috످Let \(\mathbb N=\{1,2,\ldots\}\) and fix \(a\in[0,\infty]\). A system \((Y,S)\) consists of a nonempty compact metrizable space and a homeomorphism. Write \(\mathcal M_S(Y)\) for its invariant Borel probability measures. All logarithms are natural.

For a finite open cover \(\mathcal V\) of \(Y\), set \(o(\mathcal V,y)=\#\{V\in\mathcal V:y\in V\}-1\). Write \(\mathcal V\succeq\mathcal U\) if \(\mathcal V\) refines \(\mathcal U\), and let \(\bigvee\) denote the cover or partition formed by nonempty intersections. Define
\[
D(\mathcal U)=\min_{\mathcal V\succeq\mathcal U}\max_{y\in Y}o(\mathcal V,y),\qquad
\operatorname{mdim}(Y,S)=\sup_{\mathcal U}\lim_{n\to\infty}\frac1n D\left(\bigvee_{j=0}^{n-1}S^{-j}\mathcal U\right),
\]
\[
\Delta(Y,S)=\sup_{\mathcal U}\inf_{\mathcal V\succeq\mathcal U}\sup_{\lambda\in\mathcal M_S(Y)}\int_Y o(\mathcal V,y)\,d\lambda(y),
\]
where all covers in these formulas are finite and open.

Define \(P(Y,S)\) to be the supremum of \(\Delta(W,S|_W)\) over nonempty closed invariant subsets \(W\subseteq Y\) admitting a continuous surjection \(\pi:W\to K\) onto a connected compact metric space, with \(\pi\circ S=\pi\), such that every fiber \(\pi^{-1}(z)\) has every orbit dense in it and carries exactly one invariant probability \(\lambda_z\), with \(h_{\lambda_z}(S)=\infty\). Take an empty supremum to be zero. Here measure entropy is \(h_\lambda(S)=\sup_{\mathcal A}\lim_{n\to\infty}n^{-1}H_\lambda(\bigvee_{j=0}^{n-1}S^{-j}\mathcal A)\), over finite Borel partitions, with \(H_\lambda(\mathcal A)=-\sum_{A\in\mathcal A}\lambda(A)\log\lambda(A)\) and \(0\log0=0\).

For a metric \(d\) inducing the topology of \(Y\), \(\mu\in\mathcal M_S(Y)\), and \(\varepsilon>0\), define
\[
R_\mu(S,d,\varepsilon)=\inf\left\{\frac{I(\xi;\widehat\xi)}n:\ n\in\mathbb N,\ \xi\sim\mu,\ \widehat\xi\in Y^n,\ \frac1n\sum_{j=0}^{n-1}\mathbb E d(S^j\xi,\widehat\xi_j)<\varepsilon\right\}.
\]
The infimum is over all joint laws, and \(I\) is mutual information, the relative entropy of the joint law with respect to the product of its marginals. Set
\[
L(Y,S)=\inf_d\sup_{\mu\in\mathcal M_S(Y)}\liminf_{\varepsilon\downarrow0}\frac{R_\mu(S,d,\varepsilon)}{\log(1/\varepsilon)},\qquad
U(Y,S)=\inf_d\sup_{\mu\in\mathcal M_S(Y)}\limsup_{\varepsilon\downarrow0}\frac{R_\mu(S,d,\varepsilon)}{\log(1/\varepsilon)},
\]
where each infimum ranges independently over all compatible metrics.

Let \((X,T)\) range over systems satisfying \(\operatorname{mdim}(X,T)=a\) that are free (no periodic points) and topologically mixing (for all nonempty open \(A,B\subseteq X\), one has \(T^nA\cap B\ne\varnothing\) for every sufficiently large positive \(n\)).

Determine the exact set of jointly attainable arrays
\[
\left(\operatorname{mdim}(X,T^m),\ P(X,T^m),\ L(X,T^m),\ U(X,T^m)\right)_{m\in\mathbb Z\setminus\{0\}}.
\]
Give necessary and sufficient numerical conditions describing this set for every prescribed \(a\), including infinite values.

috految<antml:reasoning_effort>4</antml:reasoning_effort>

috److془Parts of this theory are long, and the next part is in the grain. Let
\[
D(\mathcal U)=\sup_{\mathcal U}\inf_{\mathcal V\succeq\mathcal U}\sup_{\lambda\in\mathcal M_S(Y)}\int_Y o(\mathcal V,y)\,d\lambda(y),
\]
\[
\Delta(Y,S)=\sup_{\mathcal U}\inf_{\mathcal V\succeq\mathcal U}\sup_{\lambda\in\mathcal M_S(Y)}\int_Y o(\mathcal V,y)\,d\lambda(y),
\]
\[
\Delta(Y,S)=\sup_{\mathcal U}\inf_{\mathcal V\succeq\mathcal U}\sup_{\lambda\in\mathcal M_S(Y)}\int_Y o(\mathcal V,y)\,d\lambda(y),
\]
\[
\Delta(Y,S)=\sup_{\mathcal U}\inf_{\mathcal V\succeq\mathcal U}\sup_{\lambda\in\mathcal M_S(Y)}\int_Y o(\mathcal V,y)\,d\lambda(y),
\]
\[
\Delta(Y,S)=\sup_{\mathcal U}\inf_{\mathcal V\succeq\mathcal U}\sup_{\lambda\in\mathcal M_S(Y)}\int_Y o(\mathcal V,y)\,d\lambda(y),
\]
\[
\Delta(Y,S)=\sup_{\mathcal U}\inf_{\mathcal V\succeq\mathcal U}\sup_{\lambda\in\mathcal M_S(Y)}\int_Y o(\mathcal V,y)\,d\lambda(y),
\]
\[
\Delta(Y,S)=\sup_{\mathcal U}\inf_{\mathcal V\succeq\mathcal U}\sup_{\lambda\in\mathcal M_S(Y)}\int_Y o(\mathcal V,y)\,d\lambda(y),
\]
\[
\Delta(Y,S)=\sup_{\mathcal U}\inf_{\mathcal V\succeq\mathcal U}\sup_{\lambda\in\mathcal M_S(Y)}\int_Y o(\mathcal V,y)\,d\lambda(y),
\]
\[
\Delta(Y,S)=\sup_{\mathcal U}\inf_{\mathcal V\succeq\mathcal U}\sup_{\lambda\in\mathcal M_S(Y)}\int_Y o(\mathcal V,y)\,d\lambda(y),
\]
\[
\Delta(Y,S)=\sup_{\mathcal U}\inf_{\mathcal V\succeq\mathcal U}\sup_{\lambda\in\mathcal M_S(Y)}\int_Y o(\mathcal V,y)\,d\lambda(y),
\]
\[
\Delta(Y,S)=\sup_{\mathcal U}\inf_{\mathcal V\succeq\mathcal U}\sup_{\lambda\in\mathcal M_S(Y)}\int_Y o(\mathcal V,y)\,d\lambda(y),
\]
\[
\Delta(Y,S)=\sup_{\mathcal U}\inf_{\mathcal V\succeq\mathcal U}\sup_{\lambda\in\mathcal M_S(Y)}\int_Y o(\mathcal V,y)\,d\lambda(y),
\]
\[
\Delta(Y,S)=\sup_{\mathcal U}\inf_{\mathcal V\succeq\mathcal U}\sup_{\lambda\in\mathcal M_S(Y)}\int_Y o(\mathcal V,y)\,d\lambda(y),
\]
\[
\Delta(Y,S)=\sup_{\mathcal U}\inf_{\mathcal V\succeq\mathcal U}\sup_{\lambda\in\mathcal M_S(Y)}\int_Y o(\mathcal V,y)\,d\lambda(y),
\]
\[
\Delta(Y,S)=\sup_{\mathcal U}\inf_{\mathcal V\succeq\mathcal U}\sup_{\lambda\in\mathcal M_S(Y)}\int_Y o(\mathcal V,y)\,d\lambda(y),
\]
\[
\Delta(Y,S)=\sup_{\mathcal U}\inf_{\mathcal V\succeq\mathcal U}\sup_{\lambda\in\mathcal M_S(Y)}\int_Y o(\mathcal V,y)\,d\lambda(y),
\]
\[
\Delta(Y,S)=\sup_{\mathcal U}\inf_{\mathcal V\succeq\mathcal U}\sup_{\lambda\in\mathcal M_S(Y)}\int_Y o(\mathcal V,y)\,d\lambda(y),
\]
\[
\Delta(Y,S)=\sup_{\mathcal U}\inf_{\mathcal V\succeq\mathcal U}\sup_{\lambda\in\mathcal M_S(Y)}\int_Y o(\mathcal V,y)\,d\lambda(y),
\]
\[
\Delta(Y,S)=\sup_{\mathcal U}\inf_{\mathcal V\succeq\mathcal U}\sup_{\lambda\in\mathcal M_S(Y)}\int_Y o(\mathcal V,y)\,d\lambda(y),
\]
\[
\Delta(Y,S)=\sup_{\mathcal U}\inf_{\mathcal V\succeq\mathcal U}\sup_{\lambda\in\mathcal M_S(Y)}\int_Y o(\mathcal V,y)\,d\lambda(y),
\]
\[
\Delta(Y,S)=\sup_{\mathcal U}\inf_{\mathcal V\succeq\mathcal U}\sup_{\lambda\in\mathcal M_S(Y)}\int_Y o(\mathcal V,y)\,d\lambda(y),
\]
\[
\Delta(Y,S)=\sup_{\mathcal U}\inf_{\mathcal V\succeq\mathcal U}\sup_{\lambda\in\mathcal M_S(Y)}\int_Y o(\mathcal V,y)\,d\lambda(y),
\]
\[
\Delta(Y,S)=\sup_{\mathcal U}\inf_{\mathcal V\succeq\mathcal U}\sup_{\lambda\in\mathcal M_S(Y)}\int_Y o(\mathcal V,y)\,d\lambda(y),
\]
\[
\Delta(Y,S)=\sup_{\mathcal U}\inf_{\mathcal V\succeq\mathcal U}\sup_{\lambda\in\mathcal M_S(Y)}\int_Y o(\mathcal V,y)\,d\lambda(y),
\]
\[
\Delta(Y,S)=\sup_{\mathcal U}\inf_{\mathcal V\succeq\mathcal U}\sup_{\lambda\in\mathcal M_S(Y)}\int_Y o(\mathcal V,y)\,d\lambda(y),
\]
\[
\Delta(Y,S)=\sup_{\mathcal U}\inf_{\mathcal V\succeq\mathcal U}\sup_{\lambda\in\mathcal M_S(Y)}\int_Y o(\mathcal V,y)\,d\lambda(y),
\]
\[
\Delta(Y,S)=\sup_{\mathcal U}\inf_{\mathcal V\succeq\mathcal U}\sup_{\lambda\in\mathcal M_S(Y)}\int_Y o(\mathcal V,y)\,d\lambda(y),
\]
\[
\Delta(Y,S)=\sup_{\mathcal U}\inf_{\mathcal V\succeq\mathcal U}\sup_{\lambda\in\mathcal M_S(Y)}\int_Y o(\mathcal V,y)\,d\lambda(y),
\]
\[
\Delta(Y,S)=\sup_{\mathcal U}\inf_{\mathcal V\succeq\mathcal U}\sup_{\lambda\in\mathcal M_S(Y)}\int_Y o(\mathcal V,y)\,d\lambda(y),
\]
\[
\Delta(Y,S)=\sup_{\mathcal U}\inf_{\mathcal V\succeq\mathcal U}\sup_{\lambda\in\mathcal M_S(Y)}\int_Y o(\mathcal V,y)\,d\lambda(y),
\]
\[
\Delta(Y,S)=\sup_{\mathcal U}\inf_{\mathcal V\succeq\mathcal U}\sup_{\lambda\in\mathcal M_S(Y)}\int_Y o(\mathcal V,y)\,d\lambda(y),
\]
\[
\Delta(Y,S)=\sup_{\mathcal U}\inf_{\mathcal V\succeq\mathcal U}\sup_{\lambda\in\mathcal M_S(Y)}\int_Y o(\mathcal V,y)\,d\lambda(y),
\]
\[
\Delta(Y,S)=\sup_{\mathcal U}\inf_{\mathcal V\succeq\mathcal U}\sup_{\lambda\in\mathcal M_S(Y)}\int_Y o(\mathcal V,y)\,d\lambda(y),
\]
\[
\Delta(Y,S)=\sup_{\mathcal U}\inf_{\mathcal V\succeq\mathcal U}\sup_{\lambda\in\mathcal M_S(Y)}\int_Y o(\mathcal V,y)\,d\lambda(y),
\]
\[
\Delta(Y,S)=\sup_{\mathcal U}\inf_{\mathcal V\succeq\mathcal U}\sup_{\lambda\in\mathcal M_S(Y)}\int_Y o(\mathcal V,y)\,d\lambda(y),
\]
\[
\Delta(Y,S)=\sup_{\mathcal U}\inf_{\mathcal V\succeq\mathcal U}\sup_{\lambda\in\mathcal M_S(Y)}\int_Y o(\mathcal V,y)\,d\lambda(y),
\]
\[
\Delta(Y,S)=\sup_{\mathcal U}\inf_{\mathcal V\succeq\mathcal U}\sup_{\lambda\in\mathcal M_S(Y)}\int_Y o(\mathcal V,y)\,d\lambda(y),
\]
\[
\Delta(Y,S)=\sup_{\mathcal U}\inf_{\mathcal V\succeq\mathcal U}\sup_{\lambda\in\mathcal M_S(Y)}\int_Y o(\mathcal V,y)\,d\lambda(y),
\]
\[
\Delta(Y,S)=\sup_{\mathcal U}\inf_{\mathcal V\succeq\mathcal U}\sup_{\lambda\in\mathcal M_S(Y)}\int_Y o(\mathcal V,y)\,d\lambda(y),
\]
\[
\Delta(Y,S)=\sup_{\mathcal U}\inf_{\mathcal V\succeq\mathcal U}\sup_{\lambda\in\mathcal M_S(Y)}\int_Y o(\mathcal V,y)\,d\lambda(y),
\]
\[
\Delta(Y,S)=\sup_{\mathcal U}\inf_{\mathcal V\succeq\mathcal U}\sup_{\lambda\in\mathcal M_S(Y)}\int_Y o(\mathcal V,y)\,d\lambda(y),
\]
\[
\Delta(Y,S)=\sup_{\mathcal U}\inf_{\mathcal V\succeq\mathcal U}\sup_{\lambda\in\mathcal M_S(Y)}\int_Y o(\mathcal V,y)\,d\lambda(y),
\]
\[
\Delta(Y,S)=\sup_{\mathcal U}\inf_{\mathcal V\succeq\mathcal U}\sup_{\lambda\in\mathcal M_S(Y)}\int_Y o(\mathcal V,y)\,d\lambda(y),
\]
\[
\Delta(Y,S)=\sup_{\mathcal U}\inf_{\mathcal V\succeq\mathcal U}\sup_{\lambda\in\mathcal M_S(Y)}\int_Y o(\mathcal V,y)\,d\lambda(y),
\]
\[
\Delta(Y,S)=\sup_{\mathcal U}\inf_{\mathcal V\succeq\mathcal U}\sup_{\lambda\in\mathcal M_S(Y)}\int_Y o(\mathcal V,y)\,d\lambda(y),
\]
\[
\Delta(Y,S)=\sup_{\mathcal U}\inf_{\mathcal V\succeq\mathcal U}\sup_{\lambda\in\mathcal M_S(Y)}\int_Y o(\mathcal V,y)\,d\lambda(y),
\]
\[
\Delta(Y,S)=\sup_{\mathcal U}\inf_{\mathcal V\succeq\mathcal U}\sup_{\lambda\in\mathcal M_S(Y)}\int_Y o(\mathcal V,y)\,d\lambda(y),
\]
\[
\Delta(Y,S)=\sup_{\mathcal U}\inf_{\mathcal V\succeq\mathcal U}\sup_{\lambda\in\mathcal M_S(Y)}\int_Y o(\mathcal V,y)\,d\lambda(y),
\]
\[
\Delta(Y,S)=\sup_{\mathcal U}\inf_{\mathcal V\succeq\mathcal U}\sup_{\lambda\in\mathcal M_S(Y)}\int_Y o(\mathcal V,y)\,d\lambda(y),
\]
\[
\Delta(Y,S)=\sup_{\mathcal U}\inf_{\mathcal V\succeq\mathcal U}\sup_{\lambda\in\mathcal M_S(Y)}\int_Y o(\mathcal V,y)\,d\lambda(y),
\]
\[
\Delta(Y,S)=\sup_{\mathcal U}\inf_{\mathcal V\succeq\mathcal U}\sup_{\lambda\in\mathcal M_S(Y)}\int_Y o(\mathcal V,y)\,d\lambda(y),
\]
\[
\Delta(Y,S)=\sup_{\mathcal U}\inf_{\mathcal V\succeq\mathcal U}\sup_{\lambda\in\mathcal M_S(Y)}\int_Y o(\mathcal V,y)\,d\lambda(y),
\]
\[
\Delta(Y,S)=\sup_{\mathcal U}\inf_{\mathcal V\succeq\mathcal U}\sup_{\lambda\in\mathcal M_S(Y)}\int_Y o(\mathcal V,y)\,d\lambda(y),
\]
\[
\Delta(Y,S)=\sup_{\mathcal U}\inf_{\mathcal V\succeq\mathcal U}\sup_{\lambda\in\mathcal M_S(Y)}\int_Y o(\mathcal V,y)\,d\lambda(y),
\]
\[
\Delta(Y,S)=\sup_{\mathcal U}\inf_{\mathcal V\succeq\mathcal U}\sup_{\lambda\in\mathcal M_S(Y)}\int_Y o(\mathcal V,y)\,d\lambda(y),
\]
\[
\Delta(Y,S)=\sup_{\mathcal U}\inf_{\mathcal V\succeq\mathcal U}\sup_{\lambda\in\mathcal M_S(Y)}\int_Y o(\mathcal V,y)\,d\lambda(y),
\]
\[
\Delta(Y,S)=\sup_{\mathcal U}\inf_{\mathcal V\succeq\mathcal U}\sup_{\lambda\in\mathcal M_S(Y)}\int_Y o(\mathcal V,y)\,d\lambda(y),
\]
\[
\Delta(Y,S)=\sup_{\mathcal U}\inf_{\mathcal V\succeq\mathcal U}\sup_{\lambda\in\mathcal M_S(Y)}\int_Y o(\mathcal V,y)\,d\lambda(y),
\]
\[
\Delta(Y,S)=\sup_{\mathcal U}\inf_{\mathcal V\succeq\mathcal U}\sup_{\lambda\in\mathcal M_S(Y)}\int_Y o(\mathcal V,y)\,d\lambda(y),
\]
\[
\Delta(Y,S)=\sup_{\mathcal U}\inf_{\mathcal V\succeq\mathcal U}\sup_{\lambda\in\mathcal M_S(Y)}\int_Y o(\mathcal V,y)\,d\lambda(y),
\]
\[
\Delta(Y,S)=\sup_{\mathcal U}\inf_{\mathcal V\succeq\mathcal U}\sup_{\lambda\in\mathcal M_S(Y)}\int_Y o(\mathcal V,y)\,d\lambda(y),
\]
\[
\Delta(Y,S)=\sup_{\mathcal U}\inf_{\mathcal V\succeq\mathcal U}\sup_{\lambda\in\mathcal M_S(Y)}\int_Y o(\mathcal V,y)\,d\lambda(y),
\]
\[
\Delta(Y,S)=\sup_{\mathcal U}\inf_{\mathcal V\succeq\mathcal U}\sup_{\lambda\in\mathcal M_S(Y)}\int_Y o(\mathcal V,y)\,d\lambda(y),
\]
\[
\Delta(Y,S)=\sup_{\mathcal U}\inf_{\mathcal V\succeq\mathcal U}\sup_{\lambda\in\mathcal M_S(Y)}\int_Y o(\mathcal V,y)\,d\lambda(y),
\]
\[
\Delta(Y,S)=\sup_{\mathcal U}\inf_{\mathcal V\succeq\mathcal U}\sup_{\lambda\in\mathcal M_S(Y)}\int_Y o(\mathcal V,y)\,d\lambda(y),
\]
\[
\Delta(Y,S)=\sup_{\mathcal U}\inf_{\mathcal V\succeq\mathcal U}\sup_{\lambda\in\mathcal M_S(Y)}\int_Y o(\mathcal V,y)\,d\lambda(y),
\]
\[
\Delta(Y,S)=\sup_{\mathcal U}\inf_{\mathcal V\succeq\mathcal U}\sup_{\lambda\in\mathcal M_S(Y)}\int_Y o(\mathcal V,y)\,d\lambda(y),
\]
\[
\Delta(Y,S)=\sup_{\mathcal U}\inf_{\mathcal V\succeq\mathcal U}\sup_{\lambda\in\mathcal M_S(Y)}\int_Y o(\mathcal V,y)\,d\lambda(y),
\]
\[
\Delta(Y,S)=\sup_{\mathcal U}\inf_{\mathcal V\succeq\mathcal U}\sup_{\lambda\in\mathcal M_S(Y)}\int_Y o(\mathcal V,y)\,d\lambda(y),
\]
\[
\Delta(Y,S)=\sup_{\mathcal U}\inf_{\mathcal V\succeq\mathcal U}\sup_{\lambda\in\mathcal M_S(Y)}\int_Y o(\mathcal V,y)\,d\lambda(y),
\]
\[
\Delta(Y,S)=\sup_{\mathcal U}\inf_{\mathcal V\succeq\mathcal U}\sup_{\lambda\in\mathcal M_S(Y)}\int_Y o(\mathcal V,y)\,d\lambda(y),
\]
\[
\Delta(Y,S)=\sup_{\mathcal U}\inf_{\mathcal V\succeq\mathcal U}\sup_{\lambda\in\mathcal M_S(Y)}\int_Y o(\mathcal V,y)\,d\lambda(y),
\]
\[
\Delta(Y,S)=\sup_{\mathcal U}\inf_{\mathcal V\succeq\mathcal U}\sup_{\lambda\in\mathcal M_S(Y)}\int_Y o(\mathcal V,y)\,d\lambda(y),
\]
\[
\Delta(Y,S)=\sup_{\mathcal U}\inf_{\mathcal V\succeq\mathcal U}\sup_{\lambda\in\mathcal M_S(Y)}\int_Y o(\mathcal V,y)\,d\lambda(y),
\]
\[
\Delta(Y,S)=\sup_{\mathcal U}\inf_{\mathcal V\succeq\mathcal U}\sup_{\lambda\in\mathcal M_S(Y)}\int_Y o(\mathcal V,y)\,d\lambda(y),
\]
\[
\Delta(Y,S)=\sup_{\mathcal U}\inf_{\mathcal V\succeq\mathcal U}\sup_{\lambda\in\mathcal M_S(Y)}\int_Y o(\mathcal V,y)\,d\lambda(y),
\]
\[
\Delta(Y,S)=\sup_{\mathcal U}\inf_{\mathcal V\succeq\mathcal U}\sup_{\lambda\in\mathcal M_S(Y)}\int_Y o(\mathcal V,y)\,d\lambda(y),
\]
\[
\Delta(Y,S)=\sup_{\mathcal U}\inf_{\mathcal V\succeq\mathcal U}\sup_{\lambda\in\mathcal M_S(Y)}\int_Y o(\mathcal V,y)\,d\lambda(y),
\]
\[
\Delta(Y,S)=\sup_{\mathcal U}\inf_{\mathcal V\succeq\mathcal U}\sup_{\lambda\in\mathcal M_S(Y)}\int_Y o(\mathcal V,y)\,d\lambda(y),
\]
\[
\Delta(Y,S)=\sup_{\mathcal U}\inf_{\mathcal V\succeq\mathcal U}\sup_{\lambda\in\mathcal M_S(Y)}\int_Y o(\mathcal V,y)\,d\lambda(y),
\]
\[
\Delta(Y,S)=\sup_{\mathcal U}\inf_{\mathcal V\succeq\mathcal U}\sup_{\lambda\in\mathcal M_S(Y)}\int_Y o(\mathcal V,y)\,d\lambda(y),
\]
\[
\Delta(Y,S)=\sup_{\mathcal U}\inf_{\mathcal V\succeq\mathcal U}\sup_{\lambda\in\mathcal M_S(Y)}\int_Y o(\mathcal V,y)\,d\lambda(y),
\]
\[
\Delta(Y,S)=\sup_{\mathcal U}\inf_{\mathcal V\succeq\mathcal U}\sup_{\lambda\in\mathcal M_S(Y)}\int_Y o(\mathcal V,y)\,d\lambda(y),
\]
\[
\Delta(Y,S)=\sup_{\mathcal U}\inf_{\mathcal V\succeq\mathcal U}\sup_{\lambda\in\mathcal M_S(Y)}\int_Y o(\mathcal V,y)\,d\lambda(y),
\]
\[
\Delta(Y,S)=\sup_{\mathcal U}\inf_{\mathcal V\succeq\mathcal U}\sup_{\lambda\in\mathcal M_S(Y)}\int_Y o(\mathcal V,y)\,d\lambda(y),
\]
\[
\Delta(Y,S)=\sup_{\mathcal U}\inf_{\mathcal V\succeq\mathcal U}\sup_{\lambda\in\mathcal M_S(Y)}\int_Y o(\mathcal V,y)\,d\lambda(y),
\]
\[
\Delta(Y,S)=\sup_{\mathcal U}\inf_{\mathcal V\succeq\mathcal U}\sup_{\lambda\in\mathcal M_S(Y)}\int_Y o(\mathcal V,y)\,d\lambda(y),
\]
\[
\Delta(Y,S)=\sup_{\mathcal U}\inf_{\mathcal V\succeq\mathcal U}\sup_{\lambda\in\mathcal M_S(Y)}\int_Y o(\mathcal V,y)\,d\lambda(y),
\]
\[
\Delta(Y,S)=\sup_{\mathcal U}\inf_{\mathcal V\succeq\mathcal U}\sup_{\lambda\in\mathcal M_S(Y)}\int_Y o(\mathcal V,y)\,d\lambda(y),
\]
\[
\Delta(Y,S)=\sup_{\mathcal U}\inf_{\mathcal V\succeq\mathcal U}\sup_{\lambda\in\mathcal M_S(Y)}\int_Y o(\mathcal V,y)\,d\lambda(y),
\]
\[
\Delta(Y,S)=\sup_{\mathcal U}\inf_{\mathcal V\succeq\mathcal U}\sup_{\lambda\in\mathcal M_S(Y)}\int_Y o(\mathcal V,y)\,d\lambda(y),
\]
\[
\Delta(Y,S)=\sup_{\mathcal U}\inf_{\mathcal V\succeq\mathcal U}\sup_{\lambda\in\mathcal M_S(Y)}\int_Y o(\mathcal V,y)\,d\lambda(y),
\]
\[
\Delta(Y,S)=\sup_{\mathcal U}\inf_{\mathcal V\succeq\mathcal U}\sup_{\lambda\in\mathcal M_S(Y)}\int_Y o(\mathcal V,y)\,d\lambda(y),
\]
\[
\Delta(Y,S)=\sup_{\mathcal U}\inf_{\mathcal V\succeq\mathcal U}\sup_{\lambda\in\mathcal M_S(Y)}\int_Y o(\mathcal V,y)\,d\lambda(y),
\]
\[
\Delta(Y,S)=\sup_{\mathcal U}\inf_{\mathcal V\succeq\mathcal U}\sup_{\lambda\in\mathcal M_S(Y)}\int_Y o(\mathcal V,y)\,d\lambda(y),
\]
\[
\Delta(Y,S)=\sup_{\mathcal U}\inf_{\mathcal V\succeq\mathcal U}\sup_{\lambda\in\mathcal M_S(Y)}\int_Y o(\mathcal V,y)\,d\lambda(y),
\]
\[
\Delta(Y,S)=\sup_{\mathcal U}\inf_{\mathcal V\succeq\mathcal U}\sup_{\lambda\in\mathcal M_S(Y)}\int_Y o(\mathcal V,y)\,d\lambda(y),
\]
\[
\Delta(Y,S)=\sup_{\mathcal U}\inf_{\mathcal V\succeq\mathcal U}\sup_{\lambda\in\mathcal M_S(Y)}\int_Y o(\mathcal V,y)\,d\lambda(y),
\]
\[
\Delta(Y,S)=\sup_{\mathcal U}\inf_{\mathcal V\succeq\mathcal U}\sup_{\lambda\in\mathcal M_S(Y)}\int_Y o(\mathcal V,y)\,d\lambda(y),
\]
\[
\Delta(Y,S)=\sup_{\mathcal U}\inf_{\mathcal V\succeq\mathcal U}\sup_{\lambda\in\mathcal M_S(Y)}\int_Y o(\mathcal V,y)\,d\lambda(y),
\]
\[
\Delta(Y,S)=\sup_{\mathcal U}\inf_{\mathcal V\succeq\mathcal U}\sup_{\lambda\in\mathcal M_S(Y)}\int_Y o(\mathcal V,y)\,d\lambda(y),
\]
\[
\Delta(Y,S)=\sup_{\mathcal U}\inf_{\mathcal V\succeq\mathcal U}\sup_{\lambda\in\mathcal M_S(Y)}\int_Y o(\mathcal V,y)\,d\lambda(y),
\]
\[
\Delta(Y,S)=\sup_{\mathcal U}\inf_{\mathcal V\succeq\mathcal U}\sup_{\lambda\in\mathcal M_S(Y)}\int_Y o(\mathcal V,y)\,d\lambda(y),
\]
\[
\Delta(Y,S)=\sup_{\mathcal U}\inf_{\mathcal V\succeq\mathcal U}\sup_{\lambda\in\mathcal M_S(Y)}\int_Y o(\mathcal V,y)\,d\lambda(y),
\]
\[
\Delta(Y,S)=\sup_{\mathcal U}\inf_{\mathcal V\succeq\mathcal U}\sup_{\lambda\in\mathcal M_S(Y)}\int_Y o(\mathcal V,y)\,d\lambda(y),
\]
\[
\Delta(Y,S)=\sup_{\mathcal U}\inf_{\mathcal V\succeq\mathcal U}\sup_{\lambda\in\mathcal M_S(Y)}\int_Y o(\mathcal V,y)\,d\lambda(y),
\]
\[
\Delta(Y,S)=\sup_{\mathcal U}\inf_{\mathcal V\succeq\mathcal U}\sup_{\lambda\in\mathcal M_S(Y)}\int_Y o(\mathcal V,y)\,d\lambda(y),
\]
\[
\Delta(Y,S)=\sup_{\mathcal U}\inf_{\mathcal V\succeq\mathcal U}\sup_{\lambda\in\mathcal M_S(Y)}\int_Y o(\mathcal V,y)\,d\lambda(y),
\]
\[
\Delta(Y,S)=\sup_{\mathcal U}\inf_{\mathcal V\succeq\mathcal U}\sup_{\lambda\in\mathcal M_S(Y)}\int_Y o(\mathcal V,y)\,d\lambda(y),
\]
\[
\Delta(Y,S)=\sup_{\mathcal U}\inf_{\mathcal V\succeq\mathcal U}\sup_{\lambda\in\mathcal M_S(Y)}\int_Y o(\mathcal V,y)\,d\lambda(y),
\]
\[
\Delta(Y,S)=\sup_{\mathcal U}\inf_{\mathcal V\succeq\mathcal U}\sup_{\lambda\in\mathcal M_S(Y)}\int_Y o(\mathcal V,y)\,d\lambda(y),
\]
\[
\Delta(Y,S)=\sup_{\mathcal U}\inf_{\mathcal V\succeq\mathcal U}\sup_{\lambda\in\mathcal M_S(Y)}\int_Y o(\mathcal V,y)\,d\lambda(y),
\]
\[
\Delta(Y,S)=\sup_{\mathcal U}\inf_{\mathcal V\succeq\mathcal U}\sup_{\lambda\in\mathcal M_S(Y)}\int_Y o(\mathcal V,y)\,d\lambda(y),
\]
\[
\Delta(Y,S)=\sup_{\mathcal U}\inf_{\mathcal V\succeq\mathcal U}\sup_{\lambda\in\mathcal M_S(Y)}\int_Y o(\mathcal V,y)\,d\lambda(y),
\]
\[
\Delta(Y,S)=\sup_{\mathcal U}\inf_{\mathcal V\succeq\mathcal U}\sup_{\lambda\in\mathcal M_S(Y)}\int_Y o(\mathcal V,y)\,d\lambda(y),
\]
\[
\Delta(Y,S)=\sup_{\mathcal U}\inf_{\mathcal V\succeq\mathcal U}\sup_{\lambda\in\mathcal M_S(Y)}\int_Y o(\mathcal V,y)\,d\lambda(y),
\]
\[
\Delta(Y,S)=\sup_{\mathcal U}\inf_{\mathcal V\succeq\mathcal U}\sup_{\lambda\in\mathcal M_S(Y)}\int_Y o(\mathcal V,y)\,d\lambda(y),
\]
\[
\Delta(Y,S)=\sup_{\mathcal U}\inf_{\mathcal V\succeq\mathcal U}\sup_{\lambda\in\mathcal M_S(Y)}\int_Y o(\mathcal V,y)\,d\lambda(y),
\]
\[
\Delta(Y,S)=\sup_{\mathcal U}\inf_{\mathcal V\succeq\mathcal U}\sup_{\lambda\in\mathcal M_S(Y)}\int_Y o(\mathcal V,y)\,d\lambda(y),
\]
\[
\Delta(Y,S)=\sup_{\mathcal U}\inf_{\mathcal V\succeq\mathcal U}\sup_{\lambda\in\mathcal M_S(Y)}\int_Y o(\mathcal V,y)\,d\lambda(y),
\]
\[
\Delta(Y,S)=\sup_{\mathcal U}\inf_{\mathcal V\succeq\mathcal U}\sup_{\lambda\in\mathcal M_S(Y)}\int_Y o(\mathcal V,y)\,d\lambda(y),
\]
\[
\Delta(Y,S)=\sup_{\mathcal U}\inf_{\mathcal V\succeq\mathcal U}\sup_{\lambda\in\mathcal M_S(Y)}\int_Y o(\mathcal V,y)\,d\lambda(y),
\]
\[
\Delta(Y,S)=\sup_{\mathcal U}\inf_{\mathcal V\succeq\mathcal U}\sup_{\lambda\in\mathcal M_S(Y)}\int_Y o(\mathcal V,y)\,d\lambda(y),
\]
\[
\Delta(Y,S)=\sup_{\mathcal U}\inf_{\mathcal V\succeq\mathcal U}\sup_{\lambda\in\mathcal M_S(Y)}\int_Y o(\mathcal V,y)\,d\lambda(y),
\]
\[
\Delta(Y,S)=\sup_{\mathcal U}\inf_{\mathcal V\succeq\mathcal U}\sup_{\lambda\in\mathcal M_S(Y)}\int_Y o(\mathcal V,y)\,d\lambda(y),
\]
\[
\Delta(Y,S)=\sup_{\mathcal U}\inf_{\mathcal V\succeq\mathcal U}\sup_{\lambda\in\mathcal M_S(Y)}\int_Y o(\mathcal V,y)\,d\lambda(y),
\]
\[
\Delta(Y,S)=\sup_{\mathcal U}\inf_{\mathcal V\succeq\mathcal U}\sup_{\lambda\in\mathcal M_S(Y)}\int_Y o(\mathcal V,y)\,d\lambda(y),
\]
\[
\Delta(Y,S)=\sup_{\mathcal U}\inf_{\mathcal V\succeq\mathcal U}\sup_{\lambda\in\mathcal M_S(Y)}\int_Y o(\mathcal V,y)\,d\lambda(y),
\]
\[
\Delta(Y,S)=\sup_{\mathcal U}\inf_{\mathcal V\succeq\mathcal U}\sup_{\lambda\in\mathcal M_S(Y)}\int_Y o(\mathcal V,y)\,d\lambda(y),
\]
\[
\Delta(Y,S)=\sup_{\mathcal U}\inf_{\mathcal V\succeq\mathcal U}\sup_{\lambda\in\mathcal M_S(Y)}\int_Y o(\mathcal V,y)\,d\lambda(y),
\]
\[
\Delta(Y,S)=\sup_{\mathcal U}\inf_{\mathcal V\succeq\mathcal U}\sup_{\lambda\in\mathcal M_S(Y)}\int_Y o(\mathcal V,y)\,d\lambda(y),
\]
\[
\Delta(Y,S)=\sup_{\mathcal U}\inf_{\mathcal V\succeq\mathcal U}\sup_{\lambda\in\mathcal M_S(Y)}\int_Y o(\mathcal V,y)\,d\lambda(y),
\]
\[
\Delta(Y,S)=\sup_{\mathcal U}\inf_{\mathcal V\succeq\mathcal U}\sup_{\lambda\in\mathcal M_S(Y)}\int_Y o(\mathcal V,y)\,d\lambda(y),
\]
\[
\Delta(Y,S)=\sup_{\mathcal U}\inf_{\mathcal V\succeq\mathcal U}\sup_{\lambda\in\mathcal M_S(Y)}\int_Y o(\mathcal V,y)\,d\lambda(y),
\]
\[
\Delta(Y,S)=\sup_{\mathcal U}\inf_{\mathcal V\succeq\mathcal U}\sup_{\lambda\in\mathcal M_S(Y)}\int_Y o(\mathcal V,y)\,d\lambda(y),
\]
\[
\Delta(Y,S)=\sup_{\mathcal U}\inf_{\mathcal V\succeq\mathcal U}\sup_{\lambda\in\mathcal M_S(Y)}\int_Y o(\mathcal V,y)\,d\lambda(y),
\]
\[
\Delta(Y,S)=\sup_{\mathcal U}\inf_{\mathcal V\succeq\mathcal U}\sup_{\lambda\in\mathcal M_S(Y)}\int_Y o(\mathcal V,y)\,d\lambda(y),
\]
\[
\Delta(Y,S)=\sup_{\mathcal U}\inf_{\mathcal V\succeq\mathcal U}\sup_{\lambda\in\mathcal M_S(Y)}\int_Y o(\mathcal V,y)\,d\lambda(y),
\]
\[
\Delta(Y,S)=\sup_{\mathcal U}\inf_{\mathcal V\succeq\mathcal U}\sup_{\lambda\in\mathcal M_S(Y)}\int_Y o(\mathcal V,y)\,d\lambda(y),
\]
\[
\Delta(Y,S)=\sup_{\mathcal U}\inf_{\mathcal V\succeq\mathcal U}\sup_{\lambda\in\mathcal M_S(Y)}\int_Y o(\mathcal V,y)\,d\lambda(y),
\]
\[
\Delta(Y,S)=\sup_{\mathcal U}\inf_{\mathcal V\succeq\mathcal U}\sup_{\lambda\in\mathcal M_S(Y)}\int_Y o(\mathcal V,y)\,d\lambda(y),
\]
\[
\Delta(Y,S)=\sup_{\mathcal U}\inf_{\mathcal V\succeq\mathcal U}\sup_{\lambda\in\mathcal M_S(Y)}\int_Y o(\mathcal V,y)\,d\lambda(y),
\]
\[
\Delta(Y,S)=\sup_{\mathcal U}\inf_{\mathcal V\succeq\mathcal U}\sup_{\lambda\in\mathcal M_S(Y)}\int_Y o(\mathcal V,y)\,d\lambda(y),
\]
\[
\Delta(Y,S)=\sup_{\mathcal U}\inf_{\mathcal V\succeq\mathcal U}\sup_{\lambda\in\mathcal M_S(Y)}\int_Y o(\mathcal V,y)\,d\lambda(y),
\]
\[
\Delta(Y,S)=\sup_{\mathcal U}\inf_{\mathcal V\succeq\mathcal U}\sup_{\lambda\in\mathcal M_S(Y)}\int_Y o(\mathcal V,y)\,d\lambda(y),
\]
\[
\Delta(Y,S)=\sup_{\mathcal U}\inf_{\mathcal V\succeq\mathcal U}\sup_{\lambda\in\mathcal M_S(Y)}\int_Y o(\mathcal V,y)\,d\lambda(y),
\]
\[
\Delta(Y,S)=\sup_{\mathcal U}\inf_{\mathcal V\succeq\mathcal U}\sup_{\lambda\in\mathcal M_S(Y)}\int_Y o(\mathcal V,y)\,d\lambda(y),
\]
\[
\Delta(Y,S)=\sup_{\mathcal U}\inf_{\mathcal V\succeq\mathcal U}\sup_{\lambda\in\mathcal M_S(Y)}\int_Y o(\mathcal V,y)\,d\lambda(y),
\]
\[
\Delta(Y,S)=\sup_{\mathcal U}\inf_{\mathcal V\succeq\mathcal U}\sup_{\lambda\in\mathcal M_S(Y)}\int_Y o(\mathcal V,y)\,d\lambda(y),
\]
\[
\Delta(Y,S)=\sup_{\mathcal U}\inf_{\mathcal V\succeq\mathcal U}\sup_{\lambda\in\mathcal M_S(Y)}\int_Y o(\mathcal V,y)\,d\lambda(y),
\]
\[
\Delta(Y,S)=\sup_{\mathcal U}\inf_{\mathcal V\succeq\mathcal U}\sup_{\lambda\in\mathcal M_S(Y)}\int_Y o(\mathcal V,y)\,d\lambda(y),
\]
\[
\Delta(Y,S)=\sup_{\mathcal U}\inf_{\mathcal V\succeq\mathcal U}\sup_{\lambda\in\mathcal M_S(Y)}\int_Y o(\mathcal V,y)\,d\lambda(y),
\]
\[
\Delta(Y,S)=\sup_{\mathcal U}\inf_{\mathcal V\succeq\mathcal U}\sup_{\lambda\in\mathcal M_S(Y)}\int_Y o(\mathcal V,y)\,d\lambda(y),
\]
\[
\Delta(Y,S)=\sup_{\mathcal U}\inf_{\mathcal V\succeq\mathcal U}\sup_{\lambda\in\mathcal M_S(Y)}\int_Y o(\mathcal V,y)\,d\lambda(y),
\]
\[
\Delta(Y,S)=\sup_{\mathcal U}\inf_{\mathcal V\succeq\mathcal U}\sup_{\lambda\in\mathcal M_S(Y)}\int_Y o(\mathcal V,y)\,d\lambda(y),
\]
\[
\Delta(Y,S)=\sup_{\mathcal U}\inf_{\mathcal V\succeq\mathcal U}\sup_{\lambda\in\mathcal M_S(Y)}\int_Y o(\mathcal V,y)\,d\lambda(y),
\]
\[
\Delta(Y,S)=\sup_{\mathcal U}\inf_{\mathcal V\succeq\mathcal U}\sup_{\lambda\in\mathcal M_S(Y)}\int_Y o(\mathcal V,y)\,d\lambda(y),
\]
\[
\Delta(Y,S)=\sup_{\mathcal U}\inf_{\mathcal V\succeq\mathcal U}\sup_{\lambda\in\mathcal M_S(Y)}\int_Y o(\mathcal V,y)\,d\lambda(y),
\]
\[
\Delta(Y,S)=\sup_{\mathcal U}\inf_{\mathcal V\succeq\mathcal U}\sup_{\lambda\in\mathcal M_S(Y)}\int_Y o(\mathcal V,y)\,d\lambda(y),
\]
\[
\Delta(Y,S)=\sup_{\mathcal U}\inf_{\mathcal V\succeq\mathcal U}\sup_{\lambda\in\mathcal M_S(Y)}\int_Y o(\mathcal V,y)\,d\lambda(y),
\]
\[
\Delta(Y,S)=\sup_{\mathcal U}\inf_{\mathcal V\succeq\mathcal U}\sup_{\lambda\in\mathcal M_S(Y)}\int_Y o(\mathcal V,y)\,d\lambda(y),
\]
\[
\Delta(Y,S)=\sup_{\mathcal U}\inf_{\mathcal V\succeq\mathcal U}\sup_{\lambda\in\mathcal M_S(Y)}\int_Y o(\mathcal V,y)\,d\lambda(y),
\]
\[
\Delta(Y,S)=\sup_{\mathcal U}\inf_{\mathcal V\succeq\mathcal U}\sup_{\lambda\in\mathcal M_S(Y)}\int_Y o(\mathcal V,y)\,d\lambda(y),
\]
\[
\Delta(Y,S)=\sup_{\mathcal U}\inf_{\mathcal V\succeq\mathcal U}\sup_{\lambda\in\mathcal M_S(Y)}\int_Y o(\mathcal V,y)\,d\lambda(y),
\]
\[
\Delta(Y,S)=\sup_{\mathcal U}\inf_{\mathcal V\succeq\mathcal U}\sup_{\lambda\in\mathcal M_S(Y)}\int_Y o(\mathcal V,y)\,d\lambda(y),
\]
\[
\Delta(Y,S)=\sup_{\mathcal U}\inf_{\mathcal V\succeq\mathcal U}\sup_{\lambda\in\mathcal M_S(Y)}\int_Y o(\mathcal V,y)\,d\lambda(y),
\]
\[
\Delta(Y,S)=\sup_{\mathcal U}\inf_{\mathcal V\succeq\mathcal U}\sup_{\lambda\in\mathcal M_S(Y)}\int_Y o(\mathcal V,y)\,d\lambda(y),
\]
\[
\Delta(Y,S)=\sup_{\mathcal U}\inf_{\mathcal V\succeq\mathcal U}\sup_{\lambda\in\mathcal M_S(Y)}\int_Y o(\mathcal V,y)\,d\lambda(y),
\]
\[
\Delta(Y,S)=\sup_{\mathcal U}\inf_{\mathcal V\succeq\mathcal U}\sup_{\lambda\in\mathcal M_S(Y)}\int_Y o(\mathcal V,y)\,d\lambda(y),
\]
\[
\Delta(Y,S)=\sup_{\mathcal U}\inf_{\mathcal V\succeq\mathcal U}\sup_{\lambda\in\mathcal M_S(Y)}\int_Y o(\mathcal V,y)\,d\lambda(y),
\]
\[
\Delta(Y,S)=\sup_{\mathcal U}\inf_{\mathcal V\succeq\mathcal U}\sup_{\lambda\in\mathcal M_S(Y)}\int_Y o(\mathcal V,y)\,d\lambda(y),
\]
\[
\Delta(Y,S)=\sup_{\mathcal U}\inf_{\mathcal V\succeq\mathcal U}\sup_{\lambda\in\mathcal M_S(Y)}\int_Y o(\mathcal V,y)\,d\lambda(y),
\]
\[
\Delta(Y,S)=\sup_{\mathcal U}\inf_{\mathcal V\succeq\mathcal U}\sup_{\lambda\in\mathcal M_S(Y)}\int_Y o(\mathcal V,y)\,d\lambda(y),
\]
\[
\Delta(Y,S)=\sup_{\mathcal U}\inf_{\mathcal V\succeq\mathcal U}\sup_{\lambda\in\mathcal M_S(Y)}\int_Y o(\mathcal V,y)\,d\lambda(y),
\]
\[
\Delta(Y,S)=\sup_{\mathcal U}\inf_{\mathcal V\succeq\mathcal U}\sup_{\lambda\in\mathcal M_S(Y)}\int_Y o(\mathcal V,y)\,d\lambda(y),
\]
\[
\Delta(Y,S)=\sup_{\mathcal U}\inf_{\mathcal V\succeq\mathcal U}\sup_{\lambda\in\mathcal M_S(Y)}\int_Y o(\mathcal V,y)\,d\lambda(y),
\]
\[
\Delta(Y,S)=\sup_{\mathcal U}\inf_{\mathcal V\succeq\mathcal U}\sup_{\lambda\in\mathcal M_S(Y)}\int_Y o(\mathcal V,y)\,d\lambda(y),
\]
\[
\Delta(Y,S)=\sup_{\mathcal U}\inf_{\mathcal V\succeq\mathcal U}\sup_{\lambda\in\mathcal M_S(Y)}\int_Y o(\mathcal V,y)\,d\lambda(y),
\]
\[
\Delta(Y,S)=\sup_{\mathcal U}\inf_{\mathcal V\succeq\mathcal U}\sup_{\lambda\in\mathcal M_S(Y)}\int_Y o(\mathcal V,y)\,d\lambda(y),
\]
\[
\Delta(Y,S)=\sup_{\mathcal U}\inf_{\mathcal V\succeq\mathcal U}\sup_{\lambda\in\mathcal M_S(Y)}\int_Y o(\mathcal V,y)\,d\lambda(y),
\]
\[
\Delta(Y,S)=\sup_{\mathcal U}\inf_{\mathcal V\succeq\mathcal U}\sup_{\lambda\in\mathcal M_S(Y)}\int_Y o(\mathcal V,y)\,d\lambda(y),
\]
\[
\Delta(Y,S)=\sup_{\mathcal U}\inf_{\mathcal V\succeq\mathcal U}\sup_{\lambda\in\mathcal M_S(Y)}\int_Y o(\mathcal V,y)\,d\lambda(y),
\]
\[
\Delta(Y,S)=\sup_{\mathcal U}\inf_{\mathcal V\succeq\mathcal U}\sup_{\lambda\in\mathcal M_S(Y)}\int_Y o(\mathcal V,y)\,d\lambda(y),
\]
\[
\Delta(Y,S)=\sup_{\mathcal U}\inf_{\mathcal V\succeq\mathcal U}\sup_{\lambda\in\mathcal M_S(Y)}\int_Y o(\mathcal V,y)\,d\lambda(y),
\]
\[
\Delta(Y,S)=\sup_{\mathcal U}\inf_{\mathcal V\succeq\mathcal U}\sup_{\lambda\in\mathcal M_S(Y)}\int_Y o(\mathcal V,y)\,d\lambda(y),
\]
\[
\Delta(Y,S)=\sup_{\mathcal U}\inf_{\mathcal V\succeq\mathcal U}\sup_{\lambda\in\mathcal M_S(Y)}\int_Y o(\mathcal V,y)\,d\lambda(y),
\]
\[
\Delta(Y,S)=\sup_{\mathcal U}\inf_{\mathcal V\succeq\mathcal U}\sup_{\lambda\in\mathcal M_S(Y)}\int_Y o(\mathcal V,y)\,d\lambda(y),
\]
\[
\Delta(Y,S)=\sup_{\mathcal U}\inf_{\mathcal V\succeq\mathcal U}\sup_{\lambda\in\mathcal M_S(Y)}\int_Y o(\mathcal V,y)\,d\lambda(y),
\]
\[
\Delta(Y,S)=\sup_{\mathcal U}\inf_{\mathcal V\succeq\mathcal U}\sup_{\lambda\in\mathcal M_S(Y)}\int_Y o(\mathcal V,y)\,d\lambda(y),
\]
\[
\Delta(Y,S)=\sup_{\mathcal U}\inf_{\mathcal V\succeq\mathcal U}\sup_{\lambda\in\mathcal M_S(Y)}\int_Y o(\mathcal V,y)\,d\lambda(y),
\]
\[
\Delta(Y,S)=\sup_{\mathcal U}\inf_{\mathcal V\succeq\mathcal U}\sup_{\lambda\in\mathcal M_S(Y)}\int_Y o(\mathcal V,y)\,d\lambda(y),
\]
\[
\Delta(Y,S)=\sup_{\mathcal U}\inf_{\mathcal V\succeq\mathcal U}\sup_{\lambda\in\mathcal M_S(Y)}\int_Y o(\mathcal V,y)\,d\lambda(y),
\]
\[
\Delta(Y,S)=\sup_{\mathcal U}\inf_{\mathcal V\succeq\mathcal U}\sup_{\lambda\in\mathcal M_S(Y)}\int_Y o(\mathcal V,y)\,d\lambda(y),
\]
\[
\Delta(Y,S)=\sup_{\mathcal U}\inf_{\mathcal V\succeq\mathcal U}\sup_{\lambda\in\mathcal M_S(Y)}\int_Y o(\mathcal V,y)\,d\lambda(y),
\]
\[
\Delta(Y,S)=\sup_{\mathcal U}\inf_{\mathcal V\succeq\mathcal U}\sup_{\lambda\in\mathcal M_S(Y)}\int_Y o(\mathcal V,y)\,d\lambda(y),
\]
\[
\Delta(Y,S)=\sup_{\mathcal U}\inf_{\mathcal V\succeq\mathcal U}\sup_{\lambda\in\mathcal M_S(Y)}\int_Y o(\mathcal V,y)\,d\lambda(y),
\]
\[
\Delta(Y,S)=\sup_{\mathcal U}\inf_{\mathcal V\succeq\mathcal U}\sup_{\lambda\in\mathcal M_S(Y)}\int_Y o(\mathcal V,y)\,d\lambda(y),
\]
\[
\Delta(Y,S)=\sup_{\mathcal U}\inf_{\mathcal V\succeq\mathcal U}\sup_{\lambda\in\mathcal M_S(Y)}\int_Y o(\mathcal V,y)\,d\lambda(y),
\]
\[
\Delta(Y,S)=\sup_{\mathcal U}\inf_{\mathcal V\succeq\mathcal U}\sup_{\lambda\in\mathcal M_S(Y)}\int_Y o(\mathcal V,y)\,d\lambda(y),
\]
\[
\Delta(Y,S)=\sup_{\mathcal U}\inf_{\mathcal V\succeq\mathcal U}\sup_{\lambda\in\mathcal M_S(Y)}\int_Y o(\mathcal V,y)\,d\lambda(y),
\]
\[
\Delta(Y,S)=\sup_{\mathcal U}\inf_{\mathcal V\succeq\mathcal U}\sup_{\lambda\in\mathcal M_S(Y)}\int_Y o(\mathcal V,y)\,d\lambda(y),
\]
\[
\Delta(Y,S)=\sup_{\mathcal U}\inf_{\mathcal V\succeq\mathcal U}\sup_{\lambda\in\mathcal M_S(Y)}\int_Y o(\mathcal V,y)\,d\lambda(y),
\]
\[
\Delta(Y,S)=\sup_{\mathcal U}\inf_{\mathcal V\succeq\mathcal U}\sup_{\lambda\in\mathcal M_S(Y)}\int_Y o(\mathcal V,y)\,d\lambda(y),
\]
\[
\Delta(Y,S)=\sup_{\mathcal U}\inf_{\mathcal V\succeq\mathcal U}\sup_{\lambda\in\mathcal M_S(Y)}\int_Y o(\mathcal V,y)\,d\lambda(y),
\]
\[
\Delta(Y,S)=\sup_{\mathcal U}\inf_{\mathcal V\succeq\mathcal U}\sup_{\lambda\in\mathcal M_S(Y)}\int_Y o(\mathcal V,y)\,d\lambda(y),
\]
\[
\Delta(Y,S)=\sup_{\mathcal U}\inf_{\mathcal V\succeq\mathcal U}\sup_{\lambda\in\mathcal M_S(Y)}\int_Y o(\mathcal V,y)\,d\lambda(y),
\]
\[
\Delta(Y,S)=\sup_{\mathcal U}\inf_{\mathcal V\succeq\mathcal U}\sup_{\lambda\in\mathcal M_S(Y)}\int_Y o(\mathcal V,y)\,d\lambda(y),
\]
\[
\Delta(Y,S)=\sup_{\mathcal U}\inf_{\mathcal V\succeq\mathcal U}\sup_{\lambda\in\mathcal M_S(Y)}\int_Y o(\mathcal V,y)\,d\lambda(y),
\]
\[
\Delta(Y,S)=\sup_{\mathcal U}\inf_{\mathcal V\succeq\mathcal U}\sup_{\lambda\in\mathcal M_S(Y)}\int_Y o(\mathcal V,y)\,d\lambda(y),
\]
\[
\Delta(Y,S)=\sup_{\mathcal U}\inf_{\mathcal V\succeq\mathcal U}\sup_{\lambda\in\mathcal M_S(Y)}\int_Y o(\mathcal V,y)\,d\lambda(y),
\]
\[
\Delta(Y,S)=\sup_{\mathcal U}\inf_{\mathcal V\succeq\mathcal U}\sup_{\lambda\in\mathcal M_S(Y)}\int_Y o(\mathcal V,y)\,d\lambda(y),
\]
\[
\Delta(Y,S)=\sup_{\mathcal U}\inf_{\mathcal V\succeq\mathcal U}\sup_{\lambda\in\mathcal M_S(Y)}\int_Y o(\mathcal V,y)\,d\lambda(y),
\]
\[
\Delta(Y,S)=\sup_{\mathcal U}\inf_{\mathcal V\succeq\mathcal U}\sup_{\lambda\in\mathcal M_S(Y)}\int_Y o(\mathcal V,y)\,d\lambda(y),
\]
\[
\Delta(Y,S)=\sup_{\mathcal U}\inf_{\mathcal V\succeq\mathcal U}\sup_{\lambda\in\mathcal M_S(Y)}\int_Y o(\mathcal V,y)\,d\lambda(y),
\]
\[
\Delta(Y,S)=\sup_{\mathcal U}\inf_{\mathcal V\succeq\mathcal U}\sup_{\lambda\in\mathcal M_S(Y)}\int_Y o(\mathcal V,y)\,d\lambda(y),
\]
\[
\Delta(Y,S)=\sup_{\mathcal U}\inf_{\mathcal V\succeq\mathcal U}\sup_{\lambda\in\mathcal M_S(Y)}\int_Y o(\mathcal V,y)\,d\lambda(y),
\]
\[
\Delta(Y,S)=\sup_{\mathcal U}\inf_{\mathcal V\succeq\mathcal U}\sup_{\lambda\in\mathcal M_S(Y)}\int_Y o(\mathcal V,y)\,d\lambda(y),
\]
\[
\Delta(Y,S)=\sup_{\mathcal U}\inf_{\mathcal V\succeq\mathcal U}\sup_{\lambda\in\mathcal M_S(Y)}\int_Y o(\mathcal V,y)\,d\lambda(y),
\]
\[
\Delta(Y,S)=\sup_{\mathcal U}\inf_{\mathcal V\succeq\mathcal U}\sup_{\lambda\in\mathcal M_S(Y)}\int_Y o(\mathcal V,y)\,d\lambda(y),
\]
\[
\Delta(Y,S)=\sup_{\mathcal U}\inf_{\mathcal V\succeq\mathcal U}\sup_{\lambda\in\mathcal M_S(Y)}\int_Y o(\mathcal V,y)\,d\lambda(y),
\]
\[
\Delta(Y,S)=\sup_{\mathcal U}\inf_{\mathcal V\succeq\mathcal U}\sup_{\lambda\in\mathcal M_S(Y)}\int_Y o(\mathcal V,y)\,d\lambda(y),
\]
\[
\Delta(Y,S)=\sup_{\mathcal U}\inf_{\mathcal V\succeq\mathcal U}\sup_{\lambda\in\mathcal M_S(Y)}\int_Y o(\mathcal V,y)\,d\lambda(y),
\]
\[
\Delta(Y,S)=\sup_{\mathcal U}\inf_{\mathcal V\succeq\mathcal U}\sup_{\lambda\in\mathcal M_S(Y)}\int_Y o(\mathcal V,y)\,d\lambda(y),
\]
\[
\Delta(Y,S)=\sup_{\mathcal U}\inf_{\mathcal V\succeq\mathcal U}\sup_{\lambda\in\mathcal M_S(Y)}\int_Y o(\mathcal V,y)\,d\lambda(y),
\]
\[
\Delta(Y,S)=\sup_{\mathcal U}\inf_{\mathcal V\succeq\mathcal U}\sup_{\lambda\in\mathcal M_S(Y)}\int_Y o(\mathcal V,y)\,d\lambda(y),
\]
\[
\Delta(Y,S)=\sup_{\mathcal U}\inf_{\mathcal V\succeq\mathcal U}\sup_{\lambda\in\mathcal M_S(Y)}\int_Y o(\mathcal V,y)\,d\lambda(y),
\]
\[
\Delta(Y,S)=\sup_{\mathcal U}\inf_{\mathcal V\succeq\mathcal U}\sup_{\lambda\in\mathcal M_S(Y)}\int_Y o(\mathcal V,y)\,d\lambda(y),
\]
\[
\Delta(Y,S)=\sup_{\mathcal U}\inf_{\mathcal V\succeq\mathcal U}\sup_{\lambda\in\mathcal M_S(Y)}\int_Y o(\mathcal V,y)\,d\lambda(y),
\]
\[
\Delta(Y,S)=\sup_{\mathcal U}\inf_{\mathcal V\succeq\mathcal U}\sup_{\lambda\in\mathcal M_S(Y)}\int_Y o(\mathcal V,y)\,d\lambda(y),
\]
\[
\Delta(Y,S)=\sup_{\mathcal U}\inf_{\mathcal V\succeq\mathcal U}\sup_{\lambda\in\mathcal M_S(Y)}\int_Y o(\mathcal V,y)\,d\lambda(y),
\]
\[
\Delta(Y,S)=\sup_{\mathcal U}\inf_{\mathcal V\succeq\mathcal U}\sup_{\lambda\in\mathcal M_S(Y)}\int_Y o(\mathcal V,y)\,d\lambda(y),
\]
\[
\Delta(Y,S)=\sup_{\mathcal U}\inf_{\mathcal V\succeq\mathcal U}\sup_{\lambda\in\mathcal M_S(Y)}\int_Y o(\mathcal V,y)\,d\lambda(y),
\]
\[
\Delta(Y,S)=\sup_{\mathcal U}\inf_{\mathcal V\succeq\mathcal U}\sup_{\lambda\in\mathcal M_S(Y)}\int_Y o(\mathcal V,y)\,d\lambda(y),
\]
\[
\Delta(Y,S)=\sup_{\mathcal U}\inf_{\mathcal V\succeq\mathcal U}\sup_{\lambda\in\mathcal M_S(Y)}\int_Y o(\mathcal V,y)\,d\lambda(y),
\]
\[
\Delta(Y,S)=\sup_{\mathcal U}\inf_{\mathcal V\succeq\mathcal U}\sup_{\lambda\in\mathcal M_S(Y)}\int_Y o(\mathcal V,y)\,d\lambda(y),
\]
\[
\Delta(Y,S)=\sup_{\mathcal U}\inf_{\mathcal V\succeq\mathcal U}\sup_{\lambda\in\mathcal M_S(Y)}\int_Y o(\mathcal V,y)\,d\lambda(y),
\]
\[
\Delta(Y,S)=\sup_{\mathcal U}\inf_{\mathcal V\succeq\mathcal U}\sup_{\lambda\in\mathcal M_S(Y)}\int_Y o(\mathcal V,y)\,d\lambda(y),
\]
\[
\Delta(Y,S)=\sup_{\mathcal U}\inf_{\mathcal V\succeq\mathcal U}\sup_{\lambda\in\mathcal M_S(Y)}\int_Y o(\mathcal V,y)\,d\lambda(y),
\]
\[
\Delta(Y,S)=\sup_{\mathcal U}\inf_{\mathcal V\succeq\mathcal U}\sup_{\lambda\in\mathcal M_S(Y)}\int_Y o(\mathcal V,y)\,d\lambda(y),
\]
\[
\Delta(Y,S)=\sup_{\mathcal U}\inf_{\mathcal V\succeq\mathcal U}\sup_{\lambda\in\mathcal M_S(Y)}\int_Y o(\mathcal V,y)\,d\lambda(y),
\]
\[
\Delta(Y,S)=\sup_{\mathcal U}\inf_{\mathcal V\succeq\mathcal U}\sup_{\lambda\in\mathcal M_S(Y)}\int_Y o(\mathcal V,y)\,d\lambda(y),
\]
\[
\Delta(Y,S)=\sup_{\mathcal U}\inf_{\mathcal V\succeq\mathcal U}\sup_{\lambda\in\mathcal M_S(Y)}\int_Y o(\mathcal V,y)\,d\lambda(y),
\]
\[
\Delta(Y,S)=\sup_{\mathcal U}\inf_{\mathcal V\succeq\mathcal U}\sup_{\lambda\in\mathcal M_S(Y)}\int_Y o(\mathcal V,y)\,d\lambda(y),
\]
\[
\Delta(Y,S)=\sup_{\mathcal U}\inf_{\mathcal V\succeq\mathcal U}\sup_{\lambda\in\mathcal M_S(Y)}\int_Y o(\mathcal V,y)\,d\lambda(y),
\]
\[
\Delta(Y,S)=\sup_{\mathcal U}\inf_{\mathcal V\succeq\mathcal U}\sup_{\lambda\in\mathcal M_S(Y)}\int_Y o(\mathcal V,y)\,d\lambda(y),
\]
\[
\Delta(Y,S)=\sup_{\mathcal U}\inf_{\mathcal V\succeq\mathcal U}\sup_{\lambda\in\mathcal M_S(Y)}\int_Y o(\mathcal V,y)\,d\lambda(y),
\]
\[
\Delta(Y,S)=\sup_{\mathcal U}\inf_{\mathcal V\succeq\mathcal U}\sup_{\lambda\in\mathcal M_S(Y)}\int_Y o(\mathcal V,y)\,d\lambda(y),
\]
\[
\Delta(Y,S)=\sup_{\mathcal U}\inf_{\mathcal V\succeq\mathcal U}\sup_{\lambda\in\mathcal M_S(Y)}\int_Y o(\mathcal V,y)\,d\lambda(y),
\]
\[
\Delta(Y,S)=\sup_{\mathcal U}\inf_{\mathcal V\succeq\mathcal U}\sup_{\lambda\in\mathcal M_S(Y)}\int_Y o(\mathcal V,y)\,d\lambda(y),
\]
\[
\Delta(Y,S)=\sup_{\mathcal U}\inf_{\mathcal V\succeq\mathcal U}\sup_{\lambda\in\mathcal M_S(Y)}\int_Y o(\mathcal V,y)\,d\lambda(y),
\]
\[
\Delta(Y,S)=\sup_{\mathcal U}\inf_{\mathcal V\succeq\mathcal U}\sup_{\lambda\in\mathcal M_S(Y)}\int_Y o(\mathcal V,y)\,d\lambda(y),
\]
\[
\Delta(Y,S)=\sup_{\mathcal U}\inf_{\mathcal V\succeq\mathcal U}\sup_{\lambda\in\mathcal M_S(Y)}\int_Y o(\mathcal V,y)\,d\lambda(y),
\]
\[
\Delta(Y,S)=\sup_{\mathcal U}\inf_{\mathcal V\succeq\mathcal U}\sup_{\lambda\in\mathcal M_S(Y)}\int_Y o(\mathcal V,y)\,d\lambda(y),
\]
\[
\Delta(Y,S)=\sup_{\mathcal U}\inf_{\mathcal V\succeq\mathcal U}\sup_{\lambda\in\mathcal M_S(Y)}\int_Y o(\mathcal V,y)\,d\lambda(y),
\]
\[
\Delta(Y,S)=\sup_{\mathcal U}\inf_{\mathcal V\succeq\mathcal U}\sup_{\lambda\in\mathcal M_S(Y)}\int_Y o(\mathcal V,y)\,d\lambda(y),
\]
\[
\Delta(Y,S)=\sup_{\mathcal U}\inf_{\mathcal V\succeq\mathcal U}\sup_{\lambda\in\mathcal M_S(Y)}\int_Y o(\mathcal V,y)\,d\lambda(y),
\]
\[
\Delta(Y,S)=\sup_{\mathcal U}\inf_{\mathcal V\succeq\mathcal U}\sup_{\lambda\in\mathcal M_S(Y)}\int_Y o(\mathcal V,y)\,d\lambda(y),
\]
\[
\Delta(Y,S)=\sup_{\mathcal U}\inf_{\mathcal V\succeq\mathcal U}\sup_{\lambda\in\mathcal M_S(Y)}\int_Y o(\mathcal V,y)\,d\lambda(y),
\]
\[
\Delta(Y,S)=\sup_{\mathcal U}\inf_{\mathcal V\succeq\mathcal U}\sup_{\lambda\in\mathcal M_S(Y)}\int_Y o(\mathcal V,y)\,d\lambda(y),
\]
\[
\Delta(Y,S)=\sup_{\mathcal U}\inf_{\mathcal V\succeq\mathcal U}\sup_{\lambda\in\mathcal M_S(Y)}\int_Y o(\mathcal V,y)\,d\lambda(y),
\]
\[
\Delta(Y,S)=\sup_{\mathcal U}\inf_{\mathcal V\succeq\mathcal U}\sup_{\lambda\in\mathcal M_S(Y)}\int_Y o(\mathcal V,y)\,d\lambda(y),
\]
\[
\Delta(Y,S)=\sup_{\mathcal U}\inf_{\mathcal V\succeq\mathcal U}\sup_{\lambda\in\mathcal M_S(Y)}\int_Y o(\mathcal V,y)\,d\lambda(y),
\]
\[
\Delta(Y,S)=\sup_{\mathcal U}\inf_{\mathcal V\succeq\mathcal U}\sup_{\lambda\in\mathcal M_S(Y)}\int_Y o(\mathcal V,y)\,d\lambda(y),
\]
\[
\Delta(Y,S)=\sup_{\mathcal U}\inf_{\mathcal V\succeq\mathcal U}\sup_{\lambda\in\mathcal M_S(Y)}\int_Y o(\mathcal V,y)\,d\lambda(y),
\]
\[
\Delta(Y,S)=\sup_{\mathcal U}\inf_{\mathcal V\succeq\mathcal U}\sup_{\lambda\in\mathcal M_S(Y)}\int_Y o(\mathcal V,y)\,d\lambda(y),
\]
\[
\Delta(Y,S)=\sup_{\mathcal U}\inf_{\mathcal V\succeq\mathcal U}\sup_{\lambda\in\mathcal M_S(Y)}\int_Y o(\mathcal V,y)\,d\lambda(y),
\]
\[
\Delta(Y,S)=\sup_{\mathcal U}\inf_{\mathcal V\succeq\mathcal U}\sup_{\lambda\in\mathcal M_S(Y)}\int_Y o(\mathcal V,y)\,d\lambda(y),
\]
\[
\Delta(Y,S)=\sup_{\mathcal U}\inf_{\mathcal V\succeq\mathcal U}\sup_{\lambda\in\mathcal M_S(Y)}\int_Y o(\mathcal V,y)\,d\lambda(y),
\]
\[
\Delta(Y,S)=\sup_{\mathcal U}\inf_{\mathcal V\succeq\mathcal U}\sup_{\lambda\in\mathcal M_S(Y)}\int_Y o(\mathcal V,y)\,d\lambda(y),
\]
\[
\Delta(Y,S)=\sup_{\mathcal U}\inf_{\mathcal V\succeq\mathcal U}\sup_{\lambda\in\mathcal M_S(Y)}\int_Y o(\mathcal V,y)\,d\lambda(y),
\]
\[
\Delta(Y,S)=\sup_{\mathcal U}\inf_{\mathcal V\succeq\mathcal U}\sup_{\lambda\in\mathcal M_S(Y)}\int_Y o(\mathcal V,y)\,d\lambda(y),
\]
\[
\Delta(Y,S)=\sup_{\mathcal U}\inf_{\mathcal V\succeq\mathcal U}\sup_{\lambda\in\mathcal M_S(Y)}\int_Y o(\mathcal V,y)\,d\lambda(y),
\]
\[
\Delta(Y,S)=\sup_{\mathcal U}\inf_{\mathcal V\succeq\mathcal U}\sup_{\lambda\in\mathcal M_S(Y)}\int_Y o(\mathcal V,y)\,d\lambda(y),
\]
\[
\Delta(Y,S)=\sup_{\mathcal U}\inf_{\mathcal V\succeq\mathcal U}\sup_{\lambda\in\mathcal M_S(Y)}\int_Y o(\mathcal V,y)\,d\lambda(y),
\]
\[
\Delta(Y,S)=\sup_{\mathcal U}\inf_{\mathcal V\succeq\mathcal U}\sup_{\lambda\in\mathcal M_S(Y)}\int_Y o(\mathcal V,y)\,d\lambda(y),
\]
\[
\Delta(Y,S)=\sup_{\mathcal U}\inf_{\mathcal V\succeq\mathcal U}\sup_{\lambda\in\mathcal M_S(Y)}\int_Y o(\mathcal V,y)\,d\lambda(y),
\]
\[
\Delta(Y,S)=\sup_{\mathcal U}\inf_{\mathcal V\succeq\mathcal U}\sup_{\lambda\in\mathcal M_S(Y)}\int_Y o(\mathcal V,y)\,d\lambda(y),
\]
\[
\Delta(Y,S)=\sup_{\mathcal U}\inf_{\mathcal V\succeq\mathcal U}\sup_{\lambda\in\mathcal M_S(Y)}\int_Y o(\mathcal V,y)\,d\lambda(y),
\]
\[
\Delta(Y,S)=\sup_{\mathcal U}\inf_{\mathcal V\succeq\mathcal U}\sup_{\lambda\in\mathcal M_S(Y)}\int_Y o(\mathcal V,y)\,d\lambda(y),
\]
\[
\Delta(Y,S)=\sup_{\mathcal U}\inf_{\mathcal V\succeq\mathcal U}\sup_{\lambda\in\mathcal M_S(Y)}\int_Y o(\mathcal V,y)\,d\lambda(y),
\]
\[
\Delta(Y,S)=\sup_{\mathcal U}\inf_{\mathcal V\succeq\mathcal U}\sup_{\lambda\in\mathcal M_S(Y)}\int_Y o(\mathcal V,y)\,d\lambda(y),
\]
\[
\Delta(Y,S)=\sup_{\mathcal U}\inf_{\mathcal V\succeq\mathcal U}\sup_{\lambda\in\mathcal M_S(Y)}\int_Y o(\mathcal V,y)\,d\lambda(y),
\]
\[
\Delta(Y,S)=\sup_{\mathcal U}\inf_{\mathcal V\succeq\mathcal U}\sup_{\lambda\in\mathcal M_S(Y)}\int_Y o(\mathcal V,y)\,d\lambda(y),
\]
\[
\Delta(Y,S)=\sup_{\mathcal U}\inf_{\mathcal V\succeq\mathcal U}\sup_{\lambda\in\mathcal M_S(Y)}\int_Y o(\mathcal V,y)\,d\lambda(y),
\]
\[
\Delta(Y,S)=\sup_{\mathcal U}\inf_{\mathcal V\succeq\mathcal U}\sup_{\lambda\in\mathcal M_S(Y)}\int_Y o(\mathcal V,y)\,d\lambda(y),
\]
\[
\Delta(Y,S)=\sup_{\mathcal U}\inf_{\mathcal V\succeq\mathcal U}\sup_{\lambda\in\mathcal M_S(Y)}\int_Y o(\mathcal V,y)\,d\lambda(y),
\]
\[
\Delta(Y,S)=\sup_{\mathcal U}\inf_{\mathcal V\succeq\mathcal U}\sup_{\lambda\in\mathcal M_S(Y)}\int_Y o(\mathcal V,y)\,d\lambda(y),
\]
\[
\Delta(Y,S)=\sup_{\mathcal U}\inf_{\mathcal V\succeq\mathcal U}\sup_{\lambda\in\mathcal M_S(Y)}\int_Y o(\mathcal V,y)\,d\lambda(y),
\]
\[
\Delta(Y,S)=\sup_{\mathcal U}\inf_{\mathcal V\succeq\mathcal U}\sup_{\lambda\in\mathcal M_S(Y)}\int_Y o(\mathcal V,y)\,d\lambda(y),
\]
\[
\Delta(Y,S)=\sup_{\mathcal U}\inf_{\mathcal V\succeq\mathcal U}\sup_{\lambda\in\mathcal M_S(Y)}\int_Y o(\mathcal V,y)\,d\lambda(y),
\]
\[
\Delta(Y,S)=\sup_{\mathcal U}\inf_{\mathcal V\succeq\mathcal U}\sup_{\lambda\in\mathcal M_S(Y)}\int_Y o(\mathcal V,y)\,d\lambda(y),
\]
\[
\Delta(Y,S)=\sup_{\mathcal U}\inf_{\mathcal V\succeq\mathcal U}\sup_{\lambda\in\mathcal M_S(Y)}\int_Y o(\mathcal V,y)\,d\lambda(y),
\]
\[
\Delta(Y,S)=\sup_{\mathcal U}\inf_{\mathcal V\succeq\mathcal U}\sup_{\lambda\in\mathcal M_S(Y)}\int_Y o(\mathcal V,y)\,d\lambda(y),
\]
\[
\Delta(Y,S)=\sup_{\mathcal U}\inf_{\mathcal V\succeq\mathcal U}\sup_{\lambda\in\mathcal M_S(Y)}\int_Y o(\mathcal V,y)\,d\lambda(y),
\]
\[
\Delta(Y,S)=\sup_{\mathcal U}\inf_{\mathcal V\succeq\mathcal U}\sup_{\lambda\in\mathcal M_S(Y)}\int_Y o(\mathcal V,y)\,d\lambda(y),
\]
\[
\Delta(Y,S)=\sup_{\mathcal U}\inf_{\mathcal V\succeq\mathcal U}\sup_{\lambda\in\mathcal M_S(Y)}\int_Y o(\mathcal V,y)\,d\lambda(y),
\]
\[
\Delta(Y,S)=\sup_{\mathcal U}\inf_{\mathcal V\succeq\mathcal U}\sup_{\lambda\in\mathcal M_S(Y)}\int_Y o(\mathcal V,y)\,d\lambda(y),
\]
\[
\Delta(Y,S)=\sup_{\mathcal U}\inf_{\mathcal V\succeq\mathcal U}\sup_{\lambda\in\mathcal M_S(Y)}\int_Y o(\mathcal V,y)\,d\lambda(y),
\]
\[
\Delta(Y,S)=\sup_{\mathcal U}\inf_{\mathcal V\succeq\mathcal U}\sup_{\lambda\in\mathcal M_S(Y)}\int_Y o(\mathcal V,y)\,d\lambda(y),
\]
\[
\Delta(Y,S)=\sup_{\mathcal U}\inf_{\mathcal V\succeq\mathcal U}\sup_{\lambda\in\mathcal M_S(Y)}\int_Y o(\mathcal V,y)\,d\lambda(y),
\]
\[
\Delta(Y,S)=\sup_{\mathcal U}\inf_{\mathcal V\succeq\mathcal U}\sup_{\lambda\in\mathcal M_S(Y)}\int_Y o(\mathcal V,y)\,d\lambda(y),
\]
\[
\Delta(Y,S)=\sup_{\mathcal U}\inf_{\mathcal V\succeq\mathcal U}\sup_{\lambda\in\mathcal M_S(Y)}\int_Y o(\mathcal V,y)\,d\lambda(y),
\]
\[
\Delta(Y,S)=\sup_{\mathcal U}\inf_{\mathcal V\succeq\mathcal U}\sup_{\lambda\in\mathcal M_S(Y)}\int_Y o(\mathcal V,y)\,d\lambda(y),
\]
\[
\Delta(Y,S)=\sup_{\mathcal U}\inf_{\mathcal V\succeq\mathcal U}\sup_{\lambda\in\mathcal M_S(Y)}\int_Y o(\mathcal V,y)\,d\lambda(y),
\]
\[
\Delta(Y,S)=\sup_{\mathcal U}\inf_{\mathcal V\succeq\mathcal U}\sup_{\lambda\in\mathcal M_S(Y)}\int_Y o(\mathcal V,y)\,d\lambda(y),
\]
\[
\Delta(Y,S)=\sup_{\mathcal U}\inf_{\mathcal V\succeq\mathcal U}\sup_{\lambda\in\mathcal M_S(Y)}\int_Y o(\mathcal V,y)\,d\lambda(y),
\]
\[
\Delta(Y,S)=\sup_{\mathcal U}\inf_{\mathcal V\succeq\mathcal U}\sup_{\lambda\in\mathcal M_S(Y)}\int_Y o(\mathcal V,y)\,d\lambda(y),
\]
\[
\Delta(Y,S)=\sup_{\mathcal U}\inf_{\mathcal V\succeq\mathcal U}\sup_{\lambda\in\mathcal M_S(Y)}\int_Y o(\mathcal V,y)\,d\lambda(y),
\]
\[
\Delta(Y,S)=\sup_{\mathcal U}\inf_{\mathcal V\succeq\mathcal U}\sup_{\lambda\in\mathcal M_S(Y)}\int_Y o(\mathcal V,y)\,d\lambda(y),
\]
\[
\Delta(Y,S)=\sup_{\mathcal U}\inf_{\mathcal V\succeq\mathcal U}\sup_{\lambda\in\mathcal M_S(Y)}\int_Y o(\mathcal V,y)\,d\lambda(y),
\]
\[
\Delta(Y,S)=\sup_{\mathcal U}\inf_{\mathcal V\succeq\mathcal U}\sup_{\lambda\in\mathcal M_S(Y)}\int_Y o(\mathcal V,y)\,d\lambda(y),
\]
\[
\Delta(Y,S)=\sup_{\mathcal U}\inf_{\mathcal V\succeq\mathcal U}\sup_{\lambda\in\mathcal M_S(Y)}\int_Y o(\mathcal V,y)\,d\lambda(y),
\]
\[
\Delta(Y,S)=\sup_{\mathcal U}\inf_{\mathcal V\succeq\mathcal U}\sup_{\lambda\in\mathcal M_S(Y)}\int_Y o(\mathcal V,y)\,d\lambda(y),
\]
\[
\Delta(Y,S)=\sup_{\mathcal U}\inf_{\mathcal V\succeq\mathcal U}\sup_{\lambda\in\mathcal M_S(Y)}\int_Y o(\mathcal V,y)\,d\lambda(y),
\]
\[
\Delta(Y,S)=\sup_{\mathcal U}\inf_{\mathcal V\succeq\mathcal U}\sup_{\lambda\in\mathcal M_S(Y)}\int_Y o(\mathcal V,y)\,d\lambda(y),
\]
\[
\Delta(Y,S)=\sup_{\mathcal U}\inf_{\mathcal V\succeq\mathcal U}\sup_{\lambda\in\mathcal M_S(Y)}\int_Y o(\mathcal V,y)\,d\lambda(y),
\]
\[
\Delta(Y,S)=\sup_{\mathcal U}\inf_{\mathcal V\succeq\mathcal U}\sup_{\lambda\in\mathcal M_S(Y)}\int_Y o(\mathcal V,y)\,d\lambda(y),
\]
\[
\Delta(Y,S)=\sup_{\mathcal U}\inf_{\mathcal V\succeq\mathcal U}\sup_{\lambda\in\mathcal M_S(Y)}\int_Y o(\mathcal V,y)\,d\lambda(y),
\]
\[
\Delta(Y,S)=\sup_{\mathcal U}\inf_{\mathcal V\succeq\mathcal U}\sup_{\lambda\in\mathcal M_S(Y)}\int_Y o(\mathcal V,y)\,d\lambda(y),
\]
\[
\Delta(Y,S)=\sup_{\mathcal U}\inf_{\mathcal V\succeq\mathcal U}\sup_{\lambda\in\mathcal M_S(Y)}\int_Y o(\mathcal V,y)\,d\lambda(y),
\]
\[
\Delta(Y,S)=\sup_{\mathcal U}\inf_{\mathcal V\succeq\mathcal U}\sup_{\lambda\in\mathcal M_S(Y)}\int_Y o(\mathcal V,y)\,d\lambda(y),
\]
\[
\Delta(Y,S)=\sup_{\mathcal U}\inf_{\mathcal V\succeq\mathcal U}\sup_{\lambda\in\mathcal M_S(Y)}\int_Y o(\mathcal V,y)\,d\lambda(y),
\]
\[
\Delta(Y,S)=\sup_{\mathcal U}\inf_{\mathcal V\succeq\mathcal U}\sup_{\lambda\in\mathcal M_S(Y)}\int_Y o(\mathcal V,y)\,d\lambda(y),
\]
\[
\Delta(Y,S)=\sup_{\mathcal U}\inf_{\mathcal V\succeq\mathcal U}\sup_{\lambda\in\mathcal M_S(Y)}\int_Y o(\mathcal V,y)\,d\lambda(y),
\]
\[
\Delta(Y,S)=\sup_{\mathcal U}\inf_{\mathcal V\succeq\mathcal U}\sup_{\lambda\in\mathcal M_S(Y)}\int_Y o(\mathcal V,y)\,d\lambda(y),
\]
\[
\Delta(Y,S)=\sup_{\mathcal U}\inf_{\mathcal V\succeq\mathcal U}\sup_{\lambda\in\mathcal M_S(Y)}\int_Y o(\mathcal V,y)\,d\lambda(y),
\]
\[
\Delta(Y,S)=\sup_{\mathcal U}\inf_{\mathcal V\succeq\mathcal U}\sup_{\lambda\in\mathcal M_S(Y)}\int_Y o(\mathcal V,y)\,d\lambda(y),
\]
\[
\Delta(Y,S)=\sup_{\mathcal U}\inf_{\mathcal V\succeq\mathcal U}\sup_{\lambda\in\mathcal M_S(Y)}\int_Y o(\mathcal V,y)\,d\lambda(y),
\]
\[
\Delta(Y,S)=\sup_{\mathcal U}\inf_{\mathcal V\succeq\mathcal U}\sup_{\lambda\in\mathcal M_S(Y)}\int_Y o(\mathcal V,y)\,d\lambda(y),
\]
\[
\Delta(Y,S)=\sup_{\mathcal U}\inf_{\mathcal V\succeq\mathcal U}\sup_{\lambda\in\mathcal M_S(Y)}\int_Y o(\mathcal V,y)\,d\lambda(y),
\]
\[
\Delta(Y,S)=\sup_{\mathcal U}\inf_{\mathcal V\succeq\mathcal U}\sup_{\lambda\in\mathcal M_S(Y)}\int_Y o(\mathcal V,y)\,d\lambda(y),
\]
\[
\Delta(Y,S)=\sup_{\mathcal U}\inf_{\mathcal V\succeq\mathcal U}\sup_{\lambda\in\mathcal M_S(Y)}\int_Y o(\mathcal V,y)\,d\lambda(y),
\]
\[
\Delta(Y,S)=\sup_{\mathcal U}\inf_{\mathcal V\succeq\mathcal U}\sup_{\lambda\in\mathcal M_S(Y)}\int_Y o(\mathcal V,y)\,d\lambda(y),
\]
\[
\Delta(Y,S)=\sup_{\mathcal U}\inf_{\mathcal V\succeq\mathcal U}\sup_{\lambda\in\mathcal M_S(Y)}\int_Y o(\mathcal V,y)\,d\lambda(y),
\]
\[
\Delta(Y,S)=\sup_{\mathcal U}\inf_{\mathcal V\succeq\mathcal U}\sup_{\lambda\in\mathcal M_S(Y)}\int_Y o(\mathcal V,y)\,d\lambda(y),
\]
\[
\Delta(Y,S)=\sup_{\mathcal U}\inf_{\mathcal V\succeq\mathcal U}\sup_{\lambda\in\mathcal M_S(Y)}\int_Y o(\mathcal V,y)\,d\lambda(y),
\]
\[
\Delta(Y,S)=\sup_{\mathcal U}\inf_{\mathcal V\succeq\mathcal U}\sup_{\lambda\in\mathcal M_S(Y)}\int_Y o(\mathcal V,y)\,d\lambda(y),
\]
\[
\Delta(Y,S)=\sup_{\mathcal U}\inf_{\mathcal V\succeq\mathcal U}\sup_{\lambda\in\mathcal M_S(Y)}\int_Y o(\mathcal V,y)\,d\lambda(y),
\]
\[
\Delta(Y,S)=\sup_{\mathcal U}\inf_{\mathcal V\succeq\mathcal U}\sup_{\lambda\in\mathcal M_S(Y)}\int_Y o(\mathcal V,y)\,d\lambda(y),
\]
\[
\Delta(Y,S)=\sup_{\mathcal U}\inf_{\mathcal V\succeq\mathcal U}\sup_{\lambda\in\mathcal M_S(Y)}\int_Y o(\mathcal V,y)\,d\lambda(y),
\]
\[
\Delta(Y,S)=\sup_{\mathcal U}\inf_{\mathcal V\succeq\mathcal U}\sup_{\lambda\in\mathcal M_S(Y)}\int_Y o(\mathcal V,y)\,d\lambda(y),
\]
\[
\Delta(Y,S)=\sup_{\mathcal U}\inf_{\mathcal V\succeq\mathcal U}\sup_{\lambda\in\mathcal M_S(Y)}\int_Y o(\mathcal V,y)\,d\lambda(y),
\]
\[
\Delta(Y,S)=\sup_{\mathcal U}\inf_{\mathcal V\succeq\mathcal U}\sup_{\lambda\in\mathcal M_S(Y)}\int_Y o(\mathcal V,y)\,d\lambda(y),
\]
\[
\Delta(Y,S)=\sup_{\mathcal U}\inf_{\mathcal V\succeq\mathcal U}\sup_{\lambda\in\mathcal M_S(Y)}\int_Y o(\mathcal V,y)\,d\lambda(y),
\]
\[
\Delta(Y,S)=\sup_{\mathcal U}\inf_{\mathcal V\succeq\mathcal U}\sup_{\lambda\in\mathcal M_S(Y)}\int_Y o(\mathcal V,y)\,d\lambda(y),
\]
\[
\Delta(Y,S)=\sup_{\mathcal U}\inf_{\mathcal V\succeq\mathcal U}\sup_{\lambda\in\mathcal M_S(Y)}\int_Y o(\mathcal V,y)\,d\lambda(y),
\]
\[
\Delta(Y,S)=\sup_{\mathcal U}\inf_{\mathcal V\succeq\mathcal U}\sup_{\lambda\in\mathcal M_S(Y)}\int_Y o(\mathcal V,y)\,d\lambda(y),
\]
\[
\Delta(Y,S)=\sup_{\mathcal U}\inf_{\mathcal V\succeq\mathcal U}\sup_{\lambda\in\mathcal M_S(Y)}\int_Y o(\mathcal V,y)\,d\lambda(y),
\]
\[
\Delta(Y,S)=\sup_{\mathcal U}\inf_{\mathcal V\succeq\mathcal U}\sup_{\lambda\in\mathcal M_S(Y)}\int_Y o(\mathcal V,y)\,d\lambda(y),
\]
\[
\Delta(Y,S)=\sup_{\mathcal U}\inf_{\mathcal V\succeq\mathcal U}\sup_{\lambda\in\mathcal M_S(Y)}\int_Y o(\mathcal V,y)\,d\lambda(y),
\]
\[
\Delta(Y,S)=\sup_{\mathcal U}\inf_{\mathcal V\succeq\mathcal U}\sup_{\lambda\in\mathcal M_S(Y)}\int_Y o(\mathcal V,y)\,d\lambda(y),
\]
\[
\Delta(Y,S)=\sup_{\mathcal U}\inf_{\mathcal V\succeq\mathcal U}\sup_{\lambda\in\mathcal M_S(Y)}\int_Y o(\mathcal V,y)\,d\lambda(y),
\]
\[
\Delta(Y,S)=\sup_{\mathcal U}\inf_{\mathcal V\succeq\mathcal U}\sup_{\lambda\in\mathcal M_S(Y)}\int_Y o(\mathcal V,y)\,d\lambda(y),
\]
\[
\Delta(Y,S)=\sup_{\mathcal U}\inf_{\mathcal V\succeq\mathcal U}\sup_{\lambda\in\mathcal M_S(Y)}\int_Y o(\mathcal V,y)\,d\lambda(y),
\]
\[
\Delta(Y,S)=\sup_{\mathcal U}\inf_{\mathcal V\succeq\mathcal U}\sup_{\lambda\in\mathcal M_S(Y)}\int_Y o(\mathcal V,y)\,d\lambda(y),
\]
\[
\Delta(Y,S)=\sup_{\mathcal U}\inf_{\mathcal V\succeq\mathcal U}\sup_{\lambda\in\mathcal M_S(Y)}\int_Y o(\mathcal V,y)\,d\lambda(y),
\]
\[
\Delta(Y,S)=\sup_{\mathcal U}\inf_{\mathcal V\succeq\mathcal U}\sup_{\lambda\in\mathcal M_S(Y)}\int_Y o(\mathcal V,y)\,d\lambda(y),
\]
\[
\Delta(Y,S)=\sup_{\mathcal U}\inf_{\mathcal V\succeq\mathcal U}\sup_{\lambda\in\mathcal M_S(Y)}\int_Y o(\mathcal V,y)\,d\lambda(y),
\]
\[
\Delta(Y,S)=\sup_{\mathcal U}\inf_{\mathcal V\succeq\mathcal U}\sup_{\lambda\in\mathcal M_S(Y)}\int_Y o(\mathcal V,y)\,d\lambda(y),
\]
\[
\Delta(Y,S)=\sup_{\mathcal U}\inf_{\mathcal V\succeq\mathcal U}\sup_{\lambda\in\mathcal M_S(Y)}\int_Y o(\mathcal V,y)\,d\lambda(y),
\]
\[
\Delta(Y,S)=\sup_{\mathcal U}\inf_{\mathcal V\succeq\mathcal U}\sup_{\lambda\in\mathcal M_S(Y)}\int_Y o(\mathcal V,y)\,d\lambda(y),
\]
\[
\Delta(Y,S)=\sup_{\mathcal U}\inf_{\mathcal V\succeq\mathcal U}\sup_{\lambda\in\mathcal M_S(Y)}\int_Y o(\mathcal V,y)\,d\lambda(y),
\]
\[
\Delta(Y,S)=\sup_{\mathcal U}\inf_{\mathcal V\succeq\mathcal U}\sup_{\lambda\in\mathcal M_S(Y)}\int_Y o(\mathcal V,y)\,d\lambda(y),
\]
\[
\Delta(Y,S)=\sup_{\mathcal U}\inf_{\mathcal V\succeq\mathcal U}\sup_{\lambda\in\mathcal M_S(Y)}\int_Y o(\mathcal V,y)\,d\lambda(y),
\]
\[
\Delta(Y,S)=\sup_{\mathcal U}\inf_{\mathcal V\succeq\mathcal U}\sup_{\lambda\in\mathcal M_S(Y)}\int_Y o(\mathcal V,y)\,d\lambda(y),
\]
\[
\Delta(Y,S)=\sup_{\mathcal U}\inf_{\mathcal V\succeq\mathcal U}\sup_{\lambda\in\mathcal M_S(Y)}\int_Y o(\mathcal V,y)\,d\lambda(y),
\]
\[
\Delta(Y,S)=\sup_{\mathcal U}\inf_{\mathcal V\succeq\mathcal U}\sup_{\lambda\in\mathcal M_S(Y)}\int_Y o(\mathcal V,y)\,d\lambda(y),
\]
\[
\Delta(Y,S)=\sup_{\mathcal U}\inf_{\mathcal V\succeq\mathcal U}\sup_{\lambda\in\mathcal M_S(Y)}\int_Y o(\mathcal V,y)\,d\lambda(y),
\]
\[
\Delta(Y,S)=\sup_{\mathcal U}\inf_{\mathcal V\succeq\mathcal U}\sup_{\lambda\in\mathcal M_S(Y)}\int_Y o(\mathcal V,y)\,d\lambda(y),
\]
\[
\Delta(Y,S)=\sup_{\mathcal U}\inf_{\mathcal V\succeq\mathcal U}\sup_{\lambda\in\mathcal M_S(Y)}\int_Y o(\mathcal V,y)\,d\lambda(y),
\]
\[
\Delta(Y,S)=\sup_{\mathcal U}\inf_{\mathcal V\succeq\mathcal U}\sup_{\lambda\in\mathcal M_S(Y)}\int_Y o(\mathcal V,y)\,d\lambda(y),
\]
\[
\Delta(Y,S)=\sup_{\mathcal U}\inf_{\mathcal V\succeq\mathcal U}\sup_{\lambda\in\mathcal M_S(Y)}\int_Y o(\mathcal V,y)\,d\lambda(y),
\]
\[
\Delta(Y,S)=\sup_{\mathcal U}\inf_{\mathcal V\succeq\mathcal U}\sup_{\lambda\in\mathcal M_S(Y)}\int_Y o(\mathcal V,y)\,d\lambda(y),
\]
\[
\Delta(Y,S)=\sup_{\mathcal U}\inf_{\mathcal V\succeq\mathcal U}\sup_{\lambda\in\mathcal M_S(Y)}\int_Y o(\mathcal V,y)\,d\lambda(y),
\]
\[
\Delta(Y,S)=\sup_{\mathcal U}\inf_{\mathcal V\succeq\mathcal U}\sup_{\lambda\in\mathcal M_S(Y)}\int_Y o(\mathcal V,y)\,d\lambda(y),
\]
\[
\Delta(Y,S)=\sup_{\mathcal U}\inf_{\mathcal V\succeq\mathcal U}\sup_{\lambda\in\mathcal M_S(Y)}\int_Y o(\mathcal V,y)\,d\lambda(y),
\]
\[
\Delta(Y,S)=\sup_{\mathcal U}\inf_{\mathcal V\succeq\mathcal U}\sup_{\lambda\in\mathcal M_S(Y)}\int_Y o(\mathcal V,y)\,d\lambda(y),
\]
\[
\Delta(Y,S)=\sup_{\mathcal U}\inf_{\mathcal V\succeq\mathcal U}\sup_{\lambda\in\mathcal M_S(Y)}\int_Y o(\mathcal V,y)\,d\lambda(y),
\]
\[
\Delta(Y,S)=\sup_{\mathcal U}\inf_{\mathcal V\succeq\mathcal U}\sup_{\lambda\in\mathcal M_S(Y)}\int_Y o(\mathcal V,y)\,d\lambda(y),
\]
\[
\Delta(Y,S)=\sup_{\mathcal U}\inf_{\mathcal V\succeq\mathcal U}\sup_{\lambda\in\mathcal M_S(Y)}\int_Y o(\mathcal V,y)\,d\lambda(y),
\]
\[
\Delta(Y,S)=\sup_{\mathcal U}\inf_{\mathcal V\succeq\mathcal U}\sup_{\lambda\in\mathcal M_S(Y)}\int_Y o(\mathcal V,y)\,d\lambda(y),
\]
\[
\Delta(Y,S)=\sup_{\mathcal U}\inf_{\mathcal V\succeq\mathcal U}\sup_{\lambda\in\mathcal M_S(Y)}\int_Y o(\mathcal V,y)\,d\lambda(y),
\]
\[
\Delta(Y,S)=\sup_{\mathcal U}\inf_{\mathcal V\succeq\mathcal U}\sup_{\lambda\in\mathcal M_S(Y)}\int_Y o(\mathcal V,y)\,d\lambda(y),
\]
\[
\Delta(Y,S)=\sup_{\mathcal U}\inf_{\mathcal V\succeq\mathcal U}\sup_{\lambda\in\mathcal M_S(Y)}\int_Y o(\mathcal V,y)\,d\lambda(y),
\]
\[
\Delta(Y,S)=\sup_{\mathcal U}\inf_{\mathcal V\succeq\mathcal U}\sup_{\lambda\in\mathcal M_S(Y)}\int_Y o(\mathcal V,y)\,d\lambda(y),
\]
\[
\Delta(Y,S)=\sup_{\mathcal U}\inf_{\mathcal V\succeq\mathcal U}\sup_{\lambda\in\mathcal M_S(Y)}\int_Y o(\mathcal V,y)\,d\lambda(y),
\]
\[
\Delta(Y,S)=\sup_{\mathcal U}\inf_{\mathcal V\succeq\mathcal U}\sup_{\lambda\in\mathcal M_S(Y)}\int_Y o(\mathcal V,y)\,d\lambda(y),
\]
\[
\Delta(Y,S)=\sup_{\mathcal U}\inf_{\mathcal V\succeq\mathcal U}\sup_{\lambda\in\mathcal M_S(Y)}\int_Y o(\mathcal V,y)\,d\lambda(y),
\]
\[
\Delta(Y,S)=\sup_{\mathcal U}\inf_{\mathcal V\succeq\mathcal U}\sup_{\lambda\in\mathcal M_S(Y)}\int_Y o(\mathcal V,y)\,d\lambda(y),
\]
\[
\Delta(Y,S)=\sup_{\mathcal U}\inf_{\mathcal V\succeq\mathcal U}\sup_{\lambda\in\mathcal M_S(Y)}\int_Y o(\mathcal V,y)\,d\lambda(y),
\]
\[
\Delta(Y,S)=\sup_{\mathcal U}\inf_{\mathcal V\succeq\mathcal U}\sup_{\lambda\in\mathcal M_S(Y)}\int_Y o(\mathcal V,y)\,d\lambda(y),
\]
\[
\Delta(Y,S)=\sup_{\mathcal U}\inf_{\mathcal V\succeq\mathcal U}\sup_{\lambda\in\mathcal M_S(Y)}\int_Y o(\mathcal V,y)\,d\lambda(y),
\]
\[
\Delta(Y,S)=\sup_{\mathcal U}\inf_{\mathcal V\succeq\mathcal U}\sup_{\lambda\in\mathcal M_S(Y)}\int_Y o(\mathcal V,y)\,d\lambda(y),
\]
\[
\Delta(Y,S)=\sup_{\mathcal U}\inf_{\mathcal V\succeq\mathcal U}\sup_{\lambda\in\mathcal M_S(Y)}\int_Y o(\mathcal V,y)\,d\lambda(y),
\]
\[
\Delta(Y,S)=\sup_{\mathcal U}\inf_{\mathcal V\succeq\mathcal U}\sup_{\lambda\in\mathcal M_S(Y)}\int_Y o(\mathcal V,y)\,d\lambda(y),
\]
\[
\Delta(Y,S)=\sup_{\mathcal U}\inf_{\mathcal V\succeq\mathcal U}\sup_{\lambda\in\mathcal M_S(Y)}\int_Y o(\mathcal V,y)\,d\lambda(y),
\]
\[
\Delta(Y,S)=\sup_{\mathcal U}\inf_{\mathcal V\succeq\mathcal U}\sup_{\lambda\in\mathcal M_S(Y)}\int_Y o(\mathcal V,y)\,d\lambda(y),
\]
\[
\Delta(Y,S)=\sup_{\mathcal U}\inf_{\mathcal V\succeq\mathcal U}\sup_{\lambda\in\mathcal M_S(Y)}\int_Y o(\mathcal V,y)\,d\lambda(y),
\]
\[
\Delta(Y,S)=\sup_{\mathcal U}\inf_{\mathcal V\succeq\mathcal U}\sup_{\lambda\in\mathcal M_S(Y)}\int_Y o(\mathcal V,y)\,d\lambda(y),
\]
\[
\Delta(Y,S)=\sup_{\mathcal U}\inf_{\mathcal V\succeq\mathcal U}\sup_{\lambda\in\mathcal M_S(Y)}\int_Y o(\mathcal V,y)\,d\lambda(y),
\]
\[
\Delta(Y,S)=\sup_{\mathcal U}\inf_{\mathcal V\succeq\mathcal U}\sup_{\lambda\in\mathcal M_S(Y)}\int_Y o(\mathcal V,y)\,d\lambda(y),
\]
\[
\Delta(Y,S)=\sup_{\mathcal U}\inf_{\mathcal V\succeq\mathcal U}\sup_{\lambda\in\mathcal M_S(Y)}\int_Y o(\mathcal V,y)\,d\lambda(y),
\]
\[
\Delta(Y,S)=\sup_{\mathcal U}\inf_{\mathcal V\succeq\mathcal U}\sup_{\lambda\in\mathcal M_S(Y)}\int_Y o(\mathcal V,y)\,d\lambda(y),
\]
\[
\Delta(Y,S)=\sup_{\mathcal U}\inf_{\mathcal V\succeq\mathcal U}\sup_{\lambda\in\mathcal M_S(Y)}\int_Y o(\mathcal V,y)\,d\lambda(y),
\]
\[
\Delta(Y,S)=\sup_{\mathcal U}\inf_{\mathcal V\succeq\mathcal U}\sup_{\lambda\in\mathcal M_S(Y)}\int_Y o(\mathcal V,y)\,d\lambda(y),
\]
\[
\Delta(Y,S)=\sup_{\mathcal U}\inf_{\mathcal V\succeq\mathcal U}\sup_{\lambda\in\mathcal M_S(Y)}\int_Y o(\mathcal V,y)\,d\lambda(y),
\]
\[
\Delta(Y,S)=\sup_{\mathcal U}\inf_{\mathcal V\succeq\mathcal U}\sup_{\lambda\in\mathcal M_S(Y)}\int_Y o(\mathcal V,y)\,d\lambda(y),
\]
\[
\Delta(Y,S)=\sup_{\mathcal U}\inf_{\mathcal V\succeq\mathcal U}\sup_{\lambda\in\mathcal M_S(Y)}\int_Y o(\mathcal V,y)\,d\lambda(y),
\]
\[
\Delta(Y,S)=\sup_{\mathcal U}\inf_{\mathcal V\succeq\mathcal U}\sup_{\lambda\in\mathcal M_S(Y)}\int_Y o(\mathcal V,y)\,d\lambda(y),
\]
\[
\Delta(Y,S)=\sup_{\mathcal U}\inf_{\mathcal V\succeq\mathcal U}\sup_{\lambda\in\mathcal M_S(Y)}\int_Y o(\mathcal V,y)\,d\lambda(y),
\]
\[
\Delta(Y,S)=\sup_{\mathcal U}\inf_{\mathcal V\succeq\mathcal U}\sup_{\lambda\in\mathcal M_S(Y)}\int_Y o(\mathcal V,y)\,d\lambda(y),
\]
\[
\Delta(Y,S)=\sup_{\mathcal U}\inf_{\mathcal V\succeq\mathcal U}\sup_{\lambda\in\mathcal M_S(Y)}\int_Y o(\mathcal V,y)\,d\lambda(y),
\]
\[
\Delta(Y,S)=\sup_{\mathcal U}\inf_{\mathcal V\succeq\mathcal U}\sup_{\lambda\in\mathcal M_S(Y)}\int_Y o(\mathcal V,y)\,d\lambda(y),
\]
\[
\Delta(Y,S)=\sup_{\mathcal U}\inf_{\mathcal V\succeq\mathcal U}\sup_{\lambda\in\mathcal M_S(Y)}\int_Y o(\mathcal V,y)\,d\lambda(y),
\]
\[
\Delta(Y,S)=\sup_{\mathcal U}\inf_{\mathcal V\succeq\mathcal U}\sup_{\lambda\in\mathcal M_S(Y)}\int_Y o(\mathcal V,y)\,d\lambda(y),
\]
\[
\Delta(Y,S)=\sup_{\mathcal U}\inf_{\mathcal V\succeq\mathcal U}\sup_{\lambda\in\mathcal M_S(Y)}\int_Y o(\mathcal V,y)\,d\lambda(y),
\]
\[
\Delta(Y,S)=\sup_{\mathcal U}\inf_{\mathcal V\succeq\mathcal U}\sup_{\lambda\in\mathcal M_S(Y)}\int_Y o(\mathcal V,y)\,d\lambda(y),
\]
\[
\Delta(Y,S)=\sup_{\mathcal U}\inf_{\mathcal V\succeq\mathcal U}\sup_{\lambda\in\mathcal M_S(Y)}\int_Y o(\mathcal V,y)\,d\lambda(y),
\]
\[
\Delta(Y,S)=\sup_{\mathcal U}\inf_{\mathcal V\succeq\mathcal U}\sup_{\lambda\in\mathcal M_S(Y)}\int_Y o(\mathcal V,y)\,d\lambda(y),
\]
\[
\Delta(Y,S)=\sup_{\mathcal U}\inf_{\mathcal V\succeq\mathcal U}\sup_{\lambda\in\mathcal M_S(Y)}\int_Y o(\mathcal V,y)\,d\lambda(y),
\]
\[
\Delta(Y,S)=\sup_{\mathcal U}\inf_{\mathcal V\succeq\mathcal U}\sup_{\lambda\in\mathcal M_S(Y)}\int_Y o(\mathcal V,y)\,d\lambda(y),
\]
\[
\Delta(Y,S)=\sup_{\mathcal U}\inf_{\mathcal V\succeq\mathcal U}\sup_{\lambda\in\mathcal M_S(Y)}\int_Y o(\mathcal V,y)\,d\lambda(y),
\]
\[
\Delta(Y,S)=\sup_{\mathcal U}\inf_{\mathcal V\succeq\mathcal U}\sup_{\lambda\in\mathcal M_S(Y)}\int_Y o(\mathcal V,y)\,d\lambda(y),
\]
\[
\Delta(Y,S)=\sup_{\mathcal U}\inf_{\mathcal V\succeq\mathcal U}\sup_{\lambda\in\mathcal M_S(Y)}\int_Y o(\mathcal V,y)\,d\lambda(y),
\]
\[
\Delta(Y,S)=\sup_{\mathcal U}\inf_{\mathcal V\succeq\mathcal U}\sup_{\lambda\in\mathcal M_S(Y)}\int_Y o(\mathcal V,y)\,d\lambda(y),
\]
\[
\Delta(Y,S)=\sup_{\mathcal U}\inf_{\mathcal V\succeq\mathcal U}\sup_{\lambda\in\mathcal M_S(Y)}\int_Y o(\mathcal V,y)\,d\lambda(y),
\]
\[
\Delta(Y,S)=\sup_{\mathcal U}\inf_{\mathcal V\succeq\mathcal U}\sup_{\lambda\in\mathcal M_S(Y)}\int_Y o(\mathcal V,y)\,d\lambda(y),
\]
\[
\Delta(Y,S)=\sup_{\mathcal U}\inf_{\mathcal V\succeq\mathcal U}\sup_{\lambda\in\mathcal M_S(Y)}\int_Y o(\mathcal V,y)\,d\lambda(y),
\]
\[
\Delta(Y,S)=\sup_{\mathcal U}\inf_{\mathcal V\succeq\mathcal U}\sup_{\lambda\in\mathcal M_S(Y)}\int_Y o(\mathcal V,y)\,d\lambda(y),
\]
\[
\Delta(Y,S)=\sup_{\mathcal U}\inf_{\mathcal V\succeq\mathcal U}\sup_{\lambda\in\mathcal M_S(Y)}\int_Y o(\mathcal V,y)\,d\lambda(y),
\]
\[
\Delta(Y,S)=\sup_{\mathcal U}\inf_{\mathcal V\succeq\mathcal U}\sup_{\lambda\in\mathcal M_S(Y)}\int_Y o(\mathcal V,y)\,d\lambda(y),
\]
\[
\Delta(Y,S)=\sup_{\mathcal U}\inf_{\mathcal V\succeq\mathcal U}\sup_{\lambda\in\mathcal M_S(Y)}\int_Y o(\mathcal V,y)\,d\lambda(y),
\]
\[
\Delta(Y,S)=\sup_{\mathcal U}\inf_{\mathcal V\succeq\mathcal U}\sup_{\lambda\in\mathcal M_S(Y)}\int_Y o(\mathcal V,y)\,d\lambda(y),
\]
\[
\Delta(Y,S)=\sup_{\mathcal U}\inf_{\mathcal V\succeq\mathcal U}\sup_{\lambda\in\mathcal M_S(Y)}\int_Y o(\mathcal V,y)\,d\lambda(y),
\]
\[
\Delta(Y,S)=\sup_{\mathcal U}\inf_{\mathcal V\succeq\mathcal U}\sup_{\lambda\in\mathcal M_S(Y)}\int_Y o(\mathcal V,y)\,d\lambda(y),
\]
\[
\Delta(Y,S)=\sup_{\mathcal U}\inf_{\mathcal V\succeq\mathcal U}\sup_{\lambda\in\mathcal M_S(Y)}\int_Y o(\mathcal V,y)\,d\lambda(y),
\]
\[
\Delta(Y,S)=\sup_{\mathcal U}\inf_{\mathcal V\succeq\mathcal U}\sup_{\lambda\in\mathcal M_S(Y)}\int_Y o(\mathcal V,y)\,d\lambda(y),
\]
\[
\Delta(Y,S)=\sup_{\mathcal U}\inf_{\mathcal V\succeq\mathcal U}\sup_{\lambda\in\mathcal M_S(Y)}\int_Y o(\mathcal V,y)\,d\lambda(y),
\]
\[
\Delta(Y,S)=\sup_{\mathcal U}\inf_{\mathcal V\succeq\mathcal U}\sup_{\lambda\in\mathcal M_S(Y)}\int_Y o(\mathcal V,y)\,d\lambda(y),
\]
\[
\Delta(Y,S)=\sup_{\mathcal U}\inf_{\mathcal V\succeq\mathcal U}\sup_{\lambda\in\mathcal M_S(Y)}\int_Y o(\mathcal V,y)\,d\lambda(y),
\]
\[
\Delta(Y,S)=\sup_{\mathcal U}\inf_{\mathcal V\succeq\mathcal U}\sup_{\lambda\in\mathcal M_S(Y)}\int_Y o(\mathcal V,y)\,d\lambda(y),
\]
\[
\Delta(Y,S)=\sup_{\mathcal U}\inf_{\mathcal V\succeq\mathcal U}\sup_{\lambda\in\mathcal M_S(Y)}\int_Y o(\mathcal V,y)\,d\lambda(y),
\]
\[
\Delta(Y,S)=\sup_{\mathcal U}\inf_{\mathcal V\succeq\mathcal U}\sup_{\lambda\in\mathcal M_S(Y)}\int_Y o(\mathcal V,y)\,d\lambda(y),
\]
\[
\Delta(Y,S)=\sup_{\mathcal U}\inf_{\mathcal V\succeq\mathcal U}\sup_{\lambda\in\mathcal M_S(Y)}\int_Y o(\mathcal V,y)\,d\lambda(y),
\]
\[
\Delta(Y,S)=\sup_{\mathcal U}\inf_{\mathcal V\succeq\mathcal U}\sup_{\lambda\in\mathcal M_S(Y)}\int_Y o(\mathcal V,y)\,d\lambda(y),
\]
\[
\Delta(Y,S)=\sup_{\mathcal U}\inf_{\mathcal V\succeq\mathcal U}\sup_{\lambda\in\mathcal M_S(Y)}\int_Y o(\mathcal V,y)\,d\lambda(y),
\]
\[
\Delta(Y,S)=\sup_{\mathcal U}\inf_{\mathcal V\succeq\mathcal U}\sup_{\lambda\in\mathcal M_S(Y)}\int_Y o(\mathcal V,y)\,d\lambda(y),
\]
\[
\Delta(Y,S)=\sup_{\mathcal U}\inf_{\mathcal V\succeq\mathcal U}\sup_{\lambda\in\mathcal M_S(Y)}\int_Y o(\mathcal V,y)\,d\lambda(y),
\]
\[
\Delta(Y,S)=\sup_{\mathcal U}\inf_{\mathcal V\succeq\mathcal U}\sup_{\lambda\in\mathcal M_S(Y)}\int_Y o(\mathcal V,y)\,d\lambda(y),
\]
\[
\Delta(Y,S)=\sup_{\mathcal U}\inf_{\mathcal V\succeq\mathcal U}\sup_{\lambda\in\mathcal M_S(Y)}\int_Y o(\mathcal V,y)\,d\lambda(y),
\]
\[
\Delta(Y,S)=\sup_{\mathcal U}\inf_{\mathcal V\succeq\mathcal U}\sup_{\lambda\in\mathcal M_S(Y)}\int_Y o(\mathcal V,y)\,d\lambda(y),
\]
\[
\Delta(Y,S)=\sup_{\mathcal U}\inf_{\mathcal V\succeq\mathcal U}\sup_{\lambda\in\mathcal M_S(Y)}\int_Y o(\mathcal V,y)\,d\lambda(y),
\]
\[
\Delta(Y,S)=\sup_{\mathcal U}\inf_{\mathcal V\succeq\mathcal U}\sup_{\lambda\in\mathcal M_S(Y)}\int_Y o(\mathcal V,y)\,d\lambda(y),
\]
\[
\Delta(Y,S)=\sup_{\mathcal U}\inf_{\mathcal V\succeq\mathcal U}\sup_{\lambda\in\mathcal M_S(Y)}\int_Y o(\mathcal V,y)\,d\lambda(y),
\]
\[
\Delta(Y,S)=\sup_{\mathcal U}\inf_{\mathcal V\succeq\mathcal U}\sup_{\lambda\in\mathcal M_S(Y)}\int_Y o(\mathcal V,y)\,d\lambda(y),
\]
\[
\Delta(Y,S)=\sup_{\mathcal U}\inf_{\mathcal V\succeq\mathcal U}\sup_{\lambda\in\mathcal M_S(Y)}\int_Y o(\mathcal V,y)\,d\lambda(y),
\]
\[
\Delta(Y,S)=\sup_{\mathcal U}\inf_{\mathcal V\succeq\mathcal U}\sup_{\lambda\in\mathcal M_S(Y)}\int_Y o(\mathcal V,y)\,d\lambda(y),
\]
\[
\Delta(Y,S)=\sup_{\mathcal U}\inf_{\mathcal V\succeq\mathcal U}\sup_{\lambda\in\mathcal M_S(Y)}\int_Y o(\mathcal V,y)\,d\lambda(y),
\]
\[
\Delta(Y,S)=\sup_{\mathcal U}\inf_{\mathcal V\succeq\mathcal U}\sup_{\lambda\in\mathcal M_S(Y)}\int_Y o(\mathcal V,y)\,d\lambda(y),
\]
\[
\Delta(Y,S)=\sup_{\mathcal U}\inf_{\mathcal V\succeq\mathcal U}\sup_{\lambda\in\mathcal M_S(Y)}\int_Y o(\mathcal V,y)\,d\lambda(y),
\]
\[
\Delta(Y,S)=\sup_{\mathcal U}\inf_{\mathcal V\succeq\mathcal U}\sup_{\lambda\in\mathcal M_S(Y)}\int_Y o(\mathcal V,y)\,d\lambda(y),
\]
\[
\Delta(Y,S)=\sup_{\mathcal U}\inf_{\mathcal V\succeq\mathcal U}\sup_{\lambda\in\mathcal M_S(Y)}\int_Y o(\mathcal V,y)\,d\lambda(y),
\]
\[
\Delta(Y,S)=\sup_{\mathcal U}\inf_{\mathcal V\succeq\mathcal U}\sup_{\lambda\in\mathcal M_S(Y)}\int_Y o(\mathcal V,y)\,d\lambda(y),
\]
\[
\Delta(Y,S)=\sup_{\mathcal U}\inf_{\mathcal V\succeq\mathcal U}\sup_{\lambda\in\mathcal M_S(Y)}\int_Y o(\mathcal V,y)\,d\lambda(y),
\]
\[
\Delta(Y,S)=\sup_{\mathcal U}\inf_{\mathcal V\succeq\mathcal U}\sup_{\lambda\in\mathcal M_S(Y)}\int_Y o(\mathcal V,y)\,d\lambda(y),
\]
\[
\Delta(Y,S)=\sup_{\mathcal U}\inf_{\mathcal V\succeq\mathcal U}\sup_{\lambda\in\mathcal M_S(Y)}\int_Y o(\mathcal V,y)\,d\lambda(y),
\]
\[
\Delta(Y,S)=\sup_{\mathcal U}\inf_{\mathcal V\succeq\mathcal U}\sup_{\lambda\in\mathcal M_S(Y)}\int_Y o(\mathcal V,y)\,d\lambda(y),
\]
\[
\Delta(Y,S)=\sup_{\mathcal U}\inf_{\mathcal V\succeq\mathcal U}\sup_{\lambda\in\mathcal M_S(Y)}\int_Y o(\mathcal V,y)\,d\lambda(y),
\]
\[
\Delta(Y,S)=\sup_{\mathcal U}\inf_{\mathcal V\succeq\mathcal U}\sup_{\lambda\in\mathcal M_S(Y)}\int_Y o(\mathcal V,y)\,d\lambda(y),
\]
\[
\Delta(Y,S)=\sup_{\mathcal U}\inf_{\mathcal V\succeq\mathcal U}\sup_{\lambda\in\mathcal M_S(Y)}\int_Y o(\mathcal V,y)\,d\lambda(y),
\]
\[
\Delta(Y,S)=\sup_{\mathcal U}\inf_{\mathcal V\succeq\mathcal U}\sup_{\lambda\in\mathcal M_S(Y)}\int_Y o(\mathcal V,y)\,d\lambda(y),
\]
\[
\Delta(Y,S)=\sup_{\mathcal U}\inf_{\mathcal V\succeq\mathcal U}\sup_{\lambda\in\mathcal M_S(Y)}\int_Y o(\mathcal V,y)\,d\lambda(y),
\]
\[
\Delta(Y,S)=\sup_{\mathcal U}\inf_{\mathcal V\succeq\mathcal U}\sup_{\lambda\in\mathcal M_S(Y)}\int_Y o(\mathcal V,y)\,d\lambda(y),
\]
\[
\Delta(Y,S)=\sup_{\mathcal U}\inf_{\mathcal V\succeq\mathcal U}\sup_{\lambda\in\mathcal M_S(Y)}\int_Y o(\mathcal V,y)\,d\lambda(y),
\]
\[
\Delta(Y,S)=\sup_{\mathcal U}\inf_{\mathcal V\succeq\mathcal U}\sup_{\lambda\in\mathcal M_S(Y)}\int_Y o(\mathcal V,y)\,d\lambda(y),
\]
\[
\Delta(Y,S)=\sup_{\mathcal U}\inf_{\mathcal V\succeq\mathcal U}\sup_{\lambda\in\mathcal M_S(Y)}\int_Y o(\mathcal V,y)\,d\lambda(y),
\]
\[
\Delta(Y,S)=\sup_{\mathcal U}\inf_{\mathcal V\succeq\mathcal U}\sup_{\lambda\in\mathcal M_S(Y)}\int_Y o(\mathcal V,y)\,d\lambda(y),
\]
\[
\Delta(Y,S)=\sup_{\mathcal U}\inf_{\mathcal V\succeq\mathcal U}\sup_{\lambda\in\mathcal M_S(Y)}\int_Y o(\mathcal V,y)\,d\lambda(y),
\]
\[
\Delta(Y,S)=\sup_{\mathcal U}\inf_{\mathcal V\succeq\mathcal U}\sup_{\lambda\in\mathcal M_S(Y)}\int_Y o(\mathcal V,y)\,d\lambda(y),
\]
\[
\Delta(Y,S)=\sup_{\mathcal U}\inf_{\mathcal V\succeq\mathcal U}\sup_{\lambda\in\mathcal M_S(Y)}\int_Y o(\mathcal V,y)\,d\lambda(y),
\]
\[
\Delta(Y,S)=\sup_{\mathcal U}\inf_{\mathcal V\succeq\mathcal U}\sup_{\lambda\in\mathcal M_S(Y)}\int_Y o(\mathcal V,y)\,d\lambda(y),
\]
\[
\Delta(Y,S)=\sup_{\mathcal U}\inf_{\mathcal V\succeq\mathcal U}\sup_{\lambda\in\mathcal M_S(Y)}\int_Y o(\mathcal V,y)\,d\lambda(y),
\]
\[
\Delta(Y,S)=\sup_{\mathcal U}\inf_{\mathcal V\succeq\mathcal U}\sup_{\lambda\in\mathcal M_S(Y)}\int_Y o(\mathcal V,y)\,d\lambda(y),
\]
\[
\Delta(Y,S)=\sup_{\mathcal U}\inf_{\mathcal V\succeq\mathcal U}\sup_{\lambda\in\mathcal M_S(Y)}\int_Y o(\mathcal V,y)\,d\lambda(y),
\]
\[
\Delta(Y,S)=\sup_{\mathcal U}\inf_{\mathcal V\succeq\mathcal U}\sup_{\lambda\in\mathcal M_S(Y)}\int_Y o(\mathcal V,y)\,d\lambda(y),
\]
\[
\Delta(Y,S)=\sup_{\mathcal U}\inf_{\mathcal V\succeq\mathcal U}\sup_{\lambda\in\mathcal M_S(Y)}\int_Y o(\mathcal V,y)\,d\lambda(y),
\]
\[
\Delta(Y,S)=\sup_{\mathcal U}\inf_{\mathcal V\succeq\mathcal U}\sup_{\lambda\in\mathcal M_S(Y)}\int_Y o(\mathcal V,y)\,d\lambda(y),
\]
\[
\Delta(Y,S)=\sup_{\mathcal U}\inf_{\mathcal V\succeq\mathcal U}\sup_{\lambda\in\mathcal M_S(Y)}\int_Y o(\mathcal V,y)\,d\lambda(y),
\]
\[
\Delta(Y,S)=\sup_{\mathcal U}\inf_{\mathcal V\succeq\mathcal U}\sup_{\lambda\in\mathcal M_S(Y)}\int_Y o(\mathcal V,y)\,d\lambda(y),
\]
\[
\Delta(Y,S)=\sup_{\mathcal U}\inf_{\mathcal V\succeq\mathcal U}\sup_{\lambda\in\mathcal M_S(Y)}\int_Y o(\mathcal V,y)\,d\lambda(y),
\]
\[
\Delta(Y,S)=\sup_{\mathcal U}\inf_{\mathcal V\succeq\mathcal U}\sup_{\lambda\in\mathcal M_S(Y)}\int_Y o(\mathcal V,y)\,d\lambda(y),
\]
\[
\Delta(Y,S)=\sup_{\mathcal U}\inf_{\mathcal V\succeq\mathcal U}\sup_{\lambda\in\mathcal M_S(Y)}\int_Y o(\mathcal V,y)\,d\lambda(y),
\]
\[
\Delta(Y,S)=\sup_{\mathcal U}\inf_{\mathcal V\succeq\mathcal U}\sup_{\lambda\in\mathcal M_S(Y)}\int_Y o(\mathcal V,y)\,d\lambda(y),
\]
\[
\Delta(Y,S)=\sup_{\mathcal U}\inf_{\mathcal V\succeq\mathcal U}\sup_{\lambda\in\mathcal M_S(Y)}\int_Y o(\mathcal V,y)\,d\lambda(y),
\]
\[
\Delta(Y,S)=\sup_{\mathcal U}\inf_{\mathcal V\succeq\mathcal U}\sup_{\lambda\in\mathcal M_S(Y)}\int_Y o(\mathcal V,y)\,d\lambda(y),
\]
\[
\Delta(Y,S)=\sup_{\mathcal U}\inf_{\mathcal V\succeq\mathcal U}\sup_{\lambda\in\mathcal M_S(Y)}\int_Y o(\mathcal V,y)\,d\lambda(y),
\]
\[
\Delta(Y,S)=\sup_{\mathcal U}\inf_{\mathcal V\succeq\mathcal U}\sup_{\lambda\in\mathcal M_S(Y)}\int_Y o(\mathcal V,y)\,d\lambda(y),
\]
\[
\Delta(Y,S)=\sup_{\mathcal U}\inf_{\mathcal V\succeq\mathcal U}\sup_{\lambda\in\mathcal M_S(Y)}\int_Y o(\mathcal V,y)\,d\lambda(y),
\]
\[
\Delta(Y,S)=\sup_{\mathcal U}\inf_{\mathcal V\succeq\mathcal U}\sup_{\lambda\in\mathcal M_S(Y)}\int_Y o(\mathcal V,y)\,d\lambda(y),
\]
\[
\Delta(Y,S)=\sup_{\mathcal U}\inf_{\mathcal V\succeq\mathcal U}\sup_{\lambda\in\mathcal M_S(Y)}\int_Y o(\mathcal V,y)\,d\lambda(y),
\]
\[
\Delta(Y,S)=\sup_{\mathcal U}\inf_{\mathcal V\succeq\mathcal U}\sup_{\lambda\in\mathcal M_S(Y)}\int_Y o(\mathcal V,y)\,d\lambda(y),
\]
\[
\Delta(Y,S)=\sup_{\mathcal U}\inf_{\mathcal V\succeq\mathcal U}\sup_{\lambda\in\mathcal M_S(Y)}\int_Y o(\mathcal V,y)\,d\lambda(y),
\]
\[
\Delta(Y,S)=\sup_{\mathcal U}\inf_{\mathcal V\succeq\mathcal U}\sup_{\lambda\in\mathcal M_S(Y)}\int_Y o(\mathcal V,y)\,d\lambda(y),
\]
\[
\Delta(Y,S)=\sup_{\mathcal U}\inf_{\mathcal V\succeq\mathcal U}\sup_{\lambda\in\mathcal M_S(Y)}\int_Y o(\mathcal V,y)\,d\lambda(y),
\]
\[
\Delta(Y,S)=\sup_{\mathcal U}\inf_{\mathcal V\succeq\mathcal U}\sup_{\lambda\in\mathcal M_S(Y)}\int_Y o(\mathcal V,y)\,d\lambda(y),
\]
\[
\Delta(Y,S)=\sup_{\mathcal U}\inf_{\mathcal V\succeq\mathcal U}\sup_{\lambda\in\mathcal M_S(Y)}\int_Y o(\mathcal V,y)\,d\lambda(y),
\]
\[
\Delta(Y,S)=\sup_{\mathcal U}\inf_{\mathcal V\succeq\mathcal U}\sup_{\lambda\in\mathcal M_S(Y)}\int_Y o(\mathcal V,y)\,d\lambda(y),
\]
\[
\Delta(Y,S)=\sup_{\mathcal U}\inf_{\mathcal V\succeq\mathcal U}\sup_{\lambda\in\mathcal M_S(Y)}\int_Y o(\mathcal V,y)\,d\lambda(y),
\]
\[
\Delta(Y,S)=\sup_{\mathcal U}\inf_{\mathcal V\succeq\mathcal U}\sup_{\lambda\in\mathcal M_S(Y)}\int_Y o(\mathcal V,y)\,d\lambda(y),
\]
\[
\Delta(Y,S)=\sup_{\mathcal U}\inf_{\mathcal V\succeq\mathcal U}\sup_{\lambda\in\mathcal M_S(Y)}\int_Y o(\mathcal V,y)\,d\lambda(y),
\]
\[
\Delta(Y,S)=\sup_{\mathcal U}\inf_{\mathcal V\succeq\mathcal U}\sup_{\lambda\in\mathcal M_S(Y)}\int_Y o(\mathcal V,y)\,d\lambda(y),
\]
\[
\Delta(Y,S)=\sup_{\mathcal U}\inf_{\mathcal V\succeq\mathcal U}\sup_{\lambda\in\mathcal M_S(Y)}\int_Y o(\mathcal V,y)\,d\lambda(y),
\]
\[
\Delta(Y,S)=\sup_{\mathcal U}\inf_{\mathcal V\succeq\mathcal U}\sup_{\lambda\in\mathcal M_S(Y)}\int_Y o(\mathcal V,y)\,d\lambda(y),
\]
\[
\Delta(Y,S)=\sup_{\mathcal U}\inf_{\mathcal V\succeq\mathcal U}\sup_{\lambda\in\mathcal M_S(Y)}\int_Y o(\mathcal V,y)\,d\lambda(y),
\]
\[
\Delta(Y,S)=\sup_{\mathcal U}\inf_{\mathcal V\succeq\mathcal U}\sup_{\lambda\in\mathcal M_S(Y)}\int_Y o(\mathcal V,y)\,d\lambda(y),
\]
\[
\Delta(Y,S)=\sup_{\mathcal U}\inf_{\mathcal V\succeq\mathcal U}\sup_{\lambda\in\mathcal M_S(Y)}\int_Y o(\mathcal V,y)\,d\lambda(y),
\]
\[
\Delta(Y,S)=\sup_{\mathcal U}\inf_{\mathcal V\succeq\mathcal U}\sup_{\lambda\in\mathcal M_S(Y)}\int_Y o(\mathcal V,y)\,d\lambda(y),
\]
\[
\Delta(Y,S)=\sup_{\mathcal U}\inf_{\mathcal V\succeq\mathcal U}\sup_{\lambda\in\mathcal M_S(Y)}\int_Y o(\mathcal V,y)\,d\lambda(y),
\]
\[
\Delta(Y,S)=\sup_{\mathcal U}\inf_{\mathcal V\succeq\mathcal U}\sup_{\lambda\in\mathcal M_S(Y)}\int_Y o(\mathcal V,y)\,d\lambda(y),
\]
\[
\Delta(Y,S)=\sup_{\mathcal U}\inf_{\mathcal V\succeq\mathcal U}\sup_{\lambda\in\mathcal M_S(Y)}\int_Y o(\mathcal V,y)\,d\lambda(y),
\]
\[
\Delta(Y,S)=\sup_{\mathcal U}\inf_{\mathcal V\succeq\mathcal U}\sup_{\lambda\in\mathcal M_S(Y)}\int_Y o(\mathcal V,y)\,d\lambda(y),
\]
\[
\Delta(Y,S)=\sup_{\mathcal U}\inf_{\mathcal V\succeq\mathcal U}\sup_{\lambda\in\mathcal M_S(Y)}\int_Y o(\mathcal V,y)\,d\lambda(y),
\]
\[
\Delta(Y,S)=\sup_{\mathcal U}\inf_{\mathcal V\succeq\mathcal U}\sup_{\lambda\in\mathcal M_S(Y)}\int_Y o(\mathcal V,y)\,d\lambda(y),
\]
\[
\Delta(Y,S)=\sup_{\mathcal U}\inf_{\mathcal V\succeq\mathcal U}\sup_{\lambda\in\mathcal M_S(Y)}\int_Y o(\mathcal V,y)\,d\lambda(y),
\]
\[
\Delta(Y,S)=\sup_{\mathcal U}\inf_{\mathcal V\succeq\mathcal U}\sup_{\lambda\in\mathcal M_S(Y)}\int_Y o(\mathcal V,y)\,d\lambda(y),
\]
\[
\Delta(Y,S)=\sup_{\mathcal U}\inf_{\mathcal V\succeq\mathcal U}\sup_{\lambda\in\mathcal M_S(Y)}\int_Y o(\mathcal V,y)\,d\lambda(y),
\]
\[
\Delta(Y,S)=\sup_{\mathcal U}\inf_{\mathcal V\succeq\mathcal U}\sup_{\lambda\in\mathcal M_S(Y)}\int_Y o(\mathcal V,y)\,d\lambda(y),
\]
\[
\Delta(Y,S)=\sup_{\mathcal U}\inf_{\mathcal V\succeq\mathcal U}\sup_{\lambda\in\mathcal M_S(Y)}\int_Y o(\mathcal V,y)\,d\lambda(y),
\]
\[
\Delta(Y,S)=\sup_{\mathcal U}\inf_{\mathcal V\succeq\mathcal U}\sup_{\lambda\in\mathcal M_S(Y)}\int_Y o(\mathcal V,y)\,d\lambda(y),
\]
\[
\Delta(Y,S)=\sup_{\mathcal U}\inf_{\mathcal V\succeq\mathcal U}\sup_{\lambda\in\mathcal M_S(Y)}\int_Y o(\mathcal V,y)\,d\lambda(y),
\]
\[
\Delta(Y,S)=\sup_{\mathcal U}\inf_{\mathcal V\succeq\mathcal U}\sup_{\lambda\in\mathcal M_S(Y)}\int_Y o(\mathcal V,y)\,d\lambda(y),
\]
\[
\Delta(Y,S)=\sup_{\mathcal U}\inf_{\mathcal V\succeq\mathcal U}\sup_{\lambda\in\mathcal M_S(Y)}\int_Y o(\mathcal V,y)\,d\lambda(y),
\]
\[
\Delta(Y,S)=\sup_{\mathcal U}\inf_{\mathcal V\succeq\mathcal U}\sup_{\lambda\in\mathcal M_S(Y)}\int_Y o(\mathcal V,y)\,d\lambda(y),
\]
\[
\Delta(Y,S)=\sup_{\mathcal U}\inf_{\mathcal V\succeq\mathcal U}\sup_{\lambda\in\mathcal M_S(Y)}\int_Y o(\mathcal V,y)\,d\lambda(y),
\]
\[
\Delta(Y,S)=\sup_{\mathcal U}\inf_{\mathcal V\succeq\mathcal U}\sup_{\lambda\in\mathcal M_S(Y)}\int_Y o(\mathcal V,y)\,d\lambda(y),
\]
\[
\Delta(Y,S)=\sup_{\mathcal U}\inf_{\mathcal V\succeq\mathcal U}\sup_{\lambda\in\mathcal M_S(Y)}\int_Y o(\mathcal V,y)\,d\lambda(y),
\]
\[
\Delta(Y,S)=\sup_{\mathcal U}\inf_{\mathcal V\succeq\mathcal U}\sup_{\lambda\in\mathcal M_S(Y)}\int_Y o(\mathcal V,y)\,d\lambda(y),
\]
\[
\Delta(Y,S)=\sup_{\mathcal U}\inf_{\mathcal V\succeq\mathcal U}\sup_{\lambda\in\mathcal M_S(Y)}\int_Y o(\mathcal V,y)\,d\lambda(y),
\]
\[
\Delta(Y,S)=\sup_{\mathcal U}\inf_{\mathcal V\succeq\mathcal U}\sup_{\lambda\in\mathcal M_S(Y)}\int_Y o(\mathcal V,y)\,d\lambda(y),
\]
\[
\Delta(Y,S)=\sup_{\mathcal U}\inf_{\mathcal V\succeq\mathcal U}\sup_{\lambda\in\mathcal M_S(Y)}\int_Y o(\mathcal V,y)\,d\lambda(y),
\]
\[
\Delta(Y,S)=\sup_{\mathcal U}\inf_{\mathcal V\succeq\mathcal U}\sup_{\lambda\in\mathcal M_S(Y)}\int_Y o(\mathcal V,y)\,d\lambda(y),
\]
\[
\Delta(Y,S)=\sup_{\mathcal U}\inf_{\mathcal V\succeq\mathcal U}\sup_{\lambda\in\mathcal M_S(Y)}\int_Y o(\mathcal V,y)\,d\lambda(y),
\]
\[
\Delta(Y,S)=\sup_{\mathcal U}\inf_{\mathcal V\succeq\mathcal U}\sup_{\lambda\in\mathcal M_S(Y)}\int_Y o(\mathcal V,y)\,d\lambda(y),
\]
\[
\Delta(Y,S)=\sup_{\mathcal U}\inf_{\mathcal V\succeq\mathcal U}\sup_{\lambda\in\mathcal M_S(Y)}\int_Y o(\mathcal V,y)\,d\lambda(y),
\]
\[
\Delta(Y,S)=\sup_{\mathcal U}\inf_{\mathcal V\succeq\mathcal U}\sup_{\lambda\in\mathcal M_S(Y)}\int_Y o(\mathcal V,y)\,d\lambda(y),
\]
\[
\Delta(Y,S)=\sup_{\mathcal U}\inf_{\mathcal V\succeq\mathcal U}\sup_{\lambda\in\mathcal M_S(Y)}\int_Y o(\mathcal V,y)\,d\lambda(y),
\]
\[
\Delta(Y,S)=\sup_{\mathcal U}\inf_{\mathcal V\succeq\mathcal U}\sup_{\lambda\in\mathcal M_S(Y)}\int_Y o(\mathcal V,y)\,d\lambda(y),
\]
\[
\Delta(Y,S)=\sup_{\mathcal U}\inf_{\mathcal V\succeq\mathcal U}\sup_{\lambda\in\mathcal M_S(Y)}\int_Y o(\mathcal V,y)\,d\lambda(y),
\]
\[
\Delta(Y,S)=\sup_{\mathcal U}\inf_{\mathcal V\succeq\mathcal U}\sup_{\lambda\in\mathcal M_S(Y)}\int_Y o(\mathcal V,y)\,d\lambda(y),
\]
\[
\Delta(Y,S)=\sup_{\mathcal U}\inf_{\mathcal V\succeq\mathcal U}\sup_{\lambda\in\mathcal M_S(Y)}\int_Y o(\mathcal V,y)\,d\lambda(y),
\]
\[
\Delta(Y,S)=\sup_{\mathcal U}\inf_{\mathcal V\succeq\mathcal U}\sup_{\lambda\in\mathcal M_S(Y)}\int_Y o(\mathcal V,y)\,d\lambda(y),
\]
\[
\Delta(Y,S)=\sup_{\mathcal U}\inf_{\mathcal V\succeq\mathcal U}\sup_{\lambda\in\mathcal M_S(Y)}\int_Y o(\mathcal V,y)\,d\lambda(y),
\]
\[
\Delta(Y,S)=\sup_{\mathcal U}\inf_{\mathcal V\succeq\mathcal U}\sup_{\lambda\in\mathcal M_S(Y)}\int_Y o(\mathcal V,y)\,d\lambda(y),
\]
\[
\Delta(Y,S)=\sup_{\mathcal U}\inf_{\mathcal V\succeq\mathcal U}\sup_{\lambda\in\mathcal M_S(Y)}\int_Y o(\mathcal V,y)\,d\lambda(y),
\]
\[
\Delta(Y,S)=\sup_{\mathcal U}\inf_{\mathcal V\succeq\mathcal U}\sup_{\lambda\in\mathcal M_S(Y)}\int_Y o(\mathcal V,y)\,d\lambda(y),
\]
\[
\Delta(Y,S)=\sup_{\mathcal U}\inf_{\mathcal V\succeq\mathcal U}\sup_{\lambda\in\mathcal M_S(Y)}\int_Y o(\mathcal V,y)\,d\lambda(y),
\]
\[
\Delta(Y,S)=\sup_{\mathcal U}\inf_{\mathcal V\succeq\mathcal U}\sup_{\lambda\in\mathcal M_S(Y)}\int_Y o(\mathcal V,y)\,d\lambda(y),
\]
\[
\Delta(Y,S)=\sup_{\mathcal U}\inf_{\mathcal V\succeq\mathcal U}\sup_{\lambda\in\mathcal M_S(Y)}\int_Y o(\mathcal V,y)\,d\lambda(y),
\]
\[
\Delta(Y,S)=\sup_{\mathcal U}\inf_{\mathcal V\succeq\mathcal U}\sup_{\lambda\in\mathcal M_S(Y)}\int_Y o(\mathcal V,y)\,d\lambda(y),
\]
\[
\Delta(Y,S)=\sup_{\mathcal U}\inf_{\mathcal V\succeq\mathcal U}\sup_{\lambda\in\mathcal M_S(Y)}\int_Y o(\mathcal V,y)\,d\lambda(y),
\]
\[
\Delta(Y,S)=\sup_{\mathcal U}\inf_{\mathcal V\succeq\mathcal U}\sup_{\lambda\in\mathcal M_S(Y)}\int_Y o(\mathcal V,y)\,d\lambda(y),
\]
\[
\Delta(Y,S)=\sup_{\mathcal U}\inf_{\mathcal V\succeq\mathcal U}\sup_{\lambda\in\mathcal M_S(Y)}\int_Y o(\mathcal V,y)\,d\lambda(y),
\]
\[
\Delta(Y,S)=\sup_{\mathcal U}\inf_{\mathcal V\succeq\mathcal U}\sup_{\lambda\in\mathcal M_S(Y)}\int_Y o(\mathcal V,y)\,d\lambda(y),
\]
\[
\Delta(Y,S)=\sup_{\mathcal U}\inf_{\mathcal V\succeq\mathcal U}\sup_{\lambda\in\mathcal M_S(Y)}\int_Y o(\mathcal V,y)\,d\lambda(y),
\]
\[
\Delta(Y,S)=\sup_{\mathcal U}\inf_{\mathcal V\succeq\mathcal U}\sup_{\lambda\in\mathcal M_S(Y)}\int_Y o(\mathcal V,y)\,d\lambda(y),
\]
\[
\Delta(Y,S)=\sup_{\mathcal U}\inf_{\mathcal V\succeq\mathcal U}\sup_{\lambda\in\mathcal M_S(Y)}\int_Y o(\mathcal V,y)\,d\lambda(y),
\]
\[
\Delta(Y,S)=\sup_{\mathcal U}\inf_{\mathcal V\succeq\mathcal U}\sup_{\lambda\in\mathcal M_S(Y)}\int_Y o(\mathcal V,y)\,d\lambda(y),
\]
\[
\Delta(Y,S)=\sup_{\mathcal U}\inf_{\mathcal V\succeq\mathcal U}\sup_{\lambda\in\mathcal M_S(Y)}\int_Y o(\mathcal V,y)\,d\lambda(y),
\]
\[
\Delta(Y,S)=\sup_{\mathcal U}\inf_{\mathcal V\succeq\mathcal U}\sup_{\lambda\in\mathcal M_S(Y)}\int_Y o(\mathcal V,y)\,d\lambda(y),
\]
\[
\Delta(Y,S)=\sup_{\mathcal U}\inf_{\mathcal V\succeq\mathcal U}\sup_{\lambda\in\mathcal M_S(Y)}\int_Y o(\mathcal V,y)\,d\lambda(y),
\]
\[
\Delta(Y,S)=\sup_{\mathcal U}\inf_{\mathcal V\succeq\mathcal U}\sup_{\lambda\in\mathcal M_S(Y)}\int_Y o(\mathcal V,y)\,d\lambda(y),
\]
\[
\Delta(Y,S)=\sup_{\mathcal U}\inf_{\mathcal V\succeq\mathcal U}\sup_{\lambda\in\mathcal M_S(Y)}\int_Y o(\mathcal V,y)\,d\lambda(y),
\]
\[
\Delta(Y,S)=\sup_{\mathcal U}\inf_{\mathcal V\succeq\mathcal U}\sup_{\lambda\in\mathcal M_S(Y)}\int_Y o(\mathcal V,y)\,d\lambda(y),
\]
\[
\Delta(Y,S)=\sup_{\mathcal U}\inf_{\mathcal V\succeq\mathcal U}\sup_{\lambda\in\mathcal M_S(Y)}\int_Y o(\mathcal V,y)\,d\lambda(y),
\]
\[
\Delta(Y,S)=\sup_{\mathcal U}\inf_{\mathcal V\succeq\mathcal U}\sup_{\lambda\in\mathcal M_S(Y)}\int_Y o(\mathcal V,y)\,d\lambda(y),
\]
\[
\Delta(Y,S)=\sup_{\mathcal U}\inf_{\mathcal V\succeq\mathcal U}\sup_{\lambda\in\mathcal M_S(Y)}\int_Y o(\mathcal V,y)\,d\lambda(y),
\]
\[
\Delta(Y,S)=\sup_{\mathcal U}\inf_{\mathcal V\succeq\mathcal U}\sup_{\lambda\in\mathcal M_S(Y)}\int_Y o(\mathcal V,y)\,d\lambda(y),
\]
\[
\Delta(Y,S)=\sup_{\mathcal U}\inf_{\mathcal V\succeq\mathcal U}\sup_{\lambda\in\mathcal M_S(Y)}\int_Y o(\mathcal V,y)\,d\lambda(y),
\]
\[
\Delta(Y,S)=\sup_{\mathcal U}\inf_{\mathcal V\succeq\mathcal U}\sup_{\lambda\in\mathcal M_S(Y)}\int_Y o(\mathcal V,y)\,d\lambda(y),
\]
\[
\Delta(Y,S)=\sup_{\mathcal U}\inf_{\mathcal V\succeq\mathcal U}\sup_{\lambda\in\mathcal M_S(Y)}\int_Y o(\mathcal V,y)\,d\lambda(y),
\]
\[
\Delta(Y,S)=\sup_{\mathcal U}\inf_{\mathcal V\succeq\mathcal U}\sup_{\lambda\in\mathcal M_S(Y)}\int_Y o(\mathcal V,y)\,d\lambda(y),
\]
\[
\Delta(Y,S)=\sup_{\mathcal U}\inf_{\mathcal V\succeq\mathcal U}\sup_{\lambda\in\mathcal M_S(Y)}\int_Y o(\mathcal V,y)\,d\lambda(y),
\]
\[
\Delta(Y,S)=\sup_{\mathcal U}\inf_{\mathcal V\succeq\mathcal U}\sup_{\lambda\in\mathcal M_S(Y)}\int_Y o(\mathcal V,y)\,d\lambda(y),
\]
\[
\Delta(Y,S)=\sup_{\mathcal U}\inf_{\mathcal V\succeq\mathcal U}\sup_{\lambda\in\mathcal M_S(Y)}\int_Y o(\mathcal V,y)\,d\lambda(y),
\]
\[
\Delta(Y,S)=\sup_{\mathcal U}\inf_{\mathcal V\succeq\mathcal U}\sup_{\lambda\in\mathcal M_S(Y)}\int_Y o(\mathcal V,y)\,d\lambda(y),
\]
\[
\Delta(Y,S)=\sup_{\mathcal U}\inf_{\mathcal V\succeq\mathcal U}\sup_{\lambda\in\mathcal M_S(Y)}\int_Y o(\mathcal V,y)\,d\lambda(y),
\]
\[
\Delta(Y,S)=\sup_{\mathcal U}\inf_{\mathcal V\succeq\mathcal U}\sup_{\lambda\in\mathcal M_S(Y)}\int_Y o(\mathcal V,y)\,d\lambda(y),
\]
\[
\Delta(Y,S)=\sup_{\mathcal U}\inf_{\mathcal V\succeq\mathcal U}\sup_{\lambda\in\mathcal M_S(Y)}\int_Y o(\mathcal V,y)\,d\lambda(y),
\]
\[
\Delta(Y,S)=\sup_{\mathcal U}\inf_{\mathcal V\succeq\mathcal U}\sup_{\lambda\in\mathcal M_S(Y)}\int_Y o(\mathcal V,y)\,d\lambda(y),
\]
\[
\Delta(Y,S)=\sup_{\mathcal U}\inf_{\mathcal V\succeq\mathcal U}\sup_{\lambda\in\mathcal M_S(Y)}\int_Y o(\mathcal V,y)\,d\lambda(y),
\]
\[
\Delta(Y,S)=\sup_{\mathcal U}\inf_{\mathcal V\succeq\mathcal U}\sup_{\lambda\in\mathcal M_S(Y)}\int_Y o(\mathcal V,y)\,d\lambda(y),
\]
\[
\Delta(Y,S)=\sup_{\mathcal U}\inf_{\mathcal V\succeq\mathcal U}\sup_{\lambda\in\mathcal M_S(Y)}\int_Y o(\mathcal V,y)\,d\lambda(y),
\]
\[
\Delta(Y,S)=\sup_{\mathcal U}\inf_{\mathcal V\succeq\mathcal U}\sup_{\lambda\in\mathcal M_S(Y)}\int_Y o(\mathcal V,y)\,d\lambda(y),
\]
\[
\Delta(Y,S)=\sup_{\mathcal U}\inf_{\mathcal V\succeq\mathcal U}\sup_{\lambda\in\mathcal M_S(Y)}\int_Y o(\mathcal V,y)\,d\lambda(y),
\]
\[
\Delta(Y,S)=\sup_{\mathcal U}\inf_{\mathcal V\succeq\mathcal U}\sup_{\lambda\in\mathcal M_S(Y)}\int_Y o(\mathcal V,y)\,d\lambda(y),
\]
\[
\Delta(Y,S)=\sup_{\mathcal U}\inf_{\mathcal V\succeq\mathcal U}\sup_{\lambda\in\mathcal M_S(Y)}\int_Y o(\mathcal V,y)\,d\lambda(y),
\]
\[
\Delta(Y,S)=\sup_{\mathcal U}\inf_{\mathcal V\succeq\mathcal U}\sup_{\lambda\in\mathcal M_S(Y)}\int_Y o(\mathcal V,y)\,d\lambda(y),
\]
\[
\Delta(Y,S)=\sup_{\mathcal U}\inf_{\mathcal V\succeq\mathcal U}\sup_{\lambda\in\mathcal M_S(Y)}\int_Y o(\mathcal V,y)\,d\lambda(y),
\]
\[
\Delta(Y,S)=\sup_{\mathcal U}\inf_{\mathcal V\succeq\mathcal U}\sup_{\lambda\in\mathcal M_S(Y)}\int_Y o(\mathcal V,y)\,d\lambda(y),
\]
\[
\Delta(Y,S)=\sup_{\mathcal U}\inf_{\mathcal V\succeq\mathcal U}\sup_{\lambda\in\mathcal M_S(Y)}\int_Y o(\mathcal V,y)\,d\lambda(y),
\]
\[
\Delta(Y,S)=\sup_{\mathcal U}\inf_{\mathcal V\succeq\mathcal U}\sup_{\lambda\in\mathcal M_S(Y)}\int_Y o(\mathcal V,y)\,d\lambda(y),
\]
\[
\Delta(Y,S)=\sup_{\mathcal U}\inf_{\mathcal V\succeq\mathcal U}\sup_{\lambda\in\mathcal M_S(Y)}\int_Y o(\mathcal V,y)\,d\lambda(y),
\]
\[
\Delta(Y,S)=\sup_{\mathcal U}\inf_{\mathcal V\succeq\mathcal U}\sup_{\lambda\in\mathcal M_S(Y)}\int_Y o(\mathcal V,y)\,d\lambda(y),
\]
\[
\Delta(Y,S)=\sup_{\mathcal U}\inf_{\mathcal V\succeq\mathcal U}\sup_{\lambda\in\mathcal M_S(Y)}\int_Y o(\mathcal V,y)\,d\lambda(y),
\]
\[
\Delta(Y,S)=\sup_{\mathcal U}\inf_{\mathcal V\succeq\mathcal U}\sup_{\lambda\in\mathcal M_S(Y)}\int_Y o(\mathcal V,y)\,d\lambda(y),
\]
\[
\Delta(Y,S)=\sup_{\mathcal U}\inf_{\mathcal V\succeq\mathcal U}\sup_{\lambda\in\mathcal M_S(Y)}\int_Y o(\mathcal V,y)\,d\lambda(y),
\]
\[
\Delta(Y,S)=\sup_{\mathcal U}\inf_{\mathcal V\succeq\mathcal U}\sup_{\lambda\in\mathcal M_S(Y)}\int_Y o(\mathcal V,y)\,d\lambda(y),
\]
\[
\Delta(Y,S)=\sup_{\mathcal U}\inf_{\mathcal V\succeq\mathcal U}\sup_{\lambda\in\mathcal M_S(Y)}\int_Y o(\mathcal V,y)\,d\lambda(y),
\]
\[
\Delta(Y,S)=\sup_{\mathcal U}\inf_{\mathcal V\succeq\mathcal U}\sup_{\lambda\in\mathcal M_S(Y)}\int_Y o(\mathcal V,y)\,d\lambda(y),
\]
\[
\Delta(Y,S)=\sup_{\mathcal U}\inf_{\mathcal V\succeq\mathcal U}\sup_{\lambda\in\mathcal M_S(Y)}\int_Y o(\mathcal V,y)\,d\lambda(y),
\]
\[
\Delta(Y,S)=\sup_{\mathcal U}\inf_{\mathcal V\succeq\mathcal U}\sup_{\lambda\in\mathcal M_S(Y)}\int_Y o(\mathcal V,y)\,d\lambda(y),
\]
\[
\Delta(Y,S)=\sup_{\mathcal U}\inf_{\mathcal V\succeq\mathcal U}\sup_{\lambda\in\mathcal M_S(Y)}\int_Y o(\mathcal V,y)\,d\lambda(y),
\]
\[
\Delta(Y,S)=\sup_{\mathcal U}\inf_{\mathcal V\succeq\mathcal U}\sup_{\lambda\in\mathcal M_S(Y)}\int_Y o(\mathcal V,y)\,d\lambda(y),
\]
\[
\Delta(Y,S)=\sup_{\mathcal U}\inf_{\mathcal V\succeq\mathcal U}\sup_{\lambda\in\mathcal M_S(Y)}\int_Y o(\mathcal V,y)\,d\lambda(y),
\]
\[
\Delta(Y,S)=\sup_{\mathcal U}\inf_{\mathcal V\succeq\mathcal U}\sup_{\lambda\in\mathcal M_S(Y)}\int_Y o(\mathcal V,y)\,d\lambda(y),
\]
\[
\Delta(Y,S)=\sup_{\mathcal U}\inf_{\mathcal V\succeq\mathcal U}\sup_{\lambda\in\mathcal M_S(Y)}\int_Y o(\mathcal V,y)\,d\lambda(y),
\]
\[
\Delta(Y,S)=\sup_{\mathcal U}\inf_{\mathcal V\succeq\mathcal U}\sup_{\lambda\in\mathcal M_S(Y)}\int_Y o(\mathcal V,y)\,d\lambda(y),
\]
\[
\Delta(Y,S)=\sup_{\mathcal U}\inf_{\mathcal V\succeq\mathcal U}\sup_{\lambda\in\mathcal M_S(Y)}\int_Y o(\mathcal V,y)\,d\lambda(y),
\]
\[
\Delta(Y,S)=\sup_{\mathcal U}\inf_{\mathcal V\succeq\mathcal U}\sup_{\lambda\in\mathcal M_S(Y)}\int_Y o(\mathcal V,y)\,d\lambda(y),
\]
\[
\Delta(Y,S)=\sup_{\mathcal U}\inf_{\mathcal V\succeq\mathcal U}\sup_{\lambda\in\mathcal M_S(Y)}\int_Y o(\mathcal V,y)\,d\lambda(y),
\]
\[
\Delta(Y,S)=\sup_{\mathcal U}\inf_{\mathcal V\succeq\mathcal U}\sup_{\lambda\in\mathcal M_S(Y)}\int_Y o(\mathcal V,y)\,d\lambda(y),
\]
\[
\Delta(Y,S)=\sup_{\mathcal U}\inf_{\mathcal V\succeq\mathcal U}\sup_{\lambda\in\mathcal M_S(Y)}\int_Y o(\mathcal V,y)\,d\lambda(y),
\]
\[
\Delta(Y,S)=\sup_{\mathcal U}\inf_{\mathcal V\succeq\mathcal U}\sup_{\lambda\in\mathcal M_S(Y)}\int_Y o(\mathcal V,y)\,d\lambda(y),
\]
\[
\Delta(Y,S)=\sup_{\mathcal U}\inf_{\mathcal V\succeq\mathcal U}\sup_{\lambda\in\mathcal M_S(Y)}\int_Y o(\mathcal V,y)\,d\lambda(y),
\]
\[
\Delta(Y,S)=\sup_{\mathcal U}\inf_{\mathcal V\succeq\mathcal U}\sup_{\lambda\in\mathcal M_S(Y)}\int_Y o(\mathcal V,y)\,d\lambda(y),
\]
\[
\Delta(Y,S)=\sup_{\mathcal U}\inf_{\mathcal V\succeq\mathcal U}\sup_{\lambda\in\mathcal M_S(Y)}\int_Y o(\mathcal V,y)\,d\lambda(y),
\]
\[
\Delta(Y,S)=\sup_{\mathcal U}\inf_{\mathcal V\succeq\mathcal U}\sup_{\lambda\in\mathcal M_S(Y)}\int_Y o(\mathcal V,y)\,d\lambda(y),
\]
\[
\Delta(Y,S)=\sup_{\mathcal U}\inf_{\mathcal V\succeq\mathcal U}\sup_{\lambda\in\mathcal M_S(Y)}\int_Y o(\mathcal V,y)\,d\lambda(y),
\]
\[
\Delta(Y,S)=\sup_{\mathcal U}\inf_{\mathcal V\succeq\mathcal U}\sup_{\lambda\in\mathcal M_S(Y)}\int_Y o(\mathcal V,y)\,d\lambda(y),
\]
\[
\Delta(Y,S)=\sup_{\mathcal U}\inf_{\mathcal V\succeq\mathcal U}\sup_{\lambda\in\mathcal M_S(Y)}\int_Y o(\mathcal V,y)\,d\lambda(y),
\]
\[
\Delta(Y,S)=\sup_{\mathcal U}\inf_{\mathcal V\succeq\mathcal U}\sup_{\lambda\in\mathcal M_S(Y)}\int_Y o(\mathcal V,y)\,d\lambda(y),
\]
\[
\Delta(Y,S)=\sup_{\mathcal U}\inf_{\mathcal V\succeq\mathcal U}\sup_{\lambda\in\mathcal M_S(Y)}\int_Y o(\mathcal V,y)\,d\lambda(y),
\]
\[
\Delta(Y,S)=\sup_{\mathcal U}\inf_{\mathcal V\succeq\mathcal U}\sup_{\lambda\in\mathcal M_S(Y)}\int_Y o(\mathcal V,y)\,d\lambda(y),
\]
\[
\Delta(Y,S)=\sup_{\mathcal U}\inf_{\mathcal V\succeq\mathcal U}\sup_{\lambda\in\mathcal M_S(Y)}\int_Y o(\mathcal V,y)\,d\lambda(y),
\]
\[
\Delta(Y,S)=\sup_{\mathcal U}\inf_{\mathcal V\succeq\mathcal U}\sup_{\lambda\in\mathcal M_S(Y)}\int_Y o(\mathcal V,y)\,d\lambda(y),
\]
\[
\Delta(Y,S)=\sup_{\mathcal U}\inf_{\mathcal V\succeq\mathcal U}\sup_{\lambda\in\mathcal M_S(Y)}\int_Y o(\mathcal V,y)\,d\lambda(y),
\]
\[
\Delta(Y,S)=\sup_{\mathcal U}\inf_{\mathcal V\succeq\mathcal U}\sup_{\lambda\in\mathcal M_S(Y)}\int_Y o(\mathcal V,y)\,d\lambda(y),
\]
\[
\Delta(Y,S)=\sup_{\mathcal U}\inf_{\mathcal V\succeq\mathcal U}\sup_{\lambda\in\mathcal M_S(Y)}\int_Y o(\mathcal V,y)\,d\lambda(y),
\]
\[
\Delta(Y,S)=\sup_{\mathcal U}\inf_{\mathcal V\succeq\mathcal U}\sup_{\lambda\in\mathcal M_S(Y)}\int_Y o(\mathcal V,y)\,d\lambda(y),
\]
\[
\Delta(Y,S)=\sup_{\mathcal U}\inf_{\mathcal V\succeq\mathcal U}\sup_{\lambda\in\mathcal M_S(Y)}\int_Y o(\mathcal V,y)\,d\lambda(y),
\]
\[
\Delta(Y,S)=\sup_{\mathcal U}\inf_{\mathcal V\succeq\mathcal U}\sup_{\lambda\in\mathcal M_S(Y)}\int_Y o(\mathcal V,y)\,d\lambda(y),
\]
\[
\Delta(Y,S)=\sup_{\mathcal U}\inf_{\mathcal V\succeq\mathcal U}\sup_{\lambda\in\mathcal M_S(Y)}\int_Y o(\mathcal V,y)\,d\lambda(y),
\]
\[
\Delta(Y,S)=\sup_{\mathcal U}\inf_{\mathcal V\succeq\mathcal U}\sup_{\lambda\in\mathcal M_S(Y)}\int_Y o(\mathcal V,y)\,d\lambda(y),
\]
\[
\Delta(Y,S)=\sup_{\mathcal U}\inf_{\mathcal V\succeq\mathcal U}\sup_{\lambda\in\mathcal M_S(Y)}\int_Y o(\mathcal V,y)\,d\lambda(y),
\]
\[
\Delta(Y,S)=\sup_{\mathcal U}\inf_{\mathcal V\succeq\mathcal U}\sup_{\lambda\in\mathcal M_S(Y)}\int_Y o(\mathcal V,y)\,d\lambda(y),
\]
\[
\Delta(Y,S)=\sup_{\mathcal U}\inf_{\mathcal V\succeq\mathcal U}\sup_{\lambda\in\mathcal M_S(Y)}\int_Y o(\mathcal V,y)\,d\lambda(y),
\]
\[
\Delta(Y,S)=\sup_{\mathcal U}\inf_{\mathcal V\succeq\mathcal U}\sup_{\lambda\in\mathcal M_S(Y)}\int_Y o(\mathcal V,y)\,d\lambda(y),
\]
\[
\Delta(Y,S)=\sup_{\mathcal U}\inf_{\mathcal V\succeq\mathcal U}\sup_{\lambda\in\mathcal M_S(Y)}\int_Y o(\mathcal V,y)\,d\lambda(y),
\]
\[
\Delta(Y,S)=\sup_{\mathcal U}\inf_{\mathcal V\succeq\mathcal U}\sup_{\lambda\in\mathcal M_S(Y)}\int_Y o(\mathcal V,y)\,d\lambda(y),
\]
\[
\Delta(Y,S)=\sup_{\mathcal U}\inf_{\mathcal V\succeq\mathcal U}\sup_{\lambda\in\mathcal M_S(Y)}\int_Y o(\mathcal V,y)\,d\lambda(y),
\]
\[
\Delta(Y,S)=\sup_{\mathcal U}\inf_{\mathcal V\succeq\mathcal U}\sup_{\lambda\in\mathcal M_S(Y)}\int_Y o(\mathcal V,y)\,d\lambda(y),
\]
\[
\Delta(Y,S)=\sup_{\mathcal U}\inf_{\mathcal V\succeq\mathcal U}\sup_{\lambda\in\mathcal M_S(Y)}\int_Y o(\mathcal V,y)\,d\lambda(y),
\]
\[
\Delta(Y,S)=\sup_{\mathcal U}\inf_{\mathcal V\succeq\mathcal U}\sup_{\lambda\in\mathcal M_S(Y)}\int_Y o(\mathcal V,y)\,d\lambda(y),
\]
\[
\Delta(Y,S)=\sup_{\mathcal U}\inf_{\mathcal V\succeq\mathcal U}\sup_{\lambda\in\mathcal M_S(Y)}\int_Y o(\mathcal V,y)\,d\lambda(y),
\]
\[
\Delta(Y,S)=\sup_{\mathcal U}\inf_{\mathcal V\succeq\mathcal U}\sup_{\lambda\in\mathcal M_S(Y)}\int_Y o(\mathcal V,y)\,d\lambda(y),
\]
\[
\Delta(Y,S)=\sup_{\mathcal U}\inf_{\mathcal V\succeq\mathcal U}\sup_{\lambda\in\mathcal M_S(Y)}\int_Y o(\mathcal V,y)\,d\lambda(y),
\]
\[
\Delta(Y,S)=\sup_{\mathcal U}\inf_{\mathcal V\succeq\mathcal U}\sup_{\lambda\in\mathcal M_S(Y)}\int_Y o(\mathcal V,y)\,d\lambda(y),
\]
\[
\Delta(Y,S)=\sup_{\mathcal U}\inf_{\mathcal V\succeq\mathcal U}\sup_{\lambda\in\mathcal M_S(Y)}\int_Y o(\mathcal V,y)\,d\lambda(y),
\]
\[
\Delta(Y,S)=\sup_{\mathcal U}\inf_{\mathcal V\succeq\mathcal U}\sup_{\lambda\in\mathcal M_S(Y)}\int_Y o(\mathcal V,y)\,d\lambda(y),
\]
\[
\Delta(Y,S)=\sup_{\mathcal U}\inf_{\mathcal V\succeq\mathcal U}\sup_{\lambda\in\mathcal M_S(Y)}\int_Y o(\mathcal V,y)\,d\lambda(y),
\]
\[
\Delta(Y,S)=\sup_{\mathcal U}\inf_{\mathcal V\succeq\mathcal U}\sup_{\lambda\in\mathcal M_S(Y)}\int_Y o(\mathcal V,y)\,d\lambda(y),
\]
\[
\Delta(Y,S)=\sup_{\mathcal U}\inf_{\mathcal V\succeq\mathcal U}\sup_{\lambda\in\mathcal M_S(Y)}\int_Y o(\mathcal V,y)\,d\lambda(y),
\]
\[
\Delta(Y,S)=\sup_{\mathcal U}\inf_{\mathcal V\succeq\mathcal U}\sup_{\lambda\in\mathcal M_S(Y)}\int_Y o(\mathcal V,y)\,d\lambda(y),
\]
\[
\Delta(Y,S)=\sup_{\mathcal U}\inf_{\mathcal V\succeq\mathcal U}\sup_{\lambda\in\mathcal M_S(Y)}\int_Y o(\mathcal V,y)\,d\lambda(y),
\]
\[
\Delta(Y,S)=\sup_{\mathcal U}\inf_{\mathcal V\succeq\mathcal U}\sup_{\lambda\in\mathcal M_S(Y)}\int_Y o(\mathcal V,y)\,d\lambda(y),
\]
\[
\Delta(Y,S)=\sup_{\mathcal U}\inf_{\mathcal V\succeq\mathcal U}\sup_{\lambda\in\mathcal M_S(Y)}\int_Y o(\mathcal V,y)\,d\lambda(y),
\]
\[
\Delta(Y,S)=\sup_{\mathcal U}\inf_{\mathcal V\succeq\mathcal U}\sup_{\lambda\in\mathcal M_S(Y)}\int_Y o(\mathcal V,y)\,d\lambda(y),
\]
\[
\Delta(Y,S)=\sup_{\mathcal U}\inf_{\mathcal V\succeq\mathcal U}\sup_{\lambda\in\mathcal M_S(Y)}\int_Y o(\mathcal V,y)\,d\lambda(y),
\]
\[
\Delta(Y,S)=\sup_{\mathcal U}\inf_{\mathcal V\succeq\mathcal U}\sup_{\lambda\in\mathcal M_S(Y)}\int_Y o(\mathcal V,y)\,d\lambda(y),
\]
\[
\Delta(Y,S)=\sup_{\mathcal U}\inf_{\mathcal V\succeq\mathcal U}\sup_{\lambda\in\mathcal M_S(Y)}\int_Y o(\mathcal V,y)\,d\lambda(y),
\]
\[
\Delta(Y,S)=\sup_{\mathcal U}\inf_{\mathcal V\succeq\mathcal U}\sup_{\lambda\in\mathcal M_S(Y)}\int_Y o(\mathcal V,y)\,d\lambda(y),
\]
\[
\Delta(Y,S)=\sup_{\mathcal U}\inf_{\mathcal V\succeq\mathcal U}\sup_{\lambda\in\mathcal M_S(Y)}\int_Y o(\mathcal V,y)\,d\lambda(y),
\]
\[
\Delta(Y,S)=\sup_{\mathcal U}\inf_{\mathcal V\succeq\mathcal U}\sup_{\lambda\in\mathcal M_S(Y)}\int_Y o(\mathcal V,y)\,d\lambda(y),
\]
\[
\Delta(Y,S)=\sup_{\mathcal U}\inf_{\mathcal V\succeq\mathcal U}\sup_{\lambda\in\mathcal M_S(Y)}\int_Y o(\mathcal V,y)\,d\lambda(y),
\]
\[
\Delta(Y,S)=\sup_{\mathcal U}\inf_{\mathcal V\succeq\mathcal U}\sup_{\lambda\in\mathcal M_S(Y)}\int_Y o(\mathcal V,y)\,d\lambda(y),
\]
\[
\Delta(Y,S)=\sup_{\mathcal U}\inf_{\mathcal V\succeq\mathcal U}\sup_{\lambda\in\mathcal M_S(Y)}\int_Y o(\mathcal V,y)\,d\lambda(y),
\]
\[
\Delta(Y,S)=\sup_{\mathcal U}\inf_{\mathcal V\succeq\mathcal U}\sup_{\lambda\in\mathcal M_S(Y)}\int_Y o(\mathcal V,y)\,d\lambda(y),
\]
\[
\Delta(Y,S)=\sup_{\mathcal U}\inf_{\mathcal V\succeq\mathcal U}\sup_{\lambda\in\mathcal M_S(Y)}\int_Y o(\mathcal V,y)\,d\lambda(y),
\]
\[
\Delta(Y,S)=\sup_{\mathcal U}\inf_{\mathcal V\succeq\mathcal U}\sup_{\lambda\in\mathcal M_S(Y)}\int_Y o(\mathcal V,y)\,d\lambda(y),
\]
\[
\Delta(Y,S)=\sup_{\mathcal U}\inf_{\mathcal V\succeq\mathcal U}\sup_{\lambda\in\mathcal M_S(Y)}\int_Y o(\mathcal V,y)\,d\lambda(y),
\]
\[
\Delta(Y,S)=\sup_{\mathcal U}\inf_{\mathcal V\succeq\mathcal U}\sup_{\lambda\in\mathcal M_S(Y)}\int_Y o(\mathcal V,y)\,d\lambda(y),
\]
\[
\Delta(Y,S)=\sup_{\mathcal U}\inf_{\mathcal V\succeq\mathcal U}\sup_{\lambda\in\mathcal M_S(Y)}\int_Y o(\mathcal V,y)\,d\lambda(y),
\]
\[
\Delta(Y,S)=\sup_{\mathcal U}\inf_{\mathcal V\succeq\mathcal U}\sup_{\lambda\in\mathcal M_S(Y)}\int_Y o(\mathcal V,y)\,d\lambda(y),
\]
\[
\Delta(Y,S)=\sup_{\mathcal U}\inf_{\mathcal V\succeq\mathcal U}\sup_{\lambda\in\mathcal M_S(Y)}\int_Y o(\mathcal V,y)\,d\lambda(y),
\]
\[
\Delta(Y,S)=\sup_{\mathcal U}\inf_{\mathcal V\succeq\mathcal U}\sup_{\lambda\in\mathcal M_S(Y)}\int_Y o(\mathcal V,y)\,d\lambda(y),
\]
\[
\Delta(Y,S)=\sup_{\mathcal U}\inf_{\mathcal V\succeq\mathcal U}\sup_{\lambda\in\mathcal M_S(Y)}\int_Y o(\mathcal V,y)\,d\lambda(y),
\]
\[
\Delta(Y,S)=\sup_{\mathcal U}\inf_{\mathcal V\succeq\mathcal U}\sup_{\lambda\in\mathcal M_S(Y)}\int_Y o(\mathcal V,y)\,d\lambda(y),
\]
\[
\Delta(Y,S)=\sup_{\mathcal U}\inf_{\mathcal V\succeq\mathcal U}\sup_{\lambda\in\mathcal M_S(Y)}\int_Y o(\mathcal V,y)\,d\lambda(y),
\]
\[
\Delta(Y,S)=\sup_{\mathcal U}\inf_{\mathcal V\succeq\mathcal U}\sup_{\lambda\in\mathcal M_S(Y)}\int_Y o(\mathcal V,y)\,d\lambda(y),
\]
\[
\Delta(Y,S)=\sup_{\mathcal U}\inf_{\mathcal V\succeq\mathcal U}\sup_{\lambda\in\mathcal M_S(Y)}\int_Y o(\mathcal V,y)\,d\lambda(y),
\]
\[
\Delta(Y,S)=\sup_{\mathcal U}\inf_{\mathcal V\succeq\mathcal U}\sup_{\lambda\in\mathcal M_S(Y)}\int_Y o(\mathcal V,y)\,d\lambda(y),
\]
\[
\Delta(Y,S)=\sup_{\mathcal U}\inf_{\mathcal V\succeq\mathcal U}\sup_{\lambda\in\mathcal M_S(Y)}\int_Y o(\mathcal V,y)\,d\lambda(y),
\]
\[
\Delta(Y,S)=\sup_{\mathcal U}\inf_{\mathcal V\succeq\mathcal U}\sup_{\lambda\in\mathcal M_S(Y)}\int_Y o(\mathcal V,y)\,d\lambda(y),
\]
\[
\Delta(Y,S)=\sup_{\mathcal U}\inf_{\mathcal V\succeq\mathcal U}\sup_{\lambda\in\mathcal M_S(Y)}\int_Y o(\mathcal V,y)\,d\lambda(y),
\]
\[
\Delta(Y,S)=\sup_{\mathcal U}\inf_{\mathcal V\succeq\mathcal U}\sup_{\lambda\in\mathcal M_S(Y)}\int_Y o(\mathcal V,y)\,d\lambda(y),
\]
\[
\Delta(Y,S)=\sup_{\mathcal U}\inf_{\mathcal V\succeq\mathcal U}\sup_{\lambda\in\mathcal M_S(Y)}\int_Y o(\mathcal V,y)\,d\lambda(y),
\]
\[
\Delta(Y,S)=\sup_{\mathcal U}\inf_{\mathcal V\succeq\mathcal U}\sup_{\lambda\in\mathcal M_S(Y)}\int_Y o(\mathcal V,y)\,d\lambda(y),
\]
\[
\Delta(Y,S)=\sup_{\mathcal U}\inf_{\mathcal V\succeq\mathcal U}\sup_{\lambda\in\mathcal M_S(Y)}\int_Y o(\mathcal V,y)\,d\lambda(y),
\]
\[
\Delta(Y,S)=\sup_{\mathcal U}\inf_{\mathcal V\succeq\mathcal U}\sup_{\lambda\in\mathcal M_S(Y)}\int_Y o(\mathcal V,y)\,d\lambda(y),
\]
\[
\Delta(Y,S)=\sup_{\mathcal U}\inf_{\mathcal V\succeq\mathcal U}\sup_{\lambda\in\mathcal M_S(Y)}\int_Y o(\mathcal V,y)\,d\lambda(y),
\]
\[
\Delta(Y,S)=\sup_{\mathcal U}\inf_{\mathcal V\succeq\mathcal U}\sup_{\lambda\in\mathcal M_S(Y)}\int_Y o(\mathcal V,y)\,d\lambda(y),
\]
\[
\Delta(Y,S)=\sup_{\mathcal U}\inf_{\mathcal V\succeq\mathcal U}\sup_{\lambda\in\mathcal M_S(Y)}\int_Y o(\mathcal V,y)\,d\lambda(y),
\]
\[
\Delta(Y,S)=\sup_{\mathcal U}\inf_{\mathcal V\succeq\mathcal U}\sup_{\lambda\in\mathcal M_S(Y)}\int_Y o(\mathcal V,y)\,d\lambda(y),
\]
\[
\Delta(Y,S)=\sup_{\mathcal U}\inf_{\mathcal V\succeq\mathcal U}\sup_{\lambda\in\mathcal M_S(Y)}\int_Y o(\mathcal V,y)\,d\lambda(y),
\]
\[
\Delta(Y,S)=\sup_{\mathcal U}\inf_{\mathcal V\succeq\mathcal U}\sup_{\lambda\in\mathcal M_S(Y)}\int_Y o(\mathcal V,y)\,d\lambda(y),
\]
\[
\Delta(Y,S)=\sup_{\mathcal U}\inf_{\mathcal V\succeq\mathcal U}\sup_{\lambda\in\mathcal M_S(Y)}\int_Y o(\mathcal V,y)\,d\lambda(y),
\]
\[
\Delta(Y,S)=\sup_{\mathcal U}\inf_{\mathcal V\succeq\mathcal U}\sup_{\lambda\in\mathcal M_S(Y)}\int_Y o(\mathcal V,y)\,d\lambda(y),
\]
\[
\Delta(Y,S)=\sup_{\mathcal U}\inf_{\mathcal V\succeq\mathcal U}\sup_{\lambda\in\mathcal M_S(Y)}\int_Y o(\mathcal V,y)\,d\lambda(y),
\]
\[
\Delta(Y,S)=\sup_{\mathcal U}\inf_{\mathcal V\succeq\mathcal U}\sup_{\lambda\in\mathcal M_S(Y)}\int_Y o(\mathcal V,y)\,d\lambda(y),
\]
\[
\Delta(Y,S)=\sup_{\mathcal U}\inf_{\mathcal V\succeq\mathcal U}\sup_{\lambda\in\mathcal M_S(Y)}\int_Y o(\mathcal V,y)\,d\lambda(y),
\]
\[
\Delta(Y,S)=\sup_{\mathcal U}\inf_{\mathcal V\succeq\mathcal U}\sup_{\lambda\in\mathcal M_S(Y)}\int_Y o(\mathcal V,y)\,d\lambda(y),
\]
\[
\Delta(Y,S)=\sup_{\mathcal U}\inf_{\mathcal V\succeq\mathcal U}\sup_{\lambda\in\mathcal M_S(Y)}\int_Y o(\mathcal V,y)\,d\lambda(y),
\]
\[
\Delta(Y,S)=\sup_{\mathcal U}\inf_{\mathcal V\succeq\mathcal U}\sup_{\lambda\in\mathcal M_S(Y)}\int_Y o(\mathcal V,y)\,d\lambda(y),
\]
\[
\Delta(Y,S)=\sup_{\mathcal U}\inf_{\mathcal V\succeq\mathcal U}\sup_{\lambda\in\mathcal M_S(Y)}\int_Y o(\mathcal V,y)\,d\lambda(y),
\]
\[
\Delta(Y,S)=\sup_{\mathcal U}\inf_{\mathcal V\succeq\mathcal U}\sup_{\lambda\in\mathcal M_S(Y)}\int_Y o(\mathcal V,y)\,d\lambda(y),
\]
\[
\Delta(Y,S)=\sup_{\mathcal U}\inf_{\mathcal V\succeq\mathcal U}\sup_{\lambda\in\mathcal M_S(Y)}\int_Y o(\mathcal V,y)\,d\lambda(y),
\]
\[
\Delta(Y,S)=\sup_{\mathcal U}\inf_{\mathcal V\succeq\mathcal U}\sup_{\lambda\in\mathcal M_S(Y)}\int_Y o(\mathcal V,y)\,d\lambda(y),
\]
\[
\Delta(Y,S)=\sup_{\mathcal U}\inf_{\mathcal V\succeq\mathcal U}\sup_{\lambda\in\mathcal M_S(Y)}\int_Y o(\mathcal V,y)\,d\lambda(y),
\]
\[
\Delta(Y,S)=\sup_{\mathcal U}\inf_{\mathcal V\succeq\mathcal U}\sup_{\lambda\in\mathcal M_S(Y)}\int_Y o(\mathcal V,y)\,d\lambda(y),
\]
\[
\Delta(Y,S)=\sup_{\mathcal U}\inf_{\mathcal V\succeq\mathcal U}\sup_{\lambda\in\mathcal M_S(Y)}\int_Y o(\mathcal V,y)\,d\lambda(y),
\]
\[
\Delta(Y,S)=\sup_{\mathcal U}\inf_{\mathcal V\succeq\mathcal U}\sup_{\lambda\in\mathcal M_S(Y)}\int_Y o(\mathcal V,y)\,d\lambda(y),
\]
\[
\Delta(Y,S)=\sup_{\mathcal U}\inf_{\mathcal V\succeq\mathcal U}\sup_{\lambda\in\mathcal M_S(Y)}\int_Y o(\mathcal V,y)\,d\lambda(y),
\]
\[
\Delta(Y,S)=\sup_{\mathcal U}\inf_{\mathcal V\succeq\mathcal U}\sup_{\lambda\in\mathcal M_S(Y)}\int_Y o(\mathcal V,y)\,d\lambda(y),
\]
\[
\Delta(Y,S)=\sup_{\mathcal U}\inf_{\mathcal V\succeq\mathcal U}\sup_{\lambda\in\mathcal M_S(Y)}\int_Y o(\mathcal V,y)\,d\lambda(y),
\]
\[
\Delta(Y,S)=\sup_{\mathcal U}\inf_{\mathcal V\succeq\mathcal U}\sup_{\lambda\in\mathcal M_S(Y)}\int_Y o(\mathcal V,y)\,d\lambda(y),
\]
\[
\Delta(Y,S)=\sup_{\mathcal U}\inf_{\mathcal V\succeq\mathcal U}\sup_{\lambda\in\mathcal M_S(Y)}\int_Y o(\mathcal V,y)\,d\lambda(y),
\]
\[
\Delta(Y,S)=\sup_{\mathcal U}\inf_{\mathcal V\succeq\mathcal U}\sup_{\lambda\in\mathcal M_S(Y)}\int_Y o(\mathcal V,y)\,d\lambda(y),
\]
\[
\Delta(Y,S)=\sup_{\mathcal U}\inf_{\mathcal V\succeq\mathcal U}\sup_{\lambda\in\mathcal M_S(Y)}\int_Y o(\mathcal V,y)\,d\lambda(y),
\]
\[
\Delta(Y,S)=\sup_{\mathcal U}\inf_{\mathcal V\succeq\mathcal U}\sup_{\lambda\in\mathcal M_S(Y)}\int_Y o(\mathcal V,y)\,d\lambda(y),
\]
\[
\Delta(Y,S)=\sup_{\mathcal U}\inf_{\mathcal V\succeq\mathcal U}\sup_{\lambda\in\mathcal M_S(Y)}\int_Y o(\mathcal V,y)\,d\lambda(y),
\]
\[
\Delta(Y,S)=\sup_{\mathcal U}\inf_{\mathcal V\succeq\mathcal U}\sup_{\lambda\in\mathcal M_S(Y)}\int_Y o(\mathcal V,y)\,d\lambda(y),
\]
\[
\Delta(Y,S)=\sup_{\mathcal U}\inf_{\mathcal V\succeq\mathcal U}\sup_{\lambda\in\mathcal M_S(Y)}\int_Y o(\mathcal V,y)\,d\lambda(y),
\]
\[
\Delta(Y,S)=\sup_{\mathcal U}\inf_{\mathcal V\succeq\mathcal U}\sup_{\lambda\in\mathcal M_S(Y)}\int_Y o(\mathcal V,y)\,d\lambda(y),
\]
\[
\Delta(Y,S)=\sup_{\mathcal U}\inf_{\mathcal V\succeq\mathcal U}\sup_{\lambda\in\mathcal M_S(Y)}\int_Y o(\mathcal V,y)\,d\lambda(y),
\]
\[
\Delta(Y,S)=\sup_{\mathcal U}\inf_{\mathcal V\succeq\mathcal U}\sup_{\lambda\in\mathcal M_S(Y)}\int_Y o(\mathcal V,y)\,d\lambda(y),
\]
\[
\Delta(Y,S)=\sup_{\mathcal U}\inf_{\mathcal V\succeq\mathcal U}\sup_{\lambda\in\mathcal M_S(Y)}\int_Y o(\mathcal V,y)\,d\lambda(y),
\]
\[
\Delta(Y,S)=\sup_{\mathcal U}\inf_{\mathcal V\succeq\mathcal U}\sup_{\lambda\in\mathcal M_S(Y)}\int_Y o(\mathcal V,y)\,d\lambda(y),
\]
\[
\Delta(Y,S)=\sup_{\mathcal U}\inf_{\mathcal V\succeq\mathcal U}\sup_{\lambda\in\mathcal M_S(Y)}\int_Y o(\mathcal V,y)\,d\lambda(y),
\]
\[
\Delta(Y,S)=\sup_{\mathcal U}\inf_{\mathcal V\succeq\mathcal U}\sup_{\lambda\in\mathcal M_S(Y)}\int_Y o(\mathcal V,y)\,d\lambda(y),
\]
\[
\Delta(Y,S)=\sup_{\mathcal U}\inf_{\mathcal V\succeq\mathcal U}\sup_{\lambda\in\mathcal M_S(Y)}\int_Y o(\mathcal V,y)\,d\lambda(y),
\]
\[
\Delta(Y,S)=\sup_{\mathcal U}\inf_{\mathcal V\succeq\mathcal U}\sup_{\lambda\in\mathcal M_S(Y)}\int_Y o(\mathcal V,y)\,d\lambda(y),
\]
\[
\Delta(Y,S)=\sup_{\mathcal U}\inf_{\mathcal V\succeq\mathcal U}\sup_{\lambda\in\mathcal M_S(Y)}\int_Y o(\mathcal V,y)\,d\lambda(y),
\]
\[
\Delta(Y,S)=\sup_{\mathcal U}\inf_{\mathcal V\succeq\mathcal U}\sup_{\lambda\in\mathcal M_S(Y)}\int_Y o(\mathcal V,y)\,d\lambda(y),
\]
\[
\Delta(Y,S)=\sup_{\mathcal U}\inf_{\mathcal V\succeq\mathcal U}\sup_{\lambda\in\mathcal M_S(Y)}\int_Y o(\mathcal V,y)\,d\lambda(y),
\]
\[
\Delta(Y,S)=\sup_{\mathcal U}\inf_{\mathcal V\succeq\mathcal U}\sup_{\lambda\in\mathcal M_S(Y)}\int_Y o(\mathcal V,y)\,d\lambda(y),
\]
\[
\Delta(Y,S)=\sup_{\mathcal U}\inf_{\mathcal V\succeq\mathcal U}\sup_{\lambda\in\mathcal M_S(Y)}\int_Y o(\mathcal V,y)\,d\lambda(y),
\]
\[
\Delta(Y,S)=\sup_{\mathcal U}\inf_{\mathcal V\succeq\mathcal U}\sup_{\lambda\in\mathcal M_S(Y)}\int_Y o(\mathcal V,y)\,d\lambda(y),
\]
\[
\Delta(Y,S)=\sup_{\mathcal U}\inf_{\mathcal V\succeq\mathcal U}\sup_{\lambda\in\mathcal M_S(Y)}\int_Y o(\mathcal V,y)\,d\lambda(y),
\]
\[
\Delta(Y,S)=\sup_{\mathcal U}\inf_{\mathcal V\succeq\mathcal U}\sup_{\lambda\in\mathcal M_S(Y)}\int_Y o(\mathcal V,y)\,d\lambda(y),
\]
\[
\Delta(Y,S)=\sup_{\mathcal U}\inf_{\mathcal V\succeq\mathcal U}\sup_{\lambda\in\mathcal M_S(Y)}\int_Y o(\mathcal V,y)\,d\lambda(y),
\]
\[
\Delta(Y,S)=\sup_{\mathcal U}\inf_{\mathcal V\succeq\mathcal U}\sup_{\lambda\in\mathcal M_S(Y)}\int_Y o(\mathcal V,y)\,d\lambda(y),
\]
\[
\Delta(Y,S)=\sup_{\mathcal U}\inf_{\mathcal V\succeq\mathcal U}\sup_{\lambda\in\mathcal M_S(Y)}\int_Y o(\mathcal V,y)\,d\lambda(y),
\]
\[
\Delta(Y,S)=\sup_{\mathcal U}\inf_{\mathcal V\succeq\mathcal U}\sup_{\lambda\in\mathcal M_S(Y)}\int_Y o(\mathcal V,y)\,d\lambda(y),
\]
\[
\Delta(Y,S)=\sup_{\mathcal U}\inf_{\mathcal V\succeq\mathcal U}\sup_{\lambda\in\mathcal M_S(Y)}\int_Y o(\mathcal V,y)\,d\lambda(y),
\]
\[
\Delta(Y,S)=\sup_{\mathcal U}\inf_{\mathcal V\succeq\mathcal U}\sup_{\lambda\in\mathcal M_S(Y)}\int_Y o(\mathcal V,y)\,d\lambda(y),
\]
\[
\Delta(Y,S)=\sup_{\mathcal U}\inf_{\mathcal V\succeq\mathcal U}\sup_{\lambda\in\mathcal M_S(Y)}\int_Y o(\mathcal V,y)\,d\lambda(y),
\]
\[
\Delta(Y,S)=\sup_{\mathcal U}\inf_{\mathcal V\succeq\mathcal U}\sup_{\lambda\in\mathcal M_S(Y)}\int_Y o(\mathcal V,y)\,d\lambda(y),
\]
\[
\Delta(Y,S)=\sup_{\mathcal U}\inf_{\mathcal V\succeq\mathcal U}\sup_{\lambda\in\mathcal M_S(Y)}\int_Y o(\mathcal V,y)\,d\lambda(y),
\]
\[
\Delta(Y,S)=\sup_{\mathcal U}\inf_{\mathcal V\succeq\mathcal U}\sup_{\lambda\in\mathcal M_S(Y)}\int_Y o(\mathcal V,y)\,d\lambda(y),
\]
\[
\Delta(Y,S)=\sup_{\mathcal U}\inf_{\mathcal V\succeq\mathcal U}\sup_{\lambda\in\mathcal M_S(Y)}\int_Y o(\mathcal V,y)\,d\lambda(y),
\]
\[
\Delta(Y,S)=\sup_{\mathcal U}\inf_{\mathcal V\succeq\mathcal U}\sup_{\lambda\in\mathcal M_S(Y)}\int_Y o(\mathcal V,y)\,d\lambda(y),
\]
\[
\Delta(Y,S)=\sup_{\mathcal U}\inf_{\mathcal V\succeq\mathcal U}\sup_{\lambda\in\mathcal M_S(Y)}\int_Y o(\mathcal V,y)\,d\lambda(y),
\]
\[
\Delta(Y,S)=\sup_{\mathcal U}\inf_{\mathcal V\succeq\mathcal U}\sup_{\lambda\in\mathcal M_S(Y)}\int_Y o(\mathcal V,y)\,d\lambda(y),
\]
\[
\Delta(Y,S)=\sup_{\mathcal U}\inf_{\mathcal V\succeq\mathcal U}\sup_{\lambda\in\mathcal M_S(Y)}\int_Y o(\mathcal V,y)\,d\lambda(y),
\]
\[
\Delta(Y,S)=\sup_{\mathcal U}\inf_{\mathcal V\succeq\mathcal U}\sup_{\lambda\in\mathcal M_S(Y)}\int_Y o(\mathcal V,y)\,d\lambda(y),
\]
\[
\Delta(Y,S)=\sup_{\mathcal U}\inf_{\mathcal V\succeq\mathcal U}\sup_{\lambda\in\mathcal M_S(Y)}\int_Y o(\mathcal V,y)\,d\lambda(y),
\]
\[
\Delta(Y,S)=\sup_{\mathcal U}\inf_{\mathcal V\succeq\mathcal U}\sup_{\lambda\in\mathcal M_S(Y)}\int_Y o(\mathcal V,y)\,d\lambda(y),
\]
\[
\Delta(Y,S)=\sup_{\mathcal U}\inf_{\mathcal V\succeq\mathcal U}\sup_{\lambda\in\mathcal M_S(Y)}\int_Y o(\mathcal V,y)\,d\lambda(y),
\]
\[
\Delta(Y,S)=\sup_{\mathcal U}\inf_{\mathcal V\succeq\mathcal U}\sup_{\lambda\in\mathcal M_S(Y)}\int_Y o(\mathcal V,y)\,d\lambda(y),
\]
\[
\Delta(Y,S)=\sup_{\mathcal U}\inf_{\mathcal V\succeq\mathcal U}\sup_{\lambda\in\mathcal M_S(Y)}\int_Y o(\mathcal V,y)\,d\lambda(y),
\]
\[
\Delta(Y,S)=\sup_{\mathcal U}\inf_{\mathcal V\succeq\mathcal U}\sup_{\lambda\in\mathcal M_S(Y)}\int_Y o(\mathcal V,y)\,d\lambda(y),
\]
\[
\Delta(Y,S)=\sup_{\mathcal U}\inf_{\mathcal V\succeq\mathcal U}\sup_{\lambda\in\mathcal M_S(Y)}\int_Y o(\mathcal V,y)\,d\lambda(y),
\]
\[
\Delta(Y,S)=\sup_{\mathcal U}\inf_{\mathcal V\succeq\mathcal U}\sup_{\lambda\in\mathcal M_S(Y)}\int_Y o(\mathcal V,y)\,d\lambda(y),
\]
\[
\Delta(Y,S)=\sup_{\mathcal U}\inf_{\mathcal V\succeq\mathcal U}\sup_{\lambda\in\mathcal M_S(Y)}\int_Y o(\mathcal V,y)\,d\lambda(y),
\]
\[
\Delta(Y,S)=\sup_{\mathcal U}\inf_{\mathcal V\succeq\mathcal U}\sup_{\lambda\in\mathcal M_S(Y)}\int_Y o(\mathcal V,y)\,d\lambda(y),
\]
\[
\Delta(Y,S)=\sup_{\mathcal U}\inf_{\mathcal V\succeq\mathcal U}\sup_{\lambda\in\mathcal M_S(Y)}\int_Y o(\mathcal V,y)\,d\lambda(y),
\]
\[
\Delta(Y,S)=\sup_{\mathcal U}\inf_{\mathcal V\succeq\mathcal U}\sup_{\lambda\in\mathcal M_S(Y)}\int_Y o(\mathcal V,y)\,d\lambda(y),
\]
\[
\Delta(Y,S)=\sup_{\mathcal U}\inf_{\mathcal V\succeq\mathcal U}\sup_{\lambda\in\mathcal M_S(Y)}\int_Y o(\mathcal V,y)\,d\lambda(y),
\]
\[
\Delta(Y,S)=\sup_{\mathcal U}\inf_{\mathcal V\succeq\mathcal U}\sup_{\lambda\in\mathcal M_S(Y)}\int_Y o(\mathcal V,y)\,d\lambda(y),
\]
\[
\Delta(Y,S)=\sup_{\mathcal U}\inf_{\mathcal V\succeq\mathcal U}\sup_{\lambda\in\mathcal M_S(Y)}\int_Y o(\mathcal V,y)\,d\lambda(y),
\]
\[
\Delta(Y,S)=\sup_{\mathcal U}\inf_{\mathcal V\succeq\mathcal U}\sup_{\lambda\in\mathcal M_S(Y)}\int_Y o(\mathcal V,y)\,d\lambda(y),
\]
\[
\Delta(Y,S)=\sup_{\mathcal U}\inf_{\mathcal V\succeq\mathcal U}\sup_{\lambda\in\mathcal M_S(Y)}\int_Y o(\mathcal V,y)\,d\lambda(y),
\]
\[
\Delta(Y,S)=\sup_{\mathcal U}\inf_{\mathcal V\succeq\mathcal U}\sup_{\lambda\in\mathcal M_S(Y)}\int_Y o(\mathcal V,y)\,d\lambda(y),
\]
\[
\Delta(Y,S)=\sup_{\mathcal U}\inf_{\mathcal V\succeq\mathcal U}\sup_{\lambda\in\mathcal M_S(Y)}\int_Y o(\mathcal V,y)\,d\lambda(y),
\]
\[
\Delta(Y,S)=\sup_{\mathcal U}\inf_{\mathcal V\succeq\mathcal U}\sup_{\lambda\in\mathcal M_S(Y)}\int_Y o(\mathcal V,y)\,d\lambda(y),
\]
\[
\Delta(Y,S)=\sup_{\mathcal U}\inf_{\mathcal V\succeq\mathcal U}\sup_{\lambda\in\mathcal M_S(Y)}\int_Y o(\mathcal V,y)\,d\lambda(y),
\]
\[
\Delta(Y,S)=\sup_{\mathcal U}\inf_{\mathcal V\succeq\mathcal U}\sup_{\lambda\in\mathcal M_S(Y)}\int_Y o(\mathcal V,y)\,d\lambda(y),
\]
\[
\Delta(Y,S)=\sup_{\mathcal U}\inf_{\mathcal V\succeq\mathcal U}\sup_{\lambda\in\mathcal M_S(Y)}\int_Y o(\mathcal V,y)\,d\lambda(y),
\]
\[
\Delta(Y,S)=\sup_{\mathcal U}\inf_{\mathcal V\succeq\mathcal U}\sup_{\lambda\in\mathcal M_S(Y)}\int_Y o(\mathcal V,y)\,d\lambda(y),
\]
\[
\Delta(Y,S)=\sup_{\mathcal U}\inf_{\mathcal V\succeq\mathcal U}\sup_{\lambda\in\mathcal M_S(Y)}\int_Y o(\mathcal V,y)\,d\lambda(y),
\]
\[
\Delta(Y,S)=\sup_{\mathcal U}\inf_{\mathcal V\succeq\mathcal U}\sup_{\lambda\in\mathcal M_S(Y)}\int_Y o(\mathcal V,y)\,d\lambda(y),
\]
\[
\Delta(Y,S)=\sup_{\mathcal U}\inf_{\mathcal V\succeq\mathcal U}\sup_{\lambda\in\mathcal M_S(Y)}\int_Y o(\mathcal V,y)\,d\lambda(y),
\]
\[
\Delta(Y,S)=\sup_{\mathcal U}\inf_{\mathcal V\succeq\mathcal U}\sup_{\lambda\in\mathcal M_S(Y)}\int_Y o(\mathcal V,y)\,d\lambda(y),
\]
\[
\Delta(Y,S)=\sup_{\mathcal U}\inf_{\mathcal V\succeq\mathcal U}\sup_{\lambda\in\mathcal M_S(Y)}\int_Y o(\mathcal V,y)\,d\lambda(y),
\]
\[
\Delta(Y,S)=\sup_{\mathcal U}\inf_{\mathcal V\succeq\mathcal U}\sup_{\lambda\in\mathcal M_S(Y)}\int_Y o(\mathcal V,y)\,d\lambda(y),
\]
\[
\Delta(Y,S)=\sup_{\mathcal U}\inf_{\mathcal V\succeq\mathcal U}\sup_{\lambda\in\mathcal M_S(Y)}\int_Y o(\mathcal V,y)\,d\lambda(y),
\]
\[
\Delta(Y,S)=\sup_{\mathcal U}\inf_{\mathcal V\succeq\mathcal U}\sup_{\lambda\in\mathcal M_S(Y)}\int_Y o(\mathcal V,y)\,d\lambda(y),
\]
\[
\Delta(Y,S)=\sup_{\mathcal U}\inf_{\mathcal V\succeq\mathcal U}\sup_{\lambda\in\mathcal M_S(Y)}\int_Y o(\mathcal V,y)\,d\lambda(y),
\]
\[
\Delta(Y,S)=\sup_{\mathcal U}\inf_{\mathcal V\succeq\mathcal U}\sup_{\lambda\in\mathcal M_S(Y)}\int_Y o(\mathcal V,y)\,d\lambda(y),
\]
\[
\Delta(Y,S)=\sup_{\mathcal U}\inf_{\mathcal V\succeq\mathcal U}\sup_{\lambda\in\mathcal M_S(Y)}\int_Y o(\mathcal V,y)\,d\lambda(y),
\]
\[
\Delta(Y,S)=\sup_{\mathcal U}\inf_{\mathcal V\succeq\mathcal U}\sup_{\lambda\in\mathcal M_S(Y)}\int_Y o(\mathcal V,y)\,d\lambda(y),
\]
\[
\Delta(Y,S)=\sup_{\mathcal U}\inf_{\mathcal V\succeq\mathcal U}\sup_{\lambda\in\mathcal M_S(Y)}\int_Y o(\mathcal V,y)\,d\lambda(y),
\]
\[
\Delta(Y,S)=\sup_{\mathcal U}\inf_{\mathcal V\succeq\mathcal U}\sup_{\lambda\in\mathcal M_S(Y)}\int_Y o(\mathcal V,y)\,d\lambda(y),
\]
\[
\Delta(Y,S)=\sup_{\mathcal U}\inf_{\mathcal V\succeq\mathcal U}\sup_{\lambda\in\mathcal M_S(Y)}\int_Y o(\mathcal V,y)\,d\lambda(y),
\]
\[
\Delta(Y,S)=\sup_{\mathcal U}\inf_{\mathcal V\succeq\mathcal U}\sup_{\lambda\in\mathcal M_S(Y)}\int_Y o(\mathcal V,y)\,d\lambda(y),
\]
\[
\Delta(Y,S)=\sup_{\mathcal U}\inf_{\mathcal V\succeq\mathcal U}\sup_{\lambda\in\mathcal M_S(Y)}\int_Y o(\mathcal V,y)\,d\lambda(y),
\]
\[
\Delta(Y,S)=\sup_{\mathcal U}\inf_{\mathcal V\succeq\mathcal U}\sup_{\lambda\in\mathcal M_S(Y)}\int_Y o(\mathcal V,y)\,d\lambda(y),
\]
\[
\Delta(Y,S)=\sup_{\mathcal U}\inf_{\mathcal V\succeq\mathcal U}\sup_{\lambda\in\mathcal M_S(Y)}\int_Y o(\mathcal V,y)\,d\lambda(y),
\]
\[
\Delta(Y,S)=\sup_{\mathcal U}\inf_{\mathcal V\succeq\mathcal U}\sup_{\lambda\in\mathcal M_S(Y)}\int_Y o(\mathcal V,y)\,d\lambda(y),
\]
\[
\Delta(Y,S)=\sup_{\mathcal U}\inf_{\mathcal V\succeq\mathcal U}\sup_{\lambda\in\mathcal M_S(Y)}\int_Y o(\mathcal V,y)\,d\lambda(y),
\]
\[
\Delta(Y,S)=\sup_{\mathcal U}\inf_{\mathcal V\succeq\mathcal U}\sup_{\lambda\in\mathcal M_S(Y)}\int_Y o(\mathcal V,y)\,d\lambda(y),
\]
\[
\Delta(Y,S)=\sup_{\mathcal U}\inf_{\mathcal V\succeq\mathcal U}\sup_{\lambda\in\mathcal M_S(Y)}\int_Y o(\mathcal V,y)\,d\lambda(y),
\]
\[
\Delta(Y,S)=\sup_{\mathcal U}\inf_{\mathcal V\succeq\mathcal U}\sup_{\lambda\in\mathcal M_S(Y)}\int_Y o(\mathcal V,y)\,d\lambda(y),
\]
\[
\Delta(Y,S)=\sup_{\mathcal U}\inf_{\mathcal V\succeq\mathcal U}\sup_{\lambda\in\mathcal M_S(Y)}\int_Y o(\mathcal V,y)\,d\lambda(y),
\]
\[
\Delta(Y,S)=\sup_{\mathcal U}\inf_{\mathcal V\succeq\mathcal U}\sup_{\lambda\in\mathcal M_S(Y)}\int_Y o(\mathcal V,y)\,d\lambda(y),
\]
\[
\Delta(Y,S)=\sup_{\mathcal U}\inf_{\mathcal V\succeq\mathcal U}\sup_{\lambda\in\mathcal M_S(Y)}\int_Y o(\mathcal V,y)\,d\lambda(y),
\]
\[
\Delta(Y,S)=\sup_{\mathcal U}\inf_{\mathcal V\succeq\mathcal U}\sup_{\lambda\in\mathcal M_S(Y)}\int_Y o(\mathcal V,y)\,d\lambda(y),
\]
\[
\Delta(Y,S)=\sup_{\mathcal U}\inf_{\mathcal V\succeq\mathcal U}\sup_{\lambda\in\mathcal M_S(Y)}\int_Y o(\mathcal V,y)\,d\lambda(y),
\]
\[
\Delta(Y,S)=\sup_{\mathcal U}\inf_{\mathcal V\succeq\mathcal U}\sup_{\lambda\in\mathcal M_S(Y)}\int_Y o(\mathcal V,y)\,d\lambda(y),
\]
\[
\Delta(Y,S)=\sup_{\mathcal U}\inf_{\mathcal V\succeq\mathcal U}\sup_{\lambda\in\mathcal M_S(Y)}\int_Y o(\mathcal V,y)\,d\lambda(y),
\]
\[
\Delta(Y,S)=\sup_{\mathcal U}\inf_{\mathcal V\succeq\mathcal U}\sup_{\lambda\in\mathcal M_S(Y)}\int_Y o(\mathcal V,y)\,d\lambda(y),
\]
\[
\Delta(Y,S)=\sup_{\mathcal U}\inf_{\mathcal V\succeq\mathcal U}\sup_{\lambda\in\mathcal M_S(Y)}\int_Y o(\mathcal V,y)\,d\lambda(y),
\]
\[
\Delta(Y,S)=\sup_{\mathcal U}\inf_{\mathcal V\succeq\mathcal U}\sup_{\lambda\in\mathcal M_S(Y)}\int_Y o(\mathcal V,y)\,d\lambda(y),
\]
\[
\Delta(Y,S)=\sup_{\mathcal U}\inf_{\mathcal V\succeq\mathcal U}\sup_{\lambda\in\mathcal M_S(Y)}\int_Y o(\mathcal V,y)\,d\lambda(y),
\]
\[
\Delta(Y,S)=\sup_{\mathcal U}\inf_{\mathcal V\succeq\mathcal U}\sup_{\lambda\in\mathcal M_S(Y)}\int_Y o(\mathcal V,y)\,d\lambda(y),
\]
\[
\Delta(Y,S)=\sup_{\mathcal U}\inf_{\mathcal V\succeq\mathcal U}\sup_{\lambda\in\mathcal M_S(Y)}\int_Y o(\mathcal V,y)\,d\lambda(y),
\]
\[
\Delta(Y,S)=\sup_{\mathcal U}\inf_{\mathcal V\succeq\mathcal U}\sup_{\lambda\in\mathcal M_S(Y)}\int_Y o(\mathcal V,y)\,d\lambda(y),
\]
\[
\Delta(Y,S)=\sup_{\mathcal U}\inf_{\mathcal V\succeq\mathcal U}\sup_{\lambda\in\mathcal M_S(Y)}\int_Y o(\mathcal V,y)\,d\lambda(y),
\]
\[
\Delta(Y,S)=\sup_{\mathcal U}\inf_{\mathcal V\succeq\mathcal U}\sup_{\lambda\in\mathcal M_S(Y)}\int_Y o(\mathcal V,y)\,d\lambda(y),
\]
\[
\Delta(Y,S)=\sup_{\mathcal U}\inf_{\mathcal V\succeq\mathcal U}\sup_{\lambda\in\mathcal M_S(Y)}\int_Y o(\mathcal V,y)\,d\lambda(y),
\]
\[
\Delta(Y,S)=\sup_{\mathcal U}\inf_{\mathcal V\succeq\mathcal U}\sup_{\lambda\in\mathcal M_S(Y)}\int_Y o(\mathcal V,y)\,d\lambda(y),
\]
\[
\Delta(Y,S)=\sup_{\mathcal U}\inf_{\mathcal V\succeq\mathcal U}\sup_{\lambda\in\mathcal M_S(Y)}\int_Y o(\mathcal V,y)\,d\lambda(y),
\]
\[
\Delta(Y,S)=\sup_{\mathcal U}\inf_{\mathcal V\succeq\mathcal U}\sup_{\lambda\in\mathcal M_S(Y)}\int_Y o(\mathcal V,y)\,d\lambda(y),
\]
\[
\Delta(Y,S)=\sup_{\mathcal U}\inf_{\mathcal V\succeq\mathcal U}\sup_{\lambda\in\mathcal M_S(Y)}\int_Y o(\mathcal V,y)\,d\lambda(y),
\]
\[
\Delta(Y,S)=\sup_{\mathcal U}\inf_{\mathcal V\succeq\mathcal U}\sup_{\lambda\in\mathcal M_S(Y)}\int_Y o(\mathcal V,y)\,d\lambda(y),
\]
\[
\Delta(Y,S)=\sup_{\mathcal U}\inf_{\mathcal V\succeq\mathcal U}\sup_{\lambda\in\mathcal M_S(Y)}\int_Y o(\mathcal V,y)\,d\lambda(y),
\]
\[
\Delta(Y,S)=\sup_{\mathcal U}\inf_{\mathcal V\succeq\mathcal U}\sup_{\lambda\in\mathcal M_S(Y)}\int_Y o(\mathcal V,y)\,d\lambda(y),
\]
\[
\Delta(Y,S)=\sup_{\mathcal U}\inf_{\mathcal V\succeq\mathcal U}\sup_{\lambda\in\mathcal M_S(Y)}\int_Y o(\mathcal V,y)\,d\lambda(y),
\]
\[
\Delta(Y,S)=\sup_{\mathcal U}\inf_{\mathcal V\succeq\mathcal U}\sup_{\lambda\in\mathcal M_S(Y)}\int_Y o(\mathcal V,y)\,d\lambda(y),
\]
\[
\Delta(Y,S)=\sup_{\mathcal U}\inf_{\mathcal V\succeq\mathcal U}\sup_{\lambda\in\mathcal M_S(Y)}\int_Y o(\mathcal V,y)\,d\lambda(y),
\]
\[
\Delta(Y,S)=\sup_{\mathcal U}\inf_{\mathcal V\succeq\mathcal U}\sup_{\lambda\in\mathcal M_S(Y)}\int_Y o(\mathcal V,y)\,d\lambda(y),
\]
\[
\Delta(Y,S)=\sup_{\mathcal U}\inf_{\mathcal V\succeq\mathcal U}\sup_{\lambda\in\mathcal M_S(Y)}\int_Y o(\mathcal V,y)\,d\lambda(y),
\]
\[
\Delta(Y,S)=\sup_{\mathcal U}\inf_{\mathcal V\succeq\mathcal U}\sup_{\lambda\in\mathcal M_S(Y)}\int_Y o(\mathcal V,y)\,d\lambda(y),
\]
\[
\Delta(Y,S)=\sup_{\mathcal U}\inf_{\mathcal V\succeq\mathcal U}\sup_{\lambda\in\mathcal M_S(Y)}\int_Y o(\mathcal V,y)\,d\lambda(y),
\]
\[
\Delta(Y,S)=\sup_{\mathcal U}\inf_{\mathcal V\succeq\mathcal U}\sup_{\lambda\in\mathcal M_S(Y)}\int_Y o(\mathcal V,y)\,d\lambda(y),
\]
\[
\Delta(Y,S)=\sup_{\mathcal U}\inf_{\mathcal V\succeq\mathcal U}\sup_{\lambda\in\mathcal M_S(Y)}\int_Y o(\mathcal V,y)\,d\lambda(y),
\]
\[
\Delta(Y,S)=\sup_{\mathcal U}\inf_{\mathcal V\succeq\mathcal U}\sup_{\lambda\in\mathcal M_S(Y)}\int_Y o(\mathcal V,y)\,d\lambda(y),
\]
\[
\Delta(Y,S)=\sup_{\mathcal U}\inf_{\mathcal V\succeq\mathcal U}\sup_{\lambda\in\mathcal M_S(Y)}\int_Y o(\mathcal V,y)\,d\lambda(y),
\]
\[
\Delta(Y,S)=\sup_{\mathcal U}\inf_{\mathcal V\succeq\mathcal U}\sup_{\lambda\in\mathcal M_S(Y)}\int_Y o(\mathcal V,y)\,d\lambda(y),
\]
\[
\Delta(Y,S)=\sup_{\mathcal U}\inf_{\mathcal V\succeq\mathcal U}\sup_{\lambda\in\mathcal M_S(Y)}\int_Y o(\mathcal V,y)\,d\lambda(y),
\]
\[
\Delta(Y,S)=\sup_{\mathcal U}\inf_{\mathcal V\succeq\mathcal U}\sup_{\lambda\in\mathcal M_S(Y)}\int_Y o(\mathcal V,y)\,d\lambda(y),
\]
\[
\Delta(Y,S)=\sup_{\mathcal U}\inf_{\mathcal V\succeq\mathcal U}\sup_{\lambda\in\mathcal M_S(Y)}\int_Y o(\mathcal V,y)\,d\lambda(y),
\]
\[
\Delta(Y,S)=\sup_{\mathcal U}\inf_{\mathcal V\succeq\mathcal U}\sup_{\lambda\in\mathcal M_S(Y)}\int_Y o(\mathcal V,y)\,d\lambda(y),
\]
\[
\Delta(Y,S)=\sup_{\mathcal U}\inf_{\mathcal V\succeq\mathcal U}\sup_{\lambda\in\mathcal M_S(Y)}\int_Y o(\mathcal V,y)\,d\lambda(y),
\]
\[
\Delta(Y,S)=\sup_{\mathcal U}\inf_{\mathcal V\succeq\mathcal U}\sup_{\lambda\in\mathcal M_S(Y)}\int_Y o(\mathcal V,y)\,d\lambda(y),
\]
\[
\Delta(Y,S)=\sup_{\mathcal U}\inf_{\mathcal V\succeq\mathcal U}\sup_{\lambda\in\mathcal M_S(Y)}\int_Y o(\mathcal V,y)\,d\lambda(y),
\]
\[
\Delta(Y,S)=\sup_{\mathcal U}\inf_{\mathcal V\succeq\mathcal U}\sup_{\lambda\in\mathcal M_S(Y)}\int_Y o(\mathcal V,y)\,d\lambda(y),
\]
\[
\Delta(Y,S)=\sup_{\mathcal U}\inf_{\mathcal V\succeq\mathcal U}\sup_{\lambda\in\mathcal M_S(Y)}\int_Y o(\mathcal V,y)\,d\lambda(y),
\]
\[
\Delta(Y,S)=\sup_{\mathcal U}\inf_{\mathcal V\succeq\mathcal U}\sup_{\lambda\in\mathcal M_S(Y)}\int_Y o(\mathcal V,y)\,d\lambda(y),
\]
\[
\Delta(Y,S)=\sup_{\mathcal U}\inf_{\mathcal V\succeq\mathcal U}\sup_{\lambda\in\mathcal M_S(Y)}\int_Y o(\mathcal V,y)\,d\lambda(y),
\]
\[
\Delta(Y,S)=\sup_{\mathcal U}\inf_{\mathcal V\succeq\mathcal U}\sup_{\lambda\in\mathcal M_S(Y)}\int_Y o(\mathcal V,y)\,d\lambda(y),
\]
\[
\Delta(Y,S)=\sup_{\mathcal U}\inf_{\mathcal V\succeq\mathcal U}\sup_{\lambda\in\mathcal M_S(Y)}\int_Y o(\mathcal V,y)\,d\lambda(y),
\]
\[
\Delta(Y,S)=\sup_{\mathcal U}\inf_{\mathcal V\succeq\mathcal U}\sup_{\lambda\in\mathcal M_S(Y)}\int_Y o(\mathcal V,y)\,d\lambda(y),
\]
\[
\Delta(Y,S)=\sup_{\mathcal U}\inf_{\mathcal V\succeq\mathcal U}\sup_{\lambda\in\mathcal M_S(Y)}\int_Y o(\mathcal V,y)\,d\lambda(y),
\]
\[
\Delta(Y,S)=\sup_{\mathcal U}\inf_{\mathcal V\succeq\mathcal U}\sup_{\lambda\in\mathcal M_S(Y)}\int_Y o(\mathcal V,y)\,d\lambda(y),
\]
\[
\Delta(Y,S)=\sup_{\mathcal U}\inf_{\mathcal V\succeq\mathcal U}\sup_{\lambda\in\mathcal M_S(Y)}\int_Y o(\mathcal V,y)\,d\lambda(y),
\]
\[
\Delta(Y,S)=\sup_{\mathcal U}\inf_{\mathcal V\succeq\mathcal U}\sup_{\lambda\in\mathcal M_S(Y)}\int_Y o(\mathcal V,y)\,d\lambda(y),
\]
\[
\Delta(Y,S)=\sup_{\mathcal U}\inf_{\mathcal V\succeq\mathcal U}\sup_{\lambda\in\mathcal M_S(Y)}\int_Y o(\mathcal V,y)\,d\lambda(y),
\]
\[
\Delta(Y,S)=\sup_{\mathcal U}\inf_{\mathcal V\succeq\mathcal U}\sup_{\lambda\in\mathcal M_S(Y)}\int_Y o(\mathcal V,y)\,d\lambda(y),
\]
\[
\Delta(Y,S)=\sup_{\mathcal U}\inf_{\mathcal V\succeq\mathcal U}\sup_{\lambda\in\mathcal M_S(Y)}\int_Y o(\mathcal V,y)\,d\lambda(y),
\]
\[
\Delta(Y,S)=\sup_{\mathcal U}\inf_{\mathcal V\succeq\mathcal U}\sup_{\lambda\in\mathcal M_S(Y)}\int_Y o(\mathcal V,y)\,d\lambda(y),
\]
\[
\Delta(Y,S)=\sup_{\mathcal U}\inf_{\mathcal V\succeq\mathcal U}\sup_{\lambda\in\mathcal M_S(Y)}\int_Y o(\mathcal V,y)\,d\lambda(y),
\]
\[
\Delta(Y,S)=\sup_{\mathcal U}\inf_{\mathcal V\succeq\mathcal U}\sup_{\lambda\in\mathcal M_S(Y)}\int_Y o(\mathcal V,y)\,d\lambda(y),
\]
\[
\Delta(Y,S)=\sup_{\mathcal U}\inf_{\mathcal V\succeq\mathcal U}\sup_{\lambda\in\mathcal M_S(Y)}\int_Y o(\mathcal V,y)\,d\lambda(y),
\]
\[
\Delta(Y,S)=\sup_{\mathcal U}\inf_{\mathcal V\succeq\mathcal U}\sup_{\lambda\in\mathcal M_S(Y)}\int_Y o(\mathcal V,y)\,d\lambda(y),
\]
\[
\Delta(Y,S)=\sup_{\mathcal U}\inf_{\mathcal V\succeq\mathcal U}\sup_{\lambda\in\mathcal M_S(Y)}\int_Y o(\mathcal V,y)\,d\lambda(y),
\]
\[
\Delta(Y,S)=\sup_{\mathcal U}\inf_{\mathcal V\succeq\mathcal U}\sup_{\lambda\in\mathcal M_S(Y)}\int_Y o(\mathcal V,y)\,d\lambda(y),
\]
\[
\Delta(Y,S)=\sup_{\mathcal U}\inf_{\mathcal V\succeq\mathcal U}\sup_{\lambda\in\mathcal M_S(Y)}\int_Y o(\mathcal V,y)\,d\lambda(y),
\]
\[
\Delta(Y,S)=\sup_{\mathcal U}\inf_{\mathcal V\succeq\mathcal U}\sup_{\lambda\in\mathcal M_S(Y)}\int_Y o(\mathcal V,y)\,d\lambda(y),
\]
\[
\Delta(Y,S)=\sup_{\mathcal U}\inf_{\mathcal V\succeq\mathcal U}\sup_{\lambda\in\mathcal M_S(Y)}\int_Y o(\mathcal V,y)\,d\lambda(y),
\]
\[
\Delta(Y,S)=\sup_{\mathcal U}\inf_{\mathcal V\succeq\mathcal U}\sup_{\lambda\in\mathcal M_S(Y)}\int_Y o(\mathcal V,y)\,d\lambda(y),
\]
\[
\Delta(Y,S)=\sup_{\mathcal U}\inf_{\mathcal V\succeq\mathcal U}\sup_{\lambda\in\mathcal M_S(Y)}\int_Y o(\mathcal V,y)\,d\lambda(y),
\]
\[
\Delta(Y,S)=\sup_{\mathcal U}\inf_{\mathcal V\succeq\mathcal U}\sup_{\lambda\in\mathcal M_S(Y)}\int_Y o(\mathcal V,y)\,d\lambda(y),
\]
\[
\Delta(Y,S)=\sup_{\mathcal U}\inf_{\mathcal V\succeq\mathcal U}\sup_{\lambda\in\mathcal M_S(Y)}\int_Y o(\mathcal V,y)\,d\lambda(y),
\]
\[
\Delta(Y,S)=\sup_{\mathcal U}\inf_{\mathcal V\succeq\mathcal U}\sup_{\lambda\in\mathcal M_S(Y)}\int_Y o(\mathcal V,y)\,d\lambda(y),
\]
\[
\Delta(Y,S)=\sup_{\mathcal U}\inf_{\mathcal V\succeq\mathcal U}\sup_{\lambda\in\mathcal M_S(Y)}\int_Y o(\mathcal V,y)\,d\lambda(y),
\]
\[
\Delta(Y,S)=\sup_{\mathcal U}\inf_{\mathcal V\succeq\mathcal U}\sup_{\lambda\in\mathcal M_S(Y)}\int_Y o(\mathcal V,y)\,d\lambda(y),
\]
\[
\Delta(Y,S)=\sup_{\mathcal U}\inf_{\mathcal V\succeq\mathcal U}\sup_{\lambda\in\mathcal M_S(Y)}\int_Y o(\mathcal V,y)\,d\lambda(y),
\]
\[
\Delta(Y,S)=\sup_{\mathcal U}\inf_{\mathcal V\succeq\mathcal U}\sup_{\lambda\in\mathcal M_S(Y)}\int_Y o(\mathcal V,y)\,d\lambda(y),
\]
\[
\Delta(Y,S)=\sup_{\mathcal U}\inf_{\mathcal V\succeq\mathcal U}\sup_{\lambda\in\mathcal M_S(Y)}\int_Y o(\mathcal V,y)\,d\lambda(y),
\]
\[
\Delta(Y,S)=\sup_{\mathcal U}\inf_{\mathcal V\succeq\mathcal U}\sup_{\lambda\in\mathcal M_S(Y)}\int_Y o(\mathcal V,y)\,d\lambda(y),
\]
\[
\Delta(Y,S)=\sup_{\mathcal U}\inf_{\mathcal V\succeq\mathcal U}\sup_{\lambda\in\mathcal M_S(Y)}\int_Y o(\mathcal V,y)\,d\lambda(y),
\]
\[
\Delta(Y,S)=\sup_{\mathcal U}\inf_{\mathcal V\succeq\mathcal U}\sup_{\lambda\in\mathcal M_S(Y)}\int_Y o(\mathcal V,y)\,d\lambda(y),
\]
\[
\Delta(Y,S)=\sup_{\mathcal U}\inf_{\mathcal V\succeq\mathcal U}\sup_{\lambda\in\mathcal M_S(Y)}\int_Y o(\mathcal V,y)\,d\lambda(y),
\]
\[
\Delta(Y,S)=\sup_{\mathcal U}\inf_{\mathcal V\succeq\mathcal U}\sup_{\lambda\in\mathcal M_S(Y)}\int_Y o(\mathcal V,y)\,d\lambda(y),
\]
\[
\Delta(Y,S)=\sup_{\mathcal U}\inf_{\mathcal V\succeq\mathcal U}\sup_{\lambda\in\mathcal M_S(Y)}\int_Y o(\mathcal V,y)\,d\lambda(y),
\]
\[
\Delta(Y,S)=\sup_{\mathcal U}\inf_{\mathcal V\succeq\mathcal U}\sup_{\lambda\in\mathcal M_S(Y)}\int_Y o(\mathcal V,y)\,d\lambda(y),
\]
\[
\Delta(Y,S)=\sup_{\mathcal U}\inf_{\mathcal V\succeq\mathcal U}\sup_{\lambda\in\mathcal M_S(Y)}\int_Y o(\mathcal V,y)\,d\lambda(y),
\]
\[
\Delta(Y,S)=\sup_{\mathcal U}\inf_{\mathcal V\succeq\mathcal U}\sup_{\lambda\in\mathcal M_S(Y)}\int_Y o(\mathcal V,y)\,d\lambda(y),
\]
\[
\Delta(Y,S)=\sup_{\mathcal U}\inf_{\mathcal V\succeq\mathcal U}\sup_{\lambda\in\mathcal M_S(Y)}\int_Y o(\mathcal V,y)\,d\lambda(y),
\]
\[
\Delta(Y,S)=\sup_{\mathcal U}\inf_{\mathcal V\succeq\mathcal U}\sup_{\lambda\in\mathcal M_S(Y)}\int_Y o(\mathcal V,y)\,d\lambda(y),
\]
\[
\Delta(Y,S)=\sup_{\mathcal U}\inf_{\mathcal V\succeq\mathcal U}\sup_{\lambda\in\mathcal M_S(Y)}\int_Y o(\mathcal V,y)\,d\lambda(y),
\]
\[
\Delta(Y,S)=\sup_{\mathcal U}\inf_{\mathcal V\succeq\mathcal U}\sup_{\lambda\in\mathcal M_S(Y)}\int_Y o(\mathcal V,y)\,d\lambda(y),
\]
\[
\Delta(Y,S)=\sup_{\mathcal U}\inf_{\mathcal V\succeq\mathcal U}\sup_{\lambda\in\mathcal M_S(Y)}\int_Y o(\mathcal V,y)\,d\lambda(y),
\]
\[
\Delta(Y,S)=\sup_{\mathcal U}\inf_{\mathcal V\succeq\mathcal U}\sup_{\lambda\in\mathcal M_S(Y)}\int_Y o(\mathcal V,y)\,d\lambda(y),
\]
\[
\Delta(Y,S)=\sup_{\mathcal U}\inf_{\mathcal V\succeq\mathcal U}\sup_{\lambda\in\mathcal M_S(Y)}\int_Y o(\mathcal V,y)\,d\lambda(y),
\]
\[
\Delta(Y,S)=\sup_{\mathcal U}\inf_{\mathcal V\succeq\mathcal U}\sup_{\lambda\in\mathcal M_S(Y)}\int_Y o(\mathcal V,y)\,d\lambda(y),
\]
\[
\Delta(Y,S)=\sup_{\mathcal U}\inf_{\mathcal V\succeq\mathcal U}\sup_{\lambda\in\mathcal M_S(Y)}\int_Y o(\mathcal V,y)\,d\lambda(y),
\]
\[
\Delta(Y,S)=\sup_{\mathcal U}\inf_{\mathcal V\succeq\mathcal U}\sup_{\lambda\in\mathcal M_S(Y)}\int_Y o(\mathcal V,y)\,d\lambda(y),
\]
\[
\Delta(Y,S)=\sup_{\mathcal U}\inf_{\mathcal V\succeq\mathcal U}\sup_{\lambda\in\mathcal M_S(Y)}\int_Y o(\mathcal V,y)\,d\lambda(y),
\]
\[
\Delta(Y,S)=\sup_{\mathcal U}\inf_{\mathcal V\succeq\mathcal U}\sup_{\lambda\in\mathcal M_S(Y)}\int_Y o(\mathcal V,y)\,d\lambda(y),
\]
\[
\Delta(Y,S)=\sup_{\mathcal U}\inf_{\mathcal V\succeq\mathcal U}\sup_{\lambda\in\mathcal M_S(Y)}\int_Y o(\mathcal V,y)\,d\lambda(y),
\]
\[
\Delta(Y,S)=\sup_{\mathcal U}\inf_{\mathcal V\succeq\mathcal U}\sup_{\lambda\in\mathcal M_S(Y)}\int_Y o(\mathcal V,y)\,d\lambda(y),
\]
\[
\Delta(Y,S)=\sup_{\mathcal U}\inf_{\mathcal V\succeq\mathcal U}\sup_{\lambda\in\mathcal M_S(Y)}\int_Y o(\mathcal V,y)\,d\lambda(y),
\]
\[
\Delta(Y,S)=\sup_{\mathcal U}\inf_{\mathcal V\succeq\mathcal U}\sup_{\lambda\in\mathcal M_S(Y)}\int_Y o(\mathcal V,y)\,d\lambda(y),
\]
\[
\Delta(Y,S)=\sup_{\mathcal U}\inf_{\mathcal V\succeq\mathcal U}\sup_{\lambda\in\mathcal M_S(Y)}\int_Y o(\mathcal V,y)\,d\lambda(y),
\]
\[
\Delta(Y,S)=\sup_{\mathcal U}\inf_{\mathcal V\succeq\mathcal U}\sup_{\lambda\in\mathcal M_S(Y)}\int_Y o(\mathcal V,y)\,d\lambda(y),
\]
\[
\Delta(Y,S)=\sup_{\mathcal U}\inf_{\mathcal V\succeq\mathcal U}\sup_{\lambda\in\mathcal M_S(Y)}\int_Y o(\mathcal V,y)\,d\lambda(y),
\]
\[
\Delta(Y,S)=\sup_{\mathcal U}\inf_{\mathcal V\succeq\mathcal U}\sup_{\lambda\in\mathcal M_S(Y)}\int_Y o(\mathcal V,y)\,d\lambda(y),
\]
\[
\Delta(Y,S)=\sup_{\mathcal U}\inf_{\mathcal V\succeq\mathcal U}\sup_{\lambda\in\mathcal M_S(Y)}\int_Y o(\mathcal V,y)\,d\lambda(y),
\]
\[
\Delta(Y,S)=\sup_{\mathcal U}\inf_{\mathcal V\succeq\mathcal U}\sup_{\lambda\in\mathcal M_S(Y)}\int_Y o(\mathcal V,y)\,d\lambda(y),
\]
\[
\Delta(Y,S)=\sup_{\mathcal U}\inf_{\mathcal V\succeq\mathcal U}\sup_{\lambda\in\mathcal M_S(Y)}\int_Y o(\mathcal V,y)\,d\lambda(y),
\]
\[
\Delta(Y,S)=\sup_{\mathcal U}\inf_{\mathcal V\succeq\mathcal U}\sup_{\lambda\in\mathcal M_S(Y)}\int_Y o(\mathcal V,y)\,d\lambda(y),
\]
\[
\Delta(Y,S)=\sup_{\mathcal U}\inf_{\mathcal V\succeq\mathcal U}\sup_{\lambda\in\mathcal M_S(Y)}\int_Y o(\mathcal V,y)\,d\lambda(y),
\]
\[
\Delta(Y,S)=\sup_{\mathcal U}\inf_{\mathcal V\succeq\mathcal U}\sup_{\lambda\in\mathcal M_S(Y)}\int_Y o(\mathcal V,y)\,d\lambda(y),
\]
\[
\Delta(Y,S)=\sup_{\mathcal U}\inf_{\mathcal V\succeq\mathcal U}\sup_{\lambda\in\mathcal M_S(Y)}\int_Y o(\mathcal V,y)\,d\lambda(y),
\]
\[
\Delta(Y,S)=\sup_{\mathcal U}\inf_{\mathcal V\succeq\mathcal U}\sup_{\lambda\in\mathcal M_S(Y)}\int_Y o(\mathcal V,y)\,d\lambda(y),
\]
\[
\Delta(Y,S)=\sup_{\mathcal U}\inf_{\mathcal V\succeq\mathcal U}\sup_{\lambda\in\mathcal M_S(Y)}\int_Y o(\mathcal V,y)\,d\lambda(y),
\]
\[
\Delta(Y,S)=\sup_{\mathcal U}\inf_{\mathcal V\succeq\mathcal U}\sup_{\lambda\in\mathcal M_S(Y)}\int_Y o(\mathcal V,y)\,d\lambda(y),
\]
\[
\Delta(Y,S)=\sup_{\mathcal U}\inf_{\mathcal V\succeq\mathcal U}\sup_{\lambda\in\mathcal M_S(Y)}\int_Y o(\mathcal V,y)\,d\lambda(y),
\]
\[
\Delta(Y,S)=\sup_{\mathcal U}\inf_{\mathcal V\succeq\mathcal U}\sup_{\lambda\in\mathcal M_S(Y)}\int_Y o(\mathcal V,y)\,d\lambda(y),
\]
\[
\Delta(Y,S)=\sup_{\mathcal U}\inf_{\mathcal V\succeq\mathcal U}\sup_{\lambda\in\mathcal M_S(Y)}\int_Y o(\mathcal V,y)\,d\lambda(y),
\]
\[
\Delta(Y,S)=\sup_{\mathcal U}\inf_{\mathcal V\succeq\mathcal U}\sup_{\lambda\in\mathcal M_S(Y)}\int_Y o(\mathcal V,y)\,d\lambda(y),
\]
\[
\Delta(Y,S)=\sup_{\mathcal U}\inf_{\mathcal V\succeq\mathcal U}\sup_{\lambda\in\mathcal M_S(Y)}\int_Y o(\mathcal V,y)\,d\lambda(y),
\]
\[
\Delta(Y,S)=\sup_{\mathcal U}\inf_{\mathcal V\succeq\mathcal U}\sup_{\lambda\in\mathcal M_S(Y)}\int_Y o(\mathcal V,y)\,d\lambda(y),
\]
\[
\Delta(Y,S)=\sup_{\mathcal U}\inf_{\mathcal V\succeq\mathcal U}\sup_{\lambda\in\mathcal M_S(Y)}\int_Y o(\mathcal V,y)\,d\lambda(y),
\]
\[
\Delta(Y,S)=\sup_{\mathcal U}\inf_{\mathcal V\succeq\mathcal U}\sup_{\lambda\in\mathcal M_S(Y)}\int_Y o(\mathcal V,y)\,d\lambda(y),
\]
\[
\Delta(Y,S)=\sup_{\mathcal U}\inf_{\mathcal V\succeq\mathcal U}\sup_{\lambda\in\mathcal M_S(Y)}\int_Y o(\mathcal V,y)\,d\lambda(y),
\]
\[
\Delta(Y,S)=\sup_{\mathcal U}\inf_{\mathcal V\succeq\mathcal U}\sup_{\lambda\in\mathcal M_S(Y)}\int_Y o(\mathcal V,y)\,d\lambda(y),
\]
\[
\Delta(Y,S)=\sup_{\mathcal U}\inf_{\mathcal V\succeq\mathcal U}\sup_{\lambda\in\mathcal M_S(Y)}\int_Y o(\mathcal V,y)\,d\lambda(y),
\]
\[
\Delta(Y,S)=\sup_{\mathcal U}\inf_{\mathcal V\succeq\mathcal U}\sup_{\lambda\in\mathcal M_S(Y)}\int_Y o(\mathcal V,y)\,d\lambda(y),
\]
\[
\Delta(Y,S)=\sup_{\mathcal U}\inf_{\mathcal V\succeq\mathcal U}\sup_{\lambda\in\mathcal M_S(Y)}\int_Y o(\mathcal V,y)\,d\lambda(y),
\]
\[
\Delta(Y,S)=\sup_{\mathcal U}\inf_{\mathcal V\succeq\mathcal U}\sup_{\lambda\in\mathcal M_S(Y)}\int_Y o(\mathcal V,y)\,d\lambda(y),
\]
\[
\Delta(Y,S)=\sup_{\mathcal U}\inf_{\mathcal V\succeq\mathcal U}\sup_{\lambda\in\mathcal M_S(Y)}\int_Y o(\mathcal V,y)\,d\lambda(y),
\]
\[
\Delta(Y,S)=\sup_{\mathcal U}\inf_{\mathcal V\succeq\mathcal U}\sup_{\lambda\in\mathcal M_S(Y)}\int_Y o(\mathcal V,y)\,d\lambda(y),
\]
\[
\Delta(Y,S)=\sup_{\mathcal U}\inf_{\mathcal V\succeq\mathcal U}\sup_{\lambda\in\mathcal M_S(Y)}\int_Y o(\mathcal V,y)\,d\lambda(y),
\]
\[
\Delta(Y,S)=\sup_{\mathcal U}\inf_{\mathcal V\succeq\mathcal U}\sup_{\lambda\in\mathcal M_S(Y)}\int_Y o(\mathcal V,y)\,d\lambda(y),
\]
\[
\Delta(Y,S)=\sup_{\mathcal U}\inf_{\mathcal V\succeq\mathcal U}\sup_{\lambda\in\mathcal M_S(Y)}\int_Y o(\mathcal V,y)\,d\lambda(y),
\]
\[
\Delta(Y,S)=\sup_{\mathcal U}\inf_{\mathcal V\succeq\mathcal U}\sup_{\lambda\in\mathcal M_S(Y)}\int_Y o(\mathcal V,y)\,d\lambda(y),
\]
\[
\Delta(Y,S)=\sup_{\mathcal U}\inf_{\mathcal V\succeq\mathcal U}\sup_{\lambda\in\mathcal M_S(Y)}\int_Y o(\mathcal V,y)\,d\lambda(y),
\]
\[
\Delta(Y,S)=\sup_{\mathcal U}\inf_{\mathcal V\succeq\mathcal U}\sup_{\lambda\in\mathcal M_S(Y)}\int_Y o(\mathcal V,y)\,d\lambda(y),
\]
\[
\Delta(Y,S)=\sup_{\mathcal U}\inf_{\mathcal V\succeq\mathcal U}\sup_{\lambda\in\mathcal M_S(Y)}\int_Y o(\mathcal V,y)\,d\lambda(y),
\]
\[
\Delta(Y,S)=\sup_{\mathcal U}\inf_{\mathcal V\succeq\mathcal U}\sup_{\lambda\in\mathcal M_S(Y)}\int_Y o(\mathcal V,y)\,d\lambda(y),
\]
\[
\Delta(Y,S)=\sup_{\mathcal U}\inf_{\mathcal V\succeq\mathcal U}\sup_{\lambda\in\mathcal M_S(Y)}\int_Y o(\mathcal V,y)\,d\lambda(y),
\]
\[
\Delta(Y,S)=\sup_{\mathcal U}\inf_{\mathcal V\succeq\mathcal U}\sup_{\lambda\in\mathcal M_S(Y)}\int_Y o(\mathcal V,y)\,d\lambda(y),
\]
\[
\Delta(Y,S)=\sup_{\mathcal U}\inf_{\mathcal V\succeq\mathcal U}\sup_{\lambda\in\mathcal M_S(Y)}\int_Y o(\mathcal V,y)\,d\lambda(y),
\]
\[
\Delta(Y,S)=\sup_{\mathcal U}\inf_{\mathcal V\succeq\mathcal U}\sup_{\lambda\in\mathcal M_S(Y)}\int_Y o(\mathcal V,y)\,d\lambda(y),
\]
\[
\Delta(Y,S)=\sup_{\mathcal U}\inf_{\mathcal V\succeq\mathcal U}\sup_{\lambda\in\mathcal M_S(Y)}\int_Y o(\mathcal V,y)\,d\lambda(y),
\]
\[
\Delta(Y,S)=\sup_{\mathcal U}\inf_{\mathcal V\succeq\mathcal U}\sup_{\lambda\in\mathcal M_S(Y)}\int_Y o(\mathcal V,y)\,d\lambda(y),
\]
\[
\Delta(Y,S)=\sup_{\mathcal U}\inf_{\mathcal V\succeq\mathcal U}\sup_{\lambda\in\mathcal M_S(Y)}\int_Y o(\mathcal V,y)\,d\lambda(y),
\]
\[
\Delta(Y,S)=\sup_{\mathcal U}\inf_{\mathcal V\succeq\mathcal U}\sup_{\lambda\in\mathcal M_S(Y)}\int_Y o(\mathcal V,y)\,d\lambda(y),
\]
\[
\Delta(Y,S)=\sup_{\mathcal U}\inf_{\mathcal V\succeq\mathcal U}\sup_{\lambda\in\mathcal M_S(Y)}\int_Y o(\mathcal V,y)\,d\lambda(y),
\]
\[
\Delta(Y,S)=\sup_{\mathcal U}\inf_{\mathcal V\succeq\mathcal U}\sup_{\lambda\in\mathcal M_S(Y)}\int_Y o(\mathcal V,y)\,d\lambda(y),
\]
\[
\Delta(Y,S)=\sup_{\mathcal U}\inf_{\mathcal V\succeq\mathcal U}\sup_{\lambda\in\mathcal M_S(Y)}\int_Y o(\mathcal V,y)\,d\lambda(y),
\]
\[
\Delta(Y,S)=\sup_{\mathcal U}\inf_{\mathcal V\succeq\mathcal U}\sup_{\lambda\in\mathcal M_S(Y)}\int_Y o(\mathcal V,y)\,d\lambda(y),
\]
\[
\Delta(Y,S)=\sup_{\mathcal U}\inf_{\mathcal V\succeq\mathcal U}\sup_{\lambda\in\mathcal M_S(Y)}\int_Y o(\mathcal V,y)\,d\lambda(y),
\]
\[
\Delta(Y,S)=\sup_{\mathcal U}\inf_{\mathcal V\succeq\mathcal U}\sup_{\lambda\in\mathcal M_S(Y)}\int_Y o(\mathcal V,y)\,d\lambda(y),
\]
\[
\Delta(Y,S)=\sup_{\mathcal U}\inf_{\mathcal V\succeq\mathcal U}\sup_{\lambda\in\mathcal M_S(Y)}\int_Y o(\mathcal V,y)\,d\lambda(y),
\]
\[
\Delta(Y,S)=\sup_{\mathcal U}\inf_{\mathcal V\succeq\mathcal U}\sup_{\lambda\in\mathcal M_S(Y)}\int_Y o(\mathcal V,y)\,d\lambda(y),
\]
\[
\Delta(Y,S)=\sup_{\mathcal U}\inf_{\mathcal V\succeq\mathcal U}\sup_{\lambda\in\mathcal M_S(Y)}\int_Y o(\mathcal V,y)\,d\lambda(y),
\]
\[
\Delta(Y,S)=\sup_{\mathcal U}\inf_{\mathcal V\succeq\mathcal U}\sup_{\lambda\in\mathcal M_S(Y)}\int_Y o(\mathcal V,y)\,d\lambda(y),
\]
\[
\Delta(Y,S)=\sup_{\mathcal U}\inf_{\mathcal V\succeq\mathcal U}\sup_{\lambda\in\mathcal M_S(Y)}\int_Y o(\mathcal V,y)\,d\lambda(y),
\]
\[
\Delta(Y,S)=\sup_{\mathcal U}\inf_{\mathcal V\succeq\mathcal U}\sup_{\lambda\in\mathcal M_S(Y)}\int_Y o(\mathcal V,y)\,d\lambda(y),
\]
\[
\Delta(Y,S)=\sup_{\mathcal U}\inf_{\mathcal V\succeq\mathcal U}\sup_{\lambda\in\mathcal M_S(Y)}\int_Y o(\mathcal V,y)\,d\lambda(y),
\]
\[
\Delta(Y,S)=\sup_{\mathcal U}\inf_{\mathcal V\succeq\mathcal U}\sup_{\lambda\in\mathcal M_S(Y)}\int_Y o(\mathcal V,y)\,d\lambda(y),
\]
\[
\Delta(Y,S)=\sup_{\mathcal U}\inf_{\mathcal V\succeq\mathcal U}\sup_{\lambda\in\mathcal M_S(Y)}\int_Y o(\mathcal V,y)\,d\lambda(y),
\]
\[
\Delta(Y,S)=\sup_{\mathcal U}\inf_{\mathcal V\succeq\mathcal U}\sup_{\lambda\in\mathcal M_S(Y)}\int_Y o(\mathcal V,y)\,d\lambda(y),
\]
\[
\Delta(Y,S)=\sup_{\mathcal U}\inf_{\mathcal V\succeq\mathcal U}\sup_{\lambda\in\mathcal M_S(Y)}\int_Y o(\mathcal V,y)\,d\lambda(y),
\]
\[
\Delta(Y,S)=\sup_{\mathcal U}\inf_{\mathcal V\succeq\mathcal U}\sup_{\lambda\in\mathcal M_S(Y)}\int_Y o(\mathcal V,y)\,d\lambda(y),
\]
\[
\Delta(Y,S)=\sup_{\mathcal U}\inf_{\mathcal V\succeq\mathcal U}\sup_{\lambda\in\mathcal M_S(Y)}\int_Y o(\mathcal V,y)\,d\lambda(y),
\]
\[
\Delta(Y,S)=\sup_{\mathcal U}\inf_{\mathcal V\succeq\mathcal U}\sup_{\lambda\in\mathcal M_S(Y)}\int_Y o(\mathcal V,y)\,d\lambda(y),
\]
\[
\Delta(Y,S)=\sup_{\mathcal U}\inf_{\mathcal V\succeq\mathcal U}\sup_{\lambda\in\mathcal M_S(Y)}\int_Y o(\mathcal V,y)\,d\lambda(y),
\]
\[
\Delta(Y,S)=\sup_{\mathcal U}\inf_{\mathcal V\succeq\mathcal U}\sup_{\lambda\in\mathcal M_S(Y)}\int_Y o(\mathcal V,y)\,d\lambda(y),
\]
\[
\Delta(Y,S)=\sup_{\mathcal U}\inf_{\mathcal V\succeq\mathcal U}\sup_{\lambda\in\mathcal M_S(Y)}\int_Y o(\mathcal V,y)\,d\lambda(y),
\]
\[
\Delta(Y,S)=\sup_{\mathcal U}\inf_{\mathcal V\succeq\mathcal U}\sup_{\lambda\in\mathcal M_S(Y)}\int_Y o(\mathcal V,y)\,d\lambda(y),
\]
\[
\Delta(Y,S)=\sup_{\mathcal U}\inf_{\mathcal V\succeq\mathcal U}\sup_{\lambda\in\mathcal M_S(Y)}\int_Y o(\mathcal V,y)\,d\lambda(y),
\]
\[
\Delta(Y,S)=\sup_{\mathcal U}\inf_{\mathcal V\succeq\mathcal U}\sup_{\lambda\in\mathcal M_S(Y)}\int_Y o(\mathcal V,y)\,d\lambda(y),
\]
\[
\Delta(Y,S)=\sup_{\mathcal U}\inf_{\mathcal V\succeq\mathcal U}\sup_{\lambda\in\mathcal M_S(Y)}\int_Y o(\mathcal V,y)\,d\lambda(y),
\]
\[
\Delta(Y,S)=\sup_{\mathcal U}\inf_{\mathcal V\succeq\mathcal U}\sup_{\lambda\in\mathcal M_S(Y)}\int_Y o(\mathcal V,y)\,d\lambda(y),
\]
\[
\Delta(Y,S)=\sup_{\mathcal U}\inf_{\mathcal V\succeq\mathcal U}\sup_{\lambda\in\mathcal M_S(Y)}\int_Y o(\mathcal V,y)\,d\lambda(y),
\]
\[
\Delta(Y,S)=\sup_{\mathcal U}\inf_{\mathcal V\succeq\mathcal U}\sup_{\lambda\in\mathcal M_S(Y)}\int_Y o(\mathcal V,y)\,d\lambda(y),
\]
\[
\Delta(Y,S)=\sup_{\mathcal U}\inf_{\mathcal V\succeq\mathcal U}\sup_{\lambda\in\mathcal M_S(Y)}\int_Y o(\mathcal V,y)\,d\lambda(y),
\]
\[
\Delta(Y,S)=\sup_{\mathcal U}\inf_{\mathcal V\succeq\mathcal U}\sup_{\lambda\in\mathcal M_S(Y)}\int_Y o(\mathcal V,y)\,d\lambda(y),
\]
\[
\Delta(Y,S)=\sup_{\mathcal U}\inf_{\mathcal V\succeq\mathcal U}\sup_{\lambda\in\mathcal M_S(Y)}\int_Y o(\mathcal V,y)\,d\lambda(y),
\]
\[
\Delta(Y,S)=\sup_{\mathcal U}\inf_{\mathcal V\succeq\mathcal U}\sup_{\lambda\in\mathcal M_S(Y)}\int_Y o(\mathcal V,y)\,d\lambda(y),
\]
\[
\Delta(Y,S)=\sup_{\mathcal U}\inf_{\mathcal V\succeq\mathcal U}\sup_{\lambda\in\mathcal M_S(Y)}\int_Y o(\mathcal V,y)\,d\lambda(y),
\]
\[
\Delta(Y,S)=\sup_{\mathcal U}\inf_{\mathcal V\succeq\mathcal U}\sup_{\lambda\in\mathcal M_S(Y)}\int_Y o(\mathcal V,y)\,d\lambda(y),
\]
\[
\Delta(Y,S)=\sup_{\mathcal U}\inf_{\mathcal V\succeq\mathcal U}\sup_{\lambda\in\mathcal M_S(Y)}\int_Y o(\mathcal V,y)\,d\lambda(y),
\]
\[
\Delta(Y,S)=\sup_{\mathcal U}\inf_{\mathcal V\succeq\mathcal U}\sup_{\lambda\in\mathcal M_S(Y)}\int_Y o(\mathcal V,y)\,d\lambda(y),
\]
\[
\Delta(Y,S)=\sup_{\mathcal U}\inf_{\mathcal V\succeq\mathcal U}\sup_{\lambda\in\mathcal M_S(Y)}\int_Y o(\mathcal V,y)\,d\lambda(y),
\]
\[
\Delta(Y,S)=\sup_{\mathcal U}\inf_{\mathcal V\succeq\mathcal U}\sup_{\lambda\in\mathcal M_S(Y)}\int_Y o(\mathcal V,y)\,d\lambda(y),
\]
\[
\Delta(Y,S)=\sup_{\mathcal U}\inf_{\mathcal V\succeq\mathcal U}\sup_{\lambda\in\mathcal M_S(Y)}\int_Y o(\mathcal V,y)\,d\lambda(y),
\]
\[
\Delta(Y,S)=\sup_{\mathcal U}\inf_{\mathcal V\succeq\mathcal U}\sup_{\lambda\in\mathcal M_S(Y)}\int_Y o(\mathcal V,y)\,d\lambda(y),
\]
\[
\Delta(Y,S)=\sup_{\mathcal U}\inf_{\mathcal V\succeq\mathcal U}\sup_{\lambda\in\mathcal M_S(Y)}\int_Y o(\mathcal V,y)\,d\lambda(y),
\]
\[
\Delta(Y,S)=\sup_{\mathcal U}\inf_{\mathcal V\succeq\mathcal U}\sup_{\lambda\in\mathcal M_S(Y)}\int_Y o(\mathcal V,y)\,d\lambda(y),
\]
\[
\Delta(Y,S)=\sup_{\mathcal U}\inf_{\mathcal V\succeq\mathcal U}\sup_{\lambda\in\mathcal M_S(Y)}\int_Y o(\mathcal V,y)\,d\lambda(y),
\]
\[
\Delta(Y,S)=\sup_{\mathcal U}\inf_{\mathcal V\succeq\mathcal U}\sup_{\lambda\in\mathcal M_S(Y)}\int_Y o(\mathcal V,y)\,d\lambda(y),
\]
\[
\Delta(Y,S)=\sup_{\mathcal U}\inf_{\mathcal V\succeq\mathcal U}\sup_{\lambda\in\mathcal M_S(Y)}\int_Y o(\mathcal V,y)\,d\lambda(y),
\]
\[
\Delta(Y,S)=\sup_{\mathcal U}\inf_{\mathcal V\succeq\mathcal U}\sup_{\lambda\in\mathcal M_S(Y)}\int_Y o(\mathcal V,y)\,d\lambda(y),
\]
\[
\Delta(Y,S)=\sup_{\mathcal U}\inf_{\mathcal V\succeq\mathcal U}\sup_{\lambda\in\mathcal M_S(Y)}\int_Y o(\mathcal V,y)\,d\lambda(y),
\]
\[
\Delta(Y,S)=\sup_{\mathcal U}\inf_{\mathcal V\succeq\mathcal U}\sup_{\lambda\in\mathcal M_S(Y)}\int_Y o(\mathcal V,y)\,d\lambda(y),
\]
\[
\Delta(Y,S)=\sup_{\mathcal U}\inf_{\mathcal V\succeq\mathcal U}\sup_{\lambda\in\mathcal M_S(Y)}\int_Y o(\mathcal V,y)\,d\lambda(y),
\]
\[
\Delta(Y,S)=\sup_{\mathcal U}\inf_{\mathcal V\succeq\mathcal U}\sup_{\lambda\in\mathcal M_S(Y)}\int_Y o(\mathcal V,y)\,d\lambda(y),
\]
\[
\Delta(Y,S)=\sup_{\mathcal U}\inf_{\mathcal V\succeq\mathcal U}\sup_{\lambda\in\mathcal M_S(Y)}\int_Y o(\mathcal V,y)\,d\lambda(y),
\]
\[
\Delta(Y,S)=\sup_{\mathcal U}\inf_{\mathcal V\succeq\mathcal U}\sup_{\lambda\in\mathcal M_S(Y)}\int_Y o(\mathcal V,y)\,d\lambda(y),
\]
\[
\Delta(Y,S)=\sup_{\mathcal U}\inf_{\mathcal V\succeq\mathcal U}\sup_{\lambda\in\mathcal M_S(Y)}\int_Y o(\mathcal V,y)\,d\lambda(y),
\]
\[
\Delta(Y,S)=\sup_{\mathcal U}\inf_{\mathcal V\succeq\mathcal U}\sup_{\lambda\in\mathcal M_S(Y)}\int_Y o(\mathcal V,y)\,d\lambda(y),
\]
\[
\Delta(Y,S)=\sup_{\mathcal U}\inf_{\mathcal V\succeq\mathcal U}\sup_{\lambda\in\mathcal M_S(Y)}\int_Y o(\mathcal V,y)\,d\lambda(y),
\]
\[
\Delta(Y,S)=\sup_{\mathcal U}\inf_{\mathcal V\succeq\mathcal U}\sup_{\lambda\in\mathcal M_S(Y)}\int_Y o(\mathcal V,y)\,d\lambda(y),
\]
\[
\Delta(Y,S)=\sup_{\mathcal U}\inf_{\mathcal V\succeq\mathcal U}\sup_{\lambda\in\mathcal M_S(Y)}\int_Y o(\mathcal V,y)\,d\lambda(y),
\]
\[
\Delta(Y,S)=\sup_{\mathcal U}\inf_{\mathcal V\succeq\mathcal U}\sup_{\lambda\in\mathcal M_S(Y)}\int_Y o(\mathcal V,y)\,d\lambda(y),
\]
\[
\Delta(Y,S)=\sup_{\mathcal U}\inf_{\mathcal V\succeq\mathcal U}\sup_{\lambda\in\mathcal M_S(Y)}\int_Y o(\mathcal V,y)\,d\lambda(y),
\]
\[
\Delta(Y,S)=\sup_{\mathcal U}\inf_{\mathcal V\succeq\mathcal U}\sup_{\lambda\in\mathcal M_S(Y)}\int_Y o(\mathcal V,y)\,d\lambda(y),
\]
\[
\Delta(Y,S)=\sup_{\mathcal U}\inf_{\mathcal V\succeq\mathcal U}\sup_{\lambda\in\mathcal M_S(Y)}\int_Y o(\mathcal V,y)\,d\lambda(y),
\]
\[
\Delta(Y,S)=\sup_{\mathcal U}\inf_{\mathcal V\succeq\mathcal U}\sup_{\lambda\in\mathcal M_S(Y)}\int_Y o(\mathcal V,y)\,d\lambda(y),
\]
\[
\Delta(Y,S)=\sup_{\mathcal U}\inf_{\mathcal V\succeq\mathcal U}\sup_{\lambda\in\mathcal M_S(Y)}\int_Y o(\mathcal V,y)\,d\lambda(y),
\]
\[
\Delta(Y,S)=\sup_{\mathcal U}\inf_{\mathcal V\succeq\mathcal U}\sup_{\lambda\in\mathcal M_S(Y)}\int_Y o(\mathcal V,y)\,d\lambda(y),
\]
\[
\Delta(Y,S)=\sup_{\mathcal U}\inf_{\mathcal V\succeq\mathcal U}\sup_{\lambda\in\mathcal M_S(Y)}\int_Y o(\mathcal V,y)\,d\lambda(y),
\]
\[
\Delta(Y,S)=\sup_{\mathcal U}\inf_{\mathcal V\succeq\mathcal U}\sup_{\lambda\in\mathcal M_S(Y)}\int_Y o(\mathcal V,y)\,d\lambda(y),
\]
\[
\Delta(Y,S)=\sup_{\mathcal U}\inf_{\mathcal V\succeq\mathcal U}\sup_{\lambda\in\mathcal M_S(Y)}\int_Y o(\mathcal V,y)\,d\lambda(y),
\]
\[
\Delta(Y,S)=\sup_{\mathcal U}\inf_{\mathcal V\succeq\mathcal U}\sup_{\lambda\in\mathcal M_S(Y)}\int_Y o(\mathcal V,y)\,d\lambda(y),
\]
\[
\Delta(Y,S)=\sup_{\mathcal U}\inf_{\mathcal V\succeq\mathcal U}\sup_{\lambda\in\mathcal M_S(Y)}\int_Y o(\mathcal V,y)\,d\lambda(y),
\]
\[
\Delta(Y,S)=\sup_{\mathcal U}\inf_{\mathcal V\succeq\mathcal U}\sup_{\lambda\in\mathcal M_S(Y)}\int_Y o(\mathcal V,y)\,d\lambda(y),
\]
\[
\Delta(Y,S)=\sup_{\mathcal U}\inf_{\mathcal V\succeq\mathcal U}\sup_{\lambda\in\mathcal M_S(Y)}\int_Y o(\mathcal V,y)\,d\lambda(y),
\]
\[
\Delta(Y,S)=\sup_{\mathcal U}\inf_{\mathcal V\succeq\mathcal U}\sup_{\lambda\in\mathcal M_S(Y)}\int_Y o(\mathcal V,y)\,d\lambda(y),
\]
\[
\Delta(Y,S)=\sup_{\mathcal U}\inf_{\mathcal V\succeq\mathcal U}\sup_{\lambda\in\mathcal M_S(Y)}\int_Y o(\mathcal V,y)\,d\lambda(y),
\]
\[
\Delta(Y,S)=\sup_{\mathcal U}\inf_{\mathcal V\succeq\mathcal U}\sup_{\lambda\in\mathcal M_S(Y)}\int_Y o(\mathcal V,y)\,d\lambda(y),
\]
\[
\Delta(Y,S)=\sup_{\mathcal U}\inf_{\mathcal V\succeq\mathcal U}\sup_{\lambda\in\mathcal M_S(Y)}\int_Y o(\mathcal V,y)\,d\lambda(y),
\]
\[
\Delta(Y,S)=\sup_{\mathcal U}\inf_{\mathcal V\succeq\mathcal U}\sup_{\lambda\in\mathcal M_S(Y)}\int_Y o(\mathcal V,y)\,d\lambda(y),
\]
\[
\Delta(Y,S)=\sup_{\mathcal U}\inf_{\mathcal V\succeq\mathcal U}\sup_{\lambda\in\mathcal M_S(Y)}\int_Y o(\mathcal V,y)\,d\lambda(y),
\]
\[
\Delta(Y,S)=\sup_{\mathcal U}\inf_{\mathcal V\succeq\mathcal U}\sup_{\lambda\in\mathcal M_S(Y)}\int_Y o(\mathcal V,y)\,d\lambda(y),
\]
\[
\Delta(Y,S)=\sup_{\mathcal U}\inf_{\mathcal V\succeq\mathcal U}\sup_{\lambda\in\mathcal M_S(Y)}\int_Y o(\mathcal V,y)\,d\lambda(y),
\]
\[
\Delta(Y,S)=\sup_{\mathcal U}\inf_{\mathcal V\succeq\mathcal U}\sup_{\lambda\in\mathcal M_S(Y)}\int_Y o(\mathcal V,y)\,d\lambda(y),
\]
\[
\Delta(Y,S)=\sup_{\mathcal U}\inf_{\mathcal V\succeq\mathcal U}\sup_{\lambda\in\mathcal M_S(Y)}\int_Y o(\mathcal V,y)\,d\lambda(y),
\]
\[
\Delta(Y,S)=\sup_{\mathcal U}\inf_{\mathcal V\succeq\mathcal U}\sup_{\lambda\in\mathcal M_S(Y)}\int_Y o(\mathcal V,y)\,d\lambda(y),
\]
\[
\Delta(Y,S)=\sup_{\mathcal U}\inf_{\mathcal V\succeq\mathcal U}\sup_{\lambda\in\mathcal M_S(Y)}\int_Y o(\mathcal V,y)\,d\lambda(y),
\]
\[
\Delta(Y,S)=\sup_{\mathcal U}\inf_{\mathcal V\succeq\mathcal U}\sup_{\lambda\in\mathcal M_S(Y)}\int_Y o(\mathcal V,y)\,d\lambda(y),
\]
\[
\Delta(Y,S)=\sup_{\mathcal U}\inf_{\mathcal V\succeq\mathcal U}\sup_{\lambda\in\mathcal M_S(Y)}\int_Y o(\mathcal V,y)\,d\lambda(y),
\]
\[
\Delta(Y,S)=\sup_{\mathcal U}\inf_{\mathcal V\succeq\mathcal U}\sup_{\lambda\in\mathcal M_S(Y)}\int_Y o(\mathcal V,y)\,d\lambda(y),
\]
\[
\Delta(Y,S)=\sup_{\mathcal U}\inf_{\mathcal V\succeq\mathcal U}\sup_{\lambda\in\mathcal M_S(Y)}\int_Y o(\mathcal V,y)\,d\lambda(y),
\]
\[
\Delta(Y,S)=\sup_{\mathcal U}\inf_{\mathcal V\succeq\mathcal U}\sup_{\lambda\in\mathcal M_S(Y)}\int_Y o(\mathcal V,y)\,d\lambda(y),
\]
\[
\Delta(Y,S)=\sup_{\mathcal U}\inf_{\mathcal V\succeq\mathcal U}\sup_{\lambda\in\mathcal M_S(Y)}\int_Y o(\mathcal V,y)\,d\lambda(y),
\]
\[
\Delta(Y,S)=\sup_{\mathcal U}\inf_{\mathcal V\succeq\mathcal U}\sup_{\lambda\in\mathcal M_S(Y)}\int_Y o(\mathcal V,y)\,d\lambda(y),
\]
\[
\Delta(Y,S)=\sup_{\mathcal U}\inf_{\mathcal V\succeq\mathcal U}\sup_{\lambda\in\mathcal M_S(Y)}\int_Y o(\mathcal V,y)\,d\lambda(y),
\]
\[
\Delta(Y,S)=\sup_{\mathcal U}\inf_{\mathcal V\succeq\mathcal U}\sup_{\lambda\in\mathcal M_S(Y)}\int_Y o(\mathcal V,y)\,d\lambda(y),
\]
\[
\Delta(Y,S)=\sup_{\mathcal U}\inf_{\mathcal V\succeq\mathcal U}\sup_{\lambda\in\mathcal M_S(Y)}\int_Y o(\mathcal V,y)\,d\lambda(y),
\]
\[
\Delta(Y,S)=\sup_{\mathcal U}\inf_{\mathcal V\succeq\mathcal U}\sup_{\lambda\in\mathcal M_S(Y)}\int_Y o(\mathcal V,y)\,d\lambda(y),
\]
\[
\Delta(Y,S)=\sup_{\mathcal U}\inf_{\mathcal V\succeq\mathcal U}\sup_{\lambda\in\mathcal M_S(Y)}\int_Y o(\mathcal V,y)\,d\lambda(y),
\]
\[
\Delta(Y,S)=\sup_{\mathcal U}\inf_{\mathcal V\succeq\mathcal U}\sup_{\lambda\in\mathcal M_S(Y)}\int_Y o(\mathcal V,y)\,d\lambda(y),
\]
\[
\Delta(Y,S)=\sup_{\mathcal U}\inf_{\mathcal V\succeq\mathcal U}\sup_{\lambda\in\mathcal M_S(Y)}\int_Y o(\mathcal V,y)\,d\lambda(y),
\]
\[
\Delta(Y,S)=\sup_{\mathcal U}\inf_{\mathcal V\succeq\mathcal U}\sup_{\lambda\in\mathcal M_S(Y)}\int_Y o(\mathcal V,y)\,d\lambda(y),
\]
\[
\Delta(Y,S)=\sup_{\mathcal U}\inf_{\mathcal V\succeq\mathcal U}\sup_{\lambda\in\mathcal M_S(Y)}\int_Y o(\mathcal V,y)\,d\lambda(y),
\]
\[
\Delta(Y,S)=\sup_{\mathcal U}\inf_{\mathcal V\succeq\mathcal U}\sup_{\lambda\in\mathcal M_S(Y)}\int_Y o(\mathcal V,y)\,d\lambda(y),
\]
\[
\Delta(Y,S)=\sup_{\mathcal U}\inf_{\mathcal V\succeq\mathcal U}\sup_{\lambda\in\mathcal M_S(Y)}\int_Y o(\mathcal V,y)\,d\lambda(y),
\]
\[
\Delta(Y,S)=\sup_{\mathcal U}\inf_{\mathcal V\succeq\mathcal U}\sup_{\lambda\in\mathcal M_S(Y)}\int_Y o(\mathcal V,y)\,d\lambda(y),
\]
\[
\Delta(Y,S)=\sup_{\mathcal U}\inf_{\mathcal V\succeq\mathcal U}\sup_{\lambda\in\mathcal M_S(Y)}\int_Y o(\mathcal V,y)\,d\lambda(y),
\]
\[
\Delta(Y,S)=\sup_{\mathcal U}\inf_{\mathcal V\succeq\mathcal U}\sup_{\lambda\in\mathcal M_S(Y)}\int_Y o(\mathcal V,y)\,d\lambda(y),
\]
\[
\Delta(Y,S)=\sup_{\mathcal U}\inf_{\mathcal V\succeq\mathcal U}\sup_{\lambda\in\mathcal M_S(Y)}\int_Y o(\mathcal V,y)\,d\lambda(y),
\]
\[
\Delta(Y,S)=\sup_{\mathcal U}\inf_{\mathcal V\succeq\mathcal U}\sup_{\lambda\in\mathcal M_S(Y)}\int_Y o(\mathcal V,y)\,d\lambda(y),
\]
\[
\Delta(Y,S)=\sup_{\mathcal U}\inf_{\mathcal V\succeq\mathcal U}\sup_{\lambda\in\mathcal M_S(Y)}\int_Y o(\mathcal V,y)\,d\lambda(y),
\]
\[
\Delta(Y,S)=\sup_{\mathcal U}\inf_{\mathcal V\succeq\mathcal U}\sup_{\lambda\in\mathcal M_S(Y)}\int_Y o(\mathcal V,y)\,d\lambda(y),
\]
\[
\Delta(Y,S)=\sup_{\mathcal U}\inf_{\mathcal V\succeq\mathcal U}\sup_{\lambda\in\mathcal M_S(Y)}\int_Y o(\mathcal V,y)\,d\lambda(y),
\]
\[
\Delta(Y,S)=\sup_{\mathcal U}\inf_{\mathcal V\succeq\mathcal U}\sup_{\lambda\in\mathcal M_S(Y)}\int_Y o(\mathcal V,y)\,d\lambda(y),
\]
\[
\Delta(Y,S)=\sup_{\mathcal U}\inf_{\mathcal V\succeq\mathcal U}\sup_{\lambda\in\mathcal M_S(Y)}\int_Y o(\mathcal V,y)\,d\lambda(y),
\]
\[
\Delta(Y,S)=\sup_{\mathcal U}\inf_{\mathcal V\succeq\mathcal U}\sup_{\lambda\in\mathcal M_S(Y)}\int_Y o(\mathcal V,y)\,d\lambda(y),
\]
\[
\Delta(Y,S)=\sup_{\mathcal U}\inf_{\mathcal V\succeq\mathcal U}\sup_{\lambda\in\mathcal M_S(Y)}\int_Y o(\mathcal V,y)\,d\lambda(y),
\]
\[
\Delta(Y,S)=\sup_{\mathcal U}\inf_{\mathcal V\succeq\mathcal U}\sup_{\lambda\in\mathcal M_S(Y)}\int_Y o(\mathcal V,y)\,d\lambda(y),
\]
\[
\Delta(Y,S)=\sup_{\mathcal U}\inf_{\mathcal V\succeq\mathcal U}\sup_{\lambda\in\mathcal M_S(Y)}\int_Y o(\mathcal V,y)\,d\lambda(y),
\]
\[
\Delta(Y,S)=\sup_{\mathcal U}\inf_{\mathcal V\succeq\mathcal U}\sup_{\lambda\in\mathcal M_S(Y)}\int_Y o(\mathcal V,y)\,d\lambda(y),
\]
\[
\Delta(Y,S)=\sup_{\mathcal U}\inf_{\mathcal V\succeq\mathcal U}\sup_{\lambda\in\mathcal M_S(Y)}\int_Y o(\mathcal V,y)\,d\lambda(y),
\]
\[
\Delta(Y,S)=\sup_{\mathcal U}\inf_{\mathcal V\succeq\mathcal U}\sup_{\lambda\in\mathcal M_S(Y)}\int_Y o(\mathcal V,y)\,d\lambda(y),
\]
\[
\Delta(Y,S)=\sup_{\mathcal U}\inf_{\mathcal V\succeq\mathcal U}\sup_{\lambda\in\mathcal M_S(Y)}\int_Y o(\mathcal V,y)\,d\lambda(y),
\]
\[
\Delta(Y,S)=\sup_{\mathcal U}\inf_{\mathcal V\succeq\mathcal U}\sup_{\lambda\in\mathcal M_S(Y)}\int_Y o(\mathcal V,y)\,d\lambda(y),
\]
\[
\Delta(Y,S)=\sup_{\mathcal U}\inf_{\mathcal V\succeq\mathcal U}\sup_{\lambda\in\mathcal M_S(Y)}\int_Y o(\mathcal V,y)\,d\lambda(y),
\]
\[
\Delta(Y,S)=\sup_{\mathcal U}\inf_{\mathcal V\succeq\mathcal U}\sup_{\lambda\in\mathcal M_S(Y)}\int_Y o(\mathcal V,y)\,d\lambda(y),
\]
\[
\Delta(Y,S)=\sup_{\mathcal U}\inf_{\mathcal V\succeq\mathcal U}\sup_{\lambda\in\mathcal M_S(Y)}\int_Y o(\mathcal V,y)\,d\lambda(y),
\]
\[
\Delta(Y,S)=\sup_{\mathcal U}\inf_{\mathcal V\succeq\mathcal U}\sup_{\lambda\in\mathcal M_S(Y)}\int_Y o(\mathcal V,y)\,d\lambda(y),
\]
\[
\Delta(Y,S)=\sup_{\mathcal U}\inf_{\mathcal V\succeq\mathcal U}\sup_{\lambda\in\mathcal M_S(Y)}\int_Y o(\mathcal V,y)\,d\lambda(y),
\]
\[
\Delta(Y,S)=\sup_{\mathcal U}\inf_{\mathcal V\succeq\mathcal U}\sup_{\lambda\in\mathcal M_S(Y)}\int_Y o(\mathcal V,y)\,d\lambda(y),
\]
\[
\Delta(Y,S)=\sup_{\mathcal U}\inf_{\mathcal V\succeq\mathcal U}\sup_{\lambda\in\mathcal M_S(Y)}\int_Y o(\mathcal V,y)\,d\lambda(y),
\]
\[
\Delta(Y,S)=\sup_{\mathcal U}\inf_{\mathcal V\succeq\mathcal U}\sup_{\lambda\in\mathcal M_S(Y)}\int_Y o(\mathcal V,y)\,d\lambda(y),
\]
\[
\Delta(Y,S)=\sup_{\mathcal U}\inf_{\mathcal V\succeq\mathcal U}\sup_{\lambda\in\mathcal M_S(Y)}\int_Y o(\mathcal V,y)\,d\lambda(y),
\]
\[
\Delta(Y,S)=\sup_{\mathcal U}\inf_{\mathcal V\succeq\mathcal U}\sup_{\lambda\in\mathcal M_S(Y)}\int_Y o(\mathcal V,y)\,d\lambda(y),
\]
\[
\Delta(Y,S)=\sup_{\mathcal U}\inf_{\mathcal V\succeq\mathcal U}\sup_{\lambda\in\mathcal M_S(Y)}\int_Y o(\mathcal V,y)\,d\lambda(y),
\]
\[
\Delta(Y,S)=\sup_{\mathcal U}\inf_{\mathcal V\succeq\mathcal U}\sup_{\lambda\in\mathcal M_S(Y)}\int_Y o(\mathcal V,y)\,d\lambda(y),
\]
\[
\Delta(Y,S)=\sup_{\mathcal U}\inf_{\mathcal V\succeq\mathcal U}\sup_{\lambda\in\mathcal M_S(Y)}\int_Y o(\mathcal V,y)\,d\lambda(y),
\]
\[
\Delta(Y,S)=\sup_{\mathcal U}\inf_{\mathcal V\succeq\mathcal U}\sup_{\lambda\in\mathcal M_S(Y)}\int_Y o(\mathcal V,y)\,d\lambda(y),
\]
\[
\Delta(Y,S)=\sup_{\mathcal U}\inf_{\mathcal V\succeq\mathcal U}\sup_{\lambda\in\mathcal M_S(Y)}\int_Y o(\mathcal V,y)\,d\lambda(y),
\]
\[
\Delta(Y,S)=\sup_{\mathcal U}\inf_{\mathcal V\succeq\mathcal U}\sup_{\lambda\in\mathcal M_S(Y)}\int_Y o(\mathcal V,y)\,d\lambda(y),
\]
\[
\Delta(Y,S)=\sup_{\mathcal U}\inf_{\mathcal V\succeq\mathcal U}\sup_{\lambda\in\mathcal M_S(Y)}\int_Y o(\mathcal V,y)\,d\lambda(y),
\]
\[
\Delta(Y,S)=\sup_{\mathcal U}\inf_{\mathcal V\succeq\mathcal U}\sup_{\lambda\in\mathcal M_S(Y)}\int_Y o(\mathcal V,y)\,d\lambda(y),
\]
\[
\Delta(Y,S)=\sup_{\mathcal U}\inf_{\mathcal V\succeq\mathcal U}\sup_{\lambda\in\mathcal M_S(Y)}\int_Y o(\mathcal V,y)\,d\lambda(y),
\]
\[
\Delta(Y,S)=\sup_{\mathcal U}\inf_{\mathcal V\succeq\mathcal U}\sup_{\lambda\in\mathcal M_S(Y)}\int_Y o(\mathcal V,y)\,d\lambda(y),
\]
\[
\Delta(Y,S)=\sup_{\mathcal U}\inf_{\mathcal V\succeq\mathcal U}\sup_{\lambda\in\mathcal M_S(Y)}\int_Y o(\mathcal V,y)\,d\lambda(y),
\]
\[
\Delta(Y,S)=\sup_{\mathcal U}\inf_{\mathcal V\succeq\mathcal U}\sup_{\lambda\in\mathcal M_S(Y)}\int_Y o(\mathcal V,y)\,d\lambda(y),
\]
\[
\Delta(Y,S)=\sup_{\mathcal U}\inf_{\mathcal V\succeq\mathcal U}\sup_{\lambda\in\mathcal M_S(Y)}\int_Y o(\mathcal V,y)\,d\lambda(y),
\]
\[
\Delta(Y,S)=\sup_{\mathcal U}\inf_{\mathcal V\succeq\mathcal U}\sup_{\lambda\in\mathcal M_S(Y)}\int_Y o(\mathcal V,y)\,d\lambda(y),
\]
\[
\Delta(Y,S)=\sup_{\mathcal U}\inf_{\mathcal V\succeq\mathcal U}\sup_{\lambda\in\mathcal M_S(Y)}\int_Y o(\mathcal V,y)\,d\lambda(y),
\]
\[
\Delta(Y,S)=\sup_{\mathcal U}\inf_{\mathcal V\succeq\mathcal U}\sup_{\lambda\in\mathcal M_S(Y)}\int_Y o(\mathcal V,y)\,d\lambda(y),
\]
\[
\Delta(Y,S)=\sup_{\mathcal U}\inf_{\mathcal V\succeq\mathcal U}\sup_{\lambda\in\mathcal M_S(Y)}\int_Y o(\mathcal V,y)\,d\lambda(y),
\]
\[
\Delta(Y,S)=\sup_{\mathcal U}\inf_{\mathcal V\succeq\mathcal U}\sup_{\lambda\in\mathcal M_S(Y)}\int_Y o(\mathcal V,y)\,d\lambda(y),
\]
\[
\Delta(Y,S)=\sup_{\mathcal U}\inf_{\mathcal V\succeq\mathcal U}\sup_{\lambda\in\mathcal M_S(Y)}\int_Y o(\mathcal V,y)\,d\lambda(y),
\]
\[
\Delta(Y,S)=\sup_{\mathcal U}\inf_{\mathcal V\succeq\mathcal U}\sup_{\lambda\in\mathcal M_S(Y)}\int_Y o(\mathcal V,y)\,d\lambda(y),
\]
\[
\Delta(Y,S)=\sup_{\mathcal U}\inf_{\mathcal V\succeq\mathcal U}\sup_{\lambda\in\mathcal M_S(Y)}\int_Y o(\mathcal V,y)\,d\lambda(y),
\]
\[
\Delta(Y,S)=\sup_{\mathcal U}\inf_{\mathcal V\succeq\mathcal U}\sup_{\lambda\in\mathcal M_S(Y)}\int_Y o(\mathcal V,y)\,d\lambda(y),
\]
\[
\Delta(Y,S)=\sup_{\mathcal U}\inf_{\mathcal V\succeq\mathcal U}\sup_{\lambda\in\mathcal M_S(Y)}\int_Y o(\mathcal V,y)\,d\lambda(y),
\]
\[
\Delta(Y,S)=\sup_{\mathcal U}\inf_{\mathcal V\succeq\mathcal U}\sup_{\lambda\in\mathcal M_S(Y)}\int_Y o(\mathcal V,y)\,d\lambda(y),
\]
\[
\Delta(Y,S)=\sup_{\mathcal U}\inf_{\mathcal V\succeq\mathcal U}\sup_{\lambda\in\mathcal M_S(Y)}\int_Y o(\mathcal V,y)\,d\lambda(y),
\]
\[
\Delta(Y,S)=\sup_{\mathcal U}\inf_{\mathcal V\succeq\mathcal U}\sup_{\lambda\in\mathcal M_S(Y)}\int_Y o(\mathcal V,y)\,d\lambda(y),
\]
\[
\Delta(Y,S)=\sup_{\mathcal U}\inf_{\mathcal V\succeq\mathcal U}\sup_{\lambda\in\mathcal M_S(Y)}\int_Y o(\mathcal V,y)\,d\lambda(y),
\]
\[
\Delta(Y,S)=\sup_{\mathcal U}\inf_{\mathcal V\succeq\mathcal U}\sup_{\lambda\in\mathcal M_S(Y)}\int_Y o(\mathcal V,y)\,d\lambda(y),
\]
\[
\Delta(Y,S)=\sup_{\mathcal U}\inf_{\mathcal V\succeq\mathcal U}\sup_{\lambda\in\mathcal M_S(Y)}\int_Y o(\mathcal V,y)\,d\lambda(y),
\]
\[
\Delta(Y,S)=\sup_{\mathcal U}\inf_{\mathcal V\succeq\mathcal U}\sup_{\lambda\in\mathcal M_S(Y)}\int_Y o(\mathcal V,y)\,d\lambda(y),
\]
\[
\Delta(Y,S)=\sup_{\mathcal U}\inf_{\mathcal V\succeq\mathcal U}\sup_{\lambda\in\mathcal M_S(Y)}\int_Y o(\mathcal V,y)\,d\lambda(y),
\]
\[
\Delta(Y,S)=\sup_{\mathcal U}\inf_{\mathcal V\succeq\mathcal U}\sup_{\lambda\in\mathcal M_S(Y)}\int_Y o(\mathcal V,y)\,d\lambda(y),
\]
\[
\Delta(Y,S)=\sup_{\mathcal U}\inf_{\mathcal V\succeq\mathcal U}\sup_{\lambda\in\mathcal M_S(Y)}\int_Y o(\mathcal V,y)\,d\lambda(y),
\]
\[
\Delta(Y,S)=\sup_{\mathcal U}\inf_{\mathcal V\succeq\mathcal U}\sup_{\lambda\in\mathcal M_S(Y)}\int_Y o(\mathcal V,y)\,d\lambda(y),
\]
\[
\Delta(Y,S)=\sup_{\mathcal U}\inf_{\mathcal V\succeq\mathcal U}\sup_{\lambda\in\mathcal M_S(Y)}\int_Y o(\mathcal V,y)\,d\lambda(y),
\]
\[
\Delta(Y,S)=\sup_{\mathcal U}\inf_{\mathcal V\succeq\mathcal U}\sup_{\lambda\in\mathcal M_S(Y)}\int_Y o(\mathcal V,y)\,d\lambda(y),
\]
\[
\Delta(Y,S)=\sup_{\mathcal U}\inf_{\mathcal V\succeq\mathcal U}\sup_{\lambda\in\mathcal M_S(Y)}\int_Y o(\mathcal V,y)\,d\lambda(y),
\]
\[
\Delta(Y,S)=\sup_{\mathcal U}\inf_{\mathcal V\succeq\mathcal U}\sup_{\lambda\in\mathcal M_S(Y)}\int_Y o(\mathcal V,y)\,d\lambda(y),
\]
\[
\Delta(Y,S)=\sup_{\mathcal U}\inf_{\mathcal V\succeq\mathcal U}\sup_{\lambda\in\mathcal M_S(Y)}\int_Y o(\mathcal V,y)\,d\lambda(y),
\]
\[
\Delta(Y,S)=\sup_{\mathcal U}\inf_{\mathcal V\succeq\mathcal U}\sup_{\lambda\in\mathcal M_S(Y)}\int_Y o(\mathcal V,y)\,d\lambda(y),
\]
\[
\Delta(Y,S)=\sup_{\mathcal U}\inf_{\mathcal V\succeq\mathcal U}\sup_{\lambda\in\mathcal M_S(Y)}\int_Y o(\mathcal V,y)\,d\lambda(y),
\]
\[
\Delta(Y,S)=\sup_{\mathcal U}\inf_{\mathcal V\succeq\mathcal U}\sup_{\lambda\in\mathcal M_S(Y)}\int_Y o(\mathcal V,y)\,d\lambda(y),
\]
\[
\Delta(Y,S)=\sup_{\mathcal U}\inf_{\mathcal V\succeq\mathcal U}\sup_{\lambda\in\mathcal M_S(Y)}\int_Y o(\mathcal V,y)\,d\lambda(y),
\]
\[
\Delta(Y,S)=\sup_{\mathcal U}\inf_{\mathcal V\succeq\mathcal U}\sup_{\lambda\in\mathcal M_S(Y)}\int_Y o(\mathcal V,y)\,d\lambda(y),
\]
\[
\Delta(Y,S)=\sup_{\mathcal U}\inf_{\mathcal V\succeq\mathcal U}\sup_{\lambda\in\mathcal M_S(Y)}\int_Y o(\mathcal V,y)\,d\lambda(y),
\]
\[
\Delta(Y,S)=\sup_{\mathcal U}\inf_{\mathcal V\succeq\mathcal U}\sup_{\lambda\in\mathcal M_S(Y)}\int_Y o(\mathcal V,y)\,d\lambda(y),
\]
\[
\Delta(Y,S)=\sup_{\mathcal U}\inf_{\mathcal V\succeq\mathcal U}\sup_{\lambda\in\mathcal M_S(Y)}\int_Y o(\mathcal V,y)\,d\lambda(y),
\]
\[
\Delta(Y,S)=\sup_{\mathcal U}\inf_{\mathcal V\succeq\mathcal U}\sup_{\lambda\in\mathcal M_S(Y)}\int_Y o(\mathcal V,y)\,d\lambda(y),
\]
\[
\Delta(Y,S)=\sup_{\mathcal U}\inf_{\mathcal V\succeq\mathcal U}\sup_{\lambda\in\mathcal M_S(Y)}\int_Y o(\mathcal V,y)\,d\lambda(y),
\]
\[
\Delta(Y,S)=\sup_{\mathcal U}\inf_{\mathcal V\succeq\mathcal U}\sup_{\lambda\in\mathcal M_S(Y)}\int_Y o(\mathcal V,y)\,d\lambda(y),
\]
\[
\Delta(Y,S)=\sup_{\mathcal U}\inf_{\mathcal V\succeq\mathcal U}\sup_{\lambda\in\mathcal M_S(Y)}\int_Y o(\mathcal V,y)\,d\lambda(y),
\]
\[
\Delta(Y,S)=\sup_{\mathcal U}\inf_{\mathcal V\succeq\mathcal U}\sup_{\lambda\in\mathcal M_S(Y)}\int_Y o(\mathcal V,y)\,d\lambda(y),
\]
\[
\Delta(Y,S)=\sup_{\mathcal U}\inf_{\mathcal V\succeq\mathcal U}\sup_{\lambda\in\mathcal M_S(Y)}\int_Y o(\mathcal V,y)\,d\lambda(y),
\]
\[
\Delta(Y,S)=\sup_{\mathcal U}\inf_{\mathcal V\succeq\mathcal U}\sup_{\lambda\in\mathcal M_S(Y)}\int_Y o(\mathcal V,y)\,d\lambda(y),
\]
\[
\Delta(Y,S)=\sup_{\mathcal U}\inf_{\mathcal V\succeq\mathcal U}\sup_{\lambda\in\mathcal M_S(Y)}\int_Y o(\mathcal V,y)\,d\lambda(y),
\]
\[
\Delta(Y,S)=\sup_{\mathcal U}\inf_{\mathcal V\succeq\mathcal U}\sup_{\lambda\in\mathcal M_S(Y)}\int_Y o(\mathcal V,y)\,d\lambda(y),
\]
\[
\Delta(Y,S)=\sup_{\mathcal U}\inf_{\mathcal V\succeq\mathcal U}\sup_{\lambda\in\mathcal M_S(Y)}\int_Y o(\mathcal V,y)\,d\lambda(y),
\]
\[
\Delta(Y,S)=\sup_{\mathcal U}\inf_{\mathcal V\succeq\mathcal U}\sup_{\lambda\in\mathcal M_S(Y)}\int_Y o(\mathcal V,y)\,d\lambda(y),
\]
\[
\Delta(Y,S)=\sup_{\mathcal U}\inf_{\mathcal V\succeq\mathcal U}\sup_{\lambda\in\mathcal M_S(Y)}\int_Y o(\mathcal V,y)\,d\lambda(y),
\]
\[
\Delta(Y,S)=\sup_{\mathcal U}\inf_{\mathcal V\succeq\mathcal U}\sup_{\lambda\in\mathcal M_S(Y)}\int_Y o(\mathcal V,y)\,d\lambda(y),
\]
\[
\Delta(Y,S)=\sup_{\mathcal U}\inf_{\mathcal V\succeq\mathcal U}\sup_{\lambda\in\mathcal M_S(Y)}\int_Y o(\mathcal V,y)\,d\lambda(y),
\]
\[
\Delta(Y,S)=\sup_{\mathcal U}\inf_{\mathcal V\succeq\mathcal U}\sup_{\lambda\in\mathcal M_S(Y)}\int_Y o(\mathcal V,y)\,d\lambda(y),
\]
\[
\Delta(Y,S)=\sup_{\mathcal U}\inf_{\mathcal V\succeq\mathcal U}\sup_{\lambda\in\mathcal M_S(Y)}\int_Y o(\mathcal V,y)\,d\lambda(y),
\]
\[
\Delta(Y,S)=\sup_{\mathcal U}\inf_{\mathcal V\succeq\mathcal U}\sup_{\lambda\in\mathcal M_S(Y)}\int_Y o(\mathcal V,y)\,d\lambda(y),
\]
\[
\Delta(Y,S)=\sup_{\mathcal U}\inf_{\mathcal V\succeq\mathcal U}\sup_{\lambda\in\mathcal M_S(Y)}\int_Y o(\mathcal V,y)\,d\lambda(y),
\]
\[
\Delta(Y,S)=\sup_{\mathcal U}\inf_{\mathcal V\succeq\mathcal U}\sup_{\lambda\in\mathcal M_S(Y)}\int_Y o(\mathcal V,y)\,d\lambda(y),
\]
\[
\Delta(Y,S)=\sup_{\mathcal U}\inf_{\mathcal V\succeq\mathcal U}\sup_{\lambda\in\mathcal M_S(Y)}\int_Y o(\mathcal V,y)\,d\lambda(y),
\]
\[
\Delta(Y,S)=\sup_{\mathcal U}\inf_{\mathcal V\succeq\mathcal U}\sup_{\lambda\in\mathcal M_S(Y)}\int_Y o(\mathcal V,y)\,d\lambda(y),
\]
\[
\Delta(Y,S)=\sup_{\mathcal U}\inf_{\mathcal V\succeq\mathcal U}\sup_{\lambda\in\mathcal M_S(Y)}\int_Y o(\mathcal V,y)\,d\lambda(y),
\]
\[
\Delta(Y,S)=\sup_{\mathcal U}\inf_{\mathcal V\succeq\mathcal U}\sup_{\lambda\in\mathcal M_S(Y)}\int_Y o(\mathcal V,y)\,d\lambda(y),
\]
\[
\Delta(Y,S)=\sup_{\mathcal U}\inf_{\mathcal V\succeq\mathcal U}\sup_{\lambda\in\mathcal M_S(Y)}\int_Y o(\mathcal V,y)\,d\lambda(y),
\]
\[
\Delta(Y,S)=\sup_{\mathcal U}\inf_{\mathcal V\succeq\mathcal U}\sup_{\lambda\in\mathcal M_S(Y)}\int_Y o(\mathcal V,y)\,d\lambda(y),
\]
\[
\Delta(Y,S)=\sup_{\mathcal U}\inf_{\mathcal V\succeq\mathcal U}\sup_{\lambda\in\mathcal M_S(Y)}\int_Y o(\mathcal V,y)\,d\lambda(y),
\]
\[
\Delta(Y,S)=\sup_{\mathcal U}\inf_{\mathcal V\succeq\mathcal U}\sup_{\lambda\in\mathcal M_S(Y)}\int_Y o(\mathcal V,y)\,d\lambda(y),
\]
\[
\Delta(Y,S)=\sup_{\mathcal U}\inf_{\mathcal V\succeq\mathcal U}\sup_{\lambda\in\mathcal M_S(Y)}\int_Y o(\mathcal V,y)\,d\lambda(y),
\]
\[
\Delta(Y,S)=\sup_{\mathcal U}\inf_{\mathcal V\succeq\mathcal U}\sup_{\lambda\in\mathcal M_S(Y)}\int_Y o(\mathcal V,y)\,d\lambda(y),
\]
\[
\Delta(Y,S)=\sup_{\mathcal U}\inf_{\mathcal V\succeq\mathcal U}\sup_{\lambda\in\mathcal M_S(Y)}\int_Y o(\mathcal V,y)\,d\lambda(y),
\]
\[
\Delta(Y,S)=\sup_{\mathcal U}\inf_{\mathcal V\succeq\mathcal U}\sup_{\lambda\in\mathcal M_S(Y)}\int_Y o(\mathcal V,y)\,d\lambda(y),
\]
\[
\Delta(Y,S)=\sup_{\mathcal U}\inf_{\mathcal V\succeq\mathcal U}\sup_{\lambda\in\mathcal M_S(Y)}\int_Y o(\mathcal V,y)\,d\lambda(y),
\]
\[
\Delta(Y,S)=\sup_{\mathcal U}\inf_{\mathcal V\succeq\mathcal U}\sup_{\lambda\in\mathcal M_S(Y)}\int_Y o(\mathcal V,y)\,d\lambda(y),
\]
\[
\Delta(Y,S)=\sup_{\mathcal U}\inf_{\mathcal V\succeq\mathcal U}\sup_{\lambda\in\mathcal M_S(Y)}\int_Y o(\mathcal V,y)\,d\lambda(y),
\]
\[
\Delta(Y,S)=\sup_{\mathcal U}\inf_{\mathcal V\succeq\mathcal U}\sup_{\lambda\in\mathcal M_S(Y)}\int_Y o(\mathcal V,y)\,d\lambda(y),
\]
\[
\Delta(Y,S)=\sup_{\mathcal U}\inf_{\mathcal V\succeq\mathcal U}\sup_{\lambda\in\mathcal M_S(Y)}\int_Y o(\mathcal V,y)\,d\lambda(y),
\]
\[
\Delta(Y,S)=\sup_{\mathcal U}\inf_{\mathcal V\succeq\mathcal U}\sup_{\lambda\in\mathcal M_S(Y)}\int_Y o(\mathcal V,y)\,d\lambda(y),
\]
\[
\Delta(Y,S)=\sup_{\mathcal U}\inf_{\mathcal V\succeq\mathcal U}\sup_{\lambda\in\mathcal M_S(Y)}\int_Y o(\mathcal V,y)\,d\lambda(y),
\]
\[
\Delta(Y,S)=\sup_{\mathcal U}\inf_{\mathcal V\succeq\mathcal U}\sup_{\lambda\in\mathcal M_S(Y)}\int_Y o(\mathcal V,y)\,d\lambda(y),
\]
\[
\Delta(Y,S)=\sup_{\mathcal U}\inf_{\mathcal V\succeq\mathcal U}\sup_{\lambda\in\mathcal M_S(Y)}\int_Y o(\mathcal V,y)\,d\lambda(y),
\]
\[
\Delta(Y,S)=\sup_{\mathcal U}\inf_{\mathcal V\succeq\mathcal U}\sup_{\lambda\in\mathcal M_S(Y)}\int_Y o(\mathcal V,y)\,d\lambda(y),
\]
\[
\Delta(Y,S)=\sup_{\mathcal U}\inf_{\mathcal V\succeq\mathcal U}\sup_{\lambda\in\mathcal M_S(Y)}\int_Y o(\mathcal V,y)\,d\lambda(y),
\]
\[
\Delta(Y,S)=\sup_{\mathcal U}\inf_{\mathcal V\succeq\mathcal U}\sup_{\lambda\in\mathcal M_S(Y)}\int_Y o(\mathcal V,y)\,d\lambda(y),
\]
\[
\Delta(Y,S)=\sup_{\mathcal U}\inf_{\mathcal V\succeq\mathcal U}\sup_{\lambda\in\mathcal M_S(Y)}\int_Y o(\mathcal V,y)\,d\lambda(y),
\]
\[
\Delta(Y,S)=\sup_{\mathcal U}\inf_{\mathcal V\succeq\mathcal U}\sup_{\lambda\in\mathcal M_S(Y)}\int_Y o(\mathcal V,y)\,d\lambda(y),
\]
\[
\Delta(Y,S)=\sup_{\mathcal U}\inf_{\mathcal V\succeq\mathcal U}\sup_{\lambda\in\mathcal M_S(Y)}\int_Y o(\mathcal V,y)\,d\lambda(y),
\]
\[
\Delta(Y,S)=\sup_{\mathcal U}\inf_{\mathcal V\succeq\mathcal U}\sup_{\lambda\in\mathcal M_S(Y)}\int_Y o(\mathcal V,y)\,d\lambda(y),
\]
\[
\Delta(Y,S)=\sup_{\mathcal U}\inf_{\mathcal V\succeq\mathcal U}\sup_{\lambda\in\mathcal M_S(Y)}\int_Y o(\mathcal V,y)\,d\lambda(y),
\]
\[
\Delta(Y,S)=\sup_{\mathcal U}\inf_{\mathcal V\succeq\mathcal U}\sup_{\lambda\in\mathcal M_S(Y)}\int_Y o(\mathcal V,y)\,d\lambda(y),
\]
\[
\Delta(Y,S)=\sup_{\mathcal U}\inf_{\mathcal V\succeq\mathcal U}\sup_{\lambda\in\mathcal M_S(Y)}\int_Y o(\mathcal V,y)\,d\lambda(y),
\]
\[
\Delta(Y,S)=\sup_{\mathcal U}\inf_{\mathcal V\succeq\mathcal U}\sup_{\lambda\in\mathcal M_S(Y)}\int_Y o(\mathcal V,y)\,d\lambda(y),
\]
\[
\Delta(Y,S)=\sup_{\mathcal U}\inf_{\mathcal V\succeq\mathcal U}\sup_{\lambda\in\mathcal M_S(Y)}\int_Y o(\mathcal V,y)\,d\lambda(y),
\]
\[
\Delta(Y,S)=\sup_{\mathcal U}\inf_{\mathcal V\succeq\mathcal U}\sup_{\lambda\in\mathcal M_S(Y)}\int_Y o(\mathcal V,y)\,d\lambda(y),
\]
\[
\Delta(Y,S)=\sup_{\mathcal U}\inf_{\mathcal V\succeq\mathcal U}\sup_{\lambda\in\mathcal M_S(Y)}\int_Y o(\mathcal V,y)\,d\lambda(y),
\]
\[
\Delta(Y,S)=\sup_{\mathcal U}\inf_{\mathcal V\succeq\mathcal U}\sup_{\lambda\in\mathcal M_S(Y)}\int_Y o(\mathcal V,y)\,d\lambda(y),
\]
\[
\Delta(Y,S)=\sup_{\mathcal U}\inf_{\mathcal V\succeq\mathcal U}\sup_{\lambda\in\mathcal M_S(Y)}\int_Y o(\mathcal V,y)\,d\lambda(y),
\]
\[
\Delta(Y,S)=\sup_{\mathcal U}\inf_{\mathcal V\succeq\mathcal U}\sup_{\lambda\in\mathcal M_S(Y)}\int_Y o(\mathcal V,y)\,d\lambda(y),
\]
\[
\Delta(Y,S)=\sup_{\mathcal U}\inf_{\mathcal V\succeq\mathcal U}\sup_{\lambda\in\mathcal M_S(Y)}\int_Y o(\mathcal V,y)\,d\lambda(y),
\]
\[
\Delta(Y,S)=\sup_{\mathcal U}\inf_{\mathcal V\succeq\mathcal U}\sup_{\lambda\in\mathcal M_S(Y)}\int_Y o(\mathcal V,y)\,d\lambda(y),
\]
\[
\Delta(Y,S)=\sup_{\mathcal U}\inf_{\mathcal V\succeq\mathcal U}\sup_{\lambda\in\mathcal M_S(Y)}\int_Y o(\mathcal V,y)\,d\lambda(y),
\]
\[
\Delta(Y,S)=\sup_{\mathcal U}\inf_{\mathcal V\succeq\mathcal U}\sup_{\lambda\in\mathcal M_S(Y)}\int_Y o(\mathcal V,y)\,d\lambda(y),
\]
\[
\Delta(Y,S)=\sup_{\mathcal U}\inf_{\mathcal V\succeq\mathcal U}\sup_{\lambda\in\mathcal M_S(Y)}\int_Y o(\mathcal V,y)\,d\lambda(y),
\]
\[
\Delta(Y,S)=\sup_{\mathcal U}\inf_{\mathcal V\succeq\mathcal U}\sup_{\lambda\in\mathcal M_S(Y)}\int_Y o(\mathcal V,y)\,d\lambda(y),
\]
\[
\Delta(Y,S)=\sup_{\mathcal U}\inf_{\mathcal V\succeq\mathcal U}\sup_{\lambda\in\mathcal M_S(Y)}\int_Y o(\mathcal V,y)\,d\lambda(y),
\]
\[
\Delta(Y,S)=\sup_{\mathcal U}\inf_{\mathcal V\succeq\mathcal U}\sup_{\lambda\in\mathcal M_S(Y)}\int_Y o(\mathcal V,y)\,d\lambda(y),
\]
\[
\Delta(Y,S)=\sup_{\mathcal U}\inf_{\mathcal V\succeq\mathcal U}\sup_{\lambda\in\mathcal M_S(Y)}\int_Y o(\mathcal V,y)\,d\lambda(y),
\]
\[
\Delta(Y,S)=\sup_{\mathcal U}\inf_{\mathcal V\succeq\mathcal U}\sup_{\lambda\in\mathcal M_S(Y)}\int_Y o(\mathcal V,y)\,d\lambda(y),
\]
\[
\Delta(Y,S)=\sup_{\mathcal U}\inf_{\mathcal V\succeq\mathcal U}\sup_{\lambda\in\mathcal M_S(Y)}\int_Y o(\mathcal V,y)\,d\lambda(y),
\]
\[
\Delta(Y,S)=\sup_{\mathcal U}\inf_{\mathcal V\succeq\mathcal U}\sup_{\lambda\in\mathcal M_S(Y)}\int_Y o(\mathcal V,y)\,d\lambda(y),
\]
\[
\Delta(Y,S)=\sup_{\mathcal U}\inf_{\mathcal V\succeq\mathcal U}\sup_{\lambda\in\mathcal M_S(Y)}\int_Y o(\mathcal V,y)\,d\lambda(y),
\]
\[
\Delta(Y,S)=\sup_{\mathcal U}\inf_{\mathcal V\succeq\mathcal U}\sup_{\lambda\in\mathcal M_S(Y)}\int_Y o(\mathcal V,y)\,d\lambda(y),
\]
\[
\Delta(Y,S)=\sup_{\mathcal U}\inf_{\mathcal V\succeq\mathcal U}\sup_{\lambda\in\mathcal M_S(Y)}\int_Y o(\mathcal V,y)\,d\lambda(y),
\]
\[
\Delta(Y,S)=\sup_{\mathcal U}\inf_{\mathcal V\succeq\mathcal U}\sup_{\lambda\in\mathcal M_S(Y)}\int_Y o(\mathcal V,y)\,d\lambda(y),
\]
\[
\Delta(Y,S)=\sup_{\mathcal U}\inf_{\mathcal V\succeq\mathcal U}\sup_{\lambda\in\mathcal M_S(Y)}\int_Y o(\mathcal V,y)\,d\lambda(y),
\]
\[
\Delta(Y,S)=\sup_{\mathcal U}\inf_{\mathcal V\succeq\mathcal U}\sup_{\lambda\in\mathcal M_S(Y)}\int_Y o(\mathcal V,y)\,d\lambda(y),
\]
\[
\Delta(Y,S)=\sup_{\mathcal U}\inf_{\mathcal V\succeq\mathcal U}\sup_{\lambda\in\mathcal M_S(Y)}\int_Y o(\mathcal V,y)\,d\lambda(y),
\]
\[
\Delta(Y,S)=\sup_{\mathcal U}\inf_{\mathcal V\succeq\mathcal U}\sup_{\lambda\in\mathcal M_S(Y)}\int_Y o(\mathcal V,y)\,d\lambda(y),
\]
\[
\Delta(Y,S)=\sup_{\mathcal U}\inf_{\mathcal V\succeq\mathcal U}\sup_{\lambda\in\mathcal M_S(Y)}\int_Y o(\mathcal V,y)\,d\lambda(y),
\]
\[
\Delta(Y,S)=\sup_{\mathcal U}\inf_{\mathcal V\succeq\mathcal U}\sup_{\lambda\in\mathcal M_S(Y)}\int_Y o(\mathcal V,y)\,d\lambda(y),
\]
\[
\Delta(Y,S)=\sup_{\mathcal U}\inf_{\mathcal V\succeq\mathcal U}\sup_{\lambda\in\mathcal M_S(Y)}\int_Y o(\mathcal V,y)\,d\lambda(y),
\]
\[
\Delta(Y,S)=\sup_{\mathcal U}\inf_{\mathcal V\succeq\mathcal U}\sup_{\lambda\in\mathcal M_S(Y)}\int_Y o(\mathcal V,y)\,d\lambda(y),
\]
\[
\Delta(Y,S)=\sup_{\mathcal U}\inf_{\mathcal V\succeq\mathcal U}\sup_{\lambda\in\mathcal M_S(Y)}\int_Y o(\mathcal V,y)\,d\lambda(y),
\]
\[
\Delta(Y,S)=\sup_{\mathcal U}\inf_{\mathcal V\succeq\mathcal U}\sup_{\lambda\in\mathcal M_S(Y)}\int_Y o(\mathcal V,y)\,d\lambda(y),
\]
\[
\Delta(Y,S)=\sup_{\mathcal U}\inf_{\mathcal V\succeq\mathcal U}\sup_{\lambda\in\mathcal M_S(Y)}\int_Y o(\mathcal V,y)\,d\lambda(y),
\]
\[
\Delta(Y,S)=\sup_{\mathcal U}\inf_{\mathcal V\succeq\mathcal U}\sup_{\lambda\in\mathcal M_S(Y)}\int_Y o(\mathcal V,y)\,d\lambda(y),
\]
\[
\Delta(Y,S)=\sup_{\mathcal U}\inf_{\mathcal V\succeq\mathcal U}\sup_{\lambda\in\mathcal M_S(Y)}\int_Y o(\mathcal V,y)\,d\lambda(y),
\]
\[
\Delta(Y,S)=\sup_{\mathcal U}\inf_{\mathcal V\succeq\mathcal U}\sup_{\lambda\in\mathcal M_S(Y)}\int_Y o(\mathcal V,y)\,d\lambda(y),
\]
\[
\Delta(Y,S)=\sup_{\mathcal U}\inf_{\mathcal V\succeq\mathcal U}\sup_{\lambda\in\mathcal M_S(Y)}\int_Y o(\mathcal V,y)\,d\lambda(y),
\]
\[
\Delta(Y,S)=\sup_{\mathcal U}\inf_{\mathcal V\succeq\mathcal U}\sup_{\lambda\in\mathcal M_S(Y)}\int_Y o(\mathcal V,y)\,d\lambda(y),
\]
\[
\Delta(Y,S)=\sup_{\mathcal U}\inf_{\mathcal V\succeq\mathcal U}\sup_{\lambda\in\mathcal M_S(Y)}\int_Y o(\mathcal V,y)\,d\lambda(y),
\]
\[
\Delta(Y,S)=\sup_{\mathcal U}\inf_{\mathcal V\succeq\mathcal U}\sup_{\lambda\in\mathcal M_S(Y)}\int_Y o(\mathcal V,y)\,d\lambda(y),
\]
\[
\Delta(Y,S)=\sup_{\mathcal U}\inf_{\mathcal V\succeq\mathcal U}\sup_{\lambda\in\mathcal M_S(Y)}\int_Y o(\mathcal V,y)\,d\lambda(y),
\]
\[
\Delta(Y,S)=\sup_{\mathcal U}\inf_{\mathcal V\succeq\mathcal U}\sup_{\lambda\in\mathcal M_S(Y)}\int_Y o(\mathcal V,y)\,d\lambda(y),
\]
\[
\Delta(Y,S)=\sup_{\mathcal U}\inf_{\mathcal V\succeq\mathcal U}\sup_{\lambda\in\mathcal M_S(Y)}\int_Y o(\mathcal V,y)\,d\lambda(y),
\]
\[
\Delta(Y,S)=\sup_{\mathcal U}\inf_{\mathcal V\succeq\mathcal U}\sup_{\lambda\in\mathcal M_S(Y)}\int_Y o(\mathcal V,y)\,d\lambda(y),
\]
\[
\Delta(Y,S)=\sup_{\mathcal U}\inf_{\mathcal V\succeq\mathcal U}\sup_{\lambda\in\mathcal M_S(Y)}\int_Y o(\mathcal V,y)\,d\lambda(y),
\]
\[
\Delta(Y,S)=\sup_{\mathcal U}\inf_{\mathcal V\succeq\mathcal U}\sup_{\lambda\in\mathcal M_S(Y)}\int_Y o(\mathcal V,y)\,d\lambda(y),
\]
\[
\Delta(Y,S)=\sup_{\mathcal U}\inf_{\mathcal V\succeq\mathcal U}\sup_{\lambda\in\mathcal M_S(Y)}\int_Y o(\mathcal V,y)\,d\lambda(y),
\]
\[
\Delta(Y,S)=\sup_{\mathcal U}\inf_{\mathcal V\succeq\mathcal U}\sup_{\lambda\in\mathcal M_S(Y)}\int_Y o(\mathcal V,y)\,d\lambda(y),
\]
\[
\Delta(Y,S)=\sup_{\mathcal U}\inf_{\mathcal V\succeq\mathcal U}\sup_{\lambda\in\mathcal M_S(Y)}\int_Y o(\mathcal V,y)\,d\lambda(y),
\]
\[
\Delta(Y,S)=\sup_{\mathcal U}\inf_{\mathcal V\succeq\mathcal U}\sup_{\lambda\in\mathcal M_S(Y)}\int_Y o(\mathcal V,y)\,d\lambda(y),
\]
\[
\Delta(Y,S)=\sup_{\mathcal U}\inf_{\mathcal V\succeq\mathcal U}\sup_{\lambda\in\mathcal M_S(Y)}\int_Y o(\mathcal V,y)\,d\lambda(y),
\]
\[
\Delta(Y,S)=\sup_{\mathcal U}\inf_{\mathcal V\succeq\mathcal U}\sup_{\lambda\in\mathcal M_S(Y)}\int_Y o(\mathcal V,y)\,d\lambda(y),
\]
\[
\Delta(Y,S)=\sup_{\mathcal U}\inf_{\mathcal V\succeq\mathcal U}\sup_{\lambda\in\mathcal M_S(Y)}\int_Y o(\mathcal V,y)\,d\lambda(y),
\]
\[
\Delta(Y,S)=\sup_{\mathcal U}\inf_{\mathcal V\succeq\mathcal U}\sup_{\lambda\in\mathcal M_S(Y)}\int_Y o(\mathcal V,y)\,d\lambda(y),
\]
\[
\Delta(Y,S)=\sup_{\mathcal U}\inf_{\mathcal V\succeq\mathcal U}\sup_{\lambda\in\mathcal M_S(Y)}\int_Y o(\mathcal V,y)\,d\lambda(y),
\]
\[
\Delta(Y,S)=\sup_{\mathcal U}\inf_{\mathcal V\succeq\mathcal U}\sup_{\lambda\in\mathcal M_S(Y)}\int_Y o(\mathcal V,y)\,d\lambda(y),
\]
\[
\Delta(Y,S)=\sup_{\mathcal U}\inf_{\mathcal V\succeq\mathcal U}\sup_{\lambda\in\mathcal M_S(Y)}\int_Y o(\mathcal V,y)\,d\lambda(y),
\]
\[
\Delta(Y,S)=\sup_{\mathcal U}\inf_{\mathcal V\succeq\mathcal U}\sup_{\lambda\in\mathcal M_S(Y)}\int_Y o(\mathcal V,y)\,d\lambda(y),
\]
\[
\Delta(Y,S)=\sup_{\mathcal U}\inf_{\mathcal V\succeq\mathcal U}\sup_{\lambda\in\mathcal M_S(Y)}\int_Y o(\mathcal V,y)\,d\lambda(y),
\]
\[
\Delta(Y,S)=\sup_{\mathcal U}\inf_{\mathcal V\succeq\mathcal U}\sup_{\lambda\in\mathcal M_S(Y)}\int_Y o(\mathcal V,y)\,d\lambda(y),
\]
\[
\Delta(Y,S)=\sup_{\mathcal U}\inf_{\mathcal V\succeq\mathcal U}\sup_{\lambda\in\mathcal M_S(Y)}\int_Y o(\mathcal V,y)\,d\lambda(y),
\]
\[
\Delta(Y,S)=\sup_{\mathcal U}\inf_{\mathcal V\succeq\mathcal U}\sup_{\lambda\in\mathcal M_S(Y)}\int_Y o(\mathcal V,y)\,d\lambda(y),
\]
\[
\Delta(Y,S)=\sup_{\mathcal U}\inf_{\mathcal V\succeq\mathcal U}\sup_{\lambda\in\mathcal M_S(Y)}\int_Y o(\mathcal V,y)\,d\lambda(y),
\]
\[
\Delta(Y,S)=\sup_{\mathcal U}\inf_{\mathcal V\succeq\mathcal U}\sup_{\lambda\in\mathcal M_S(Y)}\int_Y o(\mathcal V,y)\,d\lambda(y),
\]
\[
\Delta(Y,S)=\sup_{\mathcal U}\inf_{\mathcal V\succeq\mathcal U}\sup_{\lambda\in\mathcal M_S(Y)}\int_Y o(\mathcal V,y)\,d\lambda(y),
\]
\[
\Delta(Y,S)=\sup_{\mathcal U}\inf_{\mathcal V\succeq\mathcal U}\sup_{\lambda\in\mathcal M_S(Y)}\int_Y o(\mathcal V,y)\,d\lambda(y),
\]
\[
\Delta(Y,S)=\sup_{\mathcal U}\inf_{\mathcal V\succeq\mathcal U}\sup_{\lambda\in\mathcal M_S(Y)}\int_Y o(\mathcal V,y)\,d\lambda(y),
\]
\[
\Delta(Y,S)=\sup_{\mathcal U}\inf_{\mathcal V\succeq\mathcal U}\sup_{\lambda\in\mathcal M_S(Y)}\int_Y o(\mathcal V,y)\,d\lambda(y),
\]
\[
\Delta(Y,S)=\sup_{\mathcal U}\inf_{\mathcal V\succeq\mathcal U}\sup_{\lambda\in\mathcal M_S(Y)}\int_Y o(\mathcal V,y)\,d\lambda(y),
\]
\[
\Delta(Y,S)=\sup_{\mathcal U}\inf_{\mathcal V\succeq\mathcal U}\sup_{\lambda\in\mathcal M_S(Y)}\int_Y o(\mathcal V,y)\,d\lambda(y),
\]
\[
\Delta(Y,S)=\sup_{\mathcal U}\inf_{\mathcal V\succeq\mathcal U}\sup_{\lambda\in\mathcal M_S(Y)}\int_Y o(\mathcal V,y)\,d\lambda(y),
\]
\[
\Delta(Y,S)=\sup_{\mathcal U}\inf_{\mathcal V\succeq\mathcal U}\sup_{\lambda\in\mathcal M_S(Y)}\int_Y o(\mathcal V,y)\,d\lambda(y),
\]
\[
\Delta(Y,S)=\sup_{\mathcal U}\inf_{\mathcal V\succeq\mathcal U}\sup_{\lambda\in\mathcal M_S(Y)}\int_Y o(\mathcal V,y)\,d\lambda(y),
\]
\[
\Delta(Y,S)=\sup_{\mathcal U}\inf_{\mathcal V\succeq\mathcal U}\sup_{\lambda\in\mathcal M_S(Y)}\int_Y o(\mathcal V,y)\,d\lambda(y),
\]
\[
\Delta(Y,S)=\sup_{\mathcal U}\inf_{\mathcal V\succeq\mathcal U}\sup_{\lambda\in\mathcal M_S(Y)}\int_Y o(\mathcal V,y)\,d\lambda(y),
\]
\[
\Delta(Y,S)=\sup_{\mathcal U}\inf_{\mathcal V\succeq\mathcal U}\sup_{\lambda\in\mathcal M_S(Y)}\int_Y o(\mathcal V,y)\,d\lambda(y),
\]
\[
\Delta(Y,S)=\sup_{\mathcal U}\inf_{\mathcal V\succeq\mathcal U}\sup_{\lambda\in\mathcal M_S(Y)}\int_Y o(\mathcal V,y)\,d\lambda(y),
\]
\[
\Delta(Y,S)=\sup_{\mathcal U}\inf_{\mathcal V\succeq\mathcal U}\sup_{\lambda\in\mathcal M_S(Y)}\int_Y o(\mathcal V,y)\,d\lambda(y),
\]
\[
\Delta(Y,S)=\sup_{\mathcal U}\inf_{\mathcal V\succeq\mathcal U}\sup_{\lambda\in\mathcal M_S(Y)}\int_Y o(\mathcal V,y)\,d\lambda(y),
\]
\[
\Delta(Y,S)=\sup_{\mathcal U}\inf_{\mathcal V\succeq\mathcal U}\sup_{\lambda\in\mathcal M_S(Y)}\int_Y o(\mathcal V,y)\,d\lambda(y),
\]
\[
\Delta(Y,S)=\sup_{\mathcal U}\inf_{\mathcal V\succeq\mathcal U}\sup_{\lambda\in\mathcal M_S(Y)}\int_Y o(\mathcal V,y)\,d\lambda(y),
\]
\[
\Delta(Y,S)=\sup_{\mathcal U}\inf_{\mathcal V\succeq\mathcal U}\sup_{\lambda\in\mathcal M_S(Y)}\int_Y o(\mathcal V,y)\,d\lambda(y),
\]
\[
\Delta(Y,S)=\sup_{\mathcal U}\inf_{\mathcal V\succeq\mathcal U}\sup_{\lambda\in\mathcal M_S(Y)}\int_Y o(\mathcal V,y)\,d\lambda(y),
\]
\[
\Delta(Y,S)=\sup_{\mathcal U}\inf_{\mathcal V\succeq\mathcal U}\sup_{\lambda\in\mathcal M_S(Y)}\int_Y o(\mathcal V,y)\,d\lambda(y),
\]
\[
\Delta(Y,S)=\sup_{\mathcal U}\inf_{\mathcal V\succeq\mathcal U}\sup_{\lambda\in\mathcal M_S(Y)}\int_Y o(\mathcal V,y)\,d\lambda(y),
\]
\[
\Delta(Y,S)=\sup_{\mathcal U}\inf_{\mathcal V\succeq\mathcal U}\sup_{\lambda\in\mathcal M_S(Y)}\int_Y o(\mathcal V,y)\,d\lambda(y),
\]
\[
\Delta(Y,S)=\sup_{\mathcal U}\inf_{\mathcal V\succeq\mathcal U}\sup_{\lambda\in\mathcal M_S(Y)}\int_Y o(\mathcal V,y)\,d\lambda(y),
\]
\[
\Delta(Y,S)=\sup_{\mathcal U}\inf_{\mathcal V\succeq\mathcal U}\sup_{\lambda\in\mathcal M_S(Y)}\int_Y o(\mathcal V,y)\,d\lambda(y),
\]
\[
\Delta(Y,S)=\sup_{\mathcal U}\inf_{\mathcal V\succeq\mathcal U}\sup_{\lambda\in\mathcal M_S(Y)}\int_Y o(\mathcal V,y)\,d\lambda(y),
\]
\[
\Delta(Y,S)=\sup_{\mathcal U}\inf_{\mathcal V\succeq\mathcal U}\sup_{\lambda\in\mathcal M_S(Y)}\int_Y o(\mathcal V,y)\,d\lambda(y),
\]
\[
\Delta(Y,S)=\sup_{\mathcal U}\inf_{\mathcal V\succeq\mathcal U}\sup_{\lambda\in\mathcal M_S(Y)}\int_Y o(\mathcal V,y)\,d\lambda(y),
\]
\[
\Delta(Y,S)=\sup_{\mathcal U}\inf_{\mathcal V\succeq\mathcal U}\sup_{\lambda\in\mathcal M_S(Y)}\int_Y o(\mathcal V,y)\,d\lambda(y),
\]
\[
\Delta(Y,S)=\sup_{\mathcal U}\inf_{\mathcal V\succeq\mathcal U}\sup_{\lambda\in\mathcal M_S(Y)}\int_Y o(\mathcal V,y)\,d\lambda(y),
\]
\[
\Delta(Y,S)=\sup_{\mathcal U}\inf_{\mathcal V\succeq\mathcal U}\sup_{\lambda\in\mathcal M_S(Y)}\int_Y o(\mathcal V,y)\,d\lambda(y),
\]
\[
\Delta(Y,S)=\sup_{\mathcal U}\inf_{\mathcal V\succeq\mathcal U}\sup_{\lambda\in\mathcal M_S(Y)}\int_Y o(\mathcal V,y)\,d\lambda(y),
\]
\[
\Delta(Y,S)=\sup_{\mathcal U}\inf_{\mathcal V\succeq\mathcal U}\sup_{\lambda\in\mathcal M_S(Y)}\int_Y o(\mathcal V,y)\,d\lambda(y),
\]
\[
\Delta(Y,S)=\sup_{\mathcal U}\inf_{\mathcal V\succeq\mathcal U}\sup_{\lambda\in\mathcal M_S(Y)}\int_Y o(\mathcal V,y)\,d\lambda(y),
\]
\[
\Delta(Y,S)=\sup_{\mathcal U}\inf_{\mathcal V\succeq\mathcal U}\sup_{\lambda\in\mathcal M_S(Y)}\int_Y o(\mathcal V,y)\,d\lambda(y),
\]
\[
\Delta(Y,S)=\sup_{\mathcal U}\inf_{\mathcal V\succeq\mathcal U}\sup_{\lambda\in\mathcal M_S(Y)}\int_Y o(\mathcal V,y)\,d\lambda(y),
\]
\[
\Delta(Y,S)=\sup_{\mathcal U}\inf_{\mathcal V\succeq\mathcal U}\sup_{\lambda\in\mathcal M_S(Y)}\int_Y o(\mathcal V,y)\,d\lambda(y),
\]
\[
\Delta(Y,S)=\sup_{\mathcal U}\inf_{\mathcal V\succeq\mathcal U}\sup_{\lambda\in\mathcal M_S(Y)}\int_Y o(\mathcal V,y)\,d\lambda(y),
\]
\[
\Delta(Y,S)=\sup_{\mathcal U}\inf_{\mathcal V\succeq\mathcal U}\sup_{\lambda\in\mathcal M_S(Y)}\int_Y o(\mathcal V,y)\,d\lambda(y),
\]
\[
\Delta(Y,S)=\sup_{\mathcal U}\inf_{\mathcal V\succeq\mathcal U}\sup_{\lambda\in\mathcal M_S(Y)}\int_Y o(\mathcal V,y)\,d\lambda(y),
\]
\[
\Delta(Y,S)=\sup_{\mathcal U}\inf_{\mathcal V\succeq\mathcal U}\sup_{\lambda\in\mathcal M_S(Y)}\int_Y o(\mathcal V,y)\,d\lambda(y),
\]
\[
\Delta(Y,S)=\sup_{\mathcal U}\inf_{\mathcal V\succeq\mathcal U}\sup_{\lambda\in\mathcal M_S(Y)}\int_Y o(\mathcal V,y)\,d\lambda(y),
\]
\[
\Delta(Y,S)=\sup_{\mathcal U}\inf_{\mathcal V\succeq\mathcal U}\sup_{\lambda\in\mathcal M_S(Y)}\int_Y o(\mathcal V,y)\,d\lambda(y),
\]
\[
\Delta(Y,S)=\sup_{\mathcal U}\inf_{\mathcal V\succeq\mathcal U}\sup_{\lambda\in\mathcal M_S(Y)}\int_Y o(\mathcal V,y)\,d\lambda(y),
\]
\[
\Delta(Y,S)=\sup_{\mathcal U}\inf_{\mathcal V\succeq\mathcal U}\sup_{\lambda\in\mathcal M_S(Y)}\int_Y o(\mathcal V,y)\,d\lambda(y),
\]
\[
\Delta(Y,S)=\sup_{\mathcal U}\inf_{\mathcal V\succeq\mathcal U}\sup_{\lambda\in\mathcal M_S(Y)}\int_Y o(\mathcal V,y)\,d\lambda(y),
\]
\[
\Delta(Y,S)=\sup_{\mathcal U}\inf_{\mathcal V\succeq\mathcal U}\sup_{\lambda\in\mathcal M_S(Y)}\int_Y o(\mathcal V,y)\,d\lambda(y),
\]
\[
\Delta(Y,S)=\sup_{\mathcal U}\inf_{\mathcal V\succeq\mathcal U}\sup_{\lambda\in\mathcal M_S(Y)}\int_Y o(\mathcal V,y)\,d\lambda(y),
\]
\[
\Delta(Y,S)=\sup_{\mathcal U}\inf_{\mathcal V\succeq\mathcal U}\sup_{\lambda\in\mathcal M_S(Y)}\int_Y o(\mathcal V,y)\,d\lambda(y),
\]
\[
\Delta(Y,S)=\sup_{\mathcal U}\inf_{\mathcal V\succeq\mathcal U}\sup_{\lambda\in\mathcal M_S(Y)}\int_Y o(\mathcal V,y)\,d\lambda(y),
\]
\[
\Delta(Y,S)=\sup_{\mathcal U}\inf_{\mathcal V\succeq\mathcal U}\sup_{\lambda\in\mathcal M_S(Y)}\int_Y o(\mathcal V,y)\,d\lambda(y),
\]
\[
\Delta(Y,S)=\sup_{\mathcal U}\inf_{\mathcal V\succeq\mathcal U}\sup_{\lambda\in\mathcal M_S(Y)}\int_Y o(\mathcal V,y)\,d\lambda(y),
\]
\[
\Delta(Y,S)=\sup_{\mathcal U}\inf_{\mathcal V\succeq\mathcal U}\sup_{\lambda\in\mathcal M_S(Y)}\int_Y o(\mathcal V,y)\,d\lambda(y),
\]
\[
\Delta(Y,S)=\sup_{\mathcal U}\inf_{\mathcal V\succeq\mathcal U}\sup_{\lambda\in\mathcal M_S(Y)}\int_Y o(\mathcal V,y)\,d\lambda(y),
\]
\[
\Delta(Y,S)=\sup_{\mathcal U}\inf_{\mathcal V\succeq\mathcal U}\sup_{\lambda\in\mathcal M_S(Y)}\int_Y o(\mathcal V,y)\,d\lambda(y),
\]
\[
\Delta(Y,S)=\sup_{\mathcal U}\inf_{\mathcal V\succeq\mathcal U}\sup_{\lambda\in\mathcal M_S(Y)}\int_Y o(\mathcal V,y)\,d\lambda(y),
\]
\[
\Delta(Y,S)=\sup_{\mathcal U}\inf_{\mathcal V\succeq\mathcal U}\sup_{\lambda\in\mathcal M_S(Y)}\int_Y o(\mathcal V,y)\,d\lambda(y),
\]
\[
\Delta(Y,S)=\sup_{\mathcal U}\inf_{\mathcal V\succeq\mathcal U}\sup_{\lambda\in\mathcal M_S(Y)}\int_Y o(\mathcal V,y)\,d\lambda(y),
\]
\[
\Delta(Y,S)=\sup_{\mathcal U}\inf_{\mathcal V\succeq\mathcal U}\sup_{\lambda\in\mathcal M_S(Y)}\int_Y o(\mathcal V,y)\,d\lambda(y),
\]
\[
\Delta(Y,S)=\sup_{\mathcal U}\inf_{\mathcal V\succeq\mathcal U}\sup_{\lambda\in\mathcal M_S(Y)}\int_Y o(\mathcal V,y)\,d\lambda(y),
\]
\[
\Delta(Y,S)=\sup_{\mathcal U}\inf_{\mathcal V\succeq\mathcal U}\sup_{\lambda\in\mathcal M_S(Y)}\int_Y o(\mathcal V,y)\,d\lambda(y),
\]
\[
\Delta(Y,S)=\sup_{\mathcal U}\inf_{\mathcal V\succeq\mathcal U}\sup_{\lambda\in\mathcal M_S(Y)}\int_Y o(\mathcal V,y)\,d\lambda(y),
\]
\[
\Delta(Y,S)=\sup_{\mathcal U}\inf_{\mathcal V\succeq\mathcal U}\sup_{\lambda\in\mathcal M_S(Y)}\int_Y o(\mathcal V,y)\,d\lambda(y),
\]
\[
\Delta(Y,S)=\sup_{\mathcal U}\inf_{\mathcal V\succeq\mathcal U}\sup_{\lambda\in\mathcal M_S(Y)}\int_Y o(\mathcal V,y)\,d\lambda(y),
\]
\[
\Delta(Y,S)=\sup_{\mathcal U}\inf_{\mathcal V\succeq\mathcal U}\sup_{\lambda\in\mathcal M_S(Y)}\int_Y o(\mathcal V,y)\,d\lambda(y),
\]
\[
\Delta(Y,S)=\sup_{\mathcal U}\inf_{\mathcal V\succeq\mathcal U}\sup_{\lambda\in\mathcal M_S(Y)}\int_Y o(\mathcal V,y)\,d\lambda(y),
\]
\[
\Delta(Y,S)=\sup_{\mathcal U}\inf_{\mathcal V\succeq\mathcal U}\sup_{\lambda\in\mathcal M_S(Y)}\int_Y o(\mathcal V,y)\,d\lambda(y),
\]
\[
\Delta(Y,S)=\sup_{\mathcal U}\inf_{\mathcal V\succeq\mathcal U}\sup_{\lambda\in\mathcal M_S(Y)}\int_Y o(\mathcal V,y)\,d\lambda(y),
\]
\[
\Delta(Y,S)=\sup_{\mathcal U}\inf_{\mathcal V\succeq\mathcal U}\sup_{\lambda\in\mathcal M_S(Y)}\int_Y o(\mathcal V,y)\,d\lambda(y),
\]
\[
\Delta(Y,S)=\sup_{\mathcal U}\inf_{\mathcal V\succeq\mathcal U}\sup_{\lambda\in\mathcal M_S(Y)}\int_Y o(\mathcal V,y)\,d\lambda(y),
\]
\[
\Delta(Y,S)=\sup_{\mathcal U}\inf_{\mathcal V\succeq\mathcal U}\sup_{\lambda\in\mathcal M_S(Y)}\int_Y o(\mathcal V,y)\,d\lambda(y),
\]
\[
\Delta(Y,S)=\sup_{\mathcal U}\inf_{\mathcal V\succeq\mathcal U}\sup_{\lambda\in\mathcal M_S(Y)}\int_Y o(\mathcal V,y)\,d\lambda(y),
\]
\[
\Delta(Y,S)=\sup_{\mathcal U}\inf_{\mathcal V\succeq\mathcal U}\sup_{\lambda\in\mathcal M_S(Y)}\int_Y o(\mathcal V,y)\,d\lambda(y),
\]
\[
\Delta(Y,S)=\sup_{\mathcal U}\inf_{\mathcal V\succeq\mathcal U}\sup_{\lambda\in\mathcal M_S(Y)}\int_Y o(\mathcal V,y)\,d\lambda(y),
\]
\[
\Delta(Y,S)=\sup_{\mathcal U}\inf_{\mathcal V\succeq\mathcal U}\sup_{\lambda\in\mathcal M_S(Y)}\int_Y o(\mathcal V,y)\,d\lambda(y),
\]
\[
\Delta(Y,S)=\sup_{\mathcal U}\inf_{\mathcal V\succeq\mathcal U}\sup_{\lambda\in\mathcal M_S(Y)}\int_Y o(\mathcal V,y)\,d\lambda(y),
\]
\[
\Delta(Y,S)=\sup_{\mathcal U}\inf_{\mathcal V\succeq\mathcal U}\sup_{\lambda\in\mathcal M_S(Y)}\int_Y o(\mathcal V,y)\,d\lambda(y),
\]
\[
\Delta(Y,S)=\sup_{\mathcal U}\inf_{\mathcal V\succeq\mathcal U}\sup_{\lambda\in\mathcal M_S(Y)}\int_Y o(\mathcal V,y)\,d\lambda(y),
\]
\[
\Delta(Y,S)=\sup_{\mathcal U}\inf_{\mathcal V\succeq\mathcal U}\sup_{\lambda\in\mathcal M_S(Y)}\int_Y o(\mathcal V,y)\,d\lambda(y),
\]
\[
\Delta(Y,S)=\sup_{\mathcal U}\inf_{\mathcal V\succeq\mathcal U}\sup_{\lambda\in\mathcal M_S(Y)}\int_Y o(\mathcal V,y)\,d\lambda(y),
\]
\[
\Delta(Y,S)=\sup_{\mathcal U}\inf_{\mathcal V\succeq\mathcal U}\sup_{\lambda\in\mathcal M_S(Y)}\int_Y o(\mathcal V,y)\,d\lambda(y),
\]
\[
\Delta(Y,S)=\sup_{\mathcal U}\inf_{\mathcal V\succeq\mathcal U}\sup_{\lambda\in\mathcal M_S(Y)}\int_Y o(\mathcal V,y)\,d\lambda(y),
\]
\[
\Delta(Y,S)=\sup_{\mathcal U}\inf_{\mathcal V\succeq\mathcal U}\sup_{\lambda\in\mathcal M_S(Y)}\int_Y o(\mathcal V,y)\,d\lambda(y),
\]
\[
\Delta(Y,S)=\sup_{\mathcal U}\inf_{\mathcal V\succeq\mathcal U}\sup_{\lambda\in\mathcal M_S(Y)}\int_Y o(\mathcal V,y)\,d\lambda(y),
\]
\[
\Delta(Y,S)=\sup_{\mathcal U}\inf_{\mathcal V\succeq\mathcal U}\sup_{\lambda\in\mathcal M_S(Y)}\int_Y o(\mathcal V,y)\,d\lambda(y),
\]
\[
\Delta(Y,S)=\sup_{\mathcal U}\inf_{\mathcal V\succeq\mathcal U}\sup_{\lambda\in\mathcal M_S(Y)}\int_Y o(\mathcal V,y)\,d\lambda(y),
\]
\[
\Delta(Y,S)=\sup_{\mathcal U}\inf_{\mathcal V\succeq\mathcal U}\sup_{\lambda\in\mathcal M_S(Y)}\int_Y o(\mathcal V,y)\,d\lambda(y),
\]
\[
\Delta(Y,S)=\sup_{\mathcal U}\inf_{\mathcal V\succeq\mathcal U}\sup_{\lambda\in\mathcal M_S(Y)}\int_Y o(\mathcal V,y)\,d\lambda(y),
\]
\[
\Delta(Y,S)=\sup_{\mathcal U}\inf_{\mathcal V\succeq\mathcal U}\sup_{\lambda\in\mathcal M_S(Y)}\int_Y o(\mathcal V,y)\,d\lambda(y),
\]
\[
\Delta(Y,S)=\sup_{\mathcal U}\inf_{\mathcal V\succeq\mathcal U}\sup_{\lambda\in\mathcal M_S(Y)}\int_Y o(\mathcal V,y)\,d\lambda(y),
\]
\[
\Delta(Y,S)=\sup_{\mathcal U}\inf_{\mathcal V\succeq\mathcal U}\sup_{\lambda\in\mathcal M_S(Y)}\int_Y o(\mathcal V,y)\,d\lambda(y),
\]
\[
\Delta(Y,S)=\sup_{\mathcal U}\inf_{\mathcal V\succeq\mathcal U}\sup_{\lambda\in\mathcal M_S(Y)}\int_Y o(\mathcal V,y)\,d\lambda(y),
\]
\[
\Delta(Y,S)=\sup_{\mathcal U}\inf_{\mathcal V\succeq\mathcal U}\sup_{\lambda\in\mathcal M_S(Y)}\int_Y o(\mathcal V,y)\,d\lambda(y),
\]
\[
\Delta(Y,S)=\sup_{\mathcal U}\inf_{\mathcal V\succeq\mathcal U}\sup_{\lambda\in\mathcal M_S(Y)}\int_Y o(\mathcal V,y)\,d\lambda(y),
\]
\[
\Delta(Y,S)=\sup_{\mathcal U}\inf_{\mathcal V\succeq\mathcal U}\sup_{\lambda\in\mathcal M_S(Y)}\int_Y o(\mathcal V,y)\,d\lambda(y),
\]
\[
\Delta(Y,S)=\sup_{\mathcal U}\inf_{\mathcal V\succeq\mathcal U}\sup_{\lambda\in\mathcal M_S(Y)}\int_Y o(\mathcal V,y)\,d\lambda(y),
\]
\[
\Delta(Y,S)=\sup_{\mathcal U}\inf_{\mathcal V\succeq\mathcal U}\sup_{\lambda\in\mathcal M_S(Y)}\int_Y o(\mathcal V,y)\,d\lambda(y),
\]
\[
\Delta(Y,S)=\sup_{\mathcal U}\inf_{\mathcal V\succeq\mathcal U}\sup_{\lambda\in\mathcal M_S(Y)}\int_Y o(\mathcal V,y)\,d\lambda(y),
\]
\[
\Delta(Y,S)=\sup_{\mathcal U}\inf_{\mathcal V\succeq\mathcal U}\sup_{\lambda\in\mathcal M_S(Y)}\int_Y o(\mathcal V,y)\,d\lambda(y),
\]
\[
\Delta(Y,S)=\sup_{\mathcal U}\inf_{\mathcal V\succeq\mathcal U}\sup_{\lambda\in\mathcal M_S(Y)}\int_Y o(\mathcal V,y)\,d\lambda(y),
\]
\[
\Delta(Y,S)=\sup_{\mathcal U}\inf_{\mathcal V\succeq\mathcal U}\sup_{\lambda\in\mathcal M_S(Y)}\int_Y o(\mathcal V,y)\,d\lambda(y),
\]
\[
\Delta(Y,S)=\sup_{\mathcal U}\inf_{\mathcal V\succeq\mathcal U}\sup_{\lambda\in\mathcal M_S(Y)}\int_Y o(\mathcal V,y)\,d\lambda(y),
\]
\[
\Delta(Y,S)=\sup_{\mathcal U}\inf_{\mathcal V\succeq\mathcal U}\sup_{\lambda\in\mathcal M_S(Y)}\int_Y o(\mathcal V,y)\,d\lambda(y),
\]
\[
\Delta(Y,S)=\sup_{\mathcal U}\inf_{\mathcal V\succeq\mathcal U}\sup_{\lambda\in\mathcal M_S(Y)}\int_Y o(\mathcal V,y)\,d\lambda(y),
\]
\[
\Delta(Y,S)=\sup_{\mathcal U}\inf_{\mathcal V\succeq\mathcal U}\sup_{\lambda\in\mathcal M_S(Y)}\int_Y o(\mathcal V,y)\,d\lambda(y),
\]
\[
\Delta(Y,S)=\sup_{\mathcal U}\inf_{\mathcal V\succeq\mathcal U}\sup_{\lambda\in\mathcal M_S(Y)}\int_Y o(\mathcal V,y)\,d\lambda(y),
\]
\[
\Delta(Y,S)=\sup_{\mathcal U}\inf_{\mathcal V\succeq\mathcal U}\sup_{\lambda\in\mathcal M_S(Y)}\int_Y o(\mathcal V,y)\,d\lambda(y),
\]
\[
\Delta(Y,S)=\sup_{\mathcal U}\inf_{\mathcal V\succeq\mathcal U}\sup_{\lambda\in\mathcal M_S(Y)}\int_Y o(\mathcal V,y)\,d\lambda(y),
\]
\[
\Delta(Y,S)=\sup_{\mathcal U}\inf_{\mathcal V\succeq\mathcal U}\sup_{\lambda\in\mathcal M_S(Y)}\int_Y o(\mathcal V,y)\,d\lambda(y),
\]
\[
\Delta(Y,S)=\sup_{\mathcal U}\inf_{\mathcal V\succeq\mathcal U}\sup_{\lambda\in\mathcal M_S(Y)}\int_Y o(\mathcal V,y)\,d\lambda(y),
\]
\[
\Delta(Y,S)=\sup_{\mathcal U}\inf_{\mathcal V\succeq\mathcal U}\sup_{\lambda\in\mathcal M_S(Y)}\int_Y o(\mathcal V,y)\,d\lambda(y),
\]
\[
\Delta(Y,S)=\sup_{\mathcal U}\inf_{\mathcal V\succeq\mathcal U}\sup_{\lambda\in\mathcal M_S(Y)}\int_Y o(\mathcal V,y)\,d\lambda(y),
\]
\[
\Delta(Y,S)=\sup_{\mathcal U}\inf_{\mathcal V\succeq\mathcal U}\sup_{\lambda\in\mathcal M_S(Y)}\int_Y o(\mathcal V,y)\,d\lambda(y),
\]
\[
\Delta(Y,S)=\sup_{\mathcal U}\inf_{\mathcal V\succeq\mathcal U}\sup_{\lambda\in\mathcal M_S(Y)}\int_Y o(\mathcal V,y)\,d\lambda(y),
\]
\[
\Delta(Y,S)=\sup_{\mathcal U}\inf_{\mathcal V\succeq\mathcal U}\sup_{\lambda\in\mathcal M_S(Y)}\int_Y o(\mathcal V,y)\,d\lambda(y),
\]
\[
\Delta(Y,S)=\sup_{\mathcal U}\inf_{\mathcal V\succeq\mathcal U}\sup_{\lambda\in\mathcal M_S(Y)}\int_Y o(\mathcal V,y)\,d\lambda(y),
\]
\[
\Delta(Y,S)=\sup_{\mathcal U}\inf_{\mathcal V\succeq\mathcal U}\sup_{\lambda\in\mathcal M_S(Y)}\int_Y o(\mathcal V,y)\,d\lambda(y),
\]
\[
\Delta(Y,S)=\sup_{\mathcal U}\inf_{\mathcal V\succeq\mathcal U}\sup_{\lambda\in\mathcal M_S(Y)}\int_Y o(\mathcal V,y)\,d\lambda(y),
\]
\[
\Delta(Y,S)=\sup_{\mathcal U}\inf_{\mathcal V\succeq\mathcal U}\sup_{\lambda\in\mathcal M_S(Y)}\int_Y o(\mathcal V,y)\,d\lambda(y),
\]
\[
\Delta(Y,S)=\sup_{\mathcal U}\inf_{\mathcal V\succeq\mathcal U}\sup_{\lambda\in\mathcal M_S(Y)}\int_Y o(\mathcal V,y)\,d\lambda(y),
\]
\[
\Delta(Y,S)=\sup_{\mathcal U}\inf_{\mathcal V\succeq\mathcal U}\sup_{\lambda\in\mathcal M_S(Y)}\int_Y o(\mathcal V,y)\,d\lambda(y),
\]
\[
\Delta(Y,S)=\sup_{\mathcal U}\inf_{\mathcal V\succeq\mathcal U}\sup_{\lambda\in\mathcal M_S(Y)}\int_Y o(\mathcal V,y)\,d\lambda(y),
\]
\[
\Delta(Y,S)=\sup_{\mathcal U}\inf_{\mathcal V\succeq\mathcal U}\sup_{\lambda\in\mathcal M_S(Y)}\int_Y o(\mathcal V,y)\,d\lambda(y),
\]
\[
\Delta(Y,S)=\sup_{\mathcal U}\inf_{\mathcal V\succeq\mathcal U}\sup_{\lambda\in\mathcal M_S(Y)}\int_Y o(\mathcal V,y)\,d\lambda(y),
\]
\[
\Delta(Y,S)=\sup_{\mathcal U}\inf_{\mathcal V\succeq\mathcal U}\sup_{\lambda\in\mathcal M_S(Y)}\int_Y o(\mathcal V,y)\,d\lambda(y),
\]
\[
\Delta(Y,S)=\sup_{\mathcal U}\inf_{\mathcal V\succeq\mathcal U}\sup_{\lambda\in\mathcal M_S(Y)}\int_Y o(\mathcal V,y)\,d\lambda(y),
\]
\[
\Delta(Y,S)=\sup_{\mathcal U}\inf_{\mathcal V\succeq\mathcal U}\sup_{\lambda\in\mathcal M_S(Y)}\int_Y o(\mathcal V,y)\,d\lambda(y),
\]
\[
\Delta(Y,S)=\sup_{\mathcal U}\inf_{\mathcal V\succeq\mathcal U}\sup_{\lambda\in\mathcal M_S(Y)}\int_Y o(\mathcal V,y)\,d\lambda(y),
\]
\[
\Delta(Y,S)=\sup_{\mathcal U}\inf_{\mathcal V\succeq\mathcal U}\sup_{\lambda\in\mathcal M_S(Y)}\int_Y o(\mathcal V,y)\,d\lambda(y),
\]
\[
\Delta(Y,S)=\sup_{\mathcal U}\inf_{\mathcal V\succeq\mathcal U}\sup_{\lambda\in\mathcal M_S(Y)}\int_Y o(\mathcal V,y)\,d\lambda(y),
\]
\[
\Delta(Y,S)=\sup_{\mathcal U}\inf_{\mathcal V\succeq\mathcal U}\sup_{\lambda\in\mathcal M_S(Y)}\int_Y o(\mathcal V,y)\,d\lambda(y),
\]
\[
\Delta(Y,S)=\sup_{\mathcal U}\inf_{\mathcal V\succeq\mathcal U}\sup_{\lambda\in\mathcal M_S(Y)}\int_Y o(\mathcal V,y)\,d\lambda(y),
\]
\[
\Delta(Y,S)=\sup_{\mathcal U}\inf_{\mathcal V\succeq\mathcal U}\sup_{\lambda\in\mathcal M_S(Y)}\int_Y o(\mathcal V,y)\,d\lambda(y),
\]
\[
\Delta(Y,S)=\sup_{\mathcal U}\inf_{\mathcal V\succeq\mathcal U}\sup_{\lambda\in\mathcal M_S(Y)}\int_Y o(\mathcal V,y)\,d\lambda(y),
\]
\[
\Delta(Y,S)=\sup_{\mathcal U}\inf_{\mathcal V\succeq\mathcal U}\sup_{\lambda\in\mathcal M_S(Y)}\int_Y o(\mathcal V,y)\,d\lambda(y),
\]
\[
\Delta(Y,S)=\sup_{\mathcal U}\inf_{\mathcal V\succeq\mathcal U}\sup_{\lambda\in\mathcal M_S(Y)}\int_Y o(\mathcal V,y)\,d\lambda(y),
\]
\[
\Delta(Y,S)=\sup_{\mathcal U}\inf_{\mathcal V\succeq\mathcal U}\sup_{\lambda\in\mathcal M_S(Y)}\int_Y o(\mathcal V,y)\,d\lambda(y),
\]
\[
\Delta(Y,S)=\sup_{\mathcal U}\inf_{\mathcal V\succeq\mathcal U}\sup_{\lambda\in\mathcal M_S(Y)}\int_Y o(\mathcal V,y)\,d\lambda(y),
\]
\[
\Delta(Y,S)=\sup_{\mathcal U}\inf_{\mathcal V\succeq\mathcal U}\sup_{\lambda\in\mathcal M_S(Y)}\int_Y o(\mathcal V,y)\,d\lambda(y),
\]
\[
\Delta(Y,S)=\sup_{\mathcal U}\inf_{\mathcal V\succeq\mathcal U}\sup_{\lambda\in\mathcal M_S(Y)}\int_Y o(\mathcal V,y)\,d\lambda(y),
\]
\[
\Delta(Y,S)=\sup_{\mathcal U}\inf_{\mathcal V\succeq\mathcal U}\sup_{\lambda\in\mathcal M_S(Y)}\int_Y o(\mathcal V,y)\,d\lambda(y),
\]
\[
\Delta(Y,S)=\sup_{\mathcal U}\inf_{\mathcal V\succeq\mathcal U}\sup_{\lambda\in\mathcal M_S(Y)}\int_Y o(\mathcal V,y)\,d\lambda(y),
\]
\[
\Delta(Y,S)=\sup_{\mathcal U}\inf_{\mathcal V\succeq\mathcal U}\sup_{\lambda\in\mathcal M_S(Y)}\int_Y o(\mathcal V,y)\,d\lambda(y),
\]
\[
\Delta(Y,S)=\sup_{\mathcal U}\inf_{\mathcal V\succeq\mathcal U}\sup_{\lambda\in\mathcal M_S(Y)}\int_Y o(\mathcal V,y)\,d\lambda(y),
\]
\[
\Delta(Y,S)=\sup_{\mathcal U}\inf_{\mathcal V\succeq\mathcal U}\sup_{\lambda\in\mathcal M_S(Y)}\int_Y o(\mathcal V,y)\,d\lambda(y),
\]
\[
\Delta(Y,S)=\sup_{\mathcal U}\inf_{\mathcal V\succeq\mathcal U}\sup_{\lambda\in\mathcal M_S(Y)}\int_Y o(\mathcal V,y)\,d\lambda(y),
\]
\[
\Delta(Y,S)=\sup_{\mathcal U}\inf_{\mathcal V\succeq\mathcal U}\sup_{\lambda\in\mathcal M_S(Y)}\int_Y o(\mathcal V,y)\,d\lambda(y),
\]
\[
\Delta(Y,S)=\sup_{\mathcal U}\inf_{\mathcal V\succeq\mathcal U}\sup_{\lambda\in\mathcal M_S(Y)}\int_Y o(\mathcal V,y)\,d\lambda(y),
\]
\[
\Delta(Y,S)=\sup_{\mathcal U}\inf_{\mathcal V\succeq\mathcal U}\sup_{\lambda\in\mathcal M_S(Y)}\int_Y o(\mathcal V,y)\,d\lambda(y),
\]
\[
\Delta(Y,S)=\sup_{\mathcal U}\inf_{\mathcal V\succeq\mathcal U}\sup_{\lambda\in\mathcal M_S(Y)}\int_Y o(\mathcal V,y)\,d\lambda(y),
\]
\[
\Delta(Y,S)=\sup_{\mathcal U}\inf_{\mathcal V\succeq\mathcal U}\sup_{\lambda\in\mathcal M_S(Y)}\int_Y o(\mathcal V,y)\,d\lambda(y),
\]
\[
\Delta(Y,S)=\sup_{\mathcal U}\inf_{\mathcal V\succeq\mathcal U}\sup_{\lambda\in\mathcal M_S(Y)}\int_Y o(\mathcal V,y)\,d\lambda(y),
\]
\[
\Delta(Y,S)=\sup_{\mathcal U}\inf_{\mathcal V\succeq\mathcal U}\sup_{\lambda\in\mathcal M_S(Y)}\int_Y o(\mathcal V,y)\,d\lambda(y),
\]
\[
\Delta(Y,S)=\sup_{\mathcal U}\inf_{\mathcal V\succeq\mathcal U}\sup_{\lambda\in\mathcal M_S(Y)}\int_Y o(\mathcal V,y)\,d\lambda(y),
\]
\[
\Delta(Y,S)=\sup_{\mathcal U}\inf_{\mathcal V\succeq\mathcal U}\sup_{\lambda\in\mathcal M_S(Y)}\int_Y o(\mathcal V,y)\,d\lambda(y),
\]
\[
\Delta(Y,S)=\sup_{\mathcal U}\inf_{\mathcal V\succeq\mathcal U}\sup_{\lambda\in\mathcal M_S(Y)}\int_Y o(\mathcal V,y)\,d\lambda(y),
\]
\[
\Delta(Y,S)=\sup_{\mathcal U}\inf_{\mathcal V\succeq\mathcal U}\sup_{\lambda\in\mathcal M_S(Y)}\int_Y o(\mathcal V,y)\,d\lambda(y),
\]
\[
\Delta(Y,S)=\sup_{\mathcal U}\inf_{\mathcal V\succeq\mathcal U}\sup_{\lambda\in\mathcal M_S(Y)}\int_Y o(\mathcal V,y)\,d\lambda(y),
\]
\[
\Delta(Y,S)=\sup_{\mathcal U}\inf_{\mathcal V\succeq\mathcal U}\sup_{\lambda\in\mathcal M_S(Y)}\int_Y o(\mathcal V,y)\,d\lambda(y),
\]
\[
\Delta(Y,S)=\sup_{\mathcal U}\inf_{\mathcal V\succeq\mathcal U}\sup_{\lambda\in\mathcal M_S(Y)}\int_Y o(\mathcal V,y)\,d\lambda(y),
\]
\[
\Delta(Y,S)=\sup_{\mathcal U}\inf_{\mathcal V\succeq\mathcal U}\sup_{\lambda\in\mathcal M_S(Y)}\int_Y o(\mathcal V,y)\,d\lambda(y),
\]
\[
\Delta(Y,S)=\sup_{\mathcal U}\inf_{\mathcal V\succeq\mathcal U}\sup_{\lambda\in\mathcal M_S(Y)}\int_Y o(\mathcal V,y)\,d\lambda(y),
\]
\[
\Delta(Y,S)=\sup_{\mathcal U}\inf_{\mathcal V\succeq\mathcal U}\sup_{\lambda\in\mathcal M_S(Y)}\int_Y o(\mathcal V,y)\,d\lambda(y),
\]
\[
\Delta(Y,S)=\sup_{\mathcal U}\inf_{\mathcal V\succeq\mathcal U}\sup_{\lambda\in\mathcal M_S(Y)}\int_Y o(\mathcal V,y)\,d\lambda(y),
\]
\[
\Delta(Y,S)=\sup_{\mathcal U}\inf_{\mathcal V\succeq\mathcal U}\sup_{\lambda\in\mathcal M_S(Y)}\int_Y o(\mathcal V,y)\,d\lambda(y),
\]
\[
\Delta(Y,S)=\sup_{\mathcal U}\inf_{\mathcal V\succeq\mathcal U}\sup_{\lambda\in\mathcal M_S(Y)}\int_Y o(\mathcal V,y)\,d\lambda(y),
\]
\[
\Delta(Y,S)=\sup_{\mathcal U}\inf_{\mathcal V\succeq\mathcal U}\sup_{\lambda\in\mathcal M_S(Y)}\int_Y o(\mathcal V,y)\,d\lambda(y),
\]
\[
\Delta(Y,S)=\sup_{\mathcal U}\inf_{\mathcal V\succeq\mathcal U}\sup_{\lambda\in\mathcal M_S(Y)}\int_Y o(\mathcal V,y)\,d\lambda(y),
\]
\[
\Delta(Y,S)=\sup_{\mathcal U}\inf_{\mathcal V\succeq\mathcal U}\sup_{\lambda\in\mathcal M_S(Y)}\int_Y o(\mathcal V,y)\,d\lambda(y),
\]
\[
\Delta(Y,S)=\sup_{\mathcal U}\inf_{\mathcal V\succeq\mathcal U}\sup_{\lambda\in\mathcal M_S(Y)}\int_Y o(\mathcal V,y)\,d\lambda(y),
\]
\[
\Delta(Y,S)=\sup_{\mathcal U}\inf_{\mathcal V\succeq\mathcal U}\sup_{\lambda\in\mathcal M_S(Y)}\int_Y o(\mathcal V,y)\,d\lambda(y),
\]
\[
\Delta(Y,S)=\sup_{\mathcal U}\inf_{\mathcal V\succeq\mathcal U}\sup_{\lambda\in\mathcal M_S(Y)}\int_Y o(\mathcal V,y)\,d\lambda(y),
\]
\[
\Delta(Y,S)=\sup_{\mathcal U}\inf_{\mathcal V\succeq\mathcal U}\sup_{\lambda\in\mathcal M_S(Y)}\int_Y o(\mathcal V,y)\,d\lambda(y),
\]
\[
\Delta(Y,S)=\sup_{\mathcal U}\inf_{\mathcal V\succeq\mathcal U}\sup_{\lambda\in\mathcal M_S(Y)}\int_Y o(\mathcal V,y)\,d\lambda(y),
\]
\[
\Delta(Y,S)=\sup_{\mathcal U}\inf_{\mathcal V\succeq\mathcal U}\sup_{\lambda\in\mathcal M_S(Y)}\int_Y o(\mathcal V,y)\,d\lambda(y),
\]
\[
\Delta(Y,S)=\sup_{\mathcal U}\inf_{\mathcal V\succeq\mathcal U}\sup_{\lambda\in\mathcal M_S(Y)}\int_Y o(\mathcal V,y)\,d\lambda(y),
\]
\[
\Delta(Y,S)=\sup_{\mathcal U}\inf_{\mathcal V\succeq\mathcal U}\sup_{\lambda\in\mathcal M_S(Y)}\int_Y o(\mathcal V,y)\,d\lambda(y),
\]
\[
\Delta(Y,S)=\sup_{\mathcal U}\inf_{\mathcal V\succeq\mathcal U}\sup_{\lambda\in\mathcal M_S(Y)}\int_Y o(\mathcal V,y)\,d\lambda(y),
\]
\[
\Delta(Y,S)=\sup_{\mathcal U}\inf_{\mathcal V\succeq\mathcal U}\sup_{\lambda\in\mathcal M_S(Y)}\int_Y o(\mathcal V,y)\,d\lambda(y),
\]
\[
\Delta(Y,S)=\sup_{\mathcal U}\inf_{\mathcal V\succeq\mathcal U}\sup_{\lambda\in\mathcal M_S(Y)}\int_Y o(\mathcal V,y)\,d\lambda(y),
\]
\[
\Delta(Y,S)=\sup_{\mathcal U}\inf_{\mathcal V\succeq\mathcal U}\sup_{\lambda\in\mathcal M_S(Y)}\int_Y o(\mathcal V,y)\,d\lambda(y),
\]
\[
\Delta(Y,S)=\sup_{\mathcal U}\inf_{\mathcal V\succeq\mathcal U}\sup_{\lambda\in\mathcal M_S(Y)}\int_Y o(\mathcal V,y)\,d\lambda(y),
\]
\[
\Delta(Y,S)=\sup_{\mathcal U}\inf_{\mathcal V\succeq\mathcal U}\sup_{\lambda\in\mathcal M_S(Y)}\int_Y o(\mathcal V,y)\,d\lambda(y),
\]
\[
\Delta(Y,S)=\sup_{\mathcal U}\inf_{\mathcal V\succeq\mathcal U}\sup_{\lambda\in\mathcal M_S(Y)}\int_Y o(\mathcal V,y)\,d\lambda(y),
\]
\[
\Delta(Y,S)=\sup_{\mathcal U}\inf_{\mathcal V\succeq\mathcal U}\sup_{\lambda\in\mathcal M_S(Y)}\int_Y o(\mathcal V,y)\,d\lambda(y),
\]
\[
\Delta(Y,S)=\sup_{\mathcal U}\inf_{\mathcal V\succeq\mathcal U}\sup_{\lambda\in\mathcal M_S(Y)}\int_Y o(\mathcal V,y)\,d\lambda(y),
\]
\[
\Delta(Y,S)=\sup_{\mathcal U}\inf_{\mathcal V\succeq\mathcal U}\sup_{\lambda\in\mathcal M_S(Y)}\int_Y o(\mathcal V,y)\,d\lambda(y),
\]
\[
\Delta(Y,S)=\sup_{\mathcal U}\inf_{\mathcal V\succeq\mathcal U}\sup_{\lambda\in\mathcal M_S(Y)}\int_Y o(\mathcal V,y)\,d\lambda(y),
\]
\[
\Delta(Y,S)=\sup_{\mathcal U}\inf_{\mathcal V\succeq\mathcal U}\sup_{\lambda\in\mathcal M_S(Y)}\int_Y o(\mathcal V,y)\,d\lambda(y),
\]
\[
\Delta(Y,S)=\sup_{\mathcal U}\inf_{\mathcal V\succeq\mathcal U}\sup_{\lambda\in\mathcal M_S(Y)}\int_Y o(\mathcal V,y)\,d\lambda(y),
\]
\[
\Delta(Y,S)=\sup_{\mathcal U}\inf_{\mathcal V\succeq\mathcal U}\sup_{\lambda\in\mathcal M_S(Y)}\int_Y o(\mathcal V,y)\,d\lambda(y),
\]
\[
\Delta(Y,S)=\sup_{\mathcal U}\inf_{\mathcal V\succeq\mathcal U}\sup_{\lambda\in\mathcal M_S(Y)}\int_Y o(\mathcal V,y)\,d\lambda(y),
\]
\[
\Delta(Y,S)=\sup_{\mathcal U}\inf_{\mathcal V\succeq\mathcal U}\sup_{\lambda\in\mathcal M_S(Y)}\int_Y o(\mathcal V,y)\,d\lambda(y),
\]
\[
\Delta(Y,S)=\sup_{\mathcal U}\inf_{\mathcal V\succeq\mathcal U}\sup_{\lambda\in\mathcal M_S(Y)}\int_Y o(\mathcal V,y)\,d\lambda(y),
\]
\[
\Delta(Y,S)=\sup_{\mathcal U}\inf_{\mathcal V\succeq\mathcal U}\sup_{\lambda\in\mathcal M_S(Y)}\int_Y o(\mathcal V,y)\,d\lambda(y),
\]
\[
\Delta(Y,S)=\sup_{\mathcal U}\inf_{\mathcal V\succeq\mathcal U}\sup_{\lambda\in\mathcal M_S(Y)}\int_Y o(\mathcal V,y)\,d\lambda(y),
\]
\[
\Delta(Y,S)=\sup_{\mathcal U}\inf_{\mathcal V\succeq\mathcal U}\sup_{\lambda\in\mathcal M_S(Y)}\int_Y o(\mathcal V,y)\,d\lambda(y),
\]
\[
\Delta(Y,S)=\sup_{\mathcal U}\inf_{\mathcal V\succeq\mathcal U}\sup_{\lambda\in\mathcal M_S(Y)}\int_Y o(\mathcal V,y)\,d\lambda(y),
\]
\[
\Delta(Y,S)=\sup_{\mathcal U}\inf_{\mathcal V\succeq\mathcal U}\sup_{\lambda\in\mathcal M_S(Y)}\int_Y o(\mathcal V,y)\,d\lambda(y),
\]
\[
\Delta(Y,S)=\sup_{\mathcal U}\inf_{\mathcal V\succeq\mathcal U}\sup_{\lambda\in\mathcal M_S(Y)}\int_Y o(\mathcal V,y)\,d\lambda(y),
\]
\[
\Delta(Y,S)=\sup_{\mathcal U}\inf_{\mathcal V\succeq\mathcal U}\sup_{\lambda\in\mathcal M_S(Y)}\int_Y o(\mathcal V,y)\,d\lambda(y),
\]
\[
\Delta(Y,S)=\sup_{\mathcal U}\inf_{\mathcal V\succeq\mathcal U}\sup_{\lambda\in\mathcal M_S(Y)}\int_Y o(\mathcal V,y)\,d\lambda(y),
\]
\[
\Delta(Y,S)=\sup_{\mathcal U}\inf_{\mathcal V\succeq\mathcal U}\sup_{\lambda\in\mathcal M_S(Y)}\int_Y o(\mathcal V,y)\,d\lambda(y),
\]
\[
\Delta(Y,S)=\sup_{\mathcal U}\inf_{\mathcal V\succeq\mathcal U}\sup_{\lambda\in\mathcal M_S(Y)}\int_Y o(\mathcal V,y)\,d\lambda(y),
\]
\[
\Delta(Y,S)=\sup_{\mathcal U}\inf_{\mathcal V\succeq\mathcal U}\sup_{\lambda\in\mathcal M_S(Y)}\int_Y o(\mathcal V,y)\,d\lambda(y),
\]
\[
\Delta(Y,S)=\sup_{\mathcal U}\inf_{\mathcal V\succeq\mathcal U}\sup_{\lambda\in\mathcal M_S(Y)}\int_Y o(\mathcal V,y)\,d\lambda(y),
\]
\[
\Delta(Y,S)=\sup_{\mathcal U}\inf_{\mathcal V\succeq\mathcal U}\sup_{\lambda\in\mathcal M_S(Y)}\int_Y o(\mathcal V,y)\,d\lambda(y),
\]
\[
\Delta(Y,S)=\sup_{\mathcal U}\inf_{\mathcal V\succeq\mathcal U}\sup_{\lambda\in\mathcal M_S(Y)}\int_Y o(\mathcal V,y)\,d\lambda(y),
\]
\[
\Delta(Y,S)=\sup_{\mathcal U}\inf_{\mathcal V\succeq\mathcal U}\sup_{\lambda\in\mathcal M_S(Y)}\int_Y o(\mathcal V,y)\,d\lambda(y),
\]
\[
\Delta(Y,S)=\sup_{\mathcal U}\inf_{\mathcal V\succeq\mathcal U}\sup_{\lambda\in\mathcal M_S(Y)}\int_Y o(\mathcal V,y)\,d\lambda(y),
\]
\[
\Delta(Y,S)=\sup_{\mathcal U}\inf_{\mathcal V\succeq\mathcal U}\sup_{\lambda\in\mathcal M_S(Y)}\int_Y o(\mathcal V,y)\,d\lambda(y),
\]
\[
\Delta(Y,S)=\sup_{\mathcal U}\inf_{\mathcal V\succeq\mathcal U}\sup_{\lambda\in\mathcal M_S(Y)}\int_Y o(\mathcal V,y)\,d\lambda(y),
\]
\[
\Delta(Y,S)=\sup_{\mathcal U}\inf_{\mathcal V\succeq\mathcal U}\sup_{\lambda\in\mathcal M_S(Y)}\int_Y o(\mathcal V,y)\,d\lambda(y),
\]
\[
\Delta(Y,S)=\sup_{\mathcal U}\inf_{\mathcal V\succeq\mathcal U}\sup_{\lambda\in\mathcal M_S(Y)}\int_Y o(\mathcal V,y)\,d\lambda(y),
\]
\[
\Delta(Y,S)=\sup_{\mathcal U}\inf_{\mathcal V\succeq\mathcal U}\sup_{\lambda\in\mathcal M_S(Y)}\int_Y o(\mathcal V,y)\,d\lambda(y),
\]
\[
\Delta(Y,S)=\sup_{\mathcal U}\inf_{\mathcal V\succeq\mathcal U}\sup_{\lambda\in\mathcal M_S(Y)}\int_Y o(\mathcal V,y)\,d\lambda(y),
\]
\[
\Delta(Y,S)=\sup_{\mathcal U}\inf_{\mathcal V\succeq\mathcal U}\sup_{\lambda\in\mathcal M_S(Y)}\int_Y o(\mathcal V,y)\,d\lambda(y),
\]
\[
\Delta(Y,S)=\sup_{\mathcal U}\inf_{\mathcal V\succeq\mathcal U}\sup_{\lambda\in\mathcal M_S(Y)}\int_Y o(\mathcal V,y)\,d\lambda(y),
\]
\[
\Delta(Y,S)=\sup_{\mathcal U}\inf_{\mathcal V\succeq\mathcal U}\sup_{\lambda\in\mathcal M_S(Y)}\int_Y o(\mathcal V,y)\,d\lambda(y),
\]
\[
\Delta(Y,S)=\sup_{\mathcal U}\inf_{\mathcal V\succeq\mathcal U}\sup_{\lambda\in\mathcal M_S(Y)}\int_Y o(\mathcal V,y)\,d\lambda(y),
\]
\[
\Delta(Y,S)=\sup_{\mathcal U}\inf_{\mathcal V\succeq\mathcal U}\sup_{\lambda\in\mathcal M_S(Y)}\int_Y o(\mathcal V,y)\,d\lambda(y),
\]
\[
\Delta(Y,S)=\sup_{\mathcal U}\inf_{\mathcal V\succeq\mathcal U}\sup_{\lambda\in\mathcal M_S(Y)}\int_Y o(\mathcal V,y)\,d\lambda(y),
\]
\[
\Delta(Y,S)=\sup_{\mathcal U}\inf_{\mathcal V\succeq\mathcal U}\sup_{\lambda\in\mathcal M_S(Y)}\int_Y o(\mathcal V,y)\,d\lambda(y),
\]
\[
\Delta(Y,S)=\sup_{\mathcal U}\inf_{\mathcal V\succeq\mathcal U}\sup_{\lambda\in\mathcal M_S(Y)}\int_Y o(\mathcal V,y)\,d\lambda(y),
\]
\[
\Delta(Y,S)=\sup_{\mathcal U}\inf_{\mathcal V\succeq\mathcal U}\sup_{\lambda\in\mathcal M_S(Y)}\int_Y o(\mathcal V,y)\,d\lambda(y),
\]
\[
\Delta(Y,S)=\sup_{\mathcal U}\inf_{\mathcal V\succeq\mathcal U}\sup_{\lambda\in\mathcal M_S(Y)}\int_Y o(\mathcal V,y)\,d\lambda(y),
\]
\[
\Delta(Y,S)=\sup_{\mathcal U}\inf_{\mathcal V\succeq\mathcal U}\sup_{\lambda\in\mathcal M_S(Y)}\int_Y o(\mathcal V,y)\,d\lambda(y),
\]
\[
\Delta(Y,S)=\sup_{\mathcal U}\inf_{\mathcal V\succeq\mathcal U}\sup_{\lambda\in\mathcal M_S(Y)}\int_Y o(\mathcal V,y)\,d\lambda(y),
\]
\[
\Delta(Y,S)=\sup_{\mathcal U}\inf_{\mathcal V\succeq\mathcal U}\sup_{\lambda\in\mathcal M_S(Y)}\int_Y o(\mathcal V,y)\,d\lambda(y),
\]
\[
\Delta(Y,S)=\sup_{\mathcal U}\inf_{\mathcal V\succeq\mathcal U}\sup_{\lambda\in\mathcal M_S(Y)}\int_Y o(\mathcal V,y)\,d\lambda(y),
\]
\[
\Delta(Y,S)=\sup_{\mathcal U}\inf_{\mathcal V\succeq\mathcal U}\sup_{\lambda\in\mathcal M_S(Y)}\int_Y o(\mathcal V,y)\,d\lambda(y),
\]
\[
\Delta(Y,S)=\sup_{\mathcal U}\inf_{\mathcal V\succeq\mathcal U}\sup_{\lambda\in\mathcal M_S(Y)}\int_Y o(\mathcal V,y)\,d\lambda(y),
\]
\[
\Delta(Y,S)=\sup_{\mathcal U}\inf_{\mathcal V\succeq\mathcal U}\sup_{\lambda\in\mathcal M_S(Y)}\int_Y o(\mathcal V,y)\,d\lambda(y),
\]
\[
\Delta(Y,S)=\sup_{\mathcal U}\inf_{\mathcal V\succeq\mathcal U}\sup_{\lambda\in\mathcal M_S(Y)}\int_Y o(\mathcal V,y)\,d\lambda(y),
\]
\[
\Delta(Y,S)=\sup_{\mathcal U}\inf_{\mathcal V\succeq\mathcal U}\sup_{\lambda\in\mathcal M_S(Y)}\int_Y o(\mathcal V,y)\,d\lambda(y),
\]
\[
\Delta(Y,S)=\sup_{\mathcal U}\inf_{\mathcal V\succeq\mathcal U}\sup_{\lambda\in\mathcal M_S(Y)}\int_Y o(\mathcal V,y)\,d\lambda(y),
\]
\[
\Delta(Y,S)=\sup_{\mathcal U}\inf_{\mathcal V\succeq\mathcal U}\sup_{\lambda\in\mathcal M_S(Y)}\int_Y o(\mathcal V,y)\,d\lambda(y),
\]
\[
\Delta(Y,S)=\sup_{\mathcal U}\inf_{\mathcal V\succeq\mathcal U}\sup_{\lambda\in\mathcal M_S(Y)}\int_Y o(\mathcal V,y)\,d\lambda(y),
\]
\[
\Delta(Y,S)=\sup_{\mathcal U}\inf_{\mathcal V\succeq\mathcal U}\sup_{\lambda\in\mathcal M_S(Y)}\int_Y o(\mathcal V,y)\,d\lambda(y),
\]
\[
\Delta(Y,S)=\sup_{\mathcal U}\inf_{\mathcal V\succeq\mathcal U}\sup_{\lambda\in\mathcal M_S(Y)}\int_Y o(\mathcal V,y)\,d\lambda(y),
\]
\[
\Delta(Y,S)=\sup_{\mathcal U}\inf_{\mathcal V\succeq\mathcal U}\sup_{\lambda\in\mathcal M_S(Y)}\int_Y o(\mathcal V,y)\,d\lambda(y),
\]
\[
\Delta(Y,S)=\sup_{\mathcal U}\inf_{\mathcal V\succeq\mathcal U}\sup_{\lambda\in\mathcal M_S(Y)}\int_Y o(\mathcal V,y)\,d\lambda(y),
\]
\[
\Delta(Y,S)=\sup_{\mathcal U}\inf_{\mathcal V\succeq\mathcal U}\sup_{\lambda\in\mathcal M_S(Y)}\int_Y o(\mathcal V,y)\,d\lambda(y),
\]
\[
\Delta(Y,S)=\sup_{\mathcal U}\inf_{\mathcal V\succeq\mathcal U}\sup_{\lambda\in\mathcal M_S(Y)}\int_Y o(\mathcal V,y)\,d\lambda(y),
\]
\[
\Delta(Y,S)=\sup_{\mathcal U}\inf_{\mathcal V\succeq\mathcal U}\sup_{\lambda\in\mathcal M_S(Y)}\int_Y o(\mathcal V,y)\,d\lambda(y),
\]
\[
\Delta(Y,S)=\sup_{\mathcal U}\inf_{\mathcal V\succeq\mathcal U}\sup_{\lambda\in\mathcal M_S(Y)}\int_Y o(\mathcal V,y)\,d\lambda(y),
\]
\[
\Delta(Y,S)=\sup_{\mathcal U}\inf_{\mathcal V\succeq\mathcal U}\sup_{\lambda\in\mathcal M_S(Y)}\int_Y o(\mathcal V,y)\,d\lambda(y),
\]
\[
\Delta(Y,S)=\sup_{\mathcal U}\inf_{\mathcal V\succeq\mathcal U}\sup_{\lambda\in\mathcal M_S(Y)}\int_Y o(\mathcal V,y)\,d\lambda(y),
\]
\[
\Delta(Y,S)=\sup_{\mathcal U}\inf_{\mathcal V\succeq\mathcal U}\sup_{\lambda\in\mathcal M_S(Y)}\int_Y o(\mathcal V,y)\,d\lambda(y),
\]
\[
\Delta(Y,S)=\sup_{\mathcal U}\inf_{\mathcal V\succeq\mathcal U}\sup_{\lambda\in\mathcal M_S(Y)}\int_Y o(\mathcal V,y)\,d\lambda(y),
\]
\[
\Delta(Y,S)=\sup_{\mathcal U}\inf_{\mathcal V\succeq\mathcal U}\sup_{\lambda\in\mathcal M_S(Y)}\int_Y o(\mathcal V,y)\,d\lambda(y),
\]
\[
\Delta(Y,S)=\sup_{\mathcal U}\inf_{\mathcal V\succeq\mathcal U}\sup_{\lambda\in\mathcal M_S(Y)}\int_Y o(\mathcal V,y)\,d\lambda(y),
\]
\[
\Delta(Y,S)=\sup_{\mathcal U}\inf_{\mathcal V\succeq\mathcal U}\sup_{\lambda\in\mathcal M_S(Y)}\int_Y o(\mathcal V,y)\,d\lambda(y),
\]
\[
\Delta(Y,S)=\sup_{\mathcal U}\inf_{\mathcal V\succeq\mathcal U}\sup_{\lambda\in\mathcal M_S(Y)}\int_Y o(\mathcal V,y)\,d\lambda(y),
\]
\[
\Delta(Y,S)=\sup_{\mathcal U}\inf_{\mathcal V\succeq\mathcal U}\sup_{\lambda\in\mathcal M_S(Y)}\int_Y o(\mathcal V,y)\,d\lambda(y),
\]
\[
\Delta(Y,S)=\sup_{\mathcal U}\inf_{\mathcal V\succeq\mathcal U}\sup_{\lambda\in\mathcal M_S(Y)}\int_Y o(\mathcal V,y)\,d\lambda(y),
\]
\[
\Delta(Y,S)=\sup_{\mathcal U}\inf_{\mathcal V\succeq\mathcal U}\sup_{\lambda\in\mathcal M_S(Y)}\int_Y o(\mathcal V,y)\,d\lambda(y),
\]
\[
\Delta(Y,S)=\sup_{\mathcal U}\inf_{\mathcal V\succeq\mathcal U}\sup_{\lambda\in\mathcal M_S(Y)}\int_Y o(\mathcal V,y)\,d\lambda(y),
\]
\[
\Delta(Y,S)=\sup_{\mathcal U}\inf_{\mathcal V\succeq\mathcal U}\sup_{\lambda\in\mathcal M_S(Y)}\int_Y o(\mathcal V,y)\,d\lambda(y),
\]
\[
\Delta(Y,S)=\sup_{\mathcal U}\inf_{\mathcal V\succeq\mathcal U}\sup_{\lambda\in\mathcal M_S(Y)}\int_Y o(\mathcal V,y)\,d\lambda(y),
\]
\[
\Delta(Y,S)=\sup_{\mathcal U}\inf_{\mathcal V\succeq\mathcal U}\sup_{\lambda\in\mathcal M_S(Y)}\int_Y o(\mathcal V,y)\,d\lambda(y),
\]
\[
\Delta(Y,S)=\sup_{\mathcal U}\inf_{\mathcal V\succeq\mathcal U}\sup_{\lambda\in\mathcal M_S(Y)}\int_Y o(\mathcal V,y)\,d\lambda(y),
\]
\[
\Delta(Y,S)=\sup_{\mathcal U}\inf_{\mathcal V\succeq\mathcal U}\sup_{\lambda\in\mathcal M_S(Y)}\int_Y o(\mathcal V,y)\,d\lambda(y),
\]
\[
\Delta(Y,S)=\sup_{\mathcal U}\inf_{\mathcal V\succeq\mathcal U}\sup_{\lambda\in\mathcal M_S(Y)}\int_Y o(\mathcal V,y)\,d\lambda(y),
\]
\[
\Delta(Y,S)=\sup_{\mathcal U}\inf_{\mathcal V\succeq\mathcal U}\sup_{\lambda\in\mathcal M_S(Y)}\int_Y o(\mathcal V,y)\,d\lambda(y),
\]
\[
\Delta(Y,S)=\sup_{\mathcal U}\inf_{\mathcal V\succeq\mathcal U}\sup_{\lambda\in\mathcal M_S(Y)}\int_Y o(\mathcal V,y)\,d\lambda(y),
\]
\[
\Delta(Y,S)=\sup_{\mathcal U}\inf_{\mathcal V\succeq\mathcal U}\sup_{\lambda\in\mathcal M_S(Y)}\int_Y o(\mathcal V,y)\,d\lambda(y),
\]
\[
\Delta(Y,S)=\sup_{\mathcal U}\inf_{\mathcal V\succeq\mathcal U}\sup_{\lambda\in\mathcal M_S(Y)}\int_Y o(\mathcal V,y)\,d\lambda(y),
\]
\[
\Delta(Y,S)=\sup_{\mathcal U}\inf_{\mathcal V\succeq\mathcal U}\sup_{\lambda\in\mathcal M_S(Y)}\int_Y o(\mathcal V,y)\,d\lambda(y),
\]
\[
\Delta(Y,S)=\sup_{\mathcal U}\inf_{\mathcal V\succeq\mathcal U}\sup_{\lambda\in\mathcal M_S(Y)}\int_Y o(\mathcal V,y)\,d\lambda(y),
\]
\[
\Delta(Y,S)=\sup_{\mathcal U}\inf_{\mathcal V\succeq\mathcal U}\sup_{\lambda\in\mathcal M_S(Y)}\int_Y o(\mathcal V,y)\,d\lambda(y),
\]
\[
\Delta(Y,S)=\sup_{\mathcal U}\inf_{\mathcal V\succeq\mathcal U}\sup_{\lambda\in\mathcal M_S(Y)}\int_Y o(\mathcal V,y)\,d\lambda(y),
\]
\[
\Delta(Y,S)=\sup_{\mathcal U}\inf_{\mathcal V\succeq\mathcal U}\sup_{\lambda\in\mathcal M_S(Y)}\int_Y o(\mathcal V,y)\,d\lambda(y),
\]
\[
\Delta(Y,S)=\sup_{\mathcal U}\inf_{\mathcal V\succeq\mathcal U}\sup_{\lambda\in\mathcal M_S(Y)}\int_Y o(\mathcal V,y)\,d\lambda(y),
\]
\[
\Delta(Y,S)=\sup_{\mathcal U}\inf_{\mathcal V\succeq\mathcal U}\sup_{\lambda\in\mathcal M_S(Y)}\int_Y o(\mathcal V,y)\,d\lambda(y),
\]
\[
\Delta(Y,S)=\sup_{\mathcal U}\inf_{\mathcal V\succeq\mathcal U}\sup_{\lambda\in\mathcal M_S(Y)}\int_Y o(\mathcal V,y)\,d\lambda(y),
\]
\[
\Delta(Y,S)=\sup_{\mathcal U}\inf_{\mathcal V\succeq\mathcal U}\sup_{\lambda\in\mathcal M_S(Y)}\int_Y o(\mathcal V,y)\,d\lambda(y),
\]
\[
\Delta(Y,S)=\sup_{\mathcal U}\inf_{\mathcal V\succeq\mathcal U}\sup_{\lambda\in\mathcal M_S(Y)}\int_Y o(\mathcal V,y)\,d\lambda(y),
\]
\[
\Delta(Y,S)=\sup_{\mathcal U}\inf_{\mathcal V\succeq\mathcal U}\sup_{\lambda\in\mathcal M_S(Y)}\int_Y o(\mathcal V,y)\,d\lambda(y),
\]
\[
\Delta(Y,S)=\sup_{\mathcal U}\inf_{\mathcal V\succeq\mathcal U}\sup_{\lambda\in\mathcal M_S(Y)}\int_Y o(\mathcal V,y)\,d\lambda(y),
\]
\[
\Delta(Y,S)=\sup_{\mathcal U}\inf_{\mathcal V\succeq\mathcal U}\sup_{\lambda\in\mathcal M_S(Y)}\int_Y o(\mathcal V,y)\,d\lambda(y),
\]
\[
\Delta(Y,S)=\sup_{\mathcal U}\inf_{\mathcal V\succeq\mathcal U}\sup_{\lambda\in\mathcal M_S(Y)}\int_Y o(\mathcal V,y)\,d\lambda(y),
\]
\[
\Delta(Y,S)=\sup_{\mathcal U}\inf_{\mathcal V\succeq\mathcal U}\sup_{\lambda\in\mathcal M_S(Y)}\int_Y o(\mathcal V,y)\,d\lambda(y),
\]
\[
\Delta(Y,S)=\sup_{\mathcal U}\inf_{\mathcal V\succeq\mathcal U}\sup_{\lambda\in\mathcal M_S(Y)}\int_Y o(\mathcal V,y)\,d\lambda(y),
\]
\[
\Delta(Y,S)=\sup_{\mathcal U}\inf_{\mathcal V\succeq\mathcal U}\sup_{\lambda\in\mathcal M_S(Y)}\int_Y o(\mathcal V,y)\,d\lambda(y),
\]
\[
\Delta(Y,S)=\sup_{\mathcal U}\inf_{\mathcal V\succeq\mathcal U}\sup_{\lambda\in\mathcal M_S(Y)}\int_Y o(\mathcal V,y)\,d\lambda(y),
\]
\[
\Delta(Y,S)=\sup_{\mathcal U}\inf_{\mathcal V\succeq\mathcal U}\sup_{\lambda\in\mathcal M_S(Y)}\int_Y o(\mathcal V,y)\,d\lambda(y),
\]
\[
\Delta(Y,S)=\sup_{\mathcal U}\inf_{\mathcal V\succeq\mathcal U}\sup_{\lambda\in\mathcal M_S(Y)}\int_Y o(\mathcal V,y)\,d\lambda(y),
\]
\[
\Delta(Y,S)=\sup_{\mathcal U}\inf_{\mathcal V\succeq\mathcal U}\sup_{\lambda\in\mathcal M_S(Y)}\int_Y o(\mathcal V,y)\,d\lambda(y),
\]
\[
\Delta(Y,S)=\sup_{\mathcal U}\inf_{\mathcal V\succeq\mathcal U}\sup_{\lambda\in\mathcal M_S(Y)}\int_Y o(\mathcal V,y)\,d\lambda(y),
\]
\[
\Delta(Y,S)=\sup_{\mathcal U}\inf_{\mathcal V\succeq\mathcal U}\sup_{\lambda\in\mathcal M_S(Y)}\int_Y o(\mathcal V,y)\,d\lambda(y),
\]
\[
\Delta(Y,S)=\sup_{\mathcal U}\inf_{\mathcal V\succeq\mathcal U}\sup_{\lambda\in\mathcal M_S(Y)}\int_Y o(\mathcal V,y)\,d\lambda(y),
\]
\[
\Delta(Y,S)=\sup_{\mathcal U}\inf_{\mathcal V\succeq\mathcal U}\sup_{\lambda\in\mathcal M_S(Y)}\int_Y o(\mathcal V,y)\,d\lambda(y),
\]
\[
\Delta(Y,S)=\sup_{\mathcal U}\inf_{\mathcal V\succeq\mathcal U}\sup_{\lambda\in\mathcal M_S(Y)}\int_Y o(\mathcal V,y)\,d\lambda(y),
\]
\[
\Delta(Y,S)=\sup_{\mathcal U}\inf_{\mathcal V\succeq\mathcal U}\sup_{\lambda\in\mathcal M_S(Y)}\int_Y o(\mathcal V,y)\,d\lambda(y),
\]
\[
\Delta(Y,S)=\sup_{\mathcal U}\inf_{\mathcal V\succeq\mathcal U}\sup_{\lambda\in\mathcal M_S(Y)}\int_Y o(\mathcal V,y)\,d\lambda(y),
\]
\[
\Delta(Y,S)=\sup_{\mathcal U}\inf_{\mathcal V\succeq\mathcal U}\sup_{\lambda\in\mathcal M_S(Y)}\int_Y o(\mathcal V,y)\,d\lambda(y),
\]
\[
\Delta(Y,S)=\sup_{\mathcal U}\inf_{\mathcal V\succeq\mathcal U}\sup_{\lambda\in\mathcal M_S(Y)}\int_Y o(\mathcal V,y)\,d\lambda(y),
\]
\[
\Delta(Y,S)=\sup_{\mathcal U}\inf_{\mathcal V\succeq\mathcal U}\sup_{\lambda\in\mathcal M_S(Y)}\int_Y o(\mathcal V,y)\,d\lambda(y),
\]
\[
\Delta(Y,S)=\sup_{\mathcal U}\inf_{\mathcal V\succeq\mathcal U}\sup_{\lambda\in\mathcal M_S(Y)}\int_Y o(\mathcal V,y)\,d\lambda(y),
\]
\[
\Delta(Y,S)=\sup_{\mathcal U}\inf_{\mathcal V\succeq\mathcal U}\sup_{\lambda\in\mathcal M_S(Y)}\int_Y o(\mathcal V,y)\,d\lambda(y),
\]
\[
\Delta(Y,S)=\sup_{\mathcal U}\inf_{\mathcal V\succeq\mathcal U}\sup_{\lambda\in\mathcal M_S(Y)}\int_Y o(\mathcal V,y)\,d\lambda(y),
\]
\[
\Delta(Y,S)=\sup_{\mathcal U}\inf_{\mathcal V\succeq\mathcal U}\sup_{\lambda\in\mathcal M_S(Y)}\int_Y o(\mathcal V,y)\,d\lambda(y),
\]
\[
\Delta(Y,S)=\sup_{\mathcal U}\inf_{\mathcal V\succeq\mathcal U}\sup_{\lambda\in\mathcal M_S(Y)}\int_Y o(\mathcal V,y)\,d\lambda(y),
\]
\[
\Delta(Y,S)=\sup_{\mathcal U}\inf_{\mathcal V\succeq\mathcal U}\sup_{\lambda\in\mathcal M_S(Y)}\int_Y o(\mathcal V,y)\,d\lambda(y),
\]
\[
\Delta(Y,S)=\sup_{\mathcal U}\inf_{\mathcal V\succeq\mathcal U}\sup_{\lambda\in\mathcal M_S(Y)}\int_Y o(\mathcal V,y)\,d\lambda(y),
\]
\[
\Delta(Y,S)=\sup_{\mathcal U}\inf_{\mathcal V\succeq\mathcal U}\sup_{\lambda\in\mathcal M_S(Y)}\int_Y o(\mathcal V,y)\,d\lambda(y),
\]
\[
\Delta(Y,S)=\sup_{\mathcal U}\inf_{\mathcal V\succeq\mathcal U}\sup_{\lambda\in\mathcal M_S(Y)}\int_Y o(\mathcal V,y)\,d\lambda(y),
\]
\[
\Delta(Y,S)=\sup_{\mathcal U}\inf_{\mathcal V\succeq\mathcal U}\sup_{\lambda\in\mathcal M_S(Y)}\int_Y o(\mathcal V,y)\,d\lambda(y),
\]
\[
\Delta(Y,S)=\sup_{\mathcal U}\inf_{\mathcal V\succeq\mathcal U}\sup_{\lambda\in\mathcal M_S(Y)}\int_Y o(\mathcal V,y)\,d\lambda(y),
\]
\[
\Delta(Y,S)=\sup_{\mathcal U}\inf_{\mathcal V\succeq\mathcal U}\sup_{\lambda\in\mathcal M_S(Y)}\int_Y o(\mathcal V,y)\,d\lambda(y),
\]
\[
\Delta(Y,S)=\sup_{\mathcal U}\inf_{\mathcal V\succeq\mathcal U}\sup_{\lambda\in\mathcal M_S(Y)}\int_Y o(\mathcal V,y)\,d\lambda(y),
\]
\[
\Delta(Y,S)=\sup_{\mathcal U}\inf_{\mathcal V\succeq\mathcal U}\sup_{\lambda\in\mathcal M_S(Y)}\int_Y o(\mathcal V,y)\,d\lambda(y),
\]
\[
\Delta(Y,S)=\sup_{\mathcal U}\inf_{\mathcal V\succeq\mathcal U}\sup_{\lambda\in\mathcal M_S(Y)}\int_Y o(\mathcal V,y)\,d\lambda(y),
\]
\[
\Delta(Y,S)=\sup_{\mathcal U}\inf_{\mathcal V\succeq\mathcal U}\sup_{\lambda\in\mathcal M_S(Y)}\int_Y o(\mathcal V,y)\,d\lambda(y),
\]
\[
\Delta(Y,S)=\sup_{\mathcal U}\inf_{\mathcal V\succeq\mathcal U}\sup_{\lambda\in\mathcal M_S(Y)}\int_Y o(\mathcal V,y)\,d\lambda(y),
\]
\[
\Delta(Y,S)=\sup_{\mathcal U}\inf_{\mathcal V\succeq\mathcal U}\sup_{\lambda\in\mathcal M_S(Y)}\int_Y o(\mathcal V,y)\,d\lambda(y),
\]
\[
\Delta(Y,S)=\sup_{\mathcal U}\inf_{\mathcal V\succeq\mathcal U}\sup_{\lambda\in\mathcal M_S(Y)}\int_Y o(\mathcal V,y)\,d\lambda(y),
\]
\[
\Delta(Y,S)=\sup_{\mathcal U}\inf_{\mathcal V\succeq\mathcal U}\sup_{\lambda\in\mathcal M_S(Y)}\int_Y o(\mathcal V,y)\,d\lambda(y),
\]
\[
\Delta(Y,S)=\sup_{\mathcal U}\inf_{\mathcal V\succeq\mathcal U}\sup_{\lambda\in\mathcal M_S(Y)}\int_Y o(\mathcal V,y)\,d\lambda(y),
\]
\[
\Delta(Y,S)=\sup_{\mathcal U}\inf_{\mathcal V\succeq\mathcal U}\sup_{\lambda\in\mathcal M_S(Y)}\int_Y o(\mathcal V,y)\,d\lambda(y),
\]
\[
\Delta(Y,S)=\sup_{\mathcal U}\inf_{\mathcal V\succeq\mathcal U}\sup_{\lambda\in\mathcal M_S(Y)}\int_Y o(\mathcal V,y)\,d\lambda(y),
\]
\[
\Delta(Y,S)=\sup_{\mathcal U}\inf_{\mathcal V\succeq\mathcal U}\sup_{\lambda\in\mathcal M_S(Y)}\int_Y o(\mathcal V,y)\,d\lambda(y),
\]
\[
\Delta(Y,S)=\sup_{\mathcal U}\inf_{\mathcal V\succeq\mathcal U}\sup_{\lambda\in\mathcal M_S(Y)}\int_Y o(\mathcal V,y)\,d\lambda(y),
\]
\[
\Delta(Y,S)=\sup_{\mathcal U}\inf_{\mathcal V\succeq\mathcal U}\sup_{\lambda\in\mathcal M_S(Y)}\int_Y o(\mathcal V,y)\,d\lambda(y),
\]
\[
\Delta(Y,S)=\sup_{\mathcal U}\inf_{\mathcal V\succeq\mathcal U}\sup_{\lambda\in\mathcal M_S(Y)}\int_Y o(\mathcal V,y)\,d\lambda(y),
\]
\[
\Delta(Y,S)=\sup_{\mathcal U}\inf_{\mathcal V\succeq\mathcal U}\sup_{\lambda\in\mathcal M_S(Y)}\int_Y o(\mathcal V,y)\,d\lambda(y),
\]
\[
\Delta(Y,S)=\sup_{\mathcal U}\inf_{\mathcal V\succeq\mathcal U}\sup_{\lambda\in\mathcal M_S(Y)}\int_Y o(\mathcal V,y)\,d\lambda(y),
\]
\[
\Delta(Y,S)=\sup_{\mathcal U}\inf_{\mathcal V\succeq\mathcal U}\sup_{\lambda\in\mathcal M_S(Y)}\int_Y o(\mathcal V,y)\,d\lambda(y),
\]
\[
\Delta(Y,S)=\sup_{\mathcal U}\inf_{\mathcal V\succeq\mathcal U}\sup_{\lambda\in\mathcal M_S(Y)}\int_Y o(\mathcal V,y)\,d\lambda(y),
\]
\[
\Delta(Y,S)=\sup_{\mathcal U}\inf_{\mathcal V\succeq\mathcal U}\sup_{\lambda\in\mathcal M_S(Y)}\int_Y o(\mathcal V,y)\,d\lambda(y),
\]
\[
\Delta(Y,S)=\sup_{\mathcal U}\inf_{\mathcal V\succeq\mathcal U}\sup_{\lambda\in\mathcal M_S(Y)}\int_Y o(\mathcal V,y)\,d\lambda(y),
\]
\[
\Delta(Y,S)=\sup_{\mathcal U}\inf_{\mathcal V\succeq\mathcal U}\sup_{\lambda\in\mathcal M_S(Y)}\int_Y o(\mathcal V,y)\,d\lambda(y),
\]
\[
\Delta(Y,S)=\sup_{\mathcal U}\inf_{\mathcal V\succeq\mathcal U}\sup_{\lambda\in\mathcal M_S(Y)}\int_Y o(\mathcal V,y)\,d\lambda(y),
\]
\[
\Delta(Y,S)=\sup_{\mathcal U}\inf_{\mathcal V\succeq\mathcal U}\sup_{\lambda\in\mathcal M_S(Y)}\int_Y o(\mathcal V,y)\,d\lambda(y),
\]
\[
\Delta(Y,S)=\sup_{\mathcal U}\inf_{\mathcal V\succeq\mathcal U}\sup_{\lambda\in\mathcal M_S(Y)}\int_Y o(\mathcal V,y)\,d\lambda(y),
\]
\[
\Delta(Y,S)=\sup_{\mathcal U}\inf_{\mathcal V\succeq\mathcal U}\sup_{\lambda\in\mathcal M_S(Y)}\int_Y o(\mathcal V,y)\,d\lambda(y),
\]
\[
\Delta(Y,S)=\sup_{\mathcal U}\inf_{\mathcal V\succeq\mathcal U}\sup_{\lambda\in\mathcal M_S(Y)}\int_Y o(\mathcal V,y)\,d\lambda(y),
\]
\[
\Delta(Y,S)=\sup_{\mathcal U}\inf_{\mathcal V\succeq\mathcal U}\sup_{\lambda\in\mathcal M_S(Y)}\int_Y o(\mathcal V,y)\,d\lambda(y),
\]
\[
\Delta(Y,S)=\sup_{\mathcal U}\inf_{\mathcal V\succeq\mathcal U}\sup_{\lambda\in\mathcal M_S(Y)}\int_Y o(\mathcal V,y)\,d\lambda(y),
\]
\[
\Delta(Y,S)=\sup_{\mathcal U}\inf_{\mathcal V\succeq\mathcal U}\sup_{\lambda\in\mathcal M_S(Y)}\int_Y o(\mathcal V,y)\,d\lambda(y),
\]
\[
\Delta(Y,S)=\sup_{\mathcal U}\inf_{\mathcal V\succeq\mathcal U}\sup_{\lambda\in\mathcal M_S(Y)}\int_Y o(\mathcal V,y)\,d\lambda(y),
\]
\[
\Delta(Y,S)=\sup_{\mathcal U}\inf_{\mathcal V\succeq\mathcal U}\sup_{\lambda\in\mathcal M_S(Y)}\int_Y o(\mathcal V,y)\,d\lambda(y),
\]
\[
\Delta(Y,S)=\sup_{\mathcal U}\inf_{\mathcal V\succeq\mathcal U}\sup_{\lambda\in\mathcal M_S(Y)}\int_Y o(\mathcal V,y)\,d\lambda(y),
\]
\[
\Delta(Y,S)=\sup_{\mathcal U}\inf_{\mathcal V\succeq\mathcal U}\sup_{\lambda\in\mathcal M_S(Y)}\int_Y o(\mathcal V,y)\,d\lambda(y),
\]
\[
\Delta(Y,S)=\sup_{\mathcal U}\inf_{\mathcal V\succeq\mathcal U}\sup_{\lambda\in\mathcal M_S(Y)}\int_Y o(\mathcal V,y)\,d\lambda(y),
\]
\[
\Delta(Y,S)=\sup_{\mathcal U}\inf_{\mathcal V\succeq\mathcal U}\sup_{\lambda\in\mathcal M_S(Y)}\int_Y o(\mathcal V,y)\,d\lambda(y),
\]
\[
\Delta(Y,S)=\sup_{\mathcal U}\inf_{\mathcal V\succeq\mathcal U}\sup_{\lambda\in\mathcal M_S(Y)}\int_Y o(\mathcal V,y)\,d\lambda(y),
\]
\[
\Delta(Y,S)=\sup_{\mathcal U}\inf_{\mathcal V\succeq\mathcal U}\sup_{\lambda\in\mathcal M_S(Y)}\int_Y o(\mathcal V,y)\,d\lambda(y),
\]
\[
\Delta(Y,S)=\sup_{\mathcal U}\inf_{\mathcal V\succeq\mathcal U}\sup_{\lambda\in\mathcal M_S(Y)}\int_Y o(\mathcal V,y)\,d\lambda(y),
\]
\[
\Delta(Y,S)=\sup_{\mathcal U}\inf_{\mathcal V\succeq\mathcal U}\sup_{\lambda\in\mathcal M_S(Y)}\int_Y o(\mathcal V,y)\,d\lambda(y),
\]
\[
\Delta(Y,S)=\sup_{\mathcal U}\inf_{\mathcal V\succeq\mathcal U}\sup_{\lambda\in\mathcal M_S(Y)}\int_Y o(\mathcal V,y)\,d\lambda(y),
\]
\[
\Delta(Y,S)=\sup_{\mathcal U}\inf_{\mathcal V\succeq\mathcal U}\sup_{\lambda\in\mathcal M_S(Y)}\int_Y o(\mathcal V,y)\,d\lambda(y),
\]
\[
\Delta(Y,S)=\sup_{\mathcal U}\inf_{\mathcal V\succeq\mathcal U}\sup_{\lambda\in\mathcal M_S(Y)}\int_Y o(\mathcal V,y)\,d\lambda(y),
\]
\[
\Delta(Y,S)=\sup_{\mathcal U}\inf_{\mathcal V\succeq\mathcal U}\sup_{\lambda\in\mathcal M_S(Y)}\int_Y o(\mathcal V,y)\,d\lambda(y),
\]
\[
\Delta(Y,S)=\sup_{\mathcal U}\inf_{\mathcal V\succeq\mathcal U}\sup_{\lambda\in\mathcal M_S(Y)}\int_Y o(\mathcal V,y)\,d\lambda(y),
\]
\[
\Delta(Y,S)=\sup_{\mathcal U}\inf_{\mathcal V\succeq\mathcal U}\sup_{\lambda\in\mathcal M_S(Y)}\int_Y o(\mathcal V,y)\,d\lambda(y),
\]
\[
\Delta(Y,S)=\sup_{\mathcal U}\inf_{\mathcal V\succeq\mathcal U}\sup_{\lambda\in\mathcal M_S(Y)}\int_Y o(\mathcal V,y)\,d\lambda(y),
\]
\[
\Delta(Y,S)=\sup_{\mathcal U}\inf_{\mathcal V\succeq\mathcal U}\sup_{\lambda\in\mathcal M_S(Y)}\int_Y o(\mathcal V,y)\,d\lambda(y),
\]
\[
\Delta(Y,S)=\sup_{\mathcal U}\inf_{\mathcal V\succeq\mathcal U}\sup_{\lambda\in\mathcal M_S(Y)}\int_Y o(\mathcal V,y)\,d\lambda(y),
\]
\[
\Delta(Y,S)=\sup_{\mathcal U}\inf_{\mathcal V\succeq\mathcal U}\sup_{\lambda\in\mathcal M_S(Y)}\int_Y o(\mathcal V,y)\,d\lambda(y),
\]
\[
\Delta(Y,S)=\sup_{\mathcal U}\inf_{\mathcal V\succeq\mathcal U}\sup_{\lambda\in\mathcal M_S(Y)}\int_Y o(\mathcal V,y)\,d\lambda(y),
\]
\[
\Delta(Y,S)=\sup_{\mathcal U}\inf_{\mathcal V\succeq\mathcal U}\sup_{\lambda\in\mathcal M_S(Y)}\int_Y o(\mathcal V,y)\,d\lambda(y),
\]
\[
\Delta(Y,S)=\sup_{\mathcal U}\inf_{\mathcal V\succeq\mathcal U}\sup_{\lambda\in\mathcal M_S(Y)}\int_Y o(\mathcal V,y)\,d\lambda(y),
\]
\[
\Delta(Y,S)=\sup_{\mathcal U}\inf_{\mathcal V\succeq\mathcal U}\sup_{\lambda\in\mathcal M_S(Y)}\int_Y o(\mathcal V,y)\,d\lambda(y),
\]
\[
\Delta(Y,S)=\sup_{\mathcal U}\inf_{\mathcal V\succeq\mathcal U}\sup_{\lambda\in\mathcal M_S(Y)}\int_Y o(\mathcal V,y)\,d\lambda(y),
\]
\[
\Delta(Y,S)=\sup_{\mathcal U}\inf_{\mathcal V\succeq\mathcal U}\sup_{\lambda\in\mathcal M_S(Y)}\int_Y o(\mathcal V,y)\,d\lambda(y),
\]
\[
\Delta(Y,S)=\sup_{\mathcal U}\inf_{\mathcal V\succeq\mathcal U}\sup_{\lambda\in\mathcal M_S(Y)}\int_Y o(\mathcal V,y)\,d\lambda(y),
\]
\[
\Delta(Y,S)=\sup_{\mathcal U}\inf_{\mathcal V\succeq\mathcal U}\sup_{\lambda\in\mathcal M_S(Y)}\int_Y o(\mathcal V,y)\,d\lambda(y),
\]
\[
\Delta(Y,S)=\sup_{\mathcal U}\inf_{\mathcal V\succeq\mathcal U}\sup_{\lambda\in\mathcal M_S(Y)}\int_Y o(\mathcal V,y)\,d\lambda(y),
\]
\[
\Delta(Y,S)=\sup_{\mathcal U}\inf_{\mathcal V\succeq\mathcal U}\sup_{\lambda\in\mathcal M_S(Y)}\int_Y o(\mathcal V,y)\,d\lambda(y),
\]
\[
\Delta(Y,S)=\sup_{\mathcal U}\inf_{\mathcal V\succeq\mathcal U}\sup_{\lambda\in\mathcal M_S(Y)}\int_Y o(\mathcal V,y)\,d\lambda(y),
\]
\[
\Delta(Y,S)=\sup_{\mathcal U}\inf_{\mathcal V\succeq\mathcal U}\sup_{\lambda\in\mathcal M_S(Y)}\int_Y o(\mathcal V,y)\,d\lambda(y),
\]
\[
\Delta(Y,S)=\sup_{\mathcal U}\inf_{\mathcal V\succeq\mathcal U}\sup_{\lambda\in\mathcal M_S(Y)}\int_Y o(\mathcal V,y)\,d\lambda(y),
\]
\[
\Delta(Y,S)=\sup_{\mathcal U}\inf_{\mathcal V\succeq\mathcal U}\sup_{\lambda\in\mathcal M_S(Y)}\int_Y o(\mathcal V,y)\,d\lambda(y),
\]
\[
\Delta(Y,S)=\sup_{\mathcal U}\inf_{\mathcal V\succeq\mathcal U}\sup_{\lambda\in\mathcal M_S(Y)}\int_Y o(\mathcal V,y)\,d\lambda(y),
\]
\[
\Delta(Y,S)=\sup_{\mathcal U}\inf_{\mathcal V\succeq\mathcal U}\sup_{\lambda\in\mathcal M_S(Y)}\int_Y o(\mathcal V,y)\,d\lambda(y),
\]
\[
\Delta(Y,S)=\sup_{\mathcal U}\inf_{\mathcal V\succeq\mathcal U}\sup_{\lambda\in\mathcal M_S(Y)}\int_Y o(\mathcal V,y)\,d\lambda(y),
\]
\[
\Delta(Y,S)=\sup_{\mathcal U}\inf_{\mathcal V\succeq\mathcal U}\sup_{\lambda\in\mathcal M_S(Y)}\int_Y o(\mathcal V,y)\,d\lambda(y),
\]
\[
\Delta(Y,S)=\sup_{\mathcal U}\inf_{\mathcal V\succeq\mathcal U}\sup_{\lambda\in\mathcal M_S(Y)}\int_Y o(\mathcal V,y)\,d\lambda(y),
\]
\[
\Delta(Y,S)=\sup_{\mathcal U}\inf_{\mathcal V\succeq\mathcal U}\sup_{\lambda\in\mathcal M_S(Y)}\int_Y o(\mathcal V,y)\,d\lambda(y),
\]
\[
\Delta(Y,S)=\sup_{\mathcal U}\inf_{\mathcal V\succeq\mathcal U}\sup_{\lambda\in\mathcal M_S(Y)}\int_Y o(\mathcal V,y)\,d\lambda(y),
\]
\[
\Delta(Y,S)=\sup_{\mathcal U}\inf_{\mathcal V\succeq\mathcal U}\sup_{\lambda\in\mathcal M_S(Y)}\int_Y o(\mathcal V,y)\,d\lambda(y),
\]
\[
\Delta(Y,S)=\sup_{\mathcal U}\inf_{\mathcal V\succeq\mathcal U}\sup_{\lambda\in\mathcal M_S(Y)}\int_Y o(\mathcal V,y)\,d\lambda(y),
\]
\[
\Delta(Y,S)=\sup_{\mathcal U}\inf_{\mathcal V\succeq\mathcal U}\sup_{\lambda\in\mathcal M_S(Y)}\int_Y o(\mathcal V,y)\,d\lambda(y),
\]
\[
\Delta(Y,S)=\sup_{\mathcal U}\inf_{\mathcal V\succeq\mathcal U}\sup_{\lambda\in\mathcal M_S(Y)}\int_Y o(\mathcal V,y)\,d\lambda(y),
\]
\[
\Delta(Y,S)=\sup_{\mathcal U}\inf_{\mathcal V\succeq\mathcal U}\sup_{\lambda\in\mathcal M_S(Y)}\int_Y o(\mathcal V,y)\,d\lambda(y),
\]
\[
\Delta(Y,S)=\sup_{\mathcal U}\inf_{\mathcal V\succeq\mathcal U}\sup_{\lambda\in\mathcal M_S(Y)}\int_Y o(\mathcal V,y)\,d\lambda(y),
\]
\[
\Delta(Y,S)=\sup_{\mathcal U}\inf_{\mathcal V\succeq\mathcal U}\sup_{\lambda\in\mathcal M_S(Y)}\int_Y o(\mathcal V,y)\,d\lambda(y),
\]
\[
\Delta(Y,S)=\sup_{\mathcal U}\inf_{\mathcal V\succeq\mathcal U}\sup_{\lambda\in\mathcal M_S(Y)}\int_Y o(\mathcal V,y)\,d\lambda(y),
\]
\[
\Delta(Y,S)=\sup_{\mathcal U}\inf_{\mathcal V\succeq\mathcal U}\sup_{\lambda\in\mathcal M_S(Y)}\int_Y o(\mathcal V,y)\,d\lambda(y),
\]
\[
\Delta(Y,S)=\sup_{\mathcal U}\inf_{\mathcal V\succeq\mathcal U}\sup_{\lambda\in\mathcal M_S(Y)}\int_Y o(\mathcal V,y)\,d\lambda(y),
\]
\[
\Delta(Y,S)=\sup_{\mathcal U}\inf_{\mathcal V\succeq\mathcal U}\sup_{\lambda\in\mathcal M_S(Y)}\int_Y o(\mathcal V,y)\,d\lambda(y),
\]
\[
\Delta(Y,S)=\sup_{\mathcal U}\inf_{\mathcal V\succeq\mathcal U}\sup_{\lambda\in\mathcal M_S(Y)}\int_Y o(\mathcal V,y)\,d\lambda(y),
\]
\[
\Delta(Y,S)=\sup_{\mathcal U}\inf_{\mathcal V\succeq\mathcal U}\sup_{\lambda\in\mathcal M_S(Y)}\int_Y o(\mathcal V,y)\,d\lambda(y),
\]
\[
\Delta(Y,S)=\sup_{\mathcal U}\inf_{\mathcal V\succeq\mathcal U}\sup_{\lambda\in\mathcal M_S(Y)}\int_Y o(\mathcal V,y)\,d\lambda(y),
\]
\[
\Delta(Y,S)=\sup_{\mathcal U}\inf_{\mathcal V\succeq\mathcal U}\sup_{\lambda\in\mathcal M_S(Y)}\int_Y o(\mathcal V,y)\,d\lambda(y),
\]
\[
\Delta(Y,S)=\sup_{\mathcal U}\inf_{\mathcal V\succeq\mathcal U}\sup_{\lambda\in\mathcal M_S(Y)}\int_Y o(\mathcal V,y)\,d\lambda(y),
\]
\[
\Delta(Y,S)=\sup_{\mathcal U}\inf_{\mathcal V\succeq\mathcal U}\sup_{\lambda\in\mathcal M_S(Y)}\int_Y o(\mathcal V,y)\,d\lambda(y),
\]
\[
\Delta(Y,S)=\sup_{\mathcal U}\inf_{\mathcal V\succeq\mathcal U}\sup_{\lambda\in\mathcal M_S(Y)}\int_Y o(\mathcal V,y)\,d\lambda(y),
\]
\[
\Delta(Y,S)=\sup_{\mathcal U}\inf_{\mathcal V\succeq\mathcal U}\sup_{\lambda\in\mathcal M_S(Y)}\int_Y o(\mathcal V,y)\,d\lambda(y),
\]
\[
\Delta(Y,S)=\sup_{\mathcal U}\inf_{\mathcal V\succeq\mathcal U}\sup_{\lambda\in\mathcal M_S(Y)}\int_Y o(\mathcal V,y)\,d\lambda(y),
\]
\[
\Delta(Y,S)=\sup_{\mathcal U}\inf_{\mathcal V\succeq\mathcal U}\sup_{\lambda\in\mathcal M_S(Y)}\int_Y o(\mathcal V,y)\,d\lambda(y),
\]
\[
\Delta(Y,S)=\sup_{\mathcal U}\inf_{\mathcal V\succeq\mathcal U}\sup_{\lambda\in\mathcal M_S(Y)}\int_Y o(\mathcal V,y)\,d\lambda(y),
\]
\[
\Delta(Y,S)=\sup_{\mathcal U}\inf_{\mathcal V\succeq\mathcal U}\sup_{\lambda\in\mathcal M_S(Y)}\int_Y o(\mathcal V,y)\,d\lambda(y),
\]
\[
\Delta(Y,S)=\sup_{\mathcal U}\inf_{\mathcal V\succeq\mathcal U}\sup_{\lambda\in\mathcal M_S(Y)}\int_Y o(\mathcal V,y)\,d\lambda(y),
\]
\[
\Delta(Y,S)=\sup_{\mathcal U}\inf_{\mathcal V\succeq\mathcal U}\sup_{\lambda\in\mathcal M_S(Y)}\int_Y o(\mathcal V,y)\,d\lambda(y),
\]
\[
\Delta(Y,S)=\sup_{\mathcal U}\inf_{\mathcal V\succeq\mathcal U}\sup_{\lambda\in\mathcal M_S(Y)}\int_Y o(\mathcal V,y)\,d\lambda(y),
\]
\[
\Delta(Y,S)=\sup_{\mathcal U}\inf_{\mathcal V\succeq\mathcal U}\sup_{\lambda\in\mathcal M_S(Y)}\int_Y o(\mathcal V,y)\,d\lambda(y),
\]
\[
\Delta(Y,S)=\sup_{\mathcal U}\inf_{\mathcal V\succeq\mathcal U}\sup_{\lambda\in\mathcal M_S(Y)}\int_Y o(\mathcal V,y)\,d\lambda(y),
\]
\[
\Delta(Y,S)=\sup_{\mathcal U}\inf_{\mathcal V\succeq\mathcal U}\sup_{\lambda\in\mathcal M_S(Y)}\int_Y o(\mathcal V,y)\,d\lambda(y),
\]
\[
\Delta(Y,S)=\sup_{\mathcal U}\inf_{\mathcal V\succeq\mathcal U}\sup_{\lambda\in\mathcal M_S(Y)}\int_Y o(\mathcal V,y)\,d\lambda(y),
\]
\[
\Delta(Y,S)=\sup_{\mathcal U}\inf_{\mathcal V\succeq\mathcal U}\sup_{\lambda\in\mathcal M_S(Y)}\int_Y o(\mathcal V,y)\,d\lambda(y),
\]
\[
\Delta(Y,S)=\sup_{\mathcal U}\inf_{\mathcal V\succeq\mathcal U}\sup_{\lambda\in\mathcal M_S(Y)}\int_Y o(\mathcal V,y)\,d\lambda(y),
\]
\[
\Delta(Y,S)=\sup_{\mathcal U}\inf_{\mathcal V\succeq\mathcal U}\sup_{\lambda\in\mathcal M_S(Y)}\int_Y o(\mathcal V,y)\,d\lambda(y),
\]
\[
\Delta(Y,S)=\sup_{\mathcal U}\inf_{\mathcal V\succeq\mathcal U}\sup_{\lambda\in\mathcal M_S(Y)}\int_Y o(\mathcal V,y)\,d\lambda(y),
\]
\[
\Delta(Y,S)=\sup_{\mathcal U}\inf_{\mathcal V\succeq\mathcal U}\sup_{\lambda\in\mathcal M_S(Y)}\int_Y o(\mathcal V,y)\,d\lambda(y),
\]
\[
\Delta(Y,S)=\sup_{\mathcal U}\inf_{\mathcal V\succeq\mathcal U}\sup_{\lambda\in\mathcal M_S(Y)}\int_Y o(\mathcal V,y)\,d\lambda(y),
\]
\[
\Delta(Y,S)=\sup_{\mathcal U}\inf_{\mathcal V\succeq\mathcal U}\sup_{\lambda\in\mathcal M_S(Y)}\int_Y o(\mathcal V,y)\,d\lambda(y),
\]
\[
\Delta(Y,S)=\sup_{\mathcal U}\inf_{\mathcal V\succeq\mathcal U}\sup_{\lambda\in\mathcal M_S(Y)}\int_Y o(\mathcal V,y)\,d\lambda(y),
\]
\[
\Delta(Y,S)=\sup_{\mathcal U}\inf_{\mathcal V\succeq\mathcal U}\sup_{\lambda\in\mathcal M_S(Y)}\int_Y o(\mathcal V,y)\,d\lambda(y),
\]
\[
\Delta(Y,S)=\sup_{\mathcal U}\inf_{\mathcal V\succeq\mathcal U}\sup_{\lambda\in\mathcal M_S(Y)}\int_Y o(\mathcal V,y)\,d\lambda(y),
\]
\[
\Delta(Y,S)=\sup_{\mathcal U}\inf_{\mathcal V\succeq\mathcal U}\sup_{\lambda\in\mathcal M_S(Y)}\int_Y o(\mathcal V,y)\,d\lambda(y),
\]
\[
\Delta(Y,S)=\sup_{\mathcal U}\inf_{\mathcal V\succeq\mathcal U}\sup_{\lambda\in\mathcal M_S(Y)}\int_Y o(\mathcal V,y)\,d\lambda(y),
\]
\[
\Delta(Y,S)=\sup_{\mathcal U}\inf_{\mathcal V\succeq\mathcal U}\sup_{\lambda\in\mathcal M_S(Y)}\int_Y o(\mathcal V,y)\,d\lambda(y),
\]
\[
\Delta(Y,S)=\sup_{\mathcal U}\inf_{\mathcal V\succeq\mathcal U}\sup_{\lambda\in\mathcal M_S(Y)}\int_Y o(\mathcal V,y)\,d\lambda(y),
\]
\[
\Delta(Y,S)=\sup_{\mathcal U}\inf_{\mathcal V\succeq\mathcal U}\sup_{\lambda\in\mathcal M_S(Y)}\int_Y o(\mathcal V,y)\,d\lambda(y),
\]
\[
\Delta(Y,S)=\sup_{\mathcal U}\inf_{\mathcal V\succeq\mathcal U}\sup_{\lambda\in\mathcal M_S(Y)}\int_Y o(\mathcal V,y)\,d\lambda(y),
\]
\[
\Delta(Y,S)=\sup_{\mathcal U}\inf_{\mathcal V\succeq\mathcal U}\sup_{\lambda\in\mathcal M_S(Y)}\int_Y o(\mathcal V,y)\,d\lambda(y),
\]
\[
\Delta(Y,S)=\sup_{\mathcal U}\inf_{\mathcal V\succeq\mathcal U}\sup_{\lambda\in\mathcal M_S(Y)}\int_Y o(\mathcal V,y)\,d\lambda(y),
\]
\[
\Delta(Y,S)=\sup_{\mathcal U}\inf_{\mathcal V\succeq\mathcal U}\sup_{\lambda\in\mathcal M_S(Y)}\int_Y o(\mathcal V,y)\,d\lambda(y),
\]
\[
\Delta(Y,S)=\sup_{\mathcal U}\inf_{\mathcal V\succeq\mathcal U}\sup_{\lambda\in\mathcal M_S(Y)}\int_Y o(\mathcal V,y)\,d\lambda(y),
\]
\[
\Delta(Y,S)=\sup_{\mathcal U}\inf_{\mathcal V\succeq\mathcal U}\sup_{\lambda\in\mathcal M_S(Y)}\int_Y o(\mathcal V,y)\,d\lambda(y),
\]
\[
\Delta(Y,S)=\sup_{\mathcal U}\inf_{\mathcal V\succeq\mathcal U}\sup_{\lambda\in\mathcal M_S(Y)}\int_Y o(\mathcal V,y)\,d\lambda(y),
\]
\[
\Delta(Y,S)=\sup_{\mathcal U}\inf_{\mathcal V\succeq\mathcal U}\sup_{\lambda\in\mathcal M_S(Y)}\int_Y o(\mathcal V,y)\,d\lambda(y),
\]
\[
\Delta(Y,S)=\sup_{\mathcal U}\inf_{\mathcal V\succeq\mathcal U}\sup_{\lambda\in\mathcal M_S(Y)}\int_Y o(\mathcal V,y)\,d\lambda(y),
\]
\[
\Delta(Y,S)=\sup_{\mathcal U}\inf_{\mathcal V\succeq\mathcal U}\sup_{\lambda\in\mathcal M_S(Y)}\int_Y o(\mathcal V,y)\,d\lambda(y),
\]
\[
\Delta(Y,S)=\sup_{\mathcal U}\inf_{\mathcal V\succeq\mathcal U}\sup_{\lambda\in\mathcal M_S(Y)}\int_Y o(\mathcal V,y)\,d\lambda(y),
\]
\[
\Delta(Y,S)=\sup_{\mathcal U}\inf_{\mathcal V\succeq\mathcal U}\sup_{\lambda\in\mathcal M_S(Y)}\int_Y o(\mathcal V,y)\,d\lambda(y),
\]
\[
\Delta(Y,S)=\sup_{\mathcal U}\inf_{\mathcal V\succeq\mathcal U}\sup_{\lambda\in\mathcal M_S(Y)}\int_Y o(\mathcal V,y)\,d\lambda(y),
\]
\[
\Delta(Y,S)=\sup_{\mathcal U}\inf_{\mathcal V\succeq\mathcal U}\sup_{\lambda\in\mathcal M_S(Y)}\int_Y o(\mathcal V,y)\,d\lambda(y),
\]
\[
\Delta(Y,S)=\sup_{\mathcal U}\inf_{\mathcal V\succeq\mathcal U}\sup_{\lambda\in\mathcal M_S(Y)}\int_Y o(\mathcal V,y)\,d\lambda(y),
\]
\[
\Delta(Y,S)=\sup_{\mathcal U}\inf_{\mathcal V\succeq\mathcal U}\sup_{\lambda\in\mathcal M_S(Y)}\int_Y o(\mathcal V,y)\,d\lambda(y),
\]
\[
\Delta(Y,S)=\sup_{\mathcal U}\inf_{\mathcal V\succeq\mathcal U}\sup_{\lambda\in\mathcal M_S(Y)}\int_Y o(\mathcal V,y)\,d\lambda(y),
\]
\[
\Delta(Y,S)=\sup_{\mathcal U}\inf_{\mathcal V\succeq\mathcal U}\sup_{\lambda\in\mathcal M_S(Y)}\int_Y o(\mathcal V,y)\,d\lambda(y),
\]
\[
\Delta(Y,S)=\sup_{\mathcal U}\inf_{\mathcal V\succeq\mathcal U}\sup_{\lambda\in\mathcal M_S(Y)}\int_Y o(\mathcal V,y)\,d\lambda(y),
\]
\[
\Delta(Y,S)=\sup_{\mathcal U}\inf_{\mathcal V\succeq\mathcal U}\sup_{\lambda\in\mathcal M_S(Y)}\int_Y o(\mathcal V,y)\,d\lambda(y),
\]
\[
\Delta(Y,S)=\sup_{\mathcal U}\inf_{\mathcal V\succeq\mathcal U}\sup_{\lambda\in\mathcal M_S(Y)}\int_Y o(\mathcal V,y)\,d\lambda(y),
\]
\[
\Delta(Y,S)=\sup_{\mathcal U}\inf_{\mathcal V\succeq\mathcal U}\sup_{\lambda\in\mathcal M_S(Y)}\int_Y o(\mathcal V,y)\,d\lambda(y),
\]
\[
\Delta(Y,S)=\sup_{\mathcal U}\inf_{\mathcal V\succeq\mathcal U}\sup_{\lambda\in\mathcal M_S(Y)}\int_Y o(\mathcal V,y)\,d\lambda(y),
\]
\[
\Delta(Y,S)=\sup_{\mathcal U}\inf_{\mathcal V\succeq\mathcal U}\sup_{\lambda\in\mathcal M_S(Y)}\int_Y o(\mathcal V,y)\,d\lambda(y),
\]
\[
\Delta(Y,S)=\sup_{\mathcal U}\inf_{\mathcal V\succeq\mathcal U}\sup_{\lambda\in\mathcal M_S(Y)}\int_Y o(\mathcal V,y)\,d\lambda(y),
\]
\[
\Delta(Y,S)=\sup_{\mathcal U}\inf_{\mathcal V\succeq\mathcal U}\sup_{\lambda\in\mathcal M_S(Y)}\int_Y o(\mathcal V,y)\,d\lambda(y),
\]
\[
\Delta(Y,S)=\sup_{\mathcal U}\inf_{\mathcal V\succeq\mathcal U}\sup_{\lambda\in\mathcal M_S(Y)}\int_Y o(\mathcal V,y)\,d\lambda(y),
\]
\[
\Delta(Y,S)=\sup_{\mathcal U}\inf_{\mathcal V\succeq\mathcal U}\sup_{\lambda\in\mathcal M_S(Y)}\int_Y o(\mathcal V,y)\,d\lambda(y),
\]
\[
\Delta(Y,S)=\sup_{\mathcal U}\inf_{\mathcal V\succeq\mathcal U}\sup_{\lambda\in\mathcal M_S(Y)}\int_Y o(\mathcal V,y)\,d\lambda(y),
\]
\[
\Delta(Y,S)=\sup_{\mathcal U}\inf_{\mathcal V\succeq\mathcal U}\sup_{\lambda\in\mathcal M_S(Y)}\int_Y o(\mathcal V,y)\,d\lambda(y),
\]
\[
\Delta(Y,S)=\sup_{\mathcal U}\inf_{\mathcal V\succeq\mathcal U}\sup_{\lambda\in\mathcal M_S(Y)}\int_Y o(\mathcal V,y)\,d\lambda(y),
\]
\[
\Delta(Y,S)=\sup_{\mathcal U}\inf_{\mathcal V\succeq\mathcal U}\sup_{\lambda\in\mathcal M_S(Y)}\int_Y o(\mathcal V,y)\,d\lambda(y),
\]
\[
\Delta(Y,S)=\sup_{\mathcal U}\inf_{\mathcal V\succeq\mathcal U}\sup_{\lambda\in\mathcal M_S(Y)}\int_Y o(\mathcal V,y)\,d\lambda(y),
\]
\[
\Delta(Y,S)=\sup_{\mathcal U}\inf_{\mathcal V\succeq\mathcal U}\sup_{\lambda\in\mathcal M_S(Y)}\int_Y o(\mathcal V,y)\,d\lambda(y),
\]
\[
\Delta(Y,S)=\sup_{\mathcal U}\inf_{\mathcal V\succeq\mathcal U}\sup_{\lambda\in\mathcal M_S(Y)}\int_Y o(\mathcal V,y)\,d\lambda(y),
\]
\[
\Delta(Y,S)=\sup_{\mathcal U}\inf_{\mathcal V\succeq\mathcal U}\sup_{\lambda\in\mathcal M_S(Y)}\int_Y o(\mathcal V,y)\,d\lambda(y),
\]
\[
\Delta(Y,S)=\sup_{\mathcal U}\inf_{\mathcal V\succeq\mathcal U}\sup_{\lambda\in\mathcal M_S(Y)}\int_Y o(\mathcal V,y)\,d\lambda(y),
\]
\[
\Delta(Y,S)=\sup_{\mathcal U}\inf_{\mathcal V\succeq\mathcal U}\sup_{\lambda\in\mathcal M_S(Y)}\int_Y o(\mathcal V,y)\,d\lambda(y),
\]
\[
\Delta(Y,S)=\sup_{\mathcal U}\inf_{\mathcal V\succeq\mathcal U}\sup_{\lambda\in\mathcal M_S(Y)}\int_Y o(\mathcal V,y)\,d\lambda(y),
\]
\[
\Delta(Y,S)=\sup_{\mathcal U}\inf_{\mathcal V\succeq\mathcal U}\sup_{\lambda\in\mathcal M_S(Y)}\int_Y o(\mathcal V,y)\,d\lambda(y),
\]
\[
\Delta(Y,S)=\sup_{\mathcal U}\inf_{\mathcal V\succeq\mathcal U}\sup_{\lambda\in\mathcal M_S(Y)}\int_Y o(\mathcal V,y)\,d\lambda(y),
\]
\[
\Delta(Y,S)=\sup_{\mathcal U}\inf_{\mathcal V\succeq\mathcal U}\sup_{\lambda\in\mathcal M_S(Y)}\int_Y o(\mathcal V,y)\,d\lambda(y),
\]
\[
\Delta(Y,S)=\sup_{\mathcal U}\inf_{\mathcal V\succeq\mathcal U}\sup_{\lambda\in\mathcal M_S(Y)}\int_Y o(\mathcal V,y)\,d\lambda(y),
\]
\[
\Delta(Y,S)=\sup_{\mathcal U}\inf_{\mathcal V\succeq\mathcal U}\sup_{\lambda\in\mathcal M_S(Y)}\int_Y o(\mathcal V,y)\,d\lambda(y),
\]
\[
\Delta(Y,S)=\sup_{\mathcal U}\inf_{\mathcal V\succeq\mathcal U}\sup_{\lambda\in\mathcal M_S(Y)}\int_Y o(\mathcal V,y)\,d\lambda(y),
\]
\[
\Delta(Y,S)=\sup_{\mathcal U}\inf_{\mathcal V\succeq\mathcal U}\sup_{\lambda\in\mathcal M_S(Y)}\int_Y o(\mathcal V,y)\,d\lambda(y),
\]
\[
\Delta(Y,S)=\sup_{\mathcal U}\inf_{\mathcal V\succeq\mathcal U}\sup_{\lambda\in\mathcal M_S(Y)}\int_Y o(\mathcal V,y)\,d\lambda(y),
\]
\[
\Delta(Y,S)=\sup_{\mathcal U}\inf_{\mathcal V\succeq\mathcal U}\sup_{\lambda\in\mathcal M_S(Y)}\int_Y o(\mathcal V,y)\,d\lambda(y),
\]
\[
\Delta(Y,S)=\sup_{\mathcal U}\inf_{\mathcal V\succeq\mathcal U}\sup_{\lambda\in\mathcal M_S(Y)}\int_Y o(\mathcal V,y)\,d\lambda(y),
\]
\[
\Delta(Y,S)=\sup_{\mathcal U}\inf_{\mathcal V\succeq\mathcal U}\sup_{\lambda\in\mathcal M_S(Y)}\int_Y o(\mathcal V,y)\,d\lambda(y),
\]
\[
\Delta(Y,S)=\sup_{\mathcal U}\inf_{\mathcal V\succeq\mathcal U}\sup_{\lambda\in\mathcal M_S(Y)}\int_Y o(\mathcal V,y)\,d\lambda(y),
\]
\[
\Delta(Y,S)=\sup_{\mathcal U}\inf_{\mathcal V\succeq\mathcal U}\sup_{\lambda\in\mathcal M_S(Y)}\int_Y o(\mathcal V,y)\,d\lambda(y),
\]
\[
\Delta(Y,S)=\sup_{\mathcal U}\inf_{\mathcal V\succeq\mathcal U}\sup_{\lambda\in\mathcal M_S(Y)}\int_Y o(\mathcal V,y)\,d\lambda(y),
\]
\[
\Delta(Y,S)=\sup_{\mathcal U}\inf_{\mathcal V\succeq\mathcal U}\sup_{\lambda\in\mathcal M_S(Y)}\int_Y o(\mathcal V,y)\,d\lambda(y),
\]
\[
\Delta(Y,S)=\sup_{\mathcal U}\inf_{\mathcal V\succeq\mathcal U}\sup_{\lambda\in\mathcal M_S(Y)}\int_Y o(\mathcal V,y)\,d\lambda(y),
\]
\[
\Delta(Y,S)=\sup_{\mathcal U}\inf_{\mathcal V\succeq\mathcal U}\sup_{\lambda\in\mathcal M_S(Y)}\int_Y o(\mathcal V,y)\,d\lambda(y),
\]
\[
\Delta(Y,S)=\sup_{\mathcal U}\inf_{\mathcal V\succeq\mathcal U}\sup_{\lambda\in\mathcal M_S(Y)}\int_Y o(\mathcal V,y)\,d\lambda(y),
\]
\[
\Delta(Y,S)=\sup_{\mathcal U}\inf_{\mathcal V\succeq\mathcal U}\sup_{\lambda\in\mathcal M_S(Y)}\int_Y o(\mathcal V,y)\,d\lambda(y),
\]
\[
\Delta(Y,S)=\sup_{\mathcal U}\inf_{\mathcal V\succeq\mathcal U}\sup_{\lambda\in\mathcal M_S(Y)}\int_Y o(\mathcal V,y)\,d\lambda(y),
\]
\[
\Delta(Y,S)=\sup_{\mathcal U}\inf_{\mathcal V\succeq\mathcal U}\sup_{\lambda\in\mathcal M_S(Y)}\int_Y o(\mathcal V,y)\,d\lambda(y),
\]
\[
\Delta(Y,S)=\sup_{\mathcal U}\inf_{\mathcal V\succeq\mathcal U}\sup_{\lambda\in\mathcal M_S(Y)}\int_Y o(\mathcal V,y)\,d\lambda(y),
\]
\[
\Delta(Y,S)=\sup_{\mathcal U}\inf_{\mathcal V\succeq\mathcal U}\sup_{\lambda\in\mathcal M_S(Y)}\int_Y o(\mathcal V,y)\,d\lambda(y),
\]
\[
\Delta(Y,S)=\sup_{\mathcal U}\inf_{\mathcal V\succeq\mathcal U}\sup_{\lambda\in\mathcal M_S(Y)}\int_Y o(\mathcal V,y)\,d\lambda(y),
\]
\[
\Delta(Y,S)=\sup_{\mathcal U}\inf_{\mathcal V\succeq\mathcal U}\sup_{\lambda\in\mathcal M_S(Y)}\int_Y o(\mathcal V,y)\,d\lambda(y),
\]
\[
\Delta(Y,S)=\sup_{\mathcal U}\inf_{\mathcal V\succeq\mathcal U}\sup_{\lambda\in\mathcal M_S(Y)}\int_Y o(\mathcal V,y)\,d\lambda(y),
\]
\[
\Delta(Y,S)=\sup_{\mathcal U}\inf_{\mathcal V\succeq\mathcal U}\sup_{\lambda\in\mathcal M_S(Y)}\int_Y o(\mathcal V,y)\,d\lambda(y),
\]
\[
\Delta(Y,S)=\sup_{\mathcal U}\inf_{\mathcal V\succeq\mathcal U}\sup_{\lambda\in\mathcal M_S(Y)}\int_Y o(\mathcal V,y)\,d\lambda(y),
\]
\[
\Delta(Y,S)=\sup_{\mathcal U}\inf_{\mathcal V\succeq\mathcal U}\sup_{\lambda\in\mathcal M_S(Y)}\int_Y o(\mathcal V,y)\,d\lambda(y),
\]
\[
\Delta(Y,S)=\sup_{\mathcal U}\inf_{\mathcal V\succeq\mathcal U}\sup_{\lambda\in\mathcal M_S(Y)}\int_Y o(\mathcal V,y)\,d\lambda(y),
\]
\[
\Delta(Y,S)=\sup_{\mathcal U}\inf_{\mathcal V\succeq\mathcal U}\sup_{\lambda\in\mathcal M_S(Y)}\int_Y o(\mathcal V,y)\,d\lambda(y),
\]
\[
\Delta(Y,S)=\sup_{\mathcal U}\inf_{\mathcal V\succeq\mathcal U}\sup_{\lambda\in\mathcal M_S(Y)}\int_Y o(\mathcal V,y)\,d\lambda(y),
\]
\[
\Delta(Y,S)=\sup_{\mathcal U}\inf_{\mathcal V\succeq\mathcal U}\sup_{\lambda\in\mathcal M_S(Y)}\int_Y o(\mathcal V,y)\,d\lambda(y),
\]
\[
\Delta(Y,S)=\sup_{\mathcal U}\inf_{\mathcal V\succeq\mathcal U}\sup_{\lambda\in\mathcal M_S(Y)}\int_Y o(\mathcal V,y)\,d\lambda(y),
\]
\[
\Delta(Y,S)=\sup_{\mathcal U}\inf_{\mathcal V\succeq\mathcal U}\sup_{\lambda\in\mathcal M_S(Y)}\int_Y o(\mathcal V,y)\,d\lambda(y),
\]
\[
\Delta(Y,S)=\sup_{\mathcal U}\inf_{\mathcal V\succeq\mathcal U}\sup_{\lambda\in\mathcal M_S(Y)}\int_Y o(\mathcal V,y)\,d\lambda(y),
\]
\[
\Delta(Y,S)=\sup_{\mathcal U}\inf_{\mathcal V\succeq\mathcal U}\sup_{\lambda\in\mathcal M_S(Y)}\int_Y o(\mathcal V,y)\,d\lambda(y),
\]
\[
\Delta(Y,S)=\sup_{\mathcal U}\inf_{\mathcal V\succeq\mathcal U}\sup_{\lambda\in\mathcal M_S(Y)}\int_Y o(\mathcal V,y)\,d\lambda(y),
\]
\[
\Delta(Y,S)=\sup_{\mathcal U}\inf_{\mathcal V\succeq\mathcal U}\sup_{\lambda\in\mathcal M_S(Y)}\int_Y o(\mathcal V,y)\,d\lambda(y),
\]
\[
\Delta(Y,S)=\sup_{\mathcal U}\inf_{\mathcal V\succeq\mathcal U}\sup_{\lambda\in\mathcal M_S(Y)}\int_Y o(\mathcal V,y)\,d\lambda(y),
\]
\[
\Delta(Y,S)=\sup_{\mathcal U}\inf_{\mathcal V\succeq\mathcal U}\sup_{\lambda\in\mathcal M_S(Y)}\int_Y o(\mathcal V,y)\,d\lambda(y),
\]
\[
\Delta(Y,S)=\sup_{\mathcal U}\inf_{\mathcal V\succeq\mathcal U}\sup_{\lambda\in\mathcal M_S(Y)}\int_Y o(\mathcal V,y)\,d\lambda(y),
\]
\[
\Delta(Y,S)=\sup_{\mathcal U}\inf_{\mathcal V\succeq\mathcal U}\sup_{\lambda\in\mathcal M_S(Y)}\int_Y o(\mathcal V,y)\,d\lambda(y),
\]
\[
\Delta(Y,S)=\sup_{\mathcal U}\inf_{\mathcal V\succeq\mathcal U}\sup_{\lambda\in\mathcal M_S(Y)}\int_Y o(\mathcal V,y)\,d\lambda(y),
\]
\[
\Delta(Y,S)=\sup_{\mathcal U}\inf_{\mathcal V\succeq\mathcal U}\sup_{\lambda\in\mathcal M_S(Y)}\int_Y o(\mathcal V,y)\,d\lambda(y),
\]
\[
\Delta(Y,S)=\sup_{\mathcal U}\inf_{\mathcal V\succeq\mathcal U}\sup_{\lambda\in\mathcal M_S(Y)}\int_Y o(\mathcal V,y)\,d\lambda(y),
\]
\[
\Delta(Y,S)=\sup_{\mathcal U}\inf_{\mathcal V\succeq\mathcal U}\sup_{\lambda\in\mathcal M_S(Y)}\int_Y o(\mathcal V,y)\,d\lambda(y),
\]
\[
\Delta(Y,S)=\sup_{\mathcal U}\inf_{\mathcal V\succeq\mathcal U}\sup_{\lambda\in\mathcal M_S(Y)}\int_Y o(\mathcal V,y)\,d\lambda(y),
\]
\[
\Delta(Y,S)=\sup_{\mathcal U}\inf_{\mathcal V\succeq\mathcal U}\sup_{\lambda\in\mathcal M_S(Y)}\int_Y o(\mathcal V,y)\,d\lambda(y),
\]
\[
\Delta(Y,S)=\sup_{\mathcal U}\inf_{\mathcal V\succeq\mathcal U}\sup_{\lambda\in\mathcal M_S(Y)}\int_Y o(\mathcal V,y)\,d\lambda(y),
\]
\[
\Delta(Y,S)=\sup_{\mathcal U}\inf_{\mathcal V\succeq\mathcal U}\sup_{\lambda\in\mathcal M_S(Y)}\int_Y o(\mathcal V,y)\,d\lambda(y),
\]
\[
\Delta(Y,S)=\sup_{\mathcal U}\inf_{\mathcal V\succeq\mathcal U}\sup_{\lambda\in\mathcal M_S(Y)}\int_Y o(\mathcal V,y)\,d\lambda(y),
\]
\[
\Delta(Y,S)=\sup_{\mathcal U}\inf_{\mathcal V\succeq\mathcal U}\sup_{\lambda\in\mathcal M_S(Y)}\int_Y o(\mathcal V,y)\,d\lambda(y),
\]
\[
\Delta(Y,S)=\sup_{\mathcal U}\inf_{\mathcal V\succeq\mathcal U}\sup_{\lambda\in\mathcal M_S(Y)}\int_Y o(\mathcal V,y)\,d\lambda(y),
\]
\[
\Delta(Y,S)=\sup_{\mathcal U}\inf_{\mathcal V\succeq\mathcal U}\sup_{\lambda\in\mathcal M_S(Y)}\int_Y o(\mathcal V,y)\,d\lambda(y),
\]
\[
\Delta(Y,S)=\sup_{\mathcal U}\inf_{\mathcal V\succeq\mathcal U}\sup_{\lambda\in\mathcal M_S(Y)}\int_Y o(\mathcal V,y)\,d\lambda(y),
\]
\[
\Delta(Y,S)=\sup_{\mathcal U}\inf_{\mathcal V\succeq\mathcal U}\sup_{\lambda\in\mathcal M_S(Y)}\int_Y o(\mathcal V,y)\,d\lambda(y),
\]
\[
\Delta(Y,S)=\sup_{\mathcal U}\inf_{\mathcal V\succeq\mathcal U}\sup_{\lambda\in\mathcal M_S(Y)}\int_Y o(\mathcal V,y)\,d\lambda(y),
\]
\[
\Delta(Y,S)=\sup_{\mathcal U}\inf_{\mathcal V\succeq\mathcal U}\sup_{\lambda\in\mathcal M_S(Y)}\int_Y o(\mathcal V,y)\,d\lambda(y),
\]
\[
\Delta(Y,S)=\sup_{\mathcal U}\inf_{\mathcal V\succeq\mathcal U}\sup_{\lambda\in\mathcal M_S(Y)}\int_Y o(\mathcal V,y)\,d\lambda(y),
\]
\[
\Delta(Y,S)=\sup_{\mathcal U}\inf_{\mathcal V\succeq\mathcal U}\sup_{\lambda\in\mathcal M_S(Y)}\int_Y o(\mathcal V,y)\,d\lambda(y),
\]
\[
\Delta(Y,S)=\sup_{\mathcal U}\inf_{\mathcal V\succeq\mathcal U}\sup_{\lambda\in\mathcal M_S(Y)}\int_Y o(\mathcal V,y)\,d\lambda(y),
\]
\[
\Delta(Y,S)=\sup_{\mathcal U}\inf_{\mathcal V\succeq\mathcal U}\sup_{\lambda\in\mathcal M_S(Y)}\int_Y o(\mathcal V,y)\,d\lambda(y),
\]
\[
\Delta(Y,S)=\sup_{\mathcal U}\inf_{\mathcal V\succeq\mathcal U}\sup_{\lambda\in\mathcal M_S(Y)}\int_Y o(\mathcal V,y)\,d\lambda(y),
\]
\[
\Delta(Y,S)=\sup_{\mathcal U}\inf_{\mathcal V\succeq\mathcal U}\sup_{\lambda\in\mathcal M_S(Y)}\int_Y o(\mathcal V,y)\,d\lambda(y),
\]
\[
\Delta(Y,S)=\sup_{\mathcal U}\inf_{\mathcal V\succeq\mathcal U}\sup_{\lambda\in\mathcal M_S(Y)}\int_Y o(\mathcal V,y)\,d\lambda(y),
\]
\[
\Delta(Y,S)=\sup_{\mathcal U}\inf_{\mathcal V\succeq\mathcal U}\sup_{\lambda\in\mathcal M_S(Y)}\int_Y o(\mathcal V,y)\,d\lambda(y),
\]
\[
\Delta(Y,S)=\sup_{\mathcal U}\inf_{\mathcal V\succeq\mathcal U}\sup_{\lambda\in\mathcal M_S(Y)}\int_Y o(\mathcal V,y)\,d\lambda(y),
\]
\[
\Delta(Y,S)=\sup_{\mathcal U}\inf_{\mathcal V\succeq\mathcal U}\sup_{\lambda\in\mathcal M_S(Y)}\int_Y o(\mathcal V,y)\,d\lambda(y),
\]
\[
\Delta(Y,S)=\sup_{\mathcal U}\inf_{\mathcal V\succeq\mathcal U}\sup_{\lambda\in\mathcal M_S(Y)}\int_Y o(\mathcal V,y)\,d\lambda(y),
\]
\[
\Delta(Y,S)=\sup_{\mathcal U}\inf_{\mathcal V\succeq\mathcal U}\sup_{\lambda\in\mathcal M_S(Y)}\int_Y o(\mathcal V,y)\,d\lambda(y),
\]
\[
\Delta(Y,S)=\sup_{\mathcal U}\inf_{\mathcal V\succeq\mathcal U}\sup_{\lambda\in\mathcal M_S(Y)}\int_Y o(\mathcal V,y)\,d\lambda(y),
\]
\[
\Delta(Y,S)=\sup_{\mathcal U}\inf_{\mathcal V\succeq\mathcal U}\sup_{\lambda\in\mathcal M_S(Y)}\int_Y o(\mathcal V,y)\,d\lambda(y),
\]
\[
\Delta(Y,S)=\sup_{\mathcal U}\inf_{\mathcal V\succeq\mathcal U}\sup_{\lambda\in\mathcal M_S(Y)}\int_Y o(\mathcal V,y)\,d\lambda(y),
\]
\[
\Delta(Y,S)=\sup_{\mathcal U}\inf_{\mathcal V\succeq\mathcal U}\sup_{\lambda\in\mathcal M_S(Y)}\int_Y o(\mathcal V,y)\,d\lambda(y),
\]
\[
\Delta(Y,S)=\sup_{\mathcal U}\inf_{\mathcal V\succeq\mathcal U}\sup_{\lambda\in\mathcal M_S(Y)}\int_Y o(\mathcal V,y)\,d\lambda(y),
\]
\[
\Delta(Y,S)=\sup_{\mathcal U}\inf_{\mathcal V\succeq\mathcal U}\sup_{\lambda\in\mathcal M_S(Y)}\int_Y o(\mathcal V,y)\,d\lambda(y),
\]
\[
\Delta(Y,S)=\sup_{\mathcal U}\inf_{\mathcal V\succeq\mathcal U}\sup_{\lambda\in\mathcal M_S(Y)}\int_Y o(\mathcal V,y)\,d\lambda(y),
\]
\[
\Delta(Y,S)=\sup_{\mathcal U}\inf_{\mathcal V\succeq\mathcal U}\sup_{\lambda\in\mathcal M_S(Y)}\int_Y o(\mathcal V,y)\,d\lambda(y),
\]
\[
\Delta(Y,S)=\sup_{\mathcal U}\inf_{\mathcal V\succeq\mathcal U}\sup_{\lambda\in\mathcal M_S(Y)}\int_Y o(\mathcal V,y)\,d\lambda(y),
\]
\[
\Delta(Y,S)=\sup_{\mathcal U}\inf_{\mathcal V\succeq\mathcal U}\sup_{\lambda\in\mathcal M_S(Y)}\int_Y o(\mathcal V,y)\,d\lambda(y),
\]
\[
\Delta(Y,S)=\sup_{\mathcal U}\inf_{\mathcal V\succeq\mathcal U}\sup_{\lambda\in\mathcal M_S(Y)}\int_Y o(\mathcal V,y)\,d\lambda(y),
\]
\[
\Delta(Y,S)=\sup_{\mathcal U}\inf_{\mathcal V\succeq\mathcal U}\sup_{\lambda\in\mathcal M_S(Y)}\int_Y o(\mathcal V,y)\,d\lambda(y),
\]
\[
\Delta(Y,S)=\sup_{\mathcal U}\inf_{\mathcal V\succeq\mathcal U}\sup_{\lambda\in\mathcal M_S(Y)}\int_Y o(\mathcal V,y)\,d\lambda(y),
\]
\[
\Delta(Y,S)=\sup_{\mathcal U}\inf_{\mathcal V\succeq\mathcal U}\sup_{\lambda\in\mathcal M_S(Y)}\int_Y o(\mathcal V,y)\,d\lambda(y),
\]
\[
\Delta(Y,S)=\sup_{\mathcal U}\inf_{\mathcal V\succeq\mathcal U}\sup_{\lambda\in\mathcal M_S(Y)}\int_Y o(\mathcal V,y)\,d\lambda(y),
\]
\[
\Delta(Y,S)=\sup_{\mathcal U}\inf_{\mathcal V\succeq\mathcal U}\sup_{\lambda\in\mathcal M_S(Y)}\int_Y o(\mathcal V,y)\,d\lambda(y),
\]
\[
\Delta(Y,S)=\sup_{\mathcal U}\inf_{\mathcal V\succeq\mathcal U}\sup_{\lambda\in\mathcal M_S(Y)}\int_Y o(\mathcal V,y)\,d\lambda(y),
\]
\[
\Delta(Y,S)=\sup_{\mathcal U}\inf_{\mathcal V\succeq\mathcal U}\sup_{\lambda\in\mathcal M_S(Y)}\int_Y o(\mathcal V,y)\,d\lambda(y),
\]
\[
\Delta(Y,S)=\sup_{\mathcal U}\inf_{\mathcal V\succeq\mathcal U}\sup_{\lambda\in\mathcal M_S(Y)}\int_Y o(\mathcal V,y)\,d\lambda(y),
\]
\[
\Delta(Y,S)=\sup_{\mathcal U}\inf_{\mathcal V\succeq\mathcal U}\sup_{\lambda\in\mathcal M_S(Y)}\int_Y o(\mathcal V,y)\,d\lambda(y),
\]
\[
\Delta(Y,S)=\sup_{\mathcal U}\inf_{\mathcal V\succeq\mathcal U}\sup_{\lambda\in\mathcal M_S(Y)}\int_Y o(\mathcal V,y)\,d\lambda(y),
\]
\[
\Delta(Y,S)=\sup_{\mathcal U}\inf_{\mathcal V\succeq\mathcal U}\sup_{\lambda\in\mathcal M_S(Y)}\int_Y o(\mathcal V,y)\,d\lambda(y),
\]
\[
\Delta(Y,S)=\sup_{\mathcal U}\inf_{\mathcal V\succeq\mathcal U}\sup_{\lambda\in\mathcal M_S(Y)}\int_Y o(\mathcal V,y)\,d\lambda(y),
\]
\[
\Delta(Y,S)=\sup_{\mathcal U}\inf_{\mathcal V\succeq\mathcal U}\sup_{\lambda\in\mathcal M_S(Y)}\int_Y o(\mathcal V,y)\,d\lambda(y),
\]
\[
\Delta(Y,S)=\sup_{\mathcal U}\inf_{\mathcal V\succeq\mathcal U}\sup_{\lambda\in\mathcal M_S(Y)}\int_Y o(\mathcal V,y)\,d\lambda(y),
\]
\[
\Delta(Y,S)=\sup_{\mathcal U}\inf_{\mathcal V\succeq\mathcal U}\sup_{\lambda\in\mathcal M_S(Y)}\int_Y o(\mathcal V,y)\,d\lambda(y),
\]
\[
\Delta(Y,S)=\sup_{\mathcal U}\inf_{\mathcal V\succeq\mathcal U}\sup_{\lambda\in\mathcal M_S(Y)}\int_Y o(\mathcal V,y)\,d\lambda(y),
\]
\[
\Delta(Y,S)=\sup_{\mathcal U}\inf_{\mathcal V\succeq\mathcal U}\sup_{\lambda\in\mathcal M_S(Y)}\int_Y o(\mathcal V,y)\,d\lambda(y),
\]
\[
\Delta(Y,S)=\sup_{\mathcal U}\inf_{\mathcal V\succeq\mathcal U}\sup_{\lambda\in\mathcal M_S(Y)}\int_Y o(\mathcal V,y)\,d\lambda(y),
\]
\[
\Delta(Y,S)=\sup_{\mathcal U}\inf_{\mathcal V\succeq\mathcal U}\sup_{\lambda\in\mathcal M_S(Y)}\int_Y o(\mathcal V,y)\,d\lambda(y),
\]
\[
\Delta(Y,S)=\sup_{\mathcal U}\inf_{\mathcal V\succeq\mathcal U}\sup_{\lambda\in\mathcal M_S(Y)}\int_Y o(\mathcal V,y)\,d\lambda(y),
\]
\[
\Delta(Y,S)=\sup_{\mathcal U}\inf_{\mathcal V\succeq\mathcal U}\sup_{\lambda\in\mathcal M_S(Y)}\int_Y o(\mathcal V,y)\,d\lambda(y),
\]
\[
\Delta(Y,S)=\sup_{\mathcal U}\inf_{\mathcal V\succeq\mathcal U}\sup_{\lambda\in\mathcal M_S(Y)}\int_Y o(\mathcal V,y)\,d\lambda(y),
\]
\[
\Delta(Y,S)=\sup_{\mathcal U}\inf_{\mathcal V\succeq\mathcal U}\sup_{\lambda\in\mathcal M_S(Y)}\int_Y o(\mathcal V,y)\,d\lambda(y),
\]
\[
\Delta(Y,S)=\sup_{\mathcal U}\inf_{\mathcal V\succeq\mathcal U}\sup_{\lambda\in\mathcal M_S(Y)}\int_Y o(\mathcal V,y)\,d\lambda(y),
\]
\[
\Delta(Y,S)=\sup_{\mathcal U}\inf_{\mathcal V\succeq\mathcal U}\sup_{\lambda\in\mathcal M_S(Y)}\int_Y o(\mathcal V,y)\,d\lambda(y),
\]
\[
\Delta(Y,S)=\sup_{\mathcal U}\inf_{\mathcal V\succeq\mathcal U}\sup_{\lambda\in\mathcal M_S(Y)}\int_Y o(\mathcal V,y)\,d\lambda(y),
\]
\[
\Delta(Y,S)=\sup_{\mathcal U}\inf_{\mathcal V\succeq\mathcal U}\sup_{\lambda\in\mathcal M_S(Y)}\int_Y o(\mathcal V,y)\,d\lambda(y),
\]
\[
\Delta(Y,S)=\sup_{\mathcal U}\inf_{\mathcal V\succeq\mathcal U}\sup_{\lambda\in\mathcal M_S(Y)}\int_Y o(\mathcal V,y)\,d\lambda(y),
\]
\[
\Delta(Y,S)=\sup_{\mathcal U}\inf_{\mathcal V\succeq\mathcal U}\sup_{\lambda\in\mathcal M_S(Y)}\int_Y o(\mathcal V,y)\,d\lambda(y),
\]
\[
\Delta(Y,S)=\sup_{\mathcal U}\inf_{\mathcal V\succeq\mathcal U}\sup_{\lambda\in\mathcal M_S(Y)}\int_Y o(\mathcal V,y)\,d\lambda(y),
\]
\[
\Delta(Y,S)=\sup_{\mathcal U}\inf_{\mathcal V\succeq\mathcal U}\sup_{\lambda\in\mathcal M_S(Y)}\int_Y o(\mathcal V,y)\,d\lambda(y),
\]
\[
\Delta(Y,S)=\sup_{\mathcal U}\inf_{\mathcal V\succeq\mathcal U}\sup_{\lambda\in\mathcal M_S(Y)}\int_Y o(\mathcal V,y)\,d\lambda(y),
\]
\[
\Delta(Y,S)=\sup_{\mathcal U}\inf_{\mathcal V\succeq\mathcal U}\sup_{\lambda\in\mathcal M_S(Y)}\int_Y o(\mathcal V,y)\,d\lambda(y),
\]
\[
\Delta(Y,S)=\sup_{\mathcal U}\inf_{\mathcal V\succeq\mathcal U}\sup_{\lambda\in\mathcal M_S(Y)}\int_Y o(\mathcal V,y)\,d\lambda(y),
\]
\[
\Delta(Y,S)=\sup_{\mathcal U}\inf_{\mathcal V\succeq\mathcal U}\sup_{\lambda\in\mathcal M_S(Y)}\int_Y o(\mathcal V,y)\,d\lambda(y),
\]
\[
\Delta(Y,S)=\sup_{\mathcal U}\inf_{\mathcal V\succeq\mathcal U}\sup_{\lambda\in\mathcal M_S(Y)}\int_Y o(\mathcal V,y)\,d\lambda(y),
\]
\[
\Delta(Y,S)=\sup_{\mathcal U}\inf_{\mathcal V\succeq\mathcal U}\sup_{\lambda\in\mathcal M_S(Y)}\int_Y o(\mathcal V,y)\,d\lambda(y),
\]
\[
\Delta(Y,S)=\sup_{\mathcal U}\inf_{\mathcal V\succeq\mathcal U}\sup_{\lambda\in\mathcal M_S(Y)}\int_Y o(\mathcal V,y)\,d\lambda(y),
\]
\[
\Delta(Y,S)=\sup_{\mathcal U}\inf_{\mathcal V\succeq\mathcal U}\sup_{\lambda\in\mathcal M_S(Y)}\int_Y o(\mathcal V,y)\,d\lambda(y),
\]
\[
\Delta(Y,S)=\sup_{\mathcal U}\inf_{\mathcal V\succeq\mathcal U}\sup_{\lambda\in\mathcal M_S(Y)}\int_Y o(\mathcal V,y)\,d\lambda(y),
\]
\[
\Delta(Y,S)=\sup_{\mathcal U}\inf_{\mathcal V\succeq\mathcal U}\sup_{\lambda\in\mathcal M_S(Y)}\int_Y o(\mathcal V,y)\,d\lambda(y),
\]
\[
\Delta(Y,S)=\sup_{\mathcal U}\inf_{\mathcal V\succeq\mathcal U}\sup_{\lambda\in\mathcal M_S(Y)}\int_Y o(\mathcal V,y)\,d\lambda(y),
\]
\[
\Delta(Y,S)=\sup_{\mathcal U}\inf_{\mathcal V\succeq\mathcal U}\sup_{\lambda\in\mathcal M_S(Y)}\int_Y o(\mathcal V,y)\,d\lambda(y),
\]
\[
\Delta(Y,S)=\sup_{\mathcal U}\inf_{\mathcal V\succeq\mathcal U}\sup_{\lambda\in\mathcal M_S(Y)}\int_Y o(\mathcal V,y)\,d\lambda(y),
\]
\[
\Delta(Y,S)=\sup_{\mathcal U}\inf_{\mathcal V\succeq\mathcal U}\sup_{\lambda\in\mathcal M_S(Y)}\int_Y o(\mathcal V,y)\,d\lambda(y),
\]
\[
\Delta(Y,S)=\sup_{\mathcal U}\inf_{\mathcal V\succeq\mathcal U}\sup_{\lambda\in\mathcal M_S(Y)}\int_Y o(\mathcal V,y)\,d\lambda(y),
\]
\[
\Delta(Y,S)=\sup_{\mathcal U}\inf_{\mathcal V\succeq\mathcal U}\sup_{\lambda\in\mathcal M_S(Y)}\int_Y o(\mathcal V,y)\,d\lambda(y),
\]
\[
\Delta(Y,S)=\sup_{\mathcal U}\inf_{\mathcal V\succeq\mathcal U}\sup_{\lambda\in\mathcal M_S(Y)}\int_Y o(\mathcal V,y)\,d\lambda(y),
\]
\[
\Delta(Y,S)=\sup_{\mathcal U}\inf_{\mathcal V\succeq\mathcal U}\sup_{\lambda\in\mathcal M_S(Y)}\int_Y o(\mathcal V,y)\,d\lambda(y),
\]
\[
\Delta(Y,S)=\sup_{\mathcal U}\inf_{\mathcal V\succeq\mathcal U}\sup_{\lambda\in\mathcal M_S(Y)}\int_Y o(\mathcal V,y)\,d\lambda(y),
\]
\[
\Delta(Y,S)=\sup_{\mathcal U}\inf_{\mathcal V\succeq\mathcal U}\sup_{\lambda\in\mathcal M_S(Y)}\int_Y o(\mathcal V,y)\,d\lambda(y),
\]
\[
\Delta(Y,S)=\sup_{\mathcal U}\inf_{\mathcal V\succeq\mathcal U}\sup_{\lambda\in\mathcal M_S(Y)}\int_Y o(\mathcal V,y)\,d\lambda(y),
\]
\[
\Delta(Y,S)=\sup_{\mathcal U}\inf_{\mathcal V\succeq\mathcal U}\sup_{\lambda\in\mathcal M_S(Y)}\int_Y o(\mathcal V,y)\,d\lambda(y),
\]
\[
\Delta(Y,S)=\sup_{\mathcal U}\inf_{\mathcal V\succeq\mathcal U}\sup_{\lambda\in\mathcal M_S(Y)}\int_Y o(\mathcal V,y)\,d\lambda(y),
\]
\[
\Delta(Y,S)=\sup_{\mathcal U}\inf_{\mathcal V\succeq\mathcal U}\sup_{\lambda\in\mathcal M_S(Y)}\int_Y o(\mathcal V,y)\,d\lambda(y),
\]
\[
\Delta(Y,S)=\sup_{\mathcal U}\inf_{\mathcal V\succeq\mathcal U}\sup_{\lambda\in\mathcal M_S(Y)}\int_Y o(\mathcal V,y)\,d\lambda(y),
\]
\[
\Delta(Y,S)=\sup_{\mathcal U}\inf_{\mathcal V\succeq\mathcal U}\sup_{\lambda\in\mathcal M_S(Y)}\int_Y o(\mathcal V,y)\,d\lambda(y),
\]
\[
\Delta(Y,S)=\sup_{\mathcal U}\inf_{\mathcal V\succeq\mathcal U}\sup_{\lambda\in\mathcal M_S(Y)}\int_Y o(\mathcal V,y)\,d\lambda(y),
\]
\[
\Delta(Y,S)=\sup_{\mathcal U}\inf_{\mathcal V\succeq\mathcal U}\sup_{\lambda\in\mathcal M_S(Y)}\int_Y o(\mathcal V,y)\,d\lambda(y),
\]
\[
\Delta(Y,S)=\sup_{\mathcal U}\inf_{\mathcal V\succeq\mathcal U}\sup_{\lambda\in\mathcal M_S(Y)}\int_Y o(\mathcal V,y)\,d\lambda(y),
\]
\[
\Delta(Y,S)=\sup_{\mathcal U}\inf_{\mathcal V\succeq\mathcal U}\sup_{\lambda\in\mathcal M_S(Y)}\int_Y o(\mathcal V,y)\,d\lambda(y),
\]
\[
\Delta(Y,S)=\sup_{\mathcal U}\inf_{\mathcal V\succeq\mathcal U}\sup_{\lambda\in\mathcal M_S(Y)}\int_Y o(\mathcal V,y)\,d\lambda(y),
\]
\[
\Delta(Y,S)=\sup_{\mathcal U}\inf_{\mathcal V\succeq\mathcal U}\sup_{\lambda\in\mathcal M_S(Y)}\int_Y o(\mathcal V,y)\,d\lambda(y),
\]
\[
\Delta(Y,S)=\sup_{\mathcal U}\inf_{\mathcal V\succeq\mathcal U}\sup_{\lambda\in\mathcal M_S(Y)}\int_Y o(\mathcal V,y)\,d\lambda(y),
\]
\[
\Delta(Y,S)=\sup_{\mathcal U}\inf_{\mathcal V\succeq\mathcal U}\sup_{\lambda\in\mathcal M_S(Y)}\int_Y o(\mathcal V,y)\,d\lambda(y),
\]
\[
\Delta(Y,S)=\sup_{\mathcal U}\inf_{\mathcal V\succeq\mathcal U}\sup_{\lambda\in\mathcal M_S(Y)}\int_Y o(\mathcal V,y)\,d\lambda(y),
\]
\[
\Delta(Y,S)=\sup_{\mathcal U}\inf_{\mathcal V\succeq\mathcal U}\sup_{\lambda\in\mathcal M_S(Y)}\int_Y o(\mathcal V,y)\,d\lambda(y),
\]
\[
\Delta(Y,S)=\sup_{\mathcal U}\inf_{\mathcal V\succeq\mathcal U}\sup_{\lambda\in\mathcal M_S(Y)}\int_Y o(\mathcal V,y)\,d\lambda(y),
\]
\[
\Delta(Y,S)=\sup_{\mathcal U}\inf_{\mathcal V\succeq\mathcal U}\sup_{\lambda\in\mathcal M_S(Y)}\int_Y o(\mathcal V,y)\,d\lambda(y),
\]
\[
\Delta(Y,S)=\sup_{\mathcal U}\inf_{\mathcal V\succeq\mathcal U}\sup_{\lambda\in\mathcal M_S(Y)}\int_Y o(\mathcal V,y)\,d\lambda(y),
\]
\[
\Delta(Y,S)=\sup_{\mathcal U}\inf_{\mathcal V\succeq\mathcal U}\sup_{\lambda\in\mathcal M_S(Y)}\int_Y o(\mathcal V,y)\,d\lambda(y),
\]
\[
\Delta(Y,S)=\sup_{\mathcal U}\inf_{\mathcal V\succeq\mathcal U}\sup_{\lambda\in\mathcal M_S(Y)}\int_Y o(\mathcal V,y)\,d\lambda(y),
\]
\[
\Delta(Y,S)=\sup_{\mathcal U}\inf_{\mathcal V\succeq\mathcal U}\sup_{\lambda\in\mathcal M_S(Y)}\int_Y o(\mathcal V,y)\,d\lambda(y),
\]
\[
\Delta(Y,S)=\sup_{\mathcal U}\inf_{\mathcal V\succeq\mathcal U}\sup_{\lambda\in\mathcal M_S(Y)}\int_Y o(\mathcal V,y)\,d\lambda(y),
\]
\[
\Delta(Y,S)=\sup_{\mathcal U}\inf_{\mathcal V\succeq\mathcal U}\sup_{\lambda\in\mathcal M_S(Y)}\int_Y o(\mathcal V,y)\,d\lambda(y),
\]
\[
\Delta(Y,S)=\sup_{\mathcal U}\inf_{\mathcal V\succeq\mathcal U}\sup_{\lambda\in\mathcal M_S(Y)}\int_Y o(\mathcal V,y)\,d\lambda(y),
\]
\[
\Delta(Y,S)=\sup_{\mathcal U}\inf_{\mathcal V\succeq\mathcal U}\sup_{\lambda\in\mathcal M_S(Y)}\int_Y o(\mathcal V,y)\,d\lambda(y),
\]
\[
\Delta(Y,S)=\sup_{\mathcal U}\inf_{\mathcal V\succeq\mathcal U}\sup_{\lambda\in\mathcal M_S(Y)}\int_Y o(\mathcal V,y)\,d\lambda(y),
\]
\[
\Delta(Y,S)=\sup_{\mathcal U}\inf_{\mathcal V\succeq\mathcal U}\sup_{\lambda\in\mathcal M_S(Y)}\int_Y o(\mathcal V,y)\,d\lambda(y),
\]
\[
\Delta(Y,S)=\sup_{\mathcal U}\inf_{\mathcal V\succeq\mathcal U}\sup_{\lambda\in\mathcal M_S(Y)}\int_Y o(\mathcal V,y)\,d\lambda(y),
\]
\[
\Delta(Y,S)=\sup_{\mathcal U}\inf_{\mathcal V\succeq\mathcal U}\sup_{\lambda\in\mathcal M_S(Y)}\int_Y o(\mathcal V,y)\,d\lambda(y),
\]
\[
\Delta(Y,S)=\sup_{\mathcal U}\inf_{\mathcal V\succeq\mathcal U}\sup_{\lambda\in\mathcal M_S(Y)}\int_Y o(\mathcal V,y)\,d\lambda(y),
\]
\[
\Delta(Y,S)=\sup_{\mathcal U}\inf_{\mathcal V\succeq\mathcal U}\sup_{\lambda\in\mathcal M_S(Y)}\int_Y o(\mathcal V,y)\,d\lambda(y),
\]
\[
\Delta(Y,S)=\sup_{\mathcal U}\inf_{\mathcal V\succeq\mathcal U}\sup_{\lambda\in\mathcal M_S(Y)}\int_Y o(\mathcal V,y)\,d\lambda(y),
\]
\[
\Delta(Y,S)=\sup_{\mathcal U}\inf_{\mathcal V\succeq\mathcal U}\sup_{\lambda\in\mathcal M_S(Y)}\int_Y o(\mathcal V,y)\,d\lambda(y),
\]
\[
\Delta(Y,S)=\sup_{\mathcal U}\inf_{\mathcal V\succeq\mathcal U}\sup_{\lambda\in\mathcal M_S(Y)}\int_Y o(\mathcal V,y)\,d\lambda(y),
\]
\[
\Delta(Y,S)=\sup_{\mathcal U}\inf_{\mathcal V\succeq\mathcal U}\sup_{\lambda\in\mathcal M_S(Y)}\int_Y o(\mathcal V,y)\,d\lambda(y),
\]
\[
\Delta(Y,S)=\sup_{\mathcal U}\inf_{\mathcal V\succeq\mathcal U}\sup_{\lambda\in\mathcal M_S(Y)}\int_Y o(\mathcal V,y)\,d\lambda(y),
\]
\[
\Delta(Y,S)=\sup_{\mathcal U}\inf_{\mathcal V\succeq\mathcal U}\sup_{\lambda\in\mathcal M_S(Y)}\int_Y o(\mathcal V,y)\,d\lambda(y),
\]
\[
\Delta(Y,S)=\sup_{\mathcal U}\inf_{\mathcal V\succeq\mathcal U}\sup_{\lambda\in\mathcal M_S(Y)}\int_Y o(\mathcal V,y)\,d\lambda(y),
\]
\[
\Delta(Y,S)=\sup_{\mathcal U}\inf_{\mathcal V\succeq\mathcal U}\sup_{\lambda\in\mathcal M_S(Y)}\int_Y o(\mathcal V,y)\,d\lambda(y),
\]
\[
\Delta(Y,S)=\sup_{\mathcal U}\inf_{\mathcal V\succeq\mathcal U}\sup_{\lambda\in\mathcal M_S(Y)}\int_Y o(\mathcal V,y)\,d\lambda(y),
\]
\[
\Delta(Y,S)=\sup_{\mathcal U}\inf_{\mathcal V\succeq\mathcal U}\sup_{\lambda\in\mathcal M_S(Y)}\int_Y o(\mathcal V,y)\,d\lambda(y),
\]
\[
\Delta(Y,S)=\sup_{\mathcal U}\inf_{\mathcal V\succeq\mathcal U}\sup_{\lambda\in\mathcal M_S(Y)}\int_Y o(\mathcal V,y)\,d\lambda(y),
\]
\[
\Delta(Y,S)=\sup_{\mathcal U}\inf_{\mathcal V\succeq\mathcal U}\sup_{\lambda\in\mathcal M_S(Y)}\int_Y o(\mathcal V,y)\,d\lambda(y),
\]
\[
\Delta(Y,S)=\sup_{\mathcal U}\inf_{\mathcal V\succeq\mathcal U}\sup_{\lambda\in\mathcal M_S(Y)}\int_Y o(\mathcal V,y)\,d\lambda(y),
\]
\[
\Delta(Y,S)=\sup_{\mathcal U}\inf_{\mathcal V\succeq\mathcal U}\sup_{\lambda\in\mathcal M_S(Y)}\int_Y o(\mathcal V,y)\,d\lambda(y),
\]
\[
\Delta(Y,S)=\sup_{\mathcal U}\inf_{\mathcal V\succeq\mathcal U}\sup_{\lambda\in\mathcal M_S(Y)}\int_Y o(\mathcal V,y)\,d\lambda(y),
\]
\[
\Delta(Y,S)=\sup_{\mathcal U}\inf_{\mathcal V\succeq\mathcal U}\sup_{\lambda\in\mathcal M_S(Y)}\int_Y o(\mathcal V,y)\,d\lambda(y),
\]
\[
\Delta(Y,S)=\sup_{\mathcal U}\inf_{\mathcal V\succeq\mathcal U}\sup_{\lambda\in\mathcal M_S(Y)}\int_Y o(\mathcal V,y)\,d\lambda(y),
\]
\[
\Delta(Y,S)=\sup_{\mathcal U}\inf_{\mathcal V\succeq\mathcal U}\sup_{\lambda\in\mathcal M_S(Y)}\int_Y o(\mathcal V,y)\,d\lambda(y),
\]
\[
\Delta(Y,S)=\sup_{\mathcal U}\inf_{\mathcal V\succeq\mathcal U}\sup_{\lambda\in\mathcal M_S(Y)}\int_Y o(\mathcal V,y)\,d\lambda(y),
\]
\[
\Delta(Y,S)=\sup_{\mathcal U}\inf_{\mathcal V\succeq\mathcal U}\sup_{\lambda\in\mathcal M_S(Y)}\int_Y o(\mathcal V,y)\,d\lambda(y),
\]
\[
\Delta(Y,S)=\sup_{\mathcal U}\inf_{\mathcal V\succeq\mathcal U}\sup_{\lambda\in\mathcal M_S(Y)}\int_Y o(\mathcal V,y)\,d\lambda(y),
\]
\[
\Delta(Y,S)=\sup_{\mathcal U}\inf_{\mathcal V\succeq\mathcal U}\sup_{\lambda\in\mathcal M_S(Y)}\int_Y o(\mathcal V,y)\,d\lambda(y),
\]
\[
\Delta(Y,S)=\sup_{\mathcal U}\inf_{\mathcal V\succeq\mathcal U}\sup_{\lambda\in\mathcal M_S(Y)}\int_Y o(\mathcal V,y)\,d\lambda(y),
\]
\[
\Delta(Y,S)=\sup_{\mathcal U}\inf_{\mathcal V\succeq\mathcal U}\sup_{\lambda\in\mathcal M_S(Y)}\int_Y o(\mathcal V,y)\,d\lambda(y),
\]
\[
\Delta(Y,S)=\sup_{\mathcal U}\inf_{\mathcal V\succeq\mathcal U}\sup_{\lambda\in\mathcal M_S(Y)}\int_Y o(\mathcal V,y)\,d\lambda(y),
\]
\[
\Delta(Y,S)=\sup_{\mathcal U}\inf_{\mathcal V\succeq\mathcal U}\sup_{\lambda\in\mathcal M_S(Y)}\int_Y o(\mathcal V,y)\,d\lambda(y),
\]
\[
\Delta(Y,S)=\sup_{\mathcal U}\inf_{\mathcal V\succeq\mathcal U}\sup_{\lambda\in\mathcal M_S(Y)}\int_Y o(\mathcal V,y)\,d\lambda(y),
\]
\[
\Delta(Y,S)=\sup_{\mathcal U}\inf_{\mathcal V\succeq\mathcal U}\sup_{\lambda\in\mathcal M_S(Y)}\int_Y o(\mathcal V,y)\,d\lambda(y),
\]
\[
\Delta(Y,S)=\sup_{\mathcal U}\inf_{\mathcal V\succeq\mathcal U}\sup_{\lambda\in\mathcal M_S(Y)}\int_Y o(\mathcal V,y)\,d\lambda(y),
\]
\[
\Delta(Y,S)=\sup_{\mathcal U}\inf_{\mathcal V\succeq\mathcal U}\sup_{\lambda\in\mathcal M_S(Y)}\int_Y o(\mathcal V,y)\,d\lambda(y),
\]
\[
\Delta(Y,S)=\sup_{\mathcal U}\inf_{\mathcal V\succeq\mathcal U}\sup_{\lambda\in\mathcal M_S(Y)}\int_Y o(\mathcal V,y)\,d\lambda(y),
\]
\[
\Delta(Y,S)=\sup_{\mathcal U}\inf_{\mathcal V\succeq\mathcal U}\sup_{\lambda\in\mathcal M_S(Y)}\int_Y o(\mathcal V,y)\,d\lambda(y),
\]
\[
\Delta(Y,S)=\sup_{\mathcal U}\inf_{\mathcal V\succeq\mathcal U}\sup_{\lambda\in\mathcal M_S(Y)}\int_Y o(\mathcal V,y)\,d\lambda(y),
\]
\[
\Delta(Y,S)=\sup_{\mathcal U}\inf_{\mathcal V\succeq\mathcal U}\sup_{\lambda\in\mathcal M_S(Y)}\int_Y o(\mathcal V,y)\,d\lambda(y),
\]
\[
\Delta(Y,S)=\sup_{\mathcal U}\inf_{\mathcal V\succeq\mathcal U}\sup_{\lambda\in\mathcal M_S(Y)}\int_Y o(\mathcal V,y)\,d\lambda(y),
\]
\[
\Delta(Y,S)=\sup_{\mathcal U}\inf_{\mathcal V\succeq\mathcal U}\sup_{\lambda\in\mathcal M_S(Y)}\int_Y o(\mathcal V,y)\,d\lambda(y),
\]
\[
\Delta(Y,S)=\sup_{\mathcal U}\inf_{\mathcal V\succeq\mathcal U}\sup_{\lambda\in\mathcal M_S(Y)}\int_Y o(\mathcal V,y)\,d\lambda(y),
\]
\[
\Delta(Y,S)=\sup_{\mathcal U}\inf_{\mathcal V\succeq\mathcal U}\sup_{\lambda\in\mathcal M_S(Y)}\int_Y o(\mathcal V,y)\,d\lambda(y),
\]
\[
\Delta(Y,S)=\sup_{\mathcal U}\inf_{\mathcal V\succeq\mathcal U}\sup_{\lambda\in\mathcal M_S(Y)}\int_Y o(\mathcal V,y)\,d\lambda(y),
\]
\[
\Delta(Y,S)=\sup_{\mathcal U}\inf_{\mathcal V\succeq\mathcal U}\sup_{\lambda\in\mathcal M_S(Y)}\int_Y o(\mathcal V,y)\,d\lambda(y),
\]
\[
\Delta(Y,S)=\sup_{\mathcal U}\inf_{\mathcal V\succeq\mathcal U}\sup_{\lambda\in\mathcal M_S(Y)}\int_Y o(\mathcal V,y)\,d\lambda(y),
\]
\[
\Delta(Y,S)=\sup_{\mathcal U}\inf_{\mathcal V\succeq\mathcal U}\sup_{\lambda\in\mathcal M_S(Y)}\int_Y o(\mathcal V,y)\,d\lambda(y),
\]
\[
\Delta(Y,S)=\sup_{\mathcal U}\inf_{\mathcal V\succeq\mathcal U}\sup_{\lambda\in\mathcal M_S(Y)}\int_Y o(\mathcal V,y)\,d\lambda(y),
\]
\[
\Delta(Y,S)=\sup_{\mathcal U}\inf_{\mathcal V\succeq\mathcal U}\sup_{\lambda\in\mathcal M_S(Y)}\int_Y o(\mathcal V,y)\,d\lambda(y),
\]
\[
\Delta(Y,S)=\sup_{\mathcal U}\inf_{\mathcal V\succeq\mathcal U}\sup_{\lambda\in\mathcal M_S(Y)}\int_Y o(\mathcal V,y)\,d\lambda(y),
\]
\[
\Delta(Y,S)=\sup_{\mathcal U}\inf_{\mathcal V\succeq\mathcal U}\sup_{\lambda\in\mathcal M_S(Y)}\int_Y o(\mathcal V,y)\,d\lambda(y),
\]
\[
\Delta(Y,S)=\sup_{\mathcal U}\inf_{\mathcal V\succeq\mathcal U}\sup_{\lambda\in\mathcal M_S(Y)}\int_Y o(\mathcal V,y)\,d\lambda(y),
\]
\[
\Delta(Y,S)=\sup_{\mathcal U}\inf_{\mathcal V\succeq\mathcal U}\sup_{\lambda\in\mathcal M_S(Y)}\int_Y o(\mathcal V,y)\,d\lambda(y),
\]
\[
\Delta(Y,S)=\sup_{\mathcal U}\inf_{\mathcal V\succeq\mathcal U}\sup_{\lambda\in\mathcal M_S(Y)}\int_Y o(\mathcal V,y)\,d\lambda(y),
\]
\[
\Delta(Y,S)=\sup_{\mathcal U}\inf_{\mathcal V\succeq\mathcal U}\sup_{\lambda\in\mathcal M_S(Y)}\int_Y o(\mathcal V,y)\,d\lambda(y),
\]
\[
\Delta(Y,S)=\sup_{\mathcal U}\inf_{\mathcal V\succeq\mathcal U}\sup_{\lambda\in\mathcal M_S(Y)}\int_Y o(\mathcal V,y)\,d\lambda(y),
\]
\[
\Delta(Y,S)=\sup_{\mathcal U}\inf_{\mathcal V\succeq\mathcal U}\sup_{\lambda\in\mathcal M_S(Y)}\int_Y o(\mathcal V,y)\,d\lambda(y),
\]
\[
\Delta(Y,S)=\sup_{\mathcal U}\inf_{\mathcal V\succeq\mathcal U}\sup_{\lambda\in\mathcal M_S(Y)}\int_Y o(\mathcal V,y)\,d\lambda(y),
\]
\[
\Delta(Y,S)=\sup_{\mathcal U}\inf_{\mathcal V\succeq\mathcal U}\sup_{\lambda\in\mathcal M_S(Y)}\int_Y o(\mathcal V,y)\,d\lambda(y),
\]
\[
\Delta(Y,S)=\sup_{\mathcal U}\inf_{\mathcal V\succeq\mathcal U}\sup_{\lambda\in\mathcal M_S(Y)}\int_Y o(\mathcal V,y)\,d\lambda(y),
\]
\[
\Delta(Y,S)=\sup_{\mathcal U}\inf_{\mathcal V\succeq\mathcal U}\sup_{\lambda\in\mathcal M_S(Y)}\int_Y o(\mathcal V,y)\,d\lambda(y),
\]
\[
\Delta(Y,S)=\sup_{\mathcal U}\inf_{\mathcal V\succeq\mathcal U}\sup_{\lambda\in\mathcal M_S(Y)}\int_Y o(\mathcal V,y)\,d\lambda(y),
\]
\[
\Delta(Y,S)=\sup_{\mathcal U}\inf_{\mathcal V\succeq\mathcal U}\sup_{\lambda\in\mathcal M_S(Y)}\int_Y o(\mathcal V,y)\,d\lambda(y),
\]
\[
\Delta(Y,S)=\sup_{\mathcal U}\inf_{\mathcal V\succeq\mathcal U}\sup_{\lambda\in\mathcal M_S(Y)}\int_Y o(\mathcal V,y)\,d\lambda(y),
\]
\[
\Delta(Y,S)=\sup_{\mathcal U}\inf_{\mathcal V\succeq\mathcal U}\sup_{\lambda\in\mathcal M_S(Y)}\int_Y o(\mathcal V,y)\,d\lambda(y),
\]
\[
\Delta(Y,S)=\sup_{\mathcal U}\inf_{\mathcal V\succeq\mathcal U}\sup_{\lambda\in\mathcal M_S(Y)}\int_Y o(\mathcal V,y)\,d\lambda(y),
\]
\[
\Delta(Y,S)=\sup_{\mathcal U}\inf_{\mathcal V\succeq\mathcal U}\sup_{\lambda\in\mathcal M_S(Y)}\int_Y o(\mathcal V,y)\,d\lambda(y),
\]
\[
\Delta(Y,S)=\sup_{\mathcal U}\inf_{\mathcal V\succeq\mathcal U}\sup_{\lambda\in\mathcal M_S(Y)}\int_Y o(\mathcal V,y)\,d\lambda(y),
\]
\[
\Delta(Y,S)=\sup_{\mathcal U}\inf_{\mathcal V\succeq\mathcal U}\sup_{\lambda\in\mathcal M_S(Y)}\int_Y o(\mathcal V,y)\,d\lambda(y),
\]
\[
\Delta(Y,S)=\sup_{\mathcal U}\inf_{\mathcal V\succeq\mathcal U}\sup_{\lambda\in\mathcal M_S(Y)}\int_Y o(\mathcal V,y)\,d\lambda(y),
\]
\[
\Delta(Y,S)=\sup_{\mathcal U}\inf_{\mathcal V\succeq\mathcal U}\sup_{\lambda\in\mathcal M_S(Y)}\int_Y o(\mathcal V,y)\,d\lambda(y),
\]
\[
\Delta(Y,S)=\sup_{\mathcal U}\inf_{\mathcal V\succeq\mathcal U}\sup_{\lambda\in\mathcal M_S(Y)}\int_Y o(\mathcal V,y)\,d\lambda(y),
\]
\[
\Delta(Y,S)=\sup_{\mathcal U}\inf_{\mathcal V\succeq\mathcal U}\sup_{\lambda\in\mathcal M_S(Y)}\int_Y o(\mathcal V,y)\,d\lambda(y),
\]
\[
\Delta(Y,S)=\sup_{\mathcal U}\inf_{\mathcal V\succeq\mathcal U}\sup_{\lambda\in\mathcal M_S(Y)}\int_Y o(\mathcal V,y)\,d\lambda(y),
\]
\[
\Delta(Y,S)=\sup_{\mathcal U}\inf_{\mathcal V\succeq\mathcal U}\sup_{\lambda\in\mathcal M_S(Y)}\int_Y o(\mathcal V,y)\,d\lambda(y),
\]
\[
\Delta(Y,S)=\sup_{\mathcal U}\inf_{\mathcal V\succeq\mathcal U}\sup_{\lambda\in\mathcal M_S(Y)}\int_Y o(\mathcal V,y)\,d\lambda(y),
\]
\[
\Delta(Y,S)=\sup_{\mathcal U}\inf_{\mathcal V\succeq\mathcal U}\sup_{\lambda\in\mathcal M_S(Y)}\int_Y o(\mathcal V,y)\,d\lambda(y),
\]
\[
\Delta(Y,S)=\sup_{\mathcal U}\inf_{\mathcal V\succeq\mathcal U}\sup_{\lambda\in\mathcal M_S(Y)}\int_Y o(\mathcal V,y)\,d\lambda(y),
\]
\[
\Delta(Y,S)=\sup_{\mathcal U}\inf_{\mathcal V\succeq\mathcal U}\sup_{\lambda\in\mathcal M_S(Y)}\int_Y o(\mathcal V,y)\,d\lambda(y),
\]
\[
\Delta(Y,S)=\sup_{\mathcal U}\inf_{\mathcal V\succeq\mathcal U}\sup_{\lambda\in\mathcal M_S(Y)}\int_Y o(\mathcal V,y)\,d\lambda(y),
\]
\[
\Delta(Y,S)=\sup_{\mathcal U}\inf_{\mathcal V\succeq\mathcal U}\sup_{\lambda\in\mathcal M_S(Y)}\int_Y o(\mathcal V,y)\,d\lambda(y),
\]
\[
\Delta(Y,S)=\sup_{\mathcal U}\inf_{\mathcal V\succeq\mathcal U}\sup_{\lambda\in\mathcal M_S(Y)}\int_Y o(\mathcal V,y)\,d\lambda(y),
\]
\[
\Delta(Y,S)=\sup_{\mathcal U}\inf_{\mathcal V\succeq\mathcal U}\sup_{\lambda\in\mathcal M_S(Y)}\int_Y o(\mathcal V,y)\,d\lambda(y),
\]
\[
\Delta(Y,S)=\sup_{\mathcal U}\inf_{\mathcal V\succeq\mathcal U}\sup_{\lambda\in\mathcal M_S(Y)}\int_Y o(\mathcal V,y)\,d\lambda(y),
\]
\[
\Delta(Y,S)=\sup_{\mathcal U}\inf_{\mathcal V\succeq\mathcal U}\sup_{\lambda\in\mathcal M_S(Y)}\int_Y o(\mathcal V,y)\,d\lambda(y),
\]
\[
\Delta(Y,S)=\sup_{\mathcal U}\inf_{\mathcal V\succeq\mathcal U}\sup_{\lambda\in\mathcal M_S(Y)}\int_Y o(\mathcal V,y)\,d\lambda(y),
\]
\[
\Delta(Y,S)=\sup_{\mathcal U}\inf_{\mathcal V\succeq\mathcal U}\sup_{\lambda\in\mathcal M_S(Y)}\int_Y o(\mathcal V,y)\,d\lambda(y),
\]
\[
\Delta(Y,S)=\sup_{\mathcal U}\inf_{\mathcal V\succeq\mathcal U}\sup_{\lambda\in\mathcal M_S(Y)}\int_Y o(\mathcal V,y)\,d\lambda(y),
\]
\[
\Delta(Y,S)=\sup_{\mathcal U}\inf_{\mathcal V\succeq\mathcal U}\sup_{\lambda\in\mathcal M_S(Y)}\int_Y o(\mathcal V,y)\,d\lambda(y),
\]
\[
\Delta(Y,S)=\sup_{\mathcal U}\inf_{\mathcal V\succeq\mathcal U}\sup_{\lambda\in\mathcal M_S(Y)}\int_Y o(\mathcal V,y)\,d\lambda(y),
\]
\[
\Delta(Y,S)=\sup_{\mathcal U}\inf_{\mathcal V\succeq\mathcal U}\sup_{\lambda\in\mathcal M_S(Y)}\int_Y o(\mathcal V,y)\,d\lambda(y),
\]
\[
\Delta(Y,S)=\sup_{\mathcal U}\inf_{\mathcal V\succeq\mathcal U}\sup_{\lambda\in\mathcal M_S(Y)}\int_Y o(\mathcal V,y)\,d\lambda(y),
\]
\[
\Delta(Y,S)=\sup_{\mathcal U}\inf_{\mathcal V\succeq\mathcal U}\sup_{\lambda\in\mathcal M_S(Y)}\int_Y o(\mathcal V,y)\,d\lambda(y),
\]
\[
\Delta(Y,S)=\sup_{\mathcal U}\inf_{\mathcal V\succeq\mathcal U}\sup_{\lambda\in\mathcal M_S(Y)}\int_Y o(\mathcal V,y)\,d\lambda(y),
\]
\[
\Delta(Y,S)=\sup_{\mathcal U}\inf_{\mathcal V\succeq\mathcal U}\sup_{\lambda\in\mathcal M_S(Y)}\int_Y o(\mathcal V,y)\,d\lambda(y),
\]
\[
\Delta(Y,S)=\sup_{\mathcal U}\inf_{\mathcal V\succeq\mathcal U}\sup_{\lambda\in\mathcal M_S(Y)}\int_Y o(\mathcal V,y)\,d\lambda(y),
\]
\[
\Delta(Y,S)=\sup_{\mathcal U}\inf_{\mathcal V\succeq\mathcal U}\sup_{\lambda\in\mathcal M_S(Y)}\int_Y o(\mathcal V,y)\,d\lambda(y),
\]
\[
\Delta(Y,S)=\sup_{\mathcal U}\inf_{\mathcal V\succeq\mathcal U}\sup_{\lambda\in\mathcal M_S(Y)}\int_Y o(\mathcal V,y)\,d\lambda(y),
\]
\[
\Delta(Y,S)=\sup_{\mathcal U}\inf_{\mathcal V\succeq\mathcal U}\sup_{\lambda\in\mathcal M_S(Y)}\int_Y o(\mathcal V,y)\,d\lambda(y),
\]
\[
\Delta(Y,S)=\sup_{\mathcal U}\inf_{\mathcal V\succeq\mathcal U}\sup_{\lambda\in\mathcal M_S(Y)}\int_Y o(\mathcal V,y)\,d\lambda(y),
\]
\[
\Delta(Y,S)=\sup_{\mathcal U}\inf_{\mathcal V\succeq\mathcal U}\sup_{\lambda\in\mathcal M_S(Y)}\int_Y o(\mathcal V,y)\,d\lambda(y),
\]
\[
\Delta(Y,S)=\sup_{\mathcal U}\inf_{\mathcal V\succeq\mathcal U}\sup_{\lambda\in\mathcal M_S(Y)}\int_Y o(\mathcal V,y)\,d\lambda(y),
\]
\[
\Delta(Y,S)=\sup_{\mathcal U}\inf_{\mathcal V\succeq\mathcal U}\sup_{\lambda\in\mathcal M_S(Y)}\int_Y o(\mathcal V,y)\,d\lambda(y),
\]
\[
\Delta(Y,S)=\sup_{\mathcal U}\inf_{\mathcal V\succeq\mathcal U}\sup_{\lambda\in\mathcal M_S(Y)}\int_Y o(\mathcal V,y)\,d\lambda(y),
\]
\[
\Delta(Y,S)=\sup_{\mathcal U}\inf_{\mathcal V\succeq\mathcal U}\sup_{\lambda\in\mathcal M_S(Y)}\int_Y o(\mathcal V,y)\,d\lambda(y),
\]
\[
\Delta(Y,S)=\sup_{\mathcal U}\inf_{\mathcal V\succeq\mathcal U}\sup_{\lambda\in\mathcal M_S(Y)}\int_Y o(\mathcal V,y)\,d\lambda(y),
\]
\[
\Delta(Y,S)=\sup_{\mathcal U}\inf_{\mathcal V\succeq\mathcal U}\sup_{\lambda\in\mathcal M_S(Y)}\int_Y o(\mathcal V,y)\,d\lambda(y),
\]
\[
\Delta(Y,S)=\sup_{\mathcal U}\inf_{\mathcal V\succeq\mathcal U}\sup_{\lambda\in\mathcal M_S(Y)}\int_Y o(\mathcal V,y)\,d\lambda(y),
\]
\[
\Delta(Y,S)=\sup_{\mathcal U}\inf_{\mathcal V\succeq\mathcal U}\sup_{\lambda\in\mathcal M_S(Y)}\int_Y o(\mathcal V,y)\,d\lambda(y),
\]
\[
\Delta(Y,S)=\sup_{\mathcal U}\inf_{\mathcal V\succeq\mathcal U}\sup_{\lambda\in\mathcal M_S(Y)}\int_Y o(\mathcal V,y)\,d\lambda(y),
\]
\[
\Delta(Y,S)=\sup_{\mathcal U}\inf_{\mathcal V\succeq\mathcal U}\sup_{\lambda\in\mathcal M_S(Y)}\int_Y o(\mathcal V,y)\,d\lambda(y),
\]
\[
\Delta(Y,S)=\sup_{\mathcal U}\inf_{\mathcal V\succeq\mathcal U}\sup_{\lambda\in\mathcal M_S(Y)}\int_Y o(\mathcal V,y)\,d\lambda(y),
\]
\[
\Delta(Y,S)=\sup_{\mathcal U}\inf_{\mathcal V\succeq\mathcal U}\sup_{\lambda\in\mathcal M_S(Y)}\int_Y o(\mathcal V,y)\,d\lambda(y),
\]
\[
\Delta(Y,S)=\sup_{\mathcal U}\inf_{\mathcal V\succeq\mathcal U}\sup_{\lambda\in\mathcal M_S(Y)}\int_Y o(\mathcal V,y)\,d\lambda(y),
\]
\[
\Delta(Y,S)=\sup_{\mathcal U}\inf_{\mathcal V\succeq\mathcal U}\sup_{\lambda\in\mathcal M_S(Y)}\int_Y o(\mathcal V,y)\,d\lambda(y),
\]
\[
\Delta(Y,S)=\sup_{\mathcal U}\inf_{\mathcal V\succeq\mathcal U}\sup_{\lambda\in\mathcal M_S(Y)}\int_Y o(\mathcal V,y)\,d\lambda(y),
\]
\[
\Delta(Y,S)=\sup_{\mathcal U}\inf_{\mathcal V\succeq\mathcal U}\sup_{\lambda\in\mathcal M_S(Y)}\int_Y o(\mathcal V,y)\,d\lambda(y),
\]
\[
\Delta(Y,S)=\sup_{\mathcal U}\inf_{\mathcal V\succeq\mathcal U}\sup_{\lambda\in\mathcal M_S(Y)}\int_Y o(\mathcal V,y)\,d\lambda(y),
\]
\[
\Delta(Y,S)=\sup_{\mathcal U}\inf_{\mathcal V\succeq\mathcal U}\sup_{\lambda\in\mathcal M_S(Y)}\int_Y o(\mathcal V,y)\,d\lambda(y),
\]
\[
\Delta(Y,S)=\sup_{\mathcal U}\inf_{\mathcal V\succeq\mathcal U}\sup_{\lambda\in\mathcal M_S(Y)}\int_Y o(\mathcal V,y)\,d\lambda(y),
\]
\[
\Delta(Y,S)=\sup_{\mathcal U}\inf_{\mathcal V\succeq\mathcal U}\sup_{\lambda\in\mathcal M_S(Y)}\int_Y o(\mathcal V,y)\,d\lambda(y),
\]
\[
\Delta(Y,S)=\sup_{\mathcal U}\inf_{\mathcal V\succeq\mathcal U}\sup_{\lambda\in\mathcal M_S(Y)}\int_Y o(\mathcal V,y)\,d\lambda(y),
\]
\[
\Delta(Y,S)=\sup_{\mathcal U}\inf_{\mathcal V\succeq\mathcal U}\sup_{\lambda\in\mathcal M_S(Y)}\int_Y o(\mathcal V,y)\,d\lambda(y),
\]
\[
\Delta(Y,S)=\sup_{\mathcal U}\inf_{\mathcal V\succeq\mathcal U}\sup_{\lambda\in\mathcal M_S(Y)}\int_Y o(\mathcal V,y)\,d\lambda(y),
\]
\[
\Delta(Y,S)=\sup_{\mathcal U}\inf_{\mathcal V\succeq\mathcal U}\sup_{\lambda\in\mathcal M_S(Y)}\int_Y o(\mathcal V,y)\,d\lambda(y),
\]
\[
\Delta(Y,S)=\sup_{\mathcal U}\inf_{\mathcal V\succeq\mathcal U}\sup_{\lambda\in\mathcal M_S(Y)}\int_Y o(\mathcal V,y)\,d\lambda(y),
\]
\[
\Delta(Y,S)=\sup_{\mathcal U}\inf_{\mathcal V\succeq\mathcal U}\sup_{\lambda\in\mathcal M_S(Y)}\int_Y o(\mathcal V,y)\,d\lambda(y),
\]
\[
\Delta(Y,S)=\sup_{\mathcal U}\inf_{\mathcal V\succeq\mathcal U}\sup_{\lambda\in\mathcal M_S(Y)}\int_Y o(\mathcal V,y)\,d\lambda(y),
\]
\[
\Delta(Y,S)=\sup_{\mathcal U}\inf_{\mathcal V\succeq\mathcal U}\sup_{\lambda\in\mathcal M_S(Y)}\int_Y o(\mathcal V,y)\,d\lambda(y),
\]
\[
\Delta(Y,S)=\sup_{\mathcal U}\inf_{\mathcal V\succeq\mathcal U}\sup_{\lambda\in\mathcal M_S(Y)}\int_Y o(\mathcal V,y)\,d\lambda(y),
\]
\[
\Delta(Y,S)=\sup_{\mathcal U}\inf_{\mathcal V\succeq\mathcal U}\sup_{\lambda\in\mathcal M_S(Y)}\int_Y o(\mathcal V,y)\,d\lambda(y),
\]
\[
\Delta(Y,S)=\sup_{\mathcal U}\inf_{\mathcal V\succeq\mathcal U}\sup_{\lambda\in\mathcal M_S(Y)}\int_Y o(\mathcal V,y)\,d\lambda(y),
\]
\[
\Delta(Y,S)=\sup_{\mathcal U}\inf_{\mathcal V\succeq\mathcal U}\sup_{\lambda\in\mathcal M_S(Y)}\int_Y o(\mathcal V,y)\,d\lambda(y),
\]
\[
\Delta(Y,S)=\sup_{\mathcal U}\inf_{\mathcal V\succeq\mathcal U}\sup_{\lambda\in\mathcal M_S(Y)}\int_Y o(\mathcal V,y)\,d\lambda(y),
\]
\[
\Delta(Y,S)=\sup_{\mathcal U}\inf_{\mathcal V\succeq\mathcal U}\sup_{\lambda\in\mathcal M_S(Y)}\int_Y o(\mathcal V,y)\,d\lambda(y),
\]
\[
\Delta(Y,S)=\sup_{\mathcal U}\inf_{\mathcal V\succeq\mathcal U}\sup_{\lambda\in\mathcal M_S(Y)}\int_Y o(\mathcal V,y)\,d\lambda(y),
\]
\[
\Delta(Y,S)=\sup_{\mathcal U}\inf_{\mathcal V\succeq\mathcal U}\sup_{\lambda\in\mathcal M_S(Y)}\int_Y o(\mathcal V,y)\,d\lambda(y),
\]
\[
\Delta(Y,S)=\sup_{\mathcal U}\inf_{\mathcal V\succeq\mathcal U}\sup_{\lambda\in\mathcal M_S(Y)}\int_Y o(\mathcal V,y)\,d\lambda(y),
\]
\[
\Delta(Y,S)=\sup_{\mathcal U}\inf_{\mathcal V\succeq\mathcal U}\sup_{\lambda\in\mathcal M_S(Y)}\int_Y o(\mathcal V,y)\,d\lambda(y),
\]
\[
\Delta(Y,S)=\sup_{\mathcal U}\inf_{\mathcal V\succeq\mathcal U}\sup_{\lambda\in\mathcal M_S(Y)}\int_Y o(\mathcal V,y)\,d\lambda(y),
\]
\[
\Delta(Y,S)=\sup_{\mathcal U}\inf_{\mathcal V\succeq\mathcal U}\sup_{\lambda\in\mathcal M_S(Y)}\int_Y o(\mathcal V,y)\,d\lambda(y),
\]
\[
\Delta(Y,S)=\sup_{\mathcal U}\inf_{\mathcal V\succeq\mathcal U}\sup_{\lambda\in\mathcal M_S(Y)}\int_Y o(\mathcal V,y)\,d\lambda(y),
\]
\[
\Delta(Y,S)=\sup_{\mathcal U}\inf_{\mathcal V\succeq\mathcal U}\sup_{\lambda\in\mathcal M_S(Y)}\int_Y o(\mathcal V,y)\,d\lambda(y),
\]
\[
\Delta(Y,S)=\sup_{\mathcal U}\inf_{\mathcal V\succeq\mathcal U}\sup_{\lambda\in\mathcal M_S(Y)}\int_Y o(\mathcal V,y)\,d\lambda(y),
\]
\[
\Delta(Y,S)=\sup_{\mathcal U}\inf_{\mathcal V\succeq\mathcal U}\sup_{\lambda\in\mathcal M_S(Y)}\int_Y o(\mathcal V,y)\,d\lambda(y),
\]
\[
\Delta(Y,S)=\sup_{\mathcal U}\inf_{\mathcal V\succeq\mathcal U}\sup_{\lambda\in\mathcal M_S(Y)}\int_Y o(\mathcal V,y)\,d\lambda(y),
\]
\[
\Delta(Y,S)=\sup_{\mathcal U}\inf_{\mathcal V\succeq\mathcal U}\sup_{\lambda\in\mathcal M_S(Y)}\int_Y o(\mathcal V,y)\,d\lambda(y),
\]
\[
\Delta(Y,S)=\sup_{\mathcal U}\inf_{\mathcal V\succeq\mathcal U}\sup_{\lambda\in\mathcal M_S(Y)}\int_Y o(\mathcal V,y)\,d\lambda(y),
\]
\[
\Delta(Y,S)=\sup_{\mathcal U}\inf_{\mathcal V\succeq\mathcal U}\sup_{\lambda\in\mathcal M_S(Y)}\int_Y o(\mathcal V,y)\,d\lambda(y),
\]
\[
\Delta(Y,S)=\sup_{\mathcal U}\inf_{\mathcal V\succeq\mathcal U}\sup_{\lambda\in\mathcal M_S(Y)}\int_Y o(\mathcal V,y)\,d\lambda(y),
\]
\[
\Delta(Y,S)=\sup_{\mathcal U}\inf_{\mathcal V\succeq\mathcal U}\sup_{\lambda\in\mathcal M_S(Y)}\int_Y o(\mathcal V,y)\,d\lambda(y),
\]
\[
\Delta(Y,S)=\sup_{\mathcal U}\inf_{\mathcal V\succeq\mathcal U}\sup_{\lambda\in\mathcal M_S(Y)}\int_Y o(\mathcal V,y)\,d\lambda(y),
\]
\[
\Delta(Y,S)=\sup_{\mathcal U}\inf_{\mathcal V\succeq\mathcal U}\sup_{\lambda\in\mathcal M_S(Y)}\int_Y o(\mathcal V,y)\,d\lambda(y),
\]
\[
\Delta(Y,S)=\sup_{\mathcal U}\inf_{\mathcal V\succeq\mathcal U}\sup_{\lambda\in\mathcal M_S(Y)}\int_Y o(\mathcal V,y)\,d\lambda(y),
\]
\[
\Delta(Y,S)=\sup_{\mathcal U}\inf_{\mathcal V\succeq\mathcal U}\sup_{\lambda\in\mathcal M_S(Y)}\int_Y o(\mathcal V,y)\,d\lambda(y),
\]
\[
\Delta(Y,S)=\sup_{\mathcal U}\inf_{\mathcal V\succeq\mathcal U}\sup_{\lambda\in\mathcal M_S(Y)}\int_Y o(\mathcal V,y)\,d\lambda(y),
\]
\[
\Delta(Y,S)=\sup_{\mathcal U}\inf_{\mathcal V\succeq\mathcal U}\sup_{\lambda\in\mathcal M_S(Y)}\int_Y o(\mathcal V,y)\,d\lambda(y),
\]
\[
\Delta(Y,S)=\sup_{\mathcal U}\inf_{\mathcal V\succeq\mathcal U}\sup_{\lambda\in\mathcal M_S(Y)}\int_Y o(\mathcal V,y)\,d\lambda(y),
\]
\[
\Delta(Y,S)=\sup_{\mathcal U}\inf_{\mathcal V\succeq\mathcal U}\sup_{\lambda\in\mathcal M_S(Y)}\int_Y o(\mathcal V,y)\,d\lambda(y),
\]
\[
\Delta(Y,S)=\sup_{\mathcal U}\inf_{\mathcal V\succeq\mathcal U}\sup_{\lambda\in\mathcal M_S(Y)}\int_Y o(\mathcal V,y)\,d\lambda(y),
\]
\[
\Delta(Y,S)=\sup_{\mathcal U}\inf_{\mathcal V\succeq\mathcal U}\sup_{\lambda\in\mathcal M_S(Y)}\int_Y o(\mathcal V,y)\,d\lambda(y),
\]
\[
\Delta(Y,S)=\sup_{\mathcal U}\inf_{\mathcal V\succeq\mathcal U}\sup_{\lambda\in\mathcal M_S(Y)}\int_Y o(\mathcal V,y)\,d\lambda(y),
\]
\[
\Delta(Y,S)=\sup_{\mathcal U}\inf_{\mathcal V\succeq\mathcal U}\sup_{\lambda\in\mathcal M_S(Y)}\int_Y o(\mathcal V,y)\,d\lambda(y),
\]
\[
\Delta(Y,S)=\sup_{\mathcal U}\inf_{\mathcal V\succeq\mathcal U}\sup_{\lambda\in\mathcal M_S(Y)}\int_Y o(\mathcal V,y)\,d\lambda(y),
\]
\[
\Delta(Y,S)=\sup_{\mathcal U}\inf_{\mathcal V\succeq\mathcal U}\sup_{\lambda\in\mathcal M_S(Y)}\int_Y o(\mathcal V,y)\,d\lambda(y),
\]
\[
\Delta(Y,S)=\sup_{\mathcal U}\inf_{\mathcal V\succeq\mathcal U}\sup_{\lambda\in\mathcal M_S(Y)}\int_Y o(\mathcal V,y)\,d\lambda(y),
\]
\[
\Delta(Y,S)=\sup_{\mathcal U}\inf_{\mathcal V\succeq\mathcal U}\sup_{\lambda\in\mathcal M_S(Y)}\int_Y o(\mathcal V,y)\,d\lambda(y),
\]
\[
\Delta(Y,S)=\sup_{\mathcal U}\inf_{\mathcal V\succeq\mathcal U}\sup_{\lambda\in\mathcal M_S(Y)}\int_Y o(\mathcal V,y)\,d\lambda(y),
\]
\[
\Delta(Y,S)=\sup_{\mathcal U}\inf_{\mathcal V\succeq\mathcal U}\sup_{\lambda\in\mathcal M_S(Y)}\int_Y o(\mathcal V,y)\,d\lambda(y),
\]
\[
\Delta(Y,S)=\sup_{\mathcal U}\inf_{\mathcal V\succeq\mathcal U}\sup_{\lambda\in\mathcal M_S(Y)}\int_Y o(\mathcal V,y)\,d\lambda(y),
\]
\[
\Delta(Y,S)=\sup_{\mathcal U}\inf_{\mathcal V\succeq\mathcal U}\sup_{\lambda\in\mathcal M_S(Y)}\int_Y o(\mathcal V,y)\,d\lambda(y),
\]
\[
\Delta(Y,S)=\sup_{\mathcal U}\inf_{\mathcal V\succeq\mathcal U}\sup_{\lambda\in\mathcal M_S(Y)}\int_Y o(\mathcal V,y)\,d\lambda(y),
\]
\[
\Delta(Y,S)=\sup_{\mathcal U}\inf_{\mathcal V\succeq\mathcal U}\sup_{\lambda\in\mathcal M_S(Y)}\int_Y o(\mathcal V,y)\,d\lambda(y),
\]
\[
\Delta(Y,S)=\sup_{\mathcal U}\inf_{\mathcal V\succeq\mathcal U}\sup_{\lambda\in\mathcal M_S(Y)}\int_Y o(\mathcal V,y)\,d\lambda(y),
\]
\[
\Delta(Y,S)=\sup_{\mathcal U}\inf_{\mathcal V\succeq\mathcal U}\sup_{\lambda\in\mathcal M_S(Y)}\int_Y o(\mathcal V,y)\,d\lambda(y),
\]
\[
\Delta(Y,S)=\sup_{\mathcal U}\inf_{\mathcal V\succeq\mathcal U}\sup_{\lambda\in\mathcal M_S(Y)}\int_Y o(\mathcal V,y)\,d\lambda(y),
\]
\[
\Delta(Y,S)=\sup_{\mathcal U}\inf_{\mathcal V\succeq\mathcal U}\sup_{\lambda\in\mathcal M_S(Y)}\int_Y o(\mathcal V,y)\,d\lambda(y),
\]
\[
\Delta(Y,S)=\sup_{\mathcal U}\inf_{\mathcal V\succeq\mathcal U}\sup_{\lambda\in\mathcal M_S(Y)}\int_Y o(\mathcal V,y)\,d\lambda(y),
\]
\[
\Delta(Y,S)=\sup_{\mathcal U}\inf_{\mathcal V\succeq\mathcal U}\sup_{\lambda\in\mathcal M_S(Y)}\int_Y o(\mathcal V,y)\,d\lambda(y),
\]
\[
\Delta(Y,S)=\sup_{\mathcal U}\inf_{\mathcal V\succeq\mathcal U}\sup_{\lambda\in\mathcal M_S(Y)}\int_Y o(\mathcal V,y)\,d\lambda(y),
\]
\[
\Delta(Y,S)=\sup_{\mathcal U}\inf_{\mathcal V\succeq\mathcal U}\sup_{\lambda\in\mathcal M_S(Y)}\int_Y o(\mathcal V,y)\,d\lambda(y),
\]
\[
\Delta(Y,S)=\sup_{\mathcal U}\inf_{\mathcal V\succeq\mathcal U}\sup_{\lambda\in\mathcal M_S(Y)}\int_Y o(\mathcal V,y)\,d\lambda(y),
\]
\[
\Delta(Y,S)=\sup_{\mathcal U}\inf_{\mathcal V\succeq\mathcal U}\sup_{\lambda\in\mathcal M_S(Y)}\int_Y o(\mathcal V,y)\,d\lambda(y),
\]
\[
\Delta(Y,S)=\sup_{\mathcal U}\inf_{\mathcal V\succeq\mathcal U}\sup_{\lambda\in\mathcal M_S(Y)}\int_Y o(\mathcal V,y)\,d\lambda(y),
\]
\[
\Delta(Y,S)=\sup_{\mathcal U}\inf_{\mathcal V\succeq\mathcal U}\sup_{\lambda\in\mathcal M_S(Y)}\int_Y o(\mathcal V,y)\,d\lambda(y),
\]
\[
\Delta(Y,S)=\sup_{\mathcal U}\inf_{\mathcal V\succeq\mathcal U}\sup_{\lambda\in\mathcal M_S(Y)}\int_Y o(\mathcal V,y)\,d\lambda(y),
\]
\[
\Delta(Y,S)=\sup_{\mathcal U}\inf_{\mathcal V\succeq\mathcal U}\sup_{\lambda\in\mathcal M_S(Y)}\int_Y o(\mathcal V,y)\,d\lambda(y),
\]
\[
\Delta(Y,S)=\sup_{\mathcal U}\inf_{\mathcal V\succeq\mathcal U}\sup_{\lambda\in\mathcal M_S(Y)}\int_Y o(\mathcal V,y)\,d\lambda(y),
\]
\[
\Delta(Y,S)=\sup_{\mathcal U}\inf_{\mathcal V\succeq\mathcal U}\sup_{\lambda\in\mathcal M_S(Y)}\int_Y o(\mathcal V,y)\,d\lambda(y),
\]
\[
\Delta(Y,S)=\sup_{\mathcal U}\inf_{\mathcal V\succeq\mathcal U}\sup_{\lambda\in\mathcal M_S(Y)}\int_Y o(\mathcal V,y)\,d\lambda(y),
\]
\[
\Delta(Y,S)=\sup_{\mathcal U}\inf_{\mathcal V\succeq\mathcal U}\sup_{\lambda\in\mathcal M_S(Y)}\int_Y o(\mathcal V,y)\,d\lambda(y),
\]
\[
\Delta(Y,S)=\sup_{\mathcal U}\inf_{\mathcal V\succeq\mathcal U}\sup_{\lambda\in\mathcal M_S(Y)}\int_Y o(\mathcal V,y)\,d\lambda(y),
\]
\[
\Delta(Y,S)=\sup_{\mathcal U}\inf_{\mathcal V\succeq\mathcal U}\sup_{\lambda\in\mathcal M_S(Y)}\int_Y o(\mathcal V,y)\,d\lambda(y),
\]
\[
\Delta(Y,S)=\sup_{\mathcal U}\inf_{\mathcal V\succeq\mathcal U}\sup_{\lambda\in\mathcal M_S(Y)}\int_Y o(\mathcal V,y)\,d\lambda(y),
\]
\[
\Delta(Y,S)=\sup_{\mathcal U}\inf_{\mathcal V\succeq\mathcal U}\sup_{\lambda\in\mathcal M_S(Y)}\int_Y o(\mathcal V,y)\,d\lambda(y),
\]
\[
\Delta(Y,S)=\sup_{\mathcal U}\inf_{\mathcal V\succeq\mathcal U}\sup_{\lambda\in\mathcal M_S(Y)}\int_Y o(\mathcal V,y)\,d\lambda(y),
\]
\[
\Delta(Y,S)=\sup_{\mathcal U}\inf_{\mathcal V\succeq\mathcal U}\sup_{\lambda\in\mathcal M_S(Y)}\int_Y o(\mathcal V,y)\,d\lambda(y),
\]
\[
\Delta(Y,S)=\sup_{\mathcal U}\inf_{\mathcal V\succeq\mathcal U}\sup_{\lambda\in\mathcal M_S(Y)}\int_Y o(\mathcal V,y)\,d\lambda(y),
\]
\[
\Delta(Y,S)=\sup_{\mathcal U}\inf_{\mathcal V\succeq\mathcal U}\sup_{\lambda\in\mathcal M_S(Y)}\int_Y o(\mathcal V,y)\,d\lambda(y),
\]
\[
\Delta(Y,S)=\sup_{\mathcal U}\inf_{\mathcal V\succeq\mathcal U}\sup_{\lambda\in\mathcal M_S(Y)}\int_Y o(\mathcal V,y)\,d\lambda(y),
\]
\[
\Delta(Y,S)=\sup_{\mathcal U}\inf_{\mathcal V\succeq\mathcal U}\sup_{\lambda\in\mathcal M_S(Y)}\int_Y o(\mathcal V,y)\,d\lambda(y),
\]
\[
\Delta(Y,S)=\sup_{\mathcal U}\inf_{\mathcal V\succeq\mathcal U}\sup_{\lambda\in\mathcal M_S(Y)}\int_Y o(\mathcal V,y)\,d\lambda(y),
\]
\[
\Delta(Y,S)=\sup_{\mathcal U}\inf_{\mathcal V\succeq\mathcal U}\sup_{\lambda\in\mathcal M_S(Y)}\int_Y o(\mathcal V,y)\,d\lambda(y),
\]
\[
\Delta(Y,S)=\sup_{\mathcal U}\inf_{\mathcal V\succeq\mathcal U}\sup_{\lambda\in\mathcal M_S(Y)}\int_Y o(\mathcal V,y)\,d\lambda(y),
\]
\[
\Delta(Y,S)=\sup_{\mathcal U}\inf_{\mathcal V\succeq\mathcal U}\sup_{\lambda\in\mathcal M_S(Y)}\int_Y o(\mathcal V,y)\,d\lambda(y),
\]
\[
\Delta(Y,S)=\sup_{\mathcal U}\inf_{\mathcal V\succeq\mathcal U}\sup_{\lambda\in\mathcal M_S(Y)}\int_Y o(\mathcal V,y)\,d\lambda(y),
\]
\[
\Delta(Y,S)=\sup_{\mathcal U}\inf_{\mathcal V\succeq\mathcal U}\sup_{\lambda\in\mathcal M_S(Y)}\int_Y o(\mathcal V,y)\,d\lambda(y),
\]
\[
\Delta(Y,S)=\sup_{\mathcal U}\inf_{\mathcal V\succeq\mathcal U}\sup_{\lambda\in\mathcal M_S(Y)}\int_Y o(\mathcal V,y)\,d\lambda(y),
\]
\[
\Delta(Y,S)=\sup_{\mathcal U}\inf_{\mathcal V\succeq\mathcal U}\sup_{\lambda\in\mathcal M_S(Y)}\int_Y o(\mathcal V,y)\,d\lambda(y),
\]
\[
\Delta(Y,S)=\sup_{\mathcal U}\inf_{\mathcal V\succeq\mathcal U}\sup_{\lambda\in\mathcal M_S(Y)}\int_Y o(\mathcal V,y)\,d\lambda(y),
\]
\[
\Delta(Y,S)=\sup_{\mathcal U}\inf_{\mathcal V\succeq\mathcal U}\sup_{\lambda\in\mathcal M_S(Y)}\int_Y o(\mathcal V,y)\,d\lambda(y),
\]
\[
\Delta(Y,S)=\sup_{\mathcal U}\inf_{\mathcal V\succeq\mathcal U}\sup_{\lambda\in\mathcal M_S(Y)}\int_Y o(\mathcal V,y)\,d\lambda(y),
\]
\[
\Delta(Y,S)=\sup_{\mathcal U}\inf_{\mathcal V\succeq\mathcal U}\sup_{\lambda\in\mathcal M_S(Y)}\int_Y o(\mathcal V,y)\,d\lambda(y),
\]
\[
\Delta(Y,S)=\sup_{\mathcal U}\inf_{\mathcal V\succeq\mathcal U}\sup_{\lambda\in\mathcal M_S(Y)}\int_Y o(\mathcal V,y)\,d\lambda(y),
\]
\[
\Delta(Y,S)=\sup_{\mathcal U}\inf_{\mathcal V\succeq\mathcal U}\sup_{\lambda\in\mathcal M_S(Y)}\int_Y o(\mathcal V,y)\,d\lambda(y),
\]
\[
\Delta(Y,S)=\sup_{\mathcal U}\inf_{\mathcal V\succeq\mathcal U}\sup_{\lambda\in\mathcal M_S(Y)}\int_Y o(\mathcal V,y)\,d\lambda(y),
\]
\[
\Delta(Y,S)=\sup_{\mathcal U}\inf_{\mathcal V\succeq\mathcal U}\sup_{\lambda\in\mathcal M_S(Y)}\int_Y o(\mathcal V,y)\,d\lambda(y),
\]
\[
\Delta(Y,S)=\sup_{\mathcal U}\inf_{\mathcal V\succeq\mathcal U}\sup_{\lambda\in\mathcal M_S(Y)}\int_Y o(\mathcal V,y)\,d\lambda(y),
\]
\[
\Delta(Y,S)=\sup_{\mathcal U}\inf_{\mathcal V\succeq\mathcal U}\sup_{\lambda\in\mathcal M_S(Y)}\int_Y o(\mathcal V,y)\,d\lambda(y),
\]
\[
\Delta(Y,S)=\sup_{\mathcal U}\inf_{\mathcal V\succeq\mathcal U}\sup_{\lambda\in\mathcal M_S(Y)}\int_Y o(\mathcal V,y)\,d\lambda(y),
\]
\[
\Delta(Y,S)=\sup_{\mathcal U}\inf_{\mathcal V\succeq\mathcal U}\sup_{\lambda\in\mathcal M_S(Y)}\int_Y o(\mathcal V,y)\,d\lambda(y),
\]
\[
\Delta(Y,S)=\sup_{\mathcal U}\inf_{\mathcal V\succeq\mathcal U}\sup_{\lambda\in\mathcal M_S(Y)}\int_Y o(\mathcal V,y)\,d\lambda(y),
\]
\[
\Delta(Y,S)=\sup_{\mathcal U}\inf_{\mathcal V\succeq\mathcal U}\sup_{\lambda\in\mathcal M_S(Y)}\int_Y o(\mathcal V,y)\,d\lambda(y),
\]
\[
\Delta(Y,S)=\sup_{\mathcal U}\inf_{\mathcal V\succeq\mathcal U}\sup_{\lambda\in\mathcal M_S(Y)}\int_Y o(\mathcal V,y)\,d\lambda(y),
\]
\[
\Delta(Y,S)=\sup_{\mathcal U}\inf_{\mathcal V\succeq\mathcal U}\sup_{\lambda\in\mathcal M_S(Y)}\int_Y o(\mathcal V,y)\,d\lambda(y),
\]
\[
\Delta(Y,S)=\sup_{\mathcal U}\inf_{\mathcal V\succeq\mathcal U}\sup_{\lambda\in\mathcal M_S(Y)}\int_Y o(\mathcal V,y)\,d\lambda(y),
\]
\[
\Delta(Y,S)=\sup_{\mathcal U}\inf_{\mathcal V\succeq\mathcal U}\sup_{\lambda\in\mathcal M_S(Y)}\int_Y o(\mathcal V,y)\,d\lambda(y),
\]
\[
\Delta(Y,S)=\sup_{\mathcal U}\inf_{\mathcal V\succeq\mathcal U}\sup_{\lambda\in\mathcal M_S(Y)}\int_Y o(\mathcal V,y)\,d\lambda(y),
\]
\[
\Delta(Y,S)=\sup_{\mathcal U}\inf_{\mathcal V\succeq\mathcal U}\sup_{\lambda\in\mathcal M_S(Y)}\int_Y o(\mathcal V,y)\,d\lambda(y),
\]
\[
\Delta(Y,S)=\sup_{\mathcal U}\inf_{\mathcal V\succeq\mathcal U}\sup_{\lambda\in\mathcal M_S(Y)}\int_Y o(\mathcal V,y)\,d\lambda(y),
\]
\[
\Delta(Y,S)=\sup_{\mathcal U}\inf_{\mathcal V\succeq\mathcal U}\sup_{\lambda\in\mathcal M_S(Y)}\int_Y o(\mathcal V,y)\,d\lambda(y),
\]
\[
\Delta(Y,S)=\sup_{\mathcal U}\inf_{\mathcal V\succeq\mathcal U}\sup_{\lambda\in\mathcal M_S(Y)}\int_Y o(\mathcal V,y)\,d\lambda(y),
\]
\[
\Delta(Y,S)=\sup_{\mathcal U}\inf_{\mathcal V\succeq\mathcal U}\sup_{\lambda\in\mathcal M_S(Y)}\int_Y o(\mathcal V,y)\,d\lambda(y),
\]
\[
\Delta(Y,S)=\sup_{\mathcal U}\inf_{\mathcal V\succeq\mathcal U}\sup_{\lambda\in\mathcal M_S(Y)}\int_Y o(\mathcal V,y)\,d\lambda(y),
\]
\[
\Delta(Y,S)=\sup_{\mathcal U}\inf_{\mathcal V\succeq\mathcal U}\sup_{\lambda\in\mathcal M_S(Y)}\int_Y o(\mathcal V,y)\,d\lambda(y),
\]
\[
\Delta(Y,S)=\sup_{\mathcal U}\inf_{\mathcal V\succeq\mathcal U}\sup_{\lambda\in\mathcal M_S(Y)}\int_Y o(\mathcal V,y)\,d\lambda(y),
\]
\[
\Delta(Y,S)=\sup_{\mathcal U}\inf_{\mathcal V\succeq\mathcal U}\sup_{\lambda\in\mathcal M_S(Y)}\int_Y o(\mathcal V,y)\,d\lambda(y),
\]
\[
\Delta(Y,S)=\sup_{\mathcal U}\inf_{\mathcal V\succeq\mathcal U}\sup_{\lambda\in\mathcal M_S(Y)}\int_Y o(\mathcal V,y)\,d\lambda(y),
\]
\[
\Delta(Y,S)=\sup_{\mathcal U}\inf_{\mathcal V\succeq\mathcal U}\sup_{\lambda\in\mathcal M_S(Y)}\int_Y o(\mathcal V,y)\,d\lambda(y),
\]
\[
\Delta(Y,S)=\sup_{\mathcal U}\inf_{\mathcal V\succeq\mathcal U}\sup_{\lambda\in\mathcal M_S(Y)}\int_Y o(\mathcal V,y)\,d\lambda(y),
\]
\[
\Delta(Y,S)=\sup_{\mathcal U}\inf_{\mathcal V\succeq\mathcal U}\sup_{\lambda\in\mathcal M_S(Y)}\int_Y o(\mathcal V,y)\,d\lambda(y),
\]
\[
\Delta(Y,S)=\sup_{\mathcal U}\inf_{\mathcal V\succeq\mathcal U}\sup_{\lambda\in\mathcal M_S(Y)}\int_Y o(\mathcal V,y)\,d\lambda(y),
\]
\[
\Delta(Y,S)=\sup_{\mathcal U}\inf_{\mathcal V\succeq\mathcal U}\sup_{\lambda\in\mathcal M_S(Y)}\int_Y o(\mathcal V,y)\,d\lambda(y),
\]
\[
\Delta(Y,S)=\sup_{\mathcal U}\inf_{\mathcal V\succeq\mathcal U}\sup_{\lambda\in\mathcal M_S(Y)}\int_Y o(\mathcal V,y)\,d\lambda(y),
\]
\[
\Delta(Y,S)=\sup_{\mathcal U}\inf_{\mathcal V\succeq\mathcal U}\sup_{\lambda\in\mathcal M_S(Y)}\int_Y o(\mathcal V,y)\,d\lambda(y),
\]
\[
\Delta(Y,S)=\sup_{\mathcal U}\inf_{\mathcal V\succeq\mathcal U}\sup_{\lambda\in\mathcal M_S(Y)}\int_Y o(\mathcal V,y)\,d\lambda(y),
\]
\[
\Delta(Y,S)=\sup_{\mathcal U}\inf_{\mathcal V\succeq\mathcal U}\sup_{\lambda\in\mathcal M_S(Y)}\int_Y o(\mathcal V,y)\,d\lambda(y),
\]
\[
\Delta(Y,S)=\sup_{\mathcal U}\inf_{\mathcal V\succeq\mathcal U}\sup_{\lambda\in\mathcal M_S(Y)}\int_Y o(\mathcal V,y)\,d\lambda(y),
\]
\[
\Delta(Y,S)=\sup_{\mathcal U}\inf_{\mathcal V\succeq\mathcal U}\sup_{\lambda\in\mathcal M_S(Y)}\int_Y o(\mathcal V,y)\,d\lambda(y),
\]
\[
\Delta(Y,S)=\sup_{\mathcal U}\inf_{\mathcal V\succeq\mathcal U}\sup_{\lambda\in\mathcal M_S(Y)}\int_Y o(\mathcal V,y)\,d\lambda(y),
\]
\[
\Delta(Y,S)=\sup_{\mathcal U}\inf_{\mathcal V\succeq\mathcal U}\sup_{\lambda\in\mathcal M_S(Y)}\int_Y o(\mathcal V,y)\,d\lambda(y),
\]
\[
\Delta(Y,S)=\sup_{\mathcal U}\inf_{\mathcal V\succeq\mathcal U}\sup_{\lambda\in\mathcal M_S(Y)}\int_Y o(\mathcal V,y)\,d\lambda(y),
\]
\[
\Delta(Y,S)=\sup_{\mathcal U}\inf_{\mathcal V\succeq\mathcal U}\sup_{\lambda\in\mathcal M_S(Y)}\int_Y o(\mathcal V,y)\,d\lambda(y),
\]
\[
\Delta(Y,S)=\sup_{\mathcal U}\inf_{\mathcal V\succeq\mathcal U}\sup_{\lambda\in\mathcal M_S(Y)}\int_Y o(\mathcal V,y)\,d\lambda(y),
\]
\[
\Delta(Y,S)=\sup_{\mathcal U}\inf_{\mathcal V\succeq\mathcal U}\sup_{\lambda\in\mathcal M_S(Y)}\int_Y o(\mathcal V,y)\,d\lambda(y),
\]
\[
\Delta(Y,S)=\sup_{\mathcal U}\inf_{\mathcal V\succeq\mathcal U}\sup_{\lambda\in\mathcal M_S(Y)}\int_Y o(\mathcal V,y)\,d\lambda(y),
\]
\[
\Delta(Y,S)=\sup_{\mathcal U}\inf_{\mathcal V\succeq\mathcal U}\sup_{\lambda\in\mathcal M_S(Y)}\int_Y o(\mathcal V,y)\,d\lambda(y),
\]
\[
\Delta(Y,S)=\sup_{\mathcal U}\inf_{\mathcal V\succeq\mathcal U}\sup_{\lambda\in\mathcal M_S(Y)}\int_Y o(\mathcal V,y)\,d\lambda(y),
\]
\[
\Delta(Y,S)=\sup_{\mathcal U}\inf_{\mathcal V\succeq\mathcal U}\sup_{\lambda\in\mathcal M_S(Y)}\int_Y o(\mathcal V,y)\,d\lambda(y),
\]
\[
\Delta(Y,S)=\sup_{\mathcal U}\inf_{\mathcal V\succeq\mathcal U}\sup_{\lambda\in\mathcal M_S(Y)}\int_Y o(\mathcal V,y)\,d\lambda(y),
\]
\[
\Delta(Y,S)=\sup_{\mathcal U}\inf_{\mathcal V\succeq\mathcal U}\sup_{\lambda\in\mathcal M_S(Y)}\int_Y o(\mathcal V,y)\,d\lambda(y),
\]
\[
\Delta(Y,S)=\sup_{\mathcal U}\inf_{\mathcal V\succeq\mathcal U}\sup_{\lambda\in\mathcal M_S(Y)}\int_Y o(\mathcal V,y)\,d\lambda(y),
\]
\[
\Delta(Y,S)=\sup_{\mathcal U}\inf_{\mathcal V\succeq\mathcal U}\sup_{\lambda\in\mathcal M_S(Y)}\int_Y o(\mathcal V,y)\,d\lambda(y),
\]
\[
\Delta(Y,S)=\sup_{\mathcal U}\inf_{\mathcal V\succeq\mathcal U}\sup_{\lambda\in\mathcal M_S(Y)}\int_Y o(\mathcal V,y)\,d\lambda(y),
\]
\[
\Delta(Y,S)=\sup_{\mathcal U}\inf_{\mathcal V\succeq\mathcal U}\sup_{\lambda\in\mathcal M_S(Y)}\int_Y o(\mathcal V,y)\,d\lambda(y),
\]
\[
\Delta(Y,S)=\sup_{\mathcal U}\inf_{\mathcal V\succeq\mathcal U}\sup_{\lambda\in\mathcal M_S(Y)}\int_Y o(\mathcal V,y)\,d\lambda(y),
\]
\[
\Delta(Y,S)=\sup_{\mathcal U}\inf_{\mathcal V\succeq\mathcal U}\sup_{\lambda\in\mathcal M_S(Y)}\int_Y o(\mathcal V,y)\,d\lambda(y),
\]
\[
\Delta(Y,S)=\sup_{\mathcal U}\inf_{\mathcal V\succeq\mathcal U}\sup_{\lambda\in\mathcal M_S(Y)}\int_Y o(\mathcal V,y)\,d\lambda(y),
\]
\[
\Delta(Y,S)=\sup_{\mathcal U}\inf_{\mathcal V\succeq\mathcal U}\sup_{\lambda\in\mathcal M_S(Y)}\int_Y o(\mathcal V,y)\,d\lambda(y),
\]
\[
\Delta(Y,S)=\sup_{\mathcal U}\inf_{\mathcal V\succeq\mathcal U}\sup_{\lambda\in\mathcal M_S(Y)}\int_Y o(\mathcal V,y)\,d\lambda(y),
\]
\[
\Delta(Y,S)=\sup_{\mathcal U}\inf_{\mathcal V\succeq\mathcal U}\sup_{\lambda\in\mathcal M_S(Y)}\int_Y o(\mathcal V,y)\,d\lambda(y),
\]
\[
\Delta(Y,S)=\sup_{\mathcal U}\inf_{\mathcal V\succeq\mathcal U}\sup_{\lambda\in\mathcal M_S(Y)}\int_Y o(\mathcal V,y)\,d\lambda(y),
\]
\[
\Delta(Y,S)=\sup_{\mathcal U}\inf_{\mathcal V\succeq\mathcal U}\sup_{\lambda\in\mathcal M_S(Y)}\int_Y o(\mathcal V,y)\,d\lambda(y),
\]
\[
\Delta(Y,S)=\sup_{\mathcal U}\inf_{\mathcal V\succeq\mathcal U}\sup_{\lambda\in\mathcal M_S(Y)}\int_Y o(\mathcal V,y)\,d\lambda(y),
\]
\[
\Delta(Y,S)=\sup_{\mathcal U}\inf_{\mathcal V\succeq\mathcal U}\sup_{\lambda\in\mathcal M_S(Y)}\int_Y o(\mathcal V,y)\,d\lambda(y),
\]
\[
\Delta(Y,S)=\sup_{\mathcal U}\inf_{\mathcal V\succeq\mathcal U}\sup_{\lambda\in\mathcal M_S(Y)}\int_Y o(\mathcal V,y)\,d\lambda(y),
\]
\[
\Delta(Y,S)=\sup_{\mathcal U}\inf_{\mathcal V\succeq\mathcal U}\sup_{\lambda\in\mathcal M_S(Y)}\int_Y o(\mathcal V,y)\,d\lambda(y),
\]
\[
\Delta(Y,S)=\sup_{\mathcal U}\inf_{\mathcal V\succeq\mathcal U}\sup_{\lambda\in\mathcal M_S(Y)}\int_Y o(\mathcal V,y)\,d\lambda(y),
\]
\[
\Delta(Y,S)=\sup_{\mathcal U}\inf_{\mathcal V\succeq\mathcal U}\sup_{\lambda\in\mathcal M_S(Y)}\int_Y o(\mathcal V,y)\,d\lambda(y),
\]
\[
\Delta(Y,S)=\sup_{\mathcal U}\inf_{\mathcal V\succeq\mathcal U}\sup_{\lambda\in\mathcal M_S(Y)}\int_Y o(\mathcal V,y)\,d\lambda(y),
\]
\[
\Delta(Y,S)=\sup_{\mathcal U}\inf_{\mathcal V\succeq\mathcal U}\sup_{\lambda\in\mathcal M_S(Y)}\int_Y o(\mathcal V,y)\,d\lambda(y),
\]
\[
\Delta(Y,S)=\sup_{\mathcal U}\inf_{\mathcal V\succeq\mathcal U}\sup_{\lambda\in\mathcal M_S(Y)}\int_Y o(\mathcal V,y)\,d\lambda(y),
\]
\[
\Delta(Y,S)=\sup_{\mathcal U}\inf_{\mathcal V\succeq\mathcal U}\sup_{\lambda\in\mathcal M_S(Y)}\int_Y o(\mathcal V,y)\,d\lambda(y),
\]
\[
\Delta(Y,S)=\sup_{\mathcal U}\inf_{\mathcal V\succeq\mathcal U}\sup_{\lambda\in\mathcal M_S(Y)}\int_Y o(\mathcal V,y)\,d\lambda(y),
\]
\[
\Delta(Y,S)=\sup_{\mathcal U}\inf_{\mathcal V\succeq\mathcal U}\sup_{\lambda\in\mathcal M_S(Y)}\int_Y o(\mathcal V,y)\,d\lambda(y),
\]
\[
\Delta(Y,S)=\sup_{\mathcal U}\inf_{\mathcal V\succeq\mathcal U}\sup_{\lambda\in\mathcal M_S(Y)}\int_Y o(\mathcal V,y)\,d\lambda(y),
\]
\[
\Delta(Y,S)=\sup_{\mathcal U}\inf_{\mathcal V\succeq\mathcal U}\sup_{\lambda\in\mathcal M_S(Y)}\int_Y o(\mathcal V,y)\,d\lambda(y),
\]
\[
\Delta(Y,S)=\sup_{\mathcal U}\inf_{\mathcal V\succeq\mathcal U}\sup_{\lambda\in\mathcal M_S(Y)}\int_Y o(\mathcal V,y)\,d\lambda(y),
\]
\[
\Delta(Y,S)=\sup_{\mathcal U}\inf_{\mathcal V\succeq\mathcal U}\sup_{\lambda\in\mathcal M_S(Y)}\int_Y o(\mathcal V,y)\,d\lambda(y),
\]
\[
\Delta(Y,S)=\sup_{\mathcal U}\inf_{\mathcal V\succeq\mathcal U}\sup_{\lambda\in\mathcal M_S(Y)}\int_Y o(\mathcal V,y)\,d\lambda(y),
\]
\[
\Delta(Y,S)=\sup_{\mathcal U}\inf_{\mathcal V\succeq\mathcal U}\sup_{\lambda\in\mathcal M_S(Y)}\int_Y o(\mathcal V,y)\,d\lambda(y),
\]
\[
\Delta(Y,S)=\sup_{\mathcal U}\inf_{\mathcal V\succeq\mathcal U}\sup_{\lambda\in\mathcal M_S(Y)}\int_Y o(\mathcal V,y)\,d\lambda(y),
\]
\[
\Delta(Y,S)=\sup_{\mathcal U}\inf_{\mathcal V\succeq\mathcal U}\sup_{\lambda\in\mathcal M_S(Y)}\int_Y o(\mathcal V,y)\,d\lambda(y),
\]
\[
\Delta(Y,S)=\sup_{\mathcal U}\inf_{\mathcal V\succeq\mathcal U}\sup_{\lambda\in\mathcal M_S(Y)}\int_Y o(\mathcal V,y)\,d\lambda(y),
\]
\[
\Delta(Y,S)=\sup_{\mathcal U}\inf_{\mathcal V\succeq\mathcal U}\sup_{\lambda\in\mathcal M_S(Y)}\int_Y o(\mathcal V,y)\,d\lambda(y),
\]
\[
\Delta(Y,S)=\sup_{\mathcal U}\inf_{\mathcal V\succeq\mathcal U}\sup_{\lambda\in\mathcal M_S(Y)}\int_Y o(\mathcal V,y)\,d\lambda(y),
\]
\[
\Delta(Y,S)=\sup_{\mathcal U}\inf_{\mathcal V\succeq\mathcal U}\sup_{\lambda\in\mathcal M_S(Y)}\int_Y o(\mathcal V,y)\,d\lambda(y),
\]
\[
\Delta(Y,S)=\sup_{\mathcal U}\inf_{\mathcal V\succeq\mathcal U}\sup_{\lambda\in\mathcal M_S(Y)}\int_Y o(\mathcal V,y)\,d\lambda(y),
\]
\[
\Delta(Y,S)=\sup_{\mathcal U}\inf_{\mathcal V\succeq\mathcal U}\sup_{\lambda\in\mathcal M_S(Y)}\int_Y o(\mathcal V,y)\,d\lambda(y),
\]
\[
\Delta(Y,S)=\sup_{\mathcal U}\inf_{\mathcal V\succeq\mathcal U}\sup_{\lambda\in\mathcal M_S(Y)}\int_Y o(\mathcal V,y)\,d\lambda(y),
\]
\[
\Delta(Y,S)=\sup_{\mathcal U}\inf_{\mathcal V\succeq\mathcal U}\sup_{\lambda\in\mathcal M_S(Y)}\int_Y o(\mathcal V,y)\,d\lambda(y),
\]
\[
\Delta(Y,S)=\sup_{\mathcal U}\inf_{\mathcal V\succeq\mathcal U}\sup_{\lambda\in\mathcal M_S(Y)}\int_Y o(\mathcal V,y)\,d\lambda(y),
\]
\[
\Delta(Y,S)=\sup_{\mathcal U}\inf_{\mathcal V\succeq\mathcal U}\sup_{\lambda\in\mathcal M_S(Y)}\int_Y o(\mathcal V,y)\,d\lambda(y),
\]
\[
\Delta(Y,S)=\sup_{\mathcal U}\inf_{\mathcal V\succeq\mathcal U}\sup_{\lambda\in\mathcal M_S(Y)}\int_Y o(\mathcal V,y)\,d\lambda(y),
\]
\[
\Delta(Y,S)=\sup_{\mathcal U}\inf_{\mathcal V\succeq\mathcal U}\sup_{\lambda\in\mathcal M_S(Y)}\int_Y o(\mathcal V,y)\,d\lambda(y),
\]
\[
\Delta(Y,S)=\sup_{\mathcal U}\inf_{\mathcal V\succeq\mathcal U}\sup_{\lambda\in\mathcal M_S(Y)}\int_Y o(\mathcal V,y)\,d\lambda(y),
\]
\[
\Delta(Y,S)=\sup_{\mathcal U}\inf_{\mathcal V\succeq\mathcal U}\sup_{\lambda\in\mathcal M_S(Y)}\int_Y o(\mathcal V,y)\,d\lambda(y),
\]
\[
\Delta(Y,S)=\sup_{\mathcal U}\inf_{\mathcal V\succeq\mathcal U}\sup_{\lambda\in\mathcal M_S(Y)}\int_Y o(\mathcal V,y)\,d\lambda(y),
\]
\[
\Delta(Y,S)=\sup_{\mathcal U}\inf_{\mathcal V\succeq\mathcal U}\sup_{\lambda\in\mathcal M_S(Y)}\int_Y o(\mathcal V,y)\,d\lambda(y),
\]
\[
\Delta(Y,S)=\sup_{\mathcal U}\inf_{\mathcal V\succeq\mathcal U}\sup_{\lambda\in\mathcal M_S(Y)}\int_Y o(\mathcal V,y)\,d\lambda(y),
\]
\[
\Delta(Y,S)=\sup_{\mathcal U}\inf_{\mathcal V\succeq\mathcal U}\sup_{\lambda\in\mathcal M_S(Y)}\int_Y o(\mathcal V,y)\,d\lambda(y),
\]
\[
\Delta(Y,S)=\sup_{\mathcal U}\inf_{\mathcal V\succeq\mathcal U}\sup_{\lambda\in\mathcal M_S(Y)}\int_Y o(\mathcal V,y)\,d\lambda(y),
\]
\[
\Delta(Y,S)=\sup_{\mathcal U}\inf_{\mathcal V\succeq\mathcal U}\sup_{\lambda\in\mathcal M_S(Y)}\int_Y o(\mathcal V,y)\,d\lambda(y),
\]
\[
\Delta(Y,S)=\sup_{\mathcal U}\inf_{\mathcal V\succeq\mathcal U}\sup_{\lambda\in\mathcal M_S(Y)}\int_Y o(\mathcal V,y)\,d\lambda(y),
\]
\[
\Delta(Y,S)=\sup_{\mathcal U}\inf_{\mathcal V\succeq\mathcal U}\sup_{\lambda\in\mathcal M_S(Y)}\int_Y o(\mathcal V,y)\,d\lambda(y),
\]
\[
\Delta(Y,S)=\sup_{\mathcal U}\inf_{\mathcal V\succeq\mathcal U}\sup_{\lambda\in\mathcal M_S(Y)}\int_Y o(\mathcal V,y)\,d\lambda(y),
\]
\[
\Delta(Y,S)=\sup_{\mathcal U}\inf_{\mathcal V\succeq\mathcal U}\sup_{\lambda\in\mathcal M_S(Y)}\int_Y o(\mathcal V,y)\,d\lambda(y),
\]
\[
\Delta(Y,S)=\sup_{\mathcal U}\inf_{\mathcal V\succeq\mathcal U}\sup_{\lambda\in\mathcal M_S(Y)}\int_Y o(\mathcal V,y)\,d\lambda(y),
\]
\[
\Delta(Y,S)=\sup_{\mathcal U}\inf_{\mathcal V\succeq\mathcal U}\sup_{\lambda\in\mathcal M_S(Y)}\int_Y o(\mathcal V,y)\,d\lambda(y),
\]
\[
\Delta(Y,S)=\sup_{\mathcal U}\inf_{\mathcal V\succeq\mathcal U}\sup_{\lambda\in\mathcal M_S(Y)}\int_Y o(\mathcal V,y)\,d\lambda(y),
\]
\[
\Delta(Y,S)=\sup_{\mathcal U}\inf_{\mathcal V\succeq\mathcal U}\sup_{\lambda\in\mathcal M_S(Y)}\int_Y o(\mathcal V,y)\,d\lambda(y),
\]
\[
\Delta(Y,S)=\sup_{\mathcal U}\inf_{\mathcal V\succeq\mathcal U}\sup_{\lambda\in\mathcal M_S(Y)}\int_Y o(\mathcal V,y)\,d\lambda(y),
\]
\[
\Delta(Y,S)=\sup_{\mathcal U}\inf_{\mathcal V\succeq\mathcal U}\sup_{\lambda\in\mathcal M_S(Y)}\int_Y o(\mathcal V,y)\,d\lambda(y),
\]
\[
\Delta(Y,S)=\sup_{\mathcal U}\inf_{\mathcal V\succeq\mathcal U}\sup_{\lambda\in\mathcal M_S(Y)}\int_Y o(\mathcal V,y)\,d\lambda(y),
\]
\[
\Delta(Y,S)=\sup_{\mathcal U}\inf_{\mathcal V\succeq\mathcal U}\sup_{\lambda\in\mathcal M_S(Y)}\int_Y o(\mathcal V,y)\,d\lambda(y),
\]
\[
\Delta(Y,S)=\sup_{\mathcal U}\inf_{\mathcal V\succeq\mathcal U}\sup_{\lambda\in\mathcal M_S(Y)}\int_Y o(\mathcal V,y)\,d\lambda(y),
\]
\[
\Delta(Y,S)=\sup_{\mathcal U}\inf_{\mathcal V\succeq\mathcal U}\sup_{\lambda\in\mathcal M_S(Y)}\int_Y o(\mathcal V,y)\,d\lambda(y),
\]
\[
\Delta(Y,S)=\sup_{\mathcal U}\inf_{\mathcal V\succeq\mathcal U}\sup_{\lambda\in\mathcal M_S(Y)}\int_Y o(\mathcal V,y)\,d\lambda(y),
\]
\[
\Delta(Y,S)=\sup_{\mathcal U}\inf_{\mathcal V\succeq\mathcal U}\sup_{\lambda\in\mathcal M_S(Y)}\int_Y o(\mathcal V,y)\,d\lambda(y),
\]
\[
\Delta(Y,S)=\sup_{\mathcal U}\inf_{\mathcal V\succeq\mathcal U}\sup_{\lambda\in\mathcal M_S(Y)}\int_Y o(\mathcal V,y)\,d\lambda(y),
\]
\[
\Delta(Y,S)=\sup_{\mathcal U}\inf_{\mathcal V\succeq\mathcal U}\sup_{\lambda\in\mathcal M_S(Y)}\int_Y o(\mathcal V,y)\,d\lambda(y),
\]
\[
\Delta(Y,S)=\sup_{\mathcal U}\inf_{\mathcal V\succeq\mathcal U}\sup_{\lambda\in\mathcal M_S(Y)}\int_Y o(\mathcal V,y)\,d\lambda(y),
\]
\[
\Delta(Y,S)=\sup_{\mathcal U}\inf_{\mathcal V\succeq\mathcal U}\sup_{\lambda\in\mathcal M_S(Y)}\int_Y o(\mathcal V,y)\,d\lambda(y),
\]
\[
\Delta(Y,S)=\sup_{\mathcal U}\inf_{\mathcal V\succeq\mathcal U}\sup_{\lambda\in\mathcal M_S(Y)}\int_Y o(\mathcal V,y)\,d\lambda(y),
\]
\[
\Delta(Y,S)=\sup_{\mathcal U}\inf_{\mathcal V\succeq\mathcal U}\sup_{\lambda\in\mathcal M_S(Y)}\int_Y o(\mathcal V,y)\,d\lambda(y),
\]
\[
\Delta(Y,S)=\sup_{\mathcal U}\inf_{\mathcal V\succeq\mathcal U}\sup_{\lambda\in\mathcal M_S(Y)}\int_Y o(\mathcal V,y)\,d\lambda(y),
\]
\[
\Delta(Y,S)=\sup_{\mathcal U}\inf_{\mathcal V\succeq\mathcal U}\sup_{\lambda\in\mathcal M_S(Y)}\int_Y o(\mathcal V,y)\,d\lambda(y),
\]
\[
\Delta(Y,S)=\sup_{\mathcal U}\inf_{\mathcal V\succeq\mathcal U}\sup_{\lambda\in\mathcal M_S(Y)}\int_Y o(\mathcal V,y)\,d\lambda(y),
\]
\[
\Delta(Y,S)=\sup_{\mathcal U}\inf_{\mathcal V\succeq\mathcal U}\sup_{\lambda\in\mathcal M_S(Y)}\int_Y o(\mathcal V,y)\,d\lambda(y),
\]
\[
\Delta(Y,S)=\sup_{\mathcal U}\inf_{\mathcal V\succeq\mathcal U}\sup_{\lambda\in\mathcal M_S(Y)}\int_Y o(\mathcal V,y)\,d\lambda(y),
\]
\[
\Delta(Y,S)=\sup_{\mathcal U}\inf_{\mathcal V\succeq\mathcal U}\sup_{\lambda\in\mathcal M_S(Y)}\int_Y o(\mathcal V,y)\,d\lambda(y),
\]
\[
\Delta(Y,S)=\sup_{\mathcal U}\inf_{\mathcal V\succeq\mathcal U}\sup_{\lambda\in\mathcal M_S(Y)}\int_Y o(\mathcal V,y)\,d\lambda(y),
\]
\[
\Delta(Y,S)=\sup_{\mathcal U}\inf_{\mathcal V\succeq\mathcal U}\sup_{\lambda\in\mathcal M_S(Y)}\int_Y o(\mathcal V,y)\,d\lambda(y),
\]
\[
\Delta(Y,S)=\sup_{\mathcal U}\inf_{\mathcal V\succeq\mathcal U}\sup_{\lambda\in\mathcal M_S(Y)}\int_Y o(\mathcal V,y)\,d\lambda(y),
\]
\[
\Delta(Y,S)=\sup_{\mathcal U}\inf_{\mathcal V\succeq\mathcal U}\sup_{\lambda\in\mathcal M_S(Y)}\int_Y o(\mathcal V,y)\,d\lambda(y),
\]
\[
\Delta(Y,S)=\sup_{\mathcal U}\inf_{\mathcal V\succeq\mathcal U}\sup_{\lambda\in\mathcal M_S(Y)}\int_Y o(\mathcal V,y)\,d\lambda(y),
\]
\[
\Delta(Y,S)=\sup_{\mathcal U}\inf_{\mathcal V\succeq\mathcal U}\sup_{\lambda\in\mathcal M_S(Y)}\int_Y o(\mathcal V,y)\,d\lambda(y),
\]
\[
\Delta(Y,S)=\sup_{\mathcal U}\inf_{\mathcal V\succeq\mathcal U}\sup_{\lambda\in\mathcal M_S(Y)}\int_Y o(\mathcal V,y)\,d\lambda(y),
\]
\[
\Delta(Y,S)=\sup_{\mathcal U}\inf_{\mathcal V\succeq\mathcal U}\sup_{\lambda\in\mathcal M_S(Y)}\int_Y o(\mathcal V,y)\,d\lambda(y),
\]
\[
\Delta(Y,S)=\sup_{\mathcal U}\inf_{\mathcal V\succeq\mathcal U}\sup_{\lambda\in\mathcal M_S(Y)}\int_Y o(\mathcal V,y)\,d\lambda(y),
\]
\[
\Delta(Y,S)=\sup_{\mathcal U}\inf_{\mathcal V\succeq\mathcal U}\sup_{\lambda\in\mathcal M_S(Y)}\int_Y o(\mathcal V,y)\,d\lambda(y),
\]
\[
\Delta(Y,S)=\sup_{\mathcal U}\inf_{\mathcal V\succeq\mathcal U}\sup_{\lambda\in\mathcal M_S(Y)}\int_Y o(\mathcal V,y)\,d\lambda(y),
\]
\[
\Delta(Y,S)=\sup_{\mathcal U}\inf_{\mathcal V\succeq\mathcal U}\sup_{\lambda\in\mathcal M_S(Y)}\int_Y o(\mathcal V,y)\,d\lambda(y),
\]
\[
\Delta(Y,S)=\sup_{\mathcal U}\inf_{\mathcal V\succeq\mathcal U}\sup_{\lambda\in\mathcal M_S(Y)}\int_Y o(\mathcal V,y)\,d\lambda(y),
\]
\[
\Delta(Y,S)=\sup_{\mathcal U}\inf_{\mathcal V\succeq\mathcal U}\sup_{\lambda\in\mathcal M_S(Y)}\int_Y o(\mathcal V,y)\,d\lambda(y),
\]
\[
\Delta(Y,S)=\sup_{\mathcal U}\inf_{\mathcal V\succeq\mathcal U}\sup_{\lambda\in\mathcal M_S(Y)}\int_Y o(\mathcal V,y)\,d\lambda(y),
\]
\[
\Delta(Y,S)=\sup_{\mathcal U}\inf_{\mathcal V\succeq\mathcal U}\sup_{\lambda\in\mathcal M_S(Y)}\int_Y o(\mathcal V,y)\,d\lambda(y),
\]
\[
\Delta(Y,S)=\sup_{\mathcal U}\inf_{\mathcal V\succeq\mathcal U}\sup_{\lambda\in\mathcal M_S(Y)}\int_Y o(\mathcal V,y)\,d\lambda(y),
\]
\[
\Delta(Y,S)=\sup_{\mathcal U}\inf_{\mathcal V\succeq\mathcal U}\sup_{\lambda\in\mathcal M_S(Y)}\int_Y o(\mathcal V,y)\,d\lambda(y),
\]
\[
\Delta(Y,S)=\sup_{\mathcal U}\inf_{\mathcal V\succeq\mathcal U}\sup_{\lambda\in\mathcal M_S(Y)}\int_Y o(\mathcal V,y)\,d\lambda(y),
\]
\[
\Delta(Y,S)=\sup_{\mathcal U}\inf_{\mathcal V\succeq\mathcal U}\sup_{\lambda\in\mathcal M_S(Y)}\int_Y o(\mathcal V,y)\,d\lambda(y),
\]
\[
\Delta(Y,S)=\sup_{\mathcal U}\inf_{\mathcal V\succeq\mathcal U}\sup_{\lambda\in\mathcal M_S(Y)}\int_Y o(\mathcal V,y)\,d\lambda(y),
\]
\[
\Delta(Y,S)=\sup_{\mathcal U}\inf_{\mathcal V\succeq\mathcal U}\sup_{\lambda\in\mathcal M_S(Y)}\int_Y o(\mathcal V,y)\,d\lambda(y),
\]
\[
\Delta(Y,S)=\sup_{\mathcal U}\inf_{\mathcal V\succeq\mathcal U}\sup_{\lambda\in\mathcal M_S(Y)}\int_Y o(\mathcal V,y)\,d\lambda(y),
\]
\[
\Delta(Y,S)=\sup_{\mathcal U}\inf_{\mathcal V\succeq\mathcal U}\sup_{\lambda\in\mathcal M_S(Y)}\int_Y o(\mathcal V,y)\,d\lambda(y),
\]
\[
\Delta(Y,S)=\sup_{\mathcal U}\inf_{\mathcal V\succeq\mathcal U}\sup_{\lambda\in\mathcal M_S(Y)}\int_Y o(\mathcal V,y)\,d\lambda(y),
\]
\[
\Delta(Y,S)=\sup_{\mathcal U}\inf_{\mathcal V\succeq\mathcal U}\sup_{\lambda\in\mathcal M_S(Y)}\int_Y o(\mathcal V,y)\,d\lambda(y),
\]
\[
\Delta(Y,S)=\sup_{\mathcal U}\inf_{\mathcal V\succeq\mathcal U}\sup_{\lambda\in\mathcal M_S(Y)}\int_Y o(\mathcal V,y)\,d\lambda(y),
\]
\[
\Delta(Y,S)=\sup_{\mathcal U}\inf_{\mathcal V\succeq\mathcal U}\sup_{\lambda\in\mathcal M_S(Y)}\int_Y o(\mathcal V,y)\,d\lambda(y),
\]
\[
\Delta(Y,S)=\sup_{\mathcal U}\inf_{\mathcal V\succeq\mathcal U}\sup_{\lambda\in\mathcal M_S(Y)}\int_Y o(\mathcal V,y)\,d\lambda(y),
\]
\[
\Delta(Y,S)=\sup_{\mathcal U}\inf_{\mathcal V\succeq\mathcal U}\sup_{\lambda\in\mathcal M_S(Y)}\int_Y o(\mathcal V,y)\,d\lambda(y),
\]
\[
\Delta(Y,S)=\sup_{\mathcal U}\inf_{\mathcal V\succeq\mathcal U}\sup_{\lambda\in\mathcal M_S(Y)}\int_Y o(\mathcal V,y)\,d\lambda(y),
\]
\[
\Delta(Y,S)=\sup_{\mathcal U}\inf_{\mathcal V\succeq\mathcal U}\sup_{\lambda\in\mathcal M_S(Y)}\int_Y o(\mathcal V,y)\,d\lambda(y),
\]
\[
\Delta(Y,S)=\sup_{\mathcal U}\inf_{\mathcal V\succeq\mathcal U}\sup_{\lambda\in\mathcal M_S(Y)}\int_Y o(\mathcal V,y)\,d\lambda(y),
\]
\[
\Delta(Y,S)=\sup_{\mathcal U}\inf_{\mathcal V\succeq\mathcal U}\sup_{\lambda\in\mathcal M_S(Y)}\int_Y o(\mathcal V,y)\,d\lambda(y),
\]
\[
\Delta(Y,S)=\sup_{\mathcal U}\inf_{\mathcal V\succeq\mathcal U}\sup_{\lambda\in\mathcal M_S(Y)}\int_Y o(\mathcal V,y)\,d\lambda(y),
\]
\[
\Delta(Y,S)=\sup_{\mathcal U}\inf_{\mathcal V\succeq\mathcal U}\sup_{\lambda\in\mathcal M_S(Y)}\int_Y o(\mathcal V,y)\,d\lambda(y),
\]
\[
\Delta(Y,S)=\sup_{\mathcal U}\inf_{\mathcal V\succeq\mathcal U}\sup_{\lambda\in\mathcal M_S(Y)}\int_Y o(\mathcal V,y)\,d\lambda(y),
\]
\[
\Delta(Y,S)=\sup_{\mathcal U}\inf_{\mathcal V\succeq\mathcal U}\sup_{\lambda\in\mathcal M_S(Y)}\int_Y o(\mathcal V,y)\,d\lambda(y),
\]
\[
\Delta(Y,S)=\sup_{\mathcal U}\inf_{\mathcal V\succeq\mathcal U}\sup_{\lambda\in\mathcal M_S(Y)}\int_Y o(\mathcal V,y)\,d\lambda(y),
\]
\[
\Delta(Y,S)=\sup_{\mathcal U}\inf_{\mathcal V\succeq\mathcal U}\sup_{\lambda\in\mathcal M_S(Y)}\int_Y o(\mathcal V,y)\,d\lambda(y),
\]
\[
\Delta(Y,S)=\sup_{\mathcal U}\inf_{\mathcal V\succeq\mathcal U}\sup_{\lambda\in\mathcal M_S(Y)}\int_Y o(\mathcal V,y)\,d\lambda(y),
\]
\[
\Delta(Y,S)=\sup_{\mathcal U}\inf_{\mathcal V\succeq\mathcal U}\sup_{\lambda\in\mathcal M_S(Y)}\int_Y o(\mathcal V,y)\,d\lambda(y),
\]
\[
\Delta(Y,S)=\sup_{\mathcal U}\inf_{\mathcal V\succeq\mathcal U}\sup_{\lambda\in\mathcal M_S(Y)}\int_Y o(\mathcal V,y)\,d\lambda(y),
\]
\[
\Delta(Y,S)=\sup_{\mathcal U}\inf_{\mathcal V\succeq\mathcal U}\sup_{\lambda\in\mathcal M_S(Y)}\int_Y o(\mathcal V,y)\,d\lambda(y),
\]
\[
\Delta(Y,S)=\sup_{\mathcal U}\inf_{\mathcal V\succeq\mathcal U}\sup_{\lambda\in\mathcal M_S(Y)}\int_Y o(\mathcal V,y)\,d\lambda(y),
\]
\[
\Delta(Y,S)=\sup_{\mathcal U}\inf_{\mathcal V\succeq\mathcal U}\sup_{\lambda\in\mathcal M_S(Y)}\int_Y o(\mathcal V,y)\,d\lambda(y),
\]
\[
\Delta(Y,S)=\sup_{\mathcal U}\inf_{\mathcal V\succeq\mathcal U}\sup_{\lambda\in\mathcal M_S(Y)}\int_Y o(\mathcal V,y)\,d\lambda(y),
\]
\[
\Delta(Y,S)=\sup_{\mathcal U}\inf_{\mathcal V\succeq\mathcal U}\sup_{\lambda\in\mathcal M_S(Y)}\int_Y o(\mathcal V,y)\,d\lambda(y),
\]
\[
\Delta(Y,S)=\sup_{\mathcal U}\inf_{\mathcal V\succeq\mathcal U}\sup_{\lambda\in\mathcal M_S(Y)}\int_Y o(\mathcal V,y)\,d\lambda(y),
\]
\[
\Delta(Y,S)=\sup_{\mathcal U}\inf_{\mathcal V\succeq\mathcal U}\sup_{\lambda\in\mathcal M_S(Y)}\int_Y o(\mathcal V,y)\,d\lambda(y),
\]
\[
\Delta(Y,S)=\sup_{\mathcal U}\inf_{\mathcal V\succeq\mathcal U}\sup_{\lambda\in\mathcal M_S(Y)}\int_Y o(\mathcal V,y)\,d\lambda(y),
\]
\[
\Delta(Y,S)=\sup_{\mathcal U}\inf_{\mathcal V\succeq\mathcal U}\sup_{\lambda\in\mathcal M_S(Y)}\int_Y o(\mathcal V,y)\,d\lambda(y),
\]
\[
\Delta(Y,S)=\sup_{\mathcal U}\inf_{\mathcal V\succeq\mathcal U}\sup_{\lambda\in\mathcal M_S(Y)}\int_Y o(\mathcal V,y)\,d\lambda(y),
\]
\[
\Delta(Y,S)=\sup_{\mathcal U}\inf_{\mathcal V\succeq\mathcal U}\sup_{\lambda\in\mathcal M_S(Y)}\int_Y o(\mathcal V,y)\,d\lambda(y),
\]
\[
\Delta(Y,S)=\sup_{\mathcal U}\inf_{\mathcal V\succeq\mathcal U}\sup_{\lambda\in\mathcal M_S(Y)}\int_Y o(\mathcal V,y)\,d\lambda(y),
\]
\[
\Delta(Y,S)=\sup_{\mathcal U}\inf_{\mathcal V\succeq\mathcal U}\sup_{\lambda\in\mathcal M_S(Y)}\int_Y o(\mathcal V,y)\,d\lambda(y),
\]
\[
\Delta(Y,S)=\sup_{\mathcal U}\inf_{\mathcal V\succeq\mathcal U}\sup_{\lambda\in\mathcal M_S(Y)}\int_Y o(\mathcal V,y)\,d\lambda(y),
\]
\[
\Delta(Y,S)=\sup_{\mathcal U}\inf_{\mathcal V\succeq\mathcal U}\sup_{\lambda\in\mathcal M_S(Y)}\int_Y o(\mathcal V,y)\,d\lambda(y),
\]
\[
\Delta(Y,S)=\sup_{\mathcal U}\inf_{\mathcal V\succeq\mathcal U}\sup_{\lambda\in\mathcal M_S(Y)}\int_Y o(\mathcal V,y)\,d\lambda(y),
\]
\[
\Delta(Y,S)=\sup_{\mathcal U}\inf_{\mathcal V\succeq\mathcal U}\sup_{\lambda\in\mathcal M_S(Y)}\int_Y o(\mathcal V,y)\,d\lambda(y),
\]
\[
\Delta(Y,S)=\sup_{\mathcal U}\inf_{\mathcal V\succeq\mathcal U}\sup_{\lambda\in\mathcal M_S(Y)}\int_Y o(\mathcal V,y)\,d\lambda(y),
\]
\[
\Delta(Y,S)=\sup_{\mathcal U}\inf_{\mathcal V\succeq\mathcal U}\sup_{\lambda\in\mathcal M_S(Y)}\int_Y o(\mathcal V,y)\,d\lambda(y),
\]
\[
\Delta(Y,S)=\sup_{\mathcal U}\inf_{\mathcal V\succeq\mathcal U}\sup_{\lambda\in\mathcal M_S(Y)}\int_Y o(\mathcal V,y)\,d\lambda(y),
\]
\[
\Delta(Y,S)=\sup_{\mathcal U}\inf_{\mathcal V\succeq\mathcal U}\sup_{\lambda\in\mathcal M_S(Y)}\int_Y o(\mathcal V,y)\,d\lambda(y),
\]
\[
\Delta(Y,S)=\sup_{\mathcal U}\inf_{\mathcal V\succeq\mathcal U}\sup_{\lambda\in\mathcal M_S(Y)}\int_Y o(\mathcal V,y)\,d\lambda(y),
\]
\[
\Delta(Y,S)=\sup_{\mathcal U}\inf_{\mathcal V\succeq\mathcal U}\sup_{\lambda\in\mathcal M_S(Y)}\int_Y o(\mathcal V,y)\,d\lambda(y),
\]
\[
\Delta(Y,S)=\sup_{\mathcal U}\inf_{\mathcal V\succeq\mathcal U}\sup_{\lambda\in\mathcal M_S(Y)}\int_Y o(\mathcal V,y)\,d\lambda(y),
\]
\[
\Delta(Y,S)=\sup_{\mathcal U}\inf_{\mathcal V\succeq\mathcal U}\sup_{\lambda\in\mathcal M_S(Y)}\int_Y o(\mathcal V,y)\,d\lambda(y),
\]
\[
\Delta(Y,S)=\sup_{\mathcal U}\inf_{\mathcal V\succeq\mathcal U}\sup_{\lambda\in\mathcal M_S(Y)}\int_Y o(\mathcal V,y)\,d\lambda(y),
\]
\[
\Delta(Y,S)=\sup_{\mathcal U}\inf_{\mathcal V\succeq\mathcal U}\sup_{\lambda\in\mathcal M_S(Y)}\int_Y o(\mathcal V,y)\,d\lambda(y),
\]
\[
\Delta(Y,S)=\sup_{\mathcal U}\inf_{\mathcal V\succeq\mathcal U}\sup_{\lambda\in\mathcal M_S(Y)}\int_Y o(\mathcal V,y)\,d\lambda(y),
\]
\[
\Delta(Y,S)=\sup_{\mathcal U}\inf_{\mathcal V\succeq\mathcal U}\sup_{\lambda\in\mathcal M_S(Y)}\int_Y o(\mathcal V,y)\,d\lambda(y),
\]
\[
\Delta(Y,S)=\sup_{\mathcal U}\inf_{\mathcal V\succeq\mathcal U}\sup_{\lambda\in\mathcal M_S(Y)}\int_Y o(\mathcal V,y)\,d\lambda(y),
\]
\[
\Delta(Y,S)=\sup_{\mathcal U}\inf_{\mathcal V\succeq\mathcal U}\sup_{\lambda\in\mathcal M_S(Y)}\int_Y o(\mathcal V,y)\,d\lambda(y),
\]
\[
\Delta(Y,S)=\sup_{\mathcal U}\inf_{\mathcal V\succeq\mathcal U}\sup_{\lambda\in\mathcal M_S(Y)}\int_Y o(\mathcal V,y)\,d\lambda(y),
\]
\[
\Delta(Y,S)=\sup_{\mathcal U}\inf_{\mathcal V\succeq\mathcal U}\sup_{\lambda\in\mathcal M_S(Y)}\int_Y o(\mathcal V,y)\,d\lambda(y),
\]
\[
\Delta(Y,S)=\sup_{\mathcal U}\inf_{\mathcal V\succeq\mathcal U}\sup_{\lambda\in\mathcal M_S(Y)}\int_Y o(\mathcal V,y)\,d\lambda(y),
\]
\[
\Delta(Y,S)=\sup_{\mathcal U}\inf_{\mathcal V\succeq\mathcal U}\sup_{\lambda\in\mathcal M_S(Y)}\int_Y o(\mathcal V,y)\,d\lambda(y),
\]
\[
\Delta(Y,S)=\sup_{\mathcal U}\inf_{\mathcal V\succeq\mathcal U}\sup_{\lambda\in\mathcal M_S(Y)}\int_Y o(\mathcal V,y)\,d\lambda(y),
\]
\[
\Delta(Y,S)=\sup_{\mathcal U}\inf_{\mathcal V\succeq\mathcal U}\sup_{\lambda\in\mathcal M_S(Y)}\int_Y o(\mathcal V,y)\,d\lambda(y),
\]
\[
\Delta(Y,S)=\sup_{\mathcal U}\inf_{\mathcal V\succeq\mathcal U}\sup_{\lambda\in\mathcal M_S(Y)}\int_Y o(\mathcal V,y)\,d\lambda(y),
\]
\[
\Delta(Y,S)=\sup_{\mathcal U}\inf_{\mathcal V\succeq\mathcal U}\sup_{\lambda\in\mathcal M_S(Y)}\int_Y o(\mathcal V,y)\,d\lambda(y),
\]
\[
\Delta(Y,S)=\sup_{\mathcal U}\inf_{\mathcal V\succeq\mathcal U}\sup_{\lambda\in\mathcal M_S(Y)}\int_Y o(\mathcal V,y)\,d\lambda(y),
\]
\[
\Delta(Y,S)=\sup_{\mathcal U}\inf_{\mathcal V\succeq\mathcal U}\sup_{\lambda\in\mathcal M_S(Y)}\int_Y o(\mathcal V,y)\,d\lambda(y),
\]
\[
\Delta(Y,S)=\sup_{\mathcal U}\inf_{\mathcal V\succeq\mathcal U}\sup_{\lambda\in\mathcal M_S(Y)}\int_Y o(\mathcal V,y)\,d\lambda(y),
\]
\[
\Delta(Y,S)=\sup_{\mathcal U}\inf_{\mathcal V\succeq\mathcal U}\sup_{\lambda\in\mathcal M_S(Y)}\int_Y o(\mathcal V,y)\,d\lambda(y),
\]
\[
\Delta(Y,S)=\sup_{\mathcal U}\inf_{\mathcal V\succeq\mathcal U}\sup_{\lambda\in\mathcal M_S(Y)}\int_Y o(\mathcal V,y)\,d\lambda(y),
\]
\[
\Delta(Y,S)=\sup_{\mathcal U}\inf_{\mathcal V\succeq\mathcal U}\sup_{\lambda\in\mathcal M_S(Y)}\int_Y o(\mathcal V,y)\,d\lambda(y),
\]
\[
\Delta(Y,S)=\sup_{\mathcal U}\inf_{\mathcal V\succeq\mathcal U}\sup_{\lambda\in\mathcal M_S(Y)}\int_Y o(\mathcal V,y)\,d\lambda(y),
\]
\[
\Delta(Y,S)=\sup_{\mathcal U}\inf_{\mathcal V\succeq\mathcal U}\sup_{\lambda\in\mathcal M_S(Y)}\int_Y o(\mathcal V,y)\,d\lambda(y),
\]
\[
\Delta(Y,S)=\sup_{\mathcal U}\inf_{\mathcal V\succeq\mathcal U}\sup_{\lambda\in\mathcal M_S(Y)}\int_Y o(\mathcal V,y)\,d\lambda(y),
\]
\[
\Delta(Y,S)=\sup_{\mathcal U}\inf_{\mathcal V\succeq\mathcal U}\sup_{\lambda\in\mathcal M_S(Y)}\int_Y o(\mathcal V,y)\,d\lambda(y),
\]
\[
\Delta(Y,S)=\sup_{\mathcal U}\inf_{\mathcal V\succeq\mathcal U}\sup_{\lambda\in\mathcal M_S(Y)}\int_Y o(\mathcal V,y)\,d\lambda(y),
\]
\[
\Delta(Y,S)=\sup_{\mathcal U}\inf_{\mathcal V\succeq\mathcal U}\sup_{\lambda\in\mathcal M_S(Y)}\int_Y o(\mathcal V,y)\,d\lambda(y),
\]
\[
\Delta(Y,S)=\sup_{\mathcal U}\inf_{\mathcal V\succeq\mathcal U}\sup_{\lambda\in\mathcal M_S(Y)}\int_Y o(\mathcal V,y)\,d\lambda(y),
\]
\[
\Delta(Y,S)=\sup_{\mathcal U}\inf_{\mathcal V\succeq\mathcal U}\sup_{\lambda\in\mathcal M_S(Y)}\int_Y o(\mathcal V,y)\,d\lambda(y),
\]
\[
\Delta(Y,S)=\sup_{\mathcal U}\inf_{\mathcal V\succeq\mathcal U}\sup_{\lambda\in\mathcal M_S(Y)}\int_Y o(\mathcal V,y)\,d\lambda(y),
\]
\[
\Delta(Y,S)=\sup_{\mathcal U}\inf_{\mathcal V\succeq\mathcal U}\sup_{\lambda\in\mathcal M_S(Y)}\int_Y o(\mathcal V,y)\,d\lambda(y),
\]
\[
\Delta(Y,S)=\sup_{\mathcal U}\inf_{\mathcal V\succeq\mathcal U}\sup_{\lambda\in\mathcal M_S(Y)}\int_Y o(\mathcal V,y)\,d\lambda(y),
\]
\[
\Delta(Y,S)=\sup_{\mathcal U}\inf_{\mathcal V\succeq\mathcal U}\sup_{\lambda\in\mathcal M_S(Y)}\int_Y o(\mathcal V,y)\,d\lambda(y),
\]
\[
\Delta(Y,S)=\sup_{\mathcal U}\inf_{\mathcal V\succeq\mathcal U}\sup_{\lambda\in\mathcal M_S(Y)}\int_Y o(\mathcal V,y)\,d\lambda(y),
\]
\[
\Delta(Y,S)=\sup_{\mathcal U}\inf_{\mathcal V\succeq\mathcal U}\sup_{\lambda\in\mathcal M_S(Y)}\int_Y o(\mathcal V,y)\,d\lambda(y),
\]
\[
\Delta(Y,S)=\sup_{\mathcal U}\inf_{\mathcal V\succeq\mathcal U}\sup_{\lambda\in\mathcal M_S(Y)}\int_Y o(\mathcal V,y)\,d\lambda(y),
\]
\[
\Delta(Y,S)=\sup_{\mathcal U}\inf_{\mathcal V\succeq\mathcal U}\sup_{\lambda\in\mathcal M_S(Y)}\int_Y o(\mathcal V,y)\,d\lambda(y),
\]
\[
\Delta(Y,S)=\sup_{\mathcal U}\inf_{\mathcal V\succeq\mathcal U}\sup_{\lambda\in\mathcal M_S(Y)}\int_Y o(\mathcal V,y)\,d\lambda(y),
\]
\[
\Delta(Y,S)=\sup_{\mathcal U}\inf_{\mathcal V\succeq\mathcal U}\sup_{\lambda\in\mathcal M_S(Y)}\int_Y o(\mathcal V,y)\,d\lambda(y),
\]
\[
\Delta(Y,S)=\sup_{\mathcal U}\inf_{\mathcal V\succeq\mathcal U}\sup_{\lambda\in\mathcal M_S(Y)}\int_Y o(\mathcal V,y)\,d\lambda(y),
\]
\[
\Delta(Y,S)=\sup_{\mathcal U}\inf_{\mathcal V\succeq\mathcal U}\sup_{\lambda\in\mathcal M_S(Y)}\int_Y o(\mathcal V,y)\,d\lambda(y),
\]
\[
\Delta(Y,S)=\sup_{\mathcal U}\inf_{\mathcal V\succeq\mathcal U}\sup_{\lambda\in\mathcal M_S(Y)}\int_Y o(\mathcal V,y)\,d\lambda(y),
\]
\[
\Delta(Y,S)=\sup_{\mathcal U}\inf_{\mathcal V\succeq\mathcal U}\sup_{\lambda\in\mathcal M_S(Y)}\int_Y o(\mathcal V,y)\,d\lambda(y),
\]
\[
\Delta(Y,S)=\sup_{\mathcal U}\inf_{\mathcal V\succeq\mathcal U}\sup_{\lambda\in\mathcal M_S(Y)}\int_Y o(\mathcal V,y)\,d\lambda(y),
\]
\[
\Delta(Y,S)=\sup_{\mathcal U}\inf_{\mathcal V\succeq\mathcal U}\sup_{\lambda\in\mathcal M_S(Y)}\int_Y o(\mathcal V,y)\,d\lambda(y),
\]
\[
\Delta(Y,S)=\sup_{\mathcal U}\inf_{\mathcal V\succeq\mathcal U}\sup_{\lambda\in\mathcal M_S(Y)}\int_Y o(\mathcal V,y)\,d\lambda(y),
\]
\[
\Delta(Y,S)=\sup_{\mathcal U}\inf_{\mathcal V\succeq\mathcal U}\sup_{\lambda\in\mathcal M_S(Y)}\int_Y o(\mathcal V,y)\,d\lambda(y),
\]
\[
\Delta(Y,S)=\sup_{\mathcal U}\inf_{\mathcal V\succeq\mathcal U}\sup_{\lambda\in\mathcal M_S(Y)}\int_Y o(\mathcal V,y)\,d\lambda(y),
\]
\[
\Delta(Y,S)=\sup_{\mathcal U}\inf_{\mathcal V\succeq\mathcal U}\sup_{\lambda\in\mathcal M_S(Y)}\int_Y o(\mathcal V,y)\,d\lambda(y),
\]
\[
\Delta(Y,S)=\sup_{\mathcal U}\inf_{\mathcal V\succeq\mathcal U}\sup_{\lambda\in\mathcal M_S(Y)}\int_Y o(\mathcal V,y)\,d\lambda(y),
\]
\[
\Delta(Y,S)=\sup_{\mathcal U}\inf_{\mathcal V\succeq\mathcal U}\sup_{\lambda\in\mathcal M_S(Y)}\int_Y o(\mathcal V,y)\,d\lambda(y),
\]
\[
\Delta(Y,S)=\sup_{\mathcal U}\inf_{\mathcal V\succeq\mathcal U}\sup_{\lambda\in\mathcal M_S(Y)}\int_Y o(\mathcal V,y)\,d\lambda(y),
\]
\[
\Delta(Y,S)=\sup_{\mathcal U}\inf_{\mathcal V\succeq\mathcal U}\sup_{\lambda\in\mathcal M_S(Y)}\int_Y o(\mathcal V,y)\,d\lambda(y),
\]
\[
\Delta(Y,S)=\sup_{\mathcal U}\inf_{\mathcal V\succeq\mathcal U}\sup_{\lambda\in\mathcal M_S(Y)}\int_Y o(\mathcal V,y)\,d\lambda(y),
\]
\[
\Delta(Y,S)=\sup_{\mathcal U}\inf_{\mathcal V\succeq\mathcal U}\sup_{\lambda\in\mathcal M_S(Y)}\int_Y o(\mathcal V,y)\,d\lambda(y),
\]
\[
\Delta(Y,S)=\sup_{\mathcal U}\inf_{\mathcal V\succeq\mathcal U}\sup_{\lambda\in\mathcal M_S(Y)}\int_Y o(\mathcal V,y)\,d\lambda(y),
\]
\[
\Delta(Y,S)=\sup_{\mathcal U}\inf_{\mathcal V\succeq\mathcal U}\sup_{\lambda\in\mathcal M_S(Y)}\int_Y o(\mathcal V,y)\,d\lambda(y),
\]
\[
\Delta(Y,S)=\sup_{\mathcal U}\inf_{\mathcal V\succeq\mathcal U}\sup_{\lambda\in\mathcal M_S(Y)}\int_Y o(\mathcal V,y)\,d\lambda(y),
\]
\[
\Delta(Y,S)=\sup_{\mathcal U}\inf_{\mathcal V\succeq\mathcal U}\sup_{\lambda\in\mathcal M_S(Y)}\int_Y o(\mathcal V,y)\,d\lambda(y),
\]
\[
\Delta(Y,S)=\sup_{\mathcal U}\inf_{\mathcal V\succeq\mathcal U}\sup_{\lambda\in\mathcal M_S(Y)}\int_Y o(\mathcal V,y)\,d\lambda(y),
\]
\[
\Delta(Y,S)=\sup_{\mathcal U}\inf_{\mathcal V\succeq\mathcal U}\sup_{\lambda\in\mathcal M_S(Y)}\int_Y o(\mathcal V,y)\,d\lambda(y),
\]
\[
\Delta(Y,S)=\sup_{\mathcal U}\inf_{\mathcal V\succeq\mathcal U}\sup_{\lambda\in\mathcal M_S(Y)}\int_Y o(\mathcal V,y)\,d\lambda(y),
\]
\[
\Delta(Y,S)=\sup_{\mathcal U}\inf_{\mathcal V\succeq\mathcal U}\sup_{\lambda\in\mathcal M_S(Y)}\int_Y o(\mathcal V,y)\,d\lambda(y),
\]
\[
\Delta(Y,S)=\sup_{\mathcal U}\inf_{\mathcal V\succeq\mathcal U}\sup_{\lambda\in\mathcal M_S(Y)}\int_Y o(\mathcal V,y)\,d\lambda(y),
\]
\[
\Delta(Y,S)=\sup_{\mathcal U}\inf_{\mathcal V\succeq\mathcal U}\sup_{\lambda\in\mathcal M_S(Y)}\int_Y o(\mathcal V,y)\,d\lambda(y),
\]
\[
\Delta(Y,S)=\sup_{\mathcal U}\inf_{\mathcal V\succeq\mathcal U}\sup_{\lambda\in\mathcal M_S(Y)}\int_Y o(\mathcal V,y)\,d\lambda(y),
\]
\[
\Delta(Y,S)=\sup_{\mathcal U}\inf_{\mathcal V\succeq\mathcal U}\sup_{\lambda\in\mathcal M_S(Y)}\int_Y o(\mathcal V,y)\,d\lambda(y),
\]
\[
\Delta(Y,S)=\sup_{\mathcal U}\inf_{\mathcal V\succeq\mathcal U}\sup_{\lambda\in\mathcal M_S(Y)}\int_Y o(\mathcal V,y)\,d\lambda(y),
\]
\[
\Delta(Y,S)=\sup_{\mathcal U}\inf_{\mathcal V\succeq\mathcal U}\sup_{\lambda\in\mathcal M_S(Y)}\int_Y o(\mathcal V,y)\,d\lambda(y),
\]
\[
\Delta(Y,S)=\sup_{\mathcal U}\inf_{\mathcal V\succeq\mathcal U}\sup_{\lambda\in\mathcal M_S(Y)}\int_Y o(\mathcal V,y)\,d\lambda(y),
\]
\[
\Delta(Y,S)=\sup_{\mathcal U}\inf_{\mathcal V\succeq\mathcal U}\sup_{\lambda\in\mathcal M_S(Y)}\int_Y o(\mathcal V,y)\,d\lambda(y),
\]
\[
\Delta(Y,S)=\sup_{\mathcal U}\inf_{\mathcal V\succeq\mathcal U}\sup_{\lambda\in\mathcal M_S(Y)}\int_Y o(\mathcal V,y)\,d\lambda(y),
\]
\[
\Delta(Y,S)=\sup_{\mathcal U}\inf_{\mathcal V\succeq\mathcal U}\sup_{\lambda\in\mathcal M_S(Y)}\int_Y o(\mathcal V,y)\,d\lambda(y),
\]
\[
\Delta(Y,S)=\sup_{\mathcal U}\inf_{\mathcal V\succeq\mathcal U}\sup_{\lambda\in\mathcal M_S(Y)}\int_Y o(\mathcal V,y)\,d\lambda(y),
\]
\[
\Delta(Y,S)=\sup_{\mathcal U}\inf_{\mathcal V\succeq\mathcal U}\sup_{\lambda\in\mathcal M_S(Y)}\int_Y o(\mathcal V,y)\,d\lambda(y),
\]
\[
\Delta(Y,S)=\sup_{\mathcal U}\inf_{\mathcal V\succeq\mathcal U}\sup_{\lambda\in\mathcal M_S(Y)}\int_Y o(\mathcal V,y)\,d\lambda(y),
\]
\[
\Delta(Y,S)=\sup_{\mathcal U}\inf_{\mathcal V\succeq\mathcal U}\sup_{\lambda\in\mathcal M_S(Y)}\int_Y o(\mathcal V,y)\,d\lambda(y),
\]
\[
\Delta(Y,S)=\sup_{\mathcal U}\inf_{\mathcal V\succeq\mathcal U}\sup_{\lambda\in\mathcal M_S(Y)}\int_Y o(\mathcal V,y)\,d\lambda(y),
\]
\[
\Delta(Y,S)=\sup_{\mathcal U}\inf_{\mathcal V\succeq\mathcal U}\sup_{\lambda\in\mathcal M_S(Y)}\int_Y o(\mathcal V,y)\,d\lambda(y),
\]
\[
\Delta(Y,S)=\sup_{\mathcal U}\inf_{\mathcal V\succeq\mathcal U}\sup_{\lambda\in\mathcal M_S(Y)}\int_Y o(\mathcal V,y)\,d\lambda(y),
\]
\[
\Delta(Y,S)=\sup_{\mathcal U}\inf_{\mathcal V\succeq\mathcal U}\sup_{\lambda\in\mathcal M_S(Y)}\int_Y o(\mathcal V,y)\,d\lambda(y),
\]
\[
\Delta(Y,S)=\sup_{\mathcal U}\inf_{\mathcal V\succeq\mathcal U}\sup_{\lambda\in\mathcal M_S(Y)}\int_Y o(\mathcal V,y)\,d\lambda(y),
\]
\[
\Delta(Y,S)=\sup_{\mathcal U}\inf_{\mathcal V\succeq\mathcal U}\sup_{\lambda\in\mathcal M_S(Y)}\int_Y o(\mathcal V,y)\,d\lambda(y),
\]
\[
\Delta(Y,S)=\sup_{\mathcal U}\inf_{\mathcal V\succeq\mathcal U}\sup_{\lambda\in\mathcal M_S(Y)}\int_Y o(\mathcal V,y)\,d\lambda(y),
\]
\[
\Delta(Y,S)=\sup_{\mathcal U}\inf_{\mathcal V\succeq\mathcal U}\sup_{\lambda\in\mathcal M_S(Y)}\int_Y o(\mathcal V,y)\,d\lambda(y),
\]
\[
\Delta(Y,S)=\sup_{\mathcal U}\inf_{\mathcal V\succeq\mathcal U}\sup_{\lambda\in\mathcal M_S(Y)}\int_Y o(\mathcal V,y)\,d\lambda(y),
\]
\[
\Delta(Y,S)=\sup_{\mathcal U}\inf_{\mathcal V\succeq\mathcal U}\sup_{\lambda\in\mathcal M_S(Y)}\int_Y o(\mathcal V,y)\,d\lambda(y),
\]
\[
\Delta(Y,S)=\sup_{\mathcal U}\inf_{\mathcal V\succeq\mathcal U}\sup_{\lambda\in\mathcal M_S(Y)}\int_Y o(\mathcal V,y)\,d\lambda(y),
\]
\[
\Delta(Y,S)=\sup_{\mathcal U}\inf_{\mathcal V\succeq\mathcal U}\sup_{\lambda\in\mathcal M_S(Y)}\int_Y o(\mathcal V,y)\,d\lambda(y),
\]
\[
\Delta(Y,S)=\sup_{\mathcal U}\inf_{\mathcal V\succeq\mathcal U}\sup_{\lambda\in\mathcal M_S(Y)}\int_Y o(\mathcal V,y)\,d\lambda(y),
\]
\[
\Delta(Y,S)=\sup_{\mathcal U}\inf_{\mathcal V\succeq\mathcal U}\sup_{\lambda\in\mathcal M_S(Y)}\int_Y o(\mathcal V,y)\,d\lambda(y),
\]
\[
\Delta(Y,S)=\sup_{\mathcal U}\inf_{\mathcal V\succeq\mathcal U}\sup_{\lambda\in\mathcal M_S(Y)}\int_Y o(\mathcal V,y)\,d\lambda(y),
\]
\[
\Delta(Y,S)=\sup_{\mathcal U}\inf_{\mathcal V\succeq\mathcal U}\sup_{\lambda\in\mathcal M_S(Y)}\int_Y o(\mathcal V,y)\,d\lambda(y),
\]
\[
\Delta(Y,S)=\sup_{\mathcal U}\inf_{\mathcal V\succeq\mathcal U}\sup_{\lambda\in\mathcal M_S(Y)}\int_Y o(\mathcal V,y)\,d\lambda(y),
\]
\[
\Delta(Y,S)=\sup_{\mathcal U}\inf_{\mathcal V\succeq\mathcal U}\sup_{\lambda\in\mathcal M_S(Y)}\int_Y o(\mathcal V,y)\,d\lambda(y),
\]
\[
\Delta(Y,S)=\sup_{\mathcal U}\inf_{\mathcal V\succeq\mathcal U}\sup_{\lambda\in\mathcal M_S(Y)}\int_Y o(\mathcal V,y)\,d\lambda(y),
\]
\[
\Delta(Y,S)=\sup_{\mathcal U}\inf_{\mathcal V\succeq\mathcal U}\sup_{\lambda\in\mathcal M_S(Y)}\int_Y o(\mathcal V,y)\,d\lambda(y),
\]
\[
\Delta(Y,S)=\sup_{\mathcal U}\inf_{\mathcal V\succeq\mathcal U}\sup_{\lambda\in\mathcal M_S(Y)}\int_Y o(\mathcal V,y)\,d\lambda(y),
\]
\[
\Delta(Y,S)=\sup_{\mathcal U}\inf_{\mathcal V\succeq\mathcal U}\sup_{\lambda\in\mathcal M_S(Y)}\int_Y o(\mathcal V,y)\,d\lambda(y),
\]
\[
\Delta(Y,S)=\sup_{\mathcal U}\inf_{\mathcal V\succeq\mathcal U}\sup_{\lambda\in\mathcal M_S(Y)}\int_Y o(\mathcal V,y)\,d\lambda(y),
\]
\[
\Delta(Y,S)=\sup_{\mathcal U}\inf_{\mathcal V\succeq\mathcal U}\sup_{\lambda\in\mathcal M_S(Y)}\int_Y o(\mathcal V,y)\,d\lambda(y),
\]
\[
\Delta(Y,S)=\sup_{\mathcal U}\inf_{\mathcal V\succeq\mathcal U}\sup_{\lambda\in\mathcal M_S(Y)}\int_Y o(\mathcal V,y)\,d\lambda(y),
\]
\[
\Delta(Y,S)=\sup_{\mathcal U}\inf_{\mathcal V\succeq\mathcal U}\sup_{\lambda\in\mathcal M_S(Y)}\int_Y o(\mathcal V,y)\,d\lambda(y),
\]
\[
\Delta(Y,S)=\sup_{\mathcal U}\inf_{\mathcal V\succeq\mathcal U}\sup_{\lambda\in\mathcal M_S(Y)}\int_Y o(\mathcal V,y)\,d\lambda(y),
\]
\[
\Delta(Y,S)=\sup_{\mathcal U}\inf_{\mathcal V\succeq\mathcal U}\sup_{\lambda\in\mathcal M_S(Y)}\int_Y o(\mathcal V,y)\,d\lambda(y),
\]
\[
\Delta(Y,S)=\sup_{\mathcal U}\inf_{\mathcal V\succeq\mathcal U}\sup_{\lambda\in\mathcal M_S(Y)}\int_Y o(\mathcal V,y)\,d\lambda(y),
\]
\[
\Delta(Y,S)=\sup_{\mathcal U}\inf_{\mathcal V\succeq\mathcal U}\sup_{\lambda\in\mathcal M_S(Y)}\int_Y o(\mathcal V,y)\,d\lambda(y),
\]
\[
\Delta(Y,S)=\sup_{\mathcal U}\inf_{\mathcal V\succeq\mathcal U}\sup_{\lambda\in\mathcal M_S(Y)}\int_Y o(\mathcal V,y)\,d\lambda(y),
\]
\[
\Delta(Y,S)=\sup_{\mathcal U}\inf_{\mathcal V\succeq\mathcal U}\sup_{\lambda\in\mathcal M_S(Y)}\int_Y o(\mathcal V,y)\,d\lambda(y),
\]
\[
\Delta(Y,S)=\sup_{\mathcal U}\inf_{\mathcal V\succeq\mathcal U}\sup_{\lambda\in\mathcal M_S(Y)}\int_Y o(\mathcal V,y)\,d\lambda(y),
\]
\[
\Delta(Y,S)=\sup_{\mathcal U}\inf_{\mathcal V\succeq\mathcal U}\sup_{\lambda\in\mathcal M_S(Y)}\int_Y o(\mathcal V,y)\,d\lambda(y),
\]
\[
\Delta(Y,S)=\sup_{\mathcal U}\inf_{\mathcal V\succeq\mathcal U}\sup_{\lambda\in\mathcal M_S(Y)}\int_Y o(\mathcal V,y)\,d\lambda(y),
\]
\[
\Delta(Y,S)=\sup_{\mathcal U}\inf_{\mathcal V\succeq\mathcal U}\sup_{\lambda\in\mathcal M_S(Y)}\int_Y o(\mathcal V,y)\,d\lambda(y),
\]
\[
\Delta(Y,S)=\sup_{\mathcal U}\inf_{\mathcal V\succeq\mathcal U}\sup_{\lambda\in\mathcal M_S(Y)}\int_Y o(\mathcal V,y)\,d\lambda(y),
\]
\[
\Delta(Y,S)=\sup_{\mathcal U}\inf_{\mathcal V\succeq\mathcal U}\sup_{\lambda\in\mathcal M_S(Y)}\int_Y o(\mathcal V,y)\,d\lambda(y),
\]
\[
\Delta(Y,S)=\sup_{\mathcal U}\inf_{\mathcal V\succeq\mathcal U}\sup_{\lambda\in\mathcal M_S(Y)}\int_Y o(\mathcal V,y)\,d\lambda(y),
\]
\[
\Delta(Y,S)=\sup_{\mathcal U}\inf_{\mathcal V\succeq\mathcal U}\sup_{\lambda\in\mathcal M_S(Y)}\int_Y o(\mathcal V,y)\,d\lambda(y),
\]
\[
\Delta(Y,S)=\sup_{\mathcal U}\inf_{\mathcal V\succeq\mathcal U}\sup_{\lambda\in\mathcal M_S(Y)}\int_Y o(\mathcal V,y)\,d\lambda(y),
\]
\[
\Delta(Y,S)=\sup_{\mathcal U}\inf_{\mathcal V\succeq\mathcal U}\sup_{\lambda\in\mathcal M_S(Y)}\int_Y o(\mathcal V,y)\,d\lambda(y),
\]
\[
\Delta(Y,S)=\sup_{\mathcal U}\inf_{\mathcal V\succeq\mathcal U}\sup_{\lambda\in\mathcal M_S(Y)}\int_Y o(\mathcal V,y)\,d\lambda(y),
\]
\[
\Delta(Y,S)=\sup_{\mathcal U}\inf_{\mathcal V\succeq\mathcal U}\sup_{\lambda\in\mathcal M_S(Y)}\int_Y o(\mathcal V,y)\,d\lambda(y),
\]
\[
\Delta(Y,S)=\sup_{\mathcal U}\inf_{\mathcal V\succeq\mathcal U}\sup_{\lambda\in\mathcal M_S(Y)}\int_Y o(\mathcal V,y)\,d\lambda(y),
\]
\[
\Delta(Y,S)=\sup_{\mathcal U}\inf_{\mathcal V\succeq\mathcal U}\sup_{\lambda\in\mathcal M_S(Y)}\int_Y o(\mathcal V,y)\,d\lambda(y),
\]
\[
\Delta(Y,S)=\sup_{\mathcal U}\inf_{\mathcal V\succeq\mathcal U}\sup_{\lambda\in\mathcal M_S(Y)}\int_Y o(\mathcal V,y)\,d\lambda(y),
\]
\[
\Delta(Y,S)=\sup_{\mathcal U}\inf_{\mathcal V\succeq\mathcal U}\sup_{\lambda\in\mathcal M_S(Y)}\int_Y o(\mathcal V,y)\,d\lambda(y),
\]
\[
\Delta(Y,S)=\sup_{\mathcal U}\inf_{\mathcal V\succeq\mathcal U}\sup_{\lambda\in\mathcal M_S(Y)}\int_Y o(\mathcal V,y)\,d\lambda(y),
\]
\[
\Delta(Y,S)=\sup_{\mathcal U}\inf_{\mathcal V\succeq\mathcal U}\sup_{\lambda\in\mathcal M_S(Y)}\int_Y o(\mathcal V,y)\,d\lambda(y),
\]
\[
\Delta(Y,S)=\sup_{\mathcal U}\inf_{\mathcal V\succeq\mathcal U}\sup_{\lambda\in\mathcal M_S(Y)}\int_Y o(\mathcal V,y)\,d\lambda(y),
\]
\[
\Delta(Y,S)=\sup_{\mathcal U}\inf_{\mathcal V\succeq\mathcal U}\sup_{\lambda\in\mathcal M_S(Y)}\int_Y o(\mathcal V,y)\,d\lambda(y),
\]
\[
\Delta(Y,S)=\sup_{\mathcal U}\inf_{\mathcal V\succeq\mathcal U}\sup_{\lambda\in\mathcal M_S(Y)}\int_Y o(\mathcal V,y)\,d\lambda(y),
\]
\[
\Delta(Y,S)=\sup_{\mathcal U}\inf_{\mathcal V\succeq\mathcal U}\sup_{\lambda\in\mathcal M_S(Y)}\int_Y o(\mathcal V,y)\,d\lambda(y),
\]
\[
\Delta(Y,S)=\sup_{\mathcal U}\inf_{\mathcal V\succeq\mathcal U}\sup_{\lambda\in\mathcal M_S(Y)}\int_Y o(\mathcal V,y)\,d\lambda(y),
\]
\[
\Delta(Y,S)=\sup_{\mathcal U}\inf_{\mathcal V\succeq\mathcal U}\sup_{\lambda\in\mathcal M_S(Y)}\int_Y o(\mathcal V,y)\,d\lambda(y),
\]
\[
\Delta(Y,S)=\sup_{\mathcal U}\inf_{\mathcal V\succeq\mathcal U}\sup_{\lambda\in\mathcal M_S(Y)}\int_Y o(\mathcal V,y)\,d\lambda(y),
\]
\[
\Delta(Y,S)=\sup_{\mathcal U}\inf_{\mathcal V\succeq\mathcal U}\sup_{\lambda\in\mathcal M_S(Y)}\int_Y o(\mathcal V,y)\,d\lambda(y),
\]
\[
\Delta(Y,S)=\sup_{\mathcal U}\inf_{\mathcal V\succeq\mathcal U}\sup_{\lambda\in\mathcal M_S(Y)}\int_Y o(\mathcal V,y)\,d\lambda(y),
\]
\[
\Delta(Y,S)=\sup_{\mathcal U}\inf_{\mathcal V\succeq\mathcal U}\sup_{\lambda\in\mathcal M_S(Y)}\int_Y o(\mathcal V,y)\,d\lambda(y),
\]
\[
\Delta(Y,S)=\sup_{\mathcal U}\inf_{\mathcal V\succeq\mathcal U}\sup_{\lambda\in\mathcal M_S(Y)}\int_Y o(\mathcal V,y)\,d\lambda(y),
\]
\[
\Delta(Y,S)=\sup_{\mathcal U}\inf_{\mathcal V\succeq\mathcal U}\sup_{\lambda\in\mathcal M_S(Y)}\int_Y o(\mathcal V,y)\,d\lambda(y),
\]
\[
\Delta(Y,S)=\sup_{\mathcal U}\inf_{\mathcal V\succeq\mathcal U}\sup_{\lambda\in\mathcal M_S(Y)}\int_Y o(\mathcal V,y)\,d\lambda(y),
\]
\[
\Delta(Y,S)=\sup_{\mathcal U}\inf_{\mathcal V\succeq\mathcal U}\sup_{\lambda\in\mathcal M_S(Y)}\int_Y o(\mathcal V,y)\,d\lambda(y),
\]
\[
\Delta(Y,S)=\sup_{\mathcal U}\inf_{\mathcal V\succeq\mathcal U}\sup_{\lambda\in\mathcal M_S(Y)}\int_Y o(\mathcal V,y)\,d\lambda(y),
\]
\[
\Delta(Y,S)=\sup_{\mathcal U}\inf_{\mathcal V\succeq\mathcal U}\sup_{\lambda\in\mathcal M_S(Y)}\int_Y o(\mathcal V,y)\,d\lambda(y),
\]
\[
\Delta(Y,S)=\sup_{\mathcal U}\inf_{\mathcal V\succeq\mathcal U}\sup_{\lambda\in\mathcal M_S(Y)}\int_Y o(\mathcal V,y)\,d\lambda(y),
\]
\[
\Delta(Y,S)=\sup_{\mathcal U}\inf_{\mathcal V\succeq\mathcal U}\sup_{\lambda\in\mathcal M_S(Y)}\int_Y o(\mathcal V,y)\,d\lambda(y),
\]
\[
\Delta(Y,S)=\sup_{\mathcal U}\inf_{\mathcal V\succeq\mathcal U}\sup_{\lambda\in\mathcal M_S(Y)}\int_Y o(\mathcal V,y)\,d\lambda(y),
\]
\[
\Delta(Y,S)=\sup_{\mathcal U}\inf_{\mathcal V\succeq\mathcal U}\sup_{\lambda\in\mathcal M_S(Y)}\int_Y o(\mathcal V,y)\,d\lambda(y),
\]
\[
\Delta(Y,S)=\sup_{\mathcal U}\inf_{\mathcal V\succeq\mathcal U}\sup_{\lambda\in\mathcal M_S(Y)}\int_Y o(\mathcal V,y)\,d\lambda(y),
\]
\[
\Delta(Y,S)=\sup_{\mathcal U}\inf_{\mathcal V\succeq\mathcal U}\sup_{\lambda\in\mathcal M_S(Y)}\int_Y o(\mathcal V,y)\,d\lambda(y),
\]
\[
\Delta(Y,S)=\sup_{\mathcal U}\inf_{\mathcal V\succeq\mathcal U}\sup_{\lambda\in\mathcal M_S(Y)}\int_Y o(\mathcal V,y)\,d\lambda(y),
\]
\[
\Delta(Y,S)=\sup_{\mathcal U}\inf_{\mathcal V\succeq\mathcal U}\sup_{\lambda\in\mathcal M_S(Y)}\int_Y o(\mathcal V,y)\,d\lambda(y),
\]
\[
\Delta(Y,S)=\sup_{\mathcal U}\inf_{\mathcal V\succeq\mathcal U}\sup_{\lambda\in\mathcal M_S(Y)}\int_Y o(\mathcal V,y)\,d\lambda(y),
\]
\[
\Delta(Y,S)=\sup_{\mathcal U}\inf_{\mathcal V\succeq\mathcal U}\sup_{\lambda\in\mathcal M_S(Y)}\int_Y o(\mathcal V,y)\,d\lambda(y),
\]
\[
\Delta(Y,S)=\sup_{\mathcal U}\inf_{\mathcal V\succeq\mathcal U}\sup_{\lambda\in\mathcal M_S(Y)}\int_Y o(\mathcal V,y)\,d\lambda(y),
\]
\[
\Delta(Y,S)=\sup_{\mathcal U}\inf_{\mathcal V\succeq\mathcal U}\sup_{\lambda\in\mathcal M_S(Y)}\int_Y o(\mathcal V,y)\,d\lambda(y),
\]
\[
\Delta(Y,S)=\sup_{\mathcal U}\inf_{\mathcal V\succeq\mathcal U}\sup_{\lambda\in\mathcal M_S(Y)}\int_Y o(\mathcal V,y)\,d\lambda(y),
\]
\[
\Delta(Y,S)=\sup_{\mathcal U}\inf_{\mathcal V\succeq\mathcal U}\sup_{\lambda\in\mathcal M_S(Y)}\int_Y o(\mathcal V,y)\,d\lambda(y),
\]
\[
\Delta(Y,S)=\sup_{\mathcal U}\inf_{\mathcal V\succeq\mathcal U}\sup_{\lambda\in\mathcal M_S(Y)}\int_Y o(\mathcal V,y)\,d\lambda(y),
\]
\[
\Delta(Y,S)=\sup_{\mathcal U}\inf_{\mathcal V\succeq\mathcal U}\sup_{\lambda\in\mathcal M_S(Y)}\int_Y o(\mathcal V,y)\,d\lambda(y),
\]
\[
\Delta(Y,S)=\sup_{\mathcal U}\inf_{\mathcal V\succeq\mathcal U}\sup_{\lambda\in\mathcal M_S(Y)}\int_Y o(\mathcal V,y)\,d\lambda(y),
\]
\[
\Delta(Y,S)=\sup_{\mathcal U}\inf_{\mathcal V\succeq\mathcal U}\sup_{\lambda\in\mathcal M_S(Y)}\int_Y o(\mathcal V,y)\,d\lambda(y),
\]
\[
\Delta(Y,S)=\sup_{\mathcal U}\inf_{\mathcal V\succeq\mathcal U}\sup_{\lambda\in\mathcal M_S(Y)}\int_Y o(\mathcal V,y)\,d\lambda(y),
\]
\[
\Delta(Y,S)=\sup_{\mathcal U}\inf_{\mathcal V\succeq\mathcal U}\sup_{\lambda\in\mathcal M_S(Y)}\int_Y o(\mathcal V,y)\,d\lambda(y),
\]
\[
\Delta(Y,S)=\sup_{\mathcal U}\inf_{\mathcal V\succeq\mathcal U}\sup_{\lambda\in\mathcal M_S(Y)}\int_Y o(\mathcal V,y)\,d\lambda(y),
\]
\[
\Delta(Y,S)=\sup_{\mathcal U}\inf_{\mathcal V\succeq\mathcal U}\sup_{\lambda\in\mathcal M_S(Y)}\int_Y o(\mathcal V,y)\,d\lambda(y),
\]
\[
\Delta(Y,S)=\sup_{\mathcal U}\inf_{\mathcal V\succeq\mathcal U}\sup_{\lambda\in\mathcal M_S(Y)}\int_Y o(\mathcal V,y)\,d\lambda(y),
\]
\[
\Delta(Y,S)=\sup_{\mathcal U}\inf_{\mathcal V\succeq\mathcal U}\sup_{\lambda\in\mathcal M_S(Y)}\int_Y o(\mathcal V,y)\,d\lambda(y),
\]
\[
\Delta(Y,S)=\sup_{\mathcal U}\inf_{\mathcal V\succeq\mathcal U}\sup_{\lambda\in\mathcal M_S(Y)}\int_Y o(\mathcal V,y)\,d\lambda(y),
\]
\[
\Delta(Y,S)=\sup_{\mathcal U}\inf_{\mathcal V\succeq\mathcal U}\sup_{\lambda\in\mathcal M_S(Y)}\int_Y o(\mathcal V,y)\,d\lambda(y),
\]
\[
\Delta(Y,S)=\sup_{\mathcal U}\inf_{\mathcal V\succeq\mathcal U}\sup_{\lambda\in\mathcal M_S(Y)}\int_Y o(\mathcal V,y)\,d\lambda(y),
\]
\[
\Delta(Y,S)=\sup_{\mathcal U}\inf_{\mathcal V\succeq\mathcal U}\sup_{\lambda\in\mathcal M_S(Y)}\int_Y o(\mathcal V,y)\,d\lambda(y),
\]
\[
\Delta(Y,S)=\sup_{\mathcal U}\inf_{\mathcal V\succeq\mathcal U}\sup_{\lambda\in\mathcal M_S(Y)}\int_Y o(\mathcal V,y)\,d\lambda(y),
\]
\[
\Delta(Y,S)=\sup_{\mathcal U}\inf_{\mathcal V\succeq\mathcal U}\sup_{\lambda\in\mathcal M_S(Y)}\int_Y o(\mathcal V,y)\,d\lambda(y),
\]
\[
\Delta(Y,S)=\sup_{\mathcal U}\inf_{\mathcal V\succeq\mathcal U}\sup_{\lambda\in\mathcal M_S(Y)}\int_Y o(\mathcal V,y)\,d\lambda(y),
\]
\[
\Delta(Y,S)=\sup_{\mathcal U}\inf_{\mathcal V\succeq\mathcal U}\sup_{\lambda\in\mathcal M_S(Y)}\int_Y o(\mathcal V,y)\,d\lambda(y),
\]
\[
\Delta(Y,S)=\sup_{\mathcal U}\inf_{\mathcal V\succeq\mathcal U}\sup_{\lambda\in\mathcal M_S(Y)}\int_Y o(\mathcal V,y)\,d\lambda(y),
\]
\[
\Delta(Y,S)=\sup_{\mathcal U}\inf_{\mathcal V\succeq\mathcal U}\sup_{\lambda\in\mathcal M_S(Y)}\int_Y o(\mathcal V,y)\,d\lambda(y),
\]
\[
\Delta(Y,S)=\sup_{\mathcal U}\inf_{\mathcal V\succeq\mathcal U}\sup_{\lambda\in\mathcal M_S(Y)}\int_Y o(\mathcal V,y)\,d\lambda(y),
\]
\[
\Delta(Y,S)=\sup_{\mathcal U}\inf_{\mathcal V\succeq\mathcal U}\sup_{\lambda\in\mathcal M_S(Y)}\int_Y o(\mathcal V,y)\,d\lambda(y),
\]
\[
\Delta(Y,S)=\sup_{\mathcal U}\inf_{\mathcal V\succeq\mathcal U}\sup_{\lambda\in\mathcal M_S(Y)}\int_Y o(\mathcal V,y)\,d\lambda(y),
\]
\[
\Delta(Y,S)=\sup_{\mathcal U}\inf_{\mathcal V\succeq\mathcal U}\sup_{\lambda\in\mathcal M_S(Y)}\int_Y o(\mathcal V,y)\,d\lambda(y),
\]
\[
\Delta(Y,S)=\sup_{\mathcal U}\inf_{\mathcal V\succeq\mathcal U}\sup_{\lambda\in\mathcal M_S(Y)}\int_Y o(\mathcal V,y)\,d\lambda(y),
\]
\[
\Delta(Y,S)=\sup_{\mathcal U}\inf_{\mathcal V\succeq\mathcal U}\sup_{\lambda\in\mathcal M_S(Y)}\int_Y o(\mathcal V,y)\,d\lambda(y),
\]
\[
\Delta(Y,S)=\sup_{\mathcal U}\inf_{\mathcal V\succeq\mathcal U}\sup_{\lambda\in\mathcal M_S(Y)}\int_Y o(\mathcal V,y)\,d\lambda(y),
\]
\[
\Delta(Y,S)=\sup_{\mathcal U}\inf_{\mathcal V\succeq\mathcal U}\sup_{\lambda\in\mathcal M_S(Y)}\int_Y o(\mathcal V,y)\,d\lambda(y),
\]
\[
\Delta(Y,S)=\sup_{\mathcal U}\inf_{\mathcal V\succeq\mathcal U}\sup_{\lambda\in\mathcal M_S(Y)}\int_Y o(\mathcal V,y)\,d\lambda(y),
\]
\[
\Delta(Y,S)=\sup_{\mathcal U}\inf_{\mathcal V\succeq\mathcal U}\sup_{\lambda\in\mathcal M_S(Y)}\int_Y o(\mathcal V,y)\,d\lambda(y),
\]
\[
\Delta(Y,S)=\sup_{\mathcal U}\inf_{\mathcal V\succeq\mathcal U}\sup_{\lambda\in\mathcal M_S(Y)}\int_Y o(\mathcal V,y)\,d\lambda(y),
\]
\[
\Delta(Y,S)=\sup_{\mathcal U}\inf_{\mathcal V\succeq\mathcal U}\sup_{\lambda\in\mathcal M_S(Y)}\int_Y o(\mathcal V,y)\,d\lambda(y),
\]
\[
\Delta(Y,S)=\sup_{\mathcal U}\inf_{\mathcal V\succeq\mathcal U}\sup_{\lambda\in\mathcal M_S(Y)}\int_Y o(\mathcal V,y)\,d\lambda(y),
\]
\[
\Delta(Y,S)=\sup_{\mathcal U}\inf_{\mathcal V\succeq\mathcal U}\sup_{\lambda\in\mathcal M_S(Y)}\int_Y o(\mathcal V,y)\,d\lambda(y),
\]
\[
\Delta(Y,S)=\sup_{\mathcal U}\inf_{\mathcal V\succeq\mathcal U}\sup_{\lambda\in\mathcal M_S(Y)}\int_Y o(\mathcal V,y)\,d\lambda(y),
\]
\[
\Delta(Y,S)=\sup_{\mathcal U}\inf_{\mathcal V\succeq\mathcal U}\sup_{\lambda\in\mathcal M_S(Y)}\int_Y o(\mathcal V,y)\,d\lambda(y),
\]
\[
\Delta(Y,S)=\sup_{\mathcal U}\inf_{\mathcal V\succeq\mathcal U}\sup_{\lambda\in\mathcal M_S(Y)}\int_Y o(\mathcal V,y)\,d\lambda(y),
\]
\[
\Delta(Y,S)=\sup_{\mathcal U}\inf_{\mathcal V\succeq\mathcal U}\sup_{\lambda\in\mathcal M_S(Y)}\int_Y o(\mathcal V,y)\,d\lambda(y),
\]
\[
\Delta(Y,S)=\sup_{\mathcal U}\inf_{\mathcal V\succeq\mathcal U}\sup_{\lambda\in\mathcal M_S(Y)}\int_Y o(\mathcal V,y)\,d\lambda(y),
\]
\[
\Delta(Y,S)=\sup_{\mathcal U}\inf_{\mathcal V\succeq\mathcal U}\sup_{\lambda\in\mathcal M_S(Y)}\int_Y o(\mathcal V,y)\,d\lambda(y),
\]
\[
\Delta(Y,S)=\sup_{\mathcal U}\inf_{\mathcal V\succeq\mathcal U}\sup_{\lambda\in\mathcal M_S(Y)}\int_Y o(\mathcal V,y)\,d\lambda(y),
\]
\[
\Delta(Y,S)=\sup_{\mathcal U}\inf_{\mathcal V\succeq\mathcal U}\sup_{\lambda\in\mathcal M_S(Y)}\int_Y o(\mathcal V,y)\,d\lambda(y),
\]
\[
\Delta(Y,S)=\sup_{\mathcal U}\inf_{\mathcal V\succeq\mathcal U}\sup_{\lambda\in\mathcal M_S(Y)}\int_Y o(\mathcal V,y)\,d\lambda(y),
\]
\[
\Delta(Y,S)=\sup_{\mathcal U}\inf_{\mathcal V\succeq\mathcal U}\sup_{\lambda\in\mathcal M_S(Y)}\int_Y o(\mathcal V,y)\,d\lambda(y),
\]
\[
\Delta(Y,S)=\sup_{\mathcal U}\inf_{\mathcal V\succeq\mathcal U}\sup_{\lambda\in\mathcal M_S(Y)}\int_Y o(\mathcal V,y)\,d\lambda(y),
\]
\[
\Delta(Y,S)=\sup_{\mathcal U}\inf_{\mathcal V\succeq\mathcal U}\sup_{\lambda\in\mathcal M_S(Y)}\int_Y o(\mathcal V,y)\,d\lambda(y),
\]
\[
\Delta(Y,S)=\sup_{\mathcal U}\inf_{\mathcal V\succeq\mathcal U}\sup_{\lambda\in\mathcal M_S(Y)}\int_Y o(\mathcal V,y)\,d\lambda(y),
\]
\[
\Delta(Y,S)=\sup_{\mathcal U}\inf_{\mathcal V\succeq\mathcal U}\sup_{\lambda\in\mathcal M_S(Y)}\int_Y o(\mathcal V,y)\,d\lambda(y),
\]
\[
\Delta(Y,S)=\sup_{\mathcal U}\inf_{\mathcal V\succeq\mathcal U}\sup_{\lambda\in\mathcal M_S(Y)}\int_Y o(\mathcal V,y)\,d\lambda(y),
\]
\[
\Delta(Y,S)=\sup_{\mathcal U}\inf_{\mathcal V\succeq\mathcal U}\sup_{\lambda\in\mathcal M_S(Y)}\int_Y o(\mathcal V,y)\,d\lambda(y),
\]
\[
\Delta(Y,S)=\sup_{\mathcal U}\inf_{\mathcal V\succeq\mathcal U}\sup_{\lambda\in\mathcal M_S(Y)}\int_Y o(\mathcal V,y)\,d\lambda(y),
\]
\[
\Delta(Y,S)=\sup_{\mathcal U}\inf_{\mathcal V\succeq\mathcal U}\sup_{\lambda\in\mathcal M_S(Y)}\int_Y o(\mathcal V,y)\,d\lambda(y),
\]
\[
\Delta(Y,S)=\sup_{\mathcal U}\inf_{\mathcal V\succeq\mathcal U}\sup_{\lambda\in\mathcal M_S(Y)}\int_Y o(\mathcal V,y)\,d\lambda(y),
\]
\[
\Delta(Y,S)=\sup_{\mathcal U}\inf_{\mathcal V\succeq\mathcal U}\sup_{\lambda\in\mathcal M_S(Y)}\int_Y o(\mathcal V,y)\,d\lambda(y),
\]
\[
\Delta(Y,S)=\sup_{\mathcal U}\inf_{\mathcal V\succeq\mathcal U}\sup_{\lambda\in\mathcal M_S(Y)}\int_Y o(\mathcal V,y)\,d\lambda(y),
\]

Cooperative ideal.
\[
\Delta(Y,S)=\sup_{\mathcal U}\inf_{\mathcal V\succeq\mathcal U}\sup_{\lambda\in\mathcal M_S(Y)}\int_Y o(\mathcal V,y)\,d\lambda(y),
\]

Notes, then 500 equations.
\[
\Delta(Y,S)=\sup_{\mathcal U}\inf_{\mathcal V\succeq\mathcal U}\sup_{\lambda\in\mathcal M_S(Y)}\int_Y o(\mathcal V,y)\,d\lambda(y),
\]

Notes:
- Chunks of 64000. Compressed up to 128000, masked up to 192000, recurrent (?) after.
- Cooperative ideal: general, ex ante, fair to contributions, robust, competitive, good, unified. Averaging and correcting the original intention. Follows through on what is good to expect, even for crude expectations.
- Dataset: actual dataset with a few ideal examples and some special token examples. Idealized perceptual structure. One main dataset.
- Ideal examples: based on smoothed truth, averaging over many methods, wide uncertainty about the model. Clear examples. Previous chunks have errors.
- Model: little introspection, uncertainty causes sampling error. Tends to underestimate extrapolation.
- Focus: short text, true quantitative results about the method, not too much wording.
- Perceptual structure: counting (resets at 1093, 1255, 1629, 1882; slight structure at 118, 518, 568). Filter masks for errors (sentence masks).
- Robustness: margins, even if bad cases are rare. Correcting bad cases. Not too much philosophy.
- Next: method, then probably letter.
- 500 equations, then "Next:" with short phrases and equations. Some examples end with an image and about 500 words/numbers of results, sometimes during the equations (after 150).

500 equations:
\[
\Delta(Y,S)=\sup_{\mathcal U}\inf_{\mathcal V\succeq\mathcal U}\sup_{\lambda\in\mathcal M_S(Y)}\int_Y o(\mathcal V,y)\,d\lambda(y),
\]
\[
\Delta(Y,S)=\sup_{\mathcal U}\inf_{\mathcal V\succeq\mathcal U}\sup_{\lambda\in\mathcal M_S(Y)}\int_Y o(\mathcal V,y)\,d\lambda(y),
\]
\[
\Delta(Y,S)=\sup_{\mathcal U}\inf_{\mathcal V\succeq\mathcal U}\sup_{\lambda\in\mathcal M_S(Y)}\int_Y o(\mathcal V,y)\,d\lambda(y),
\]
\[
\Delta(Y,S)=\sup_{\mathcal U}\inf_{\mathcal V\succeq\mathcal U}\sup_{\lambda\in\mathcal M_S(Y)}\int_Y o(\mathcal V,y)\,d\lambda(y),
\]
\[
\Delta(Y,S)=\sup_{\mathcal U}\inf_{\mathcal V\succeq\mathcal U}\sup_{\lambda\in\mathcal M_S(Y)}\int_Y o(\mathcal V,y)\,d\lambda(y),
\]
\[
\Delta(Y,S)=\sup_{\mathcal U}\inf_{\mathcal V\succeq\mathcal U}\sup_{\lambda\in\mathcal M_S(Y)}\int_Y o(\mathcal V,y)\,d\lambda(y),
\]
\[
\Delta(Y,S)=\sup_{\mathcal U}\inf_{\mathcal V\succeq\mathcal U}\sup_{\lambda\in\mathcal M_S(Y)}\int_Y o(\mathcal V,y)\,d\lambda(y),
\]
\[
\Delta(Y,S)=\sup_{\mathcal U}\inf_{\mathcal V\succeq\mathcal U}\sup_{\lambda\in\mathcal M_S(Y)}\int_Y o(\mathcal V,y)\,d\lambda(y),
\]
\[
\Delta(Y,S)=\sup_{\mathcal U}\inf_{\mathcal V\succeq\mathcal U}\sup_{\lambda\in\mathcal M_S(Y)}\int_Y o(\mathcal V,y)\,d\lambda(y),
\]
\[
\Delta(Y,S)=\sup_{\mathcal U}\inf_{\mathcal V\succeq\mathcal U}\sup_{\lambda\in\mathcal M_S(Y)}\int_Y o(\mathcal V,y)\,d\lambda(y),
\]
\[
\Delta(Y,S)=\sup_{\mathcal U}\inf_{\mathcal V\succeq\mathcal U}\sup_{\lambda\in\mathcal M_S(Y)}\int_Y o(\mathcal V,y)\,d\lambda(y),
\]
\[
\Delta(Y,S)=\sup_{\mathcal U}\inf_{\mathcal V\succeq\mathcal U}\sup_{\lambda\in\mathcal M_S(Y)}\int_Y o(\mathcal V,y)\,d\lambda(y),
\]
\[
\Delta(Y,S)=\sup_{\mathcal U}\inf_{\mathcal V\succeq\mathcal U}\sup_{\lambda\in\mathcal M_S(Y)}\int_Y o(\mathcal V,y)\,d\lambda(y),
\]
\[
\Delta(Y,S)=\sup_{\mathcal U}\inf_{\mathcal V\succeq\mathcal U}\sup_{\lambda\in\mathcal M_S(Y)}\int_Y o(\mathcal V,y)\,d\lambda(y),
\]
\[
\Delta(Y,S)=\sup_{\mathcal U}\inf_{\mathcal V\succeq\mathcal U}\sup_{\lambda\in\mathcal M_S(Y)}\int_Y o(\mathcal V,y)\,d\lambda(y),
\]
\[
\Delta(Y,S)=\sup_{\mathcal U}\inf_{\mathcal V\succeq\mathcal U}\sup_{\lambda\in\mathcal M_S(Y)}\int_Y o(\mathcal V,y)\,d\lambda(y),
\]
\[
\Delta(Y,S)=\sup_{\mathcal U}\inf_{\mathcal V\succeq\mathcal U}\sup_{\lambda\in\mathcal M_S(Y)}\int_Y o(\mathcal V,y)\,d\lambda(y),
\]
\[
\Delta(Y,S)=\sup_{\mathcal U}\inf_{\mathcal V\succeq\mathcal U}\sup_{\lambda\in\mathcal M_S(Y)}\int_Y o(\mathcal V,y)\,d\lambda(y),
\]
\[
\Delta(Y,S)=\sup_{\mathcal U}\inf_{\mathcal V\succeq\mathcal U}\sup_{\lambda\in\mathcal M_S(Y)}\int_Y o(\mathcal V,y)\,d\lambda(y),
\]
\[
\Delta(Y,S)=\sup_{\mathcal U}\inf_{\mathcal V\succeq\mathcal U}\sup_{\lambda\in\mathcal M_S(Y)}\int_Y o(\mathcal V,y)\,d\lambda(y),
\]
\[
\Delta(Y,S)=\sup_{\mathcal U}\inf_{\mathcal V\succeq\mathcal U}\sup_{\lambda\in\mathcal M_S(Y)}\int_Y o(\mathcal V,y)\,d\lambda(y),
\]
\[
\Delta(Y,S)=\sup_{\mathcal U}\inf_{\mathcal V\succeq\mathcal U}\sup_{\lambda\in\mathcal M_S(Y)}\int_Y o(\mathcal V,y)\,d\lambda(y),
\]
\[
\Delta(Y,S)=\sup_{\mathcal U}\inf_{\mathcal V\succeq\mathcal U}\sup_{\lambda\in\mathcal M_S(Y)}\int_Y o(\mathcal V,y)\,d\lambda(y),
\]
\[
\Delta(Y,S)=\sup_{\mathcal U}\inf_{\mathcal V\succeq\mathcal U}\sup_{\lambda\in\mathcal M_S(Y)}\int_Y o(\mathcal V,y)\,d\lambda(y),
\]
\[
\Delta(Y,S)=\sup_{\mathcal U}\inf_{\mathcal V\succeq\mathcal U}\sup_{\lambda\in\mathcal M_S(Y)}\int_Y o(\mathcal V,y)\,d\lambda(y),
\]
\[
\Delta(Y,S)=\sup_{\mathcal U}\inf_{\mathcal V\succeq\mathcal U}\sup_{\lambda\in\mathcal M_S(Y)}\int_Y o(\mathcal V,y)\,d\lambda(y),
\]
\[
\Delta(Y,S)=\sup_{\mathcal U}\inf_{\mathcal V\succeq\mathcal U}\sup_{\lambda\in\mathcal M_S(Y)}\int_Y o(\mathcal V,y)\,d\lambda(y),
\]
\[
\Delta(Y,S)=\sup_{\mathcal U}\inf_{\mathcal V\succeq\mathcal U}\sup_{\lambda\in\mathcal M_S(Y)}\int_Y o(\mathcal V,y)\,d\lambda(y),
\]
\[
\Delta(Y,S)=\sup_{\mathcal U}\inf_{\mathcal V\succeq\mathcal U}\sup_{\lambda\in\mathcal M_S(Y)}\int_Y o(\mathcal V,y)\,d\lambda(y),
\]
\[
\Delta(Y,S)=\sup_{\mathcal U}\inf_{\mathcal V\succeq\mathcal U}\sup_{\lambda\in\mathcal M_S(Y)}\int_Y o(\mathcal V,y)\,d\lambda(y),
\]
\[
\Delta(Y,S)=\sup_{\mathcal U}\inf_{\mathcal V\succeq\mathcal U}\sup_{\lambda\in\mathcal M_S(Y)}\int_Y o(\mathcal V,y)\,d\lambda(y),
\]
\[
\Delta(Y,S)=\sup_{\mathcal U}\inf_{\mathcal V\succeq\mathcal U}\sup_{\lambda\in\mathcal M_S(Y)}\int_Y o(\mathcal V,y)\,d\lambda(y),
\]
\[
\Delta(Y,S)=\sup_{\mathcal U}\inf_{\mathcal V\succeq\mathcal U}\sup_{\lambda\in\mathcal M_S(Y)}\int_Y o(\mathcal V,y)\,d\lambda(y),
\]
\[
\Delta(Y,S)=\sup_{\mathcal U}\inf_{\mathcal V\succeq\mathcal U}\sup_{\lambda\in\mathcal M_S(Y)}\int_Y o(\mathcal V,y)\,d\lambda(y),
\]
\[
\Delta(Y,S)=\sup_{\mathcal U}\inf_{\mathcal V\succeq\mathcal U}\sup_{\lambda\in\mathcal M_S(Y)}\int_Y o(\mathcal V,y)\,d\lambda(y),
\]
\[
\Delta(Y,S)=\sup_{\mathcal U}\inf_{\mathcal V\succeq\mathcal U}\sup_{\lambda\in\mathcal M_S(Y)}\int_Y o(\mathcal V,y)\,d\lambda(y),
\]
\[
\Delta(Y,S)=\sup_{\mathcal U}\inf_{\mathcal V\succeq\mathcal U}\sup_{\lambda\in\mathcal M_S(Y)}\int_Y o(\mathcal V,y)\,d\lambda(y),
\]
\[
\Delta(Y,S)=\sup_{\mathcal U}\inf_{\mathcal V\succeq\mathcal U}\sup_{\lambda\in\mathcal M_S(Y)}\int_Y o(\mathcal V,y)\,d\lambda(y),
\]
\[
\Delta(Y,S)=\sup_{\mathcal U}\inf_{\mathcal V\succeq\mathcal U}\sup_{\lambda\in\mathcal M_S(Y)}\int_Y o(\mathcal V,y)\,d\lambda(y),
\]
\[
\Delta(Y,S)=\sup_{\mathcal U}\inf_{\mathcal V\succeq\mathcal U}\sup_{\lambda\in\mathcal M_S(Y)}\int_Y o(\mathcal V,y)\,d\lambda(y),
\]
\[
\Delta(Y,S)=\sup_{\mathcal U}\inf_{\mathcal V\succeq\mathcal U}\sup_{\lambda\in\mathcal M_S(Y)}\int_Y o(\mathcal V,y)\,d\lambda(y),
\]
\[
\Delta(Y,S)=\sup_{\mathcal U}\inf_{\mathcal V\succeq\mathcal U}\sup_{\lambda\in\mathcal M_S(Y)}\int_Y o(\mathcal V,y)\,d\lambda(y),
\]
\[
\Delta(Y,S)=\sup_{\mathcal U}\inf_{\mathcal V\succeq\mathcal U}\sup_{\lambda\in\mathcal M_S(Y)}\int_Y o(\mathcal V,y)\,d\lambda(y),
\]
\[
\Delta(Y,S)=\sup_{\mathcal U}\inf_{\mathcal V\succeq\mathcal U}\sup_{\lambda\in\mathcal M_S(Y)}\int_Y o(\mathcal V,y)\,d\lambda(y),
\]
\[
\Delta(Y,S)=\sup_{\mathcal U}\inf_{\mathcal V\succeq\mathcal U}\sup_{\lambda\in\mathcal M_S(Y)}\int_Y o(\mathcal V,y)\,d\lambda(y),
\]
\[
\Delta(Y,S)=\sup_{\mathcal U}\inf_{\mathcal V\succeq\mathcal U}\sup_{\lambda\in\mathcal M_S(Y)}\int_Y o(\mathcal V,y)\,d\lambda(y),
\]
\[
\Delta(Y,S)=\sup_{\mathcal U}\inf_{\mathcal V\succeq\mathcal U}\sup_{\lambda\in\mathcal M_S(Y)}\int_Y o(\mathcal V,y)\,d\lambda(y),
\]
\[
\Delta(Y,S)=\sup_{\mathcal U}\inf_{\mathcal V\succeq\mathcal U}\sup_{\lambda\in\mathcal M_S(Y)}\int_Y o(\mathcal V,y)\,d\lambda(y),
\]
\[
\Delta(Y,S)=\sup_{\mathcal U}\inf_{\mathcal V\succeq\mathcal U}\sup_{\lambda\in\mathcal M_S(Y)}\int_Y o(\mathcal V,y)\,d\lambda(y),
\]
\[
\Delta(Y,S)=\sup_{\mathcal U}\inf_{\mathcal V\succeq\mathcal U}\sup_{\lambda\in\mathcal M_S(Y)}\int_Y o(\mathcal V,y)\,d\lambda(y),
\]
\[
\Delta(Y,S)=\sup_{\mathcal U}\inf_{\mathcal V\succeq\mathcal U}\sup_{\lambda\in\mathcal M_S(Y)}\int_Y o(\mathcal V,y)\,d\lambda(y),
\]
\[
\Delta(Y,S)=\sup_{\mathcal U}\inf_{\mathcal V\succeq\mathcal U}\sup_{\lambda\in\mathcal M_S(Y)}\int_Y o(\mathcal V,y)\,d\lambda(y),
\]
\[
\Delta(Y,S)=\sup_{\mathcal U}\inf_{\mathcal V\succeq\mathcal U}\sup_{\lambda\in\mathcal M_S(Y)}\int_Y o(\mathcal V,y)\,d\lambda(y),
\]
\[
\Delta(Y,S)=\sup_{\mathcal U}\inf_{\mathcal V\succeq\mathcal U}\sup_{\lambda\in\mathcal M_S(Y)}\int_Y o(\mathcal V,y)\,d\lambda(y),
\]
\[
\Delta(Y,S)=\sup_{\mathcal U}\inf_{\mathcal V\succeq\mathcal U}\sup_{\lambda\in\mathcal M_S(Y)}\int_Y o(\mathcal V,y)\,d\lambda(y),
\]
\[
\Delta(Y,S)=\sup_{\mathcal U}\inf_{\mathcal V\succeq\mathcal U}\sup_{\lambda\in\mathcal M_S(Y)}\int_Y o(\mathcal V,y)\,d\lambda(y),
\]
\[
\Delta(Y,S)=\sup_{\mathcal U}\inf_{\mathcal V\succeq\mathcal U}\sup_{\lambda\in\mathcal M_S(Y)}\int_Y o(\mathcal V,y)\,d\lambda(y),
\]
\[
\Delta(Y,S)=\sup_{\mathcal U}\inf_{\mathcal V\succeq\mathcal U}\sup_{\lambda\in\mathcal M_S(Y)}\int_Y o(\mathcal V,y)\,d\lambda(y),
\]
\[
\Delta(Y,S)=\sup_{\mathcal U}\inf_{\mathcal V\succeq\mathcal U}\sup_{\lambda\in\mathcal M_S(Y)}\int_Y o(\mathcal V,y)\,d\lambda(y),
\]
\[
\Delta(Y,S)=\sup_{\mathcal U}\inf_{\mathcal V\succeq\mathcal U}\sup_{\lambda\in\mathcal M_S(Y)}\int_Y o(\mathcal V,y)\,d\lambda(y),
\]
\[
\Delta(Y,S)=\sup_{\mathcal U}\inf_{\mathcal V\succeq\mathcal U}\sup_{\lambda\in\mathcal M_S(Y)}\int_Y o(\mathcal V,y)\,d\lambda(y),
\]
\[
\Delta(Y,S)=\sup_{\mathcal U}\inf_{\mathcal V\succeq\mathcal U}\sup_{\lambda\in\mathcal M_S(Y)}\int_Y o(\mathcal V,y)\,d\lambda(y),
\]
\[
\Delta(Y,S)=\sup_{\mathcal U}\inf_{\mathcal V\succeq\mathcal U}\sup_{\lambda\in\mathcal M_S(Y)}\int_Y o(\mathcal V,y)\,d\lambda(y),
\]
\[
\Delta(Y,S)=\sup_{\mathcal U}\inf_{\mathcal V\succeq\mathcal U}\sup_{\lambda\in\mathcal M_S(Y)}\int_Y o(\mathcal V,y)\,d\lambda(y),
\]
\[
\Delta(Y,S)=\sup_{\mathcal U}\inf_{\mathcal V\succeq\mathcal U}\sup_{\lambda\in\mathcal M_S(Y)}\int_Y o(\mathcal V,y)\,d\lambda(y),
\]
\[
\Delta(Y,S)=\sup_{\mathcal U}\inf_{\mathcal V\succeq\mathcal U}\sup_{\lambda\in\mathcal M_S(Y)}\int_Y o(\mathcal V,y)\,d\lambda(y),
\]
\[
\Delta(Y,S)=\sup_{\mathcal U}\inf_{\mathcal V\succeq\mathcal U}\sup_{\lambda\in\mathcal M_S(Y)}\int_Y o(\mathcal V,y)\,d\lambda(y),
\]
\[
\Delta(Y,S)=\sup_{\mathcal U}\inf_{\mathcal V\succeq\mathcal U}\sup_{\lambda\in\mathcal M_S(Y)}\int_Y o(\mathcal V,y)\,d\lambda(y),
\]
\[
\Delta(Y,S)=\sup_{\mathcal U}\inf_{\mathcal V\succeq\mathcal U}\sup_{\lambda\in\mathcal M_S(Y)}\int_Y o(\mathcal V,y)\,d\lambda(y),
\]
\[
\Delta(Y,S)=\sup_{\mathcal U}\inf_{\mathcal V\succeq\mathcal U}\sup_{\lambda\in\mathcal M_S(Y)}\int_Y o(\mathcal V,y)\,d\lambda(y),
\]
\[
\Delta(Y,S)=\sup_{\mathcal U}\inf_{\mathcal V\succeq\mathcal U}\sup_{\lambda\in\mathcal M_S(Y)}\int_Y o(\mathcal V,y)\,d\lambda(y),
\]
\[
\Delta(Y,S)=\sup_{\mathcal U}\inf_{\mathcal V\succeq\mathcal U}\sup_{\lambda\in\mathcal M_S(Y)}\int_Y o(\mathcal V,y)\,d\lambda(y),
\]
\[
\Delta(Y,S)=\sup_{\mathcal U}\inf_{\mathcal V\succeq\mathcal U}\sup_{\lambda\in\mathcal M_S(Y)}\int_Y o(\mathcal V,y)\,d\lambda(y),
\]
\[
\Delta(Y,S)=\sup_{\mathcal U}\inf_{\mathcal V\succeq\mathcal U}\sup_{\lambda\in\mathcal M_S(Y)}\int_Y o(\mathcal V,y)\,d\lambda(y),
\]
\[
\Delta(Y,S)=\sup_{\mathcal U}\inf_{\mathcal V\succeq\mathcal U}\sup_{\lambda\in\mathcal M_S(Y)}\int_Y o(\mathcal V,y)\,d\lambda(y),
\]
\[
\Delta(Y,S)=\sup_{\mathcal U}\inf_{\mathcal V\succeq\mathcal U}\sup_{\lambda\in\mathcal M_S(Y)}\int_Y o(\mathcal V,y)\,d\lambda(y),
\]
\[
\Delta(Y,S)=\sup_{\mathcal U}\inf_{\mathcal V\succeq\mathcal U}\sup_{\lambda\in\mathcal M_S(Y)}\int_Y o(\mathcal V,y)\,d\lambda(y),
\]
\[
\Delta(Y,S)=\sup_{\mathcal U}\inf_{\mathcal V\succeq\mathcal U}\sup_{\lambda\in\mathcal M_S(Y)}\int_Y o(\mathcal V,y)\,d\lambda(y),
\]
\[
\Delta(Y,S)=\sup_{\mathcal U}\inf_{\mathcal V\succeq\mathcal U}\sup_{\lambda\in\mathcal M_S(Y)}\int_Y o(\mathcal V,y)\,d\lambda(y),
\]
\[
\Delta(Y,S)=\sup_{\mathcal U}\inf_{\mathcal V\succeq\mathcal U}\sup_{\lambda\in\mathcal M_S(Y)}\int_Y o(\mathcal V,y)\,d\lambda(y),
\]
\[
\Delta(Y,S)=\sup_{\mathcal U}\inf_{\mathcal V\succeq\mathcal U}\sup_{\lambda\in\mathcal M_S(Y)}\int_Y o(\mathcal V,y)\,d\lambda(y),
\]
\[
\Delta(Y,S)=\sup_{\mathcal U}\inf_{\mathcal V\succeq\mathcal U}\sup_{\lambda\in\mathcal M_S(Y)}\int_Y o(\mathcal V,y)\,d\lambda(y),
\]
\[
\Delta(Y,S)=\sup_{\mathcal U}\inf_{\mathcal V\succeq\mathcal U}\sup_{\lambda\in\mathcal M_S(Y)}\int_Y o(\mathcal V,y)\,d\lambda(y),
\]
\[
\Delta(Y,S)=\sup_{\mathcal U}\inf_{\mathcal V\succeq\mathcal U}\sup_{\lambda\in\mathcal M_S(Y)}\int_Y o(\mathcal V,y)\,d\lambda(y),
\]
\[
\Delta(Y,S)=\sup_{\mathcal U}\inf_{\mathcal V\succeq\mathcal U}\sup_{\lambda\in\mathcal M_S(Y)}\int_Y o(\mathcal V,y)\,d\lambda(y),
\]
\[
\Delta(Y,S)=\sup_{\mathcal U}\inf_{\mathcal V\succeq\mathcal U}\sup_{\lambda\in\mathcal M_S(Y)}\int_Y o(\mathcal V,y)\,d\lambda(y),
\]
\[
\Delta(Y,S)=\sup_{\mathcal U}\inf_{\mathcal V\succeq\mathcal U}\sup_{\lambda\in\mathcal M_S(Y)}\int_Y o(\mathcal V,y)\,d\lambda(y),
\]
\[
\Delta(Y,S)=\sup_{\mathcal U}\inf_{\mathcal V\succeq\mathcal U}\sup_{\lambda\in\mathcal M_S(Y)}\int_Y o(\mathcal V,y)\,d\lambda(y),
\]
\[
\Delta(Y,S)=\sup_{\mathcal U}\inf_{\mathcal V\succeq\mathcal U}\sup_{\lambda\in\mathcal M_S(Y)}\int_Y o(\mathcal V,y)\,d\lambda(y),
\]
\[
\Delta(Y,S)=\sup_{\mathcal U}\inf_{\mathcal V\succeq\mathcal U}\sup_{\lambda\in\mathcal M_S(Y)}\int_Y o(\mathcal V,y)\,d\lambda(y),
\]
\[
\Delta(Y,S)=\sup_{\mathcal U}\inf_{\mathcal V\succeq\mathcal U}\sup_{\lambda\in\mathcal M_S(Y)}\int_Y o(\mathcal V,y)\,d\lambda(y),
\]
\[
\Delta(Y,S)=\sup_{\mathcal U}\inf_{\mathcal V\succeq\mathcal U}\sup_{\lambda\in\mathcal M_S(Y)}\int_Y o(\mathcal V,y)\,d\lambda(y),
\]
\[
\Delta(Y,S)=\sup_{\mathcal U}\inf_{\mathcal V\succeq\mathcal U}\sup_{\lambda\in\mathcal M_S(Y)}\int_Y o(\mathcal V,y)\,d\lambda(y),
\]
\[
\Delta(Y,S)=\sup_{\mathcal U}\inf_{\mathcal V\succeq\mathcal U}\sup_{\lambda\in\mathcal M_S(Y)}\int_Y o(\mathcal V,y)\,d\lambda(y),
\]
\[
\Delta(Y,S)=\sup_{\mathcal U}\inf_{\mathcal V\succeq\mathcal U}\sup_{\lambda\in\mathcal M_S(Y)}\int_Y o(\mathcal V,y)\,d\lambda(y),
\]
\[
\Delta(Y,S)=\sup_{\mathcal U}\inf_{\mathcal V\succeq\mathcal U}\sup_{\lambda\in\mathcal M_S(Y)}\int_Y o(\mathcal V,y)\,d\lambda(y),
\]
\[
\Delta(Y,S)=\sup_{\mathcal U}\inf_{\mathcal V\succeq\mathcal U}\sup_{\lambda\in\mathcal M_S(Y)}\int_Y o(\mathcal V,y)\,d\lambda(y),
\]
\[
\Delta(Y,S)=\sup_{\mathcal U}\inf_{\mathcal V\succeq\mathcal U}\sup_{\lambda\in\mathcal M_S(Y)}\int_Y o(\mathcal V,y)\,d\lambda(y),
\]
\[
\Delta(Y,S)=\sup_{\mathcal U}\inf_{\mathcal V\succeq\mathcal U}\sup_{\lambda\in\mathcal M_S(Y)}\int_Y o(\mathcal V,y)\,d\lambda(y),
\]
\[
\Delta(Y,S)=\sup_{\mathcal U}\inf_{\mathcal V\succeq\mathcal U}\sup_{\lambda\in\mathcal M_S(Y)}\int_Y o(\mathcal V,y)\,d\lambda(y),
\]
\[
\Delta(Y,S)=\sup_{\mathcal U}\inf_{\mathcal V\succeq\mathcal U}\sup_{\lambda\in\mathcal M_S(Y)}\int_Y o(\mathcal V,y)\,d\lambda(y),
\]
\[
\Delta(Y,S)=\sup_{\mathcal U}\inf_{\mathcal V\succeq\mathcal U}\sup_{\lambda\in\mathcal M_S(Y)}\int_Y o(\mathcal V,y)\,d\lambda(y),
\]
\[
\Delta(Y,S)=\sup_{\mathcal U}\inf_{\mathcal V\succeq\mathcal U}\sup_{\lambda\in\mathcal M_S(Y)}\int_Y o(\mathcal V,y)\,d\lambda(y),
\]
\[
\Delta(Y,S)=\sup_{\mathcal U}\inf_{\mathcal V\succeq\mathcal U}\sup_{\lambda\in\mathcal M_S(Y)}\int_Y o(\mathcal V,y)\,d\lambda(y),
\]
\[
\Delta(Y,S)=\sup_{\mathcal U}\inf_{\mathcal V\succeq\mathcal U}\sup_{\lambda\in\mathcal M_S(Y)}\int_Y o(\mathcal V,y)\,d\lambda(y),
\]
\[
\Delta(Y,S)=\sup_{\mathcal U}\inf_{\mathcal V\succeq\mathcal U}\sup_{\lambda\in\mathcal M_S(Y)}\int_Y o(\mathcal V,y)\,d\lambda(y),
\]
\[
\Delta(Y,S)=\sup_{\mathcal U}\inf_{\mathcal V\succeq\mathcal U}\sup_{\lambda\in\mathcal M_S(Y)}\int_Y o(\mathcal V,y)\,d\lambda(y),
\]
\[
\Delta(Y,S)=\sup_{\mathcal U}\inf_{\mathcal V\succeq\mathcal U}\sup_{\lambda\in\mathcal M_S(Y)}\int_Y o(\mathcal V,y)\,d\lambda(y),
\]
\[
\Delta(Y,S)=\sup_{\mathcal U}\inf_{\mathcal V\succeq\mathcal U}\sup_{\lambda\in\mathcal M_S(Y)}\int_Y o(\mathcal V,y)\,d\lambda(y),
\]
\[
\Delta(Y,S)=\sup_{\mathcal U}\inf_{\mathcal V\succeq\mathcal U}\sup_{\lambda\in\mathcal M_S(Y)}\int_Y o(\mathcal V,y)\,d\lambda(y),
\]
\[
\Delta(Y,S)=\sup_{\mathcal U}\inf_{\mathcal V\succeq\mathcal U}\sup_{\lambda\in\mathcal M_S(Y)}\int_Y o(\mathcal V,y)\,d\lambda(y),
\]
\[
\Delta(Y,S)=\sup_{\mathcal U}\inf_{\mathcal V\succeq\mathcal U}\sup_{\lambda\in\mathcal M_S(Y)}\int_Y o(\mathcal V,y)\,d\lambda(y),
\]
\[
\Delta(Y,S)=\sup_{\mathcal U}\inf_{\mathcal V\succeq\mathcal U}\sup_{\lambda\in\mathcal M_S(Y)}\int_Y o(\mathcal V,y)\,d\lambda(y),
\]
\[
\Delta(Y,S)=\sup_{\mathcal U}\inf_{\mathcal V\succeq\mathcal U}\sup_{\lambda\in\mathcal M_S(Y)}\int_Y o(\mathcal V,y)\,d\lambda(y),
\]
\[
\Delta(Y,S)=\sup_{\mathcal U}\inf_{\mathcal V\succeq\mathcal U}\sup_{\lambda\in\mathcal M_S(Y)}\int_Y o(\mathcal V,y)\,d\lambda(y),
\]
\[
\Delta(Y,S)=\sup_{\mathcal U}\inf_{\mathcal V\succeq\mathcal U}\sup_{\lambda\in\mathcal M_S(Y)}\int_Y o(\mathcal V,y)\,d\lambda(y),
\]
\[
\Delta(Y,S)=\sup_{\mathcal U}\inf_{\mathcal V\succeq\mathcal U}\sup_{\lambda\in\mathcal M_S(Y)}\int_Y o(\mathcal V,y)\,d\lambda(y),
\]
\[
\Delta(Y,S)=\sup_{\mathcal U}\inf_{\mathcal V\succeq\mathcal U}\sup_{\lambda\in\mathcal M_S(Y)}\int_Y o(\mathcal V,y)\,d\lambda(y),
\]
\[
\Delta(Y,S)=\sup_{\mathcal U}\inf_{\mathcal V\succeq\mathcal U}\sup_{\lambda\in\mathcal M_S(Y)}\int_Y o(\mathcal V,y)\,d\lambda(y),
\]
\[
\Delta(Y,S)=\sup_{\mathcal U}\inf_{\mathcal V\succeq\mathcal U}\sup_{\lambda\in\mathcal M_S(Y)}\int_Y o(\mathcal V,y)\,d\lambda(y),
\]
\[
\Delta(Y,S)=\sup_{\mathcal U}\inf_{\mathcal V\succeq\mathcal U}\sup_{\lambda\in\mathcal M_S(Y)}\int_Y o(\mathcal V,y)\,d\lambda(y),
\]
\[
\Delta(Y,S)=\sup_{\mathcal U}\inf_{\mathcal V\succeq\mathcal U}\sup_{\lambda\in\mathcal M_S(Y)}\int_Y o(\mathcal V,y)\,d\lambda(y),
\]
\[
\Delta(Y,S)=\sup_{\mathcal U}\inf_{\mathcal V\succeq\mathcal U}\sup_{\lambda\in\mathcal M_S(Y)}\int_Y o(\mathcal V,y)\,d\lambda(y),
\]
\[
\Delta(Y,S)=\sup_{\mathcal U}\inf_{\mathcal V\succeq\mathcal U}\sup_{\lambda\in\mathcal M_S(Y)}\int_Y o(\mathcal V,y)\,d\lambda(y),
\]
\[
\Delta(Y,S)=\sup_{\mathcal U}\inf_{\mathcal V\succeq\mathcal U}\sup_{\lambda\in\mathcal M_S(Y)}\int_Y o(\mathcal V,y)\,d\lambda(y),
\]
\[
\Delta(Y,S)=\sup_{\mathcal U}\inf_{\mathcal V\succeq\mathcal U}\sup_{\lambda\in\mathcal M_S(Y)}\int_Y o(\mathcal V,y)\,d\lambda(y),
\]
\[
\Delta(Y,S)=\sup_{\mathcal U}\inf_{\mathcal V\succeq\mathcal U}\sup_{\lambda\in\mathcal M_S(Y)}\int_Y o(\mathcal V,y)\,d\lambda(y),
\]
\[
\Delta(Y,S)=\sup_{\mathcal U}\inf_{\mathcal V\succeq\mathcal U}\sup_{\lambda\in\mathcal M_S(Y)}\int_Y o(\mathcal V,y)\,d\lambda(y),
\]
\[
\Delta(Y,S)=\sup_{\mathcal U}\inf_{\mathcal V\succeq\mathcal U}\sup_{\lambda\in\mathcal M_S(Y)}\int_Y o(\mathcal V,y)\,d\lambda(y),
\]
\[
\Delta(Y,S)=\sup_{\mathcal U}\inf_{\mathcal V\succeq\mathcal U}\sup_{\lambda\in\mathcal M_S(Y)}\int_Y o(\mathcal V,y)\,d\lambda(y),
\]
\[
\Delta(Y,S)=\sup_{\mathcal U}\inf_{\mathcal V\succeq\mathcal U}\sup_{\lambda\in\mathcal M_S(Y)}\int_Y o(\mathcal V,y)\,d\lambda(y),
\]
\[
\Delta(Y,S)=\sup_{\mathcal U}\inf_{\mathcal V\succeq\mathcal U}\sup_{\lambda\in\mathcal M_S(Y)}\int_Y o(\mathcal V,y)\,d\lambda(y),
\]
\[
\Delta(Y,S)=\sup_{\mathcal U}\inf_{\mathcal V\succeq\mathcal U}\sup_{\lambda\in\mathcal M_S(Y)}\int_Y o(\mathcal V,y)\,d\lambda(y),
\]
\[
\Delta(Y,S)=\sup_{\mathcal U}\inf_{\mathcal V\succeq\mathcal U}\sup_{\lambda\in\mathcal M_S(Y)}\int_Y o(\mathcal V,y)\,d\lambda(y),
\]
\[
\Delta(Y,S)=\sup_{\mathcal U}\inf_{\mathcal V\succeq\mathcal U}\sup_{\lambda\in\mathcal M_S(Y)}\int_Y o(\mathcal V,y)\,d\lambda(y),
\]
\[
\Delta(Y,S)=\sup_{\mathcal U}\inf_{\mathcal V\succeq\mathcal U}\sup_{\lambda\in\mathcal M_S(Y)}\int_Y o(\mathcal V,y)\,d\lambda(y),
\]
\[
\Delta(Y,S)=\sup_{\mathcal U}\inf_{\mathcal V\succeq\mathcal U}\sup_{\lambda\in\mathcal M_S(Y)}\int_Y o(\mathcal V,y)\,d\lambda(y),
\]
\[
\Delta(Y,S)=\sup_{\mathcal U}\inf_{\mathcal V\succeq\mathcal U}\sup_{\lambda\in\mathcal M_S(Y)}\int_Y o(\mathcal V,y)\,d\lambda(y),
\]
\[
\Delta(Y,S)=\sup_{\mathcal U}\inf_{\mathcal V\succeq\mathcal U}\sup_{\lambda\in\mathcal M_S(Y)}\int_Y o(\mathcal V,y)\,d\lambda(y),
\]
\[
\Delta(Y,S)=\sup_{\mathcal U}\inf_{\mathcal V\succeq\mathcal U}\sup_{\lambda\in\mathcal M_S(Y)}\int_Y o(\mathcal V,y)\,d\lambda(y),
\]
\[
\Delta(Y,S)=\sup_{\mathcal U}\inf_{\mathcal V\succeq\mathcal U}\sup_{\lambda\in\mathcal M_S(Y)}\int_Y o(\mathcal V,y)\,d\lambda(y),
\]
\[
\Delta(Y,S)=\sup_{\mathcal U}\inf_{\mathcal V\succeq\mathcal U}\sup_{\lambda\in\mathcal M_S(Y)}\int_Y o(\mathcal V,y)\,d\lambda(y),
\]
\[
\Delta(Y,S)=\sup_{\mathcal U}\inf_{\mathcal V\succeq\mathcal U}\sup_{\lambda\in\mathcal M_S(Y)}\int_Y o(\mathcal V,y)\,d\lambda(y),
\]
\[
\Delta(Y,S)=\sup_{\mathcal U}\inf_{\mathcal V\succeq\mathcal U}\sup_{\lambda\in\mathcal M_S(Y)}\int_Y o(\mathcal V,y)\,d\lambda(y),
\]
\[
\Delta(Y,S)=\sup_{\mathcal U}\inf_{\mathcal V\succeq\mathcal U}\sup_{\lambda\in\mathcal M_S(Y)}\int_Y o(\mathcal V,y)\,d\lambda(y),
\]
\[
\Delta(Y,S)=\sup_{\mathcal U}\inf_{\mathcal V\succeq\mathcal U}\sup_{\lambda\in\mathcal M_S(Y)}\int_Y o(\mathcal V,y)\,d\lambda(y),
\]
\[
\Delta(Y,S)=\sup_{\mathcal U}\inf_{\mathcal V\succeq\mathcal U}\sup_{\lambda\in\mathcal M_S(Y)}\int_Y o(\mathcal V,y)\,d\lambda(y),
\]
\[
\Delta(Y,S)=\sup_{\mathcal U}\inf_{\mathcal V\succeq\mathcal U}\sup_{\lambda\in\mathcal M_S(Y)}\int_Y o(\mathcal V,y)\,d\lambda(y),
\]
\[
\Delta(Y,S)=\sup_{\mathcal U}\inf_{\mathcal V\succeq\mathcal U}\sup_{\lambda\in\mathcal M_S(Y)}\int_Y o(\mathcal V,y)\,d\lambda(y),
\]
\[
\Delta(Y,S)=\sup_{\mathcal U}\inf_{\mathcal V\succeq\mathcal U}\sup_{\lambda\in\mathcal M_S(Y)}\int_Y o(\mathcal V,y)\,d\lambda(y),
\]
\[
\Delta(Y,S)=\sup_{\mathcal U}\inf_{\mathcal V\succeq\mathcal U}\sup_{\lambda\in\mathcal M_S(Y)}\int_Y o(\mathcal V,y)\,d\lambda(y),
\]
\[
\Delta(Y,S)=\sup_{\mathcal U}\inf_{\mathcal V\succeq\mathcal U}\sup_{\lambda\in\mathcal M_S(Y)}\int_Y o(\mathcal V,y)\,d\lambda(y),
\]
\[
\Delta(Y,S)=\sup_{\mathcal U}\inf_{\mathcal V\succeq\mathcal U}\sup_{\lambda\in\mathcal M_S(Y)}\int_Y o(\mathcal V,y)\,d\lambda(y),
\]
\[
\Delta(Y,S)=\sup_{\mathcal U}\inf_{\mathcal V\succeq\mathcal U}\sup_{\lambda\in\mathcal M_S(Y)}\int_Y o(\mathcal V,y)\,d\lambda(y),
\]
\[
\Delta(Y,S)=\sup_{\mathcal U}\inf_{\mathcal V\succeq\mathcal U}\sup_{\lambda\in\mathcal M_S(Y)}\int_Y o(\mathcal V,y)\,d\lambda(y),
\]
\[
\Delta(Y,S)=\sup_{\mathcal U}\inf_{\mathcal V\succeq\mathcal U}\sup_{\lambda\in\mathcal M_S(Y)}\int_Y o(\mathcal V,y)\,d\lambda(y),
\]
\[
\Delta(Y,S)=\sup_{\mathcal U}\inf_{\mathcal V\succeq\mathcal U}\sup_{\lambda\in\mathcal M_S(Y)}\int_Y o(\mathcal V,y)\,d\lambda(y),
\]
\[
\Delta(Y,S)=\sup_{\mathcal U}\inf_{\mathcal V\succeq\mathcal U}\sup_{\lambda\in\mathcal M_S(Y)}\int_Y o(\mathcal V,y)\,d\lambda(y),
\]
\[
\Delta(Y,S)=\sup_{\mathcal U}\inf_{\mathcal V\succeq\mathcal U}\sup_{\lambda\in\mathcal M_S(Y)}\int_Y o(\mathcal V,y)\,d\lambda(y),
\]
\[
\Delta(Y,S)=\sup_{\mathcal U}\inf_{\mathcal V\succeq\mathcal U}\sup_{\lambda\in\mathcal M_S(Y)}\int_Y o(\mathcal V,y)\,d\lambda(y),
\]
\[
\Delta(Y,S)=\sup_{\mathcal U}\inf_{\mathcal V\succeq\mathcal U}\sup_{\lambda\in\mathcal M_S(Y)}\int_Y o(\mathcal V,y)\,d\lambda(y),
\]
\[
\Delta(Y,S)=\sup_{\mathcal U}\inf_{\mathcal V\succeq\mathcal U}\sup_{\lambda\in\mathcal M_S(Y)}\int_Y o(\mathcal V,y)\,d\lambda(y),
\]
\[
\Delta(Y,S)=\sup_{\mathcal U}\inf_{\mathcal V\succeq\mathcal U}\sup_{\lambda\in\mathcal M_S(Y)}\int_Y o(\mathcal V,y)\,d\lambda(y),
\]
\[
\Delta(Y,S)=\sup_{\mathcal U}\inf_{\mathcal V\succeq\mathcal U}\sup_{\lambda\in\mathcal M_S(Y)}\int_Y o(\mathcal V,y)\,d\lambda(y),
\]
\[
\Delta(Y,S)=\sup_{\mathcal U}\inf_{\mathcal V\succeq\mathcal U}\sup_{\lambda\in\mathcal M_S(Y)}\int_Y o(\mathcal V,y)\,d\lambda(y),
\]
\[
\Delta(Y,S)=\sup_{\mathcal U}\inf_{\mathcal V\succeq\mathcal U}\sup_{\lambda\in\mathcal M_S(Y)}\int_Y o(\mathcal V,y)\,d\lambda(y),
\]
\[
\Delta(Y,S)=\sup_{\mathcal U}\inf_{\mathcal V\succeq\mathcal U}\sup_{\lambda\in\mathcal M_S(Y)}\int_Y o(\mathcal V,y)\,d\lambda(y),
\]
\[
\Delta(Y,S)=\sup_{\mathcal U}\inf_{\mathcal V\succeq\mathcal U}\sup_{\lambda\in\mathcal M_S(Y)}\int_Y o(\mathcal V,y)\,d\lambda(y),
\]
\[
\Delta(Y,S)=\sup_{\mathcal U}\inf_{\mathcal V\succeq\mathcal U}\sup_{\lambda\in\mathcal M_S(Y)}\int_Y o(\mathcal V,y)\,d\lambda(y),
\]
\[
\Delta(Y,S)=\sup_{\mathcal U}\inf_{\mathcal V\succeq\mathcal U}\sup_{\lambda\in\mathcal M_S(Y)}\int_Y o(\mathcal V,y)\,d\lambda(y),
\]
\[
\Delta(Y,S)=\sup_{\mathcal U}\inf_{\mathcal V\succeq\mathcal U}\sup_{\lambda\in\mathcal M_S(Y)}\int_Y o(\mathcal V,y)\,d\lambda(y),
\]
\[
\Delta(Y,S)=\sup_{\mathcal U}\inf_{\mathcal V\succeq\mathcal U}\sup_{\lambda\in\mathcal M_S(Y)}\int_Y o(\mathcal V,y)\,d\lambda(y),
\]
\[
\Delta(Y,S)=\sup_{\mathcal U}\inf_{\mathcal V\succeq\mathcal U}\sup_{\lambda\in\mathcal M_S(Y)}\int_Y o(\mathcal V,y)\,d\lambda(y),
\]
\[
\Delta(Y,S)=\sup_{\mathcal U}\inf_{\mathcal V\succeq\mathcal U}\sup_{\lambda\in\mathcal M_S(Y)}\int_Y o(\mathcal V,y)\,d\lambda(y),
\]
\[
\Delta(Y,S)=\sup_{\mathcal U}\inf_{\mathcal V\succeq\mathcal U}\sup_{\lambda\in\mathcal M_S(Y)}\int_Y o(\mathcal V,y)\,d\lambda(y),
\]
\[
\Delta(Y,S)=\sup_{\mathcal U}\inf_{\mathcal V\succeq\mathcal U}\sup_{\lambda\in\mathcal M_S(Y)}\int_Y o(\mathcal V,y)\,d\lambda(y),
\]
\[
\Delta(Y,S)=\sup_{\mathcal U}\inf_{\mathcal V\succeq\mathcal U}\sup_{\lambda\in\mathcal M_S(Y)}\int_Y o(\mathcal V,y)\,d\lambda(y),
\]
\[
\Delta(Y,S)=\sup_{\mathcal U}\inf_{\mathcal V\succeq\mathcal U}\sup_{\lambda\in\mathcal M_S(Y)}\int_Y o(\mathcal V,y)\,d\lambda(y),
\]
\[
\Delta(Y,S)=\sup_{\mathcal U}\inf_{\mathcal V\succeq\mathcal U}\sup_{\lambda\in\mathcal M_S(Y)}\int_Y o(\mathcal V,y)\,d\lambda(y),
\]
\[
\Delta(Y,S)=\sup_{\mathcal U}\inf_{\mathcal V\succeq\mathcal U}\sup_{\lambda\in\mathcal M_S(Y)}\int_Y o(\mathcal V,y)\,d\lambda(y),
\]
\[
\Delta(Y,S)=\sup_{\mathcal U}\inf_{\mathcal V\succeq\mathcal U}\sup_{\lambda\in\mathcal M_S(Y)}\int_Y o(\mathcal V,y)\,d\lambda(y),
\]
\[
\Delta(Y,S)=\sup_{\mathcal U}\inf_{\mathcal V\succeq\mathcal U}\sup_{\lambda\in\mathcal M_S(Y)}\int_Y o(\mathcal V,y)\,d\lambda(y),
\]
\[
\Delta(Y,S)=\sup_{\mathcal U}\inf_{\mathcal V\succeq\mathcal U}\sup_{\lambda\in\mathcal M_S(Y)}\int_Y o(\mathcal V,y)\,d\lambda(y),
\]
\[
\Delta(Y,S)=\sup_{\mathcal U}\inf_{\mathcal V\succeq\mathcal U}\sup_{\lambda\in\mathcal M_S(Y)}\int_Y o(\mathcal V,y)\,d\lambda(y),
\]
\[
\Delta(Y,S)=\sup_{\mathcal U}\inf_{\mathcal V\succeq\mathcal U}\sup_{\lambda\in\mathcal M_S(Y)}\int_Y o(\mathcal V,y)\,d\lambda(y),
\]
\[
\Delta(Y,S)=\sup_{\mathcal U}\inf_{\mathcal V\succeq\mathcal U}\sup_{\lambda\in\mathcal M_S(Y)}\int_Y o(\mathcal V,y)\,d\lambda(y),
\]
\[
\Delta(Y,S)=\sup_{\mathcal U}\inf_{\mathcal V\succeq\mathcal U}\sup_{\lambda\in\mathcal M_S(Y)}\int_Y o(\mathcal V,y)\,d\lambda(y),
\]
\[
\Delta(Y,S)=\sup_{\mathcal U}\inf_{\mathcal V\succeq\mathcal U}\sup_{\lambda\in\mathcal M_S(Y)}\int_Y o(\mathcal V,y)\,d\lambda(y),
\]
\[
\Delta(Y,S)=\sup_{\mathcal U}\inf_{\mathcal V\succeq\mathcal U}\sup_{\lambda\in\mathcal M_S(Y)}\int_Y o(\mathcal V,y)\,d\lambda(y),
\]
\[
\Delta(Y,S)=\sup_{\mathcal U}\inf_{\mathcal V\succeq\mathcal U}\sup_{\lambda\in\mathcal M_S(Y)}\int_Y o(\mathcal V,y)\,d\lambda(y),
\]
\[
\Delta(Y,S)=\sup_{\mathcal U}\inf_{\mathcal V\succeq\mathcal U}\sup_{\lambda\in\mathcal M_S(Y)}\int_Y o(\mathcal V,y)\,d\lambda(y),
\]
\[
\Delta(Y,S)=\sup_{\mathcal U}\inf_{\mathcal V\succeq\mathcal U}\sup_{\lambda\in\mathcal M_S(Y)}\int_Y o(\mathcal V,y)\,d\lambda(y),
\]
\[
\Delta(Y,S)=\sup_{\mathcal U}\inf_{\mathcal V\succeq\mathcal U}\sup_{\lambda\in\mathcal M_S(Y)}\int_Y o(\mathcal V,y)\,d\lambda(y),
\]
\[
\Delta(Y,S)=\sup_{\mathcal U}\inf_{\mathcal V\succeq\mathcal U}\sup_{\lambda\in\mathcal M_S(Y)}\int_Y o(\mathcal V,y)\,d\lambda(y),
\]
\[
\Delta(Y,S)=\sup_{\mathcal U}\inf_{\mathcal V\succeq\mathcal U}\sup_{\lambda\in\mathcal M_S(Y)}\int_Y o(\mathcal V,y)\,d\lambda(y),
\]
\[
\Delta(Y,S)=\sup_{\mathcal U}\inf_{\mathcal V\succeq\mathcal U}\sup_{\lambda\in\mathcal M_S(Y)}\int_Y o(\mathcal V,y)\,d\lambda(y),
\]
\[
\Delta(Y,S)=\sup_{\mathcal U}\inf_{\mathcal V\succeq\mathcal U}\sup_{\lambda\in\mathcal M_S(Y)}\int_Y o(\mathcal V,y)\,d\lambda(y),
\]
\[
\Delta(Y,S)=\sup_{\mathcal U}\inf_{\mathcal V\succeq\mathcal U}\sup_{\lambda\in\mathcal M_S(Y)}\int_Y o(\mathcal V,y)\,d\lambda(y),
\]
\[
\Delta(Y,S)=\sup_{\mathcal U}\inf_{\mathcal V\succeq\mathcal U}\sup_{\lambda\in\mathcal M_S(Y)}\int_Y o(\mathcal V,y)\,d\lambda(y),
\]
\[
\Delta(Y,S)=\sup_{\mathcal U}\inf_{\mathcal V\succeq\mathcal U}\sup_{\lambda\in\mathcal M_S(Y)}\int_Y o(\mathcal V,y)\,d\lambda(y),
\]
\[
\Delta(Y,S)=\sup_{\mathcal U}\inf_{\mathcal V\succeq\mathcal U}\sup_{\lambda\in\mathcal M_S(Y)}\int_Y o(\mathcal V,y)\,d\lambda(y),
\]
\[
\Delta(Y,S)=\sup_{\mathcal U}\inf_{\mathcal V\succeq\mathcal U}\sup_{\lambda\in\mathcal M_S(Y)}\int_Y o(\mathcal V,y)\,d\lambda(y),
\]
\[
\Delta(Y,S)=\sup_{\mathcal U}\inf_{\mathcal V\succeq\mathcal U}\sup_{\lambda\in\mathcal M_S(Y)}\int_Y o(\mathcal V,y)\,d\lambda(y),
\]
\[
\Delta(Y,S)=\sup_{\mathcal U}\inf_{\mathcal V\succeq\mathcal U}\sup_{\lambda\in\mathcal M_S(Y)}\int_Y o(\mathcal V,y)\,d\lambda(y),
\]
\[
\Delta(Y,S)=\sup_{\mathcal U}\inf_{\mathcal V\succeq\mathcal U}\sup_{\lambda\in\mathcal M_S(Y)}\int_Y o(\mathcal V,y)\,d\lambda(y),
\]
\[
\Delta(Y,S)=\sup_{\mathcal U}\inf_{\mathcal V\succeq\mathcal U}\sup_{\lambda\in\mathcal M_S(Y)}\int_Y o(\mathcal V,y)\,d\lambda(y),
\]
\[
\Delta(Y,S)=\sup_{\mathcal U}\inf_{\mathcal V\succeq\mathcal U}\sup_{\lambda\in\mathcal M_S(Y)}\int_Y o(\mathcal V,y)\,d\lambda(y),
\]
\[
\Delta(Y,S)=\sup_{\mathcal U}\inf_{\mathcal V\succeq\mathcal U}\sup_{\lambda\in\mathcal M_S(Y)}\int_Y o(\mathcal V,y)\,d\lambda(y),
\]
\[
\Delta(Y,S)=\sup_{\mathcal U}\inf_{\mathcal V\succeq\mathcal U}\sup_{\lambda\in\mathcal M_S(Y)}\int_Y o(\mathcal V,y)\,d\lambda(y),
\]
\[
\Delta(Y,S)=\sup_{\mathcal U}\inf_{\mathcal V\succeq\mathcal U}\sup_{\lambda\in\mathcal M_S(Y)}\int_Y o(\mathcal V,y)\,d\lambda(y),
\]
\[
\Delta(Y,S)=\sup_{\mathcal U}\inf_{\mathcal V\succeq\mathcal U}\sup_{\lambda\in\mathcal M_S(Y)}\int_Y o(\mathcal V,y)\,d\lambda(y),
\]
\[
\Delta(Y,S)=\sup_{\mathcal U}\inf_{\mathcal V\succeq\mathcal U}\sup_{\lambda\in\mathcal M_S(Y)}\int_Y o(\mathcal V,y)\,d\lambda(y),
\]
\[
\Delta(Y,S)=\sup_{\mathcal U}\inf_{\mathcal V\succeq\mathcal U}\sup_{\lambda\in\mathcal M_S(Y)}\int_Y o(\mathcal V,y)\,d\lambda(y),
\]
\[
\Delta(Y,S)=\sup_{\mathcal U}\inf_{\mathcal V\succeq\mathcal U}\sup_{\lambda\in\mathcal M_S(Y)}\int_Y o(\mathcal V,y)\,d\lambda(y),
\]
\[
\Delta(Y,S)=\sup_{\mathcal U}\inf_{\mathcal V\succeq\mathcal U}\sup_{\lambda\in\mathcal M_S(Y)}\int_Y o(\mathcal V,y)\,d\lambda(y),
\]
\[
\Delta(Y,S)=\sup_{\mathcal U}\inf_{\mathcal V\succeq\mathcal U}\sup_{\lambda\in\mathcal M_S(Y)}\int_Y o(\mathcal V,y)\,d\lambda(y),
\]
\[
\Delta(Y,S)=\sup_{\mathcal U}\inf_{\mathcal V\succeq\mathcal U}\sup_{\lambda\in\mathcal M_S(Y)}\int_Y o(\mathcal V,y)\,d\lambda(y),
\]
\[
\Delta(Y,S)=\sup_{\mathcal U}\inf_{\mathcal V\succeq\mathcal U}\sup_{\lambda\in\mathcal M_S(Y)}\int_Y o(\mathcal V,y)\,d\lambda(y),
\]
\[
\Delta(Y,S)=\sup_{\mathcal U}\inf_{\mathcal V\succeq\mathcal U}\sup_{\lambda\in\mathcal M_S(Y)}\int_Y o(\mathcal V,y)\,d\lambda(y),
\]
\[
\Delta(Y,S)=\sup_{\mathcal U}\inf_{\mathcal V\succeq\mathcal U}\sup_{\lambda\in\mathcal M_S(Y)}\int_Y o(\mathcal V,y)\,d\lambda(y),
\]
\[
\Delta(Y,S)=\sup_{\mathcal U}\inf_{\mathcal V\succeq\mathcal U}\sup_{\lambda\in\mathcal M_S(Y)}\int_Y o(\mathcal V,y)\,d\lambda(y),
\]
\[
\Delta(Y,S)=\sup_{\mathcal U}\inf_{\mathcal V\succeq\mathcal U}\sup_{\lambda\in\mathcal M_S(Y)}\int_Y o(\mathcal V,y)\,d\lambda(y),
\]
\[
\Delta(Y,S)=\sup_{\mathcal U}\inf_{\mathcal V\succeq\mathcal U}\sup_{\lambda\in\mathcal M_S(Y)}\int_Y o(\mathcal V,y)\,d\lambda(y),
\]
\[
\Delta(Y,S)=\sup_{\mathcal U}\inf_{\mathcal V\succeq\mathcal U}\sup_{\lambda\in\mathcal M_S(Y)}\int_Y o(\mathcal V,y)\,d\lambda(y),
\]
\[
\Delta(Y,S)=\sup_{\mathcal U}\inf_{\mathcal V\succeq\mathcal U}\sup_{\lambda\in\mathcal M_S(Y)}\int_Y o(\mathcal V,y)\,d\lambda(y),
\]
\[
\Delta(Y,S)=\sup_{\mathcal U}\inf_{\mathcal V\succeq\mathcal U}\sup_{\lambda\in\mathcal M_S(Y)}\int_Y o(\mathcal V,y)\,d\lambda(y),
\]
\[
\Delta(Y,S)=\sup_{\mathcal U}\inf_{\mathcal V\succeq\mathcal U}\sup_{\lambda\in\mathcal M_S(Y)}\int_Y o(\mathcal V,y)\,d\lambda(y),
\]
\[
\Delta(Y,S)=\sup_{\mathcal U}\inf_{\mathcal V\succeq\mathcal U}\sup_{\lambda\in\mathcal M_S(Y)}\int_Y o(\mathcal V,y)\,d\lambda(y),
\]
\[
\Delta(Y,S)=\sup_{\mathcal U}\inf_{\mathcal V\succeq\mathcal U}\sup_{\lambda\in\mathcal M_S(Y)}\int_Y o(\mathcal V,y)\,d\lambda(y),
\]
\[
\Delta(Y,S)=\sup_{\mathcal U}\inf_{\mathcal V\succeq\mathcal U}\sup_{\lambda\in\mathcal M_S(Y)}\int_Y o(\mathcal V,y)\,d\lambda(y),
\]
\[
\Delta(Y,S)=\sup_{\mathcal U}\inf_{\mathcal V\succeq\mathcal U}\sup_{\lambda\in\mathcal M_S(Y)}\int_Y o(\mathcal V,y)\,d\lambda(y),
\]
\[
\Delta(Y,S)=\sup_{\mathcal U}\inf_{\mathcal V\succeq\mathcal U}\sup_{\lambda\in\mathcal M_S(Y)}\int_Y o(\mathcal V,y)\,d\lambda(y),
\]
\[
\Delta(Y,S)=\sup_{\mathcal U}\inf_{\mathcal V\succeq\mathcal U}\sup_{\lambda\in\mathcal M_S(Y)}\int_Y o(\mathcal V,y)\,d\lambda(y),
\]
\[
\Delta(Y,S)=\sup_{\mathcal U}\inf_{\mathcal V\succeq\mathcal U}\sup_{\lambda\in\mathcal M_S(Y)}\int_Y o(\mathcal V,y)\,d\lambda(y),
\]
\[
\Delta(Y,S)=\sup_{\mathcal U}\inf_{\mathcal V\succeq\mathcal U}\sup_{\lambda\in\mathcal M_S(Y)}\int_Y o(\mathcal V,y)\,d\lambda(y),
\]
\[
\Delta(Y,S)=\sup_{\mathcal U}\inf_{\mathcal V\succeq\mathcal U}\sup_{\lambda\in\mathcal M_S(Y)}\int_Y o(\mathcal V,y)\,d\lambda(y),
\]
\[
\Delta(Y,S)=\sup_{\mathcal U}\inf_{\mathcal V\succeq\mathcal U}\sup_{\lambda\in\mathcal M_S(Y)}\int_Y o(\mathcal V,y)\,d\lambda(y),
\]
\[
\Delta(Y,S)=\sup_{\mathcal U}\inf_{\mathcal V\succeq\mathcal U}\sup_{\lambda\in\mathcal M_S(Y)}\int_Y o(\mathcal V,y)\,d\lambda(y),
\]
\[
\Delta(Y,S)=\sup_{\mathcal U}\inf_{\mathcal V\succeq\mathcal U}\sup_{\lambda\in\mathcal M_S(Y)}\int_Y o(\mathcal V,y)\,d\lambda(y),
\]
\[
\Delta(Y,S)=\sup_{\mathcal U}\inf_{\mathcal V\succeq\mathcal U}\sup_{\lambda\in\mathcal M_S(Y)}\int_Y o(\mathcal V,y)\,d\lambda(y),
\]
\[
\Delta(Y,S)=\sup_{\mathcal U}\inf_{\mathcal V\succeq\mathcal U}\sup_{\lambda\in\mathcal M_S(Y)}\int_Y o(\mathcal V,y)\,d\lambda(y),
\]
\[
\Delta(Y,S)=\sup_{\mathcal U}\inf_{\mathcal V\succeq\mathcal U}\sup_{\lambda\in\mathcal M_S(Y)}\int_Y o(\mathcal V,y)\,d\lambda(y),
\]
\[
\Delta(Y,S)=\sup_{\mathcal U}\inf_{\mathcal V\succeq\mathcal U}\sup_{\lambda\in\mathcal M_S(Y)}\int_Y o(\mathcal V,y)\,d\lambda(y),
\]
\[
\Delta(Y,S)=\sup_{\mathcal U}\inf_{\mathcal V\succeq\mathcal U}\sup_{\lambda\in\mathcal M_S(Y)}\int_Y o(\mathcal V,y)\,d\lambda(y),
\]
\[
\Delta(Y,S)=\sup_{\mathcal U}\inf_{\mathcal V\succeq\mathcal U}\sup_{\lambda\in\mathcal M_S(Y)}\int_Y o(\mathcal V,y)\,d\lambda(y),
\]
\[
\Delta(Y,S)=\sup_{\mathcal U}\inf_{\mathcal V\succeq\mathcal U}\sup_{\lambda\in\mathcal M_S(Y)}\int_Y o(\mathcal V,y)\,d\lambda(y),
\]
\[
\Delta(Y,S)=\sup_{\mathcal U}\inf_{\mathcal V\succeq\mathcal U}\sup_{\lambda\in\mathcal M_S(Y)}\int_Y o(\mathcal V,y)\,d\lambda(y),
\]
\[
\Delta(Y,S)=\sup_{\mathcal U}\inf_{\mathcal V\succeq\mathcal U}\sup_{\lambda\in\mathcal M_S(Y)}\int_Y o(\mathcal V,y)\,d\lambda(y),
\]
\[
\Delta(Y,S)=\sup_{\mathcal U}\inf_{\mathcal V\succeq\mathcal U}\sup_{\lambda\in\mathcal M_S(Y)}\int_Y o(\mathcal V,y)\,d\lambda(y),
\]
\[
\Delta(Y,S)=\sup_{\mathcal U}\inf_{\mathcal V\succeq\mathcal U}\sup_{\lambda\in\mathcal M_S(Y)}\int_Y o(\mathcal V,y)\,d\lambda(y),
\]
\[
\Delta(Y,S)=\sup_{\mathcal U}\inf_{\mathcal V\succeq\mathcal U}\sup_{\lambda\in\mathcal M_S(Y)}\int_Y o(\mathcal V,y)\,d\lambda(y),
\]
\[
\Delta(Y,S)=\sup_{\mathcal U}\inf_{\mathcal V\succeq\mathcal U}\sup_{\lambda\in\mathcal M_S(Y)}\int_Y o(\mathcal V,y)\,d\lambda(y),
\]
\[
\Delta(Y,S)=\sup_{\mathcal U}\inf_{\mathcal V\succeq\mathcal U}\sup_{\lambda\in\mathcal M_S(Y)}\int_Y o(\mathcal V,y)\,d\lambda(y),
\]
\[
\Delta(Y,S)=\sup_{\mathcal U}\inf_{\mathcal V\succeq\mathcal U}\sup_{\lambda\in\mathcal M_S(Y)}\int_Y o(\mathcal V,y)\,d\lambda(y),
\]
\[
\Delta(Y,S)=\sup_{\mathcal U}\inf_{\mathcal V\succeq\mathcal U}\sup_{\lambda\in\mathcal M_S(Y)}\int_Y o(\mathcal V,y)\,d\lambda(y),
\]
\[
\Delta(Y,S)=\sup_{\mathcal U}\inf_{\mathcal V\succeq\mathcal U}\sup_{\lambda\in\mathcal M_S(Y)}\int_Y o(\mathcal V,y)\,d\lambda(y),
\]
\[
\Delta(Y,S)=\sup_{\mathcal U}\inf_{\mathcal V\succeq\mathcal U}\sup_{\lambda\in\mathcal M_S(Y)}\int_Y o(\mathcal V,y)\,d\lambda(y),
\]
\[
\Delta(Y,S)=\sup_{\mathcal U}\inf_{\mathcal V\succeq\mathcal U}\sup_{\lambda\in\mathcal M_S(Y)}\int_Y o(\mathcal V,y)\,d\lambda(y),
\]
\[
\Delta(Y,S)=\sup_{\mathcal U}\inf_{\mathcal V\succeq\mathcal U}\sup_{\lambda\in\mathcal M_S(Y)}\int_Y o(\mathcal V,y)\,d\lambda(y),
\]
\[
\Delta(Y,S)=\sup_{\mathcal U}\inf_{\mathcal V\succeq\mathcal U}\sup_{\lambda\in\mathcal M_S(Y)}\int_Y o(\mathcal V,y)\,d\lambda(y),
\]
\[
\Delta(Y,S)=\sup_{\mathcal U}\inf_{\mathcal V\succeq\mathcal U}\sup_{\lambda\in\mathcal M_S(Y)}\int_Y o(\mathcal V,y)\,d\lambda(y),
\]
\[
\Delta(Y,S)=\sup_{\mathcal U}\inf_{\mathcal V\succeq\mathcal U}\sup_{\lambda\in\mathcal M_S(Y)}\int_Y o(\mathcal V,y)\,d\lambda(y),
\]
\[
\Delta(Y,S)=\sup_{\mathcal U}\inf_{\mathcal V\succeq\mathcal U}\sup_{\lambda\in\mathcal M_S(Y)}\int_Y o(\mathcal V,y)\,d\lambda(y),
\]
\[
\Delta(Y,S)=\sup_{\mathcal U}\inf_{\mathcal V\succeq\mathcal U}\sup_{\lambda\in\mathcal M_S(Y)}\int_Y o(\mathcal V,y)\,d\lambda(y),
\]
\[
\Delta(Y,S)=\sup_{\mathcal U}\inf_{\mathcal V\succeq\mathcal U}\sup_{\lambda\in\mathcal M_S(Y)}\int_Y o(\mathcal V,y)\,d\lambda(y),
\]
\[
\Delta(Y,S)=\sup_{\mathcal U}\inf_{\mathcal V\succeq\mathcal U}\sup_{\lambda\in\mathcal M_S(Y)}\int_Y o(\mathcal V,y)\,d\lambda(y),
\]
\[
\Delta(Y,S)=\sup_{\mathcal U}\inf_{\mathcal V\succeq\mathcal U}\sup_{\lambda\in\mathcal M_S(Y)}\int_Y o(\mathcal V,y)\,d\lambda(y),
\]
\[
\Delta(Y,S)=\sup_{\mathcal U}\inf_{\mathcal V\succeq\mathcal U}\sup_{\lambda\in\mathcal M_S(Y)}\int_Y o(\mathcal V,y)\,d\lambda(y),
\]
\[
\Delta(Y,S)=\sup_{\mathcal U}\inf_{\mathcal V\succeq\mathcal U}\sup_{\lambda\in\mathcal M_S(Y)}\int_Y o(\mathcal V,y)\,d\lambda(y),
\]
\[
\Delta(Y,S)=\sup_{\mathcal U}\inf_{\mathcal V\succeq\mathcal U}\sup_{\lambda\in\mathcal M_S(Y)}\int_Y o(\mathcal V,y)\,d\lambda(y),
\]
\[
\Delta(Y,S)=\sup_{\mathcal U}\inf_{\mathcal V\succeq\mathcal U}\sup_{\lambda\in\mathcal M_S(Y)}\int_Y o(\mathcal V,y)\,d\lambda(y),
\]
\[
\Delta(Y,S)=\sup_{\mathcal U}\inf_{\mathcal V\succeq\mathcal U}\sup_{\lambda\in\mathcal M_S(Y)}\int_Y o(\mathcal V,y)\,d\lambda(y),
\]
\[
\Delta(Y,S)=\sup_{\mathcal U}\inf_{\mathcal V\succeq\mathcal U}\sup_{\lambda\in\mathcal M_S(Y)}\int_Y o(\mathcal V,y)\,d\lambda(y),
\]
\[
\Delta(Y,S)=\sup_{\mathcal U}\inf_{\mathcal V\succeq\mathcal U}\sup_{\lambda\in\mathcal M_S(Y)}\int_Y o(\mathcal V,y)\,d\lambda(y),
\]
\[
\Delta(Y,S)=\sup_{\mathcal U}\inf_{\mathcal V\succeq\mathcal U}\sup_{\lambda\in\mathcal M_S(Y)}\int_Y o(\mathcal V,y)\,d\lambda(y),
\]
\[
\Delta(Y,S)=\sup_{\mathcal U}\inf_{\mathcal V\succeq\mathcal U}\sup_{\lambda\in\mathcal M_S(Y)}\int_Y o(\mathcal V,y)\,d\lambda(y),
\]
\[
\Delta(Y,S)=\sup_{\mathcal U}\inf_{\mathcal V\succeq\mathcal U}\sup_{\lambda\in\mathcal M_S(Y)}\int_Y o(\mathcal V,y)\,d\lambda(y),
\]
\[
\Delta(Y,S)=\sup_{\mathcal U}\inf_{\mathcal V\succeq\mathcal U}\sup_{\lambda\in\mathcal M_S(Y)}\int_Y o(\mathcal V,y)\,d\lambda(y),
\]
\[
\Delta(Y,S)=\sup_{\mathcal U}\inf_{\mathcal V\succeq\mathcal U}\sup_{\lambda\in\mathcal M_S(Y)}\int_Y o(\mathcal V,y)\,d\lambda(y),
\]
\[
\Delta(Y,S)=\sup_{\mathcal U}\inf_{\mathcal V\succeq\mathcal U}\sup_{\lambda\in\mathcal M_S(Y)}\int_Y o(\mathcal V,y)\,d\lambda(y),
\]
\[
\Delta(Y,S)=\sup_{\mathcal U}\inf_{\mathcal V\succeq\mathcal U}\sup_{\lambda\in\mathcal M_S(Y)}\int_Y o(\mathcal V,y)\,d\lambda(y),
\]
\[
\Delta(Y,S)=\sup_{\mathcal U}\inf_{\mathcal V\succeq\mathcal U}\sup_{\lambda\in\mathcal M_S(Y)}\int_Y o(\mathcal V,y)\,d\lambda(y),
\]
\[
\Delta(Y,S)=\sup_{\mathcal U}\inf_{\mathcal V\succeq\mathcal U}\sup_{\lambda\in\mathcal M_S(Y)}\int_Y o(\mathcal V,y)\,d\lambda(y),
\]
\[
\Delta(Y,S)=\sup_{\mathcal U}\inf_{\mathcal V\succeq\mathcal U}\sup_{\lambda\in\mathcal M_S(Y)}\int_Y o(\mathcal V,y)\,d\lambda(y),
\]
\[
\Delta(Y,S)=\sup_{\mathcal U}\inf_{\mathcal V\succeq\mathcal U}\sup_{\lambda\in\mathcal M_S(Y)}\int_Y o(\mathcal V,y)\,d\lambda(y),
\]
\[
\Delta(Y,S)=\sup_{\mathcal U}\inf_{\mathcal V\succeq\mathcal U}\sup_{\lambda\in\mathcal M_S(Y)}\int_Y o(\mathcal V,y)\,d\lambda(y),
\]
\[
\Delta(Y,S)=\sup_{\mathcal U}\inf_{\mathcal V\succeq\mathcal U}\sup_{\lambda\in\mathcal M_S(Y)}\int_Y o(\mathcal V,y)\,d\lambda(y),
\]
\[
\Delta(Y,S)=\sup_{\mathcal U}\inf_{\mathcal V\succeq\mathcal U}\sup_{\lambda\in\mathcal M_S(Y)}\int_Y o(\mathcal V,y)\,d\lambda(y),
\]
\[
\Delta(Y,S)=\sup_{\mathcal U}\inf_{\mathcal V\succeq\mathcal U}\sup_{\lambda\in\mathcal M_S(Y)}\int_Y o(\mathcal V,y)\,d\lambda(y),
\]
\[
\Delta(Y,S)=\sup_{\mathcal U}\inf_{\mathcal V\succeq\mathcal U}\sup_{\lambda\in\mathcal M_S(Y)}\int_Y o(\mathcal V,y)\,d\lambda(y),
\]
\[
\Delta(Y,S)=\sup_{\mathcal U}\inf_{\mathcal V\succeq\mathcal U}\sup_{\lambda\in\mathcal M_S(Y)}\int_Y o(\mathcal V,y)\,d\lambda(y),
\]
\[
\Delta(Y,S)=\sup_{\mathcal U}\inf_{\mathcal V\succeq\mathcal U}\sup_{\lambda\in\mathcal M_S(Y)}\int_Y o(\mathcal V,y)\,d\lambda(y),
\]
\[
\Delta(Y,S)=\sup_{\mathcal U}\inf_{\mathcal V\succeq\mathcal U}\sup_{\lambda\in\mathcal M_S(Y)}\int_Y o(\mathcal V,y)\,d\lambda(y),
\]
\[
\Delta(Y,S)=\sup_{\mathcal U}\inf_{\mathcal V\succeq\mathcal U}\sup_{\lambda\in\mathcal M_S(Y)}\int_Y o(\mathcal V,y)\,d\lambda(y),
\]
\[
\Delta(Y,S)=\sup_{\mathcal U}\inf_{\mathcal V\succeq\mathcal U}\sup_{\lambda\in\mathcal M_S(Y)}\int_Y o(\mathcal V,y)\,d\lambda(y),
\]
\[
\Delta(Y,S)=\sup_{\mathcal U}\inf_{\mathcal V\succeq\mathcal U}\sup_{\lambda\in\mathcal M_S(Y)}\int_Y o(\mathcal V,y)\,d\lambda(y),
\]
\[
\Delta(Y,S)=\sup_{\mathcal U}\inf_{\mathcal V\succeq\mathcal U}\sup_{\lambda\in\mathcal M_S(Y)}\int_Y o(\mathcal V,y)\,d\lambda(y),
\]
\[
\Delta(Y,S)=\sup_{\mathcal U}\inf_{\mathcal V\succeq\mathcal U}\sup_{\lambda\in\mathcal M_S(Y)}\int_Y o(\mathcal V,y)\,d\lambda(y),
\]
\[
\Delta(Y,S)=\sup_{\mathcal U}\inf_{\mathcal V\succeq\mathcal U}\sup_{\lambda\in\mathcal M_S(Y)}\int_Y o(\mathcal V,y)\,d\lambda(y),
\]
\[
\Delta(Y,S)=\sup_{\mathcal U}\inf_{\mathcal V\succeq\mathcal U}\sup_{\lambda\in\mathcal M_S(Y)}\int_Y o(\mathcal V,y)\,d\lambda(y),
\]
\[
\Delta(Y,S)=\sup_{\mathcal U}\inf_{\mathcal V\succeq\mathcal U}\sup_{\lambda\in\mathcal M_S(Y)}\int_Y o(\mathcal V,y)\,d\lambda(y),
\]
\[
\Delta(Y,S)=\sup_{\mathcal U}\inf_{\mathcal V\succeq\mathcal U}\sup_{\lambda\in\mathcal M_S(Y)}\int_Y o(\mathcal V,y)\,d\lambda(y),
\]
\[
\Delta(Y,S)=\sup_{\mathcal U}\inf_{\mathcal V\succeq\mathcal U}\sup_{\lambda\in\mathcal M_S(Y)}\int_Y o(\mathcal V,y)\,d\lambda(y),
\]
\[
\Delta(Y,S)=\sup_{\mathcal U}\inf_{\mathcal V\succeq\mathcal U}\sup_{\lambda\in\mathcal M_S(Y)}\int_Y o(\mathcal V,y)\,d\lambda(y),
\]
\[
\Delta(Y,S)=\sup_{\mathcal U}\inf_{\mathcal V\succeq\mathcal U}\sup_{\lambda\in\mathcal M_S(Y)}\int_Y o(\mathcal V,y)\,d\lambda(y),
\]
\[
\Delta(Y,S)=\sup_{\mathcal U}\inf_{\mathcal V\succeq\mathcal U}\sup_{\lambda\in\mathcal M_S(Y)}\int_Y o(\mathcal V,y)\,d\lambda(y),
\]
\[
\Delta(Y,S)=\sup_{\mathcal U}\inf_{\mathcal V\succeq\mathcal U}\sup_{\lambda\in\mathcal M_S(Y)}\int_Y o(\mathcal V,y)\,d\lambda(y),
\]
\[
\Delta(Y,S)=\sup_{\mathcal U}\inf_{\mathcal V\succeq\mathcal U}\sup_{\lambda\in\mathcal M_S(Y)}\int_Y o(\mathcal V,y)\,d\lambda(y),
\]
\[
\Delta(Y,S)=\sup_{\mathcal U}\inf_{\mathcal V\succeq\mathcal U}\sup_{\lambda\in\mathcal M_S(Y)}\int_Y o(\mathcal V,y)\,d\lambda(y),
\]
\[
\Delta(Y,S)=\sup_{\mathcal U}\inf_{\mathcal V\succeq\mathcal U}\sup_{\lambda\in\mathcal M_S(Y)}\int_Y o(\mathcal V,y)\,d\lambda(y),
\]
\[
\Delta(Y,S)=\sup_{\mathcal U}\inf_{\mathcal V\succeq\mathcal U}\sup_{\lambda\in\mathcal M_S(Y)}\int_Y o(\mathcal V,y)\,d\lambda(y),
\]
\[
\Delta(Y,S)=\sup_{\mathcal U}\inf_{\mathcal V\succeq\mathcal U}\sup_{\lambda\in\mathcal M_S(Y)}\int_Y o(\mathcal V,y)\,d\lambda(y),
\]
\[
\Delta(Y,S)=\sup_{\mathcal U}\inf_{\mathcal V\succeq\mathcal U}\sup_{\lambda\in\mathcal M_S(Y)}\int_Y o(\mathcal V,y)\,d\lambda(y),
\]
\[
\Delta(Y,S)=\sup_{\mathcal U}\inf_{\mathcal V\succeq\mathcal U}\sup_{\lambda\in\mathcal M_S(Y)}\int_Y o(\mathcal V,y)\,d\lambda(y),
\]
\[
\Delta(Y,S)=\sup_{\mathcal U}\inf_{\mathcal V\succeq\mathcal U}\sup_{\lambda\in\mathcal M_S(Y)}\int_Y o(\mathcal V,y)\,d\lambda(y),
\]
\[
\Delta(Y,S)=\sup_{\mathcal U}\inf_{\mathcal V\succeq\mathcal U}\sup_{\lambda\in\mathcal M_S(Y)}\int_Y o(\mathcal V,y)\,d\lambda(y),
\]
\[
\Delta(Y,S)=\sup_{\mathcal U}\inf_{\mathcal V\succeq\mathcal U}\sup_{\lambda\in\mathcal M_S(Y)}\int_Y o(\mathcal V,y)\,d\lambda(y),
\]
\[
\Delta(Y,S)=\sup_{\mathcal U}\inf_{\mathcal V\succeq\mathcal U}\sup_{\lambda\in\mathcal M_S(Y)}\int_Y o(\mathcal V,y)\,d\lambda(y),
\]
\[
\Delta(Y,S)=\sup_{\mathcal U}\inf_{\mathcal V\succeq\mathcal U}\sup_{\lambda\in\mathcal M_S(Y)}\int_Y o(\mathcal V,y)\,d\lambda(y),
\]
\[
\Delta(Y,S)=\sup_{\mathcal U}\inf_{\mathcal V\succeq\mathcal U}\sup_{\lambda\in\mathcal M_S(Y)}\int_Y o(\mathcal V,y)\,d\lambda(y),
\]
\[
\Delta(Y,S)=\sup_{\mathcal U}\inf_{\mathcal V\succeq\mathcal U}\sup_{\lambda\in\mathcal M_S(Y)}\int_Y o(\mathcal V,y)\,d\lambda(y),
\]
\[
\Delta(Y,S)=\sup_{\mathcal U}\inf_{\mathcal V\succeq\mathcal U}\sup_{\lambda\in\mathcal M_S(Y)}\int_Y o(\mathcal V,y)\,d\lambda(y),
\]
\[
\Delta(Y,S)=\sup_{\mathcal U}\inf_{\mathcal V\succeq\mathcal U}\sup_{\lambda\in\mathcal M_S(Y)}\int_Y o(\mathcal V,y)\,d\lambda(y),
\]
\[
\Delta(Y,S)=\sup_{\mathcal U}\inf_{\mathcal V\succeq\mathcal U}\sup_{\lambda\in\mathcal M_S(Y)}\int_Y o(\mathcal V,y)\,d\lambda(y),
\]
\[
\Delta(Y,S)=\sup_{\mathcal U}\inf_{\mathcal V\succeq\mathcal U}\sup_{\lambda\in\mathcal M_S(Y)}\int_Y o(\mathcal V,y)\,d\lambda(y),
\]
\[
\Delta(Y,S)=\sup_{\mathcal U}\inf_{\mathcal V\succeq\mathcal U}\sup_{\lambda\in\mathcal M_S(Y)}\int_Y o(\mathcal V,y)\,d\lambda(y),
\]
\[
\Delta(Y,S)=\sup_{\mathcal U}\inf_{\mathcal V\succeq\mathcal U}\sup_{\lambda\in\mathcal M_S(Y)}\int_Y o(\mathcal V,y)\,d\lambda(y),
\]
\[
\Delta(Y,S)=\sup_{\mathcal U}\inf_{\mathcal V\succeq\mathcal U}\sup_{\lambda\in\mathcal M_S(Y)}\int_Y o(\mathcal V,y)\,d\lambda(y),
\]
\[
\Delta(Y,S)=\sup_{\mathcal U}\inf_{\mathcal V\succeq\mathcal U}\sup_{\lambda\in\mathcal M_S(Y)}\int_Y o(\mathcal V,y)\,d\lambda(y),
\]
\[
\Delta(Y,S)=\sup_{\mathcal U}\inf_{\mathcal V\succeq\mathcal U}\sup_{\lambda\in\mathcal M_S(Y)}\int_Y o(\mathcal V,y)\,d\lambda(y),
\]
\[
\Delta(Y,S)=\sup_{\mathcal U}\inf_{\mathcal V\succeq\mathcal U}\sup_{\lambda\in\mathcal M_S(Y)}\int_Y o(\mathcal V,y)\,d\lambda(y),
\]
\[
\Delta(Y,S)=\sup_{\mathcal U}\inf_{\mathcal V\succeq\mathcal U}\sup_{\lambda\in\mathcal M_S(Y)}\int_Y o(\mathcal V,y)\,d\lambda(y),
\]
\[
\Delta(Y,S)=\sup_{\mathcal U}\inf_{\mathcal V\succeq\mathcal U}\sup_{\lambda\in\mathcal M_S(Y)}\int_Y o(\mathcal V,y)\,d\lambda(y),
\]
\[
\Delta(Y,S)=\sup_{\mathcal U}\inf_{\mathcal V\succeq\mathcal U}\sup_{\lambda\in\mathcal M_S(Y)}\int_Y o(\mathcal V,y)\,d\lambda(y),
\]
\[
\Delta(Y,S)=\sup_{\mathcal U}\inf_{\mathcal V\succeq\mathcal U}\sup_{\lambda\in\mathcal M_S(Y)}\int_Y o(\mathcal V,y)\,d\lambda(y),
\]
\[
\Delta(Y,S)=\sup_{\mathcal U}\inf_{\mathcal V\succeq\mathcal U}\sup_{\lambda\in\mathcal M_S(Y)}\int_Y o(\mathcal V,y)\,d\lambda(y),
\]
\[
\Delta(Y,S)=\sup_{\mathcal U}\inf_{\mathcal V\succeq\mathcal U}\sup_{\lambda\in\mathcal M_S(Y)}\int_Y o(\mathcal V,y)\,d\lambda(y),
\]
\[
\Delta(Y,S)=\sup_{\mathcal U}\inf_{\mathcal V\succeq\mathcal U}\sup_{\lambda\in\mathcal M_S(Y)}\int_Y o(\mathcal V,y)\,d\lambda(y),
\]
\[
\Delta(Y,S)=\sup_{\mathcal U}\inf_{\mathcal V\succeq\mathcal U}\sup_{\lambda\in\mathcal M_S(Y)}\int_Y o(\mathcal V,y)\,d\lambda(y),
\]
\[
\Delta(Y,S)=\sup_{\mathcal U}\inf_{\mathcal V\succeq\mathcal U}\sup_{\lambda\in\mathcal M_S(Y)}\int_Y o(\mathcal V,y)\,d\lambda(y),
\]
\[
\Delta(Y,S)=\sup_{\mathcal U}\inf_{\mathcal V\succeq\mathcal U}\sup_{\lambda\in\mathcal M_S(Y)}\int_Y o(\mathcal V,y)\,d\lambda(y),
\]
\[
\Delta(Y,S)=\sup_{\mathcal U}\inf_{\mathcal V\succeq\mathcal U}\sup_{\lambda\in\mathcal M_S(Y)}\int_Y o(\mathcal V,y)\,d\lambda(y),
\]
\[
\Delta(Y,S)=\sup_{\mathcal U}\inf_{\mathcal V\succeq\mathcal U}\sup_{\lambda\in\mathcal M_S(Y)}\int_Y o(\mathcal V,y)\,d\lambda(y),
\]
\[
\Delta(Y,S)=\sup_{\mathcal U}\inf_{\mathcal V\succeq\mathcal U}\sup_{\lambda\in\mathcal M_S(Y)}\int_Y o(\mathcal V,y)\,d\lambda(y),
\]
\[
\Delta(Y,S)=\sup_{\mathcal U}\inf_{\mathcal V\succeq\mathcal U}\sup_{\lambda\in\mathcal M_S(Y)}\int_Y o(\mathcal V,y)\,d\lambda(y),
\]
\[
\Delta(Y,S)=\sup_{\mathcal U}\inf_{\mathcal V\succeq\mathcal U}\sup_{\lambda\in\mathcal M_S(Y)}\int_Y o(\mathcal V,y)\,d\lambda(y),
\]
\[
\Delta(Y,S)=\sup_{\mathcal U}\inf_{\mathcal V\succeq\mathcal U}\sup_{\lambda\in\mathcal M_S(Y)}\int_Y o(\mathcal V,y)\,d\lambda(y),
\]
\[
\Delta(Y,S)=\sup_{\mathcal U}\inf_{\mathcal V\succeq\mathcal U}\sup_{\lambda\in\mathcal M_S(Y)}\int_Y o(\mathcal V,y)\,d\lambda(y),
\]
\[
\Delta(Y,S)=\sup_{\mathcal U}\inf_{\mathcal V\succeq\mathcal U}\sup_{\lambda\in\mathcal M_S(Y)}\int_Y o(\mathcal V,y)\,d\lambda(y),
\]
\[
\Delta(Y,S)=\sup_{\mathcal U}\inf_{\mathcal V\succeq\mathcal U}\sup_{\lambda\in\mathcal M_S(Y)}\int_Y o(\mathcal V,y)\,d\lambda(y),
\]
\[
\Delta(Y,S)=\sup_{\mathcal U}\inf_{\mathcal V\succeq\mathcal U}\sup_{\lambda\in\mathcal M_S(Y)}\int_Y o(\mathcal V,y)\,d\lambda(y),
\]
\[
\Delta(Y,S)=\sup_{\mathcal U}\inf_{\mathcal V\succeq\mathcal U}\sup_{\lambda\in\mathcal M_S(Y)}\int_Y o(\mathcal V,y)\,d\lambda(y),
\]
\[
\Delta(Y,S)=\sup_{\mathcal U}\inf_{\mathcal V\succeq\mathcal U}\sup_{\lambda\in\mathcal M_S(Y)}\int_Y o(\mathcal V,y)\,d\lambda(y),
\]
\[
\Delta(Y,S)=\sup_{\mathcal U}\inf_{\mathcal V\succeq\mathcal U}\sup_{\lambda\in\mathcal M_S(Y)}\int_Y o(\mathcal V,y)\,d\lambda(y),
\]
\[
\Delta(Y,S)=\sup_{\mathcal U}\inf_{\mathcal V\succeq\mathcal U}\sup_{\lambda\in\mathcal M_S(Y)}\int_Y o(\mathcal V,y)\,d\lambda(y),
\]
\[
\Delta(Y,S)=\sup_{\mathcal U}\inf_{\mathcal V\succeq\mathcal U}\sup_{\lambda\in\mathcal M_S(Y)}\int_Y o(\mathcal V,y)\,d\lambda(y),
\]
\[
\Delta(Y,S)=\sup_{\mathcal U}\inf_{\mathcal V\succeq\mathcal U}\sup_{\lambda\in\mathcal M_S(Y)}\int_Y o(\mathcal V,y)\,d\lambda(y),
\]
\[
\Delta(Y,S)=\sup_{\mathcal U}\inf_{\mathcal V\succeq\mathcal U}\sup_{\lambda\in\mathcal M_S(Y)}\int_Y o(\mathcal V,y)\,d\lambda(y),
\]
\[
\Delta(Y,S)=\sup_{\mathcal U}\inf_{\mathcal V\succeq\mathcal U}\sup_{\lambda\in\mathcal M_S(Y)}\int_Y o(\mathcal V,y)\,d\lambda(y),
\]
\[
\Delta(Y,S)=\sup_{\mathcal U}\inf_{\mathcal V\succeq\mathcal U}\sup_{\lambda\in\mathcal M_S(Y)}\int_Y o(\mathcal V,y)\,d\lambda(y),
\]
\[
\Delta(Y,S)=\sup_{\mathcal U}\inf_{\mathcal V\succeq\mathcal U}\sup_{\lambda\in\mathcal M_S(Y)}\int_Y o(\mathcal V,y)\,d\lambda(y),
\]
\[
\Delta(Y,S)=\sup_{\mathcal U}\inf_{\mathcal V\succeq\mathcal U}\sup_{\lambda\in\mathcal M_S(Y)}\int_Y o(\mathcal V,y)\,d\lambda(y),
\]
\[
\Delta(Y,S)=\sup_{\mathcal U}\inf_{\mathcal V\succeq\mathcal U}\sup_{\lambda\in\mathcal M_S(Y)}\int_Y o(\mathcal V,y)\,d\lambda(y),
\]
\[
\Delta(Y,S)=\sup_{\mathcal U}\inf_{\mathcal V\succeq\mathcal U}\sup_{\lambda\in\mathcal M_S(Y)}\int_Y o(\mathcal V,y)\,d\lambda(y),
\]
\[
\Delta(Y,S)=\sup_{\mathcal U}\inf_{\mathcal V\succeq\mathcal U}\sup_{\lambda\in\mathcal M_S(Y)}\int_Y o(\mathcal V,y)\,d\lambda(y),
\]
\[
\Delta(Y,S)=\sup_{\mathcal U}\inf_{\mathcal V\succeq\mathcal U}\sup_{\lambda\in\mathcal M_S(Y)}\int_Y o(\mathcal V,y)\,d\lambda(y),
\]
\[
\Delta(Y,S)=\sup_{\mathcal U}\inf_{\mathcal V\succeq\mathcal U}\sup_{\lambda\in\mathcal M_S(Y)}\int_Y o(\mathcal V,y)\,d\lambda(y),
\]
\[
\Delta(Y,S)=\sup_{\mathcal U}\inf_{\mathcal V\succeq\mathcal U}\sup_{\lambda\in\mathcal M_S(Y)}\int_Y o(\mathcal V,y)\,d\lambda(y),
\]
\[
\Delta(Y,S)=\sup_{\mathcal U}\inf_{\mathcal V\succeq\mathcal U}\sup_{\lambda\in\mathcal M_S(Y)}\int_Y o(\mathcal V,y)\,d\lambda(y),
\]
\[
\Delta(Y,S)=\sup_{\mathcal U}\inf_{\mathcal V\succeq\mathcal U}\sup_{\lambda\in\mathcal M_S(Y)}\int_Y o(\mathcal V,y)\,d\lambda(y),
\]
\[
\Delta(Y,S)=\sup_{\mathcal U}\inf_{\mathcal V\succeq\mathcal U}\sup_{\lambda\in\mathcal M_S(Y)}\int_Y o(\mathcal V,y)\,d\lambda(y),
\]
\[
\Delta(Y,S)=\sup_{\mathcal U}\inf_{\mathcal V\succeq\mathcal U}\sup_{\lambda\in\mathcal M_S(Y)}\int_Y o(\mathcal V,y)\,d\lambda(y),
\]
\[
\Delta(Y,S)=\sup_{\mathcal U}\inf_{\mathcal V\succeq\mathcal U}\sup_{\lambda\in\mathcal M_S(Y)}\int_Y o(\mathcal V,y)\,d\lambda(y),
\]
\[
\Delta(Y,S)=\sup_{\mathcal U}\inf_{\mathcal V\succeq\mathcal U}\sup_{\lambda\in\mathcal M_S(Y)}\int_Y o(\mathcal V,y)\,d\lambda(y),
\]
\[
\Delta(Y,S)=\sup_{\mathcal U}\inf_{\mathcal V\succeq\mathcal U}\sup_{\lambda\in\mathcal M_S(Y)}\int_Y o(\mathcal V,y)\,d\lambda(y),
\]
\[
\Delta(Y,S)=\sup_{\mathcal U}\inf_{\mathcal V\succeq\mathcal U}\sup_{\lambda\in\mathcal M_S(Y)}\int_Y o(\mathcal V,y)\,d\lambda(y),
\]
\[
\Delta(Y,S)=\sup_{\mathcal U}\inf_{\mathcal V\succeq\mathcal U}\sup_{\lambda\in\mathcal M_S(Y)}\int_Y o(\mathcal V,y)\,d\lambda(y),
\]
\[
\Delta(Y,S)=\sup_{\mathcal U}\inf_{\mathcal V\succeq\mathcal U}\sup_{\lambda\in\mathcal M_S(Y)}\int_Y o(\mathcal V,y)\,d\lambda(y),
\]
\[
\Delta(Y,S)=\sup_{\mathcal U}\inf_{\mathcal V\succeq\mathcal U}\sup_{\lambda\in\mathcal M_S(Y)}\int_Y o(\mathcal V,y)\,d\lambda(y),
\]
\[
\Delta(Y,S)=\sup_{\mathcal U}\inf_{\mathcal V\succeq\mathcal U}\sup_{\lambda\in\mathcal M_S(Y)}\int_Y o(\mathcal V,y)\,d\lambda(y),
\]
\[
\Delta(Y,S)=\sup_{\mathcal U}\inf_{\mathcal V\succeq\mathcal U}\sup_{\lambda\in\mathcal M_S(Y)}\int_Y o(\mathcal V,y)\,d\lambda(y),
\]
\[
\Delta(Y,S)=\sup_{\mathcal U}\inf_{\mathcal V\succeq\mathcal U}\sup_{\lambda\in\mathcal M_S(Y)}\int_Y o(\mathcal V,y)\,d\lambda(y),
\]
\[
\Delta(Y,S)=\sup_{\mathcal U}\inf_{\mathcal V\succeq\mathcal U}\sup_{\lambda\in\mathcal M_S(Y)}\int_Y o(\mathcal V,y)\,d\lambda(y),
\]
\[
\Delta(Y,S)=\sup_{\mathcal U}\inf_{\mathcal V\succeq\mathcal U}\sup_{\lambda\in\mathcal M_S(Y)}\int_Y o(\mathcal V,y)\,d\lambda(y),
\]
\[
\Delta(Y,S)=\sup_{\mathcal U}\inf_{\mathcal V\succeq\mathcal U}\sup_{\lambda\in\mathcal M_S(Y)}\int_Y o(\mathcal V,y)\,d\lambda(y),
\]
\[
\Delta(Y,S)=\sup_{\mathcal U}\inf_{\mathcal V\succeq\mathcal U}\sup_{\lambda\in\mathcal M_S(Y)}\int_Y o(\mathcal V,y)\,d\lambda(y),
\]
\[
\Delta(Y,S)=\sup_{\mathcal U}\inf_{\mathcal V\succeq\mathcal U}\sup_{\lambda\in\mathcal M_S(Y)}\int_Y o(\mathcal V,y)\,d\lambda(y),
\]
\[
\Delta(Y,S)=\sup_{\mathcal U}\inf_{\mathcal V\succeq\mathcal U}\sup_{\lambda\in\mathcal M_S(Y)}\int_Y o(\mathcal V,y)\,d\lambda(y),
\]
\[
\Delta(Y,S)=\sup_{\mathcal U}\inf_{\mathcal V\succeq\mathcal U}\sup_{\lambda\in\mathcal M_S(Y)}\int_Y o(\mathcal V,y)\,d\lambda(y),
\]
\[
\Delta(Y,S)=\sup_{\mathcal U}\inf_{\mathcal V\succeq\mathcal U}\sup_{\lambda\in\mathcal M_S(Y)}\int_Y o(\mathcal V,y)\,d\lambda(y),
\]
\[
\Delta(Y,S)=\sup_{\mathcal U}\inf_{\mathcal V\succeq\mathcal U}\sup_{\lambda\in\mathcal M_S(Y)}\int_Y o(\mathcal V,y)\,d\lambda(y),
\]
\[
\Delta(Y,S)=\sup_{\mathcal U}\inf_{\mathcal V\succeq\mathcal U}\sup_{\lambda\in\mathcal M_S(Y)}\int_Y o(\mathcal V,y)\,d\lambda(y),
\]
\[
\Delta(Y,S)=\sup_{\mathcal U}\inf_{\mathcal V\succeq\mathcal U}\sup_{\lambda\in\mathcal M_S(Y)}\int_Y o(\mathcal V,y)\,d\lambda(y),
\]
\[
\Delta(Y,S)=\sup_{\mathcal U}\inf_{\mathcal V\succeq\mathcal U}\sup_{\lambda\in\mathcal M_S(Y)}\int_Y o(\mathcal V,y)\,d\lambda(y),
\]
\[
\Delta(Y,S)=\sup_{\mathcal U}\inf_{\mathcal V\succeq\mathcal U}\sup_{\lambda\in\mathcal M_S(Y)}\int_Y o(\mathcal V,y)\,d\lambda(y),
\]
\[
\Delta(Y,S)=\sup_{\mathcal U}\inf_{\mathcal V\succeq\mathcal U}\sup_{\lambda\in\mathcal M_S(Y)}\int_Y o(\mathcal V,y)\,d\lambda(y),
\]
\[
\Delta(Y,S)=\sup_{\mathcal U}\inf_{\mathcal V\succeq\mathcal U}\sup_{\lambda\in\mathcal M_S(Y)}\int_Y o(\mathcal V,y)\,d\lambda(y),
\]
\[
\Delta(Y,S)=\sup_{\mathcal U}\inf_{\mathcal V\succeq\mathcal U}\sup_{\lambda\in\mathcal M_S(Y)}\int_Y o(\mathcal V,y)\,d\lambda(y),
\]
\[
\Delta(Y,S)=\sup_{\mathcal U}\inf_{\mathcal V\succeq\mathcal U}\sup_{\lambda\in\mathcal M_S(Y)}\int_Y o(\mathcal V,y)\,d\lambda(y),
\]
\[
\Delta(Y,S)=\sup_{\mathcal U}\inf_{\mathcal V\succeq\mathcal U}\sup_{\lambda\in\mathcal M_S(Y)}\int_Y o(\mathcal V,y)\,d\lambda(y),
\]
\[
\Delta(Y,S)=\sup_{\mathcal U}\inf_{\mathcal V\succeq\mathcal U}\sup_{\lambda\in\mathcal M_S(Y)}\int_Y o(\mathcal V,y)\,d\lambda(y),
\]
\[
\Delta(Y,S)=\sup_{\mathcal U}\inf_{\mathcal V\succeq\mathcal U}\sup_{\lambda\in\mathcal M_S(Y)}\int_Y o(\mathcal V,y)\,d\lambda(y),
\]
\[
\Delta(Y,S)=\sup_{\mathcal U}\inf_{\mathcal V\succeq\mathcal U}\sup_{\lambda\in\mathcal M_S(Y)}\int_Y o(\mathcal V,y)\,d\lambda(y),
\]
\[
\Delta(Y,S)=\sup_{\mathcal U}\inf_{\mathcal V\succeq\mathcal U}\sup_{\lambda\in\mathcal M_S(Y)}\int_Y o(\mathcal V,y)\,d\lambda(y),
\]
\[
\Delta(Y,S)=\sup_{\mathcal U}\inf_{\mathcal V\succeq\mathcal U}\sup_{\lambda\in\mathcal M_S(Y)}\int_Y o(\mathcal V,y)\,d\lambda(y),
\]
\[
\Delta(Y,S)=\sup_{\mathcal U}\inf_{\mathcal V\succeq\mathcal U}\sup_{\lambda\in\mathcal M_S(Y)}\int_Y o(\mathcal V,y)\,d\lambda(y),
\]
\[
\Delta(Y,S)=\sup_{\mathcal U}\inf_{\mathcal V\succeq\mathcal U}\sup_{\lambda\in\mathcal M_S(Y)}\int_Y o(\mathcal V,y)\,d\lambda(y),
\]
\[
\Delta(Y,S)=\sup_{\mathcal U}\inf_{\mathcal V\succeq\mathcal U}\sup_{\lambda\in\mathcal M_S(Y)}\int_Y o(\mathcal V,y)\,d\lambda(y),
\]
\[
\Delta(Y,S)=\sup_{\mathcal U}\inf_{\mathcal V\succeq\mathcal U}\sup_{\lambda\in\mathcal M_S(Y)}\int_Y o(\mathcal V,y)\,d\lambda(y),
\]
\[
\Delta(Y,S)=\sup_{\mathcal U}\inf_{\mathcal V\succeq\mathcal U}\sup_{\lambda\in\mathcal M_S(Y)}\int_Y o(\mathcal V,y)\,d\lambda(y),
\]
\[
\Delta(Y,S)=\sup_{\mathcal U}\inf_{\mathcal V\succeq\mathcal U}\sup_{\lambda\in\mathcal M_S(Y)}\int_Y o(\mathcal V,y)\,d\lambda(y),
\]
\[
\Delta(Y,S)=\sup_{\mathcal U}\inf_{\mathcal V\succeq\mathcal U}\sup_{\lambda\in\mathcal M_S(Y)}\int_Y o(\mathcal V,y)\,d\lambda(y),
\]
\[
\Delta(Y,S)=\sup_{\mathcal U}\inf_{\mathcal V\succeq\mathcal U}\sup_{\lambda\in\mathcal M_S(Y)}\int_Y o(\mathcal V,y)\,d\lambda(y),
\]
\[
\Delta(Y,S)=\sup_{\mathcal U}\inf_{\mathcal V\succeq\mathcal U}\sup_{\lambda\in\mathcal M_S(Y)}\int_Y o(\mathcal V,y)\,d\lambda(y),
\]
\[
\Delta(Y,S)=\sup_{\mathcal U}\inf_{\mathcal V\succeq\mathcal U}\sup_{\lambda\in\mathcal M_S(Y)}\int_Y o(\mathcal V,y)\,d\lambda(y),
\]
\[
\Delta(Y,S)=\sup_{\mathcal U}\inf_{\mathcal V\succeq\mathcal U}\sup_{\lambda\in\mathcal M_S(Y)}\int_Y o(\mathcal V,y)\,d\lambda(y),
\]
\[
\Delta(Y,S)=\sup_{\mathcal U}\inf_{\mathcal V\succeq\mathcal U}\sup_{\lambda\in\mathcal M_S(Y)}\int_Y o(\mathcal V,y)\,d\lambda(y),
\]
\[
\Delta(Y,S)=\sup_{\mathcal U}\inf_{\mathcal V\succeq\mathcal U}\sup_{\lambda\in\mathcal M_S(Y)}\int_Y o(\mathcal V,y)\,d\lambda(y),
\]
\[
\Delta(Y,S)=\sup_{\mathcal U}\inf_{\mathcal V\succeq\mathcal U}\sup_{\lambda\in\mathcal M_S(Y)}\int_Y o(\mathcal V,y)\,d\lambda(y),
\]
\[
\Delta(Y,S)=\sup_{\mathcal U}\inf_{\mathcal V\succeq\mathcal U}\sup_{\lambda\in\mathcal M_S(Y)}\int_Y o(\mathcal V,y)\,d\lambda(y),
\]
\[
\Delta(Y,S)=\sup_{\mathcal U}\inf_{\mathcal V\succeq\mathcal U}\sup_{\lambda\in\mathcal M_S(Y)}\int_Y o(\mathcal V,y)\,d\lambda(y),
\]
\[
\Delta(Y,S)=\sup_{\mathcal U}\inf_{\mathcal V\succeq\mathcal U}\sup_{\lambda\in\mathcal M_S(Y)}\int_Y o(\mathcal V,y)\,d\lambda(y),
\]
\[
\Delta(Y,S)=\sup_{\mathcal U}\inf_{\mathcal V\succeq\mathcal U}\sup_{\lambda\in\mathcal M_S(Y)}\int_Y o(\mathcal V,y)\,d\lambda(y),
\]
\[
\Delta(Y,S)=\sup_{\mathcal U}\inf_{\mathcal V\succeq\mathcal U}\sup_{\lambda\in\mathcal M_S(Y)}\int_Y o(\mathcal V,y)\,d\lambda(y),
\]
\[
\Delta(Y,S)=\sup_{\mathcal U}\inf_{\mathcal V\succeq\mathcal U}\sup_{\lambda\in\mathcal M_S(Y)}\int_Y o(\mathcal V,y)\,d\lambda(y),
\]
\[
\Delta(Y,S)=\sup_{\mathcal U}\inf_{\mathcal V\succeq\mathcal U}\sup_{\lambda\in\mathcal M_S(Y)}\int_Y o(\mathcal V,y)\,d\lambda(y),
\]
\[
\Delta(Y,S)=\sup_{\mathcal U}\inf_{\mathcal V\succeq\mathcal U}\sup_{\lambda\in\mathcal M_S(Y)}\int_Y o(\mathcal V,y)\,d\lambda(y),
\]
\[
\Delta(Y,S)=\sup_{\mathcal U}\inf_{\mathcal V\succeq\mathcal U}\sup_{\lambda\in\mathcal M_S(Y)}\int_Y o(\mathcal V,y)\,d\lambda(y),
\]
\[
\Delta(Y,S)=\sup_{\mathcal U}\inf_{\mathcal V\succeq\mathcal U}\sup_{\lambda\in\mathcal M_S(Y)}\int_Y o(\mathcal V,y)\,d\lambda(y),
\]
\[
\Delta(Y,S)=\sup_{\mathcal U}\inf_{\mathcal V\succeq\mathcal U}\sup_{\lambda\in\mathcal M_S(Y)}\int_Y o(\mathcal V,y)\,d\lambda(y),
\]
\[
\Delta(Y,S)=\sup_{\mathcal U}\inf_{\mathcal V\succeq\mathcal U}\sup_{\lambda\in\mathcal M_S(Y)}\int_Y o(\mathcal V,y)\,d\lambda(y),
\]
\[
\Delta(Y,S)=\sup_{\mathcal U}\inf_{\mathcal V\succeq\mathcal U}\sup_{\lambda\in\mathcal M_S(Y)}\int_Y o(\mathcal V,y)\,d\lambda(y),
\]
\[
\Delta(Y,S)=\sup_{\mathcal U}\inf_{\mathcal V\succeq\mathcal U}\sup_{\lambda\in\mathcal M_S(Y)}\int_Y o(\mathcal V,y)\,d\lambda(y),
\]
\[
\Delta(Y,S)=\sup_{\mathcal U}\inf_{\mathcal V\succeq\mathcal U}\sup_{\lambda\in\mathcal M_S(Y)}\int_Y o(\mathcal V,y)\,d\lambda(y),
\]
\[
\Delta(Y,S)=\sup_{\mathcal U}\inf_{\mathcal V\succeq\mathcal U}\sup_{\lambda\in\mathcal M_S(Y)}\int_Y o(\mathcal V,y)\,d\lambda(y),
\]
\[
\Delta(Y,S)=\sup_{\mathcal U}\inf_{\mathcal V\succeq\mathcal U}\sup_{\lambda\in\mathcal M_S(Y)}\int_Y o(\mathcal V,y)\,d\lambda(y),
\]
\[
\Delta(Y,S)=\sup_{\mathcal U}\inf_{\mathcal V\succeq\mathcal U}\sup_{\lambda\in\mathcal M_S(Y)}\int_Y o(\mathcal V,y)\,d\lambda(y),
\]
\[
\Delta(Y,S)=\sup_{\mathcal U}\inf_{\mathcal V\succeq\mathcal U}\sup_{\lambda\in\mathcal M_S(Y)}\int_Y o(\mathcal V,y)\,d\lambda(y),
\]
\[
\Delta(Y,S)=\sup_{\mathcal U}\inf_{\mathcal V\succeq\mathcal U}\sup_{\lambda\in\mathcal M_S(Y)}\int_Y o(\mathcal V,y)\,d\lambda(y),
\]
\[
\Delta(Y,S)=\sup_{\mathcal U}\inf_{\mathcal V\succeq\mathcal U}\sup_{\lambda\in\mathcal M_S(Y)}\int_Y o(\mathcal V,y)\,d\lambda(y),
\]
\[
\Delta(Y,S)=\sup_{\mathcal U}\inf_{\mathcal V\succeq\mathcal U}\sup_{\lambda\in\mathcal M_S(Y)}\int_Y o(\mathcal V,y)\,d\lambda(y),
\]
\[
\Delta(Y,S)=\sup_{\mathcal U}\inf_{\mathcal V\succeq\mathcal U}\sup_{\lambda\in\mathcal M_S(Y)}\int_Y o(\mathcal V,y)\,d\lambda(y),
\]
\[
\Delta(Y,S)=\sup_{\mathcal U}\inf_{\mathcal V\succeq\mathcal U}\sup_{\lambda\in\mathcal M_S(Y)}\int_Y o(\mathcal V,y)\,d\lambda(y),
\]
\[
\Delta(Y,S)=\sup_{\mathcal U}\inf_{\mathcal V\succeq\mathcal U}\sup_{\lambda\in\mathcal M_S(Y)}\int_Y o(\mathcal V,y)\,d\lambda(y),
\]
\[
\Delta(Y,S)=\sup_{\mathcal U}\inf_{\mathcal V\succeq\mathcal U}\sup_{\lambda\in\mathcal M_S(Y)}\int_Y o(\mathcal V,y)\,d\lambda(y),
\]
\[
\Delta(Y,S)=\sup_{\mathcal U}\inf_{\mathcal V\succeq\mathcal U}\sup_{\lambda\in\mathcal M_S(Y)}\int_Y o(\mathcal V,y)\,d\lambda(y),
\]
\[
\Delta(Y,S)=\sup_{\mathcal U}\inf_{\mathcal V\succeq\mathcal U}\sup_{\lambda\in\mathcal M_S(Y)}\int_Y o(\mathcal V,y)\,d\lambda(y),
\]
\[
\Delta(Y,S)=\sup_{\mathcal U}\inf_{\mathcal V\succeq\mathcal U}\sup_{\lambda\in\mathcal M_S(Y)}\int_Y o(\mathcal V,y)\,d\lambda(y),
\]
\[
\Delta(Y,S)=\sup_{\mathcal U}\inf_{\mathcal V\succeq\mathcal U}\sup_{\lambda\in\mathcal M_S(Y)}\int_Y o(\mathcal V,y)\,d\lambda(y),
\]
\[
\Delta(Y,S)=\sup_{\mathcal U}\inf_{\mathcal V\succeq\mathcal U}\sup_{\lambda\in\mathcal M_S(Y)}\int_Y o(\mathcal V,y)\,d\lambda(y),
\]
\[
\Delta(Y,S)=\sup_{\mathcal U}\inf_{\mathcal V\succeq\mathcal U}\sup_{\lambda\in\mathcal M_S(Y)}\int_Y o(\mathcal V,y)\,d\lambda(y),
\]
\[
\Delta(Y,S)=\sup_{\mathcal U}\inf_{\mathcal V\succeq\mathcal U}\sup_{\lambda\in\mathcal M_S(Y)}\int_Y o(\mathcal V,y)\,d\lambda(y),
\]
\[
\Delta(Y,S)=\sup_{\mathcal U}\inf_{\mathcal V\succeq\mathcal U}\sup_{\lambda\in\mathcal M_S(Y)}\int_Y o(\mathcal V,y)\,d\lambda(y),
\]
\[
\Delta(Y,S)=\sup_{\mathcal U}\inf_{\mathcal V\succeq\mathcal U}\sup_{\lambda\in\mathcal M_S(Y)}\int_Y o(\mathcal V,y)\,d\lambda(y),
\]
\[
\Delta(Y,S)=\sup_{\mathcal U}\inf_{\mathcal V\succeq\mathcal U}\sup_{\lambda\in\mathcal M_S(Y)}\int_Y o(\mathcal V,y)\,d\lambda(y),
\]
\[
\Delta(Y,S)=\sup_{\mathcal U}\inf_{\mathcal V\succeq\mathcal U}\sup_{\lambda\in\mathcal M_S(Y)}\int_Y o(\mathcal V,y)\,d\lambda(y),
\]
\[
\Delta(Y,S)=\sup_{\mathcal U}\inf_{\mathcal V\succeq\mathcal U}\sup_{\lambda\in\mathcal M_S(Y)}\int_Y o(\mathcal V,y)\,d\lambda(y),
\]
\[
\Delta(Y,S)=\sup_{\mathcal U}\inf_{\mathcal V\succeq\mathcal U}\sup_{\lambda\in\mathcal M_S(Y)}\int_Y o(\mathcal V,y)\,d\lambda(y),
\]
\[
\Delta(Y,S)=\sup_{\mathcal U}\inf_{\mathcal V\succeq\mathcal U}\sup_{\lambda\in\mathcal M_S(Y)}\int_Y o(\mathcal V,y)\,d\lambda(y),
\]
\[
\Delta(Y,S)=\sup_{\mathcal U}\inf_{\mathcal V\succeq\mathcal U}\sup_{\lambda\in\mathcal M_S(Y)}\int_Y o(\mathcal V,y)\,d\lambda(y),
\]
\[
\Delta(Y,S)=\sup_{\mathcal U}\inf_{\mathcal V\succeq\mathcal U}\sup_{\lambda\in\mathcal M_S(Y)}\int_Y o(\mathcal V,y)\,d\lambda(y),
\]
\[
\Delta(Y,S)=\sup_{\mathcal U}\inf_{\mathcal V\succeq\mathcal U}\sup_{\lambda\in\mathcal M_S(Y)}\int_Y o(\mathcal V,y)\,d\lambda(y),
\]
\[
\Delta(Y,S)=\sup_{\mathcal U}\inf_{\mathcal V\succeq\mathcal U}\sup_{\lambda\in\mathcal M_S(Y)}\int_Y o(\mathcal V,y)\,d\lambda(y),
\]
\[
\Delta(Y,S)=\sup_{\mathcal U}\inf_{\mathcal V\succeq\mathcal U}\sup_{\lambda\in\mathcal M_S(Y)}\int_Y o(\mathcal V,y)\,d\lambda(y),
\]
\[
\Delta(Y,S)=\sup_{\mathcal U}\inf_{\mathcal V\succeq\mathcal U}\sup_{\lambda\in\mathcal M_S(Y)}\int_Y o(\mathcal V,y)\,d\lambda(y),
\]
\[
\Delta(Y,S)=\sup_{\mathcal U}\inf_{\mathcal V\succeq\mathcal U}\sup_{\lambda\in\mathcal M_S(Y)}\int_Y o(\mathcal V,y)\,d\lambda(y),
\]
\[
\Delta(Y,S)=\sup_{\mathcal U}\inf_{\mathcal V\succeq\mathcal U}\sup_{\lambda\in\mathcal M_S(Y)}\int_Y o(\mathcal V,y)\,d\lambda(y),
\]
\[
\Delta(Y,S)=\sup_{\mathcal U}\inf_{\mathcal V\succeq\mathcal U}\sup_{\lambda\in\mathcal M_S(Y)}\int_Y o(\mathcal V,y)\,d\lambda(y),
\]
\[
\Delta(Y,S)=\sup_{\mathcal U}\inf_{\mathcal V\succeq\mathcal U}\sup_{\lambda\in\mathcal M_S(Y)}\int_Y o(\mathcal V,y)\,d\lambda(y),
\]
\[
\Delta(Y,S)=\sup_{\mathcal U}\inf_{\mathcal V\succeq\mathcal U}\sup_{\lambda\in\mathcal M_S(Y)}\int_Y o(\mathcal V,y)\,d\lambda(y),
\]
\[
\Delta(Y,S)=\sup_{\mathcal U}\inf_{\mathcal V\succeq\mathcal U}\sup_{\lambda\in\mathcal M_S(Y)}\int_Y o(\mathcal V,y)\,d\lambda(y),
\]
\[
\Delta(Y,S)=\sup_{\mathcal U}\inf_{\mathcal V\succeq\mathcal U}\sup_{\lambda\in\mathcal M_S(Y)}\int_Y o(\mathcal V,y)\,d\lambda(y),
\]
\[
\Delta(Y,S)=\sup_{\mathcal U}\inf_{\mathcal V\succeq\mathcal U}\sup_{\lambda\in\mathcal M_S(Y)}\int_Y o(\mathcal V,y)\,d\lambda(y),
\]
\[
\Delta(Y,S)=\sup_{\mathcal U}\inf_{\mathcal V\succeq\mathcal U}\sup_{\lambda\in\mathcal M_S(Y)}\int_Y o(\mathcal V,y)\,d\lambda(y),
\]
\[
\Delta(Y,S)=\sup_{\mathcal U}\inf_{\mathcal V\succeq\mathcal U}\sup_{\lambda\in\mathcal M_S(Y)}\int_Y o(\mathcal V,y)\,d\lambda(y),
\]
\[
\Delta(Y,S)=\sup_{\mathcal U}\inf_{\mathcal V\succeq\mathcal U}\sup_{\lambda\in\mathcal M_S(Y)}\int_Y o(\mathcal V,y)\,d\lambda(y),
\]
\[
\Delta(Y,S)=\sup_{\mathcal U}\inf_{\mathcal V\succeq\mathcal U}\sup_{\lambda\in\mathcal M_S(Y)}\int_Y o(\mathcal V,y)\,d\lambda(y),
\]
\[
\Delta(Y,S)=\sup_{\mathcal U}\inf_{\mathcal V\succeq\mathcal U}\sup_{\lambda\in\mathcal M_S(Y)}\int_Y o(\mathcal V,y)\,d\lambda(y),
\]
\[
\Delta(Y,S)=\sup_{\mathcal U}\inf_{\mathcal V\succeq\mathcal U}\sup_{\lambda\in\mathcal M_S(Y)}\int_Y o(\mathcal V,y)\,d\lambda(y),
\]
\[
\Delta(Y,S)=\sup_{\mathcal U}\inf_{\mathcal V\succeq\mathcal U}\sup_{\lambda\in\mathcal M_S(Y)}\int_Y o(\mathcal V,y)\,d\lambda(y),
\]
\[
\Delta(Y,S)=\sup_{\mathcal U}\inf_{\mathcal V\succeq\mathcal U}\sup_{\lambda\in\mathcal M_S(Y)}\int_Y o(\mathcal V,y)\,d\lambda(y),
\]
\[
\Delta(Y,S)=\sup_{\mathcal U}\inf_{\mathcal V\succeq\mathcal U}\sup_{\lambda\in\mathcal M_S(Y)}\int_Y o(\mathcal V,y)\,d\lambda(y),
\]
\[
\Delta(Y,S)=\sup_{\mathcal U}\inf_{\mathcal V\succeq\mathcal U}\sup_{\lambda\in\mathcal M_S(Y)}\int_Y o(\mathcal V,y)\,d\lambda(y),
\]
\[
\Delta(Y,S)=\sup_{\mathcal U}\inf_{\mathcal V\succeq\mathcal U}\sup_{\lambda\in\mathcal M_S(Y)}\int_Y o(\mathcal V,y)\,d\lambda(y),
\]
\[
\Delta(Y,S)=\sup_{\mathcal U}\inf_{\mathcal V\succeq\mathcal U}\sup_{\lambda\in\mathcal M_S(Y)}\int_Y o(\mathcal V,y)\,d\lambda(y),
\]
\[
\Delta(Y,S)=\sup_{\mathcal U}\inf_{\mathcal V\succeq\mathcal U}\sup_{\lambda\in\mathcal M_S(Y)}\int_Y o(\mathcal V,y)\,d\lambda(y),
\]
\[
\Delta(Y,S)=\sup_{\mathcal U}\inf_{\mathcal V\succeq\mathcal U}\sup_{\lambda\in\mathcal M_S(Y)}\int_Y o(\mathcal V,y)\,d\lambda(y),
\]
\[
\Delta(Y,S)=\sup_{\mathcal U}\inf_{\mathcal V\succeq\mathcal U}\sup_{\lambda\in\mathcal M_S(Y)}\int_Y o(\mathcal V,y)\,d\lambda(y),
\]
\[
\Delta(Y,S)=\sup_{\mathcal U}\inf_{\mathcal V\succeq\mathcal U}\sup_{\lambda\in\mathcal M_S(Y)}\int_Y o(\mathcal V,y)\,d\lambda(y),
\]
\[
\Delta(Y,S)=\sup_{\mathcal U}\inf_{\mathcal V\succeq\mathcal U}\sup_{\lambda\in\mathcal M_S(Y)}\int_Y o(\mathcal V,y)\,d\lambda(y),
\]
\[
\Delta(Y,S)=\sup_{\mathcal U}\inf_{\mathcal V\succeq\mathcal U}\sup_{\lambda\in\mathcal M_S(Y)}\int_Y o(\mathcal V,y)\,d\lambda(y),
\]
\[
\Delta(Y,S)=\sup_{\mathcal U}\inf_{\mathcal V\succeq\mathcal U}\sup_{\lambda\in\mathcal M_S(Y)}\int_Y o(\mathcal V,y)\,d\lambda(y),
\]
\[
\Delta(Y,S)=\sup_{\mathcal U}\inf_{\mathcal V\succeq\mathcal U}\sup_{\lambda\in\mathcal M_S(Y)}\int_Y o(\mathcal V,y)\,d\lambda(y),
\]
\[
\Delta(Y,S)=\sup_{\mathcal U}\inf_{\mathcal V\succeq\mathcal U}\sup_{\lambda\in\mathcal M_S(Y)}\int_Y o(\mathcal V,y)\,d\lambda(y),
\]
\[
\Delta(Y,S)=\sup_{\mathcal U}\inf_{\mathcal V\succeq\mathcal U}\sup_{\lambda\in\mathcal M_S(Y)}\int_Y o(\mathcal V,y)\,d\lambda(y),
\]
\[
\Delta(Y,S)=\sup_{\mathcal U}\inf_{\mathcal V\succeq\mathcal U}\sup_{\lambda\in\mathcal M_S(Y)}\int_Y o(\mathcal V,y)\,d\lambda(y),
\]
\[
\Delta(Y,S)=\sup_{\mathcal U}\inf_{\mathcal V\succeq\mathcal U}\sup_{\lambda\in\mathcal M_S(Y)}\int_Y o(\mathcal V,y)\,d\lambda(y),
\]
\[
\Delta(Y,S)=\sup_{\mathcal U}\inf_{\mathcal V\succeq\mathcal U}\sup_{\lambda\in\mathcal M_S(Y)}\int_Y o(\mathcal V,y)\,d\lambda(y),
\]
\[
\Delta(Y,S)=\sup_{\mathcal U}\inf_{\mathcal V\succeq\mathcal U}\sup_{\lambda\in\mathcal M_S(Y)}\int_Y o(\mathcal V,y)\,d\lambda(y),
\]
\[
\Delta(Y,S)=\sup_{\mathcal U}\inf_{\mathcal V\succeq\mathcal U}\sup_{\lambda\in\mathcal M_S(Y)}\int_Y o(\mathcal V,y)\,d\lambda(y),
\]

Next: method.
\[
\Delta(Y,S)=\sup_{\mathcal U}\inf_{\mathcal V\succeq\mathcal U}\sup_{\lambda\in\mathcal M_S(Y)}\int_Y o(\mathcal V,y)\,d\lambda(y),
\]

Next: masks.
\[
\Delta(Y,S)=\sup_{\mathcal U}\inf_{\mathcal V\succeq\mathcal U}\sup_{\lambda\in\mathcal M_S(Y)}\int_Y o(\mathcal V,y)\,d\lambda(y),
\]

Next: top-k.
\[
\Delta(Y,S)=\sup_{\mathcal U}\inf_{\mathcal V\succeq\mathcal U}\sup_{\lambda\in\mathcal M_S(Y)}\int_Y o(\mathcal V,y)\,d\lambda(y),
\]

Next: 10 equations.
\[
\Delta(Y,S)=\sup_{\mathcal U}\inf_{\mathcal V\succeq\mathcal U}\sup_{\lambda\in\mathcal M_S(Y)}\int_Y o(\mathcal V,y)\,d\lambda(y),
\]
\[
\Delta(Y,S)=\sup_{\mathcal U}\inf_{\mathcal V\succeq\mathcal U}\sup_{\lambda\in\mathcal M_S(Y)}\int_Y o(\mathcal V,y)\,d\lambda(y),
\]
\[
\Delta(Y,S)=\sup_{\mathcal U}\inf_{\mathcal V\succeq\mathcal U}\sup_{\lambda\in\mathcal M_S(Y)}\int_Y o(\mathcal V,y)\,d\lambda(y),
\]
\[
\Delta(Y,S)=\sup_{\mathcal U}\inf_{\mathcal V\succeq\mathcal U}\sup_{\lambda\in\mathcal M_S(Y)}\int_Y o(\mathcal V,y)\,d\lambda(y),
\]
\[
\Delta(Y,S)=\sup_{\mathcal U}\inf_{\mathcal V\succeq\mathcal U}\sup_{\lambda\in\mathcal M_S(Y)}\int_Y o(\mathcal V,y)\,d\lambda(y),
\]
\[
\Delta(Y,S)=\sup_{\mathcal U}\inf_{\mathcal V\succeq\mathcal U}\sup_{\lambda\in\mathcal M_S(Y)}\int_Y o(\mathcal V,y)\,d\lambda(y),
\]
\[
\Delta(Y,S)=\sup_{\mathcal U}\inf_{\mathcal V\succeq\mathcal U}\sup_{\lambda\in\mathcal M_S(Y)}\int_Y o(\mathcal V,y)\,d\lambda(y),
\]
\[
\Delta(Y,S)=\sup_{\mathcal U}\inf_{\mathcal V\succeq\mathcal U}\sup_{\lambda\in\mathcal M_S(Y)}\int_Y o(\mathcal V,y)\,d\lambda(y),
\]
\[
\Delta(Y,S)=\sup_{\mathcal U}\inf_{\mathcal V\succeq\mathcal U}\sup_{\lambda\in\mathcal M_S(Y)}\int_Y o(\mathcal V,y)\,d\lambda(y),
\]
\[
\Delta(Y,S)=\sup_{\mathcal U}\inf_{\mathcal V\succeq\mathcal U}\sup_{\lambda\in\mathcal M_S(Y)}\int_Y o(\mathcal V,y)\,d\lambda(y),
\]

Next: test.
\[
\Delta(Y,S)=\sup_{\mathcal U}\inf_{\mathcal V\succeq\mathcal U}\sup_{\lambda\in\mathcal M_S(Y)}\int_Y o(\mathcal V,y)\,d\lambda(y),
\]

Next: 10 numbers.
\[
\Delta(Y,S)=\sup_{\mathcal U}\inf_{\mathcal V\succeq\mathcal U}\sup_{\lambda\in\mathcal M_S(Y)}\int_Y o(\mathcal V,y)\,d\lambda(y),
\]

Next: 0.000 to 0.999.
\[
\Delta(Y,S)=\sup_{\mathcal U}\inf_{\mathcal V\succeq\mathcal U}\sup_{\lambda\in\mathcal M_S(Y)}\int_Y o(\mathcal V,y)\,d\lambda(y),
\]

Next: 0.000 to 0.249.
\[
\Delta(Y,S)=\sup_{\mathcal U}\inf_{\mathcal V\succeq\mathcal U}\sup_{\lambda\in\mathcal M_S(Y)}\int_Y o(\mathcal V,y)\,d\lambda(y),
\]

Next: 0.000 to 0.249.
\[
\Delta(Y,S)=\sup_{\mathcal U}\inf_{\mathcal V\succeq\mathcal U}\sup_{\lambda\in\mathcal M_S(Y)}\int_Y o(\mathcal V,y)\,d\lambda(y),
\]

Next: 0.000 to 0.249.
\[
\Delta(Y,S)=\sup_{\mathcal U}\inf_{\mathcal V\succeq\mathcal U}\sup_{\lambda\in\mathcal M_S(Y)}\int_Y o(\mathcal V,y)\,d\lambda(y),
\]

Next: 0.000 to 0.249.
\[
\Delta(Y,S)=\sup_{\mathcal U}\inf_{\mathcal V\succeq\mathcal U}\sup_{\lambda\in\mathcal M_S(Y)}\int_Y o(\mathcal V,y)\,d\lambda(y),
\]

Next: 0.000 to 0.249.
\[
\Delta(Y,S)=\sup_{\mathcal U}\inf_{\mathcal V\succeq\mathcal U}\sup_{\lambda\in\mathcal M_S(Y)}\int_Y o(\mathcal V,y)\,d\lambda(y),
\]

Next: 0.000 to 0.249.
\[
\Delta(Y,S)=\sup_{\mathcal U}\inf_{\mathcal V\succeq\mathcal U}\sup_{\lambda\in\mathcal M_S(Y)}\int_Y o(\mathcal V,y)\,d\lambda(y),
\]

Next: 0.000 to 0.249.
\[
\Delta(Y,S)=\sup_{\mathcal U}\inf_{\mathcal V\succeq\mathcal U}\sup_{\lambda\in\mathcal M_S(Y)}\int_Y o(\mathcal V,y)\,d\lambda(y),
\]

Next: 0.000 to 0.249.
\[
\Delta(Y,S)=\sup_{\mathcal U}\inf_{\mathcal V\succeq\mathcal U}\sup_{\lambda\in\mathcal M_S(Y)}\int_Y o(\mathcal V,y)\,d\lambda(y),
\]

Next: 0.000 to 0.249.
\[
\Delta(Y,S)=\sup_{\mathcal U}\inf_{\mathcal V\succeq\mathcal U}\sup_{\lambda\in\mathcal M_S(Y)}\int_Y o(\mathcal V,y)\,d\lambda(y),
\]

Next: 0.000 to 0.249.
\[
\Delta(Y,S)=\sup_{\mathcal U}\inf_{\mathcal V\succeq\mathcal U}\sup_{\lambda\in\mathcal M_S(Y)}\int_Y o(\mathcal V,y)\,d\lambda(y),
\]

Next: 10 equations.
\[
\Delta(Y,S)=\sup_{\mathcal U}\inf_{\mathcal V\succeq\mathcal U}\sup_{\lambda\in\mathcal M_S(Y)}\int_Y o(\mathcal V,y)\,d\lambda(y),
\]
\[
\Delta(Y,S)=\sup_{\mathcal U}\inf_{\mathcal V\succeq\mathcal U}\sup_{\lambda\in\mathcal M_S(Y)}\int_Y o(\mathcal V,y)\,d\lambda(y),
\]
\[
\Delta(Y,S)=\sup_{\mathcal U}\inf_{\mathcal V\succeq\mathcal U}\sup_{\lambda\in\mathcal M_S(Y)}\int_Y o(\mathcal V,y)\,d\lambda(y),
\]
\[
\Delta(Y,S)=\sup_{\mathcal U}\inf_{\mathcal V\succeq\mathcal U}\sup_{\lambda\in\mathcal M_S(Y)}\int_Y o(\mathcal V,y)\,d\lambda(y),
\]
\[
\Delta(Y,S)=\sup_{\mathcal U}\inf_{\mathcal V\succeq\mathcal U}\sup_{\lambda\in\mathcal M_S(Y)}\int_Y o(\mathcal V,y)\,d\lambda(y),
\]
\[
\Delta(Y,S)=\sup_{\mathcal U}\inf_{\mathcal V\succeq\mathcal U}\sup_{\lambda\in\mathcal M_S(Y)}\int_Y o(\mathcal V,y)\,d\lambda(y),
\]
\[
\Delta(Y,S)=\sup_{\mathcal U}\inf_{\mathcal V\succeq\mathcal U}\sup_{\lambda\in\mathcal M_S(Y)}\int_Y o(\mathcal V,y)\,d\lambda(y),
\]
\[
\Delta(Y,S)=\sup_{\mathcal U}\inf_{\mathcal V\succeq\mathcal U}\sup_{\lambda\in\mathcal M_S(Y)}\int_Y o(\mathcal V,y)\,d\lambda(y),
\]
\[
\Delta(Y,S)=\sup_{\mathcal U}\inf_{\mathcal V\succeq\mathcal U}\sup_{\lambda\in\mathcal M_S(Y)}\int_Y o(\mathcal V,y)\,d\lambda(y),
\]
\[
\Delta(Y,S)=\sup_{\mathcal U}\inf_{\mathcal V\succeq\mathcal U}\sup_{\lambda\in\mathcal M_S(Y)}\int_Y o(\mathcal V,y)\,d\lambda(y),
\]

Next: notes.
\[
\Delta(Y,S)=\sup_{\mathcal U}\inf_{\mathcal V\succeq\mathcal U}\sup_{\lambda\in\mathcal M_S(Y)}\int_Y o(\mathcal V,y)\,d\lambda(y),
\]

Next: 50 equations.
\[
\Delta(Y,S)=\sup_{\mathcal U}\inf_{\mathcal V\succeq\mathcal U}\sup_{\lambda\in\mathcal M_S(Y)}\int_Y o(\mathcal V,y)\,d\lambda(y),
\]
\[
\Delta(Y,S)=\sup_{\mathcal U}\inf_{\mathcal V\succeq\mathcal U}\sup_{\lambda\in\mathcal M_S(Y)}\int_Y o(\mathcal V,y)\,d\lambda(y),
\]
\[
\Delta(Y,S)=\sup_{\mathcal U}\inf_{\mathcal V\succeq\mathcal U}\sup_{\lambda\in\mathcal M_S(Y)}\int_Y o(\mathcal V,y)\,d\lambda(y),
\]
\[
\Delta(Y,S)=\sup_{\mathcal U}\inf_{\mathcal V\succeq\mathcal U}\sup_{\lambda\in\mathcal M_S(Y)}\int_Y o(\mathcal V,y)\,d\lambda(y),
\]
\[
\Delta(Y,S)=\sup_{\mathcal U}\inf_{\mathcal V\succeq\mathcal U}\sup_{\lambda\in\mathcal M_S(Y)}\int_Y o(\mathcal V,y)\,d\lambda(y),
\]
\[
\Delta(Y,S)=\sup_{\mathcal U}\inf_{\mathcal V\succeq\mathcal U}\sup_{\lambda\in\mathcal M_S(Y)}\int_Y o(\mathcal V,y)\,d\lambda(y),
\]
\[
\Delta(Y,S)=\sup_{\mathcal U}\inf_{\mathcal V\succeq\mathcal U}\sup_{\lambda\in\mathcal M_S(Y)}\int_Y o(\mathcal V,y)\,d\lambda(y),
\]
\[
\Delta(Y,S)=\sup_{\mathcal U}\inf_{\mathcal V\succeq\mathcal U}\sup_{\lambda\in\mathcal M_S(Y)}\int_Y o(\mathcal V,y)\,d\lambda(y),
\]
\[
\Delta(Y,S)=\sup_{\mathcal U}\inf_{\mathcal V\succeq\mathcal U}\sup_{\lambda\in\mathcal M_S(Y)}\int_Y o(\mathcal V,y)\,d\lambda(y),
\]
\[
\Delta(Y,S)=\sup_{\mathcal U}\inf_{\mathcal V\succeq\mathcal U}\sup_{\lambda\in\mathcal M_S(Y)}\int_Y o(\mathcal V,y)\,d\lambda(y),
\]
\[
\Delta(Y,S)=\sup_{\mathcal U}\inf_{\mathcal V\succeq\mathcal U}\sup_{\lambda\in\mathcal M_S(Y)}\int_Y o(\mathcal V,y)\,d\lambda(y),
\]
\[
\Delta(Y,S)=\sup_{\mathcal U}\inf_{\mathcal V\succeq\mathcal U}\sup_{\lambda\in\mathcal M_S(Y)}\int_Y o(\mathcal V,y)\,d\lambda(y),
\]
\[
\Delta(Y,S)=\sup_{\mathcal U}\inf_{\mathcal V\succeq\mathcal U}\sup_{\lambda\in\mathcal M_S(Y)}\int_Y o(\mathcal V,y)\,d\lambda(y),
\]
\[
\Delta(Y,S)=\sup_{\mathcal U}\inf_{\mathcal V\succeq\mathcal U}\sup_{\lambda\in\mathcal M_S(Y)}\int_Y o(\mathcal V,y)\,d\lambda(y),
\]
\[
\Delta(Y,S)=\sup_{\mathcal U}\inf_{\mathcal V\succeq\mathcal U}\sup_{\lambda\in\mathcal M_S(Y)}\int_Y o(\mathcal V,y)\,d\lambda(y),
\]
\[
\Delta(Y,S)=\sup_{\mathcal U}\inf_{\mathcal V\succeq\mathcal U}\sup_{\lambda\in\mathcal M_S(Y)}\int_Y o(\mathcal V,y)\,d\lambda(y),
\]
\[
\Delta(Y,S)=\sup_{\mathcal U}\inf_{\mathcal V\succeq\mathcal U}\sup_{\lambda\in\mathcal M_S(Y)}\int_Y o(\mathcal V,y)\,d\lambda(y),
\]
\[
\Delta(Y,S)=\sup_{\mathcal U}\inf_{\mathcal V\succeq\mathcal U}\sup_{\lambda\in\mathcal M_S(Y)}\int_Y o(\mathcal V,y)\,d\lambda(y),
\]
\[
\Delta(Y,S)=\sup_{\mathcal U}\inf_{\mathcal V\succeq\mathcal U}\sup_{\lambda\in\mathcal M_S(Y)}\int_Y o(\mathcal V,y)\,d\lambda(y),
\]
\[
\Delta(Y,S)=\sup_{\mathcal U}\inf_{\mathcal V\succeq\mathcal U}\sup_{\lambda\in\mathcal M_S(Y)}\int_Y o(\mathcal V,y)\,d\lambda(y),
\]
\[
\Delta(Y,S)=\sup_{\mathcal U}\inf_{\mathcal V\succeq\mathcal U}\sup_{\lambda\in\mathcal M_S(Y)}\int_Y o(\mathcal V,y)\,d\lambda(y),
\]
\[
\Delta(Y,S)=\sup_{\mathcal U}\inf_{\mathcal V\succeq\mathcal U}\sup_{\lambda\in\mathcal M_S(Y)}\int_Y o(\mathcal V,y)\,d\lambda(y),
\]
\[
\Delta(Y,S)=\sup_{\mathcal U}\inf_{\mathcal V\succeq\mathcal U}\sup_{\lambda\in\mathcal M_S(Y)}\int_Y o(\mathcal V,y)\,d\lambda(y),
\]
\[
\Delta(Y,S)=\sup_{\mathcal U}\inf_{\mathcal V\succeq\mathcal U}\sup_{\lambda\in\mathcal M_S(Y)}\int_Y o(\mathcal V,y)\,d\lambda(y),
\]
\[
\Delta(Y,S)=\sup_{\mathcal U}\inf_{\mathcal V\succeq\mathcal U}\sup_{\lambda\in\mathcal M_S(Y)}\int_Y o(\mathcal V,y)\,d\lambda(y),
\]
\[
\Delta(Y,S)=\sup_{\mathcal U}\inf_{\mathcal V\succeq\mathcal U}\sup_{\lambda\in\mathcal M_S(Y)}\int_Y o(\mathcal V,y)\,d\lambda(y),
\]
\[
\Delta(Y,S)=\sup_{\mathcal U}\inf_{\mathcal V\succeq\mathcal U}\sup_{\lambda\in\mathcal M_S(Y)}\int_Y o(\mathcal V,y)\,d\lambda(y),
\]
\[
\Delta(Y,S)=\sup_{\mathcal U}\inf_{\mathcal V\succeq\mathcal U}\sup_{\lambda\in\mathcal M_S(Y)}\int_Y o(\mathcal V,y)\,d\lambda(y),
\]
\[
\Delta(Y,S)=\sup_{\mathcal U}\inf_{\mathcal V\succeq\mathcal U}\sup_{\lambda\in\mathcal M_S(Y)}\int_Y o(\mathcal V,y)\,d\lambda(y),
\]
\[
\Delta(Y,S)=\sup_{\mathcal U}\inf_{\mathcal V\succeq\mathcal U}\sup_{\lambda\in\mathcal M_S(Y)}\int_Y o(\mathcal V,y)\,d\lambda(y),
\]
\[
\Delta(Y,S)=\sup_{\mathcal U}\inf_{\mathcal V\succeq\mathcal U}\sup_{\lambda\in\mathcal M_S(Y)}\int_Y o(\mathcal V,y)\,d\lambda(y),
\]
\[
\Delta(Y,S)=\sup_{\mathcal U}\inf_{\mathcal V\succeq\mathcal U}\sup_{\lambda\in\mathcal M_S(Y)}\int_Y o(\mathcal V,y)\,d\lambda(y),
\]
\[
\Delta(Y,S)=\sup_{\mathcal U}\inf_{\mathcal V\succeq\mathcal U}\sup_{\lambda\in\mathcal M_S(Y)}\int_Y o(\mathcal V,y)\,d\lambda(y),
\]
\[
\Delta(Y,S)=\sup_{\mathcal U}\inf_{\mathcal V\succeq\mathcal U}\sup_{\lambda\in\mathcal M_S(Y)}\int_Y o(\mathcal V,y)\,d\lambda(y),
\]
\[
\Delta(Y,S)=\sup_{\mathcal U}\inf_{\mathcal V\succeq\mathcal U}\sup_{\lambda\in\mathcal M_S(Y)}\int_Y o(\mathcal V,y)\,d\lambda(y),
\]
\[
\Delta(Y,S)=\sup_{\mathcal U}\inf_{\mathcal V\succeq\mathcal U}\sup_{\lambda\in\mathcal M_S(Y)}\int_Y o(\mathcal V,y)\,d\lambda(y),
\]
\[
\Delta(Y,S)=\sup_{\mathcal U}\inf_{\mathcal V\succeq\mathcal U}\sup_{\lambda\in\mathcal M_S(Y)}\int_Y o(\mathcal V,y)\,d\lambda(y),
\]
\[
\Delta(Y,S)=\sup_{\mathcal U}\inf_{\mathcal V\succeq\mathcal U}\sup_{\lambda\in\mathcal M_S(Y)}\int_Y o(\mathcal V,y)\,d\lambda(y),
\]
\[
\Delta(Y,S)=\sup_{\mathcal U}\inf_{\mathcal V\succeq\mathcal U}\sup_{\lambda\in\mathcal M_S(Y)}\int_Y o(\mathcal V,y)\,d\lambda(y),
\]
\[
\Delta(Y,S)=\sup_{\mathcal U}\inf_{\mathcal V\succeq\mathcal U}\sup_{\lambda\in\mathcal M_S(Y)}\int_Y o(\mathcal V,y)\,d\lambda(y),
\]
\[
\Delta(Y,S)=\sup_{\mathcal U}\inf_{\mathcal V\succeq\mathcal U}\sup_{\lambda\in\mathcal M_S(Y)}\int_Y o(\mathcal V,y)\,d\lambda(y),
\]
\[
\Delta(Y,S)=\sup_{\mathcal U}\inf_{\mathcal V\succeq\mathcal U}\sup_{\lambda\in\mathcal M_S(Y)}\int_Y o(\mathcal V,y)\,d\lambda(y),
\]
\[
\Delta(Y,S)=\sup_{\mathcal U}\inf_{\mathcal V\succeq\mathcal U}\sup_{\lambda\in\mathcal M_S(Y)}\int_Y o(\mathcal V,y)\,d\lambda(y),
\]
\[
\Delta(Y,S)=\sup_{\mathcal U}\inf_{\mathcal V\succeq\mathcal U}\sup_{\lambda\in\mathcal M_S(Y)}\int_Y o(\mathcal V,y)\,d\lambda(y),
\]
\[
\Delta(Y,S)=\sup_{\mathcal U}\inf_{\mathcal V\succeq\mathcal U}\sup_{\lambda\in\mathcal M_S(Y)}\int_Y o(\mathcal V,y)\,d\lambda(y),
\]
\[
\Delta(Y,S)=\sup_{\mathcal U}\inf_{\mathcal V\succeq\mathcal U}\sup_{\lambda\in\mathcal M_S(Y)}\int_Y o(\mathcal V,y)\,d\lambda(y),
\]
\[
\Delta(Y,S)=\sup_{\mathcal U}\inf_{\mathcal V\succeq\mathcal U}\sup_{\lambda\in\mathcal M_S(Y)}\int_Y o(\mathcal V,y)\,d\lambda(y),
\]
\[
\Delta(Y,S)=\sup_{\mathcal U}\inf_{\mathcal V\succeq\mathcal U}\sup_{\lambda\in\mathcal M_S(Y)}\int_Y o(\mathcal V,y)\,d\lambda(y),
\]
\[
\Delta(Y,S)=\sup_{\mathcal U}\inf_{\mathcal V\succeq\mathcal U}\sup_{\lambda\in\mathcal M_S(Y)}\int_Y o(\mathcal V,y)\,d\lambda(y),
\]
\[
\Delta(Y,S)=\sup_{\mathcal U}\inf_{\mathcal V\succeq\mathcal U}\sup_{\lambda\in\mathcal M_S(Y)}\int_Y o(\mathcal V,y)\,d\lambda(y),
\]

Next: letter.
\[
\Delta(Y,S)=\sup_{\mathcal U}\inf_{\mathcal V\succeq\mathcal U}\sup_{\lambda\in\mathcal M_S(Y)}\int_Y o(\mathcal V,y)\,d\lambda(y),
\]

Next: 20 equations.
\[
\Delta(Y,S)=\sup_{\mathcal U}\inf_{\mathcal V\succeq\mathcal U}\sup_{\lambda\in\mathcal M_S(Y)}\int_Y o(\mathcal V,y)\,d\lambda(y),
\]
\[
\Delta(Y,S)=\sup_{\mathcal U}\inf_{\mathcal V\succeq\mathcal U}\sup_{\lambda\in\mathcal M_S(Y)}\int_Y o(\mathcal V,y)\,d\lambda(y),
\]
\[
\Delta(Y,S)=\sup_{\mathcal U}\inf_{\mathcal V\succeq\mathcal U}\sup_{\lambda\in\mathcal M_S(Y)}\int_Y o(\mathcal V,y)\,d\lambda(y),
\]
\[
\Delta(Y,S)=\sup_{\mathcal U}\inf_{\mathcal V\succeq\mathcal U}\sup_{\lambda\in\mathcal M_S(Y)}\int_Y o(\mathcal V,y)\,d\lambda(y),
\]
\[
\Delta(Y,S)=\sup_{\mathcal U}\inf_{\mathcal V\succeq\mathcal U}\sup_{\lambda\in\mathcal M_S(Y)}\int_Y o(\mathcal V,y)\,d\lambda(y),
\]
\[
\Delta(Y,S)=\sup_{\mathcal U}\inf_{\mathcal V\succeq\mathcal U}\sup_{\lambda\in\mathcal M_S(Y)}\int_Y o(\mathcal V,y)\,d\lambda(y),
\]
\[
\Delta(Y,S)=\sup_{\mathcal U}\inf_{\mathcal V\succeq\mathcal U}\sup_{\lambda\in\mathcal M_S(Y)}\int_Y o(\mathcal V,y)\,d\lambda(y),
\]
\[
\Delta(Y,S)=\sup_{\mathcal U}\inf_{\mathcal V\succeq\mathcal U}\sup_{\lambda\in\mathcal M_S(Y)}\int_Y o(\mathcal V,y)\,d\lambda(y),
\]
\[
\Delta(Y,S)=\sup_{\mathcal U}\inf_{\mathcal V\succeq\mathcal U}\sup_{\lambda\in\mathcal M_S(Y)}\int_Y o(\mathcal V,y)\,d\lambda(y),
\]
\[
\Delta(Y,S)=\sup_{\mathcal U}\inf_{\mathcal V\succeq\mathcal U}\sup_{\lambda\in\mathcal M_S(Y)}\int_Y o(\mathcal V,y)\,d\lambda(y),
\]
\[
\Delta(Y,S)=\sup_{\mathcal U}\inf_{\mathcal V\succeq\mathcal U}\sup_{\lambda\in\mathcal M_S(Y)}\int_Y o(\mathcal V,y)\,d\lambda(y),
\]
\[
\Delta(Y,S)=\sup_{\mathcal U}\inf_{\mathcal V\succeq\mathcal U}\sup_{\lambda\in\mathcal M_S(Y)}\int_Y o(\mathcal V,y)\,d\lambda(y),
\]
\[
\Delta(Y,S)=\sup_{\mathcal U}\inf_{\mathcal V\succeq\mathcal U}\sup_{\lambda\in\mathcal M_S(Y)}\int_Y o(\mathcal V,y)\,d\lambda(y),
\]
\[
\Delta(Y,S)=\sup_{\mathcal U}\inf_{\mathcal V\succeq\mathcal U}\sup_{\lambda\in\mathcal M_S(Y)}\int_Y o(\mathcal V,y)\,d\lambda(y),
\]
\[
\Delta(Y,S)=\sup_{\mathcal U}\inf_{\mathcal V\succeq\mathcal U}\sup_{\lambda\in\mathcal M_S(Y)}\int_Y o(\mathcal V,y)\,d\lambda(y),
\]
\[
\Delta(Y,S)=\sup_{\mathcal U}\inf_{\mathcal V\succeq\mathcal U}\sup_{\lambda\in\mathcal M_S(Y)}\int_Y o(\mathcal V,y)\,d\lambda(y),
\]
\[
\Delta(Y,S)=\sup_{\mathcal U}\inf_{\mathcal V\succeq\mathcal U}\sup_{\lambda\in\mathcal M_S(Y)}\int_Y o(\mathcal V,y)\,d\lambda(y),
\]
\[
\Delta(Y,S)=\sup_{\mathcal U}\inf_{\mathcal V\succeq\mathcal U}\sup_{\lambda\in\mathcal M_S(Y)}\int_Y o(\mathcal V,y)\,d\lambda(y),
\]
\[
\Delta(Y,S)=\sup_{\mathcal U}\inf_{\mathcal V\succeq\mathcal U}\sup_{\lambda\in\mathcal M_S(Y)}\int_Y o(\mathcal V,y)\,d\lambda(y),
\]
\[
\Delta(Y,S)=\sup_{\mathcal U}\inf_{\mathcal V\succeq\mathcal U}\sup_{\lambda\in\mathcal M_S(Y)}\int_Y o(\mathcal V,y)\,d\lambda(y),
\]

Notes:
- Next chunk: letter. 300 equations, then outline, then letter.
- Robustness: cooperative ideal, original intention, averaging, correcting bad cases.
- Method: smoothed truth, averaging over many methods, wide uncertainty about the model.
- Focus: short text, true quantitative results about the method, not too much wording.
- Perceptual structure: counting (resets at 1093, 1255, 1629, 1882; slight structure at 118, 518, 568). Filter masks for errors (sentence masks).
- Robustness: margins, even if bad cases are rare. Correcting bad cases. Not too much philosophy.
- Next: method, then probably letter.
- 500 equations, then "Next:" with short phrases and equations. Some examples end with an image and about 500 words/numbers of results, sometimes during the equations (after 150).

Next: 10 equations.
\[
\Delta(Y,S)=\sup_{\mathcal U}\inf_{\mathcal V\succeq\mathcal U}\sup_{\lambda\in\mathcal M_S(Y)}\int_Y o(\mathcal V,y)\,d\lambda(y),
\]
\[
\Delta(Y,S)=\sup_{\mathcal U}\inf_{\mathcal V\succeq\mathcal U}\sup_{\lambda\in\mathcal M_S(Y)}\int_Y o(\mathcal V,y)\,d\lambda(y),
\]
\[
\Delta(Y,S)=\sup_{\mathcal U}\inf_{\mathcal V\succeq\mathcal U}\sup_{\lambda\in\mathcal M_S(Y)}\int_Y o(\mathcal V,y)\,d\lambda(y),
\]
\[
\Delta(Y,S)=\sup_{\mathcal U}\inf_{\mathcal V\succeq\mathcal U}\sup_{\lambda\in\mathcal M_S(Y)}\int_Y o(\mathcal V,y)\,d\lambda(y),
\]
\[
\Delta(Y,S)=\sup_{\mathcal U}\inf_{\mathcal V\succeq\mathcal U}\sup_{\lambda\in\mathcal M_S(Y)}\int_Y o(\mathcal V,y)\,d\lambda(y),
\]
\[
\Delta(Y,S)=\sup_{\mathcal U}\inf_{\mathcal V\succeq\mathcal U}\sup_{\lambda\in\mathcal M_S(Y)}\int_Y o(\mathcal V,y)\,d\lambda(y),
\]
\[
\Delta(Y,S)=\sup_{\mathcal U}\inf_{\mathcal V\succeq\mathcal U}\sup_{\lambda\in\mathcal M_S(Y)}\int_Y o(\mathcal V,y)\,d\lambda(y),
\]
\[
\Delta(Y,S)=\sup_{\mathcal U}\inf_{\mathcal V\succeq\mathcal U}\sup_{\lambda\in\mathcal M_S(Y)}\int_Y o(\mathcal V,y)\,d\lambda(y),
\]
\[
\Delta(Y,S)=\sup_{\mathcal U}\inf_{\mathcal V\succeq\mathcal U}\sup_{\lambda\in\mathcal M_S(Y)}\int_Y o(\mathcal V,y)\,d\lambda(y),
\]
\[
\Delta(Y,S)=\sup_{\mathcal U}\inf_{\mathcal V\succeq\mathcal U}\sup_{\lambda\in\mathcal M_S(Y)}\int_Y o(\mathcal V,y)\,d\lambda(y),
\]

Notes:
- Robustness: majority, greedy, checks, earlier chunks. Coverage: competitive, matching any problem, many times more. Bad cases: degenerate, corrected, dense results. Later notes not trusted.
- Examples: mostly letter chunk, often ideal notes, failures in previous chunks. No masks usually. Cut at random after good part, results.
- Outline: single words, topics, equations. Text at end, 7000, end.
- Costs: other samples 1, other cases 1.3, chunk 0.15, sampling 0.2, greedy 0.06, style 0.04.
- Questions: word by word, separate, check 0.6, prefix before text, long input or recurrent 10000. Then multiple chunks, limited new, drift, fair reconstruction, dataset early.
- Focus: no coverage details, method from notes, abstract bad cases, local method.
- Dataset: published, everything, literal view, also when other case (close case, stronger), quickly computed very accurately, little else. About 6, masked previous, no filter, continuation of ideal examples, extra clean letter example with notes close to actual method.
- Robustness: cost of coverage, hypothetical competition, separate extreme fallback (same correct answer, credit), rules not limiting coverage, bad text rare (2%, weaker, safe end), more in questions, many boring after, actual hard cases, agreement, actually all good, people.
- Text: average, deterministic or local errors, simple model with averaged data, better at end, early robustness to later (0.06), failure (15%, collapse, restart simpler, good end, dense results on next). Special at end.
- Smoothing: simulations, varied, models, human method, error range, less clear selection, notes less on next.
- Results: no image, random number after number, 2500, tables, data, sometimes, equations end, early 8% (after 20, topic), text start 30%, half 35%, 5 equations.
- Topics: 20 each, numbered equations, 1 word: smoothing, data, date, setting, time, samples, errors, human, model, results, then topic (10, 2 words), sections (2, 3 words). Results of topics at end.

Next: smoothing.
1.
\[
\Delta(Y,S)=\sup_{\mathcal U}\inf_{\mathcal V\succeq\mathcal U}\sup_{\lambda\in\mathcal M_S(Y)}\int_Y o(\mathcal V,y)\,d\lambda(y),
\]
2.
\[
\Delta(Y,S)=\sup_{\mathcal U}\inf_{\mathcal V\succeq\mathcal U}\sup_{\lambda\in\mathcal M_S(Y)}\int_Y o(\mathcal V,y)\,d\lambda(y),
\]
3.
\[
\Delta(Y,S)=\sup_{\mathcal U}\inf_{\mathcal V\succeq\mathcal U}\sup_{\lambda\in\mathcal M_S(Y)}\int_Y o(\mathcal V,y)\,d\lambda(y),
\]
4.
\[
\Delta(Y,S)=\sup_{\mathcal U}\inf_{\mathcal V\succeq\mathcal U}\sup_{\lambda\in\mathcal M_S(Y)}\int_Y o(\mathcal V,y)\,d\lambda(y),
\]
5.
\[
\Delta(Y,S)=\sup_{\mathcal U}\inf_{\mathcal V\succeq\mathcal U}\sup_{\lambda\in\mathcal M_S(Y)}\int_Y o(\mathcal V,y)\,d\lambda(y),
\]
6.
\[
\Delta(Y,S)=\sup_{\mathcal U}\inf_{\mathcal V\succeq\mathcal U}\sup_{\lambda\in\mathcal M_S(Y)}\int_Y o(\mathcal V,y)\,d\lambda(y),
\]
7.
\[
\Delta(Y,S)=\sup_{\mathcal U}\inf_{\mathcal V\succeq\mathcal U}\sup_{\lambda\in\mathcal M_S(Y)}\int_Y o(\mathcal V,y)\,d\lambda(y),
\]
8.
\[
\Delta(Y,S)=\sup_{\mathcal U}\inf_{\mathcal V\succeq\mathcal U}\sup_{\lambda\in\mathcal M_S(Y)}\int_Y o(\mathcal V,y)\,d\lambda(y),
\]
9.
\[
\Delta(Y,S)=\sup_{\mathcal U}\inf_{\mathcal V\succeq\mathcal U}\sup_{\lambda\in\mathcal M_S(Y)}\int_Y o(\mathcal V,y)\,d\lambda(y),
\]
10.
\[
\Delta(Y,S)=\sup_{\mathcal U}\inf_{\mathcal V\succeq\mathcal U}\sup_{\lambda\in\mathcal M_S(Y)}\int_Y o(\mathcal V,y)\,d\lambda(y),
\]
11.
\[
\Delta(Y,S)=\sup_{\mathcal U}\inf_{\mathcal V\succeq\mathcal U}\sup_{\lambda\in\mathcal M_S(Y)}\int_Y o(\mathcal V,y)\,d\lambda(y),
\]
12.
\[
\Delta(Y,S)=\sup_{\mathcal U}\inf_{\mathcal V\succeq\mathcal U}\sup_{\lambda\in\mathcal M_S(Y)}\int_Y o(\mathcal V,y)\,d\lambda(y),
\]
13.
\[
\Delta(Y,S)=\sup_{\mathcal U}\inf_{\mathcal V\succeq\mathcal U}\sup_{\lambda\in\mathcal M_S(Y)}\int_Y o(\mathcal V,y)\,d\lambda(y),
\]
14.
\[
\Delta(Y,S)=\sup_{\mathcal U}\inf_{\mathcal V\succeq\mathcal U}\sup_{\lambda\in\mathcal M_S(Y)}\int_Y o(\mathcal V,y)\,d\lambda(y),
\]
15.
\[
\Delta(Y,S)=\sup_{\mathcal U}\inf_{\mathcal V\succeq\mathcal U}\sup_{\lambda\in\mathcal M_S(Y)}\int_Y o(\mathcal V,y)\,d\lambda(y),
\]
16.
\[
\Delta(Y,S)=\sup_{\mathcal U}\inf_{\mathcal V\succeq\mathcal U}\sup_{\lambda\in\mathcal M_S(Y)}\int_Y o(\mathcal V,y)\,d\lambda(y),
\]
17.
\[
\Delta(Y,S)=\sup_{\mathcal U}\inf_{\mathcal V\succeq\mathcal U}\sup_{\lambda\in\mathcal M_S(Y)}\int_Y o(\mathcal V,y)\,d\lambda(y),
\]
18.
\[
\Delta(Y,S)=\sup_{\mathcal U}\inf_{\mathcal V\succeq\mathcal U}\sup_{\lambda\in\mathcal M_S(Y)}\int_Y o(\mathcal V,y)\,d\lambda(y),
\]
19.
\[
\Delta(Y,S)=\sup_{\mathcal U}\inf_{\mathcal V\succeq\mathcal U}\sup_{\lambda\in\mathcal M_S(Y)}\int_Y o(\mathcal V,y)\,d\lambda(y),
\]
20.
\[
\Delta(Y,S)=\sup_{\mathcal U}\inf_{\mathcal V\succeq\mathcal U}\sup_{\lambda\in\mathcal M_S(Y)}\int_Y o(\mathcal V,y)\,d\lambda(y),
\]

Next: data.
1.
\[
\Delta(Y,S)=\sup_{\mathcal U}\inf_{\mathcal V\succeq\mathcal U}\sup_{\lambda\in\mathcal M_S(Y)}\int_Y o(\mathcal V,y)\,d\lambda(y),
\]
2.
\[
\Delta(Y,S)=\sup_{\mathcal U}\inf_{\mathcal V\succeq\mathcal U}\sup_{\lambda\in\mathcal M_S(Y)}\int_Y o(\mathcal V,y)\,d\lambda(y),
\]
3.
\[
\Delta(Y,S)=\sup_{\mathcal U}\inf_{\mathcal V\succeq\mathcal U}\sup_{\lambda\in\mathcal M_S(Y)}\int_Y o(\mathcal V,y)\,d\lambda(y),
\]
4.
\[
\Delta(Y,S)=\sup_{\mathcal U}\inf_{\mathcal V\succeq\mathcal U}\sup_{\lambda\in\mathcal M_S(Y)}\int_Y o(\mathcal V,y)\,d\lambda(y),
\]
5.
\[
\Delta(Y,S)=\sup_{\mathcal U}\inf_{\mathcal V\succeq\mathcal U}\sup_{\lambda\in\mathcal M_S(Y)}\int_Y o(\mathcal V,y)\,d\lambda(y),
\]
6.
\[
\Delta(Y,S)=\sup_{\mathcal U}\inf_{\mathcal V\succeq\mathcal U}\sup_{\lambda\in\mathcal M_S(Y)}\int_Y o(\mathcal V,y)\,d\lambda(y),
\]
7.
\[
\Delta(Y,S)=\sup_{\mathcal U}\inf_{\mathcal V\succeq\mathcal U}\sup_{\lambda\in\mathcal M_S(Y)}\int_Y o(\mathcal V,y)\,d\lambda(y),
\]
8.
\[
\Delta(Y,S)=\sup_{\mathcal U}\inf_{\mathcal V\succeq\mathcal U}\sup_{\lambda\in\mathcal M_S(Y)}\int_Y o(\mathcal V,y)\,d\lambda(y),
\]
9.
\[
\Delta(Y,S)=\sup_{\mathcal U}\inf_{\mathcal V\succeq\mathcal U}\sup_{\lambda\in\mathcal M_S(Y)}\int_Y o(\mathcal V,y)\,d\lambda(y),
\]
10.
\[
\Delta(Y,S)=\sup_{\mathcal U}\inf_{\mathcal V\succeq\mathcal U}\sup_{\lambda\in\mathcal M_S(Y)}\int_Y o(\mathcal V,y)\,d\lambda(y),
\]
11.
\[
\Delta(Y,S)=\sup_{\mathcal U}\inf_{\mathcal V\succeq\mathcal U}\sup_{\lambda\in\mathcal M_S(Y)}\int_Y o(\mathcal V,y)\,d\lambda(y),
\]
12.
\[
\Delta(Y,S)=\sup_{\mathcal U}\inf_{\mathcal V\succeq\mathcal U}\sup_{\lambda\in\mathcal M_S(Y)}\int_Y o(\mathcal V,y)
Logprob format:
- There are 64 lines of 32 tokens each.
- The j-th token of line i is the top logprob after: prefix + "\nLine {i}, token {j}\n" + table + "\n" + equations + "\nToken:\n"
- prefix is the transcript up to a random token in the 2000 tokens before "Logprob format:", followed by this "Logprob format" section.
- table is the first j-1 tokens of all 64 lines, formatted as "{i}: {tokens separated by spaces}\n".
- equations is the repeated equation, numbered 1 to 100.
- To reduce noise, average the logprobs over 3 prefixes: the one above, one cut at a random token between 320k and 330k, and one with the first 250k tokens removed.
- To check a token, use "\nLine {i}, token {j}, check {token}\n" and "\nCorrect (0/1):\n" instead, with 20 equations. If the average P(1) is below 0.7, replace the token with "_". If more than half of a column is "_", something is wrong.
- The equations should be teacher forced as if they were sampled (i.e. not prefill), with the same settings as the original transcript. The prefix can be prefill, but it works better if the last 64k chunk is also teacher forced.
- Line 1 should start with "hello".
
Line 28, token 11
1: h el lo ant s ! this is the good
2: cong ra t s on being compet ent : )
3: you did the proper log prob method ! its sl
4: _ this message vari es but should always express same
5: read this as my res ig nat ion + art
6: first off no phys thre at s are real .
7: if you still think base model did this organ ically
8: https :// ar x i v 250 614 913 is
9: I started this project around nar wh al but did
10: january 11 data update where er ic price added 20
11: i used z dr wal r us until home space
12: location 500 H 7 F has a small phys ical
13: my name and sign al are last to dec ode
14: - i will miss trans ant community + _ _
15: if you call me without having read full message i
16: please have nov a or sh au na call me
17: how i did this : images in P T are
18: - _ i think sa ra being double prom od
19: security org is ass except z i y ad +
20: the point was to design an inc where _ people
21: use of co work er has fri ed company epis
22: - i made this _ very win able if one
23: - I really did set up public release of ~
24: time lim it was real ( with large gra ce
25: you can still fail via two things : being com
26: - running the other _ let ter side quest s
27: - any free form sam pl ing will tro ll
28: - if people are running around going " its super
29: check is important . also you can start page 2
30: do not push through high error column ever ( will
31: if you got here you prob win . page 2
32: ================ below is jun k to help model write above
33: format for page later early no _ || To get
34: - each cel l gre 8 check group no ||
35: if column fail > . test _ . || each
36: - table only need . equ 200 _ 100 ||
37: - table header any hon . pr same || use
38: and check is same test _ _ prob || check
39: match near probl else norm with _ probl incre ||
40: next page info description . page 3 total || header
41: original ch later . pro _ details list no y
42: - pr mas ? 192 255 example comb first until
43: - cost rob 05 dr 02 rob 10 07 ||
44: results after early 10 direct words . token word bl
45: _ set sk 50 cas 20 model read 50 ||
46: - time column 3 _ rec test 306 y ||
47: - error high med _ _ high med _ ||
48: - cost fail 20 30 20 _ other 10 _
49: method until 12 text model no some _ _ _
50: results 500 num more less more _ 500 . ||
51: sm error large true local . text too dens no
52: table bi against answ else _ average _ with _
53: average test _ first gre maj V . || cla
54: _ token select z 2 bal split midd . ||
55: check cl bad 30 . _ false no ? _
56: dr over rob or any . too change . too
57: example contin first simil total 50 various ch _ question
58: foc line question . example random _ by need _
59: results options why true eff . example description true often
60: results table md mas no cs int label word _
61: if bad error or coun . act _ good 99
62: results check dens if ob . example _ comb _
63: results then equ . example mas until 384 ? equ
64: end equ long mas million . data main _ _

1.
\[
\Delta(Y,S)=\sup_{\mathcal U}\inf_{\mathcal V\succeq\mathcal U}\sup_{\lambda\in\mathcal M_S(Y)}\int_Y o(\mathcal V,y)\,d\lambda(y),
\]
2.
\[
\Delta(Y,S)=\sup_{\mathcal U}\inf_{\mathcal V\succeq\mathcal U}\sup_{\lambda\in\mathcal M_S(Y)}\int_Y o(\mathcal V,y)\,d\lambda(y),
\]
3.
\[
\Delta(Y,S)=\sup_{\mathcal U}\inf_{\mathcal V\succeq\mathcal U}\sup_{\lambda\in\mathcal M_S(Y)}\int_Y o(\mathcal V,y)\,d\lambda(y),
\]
4.
\[
\Delta(Y,S)=\sup_{\mathcal U}\inf_{\mathcal V\succeq\mathcal U}\sup_{\lambda\in\mathcal M_S(Y)}\int_Y o(\mathcal V,y)\,d\lambda(y),
\]
5.
\[
\Delta(Y,S)=\sup_{\mathcal U}\inf_{\mathcal V\succeq\mathcal U}\sup_{\lambda\in\mathcal M_S(Y)}\int_Y o(\mathcal V,y)\,d\lambda(y),
\]
6.
\[
\Delta(Y,S)=\sup_{\mathcal U}\inf_{\mathcal V\succeq\mathcal U}\sup_{\lambda\in\mathcal M_S(Y)}\int_Y o(\mathcal V,y)\,d\lambda(y),
\]
7.
\[
\Delta(Y,S)=\sup_{\mathcal U}\inf_{\mathcal V\succeq\mathcal U}\sup_{\lambda\in\mathcal M_S(Y)}\int_Y o(\mathcal V,y)\,d\lambda(y),
\]
8.
\[
\Delta(Y,S)=\sup_{\mathcal U}\inf_{\mathcal V\succeq\mathcal U}\sup_{\lambda\in\mathcal M_S(Y)}\int_Y o(\mathcal V,y)\,d\lambda(y),
\]
9.
\[
\Delta(Y,S)=\sup_{\mathcal U}\inf_{\mathcal V\succeq\mathcal U}\sup_{\lambda\in\mathcal M_S(Y)}\int_Y o(\mathcal V,y)\,d\lambda(y),
\]
10.
\[
\Delta(Y,S)=\sup_{\mathcal U}\inf_{\mathcal V\succeq\mathcal U}\sup_{\lambda\in\mathcal M_S(Y)}\int_Y o(\mathcal V,y)\,d\lambda(y),
\]
11.
\[
\Delta(Y,S)=\sup_{\mathcal U}\inf_{\mathcal V\succeq\mathcal U}\sup_{\lambda\in\mathcal M_S(Y)}\int_Y o(\mathcal V,y)\,d\lambda(y),
\]
12.
\[
\Delta(Y,S)=\sup_{\mathcal U}\inf_{\mathcal V\succeq\mathcal U}\sup_{\lambda\in\mathcal M_S(Y)}\int_Y o(\mathcal V,y)\,d\lambda(y),
\]
13.
\[
\Delta(Y,S)=\sup_{\mathcal U}\inf_{\mathcal V\succeq\mathcal U}\sup_{\lambda\in\mathcal M_S(Y)}\int_Y o(\mathcal V,y)\,d\lambda(y),
\]
14.
\[
\Delta(Y,S)=\sup_{\mathcal U}\inf_{\mathcal V\succeq\mathcal U}\sup_{\lambda\in\mathcal M_S(Y)}\int_Y o(\mathcal V,y)\,d\lambda(y),
\]
15.
\[
\Delta(Y,S)=\sup_{\mathcal U}\inf_{\mathcal V\succeq\mathcal U}\sup_{\lambda\in\mathcal M_S(Y)}\int_Y o(\mathcal V,y)\,d\lambda(y),
\]
16.
\[
\Delta(Y,S)=\sup_{\mathcal U}\inf_{\mathcal V\succeq\mathcal U}\sup_{\lambda\in\mathcal M_S(Y)}\int_Y o(\mathcal V,y)\,d\lambda(y),
\]
17.
\[
\Delta(Y,S)=\sup_{\mathcal U}\inf_{\mathcal V\succeq\mathcal U}\sup_{\lambda\in\mathcal M_S(Y)}\int_Y o(\mathcal V,y)\,d\lambda(y),
\]
18.
\[
\Delta(Y,S)=\sup_{\mathcal U}\inf_{\mathcal V\succeq\mathcal U}\sup_{\lambda\in\mathcal M_S(Y)}\int_Y o(\mathcal V,y)\,d\lambda(y),
\]
19.
\[
\Delta(Y,S)=\sup_{\mathcal U}\inf_{\mathcal V\succeq\mathcal U}\sup_{\lambda\in\mathcal M_S(Y)}\int_Y o(\mathcal V,y)\,d\lambda(y),
\]
20.
\[
\Delta(Y,S)=\sup_{\mathcal U}\inf_{\mathcal V\succeq\mathcal U}\sup_{\lambda\in\mathcal M_S(Y)}\int_Y o(\mathcal V,y)\,d\lambda(y),
\]
21.
\[
\Delta(Y,S)=\sup_{\mathcal U}\inf_{\mathcal V\succeq\mathcal U}\sup_{\lambda\in\mathcal M_S(Y)}\int_Y o(\mathcal V,y)\,d\lambda(y),
\]
22.
\[
\Delta(Y,S)=\sup_{\mathcal U}\inf_{\mathcal V\succeq\mathcal U}\sup_{\lambda\in\mathcal M_S(Y)}\int_Y o(\mathcal V,y)\,d\lambda(y),
\]
23.
\[
\Delta(Y,S)=\sup_{\mathcal U}\inf_{\mathcal V\succeq\mathcal U}\sup_{\lambda\in\mathcal M_S(Y)}\int_Y o(\mathcal V,y)\,d\lambda(y),
\]
24.
\[
\Delta(Y,S)=\sup_{\mathcal U}\inf_{\mathcal V\succeq\mathcal U}\sup_{\lambda\in\mathcal M_S(Y)}\int_Y o(\mathcal V,y)\,d\lambda(y),
\]
25.
\[
\Delta(Y,S)=\sup_{\mathcal U}\inf_{\mathcal V\succeq\mathcal U}\sup_{\lambda\in\mathcal M_S(Y)}\int_Y o(\mathcal V,y)\,d\lambda(y),
\]
26.
\[
\Delta(Y,S)=\sup_{\mathcal U}\inf_{\mathcal V\succeq\mathcal U}\sup_{\lambda\in\mathcal M_S(Y)}\int_Y o(\mathcal V,y)\,d\lambda(y),
\]
27.
\[
\Delta(Y,S)=\sup_{\mathcal U}\inf_{\mathcal V\succeq\mathcal U}\sup_{\lambda\in\mathcal M_S(Y)}\int_Y o(\mathcal V,y)\,d\lambda(y),
\]
28.
\[
\Delta(Y,S)=\sup_{\mathcal U}\inf_{\mathcal V\succeq\mathcal U}\sup_{\lambda\in\mathcal M_S(Y)}\int_Y o(\mathcal V,y)\,d\lambda(y),
\]
29.
\[
\Delta(Y,S)=\sup_{\mathcal U}\inf_{\mathcal V\succeq\mathcal U}\sup_{\lambda\in\mathcal M_S(Y)}\int_Y o(\mathcal V,y)\,d\lambda(y),
\]
30.
\[
\Delta(Y,S)=\sup_{\mathcal U}\inf_{\mathcal V\succeq\mathcal U}\sup_{\lambda\in\mathcal M_S(Y)}\int_Y o(\mathcal V,y)\,d\lambda(y),
\]
31.
\[
\Delta(Y,S)=\sup_{\mathcal U}\inf_{\mathcal V\succeq\mathcal U}\sup_{\lambda\in\mathcal M_S(Y)}\int_Y o(\mathcal V,y)\,d\lambda(y),
\]
32.
\[
\Delta(Y,S)=\sup_{\mathcal U}\inf_{\mathcal V\succeq\mathcal U}\sup_{\lambda\in\mathcal M_S(Y)}\int_Y o(\mathcal V,y)\,d\lambda(y),
\]
33.
\[
\Delta(Y,S)=\sup_{\mathcal U}\inf_{\mathcal V\succeq\mathcal U}\sup_{\lambda\in\mathcal M_S(Y)}\int_Y o(\mathcal V,y)\,d\lambda(y),
\]
34.
\[
\Delta(Y,S)=\sup_{\mathcal U}\inf_{\mathcal V\succeq\mathcal U}\sup_{\lambda\in\mathcal M_S(Y)}\int_Y o(\mathcal V,y)\,d\lambda(y),
\]
35.
\[
\Delta(Y,S)=\sup_{\mathcal U}\inf_{\mathcal V\succeq\mathcal U}\sup_{\lambda\in\mathcal M_S(Y)}\int_Y o(\mathcal V,y)\,d\lambda(y),
\]
36.
\[
\Delta(Y,S)=\sup_{\mathcal U}\inf_{\mathcal V\succeq\mathcal U}\sup_{\lambda\in\mathcal M_S(Y)}\int_Y o(\mathcal V,y)\,d\lambda(y),
\]
37.
\[
\Delta(Y,S)=\sup_{\mathcal U}\inf_{\mathcal V\succeq\mathcal U}\sup_{\lambda\in\mathcal M_S(Y)}\int_Y o(\mathcal V,y)\,d\lambda(y),
\]
38.
\[
\Delta(Y,S)=\sup_{\mathcal U}\inf_{\mathcal V\succeq\mathcal U}\sup_{\lambda\in\mathcal M_S(Y)}\int_Y o(\mathcal V,y)\,d\lambda(y),
\]
39.
\[
\Delta(Y,S)=\sup_{\mathcal U}\inf_{\mathcal V\succeq\mathcal U}\sup_{\lambda\in\mathcal M_S(Y)}\int_Y o(\mathcal V,y)\,d\lambda(y),
\]
40.
\[
\Delta(Y,S)=\sup_{\mathcal U}\inf_{\mathcal V\succeq\mathcal U}\sup_{\lambda\in\mathcal M_S(Y)}\int_Y o(\mathcal V,y)\,d\lambda(y),
\]
41.
\[
\Delta(Y,S)=\sup_{\mathcal U}\inf_{\mathcal V\succeq\mathcal U}\sup_{\lambda\in\mathcal M_S(Y)}\int_Y o(\mathcal V,y)\,d\lambda(y),
\]
42.
\[
\Delta(Y,S)=\sup_{\mathcal U}\inf_{\mathcal V\succeq\mathcal U}\sup_{\lambda\in\mathcal M_S(Y)}\int_Y o(\mathcal V,y)\,d\lambda(y),
\]
43.
\[
\Delta(Y,S)=\sup_{\mathcal U}\inf_{\mathcal V\succeq\mathcal U}\sup_{\lambda\in\mathcal M_S(Y)}\int_Y o(\mathcal V,y)\,d\lambda(y),
\]
44.
\[
\Delta(Y,S)=\sup_{\mathcal U}\inf_{\mathcal V\succeq\mathcal U}\sup_{\lambda\in\mathcal M_S(Y)}\int_Y o(\mathcal V,y)\,d\lambda(y),
\]
45.
\[
\Delta(Y,S)=\sup_{\mathcal U}\inf_{\mathcal V\succeq\mathcal U}\sup_{\lambda\in\mathcal M_S(Y)}\int_Y o(\mathcal V,y)\,d\lambda(y),
\]
46.
\[
\Delta(Y,S)=\sup_{\mathcal U}\inf_{\mathcal V\succeq\mathcal U}\sup_{\lambda\in\mathcal M_S(Y)}\int_Y o(\mathcal V,y)\,d\lambda(y),
\]
47.
\[
\Delta(Y,S)=\sup_{\mathcal U}\inf_{\mathcal V\succeq\mathcal U}\sup_{\lambda\in\mathcal M_S(Y)}\int_Y o(\mathcal V,y)\,d\lambda(y),
\]
48.
\[
\Delta(Y,S)=\sup_{\mathcal U}\inf_{\mathcal V\succeq\mathcal U}\sup_{\lambda\in\mathcal M_S(Y)}\int_Y o(\mathcal V,y)\,d\lambda(y),
\]
49.
\[
\Delta(Y,S)=\sup_{\mathcal U}\inf_{\mathcal V\succeq\mathcal U}\sup_{\lambda\in\mathcal M_S(Y)}\int_Y o(\mathcal V,y)\,d\lambda(y),
\]
50.
\[
\Delta(Y,S)=\sup_{\mathcal U}\inf_{\mathcal V\succeq\mathcal U}\sup_{\lambda\in\mathcal M_S(Y)}\int_Y o(\mathcal V,y)\,d\lambda(y),
\]
51.
\[
\Delta(Y,S)=\sup_{\mathcal U}\inf_{\mathcal V\succeq\mathcal U}\sup_{\lambda\in\mathcal M_S(Y)}\int_Y o(\mathcal V,y)\,d\lambda(y),
\]
52.
\[
\Delta(Y,S)=\sup_{\mathcal U}\inf_{\mathcal V\succeq\mathcal U}\sup_{\lambda\in\mathcal M_S(Y)}\int_Y o(\mathcal V,y)\,d\lambda(y),
\]
53.
\[
\Delta(Y,S)=\sup_{\mathcal U}\inf_{\mathcal V\succeq\mathcal U}\sup_{\lambda\in\mathcal M_S(Y)}\int_Y o(\mathcal V,y)\,d\lambda(y),
\]
54.
\[
\Delta(Y,S)=\sup_{\mathcal U}\inf_{\mathcal V\succeq\mathcal U}\sup_{\lambda\in\mathcal M_S(Y)}\int_Y o(\mathcal V,y)\,d\lambda(y),
\]
55.
\[
\Delta(Y,S)=\sup_{\mathcal U}\inf_{\mathcal V\succeq\mathcal U}\sup_{\lambda\in\mathcal M_S(Y)}\int_Y o(\mathcal V,y)\,d\lambda(y),
\]
56.
\[
\Delta(Y,S)=\sup_{\mathcal U}\inf_{\mathcal V\succeq\mathcal U}\sup_{\lambda\in\mathcal M_S(Y)}\int_Y o(\mathcal V,y)\,d\lambda(y),
\]
57.
\[
\Delta(Y,S)=\sup_{\mathcal U}\inf_{\mathcal V\succeq\mathcal U}\sup_{\lambda\in\mathcal M_S(Y)}\int_Y o(\mathcal V,y)\,d\lambda(y),
\]
58.
\[
\Delta(Y,S)=\sup_{\mathcal U}\inf_{\mathcal V\succeq\mathcal U}\sup_{\lambda\in\mathcal M_S(Y)}\int_Y o(\mathcal V,y)\,d\lambda(y),
\]
59.
\[
\Delta(Y,S)=\sup_{\mathcal U}\inf_{\mathcal V\succeq\mathcal U}\sup_{\lambda\in\mathcal M_S(Y)}\int_Y o(\mathcal V,y)\,d\lambda(y),
\]
60.
\[
\Delta(Y,S)=\sup_{\mathcal U}\inf_{\mathcal V\succeq\mathcal U}\sup_{\lambda\in\mathcal M_S(Y)}\int_Y o(\mathcal V,y)\,d\lambda(y),
\]
61.
\[
\Delta(Y,S)=\sup_{\mathcal U}\inf_{\mathcal V\succeq\mathcal U}\sup_{\lambda\in\mathcal M_S(Y)}\int_Y o(\mathcal V,y)\,d\lambda(y),
\]
62.
\[
\Delta(Y,S)=\sup_{\mathcal U}\inf_{\mathcal V\succeq\mathcal U}\sup_{\lambda\in\mathcal M_S(Y)}\int_Y o(\mathcal V,y)\,d\lambda(y),
\]
63.
\[
\Delta(Y,S)=\sup_{\mathcal U}\inf_{\mathcal V\succeq\mathcal U}\sup_{\lambda\in\mathcal M_S(Y)}\int_Y o(\mathcal V,y)\,d\lambda(y),
\]
64.
\[
\Delta(Y,S)=\sup_{\mathcal U}\inf_{\mathcal V\succeq\mathcal U}\sup_{\lambda\in\mathcal M_S(Y)}\int_Y o(\mathcal V,y)\,d\lambda(y),
\]
65.
\[
\Delta(Y,S)=\sup_{\mathcal U}\inf_{\mathcal V\succeq\mathcal U}\sup_{\lambda\in\mathcal M_S(Y)}\int_Y o(\mathcal V,y)\,d\lambda(y),
\]
66.
\[
\Delta(Y,S)=\sup_{\mathcal U}\inf_{\mathcal V\succeq\mathcal U}\sup_{\lambda\in\mathcal M_S(Y)}\int_Y o(\mathcal V,y)\,d\lambda(y),
\]
67.
\[
\Delta(Y,S)=\sup_{\mathcal U}\inf_{\mathcal V\succeq\mathcal U}\sup_{\lambda\in\mathcal M_S(Y)}\int_Y o(\mathcal V,y)\,d\lambda(y),
\]
68.
\[
\Delta(Y,S)=\sup_{\mathcal U}\inf_{\mathcal V\succeq\mathcal U}\sup_{\lambda\in\mathcal M_S(Y)}\int_Y o(\mathcal V,y)\,d\lambda(y),
\]
69.
\[
\Delta(Y,S)=\sup_{\mathcal U}\inf_{\mathcal V\succeq\mathcal U}\sup_{\lambda\in\mathcal M_S(Y)}\int_Y o(\mathcal V,y)\,d\lambda(y),
\]
70.
\[
\Delta(Y,S)=\sup_{\mathcal U}\inf_{\mathcal V\succeq\mathcal U}\sup_{\lambda\in\mathcal M_S(Y)}\int_Y o(\mathcal V,y)\,d\lambda(y),
\]
71.
\[
\Delta(Y,S)=\sup_{\mathcal U}\inf_{\mathcal V\succeq\mathcal U}\sup_{\lambda\in\mathcal M_S(Y)}\int_Y o(\mathcal V,y)\,d\lambda(y),
\]
72.
\[
\Delta(Y,S)=\sup_{\mathcal U}\inf_{\mathcal V\succeq\mathcal U}\sup_{\lambda\in\mathcal M_S(Y)}\int_Y o(\mathcal V,y)\,d\lambda(y),
\]
73.
\[
\Delta(Y,S)=\sup_{\mathcal U}\inf_{\mathcal V\succeq\mathcal U}\sup_{\lambda\in\mathcal M_S(Y)}\int_Y o(\mathcal V,y)\,d\lambda(y),
\]
74.
\[
\Delta(Y,S)=\sup_{\mathcal U}\inf_{\mathcal V\succeq\mathcal U}\sup_{\lambda\in\mathcal M_S(Y)}\int_Y o(\mathcal V,y)\,d\lambda(y),
\]
75.
\[
\Delta(Y,S)=\sup_{\mathcal U}\inf_{\mathcal V\succeq\mathcal U}\sup_{\lambda\in\mathcal M_S(Y)}\int_Y o(\mathcal V,y)\,d\lambda(y),
\]
76.
\[
\Delta(Y,S)=\sup_{\mathcal U}\inf_{\mathcal V\succeq\mathcal U}\sup_{\lambda\in\mathcal M_S(Y)}\int_Y o(\mathcal V,y)\,d\lambda(y),
\]
77.
\[
\Delta(Y,S)=\sup_{\mathcal U}\inf_{\mathcal V\succeq\mathcal U}\sup_{\lambda\in\mathcal M_S(Y)}\int_Y o(\mathcal V,y)\,d\lambda(y),
\]
78.
\[
\Delta(Y,S)=\sup_{\mathcal U}\inf_{\mathcal V\succeq\mathcal U}\sup_{\lambda\in\mathcal M_S(Y)}\int_Y o(\mathcal V,y)\,d\lambda(y),
\]
79.
\[
\Delta(Y,S)=\sup_{\mathcal U}\inf_{\mathcal V\succeq\mathcal U}\sup_{\lambda\in\mathcal M_S(Y)}\int_Y o(\mathcal V,y)\,d\lambda(y),
\]
80.
\[
\Delta(Y,S)=\sup_{\mathcal U}\inf_{\mathcal V\succeq\mathcal U}\sup_{\lambda\in\mathcal M_S(Y)}\int_Y o(\mathcal V,y)\,d\lambda(y),
\]
81.
\[
\Delta(Y,S)=\sup_{\mathcal U}\inf_{\mathcal V\succeq\mathcal U}\sup_{\lambda\in\mathcal M_S(Y)}\int_Y o(\mathcal V,y)\,d\lambda(y),
\]
82.
\[
\Delta(Y,S)=\sup_{\mathcal U}\inf_{\mathcal V\succeq\mathcal U}\sup_{\lambda\in\mathcal M_S(Y)}\int_Y o(\mathcal V,y)\,d\lambda(y),
\]
83.
\[
\Delta(Y,S)=\sup_{\mathcal U}\inf_{\mathcal V\succeq\mathcal U}\sup_{\lambda\in\mathcal M_S(Y)}\int_Y o(\mathcal V,y)\,d\lambda(y),
\]
84.
\[
\Delta(Y,S)=\sup_{\mathcal U}\inf_{\mathcal V\succeq\mathcal U}\sup_{\lambda\in\mathcal M_S(Y)}\int_Y o(\mathcal V,y)\,d\lambda(y),
\]
85.
\[
\Delta(Y,S)=\sup_{\mathcal U}\inf_{\mathcal V\succeq\mathcal U}\sup_{\lambda\in\mathcal M_S(Y)}\int_Y o(\mathcal V,y)\,d\lambda(y),
\]
86.
\[
\Delta(Y,S)=\sup_{\mathcal U}\inf_{\mathcal V\succeq\mathcal U}\sup_{\lambda\in\mathcal M_S(Y)}\int_Y o(\mathcal V,y)\,d\lambda(y),
\]
87.
\[
\Delta(Y,S)=\sup_{\mathcal U}\inf_{\mathcal V\succeq\mathcal U}\sup_{\lambda\in\mathcal M_S(Y)}\int_Y o(\mathcal V,y)\,d\lambda(y),
\]
88.
\[
\Delta(Y,S)=\sup_{\mathcal U}\inf_{\mathcal V\succeq\mathcal U}\sup_{\lambda\in\mathcal M_S(Y)}\int_Y o(\mathcal V,y)\,d\lambda(y),
\]
89.
\[
\Delta(Y,S)=\sup_{\mathcal U}\inf_{\mathcal V\succeq\mathcal U}\sup_{\lambda\in\mathcal M_S(Y)}\int_Y o(\mathcal V,y)\,d\lambda(y),
\]
90.
\[
\Delta(Y,S)=\sup_{\mathcal U}\inf_{\mathcal V\succeq\mathcal U}\sup_{\lambda\in\mathcal M_S(Y)}\int_Y o(\mathcal V,y)\,d\lambda(y),
\]
91.
\[
\Delta(Y,S)=\sup_{\mathcal U}\inf_{\mathcal V\succeq\mathcal U}\sup_{\lambda\in\mathcal M_S(Y)}\int_Y o(\mathcal V,y)\,d\lambda(y),
\]
92.
\[
\Delta(Y,S)=\sup_{\mathcal U}\inf_{\mathcal V\succeq\mathcal U}\sup_{\lambda\in\mathcal M_S(Y)}\int_Y o(\mathcal V,y)\,d\lambda(y),
\]
93.
\[
\Delta(Y,S)=\sup_{\mathcal U}\inf_{\mathcal V\succeq\mathcal U}\sup_{\lambda\in\mathcal M_S(Y)}\int_Y o(\mathcal V,y)\,d\lambda(y),
\]
94.
\[
\Delta(Y,S)=\sup_{\mathcal U}\inf_{\mathcal V\succeq\mathcal U}\sup_{\lambda\in\mathcal M_S(Y)}\int_Y o(\mathcal V,y)\,d\lambda(y),
\]
95.
\[
\Delta(Y,S)=\sup_{\mathcal U}\inf_{\mathcal V\succeq\mathcal U}\sup_{\lambda\in\mathcal M_S(Y)}\int_Y o(\mathcal V,y)\,d\lambda(y),
\]
96.
\[
\Delta(Y,S)=\sup_{\mathcal U}\inf_{\mathcal V\succeq\mathcal U}\sup_{\lambda\in\mathcal M_S(Y)}\int_Y o(\mathcal V,y)\,d\lambda(y),
\]
97.
\[
\Delta(Y,S)=\sup_{\mathcal U}\inf_{\mathcal V\succeq\mathcal U}\sup_{\lambda\in\mathcal M_S(Y)}\int_Y o(\mathcal V,y)\,d\lambda(y),
\]
98.
\[
\Delta(Y,S)=\sup_{\mathcal U}\inf_{\mathcal V\succeq\mathcal U}\sup_{\lambda\in\mathcal M_S(Y)}\int_Y o(\mathcal V,y)\,d\lambda(y),
\]
99.
\[
\Delta(Y,S)=\sup_{\mathcal U}\inf_{\mathcal V\succeq\mathcal U}\sup_{\lambda\in\mathcal M_S(Y)}\int_Y o(\mathcal V,y)\,d\lambda(y),
\]
100.
\[
\Delta(Y,S)=\sup_{\mathcal U}\inf_{\mathcal V\succeq\mathcal U}\sup_{\lambda\in\mathcal M_S(Y)}\int_Y o(\mathcal V,y)\,d\lambda(y),
\]

Token:
human

,pers,human,infer,intro,int,god,self,risk,more
total,-38,37,70,92,22,40,69,2,-123
model,-56,-23,-11,11,-26,-16,1,-20,-102
class,-21,-6,-2,10,-10,-3,5,-19,-33
human,40,66,83,71,59,60,63,41,12
real,11,48,75,58,35,44,44,-12,-6
risk,31,26,1,15,34,30,20,50,24
say,53,34,34,28,33,32,23,36,69
idea,-27,-3,-13,-2,-4,-1,-1,-8,-63
why,-33,-24,-30,-23,-19,-20,-19,-44,-51
pred,5,7,20,12,3,6,8,1,-1
smart,10,32,29,29,29,30,20,2,5
other,5,13,12,20,15,14,25,1,6
sm,-15,46,61,70,36,51,64,17,-94
bi,97,80,97,88,72,82,79,92,87
prob,60,34,13,2,2,2,0,0,13
prior,-81,-11,-14,3,-11,-4,9,-59,-173
bal,19,48,14,2,13,6,0,1,5

model,pers,human,infer,intro,int,god,self,risk,more
page,-30,-6,0,4,-6,-3,3,-11,-67
real,-18,-10,-13,0,-6,-7,3,0,-25
push,99,21,13,-1,20,15,-1,153,201
stop,54,25,10,-8,38,19,-3,20,95
think,5,17,4,-13,30,13,-3,7,25
infer,4,10,43,3,5,6,-2,0,5
class,104,41,18,-20,53,32,-2,79,165

say,hour,pers,human,infer,more,late,pers,human,infer,more
super,24,148,-1,18,198,34,-33,-11,-4,9
man,13,-79,-10,1,-66,25,-51,-6,-2,-48
us,48,-34,-11,-3,-15,73,-34,-9,-6,-26
info,16,-28,-9,3,-14,30,-37,-10,-4,-27
more,46,-10,-8,-4,13,51,-9,-6,-2,-15
comp,42,-3,-9,-2,-9,55,-4,-6,0,-18
risk,82,-10,-11,-2,-9,110,-8,-8,-2,-14
stop,38,-2,-9,-1,12,51,-8,-9,-3,-9
fine,58,7,2,4,25,68,1,-1,2,4
smart,120,-12,-29,-34,-5,120,-7,-21,-25,-3
int,27,-11,-25,-14,4,35,-19,-28,-18,-10
infer,195,-5,-14,-22,-2,175,-2,-10,-19,0
data,242,-2,-6,-16,-1,190,-1,-4,-6,0
real,508,2,9,13,-1,237,1,5,8,0
pred,18,228,110,352,343,24,12,0,18,30
why,3,406,350,437,583,5,91,89,95,104
test,2,-28,-30,-12,2,7,-30,-21,-3,-21

set,prob,pers,human,infer,more,model,pers,human,infer,more
real,53,9,16,15,5,64,-35,-17,-13,-59
cas,17,70,97,170,16,63,-102,-27,1,-205
super,18,131,132,162,66,52,-53,-22,-10,-104
no,56,4,34,45,-9,68,-56,-23,-12,-99
comp,9,139,175,168,116,47,-52,-30,-19,-79
model,32,68,92,107,58,60,-67,-35,-19,-98
int,10,121,139,173,108,55,-62,-25,-8,-106
many,17,69,102,108,51,67,-45,-20,-11,-82
one,3,76,183,128,-52,48,-49,-29,-21,-85
other,37,54,90,122,20,58,-58,-20,-7,-111

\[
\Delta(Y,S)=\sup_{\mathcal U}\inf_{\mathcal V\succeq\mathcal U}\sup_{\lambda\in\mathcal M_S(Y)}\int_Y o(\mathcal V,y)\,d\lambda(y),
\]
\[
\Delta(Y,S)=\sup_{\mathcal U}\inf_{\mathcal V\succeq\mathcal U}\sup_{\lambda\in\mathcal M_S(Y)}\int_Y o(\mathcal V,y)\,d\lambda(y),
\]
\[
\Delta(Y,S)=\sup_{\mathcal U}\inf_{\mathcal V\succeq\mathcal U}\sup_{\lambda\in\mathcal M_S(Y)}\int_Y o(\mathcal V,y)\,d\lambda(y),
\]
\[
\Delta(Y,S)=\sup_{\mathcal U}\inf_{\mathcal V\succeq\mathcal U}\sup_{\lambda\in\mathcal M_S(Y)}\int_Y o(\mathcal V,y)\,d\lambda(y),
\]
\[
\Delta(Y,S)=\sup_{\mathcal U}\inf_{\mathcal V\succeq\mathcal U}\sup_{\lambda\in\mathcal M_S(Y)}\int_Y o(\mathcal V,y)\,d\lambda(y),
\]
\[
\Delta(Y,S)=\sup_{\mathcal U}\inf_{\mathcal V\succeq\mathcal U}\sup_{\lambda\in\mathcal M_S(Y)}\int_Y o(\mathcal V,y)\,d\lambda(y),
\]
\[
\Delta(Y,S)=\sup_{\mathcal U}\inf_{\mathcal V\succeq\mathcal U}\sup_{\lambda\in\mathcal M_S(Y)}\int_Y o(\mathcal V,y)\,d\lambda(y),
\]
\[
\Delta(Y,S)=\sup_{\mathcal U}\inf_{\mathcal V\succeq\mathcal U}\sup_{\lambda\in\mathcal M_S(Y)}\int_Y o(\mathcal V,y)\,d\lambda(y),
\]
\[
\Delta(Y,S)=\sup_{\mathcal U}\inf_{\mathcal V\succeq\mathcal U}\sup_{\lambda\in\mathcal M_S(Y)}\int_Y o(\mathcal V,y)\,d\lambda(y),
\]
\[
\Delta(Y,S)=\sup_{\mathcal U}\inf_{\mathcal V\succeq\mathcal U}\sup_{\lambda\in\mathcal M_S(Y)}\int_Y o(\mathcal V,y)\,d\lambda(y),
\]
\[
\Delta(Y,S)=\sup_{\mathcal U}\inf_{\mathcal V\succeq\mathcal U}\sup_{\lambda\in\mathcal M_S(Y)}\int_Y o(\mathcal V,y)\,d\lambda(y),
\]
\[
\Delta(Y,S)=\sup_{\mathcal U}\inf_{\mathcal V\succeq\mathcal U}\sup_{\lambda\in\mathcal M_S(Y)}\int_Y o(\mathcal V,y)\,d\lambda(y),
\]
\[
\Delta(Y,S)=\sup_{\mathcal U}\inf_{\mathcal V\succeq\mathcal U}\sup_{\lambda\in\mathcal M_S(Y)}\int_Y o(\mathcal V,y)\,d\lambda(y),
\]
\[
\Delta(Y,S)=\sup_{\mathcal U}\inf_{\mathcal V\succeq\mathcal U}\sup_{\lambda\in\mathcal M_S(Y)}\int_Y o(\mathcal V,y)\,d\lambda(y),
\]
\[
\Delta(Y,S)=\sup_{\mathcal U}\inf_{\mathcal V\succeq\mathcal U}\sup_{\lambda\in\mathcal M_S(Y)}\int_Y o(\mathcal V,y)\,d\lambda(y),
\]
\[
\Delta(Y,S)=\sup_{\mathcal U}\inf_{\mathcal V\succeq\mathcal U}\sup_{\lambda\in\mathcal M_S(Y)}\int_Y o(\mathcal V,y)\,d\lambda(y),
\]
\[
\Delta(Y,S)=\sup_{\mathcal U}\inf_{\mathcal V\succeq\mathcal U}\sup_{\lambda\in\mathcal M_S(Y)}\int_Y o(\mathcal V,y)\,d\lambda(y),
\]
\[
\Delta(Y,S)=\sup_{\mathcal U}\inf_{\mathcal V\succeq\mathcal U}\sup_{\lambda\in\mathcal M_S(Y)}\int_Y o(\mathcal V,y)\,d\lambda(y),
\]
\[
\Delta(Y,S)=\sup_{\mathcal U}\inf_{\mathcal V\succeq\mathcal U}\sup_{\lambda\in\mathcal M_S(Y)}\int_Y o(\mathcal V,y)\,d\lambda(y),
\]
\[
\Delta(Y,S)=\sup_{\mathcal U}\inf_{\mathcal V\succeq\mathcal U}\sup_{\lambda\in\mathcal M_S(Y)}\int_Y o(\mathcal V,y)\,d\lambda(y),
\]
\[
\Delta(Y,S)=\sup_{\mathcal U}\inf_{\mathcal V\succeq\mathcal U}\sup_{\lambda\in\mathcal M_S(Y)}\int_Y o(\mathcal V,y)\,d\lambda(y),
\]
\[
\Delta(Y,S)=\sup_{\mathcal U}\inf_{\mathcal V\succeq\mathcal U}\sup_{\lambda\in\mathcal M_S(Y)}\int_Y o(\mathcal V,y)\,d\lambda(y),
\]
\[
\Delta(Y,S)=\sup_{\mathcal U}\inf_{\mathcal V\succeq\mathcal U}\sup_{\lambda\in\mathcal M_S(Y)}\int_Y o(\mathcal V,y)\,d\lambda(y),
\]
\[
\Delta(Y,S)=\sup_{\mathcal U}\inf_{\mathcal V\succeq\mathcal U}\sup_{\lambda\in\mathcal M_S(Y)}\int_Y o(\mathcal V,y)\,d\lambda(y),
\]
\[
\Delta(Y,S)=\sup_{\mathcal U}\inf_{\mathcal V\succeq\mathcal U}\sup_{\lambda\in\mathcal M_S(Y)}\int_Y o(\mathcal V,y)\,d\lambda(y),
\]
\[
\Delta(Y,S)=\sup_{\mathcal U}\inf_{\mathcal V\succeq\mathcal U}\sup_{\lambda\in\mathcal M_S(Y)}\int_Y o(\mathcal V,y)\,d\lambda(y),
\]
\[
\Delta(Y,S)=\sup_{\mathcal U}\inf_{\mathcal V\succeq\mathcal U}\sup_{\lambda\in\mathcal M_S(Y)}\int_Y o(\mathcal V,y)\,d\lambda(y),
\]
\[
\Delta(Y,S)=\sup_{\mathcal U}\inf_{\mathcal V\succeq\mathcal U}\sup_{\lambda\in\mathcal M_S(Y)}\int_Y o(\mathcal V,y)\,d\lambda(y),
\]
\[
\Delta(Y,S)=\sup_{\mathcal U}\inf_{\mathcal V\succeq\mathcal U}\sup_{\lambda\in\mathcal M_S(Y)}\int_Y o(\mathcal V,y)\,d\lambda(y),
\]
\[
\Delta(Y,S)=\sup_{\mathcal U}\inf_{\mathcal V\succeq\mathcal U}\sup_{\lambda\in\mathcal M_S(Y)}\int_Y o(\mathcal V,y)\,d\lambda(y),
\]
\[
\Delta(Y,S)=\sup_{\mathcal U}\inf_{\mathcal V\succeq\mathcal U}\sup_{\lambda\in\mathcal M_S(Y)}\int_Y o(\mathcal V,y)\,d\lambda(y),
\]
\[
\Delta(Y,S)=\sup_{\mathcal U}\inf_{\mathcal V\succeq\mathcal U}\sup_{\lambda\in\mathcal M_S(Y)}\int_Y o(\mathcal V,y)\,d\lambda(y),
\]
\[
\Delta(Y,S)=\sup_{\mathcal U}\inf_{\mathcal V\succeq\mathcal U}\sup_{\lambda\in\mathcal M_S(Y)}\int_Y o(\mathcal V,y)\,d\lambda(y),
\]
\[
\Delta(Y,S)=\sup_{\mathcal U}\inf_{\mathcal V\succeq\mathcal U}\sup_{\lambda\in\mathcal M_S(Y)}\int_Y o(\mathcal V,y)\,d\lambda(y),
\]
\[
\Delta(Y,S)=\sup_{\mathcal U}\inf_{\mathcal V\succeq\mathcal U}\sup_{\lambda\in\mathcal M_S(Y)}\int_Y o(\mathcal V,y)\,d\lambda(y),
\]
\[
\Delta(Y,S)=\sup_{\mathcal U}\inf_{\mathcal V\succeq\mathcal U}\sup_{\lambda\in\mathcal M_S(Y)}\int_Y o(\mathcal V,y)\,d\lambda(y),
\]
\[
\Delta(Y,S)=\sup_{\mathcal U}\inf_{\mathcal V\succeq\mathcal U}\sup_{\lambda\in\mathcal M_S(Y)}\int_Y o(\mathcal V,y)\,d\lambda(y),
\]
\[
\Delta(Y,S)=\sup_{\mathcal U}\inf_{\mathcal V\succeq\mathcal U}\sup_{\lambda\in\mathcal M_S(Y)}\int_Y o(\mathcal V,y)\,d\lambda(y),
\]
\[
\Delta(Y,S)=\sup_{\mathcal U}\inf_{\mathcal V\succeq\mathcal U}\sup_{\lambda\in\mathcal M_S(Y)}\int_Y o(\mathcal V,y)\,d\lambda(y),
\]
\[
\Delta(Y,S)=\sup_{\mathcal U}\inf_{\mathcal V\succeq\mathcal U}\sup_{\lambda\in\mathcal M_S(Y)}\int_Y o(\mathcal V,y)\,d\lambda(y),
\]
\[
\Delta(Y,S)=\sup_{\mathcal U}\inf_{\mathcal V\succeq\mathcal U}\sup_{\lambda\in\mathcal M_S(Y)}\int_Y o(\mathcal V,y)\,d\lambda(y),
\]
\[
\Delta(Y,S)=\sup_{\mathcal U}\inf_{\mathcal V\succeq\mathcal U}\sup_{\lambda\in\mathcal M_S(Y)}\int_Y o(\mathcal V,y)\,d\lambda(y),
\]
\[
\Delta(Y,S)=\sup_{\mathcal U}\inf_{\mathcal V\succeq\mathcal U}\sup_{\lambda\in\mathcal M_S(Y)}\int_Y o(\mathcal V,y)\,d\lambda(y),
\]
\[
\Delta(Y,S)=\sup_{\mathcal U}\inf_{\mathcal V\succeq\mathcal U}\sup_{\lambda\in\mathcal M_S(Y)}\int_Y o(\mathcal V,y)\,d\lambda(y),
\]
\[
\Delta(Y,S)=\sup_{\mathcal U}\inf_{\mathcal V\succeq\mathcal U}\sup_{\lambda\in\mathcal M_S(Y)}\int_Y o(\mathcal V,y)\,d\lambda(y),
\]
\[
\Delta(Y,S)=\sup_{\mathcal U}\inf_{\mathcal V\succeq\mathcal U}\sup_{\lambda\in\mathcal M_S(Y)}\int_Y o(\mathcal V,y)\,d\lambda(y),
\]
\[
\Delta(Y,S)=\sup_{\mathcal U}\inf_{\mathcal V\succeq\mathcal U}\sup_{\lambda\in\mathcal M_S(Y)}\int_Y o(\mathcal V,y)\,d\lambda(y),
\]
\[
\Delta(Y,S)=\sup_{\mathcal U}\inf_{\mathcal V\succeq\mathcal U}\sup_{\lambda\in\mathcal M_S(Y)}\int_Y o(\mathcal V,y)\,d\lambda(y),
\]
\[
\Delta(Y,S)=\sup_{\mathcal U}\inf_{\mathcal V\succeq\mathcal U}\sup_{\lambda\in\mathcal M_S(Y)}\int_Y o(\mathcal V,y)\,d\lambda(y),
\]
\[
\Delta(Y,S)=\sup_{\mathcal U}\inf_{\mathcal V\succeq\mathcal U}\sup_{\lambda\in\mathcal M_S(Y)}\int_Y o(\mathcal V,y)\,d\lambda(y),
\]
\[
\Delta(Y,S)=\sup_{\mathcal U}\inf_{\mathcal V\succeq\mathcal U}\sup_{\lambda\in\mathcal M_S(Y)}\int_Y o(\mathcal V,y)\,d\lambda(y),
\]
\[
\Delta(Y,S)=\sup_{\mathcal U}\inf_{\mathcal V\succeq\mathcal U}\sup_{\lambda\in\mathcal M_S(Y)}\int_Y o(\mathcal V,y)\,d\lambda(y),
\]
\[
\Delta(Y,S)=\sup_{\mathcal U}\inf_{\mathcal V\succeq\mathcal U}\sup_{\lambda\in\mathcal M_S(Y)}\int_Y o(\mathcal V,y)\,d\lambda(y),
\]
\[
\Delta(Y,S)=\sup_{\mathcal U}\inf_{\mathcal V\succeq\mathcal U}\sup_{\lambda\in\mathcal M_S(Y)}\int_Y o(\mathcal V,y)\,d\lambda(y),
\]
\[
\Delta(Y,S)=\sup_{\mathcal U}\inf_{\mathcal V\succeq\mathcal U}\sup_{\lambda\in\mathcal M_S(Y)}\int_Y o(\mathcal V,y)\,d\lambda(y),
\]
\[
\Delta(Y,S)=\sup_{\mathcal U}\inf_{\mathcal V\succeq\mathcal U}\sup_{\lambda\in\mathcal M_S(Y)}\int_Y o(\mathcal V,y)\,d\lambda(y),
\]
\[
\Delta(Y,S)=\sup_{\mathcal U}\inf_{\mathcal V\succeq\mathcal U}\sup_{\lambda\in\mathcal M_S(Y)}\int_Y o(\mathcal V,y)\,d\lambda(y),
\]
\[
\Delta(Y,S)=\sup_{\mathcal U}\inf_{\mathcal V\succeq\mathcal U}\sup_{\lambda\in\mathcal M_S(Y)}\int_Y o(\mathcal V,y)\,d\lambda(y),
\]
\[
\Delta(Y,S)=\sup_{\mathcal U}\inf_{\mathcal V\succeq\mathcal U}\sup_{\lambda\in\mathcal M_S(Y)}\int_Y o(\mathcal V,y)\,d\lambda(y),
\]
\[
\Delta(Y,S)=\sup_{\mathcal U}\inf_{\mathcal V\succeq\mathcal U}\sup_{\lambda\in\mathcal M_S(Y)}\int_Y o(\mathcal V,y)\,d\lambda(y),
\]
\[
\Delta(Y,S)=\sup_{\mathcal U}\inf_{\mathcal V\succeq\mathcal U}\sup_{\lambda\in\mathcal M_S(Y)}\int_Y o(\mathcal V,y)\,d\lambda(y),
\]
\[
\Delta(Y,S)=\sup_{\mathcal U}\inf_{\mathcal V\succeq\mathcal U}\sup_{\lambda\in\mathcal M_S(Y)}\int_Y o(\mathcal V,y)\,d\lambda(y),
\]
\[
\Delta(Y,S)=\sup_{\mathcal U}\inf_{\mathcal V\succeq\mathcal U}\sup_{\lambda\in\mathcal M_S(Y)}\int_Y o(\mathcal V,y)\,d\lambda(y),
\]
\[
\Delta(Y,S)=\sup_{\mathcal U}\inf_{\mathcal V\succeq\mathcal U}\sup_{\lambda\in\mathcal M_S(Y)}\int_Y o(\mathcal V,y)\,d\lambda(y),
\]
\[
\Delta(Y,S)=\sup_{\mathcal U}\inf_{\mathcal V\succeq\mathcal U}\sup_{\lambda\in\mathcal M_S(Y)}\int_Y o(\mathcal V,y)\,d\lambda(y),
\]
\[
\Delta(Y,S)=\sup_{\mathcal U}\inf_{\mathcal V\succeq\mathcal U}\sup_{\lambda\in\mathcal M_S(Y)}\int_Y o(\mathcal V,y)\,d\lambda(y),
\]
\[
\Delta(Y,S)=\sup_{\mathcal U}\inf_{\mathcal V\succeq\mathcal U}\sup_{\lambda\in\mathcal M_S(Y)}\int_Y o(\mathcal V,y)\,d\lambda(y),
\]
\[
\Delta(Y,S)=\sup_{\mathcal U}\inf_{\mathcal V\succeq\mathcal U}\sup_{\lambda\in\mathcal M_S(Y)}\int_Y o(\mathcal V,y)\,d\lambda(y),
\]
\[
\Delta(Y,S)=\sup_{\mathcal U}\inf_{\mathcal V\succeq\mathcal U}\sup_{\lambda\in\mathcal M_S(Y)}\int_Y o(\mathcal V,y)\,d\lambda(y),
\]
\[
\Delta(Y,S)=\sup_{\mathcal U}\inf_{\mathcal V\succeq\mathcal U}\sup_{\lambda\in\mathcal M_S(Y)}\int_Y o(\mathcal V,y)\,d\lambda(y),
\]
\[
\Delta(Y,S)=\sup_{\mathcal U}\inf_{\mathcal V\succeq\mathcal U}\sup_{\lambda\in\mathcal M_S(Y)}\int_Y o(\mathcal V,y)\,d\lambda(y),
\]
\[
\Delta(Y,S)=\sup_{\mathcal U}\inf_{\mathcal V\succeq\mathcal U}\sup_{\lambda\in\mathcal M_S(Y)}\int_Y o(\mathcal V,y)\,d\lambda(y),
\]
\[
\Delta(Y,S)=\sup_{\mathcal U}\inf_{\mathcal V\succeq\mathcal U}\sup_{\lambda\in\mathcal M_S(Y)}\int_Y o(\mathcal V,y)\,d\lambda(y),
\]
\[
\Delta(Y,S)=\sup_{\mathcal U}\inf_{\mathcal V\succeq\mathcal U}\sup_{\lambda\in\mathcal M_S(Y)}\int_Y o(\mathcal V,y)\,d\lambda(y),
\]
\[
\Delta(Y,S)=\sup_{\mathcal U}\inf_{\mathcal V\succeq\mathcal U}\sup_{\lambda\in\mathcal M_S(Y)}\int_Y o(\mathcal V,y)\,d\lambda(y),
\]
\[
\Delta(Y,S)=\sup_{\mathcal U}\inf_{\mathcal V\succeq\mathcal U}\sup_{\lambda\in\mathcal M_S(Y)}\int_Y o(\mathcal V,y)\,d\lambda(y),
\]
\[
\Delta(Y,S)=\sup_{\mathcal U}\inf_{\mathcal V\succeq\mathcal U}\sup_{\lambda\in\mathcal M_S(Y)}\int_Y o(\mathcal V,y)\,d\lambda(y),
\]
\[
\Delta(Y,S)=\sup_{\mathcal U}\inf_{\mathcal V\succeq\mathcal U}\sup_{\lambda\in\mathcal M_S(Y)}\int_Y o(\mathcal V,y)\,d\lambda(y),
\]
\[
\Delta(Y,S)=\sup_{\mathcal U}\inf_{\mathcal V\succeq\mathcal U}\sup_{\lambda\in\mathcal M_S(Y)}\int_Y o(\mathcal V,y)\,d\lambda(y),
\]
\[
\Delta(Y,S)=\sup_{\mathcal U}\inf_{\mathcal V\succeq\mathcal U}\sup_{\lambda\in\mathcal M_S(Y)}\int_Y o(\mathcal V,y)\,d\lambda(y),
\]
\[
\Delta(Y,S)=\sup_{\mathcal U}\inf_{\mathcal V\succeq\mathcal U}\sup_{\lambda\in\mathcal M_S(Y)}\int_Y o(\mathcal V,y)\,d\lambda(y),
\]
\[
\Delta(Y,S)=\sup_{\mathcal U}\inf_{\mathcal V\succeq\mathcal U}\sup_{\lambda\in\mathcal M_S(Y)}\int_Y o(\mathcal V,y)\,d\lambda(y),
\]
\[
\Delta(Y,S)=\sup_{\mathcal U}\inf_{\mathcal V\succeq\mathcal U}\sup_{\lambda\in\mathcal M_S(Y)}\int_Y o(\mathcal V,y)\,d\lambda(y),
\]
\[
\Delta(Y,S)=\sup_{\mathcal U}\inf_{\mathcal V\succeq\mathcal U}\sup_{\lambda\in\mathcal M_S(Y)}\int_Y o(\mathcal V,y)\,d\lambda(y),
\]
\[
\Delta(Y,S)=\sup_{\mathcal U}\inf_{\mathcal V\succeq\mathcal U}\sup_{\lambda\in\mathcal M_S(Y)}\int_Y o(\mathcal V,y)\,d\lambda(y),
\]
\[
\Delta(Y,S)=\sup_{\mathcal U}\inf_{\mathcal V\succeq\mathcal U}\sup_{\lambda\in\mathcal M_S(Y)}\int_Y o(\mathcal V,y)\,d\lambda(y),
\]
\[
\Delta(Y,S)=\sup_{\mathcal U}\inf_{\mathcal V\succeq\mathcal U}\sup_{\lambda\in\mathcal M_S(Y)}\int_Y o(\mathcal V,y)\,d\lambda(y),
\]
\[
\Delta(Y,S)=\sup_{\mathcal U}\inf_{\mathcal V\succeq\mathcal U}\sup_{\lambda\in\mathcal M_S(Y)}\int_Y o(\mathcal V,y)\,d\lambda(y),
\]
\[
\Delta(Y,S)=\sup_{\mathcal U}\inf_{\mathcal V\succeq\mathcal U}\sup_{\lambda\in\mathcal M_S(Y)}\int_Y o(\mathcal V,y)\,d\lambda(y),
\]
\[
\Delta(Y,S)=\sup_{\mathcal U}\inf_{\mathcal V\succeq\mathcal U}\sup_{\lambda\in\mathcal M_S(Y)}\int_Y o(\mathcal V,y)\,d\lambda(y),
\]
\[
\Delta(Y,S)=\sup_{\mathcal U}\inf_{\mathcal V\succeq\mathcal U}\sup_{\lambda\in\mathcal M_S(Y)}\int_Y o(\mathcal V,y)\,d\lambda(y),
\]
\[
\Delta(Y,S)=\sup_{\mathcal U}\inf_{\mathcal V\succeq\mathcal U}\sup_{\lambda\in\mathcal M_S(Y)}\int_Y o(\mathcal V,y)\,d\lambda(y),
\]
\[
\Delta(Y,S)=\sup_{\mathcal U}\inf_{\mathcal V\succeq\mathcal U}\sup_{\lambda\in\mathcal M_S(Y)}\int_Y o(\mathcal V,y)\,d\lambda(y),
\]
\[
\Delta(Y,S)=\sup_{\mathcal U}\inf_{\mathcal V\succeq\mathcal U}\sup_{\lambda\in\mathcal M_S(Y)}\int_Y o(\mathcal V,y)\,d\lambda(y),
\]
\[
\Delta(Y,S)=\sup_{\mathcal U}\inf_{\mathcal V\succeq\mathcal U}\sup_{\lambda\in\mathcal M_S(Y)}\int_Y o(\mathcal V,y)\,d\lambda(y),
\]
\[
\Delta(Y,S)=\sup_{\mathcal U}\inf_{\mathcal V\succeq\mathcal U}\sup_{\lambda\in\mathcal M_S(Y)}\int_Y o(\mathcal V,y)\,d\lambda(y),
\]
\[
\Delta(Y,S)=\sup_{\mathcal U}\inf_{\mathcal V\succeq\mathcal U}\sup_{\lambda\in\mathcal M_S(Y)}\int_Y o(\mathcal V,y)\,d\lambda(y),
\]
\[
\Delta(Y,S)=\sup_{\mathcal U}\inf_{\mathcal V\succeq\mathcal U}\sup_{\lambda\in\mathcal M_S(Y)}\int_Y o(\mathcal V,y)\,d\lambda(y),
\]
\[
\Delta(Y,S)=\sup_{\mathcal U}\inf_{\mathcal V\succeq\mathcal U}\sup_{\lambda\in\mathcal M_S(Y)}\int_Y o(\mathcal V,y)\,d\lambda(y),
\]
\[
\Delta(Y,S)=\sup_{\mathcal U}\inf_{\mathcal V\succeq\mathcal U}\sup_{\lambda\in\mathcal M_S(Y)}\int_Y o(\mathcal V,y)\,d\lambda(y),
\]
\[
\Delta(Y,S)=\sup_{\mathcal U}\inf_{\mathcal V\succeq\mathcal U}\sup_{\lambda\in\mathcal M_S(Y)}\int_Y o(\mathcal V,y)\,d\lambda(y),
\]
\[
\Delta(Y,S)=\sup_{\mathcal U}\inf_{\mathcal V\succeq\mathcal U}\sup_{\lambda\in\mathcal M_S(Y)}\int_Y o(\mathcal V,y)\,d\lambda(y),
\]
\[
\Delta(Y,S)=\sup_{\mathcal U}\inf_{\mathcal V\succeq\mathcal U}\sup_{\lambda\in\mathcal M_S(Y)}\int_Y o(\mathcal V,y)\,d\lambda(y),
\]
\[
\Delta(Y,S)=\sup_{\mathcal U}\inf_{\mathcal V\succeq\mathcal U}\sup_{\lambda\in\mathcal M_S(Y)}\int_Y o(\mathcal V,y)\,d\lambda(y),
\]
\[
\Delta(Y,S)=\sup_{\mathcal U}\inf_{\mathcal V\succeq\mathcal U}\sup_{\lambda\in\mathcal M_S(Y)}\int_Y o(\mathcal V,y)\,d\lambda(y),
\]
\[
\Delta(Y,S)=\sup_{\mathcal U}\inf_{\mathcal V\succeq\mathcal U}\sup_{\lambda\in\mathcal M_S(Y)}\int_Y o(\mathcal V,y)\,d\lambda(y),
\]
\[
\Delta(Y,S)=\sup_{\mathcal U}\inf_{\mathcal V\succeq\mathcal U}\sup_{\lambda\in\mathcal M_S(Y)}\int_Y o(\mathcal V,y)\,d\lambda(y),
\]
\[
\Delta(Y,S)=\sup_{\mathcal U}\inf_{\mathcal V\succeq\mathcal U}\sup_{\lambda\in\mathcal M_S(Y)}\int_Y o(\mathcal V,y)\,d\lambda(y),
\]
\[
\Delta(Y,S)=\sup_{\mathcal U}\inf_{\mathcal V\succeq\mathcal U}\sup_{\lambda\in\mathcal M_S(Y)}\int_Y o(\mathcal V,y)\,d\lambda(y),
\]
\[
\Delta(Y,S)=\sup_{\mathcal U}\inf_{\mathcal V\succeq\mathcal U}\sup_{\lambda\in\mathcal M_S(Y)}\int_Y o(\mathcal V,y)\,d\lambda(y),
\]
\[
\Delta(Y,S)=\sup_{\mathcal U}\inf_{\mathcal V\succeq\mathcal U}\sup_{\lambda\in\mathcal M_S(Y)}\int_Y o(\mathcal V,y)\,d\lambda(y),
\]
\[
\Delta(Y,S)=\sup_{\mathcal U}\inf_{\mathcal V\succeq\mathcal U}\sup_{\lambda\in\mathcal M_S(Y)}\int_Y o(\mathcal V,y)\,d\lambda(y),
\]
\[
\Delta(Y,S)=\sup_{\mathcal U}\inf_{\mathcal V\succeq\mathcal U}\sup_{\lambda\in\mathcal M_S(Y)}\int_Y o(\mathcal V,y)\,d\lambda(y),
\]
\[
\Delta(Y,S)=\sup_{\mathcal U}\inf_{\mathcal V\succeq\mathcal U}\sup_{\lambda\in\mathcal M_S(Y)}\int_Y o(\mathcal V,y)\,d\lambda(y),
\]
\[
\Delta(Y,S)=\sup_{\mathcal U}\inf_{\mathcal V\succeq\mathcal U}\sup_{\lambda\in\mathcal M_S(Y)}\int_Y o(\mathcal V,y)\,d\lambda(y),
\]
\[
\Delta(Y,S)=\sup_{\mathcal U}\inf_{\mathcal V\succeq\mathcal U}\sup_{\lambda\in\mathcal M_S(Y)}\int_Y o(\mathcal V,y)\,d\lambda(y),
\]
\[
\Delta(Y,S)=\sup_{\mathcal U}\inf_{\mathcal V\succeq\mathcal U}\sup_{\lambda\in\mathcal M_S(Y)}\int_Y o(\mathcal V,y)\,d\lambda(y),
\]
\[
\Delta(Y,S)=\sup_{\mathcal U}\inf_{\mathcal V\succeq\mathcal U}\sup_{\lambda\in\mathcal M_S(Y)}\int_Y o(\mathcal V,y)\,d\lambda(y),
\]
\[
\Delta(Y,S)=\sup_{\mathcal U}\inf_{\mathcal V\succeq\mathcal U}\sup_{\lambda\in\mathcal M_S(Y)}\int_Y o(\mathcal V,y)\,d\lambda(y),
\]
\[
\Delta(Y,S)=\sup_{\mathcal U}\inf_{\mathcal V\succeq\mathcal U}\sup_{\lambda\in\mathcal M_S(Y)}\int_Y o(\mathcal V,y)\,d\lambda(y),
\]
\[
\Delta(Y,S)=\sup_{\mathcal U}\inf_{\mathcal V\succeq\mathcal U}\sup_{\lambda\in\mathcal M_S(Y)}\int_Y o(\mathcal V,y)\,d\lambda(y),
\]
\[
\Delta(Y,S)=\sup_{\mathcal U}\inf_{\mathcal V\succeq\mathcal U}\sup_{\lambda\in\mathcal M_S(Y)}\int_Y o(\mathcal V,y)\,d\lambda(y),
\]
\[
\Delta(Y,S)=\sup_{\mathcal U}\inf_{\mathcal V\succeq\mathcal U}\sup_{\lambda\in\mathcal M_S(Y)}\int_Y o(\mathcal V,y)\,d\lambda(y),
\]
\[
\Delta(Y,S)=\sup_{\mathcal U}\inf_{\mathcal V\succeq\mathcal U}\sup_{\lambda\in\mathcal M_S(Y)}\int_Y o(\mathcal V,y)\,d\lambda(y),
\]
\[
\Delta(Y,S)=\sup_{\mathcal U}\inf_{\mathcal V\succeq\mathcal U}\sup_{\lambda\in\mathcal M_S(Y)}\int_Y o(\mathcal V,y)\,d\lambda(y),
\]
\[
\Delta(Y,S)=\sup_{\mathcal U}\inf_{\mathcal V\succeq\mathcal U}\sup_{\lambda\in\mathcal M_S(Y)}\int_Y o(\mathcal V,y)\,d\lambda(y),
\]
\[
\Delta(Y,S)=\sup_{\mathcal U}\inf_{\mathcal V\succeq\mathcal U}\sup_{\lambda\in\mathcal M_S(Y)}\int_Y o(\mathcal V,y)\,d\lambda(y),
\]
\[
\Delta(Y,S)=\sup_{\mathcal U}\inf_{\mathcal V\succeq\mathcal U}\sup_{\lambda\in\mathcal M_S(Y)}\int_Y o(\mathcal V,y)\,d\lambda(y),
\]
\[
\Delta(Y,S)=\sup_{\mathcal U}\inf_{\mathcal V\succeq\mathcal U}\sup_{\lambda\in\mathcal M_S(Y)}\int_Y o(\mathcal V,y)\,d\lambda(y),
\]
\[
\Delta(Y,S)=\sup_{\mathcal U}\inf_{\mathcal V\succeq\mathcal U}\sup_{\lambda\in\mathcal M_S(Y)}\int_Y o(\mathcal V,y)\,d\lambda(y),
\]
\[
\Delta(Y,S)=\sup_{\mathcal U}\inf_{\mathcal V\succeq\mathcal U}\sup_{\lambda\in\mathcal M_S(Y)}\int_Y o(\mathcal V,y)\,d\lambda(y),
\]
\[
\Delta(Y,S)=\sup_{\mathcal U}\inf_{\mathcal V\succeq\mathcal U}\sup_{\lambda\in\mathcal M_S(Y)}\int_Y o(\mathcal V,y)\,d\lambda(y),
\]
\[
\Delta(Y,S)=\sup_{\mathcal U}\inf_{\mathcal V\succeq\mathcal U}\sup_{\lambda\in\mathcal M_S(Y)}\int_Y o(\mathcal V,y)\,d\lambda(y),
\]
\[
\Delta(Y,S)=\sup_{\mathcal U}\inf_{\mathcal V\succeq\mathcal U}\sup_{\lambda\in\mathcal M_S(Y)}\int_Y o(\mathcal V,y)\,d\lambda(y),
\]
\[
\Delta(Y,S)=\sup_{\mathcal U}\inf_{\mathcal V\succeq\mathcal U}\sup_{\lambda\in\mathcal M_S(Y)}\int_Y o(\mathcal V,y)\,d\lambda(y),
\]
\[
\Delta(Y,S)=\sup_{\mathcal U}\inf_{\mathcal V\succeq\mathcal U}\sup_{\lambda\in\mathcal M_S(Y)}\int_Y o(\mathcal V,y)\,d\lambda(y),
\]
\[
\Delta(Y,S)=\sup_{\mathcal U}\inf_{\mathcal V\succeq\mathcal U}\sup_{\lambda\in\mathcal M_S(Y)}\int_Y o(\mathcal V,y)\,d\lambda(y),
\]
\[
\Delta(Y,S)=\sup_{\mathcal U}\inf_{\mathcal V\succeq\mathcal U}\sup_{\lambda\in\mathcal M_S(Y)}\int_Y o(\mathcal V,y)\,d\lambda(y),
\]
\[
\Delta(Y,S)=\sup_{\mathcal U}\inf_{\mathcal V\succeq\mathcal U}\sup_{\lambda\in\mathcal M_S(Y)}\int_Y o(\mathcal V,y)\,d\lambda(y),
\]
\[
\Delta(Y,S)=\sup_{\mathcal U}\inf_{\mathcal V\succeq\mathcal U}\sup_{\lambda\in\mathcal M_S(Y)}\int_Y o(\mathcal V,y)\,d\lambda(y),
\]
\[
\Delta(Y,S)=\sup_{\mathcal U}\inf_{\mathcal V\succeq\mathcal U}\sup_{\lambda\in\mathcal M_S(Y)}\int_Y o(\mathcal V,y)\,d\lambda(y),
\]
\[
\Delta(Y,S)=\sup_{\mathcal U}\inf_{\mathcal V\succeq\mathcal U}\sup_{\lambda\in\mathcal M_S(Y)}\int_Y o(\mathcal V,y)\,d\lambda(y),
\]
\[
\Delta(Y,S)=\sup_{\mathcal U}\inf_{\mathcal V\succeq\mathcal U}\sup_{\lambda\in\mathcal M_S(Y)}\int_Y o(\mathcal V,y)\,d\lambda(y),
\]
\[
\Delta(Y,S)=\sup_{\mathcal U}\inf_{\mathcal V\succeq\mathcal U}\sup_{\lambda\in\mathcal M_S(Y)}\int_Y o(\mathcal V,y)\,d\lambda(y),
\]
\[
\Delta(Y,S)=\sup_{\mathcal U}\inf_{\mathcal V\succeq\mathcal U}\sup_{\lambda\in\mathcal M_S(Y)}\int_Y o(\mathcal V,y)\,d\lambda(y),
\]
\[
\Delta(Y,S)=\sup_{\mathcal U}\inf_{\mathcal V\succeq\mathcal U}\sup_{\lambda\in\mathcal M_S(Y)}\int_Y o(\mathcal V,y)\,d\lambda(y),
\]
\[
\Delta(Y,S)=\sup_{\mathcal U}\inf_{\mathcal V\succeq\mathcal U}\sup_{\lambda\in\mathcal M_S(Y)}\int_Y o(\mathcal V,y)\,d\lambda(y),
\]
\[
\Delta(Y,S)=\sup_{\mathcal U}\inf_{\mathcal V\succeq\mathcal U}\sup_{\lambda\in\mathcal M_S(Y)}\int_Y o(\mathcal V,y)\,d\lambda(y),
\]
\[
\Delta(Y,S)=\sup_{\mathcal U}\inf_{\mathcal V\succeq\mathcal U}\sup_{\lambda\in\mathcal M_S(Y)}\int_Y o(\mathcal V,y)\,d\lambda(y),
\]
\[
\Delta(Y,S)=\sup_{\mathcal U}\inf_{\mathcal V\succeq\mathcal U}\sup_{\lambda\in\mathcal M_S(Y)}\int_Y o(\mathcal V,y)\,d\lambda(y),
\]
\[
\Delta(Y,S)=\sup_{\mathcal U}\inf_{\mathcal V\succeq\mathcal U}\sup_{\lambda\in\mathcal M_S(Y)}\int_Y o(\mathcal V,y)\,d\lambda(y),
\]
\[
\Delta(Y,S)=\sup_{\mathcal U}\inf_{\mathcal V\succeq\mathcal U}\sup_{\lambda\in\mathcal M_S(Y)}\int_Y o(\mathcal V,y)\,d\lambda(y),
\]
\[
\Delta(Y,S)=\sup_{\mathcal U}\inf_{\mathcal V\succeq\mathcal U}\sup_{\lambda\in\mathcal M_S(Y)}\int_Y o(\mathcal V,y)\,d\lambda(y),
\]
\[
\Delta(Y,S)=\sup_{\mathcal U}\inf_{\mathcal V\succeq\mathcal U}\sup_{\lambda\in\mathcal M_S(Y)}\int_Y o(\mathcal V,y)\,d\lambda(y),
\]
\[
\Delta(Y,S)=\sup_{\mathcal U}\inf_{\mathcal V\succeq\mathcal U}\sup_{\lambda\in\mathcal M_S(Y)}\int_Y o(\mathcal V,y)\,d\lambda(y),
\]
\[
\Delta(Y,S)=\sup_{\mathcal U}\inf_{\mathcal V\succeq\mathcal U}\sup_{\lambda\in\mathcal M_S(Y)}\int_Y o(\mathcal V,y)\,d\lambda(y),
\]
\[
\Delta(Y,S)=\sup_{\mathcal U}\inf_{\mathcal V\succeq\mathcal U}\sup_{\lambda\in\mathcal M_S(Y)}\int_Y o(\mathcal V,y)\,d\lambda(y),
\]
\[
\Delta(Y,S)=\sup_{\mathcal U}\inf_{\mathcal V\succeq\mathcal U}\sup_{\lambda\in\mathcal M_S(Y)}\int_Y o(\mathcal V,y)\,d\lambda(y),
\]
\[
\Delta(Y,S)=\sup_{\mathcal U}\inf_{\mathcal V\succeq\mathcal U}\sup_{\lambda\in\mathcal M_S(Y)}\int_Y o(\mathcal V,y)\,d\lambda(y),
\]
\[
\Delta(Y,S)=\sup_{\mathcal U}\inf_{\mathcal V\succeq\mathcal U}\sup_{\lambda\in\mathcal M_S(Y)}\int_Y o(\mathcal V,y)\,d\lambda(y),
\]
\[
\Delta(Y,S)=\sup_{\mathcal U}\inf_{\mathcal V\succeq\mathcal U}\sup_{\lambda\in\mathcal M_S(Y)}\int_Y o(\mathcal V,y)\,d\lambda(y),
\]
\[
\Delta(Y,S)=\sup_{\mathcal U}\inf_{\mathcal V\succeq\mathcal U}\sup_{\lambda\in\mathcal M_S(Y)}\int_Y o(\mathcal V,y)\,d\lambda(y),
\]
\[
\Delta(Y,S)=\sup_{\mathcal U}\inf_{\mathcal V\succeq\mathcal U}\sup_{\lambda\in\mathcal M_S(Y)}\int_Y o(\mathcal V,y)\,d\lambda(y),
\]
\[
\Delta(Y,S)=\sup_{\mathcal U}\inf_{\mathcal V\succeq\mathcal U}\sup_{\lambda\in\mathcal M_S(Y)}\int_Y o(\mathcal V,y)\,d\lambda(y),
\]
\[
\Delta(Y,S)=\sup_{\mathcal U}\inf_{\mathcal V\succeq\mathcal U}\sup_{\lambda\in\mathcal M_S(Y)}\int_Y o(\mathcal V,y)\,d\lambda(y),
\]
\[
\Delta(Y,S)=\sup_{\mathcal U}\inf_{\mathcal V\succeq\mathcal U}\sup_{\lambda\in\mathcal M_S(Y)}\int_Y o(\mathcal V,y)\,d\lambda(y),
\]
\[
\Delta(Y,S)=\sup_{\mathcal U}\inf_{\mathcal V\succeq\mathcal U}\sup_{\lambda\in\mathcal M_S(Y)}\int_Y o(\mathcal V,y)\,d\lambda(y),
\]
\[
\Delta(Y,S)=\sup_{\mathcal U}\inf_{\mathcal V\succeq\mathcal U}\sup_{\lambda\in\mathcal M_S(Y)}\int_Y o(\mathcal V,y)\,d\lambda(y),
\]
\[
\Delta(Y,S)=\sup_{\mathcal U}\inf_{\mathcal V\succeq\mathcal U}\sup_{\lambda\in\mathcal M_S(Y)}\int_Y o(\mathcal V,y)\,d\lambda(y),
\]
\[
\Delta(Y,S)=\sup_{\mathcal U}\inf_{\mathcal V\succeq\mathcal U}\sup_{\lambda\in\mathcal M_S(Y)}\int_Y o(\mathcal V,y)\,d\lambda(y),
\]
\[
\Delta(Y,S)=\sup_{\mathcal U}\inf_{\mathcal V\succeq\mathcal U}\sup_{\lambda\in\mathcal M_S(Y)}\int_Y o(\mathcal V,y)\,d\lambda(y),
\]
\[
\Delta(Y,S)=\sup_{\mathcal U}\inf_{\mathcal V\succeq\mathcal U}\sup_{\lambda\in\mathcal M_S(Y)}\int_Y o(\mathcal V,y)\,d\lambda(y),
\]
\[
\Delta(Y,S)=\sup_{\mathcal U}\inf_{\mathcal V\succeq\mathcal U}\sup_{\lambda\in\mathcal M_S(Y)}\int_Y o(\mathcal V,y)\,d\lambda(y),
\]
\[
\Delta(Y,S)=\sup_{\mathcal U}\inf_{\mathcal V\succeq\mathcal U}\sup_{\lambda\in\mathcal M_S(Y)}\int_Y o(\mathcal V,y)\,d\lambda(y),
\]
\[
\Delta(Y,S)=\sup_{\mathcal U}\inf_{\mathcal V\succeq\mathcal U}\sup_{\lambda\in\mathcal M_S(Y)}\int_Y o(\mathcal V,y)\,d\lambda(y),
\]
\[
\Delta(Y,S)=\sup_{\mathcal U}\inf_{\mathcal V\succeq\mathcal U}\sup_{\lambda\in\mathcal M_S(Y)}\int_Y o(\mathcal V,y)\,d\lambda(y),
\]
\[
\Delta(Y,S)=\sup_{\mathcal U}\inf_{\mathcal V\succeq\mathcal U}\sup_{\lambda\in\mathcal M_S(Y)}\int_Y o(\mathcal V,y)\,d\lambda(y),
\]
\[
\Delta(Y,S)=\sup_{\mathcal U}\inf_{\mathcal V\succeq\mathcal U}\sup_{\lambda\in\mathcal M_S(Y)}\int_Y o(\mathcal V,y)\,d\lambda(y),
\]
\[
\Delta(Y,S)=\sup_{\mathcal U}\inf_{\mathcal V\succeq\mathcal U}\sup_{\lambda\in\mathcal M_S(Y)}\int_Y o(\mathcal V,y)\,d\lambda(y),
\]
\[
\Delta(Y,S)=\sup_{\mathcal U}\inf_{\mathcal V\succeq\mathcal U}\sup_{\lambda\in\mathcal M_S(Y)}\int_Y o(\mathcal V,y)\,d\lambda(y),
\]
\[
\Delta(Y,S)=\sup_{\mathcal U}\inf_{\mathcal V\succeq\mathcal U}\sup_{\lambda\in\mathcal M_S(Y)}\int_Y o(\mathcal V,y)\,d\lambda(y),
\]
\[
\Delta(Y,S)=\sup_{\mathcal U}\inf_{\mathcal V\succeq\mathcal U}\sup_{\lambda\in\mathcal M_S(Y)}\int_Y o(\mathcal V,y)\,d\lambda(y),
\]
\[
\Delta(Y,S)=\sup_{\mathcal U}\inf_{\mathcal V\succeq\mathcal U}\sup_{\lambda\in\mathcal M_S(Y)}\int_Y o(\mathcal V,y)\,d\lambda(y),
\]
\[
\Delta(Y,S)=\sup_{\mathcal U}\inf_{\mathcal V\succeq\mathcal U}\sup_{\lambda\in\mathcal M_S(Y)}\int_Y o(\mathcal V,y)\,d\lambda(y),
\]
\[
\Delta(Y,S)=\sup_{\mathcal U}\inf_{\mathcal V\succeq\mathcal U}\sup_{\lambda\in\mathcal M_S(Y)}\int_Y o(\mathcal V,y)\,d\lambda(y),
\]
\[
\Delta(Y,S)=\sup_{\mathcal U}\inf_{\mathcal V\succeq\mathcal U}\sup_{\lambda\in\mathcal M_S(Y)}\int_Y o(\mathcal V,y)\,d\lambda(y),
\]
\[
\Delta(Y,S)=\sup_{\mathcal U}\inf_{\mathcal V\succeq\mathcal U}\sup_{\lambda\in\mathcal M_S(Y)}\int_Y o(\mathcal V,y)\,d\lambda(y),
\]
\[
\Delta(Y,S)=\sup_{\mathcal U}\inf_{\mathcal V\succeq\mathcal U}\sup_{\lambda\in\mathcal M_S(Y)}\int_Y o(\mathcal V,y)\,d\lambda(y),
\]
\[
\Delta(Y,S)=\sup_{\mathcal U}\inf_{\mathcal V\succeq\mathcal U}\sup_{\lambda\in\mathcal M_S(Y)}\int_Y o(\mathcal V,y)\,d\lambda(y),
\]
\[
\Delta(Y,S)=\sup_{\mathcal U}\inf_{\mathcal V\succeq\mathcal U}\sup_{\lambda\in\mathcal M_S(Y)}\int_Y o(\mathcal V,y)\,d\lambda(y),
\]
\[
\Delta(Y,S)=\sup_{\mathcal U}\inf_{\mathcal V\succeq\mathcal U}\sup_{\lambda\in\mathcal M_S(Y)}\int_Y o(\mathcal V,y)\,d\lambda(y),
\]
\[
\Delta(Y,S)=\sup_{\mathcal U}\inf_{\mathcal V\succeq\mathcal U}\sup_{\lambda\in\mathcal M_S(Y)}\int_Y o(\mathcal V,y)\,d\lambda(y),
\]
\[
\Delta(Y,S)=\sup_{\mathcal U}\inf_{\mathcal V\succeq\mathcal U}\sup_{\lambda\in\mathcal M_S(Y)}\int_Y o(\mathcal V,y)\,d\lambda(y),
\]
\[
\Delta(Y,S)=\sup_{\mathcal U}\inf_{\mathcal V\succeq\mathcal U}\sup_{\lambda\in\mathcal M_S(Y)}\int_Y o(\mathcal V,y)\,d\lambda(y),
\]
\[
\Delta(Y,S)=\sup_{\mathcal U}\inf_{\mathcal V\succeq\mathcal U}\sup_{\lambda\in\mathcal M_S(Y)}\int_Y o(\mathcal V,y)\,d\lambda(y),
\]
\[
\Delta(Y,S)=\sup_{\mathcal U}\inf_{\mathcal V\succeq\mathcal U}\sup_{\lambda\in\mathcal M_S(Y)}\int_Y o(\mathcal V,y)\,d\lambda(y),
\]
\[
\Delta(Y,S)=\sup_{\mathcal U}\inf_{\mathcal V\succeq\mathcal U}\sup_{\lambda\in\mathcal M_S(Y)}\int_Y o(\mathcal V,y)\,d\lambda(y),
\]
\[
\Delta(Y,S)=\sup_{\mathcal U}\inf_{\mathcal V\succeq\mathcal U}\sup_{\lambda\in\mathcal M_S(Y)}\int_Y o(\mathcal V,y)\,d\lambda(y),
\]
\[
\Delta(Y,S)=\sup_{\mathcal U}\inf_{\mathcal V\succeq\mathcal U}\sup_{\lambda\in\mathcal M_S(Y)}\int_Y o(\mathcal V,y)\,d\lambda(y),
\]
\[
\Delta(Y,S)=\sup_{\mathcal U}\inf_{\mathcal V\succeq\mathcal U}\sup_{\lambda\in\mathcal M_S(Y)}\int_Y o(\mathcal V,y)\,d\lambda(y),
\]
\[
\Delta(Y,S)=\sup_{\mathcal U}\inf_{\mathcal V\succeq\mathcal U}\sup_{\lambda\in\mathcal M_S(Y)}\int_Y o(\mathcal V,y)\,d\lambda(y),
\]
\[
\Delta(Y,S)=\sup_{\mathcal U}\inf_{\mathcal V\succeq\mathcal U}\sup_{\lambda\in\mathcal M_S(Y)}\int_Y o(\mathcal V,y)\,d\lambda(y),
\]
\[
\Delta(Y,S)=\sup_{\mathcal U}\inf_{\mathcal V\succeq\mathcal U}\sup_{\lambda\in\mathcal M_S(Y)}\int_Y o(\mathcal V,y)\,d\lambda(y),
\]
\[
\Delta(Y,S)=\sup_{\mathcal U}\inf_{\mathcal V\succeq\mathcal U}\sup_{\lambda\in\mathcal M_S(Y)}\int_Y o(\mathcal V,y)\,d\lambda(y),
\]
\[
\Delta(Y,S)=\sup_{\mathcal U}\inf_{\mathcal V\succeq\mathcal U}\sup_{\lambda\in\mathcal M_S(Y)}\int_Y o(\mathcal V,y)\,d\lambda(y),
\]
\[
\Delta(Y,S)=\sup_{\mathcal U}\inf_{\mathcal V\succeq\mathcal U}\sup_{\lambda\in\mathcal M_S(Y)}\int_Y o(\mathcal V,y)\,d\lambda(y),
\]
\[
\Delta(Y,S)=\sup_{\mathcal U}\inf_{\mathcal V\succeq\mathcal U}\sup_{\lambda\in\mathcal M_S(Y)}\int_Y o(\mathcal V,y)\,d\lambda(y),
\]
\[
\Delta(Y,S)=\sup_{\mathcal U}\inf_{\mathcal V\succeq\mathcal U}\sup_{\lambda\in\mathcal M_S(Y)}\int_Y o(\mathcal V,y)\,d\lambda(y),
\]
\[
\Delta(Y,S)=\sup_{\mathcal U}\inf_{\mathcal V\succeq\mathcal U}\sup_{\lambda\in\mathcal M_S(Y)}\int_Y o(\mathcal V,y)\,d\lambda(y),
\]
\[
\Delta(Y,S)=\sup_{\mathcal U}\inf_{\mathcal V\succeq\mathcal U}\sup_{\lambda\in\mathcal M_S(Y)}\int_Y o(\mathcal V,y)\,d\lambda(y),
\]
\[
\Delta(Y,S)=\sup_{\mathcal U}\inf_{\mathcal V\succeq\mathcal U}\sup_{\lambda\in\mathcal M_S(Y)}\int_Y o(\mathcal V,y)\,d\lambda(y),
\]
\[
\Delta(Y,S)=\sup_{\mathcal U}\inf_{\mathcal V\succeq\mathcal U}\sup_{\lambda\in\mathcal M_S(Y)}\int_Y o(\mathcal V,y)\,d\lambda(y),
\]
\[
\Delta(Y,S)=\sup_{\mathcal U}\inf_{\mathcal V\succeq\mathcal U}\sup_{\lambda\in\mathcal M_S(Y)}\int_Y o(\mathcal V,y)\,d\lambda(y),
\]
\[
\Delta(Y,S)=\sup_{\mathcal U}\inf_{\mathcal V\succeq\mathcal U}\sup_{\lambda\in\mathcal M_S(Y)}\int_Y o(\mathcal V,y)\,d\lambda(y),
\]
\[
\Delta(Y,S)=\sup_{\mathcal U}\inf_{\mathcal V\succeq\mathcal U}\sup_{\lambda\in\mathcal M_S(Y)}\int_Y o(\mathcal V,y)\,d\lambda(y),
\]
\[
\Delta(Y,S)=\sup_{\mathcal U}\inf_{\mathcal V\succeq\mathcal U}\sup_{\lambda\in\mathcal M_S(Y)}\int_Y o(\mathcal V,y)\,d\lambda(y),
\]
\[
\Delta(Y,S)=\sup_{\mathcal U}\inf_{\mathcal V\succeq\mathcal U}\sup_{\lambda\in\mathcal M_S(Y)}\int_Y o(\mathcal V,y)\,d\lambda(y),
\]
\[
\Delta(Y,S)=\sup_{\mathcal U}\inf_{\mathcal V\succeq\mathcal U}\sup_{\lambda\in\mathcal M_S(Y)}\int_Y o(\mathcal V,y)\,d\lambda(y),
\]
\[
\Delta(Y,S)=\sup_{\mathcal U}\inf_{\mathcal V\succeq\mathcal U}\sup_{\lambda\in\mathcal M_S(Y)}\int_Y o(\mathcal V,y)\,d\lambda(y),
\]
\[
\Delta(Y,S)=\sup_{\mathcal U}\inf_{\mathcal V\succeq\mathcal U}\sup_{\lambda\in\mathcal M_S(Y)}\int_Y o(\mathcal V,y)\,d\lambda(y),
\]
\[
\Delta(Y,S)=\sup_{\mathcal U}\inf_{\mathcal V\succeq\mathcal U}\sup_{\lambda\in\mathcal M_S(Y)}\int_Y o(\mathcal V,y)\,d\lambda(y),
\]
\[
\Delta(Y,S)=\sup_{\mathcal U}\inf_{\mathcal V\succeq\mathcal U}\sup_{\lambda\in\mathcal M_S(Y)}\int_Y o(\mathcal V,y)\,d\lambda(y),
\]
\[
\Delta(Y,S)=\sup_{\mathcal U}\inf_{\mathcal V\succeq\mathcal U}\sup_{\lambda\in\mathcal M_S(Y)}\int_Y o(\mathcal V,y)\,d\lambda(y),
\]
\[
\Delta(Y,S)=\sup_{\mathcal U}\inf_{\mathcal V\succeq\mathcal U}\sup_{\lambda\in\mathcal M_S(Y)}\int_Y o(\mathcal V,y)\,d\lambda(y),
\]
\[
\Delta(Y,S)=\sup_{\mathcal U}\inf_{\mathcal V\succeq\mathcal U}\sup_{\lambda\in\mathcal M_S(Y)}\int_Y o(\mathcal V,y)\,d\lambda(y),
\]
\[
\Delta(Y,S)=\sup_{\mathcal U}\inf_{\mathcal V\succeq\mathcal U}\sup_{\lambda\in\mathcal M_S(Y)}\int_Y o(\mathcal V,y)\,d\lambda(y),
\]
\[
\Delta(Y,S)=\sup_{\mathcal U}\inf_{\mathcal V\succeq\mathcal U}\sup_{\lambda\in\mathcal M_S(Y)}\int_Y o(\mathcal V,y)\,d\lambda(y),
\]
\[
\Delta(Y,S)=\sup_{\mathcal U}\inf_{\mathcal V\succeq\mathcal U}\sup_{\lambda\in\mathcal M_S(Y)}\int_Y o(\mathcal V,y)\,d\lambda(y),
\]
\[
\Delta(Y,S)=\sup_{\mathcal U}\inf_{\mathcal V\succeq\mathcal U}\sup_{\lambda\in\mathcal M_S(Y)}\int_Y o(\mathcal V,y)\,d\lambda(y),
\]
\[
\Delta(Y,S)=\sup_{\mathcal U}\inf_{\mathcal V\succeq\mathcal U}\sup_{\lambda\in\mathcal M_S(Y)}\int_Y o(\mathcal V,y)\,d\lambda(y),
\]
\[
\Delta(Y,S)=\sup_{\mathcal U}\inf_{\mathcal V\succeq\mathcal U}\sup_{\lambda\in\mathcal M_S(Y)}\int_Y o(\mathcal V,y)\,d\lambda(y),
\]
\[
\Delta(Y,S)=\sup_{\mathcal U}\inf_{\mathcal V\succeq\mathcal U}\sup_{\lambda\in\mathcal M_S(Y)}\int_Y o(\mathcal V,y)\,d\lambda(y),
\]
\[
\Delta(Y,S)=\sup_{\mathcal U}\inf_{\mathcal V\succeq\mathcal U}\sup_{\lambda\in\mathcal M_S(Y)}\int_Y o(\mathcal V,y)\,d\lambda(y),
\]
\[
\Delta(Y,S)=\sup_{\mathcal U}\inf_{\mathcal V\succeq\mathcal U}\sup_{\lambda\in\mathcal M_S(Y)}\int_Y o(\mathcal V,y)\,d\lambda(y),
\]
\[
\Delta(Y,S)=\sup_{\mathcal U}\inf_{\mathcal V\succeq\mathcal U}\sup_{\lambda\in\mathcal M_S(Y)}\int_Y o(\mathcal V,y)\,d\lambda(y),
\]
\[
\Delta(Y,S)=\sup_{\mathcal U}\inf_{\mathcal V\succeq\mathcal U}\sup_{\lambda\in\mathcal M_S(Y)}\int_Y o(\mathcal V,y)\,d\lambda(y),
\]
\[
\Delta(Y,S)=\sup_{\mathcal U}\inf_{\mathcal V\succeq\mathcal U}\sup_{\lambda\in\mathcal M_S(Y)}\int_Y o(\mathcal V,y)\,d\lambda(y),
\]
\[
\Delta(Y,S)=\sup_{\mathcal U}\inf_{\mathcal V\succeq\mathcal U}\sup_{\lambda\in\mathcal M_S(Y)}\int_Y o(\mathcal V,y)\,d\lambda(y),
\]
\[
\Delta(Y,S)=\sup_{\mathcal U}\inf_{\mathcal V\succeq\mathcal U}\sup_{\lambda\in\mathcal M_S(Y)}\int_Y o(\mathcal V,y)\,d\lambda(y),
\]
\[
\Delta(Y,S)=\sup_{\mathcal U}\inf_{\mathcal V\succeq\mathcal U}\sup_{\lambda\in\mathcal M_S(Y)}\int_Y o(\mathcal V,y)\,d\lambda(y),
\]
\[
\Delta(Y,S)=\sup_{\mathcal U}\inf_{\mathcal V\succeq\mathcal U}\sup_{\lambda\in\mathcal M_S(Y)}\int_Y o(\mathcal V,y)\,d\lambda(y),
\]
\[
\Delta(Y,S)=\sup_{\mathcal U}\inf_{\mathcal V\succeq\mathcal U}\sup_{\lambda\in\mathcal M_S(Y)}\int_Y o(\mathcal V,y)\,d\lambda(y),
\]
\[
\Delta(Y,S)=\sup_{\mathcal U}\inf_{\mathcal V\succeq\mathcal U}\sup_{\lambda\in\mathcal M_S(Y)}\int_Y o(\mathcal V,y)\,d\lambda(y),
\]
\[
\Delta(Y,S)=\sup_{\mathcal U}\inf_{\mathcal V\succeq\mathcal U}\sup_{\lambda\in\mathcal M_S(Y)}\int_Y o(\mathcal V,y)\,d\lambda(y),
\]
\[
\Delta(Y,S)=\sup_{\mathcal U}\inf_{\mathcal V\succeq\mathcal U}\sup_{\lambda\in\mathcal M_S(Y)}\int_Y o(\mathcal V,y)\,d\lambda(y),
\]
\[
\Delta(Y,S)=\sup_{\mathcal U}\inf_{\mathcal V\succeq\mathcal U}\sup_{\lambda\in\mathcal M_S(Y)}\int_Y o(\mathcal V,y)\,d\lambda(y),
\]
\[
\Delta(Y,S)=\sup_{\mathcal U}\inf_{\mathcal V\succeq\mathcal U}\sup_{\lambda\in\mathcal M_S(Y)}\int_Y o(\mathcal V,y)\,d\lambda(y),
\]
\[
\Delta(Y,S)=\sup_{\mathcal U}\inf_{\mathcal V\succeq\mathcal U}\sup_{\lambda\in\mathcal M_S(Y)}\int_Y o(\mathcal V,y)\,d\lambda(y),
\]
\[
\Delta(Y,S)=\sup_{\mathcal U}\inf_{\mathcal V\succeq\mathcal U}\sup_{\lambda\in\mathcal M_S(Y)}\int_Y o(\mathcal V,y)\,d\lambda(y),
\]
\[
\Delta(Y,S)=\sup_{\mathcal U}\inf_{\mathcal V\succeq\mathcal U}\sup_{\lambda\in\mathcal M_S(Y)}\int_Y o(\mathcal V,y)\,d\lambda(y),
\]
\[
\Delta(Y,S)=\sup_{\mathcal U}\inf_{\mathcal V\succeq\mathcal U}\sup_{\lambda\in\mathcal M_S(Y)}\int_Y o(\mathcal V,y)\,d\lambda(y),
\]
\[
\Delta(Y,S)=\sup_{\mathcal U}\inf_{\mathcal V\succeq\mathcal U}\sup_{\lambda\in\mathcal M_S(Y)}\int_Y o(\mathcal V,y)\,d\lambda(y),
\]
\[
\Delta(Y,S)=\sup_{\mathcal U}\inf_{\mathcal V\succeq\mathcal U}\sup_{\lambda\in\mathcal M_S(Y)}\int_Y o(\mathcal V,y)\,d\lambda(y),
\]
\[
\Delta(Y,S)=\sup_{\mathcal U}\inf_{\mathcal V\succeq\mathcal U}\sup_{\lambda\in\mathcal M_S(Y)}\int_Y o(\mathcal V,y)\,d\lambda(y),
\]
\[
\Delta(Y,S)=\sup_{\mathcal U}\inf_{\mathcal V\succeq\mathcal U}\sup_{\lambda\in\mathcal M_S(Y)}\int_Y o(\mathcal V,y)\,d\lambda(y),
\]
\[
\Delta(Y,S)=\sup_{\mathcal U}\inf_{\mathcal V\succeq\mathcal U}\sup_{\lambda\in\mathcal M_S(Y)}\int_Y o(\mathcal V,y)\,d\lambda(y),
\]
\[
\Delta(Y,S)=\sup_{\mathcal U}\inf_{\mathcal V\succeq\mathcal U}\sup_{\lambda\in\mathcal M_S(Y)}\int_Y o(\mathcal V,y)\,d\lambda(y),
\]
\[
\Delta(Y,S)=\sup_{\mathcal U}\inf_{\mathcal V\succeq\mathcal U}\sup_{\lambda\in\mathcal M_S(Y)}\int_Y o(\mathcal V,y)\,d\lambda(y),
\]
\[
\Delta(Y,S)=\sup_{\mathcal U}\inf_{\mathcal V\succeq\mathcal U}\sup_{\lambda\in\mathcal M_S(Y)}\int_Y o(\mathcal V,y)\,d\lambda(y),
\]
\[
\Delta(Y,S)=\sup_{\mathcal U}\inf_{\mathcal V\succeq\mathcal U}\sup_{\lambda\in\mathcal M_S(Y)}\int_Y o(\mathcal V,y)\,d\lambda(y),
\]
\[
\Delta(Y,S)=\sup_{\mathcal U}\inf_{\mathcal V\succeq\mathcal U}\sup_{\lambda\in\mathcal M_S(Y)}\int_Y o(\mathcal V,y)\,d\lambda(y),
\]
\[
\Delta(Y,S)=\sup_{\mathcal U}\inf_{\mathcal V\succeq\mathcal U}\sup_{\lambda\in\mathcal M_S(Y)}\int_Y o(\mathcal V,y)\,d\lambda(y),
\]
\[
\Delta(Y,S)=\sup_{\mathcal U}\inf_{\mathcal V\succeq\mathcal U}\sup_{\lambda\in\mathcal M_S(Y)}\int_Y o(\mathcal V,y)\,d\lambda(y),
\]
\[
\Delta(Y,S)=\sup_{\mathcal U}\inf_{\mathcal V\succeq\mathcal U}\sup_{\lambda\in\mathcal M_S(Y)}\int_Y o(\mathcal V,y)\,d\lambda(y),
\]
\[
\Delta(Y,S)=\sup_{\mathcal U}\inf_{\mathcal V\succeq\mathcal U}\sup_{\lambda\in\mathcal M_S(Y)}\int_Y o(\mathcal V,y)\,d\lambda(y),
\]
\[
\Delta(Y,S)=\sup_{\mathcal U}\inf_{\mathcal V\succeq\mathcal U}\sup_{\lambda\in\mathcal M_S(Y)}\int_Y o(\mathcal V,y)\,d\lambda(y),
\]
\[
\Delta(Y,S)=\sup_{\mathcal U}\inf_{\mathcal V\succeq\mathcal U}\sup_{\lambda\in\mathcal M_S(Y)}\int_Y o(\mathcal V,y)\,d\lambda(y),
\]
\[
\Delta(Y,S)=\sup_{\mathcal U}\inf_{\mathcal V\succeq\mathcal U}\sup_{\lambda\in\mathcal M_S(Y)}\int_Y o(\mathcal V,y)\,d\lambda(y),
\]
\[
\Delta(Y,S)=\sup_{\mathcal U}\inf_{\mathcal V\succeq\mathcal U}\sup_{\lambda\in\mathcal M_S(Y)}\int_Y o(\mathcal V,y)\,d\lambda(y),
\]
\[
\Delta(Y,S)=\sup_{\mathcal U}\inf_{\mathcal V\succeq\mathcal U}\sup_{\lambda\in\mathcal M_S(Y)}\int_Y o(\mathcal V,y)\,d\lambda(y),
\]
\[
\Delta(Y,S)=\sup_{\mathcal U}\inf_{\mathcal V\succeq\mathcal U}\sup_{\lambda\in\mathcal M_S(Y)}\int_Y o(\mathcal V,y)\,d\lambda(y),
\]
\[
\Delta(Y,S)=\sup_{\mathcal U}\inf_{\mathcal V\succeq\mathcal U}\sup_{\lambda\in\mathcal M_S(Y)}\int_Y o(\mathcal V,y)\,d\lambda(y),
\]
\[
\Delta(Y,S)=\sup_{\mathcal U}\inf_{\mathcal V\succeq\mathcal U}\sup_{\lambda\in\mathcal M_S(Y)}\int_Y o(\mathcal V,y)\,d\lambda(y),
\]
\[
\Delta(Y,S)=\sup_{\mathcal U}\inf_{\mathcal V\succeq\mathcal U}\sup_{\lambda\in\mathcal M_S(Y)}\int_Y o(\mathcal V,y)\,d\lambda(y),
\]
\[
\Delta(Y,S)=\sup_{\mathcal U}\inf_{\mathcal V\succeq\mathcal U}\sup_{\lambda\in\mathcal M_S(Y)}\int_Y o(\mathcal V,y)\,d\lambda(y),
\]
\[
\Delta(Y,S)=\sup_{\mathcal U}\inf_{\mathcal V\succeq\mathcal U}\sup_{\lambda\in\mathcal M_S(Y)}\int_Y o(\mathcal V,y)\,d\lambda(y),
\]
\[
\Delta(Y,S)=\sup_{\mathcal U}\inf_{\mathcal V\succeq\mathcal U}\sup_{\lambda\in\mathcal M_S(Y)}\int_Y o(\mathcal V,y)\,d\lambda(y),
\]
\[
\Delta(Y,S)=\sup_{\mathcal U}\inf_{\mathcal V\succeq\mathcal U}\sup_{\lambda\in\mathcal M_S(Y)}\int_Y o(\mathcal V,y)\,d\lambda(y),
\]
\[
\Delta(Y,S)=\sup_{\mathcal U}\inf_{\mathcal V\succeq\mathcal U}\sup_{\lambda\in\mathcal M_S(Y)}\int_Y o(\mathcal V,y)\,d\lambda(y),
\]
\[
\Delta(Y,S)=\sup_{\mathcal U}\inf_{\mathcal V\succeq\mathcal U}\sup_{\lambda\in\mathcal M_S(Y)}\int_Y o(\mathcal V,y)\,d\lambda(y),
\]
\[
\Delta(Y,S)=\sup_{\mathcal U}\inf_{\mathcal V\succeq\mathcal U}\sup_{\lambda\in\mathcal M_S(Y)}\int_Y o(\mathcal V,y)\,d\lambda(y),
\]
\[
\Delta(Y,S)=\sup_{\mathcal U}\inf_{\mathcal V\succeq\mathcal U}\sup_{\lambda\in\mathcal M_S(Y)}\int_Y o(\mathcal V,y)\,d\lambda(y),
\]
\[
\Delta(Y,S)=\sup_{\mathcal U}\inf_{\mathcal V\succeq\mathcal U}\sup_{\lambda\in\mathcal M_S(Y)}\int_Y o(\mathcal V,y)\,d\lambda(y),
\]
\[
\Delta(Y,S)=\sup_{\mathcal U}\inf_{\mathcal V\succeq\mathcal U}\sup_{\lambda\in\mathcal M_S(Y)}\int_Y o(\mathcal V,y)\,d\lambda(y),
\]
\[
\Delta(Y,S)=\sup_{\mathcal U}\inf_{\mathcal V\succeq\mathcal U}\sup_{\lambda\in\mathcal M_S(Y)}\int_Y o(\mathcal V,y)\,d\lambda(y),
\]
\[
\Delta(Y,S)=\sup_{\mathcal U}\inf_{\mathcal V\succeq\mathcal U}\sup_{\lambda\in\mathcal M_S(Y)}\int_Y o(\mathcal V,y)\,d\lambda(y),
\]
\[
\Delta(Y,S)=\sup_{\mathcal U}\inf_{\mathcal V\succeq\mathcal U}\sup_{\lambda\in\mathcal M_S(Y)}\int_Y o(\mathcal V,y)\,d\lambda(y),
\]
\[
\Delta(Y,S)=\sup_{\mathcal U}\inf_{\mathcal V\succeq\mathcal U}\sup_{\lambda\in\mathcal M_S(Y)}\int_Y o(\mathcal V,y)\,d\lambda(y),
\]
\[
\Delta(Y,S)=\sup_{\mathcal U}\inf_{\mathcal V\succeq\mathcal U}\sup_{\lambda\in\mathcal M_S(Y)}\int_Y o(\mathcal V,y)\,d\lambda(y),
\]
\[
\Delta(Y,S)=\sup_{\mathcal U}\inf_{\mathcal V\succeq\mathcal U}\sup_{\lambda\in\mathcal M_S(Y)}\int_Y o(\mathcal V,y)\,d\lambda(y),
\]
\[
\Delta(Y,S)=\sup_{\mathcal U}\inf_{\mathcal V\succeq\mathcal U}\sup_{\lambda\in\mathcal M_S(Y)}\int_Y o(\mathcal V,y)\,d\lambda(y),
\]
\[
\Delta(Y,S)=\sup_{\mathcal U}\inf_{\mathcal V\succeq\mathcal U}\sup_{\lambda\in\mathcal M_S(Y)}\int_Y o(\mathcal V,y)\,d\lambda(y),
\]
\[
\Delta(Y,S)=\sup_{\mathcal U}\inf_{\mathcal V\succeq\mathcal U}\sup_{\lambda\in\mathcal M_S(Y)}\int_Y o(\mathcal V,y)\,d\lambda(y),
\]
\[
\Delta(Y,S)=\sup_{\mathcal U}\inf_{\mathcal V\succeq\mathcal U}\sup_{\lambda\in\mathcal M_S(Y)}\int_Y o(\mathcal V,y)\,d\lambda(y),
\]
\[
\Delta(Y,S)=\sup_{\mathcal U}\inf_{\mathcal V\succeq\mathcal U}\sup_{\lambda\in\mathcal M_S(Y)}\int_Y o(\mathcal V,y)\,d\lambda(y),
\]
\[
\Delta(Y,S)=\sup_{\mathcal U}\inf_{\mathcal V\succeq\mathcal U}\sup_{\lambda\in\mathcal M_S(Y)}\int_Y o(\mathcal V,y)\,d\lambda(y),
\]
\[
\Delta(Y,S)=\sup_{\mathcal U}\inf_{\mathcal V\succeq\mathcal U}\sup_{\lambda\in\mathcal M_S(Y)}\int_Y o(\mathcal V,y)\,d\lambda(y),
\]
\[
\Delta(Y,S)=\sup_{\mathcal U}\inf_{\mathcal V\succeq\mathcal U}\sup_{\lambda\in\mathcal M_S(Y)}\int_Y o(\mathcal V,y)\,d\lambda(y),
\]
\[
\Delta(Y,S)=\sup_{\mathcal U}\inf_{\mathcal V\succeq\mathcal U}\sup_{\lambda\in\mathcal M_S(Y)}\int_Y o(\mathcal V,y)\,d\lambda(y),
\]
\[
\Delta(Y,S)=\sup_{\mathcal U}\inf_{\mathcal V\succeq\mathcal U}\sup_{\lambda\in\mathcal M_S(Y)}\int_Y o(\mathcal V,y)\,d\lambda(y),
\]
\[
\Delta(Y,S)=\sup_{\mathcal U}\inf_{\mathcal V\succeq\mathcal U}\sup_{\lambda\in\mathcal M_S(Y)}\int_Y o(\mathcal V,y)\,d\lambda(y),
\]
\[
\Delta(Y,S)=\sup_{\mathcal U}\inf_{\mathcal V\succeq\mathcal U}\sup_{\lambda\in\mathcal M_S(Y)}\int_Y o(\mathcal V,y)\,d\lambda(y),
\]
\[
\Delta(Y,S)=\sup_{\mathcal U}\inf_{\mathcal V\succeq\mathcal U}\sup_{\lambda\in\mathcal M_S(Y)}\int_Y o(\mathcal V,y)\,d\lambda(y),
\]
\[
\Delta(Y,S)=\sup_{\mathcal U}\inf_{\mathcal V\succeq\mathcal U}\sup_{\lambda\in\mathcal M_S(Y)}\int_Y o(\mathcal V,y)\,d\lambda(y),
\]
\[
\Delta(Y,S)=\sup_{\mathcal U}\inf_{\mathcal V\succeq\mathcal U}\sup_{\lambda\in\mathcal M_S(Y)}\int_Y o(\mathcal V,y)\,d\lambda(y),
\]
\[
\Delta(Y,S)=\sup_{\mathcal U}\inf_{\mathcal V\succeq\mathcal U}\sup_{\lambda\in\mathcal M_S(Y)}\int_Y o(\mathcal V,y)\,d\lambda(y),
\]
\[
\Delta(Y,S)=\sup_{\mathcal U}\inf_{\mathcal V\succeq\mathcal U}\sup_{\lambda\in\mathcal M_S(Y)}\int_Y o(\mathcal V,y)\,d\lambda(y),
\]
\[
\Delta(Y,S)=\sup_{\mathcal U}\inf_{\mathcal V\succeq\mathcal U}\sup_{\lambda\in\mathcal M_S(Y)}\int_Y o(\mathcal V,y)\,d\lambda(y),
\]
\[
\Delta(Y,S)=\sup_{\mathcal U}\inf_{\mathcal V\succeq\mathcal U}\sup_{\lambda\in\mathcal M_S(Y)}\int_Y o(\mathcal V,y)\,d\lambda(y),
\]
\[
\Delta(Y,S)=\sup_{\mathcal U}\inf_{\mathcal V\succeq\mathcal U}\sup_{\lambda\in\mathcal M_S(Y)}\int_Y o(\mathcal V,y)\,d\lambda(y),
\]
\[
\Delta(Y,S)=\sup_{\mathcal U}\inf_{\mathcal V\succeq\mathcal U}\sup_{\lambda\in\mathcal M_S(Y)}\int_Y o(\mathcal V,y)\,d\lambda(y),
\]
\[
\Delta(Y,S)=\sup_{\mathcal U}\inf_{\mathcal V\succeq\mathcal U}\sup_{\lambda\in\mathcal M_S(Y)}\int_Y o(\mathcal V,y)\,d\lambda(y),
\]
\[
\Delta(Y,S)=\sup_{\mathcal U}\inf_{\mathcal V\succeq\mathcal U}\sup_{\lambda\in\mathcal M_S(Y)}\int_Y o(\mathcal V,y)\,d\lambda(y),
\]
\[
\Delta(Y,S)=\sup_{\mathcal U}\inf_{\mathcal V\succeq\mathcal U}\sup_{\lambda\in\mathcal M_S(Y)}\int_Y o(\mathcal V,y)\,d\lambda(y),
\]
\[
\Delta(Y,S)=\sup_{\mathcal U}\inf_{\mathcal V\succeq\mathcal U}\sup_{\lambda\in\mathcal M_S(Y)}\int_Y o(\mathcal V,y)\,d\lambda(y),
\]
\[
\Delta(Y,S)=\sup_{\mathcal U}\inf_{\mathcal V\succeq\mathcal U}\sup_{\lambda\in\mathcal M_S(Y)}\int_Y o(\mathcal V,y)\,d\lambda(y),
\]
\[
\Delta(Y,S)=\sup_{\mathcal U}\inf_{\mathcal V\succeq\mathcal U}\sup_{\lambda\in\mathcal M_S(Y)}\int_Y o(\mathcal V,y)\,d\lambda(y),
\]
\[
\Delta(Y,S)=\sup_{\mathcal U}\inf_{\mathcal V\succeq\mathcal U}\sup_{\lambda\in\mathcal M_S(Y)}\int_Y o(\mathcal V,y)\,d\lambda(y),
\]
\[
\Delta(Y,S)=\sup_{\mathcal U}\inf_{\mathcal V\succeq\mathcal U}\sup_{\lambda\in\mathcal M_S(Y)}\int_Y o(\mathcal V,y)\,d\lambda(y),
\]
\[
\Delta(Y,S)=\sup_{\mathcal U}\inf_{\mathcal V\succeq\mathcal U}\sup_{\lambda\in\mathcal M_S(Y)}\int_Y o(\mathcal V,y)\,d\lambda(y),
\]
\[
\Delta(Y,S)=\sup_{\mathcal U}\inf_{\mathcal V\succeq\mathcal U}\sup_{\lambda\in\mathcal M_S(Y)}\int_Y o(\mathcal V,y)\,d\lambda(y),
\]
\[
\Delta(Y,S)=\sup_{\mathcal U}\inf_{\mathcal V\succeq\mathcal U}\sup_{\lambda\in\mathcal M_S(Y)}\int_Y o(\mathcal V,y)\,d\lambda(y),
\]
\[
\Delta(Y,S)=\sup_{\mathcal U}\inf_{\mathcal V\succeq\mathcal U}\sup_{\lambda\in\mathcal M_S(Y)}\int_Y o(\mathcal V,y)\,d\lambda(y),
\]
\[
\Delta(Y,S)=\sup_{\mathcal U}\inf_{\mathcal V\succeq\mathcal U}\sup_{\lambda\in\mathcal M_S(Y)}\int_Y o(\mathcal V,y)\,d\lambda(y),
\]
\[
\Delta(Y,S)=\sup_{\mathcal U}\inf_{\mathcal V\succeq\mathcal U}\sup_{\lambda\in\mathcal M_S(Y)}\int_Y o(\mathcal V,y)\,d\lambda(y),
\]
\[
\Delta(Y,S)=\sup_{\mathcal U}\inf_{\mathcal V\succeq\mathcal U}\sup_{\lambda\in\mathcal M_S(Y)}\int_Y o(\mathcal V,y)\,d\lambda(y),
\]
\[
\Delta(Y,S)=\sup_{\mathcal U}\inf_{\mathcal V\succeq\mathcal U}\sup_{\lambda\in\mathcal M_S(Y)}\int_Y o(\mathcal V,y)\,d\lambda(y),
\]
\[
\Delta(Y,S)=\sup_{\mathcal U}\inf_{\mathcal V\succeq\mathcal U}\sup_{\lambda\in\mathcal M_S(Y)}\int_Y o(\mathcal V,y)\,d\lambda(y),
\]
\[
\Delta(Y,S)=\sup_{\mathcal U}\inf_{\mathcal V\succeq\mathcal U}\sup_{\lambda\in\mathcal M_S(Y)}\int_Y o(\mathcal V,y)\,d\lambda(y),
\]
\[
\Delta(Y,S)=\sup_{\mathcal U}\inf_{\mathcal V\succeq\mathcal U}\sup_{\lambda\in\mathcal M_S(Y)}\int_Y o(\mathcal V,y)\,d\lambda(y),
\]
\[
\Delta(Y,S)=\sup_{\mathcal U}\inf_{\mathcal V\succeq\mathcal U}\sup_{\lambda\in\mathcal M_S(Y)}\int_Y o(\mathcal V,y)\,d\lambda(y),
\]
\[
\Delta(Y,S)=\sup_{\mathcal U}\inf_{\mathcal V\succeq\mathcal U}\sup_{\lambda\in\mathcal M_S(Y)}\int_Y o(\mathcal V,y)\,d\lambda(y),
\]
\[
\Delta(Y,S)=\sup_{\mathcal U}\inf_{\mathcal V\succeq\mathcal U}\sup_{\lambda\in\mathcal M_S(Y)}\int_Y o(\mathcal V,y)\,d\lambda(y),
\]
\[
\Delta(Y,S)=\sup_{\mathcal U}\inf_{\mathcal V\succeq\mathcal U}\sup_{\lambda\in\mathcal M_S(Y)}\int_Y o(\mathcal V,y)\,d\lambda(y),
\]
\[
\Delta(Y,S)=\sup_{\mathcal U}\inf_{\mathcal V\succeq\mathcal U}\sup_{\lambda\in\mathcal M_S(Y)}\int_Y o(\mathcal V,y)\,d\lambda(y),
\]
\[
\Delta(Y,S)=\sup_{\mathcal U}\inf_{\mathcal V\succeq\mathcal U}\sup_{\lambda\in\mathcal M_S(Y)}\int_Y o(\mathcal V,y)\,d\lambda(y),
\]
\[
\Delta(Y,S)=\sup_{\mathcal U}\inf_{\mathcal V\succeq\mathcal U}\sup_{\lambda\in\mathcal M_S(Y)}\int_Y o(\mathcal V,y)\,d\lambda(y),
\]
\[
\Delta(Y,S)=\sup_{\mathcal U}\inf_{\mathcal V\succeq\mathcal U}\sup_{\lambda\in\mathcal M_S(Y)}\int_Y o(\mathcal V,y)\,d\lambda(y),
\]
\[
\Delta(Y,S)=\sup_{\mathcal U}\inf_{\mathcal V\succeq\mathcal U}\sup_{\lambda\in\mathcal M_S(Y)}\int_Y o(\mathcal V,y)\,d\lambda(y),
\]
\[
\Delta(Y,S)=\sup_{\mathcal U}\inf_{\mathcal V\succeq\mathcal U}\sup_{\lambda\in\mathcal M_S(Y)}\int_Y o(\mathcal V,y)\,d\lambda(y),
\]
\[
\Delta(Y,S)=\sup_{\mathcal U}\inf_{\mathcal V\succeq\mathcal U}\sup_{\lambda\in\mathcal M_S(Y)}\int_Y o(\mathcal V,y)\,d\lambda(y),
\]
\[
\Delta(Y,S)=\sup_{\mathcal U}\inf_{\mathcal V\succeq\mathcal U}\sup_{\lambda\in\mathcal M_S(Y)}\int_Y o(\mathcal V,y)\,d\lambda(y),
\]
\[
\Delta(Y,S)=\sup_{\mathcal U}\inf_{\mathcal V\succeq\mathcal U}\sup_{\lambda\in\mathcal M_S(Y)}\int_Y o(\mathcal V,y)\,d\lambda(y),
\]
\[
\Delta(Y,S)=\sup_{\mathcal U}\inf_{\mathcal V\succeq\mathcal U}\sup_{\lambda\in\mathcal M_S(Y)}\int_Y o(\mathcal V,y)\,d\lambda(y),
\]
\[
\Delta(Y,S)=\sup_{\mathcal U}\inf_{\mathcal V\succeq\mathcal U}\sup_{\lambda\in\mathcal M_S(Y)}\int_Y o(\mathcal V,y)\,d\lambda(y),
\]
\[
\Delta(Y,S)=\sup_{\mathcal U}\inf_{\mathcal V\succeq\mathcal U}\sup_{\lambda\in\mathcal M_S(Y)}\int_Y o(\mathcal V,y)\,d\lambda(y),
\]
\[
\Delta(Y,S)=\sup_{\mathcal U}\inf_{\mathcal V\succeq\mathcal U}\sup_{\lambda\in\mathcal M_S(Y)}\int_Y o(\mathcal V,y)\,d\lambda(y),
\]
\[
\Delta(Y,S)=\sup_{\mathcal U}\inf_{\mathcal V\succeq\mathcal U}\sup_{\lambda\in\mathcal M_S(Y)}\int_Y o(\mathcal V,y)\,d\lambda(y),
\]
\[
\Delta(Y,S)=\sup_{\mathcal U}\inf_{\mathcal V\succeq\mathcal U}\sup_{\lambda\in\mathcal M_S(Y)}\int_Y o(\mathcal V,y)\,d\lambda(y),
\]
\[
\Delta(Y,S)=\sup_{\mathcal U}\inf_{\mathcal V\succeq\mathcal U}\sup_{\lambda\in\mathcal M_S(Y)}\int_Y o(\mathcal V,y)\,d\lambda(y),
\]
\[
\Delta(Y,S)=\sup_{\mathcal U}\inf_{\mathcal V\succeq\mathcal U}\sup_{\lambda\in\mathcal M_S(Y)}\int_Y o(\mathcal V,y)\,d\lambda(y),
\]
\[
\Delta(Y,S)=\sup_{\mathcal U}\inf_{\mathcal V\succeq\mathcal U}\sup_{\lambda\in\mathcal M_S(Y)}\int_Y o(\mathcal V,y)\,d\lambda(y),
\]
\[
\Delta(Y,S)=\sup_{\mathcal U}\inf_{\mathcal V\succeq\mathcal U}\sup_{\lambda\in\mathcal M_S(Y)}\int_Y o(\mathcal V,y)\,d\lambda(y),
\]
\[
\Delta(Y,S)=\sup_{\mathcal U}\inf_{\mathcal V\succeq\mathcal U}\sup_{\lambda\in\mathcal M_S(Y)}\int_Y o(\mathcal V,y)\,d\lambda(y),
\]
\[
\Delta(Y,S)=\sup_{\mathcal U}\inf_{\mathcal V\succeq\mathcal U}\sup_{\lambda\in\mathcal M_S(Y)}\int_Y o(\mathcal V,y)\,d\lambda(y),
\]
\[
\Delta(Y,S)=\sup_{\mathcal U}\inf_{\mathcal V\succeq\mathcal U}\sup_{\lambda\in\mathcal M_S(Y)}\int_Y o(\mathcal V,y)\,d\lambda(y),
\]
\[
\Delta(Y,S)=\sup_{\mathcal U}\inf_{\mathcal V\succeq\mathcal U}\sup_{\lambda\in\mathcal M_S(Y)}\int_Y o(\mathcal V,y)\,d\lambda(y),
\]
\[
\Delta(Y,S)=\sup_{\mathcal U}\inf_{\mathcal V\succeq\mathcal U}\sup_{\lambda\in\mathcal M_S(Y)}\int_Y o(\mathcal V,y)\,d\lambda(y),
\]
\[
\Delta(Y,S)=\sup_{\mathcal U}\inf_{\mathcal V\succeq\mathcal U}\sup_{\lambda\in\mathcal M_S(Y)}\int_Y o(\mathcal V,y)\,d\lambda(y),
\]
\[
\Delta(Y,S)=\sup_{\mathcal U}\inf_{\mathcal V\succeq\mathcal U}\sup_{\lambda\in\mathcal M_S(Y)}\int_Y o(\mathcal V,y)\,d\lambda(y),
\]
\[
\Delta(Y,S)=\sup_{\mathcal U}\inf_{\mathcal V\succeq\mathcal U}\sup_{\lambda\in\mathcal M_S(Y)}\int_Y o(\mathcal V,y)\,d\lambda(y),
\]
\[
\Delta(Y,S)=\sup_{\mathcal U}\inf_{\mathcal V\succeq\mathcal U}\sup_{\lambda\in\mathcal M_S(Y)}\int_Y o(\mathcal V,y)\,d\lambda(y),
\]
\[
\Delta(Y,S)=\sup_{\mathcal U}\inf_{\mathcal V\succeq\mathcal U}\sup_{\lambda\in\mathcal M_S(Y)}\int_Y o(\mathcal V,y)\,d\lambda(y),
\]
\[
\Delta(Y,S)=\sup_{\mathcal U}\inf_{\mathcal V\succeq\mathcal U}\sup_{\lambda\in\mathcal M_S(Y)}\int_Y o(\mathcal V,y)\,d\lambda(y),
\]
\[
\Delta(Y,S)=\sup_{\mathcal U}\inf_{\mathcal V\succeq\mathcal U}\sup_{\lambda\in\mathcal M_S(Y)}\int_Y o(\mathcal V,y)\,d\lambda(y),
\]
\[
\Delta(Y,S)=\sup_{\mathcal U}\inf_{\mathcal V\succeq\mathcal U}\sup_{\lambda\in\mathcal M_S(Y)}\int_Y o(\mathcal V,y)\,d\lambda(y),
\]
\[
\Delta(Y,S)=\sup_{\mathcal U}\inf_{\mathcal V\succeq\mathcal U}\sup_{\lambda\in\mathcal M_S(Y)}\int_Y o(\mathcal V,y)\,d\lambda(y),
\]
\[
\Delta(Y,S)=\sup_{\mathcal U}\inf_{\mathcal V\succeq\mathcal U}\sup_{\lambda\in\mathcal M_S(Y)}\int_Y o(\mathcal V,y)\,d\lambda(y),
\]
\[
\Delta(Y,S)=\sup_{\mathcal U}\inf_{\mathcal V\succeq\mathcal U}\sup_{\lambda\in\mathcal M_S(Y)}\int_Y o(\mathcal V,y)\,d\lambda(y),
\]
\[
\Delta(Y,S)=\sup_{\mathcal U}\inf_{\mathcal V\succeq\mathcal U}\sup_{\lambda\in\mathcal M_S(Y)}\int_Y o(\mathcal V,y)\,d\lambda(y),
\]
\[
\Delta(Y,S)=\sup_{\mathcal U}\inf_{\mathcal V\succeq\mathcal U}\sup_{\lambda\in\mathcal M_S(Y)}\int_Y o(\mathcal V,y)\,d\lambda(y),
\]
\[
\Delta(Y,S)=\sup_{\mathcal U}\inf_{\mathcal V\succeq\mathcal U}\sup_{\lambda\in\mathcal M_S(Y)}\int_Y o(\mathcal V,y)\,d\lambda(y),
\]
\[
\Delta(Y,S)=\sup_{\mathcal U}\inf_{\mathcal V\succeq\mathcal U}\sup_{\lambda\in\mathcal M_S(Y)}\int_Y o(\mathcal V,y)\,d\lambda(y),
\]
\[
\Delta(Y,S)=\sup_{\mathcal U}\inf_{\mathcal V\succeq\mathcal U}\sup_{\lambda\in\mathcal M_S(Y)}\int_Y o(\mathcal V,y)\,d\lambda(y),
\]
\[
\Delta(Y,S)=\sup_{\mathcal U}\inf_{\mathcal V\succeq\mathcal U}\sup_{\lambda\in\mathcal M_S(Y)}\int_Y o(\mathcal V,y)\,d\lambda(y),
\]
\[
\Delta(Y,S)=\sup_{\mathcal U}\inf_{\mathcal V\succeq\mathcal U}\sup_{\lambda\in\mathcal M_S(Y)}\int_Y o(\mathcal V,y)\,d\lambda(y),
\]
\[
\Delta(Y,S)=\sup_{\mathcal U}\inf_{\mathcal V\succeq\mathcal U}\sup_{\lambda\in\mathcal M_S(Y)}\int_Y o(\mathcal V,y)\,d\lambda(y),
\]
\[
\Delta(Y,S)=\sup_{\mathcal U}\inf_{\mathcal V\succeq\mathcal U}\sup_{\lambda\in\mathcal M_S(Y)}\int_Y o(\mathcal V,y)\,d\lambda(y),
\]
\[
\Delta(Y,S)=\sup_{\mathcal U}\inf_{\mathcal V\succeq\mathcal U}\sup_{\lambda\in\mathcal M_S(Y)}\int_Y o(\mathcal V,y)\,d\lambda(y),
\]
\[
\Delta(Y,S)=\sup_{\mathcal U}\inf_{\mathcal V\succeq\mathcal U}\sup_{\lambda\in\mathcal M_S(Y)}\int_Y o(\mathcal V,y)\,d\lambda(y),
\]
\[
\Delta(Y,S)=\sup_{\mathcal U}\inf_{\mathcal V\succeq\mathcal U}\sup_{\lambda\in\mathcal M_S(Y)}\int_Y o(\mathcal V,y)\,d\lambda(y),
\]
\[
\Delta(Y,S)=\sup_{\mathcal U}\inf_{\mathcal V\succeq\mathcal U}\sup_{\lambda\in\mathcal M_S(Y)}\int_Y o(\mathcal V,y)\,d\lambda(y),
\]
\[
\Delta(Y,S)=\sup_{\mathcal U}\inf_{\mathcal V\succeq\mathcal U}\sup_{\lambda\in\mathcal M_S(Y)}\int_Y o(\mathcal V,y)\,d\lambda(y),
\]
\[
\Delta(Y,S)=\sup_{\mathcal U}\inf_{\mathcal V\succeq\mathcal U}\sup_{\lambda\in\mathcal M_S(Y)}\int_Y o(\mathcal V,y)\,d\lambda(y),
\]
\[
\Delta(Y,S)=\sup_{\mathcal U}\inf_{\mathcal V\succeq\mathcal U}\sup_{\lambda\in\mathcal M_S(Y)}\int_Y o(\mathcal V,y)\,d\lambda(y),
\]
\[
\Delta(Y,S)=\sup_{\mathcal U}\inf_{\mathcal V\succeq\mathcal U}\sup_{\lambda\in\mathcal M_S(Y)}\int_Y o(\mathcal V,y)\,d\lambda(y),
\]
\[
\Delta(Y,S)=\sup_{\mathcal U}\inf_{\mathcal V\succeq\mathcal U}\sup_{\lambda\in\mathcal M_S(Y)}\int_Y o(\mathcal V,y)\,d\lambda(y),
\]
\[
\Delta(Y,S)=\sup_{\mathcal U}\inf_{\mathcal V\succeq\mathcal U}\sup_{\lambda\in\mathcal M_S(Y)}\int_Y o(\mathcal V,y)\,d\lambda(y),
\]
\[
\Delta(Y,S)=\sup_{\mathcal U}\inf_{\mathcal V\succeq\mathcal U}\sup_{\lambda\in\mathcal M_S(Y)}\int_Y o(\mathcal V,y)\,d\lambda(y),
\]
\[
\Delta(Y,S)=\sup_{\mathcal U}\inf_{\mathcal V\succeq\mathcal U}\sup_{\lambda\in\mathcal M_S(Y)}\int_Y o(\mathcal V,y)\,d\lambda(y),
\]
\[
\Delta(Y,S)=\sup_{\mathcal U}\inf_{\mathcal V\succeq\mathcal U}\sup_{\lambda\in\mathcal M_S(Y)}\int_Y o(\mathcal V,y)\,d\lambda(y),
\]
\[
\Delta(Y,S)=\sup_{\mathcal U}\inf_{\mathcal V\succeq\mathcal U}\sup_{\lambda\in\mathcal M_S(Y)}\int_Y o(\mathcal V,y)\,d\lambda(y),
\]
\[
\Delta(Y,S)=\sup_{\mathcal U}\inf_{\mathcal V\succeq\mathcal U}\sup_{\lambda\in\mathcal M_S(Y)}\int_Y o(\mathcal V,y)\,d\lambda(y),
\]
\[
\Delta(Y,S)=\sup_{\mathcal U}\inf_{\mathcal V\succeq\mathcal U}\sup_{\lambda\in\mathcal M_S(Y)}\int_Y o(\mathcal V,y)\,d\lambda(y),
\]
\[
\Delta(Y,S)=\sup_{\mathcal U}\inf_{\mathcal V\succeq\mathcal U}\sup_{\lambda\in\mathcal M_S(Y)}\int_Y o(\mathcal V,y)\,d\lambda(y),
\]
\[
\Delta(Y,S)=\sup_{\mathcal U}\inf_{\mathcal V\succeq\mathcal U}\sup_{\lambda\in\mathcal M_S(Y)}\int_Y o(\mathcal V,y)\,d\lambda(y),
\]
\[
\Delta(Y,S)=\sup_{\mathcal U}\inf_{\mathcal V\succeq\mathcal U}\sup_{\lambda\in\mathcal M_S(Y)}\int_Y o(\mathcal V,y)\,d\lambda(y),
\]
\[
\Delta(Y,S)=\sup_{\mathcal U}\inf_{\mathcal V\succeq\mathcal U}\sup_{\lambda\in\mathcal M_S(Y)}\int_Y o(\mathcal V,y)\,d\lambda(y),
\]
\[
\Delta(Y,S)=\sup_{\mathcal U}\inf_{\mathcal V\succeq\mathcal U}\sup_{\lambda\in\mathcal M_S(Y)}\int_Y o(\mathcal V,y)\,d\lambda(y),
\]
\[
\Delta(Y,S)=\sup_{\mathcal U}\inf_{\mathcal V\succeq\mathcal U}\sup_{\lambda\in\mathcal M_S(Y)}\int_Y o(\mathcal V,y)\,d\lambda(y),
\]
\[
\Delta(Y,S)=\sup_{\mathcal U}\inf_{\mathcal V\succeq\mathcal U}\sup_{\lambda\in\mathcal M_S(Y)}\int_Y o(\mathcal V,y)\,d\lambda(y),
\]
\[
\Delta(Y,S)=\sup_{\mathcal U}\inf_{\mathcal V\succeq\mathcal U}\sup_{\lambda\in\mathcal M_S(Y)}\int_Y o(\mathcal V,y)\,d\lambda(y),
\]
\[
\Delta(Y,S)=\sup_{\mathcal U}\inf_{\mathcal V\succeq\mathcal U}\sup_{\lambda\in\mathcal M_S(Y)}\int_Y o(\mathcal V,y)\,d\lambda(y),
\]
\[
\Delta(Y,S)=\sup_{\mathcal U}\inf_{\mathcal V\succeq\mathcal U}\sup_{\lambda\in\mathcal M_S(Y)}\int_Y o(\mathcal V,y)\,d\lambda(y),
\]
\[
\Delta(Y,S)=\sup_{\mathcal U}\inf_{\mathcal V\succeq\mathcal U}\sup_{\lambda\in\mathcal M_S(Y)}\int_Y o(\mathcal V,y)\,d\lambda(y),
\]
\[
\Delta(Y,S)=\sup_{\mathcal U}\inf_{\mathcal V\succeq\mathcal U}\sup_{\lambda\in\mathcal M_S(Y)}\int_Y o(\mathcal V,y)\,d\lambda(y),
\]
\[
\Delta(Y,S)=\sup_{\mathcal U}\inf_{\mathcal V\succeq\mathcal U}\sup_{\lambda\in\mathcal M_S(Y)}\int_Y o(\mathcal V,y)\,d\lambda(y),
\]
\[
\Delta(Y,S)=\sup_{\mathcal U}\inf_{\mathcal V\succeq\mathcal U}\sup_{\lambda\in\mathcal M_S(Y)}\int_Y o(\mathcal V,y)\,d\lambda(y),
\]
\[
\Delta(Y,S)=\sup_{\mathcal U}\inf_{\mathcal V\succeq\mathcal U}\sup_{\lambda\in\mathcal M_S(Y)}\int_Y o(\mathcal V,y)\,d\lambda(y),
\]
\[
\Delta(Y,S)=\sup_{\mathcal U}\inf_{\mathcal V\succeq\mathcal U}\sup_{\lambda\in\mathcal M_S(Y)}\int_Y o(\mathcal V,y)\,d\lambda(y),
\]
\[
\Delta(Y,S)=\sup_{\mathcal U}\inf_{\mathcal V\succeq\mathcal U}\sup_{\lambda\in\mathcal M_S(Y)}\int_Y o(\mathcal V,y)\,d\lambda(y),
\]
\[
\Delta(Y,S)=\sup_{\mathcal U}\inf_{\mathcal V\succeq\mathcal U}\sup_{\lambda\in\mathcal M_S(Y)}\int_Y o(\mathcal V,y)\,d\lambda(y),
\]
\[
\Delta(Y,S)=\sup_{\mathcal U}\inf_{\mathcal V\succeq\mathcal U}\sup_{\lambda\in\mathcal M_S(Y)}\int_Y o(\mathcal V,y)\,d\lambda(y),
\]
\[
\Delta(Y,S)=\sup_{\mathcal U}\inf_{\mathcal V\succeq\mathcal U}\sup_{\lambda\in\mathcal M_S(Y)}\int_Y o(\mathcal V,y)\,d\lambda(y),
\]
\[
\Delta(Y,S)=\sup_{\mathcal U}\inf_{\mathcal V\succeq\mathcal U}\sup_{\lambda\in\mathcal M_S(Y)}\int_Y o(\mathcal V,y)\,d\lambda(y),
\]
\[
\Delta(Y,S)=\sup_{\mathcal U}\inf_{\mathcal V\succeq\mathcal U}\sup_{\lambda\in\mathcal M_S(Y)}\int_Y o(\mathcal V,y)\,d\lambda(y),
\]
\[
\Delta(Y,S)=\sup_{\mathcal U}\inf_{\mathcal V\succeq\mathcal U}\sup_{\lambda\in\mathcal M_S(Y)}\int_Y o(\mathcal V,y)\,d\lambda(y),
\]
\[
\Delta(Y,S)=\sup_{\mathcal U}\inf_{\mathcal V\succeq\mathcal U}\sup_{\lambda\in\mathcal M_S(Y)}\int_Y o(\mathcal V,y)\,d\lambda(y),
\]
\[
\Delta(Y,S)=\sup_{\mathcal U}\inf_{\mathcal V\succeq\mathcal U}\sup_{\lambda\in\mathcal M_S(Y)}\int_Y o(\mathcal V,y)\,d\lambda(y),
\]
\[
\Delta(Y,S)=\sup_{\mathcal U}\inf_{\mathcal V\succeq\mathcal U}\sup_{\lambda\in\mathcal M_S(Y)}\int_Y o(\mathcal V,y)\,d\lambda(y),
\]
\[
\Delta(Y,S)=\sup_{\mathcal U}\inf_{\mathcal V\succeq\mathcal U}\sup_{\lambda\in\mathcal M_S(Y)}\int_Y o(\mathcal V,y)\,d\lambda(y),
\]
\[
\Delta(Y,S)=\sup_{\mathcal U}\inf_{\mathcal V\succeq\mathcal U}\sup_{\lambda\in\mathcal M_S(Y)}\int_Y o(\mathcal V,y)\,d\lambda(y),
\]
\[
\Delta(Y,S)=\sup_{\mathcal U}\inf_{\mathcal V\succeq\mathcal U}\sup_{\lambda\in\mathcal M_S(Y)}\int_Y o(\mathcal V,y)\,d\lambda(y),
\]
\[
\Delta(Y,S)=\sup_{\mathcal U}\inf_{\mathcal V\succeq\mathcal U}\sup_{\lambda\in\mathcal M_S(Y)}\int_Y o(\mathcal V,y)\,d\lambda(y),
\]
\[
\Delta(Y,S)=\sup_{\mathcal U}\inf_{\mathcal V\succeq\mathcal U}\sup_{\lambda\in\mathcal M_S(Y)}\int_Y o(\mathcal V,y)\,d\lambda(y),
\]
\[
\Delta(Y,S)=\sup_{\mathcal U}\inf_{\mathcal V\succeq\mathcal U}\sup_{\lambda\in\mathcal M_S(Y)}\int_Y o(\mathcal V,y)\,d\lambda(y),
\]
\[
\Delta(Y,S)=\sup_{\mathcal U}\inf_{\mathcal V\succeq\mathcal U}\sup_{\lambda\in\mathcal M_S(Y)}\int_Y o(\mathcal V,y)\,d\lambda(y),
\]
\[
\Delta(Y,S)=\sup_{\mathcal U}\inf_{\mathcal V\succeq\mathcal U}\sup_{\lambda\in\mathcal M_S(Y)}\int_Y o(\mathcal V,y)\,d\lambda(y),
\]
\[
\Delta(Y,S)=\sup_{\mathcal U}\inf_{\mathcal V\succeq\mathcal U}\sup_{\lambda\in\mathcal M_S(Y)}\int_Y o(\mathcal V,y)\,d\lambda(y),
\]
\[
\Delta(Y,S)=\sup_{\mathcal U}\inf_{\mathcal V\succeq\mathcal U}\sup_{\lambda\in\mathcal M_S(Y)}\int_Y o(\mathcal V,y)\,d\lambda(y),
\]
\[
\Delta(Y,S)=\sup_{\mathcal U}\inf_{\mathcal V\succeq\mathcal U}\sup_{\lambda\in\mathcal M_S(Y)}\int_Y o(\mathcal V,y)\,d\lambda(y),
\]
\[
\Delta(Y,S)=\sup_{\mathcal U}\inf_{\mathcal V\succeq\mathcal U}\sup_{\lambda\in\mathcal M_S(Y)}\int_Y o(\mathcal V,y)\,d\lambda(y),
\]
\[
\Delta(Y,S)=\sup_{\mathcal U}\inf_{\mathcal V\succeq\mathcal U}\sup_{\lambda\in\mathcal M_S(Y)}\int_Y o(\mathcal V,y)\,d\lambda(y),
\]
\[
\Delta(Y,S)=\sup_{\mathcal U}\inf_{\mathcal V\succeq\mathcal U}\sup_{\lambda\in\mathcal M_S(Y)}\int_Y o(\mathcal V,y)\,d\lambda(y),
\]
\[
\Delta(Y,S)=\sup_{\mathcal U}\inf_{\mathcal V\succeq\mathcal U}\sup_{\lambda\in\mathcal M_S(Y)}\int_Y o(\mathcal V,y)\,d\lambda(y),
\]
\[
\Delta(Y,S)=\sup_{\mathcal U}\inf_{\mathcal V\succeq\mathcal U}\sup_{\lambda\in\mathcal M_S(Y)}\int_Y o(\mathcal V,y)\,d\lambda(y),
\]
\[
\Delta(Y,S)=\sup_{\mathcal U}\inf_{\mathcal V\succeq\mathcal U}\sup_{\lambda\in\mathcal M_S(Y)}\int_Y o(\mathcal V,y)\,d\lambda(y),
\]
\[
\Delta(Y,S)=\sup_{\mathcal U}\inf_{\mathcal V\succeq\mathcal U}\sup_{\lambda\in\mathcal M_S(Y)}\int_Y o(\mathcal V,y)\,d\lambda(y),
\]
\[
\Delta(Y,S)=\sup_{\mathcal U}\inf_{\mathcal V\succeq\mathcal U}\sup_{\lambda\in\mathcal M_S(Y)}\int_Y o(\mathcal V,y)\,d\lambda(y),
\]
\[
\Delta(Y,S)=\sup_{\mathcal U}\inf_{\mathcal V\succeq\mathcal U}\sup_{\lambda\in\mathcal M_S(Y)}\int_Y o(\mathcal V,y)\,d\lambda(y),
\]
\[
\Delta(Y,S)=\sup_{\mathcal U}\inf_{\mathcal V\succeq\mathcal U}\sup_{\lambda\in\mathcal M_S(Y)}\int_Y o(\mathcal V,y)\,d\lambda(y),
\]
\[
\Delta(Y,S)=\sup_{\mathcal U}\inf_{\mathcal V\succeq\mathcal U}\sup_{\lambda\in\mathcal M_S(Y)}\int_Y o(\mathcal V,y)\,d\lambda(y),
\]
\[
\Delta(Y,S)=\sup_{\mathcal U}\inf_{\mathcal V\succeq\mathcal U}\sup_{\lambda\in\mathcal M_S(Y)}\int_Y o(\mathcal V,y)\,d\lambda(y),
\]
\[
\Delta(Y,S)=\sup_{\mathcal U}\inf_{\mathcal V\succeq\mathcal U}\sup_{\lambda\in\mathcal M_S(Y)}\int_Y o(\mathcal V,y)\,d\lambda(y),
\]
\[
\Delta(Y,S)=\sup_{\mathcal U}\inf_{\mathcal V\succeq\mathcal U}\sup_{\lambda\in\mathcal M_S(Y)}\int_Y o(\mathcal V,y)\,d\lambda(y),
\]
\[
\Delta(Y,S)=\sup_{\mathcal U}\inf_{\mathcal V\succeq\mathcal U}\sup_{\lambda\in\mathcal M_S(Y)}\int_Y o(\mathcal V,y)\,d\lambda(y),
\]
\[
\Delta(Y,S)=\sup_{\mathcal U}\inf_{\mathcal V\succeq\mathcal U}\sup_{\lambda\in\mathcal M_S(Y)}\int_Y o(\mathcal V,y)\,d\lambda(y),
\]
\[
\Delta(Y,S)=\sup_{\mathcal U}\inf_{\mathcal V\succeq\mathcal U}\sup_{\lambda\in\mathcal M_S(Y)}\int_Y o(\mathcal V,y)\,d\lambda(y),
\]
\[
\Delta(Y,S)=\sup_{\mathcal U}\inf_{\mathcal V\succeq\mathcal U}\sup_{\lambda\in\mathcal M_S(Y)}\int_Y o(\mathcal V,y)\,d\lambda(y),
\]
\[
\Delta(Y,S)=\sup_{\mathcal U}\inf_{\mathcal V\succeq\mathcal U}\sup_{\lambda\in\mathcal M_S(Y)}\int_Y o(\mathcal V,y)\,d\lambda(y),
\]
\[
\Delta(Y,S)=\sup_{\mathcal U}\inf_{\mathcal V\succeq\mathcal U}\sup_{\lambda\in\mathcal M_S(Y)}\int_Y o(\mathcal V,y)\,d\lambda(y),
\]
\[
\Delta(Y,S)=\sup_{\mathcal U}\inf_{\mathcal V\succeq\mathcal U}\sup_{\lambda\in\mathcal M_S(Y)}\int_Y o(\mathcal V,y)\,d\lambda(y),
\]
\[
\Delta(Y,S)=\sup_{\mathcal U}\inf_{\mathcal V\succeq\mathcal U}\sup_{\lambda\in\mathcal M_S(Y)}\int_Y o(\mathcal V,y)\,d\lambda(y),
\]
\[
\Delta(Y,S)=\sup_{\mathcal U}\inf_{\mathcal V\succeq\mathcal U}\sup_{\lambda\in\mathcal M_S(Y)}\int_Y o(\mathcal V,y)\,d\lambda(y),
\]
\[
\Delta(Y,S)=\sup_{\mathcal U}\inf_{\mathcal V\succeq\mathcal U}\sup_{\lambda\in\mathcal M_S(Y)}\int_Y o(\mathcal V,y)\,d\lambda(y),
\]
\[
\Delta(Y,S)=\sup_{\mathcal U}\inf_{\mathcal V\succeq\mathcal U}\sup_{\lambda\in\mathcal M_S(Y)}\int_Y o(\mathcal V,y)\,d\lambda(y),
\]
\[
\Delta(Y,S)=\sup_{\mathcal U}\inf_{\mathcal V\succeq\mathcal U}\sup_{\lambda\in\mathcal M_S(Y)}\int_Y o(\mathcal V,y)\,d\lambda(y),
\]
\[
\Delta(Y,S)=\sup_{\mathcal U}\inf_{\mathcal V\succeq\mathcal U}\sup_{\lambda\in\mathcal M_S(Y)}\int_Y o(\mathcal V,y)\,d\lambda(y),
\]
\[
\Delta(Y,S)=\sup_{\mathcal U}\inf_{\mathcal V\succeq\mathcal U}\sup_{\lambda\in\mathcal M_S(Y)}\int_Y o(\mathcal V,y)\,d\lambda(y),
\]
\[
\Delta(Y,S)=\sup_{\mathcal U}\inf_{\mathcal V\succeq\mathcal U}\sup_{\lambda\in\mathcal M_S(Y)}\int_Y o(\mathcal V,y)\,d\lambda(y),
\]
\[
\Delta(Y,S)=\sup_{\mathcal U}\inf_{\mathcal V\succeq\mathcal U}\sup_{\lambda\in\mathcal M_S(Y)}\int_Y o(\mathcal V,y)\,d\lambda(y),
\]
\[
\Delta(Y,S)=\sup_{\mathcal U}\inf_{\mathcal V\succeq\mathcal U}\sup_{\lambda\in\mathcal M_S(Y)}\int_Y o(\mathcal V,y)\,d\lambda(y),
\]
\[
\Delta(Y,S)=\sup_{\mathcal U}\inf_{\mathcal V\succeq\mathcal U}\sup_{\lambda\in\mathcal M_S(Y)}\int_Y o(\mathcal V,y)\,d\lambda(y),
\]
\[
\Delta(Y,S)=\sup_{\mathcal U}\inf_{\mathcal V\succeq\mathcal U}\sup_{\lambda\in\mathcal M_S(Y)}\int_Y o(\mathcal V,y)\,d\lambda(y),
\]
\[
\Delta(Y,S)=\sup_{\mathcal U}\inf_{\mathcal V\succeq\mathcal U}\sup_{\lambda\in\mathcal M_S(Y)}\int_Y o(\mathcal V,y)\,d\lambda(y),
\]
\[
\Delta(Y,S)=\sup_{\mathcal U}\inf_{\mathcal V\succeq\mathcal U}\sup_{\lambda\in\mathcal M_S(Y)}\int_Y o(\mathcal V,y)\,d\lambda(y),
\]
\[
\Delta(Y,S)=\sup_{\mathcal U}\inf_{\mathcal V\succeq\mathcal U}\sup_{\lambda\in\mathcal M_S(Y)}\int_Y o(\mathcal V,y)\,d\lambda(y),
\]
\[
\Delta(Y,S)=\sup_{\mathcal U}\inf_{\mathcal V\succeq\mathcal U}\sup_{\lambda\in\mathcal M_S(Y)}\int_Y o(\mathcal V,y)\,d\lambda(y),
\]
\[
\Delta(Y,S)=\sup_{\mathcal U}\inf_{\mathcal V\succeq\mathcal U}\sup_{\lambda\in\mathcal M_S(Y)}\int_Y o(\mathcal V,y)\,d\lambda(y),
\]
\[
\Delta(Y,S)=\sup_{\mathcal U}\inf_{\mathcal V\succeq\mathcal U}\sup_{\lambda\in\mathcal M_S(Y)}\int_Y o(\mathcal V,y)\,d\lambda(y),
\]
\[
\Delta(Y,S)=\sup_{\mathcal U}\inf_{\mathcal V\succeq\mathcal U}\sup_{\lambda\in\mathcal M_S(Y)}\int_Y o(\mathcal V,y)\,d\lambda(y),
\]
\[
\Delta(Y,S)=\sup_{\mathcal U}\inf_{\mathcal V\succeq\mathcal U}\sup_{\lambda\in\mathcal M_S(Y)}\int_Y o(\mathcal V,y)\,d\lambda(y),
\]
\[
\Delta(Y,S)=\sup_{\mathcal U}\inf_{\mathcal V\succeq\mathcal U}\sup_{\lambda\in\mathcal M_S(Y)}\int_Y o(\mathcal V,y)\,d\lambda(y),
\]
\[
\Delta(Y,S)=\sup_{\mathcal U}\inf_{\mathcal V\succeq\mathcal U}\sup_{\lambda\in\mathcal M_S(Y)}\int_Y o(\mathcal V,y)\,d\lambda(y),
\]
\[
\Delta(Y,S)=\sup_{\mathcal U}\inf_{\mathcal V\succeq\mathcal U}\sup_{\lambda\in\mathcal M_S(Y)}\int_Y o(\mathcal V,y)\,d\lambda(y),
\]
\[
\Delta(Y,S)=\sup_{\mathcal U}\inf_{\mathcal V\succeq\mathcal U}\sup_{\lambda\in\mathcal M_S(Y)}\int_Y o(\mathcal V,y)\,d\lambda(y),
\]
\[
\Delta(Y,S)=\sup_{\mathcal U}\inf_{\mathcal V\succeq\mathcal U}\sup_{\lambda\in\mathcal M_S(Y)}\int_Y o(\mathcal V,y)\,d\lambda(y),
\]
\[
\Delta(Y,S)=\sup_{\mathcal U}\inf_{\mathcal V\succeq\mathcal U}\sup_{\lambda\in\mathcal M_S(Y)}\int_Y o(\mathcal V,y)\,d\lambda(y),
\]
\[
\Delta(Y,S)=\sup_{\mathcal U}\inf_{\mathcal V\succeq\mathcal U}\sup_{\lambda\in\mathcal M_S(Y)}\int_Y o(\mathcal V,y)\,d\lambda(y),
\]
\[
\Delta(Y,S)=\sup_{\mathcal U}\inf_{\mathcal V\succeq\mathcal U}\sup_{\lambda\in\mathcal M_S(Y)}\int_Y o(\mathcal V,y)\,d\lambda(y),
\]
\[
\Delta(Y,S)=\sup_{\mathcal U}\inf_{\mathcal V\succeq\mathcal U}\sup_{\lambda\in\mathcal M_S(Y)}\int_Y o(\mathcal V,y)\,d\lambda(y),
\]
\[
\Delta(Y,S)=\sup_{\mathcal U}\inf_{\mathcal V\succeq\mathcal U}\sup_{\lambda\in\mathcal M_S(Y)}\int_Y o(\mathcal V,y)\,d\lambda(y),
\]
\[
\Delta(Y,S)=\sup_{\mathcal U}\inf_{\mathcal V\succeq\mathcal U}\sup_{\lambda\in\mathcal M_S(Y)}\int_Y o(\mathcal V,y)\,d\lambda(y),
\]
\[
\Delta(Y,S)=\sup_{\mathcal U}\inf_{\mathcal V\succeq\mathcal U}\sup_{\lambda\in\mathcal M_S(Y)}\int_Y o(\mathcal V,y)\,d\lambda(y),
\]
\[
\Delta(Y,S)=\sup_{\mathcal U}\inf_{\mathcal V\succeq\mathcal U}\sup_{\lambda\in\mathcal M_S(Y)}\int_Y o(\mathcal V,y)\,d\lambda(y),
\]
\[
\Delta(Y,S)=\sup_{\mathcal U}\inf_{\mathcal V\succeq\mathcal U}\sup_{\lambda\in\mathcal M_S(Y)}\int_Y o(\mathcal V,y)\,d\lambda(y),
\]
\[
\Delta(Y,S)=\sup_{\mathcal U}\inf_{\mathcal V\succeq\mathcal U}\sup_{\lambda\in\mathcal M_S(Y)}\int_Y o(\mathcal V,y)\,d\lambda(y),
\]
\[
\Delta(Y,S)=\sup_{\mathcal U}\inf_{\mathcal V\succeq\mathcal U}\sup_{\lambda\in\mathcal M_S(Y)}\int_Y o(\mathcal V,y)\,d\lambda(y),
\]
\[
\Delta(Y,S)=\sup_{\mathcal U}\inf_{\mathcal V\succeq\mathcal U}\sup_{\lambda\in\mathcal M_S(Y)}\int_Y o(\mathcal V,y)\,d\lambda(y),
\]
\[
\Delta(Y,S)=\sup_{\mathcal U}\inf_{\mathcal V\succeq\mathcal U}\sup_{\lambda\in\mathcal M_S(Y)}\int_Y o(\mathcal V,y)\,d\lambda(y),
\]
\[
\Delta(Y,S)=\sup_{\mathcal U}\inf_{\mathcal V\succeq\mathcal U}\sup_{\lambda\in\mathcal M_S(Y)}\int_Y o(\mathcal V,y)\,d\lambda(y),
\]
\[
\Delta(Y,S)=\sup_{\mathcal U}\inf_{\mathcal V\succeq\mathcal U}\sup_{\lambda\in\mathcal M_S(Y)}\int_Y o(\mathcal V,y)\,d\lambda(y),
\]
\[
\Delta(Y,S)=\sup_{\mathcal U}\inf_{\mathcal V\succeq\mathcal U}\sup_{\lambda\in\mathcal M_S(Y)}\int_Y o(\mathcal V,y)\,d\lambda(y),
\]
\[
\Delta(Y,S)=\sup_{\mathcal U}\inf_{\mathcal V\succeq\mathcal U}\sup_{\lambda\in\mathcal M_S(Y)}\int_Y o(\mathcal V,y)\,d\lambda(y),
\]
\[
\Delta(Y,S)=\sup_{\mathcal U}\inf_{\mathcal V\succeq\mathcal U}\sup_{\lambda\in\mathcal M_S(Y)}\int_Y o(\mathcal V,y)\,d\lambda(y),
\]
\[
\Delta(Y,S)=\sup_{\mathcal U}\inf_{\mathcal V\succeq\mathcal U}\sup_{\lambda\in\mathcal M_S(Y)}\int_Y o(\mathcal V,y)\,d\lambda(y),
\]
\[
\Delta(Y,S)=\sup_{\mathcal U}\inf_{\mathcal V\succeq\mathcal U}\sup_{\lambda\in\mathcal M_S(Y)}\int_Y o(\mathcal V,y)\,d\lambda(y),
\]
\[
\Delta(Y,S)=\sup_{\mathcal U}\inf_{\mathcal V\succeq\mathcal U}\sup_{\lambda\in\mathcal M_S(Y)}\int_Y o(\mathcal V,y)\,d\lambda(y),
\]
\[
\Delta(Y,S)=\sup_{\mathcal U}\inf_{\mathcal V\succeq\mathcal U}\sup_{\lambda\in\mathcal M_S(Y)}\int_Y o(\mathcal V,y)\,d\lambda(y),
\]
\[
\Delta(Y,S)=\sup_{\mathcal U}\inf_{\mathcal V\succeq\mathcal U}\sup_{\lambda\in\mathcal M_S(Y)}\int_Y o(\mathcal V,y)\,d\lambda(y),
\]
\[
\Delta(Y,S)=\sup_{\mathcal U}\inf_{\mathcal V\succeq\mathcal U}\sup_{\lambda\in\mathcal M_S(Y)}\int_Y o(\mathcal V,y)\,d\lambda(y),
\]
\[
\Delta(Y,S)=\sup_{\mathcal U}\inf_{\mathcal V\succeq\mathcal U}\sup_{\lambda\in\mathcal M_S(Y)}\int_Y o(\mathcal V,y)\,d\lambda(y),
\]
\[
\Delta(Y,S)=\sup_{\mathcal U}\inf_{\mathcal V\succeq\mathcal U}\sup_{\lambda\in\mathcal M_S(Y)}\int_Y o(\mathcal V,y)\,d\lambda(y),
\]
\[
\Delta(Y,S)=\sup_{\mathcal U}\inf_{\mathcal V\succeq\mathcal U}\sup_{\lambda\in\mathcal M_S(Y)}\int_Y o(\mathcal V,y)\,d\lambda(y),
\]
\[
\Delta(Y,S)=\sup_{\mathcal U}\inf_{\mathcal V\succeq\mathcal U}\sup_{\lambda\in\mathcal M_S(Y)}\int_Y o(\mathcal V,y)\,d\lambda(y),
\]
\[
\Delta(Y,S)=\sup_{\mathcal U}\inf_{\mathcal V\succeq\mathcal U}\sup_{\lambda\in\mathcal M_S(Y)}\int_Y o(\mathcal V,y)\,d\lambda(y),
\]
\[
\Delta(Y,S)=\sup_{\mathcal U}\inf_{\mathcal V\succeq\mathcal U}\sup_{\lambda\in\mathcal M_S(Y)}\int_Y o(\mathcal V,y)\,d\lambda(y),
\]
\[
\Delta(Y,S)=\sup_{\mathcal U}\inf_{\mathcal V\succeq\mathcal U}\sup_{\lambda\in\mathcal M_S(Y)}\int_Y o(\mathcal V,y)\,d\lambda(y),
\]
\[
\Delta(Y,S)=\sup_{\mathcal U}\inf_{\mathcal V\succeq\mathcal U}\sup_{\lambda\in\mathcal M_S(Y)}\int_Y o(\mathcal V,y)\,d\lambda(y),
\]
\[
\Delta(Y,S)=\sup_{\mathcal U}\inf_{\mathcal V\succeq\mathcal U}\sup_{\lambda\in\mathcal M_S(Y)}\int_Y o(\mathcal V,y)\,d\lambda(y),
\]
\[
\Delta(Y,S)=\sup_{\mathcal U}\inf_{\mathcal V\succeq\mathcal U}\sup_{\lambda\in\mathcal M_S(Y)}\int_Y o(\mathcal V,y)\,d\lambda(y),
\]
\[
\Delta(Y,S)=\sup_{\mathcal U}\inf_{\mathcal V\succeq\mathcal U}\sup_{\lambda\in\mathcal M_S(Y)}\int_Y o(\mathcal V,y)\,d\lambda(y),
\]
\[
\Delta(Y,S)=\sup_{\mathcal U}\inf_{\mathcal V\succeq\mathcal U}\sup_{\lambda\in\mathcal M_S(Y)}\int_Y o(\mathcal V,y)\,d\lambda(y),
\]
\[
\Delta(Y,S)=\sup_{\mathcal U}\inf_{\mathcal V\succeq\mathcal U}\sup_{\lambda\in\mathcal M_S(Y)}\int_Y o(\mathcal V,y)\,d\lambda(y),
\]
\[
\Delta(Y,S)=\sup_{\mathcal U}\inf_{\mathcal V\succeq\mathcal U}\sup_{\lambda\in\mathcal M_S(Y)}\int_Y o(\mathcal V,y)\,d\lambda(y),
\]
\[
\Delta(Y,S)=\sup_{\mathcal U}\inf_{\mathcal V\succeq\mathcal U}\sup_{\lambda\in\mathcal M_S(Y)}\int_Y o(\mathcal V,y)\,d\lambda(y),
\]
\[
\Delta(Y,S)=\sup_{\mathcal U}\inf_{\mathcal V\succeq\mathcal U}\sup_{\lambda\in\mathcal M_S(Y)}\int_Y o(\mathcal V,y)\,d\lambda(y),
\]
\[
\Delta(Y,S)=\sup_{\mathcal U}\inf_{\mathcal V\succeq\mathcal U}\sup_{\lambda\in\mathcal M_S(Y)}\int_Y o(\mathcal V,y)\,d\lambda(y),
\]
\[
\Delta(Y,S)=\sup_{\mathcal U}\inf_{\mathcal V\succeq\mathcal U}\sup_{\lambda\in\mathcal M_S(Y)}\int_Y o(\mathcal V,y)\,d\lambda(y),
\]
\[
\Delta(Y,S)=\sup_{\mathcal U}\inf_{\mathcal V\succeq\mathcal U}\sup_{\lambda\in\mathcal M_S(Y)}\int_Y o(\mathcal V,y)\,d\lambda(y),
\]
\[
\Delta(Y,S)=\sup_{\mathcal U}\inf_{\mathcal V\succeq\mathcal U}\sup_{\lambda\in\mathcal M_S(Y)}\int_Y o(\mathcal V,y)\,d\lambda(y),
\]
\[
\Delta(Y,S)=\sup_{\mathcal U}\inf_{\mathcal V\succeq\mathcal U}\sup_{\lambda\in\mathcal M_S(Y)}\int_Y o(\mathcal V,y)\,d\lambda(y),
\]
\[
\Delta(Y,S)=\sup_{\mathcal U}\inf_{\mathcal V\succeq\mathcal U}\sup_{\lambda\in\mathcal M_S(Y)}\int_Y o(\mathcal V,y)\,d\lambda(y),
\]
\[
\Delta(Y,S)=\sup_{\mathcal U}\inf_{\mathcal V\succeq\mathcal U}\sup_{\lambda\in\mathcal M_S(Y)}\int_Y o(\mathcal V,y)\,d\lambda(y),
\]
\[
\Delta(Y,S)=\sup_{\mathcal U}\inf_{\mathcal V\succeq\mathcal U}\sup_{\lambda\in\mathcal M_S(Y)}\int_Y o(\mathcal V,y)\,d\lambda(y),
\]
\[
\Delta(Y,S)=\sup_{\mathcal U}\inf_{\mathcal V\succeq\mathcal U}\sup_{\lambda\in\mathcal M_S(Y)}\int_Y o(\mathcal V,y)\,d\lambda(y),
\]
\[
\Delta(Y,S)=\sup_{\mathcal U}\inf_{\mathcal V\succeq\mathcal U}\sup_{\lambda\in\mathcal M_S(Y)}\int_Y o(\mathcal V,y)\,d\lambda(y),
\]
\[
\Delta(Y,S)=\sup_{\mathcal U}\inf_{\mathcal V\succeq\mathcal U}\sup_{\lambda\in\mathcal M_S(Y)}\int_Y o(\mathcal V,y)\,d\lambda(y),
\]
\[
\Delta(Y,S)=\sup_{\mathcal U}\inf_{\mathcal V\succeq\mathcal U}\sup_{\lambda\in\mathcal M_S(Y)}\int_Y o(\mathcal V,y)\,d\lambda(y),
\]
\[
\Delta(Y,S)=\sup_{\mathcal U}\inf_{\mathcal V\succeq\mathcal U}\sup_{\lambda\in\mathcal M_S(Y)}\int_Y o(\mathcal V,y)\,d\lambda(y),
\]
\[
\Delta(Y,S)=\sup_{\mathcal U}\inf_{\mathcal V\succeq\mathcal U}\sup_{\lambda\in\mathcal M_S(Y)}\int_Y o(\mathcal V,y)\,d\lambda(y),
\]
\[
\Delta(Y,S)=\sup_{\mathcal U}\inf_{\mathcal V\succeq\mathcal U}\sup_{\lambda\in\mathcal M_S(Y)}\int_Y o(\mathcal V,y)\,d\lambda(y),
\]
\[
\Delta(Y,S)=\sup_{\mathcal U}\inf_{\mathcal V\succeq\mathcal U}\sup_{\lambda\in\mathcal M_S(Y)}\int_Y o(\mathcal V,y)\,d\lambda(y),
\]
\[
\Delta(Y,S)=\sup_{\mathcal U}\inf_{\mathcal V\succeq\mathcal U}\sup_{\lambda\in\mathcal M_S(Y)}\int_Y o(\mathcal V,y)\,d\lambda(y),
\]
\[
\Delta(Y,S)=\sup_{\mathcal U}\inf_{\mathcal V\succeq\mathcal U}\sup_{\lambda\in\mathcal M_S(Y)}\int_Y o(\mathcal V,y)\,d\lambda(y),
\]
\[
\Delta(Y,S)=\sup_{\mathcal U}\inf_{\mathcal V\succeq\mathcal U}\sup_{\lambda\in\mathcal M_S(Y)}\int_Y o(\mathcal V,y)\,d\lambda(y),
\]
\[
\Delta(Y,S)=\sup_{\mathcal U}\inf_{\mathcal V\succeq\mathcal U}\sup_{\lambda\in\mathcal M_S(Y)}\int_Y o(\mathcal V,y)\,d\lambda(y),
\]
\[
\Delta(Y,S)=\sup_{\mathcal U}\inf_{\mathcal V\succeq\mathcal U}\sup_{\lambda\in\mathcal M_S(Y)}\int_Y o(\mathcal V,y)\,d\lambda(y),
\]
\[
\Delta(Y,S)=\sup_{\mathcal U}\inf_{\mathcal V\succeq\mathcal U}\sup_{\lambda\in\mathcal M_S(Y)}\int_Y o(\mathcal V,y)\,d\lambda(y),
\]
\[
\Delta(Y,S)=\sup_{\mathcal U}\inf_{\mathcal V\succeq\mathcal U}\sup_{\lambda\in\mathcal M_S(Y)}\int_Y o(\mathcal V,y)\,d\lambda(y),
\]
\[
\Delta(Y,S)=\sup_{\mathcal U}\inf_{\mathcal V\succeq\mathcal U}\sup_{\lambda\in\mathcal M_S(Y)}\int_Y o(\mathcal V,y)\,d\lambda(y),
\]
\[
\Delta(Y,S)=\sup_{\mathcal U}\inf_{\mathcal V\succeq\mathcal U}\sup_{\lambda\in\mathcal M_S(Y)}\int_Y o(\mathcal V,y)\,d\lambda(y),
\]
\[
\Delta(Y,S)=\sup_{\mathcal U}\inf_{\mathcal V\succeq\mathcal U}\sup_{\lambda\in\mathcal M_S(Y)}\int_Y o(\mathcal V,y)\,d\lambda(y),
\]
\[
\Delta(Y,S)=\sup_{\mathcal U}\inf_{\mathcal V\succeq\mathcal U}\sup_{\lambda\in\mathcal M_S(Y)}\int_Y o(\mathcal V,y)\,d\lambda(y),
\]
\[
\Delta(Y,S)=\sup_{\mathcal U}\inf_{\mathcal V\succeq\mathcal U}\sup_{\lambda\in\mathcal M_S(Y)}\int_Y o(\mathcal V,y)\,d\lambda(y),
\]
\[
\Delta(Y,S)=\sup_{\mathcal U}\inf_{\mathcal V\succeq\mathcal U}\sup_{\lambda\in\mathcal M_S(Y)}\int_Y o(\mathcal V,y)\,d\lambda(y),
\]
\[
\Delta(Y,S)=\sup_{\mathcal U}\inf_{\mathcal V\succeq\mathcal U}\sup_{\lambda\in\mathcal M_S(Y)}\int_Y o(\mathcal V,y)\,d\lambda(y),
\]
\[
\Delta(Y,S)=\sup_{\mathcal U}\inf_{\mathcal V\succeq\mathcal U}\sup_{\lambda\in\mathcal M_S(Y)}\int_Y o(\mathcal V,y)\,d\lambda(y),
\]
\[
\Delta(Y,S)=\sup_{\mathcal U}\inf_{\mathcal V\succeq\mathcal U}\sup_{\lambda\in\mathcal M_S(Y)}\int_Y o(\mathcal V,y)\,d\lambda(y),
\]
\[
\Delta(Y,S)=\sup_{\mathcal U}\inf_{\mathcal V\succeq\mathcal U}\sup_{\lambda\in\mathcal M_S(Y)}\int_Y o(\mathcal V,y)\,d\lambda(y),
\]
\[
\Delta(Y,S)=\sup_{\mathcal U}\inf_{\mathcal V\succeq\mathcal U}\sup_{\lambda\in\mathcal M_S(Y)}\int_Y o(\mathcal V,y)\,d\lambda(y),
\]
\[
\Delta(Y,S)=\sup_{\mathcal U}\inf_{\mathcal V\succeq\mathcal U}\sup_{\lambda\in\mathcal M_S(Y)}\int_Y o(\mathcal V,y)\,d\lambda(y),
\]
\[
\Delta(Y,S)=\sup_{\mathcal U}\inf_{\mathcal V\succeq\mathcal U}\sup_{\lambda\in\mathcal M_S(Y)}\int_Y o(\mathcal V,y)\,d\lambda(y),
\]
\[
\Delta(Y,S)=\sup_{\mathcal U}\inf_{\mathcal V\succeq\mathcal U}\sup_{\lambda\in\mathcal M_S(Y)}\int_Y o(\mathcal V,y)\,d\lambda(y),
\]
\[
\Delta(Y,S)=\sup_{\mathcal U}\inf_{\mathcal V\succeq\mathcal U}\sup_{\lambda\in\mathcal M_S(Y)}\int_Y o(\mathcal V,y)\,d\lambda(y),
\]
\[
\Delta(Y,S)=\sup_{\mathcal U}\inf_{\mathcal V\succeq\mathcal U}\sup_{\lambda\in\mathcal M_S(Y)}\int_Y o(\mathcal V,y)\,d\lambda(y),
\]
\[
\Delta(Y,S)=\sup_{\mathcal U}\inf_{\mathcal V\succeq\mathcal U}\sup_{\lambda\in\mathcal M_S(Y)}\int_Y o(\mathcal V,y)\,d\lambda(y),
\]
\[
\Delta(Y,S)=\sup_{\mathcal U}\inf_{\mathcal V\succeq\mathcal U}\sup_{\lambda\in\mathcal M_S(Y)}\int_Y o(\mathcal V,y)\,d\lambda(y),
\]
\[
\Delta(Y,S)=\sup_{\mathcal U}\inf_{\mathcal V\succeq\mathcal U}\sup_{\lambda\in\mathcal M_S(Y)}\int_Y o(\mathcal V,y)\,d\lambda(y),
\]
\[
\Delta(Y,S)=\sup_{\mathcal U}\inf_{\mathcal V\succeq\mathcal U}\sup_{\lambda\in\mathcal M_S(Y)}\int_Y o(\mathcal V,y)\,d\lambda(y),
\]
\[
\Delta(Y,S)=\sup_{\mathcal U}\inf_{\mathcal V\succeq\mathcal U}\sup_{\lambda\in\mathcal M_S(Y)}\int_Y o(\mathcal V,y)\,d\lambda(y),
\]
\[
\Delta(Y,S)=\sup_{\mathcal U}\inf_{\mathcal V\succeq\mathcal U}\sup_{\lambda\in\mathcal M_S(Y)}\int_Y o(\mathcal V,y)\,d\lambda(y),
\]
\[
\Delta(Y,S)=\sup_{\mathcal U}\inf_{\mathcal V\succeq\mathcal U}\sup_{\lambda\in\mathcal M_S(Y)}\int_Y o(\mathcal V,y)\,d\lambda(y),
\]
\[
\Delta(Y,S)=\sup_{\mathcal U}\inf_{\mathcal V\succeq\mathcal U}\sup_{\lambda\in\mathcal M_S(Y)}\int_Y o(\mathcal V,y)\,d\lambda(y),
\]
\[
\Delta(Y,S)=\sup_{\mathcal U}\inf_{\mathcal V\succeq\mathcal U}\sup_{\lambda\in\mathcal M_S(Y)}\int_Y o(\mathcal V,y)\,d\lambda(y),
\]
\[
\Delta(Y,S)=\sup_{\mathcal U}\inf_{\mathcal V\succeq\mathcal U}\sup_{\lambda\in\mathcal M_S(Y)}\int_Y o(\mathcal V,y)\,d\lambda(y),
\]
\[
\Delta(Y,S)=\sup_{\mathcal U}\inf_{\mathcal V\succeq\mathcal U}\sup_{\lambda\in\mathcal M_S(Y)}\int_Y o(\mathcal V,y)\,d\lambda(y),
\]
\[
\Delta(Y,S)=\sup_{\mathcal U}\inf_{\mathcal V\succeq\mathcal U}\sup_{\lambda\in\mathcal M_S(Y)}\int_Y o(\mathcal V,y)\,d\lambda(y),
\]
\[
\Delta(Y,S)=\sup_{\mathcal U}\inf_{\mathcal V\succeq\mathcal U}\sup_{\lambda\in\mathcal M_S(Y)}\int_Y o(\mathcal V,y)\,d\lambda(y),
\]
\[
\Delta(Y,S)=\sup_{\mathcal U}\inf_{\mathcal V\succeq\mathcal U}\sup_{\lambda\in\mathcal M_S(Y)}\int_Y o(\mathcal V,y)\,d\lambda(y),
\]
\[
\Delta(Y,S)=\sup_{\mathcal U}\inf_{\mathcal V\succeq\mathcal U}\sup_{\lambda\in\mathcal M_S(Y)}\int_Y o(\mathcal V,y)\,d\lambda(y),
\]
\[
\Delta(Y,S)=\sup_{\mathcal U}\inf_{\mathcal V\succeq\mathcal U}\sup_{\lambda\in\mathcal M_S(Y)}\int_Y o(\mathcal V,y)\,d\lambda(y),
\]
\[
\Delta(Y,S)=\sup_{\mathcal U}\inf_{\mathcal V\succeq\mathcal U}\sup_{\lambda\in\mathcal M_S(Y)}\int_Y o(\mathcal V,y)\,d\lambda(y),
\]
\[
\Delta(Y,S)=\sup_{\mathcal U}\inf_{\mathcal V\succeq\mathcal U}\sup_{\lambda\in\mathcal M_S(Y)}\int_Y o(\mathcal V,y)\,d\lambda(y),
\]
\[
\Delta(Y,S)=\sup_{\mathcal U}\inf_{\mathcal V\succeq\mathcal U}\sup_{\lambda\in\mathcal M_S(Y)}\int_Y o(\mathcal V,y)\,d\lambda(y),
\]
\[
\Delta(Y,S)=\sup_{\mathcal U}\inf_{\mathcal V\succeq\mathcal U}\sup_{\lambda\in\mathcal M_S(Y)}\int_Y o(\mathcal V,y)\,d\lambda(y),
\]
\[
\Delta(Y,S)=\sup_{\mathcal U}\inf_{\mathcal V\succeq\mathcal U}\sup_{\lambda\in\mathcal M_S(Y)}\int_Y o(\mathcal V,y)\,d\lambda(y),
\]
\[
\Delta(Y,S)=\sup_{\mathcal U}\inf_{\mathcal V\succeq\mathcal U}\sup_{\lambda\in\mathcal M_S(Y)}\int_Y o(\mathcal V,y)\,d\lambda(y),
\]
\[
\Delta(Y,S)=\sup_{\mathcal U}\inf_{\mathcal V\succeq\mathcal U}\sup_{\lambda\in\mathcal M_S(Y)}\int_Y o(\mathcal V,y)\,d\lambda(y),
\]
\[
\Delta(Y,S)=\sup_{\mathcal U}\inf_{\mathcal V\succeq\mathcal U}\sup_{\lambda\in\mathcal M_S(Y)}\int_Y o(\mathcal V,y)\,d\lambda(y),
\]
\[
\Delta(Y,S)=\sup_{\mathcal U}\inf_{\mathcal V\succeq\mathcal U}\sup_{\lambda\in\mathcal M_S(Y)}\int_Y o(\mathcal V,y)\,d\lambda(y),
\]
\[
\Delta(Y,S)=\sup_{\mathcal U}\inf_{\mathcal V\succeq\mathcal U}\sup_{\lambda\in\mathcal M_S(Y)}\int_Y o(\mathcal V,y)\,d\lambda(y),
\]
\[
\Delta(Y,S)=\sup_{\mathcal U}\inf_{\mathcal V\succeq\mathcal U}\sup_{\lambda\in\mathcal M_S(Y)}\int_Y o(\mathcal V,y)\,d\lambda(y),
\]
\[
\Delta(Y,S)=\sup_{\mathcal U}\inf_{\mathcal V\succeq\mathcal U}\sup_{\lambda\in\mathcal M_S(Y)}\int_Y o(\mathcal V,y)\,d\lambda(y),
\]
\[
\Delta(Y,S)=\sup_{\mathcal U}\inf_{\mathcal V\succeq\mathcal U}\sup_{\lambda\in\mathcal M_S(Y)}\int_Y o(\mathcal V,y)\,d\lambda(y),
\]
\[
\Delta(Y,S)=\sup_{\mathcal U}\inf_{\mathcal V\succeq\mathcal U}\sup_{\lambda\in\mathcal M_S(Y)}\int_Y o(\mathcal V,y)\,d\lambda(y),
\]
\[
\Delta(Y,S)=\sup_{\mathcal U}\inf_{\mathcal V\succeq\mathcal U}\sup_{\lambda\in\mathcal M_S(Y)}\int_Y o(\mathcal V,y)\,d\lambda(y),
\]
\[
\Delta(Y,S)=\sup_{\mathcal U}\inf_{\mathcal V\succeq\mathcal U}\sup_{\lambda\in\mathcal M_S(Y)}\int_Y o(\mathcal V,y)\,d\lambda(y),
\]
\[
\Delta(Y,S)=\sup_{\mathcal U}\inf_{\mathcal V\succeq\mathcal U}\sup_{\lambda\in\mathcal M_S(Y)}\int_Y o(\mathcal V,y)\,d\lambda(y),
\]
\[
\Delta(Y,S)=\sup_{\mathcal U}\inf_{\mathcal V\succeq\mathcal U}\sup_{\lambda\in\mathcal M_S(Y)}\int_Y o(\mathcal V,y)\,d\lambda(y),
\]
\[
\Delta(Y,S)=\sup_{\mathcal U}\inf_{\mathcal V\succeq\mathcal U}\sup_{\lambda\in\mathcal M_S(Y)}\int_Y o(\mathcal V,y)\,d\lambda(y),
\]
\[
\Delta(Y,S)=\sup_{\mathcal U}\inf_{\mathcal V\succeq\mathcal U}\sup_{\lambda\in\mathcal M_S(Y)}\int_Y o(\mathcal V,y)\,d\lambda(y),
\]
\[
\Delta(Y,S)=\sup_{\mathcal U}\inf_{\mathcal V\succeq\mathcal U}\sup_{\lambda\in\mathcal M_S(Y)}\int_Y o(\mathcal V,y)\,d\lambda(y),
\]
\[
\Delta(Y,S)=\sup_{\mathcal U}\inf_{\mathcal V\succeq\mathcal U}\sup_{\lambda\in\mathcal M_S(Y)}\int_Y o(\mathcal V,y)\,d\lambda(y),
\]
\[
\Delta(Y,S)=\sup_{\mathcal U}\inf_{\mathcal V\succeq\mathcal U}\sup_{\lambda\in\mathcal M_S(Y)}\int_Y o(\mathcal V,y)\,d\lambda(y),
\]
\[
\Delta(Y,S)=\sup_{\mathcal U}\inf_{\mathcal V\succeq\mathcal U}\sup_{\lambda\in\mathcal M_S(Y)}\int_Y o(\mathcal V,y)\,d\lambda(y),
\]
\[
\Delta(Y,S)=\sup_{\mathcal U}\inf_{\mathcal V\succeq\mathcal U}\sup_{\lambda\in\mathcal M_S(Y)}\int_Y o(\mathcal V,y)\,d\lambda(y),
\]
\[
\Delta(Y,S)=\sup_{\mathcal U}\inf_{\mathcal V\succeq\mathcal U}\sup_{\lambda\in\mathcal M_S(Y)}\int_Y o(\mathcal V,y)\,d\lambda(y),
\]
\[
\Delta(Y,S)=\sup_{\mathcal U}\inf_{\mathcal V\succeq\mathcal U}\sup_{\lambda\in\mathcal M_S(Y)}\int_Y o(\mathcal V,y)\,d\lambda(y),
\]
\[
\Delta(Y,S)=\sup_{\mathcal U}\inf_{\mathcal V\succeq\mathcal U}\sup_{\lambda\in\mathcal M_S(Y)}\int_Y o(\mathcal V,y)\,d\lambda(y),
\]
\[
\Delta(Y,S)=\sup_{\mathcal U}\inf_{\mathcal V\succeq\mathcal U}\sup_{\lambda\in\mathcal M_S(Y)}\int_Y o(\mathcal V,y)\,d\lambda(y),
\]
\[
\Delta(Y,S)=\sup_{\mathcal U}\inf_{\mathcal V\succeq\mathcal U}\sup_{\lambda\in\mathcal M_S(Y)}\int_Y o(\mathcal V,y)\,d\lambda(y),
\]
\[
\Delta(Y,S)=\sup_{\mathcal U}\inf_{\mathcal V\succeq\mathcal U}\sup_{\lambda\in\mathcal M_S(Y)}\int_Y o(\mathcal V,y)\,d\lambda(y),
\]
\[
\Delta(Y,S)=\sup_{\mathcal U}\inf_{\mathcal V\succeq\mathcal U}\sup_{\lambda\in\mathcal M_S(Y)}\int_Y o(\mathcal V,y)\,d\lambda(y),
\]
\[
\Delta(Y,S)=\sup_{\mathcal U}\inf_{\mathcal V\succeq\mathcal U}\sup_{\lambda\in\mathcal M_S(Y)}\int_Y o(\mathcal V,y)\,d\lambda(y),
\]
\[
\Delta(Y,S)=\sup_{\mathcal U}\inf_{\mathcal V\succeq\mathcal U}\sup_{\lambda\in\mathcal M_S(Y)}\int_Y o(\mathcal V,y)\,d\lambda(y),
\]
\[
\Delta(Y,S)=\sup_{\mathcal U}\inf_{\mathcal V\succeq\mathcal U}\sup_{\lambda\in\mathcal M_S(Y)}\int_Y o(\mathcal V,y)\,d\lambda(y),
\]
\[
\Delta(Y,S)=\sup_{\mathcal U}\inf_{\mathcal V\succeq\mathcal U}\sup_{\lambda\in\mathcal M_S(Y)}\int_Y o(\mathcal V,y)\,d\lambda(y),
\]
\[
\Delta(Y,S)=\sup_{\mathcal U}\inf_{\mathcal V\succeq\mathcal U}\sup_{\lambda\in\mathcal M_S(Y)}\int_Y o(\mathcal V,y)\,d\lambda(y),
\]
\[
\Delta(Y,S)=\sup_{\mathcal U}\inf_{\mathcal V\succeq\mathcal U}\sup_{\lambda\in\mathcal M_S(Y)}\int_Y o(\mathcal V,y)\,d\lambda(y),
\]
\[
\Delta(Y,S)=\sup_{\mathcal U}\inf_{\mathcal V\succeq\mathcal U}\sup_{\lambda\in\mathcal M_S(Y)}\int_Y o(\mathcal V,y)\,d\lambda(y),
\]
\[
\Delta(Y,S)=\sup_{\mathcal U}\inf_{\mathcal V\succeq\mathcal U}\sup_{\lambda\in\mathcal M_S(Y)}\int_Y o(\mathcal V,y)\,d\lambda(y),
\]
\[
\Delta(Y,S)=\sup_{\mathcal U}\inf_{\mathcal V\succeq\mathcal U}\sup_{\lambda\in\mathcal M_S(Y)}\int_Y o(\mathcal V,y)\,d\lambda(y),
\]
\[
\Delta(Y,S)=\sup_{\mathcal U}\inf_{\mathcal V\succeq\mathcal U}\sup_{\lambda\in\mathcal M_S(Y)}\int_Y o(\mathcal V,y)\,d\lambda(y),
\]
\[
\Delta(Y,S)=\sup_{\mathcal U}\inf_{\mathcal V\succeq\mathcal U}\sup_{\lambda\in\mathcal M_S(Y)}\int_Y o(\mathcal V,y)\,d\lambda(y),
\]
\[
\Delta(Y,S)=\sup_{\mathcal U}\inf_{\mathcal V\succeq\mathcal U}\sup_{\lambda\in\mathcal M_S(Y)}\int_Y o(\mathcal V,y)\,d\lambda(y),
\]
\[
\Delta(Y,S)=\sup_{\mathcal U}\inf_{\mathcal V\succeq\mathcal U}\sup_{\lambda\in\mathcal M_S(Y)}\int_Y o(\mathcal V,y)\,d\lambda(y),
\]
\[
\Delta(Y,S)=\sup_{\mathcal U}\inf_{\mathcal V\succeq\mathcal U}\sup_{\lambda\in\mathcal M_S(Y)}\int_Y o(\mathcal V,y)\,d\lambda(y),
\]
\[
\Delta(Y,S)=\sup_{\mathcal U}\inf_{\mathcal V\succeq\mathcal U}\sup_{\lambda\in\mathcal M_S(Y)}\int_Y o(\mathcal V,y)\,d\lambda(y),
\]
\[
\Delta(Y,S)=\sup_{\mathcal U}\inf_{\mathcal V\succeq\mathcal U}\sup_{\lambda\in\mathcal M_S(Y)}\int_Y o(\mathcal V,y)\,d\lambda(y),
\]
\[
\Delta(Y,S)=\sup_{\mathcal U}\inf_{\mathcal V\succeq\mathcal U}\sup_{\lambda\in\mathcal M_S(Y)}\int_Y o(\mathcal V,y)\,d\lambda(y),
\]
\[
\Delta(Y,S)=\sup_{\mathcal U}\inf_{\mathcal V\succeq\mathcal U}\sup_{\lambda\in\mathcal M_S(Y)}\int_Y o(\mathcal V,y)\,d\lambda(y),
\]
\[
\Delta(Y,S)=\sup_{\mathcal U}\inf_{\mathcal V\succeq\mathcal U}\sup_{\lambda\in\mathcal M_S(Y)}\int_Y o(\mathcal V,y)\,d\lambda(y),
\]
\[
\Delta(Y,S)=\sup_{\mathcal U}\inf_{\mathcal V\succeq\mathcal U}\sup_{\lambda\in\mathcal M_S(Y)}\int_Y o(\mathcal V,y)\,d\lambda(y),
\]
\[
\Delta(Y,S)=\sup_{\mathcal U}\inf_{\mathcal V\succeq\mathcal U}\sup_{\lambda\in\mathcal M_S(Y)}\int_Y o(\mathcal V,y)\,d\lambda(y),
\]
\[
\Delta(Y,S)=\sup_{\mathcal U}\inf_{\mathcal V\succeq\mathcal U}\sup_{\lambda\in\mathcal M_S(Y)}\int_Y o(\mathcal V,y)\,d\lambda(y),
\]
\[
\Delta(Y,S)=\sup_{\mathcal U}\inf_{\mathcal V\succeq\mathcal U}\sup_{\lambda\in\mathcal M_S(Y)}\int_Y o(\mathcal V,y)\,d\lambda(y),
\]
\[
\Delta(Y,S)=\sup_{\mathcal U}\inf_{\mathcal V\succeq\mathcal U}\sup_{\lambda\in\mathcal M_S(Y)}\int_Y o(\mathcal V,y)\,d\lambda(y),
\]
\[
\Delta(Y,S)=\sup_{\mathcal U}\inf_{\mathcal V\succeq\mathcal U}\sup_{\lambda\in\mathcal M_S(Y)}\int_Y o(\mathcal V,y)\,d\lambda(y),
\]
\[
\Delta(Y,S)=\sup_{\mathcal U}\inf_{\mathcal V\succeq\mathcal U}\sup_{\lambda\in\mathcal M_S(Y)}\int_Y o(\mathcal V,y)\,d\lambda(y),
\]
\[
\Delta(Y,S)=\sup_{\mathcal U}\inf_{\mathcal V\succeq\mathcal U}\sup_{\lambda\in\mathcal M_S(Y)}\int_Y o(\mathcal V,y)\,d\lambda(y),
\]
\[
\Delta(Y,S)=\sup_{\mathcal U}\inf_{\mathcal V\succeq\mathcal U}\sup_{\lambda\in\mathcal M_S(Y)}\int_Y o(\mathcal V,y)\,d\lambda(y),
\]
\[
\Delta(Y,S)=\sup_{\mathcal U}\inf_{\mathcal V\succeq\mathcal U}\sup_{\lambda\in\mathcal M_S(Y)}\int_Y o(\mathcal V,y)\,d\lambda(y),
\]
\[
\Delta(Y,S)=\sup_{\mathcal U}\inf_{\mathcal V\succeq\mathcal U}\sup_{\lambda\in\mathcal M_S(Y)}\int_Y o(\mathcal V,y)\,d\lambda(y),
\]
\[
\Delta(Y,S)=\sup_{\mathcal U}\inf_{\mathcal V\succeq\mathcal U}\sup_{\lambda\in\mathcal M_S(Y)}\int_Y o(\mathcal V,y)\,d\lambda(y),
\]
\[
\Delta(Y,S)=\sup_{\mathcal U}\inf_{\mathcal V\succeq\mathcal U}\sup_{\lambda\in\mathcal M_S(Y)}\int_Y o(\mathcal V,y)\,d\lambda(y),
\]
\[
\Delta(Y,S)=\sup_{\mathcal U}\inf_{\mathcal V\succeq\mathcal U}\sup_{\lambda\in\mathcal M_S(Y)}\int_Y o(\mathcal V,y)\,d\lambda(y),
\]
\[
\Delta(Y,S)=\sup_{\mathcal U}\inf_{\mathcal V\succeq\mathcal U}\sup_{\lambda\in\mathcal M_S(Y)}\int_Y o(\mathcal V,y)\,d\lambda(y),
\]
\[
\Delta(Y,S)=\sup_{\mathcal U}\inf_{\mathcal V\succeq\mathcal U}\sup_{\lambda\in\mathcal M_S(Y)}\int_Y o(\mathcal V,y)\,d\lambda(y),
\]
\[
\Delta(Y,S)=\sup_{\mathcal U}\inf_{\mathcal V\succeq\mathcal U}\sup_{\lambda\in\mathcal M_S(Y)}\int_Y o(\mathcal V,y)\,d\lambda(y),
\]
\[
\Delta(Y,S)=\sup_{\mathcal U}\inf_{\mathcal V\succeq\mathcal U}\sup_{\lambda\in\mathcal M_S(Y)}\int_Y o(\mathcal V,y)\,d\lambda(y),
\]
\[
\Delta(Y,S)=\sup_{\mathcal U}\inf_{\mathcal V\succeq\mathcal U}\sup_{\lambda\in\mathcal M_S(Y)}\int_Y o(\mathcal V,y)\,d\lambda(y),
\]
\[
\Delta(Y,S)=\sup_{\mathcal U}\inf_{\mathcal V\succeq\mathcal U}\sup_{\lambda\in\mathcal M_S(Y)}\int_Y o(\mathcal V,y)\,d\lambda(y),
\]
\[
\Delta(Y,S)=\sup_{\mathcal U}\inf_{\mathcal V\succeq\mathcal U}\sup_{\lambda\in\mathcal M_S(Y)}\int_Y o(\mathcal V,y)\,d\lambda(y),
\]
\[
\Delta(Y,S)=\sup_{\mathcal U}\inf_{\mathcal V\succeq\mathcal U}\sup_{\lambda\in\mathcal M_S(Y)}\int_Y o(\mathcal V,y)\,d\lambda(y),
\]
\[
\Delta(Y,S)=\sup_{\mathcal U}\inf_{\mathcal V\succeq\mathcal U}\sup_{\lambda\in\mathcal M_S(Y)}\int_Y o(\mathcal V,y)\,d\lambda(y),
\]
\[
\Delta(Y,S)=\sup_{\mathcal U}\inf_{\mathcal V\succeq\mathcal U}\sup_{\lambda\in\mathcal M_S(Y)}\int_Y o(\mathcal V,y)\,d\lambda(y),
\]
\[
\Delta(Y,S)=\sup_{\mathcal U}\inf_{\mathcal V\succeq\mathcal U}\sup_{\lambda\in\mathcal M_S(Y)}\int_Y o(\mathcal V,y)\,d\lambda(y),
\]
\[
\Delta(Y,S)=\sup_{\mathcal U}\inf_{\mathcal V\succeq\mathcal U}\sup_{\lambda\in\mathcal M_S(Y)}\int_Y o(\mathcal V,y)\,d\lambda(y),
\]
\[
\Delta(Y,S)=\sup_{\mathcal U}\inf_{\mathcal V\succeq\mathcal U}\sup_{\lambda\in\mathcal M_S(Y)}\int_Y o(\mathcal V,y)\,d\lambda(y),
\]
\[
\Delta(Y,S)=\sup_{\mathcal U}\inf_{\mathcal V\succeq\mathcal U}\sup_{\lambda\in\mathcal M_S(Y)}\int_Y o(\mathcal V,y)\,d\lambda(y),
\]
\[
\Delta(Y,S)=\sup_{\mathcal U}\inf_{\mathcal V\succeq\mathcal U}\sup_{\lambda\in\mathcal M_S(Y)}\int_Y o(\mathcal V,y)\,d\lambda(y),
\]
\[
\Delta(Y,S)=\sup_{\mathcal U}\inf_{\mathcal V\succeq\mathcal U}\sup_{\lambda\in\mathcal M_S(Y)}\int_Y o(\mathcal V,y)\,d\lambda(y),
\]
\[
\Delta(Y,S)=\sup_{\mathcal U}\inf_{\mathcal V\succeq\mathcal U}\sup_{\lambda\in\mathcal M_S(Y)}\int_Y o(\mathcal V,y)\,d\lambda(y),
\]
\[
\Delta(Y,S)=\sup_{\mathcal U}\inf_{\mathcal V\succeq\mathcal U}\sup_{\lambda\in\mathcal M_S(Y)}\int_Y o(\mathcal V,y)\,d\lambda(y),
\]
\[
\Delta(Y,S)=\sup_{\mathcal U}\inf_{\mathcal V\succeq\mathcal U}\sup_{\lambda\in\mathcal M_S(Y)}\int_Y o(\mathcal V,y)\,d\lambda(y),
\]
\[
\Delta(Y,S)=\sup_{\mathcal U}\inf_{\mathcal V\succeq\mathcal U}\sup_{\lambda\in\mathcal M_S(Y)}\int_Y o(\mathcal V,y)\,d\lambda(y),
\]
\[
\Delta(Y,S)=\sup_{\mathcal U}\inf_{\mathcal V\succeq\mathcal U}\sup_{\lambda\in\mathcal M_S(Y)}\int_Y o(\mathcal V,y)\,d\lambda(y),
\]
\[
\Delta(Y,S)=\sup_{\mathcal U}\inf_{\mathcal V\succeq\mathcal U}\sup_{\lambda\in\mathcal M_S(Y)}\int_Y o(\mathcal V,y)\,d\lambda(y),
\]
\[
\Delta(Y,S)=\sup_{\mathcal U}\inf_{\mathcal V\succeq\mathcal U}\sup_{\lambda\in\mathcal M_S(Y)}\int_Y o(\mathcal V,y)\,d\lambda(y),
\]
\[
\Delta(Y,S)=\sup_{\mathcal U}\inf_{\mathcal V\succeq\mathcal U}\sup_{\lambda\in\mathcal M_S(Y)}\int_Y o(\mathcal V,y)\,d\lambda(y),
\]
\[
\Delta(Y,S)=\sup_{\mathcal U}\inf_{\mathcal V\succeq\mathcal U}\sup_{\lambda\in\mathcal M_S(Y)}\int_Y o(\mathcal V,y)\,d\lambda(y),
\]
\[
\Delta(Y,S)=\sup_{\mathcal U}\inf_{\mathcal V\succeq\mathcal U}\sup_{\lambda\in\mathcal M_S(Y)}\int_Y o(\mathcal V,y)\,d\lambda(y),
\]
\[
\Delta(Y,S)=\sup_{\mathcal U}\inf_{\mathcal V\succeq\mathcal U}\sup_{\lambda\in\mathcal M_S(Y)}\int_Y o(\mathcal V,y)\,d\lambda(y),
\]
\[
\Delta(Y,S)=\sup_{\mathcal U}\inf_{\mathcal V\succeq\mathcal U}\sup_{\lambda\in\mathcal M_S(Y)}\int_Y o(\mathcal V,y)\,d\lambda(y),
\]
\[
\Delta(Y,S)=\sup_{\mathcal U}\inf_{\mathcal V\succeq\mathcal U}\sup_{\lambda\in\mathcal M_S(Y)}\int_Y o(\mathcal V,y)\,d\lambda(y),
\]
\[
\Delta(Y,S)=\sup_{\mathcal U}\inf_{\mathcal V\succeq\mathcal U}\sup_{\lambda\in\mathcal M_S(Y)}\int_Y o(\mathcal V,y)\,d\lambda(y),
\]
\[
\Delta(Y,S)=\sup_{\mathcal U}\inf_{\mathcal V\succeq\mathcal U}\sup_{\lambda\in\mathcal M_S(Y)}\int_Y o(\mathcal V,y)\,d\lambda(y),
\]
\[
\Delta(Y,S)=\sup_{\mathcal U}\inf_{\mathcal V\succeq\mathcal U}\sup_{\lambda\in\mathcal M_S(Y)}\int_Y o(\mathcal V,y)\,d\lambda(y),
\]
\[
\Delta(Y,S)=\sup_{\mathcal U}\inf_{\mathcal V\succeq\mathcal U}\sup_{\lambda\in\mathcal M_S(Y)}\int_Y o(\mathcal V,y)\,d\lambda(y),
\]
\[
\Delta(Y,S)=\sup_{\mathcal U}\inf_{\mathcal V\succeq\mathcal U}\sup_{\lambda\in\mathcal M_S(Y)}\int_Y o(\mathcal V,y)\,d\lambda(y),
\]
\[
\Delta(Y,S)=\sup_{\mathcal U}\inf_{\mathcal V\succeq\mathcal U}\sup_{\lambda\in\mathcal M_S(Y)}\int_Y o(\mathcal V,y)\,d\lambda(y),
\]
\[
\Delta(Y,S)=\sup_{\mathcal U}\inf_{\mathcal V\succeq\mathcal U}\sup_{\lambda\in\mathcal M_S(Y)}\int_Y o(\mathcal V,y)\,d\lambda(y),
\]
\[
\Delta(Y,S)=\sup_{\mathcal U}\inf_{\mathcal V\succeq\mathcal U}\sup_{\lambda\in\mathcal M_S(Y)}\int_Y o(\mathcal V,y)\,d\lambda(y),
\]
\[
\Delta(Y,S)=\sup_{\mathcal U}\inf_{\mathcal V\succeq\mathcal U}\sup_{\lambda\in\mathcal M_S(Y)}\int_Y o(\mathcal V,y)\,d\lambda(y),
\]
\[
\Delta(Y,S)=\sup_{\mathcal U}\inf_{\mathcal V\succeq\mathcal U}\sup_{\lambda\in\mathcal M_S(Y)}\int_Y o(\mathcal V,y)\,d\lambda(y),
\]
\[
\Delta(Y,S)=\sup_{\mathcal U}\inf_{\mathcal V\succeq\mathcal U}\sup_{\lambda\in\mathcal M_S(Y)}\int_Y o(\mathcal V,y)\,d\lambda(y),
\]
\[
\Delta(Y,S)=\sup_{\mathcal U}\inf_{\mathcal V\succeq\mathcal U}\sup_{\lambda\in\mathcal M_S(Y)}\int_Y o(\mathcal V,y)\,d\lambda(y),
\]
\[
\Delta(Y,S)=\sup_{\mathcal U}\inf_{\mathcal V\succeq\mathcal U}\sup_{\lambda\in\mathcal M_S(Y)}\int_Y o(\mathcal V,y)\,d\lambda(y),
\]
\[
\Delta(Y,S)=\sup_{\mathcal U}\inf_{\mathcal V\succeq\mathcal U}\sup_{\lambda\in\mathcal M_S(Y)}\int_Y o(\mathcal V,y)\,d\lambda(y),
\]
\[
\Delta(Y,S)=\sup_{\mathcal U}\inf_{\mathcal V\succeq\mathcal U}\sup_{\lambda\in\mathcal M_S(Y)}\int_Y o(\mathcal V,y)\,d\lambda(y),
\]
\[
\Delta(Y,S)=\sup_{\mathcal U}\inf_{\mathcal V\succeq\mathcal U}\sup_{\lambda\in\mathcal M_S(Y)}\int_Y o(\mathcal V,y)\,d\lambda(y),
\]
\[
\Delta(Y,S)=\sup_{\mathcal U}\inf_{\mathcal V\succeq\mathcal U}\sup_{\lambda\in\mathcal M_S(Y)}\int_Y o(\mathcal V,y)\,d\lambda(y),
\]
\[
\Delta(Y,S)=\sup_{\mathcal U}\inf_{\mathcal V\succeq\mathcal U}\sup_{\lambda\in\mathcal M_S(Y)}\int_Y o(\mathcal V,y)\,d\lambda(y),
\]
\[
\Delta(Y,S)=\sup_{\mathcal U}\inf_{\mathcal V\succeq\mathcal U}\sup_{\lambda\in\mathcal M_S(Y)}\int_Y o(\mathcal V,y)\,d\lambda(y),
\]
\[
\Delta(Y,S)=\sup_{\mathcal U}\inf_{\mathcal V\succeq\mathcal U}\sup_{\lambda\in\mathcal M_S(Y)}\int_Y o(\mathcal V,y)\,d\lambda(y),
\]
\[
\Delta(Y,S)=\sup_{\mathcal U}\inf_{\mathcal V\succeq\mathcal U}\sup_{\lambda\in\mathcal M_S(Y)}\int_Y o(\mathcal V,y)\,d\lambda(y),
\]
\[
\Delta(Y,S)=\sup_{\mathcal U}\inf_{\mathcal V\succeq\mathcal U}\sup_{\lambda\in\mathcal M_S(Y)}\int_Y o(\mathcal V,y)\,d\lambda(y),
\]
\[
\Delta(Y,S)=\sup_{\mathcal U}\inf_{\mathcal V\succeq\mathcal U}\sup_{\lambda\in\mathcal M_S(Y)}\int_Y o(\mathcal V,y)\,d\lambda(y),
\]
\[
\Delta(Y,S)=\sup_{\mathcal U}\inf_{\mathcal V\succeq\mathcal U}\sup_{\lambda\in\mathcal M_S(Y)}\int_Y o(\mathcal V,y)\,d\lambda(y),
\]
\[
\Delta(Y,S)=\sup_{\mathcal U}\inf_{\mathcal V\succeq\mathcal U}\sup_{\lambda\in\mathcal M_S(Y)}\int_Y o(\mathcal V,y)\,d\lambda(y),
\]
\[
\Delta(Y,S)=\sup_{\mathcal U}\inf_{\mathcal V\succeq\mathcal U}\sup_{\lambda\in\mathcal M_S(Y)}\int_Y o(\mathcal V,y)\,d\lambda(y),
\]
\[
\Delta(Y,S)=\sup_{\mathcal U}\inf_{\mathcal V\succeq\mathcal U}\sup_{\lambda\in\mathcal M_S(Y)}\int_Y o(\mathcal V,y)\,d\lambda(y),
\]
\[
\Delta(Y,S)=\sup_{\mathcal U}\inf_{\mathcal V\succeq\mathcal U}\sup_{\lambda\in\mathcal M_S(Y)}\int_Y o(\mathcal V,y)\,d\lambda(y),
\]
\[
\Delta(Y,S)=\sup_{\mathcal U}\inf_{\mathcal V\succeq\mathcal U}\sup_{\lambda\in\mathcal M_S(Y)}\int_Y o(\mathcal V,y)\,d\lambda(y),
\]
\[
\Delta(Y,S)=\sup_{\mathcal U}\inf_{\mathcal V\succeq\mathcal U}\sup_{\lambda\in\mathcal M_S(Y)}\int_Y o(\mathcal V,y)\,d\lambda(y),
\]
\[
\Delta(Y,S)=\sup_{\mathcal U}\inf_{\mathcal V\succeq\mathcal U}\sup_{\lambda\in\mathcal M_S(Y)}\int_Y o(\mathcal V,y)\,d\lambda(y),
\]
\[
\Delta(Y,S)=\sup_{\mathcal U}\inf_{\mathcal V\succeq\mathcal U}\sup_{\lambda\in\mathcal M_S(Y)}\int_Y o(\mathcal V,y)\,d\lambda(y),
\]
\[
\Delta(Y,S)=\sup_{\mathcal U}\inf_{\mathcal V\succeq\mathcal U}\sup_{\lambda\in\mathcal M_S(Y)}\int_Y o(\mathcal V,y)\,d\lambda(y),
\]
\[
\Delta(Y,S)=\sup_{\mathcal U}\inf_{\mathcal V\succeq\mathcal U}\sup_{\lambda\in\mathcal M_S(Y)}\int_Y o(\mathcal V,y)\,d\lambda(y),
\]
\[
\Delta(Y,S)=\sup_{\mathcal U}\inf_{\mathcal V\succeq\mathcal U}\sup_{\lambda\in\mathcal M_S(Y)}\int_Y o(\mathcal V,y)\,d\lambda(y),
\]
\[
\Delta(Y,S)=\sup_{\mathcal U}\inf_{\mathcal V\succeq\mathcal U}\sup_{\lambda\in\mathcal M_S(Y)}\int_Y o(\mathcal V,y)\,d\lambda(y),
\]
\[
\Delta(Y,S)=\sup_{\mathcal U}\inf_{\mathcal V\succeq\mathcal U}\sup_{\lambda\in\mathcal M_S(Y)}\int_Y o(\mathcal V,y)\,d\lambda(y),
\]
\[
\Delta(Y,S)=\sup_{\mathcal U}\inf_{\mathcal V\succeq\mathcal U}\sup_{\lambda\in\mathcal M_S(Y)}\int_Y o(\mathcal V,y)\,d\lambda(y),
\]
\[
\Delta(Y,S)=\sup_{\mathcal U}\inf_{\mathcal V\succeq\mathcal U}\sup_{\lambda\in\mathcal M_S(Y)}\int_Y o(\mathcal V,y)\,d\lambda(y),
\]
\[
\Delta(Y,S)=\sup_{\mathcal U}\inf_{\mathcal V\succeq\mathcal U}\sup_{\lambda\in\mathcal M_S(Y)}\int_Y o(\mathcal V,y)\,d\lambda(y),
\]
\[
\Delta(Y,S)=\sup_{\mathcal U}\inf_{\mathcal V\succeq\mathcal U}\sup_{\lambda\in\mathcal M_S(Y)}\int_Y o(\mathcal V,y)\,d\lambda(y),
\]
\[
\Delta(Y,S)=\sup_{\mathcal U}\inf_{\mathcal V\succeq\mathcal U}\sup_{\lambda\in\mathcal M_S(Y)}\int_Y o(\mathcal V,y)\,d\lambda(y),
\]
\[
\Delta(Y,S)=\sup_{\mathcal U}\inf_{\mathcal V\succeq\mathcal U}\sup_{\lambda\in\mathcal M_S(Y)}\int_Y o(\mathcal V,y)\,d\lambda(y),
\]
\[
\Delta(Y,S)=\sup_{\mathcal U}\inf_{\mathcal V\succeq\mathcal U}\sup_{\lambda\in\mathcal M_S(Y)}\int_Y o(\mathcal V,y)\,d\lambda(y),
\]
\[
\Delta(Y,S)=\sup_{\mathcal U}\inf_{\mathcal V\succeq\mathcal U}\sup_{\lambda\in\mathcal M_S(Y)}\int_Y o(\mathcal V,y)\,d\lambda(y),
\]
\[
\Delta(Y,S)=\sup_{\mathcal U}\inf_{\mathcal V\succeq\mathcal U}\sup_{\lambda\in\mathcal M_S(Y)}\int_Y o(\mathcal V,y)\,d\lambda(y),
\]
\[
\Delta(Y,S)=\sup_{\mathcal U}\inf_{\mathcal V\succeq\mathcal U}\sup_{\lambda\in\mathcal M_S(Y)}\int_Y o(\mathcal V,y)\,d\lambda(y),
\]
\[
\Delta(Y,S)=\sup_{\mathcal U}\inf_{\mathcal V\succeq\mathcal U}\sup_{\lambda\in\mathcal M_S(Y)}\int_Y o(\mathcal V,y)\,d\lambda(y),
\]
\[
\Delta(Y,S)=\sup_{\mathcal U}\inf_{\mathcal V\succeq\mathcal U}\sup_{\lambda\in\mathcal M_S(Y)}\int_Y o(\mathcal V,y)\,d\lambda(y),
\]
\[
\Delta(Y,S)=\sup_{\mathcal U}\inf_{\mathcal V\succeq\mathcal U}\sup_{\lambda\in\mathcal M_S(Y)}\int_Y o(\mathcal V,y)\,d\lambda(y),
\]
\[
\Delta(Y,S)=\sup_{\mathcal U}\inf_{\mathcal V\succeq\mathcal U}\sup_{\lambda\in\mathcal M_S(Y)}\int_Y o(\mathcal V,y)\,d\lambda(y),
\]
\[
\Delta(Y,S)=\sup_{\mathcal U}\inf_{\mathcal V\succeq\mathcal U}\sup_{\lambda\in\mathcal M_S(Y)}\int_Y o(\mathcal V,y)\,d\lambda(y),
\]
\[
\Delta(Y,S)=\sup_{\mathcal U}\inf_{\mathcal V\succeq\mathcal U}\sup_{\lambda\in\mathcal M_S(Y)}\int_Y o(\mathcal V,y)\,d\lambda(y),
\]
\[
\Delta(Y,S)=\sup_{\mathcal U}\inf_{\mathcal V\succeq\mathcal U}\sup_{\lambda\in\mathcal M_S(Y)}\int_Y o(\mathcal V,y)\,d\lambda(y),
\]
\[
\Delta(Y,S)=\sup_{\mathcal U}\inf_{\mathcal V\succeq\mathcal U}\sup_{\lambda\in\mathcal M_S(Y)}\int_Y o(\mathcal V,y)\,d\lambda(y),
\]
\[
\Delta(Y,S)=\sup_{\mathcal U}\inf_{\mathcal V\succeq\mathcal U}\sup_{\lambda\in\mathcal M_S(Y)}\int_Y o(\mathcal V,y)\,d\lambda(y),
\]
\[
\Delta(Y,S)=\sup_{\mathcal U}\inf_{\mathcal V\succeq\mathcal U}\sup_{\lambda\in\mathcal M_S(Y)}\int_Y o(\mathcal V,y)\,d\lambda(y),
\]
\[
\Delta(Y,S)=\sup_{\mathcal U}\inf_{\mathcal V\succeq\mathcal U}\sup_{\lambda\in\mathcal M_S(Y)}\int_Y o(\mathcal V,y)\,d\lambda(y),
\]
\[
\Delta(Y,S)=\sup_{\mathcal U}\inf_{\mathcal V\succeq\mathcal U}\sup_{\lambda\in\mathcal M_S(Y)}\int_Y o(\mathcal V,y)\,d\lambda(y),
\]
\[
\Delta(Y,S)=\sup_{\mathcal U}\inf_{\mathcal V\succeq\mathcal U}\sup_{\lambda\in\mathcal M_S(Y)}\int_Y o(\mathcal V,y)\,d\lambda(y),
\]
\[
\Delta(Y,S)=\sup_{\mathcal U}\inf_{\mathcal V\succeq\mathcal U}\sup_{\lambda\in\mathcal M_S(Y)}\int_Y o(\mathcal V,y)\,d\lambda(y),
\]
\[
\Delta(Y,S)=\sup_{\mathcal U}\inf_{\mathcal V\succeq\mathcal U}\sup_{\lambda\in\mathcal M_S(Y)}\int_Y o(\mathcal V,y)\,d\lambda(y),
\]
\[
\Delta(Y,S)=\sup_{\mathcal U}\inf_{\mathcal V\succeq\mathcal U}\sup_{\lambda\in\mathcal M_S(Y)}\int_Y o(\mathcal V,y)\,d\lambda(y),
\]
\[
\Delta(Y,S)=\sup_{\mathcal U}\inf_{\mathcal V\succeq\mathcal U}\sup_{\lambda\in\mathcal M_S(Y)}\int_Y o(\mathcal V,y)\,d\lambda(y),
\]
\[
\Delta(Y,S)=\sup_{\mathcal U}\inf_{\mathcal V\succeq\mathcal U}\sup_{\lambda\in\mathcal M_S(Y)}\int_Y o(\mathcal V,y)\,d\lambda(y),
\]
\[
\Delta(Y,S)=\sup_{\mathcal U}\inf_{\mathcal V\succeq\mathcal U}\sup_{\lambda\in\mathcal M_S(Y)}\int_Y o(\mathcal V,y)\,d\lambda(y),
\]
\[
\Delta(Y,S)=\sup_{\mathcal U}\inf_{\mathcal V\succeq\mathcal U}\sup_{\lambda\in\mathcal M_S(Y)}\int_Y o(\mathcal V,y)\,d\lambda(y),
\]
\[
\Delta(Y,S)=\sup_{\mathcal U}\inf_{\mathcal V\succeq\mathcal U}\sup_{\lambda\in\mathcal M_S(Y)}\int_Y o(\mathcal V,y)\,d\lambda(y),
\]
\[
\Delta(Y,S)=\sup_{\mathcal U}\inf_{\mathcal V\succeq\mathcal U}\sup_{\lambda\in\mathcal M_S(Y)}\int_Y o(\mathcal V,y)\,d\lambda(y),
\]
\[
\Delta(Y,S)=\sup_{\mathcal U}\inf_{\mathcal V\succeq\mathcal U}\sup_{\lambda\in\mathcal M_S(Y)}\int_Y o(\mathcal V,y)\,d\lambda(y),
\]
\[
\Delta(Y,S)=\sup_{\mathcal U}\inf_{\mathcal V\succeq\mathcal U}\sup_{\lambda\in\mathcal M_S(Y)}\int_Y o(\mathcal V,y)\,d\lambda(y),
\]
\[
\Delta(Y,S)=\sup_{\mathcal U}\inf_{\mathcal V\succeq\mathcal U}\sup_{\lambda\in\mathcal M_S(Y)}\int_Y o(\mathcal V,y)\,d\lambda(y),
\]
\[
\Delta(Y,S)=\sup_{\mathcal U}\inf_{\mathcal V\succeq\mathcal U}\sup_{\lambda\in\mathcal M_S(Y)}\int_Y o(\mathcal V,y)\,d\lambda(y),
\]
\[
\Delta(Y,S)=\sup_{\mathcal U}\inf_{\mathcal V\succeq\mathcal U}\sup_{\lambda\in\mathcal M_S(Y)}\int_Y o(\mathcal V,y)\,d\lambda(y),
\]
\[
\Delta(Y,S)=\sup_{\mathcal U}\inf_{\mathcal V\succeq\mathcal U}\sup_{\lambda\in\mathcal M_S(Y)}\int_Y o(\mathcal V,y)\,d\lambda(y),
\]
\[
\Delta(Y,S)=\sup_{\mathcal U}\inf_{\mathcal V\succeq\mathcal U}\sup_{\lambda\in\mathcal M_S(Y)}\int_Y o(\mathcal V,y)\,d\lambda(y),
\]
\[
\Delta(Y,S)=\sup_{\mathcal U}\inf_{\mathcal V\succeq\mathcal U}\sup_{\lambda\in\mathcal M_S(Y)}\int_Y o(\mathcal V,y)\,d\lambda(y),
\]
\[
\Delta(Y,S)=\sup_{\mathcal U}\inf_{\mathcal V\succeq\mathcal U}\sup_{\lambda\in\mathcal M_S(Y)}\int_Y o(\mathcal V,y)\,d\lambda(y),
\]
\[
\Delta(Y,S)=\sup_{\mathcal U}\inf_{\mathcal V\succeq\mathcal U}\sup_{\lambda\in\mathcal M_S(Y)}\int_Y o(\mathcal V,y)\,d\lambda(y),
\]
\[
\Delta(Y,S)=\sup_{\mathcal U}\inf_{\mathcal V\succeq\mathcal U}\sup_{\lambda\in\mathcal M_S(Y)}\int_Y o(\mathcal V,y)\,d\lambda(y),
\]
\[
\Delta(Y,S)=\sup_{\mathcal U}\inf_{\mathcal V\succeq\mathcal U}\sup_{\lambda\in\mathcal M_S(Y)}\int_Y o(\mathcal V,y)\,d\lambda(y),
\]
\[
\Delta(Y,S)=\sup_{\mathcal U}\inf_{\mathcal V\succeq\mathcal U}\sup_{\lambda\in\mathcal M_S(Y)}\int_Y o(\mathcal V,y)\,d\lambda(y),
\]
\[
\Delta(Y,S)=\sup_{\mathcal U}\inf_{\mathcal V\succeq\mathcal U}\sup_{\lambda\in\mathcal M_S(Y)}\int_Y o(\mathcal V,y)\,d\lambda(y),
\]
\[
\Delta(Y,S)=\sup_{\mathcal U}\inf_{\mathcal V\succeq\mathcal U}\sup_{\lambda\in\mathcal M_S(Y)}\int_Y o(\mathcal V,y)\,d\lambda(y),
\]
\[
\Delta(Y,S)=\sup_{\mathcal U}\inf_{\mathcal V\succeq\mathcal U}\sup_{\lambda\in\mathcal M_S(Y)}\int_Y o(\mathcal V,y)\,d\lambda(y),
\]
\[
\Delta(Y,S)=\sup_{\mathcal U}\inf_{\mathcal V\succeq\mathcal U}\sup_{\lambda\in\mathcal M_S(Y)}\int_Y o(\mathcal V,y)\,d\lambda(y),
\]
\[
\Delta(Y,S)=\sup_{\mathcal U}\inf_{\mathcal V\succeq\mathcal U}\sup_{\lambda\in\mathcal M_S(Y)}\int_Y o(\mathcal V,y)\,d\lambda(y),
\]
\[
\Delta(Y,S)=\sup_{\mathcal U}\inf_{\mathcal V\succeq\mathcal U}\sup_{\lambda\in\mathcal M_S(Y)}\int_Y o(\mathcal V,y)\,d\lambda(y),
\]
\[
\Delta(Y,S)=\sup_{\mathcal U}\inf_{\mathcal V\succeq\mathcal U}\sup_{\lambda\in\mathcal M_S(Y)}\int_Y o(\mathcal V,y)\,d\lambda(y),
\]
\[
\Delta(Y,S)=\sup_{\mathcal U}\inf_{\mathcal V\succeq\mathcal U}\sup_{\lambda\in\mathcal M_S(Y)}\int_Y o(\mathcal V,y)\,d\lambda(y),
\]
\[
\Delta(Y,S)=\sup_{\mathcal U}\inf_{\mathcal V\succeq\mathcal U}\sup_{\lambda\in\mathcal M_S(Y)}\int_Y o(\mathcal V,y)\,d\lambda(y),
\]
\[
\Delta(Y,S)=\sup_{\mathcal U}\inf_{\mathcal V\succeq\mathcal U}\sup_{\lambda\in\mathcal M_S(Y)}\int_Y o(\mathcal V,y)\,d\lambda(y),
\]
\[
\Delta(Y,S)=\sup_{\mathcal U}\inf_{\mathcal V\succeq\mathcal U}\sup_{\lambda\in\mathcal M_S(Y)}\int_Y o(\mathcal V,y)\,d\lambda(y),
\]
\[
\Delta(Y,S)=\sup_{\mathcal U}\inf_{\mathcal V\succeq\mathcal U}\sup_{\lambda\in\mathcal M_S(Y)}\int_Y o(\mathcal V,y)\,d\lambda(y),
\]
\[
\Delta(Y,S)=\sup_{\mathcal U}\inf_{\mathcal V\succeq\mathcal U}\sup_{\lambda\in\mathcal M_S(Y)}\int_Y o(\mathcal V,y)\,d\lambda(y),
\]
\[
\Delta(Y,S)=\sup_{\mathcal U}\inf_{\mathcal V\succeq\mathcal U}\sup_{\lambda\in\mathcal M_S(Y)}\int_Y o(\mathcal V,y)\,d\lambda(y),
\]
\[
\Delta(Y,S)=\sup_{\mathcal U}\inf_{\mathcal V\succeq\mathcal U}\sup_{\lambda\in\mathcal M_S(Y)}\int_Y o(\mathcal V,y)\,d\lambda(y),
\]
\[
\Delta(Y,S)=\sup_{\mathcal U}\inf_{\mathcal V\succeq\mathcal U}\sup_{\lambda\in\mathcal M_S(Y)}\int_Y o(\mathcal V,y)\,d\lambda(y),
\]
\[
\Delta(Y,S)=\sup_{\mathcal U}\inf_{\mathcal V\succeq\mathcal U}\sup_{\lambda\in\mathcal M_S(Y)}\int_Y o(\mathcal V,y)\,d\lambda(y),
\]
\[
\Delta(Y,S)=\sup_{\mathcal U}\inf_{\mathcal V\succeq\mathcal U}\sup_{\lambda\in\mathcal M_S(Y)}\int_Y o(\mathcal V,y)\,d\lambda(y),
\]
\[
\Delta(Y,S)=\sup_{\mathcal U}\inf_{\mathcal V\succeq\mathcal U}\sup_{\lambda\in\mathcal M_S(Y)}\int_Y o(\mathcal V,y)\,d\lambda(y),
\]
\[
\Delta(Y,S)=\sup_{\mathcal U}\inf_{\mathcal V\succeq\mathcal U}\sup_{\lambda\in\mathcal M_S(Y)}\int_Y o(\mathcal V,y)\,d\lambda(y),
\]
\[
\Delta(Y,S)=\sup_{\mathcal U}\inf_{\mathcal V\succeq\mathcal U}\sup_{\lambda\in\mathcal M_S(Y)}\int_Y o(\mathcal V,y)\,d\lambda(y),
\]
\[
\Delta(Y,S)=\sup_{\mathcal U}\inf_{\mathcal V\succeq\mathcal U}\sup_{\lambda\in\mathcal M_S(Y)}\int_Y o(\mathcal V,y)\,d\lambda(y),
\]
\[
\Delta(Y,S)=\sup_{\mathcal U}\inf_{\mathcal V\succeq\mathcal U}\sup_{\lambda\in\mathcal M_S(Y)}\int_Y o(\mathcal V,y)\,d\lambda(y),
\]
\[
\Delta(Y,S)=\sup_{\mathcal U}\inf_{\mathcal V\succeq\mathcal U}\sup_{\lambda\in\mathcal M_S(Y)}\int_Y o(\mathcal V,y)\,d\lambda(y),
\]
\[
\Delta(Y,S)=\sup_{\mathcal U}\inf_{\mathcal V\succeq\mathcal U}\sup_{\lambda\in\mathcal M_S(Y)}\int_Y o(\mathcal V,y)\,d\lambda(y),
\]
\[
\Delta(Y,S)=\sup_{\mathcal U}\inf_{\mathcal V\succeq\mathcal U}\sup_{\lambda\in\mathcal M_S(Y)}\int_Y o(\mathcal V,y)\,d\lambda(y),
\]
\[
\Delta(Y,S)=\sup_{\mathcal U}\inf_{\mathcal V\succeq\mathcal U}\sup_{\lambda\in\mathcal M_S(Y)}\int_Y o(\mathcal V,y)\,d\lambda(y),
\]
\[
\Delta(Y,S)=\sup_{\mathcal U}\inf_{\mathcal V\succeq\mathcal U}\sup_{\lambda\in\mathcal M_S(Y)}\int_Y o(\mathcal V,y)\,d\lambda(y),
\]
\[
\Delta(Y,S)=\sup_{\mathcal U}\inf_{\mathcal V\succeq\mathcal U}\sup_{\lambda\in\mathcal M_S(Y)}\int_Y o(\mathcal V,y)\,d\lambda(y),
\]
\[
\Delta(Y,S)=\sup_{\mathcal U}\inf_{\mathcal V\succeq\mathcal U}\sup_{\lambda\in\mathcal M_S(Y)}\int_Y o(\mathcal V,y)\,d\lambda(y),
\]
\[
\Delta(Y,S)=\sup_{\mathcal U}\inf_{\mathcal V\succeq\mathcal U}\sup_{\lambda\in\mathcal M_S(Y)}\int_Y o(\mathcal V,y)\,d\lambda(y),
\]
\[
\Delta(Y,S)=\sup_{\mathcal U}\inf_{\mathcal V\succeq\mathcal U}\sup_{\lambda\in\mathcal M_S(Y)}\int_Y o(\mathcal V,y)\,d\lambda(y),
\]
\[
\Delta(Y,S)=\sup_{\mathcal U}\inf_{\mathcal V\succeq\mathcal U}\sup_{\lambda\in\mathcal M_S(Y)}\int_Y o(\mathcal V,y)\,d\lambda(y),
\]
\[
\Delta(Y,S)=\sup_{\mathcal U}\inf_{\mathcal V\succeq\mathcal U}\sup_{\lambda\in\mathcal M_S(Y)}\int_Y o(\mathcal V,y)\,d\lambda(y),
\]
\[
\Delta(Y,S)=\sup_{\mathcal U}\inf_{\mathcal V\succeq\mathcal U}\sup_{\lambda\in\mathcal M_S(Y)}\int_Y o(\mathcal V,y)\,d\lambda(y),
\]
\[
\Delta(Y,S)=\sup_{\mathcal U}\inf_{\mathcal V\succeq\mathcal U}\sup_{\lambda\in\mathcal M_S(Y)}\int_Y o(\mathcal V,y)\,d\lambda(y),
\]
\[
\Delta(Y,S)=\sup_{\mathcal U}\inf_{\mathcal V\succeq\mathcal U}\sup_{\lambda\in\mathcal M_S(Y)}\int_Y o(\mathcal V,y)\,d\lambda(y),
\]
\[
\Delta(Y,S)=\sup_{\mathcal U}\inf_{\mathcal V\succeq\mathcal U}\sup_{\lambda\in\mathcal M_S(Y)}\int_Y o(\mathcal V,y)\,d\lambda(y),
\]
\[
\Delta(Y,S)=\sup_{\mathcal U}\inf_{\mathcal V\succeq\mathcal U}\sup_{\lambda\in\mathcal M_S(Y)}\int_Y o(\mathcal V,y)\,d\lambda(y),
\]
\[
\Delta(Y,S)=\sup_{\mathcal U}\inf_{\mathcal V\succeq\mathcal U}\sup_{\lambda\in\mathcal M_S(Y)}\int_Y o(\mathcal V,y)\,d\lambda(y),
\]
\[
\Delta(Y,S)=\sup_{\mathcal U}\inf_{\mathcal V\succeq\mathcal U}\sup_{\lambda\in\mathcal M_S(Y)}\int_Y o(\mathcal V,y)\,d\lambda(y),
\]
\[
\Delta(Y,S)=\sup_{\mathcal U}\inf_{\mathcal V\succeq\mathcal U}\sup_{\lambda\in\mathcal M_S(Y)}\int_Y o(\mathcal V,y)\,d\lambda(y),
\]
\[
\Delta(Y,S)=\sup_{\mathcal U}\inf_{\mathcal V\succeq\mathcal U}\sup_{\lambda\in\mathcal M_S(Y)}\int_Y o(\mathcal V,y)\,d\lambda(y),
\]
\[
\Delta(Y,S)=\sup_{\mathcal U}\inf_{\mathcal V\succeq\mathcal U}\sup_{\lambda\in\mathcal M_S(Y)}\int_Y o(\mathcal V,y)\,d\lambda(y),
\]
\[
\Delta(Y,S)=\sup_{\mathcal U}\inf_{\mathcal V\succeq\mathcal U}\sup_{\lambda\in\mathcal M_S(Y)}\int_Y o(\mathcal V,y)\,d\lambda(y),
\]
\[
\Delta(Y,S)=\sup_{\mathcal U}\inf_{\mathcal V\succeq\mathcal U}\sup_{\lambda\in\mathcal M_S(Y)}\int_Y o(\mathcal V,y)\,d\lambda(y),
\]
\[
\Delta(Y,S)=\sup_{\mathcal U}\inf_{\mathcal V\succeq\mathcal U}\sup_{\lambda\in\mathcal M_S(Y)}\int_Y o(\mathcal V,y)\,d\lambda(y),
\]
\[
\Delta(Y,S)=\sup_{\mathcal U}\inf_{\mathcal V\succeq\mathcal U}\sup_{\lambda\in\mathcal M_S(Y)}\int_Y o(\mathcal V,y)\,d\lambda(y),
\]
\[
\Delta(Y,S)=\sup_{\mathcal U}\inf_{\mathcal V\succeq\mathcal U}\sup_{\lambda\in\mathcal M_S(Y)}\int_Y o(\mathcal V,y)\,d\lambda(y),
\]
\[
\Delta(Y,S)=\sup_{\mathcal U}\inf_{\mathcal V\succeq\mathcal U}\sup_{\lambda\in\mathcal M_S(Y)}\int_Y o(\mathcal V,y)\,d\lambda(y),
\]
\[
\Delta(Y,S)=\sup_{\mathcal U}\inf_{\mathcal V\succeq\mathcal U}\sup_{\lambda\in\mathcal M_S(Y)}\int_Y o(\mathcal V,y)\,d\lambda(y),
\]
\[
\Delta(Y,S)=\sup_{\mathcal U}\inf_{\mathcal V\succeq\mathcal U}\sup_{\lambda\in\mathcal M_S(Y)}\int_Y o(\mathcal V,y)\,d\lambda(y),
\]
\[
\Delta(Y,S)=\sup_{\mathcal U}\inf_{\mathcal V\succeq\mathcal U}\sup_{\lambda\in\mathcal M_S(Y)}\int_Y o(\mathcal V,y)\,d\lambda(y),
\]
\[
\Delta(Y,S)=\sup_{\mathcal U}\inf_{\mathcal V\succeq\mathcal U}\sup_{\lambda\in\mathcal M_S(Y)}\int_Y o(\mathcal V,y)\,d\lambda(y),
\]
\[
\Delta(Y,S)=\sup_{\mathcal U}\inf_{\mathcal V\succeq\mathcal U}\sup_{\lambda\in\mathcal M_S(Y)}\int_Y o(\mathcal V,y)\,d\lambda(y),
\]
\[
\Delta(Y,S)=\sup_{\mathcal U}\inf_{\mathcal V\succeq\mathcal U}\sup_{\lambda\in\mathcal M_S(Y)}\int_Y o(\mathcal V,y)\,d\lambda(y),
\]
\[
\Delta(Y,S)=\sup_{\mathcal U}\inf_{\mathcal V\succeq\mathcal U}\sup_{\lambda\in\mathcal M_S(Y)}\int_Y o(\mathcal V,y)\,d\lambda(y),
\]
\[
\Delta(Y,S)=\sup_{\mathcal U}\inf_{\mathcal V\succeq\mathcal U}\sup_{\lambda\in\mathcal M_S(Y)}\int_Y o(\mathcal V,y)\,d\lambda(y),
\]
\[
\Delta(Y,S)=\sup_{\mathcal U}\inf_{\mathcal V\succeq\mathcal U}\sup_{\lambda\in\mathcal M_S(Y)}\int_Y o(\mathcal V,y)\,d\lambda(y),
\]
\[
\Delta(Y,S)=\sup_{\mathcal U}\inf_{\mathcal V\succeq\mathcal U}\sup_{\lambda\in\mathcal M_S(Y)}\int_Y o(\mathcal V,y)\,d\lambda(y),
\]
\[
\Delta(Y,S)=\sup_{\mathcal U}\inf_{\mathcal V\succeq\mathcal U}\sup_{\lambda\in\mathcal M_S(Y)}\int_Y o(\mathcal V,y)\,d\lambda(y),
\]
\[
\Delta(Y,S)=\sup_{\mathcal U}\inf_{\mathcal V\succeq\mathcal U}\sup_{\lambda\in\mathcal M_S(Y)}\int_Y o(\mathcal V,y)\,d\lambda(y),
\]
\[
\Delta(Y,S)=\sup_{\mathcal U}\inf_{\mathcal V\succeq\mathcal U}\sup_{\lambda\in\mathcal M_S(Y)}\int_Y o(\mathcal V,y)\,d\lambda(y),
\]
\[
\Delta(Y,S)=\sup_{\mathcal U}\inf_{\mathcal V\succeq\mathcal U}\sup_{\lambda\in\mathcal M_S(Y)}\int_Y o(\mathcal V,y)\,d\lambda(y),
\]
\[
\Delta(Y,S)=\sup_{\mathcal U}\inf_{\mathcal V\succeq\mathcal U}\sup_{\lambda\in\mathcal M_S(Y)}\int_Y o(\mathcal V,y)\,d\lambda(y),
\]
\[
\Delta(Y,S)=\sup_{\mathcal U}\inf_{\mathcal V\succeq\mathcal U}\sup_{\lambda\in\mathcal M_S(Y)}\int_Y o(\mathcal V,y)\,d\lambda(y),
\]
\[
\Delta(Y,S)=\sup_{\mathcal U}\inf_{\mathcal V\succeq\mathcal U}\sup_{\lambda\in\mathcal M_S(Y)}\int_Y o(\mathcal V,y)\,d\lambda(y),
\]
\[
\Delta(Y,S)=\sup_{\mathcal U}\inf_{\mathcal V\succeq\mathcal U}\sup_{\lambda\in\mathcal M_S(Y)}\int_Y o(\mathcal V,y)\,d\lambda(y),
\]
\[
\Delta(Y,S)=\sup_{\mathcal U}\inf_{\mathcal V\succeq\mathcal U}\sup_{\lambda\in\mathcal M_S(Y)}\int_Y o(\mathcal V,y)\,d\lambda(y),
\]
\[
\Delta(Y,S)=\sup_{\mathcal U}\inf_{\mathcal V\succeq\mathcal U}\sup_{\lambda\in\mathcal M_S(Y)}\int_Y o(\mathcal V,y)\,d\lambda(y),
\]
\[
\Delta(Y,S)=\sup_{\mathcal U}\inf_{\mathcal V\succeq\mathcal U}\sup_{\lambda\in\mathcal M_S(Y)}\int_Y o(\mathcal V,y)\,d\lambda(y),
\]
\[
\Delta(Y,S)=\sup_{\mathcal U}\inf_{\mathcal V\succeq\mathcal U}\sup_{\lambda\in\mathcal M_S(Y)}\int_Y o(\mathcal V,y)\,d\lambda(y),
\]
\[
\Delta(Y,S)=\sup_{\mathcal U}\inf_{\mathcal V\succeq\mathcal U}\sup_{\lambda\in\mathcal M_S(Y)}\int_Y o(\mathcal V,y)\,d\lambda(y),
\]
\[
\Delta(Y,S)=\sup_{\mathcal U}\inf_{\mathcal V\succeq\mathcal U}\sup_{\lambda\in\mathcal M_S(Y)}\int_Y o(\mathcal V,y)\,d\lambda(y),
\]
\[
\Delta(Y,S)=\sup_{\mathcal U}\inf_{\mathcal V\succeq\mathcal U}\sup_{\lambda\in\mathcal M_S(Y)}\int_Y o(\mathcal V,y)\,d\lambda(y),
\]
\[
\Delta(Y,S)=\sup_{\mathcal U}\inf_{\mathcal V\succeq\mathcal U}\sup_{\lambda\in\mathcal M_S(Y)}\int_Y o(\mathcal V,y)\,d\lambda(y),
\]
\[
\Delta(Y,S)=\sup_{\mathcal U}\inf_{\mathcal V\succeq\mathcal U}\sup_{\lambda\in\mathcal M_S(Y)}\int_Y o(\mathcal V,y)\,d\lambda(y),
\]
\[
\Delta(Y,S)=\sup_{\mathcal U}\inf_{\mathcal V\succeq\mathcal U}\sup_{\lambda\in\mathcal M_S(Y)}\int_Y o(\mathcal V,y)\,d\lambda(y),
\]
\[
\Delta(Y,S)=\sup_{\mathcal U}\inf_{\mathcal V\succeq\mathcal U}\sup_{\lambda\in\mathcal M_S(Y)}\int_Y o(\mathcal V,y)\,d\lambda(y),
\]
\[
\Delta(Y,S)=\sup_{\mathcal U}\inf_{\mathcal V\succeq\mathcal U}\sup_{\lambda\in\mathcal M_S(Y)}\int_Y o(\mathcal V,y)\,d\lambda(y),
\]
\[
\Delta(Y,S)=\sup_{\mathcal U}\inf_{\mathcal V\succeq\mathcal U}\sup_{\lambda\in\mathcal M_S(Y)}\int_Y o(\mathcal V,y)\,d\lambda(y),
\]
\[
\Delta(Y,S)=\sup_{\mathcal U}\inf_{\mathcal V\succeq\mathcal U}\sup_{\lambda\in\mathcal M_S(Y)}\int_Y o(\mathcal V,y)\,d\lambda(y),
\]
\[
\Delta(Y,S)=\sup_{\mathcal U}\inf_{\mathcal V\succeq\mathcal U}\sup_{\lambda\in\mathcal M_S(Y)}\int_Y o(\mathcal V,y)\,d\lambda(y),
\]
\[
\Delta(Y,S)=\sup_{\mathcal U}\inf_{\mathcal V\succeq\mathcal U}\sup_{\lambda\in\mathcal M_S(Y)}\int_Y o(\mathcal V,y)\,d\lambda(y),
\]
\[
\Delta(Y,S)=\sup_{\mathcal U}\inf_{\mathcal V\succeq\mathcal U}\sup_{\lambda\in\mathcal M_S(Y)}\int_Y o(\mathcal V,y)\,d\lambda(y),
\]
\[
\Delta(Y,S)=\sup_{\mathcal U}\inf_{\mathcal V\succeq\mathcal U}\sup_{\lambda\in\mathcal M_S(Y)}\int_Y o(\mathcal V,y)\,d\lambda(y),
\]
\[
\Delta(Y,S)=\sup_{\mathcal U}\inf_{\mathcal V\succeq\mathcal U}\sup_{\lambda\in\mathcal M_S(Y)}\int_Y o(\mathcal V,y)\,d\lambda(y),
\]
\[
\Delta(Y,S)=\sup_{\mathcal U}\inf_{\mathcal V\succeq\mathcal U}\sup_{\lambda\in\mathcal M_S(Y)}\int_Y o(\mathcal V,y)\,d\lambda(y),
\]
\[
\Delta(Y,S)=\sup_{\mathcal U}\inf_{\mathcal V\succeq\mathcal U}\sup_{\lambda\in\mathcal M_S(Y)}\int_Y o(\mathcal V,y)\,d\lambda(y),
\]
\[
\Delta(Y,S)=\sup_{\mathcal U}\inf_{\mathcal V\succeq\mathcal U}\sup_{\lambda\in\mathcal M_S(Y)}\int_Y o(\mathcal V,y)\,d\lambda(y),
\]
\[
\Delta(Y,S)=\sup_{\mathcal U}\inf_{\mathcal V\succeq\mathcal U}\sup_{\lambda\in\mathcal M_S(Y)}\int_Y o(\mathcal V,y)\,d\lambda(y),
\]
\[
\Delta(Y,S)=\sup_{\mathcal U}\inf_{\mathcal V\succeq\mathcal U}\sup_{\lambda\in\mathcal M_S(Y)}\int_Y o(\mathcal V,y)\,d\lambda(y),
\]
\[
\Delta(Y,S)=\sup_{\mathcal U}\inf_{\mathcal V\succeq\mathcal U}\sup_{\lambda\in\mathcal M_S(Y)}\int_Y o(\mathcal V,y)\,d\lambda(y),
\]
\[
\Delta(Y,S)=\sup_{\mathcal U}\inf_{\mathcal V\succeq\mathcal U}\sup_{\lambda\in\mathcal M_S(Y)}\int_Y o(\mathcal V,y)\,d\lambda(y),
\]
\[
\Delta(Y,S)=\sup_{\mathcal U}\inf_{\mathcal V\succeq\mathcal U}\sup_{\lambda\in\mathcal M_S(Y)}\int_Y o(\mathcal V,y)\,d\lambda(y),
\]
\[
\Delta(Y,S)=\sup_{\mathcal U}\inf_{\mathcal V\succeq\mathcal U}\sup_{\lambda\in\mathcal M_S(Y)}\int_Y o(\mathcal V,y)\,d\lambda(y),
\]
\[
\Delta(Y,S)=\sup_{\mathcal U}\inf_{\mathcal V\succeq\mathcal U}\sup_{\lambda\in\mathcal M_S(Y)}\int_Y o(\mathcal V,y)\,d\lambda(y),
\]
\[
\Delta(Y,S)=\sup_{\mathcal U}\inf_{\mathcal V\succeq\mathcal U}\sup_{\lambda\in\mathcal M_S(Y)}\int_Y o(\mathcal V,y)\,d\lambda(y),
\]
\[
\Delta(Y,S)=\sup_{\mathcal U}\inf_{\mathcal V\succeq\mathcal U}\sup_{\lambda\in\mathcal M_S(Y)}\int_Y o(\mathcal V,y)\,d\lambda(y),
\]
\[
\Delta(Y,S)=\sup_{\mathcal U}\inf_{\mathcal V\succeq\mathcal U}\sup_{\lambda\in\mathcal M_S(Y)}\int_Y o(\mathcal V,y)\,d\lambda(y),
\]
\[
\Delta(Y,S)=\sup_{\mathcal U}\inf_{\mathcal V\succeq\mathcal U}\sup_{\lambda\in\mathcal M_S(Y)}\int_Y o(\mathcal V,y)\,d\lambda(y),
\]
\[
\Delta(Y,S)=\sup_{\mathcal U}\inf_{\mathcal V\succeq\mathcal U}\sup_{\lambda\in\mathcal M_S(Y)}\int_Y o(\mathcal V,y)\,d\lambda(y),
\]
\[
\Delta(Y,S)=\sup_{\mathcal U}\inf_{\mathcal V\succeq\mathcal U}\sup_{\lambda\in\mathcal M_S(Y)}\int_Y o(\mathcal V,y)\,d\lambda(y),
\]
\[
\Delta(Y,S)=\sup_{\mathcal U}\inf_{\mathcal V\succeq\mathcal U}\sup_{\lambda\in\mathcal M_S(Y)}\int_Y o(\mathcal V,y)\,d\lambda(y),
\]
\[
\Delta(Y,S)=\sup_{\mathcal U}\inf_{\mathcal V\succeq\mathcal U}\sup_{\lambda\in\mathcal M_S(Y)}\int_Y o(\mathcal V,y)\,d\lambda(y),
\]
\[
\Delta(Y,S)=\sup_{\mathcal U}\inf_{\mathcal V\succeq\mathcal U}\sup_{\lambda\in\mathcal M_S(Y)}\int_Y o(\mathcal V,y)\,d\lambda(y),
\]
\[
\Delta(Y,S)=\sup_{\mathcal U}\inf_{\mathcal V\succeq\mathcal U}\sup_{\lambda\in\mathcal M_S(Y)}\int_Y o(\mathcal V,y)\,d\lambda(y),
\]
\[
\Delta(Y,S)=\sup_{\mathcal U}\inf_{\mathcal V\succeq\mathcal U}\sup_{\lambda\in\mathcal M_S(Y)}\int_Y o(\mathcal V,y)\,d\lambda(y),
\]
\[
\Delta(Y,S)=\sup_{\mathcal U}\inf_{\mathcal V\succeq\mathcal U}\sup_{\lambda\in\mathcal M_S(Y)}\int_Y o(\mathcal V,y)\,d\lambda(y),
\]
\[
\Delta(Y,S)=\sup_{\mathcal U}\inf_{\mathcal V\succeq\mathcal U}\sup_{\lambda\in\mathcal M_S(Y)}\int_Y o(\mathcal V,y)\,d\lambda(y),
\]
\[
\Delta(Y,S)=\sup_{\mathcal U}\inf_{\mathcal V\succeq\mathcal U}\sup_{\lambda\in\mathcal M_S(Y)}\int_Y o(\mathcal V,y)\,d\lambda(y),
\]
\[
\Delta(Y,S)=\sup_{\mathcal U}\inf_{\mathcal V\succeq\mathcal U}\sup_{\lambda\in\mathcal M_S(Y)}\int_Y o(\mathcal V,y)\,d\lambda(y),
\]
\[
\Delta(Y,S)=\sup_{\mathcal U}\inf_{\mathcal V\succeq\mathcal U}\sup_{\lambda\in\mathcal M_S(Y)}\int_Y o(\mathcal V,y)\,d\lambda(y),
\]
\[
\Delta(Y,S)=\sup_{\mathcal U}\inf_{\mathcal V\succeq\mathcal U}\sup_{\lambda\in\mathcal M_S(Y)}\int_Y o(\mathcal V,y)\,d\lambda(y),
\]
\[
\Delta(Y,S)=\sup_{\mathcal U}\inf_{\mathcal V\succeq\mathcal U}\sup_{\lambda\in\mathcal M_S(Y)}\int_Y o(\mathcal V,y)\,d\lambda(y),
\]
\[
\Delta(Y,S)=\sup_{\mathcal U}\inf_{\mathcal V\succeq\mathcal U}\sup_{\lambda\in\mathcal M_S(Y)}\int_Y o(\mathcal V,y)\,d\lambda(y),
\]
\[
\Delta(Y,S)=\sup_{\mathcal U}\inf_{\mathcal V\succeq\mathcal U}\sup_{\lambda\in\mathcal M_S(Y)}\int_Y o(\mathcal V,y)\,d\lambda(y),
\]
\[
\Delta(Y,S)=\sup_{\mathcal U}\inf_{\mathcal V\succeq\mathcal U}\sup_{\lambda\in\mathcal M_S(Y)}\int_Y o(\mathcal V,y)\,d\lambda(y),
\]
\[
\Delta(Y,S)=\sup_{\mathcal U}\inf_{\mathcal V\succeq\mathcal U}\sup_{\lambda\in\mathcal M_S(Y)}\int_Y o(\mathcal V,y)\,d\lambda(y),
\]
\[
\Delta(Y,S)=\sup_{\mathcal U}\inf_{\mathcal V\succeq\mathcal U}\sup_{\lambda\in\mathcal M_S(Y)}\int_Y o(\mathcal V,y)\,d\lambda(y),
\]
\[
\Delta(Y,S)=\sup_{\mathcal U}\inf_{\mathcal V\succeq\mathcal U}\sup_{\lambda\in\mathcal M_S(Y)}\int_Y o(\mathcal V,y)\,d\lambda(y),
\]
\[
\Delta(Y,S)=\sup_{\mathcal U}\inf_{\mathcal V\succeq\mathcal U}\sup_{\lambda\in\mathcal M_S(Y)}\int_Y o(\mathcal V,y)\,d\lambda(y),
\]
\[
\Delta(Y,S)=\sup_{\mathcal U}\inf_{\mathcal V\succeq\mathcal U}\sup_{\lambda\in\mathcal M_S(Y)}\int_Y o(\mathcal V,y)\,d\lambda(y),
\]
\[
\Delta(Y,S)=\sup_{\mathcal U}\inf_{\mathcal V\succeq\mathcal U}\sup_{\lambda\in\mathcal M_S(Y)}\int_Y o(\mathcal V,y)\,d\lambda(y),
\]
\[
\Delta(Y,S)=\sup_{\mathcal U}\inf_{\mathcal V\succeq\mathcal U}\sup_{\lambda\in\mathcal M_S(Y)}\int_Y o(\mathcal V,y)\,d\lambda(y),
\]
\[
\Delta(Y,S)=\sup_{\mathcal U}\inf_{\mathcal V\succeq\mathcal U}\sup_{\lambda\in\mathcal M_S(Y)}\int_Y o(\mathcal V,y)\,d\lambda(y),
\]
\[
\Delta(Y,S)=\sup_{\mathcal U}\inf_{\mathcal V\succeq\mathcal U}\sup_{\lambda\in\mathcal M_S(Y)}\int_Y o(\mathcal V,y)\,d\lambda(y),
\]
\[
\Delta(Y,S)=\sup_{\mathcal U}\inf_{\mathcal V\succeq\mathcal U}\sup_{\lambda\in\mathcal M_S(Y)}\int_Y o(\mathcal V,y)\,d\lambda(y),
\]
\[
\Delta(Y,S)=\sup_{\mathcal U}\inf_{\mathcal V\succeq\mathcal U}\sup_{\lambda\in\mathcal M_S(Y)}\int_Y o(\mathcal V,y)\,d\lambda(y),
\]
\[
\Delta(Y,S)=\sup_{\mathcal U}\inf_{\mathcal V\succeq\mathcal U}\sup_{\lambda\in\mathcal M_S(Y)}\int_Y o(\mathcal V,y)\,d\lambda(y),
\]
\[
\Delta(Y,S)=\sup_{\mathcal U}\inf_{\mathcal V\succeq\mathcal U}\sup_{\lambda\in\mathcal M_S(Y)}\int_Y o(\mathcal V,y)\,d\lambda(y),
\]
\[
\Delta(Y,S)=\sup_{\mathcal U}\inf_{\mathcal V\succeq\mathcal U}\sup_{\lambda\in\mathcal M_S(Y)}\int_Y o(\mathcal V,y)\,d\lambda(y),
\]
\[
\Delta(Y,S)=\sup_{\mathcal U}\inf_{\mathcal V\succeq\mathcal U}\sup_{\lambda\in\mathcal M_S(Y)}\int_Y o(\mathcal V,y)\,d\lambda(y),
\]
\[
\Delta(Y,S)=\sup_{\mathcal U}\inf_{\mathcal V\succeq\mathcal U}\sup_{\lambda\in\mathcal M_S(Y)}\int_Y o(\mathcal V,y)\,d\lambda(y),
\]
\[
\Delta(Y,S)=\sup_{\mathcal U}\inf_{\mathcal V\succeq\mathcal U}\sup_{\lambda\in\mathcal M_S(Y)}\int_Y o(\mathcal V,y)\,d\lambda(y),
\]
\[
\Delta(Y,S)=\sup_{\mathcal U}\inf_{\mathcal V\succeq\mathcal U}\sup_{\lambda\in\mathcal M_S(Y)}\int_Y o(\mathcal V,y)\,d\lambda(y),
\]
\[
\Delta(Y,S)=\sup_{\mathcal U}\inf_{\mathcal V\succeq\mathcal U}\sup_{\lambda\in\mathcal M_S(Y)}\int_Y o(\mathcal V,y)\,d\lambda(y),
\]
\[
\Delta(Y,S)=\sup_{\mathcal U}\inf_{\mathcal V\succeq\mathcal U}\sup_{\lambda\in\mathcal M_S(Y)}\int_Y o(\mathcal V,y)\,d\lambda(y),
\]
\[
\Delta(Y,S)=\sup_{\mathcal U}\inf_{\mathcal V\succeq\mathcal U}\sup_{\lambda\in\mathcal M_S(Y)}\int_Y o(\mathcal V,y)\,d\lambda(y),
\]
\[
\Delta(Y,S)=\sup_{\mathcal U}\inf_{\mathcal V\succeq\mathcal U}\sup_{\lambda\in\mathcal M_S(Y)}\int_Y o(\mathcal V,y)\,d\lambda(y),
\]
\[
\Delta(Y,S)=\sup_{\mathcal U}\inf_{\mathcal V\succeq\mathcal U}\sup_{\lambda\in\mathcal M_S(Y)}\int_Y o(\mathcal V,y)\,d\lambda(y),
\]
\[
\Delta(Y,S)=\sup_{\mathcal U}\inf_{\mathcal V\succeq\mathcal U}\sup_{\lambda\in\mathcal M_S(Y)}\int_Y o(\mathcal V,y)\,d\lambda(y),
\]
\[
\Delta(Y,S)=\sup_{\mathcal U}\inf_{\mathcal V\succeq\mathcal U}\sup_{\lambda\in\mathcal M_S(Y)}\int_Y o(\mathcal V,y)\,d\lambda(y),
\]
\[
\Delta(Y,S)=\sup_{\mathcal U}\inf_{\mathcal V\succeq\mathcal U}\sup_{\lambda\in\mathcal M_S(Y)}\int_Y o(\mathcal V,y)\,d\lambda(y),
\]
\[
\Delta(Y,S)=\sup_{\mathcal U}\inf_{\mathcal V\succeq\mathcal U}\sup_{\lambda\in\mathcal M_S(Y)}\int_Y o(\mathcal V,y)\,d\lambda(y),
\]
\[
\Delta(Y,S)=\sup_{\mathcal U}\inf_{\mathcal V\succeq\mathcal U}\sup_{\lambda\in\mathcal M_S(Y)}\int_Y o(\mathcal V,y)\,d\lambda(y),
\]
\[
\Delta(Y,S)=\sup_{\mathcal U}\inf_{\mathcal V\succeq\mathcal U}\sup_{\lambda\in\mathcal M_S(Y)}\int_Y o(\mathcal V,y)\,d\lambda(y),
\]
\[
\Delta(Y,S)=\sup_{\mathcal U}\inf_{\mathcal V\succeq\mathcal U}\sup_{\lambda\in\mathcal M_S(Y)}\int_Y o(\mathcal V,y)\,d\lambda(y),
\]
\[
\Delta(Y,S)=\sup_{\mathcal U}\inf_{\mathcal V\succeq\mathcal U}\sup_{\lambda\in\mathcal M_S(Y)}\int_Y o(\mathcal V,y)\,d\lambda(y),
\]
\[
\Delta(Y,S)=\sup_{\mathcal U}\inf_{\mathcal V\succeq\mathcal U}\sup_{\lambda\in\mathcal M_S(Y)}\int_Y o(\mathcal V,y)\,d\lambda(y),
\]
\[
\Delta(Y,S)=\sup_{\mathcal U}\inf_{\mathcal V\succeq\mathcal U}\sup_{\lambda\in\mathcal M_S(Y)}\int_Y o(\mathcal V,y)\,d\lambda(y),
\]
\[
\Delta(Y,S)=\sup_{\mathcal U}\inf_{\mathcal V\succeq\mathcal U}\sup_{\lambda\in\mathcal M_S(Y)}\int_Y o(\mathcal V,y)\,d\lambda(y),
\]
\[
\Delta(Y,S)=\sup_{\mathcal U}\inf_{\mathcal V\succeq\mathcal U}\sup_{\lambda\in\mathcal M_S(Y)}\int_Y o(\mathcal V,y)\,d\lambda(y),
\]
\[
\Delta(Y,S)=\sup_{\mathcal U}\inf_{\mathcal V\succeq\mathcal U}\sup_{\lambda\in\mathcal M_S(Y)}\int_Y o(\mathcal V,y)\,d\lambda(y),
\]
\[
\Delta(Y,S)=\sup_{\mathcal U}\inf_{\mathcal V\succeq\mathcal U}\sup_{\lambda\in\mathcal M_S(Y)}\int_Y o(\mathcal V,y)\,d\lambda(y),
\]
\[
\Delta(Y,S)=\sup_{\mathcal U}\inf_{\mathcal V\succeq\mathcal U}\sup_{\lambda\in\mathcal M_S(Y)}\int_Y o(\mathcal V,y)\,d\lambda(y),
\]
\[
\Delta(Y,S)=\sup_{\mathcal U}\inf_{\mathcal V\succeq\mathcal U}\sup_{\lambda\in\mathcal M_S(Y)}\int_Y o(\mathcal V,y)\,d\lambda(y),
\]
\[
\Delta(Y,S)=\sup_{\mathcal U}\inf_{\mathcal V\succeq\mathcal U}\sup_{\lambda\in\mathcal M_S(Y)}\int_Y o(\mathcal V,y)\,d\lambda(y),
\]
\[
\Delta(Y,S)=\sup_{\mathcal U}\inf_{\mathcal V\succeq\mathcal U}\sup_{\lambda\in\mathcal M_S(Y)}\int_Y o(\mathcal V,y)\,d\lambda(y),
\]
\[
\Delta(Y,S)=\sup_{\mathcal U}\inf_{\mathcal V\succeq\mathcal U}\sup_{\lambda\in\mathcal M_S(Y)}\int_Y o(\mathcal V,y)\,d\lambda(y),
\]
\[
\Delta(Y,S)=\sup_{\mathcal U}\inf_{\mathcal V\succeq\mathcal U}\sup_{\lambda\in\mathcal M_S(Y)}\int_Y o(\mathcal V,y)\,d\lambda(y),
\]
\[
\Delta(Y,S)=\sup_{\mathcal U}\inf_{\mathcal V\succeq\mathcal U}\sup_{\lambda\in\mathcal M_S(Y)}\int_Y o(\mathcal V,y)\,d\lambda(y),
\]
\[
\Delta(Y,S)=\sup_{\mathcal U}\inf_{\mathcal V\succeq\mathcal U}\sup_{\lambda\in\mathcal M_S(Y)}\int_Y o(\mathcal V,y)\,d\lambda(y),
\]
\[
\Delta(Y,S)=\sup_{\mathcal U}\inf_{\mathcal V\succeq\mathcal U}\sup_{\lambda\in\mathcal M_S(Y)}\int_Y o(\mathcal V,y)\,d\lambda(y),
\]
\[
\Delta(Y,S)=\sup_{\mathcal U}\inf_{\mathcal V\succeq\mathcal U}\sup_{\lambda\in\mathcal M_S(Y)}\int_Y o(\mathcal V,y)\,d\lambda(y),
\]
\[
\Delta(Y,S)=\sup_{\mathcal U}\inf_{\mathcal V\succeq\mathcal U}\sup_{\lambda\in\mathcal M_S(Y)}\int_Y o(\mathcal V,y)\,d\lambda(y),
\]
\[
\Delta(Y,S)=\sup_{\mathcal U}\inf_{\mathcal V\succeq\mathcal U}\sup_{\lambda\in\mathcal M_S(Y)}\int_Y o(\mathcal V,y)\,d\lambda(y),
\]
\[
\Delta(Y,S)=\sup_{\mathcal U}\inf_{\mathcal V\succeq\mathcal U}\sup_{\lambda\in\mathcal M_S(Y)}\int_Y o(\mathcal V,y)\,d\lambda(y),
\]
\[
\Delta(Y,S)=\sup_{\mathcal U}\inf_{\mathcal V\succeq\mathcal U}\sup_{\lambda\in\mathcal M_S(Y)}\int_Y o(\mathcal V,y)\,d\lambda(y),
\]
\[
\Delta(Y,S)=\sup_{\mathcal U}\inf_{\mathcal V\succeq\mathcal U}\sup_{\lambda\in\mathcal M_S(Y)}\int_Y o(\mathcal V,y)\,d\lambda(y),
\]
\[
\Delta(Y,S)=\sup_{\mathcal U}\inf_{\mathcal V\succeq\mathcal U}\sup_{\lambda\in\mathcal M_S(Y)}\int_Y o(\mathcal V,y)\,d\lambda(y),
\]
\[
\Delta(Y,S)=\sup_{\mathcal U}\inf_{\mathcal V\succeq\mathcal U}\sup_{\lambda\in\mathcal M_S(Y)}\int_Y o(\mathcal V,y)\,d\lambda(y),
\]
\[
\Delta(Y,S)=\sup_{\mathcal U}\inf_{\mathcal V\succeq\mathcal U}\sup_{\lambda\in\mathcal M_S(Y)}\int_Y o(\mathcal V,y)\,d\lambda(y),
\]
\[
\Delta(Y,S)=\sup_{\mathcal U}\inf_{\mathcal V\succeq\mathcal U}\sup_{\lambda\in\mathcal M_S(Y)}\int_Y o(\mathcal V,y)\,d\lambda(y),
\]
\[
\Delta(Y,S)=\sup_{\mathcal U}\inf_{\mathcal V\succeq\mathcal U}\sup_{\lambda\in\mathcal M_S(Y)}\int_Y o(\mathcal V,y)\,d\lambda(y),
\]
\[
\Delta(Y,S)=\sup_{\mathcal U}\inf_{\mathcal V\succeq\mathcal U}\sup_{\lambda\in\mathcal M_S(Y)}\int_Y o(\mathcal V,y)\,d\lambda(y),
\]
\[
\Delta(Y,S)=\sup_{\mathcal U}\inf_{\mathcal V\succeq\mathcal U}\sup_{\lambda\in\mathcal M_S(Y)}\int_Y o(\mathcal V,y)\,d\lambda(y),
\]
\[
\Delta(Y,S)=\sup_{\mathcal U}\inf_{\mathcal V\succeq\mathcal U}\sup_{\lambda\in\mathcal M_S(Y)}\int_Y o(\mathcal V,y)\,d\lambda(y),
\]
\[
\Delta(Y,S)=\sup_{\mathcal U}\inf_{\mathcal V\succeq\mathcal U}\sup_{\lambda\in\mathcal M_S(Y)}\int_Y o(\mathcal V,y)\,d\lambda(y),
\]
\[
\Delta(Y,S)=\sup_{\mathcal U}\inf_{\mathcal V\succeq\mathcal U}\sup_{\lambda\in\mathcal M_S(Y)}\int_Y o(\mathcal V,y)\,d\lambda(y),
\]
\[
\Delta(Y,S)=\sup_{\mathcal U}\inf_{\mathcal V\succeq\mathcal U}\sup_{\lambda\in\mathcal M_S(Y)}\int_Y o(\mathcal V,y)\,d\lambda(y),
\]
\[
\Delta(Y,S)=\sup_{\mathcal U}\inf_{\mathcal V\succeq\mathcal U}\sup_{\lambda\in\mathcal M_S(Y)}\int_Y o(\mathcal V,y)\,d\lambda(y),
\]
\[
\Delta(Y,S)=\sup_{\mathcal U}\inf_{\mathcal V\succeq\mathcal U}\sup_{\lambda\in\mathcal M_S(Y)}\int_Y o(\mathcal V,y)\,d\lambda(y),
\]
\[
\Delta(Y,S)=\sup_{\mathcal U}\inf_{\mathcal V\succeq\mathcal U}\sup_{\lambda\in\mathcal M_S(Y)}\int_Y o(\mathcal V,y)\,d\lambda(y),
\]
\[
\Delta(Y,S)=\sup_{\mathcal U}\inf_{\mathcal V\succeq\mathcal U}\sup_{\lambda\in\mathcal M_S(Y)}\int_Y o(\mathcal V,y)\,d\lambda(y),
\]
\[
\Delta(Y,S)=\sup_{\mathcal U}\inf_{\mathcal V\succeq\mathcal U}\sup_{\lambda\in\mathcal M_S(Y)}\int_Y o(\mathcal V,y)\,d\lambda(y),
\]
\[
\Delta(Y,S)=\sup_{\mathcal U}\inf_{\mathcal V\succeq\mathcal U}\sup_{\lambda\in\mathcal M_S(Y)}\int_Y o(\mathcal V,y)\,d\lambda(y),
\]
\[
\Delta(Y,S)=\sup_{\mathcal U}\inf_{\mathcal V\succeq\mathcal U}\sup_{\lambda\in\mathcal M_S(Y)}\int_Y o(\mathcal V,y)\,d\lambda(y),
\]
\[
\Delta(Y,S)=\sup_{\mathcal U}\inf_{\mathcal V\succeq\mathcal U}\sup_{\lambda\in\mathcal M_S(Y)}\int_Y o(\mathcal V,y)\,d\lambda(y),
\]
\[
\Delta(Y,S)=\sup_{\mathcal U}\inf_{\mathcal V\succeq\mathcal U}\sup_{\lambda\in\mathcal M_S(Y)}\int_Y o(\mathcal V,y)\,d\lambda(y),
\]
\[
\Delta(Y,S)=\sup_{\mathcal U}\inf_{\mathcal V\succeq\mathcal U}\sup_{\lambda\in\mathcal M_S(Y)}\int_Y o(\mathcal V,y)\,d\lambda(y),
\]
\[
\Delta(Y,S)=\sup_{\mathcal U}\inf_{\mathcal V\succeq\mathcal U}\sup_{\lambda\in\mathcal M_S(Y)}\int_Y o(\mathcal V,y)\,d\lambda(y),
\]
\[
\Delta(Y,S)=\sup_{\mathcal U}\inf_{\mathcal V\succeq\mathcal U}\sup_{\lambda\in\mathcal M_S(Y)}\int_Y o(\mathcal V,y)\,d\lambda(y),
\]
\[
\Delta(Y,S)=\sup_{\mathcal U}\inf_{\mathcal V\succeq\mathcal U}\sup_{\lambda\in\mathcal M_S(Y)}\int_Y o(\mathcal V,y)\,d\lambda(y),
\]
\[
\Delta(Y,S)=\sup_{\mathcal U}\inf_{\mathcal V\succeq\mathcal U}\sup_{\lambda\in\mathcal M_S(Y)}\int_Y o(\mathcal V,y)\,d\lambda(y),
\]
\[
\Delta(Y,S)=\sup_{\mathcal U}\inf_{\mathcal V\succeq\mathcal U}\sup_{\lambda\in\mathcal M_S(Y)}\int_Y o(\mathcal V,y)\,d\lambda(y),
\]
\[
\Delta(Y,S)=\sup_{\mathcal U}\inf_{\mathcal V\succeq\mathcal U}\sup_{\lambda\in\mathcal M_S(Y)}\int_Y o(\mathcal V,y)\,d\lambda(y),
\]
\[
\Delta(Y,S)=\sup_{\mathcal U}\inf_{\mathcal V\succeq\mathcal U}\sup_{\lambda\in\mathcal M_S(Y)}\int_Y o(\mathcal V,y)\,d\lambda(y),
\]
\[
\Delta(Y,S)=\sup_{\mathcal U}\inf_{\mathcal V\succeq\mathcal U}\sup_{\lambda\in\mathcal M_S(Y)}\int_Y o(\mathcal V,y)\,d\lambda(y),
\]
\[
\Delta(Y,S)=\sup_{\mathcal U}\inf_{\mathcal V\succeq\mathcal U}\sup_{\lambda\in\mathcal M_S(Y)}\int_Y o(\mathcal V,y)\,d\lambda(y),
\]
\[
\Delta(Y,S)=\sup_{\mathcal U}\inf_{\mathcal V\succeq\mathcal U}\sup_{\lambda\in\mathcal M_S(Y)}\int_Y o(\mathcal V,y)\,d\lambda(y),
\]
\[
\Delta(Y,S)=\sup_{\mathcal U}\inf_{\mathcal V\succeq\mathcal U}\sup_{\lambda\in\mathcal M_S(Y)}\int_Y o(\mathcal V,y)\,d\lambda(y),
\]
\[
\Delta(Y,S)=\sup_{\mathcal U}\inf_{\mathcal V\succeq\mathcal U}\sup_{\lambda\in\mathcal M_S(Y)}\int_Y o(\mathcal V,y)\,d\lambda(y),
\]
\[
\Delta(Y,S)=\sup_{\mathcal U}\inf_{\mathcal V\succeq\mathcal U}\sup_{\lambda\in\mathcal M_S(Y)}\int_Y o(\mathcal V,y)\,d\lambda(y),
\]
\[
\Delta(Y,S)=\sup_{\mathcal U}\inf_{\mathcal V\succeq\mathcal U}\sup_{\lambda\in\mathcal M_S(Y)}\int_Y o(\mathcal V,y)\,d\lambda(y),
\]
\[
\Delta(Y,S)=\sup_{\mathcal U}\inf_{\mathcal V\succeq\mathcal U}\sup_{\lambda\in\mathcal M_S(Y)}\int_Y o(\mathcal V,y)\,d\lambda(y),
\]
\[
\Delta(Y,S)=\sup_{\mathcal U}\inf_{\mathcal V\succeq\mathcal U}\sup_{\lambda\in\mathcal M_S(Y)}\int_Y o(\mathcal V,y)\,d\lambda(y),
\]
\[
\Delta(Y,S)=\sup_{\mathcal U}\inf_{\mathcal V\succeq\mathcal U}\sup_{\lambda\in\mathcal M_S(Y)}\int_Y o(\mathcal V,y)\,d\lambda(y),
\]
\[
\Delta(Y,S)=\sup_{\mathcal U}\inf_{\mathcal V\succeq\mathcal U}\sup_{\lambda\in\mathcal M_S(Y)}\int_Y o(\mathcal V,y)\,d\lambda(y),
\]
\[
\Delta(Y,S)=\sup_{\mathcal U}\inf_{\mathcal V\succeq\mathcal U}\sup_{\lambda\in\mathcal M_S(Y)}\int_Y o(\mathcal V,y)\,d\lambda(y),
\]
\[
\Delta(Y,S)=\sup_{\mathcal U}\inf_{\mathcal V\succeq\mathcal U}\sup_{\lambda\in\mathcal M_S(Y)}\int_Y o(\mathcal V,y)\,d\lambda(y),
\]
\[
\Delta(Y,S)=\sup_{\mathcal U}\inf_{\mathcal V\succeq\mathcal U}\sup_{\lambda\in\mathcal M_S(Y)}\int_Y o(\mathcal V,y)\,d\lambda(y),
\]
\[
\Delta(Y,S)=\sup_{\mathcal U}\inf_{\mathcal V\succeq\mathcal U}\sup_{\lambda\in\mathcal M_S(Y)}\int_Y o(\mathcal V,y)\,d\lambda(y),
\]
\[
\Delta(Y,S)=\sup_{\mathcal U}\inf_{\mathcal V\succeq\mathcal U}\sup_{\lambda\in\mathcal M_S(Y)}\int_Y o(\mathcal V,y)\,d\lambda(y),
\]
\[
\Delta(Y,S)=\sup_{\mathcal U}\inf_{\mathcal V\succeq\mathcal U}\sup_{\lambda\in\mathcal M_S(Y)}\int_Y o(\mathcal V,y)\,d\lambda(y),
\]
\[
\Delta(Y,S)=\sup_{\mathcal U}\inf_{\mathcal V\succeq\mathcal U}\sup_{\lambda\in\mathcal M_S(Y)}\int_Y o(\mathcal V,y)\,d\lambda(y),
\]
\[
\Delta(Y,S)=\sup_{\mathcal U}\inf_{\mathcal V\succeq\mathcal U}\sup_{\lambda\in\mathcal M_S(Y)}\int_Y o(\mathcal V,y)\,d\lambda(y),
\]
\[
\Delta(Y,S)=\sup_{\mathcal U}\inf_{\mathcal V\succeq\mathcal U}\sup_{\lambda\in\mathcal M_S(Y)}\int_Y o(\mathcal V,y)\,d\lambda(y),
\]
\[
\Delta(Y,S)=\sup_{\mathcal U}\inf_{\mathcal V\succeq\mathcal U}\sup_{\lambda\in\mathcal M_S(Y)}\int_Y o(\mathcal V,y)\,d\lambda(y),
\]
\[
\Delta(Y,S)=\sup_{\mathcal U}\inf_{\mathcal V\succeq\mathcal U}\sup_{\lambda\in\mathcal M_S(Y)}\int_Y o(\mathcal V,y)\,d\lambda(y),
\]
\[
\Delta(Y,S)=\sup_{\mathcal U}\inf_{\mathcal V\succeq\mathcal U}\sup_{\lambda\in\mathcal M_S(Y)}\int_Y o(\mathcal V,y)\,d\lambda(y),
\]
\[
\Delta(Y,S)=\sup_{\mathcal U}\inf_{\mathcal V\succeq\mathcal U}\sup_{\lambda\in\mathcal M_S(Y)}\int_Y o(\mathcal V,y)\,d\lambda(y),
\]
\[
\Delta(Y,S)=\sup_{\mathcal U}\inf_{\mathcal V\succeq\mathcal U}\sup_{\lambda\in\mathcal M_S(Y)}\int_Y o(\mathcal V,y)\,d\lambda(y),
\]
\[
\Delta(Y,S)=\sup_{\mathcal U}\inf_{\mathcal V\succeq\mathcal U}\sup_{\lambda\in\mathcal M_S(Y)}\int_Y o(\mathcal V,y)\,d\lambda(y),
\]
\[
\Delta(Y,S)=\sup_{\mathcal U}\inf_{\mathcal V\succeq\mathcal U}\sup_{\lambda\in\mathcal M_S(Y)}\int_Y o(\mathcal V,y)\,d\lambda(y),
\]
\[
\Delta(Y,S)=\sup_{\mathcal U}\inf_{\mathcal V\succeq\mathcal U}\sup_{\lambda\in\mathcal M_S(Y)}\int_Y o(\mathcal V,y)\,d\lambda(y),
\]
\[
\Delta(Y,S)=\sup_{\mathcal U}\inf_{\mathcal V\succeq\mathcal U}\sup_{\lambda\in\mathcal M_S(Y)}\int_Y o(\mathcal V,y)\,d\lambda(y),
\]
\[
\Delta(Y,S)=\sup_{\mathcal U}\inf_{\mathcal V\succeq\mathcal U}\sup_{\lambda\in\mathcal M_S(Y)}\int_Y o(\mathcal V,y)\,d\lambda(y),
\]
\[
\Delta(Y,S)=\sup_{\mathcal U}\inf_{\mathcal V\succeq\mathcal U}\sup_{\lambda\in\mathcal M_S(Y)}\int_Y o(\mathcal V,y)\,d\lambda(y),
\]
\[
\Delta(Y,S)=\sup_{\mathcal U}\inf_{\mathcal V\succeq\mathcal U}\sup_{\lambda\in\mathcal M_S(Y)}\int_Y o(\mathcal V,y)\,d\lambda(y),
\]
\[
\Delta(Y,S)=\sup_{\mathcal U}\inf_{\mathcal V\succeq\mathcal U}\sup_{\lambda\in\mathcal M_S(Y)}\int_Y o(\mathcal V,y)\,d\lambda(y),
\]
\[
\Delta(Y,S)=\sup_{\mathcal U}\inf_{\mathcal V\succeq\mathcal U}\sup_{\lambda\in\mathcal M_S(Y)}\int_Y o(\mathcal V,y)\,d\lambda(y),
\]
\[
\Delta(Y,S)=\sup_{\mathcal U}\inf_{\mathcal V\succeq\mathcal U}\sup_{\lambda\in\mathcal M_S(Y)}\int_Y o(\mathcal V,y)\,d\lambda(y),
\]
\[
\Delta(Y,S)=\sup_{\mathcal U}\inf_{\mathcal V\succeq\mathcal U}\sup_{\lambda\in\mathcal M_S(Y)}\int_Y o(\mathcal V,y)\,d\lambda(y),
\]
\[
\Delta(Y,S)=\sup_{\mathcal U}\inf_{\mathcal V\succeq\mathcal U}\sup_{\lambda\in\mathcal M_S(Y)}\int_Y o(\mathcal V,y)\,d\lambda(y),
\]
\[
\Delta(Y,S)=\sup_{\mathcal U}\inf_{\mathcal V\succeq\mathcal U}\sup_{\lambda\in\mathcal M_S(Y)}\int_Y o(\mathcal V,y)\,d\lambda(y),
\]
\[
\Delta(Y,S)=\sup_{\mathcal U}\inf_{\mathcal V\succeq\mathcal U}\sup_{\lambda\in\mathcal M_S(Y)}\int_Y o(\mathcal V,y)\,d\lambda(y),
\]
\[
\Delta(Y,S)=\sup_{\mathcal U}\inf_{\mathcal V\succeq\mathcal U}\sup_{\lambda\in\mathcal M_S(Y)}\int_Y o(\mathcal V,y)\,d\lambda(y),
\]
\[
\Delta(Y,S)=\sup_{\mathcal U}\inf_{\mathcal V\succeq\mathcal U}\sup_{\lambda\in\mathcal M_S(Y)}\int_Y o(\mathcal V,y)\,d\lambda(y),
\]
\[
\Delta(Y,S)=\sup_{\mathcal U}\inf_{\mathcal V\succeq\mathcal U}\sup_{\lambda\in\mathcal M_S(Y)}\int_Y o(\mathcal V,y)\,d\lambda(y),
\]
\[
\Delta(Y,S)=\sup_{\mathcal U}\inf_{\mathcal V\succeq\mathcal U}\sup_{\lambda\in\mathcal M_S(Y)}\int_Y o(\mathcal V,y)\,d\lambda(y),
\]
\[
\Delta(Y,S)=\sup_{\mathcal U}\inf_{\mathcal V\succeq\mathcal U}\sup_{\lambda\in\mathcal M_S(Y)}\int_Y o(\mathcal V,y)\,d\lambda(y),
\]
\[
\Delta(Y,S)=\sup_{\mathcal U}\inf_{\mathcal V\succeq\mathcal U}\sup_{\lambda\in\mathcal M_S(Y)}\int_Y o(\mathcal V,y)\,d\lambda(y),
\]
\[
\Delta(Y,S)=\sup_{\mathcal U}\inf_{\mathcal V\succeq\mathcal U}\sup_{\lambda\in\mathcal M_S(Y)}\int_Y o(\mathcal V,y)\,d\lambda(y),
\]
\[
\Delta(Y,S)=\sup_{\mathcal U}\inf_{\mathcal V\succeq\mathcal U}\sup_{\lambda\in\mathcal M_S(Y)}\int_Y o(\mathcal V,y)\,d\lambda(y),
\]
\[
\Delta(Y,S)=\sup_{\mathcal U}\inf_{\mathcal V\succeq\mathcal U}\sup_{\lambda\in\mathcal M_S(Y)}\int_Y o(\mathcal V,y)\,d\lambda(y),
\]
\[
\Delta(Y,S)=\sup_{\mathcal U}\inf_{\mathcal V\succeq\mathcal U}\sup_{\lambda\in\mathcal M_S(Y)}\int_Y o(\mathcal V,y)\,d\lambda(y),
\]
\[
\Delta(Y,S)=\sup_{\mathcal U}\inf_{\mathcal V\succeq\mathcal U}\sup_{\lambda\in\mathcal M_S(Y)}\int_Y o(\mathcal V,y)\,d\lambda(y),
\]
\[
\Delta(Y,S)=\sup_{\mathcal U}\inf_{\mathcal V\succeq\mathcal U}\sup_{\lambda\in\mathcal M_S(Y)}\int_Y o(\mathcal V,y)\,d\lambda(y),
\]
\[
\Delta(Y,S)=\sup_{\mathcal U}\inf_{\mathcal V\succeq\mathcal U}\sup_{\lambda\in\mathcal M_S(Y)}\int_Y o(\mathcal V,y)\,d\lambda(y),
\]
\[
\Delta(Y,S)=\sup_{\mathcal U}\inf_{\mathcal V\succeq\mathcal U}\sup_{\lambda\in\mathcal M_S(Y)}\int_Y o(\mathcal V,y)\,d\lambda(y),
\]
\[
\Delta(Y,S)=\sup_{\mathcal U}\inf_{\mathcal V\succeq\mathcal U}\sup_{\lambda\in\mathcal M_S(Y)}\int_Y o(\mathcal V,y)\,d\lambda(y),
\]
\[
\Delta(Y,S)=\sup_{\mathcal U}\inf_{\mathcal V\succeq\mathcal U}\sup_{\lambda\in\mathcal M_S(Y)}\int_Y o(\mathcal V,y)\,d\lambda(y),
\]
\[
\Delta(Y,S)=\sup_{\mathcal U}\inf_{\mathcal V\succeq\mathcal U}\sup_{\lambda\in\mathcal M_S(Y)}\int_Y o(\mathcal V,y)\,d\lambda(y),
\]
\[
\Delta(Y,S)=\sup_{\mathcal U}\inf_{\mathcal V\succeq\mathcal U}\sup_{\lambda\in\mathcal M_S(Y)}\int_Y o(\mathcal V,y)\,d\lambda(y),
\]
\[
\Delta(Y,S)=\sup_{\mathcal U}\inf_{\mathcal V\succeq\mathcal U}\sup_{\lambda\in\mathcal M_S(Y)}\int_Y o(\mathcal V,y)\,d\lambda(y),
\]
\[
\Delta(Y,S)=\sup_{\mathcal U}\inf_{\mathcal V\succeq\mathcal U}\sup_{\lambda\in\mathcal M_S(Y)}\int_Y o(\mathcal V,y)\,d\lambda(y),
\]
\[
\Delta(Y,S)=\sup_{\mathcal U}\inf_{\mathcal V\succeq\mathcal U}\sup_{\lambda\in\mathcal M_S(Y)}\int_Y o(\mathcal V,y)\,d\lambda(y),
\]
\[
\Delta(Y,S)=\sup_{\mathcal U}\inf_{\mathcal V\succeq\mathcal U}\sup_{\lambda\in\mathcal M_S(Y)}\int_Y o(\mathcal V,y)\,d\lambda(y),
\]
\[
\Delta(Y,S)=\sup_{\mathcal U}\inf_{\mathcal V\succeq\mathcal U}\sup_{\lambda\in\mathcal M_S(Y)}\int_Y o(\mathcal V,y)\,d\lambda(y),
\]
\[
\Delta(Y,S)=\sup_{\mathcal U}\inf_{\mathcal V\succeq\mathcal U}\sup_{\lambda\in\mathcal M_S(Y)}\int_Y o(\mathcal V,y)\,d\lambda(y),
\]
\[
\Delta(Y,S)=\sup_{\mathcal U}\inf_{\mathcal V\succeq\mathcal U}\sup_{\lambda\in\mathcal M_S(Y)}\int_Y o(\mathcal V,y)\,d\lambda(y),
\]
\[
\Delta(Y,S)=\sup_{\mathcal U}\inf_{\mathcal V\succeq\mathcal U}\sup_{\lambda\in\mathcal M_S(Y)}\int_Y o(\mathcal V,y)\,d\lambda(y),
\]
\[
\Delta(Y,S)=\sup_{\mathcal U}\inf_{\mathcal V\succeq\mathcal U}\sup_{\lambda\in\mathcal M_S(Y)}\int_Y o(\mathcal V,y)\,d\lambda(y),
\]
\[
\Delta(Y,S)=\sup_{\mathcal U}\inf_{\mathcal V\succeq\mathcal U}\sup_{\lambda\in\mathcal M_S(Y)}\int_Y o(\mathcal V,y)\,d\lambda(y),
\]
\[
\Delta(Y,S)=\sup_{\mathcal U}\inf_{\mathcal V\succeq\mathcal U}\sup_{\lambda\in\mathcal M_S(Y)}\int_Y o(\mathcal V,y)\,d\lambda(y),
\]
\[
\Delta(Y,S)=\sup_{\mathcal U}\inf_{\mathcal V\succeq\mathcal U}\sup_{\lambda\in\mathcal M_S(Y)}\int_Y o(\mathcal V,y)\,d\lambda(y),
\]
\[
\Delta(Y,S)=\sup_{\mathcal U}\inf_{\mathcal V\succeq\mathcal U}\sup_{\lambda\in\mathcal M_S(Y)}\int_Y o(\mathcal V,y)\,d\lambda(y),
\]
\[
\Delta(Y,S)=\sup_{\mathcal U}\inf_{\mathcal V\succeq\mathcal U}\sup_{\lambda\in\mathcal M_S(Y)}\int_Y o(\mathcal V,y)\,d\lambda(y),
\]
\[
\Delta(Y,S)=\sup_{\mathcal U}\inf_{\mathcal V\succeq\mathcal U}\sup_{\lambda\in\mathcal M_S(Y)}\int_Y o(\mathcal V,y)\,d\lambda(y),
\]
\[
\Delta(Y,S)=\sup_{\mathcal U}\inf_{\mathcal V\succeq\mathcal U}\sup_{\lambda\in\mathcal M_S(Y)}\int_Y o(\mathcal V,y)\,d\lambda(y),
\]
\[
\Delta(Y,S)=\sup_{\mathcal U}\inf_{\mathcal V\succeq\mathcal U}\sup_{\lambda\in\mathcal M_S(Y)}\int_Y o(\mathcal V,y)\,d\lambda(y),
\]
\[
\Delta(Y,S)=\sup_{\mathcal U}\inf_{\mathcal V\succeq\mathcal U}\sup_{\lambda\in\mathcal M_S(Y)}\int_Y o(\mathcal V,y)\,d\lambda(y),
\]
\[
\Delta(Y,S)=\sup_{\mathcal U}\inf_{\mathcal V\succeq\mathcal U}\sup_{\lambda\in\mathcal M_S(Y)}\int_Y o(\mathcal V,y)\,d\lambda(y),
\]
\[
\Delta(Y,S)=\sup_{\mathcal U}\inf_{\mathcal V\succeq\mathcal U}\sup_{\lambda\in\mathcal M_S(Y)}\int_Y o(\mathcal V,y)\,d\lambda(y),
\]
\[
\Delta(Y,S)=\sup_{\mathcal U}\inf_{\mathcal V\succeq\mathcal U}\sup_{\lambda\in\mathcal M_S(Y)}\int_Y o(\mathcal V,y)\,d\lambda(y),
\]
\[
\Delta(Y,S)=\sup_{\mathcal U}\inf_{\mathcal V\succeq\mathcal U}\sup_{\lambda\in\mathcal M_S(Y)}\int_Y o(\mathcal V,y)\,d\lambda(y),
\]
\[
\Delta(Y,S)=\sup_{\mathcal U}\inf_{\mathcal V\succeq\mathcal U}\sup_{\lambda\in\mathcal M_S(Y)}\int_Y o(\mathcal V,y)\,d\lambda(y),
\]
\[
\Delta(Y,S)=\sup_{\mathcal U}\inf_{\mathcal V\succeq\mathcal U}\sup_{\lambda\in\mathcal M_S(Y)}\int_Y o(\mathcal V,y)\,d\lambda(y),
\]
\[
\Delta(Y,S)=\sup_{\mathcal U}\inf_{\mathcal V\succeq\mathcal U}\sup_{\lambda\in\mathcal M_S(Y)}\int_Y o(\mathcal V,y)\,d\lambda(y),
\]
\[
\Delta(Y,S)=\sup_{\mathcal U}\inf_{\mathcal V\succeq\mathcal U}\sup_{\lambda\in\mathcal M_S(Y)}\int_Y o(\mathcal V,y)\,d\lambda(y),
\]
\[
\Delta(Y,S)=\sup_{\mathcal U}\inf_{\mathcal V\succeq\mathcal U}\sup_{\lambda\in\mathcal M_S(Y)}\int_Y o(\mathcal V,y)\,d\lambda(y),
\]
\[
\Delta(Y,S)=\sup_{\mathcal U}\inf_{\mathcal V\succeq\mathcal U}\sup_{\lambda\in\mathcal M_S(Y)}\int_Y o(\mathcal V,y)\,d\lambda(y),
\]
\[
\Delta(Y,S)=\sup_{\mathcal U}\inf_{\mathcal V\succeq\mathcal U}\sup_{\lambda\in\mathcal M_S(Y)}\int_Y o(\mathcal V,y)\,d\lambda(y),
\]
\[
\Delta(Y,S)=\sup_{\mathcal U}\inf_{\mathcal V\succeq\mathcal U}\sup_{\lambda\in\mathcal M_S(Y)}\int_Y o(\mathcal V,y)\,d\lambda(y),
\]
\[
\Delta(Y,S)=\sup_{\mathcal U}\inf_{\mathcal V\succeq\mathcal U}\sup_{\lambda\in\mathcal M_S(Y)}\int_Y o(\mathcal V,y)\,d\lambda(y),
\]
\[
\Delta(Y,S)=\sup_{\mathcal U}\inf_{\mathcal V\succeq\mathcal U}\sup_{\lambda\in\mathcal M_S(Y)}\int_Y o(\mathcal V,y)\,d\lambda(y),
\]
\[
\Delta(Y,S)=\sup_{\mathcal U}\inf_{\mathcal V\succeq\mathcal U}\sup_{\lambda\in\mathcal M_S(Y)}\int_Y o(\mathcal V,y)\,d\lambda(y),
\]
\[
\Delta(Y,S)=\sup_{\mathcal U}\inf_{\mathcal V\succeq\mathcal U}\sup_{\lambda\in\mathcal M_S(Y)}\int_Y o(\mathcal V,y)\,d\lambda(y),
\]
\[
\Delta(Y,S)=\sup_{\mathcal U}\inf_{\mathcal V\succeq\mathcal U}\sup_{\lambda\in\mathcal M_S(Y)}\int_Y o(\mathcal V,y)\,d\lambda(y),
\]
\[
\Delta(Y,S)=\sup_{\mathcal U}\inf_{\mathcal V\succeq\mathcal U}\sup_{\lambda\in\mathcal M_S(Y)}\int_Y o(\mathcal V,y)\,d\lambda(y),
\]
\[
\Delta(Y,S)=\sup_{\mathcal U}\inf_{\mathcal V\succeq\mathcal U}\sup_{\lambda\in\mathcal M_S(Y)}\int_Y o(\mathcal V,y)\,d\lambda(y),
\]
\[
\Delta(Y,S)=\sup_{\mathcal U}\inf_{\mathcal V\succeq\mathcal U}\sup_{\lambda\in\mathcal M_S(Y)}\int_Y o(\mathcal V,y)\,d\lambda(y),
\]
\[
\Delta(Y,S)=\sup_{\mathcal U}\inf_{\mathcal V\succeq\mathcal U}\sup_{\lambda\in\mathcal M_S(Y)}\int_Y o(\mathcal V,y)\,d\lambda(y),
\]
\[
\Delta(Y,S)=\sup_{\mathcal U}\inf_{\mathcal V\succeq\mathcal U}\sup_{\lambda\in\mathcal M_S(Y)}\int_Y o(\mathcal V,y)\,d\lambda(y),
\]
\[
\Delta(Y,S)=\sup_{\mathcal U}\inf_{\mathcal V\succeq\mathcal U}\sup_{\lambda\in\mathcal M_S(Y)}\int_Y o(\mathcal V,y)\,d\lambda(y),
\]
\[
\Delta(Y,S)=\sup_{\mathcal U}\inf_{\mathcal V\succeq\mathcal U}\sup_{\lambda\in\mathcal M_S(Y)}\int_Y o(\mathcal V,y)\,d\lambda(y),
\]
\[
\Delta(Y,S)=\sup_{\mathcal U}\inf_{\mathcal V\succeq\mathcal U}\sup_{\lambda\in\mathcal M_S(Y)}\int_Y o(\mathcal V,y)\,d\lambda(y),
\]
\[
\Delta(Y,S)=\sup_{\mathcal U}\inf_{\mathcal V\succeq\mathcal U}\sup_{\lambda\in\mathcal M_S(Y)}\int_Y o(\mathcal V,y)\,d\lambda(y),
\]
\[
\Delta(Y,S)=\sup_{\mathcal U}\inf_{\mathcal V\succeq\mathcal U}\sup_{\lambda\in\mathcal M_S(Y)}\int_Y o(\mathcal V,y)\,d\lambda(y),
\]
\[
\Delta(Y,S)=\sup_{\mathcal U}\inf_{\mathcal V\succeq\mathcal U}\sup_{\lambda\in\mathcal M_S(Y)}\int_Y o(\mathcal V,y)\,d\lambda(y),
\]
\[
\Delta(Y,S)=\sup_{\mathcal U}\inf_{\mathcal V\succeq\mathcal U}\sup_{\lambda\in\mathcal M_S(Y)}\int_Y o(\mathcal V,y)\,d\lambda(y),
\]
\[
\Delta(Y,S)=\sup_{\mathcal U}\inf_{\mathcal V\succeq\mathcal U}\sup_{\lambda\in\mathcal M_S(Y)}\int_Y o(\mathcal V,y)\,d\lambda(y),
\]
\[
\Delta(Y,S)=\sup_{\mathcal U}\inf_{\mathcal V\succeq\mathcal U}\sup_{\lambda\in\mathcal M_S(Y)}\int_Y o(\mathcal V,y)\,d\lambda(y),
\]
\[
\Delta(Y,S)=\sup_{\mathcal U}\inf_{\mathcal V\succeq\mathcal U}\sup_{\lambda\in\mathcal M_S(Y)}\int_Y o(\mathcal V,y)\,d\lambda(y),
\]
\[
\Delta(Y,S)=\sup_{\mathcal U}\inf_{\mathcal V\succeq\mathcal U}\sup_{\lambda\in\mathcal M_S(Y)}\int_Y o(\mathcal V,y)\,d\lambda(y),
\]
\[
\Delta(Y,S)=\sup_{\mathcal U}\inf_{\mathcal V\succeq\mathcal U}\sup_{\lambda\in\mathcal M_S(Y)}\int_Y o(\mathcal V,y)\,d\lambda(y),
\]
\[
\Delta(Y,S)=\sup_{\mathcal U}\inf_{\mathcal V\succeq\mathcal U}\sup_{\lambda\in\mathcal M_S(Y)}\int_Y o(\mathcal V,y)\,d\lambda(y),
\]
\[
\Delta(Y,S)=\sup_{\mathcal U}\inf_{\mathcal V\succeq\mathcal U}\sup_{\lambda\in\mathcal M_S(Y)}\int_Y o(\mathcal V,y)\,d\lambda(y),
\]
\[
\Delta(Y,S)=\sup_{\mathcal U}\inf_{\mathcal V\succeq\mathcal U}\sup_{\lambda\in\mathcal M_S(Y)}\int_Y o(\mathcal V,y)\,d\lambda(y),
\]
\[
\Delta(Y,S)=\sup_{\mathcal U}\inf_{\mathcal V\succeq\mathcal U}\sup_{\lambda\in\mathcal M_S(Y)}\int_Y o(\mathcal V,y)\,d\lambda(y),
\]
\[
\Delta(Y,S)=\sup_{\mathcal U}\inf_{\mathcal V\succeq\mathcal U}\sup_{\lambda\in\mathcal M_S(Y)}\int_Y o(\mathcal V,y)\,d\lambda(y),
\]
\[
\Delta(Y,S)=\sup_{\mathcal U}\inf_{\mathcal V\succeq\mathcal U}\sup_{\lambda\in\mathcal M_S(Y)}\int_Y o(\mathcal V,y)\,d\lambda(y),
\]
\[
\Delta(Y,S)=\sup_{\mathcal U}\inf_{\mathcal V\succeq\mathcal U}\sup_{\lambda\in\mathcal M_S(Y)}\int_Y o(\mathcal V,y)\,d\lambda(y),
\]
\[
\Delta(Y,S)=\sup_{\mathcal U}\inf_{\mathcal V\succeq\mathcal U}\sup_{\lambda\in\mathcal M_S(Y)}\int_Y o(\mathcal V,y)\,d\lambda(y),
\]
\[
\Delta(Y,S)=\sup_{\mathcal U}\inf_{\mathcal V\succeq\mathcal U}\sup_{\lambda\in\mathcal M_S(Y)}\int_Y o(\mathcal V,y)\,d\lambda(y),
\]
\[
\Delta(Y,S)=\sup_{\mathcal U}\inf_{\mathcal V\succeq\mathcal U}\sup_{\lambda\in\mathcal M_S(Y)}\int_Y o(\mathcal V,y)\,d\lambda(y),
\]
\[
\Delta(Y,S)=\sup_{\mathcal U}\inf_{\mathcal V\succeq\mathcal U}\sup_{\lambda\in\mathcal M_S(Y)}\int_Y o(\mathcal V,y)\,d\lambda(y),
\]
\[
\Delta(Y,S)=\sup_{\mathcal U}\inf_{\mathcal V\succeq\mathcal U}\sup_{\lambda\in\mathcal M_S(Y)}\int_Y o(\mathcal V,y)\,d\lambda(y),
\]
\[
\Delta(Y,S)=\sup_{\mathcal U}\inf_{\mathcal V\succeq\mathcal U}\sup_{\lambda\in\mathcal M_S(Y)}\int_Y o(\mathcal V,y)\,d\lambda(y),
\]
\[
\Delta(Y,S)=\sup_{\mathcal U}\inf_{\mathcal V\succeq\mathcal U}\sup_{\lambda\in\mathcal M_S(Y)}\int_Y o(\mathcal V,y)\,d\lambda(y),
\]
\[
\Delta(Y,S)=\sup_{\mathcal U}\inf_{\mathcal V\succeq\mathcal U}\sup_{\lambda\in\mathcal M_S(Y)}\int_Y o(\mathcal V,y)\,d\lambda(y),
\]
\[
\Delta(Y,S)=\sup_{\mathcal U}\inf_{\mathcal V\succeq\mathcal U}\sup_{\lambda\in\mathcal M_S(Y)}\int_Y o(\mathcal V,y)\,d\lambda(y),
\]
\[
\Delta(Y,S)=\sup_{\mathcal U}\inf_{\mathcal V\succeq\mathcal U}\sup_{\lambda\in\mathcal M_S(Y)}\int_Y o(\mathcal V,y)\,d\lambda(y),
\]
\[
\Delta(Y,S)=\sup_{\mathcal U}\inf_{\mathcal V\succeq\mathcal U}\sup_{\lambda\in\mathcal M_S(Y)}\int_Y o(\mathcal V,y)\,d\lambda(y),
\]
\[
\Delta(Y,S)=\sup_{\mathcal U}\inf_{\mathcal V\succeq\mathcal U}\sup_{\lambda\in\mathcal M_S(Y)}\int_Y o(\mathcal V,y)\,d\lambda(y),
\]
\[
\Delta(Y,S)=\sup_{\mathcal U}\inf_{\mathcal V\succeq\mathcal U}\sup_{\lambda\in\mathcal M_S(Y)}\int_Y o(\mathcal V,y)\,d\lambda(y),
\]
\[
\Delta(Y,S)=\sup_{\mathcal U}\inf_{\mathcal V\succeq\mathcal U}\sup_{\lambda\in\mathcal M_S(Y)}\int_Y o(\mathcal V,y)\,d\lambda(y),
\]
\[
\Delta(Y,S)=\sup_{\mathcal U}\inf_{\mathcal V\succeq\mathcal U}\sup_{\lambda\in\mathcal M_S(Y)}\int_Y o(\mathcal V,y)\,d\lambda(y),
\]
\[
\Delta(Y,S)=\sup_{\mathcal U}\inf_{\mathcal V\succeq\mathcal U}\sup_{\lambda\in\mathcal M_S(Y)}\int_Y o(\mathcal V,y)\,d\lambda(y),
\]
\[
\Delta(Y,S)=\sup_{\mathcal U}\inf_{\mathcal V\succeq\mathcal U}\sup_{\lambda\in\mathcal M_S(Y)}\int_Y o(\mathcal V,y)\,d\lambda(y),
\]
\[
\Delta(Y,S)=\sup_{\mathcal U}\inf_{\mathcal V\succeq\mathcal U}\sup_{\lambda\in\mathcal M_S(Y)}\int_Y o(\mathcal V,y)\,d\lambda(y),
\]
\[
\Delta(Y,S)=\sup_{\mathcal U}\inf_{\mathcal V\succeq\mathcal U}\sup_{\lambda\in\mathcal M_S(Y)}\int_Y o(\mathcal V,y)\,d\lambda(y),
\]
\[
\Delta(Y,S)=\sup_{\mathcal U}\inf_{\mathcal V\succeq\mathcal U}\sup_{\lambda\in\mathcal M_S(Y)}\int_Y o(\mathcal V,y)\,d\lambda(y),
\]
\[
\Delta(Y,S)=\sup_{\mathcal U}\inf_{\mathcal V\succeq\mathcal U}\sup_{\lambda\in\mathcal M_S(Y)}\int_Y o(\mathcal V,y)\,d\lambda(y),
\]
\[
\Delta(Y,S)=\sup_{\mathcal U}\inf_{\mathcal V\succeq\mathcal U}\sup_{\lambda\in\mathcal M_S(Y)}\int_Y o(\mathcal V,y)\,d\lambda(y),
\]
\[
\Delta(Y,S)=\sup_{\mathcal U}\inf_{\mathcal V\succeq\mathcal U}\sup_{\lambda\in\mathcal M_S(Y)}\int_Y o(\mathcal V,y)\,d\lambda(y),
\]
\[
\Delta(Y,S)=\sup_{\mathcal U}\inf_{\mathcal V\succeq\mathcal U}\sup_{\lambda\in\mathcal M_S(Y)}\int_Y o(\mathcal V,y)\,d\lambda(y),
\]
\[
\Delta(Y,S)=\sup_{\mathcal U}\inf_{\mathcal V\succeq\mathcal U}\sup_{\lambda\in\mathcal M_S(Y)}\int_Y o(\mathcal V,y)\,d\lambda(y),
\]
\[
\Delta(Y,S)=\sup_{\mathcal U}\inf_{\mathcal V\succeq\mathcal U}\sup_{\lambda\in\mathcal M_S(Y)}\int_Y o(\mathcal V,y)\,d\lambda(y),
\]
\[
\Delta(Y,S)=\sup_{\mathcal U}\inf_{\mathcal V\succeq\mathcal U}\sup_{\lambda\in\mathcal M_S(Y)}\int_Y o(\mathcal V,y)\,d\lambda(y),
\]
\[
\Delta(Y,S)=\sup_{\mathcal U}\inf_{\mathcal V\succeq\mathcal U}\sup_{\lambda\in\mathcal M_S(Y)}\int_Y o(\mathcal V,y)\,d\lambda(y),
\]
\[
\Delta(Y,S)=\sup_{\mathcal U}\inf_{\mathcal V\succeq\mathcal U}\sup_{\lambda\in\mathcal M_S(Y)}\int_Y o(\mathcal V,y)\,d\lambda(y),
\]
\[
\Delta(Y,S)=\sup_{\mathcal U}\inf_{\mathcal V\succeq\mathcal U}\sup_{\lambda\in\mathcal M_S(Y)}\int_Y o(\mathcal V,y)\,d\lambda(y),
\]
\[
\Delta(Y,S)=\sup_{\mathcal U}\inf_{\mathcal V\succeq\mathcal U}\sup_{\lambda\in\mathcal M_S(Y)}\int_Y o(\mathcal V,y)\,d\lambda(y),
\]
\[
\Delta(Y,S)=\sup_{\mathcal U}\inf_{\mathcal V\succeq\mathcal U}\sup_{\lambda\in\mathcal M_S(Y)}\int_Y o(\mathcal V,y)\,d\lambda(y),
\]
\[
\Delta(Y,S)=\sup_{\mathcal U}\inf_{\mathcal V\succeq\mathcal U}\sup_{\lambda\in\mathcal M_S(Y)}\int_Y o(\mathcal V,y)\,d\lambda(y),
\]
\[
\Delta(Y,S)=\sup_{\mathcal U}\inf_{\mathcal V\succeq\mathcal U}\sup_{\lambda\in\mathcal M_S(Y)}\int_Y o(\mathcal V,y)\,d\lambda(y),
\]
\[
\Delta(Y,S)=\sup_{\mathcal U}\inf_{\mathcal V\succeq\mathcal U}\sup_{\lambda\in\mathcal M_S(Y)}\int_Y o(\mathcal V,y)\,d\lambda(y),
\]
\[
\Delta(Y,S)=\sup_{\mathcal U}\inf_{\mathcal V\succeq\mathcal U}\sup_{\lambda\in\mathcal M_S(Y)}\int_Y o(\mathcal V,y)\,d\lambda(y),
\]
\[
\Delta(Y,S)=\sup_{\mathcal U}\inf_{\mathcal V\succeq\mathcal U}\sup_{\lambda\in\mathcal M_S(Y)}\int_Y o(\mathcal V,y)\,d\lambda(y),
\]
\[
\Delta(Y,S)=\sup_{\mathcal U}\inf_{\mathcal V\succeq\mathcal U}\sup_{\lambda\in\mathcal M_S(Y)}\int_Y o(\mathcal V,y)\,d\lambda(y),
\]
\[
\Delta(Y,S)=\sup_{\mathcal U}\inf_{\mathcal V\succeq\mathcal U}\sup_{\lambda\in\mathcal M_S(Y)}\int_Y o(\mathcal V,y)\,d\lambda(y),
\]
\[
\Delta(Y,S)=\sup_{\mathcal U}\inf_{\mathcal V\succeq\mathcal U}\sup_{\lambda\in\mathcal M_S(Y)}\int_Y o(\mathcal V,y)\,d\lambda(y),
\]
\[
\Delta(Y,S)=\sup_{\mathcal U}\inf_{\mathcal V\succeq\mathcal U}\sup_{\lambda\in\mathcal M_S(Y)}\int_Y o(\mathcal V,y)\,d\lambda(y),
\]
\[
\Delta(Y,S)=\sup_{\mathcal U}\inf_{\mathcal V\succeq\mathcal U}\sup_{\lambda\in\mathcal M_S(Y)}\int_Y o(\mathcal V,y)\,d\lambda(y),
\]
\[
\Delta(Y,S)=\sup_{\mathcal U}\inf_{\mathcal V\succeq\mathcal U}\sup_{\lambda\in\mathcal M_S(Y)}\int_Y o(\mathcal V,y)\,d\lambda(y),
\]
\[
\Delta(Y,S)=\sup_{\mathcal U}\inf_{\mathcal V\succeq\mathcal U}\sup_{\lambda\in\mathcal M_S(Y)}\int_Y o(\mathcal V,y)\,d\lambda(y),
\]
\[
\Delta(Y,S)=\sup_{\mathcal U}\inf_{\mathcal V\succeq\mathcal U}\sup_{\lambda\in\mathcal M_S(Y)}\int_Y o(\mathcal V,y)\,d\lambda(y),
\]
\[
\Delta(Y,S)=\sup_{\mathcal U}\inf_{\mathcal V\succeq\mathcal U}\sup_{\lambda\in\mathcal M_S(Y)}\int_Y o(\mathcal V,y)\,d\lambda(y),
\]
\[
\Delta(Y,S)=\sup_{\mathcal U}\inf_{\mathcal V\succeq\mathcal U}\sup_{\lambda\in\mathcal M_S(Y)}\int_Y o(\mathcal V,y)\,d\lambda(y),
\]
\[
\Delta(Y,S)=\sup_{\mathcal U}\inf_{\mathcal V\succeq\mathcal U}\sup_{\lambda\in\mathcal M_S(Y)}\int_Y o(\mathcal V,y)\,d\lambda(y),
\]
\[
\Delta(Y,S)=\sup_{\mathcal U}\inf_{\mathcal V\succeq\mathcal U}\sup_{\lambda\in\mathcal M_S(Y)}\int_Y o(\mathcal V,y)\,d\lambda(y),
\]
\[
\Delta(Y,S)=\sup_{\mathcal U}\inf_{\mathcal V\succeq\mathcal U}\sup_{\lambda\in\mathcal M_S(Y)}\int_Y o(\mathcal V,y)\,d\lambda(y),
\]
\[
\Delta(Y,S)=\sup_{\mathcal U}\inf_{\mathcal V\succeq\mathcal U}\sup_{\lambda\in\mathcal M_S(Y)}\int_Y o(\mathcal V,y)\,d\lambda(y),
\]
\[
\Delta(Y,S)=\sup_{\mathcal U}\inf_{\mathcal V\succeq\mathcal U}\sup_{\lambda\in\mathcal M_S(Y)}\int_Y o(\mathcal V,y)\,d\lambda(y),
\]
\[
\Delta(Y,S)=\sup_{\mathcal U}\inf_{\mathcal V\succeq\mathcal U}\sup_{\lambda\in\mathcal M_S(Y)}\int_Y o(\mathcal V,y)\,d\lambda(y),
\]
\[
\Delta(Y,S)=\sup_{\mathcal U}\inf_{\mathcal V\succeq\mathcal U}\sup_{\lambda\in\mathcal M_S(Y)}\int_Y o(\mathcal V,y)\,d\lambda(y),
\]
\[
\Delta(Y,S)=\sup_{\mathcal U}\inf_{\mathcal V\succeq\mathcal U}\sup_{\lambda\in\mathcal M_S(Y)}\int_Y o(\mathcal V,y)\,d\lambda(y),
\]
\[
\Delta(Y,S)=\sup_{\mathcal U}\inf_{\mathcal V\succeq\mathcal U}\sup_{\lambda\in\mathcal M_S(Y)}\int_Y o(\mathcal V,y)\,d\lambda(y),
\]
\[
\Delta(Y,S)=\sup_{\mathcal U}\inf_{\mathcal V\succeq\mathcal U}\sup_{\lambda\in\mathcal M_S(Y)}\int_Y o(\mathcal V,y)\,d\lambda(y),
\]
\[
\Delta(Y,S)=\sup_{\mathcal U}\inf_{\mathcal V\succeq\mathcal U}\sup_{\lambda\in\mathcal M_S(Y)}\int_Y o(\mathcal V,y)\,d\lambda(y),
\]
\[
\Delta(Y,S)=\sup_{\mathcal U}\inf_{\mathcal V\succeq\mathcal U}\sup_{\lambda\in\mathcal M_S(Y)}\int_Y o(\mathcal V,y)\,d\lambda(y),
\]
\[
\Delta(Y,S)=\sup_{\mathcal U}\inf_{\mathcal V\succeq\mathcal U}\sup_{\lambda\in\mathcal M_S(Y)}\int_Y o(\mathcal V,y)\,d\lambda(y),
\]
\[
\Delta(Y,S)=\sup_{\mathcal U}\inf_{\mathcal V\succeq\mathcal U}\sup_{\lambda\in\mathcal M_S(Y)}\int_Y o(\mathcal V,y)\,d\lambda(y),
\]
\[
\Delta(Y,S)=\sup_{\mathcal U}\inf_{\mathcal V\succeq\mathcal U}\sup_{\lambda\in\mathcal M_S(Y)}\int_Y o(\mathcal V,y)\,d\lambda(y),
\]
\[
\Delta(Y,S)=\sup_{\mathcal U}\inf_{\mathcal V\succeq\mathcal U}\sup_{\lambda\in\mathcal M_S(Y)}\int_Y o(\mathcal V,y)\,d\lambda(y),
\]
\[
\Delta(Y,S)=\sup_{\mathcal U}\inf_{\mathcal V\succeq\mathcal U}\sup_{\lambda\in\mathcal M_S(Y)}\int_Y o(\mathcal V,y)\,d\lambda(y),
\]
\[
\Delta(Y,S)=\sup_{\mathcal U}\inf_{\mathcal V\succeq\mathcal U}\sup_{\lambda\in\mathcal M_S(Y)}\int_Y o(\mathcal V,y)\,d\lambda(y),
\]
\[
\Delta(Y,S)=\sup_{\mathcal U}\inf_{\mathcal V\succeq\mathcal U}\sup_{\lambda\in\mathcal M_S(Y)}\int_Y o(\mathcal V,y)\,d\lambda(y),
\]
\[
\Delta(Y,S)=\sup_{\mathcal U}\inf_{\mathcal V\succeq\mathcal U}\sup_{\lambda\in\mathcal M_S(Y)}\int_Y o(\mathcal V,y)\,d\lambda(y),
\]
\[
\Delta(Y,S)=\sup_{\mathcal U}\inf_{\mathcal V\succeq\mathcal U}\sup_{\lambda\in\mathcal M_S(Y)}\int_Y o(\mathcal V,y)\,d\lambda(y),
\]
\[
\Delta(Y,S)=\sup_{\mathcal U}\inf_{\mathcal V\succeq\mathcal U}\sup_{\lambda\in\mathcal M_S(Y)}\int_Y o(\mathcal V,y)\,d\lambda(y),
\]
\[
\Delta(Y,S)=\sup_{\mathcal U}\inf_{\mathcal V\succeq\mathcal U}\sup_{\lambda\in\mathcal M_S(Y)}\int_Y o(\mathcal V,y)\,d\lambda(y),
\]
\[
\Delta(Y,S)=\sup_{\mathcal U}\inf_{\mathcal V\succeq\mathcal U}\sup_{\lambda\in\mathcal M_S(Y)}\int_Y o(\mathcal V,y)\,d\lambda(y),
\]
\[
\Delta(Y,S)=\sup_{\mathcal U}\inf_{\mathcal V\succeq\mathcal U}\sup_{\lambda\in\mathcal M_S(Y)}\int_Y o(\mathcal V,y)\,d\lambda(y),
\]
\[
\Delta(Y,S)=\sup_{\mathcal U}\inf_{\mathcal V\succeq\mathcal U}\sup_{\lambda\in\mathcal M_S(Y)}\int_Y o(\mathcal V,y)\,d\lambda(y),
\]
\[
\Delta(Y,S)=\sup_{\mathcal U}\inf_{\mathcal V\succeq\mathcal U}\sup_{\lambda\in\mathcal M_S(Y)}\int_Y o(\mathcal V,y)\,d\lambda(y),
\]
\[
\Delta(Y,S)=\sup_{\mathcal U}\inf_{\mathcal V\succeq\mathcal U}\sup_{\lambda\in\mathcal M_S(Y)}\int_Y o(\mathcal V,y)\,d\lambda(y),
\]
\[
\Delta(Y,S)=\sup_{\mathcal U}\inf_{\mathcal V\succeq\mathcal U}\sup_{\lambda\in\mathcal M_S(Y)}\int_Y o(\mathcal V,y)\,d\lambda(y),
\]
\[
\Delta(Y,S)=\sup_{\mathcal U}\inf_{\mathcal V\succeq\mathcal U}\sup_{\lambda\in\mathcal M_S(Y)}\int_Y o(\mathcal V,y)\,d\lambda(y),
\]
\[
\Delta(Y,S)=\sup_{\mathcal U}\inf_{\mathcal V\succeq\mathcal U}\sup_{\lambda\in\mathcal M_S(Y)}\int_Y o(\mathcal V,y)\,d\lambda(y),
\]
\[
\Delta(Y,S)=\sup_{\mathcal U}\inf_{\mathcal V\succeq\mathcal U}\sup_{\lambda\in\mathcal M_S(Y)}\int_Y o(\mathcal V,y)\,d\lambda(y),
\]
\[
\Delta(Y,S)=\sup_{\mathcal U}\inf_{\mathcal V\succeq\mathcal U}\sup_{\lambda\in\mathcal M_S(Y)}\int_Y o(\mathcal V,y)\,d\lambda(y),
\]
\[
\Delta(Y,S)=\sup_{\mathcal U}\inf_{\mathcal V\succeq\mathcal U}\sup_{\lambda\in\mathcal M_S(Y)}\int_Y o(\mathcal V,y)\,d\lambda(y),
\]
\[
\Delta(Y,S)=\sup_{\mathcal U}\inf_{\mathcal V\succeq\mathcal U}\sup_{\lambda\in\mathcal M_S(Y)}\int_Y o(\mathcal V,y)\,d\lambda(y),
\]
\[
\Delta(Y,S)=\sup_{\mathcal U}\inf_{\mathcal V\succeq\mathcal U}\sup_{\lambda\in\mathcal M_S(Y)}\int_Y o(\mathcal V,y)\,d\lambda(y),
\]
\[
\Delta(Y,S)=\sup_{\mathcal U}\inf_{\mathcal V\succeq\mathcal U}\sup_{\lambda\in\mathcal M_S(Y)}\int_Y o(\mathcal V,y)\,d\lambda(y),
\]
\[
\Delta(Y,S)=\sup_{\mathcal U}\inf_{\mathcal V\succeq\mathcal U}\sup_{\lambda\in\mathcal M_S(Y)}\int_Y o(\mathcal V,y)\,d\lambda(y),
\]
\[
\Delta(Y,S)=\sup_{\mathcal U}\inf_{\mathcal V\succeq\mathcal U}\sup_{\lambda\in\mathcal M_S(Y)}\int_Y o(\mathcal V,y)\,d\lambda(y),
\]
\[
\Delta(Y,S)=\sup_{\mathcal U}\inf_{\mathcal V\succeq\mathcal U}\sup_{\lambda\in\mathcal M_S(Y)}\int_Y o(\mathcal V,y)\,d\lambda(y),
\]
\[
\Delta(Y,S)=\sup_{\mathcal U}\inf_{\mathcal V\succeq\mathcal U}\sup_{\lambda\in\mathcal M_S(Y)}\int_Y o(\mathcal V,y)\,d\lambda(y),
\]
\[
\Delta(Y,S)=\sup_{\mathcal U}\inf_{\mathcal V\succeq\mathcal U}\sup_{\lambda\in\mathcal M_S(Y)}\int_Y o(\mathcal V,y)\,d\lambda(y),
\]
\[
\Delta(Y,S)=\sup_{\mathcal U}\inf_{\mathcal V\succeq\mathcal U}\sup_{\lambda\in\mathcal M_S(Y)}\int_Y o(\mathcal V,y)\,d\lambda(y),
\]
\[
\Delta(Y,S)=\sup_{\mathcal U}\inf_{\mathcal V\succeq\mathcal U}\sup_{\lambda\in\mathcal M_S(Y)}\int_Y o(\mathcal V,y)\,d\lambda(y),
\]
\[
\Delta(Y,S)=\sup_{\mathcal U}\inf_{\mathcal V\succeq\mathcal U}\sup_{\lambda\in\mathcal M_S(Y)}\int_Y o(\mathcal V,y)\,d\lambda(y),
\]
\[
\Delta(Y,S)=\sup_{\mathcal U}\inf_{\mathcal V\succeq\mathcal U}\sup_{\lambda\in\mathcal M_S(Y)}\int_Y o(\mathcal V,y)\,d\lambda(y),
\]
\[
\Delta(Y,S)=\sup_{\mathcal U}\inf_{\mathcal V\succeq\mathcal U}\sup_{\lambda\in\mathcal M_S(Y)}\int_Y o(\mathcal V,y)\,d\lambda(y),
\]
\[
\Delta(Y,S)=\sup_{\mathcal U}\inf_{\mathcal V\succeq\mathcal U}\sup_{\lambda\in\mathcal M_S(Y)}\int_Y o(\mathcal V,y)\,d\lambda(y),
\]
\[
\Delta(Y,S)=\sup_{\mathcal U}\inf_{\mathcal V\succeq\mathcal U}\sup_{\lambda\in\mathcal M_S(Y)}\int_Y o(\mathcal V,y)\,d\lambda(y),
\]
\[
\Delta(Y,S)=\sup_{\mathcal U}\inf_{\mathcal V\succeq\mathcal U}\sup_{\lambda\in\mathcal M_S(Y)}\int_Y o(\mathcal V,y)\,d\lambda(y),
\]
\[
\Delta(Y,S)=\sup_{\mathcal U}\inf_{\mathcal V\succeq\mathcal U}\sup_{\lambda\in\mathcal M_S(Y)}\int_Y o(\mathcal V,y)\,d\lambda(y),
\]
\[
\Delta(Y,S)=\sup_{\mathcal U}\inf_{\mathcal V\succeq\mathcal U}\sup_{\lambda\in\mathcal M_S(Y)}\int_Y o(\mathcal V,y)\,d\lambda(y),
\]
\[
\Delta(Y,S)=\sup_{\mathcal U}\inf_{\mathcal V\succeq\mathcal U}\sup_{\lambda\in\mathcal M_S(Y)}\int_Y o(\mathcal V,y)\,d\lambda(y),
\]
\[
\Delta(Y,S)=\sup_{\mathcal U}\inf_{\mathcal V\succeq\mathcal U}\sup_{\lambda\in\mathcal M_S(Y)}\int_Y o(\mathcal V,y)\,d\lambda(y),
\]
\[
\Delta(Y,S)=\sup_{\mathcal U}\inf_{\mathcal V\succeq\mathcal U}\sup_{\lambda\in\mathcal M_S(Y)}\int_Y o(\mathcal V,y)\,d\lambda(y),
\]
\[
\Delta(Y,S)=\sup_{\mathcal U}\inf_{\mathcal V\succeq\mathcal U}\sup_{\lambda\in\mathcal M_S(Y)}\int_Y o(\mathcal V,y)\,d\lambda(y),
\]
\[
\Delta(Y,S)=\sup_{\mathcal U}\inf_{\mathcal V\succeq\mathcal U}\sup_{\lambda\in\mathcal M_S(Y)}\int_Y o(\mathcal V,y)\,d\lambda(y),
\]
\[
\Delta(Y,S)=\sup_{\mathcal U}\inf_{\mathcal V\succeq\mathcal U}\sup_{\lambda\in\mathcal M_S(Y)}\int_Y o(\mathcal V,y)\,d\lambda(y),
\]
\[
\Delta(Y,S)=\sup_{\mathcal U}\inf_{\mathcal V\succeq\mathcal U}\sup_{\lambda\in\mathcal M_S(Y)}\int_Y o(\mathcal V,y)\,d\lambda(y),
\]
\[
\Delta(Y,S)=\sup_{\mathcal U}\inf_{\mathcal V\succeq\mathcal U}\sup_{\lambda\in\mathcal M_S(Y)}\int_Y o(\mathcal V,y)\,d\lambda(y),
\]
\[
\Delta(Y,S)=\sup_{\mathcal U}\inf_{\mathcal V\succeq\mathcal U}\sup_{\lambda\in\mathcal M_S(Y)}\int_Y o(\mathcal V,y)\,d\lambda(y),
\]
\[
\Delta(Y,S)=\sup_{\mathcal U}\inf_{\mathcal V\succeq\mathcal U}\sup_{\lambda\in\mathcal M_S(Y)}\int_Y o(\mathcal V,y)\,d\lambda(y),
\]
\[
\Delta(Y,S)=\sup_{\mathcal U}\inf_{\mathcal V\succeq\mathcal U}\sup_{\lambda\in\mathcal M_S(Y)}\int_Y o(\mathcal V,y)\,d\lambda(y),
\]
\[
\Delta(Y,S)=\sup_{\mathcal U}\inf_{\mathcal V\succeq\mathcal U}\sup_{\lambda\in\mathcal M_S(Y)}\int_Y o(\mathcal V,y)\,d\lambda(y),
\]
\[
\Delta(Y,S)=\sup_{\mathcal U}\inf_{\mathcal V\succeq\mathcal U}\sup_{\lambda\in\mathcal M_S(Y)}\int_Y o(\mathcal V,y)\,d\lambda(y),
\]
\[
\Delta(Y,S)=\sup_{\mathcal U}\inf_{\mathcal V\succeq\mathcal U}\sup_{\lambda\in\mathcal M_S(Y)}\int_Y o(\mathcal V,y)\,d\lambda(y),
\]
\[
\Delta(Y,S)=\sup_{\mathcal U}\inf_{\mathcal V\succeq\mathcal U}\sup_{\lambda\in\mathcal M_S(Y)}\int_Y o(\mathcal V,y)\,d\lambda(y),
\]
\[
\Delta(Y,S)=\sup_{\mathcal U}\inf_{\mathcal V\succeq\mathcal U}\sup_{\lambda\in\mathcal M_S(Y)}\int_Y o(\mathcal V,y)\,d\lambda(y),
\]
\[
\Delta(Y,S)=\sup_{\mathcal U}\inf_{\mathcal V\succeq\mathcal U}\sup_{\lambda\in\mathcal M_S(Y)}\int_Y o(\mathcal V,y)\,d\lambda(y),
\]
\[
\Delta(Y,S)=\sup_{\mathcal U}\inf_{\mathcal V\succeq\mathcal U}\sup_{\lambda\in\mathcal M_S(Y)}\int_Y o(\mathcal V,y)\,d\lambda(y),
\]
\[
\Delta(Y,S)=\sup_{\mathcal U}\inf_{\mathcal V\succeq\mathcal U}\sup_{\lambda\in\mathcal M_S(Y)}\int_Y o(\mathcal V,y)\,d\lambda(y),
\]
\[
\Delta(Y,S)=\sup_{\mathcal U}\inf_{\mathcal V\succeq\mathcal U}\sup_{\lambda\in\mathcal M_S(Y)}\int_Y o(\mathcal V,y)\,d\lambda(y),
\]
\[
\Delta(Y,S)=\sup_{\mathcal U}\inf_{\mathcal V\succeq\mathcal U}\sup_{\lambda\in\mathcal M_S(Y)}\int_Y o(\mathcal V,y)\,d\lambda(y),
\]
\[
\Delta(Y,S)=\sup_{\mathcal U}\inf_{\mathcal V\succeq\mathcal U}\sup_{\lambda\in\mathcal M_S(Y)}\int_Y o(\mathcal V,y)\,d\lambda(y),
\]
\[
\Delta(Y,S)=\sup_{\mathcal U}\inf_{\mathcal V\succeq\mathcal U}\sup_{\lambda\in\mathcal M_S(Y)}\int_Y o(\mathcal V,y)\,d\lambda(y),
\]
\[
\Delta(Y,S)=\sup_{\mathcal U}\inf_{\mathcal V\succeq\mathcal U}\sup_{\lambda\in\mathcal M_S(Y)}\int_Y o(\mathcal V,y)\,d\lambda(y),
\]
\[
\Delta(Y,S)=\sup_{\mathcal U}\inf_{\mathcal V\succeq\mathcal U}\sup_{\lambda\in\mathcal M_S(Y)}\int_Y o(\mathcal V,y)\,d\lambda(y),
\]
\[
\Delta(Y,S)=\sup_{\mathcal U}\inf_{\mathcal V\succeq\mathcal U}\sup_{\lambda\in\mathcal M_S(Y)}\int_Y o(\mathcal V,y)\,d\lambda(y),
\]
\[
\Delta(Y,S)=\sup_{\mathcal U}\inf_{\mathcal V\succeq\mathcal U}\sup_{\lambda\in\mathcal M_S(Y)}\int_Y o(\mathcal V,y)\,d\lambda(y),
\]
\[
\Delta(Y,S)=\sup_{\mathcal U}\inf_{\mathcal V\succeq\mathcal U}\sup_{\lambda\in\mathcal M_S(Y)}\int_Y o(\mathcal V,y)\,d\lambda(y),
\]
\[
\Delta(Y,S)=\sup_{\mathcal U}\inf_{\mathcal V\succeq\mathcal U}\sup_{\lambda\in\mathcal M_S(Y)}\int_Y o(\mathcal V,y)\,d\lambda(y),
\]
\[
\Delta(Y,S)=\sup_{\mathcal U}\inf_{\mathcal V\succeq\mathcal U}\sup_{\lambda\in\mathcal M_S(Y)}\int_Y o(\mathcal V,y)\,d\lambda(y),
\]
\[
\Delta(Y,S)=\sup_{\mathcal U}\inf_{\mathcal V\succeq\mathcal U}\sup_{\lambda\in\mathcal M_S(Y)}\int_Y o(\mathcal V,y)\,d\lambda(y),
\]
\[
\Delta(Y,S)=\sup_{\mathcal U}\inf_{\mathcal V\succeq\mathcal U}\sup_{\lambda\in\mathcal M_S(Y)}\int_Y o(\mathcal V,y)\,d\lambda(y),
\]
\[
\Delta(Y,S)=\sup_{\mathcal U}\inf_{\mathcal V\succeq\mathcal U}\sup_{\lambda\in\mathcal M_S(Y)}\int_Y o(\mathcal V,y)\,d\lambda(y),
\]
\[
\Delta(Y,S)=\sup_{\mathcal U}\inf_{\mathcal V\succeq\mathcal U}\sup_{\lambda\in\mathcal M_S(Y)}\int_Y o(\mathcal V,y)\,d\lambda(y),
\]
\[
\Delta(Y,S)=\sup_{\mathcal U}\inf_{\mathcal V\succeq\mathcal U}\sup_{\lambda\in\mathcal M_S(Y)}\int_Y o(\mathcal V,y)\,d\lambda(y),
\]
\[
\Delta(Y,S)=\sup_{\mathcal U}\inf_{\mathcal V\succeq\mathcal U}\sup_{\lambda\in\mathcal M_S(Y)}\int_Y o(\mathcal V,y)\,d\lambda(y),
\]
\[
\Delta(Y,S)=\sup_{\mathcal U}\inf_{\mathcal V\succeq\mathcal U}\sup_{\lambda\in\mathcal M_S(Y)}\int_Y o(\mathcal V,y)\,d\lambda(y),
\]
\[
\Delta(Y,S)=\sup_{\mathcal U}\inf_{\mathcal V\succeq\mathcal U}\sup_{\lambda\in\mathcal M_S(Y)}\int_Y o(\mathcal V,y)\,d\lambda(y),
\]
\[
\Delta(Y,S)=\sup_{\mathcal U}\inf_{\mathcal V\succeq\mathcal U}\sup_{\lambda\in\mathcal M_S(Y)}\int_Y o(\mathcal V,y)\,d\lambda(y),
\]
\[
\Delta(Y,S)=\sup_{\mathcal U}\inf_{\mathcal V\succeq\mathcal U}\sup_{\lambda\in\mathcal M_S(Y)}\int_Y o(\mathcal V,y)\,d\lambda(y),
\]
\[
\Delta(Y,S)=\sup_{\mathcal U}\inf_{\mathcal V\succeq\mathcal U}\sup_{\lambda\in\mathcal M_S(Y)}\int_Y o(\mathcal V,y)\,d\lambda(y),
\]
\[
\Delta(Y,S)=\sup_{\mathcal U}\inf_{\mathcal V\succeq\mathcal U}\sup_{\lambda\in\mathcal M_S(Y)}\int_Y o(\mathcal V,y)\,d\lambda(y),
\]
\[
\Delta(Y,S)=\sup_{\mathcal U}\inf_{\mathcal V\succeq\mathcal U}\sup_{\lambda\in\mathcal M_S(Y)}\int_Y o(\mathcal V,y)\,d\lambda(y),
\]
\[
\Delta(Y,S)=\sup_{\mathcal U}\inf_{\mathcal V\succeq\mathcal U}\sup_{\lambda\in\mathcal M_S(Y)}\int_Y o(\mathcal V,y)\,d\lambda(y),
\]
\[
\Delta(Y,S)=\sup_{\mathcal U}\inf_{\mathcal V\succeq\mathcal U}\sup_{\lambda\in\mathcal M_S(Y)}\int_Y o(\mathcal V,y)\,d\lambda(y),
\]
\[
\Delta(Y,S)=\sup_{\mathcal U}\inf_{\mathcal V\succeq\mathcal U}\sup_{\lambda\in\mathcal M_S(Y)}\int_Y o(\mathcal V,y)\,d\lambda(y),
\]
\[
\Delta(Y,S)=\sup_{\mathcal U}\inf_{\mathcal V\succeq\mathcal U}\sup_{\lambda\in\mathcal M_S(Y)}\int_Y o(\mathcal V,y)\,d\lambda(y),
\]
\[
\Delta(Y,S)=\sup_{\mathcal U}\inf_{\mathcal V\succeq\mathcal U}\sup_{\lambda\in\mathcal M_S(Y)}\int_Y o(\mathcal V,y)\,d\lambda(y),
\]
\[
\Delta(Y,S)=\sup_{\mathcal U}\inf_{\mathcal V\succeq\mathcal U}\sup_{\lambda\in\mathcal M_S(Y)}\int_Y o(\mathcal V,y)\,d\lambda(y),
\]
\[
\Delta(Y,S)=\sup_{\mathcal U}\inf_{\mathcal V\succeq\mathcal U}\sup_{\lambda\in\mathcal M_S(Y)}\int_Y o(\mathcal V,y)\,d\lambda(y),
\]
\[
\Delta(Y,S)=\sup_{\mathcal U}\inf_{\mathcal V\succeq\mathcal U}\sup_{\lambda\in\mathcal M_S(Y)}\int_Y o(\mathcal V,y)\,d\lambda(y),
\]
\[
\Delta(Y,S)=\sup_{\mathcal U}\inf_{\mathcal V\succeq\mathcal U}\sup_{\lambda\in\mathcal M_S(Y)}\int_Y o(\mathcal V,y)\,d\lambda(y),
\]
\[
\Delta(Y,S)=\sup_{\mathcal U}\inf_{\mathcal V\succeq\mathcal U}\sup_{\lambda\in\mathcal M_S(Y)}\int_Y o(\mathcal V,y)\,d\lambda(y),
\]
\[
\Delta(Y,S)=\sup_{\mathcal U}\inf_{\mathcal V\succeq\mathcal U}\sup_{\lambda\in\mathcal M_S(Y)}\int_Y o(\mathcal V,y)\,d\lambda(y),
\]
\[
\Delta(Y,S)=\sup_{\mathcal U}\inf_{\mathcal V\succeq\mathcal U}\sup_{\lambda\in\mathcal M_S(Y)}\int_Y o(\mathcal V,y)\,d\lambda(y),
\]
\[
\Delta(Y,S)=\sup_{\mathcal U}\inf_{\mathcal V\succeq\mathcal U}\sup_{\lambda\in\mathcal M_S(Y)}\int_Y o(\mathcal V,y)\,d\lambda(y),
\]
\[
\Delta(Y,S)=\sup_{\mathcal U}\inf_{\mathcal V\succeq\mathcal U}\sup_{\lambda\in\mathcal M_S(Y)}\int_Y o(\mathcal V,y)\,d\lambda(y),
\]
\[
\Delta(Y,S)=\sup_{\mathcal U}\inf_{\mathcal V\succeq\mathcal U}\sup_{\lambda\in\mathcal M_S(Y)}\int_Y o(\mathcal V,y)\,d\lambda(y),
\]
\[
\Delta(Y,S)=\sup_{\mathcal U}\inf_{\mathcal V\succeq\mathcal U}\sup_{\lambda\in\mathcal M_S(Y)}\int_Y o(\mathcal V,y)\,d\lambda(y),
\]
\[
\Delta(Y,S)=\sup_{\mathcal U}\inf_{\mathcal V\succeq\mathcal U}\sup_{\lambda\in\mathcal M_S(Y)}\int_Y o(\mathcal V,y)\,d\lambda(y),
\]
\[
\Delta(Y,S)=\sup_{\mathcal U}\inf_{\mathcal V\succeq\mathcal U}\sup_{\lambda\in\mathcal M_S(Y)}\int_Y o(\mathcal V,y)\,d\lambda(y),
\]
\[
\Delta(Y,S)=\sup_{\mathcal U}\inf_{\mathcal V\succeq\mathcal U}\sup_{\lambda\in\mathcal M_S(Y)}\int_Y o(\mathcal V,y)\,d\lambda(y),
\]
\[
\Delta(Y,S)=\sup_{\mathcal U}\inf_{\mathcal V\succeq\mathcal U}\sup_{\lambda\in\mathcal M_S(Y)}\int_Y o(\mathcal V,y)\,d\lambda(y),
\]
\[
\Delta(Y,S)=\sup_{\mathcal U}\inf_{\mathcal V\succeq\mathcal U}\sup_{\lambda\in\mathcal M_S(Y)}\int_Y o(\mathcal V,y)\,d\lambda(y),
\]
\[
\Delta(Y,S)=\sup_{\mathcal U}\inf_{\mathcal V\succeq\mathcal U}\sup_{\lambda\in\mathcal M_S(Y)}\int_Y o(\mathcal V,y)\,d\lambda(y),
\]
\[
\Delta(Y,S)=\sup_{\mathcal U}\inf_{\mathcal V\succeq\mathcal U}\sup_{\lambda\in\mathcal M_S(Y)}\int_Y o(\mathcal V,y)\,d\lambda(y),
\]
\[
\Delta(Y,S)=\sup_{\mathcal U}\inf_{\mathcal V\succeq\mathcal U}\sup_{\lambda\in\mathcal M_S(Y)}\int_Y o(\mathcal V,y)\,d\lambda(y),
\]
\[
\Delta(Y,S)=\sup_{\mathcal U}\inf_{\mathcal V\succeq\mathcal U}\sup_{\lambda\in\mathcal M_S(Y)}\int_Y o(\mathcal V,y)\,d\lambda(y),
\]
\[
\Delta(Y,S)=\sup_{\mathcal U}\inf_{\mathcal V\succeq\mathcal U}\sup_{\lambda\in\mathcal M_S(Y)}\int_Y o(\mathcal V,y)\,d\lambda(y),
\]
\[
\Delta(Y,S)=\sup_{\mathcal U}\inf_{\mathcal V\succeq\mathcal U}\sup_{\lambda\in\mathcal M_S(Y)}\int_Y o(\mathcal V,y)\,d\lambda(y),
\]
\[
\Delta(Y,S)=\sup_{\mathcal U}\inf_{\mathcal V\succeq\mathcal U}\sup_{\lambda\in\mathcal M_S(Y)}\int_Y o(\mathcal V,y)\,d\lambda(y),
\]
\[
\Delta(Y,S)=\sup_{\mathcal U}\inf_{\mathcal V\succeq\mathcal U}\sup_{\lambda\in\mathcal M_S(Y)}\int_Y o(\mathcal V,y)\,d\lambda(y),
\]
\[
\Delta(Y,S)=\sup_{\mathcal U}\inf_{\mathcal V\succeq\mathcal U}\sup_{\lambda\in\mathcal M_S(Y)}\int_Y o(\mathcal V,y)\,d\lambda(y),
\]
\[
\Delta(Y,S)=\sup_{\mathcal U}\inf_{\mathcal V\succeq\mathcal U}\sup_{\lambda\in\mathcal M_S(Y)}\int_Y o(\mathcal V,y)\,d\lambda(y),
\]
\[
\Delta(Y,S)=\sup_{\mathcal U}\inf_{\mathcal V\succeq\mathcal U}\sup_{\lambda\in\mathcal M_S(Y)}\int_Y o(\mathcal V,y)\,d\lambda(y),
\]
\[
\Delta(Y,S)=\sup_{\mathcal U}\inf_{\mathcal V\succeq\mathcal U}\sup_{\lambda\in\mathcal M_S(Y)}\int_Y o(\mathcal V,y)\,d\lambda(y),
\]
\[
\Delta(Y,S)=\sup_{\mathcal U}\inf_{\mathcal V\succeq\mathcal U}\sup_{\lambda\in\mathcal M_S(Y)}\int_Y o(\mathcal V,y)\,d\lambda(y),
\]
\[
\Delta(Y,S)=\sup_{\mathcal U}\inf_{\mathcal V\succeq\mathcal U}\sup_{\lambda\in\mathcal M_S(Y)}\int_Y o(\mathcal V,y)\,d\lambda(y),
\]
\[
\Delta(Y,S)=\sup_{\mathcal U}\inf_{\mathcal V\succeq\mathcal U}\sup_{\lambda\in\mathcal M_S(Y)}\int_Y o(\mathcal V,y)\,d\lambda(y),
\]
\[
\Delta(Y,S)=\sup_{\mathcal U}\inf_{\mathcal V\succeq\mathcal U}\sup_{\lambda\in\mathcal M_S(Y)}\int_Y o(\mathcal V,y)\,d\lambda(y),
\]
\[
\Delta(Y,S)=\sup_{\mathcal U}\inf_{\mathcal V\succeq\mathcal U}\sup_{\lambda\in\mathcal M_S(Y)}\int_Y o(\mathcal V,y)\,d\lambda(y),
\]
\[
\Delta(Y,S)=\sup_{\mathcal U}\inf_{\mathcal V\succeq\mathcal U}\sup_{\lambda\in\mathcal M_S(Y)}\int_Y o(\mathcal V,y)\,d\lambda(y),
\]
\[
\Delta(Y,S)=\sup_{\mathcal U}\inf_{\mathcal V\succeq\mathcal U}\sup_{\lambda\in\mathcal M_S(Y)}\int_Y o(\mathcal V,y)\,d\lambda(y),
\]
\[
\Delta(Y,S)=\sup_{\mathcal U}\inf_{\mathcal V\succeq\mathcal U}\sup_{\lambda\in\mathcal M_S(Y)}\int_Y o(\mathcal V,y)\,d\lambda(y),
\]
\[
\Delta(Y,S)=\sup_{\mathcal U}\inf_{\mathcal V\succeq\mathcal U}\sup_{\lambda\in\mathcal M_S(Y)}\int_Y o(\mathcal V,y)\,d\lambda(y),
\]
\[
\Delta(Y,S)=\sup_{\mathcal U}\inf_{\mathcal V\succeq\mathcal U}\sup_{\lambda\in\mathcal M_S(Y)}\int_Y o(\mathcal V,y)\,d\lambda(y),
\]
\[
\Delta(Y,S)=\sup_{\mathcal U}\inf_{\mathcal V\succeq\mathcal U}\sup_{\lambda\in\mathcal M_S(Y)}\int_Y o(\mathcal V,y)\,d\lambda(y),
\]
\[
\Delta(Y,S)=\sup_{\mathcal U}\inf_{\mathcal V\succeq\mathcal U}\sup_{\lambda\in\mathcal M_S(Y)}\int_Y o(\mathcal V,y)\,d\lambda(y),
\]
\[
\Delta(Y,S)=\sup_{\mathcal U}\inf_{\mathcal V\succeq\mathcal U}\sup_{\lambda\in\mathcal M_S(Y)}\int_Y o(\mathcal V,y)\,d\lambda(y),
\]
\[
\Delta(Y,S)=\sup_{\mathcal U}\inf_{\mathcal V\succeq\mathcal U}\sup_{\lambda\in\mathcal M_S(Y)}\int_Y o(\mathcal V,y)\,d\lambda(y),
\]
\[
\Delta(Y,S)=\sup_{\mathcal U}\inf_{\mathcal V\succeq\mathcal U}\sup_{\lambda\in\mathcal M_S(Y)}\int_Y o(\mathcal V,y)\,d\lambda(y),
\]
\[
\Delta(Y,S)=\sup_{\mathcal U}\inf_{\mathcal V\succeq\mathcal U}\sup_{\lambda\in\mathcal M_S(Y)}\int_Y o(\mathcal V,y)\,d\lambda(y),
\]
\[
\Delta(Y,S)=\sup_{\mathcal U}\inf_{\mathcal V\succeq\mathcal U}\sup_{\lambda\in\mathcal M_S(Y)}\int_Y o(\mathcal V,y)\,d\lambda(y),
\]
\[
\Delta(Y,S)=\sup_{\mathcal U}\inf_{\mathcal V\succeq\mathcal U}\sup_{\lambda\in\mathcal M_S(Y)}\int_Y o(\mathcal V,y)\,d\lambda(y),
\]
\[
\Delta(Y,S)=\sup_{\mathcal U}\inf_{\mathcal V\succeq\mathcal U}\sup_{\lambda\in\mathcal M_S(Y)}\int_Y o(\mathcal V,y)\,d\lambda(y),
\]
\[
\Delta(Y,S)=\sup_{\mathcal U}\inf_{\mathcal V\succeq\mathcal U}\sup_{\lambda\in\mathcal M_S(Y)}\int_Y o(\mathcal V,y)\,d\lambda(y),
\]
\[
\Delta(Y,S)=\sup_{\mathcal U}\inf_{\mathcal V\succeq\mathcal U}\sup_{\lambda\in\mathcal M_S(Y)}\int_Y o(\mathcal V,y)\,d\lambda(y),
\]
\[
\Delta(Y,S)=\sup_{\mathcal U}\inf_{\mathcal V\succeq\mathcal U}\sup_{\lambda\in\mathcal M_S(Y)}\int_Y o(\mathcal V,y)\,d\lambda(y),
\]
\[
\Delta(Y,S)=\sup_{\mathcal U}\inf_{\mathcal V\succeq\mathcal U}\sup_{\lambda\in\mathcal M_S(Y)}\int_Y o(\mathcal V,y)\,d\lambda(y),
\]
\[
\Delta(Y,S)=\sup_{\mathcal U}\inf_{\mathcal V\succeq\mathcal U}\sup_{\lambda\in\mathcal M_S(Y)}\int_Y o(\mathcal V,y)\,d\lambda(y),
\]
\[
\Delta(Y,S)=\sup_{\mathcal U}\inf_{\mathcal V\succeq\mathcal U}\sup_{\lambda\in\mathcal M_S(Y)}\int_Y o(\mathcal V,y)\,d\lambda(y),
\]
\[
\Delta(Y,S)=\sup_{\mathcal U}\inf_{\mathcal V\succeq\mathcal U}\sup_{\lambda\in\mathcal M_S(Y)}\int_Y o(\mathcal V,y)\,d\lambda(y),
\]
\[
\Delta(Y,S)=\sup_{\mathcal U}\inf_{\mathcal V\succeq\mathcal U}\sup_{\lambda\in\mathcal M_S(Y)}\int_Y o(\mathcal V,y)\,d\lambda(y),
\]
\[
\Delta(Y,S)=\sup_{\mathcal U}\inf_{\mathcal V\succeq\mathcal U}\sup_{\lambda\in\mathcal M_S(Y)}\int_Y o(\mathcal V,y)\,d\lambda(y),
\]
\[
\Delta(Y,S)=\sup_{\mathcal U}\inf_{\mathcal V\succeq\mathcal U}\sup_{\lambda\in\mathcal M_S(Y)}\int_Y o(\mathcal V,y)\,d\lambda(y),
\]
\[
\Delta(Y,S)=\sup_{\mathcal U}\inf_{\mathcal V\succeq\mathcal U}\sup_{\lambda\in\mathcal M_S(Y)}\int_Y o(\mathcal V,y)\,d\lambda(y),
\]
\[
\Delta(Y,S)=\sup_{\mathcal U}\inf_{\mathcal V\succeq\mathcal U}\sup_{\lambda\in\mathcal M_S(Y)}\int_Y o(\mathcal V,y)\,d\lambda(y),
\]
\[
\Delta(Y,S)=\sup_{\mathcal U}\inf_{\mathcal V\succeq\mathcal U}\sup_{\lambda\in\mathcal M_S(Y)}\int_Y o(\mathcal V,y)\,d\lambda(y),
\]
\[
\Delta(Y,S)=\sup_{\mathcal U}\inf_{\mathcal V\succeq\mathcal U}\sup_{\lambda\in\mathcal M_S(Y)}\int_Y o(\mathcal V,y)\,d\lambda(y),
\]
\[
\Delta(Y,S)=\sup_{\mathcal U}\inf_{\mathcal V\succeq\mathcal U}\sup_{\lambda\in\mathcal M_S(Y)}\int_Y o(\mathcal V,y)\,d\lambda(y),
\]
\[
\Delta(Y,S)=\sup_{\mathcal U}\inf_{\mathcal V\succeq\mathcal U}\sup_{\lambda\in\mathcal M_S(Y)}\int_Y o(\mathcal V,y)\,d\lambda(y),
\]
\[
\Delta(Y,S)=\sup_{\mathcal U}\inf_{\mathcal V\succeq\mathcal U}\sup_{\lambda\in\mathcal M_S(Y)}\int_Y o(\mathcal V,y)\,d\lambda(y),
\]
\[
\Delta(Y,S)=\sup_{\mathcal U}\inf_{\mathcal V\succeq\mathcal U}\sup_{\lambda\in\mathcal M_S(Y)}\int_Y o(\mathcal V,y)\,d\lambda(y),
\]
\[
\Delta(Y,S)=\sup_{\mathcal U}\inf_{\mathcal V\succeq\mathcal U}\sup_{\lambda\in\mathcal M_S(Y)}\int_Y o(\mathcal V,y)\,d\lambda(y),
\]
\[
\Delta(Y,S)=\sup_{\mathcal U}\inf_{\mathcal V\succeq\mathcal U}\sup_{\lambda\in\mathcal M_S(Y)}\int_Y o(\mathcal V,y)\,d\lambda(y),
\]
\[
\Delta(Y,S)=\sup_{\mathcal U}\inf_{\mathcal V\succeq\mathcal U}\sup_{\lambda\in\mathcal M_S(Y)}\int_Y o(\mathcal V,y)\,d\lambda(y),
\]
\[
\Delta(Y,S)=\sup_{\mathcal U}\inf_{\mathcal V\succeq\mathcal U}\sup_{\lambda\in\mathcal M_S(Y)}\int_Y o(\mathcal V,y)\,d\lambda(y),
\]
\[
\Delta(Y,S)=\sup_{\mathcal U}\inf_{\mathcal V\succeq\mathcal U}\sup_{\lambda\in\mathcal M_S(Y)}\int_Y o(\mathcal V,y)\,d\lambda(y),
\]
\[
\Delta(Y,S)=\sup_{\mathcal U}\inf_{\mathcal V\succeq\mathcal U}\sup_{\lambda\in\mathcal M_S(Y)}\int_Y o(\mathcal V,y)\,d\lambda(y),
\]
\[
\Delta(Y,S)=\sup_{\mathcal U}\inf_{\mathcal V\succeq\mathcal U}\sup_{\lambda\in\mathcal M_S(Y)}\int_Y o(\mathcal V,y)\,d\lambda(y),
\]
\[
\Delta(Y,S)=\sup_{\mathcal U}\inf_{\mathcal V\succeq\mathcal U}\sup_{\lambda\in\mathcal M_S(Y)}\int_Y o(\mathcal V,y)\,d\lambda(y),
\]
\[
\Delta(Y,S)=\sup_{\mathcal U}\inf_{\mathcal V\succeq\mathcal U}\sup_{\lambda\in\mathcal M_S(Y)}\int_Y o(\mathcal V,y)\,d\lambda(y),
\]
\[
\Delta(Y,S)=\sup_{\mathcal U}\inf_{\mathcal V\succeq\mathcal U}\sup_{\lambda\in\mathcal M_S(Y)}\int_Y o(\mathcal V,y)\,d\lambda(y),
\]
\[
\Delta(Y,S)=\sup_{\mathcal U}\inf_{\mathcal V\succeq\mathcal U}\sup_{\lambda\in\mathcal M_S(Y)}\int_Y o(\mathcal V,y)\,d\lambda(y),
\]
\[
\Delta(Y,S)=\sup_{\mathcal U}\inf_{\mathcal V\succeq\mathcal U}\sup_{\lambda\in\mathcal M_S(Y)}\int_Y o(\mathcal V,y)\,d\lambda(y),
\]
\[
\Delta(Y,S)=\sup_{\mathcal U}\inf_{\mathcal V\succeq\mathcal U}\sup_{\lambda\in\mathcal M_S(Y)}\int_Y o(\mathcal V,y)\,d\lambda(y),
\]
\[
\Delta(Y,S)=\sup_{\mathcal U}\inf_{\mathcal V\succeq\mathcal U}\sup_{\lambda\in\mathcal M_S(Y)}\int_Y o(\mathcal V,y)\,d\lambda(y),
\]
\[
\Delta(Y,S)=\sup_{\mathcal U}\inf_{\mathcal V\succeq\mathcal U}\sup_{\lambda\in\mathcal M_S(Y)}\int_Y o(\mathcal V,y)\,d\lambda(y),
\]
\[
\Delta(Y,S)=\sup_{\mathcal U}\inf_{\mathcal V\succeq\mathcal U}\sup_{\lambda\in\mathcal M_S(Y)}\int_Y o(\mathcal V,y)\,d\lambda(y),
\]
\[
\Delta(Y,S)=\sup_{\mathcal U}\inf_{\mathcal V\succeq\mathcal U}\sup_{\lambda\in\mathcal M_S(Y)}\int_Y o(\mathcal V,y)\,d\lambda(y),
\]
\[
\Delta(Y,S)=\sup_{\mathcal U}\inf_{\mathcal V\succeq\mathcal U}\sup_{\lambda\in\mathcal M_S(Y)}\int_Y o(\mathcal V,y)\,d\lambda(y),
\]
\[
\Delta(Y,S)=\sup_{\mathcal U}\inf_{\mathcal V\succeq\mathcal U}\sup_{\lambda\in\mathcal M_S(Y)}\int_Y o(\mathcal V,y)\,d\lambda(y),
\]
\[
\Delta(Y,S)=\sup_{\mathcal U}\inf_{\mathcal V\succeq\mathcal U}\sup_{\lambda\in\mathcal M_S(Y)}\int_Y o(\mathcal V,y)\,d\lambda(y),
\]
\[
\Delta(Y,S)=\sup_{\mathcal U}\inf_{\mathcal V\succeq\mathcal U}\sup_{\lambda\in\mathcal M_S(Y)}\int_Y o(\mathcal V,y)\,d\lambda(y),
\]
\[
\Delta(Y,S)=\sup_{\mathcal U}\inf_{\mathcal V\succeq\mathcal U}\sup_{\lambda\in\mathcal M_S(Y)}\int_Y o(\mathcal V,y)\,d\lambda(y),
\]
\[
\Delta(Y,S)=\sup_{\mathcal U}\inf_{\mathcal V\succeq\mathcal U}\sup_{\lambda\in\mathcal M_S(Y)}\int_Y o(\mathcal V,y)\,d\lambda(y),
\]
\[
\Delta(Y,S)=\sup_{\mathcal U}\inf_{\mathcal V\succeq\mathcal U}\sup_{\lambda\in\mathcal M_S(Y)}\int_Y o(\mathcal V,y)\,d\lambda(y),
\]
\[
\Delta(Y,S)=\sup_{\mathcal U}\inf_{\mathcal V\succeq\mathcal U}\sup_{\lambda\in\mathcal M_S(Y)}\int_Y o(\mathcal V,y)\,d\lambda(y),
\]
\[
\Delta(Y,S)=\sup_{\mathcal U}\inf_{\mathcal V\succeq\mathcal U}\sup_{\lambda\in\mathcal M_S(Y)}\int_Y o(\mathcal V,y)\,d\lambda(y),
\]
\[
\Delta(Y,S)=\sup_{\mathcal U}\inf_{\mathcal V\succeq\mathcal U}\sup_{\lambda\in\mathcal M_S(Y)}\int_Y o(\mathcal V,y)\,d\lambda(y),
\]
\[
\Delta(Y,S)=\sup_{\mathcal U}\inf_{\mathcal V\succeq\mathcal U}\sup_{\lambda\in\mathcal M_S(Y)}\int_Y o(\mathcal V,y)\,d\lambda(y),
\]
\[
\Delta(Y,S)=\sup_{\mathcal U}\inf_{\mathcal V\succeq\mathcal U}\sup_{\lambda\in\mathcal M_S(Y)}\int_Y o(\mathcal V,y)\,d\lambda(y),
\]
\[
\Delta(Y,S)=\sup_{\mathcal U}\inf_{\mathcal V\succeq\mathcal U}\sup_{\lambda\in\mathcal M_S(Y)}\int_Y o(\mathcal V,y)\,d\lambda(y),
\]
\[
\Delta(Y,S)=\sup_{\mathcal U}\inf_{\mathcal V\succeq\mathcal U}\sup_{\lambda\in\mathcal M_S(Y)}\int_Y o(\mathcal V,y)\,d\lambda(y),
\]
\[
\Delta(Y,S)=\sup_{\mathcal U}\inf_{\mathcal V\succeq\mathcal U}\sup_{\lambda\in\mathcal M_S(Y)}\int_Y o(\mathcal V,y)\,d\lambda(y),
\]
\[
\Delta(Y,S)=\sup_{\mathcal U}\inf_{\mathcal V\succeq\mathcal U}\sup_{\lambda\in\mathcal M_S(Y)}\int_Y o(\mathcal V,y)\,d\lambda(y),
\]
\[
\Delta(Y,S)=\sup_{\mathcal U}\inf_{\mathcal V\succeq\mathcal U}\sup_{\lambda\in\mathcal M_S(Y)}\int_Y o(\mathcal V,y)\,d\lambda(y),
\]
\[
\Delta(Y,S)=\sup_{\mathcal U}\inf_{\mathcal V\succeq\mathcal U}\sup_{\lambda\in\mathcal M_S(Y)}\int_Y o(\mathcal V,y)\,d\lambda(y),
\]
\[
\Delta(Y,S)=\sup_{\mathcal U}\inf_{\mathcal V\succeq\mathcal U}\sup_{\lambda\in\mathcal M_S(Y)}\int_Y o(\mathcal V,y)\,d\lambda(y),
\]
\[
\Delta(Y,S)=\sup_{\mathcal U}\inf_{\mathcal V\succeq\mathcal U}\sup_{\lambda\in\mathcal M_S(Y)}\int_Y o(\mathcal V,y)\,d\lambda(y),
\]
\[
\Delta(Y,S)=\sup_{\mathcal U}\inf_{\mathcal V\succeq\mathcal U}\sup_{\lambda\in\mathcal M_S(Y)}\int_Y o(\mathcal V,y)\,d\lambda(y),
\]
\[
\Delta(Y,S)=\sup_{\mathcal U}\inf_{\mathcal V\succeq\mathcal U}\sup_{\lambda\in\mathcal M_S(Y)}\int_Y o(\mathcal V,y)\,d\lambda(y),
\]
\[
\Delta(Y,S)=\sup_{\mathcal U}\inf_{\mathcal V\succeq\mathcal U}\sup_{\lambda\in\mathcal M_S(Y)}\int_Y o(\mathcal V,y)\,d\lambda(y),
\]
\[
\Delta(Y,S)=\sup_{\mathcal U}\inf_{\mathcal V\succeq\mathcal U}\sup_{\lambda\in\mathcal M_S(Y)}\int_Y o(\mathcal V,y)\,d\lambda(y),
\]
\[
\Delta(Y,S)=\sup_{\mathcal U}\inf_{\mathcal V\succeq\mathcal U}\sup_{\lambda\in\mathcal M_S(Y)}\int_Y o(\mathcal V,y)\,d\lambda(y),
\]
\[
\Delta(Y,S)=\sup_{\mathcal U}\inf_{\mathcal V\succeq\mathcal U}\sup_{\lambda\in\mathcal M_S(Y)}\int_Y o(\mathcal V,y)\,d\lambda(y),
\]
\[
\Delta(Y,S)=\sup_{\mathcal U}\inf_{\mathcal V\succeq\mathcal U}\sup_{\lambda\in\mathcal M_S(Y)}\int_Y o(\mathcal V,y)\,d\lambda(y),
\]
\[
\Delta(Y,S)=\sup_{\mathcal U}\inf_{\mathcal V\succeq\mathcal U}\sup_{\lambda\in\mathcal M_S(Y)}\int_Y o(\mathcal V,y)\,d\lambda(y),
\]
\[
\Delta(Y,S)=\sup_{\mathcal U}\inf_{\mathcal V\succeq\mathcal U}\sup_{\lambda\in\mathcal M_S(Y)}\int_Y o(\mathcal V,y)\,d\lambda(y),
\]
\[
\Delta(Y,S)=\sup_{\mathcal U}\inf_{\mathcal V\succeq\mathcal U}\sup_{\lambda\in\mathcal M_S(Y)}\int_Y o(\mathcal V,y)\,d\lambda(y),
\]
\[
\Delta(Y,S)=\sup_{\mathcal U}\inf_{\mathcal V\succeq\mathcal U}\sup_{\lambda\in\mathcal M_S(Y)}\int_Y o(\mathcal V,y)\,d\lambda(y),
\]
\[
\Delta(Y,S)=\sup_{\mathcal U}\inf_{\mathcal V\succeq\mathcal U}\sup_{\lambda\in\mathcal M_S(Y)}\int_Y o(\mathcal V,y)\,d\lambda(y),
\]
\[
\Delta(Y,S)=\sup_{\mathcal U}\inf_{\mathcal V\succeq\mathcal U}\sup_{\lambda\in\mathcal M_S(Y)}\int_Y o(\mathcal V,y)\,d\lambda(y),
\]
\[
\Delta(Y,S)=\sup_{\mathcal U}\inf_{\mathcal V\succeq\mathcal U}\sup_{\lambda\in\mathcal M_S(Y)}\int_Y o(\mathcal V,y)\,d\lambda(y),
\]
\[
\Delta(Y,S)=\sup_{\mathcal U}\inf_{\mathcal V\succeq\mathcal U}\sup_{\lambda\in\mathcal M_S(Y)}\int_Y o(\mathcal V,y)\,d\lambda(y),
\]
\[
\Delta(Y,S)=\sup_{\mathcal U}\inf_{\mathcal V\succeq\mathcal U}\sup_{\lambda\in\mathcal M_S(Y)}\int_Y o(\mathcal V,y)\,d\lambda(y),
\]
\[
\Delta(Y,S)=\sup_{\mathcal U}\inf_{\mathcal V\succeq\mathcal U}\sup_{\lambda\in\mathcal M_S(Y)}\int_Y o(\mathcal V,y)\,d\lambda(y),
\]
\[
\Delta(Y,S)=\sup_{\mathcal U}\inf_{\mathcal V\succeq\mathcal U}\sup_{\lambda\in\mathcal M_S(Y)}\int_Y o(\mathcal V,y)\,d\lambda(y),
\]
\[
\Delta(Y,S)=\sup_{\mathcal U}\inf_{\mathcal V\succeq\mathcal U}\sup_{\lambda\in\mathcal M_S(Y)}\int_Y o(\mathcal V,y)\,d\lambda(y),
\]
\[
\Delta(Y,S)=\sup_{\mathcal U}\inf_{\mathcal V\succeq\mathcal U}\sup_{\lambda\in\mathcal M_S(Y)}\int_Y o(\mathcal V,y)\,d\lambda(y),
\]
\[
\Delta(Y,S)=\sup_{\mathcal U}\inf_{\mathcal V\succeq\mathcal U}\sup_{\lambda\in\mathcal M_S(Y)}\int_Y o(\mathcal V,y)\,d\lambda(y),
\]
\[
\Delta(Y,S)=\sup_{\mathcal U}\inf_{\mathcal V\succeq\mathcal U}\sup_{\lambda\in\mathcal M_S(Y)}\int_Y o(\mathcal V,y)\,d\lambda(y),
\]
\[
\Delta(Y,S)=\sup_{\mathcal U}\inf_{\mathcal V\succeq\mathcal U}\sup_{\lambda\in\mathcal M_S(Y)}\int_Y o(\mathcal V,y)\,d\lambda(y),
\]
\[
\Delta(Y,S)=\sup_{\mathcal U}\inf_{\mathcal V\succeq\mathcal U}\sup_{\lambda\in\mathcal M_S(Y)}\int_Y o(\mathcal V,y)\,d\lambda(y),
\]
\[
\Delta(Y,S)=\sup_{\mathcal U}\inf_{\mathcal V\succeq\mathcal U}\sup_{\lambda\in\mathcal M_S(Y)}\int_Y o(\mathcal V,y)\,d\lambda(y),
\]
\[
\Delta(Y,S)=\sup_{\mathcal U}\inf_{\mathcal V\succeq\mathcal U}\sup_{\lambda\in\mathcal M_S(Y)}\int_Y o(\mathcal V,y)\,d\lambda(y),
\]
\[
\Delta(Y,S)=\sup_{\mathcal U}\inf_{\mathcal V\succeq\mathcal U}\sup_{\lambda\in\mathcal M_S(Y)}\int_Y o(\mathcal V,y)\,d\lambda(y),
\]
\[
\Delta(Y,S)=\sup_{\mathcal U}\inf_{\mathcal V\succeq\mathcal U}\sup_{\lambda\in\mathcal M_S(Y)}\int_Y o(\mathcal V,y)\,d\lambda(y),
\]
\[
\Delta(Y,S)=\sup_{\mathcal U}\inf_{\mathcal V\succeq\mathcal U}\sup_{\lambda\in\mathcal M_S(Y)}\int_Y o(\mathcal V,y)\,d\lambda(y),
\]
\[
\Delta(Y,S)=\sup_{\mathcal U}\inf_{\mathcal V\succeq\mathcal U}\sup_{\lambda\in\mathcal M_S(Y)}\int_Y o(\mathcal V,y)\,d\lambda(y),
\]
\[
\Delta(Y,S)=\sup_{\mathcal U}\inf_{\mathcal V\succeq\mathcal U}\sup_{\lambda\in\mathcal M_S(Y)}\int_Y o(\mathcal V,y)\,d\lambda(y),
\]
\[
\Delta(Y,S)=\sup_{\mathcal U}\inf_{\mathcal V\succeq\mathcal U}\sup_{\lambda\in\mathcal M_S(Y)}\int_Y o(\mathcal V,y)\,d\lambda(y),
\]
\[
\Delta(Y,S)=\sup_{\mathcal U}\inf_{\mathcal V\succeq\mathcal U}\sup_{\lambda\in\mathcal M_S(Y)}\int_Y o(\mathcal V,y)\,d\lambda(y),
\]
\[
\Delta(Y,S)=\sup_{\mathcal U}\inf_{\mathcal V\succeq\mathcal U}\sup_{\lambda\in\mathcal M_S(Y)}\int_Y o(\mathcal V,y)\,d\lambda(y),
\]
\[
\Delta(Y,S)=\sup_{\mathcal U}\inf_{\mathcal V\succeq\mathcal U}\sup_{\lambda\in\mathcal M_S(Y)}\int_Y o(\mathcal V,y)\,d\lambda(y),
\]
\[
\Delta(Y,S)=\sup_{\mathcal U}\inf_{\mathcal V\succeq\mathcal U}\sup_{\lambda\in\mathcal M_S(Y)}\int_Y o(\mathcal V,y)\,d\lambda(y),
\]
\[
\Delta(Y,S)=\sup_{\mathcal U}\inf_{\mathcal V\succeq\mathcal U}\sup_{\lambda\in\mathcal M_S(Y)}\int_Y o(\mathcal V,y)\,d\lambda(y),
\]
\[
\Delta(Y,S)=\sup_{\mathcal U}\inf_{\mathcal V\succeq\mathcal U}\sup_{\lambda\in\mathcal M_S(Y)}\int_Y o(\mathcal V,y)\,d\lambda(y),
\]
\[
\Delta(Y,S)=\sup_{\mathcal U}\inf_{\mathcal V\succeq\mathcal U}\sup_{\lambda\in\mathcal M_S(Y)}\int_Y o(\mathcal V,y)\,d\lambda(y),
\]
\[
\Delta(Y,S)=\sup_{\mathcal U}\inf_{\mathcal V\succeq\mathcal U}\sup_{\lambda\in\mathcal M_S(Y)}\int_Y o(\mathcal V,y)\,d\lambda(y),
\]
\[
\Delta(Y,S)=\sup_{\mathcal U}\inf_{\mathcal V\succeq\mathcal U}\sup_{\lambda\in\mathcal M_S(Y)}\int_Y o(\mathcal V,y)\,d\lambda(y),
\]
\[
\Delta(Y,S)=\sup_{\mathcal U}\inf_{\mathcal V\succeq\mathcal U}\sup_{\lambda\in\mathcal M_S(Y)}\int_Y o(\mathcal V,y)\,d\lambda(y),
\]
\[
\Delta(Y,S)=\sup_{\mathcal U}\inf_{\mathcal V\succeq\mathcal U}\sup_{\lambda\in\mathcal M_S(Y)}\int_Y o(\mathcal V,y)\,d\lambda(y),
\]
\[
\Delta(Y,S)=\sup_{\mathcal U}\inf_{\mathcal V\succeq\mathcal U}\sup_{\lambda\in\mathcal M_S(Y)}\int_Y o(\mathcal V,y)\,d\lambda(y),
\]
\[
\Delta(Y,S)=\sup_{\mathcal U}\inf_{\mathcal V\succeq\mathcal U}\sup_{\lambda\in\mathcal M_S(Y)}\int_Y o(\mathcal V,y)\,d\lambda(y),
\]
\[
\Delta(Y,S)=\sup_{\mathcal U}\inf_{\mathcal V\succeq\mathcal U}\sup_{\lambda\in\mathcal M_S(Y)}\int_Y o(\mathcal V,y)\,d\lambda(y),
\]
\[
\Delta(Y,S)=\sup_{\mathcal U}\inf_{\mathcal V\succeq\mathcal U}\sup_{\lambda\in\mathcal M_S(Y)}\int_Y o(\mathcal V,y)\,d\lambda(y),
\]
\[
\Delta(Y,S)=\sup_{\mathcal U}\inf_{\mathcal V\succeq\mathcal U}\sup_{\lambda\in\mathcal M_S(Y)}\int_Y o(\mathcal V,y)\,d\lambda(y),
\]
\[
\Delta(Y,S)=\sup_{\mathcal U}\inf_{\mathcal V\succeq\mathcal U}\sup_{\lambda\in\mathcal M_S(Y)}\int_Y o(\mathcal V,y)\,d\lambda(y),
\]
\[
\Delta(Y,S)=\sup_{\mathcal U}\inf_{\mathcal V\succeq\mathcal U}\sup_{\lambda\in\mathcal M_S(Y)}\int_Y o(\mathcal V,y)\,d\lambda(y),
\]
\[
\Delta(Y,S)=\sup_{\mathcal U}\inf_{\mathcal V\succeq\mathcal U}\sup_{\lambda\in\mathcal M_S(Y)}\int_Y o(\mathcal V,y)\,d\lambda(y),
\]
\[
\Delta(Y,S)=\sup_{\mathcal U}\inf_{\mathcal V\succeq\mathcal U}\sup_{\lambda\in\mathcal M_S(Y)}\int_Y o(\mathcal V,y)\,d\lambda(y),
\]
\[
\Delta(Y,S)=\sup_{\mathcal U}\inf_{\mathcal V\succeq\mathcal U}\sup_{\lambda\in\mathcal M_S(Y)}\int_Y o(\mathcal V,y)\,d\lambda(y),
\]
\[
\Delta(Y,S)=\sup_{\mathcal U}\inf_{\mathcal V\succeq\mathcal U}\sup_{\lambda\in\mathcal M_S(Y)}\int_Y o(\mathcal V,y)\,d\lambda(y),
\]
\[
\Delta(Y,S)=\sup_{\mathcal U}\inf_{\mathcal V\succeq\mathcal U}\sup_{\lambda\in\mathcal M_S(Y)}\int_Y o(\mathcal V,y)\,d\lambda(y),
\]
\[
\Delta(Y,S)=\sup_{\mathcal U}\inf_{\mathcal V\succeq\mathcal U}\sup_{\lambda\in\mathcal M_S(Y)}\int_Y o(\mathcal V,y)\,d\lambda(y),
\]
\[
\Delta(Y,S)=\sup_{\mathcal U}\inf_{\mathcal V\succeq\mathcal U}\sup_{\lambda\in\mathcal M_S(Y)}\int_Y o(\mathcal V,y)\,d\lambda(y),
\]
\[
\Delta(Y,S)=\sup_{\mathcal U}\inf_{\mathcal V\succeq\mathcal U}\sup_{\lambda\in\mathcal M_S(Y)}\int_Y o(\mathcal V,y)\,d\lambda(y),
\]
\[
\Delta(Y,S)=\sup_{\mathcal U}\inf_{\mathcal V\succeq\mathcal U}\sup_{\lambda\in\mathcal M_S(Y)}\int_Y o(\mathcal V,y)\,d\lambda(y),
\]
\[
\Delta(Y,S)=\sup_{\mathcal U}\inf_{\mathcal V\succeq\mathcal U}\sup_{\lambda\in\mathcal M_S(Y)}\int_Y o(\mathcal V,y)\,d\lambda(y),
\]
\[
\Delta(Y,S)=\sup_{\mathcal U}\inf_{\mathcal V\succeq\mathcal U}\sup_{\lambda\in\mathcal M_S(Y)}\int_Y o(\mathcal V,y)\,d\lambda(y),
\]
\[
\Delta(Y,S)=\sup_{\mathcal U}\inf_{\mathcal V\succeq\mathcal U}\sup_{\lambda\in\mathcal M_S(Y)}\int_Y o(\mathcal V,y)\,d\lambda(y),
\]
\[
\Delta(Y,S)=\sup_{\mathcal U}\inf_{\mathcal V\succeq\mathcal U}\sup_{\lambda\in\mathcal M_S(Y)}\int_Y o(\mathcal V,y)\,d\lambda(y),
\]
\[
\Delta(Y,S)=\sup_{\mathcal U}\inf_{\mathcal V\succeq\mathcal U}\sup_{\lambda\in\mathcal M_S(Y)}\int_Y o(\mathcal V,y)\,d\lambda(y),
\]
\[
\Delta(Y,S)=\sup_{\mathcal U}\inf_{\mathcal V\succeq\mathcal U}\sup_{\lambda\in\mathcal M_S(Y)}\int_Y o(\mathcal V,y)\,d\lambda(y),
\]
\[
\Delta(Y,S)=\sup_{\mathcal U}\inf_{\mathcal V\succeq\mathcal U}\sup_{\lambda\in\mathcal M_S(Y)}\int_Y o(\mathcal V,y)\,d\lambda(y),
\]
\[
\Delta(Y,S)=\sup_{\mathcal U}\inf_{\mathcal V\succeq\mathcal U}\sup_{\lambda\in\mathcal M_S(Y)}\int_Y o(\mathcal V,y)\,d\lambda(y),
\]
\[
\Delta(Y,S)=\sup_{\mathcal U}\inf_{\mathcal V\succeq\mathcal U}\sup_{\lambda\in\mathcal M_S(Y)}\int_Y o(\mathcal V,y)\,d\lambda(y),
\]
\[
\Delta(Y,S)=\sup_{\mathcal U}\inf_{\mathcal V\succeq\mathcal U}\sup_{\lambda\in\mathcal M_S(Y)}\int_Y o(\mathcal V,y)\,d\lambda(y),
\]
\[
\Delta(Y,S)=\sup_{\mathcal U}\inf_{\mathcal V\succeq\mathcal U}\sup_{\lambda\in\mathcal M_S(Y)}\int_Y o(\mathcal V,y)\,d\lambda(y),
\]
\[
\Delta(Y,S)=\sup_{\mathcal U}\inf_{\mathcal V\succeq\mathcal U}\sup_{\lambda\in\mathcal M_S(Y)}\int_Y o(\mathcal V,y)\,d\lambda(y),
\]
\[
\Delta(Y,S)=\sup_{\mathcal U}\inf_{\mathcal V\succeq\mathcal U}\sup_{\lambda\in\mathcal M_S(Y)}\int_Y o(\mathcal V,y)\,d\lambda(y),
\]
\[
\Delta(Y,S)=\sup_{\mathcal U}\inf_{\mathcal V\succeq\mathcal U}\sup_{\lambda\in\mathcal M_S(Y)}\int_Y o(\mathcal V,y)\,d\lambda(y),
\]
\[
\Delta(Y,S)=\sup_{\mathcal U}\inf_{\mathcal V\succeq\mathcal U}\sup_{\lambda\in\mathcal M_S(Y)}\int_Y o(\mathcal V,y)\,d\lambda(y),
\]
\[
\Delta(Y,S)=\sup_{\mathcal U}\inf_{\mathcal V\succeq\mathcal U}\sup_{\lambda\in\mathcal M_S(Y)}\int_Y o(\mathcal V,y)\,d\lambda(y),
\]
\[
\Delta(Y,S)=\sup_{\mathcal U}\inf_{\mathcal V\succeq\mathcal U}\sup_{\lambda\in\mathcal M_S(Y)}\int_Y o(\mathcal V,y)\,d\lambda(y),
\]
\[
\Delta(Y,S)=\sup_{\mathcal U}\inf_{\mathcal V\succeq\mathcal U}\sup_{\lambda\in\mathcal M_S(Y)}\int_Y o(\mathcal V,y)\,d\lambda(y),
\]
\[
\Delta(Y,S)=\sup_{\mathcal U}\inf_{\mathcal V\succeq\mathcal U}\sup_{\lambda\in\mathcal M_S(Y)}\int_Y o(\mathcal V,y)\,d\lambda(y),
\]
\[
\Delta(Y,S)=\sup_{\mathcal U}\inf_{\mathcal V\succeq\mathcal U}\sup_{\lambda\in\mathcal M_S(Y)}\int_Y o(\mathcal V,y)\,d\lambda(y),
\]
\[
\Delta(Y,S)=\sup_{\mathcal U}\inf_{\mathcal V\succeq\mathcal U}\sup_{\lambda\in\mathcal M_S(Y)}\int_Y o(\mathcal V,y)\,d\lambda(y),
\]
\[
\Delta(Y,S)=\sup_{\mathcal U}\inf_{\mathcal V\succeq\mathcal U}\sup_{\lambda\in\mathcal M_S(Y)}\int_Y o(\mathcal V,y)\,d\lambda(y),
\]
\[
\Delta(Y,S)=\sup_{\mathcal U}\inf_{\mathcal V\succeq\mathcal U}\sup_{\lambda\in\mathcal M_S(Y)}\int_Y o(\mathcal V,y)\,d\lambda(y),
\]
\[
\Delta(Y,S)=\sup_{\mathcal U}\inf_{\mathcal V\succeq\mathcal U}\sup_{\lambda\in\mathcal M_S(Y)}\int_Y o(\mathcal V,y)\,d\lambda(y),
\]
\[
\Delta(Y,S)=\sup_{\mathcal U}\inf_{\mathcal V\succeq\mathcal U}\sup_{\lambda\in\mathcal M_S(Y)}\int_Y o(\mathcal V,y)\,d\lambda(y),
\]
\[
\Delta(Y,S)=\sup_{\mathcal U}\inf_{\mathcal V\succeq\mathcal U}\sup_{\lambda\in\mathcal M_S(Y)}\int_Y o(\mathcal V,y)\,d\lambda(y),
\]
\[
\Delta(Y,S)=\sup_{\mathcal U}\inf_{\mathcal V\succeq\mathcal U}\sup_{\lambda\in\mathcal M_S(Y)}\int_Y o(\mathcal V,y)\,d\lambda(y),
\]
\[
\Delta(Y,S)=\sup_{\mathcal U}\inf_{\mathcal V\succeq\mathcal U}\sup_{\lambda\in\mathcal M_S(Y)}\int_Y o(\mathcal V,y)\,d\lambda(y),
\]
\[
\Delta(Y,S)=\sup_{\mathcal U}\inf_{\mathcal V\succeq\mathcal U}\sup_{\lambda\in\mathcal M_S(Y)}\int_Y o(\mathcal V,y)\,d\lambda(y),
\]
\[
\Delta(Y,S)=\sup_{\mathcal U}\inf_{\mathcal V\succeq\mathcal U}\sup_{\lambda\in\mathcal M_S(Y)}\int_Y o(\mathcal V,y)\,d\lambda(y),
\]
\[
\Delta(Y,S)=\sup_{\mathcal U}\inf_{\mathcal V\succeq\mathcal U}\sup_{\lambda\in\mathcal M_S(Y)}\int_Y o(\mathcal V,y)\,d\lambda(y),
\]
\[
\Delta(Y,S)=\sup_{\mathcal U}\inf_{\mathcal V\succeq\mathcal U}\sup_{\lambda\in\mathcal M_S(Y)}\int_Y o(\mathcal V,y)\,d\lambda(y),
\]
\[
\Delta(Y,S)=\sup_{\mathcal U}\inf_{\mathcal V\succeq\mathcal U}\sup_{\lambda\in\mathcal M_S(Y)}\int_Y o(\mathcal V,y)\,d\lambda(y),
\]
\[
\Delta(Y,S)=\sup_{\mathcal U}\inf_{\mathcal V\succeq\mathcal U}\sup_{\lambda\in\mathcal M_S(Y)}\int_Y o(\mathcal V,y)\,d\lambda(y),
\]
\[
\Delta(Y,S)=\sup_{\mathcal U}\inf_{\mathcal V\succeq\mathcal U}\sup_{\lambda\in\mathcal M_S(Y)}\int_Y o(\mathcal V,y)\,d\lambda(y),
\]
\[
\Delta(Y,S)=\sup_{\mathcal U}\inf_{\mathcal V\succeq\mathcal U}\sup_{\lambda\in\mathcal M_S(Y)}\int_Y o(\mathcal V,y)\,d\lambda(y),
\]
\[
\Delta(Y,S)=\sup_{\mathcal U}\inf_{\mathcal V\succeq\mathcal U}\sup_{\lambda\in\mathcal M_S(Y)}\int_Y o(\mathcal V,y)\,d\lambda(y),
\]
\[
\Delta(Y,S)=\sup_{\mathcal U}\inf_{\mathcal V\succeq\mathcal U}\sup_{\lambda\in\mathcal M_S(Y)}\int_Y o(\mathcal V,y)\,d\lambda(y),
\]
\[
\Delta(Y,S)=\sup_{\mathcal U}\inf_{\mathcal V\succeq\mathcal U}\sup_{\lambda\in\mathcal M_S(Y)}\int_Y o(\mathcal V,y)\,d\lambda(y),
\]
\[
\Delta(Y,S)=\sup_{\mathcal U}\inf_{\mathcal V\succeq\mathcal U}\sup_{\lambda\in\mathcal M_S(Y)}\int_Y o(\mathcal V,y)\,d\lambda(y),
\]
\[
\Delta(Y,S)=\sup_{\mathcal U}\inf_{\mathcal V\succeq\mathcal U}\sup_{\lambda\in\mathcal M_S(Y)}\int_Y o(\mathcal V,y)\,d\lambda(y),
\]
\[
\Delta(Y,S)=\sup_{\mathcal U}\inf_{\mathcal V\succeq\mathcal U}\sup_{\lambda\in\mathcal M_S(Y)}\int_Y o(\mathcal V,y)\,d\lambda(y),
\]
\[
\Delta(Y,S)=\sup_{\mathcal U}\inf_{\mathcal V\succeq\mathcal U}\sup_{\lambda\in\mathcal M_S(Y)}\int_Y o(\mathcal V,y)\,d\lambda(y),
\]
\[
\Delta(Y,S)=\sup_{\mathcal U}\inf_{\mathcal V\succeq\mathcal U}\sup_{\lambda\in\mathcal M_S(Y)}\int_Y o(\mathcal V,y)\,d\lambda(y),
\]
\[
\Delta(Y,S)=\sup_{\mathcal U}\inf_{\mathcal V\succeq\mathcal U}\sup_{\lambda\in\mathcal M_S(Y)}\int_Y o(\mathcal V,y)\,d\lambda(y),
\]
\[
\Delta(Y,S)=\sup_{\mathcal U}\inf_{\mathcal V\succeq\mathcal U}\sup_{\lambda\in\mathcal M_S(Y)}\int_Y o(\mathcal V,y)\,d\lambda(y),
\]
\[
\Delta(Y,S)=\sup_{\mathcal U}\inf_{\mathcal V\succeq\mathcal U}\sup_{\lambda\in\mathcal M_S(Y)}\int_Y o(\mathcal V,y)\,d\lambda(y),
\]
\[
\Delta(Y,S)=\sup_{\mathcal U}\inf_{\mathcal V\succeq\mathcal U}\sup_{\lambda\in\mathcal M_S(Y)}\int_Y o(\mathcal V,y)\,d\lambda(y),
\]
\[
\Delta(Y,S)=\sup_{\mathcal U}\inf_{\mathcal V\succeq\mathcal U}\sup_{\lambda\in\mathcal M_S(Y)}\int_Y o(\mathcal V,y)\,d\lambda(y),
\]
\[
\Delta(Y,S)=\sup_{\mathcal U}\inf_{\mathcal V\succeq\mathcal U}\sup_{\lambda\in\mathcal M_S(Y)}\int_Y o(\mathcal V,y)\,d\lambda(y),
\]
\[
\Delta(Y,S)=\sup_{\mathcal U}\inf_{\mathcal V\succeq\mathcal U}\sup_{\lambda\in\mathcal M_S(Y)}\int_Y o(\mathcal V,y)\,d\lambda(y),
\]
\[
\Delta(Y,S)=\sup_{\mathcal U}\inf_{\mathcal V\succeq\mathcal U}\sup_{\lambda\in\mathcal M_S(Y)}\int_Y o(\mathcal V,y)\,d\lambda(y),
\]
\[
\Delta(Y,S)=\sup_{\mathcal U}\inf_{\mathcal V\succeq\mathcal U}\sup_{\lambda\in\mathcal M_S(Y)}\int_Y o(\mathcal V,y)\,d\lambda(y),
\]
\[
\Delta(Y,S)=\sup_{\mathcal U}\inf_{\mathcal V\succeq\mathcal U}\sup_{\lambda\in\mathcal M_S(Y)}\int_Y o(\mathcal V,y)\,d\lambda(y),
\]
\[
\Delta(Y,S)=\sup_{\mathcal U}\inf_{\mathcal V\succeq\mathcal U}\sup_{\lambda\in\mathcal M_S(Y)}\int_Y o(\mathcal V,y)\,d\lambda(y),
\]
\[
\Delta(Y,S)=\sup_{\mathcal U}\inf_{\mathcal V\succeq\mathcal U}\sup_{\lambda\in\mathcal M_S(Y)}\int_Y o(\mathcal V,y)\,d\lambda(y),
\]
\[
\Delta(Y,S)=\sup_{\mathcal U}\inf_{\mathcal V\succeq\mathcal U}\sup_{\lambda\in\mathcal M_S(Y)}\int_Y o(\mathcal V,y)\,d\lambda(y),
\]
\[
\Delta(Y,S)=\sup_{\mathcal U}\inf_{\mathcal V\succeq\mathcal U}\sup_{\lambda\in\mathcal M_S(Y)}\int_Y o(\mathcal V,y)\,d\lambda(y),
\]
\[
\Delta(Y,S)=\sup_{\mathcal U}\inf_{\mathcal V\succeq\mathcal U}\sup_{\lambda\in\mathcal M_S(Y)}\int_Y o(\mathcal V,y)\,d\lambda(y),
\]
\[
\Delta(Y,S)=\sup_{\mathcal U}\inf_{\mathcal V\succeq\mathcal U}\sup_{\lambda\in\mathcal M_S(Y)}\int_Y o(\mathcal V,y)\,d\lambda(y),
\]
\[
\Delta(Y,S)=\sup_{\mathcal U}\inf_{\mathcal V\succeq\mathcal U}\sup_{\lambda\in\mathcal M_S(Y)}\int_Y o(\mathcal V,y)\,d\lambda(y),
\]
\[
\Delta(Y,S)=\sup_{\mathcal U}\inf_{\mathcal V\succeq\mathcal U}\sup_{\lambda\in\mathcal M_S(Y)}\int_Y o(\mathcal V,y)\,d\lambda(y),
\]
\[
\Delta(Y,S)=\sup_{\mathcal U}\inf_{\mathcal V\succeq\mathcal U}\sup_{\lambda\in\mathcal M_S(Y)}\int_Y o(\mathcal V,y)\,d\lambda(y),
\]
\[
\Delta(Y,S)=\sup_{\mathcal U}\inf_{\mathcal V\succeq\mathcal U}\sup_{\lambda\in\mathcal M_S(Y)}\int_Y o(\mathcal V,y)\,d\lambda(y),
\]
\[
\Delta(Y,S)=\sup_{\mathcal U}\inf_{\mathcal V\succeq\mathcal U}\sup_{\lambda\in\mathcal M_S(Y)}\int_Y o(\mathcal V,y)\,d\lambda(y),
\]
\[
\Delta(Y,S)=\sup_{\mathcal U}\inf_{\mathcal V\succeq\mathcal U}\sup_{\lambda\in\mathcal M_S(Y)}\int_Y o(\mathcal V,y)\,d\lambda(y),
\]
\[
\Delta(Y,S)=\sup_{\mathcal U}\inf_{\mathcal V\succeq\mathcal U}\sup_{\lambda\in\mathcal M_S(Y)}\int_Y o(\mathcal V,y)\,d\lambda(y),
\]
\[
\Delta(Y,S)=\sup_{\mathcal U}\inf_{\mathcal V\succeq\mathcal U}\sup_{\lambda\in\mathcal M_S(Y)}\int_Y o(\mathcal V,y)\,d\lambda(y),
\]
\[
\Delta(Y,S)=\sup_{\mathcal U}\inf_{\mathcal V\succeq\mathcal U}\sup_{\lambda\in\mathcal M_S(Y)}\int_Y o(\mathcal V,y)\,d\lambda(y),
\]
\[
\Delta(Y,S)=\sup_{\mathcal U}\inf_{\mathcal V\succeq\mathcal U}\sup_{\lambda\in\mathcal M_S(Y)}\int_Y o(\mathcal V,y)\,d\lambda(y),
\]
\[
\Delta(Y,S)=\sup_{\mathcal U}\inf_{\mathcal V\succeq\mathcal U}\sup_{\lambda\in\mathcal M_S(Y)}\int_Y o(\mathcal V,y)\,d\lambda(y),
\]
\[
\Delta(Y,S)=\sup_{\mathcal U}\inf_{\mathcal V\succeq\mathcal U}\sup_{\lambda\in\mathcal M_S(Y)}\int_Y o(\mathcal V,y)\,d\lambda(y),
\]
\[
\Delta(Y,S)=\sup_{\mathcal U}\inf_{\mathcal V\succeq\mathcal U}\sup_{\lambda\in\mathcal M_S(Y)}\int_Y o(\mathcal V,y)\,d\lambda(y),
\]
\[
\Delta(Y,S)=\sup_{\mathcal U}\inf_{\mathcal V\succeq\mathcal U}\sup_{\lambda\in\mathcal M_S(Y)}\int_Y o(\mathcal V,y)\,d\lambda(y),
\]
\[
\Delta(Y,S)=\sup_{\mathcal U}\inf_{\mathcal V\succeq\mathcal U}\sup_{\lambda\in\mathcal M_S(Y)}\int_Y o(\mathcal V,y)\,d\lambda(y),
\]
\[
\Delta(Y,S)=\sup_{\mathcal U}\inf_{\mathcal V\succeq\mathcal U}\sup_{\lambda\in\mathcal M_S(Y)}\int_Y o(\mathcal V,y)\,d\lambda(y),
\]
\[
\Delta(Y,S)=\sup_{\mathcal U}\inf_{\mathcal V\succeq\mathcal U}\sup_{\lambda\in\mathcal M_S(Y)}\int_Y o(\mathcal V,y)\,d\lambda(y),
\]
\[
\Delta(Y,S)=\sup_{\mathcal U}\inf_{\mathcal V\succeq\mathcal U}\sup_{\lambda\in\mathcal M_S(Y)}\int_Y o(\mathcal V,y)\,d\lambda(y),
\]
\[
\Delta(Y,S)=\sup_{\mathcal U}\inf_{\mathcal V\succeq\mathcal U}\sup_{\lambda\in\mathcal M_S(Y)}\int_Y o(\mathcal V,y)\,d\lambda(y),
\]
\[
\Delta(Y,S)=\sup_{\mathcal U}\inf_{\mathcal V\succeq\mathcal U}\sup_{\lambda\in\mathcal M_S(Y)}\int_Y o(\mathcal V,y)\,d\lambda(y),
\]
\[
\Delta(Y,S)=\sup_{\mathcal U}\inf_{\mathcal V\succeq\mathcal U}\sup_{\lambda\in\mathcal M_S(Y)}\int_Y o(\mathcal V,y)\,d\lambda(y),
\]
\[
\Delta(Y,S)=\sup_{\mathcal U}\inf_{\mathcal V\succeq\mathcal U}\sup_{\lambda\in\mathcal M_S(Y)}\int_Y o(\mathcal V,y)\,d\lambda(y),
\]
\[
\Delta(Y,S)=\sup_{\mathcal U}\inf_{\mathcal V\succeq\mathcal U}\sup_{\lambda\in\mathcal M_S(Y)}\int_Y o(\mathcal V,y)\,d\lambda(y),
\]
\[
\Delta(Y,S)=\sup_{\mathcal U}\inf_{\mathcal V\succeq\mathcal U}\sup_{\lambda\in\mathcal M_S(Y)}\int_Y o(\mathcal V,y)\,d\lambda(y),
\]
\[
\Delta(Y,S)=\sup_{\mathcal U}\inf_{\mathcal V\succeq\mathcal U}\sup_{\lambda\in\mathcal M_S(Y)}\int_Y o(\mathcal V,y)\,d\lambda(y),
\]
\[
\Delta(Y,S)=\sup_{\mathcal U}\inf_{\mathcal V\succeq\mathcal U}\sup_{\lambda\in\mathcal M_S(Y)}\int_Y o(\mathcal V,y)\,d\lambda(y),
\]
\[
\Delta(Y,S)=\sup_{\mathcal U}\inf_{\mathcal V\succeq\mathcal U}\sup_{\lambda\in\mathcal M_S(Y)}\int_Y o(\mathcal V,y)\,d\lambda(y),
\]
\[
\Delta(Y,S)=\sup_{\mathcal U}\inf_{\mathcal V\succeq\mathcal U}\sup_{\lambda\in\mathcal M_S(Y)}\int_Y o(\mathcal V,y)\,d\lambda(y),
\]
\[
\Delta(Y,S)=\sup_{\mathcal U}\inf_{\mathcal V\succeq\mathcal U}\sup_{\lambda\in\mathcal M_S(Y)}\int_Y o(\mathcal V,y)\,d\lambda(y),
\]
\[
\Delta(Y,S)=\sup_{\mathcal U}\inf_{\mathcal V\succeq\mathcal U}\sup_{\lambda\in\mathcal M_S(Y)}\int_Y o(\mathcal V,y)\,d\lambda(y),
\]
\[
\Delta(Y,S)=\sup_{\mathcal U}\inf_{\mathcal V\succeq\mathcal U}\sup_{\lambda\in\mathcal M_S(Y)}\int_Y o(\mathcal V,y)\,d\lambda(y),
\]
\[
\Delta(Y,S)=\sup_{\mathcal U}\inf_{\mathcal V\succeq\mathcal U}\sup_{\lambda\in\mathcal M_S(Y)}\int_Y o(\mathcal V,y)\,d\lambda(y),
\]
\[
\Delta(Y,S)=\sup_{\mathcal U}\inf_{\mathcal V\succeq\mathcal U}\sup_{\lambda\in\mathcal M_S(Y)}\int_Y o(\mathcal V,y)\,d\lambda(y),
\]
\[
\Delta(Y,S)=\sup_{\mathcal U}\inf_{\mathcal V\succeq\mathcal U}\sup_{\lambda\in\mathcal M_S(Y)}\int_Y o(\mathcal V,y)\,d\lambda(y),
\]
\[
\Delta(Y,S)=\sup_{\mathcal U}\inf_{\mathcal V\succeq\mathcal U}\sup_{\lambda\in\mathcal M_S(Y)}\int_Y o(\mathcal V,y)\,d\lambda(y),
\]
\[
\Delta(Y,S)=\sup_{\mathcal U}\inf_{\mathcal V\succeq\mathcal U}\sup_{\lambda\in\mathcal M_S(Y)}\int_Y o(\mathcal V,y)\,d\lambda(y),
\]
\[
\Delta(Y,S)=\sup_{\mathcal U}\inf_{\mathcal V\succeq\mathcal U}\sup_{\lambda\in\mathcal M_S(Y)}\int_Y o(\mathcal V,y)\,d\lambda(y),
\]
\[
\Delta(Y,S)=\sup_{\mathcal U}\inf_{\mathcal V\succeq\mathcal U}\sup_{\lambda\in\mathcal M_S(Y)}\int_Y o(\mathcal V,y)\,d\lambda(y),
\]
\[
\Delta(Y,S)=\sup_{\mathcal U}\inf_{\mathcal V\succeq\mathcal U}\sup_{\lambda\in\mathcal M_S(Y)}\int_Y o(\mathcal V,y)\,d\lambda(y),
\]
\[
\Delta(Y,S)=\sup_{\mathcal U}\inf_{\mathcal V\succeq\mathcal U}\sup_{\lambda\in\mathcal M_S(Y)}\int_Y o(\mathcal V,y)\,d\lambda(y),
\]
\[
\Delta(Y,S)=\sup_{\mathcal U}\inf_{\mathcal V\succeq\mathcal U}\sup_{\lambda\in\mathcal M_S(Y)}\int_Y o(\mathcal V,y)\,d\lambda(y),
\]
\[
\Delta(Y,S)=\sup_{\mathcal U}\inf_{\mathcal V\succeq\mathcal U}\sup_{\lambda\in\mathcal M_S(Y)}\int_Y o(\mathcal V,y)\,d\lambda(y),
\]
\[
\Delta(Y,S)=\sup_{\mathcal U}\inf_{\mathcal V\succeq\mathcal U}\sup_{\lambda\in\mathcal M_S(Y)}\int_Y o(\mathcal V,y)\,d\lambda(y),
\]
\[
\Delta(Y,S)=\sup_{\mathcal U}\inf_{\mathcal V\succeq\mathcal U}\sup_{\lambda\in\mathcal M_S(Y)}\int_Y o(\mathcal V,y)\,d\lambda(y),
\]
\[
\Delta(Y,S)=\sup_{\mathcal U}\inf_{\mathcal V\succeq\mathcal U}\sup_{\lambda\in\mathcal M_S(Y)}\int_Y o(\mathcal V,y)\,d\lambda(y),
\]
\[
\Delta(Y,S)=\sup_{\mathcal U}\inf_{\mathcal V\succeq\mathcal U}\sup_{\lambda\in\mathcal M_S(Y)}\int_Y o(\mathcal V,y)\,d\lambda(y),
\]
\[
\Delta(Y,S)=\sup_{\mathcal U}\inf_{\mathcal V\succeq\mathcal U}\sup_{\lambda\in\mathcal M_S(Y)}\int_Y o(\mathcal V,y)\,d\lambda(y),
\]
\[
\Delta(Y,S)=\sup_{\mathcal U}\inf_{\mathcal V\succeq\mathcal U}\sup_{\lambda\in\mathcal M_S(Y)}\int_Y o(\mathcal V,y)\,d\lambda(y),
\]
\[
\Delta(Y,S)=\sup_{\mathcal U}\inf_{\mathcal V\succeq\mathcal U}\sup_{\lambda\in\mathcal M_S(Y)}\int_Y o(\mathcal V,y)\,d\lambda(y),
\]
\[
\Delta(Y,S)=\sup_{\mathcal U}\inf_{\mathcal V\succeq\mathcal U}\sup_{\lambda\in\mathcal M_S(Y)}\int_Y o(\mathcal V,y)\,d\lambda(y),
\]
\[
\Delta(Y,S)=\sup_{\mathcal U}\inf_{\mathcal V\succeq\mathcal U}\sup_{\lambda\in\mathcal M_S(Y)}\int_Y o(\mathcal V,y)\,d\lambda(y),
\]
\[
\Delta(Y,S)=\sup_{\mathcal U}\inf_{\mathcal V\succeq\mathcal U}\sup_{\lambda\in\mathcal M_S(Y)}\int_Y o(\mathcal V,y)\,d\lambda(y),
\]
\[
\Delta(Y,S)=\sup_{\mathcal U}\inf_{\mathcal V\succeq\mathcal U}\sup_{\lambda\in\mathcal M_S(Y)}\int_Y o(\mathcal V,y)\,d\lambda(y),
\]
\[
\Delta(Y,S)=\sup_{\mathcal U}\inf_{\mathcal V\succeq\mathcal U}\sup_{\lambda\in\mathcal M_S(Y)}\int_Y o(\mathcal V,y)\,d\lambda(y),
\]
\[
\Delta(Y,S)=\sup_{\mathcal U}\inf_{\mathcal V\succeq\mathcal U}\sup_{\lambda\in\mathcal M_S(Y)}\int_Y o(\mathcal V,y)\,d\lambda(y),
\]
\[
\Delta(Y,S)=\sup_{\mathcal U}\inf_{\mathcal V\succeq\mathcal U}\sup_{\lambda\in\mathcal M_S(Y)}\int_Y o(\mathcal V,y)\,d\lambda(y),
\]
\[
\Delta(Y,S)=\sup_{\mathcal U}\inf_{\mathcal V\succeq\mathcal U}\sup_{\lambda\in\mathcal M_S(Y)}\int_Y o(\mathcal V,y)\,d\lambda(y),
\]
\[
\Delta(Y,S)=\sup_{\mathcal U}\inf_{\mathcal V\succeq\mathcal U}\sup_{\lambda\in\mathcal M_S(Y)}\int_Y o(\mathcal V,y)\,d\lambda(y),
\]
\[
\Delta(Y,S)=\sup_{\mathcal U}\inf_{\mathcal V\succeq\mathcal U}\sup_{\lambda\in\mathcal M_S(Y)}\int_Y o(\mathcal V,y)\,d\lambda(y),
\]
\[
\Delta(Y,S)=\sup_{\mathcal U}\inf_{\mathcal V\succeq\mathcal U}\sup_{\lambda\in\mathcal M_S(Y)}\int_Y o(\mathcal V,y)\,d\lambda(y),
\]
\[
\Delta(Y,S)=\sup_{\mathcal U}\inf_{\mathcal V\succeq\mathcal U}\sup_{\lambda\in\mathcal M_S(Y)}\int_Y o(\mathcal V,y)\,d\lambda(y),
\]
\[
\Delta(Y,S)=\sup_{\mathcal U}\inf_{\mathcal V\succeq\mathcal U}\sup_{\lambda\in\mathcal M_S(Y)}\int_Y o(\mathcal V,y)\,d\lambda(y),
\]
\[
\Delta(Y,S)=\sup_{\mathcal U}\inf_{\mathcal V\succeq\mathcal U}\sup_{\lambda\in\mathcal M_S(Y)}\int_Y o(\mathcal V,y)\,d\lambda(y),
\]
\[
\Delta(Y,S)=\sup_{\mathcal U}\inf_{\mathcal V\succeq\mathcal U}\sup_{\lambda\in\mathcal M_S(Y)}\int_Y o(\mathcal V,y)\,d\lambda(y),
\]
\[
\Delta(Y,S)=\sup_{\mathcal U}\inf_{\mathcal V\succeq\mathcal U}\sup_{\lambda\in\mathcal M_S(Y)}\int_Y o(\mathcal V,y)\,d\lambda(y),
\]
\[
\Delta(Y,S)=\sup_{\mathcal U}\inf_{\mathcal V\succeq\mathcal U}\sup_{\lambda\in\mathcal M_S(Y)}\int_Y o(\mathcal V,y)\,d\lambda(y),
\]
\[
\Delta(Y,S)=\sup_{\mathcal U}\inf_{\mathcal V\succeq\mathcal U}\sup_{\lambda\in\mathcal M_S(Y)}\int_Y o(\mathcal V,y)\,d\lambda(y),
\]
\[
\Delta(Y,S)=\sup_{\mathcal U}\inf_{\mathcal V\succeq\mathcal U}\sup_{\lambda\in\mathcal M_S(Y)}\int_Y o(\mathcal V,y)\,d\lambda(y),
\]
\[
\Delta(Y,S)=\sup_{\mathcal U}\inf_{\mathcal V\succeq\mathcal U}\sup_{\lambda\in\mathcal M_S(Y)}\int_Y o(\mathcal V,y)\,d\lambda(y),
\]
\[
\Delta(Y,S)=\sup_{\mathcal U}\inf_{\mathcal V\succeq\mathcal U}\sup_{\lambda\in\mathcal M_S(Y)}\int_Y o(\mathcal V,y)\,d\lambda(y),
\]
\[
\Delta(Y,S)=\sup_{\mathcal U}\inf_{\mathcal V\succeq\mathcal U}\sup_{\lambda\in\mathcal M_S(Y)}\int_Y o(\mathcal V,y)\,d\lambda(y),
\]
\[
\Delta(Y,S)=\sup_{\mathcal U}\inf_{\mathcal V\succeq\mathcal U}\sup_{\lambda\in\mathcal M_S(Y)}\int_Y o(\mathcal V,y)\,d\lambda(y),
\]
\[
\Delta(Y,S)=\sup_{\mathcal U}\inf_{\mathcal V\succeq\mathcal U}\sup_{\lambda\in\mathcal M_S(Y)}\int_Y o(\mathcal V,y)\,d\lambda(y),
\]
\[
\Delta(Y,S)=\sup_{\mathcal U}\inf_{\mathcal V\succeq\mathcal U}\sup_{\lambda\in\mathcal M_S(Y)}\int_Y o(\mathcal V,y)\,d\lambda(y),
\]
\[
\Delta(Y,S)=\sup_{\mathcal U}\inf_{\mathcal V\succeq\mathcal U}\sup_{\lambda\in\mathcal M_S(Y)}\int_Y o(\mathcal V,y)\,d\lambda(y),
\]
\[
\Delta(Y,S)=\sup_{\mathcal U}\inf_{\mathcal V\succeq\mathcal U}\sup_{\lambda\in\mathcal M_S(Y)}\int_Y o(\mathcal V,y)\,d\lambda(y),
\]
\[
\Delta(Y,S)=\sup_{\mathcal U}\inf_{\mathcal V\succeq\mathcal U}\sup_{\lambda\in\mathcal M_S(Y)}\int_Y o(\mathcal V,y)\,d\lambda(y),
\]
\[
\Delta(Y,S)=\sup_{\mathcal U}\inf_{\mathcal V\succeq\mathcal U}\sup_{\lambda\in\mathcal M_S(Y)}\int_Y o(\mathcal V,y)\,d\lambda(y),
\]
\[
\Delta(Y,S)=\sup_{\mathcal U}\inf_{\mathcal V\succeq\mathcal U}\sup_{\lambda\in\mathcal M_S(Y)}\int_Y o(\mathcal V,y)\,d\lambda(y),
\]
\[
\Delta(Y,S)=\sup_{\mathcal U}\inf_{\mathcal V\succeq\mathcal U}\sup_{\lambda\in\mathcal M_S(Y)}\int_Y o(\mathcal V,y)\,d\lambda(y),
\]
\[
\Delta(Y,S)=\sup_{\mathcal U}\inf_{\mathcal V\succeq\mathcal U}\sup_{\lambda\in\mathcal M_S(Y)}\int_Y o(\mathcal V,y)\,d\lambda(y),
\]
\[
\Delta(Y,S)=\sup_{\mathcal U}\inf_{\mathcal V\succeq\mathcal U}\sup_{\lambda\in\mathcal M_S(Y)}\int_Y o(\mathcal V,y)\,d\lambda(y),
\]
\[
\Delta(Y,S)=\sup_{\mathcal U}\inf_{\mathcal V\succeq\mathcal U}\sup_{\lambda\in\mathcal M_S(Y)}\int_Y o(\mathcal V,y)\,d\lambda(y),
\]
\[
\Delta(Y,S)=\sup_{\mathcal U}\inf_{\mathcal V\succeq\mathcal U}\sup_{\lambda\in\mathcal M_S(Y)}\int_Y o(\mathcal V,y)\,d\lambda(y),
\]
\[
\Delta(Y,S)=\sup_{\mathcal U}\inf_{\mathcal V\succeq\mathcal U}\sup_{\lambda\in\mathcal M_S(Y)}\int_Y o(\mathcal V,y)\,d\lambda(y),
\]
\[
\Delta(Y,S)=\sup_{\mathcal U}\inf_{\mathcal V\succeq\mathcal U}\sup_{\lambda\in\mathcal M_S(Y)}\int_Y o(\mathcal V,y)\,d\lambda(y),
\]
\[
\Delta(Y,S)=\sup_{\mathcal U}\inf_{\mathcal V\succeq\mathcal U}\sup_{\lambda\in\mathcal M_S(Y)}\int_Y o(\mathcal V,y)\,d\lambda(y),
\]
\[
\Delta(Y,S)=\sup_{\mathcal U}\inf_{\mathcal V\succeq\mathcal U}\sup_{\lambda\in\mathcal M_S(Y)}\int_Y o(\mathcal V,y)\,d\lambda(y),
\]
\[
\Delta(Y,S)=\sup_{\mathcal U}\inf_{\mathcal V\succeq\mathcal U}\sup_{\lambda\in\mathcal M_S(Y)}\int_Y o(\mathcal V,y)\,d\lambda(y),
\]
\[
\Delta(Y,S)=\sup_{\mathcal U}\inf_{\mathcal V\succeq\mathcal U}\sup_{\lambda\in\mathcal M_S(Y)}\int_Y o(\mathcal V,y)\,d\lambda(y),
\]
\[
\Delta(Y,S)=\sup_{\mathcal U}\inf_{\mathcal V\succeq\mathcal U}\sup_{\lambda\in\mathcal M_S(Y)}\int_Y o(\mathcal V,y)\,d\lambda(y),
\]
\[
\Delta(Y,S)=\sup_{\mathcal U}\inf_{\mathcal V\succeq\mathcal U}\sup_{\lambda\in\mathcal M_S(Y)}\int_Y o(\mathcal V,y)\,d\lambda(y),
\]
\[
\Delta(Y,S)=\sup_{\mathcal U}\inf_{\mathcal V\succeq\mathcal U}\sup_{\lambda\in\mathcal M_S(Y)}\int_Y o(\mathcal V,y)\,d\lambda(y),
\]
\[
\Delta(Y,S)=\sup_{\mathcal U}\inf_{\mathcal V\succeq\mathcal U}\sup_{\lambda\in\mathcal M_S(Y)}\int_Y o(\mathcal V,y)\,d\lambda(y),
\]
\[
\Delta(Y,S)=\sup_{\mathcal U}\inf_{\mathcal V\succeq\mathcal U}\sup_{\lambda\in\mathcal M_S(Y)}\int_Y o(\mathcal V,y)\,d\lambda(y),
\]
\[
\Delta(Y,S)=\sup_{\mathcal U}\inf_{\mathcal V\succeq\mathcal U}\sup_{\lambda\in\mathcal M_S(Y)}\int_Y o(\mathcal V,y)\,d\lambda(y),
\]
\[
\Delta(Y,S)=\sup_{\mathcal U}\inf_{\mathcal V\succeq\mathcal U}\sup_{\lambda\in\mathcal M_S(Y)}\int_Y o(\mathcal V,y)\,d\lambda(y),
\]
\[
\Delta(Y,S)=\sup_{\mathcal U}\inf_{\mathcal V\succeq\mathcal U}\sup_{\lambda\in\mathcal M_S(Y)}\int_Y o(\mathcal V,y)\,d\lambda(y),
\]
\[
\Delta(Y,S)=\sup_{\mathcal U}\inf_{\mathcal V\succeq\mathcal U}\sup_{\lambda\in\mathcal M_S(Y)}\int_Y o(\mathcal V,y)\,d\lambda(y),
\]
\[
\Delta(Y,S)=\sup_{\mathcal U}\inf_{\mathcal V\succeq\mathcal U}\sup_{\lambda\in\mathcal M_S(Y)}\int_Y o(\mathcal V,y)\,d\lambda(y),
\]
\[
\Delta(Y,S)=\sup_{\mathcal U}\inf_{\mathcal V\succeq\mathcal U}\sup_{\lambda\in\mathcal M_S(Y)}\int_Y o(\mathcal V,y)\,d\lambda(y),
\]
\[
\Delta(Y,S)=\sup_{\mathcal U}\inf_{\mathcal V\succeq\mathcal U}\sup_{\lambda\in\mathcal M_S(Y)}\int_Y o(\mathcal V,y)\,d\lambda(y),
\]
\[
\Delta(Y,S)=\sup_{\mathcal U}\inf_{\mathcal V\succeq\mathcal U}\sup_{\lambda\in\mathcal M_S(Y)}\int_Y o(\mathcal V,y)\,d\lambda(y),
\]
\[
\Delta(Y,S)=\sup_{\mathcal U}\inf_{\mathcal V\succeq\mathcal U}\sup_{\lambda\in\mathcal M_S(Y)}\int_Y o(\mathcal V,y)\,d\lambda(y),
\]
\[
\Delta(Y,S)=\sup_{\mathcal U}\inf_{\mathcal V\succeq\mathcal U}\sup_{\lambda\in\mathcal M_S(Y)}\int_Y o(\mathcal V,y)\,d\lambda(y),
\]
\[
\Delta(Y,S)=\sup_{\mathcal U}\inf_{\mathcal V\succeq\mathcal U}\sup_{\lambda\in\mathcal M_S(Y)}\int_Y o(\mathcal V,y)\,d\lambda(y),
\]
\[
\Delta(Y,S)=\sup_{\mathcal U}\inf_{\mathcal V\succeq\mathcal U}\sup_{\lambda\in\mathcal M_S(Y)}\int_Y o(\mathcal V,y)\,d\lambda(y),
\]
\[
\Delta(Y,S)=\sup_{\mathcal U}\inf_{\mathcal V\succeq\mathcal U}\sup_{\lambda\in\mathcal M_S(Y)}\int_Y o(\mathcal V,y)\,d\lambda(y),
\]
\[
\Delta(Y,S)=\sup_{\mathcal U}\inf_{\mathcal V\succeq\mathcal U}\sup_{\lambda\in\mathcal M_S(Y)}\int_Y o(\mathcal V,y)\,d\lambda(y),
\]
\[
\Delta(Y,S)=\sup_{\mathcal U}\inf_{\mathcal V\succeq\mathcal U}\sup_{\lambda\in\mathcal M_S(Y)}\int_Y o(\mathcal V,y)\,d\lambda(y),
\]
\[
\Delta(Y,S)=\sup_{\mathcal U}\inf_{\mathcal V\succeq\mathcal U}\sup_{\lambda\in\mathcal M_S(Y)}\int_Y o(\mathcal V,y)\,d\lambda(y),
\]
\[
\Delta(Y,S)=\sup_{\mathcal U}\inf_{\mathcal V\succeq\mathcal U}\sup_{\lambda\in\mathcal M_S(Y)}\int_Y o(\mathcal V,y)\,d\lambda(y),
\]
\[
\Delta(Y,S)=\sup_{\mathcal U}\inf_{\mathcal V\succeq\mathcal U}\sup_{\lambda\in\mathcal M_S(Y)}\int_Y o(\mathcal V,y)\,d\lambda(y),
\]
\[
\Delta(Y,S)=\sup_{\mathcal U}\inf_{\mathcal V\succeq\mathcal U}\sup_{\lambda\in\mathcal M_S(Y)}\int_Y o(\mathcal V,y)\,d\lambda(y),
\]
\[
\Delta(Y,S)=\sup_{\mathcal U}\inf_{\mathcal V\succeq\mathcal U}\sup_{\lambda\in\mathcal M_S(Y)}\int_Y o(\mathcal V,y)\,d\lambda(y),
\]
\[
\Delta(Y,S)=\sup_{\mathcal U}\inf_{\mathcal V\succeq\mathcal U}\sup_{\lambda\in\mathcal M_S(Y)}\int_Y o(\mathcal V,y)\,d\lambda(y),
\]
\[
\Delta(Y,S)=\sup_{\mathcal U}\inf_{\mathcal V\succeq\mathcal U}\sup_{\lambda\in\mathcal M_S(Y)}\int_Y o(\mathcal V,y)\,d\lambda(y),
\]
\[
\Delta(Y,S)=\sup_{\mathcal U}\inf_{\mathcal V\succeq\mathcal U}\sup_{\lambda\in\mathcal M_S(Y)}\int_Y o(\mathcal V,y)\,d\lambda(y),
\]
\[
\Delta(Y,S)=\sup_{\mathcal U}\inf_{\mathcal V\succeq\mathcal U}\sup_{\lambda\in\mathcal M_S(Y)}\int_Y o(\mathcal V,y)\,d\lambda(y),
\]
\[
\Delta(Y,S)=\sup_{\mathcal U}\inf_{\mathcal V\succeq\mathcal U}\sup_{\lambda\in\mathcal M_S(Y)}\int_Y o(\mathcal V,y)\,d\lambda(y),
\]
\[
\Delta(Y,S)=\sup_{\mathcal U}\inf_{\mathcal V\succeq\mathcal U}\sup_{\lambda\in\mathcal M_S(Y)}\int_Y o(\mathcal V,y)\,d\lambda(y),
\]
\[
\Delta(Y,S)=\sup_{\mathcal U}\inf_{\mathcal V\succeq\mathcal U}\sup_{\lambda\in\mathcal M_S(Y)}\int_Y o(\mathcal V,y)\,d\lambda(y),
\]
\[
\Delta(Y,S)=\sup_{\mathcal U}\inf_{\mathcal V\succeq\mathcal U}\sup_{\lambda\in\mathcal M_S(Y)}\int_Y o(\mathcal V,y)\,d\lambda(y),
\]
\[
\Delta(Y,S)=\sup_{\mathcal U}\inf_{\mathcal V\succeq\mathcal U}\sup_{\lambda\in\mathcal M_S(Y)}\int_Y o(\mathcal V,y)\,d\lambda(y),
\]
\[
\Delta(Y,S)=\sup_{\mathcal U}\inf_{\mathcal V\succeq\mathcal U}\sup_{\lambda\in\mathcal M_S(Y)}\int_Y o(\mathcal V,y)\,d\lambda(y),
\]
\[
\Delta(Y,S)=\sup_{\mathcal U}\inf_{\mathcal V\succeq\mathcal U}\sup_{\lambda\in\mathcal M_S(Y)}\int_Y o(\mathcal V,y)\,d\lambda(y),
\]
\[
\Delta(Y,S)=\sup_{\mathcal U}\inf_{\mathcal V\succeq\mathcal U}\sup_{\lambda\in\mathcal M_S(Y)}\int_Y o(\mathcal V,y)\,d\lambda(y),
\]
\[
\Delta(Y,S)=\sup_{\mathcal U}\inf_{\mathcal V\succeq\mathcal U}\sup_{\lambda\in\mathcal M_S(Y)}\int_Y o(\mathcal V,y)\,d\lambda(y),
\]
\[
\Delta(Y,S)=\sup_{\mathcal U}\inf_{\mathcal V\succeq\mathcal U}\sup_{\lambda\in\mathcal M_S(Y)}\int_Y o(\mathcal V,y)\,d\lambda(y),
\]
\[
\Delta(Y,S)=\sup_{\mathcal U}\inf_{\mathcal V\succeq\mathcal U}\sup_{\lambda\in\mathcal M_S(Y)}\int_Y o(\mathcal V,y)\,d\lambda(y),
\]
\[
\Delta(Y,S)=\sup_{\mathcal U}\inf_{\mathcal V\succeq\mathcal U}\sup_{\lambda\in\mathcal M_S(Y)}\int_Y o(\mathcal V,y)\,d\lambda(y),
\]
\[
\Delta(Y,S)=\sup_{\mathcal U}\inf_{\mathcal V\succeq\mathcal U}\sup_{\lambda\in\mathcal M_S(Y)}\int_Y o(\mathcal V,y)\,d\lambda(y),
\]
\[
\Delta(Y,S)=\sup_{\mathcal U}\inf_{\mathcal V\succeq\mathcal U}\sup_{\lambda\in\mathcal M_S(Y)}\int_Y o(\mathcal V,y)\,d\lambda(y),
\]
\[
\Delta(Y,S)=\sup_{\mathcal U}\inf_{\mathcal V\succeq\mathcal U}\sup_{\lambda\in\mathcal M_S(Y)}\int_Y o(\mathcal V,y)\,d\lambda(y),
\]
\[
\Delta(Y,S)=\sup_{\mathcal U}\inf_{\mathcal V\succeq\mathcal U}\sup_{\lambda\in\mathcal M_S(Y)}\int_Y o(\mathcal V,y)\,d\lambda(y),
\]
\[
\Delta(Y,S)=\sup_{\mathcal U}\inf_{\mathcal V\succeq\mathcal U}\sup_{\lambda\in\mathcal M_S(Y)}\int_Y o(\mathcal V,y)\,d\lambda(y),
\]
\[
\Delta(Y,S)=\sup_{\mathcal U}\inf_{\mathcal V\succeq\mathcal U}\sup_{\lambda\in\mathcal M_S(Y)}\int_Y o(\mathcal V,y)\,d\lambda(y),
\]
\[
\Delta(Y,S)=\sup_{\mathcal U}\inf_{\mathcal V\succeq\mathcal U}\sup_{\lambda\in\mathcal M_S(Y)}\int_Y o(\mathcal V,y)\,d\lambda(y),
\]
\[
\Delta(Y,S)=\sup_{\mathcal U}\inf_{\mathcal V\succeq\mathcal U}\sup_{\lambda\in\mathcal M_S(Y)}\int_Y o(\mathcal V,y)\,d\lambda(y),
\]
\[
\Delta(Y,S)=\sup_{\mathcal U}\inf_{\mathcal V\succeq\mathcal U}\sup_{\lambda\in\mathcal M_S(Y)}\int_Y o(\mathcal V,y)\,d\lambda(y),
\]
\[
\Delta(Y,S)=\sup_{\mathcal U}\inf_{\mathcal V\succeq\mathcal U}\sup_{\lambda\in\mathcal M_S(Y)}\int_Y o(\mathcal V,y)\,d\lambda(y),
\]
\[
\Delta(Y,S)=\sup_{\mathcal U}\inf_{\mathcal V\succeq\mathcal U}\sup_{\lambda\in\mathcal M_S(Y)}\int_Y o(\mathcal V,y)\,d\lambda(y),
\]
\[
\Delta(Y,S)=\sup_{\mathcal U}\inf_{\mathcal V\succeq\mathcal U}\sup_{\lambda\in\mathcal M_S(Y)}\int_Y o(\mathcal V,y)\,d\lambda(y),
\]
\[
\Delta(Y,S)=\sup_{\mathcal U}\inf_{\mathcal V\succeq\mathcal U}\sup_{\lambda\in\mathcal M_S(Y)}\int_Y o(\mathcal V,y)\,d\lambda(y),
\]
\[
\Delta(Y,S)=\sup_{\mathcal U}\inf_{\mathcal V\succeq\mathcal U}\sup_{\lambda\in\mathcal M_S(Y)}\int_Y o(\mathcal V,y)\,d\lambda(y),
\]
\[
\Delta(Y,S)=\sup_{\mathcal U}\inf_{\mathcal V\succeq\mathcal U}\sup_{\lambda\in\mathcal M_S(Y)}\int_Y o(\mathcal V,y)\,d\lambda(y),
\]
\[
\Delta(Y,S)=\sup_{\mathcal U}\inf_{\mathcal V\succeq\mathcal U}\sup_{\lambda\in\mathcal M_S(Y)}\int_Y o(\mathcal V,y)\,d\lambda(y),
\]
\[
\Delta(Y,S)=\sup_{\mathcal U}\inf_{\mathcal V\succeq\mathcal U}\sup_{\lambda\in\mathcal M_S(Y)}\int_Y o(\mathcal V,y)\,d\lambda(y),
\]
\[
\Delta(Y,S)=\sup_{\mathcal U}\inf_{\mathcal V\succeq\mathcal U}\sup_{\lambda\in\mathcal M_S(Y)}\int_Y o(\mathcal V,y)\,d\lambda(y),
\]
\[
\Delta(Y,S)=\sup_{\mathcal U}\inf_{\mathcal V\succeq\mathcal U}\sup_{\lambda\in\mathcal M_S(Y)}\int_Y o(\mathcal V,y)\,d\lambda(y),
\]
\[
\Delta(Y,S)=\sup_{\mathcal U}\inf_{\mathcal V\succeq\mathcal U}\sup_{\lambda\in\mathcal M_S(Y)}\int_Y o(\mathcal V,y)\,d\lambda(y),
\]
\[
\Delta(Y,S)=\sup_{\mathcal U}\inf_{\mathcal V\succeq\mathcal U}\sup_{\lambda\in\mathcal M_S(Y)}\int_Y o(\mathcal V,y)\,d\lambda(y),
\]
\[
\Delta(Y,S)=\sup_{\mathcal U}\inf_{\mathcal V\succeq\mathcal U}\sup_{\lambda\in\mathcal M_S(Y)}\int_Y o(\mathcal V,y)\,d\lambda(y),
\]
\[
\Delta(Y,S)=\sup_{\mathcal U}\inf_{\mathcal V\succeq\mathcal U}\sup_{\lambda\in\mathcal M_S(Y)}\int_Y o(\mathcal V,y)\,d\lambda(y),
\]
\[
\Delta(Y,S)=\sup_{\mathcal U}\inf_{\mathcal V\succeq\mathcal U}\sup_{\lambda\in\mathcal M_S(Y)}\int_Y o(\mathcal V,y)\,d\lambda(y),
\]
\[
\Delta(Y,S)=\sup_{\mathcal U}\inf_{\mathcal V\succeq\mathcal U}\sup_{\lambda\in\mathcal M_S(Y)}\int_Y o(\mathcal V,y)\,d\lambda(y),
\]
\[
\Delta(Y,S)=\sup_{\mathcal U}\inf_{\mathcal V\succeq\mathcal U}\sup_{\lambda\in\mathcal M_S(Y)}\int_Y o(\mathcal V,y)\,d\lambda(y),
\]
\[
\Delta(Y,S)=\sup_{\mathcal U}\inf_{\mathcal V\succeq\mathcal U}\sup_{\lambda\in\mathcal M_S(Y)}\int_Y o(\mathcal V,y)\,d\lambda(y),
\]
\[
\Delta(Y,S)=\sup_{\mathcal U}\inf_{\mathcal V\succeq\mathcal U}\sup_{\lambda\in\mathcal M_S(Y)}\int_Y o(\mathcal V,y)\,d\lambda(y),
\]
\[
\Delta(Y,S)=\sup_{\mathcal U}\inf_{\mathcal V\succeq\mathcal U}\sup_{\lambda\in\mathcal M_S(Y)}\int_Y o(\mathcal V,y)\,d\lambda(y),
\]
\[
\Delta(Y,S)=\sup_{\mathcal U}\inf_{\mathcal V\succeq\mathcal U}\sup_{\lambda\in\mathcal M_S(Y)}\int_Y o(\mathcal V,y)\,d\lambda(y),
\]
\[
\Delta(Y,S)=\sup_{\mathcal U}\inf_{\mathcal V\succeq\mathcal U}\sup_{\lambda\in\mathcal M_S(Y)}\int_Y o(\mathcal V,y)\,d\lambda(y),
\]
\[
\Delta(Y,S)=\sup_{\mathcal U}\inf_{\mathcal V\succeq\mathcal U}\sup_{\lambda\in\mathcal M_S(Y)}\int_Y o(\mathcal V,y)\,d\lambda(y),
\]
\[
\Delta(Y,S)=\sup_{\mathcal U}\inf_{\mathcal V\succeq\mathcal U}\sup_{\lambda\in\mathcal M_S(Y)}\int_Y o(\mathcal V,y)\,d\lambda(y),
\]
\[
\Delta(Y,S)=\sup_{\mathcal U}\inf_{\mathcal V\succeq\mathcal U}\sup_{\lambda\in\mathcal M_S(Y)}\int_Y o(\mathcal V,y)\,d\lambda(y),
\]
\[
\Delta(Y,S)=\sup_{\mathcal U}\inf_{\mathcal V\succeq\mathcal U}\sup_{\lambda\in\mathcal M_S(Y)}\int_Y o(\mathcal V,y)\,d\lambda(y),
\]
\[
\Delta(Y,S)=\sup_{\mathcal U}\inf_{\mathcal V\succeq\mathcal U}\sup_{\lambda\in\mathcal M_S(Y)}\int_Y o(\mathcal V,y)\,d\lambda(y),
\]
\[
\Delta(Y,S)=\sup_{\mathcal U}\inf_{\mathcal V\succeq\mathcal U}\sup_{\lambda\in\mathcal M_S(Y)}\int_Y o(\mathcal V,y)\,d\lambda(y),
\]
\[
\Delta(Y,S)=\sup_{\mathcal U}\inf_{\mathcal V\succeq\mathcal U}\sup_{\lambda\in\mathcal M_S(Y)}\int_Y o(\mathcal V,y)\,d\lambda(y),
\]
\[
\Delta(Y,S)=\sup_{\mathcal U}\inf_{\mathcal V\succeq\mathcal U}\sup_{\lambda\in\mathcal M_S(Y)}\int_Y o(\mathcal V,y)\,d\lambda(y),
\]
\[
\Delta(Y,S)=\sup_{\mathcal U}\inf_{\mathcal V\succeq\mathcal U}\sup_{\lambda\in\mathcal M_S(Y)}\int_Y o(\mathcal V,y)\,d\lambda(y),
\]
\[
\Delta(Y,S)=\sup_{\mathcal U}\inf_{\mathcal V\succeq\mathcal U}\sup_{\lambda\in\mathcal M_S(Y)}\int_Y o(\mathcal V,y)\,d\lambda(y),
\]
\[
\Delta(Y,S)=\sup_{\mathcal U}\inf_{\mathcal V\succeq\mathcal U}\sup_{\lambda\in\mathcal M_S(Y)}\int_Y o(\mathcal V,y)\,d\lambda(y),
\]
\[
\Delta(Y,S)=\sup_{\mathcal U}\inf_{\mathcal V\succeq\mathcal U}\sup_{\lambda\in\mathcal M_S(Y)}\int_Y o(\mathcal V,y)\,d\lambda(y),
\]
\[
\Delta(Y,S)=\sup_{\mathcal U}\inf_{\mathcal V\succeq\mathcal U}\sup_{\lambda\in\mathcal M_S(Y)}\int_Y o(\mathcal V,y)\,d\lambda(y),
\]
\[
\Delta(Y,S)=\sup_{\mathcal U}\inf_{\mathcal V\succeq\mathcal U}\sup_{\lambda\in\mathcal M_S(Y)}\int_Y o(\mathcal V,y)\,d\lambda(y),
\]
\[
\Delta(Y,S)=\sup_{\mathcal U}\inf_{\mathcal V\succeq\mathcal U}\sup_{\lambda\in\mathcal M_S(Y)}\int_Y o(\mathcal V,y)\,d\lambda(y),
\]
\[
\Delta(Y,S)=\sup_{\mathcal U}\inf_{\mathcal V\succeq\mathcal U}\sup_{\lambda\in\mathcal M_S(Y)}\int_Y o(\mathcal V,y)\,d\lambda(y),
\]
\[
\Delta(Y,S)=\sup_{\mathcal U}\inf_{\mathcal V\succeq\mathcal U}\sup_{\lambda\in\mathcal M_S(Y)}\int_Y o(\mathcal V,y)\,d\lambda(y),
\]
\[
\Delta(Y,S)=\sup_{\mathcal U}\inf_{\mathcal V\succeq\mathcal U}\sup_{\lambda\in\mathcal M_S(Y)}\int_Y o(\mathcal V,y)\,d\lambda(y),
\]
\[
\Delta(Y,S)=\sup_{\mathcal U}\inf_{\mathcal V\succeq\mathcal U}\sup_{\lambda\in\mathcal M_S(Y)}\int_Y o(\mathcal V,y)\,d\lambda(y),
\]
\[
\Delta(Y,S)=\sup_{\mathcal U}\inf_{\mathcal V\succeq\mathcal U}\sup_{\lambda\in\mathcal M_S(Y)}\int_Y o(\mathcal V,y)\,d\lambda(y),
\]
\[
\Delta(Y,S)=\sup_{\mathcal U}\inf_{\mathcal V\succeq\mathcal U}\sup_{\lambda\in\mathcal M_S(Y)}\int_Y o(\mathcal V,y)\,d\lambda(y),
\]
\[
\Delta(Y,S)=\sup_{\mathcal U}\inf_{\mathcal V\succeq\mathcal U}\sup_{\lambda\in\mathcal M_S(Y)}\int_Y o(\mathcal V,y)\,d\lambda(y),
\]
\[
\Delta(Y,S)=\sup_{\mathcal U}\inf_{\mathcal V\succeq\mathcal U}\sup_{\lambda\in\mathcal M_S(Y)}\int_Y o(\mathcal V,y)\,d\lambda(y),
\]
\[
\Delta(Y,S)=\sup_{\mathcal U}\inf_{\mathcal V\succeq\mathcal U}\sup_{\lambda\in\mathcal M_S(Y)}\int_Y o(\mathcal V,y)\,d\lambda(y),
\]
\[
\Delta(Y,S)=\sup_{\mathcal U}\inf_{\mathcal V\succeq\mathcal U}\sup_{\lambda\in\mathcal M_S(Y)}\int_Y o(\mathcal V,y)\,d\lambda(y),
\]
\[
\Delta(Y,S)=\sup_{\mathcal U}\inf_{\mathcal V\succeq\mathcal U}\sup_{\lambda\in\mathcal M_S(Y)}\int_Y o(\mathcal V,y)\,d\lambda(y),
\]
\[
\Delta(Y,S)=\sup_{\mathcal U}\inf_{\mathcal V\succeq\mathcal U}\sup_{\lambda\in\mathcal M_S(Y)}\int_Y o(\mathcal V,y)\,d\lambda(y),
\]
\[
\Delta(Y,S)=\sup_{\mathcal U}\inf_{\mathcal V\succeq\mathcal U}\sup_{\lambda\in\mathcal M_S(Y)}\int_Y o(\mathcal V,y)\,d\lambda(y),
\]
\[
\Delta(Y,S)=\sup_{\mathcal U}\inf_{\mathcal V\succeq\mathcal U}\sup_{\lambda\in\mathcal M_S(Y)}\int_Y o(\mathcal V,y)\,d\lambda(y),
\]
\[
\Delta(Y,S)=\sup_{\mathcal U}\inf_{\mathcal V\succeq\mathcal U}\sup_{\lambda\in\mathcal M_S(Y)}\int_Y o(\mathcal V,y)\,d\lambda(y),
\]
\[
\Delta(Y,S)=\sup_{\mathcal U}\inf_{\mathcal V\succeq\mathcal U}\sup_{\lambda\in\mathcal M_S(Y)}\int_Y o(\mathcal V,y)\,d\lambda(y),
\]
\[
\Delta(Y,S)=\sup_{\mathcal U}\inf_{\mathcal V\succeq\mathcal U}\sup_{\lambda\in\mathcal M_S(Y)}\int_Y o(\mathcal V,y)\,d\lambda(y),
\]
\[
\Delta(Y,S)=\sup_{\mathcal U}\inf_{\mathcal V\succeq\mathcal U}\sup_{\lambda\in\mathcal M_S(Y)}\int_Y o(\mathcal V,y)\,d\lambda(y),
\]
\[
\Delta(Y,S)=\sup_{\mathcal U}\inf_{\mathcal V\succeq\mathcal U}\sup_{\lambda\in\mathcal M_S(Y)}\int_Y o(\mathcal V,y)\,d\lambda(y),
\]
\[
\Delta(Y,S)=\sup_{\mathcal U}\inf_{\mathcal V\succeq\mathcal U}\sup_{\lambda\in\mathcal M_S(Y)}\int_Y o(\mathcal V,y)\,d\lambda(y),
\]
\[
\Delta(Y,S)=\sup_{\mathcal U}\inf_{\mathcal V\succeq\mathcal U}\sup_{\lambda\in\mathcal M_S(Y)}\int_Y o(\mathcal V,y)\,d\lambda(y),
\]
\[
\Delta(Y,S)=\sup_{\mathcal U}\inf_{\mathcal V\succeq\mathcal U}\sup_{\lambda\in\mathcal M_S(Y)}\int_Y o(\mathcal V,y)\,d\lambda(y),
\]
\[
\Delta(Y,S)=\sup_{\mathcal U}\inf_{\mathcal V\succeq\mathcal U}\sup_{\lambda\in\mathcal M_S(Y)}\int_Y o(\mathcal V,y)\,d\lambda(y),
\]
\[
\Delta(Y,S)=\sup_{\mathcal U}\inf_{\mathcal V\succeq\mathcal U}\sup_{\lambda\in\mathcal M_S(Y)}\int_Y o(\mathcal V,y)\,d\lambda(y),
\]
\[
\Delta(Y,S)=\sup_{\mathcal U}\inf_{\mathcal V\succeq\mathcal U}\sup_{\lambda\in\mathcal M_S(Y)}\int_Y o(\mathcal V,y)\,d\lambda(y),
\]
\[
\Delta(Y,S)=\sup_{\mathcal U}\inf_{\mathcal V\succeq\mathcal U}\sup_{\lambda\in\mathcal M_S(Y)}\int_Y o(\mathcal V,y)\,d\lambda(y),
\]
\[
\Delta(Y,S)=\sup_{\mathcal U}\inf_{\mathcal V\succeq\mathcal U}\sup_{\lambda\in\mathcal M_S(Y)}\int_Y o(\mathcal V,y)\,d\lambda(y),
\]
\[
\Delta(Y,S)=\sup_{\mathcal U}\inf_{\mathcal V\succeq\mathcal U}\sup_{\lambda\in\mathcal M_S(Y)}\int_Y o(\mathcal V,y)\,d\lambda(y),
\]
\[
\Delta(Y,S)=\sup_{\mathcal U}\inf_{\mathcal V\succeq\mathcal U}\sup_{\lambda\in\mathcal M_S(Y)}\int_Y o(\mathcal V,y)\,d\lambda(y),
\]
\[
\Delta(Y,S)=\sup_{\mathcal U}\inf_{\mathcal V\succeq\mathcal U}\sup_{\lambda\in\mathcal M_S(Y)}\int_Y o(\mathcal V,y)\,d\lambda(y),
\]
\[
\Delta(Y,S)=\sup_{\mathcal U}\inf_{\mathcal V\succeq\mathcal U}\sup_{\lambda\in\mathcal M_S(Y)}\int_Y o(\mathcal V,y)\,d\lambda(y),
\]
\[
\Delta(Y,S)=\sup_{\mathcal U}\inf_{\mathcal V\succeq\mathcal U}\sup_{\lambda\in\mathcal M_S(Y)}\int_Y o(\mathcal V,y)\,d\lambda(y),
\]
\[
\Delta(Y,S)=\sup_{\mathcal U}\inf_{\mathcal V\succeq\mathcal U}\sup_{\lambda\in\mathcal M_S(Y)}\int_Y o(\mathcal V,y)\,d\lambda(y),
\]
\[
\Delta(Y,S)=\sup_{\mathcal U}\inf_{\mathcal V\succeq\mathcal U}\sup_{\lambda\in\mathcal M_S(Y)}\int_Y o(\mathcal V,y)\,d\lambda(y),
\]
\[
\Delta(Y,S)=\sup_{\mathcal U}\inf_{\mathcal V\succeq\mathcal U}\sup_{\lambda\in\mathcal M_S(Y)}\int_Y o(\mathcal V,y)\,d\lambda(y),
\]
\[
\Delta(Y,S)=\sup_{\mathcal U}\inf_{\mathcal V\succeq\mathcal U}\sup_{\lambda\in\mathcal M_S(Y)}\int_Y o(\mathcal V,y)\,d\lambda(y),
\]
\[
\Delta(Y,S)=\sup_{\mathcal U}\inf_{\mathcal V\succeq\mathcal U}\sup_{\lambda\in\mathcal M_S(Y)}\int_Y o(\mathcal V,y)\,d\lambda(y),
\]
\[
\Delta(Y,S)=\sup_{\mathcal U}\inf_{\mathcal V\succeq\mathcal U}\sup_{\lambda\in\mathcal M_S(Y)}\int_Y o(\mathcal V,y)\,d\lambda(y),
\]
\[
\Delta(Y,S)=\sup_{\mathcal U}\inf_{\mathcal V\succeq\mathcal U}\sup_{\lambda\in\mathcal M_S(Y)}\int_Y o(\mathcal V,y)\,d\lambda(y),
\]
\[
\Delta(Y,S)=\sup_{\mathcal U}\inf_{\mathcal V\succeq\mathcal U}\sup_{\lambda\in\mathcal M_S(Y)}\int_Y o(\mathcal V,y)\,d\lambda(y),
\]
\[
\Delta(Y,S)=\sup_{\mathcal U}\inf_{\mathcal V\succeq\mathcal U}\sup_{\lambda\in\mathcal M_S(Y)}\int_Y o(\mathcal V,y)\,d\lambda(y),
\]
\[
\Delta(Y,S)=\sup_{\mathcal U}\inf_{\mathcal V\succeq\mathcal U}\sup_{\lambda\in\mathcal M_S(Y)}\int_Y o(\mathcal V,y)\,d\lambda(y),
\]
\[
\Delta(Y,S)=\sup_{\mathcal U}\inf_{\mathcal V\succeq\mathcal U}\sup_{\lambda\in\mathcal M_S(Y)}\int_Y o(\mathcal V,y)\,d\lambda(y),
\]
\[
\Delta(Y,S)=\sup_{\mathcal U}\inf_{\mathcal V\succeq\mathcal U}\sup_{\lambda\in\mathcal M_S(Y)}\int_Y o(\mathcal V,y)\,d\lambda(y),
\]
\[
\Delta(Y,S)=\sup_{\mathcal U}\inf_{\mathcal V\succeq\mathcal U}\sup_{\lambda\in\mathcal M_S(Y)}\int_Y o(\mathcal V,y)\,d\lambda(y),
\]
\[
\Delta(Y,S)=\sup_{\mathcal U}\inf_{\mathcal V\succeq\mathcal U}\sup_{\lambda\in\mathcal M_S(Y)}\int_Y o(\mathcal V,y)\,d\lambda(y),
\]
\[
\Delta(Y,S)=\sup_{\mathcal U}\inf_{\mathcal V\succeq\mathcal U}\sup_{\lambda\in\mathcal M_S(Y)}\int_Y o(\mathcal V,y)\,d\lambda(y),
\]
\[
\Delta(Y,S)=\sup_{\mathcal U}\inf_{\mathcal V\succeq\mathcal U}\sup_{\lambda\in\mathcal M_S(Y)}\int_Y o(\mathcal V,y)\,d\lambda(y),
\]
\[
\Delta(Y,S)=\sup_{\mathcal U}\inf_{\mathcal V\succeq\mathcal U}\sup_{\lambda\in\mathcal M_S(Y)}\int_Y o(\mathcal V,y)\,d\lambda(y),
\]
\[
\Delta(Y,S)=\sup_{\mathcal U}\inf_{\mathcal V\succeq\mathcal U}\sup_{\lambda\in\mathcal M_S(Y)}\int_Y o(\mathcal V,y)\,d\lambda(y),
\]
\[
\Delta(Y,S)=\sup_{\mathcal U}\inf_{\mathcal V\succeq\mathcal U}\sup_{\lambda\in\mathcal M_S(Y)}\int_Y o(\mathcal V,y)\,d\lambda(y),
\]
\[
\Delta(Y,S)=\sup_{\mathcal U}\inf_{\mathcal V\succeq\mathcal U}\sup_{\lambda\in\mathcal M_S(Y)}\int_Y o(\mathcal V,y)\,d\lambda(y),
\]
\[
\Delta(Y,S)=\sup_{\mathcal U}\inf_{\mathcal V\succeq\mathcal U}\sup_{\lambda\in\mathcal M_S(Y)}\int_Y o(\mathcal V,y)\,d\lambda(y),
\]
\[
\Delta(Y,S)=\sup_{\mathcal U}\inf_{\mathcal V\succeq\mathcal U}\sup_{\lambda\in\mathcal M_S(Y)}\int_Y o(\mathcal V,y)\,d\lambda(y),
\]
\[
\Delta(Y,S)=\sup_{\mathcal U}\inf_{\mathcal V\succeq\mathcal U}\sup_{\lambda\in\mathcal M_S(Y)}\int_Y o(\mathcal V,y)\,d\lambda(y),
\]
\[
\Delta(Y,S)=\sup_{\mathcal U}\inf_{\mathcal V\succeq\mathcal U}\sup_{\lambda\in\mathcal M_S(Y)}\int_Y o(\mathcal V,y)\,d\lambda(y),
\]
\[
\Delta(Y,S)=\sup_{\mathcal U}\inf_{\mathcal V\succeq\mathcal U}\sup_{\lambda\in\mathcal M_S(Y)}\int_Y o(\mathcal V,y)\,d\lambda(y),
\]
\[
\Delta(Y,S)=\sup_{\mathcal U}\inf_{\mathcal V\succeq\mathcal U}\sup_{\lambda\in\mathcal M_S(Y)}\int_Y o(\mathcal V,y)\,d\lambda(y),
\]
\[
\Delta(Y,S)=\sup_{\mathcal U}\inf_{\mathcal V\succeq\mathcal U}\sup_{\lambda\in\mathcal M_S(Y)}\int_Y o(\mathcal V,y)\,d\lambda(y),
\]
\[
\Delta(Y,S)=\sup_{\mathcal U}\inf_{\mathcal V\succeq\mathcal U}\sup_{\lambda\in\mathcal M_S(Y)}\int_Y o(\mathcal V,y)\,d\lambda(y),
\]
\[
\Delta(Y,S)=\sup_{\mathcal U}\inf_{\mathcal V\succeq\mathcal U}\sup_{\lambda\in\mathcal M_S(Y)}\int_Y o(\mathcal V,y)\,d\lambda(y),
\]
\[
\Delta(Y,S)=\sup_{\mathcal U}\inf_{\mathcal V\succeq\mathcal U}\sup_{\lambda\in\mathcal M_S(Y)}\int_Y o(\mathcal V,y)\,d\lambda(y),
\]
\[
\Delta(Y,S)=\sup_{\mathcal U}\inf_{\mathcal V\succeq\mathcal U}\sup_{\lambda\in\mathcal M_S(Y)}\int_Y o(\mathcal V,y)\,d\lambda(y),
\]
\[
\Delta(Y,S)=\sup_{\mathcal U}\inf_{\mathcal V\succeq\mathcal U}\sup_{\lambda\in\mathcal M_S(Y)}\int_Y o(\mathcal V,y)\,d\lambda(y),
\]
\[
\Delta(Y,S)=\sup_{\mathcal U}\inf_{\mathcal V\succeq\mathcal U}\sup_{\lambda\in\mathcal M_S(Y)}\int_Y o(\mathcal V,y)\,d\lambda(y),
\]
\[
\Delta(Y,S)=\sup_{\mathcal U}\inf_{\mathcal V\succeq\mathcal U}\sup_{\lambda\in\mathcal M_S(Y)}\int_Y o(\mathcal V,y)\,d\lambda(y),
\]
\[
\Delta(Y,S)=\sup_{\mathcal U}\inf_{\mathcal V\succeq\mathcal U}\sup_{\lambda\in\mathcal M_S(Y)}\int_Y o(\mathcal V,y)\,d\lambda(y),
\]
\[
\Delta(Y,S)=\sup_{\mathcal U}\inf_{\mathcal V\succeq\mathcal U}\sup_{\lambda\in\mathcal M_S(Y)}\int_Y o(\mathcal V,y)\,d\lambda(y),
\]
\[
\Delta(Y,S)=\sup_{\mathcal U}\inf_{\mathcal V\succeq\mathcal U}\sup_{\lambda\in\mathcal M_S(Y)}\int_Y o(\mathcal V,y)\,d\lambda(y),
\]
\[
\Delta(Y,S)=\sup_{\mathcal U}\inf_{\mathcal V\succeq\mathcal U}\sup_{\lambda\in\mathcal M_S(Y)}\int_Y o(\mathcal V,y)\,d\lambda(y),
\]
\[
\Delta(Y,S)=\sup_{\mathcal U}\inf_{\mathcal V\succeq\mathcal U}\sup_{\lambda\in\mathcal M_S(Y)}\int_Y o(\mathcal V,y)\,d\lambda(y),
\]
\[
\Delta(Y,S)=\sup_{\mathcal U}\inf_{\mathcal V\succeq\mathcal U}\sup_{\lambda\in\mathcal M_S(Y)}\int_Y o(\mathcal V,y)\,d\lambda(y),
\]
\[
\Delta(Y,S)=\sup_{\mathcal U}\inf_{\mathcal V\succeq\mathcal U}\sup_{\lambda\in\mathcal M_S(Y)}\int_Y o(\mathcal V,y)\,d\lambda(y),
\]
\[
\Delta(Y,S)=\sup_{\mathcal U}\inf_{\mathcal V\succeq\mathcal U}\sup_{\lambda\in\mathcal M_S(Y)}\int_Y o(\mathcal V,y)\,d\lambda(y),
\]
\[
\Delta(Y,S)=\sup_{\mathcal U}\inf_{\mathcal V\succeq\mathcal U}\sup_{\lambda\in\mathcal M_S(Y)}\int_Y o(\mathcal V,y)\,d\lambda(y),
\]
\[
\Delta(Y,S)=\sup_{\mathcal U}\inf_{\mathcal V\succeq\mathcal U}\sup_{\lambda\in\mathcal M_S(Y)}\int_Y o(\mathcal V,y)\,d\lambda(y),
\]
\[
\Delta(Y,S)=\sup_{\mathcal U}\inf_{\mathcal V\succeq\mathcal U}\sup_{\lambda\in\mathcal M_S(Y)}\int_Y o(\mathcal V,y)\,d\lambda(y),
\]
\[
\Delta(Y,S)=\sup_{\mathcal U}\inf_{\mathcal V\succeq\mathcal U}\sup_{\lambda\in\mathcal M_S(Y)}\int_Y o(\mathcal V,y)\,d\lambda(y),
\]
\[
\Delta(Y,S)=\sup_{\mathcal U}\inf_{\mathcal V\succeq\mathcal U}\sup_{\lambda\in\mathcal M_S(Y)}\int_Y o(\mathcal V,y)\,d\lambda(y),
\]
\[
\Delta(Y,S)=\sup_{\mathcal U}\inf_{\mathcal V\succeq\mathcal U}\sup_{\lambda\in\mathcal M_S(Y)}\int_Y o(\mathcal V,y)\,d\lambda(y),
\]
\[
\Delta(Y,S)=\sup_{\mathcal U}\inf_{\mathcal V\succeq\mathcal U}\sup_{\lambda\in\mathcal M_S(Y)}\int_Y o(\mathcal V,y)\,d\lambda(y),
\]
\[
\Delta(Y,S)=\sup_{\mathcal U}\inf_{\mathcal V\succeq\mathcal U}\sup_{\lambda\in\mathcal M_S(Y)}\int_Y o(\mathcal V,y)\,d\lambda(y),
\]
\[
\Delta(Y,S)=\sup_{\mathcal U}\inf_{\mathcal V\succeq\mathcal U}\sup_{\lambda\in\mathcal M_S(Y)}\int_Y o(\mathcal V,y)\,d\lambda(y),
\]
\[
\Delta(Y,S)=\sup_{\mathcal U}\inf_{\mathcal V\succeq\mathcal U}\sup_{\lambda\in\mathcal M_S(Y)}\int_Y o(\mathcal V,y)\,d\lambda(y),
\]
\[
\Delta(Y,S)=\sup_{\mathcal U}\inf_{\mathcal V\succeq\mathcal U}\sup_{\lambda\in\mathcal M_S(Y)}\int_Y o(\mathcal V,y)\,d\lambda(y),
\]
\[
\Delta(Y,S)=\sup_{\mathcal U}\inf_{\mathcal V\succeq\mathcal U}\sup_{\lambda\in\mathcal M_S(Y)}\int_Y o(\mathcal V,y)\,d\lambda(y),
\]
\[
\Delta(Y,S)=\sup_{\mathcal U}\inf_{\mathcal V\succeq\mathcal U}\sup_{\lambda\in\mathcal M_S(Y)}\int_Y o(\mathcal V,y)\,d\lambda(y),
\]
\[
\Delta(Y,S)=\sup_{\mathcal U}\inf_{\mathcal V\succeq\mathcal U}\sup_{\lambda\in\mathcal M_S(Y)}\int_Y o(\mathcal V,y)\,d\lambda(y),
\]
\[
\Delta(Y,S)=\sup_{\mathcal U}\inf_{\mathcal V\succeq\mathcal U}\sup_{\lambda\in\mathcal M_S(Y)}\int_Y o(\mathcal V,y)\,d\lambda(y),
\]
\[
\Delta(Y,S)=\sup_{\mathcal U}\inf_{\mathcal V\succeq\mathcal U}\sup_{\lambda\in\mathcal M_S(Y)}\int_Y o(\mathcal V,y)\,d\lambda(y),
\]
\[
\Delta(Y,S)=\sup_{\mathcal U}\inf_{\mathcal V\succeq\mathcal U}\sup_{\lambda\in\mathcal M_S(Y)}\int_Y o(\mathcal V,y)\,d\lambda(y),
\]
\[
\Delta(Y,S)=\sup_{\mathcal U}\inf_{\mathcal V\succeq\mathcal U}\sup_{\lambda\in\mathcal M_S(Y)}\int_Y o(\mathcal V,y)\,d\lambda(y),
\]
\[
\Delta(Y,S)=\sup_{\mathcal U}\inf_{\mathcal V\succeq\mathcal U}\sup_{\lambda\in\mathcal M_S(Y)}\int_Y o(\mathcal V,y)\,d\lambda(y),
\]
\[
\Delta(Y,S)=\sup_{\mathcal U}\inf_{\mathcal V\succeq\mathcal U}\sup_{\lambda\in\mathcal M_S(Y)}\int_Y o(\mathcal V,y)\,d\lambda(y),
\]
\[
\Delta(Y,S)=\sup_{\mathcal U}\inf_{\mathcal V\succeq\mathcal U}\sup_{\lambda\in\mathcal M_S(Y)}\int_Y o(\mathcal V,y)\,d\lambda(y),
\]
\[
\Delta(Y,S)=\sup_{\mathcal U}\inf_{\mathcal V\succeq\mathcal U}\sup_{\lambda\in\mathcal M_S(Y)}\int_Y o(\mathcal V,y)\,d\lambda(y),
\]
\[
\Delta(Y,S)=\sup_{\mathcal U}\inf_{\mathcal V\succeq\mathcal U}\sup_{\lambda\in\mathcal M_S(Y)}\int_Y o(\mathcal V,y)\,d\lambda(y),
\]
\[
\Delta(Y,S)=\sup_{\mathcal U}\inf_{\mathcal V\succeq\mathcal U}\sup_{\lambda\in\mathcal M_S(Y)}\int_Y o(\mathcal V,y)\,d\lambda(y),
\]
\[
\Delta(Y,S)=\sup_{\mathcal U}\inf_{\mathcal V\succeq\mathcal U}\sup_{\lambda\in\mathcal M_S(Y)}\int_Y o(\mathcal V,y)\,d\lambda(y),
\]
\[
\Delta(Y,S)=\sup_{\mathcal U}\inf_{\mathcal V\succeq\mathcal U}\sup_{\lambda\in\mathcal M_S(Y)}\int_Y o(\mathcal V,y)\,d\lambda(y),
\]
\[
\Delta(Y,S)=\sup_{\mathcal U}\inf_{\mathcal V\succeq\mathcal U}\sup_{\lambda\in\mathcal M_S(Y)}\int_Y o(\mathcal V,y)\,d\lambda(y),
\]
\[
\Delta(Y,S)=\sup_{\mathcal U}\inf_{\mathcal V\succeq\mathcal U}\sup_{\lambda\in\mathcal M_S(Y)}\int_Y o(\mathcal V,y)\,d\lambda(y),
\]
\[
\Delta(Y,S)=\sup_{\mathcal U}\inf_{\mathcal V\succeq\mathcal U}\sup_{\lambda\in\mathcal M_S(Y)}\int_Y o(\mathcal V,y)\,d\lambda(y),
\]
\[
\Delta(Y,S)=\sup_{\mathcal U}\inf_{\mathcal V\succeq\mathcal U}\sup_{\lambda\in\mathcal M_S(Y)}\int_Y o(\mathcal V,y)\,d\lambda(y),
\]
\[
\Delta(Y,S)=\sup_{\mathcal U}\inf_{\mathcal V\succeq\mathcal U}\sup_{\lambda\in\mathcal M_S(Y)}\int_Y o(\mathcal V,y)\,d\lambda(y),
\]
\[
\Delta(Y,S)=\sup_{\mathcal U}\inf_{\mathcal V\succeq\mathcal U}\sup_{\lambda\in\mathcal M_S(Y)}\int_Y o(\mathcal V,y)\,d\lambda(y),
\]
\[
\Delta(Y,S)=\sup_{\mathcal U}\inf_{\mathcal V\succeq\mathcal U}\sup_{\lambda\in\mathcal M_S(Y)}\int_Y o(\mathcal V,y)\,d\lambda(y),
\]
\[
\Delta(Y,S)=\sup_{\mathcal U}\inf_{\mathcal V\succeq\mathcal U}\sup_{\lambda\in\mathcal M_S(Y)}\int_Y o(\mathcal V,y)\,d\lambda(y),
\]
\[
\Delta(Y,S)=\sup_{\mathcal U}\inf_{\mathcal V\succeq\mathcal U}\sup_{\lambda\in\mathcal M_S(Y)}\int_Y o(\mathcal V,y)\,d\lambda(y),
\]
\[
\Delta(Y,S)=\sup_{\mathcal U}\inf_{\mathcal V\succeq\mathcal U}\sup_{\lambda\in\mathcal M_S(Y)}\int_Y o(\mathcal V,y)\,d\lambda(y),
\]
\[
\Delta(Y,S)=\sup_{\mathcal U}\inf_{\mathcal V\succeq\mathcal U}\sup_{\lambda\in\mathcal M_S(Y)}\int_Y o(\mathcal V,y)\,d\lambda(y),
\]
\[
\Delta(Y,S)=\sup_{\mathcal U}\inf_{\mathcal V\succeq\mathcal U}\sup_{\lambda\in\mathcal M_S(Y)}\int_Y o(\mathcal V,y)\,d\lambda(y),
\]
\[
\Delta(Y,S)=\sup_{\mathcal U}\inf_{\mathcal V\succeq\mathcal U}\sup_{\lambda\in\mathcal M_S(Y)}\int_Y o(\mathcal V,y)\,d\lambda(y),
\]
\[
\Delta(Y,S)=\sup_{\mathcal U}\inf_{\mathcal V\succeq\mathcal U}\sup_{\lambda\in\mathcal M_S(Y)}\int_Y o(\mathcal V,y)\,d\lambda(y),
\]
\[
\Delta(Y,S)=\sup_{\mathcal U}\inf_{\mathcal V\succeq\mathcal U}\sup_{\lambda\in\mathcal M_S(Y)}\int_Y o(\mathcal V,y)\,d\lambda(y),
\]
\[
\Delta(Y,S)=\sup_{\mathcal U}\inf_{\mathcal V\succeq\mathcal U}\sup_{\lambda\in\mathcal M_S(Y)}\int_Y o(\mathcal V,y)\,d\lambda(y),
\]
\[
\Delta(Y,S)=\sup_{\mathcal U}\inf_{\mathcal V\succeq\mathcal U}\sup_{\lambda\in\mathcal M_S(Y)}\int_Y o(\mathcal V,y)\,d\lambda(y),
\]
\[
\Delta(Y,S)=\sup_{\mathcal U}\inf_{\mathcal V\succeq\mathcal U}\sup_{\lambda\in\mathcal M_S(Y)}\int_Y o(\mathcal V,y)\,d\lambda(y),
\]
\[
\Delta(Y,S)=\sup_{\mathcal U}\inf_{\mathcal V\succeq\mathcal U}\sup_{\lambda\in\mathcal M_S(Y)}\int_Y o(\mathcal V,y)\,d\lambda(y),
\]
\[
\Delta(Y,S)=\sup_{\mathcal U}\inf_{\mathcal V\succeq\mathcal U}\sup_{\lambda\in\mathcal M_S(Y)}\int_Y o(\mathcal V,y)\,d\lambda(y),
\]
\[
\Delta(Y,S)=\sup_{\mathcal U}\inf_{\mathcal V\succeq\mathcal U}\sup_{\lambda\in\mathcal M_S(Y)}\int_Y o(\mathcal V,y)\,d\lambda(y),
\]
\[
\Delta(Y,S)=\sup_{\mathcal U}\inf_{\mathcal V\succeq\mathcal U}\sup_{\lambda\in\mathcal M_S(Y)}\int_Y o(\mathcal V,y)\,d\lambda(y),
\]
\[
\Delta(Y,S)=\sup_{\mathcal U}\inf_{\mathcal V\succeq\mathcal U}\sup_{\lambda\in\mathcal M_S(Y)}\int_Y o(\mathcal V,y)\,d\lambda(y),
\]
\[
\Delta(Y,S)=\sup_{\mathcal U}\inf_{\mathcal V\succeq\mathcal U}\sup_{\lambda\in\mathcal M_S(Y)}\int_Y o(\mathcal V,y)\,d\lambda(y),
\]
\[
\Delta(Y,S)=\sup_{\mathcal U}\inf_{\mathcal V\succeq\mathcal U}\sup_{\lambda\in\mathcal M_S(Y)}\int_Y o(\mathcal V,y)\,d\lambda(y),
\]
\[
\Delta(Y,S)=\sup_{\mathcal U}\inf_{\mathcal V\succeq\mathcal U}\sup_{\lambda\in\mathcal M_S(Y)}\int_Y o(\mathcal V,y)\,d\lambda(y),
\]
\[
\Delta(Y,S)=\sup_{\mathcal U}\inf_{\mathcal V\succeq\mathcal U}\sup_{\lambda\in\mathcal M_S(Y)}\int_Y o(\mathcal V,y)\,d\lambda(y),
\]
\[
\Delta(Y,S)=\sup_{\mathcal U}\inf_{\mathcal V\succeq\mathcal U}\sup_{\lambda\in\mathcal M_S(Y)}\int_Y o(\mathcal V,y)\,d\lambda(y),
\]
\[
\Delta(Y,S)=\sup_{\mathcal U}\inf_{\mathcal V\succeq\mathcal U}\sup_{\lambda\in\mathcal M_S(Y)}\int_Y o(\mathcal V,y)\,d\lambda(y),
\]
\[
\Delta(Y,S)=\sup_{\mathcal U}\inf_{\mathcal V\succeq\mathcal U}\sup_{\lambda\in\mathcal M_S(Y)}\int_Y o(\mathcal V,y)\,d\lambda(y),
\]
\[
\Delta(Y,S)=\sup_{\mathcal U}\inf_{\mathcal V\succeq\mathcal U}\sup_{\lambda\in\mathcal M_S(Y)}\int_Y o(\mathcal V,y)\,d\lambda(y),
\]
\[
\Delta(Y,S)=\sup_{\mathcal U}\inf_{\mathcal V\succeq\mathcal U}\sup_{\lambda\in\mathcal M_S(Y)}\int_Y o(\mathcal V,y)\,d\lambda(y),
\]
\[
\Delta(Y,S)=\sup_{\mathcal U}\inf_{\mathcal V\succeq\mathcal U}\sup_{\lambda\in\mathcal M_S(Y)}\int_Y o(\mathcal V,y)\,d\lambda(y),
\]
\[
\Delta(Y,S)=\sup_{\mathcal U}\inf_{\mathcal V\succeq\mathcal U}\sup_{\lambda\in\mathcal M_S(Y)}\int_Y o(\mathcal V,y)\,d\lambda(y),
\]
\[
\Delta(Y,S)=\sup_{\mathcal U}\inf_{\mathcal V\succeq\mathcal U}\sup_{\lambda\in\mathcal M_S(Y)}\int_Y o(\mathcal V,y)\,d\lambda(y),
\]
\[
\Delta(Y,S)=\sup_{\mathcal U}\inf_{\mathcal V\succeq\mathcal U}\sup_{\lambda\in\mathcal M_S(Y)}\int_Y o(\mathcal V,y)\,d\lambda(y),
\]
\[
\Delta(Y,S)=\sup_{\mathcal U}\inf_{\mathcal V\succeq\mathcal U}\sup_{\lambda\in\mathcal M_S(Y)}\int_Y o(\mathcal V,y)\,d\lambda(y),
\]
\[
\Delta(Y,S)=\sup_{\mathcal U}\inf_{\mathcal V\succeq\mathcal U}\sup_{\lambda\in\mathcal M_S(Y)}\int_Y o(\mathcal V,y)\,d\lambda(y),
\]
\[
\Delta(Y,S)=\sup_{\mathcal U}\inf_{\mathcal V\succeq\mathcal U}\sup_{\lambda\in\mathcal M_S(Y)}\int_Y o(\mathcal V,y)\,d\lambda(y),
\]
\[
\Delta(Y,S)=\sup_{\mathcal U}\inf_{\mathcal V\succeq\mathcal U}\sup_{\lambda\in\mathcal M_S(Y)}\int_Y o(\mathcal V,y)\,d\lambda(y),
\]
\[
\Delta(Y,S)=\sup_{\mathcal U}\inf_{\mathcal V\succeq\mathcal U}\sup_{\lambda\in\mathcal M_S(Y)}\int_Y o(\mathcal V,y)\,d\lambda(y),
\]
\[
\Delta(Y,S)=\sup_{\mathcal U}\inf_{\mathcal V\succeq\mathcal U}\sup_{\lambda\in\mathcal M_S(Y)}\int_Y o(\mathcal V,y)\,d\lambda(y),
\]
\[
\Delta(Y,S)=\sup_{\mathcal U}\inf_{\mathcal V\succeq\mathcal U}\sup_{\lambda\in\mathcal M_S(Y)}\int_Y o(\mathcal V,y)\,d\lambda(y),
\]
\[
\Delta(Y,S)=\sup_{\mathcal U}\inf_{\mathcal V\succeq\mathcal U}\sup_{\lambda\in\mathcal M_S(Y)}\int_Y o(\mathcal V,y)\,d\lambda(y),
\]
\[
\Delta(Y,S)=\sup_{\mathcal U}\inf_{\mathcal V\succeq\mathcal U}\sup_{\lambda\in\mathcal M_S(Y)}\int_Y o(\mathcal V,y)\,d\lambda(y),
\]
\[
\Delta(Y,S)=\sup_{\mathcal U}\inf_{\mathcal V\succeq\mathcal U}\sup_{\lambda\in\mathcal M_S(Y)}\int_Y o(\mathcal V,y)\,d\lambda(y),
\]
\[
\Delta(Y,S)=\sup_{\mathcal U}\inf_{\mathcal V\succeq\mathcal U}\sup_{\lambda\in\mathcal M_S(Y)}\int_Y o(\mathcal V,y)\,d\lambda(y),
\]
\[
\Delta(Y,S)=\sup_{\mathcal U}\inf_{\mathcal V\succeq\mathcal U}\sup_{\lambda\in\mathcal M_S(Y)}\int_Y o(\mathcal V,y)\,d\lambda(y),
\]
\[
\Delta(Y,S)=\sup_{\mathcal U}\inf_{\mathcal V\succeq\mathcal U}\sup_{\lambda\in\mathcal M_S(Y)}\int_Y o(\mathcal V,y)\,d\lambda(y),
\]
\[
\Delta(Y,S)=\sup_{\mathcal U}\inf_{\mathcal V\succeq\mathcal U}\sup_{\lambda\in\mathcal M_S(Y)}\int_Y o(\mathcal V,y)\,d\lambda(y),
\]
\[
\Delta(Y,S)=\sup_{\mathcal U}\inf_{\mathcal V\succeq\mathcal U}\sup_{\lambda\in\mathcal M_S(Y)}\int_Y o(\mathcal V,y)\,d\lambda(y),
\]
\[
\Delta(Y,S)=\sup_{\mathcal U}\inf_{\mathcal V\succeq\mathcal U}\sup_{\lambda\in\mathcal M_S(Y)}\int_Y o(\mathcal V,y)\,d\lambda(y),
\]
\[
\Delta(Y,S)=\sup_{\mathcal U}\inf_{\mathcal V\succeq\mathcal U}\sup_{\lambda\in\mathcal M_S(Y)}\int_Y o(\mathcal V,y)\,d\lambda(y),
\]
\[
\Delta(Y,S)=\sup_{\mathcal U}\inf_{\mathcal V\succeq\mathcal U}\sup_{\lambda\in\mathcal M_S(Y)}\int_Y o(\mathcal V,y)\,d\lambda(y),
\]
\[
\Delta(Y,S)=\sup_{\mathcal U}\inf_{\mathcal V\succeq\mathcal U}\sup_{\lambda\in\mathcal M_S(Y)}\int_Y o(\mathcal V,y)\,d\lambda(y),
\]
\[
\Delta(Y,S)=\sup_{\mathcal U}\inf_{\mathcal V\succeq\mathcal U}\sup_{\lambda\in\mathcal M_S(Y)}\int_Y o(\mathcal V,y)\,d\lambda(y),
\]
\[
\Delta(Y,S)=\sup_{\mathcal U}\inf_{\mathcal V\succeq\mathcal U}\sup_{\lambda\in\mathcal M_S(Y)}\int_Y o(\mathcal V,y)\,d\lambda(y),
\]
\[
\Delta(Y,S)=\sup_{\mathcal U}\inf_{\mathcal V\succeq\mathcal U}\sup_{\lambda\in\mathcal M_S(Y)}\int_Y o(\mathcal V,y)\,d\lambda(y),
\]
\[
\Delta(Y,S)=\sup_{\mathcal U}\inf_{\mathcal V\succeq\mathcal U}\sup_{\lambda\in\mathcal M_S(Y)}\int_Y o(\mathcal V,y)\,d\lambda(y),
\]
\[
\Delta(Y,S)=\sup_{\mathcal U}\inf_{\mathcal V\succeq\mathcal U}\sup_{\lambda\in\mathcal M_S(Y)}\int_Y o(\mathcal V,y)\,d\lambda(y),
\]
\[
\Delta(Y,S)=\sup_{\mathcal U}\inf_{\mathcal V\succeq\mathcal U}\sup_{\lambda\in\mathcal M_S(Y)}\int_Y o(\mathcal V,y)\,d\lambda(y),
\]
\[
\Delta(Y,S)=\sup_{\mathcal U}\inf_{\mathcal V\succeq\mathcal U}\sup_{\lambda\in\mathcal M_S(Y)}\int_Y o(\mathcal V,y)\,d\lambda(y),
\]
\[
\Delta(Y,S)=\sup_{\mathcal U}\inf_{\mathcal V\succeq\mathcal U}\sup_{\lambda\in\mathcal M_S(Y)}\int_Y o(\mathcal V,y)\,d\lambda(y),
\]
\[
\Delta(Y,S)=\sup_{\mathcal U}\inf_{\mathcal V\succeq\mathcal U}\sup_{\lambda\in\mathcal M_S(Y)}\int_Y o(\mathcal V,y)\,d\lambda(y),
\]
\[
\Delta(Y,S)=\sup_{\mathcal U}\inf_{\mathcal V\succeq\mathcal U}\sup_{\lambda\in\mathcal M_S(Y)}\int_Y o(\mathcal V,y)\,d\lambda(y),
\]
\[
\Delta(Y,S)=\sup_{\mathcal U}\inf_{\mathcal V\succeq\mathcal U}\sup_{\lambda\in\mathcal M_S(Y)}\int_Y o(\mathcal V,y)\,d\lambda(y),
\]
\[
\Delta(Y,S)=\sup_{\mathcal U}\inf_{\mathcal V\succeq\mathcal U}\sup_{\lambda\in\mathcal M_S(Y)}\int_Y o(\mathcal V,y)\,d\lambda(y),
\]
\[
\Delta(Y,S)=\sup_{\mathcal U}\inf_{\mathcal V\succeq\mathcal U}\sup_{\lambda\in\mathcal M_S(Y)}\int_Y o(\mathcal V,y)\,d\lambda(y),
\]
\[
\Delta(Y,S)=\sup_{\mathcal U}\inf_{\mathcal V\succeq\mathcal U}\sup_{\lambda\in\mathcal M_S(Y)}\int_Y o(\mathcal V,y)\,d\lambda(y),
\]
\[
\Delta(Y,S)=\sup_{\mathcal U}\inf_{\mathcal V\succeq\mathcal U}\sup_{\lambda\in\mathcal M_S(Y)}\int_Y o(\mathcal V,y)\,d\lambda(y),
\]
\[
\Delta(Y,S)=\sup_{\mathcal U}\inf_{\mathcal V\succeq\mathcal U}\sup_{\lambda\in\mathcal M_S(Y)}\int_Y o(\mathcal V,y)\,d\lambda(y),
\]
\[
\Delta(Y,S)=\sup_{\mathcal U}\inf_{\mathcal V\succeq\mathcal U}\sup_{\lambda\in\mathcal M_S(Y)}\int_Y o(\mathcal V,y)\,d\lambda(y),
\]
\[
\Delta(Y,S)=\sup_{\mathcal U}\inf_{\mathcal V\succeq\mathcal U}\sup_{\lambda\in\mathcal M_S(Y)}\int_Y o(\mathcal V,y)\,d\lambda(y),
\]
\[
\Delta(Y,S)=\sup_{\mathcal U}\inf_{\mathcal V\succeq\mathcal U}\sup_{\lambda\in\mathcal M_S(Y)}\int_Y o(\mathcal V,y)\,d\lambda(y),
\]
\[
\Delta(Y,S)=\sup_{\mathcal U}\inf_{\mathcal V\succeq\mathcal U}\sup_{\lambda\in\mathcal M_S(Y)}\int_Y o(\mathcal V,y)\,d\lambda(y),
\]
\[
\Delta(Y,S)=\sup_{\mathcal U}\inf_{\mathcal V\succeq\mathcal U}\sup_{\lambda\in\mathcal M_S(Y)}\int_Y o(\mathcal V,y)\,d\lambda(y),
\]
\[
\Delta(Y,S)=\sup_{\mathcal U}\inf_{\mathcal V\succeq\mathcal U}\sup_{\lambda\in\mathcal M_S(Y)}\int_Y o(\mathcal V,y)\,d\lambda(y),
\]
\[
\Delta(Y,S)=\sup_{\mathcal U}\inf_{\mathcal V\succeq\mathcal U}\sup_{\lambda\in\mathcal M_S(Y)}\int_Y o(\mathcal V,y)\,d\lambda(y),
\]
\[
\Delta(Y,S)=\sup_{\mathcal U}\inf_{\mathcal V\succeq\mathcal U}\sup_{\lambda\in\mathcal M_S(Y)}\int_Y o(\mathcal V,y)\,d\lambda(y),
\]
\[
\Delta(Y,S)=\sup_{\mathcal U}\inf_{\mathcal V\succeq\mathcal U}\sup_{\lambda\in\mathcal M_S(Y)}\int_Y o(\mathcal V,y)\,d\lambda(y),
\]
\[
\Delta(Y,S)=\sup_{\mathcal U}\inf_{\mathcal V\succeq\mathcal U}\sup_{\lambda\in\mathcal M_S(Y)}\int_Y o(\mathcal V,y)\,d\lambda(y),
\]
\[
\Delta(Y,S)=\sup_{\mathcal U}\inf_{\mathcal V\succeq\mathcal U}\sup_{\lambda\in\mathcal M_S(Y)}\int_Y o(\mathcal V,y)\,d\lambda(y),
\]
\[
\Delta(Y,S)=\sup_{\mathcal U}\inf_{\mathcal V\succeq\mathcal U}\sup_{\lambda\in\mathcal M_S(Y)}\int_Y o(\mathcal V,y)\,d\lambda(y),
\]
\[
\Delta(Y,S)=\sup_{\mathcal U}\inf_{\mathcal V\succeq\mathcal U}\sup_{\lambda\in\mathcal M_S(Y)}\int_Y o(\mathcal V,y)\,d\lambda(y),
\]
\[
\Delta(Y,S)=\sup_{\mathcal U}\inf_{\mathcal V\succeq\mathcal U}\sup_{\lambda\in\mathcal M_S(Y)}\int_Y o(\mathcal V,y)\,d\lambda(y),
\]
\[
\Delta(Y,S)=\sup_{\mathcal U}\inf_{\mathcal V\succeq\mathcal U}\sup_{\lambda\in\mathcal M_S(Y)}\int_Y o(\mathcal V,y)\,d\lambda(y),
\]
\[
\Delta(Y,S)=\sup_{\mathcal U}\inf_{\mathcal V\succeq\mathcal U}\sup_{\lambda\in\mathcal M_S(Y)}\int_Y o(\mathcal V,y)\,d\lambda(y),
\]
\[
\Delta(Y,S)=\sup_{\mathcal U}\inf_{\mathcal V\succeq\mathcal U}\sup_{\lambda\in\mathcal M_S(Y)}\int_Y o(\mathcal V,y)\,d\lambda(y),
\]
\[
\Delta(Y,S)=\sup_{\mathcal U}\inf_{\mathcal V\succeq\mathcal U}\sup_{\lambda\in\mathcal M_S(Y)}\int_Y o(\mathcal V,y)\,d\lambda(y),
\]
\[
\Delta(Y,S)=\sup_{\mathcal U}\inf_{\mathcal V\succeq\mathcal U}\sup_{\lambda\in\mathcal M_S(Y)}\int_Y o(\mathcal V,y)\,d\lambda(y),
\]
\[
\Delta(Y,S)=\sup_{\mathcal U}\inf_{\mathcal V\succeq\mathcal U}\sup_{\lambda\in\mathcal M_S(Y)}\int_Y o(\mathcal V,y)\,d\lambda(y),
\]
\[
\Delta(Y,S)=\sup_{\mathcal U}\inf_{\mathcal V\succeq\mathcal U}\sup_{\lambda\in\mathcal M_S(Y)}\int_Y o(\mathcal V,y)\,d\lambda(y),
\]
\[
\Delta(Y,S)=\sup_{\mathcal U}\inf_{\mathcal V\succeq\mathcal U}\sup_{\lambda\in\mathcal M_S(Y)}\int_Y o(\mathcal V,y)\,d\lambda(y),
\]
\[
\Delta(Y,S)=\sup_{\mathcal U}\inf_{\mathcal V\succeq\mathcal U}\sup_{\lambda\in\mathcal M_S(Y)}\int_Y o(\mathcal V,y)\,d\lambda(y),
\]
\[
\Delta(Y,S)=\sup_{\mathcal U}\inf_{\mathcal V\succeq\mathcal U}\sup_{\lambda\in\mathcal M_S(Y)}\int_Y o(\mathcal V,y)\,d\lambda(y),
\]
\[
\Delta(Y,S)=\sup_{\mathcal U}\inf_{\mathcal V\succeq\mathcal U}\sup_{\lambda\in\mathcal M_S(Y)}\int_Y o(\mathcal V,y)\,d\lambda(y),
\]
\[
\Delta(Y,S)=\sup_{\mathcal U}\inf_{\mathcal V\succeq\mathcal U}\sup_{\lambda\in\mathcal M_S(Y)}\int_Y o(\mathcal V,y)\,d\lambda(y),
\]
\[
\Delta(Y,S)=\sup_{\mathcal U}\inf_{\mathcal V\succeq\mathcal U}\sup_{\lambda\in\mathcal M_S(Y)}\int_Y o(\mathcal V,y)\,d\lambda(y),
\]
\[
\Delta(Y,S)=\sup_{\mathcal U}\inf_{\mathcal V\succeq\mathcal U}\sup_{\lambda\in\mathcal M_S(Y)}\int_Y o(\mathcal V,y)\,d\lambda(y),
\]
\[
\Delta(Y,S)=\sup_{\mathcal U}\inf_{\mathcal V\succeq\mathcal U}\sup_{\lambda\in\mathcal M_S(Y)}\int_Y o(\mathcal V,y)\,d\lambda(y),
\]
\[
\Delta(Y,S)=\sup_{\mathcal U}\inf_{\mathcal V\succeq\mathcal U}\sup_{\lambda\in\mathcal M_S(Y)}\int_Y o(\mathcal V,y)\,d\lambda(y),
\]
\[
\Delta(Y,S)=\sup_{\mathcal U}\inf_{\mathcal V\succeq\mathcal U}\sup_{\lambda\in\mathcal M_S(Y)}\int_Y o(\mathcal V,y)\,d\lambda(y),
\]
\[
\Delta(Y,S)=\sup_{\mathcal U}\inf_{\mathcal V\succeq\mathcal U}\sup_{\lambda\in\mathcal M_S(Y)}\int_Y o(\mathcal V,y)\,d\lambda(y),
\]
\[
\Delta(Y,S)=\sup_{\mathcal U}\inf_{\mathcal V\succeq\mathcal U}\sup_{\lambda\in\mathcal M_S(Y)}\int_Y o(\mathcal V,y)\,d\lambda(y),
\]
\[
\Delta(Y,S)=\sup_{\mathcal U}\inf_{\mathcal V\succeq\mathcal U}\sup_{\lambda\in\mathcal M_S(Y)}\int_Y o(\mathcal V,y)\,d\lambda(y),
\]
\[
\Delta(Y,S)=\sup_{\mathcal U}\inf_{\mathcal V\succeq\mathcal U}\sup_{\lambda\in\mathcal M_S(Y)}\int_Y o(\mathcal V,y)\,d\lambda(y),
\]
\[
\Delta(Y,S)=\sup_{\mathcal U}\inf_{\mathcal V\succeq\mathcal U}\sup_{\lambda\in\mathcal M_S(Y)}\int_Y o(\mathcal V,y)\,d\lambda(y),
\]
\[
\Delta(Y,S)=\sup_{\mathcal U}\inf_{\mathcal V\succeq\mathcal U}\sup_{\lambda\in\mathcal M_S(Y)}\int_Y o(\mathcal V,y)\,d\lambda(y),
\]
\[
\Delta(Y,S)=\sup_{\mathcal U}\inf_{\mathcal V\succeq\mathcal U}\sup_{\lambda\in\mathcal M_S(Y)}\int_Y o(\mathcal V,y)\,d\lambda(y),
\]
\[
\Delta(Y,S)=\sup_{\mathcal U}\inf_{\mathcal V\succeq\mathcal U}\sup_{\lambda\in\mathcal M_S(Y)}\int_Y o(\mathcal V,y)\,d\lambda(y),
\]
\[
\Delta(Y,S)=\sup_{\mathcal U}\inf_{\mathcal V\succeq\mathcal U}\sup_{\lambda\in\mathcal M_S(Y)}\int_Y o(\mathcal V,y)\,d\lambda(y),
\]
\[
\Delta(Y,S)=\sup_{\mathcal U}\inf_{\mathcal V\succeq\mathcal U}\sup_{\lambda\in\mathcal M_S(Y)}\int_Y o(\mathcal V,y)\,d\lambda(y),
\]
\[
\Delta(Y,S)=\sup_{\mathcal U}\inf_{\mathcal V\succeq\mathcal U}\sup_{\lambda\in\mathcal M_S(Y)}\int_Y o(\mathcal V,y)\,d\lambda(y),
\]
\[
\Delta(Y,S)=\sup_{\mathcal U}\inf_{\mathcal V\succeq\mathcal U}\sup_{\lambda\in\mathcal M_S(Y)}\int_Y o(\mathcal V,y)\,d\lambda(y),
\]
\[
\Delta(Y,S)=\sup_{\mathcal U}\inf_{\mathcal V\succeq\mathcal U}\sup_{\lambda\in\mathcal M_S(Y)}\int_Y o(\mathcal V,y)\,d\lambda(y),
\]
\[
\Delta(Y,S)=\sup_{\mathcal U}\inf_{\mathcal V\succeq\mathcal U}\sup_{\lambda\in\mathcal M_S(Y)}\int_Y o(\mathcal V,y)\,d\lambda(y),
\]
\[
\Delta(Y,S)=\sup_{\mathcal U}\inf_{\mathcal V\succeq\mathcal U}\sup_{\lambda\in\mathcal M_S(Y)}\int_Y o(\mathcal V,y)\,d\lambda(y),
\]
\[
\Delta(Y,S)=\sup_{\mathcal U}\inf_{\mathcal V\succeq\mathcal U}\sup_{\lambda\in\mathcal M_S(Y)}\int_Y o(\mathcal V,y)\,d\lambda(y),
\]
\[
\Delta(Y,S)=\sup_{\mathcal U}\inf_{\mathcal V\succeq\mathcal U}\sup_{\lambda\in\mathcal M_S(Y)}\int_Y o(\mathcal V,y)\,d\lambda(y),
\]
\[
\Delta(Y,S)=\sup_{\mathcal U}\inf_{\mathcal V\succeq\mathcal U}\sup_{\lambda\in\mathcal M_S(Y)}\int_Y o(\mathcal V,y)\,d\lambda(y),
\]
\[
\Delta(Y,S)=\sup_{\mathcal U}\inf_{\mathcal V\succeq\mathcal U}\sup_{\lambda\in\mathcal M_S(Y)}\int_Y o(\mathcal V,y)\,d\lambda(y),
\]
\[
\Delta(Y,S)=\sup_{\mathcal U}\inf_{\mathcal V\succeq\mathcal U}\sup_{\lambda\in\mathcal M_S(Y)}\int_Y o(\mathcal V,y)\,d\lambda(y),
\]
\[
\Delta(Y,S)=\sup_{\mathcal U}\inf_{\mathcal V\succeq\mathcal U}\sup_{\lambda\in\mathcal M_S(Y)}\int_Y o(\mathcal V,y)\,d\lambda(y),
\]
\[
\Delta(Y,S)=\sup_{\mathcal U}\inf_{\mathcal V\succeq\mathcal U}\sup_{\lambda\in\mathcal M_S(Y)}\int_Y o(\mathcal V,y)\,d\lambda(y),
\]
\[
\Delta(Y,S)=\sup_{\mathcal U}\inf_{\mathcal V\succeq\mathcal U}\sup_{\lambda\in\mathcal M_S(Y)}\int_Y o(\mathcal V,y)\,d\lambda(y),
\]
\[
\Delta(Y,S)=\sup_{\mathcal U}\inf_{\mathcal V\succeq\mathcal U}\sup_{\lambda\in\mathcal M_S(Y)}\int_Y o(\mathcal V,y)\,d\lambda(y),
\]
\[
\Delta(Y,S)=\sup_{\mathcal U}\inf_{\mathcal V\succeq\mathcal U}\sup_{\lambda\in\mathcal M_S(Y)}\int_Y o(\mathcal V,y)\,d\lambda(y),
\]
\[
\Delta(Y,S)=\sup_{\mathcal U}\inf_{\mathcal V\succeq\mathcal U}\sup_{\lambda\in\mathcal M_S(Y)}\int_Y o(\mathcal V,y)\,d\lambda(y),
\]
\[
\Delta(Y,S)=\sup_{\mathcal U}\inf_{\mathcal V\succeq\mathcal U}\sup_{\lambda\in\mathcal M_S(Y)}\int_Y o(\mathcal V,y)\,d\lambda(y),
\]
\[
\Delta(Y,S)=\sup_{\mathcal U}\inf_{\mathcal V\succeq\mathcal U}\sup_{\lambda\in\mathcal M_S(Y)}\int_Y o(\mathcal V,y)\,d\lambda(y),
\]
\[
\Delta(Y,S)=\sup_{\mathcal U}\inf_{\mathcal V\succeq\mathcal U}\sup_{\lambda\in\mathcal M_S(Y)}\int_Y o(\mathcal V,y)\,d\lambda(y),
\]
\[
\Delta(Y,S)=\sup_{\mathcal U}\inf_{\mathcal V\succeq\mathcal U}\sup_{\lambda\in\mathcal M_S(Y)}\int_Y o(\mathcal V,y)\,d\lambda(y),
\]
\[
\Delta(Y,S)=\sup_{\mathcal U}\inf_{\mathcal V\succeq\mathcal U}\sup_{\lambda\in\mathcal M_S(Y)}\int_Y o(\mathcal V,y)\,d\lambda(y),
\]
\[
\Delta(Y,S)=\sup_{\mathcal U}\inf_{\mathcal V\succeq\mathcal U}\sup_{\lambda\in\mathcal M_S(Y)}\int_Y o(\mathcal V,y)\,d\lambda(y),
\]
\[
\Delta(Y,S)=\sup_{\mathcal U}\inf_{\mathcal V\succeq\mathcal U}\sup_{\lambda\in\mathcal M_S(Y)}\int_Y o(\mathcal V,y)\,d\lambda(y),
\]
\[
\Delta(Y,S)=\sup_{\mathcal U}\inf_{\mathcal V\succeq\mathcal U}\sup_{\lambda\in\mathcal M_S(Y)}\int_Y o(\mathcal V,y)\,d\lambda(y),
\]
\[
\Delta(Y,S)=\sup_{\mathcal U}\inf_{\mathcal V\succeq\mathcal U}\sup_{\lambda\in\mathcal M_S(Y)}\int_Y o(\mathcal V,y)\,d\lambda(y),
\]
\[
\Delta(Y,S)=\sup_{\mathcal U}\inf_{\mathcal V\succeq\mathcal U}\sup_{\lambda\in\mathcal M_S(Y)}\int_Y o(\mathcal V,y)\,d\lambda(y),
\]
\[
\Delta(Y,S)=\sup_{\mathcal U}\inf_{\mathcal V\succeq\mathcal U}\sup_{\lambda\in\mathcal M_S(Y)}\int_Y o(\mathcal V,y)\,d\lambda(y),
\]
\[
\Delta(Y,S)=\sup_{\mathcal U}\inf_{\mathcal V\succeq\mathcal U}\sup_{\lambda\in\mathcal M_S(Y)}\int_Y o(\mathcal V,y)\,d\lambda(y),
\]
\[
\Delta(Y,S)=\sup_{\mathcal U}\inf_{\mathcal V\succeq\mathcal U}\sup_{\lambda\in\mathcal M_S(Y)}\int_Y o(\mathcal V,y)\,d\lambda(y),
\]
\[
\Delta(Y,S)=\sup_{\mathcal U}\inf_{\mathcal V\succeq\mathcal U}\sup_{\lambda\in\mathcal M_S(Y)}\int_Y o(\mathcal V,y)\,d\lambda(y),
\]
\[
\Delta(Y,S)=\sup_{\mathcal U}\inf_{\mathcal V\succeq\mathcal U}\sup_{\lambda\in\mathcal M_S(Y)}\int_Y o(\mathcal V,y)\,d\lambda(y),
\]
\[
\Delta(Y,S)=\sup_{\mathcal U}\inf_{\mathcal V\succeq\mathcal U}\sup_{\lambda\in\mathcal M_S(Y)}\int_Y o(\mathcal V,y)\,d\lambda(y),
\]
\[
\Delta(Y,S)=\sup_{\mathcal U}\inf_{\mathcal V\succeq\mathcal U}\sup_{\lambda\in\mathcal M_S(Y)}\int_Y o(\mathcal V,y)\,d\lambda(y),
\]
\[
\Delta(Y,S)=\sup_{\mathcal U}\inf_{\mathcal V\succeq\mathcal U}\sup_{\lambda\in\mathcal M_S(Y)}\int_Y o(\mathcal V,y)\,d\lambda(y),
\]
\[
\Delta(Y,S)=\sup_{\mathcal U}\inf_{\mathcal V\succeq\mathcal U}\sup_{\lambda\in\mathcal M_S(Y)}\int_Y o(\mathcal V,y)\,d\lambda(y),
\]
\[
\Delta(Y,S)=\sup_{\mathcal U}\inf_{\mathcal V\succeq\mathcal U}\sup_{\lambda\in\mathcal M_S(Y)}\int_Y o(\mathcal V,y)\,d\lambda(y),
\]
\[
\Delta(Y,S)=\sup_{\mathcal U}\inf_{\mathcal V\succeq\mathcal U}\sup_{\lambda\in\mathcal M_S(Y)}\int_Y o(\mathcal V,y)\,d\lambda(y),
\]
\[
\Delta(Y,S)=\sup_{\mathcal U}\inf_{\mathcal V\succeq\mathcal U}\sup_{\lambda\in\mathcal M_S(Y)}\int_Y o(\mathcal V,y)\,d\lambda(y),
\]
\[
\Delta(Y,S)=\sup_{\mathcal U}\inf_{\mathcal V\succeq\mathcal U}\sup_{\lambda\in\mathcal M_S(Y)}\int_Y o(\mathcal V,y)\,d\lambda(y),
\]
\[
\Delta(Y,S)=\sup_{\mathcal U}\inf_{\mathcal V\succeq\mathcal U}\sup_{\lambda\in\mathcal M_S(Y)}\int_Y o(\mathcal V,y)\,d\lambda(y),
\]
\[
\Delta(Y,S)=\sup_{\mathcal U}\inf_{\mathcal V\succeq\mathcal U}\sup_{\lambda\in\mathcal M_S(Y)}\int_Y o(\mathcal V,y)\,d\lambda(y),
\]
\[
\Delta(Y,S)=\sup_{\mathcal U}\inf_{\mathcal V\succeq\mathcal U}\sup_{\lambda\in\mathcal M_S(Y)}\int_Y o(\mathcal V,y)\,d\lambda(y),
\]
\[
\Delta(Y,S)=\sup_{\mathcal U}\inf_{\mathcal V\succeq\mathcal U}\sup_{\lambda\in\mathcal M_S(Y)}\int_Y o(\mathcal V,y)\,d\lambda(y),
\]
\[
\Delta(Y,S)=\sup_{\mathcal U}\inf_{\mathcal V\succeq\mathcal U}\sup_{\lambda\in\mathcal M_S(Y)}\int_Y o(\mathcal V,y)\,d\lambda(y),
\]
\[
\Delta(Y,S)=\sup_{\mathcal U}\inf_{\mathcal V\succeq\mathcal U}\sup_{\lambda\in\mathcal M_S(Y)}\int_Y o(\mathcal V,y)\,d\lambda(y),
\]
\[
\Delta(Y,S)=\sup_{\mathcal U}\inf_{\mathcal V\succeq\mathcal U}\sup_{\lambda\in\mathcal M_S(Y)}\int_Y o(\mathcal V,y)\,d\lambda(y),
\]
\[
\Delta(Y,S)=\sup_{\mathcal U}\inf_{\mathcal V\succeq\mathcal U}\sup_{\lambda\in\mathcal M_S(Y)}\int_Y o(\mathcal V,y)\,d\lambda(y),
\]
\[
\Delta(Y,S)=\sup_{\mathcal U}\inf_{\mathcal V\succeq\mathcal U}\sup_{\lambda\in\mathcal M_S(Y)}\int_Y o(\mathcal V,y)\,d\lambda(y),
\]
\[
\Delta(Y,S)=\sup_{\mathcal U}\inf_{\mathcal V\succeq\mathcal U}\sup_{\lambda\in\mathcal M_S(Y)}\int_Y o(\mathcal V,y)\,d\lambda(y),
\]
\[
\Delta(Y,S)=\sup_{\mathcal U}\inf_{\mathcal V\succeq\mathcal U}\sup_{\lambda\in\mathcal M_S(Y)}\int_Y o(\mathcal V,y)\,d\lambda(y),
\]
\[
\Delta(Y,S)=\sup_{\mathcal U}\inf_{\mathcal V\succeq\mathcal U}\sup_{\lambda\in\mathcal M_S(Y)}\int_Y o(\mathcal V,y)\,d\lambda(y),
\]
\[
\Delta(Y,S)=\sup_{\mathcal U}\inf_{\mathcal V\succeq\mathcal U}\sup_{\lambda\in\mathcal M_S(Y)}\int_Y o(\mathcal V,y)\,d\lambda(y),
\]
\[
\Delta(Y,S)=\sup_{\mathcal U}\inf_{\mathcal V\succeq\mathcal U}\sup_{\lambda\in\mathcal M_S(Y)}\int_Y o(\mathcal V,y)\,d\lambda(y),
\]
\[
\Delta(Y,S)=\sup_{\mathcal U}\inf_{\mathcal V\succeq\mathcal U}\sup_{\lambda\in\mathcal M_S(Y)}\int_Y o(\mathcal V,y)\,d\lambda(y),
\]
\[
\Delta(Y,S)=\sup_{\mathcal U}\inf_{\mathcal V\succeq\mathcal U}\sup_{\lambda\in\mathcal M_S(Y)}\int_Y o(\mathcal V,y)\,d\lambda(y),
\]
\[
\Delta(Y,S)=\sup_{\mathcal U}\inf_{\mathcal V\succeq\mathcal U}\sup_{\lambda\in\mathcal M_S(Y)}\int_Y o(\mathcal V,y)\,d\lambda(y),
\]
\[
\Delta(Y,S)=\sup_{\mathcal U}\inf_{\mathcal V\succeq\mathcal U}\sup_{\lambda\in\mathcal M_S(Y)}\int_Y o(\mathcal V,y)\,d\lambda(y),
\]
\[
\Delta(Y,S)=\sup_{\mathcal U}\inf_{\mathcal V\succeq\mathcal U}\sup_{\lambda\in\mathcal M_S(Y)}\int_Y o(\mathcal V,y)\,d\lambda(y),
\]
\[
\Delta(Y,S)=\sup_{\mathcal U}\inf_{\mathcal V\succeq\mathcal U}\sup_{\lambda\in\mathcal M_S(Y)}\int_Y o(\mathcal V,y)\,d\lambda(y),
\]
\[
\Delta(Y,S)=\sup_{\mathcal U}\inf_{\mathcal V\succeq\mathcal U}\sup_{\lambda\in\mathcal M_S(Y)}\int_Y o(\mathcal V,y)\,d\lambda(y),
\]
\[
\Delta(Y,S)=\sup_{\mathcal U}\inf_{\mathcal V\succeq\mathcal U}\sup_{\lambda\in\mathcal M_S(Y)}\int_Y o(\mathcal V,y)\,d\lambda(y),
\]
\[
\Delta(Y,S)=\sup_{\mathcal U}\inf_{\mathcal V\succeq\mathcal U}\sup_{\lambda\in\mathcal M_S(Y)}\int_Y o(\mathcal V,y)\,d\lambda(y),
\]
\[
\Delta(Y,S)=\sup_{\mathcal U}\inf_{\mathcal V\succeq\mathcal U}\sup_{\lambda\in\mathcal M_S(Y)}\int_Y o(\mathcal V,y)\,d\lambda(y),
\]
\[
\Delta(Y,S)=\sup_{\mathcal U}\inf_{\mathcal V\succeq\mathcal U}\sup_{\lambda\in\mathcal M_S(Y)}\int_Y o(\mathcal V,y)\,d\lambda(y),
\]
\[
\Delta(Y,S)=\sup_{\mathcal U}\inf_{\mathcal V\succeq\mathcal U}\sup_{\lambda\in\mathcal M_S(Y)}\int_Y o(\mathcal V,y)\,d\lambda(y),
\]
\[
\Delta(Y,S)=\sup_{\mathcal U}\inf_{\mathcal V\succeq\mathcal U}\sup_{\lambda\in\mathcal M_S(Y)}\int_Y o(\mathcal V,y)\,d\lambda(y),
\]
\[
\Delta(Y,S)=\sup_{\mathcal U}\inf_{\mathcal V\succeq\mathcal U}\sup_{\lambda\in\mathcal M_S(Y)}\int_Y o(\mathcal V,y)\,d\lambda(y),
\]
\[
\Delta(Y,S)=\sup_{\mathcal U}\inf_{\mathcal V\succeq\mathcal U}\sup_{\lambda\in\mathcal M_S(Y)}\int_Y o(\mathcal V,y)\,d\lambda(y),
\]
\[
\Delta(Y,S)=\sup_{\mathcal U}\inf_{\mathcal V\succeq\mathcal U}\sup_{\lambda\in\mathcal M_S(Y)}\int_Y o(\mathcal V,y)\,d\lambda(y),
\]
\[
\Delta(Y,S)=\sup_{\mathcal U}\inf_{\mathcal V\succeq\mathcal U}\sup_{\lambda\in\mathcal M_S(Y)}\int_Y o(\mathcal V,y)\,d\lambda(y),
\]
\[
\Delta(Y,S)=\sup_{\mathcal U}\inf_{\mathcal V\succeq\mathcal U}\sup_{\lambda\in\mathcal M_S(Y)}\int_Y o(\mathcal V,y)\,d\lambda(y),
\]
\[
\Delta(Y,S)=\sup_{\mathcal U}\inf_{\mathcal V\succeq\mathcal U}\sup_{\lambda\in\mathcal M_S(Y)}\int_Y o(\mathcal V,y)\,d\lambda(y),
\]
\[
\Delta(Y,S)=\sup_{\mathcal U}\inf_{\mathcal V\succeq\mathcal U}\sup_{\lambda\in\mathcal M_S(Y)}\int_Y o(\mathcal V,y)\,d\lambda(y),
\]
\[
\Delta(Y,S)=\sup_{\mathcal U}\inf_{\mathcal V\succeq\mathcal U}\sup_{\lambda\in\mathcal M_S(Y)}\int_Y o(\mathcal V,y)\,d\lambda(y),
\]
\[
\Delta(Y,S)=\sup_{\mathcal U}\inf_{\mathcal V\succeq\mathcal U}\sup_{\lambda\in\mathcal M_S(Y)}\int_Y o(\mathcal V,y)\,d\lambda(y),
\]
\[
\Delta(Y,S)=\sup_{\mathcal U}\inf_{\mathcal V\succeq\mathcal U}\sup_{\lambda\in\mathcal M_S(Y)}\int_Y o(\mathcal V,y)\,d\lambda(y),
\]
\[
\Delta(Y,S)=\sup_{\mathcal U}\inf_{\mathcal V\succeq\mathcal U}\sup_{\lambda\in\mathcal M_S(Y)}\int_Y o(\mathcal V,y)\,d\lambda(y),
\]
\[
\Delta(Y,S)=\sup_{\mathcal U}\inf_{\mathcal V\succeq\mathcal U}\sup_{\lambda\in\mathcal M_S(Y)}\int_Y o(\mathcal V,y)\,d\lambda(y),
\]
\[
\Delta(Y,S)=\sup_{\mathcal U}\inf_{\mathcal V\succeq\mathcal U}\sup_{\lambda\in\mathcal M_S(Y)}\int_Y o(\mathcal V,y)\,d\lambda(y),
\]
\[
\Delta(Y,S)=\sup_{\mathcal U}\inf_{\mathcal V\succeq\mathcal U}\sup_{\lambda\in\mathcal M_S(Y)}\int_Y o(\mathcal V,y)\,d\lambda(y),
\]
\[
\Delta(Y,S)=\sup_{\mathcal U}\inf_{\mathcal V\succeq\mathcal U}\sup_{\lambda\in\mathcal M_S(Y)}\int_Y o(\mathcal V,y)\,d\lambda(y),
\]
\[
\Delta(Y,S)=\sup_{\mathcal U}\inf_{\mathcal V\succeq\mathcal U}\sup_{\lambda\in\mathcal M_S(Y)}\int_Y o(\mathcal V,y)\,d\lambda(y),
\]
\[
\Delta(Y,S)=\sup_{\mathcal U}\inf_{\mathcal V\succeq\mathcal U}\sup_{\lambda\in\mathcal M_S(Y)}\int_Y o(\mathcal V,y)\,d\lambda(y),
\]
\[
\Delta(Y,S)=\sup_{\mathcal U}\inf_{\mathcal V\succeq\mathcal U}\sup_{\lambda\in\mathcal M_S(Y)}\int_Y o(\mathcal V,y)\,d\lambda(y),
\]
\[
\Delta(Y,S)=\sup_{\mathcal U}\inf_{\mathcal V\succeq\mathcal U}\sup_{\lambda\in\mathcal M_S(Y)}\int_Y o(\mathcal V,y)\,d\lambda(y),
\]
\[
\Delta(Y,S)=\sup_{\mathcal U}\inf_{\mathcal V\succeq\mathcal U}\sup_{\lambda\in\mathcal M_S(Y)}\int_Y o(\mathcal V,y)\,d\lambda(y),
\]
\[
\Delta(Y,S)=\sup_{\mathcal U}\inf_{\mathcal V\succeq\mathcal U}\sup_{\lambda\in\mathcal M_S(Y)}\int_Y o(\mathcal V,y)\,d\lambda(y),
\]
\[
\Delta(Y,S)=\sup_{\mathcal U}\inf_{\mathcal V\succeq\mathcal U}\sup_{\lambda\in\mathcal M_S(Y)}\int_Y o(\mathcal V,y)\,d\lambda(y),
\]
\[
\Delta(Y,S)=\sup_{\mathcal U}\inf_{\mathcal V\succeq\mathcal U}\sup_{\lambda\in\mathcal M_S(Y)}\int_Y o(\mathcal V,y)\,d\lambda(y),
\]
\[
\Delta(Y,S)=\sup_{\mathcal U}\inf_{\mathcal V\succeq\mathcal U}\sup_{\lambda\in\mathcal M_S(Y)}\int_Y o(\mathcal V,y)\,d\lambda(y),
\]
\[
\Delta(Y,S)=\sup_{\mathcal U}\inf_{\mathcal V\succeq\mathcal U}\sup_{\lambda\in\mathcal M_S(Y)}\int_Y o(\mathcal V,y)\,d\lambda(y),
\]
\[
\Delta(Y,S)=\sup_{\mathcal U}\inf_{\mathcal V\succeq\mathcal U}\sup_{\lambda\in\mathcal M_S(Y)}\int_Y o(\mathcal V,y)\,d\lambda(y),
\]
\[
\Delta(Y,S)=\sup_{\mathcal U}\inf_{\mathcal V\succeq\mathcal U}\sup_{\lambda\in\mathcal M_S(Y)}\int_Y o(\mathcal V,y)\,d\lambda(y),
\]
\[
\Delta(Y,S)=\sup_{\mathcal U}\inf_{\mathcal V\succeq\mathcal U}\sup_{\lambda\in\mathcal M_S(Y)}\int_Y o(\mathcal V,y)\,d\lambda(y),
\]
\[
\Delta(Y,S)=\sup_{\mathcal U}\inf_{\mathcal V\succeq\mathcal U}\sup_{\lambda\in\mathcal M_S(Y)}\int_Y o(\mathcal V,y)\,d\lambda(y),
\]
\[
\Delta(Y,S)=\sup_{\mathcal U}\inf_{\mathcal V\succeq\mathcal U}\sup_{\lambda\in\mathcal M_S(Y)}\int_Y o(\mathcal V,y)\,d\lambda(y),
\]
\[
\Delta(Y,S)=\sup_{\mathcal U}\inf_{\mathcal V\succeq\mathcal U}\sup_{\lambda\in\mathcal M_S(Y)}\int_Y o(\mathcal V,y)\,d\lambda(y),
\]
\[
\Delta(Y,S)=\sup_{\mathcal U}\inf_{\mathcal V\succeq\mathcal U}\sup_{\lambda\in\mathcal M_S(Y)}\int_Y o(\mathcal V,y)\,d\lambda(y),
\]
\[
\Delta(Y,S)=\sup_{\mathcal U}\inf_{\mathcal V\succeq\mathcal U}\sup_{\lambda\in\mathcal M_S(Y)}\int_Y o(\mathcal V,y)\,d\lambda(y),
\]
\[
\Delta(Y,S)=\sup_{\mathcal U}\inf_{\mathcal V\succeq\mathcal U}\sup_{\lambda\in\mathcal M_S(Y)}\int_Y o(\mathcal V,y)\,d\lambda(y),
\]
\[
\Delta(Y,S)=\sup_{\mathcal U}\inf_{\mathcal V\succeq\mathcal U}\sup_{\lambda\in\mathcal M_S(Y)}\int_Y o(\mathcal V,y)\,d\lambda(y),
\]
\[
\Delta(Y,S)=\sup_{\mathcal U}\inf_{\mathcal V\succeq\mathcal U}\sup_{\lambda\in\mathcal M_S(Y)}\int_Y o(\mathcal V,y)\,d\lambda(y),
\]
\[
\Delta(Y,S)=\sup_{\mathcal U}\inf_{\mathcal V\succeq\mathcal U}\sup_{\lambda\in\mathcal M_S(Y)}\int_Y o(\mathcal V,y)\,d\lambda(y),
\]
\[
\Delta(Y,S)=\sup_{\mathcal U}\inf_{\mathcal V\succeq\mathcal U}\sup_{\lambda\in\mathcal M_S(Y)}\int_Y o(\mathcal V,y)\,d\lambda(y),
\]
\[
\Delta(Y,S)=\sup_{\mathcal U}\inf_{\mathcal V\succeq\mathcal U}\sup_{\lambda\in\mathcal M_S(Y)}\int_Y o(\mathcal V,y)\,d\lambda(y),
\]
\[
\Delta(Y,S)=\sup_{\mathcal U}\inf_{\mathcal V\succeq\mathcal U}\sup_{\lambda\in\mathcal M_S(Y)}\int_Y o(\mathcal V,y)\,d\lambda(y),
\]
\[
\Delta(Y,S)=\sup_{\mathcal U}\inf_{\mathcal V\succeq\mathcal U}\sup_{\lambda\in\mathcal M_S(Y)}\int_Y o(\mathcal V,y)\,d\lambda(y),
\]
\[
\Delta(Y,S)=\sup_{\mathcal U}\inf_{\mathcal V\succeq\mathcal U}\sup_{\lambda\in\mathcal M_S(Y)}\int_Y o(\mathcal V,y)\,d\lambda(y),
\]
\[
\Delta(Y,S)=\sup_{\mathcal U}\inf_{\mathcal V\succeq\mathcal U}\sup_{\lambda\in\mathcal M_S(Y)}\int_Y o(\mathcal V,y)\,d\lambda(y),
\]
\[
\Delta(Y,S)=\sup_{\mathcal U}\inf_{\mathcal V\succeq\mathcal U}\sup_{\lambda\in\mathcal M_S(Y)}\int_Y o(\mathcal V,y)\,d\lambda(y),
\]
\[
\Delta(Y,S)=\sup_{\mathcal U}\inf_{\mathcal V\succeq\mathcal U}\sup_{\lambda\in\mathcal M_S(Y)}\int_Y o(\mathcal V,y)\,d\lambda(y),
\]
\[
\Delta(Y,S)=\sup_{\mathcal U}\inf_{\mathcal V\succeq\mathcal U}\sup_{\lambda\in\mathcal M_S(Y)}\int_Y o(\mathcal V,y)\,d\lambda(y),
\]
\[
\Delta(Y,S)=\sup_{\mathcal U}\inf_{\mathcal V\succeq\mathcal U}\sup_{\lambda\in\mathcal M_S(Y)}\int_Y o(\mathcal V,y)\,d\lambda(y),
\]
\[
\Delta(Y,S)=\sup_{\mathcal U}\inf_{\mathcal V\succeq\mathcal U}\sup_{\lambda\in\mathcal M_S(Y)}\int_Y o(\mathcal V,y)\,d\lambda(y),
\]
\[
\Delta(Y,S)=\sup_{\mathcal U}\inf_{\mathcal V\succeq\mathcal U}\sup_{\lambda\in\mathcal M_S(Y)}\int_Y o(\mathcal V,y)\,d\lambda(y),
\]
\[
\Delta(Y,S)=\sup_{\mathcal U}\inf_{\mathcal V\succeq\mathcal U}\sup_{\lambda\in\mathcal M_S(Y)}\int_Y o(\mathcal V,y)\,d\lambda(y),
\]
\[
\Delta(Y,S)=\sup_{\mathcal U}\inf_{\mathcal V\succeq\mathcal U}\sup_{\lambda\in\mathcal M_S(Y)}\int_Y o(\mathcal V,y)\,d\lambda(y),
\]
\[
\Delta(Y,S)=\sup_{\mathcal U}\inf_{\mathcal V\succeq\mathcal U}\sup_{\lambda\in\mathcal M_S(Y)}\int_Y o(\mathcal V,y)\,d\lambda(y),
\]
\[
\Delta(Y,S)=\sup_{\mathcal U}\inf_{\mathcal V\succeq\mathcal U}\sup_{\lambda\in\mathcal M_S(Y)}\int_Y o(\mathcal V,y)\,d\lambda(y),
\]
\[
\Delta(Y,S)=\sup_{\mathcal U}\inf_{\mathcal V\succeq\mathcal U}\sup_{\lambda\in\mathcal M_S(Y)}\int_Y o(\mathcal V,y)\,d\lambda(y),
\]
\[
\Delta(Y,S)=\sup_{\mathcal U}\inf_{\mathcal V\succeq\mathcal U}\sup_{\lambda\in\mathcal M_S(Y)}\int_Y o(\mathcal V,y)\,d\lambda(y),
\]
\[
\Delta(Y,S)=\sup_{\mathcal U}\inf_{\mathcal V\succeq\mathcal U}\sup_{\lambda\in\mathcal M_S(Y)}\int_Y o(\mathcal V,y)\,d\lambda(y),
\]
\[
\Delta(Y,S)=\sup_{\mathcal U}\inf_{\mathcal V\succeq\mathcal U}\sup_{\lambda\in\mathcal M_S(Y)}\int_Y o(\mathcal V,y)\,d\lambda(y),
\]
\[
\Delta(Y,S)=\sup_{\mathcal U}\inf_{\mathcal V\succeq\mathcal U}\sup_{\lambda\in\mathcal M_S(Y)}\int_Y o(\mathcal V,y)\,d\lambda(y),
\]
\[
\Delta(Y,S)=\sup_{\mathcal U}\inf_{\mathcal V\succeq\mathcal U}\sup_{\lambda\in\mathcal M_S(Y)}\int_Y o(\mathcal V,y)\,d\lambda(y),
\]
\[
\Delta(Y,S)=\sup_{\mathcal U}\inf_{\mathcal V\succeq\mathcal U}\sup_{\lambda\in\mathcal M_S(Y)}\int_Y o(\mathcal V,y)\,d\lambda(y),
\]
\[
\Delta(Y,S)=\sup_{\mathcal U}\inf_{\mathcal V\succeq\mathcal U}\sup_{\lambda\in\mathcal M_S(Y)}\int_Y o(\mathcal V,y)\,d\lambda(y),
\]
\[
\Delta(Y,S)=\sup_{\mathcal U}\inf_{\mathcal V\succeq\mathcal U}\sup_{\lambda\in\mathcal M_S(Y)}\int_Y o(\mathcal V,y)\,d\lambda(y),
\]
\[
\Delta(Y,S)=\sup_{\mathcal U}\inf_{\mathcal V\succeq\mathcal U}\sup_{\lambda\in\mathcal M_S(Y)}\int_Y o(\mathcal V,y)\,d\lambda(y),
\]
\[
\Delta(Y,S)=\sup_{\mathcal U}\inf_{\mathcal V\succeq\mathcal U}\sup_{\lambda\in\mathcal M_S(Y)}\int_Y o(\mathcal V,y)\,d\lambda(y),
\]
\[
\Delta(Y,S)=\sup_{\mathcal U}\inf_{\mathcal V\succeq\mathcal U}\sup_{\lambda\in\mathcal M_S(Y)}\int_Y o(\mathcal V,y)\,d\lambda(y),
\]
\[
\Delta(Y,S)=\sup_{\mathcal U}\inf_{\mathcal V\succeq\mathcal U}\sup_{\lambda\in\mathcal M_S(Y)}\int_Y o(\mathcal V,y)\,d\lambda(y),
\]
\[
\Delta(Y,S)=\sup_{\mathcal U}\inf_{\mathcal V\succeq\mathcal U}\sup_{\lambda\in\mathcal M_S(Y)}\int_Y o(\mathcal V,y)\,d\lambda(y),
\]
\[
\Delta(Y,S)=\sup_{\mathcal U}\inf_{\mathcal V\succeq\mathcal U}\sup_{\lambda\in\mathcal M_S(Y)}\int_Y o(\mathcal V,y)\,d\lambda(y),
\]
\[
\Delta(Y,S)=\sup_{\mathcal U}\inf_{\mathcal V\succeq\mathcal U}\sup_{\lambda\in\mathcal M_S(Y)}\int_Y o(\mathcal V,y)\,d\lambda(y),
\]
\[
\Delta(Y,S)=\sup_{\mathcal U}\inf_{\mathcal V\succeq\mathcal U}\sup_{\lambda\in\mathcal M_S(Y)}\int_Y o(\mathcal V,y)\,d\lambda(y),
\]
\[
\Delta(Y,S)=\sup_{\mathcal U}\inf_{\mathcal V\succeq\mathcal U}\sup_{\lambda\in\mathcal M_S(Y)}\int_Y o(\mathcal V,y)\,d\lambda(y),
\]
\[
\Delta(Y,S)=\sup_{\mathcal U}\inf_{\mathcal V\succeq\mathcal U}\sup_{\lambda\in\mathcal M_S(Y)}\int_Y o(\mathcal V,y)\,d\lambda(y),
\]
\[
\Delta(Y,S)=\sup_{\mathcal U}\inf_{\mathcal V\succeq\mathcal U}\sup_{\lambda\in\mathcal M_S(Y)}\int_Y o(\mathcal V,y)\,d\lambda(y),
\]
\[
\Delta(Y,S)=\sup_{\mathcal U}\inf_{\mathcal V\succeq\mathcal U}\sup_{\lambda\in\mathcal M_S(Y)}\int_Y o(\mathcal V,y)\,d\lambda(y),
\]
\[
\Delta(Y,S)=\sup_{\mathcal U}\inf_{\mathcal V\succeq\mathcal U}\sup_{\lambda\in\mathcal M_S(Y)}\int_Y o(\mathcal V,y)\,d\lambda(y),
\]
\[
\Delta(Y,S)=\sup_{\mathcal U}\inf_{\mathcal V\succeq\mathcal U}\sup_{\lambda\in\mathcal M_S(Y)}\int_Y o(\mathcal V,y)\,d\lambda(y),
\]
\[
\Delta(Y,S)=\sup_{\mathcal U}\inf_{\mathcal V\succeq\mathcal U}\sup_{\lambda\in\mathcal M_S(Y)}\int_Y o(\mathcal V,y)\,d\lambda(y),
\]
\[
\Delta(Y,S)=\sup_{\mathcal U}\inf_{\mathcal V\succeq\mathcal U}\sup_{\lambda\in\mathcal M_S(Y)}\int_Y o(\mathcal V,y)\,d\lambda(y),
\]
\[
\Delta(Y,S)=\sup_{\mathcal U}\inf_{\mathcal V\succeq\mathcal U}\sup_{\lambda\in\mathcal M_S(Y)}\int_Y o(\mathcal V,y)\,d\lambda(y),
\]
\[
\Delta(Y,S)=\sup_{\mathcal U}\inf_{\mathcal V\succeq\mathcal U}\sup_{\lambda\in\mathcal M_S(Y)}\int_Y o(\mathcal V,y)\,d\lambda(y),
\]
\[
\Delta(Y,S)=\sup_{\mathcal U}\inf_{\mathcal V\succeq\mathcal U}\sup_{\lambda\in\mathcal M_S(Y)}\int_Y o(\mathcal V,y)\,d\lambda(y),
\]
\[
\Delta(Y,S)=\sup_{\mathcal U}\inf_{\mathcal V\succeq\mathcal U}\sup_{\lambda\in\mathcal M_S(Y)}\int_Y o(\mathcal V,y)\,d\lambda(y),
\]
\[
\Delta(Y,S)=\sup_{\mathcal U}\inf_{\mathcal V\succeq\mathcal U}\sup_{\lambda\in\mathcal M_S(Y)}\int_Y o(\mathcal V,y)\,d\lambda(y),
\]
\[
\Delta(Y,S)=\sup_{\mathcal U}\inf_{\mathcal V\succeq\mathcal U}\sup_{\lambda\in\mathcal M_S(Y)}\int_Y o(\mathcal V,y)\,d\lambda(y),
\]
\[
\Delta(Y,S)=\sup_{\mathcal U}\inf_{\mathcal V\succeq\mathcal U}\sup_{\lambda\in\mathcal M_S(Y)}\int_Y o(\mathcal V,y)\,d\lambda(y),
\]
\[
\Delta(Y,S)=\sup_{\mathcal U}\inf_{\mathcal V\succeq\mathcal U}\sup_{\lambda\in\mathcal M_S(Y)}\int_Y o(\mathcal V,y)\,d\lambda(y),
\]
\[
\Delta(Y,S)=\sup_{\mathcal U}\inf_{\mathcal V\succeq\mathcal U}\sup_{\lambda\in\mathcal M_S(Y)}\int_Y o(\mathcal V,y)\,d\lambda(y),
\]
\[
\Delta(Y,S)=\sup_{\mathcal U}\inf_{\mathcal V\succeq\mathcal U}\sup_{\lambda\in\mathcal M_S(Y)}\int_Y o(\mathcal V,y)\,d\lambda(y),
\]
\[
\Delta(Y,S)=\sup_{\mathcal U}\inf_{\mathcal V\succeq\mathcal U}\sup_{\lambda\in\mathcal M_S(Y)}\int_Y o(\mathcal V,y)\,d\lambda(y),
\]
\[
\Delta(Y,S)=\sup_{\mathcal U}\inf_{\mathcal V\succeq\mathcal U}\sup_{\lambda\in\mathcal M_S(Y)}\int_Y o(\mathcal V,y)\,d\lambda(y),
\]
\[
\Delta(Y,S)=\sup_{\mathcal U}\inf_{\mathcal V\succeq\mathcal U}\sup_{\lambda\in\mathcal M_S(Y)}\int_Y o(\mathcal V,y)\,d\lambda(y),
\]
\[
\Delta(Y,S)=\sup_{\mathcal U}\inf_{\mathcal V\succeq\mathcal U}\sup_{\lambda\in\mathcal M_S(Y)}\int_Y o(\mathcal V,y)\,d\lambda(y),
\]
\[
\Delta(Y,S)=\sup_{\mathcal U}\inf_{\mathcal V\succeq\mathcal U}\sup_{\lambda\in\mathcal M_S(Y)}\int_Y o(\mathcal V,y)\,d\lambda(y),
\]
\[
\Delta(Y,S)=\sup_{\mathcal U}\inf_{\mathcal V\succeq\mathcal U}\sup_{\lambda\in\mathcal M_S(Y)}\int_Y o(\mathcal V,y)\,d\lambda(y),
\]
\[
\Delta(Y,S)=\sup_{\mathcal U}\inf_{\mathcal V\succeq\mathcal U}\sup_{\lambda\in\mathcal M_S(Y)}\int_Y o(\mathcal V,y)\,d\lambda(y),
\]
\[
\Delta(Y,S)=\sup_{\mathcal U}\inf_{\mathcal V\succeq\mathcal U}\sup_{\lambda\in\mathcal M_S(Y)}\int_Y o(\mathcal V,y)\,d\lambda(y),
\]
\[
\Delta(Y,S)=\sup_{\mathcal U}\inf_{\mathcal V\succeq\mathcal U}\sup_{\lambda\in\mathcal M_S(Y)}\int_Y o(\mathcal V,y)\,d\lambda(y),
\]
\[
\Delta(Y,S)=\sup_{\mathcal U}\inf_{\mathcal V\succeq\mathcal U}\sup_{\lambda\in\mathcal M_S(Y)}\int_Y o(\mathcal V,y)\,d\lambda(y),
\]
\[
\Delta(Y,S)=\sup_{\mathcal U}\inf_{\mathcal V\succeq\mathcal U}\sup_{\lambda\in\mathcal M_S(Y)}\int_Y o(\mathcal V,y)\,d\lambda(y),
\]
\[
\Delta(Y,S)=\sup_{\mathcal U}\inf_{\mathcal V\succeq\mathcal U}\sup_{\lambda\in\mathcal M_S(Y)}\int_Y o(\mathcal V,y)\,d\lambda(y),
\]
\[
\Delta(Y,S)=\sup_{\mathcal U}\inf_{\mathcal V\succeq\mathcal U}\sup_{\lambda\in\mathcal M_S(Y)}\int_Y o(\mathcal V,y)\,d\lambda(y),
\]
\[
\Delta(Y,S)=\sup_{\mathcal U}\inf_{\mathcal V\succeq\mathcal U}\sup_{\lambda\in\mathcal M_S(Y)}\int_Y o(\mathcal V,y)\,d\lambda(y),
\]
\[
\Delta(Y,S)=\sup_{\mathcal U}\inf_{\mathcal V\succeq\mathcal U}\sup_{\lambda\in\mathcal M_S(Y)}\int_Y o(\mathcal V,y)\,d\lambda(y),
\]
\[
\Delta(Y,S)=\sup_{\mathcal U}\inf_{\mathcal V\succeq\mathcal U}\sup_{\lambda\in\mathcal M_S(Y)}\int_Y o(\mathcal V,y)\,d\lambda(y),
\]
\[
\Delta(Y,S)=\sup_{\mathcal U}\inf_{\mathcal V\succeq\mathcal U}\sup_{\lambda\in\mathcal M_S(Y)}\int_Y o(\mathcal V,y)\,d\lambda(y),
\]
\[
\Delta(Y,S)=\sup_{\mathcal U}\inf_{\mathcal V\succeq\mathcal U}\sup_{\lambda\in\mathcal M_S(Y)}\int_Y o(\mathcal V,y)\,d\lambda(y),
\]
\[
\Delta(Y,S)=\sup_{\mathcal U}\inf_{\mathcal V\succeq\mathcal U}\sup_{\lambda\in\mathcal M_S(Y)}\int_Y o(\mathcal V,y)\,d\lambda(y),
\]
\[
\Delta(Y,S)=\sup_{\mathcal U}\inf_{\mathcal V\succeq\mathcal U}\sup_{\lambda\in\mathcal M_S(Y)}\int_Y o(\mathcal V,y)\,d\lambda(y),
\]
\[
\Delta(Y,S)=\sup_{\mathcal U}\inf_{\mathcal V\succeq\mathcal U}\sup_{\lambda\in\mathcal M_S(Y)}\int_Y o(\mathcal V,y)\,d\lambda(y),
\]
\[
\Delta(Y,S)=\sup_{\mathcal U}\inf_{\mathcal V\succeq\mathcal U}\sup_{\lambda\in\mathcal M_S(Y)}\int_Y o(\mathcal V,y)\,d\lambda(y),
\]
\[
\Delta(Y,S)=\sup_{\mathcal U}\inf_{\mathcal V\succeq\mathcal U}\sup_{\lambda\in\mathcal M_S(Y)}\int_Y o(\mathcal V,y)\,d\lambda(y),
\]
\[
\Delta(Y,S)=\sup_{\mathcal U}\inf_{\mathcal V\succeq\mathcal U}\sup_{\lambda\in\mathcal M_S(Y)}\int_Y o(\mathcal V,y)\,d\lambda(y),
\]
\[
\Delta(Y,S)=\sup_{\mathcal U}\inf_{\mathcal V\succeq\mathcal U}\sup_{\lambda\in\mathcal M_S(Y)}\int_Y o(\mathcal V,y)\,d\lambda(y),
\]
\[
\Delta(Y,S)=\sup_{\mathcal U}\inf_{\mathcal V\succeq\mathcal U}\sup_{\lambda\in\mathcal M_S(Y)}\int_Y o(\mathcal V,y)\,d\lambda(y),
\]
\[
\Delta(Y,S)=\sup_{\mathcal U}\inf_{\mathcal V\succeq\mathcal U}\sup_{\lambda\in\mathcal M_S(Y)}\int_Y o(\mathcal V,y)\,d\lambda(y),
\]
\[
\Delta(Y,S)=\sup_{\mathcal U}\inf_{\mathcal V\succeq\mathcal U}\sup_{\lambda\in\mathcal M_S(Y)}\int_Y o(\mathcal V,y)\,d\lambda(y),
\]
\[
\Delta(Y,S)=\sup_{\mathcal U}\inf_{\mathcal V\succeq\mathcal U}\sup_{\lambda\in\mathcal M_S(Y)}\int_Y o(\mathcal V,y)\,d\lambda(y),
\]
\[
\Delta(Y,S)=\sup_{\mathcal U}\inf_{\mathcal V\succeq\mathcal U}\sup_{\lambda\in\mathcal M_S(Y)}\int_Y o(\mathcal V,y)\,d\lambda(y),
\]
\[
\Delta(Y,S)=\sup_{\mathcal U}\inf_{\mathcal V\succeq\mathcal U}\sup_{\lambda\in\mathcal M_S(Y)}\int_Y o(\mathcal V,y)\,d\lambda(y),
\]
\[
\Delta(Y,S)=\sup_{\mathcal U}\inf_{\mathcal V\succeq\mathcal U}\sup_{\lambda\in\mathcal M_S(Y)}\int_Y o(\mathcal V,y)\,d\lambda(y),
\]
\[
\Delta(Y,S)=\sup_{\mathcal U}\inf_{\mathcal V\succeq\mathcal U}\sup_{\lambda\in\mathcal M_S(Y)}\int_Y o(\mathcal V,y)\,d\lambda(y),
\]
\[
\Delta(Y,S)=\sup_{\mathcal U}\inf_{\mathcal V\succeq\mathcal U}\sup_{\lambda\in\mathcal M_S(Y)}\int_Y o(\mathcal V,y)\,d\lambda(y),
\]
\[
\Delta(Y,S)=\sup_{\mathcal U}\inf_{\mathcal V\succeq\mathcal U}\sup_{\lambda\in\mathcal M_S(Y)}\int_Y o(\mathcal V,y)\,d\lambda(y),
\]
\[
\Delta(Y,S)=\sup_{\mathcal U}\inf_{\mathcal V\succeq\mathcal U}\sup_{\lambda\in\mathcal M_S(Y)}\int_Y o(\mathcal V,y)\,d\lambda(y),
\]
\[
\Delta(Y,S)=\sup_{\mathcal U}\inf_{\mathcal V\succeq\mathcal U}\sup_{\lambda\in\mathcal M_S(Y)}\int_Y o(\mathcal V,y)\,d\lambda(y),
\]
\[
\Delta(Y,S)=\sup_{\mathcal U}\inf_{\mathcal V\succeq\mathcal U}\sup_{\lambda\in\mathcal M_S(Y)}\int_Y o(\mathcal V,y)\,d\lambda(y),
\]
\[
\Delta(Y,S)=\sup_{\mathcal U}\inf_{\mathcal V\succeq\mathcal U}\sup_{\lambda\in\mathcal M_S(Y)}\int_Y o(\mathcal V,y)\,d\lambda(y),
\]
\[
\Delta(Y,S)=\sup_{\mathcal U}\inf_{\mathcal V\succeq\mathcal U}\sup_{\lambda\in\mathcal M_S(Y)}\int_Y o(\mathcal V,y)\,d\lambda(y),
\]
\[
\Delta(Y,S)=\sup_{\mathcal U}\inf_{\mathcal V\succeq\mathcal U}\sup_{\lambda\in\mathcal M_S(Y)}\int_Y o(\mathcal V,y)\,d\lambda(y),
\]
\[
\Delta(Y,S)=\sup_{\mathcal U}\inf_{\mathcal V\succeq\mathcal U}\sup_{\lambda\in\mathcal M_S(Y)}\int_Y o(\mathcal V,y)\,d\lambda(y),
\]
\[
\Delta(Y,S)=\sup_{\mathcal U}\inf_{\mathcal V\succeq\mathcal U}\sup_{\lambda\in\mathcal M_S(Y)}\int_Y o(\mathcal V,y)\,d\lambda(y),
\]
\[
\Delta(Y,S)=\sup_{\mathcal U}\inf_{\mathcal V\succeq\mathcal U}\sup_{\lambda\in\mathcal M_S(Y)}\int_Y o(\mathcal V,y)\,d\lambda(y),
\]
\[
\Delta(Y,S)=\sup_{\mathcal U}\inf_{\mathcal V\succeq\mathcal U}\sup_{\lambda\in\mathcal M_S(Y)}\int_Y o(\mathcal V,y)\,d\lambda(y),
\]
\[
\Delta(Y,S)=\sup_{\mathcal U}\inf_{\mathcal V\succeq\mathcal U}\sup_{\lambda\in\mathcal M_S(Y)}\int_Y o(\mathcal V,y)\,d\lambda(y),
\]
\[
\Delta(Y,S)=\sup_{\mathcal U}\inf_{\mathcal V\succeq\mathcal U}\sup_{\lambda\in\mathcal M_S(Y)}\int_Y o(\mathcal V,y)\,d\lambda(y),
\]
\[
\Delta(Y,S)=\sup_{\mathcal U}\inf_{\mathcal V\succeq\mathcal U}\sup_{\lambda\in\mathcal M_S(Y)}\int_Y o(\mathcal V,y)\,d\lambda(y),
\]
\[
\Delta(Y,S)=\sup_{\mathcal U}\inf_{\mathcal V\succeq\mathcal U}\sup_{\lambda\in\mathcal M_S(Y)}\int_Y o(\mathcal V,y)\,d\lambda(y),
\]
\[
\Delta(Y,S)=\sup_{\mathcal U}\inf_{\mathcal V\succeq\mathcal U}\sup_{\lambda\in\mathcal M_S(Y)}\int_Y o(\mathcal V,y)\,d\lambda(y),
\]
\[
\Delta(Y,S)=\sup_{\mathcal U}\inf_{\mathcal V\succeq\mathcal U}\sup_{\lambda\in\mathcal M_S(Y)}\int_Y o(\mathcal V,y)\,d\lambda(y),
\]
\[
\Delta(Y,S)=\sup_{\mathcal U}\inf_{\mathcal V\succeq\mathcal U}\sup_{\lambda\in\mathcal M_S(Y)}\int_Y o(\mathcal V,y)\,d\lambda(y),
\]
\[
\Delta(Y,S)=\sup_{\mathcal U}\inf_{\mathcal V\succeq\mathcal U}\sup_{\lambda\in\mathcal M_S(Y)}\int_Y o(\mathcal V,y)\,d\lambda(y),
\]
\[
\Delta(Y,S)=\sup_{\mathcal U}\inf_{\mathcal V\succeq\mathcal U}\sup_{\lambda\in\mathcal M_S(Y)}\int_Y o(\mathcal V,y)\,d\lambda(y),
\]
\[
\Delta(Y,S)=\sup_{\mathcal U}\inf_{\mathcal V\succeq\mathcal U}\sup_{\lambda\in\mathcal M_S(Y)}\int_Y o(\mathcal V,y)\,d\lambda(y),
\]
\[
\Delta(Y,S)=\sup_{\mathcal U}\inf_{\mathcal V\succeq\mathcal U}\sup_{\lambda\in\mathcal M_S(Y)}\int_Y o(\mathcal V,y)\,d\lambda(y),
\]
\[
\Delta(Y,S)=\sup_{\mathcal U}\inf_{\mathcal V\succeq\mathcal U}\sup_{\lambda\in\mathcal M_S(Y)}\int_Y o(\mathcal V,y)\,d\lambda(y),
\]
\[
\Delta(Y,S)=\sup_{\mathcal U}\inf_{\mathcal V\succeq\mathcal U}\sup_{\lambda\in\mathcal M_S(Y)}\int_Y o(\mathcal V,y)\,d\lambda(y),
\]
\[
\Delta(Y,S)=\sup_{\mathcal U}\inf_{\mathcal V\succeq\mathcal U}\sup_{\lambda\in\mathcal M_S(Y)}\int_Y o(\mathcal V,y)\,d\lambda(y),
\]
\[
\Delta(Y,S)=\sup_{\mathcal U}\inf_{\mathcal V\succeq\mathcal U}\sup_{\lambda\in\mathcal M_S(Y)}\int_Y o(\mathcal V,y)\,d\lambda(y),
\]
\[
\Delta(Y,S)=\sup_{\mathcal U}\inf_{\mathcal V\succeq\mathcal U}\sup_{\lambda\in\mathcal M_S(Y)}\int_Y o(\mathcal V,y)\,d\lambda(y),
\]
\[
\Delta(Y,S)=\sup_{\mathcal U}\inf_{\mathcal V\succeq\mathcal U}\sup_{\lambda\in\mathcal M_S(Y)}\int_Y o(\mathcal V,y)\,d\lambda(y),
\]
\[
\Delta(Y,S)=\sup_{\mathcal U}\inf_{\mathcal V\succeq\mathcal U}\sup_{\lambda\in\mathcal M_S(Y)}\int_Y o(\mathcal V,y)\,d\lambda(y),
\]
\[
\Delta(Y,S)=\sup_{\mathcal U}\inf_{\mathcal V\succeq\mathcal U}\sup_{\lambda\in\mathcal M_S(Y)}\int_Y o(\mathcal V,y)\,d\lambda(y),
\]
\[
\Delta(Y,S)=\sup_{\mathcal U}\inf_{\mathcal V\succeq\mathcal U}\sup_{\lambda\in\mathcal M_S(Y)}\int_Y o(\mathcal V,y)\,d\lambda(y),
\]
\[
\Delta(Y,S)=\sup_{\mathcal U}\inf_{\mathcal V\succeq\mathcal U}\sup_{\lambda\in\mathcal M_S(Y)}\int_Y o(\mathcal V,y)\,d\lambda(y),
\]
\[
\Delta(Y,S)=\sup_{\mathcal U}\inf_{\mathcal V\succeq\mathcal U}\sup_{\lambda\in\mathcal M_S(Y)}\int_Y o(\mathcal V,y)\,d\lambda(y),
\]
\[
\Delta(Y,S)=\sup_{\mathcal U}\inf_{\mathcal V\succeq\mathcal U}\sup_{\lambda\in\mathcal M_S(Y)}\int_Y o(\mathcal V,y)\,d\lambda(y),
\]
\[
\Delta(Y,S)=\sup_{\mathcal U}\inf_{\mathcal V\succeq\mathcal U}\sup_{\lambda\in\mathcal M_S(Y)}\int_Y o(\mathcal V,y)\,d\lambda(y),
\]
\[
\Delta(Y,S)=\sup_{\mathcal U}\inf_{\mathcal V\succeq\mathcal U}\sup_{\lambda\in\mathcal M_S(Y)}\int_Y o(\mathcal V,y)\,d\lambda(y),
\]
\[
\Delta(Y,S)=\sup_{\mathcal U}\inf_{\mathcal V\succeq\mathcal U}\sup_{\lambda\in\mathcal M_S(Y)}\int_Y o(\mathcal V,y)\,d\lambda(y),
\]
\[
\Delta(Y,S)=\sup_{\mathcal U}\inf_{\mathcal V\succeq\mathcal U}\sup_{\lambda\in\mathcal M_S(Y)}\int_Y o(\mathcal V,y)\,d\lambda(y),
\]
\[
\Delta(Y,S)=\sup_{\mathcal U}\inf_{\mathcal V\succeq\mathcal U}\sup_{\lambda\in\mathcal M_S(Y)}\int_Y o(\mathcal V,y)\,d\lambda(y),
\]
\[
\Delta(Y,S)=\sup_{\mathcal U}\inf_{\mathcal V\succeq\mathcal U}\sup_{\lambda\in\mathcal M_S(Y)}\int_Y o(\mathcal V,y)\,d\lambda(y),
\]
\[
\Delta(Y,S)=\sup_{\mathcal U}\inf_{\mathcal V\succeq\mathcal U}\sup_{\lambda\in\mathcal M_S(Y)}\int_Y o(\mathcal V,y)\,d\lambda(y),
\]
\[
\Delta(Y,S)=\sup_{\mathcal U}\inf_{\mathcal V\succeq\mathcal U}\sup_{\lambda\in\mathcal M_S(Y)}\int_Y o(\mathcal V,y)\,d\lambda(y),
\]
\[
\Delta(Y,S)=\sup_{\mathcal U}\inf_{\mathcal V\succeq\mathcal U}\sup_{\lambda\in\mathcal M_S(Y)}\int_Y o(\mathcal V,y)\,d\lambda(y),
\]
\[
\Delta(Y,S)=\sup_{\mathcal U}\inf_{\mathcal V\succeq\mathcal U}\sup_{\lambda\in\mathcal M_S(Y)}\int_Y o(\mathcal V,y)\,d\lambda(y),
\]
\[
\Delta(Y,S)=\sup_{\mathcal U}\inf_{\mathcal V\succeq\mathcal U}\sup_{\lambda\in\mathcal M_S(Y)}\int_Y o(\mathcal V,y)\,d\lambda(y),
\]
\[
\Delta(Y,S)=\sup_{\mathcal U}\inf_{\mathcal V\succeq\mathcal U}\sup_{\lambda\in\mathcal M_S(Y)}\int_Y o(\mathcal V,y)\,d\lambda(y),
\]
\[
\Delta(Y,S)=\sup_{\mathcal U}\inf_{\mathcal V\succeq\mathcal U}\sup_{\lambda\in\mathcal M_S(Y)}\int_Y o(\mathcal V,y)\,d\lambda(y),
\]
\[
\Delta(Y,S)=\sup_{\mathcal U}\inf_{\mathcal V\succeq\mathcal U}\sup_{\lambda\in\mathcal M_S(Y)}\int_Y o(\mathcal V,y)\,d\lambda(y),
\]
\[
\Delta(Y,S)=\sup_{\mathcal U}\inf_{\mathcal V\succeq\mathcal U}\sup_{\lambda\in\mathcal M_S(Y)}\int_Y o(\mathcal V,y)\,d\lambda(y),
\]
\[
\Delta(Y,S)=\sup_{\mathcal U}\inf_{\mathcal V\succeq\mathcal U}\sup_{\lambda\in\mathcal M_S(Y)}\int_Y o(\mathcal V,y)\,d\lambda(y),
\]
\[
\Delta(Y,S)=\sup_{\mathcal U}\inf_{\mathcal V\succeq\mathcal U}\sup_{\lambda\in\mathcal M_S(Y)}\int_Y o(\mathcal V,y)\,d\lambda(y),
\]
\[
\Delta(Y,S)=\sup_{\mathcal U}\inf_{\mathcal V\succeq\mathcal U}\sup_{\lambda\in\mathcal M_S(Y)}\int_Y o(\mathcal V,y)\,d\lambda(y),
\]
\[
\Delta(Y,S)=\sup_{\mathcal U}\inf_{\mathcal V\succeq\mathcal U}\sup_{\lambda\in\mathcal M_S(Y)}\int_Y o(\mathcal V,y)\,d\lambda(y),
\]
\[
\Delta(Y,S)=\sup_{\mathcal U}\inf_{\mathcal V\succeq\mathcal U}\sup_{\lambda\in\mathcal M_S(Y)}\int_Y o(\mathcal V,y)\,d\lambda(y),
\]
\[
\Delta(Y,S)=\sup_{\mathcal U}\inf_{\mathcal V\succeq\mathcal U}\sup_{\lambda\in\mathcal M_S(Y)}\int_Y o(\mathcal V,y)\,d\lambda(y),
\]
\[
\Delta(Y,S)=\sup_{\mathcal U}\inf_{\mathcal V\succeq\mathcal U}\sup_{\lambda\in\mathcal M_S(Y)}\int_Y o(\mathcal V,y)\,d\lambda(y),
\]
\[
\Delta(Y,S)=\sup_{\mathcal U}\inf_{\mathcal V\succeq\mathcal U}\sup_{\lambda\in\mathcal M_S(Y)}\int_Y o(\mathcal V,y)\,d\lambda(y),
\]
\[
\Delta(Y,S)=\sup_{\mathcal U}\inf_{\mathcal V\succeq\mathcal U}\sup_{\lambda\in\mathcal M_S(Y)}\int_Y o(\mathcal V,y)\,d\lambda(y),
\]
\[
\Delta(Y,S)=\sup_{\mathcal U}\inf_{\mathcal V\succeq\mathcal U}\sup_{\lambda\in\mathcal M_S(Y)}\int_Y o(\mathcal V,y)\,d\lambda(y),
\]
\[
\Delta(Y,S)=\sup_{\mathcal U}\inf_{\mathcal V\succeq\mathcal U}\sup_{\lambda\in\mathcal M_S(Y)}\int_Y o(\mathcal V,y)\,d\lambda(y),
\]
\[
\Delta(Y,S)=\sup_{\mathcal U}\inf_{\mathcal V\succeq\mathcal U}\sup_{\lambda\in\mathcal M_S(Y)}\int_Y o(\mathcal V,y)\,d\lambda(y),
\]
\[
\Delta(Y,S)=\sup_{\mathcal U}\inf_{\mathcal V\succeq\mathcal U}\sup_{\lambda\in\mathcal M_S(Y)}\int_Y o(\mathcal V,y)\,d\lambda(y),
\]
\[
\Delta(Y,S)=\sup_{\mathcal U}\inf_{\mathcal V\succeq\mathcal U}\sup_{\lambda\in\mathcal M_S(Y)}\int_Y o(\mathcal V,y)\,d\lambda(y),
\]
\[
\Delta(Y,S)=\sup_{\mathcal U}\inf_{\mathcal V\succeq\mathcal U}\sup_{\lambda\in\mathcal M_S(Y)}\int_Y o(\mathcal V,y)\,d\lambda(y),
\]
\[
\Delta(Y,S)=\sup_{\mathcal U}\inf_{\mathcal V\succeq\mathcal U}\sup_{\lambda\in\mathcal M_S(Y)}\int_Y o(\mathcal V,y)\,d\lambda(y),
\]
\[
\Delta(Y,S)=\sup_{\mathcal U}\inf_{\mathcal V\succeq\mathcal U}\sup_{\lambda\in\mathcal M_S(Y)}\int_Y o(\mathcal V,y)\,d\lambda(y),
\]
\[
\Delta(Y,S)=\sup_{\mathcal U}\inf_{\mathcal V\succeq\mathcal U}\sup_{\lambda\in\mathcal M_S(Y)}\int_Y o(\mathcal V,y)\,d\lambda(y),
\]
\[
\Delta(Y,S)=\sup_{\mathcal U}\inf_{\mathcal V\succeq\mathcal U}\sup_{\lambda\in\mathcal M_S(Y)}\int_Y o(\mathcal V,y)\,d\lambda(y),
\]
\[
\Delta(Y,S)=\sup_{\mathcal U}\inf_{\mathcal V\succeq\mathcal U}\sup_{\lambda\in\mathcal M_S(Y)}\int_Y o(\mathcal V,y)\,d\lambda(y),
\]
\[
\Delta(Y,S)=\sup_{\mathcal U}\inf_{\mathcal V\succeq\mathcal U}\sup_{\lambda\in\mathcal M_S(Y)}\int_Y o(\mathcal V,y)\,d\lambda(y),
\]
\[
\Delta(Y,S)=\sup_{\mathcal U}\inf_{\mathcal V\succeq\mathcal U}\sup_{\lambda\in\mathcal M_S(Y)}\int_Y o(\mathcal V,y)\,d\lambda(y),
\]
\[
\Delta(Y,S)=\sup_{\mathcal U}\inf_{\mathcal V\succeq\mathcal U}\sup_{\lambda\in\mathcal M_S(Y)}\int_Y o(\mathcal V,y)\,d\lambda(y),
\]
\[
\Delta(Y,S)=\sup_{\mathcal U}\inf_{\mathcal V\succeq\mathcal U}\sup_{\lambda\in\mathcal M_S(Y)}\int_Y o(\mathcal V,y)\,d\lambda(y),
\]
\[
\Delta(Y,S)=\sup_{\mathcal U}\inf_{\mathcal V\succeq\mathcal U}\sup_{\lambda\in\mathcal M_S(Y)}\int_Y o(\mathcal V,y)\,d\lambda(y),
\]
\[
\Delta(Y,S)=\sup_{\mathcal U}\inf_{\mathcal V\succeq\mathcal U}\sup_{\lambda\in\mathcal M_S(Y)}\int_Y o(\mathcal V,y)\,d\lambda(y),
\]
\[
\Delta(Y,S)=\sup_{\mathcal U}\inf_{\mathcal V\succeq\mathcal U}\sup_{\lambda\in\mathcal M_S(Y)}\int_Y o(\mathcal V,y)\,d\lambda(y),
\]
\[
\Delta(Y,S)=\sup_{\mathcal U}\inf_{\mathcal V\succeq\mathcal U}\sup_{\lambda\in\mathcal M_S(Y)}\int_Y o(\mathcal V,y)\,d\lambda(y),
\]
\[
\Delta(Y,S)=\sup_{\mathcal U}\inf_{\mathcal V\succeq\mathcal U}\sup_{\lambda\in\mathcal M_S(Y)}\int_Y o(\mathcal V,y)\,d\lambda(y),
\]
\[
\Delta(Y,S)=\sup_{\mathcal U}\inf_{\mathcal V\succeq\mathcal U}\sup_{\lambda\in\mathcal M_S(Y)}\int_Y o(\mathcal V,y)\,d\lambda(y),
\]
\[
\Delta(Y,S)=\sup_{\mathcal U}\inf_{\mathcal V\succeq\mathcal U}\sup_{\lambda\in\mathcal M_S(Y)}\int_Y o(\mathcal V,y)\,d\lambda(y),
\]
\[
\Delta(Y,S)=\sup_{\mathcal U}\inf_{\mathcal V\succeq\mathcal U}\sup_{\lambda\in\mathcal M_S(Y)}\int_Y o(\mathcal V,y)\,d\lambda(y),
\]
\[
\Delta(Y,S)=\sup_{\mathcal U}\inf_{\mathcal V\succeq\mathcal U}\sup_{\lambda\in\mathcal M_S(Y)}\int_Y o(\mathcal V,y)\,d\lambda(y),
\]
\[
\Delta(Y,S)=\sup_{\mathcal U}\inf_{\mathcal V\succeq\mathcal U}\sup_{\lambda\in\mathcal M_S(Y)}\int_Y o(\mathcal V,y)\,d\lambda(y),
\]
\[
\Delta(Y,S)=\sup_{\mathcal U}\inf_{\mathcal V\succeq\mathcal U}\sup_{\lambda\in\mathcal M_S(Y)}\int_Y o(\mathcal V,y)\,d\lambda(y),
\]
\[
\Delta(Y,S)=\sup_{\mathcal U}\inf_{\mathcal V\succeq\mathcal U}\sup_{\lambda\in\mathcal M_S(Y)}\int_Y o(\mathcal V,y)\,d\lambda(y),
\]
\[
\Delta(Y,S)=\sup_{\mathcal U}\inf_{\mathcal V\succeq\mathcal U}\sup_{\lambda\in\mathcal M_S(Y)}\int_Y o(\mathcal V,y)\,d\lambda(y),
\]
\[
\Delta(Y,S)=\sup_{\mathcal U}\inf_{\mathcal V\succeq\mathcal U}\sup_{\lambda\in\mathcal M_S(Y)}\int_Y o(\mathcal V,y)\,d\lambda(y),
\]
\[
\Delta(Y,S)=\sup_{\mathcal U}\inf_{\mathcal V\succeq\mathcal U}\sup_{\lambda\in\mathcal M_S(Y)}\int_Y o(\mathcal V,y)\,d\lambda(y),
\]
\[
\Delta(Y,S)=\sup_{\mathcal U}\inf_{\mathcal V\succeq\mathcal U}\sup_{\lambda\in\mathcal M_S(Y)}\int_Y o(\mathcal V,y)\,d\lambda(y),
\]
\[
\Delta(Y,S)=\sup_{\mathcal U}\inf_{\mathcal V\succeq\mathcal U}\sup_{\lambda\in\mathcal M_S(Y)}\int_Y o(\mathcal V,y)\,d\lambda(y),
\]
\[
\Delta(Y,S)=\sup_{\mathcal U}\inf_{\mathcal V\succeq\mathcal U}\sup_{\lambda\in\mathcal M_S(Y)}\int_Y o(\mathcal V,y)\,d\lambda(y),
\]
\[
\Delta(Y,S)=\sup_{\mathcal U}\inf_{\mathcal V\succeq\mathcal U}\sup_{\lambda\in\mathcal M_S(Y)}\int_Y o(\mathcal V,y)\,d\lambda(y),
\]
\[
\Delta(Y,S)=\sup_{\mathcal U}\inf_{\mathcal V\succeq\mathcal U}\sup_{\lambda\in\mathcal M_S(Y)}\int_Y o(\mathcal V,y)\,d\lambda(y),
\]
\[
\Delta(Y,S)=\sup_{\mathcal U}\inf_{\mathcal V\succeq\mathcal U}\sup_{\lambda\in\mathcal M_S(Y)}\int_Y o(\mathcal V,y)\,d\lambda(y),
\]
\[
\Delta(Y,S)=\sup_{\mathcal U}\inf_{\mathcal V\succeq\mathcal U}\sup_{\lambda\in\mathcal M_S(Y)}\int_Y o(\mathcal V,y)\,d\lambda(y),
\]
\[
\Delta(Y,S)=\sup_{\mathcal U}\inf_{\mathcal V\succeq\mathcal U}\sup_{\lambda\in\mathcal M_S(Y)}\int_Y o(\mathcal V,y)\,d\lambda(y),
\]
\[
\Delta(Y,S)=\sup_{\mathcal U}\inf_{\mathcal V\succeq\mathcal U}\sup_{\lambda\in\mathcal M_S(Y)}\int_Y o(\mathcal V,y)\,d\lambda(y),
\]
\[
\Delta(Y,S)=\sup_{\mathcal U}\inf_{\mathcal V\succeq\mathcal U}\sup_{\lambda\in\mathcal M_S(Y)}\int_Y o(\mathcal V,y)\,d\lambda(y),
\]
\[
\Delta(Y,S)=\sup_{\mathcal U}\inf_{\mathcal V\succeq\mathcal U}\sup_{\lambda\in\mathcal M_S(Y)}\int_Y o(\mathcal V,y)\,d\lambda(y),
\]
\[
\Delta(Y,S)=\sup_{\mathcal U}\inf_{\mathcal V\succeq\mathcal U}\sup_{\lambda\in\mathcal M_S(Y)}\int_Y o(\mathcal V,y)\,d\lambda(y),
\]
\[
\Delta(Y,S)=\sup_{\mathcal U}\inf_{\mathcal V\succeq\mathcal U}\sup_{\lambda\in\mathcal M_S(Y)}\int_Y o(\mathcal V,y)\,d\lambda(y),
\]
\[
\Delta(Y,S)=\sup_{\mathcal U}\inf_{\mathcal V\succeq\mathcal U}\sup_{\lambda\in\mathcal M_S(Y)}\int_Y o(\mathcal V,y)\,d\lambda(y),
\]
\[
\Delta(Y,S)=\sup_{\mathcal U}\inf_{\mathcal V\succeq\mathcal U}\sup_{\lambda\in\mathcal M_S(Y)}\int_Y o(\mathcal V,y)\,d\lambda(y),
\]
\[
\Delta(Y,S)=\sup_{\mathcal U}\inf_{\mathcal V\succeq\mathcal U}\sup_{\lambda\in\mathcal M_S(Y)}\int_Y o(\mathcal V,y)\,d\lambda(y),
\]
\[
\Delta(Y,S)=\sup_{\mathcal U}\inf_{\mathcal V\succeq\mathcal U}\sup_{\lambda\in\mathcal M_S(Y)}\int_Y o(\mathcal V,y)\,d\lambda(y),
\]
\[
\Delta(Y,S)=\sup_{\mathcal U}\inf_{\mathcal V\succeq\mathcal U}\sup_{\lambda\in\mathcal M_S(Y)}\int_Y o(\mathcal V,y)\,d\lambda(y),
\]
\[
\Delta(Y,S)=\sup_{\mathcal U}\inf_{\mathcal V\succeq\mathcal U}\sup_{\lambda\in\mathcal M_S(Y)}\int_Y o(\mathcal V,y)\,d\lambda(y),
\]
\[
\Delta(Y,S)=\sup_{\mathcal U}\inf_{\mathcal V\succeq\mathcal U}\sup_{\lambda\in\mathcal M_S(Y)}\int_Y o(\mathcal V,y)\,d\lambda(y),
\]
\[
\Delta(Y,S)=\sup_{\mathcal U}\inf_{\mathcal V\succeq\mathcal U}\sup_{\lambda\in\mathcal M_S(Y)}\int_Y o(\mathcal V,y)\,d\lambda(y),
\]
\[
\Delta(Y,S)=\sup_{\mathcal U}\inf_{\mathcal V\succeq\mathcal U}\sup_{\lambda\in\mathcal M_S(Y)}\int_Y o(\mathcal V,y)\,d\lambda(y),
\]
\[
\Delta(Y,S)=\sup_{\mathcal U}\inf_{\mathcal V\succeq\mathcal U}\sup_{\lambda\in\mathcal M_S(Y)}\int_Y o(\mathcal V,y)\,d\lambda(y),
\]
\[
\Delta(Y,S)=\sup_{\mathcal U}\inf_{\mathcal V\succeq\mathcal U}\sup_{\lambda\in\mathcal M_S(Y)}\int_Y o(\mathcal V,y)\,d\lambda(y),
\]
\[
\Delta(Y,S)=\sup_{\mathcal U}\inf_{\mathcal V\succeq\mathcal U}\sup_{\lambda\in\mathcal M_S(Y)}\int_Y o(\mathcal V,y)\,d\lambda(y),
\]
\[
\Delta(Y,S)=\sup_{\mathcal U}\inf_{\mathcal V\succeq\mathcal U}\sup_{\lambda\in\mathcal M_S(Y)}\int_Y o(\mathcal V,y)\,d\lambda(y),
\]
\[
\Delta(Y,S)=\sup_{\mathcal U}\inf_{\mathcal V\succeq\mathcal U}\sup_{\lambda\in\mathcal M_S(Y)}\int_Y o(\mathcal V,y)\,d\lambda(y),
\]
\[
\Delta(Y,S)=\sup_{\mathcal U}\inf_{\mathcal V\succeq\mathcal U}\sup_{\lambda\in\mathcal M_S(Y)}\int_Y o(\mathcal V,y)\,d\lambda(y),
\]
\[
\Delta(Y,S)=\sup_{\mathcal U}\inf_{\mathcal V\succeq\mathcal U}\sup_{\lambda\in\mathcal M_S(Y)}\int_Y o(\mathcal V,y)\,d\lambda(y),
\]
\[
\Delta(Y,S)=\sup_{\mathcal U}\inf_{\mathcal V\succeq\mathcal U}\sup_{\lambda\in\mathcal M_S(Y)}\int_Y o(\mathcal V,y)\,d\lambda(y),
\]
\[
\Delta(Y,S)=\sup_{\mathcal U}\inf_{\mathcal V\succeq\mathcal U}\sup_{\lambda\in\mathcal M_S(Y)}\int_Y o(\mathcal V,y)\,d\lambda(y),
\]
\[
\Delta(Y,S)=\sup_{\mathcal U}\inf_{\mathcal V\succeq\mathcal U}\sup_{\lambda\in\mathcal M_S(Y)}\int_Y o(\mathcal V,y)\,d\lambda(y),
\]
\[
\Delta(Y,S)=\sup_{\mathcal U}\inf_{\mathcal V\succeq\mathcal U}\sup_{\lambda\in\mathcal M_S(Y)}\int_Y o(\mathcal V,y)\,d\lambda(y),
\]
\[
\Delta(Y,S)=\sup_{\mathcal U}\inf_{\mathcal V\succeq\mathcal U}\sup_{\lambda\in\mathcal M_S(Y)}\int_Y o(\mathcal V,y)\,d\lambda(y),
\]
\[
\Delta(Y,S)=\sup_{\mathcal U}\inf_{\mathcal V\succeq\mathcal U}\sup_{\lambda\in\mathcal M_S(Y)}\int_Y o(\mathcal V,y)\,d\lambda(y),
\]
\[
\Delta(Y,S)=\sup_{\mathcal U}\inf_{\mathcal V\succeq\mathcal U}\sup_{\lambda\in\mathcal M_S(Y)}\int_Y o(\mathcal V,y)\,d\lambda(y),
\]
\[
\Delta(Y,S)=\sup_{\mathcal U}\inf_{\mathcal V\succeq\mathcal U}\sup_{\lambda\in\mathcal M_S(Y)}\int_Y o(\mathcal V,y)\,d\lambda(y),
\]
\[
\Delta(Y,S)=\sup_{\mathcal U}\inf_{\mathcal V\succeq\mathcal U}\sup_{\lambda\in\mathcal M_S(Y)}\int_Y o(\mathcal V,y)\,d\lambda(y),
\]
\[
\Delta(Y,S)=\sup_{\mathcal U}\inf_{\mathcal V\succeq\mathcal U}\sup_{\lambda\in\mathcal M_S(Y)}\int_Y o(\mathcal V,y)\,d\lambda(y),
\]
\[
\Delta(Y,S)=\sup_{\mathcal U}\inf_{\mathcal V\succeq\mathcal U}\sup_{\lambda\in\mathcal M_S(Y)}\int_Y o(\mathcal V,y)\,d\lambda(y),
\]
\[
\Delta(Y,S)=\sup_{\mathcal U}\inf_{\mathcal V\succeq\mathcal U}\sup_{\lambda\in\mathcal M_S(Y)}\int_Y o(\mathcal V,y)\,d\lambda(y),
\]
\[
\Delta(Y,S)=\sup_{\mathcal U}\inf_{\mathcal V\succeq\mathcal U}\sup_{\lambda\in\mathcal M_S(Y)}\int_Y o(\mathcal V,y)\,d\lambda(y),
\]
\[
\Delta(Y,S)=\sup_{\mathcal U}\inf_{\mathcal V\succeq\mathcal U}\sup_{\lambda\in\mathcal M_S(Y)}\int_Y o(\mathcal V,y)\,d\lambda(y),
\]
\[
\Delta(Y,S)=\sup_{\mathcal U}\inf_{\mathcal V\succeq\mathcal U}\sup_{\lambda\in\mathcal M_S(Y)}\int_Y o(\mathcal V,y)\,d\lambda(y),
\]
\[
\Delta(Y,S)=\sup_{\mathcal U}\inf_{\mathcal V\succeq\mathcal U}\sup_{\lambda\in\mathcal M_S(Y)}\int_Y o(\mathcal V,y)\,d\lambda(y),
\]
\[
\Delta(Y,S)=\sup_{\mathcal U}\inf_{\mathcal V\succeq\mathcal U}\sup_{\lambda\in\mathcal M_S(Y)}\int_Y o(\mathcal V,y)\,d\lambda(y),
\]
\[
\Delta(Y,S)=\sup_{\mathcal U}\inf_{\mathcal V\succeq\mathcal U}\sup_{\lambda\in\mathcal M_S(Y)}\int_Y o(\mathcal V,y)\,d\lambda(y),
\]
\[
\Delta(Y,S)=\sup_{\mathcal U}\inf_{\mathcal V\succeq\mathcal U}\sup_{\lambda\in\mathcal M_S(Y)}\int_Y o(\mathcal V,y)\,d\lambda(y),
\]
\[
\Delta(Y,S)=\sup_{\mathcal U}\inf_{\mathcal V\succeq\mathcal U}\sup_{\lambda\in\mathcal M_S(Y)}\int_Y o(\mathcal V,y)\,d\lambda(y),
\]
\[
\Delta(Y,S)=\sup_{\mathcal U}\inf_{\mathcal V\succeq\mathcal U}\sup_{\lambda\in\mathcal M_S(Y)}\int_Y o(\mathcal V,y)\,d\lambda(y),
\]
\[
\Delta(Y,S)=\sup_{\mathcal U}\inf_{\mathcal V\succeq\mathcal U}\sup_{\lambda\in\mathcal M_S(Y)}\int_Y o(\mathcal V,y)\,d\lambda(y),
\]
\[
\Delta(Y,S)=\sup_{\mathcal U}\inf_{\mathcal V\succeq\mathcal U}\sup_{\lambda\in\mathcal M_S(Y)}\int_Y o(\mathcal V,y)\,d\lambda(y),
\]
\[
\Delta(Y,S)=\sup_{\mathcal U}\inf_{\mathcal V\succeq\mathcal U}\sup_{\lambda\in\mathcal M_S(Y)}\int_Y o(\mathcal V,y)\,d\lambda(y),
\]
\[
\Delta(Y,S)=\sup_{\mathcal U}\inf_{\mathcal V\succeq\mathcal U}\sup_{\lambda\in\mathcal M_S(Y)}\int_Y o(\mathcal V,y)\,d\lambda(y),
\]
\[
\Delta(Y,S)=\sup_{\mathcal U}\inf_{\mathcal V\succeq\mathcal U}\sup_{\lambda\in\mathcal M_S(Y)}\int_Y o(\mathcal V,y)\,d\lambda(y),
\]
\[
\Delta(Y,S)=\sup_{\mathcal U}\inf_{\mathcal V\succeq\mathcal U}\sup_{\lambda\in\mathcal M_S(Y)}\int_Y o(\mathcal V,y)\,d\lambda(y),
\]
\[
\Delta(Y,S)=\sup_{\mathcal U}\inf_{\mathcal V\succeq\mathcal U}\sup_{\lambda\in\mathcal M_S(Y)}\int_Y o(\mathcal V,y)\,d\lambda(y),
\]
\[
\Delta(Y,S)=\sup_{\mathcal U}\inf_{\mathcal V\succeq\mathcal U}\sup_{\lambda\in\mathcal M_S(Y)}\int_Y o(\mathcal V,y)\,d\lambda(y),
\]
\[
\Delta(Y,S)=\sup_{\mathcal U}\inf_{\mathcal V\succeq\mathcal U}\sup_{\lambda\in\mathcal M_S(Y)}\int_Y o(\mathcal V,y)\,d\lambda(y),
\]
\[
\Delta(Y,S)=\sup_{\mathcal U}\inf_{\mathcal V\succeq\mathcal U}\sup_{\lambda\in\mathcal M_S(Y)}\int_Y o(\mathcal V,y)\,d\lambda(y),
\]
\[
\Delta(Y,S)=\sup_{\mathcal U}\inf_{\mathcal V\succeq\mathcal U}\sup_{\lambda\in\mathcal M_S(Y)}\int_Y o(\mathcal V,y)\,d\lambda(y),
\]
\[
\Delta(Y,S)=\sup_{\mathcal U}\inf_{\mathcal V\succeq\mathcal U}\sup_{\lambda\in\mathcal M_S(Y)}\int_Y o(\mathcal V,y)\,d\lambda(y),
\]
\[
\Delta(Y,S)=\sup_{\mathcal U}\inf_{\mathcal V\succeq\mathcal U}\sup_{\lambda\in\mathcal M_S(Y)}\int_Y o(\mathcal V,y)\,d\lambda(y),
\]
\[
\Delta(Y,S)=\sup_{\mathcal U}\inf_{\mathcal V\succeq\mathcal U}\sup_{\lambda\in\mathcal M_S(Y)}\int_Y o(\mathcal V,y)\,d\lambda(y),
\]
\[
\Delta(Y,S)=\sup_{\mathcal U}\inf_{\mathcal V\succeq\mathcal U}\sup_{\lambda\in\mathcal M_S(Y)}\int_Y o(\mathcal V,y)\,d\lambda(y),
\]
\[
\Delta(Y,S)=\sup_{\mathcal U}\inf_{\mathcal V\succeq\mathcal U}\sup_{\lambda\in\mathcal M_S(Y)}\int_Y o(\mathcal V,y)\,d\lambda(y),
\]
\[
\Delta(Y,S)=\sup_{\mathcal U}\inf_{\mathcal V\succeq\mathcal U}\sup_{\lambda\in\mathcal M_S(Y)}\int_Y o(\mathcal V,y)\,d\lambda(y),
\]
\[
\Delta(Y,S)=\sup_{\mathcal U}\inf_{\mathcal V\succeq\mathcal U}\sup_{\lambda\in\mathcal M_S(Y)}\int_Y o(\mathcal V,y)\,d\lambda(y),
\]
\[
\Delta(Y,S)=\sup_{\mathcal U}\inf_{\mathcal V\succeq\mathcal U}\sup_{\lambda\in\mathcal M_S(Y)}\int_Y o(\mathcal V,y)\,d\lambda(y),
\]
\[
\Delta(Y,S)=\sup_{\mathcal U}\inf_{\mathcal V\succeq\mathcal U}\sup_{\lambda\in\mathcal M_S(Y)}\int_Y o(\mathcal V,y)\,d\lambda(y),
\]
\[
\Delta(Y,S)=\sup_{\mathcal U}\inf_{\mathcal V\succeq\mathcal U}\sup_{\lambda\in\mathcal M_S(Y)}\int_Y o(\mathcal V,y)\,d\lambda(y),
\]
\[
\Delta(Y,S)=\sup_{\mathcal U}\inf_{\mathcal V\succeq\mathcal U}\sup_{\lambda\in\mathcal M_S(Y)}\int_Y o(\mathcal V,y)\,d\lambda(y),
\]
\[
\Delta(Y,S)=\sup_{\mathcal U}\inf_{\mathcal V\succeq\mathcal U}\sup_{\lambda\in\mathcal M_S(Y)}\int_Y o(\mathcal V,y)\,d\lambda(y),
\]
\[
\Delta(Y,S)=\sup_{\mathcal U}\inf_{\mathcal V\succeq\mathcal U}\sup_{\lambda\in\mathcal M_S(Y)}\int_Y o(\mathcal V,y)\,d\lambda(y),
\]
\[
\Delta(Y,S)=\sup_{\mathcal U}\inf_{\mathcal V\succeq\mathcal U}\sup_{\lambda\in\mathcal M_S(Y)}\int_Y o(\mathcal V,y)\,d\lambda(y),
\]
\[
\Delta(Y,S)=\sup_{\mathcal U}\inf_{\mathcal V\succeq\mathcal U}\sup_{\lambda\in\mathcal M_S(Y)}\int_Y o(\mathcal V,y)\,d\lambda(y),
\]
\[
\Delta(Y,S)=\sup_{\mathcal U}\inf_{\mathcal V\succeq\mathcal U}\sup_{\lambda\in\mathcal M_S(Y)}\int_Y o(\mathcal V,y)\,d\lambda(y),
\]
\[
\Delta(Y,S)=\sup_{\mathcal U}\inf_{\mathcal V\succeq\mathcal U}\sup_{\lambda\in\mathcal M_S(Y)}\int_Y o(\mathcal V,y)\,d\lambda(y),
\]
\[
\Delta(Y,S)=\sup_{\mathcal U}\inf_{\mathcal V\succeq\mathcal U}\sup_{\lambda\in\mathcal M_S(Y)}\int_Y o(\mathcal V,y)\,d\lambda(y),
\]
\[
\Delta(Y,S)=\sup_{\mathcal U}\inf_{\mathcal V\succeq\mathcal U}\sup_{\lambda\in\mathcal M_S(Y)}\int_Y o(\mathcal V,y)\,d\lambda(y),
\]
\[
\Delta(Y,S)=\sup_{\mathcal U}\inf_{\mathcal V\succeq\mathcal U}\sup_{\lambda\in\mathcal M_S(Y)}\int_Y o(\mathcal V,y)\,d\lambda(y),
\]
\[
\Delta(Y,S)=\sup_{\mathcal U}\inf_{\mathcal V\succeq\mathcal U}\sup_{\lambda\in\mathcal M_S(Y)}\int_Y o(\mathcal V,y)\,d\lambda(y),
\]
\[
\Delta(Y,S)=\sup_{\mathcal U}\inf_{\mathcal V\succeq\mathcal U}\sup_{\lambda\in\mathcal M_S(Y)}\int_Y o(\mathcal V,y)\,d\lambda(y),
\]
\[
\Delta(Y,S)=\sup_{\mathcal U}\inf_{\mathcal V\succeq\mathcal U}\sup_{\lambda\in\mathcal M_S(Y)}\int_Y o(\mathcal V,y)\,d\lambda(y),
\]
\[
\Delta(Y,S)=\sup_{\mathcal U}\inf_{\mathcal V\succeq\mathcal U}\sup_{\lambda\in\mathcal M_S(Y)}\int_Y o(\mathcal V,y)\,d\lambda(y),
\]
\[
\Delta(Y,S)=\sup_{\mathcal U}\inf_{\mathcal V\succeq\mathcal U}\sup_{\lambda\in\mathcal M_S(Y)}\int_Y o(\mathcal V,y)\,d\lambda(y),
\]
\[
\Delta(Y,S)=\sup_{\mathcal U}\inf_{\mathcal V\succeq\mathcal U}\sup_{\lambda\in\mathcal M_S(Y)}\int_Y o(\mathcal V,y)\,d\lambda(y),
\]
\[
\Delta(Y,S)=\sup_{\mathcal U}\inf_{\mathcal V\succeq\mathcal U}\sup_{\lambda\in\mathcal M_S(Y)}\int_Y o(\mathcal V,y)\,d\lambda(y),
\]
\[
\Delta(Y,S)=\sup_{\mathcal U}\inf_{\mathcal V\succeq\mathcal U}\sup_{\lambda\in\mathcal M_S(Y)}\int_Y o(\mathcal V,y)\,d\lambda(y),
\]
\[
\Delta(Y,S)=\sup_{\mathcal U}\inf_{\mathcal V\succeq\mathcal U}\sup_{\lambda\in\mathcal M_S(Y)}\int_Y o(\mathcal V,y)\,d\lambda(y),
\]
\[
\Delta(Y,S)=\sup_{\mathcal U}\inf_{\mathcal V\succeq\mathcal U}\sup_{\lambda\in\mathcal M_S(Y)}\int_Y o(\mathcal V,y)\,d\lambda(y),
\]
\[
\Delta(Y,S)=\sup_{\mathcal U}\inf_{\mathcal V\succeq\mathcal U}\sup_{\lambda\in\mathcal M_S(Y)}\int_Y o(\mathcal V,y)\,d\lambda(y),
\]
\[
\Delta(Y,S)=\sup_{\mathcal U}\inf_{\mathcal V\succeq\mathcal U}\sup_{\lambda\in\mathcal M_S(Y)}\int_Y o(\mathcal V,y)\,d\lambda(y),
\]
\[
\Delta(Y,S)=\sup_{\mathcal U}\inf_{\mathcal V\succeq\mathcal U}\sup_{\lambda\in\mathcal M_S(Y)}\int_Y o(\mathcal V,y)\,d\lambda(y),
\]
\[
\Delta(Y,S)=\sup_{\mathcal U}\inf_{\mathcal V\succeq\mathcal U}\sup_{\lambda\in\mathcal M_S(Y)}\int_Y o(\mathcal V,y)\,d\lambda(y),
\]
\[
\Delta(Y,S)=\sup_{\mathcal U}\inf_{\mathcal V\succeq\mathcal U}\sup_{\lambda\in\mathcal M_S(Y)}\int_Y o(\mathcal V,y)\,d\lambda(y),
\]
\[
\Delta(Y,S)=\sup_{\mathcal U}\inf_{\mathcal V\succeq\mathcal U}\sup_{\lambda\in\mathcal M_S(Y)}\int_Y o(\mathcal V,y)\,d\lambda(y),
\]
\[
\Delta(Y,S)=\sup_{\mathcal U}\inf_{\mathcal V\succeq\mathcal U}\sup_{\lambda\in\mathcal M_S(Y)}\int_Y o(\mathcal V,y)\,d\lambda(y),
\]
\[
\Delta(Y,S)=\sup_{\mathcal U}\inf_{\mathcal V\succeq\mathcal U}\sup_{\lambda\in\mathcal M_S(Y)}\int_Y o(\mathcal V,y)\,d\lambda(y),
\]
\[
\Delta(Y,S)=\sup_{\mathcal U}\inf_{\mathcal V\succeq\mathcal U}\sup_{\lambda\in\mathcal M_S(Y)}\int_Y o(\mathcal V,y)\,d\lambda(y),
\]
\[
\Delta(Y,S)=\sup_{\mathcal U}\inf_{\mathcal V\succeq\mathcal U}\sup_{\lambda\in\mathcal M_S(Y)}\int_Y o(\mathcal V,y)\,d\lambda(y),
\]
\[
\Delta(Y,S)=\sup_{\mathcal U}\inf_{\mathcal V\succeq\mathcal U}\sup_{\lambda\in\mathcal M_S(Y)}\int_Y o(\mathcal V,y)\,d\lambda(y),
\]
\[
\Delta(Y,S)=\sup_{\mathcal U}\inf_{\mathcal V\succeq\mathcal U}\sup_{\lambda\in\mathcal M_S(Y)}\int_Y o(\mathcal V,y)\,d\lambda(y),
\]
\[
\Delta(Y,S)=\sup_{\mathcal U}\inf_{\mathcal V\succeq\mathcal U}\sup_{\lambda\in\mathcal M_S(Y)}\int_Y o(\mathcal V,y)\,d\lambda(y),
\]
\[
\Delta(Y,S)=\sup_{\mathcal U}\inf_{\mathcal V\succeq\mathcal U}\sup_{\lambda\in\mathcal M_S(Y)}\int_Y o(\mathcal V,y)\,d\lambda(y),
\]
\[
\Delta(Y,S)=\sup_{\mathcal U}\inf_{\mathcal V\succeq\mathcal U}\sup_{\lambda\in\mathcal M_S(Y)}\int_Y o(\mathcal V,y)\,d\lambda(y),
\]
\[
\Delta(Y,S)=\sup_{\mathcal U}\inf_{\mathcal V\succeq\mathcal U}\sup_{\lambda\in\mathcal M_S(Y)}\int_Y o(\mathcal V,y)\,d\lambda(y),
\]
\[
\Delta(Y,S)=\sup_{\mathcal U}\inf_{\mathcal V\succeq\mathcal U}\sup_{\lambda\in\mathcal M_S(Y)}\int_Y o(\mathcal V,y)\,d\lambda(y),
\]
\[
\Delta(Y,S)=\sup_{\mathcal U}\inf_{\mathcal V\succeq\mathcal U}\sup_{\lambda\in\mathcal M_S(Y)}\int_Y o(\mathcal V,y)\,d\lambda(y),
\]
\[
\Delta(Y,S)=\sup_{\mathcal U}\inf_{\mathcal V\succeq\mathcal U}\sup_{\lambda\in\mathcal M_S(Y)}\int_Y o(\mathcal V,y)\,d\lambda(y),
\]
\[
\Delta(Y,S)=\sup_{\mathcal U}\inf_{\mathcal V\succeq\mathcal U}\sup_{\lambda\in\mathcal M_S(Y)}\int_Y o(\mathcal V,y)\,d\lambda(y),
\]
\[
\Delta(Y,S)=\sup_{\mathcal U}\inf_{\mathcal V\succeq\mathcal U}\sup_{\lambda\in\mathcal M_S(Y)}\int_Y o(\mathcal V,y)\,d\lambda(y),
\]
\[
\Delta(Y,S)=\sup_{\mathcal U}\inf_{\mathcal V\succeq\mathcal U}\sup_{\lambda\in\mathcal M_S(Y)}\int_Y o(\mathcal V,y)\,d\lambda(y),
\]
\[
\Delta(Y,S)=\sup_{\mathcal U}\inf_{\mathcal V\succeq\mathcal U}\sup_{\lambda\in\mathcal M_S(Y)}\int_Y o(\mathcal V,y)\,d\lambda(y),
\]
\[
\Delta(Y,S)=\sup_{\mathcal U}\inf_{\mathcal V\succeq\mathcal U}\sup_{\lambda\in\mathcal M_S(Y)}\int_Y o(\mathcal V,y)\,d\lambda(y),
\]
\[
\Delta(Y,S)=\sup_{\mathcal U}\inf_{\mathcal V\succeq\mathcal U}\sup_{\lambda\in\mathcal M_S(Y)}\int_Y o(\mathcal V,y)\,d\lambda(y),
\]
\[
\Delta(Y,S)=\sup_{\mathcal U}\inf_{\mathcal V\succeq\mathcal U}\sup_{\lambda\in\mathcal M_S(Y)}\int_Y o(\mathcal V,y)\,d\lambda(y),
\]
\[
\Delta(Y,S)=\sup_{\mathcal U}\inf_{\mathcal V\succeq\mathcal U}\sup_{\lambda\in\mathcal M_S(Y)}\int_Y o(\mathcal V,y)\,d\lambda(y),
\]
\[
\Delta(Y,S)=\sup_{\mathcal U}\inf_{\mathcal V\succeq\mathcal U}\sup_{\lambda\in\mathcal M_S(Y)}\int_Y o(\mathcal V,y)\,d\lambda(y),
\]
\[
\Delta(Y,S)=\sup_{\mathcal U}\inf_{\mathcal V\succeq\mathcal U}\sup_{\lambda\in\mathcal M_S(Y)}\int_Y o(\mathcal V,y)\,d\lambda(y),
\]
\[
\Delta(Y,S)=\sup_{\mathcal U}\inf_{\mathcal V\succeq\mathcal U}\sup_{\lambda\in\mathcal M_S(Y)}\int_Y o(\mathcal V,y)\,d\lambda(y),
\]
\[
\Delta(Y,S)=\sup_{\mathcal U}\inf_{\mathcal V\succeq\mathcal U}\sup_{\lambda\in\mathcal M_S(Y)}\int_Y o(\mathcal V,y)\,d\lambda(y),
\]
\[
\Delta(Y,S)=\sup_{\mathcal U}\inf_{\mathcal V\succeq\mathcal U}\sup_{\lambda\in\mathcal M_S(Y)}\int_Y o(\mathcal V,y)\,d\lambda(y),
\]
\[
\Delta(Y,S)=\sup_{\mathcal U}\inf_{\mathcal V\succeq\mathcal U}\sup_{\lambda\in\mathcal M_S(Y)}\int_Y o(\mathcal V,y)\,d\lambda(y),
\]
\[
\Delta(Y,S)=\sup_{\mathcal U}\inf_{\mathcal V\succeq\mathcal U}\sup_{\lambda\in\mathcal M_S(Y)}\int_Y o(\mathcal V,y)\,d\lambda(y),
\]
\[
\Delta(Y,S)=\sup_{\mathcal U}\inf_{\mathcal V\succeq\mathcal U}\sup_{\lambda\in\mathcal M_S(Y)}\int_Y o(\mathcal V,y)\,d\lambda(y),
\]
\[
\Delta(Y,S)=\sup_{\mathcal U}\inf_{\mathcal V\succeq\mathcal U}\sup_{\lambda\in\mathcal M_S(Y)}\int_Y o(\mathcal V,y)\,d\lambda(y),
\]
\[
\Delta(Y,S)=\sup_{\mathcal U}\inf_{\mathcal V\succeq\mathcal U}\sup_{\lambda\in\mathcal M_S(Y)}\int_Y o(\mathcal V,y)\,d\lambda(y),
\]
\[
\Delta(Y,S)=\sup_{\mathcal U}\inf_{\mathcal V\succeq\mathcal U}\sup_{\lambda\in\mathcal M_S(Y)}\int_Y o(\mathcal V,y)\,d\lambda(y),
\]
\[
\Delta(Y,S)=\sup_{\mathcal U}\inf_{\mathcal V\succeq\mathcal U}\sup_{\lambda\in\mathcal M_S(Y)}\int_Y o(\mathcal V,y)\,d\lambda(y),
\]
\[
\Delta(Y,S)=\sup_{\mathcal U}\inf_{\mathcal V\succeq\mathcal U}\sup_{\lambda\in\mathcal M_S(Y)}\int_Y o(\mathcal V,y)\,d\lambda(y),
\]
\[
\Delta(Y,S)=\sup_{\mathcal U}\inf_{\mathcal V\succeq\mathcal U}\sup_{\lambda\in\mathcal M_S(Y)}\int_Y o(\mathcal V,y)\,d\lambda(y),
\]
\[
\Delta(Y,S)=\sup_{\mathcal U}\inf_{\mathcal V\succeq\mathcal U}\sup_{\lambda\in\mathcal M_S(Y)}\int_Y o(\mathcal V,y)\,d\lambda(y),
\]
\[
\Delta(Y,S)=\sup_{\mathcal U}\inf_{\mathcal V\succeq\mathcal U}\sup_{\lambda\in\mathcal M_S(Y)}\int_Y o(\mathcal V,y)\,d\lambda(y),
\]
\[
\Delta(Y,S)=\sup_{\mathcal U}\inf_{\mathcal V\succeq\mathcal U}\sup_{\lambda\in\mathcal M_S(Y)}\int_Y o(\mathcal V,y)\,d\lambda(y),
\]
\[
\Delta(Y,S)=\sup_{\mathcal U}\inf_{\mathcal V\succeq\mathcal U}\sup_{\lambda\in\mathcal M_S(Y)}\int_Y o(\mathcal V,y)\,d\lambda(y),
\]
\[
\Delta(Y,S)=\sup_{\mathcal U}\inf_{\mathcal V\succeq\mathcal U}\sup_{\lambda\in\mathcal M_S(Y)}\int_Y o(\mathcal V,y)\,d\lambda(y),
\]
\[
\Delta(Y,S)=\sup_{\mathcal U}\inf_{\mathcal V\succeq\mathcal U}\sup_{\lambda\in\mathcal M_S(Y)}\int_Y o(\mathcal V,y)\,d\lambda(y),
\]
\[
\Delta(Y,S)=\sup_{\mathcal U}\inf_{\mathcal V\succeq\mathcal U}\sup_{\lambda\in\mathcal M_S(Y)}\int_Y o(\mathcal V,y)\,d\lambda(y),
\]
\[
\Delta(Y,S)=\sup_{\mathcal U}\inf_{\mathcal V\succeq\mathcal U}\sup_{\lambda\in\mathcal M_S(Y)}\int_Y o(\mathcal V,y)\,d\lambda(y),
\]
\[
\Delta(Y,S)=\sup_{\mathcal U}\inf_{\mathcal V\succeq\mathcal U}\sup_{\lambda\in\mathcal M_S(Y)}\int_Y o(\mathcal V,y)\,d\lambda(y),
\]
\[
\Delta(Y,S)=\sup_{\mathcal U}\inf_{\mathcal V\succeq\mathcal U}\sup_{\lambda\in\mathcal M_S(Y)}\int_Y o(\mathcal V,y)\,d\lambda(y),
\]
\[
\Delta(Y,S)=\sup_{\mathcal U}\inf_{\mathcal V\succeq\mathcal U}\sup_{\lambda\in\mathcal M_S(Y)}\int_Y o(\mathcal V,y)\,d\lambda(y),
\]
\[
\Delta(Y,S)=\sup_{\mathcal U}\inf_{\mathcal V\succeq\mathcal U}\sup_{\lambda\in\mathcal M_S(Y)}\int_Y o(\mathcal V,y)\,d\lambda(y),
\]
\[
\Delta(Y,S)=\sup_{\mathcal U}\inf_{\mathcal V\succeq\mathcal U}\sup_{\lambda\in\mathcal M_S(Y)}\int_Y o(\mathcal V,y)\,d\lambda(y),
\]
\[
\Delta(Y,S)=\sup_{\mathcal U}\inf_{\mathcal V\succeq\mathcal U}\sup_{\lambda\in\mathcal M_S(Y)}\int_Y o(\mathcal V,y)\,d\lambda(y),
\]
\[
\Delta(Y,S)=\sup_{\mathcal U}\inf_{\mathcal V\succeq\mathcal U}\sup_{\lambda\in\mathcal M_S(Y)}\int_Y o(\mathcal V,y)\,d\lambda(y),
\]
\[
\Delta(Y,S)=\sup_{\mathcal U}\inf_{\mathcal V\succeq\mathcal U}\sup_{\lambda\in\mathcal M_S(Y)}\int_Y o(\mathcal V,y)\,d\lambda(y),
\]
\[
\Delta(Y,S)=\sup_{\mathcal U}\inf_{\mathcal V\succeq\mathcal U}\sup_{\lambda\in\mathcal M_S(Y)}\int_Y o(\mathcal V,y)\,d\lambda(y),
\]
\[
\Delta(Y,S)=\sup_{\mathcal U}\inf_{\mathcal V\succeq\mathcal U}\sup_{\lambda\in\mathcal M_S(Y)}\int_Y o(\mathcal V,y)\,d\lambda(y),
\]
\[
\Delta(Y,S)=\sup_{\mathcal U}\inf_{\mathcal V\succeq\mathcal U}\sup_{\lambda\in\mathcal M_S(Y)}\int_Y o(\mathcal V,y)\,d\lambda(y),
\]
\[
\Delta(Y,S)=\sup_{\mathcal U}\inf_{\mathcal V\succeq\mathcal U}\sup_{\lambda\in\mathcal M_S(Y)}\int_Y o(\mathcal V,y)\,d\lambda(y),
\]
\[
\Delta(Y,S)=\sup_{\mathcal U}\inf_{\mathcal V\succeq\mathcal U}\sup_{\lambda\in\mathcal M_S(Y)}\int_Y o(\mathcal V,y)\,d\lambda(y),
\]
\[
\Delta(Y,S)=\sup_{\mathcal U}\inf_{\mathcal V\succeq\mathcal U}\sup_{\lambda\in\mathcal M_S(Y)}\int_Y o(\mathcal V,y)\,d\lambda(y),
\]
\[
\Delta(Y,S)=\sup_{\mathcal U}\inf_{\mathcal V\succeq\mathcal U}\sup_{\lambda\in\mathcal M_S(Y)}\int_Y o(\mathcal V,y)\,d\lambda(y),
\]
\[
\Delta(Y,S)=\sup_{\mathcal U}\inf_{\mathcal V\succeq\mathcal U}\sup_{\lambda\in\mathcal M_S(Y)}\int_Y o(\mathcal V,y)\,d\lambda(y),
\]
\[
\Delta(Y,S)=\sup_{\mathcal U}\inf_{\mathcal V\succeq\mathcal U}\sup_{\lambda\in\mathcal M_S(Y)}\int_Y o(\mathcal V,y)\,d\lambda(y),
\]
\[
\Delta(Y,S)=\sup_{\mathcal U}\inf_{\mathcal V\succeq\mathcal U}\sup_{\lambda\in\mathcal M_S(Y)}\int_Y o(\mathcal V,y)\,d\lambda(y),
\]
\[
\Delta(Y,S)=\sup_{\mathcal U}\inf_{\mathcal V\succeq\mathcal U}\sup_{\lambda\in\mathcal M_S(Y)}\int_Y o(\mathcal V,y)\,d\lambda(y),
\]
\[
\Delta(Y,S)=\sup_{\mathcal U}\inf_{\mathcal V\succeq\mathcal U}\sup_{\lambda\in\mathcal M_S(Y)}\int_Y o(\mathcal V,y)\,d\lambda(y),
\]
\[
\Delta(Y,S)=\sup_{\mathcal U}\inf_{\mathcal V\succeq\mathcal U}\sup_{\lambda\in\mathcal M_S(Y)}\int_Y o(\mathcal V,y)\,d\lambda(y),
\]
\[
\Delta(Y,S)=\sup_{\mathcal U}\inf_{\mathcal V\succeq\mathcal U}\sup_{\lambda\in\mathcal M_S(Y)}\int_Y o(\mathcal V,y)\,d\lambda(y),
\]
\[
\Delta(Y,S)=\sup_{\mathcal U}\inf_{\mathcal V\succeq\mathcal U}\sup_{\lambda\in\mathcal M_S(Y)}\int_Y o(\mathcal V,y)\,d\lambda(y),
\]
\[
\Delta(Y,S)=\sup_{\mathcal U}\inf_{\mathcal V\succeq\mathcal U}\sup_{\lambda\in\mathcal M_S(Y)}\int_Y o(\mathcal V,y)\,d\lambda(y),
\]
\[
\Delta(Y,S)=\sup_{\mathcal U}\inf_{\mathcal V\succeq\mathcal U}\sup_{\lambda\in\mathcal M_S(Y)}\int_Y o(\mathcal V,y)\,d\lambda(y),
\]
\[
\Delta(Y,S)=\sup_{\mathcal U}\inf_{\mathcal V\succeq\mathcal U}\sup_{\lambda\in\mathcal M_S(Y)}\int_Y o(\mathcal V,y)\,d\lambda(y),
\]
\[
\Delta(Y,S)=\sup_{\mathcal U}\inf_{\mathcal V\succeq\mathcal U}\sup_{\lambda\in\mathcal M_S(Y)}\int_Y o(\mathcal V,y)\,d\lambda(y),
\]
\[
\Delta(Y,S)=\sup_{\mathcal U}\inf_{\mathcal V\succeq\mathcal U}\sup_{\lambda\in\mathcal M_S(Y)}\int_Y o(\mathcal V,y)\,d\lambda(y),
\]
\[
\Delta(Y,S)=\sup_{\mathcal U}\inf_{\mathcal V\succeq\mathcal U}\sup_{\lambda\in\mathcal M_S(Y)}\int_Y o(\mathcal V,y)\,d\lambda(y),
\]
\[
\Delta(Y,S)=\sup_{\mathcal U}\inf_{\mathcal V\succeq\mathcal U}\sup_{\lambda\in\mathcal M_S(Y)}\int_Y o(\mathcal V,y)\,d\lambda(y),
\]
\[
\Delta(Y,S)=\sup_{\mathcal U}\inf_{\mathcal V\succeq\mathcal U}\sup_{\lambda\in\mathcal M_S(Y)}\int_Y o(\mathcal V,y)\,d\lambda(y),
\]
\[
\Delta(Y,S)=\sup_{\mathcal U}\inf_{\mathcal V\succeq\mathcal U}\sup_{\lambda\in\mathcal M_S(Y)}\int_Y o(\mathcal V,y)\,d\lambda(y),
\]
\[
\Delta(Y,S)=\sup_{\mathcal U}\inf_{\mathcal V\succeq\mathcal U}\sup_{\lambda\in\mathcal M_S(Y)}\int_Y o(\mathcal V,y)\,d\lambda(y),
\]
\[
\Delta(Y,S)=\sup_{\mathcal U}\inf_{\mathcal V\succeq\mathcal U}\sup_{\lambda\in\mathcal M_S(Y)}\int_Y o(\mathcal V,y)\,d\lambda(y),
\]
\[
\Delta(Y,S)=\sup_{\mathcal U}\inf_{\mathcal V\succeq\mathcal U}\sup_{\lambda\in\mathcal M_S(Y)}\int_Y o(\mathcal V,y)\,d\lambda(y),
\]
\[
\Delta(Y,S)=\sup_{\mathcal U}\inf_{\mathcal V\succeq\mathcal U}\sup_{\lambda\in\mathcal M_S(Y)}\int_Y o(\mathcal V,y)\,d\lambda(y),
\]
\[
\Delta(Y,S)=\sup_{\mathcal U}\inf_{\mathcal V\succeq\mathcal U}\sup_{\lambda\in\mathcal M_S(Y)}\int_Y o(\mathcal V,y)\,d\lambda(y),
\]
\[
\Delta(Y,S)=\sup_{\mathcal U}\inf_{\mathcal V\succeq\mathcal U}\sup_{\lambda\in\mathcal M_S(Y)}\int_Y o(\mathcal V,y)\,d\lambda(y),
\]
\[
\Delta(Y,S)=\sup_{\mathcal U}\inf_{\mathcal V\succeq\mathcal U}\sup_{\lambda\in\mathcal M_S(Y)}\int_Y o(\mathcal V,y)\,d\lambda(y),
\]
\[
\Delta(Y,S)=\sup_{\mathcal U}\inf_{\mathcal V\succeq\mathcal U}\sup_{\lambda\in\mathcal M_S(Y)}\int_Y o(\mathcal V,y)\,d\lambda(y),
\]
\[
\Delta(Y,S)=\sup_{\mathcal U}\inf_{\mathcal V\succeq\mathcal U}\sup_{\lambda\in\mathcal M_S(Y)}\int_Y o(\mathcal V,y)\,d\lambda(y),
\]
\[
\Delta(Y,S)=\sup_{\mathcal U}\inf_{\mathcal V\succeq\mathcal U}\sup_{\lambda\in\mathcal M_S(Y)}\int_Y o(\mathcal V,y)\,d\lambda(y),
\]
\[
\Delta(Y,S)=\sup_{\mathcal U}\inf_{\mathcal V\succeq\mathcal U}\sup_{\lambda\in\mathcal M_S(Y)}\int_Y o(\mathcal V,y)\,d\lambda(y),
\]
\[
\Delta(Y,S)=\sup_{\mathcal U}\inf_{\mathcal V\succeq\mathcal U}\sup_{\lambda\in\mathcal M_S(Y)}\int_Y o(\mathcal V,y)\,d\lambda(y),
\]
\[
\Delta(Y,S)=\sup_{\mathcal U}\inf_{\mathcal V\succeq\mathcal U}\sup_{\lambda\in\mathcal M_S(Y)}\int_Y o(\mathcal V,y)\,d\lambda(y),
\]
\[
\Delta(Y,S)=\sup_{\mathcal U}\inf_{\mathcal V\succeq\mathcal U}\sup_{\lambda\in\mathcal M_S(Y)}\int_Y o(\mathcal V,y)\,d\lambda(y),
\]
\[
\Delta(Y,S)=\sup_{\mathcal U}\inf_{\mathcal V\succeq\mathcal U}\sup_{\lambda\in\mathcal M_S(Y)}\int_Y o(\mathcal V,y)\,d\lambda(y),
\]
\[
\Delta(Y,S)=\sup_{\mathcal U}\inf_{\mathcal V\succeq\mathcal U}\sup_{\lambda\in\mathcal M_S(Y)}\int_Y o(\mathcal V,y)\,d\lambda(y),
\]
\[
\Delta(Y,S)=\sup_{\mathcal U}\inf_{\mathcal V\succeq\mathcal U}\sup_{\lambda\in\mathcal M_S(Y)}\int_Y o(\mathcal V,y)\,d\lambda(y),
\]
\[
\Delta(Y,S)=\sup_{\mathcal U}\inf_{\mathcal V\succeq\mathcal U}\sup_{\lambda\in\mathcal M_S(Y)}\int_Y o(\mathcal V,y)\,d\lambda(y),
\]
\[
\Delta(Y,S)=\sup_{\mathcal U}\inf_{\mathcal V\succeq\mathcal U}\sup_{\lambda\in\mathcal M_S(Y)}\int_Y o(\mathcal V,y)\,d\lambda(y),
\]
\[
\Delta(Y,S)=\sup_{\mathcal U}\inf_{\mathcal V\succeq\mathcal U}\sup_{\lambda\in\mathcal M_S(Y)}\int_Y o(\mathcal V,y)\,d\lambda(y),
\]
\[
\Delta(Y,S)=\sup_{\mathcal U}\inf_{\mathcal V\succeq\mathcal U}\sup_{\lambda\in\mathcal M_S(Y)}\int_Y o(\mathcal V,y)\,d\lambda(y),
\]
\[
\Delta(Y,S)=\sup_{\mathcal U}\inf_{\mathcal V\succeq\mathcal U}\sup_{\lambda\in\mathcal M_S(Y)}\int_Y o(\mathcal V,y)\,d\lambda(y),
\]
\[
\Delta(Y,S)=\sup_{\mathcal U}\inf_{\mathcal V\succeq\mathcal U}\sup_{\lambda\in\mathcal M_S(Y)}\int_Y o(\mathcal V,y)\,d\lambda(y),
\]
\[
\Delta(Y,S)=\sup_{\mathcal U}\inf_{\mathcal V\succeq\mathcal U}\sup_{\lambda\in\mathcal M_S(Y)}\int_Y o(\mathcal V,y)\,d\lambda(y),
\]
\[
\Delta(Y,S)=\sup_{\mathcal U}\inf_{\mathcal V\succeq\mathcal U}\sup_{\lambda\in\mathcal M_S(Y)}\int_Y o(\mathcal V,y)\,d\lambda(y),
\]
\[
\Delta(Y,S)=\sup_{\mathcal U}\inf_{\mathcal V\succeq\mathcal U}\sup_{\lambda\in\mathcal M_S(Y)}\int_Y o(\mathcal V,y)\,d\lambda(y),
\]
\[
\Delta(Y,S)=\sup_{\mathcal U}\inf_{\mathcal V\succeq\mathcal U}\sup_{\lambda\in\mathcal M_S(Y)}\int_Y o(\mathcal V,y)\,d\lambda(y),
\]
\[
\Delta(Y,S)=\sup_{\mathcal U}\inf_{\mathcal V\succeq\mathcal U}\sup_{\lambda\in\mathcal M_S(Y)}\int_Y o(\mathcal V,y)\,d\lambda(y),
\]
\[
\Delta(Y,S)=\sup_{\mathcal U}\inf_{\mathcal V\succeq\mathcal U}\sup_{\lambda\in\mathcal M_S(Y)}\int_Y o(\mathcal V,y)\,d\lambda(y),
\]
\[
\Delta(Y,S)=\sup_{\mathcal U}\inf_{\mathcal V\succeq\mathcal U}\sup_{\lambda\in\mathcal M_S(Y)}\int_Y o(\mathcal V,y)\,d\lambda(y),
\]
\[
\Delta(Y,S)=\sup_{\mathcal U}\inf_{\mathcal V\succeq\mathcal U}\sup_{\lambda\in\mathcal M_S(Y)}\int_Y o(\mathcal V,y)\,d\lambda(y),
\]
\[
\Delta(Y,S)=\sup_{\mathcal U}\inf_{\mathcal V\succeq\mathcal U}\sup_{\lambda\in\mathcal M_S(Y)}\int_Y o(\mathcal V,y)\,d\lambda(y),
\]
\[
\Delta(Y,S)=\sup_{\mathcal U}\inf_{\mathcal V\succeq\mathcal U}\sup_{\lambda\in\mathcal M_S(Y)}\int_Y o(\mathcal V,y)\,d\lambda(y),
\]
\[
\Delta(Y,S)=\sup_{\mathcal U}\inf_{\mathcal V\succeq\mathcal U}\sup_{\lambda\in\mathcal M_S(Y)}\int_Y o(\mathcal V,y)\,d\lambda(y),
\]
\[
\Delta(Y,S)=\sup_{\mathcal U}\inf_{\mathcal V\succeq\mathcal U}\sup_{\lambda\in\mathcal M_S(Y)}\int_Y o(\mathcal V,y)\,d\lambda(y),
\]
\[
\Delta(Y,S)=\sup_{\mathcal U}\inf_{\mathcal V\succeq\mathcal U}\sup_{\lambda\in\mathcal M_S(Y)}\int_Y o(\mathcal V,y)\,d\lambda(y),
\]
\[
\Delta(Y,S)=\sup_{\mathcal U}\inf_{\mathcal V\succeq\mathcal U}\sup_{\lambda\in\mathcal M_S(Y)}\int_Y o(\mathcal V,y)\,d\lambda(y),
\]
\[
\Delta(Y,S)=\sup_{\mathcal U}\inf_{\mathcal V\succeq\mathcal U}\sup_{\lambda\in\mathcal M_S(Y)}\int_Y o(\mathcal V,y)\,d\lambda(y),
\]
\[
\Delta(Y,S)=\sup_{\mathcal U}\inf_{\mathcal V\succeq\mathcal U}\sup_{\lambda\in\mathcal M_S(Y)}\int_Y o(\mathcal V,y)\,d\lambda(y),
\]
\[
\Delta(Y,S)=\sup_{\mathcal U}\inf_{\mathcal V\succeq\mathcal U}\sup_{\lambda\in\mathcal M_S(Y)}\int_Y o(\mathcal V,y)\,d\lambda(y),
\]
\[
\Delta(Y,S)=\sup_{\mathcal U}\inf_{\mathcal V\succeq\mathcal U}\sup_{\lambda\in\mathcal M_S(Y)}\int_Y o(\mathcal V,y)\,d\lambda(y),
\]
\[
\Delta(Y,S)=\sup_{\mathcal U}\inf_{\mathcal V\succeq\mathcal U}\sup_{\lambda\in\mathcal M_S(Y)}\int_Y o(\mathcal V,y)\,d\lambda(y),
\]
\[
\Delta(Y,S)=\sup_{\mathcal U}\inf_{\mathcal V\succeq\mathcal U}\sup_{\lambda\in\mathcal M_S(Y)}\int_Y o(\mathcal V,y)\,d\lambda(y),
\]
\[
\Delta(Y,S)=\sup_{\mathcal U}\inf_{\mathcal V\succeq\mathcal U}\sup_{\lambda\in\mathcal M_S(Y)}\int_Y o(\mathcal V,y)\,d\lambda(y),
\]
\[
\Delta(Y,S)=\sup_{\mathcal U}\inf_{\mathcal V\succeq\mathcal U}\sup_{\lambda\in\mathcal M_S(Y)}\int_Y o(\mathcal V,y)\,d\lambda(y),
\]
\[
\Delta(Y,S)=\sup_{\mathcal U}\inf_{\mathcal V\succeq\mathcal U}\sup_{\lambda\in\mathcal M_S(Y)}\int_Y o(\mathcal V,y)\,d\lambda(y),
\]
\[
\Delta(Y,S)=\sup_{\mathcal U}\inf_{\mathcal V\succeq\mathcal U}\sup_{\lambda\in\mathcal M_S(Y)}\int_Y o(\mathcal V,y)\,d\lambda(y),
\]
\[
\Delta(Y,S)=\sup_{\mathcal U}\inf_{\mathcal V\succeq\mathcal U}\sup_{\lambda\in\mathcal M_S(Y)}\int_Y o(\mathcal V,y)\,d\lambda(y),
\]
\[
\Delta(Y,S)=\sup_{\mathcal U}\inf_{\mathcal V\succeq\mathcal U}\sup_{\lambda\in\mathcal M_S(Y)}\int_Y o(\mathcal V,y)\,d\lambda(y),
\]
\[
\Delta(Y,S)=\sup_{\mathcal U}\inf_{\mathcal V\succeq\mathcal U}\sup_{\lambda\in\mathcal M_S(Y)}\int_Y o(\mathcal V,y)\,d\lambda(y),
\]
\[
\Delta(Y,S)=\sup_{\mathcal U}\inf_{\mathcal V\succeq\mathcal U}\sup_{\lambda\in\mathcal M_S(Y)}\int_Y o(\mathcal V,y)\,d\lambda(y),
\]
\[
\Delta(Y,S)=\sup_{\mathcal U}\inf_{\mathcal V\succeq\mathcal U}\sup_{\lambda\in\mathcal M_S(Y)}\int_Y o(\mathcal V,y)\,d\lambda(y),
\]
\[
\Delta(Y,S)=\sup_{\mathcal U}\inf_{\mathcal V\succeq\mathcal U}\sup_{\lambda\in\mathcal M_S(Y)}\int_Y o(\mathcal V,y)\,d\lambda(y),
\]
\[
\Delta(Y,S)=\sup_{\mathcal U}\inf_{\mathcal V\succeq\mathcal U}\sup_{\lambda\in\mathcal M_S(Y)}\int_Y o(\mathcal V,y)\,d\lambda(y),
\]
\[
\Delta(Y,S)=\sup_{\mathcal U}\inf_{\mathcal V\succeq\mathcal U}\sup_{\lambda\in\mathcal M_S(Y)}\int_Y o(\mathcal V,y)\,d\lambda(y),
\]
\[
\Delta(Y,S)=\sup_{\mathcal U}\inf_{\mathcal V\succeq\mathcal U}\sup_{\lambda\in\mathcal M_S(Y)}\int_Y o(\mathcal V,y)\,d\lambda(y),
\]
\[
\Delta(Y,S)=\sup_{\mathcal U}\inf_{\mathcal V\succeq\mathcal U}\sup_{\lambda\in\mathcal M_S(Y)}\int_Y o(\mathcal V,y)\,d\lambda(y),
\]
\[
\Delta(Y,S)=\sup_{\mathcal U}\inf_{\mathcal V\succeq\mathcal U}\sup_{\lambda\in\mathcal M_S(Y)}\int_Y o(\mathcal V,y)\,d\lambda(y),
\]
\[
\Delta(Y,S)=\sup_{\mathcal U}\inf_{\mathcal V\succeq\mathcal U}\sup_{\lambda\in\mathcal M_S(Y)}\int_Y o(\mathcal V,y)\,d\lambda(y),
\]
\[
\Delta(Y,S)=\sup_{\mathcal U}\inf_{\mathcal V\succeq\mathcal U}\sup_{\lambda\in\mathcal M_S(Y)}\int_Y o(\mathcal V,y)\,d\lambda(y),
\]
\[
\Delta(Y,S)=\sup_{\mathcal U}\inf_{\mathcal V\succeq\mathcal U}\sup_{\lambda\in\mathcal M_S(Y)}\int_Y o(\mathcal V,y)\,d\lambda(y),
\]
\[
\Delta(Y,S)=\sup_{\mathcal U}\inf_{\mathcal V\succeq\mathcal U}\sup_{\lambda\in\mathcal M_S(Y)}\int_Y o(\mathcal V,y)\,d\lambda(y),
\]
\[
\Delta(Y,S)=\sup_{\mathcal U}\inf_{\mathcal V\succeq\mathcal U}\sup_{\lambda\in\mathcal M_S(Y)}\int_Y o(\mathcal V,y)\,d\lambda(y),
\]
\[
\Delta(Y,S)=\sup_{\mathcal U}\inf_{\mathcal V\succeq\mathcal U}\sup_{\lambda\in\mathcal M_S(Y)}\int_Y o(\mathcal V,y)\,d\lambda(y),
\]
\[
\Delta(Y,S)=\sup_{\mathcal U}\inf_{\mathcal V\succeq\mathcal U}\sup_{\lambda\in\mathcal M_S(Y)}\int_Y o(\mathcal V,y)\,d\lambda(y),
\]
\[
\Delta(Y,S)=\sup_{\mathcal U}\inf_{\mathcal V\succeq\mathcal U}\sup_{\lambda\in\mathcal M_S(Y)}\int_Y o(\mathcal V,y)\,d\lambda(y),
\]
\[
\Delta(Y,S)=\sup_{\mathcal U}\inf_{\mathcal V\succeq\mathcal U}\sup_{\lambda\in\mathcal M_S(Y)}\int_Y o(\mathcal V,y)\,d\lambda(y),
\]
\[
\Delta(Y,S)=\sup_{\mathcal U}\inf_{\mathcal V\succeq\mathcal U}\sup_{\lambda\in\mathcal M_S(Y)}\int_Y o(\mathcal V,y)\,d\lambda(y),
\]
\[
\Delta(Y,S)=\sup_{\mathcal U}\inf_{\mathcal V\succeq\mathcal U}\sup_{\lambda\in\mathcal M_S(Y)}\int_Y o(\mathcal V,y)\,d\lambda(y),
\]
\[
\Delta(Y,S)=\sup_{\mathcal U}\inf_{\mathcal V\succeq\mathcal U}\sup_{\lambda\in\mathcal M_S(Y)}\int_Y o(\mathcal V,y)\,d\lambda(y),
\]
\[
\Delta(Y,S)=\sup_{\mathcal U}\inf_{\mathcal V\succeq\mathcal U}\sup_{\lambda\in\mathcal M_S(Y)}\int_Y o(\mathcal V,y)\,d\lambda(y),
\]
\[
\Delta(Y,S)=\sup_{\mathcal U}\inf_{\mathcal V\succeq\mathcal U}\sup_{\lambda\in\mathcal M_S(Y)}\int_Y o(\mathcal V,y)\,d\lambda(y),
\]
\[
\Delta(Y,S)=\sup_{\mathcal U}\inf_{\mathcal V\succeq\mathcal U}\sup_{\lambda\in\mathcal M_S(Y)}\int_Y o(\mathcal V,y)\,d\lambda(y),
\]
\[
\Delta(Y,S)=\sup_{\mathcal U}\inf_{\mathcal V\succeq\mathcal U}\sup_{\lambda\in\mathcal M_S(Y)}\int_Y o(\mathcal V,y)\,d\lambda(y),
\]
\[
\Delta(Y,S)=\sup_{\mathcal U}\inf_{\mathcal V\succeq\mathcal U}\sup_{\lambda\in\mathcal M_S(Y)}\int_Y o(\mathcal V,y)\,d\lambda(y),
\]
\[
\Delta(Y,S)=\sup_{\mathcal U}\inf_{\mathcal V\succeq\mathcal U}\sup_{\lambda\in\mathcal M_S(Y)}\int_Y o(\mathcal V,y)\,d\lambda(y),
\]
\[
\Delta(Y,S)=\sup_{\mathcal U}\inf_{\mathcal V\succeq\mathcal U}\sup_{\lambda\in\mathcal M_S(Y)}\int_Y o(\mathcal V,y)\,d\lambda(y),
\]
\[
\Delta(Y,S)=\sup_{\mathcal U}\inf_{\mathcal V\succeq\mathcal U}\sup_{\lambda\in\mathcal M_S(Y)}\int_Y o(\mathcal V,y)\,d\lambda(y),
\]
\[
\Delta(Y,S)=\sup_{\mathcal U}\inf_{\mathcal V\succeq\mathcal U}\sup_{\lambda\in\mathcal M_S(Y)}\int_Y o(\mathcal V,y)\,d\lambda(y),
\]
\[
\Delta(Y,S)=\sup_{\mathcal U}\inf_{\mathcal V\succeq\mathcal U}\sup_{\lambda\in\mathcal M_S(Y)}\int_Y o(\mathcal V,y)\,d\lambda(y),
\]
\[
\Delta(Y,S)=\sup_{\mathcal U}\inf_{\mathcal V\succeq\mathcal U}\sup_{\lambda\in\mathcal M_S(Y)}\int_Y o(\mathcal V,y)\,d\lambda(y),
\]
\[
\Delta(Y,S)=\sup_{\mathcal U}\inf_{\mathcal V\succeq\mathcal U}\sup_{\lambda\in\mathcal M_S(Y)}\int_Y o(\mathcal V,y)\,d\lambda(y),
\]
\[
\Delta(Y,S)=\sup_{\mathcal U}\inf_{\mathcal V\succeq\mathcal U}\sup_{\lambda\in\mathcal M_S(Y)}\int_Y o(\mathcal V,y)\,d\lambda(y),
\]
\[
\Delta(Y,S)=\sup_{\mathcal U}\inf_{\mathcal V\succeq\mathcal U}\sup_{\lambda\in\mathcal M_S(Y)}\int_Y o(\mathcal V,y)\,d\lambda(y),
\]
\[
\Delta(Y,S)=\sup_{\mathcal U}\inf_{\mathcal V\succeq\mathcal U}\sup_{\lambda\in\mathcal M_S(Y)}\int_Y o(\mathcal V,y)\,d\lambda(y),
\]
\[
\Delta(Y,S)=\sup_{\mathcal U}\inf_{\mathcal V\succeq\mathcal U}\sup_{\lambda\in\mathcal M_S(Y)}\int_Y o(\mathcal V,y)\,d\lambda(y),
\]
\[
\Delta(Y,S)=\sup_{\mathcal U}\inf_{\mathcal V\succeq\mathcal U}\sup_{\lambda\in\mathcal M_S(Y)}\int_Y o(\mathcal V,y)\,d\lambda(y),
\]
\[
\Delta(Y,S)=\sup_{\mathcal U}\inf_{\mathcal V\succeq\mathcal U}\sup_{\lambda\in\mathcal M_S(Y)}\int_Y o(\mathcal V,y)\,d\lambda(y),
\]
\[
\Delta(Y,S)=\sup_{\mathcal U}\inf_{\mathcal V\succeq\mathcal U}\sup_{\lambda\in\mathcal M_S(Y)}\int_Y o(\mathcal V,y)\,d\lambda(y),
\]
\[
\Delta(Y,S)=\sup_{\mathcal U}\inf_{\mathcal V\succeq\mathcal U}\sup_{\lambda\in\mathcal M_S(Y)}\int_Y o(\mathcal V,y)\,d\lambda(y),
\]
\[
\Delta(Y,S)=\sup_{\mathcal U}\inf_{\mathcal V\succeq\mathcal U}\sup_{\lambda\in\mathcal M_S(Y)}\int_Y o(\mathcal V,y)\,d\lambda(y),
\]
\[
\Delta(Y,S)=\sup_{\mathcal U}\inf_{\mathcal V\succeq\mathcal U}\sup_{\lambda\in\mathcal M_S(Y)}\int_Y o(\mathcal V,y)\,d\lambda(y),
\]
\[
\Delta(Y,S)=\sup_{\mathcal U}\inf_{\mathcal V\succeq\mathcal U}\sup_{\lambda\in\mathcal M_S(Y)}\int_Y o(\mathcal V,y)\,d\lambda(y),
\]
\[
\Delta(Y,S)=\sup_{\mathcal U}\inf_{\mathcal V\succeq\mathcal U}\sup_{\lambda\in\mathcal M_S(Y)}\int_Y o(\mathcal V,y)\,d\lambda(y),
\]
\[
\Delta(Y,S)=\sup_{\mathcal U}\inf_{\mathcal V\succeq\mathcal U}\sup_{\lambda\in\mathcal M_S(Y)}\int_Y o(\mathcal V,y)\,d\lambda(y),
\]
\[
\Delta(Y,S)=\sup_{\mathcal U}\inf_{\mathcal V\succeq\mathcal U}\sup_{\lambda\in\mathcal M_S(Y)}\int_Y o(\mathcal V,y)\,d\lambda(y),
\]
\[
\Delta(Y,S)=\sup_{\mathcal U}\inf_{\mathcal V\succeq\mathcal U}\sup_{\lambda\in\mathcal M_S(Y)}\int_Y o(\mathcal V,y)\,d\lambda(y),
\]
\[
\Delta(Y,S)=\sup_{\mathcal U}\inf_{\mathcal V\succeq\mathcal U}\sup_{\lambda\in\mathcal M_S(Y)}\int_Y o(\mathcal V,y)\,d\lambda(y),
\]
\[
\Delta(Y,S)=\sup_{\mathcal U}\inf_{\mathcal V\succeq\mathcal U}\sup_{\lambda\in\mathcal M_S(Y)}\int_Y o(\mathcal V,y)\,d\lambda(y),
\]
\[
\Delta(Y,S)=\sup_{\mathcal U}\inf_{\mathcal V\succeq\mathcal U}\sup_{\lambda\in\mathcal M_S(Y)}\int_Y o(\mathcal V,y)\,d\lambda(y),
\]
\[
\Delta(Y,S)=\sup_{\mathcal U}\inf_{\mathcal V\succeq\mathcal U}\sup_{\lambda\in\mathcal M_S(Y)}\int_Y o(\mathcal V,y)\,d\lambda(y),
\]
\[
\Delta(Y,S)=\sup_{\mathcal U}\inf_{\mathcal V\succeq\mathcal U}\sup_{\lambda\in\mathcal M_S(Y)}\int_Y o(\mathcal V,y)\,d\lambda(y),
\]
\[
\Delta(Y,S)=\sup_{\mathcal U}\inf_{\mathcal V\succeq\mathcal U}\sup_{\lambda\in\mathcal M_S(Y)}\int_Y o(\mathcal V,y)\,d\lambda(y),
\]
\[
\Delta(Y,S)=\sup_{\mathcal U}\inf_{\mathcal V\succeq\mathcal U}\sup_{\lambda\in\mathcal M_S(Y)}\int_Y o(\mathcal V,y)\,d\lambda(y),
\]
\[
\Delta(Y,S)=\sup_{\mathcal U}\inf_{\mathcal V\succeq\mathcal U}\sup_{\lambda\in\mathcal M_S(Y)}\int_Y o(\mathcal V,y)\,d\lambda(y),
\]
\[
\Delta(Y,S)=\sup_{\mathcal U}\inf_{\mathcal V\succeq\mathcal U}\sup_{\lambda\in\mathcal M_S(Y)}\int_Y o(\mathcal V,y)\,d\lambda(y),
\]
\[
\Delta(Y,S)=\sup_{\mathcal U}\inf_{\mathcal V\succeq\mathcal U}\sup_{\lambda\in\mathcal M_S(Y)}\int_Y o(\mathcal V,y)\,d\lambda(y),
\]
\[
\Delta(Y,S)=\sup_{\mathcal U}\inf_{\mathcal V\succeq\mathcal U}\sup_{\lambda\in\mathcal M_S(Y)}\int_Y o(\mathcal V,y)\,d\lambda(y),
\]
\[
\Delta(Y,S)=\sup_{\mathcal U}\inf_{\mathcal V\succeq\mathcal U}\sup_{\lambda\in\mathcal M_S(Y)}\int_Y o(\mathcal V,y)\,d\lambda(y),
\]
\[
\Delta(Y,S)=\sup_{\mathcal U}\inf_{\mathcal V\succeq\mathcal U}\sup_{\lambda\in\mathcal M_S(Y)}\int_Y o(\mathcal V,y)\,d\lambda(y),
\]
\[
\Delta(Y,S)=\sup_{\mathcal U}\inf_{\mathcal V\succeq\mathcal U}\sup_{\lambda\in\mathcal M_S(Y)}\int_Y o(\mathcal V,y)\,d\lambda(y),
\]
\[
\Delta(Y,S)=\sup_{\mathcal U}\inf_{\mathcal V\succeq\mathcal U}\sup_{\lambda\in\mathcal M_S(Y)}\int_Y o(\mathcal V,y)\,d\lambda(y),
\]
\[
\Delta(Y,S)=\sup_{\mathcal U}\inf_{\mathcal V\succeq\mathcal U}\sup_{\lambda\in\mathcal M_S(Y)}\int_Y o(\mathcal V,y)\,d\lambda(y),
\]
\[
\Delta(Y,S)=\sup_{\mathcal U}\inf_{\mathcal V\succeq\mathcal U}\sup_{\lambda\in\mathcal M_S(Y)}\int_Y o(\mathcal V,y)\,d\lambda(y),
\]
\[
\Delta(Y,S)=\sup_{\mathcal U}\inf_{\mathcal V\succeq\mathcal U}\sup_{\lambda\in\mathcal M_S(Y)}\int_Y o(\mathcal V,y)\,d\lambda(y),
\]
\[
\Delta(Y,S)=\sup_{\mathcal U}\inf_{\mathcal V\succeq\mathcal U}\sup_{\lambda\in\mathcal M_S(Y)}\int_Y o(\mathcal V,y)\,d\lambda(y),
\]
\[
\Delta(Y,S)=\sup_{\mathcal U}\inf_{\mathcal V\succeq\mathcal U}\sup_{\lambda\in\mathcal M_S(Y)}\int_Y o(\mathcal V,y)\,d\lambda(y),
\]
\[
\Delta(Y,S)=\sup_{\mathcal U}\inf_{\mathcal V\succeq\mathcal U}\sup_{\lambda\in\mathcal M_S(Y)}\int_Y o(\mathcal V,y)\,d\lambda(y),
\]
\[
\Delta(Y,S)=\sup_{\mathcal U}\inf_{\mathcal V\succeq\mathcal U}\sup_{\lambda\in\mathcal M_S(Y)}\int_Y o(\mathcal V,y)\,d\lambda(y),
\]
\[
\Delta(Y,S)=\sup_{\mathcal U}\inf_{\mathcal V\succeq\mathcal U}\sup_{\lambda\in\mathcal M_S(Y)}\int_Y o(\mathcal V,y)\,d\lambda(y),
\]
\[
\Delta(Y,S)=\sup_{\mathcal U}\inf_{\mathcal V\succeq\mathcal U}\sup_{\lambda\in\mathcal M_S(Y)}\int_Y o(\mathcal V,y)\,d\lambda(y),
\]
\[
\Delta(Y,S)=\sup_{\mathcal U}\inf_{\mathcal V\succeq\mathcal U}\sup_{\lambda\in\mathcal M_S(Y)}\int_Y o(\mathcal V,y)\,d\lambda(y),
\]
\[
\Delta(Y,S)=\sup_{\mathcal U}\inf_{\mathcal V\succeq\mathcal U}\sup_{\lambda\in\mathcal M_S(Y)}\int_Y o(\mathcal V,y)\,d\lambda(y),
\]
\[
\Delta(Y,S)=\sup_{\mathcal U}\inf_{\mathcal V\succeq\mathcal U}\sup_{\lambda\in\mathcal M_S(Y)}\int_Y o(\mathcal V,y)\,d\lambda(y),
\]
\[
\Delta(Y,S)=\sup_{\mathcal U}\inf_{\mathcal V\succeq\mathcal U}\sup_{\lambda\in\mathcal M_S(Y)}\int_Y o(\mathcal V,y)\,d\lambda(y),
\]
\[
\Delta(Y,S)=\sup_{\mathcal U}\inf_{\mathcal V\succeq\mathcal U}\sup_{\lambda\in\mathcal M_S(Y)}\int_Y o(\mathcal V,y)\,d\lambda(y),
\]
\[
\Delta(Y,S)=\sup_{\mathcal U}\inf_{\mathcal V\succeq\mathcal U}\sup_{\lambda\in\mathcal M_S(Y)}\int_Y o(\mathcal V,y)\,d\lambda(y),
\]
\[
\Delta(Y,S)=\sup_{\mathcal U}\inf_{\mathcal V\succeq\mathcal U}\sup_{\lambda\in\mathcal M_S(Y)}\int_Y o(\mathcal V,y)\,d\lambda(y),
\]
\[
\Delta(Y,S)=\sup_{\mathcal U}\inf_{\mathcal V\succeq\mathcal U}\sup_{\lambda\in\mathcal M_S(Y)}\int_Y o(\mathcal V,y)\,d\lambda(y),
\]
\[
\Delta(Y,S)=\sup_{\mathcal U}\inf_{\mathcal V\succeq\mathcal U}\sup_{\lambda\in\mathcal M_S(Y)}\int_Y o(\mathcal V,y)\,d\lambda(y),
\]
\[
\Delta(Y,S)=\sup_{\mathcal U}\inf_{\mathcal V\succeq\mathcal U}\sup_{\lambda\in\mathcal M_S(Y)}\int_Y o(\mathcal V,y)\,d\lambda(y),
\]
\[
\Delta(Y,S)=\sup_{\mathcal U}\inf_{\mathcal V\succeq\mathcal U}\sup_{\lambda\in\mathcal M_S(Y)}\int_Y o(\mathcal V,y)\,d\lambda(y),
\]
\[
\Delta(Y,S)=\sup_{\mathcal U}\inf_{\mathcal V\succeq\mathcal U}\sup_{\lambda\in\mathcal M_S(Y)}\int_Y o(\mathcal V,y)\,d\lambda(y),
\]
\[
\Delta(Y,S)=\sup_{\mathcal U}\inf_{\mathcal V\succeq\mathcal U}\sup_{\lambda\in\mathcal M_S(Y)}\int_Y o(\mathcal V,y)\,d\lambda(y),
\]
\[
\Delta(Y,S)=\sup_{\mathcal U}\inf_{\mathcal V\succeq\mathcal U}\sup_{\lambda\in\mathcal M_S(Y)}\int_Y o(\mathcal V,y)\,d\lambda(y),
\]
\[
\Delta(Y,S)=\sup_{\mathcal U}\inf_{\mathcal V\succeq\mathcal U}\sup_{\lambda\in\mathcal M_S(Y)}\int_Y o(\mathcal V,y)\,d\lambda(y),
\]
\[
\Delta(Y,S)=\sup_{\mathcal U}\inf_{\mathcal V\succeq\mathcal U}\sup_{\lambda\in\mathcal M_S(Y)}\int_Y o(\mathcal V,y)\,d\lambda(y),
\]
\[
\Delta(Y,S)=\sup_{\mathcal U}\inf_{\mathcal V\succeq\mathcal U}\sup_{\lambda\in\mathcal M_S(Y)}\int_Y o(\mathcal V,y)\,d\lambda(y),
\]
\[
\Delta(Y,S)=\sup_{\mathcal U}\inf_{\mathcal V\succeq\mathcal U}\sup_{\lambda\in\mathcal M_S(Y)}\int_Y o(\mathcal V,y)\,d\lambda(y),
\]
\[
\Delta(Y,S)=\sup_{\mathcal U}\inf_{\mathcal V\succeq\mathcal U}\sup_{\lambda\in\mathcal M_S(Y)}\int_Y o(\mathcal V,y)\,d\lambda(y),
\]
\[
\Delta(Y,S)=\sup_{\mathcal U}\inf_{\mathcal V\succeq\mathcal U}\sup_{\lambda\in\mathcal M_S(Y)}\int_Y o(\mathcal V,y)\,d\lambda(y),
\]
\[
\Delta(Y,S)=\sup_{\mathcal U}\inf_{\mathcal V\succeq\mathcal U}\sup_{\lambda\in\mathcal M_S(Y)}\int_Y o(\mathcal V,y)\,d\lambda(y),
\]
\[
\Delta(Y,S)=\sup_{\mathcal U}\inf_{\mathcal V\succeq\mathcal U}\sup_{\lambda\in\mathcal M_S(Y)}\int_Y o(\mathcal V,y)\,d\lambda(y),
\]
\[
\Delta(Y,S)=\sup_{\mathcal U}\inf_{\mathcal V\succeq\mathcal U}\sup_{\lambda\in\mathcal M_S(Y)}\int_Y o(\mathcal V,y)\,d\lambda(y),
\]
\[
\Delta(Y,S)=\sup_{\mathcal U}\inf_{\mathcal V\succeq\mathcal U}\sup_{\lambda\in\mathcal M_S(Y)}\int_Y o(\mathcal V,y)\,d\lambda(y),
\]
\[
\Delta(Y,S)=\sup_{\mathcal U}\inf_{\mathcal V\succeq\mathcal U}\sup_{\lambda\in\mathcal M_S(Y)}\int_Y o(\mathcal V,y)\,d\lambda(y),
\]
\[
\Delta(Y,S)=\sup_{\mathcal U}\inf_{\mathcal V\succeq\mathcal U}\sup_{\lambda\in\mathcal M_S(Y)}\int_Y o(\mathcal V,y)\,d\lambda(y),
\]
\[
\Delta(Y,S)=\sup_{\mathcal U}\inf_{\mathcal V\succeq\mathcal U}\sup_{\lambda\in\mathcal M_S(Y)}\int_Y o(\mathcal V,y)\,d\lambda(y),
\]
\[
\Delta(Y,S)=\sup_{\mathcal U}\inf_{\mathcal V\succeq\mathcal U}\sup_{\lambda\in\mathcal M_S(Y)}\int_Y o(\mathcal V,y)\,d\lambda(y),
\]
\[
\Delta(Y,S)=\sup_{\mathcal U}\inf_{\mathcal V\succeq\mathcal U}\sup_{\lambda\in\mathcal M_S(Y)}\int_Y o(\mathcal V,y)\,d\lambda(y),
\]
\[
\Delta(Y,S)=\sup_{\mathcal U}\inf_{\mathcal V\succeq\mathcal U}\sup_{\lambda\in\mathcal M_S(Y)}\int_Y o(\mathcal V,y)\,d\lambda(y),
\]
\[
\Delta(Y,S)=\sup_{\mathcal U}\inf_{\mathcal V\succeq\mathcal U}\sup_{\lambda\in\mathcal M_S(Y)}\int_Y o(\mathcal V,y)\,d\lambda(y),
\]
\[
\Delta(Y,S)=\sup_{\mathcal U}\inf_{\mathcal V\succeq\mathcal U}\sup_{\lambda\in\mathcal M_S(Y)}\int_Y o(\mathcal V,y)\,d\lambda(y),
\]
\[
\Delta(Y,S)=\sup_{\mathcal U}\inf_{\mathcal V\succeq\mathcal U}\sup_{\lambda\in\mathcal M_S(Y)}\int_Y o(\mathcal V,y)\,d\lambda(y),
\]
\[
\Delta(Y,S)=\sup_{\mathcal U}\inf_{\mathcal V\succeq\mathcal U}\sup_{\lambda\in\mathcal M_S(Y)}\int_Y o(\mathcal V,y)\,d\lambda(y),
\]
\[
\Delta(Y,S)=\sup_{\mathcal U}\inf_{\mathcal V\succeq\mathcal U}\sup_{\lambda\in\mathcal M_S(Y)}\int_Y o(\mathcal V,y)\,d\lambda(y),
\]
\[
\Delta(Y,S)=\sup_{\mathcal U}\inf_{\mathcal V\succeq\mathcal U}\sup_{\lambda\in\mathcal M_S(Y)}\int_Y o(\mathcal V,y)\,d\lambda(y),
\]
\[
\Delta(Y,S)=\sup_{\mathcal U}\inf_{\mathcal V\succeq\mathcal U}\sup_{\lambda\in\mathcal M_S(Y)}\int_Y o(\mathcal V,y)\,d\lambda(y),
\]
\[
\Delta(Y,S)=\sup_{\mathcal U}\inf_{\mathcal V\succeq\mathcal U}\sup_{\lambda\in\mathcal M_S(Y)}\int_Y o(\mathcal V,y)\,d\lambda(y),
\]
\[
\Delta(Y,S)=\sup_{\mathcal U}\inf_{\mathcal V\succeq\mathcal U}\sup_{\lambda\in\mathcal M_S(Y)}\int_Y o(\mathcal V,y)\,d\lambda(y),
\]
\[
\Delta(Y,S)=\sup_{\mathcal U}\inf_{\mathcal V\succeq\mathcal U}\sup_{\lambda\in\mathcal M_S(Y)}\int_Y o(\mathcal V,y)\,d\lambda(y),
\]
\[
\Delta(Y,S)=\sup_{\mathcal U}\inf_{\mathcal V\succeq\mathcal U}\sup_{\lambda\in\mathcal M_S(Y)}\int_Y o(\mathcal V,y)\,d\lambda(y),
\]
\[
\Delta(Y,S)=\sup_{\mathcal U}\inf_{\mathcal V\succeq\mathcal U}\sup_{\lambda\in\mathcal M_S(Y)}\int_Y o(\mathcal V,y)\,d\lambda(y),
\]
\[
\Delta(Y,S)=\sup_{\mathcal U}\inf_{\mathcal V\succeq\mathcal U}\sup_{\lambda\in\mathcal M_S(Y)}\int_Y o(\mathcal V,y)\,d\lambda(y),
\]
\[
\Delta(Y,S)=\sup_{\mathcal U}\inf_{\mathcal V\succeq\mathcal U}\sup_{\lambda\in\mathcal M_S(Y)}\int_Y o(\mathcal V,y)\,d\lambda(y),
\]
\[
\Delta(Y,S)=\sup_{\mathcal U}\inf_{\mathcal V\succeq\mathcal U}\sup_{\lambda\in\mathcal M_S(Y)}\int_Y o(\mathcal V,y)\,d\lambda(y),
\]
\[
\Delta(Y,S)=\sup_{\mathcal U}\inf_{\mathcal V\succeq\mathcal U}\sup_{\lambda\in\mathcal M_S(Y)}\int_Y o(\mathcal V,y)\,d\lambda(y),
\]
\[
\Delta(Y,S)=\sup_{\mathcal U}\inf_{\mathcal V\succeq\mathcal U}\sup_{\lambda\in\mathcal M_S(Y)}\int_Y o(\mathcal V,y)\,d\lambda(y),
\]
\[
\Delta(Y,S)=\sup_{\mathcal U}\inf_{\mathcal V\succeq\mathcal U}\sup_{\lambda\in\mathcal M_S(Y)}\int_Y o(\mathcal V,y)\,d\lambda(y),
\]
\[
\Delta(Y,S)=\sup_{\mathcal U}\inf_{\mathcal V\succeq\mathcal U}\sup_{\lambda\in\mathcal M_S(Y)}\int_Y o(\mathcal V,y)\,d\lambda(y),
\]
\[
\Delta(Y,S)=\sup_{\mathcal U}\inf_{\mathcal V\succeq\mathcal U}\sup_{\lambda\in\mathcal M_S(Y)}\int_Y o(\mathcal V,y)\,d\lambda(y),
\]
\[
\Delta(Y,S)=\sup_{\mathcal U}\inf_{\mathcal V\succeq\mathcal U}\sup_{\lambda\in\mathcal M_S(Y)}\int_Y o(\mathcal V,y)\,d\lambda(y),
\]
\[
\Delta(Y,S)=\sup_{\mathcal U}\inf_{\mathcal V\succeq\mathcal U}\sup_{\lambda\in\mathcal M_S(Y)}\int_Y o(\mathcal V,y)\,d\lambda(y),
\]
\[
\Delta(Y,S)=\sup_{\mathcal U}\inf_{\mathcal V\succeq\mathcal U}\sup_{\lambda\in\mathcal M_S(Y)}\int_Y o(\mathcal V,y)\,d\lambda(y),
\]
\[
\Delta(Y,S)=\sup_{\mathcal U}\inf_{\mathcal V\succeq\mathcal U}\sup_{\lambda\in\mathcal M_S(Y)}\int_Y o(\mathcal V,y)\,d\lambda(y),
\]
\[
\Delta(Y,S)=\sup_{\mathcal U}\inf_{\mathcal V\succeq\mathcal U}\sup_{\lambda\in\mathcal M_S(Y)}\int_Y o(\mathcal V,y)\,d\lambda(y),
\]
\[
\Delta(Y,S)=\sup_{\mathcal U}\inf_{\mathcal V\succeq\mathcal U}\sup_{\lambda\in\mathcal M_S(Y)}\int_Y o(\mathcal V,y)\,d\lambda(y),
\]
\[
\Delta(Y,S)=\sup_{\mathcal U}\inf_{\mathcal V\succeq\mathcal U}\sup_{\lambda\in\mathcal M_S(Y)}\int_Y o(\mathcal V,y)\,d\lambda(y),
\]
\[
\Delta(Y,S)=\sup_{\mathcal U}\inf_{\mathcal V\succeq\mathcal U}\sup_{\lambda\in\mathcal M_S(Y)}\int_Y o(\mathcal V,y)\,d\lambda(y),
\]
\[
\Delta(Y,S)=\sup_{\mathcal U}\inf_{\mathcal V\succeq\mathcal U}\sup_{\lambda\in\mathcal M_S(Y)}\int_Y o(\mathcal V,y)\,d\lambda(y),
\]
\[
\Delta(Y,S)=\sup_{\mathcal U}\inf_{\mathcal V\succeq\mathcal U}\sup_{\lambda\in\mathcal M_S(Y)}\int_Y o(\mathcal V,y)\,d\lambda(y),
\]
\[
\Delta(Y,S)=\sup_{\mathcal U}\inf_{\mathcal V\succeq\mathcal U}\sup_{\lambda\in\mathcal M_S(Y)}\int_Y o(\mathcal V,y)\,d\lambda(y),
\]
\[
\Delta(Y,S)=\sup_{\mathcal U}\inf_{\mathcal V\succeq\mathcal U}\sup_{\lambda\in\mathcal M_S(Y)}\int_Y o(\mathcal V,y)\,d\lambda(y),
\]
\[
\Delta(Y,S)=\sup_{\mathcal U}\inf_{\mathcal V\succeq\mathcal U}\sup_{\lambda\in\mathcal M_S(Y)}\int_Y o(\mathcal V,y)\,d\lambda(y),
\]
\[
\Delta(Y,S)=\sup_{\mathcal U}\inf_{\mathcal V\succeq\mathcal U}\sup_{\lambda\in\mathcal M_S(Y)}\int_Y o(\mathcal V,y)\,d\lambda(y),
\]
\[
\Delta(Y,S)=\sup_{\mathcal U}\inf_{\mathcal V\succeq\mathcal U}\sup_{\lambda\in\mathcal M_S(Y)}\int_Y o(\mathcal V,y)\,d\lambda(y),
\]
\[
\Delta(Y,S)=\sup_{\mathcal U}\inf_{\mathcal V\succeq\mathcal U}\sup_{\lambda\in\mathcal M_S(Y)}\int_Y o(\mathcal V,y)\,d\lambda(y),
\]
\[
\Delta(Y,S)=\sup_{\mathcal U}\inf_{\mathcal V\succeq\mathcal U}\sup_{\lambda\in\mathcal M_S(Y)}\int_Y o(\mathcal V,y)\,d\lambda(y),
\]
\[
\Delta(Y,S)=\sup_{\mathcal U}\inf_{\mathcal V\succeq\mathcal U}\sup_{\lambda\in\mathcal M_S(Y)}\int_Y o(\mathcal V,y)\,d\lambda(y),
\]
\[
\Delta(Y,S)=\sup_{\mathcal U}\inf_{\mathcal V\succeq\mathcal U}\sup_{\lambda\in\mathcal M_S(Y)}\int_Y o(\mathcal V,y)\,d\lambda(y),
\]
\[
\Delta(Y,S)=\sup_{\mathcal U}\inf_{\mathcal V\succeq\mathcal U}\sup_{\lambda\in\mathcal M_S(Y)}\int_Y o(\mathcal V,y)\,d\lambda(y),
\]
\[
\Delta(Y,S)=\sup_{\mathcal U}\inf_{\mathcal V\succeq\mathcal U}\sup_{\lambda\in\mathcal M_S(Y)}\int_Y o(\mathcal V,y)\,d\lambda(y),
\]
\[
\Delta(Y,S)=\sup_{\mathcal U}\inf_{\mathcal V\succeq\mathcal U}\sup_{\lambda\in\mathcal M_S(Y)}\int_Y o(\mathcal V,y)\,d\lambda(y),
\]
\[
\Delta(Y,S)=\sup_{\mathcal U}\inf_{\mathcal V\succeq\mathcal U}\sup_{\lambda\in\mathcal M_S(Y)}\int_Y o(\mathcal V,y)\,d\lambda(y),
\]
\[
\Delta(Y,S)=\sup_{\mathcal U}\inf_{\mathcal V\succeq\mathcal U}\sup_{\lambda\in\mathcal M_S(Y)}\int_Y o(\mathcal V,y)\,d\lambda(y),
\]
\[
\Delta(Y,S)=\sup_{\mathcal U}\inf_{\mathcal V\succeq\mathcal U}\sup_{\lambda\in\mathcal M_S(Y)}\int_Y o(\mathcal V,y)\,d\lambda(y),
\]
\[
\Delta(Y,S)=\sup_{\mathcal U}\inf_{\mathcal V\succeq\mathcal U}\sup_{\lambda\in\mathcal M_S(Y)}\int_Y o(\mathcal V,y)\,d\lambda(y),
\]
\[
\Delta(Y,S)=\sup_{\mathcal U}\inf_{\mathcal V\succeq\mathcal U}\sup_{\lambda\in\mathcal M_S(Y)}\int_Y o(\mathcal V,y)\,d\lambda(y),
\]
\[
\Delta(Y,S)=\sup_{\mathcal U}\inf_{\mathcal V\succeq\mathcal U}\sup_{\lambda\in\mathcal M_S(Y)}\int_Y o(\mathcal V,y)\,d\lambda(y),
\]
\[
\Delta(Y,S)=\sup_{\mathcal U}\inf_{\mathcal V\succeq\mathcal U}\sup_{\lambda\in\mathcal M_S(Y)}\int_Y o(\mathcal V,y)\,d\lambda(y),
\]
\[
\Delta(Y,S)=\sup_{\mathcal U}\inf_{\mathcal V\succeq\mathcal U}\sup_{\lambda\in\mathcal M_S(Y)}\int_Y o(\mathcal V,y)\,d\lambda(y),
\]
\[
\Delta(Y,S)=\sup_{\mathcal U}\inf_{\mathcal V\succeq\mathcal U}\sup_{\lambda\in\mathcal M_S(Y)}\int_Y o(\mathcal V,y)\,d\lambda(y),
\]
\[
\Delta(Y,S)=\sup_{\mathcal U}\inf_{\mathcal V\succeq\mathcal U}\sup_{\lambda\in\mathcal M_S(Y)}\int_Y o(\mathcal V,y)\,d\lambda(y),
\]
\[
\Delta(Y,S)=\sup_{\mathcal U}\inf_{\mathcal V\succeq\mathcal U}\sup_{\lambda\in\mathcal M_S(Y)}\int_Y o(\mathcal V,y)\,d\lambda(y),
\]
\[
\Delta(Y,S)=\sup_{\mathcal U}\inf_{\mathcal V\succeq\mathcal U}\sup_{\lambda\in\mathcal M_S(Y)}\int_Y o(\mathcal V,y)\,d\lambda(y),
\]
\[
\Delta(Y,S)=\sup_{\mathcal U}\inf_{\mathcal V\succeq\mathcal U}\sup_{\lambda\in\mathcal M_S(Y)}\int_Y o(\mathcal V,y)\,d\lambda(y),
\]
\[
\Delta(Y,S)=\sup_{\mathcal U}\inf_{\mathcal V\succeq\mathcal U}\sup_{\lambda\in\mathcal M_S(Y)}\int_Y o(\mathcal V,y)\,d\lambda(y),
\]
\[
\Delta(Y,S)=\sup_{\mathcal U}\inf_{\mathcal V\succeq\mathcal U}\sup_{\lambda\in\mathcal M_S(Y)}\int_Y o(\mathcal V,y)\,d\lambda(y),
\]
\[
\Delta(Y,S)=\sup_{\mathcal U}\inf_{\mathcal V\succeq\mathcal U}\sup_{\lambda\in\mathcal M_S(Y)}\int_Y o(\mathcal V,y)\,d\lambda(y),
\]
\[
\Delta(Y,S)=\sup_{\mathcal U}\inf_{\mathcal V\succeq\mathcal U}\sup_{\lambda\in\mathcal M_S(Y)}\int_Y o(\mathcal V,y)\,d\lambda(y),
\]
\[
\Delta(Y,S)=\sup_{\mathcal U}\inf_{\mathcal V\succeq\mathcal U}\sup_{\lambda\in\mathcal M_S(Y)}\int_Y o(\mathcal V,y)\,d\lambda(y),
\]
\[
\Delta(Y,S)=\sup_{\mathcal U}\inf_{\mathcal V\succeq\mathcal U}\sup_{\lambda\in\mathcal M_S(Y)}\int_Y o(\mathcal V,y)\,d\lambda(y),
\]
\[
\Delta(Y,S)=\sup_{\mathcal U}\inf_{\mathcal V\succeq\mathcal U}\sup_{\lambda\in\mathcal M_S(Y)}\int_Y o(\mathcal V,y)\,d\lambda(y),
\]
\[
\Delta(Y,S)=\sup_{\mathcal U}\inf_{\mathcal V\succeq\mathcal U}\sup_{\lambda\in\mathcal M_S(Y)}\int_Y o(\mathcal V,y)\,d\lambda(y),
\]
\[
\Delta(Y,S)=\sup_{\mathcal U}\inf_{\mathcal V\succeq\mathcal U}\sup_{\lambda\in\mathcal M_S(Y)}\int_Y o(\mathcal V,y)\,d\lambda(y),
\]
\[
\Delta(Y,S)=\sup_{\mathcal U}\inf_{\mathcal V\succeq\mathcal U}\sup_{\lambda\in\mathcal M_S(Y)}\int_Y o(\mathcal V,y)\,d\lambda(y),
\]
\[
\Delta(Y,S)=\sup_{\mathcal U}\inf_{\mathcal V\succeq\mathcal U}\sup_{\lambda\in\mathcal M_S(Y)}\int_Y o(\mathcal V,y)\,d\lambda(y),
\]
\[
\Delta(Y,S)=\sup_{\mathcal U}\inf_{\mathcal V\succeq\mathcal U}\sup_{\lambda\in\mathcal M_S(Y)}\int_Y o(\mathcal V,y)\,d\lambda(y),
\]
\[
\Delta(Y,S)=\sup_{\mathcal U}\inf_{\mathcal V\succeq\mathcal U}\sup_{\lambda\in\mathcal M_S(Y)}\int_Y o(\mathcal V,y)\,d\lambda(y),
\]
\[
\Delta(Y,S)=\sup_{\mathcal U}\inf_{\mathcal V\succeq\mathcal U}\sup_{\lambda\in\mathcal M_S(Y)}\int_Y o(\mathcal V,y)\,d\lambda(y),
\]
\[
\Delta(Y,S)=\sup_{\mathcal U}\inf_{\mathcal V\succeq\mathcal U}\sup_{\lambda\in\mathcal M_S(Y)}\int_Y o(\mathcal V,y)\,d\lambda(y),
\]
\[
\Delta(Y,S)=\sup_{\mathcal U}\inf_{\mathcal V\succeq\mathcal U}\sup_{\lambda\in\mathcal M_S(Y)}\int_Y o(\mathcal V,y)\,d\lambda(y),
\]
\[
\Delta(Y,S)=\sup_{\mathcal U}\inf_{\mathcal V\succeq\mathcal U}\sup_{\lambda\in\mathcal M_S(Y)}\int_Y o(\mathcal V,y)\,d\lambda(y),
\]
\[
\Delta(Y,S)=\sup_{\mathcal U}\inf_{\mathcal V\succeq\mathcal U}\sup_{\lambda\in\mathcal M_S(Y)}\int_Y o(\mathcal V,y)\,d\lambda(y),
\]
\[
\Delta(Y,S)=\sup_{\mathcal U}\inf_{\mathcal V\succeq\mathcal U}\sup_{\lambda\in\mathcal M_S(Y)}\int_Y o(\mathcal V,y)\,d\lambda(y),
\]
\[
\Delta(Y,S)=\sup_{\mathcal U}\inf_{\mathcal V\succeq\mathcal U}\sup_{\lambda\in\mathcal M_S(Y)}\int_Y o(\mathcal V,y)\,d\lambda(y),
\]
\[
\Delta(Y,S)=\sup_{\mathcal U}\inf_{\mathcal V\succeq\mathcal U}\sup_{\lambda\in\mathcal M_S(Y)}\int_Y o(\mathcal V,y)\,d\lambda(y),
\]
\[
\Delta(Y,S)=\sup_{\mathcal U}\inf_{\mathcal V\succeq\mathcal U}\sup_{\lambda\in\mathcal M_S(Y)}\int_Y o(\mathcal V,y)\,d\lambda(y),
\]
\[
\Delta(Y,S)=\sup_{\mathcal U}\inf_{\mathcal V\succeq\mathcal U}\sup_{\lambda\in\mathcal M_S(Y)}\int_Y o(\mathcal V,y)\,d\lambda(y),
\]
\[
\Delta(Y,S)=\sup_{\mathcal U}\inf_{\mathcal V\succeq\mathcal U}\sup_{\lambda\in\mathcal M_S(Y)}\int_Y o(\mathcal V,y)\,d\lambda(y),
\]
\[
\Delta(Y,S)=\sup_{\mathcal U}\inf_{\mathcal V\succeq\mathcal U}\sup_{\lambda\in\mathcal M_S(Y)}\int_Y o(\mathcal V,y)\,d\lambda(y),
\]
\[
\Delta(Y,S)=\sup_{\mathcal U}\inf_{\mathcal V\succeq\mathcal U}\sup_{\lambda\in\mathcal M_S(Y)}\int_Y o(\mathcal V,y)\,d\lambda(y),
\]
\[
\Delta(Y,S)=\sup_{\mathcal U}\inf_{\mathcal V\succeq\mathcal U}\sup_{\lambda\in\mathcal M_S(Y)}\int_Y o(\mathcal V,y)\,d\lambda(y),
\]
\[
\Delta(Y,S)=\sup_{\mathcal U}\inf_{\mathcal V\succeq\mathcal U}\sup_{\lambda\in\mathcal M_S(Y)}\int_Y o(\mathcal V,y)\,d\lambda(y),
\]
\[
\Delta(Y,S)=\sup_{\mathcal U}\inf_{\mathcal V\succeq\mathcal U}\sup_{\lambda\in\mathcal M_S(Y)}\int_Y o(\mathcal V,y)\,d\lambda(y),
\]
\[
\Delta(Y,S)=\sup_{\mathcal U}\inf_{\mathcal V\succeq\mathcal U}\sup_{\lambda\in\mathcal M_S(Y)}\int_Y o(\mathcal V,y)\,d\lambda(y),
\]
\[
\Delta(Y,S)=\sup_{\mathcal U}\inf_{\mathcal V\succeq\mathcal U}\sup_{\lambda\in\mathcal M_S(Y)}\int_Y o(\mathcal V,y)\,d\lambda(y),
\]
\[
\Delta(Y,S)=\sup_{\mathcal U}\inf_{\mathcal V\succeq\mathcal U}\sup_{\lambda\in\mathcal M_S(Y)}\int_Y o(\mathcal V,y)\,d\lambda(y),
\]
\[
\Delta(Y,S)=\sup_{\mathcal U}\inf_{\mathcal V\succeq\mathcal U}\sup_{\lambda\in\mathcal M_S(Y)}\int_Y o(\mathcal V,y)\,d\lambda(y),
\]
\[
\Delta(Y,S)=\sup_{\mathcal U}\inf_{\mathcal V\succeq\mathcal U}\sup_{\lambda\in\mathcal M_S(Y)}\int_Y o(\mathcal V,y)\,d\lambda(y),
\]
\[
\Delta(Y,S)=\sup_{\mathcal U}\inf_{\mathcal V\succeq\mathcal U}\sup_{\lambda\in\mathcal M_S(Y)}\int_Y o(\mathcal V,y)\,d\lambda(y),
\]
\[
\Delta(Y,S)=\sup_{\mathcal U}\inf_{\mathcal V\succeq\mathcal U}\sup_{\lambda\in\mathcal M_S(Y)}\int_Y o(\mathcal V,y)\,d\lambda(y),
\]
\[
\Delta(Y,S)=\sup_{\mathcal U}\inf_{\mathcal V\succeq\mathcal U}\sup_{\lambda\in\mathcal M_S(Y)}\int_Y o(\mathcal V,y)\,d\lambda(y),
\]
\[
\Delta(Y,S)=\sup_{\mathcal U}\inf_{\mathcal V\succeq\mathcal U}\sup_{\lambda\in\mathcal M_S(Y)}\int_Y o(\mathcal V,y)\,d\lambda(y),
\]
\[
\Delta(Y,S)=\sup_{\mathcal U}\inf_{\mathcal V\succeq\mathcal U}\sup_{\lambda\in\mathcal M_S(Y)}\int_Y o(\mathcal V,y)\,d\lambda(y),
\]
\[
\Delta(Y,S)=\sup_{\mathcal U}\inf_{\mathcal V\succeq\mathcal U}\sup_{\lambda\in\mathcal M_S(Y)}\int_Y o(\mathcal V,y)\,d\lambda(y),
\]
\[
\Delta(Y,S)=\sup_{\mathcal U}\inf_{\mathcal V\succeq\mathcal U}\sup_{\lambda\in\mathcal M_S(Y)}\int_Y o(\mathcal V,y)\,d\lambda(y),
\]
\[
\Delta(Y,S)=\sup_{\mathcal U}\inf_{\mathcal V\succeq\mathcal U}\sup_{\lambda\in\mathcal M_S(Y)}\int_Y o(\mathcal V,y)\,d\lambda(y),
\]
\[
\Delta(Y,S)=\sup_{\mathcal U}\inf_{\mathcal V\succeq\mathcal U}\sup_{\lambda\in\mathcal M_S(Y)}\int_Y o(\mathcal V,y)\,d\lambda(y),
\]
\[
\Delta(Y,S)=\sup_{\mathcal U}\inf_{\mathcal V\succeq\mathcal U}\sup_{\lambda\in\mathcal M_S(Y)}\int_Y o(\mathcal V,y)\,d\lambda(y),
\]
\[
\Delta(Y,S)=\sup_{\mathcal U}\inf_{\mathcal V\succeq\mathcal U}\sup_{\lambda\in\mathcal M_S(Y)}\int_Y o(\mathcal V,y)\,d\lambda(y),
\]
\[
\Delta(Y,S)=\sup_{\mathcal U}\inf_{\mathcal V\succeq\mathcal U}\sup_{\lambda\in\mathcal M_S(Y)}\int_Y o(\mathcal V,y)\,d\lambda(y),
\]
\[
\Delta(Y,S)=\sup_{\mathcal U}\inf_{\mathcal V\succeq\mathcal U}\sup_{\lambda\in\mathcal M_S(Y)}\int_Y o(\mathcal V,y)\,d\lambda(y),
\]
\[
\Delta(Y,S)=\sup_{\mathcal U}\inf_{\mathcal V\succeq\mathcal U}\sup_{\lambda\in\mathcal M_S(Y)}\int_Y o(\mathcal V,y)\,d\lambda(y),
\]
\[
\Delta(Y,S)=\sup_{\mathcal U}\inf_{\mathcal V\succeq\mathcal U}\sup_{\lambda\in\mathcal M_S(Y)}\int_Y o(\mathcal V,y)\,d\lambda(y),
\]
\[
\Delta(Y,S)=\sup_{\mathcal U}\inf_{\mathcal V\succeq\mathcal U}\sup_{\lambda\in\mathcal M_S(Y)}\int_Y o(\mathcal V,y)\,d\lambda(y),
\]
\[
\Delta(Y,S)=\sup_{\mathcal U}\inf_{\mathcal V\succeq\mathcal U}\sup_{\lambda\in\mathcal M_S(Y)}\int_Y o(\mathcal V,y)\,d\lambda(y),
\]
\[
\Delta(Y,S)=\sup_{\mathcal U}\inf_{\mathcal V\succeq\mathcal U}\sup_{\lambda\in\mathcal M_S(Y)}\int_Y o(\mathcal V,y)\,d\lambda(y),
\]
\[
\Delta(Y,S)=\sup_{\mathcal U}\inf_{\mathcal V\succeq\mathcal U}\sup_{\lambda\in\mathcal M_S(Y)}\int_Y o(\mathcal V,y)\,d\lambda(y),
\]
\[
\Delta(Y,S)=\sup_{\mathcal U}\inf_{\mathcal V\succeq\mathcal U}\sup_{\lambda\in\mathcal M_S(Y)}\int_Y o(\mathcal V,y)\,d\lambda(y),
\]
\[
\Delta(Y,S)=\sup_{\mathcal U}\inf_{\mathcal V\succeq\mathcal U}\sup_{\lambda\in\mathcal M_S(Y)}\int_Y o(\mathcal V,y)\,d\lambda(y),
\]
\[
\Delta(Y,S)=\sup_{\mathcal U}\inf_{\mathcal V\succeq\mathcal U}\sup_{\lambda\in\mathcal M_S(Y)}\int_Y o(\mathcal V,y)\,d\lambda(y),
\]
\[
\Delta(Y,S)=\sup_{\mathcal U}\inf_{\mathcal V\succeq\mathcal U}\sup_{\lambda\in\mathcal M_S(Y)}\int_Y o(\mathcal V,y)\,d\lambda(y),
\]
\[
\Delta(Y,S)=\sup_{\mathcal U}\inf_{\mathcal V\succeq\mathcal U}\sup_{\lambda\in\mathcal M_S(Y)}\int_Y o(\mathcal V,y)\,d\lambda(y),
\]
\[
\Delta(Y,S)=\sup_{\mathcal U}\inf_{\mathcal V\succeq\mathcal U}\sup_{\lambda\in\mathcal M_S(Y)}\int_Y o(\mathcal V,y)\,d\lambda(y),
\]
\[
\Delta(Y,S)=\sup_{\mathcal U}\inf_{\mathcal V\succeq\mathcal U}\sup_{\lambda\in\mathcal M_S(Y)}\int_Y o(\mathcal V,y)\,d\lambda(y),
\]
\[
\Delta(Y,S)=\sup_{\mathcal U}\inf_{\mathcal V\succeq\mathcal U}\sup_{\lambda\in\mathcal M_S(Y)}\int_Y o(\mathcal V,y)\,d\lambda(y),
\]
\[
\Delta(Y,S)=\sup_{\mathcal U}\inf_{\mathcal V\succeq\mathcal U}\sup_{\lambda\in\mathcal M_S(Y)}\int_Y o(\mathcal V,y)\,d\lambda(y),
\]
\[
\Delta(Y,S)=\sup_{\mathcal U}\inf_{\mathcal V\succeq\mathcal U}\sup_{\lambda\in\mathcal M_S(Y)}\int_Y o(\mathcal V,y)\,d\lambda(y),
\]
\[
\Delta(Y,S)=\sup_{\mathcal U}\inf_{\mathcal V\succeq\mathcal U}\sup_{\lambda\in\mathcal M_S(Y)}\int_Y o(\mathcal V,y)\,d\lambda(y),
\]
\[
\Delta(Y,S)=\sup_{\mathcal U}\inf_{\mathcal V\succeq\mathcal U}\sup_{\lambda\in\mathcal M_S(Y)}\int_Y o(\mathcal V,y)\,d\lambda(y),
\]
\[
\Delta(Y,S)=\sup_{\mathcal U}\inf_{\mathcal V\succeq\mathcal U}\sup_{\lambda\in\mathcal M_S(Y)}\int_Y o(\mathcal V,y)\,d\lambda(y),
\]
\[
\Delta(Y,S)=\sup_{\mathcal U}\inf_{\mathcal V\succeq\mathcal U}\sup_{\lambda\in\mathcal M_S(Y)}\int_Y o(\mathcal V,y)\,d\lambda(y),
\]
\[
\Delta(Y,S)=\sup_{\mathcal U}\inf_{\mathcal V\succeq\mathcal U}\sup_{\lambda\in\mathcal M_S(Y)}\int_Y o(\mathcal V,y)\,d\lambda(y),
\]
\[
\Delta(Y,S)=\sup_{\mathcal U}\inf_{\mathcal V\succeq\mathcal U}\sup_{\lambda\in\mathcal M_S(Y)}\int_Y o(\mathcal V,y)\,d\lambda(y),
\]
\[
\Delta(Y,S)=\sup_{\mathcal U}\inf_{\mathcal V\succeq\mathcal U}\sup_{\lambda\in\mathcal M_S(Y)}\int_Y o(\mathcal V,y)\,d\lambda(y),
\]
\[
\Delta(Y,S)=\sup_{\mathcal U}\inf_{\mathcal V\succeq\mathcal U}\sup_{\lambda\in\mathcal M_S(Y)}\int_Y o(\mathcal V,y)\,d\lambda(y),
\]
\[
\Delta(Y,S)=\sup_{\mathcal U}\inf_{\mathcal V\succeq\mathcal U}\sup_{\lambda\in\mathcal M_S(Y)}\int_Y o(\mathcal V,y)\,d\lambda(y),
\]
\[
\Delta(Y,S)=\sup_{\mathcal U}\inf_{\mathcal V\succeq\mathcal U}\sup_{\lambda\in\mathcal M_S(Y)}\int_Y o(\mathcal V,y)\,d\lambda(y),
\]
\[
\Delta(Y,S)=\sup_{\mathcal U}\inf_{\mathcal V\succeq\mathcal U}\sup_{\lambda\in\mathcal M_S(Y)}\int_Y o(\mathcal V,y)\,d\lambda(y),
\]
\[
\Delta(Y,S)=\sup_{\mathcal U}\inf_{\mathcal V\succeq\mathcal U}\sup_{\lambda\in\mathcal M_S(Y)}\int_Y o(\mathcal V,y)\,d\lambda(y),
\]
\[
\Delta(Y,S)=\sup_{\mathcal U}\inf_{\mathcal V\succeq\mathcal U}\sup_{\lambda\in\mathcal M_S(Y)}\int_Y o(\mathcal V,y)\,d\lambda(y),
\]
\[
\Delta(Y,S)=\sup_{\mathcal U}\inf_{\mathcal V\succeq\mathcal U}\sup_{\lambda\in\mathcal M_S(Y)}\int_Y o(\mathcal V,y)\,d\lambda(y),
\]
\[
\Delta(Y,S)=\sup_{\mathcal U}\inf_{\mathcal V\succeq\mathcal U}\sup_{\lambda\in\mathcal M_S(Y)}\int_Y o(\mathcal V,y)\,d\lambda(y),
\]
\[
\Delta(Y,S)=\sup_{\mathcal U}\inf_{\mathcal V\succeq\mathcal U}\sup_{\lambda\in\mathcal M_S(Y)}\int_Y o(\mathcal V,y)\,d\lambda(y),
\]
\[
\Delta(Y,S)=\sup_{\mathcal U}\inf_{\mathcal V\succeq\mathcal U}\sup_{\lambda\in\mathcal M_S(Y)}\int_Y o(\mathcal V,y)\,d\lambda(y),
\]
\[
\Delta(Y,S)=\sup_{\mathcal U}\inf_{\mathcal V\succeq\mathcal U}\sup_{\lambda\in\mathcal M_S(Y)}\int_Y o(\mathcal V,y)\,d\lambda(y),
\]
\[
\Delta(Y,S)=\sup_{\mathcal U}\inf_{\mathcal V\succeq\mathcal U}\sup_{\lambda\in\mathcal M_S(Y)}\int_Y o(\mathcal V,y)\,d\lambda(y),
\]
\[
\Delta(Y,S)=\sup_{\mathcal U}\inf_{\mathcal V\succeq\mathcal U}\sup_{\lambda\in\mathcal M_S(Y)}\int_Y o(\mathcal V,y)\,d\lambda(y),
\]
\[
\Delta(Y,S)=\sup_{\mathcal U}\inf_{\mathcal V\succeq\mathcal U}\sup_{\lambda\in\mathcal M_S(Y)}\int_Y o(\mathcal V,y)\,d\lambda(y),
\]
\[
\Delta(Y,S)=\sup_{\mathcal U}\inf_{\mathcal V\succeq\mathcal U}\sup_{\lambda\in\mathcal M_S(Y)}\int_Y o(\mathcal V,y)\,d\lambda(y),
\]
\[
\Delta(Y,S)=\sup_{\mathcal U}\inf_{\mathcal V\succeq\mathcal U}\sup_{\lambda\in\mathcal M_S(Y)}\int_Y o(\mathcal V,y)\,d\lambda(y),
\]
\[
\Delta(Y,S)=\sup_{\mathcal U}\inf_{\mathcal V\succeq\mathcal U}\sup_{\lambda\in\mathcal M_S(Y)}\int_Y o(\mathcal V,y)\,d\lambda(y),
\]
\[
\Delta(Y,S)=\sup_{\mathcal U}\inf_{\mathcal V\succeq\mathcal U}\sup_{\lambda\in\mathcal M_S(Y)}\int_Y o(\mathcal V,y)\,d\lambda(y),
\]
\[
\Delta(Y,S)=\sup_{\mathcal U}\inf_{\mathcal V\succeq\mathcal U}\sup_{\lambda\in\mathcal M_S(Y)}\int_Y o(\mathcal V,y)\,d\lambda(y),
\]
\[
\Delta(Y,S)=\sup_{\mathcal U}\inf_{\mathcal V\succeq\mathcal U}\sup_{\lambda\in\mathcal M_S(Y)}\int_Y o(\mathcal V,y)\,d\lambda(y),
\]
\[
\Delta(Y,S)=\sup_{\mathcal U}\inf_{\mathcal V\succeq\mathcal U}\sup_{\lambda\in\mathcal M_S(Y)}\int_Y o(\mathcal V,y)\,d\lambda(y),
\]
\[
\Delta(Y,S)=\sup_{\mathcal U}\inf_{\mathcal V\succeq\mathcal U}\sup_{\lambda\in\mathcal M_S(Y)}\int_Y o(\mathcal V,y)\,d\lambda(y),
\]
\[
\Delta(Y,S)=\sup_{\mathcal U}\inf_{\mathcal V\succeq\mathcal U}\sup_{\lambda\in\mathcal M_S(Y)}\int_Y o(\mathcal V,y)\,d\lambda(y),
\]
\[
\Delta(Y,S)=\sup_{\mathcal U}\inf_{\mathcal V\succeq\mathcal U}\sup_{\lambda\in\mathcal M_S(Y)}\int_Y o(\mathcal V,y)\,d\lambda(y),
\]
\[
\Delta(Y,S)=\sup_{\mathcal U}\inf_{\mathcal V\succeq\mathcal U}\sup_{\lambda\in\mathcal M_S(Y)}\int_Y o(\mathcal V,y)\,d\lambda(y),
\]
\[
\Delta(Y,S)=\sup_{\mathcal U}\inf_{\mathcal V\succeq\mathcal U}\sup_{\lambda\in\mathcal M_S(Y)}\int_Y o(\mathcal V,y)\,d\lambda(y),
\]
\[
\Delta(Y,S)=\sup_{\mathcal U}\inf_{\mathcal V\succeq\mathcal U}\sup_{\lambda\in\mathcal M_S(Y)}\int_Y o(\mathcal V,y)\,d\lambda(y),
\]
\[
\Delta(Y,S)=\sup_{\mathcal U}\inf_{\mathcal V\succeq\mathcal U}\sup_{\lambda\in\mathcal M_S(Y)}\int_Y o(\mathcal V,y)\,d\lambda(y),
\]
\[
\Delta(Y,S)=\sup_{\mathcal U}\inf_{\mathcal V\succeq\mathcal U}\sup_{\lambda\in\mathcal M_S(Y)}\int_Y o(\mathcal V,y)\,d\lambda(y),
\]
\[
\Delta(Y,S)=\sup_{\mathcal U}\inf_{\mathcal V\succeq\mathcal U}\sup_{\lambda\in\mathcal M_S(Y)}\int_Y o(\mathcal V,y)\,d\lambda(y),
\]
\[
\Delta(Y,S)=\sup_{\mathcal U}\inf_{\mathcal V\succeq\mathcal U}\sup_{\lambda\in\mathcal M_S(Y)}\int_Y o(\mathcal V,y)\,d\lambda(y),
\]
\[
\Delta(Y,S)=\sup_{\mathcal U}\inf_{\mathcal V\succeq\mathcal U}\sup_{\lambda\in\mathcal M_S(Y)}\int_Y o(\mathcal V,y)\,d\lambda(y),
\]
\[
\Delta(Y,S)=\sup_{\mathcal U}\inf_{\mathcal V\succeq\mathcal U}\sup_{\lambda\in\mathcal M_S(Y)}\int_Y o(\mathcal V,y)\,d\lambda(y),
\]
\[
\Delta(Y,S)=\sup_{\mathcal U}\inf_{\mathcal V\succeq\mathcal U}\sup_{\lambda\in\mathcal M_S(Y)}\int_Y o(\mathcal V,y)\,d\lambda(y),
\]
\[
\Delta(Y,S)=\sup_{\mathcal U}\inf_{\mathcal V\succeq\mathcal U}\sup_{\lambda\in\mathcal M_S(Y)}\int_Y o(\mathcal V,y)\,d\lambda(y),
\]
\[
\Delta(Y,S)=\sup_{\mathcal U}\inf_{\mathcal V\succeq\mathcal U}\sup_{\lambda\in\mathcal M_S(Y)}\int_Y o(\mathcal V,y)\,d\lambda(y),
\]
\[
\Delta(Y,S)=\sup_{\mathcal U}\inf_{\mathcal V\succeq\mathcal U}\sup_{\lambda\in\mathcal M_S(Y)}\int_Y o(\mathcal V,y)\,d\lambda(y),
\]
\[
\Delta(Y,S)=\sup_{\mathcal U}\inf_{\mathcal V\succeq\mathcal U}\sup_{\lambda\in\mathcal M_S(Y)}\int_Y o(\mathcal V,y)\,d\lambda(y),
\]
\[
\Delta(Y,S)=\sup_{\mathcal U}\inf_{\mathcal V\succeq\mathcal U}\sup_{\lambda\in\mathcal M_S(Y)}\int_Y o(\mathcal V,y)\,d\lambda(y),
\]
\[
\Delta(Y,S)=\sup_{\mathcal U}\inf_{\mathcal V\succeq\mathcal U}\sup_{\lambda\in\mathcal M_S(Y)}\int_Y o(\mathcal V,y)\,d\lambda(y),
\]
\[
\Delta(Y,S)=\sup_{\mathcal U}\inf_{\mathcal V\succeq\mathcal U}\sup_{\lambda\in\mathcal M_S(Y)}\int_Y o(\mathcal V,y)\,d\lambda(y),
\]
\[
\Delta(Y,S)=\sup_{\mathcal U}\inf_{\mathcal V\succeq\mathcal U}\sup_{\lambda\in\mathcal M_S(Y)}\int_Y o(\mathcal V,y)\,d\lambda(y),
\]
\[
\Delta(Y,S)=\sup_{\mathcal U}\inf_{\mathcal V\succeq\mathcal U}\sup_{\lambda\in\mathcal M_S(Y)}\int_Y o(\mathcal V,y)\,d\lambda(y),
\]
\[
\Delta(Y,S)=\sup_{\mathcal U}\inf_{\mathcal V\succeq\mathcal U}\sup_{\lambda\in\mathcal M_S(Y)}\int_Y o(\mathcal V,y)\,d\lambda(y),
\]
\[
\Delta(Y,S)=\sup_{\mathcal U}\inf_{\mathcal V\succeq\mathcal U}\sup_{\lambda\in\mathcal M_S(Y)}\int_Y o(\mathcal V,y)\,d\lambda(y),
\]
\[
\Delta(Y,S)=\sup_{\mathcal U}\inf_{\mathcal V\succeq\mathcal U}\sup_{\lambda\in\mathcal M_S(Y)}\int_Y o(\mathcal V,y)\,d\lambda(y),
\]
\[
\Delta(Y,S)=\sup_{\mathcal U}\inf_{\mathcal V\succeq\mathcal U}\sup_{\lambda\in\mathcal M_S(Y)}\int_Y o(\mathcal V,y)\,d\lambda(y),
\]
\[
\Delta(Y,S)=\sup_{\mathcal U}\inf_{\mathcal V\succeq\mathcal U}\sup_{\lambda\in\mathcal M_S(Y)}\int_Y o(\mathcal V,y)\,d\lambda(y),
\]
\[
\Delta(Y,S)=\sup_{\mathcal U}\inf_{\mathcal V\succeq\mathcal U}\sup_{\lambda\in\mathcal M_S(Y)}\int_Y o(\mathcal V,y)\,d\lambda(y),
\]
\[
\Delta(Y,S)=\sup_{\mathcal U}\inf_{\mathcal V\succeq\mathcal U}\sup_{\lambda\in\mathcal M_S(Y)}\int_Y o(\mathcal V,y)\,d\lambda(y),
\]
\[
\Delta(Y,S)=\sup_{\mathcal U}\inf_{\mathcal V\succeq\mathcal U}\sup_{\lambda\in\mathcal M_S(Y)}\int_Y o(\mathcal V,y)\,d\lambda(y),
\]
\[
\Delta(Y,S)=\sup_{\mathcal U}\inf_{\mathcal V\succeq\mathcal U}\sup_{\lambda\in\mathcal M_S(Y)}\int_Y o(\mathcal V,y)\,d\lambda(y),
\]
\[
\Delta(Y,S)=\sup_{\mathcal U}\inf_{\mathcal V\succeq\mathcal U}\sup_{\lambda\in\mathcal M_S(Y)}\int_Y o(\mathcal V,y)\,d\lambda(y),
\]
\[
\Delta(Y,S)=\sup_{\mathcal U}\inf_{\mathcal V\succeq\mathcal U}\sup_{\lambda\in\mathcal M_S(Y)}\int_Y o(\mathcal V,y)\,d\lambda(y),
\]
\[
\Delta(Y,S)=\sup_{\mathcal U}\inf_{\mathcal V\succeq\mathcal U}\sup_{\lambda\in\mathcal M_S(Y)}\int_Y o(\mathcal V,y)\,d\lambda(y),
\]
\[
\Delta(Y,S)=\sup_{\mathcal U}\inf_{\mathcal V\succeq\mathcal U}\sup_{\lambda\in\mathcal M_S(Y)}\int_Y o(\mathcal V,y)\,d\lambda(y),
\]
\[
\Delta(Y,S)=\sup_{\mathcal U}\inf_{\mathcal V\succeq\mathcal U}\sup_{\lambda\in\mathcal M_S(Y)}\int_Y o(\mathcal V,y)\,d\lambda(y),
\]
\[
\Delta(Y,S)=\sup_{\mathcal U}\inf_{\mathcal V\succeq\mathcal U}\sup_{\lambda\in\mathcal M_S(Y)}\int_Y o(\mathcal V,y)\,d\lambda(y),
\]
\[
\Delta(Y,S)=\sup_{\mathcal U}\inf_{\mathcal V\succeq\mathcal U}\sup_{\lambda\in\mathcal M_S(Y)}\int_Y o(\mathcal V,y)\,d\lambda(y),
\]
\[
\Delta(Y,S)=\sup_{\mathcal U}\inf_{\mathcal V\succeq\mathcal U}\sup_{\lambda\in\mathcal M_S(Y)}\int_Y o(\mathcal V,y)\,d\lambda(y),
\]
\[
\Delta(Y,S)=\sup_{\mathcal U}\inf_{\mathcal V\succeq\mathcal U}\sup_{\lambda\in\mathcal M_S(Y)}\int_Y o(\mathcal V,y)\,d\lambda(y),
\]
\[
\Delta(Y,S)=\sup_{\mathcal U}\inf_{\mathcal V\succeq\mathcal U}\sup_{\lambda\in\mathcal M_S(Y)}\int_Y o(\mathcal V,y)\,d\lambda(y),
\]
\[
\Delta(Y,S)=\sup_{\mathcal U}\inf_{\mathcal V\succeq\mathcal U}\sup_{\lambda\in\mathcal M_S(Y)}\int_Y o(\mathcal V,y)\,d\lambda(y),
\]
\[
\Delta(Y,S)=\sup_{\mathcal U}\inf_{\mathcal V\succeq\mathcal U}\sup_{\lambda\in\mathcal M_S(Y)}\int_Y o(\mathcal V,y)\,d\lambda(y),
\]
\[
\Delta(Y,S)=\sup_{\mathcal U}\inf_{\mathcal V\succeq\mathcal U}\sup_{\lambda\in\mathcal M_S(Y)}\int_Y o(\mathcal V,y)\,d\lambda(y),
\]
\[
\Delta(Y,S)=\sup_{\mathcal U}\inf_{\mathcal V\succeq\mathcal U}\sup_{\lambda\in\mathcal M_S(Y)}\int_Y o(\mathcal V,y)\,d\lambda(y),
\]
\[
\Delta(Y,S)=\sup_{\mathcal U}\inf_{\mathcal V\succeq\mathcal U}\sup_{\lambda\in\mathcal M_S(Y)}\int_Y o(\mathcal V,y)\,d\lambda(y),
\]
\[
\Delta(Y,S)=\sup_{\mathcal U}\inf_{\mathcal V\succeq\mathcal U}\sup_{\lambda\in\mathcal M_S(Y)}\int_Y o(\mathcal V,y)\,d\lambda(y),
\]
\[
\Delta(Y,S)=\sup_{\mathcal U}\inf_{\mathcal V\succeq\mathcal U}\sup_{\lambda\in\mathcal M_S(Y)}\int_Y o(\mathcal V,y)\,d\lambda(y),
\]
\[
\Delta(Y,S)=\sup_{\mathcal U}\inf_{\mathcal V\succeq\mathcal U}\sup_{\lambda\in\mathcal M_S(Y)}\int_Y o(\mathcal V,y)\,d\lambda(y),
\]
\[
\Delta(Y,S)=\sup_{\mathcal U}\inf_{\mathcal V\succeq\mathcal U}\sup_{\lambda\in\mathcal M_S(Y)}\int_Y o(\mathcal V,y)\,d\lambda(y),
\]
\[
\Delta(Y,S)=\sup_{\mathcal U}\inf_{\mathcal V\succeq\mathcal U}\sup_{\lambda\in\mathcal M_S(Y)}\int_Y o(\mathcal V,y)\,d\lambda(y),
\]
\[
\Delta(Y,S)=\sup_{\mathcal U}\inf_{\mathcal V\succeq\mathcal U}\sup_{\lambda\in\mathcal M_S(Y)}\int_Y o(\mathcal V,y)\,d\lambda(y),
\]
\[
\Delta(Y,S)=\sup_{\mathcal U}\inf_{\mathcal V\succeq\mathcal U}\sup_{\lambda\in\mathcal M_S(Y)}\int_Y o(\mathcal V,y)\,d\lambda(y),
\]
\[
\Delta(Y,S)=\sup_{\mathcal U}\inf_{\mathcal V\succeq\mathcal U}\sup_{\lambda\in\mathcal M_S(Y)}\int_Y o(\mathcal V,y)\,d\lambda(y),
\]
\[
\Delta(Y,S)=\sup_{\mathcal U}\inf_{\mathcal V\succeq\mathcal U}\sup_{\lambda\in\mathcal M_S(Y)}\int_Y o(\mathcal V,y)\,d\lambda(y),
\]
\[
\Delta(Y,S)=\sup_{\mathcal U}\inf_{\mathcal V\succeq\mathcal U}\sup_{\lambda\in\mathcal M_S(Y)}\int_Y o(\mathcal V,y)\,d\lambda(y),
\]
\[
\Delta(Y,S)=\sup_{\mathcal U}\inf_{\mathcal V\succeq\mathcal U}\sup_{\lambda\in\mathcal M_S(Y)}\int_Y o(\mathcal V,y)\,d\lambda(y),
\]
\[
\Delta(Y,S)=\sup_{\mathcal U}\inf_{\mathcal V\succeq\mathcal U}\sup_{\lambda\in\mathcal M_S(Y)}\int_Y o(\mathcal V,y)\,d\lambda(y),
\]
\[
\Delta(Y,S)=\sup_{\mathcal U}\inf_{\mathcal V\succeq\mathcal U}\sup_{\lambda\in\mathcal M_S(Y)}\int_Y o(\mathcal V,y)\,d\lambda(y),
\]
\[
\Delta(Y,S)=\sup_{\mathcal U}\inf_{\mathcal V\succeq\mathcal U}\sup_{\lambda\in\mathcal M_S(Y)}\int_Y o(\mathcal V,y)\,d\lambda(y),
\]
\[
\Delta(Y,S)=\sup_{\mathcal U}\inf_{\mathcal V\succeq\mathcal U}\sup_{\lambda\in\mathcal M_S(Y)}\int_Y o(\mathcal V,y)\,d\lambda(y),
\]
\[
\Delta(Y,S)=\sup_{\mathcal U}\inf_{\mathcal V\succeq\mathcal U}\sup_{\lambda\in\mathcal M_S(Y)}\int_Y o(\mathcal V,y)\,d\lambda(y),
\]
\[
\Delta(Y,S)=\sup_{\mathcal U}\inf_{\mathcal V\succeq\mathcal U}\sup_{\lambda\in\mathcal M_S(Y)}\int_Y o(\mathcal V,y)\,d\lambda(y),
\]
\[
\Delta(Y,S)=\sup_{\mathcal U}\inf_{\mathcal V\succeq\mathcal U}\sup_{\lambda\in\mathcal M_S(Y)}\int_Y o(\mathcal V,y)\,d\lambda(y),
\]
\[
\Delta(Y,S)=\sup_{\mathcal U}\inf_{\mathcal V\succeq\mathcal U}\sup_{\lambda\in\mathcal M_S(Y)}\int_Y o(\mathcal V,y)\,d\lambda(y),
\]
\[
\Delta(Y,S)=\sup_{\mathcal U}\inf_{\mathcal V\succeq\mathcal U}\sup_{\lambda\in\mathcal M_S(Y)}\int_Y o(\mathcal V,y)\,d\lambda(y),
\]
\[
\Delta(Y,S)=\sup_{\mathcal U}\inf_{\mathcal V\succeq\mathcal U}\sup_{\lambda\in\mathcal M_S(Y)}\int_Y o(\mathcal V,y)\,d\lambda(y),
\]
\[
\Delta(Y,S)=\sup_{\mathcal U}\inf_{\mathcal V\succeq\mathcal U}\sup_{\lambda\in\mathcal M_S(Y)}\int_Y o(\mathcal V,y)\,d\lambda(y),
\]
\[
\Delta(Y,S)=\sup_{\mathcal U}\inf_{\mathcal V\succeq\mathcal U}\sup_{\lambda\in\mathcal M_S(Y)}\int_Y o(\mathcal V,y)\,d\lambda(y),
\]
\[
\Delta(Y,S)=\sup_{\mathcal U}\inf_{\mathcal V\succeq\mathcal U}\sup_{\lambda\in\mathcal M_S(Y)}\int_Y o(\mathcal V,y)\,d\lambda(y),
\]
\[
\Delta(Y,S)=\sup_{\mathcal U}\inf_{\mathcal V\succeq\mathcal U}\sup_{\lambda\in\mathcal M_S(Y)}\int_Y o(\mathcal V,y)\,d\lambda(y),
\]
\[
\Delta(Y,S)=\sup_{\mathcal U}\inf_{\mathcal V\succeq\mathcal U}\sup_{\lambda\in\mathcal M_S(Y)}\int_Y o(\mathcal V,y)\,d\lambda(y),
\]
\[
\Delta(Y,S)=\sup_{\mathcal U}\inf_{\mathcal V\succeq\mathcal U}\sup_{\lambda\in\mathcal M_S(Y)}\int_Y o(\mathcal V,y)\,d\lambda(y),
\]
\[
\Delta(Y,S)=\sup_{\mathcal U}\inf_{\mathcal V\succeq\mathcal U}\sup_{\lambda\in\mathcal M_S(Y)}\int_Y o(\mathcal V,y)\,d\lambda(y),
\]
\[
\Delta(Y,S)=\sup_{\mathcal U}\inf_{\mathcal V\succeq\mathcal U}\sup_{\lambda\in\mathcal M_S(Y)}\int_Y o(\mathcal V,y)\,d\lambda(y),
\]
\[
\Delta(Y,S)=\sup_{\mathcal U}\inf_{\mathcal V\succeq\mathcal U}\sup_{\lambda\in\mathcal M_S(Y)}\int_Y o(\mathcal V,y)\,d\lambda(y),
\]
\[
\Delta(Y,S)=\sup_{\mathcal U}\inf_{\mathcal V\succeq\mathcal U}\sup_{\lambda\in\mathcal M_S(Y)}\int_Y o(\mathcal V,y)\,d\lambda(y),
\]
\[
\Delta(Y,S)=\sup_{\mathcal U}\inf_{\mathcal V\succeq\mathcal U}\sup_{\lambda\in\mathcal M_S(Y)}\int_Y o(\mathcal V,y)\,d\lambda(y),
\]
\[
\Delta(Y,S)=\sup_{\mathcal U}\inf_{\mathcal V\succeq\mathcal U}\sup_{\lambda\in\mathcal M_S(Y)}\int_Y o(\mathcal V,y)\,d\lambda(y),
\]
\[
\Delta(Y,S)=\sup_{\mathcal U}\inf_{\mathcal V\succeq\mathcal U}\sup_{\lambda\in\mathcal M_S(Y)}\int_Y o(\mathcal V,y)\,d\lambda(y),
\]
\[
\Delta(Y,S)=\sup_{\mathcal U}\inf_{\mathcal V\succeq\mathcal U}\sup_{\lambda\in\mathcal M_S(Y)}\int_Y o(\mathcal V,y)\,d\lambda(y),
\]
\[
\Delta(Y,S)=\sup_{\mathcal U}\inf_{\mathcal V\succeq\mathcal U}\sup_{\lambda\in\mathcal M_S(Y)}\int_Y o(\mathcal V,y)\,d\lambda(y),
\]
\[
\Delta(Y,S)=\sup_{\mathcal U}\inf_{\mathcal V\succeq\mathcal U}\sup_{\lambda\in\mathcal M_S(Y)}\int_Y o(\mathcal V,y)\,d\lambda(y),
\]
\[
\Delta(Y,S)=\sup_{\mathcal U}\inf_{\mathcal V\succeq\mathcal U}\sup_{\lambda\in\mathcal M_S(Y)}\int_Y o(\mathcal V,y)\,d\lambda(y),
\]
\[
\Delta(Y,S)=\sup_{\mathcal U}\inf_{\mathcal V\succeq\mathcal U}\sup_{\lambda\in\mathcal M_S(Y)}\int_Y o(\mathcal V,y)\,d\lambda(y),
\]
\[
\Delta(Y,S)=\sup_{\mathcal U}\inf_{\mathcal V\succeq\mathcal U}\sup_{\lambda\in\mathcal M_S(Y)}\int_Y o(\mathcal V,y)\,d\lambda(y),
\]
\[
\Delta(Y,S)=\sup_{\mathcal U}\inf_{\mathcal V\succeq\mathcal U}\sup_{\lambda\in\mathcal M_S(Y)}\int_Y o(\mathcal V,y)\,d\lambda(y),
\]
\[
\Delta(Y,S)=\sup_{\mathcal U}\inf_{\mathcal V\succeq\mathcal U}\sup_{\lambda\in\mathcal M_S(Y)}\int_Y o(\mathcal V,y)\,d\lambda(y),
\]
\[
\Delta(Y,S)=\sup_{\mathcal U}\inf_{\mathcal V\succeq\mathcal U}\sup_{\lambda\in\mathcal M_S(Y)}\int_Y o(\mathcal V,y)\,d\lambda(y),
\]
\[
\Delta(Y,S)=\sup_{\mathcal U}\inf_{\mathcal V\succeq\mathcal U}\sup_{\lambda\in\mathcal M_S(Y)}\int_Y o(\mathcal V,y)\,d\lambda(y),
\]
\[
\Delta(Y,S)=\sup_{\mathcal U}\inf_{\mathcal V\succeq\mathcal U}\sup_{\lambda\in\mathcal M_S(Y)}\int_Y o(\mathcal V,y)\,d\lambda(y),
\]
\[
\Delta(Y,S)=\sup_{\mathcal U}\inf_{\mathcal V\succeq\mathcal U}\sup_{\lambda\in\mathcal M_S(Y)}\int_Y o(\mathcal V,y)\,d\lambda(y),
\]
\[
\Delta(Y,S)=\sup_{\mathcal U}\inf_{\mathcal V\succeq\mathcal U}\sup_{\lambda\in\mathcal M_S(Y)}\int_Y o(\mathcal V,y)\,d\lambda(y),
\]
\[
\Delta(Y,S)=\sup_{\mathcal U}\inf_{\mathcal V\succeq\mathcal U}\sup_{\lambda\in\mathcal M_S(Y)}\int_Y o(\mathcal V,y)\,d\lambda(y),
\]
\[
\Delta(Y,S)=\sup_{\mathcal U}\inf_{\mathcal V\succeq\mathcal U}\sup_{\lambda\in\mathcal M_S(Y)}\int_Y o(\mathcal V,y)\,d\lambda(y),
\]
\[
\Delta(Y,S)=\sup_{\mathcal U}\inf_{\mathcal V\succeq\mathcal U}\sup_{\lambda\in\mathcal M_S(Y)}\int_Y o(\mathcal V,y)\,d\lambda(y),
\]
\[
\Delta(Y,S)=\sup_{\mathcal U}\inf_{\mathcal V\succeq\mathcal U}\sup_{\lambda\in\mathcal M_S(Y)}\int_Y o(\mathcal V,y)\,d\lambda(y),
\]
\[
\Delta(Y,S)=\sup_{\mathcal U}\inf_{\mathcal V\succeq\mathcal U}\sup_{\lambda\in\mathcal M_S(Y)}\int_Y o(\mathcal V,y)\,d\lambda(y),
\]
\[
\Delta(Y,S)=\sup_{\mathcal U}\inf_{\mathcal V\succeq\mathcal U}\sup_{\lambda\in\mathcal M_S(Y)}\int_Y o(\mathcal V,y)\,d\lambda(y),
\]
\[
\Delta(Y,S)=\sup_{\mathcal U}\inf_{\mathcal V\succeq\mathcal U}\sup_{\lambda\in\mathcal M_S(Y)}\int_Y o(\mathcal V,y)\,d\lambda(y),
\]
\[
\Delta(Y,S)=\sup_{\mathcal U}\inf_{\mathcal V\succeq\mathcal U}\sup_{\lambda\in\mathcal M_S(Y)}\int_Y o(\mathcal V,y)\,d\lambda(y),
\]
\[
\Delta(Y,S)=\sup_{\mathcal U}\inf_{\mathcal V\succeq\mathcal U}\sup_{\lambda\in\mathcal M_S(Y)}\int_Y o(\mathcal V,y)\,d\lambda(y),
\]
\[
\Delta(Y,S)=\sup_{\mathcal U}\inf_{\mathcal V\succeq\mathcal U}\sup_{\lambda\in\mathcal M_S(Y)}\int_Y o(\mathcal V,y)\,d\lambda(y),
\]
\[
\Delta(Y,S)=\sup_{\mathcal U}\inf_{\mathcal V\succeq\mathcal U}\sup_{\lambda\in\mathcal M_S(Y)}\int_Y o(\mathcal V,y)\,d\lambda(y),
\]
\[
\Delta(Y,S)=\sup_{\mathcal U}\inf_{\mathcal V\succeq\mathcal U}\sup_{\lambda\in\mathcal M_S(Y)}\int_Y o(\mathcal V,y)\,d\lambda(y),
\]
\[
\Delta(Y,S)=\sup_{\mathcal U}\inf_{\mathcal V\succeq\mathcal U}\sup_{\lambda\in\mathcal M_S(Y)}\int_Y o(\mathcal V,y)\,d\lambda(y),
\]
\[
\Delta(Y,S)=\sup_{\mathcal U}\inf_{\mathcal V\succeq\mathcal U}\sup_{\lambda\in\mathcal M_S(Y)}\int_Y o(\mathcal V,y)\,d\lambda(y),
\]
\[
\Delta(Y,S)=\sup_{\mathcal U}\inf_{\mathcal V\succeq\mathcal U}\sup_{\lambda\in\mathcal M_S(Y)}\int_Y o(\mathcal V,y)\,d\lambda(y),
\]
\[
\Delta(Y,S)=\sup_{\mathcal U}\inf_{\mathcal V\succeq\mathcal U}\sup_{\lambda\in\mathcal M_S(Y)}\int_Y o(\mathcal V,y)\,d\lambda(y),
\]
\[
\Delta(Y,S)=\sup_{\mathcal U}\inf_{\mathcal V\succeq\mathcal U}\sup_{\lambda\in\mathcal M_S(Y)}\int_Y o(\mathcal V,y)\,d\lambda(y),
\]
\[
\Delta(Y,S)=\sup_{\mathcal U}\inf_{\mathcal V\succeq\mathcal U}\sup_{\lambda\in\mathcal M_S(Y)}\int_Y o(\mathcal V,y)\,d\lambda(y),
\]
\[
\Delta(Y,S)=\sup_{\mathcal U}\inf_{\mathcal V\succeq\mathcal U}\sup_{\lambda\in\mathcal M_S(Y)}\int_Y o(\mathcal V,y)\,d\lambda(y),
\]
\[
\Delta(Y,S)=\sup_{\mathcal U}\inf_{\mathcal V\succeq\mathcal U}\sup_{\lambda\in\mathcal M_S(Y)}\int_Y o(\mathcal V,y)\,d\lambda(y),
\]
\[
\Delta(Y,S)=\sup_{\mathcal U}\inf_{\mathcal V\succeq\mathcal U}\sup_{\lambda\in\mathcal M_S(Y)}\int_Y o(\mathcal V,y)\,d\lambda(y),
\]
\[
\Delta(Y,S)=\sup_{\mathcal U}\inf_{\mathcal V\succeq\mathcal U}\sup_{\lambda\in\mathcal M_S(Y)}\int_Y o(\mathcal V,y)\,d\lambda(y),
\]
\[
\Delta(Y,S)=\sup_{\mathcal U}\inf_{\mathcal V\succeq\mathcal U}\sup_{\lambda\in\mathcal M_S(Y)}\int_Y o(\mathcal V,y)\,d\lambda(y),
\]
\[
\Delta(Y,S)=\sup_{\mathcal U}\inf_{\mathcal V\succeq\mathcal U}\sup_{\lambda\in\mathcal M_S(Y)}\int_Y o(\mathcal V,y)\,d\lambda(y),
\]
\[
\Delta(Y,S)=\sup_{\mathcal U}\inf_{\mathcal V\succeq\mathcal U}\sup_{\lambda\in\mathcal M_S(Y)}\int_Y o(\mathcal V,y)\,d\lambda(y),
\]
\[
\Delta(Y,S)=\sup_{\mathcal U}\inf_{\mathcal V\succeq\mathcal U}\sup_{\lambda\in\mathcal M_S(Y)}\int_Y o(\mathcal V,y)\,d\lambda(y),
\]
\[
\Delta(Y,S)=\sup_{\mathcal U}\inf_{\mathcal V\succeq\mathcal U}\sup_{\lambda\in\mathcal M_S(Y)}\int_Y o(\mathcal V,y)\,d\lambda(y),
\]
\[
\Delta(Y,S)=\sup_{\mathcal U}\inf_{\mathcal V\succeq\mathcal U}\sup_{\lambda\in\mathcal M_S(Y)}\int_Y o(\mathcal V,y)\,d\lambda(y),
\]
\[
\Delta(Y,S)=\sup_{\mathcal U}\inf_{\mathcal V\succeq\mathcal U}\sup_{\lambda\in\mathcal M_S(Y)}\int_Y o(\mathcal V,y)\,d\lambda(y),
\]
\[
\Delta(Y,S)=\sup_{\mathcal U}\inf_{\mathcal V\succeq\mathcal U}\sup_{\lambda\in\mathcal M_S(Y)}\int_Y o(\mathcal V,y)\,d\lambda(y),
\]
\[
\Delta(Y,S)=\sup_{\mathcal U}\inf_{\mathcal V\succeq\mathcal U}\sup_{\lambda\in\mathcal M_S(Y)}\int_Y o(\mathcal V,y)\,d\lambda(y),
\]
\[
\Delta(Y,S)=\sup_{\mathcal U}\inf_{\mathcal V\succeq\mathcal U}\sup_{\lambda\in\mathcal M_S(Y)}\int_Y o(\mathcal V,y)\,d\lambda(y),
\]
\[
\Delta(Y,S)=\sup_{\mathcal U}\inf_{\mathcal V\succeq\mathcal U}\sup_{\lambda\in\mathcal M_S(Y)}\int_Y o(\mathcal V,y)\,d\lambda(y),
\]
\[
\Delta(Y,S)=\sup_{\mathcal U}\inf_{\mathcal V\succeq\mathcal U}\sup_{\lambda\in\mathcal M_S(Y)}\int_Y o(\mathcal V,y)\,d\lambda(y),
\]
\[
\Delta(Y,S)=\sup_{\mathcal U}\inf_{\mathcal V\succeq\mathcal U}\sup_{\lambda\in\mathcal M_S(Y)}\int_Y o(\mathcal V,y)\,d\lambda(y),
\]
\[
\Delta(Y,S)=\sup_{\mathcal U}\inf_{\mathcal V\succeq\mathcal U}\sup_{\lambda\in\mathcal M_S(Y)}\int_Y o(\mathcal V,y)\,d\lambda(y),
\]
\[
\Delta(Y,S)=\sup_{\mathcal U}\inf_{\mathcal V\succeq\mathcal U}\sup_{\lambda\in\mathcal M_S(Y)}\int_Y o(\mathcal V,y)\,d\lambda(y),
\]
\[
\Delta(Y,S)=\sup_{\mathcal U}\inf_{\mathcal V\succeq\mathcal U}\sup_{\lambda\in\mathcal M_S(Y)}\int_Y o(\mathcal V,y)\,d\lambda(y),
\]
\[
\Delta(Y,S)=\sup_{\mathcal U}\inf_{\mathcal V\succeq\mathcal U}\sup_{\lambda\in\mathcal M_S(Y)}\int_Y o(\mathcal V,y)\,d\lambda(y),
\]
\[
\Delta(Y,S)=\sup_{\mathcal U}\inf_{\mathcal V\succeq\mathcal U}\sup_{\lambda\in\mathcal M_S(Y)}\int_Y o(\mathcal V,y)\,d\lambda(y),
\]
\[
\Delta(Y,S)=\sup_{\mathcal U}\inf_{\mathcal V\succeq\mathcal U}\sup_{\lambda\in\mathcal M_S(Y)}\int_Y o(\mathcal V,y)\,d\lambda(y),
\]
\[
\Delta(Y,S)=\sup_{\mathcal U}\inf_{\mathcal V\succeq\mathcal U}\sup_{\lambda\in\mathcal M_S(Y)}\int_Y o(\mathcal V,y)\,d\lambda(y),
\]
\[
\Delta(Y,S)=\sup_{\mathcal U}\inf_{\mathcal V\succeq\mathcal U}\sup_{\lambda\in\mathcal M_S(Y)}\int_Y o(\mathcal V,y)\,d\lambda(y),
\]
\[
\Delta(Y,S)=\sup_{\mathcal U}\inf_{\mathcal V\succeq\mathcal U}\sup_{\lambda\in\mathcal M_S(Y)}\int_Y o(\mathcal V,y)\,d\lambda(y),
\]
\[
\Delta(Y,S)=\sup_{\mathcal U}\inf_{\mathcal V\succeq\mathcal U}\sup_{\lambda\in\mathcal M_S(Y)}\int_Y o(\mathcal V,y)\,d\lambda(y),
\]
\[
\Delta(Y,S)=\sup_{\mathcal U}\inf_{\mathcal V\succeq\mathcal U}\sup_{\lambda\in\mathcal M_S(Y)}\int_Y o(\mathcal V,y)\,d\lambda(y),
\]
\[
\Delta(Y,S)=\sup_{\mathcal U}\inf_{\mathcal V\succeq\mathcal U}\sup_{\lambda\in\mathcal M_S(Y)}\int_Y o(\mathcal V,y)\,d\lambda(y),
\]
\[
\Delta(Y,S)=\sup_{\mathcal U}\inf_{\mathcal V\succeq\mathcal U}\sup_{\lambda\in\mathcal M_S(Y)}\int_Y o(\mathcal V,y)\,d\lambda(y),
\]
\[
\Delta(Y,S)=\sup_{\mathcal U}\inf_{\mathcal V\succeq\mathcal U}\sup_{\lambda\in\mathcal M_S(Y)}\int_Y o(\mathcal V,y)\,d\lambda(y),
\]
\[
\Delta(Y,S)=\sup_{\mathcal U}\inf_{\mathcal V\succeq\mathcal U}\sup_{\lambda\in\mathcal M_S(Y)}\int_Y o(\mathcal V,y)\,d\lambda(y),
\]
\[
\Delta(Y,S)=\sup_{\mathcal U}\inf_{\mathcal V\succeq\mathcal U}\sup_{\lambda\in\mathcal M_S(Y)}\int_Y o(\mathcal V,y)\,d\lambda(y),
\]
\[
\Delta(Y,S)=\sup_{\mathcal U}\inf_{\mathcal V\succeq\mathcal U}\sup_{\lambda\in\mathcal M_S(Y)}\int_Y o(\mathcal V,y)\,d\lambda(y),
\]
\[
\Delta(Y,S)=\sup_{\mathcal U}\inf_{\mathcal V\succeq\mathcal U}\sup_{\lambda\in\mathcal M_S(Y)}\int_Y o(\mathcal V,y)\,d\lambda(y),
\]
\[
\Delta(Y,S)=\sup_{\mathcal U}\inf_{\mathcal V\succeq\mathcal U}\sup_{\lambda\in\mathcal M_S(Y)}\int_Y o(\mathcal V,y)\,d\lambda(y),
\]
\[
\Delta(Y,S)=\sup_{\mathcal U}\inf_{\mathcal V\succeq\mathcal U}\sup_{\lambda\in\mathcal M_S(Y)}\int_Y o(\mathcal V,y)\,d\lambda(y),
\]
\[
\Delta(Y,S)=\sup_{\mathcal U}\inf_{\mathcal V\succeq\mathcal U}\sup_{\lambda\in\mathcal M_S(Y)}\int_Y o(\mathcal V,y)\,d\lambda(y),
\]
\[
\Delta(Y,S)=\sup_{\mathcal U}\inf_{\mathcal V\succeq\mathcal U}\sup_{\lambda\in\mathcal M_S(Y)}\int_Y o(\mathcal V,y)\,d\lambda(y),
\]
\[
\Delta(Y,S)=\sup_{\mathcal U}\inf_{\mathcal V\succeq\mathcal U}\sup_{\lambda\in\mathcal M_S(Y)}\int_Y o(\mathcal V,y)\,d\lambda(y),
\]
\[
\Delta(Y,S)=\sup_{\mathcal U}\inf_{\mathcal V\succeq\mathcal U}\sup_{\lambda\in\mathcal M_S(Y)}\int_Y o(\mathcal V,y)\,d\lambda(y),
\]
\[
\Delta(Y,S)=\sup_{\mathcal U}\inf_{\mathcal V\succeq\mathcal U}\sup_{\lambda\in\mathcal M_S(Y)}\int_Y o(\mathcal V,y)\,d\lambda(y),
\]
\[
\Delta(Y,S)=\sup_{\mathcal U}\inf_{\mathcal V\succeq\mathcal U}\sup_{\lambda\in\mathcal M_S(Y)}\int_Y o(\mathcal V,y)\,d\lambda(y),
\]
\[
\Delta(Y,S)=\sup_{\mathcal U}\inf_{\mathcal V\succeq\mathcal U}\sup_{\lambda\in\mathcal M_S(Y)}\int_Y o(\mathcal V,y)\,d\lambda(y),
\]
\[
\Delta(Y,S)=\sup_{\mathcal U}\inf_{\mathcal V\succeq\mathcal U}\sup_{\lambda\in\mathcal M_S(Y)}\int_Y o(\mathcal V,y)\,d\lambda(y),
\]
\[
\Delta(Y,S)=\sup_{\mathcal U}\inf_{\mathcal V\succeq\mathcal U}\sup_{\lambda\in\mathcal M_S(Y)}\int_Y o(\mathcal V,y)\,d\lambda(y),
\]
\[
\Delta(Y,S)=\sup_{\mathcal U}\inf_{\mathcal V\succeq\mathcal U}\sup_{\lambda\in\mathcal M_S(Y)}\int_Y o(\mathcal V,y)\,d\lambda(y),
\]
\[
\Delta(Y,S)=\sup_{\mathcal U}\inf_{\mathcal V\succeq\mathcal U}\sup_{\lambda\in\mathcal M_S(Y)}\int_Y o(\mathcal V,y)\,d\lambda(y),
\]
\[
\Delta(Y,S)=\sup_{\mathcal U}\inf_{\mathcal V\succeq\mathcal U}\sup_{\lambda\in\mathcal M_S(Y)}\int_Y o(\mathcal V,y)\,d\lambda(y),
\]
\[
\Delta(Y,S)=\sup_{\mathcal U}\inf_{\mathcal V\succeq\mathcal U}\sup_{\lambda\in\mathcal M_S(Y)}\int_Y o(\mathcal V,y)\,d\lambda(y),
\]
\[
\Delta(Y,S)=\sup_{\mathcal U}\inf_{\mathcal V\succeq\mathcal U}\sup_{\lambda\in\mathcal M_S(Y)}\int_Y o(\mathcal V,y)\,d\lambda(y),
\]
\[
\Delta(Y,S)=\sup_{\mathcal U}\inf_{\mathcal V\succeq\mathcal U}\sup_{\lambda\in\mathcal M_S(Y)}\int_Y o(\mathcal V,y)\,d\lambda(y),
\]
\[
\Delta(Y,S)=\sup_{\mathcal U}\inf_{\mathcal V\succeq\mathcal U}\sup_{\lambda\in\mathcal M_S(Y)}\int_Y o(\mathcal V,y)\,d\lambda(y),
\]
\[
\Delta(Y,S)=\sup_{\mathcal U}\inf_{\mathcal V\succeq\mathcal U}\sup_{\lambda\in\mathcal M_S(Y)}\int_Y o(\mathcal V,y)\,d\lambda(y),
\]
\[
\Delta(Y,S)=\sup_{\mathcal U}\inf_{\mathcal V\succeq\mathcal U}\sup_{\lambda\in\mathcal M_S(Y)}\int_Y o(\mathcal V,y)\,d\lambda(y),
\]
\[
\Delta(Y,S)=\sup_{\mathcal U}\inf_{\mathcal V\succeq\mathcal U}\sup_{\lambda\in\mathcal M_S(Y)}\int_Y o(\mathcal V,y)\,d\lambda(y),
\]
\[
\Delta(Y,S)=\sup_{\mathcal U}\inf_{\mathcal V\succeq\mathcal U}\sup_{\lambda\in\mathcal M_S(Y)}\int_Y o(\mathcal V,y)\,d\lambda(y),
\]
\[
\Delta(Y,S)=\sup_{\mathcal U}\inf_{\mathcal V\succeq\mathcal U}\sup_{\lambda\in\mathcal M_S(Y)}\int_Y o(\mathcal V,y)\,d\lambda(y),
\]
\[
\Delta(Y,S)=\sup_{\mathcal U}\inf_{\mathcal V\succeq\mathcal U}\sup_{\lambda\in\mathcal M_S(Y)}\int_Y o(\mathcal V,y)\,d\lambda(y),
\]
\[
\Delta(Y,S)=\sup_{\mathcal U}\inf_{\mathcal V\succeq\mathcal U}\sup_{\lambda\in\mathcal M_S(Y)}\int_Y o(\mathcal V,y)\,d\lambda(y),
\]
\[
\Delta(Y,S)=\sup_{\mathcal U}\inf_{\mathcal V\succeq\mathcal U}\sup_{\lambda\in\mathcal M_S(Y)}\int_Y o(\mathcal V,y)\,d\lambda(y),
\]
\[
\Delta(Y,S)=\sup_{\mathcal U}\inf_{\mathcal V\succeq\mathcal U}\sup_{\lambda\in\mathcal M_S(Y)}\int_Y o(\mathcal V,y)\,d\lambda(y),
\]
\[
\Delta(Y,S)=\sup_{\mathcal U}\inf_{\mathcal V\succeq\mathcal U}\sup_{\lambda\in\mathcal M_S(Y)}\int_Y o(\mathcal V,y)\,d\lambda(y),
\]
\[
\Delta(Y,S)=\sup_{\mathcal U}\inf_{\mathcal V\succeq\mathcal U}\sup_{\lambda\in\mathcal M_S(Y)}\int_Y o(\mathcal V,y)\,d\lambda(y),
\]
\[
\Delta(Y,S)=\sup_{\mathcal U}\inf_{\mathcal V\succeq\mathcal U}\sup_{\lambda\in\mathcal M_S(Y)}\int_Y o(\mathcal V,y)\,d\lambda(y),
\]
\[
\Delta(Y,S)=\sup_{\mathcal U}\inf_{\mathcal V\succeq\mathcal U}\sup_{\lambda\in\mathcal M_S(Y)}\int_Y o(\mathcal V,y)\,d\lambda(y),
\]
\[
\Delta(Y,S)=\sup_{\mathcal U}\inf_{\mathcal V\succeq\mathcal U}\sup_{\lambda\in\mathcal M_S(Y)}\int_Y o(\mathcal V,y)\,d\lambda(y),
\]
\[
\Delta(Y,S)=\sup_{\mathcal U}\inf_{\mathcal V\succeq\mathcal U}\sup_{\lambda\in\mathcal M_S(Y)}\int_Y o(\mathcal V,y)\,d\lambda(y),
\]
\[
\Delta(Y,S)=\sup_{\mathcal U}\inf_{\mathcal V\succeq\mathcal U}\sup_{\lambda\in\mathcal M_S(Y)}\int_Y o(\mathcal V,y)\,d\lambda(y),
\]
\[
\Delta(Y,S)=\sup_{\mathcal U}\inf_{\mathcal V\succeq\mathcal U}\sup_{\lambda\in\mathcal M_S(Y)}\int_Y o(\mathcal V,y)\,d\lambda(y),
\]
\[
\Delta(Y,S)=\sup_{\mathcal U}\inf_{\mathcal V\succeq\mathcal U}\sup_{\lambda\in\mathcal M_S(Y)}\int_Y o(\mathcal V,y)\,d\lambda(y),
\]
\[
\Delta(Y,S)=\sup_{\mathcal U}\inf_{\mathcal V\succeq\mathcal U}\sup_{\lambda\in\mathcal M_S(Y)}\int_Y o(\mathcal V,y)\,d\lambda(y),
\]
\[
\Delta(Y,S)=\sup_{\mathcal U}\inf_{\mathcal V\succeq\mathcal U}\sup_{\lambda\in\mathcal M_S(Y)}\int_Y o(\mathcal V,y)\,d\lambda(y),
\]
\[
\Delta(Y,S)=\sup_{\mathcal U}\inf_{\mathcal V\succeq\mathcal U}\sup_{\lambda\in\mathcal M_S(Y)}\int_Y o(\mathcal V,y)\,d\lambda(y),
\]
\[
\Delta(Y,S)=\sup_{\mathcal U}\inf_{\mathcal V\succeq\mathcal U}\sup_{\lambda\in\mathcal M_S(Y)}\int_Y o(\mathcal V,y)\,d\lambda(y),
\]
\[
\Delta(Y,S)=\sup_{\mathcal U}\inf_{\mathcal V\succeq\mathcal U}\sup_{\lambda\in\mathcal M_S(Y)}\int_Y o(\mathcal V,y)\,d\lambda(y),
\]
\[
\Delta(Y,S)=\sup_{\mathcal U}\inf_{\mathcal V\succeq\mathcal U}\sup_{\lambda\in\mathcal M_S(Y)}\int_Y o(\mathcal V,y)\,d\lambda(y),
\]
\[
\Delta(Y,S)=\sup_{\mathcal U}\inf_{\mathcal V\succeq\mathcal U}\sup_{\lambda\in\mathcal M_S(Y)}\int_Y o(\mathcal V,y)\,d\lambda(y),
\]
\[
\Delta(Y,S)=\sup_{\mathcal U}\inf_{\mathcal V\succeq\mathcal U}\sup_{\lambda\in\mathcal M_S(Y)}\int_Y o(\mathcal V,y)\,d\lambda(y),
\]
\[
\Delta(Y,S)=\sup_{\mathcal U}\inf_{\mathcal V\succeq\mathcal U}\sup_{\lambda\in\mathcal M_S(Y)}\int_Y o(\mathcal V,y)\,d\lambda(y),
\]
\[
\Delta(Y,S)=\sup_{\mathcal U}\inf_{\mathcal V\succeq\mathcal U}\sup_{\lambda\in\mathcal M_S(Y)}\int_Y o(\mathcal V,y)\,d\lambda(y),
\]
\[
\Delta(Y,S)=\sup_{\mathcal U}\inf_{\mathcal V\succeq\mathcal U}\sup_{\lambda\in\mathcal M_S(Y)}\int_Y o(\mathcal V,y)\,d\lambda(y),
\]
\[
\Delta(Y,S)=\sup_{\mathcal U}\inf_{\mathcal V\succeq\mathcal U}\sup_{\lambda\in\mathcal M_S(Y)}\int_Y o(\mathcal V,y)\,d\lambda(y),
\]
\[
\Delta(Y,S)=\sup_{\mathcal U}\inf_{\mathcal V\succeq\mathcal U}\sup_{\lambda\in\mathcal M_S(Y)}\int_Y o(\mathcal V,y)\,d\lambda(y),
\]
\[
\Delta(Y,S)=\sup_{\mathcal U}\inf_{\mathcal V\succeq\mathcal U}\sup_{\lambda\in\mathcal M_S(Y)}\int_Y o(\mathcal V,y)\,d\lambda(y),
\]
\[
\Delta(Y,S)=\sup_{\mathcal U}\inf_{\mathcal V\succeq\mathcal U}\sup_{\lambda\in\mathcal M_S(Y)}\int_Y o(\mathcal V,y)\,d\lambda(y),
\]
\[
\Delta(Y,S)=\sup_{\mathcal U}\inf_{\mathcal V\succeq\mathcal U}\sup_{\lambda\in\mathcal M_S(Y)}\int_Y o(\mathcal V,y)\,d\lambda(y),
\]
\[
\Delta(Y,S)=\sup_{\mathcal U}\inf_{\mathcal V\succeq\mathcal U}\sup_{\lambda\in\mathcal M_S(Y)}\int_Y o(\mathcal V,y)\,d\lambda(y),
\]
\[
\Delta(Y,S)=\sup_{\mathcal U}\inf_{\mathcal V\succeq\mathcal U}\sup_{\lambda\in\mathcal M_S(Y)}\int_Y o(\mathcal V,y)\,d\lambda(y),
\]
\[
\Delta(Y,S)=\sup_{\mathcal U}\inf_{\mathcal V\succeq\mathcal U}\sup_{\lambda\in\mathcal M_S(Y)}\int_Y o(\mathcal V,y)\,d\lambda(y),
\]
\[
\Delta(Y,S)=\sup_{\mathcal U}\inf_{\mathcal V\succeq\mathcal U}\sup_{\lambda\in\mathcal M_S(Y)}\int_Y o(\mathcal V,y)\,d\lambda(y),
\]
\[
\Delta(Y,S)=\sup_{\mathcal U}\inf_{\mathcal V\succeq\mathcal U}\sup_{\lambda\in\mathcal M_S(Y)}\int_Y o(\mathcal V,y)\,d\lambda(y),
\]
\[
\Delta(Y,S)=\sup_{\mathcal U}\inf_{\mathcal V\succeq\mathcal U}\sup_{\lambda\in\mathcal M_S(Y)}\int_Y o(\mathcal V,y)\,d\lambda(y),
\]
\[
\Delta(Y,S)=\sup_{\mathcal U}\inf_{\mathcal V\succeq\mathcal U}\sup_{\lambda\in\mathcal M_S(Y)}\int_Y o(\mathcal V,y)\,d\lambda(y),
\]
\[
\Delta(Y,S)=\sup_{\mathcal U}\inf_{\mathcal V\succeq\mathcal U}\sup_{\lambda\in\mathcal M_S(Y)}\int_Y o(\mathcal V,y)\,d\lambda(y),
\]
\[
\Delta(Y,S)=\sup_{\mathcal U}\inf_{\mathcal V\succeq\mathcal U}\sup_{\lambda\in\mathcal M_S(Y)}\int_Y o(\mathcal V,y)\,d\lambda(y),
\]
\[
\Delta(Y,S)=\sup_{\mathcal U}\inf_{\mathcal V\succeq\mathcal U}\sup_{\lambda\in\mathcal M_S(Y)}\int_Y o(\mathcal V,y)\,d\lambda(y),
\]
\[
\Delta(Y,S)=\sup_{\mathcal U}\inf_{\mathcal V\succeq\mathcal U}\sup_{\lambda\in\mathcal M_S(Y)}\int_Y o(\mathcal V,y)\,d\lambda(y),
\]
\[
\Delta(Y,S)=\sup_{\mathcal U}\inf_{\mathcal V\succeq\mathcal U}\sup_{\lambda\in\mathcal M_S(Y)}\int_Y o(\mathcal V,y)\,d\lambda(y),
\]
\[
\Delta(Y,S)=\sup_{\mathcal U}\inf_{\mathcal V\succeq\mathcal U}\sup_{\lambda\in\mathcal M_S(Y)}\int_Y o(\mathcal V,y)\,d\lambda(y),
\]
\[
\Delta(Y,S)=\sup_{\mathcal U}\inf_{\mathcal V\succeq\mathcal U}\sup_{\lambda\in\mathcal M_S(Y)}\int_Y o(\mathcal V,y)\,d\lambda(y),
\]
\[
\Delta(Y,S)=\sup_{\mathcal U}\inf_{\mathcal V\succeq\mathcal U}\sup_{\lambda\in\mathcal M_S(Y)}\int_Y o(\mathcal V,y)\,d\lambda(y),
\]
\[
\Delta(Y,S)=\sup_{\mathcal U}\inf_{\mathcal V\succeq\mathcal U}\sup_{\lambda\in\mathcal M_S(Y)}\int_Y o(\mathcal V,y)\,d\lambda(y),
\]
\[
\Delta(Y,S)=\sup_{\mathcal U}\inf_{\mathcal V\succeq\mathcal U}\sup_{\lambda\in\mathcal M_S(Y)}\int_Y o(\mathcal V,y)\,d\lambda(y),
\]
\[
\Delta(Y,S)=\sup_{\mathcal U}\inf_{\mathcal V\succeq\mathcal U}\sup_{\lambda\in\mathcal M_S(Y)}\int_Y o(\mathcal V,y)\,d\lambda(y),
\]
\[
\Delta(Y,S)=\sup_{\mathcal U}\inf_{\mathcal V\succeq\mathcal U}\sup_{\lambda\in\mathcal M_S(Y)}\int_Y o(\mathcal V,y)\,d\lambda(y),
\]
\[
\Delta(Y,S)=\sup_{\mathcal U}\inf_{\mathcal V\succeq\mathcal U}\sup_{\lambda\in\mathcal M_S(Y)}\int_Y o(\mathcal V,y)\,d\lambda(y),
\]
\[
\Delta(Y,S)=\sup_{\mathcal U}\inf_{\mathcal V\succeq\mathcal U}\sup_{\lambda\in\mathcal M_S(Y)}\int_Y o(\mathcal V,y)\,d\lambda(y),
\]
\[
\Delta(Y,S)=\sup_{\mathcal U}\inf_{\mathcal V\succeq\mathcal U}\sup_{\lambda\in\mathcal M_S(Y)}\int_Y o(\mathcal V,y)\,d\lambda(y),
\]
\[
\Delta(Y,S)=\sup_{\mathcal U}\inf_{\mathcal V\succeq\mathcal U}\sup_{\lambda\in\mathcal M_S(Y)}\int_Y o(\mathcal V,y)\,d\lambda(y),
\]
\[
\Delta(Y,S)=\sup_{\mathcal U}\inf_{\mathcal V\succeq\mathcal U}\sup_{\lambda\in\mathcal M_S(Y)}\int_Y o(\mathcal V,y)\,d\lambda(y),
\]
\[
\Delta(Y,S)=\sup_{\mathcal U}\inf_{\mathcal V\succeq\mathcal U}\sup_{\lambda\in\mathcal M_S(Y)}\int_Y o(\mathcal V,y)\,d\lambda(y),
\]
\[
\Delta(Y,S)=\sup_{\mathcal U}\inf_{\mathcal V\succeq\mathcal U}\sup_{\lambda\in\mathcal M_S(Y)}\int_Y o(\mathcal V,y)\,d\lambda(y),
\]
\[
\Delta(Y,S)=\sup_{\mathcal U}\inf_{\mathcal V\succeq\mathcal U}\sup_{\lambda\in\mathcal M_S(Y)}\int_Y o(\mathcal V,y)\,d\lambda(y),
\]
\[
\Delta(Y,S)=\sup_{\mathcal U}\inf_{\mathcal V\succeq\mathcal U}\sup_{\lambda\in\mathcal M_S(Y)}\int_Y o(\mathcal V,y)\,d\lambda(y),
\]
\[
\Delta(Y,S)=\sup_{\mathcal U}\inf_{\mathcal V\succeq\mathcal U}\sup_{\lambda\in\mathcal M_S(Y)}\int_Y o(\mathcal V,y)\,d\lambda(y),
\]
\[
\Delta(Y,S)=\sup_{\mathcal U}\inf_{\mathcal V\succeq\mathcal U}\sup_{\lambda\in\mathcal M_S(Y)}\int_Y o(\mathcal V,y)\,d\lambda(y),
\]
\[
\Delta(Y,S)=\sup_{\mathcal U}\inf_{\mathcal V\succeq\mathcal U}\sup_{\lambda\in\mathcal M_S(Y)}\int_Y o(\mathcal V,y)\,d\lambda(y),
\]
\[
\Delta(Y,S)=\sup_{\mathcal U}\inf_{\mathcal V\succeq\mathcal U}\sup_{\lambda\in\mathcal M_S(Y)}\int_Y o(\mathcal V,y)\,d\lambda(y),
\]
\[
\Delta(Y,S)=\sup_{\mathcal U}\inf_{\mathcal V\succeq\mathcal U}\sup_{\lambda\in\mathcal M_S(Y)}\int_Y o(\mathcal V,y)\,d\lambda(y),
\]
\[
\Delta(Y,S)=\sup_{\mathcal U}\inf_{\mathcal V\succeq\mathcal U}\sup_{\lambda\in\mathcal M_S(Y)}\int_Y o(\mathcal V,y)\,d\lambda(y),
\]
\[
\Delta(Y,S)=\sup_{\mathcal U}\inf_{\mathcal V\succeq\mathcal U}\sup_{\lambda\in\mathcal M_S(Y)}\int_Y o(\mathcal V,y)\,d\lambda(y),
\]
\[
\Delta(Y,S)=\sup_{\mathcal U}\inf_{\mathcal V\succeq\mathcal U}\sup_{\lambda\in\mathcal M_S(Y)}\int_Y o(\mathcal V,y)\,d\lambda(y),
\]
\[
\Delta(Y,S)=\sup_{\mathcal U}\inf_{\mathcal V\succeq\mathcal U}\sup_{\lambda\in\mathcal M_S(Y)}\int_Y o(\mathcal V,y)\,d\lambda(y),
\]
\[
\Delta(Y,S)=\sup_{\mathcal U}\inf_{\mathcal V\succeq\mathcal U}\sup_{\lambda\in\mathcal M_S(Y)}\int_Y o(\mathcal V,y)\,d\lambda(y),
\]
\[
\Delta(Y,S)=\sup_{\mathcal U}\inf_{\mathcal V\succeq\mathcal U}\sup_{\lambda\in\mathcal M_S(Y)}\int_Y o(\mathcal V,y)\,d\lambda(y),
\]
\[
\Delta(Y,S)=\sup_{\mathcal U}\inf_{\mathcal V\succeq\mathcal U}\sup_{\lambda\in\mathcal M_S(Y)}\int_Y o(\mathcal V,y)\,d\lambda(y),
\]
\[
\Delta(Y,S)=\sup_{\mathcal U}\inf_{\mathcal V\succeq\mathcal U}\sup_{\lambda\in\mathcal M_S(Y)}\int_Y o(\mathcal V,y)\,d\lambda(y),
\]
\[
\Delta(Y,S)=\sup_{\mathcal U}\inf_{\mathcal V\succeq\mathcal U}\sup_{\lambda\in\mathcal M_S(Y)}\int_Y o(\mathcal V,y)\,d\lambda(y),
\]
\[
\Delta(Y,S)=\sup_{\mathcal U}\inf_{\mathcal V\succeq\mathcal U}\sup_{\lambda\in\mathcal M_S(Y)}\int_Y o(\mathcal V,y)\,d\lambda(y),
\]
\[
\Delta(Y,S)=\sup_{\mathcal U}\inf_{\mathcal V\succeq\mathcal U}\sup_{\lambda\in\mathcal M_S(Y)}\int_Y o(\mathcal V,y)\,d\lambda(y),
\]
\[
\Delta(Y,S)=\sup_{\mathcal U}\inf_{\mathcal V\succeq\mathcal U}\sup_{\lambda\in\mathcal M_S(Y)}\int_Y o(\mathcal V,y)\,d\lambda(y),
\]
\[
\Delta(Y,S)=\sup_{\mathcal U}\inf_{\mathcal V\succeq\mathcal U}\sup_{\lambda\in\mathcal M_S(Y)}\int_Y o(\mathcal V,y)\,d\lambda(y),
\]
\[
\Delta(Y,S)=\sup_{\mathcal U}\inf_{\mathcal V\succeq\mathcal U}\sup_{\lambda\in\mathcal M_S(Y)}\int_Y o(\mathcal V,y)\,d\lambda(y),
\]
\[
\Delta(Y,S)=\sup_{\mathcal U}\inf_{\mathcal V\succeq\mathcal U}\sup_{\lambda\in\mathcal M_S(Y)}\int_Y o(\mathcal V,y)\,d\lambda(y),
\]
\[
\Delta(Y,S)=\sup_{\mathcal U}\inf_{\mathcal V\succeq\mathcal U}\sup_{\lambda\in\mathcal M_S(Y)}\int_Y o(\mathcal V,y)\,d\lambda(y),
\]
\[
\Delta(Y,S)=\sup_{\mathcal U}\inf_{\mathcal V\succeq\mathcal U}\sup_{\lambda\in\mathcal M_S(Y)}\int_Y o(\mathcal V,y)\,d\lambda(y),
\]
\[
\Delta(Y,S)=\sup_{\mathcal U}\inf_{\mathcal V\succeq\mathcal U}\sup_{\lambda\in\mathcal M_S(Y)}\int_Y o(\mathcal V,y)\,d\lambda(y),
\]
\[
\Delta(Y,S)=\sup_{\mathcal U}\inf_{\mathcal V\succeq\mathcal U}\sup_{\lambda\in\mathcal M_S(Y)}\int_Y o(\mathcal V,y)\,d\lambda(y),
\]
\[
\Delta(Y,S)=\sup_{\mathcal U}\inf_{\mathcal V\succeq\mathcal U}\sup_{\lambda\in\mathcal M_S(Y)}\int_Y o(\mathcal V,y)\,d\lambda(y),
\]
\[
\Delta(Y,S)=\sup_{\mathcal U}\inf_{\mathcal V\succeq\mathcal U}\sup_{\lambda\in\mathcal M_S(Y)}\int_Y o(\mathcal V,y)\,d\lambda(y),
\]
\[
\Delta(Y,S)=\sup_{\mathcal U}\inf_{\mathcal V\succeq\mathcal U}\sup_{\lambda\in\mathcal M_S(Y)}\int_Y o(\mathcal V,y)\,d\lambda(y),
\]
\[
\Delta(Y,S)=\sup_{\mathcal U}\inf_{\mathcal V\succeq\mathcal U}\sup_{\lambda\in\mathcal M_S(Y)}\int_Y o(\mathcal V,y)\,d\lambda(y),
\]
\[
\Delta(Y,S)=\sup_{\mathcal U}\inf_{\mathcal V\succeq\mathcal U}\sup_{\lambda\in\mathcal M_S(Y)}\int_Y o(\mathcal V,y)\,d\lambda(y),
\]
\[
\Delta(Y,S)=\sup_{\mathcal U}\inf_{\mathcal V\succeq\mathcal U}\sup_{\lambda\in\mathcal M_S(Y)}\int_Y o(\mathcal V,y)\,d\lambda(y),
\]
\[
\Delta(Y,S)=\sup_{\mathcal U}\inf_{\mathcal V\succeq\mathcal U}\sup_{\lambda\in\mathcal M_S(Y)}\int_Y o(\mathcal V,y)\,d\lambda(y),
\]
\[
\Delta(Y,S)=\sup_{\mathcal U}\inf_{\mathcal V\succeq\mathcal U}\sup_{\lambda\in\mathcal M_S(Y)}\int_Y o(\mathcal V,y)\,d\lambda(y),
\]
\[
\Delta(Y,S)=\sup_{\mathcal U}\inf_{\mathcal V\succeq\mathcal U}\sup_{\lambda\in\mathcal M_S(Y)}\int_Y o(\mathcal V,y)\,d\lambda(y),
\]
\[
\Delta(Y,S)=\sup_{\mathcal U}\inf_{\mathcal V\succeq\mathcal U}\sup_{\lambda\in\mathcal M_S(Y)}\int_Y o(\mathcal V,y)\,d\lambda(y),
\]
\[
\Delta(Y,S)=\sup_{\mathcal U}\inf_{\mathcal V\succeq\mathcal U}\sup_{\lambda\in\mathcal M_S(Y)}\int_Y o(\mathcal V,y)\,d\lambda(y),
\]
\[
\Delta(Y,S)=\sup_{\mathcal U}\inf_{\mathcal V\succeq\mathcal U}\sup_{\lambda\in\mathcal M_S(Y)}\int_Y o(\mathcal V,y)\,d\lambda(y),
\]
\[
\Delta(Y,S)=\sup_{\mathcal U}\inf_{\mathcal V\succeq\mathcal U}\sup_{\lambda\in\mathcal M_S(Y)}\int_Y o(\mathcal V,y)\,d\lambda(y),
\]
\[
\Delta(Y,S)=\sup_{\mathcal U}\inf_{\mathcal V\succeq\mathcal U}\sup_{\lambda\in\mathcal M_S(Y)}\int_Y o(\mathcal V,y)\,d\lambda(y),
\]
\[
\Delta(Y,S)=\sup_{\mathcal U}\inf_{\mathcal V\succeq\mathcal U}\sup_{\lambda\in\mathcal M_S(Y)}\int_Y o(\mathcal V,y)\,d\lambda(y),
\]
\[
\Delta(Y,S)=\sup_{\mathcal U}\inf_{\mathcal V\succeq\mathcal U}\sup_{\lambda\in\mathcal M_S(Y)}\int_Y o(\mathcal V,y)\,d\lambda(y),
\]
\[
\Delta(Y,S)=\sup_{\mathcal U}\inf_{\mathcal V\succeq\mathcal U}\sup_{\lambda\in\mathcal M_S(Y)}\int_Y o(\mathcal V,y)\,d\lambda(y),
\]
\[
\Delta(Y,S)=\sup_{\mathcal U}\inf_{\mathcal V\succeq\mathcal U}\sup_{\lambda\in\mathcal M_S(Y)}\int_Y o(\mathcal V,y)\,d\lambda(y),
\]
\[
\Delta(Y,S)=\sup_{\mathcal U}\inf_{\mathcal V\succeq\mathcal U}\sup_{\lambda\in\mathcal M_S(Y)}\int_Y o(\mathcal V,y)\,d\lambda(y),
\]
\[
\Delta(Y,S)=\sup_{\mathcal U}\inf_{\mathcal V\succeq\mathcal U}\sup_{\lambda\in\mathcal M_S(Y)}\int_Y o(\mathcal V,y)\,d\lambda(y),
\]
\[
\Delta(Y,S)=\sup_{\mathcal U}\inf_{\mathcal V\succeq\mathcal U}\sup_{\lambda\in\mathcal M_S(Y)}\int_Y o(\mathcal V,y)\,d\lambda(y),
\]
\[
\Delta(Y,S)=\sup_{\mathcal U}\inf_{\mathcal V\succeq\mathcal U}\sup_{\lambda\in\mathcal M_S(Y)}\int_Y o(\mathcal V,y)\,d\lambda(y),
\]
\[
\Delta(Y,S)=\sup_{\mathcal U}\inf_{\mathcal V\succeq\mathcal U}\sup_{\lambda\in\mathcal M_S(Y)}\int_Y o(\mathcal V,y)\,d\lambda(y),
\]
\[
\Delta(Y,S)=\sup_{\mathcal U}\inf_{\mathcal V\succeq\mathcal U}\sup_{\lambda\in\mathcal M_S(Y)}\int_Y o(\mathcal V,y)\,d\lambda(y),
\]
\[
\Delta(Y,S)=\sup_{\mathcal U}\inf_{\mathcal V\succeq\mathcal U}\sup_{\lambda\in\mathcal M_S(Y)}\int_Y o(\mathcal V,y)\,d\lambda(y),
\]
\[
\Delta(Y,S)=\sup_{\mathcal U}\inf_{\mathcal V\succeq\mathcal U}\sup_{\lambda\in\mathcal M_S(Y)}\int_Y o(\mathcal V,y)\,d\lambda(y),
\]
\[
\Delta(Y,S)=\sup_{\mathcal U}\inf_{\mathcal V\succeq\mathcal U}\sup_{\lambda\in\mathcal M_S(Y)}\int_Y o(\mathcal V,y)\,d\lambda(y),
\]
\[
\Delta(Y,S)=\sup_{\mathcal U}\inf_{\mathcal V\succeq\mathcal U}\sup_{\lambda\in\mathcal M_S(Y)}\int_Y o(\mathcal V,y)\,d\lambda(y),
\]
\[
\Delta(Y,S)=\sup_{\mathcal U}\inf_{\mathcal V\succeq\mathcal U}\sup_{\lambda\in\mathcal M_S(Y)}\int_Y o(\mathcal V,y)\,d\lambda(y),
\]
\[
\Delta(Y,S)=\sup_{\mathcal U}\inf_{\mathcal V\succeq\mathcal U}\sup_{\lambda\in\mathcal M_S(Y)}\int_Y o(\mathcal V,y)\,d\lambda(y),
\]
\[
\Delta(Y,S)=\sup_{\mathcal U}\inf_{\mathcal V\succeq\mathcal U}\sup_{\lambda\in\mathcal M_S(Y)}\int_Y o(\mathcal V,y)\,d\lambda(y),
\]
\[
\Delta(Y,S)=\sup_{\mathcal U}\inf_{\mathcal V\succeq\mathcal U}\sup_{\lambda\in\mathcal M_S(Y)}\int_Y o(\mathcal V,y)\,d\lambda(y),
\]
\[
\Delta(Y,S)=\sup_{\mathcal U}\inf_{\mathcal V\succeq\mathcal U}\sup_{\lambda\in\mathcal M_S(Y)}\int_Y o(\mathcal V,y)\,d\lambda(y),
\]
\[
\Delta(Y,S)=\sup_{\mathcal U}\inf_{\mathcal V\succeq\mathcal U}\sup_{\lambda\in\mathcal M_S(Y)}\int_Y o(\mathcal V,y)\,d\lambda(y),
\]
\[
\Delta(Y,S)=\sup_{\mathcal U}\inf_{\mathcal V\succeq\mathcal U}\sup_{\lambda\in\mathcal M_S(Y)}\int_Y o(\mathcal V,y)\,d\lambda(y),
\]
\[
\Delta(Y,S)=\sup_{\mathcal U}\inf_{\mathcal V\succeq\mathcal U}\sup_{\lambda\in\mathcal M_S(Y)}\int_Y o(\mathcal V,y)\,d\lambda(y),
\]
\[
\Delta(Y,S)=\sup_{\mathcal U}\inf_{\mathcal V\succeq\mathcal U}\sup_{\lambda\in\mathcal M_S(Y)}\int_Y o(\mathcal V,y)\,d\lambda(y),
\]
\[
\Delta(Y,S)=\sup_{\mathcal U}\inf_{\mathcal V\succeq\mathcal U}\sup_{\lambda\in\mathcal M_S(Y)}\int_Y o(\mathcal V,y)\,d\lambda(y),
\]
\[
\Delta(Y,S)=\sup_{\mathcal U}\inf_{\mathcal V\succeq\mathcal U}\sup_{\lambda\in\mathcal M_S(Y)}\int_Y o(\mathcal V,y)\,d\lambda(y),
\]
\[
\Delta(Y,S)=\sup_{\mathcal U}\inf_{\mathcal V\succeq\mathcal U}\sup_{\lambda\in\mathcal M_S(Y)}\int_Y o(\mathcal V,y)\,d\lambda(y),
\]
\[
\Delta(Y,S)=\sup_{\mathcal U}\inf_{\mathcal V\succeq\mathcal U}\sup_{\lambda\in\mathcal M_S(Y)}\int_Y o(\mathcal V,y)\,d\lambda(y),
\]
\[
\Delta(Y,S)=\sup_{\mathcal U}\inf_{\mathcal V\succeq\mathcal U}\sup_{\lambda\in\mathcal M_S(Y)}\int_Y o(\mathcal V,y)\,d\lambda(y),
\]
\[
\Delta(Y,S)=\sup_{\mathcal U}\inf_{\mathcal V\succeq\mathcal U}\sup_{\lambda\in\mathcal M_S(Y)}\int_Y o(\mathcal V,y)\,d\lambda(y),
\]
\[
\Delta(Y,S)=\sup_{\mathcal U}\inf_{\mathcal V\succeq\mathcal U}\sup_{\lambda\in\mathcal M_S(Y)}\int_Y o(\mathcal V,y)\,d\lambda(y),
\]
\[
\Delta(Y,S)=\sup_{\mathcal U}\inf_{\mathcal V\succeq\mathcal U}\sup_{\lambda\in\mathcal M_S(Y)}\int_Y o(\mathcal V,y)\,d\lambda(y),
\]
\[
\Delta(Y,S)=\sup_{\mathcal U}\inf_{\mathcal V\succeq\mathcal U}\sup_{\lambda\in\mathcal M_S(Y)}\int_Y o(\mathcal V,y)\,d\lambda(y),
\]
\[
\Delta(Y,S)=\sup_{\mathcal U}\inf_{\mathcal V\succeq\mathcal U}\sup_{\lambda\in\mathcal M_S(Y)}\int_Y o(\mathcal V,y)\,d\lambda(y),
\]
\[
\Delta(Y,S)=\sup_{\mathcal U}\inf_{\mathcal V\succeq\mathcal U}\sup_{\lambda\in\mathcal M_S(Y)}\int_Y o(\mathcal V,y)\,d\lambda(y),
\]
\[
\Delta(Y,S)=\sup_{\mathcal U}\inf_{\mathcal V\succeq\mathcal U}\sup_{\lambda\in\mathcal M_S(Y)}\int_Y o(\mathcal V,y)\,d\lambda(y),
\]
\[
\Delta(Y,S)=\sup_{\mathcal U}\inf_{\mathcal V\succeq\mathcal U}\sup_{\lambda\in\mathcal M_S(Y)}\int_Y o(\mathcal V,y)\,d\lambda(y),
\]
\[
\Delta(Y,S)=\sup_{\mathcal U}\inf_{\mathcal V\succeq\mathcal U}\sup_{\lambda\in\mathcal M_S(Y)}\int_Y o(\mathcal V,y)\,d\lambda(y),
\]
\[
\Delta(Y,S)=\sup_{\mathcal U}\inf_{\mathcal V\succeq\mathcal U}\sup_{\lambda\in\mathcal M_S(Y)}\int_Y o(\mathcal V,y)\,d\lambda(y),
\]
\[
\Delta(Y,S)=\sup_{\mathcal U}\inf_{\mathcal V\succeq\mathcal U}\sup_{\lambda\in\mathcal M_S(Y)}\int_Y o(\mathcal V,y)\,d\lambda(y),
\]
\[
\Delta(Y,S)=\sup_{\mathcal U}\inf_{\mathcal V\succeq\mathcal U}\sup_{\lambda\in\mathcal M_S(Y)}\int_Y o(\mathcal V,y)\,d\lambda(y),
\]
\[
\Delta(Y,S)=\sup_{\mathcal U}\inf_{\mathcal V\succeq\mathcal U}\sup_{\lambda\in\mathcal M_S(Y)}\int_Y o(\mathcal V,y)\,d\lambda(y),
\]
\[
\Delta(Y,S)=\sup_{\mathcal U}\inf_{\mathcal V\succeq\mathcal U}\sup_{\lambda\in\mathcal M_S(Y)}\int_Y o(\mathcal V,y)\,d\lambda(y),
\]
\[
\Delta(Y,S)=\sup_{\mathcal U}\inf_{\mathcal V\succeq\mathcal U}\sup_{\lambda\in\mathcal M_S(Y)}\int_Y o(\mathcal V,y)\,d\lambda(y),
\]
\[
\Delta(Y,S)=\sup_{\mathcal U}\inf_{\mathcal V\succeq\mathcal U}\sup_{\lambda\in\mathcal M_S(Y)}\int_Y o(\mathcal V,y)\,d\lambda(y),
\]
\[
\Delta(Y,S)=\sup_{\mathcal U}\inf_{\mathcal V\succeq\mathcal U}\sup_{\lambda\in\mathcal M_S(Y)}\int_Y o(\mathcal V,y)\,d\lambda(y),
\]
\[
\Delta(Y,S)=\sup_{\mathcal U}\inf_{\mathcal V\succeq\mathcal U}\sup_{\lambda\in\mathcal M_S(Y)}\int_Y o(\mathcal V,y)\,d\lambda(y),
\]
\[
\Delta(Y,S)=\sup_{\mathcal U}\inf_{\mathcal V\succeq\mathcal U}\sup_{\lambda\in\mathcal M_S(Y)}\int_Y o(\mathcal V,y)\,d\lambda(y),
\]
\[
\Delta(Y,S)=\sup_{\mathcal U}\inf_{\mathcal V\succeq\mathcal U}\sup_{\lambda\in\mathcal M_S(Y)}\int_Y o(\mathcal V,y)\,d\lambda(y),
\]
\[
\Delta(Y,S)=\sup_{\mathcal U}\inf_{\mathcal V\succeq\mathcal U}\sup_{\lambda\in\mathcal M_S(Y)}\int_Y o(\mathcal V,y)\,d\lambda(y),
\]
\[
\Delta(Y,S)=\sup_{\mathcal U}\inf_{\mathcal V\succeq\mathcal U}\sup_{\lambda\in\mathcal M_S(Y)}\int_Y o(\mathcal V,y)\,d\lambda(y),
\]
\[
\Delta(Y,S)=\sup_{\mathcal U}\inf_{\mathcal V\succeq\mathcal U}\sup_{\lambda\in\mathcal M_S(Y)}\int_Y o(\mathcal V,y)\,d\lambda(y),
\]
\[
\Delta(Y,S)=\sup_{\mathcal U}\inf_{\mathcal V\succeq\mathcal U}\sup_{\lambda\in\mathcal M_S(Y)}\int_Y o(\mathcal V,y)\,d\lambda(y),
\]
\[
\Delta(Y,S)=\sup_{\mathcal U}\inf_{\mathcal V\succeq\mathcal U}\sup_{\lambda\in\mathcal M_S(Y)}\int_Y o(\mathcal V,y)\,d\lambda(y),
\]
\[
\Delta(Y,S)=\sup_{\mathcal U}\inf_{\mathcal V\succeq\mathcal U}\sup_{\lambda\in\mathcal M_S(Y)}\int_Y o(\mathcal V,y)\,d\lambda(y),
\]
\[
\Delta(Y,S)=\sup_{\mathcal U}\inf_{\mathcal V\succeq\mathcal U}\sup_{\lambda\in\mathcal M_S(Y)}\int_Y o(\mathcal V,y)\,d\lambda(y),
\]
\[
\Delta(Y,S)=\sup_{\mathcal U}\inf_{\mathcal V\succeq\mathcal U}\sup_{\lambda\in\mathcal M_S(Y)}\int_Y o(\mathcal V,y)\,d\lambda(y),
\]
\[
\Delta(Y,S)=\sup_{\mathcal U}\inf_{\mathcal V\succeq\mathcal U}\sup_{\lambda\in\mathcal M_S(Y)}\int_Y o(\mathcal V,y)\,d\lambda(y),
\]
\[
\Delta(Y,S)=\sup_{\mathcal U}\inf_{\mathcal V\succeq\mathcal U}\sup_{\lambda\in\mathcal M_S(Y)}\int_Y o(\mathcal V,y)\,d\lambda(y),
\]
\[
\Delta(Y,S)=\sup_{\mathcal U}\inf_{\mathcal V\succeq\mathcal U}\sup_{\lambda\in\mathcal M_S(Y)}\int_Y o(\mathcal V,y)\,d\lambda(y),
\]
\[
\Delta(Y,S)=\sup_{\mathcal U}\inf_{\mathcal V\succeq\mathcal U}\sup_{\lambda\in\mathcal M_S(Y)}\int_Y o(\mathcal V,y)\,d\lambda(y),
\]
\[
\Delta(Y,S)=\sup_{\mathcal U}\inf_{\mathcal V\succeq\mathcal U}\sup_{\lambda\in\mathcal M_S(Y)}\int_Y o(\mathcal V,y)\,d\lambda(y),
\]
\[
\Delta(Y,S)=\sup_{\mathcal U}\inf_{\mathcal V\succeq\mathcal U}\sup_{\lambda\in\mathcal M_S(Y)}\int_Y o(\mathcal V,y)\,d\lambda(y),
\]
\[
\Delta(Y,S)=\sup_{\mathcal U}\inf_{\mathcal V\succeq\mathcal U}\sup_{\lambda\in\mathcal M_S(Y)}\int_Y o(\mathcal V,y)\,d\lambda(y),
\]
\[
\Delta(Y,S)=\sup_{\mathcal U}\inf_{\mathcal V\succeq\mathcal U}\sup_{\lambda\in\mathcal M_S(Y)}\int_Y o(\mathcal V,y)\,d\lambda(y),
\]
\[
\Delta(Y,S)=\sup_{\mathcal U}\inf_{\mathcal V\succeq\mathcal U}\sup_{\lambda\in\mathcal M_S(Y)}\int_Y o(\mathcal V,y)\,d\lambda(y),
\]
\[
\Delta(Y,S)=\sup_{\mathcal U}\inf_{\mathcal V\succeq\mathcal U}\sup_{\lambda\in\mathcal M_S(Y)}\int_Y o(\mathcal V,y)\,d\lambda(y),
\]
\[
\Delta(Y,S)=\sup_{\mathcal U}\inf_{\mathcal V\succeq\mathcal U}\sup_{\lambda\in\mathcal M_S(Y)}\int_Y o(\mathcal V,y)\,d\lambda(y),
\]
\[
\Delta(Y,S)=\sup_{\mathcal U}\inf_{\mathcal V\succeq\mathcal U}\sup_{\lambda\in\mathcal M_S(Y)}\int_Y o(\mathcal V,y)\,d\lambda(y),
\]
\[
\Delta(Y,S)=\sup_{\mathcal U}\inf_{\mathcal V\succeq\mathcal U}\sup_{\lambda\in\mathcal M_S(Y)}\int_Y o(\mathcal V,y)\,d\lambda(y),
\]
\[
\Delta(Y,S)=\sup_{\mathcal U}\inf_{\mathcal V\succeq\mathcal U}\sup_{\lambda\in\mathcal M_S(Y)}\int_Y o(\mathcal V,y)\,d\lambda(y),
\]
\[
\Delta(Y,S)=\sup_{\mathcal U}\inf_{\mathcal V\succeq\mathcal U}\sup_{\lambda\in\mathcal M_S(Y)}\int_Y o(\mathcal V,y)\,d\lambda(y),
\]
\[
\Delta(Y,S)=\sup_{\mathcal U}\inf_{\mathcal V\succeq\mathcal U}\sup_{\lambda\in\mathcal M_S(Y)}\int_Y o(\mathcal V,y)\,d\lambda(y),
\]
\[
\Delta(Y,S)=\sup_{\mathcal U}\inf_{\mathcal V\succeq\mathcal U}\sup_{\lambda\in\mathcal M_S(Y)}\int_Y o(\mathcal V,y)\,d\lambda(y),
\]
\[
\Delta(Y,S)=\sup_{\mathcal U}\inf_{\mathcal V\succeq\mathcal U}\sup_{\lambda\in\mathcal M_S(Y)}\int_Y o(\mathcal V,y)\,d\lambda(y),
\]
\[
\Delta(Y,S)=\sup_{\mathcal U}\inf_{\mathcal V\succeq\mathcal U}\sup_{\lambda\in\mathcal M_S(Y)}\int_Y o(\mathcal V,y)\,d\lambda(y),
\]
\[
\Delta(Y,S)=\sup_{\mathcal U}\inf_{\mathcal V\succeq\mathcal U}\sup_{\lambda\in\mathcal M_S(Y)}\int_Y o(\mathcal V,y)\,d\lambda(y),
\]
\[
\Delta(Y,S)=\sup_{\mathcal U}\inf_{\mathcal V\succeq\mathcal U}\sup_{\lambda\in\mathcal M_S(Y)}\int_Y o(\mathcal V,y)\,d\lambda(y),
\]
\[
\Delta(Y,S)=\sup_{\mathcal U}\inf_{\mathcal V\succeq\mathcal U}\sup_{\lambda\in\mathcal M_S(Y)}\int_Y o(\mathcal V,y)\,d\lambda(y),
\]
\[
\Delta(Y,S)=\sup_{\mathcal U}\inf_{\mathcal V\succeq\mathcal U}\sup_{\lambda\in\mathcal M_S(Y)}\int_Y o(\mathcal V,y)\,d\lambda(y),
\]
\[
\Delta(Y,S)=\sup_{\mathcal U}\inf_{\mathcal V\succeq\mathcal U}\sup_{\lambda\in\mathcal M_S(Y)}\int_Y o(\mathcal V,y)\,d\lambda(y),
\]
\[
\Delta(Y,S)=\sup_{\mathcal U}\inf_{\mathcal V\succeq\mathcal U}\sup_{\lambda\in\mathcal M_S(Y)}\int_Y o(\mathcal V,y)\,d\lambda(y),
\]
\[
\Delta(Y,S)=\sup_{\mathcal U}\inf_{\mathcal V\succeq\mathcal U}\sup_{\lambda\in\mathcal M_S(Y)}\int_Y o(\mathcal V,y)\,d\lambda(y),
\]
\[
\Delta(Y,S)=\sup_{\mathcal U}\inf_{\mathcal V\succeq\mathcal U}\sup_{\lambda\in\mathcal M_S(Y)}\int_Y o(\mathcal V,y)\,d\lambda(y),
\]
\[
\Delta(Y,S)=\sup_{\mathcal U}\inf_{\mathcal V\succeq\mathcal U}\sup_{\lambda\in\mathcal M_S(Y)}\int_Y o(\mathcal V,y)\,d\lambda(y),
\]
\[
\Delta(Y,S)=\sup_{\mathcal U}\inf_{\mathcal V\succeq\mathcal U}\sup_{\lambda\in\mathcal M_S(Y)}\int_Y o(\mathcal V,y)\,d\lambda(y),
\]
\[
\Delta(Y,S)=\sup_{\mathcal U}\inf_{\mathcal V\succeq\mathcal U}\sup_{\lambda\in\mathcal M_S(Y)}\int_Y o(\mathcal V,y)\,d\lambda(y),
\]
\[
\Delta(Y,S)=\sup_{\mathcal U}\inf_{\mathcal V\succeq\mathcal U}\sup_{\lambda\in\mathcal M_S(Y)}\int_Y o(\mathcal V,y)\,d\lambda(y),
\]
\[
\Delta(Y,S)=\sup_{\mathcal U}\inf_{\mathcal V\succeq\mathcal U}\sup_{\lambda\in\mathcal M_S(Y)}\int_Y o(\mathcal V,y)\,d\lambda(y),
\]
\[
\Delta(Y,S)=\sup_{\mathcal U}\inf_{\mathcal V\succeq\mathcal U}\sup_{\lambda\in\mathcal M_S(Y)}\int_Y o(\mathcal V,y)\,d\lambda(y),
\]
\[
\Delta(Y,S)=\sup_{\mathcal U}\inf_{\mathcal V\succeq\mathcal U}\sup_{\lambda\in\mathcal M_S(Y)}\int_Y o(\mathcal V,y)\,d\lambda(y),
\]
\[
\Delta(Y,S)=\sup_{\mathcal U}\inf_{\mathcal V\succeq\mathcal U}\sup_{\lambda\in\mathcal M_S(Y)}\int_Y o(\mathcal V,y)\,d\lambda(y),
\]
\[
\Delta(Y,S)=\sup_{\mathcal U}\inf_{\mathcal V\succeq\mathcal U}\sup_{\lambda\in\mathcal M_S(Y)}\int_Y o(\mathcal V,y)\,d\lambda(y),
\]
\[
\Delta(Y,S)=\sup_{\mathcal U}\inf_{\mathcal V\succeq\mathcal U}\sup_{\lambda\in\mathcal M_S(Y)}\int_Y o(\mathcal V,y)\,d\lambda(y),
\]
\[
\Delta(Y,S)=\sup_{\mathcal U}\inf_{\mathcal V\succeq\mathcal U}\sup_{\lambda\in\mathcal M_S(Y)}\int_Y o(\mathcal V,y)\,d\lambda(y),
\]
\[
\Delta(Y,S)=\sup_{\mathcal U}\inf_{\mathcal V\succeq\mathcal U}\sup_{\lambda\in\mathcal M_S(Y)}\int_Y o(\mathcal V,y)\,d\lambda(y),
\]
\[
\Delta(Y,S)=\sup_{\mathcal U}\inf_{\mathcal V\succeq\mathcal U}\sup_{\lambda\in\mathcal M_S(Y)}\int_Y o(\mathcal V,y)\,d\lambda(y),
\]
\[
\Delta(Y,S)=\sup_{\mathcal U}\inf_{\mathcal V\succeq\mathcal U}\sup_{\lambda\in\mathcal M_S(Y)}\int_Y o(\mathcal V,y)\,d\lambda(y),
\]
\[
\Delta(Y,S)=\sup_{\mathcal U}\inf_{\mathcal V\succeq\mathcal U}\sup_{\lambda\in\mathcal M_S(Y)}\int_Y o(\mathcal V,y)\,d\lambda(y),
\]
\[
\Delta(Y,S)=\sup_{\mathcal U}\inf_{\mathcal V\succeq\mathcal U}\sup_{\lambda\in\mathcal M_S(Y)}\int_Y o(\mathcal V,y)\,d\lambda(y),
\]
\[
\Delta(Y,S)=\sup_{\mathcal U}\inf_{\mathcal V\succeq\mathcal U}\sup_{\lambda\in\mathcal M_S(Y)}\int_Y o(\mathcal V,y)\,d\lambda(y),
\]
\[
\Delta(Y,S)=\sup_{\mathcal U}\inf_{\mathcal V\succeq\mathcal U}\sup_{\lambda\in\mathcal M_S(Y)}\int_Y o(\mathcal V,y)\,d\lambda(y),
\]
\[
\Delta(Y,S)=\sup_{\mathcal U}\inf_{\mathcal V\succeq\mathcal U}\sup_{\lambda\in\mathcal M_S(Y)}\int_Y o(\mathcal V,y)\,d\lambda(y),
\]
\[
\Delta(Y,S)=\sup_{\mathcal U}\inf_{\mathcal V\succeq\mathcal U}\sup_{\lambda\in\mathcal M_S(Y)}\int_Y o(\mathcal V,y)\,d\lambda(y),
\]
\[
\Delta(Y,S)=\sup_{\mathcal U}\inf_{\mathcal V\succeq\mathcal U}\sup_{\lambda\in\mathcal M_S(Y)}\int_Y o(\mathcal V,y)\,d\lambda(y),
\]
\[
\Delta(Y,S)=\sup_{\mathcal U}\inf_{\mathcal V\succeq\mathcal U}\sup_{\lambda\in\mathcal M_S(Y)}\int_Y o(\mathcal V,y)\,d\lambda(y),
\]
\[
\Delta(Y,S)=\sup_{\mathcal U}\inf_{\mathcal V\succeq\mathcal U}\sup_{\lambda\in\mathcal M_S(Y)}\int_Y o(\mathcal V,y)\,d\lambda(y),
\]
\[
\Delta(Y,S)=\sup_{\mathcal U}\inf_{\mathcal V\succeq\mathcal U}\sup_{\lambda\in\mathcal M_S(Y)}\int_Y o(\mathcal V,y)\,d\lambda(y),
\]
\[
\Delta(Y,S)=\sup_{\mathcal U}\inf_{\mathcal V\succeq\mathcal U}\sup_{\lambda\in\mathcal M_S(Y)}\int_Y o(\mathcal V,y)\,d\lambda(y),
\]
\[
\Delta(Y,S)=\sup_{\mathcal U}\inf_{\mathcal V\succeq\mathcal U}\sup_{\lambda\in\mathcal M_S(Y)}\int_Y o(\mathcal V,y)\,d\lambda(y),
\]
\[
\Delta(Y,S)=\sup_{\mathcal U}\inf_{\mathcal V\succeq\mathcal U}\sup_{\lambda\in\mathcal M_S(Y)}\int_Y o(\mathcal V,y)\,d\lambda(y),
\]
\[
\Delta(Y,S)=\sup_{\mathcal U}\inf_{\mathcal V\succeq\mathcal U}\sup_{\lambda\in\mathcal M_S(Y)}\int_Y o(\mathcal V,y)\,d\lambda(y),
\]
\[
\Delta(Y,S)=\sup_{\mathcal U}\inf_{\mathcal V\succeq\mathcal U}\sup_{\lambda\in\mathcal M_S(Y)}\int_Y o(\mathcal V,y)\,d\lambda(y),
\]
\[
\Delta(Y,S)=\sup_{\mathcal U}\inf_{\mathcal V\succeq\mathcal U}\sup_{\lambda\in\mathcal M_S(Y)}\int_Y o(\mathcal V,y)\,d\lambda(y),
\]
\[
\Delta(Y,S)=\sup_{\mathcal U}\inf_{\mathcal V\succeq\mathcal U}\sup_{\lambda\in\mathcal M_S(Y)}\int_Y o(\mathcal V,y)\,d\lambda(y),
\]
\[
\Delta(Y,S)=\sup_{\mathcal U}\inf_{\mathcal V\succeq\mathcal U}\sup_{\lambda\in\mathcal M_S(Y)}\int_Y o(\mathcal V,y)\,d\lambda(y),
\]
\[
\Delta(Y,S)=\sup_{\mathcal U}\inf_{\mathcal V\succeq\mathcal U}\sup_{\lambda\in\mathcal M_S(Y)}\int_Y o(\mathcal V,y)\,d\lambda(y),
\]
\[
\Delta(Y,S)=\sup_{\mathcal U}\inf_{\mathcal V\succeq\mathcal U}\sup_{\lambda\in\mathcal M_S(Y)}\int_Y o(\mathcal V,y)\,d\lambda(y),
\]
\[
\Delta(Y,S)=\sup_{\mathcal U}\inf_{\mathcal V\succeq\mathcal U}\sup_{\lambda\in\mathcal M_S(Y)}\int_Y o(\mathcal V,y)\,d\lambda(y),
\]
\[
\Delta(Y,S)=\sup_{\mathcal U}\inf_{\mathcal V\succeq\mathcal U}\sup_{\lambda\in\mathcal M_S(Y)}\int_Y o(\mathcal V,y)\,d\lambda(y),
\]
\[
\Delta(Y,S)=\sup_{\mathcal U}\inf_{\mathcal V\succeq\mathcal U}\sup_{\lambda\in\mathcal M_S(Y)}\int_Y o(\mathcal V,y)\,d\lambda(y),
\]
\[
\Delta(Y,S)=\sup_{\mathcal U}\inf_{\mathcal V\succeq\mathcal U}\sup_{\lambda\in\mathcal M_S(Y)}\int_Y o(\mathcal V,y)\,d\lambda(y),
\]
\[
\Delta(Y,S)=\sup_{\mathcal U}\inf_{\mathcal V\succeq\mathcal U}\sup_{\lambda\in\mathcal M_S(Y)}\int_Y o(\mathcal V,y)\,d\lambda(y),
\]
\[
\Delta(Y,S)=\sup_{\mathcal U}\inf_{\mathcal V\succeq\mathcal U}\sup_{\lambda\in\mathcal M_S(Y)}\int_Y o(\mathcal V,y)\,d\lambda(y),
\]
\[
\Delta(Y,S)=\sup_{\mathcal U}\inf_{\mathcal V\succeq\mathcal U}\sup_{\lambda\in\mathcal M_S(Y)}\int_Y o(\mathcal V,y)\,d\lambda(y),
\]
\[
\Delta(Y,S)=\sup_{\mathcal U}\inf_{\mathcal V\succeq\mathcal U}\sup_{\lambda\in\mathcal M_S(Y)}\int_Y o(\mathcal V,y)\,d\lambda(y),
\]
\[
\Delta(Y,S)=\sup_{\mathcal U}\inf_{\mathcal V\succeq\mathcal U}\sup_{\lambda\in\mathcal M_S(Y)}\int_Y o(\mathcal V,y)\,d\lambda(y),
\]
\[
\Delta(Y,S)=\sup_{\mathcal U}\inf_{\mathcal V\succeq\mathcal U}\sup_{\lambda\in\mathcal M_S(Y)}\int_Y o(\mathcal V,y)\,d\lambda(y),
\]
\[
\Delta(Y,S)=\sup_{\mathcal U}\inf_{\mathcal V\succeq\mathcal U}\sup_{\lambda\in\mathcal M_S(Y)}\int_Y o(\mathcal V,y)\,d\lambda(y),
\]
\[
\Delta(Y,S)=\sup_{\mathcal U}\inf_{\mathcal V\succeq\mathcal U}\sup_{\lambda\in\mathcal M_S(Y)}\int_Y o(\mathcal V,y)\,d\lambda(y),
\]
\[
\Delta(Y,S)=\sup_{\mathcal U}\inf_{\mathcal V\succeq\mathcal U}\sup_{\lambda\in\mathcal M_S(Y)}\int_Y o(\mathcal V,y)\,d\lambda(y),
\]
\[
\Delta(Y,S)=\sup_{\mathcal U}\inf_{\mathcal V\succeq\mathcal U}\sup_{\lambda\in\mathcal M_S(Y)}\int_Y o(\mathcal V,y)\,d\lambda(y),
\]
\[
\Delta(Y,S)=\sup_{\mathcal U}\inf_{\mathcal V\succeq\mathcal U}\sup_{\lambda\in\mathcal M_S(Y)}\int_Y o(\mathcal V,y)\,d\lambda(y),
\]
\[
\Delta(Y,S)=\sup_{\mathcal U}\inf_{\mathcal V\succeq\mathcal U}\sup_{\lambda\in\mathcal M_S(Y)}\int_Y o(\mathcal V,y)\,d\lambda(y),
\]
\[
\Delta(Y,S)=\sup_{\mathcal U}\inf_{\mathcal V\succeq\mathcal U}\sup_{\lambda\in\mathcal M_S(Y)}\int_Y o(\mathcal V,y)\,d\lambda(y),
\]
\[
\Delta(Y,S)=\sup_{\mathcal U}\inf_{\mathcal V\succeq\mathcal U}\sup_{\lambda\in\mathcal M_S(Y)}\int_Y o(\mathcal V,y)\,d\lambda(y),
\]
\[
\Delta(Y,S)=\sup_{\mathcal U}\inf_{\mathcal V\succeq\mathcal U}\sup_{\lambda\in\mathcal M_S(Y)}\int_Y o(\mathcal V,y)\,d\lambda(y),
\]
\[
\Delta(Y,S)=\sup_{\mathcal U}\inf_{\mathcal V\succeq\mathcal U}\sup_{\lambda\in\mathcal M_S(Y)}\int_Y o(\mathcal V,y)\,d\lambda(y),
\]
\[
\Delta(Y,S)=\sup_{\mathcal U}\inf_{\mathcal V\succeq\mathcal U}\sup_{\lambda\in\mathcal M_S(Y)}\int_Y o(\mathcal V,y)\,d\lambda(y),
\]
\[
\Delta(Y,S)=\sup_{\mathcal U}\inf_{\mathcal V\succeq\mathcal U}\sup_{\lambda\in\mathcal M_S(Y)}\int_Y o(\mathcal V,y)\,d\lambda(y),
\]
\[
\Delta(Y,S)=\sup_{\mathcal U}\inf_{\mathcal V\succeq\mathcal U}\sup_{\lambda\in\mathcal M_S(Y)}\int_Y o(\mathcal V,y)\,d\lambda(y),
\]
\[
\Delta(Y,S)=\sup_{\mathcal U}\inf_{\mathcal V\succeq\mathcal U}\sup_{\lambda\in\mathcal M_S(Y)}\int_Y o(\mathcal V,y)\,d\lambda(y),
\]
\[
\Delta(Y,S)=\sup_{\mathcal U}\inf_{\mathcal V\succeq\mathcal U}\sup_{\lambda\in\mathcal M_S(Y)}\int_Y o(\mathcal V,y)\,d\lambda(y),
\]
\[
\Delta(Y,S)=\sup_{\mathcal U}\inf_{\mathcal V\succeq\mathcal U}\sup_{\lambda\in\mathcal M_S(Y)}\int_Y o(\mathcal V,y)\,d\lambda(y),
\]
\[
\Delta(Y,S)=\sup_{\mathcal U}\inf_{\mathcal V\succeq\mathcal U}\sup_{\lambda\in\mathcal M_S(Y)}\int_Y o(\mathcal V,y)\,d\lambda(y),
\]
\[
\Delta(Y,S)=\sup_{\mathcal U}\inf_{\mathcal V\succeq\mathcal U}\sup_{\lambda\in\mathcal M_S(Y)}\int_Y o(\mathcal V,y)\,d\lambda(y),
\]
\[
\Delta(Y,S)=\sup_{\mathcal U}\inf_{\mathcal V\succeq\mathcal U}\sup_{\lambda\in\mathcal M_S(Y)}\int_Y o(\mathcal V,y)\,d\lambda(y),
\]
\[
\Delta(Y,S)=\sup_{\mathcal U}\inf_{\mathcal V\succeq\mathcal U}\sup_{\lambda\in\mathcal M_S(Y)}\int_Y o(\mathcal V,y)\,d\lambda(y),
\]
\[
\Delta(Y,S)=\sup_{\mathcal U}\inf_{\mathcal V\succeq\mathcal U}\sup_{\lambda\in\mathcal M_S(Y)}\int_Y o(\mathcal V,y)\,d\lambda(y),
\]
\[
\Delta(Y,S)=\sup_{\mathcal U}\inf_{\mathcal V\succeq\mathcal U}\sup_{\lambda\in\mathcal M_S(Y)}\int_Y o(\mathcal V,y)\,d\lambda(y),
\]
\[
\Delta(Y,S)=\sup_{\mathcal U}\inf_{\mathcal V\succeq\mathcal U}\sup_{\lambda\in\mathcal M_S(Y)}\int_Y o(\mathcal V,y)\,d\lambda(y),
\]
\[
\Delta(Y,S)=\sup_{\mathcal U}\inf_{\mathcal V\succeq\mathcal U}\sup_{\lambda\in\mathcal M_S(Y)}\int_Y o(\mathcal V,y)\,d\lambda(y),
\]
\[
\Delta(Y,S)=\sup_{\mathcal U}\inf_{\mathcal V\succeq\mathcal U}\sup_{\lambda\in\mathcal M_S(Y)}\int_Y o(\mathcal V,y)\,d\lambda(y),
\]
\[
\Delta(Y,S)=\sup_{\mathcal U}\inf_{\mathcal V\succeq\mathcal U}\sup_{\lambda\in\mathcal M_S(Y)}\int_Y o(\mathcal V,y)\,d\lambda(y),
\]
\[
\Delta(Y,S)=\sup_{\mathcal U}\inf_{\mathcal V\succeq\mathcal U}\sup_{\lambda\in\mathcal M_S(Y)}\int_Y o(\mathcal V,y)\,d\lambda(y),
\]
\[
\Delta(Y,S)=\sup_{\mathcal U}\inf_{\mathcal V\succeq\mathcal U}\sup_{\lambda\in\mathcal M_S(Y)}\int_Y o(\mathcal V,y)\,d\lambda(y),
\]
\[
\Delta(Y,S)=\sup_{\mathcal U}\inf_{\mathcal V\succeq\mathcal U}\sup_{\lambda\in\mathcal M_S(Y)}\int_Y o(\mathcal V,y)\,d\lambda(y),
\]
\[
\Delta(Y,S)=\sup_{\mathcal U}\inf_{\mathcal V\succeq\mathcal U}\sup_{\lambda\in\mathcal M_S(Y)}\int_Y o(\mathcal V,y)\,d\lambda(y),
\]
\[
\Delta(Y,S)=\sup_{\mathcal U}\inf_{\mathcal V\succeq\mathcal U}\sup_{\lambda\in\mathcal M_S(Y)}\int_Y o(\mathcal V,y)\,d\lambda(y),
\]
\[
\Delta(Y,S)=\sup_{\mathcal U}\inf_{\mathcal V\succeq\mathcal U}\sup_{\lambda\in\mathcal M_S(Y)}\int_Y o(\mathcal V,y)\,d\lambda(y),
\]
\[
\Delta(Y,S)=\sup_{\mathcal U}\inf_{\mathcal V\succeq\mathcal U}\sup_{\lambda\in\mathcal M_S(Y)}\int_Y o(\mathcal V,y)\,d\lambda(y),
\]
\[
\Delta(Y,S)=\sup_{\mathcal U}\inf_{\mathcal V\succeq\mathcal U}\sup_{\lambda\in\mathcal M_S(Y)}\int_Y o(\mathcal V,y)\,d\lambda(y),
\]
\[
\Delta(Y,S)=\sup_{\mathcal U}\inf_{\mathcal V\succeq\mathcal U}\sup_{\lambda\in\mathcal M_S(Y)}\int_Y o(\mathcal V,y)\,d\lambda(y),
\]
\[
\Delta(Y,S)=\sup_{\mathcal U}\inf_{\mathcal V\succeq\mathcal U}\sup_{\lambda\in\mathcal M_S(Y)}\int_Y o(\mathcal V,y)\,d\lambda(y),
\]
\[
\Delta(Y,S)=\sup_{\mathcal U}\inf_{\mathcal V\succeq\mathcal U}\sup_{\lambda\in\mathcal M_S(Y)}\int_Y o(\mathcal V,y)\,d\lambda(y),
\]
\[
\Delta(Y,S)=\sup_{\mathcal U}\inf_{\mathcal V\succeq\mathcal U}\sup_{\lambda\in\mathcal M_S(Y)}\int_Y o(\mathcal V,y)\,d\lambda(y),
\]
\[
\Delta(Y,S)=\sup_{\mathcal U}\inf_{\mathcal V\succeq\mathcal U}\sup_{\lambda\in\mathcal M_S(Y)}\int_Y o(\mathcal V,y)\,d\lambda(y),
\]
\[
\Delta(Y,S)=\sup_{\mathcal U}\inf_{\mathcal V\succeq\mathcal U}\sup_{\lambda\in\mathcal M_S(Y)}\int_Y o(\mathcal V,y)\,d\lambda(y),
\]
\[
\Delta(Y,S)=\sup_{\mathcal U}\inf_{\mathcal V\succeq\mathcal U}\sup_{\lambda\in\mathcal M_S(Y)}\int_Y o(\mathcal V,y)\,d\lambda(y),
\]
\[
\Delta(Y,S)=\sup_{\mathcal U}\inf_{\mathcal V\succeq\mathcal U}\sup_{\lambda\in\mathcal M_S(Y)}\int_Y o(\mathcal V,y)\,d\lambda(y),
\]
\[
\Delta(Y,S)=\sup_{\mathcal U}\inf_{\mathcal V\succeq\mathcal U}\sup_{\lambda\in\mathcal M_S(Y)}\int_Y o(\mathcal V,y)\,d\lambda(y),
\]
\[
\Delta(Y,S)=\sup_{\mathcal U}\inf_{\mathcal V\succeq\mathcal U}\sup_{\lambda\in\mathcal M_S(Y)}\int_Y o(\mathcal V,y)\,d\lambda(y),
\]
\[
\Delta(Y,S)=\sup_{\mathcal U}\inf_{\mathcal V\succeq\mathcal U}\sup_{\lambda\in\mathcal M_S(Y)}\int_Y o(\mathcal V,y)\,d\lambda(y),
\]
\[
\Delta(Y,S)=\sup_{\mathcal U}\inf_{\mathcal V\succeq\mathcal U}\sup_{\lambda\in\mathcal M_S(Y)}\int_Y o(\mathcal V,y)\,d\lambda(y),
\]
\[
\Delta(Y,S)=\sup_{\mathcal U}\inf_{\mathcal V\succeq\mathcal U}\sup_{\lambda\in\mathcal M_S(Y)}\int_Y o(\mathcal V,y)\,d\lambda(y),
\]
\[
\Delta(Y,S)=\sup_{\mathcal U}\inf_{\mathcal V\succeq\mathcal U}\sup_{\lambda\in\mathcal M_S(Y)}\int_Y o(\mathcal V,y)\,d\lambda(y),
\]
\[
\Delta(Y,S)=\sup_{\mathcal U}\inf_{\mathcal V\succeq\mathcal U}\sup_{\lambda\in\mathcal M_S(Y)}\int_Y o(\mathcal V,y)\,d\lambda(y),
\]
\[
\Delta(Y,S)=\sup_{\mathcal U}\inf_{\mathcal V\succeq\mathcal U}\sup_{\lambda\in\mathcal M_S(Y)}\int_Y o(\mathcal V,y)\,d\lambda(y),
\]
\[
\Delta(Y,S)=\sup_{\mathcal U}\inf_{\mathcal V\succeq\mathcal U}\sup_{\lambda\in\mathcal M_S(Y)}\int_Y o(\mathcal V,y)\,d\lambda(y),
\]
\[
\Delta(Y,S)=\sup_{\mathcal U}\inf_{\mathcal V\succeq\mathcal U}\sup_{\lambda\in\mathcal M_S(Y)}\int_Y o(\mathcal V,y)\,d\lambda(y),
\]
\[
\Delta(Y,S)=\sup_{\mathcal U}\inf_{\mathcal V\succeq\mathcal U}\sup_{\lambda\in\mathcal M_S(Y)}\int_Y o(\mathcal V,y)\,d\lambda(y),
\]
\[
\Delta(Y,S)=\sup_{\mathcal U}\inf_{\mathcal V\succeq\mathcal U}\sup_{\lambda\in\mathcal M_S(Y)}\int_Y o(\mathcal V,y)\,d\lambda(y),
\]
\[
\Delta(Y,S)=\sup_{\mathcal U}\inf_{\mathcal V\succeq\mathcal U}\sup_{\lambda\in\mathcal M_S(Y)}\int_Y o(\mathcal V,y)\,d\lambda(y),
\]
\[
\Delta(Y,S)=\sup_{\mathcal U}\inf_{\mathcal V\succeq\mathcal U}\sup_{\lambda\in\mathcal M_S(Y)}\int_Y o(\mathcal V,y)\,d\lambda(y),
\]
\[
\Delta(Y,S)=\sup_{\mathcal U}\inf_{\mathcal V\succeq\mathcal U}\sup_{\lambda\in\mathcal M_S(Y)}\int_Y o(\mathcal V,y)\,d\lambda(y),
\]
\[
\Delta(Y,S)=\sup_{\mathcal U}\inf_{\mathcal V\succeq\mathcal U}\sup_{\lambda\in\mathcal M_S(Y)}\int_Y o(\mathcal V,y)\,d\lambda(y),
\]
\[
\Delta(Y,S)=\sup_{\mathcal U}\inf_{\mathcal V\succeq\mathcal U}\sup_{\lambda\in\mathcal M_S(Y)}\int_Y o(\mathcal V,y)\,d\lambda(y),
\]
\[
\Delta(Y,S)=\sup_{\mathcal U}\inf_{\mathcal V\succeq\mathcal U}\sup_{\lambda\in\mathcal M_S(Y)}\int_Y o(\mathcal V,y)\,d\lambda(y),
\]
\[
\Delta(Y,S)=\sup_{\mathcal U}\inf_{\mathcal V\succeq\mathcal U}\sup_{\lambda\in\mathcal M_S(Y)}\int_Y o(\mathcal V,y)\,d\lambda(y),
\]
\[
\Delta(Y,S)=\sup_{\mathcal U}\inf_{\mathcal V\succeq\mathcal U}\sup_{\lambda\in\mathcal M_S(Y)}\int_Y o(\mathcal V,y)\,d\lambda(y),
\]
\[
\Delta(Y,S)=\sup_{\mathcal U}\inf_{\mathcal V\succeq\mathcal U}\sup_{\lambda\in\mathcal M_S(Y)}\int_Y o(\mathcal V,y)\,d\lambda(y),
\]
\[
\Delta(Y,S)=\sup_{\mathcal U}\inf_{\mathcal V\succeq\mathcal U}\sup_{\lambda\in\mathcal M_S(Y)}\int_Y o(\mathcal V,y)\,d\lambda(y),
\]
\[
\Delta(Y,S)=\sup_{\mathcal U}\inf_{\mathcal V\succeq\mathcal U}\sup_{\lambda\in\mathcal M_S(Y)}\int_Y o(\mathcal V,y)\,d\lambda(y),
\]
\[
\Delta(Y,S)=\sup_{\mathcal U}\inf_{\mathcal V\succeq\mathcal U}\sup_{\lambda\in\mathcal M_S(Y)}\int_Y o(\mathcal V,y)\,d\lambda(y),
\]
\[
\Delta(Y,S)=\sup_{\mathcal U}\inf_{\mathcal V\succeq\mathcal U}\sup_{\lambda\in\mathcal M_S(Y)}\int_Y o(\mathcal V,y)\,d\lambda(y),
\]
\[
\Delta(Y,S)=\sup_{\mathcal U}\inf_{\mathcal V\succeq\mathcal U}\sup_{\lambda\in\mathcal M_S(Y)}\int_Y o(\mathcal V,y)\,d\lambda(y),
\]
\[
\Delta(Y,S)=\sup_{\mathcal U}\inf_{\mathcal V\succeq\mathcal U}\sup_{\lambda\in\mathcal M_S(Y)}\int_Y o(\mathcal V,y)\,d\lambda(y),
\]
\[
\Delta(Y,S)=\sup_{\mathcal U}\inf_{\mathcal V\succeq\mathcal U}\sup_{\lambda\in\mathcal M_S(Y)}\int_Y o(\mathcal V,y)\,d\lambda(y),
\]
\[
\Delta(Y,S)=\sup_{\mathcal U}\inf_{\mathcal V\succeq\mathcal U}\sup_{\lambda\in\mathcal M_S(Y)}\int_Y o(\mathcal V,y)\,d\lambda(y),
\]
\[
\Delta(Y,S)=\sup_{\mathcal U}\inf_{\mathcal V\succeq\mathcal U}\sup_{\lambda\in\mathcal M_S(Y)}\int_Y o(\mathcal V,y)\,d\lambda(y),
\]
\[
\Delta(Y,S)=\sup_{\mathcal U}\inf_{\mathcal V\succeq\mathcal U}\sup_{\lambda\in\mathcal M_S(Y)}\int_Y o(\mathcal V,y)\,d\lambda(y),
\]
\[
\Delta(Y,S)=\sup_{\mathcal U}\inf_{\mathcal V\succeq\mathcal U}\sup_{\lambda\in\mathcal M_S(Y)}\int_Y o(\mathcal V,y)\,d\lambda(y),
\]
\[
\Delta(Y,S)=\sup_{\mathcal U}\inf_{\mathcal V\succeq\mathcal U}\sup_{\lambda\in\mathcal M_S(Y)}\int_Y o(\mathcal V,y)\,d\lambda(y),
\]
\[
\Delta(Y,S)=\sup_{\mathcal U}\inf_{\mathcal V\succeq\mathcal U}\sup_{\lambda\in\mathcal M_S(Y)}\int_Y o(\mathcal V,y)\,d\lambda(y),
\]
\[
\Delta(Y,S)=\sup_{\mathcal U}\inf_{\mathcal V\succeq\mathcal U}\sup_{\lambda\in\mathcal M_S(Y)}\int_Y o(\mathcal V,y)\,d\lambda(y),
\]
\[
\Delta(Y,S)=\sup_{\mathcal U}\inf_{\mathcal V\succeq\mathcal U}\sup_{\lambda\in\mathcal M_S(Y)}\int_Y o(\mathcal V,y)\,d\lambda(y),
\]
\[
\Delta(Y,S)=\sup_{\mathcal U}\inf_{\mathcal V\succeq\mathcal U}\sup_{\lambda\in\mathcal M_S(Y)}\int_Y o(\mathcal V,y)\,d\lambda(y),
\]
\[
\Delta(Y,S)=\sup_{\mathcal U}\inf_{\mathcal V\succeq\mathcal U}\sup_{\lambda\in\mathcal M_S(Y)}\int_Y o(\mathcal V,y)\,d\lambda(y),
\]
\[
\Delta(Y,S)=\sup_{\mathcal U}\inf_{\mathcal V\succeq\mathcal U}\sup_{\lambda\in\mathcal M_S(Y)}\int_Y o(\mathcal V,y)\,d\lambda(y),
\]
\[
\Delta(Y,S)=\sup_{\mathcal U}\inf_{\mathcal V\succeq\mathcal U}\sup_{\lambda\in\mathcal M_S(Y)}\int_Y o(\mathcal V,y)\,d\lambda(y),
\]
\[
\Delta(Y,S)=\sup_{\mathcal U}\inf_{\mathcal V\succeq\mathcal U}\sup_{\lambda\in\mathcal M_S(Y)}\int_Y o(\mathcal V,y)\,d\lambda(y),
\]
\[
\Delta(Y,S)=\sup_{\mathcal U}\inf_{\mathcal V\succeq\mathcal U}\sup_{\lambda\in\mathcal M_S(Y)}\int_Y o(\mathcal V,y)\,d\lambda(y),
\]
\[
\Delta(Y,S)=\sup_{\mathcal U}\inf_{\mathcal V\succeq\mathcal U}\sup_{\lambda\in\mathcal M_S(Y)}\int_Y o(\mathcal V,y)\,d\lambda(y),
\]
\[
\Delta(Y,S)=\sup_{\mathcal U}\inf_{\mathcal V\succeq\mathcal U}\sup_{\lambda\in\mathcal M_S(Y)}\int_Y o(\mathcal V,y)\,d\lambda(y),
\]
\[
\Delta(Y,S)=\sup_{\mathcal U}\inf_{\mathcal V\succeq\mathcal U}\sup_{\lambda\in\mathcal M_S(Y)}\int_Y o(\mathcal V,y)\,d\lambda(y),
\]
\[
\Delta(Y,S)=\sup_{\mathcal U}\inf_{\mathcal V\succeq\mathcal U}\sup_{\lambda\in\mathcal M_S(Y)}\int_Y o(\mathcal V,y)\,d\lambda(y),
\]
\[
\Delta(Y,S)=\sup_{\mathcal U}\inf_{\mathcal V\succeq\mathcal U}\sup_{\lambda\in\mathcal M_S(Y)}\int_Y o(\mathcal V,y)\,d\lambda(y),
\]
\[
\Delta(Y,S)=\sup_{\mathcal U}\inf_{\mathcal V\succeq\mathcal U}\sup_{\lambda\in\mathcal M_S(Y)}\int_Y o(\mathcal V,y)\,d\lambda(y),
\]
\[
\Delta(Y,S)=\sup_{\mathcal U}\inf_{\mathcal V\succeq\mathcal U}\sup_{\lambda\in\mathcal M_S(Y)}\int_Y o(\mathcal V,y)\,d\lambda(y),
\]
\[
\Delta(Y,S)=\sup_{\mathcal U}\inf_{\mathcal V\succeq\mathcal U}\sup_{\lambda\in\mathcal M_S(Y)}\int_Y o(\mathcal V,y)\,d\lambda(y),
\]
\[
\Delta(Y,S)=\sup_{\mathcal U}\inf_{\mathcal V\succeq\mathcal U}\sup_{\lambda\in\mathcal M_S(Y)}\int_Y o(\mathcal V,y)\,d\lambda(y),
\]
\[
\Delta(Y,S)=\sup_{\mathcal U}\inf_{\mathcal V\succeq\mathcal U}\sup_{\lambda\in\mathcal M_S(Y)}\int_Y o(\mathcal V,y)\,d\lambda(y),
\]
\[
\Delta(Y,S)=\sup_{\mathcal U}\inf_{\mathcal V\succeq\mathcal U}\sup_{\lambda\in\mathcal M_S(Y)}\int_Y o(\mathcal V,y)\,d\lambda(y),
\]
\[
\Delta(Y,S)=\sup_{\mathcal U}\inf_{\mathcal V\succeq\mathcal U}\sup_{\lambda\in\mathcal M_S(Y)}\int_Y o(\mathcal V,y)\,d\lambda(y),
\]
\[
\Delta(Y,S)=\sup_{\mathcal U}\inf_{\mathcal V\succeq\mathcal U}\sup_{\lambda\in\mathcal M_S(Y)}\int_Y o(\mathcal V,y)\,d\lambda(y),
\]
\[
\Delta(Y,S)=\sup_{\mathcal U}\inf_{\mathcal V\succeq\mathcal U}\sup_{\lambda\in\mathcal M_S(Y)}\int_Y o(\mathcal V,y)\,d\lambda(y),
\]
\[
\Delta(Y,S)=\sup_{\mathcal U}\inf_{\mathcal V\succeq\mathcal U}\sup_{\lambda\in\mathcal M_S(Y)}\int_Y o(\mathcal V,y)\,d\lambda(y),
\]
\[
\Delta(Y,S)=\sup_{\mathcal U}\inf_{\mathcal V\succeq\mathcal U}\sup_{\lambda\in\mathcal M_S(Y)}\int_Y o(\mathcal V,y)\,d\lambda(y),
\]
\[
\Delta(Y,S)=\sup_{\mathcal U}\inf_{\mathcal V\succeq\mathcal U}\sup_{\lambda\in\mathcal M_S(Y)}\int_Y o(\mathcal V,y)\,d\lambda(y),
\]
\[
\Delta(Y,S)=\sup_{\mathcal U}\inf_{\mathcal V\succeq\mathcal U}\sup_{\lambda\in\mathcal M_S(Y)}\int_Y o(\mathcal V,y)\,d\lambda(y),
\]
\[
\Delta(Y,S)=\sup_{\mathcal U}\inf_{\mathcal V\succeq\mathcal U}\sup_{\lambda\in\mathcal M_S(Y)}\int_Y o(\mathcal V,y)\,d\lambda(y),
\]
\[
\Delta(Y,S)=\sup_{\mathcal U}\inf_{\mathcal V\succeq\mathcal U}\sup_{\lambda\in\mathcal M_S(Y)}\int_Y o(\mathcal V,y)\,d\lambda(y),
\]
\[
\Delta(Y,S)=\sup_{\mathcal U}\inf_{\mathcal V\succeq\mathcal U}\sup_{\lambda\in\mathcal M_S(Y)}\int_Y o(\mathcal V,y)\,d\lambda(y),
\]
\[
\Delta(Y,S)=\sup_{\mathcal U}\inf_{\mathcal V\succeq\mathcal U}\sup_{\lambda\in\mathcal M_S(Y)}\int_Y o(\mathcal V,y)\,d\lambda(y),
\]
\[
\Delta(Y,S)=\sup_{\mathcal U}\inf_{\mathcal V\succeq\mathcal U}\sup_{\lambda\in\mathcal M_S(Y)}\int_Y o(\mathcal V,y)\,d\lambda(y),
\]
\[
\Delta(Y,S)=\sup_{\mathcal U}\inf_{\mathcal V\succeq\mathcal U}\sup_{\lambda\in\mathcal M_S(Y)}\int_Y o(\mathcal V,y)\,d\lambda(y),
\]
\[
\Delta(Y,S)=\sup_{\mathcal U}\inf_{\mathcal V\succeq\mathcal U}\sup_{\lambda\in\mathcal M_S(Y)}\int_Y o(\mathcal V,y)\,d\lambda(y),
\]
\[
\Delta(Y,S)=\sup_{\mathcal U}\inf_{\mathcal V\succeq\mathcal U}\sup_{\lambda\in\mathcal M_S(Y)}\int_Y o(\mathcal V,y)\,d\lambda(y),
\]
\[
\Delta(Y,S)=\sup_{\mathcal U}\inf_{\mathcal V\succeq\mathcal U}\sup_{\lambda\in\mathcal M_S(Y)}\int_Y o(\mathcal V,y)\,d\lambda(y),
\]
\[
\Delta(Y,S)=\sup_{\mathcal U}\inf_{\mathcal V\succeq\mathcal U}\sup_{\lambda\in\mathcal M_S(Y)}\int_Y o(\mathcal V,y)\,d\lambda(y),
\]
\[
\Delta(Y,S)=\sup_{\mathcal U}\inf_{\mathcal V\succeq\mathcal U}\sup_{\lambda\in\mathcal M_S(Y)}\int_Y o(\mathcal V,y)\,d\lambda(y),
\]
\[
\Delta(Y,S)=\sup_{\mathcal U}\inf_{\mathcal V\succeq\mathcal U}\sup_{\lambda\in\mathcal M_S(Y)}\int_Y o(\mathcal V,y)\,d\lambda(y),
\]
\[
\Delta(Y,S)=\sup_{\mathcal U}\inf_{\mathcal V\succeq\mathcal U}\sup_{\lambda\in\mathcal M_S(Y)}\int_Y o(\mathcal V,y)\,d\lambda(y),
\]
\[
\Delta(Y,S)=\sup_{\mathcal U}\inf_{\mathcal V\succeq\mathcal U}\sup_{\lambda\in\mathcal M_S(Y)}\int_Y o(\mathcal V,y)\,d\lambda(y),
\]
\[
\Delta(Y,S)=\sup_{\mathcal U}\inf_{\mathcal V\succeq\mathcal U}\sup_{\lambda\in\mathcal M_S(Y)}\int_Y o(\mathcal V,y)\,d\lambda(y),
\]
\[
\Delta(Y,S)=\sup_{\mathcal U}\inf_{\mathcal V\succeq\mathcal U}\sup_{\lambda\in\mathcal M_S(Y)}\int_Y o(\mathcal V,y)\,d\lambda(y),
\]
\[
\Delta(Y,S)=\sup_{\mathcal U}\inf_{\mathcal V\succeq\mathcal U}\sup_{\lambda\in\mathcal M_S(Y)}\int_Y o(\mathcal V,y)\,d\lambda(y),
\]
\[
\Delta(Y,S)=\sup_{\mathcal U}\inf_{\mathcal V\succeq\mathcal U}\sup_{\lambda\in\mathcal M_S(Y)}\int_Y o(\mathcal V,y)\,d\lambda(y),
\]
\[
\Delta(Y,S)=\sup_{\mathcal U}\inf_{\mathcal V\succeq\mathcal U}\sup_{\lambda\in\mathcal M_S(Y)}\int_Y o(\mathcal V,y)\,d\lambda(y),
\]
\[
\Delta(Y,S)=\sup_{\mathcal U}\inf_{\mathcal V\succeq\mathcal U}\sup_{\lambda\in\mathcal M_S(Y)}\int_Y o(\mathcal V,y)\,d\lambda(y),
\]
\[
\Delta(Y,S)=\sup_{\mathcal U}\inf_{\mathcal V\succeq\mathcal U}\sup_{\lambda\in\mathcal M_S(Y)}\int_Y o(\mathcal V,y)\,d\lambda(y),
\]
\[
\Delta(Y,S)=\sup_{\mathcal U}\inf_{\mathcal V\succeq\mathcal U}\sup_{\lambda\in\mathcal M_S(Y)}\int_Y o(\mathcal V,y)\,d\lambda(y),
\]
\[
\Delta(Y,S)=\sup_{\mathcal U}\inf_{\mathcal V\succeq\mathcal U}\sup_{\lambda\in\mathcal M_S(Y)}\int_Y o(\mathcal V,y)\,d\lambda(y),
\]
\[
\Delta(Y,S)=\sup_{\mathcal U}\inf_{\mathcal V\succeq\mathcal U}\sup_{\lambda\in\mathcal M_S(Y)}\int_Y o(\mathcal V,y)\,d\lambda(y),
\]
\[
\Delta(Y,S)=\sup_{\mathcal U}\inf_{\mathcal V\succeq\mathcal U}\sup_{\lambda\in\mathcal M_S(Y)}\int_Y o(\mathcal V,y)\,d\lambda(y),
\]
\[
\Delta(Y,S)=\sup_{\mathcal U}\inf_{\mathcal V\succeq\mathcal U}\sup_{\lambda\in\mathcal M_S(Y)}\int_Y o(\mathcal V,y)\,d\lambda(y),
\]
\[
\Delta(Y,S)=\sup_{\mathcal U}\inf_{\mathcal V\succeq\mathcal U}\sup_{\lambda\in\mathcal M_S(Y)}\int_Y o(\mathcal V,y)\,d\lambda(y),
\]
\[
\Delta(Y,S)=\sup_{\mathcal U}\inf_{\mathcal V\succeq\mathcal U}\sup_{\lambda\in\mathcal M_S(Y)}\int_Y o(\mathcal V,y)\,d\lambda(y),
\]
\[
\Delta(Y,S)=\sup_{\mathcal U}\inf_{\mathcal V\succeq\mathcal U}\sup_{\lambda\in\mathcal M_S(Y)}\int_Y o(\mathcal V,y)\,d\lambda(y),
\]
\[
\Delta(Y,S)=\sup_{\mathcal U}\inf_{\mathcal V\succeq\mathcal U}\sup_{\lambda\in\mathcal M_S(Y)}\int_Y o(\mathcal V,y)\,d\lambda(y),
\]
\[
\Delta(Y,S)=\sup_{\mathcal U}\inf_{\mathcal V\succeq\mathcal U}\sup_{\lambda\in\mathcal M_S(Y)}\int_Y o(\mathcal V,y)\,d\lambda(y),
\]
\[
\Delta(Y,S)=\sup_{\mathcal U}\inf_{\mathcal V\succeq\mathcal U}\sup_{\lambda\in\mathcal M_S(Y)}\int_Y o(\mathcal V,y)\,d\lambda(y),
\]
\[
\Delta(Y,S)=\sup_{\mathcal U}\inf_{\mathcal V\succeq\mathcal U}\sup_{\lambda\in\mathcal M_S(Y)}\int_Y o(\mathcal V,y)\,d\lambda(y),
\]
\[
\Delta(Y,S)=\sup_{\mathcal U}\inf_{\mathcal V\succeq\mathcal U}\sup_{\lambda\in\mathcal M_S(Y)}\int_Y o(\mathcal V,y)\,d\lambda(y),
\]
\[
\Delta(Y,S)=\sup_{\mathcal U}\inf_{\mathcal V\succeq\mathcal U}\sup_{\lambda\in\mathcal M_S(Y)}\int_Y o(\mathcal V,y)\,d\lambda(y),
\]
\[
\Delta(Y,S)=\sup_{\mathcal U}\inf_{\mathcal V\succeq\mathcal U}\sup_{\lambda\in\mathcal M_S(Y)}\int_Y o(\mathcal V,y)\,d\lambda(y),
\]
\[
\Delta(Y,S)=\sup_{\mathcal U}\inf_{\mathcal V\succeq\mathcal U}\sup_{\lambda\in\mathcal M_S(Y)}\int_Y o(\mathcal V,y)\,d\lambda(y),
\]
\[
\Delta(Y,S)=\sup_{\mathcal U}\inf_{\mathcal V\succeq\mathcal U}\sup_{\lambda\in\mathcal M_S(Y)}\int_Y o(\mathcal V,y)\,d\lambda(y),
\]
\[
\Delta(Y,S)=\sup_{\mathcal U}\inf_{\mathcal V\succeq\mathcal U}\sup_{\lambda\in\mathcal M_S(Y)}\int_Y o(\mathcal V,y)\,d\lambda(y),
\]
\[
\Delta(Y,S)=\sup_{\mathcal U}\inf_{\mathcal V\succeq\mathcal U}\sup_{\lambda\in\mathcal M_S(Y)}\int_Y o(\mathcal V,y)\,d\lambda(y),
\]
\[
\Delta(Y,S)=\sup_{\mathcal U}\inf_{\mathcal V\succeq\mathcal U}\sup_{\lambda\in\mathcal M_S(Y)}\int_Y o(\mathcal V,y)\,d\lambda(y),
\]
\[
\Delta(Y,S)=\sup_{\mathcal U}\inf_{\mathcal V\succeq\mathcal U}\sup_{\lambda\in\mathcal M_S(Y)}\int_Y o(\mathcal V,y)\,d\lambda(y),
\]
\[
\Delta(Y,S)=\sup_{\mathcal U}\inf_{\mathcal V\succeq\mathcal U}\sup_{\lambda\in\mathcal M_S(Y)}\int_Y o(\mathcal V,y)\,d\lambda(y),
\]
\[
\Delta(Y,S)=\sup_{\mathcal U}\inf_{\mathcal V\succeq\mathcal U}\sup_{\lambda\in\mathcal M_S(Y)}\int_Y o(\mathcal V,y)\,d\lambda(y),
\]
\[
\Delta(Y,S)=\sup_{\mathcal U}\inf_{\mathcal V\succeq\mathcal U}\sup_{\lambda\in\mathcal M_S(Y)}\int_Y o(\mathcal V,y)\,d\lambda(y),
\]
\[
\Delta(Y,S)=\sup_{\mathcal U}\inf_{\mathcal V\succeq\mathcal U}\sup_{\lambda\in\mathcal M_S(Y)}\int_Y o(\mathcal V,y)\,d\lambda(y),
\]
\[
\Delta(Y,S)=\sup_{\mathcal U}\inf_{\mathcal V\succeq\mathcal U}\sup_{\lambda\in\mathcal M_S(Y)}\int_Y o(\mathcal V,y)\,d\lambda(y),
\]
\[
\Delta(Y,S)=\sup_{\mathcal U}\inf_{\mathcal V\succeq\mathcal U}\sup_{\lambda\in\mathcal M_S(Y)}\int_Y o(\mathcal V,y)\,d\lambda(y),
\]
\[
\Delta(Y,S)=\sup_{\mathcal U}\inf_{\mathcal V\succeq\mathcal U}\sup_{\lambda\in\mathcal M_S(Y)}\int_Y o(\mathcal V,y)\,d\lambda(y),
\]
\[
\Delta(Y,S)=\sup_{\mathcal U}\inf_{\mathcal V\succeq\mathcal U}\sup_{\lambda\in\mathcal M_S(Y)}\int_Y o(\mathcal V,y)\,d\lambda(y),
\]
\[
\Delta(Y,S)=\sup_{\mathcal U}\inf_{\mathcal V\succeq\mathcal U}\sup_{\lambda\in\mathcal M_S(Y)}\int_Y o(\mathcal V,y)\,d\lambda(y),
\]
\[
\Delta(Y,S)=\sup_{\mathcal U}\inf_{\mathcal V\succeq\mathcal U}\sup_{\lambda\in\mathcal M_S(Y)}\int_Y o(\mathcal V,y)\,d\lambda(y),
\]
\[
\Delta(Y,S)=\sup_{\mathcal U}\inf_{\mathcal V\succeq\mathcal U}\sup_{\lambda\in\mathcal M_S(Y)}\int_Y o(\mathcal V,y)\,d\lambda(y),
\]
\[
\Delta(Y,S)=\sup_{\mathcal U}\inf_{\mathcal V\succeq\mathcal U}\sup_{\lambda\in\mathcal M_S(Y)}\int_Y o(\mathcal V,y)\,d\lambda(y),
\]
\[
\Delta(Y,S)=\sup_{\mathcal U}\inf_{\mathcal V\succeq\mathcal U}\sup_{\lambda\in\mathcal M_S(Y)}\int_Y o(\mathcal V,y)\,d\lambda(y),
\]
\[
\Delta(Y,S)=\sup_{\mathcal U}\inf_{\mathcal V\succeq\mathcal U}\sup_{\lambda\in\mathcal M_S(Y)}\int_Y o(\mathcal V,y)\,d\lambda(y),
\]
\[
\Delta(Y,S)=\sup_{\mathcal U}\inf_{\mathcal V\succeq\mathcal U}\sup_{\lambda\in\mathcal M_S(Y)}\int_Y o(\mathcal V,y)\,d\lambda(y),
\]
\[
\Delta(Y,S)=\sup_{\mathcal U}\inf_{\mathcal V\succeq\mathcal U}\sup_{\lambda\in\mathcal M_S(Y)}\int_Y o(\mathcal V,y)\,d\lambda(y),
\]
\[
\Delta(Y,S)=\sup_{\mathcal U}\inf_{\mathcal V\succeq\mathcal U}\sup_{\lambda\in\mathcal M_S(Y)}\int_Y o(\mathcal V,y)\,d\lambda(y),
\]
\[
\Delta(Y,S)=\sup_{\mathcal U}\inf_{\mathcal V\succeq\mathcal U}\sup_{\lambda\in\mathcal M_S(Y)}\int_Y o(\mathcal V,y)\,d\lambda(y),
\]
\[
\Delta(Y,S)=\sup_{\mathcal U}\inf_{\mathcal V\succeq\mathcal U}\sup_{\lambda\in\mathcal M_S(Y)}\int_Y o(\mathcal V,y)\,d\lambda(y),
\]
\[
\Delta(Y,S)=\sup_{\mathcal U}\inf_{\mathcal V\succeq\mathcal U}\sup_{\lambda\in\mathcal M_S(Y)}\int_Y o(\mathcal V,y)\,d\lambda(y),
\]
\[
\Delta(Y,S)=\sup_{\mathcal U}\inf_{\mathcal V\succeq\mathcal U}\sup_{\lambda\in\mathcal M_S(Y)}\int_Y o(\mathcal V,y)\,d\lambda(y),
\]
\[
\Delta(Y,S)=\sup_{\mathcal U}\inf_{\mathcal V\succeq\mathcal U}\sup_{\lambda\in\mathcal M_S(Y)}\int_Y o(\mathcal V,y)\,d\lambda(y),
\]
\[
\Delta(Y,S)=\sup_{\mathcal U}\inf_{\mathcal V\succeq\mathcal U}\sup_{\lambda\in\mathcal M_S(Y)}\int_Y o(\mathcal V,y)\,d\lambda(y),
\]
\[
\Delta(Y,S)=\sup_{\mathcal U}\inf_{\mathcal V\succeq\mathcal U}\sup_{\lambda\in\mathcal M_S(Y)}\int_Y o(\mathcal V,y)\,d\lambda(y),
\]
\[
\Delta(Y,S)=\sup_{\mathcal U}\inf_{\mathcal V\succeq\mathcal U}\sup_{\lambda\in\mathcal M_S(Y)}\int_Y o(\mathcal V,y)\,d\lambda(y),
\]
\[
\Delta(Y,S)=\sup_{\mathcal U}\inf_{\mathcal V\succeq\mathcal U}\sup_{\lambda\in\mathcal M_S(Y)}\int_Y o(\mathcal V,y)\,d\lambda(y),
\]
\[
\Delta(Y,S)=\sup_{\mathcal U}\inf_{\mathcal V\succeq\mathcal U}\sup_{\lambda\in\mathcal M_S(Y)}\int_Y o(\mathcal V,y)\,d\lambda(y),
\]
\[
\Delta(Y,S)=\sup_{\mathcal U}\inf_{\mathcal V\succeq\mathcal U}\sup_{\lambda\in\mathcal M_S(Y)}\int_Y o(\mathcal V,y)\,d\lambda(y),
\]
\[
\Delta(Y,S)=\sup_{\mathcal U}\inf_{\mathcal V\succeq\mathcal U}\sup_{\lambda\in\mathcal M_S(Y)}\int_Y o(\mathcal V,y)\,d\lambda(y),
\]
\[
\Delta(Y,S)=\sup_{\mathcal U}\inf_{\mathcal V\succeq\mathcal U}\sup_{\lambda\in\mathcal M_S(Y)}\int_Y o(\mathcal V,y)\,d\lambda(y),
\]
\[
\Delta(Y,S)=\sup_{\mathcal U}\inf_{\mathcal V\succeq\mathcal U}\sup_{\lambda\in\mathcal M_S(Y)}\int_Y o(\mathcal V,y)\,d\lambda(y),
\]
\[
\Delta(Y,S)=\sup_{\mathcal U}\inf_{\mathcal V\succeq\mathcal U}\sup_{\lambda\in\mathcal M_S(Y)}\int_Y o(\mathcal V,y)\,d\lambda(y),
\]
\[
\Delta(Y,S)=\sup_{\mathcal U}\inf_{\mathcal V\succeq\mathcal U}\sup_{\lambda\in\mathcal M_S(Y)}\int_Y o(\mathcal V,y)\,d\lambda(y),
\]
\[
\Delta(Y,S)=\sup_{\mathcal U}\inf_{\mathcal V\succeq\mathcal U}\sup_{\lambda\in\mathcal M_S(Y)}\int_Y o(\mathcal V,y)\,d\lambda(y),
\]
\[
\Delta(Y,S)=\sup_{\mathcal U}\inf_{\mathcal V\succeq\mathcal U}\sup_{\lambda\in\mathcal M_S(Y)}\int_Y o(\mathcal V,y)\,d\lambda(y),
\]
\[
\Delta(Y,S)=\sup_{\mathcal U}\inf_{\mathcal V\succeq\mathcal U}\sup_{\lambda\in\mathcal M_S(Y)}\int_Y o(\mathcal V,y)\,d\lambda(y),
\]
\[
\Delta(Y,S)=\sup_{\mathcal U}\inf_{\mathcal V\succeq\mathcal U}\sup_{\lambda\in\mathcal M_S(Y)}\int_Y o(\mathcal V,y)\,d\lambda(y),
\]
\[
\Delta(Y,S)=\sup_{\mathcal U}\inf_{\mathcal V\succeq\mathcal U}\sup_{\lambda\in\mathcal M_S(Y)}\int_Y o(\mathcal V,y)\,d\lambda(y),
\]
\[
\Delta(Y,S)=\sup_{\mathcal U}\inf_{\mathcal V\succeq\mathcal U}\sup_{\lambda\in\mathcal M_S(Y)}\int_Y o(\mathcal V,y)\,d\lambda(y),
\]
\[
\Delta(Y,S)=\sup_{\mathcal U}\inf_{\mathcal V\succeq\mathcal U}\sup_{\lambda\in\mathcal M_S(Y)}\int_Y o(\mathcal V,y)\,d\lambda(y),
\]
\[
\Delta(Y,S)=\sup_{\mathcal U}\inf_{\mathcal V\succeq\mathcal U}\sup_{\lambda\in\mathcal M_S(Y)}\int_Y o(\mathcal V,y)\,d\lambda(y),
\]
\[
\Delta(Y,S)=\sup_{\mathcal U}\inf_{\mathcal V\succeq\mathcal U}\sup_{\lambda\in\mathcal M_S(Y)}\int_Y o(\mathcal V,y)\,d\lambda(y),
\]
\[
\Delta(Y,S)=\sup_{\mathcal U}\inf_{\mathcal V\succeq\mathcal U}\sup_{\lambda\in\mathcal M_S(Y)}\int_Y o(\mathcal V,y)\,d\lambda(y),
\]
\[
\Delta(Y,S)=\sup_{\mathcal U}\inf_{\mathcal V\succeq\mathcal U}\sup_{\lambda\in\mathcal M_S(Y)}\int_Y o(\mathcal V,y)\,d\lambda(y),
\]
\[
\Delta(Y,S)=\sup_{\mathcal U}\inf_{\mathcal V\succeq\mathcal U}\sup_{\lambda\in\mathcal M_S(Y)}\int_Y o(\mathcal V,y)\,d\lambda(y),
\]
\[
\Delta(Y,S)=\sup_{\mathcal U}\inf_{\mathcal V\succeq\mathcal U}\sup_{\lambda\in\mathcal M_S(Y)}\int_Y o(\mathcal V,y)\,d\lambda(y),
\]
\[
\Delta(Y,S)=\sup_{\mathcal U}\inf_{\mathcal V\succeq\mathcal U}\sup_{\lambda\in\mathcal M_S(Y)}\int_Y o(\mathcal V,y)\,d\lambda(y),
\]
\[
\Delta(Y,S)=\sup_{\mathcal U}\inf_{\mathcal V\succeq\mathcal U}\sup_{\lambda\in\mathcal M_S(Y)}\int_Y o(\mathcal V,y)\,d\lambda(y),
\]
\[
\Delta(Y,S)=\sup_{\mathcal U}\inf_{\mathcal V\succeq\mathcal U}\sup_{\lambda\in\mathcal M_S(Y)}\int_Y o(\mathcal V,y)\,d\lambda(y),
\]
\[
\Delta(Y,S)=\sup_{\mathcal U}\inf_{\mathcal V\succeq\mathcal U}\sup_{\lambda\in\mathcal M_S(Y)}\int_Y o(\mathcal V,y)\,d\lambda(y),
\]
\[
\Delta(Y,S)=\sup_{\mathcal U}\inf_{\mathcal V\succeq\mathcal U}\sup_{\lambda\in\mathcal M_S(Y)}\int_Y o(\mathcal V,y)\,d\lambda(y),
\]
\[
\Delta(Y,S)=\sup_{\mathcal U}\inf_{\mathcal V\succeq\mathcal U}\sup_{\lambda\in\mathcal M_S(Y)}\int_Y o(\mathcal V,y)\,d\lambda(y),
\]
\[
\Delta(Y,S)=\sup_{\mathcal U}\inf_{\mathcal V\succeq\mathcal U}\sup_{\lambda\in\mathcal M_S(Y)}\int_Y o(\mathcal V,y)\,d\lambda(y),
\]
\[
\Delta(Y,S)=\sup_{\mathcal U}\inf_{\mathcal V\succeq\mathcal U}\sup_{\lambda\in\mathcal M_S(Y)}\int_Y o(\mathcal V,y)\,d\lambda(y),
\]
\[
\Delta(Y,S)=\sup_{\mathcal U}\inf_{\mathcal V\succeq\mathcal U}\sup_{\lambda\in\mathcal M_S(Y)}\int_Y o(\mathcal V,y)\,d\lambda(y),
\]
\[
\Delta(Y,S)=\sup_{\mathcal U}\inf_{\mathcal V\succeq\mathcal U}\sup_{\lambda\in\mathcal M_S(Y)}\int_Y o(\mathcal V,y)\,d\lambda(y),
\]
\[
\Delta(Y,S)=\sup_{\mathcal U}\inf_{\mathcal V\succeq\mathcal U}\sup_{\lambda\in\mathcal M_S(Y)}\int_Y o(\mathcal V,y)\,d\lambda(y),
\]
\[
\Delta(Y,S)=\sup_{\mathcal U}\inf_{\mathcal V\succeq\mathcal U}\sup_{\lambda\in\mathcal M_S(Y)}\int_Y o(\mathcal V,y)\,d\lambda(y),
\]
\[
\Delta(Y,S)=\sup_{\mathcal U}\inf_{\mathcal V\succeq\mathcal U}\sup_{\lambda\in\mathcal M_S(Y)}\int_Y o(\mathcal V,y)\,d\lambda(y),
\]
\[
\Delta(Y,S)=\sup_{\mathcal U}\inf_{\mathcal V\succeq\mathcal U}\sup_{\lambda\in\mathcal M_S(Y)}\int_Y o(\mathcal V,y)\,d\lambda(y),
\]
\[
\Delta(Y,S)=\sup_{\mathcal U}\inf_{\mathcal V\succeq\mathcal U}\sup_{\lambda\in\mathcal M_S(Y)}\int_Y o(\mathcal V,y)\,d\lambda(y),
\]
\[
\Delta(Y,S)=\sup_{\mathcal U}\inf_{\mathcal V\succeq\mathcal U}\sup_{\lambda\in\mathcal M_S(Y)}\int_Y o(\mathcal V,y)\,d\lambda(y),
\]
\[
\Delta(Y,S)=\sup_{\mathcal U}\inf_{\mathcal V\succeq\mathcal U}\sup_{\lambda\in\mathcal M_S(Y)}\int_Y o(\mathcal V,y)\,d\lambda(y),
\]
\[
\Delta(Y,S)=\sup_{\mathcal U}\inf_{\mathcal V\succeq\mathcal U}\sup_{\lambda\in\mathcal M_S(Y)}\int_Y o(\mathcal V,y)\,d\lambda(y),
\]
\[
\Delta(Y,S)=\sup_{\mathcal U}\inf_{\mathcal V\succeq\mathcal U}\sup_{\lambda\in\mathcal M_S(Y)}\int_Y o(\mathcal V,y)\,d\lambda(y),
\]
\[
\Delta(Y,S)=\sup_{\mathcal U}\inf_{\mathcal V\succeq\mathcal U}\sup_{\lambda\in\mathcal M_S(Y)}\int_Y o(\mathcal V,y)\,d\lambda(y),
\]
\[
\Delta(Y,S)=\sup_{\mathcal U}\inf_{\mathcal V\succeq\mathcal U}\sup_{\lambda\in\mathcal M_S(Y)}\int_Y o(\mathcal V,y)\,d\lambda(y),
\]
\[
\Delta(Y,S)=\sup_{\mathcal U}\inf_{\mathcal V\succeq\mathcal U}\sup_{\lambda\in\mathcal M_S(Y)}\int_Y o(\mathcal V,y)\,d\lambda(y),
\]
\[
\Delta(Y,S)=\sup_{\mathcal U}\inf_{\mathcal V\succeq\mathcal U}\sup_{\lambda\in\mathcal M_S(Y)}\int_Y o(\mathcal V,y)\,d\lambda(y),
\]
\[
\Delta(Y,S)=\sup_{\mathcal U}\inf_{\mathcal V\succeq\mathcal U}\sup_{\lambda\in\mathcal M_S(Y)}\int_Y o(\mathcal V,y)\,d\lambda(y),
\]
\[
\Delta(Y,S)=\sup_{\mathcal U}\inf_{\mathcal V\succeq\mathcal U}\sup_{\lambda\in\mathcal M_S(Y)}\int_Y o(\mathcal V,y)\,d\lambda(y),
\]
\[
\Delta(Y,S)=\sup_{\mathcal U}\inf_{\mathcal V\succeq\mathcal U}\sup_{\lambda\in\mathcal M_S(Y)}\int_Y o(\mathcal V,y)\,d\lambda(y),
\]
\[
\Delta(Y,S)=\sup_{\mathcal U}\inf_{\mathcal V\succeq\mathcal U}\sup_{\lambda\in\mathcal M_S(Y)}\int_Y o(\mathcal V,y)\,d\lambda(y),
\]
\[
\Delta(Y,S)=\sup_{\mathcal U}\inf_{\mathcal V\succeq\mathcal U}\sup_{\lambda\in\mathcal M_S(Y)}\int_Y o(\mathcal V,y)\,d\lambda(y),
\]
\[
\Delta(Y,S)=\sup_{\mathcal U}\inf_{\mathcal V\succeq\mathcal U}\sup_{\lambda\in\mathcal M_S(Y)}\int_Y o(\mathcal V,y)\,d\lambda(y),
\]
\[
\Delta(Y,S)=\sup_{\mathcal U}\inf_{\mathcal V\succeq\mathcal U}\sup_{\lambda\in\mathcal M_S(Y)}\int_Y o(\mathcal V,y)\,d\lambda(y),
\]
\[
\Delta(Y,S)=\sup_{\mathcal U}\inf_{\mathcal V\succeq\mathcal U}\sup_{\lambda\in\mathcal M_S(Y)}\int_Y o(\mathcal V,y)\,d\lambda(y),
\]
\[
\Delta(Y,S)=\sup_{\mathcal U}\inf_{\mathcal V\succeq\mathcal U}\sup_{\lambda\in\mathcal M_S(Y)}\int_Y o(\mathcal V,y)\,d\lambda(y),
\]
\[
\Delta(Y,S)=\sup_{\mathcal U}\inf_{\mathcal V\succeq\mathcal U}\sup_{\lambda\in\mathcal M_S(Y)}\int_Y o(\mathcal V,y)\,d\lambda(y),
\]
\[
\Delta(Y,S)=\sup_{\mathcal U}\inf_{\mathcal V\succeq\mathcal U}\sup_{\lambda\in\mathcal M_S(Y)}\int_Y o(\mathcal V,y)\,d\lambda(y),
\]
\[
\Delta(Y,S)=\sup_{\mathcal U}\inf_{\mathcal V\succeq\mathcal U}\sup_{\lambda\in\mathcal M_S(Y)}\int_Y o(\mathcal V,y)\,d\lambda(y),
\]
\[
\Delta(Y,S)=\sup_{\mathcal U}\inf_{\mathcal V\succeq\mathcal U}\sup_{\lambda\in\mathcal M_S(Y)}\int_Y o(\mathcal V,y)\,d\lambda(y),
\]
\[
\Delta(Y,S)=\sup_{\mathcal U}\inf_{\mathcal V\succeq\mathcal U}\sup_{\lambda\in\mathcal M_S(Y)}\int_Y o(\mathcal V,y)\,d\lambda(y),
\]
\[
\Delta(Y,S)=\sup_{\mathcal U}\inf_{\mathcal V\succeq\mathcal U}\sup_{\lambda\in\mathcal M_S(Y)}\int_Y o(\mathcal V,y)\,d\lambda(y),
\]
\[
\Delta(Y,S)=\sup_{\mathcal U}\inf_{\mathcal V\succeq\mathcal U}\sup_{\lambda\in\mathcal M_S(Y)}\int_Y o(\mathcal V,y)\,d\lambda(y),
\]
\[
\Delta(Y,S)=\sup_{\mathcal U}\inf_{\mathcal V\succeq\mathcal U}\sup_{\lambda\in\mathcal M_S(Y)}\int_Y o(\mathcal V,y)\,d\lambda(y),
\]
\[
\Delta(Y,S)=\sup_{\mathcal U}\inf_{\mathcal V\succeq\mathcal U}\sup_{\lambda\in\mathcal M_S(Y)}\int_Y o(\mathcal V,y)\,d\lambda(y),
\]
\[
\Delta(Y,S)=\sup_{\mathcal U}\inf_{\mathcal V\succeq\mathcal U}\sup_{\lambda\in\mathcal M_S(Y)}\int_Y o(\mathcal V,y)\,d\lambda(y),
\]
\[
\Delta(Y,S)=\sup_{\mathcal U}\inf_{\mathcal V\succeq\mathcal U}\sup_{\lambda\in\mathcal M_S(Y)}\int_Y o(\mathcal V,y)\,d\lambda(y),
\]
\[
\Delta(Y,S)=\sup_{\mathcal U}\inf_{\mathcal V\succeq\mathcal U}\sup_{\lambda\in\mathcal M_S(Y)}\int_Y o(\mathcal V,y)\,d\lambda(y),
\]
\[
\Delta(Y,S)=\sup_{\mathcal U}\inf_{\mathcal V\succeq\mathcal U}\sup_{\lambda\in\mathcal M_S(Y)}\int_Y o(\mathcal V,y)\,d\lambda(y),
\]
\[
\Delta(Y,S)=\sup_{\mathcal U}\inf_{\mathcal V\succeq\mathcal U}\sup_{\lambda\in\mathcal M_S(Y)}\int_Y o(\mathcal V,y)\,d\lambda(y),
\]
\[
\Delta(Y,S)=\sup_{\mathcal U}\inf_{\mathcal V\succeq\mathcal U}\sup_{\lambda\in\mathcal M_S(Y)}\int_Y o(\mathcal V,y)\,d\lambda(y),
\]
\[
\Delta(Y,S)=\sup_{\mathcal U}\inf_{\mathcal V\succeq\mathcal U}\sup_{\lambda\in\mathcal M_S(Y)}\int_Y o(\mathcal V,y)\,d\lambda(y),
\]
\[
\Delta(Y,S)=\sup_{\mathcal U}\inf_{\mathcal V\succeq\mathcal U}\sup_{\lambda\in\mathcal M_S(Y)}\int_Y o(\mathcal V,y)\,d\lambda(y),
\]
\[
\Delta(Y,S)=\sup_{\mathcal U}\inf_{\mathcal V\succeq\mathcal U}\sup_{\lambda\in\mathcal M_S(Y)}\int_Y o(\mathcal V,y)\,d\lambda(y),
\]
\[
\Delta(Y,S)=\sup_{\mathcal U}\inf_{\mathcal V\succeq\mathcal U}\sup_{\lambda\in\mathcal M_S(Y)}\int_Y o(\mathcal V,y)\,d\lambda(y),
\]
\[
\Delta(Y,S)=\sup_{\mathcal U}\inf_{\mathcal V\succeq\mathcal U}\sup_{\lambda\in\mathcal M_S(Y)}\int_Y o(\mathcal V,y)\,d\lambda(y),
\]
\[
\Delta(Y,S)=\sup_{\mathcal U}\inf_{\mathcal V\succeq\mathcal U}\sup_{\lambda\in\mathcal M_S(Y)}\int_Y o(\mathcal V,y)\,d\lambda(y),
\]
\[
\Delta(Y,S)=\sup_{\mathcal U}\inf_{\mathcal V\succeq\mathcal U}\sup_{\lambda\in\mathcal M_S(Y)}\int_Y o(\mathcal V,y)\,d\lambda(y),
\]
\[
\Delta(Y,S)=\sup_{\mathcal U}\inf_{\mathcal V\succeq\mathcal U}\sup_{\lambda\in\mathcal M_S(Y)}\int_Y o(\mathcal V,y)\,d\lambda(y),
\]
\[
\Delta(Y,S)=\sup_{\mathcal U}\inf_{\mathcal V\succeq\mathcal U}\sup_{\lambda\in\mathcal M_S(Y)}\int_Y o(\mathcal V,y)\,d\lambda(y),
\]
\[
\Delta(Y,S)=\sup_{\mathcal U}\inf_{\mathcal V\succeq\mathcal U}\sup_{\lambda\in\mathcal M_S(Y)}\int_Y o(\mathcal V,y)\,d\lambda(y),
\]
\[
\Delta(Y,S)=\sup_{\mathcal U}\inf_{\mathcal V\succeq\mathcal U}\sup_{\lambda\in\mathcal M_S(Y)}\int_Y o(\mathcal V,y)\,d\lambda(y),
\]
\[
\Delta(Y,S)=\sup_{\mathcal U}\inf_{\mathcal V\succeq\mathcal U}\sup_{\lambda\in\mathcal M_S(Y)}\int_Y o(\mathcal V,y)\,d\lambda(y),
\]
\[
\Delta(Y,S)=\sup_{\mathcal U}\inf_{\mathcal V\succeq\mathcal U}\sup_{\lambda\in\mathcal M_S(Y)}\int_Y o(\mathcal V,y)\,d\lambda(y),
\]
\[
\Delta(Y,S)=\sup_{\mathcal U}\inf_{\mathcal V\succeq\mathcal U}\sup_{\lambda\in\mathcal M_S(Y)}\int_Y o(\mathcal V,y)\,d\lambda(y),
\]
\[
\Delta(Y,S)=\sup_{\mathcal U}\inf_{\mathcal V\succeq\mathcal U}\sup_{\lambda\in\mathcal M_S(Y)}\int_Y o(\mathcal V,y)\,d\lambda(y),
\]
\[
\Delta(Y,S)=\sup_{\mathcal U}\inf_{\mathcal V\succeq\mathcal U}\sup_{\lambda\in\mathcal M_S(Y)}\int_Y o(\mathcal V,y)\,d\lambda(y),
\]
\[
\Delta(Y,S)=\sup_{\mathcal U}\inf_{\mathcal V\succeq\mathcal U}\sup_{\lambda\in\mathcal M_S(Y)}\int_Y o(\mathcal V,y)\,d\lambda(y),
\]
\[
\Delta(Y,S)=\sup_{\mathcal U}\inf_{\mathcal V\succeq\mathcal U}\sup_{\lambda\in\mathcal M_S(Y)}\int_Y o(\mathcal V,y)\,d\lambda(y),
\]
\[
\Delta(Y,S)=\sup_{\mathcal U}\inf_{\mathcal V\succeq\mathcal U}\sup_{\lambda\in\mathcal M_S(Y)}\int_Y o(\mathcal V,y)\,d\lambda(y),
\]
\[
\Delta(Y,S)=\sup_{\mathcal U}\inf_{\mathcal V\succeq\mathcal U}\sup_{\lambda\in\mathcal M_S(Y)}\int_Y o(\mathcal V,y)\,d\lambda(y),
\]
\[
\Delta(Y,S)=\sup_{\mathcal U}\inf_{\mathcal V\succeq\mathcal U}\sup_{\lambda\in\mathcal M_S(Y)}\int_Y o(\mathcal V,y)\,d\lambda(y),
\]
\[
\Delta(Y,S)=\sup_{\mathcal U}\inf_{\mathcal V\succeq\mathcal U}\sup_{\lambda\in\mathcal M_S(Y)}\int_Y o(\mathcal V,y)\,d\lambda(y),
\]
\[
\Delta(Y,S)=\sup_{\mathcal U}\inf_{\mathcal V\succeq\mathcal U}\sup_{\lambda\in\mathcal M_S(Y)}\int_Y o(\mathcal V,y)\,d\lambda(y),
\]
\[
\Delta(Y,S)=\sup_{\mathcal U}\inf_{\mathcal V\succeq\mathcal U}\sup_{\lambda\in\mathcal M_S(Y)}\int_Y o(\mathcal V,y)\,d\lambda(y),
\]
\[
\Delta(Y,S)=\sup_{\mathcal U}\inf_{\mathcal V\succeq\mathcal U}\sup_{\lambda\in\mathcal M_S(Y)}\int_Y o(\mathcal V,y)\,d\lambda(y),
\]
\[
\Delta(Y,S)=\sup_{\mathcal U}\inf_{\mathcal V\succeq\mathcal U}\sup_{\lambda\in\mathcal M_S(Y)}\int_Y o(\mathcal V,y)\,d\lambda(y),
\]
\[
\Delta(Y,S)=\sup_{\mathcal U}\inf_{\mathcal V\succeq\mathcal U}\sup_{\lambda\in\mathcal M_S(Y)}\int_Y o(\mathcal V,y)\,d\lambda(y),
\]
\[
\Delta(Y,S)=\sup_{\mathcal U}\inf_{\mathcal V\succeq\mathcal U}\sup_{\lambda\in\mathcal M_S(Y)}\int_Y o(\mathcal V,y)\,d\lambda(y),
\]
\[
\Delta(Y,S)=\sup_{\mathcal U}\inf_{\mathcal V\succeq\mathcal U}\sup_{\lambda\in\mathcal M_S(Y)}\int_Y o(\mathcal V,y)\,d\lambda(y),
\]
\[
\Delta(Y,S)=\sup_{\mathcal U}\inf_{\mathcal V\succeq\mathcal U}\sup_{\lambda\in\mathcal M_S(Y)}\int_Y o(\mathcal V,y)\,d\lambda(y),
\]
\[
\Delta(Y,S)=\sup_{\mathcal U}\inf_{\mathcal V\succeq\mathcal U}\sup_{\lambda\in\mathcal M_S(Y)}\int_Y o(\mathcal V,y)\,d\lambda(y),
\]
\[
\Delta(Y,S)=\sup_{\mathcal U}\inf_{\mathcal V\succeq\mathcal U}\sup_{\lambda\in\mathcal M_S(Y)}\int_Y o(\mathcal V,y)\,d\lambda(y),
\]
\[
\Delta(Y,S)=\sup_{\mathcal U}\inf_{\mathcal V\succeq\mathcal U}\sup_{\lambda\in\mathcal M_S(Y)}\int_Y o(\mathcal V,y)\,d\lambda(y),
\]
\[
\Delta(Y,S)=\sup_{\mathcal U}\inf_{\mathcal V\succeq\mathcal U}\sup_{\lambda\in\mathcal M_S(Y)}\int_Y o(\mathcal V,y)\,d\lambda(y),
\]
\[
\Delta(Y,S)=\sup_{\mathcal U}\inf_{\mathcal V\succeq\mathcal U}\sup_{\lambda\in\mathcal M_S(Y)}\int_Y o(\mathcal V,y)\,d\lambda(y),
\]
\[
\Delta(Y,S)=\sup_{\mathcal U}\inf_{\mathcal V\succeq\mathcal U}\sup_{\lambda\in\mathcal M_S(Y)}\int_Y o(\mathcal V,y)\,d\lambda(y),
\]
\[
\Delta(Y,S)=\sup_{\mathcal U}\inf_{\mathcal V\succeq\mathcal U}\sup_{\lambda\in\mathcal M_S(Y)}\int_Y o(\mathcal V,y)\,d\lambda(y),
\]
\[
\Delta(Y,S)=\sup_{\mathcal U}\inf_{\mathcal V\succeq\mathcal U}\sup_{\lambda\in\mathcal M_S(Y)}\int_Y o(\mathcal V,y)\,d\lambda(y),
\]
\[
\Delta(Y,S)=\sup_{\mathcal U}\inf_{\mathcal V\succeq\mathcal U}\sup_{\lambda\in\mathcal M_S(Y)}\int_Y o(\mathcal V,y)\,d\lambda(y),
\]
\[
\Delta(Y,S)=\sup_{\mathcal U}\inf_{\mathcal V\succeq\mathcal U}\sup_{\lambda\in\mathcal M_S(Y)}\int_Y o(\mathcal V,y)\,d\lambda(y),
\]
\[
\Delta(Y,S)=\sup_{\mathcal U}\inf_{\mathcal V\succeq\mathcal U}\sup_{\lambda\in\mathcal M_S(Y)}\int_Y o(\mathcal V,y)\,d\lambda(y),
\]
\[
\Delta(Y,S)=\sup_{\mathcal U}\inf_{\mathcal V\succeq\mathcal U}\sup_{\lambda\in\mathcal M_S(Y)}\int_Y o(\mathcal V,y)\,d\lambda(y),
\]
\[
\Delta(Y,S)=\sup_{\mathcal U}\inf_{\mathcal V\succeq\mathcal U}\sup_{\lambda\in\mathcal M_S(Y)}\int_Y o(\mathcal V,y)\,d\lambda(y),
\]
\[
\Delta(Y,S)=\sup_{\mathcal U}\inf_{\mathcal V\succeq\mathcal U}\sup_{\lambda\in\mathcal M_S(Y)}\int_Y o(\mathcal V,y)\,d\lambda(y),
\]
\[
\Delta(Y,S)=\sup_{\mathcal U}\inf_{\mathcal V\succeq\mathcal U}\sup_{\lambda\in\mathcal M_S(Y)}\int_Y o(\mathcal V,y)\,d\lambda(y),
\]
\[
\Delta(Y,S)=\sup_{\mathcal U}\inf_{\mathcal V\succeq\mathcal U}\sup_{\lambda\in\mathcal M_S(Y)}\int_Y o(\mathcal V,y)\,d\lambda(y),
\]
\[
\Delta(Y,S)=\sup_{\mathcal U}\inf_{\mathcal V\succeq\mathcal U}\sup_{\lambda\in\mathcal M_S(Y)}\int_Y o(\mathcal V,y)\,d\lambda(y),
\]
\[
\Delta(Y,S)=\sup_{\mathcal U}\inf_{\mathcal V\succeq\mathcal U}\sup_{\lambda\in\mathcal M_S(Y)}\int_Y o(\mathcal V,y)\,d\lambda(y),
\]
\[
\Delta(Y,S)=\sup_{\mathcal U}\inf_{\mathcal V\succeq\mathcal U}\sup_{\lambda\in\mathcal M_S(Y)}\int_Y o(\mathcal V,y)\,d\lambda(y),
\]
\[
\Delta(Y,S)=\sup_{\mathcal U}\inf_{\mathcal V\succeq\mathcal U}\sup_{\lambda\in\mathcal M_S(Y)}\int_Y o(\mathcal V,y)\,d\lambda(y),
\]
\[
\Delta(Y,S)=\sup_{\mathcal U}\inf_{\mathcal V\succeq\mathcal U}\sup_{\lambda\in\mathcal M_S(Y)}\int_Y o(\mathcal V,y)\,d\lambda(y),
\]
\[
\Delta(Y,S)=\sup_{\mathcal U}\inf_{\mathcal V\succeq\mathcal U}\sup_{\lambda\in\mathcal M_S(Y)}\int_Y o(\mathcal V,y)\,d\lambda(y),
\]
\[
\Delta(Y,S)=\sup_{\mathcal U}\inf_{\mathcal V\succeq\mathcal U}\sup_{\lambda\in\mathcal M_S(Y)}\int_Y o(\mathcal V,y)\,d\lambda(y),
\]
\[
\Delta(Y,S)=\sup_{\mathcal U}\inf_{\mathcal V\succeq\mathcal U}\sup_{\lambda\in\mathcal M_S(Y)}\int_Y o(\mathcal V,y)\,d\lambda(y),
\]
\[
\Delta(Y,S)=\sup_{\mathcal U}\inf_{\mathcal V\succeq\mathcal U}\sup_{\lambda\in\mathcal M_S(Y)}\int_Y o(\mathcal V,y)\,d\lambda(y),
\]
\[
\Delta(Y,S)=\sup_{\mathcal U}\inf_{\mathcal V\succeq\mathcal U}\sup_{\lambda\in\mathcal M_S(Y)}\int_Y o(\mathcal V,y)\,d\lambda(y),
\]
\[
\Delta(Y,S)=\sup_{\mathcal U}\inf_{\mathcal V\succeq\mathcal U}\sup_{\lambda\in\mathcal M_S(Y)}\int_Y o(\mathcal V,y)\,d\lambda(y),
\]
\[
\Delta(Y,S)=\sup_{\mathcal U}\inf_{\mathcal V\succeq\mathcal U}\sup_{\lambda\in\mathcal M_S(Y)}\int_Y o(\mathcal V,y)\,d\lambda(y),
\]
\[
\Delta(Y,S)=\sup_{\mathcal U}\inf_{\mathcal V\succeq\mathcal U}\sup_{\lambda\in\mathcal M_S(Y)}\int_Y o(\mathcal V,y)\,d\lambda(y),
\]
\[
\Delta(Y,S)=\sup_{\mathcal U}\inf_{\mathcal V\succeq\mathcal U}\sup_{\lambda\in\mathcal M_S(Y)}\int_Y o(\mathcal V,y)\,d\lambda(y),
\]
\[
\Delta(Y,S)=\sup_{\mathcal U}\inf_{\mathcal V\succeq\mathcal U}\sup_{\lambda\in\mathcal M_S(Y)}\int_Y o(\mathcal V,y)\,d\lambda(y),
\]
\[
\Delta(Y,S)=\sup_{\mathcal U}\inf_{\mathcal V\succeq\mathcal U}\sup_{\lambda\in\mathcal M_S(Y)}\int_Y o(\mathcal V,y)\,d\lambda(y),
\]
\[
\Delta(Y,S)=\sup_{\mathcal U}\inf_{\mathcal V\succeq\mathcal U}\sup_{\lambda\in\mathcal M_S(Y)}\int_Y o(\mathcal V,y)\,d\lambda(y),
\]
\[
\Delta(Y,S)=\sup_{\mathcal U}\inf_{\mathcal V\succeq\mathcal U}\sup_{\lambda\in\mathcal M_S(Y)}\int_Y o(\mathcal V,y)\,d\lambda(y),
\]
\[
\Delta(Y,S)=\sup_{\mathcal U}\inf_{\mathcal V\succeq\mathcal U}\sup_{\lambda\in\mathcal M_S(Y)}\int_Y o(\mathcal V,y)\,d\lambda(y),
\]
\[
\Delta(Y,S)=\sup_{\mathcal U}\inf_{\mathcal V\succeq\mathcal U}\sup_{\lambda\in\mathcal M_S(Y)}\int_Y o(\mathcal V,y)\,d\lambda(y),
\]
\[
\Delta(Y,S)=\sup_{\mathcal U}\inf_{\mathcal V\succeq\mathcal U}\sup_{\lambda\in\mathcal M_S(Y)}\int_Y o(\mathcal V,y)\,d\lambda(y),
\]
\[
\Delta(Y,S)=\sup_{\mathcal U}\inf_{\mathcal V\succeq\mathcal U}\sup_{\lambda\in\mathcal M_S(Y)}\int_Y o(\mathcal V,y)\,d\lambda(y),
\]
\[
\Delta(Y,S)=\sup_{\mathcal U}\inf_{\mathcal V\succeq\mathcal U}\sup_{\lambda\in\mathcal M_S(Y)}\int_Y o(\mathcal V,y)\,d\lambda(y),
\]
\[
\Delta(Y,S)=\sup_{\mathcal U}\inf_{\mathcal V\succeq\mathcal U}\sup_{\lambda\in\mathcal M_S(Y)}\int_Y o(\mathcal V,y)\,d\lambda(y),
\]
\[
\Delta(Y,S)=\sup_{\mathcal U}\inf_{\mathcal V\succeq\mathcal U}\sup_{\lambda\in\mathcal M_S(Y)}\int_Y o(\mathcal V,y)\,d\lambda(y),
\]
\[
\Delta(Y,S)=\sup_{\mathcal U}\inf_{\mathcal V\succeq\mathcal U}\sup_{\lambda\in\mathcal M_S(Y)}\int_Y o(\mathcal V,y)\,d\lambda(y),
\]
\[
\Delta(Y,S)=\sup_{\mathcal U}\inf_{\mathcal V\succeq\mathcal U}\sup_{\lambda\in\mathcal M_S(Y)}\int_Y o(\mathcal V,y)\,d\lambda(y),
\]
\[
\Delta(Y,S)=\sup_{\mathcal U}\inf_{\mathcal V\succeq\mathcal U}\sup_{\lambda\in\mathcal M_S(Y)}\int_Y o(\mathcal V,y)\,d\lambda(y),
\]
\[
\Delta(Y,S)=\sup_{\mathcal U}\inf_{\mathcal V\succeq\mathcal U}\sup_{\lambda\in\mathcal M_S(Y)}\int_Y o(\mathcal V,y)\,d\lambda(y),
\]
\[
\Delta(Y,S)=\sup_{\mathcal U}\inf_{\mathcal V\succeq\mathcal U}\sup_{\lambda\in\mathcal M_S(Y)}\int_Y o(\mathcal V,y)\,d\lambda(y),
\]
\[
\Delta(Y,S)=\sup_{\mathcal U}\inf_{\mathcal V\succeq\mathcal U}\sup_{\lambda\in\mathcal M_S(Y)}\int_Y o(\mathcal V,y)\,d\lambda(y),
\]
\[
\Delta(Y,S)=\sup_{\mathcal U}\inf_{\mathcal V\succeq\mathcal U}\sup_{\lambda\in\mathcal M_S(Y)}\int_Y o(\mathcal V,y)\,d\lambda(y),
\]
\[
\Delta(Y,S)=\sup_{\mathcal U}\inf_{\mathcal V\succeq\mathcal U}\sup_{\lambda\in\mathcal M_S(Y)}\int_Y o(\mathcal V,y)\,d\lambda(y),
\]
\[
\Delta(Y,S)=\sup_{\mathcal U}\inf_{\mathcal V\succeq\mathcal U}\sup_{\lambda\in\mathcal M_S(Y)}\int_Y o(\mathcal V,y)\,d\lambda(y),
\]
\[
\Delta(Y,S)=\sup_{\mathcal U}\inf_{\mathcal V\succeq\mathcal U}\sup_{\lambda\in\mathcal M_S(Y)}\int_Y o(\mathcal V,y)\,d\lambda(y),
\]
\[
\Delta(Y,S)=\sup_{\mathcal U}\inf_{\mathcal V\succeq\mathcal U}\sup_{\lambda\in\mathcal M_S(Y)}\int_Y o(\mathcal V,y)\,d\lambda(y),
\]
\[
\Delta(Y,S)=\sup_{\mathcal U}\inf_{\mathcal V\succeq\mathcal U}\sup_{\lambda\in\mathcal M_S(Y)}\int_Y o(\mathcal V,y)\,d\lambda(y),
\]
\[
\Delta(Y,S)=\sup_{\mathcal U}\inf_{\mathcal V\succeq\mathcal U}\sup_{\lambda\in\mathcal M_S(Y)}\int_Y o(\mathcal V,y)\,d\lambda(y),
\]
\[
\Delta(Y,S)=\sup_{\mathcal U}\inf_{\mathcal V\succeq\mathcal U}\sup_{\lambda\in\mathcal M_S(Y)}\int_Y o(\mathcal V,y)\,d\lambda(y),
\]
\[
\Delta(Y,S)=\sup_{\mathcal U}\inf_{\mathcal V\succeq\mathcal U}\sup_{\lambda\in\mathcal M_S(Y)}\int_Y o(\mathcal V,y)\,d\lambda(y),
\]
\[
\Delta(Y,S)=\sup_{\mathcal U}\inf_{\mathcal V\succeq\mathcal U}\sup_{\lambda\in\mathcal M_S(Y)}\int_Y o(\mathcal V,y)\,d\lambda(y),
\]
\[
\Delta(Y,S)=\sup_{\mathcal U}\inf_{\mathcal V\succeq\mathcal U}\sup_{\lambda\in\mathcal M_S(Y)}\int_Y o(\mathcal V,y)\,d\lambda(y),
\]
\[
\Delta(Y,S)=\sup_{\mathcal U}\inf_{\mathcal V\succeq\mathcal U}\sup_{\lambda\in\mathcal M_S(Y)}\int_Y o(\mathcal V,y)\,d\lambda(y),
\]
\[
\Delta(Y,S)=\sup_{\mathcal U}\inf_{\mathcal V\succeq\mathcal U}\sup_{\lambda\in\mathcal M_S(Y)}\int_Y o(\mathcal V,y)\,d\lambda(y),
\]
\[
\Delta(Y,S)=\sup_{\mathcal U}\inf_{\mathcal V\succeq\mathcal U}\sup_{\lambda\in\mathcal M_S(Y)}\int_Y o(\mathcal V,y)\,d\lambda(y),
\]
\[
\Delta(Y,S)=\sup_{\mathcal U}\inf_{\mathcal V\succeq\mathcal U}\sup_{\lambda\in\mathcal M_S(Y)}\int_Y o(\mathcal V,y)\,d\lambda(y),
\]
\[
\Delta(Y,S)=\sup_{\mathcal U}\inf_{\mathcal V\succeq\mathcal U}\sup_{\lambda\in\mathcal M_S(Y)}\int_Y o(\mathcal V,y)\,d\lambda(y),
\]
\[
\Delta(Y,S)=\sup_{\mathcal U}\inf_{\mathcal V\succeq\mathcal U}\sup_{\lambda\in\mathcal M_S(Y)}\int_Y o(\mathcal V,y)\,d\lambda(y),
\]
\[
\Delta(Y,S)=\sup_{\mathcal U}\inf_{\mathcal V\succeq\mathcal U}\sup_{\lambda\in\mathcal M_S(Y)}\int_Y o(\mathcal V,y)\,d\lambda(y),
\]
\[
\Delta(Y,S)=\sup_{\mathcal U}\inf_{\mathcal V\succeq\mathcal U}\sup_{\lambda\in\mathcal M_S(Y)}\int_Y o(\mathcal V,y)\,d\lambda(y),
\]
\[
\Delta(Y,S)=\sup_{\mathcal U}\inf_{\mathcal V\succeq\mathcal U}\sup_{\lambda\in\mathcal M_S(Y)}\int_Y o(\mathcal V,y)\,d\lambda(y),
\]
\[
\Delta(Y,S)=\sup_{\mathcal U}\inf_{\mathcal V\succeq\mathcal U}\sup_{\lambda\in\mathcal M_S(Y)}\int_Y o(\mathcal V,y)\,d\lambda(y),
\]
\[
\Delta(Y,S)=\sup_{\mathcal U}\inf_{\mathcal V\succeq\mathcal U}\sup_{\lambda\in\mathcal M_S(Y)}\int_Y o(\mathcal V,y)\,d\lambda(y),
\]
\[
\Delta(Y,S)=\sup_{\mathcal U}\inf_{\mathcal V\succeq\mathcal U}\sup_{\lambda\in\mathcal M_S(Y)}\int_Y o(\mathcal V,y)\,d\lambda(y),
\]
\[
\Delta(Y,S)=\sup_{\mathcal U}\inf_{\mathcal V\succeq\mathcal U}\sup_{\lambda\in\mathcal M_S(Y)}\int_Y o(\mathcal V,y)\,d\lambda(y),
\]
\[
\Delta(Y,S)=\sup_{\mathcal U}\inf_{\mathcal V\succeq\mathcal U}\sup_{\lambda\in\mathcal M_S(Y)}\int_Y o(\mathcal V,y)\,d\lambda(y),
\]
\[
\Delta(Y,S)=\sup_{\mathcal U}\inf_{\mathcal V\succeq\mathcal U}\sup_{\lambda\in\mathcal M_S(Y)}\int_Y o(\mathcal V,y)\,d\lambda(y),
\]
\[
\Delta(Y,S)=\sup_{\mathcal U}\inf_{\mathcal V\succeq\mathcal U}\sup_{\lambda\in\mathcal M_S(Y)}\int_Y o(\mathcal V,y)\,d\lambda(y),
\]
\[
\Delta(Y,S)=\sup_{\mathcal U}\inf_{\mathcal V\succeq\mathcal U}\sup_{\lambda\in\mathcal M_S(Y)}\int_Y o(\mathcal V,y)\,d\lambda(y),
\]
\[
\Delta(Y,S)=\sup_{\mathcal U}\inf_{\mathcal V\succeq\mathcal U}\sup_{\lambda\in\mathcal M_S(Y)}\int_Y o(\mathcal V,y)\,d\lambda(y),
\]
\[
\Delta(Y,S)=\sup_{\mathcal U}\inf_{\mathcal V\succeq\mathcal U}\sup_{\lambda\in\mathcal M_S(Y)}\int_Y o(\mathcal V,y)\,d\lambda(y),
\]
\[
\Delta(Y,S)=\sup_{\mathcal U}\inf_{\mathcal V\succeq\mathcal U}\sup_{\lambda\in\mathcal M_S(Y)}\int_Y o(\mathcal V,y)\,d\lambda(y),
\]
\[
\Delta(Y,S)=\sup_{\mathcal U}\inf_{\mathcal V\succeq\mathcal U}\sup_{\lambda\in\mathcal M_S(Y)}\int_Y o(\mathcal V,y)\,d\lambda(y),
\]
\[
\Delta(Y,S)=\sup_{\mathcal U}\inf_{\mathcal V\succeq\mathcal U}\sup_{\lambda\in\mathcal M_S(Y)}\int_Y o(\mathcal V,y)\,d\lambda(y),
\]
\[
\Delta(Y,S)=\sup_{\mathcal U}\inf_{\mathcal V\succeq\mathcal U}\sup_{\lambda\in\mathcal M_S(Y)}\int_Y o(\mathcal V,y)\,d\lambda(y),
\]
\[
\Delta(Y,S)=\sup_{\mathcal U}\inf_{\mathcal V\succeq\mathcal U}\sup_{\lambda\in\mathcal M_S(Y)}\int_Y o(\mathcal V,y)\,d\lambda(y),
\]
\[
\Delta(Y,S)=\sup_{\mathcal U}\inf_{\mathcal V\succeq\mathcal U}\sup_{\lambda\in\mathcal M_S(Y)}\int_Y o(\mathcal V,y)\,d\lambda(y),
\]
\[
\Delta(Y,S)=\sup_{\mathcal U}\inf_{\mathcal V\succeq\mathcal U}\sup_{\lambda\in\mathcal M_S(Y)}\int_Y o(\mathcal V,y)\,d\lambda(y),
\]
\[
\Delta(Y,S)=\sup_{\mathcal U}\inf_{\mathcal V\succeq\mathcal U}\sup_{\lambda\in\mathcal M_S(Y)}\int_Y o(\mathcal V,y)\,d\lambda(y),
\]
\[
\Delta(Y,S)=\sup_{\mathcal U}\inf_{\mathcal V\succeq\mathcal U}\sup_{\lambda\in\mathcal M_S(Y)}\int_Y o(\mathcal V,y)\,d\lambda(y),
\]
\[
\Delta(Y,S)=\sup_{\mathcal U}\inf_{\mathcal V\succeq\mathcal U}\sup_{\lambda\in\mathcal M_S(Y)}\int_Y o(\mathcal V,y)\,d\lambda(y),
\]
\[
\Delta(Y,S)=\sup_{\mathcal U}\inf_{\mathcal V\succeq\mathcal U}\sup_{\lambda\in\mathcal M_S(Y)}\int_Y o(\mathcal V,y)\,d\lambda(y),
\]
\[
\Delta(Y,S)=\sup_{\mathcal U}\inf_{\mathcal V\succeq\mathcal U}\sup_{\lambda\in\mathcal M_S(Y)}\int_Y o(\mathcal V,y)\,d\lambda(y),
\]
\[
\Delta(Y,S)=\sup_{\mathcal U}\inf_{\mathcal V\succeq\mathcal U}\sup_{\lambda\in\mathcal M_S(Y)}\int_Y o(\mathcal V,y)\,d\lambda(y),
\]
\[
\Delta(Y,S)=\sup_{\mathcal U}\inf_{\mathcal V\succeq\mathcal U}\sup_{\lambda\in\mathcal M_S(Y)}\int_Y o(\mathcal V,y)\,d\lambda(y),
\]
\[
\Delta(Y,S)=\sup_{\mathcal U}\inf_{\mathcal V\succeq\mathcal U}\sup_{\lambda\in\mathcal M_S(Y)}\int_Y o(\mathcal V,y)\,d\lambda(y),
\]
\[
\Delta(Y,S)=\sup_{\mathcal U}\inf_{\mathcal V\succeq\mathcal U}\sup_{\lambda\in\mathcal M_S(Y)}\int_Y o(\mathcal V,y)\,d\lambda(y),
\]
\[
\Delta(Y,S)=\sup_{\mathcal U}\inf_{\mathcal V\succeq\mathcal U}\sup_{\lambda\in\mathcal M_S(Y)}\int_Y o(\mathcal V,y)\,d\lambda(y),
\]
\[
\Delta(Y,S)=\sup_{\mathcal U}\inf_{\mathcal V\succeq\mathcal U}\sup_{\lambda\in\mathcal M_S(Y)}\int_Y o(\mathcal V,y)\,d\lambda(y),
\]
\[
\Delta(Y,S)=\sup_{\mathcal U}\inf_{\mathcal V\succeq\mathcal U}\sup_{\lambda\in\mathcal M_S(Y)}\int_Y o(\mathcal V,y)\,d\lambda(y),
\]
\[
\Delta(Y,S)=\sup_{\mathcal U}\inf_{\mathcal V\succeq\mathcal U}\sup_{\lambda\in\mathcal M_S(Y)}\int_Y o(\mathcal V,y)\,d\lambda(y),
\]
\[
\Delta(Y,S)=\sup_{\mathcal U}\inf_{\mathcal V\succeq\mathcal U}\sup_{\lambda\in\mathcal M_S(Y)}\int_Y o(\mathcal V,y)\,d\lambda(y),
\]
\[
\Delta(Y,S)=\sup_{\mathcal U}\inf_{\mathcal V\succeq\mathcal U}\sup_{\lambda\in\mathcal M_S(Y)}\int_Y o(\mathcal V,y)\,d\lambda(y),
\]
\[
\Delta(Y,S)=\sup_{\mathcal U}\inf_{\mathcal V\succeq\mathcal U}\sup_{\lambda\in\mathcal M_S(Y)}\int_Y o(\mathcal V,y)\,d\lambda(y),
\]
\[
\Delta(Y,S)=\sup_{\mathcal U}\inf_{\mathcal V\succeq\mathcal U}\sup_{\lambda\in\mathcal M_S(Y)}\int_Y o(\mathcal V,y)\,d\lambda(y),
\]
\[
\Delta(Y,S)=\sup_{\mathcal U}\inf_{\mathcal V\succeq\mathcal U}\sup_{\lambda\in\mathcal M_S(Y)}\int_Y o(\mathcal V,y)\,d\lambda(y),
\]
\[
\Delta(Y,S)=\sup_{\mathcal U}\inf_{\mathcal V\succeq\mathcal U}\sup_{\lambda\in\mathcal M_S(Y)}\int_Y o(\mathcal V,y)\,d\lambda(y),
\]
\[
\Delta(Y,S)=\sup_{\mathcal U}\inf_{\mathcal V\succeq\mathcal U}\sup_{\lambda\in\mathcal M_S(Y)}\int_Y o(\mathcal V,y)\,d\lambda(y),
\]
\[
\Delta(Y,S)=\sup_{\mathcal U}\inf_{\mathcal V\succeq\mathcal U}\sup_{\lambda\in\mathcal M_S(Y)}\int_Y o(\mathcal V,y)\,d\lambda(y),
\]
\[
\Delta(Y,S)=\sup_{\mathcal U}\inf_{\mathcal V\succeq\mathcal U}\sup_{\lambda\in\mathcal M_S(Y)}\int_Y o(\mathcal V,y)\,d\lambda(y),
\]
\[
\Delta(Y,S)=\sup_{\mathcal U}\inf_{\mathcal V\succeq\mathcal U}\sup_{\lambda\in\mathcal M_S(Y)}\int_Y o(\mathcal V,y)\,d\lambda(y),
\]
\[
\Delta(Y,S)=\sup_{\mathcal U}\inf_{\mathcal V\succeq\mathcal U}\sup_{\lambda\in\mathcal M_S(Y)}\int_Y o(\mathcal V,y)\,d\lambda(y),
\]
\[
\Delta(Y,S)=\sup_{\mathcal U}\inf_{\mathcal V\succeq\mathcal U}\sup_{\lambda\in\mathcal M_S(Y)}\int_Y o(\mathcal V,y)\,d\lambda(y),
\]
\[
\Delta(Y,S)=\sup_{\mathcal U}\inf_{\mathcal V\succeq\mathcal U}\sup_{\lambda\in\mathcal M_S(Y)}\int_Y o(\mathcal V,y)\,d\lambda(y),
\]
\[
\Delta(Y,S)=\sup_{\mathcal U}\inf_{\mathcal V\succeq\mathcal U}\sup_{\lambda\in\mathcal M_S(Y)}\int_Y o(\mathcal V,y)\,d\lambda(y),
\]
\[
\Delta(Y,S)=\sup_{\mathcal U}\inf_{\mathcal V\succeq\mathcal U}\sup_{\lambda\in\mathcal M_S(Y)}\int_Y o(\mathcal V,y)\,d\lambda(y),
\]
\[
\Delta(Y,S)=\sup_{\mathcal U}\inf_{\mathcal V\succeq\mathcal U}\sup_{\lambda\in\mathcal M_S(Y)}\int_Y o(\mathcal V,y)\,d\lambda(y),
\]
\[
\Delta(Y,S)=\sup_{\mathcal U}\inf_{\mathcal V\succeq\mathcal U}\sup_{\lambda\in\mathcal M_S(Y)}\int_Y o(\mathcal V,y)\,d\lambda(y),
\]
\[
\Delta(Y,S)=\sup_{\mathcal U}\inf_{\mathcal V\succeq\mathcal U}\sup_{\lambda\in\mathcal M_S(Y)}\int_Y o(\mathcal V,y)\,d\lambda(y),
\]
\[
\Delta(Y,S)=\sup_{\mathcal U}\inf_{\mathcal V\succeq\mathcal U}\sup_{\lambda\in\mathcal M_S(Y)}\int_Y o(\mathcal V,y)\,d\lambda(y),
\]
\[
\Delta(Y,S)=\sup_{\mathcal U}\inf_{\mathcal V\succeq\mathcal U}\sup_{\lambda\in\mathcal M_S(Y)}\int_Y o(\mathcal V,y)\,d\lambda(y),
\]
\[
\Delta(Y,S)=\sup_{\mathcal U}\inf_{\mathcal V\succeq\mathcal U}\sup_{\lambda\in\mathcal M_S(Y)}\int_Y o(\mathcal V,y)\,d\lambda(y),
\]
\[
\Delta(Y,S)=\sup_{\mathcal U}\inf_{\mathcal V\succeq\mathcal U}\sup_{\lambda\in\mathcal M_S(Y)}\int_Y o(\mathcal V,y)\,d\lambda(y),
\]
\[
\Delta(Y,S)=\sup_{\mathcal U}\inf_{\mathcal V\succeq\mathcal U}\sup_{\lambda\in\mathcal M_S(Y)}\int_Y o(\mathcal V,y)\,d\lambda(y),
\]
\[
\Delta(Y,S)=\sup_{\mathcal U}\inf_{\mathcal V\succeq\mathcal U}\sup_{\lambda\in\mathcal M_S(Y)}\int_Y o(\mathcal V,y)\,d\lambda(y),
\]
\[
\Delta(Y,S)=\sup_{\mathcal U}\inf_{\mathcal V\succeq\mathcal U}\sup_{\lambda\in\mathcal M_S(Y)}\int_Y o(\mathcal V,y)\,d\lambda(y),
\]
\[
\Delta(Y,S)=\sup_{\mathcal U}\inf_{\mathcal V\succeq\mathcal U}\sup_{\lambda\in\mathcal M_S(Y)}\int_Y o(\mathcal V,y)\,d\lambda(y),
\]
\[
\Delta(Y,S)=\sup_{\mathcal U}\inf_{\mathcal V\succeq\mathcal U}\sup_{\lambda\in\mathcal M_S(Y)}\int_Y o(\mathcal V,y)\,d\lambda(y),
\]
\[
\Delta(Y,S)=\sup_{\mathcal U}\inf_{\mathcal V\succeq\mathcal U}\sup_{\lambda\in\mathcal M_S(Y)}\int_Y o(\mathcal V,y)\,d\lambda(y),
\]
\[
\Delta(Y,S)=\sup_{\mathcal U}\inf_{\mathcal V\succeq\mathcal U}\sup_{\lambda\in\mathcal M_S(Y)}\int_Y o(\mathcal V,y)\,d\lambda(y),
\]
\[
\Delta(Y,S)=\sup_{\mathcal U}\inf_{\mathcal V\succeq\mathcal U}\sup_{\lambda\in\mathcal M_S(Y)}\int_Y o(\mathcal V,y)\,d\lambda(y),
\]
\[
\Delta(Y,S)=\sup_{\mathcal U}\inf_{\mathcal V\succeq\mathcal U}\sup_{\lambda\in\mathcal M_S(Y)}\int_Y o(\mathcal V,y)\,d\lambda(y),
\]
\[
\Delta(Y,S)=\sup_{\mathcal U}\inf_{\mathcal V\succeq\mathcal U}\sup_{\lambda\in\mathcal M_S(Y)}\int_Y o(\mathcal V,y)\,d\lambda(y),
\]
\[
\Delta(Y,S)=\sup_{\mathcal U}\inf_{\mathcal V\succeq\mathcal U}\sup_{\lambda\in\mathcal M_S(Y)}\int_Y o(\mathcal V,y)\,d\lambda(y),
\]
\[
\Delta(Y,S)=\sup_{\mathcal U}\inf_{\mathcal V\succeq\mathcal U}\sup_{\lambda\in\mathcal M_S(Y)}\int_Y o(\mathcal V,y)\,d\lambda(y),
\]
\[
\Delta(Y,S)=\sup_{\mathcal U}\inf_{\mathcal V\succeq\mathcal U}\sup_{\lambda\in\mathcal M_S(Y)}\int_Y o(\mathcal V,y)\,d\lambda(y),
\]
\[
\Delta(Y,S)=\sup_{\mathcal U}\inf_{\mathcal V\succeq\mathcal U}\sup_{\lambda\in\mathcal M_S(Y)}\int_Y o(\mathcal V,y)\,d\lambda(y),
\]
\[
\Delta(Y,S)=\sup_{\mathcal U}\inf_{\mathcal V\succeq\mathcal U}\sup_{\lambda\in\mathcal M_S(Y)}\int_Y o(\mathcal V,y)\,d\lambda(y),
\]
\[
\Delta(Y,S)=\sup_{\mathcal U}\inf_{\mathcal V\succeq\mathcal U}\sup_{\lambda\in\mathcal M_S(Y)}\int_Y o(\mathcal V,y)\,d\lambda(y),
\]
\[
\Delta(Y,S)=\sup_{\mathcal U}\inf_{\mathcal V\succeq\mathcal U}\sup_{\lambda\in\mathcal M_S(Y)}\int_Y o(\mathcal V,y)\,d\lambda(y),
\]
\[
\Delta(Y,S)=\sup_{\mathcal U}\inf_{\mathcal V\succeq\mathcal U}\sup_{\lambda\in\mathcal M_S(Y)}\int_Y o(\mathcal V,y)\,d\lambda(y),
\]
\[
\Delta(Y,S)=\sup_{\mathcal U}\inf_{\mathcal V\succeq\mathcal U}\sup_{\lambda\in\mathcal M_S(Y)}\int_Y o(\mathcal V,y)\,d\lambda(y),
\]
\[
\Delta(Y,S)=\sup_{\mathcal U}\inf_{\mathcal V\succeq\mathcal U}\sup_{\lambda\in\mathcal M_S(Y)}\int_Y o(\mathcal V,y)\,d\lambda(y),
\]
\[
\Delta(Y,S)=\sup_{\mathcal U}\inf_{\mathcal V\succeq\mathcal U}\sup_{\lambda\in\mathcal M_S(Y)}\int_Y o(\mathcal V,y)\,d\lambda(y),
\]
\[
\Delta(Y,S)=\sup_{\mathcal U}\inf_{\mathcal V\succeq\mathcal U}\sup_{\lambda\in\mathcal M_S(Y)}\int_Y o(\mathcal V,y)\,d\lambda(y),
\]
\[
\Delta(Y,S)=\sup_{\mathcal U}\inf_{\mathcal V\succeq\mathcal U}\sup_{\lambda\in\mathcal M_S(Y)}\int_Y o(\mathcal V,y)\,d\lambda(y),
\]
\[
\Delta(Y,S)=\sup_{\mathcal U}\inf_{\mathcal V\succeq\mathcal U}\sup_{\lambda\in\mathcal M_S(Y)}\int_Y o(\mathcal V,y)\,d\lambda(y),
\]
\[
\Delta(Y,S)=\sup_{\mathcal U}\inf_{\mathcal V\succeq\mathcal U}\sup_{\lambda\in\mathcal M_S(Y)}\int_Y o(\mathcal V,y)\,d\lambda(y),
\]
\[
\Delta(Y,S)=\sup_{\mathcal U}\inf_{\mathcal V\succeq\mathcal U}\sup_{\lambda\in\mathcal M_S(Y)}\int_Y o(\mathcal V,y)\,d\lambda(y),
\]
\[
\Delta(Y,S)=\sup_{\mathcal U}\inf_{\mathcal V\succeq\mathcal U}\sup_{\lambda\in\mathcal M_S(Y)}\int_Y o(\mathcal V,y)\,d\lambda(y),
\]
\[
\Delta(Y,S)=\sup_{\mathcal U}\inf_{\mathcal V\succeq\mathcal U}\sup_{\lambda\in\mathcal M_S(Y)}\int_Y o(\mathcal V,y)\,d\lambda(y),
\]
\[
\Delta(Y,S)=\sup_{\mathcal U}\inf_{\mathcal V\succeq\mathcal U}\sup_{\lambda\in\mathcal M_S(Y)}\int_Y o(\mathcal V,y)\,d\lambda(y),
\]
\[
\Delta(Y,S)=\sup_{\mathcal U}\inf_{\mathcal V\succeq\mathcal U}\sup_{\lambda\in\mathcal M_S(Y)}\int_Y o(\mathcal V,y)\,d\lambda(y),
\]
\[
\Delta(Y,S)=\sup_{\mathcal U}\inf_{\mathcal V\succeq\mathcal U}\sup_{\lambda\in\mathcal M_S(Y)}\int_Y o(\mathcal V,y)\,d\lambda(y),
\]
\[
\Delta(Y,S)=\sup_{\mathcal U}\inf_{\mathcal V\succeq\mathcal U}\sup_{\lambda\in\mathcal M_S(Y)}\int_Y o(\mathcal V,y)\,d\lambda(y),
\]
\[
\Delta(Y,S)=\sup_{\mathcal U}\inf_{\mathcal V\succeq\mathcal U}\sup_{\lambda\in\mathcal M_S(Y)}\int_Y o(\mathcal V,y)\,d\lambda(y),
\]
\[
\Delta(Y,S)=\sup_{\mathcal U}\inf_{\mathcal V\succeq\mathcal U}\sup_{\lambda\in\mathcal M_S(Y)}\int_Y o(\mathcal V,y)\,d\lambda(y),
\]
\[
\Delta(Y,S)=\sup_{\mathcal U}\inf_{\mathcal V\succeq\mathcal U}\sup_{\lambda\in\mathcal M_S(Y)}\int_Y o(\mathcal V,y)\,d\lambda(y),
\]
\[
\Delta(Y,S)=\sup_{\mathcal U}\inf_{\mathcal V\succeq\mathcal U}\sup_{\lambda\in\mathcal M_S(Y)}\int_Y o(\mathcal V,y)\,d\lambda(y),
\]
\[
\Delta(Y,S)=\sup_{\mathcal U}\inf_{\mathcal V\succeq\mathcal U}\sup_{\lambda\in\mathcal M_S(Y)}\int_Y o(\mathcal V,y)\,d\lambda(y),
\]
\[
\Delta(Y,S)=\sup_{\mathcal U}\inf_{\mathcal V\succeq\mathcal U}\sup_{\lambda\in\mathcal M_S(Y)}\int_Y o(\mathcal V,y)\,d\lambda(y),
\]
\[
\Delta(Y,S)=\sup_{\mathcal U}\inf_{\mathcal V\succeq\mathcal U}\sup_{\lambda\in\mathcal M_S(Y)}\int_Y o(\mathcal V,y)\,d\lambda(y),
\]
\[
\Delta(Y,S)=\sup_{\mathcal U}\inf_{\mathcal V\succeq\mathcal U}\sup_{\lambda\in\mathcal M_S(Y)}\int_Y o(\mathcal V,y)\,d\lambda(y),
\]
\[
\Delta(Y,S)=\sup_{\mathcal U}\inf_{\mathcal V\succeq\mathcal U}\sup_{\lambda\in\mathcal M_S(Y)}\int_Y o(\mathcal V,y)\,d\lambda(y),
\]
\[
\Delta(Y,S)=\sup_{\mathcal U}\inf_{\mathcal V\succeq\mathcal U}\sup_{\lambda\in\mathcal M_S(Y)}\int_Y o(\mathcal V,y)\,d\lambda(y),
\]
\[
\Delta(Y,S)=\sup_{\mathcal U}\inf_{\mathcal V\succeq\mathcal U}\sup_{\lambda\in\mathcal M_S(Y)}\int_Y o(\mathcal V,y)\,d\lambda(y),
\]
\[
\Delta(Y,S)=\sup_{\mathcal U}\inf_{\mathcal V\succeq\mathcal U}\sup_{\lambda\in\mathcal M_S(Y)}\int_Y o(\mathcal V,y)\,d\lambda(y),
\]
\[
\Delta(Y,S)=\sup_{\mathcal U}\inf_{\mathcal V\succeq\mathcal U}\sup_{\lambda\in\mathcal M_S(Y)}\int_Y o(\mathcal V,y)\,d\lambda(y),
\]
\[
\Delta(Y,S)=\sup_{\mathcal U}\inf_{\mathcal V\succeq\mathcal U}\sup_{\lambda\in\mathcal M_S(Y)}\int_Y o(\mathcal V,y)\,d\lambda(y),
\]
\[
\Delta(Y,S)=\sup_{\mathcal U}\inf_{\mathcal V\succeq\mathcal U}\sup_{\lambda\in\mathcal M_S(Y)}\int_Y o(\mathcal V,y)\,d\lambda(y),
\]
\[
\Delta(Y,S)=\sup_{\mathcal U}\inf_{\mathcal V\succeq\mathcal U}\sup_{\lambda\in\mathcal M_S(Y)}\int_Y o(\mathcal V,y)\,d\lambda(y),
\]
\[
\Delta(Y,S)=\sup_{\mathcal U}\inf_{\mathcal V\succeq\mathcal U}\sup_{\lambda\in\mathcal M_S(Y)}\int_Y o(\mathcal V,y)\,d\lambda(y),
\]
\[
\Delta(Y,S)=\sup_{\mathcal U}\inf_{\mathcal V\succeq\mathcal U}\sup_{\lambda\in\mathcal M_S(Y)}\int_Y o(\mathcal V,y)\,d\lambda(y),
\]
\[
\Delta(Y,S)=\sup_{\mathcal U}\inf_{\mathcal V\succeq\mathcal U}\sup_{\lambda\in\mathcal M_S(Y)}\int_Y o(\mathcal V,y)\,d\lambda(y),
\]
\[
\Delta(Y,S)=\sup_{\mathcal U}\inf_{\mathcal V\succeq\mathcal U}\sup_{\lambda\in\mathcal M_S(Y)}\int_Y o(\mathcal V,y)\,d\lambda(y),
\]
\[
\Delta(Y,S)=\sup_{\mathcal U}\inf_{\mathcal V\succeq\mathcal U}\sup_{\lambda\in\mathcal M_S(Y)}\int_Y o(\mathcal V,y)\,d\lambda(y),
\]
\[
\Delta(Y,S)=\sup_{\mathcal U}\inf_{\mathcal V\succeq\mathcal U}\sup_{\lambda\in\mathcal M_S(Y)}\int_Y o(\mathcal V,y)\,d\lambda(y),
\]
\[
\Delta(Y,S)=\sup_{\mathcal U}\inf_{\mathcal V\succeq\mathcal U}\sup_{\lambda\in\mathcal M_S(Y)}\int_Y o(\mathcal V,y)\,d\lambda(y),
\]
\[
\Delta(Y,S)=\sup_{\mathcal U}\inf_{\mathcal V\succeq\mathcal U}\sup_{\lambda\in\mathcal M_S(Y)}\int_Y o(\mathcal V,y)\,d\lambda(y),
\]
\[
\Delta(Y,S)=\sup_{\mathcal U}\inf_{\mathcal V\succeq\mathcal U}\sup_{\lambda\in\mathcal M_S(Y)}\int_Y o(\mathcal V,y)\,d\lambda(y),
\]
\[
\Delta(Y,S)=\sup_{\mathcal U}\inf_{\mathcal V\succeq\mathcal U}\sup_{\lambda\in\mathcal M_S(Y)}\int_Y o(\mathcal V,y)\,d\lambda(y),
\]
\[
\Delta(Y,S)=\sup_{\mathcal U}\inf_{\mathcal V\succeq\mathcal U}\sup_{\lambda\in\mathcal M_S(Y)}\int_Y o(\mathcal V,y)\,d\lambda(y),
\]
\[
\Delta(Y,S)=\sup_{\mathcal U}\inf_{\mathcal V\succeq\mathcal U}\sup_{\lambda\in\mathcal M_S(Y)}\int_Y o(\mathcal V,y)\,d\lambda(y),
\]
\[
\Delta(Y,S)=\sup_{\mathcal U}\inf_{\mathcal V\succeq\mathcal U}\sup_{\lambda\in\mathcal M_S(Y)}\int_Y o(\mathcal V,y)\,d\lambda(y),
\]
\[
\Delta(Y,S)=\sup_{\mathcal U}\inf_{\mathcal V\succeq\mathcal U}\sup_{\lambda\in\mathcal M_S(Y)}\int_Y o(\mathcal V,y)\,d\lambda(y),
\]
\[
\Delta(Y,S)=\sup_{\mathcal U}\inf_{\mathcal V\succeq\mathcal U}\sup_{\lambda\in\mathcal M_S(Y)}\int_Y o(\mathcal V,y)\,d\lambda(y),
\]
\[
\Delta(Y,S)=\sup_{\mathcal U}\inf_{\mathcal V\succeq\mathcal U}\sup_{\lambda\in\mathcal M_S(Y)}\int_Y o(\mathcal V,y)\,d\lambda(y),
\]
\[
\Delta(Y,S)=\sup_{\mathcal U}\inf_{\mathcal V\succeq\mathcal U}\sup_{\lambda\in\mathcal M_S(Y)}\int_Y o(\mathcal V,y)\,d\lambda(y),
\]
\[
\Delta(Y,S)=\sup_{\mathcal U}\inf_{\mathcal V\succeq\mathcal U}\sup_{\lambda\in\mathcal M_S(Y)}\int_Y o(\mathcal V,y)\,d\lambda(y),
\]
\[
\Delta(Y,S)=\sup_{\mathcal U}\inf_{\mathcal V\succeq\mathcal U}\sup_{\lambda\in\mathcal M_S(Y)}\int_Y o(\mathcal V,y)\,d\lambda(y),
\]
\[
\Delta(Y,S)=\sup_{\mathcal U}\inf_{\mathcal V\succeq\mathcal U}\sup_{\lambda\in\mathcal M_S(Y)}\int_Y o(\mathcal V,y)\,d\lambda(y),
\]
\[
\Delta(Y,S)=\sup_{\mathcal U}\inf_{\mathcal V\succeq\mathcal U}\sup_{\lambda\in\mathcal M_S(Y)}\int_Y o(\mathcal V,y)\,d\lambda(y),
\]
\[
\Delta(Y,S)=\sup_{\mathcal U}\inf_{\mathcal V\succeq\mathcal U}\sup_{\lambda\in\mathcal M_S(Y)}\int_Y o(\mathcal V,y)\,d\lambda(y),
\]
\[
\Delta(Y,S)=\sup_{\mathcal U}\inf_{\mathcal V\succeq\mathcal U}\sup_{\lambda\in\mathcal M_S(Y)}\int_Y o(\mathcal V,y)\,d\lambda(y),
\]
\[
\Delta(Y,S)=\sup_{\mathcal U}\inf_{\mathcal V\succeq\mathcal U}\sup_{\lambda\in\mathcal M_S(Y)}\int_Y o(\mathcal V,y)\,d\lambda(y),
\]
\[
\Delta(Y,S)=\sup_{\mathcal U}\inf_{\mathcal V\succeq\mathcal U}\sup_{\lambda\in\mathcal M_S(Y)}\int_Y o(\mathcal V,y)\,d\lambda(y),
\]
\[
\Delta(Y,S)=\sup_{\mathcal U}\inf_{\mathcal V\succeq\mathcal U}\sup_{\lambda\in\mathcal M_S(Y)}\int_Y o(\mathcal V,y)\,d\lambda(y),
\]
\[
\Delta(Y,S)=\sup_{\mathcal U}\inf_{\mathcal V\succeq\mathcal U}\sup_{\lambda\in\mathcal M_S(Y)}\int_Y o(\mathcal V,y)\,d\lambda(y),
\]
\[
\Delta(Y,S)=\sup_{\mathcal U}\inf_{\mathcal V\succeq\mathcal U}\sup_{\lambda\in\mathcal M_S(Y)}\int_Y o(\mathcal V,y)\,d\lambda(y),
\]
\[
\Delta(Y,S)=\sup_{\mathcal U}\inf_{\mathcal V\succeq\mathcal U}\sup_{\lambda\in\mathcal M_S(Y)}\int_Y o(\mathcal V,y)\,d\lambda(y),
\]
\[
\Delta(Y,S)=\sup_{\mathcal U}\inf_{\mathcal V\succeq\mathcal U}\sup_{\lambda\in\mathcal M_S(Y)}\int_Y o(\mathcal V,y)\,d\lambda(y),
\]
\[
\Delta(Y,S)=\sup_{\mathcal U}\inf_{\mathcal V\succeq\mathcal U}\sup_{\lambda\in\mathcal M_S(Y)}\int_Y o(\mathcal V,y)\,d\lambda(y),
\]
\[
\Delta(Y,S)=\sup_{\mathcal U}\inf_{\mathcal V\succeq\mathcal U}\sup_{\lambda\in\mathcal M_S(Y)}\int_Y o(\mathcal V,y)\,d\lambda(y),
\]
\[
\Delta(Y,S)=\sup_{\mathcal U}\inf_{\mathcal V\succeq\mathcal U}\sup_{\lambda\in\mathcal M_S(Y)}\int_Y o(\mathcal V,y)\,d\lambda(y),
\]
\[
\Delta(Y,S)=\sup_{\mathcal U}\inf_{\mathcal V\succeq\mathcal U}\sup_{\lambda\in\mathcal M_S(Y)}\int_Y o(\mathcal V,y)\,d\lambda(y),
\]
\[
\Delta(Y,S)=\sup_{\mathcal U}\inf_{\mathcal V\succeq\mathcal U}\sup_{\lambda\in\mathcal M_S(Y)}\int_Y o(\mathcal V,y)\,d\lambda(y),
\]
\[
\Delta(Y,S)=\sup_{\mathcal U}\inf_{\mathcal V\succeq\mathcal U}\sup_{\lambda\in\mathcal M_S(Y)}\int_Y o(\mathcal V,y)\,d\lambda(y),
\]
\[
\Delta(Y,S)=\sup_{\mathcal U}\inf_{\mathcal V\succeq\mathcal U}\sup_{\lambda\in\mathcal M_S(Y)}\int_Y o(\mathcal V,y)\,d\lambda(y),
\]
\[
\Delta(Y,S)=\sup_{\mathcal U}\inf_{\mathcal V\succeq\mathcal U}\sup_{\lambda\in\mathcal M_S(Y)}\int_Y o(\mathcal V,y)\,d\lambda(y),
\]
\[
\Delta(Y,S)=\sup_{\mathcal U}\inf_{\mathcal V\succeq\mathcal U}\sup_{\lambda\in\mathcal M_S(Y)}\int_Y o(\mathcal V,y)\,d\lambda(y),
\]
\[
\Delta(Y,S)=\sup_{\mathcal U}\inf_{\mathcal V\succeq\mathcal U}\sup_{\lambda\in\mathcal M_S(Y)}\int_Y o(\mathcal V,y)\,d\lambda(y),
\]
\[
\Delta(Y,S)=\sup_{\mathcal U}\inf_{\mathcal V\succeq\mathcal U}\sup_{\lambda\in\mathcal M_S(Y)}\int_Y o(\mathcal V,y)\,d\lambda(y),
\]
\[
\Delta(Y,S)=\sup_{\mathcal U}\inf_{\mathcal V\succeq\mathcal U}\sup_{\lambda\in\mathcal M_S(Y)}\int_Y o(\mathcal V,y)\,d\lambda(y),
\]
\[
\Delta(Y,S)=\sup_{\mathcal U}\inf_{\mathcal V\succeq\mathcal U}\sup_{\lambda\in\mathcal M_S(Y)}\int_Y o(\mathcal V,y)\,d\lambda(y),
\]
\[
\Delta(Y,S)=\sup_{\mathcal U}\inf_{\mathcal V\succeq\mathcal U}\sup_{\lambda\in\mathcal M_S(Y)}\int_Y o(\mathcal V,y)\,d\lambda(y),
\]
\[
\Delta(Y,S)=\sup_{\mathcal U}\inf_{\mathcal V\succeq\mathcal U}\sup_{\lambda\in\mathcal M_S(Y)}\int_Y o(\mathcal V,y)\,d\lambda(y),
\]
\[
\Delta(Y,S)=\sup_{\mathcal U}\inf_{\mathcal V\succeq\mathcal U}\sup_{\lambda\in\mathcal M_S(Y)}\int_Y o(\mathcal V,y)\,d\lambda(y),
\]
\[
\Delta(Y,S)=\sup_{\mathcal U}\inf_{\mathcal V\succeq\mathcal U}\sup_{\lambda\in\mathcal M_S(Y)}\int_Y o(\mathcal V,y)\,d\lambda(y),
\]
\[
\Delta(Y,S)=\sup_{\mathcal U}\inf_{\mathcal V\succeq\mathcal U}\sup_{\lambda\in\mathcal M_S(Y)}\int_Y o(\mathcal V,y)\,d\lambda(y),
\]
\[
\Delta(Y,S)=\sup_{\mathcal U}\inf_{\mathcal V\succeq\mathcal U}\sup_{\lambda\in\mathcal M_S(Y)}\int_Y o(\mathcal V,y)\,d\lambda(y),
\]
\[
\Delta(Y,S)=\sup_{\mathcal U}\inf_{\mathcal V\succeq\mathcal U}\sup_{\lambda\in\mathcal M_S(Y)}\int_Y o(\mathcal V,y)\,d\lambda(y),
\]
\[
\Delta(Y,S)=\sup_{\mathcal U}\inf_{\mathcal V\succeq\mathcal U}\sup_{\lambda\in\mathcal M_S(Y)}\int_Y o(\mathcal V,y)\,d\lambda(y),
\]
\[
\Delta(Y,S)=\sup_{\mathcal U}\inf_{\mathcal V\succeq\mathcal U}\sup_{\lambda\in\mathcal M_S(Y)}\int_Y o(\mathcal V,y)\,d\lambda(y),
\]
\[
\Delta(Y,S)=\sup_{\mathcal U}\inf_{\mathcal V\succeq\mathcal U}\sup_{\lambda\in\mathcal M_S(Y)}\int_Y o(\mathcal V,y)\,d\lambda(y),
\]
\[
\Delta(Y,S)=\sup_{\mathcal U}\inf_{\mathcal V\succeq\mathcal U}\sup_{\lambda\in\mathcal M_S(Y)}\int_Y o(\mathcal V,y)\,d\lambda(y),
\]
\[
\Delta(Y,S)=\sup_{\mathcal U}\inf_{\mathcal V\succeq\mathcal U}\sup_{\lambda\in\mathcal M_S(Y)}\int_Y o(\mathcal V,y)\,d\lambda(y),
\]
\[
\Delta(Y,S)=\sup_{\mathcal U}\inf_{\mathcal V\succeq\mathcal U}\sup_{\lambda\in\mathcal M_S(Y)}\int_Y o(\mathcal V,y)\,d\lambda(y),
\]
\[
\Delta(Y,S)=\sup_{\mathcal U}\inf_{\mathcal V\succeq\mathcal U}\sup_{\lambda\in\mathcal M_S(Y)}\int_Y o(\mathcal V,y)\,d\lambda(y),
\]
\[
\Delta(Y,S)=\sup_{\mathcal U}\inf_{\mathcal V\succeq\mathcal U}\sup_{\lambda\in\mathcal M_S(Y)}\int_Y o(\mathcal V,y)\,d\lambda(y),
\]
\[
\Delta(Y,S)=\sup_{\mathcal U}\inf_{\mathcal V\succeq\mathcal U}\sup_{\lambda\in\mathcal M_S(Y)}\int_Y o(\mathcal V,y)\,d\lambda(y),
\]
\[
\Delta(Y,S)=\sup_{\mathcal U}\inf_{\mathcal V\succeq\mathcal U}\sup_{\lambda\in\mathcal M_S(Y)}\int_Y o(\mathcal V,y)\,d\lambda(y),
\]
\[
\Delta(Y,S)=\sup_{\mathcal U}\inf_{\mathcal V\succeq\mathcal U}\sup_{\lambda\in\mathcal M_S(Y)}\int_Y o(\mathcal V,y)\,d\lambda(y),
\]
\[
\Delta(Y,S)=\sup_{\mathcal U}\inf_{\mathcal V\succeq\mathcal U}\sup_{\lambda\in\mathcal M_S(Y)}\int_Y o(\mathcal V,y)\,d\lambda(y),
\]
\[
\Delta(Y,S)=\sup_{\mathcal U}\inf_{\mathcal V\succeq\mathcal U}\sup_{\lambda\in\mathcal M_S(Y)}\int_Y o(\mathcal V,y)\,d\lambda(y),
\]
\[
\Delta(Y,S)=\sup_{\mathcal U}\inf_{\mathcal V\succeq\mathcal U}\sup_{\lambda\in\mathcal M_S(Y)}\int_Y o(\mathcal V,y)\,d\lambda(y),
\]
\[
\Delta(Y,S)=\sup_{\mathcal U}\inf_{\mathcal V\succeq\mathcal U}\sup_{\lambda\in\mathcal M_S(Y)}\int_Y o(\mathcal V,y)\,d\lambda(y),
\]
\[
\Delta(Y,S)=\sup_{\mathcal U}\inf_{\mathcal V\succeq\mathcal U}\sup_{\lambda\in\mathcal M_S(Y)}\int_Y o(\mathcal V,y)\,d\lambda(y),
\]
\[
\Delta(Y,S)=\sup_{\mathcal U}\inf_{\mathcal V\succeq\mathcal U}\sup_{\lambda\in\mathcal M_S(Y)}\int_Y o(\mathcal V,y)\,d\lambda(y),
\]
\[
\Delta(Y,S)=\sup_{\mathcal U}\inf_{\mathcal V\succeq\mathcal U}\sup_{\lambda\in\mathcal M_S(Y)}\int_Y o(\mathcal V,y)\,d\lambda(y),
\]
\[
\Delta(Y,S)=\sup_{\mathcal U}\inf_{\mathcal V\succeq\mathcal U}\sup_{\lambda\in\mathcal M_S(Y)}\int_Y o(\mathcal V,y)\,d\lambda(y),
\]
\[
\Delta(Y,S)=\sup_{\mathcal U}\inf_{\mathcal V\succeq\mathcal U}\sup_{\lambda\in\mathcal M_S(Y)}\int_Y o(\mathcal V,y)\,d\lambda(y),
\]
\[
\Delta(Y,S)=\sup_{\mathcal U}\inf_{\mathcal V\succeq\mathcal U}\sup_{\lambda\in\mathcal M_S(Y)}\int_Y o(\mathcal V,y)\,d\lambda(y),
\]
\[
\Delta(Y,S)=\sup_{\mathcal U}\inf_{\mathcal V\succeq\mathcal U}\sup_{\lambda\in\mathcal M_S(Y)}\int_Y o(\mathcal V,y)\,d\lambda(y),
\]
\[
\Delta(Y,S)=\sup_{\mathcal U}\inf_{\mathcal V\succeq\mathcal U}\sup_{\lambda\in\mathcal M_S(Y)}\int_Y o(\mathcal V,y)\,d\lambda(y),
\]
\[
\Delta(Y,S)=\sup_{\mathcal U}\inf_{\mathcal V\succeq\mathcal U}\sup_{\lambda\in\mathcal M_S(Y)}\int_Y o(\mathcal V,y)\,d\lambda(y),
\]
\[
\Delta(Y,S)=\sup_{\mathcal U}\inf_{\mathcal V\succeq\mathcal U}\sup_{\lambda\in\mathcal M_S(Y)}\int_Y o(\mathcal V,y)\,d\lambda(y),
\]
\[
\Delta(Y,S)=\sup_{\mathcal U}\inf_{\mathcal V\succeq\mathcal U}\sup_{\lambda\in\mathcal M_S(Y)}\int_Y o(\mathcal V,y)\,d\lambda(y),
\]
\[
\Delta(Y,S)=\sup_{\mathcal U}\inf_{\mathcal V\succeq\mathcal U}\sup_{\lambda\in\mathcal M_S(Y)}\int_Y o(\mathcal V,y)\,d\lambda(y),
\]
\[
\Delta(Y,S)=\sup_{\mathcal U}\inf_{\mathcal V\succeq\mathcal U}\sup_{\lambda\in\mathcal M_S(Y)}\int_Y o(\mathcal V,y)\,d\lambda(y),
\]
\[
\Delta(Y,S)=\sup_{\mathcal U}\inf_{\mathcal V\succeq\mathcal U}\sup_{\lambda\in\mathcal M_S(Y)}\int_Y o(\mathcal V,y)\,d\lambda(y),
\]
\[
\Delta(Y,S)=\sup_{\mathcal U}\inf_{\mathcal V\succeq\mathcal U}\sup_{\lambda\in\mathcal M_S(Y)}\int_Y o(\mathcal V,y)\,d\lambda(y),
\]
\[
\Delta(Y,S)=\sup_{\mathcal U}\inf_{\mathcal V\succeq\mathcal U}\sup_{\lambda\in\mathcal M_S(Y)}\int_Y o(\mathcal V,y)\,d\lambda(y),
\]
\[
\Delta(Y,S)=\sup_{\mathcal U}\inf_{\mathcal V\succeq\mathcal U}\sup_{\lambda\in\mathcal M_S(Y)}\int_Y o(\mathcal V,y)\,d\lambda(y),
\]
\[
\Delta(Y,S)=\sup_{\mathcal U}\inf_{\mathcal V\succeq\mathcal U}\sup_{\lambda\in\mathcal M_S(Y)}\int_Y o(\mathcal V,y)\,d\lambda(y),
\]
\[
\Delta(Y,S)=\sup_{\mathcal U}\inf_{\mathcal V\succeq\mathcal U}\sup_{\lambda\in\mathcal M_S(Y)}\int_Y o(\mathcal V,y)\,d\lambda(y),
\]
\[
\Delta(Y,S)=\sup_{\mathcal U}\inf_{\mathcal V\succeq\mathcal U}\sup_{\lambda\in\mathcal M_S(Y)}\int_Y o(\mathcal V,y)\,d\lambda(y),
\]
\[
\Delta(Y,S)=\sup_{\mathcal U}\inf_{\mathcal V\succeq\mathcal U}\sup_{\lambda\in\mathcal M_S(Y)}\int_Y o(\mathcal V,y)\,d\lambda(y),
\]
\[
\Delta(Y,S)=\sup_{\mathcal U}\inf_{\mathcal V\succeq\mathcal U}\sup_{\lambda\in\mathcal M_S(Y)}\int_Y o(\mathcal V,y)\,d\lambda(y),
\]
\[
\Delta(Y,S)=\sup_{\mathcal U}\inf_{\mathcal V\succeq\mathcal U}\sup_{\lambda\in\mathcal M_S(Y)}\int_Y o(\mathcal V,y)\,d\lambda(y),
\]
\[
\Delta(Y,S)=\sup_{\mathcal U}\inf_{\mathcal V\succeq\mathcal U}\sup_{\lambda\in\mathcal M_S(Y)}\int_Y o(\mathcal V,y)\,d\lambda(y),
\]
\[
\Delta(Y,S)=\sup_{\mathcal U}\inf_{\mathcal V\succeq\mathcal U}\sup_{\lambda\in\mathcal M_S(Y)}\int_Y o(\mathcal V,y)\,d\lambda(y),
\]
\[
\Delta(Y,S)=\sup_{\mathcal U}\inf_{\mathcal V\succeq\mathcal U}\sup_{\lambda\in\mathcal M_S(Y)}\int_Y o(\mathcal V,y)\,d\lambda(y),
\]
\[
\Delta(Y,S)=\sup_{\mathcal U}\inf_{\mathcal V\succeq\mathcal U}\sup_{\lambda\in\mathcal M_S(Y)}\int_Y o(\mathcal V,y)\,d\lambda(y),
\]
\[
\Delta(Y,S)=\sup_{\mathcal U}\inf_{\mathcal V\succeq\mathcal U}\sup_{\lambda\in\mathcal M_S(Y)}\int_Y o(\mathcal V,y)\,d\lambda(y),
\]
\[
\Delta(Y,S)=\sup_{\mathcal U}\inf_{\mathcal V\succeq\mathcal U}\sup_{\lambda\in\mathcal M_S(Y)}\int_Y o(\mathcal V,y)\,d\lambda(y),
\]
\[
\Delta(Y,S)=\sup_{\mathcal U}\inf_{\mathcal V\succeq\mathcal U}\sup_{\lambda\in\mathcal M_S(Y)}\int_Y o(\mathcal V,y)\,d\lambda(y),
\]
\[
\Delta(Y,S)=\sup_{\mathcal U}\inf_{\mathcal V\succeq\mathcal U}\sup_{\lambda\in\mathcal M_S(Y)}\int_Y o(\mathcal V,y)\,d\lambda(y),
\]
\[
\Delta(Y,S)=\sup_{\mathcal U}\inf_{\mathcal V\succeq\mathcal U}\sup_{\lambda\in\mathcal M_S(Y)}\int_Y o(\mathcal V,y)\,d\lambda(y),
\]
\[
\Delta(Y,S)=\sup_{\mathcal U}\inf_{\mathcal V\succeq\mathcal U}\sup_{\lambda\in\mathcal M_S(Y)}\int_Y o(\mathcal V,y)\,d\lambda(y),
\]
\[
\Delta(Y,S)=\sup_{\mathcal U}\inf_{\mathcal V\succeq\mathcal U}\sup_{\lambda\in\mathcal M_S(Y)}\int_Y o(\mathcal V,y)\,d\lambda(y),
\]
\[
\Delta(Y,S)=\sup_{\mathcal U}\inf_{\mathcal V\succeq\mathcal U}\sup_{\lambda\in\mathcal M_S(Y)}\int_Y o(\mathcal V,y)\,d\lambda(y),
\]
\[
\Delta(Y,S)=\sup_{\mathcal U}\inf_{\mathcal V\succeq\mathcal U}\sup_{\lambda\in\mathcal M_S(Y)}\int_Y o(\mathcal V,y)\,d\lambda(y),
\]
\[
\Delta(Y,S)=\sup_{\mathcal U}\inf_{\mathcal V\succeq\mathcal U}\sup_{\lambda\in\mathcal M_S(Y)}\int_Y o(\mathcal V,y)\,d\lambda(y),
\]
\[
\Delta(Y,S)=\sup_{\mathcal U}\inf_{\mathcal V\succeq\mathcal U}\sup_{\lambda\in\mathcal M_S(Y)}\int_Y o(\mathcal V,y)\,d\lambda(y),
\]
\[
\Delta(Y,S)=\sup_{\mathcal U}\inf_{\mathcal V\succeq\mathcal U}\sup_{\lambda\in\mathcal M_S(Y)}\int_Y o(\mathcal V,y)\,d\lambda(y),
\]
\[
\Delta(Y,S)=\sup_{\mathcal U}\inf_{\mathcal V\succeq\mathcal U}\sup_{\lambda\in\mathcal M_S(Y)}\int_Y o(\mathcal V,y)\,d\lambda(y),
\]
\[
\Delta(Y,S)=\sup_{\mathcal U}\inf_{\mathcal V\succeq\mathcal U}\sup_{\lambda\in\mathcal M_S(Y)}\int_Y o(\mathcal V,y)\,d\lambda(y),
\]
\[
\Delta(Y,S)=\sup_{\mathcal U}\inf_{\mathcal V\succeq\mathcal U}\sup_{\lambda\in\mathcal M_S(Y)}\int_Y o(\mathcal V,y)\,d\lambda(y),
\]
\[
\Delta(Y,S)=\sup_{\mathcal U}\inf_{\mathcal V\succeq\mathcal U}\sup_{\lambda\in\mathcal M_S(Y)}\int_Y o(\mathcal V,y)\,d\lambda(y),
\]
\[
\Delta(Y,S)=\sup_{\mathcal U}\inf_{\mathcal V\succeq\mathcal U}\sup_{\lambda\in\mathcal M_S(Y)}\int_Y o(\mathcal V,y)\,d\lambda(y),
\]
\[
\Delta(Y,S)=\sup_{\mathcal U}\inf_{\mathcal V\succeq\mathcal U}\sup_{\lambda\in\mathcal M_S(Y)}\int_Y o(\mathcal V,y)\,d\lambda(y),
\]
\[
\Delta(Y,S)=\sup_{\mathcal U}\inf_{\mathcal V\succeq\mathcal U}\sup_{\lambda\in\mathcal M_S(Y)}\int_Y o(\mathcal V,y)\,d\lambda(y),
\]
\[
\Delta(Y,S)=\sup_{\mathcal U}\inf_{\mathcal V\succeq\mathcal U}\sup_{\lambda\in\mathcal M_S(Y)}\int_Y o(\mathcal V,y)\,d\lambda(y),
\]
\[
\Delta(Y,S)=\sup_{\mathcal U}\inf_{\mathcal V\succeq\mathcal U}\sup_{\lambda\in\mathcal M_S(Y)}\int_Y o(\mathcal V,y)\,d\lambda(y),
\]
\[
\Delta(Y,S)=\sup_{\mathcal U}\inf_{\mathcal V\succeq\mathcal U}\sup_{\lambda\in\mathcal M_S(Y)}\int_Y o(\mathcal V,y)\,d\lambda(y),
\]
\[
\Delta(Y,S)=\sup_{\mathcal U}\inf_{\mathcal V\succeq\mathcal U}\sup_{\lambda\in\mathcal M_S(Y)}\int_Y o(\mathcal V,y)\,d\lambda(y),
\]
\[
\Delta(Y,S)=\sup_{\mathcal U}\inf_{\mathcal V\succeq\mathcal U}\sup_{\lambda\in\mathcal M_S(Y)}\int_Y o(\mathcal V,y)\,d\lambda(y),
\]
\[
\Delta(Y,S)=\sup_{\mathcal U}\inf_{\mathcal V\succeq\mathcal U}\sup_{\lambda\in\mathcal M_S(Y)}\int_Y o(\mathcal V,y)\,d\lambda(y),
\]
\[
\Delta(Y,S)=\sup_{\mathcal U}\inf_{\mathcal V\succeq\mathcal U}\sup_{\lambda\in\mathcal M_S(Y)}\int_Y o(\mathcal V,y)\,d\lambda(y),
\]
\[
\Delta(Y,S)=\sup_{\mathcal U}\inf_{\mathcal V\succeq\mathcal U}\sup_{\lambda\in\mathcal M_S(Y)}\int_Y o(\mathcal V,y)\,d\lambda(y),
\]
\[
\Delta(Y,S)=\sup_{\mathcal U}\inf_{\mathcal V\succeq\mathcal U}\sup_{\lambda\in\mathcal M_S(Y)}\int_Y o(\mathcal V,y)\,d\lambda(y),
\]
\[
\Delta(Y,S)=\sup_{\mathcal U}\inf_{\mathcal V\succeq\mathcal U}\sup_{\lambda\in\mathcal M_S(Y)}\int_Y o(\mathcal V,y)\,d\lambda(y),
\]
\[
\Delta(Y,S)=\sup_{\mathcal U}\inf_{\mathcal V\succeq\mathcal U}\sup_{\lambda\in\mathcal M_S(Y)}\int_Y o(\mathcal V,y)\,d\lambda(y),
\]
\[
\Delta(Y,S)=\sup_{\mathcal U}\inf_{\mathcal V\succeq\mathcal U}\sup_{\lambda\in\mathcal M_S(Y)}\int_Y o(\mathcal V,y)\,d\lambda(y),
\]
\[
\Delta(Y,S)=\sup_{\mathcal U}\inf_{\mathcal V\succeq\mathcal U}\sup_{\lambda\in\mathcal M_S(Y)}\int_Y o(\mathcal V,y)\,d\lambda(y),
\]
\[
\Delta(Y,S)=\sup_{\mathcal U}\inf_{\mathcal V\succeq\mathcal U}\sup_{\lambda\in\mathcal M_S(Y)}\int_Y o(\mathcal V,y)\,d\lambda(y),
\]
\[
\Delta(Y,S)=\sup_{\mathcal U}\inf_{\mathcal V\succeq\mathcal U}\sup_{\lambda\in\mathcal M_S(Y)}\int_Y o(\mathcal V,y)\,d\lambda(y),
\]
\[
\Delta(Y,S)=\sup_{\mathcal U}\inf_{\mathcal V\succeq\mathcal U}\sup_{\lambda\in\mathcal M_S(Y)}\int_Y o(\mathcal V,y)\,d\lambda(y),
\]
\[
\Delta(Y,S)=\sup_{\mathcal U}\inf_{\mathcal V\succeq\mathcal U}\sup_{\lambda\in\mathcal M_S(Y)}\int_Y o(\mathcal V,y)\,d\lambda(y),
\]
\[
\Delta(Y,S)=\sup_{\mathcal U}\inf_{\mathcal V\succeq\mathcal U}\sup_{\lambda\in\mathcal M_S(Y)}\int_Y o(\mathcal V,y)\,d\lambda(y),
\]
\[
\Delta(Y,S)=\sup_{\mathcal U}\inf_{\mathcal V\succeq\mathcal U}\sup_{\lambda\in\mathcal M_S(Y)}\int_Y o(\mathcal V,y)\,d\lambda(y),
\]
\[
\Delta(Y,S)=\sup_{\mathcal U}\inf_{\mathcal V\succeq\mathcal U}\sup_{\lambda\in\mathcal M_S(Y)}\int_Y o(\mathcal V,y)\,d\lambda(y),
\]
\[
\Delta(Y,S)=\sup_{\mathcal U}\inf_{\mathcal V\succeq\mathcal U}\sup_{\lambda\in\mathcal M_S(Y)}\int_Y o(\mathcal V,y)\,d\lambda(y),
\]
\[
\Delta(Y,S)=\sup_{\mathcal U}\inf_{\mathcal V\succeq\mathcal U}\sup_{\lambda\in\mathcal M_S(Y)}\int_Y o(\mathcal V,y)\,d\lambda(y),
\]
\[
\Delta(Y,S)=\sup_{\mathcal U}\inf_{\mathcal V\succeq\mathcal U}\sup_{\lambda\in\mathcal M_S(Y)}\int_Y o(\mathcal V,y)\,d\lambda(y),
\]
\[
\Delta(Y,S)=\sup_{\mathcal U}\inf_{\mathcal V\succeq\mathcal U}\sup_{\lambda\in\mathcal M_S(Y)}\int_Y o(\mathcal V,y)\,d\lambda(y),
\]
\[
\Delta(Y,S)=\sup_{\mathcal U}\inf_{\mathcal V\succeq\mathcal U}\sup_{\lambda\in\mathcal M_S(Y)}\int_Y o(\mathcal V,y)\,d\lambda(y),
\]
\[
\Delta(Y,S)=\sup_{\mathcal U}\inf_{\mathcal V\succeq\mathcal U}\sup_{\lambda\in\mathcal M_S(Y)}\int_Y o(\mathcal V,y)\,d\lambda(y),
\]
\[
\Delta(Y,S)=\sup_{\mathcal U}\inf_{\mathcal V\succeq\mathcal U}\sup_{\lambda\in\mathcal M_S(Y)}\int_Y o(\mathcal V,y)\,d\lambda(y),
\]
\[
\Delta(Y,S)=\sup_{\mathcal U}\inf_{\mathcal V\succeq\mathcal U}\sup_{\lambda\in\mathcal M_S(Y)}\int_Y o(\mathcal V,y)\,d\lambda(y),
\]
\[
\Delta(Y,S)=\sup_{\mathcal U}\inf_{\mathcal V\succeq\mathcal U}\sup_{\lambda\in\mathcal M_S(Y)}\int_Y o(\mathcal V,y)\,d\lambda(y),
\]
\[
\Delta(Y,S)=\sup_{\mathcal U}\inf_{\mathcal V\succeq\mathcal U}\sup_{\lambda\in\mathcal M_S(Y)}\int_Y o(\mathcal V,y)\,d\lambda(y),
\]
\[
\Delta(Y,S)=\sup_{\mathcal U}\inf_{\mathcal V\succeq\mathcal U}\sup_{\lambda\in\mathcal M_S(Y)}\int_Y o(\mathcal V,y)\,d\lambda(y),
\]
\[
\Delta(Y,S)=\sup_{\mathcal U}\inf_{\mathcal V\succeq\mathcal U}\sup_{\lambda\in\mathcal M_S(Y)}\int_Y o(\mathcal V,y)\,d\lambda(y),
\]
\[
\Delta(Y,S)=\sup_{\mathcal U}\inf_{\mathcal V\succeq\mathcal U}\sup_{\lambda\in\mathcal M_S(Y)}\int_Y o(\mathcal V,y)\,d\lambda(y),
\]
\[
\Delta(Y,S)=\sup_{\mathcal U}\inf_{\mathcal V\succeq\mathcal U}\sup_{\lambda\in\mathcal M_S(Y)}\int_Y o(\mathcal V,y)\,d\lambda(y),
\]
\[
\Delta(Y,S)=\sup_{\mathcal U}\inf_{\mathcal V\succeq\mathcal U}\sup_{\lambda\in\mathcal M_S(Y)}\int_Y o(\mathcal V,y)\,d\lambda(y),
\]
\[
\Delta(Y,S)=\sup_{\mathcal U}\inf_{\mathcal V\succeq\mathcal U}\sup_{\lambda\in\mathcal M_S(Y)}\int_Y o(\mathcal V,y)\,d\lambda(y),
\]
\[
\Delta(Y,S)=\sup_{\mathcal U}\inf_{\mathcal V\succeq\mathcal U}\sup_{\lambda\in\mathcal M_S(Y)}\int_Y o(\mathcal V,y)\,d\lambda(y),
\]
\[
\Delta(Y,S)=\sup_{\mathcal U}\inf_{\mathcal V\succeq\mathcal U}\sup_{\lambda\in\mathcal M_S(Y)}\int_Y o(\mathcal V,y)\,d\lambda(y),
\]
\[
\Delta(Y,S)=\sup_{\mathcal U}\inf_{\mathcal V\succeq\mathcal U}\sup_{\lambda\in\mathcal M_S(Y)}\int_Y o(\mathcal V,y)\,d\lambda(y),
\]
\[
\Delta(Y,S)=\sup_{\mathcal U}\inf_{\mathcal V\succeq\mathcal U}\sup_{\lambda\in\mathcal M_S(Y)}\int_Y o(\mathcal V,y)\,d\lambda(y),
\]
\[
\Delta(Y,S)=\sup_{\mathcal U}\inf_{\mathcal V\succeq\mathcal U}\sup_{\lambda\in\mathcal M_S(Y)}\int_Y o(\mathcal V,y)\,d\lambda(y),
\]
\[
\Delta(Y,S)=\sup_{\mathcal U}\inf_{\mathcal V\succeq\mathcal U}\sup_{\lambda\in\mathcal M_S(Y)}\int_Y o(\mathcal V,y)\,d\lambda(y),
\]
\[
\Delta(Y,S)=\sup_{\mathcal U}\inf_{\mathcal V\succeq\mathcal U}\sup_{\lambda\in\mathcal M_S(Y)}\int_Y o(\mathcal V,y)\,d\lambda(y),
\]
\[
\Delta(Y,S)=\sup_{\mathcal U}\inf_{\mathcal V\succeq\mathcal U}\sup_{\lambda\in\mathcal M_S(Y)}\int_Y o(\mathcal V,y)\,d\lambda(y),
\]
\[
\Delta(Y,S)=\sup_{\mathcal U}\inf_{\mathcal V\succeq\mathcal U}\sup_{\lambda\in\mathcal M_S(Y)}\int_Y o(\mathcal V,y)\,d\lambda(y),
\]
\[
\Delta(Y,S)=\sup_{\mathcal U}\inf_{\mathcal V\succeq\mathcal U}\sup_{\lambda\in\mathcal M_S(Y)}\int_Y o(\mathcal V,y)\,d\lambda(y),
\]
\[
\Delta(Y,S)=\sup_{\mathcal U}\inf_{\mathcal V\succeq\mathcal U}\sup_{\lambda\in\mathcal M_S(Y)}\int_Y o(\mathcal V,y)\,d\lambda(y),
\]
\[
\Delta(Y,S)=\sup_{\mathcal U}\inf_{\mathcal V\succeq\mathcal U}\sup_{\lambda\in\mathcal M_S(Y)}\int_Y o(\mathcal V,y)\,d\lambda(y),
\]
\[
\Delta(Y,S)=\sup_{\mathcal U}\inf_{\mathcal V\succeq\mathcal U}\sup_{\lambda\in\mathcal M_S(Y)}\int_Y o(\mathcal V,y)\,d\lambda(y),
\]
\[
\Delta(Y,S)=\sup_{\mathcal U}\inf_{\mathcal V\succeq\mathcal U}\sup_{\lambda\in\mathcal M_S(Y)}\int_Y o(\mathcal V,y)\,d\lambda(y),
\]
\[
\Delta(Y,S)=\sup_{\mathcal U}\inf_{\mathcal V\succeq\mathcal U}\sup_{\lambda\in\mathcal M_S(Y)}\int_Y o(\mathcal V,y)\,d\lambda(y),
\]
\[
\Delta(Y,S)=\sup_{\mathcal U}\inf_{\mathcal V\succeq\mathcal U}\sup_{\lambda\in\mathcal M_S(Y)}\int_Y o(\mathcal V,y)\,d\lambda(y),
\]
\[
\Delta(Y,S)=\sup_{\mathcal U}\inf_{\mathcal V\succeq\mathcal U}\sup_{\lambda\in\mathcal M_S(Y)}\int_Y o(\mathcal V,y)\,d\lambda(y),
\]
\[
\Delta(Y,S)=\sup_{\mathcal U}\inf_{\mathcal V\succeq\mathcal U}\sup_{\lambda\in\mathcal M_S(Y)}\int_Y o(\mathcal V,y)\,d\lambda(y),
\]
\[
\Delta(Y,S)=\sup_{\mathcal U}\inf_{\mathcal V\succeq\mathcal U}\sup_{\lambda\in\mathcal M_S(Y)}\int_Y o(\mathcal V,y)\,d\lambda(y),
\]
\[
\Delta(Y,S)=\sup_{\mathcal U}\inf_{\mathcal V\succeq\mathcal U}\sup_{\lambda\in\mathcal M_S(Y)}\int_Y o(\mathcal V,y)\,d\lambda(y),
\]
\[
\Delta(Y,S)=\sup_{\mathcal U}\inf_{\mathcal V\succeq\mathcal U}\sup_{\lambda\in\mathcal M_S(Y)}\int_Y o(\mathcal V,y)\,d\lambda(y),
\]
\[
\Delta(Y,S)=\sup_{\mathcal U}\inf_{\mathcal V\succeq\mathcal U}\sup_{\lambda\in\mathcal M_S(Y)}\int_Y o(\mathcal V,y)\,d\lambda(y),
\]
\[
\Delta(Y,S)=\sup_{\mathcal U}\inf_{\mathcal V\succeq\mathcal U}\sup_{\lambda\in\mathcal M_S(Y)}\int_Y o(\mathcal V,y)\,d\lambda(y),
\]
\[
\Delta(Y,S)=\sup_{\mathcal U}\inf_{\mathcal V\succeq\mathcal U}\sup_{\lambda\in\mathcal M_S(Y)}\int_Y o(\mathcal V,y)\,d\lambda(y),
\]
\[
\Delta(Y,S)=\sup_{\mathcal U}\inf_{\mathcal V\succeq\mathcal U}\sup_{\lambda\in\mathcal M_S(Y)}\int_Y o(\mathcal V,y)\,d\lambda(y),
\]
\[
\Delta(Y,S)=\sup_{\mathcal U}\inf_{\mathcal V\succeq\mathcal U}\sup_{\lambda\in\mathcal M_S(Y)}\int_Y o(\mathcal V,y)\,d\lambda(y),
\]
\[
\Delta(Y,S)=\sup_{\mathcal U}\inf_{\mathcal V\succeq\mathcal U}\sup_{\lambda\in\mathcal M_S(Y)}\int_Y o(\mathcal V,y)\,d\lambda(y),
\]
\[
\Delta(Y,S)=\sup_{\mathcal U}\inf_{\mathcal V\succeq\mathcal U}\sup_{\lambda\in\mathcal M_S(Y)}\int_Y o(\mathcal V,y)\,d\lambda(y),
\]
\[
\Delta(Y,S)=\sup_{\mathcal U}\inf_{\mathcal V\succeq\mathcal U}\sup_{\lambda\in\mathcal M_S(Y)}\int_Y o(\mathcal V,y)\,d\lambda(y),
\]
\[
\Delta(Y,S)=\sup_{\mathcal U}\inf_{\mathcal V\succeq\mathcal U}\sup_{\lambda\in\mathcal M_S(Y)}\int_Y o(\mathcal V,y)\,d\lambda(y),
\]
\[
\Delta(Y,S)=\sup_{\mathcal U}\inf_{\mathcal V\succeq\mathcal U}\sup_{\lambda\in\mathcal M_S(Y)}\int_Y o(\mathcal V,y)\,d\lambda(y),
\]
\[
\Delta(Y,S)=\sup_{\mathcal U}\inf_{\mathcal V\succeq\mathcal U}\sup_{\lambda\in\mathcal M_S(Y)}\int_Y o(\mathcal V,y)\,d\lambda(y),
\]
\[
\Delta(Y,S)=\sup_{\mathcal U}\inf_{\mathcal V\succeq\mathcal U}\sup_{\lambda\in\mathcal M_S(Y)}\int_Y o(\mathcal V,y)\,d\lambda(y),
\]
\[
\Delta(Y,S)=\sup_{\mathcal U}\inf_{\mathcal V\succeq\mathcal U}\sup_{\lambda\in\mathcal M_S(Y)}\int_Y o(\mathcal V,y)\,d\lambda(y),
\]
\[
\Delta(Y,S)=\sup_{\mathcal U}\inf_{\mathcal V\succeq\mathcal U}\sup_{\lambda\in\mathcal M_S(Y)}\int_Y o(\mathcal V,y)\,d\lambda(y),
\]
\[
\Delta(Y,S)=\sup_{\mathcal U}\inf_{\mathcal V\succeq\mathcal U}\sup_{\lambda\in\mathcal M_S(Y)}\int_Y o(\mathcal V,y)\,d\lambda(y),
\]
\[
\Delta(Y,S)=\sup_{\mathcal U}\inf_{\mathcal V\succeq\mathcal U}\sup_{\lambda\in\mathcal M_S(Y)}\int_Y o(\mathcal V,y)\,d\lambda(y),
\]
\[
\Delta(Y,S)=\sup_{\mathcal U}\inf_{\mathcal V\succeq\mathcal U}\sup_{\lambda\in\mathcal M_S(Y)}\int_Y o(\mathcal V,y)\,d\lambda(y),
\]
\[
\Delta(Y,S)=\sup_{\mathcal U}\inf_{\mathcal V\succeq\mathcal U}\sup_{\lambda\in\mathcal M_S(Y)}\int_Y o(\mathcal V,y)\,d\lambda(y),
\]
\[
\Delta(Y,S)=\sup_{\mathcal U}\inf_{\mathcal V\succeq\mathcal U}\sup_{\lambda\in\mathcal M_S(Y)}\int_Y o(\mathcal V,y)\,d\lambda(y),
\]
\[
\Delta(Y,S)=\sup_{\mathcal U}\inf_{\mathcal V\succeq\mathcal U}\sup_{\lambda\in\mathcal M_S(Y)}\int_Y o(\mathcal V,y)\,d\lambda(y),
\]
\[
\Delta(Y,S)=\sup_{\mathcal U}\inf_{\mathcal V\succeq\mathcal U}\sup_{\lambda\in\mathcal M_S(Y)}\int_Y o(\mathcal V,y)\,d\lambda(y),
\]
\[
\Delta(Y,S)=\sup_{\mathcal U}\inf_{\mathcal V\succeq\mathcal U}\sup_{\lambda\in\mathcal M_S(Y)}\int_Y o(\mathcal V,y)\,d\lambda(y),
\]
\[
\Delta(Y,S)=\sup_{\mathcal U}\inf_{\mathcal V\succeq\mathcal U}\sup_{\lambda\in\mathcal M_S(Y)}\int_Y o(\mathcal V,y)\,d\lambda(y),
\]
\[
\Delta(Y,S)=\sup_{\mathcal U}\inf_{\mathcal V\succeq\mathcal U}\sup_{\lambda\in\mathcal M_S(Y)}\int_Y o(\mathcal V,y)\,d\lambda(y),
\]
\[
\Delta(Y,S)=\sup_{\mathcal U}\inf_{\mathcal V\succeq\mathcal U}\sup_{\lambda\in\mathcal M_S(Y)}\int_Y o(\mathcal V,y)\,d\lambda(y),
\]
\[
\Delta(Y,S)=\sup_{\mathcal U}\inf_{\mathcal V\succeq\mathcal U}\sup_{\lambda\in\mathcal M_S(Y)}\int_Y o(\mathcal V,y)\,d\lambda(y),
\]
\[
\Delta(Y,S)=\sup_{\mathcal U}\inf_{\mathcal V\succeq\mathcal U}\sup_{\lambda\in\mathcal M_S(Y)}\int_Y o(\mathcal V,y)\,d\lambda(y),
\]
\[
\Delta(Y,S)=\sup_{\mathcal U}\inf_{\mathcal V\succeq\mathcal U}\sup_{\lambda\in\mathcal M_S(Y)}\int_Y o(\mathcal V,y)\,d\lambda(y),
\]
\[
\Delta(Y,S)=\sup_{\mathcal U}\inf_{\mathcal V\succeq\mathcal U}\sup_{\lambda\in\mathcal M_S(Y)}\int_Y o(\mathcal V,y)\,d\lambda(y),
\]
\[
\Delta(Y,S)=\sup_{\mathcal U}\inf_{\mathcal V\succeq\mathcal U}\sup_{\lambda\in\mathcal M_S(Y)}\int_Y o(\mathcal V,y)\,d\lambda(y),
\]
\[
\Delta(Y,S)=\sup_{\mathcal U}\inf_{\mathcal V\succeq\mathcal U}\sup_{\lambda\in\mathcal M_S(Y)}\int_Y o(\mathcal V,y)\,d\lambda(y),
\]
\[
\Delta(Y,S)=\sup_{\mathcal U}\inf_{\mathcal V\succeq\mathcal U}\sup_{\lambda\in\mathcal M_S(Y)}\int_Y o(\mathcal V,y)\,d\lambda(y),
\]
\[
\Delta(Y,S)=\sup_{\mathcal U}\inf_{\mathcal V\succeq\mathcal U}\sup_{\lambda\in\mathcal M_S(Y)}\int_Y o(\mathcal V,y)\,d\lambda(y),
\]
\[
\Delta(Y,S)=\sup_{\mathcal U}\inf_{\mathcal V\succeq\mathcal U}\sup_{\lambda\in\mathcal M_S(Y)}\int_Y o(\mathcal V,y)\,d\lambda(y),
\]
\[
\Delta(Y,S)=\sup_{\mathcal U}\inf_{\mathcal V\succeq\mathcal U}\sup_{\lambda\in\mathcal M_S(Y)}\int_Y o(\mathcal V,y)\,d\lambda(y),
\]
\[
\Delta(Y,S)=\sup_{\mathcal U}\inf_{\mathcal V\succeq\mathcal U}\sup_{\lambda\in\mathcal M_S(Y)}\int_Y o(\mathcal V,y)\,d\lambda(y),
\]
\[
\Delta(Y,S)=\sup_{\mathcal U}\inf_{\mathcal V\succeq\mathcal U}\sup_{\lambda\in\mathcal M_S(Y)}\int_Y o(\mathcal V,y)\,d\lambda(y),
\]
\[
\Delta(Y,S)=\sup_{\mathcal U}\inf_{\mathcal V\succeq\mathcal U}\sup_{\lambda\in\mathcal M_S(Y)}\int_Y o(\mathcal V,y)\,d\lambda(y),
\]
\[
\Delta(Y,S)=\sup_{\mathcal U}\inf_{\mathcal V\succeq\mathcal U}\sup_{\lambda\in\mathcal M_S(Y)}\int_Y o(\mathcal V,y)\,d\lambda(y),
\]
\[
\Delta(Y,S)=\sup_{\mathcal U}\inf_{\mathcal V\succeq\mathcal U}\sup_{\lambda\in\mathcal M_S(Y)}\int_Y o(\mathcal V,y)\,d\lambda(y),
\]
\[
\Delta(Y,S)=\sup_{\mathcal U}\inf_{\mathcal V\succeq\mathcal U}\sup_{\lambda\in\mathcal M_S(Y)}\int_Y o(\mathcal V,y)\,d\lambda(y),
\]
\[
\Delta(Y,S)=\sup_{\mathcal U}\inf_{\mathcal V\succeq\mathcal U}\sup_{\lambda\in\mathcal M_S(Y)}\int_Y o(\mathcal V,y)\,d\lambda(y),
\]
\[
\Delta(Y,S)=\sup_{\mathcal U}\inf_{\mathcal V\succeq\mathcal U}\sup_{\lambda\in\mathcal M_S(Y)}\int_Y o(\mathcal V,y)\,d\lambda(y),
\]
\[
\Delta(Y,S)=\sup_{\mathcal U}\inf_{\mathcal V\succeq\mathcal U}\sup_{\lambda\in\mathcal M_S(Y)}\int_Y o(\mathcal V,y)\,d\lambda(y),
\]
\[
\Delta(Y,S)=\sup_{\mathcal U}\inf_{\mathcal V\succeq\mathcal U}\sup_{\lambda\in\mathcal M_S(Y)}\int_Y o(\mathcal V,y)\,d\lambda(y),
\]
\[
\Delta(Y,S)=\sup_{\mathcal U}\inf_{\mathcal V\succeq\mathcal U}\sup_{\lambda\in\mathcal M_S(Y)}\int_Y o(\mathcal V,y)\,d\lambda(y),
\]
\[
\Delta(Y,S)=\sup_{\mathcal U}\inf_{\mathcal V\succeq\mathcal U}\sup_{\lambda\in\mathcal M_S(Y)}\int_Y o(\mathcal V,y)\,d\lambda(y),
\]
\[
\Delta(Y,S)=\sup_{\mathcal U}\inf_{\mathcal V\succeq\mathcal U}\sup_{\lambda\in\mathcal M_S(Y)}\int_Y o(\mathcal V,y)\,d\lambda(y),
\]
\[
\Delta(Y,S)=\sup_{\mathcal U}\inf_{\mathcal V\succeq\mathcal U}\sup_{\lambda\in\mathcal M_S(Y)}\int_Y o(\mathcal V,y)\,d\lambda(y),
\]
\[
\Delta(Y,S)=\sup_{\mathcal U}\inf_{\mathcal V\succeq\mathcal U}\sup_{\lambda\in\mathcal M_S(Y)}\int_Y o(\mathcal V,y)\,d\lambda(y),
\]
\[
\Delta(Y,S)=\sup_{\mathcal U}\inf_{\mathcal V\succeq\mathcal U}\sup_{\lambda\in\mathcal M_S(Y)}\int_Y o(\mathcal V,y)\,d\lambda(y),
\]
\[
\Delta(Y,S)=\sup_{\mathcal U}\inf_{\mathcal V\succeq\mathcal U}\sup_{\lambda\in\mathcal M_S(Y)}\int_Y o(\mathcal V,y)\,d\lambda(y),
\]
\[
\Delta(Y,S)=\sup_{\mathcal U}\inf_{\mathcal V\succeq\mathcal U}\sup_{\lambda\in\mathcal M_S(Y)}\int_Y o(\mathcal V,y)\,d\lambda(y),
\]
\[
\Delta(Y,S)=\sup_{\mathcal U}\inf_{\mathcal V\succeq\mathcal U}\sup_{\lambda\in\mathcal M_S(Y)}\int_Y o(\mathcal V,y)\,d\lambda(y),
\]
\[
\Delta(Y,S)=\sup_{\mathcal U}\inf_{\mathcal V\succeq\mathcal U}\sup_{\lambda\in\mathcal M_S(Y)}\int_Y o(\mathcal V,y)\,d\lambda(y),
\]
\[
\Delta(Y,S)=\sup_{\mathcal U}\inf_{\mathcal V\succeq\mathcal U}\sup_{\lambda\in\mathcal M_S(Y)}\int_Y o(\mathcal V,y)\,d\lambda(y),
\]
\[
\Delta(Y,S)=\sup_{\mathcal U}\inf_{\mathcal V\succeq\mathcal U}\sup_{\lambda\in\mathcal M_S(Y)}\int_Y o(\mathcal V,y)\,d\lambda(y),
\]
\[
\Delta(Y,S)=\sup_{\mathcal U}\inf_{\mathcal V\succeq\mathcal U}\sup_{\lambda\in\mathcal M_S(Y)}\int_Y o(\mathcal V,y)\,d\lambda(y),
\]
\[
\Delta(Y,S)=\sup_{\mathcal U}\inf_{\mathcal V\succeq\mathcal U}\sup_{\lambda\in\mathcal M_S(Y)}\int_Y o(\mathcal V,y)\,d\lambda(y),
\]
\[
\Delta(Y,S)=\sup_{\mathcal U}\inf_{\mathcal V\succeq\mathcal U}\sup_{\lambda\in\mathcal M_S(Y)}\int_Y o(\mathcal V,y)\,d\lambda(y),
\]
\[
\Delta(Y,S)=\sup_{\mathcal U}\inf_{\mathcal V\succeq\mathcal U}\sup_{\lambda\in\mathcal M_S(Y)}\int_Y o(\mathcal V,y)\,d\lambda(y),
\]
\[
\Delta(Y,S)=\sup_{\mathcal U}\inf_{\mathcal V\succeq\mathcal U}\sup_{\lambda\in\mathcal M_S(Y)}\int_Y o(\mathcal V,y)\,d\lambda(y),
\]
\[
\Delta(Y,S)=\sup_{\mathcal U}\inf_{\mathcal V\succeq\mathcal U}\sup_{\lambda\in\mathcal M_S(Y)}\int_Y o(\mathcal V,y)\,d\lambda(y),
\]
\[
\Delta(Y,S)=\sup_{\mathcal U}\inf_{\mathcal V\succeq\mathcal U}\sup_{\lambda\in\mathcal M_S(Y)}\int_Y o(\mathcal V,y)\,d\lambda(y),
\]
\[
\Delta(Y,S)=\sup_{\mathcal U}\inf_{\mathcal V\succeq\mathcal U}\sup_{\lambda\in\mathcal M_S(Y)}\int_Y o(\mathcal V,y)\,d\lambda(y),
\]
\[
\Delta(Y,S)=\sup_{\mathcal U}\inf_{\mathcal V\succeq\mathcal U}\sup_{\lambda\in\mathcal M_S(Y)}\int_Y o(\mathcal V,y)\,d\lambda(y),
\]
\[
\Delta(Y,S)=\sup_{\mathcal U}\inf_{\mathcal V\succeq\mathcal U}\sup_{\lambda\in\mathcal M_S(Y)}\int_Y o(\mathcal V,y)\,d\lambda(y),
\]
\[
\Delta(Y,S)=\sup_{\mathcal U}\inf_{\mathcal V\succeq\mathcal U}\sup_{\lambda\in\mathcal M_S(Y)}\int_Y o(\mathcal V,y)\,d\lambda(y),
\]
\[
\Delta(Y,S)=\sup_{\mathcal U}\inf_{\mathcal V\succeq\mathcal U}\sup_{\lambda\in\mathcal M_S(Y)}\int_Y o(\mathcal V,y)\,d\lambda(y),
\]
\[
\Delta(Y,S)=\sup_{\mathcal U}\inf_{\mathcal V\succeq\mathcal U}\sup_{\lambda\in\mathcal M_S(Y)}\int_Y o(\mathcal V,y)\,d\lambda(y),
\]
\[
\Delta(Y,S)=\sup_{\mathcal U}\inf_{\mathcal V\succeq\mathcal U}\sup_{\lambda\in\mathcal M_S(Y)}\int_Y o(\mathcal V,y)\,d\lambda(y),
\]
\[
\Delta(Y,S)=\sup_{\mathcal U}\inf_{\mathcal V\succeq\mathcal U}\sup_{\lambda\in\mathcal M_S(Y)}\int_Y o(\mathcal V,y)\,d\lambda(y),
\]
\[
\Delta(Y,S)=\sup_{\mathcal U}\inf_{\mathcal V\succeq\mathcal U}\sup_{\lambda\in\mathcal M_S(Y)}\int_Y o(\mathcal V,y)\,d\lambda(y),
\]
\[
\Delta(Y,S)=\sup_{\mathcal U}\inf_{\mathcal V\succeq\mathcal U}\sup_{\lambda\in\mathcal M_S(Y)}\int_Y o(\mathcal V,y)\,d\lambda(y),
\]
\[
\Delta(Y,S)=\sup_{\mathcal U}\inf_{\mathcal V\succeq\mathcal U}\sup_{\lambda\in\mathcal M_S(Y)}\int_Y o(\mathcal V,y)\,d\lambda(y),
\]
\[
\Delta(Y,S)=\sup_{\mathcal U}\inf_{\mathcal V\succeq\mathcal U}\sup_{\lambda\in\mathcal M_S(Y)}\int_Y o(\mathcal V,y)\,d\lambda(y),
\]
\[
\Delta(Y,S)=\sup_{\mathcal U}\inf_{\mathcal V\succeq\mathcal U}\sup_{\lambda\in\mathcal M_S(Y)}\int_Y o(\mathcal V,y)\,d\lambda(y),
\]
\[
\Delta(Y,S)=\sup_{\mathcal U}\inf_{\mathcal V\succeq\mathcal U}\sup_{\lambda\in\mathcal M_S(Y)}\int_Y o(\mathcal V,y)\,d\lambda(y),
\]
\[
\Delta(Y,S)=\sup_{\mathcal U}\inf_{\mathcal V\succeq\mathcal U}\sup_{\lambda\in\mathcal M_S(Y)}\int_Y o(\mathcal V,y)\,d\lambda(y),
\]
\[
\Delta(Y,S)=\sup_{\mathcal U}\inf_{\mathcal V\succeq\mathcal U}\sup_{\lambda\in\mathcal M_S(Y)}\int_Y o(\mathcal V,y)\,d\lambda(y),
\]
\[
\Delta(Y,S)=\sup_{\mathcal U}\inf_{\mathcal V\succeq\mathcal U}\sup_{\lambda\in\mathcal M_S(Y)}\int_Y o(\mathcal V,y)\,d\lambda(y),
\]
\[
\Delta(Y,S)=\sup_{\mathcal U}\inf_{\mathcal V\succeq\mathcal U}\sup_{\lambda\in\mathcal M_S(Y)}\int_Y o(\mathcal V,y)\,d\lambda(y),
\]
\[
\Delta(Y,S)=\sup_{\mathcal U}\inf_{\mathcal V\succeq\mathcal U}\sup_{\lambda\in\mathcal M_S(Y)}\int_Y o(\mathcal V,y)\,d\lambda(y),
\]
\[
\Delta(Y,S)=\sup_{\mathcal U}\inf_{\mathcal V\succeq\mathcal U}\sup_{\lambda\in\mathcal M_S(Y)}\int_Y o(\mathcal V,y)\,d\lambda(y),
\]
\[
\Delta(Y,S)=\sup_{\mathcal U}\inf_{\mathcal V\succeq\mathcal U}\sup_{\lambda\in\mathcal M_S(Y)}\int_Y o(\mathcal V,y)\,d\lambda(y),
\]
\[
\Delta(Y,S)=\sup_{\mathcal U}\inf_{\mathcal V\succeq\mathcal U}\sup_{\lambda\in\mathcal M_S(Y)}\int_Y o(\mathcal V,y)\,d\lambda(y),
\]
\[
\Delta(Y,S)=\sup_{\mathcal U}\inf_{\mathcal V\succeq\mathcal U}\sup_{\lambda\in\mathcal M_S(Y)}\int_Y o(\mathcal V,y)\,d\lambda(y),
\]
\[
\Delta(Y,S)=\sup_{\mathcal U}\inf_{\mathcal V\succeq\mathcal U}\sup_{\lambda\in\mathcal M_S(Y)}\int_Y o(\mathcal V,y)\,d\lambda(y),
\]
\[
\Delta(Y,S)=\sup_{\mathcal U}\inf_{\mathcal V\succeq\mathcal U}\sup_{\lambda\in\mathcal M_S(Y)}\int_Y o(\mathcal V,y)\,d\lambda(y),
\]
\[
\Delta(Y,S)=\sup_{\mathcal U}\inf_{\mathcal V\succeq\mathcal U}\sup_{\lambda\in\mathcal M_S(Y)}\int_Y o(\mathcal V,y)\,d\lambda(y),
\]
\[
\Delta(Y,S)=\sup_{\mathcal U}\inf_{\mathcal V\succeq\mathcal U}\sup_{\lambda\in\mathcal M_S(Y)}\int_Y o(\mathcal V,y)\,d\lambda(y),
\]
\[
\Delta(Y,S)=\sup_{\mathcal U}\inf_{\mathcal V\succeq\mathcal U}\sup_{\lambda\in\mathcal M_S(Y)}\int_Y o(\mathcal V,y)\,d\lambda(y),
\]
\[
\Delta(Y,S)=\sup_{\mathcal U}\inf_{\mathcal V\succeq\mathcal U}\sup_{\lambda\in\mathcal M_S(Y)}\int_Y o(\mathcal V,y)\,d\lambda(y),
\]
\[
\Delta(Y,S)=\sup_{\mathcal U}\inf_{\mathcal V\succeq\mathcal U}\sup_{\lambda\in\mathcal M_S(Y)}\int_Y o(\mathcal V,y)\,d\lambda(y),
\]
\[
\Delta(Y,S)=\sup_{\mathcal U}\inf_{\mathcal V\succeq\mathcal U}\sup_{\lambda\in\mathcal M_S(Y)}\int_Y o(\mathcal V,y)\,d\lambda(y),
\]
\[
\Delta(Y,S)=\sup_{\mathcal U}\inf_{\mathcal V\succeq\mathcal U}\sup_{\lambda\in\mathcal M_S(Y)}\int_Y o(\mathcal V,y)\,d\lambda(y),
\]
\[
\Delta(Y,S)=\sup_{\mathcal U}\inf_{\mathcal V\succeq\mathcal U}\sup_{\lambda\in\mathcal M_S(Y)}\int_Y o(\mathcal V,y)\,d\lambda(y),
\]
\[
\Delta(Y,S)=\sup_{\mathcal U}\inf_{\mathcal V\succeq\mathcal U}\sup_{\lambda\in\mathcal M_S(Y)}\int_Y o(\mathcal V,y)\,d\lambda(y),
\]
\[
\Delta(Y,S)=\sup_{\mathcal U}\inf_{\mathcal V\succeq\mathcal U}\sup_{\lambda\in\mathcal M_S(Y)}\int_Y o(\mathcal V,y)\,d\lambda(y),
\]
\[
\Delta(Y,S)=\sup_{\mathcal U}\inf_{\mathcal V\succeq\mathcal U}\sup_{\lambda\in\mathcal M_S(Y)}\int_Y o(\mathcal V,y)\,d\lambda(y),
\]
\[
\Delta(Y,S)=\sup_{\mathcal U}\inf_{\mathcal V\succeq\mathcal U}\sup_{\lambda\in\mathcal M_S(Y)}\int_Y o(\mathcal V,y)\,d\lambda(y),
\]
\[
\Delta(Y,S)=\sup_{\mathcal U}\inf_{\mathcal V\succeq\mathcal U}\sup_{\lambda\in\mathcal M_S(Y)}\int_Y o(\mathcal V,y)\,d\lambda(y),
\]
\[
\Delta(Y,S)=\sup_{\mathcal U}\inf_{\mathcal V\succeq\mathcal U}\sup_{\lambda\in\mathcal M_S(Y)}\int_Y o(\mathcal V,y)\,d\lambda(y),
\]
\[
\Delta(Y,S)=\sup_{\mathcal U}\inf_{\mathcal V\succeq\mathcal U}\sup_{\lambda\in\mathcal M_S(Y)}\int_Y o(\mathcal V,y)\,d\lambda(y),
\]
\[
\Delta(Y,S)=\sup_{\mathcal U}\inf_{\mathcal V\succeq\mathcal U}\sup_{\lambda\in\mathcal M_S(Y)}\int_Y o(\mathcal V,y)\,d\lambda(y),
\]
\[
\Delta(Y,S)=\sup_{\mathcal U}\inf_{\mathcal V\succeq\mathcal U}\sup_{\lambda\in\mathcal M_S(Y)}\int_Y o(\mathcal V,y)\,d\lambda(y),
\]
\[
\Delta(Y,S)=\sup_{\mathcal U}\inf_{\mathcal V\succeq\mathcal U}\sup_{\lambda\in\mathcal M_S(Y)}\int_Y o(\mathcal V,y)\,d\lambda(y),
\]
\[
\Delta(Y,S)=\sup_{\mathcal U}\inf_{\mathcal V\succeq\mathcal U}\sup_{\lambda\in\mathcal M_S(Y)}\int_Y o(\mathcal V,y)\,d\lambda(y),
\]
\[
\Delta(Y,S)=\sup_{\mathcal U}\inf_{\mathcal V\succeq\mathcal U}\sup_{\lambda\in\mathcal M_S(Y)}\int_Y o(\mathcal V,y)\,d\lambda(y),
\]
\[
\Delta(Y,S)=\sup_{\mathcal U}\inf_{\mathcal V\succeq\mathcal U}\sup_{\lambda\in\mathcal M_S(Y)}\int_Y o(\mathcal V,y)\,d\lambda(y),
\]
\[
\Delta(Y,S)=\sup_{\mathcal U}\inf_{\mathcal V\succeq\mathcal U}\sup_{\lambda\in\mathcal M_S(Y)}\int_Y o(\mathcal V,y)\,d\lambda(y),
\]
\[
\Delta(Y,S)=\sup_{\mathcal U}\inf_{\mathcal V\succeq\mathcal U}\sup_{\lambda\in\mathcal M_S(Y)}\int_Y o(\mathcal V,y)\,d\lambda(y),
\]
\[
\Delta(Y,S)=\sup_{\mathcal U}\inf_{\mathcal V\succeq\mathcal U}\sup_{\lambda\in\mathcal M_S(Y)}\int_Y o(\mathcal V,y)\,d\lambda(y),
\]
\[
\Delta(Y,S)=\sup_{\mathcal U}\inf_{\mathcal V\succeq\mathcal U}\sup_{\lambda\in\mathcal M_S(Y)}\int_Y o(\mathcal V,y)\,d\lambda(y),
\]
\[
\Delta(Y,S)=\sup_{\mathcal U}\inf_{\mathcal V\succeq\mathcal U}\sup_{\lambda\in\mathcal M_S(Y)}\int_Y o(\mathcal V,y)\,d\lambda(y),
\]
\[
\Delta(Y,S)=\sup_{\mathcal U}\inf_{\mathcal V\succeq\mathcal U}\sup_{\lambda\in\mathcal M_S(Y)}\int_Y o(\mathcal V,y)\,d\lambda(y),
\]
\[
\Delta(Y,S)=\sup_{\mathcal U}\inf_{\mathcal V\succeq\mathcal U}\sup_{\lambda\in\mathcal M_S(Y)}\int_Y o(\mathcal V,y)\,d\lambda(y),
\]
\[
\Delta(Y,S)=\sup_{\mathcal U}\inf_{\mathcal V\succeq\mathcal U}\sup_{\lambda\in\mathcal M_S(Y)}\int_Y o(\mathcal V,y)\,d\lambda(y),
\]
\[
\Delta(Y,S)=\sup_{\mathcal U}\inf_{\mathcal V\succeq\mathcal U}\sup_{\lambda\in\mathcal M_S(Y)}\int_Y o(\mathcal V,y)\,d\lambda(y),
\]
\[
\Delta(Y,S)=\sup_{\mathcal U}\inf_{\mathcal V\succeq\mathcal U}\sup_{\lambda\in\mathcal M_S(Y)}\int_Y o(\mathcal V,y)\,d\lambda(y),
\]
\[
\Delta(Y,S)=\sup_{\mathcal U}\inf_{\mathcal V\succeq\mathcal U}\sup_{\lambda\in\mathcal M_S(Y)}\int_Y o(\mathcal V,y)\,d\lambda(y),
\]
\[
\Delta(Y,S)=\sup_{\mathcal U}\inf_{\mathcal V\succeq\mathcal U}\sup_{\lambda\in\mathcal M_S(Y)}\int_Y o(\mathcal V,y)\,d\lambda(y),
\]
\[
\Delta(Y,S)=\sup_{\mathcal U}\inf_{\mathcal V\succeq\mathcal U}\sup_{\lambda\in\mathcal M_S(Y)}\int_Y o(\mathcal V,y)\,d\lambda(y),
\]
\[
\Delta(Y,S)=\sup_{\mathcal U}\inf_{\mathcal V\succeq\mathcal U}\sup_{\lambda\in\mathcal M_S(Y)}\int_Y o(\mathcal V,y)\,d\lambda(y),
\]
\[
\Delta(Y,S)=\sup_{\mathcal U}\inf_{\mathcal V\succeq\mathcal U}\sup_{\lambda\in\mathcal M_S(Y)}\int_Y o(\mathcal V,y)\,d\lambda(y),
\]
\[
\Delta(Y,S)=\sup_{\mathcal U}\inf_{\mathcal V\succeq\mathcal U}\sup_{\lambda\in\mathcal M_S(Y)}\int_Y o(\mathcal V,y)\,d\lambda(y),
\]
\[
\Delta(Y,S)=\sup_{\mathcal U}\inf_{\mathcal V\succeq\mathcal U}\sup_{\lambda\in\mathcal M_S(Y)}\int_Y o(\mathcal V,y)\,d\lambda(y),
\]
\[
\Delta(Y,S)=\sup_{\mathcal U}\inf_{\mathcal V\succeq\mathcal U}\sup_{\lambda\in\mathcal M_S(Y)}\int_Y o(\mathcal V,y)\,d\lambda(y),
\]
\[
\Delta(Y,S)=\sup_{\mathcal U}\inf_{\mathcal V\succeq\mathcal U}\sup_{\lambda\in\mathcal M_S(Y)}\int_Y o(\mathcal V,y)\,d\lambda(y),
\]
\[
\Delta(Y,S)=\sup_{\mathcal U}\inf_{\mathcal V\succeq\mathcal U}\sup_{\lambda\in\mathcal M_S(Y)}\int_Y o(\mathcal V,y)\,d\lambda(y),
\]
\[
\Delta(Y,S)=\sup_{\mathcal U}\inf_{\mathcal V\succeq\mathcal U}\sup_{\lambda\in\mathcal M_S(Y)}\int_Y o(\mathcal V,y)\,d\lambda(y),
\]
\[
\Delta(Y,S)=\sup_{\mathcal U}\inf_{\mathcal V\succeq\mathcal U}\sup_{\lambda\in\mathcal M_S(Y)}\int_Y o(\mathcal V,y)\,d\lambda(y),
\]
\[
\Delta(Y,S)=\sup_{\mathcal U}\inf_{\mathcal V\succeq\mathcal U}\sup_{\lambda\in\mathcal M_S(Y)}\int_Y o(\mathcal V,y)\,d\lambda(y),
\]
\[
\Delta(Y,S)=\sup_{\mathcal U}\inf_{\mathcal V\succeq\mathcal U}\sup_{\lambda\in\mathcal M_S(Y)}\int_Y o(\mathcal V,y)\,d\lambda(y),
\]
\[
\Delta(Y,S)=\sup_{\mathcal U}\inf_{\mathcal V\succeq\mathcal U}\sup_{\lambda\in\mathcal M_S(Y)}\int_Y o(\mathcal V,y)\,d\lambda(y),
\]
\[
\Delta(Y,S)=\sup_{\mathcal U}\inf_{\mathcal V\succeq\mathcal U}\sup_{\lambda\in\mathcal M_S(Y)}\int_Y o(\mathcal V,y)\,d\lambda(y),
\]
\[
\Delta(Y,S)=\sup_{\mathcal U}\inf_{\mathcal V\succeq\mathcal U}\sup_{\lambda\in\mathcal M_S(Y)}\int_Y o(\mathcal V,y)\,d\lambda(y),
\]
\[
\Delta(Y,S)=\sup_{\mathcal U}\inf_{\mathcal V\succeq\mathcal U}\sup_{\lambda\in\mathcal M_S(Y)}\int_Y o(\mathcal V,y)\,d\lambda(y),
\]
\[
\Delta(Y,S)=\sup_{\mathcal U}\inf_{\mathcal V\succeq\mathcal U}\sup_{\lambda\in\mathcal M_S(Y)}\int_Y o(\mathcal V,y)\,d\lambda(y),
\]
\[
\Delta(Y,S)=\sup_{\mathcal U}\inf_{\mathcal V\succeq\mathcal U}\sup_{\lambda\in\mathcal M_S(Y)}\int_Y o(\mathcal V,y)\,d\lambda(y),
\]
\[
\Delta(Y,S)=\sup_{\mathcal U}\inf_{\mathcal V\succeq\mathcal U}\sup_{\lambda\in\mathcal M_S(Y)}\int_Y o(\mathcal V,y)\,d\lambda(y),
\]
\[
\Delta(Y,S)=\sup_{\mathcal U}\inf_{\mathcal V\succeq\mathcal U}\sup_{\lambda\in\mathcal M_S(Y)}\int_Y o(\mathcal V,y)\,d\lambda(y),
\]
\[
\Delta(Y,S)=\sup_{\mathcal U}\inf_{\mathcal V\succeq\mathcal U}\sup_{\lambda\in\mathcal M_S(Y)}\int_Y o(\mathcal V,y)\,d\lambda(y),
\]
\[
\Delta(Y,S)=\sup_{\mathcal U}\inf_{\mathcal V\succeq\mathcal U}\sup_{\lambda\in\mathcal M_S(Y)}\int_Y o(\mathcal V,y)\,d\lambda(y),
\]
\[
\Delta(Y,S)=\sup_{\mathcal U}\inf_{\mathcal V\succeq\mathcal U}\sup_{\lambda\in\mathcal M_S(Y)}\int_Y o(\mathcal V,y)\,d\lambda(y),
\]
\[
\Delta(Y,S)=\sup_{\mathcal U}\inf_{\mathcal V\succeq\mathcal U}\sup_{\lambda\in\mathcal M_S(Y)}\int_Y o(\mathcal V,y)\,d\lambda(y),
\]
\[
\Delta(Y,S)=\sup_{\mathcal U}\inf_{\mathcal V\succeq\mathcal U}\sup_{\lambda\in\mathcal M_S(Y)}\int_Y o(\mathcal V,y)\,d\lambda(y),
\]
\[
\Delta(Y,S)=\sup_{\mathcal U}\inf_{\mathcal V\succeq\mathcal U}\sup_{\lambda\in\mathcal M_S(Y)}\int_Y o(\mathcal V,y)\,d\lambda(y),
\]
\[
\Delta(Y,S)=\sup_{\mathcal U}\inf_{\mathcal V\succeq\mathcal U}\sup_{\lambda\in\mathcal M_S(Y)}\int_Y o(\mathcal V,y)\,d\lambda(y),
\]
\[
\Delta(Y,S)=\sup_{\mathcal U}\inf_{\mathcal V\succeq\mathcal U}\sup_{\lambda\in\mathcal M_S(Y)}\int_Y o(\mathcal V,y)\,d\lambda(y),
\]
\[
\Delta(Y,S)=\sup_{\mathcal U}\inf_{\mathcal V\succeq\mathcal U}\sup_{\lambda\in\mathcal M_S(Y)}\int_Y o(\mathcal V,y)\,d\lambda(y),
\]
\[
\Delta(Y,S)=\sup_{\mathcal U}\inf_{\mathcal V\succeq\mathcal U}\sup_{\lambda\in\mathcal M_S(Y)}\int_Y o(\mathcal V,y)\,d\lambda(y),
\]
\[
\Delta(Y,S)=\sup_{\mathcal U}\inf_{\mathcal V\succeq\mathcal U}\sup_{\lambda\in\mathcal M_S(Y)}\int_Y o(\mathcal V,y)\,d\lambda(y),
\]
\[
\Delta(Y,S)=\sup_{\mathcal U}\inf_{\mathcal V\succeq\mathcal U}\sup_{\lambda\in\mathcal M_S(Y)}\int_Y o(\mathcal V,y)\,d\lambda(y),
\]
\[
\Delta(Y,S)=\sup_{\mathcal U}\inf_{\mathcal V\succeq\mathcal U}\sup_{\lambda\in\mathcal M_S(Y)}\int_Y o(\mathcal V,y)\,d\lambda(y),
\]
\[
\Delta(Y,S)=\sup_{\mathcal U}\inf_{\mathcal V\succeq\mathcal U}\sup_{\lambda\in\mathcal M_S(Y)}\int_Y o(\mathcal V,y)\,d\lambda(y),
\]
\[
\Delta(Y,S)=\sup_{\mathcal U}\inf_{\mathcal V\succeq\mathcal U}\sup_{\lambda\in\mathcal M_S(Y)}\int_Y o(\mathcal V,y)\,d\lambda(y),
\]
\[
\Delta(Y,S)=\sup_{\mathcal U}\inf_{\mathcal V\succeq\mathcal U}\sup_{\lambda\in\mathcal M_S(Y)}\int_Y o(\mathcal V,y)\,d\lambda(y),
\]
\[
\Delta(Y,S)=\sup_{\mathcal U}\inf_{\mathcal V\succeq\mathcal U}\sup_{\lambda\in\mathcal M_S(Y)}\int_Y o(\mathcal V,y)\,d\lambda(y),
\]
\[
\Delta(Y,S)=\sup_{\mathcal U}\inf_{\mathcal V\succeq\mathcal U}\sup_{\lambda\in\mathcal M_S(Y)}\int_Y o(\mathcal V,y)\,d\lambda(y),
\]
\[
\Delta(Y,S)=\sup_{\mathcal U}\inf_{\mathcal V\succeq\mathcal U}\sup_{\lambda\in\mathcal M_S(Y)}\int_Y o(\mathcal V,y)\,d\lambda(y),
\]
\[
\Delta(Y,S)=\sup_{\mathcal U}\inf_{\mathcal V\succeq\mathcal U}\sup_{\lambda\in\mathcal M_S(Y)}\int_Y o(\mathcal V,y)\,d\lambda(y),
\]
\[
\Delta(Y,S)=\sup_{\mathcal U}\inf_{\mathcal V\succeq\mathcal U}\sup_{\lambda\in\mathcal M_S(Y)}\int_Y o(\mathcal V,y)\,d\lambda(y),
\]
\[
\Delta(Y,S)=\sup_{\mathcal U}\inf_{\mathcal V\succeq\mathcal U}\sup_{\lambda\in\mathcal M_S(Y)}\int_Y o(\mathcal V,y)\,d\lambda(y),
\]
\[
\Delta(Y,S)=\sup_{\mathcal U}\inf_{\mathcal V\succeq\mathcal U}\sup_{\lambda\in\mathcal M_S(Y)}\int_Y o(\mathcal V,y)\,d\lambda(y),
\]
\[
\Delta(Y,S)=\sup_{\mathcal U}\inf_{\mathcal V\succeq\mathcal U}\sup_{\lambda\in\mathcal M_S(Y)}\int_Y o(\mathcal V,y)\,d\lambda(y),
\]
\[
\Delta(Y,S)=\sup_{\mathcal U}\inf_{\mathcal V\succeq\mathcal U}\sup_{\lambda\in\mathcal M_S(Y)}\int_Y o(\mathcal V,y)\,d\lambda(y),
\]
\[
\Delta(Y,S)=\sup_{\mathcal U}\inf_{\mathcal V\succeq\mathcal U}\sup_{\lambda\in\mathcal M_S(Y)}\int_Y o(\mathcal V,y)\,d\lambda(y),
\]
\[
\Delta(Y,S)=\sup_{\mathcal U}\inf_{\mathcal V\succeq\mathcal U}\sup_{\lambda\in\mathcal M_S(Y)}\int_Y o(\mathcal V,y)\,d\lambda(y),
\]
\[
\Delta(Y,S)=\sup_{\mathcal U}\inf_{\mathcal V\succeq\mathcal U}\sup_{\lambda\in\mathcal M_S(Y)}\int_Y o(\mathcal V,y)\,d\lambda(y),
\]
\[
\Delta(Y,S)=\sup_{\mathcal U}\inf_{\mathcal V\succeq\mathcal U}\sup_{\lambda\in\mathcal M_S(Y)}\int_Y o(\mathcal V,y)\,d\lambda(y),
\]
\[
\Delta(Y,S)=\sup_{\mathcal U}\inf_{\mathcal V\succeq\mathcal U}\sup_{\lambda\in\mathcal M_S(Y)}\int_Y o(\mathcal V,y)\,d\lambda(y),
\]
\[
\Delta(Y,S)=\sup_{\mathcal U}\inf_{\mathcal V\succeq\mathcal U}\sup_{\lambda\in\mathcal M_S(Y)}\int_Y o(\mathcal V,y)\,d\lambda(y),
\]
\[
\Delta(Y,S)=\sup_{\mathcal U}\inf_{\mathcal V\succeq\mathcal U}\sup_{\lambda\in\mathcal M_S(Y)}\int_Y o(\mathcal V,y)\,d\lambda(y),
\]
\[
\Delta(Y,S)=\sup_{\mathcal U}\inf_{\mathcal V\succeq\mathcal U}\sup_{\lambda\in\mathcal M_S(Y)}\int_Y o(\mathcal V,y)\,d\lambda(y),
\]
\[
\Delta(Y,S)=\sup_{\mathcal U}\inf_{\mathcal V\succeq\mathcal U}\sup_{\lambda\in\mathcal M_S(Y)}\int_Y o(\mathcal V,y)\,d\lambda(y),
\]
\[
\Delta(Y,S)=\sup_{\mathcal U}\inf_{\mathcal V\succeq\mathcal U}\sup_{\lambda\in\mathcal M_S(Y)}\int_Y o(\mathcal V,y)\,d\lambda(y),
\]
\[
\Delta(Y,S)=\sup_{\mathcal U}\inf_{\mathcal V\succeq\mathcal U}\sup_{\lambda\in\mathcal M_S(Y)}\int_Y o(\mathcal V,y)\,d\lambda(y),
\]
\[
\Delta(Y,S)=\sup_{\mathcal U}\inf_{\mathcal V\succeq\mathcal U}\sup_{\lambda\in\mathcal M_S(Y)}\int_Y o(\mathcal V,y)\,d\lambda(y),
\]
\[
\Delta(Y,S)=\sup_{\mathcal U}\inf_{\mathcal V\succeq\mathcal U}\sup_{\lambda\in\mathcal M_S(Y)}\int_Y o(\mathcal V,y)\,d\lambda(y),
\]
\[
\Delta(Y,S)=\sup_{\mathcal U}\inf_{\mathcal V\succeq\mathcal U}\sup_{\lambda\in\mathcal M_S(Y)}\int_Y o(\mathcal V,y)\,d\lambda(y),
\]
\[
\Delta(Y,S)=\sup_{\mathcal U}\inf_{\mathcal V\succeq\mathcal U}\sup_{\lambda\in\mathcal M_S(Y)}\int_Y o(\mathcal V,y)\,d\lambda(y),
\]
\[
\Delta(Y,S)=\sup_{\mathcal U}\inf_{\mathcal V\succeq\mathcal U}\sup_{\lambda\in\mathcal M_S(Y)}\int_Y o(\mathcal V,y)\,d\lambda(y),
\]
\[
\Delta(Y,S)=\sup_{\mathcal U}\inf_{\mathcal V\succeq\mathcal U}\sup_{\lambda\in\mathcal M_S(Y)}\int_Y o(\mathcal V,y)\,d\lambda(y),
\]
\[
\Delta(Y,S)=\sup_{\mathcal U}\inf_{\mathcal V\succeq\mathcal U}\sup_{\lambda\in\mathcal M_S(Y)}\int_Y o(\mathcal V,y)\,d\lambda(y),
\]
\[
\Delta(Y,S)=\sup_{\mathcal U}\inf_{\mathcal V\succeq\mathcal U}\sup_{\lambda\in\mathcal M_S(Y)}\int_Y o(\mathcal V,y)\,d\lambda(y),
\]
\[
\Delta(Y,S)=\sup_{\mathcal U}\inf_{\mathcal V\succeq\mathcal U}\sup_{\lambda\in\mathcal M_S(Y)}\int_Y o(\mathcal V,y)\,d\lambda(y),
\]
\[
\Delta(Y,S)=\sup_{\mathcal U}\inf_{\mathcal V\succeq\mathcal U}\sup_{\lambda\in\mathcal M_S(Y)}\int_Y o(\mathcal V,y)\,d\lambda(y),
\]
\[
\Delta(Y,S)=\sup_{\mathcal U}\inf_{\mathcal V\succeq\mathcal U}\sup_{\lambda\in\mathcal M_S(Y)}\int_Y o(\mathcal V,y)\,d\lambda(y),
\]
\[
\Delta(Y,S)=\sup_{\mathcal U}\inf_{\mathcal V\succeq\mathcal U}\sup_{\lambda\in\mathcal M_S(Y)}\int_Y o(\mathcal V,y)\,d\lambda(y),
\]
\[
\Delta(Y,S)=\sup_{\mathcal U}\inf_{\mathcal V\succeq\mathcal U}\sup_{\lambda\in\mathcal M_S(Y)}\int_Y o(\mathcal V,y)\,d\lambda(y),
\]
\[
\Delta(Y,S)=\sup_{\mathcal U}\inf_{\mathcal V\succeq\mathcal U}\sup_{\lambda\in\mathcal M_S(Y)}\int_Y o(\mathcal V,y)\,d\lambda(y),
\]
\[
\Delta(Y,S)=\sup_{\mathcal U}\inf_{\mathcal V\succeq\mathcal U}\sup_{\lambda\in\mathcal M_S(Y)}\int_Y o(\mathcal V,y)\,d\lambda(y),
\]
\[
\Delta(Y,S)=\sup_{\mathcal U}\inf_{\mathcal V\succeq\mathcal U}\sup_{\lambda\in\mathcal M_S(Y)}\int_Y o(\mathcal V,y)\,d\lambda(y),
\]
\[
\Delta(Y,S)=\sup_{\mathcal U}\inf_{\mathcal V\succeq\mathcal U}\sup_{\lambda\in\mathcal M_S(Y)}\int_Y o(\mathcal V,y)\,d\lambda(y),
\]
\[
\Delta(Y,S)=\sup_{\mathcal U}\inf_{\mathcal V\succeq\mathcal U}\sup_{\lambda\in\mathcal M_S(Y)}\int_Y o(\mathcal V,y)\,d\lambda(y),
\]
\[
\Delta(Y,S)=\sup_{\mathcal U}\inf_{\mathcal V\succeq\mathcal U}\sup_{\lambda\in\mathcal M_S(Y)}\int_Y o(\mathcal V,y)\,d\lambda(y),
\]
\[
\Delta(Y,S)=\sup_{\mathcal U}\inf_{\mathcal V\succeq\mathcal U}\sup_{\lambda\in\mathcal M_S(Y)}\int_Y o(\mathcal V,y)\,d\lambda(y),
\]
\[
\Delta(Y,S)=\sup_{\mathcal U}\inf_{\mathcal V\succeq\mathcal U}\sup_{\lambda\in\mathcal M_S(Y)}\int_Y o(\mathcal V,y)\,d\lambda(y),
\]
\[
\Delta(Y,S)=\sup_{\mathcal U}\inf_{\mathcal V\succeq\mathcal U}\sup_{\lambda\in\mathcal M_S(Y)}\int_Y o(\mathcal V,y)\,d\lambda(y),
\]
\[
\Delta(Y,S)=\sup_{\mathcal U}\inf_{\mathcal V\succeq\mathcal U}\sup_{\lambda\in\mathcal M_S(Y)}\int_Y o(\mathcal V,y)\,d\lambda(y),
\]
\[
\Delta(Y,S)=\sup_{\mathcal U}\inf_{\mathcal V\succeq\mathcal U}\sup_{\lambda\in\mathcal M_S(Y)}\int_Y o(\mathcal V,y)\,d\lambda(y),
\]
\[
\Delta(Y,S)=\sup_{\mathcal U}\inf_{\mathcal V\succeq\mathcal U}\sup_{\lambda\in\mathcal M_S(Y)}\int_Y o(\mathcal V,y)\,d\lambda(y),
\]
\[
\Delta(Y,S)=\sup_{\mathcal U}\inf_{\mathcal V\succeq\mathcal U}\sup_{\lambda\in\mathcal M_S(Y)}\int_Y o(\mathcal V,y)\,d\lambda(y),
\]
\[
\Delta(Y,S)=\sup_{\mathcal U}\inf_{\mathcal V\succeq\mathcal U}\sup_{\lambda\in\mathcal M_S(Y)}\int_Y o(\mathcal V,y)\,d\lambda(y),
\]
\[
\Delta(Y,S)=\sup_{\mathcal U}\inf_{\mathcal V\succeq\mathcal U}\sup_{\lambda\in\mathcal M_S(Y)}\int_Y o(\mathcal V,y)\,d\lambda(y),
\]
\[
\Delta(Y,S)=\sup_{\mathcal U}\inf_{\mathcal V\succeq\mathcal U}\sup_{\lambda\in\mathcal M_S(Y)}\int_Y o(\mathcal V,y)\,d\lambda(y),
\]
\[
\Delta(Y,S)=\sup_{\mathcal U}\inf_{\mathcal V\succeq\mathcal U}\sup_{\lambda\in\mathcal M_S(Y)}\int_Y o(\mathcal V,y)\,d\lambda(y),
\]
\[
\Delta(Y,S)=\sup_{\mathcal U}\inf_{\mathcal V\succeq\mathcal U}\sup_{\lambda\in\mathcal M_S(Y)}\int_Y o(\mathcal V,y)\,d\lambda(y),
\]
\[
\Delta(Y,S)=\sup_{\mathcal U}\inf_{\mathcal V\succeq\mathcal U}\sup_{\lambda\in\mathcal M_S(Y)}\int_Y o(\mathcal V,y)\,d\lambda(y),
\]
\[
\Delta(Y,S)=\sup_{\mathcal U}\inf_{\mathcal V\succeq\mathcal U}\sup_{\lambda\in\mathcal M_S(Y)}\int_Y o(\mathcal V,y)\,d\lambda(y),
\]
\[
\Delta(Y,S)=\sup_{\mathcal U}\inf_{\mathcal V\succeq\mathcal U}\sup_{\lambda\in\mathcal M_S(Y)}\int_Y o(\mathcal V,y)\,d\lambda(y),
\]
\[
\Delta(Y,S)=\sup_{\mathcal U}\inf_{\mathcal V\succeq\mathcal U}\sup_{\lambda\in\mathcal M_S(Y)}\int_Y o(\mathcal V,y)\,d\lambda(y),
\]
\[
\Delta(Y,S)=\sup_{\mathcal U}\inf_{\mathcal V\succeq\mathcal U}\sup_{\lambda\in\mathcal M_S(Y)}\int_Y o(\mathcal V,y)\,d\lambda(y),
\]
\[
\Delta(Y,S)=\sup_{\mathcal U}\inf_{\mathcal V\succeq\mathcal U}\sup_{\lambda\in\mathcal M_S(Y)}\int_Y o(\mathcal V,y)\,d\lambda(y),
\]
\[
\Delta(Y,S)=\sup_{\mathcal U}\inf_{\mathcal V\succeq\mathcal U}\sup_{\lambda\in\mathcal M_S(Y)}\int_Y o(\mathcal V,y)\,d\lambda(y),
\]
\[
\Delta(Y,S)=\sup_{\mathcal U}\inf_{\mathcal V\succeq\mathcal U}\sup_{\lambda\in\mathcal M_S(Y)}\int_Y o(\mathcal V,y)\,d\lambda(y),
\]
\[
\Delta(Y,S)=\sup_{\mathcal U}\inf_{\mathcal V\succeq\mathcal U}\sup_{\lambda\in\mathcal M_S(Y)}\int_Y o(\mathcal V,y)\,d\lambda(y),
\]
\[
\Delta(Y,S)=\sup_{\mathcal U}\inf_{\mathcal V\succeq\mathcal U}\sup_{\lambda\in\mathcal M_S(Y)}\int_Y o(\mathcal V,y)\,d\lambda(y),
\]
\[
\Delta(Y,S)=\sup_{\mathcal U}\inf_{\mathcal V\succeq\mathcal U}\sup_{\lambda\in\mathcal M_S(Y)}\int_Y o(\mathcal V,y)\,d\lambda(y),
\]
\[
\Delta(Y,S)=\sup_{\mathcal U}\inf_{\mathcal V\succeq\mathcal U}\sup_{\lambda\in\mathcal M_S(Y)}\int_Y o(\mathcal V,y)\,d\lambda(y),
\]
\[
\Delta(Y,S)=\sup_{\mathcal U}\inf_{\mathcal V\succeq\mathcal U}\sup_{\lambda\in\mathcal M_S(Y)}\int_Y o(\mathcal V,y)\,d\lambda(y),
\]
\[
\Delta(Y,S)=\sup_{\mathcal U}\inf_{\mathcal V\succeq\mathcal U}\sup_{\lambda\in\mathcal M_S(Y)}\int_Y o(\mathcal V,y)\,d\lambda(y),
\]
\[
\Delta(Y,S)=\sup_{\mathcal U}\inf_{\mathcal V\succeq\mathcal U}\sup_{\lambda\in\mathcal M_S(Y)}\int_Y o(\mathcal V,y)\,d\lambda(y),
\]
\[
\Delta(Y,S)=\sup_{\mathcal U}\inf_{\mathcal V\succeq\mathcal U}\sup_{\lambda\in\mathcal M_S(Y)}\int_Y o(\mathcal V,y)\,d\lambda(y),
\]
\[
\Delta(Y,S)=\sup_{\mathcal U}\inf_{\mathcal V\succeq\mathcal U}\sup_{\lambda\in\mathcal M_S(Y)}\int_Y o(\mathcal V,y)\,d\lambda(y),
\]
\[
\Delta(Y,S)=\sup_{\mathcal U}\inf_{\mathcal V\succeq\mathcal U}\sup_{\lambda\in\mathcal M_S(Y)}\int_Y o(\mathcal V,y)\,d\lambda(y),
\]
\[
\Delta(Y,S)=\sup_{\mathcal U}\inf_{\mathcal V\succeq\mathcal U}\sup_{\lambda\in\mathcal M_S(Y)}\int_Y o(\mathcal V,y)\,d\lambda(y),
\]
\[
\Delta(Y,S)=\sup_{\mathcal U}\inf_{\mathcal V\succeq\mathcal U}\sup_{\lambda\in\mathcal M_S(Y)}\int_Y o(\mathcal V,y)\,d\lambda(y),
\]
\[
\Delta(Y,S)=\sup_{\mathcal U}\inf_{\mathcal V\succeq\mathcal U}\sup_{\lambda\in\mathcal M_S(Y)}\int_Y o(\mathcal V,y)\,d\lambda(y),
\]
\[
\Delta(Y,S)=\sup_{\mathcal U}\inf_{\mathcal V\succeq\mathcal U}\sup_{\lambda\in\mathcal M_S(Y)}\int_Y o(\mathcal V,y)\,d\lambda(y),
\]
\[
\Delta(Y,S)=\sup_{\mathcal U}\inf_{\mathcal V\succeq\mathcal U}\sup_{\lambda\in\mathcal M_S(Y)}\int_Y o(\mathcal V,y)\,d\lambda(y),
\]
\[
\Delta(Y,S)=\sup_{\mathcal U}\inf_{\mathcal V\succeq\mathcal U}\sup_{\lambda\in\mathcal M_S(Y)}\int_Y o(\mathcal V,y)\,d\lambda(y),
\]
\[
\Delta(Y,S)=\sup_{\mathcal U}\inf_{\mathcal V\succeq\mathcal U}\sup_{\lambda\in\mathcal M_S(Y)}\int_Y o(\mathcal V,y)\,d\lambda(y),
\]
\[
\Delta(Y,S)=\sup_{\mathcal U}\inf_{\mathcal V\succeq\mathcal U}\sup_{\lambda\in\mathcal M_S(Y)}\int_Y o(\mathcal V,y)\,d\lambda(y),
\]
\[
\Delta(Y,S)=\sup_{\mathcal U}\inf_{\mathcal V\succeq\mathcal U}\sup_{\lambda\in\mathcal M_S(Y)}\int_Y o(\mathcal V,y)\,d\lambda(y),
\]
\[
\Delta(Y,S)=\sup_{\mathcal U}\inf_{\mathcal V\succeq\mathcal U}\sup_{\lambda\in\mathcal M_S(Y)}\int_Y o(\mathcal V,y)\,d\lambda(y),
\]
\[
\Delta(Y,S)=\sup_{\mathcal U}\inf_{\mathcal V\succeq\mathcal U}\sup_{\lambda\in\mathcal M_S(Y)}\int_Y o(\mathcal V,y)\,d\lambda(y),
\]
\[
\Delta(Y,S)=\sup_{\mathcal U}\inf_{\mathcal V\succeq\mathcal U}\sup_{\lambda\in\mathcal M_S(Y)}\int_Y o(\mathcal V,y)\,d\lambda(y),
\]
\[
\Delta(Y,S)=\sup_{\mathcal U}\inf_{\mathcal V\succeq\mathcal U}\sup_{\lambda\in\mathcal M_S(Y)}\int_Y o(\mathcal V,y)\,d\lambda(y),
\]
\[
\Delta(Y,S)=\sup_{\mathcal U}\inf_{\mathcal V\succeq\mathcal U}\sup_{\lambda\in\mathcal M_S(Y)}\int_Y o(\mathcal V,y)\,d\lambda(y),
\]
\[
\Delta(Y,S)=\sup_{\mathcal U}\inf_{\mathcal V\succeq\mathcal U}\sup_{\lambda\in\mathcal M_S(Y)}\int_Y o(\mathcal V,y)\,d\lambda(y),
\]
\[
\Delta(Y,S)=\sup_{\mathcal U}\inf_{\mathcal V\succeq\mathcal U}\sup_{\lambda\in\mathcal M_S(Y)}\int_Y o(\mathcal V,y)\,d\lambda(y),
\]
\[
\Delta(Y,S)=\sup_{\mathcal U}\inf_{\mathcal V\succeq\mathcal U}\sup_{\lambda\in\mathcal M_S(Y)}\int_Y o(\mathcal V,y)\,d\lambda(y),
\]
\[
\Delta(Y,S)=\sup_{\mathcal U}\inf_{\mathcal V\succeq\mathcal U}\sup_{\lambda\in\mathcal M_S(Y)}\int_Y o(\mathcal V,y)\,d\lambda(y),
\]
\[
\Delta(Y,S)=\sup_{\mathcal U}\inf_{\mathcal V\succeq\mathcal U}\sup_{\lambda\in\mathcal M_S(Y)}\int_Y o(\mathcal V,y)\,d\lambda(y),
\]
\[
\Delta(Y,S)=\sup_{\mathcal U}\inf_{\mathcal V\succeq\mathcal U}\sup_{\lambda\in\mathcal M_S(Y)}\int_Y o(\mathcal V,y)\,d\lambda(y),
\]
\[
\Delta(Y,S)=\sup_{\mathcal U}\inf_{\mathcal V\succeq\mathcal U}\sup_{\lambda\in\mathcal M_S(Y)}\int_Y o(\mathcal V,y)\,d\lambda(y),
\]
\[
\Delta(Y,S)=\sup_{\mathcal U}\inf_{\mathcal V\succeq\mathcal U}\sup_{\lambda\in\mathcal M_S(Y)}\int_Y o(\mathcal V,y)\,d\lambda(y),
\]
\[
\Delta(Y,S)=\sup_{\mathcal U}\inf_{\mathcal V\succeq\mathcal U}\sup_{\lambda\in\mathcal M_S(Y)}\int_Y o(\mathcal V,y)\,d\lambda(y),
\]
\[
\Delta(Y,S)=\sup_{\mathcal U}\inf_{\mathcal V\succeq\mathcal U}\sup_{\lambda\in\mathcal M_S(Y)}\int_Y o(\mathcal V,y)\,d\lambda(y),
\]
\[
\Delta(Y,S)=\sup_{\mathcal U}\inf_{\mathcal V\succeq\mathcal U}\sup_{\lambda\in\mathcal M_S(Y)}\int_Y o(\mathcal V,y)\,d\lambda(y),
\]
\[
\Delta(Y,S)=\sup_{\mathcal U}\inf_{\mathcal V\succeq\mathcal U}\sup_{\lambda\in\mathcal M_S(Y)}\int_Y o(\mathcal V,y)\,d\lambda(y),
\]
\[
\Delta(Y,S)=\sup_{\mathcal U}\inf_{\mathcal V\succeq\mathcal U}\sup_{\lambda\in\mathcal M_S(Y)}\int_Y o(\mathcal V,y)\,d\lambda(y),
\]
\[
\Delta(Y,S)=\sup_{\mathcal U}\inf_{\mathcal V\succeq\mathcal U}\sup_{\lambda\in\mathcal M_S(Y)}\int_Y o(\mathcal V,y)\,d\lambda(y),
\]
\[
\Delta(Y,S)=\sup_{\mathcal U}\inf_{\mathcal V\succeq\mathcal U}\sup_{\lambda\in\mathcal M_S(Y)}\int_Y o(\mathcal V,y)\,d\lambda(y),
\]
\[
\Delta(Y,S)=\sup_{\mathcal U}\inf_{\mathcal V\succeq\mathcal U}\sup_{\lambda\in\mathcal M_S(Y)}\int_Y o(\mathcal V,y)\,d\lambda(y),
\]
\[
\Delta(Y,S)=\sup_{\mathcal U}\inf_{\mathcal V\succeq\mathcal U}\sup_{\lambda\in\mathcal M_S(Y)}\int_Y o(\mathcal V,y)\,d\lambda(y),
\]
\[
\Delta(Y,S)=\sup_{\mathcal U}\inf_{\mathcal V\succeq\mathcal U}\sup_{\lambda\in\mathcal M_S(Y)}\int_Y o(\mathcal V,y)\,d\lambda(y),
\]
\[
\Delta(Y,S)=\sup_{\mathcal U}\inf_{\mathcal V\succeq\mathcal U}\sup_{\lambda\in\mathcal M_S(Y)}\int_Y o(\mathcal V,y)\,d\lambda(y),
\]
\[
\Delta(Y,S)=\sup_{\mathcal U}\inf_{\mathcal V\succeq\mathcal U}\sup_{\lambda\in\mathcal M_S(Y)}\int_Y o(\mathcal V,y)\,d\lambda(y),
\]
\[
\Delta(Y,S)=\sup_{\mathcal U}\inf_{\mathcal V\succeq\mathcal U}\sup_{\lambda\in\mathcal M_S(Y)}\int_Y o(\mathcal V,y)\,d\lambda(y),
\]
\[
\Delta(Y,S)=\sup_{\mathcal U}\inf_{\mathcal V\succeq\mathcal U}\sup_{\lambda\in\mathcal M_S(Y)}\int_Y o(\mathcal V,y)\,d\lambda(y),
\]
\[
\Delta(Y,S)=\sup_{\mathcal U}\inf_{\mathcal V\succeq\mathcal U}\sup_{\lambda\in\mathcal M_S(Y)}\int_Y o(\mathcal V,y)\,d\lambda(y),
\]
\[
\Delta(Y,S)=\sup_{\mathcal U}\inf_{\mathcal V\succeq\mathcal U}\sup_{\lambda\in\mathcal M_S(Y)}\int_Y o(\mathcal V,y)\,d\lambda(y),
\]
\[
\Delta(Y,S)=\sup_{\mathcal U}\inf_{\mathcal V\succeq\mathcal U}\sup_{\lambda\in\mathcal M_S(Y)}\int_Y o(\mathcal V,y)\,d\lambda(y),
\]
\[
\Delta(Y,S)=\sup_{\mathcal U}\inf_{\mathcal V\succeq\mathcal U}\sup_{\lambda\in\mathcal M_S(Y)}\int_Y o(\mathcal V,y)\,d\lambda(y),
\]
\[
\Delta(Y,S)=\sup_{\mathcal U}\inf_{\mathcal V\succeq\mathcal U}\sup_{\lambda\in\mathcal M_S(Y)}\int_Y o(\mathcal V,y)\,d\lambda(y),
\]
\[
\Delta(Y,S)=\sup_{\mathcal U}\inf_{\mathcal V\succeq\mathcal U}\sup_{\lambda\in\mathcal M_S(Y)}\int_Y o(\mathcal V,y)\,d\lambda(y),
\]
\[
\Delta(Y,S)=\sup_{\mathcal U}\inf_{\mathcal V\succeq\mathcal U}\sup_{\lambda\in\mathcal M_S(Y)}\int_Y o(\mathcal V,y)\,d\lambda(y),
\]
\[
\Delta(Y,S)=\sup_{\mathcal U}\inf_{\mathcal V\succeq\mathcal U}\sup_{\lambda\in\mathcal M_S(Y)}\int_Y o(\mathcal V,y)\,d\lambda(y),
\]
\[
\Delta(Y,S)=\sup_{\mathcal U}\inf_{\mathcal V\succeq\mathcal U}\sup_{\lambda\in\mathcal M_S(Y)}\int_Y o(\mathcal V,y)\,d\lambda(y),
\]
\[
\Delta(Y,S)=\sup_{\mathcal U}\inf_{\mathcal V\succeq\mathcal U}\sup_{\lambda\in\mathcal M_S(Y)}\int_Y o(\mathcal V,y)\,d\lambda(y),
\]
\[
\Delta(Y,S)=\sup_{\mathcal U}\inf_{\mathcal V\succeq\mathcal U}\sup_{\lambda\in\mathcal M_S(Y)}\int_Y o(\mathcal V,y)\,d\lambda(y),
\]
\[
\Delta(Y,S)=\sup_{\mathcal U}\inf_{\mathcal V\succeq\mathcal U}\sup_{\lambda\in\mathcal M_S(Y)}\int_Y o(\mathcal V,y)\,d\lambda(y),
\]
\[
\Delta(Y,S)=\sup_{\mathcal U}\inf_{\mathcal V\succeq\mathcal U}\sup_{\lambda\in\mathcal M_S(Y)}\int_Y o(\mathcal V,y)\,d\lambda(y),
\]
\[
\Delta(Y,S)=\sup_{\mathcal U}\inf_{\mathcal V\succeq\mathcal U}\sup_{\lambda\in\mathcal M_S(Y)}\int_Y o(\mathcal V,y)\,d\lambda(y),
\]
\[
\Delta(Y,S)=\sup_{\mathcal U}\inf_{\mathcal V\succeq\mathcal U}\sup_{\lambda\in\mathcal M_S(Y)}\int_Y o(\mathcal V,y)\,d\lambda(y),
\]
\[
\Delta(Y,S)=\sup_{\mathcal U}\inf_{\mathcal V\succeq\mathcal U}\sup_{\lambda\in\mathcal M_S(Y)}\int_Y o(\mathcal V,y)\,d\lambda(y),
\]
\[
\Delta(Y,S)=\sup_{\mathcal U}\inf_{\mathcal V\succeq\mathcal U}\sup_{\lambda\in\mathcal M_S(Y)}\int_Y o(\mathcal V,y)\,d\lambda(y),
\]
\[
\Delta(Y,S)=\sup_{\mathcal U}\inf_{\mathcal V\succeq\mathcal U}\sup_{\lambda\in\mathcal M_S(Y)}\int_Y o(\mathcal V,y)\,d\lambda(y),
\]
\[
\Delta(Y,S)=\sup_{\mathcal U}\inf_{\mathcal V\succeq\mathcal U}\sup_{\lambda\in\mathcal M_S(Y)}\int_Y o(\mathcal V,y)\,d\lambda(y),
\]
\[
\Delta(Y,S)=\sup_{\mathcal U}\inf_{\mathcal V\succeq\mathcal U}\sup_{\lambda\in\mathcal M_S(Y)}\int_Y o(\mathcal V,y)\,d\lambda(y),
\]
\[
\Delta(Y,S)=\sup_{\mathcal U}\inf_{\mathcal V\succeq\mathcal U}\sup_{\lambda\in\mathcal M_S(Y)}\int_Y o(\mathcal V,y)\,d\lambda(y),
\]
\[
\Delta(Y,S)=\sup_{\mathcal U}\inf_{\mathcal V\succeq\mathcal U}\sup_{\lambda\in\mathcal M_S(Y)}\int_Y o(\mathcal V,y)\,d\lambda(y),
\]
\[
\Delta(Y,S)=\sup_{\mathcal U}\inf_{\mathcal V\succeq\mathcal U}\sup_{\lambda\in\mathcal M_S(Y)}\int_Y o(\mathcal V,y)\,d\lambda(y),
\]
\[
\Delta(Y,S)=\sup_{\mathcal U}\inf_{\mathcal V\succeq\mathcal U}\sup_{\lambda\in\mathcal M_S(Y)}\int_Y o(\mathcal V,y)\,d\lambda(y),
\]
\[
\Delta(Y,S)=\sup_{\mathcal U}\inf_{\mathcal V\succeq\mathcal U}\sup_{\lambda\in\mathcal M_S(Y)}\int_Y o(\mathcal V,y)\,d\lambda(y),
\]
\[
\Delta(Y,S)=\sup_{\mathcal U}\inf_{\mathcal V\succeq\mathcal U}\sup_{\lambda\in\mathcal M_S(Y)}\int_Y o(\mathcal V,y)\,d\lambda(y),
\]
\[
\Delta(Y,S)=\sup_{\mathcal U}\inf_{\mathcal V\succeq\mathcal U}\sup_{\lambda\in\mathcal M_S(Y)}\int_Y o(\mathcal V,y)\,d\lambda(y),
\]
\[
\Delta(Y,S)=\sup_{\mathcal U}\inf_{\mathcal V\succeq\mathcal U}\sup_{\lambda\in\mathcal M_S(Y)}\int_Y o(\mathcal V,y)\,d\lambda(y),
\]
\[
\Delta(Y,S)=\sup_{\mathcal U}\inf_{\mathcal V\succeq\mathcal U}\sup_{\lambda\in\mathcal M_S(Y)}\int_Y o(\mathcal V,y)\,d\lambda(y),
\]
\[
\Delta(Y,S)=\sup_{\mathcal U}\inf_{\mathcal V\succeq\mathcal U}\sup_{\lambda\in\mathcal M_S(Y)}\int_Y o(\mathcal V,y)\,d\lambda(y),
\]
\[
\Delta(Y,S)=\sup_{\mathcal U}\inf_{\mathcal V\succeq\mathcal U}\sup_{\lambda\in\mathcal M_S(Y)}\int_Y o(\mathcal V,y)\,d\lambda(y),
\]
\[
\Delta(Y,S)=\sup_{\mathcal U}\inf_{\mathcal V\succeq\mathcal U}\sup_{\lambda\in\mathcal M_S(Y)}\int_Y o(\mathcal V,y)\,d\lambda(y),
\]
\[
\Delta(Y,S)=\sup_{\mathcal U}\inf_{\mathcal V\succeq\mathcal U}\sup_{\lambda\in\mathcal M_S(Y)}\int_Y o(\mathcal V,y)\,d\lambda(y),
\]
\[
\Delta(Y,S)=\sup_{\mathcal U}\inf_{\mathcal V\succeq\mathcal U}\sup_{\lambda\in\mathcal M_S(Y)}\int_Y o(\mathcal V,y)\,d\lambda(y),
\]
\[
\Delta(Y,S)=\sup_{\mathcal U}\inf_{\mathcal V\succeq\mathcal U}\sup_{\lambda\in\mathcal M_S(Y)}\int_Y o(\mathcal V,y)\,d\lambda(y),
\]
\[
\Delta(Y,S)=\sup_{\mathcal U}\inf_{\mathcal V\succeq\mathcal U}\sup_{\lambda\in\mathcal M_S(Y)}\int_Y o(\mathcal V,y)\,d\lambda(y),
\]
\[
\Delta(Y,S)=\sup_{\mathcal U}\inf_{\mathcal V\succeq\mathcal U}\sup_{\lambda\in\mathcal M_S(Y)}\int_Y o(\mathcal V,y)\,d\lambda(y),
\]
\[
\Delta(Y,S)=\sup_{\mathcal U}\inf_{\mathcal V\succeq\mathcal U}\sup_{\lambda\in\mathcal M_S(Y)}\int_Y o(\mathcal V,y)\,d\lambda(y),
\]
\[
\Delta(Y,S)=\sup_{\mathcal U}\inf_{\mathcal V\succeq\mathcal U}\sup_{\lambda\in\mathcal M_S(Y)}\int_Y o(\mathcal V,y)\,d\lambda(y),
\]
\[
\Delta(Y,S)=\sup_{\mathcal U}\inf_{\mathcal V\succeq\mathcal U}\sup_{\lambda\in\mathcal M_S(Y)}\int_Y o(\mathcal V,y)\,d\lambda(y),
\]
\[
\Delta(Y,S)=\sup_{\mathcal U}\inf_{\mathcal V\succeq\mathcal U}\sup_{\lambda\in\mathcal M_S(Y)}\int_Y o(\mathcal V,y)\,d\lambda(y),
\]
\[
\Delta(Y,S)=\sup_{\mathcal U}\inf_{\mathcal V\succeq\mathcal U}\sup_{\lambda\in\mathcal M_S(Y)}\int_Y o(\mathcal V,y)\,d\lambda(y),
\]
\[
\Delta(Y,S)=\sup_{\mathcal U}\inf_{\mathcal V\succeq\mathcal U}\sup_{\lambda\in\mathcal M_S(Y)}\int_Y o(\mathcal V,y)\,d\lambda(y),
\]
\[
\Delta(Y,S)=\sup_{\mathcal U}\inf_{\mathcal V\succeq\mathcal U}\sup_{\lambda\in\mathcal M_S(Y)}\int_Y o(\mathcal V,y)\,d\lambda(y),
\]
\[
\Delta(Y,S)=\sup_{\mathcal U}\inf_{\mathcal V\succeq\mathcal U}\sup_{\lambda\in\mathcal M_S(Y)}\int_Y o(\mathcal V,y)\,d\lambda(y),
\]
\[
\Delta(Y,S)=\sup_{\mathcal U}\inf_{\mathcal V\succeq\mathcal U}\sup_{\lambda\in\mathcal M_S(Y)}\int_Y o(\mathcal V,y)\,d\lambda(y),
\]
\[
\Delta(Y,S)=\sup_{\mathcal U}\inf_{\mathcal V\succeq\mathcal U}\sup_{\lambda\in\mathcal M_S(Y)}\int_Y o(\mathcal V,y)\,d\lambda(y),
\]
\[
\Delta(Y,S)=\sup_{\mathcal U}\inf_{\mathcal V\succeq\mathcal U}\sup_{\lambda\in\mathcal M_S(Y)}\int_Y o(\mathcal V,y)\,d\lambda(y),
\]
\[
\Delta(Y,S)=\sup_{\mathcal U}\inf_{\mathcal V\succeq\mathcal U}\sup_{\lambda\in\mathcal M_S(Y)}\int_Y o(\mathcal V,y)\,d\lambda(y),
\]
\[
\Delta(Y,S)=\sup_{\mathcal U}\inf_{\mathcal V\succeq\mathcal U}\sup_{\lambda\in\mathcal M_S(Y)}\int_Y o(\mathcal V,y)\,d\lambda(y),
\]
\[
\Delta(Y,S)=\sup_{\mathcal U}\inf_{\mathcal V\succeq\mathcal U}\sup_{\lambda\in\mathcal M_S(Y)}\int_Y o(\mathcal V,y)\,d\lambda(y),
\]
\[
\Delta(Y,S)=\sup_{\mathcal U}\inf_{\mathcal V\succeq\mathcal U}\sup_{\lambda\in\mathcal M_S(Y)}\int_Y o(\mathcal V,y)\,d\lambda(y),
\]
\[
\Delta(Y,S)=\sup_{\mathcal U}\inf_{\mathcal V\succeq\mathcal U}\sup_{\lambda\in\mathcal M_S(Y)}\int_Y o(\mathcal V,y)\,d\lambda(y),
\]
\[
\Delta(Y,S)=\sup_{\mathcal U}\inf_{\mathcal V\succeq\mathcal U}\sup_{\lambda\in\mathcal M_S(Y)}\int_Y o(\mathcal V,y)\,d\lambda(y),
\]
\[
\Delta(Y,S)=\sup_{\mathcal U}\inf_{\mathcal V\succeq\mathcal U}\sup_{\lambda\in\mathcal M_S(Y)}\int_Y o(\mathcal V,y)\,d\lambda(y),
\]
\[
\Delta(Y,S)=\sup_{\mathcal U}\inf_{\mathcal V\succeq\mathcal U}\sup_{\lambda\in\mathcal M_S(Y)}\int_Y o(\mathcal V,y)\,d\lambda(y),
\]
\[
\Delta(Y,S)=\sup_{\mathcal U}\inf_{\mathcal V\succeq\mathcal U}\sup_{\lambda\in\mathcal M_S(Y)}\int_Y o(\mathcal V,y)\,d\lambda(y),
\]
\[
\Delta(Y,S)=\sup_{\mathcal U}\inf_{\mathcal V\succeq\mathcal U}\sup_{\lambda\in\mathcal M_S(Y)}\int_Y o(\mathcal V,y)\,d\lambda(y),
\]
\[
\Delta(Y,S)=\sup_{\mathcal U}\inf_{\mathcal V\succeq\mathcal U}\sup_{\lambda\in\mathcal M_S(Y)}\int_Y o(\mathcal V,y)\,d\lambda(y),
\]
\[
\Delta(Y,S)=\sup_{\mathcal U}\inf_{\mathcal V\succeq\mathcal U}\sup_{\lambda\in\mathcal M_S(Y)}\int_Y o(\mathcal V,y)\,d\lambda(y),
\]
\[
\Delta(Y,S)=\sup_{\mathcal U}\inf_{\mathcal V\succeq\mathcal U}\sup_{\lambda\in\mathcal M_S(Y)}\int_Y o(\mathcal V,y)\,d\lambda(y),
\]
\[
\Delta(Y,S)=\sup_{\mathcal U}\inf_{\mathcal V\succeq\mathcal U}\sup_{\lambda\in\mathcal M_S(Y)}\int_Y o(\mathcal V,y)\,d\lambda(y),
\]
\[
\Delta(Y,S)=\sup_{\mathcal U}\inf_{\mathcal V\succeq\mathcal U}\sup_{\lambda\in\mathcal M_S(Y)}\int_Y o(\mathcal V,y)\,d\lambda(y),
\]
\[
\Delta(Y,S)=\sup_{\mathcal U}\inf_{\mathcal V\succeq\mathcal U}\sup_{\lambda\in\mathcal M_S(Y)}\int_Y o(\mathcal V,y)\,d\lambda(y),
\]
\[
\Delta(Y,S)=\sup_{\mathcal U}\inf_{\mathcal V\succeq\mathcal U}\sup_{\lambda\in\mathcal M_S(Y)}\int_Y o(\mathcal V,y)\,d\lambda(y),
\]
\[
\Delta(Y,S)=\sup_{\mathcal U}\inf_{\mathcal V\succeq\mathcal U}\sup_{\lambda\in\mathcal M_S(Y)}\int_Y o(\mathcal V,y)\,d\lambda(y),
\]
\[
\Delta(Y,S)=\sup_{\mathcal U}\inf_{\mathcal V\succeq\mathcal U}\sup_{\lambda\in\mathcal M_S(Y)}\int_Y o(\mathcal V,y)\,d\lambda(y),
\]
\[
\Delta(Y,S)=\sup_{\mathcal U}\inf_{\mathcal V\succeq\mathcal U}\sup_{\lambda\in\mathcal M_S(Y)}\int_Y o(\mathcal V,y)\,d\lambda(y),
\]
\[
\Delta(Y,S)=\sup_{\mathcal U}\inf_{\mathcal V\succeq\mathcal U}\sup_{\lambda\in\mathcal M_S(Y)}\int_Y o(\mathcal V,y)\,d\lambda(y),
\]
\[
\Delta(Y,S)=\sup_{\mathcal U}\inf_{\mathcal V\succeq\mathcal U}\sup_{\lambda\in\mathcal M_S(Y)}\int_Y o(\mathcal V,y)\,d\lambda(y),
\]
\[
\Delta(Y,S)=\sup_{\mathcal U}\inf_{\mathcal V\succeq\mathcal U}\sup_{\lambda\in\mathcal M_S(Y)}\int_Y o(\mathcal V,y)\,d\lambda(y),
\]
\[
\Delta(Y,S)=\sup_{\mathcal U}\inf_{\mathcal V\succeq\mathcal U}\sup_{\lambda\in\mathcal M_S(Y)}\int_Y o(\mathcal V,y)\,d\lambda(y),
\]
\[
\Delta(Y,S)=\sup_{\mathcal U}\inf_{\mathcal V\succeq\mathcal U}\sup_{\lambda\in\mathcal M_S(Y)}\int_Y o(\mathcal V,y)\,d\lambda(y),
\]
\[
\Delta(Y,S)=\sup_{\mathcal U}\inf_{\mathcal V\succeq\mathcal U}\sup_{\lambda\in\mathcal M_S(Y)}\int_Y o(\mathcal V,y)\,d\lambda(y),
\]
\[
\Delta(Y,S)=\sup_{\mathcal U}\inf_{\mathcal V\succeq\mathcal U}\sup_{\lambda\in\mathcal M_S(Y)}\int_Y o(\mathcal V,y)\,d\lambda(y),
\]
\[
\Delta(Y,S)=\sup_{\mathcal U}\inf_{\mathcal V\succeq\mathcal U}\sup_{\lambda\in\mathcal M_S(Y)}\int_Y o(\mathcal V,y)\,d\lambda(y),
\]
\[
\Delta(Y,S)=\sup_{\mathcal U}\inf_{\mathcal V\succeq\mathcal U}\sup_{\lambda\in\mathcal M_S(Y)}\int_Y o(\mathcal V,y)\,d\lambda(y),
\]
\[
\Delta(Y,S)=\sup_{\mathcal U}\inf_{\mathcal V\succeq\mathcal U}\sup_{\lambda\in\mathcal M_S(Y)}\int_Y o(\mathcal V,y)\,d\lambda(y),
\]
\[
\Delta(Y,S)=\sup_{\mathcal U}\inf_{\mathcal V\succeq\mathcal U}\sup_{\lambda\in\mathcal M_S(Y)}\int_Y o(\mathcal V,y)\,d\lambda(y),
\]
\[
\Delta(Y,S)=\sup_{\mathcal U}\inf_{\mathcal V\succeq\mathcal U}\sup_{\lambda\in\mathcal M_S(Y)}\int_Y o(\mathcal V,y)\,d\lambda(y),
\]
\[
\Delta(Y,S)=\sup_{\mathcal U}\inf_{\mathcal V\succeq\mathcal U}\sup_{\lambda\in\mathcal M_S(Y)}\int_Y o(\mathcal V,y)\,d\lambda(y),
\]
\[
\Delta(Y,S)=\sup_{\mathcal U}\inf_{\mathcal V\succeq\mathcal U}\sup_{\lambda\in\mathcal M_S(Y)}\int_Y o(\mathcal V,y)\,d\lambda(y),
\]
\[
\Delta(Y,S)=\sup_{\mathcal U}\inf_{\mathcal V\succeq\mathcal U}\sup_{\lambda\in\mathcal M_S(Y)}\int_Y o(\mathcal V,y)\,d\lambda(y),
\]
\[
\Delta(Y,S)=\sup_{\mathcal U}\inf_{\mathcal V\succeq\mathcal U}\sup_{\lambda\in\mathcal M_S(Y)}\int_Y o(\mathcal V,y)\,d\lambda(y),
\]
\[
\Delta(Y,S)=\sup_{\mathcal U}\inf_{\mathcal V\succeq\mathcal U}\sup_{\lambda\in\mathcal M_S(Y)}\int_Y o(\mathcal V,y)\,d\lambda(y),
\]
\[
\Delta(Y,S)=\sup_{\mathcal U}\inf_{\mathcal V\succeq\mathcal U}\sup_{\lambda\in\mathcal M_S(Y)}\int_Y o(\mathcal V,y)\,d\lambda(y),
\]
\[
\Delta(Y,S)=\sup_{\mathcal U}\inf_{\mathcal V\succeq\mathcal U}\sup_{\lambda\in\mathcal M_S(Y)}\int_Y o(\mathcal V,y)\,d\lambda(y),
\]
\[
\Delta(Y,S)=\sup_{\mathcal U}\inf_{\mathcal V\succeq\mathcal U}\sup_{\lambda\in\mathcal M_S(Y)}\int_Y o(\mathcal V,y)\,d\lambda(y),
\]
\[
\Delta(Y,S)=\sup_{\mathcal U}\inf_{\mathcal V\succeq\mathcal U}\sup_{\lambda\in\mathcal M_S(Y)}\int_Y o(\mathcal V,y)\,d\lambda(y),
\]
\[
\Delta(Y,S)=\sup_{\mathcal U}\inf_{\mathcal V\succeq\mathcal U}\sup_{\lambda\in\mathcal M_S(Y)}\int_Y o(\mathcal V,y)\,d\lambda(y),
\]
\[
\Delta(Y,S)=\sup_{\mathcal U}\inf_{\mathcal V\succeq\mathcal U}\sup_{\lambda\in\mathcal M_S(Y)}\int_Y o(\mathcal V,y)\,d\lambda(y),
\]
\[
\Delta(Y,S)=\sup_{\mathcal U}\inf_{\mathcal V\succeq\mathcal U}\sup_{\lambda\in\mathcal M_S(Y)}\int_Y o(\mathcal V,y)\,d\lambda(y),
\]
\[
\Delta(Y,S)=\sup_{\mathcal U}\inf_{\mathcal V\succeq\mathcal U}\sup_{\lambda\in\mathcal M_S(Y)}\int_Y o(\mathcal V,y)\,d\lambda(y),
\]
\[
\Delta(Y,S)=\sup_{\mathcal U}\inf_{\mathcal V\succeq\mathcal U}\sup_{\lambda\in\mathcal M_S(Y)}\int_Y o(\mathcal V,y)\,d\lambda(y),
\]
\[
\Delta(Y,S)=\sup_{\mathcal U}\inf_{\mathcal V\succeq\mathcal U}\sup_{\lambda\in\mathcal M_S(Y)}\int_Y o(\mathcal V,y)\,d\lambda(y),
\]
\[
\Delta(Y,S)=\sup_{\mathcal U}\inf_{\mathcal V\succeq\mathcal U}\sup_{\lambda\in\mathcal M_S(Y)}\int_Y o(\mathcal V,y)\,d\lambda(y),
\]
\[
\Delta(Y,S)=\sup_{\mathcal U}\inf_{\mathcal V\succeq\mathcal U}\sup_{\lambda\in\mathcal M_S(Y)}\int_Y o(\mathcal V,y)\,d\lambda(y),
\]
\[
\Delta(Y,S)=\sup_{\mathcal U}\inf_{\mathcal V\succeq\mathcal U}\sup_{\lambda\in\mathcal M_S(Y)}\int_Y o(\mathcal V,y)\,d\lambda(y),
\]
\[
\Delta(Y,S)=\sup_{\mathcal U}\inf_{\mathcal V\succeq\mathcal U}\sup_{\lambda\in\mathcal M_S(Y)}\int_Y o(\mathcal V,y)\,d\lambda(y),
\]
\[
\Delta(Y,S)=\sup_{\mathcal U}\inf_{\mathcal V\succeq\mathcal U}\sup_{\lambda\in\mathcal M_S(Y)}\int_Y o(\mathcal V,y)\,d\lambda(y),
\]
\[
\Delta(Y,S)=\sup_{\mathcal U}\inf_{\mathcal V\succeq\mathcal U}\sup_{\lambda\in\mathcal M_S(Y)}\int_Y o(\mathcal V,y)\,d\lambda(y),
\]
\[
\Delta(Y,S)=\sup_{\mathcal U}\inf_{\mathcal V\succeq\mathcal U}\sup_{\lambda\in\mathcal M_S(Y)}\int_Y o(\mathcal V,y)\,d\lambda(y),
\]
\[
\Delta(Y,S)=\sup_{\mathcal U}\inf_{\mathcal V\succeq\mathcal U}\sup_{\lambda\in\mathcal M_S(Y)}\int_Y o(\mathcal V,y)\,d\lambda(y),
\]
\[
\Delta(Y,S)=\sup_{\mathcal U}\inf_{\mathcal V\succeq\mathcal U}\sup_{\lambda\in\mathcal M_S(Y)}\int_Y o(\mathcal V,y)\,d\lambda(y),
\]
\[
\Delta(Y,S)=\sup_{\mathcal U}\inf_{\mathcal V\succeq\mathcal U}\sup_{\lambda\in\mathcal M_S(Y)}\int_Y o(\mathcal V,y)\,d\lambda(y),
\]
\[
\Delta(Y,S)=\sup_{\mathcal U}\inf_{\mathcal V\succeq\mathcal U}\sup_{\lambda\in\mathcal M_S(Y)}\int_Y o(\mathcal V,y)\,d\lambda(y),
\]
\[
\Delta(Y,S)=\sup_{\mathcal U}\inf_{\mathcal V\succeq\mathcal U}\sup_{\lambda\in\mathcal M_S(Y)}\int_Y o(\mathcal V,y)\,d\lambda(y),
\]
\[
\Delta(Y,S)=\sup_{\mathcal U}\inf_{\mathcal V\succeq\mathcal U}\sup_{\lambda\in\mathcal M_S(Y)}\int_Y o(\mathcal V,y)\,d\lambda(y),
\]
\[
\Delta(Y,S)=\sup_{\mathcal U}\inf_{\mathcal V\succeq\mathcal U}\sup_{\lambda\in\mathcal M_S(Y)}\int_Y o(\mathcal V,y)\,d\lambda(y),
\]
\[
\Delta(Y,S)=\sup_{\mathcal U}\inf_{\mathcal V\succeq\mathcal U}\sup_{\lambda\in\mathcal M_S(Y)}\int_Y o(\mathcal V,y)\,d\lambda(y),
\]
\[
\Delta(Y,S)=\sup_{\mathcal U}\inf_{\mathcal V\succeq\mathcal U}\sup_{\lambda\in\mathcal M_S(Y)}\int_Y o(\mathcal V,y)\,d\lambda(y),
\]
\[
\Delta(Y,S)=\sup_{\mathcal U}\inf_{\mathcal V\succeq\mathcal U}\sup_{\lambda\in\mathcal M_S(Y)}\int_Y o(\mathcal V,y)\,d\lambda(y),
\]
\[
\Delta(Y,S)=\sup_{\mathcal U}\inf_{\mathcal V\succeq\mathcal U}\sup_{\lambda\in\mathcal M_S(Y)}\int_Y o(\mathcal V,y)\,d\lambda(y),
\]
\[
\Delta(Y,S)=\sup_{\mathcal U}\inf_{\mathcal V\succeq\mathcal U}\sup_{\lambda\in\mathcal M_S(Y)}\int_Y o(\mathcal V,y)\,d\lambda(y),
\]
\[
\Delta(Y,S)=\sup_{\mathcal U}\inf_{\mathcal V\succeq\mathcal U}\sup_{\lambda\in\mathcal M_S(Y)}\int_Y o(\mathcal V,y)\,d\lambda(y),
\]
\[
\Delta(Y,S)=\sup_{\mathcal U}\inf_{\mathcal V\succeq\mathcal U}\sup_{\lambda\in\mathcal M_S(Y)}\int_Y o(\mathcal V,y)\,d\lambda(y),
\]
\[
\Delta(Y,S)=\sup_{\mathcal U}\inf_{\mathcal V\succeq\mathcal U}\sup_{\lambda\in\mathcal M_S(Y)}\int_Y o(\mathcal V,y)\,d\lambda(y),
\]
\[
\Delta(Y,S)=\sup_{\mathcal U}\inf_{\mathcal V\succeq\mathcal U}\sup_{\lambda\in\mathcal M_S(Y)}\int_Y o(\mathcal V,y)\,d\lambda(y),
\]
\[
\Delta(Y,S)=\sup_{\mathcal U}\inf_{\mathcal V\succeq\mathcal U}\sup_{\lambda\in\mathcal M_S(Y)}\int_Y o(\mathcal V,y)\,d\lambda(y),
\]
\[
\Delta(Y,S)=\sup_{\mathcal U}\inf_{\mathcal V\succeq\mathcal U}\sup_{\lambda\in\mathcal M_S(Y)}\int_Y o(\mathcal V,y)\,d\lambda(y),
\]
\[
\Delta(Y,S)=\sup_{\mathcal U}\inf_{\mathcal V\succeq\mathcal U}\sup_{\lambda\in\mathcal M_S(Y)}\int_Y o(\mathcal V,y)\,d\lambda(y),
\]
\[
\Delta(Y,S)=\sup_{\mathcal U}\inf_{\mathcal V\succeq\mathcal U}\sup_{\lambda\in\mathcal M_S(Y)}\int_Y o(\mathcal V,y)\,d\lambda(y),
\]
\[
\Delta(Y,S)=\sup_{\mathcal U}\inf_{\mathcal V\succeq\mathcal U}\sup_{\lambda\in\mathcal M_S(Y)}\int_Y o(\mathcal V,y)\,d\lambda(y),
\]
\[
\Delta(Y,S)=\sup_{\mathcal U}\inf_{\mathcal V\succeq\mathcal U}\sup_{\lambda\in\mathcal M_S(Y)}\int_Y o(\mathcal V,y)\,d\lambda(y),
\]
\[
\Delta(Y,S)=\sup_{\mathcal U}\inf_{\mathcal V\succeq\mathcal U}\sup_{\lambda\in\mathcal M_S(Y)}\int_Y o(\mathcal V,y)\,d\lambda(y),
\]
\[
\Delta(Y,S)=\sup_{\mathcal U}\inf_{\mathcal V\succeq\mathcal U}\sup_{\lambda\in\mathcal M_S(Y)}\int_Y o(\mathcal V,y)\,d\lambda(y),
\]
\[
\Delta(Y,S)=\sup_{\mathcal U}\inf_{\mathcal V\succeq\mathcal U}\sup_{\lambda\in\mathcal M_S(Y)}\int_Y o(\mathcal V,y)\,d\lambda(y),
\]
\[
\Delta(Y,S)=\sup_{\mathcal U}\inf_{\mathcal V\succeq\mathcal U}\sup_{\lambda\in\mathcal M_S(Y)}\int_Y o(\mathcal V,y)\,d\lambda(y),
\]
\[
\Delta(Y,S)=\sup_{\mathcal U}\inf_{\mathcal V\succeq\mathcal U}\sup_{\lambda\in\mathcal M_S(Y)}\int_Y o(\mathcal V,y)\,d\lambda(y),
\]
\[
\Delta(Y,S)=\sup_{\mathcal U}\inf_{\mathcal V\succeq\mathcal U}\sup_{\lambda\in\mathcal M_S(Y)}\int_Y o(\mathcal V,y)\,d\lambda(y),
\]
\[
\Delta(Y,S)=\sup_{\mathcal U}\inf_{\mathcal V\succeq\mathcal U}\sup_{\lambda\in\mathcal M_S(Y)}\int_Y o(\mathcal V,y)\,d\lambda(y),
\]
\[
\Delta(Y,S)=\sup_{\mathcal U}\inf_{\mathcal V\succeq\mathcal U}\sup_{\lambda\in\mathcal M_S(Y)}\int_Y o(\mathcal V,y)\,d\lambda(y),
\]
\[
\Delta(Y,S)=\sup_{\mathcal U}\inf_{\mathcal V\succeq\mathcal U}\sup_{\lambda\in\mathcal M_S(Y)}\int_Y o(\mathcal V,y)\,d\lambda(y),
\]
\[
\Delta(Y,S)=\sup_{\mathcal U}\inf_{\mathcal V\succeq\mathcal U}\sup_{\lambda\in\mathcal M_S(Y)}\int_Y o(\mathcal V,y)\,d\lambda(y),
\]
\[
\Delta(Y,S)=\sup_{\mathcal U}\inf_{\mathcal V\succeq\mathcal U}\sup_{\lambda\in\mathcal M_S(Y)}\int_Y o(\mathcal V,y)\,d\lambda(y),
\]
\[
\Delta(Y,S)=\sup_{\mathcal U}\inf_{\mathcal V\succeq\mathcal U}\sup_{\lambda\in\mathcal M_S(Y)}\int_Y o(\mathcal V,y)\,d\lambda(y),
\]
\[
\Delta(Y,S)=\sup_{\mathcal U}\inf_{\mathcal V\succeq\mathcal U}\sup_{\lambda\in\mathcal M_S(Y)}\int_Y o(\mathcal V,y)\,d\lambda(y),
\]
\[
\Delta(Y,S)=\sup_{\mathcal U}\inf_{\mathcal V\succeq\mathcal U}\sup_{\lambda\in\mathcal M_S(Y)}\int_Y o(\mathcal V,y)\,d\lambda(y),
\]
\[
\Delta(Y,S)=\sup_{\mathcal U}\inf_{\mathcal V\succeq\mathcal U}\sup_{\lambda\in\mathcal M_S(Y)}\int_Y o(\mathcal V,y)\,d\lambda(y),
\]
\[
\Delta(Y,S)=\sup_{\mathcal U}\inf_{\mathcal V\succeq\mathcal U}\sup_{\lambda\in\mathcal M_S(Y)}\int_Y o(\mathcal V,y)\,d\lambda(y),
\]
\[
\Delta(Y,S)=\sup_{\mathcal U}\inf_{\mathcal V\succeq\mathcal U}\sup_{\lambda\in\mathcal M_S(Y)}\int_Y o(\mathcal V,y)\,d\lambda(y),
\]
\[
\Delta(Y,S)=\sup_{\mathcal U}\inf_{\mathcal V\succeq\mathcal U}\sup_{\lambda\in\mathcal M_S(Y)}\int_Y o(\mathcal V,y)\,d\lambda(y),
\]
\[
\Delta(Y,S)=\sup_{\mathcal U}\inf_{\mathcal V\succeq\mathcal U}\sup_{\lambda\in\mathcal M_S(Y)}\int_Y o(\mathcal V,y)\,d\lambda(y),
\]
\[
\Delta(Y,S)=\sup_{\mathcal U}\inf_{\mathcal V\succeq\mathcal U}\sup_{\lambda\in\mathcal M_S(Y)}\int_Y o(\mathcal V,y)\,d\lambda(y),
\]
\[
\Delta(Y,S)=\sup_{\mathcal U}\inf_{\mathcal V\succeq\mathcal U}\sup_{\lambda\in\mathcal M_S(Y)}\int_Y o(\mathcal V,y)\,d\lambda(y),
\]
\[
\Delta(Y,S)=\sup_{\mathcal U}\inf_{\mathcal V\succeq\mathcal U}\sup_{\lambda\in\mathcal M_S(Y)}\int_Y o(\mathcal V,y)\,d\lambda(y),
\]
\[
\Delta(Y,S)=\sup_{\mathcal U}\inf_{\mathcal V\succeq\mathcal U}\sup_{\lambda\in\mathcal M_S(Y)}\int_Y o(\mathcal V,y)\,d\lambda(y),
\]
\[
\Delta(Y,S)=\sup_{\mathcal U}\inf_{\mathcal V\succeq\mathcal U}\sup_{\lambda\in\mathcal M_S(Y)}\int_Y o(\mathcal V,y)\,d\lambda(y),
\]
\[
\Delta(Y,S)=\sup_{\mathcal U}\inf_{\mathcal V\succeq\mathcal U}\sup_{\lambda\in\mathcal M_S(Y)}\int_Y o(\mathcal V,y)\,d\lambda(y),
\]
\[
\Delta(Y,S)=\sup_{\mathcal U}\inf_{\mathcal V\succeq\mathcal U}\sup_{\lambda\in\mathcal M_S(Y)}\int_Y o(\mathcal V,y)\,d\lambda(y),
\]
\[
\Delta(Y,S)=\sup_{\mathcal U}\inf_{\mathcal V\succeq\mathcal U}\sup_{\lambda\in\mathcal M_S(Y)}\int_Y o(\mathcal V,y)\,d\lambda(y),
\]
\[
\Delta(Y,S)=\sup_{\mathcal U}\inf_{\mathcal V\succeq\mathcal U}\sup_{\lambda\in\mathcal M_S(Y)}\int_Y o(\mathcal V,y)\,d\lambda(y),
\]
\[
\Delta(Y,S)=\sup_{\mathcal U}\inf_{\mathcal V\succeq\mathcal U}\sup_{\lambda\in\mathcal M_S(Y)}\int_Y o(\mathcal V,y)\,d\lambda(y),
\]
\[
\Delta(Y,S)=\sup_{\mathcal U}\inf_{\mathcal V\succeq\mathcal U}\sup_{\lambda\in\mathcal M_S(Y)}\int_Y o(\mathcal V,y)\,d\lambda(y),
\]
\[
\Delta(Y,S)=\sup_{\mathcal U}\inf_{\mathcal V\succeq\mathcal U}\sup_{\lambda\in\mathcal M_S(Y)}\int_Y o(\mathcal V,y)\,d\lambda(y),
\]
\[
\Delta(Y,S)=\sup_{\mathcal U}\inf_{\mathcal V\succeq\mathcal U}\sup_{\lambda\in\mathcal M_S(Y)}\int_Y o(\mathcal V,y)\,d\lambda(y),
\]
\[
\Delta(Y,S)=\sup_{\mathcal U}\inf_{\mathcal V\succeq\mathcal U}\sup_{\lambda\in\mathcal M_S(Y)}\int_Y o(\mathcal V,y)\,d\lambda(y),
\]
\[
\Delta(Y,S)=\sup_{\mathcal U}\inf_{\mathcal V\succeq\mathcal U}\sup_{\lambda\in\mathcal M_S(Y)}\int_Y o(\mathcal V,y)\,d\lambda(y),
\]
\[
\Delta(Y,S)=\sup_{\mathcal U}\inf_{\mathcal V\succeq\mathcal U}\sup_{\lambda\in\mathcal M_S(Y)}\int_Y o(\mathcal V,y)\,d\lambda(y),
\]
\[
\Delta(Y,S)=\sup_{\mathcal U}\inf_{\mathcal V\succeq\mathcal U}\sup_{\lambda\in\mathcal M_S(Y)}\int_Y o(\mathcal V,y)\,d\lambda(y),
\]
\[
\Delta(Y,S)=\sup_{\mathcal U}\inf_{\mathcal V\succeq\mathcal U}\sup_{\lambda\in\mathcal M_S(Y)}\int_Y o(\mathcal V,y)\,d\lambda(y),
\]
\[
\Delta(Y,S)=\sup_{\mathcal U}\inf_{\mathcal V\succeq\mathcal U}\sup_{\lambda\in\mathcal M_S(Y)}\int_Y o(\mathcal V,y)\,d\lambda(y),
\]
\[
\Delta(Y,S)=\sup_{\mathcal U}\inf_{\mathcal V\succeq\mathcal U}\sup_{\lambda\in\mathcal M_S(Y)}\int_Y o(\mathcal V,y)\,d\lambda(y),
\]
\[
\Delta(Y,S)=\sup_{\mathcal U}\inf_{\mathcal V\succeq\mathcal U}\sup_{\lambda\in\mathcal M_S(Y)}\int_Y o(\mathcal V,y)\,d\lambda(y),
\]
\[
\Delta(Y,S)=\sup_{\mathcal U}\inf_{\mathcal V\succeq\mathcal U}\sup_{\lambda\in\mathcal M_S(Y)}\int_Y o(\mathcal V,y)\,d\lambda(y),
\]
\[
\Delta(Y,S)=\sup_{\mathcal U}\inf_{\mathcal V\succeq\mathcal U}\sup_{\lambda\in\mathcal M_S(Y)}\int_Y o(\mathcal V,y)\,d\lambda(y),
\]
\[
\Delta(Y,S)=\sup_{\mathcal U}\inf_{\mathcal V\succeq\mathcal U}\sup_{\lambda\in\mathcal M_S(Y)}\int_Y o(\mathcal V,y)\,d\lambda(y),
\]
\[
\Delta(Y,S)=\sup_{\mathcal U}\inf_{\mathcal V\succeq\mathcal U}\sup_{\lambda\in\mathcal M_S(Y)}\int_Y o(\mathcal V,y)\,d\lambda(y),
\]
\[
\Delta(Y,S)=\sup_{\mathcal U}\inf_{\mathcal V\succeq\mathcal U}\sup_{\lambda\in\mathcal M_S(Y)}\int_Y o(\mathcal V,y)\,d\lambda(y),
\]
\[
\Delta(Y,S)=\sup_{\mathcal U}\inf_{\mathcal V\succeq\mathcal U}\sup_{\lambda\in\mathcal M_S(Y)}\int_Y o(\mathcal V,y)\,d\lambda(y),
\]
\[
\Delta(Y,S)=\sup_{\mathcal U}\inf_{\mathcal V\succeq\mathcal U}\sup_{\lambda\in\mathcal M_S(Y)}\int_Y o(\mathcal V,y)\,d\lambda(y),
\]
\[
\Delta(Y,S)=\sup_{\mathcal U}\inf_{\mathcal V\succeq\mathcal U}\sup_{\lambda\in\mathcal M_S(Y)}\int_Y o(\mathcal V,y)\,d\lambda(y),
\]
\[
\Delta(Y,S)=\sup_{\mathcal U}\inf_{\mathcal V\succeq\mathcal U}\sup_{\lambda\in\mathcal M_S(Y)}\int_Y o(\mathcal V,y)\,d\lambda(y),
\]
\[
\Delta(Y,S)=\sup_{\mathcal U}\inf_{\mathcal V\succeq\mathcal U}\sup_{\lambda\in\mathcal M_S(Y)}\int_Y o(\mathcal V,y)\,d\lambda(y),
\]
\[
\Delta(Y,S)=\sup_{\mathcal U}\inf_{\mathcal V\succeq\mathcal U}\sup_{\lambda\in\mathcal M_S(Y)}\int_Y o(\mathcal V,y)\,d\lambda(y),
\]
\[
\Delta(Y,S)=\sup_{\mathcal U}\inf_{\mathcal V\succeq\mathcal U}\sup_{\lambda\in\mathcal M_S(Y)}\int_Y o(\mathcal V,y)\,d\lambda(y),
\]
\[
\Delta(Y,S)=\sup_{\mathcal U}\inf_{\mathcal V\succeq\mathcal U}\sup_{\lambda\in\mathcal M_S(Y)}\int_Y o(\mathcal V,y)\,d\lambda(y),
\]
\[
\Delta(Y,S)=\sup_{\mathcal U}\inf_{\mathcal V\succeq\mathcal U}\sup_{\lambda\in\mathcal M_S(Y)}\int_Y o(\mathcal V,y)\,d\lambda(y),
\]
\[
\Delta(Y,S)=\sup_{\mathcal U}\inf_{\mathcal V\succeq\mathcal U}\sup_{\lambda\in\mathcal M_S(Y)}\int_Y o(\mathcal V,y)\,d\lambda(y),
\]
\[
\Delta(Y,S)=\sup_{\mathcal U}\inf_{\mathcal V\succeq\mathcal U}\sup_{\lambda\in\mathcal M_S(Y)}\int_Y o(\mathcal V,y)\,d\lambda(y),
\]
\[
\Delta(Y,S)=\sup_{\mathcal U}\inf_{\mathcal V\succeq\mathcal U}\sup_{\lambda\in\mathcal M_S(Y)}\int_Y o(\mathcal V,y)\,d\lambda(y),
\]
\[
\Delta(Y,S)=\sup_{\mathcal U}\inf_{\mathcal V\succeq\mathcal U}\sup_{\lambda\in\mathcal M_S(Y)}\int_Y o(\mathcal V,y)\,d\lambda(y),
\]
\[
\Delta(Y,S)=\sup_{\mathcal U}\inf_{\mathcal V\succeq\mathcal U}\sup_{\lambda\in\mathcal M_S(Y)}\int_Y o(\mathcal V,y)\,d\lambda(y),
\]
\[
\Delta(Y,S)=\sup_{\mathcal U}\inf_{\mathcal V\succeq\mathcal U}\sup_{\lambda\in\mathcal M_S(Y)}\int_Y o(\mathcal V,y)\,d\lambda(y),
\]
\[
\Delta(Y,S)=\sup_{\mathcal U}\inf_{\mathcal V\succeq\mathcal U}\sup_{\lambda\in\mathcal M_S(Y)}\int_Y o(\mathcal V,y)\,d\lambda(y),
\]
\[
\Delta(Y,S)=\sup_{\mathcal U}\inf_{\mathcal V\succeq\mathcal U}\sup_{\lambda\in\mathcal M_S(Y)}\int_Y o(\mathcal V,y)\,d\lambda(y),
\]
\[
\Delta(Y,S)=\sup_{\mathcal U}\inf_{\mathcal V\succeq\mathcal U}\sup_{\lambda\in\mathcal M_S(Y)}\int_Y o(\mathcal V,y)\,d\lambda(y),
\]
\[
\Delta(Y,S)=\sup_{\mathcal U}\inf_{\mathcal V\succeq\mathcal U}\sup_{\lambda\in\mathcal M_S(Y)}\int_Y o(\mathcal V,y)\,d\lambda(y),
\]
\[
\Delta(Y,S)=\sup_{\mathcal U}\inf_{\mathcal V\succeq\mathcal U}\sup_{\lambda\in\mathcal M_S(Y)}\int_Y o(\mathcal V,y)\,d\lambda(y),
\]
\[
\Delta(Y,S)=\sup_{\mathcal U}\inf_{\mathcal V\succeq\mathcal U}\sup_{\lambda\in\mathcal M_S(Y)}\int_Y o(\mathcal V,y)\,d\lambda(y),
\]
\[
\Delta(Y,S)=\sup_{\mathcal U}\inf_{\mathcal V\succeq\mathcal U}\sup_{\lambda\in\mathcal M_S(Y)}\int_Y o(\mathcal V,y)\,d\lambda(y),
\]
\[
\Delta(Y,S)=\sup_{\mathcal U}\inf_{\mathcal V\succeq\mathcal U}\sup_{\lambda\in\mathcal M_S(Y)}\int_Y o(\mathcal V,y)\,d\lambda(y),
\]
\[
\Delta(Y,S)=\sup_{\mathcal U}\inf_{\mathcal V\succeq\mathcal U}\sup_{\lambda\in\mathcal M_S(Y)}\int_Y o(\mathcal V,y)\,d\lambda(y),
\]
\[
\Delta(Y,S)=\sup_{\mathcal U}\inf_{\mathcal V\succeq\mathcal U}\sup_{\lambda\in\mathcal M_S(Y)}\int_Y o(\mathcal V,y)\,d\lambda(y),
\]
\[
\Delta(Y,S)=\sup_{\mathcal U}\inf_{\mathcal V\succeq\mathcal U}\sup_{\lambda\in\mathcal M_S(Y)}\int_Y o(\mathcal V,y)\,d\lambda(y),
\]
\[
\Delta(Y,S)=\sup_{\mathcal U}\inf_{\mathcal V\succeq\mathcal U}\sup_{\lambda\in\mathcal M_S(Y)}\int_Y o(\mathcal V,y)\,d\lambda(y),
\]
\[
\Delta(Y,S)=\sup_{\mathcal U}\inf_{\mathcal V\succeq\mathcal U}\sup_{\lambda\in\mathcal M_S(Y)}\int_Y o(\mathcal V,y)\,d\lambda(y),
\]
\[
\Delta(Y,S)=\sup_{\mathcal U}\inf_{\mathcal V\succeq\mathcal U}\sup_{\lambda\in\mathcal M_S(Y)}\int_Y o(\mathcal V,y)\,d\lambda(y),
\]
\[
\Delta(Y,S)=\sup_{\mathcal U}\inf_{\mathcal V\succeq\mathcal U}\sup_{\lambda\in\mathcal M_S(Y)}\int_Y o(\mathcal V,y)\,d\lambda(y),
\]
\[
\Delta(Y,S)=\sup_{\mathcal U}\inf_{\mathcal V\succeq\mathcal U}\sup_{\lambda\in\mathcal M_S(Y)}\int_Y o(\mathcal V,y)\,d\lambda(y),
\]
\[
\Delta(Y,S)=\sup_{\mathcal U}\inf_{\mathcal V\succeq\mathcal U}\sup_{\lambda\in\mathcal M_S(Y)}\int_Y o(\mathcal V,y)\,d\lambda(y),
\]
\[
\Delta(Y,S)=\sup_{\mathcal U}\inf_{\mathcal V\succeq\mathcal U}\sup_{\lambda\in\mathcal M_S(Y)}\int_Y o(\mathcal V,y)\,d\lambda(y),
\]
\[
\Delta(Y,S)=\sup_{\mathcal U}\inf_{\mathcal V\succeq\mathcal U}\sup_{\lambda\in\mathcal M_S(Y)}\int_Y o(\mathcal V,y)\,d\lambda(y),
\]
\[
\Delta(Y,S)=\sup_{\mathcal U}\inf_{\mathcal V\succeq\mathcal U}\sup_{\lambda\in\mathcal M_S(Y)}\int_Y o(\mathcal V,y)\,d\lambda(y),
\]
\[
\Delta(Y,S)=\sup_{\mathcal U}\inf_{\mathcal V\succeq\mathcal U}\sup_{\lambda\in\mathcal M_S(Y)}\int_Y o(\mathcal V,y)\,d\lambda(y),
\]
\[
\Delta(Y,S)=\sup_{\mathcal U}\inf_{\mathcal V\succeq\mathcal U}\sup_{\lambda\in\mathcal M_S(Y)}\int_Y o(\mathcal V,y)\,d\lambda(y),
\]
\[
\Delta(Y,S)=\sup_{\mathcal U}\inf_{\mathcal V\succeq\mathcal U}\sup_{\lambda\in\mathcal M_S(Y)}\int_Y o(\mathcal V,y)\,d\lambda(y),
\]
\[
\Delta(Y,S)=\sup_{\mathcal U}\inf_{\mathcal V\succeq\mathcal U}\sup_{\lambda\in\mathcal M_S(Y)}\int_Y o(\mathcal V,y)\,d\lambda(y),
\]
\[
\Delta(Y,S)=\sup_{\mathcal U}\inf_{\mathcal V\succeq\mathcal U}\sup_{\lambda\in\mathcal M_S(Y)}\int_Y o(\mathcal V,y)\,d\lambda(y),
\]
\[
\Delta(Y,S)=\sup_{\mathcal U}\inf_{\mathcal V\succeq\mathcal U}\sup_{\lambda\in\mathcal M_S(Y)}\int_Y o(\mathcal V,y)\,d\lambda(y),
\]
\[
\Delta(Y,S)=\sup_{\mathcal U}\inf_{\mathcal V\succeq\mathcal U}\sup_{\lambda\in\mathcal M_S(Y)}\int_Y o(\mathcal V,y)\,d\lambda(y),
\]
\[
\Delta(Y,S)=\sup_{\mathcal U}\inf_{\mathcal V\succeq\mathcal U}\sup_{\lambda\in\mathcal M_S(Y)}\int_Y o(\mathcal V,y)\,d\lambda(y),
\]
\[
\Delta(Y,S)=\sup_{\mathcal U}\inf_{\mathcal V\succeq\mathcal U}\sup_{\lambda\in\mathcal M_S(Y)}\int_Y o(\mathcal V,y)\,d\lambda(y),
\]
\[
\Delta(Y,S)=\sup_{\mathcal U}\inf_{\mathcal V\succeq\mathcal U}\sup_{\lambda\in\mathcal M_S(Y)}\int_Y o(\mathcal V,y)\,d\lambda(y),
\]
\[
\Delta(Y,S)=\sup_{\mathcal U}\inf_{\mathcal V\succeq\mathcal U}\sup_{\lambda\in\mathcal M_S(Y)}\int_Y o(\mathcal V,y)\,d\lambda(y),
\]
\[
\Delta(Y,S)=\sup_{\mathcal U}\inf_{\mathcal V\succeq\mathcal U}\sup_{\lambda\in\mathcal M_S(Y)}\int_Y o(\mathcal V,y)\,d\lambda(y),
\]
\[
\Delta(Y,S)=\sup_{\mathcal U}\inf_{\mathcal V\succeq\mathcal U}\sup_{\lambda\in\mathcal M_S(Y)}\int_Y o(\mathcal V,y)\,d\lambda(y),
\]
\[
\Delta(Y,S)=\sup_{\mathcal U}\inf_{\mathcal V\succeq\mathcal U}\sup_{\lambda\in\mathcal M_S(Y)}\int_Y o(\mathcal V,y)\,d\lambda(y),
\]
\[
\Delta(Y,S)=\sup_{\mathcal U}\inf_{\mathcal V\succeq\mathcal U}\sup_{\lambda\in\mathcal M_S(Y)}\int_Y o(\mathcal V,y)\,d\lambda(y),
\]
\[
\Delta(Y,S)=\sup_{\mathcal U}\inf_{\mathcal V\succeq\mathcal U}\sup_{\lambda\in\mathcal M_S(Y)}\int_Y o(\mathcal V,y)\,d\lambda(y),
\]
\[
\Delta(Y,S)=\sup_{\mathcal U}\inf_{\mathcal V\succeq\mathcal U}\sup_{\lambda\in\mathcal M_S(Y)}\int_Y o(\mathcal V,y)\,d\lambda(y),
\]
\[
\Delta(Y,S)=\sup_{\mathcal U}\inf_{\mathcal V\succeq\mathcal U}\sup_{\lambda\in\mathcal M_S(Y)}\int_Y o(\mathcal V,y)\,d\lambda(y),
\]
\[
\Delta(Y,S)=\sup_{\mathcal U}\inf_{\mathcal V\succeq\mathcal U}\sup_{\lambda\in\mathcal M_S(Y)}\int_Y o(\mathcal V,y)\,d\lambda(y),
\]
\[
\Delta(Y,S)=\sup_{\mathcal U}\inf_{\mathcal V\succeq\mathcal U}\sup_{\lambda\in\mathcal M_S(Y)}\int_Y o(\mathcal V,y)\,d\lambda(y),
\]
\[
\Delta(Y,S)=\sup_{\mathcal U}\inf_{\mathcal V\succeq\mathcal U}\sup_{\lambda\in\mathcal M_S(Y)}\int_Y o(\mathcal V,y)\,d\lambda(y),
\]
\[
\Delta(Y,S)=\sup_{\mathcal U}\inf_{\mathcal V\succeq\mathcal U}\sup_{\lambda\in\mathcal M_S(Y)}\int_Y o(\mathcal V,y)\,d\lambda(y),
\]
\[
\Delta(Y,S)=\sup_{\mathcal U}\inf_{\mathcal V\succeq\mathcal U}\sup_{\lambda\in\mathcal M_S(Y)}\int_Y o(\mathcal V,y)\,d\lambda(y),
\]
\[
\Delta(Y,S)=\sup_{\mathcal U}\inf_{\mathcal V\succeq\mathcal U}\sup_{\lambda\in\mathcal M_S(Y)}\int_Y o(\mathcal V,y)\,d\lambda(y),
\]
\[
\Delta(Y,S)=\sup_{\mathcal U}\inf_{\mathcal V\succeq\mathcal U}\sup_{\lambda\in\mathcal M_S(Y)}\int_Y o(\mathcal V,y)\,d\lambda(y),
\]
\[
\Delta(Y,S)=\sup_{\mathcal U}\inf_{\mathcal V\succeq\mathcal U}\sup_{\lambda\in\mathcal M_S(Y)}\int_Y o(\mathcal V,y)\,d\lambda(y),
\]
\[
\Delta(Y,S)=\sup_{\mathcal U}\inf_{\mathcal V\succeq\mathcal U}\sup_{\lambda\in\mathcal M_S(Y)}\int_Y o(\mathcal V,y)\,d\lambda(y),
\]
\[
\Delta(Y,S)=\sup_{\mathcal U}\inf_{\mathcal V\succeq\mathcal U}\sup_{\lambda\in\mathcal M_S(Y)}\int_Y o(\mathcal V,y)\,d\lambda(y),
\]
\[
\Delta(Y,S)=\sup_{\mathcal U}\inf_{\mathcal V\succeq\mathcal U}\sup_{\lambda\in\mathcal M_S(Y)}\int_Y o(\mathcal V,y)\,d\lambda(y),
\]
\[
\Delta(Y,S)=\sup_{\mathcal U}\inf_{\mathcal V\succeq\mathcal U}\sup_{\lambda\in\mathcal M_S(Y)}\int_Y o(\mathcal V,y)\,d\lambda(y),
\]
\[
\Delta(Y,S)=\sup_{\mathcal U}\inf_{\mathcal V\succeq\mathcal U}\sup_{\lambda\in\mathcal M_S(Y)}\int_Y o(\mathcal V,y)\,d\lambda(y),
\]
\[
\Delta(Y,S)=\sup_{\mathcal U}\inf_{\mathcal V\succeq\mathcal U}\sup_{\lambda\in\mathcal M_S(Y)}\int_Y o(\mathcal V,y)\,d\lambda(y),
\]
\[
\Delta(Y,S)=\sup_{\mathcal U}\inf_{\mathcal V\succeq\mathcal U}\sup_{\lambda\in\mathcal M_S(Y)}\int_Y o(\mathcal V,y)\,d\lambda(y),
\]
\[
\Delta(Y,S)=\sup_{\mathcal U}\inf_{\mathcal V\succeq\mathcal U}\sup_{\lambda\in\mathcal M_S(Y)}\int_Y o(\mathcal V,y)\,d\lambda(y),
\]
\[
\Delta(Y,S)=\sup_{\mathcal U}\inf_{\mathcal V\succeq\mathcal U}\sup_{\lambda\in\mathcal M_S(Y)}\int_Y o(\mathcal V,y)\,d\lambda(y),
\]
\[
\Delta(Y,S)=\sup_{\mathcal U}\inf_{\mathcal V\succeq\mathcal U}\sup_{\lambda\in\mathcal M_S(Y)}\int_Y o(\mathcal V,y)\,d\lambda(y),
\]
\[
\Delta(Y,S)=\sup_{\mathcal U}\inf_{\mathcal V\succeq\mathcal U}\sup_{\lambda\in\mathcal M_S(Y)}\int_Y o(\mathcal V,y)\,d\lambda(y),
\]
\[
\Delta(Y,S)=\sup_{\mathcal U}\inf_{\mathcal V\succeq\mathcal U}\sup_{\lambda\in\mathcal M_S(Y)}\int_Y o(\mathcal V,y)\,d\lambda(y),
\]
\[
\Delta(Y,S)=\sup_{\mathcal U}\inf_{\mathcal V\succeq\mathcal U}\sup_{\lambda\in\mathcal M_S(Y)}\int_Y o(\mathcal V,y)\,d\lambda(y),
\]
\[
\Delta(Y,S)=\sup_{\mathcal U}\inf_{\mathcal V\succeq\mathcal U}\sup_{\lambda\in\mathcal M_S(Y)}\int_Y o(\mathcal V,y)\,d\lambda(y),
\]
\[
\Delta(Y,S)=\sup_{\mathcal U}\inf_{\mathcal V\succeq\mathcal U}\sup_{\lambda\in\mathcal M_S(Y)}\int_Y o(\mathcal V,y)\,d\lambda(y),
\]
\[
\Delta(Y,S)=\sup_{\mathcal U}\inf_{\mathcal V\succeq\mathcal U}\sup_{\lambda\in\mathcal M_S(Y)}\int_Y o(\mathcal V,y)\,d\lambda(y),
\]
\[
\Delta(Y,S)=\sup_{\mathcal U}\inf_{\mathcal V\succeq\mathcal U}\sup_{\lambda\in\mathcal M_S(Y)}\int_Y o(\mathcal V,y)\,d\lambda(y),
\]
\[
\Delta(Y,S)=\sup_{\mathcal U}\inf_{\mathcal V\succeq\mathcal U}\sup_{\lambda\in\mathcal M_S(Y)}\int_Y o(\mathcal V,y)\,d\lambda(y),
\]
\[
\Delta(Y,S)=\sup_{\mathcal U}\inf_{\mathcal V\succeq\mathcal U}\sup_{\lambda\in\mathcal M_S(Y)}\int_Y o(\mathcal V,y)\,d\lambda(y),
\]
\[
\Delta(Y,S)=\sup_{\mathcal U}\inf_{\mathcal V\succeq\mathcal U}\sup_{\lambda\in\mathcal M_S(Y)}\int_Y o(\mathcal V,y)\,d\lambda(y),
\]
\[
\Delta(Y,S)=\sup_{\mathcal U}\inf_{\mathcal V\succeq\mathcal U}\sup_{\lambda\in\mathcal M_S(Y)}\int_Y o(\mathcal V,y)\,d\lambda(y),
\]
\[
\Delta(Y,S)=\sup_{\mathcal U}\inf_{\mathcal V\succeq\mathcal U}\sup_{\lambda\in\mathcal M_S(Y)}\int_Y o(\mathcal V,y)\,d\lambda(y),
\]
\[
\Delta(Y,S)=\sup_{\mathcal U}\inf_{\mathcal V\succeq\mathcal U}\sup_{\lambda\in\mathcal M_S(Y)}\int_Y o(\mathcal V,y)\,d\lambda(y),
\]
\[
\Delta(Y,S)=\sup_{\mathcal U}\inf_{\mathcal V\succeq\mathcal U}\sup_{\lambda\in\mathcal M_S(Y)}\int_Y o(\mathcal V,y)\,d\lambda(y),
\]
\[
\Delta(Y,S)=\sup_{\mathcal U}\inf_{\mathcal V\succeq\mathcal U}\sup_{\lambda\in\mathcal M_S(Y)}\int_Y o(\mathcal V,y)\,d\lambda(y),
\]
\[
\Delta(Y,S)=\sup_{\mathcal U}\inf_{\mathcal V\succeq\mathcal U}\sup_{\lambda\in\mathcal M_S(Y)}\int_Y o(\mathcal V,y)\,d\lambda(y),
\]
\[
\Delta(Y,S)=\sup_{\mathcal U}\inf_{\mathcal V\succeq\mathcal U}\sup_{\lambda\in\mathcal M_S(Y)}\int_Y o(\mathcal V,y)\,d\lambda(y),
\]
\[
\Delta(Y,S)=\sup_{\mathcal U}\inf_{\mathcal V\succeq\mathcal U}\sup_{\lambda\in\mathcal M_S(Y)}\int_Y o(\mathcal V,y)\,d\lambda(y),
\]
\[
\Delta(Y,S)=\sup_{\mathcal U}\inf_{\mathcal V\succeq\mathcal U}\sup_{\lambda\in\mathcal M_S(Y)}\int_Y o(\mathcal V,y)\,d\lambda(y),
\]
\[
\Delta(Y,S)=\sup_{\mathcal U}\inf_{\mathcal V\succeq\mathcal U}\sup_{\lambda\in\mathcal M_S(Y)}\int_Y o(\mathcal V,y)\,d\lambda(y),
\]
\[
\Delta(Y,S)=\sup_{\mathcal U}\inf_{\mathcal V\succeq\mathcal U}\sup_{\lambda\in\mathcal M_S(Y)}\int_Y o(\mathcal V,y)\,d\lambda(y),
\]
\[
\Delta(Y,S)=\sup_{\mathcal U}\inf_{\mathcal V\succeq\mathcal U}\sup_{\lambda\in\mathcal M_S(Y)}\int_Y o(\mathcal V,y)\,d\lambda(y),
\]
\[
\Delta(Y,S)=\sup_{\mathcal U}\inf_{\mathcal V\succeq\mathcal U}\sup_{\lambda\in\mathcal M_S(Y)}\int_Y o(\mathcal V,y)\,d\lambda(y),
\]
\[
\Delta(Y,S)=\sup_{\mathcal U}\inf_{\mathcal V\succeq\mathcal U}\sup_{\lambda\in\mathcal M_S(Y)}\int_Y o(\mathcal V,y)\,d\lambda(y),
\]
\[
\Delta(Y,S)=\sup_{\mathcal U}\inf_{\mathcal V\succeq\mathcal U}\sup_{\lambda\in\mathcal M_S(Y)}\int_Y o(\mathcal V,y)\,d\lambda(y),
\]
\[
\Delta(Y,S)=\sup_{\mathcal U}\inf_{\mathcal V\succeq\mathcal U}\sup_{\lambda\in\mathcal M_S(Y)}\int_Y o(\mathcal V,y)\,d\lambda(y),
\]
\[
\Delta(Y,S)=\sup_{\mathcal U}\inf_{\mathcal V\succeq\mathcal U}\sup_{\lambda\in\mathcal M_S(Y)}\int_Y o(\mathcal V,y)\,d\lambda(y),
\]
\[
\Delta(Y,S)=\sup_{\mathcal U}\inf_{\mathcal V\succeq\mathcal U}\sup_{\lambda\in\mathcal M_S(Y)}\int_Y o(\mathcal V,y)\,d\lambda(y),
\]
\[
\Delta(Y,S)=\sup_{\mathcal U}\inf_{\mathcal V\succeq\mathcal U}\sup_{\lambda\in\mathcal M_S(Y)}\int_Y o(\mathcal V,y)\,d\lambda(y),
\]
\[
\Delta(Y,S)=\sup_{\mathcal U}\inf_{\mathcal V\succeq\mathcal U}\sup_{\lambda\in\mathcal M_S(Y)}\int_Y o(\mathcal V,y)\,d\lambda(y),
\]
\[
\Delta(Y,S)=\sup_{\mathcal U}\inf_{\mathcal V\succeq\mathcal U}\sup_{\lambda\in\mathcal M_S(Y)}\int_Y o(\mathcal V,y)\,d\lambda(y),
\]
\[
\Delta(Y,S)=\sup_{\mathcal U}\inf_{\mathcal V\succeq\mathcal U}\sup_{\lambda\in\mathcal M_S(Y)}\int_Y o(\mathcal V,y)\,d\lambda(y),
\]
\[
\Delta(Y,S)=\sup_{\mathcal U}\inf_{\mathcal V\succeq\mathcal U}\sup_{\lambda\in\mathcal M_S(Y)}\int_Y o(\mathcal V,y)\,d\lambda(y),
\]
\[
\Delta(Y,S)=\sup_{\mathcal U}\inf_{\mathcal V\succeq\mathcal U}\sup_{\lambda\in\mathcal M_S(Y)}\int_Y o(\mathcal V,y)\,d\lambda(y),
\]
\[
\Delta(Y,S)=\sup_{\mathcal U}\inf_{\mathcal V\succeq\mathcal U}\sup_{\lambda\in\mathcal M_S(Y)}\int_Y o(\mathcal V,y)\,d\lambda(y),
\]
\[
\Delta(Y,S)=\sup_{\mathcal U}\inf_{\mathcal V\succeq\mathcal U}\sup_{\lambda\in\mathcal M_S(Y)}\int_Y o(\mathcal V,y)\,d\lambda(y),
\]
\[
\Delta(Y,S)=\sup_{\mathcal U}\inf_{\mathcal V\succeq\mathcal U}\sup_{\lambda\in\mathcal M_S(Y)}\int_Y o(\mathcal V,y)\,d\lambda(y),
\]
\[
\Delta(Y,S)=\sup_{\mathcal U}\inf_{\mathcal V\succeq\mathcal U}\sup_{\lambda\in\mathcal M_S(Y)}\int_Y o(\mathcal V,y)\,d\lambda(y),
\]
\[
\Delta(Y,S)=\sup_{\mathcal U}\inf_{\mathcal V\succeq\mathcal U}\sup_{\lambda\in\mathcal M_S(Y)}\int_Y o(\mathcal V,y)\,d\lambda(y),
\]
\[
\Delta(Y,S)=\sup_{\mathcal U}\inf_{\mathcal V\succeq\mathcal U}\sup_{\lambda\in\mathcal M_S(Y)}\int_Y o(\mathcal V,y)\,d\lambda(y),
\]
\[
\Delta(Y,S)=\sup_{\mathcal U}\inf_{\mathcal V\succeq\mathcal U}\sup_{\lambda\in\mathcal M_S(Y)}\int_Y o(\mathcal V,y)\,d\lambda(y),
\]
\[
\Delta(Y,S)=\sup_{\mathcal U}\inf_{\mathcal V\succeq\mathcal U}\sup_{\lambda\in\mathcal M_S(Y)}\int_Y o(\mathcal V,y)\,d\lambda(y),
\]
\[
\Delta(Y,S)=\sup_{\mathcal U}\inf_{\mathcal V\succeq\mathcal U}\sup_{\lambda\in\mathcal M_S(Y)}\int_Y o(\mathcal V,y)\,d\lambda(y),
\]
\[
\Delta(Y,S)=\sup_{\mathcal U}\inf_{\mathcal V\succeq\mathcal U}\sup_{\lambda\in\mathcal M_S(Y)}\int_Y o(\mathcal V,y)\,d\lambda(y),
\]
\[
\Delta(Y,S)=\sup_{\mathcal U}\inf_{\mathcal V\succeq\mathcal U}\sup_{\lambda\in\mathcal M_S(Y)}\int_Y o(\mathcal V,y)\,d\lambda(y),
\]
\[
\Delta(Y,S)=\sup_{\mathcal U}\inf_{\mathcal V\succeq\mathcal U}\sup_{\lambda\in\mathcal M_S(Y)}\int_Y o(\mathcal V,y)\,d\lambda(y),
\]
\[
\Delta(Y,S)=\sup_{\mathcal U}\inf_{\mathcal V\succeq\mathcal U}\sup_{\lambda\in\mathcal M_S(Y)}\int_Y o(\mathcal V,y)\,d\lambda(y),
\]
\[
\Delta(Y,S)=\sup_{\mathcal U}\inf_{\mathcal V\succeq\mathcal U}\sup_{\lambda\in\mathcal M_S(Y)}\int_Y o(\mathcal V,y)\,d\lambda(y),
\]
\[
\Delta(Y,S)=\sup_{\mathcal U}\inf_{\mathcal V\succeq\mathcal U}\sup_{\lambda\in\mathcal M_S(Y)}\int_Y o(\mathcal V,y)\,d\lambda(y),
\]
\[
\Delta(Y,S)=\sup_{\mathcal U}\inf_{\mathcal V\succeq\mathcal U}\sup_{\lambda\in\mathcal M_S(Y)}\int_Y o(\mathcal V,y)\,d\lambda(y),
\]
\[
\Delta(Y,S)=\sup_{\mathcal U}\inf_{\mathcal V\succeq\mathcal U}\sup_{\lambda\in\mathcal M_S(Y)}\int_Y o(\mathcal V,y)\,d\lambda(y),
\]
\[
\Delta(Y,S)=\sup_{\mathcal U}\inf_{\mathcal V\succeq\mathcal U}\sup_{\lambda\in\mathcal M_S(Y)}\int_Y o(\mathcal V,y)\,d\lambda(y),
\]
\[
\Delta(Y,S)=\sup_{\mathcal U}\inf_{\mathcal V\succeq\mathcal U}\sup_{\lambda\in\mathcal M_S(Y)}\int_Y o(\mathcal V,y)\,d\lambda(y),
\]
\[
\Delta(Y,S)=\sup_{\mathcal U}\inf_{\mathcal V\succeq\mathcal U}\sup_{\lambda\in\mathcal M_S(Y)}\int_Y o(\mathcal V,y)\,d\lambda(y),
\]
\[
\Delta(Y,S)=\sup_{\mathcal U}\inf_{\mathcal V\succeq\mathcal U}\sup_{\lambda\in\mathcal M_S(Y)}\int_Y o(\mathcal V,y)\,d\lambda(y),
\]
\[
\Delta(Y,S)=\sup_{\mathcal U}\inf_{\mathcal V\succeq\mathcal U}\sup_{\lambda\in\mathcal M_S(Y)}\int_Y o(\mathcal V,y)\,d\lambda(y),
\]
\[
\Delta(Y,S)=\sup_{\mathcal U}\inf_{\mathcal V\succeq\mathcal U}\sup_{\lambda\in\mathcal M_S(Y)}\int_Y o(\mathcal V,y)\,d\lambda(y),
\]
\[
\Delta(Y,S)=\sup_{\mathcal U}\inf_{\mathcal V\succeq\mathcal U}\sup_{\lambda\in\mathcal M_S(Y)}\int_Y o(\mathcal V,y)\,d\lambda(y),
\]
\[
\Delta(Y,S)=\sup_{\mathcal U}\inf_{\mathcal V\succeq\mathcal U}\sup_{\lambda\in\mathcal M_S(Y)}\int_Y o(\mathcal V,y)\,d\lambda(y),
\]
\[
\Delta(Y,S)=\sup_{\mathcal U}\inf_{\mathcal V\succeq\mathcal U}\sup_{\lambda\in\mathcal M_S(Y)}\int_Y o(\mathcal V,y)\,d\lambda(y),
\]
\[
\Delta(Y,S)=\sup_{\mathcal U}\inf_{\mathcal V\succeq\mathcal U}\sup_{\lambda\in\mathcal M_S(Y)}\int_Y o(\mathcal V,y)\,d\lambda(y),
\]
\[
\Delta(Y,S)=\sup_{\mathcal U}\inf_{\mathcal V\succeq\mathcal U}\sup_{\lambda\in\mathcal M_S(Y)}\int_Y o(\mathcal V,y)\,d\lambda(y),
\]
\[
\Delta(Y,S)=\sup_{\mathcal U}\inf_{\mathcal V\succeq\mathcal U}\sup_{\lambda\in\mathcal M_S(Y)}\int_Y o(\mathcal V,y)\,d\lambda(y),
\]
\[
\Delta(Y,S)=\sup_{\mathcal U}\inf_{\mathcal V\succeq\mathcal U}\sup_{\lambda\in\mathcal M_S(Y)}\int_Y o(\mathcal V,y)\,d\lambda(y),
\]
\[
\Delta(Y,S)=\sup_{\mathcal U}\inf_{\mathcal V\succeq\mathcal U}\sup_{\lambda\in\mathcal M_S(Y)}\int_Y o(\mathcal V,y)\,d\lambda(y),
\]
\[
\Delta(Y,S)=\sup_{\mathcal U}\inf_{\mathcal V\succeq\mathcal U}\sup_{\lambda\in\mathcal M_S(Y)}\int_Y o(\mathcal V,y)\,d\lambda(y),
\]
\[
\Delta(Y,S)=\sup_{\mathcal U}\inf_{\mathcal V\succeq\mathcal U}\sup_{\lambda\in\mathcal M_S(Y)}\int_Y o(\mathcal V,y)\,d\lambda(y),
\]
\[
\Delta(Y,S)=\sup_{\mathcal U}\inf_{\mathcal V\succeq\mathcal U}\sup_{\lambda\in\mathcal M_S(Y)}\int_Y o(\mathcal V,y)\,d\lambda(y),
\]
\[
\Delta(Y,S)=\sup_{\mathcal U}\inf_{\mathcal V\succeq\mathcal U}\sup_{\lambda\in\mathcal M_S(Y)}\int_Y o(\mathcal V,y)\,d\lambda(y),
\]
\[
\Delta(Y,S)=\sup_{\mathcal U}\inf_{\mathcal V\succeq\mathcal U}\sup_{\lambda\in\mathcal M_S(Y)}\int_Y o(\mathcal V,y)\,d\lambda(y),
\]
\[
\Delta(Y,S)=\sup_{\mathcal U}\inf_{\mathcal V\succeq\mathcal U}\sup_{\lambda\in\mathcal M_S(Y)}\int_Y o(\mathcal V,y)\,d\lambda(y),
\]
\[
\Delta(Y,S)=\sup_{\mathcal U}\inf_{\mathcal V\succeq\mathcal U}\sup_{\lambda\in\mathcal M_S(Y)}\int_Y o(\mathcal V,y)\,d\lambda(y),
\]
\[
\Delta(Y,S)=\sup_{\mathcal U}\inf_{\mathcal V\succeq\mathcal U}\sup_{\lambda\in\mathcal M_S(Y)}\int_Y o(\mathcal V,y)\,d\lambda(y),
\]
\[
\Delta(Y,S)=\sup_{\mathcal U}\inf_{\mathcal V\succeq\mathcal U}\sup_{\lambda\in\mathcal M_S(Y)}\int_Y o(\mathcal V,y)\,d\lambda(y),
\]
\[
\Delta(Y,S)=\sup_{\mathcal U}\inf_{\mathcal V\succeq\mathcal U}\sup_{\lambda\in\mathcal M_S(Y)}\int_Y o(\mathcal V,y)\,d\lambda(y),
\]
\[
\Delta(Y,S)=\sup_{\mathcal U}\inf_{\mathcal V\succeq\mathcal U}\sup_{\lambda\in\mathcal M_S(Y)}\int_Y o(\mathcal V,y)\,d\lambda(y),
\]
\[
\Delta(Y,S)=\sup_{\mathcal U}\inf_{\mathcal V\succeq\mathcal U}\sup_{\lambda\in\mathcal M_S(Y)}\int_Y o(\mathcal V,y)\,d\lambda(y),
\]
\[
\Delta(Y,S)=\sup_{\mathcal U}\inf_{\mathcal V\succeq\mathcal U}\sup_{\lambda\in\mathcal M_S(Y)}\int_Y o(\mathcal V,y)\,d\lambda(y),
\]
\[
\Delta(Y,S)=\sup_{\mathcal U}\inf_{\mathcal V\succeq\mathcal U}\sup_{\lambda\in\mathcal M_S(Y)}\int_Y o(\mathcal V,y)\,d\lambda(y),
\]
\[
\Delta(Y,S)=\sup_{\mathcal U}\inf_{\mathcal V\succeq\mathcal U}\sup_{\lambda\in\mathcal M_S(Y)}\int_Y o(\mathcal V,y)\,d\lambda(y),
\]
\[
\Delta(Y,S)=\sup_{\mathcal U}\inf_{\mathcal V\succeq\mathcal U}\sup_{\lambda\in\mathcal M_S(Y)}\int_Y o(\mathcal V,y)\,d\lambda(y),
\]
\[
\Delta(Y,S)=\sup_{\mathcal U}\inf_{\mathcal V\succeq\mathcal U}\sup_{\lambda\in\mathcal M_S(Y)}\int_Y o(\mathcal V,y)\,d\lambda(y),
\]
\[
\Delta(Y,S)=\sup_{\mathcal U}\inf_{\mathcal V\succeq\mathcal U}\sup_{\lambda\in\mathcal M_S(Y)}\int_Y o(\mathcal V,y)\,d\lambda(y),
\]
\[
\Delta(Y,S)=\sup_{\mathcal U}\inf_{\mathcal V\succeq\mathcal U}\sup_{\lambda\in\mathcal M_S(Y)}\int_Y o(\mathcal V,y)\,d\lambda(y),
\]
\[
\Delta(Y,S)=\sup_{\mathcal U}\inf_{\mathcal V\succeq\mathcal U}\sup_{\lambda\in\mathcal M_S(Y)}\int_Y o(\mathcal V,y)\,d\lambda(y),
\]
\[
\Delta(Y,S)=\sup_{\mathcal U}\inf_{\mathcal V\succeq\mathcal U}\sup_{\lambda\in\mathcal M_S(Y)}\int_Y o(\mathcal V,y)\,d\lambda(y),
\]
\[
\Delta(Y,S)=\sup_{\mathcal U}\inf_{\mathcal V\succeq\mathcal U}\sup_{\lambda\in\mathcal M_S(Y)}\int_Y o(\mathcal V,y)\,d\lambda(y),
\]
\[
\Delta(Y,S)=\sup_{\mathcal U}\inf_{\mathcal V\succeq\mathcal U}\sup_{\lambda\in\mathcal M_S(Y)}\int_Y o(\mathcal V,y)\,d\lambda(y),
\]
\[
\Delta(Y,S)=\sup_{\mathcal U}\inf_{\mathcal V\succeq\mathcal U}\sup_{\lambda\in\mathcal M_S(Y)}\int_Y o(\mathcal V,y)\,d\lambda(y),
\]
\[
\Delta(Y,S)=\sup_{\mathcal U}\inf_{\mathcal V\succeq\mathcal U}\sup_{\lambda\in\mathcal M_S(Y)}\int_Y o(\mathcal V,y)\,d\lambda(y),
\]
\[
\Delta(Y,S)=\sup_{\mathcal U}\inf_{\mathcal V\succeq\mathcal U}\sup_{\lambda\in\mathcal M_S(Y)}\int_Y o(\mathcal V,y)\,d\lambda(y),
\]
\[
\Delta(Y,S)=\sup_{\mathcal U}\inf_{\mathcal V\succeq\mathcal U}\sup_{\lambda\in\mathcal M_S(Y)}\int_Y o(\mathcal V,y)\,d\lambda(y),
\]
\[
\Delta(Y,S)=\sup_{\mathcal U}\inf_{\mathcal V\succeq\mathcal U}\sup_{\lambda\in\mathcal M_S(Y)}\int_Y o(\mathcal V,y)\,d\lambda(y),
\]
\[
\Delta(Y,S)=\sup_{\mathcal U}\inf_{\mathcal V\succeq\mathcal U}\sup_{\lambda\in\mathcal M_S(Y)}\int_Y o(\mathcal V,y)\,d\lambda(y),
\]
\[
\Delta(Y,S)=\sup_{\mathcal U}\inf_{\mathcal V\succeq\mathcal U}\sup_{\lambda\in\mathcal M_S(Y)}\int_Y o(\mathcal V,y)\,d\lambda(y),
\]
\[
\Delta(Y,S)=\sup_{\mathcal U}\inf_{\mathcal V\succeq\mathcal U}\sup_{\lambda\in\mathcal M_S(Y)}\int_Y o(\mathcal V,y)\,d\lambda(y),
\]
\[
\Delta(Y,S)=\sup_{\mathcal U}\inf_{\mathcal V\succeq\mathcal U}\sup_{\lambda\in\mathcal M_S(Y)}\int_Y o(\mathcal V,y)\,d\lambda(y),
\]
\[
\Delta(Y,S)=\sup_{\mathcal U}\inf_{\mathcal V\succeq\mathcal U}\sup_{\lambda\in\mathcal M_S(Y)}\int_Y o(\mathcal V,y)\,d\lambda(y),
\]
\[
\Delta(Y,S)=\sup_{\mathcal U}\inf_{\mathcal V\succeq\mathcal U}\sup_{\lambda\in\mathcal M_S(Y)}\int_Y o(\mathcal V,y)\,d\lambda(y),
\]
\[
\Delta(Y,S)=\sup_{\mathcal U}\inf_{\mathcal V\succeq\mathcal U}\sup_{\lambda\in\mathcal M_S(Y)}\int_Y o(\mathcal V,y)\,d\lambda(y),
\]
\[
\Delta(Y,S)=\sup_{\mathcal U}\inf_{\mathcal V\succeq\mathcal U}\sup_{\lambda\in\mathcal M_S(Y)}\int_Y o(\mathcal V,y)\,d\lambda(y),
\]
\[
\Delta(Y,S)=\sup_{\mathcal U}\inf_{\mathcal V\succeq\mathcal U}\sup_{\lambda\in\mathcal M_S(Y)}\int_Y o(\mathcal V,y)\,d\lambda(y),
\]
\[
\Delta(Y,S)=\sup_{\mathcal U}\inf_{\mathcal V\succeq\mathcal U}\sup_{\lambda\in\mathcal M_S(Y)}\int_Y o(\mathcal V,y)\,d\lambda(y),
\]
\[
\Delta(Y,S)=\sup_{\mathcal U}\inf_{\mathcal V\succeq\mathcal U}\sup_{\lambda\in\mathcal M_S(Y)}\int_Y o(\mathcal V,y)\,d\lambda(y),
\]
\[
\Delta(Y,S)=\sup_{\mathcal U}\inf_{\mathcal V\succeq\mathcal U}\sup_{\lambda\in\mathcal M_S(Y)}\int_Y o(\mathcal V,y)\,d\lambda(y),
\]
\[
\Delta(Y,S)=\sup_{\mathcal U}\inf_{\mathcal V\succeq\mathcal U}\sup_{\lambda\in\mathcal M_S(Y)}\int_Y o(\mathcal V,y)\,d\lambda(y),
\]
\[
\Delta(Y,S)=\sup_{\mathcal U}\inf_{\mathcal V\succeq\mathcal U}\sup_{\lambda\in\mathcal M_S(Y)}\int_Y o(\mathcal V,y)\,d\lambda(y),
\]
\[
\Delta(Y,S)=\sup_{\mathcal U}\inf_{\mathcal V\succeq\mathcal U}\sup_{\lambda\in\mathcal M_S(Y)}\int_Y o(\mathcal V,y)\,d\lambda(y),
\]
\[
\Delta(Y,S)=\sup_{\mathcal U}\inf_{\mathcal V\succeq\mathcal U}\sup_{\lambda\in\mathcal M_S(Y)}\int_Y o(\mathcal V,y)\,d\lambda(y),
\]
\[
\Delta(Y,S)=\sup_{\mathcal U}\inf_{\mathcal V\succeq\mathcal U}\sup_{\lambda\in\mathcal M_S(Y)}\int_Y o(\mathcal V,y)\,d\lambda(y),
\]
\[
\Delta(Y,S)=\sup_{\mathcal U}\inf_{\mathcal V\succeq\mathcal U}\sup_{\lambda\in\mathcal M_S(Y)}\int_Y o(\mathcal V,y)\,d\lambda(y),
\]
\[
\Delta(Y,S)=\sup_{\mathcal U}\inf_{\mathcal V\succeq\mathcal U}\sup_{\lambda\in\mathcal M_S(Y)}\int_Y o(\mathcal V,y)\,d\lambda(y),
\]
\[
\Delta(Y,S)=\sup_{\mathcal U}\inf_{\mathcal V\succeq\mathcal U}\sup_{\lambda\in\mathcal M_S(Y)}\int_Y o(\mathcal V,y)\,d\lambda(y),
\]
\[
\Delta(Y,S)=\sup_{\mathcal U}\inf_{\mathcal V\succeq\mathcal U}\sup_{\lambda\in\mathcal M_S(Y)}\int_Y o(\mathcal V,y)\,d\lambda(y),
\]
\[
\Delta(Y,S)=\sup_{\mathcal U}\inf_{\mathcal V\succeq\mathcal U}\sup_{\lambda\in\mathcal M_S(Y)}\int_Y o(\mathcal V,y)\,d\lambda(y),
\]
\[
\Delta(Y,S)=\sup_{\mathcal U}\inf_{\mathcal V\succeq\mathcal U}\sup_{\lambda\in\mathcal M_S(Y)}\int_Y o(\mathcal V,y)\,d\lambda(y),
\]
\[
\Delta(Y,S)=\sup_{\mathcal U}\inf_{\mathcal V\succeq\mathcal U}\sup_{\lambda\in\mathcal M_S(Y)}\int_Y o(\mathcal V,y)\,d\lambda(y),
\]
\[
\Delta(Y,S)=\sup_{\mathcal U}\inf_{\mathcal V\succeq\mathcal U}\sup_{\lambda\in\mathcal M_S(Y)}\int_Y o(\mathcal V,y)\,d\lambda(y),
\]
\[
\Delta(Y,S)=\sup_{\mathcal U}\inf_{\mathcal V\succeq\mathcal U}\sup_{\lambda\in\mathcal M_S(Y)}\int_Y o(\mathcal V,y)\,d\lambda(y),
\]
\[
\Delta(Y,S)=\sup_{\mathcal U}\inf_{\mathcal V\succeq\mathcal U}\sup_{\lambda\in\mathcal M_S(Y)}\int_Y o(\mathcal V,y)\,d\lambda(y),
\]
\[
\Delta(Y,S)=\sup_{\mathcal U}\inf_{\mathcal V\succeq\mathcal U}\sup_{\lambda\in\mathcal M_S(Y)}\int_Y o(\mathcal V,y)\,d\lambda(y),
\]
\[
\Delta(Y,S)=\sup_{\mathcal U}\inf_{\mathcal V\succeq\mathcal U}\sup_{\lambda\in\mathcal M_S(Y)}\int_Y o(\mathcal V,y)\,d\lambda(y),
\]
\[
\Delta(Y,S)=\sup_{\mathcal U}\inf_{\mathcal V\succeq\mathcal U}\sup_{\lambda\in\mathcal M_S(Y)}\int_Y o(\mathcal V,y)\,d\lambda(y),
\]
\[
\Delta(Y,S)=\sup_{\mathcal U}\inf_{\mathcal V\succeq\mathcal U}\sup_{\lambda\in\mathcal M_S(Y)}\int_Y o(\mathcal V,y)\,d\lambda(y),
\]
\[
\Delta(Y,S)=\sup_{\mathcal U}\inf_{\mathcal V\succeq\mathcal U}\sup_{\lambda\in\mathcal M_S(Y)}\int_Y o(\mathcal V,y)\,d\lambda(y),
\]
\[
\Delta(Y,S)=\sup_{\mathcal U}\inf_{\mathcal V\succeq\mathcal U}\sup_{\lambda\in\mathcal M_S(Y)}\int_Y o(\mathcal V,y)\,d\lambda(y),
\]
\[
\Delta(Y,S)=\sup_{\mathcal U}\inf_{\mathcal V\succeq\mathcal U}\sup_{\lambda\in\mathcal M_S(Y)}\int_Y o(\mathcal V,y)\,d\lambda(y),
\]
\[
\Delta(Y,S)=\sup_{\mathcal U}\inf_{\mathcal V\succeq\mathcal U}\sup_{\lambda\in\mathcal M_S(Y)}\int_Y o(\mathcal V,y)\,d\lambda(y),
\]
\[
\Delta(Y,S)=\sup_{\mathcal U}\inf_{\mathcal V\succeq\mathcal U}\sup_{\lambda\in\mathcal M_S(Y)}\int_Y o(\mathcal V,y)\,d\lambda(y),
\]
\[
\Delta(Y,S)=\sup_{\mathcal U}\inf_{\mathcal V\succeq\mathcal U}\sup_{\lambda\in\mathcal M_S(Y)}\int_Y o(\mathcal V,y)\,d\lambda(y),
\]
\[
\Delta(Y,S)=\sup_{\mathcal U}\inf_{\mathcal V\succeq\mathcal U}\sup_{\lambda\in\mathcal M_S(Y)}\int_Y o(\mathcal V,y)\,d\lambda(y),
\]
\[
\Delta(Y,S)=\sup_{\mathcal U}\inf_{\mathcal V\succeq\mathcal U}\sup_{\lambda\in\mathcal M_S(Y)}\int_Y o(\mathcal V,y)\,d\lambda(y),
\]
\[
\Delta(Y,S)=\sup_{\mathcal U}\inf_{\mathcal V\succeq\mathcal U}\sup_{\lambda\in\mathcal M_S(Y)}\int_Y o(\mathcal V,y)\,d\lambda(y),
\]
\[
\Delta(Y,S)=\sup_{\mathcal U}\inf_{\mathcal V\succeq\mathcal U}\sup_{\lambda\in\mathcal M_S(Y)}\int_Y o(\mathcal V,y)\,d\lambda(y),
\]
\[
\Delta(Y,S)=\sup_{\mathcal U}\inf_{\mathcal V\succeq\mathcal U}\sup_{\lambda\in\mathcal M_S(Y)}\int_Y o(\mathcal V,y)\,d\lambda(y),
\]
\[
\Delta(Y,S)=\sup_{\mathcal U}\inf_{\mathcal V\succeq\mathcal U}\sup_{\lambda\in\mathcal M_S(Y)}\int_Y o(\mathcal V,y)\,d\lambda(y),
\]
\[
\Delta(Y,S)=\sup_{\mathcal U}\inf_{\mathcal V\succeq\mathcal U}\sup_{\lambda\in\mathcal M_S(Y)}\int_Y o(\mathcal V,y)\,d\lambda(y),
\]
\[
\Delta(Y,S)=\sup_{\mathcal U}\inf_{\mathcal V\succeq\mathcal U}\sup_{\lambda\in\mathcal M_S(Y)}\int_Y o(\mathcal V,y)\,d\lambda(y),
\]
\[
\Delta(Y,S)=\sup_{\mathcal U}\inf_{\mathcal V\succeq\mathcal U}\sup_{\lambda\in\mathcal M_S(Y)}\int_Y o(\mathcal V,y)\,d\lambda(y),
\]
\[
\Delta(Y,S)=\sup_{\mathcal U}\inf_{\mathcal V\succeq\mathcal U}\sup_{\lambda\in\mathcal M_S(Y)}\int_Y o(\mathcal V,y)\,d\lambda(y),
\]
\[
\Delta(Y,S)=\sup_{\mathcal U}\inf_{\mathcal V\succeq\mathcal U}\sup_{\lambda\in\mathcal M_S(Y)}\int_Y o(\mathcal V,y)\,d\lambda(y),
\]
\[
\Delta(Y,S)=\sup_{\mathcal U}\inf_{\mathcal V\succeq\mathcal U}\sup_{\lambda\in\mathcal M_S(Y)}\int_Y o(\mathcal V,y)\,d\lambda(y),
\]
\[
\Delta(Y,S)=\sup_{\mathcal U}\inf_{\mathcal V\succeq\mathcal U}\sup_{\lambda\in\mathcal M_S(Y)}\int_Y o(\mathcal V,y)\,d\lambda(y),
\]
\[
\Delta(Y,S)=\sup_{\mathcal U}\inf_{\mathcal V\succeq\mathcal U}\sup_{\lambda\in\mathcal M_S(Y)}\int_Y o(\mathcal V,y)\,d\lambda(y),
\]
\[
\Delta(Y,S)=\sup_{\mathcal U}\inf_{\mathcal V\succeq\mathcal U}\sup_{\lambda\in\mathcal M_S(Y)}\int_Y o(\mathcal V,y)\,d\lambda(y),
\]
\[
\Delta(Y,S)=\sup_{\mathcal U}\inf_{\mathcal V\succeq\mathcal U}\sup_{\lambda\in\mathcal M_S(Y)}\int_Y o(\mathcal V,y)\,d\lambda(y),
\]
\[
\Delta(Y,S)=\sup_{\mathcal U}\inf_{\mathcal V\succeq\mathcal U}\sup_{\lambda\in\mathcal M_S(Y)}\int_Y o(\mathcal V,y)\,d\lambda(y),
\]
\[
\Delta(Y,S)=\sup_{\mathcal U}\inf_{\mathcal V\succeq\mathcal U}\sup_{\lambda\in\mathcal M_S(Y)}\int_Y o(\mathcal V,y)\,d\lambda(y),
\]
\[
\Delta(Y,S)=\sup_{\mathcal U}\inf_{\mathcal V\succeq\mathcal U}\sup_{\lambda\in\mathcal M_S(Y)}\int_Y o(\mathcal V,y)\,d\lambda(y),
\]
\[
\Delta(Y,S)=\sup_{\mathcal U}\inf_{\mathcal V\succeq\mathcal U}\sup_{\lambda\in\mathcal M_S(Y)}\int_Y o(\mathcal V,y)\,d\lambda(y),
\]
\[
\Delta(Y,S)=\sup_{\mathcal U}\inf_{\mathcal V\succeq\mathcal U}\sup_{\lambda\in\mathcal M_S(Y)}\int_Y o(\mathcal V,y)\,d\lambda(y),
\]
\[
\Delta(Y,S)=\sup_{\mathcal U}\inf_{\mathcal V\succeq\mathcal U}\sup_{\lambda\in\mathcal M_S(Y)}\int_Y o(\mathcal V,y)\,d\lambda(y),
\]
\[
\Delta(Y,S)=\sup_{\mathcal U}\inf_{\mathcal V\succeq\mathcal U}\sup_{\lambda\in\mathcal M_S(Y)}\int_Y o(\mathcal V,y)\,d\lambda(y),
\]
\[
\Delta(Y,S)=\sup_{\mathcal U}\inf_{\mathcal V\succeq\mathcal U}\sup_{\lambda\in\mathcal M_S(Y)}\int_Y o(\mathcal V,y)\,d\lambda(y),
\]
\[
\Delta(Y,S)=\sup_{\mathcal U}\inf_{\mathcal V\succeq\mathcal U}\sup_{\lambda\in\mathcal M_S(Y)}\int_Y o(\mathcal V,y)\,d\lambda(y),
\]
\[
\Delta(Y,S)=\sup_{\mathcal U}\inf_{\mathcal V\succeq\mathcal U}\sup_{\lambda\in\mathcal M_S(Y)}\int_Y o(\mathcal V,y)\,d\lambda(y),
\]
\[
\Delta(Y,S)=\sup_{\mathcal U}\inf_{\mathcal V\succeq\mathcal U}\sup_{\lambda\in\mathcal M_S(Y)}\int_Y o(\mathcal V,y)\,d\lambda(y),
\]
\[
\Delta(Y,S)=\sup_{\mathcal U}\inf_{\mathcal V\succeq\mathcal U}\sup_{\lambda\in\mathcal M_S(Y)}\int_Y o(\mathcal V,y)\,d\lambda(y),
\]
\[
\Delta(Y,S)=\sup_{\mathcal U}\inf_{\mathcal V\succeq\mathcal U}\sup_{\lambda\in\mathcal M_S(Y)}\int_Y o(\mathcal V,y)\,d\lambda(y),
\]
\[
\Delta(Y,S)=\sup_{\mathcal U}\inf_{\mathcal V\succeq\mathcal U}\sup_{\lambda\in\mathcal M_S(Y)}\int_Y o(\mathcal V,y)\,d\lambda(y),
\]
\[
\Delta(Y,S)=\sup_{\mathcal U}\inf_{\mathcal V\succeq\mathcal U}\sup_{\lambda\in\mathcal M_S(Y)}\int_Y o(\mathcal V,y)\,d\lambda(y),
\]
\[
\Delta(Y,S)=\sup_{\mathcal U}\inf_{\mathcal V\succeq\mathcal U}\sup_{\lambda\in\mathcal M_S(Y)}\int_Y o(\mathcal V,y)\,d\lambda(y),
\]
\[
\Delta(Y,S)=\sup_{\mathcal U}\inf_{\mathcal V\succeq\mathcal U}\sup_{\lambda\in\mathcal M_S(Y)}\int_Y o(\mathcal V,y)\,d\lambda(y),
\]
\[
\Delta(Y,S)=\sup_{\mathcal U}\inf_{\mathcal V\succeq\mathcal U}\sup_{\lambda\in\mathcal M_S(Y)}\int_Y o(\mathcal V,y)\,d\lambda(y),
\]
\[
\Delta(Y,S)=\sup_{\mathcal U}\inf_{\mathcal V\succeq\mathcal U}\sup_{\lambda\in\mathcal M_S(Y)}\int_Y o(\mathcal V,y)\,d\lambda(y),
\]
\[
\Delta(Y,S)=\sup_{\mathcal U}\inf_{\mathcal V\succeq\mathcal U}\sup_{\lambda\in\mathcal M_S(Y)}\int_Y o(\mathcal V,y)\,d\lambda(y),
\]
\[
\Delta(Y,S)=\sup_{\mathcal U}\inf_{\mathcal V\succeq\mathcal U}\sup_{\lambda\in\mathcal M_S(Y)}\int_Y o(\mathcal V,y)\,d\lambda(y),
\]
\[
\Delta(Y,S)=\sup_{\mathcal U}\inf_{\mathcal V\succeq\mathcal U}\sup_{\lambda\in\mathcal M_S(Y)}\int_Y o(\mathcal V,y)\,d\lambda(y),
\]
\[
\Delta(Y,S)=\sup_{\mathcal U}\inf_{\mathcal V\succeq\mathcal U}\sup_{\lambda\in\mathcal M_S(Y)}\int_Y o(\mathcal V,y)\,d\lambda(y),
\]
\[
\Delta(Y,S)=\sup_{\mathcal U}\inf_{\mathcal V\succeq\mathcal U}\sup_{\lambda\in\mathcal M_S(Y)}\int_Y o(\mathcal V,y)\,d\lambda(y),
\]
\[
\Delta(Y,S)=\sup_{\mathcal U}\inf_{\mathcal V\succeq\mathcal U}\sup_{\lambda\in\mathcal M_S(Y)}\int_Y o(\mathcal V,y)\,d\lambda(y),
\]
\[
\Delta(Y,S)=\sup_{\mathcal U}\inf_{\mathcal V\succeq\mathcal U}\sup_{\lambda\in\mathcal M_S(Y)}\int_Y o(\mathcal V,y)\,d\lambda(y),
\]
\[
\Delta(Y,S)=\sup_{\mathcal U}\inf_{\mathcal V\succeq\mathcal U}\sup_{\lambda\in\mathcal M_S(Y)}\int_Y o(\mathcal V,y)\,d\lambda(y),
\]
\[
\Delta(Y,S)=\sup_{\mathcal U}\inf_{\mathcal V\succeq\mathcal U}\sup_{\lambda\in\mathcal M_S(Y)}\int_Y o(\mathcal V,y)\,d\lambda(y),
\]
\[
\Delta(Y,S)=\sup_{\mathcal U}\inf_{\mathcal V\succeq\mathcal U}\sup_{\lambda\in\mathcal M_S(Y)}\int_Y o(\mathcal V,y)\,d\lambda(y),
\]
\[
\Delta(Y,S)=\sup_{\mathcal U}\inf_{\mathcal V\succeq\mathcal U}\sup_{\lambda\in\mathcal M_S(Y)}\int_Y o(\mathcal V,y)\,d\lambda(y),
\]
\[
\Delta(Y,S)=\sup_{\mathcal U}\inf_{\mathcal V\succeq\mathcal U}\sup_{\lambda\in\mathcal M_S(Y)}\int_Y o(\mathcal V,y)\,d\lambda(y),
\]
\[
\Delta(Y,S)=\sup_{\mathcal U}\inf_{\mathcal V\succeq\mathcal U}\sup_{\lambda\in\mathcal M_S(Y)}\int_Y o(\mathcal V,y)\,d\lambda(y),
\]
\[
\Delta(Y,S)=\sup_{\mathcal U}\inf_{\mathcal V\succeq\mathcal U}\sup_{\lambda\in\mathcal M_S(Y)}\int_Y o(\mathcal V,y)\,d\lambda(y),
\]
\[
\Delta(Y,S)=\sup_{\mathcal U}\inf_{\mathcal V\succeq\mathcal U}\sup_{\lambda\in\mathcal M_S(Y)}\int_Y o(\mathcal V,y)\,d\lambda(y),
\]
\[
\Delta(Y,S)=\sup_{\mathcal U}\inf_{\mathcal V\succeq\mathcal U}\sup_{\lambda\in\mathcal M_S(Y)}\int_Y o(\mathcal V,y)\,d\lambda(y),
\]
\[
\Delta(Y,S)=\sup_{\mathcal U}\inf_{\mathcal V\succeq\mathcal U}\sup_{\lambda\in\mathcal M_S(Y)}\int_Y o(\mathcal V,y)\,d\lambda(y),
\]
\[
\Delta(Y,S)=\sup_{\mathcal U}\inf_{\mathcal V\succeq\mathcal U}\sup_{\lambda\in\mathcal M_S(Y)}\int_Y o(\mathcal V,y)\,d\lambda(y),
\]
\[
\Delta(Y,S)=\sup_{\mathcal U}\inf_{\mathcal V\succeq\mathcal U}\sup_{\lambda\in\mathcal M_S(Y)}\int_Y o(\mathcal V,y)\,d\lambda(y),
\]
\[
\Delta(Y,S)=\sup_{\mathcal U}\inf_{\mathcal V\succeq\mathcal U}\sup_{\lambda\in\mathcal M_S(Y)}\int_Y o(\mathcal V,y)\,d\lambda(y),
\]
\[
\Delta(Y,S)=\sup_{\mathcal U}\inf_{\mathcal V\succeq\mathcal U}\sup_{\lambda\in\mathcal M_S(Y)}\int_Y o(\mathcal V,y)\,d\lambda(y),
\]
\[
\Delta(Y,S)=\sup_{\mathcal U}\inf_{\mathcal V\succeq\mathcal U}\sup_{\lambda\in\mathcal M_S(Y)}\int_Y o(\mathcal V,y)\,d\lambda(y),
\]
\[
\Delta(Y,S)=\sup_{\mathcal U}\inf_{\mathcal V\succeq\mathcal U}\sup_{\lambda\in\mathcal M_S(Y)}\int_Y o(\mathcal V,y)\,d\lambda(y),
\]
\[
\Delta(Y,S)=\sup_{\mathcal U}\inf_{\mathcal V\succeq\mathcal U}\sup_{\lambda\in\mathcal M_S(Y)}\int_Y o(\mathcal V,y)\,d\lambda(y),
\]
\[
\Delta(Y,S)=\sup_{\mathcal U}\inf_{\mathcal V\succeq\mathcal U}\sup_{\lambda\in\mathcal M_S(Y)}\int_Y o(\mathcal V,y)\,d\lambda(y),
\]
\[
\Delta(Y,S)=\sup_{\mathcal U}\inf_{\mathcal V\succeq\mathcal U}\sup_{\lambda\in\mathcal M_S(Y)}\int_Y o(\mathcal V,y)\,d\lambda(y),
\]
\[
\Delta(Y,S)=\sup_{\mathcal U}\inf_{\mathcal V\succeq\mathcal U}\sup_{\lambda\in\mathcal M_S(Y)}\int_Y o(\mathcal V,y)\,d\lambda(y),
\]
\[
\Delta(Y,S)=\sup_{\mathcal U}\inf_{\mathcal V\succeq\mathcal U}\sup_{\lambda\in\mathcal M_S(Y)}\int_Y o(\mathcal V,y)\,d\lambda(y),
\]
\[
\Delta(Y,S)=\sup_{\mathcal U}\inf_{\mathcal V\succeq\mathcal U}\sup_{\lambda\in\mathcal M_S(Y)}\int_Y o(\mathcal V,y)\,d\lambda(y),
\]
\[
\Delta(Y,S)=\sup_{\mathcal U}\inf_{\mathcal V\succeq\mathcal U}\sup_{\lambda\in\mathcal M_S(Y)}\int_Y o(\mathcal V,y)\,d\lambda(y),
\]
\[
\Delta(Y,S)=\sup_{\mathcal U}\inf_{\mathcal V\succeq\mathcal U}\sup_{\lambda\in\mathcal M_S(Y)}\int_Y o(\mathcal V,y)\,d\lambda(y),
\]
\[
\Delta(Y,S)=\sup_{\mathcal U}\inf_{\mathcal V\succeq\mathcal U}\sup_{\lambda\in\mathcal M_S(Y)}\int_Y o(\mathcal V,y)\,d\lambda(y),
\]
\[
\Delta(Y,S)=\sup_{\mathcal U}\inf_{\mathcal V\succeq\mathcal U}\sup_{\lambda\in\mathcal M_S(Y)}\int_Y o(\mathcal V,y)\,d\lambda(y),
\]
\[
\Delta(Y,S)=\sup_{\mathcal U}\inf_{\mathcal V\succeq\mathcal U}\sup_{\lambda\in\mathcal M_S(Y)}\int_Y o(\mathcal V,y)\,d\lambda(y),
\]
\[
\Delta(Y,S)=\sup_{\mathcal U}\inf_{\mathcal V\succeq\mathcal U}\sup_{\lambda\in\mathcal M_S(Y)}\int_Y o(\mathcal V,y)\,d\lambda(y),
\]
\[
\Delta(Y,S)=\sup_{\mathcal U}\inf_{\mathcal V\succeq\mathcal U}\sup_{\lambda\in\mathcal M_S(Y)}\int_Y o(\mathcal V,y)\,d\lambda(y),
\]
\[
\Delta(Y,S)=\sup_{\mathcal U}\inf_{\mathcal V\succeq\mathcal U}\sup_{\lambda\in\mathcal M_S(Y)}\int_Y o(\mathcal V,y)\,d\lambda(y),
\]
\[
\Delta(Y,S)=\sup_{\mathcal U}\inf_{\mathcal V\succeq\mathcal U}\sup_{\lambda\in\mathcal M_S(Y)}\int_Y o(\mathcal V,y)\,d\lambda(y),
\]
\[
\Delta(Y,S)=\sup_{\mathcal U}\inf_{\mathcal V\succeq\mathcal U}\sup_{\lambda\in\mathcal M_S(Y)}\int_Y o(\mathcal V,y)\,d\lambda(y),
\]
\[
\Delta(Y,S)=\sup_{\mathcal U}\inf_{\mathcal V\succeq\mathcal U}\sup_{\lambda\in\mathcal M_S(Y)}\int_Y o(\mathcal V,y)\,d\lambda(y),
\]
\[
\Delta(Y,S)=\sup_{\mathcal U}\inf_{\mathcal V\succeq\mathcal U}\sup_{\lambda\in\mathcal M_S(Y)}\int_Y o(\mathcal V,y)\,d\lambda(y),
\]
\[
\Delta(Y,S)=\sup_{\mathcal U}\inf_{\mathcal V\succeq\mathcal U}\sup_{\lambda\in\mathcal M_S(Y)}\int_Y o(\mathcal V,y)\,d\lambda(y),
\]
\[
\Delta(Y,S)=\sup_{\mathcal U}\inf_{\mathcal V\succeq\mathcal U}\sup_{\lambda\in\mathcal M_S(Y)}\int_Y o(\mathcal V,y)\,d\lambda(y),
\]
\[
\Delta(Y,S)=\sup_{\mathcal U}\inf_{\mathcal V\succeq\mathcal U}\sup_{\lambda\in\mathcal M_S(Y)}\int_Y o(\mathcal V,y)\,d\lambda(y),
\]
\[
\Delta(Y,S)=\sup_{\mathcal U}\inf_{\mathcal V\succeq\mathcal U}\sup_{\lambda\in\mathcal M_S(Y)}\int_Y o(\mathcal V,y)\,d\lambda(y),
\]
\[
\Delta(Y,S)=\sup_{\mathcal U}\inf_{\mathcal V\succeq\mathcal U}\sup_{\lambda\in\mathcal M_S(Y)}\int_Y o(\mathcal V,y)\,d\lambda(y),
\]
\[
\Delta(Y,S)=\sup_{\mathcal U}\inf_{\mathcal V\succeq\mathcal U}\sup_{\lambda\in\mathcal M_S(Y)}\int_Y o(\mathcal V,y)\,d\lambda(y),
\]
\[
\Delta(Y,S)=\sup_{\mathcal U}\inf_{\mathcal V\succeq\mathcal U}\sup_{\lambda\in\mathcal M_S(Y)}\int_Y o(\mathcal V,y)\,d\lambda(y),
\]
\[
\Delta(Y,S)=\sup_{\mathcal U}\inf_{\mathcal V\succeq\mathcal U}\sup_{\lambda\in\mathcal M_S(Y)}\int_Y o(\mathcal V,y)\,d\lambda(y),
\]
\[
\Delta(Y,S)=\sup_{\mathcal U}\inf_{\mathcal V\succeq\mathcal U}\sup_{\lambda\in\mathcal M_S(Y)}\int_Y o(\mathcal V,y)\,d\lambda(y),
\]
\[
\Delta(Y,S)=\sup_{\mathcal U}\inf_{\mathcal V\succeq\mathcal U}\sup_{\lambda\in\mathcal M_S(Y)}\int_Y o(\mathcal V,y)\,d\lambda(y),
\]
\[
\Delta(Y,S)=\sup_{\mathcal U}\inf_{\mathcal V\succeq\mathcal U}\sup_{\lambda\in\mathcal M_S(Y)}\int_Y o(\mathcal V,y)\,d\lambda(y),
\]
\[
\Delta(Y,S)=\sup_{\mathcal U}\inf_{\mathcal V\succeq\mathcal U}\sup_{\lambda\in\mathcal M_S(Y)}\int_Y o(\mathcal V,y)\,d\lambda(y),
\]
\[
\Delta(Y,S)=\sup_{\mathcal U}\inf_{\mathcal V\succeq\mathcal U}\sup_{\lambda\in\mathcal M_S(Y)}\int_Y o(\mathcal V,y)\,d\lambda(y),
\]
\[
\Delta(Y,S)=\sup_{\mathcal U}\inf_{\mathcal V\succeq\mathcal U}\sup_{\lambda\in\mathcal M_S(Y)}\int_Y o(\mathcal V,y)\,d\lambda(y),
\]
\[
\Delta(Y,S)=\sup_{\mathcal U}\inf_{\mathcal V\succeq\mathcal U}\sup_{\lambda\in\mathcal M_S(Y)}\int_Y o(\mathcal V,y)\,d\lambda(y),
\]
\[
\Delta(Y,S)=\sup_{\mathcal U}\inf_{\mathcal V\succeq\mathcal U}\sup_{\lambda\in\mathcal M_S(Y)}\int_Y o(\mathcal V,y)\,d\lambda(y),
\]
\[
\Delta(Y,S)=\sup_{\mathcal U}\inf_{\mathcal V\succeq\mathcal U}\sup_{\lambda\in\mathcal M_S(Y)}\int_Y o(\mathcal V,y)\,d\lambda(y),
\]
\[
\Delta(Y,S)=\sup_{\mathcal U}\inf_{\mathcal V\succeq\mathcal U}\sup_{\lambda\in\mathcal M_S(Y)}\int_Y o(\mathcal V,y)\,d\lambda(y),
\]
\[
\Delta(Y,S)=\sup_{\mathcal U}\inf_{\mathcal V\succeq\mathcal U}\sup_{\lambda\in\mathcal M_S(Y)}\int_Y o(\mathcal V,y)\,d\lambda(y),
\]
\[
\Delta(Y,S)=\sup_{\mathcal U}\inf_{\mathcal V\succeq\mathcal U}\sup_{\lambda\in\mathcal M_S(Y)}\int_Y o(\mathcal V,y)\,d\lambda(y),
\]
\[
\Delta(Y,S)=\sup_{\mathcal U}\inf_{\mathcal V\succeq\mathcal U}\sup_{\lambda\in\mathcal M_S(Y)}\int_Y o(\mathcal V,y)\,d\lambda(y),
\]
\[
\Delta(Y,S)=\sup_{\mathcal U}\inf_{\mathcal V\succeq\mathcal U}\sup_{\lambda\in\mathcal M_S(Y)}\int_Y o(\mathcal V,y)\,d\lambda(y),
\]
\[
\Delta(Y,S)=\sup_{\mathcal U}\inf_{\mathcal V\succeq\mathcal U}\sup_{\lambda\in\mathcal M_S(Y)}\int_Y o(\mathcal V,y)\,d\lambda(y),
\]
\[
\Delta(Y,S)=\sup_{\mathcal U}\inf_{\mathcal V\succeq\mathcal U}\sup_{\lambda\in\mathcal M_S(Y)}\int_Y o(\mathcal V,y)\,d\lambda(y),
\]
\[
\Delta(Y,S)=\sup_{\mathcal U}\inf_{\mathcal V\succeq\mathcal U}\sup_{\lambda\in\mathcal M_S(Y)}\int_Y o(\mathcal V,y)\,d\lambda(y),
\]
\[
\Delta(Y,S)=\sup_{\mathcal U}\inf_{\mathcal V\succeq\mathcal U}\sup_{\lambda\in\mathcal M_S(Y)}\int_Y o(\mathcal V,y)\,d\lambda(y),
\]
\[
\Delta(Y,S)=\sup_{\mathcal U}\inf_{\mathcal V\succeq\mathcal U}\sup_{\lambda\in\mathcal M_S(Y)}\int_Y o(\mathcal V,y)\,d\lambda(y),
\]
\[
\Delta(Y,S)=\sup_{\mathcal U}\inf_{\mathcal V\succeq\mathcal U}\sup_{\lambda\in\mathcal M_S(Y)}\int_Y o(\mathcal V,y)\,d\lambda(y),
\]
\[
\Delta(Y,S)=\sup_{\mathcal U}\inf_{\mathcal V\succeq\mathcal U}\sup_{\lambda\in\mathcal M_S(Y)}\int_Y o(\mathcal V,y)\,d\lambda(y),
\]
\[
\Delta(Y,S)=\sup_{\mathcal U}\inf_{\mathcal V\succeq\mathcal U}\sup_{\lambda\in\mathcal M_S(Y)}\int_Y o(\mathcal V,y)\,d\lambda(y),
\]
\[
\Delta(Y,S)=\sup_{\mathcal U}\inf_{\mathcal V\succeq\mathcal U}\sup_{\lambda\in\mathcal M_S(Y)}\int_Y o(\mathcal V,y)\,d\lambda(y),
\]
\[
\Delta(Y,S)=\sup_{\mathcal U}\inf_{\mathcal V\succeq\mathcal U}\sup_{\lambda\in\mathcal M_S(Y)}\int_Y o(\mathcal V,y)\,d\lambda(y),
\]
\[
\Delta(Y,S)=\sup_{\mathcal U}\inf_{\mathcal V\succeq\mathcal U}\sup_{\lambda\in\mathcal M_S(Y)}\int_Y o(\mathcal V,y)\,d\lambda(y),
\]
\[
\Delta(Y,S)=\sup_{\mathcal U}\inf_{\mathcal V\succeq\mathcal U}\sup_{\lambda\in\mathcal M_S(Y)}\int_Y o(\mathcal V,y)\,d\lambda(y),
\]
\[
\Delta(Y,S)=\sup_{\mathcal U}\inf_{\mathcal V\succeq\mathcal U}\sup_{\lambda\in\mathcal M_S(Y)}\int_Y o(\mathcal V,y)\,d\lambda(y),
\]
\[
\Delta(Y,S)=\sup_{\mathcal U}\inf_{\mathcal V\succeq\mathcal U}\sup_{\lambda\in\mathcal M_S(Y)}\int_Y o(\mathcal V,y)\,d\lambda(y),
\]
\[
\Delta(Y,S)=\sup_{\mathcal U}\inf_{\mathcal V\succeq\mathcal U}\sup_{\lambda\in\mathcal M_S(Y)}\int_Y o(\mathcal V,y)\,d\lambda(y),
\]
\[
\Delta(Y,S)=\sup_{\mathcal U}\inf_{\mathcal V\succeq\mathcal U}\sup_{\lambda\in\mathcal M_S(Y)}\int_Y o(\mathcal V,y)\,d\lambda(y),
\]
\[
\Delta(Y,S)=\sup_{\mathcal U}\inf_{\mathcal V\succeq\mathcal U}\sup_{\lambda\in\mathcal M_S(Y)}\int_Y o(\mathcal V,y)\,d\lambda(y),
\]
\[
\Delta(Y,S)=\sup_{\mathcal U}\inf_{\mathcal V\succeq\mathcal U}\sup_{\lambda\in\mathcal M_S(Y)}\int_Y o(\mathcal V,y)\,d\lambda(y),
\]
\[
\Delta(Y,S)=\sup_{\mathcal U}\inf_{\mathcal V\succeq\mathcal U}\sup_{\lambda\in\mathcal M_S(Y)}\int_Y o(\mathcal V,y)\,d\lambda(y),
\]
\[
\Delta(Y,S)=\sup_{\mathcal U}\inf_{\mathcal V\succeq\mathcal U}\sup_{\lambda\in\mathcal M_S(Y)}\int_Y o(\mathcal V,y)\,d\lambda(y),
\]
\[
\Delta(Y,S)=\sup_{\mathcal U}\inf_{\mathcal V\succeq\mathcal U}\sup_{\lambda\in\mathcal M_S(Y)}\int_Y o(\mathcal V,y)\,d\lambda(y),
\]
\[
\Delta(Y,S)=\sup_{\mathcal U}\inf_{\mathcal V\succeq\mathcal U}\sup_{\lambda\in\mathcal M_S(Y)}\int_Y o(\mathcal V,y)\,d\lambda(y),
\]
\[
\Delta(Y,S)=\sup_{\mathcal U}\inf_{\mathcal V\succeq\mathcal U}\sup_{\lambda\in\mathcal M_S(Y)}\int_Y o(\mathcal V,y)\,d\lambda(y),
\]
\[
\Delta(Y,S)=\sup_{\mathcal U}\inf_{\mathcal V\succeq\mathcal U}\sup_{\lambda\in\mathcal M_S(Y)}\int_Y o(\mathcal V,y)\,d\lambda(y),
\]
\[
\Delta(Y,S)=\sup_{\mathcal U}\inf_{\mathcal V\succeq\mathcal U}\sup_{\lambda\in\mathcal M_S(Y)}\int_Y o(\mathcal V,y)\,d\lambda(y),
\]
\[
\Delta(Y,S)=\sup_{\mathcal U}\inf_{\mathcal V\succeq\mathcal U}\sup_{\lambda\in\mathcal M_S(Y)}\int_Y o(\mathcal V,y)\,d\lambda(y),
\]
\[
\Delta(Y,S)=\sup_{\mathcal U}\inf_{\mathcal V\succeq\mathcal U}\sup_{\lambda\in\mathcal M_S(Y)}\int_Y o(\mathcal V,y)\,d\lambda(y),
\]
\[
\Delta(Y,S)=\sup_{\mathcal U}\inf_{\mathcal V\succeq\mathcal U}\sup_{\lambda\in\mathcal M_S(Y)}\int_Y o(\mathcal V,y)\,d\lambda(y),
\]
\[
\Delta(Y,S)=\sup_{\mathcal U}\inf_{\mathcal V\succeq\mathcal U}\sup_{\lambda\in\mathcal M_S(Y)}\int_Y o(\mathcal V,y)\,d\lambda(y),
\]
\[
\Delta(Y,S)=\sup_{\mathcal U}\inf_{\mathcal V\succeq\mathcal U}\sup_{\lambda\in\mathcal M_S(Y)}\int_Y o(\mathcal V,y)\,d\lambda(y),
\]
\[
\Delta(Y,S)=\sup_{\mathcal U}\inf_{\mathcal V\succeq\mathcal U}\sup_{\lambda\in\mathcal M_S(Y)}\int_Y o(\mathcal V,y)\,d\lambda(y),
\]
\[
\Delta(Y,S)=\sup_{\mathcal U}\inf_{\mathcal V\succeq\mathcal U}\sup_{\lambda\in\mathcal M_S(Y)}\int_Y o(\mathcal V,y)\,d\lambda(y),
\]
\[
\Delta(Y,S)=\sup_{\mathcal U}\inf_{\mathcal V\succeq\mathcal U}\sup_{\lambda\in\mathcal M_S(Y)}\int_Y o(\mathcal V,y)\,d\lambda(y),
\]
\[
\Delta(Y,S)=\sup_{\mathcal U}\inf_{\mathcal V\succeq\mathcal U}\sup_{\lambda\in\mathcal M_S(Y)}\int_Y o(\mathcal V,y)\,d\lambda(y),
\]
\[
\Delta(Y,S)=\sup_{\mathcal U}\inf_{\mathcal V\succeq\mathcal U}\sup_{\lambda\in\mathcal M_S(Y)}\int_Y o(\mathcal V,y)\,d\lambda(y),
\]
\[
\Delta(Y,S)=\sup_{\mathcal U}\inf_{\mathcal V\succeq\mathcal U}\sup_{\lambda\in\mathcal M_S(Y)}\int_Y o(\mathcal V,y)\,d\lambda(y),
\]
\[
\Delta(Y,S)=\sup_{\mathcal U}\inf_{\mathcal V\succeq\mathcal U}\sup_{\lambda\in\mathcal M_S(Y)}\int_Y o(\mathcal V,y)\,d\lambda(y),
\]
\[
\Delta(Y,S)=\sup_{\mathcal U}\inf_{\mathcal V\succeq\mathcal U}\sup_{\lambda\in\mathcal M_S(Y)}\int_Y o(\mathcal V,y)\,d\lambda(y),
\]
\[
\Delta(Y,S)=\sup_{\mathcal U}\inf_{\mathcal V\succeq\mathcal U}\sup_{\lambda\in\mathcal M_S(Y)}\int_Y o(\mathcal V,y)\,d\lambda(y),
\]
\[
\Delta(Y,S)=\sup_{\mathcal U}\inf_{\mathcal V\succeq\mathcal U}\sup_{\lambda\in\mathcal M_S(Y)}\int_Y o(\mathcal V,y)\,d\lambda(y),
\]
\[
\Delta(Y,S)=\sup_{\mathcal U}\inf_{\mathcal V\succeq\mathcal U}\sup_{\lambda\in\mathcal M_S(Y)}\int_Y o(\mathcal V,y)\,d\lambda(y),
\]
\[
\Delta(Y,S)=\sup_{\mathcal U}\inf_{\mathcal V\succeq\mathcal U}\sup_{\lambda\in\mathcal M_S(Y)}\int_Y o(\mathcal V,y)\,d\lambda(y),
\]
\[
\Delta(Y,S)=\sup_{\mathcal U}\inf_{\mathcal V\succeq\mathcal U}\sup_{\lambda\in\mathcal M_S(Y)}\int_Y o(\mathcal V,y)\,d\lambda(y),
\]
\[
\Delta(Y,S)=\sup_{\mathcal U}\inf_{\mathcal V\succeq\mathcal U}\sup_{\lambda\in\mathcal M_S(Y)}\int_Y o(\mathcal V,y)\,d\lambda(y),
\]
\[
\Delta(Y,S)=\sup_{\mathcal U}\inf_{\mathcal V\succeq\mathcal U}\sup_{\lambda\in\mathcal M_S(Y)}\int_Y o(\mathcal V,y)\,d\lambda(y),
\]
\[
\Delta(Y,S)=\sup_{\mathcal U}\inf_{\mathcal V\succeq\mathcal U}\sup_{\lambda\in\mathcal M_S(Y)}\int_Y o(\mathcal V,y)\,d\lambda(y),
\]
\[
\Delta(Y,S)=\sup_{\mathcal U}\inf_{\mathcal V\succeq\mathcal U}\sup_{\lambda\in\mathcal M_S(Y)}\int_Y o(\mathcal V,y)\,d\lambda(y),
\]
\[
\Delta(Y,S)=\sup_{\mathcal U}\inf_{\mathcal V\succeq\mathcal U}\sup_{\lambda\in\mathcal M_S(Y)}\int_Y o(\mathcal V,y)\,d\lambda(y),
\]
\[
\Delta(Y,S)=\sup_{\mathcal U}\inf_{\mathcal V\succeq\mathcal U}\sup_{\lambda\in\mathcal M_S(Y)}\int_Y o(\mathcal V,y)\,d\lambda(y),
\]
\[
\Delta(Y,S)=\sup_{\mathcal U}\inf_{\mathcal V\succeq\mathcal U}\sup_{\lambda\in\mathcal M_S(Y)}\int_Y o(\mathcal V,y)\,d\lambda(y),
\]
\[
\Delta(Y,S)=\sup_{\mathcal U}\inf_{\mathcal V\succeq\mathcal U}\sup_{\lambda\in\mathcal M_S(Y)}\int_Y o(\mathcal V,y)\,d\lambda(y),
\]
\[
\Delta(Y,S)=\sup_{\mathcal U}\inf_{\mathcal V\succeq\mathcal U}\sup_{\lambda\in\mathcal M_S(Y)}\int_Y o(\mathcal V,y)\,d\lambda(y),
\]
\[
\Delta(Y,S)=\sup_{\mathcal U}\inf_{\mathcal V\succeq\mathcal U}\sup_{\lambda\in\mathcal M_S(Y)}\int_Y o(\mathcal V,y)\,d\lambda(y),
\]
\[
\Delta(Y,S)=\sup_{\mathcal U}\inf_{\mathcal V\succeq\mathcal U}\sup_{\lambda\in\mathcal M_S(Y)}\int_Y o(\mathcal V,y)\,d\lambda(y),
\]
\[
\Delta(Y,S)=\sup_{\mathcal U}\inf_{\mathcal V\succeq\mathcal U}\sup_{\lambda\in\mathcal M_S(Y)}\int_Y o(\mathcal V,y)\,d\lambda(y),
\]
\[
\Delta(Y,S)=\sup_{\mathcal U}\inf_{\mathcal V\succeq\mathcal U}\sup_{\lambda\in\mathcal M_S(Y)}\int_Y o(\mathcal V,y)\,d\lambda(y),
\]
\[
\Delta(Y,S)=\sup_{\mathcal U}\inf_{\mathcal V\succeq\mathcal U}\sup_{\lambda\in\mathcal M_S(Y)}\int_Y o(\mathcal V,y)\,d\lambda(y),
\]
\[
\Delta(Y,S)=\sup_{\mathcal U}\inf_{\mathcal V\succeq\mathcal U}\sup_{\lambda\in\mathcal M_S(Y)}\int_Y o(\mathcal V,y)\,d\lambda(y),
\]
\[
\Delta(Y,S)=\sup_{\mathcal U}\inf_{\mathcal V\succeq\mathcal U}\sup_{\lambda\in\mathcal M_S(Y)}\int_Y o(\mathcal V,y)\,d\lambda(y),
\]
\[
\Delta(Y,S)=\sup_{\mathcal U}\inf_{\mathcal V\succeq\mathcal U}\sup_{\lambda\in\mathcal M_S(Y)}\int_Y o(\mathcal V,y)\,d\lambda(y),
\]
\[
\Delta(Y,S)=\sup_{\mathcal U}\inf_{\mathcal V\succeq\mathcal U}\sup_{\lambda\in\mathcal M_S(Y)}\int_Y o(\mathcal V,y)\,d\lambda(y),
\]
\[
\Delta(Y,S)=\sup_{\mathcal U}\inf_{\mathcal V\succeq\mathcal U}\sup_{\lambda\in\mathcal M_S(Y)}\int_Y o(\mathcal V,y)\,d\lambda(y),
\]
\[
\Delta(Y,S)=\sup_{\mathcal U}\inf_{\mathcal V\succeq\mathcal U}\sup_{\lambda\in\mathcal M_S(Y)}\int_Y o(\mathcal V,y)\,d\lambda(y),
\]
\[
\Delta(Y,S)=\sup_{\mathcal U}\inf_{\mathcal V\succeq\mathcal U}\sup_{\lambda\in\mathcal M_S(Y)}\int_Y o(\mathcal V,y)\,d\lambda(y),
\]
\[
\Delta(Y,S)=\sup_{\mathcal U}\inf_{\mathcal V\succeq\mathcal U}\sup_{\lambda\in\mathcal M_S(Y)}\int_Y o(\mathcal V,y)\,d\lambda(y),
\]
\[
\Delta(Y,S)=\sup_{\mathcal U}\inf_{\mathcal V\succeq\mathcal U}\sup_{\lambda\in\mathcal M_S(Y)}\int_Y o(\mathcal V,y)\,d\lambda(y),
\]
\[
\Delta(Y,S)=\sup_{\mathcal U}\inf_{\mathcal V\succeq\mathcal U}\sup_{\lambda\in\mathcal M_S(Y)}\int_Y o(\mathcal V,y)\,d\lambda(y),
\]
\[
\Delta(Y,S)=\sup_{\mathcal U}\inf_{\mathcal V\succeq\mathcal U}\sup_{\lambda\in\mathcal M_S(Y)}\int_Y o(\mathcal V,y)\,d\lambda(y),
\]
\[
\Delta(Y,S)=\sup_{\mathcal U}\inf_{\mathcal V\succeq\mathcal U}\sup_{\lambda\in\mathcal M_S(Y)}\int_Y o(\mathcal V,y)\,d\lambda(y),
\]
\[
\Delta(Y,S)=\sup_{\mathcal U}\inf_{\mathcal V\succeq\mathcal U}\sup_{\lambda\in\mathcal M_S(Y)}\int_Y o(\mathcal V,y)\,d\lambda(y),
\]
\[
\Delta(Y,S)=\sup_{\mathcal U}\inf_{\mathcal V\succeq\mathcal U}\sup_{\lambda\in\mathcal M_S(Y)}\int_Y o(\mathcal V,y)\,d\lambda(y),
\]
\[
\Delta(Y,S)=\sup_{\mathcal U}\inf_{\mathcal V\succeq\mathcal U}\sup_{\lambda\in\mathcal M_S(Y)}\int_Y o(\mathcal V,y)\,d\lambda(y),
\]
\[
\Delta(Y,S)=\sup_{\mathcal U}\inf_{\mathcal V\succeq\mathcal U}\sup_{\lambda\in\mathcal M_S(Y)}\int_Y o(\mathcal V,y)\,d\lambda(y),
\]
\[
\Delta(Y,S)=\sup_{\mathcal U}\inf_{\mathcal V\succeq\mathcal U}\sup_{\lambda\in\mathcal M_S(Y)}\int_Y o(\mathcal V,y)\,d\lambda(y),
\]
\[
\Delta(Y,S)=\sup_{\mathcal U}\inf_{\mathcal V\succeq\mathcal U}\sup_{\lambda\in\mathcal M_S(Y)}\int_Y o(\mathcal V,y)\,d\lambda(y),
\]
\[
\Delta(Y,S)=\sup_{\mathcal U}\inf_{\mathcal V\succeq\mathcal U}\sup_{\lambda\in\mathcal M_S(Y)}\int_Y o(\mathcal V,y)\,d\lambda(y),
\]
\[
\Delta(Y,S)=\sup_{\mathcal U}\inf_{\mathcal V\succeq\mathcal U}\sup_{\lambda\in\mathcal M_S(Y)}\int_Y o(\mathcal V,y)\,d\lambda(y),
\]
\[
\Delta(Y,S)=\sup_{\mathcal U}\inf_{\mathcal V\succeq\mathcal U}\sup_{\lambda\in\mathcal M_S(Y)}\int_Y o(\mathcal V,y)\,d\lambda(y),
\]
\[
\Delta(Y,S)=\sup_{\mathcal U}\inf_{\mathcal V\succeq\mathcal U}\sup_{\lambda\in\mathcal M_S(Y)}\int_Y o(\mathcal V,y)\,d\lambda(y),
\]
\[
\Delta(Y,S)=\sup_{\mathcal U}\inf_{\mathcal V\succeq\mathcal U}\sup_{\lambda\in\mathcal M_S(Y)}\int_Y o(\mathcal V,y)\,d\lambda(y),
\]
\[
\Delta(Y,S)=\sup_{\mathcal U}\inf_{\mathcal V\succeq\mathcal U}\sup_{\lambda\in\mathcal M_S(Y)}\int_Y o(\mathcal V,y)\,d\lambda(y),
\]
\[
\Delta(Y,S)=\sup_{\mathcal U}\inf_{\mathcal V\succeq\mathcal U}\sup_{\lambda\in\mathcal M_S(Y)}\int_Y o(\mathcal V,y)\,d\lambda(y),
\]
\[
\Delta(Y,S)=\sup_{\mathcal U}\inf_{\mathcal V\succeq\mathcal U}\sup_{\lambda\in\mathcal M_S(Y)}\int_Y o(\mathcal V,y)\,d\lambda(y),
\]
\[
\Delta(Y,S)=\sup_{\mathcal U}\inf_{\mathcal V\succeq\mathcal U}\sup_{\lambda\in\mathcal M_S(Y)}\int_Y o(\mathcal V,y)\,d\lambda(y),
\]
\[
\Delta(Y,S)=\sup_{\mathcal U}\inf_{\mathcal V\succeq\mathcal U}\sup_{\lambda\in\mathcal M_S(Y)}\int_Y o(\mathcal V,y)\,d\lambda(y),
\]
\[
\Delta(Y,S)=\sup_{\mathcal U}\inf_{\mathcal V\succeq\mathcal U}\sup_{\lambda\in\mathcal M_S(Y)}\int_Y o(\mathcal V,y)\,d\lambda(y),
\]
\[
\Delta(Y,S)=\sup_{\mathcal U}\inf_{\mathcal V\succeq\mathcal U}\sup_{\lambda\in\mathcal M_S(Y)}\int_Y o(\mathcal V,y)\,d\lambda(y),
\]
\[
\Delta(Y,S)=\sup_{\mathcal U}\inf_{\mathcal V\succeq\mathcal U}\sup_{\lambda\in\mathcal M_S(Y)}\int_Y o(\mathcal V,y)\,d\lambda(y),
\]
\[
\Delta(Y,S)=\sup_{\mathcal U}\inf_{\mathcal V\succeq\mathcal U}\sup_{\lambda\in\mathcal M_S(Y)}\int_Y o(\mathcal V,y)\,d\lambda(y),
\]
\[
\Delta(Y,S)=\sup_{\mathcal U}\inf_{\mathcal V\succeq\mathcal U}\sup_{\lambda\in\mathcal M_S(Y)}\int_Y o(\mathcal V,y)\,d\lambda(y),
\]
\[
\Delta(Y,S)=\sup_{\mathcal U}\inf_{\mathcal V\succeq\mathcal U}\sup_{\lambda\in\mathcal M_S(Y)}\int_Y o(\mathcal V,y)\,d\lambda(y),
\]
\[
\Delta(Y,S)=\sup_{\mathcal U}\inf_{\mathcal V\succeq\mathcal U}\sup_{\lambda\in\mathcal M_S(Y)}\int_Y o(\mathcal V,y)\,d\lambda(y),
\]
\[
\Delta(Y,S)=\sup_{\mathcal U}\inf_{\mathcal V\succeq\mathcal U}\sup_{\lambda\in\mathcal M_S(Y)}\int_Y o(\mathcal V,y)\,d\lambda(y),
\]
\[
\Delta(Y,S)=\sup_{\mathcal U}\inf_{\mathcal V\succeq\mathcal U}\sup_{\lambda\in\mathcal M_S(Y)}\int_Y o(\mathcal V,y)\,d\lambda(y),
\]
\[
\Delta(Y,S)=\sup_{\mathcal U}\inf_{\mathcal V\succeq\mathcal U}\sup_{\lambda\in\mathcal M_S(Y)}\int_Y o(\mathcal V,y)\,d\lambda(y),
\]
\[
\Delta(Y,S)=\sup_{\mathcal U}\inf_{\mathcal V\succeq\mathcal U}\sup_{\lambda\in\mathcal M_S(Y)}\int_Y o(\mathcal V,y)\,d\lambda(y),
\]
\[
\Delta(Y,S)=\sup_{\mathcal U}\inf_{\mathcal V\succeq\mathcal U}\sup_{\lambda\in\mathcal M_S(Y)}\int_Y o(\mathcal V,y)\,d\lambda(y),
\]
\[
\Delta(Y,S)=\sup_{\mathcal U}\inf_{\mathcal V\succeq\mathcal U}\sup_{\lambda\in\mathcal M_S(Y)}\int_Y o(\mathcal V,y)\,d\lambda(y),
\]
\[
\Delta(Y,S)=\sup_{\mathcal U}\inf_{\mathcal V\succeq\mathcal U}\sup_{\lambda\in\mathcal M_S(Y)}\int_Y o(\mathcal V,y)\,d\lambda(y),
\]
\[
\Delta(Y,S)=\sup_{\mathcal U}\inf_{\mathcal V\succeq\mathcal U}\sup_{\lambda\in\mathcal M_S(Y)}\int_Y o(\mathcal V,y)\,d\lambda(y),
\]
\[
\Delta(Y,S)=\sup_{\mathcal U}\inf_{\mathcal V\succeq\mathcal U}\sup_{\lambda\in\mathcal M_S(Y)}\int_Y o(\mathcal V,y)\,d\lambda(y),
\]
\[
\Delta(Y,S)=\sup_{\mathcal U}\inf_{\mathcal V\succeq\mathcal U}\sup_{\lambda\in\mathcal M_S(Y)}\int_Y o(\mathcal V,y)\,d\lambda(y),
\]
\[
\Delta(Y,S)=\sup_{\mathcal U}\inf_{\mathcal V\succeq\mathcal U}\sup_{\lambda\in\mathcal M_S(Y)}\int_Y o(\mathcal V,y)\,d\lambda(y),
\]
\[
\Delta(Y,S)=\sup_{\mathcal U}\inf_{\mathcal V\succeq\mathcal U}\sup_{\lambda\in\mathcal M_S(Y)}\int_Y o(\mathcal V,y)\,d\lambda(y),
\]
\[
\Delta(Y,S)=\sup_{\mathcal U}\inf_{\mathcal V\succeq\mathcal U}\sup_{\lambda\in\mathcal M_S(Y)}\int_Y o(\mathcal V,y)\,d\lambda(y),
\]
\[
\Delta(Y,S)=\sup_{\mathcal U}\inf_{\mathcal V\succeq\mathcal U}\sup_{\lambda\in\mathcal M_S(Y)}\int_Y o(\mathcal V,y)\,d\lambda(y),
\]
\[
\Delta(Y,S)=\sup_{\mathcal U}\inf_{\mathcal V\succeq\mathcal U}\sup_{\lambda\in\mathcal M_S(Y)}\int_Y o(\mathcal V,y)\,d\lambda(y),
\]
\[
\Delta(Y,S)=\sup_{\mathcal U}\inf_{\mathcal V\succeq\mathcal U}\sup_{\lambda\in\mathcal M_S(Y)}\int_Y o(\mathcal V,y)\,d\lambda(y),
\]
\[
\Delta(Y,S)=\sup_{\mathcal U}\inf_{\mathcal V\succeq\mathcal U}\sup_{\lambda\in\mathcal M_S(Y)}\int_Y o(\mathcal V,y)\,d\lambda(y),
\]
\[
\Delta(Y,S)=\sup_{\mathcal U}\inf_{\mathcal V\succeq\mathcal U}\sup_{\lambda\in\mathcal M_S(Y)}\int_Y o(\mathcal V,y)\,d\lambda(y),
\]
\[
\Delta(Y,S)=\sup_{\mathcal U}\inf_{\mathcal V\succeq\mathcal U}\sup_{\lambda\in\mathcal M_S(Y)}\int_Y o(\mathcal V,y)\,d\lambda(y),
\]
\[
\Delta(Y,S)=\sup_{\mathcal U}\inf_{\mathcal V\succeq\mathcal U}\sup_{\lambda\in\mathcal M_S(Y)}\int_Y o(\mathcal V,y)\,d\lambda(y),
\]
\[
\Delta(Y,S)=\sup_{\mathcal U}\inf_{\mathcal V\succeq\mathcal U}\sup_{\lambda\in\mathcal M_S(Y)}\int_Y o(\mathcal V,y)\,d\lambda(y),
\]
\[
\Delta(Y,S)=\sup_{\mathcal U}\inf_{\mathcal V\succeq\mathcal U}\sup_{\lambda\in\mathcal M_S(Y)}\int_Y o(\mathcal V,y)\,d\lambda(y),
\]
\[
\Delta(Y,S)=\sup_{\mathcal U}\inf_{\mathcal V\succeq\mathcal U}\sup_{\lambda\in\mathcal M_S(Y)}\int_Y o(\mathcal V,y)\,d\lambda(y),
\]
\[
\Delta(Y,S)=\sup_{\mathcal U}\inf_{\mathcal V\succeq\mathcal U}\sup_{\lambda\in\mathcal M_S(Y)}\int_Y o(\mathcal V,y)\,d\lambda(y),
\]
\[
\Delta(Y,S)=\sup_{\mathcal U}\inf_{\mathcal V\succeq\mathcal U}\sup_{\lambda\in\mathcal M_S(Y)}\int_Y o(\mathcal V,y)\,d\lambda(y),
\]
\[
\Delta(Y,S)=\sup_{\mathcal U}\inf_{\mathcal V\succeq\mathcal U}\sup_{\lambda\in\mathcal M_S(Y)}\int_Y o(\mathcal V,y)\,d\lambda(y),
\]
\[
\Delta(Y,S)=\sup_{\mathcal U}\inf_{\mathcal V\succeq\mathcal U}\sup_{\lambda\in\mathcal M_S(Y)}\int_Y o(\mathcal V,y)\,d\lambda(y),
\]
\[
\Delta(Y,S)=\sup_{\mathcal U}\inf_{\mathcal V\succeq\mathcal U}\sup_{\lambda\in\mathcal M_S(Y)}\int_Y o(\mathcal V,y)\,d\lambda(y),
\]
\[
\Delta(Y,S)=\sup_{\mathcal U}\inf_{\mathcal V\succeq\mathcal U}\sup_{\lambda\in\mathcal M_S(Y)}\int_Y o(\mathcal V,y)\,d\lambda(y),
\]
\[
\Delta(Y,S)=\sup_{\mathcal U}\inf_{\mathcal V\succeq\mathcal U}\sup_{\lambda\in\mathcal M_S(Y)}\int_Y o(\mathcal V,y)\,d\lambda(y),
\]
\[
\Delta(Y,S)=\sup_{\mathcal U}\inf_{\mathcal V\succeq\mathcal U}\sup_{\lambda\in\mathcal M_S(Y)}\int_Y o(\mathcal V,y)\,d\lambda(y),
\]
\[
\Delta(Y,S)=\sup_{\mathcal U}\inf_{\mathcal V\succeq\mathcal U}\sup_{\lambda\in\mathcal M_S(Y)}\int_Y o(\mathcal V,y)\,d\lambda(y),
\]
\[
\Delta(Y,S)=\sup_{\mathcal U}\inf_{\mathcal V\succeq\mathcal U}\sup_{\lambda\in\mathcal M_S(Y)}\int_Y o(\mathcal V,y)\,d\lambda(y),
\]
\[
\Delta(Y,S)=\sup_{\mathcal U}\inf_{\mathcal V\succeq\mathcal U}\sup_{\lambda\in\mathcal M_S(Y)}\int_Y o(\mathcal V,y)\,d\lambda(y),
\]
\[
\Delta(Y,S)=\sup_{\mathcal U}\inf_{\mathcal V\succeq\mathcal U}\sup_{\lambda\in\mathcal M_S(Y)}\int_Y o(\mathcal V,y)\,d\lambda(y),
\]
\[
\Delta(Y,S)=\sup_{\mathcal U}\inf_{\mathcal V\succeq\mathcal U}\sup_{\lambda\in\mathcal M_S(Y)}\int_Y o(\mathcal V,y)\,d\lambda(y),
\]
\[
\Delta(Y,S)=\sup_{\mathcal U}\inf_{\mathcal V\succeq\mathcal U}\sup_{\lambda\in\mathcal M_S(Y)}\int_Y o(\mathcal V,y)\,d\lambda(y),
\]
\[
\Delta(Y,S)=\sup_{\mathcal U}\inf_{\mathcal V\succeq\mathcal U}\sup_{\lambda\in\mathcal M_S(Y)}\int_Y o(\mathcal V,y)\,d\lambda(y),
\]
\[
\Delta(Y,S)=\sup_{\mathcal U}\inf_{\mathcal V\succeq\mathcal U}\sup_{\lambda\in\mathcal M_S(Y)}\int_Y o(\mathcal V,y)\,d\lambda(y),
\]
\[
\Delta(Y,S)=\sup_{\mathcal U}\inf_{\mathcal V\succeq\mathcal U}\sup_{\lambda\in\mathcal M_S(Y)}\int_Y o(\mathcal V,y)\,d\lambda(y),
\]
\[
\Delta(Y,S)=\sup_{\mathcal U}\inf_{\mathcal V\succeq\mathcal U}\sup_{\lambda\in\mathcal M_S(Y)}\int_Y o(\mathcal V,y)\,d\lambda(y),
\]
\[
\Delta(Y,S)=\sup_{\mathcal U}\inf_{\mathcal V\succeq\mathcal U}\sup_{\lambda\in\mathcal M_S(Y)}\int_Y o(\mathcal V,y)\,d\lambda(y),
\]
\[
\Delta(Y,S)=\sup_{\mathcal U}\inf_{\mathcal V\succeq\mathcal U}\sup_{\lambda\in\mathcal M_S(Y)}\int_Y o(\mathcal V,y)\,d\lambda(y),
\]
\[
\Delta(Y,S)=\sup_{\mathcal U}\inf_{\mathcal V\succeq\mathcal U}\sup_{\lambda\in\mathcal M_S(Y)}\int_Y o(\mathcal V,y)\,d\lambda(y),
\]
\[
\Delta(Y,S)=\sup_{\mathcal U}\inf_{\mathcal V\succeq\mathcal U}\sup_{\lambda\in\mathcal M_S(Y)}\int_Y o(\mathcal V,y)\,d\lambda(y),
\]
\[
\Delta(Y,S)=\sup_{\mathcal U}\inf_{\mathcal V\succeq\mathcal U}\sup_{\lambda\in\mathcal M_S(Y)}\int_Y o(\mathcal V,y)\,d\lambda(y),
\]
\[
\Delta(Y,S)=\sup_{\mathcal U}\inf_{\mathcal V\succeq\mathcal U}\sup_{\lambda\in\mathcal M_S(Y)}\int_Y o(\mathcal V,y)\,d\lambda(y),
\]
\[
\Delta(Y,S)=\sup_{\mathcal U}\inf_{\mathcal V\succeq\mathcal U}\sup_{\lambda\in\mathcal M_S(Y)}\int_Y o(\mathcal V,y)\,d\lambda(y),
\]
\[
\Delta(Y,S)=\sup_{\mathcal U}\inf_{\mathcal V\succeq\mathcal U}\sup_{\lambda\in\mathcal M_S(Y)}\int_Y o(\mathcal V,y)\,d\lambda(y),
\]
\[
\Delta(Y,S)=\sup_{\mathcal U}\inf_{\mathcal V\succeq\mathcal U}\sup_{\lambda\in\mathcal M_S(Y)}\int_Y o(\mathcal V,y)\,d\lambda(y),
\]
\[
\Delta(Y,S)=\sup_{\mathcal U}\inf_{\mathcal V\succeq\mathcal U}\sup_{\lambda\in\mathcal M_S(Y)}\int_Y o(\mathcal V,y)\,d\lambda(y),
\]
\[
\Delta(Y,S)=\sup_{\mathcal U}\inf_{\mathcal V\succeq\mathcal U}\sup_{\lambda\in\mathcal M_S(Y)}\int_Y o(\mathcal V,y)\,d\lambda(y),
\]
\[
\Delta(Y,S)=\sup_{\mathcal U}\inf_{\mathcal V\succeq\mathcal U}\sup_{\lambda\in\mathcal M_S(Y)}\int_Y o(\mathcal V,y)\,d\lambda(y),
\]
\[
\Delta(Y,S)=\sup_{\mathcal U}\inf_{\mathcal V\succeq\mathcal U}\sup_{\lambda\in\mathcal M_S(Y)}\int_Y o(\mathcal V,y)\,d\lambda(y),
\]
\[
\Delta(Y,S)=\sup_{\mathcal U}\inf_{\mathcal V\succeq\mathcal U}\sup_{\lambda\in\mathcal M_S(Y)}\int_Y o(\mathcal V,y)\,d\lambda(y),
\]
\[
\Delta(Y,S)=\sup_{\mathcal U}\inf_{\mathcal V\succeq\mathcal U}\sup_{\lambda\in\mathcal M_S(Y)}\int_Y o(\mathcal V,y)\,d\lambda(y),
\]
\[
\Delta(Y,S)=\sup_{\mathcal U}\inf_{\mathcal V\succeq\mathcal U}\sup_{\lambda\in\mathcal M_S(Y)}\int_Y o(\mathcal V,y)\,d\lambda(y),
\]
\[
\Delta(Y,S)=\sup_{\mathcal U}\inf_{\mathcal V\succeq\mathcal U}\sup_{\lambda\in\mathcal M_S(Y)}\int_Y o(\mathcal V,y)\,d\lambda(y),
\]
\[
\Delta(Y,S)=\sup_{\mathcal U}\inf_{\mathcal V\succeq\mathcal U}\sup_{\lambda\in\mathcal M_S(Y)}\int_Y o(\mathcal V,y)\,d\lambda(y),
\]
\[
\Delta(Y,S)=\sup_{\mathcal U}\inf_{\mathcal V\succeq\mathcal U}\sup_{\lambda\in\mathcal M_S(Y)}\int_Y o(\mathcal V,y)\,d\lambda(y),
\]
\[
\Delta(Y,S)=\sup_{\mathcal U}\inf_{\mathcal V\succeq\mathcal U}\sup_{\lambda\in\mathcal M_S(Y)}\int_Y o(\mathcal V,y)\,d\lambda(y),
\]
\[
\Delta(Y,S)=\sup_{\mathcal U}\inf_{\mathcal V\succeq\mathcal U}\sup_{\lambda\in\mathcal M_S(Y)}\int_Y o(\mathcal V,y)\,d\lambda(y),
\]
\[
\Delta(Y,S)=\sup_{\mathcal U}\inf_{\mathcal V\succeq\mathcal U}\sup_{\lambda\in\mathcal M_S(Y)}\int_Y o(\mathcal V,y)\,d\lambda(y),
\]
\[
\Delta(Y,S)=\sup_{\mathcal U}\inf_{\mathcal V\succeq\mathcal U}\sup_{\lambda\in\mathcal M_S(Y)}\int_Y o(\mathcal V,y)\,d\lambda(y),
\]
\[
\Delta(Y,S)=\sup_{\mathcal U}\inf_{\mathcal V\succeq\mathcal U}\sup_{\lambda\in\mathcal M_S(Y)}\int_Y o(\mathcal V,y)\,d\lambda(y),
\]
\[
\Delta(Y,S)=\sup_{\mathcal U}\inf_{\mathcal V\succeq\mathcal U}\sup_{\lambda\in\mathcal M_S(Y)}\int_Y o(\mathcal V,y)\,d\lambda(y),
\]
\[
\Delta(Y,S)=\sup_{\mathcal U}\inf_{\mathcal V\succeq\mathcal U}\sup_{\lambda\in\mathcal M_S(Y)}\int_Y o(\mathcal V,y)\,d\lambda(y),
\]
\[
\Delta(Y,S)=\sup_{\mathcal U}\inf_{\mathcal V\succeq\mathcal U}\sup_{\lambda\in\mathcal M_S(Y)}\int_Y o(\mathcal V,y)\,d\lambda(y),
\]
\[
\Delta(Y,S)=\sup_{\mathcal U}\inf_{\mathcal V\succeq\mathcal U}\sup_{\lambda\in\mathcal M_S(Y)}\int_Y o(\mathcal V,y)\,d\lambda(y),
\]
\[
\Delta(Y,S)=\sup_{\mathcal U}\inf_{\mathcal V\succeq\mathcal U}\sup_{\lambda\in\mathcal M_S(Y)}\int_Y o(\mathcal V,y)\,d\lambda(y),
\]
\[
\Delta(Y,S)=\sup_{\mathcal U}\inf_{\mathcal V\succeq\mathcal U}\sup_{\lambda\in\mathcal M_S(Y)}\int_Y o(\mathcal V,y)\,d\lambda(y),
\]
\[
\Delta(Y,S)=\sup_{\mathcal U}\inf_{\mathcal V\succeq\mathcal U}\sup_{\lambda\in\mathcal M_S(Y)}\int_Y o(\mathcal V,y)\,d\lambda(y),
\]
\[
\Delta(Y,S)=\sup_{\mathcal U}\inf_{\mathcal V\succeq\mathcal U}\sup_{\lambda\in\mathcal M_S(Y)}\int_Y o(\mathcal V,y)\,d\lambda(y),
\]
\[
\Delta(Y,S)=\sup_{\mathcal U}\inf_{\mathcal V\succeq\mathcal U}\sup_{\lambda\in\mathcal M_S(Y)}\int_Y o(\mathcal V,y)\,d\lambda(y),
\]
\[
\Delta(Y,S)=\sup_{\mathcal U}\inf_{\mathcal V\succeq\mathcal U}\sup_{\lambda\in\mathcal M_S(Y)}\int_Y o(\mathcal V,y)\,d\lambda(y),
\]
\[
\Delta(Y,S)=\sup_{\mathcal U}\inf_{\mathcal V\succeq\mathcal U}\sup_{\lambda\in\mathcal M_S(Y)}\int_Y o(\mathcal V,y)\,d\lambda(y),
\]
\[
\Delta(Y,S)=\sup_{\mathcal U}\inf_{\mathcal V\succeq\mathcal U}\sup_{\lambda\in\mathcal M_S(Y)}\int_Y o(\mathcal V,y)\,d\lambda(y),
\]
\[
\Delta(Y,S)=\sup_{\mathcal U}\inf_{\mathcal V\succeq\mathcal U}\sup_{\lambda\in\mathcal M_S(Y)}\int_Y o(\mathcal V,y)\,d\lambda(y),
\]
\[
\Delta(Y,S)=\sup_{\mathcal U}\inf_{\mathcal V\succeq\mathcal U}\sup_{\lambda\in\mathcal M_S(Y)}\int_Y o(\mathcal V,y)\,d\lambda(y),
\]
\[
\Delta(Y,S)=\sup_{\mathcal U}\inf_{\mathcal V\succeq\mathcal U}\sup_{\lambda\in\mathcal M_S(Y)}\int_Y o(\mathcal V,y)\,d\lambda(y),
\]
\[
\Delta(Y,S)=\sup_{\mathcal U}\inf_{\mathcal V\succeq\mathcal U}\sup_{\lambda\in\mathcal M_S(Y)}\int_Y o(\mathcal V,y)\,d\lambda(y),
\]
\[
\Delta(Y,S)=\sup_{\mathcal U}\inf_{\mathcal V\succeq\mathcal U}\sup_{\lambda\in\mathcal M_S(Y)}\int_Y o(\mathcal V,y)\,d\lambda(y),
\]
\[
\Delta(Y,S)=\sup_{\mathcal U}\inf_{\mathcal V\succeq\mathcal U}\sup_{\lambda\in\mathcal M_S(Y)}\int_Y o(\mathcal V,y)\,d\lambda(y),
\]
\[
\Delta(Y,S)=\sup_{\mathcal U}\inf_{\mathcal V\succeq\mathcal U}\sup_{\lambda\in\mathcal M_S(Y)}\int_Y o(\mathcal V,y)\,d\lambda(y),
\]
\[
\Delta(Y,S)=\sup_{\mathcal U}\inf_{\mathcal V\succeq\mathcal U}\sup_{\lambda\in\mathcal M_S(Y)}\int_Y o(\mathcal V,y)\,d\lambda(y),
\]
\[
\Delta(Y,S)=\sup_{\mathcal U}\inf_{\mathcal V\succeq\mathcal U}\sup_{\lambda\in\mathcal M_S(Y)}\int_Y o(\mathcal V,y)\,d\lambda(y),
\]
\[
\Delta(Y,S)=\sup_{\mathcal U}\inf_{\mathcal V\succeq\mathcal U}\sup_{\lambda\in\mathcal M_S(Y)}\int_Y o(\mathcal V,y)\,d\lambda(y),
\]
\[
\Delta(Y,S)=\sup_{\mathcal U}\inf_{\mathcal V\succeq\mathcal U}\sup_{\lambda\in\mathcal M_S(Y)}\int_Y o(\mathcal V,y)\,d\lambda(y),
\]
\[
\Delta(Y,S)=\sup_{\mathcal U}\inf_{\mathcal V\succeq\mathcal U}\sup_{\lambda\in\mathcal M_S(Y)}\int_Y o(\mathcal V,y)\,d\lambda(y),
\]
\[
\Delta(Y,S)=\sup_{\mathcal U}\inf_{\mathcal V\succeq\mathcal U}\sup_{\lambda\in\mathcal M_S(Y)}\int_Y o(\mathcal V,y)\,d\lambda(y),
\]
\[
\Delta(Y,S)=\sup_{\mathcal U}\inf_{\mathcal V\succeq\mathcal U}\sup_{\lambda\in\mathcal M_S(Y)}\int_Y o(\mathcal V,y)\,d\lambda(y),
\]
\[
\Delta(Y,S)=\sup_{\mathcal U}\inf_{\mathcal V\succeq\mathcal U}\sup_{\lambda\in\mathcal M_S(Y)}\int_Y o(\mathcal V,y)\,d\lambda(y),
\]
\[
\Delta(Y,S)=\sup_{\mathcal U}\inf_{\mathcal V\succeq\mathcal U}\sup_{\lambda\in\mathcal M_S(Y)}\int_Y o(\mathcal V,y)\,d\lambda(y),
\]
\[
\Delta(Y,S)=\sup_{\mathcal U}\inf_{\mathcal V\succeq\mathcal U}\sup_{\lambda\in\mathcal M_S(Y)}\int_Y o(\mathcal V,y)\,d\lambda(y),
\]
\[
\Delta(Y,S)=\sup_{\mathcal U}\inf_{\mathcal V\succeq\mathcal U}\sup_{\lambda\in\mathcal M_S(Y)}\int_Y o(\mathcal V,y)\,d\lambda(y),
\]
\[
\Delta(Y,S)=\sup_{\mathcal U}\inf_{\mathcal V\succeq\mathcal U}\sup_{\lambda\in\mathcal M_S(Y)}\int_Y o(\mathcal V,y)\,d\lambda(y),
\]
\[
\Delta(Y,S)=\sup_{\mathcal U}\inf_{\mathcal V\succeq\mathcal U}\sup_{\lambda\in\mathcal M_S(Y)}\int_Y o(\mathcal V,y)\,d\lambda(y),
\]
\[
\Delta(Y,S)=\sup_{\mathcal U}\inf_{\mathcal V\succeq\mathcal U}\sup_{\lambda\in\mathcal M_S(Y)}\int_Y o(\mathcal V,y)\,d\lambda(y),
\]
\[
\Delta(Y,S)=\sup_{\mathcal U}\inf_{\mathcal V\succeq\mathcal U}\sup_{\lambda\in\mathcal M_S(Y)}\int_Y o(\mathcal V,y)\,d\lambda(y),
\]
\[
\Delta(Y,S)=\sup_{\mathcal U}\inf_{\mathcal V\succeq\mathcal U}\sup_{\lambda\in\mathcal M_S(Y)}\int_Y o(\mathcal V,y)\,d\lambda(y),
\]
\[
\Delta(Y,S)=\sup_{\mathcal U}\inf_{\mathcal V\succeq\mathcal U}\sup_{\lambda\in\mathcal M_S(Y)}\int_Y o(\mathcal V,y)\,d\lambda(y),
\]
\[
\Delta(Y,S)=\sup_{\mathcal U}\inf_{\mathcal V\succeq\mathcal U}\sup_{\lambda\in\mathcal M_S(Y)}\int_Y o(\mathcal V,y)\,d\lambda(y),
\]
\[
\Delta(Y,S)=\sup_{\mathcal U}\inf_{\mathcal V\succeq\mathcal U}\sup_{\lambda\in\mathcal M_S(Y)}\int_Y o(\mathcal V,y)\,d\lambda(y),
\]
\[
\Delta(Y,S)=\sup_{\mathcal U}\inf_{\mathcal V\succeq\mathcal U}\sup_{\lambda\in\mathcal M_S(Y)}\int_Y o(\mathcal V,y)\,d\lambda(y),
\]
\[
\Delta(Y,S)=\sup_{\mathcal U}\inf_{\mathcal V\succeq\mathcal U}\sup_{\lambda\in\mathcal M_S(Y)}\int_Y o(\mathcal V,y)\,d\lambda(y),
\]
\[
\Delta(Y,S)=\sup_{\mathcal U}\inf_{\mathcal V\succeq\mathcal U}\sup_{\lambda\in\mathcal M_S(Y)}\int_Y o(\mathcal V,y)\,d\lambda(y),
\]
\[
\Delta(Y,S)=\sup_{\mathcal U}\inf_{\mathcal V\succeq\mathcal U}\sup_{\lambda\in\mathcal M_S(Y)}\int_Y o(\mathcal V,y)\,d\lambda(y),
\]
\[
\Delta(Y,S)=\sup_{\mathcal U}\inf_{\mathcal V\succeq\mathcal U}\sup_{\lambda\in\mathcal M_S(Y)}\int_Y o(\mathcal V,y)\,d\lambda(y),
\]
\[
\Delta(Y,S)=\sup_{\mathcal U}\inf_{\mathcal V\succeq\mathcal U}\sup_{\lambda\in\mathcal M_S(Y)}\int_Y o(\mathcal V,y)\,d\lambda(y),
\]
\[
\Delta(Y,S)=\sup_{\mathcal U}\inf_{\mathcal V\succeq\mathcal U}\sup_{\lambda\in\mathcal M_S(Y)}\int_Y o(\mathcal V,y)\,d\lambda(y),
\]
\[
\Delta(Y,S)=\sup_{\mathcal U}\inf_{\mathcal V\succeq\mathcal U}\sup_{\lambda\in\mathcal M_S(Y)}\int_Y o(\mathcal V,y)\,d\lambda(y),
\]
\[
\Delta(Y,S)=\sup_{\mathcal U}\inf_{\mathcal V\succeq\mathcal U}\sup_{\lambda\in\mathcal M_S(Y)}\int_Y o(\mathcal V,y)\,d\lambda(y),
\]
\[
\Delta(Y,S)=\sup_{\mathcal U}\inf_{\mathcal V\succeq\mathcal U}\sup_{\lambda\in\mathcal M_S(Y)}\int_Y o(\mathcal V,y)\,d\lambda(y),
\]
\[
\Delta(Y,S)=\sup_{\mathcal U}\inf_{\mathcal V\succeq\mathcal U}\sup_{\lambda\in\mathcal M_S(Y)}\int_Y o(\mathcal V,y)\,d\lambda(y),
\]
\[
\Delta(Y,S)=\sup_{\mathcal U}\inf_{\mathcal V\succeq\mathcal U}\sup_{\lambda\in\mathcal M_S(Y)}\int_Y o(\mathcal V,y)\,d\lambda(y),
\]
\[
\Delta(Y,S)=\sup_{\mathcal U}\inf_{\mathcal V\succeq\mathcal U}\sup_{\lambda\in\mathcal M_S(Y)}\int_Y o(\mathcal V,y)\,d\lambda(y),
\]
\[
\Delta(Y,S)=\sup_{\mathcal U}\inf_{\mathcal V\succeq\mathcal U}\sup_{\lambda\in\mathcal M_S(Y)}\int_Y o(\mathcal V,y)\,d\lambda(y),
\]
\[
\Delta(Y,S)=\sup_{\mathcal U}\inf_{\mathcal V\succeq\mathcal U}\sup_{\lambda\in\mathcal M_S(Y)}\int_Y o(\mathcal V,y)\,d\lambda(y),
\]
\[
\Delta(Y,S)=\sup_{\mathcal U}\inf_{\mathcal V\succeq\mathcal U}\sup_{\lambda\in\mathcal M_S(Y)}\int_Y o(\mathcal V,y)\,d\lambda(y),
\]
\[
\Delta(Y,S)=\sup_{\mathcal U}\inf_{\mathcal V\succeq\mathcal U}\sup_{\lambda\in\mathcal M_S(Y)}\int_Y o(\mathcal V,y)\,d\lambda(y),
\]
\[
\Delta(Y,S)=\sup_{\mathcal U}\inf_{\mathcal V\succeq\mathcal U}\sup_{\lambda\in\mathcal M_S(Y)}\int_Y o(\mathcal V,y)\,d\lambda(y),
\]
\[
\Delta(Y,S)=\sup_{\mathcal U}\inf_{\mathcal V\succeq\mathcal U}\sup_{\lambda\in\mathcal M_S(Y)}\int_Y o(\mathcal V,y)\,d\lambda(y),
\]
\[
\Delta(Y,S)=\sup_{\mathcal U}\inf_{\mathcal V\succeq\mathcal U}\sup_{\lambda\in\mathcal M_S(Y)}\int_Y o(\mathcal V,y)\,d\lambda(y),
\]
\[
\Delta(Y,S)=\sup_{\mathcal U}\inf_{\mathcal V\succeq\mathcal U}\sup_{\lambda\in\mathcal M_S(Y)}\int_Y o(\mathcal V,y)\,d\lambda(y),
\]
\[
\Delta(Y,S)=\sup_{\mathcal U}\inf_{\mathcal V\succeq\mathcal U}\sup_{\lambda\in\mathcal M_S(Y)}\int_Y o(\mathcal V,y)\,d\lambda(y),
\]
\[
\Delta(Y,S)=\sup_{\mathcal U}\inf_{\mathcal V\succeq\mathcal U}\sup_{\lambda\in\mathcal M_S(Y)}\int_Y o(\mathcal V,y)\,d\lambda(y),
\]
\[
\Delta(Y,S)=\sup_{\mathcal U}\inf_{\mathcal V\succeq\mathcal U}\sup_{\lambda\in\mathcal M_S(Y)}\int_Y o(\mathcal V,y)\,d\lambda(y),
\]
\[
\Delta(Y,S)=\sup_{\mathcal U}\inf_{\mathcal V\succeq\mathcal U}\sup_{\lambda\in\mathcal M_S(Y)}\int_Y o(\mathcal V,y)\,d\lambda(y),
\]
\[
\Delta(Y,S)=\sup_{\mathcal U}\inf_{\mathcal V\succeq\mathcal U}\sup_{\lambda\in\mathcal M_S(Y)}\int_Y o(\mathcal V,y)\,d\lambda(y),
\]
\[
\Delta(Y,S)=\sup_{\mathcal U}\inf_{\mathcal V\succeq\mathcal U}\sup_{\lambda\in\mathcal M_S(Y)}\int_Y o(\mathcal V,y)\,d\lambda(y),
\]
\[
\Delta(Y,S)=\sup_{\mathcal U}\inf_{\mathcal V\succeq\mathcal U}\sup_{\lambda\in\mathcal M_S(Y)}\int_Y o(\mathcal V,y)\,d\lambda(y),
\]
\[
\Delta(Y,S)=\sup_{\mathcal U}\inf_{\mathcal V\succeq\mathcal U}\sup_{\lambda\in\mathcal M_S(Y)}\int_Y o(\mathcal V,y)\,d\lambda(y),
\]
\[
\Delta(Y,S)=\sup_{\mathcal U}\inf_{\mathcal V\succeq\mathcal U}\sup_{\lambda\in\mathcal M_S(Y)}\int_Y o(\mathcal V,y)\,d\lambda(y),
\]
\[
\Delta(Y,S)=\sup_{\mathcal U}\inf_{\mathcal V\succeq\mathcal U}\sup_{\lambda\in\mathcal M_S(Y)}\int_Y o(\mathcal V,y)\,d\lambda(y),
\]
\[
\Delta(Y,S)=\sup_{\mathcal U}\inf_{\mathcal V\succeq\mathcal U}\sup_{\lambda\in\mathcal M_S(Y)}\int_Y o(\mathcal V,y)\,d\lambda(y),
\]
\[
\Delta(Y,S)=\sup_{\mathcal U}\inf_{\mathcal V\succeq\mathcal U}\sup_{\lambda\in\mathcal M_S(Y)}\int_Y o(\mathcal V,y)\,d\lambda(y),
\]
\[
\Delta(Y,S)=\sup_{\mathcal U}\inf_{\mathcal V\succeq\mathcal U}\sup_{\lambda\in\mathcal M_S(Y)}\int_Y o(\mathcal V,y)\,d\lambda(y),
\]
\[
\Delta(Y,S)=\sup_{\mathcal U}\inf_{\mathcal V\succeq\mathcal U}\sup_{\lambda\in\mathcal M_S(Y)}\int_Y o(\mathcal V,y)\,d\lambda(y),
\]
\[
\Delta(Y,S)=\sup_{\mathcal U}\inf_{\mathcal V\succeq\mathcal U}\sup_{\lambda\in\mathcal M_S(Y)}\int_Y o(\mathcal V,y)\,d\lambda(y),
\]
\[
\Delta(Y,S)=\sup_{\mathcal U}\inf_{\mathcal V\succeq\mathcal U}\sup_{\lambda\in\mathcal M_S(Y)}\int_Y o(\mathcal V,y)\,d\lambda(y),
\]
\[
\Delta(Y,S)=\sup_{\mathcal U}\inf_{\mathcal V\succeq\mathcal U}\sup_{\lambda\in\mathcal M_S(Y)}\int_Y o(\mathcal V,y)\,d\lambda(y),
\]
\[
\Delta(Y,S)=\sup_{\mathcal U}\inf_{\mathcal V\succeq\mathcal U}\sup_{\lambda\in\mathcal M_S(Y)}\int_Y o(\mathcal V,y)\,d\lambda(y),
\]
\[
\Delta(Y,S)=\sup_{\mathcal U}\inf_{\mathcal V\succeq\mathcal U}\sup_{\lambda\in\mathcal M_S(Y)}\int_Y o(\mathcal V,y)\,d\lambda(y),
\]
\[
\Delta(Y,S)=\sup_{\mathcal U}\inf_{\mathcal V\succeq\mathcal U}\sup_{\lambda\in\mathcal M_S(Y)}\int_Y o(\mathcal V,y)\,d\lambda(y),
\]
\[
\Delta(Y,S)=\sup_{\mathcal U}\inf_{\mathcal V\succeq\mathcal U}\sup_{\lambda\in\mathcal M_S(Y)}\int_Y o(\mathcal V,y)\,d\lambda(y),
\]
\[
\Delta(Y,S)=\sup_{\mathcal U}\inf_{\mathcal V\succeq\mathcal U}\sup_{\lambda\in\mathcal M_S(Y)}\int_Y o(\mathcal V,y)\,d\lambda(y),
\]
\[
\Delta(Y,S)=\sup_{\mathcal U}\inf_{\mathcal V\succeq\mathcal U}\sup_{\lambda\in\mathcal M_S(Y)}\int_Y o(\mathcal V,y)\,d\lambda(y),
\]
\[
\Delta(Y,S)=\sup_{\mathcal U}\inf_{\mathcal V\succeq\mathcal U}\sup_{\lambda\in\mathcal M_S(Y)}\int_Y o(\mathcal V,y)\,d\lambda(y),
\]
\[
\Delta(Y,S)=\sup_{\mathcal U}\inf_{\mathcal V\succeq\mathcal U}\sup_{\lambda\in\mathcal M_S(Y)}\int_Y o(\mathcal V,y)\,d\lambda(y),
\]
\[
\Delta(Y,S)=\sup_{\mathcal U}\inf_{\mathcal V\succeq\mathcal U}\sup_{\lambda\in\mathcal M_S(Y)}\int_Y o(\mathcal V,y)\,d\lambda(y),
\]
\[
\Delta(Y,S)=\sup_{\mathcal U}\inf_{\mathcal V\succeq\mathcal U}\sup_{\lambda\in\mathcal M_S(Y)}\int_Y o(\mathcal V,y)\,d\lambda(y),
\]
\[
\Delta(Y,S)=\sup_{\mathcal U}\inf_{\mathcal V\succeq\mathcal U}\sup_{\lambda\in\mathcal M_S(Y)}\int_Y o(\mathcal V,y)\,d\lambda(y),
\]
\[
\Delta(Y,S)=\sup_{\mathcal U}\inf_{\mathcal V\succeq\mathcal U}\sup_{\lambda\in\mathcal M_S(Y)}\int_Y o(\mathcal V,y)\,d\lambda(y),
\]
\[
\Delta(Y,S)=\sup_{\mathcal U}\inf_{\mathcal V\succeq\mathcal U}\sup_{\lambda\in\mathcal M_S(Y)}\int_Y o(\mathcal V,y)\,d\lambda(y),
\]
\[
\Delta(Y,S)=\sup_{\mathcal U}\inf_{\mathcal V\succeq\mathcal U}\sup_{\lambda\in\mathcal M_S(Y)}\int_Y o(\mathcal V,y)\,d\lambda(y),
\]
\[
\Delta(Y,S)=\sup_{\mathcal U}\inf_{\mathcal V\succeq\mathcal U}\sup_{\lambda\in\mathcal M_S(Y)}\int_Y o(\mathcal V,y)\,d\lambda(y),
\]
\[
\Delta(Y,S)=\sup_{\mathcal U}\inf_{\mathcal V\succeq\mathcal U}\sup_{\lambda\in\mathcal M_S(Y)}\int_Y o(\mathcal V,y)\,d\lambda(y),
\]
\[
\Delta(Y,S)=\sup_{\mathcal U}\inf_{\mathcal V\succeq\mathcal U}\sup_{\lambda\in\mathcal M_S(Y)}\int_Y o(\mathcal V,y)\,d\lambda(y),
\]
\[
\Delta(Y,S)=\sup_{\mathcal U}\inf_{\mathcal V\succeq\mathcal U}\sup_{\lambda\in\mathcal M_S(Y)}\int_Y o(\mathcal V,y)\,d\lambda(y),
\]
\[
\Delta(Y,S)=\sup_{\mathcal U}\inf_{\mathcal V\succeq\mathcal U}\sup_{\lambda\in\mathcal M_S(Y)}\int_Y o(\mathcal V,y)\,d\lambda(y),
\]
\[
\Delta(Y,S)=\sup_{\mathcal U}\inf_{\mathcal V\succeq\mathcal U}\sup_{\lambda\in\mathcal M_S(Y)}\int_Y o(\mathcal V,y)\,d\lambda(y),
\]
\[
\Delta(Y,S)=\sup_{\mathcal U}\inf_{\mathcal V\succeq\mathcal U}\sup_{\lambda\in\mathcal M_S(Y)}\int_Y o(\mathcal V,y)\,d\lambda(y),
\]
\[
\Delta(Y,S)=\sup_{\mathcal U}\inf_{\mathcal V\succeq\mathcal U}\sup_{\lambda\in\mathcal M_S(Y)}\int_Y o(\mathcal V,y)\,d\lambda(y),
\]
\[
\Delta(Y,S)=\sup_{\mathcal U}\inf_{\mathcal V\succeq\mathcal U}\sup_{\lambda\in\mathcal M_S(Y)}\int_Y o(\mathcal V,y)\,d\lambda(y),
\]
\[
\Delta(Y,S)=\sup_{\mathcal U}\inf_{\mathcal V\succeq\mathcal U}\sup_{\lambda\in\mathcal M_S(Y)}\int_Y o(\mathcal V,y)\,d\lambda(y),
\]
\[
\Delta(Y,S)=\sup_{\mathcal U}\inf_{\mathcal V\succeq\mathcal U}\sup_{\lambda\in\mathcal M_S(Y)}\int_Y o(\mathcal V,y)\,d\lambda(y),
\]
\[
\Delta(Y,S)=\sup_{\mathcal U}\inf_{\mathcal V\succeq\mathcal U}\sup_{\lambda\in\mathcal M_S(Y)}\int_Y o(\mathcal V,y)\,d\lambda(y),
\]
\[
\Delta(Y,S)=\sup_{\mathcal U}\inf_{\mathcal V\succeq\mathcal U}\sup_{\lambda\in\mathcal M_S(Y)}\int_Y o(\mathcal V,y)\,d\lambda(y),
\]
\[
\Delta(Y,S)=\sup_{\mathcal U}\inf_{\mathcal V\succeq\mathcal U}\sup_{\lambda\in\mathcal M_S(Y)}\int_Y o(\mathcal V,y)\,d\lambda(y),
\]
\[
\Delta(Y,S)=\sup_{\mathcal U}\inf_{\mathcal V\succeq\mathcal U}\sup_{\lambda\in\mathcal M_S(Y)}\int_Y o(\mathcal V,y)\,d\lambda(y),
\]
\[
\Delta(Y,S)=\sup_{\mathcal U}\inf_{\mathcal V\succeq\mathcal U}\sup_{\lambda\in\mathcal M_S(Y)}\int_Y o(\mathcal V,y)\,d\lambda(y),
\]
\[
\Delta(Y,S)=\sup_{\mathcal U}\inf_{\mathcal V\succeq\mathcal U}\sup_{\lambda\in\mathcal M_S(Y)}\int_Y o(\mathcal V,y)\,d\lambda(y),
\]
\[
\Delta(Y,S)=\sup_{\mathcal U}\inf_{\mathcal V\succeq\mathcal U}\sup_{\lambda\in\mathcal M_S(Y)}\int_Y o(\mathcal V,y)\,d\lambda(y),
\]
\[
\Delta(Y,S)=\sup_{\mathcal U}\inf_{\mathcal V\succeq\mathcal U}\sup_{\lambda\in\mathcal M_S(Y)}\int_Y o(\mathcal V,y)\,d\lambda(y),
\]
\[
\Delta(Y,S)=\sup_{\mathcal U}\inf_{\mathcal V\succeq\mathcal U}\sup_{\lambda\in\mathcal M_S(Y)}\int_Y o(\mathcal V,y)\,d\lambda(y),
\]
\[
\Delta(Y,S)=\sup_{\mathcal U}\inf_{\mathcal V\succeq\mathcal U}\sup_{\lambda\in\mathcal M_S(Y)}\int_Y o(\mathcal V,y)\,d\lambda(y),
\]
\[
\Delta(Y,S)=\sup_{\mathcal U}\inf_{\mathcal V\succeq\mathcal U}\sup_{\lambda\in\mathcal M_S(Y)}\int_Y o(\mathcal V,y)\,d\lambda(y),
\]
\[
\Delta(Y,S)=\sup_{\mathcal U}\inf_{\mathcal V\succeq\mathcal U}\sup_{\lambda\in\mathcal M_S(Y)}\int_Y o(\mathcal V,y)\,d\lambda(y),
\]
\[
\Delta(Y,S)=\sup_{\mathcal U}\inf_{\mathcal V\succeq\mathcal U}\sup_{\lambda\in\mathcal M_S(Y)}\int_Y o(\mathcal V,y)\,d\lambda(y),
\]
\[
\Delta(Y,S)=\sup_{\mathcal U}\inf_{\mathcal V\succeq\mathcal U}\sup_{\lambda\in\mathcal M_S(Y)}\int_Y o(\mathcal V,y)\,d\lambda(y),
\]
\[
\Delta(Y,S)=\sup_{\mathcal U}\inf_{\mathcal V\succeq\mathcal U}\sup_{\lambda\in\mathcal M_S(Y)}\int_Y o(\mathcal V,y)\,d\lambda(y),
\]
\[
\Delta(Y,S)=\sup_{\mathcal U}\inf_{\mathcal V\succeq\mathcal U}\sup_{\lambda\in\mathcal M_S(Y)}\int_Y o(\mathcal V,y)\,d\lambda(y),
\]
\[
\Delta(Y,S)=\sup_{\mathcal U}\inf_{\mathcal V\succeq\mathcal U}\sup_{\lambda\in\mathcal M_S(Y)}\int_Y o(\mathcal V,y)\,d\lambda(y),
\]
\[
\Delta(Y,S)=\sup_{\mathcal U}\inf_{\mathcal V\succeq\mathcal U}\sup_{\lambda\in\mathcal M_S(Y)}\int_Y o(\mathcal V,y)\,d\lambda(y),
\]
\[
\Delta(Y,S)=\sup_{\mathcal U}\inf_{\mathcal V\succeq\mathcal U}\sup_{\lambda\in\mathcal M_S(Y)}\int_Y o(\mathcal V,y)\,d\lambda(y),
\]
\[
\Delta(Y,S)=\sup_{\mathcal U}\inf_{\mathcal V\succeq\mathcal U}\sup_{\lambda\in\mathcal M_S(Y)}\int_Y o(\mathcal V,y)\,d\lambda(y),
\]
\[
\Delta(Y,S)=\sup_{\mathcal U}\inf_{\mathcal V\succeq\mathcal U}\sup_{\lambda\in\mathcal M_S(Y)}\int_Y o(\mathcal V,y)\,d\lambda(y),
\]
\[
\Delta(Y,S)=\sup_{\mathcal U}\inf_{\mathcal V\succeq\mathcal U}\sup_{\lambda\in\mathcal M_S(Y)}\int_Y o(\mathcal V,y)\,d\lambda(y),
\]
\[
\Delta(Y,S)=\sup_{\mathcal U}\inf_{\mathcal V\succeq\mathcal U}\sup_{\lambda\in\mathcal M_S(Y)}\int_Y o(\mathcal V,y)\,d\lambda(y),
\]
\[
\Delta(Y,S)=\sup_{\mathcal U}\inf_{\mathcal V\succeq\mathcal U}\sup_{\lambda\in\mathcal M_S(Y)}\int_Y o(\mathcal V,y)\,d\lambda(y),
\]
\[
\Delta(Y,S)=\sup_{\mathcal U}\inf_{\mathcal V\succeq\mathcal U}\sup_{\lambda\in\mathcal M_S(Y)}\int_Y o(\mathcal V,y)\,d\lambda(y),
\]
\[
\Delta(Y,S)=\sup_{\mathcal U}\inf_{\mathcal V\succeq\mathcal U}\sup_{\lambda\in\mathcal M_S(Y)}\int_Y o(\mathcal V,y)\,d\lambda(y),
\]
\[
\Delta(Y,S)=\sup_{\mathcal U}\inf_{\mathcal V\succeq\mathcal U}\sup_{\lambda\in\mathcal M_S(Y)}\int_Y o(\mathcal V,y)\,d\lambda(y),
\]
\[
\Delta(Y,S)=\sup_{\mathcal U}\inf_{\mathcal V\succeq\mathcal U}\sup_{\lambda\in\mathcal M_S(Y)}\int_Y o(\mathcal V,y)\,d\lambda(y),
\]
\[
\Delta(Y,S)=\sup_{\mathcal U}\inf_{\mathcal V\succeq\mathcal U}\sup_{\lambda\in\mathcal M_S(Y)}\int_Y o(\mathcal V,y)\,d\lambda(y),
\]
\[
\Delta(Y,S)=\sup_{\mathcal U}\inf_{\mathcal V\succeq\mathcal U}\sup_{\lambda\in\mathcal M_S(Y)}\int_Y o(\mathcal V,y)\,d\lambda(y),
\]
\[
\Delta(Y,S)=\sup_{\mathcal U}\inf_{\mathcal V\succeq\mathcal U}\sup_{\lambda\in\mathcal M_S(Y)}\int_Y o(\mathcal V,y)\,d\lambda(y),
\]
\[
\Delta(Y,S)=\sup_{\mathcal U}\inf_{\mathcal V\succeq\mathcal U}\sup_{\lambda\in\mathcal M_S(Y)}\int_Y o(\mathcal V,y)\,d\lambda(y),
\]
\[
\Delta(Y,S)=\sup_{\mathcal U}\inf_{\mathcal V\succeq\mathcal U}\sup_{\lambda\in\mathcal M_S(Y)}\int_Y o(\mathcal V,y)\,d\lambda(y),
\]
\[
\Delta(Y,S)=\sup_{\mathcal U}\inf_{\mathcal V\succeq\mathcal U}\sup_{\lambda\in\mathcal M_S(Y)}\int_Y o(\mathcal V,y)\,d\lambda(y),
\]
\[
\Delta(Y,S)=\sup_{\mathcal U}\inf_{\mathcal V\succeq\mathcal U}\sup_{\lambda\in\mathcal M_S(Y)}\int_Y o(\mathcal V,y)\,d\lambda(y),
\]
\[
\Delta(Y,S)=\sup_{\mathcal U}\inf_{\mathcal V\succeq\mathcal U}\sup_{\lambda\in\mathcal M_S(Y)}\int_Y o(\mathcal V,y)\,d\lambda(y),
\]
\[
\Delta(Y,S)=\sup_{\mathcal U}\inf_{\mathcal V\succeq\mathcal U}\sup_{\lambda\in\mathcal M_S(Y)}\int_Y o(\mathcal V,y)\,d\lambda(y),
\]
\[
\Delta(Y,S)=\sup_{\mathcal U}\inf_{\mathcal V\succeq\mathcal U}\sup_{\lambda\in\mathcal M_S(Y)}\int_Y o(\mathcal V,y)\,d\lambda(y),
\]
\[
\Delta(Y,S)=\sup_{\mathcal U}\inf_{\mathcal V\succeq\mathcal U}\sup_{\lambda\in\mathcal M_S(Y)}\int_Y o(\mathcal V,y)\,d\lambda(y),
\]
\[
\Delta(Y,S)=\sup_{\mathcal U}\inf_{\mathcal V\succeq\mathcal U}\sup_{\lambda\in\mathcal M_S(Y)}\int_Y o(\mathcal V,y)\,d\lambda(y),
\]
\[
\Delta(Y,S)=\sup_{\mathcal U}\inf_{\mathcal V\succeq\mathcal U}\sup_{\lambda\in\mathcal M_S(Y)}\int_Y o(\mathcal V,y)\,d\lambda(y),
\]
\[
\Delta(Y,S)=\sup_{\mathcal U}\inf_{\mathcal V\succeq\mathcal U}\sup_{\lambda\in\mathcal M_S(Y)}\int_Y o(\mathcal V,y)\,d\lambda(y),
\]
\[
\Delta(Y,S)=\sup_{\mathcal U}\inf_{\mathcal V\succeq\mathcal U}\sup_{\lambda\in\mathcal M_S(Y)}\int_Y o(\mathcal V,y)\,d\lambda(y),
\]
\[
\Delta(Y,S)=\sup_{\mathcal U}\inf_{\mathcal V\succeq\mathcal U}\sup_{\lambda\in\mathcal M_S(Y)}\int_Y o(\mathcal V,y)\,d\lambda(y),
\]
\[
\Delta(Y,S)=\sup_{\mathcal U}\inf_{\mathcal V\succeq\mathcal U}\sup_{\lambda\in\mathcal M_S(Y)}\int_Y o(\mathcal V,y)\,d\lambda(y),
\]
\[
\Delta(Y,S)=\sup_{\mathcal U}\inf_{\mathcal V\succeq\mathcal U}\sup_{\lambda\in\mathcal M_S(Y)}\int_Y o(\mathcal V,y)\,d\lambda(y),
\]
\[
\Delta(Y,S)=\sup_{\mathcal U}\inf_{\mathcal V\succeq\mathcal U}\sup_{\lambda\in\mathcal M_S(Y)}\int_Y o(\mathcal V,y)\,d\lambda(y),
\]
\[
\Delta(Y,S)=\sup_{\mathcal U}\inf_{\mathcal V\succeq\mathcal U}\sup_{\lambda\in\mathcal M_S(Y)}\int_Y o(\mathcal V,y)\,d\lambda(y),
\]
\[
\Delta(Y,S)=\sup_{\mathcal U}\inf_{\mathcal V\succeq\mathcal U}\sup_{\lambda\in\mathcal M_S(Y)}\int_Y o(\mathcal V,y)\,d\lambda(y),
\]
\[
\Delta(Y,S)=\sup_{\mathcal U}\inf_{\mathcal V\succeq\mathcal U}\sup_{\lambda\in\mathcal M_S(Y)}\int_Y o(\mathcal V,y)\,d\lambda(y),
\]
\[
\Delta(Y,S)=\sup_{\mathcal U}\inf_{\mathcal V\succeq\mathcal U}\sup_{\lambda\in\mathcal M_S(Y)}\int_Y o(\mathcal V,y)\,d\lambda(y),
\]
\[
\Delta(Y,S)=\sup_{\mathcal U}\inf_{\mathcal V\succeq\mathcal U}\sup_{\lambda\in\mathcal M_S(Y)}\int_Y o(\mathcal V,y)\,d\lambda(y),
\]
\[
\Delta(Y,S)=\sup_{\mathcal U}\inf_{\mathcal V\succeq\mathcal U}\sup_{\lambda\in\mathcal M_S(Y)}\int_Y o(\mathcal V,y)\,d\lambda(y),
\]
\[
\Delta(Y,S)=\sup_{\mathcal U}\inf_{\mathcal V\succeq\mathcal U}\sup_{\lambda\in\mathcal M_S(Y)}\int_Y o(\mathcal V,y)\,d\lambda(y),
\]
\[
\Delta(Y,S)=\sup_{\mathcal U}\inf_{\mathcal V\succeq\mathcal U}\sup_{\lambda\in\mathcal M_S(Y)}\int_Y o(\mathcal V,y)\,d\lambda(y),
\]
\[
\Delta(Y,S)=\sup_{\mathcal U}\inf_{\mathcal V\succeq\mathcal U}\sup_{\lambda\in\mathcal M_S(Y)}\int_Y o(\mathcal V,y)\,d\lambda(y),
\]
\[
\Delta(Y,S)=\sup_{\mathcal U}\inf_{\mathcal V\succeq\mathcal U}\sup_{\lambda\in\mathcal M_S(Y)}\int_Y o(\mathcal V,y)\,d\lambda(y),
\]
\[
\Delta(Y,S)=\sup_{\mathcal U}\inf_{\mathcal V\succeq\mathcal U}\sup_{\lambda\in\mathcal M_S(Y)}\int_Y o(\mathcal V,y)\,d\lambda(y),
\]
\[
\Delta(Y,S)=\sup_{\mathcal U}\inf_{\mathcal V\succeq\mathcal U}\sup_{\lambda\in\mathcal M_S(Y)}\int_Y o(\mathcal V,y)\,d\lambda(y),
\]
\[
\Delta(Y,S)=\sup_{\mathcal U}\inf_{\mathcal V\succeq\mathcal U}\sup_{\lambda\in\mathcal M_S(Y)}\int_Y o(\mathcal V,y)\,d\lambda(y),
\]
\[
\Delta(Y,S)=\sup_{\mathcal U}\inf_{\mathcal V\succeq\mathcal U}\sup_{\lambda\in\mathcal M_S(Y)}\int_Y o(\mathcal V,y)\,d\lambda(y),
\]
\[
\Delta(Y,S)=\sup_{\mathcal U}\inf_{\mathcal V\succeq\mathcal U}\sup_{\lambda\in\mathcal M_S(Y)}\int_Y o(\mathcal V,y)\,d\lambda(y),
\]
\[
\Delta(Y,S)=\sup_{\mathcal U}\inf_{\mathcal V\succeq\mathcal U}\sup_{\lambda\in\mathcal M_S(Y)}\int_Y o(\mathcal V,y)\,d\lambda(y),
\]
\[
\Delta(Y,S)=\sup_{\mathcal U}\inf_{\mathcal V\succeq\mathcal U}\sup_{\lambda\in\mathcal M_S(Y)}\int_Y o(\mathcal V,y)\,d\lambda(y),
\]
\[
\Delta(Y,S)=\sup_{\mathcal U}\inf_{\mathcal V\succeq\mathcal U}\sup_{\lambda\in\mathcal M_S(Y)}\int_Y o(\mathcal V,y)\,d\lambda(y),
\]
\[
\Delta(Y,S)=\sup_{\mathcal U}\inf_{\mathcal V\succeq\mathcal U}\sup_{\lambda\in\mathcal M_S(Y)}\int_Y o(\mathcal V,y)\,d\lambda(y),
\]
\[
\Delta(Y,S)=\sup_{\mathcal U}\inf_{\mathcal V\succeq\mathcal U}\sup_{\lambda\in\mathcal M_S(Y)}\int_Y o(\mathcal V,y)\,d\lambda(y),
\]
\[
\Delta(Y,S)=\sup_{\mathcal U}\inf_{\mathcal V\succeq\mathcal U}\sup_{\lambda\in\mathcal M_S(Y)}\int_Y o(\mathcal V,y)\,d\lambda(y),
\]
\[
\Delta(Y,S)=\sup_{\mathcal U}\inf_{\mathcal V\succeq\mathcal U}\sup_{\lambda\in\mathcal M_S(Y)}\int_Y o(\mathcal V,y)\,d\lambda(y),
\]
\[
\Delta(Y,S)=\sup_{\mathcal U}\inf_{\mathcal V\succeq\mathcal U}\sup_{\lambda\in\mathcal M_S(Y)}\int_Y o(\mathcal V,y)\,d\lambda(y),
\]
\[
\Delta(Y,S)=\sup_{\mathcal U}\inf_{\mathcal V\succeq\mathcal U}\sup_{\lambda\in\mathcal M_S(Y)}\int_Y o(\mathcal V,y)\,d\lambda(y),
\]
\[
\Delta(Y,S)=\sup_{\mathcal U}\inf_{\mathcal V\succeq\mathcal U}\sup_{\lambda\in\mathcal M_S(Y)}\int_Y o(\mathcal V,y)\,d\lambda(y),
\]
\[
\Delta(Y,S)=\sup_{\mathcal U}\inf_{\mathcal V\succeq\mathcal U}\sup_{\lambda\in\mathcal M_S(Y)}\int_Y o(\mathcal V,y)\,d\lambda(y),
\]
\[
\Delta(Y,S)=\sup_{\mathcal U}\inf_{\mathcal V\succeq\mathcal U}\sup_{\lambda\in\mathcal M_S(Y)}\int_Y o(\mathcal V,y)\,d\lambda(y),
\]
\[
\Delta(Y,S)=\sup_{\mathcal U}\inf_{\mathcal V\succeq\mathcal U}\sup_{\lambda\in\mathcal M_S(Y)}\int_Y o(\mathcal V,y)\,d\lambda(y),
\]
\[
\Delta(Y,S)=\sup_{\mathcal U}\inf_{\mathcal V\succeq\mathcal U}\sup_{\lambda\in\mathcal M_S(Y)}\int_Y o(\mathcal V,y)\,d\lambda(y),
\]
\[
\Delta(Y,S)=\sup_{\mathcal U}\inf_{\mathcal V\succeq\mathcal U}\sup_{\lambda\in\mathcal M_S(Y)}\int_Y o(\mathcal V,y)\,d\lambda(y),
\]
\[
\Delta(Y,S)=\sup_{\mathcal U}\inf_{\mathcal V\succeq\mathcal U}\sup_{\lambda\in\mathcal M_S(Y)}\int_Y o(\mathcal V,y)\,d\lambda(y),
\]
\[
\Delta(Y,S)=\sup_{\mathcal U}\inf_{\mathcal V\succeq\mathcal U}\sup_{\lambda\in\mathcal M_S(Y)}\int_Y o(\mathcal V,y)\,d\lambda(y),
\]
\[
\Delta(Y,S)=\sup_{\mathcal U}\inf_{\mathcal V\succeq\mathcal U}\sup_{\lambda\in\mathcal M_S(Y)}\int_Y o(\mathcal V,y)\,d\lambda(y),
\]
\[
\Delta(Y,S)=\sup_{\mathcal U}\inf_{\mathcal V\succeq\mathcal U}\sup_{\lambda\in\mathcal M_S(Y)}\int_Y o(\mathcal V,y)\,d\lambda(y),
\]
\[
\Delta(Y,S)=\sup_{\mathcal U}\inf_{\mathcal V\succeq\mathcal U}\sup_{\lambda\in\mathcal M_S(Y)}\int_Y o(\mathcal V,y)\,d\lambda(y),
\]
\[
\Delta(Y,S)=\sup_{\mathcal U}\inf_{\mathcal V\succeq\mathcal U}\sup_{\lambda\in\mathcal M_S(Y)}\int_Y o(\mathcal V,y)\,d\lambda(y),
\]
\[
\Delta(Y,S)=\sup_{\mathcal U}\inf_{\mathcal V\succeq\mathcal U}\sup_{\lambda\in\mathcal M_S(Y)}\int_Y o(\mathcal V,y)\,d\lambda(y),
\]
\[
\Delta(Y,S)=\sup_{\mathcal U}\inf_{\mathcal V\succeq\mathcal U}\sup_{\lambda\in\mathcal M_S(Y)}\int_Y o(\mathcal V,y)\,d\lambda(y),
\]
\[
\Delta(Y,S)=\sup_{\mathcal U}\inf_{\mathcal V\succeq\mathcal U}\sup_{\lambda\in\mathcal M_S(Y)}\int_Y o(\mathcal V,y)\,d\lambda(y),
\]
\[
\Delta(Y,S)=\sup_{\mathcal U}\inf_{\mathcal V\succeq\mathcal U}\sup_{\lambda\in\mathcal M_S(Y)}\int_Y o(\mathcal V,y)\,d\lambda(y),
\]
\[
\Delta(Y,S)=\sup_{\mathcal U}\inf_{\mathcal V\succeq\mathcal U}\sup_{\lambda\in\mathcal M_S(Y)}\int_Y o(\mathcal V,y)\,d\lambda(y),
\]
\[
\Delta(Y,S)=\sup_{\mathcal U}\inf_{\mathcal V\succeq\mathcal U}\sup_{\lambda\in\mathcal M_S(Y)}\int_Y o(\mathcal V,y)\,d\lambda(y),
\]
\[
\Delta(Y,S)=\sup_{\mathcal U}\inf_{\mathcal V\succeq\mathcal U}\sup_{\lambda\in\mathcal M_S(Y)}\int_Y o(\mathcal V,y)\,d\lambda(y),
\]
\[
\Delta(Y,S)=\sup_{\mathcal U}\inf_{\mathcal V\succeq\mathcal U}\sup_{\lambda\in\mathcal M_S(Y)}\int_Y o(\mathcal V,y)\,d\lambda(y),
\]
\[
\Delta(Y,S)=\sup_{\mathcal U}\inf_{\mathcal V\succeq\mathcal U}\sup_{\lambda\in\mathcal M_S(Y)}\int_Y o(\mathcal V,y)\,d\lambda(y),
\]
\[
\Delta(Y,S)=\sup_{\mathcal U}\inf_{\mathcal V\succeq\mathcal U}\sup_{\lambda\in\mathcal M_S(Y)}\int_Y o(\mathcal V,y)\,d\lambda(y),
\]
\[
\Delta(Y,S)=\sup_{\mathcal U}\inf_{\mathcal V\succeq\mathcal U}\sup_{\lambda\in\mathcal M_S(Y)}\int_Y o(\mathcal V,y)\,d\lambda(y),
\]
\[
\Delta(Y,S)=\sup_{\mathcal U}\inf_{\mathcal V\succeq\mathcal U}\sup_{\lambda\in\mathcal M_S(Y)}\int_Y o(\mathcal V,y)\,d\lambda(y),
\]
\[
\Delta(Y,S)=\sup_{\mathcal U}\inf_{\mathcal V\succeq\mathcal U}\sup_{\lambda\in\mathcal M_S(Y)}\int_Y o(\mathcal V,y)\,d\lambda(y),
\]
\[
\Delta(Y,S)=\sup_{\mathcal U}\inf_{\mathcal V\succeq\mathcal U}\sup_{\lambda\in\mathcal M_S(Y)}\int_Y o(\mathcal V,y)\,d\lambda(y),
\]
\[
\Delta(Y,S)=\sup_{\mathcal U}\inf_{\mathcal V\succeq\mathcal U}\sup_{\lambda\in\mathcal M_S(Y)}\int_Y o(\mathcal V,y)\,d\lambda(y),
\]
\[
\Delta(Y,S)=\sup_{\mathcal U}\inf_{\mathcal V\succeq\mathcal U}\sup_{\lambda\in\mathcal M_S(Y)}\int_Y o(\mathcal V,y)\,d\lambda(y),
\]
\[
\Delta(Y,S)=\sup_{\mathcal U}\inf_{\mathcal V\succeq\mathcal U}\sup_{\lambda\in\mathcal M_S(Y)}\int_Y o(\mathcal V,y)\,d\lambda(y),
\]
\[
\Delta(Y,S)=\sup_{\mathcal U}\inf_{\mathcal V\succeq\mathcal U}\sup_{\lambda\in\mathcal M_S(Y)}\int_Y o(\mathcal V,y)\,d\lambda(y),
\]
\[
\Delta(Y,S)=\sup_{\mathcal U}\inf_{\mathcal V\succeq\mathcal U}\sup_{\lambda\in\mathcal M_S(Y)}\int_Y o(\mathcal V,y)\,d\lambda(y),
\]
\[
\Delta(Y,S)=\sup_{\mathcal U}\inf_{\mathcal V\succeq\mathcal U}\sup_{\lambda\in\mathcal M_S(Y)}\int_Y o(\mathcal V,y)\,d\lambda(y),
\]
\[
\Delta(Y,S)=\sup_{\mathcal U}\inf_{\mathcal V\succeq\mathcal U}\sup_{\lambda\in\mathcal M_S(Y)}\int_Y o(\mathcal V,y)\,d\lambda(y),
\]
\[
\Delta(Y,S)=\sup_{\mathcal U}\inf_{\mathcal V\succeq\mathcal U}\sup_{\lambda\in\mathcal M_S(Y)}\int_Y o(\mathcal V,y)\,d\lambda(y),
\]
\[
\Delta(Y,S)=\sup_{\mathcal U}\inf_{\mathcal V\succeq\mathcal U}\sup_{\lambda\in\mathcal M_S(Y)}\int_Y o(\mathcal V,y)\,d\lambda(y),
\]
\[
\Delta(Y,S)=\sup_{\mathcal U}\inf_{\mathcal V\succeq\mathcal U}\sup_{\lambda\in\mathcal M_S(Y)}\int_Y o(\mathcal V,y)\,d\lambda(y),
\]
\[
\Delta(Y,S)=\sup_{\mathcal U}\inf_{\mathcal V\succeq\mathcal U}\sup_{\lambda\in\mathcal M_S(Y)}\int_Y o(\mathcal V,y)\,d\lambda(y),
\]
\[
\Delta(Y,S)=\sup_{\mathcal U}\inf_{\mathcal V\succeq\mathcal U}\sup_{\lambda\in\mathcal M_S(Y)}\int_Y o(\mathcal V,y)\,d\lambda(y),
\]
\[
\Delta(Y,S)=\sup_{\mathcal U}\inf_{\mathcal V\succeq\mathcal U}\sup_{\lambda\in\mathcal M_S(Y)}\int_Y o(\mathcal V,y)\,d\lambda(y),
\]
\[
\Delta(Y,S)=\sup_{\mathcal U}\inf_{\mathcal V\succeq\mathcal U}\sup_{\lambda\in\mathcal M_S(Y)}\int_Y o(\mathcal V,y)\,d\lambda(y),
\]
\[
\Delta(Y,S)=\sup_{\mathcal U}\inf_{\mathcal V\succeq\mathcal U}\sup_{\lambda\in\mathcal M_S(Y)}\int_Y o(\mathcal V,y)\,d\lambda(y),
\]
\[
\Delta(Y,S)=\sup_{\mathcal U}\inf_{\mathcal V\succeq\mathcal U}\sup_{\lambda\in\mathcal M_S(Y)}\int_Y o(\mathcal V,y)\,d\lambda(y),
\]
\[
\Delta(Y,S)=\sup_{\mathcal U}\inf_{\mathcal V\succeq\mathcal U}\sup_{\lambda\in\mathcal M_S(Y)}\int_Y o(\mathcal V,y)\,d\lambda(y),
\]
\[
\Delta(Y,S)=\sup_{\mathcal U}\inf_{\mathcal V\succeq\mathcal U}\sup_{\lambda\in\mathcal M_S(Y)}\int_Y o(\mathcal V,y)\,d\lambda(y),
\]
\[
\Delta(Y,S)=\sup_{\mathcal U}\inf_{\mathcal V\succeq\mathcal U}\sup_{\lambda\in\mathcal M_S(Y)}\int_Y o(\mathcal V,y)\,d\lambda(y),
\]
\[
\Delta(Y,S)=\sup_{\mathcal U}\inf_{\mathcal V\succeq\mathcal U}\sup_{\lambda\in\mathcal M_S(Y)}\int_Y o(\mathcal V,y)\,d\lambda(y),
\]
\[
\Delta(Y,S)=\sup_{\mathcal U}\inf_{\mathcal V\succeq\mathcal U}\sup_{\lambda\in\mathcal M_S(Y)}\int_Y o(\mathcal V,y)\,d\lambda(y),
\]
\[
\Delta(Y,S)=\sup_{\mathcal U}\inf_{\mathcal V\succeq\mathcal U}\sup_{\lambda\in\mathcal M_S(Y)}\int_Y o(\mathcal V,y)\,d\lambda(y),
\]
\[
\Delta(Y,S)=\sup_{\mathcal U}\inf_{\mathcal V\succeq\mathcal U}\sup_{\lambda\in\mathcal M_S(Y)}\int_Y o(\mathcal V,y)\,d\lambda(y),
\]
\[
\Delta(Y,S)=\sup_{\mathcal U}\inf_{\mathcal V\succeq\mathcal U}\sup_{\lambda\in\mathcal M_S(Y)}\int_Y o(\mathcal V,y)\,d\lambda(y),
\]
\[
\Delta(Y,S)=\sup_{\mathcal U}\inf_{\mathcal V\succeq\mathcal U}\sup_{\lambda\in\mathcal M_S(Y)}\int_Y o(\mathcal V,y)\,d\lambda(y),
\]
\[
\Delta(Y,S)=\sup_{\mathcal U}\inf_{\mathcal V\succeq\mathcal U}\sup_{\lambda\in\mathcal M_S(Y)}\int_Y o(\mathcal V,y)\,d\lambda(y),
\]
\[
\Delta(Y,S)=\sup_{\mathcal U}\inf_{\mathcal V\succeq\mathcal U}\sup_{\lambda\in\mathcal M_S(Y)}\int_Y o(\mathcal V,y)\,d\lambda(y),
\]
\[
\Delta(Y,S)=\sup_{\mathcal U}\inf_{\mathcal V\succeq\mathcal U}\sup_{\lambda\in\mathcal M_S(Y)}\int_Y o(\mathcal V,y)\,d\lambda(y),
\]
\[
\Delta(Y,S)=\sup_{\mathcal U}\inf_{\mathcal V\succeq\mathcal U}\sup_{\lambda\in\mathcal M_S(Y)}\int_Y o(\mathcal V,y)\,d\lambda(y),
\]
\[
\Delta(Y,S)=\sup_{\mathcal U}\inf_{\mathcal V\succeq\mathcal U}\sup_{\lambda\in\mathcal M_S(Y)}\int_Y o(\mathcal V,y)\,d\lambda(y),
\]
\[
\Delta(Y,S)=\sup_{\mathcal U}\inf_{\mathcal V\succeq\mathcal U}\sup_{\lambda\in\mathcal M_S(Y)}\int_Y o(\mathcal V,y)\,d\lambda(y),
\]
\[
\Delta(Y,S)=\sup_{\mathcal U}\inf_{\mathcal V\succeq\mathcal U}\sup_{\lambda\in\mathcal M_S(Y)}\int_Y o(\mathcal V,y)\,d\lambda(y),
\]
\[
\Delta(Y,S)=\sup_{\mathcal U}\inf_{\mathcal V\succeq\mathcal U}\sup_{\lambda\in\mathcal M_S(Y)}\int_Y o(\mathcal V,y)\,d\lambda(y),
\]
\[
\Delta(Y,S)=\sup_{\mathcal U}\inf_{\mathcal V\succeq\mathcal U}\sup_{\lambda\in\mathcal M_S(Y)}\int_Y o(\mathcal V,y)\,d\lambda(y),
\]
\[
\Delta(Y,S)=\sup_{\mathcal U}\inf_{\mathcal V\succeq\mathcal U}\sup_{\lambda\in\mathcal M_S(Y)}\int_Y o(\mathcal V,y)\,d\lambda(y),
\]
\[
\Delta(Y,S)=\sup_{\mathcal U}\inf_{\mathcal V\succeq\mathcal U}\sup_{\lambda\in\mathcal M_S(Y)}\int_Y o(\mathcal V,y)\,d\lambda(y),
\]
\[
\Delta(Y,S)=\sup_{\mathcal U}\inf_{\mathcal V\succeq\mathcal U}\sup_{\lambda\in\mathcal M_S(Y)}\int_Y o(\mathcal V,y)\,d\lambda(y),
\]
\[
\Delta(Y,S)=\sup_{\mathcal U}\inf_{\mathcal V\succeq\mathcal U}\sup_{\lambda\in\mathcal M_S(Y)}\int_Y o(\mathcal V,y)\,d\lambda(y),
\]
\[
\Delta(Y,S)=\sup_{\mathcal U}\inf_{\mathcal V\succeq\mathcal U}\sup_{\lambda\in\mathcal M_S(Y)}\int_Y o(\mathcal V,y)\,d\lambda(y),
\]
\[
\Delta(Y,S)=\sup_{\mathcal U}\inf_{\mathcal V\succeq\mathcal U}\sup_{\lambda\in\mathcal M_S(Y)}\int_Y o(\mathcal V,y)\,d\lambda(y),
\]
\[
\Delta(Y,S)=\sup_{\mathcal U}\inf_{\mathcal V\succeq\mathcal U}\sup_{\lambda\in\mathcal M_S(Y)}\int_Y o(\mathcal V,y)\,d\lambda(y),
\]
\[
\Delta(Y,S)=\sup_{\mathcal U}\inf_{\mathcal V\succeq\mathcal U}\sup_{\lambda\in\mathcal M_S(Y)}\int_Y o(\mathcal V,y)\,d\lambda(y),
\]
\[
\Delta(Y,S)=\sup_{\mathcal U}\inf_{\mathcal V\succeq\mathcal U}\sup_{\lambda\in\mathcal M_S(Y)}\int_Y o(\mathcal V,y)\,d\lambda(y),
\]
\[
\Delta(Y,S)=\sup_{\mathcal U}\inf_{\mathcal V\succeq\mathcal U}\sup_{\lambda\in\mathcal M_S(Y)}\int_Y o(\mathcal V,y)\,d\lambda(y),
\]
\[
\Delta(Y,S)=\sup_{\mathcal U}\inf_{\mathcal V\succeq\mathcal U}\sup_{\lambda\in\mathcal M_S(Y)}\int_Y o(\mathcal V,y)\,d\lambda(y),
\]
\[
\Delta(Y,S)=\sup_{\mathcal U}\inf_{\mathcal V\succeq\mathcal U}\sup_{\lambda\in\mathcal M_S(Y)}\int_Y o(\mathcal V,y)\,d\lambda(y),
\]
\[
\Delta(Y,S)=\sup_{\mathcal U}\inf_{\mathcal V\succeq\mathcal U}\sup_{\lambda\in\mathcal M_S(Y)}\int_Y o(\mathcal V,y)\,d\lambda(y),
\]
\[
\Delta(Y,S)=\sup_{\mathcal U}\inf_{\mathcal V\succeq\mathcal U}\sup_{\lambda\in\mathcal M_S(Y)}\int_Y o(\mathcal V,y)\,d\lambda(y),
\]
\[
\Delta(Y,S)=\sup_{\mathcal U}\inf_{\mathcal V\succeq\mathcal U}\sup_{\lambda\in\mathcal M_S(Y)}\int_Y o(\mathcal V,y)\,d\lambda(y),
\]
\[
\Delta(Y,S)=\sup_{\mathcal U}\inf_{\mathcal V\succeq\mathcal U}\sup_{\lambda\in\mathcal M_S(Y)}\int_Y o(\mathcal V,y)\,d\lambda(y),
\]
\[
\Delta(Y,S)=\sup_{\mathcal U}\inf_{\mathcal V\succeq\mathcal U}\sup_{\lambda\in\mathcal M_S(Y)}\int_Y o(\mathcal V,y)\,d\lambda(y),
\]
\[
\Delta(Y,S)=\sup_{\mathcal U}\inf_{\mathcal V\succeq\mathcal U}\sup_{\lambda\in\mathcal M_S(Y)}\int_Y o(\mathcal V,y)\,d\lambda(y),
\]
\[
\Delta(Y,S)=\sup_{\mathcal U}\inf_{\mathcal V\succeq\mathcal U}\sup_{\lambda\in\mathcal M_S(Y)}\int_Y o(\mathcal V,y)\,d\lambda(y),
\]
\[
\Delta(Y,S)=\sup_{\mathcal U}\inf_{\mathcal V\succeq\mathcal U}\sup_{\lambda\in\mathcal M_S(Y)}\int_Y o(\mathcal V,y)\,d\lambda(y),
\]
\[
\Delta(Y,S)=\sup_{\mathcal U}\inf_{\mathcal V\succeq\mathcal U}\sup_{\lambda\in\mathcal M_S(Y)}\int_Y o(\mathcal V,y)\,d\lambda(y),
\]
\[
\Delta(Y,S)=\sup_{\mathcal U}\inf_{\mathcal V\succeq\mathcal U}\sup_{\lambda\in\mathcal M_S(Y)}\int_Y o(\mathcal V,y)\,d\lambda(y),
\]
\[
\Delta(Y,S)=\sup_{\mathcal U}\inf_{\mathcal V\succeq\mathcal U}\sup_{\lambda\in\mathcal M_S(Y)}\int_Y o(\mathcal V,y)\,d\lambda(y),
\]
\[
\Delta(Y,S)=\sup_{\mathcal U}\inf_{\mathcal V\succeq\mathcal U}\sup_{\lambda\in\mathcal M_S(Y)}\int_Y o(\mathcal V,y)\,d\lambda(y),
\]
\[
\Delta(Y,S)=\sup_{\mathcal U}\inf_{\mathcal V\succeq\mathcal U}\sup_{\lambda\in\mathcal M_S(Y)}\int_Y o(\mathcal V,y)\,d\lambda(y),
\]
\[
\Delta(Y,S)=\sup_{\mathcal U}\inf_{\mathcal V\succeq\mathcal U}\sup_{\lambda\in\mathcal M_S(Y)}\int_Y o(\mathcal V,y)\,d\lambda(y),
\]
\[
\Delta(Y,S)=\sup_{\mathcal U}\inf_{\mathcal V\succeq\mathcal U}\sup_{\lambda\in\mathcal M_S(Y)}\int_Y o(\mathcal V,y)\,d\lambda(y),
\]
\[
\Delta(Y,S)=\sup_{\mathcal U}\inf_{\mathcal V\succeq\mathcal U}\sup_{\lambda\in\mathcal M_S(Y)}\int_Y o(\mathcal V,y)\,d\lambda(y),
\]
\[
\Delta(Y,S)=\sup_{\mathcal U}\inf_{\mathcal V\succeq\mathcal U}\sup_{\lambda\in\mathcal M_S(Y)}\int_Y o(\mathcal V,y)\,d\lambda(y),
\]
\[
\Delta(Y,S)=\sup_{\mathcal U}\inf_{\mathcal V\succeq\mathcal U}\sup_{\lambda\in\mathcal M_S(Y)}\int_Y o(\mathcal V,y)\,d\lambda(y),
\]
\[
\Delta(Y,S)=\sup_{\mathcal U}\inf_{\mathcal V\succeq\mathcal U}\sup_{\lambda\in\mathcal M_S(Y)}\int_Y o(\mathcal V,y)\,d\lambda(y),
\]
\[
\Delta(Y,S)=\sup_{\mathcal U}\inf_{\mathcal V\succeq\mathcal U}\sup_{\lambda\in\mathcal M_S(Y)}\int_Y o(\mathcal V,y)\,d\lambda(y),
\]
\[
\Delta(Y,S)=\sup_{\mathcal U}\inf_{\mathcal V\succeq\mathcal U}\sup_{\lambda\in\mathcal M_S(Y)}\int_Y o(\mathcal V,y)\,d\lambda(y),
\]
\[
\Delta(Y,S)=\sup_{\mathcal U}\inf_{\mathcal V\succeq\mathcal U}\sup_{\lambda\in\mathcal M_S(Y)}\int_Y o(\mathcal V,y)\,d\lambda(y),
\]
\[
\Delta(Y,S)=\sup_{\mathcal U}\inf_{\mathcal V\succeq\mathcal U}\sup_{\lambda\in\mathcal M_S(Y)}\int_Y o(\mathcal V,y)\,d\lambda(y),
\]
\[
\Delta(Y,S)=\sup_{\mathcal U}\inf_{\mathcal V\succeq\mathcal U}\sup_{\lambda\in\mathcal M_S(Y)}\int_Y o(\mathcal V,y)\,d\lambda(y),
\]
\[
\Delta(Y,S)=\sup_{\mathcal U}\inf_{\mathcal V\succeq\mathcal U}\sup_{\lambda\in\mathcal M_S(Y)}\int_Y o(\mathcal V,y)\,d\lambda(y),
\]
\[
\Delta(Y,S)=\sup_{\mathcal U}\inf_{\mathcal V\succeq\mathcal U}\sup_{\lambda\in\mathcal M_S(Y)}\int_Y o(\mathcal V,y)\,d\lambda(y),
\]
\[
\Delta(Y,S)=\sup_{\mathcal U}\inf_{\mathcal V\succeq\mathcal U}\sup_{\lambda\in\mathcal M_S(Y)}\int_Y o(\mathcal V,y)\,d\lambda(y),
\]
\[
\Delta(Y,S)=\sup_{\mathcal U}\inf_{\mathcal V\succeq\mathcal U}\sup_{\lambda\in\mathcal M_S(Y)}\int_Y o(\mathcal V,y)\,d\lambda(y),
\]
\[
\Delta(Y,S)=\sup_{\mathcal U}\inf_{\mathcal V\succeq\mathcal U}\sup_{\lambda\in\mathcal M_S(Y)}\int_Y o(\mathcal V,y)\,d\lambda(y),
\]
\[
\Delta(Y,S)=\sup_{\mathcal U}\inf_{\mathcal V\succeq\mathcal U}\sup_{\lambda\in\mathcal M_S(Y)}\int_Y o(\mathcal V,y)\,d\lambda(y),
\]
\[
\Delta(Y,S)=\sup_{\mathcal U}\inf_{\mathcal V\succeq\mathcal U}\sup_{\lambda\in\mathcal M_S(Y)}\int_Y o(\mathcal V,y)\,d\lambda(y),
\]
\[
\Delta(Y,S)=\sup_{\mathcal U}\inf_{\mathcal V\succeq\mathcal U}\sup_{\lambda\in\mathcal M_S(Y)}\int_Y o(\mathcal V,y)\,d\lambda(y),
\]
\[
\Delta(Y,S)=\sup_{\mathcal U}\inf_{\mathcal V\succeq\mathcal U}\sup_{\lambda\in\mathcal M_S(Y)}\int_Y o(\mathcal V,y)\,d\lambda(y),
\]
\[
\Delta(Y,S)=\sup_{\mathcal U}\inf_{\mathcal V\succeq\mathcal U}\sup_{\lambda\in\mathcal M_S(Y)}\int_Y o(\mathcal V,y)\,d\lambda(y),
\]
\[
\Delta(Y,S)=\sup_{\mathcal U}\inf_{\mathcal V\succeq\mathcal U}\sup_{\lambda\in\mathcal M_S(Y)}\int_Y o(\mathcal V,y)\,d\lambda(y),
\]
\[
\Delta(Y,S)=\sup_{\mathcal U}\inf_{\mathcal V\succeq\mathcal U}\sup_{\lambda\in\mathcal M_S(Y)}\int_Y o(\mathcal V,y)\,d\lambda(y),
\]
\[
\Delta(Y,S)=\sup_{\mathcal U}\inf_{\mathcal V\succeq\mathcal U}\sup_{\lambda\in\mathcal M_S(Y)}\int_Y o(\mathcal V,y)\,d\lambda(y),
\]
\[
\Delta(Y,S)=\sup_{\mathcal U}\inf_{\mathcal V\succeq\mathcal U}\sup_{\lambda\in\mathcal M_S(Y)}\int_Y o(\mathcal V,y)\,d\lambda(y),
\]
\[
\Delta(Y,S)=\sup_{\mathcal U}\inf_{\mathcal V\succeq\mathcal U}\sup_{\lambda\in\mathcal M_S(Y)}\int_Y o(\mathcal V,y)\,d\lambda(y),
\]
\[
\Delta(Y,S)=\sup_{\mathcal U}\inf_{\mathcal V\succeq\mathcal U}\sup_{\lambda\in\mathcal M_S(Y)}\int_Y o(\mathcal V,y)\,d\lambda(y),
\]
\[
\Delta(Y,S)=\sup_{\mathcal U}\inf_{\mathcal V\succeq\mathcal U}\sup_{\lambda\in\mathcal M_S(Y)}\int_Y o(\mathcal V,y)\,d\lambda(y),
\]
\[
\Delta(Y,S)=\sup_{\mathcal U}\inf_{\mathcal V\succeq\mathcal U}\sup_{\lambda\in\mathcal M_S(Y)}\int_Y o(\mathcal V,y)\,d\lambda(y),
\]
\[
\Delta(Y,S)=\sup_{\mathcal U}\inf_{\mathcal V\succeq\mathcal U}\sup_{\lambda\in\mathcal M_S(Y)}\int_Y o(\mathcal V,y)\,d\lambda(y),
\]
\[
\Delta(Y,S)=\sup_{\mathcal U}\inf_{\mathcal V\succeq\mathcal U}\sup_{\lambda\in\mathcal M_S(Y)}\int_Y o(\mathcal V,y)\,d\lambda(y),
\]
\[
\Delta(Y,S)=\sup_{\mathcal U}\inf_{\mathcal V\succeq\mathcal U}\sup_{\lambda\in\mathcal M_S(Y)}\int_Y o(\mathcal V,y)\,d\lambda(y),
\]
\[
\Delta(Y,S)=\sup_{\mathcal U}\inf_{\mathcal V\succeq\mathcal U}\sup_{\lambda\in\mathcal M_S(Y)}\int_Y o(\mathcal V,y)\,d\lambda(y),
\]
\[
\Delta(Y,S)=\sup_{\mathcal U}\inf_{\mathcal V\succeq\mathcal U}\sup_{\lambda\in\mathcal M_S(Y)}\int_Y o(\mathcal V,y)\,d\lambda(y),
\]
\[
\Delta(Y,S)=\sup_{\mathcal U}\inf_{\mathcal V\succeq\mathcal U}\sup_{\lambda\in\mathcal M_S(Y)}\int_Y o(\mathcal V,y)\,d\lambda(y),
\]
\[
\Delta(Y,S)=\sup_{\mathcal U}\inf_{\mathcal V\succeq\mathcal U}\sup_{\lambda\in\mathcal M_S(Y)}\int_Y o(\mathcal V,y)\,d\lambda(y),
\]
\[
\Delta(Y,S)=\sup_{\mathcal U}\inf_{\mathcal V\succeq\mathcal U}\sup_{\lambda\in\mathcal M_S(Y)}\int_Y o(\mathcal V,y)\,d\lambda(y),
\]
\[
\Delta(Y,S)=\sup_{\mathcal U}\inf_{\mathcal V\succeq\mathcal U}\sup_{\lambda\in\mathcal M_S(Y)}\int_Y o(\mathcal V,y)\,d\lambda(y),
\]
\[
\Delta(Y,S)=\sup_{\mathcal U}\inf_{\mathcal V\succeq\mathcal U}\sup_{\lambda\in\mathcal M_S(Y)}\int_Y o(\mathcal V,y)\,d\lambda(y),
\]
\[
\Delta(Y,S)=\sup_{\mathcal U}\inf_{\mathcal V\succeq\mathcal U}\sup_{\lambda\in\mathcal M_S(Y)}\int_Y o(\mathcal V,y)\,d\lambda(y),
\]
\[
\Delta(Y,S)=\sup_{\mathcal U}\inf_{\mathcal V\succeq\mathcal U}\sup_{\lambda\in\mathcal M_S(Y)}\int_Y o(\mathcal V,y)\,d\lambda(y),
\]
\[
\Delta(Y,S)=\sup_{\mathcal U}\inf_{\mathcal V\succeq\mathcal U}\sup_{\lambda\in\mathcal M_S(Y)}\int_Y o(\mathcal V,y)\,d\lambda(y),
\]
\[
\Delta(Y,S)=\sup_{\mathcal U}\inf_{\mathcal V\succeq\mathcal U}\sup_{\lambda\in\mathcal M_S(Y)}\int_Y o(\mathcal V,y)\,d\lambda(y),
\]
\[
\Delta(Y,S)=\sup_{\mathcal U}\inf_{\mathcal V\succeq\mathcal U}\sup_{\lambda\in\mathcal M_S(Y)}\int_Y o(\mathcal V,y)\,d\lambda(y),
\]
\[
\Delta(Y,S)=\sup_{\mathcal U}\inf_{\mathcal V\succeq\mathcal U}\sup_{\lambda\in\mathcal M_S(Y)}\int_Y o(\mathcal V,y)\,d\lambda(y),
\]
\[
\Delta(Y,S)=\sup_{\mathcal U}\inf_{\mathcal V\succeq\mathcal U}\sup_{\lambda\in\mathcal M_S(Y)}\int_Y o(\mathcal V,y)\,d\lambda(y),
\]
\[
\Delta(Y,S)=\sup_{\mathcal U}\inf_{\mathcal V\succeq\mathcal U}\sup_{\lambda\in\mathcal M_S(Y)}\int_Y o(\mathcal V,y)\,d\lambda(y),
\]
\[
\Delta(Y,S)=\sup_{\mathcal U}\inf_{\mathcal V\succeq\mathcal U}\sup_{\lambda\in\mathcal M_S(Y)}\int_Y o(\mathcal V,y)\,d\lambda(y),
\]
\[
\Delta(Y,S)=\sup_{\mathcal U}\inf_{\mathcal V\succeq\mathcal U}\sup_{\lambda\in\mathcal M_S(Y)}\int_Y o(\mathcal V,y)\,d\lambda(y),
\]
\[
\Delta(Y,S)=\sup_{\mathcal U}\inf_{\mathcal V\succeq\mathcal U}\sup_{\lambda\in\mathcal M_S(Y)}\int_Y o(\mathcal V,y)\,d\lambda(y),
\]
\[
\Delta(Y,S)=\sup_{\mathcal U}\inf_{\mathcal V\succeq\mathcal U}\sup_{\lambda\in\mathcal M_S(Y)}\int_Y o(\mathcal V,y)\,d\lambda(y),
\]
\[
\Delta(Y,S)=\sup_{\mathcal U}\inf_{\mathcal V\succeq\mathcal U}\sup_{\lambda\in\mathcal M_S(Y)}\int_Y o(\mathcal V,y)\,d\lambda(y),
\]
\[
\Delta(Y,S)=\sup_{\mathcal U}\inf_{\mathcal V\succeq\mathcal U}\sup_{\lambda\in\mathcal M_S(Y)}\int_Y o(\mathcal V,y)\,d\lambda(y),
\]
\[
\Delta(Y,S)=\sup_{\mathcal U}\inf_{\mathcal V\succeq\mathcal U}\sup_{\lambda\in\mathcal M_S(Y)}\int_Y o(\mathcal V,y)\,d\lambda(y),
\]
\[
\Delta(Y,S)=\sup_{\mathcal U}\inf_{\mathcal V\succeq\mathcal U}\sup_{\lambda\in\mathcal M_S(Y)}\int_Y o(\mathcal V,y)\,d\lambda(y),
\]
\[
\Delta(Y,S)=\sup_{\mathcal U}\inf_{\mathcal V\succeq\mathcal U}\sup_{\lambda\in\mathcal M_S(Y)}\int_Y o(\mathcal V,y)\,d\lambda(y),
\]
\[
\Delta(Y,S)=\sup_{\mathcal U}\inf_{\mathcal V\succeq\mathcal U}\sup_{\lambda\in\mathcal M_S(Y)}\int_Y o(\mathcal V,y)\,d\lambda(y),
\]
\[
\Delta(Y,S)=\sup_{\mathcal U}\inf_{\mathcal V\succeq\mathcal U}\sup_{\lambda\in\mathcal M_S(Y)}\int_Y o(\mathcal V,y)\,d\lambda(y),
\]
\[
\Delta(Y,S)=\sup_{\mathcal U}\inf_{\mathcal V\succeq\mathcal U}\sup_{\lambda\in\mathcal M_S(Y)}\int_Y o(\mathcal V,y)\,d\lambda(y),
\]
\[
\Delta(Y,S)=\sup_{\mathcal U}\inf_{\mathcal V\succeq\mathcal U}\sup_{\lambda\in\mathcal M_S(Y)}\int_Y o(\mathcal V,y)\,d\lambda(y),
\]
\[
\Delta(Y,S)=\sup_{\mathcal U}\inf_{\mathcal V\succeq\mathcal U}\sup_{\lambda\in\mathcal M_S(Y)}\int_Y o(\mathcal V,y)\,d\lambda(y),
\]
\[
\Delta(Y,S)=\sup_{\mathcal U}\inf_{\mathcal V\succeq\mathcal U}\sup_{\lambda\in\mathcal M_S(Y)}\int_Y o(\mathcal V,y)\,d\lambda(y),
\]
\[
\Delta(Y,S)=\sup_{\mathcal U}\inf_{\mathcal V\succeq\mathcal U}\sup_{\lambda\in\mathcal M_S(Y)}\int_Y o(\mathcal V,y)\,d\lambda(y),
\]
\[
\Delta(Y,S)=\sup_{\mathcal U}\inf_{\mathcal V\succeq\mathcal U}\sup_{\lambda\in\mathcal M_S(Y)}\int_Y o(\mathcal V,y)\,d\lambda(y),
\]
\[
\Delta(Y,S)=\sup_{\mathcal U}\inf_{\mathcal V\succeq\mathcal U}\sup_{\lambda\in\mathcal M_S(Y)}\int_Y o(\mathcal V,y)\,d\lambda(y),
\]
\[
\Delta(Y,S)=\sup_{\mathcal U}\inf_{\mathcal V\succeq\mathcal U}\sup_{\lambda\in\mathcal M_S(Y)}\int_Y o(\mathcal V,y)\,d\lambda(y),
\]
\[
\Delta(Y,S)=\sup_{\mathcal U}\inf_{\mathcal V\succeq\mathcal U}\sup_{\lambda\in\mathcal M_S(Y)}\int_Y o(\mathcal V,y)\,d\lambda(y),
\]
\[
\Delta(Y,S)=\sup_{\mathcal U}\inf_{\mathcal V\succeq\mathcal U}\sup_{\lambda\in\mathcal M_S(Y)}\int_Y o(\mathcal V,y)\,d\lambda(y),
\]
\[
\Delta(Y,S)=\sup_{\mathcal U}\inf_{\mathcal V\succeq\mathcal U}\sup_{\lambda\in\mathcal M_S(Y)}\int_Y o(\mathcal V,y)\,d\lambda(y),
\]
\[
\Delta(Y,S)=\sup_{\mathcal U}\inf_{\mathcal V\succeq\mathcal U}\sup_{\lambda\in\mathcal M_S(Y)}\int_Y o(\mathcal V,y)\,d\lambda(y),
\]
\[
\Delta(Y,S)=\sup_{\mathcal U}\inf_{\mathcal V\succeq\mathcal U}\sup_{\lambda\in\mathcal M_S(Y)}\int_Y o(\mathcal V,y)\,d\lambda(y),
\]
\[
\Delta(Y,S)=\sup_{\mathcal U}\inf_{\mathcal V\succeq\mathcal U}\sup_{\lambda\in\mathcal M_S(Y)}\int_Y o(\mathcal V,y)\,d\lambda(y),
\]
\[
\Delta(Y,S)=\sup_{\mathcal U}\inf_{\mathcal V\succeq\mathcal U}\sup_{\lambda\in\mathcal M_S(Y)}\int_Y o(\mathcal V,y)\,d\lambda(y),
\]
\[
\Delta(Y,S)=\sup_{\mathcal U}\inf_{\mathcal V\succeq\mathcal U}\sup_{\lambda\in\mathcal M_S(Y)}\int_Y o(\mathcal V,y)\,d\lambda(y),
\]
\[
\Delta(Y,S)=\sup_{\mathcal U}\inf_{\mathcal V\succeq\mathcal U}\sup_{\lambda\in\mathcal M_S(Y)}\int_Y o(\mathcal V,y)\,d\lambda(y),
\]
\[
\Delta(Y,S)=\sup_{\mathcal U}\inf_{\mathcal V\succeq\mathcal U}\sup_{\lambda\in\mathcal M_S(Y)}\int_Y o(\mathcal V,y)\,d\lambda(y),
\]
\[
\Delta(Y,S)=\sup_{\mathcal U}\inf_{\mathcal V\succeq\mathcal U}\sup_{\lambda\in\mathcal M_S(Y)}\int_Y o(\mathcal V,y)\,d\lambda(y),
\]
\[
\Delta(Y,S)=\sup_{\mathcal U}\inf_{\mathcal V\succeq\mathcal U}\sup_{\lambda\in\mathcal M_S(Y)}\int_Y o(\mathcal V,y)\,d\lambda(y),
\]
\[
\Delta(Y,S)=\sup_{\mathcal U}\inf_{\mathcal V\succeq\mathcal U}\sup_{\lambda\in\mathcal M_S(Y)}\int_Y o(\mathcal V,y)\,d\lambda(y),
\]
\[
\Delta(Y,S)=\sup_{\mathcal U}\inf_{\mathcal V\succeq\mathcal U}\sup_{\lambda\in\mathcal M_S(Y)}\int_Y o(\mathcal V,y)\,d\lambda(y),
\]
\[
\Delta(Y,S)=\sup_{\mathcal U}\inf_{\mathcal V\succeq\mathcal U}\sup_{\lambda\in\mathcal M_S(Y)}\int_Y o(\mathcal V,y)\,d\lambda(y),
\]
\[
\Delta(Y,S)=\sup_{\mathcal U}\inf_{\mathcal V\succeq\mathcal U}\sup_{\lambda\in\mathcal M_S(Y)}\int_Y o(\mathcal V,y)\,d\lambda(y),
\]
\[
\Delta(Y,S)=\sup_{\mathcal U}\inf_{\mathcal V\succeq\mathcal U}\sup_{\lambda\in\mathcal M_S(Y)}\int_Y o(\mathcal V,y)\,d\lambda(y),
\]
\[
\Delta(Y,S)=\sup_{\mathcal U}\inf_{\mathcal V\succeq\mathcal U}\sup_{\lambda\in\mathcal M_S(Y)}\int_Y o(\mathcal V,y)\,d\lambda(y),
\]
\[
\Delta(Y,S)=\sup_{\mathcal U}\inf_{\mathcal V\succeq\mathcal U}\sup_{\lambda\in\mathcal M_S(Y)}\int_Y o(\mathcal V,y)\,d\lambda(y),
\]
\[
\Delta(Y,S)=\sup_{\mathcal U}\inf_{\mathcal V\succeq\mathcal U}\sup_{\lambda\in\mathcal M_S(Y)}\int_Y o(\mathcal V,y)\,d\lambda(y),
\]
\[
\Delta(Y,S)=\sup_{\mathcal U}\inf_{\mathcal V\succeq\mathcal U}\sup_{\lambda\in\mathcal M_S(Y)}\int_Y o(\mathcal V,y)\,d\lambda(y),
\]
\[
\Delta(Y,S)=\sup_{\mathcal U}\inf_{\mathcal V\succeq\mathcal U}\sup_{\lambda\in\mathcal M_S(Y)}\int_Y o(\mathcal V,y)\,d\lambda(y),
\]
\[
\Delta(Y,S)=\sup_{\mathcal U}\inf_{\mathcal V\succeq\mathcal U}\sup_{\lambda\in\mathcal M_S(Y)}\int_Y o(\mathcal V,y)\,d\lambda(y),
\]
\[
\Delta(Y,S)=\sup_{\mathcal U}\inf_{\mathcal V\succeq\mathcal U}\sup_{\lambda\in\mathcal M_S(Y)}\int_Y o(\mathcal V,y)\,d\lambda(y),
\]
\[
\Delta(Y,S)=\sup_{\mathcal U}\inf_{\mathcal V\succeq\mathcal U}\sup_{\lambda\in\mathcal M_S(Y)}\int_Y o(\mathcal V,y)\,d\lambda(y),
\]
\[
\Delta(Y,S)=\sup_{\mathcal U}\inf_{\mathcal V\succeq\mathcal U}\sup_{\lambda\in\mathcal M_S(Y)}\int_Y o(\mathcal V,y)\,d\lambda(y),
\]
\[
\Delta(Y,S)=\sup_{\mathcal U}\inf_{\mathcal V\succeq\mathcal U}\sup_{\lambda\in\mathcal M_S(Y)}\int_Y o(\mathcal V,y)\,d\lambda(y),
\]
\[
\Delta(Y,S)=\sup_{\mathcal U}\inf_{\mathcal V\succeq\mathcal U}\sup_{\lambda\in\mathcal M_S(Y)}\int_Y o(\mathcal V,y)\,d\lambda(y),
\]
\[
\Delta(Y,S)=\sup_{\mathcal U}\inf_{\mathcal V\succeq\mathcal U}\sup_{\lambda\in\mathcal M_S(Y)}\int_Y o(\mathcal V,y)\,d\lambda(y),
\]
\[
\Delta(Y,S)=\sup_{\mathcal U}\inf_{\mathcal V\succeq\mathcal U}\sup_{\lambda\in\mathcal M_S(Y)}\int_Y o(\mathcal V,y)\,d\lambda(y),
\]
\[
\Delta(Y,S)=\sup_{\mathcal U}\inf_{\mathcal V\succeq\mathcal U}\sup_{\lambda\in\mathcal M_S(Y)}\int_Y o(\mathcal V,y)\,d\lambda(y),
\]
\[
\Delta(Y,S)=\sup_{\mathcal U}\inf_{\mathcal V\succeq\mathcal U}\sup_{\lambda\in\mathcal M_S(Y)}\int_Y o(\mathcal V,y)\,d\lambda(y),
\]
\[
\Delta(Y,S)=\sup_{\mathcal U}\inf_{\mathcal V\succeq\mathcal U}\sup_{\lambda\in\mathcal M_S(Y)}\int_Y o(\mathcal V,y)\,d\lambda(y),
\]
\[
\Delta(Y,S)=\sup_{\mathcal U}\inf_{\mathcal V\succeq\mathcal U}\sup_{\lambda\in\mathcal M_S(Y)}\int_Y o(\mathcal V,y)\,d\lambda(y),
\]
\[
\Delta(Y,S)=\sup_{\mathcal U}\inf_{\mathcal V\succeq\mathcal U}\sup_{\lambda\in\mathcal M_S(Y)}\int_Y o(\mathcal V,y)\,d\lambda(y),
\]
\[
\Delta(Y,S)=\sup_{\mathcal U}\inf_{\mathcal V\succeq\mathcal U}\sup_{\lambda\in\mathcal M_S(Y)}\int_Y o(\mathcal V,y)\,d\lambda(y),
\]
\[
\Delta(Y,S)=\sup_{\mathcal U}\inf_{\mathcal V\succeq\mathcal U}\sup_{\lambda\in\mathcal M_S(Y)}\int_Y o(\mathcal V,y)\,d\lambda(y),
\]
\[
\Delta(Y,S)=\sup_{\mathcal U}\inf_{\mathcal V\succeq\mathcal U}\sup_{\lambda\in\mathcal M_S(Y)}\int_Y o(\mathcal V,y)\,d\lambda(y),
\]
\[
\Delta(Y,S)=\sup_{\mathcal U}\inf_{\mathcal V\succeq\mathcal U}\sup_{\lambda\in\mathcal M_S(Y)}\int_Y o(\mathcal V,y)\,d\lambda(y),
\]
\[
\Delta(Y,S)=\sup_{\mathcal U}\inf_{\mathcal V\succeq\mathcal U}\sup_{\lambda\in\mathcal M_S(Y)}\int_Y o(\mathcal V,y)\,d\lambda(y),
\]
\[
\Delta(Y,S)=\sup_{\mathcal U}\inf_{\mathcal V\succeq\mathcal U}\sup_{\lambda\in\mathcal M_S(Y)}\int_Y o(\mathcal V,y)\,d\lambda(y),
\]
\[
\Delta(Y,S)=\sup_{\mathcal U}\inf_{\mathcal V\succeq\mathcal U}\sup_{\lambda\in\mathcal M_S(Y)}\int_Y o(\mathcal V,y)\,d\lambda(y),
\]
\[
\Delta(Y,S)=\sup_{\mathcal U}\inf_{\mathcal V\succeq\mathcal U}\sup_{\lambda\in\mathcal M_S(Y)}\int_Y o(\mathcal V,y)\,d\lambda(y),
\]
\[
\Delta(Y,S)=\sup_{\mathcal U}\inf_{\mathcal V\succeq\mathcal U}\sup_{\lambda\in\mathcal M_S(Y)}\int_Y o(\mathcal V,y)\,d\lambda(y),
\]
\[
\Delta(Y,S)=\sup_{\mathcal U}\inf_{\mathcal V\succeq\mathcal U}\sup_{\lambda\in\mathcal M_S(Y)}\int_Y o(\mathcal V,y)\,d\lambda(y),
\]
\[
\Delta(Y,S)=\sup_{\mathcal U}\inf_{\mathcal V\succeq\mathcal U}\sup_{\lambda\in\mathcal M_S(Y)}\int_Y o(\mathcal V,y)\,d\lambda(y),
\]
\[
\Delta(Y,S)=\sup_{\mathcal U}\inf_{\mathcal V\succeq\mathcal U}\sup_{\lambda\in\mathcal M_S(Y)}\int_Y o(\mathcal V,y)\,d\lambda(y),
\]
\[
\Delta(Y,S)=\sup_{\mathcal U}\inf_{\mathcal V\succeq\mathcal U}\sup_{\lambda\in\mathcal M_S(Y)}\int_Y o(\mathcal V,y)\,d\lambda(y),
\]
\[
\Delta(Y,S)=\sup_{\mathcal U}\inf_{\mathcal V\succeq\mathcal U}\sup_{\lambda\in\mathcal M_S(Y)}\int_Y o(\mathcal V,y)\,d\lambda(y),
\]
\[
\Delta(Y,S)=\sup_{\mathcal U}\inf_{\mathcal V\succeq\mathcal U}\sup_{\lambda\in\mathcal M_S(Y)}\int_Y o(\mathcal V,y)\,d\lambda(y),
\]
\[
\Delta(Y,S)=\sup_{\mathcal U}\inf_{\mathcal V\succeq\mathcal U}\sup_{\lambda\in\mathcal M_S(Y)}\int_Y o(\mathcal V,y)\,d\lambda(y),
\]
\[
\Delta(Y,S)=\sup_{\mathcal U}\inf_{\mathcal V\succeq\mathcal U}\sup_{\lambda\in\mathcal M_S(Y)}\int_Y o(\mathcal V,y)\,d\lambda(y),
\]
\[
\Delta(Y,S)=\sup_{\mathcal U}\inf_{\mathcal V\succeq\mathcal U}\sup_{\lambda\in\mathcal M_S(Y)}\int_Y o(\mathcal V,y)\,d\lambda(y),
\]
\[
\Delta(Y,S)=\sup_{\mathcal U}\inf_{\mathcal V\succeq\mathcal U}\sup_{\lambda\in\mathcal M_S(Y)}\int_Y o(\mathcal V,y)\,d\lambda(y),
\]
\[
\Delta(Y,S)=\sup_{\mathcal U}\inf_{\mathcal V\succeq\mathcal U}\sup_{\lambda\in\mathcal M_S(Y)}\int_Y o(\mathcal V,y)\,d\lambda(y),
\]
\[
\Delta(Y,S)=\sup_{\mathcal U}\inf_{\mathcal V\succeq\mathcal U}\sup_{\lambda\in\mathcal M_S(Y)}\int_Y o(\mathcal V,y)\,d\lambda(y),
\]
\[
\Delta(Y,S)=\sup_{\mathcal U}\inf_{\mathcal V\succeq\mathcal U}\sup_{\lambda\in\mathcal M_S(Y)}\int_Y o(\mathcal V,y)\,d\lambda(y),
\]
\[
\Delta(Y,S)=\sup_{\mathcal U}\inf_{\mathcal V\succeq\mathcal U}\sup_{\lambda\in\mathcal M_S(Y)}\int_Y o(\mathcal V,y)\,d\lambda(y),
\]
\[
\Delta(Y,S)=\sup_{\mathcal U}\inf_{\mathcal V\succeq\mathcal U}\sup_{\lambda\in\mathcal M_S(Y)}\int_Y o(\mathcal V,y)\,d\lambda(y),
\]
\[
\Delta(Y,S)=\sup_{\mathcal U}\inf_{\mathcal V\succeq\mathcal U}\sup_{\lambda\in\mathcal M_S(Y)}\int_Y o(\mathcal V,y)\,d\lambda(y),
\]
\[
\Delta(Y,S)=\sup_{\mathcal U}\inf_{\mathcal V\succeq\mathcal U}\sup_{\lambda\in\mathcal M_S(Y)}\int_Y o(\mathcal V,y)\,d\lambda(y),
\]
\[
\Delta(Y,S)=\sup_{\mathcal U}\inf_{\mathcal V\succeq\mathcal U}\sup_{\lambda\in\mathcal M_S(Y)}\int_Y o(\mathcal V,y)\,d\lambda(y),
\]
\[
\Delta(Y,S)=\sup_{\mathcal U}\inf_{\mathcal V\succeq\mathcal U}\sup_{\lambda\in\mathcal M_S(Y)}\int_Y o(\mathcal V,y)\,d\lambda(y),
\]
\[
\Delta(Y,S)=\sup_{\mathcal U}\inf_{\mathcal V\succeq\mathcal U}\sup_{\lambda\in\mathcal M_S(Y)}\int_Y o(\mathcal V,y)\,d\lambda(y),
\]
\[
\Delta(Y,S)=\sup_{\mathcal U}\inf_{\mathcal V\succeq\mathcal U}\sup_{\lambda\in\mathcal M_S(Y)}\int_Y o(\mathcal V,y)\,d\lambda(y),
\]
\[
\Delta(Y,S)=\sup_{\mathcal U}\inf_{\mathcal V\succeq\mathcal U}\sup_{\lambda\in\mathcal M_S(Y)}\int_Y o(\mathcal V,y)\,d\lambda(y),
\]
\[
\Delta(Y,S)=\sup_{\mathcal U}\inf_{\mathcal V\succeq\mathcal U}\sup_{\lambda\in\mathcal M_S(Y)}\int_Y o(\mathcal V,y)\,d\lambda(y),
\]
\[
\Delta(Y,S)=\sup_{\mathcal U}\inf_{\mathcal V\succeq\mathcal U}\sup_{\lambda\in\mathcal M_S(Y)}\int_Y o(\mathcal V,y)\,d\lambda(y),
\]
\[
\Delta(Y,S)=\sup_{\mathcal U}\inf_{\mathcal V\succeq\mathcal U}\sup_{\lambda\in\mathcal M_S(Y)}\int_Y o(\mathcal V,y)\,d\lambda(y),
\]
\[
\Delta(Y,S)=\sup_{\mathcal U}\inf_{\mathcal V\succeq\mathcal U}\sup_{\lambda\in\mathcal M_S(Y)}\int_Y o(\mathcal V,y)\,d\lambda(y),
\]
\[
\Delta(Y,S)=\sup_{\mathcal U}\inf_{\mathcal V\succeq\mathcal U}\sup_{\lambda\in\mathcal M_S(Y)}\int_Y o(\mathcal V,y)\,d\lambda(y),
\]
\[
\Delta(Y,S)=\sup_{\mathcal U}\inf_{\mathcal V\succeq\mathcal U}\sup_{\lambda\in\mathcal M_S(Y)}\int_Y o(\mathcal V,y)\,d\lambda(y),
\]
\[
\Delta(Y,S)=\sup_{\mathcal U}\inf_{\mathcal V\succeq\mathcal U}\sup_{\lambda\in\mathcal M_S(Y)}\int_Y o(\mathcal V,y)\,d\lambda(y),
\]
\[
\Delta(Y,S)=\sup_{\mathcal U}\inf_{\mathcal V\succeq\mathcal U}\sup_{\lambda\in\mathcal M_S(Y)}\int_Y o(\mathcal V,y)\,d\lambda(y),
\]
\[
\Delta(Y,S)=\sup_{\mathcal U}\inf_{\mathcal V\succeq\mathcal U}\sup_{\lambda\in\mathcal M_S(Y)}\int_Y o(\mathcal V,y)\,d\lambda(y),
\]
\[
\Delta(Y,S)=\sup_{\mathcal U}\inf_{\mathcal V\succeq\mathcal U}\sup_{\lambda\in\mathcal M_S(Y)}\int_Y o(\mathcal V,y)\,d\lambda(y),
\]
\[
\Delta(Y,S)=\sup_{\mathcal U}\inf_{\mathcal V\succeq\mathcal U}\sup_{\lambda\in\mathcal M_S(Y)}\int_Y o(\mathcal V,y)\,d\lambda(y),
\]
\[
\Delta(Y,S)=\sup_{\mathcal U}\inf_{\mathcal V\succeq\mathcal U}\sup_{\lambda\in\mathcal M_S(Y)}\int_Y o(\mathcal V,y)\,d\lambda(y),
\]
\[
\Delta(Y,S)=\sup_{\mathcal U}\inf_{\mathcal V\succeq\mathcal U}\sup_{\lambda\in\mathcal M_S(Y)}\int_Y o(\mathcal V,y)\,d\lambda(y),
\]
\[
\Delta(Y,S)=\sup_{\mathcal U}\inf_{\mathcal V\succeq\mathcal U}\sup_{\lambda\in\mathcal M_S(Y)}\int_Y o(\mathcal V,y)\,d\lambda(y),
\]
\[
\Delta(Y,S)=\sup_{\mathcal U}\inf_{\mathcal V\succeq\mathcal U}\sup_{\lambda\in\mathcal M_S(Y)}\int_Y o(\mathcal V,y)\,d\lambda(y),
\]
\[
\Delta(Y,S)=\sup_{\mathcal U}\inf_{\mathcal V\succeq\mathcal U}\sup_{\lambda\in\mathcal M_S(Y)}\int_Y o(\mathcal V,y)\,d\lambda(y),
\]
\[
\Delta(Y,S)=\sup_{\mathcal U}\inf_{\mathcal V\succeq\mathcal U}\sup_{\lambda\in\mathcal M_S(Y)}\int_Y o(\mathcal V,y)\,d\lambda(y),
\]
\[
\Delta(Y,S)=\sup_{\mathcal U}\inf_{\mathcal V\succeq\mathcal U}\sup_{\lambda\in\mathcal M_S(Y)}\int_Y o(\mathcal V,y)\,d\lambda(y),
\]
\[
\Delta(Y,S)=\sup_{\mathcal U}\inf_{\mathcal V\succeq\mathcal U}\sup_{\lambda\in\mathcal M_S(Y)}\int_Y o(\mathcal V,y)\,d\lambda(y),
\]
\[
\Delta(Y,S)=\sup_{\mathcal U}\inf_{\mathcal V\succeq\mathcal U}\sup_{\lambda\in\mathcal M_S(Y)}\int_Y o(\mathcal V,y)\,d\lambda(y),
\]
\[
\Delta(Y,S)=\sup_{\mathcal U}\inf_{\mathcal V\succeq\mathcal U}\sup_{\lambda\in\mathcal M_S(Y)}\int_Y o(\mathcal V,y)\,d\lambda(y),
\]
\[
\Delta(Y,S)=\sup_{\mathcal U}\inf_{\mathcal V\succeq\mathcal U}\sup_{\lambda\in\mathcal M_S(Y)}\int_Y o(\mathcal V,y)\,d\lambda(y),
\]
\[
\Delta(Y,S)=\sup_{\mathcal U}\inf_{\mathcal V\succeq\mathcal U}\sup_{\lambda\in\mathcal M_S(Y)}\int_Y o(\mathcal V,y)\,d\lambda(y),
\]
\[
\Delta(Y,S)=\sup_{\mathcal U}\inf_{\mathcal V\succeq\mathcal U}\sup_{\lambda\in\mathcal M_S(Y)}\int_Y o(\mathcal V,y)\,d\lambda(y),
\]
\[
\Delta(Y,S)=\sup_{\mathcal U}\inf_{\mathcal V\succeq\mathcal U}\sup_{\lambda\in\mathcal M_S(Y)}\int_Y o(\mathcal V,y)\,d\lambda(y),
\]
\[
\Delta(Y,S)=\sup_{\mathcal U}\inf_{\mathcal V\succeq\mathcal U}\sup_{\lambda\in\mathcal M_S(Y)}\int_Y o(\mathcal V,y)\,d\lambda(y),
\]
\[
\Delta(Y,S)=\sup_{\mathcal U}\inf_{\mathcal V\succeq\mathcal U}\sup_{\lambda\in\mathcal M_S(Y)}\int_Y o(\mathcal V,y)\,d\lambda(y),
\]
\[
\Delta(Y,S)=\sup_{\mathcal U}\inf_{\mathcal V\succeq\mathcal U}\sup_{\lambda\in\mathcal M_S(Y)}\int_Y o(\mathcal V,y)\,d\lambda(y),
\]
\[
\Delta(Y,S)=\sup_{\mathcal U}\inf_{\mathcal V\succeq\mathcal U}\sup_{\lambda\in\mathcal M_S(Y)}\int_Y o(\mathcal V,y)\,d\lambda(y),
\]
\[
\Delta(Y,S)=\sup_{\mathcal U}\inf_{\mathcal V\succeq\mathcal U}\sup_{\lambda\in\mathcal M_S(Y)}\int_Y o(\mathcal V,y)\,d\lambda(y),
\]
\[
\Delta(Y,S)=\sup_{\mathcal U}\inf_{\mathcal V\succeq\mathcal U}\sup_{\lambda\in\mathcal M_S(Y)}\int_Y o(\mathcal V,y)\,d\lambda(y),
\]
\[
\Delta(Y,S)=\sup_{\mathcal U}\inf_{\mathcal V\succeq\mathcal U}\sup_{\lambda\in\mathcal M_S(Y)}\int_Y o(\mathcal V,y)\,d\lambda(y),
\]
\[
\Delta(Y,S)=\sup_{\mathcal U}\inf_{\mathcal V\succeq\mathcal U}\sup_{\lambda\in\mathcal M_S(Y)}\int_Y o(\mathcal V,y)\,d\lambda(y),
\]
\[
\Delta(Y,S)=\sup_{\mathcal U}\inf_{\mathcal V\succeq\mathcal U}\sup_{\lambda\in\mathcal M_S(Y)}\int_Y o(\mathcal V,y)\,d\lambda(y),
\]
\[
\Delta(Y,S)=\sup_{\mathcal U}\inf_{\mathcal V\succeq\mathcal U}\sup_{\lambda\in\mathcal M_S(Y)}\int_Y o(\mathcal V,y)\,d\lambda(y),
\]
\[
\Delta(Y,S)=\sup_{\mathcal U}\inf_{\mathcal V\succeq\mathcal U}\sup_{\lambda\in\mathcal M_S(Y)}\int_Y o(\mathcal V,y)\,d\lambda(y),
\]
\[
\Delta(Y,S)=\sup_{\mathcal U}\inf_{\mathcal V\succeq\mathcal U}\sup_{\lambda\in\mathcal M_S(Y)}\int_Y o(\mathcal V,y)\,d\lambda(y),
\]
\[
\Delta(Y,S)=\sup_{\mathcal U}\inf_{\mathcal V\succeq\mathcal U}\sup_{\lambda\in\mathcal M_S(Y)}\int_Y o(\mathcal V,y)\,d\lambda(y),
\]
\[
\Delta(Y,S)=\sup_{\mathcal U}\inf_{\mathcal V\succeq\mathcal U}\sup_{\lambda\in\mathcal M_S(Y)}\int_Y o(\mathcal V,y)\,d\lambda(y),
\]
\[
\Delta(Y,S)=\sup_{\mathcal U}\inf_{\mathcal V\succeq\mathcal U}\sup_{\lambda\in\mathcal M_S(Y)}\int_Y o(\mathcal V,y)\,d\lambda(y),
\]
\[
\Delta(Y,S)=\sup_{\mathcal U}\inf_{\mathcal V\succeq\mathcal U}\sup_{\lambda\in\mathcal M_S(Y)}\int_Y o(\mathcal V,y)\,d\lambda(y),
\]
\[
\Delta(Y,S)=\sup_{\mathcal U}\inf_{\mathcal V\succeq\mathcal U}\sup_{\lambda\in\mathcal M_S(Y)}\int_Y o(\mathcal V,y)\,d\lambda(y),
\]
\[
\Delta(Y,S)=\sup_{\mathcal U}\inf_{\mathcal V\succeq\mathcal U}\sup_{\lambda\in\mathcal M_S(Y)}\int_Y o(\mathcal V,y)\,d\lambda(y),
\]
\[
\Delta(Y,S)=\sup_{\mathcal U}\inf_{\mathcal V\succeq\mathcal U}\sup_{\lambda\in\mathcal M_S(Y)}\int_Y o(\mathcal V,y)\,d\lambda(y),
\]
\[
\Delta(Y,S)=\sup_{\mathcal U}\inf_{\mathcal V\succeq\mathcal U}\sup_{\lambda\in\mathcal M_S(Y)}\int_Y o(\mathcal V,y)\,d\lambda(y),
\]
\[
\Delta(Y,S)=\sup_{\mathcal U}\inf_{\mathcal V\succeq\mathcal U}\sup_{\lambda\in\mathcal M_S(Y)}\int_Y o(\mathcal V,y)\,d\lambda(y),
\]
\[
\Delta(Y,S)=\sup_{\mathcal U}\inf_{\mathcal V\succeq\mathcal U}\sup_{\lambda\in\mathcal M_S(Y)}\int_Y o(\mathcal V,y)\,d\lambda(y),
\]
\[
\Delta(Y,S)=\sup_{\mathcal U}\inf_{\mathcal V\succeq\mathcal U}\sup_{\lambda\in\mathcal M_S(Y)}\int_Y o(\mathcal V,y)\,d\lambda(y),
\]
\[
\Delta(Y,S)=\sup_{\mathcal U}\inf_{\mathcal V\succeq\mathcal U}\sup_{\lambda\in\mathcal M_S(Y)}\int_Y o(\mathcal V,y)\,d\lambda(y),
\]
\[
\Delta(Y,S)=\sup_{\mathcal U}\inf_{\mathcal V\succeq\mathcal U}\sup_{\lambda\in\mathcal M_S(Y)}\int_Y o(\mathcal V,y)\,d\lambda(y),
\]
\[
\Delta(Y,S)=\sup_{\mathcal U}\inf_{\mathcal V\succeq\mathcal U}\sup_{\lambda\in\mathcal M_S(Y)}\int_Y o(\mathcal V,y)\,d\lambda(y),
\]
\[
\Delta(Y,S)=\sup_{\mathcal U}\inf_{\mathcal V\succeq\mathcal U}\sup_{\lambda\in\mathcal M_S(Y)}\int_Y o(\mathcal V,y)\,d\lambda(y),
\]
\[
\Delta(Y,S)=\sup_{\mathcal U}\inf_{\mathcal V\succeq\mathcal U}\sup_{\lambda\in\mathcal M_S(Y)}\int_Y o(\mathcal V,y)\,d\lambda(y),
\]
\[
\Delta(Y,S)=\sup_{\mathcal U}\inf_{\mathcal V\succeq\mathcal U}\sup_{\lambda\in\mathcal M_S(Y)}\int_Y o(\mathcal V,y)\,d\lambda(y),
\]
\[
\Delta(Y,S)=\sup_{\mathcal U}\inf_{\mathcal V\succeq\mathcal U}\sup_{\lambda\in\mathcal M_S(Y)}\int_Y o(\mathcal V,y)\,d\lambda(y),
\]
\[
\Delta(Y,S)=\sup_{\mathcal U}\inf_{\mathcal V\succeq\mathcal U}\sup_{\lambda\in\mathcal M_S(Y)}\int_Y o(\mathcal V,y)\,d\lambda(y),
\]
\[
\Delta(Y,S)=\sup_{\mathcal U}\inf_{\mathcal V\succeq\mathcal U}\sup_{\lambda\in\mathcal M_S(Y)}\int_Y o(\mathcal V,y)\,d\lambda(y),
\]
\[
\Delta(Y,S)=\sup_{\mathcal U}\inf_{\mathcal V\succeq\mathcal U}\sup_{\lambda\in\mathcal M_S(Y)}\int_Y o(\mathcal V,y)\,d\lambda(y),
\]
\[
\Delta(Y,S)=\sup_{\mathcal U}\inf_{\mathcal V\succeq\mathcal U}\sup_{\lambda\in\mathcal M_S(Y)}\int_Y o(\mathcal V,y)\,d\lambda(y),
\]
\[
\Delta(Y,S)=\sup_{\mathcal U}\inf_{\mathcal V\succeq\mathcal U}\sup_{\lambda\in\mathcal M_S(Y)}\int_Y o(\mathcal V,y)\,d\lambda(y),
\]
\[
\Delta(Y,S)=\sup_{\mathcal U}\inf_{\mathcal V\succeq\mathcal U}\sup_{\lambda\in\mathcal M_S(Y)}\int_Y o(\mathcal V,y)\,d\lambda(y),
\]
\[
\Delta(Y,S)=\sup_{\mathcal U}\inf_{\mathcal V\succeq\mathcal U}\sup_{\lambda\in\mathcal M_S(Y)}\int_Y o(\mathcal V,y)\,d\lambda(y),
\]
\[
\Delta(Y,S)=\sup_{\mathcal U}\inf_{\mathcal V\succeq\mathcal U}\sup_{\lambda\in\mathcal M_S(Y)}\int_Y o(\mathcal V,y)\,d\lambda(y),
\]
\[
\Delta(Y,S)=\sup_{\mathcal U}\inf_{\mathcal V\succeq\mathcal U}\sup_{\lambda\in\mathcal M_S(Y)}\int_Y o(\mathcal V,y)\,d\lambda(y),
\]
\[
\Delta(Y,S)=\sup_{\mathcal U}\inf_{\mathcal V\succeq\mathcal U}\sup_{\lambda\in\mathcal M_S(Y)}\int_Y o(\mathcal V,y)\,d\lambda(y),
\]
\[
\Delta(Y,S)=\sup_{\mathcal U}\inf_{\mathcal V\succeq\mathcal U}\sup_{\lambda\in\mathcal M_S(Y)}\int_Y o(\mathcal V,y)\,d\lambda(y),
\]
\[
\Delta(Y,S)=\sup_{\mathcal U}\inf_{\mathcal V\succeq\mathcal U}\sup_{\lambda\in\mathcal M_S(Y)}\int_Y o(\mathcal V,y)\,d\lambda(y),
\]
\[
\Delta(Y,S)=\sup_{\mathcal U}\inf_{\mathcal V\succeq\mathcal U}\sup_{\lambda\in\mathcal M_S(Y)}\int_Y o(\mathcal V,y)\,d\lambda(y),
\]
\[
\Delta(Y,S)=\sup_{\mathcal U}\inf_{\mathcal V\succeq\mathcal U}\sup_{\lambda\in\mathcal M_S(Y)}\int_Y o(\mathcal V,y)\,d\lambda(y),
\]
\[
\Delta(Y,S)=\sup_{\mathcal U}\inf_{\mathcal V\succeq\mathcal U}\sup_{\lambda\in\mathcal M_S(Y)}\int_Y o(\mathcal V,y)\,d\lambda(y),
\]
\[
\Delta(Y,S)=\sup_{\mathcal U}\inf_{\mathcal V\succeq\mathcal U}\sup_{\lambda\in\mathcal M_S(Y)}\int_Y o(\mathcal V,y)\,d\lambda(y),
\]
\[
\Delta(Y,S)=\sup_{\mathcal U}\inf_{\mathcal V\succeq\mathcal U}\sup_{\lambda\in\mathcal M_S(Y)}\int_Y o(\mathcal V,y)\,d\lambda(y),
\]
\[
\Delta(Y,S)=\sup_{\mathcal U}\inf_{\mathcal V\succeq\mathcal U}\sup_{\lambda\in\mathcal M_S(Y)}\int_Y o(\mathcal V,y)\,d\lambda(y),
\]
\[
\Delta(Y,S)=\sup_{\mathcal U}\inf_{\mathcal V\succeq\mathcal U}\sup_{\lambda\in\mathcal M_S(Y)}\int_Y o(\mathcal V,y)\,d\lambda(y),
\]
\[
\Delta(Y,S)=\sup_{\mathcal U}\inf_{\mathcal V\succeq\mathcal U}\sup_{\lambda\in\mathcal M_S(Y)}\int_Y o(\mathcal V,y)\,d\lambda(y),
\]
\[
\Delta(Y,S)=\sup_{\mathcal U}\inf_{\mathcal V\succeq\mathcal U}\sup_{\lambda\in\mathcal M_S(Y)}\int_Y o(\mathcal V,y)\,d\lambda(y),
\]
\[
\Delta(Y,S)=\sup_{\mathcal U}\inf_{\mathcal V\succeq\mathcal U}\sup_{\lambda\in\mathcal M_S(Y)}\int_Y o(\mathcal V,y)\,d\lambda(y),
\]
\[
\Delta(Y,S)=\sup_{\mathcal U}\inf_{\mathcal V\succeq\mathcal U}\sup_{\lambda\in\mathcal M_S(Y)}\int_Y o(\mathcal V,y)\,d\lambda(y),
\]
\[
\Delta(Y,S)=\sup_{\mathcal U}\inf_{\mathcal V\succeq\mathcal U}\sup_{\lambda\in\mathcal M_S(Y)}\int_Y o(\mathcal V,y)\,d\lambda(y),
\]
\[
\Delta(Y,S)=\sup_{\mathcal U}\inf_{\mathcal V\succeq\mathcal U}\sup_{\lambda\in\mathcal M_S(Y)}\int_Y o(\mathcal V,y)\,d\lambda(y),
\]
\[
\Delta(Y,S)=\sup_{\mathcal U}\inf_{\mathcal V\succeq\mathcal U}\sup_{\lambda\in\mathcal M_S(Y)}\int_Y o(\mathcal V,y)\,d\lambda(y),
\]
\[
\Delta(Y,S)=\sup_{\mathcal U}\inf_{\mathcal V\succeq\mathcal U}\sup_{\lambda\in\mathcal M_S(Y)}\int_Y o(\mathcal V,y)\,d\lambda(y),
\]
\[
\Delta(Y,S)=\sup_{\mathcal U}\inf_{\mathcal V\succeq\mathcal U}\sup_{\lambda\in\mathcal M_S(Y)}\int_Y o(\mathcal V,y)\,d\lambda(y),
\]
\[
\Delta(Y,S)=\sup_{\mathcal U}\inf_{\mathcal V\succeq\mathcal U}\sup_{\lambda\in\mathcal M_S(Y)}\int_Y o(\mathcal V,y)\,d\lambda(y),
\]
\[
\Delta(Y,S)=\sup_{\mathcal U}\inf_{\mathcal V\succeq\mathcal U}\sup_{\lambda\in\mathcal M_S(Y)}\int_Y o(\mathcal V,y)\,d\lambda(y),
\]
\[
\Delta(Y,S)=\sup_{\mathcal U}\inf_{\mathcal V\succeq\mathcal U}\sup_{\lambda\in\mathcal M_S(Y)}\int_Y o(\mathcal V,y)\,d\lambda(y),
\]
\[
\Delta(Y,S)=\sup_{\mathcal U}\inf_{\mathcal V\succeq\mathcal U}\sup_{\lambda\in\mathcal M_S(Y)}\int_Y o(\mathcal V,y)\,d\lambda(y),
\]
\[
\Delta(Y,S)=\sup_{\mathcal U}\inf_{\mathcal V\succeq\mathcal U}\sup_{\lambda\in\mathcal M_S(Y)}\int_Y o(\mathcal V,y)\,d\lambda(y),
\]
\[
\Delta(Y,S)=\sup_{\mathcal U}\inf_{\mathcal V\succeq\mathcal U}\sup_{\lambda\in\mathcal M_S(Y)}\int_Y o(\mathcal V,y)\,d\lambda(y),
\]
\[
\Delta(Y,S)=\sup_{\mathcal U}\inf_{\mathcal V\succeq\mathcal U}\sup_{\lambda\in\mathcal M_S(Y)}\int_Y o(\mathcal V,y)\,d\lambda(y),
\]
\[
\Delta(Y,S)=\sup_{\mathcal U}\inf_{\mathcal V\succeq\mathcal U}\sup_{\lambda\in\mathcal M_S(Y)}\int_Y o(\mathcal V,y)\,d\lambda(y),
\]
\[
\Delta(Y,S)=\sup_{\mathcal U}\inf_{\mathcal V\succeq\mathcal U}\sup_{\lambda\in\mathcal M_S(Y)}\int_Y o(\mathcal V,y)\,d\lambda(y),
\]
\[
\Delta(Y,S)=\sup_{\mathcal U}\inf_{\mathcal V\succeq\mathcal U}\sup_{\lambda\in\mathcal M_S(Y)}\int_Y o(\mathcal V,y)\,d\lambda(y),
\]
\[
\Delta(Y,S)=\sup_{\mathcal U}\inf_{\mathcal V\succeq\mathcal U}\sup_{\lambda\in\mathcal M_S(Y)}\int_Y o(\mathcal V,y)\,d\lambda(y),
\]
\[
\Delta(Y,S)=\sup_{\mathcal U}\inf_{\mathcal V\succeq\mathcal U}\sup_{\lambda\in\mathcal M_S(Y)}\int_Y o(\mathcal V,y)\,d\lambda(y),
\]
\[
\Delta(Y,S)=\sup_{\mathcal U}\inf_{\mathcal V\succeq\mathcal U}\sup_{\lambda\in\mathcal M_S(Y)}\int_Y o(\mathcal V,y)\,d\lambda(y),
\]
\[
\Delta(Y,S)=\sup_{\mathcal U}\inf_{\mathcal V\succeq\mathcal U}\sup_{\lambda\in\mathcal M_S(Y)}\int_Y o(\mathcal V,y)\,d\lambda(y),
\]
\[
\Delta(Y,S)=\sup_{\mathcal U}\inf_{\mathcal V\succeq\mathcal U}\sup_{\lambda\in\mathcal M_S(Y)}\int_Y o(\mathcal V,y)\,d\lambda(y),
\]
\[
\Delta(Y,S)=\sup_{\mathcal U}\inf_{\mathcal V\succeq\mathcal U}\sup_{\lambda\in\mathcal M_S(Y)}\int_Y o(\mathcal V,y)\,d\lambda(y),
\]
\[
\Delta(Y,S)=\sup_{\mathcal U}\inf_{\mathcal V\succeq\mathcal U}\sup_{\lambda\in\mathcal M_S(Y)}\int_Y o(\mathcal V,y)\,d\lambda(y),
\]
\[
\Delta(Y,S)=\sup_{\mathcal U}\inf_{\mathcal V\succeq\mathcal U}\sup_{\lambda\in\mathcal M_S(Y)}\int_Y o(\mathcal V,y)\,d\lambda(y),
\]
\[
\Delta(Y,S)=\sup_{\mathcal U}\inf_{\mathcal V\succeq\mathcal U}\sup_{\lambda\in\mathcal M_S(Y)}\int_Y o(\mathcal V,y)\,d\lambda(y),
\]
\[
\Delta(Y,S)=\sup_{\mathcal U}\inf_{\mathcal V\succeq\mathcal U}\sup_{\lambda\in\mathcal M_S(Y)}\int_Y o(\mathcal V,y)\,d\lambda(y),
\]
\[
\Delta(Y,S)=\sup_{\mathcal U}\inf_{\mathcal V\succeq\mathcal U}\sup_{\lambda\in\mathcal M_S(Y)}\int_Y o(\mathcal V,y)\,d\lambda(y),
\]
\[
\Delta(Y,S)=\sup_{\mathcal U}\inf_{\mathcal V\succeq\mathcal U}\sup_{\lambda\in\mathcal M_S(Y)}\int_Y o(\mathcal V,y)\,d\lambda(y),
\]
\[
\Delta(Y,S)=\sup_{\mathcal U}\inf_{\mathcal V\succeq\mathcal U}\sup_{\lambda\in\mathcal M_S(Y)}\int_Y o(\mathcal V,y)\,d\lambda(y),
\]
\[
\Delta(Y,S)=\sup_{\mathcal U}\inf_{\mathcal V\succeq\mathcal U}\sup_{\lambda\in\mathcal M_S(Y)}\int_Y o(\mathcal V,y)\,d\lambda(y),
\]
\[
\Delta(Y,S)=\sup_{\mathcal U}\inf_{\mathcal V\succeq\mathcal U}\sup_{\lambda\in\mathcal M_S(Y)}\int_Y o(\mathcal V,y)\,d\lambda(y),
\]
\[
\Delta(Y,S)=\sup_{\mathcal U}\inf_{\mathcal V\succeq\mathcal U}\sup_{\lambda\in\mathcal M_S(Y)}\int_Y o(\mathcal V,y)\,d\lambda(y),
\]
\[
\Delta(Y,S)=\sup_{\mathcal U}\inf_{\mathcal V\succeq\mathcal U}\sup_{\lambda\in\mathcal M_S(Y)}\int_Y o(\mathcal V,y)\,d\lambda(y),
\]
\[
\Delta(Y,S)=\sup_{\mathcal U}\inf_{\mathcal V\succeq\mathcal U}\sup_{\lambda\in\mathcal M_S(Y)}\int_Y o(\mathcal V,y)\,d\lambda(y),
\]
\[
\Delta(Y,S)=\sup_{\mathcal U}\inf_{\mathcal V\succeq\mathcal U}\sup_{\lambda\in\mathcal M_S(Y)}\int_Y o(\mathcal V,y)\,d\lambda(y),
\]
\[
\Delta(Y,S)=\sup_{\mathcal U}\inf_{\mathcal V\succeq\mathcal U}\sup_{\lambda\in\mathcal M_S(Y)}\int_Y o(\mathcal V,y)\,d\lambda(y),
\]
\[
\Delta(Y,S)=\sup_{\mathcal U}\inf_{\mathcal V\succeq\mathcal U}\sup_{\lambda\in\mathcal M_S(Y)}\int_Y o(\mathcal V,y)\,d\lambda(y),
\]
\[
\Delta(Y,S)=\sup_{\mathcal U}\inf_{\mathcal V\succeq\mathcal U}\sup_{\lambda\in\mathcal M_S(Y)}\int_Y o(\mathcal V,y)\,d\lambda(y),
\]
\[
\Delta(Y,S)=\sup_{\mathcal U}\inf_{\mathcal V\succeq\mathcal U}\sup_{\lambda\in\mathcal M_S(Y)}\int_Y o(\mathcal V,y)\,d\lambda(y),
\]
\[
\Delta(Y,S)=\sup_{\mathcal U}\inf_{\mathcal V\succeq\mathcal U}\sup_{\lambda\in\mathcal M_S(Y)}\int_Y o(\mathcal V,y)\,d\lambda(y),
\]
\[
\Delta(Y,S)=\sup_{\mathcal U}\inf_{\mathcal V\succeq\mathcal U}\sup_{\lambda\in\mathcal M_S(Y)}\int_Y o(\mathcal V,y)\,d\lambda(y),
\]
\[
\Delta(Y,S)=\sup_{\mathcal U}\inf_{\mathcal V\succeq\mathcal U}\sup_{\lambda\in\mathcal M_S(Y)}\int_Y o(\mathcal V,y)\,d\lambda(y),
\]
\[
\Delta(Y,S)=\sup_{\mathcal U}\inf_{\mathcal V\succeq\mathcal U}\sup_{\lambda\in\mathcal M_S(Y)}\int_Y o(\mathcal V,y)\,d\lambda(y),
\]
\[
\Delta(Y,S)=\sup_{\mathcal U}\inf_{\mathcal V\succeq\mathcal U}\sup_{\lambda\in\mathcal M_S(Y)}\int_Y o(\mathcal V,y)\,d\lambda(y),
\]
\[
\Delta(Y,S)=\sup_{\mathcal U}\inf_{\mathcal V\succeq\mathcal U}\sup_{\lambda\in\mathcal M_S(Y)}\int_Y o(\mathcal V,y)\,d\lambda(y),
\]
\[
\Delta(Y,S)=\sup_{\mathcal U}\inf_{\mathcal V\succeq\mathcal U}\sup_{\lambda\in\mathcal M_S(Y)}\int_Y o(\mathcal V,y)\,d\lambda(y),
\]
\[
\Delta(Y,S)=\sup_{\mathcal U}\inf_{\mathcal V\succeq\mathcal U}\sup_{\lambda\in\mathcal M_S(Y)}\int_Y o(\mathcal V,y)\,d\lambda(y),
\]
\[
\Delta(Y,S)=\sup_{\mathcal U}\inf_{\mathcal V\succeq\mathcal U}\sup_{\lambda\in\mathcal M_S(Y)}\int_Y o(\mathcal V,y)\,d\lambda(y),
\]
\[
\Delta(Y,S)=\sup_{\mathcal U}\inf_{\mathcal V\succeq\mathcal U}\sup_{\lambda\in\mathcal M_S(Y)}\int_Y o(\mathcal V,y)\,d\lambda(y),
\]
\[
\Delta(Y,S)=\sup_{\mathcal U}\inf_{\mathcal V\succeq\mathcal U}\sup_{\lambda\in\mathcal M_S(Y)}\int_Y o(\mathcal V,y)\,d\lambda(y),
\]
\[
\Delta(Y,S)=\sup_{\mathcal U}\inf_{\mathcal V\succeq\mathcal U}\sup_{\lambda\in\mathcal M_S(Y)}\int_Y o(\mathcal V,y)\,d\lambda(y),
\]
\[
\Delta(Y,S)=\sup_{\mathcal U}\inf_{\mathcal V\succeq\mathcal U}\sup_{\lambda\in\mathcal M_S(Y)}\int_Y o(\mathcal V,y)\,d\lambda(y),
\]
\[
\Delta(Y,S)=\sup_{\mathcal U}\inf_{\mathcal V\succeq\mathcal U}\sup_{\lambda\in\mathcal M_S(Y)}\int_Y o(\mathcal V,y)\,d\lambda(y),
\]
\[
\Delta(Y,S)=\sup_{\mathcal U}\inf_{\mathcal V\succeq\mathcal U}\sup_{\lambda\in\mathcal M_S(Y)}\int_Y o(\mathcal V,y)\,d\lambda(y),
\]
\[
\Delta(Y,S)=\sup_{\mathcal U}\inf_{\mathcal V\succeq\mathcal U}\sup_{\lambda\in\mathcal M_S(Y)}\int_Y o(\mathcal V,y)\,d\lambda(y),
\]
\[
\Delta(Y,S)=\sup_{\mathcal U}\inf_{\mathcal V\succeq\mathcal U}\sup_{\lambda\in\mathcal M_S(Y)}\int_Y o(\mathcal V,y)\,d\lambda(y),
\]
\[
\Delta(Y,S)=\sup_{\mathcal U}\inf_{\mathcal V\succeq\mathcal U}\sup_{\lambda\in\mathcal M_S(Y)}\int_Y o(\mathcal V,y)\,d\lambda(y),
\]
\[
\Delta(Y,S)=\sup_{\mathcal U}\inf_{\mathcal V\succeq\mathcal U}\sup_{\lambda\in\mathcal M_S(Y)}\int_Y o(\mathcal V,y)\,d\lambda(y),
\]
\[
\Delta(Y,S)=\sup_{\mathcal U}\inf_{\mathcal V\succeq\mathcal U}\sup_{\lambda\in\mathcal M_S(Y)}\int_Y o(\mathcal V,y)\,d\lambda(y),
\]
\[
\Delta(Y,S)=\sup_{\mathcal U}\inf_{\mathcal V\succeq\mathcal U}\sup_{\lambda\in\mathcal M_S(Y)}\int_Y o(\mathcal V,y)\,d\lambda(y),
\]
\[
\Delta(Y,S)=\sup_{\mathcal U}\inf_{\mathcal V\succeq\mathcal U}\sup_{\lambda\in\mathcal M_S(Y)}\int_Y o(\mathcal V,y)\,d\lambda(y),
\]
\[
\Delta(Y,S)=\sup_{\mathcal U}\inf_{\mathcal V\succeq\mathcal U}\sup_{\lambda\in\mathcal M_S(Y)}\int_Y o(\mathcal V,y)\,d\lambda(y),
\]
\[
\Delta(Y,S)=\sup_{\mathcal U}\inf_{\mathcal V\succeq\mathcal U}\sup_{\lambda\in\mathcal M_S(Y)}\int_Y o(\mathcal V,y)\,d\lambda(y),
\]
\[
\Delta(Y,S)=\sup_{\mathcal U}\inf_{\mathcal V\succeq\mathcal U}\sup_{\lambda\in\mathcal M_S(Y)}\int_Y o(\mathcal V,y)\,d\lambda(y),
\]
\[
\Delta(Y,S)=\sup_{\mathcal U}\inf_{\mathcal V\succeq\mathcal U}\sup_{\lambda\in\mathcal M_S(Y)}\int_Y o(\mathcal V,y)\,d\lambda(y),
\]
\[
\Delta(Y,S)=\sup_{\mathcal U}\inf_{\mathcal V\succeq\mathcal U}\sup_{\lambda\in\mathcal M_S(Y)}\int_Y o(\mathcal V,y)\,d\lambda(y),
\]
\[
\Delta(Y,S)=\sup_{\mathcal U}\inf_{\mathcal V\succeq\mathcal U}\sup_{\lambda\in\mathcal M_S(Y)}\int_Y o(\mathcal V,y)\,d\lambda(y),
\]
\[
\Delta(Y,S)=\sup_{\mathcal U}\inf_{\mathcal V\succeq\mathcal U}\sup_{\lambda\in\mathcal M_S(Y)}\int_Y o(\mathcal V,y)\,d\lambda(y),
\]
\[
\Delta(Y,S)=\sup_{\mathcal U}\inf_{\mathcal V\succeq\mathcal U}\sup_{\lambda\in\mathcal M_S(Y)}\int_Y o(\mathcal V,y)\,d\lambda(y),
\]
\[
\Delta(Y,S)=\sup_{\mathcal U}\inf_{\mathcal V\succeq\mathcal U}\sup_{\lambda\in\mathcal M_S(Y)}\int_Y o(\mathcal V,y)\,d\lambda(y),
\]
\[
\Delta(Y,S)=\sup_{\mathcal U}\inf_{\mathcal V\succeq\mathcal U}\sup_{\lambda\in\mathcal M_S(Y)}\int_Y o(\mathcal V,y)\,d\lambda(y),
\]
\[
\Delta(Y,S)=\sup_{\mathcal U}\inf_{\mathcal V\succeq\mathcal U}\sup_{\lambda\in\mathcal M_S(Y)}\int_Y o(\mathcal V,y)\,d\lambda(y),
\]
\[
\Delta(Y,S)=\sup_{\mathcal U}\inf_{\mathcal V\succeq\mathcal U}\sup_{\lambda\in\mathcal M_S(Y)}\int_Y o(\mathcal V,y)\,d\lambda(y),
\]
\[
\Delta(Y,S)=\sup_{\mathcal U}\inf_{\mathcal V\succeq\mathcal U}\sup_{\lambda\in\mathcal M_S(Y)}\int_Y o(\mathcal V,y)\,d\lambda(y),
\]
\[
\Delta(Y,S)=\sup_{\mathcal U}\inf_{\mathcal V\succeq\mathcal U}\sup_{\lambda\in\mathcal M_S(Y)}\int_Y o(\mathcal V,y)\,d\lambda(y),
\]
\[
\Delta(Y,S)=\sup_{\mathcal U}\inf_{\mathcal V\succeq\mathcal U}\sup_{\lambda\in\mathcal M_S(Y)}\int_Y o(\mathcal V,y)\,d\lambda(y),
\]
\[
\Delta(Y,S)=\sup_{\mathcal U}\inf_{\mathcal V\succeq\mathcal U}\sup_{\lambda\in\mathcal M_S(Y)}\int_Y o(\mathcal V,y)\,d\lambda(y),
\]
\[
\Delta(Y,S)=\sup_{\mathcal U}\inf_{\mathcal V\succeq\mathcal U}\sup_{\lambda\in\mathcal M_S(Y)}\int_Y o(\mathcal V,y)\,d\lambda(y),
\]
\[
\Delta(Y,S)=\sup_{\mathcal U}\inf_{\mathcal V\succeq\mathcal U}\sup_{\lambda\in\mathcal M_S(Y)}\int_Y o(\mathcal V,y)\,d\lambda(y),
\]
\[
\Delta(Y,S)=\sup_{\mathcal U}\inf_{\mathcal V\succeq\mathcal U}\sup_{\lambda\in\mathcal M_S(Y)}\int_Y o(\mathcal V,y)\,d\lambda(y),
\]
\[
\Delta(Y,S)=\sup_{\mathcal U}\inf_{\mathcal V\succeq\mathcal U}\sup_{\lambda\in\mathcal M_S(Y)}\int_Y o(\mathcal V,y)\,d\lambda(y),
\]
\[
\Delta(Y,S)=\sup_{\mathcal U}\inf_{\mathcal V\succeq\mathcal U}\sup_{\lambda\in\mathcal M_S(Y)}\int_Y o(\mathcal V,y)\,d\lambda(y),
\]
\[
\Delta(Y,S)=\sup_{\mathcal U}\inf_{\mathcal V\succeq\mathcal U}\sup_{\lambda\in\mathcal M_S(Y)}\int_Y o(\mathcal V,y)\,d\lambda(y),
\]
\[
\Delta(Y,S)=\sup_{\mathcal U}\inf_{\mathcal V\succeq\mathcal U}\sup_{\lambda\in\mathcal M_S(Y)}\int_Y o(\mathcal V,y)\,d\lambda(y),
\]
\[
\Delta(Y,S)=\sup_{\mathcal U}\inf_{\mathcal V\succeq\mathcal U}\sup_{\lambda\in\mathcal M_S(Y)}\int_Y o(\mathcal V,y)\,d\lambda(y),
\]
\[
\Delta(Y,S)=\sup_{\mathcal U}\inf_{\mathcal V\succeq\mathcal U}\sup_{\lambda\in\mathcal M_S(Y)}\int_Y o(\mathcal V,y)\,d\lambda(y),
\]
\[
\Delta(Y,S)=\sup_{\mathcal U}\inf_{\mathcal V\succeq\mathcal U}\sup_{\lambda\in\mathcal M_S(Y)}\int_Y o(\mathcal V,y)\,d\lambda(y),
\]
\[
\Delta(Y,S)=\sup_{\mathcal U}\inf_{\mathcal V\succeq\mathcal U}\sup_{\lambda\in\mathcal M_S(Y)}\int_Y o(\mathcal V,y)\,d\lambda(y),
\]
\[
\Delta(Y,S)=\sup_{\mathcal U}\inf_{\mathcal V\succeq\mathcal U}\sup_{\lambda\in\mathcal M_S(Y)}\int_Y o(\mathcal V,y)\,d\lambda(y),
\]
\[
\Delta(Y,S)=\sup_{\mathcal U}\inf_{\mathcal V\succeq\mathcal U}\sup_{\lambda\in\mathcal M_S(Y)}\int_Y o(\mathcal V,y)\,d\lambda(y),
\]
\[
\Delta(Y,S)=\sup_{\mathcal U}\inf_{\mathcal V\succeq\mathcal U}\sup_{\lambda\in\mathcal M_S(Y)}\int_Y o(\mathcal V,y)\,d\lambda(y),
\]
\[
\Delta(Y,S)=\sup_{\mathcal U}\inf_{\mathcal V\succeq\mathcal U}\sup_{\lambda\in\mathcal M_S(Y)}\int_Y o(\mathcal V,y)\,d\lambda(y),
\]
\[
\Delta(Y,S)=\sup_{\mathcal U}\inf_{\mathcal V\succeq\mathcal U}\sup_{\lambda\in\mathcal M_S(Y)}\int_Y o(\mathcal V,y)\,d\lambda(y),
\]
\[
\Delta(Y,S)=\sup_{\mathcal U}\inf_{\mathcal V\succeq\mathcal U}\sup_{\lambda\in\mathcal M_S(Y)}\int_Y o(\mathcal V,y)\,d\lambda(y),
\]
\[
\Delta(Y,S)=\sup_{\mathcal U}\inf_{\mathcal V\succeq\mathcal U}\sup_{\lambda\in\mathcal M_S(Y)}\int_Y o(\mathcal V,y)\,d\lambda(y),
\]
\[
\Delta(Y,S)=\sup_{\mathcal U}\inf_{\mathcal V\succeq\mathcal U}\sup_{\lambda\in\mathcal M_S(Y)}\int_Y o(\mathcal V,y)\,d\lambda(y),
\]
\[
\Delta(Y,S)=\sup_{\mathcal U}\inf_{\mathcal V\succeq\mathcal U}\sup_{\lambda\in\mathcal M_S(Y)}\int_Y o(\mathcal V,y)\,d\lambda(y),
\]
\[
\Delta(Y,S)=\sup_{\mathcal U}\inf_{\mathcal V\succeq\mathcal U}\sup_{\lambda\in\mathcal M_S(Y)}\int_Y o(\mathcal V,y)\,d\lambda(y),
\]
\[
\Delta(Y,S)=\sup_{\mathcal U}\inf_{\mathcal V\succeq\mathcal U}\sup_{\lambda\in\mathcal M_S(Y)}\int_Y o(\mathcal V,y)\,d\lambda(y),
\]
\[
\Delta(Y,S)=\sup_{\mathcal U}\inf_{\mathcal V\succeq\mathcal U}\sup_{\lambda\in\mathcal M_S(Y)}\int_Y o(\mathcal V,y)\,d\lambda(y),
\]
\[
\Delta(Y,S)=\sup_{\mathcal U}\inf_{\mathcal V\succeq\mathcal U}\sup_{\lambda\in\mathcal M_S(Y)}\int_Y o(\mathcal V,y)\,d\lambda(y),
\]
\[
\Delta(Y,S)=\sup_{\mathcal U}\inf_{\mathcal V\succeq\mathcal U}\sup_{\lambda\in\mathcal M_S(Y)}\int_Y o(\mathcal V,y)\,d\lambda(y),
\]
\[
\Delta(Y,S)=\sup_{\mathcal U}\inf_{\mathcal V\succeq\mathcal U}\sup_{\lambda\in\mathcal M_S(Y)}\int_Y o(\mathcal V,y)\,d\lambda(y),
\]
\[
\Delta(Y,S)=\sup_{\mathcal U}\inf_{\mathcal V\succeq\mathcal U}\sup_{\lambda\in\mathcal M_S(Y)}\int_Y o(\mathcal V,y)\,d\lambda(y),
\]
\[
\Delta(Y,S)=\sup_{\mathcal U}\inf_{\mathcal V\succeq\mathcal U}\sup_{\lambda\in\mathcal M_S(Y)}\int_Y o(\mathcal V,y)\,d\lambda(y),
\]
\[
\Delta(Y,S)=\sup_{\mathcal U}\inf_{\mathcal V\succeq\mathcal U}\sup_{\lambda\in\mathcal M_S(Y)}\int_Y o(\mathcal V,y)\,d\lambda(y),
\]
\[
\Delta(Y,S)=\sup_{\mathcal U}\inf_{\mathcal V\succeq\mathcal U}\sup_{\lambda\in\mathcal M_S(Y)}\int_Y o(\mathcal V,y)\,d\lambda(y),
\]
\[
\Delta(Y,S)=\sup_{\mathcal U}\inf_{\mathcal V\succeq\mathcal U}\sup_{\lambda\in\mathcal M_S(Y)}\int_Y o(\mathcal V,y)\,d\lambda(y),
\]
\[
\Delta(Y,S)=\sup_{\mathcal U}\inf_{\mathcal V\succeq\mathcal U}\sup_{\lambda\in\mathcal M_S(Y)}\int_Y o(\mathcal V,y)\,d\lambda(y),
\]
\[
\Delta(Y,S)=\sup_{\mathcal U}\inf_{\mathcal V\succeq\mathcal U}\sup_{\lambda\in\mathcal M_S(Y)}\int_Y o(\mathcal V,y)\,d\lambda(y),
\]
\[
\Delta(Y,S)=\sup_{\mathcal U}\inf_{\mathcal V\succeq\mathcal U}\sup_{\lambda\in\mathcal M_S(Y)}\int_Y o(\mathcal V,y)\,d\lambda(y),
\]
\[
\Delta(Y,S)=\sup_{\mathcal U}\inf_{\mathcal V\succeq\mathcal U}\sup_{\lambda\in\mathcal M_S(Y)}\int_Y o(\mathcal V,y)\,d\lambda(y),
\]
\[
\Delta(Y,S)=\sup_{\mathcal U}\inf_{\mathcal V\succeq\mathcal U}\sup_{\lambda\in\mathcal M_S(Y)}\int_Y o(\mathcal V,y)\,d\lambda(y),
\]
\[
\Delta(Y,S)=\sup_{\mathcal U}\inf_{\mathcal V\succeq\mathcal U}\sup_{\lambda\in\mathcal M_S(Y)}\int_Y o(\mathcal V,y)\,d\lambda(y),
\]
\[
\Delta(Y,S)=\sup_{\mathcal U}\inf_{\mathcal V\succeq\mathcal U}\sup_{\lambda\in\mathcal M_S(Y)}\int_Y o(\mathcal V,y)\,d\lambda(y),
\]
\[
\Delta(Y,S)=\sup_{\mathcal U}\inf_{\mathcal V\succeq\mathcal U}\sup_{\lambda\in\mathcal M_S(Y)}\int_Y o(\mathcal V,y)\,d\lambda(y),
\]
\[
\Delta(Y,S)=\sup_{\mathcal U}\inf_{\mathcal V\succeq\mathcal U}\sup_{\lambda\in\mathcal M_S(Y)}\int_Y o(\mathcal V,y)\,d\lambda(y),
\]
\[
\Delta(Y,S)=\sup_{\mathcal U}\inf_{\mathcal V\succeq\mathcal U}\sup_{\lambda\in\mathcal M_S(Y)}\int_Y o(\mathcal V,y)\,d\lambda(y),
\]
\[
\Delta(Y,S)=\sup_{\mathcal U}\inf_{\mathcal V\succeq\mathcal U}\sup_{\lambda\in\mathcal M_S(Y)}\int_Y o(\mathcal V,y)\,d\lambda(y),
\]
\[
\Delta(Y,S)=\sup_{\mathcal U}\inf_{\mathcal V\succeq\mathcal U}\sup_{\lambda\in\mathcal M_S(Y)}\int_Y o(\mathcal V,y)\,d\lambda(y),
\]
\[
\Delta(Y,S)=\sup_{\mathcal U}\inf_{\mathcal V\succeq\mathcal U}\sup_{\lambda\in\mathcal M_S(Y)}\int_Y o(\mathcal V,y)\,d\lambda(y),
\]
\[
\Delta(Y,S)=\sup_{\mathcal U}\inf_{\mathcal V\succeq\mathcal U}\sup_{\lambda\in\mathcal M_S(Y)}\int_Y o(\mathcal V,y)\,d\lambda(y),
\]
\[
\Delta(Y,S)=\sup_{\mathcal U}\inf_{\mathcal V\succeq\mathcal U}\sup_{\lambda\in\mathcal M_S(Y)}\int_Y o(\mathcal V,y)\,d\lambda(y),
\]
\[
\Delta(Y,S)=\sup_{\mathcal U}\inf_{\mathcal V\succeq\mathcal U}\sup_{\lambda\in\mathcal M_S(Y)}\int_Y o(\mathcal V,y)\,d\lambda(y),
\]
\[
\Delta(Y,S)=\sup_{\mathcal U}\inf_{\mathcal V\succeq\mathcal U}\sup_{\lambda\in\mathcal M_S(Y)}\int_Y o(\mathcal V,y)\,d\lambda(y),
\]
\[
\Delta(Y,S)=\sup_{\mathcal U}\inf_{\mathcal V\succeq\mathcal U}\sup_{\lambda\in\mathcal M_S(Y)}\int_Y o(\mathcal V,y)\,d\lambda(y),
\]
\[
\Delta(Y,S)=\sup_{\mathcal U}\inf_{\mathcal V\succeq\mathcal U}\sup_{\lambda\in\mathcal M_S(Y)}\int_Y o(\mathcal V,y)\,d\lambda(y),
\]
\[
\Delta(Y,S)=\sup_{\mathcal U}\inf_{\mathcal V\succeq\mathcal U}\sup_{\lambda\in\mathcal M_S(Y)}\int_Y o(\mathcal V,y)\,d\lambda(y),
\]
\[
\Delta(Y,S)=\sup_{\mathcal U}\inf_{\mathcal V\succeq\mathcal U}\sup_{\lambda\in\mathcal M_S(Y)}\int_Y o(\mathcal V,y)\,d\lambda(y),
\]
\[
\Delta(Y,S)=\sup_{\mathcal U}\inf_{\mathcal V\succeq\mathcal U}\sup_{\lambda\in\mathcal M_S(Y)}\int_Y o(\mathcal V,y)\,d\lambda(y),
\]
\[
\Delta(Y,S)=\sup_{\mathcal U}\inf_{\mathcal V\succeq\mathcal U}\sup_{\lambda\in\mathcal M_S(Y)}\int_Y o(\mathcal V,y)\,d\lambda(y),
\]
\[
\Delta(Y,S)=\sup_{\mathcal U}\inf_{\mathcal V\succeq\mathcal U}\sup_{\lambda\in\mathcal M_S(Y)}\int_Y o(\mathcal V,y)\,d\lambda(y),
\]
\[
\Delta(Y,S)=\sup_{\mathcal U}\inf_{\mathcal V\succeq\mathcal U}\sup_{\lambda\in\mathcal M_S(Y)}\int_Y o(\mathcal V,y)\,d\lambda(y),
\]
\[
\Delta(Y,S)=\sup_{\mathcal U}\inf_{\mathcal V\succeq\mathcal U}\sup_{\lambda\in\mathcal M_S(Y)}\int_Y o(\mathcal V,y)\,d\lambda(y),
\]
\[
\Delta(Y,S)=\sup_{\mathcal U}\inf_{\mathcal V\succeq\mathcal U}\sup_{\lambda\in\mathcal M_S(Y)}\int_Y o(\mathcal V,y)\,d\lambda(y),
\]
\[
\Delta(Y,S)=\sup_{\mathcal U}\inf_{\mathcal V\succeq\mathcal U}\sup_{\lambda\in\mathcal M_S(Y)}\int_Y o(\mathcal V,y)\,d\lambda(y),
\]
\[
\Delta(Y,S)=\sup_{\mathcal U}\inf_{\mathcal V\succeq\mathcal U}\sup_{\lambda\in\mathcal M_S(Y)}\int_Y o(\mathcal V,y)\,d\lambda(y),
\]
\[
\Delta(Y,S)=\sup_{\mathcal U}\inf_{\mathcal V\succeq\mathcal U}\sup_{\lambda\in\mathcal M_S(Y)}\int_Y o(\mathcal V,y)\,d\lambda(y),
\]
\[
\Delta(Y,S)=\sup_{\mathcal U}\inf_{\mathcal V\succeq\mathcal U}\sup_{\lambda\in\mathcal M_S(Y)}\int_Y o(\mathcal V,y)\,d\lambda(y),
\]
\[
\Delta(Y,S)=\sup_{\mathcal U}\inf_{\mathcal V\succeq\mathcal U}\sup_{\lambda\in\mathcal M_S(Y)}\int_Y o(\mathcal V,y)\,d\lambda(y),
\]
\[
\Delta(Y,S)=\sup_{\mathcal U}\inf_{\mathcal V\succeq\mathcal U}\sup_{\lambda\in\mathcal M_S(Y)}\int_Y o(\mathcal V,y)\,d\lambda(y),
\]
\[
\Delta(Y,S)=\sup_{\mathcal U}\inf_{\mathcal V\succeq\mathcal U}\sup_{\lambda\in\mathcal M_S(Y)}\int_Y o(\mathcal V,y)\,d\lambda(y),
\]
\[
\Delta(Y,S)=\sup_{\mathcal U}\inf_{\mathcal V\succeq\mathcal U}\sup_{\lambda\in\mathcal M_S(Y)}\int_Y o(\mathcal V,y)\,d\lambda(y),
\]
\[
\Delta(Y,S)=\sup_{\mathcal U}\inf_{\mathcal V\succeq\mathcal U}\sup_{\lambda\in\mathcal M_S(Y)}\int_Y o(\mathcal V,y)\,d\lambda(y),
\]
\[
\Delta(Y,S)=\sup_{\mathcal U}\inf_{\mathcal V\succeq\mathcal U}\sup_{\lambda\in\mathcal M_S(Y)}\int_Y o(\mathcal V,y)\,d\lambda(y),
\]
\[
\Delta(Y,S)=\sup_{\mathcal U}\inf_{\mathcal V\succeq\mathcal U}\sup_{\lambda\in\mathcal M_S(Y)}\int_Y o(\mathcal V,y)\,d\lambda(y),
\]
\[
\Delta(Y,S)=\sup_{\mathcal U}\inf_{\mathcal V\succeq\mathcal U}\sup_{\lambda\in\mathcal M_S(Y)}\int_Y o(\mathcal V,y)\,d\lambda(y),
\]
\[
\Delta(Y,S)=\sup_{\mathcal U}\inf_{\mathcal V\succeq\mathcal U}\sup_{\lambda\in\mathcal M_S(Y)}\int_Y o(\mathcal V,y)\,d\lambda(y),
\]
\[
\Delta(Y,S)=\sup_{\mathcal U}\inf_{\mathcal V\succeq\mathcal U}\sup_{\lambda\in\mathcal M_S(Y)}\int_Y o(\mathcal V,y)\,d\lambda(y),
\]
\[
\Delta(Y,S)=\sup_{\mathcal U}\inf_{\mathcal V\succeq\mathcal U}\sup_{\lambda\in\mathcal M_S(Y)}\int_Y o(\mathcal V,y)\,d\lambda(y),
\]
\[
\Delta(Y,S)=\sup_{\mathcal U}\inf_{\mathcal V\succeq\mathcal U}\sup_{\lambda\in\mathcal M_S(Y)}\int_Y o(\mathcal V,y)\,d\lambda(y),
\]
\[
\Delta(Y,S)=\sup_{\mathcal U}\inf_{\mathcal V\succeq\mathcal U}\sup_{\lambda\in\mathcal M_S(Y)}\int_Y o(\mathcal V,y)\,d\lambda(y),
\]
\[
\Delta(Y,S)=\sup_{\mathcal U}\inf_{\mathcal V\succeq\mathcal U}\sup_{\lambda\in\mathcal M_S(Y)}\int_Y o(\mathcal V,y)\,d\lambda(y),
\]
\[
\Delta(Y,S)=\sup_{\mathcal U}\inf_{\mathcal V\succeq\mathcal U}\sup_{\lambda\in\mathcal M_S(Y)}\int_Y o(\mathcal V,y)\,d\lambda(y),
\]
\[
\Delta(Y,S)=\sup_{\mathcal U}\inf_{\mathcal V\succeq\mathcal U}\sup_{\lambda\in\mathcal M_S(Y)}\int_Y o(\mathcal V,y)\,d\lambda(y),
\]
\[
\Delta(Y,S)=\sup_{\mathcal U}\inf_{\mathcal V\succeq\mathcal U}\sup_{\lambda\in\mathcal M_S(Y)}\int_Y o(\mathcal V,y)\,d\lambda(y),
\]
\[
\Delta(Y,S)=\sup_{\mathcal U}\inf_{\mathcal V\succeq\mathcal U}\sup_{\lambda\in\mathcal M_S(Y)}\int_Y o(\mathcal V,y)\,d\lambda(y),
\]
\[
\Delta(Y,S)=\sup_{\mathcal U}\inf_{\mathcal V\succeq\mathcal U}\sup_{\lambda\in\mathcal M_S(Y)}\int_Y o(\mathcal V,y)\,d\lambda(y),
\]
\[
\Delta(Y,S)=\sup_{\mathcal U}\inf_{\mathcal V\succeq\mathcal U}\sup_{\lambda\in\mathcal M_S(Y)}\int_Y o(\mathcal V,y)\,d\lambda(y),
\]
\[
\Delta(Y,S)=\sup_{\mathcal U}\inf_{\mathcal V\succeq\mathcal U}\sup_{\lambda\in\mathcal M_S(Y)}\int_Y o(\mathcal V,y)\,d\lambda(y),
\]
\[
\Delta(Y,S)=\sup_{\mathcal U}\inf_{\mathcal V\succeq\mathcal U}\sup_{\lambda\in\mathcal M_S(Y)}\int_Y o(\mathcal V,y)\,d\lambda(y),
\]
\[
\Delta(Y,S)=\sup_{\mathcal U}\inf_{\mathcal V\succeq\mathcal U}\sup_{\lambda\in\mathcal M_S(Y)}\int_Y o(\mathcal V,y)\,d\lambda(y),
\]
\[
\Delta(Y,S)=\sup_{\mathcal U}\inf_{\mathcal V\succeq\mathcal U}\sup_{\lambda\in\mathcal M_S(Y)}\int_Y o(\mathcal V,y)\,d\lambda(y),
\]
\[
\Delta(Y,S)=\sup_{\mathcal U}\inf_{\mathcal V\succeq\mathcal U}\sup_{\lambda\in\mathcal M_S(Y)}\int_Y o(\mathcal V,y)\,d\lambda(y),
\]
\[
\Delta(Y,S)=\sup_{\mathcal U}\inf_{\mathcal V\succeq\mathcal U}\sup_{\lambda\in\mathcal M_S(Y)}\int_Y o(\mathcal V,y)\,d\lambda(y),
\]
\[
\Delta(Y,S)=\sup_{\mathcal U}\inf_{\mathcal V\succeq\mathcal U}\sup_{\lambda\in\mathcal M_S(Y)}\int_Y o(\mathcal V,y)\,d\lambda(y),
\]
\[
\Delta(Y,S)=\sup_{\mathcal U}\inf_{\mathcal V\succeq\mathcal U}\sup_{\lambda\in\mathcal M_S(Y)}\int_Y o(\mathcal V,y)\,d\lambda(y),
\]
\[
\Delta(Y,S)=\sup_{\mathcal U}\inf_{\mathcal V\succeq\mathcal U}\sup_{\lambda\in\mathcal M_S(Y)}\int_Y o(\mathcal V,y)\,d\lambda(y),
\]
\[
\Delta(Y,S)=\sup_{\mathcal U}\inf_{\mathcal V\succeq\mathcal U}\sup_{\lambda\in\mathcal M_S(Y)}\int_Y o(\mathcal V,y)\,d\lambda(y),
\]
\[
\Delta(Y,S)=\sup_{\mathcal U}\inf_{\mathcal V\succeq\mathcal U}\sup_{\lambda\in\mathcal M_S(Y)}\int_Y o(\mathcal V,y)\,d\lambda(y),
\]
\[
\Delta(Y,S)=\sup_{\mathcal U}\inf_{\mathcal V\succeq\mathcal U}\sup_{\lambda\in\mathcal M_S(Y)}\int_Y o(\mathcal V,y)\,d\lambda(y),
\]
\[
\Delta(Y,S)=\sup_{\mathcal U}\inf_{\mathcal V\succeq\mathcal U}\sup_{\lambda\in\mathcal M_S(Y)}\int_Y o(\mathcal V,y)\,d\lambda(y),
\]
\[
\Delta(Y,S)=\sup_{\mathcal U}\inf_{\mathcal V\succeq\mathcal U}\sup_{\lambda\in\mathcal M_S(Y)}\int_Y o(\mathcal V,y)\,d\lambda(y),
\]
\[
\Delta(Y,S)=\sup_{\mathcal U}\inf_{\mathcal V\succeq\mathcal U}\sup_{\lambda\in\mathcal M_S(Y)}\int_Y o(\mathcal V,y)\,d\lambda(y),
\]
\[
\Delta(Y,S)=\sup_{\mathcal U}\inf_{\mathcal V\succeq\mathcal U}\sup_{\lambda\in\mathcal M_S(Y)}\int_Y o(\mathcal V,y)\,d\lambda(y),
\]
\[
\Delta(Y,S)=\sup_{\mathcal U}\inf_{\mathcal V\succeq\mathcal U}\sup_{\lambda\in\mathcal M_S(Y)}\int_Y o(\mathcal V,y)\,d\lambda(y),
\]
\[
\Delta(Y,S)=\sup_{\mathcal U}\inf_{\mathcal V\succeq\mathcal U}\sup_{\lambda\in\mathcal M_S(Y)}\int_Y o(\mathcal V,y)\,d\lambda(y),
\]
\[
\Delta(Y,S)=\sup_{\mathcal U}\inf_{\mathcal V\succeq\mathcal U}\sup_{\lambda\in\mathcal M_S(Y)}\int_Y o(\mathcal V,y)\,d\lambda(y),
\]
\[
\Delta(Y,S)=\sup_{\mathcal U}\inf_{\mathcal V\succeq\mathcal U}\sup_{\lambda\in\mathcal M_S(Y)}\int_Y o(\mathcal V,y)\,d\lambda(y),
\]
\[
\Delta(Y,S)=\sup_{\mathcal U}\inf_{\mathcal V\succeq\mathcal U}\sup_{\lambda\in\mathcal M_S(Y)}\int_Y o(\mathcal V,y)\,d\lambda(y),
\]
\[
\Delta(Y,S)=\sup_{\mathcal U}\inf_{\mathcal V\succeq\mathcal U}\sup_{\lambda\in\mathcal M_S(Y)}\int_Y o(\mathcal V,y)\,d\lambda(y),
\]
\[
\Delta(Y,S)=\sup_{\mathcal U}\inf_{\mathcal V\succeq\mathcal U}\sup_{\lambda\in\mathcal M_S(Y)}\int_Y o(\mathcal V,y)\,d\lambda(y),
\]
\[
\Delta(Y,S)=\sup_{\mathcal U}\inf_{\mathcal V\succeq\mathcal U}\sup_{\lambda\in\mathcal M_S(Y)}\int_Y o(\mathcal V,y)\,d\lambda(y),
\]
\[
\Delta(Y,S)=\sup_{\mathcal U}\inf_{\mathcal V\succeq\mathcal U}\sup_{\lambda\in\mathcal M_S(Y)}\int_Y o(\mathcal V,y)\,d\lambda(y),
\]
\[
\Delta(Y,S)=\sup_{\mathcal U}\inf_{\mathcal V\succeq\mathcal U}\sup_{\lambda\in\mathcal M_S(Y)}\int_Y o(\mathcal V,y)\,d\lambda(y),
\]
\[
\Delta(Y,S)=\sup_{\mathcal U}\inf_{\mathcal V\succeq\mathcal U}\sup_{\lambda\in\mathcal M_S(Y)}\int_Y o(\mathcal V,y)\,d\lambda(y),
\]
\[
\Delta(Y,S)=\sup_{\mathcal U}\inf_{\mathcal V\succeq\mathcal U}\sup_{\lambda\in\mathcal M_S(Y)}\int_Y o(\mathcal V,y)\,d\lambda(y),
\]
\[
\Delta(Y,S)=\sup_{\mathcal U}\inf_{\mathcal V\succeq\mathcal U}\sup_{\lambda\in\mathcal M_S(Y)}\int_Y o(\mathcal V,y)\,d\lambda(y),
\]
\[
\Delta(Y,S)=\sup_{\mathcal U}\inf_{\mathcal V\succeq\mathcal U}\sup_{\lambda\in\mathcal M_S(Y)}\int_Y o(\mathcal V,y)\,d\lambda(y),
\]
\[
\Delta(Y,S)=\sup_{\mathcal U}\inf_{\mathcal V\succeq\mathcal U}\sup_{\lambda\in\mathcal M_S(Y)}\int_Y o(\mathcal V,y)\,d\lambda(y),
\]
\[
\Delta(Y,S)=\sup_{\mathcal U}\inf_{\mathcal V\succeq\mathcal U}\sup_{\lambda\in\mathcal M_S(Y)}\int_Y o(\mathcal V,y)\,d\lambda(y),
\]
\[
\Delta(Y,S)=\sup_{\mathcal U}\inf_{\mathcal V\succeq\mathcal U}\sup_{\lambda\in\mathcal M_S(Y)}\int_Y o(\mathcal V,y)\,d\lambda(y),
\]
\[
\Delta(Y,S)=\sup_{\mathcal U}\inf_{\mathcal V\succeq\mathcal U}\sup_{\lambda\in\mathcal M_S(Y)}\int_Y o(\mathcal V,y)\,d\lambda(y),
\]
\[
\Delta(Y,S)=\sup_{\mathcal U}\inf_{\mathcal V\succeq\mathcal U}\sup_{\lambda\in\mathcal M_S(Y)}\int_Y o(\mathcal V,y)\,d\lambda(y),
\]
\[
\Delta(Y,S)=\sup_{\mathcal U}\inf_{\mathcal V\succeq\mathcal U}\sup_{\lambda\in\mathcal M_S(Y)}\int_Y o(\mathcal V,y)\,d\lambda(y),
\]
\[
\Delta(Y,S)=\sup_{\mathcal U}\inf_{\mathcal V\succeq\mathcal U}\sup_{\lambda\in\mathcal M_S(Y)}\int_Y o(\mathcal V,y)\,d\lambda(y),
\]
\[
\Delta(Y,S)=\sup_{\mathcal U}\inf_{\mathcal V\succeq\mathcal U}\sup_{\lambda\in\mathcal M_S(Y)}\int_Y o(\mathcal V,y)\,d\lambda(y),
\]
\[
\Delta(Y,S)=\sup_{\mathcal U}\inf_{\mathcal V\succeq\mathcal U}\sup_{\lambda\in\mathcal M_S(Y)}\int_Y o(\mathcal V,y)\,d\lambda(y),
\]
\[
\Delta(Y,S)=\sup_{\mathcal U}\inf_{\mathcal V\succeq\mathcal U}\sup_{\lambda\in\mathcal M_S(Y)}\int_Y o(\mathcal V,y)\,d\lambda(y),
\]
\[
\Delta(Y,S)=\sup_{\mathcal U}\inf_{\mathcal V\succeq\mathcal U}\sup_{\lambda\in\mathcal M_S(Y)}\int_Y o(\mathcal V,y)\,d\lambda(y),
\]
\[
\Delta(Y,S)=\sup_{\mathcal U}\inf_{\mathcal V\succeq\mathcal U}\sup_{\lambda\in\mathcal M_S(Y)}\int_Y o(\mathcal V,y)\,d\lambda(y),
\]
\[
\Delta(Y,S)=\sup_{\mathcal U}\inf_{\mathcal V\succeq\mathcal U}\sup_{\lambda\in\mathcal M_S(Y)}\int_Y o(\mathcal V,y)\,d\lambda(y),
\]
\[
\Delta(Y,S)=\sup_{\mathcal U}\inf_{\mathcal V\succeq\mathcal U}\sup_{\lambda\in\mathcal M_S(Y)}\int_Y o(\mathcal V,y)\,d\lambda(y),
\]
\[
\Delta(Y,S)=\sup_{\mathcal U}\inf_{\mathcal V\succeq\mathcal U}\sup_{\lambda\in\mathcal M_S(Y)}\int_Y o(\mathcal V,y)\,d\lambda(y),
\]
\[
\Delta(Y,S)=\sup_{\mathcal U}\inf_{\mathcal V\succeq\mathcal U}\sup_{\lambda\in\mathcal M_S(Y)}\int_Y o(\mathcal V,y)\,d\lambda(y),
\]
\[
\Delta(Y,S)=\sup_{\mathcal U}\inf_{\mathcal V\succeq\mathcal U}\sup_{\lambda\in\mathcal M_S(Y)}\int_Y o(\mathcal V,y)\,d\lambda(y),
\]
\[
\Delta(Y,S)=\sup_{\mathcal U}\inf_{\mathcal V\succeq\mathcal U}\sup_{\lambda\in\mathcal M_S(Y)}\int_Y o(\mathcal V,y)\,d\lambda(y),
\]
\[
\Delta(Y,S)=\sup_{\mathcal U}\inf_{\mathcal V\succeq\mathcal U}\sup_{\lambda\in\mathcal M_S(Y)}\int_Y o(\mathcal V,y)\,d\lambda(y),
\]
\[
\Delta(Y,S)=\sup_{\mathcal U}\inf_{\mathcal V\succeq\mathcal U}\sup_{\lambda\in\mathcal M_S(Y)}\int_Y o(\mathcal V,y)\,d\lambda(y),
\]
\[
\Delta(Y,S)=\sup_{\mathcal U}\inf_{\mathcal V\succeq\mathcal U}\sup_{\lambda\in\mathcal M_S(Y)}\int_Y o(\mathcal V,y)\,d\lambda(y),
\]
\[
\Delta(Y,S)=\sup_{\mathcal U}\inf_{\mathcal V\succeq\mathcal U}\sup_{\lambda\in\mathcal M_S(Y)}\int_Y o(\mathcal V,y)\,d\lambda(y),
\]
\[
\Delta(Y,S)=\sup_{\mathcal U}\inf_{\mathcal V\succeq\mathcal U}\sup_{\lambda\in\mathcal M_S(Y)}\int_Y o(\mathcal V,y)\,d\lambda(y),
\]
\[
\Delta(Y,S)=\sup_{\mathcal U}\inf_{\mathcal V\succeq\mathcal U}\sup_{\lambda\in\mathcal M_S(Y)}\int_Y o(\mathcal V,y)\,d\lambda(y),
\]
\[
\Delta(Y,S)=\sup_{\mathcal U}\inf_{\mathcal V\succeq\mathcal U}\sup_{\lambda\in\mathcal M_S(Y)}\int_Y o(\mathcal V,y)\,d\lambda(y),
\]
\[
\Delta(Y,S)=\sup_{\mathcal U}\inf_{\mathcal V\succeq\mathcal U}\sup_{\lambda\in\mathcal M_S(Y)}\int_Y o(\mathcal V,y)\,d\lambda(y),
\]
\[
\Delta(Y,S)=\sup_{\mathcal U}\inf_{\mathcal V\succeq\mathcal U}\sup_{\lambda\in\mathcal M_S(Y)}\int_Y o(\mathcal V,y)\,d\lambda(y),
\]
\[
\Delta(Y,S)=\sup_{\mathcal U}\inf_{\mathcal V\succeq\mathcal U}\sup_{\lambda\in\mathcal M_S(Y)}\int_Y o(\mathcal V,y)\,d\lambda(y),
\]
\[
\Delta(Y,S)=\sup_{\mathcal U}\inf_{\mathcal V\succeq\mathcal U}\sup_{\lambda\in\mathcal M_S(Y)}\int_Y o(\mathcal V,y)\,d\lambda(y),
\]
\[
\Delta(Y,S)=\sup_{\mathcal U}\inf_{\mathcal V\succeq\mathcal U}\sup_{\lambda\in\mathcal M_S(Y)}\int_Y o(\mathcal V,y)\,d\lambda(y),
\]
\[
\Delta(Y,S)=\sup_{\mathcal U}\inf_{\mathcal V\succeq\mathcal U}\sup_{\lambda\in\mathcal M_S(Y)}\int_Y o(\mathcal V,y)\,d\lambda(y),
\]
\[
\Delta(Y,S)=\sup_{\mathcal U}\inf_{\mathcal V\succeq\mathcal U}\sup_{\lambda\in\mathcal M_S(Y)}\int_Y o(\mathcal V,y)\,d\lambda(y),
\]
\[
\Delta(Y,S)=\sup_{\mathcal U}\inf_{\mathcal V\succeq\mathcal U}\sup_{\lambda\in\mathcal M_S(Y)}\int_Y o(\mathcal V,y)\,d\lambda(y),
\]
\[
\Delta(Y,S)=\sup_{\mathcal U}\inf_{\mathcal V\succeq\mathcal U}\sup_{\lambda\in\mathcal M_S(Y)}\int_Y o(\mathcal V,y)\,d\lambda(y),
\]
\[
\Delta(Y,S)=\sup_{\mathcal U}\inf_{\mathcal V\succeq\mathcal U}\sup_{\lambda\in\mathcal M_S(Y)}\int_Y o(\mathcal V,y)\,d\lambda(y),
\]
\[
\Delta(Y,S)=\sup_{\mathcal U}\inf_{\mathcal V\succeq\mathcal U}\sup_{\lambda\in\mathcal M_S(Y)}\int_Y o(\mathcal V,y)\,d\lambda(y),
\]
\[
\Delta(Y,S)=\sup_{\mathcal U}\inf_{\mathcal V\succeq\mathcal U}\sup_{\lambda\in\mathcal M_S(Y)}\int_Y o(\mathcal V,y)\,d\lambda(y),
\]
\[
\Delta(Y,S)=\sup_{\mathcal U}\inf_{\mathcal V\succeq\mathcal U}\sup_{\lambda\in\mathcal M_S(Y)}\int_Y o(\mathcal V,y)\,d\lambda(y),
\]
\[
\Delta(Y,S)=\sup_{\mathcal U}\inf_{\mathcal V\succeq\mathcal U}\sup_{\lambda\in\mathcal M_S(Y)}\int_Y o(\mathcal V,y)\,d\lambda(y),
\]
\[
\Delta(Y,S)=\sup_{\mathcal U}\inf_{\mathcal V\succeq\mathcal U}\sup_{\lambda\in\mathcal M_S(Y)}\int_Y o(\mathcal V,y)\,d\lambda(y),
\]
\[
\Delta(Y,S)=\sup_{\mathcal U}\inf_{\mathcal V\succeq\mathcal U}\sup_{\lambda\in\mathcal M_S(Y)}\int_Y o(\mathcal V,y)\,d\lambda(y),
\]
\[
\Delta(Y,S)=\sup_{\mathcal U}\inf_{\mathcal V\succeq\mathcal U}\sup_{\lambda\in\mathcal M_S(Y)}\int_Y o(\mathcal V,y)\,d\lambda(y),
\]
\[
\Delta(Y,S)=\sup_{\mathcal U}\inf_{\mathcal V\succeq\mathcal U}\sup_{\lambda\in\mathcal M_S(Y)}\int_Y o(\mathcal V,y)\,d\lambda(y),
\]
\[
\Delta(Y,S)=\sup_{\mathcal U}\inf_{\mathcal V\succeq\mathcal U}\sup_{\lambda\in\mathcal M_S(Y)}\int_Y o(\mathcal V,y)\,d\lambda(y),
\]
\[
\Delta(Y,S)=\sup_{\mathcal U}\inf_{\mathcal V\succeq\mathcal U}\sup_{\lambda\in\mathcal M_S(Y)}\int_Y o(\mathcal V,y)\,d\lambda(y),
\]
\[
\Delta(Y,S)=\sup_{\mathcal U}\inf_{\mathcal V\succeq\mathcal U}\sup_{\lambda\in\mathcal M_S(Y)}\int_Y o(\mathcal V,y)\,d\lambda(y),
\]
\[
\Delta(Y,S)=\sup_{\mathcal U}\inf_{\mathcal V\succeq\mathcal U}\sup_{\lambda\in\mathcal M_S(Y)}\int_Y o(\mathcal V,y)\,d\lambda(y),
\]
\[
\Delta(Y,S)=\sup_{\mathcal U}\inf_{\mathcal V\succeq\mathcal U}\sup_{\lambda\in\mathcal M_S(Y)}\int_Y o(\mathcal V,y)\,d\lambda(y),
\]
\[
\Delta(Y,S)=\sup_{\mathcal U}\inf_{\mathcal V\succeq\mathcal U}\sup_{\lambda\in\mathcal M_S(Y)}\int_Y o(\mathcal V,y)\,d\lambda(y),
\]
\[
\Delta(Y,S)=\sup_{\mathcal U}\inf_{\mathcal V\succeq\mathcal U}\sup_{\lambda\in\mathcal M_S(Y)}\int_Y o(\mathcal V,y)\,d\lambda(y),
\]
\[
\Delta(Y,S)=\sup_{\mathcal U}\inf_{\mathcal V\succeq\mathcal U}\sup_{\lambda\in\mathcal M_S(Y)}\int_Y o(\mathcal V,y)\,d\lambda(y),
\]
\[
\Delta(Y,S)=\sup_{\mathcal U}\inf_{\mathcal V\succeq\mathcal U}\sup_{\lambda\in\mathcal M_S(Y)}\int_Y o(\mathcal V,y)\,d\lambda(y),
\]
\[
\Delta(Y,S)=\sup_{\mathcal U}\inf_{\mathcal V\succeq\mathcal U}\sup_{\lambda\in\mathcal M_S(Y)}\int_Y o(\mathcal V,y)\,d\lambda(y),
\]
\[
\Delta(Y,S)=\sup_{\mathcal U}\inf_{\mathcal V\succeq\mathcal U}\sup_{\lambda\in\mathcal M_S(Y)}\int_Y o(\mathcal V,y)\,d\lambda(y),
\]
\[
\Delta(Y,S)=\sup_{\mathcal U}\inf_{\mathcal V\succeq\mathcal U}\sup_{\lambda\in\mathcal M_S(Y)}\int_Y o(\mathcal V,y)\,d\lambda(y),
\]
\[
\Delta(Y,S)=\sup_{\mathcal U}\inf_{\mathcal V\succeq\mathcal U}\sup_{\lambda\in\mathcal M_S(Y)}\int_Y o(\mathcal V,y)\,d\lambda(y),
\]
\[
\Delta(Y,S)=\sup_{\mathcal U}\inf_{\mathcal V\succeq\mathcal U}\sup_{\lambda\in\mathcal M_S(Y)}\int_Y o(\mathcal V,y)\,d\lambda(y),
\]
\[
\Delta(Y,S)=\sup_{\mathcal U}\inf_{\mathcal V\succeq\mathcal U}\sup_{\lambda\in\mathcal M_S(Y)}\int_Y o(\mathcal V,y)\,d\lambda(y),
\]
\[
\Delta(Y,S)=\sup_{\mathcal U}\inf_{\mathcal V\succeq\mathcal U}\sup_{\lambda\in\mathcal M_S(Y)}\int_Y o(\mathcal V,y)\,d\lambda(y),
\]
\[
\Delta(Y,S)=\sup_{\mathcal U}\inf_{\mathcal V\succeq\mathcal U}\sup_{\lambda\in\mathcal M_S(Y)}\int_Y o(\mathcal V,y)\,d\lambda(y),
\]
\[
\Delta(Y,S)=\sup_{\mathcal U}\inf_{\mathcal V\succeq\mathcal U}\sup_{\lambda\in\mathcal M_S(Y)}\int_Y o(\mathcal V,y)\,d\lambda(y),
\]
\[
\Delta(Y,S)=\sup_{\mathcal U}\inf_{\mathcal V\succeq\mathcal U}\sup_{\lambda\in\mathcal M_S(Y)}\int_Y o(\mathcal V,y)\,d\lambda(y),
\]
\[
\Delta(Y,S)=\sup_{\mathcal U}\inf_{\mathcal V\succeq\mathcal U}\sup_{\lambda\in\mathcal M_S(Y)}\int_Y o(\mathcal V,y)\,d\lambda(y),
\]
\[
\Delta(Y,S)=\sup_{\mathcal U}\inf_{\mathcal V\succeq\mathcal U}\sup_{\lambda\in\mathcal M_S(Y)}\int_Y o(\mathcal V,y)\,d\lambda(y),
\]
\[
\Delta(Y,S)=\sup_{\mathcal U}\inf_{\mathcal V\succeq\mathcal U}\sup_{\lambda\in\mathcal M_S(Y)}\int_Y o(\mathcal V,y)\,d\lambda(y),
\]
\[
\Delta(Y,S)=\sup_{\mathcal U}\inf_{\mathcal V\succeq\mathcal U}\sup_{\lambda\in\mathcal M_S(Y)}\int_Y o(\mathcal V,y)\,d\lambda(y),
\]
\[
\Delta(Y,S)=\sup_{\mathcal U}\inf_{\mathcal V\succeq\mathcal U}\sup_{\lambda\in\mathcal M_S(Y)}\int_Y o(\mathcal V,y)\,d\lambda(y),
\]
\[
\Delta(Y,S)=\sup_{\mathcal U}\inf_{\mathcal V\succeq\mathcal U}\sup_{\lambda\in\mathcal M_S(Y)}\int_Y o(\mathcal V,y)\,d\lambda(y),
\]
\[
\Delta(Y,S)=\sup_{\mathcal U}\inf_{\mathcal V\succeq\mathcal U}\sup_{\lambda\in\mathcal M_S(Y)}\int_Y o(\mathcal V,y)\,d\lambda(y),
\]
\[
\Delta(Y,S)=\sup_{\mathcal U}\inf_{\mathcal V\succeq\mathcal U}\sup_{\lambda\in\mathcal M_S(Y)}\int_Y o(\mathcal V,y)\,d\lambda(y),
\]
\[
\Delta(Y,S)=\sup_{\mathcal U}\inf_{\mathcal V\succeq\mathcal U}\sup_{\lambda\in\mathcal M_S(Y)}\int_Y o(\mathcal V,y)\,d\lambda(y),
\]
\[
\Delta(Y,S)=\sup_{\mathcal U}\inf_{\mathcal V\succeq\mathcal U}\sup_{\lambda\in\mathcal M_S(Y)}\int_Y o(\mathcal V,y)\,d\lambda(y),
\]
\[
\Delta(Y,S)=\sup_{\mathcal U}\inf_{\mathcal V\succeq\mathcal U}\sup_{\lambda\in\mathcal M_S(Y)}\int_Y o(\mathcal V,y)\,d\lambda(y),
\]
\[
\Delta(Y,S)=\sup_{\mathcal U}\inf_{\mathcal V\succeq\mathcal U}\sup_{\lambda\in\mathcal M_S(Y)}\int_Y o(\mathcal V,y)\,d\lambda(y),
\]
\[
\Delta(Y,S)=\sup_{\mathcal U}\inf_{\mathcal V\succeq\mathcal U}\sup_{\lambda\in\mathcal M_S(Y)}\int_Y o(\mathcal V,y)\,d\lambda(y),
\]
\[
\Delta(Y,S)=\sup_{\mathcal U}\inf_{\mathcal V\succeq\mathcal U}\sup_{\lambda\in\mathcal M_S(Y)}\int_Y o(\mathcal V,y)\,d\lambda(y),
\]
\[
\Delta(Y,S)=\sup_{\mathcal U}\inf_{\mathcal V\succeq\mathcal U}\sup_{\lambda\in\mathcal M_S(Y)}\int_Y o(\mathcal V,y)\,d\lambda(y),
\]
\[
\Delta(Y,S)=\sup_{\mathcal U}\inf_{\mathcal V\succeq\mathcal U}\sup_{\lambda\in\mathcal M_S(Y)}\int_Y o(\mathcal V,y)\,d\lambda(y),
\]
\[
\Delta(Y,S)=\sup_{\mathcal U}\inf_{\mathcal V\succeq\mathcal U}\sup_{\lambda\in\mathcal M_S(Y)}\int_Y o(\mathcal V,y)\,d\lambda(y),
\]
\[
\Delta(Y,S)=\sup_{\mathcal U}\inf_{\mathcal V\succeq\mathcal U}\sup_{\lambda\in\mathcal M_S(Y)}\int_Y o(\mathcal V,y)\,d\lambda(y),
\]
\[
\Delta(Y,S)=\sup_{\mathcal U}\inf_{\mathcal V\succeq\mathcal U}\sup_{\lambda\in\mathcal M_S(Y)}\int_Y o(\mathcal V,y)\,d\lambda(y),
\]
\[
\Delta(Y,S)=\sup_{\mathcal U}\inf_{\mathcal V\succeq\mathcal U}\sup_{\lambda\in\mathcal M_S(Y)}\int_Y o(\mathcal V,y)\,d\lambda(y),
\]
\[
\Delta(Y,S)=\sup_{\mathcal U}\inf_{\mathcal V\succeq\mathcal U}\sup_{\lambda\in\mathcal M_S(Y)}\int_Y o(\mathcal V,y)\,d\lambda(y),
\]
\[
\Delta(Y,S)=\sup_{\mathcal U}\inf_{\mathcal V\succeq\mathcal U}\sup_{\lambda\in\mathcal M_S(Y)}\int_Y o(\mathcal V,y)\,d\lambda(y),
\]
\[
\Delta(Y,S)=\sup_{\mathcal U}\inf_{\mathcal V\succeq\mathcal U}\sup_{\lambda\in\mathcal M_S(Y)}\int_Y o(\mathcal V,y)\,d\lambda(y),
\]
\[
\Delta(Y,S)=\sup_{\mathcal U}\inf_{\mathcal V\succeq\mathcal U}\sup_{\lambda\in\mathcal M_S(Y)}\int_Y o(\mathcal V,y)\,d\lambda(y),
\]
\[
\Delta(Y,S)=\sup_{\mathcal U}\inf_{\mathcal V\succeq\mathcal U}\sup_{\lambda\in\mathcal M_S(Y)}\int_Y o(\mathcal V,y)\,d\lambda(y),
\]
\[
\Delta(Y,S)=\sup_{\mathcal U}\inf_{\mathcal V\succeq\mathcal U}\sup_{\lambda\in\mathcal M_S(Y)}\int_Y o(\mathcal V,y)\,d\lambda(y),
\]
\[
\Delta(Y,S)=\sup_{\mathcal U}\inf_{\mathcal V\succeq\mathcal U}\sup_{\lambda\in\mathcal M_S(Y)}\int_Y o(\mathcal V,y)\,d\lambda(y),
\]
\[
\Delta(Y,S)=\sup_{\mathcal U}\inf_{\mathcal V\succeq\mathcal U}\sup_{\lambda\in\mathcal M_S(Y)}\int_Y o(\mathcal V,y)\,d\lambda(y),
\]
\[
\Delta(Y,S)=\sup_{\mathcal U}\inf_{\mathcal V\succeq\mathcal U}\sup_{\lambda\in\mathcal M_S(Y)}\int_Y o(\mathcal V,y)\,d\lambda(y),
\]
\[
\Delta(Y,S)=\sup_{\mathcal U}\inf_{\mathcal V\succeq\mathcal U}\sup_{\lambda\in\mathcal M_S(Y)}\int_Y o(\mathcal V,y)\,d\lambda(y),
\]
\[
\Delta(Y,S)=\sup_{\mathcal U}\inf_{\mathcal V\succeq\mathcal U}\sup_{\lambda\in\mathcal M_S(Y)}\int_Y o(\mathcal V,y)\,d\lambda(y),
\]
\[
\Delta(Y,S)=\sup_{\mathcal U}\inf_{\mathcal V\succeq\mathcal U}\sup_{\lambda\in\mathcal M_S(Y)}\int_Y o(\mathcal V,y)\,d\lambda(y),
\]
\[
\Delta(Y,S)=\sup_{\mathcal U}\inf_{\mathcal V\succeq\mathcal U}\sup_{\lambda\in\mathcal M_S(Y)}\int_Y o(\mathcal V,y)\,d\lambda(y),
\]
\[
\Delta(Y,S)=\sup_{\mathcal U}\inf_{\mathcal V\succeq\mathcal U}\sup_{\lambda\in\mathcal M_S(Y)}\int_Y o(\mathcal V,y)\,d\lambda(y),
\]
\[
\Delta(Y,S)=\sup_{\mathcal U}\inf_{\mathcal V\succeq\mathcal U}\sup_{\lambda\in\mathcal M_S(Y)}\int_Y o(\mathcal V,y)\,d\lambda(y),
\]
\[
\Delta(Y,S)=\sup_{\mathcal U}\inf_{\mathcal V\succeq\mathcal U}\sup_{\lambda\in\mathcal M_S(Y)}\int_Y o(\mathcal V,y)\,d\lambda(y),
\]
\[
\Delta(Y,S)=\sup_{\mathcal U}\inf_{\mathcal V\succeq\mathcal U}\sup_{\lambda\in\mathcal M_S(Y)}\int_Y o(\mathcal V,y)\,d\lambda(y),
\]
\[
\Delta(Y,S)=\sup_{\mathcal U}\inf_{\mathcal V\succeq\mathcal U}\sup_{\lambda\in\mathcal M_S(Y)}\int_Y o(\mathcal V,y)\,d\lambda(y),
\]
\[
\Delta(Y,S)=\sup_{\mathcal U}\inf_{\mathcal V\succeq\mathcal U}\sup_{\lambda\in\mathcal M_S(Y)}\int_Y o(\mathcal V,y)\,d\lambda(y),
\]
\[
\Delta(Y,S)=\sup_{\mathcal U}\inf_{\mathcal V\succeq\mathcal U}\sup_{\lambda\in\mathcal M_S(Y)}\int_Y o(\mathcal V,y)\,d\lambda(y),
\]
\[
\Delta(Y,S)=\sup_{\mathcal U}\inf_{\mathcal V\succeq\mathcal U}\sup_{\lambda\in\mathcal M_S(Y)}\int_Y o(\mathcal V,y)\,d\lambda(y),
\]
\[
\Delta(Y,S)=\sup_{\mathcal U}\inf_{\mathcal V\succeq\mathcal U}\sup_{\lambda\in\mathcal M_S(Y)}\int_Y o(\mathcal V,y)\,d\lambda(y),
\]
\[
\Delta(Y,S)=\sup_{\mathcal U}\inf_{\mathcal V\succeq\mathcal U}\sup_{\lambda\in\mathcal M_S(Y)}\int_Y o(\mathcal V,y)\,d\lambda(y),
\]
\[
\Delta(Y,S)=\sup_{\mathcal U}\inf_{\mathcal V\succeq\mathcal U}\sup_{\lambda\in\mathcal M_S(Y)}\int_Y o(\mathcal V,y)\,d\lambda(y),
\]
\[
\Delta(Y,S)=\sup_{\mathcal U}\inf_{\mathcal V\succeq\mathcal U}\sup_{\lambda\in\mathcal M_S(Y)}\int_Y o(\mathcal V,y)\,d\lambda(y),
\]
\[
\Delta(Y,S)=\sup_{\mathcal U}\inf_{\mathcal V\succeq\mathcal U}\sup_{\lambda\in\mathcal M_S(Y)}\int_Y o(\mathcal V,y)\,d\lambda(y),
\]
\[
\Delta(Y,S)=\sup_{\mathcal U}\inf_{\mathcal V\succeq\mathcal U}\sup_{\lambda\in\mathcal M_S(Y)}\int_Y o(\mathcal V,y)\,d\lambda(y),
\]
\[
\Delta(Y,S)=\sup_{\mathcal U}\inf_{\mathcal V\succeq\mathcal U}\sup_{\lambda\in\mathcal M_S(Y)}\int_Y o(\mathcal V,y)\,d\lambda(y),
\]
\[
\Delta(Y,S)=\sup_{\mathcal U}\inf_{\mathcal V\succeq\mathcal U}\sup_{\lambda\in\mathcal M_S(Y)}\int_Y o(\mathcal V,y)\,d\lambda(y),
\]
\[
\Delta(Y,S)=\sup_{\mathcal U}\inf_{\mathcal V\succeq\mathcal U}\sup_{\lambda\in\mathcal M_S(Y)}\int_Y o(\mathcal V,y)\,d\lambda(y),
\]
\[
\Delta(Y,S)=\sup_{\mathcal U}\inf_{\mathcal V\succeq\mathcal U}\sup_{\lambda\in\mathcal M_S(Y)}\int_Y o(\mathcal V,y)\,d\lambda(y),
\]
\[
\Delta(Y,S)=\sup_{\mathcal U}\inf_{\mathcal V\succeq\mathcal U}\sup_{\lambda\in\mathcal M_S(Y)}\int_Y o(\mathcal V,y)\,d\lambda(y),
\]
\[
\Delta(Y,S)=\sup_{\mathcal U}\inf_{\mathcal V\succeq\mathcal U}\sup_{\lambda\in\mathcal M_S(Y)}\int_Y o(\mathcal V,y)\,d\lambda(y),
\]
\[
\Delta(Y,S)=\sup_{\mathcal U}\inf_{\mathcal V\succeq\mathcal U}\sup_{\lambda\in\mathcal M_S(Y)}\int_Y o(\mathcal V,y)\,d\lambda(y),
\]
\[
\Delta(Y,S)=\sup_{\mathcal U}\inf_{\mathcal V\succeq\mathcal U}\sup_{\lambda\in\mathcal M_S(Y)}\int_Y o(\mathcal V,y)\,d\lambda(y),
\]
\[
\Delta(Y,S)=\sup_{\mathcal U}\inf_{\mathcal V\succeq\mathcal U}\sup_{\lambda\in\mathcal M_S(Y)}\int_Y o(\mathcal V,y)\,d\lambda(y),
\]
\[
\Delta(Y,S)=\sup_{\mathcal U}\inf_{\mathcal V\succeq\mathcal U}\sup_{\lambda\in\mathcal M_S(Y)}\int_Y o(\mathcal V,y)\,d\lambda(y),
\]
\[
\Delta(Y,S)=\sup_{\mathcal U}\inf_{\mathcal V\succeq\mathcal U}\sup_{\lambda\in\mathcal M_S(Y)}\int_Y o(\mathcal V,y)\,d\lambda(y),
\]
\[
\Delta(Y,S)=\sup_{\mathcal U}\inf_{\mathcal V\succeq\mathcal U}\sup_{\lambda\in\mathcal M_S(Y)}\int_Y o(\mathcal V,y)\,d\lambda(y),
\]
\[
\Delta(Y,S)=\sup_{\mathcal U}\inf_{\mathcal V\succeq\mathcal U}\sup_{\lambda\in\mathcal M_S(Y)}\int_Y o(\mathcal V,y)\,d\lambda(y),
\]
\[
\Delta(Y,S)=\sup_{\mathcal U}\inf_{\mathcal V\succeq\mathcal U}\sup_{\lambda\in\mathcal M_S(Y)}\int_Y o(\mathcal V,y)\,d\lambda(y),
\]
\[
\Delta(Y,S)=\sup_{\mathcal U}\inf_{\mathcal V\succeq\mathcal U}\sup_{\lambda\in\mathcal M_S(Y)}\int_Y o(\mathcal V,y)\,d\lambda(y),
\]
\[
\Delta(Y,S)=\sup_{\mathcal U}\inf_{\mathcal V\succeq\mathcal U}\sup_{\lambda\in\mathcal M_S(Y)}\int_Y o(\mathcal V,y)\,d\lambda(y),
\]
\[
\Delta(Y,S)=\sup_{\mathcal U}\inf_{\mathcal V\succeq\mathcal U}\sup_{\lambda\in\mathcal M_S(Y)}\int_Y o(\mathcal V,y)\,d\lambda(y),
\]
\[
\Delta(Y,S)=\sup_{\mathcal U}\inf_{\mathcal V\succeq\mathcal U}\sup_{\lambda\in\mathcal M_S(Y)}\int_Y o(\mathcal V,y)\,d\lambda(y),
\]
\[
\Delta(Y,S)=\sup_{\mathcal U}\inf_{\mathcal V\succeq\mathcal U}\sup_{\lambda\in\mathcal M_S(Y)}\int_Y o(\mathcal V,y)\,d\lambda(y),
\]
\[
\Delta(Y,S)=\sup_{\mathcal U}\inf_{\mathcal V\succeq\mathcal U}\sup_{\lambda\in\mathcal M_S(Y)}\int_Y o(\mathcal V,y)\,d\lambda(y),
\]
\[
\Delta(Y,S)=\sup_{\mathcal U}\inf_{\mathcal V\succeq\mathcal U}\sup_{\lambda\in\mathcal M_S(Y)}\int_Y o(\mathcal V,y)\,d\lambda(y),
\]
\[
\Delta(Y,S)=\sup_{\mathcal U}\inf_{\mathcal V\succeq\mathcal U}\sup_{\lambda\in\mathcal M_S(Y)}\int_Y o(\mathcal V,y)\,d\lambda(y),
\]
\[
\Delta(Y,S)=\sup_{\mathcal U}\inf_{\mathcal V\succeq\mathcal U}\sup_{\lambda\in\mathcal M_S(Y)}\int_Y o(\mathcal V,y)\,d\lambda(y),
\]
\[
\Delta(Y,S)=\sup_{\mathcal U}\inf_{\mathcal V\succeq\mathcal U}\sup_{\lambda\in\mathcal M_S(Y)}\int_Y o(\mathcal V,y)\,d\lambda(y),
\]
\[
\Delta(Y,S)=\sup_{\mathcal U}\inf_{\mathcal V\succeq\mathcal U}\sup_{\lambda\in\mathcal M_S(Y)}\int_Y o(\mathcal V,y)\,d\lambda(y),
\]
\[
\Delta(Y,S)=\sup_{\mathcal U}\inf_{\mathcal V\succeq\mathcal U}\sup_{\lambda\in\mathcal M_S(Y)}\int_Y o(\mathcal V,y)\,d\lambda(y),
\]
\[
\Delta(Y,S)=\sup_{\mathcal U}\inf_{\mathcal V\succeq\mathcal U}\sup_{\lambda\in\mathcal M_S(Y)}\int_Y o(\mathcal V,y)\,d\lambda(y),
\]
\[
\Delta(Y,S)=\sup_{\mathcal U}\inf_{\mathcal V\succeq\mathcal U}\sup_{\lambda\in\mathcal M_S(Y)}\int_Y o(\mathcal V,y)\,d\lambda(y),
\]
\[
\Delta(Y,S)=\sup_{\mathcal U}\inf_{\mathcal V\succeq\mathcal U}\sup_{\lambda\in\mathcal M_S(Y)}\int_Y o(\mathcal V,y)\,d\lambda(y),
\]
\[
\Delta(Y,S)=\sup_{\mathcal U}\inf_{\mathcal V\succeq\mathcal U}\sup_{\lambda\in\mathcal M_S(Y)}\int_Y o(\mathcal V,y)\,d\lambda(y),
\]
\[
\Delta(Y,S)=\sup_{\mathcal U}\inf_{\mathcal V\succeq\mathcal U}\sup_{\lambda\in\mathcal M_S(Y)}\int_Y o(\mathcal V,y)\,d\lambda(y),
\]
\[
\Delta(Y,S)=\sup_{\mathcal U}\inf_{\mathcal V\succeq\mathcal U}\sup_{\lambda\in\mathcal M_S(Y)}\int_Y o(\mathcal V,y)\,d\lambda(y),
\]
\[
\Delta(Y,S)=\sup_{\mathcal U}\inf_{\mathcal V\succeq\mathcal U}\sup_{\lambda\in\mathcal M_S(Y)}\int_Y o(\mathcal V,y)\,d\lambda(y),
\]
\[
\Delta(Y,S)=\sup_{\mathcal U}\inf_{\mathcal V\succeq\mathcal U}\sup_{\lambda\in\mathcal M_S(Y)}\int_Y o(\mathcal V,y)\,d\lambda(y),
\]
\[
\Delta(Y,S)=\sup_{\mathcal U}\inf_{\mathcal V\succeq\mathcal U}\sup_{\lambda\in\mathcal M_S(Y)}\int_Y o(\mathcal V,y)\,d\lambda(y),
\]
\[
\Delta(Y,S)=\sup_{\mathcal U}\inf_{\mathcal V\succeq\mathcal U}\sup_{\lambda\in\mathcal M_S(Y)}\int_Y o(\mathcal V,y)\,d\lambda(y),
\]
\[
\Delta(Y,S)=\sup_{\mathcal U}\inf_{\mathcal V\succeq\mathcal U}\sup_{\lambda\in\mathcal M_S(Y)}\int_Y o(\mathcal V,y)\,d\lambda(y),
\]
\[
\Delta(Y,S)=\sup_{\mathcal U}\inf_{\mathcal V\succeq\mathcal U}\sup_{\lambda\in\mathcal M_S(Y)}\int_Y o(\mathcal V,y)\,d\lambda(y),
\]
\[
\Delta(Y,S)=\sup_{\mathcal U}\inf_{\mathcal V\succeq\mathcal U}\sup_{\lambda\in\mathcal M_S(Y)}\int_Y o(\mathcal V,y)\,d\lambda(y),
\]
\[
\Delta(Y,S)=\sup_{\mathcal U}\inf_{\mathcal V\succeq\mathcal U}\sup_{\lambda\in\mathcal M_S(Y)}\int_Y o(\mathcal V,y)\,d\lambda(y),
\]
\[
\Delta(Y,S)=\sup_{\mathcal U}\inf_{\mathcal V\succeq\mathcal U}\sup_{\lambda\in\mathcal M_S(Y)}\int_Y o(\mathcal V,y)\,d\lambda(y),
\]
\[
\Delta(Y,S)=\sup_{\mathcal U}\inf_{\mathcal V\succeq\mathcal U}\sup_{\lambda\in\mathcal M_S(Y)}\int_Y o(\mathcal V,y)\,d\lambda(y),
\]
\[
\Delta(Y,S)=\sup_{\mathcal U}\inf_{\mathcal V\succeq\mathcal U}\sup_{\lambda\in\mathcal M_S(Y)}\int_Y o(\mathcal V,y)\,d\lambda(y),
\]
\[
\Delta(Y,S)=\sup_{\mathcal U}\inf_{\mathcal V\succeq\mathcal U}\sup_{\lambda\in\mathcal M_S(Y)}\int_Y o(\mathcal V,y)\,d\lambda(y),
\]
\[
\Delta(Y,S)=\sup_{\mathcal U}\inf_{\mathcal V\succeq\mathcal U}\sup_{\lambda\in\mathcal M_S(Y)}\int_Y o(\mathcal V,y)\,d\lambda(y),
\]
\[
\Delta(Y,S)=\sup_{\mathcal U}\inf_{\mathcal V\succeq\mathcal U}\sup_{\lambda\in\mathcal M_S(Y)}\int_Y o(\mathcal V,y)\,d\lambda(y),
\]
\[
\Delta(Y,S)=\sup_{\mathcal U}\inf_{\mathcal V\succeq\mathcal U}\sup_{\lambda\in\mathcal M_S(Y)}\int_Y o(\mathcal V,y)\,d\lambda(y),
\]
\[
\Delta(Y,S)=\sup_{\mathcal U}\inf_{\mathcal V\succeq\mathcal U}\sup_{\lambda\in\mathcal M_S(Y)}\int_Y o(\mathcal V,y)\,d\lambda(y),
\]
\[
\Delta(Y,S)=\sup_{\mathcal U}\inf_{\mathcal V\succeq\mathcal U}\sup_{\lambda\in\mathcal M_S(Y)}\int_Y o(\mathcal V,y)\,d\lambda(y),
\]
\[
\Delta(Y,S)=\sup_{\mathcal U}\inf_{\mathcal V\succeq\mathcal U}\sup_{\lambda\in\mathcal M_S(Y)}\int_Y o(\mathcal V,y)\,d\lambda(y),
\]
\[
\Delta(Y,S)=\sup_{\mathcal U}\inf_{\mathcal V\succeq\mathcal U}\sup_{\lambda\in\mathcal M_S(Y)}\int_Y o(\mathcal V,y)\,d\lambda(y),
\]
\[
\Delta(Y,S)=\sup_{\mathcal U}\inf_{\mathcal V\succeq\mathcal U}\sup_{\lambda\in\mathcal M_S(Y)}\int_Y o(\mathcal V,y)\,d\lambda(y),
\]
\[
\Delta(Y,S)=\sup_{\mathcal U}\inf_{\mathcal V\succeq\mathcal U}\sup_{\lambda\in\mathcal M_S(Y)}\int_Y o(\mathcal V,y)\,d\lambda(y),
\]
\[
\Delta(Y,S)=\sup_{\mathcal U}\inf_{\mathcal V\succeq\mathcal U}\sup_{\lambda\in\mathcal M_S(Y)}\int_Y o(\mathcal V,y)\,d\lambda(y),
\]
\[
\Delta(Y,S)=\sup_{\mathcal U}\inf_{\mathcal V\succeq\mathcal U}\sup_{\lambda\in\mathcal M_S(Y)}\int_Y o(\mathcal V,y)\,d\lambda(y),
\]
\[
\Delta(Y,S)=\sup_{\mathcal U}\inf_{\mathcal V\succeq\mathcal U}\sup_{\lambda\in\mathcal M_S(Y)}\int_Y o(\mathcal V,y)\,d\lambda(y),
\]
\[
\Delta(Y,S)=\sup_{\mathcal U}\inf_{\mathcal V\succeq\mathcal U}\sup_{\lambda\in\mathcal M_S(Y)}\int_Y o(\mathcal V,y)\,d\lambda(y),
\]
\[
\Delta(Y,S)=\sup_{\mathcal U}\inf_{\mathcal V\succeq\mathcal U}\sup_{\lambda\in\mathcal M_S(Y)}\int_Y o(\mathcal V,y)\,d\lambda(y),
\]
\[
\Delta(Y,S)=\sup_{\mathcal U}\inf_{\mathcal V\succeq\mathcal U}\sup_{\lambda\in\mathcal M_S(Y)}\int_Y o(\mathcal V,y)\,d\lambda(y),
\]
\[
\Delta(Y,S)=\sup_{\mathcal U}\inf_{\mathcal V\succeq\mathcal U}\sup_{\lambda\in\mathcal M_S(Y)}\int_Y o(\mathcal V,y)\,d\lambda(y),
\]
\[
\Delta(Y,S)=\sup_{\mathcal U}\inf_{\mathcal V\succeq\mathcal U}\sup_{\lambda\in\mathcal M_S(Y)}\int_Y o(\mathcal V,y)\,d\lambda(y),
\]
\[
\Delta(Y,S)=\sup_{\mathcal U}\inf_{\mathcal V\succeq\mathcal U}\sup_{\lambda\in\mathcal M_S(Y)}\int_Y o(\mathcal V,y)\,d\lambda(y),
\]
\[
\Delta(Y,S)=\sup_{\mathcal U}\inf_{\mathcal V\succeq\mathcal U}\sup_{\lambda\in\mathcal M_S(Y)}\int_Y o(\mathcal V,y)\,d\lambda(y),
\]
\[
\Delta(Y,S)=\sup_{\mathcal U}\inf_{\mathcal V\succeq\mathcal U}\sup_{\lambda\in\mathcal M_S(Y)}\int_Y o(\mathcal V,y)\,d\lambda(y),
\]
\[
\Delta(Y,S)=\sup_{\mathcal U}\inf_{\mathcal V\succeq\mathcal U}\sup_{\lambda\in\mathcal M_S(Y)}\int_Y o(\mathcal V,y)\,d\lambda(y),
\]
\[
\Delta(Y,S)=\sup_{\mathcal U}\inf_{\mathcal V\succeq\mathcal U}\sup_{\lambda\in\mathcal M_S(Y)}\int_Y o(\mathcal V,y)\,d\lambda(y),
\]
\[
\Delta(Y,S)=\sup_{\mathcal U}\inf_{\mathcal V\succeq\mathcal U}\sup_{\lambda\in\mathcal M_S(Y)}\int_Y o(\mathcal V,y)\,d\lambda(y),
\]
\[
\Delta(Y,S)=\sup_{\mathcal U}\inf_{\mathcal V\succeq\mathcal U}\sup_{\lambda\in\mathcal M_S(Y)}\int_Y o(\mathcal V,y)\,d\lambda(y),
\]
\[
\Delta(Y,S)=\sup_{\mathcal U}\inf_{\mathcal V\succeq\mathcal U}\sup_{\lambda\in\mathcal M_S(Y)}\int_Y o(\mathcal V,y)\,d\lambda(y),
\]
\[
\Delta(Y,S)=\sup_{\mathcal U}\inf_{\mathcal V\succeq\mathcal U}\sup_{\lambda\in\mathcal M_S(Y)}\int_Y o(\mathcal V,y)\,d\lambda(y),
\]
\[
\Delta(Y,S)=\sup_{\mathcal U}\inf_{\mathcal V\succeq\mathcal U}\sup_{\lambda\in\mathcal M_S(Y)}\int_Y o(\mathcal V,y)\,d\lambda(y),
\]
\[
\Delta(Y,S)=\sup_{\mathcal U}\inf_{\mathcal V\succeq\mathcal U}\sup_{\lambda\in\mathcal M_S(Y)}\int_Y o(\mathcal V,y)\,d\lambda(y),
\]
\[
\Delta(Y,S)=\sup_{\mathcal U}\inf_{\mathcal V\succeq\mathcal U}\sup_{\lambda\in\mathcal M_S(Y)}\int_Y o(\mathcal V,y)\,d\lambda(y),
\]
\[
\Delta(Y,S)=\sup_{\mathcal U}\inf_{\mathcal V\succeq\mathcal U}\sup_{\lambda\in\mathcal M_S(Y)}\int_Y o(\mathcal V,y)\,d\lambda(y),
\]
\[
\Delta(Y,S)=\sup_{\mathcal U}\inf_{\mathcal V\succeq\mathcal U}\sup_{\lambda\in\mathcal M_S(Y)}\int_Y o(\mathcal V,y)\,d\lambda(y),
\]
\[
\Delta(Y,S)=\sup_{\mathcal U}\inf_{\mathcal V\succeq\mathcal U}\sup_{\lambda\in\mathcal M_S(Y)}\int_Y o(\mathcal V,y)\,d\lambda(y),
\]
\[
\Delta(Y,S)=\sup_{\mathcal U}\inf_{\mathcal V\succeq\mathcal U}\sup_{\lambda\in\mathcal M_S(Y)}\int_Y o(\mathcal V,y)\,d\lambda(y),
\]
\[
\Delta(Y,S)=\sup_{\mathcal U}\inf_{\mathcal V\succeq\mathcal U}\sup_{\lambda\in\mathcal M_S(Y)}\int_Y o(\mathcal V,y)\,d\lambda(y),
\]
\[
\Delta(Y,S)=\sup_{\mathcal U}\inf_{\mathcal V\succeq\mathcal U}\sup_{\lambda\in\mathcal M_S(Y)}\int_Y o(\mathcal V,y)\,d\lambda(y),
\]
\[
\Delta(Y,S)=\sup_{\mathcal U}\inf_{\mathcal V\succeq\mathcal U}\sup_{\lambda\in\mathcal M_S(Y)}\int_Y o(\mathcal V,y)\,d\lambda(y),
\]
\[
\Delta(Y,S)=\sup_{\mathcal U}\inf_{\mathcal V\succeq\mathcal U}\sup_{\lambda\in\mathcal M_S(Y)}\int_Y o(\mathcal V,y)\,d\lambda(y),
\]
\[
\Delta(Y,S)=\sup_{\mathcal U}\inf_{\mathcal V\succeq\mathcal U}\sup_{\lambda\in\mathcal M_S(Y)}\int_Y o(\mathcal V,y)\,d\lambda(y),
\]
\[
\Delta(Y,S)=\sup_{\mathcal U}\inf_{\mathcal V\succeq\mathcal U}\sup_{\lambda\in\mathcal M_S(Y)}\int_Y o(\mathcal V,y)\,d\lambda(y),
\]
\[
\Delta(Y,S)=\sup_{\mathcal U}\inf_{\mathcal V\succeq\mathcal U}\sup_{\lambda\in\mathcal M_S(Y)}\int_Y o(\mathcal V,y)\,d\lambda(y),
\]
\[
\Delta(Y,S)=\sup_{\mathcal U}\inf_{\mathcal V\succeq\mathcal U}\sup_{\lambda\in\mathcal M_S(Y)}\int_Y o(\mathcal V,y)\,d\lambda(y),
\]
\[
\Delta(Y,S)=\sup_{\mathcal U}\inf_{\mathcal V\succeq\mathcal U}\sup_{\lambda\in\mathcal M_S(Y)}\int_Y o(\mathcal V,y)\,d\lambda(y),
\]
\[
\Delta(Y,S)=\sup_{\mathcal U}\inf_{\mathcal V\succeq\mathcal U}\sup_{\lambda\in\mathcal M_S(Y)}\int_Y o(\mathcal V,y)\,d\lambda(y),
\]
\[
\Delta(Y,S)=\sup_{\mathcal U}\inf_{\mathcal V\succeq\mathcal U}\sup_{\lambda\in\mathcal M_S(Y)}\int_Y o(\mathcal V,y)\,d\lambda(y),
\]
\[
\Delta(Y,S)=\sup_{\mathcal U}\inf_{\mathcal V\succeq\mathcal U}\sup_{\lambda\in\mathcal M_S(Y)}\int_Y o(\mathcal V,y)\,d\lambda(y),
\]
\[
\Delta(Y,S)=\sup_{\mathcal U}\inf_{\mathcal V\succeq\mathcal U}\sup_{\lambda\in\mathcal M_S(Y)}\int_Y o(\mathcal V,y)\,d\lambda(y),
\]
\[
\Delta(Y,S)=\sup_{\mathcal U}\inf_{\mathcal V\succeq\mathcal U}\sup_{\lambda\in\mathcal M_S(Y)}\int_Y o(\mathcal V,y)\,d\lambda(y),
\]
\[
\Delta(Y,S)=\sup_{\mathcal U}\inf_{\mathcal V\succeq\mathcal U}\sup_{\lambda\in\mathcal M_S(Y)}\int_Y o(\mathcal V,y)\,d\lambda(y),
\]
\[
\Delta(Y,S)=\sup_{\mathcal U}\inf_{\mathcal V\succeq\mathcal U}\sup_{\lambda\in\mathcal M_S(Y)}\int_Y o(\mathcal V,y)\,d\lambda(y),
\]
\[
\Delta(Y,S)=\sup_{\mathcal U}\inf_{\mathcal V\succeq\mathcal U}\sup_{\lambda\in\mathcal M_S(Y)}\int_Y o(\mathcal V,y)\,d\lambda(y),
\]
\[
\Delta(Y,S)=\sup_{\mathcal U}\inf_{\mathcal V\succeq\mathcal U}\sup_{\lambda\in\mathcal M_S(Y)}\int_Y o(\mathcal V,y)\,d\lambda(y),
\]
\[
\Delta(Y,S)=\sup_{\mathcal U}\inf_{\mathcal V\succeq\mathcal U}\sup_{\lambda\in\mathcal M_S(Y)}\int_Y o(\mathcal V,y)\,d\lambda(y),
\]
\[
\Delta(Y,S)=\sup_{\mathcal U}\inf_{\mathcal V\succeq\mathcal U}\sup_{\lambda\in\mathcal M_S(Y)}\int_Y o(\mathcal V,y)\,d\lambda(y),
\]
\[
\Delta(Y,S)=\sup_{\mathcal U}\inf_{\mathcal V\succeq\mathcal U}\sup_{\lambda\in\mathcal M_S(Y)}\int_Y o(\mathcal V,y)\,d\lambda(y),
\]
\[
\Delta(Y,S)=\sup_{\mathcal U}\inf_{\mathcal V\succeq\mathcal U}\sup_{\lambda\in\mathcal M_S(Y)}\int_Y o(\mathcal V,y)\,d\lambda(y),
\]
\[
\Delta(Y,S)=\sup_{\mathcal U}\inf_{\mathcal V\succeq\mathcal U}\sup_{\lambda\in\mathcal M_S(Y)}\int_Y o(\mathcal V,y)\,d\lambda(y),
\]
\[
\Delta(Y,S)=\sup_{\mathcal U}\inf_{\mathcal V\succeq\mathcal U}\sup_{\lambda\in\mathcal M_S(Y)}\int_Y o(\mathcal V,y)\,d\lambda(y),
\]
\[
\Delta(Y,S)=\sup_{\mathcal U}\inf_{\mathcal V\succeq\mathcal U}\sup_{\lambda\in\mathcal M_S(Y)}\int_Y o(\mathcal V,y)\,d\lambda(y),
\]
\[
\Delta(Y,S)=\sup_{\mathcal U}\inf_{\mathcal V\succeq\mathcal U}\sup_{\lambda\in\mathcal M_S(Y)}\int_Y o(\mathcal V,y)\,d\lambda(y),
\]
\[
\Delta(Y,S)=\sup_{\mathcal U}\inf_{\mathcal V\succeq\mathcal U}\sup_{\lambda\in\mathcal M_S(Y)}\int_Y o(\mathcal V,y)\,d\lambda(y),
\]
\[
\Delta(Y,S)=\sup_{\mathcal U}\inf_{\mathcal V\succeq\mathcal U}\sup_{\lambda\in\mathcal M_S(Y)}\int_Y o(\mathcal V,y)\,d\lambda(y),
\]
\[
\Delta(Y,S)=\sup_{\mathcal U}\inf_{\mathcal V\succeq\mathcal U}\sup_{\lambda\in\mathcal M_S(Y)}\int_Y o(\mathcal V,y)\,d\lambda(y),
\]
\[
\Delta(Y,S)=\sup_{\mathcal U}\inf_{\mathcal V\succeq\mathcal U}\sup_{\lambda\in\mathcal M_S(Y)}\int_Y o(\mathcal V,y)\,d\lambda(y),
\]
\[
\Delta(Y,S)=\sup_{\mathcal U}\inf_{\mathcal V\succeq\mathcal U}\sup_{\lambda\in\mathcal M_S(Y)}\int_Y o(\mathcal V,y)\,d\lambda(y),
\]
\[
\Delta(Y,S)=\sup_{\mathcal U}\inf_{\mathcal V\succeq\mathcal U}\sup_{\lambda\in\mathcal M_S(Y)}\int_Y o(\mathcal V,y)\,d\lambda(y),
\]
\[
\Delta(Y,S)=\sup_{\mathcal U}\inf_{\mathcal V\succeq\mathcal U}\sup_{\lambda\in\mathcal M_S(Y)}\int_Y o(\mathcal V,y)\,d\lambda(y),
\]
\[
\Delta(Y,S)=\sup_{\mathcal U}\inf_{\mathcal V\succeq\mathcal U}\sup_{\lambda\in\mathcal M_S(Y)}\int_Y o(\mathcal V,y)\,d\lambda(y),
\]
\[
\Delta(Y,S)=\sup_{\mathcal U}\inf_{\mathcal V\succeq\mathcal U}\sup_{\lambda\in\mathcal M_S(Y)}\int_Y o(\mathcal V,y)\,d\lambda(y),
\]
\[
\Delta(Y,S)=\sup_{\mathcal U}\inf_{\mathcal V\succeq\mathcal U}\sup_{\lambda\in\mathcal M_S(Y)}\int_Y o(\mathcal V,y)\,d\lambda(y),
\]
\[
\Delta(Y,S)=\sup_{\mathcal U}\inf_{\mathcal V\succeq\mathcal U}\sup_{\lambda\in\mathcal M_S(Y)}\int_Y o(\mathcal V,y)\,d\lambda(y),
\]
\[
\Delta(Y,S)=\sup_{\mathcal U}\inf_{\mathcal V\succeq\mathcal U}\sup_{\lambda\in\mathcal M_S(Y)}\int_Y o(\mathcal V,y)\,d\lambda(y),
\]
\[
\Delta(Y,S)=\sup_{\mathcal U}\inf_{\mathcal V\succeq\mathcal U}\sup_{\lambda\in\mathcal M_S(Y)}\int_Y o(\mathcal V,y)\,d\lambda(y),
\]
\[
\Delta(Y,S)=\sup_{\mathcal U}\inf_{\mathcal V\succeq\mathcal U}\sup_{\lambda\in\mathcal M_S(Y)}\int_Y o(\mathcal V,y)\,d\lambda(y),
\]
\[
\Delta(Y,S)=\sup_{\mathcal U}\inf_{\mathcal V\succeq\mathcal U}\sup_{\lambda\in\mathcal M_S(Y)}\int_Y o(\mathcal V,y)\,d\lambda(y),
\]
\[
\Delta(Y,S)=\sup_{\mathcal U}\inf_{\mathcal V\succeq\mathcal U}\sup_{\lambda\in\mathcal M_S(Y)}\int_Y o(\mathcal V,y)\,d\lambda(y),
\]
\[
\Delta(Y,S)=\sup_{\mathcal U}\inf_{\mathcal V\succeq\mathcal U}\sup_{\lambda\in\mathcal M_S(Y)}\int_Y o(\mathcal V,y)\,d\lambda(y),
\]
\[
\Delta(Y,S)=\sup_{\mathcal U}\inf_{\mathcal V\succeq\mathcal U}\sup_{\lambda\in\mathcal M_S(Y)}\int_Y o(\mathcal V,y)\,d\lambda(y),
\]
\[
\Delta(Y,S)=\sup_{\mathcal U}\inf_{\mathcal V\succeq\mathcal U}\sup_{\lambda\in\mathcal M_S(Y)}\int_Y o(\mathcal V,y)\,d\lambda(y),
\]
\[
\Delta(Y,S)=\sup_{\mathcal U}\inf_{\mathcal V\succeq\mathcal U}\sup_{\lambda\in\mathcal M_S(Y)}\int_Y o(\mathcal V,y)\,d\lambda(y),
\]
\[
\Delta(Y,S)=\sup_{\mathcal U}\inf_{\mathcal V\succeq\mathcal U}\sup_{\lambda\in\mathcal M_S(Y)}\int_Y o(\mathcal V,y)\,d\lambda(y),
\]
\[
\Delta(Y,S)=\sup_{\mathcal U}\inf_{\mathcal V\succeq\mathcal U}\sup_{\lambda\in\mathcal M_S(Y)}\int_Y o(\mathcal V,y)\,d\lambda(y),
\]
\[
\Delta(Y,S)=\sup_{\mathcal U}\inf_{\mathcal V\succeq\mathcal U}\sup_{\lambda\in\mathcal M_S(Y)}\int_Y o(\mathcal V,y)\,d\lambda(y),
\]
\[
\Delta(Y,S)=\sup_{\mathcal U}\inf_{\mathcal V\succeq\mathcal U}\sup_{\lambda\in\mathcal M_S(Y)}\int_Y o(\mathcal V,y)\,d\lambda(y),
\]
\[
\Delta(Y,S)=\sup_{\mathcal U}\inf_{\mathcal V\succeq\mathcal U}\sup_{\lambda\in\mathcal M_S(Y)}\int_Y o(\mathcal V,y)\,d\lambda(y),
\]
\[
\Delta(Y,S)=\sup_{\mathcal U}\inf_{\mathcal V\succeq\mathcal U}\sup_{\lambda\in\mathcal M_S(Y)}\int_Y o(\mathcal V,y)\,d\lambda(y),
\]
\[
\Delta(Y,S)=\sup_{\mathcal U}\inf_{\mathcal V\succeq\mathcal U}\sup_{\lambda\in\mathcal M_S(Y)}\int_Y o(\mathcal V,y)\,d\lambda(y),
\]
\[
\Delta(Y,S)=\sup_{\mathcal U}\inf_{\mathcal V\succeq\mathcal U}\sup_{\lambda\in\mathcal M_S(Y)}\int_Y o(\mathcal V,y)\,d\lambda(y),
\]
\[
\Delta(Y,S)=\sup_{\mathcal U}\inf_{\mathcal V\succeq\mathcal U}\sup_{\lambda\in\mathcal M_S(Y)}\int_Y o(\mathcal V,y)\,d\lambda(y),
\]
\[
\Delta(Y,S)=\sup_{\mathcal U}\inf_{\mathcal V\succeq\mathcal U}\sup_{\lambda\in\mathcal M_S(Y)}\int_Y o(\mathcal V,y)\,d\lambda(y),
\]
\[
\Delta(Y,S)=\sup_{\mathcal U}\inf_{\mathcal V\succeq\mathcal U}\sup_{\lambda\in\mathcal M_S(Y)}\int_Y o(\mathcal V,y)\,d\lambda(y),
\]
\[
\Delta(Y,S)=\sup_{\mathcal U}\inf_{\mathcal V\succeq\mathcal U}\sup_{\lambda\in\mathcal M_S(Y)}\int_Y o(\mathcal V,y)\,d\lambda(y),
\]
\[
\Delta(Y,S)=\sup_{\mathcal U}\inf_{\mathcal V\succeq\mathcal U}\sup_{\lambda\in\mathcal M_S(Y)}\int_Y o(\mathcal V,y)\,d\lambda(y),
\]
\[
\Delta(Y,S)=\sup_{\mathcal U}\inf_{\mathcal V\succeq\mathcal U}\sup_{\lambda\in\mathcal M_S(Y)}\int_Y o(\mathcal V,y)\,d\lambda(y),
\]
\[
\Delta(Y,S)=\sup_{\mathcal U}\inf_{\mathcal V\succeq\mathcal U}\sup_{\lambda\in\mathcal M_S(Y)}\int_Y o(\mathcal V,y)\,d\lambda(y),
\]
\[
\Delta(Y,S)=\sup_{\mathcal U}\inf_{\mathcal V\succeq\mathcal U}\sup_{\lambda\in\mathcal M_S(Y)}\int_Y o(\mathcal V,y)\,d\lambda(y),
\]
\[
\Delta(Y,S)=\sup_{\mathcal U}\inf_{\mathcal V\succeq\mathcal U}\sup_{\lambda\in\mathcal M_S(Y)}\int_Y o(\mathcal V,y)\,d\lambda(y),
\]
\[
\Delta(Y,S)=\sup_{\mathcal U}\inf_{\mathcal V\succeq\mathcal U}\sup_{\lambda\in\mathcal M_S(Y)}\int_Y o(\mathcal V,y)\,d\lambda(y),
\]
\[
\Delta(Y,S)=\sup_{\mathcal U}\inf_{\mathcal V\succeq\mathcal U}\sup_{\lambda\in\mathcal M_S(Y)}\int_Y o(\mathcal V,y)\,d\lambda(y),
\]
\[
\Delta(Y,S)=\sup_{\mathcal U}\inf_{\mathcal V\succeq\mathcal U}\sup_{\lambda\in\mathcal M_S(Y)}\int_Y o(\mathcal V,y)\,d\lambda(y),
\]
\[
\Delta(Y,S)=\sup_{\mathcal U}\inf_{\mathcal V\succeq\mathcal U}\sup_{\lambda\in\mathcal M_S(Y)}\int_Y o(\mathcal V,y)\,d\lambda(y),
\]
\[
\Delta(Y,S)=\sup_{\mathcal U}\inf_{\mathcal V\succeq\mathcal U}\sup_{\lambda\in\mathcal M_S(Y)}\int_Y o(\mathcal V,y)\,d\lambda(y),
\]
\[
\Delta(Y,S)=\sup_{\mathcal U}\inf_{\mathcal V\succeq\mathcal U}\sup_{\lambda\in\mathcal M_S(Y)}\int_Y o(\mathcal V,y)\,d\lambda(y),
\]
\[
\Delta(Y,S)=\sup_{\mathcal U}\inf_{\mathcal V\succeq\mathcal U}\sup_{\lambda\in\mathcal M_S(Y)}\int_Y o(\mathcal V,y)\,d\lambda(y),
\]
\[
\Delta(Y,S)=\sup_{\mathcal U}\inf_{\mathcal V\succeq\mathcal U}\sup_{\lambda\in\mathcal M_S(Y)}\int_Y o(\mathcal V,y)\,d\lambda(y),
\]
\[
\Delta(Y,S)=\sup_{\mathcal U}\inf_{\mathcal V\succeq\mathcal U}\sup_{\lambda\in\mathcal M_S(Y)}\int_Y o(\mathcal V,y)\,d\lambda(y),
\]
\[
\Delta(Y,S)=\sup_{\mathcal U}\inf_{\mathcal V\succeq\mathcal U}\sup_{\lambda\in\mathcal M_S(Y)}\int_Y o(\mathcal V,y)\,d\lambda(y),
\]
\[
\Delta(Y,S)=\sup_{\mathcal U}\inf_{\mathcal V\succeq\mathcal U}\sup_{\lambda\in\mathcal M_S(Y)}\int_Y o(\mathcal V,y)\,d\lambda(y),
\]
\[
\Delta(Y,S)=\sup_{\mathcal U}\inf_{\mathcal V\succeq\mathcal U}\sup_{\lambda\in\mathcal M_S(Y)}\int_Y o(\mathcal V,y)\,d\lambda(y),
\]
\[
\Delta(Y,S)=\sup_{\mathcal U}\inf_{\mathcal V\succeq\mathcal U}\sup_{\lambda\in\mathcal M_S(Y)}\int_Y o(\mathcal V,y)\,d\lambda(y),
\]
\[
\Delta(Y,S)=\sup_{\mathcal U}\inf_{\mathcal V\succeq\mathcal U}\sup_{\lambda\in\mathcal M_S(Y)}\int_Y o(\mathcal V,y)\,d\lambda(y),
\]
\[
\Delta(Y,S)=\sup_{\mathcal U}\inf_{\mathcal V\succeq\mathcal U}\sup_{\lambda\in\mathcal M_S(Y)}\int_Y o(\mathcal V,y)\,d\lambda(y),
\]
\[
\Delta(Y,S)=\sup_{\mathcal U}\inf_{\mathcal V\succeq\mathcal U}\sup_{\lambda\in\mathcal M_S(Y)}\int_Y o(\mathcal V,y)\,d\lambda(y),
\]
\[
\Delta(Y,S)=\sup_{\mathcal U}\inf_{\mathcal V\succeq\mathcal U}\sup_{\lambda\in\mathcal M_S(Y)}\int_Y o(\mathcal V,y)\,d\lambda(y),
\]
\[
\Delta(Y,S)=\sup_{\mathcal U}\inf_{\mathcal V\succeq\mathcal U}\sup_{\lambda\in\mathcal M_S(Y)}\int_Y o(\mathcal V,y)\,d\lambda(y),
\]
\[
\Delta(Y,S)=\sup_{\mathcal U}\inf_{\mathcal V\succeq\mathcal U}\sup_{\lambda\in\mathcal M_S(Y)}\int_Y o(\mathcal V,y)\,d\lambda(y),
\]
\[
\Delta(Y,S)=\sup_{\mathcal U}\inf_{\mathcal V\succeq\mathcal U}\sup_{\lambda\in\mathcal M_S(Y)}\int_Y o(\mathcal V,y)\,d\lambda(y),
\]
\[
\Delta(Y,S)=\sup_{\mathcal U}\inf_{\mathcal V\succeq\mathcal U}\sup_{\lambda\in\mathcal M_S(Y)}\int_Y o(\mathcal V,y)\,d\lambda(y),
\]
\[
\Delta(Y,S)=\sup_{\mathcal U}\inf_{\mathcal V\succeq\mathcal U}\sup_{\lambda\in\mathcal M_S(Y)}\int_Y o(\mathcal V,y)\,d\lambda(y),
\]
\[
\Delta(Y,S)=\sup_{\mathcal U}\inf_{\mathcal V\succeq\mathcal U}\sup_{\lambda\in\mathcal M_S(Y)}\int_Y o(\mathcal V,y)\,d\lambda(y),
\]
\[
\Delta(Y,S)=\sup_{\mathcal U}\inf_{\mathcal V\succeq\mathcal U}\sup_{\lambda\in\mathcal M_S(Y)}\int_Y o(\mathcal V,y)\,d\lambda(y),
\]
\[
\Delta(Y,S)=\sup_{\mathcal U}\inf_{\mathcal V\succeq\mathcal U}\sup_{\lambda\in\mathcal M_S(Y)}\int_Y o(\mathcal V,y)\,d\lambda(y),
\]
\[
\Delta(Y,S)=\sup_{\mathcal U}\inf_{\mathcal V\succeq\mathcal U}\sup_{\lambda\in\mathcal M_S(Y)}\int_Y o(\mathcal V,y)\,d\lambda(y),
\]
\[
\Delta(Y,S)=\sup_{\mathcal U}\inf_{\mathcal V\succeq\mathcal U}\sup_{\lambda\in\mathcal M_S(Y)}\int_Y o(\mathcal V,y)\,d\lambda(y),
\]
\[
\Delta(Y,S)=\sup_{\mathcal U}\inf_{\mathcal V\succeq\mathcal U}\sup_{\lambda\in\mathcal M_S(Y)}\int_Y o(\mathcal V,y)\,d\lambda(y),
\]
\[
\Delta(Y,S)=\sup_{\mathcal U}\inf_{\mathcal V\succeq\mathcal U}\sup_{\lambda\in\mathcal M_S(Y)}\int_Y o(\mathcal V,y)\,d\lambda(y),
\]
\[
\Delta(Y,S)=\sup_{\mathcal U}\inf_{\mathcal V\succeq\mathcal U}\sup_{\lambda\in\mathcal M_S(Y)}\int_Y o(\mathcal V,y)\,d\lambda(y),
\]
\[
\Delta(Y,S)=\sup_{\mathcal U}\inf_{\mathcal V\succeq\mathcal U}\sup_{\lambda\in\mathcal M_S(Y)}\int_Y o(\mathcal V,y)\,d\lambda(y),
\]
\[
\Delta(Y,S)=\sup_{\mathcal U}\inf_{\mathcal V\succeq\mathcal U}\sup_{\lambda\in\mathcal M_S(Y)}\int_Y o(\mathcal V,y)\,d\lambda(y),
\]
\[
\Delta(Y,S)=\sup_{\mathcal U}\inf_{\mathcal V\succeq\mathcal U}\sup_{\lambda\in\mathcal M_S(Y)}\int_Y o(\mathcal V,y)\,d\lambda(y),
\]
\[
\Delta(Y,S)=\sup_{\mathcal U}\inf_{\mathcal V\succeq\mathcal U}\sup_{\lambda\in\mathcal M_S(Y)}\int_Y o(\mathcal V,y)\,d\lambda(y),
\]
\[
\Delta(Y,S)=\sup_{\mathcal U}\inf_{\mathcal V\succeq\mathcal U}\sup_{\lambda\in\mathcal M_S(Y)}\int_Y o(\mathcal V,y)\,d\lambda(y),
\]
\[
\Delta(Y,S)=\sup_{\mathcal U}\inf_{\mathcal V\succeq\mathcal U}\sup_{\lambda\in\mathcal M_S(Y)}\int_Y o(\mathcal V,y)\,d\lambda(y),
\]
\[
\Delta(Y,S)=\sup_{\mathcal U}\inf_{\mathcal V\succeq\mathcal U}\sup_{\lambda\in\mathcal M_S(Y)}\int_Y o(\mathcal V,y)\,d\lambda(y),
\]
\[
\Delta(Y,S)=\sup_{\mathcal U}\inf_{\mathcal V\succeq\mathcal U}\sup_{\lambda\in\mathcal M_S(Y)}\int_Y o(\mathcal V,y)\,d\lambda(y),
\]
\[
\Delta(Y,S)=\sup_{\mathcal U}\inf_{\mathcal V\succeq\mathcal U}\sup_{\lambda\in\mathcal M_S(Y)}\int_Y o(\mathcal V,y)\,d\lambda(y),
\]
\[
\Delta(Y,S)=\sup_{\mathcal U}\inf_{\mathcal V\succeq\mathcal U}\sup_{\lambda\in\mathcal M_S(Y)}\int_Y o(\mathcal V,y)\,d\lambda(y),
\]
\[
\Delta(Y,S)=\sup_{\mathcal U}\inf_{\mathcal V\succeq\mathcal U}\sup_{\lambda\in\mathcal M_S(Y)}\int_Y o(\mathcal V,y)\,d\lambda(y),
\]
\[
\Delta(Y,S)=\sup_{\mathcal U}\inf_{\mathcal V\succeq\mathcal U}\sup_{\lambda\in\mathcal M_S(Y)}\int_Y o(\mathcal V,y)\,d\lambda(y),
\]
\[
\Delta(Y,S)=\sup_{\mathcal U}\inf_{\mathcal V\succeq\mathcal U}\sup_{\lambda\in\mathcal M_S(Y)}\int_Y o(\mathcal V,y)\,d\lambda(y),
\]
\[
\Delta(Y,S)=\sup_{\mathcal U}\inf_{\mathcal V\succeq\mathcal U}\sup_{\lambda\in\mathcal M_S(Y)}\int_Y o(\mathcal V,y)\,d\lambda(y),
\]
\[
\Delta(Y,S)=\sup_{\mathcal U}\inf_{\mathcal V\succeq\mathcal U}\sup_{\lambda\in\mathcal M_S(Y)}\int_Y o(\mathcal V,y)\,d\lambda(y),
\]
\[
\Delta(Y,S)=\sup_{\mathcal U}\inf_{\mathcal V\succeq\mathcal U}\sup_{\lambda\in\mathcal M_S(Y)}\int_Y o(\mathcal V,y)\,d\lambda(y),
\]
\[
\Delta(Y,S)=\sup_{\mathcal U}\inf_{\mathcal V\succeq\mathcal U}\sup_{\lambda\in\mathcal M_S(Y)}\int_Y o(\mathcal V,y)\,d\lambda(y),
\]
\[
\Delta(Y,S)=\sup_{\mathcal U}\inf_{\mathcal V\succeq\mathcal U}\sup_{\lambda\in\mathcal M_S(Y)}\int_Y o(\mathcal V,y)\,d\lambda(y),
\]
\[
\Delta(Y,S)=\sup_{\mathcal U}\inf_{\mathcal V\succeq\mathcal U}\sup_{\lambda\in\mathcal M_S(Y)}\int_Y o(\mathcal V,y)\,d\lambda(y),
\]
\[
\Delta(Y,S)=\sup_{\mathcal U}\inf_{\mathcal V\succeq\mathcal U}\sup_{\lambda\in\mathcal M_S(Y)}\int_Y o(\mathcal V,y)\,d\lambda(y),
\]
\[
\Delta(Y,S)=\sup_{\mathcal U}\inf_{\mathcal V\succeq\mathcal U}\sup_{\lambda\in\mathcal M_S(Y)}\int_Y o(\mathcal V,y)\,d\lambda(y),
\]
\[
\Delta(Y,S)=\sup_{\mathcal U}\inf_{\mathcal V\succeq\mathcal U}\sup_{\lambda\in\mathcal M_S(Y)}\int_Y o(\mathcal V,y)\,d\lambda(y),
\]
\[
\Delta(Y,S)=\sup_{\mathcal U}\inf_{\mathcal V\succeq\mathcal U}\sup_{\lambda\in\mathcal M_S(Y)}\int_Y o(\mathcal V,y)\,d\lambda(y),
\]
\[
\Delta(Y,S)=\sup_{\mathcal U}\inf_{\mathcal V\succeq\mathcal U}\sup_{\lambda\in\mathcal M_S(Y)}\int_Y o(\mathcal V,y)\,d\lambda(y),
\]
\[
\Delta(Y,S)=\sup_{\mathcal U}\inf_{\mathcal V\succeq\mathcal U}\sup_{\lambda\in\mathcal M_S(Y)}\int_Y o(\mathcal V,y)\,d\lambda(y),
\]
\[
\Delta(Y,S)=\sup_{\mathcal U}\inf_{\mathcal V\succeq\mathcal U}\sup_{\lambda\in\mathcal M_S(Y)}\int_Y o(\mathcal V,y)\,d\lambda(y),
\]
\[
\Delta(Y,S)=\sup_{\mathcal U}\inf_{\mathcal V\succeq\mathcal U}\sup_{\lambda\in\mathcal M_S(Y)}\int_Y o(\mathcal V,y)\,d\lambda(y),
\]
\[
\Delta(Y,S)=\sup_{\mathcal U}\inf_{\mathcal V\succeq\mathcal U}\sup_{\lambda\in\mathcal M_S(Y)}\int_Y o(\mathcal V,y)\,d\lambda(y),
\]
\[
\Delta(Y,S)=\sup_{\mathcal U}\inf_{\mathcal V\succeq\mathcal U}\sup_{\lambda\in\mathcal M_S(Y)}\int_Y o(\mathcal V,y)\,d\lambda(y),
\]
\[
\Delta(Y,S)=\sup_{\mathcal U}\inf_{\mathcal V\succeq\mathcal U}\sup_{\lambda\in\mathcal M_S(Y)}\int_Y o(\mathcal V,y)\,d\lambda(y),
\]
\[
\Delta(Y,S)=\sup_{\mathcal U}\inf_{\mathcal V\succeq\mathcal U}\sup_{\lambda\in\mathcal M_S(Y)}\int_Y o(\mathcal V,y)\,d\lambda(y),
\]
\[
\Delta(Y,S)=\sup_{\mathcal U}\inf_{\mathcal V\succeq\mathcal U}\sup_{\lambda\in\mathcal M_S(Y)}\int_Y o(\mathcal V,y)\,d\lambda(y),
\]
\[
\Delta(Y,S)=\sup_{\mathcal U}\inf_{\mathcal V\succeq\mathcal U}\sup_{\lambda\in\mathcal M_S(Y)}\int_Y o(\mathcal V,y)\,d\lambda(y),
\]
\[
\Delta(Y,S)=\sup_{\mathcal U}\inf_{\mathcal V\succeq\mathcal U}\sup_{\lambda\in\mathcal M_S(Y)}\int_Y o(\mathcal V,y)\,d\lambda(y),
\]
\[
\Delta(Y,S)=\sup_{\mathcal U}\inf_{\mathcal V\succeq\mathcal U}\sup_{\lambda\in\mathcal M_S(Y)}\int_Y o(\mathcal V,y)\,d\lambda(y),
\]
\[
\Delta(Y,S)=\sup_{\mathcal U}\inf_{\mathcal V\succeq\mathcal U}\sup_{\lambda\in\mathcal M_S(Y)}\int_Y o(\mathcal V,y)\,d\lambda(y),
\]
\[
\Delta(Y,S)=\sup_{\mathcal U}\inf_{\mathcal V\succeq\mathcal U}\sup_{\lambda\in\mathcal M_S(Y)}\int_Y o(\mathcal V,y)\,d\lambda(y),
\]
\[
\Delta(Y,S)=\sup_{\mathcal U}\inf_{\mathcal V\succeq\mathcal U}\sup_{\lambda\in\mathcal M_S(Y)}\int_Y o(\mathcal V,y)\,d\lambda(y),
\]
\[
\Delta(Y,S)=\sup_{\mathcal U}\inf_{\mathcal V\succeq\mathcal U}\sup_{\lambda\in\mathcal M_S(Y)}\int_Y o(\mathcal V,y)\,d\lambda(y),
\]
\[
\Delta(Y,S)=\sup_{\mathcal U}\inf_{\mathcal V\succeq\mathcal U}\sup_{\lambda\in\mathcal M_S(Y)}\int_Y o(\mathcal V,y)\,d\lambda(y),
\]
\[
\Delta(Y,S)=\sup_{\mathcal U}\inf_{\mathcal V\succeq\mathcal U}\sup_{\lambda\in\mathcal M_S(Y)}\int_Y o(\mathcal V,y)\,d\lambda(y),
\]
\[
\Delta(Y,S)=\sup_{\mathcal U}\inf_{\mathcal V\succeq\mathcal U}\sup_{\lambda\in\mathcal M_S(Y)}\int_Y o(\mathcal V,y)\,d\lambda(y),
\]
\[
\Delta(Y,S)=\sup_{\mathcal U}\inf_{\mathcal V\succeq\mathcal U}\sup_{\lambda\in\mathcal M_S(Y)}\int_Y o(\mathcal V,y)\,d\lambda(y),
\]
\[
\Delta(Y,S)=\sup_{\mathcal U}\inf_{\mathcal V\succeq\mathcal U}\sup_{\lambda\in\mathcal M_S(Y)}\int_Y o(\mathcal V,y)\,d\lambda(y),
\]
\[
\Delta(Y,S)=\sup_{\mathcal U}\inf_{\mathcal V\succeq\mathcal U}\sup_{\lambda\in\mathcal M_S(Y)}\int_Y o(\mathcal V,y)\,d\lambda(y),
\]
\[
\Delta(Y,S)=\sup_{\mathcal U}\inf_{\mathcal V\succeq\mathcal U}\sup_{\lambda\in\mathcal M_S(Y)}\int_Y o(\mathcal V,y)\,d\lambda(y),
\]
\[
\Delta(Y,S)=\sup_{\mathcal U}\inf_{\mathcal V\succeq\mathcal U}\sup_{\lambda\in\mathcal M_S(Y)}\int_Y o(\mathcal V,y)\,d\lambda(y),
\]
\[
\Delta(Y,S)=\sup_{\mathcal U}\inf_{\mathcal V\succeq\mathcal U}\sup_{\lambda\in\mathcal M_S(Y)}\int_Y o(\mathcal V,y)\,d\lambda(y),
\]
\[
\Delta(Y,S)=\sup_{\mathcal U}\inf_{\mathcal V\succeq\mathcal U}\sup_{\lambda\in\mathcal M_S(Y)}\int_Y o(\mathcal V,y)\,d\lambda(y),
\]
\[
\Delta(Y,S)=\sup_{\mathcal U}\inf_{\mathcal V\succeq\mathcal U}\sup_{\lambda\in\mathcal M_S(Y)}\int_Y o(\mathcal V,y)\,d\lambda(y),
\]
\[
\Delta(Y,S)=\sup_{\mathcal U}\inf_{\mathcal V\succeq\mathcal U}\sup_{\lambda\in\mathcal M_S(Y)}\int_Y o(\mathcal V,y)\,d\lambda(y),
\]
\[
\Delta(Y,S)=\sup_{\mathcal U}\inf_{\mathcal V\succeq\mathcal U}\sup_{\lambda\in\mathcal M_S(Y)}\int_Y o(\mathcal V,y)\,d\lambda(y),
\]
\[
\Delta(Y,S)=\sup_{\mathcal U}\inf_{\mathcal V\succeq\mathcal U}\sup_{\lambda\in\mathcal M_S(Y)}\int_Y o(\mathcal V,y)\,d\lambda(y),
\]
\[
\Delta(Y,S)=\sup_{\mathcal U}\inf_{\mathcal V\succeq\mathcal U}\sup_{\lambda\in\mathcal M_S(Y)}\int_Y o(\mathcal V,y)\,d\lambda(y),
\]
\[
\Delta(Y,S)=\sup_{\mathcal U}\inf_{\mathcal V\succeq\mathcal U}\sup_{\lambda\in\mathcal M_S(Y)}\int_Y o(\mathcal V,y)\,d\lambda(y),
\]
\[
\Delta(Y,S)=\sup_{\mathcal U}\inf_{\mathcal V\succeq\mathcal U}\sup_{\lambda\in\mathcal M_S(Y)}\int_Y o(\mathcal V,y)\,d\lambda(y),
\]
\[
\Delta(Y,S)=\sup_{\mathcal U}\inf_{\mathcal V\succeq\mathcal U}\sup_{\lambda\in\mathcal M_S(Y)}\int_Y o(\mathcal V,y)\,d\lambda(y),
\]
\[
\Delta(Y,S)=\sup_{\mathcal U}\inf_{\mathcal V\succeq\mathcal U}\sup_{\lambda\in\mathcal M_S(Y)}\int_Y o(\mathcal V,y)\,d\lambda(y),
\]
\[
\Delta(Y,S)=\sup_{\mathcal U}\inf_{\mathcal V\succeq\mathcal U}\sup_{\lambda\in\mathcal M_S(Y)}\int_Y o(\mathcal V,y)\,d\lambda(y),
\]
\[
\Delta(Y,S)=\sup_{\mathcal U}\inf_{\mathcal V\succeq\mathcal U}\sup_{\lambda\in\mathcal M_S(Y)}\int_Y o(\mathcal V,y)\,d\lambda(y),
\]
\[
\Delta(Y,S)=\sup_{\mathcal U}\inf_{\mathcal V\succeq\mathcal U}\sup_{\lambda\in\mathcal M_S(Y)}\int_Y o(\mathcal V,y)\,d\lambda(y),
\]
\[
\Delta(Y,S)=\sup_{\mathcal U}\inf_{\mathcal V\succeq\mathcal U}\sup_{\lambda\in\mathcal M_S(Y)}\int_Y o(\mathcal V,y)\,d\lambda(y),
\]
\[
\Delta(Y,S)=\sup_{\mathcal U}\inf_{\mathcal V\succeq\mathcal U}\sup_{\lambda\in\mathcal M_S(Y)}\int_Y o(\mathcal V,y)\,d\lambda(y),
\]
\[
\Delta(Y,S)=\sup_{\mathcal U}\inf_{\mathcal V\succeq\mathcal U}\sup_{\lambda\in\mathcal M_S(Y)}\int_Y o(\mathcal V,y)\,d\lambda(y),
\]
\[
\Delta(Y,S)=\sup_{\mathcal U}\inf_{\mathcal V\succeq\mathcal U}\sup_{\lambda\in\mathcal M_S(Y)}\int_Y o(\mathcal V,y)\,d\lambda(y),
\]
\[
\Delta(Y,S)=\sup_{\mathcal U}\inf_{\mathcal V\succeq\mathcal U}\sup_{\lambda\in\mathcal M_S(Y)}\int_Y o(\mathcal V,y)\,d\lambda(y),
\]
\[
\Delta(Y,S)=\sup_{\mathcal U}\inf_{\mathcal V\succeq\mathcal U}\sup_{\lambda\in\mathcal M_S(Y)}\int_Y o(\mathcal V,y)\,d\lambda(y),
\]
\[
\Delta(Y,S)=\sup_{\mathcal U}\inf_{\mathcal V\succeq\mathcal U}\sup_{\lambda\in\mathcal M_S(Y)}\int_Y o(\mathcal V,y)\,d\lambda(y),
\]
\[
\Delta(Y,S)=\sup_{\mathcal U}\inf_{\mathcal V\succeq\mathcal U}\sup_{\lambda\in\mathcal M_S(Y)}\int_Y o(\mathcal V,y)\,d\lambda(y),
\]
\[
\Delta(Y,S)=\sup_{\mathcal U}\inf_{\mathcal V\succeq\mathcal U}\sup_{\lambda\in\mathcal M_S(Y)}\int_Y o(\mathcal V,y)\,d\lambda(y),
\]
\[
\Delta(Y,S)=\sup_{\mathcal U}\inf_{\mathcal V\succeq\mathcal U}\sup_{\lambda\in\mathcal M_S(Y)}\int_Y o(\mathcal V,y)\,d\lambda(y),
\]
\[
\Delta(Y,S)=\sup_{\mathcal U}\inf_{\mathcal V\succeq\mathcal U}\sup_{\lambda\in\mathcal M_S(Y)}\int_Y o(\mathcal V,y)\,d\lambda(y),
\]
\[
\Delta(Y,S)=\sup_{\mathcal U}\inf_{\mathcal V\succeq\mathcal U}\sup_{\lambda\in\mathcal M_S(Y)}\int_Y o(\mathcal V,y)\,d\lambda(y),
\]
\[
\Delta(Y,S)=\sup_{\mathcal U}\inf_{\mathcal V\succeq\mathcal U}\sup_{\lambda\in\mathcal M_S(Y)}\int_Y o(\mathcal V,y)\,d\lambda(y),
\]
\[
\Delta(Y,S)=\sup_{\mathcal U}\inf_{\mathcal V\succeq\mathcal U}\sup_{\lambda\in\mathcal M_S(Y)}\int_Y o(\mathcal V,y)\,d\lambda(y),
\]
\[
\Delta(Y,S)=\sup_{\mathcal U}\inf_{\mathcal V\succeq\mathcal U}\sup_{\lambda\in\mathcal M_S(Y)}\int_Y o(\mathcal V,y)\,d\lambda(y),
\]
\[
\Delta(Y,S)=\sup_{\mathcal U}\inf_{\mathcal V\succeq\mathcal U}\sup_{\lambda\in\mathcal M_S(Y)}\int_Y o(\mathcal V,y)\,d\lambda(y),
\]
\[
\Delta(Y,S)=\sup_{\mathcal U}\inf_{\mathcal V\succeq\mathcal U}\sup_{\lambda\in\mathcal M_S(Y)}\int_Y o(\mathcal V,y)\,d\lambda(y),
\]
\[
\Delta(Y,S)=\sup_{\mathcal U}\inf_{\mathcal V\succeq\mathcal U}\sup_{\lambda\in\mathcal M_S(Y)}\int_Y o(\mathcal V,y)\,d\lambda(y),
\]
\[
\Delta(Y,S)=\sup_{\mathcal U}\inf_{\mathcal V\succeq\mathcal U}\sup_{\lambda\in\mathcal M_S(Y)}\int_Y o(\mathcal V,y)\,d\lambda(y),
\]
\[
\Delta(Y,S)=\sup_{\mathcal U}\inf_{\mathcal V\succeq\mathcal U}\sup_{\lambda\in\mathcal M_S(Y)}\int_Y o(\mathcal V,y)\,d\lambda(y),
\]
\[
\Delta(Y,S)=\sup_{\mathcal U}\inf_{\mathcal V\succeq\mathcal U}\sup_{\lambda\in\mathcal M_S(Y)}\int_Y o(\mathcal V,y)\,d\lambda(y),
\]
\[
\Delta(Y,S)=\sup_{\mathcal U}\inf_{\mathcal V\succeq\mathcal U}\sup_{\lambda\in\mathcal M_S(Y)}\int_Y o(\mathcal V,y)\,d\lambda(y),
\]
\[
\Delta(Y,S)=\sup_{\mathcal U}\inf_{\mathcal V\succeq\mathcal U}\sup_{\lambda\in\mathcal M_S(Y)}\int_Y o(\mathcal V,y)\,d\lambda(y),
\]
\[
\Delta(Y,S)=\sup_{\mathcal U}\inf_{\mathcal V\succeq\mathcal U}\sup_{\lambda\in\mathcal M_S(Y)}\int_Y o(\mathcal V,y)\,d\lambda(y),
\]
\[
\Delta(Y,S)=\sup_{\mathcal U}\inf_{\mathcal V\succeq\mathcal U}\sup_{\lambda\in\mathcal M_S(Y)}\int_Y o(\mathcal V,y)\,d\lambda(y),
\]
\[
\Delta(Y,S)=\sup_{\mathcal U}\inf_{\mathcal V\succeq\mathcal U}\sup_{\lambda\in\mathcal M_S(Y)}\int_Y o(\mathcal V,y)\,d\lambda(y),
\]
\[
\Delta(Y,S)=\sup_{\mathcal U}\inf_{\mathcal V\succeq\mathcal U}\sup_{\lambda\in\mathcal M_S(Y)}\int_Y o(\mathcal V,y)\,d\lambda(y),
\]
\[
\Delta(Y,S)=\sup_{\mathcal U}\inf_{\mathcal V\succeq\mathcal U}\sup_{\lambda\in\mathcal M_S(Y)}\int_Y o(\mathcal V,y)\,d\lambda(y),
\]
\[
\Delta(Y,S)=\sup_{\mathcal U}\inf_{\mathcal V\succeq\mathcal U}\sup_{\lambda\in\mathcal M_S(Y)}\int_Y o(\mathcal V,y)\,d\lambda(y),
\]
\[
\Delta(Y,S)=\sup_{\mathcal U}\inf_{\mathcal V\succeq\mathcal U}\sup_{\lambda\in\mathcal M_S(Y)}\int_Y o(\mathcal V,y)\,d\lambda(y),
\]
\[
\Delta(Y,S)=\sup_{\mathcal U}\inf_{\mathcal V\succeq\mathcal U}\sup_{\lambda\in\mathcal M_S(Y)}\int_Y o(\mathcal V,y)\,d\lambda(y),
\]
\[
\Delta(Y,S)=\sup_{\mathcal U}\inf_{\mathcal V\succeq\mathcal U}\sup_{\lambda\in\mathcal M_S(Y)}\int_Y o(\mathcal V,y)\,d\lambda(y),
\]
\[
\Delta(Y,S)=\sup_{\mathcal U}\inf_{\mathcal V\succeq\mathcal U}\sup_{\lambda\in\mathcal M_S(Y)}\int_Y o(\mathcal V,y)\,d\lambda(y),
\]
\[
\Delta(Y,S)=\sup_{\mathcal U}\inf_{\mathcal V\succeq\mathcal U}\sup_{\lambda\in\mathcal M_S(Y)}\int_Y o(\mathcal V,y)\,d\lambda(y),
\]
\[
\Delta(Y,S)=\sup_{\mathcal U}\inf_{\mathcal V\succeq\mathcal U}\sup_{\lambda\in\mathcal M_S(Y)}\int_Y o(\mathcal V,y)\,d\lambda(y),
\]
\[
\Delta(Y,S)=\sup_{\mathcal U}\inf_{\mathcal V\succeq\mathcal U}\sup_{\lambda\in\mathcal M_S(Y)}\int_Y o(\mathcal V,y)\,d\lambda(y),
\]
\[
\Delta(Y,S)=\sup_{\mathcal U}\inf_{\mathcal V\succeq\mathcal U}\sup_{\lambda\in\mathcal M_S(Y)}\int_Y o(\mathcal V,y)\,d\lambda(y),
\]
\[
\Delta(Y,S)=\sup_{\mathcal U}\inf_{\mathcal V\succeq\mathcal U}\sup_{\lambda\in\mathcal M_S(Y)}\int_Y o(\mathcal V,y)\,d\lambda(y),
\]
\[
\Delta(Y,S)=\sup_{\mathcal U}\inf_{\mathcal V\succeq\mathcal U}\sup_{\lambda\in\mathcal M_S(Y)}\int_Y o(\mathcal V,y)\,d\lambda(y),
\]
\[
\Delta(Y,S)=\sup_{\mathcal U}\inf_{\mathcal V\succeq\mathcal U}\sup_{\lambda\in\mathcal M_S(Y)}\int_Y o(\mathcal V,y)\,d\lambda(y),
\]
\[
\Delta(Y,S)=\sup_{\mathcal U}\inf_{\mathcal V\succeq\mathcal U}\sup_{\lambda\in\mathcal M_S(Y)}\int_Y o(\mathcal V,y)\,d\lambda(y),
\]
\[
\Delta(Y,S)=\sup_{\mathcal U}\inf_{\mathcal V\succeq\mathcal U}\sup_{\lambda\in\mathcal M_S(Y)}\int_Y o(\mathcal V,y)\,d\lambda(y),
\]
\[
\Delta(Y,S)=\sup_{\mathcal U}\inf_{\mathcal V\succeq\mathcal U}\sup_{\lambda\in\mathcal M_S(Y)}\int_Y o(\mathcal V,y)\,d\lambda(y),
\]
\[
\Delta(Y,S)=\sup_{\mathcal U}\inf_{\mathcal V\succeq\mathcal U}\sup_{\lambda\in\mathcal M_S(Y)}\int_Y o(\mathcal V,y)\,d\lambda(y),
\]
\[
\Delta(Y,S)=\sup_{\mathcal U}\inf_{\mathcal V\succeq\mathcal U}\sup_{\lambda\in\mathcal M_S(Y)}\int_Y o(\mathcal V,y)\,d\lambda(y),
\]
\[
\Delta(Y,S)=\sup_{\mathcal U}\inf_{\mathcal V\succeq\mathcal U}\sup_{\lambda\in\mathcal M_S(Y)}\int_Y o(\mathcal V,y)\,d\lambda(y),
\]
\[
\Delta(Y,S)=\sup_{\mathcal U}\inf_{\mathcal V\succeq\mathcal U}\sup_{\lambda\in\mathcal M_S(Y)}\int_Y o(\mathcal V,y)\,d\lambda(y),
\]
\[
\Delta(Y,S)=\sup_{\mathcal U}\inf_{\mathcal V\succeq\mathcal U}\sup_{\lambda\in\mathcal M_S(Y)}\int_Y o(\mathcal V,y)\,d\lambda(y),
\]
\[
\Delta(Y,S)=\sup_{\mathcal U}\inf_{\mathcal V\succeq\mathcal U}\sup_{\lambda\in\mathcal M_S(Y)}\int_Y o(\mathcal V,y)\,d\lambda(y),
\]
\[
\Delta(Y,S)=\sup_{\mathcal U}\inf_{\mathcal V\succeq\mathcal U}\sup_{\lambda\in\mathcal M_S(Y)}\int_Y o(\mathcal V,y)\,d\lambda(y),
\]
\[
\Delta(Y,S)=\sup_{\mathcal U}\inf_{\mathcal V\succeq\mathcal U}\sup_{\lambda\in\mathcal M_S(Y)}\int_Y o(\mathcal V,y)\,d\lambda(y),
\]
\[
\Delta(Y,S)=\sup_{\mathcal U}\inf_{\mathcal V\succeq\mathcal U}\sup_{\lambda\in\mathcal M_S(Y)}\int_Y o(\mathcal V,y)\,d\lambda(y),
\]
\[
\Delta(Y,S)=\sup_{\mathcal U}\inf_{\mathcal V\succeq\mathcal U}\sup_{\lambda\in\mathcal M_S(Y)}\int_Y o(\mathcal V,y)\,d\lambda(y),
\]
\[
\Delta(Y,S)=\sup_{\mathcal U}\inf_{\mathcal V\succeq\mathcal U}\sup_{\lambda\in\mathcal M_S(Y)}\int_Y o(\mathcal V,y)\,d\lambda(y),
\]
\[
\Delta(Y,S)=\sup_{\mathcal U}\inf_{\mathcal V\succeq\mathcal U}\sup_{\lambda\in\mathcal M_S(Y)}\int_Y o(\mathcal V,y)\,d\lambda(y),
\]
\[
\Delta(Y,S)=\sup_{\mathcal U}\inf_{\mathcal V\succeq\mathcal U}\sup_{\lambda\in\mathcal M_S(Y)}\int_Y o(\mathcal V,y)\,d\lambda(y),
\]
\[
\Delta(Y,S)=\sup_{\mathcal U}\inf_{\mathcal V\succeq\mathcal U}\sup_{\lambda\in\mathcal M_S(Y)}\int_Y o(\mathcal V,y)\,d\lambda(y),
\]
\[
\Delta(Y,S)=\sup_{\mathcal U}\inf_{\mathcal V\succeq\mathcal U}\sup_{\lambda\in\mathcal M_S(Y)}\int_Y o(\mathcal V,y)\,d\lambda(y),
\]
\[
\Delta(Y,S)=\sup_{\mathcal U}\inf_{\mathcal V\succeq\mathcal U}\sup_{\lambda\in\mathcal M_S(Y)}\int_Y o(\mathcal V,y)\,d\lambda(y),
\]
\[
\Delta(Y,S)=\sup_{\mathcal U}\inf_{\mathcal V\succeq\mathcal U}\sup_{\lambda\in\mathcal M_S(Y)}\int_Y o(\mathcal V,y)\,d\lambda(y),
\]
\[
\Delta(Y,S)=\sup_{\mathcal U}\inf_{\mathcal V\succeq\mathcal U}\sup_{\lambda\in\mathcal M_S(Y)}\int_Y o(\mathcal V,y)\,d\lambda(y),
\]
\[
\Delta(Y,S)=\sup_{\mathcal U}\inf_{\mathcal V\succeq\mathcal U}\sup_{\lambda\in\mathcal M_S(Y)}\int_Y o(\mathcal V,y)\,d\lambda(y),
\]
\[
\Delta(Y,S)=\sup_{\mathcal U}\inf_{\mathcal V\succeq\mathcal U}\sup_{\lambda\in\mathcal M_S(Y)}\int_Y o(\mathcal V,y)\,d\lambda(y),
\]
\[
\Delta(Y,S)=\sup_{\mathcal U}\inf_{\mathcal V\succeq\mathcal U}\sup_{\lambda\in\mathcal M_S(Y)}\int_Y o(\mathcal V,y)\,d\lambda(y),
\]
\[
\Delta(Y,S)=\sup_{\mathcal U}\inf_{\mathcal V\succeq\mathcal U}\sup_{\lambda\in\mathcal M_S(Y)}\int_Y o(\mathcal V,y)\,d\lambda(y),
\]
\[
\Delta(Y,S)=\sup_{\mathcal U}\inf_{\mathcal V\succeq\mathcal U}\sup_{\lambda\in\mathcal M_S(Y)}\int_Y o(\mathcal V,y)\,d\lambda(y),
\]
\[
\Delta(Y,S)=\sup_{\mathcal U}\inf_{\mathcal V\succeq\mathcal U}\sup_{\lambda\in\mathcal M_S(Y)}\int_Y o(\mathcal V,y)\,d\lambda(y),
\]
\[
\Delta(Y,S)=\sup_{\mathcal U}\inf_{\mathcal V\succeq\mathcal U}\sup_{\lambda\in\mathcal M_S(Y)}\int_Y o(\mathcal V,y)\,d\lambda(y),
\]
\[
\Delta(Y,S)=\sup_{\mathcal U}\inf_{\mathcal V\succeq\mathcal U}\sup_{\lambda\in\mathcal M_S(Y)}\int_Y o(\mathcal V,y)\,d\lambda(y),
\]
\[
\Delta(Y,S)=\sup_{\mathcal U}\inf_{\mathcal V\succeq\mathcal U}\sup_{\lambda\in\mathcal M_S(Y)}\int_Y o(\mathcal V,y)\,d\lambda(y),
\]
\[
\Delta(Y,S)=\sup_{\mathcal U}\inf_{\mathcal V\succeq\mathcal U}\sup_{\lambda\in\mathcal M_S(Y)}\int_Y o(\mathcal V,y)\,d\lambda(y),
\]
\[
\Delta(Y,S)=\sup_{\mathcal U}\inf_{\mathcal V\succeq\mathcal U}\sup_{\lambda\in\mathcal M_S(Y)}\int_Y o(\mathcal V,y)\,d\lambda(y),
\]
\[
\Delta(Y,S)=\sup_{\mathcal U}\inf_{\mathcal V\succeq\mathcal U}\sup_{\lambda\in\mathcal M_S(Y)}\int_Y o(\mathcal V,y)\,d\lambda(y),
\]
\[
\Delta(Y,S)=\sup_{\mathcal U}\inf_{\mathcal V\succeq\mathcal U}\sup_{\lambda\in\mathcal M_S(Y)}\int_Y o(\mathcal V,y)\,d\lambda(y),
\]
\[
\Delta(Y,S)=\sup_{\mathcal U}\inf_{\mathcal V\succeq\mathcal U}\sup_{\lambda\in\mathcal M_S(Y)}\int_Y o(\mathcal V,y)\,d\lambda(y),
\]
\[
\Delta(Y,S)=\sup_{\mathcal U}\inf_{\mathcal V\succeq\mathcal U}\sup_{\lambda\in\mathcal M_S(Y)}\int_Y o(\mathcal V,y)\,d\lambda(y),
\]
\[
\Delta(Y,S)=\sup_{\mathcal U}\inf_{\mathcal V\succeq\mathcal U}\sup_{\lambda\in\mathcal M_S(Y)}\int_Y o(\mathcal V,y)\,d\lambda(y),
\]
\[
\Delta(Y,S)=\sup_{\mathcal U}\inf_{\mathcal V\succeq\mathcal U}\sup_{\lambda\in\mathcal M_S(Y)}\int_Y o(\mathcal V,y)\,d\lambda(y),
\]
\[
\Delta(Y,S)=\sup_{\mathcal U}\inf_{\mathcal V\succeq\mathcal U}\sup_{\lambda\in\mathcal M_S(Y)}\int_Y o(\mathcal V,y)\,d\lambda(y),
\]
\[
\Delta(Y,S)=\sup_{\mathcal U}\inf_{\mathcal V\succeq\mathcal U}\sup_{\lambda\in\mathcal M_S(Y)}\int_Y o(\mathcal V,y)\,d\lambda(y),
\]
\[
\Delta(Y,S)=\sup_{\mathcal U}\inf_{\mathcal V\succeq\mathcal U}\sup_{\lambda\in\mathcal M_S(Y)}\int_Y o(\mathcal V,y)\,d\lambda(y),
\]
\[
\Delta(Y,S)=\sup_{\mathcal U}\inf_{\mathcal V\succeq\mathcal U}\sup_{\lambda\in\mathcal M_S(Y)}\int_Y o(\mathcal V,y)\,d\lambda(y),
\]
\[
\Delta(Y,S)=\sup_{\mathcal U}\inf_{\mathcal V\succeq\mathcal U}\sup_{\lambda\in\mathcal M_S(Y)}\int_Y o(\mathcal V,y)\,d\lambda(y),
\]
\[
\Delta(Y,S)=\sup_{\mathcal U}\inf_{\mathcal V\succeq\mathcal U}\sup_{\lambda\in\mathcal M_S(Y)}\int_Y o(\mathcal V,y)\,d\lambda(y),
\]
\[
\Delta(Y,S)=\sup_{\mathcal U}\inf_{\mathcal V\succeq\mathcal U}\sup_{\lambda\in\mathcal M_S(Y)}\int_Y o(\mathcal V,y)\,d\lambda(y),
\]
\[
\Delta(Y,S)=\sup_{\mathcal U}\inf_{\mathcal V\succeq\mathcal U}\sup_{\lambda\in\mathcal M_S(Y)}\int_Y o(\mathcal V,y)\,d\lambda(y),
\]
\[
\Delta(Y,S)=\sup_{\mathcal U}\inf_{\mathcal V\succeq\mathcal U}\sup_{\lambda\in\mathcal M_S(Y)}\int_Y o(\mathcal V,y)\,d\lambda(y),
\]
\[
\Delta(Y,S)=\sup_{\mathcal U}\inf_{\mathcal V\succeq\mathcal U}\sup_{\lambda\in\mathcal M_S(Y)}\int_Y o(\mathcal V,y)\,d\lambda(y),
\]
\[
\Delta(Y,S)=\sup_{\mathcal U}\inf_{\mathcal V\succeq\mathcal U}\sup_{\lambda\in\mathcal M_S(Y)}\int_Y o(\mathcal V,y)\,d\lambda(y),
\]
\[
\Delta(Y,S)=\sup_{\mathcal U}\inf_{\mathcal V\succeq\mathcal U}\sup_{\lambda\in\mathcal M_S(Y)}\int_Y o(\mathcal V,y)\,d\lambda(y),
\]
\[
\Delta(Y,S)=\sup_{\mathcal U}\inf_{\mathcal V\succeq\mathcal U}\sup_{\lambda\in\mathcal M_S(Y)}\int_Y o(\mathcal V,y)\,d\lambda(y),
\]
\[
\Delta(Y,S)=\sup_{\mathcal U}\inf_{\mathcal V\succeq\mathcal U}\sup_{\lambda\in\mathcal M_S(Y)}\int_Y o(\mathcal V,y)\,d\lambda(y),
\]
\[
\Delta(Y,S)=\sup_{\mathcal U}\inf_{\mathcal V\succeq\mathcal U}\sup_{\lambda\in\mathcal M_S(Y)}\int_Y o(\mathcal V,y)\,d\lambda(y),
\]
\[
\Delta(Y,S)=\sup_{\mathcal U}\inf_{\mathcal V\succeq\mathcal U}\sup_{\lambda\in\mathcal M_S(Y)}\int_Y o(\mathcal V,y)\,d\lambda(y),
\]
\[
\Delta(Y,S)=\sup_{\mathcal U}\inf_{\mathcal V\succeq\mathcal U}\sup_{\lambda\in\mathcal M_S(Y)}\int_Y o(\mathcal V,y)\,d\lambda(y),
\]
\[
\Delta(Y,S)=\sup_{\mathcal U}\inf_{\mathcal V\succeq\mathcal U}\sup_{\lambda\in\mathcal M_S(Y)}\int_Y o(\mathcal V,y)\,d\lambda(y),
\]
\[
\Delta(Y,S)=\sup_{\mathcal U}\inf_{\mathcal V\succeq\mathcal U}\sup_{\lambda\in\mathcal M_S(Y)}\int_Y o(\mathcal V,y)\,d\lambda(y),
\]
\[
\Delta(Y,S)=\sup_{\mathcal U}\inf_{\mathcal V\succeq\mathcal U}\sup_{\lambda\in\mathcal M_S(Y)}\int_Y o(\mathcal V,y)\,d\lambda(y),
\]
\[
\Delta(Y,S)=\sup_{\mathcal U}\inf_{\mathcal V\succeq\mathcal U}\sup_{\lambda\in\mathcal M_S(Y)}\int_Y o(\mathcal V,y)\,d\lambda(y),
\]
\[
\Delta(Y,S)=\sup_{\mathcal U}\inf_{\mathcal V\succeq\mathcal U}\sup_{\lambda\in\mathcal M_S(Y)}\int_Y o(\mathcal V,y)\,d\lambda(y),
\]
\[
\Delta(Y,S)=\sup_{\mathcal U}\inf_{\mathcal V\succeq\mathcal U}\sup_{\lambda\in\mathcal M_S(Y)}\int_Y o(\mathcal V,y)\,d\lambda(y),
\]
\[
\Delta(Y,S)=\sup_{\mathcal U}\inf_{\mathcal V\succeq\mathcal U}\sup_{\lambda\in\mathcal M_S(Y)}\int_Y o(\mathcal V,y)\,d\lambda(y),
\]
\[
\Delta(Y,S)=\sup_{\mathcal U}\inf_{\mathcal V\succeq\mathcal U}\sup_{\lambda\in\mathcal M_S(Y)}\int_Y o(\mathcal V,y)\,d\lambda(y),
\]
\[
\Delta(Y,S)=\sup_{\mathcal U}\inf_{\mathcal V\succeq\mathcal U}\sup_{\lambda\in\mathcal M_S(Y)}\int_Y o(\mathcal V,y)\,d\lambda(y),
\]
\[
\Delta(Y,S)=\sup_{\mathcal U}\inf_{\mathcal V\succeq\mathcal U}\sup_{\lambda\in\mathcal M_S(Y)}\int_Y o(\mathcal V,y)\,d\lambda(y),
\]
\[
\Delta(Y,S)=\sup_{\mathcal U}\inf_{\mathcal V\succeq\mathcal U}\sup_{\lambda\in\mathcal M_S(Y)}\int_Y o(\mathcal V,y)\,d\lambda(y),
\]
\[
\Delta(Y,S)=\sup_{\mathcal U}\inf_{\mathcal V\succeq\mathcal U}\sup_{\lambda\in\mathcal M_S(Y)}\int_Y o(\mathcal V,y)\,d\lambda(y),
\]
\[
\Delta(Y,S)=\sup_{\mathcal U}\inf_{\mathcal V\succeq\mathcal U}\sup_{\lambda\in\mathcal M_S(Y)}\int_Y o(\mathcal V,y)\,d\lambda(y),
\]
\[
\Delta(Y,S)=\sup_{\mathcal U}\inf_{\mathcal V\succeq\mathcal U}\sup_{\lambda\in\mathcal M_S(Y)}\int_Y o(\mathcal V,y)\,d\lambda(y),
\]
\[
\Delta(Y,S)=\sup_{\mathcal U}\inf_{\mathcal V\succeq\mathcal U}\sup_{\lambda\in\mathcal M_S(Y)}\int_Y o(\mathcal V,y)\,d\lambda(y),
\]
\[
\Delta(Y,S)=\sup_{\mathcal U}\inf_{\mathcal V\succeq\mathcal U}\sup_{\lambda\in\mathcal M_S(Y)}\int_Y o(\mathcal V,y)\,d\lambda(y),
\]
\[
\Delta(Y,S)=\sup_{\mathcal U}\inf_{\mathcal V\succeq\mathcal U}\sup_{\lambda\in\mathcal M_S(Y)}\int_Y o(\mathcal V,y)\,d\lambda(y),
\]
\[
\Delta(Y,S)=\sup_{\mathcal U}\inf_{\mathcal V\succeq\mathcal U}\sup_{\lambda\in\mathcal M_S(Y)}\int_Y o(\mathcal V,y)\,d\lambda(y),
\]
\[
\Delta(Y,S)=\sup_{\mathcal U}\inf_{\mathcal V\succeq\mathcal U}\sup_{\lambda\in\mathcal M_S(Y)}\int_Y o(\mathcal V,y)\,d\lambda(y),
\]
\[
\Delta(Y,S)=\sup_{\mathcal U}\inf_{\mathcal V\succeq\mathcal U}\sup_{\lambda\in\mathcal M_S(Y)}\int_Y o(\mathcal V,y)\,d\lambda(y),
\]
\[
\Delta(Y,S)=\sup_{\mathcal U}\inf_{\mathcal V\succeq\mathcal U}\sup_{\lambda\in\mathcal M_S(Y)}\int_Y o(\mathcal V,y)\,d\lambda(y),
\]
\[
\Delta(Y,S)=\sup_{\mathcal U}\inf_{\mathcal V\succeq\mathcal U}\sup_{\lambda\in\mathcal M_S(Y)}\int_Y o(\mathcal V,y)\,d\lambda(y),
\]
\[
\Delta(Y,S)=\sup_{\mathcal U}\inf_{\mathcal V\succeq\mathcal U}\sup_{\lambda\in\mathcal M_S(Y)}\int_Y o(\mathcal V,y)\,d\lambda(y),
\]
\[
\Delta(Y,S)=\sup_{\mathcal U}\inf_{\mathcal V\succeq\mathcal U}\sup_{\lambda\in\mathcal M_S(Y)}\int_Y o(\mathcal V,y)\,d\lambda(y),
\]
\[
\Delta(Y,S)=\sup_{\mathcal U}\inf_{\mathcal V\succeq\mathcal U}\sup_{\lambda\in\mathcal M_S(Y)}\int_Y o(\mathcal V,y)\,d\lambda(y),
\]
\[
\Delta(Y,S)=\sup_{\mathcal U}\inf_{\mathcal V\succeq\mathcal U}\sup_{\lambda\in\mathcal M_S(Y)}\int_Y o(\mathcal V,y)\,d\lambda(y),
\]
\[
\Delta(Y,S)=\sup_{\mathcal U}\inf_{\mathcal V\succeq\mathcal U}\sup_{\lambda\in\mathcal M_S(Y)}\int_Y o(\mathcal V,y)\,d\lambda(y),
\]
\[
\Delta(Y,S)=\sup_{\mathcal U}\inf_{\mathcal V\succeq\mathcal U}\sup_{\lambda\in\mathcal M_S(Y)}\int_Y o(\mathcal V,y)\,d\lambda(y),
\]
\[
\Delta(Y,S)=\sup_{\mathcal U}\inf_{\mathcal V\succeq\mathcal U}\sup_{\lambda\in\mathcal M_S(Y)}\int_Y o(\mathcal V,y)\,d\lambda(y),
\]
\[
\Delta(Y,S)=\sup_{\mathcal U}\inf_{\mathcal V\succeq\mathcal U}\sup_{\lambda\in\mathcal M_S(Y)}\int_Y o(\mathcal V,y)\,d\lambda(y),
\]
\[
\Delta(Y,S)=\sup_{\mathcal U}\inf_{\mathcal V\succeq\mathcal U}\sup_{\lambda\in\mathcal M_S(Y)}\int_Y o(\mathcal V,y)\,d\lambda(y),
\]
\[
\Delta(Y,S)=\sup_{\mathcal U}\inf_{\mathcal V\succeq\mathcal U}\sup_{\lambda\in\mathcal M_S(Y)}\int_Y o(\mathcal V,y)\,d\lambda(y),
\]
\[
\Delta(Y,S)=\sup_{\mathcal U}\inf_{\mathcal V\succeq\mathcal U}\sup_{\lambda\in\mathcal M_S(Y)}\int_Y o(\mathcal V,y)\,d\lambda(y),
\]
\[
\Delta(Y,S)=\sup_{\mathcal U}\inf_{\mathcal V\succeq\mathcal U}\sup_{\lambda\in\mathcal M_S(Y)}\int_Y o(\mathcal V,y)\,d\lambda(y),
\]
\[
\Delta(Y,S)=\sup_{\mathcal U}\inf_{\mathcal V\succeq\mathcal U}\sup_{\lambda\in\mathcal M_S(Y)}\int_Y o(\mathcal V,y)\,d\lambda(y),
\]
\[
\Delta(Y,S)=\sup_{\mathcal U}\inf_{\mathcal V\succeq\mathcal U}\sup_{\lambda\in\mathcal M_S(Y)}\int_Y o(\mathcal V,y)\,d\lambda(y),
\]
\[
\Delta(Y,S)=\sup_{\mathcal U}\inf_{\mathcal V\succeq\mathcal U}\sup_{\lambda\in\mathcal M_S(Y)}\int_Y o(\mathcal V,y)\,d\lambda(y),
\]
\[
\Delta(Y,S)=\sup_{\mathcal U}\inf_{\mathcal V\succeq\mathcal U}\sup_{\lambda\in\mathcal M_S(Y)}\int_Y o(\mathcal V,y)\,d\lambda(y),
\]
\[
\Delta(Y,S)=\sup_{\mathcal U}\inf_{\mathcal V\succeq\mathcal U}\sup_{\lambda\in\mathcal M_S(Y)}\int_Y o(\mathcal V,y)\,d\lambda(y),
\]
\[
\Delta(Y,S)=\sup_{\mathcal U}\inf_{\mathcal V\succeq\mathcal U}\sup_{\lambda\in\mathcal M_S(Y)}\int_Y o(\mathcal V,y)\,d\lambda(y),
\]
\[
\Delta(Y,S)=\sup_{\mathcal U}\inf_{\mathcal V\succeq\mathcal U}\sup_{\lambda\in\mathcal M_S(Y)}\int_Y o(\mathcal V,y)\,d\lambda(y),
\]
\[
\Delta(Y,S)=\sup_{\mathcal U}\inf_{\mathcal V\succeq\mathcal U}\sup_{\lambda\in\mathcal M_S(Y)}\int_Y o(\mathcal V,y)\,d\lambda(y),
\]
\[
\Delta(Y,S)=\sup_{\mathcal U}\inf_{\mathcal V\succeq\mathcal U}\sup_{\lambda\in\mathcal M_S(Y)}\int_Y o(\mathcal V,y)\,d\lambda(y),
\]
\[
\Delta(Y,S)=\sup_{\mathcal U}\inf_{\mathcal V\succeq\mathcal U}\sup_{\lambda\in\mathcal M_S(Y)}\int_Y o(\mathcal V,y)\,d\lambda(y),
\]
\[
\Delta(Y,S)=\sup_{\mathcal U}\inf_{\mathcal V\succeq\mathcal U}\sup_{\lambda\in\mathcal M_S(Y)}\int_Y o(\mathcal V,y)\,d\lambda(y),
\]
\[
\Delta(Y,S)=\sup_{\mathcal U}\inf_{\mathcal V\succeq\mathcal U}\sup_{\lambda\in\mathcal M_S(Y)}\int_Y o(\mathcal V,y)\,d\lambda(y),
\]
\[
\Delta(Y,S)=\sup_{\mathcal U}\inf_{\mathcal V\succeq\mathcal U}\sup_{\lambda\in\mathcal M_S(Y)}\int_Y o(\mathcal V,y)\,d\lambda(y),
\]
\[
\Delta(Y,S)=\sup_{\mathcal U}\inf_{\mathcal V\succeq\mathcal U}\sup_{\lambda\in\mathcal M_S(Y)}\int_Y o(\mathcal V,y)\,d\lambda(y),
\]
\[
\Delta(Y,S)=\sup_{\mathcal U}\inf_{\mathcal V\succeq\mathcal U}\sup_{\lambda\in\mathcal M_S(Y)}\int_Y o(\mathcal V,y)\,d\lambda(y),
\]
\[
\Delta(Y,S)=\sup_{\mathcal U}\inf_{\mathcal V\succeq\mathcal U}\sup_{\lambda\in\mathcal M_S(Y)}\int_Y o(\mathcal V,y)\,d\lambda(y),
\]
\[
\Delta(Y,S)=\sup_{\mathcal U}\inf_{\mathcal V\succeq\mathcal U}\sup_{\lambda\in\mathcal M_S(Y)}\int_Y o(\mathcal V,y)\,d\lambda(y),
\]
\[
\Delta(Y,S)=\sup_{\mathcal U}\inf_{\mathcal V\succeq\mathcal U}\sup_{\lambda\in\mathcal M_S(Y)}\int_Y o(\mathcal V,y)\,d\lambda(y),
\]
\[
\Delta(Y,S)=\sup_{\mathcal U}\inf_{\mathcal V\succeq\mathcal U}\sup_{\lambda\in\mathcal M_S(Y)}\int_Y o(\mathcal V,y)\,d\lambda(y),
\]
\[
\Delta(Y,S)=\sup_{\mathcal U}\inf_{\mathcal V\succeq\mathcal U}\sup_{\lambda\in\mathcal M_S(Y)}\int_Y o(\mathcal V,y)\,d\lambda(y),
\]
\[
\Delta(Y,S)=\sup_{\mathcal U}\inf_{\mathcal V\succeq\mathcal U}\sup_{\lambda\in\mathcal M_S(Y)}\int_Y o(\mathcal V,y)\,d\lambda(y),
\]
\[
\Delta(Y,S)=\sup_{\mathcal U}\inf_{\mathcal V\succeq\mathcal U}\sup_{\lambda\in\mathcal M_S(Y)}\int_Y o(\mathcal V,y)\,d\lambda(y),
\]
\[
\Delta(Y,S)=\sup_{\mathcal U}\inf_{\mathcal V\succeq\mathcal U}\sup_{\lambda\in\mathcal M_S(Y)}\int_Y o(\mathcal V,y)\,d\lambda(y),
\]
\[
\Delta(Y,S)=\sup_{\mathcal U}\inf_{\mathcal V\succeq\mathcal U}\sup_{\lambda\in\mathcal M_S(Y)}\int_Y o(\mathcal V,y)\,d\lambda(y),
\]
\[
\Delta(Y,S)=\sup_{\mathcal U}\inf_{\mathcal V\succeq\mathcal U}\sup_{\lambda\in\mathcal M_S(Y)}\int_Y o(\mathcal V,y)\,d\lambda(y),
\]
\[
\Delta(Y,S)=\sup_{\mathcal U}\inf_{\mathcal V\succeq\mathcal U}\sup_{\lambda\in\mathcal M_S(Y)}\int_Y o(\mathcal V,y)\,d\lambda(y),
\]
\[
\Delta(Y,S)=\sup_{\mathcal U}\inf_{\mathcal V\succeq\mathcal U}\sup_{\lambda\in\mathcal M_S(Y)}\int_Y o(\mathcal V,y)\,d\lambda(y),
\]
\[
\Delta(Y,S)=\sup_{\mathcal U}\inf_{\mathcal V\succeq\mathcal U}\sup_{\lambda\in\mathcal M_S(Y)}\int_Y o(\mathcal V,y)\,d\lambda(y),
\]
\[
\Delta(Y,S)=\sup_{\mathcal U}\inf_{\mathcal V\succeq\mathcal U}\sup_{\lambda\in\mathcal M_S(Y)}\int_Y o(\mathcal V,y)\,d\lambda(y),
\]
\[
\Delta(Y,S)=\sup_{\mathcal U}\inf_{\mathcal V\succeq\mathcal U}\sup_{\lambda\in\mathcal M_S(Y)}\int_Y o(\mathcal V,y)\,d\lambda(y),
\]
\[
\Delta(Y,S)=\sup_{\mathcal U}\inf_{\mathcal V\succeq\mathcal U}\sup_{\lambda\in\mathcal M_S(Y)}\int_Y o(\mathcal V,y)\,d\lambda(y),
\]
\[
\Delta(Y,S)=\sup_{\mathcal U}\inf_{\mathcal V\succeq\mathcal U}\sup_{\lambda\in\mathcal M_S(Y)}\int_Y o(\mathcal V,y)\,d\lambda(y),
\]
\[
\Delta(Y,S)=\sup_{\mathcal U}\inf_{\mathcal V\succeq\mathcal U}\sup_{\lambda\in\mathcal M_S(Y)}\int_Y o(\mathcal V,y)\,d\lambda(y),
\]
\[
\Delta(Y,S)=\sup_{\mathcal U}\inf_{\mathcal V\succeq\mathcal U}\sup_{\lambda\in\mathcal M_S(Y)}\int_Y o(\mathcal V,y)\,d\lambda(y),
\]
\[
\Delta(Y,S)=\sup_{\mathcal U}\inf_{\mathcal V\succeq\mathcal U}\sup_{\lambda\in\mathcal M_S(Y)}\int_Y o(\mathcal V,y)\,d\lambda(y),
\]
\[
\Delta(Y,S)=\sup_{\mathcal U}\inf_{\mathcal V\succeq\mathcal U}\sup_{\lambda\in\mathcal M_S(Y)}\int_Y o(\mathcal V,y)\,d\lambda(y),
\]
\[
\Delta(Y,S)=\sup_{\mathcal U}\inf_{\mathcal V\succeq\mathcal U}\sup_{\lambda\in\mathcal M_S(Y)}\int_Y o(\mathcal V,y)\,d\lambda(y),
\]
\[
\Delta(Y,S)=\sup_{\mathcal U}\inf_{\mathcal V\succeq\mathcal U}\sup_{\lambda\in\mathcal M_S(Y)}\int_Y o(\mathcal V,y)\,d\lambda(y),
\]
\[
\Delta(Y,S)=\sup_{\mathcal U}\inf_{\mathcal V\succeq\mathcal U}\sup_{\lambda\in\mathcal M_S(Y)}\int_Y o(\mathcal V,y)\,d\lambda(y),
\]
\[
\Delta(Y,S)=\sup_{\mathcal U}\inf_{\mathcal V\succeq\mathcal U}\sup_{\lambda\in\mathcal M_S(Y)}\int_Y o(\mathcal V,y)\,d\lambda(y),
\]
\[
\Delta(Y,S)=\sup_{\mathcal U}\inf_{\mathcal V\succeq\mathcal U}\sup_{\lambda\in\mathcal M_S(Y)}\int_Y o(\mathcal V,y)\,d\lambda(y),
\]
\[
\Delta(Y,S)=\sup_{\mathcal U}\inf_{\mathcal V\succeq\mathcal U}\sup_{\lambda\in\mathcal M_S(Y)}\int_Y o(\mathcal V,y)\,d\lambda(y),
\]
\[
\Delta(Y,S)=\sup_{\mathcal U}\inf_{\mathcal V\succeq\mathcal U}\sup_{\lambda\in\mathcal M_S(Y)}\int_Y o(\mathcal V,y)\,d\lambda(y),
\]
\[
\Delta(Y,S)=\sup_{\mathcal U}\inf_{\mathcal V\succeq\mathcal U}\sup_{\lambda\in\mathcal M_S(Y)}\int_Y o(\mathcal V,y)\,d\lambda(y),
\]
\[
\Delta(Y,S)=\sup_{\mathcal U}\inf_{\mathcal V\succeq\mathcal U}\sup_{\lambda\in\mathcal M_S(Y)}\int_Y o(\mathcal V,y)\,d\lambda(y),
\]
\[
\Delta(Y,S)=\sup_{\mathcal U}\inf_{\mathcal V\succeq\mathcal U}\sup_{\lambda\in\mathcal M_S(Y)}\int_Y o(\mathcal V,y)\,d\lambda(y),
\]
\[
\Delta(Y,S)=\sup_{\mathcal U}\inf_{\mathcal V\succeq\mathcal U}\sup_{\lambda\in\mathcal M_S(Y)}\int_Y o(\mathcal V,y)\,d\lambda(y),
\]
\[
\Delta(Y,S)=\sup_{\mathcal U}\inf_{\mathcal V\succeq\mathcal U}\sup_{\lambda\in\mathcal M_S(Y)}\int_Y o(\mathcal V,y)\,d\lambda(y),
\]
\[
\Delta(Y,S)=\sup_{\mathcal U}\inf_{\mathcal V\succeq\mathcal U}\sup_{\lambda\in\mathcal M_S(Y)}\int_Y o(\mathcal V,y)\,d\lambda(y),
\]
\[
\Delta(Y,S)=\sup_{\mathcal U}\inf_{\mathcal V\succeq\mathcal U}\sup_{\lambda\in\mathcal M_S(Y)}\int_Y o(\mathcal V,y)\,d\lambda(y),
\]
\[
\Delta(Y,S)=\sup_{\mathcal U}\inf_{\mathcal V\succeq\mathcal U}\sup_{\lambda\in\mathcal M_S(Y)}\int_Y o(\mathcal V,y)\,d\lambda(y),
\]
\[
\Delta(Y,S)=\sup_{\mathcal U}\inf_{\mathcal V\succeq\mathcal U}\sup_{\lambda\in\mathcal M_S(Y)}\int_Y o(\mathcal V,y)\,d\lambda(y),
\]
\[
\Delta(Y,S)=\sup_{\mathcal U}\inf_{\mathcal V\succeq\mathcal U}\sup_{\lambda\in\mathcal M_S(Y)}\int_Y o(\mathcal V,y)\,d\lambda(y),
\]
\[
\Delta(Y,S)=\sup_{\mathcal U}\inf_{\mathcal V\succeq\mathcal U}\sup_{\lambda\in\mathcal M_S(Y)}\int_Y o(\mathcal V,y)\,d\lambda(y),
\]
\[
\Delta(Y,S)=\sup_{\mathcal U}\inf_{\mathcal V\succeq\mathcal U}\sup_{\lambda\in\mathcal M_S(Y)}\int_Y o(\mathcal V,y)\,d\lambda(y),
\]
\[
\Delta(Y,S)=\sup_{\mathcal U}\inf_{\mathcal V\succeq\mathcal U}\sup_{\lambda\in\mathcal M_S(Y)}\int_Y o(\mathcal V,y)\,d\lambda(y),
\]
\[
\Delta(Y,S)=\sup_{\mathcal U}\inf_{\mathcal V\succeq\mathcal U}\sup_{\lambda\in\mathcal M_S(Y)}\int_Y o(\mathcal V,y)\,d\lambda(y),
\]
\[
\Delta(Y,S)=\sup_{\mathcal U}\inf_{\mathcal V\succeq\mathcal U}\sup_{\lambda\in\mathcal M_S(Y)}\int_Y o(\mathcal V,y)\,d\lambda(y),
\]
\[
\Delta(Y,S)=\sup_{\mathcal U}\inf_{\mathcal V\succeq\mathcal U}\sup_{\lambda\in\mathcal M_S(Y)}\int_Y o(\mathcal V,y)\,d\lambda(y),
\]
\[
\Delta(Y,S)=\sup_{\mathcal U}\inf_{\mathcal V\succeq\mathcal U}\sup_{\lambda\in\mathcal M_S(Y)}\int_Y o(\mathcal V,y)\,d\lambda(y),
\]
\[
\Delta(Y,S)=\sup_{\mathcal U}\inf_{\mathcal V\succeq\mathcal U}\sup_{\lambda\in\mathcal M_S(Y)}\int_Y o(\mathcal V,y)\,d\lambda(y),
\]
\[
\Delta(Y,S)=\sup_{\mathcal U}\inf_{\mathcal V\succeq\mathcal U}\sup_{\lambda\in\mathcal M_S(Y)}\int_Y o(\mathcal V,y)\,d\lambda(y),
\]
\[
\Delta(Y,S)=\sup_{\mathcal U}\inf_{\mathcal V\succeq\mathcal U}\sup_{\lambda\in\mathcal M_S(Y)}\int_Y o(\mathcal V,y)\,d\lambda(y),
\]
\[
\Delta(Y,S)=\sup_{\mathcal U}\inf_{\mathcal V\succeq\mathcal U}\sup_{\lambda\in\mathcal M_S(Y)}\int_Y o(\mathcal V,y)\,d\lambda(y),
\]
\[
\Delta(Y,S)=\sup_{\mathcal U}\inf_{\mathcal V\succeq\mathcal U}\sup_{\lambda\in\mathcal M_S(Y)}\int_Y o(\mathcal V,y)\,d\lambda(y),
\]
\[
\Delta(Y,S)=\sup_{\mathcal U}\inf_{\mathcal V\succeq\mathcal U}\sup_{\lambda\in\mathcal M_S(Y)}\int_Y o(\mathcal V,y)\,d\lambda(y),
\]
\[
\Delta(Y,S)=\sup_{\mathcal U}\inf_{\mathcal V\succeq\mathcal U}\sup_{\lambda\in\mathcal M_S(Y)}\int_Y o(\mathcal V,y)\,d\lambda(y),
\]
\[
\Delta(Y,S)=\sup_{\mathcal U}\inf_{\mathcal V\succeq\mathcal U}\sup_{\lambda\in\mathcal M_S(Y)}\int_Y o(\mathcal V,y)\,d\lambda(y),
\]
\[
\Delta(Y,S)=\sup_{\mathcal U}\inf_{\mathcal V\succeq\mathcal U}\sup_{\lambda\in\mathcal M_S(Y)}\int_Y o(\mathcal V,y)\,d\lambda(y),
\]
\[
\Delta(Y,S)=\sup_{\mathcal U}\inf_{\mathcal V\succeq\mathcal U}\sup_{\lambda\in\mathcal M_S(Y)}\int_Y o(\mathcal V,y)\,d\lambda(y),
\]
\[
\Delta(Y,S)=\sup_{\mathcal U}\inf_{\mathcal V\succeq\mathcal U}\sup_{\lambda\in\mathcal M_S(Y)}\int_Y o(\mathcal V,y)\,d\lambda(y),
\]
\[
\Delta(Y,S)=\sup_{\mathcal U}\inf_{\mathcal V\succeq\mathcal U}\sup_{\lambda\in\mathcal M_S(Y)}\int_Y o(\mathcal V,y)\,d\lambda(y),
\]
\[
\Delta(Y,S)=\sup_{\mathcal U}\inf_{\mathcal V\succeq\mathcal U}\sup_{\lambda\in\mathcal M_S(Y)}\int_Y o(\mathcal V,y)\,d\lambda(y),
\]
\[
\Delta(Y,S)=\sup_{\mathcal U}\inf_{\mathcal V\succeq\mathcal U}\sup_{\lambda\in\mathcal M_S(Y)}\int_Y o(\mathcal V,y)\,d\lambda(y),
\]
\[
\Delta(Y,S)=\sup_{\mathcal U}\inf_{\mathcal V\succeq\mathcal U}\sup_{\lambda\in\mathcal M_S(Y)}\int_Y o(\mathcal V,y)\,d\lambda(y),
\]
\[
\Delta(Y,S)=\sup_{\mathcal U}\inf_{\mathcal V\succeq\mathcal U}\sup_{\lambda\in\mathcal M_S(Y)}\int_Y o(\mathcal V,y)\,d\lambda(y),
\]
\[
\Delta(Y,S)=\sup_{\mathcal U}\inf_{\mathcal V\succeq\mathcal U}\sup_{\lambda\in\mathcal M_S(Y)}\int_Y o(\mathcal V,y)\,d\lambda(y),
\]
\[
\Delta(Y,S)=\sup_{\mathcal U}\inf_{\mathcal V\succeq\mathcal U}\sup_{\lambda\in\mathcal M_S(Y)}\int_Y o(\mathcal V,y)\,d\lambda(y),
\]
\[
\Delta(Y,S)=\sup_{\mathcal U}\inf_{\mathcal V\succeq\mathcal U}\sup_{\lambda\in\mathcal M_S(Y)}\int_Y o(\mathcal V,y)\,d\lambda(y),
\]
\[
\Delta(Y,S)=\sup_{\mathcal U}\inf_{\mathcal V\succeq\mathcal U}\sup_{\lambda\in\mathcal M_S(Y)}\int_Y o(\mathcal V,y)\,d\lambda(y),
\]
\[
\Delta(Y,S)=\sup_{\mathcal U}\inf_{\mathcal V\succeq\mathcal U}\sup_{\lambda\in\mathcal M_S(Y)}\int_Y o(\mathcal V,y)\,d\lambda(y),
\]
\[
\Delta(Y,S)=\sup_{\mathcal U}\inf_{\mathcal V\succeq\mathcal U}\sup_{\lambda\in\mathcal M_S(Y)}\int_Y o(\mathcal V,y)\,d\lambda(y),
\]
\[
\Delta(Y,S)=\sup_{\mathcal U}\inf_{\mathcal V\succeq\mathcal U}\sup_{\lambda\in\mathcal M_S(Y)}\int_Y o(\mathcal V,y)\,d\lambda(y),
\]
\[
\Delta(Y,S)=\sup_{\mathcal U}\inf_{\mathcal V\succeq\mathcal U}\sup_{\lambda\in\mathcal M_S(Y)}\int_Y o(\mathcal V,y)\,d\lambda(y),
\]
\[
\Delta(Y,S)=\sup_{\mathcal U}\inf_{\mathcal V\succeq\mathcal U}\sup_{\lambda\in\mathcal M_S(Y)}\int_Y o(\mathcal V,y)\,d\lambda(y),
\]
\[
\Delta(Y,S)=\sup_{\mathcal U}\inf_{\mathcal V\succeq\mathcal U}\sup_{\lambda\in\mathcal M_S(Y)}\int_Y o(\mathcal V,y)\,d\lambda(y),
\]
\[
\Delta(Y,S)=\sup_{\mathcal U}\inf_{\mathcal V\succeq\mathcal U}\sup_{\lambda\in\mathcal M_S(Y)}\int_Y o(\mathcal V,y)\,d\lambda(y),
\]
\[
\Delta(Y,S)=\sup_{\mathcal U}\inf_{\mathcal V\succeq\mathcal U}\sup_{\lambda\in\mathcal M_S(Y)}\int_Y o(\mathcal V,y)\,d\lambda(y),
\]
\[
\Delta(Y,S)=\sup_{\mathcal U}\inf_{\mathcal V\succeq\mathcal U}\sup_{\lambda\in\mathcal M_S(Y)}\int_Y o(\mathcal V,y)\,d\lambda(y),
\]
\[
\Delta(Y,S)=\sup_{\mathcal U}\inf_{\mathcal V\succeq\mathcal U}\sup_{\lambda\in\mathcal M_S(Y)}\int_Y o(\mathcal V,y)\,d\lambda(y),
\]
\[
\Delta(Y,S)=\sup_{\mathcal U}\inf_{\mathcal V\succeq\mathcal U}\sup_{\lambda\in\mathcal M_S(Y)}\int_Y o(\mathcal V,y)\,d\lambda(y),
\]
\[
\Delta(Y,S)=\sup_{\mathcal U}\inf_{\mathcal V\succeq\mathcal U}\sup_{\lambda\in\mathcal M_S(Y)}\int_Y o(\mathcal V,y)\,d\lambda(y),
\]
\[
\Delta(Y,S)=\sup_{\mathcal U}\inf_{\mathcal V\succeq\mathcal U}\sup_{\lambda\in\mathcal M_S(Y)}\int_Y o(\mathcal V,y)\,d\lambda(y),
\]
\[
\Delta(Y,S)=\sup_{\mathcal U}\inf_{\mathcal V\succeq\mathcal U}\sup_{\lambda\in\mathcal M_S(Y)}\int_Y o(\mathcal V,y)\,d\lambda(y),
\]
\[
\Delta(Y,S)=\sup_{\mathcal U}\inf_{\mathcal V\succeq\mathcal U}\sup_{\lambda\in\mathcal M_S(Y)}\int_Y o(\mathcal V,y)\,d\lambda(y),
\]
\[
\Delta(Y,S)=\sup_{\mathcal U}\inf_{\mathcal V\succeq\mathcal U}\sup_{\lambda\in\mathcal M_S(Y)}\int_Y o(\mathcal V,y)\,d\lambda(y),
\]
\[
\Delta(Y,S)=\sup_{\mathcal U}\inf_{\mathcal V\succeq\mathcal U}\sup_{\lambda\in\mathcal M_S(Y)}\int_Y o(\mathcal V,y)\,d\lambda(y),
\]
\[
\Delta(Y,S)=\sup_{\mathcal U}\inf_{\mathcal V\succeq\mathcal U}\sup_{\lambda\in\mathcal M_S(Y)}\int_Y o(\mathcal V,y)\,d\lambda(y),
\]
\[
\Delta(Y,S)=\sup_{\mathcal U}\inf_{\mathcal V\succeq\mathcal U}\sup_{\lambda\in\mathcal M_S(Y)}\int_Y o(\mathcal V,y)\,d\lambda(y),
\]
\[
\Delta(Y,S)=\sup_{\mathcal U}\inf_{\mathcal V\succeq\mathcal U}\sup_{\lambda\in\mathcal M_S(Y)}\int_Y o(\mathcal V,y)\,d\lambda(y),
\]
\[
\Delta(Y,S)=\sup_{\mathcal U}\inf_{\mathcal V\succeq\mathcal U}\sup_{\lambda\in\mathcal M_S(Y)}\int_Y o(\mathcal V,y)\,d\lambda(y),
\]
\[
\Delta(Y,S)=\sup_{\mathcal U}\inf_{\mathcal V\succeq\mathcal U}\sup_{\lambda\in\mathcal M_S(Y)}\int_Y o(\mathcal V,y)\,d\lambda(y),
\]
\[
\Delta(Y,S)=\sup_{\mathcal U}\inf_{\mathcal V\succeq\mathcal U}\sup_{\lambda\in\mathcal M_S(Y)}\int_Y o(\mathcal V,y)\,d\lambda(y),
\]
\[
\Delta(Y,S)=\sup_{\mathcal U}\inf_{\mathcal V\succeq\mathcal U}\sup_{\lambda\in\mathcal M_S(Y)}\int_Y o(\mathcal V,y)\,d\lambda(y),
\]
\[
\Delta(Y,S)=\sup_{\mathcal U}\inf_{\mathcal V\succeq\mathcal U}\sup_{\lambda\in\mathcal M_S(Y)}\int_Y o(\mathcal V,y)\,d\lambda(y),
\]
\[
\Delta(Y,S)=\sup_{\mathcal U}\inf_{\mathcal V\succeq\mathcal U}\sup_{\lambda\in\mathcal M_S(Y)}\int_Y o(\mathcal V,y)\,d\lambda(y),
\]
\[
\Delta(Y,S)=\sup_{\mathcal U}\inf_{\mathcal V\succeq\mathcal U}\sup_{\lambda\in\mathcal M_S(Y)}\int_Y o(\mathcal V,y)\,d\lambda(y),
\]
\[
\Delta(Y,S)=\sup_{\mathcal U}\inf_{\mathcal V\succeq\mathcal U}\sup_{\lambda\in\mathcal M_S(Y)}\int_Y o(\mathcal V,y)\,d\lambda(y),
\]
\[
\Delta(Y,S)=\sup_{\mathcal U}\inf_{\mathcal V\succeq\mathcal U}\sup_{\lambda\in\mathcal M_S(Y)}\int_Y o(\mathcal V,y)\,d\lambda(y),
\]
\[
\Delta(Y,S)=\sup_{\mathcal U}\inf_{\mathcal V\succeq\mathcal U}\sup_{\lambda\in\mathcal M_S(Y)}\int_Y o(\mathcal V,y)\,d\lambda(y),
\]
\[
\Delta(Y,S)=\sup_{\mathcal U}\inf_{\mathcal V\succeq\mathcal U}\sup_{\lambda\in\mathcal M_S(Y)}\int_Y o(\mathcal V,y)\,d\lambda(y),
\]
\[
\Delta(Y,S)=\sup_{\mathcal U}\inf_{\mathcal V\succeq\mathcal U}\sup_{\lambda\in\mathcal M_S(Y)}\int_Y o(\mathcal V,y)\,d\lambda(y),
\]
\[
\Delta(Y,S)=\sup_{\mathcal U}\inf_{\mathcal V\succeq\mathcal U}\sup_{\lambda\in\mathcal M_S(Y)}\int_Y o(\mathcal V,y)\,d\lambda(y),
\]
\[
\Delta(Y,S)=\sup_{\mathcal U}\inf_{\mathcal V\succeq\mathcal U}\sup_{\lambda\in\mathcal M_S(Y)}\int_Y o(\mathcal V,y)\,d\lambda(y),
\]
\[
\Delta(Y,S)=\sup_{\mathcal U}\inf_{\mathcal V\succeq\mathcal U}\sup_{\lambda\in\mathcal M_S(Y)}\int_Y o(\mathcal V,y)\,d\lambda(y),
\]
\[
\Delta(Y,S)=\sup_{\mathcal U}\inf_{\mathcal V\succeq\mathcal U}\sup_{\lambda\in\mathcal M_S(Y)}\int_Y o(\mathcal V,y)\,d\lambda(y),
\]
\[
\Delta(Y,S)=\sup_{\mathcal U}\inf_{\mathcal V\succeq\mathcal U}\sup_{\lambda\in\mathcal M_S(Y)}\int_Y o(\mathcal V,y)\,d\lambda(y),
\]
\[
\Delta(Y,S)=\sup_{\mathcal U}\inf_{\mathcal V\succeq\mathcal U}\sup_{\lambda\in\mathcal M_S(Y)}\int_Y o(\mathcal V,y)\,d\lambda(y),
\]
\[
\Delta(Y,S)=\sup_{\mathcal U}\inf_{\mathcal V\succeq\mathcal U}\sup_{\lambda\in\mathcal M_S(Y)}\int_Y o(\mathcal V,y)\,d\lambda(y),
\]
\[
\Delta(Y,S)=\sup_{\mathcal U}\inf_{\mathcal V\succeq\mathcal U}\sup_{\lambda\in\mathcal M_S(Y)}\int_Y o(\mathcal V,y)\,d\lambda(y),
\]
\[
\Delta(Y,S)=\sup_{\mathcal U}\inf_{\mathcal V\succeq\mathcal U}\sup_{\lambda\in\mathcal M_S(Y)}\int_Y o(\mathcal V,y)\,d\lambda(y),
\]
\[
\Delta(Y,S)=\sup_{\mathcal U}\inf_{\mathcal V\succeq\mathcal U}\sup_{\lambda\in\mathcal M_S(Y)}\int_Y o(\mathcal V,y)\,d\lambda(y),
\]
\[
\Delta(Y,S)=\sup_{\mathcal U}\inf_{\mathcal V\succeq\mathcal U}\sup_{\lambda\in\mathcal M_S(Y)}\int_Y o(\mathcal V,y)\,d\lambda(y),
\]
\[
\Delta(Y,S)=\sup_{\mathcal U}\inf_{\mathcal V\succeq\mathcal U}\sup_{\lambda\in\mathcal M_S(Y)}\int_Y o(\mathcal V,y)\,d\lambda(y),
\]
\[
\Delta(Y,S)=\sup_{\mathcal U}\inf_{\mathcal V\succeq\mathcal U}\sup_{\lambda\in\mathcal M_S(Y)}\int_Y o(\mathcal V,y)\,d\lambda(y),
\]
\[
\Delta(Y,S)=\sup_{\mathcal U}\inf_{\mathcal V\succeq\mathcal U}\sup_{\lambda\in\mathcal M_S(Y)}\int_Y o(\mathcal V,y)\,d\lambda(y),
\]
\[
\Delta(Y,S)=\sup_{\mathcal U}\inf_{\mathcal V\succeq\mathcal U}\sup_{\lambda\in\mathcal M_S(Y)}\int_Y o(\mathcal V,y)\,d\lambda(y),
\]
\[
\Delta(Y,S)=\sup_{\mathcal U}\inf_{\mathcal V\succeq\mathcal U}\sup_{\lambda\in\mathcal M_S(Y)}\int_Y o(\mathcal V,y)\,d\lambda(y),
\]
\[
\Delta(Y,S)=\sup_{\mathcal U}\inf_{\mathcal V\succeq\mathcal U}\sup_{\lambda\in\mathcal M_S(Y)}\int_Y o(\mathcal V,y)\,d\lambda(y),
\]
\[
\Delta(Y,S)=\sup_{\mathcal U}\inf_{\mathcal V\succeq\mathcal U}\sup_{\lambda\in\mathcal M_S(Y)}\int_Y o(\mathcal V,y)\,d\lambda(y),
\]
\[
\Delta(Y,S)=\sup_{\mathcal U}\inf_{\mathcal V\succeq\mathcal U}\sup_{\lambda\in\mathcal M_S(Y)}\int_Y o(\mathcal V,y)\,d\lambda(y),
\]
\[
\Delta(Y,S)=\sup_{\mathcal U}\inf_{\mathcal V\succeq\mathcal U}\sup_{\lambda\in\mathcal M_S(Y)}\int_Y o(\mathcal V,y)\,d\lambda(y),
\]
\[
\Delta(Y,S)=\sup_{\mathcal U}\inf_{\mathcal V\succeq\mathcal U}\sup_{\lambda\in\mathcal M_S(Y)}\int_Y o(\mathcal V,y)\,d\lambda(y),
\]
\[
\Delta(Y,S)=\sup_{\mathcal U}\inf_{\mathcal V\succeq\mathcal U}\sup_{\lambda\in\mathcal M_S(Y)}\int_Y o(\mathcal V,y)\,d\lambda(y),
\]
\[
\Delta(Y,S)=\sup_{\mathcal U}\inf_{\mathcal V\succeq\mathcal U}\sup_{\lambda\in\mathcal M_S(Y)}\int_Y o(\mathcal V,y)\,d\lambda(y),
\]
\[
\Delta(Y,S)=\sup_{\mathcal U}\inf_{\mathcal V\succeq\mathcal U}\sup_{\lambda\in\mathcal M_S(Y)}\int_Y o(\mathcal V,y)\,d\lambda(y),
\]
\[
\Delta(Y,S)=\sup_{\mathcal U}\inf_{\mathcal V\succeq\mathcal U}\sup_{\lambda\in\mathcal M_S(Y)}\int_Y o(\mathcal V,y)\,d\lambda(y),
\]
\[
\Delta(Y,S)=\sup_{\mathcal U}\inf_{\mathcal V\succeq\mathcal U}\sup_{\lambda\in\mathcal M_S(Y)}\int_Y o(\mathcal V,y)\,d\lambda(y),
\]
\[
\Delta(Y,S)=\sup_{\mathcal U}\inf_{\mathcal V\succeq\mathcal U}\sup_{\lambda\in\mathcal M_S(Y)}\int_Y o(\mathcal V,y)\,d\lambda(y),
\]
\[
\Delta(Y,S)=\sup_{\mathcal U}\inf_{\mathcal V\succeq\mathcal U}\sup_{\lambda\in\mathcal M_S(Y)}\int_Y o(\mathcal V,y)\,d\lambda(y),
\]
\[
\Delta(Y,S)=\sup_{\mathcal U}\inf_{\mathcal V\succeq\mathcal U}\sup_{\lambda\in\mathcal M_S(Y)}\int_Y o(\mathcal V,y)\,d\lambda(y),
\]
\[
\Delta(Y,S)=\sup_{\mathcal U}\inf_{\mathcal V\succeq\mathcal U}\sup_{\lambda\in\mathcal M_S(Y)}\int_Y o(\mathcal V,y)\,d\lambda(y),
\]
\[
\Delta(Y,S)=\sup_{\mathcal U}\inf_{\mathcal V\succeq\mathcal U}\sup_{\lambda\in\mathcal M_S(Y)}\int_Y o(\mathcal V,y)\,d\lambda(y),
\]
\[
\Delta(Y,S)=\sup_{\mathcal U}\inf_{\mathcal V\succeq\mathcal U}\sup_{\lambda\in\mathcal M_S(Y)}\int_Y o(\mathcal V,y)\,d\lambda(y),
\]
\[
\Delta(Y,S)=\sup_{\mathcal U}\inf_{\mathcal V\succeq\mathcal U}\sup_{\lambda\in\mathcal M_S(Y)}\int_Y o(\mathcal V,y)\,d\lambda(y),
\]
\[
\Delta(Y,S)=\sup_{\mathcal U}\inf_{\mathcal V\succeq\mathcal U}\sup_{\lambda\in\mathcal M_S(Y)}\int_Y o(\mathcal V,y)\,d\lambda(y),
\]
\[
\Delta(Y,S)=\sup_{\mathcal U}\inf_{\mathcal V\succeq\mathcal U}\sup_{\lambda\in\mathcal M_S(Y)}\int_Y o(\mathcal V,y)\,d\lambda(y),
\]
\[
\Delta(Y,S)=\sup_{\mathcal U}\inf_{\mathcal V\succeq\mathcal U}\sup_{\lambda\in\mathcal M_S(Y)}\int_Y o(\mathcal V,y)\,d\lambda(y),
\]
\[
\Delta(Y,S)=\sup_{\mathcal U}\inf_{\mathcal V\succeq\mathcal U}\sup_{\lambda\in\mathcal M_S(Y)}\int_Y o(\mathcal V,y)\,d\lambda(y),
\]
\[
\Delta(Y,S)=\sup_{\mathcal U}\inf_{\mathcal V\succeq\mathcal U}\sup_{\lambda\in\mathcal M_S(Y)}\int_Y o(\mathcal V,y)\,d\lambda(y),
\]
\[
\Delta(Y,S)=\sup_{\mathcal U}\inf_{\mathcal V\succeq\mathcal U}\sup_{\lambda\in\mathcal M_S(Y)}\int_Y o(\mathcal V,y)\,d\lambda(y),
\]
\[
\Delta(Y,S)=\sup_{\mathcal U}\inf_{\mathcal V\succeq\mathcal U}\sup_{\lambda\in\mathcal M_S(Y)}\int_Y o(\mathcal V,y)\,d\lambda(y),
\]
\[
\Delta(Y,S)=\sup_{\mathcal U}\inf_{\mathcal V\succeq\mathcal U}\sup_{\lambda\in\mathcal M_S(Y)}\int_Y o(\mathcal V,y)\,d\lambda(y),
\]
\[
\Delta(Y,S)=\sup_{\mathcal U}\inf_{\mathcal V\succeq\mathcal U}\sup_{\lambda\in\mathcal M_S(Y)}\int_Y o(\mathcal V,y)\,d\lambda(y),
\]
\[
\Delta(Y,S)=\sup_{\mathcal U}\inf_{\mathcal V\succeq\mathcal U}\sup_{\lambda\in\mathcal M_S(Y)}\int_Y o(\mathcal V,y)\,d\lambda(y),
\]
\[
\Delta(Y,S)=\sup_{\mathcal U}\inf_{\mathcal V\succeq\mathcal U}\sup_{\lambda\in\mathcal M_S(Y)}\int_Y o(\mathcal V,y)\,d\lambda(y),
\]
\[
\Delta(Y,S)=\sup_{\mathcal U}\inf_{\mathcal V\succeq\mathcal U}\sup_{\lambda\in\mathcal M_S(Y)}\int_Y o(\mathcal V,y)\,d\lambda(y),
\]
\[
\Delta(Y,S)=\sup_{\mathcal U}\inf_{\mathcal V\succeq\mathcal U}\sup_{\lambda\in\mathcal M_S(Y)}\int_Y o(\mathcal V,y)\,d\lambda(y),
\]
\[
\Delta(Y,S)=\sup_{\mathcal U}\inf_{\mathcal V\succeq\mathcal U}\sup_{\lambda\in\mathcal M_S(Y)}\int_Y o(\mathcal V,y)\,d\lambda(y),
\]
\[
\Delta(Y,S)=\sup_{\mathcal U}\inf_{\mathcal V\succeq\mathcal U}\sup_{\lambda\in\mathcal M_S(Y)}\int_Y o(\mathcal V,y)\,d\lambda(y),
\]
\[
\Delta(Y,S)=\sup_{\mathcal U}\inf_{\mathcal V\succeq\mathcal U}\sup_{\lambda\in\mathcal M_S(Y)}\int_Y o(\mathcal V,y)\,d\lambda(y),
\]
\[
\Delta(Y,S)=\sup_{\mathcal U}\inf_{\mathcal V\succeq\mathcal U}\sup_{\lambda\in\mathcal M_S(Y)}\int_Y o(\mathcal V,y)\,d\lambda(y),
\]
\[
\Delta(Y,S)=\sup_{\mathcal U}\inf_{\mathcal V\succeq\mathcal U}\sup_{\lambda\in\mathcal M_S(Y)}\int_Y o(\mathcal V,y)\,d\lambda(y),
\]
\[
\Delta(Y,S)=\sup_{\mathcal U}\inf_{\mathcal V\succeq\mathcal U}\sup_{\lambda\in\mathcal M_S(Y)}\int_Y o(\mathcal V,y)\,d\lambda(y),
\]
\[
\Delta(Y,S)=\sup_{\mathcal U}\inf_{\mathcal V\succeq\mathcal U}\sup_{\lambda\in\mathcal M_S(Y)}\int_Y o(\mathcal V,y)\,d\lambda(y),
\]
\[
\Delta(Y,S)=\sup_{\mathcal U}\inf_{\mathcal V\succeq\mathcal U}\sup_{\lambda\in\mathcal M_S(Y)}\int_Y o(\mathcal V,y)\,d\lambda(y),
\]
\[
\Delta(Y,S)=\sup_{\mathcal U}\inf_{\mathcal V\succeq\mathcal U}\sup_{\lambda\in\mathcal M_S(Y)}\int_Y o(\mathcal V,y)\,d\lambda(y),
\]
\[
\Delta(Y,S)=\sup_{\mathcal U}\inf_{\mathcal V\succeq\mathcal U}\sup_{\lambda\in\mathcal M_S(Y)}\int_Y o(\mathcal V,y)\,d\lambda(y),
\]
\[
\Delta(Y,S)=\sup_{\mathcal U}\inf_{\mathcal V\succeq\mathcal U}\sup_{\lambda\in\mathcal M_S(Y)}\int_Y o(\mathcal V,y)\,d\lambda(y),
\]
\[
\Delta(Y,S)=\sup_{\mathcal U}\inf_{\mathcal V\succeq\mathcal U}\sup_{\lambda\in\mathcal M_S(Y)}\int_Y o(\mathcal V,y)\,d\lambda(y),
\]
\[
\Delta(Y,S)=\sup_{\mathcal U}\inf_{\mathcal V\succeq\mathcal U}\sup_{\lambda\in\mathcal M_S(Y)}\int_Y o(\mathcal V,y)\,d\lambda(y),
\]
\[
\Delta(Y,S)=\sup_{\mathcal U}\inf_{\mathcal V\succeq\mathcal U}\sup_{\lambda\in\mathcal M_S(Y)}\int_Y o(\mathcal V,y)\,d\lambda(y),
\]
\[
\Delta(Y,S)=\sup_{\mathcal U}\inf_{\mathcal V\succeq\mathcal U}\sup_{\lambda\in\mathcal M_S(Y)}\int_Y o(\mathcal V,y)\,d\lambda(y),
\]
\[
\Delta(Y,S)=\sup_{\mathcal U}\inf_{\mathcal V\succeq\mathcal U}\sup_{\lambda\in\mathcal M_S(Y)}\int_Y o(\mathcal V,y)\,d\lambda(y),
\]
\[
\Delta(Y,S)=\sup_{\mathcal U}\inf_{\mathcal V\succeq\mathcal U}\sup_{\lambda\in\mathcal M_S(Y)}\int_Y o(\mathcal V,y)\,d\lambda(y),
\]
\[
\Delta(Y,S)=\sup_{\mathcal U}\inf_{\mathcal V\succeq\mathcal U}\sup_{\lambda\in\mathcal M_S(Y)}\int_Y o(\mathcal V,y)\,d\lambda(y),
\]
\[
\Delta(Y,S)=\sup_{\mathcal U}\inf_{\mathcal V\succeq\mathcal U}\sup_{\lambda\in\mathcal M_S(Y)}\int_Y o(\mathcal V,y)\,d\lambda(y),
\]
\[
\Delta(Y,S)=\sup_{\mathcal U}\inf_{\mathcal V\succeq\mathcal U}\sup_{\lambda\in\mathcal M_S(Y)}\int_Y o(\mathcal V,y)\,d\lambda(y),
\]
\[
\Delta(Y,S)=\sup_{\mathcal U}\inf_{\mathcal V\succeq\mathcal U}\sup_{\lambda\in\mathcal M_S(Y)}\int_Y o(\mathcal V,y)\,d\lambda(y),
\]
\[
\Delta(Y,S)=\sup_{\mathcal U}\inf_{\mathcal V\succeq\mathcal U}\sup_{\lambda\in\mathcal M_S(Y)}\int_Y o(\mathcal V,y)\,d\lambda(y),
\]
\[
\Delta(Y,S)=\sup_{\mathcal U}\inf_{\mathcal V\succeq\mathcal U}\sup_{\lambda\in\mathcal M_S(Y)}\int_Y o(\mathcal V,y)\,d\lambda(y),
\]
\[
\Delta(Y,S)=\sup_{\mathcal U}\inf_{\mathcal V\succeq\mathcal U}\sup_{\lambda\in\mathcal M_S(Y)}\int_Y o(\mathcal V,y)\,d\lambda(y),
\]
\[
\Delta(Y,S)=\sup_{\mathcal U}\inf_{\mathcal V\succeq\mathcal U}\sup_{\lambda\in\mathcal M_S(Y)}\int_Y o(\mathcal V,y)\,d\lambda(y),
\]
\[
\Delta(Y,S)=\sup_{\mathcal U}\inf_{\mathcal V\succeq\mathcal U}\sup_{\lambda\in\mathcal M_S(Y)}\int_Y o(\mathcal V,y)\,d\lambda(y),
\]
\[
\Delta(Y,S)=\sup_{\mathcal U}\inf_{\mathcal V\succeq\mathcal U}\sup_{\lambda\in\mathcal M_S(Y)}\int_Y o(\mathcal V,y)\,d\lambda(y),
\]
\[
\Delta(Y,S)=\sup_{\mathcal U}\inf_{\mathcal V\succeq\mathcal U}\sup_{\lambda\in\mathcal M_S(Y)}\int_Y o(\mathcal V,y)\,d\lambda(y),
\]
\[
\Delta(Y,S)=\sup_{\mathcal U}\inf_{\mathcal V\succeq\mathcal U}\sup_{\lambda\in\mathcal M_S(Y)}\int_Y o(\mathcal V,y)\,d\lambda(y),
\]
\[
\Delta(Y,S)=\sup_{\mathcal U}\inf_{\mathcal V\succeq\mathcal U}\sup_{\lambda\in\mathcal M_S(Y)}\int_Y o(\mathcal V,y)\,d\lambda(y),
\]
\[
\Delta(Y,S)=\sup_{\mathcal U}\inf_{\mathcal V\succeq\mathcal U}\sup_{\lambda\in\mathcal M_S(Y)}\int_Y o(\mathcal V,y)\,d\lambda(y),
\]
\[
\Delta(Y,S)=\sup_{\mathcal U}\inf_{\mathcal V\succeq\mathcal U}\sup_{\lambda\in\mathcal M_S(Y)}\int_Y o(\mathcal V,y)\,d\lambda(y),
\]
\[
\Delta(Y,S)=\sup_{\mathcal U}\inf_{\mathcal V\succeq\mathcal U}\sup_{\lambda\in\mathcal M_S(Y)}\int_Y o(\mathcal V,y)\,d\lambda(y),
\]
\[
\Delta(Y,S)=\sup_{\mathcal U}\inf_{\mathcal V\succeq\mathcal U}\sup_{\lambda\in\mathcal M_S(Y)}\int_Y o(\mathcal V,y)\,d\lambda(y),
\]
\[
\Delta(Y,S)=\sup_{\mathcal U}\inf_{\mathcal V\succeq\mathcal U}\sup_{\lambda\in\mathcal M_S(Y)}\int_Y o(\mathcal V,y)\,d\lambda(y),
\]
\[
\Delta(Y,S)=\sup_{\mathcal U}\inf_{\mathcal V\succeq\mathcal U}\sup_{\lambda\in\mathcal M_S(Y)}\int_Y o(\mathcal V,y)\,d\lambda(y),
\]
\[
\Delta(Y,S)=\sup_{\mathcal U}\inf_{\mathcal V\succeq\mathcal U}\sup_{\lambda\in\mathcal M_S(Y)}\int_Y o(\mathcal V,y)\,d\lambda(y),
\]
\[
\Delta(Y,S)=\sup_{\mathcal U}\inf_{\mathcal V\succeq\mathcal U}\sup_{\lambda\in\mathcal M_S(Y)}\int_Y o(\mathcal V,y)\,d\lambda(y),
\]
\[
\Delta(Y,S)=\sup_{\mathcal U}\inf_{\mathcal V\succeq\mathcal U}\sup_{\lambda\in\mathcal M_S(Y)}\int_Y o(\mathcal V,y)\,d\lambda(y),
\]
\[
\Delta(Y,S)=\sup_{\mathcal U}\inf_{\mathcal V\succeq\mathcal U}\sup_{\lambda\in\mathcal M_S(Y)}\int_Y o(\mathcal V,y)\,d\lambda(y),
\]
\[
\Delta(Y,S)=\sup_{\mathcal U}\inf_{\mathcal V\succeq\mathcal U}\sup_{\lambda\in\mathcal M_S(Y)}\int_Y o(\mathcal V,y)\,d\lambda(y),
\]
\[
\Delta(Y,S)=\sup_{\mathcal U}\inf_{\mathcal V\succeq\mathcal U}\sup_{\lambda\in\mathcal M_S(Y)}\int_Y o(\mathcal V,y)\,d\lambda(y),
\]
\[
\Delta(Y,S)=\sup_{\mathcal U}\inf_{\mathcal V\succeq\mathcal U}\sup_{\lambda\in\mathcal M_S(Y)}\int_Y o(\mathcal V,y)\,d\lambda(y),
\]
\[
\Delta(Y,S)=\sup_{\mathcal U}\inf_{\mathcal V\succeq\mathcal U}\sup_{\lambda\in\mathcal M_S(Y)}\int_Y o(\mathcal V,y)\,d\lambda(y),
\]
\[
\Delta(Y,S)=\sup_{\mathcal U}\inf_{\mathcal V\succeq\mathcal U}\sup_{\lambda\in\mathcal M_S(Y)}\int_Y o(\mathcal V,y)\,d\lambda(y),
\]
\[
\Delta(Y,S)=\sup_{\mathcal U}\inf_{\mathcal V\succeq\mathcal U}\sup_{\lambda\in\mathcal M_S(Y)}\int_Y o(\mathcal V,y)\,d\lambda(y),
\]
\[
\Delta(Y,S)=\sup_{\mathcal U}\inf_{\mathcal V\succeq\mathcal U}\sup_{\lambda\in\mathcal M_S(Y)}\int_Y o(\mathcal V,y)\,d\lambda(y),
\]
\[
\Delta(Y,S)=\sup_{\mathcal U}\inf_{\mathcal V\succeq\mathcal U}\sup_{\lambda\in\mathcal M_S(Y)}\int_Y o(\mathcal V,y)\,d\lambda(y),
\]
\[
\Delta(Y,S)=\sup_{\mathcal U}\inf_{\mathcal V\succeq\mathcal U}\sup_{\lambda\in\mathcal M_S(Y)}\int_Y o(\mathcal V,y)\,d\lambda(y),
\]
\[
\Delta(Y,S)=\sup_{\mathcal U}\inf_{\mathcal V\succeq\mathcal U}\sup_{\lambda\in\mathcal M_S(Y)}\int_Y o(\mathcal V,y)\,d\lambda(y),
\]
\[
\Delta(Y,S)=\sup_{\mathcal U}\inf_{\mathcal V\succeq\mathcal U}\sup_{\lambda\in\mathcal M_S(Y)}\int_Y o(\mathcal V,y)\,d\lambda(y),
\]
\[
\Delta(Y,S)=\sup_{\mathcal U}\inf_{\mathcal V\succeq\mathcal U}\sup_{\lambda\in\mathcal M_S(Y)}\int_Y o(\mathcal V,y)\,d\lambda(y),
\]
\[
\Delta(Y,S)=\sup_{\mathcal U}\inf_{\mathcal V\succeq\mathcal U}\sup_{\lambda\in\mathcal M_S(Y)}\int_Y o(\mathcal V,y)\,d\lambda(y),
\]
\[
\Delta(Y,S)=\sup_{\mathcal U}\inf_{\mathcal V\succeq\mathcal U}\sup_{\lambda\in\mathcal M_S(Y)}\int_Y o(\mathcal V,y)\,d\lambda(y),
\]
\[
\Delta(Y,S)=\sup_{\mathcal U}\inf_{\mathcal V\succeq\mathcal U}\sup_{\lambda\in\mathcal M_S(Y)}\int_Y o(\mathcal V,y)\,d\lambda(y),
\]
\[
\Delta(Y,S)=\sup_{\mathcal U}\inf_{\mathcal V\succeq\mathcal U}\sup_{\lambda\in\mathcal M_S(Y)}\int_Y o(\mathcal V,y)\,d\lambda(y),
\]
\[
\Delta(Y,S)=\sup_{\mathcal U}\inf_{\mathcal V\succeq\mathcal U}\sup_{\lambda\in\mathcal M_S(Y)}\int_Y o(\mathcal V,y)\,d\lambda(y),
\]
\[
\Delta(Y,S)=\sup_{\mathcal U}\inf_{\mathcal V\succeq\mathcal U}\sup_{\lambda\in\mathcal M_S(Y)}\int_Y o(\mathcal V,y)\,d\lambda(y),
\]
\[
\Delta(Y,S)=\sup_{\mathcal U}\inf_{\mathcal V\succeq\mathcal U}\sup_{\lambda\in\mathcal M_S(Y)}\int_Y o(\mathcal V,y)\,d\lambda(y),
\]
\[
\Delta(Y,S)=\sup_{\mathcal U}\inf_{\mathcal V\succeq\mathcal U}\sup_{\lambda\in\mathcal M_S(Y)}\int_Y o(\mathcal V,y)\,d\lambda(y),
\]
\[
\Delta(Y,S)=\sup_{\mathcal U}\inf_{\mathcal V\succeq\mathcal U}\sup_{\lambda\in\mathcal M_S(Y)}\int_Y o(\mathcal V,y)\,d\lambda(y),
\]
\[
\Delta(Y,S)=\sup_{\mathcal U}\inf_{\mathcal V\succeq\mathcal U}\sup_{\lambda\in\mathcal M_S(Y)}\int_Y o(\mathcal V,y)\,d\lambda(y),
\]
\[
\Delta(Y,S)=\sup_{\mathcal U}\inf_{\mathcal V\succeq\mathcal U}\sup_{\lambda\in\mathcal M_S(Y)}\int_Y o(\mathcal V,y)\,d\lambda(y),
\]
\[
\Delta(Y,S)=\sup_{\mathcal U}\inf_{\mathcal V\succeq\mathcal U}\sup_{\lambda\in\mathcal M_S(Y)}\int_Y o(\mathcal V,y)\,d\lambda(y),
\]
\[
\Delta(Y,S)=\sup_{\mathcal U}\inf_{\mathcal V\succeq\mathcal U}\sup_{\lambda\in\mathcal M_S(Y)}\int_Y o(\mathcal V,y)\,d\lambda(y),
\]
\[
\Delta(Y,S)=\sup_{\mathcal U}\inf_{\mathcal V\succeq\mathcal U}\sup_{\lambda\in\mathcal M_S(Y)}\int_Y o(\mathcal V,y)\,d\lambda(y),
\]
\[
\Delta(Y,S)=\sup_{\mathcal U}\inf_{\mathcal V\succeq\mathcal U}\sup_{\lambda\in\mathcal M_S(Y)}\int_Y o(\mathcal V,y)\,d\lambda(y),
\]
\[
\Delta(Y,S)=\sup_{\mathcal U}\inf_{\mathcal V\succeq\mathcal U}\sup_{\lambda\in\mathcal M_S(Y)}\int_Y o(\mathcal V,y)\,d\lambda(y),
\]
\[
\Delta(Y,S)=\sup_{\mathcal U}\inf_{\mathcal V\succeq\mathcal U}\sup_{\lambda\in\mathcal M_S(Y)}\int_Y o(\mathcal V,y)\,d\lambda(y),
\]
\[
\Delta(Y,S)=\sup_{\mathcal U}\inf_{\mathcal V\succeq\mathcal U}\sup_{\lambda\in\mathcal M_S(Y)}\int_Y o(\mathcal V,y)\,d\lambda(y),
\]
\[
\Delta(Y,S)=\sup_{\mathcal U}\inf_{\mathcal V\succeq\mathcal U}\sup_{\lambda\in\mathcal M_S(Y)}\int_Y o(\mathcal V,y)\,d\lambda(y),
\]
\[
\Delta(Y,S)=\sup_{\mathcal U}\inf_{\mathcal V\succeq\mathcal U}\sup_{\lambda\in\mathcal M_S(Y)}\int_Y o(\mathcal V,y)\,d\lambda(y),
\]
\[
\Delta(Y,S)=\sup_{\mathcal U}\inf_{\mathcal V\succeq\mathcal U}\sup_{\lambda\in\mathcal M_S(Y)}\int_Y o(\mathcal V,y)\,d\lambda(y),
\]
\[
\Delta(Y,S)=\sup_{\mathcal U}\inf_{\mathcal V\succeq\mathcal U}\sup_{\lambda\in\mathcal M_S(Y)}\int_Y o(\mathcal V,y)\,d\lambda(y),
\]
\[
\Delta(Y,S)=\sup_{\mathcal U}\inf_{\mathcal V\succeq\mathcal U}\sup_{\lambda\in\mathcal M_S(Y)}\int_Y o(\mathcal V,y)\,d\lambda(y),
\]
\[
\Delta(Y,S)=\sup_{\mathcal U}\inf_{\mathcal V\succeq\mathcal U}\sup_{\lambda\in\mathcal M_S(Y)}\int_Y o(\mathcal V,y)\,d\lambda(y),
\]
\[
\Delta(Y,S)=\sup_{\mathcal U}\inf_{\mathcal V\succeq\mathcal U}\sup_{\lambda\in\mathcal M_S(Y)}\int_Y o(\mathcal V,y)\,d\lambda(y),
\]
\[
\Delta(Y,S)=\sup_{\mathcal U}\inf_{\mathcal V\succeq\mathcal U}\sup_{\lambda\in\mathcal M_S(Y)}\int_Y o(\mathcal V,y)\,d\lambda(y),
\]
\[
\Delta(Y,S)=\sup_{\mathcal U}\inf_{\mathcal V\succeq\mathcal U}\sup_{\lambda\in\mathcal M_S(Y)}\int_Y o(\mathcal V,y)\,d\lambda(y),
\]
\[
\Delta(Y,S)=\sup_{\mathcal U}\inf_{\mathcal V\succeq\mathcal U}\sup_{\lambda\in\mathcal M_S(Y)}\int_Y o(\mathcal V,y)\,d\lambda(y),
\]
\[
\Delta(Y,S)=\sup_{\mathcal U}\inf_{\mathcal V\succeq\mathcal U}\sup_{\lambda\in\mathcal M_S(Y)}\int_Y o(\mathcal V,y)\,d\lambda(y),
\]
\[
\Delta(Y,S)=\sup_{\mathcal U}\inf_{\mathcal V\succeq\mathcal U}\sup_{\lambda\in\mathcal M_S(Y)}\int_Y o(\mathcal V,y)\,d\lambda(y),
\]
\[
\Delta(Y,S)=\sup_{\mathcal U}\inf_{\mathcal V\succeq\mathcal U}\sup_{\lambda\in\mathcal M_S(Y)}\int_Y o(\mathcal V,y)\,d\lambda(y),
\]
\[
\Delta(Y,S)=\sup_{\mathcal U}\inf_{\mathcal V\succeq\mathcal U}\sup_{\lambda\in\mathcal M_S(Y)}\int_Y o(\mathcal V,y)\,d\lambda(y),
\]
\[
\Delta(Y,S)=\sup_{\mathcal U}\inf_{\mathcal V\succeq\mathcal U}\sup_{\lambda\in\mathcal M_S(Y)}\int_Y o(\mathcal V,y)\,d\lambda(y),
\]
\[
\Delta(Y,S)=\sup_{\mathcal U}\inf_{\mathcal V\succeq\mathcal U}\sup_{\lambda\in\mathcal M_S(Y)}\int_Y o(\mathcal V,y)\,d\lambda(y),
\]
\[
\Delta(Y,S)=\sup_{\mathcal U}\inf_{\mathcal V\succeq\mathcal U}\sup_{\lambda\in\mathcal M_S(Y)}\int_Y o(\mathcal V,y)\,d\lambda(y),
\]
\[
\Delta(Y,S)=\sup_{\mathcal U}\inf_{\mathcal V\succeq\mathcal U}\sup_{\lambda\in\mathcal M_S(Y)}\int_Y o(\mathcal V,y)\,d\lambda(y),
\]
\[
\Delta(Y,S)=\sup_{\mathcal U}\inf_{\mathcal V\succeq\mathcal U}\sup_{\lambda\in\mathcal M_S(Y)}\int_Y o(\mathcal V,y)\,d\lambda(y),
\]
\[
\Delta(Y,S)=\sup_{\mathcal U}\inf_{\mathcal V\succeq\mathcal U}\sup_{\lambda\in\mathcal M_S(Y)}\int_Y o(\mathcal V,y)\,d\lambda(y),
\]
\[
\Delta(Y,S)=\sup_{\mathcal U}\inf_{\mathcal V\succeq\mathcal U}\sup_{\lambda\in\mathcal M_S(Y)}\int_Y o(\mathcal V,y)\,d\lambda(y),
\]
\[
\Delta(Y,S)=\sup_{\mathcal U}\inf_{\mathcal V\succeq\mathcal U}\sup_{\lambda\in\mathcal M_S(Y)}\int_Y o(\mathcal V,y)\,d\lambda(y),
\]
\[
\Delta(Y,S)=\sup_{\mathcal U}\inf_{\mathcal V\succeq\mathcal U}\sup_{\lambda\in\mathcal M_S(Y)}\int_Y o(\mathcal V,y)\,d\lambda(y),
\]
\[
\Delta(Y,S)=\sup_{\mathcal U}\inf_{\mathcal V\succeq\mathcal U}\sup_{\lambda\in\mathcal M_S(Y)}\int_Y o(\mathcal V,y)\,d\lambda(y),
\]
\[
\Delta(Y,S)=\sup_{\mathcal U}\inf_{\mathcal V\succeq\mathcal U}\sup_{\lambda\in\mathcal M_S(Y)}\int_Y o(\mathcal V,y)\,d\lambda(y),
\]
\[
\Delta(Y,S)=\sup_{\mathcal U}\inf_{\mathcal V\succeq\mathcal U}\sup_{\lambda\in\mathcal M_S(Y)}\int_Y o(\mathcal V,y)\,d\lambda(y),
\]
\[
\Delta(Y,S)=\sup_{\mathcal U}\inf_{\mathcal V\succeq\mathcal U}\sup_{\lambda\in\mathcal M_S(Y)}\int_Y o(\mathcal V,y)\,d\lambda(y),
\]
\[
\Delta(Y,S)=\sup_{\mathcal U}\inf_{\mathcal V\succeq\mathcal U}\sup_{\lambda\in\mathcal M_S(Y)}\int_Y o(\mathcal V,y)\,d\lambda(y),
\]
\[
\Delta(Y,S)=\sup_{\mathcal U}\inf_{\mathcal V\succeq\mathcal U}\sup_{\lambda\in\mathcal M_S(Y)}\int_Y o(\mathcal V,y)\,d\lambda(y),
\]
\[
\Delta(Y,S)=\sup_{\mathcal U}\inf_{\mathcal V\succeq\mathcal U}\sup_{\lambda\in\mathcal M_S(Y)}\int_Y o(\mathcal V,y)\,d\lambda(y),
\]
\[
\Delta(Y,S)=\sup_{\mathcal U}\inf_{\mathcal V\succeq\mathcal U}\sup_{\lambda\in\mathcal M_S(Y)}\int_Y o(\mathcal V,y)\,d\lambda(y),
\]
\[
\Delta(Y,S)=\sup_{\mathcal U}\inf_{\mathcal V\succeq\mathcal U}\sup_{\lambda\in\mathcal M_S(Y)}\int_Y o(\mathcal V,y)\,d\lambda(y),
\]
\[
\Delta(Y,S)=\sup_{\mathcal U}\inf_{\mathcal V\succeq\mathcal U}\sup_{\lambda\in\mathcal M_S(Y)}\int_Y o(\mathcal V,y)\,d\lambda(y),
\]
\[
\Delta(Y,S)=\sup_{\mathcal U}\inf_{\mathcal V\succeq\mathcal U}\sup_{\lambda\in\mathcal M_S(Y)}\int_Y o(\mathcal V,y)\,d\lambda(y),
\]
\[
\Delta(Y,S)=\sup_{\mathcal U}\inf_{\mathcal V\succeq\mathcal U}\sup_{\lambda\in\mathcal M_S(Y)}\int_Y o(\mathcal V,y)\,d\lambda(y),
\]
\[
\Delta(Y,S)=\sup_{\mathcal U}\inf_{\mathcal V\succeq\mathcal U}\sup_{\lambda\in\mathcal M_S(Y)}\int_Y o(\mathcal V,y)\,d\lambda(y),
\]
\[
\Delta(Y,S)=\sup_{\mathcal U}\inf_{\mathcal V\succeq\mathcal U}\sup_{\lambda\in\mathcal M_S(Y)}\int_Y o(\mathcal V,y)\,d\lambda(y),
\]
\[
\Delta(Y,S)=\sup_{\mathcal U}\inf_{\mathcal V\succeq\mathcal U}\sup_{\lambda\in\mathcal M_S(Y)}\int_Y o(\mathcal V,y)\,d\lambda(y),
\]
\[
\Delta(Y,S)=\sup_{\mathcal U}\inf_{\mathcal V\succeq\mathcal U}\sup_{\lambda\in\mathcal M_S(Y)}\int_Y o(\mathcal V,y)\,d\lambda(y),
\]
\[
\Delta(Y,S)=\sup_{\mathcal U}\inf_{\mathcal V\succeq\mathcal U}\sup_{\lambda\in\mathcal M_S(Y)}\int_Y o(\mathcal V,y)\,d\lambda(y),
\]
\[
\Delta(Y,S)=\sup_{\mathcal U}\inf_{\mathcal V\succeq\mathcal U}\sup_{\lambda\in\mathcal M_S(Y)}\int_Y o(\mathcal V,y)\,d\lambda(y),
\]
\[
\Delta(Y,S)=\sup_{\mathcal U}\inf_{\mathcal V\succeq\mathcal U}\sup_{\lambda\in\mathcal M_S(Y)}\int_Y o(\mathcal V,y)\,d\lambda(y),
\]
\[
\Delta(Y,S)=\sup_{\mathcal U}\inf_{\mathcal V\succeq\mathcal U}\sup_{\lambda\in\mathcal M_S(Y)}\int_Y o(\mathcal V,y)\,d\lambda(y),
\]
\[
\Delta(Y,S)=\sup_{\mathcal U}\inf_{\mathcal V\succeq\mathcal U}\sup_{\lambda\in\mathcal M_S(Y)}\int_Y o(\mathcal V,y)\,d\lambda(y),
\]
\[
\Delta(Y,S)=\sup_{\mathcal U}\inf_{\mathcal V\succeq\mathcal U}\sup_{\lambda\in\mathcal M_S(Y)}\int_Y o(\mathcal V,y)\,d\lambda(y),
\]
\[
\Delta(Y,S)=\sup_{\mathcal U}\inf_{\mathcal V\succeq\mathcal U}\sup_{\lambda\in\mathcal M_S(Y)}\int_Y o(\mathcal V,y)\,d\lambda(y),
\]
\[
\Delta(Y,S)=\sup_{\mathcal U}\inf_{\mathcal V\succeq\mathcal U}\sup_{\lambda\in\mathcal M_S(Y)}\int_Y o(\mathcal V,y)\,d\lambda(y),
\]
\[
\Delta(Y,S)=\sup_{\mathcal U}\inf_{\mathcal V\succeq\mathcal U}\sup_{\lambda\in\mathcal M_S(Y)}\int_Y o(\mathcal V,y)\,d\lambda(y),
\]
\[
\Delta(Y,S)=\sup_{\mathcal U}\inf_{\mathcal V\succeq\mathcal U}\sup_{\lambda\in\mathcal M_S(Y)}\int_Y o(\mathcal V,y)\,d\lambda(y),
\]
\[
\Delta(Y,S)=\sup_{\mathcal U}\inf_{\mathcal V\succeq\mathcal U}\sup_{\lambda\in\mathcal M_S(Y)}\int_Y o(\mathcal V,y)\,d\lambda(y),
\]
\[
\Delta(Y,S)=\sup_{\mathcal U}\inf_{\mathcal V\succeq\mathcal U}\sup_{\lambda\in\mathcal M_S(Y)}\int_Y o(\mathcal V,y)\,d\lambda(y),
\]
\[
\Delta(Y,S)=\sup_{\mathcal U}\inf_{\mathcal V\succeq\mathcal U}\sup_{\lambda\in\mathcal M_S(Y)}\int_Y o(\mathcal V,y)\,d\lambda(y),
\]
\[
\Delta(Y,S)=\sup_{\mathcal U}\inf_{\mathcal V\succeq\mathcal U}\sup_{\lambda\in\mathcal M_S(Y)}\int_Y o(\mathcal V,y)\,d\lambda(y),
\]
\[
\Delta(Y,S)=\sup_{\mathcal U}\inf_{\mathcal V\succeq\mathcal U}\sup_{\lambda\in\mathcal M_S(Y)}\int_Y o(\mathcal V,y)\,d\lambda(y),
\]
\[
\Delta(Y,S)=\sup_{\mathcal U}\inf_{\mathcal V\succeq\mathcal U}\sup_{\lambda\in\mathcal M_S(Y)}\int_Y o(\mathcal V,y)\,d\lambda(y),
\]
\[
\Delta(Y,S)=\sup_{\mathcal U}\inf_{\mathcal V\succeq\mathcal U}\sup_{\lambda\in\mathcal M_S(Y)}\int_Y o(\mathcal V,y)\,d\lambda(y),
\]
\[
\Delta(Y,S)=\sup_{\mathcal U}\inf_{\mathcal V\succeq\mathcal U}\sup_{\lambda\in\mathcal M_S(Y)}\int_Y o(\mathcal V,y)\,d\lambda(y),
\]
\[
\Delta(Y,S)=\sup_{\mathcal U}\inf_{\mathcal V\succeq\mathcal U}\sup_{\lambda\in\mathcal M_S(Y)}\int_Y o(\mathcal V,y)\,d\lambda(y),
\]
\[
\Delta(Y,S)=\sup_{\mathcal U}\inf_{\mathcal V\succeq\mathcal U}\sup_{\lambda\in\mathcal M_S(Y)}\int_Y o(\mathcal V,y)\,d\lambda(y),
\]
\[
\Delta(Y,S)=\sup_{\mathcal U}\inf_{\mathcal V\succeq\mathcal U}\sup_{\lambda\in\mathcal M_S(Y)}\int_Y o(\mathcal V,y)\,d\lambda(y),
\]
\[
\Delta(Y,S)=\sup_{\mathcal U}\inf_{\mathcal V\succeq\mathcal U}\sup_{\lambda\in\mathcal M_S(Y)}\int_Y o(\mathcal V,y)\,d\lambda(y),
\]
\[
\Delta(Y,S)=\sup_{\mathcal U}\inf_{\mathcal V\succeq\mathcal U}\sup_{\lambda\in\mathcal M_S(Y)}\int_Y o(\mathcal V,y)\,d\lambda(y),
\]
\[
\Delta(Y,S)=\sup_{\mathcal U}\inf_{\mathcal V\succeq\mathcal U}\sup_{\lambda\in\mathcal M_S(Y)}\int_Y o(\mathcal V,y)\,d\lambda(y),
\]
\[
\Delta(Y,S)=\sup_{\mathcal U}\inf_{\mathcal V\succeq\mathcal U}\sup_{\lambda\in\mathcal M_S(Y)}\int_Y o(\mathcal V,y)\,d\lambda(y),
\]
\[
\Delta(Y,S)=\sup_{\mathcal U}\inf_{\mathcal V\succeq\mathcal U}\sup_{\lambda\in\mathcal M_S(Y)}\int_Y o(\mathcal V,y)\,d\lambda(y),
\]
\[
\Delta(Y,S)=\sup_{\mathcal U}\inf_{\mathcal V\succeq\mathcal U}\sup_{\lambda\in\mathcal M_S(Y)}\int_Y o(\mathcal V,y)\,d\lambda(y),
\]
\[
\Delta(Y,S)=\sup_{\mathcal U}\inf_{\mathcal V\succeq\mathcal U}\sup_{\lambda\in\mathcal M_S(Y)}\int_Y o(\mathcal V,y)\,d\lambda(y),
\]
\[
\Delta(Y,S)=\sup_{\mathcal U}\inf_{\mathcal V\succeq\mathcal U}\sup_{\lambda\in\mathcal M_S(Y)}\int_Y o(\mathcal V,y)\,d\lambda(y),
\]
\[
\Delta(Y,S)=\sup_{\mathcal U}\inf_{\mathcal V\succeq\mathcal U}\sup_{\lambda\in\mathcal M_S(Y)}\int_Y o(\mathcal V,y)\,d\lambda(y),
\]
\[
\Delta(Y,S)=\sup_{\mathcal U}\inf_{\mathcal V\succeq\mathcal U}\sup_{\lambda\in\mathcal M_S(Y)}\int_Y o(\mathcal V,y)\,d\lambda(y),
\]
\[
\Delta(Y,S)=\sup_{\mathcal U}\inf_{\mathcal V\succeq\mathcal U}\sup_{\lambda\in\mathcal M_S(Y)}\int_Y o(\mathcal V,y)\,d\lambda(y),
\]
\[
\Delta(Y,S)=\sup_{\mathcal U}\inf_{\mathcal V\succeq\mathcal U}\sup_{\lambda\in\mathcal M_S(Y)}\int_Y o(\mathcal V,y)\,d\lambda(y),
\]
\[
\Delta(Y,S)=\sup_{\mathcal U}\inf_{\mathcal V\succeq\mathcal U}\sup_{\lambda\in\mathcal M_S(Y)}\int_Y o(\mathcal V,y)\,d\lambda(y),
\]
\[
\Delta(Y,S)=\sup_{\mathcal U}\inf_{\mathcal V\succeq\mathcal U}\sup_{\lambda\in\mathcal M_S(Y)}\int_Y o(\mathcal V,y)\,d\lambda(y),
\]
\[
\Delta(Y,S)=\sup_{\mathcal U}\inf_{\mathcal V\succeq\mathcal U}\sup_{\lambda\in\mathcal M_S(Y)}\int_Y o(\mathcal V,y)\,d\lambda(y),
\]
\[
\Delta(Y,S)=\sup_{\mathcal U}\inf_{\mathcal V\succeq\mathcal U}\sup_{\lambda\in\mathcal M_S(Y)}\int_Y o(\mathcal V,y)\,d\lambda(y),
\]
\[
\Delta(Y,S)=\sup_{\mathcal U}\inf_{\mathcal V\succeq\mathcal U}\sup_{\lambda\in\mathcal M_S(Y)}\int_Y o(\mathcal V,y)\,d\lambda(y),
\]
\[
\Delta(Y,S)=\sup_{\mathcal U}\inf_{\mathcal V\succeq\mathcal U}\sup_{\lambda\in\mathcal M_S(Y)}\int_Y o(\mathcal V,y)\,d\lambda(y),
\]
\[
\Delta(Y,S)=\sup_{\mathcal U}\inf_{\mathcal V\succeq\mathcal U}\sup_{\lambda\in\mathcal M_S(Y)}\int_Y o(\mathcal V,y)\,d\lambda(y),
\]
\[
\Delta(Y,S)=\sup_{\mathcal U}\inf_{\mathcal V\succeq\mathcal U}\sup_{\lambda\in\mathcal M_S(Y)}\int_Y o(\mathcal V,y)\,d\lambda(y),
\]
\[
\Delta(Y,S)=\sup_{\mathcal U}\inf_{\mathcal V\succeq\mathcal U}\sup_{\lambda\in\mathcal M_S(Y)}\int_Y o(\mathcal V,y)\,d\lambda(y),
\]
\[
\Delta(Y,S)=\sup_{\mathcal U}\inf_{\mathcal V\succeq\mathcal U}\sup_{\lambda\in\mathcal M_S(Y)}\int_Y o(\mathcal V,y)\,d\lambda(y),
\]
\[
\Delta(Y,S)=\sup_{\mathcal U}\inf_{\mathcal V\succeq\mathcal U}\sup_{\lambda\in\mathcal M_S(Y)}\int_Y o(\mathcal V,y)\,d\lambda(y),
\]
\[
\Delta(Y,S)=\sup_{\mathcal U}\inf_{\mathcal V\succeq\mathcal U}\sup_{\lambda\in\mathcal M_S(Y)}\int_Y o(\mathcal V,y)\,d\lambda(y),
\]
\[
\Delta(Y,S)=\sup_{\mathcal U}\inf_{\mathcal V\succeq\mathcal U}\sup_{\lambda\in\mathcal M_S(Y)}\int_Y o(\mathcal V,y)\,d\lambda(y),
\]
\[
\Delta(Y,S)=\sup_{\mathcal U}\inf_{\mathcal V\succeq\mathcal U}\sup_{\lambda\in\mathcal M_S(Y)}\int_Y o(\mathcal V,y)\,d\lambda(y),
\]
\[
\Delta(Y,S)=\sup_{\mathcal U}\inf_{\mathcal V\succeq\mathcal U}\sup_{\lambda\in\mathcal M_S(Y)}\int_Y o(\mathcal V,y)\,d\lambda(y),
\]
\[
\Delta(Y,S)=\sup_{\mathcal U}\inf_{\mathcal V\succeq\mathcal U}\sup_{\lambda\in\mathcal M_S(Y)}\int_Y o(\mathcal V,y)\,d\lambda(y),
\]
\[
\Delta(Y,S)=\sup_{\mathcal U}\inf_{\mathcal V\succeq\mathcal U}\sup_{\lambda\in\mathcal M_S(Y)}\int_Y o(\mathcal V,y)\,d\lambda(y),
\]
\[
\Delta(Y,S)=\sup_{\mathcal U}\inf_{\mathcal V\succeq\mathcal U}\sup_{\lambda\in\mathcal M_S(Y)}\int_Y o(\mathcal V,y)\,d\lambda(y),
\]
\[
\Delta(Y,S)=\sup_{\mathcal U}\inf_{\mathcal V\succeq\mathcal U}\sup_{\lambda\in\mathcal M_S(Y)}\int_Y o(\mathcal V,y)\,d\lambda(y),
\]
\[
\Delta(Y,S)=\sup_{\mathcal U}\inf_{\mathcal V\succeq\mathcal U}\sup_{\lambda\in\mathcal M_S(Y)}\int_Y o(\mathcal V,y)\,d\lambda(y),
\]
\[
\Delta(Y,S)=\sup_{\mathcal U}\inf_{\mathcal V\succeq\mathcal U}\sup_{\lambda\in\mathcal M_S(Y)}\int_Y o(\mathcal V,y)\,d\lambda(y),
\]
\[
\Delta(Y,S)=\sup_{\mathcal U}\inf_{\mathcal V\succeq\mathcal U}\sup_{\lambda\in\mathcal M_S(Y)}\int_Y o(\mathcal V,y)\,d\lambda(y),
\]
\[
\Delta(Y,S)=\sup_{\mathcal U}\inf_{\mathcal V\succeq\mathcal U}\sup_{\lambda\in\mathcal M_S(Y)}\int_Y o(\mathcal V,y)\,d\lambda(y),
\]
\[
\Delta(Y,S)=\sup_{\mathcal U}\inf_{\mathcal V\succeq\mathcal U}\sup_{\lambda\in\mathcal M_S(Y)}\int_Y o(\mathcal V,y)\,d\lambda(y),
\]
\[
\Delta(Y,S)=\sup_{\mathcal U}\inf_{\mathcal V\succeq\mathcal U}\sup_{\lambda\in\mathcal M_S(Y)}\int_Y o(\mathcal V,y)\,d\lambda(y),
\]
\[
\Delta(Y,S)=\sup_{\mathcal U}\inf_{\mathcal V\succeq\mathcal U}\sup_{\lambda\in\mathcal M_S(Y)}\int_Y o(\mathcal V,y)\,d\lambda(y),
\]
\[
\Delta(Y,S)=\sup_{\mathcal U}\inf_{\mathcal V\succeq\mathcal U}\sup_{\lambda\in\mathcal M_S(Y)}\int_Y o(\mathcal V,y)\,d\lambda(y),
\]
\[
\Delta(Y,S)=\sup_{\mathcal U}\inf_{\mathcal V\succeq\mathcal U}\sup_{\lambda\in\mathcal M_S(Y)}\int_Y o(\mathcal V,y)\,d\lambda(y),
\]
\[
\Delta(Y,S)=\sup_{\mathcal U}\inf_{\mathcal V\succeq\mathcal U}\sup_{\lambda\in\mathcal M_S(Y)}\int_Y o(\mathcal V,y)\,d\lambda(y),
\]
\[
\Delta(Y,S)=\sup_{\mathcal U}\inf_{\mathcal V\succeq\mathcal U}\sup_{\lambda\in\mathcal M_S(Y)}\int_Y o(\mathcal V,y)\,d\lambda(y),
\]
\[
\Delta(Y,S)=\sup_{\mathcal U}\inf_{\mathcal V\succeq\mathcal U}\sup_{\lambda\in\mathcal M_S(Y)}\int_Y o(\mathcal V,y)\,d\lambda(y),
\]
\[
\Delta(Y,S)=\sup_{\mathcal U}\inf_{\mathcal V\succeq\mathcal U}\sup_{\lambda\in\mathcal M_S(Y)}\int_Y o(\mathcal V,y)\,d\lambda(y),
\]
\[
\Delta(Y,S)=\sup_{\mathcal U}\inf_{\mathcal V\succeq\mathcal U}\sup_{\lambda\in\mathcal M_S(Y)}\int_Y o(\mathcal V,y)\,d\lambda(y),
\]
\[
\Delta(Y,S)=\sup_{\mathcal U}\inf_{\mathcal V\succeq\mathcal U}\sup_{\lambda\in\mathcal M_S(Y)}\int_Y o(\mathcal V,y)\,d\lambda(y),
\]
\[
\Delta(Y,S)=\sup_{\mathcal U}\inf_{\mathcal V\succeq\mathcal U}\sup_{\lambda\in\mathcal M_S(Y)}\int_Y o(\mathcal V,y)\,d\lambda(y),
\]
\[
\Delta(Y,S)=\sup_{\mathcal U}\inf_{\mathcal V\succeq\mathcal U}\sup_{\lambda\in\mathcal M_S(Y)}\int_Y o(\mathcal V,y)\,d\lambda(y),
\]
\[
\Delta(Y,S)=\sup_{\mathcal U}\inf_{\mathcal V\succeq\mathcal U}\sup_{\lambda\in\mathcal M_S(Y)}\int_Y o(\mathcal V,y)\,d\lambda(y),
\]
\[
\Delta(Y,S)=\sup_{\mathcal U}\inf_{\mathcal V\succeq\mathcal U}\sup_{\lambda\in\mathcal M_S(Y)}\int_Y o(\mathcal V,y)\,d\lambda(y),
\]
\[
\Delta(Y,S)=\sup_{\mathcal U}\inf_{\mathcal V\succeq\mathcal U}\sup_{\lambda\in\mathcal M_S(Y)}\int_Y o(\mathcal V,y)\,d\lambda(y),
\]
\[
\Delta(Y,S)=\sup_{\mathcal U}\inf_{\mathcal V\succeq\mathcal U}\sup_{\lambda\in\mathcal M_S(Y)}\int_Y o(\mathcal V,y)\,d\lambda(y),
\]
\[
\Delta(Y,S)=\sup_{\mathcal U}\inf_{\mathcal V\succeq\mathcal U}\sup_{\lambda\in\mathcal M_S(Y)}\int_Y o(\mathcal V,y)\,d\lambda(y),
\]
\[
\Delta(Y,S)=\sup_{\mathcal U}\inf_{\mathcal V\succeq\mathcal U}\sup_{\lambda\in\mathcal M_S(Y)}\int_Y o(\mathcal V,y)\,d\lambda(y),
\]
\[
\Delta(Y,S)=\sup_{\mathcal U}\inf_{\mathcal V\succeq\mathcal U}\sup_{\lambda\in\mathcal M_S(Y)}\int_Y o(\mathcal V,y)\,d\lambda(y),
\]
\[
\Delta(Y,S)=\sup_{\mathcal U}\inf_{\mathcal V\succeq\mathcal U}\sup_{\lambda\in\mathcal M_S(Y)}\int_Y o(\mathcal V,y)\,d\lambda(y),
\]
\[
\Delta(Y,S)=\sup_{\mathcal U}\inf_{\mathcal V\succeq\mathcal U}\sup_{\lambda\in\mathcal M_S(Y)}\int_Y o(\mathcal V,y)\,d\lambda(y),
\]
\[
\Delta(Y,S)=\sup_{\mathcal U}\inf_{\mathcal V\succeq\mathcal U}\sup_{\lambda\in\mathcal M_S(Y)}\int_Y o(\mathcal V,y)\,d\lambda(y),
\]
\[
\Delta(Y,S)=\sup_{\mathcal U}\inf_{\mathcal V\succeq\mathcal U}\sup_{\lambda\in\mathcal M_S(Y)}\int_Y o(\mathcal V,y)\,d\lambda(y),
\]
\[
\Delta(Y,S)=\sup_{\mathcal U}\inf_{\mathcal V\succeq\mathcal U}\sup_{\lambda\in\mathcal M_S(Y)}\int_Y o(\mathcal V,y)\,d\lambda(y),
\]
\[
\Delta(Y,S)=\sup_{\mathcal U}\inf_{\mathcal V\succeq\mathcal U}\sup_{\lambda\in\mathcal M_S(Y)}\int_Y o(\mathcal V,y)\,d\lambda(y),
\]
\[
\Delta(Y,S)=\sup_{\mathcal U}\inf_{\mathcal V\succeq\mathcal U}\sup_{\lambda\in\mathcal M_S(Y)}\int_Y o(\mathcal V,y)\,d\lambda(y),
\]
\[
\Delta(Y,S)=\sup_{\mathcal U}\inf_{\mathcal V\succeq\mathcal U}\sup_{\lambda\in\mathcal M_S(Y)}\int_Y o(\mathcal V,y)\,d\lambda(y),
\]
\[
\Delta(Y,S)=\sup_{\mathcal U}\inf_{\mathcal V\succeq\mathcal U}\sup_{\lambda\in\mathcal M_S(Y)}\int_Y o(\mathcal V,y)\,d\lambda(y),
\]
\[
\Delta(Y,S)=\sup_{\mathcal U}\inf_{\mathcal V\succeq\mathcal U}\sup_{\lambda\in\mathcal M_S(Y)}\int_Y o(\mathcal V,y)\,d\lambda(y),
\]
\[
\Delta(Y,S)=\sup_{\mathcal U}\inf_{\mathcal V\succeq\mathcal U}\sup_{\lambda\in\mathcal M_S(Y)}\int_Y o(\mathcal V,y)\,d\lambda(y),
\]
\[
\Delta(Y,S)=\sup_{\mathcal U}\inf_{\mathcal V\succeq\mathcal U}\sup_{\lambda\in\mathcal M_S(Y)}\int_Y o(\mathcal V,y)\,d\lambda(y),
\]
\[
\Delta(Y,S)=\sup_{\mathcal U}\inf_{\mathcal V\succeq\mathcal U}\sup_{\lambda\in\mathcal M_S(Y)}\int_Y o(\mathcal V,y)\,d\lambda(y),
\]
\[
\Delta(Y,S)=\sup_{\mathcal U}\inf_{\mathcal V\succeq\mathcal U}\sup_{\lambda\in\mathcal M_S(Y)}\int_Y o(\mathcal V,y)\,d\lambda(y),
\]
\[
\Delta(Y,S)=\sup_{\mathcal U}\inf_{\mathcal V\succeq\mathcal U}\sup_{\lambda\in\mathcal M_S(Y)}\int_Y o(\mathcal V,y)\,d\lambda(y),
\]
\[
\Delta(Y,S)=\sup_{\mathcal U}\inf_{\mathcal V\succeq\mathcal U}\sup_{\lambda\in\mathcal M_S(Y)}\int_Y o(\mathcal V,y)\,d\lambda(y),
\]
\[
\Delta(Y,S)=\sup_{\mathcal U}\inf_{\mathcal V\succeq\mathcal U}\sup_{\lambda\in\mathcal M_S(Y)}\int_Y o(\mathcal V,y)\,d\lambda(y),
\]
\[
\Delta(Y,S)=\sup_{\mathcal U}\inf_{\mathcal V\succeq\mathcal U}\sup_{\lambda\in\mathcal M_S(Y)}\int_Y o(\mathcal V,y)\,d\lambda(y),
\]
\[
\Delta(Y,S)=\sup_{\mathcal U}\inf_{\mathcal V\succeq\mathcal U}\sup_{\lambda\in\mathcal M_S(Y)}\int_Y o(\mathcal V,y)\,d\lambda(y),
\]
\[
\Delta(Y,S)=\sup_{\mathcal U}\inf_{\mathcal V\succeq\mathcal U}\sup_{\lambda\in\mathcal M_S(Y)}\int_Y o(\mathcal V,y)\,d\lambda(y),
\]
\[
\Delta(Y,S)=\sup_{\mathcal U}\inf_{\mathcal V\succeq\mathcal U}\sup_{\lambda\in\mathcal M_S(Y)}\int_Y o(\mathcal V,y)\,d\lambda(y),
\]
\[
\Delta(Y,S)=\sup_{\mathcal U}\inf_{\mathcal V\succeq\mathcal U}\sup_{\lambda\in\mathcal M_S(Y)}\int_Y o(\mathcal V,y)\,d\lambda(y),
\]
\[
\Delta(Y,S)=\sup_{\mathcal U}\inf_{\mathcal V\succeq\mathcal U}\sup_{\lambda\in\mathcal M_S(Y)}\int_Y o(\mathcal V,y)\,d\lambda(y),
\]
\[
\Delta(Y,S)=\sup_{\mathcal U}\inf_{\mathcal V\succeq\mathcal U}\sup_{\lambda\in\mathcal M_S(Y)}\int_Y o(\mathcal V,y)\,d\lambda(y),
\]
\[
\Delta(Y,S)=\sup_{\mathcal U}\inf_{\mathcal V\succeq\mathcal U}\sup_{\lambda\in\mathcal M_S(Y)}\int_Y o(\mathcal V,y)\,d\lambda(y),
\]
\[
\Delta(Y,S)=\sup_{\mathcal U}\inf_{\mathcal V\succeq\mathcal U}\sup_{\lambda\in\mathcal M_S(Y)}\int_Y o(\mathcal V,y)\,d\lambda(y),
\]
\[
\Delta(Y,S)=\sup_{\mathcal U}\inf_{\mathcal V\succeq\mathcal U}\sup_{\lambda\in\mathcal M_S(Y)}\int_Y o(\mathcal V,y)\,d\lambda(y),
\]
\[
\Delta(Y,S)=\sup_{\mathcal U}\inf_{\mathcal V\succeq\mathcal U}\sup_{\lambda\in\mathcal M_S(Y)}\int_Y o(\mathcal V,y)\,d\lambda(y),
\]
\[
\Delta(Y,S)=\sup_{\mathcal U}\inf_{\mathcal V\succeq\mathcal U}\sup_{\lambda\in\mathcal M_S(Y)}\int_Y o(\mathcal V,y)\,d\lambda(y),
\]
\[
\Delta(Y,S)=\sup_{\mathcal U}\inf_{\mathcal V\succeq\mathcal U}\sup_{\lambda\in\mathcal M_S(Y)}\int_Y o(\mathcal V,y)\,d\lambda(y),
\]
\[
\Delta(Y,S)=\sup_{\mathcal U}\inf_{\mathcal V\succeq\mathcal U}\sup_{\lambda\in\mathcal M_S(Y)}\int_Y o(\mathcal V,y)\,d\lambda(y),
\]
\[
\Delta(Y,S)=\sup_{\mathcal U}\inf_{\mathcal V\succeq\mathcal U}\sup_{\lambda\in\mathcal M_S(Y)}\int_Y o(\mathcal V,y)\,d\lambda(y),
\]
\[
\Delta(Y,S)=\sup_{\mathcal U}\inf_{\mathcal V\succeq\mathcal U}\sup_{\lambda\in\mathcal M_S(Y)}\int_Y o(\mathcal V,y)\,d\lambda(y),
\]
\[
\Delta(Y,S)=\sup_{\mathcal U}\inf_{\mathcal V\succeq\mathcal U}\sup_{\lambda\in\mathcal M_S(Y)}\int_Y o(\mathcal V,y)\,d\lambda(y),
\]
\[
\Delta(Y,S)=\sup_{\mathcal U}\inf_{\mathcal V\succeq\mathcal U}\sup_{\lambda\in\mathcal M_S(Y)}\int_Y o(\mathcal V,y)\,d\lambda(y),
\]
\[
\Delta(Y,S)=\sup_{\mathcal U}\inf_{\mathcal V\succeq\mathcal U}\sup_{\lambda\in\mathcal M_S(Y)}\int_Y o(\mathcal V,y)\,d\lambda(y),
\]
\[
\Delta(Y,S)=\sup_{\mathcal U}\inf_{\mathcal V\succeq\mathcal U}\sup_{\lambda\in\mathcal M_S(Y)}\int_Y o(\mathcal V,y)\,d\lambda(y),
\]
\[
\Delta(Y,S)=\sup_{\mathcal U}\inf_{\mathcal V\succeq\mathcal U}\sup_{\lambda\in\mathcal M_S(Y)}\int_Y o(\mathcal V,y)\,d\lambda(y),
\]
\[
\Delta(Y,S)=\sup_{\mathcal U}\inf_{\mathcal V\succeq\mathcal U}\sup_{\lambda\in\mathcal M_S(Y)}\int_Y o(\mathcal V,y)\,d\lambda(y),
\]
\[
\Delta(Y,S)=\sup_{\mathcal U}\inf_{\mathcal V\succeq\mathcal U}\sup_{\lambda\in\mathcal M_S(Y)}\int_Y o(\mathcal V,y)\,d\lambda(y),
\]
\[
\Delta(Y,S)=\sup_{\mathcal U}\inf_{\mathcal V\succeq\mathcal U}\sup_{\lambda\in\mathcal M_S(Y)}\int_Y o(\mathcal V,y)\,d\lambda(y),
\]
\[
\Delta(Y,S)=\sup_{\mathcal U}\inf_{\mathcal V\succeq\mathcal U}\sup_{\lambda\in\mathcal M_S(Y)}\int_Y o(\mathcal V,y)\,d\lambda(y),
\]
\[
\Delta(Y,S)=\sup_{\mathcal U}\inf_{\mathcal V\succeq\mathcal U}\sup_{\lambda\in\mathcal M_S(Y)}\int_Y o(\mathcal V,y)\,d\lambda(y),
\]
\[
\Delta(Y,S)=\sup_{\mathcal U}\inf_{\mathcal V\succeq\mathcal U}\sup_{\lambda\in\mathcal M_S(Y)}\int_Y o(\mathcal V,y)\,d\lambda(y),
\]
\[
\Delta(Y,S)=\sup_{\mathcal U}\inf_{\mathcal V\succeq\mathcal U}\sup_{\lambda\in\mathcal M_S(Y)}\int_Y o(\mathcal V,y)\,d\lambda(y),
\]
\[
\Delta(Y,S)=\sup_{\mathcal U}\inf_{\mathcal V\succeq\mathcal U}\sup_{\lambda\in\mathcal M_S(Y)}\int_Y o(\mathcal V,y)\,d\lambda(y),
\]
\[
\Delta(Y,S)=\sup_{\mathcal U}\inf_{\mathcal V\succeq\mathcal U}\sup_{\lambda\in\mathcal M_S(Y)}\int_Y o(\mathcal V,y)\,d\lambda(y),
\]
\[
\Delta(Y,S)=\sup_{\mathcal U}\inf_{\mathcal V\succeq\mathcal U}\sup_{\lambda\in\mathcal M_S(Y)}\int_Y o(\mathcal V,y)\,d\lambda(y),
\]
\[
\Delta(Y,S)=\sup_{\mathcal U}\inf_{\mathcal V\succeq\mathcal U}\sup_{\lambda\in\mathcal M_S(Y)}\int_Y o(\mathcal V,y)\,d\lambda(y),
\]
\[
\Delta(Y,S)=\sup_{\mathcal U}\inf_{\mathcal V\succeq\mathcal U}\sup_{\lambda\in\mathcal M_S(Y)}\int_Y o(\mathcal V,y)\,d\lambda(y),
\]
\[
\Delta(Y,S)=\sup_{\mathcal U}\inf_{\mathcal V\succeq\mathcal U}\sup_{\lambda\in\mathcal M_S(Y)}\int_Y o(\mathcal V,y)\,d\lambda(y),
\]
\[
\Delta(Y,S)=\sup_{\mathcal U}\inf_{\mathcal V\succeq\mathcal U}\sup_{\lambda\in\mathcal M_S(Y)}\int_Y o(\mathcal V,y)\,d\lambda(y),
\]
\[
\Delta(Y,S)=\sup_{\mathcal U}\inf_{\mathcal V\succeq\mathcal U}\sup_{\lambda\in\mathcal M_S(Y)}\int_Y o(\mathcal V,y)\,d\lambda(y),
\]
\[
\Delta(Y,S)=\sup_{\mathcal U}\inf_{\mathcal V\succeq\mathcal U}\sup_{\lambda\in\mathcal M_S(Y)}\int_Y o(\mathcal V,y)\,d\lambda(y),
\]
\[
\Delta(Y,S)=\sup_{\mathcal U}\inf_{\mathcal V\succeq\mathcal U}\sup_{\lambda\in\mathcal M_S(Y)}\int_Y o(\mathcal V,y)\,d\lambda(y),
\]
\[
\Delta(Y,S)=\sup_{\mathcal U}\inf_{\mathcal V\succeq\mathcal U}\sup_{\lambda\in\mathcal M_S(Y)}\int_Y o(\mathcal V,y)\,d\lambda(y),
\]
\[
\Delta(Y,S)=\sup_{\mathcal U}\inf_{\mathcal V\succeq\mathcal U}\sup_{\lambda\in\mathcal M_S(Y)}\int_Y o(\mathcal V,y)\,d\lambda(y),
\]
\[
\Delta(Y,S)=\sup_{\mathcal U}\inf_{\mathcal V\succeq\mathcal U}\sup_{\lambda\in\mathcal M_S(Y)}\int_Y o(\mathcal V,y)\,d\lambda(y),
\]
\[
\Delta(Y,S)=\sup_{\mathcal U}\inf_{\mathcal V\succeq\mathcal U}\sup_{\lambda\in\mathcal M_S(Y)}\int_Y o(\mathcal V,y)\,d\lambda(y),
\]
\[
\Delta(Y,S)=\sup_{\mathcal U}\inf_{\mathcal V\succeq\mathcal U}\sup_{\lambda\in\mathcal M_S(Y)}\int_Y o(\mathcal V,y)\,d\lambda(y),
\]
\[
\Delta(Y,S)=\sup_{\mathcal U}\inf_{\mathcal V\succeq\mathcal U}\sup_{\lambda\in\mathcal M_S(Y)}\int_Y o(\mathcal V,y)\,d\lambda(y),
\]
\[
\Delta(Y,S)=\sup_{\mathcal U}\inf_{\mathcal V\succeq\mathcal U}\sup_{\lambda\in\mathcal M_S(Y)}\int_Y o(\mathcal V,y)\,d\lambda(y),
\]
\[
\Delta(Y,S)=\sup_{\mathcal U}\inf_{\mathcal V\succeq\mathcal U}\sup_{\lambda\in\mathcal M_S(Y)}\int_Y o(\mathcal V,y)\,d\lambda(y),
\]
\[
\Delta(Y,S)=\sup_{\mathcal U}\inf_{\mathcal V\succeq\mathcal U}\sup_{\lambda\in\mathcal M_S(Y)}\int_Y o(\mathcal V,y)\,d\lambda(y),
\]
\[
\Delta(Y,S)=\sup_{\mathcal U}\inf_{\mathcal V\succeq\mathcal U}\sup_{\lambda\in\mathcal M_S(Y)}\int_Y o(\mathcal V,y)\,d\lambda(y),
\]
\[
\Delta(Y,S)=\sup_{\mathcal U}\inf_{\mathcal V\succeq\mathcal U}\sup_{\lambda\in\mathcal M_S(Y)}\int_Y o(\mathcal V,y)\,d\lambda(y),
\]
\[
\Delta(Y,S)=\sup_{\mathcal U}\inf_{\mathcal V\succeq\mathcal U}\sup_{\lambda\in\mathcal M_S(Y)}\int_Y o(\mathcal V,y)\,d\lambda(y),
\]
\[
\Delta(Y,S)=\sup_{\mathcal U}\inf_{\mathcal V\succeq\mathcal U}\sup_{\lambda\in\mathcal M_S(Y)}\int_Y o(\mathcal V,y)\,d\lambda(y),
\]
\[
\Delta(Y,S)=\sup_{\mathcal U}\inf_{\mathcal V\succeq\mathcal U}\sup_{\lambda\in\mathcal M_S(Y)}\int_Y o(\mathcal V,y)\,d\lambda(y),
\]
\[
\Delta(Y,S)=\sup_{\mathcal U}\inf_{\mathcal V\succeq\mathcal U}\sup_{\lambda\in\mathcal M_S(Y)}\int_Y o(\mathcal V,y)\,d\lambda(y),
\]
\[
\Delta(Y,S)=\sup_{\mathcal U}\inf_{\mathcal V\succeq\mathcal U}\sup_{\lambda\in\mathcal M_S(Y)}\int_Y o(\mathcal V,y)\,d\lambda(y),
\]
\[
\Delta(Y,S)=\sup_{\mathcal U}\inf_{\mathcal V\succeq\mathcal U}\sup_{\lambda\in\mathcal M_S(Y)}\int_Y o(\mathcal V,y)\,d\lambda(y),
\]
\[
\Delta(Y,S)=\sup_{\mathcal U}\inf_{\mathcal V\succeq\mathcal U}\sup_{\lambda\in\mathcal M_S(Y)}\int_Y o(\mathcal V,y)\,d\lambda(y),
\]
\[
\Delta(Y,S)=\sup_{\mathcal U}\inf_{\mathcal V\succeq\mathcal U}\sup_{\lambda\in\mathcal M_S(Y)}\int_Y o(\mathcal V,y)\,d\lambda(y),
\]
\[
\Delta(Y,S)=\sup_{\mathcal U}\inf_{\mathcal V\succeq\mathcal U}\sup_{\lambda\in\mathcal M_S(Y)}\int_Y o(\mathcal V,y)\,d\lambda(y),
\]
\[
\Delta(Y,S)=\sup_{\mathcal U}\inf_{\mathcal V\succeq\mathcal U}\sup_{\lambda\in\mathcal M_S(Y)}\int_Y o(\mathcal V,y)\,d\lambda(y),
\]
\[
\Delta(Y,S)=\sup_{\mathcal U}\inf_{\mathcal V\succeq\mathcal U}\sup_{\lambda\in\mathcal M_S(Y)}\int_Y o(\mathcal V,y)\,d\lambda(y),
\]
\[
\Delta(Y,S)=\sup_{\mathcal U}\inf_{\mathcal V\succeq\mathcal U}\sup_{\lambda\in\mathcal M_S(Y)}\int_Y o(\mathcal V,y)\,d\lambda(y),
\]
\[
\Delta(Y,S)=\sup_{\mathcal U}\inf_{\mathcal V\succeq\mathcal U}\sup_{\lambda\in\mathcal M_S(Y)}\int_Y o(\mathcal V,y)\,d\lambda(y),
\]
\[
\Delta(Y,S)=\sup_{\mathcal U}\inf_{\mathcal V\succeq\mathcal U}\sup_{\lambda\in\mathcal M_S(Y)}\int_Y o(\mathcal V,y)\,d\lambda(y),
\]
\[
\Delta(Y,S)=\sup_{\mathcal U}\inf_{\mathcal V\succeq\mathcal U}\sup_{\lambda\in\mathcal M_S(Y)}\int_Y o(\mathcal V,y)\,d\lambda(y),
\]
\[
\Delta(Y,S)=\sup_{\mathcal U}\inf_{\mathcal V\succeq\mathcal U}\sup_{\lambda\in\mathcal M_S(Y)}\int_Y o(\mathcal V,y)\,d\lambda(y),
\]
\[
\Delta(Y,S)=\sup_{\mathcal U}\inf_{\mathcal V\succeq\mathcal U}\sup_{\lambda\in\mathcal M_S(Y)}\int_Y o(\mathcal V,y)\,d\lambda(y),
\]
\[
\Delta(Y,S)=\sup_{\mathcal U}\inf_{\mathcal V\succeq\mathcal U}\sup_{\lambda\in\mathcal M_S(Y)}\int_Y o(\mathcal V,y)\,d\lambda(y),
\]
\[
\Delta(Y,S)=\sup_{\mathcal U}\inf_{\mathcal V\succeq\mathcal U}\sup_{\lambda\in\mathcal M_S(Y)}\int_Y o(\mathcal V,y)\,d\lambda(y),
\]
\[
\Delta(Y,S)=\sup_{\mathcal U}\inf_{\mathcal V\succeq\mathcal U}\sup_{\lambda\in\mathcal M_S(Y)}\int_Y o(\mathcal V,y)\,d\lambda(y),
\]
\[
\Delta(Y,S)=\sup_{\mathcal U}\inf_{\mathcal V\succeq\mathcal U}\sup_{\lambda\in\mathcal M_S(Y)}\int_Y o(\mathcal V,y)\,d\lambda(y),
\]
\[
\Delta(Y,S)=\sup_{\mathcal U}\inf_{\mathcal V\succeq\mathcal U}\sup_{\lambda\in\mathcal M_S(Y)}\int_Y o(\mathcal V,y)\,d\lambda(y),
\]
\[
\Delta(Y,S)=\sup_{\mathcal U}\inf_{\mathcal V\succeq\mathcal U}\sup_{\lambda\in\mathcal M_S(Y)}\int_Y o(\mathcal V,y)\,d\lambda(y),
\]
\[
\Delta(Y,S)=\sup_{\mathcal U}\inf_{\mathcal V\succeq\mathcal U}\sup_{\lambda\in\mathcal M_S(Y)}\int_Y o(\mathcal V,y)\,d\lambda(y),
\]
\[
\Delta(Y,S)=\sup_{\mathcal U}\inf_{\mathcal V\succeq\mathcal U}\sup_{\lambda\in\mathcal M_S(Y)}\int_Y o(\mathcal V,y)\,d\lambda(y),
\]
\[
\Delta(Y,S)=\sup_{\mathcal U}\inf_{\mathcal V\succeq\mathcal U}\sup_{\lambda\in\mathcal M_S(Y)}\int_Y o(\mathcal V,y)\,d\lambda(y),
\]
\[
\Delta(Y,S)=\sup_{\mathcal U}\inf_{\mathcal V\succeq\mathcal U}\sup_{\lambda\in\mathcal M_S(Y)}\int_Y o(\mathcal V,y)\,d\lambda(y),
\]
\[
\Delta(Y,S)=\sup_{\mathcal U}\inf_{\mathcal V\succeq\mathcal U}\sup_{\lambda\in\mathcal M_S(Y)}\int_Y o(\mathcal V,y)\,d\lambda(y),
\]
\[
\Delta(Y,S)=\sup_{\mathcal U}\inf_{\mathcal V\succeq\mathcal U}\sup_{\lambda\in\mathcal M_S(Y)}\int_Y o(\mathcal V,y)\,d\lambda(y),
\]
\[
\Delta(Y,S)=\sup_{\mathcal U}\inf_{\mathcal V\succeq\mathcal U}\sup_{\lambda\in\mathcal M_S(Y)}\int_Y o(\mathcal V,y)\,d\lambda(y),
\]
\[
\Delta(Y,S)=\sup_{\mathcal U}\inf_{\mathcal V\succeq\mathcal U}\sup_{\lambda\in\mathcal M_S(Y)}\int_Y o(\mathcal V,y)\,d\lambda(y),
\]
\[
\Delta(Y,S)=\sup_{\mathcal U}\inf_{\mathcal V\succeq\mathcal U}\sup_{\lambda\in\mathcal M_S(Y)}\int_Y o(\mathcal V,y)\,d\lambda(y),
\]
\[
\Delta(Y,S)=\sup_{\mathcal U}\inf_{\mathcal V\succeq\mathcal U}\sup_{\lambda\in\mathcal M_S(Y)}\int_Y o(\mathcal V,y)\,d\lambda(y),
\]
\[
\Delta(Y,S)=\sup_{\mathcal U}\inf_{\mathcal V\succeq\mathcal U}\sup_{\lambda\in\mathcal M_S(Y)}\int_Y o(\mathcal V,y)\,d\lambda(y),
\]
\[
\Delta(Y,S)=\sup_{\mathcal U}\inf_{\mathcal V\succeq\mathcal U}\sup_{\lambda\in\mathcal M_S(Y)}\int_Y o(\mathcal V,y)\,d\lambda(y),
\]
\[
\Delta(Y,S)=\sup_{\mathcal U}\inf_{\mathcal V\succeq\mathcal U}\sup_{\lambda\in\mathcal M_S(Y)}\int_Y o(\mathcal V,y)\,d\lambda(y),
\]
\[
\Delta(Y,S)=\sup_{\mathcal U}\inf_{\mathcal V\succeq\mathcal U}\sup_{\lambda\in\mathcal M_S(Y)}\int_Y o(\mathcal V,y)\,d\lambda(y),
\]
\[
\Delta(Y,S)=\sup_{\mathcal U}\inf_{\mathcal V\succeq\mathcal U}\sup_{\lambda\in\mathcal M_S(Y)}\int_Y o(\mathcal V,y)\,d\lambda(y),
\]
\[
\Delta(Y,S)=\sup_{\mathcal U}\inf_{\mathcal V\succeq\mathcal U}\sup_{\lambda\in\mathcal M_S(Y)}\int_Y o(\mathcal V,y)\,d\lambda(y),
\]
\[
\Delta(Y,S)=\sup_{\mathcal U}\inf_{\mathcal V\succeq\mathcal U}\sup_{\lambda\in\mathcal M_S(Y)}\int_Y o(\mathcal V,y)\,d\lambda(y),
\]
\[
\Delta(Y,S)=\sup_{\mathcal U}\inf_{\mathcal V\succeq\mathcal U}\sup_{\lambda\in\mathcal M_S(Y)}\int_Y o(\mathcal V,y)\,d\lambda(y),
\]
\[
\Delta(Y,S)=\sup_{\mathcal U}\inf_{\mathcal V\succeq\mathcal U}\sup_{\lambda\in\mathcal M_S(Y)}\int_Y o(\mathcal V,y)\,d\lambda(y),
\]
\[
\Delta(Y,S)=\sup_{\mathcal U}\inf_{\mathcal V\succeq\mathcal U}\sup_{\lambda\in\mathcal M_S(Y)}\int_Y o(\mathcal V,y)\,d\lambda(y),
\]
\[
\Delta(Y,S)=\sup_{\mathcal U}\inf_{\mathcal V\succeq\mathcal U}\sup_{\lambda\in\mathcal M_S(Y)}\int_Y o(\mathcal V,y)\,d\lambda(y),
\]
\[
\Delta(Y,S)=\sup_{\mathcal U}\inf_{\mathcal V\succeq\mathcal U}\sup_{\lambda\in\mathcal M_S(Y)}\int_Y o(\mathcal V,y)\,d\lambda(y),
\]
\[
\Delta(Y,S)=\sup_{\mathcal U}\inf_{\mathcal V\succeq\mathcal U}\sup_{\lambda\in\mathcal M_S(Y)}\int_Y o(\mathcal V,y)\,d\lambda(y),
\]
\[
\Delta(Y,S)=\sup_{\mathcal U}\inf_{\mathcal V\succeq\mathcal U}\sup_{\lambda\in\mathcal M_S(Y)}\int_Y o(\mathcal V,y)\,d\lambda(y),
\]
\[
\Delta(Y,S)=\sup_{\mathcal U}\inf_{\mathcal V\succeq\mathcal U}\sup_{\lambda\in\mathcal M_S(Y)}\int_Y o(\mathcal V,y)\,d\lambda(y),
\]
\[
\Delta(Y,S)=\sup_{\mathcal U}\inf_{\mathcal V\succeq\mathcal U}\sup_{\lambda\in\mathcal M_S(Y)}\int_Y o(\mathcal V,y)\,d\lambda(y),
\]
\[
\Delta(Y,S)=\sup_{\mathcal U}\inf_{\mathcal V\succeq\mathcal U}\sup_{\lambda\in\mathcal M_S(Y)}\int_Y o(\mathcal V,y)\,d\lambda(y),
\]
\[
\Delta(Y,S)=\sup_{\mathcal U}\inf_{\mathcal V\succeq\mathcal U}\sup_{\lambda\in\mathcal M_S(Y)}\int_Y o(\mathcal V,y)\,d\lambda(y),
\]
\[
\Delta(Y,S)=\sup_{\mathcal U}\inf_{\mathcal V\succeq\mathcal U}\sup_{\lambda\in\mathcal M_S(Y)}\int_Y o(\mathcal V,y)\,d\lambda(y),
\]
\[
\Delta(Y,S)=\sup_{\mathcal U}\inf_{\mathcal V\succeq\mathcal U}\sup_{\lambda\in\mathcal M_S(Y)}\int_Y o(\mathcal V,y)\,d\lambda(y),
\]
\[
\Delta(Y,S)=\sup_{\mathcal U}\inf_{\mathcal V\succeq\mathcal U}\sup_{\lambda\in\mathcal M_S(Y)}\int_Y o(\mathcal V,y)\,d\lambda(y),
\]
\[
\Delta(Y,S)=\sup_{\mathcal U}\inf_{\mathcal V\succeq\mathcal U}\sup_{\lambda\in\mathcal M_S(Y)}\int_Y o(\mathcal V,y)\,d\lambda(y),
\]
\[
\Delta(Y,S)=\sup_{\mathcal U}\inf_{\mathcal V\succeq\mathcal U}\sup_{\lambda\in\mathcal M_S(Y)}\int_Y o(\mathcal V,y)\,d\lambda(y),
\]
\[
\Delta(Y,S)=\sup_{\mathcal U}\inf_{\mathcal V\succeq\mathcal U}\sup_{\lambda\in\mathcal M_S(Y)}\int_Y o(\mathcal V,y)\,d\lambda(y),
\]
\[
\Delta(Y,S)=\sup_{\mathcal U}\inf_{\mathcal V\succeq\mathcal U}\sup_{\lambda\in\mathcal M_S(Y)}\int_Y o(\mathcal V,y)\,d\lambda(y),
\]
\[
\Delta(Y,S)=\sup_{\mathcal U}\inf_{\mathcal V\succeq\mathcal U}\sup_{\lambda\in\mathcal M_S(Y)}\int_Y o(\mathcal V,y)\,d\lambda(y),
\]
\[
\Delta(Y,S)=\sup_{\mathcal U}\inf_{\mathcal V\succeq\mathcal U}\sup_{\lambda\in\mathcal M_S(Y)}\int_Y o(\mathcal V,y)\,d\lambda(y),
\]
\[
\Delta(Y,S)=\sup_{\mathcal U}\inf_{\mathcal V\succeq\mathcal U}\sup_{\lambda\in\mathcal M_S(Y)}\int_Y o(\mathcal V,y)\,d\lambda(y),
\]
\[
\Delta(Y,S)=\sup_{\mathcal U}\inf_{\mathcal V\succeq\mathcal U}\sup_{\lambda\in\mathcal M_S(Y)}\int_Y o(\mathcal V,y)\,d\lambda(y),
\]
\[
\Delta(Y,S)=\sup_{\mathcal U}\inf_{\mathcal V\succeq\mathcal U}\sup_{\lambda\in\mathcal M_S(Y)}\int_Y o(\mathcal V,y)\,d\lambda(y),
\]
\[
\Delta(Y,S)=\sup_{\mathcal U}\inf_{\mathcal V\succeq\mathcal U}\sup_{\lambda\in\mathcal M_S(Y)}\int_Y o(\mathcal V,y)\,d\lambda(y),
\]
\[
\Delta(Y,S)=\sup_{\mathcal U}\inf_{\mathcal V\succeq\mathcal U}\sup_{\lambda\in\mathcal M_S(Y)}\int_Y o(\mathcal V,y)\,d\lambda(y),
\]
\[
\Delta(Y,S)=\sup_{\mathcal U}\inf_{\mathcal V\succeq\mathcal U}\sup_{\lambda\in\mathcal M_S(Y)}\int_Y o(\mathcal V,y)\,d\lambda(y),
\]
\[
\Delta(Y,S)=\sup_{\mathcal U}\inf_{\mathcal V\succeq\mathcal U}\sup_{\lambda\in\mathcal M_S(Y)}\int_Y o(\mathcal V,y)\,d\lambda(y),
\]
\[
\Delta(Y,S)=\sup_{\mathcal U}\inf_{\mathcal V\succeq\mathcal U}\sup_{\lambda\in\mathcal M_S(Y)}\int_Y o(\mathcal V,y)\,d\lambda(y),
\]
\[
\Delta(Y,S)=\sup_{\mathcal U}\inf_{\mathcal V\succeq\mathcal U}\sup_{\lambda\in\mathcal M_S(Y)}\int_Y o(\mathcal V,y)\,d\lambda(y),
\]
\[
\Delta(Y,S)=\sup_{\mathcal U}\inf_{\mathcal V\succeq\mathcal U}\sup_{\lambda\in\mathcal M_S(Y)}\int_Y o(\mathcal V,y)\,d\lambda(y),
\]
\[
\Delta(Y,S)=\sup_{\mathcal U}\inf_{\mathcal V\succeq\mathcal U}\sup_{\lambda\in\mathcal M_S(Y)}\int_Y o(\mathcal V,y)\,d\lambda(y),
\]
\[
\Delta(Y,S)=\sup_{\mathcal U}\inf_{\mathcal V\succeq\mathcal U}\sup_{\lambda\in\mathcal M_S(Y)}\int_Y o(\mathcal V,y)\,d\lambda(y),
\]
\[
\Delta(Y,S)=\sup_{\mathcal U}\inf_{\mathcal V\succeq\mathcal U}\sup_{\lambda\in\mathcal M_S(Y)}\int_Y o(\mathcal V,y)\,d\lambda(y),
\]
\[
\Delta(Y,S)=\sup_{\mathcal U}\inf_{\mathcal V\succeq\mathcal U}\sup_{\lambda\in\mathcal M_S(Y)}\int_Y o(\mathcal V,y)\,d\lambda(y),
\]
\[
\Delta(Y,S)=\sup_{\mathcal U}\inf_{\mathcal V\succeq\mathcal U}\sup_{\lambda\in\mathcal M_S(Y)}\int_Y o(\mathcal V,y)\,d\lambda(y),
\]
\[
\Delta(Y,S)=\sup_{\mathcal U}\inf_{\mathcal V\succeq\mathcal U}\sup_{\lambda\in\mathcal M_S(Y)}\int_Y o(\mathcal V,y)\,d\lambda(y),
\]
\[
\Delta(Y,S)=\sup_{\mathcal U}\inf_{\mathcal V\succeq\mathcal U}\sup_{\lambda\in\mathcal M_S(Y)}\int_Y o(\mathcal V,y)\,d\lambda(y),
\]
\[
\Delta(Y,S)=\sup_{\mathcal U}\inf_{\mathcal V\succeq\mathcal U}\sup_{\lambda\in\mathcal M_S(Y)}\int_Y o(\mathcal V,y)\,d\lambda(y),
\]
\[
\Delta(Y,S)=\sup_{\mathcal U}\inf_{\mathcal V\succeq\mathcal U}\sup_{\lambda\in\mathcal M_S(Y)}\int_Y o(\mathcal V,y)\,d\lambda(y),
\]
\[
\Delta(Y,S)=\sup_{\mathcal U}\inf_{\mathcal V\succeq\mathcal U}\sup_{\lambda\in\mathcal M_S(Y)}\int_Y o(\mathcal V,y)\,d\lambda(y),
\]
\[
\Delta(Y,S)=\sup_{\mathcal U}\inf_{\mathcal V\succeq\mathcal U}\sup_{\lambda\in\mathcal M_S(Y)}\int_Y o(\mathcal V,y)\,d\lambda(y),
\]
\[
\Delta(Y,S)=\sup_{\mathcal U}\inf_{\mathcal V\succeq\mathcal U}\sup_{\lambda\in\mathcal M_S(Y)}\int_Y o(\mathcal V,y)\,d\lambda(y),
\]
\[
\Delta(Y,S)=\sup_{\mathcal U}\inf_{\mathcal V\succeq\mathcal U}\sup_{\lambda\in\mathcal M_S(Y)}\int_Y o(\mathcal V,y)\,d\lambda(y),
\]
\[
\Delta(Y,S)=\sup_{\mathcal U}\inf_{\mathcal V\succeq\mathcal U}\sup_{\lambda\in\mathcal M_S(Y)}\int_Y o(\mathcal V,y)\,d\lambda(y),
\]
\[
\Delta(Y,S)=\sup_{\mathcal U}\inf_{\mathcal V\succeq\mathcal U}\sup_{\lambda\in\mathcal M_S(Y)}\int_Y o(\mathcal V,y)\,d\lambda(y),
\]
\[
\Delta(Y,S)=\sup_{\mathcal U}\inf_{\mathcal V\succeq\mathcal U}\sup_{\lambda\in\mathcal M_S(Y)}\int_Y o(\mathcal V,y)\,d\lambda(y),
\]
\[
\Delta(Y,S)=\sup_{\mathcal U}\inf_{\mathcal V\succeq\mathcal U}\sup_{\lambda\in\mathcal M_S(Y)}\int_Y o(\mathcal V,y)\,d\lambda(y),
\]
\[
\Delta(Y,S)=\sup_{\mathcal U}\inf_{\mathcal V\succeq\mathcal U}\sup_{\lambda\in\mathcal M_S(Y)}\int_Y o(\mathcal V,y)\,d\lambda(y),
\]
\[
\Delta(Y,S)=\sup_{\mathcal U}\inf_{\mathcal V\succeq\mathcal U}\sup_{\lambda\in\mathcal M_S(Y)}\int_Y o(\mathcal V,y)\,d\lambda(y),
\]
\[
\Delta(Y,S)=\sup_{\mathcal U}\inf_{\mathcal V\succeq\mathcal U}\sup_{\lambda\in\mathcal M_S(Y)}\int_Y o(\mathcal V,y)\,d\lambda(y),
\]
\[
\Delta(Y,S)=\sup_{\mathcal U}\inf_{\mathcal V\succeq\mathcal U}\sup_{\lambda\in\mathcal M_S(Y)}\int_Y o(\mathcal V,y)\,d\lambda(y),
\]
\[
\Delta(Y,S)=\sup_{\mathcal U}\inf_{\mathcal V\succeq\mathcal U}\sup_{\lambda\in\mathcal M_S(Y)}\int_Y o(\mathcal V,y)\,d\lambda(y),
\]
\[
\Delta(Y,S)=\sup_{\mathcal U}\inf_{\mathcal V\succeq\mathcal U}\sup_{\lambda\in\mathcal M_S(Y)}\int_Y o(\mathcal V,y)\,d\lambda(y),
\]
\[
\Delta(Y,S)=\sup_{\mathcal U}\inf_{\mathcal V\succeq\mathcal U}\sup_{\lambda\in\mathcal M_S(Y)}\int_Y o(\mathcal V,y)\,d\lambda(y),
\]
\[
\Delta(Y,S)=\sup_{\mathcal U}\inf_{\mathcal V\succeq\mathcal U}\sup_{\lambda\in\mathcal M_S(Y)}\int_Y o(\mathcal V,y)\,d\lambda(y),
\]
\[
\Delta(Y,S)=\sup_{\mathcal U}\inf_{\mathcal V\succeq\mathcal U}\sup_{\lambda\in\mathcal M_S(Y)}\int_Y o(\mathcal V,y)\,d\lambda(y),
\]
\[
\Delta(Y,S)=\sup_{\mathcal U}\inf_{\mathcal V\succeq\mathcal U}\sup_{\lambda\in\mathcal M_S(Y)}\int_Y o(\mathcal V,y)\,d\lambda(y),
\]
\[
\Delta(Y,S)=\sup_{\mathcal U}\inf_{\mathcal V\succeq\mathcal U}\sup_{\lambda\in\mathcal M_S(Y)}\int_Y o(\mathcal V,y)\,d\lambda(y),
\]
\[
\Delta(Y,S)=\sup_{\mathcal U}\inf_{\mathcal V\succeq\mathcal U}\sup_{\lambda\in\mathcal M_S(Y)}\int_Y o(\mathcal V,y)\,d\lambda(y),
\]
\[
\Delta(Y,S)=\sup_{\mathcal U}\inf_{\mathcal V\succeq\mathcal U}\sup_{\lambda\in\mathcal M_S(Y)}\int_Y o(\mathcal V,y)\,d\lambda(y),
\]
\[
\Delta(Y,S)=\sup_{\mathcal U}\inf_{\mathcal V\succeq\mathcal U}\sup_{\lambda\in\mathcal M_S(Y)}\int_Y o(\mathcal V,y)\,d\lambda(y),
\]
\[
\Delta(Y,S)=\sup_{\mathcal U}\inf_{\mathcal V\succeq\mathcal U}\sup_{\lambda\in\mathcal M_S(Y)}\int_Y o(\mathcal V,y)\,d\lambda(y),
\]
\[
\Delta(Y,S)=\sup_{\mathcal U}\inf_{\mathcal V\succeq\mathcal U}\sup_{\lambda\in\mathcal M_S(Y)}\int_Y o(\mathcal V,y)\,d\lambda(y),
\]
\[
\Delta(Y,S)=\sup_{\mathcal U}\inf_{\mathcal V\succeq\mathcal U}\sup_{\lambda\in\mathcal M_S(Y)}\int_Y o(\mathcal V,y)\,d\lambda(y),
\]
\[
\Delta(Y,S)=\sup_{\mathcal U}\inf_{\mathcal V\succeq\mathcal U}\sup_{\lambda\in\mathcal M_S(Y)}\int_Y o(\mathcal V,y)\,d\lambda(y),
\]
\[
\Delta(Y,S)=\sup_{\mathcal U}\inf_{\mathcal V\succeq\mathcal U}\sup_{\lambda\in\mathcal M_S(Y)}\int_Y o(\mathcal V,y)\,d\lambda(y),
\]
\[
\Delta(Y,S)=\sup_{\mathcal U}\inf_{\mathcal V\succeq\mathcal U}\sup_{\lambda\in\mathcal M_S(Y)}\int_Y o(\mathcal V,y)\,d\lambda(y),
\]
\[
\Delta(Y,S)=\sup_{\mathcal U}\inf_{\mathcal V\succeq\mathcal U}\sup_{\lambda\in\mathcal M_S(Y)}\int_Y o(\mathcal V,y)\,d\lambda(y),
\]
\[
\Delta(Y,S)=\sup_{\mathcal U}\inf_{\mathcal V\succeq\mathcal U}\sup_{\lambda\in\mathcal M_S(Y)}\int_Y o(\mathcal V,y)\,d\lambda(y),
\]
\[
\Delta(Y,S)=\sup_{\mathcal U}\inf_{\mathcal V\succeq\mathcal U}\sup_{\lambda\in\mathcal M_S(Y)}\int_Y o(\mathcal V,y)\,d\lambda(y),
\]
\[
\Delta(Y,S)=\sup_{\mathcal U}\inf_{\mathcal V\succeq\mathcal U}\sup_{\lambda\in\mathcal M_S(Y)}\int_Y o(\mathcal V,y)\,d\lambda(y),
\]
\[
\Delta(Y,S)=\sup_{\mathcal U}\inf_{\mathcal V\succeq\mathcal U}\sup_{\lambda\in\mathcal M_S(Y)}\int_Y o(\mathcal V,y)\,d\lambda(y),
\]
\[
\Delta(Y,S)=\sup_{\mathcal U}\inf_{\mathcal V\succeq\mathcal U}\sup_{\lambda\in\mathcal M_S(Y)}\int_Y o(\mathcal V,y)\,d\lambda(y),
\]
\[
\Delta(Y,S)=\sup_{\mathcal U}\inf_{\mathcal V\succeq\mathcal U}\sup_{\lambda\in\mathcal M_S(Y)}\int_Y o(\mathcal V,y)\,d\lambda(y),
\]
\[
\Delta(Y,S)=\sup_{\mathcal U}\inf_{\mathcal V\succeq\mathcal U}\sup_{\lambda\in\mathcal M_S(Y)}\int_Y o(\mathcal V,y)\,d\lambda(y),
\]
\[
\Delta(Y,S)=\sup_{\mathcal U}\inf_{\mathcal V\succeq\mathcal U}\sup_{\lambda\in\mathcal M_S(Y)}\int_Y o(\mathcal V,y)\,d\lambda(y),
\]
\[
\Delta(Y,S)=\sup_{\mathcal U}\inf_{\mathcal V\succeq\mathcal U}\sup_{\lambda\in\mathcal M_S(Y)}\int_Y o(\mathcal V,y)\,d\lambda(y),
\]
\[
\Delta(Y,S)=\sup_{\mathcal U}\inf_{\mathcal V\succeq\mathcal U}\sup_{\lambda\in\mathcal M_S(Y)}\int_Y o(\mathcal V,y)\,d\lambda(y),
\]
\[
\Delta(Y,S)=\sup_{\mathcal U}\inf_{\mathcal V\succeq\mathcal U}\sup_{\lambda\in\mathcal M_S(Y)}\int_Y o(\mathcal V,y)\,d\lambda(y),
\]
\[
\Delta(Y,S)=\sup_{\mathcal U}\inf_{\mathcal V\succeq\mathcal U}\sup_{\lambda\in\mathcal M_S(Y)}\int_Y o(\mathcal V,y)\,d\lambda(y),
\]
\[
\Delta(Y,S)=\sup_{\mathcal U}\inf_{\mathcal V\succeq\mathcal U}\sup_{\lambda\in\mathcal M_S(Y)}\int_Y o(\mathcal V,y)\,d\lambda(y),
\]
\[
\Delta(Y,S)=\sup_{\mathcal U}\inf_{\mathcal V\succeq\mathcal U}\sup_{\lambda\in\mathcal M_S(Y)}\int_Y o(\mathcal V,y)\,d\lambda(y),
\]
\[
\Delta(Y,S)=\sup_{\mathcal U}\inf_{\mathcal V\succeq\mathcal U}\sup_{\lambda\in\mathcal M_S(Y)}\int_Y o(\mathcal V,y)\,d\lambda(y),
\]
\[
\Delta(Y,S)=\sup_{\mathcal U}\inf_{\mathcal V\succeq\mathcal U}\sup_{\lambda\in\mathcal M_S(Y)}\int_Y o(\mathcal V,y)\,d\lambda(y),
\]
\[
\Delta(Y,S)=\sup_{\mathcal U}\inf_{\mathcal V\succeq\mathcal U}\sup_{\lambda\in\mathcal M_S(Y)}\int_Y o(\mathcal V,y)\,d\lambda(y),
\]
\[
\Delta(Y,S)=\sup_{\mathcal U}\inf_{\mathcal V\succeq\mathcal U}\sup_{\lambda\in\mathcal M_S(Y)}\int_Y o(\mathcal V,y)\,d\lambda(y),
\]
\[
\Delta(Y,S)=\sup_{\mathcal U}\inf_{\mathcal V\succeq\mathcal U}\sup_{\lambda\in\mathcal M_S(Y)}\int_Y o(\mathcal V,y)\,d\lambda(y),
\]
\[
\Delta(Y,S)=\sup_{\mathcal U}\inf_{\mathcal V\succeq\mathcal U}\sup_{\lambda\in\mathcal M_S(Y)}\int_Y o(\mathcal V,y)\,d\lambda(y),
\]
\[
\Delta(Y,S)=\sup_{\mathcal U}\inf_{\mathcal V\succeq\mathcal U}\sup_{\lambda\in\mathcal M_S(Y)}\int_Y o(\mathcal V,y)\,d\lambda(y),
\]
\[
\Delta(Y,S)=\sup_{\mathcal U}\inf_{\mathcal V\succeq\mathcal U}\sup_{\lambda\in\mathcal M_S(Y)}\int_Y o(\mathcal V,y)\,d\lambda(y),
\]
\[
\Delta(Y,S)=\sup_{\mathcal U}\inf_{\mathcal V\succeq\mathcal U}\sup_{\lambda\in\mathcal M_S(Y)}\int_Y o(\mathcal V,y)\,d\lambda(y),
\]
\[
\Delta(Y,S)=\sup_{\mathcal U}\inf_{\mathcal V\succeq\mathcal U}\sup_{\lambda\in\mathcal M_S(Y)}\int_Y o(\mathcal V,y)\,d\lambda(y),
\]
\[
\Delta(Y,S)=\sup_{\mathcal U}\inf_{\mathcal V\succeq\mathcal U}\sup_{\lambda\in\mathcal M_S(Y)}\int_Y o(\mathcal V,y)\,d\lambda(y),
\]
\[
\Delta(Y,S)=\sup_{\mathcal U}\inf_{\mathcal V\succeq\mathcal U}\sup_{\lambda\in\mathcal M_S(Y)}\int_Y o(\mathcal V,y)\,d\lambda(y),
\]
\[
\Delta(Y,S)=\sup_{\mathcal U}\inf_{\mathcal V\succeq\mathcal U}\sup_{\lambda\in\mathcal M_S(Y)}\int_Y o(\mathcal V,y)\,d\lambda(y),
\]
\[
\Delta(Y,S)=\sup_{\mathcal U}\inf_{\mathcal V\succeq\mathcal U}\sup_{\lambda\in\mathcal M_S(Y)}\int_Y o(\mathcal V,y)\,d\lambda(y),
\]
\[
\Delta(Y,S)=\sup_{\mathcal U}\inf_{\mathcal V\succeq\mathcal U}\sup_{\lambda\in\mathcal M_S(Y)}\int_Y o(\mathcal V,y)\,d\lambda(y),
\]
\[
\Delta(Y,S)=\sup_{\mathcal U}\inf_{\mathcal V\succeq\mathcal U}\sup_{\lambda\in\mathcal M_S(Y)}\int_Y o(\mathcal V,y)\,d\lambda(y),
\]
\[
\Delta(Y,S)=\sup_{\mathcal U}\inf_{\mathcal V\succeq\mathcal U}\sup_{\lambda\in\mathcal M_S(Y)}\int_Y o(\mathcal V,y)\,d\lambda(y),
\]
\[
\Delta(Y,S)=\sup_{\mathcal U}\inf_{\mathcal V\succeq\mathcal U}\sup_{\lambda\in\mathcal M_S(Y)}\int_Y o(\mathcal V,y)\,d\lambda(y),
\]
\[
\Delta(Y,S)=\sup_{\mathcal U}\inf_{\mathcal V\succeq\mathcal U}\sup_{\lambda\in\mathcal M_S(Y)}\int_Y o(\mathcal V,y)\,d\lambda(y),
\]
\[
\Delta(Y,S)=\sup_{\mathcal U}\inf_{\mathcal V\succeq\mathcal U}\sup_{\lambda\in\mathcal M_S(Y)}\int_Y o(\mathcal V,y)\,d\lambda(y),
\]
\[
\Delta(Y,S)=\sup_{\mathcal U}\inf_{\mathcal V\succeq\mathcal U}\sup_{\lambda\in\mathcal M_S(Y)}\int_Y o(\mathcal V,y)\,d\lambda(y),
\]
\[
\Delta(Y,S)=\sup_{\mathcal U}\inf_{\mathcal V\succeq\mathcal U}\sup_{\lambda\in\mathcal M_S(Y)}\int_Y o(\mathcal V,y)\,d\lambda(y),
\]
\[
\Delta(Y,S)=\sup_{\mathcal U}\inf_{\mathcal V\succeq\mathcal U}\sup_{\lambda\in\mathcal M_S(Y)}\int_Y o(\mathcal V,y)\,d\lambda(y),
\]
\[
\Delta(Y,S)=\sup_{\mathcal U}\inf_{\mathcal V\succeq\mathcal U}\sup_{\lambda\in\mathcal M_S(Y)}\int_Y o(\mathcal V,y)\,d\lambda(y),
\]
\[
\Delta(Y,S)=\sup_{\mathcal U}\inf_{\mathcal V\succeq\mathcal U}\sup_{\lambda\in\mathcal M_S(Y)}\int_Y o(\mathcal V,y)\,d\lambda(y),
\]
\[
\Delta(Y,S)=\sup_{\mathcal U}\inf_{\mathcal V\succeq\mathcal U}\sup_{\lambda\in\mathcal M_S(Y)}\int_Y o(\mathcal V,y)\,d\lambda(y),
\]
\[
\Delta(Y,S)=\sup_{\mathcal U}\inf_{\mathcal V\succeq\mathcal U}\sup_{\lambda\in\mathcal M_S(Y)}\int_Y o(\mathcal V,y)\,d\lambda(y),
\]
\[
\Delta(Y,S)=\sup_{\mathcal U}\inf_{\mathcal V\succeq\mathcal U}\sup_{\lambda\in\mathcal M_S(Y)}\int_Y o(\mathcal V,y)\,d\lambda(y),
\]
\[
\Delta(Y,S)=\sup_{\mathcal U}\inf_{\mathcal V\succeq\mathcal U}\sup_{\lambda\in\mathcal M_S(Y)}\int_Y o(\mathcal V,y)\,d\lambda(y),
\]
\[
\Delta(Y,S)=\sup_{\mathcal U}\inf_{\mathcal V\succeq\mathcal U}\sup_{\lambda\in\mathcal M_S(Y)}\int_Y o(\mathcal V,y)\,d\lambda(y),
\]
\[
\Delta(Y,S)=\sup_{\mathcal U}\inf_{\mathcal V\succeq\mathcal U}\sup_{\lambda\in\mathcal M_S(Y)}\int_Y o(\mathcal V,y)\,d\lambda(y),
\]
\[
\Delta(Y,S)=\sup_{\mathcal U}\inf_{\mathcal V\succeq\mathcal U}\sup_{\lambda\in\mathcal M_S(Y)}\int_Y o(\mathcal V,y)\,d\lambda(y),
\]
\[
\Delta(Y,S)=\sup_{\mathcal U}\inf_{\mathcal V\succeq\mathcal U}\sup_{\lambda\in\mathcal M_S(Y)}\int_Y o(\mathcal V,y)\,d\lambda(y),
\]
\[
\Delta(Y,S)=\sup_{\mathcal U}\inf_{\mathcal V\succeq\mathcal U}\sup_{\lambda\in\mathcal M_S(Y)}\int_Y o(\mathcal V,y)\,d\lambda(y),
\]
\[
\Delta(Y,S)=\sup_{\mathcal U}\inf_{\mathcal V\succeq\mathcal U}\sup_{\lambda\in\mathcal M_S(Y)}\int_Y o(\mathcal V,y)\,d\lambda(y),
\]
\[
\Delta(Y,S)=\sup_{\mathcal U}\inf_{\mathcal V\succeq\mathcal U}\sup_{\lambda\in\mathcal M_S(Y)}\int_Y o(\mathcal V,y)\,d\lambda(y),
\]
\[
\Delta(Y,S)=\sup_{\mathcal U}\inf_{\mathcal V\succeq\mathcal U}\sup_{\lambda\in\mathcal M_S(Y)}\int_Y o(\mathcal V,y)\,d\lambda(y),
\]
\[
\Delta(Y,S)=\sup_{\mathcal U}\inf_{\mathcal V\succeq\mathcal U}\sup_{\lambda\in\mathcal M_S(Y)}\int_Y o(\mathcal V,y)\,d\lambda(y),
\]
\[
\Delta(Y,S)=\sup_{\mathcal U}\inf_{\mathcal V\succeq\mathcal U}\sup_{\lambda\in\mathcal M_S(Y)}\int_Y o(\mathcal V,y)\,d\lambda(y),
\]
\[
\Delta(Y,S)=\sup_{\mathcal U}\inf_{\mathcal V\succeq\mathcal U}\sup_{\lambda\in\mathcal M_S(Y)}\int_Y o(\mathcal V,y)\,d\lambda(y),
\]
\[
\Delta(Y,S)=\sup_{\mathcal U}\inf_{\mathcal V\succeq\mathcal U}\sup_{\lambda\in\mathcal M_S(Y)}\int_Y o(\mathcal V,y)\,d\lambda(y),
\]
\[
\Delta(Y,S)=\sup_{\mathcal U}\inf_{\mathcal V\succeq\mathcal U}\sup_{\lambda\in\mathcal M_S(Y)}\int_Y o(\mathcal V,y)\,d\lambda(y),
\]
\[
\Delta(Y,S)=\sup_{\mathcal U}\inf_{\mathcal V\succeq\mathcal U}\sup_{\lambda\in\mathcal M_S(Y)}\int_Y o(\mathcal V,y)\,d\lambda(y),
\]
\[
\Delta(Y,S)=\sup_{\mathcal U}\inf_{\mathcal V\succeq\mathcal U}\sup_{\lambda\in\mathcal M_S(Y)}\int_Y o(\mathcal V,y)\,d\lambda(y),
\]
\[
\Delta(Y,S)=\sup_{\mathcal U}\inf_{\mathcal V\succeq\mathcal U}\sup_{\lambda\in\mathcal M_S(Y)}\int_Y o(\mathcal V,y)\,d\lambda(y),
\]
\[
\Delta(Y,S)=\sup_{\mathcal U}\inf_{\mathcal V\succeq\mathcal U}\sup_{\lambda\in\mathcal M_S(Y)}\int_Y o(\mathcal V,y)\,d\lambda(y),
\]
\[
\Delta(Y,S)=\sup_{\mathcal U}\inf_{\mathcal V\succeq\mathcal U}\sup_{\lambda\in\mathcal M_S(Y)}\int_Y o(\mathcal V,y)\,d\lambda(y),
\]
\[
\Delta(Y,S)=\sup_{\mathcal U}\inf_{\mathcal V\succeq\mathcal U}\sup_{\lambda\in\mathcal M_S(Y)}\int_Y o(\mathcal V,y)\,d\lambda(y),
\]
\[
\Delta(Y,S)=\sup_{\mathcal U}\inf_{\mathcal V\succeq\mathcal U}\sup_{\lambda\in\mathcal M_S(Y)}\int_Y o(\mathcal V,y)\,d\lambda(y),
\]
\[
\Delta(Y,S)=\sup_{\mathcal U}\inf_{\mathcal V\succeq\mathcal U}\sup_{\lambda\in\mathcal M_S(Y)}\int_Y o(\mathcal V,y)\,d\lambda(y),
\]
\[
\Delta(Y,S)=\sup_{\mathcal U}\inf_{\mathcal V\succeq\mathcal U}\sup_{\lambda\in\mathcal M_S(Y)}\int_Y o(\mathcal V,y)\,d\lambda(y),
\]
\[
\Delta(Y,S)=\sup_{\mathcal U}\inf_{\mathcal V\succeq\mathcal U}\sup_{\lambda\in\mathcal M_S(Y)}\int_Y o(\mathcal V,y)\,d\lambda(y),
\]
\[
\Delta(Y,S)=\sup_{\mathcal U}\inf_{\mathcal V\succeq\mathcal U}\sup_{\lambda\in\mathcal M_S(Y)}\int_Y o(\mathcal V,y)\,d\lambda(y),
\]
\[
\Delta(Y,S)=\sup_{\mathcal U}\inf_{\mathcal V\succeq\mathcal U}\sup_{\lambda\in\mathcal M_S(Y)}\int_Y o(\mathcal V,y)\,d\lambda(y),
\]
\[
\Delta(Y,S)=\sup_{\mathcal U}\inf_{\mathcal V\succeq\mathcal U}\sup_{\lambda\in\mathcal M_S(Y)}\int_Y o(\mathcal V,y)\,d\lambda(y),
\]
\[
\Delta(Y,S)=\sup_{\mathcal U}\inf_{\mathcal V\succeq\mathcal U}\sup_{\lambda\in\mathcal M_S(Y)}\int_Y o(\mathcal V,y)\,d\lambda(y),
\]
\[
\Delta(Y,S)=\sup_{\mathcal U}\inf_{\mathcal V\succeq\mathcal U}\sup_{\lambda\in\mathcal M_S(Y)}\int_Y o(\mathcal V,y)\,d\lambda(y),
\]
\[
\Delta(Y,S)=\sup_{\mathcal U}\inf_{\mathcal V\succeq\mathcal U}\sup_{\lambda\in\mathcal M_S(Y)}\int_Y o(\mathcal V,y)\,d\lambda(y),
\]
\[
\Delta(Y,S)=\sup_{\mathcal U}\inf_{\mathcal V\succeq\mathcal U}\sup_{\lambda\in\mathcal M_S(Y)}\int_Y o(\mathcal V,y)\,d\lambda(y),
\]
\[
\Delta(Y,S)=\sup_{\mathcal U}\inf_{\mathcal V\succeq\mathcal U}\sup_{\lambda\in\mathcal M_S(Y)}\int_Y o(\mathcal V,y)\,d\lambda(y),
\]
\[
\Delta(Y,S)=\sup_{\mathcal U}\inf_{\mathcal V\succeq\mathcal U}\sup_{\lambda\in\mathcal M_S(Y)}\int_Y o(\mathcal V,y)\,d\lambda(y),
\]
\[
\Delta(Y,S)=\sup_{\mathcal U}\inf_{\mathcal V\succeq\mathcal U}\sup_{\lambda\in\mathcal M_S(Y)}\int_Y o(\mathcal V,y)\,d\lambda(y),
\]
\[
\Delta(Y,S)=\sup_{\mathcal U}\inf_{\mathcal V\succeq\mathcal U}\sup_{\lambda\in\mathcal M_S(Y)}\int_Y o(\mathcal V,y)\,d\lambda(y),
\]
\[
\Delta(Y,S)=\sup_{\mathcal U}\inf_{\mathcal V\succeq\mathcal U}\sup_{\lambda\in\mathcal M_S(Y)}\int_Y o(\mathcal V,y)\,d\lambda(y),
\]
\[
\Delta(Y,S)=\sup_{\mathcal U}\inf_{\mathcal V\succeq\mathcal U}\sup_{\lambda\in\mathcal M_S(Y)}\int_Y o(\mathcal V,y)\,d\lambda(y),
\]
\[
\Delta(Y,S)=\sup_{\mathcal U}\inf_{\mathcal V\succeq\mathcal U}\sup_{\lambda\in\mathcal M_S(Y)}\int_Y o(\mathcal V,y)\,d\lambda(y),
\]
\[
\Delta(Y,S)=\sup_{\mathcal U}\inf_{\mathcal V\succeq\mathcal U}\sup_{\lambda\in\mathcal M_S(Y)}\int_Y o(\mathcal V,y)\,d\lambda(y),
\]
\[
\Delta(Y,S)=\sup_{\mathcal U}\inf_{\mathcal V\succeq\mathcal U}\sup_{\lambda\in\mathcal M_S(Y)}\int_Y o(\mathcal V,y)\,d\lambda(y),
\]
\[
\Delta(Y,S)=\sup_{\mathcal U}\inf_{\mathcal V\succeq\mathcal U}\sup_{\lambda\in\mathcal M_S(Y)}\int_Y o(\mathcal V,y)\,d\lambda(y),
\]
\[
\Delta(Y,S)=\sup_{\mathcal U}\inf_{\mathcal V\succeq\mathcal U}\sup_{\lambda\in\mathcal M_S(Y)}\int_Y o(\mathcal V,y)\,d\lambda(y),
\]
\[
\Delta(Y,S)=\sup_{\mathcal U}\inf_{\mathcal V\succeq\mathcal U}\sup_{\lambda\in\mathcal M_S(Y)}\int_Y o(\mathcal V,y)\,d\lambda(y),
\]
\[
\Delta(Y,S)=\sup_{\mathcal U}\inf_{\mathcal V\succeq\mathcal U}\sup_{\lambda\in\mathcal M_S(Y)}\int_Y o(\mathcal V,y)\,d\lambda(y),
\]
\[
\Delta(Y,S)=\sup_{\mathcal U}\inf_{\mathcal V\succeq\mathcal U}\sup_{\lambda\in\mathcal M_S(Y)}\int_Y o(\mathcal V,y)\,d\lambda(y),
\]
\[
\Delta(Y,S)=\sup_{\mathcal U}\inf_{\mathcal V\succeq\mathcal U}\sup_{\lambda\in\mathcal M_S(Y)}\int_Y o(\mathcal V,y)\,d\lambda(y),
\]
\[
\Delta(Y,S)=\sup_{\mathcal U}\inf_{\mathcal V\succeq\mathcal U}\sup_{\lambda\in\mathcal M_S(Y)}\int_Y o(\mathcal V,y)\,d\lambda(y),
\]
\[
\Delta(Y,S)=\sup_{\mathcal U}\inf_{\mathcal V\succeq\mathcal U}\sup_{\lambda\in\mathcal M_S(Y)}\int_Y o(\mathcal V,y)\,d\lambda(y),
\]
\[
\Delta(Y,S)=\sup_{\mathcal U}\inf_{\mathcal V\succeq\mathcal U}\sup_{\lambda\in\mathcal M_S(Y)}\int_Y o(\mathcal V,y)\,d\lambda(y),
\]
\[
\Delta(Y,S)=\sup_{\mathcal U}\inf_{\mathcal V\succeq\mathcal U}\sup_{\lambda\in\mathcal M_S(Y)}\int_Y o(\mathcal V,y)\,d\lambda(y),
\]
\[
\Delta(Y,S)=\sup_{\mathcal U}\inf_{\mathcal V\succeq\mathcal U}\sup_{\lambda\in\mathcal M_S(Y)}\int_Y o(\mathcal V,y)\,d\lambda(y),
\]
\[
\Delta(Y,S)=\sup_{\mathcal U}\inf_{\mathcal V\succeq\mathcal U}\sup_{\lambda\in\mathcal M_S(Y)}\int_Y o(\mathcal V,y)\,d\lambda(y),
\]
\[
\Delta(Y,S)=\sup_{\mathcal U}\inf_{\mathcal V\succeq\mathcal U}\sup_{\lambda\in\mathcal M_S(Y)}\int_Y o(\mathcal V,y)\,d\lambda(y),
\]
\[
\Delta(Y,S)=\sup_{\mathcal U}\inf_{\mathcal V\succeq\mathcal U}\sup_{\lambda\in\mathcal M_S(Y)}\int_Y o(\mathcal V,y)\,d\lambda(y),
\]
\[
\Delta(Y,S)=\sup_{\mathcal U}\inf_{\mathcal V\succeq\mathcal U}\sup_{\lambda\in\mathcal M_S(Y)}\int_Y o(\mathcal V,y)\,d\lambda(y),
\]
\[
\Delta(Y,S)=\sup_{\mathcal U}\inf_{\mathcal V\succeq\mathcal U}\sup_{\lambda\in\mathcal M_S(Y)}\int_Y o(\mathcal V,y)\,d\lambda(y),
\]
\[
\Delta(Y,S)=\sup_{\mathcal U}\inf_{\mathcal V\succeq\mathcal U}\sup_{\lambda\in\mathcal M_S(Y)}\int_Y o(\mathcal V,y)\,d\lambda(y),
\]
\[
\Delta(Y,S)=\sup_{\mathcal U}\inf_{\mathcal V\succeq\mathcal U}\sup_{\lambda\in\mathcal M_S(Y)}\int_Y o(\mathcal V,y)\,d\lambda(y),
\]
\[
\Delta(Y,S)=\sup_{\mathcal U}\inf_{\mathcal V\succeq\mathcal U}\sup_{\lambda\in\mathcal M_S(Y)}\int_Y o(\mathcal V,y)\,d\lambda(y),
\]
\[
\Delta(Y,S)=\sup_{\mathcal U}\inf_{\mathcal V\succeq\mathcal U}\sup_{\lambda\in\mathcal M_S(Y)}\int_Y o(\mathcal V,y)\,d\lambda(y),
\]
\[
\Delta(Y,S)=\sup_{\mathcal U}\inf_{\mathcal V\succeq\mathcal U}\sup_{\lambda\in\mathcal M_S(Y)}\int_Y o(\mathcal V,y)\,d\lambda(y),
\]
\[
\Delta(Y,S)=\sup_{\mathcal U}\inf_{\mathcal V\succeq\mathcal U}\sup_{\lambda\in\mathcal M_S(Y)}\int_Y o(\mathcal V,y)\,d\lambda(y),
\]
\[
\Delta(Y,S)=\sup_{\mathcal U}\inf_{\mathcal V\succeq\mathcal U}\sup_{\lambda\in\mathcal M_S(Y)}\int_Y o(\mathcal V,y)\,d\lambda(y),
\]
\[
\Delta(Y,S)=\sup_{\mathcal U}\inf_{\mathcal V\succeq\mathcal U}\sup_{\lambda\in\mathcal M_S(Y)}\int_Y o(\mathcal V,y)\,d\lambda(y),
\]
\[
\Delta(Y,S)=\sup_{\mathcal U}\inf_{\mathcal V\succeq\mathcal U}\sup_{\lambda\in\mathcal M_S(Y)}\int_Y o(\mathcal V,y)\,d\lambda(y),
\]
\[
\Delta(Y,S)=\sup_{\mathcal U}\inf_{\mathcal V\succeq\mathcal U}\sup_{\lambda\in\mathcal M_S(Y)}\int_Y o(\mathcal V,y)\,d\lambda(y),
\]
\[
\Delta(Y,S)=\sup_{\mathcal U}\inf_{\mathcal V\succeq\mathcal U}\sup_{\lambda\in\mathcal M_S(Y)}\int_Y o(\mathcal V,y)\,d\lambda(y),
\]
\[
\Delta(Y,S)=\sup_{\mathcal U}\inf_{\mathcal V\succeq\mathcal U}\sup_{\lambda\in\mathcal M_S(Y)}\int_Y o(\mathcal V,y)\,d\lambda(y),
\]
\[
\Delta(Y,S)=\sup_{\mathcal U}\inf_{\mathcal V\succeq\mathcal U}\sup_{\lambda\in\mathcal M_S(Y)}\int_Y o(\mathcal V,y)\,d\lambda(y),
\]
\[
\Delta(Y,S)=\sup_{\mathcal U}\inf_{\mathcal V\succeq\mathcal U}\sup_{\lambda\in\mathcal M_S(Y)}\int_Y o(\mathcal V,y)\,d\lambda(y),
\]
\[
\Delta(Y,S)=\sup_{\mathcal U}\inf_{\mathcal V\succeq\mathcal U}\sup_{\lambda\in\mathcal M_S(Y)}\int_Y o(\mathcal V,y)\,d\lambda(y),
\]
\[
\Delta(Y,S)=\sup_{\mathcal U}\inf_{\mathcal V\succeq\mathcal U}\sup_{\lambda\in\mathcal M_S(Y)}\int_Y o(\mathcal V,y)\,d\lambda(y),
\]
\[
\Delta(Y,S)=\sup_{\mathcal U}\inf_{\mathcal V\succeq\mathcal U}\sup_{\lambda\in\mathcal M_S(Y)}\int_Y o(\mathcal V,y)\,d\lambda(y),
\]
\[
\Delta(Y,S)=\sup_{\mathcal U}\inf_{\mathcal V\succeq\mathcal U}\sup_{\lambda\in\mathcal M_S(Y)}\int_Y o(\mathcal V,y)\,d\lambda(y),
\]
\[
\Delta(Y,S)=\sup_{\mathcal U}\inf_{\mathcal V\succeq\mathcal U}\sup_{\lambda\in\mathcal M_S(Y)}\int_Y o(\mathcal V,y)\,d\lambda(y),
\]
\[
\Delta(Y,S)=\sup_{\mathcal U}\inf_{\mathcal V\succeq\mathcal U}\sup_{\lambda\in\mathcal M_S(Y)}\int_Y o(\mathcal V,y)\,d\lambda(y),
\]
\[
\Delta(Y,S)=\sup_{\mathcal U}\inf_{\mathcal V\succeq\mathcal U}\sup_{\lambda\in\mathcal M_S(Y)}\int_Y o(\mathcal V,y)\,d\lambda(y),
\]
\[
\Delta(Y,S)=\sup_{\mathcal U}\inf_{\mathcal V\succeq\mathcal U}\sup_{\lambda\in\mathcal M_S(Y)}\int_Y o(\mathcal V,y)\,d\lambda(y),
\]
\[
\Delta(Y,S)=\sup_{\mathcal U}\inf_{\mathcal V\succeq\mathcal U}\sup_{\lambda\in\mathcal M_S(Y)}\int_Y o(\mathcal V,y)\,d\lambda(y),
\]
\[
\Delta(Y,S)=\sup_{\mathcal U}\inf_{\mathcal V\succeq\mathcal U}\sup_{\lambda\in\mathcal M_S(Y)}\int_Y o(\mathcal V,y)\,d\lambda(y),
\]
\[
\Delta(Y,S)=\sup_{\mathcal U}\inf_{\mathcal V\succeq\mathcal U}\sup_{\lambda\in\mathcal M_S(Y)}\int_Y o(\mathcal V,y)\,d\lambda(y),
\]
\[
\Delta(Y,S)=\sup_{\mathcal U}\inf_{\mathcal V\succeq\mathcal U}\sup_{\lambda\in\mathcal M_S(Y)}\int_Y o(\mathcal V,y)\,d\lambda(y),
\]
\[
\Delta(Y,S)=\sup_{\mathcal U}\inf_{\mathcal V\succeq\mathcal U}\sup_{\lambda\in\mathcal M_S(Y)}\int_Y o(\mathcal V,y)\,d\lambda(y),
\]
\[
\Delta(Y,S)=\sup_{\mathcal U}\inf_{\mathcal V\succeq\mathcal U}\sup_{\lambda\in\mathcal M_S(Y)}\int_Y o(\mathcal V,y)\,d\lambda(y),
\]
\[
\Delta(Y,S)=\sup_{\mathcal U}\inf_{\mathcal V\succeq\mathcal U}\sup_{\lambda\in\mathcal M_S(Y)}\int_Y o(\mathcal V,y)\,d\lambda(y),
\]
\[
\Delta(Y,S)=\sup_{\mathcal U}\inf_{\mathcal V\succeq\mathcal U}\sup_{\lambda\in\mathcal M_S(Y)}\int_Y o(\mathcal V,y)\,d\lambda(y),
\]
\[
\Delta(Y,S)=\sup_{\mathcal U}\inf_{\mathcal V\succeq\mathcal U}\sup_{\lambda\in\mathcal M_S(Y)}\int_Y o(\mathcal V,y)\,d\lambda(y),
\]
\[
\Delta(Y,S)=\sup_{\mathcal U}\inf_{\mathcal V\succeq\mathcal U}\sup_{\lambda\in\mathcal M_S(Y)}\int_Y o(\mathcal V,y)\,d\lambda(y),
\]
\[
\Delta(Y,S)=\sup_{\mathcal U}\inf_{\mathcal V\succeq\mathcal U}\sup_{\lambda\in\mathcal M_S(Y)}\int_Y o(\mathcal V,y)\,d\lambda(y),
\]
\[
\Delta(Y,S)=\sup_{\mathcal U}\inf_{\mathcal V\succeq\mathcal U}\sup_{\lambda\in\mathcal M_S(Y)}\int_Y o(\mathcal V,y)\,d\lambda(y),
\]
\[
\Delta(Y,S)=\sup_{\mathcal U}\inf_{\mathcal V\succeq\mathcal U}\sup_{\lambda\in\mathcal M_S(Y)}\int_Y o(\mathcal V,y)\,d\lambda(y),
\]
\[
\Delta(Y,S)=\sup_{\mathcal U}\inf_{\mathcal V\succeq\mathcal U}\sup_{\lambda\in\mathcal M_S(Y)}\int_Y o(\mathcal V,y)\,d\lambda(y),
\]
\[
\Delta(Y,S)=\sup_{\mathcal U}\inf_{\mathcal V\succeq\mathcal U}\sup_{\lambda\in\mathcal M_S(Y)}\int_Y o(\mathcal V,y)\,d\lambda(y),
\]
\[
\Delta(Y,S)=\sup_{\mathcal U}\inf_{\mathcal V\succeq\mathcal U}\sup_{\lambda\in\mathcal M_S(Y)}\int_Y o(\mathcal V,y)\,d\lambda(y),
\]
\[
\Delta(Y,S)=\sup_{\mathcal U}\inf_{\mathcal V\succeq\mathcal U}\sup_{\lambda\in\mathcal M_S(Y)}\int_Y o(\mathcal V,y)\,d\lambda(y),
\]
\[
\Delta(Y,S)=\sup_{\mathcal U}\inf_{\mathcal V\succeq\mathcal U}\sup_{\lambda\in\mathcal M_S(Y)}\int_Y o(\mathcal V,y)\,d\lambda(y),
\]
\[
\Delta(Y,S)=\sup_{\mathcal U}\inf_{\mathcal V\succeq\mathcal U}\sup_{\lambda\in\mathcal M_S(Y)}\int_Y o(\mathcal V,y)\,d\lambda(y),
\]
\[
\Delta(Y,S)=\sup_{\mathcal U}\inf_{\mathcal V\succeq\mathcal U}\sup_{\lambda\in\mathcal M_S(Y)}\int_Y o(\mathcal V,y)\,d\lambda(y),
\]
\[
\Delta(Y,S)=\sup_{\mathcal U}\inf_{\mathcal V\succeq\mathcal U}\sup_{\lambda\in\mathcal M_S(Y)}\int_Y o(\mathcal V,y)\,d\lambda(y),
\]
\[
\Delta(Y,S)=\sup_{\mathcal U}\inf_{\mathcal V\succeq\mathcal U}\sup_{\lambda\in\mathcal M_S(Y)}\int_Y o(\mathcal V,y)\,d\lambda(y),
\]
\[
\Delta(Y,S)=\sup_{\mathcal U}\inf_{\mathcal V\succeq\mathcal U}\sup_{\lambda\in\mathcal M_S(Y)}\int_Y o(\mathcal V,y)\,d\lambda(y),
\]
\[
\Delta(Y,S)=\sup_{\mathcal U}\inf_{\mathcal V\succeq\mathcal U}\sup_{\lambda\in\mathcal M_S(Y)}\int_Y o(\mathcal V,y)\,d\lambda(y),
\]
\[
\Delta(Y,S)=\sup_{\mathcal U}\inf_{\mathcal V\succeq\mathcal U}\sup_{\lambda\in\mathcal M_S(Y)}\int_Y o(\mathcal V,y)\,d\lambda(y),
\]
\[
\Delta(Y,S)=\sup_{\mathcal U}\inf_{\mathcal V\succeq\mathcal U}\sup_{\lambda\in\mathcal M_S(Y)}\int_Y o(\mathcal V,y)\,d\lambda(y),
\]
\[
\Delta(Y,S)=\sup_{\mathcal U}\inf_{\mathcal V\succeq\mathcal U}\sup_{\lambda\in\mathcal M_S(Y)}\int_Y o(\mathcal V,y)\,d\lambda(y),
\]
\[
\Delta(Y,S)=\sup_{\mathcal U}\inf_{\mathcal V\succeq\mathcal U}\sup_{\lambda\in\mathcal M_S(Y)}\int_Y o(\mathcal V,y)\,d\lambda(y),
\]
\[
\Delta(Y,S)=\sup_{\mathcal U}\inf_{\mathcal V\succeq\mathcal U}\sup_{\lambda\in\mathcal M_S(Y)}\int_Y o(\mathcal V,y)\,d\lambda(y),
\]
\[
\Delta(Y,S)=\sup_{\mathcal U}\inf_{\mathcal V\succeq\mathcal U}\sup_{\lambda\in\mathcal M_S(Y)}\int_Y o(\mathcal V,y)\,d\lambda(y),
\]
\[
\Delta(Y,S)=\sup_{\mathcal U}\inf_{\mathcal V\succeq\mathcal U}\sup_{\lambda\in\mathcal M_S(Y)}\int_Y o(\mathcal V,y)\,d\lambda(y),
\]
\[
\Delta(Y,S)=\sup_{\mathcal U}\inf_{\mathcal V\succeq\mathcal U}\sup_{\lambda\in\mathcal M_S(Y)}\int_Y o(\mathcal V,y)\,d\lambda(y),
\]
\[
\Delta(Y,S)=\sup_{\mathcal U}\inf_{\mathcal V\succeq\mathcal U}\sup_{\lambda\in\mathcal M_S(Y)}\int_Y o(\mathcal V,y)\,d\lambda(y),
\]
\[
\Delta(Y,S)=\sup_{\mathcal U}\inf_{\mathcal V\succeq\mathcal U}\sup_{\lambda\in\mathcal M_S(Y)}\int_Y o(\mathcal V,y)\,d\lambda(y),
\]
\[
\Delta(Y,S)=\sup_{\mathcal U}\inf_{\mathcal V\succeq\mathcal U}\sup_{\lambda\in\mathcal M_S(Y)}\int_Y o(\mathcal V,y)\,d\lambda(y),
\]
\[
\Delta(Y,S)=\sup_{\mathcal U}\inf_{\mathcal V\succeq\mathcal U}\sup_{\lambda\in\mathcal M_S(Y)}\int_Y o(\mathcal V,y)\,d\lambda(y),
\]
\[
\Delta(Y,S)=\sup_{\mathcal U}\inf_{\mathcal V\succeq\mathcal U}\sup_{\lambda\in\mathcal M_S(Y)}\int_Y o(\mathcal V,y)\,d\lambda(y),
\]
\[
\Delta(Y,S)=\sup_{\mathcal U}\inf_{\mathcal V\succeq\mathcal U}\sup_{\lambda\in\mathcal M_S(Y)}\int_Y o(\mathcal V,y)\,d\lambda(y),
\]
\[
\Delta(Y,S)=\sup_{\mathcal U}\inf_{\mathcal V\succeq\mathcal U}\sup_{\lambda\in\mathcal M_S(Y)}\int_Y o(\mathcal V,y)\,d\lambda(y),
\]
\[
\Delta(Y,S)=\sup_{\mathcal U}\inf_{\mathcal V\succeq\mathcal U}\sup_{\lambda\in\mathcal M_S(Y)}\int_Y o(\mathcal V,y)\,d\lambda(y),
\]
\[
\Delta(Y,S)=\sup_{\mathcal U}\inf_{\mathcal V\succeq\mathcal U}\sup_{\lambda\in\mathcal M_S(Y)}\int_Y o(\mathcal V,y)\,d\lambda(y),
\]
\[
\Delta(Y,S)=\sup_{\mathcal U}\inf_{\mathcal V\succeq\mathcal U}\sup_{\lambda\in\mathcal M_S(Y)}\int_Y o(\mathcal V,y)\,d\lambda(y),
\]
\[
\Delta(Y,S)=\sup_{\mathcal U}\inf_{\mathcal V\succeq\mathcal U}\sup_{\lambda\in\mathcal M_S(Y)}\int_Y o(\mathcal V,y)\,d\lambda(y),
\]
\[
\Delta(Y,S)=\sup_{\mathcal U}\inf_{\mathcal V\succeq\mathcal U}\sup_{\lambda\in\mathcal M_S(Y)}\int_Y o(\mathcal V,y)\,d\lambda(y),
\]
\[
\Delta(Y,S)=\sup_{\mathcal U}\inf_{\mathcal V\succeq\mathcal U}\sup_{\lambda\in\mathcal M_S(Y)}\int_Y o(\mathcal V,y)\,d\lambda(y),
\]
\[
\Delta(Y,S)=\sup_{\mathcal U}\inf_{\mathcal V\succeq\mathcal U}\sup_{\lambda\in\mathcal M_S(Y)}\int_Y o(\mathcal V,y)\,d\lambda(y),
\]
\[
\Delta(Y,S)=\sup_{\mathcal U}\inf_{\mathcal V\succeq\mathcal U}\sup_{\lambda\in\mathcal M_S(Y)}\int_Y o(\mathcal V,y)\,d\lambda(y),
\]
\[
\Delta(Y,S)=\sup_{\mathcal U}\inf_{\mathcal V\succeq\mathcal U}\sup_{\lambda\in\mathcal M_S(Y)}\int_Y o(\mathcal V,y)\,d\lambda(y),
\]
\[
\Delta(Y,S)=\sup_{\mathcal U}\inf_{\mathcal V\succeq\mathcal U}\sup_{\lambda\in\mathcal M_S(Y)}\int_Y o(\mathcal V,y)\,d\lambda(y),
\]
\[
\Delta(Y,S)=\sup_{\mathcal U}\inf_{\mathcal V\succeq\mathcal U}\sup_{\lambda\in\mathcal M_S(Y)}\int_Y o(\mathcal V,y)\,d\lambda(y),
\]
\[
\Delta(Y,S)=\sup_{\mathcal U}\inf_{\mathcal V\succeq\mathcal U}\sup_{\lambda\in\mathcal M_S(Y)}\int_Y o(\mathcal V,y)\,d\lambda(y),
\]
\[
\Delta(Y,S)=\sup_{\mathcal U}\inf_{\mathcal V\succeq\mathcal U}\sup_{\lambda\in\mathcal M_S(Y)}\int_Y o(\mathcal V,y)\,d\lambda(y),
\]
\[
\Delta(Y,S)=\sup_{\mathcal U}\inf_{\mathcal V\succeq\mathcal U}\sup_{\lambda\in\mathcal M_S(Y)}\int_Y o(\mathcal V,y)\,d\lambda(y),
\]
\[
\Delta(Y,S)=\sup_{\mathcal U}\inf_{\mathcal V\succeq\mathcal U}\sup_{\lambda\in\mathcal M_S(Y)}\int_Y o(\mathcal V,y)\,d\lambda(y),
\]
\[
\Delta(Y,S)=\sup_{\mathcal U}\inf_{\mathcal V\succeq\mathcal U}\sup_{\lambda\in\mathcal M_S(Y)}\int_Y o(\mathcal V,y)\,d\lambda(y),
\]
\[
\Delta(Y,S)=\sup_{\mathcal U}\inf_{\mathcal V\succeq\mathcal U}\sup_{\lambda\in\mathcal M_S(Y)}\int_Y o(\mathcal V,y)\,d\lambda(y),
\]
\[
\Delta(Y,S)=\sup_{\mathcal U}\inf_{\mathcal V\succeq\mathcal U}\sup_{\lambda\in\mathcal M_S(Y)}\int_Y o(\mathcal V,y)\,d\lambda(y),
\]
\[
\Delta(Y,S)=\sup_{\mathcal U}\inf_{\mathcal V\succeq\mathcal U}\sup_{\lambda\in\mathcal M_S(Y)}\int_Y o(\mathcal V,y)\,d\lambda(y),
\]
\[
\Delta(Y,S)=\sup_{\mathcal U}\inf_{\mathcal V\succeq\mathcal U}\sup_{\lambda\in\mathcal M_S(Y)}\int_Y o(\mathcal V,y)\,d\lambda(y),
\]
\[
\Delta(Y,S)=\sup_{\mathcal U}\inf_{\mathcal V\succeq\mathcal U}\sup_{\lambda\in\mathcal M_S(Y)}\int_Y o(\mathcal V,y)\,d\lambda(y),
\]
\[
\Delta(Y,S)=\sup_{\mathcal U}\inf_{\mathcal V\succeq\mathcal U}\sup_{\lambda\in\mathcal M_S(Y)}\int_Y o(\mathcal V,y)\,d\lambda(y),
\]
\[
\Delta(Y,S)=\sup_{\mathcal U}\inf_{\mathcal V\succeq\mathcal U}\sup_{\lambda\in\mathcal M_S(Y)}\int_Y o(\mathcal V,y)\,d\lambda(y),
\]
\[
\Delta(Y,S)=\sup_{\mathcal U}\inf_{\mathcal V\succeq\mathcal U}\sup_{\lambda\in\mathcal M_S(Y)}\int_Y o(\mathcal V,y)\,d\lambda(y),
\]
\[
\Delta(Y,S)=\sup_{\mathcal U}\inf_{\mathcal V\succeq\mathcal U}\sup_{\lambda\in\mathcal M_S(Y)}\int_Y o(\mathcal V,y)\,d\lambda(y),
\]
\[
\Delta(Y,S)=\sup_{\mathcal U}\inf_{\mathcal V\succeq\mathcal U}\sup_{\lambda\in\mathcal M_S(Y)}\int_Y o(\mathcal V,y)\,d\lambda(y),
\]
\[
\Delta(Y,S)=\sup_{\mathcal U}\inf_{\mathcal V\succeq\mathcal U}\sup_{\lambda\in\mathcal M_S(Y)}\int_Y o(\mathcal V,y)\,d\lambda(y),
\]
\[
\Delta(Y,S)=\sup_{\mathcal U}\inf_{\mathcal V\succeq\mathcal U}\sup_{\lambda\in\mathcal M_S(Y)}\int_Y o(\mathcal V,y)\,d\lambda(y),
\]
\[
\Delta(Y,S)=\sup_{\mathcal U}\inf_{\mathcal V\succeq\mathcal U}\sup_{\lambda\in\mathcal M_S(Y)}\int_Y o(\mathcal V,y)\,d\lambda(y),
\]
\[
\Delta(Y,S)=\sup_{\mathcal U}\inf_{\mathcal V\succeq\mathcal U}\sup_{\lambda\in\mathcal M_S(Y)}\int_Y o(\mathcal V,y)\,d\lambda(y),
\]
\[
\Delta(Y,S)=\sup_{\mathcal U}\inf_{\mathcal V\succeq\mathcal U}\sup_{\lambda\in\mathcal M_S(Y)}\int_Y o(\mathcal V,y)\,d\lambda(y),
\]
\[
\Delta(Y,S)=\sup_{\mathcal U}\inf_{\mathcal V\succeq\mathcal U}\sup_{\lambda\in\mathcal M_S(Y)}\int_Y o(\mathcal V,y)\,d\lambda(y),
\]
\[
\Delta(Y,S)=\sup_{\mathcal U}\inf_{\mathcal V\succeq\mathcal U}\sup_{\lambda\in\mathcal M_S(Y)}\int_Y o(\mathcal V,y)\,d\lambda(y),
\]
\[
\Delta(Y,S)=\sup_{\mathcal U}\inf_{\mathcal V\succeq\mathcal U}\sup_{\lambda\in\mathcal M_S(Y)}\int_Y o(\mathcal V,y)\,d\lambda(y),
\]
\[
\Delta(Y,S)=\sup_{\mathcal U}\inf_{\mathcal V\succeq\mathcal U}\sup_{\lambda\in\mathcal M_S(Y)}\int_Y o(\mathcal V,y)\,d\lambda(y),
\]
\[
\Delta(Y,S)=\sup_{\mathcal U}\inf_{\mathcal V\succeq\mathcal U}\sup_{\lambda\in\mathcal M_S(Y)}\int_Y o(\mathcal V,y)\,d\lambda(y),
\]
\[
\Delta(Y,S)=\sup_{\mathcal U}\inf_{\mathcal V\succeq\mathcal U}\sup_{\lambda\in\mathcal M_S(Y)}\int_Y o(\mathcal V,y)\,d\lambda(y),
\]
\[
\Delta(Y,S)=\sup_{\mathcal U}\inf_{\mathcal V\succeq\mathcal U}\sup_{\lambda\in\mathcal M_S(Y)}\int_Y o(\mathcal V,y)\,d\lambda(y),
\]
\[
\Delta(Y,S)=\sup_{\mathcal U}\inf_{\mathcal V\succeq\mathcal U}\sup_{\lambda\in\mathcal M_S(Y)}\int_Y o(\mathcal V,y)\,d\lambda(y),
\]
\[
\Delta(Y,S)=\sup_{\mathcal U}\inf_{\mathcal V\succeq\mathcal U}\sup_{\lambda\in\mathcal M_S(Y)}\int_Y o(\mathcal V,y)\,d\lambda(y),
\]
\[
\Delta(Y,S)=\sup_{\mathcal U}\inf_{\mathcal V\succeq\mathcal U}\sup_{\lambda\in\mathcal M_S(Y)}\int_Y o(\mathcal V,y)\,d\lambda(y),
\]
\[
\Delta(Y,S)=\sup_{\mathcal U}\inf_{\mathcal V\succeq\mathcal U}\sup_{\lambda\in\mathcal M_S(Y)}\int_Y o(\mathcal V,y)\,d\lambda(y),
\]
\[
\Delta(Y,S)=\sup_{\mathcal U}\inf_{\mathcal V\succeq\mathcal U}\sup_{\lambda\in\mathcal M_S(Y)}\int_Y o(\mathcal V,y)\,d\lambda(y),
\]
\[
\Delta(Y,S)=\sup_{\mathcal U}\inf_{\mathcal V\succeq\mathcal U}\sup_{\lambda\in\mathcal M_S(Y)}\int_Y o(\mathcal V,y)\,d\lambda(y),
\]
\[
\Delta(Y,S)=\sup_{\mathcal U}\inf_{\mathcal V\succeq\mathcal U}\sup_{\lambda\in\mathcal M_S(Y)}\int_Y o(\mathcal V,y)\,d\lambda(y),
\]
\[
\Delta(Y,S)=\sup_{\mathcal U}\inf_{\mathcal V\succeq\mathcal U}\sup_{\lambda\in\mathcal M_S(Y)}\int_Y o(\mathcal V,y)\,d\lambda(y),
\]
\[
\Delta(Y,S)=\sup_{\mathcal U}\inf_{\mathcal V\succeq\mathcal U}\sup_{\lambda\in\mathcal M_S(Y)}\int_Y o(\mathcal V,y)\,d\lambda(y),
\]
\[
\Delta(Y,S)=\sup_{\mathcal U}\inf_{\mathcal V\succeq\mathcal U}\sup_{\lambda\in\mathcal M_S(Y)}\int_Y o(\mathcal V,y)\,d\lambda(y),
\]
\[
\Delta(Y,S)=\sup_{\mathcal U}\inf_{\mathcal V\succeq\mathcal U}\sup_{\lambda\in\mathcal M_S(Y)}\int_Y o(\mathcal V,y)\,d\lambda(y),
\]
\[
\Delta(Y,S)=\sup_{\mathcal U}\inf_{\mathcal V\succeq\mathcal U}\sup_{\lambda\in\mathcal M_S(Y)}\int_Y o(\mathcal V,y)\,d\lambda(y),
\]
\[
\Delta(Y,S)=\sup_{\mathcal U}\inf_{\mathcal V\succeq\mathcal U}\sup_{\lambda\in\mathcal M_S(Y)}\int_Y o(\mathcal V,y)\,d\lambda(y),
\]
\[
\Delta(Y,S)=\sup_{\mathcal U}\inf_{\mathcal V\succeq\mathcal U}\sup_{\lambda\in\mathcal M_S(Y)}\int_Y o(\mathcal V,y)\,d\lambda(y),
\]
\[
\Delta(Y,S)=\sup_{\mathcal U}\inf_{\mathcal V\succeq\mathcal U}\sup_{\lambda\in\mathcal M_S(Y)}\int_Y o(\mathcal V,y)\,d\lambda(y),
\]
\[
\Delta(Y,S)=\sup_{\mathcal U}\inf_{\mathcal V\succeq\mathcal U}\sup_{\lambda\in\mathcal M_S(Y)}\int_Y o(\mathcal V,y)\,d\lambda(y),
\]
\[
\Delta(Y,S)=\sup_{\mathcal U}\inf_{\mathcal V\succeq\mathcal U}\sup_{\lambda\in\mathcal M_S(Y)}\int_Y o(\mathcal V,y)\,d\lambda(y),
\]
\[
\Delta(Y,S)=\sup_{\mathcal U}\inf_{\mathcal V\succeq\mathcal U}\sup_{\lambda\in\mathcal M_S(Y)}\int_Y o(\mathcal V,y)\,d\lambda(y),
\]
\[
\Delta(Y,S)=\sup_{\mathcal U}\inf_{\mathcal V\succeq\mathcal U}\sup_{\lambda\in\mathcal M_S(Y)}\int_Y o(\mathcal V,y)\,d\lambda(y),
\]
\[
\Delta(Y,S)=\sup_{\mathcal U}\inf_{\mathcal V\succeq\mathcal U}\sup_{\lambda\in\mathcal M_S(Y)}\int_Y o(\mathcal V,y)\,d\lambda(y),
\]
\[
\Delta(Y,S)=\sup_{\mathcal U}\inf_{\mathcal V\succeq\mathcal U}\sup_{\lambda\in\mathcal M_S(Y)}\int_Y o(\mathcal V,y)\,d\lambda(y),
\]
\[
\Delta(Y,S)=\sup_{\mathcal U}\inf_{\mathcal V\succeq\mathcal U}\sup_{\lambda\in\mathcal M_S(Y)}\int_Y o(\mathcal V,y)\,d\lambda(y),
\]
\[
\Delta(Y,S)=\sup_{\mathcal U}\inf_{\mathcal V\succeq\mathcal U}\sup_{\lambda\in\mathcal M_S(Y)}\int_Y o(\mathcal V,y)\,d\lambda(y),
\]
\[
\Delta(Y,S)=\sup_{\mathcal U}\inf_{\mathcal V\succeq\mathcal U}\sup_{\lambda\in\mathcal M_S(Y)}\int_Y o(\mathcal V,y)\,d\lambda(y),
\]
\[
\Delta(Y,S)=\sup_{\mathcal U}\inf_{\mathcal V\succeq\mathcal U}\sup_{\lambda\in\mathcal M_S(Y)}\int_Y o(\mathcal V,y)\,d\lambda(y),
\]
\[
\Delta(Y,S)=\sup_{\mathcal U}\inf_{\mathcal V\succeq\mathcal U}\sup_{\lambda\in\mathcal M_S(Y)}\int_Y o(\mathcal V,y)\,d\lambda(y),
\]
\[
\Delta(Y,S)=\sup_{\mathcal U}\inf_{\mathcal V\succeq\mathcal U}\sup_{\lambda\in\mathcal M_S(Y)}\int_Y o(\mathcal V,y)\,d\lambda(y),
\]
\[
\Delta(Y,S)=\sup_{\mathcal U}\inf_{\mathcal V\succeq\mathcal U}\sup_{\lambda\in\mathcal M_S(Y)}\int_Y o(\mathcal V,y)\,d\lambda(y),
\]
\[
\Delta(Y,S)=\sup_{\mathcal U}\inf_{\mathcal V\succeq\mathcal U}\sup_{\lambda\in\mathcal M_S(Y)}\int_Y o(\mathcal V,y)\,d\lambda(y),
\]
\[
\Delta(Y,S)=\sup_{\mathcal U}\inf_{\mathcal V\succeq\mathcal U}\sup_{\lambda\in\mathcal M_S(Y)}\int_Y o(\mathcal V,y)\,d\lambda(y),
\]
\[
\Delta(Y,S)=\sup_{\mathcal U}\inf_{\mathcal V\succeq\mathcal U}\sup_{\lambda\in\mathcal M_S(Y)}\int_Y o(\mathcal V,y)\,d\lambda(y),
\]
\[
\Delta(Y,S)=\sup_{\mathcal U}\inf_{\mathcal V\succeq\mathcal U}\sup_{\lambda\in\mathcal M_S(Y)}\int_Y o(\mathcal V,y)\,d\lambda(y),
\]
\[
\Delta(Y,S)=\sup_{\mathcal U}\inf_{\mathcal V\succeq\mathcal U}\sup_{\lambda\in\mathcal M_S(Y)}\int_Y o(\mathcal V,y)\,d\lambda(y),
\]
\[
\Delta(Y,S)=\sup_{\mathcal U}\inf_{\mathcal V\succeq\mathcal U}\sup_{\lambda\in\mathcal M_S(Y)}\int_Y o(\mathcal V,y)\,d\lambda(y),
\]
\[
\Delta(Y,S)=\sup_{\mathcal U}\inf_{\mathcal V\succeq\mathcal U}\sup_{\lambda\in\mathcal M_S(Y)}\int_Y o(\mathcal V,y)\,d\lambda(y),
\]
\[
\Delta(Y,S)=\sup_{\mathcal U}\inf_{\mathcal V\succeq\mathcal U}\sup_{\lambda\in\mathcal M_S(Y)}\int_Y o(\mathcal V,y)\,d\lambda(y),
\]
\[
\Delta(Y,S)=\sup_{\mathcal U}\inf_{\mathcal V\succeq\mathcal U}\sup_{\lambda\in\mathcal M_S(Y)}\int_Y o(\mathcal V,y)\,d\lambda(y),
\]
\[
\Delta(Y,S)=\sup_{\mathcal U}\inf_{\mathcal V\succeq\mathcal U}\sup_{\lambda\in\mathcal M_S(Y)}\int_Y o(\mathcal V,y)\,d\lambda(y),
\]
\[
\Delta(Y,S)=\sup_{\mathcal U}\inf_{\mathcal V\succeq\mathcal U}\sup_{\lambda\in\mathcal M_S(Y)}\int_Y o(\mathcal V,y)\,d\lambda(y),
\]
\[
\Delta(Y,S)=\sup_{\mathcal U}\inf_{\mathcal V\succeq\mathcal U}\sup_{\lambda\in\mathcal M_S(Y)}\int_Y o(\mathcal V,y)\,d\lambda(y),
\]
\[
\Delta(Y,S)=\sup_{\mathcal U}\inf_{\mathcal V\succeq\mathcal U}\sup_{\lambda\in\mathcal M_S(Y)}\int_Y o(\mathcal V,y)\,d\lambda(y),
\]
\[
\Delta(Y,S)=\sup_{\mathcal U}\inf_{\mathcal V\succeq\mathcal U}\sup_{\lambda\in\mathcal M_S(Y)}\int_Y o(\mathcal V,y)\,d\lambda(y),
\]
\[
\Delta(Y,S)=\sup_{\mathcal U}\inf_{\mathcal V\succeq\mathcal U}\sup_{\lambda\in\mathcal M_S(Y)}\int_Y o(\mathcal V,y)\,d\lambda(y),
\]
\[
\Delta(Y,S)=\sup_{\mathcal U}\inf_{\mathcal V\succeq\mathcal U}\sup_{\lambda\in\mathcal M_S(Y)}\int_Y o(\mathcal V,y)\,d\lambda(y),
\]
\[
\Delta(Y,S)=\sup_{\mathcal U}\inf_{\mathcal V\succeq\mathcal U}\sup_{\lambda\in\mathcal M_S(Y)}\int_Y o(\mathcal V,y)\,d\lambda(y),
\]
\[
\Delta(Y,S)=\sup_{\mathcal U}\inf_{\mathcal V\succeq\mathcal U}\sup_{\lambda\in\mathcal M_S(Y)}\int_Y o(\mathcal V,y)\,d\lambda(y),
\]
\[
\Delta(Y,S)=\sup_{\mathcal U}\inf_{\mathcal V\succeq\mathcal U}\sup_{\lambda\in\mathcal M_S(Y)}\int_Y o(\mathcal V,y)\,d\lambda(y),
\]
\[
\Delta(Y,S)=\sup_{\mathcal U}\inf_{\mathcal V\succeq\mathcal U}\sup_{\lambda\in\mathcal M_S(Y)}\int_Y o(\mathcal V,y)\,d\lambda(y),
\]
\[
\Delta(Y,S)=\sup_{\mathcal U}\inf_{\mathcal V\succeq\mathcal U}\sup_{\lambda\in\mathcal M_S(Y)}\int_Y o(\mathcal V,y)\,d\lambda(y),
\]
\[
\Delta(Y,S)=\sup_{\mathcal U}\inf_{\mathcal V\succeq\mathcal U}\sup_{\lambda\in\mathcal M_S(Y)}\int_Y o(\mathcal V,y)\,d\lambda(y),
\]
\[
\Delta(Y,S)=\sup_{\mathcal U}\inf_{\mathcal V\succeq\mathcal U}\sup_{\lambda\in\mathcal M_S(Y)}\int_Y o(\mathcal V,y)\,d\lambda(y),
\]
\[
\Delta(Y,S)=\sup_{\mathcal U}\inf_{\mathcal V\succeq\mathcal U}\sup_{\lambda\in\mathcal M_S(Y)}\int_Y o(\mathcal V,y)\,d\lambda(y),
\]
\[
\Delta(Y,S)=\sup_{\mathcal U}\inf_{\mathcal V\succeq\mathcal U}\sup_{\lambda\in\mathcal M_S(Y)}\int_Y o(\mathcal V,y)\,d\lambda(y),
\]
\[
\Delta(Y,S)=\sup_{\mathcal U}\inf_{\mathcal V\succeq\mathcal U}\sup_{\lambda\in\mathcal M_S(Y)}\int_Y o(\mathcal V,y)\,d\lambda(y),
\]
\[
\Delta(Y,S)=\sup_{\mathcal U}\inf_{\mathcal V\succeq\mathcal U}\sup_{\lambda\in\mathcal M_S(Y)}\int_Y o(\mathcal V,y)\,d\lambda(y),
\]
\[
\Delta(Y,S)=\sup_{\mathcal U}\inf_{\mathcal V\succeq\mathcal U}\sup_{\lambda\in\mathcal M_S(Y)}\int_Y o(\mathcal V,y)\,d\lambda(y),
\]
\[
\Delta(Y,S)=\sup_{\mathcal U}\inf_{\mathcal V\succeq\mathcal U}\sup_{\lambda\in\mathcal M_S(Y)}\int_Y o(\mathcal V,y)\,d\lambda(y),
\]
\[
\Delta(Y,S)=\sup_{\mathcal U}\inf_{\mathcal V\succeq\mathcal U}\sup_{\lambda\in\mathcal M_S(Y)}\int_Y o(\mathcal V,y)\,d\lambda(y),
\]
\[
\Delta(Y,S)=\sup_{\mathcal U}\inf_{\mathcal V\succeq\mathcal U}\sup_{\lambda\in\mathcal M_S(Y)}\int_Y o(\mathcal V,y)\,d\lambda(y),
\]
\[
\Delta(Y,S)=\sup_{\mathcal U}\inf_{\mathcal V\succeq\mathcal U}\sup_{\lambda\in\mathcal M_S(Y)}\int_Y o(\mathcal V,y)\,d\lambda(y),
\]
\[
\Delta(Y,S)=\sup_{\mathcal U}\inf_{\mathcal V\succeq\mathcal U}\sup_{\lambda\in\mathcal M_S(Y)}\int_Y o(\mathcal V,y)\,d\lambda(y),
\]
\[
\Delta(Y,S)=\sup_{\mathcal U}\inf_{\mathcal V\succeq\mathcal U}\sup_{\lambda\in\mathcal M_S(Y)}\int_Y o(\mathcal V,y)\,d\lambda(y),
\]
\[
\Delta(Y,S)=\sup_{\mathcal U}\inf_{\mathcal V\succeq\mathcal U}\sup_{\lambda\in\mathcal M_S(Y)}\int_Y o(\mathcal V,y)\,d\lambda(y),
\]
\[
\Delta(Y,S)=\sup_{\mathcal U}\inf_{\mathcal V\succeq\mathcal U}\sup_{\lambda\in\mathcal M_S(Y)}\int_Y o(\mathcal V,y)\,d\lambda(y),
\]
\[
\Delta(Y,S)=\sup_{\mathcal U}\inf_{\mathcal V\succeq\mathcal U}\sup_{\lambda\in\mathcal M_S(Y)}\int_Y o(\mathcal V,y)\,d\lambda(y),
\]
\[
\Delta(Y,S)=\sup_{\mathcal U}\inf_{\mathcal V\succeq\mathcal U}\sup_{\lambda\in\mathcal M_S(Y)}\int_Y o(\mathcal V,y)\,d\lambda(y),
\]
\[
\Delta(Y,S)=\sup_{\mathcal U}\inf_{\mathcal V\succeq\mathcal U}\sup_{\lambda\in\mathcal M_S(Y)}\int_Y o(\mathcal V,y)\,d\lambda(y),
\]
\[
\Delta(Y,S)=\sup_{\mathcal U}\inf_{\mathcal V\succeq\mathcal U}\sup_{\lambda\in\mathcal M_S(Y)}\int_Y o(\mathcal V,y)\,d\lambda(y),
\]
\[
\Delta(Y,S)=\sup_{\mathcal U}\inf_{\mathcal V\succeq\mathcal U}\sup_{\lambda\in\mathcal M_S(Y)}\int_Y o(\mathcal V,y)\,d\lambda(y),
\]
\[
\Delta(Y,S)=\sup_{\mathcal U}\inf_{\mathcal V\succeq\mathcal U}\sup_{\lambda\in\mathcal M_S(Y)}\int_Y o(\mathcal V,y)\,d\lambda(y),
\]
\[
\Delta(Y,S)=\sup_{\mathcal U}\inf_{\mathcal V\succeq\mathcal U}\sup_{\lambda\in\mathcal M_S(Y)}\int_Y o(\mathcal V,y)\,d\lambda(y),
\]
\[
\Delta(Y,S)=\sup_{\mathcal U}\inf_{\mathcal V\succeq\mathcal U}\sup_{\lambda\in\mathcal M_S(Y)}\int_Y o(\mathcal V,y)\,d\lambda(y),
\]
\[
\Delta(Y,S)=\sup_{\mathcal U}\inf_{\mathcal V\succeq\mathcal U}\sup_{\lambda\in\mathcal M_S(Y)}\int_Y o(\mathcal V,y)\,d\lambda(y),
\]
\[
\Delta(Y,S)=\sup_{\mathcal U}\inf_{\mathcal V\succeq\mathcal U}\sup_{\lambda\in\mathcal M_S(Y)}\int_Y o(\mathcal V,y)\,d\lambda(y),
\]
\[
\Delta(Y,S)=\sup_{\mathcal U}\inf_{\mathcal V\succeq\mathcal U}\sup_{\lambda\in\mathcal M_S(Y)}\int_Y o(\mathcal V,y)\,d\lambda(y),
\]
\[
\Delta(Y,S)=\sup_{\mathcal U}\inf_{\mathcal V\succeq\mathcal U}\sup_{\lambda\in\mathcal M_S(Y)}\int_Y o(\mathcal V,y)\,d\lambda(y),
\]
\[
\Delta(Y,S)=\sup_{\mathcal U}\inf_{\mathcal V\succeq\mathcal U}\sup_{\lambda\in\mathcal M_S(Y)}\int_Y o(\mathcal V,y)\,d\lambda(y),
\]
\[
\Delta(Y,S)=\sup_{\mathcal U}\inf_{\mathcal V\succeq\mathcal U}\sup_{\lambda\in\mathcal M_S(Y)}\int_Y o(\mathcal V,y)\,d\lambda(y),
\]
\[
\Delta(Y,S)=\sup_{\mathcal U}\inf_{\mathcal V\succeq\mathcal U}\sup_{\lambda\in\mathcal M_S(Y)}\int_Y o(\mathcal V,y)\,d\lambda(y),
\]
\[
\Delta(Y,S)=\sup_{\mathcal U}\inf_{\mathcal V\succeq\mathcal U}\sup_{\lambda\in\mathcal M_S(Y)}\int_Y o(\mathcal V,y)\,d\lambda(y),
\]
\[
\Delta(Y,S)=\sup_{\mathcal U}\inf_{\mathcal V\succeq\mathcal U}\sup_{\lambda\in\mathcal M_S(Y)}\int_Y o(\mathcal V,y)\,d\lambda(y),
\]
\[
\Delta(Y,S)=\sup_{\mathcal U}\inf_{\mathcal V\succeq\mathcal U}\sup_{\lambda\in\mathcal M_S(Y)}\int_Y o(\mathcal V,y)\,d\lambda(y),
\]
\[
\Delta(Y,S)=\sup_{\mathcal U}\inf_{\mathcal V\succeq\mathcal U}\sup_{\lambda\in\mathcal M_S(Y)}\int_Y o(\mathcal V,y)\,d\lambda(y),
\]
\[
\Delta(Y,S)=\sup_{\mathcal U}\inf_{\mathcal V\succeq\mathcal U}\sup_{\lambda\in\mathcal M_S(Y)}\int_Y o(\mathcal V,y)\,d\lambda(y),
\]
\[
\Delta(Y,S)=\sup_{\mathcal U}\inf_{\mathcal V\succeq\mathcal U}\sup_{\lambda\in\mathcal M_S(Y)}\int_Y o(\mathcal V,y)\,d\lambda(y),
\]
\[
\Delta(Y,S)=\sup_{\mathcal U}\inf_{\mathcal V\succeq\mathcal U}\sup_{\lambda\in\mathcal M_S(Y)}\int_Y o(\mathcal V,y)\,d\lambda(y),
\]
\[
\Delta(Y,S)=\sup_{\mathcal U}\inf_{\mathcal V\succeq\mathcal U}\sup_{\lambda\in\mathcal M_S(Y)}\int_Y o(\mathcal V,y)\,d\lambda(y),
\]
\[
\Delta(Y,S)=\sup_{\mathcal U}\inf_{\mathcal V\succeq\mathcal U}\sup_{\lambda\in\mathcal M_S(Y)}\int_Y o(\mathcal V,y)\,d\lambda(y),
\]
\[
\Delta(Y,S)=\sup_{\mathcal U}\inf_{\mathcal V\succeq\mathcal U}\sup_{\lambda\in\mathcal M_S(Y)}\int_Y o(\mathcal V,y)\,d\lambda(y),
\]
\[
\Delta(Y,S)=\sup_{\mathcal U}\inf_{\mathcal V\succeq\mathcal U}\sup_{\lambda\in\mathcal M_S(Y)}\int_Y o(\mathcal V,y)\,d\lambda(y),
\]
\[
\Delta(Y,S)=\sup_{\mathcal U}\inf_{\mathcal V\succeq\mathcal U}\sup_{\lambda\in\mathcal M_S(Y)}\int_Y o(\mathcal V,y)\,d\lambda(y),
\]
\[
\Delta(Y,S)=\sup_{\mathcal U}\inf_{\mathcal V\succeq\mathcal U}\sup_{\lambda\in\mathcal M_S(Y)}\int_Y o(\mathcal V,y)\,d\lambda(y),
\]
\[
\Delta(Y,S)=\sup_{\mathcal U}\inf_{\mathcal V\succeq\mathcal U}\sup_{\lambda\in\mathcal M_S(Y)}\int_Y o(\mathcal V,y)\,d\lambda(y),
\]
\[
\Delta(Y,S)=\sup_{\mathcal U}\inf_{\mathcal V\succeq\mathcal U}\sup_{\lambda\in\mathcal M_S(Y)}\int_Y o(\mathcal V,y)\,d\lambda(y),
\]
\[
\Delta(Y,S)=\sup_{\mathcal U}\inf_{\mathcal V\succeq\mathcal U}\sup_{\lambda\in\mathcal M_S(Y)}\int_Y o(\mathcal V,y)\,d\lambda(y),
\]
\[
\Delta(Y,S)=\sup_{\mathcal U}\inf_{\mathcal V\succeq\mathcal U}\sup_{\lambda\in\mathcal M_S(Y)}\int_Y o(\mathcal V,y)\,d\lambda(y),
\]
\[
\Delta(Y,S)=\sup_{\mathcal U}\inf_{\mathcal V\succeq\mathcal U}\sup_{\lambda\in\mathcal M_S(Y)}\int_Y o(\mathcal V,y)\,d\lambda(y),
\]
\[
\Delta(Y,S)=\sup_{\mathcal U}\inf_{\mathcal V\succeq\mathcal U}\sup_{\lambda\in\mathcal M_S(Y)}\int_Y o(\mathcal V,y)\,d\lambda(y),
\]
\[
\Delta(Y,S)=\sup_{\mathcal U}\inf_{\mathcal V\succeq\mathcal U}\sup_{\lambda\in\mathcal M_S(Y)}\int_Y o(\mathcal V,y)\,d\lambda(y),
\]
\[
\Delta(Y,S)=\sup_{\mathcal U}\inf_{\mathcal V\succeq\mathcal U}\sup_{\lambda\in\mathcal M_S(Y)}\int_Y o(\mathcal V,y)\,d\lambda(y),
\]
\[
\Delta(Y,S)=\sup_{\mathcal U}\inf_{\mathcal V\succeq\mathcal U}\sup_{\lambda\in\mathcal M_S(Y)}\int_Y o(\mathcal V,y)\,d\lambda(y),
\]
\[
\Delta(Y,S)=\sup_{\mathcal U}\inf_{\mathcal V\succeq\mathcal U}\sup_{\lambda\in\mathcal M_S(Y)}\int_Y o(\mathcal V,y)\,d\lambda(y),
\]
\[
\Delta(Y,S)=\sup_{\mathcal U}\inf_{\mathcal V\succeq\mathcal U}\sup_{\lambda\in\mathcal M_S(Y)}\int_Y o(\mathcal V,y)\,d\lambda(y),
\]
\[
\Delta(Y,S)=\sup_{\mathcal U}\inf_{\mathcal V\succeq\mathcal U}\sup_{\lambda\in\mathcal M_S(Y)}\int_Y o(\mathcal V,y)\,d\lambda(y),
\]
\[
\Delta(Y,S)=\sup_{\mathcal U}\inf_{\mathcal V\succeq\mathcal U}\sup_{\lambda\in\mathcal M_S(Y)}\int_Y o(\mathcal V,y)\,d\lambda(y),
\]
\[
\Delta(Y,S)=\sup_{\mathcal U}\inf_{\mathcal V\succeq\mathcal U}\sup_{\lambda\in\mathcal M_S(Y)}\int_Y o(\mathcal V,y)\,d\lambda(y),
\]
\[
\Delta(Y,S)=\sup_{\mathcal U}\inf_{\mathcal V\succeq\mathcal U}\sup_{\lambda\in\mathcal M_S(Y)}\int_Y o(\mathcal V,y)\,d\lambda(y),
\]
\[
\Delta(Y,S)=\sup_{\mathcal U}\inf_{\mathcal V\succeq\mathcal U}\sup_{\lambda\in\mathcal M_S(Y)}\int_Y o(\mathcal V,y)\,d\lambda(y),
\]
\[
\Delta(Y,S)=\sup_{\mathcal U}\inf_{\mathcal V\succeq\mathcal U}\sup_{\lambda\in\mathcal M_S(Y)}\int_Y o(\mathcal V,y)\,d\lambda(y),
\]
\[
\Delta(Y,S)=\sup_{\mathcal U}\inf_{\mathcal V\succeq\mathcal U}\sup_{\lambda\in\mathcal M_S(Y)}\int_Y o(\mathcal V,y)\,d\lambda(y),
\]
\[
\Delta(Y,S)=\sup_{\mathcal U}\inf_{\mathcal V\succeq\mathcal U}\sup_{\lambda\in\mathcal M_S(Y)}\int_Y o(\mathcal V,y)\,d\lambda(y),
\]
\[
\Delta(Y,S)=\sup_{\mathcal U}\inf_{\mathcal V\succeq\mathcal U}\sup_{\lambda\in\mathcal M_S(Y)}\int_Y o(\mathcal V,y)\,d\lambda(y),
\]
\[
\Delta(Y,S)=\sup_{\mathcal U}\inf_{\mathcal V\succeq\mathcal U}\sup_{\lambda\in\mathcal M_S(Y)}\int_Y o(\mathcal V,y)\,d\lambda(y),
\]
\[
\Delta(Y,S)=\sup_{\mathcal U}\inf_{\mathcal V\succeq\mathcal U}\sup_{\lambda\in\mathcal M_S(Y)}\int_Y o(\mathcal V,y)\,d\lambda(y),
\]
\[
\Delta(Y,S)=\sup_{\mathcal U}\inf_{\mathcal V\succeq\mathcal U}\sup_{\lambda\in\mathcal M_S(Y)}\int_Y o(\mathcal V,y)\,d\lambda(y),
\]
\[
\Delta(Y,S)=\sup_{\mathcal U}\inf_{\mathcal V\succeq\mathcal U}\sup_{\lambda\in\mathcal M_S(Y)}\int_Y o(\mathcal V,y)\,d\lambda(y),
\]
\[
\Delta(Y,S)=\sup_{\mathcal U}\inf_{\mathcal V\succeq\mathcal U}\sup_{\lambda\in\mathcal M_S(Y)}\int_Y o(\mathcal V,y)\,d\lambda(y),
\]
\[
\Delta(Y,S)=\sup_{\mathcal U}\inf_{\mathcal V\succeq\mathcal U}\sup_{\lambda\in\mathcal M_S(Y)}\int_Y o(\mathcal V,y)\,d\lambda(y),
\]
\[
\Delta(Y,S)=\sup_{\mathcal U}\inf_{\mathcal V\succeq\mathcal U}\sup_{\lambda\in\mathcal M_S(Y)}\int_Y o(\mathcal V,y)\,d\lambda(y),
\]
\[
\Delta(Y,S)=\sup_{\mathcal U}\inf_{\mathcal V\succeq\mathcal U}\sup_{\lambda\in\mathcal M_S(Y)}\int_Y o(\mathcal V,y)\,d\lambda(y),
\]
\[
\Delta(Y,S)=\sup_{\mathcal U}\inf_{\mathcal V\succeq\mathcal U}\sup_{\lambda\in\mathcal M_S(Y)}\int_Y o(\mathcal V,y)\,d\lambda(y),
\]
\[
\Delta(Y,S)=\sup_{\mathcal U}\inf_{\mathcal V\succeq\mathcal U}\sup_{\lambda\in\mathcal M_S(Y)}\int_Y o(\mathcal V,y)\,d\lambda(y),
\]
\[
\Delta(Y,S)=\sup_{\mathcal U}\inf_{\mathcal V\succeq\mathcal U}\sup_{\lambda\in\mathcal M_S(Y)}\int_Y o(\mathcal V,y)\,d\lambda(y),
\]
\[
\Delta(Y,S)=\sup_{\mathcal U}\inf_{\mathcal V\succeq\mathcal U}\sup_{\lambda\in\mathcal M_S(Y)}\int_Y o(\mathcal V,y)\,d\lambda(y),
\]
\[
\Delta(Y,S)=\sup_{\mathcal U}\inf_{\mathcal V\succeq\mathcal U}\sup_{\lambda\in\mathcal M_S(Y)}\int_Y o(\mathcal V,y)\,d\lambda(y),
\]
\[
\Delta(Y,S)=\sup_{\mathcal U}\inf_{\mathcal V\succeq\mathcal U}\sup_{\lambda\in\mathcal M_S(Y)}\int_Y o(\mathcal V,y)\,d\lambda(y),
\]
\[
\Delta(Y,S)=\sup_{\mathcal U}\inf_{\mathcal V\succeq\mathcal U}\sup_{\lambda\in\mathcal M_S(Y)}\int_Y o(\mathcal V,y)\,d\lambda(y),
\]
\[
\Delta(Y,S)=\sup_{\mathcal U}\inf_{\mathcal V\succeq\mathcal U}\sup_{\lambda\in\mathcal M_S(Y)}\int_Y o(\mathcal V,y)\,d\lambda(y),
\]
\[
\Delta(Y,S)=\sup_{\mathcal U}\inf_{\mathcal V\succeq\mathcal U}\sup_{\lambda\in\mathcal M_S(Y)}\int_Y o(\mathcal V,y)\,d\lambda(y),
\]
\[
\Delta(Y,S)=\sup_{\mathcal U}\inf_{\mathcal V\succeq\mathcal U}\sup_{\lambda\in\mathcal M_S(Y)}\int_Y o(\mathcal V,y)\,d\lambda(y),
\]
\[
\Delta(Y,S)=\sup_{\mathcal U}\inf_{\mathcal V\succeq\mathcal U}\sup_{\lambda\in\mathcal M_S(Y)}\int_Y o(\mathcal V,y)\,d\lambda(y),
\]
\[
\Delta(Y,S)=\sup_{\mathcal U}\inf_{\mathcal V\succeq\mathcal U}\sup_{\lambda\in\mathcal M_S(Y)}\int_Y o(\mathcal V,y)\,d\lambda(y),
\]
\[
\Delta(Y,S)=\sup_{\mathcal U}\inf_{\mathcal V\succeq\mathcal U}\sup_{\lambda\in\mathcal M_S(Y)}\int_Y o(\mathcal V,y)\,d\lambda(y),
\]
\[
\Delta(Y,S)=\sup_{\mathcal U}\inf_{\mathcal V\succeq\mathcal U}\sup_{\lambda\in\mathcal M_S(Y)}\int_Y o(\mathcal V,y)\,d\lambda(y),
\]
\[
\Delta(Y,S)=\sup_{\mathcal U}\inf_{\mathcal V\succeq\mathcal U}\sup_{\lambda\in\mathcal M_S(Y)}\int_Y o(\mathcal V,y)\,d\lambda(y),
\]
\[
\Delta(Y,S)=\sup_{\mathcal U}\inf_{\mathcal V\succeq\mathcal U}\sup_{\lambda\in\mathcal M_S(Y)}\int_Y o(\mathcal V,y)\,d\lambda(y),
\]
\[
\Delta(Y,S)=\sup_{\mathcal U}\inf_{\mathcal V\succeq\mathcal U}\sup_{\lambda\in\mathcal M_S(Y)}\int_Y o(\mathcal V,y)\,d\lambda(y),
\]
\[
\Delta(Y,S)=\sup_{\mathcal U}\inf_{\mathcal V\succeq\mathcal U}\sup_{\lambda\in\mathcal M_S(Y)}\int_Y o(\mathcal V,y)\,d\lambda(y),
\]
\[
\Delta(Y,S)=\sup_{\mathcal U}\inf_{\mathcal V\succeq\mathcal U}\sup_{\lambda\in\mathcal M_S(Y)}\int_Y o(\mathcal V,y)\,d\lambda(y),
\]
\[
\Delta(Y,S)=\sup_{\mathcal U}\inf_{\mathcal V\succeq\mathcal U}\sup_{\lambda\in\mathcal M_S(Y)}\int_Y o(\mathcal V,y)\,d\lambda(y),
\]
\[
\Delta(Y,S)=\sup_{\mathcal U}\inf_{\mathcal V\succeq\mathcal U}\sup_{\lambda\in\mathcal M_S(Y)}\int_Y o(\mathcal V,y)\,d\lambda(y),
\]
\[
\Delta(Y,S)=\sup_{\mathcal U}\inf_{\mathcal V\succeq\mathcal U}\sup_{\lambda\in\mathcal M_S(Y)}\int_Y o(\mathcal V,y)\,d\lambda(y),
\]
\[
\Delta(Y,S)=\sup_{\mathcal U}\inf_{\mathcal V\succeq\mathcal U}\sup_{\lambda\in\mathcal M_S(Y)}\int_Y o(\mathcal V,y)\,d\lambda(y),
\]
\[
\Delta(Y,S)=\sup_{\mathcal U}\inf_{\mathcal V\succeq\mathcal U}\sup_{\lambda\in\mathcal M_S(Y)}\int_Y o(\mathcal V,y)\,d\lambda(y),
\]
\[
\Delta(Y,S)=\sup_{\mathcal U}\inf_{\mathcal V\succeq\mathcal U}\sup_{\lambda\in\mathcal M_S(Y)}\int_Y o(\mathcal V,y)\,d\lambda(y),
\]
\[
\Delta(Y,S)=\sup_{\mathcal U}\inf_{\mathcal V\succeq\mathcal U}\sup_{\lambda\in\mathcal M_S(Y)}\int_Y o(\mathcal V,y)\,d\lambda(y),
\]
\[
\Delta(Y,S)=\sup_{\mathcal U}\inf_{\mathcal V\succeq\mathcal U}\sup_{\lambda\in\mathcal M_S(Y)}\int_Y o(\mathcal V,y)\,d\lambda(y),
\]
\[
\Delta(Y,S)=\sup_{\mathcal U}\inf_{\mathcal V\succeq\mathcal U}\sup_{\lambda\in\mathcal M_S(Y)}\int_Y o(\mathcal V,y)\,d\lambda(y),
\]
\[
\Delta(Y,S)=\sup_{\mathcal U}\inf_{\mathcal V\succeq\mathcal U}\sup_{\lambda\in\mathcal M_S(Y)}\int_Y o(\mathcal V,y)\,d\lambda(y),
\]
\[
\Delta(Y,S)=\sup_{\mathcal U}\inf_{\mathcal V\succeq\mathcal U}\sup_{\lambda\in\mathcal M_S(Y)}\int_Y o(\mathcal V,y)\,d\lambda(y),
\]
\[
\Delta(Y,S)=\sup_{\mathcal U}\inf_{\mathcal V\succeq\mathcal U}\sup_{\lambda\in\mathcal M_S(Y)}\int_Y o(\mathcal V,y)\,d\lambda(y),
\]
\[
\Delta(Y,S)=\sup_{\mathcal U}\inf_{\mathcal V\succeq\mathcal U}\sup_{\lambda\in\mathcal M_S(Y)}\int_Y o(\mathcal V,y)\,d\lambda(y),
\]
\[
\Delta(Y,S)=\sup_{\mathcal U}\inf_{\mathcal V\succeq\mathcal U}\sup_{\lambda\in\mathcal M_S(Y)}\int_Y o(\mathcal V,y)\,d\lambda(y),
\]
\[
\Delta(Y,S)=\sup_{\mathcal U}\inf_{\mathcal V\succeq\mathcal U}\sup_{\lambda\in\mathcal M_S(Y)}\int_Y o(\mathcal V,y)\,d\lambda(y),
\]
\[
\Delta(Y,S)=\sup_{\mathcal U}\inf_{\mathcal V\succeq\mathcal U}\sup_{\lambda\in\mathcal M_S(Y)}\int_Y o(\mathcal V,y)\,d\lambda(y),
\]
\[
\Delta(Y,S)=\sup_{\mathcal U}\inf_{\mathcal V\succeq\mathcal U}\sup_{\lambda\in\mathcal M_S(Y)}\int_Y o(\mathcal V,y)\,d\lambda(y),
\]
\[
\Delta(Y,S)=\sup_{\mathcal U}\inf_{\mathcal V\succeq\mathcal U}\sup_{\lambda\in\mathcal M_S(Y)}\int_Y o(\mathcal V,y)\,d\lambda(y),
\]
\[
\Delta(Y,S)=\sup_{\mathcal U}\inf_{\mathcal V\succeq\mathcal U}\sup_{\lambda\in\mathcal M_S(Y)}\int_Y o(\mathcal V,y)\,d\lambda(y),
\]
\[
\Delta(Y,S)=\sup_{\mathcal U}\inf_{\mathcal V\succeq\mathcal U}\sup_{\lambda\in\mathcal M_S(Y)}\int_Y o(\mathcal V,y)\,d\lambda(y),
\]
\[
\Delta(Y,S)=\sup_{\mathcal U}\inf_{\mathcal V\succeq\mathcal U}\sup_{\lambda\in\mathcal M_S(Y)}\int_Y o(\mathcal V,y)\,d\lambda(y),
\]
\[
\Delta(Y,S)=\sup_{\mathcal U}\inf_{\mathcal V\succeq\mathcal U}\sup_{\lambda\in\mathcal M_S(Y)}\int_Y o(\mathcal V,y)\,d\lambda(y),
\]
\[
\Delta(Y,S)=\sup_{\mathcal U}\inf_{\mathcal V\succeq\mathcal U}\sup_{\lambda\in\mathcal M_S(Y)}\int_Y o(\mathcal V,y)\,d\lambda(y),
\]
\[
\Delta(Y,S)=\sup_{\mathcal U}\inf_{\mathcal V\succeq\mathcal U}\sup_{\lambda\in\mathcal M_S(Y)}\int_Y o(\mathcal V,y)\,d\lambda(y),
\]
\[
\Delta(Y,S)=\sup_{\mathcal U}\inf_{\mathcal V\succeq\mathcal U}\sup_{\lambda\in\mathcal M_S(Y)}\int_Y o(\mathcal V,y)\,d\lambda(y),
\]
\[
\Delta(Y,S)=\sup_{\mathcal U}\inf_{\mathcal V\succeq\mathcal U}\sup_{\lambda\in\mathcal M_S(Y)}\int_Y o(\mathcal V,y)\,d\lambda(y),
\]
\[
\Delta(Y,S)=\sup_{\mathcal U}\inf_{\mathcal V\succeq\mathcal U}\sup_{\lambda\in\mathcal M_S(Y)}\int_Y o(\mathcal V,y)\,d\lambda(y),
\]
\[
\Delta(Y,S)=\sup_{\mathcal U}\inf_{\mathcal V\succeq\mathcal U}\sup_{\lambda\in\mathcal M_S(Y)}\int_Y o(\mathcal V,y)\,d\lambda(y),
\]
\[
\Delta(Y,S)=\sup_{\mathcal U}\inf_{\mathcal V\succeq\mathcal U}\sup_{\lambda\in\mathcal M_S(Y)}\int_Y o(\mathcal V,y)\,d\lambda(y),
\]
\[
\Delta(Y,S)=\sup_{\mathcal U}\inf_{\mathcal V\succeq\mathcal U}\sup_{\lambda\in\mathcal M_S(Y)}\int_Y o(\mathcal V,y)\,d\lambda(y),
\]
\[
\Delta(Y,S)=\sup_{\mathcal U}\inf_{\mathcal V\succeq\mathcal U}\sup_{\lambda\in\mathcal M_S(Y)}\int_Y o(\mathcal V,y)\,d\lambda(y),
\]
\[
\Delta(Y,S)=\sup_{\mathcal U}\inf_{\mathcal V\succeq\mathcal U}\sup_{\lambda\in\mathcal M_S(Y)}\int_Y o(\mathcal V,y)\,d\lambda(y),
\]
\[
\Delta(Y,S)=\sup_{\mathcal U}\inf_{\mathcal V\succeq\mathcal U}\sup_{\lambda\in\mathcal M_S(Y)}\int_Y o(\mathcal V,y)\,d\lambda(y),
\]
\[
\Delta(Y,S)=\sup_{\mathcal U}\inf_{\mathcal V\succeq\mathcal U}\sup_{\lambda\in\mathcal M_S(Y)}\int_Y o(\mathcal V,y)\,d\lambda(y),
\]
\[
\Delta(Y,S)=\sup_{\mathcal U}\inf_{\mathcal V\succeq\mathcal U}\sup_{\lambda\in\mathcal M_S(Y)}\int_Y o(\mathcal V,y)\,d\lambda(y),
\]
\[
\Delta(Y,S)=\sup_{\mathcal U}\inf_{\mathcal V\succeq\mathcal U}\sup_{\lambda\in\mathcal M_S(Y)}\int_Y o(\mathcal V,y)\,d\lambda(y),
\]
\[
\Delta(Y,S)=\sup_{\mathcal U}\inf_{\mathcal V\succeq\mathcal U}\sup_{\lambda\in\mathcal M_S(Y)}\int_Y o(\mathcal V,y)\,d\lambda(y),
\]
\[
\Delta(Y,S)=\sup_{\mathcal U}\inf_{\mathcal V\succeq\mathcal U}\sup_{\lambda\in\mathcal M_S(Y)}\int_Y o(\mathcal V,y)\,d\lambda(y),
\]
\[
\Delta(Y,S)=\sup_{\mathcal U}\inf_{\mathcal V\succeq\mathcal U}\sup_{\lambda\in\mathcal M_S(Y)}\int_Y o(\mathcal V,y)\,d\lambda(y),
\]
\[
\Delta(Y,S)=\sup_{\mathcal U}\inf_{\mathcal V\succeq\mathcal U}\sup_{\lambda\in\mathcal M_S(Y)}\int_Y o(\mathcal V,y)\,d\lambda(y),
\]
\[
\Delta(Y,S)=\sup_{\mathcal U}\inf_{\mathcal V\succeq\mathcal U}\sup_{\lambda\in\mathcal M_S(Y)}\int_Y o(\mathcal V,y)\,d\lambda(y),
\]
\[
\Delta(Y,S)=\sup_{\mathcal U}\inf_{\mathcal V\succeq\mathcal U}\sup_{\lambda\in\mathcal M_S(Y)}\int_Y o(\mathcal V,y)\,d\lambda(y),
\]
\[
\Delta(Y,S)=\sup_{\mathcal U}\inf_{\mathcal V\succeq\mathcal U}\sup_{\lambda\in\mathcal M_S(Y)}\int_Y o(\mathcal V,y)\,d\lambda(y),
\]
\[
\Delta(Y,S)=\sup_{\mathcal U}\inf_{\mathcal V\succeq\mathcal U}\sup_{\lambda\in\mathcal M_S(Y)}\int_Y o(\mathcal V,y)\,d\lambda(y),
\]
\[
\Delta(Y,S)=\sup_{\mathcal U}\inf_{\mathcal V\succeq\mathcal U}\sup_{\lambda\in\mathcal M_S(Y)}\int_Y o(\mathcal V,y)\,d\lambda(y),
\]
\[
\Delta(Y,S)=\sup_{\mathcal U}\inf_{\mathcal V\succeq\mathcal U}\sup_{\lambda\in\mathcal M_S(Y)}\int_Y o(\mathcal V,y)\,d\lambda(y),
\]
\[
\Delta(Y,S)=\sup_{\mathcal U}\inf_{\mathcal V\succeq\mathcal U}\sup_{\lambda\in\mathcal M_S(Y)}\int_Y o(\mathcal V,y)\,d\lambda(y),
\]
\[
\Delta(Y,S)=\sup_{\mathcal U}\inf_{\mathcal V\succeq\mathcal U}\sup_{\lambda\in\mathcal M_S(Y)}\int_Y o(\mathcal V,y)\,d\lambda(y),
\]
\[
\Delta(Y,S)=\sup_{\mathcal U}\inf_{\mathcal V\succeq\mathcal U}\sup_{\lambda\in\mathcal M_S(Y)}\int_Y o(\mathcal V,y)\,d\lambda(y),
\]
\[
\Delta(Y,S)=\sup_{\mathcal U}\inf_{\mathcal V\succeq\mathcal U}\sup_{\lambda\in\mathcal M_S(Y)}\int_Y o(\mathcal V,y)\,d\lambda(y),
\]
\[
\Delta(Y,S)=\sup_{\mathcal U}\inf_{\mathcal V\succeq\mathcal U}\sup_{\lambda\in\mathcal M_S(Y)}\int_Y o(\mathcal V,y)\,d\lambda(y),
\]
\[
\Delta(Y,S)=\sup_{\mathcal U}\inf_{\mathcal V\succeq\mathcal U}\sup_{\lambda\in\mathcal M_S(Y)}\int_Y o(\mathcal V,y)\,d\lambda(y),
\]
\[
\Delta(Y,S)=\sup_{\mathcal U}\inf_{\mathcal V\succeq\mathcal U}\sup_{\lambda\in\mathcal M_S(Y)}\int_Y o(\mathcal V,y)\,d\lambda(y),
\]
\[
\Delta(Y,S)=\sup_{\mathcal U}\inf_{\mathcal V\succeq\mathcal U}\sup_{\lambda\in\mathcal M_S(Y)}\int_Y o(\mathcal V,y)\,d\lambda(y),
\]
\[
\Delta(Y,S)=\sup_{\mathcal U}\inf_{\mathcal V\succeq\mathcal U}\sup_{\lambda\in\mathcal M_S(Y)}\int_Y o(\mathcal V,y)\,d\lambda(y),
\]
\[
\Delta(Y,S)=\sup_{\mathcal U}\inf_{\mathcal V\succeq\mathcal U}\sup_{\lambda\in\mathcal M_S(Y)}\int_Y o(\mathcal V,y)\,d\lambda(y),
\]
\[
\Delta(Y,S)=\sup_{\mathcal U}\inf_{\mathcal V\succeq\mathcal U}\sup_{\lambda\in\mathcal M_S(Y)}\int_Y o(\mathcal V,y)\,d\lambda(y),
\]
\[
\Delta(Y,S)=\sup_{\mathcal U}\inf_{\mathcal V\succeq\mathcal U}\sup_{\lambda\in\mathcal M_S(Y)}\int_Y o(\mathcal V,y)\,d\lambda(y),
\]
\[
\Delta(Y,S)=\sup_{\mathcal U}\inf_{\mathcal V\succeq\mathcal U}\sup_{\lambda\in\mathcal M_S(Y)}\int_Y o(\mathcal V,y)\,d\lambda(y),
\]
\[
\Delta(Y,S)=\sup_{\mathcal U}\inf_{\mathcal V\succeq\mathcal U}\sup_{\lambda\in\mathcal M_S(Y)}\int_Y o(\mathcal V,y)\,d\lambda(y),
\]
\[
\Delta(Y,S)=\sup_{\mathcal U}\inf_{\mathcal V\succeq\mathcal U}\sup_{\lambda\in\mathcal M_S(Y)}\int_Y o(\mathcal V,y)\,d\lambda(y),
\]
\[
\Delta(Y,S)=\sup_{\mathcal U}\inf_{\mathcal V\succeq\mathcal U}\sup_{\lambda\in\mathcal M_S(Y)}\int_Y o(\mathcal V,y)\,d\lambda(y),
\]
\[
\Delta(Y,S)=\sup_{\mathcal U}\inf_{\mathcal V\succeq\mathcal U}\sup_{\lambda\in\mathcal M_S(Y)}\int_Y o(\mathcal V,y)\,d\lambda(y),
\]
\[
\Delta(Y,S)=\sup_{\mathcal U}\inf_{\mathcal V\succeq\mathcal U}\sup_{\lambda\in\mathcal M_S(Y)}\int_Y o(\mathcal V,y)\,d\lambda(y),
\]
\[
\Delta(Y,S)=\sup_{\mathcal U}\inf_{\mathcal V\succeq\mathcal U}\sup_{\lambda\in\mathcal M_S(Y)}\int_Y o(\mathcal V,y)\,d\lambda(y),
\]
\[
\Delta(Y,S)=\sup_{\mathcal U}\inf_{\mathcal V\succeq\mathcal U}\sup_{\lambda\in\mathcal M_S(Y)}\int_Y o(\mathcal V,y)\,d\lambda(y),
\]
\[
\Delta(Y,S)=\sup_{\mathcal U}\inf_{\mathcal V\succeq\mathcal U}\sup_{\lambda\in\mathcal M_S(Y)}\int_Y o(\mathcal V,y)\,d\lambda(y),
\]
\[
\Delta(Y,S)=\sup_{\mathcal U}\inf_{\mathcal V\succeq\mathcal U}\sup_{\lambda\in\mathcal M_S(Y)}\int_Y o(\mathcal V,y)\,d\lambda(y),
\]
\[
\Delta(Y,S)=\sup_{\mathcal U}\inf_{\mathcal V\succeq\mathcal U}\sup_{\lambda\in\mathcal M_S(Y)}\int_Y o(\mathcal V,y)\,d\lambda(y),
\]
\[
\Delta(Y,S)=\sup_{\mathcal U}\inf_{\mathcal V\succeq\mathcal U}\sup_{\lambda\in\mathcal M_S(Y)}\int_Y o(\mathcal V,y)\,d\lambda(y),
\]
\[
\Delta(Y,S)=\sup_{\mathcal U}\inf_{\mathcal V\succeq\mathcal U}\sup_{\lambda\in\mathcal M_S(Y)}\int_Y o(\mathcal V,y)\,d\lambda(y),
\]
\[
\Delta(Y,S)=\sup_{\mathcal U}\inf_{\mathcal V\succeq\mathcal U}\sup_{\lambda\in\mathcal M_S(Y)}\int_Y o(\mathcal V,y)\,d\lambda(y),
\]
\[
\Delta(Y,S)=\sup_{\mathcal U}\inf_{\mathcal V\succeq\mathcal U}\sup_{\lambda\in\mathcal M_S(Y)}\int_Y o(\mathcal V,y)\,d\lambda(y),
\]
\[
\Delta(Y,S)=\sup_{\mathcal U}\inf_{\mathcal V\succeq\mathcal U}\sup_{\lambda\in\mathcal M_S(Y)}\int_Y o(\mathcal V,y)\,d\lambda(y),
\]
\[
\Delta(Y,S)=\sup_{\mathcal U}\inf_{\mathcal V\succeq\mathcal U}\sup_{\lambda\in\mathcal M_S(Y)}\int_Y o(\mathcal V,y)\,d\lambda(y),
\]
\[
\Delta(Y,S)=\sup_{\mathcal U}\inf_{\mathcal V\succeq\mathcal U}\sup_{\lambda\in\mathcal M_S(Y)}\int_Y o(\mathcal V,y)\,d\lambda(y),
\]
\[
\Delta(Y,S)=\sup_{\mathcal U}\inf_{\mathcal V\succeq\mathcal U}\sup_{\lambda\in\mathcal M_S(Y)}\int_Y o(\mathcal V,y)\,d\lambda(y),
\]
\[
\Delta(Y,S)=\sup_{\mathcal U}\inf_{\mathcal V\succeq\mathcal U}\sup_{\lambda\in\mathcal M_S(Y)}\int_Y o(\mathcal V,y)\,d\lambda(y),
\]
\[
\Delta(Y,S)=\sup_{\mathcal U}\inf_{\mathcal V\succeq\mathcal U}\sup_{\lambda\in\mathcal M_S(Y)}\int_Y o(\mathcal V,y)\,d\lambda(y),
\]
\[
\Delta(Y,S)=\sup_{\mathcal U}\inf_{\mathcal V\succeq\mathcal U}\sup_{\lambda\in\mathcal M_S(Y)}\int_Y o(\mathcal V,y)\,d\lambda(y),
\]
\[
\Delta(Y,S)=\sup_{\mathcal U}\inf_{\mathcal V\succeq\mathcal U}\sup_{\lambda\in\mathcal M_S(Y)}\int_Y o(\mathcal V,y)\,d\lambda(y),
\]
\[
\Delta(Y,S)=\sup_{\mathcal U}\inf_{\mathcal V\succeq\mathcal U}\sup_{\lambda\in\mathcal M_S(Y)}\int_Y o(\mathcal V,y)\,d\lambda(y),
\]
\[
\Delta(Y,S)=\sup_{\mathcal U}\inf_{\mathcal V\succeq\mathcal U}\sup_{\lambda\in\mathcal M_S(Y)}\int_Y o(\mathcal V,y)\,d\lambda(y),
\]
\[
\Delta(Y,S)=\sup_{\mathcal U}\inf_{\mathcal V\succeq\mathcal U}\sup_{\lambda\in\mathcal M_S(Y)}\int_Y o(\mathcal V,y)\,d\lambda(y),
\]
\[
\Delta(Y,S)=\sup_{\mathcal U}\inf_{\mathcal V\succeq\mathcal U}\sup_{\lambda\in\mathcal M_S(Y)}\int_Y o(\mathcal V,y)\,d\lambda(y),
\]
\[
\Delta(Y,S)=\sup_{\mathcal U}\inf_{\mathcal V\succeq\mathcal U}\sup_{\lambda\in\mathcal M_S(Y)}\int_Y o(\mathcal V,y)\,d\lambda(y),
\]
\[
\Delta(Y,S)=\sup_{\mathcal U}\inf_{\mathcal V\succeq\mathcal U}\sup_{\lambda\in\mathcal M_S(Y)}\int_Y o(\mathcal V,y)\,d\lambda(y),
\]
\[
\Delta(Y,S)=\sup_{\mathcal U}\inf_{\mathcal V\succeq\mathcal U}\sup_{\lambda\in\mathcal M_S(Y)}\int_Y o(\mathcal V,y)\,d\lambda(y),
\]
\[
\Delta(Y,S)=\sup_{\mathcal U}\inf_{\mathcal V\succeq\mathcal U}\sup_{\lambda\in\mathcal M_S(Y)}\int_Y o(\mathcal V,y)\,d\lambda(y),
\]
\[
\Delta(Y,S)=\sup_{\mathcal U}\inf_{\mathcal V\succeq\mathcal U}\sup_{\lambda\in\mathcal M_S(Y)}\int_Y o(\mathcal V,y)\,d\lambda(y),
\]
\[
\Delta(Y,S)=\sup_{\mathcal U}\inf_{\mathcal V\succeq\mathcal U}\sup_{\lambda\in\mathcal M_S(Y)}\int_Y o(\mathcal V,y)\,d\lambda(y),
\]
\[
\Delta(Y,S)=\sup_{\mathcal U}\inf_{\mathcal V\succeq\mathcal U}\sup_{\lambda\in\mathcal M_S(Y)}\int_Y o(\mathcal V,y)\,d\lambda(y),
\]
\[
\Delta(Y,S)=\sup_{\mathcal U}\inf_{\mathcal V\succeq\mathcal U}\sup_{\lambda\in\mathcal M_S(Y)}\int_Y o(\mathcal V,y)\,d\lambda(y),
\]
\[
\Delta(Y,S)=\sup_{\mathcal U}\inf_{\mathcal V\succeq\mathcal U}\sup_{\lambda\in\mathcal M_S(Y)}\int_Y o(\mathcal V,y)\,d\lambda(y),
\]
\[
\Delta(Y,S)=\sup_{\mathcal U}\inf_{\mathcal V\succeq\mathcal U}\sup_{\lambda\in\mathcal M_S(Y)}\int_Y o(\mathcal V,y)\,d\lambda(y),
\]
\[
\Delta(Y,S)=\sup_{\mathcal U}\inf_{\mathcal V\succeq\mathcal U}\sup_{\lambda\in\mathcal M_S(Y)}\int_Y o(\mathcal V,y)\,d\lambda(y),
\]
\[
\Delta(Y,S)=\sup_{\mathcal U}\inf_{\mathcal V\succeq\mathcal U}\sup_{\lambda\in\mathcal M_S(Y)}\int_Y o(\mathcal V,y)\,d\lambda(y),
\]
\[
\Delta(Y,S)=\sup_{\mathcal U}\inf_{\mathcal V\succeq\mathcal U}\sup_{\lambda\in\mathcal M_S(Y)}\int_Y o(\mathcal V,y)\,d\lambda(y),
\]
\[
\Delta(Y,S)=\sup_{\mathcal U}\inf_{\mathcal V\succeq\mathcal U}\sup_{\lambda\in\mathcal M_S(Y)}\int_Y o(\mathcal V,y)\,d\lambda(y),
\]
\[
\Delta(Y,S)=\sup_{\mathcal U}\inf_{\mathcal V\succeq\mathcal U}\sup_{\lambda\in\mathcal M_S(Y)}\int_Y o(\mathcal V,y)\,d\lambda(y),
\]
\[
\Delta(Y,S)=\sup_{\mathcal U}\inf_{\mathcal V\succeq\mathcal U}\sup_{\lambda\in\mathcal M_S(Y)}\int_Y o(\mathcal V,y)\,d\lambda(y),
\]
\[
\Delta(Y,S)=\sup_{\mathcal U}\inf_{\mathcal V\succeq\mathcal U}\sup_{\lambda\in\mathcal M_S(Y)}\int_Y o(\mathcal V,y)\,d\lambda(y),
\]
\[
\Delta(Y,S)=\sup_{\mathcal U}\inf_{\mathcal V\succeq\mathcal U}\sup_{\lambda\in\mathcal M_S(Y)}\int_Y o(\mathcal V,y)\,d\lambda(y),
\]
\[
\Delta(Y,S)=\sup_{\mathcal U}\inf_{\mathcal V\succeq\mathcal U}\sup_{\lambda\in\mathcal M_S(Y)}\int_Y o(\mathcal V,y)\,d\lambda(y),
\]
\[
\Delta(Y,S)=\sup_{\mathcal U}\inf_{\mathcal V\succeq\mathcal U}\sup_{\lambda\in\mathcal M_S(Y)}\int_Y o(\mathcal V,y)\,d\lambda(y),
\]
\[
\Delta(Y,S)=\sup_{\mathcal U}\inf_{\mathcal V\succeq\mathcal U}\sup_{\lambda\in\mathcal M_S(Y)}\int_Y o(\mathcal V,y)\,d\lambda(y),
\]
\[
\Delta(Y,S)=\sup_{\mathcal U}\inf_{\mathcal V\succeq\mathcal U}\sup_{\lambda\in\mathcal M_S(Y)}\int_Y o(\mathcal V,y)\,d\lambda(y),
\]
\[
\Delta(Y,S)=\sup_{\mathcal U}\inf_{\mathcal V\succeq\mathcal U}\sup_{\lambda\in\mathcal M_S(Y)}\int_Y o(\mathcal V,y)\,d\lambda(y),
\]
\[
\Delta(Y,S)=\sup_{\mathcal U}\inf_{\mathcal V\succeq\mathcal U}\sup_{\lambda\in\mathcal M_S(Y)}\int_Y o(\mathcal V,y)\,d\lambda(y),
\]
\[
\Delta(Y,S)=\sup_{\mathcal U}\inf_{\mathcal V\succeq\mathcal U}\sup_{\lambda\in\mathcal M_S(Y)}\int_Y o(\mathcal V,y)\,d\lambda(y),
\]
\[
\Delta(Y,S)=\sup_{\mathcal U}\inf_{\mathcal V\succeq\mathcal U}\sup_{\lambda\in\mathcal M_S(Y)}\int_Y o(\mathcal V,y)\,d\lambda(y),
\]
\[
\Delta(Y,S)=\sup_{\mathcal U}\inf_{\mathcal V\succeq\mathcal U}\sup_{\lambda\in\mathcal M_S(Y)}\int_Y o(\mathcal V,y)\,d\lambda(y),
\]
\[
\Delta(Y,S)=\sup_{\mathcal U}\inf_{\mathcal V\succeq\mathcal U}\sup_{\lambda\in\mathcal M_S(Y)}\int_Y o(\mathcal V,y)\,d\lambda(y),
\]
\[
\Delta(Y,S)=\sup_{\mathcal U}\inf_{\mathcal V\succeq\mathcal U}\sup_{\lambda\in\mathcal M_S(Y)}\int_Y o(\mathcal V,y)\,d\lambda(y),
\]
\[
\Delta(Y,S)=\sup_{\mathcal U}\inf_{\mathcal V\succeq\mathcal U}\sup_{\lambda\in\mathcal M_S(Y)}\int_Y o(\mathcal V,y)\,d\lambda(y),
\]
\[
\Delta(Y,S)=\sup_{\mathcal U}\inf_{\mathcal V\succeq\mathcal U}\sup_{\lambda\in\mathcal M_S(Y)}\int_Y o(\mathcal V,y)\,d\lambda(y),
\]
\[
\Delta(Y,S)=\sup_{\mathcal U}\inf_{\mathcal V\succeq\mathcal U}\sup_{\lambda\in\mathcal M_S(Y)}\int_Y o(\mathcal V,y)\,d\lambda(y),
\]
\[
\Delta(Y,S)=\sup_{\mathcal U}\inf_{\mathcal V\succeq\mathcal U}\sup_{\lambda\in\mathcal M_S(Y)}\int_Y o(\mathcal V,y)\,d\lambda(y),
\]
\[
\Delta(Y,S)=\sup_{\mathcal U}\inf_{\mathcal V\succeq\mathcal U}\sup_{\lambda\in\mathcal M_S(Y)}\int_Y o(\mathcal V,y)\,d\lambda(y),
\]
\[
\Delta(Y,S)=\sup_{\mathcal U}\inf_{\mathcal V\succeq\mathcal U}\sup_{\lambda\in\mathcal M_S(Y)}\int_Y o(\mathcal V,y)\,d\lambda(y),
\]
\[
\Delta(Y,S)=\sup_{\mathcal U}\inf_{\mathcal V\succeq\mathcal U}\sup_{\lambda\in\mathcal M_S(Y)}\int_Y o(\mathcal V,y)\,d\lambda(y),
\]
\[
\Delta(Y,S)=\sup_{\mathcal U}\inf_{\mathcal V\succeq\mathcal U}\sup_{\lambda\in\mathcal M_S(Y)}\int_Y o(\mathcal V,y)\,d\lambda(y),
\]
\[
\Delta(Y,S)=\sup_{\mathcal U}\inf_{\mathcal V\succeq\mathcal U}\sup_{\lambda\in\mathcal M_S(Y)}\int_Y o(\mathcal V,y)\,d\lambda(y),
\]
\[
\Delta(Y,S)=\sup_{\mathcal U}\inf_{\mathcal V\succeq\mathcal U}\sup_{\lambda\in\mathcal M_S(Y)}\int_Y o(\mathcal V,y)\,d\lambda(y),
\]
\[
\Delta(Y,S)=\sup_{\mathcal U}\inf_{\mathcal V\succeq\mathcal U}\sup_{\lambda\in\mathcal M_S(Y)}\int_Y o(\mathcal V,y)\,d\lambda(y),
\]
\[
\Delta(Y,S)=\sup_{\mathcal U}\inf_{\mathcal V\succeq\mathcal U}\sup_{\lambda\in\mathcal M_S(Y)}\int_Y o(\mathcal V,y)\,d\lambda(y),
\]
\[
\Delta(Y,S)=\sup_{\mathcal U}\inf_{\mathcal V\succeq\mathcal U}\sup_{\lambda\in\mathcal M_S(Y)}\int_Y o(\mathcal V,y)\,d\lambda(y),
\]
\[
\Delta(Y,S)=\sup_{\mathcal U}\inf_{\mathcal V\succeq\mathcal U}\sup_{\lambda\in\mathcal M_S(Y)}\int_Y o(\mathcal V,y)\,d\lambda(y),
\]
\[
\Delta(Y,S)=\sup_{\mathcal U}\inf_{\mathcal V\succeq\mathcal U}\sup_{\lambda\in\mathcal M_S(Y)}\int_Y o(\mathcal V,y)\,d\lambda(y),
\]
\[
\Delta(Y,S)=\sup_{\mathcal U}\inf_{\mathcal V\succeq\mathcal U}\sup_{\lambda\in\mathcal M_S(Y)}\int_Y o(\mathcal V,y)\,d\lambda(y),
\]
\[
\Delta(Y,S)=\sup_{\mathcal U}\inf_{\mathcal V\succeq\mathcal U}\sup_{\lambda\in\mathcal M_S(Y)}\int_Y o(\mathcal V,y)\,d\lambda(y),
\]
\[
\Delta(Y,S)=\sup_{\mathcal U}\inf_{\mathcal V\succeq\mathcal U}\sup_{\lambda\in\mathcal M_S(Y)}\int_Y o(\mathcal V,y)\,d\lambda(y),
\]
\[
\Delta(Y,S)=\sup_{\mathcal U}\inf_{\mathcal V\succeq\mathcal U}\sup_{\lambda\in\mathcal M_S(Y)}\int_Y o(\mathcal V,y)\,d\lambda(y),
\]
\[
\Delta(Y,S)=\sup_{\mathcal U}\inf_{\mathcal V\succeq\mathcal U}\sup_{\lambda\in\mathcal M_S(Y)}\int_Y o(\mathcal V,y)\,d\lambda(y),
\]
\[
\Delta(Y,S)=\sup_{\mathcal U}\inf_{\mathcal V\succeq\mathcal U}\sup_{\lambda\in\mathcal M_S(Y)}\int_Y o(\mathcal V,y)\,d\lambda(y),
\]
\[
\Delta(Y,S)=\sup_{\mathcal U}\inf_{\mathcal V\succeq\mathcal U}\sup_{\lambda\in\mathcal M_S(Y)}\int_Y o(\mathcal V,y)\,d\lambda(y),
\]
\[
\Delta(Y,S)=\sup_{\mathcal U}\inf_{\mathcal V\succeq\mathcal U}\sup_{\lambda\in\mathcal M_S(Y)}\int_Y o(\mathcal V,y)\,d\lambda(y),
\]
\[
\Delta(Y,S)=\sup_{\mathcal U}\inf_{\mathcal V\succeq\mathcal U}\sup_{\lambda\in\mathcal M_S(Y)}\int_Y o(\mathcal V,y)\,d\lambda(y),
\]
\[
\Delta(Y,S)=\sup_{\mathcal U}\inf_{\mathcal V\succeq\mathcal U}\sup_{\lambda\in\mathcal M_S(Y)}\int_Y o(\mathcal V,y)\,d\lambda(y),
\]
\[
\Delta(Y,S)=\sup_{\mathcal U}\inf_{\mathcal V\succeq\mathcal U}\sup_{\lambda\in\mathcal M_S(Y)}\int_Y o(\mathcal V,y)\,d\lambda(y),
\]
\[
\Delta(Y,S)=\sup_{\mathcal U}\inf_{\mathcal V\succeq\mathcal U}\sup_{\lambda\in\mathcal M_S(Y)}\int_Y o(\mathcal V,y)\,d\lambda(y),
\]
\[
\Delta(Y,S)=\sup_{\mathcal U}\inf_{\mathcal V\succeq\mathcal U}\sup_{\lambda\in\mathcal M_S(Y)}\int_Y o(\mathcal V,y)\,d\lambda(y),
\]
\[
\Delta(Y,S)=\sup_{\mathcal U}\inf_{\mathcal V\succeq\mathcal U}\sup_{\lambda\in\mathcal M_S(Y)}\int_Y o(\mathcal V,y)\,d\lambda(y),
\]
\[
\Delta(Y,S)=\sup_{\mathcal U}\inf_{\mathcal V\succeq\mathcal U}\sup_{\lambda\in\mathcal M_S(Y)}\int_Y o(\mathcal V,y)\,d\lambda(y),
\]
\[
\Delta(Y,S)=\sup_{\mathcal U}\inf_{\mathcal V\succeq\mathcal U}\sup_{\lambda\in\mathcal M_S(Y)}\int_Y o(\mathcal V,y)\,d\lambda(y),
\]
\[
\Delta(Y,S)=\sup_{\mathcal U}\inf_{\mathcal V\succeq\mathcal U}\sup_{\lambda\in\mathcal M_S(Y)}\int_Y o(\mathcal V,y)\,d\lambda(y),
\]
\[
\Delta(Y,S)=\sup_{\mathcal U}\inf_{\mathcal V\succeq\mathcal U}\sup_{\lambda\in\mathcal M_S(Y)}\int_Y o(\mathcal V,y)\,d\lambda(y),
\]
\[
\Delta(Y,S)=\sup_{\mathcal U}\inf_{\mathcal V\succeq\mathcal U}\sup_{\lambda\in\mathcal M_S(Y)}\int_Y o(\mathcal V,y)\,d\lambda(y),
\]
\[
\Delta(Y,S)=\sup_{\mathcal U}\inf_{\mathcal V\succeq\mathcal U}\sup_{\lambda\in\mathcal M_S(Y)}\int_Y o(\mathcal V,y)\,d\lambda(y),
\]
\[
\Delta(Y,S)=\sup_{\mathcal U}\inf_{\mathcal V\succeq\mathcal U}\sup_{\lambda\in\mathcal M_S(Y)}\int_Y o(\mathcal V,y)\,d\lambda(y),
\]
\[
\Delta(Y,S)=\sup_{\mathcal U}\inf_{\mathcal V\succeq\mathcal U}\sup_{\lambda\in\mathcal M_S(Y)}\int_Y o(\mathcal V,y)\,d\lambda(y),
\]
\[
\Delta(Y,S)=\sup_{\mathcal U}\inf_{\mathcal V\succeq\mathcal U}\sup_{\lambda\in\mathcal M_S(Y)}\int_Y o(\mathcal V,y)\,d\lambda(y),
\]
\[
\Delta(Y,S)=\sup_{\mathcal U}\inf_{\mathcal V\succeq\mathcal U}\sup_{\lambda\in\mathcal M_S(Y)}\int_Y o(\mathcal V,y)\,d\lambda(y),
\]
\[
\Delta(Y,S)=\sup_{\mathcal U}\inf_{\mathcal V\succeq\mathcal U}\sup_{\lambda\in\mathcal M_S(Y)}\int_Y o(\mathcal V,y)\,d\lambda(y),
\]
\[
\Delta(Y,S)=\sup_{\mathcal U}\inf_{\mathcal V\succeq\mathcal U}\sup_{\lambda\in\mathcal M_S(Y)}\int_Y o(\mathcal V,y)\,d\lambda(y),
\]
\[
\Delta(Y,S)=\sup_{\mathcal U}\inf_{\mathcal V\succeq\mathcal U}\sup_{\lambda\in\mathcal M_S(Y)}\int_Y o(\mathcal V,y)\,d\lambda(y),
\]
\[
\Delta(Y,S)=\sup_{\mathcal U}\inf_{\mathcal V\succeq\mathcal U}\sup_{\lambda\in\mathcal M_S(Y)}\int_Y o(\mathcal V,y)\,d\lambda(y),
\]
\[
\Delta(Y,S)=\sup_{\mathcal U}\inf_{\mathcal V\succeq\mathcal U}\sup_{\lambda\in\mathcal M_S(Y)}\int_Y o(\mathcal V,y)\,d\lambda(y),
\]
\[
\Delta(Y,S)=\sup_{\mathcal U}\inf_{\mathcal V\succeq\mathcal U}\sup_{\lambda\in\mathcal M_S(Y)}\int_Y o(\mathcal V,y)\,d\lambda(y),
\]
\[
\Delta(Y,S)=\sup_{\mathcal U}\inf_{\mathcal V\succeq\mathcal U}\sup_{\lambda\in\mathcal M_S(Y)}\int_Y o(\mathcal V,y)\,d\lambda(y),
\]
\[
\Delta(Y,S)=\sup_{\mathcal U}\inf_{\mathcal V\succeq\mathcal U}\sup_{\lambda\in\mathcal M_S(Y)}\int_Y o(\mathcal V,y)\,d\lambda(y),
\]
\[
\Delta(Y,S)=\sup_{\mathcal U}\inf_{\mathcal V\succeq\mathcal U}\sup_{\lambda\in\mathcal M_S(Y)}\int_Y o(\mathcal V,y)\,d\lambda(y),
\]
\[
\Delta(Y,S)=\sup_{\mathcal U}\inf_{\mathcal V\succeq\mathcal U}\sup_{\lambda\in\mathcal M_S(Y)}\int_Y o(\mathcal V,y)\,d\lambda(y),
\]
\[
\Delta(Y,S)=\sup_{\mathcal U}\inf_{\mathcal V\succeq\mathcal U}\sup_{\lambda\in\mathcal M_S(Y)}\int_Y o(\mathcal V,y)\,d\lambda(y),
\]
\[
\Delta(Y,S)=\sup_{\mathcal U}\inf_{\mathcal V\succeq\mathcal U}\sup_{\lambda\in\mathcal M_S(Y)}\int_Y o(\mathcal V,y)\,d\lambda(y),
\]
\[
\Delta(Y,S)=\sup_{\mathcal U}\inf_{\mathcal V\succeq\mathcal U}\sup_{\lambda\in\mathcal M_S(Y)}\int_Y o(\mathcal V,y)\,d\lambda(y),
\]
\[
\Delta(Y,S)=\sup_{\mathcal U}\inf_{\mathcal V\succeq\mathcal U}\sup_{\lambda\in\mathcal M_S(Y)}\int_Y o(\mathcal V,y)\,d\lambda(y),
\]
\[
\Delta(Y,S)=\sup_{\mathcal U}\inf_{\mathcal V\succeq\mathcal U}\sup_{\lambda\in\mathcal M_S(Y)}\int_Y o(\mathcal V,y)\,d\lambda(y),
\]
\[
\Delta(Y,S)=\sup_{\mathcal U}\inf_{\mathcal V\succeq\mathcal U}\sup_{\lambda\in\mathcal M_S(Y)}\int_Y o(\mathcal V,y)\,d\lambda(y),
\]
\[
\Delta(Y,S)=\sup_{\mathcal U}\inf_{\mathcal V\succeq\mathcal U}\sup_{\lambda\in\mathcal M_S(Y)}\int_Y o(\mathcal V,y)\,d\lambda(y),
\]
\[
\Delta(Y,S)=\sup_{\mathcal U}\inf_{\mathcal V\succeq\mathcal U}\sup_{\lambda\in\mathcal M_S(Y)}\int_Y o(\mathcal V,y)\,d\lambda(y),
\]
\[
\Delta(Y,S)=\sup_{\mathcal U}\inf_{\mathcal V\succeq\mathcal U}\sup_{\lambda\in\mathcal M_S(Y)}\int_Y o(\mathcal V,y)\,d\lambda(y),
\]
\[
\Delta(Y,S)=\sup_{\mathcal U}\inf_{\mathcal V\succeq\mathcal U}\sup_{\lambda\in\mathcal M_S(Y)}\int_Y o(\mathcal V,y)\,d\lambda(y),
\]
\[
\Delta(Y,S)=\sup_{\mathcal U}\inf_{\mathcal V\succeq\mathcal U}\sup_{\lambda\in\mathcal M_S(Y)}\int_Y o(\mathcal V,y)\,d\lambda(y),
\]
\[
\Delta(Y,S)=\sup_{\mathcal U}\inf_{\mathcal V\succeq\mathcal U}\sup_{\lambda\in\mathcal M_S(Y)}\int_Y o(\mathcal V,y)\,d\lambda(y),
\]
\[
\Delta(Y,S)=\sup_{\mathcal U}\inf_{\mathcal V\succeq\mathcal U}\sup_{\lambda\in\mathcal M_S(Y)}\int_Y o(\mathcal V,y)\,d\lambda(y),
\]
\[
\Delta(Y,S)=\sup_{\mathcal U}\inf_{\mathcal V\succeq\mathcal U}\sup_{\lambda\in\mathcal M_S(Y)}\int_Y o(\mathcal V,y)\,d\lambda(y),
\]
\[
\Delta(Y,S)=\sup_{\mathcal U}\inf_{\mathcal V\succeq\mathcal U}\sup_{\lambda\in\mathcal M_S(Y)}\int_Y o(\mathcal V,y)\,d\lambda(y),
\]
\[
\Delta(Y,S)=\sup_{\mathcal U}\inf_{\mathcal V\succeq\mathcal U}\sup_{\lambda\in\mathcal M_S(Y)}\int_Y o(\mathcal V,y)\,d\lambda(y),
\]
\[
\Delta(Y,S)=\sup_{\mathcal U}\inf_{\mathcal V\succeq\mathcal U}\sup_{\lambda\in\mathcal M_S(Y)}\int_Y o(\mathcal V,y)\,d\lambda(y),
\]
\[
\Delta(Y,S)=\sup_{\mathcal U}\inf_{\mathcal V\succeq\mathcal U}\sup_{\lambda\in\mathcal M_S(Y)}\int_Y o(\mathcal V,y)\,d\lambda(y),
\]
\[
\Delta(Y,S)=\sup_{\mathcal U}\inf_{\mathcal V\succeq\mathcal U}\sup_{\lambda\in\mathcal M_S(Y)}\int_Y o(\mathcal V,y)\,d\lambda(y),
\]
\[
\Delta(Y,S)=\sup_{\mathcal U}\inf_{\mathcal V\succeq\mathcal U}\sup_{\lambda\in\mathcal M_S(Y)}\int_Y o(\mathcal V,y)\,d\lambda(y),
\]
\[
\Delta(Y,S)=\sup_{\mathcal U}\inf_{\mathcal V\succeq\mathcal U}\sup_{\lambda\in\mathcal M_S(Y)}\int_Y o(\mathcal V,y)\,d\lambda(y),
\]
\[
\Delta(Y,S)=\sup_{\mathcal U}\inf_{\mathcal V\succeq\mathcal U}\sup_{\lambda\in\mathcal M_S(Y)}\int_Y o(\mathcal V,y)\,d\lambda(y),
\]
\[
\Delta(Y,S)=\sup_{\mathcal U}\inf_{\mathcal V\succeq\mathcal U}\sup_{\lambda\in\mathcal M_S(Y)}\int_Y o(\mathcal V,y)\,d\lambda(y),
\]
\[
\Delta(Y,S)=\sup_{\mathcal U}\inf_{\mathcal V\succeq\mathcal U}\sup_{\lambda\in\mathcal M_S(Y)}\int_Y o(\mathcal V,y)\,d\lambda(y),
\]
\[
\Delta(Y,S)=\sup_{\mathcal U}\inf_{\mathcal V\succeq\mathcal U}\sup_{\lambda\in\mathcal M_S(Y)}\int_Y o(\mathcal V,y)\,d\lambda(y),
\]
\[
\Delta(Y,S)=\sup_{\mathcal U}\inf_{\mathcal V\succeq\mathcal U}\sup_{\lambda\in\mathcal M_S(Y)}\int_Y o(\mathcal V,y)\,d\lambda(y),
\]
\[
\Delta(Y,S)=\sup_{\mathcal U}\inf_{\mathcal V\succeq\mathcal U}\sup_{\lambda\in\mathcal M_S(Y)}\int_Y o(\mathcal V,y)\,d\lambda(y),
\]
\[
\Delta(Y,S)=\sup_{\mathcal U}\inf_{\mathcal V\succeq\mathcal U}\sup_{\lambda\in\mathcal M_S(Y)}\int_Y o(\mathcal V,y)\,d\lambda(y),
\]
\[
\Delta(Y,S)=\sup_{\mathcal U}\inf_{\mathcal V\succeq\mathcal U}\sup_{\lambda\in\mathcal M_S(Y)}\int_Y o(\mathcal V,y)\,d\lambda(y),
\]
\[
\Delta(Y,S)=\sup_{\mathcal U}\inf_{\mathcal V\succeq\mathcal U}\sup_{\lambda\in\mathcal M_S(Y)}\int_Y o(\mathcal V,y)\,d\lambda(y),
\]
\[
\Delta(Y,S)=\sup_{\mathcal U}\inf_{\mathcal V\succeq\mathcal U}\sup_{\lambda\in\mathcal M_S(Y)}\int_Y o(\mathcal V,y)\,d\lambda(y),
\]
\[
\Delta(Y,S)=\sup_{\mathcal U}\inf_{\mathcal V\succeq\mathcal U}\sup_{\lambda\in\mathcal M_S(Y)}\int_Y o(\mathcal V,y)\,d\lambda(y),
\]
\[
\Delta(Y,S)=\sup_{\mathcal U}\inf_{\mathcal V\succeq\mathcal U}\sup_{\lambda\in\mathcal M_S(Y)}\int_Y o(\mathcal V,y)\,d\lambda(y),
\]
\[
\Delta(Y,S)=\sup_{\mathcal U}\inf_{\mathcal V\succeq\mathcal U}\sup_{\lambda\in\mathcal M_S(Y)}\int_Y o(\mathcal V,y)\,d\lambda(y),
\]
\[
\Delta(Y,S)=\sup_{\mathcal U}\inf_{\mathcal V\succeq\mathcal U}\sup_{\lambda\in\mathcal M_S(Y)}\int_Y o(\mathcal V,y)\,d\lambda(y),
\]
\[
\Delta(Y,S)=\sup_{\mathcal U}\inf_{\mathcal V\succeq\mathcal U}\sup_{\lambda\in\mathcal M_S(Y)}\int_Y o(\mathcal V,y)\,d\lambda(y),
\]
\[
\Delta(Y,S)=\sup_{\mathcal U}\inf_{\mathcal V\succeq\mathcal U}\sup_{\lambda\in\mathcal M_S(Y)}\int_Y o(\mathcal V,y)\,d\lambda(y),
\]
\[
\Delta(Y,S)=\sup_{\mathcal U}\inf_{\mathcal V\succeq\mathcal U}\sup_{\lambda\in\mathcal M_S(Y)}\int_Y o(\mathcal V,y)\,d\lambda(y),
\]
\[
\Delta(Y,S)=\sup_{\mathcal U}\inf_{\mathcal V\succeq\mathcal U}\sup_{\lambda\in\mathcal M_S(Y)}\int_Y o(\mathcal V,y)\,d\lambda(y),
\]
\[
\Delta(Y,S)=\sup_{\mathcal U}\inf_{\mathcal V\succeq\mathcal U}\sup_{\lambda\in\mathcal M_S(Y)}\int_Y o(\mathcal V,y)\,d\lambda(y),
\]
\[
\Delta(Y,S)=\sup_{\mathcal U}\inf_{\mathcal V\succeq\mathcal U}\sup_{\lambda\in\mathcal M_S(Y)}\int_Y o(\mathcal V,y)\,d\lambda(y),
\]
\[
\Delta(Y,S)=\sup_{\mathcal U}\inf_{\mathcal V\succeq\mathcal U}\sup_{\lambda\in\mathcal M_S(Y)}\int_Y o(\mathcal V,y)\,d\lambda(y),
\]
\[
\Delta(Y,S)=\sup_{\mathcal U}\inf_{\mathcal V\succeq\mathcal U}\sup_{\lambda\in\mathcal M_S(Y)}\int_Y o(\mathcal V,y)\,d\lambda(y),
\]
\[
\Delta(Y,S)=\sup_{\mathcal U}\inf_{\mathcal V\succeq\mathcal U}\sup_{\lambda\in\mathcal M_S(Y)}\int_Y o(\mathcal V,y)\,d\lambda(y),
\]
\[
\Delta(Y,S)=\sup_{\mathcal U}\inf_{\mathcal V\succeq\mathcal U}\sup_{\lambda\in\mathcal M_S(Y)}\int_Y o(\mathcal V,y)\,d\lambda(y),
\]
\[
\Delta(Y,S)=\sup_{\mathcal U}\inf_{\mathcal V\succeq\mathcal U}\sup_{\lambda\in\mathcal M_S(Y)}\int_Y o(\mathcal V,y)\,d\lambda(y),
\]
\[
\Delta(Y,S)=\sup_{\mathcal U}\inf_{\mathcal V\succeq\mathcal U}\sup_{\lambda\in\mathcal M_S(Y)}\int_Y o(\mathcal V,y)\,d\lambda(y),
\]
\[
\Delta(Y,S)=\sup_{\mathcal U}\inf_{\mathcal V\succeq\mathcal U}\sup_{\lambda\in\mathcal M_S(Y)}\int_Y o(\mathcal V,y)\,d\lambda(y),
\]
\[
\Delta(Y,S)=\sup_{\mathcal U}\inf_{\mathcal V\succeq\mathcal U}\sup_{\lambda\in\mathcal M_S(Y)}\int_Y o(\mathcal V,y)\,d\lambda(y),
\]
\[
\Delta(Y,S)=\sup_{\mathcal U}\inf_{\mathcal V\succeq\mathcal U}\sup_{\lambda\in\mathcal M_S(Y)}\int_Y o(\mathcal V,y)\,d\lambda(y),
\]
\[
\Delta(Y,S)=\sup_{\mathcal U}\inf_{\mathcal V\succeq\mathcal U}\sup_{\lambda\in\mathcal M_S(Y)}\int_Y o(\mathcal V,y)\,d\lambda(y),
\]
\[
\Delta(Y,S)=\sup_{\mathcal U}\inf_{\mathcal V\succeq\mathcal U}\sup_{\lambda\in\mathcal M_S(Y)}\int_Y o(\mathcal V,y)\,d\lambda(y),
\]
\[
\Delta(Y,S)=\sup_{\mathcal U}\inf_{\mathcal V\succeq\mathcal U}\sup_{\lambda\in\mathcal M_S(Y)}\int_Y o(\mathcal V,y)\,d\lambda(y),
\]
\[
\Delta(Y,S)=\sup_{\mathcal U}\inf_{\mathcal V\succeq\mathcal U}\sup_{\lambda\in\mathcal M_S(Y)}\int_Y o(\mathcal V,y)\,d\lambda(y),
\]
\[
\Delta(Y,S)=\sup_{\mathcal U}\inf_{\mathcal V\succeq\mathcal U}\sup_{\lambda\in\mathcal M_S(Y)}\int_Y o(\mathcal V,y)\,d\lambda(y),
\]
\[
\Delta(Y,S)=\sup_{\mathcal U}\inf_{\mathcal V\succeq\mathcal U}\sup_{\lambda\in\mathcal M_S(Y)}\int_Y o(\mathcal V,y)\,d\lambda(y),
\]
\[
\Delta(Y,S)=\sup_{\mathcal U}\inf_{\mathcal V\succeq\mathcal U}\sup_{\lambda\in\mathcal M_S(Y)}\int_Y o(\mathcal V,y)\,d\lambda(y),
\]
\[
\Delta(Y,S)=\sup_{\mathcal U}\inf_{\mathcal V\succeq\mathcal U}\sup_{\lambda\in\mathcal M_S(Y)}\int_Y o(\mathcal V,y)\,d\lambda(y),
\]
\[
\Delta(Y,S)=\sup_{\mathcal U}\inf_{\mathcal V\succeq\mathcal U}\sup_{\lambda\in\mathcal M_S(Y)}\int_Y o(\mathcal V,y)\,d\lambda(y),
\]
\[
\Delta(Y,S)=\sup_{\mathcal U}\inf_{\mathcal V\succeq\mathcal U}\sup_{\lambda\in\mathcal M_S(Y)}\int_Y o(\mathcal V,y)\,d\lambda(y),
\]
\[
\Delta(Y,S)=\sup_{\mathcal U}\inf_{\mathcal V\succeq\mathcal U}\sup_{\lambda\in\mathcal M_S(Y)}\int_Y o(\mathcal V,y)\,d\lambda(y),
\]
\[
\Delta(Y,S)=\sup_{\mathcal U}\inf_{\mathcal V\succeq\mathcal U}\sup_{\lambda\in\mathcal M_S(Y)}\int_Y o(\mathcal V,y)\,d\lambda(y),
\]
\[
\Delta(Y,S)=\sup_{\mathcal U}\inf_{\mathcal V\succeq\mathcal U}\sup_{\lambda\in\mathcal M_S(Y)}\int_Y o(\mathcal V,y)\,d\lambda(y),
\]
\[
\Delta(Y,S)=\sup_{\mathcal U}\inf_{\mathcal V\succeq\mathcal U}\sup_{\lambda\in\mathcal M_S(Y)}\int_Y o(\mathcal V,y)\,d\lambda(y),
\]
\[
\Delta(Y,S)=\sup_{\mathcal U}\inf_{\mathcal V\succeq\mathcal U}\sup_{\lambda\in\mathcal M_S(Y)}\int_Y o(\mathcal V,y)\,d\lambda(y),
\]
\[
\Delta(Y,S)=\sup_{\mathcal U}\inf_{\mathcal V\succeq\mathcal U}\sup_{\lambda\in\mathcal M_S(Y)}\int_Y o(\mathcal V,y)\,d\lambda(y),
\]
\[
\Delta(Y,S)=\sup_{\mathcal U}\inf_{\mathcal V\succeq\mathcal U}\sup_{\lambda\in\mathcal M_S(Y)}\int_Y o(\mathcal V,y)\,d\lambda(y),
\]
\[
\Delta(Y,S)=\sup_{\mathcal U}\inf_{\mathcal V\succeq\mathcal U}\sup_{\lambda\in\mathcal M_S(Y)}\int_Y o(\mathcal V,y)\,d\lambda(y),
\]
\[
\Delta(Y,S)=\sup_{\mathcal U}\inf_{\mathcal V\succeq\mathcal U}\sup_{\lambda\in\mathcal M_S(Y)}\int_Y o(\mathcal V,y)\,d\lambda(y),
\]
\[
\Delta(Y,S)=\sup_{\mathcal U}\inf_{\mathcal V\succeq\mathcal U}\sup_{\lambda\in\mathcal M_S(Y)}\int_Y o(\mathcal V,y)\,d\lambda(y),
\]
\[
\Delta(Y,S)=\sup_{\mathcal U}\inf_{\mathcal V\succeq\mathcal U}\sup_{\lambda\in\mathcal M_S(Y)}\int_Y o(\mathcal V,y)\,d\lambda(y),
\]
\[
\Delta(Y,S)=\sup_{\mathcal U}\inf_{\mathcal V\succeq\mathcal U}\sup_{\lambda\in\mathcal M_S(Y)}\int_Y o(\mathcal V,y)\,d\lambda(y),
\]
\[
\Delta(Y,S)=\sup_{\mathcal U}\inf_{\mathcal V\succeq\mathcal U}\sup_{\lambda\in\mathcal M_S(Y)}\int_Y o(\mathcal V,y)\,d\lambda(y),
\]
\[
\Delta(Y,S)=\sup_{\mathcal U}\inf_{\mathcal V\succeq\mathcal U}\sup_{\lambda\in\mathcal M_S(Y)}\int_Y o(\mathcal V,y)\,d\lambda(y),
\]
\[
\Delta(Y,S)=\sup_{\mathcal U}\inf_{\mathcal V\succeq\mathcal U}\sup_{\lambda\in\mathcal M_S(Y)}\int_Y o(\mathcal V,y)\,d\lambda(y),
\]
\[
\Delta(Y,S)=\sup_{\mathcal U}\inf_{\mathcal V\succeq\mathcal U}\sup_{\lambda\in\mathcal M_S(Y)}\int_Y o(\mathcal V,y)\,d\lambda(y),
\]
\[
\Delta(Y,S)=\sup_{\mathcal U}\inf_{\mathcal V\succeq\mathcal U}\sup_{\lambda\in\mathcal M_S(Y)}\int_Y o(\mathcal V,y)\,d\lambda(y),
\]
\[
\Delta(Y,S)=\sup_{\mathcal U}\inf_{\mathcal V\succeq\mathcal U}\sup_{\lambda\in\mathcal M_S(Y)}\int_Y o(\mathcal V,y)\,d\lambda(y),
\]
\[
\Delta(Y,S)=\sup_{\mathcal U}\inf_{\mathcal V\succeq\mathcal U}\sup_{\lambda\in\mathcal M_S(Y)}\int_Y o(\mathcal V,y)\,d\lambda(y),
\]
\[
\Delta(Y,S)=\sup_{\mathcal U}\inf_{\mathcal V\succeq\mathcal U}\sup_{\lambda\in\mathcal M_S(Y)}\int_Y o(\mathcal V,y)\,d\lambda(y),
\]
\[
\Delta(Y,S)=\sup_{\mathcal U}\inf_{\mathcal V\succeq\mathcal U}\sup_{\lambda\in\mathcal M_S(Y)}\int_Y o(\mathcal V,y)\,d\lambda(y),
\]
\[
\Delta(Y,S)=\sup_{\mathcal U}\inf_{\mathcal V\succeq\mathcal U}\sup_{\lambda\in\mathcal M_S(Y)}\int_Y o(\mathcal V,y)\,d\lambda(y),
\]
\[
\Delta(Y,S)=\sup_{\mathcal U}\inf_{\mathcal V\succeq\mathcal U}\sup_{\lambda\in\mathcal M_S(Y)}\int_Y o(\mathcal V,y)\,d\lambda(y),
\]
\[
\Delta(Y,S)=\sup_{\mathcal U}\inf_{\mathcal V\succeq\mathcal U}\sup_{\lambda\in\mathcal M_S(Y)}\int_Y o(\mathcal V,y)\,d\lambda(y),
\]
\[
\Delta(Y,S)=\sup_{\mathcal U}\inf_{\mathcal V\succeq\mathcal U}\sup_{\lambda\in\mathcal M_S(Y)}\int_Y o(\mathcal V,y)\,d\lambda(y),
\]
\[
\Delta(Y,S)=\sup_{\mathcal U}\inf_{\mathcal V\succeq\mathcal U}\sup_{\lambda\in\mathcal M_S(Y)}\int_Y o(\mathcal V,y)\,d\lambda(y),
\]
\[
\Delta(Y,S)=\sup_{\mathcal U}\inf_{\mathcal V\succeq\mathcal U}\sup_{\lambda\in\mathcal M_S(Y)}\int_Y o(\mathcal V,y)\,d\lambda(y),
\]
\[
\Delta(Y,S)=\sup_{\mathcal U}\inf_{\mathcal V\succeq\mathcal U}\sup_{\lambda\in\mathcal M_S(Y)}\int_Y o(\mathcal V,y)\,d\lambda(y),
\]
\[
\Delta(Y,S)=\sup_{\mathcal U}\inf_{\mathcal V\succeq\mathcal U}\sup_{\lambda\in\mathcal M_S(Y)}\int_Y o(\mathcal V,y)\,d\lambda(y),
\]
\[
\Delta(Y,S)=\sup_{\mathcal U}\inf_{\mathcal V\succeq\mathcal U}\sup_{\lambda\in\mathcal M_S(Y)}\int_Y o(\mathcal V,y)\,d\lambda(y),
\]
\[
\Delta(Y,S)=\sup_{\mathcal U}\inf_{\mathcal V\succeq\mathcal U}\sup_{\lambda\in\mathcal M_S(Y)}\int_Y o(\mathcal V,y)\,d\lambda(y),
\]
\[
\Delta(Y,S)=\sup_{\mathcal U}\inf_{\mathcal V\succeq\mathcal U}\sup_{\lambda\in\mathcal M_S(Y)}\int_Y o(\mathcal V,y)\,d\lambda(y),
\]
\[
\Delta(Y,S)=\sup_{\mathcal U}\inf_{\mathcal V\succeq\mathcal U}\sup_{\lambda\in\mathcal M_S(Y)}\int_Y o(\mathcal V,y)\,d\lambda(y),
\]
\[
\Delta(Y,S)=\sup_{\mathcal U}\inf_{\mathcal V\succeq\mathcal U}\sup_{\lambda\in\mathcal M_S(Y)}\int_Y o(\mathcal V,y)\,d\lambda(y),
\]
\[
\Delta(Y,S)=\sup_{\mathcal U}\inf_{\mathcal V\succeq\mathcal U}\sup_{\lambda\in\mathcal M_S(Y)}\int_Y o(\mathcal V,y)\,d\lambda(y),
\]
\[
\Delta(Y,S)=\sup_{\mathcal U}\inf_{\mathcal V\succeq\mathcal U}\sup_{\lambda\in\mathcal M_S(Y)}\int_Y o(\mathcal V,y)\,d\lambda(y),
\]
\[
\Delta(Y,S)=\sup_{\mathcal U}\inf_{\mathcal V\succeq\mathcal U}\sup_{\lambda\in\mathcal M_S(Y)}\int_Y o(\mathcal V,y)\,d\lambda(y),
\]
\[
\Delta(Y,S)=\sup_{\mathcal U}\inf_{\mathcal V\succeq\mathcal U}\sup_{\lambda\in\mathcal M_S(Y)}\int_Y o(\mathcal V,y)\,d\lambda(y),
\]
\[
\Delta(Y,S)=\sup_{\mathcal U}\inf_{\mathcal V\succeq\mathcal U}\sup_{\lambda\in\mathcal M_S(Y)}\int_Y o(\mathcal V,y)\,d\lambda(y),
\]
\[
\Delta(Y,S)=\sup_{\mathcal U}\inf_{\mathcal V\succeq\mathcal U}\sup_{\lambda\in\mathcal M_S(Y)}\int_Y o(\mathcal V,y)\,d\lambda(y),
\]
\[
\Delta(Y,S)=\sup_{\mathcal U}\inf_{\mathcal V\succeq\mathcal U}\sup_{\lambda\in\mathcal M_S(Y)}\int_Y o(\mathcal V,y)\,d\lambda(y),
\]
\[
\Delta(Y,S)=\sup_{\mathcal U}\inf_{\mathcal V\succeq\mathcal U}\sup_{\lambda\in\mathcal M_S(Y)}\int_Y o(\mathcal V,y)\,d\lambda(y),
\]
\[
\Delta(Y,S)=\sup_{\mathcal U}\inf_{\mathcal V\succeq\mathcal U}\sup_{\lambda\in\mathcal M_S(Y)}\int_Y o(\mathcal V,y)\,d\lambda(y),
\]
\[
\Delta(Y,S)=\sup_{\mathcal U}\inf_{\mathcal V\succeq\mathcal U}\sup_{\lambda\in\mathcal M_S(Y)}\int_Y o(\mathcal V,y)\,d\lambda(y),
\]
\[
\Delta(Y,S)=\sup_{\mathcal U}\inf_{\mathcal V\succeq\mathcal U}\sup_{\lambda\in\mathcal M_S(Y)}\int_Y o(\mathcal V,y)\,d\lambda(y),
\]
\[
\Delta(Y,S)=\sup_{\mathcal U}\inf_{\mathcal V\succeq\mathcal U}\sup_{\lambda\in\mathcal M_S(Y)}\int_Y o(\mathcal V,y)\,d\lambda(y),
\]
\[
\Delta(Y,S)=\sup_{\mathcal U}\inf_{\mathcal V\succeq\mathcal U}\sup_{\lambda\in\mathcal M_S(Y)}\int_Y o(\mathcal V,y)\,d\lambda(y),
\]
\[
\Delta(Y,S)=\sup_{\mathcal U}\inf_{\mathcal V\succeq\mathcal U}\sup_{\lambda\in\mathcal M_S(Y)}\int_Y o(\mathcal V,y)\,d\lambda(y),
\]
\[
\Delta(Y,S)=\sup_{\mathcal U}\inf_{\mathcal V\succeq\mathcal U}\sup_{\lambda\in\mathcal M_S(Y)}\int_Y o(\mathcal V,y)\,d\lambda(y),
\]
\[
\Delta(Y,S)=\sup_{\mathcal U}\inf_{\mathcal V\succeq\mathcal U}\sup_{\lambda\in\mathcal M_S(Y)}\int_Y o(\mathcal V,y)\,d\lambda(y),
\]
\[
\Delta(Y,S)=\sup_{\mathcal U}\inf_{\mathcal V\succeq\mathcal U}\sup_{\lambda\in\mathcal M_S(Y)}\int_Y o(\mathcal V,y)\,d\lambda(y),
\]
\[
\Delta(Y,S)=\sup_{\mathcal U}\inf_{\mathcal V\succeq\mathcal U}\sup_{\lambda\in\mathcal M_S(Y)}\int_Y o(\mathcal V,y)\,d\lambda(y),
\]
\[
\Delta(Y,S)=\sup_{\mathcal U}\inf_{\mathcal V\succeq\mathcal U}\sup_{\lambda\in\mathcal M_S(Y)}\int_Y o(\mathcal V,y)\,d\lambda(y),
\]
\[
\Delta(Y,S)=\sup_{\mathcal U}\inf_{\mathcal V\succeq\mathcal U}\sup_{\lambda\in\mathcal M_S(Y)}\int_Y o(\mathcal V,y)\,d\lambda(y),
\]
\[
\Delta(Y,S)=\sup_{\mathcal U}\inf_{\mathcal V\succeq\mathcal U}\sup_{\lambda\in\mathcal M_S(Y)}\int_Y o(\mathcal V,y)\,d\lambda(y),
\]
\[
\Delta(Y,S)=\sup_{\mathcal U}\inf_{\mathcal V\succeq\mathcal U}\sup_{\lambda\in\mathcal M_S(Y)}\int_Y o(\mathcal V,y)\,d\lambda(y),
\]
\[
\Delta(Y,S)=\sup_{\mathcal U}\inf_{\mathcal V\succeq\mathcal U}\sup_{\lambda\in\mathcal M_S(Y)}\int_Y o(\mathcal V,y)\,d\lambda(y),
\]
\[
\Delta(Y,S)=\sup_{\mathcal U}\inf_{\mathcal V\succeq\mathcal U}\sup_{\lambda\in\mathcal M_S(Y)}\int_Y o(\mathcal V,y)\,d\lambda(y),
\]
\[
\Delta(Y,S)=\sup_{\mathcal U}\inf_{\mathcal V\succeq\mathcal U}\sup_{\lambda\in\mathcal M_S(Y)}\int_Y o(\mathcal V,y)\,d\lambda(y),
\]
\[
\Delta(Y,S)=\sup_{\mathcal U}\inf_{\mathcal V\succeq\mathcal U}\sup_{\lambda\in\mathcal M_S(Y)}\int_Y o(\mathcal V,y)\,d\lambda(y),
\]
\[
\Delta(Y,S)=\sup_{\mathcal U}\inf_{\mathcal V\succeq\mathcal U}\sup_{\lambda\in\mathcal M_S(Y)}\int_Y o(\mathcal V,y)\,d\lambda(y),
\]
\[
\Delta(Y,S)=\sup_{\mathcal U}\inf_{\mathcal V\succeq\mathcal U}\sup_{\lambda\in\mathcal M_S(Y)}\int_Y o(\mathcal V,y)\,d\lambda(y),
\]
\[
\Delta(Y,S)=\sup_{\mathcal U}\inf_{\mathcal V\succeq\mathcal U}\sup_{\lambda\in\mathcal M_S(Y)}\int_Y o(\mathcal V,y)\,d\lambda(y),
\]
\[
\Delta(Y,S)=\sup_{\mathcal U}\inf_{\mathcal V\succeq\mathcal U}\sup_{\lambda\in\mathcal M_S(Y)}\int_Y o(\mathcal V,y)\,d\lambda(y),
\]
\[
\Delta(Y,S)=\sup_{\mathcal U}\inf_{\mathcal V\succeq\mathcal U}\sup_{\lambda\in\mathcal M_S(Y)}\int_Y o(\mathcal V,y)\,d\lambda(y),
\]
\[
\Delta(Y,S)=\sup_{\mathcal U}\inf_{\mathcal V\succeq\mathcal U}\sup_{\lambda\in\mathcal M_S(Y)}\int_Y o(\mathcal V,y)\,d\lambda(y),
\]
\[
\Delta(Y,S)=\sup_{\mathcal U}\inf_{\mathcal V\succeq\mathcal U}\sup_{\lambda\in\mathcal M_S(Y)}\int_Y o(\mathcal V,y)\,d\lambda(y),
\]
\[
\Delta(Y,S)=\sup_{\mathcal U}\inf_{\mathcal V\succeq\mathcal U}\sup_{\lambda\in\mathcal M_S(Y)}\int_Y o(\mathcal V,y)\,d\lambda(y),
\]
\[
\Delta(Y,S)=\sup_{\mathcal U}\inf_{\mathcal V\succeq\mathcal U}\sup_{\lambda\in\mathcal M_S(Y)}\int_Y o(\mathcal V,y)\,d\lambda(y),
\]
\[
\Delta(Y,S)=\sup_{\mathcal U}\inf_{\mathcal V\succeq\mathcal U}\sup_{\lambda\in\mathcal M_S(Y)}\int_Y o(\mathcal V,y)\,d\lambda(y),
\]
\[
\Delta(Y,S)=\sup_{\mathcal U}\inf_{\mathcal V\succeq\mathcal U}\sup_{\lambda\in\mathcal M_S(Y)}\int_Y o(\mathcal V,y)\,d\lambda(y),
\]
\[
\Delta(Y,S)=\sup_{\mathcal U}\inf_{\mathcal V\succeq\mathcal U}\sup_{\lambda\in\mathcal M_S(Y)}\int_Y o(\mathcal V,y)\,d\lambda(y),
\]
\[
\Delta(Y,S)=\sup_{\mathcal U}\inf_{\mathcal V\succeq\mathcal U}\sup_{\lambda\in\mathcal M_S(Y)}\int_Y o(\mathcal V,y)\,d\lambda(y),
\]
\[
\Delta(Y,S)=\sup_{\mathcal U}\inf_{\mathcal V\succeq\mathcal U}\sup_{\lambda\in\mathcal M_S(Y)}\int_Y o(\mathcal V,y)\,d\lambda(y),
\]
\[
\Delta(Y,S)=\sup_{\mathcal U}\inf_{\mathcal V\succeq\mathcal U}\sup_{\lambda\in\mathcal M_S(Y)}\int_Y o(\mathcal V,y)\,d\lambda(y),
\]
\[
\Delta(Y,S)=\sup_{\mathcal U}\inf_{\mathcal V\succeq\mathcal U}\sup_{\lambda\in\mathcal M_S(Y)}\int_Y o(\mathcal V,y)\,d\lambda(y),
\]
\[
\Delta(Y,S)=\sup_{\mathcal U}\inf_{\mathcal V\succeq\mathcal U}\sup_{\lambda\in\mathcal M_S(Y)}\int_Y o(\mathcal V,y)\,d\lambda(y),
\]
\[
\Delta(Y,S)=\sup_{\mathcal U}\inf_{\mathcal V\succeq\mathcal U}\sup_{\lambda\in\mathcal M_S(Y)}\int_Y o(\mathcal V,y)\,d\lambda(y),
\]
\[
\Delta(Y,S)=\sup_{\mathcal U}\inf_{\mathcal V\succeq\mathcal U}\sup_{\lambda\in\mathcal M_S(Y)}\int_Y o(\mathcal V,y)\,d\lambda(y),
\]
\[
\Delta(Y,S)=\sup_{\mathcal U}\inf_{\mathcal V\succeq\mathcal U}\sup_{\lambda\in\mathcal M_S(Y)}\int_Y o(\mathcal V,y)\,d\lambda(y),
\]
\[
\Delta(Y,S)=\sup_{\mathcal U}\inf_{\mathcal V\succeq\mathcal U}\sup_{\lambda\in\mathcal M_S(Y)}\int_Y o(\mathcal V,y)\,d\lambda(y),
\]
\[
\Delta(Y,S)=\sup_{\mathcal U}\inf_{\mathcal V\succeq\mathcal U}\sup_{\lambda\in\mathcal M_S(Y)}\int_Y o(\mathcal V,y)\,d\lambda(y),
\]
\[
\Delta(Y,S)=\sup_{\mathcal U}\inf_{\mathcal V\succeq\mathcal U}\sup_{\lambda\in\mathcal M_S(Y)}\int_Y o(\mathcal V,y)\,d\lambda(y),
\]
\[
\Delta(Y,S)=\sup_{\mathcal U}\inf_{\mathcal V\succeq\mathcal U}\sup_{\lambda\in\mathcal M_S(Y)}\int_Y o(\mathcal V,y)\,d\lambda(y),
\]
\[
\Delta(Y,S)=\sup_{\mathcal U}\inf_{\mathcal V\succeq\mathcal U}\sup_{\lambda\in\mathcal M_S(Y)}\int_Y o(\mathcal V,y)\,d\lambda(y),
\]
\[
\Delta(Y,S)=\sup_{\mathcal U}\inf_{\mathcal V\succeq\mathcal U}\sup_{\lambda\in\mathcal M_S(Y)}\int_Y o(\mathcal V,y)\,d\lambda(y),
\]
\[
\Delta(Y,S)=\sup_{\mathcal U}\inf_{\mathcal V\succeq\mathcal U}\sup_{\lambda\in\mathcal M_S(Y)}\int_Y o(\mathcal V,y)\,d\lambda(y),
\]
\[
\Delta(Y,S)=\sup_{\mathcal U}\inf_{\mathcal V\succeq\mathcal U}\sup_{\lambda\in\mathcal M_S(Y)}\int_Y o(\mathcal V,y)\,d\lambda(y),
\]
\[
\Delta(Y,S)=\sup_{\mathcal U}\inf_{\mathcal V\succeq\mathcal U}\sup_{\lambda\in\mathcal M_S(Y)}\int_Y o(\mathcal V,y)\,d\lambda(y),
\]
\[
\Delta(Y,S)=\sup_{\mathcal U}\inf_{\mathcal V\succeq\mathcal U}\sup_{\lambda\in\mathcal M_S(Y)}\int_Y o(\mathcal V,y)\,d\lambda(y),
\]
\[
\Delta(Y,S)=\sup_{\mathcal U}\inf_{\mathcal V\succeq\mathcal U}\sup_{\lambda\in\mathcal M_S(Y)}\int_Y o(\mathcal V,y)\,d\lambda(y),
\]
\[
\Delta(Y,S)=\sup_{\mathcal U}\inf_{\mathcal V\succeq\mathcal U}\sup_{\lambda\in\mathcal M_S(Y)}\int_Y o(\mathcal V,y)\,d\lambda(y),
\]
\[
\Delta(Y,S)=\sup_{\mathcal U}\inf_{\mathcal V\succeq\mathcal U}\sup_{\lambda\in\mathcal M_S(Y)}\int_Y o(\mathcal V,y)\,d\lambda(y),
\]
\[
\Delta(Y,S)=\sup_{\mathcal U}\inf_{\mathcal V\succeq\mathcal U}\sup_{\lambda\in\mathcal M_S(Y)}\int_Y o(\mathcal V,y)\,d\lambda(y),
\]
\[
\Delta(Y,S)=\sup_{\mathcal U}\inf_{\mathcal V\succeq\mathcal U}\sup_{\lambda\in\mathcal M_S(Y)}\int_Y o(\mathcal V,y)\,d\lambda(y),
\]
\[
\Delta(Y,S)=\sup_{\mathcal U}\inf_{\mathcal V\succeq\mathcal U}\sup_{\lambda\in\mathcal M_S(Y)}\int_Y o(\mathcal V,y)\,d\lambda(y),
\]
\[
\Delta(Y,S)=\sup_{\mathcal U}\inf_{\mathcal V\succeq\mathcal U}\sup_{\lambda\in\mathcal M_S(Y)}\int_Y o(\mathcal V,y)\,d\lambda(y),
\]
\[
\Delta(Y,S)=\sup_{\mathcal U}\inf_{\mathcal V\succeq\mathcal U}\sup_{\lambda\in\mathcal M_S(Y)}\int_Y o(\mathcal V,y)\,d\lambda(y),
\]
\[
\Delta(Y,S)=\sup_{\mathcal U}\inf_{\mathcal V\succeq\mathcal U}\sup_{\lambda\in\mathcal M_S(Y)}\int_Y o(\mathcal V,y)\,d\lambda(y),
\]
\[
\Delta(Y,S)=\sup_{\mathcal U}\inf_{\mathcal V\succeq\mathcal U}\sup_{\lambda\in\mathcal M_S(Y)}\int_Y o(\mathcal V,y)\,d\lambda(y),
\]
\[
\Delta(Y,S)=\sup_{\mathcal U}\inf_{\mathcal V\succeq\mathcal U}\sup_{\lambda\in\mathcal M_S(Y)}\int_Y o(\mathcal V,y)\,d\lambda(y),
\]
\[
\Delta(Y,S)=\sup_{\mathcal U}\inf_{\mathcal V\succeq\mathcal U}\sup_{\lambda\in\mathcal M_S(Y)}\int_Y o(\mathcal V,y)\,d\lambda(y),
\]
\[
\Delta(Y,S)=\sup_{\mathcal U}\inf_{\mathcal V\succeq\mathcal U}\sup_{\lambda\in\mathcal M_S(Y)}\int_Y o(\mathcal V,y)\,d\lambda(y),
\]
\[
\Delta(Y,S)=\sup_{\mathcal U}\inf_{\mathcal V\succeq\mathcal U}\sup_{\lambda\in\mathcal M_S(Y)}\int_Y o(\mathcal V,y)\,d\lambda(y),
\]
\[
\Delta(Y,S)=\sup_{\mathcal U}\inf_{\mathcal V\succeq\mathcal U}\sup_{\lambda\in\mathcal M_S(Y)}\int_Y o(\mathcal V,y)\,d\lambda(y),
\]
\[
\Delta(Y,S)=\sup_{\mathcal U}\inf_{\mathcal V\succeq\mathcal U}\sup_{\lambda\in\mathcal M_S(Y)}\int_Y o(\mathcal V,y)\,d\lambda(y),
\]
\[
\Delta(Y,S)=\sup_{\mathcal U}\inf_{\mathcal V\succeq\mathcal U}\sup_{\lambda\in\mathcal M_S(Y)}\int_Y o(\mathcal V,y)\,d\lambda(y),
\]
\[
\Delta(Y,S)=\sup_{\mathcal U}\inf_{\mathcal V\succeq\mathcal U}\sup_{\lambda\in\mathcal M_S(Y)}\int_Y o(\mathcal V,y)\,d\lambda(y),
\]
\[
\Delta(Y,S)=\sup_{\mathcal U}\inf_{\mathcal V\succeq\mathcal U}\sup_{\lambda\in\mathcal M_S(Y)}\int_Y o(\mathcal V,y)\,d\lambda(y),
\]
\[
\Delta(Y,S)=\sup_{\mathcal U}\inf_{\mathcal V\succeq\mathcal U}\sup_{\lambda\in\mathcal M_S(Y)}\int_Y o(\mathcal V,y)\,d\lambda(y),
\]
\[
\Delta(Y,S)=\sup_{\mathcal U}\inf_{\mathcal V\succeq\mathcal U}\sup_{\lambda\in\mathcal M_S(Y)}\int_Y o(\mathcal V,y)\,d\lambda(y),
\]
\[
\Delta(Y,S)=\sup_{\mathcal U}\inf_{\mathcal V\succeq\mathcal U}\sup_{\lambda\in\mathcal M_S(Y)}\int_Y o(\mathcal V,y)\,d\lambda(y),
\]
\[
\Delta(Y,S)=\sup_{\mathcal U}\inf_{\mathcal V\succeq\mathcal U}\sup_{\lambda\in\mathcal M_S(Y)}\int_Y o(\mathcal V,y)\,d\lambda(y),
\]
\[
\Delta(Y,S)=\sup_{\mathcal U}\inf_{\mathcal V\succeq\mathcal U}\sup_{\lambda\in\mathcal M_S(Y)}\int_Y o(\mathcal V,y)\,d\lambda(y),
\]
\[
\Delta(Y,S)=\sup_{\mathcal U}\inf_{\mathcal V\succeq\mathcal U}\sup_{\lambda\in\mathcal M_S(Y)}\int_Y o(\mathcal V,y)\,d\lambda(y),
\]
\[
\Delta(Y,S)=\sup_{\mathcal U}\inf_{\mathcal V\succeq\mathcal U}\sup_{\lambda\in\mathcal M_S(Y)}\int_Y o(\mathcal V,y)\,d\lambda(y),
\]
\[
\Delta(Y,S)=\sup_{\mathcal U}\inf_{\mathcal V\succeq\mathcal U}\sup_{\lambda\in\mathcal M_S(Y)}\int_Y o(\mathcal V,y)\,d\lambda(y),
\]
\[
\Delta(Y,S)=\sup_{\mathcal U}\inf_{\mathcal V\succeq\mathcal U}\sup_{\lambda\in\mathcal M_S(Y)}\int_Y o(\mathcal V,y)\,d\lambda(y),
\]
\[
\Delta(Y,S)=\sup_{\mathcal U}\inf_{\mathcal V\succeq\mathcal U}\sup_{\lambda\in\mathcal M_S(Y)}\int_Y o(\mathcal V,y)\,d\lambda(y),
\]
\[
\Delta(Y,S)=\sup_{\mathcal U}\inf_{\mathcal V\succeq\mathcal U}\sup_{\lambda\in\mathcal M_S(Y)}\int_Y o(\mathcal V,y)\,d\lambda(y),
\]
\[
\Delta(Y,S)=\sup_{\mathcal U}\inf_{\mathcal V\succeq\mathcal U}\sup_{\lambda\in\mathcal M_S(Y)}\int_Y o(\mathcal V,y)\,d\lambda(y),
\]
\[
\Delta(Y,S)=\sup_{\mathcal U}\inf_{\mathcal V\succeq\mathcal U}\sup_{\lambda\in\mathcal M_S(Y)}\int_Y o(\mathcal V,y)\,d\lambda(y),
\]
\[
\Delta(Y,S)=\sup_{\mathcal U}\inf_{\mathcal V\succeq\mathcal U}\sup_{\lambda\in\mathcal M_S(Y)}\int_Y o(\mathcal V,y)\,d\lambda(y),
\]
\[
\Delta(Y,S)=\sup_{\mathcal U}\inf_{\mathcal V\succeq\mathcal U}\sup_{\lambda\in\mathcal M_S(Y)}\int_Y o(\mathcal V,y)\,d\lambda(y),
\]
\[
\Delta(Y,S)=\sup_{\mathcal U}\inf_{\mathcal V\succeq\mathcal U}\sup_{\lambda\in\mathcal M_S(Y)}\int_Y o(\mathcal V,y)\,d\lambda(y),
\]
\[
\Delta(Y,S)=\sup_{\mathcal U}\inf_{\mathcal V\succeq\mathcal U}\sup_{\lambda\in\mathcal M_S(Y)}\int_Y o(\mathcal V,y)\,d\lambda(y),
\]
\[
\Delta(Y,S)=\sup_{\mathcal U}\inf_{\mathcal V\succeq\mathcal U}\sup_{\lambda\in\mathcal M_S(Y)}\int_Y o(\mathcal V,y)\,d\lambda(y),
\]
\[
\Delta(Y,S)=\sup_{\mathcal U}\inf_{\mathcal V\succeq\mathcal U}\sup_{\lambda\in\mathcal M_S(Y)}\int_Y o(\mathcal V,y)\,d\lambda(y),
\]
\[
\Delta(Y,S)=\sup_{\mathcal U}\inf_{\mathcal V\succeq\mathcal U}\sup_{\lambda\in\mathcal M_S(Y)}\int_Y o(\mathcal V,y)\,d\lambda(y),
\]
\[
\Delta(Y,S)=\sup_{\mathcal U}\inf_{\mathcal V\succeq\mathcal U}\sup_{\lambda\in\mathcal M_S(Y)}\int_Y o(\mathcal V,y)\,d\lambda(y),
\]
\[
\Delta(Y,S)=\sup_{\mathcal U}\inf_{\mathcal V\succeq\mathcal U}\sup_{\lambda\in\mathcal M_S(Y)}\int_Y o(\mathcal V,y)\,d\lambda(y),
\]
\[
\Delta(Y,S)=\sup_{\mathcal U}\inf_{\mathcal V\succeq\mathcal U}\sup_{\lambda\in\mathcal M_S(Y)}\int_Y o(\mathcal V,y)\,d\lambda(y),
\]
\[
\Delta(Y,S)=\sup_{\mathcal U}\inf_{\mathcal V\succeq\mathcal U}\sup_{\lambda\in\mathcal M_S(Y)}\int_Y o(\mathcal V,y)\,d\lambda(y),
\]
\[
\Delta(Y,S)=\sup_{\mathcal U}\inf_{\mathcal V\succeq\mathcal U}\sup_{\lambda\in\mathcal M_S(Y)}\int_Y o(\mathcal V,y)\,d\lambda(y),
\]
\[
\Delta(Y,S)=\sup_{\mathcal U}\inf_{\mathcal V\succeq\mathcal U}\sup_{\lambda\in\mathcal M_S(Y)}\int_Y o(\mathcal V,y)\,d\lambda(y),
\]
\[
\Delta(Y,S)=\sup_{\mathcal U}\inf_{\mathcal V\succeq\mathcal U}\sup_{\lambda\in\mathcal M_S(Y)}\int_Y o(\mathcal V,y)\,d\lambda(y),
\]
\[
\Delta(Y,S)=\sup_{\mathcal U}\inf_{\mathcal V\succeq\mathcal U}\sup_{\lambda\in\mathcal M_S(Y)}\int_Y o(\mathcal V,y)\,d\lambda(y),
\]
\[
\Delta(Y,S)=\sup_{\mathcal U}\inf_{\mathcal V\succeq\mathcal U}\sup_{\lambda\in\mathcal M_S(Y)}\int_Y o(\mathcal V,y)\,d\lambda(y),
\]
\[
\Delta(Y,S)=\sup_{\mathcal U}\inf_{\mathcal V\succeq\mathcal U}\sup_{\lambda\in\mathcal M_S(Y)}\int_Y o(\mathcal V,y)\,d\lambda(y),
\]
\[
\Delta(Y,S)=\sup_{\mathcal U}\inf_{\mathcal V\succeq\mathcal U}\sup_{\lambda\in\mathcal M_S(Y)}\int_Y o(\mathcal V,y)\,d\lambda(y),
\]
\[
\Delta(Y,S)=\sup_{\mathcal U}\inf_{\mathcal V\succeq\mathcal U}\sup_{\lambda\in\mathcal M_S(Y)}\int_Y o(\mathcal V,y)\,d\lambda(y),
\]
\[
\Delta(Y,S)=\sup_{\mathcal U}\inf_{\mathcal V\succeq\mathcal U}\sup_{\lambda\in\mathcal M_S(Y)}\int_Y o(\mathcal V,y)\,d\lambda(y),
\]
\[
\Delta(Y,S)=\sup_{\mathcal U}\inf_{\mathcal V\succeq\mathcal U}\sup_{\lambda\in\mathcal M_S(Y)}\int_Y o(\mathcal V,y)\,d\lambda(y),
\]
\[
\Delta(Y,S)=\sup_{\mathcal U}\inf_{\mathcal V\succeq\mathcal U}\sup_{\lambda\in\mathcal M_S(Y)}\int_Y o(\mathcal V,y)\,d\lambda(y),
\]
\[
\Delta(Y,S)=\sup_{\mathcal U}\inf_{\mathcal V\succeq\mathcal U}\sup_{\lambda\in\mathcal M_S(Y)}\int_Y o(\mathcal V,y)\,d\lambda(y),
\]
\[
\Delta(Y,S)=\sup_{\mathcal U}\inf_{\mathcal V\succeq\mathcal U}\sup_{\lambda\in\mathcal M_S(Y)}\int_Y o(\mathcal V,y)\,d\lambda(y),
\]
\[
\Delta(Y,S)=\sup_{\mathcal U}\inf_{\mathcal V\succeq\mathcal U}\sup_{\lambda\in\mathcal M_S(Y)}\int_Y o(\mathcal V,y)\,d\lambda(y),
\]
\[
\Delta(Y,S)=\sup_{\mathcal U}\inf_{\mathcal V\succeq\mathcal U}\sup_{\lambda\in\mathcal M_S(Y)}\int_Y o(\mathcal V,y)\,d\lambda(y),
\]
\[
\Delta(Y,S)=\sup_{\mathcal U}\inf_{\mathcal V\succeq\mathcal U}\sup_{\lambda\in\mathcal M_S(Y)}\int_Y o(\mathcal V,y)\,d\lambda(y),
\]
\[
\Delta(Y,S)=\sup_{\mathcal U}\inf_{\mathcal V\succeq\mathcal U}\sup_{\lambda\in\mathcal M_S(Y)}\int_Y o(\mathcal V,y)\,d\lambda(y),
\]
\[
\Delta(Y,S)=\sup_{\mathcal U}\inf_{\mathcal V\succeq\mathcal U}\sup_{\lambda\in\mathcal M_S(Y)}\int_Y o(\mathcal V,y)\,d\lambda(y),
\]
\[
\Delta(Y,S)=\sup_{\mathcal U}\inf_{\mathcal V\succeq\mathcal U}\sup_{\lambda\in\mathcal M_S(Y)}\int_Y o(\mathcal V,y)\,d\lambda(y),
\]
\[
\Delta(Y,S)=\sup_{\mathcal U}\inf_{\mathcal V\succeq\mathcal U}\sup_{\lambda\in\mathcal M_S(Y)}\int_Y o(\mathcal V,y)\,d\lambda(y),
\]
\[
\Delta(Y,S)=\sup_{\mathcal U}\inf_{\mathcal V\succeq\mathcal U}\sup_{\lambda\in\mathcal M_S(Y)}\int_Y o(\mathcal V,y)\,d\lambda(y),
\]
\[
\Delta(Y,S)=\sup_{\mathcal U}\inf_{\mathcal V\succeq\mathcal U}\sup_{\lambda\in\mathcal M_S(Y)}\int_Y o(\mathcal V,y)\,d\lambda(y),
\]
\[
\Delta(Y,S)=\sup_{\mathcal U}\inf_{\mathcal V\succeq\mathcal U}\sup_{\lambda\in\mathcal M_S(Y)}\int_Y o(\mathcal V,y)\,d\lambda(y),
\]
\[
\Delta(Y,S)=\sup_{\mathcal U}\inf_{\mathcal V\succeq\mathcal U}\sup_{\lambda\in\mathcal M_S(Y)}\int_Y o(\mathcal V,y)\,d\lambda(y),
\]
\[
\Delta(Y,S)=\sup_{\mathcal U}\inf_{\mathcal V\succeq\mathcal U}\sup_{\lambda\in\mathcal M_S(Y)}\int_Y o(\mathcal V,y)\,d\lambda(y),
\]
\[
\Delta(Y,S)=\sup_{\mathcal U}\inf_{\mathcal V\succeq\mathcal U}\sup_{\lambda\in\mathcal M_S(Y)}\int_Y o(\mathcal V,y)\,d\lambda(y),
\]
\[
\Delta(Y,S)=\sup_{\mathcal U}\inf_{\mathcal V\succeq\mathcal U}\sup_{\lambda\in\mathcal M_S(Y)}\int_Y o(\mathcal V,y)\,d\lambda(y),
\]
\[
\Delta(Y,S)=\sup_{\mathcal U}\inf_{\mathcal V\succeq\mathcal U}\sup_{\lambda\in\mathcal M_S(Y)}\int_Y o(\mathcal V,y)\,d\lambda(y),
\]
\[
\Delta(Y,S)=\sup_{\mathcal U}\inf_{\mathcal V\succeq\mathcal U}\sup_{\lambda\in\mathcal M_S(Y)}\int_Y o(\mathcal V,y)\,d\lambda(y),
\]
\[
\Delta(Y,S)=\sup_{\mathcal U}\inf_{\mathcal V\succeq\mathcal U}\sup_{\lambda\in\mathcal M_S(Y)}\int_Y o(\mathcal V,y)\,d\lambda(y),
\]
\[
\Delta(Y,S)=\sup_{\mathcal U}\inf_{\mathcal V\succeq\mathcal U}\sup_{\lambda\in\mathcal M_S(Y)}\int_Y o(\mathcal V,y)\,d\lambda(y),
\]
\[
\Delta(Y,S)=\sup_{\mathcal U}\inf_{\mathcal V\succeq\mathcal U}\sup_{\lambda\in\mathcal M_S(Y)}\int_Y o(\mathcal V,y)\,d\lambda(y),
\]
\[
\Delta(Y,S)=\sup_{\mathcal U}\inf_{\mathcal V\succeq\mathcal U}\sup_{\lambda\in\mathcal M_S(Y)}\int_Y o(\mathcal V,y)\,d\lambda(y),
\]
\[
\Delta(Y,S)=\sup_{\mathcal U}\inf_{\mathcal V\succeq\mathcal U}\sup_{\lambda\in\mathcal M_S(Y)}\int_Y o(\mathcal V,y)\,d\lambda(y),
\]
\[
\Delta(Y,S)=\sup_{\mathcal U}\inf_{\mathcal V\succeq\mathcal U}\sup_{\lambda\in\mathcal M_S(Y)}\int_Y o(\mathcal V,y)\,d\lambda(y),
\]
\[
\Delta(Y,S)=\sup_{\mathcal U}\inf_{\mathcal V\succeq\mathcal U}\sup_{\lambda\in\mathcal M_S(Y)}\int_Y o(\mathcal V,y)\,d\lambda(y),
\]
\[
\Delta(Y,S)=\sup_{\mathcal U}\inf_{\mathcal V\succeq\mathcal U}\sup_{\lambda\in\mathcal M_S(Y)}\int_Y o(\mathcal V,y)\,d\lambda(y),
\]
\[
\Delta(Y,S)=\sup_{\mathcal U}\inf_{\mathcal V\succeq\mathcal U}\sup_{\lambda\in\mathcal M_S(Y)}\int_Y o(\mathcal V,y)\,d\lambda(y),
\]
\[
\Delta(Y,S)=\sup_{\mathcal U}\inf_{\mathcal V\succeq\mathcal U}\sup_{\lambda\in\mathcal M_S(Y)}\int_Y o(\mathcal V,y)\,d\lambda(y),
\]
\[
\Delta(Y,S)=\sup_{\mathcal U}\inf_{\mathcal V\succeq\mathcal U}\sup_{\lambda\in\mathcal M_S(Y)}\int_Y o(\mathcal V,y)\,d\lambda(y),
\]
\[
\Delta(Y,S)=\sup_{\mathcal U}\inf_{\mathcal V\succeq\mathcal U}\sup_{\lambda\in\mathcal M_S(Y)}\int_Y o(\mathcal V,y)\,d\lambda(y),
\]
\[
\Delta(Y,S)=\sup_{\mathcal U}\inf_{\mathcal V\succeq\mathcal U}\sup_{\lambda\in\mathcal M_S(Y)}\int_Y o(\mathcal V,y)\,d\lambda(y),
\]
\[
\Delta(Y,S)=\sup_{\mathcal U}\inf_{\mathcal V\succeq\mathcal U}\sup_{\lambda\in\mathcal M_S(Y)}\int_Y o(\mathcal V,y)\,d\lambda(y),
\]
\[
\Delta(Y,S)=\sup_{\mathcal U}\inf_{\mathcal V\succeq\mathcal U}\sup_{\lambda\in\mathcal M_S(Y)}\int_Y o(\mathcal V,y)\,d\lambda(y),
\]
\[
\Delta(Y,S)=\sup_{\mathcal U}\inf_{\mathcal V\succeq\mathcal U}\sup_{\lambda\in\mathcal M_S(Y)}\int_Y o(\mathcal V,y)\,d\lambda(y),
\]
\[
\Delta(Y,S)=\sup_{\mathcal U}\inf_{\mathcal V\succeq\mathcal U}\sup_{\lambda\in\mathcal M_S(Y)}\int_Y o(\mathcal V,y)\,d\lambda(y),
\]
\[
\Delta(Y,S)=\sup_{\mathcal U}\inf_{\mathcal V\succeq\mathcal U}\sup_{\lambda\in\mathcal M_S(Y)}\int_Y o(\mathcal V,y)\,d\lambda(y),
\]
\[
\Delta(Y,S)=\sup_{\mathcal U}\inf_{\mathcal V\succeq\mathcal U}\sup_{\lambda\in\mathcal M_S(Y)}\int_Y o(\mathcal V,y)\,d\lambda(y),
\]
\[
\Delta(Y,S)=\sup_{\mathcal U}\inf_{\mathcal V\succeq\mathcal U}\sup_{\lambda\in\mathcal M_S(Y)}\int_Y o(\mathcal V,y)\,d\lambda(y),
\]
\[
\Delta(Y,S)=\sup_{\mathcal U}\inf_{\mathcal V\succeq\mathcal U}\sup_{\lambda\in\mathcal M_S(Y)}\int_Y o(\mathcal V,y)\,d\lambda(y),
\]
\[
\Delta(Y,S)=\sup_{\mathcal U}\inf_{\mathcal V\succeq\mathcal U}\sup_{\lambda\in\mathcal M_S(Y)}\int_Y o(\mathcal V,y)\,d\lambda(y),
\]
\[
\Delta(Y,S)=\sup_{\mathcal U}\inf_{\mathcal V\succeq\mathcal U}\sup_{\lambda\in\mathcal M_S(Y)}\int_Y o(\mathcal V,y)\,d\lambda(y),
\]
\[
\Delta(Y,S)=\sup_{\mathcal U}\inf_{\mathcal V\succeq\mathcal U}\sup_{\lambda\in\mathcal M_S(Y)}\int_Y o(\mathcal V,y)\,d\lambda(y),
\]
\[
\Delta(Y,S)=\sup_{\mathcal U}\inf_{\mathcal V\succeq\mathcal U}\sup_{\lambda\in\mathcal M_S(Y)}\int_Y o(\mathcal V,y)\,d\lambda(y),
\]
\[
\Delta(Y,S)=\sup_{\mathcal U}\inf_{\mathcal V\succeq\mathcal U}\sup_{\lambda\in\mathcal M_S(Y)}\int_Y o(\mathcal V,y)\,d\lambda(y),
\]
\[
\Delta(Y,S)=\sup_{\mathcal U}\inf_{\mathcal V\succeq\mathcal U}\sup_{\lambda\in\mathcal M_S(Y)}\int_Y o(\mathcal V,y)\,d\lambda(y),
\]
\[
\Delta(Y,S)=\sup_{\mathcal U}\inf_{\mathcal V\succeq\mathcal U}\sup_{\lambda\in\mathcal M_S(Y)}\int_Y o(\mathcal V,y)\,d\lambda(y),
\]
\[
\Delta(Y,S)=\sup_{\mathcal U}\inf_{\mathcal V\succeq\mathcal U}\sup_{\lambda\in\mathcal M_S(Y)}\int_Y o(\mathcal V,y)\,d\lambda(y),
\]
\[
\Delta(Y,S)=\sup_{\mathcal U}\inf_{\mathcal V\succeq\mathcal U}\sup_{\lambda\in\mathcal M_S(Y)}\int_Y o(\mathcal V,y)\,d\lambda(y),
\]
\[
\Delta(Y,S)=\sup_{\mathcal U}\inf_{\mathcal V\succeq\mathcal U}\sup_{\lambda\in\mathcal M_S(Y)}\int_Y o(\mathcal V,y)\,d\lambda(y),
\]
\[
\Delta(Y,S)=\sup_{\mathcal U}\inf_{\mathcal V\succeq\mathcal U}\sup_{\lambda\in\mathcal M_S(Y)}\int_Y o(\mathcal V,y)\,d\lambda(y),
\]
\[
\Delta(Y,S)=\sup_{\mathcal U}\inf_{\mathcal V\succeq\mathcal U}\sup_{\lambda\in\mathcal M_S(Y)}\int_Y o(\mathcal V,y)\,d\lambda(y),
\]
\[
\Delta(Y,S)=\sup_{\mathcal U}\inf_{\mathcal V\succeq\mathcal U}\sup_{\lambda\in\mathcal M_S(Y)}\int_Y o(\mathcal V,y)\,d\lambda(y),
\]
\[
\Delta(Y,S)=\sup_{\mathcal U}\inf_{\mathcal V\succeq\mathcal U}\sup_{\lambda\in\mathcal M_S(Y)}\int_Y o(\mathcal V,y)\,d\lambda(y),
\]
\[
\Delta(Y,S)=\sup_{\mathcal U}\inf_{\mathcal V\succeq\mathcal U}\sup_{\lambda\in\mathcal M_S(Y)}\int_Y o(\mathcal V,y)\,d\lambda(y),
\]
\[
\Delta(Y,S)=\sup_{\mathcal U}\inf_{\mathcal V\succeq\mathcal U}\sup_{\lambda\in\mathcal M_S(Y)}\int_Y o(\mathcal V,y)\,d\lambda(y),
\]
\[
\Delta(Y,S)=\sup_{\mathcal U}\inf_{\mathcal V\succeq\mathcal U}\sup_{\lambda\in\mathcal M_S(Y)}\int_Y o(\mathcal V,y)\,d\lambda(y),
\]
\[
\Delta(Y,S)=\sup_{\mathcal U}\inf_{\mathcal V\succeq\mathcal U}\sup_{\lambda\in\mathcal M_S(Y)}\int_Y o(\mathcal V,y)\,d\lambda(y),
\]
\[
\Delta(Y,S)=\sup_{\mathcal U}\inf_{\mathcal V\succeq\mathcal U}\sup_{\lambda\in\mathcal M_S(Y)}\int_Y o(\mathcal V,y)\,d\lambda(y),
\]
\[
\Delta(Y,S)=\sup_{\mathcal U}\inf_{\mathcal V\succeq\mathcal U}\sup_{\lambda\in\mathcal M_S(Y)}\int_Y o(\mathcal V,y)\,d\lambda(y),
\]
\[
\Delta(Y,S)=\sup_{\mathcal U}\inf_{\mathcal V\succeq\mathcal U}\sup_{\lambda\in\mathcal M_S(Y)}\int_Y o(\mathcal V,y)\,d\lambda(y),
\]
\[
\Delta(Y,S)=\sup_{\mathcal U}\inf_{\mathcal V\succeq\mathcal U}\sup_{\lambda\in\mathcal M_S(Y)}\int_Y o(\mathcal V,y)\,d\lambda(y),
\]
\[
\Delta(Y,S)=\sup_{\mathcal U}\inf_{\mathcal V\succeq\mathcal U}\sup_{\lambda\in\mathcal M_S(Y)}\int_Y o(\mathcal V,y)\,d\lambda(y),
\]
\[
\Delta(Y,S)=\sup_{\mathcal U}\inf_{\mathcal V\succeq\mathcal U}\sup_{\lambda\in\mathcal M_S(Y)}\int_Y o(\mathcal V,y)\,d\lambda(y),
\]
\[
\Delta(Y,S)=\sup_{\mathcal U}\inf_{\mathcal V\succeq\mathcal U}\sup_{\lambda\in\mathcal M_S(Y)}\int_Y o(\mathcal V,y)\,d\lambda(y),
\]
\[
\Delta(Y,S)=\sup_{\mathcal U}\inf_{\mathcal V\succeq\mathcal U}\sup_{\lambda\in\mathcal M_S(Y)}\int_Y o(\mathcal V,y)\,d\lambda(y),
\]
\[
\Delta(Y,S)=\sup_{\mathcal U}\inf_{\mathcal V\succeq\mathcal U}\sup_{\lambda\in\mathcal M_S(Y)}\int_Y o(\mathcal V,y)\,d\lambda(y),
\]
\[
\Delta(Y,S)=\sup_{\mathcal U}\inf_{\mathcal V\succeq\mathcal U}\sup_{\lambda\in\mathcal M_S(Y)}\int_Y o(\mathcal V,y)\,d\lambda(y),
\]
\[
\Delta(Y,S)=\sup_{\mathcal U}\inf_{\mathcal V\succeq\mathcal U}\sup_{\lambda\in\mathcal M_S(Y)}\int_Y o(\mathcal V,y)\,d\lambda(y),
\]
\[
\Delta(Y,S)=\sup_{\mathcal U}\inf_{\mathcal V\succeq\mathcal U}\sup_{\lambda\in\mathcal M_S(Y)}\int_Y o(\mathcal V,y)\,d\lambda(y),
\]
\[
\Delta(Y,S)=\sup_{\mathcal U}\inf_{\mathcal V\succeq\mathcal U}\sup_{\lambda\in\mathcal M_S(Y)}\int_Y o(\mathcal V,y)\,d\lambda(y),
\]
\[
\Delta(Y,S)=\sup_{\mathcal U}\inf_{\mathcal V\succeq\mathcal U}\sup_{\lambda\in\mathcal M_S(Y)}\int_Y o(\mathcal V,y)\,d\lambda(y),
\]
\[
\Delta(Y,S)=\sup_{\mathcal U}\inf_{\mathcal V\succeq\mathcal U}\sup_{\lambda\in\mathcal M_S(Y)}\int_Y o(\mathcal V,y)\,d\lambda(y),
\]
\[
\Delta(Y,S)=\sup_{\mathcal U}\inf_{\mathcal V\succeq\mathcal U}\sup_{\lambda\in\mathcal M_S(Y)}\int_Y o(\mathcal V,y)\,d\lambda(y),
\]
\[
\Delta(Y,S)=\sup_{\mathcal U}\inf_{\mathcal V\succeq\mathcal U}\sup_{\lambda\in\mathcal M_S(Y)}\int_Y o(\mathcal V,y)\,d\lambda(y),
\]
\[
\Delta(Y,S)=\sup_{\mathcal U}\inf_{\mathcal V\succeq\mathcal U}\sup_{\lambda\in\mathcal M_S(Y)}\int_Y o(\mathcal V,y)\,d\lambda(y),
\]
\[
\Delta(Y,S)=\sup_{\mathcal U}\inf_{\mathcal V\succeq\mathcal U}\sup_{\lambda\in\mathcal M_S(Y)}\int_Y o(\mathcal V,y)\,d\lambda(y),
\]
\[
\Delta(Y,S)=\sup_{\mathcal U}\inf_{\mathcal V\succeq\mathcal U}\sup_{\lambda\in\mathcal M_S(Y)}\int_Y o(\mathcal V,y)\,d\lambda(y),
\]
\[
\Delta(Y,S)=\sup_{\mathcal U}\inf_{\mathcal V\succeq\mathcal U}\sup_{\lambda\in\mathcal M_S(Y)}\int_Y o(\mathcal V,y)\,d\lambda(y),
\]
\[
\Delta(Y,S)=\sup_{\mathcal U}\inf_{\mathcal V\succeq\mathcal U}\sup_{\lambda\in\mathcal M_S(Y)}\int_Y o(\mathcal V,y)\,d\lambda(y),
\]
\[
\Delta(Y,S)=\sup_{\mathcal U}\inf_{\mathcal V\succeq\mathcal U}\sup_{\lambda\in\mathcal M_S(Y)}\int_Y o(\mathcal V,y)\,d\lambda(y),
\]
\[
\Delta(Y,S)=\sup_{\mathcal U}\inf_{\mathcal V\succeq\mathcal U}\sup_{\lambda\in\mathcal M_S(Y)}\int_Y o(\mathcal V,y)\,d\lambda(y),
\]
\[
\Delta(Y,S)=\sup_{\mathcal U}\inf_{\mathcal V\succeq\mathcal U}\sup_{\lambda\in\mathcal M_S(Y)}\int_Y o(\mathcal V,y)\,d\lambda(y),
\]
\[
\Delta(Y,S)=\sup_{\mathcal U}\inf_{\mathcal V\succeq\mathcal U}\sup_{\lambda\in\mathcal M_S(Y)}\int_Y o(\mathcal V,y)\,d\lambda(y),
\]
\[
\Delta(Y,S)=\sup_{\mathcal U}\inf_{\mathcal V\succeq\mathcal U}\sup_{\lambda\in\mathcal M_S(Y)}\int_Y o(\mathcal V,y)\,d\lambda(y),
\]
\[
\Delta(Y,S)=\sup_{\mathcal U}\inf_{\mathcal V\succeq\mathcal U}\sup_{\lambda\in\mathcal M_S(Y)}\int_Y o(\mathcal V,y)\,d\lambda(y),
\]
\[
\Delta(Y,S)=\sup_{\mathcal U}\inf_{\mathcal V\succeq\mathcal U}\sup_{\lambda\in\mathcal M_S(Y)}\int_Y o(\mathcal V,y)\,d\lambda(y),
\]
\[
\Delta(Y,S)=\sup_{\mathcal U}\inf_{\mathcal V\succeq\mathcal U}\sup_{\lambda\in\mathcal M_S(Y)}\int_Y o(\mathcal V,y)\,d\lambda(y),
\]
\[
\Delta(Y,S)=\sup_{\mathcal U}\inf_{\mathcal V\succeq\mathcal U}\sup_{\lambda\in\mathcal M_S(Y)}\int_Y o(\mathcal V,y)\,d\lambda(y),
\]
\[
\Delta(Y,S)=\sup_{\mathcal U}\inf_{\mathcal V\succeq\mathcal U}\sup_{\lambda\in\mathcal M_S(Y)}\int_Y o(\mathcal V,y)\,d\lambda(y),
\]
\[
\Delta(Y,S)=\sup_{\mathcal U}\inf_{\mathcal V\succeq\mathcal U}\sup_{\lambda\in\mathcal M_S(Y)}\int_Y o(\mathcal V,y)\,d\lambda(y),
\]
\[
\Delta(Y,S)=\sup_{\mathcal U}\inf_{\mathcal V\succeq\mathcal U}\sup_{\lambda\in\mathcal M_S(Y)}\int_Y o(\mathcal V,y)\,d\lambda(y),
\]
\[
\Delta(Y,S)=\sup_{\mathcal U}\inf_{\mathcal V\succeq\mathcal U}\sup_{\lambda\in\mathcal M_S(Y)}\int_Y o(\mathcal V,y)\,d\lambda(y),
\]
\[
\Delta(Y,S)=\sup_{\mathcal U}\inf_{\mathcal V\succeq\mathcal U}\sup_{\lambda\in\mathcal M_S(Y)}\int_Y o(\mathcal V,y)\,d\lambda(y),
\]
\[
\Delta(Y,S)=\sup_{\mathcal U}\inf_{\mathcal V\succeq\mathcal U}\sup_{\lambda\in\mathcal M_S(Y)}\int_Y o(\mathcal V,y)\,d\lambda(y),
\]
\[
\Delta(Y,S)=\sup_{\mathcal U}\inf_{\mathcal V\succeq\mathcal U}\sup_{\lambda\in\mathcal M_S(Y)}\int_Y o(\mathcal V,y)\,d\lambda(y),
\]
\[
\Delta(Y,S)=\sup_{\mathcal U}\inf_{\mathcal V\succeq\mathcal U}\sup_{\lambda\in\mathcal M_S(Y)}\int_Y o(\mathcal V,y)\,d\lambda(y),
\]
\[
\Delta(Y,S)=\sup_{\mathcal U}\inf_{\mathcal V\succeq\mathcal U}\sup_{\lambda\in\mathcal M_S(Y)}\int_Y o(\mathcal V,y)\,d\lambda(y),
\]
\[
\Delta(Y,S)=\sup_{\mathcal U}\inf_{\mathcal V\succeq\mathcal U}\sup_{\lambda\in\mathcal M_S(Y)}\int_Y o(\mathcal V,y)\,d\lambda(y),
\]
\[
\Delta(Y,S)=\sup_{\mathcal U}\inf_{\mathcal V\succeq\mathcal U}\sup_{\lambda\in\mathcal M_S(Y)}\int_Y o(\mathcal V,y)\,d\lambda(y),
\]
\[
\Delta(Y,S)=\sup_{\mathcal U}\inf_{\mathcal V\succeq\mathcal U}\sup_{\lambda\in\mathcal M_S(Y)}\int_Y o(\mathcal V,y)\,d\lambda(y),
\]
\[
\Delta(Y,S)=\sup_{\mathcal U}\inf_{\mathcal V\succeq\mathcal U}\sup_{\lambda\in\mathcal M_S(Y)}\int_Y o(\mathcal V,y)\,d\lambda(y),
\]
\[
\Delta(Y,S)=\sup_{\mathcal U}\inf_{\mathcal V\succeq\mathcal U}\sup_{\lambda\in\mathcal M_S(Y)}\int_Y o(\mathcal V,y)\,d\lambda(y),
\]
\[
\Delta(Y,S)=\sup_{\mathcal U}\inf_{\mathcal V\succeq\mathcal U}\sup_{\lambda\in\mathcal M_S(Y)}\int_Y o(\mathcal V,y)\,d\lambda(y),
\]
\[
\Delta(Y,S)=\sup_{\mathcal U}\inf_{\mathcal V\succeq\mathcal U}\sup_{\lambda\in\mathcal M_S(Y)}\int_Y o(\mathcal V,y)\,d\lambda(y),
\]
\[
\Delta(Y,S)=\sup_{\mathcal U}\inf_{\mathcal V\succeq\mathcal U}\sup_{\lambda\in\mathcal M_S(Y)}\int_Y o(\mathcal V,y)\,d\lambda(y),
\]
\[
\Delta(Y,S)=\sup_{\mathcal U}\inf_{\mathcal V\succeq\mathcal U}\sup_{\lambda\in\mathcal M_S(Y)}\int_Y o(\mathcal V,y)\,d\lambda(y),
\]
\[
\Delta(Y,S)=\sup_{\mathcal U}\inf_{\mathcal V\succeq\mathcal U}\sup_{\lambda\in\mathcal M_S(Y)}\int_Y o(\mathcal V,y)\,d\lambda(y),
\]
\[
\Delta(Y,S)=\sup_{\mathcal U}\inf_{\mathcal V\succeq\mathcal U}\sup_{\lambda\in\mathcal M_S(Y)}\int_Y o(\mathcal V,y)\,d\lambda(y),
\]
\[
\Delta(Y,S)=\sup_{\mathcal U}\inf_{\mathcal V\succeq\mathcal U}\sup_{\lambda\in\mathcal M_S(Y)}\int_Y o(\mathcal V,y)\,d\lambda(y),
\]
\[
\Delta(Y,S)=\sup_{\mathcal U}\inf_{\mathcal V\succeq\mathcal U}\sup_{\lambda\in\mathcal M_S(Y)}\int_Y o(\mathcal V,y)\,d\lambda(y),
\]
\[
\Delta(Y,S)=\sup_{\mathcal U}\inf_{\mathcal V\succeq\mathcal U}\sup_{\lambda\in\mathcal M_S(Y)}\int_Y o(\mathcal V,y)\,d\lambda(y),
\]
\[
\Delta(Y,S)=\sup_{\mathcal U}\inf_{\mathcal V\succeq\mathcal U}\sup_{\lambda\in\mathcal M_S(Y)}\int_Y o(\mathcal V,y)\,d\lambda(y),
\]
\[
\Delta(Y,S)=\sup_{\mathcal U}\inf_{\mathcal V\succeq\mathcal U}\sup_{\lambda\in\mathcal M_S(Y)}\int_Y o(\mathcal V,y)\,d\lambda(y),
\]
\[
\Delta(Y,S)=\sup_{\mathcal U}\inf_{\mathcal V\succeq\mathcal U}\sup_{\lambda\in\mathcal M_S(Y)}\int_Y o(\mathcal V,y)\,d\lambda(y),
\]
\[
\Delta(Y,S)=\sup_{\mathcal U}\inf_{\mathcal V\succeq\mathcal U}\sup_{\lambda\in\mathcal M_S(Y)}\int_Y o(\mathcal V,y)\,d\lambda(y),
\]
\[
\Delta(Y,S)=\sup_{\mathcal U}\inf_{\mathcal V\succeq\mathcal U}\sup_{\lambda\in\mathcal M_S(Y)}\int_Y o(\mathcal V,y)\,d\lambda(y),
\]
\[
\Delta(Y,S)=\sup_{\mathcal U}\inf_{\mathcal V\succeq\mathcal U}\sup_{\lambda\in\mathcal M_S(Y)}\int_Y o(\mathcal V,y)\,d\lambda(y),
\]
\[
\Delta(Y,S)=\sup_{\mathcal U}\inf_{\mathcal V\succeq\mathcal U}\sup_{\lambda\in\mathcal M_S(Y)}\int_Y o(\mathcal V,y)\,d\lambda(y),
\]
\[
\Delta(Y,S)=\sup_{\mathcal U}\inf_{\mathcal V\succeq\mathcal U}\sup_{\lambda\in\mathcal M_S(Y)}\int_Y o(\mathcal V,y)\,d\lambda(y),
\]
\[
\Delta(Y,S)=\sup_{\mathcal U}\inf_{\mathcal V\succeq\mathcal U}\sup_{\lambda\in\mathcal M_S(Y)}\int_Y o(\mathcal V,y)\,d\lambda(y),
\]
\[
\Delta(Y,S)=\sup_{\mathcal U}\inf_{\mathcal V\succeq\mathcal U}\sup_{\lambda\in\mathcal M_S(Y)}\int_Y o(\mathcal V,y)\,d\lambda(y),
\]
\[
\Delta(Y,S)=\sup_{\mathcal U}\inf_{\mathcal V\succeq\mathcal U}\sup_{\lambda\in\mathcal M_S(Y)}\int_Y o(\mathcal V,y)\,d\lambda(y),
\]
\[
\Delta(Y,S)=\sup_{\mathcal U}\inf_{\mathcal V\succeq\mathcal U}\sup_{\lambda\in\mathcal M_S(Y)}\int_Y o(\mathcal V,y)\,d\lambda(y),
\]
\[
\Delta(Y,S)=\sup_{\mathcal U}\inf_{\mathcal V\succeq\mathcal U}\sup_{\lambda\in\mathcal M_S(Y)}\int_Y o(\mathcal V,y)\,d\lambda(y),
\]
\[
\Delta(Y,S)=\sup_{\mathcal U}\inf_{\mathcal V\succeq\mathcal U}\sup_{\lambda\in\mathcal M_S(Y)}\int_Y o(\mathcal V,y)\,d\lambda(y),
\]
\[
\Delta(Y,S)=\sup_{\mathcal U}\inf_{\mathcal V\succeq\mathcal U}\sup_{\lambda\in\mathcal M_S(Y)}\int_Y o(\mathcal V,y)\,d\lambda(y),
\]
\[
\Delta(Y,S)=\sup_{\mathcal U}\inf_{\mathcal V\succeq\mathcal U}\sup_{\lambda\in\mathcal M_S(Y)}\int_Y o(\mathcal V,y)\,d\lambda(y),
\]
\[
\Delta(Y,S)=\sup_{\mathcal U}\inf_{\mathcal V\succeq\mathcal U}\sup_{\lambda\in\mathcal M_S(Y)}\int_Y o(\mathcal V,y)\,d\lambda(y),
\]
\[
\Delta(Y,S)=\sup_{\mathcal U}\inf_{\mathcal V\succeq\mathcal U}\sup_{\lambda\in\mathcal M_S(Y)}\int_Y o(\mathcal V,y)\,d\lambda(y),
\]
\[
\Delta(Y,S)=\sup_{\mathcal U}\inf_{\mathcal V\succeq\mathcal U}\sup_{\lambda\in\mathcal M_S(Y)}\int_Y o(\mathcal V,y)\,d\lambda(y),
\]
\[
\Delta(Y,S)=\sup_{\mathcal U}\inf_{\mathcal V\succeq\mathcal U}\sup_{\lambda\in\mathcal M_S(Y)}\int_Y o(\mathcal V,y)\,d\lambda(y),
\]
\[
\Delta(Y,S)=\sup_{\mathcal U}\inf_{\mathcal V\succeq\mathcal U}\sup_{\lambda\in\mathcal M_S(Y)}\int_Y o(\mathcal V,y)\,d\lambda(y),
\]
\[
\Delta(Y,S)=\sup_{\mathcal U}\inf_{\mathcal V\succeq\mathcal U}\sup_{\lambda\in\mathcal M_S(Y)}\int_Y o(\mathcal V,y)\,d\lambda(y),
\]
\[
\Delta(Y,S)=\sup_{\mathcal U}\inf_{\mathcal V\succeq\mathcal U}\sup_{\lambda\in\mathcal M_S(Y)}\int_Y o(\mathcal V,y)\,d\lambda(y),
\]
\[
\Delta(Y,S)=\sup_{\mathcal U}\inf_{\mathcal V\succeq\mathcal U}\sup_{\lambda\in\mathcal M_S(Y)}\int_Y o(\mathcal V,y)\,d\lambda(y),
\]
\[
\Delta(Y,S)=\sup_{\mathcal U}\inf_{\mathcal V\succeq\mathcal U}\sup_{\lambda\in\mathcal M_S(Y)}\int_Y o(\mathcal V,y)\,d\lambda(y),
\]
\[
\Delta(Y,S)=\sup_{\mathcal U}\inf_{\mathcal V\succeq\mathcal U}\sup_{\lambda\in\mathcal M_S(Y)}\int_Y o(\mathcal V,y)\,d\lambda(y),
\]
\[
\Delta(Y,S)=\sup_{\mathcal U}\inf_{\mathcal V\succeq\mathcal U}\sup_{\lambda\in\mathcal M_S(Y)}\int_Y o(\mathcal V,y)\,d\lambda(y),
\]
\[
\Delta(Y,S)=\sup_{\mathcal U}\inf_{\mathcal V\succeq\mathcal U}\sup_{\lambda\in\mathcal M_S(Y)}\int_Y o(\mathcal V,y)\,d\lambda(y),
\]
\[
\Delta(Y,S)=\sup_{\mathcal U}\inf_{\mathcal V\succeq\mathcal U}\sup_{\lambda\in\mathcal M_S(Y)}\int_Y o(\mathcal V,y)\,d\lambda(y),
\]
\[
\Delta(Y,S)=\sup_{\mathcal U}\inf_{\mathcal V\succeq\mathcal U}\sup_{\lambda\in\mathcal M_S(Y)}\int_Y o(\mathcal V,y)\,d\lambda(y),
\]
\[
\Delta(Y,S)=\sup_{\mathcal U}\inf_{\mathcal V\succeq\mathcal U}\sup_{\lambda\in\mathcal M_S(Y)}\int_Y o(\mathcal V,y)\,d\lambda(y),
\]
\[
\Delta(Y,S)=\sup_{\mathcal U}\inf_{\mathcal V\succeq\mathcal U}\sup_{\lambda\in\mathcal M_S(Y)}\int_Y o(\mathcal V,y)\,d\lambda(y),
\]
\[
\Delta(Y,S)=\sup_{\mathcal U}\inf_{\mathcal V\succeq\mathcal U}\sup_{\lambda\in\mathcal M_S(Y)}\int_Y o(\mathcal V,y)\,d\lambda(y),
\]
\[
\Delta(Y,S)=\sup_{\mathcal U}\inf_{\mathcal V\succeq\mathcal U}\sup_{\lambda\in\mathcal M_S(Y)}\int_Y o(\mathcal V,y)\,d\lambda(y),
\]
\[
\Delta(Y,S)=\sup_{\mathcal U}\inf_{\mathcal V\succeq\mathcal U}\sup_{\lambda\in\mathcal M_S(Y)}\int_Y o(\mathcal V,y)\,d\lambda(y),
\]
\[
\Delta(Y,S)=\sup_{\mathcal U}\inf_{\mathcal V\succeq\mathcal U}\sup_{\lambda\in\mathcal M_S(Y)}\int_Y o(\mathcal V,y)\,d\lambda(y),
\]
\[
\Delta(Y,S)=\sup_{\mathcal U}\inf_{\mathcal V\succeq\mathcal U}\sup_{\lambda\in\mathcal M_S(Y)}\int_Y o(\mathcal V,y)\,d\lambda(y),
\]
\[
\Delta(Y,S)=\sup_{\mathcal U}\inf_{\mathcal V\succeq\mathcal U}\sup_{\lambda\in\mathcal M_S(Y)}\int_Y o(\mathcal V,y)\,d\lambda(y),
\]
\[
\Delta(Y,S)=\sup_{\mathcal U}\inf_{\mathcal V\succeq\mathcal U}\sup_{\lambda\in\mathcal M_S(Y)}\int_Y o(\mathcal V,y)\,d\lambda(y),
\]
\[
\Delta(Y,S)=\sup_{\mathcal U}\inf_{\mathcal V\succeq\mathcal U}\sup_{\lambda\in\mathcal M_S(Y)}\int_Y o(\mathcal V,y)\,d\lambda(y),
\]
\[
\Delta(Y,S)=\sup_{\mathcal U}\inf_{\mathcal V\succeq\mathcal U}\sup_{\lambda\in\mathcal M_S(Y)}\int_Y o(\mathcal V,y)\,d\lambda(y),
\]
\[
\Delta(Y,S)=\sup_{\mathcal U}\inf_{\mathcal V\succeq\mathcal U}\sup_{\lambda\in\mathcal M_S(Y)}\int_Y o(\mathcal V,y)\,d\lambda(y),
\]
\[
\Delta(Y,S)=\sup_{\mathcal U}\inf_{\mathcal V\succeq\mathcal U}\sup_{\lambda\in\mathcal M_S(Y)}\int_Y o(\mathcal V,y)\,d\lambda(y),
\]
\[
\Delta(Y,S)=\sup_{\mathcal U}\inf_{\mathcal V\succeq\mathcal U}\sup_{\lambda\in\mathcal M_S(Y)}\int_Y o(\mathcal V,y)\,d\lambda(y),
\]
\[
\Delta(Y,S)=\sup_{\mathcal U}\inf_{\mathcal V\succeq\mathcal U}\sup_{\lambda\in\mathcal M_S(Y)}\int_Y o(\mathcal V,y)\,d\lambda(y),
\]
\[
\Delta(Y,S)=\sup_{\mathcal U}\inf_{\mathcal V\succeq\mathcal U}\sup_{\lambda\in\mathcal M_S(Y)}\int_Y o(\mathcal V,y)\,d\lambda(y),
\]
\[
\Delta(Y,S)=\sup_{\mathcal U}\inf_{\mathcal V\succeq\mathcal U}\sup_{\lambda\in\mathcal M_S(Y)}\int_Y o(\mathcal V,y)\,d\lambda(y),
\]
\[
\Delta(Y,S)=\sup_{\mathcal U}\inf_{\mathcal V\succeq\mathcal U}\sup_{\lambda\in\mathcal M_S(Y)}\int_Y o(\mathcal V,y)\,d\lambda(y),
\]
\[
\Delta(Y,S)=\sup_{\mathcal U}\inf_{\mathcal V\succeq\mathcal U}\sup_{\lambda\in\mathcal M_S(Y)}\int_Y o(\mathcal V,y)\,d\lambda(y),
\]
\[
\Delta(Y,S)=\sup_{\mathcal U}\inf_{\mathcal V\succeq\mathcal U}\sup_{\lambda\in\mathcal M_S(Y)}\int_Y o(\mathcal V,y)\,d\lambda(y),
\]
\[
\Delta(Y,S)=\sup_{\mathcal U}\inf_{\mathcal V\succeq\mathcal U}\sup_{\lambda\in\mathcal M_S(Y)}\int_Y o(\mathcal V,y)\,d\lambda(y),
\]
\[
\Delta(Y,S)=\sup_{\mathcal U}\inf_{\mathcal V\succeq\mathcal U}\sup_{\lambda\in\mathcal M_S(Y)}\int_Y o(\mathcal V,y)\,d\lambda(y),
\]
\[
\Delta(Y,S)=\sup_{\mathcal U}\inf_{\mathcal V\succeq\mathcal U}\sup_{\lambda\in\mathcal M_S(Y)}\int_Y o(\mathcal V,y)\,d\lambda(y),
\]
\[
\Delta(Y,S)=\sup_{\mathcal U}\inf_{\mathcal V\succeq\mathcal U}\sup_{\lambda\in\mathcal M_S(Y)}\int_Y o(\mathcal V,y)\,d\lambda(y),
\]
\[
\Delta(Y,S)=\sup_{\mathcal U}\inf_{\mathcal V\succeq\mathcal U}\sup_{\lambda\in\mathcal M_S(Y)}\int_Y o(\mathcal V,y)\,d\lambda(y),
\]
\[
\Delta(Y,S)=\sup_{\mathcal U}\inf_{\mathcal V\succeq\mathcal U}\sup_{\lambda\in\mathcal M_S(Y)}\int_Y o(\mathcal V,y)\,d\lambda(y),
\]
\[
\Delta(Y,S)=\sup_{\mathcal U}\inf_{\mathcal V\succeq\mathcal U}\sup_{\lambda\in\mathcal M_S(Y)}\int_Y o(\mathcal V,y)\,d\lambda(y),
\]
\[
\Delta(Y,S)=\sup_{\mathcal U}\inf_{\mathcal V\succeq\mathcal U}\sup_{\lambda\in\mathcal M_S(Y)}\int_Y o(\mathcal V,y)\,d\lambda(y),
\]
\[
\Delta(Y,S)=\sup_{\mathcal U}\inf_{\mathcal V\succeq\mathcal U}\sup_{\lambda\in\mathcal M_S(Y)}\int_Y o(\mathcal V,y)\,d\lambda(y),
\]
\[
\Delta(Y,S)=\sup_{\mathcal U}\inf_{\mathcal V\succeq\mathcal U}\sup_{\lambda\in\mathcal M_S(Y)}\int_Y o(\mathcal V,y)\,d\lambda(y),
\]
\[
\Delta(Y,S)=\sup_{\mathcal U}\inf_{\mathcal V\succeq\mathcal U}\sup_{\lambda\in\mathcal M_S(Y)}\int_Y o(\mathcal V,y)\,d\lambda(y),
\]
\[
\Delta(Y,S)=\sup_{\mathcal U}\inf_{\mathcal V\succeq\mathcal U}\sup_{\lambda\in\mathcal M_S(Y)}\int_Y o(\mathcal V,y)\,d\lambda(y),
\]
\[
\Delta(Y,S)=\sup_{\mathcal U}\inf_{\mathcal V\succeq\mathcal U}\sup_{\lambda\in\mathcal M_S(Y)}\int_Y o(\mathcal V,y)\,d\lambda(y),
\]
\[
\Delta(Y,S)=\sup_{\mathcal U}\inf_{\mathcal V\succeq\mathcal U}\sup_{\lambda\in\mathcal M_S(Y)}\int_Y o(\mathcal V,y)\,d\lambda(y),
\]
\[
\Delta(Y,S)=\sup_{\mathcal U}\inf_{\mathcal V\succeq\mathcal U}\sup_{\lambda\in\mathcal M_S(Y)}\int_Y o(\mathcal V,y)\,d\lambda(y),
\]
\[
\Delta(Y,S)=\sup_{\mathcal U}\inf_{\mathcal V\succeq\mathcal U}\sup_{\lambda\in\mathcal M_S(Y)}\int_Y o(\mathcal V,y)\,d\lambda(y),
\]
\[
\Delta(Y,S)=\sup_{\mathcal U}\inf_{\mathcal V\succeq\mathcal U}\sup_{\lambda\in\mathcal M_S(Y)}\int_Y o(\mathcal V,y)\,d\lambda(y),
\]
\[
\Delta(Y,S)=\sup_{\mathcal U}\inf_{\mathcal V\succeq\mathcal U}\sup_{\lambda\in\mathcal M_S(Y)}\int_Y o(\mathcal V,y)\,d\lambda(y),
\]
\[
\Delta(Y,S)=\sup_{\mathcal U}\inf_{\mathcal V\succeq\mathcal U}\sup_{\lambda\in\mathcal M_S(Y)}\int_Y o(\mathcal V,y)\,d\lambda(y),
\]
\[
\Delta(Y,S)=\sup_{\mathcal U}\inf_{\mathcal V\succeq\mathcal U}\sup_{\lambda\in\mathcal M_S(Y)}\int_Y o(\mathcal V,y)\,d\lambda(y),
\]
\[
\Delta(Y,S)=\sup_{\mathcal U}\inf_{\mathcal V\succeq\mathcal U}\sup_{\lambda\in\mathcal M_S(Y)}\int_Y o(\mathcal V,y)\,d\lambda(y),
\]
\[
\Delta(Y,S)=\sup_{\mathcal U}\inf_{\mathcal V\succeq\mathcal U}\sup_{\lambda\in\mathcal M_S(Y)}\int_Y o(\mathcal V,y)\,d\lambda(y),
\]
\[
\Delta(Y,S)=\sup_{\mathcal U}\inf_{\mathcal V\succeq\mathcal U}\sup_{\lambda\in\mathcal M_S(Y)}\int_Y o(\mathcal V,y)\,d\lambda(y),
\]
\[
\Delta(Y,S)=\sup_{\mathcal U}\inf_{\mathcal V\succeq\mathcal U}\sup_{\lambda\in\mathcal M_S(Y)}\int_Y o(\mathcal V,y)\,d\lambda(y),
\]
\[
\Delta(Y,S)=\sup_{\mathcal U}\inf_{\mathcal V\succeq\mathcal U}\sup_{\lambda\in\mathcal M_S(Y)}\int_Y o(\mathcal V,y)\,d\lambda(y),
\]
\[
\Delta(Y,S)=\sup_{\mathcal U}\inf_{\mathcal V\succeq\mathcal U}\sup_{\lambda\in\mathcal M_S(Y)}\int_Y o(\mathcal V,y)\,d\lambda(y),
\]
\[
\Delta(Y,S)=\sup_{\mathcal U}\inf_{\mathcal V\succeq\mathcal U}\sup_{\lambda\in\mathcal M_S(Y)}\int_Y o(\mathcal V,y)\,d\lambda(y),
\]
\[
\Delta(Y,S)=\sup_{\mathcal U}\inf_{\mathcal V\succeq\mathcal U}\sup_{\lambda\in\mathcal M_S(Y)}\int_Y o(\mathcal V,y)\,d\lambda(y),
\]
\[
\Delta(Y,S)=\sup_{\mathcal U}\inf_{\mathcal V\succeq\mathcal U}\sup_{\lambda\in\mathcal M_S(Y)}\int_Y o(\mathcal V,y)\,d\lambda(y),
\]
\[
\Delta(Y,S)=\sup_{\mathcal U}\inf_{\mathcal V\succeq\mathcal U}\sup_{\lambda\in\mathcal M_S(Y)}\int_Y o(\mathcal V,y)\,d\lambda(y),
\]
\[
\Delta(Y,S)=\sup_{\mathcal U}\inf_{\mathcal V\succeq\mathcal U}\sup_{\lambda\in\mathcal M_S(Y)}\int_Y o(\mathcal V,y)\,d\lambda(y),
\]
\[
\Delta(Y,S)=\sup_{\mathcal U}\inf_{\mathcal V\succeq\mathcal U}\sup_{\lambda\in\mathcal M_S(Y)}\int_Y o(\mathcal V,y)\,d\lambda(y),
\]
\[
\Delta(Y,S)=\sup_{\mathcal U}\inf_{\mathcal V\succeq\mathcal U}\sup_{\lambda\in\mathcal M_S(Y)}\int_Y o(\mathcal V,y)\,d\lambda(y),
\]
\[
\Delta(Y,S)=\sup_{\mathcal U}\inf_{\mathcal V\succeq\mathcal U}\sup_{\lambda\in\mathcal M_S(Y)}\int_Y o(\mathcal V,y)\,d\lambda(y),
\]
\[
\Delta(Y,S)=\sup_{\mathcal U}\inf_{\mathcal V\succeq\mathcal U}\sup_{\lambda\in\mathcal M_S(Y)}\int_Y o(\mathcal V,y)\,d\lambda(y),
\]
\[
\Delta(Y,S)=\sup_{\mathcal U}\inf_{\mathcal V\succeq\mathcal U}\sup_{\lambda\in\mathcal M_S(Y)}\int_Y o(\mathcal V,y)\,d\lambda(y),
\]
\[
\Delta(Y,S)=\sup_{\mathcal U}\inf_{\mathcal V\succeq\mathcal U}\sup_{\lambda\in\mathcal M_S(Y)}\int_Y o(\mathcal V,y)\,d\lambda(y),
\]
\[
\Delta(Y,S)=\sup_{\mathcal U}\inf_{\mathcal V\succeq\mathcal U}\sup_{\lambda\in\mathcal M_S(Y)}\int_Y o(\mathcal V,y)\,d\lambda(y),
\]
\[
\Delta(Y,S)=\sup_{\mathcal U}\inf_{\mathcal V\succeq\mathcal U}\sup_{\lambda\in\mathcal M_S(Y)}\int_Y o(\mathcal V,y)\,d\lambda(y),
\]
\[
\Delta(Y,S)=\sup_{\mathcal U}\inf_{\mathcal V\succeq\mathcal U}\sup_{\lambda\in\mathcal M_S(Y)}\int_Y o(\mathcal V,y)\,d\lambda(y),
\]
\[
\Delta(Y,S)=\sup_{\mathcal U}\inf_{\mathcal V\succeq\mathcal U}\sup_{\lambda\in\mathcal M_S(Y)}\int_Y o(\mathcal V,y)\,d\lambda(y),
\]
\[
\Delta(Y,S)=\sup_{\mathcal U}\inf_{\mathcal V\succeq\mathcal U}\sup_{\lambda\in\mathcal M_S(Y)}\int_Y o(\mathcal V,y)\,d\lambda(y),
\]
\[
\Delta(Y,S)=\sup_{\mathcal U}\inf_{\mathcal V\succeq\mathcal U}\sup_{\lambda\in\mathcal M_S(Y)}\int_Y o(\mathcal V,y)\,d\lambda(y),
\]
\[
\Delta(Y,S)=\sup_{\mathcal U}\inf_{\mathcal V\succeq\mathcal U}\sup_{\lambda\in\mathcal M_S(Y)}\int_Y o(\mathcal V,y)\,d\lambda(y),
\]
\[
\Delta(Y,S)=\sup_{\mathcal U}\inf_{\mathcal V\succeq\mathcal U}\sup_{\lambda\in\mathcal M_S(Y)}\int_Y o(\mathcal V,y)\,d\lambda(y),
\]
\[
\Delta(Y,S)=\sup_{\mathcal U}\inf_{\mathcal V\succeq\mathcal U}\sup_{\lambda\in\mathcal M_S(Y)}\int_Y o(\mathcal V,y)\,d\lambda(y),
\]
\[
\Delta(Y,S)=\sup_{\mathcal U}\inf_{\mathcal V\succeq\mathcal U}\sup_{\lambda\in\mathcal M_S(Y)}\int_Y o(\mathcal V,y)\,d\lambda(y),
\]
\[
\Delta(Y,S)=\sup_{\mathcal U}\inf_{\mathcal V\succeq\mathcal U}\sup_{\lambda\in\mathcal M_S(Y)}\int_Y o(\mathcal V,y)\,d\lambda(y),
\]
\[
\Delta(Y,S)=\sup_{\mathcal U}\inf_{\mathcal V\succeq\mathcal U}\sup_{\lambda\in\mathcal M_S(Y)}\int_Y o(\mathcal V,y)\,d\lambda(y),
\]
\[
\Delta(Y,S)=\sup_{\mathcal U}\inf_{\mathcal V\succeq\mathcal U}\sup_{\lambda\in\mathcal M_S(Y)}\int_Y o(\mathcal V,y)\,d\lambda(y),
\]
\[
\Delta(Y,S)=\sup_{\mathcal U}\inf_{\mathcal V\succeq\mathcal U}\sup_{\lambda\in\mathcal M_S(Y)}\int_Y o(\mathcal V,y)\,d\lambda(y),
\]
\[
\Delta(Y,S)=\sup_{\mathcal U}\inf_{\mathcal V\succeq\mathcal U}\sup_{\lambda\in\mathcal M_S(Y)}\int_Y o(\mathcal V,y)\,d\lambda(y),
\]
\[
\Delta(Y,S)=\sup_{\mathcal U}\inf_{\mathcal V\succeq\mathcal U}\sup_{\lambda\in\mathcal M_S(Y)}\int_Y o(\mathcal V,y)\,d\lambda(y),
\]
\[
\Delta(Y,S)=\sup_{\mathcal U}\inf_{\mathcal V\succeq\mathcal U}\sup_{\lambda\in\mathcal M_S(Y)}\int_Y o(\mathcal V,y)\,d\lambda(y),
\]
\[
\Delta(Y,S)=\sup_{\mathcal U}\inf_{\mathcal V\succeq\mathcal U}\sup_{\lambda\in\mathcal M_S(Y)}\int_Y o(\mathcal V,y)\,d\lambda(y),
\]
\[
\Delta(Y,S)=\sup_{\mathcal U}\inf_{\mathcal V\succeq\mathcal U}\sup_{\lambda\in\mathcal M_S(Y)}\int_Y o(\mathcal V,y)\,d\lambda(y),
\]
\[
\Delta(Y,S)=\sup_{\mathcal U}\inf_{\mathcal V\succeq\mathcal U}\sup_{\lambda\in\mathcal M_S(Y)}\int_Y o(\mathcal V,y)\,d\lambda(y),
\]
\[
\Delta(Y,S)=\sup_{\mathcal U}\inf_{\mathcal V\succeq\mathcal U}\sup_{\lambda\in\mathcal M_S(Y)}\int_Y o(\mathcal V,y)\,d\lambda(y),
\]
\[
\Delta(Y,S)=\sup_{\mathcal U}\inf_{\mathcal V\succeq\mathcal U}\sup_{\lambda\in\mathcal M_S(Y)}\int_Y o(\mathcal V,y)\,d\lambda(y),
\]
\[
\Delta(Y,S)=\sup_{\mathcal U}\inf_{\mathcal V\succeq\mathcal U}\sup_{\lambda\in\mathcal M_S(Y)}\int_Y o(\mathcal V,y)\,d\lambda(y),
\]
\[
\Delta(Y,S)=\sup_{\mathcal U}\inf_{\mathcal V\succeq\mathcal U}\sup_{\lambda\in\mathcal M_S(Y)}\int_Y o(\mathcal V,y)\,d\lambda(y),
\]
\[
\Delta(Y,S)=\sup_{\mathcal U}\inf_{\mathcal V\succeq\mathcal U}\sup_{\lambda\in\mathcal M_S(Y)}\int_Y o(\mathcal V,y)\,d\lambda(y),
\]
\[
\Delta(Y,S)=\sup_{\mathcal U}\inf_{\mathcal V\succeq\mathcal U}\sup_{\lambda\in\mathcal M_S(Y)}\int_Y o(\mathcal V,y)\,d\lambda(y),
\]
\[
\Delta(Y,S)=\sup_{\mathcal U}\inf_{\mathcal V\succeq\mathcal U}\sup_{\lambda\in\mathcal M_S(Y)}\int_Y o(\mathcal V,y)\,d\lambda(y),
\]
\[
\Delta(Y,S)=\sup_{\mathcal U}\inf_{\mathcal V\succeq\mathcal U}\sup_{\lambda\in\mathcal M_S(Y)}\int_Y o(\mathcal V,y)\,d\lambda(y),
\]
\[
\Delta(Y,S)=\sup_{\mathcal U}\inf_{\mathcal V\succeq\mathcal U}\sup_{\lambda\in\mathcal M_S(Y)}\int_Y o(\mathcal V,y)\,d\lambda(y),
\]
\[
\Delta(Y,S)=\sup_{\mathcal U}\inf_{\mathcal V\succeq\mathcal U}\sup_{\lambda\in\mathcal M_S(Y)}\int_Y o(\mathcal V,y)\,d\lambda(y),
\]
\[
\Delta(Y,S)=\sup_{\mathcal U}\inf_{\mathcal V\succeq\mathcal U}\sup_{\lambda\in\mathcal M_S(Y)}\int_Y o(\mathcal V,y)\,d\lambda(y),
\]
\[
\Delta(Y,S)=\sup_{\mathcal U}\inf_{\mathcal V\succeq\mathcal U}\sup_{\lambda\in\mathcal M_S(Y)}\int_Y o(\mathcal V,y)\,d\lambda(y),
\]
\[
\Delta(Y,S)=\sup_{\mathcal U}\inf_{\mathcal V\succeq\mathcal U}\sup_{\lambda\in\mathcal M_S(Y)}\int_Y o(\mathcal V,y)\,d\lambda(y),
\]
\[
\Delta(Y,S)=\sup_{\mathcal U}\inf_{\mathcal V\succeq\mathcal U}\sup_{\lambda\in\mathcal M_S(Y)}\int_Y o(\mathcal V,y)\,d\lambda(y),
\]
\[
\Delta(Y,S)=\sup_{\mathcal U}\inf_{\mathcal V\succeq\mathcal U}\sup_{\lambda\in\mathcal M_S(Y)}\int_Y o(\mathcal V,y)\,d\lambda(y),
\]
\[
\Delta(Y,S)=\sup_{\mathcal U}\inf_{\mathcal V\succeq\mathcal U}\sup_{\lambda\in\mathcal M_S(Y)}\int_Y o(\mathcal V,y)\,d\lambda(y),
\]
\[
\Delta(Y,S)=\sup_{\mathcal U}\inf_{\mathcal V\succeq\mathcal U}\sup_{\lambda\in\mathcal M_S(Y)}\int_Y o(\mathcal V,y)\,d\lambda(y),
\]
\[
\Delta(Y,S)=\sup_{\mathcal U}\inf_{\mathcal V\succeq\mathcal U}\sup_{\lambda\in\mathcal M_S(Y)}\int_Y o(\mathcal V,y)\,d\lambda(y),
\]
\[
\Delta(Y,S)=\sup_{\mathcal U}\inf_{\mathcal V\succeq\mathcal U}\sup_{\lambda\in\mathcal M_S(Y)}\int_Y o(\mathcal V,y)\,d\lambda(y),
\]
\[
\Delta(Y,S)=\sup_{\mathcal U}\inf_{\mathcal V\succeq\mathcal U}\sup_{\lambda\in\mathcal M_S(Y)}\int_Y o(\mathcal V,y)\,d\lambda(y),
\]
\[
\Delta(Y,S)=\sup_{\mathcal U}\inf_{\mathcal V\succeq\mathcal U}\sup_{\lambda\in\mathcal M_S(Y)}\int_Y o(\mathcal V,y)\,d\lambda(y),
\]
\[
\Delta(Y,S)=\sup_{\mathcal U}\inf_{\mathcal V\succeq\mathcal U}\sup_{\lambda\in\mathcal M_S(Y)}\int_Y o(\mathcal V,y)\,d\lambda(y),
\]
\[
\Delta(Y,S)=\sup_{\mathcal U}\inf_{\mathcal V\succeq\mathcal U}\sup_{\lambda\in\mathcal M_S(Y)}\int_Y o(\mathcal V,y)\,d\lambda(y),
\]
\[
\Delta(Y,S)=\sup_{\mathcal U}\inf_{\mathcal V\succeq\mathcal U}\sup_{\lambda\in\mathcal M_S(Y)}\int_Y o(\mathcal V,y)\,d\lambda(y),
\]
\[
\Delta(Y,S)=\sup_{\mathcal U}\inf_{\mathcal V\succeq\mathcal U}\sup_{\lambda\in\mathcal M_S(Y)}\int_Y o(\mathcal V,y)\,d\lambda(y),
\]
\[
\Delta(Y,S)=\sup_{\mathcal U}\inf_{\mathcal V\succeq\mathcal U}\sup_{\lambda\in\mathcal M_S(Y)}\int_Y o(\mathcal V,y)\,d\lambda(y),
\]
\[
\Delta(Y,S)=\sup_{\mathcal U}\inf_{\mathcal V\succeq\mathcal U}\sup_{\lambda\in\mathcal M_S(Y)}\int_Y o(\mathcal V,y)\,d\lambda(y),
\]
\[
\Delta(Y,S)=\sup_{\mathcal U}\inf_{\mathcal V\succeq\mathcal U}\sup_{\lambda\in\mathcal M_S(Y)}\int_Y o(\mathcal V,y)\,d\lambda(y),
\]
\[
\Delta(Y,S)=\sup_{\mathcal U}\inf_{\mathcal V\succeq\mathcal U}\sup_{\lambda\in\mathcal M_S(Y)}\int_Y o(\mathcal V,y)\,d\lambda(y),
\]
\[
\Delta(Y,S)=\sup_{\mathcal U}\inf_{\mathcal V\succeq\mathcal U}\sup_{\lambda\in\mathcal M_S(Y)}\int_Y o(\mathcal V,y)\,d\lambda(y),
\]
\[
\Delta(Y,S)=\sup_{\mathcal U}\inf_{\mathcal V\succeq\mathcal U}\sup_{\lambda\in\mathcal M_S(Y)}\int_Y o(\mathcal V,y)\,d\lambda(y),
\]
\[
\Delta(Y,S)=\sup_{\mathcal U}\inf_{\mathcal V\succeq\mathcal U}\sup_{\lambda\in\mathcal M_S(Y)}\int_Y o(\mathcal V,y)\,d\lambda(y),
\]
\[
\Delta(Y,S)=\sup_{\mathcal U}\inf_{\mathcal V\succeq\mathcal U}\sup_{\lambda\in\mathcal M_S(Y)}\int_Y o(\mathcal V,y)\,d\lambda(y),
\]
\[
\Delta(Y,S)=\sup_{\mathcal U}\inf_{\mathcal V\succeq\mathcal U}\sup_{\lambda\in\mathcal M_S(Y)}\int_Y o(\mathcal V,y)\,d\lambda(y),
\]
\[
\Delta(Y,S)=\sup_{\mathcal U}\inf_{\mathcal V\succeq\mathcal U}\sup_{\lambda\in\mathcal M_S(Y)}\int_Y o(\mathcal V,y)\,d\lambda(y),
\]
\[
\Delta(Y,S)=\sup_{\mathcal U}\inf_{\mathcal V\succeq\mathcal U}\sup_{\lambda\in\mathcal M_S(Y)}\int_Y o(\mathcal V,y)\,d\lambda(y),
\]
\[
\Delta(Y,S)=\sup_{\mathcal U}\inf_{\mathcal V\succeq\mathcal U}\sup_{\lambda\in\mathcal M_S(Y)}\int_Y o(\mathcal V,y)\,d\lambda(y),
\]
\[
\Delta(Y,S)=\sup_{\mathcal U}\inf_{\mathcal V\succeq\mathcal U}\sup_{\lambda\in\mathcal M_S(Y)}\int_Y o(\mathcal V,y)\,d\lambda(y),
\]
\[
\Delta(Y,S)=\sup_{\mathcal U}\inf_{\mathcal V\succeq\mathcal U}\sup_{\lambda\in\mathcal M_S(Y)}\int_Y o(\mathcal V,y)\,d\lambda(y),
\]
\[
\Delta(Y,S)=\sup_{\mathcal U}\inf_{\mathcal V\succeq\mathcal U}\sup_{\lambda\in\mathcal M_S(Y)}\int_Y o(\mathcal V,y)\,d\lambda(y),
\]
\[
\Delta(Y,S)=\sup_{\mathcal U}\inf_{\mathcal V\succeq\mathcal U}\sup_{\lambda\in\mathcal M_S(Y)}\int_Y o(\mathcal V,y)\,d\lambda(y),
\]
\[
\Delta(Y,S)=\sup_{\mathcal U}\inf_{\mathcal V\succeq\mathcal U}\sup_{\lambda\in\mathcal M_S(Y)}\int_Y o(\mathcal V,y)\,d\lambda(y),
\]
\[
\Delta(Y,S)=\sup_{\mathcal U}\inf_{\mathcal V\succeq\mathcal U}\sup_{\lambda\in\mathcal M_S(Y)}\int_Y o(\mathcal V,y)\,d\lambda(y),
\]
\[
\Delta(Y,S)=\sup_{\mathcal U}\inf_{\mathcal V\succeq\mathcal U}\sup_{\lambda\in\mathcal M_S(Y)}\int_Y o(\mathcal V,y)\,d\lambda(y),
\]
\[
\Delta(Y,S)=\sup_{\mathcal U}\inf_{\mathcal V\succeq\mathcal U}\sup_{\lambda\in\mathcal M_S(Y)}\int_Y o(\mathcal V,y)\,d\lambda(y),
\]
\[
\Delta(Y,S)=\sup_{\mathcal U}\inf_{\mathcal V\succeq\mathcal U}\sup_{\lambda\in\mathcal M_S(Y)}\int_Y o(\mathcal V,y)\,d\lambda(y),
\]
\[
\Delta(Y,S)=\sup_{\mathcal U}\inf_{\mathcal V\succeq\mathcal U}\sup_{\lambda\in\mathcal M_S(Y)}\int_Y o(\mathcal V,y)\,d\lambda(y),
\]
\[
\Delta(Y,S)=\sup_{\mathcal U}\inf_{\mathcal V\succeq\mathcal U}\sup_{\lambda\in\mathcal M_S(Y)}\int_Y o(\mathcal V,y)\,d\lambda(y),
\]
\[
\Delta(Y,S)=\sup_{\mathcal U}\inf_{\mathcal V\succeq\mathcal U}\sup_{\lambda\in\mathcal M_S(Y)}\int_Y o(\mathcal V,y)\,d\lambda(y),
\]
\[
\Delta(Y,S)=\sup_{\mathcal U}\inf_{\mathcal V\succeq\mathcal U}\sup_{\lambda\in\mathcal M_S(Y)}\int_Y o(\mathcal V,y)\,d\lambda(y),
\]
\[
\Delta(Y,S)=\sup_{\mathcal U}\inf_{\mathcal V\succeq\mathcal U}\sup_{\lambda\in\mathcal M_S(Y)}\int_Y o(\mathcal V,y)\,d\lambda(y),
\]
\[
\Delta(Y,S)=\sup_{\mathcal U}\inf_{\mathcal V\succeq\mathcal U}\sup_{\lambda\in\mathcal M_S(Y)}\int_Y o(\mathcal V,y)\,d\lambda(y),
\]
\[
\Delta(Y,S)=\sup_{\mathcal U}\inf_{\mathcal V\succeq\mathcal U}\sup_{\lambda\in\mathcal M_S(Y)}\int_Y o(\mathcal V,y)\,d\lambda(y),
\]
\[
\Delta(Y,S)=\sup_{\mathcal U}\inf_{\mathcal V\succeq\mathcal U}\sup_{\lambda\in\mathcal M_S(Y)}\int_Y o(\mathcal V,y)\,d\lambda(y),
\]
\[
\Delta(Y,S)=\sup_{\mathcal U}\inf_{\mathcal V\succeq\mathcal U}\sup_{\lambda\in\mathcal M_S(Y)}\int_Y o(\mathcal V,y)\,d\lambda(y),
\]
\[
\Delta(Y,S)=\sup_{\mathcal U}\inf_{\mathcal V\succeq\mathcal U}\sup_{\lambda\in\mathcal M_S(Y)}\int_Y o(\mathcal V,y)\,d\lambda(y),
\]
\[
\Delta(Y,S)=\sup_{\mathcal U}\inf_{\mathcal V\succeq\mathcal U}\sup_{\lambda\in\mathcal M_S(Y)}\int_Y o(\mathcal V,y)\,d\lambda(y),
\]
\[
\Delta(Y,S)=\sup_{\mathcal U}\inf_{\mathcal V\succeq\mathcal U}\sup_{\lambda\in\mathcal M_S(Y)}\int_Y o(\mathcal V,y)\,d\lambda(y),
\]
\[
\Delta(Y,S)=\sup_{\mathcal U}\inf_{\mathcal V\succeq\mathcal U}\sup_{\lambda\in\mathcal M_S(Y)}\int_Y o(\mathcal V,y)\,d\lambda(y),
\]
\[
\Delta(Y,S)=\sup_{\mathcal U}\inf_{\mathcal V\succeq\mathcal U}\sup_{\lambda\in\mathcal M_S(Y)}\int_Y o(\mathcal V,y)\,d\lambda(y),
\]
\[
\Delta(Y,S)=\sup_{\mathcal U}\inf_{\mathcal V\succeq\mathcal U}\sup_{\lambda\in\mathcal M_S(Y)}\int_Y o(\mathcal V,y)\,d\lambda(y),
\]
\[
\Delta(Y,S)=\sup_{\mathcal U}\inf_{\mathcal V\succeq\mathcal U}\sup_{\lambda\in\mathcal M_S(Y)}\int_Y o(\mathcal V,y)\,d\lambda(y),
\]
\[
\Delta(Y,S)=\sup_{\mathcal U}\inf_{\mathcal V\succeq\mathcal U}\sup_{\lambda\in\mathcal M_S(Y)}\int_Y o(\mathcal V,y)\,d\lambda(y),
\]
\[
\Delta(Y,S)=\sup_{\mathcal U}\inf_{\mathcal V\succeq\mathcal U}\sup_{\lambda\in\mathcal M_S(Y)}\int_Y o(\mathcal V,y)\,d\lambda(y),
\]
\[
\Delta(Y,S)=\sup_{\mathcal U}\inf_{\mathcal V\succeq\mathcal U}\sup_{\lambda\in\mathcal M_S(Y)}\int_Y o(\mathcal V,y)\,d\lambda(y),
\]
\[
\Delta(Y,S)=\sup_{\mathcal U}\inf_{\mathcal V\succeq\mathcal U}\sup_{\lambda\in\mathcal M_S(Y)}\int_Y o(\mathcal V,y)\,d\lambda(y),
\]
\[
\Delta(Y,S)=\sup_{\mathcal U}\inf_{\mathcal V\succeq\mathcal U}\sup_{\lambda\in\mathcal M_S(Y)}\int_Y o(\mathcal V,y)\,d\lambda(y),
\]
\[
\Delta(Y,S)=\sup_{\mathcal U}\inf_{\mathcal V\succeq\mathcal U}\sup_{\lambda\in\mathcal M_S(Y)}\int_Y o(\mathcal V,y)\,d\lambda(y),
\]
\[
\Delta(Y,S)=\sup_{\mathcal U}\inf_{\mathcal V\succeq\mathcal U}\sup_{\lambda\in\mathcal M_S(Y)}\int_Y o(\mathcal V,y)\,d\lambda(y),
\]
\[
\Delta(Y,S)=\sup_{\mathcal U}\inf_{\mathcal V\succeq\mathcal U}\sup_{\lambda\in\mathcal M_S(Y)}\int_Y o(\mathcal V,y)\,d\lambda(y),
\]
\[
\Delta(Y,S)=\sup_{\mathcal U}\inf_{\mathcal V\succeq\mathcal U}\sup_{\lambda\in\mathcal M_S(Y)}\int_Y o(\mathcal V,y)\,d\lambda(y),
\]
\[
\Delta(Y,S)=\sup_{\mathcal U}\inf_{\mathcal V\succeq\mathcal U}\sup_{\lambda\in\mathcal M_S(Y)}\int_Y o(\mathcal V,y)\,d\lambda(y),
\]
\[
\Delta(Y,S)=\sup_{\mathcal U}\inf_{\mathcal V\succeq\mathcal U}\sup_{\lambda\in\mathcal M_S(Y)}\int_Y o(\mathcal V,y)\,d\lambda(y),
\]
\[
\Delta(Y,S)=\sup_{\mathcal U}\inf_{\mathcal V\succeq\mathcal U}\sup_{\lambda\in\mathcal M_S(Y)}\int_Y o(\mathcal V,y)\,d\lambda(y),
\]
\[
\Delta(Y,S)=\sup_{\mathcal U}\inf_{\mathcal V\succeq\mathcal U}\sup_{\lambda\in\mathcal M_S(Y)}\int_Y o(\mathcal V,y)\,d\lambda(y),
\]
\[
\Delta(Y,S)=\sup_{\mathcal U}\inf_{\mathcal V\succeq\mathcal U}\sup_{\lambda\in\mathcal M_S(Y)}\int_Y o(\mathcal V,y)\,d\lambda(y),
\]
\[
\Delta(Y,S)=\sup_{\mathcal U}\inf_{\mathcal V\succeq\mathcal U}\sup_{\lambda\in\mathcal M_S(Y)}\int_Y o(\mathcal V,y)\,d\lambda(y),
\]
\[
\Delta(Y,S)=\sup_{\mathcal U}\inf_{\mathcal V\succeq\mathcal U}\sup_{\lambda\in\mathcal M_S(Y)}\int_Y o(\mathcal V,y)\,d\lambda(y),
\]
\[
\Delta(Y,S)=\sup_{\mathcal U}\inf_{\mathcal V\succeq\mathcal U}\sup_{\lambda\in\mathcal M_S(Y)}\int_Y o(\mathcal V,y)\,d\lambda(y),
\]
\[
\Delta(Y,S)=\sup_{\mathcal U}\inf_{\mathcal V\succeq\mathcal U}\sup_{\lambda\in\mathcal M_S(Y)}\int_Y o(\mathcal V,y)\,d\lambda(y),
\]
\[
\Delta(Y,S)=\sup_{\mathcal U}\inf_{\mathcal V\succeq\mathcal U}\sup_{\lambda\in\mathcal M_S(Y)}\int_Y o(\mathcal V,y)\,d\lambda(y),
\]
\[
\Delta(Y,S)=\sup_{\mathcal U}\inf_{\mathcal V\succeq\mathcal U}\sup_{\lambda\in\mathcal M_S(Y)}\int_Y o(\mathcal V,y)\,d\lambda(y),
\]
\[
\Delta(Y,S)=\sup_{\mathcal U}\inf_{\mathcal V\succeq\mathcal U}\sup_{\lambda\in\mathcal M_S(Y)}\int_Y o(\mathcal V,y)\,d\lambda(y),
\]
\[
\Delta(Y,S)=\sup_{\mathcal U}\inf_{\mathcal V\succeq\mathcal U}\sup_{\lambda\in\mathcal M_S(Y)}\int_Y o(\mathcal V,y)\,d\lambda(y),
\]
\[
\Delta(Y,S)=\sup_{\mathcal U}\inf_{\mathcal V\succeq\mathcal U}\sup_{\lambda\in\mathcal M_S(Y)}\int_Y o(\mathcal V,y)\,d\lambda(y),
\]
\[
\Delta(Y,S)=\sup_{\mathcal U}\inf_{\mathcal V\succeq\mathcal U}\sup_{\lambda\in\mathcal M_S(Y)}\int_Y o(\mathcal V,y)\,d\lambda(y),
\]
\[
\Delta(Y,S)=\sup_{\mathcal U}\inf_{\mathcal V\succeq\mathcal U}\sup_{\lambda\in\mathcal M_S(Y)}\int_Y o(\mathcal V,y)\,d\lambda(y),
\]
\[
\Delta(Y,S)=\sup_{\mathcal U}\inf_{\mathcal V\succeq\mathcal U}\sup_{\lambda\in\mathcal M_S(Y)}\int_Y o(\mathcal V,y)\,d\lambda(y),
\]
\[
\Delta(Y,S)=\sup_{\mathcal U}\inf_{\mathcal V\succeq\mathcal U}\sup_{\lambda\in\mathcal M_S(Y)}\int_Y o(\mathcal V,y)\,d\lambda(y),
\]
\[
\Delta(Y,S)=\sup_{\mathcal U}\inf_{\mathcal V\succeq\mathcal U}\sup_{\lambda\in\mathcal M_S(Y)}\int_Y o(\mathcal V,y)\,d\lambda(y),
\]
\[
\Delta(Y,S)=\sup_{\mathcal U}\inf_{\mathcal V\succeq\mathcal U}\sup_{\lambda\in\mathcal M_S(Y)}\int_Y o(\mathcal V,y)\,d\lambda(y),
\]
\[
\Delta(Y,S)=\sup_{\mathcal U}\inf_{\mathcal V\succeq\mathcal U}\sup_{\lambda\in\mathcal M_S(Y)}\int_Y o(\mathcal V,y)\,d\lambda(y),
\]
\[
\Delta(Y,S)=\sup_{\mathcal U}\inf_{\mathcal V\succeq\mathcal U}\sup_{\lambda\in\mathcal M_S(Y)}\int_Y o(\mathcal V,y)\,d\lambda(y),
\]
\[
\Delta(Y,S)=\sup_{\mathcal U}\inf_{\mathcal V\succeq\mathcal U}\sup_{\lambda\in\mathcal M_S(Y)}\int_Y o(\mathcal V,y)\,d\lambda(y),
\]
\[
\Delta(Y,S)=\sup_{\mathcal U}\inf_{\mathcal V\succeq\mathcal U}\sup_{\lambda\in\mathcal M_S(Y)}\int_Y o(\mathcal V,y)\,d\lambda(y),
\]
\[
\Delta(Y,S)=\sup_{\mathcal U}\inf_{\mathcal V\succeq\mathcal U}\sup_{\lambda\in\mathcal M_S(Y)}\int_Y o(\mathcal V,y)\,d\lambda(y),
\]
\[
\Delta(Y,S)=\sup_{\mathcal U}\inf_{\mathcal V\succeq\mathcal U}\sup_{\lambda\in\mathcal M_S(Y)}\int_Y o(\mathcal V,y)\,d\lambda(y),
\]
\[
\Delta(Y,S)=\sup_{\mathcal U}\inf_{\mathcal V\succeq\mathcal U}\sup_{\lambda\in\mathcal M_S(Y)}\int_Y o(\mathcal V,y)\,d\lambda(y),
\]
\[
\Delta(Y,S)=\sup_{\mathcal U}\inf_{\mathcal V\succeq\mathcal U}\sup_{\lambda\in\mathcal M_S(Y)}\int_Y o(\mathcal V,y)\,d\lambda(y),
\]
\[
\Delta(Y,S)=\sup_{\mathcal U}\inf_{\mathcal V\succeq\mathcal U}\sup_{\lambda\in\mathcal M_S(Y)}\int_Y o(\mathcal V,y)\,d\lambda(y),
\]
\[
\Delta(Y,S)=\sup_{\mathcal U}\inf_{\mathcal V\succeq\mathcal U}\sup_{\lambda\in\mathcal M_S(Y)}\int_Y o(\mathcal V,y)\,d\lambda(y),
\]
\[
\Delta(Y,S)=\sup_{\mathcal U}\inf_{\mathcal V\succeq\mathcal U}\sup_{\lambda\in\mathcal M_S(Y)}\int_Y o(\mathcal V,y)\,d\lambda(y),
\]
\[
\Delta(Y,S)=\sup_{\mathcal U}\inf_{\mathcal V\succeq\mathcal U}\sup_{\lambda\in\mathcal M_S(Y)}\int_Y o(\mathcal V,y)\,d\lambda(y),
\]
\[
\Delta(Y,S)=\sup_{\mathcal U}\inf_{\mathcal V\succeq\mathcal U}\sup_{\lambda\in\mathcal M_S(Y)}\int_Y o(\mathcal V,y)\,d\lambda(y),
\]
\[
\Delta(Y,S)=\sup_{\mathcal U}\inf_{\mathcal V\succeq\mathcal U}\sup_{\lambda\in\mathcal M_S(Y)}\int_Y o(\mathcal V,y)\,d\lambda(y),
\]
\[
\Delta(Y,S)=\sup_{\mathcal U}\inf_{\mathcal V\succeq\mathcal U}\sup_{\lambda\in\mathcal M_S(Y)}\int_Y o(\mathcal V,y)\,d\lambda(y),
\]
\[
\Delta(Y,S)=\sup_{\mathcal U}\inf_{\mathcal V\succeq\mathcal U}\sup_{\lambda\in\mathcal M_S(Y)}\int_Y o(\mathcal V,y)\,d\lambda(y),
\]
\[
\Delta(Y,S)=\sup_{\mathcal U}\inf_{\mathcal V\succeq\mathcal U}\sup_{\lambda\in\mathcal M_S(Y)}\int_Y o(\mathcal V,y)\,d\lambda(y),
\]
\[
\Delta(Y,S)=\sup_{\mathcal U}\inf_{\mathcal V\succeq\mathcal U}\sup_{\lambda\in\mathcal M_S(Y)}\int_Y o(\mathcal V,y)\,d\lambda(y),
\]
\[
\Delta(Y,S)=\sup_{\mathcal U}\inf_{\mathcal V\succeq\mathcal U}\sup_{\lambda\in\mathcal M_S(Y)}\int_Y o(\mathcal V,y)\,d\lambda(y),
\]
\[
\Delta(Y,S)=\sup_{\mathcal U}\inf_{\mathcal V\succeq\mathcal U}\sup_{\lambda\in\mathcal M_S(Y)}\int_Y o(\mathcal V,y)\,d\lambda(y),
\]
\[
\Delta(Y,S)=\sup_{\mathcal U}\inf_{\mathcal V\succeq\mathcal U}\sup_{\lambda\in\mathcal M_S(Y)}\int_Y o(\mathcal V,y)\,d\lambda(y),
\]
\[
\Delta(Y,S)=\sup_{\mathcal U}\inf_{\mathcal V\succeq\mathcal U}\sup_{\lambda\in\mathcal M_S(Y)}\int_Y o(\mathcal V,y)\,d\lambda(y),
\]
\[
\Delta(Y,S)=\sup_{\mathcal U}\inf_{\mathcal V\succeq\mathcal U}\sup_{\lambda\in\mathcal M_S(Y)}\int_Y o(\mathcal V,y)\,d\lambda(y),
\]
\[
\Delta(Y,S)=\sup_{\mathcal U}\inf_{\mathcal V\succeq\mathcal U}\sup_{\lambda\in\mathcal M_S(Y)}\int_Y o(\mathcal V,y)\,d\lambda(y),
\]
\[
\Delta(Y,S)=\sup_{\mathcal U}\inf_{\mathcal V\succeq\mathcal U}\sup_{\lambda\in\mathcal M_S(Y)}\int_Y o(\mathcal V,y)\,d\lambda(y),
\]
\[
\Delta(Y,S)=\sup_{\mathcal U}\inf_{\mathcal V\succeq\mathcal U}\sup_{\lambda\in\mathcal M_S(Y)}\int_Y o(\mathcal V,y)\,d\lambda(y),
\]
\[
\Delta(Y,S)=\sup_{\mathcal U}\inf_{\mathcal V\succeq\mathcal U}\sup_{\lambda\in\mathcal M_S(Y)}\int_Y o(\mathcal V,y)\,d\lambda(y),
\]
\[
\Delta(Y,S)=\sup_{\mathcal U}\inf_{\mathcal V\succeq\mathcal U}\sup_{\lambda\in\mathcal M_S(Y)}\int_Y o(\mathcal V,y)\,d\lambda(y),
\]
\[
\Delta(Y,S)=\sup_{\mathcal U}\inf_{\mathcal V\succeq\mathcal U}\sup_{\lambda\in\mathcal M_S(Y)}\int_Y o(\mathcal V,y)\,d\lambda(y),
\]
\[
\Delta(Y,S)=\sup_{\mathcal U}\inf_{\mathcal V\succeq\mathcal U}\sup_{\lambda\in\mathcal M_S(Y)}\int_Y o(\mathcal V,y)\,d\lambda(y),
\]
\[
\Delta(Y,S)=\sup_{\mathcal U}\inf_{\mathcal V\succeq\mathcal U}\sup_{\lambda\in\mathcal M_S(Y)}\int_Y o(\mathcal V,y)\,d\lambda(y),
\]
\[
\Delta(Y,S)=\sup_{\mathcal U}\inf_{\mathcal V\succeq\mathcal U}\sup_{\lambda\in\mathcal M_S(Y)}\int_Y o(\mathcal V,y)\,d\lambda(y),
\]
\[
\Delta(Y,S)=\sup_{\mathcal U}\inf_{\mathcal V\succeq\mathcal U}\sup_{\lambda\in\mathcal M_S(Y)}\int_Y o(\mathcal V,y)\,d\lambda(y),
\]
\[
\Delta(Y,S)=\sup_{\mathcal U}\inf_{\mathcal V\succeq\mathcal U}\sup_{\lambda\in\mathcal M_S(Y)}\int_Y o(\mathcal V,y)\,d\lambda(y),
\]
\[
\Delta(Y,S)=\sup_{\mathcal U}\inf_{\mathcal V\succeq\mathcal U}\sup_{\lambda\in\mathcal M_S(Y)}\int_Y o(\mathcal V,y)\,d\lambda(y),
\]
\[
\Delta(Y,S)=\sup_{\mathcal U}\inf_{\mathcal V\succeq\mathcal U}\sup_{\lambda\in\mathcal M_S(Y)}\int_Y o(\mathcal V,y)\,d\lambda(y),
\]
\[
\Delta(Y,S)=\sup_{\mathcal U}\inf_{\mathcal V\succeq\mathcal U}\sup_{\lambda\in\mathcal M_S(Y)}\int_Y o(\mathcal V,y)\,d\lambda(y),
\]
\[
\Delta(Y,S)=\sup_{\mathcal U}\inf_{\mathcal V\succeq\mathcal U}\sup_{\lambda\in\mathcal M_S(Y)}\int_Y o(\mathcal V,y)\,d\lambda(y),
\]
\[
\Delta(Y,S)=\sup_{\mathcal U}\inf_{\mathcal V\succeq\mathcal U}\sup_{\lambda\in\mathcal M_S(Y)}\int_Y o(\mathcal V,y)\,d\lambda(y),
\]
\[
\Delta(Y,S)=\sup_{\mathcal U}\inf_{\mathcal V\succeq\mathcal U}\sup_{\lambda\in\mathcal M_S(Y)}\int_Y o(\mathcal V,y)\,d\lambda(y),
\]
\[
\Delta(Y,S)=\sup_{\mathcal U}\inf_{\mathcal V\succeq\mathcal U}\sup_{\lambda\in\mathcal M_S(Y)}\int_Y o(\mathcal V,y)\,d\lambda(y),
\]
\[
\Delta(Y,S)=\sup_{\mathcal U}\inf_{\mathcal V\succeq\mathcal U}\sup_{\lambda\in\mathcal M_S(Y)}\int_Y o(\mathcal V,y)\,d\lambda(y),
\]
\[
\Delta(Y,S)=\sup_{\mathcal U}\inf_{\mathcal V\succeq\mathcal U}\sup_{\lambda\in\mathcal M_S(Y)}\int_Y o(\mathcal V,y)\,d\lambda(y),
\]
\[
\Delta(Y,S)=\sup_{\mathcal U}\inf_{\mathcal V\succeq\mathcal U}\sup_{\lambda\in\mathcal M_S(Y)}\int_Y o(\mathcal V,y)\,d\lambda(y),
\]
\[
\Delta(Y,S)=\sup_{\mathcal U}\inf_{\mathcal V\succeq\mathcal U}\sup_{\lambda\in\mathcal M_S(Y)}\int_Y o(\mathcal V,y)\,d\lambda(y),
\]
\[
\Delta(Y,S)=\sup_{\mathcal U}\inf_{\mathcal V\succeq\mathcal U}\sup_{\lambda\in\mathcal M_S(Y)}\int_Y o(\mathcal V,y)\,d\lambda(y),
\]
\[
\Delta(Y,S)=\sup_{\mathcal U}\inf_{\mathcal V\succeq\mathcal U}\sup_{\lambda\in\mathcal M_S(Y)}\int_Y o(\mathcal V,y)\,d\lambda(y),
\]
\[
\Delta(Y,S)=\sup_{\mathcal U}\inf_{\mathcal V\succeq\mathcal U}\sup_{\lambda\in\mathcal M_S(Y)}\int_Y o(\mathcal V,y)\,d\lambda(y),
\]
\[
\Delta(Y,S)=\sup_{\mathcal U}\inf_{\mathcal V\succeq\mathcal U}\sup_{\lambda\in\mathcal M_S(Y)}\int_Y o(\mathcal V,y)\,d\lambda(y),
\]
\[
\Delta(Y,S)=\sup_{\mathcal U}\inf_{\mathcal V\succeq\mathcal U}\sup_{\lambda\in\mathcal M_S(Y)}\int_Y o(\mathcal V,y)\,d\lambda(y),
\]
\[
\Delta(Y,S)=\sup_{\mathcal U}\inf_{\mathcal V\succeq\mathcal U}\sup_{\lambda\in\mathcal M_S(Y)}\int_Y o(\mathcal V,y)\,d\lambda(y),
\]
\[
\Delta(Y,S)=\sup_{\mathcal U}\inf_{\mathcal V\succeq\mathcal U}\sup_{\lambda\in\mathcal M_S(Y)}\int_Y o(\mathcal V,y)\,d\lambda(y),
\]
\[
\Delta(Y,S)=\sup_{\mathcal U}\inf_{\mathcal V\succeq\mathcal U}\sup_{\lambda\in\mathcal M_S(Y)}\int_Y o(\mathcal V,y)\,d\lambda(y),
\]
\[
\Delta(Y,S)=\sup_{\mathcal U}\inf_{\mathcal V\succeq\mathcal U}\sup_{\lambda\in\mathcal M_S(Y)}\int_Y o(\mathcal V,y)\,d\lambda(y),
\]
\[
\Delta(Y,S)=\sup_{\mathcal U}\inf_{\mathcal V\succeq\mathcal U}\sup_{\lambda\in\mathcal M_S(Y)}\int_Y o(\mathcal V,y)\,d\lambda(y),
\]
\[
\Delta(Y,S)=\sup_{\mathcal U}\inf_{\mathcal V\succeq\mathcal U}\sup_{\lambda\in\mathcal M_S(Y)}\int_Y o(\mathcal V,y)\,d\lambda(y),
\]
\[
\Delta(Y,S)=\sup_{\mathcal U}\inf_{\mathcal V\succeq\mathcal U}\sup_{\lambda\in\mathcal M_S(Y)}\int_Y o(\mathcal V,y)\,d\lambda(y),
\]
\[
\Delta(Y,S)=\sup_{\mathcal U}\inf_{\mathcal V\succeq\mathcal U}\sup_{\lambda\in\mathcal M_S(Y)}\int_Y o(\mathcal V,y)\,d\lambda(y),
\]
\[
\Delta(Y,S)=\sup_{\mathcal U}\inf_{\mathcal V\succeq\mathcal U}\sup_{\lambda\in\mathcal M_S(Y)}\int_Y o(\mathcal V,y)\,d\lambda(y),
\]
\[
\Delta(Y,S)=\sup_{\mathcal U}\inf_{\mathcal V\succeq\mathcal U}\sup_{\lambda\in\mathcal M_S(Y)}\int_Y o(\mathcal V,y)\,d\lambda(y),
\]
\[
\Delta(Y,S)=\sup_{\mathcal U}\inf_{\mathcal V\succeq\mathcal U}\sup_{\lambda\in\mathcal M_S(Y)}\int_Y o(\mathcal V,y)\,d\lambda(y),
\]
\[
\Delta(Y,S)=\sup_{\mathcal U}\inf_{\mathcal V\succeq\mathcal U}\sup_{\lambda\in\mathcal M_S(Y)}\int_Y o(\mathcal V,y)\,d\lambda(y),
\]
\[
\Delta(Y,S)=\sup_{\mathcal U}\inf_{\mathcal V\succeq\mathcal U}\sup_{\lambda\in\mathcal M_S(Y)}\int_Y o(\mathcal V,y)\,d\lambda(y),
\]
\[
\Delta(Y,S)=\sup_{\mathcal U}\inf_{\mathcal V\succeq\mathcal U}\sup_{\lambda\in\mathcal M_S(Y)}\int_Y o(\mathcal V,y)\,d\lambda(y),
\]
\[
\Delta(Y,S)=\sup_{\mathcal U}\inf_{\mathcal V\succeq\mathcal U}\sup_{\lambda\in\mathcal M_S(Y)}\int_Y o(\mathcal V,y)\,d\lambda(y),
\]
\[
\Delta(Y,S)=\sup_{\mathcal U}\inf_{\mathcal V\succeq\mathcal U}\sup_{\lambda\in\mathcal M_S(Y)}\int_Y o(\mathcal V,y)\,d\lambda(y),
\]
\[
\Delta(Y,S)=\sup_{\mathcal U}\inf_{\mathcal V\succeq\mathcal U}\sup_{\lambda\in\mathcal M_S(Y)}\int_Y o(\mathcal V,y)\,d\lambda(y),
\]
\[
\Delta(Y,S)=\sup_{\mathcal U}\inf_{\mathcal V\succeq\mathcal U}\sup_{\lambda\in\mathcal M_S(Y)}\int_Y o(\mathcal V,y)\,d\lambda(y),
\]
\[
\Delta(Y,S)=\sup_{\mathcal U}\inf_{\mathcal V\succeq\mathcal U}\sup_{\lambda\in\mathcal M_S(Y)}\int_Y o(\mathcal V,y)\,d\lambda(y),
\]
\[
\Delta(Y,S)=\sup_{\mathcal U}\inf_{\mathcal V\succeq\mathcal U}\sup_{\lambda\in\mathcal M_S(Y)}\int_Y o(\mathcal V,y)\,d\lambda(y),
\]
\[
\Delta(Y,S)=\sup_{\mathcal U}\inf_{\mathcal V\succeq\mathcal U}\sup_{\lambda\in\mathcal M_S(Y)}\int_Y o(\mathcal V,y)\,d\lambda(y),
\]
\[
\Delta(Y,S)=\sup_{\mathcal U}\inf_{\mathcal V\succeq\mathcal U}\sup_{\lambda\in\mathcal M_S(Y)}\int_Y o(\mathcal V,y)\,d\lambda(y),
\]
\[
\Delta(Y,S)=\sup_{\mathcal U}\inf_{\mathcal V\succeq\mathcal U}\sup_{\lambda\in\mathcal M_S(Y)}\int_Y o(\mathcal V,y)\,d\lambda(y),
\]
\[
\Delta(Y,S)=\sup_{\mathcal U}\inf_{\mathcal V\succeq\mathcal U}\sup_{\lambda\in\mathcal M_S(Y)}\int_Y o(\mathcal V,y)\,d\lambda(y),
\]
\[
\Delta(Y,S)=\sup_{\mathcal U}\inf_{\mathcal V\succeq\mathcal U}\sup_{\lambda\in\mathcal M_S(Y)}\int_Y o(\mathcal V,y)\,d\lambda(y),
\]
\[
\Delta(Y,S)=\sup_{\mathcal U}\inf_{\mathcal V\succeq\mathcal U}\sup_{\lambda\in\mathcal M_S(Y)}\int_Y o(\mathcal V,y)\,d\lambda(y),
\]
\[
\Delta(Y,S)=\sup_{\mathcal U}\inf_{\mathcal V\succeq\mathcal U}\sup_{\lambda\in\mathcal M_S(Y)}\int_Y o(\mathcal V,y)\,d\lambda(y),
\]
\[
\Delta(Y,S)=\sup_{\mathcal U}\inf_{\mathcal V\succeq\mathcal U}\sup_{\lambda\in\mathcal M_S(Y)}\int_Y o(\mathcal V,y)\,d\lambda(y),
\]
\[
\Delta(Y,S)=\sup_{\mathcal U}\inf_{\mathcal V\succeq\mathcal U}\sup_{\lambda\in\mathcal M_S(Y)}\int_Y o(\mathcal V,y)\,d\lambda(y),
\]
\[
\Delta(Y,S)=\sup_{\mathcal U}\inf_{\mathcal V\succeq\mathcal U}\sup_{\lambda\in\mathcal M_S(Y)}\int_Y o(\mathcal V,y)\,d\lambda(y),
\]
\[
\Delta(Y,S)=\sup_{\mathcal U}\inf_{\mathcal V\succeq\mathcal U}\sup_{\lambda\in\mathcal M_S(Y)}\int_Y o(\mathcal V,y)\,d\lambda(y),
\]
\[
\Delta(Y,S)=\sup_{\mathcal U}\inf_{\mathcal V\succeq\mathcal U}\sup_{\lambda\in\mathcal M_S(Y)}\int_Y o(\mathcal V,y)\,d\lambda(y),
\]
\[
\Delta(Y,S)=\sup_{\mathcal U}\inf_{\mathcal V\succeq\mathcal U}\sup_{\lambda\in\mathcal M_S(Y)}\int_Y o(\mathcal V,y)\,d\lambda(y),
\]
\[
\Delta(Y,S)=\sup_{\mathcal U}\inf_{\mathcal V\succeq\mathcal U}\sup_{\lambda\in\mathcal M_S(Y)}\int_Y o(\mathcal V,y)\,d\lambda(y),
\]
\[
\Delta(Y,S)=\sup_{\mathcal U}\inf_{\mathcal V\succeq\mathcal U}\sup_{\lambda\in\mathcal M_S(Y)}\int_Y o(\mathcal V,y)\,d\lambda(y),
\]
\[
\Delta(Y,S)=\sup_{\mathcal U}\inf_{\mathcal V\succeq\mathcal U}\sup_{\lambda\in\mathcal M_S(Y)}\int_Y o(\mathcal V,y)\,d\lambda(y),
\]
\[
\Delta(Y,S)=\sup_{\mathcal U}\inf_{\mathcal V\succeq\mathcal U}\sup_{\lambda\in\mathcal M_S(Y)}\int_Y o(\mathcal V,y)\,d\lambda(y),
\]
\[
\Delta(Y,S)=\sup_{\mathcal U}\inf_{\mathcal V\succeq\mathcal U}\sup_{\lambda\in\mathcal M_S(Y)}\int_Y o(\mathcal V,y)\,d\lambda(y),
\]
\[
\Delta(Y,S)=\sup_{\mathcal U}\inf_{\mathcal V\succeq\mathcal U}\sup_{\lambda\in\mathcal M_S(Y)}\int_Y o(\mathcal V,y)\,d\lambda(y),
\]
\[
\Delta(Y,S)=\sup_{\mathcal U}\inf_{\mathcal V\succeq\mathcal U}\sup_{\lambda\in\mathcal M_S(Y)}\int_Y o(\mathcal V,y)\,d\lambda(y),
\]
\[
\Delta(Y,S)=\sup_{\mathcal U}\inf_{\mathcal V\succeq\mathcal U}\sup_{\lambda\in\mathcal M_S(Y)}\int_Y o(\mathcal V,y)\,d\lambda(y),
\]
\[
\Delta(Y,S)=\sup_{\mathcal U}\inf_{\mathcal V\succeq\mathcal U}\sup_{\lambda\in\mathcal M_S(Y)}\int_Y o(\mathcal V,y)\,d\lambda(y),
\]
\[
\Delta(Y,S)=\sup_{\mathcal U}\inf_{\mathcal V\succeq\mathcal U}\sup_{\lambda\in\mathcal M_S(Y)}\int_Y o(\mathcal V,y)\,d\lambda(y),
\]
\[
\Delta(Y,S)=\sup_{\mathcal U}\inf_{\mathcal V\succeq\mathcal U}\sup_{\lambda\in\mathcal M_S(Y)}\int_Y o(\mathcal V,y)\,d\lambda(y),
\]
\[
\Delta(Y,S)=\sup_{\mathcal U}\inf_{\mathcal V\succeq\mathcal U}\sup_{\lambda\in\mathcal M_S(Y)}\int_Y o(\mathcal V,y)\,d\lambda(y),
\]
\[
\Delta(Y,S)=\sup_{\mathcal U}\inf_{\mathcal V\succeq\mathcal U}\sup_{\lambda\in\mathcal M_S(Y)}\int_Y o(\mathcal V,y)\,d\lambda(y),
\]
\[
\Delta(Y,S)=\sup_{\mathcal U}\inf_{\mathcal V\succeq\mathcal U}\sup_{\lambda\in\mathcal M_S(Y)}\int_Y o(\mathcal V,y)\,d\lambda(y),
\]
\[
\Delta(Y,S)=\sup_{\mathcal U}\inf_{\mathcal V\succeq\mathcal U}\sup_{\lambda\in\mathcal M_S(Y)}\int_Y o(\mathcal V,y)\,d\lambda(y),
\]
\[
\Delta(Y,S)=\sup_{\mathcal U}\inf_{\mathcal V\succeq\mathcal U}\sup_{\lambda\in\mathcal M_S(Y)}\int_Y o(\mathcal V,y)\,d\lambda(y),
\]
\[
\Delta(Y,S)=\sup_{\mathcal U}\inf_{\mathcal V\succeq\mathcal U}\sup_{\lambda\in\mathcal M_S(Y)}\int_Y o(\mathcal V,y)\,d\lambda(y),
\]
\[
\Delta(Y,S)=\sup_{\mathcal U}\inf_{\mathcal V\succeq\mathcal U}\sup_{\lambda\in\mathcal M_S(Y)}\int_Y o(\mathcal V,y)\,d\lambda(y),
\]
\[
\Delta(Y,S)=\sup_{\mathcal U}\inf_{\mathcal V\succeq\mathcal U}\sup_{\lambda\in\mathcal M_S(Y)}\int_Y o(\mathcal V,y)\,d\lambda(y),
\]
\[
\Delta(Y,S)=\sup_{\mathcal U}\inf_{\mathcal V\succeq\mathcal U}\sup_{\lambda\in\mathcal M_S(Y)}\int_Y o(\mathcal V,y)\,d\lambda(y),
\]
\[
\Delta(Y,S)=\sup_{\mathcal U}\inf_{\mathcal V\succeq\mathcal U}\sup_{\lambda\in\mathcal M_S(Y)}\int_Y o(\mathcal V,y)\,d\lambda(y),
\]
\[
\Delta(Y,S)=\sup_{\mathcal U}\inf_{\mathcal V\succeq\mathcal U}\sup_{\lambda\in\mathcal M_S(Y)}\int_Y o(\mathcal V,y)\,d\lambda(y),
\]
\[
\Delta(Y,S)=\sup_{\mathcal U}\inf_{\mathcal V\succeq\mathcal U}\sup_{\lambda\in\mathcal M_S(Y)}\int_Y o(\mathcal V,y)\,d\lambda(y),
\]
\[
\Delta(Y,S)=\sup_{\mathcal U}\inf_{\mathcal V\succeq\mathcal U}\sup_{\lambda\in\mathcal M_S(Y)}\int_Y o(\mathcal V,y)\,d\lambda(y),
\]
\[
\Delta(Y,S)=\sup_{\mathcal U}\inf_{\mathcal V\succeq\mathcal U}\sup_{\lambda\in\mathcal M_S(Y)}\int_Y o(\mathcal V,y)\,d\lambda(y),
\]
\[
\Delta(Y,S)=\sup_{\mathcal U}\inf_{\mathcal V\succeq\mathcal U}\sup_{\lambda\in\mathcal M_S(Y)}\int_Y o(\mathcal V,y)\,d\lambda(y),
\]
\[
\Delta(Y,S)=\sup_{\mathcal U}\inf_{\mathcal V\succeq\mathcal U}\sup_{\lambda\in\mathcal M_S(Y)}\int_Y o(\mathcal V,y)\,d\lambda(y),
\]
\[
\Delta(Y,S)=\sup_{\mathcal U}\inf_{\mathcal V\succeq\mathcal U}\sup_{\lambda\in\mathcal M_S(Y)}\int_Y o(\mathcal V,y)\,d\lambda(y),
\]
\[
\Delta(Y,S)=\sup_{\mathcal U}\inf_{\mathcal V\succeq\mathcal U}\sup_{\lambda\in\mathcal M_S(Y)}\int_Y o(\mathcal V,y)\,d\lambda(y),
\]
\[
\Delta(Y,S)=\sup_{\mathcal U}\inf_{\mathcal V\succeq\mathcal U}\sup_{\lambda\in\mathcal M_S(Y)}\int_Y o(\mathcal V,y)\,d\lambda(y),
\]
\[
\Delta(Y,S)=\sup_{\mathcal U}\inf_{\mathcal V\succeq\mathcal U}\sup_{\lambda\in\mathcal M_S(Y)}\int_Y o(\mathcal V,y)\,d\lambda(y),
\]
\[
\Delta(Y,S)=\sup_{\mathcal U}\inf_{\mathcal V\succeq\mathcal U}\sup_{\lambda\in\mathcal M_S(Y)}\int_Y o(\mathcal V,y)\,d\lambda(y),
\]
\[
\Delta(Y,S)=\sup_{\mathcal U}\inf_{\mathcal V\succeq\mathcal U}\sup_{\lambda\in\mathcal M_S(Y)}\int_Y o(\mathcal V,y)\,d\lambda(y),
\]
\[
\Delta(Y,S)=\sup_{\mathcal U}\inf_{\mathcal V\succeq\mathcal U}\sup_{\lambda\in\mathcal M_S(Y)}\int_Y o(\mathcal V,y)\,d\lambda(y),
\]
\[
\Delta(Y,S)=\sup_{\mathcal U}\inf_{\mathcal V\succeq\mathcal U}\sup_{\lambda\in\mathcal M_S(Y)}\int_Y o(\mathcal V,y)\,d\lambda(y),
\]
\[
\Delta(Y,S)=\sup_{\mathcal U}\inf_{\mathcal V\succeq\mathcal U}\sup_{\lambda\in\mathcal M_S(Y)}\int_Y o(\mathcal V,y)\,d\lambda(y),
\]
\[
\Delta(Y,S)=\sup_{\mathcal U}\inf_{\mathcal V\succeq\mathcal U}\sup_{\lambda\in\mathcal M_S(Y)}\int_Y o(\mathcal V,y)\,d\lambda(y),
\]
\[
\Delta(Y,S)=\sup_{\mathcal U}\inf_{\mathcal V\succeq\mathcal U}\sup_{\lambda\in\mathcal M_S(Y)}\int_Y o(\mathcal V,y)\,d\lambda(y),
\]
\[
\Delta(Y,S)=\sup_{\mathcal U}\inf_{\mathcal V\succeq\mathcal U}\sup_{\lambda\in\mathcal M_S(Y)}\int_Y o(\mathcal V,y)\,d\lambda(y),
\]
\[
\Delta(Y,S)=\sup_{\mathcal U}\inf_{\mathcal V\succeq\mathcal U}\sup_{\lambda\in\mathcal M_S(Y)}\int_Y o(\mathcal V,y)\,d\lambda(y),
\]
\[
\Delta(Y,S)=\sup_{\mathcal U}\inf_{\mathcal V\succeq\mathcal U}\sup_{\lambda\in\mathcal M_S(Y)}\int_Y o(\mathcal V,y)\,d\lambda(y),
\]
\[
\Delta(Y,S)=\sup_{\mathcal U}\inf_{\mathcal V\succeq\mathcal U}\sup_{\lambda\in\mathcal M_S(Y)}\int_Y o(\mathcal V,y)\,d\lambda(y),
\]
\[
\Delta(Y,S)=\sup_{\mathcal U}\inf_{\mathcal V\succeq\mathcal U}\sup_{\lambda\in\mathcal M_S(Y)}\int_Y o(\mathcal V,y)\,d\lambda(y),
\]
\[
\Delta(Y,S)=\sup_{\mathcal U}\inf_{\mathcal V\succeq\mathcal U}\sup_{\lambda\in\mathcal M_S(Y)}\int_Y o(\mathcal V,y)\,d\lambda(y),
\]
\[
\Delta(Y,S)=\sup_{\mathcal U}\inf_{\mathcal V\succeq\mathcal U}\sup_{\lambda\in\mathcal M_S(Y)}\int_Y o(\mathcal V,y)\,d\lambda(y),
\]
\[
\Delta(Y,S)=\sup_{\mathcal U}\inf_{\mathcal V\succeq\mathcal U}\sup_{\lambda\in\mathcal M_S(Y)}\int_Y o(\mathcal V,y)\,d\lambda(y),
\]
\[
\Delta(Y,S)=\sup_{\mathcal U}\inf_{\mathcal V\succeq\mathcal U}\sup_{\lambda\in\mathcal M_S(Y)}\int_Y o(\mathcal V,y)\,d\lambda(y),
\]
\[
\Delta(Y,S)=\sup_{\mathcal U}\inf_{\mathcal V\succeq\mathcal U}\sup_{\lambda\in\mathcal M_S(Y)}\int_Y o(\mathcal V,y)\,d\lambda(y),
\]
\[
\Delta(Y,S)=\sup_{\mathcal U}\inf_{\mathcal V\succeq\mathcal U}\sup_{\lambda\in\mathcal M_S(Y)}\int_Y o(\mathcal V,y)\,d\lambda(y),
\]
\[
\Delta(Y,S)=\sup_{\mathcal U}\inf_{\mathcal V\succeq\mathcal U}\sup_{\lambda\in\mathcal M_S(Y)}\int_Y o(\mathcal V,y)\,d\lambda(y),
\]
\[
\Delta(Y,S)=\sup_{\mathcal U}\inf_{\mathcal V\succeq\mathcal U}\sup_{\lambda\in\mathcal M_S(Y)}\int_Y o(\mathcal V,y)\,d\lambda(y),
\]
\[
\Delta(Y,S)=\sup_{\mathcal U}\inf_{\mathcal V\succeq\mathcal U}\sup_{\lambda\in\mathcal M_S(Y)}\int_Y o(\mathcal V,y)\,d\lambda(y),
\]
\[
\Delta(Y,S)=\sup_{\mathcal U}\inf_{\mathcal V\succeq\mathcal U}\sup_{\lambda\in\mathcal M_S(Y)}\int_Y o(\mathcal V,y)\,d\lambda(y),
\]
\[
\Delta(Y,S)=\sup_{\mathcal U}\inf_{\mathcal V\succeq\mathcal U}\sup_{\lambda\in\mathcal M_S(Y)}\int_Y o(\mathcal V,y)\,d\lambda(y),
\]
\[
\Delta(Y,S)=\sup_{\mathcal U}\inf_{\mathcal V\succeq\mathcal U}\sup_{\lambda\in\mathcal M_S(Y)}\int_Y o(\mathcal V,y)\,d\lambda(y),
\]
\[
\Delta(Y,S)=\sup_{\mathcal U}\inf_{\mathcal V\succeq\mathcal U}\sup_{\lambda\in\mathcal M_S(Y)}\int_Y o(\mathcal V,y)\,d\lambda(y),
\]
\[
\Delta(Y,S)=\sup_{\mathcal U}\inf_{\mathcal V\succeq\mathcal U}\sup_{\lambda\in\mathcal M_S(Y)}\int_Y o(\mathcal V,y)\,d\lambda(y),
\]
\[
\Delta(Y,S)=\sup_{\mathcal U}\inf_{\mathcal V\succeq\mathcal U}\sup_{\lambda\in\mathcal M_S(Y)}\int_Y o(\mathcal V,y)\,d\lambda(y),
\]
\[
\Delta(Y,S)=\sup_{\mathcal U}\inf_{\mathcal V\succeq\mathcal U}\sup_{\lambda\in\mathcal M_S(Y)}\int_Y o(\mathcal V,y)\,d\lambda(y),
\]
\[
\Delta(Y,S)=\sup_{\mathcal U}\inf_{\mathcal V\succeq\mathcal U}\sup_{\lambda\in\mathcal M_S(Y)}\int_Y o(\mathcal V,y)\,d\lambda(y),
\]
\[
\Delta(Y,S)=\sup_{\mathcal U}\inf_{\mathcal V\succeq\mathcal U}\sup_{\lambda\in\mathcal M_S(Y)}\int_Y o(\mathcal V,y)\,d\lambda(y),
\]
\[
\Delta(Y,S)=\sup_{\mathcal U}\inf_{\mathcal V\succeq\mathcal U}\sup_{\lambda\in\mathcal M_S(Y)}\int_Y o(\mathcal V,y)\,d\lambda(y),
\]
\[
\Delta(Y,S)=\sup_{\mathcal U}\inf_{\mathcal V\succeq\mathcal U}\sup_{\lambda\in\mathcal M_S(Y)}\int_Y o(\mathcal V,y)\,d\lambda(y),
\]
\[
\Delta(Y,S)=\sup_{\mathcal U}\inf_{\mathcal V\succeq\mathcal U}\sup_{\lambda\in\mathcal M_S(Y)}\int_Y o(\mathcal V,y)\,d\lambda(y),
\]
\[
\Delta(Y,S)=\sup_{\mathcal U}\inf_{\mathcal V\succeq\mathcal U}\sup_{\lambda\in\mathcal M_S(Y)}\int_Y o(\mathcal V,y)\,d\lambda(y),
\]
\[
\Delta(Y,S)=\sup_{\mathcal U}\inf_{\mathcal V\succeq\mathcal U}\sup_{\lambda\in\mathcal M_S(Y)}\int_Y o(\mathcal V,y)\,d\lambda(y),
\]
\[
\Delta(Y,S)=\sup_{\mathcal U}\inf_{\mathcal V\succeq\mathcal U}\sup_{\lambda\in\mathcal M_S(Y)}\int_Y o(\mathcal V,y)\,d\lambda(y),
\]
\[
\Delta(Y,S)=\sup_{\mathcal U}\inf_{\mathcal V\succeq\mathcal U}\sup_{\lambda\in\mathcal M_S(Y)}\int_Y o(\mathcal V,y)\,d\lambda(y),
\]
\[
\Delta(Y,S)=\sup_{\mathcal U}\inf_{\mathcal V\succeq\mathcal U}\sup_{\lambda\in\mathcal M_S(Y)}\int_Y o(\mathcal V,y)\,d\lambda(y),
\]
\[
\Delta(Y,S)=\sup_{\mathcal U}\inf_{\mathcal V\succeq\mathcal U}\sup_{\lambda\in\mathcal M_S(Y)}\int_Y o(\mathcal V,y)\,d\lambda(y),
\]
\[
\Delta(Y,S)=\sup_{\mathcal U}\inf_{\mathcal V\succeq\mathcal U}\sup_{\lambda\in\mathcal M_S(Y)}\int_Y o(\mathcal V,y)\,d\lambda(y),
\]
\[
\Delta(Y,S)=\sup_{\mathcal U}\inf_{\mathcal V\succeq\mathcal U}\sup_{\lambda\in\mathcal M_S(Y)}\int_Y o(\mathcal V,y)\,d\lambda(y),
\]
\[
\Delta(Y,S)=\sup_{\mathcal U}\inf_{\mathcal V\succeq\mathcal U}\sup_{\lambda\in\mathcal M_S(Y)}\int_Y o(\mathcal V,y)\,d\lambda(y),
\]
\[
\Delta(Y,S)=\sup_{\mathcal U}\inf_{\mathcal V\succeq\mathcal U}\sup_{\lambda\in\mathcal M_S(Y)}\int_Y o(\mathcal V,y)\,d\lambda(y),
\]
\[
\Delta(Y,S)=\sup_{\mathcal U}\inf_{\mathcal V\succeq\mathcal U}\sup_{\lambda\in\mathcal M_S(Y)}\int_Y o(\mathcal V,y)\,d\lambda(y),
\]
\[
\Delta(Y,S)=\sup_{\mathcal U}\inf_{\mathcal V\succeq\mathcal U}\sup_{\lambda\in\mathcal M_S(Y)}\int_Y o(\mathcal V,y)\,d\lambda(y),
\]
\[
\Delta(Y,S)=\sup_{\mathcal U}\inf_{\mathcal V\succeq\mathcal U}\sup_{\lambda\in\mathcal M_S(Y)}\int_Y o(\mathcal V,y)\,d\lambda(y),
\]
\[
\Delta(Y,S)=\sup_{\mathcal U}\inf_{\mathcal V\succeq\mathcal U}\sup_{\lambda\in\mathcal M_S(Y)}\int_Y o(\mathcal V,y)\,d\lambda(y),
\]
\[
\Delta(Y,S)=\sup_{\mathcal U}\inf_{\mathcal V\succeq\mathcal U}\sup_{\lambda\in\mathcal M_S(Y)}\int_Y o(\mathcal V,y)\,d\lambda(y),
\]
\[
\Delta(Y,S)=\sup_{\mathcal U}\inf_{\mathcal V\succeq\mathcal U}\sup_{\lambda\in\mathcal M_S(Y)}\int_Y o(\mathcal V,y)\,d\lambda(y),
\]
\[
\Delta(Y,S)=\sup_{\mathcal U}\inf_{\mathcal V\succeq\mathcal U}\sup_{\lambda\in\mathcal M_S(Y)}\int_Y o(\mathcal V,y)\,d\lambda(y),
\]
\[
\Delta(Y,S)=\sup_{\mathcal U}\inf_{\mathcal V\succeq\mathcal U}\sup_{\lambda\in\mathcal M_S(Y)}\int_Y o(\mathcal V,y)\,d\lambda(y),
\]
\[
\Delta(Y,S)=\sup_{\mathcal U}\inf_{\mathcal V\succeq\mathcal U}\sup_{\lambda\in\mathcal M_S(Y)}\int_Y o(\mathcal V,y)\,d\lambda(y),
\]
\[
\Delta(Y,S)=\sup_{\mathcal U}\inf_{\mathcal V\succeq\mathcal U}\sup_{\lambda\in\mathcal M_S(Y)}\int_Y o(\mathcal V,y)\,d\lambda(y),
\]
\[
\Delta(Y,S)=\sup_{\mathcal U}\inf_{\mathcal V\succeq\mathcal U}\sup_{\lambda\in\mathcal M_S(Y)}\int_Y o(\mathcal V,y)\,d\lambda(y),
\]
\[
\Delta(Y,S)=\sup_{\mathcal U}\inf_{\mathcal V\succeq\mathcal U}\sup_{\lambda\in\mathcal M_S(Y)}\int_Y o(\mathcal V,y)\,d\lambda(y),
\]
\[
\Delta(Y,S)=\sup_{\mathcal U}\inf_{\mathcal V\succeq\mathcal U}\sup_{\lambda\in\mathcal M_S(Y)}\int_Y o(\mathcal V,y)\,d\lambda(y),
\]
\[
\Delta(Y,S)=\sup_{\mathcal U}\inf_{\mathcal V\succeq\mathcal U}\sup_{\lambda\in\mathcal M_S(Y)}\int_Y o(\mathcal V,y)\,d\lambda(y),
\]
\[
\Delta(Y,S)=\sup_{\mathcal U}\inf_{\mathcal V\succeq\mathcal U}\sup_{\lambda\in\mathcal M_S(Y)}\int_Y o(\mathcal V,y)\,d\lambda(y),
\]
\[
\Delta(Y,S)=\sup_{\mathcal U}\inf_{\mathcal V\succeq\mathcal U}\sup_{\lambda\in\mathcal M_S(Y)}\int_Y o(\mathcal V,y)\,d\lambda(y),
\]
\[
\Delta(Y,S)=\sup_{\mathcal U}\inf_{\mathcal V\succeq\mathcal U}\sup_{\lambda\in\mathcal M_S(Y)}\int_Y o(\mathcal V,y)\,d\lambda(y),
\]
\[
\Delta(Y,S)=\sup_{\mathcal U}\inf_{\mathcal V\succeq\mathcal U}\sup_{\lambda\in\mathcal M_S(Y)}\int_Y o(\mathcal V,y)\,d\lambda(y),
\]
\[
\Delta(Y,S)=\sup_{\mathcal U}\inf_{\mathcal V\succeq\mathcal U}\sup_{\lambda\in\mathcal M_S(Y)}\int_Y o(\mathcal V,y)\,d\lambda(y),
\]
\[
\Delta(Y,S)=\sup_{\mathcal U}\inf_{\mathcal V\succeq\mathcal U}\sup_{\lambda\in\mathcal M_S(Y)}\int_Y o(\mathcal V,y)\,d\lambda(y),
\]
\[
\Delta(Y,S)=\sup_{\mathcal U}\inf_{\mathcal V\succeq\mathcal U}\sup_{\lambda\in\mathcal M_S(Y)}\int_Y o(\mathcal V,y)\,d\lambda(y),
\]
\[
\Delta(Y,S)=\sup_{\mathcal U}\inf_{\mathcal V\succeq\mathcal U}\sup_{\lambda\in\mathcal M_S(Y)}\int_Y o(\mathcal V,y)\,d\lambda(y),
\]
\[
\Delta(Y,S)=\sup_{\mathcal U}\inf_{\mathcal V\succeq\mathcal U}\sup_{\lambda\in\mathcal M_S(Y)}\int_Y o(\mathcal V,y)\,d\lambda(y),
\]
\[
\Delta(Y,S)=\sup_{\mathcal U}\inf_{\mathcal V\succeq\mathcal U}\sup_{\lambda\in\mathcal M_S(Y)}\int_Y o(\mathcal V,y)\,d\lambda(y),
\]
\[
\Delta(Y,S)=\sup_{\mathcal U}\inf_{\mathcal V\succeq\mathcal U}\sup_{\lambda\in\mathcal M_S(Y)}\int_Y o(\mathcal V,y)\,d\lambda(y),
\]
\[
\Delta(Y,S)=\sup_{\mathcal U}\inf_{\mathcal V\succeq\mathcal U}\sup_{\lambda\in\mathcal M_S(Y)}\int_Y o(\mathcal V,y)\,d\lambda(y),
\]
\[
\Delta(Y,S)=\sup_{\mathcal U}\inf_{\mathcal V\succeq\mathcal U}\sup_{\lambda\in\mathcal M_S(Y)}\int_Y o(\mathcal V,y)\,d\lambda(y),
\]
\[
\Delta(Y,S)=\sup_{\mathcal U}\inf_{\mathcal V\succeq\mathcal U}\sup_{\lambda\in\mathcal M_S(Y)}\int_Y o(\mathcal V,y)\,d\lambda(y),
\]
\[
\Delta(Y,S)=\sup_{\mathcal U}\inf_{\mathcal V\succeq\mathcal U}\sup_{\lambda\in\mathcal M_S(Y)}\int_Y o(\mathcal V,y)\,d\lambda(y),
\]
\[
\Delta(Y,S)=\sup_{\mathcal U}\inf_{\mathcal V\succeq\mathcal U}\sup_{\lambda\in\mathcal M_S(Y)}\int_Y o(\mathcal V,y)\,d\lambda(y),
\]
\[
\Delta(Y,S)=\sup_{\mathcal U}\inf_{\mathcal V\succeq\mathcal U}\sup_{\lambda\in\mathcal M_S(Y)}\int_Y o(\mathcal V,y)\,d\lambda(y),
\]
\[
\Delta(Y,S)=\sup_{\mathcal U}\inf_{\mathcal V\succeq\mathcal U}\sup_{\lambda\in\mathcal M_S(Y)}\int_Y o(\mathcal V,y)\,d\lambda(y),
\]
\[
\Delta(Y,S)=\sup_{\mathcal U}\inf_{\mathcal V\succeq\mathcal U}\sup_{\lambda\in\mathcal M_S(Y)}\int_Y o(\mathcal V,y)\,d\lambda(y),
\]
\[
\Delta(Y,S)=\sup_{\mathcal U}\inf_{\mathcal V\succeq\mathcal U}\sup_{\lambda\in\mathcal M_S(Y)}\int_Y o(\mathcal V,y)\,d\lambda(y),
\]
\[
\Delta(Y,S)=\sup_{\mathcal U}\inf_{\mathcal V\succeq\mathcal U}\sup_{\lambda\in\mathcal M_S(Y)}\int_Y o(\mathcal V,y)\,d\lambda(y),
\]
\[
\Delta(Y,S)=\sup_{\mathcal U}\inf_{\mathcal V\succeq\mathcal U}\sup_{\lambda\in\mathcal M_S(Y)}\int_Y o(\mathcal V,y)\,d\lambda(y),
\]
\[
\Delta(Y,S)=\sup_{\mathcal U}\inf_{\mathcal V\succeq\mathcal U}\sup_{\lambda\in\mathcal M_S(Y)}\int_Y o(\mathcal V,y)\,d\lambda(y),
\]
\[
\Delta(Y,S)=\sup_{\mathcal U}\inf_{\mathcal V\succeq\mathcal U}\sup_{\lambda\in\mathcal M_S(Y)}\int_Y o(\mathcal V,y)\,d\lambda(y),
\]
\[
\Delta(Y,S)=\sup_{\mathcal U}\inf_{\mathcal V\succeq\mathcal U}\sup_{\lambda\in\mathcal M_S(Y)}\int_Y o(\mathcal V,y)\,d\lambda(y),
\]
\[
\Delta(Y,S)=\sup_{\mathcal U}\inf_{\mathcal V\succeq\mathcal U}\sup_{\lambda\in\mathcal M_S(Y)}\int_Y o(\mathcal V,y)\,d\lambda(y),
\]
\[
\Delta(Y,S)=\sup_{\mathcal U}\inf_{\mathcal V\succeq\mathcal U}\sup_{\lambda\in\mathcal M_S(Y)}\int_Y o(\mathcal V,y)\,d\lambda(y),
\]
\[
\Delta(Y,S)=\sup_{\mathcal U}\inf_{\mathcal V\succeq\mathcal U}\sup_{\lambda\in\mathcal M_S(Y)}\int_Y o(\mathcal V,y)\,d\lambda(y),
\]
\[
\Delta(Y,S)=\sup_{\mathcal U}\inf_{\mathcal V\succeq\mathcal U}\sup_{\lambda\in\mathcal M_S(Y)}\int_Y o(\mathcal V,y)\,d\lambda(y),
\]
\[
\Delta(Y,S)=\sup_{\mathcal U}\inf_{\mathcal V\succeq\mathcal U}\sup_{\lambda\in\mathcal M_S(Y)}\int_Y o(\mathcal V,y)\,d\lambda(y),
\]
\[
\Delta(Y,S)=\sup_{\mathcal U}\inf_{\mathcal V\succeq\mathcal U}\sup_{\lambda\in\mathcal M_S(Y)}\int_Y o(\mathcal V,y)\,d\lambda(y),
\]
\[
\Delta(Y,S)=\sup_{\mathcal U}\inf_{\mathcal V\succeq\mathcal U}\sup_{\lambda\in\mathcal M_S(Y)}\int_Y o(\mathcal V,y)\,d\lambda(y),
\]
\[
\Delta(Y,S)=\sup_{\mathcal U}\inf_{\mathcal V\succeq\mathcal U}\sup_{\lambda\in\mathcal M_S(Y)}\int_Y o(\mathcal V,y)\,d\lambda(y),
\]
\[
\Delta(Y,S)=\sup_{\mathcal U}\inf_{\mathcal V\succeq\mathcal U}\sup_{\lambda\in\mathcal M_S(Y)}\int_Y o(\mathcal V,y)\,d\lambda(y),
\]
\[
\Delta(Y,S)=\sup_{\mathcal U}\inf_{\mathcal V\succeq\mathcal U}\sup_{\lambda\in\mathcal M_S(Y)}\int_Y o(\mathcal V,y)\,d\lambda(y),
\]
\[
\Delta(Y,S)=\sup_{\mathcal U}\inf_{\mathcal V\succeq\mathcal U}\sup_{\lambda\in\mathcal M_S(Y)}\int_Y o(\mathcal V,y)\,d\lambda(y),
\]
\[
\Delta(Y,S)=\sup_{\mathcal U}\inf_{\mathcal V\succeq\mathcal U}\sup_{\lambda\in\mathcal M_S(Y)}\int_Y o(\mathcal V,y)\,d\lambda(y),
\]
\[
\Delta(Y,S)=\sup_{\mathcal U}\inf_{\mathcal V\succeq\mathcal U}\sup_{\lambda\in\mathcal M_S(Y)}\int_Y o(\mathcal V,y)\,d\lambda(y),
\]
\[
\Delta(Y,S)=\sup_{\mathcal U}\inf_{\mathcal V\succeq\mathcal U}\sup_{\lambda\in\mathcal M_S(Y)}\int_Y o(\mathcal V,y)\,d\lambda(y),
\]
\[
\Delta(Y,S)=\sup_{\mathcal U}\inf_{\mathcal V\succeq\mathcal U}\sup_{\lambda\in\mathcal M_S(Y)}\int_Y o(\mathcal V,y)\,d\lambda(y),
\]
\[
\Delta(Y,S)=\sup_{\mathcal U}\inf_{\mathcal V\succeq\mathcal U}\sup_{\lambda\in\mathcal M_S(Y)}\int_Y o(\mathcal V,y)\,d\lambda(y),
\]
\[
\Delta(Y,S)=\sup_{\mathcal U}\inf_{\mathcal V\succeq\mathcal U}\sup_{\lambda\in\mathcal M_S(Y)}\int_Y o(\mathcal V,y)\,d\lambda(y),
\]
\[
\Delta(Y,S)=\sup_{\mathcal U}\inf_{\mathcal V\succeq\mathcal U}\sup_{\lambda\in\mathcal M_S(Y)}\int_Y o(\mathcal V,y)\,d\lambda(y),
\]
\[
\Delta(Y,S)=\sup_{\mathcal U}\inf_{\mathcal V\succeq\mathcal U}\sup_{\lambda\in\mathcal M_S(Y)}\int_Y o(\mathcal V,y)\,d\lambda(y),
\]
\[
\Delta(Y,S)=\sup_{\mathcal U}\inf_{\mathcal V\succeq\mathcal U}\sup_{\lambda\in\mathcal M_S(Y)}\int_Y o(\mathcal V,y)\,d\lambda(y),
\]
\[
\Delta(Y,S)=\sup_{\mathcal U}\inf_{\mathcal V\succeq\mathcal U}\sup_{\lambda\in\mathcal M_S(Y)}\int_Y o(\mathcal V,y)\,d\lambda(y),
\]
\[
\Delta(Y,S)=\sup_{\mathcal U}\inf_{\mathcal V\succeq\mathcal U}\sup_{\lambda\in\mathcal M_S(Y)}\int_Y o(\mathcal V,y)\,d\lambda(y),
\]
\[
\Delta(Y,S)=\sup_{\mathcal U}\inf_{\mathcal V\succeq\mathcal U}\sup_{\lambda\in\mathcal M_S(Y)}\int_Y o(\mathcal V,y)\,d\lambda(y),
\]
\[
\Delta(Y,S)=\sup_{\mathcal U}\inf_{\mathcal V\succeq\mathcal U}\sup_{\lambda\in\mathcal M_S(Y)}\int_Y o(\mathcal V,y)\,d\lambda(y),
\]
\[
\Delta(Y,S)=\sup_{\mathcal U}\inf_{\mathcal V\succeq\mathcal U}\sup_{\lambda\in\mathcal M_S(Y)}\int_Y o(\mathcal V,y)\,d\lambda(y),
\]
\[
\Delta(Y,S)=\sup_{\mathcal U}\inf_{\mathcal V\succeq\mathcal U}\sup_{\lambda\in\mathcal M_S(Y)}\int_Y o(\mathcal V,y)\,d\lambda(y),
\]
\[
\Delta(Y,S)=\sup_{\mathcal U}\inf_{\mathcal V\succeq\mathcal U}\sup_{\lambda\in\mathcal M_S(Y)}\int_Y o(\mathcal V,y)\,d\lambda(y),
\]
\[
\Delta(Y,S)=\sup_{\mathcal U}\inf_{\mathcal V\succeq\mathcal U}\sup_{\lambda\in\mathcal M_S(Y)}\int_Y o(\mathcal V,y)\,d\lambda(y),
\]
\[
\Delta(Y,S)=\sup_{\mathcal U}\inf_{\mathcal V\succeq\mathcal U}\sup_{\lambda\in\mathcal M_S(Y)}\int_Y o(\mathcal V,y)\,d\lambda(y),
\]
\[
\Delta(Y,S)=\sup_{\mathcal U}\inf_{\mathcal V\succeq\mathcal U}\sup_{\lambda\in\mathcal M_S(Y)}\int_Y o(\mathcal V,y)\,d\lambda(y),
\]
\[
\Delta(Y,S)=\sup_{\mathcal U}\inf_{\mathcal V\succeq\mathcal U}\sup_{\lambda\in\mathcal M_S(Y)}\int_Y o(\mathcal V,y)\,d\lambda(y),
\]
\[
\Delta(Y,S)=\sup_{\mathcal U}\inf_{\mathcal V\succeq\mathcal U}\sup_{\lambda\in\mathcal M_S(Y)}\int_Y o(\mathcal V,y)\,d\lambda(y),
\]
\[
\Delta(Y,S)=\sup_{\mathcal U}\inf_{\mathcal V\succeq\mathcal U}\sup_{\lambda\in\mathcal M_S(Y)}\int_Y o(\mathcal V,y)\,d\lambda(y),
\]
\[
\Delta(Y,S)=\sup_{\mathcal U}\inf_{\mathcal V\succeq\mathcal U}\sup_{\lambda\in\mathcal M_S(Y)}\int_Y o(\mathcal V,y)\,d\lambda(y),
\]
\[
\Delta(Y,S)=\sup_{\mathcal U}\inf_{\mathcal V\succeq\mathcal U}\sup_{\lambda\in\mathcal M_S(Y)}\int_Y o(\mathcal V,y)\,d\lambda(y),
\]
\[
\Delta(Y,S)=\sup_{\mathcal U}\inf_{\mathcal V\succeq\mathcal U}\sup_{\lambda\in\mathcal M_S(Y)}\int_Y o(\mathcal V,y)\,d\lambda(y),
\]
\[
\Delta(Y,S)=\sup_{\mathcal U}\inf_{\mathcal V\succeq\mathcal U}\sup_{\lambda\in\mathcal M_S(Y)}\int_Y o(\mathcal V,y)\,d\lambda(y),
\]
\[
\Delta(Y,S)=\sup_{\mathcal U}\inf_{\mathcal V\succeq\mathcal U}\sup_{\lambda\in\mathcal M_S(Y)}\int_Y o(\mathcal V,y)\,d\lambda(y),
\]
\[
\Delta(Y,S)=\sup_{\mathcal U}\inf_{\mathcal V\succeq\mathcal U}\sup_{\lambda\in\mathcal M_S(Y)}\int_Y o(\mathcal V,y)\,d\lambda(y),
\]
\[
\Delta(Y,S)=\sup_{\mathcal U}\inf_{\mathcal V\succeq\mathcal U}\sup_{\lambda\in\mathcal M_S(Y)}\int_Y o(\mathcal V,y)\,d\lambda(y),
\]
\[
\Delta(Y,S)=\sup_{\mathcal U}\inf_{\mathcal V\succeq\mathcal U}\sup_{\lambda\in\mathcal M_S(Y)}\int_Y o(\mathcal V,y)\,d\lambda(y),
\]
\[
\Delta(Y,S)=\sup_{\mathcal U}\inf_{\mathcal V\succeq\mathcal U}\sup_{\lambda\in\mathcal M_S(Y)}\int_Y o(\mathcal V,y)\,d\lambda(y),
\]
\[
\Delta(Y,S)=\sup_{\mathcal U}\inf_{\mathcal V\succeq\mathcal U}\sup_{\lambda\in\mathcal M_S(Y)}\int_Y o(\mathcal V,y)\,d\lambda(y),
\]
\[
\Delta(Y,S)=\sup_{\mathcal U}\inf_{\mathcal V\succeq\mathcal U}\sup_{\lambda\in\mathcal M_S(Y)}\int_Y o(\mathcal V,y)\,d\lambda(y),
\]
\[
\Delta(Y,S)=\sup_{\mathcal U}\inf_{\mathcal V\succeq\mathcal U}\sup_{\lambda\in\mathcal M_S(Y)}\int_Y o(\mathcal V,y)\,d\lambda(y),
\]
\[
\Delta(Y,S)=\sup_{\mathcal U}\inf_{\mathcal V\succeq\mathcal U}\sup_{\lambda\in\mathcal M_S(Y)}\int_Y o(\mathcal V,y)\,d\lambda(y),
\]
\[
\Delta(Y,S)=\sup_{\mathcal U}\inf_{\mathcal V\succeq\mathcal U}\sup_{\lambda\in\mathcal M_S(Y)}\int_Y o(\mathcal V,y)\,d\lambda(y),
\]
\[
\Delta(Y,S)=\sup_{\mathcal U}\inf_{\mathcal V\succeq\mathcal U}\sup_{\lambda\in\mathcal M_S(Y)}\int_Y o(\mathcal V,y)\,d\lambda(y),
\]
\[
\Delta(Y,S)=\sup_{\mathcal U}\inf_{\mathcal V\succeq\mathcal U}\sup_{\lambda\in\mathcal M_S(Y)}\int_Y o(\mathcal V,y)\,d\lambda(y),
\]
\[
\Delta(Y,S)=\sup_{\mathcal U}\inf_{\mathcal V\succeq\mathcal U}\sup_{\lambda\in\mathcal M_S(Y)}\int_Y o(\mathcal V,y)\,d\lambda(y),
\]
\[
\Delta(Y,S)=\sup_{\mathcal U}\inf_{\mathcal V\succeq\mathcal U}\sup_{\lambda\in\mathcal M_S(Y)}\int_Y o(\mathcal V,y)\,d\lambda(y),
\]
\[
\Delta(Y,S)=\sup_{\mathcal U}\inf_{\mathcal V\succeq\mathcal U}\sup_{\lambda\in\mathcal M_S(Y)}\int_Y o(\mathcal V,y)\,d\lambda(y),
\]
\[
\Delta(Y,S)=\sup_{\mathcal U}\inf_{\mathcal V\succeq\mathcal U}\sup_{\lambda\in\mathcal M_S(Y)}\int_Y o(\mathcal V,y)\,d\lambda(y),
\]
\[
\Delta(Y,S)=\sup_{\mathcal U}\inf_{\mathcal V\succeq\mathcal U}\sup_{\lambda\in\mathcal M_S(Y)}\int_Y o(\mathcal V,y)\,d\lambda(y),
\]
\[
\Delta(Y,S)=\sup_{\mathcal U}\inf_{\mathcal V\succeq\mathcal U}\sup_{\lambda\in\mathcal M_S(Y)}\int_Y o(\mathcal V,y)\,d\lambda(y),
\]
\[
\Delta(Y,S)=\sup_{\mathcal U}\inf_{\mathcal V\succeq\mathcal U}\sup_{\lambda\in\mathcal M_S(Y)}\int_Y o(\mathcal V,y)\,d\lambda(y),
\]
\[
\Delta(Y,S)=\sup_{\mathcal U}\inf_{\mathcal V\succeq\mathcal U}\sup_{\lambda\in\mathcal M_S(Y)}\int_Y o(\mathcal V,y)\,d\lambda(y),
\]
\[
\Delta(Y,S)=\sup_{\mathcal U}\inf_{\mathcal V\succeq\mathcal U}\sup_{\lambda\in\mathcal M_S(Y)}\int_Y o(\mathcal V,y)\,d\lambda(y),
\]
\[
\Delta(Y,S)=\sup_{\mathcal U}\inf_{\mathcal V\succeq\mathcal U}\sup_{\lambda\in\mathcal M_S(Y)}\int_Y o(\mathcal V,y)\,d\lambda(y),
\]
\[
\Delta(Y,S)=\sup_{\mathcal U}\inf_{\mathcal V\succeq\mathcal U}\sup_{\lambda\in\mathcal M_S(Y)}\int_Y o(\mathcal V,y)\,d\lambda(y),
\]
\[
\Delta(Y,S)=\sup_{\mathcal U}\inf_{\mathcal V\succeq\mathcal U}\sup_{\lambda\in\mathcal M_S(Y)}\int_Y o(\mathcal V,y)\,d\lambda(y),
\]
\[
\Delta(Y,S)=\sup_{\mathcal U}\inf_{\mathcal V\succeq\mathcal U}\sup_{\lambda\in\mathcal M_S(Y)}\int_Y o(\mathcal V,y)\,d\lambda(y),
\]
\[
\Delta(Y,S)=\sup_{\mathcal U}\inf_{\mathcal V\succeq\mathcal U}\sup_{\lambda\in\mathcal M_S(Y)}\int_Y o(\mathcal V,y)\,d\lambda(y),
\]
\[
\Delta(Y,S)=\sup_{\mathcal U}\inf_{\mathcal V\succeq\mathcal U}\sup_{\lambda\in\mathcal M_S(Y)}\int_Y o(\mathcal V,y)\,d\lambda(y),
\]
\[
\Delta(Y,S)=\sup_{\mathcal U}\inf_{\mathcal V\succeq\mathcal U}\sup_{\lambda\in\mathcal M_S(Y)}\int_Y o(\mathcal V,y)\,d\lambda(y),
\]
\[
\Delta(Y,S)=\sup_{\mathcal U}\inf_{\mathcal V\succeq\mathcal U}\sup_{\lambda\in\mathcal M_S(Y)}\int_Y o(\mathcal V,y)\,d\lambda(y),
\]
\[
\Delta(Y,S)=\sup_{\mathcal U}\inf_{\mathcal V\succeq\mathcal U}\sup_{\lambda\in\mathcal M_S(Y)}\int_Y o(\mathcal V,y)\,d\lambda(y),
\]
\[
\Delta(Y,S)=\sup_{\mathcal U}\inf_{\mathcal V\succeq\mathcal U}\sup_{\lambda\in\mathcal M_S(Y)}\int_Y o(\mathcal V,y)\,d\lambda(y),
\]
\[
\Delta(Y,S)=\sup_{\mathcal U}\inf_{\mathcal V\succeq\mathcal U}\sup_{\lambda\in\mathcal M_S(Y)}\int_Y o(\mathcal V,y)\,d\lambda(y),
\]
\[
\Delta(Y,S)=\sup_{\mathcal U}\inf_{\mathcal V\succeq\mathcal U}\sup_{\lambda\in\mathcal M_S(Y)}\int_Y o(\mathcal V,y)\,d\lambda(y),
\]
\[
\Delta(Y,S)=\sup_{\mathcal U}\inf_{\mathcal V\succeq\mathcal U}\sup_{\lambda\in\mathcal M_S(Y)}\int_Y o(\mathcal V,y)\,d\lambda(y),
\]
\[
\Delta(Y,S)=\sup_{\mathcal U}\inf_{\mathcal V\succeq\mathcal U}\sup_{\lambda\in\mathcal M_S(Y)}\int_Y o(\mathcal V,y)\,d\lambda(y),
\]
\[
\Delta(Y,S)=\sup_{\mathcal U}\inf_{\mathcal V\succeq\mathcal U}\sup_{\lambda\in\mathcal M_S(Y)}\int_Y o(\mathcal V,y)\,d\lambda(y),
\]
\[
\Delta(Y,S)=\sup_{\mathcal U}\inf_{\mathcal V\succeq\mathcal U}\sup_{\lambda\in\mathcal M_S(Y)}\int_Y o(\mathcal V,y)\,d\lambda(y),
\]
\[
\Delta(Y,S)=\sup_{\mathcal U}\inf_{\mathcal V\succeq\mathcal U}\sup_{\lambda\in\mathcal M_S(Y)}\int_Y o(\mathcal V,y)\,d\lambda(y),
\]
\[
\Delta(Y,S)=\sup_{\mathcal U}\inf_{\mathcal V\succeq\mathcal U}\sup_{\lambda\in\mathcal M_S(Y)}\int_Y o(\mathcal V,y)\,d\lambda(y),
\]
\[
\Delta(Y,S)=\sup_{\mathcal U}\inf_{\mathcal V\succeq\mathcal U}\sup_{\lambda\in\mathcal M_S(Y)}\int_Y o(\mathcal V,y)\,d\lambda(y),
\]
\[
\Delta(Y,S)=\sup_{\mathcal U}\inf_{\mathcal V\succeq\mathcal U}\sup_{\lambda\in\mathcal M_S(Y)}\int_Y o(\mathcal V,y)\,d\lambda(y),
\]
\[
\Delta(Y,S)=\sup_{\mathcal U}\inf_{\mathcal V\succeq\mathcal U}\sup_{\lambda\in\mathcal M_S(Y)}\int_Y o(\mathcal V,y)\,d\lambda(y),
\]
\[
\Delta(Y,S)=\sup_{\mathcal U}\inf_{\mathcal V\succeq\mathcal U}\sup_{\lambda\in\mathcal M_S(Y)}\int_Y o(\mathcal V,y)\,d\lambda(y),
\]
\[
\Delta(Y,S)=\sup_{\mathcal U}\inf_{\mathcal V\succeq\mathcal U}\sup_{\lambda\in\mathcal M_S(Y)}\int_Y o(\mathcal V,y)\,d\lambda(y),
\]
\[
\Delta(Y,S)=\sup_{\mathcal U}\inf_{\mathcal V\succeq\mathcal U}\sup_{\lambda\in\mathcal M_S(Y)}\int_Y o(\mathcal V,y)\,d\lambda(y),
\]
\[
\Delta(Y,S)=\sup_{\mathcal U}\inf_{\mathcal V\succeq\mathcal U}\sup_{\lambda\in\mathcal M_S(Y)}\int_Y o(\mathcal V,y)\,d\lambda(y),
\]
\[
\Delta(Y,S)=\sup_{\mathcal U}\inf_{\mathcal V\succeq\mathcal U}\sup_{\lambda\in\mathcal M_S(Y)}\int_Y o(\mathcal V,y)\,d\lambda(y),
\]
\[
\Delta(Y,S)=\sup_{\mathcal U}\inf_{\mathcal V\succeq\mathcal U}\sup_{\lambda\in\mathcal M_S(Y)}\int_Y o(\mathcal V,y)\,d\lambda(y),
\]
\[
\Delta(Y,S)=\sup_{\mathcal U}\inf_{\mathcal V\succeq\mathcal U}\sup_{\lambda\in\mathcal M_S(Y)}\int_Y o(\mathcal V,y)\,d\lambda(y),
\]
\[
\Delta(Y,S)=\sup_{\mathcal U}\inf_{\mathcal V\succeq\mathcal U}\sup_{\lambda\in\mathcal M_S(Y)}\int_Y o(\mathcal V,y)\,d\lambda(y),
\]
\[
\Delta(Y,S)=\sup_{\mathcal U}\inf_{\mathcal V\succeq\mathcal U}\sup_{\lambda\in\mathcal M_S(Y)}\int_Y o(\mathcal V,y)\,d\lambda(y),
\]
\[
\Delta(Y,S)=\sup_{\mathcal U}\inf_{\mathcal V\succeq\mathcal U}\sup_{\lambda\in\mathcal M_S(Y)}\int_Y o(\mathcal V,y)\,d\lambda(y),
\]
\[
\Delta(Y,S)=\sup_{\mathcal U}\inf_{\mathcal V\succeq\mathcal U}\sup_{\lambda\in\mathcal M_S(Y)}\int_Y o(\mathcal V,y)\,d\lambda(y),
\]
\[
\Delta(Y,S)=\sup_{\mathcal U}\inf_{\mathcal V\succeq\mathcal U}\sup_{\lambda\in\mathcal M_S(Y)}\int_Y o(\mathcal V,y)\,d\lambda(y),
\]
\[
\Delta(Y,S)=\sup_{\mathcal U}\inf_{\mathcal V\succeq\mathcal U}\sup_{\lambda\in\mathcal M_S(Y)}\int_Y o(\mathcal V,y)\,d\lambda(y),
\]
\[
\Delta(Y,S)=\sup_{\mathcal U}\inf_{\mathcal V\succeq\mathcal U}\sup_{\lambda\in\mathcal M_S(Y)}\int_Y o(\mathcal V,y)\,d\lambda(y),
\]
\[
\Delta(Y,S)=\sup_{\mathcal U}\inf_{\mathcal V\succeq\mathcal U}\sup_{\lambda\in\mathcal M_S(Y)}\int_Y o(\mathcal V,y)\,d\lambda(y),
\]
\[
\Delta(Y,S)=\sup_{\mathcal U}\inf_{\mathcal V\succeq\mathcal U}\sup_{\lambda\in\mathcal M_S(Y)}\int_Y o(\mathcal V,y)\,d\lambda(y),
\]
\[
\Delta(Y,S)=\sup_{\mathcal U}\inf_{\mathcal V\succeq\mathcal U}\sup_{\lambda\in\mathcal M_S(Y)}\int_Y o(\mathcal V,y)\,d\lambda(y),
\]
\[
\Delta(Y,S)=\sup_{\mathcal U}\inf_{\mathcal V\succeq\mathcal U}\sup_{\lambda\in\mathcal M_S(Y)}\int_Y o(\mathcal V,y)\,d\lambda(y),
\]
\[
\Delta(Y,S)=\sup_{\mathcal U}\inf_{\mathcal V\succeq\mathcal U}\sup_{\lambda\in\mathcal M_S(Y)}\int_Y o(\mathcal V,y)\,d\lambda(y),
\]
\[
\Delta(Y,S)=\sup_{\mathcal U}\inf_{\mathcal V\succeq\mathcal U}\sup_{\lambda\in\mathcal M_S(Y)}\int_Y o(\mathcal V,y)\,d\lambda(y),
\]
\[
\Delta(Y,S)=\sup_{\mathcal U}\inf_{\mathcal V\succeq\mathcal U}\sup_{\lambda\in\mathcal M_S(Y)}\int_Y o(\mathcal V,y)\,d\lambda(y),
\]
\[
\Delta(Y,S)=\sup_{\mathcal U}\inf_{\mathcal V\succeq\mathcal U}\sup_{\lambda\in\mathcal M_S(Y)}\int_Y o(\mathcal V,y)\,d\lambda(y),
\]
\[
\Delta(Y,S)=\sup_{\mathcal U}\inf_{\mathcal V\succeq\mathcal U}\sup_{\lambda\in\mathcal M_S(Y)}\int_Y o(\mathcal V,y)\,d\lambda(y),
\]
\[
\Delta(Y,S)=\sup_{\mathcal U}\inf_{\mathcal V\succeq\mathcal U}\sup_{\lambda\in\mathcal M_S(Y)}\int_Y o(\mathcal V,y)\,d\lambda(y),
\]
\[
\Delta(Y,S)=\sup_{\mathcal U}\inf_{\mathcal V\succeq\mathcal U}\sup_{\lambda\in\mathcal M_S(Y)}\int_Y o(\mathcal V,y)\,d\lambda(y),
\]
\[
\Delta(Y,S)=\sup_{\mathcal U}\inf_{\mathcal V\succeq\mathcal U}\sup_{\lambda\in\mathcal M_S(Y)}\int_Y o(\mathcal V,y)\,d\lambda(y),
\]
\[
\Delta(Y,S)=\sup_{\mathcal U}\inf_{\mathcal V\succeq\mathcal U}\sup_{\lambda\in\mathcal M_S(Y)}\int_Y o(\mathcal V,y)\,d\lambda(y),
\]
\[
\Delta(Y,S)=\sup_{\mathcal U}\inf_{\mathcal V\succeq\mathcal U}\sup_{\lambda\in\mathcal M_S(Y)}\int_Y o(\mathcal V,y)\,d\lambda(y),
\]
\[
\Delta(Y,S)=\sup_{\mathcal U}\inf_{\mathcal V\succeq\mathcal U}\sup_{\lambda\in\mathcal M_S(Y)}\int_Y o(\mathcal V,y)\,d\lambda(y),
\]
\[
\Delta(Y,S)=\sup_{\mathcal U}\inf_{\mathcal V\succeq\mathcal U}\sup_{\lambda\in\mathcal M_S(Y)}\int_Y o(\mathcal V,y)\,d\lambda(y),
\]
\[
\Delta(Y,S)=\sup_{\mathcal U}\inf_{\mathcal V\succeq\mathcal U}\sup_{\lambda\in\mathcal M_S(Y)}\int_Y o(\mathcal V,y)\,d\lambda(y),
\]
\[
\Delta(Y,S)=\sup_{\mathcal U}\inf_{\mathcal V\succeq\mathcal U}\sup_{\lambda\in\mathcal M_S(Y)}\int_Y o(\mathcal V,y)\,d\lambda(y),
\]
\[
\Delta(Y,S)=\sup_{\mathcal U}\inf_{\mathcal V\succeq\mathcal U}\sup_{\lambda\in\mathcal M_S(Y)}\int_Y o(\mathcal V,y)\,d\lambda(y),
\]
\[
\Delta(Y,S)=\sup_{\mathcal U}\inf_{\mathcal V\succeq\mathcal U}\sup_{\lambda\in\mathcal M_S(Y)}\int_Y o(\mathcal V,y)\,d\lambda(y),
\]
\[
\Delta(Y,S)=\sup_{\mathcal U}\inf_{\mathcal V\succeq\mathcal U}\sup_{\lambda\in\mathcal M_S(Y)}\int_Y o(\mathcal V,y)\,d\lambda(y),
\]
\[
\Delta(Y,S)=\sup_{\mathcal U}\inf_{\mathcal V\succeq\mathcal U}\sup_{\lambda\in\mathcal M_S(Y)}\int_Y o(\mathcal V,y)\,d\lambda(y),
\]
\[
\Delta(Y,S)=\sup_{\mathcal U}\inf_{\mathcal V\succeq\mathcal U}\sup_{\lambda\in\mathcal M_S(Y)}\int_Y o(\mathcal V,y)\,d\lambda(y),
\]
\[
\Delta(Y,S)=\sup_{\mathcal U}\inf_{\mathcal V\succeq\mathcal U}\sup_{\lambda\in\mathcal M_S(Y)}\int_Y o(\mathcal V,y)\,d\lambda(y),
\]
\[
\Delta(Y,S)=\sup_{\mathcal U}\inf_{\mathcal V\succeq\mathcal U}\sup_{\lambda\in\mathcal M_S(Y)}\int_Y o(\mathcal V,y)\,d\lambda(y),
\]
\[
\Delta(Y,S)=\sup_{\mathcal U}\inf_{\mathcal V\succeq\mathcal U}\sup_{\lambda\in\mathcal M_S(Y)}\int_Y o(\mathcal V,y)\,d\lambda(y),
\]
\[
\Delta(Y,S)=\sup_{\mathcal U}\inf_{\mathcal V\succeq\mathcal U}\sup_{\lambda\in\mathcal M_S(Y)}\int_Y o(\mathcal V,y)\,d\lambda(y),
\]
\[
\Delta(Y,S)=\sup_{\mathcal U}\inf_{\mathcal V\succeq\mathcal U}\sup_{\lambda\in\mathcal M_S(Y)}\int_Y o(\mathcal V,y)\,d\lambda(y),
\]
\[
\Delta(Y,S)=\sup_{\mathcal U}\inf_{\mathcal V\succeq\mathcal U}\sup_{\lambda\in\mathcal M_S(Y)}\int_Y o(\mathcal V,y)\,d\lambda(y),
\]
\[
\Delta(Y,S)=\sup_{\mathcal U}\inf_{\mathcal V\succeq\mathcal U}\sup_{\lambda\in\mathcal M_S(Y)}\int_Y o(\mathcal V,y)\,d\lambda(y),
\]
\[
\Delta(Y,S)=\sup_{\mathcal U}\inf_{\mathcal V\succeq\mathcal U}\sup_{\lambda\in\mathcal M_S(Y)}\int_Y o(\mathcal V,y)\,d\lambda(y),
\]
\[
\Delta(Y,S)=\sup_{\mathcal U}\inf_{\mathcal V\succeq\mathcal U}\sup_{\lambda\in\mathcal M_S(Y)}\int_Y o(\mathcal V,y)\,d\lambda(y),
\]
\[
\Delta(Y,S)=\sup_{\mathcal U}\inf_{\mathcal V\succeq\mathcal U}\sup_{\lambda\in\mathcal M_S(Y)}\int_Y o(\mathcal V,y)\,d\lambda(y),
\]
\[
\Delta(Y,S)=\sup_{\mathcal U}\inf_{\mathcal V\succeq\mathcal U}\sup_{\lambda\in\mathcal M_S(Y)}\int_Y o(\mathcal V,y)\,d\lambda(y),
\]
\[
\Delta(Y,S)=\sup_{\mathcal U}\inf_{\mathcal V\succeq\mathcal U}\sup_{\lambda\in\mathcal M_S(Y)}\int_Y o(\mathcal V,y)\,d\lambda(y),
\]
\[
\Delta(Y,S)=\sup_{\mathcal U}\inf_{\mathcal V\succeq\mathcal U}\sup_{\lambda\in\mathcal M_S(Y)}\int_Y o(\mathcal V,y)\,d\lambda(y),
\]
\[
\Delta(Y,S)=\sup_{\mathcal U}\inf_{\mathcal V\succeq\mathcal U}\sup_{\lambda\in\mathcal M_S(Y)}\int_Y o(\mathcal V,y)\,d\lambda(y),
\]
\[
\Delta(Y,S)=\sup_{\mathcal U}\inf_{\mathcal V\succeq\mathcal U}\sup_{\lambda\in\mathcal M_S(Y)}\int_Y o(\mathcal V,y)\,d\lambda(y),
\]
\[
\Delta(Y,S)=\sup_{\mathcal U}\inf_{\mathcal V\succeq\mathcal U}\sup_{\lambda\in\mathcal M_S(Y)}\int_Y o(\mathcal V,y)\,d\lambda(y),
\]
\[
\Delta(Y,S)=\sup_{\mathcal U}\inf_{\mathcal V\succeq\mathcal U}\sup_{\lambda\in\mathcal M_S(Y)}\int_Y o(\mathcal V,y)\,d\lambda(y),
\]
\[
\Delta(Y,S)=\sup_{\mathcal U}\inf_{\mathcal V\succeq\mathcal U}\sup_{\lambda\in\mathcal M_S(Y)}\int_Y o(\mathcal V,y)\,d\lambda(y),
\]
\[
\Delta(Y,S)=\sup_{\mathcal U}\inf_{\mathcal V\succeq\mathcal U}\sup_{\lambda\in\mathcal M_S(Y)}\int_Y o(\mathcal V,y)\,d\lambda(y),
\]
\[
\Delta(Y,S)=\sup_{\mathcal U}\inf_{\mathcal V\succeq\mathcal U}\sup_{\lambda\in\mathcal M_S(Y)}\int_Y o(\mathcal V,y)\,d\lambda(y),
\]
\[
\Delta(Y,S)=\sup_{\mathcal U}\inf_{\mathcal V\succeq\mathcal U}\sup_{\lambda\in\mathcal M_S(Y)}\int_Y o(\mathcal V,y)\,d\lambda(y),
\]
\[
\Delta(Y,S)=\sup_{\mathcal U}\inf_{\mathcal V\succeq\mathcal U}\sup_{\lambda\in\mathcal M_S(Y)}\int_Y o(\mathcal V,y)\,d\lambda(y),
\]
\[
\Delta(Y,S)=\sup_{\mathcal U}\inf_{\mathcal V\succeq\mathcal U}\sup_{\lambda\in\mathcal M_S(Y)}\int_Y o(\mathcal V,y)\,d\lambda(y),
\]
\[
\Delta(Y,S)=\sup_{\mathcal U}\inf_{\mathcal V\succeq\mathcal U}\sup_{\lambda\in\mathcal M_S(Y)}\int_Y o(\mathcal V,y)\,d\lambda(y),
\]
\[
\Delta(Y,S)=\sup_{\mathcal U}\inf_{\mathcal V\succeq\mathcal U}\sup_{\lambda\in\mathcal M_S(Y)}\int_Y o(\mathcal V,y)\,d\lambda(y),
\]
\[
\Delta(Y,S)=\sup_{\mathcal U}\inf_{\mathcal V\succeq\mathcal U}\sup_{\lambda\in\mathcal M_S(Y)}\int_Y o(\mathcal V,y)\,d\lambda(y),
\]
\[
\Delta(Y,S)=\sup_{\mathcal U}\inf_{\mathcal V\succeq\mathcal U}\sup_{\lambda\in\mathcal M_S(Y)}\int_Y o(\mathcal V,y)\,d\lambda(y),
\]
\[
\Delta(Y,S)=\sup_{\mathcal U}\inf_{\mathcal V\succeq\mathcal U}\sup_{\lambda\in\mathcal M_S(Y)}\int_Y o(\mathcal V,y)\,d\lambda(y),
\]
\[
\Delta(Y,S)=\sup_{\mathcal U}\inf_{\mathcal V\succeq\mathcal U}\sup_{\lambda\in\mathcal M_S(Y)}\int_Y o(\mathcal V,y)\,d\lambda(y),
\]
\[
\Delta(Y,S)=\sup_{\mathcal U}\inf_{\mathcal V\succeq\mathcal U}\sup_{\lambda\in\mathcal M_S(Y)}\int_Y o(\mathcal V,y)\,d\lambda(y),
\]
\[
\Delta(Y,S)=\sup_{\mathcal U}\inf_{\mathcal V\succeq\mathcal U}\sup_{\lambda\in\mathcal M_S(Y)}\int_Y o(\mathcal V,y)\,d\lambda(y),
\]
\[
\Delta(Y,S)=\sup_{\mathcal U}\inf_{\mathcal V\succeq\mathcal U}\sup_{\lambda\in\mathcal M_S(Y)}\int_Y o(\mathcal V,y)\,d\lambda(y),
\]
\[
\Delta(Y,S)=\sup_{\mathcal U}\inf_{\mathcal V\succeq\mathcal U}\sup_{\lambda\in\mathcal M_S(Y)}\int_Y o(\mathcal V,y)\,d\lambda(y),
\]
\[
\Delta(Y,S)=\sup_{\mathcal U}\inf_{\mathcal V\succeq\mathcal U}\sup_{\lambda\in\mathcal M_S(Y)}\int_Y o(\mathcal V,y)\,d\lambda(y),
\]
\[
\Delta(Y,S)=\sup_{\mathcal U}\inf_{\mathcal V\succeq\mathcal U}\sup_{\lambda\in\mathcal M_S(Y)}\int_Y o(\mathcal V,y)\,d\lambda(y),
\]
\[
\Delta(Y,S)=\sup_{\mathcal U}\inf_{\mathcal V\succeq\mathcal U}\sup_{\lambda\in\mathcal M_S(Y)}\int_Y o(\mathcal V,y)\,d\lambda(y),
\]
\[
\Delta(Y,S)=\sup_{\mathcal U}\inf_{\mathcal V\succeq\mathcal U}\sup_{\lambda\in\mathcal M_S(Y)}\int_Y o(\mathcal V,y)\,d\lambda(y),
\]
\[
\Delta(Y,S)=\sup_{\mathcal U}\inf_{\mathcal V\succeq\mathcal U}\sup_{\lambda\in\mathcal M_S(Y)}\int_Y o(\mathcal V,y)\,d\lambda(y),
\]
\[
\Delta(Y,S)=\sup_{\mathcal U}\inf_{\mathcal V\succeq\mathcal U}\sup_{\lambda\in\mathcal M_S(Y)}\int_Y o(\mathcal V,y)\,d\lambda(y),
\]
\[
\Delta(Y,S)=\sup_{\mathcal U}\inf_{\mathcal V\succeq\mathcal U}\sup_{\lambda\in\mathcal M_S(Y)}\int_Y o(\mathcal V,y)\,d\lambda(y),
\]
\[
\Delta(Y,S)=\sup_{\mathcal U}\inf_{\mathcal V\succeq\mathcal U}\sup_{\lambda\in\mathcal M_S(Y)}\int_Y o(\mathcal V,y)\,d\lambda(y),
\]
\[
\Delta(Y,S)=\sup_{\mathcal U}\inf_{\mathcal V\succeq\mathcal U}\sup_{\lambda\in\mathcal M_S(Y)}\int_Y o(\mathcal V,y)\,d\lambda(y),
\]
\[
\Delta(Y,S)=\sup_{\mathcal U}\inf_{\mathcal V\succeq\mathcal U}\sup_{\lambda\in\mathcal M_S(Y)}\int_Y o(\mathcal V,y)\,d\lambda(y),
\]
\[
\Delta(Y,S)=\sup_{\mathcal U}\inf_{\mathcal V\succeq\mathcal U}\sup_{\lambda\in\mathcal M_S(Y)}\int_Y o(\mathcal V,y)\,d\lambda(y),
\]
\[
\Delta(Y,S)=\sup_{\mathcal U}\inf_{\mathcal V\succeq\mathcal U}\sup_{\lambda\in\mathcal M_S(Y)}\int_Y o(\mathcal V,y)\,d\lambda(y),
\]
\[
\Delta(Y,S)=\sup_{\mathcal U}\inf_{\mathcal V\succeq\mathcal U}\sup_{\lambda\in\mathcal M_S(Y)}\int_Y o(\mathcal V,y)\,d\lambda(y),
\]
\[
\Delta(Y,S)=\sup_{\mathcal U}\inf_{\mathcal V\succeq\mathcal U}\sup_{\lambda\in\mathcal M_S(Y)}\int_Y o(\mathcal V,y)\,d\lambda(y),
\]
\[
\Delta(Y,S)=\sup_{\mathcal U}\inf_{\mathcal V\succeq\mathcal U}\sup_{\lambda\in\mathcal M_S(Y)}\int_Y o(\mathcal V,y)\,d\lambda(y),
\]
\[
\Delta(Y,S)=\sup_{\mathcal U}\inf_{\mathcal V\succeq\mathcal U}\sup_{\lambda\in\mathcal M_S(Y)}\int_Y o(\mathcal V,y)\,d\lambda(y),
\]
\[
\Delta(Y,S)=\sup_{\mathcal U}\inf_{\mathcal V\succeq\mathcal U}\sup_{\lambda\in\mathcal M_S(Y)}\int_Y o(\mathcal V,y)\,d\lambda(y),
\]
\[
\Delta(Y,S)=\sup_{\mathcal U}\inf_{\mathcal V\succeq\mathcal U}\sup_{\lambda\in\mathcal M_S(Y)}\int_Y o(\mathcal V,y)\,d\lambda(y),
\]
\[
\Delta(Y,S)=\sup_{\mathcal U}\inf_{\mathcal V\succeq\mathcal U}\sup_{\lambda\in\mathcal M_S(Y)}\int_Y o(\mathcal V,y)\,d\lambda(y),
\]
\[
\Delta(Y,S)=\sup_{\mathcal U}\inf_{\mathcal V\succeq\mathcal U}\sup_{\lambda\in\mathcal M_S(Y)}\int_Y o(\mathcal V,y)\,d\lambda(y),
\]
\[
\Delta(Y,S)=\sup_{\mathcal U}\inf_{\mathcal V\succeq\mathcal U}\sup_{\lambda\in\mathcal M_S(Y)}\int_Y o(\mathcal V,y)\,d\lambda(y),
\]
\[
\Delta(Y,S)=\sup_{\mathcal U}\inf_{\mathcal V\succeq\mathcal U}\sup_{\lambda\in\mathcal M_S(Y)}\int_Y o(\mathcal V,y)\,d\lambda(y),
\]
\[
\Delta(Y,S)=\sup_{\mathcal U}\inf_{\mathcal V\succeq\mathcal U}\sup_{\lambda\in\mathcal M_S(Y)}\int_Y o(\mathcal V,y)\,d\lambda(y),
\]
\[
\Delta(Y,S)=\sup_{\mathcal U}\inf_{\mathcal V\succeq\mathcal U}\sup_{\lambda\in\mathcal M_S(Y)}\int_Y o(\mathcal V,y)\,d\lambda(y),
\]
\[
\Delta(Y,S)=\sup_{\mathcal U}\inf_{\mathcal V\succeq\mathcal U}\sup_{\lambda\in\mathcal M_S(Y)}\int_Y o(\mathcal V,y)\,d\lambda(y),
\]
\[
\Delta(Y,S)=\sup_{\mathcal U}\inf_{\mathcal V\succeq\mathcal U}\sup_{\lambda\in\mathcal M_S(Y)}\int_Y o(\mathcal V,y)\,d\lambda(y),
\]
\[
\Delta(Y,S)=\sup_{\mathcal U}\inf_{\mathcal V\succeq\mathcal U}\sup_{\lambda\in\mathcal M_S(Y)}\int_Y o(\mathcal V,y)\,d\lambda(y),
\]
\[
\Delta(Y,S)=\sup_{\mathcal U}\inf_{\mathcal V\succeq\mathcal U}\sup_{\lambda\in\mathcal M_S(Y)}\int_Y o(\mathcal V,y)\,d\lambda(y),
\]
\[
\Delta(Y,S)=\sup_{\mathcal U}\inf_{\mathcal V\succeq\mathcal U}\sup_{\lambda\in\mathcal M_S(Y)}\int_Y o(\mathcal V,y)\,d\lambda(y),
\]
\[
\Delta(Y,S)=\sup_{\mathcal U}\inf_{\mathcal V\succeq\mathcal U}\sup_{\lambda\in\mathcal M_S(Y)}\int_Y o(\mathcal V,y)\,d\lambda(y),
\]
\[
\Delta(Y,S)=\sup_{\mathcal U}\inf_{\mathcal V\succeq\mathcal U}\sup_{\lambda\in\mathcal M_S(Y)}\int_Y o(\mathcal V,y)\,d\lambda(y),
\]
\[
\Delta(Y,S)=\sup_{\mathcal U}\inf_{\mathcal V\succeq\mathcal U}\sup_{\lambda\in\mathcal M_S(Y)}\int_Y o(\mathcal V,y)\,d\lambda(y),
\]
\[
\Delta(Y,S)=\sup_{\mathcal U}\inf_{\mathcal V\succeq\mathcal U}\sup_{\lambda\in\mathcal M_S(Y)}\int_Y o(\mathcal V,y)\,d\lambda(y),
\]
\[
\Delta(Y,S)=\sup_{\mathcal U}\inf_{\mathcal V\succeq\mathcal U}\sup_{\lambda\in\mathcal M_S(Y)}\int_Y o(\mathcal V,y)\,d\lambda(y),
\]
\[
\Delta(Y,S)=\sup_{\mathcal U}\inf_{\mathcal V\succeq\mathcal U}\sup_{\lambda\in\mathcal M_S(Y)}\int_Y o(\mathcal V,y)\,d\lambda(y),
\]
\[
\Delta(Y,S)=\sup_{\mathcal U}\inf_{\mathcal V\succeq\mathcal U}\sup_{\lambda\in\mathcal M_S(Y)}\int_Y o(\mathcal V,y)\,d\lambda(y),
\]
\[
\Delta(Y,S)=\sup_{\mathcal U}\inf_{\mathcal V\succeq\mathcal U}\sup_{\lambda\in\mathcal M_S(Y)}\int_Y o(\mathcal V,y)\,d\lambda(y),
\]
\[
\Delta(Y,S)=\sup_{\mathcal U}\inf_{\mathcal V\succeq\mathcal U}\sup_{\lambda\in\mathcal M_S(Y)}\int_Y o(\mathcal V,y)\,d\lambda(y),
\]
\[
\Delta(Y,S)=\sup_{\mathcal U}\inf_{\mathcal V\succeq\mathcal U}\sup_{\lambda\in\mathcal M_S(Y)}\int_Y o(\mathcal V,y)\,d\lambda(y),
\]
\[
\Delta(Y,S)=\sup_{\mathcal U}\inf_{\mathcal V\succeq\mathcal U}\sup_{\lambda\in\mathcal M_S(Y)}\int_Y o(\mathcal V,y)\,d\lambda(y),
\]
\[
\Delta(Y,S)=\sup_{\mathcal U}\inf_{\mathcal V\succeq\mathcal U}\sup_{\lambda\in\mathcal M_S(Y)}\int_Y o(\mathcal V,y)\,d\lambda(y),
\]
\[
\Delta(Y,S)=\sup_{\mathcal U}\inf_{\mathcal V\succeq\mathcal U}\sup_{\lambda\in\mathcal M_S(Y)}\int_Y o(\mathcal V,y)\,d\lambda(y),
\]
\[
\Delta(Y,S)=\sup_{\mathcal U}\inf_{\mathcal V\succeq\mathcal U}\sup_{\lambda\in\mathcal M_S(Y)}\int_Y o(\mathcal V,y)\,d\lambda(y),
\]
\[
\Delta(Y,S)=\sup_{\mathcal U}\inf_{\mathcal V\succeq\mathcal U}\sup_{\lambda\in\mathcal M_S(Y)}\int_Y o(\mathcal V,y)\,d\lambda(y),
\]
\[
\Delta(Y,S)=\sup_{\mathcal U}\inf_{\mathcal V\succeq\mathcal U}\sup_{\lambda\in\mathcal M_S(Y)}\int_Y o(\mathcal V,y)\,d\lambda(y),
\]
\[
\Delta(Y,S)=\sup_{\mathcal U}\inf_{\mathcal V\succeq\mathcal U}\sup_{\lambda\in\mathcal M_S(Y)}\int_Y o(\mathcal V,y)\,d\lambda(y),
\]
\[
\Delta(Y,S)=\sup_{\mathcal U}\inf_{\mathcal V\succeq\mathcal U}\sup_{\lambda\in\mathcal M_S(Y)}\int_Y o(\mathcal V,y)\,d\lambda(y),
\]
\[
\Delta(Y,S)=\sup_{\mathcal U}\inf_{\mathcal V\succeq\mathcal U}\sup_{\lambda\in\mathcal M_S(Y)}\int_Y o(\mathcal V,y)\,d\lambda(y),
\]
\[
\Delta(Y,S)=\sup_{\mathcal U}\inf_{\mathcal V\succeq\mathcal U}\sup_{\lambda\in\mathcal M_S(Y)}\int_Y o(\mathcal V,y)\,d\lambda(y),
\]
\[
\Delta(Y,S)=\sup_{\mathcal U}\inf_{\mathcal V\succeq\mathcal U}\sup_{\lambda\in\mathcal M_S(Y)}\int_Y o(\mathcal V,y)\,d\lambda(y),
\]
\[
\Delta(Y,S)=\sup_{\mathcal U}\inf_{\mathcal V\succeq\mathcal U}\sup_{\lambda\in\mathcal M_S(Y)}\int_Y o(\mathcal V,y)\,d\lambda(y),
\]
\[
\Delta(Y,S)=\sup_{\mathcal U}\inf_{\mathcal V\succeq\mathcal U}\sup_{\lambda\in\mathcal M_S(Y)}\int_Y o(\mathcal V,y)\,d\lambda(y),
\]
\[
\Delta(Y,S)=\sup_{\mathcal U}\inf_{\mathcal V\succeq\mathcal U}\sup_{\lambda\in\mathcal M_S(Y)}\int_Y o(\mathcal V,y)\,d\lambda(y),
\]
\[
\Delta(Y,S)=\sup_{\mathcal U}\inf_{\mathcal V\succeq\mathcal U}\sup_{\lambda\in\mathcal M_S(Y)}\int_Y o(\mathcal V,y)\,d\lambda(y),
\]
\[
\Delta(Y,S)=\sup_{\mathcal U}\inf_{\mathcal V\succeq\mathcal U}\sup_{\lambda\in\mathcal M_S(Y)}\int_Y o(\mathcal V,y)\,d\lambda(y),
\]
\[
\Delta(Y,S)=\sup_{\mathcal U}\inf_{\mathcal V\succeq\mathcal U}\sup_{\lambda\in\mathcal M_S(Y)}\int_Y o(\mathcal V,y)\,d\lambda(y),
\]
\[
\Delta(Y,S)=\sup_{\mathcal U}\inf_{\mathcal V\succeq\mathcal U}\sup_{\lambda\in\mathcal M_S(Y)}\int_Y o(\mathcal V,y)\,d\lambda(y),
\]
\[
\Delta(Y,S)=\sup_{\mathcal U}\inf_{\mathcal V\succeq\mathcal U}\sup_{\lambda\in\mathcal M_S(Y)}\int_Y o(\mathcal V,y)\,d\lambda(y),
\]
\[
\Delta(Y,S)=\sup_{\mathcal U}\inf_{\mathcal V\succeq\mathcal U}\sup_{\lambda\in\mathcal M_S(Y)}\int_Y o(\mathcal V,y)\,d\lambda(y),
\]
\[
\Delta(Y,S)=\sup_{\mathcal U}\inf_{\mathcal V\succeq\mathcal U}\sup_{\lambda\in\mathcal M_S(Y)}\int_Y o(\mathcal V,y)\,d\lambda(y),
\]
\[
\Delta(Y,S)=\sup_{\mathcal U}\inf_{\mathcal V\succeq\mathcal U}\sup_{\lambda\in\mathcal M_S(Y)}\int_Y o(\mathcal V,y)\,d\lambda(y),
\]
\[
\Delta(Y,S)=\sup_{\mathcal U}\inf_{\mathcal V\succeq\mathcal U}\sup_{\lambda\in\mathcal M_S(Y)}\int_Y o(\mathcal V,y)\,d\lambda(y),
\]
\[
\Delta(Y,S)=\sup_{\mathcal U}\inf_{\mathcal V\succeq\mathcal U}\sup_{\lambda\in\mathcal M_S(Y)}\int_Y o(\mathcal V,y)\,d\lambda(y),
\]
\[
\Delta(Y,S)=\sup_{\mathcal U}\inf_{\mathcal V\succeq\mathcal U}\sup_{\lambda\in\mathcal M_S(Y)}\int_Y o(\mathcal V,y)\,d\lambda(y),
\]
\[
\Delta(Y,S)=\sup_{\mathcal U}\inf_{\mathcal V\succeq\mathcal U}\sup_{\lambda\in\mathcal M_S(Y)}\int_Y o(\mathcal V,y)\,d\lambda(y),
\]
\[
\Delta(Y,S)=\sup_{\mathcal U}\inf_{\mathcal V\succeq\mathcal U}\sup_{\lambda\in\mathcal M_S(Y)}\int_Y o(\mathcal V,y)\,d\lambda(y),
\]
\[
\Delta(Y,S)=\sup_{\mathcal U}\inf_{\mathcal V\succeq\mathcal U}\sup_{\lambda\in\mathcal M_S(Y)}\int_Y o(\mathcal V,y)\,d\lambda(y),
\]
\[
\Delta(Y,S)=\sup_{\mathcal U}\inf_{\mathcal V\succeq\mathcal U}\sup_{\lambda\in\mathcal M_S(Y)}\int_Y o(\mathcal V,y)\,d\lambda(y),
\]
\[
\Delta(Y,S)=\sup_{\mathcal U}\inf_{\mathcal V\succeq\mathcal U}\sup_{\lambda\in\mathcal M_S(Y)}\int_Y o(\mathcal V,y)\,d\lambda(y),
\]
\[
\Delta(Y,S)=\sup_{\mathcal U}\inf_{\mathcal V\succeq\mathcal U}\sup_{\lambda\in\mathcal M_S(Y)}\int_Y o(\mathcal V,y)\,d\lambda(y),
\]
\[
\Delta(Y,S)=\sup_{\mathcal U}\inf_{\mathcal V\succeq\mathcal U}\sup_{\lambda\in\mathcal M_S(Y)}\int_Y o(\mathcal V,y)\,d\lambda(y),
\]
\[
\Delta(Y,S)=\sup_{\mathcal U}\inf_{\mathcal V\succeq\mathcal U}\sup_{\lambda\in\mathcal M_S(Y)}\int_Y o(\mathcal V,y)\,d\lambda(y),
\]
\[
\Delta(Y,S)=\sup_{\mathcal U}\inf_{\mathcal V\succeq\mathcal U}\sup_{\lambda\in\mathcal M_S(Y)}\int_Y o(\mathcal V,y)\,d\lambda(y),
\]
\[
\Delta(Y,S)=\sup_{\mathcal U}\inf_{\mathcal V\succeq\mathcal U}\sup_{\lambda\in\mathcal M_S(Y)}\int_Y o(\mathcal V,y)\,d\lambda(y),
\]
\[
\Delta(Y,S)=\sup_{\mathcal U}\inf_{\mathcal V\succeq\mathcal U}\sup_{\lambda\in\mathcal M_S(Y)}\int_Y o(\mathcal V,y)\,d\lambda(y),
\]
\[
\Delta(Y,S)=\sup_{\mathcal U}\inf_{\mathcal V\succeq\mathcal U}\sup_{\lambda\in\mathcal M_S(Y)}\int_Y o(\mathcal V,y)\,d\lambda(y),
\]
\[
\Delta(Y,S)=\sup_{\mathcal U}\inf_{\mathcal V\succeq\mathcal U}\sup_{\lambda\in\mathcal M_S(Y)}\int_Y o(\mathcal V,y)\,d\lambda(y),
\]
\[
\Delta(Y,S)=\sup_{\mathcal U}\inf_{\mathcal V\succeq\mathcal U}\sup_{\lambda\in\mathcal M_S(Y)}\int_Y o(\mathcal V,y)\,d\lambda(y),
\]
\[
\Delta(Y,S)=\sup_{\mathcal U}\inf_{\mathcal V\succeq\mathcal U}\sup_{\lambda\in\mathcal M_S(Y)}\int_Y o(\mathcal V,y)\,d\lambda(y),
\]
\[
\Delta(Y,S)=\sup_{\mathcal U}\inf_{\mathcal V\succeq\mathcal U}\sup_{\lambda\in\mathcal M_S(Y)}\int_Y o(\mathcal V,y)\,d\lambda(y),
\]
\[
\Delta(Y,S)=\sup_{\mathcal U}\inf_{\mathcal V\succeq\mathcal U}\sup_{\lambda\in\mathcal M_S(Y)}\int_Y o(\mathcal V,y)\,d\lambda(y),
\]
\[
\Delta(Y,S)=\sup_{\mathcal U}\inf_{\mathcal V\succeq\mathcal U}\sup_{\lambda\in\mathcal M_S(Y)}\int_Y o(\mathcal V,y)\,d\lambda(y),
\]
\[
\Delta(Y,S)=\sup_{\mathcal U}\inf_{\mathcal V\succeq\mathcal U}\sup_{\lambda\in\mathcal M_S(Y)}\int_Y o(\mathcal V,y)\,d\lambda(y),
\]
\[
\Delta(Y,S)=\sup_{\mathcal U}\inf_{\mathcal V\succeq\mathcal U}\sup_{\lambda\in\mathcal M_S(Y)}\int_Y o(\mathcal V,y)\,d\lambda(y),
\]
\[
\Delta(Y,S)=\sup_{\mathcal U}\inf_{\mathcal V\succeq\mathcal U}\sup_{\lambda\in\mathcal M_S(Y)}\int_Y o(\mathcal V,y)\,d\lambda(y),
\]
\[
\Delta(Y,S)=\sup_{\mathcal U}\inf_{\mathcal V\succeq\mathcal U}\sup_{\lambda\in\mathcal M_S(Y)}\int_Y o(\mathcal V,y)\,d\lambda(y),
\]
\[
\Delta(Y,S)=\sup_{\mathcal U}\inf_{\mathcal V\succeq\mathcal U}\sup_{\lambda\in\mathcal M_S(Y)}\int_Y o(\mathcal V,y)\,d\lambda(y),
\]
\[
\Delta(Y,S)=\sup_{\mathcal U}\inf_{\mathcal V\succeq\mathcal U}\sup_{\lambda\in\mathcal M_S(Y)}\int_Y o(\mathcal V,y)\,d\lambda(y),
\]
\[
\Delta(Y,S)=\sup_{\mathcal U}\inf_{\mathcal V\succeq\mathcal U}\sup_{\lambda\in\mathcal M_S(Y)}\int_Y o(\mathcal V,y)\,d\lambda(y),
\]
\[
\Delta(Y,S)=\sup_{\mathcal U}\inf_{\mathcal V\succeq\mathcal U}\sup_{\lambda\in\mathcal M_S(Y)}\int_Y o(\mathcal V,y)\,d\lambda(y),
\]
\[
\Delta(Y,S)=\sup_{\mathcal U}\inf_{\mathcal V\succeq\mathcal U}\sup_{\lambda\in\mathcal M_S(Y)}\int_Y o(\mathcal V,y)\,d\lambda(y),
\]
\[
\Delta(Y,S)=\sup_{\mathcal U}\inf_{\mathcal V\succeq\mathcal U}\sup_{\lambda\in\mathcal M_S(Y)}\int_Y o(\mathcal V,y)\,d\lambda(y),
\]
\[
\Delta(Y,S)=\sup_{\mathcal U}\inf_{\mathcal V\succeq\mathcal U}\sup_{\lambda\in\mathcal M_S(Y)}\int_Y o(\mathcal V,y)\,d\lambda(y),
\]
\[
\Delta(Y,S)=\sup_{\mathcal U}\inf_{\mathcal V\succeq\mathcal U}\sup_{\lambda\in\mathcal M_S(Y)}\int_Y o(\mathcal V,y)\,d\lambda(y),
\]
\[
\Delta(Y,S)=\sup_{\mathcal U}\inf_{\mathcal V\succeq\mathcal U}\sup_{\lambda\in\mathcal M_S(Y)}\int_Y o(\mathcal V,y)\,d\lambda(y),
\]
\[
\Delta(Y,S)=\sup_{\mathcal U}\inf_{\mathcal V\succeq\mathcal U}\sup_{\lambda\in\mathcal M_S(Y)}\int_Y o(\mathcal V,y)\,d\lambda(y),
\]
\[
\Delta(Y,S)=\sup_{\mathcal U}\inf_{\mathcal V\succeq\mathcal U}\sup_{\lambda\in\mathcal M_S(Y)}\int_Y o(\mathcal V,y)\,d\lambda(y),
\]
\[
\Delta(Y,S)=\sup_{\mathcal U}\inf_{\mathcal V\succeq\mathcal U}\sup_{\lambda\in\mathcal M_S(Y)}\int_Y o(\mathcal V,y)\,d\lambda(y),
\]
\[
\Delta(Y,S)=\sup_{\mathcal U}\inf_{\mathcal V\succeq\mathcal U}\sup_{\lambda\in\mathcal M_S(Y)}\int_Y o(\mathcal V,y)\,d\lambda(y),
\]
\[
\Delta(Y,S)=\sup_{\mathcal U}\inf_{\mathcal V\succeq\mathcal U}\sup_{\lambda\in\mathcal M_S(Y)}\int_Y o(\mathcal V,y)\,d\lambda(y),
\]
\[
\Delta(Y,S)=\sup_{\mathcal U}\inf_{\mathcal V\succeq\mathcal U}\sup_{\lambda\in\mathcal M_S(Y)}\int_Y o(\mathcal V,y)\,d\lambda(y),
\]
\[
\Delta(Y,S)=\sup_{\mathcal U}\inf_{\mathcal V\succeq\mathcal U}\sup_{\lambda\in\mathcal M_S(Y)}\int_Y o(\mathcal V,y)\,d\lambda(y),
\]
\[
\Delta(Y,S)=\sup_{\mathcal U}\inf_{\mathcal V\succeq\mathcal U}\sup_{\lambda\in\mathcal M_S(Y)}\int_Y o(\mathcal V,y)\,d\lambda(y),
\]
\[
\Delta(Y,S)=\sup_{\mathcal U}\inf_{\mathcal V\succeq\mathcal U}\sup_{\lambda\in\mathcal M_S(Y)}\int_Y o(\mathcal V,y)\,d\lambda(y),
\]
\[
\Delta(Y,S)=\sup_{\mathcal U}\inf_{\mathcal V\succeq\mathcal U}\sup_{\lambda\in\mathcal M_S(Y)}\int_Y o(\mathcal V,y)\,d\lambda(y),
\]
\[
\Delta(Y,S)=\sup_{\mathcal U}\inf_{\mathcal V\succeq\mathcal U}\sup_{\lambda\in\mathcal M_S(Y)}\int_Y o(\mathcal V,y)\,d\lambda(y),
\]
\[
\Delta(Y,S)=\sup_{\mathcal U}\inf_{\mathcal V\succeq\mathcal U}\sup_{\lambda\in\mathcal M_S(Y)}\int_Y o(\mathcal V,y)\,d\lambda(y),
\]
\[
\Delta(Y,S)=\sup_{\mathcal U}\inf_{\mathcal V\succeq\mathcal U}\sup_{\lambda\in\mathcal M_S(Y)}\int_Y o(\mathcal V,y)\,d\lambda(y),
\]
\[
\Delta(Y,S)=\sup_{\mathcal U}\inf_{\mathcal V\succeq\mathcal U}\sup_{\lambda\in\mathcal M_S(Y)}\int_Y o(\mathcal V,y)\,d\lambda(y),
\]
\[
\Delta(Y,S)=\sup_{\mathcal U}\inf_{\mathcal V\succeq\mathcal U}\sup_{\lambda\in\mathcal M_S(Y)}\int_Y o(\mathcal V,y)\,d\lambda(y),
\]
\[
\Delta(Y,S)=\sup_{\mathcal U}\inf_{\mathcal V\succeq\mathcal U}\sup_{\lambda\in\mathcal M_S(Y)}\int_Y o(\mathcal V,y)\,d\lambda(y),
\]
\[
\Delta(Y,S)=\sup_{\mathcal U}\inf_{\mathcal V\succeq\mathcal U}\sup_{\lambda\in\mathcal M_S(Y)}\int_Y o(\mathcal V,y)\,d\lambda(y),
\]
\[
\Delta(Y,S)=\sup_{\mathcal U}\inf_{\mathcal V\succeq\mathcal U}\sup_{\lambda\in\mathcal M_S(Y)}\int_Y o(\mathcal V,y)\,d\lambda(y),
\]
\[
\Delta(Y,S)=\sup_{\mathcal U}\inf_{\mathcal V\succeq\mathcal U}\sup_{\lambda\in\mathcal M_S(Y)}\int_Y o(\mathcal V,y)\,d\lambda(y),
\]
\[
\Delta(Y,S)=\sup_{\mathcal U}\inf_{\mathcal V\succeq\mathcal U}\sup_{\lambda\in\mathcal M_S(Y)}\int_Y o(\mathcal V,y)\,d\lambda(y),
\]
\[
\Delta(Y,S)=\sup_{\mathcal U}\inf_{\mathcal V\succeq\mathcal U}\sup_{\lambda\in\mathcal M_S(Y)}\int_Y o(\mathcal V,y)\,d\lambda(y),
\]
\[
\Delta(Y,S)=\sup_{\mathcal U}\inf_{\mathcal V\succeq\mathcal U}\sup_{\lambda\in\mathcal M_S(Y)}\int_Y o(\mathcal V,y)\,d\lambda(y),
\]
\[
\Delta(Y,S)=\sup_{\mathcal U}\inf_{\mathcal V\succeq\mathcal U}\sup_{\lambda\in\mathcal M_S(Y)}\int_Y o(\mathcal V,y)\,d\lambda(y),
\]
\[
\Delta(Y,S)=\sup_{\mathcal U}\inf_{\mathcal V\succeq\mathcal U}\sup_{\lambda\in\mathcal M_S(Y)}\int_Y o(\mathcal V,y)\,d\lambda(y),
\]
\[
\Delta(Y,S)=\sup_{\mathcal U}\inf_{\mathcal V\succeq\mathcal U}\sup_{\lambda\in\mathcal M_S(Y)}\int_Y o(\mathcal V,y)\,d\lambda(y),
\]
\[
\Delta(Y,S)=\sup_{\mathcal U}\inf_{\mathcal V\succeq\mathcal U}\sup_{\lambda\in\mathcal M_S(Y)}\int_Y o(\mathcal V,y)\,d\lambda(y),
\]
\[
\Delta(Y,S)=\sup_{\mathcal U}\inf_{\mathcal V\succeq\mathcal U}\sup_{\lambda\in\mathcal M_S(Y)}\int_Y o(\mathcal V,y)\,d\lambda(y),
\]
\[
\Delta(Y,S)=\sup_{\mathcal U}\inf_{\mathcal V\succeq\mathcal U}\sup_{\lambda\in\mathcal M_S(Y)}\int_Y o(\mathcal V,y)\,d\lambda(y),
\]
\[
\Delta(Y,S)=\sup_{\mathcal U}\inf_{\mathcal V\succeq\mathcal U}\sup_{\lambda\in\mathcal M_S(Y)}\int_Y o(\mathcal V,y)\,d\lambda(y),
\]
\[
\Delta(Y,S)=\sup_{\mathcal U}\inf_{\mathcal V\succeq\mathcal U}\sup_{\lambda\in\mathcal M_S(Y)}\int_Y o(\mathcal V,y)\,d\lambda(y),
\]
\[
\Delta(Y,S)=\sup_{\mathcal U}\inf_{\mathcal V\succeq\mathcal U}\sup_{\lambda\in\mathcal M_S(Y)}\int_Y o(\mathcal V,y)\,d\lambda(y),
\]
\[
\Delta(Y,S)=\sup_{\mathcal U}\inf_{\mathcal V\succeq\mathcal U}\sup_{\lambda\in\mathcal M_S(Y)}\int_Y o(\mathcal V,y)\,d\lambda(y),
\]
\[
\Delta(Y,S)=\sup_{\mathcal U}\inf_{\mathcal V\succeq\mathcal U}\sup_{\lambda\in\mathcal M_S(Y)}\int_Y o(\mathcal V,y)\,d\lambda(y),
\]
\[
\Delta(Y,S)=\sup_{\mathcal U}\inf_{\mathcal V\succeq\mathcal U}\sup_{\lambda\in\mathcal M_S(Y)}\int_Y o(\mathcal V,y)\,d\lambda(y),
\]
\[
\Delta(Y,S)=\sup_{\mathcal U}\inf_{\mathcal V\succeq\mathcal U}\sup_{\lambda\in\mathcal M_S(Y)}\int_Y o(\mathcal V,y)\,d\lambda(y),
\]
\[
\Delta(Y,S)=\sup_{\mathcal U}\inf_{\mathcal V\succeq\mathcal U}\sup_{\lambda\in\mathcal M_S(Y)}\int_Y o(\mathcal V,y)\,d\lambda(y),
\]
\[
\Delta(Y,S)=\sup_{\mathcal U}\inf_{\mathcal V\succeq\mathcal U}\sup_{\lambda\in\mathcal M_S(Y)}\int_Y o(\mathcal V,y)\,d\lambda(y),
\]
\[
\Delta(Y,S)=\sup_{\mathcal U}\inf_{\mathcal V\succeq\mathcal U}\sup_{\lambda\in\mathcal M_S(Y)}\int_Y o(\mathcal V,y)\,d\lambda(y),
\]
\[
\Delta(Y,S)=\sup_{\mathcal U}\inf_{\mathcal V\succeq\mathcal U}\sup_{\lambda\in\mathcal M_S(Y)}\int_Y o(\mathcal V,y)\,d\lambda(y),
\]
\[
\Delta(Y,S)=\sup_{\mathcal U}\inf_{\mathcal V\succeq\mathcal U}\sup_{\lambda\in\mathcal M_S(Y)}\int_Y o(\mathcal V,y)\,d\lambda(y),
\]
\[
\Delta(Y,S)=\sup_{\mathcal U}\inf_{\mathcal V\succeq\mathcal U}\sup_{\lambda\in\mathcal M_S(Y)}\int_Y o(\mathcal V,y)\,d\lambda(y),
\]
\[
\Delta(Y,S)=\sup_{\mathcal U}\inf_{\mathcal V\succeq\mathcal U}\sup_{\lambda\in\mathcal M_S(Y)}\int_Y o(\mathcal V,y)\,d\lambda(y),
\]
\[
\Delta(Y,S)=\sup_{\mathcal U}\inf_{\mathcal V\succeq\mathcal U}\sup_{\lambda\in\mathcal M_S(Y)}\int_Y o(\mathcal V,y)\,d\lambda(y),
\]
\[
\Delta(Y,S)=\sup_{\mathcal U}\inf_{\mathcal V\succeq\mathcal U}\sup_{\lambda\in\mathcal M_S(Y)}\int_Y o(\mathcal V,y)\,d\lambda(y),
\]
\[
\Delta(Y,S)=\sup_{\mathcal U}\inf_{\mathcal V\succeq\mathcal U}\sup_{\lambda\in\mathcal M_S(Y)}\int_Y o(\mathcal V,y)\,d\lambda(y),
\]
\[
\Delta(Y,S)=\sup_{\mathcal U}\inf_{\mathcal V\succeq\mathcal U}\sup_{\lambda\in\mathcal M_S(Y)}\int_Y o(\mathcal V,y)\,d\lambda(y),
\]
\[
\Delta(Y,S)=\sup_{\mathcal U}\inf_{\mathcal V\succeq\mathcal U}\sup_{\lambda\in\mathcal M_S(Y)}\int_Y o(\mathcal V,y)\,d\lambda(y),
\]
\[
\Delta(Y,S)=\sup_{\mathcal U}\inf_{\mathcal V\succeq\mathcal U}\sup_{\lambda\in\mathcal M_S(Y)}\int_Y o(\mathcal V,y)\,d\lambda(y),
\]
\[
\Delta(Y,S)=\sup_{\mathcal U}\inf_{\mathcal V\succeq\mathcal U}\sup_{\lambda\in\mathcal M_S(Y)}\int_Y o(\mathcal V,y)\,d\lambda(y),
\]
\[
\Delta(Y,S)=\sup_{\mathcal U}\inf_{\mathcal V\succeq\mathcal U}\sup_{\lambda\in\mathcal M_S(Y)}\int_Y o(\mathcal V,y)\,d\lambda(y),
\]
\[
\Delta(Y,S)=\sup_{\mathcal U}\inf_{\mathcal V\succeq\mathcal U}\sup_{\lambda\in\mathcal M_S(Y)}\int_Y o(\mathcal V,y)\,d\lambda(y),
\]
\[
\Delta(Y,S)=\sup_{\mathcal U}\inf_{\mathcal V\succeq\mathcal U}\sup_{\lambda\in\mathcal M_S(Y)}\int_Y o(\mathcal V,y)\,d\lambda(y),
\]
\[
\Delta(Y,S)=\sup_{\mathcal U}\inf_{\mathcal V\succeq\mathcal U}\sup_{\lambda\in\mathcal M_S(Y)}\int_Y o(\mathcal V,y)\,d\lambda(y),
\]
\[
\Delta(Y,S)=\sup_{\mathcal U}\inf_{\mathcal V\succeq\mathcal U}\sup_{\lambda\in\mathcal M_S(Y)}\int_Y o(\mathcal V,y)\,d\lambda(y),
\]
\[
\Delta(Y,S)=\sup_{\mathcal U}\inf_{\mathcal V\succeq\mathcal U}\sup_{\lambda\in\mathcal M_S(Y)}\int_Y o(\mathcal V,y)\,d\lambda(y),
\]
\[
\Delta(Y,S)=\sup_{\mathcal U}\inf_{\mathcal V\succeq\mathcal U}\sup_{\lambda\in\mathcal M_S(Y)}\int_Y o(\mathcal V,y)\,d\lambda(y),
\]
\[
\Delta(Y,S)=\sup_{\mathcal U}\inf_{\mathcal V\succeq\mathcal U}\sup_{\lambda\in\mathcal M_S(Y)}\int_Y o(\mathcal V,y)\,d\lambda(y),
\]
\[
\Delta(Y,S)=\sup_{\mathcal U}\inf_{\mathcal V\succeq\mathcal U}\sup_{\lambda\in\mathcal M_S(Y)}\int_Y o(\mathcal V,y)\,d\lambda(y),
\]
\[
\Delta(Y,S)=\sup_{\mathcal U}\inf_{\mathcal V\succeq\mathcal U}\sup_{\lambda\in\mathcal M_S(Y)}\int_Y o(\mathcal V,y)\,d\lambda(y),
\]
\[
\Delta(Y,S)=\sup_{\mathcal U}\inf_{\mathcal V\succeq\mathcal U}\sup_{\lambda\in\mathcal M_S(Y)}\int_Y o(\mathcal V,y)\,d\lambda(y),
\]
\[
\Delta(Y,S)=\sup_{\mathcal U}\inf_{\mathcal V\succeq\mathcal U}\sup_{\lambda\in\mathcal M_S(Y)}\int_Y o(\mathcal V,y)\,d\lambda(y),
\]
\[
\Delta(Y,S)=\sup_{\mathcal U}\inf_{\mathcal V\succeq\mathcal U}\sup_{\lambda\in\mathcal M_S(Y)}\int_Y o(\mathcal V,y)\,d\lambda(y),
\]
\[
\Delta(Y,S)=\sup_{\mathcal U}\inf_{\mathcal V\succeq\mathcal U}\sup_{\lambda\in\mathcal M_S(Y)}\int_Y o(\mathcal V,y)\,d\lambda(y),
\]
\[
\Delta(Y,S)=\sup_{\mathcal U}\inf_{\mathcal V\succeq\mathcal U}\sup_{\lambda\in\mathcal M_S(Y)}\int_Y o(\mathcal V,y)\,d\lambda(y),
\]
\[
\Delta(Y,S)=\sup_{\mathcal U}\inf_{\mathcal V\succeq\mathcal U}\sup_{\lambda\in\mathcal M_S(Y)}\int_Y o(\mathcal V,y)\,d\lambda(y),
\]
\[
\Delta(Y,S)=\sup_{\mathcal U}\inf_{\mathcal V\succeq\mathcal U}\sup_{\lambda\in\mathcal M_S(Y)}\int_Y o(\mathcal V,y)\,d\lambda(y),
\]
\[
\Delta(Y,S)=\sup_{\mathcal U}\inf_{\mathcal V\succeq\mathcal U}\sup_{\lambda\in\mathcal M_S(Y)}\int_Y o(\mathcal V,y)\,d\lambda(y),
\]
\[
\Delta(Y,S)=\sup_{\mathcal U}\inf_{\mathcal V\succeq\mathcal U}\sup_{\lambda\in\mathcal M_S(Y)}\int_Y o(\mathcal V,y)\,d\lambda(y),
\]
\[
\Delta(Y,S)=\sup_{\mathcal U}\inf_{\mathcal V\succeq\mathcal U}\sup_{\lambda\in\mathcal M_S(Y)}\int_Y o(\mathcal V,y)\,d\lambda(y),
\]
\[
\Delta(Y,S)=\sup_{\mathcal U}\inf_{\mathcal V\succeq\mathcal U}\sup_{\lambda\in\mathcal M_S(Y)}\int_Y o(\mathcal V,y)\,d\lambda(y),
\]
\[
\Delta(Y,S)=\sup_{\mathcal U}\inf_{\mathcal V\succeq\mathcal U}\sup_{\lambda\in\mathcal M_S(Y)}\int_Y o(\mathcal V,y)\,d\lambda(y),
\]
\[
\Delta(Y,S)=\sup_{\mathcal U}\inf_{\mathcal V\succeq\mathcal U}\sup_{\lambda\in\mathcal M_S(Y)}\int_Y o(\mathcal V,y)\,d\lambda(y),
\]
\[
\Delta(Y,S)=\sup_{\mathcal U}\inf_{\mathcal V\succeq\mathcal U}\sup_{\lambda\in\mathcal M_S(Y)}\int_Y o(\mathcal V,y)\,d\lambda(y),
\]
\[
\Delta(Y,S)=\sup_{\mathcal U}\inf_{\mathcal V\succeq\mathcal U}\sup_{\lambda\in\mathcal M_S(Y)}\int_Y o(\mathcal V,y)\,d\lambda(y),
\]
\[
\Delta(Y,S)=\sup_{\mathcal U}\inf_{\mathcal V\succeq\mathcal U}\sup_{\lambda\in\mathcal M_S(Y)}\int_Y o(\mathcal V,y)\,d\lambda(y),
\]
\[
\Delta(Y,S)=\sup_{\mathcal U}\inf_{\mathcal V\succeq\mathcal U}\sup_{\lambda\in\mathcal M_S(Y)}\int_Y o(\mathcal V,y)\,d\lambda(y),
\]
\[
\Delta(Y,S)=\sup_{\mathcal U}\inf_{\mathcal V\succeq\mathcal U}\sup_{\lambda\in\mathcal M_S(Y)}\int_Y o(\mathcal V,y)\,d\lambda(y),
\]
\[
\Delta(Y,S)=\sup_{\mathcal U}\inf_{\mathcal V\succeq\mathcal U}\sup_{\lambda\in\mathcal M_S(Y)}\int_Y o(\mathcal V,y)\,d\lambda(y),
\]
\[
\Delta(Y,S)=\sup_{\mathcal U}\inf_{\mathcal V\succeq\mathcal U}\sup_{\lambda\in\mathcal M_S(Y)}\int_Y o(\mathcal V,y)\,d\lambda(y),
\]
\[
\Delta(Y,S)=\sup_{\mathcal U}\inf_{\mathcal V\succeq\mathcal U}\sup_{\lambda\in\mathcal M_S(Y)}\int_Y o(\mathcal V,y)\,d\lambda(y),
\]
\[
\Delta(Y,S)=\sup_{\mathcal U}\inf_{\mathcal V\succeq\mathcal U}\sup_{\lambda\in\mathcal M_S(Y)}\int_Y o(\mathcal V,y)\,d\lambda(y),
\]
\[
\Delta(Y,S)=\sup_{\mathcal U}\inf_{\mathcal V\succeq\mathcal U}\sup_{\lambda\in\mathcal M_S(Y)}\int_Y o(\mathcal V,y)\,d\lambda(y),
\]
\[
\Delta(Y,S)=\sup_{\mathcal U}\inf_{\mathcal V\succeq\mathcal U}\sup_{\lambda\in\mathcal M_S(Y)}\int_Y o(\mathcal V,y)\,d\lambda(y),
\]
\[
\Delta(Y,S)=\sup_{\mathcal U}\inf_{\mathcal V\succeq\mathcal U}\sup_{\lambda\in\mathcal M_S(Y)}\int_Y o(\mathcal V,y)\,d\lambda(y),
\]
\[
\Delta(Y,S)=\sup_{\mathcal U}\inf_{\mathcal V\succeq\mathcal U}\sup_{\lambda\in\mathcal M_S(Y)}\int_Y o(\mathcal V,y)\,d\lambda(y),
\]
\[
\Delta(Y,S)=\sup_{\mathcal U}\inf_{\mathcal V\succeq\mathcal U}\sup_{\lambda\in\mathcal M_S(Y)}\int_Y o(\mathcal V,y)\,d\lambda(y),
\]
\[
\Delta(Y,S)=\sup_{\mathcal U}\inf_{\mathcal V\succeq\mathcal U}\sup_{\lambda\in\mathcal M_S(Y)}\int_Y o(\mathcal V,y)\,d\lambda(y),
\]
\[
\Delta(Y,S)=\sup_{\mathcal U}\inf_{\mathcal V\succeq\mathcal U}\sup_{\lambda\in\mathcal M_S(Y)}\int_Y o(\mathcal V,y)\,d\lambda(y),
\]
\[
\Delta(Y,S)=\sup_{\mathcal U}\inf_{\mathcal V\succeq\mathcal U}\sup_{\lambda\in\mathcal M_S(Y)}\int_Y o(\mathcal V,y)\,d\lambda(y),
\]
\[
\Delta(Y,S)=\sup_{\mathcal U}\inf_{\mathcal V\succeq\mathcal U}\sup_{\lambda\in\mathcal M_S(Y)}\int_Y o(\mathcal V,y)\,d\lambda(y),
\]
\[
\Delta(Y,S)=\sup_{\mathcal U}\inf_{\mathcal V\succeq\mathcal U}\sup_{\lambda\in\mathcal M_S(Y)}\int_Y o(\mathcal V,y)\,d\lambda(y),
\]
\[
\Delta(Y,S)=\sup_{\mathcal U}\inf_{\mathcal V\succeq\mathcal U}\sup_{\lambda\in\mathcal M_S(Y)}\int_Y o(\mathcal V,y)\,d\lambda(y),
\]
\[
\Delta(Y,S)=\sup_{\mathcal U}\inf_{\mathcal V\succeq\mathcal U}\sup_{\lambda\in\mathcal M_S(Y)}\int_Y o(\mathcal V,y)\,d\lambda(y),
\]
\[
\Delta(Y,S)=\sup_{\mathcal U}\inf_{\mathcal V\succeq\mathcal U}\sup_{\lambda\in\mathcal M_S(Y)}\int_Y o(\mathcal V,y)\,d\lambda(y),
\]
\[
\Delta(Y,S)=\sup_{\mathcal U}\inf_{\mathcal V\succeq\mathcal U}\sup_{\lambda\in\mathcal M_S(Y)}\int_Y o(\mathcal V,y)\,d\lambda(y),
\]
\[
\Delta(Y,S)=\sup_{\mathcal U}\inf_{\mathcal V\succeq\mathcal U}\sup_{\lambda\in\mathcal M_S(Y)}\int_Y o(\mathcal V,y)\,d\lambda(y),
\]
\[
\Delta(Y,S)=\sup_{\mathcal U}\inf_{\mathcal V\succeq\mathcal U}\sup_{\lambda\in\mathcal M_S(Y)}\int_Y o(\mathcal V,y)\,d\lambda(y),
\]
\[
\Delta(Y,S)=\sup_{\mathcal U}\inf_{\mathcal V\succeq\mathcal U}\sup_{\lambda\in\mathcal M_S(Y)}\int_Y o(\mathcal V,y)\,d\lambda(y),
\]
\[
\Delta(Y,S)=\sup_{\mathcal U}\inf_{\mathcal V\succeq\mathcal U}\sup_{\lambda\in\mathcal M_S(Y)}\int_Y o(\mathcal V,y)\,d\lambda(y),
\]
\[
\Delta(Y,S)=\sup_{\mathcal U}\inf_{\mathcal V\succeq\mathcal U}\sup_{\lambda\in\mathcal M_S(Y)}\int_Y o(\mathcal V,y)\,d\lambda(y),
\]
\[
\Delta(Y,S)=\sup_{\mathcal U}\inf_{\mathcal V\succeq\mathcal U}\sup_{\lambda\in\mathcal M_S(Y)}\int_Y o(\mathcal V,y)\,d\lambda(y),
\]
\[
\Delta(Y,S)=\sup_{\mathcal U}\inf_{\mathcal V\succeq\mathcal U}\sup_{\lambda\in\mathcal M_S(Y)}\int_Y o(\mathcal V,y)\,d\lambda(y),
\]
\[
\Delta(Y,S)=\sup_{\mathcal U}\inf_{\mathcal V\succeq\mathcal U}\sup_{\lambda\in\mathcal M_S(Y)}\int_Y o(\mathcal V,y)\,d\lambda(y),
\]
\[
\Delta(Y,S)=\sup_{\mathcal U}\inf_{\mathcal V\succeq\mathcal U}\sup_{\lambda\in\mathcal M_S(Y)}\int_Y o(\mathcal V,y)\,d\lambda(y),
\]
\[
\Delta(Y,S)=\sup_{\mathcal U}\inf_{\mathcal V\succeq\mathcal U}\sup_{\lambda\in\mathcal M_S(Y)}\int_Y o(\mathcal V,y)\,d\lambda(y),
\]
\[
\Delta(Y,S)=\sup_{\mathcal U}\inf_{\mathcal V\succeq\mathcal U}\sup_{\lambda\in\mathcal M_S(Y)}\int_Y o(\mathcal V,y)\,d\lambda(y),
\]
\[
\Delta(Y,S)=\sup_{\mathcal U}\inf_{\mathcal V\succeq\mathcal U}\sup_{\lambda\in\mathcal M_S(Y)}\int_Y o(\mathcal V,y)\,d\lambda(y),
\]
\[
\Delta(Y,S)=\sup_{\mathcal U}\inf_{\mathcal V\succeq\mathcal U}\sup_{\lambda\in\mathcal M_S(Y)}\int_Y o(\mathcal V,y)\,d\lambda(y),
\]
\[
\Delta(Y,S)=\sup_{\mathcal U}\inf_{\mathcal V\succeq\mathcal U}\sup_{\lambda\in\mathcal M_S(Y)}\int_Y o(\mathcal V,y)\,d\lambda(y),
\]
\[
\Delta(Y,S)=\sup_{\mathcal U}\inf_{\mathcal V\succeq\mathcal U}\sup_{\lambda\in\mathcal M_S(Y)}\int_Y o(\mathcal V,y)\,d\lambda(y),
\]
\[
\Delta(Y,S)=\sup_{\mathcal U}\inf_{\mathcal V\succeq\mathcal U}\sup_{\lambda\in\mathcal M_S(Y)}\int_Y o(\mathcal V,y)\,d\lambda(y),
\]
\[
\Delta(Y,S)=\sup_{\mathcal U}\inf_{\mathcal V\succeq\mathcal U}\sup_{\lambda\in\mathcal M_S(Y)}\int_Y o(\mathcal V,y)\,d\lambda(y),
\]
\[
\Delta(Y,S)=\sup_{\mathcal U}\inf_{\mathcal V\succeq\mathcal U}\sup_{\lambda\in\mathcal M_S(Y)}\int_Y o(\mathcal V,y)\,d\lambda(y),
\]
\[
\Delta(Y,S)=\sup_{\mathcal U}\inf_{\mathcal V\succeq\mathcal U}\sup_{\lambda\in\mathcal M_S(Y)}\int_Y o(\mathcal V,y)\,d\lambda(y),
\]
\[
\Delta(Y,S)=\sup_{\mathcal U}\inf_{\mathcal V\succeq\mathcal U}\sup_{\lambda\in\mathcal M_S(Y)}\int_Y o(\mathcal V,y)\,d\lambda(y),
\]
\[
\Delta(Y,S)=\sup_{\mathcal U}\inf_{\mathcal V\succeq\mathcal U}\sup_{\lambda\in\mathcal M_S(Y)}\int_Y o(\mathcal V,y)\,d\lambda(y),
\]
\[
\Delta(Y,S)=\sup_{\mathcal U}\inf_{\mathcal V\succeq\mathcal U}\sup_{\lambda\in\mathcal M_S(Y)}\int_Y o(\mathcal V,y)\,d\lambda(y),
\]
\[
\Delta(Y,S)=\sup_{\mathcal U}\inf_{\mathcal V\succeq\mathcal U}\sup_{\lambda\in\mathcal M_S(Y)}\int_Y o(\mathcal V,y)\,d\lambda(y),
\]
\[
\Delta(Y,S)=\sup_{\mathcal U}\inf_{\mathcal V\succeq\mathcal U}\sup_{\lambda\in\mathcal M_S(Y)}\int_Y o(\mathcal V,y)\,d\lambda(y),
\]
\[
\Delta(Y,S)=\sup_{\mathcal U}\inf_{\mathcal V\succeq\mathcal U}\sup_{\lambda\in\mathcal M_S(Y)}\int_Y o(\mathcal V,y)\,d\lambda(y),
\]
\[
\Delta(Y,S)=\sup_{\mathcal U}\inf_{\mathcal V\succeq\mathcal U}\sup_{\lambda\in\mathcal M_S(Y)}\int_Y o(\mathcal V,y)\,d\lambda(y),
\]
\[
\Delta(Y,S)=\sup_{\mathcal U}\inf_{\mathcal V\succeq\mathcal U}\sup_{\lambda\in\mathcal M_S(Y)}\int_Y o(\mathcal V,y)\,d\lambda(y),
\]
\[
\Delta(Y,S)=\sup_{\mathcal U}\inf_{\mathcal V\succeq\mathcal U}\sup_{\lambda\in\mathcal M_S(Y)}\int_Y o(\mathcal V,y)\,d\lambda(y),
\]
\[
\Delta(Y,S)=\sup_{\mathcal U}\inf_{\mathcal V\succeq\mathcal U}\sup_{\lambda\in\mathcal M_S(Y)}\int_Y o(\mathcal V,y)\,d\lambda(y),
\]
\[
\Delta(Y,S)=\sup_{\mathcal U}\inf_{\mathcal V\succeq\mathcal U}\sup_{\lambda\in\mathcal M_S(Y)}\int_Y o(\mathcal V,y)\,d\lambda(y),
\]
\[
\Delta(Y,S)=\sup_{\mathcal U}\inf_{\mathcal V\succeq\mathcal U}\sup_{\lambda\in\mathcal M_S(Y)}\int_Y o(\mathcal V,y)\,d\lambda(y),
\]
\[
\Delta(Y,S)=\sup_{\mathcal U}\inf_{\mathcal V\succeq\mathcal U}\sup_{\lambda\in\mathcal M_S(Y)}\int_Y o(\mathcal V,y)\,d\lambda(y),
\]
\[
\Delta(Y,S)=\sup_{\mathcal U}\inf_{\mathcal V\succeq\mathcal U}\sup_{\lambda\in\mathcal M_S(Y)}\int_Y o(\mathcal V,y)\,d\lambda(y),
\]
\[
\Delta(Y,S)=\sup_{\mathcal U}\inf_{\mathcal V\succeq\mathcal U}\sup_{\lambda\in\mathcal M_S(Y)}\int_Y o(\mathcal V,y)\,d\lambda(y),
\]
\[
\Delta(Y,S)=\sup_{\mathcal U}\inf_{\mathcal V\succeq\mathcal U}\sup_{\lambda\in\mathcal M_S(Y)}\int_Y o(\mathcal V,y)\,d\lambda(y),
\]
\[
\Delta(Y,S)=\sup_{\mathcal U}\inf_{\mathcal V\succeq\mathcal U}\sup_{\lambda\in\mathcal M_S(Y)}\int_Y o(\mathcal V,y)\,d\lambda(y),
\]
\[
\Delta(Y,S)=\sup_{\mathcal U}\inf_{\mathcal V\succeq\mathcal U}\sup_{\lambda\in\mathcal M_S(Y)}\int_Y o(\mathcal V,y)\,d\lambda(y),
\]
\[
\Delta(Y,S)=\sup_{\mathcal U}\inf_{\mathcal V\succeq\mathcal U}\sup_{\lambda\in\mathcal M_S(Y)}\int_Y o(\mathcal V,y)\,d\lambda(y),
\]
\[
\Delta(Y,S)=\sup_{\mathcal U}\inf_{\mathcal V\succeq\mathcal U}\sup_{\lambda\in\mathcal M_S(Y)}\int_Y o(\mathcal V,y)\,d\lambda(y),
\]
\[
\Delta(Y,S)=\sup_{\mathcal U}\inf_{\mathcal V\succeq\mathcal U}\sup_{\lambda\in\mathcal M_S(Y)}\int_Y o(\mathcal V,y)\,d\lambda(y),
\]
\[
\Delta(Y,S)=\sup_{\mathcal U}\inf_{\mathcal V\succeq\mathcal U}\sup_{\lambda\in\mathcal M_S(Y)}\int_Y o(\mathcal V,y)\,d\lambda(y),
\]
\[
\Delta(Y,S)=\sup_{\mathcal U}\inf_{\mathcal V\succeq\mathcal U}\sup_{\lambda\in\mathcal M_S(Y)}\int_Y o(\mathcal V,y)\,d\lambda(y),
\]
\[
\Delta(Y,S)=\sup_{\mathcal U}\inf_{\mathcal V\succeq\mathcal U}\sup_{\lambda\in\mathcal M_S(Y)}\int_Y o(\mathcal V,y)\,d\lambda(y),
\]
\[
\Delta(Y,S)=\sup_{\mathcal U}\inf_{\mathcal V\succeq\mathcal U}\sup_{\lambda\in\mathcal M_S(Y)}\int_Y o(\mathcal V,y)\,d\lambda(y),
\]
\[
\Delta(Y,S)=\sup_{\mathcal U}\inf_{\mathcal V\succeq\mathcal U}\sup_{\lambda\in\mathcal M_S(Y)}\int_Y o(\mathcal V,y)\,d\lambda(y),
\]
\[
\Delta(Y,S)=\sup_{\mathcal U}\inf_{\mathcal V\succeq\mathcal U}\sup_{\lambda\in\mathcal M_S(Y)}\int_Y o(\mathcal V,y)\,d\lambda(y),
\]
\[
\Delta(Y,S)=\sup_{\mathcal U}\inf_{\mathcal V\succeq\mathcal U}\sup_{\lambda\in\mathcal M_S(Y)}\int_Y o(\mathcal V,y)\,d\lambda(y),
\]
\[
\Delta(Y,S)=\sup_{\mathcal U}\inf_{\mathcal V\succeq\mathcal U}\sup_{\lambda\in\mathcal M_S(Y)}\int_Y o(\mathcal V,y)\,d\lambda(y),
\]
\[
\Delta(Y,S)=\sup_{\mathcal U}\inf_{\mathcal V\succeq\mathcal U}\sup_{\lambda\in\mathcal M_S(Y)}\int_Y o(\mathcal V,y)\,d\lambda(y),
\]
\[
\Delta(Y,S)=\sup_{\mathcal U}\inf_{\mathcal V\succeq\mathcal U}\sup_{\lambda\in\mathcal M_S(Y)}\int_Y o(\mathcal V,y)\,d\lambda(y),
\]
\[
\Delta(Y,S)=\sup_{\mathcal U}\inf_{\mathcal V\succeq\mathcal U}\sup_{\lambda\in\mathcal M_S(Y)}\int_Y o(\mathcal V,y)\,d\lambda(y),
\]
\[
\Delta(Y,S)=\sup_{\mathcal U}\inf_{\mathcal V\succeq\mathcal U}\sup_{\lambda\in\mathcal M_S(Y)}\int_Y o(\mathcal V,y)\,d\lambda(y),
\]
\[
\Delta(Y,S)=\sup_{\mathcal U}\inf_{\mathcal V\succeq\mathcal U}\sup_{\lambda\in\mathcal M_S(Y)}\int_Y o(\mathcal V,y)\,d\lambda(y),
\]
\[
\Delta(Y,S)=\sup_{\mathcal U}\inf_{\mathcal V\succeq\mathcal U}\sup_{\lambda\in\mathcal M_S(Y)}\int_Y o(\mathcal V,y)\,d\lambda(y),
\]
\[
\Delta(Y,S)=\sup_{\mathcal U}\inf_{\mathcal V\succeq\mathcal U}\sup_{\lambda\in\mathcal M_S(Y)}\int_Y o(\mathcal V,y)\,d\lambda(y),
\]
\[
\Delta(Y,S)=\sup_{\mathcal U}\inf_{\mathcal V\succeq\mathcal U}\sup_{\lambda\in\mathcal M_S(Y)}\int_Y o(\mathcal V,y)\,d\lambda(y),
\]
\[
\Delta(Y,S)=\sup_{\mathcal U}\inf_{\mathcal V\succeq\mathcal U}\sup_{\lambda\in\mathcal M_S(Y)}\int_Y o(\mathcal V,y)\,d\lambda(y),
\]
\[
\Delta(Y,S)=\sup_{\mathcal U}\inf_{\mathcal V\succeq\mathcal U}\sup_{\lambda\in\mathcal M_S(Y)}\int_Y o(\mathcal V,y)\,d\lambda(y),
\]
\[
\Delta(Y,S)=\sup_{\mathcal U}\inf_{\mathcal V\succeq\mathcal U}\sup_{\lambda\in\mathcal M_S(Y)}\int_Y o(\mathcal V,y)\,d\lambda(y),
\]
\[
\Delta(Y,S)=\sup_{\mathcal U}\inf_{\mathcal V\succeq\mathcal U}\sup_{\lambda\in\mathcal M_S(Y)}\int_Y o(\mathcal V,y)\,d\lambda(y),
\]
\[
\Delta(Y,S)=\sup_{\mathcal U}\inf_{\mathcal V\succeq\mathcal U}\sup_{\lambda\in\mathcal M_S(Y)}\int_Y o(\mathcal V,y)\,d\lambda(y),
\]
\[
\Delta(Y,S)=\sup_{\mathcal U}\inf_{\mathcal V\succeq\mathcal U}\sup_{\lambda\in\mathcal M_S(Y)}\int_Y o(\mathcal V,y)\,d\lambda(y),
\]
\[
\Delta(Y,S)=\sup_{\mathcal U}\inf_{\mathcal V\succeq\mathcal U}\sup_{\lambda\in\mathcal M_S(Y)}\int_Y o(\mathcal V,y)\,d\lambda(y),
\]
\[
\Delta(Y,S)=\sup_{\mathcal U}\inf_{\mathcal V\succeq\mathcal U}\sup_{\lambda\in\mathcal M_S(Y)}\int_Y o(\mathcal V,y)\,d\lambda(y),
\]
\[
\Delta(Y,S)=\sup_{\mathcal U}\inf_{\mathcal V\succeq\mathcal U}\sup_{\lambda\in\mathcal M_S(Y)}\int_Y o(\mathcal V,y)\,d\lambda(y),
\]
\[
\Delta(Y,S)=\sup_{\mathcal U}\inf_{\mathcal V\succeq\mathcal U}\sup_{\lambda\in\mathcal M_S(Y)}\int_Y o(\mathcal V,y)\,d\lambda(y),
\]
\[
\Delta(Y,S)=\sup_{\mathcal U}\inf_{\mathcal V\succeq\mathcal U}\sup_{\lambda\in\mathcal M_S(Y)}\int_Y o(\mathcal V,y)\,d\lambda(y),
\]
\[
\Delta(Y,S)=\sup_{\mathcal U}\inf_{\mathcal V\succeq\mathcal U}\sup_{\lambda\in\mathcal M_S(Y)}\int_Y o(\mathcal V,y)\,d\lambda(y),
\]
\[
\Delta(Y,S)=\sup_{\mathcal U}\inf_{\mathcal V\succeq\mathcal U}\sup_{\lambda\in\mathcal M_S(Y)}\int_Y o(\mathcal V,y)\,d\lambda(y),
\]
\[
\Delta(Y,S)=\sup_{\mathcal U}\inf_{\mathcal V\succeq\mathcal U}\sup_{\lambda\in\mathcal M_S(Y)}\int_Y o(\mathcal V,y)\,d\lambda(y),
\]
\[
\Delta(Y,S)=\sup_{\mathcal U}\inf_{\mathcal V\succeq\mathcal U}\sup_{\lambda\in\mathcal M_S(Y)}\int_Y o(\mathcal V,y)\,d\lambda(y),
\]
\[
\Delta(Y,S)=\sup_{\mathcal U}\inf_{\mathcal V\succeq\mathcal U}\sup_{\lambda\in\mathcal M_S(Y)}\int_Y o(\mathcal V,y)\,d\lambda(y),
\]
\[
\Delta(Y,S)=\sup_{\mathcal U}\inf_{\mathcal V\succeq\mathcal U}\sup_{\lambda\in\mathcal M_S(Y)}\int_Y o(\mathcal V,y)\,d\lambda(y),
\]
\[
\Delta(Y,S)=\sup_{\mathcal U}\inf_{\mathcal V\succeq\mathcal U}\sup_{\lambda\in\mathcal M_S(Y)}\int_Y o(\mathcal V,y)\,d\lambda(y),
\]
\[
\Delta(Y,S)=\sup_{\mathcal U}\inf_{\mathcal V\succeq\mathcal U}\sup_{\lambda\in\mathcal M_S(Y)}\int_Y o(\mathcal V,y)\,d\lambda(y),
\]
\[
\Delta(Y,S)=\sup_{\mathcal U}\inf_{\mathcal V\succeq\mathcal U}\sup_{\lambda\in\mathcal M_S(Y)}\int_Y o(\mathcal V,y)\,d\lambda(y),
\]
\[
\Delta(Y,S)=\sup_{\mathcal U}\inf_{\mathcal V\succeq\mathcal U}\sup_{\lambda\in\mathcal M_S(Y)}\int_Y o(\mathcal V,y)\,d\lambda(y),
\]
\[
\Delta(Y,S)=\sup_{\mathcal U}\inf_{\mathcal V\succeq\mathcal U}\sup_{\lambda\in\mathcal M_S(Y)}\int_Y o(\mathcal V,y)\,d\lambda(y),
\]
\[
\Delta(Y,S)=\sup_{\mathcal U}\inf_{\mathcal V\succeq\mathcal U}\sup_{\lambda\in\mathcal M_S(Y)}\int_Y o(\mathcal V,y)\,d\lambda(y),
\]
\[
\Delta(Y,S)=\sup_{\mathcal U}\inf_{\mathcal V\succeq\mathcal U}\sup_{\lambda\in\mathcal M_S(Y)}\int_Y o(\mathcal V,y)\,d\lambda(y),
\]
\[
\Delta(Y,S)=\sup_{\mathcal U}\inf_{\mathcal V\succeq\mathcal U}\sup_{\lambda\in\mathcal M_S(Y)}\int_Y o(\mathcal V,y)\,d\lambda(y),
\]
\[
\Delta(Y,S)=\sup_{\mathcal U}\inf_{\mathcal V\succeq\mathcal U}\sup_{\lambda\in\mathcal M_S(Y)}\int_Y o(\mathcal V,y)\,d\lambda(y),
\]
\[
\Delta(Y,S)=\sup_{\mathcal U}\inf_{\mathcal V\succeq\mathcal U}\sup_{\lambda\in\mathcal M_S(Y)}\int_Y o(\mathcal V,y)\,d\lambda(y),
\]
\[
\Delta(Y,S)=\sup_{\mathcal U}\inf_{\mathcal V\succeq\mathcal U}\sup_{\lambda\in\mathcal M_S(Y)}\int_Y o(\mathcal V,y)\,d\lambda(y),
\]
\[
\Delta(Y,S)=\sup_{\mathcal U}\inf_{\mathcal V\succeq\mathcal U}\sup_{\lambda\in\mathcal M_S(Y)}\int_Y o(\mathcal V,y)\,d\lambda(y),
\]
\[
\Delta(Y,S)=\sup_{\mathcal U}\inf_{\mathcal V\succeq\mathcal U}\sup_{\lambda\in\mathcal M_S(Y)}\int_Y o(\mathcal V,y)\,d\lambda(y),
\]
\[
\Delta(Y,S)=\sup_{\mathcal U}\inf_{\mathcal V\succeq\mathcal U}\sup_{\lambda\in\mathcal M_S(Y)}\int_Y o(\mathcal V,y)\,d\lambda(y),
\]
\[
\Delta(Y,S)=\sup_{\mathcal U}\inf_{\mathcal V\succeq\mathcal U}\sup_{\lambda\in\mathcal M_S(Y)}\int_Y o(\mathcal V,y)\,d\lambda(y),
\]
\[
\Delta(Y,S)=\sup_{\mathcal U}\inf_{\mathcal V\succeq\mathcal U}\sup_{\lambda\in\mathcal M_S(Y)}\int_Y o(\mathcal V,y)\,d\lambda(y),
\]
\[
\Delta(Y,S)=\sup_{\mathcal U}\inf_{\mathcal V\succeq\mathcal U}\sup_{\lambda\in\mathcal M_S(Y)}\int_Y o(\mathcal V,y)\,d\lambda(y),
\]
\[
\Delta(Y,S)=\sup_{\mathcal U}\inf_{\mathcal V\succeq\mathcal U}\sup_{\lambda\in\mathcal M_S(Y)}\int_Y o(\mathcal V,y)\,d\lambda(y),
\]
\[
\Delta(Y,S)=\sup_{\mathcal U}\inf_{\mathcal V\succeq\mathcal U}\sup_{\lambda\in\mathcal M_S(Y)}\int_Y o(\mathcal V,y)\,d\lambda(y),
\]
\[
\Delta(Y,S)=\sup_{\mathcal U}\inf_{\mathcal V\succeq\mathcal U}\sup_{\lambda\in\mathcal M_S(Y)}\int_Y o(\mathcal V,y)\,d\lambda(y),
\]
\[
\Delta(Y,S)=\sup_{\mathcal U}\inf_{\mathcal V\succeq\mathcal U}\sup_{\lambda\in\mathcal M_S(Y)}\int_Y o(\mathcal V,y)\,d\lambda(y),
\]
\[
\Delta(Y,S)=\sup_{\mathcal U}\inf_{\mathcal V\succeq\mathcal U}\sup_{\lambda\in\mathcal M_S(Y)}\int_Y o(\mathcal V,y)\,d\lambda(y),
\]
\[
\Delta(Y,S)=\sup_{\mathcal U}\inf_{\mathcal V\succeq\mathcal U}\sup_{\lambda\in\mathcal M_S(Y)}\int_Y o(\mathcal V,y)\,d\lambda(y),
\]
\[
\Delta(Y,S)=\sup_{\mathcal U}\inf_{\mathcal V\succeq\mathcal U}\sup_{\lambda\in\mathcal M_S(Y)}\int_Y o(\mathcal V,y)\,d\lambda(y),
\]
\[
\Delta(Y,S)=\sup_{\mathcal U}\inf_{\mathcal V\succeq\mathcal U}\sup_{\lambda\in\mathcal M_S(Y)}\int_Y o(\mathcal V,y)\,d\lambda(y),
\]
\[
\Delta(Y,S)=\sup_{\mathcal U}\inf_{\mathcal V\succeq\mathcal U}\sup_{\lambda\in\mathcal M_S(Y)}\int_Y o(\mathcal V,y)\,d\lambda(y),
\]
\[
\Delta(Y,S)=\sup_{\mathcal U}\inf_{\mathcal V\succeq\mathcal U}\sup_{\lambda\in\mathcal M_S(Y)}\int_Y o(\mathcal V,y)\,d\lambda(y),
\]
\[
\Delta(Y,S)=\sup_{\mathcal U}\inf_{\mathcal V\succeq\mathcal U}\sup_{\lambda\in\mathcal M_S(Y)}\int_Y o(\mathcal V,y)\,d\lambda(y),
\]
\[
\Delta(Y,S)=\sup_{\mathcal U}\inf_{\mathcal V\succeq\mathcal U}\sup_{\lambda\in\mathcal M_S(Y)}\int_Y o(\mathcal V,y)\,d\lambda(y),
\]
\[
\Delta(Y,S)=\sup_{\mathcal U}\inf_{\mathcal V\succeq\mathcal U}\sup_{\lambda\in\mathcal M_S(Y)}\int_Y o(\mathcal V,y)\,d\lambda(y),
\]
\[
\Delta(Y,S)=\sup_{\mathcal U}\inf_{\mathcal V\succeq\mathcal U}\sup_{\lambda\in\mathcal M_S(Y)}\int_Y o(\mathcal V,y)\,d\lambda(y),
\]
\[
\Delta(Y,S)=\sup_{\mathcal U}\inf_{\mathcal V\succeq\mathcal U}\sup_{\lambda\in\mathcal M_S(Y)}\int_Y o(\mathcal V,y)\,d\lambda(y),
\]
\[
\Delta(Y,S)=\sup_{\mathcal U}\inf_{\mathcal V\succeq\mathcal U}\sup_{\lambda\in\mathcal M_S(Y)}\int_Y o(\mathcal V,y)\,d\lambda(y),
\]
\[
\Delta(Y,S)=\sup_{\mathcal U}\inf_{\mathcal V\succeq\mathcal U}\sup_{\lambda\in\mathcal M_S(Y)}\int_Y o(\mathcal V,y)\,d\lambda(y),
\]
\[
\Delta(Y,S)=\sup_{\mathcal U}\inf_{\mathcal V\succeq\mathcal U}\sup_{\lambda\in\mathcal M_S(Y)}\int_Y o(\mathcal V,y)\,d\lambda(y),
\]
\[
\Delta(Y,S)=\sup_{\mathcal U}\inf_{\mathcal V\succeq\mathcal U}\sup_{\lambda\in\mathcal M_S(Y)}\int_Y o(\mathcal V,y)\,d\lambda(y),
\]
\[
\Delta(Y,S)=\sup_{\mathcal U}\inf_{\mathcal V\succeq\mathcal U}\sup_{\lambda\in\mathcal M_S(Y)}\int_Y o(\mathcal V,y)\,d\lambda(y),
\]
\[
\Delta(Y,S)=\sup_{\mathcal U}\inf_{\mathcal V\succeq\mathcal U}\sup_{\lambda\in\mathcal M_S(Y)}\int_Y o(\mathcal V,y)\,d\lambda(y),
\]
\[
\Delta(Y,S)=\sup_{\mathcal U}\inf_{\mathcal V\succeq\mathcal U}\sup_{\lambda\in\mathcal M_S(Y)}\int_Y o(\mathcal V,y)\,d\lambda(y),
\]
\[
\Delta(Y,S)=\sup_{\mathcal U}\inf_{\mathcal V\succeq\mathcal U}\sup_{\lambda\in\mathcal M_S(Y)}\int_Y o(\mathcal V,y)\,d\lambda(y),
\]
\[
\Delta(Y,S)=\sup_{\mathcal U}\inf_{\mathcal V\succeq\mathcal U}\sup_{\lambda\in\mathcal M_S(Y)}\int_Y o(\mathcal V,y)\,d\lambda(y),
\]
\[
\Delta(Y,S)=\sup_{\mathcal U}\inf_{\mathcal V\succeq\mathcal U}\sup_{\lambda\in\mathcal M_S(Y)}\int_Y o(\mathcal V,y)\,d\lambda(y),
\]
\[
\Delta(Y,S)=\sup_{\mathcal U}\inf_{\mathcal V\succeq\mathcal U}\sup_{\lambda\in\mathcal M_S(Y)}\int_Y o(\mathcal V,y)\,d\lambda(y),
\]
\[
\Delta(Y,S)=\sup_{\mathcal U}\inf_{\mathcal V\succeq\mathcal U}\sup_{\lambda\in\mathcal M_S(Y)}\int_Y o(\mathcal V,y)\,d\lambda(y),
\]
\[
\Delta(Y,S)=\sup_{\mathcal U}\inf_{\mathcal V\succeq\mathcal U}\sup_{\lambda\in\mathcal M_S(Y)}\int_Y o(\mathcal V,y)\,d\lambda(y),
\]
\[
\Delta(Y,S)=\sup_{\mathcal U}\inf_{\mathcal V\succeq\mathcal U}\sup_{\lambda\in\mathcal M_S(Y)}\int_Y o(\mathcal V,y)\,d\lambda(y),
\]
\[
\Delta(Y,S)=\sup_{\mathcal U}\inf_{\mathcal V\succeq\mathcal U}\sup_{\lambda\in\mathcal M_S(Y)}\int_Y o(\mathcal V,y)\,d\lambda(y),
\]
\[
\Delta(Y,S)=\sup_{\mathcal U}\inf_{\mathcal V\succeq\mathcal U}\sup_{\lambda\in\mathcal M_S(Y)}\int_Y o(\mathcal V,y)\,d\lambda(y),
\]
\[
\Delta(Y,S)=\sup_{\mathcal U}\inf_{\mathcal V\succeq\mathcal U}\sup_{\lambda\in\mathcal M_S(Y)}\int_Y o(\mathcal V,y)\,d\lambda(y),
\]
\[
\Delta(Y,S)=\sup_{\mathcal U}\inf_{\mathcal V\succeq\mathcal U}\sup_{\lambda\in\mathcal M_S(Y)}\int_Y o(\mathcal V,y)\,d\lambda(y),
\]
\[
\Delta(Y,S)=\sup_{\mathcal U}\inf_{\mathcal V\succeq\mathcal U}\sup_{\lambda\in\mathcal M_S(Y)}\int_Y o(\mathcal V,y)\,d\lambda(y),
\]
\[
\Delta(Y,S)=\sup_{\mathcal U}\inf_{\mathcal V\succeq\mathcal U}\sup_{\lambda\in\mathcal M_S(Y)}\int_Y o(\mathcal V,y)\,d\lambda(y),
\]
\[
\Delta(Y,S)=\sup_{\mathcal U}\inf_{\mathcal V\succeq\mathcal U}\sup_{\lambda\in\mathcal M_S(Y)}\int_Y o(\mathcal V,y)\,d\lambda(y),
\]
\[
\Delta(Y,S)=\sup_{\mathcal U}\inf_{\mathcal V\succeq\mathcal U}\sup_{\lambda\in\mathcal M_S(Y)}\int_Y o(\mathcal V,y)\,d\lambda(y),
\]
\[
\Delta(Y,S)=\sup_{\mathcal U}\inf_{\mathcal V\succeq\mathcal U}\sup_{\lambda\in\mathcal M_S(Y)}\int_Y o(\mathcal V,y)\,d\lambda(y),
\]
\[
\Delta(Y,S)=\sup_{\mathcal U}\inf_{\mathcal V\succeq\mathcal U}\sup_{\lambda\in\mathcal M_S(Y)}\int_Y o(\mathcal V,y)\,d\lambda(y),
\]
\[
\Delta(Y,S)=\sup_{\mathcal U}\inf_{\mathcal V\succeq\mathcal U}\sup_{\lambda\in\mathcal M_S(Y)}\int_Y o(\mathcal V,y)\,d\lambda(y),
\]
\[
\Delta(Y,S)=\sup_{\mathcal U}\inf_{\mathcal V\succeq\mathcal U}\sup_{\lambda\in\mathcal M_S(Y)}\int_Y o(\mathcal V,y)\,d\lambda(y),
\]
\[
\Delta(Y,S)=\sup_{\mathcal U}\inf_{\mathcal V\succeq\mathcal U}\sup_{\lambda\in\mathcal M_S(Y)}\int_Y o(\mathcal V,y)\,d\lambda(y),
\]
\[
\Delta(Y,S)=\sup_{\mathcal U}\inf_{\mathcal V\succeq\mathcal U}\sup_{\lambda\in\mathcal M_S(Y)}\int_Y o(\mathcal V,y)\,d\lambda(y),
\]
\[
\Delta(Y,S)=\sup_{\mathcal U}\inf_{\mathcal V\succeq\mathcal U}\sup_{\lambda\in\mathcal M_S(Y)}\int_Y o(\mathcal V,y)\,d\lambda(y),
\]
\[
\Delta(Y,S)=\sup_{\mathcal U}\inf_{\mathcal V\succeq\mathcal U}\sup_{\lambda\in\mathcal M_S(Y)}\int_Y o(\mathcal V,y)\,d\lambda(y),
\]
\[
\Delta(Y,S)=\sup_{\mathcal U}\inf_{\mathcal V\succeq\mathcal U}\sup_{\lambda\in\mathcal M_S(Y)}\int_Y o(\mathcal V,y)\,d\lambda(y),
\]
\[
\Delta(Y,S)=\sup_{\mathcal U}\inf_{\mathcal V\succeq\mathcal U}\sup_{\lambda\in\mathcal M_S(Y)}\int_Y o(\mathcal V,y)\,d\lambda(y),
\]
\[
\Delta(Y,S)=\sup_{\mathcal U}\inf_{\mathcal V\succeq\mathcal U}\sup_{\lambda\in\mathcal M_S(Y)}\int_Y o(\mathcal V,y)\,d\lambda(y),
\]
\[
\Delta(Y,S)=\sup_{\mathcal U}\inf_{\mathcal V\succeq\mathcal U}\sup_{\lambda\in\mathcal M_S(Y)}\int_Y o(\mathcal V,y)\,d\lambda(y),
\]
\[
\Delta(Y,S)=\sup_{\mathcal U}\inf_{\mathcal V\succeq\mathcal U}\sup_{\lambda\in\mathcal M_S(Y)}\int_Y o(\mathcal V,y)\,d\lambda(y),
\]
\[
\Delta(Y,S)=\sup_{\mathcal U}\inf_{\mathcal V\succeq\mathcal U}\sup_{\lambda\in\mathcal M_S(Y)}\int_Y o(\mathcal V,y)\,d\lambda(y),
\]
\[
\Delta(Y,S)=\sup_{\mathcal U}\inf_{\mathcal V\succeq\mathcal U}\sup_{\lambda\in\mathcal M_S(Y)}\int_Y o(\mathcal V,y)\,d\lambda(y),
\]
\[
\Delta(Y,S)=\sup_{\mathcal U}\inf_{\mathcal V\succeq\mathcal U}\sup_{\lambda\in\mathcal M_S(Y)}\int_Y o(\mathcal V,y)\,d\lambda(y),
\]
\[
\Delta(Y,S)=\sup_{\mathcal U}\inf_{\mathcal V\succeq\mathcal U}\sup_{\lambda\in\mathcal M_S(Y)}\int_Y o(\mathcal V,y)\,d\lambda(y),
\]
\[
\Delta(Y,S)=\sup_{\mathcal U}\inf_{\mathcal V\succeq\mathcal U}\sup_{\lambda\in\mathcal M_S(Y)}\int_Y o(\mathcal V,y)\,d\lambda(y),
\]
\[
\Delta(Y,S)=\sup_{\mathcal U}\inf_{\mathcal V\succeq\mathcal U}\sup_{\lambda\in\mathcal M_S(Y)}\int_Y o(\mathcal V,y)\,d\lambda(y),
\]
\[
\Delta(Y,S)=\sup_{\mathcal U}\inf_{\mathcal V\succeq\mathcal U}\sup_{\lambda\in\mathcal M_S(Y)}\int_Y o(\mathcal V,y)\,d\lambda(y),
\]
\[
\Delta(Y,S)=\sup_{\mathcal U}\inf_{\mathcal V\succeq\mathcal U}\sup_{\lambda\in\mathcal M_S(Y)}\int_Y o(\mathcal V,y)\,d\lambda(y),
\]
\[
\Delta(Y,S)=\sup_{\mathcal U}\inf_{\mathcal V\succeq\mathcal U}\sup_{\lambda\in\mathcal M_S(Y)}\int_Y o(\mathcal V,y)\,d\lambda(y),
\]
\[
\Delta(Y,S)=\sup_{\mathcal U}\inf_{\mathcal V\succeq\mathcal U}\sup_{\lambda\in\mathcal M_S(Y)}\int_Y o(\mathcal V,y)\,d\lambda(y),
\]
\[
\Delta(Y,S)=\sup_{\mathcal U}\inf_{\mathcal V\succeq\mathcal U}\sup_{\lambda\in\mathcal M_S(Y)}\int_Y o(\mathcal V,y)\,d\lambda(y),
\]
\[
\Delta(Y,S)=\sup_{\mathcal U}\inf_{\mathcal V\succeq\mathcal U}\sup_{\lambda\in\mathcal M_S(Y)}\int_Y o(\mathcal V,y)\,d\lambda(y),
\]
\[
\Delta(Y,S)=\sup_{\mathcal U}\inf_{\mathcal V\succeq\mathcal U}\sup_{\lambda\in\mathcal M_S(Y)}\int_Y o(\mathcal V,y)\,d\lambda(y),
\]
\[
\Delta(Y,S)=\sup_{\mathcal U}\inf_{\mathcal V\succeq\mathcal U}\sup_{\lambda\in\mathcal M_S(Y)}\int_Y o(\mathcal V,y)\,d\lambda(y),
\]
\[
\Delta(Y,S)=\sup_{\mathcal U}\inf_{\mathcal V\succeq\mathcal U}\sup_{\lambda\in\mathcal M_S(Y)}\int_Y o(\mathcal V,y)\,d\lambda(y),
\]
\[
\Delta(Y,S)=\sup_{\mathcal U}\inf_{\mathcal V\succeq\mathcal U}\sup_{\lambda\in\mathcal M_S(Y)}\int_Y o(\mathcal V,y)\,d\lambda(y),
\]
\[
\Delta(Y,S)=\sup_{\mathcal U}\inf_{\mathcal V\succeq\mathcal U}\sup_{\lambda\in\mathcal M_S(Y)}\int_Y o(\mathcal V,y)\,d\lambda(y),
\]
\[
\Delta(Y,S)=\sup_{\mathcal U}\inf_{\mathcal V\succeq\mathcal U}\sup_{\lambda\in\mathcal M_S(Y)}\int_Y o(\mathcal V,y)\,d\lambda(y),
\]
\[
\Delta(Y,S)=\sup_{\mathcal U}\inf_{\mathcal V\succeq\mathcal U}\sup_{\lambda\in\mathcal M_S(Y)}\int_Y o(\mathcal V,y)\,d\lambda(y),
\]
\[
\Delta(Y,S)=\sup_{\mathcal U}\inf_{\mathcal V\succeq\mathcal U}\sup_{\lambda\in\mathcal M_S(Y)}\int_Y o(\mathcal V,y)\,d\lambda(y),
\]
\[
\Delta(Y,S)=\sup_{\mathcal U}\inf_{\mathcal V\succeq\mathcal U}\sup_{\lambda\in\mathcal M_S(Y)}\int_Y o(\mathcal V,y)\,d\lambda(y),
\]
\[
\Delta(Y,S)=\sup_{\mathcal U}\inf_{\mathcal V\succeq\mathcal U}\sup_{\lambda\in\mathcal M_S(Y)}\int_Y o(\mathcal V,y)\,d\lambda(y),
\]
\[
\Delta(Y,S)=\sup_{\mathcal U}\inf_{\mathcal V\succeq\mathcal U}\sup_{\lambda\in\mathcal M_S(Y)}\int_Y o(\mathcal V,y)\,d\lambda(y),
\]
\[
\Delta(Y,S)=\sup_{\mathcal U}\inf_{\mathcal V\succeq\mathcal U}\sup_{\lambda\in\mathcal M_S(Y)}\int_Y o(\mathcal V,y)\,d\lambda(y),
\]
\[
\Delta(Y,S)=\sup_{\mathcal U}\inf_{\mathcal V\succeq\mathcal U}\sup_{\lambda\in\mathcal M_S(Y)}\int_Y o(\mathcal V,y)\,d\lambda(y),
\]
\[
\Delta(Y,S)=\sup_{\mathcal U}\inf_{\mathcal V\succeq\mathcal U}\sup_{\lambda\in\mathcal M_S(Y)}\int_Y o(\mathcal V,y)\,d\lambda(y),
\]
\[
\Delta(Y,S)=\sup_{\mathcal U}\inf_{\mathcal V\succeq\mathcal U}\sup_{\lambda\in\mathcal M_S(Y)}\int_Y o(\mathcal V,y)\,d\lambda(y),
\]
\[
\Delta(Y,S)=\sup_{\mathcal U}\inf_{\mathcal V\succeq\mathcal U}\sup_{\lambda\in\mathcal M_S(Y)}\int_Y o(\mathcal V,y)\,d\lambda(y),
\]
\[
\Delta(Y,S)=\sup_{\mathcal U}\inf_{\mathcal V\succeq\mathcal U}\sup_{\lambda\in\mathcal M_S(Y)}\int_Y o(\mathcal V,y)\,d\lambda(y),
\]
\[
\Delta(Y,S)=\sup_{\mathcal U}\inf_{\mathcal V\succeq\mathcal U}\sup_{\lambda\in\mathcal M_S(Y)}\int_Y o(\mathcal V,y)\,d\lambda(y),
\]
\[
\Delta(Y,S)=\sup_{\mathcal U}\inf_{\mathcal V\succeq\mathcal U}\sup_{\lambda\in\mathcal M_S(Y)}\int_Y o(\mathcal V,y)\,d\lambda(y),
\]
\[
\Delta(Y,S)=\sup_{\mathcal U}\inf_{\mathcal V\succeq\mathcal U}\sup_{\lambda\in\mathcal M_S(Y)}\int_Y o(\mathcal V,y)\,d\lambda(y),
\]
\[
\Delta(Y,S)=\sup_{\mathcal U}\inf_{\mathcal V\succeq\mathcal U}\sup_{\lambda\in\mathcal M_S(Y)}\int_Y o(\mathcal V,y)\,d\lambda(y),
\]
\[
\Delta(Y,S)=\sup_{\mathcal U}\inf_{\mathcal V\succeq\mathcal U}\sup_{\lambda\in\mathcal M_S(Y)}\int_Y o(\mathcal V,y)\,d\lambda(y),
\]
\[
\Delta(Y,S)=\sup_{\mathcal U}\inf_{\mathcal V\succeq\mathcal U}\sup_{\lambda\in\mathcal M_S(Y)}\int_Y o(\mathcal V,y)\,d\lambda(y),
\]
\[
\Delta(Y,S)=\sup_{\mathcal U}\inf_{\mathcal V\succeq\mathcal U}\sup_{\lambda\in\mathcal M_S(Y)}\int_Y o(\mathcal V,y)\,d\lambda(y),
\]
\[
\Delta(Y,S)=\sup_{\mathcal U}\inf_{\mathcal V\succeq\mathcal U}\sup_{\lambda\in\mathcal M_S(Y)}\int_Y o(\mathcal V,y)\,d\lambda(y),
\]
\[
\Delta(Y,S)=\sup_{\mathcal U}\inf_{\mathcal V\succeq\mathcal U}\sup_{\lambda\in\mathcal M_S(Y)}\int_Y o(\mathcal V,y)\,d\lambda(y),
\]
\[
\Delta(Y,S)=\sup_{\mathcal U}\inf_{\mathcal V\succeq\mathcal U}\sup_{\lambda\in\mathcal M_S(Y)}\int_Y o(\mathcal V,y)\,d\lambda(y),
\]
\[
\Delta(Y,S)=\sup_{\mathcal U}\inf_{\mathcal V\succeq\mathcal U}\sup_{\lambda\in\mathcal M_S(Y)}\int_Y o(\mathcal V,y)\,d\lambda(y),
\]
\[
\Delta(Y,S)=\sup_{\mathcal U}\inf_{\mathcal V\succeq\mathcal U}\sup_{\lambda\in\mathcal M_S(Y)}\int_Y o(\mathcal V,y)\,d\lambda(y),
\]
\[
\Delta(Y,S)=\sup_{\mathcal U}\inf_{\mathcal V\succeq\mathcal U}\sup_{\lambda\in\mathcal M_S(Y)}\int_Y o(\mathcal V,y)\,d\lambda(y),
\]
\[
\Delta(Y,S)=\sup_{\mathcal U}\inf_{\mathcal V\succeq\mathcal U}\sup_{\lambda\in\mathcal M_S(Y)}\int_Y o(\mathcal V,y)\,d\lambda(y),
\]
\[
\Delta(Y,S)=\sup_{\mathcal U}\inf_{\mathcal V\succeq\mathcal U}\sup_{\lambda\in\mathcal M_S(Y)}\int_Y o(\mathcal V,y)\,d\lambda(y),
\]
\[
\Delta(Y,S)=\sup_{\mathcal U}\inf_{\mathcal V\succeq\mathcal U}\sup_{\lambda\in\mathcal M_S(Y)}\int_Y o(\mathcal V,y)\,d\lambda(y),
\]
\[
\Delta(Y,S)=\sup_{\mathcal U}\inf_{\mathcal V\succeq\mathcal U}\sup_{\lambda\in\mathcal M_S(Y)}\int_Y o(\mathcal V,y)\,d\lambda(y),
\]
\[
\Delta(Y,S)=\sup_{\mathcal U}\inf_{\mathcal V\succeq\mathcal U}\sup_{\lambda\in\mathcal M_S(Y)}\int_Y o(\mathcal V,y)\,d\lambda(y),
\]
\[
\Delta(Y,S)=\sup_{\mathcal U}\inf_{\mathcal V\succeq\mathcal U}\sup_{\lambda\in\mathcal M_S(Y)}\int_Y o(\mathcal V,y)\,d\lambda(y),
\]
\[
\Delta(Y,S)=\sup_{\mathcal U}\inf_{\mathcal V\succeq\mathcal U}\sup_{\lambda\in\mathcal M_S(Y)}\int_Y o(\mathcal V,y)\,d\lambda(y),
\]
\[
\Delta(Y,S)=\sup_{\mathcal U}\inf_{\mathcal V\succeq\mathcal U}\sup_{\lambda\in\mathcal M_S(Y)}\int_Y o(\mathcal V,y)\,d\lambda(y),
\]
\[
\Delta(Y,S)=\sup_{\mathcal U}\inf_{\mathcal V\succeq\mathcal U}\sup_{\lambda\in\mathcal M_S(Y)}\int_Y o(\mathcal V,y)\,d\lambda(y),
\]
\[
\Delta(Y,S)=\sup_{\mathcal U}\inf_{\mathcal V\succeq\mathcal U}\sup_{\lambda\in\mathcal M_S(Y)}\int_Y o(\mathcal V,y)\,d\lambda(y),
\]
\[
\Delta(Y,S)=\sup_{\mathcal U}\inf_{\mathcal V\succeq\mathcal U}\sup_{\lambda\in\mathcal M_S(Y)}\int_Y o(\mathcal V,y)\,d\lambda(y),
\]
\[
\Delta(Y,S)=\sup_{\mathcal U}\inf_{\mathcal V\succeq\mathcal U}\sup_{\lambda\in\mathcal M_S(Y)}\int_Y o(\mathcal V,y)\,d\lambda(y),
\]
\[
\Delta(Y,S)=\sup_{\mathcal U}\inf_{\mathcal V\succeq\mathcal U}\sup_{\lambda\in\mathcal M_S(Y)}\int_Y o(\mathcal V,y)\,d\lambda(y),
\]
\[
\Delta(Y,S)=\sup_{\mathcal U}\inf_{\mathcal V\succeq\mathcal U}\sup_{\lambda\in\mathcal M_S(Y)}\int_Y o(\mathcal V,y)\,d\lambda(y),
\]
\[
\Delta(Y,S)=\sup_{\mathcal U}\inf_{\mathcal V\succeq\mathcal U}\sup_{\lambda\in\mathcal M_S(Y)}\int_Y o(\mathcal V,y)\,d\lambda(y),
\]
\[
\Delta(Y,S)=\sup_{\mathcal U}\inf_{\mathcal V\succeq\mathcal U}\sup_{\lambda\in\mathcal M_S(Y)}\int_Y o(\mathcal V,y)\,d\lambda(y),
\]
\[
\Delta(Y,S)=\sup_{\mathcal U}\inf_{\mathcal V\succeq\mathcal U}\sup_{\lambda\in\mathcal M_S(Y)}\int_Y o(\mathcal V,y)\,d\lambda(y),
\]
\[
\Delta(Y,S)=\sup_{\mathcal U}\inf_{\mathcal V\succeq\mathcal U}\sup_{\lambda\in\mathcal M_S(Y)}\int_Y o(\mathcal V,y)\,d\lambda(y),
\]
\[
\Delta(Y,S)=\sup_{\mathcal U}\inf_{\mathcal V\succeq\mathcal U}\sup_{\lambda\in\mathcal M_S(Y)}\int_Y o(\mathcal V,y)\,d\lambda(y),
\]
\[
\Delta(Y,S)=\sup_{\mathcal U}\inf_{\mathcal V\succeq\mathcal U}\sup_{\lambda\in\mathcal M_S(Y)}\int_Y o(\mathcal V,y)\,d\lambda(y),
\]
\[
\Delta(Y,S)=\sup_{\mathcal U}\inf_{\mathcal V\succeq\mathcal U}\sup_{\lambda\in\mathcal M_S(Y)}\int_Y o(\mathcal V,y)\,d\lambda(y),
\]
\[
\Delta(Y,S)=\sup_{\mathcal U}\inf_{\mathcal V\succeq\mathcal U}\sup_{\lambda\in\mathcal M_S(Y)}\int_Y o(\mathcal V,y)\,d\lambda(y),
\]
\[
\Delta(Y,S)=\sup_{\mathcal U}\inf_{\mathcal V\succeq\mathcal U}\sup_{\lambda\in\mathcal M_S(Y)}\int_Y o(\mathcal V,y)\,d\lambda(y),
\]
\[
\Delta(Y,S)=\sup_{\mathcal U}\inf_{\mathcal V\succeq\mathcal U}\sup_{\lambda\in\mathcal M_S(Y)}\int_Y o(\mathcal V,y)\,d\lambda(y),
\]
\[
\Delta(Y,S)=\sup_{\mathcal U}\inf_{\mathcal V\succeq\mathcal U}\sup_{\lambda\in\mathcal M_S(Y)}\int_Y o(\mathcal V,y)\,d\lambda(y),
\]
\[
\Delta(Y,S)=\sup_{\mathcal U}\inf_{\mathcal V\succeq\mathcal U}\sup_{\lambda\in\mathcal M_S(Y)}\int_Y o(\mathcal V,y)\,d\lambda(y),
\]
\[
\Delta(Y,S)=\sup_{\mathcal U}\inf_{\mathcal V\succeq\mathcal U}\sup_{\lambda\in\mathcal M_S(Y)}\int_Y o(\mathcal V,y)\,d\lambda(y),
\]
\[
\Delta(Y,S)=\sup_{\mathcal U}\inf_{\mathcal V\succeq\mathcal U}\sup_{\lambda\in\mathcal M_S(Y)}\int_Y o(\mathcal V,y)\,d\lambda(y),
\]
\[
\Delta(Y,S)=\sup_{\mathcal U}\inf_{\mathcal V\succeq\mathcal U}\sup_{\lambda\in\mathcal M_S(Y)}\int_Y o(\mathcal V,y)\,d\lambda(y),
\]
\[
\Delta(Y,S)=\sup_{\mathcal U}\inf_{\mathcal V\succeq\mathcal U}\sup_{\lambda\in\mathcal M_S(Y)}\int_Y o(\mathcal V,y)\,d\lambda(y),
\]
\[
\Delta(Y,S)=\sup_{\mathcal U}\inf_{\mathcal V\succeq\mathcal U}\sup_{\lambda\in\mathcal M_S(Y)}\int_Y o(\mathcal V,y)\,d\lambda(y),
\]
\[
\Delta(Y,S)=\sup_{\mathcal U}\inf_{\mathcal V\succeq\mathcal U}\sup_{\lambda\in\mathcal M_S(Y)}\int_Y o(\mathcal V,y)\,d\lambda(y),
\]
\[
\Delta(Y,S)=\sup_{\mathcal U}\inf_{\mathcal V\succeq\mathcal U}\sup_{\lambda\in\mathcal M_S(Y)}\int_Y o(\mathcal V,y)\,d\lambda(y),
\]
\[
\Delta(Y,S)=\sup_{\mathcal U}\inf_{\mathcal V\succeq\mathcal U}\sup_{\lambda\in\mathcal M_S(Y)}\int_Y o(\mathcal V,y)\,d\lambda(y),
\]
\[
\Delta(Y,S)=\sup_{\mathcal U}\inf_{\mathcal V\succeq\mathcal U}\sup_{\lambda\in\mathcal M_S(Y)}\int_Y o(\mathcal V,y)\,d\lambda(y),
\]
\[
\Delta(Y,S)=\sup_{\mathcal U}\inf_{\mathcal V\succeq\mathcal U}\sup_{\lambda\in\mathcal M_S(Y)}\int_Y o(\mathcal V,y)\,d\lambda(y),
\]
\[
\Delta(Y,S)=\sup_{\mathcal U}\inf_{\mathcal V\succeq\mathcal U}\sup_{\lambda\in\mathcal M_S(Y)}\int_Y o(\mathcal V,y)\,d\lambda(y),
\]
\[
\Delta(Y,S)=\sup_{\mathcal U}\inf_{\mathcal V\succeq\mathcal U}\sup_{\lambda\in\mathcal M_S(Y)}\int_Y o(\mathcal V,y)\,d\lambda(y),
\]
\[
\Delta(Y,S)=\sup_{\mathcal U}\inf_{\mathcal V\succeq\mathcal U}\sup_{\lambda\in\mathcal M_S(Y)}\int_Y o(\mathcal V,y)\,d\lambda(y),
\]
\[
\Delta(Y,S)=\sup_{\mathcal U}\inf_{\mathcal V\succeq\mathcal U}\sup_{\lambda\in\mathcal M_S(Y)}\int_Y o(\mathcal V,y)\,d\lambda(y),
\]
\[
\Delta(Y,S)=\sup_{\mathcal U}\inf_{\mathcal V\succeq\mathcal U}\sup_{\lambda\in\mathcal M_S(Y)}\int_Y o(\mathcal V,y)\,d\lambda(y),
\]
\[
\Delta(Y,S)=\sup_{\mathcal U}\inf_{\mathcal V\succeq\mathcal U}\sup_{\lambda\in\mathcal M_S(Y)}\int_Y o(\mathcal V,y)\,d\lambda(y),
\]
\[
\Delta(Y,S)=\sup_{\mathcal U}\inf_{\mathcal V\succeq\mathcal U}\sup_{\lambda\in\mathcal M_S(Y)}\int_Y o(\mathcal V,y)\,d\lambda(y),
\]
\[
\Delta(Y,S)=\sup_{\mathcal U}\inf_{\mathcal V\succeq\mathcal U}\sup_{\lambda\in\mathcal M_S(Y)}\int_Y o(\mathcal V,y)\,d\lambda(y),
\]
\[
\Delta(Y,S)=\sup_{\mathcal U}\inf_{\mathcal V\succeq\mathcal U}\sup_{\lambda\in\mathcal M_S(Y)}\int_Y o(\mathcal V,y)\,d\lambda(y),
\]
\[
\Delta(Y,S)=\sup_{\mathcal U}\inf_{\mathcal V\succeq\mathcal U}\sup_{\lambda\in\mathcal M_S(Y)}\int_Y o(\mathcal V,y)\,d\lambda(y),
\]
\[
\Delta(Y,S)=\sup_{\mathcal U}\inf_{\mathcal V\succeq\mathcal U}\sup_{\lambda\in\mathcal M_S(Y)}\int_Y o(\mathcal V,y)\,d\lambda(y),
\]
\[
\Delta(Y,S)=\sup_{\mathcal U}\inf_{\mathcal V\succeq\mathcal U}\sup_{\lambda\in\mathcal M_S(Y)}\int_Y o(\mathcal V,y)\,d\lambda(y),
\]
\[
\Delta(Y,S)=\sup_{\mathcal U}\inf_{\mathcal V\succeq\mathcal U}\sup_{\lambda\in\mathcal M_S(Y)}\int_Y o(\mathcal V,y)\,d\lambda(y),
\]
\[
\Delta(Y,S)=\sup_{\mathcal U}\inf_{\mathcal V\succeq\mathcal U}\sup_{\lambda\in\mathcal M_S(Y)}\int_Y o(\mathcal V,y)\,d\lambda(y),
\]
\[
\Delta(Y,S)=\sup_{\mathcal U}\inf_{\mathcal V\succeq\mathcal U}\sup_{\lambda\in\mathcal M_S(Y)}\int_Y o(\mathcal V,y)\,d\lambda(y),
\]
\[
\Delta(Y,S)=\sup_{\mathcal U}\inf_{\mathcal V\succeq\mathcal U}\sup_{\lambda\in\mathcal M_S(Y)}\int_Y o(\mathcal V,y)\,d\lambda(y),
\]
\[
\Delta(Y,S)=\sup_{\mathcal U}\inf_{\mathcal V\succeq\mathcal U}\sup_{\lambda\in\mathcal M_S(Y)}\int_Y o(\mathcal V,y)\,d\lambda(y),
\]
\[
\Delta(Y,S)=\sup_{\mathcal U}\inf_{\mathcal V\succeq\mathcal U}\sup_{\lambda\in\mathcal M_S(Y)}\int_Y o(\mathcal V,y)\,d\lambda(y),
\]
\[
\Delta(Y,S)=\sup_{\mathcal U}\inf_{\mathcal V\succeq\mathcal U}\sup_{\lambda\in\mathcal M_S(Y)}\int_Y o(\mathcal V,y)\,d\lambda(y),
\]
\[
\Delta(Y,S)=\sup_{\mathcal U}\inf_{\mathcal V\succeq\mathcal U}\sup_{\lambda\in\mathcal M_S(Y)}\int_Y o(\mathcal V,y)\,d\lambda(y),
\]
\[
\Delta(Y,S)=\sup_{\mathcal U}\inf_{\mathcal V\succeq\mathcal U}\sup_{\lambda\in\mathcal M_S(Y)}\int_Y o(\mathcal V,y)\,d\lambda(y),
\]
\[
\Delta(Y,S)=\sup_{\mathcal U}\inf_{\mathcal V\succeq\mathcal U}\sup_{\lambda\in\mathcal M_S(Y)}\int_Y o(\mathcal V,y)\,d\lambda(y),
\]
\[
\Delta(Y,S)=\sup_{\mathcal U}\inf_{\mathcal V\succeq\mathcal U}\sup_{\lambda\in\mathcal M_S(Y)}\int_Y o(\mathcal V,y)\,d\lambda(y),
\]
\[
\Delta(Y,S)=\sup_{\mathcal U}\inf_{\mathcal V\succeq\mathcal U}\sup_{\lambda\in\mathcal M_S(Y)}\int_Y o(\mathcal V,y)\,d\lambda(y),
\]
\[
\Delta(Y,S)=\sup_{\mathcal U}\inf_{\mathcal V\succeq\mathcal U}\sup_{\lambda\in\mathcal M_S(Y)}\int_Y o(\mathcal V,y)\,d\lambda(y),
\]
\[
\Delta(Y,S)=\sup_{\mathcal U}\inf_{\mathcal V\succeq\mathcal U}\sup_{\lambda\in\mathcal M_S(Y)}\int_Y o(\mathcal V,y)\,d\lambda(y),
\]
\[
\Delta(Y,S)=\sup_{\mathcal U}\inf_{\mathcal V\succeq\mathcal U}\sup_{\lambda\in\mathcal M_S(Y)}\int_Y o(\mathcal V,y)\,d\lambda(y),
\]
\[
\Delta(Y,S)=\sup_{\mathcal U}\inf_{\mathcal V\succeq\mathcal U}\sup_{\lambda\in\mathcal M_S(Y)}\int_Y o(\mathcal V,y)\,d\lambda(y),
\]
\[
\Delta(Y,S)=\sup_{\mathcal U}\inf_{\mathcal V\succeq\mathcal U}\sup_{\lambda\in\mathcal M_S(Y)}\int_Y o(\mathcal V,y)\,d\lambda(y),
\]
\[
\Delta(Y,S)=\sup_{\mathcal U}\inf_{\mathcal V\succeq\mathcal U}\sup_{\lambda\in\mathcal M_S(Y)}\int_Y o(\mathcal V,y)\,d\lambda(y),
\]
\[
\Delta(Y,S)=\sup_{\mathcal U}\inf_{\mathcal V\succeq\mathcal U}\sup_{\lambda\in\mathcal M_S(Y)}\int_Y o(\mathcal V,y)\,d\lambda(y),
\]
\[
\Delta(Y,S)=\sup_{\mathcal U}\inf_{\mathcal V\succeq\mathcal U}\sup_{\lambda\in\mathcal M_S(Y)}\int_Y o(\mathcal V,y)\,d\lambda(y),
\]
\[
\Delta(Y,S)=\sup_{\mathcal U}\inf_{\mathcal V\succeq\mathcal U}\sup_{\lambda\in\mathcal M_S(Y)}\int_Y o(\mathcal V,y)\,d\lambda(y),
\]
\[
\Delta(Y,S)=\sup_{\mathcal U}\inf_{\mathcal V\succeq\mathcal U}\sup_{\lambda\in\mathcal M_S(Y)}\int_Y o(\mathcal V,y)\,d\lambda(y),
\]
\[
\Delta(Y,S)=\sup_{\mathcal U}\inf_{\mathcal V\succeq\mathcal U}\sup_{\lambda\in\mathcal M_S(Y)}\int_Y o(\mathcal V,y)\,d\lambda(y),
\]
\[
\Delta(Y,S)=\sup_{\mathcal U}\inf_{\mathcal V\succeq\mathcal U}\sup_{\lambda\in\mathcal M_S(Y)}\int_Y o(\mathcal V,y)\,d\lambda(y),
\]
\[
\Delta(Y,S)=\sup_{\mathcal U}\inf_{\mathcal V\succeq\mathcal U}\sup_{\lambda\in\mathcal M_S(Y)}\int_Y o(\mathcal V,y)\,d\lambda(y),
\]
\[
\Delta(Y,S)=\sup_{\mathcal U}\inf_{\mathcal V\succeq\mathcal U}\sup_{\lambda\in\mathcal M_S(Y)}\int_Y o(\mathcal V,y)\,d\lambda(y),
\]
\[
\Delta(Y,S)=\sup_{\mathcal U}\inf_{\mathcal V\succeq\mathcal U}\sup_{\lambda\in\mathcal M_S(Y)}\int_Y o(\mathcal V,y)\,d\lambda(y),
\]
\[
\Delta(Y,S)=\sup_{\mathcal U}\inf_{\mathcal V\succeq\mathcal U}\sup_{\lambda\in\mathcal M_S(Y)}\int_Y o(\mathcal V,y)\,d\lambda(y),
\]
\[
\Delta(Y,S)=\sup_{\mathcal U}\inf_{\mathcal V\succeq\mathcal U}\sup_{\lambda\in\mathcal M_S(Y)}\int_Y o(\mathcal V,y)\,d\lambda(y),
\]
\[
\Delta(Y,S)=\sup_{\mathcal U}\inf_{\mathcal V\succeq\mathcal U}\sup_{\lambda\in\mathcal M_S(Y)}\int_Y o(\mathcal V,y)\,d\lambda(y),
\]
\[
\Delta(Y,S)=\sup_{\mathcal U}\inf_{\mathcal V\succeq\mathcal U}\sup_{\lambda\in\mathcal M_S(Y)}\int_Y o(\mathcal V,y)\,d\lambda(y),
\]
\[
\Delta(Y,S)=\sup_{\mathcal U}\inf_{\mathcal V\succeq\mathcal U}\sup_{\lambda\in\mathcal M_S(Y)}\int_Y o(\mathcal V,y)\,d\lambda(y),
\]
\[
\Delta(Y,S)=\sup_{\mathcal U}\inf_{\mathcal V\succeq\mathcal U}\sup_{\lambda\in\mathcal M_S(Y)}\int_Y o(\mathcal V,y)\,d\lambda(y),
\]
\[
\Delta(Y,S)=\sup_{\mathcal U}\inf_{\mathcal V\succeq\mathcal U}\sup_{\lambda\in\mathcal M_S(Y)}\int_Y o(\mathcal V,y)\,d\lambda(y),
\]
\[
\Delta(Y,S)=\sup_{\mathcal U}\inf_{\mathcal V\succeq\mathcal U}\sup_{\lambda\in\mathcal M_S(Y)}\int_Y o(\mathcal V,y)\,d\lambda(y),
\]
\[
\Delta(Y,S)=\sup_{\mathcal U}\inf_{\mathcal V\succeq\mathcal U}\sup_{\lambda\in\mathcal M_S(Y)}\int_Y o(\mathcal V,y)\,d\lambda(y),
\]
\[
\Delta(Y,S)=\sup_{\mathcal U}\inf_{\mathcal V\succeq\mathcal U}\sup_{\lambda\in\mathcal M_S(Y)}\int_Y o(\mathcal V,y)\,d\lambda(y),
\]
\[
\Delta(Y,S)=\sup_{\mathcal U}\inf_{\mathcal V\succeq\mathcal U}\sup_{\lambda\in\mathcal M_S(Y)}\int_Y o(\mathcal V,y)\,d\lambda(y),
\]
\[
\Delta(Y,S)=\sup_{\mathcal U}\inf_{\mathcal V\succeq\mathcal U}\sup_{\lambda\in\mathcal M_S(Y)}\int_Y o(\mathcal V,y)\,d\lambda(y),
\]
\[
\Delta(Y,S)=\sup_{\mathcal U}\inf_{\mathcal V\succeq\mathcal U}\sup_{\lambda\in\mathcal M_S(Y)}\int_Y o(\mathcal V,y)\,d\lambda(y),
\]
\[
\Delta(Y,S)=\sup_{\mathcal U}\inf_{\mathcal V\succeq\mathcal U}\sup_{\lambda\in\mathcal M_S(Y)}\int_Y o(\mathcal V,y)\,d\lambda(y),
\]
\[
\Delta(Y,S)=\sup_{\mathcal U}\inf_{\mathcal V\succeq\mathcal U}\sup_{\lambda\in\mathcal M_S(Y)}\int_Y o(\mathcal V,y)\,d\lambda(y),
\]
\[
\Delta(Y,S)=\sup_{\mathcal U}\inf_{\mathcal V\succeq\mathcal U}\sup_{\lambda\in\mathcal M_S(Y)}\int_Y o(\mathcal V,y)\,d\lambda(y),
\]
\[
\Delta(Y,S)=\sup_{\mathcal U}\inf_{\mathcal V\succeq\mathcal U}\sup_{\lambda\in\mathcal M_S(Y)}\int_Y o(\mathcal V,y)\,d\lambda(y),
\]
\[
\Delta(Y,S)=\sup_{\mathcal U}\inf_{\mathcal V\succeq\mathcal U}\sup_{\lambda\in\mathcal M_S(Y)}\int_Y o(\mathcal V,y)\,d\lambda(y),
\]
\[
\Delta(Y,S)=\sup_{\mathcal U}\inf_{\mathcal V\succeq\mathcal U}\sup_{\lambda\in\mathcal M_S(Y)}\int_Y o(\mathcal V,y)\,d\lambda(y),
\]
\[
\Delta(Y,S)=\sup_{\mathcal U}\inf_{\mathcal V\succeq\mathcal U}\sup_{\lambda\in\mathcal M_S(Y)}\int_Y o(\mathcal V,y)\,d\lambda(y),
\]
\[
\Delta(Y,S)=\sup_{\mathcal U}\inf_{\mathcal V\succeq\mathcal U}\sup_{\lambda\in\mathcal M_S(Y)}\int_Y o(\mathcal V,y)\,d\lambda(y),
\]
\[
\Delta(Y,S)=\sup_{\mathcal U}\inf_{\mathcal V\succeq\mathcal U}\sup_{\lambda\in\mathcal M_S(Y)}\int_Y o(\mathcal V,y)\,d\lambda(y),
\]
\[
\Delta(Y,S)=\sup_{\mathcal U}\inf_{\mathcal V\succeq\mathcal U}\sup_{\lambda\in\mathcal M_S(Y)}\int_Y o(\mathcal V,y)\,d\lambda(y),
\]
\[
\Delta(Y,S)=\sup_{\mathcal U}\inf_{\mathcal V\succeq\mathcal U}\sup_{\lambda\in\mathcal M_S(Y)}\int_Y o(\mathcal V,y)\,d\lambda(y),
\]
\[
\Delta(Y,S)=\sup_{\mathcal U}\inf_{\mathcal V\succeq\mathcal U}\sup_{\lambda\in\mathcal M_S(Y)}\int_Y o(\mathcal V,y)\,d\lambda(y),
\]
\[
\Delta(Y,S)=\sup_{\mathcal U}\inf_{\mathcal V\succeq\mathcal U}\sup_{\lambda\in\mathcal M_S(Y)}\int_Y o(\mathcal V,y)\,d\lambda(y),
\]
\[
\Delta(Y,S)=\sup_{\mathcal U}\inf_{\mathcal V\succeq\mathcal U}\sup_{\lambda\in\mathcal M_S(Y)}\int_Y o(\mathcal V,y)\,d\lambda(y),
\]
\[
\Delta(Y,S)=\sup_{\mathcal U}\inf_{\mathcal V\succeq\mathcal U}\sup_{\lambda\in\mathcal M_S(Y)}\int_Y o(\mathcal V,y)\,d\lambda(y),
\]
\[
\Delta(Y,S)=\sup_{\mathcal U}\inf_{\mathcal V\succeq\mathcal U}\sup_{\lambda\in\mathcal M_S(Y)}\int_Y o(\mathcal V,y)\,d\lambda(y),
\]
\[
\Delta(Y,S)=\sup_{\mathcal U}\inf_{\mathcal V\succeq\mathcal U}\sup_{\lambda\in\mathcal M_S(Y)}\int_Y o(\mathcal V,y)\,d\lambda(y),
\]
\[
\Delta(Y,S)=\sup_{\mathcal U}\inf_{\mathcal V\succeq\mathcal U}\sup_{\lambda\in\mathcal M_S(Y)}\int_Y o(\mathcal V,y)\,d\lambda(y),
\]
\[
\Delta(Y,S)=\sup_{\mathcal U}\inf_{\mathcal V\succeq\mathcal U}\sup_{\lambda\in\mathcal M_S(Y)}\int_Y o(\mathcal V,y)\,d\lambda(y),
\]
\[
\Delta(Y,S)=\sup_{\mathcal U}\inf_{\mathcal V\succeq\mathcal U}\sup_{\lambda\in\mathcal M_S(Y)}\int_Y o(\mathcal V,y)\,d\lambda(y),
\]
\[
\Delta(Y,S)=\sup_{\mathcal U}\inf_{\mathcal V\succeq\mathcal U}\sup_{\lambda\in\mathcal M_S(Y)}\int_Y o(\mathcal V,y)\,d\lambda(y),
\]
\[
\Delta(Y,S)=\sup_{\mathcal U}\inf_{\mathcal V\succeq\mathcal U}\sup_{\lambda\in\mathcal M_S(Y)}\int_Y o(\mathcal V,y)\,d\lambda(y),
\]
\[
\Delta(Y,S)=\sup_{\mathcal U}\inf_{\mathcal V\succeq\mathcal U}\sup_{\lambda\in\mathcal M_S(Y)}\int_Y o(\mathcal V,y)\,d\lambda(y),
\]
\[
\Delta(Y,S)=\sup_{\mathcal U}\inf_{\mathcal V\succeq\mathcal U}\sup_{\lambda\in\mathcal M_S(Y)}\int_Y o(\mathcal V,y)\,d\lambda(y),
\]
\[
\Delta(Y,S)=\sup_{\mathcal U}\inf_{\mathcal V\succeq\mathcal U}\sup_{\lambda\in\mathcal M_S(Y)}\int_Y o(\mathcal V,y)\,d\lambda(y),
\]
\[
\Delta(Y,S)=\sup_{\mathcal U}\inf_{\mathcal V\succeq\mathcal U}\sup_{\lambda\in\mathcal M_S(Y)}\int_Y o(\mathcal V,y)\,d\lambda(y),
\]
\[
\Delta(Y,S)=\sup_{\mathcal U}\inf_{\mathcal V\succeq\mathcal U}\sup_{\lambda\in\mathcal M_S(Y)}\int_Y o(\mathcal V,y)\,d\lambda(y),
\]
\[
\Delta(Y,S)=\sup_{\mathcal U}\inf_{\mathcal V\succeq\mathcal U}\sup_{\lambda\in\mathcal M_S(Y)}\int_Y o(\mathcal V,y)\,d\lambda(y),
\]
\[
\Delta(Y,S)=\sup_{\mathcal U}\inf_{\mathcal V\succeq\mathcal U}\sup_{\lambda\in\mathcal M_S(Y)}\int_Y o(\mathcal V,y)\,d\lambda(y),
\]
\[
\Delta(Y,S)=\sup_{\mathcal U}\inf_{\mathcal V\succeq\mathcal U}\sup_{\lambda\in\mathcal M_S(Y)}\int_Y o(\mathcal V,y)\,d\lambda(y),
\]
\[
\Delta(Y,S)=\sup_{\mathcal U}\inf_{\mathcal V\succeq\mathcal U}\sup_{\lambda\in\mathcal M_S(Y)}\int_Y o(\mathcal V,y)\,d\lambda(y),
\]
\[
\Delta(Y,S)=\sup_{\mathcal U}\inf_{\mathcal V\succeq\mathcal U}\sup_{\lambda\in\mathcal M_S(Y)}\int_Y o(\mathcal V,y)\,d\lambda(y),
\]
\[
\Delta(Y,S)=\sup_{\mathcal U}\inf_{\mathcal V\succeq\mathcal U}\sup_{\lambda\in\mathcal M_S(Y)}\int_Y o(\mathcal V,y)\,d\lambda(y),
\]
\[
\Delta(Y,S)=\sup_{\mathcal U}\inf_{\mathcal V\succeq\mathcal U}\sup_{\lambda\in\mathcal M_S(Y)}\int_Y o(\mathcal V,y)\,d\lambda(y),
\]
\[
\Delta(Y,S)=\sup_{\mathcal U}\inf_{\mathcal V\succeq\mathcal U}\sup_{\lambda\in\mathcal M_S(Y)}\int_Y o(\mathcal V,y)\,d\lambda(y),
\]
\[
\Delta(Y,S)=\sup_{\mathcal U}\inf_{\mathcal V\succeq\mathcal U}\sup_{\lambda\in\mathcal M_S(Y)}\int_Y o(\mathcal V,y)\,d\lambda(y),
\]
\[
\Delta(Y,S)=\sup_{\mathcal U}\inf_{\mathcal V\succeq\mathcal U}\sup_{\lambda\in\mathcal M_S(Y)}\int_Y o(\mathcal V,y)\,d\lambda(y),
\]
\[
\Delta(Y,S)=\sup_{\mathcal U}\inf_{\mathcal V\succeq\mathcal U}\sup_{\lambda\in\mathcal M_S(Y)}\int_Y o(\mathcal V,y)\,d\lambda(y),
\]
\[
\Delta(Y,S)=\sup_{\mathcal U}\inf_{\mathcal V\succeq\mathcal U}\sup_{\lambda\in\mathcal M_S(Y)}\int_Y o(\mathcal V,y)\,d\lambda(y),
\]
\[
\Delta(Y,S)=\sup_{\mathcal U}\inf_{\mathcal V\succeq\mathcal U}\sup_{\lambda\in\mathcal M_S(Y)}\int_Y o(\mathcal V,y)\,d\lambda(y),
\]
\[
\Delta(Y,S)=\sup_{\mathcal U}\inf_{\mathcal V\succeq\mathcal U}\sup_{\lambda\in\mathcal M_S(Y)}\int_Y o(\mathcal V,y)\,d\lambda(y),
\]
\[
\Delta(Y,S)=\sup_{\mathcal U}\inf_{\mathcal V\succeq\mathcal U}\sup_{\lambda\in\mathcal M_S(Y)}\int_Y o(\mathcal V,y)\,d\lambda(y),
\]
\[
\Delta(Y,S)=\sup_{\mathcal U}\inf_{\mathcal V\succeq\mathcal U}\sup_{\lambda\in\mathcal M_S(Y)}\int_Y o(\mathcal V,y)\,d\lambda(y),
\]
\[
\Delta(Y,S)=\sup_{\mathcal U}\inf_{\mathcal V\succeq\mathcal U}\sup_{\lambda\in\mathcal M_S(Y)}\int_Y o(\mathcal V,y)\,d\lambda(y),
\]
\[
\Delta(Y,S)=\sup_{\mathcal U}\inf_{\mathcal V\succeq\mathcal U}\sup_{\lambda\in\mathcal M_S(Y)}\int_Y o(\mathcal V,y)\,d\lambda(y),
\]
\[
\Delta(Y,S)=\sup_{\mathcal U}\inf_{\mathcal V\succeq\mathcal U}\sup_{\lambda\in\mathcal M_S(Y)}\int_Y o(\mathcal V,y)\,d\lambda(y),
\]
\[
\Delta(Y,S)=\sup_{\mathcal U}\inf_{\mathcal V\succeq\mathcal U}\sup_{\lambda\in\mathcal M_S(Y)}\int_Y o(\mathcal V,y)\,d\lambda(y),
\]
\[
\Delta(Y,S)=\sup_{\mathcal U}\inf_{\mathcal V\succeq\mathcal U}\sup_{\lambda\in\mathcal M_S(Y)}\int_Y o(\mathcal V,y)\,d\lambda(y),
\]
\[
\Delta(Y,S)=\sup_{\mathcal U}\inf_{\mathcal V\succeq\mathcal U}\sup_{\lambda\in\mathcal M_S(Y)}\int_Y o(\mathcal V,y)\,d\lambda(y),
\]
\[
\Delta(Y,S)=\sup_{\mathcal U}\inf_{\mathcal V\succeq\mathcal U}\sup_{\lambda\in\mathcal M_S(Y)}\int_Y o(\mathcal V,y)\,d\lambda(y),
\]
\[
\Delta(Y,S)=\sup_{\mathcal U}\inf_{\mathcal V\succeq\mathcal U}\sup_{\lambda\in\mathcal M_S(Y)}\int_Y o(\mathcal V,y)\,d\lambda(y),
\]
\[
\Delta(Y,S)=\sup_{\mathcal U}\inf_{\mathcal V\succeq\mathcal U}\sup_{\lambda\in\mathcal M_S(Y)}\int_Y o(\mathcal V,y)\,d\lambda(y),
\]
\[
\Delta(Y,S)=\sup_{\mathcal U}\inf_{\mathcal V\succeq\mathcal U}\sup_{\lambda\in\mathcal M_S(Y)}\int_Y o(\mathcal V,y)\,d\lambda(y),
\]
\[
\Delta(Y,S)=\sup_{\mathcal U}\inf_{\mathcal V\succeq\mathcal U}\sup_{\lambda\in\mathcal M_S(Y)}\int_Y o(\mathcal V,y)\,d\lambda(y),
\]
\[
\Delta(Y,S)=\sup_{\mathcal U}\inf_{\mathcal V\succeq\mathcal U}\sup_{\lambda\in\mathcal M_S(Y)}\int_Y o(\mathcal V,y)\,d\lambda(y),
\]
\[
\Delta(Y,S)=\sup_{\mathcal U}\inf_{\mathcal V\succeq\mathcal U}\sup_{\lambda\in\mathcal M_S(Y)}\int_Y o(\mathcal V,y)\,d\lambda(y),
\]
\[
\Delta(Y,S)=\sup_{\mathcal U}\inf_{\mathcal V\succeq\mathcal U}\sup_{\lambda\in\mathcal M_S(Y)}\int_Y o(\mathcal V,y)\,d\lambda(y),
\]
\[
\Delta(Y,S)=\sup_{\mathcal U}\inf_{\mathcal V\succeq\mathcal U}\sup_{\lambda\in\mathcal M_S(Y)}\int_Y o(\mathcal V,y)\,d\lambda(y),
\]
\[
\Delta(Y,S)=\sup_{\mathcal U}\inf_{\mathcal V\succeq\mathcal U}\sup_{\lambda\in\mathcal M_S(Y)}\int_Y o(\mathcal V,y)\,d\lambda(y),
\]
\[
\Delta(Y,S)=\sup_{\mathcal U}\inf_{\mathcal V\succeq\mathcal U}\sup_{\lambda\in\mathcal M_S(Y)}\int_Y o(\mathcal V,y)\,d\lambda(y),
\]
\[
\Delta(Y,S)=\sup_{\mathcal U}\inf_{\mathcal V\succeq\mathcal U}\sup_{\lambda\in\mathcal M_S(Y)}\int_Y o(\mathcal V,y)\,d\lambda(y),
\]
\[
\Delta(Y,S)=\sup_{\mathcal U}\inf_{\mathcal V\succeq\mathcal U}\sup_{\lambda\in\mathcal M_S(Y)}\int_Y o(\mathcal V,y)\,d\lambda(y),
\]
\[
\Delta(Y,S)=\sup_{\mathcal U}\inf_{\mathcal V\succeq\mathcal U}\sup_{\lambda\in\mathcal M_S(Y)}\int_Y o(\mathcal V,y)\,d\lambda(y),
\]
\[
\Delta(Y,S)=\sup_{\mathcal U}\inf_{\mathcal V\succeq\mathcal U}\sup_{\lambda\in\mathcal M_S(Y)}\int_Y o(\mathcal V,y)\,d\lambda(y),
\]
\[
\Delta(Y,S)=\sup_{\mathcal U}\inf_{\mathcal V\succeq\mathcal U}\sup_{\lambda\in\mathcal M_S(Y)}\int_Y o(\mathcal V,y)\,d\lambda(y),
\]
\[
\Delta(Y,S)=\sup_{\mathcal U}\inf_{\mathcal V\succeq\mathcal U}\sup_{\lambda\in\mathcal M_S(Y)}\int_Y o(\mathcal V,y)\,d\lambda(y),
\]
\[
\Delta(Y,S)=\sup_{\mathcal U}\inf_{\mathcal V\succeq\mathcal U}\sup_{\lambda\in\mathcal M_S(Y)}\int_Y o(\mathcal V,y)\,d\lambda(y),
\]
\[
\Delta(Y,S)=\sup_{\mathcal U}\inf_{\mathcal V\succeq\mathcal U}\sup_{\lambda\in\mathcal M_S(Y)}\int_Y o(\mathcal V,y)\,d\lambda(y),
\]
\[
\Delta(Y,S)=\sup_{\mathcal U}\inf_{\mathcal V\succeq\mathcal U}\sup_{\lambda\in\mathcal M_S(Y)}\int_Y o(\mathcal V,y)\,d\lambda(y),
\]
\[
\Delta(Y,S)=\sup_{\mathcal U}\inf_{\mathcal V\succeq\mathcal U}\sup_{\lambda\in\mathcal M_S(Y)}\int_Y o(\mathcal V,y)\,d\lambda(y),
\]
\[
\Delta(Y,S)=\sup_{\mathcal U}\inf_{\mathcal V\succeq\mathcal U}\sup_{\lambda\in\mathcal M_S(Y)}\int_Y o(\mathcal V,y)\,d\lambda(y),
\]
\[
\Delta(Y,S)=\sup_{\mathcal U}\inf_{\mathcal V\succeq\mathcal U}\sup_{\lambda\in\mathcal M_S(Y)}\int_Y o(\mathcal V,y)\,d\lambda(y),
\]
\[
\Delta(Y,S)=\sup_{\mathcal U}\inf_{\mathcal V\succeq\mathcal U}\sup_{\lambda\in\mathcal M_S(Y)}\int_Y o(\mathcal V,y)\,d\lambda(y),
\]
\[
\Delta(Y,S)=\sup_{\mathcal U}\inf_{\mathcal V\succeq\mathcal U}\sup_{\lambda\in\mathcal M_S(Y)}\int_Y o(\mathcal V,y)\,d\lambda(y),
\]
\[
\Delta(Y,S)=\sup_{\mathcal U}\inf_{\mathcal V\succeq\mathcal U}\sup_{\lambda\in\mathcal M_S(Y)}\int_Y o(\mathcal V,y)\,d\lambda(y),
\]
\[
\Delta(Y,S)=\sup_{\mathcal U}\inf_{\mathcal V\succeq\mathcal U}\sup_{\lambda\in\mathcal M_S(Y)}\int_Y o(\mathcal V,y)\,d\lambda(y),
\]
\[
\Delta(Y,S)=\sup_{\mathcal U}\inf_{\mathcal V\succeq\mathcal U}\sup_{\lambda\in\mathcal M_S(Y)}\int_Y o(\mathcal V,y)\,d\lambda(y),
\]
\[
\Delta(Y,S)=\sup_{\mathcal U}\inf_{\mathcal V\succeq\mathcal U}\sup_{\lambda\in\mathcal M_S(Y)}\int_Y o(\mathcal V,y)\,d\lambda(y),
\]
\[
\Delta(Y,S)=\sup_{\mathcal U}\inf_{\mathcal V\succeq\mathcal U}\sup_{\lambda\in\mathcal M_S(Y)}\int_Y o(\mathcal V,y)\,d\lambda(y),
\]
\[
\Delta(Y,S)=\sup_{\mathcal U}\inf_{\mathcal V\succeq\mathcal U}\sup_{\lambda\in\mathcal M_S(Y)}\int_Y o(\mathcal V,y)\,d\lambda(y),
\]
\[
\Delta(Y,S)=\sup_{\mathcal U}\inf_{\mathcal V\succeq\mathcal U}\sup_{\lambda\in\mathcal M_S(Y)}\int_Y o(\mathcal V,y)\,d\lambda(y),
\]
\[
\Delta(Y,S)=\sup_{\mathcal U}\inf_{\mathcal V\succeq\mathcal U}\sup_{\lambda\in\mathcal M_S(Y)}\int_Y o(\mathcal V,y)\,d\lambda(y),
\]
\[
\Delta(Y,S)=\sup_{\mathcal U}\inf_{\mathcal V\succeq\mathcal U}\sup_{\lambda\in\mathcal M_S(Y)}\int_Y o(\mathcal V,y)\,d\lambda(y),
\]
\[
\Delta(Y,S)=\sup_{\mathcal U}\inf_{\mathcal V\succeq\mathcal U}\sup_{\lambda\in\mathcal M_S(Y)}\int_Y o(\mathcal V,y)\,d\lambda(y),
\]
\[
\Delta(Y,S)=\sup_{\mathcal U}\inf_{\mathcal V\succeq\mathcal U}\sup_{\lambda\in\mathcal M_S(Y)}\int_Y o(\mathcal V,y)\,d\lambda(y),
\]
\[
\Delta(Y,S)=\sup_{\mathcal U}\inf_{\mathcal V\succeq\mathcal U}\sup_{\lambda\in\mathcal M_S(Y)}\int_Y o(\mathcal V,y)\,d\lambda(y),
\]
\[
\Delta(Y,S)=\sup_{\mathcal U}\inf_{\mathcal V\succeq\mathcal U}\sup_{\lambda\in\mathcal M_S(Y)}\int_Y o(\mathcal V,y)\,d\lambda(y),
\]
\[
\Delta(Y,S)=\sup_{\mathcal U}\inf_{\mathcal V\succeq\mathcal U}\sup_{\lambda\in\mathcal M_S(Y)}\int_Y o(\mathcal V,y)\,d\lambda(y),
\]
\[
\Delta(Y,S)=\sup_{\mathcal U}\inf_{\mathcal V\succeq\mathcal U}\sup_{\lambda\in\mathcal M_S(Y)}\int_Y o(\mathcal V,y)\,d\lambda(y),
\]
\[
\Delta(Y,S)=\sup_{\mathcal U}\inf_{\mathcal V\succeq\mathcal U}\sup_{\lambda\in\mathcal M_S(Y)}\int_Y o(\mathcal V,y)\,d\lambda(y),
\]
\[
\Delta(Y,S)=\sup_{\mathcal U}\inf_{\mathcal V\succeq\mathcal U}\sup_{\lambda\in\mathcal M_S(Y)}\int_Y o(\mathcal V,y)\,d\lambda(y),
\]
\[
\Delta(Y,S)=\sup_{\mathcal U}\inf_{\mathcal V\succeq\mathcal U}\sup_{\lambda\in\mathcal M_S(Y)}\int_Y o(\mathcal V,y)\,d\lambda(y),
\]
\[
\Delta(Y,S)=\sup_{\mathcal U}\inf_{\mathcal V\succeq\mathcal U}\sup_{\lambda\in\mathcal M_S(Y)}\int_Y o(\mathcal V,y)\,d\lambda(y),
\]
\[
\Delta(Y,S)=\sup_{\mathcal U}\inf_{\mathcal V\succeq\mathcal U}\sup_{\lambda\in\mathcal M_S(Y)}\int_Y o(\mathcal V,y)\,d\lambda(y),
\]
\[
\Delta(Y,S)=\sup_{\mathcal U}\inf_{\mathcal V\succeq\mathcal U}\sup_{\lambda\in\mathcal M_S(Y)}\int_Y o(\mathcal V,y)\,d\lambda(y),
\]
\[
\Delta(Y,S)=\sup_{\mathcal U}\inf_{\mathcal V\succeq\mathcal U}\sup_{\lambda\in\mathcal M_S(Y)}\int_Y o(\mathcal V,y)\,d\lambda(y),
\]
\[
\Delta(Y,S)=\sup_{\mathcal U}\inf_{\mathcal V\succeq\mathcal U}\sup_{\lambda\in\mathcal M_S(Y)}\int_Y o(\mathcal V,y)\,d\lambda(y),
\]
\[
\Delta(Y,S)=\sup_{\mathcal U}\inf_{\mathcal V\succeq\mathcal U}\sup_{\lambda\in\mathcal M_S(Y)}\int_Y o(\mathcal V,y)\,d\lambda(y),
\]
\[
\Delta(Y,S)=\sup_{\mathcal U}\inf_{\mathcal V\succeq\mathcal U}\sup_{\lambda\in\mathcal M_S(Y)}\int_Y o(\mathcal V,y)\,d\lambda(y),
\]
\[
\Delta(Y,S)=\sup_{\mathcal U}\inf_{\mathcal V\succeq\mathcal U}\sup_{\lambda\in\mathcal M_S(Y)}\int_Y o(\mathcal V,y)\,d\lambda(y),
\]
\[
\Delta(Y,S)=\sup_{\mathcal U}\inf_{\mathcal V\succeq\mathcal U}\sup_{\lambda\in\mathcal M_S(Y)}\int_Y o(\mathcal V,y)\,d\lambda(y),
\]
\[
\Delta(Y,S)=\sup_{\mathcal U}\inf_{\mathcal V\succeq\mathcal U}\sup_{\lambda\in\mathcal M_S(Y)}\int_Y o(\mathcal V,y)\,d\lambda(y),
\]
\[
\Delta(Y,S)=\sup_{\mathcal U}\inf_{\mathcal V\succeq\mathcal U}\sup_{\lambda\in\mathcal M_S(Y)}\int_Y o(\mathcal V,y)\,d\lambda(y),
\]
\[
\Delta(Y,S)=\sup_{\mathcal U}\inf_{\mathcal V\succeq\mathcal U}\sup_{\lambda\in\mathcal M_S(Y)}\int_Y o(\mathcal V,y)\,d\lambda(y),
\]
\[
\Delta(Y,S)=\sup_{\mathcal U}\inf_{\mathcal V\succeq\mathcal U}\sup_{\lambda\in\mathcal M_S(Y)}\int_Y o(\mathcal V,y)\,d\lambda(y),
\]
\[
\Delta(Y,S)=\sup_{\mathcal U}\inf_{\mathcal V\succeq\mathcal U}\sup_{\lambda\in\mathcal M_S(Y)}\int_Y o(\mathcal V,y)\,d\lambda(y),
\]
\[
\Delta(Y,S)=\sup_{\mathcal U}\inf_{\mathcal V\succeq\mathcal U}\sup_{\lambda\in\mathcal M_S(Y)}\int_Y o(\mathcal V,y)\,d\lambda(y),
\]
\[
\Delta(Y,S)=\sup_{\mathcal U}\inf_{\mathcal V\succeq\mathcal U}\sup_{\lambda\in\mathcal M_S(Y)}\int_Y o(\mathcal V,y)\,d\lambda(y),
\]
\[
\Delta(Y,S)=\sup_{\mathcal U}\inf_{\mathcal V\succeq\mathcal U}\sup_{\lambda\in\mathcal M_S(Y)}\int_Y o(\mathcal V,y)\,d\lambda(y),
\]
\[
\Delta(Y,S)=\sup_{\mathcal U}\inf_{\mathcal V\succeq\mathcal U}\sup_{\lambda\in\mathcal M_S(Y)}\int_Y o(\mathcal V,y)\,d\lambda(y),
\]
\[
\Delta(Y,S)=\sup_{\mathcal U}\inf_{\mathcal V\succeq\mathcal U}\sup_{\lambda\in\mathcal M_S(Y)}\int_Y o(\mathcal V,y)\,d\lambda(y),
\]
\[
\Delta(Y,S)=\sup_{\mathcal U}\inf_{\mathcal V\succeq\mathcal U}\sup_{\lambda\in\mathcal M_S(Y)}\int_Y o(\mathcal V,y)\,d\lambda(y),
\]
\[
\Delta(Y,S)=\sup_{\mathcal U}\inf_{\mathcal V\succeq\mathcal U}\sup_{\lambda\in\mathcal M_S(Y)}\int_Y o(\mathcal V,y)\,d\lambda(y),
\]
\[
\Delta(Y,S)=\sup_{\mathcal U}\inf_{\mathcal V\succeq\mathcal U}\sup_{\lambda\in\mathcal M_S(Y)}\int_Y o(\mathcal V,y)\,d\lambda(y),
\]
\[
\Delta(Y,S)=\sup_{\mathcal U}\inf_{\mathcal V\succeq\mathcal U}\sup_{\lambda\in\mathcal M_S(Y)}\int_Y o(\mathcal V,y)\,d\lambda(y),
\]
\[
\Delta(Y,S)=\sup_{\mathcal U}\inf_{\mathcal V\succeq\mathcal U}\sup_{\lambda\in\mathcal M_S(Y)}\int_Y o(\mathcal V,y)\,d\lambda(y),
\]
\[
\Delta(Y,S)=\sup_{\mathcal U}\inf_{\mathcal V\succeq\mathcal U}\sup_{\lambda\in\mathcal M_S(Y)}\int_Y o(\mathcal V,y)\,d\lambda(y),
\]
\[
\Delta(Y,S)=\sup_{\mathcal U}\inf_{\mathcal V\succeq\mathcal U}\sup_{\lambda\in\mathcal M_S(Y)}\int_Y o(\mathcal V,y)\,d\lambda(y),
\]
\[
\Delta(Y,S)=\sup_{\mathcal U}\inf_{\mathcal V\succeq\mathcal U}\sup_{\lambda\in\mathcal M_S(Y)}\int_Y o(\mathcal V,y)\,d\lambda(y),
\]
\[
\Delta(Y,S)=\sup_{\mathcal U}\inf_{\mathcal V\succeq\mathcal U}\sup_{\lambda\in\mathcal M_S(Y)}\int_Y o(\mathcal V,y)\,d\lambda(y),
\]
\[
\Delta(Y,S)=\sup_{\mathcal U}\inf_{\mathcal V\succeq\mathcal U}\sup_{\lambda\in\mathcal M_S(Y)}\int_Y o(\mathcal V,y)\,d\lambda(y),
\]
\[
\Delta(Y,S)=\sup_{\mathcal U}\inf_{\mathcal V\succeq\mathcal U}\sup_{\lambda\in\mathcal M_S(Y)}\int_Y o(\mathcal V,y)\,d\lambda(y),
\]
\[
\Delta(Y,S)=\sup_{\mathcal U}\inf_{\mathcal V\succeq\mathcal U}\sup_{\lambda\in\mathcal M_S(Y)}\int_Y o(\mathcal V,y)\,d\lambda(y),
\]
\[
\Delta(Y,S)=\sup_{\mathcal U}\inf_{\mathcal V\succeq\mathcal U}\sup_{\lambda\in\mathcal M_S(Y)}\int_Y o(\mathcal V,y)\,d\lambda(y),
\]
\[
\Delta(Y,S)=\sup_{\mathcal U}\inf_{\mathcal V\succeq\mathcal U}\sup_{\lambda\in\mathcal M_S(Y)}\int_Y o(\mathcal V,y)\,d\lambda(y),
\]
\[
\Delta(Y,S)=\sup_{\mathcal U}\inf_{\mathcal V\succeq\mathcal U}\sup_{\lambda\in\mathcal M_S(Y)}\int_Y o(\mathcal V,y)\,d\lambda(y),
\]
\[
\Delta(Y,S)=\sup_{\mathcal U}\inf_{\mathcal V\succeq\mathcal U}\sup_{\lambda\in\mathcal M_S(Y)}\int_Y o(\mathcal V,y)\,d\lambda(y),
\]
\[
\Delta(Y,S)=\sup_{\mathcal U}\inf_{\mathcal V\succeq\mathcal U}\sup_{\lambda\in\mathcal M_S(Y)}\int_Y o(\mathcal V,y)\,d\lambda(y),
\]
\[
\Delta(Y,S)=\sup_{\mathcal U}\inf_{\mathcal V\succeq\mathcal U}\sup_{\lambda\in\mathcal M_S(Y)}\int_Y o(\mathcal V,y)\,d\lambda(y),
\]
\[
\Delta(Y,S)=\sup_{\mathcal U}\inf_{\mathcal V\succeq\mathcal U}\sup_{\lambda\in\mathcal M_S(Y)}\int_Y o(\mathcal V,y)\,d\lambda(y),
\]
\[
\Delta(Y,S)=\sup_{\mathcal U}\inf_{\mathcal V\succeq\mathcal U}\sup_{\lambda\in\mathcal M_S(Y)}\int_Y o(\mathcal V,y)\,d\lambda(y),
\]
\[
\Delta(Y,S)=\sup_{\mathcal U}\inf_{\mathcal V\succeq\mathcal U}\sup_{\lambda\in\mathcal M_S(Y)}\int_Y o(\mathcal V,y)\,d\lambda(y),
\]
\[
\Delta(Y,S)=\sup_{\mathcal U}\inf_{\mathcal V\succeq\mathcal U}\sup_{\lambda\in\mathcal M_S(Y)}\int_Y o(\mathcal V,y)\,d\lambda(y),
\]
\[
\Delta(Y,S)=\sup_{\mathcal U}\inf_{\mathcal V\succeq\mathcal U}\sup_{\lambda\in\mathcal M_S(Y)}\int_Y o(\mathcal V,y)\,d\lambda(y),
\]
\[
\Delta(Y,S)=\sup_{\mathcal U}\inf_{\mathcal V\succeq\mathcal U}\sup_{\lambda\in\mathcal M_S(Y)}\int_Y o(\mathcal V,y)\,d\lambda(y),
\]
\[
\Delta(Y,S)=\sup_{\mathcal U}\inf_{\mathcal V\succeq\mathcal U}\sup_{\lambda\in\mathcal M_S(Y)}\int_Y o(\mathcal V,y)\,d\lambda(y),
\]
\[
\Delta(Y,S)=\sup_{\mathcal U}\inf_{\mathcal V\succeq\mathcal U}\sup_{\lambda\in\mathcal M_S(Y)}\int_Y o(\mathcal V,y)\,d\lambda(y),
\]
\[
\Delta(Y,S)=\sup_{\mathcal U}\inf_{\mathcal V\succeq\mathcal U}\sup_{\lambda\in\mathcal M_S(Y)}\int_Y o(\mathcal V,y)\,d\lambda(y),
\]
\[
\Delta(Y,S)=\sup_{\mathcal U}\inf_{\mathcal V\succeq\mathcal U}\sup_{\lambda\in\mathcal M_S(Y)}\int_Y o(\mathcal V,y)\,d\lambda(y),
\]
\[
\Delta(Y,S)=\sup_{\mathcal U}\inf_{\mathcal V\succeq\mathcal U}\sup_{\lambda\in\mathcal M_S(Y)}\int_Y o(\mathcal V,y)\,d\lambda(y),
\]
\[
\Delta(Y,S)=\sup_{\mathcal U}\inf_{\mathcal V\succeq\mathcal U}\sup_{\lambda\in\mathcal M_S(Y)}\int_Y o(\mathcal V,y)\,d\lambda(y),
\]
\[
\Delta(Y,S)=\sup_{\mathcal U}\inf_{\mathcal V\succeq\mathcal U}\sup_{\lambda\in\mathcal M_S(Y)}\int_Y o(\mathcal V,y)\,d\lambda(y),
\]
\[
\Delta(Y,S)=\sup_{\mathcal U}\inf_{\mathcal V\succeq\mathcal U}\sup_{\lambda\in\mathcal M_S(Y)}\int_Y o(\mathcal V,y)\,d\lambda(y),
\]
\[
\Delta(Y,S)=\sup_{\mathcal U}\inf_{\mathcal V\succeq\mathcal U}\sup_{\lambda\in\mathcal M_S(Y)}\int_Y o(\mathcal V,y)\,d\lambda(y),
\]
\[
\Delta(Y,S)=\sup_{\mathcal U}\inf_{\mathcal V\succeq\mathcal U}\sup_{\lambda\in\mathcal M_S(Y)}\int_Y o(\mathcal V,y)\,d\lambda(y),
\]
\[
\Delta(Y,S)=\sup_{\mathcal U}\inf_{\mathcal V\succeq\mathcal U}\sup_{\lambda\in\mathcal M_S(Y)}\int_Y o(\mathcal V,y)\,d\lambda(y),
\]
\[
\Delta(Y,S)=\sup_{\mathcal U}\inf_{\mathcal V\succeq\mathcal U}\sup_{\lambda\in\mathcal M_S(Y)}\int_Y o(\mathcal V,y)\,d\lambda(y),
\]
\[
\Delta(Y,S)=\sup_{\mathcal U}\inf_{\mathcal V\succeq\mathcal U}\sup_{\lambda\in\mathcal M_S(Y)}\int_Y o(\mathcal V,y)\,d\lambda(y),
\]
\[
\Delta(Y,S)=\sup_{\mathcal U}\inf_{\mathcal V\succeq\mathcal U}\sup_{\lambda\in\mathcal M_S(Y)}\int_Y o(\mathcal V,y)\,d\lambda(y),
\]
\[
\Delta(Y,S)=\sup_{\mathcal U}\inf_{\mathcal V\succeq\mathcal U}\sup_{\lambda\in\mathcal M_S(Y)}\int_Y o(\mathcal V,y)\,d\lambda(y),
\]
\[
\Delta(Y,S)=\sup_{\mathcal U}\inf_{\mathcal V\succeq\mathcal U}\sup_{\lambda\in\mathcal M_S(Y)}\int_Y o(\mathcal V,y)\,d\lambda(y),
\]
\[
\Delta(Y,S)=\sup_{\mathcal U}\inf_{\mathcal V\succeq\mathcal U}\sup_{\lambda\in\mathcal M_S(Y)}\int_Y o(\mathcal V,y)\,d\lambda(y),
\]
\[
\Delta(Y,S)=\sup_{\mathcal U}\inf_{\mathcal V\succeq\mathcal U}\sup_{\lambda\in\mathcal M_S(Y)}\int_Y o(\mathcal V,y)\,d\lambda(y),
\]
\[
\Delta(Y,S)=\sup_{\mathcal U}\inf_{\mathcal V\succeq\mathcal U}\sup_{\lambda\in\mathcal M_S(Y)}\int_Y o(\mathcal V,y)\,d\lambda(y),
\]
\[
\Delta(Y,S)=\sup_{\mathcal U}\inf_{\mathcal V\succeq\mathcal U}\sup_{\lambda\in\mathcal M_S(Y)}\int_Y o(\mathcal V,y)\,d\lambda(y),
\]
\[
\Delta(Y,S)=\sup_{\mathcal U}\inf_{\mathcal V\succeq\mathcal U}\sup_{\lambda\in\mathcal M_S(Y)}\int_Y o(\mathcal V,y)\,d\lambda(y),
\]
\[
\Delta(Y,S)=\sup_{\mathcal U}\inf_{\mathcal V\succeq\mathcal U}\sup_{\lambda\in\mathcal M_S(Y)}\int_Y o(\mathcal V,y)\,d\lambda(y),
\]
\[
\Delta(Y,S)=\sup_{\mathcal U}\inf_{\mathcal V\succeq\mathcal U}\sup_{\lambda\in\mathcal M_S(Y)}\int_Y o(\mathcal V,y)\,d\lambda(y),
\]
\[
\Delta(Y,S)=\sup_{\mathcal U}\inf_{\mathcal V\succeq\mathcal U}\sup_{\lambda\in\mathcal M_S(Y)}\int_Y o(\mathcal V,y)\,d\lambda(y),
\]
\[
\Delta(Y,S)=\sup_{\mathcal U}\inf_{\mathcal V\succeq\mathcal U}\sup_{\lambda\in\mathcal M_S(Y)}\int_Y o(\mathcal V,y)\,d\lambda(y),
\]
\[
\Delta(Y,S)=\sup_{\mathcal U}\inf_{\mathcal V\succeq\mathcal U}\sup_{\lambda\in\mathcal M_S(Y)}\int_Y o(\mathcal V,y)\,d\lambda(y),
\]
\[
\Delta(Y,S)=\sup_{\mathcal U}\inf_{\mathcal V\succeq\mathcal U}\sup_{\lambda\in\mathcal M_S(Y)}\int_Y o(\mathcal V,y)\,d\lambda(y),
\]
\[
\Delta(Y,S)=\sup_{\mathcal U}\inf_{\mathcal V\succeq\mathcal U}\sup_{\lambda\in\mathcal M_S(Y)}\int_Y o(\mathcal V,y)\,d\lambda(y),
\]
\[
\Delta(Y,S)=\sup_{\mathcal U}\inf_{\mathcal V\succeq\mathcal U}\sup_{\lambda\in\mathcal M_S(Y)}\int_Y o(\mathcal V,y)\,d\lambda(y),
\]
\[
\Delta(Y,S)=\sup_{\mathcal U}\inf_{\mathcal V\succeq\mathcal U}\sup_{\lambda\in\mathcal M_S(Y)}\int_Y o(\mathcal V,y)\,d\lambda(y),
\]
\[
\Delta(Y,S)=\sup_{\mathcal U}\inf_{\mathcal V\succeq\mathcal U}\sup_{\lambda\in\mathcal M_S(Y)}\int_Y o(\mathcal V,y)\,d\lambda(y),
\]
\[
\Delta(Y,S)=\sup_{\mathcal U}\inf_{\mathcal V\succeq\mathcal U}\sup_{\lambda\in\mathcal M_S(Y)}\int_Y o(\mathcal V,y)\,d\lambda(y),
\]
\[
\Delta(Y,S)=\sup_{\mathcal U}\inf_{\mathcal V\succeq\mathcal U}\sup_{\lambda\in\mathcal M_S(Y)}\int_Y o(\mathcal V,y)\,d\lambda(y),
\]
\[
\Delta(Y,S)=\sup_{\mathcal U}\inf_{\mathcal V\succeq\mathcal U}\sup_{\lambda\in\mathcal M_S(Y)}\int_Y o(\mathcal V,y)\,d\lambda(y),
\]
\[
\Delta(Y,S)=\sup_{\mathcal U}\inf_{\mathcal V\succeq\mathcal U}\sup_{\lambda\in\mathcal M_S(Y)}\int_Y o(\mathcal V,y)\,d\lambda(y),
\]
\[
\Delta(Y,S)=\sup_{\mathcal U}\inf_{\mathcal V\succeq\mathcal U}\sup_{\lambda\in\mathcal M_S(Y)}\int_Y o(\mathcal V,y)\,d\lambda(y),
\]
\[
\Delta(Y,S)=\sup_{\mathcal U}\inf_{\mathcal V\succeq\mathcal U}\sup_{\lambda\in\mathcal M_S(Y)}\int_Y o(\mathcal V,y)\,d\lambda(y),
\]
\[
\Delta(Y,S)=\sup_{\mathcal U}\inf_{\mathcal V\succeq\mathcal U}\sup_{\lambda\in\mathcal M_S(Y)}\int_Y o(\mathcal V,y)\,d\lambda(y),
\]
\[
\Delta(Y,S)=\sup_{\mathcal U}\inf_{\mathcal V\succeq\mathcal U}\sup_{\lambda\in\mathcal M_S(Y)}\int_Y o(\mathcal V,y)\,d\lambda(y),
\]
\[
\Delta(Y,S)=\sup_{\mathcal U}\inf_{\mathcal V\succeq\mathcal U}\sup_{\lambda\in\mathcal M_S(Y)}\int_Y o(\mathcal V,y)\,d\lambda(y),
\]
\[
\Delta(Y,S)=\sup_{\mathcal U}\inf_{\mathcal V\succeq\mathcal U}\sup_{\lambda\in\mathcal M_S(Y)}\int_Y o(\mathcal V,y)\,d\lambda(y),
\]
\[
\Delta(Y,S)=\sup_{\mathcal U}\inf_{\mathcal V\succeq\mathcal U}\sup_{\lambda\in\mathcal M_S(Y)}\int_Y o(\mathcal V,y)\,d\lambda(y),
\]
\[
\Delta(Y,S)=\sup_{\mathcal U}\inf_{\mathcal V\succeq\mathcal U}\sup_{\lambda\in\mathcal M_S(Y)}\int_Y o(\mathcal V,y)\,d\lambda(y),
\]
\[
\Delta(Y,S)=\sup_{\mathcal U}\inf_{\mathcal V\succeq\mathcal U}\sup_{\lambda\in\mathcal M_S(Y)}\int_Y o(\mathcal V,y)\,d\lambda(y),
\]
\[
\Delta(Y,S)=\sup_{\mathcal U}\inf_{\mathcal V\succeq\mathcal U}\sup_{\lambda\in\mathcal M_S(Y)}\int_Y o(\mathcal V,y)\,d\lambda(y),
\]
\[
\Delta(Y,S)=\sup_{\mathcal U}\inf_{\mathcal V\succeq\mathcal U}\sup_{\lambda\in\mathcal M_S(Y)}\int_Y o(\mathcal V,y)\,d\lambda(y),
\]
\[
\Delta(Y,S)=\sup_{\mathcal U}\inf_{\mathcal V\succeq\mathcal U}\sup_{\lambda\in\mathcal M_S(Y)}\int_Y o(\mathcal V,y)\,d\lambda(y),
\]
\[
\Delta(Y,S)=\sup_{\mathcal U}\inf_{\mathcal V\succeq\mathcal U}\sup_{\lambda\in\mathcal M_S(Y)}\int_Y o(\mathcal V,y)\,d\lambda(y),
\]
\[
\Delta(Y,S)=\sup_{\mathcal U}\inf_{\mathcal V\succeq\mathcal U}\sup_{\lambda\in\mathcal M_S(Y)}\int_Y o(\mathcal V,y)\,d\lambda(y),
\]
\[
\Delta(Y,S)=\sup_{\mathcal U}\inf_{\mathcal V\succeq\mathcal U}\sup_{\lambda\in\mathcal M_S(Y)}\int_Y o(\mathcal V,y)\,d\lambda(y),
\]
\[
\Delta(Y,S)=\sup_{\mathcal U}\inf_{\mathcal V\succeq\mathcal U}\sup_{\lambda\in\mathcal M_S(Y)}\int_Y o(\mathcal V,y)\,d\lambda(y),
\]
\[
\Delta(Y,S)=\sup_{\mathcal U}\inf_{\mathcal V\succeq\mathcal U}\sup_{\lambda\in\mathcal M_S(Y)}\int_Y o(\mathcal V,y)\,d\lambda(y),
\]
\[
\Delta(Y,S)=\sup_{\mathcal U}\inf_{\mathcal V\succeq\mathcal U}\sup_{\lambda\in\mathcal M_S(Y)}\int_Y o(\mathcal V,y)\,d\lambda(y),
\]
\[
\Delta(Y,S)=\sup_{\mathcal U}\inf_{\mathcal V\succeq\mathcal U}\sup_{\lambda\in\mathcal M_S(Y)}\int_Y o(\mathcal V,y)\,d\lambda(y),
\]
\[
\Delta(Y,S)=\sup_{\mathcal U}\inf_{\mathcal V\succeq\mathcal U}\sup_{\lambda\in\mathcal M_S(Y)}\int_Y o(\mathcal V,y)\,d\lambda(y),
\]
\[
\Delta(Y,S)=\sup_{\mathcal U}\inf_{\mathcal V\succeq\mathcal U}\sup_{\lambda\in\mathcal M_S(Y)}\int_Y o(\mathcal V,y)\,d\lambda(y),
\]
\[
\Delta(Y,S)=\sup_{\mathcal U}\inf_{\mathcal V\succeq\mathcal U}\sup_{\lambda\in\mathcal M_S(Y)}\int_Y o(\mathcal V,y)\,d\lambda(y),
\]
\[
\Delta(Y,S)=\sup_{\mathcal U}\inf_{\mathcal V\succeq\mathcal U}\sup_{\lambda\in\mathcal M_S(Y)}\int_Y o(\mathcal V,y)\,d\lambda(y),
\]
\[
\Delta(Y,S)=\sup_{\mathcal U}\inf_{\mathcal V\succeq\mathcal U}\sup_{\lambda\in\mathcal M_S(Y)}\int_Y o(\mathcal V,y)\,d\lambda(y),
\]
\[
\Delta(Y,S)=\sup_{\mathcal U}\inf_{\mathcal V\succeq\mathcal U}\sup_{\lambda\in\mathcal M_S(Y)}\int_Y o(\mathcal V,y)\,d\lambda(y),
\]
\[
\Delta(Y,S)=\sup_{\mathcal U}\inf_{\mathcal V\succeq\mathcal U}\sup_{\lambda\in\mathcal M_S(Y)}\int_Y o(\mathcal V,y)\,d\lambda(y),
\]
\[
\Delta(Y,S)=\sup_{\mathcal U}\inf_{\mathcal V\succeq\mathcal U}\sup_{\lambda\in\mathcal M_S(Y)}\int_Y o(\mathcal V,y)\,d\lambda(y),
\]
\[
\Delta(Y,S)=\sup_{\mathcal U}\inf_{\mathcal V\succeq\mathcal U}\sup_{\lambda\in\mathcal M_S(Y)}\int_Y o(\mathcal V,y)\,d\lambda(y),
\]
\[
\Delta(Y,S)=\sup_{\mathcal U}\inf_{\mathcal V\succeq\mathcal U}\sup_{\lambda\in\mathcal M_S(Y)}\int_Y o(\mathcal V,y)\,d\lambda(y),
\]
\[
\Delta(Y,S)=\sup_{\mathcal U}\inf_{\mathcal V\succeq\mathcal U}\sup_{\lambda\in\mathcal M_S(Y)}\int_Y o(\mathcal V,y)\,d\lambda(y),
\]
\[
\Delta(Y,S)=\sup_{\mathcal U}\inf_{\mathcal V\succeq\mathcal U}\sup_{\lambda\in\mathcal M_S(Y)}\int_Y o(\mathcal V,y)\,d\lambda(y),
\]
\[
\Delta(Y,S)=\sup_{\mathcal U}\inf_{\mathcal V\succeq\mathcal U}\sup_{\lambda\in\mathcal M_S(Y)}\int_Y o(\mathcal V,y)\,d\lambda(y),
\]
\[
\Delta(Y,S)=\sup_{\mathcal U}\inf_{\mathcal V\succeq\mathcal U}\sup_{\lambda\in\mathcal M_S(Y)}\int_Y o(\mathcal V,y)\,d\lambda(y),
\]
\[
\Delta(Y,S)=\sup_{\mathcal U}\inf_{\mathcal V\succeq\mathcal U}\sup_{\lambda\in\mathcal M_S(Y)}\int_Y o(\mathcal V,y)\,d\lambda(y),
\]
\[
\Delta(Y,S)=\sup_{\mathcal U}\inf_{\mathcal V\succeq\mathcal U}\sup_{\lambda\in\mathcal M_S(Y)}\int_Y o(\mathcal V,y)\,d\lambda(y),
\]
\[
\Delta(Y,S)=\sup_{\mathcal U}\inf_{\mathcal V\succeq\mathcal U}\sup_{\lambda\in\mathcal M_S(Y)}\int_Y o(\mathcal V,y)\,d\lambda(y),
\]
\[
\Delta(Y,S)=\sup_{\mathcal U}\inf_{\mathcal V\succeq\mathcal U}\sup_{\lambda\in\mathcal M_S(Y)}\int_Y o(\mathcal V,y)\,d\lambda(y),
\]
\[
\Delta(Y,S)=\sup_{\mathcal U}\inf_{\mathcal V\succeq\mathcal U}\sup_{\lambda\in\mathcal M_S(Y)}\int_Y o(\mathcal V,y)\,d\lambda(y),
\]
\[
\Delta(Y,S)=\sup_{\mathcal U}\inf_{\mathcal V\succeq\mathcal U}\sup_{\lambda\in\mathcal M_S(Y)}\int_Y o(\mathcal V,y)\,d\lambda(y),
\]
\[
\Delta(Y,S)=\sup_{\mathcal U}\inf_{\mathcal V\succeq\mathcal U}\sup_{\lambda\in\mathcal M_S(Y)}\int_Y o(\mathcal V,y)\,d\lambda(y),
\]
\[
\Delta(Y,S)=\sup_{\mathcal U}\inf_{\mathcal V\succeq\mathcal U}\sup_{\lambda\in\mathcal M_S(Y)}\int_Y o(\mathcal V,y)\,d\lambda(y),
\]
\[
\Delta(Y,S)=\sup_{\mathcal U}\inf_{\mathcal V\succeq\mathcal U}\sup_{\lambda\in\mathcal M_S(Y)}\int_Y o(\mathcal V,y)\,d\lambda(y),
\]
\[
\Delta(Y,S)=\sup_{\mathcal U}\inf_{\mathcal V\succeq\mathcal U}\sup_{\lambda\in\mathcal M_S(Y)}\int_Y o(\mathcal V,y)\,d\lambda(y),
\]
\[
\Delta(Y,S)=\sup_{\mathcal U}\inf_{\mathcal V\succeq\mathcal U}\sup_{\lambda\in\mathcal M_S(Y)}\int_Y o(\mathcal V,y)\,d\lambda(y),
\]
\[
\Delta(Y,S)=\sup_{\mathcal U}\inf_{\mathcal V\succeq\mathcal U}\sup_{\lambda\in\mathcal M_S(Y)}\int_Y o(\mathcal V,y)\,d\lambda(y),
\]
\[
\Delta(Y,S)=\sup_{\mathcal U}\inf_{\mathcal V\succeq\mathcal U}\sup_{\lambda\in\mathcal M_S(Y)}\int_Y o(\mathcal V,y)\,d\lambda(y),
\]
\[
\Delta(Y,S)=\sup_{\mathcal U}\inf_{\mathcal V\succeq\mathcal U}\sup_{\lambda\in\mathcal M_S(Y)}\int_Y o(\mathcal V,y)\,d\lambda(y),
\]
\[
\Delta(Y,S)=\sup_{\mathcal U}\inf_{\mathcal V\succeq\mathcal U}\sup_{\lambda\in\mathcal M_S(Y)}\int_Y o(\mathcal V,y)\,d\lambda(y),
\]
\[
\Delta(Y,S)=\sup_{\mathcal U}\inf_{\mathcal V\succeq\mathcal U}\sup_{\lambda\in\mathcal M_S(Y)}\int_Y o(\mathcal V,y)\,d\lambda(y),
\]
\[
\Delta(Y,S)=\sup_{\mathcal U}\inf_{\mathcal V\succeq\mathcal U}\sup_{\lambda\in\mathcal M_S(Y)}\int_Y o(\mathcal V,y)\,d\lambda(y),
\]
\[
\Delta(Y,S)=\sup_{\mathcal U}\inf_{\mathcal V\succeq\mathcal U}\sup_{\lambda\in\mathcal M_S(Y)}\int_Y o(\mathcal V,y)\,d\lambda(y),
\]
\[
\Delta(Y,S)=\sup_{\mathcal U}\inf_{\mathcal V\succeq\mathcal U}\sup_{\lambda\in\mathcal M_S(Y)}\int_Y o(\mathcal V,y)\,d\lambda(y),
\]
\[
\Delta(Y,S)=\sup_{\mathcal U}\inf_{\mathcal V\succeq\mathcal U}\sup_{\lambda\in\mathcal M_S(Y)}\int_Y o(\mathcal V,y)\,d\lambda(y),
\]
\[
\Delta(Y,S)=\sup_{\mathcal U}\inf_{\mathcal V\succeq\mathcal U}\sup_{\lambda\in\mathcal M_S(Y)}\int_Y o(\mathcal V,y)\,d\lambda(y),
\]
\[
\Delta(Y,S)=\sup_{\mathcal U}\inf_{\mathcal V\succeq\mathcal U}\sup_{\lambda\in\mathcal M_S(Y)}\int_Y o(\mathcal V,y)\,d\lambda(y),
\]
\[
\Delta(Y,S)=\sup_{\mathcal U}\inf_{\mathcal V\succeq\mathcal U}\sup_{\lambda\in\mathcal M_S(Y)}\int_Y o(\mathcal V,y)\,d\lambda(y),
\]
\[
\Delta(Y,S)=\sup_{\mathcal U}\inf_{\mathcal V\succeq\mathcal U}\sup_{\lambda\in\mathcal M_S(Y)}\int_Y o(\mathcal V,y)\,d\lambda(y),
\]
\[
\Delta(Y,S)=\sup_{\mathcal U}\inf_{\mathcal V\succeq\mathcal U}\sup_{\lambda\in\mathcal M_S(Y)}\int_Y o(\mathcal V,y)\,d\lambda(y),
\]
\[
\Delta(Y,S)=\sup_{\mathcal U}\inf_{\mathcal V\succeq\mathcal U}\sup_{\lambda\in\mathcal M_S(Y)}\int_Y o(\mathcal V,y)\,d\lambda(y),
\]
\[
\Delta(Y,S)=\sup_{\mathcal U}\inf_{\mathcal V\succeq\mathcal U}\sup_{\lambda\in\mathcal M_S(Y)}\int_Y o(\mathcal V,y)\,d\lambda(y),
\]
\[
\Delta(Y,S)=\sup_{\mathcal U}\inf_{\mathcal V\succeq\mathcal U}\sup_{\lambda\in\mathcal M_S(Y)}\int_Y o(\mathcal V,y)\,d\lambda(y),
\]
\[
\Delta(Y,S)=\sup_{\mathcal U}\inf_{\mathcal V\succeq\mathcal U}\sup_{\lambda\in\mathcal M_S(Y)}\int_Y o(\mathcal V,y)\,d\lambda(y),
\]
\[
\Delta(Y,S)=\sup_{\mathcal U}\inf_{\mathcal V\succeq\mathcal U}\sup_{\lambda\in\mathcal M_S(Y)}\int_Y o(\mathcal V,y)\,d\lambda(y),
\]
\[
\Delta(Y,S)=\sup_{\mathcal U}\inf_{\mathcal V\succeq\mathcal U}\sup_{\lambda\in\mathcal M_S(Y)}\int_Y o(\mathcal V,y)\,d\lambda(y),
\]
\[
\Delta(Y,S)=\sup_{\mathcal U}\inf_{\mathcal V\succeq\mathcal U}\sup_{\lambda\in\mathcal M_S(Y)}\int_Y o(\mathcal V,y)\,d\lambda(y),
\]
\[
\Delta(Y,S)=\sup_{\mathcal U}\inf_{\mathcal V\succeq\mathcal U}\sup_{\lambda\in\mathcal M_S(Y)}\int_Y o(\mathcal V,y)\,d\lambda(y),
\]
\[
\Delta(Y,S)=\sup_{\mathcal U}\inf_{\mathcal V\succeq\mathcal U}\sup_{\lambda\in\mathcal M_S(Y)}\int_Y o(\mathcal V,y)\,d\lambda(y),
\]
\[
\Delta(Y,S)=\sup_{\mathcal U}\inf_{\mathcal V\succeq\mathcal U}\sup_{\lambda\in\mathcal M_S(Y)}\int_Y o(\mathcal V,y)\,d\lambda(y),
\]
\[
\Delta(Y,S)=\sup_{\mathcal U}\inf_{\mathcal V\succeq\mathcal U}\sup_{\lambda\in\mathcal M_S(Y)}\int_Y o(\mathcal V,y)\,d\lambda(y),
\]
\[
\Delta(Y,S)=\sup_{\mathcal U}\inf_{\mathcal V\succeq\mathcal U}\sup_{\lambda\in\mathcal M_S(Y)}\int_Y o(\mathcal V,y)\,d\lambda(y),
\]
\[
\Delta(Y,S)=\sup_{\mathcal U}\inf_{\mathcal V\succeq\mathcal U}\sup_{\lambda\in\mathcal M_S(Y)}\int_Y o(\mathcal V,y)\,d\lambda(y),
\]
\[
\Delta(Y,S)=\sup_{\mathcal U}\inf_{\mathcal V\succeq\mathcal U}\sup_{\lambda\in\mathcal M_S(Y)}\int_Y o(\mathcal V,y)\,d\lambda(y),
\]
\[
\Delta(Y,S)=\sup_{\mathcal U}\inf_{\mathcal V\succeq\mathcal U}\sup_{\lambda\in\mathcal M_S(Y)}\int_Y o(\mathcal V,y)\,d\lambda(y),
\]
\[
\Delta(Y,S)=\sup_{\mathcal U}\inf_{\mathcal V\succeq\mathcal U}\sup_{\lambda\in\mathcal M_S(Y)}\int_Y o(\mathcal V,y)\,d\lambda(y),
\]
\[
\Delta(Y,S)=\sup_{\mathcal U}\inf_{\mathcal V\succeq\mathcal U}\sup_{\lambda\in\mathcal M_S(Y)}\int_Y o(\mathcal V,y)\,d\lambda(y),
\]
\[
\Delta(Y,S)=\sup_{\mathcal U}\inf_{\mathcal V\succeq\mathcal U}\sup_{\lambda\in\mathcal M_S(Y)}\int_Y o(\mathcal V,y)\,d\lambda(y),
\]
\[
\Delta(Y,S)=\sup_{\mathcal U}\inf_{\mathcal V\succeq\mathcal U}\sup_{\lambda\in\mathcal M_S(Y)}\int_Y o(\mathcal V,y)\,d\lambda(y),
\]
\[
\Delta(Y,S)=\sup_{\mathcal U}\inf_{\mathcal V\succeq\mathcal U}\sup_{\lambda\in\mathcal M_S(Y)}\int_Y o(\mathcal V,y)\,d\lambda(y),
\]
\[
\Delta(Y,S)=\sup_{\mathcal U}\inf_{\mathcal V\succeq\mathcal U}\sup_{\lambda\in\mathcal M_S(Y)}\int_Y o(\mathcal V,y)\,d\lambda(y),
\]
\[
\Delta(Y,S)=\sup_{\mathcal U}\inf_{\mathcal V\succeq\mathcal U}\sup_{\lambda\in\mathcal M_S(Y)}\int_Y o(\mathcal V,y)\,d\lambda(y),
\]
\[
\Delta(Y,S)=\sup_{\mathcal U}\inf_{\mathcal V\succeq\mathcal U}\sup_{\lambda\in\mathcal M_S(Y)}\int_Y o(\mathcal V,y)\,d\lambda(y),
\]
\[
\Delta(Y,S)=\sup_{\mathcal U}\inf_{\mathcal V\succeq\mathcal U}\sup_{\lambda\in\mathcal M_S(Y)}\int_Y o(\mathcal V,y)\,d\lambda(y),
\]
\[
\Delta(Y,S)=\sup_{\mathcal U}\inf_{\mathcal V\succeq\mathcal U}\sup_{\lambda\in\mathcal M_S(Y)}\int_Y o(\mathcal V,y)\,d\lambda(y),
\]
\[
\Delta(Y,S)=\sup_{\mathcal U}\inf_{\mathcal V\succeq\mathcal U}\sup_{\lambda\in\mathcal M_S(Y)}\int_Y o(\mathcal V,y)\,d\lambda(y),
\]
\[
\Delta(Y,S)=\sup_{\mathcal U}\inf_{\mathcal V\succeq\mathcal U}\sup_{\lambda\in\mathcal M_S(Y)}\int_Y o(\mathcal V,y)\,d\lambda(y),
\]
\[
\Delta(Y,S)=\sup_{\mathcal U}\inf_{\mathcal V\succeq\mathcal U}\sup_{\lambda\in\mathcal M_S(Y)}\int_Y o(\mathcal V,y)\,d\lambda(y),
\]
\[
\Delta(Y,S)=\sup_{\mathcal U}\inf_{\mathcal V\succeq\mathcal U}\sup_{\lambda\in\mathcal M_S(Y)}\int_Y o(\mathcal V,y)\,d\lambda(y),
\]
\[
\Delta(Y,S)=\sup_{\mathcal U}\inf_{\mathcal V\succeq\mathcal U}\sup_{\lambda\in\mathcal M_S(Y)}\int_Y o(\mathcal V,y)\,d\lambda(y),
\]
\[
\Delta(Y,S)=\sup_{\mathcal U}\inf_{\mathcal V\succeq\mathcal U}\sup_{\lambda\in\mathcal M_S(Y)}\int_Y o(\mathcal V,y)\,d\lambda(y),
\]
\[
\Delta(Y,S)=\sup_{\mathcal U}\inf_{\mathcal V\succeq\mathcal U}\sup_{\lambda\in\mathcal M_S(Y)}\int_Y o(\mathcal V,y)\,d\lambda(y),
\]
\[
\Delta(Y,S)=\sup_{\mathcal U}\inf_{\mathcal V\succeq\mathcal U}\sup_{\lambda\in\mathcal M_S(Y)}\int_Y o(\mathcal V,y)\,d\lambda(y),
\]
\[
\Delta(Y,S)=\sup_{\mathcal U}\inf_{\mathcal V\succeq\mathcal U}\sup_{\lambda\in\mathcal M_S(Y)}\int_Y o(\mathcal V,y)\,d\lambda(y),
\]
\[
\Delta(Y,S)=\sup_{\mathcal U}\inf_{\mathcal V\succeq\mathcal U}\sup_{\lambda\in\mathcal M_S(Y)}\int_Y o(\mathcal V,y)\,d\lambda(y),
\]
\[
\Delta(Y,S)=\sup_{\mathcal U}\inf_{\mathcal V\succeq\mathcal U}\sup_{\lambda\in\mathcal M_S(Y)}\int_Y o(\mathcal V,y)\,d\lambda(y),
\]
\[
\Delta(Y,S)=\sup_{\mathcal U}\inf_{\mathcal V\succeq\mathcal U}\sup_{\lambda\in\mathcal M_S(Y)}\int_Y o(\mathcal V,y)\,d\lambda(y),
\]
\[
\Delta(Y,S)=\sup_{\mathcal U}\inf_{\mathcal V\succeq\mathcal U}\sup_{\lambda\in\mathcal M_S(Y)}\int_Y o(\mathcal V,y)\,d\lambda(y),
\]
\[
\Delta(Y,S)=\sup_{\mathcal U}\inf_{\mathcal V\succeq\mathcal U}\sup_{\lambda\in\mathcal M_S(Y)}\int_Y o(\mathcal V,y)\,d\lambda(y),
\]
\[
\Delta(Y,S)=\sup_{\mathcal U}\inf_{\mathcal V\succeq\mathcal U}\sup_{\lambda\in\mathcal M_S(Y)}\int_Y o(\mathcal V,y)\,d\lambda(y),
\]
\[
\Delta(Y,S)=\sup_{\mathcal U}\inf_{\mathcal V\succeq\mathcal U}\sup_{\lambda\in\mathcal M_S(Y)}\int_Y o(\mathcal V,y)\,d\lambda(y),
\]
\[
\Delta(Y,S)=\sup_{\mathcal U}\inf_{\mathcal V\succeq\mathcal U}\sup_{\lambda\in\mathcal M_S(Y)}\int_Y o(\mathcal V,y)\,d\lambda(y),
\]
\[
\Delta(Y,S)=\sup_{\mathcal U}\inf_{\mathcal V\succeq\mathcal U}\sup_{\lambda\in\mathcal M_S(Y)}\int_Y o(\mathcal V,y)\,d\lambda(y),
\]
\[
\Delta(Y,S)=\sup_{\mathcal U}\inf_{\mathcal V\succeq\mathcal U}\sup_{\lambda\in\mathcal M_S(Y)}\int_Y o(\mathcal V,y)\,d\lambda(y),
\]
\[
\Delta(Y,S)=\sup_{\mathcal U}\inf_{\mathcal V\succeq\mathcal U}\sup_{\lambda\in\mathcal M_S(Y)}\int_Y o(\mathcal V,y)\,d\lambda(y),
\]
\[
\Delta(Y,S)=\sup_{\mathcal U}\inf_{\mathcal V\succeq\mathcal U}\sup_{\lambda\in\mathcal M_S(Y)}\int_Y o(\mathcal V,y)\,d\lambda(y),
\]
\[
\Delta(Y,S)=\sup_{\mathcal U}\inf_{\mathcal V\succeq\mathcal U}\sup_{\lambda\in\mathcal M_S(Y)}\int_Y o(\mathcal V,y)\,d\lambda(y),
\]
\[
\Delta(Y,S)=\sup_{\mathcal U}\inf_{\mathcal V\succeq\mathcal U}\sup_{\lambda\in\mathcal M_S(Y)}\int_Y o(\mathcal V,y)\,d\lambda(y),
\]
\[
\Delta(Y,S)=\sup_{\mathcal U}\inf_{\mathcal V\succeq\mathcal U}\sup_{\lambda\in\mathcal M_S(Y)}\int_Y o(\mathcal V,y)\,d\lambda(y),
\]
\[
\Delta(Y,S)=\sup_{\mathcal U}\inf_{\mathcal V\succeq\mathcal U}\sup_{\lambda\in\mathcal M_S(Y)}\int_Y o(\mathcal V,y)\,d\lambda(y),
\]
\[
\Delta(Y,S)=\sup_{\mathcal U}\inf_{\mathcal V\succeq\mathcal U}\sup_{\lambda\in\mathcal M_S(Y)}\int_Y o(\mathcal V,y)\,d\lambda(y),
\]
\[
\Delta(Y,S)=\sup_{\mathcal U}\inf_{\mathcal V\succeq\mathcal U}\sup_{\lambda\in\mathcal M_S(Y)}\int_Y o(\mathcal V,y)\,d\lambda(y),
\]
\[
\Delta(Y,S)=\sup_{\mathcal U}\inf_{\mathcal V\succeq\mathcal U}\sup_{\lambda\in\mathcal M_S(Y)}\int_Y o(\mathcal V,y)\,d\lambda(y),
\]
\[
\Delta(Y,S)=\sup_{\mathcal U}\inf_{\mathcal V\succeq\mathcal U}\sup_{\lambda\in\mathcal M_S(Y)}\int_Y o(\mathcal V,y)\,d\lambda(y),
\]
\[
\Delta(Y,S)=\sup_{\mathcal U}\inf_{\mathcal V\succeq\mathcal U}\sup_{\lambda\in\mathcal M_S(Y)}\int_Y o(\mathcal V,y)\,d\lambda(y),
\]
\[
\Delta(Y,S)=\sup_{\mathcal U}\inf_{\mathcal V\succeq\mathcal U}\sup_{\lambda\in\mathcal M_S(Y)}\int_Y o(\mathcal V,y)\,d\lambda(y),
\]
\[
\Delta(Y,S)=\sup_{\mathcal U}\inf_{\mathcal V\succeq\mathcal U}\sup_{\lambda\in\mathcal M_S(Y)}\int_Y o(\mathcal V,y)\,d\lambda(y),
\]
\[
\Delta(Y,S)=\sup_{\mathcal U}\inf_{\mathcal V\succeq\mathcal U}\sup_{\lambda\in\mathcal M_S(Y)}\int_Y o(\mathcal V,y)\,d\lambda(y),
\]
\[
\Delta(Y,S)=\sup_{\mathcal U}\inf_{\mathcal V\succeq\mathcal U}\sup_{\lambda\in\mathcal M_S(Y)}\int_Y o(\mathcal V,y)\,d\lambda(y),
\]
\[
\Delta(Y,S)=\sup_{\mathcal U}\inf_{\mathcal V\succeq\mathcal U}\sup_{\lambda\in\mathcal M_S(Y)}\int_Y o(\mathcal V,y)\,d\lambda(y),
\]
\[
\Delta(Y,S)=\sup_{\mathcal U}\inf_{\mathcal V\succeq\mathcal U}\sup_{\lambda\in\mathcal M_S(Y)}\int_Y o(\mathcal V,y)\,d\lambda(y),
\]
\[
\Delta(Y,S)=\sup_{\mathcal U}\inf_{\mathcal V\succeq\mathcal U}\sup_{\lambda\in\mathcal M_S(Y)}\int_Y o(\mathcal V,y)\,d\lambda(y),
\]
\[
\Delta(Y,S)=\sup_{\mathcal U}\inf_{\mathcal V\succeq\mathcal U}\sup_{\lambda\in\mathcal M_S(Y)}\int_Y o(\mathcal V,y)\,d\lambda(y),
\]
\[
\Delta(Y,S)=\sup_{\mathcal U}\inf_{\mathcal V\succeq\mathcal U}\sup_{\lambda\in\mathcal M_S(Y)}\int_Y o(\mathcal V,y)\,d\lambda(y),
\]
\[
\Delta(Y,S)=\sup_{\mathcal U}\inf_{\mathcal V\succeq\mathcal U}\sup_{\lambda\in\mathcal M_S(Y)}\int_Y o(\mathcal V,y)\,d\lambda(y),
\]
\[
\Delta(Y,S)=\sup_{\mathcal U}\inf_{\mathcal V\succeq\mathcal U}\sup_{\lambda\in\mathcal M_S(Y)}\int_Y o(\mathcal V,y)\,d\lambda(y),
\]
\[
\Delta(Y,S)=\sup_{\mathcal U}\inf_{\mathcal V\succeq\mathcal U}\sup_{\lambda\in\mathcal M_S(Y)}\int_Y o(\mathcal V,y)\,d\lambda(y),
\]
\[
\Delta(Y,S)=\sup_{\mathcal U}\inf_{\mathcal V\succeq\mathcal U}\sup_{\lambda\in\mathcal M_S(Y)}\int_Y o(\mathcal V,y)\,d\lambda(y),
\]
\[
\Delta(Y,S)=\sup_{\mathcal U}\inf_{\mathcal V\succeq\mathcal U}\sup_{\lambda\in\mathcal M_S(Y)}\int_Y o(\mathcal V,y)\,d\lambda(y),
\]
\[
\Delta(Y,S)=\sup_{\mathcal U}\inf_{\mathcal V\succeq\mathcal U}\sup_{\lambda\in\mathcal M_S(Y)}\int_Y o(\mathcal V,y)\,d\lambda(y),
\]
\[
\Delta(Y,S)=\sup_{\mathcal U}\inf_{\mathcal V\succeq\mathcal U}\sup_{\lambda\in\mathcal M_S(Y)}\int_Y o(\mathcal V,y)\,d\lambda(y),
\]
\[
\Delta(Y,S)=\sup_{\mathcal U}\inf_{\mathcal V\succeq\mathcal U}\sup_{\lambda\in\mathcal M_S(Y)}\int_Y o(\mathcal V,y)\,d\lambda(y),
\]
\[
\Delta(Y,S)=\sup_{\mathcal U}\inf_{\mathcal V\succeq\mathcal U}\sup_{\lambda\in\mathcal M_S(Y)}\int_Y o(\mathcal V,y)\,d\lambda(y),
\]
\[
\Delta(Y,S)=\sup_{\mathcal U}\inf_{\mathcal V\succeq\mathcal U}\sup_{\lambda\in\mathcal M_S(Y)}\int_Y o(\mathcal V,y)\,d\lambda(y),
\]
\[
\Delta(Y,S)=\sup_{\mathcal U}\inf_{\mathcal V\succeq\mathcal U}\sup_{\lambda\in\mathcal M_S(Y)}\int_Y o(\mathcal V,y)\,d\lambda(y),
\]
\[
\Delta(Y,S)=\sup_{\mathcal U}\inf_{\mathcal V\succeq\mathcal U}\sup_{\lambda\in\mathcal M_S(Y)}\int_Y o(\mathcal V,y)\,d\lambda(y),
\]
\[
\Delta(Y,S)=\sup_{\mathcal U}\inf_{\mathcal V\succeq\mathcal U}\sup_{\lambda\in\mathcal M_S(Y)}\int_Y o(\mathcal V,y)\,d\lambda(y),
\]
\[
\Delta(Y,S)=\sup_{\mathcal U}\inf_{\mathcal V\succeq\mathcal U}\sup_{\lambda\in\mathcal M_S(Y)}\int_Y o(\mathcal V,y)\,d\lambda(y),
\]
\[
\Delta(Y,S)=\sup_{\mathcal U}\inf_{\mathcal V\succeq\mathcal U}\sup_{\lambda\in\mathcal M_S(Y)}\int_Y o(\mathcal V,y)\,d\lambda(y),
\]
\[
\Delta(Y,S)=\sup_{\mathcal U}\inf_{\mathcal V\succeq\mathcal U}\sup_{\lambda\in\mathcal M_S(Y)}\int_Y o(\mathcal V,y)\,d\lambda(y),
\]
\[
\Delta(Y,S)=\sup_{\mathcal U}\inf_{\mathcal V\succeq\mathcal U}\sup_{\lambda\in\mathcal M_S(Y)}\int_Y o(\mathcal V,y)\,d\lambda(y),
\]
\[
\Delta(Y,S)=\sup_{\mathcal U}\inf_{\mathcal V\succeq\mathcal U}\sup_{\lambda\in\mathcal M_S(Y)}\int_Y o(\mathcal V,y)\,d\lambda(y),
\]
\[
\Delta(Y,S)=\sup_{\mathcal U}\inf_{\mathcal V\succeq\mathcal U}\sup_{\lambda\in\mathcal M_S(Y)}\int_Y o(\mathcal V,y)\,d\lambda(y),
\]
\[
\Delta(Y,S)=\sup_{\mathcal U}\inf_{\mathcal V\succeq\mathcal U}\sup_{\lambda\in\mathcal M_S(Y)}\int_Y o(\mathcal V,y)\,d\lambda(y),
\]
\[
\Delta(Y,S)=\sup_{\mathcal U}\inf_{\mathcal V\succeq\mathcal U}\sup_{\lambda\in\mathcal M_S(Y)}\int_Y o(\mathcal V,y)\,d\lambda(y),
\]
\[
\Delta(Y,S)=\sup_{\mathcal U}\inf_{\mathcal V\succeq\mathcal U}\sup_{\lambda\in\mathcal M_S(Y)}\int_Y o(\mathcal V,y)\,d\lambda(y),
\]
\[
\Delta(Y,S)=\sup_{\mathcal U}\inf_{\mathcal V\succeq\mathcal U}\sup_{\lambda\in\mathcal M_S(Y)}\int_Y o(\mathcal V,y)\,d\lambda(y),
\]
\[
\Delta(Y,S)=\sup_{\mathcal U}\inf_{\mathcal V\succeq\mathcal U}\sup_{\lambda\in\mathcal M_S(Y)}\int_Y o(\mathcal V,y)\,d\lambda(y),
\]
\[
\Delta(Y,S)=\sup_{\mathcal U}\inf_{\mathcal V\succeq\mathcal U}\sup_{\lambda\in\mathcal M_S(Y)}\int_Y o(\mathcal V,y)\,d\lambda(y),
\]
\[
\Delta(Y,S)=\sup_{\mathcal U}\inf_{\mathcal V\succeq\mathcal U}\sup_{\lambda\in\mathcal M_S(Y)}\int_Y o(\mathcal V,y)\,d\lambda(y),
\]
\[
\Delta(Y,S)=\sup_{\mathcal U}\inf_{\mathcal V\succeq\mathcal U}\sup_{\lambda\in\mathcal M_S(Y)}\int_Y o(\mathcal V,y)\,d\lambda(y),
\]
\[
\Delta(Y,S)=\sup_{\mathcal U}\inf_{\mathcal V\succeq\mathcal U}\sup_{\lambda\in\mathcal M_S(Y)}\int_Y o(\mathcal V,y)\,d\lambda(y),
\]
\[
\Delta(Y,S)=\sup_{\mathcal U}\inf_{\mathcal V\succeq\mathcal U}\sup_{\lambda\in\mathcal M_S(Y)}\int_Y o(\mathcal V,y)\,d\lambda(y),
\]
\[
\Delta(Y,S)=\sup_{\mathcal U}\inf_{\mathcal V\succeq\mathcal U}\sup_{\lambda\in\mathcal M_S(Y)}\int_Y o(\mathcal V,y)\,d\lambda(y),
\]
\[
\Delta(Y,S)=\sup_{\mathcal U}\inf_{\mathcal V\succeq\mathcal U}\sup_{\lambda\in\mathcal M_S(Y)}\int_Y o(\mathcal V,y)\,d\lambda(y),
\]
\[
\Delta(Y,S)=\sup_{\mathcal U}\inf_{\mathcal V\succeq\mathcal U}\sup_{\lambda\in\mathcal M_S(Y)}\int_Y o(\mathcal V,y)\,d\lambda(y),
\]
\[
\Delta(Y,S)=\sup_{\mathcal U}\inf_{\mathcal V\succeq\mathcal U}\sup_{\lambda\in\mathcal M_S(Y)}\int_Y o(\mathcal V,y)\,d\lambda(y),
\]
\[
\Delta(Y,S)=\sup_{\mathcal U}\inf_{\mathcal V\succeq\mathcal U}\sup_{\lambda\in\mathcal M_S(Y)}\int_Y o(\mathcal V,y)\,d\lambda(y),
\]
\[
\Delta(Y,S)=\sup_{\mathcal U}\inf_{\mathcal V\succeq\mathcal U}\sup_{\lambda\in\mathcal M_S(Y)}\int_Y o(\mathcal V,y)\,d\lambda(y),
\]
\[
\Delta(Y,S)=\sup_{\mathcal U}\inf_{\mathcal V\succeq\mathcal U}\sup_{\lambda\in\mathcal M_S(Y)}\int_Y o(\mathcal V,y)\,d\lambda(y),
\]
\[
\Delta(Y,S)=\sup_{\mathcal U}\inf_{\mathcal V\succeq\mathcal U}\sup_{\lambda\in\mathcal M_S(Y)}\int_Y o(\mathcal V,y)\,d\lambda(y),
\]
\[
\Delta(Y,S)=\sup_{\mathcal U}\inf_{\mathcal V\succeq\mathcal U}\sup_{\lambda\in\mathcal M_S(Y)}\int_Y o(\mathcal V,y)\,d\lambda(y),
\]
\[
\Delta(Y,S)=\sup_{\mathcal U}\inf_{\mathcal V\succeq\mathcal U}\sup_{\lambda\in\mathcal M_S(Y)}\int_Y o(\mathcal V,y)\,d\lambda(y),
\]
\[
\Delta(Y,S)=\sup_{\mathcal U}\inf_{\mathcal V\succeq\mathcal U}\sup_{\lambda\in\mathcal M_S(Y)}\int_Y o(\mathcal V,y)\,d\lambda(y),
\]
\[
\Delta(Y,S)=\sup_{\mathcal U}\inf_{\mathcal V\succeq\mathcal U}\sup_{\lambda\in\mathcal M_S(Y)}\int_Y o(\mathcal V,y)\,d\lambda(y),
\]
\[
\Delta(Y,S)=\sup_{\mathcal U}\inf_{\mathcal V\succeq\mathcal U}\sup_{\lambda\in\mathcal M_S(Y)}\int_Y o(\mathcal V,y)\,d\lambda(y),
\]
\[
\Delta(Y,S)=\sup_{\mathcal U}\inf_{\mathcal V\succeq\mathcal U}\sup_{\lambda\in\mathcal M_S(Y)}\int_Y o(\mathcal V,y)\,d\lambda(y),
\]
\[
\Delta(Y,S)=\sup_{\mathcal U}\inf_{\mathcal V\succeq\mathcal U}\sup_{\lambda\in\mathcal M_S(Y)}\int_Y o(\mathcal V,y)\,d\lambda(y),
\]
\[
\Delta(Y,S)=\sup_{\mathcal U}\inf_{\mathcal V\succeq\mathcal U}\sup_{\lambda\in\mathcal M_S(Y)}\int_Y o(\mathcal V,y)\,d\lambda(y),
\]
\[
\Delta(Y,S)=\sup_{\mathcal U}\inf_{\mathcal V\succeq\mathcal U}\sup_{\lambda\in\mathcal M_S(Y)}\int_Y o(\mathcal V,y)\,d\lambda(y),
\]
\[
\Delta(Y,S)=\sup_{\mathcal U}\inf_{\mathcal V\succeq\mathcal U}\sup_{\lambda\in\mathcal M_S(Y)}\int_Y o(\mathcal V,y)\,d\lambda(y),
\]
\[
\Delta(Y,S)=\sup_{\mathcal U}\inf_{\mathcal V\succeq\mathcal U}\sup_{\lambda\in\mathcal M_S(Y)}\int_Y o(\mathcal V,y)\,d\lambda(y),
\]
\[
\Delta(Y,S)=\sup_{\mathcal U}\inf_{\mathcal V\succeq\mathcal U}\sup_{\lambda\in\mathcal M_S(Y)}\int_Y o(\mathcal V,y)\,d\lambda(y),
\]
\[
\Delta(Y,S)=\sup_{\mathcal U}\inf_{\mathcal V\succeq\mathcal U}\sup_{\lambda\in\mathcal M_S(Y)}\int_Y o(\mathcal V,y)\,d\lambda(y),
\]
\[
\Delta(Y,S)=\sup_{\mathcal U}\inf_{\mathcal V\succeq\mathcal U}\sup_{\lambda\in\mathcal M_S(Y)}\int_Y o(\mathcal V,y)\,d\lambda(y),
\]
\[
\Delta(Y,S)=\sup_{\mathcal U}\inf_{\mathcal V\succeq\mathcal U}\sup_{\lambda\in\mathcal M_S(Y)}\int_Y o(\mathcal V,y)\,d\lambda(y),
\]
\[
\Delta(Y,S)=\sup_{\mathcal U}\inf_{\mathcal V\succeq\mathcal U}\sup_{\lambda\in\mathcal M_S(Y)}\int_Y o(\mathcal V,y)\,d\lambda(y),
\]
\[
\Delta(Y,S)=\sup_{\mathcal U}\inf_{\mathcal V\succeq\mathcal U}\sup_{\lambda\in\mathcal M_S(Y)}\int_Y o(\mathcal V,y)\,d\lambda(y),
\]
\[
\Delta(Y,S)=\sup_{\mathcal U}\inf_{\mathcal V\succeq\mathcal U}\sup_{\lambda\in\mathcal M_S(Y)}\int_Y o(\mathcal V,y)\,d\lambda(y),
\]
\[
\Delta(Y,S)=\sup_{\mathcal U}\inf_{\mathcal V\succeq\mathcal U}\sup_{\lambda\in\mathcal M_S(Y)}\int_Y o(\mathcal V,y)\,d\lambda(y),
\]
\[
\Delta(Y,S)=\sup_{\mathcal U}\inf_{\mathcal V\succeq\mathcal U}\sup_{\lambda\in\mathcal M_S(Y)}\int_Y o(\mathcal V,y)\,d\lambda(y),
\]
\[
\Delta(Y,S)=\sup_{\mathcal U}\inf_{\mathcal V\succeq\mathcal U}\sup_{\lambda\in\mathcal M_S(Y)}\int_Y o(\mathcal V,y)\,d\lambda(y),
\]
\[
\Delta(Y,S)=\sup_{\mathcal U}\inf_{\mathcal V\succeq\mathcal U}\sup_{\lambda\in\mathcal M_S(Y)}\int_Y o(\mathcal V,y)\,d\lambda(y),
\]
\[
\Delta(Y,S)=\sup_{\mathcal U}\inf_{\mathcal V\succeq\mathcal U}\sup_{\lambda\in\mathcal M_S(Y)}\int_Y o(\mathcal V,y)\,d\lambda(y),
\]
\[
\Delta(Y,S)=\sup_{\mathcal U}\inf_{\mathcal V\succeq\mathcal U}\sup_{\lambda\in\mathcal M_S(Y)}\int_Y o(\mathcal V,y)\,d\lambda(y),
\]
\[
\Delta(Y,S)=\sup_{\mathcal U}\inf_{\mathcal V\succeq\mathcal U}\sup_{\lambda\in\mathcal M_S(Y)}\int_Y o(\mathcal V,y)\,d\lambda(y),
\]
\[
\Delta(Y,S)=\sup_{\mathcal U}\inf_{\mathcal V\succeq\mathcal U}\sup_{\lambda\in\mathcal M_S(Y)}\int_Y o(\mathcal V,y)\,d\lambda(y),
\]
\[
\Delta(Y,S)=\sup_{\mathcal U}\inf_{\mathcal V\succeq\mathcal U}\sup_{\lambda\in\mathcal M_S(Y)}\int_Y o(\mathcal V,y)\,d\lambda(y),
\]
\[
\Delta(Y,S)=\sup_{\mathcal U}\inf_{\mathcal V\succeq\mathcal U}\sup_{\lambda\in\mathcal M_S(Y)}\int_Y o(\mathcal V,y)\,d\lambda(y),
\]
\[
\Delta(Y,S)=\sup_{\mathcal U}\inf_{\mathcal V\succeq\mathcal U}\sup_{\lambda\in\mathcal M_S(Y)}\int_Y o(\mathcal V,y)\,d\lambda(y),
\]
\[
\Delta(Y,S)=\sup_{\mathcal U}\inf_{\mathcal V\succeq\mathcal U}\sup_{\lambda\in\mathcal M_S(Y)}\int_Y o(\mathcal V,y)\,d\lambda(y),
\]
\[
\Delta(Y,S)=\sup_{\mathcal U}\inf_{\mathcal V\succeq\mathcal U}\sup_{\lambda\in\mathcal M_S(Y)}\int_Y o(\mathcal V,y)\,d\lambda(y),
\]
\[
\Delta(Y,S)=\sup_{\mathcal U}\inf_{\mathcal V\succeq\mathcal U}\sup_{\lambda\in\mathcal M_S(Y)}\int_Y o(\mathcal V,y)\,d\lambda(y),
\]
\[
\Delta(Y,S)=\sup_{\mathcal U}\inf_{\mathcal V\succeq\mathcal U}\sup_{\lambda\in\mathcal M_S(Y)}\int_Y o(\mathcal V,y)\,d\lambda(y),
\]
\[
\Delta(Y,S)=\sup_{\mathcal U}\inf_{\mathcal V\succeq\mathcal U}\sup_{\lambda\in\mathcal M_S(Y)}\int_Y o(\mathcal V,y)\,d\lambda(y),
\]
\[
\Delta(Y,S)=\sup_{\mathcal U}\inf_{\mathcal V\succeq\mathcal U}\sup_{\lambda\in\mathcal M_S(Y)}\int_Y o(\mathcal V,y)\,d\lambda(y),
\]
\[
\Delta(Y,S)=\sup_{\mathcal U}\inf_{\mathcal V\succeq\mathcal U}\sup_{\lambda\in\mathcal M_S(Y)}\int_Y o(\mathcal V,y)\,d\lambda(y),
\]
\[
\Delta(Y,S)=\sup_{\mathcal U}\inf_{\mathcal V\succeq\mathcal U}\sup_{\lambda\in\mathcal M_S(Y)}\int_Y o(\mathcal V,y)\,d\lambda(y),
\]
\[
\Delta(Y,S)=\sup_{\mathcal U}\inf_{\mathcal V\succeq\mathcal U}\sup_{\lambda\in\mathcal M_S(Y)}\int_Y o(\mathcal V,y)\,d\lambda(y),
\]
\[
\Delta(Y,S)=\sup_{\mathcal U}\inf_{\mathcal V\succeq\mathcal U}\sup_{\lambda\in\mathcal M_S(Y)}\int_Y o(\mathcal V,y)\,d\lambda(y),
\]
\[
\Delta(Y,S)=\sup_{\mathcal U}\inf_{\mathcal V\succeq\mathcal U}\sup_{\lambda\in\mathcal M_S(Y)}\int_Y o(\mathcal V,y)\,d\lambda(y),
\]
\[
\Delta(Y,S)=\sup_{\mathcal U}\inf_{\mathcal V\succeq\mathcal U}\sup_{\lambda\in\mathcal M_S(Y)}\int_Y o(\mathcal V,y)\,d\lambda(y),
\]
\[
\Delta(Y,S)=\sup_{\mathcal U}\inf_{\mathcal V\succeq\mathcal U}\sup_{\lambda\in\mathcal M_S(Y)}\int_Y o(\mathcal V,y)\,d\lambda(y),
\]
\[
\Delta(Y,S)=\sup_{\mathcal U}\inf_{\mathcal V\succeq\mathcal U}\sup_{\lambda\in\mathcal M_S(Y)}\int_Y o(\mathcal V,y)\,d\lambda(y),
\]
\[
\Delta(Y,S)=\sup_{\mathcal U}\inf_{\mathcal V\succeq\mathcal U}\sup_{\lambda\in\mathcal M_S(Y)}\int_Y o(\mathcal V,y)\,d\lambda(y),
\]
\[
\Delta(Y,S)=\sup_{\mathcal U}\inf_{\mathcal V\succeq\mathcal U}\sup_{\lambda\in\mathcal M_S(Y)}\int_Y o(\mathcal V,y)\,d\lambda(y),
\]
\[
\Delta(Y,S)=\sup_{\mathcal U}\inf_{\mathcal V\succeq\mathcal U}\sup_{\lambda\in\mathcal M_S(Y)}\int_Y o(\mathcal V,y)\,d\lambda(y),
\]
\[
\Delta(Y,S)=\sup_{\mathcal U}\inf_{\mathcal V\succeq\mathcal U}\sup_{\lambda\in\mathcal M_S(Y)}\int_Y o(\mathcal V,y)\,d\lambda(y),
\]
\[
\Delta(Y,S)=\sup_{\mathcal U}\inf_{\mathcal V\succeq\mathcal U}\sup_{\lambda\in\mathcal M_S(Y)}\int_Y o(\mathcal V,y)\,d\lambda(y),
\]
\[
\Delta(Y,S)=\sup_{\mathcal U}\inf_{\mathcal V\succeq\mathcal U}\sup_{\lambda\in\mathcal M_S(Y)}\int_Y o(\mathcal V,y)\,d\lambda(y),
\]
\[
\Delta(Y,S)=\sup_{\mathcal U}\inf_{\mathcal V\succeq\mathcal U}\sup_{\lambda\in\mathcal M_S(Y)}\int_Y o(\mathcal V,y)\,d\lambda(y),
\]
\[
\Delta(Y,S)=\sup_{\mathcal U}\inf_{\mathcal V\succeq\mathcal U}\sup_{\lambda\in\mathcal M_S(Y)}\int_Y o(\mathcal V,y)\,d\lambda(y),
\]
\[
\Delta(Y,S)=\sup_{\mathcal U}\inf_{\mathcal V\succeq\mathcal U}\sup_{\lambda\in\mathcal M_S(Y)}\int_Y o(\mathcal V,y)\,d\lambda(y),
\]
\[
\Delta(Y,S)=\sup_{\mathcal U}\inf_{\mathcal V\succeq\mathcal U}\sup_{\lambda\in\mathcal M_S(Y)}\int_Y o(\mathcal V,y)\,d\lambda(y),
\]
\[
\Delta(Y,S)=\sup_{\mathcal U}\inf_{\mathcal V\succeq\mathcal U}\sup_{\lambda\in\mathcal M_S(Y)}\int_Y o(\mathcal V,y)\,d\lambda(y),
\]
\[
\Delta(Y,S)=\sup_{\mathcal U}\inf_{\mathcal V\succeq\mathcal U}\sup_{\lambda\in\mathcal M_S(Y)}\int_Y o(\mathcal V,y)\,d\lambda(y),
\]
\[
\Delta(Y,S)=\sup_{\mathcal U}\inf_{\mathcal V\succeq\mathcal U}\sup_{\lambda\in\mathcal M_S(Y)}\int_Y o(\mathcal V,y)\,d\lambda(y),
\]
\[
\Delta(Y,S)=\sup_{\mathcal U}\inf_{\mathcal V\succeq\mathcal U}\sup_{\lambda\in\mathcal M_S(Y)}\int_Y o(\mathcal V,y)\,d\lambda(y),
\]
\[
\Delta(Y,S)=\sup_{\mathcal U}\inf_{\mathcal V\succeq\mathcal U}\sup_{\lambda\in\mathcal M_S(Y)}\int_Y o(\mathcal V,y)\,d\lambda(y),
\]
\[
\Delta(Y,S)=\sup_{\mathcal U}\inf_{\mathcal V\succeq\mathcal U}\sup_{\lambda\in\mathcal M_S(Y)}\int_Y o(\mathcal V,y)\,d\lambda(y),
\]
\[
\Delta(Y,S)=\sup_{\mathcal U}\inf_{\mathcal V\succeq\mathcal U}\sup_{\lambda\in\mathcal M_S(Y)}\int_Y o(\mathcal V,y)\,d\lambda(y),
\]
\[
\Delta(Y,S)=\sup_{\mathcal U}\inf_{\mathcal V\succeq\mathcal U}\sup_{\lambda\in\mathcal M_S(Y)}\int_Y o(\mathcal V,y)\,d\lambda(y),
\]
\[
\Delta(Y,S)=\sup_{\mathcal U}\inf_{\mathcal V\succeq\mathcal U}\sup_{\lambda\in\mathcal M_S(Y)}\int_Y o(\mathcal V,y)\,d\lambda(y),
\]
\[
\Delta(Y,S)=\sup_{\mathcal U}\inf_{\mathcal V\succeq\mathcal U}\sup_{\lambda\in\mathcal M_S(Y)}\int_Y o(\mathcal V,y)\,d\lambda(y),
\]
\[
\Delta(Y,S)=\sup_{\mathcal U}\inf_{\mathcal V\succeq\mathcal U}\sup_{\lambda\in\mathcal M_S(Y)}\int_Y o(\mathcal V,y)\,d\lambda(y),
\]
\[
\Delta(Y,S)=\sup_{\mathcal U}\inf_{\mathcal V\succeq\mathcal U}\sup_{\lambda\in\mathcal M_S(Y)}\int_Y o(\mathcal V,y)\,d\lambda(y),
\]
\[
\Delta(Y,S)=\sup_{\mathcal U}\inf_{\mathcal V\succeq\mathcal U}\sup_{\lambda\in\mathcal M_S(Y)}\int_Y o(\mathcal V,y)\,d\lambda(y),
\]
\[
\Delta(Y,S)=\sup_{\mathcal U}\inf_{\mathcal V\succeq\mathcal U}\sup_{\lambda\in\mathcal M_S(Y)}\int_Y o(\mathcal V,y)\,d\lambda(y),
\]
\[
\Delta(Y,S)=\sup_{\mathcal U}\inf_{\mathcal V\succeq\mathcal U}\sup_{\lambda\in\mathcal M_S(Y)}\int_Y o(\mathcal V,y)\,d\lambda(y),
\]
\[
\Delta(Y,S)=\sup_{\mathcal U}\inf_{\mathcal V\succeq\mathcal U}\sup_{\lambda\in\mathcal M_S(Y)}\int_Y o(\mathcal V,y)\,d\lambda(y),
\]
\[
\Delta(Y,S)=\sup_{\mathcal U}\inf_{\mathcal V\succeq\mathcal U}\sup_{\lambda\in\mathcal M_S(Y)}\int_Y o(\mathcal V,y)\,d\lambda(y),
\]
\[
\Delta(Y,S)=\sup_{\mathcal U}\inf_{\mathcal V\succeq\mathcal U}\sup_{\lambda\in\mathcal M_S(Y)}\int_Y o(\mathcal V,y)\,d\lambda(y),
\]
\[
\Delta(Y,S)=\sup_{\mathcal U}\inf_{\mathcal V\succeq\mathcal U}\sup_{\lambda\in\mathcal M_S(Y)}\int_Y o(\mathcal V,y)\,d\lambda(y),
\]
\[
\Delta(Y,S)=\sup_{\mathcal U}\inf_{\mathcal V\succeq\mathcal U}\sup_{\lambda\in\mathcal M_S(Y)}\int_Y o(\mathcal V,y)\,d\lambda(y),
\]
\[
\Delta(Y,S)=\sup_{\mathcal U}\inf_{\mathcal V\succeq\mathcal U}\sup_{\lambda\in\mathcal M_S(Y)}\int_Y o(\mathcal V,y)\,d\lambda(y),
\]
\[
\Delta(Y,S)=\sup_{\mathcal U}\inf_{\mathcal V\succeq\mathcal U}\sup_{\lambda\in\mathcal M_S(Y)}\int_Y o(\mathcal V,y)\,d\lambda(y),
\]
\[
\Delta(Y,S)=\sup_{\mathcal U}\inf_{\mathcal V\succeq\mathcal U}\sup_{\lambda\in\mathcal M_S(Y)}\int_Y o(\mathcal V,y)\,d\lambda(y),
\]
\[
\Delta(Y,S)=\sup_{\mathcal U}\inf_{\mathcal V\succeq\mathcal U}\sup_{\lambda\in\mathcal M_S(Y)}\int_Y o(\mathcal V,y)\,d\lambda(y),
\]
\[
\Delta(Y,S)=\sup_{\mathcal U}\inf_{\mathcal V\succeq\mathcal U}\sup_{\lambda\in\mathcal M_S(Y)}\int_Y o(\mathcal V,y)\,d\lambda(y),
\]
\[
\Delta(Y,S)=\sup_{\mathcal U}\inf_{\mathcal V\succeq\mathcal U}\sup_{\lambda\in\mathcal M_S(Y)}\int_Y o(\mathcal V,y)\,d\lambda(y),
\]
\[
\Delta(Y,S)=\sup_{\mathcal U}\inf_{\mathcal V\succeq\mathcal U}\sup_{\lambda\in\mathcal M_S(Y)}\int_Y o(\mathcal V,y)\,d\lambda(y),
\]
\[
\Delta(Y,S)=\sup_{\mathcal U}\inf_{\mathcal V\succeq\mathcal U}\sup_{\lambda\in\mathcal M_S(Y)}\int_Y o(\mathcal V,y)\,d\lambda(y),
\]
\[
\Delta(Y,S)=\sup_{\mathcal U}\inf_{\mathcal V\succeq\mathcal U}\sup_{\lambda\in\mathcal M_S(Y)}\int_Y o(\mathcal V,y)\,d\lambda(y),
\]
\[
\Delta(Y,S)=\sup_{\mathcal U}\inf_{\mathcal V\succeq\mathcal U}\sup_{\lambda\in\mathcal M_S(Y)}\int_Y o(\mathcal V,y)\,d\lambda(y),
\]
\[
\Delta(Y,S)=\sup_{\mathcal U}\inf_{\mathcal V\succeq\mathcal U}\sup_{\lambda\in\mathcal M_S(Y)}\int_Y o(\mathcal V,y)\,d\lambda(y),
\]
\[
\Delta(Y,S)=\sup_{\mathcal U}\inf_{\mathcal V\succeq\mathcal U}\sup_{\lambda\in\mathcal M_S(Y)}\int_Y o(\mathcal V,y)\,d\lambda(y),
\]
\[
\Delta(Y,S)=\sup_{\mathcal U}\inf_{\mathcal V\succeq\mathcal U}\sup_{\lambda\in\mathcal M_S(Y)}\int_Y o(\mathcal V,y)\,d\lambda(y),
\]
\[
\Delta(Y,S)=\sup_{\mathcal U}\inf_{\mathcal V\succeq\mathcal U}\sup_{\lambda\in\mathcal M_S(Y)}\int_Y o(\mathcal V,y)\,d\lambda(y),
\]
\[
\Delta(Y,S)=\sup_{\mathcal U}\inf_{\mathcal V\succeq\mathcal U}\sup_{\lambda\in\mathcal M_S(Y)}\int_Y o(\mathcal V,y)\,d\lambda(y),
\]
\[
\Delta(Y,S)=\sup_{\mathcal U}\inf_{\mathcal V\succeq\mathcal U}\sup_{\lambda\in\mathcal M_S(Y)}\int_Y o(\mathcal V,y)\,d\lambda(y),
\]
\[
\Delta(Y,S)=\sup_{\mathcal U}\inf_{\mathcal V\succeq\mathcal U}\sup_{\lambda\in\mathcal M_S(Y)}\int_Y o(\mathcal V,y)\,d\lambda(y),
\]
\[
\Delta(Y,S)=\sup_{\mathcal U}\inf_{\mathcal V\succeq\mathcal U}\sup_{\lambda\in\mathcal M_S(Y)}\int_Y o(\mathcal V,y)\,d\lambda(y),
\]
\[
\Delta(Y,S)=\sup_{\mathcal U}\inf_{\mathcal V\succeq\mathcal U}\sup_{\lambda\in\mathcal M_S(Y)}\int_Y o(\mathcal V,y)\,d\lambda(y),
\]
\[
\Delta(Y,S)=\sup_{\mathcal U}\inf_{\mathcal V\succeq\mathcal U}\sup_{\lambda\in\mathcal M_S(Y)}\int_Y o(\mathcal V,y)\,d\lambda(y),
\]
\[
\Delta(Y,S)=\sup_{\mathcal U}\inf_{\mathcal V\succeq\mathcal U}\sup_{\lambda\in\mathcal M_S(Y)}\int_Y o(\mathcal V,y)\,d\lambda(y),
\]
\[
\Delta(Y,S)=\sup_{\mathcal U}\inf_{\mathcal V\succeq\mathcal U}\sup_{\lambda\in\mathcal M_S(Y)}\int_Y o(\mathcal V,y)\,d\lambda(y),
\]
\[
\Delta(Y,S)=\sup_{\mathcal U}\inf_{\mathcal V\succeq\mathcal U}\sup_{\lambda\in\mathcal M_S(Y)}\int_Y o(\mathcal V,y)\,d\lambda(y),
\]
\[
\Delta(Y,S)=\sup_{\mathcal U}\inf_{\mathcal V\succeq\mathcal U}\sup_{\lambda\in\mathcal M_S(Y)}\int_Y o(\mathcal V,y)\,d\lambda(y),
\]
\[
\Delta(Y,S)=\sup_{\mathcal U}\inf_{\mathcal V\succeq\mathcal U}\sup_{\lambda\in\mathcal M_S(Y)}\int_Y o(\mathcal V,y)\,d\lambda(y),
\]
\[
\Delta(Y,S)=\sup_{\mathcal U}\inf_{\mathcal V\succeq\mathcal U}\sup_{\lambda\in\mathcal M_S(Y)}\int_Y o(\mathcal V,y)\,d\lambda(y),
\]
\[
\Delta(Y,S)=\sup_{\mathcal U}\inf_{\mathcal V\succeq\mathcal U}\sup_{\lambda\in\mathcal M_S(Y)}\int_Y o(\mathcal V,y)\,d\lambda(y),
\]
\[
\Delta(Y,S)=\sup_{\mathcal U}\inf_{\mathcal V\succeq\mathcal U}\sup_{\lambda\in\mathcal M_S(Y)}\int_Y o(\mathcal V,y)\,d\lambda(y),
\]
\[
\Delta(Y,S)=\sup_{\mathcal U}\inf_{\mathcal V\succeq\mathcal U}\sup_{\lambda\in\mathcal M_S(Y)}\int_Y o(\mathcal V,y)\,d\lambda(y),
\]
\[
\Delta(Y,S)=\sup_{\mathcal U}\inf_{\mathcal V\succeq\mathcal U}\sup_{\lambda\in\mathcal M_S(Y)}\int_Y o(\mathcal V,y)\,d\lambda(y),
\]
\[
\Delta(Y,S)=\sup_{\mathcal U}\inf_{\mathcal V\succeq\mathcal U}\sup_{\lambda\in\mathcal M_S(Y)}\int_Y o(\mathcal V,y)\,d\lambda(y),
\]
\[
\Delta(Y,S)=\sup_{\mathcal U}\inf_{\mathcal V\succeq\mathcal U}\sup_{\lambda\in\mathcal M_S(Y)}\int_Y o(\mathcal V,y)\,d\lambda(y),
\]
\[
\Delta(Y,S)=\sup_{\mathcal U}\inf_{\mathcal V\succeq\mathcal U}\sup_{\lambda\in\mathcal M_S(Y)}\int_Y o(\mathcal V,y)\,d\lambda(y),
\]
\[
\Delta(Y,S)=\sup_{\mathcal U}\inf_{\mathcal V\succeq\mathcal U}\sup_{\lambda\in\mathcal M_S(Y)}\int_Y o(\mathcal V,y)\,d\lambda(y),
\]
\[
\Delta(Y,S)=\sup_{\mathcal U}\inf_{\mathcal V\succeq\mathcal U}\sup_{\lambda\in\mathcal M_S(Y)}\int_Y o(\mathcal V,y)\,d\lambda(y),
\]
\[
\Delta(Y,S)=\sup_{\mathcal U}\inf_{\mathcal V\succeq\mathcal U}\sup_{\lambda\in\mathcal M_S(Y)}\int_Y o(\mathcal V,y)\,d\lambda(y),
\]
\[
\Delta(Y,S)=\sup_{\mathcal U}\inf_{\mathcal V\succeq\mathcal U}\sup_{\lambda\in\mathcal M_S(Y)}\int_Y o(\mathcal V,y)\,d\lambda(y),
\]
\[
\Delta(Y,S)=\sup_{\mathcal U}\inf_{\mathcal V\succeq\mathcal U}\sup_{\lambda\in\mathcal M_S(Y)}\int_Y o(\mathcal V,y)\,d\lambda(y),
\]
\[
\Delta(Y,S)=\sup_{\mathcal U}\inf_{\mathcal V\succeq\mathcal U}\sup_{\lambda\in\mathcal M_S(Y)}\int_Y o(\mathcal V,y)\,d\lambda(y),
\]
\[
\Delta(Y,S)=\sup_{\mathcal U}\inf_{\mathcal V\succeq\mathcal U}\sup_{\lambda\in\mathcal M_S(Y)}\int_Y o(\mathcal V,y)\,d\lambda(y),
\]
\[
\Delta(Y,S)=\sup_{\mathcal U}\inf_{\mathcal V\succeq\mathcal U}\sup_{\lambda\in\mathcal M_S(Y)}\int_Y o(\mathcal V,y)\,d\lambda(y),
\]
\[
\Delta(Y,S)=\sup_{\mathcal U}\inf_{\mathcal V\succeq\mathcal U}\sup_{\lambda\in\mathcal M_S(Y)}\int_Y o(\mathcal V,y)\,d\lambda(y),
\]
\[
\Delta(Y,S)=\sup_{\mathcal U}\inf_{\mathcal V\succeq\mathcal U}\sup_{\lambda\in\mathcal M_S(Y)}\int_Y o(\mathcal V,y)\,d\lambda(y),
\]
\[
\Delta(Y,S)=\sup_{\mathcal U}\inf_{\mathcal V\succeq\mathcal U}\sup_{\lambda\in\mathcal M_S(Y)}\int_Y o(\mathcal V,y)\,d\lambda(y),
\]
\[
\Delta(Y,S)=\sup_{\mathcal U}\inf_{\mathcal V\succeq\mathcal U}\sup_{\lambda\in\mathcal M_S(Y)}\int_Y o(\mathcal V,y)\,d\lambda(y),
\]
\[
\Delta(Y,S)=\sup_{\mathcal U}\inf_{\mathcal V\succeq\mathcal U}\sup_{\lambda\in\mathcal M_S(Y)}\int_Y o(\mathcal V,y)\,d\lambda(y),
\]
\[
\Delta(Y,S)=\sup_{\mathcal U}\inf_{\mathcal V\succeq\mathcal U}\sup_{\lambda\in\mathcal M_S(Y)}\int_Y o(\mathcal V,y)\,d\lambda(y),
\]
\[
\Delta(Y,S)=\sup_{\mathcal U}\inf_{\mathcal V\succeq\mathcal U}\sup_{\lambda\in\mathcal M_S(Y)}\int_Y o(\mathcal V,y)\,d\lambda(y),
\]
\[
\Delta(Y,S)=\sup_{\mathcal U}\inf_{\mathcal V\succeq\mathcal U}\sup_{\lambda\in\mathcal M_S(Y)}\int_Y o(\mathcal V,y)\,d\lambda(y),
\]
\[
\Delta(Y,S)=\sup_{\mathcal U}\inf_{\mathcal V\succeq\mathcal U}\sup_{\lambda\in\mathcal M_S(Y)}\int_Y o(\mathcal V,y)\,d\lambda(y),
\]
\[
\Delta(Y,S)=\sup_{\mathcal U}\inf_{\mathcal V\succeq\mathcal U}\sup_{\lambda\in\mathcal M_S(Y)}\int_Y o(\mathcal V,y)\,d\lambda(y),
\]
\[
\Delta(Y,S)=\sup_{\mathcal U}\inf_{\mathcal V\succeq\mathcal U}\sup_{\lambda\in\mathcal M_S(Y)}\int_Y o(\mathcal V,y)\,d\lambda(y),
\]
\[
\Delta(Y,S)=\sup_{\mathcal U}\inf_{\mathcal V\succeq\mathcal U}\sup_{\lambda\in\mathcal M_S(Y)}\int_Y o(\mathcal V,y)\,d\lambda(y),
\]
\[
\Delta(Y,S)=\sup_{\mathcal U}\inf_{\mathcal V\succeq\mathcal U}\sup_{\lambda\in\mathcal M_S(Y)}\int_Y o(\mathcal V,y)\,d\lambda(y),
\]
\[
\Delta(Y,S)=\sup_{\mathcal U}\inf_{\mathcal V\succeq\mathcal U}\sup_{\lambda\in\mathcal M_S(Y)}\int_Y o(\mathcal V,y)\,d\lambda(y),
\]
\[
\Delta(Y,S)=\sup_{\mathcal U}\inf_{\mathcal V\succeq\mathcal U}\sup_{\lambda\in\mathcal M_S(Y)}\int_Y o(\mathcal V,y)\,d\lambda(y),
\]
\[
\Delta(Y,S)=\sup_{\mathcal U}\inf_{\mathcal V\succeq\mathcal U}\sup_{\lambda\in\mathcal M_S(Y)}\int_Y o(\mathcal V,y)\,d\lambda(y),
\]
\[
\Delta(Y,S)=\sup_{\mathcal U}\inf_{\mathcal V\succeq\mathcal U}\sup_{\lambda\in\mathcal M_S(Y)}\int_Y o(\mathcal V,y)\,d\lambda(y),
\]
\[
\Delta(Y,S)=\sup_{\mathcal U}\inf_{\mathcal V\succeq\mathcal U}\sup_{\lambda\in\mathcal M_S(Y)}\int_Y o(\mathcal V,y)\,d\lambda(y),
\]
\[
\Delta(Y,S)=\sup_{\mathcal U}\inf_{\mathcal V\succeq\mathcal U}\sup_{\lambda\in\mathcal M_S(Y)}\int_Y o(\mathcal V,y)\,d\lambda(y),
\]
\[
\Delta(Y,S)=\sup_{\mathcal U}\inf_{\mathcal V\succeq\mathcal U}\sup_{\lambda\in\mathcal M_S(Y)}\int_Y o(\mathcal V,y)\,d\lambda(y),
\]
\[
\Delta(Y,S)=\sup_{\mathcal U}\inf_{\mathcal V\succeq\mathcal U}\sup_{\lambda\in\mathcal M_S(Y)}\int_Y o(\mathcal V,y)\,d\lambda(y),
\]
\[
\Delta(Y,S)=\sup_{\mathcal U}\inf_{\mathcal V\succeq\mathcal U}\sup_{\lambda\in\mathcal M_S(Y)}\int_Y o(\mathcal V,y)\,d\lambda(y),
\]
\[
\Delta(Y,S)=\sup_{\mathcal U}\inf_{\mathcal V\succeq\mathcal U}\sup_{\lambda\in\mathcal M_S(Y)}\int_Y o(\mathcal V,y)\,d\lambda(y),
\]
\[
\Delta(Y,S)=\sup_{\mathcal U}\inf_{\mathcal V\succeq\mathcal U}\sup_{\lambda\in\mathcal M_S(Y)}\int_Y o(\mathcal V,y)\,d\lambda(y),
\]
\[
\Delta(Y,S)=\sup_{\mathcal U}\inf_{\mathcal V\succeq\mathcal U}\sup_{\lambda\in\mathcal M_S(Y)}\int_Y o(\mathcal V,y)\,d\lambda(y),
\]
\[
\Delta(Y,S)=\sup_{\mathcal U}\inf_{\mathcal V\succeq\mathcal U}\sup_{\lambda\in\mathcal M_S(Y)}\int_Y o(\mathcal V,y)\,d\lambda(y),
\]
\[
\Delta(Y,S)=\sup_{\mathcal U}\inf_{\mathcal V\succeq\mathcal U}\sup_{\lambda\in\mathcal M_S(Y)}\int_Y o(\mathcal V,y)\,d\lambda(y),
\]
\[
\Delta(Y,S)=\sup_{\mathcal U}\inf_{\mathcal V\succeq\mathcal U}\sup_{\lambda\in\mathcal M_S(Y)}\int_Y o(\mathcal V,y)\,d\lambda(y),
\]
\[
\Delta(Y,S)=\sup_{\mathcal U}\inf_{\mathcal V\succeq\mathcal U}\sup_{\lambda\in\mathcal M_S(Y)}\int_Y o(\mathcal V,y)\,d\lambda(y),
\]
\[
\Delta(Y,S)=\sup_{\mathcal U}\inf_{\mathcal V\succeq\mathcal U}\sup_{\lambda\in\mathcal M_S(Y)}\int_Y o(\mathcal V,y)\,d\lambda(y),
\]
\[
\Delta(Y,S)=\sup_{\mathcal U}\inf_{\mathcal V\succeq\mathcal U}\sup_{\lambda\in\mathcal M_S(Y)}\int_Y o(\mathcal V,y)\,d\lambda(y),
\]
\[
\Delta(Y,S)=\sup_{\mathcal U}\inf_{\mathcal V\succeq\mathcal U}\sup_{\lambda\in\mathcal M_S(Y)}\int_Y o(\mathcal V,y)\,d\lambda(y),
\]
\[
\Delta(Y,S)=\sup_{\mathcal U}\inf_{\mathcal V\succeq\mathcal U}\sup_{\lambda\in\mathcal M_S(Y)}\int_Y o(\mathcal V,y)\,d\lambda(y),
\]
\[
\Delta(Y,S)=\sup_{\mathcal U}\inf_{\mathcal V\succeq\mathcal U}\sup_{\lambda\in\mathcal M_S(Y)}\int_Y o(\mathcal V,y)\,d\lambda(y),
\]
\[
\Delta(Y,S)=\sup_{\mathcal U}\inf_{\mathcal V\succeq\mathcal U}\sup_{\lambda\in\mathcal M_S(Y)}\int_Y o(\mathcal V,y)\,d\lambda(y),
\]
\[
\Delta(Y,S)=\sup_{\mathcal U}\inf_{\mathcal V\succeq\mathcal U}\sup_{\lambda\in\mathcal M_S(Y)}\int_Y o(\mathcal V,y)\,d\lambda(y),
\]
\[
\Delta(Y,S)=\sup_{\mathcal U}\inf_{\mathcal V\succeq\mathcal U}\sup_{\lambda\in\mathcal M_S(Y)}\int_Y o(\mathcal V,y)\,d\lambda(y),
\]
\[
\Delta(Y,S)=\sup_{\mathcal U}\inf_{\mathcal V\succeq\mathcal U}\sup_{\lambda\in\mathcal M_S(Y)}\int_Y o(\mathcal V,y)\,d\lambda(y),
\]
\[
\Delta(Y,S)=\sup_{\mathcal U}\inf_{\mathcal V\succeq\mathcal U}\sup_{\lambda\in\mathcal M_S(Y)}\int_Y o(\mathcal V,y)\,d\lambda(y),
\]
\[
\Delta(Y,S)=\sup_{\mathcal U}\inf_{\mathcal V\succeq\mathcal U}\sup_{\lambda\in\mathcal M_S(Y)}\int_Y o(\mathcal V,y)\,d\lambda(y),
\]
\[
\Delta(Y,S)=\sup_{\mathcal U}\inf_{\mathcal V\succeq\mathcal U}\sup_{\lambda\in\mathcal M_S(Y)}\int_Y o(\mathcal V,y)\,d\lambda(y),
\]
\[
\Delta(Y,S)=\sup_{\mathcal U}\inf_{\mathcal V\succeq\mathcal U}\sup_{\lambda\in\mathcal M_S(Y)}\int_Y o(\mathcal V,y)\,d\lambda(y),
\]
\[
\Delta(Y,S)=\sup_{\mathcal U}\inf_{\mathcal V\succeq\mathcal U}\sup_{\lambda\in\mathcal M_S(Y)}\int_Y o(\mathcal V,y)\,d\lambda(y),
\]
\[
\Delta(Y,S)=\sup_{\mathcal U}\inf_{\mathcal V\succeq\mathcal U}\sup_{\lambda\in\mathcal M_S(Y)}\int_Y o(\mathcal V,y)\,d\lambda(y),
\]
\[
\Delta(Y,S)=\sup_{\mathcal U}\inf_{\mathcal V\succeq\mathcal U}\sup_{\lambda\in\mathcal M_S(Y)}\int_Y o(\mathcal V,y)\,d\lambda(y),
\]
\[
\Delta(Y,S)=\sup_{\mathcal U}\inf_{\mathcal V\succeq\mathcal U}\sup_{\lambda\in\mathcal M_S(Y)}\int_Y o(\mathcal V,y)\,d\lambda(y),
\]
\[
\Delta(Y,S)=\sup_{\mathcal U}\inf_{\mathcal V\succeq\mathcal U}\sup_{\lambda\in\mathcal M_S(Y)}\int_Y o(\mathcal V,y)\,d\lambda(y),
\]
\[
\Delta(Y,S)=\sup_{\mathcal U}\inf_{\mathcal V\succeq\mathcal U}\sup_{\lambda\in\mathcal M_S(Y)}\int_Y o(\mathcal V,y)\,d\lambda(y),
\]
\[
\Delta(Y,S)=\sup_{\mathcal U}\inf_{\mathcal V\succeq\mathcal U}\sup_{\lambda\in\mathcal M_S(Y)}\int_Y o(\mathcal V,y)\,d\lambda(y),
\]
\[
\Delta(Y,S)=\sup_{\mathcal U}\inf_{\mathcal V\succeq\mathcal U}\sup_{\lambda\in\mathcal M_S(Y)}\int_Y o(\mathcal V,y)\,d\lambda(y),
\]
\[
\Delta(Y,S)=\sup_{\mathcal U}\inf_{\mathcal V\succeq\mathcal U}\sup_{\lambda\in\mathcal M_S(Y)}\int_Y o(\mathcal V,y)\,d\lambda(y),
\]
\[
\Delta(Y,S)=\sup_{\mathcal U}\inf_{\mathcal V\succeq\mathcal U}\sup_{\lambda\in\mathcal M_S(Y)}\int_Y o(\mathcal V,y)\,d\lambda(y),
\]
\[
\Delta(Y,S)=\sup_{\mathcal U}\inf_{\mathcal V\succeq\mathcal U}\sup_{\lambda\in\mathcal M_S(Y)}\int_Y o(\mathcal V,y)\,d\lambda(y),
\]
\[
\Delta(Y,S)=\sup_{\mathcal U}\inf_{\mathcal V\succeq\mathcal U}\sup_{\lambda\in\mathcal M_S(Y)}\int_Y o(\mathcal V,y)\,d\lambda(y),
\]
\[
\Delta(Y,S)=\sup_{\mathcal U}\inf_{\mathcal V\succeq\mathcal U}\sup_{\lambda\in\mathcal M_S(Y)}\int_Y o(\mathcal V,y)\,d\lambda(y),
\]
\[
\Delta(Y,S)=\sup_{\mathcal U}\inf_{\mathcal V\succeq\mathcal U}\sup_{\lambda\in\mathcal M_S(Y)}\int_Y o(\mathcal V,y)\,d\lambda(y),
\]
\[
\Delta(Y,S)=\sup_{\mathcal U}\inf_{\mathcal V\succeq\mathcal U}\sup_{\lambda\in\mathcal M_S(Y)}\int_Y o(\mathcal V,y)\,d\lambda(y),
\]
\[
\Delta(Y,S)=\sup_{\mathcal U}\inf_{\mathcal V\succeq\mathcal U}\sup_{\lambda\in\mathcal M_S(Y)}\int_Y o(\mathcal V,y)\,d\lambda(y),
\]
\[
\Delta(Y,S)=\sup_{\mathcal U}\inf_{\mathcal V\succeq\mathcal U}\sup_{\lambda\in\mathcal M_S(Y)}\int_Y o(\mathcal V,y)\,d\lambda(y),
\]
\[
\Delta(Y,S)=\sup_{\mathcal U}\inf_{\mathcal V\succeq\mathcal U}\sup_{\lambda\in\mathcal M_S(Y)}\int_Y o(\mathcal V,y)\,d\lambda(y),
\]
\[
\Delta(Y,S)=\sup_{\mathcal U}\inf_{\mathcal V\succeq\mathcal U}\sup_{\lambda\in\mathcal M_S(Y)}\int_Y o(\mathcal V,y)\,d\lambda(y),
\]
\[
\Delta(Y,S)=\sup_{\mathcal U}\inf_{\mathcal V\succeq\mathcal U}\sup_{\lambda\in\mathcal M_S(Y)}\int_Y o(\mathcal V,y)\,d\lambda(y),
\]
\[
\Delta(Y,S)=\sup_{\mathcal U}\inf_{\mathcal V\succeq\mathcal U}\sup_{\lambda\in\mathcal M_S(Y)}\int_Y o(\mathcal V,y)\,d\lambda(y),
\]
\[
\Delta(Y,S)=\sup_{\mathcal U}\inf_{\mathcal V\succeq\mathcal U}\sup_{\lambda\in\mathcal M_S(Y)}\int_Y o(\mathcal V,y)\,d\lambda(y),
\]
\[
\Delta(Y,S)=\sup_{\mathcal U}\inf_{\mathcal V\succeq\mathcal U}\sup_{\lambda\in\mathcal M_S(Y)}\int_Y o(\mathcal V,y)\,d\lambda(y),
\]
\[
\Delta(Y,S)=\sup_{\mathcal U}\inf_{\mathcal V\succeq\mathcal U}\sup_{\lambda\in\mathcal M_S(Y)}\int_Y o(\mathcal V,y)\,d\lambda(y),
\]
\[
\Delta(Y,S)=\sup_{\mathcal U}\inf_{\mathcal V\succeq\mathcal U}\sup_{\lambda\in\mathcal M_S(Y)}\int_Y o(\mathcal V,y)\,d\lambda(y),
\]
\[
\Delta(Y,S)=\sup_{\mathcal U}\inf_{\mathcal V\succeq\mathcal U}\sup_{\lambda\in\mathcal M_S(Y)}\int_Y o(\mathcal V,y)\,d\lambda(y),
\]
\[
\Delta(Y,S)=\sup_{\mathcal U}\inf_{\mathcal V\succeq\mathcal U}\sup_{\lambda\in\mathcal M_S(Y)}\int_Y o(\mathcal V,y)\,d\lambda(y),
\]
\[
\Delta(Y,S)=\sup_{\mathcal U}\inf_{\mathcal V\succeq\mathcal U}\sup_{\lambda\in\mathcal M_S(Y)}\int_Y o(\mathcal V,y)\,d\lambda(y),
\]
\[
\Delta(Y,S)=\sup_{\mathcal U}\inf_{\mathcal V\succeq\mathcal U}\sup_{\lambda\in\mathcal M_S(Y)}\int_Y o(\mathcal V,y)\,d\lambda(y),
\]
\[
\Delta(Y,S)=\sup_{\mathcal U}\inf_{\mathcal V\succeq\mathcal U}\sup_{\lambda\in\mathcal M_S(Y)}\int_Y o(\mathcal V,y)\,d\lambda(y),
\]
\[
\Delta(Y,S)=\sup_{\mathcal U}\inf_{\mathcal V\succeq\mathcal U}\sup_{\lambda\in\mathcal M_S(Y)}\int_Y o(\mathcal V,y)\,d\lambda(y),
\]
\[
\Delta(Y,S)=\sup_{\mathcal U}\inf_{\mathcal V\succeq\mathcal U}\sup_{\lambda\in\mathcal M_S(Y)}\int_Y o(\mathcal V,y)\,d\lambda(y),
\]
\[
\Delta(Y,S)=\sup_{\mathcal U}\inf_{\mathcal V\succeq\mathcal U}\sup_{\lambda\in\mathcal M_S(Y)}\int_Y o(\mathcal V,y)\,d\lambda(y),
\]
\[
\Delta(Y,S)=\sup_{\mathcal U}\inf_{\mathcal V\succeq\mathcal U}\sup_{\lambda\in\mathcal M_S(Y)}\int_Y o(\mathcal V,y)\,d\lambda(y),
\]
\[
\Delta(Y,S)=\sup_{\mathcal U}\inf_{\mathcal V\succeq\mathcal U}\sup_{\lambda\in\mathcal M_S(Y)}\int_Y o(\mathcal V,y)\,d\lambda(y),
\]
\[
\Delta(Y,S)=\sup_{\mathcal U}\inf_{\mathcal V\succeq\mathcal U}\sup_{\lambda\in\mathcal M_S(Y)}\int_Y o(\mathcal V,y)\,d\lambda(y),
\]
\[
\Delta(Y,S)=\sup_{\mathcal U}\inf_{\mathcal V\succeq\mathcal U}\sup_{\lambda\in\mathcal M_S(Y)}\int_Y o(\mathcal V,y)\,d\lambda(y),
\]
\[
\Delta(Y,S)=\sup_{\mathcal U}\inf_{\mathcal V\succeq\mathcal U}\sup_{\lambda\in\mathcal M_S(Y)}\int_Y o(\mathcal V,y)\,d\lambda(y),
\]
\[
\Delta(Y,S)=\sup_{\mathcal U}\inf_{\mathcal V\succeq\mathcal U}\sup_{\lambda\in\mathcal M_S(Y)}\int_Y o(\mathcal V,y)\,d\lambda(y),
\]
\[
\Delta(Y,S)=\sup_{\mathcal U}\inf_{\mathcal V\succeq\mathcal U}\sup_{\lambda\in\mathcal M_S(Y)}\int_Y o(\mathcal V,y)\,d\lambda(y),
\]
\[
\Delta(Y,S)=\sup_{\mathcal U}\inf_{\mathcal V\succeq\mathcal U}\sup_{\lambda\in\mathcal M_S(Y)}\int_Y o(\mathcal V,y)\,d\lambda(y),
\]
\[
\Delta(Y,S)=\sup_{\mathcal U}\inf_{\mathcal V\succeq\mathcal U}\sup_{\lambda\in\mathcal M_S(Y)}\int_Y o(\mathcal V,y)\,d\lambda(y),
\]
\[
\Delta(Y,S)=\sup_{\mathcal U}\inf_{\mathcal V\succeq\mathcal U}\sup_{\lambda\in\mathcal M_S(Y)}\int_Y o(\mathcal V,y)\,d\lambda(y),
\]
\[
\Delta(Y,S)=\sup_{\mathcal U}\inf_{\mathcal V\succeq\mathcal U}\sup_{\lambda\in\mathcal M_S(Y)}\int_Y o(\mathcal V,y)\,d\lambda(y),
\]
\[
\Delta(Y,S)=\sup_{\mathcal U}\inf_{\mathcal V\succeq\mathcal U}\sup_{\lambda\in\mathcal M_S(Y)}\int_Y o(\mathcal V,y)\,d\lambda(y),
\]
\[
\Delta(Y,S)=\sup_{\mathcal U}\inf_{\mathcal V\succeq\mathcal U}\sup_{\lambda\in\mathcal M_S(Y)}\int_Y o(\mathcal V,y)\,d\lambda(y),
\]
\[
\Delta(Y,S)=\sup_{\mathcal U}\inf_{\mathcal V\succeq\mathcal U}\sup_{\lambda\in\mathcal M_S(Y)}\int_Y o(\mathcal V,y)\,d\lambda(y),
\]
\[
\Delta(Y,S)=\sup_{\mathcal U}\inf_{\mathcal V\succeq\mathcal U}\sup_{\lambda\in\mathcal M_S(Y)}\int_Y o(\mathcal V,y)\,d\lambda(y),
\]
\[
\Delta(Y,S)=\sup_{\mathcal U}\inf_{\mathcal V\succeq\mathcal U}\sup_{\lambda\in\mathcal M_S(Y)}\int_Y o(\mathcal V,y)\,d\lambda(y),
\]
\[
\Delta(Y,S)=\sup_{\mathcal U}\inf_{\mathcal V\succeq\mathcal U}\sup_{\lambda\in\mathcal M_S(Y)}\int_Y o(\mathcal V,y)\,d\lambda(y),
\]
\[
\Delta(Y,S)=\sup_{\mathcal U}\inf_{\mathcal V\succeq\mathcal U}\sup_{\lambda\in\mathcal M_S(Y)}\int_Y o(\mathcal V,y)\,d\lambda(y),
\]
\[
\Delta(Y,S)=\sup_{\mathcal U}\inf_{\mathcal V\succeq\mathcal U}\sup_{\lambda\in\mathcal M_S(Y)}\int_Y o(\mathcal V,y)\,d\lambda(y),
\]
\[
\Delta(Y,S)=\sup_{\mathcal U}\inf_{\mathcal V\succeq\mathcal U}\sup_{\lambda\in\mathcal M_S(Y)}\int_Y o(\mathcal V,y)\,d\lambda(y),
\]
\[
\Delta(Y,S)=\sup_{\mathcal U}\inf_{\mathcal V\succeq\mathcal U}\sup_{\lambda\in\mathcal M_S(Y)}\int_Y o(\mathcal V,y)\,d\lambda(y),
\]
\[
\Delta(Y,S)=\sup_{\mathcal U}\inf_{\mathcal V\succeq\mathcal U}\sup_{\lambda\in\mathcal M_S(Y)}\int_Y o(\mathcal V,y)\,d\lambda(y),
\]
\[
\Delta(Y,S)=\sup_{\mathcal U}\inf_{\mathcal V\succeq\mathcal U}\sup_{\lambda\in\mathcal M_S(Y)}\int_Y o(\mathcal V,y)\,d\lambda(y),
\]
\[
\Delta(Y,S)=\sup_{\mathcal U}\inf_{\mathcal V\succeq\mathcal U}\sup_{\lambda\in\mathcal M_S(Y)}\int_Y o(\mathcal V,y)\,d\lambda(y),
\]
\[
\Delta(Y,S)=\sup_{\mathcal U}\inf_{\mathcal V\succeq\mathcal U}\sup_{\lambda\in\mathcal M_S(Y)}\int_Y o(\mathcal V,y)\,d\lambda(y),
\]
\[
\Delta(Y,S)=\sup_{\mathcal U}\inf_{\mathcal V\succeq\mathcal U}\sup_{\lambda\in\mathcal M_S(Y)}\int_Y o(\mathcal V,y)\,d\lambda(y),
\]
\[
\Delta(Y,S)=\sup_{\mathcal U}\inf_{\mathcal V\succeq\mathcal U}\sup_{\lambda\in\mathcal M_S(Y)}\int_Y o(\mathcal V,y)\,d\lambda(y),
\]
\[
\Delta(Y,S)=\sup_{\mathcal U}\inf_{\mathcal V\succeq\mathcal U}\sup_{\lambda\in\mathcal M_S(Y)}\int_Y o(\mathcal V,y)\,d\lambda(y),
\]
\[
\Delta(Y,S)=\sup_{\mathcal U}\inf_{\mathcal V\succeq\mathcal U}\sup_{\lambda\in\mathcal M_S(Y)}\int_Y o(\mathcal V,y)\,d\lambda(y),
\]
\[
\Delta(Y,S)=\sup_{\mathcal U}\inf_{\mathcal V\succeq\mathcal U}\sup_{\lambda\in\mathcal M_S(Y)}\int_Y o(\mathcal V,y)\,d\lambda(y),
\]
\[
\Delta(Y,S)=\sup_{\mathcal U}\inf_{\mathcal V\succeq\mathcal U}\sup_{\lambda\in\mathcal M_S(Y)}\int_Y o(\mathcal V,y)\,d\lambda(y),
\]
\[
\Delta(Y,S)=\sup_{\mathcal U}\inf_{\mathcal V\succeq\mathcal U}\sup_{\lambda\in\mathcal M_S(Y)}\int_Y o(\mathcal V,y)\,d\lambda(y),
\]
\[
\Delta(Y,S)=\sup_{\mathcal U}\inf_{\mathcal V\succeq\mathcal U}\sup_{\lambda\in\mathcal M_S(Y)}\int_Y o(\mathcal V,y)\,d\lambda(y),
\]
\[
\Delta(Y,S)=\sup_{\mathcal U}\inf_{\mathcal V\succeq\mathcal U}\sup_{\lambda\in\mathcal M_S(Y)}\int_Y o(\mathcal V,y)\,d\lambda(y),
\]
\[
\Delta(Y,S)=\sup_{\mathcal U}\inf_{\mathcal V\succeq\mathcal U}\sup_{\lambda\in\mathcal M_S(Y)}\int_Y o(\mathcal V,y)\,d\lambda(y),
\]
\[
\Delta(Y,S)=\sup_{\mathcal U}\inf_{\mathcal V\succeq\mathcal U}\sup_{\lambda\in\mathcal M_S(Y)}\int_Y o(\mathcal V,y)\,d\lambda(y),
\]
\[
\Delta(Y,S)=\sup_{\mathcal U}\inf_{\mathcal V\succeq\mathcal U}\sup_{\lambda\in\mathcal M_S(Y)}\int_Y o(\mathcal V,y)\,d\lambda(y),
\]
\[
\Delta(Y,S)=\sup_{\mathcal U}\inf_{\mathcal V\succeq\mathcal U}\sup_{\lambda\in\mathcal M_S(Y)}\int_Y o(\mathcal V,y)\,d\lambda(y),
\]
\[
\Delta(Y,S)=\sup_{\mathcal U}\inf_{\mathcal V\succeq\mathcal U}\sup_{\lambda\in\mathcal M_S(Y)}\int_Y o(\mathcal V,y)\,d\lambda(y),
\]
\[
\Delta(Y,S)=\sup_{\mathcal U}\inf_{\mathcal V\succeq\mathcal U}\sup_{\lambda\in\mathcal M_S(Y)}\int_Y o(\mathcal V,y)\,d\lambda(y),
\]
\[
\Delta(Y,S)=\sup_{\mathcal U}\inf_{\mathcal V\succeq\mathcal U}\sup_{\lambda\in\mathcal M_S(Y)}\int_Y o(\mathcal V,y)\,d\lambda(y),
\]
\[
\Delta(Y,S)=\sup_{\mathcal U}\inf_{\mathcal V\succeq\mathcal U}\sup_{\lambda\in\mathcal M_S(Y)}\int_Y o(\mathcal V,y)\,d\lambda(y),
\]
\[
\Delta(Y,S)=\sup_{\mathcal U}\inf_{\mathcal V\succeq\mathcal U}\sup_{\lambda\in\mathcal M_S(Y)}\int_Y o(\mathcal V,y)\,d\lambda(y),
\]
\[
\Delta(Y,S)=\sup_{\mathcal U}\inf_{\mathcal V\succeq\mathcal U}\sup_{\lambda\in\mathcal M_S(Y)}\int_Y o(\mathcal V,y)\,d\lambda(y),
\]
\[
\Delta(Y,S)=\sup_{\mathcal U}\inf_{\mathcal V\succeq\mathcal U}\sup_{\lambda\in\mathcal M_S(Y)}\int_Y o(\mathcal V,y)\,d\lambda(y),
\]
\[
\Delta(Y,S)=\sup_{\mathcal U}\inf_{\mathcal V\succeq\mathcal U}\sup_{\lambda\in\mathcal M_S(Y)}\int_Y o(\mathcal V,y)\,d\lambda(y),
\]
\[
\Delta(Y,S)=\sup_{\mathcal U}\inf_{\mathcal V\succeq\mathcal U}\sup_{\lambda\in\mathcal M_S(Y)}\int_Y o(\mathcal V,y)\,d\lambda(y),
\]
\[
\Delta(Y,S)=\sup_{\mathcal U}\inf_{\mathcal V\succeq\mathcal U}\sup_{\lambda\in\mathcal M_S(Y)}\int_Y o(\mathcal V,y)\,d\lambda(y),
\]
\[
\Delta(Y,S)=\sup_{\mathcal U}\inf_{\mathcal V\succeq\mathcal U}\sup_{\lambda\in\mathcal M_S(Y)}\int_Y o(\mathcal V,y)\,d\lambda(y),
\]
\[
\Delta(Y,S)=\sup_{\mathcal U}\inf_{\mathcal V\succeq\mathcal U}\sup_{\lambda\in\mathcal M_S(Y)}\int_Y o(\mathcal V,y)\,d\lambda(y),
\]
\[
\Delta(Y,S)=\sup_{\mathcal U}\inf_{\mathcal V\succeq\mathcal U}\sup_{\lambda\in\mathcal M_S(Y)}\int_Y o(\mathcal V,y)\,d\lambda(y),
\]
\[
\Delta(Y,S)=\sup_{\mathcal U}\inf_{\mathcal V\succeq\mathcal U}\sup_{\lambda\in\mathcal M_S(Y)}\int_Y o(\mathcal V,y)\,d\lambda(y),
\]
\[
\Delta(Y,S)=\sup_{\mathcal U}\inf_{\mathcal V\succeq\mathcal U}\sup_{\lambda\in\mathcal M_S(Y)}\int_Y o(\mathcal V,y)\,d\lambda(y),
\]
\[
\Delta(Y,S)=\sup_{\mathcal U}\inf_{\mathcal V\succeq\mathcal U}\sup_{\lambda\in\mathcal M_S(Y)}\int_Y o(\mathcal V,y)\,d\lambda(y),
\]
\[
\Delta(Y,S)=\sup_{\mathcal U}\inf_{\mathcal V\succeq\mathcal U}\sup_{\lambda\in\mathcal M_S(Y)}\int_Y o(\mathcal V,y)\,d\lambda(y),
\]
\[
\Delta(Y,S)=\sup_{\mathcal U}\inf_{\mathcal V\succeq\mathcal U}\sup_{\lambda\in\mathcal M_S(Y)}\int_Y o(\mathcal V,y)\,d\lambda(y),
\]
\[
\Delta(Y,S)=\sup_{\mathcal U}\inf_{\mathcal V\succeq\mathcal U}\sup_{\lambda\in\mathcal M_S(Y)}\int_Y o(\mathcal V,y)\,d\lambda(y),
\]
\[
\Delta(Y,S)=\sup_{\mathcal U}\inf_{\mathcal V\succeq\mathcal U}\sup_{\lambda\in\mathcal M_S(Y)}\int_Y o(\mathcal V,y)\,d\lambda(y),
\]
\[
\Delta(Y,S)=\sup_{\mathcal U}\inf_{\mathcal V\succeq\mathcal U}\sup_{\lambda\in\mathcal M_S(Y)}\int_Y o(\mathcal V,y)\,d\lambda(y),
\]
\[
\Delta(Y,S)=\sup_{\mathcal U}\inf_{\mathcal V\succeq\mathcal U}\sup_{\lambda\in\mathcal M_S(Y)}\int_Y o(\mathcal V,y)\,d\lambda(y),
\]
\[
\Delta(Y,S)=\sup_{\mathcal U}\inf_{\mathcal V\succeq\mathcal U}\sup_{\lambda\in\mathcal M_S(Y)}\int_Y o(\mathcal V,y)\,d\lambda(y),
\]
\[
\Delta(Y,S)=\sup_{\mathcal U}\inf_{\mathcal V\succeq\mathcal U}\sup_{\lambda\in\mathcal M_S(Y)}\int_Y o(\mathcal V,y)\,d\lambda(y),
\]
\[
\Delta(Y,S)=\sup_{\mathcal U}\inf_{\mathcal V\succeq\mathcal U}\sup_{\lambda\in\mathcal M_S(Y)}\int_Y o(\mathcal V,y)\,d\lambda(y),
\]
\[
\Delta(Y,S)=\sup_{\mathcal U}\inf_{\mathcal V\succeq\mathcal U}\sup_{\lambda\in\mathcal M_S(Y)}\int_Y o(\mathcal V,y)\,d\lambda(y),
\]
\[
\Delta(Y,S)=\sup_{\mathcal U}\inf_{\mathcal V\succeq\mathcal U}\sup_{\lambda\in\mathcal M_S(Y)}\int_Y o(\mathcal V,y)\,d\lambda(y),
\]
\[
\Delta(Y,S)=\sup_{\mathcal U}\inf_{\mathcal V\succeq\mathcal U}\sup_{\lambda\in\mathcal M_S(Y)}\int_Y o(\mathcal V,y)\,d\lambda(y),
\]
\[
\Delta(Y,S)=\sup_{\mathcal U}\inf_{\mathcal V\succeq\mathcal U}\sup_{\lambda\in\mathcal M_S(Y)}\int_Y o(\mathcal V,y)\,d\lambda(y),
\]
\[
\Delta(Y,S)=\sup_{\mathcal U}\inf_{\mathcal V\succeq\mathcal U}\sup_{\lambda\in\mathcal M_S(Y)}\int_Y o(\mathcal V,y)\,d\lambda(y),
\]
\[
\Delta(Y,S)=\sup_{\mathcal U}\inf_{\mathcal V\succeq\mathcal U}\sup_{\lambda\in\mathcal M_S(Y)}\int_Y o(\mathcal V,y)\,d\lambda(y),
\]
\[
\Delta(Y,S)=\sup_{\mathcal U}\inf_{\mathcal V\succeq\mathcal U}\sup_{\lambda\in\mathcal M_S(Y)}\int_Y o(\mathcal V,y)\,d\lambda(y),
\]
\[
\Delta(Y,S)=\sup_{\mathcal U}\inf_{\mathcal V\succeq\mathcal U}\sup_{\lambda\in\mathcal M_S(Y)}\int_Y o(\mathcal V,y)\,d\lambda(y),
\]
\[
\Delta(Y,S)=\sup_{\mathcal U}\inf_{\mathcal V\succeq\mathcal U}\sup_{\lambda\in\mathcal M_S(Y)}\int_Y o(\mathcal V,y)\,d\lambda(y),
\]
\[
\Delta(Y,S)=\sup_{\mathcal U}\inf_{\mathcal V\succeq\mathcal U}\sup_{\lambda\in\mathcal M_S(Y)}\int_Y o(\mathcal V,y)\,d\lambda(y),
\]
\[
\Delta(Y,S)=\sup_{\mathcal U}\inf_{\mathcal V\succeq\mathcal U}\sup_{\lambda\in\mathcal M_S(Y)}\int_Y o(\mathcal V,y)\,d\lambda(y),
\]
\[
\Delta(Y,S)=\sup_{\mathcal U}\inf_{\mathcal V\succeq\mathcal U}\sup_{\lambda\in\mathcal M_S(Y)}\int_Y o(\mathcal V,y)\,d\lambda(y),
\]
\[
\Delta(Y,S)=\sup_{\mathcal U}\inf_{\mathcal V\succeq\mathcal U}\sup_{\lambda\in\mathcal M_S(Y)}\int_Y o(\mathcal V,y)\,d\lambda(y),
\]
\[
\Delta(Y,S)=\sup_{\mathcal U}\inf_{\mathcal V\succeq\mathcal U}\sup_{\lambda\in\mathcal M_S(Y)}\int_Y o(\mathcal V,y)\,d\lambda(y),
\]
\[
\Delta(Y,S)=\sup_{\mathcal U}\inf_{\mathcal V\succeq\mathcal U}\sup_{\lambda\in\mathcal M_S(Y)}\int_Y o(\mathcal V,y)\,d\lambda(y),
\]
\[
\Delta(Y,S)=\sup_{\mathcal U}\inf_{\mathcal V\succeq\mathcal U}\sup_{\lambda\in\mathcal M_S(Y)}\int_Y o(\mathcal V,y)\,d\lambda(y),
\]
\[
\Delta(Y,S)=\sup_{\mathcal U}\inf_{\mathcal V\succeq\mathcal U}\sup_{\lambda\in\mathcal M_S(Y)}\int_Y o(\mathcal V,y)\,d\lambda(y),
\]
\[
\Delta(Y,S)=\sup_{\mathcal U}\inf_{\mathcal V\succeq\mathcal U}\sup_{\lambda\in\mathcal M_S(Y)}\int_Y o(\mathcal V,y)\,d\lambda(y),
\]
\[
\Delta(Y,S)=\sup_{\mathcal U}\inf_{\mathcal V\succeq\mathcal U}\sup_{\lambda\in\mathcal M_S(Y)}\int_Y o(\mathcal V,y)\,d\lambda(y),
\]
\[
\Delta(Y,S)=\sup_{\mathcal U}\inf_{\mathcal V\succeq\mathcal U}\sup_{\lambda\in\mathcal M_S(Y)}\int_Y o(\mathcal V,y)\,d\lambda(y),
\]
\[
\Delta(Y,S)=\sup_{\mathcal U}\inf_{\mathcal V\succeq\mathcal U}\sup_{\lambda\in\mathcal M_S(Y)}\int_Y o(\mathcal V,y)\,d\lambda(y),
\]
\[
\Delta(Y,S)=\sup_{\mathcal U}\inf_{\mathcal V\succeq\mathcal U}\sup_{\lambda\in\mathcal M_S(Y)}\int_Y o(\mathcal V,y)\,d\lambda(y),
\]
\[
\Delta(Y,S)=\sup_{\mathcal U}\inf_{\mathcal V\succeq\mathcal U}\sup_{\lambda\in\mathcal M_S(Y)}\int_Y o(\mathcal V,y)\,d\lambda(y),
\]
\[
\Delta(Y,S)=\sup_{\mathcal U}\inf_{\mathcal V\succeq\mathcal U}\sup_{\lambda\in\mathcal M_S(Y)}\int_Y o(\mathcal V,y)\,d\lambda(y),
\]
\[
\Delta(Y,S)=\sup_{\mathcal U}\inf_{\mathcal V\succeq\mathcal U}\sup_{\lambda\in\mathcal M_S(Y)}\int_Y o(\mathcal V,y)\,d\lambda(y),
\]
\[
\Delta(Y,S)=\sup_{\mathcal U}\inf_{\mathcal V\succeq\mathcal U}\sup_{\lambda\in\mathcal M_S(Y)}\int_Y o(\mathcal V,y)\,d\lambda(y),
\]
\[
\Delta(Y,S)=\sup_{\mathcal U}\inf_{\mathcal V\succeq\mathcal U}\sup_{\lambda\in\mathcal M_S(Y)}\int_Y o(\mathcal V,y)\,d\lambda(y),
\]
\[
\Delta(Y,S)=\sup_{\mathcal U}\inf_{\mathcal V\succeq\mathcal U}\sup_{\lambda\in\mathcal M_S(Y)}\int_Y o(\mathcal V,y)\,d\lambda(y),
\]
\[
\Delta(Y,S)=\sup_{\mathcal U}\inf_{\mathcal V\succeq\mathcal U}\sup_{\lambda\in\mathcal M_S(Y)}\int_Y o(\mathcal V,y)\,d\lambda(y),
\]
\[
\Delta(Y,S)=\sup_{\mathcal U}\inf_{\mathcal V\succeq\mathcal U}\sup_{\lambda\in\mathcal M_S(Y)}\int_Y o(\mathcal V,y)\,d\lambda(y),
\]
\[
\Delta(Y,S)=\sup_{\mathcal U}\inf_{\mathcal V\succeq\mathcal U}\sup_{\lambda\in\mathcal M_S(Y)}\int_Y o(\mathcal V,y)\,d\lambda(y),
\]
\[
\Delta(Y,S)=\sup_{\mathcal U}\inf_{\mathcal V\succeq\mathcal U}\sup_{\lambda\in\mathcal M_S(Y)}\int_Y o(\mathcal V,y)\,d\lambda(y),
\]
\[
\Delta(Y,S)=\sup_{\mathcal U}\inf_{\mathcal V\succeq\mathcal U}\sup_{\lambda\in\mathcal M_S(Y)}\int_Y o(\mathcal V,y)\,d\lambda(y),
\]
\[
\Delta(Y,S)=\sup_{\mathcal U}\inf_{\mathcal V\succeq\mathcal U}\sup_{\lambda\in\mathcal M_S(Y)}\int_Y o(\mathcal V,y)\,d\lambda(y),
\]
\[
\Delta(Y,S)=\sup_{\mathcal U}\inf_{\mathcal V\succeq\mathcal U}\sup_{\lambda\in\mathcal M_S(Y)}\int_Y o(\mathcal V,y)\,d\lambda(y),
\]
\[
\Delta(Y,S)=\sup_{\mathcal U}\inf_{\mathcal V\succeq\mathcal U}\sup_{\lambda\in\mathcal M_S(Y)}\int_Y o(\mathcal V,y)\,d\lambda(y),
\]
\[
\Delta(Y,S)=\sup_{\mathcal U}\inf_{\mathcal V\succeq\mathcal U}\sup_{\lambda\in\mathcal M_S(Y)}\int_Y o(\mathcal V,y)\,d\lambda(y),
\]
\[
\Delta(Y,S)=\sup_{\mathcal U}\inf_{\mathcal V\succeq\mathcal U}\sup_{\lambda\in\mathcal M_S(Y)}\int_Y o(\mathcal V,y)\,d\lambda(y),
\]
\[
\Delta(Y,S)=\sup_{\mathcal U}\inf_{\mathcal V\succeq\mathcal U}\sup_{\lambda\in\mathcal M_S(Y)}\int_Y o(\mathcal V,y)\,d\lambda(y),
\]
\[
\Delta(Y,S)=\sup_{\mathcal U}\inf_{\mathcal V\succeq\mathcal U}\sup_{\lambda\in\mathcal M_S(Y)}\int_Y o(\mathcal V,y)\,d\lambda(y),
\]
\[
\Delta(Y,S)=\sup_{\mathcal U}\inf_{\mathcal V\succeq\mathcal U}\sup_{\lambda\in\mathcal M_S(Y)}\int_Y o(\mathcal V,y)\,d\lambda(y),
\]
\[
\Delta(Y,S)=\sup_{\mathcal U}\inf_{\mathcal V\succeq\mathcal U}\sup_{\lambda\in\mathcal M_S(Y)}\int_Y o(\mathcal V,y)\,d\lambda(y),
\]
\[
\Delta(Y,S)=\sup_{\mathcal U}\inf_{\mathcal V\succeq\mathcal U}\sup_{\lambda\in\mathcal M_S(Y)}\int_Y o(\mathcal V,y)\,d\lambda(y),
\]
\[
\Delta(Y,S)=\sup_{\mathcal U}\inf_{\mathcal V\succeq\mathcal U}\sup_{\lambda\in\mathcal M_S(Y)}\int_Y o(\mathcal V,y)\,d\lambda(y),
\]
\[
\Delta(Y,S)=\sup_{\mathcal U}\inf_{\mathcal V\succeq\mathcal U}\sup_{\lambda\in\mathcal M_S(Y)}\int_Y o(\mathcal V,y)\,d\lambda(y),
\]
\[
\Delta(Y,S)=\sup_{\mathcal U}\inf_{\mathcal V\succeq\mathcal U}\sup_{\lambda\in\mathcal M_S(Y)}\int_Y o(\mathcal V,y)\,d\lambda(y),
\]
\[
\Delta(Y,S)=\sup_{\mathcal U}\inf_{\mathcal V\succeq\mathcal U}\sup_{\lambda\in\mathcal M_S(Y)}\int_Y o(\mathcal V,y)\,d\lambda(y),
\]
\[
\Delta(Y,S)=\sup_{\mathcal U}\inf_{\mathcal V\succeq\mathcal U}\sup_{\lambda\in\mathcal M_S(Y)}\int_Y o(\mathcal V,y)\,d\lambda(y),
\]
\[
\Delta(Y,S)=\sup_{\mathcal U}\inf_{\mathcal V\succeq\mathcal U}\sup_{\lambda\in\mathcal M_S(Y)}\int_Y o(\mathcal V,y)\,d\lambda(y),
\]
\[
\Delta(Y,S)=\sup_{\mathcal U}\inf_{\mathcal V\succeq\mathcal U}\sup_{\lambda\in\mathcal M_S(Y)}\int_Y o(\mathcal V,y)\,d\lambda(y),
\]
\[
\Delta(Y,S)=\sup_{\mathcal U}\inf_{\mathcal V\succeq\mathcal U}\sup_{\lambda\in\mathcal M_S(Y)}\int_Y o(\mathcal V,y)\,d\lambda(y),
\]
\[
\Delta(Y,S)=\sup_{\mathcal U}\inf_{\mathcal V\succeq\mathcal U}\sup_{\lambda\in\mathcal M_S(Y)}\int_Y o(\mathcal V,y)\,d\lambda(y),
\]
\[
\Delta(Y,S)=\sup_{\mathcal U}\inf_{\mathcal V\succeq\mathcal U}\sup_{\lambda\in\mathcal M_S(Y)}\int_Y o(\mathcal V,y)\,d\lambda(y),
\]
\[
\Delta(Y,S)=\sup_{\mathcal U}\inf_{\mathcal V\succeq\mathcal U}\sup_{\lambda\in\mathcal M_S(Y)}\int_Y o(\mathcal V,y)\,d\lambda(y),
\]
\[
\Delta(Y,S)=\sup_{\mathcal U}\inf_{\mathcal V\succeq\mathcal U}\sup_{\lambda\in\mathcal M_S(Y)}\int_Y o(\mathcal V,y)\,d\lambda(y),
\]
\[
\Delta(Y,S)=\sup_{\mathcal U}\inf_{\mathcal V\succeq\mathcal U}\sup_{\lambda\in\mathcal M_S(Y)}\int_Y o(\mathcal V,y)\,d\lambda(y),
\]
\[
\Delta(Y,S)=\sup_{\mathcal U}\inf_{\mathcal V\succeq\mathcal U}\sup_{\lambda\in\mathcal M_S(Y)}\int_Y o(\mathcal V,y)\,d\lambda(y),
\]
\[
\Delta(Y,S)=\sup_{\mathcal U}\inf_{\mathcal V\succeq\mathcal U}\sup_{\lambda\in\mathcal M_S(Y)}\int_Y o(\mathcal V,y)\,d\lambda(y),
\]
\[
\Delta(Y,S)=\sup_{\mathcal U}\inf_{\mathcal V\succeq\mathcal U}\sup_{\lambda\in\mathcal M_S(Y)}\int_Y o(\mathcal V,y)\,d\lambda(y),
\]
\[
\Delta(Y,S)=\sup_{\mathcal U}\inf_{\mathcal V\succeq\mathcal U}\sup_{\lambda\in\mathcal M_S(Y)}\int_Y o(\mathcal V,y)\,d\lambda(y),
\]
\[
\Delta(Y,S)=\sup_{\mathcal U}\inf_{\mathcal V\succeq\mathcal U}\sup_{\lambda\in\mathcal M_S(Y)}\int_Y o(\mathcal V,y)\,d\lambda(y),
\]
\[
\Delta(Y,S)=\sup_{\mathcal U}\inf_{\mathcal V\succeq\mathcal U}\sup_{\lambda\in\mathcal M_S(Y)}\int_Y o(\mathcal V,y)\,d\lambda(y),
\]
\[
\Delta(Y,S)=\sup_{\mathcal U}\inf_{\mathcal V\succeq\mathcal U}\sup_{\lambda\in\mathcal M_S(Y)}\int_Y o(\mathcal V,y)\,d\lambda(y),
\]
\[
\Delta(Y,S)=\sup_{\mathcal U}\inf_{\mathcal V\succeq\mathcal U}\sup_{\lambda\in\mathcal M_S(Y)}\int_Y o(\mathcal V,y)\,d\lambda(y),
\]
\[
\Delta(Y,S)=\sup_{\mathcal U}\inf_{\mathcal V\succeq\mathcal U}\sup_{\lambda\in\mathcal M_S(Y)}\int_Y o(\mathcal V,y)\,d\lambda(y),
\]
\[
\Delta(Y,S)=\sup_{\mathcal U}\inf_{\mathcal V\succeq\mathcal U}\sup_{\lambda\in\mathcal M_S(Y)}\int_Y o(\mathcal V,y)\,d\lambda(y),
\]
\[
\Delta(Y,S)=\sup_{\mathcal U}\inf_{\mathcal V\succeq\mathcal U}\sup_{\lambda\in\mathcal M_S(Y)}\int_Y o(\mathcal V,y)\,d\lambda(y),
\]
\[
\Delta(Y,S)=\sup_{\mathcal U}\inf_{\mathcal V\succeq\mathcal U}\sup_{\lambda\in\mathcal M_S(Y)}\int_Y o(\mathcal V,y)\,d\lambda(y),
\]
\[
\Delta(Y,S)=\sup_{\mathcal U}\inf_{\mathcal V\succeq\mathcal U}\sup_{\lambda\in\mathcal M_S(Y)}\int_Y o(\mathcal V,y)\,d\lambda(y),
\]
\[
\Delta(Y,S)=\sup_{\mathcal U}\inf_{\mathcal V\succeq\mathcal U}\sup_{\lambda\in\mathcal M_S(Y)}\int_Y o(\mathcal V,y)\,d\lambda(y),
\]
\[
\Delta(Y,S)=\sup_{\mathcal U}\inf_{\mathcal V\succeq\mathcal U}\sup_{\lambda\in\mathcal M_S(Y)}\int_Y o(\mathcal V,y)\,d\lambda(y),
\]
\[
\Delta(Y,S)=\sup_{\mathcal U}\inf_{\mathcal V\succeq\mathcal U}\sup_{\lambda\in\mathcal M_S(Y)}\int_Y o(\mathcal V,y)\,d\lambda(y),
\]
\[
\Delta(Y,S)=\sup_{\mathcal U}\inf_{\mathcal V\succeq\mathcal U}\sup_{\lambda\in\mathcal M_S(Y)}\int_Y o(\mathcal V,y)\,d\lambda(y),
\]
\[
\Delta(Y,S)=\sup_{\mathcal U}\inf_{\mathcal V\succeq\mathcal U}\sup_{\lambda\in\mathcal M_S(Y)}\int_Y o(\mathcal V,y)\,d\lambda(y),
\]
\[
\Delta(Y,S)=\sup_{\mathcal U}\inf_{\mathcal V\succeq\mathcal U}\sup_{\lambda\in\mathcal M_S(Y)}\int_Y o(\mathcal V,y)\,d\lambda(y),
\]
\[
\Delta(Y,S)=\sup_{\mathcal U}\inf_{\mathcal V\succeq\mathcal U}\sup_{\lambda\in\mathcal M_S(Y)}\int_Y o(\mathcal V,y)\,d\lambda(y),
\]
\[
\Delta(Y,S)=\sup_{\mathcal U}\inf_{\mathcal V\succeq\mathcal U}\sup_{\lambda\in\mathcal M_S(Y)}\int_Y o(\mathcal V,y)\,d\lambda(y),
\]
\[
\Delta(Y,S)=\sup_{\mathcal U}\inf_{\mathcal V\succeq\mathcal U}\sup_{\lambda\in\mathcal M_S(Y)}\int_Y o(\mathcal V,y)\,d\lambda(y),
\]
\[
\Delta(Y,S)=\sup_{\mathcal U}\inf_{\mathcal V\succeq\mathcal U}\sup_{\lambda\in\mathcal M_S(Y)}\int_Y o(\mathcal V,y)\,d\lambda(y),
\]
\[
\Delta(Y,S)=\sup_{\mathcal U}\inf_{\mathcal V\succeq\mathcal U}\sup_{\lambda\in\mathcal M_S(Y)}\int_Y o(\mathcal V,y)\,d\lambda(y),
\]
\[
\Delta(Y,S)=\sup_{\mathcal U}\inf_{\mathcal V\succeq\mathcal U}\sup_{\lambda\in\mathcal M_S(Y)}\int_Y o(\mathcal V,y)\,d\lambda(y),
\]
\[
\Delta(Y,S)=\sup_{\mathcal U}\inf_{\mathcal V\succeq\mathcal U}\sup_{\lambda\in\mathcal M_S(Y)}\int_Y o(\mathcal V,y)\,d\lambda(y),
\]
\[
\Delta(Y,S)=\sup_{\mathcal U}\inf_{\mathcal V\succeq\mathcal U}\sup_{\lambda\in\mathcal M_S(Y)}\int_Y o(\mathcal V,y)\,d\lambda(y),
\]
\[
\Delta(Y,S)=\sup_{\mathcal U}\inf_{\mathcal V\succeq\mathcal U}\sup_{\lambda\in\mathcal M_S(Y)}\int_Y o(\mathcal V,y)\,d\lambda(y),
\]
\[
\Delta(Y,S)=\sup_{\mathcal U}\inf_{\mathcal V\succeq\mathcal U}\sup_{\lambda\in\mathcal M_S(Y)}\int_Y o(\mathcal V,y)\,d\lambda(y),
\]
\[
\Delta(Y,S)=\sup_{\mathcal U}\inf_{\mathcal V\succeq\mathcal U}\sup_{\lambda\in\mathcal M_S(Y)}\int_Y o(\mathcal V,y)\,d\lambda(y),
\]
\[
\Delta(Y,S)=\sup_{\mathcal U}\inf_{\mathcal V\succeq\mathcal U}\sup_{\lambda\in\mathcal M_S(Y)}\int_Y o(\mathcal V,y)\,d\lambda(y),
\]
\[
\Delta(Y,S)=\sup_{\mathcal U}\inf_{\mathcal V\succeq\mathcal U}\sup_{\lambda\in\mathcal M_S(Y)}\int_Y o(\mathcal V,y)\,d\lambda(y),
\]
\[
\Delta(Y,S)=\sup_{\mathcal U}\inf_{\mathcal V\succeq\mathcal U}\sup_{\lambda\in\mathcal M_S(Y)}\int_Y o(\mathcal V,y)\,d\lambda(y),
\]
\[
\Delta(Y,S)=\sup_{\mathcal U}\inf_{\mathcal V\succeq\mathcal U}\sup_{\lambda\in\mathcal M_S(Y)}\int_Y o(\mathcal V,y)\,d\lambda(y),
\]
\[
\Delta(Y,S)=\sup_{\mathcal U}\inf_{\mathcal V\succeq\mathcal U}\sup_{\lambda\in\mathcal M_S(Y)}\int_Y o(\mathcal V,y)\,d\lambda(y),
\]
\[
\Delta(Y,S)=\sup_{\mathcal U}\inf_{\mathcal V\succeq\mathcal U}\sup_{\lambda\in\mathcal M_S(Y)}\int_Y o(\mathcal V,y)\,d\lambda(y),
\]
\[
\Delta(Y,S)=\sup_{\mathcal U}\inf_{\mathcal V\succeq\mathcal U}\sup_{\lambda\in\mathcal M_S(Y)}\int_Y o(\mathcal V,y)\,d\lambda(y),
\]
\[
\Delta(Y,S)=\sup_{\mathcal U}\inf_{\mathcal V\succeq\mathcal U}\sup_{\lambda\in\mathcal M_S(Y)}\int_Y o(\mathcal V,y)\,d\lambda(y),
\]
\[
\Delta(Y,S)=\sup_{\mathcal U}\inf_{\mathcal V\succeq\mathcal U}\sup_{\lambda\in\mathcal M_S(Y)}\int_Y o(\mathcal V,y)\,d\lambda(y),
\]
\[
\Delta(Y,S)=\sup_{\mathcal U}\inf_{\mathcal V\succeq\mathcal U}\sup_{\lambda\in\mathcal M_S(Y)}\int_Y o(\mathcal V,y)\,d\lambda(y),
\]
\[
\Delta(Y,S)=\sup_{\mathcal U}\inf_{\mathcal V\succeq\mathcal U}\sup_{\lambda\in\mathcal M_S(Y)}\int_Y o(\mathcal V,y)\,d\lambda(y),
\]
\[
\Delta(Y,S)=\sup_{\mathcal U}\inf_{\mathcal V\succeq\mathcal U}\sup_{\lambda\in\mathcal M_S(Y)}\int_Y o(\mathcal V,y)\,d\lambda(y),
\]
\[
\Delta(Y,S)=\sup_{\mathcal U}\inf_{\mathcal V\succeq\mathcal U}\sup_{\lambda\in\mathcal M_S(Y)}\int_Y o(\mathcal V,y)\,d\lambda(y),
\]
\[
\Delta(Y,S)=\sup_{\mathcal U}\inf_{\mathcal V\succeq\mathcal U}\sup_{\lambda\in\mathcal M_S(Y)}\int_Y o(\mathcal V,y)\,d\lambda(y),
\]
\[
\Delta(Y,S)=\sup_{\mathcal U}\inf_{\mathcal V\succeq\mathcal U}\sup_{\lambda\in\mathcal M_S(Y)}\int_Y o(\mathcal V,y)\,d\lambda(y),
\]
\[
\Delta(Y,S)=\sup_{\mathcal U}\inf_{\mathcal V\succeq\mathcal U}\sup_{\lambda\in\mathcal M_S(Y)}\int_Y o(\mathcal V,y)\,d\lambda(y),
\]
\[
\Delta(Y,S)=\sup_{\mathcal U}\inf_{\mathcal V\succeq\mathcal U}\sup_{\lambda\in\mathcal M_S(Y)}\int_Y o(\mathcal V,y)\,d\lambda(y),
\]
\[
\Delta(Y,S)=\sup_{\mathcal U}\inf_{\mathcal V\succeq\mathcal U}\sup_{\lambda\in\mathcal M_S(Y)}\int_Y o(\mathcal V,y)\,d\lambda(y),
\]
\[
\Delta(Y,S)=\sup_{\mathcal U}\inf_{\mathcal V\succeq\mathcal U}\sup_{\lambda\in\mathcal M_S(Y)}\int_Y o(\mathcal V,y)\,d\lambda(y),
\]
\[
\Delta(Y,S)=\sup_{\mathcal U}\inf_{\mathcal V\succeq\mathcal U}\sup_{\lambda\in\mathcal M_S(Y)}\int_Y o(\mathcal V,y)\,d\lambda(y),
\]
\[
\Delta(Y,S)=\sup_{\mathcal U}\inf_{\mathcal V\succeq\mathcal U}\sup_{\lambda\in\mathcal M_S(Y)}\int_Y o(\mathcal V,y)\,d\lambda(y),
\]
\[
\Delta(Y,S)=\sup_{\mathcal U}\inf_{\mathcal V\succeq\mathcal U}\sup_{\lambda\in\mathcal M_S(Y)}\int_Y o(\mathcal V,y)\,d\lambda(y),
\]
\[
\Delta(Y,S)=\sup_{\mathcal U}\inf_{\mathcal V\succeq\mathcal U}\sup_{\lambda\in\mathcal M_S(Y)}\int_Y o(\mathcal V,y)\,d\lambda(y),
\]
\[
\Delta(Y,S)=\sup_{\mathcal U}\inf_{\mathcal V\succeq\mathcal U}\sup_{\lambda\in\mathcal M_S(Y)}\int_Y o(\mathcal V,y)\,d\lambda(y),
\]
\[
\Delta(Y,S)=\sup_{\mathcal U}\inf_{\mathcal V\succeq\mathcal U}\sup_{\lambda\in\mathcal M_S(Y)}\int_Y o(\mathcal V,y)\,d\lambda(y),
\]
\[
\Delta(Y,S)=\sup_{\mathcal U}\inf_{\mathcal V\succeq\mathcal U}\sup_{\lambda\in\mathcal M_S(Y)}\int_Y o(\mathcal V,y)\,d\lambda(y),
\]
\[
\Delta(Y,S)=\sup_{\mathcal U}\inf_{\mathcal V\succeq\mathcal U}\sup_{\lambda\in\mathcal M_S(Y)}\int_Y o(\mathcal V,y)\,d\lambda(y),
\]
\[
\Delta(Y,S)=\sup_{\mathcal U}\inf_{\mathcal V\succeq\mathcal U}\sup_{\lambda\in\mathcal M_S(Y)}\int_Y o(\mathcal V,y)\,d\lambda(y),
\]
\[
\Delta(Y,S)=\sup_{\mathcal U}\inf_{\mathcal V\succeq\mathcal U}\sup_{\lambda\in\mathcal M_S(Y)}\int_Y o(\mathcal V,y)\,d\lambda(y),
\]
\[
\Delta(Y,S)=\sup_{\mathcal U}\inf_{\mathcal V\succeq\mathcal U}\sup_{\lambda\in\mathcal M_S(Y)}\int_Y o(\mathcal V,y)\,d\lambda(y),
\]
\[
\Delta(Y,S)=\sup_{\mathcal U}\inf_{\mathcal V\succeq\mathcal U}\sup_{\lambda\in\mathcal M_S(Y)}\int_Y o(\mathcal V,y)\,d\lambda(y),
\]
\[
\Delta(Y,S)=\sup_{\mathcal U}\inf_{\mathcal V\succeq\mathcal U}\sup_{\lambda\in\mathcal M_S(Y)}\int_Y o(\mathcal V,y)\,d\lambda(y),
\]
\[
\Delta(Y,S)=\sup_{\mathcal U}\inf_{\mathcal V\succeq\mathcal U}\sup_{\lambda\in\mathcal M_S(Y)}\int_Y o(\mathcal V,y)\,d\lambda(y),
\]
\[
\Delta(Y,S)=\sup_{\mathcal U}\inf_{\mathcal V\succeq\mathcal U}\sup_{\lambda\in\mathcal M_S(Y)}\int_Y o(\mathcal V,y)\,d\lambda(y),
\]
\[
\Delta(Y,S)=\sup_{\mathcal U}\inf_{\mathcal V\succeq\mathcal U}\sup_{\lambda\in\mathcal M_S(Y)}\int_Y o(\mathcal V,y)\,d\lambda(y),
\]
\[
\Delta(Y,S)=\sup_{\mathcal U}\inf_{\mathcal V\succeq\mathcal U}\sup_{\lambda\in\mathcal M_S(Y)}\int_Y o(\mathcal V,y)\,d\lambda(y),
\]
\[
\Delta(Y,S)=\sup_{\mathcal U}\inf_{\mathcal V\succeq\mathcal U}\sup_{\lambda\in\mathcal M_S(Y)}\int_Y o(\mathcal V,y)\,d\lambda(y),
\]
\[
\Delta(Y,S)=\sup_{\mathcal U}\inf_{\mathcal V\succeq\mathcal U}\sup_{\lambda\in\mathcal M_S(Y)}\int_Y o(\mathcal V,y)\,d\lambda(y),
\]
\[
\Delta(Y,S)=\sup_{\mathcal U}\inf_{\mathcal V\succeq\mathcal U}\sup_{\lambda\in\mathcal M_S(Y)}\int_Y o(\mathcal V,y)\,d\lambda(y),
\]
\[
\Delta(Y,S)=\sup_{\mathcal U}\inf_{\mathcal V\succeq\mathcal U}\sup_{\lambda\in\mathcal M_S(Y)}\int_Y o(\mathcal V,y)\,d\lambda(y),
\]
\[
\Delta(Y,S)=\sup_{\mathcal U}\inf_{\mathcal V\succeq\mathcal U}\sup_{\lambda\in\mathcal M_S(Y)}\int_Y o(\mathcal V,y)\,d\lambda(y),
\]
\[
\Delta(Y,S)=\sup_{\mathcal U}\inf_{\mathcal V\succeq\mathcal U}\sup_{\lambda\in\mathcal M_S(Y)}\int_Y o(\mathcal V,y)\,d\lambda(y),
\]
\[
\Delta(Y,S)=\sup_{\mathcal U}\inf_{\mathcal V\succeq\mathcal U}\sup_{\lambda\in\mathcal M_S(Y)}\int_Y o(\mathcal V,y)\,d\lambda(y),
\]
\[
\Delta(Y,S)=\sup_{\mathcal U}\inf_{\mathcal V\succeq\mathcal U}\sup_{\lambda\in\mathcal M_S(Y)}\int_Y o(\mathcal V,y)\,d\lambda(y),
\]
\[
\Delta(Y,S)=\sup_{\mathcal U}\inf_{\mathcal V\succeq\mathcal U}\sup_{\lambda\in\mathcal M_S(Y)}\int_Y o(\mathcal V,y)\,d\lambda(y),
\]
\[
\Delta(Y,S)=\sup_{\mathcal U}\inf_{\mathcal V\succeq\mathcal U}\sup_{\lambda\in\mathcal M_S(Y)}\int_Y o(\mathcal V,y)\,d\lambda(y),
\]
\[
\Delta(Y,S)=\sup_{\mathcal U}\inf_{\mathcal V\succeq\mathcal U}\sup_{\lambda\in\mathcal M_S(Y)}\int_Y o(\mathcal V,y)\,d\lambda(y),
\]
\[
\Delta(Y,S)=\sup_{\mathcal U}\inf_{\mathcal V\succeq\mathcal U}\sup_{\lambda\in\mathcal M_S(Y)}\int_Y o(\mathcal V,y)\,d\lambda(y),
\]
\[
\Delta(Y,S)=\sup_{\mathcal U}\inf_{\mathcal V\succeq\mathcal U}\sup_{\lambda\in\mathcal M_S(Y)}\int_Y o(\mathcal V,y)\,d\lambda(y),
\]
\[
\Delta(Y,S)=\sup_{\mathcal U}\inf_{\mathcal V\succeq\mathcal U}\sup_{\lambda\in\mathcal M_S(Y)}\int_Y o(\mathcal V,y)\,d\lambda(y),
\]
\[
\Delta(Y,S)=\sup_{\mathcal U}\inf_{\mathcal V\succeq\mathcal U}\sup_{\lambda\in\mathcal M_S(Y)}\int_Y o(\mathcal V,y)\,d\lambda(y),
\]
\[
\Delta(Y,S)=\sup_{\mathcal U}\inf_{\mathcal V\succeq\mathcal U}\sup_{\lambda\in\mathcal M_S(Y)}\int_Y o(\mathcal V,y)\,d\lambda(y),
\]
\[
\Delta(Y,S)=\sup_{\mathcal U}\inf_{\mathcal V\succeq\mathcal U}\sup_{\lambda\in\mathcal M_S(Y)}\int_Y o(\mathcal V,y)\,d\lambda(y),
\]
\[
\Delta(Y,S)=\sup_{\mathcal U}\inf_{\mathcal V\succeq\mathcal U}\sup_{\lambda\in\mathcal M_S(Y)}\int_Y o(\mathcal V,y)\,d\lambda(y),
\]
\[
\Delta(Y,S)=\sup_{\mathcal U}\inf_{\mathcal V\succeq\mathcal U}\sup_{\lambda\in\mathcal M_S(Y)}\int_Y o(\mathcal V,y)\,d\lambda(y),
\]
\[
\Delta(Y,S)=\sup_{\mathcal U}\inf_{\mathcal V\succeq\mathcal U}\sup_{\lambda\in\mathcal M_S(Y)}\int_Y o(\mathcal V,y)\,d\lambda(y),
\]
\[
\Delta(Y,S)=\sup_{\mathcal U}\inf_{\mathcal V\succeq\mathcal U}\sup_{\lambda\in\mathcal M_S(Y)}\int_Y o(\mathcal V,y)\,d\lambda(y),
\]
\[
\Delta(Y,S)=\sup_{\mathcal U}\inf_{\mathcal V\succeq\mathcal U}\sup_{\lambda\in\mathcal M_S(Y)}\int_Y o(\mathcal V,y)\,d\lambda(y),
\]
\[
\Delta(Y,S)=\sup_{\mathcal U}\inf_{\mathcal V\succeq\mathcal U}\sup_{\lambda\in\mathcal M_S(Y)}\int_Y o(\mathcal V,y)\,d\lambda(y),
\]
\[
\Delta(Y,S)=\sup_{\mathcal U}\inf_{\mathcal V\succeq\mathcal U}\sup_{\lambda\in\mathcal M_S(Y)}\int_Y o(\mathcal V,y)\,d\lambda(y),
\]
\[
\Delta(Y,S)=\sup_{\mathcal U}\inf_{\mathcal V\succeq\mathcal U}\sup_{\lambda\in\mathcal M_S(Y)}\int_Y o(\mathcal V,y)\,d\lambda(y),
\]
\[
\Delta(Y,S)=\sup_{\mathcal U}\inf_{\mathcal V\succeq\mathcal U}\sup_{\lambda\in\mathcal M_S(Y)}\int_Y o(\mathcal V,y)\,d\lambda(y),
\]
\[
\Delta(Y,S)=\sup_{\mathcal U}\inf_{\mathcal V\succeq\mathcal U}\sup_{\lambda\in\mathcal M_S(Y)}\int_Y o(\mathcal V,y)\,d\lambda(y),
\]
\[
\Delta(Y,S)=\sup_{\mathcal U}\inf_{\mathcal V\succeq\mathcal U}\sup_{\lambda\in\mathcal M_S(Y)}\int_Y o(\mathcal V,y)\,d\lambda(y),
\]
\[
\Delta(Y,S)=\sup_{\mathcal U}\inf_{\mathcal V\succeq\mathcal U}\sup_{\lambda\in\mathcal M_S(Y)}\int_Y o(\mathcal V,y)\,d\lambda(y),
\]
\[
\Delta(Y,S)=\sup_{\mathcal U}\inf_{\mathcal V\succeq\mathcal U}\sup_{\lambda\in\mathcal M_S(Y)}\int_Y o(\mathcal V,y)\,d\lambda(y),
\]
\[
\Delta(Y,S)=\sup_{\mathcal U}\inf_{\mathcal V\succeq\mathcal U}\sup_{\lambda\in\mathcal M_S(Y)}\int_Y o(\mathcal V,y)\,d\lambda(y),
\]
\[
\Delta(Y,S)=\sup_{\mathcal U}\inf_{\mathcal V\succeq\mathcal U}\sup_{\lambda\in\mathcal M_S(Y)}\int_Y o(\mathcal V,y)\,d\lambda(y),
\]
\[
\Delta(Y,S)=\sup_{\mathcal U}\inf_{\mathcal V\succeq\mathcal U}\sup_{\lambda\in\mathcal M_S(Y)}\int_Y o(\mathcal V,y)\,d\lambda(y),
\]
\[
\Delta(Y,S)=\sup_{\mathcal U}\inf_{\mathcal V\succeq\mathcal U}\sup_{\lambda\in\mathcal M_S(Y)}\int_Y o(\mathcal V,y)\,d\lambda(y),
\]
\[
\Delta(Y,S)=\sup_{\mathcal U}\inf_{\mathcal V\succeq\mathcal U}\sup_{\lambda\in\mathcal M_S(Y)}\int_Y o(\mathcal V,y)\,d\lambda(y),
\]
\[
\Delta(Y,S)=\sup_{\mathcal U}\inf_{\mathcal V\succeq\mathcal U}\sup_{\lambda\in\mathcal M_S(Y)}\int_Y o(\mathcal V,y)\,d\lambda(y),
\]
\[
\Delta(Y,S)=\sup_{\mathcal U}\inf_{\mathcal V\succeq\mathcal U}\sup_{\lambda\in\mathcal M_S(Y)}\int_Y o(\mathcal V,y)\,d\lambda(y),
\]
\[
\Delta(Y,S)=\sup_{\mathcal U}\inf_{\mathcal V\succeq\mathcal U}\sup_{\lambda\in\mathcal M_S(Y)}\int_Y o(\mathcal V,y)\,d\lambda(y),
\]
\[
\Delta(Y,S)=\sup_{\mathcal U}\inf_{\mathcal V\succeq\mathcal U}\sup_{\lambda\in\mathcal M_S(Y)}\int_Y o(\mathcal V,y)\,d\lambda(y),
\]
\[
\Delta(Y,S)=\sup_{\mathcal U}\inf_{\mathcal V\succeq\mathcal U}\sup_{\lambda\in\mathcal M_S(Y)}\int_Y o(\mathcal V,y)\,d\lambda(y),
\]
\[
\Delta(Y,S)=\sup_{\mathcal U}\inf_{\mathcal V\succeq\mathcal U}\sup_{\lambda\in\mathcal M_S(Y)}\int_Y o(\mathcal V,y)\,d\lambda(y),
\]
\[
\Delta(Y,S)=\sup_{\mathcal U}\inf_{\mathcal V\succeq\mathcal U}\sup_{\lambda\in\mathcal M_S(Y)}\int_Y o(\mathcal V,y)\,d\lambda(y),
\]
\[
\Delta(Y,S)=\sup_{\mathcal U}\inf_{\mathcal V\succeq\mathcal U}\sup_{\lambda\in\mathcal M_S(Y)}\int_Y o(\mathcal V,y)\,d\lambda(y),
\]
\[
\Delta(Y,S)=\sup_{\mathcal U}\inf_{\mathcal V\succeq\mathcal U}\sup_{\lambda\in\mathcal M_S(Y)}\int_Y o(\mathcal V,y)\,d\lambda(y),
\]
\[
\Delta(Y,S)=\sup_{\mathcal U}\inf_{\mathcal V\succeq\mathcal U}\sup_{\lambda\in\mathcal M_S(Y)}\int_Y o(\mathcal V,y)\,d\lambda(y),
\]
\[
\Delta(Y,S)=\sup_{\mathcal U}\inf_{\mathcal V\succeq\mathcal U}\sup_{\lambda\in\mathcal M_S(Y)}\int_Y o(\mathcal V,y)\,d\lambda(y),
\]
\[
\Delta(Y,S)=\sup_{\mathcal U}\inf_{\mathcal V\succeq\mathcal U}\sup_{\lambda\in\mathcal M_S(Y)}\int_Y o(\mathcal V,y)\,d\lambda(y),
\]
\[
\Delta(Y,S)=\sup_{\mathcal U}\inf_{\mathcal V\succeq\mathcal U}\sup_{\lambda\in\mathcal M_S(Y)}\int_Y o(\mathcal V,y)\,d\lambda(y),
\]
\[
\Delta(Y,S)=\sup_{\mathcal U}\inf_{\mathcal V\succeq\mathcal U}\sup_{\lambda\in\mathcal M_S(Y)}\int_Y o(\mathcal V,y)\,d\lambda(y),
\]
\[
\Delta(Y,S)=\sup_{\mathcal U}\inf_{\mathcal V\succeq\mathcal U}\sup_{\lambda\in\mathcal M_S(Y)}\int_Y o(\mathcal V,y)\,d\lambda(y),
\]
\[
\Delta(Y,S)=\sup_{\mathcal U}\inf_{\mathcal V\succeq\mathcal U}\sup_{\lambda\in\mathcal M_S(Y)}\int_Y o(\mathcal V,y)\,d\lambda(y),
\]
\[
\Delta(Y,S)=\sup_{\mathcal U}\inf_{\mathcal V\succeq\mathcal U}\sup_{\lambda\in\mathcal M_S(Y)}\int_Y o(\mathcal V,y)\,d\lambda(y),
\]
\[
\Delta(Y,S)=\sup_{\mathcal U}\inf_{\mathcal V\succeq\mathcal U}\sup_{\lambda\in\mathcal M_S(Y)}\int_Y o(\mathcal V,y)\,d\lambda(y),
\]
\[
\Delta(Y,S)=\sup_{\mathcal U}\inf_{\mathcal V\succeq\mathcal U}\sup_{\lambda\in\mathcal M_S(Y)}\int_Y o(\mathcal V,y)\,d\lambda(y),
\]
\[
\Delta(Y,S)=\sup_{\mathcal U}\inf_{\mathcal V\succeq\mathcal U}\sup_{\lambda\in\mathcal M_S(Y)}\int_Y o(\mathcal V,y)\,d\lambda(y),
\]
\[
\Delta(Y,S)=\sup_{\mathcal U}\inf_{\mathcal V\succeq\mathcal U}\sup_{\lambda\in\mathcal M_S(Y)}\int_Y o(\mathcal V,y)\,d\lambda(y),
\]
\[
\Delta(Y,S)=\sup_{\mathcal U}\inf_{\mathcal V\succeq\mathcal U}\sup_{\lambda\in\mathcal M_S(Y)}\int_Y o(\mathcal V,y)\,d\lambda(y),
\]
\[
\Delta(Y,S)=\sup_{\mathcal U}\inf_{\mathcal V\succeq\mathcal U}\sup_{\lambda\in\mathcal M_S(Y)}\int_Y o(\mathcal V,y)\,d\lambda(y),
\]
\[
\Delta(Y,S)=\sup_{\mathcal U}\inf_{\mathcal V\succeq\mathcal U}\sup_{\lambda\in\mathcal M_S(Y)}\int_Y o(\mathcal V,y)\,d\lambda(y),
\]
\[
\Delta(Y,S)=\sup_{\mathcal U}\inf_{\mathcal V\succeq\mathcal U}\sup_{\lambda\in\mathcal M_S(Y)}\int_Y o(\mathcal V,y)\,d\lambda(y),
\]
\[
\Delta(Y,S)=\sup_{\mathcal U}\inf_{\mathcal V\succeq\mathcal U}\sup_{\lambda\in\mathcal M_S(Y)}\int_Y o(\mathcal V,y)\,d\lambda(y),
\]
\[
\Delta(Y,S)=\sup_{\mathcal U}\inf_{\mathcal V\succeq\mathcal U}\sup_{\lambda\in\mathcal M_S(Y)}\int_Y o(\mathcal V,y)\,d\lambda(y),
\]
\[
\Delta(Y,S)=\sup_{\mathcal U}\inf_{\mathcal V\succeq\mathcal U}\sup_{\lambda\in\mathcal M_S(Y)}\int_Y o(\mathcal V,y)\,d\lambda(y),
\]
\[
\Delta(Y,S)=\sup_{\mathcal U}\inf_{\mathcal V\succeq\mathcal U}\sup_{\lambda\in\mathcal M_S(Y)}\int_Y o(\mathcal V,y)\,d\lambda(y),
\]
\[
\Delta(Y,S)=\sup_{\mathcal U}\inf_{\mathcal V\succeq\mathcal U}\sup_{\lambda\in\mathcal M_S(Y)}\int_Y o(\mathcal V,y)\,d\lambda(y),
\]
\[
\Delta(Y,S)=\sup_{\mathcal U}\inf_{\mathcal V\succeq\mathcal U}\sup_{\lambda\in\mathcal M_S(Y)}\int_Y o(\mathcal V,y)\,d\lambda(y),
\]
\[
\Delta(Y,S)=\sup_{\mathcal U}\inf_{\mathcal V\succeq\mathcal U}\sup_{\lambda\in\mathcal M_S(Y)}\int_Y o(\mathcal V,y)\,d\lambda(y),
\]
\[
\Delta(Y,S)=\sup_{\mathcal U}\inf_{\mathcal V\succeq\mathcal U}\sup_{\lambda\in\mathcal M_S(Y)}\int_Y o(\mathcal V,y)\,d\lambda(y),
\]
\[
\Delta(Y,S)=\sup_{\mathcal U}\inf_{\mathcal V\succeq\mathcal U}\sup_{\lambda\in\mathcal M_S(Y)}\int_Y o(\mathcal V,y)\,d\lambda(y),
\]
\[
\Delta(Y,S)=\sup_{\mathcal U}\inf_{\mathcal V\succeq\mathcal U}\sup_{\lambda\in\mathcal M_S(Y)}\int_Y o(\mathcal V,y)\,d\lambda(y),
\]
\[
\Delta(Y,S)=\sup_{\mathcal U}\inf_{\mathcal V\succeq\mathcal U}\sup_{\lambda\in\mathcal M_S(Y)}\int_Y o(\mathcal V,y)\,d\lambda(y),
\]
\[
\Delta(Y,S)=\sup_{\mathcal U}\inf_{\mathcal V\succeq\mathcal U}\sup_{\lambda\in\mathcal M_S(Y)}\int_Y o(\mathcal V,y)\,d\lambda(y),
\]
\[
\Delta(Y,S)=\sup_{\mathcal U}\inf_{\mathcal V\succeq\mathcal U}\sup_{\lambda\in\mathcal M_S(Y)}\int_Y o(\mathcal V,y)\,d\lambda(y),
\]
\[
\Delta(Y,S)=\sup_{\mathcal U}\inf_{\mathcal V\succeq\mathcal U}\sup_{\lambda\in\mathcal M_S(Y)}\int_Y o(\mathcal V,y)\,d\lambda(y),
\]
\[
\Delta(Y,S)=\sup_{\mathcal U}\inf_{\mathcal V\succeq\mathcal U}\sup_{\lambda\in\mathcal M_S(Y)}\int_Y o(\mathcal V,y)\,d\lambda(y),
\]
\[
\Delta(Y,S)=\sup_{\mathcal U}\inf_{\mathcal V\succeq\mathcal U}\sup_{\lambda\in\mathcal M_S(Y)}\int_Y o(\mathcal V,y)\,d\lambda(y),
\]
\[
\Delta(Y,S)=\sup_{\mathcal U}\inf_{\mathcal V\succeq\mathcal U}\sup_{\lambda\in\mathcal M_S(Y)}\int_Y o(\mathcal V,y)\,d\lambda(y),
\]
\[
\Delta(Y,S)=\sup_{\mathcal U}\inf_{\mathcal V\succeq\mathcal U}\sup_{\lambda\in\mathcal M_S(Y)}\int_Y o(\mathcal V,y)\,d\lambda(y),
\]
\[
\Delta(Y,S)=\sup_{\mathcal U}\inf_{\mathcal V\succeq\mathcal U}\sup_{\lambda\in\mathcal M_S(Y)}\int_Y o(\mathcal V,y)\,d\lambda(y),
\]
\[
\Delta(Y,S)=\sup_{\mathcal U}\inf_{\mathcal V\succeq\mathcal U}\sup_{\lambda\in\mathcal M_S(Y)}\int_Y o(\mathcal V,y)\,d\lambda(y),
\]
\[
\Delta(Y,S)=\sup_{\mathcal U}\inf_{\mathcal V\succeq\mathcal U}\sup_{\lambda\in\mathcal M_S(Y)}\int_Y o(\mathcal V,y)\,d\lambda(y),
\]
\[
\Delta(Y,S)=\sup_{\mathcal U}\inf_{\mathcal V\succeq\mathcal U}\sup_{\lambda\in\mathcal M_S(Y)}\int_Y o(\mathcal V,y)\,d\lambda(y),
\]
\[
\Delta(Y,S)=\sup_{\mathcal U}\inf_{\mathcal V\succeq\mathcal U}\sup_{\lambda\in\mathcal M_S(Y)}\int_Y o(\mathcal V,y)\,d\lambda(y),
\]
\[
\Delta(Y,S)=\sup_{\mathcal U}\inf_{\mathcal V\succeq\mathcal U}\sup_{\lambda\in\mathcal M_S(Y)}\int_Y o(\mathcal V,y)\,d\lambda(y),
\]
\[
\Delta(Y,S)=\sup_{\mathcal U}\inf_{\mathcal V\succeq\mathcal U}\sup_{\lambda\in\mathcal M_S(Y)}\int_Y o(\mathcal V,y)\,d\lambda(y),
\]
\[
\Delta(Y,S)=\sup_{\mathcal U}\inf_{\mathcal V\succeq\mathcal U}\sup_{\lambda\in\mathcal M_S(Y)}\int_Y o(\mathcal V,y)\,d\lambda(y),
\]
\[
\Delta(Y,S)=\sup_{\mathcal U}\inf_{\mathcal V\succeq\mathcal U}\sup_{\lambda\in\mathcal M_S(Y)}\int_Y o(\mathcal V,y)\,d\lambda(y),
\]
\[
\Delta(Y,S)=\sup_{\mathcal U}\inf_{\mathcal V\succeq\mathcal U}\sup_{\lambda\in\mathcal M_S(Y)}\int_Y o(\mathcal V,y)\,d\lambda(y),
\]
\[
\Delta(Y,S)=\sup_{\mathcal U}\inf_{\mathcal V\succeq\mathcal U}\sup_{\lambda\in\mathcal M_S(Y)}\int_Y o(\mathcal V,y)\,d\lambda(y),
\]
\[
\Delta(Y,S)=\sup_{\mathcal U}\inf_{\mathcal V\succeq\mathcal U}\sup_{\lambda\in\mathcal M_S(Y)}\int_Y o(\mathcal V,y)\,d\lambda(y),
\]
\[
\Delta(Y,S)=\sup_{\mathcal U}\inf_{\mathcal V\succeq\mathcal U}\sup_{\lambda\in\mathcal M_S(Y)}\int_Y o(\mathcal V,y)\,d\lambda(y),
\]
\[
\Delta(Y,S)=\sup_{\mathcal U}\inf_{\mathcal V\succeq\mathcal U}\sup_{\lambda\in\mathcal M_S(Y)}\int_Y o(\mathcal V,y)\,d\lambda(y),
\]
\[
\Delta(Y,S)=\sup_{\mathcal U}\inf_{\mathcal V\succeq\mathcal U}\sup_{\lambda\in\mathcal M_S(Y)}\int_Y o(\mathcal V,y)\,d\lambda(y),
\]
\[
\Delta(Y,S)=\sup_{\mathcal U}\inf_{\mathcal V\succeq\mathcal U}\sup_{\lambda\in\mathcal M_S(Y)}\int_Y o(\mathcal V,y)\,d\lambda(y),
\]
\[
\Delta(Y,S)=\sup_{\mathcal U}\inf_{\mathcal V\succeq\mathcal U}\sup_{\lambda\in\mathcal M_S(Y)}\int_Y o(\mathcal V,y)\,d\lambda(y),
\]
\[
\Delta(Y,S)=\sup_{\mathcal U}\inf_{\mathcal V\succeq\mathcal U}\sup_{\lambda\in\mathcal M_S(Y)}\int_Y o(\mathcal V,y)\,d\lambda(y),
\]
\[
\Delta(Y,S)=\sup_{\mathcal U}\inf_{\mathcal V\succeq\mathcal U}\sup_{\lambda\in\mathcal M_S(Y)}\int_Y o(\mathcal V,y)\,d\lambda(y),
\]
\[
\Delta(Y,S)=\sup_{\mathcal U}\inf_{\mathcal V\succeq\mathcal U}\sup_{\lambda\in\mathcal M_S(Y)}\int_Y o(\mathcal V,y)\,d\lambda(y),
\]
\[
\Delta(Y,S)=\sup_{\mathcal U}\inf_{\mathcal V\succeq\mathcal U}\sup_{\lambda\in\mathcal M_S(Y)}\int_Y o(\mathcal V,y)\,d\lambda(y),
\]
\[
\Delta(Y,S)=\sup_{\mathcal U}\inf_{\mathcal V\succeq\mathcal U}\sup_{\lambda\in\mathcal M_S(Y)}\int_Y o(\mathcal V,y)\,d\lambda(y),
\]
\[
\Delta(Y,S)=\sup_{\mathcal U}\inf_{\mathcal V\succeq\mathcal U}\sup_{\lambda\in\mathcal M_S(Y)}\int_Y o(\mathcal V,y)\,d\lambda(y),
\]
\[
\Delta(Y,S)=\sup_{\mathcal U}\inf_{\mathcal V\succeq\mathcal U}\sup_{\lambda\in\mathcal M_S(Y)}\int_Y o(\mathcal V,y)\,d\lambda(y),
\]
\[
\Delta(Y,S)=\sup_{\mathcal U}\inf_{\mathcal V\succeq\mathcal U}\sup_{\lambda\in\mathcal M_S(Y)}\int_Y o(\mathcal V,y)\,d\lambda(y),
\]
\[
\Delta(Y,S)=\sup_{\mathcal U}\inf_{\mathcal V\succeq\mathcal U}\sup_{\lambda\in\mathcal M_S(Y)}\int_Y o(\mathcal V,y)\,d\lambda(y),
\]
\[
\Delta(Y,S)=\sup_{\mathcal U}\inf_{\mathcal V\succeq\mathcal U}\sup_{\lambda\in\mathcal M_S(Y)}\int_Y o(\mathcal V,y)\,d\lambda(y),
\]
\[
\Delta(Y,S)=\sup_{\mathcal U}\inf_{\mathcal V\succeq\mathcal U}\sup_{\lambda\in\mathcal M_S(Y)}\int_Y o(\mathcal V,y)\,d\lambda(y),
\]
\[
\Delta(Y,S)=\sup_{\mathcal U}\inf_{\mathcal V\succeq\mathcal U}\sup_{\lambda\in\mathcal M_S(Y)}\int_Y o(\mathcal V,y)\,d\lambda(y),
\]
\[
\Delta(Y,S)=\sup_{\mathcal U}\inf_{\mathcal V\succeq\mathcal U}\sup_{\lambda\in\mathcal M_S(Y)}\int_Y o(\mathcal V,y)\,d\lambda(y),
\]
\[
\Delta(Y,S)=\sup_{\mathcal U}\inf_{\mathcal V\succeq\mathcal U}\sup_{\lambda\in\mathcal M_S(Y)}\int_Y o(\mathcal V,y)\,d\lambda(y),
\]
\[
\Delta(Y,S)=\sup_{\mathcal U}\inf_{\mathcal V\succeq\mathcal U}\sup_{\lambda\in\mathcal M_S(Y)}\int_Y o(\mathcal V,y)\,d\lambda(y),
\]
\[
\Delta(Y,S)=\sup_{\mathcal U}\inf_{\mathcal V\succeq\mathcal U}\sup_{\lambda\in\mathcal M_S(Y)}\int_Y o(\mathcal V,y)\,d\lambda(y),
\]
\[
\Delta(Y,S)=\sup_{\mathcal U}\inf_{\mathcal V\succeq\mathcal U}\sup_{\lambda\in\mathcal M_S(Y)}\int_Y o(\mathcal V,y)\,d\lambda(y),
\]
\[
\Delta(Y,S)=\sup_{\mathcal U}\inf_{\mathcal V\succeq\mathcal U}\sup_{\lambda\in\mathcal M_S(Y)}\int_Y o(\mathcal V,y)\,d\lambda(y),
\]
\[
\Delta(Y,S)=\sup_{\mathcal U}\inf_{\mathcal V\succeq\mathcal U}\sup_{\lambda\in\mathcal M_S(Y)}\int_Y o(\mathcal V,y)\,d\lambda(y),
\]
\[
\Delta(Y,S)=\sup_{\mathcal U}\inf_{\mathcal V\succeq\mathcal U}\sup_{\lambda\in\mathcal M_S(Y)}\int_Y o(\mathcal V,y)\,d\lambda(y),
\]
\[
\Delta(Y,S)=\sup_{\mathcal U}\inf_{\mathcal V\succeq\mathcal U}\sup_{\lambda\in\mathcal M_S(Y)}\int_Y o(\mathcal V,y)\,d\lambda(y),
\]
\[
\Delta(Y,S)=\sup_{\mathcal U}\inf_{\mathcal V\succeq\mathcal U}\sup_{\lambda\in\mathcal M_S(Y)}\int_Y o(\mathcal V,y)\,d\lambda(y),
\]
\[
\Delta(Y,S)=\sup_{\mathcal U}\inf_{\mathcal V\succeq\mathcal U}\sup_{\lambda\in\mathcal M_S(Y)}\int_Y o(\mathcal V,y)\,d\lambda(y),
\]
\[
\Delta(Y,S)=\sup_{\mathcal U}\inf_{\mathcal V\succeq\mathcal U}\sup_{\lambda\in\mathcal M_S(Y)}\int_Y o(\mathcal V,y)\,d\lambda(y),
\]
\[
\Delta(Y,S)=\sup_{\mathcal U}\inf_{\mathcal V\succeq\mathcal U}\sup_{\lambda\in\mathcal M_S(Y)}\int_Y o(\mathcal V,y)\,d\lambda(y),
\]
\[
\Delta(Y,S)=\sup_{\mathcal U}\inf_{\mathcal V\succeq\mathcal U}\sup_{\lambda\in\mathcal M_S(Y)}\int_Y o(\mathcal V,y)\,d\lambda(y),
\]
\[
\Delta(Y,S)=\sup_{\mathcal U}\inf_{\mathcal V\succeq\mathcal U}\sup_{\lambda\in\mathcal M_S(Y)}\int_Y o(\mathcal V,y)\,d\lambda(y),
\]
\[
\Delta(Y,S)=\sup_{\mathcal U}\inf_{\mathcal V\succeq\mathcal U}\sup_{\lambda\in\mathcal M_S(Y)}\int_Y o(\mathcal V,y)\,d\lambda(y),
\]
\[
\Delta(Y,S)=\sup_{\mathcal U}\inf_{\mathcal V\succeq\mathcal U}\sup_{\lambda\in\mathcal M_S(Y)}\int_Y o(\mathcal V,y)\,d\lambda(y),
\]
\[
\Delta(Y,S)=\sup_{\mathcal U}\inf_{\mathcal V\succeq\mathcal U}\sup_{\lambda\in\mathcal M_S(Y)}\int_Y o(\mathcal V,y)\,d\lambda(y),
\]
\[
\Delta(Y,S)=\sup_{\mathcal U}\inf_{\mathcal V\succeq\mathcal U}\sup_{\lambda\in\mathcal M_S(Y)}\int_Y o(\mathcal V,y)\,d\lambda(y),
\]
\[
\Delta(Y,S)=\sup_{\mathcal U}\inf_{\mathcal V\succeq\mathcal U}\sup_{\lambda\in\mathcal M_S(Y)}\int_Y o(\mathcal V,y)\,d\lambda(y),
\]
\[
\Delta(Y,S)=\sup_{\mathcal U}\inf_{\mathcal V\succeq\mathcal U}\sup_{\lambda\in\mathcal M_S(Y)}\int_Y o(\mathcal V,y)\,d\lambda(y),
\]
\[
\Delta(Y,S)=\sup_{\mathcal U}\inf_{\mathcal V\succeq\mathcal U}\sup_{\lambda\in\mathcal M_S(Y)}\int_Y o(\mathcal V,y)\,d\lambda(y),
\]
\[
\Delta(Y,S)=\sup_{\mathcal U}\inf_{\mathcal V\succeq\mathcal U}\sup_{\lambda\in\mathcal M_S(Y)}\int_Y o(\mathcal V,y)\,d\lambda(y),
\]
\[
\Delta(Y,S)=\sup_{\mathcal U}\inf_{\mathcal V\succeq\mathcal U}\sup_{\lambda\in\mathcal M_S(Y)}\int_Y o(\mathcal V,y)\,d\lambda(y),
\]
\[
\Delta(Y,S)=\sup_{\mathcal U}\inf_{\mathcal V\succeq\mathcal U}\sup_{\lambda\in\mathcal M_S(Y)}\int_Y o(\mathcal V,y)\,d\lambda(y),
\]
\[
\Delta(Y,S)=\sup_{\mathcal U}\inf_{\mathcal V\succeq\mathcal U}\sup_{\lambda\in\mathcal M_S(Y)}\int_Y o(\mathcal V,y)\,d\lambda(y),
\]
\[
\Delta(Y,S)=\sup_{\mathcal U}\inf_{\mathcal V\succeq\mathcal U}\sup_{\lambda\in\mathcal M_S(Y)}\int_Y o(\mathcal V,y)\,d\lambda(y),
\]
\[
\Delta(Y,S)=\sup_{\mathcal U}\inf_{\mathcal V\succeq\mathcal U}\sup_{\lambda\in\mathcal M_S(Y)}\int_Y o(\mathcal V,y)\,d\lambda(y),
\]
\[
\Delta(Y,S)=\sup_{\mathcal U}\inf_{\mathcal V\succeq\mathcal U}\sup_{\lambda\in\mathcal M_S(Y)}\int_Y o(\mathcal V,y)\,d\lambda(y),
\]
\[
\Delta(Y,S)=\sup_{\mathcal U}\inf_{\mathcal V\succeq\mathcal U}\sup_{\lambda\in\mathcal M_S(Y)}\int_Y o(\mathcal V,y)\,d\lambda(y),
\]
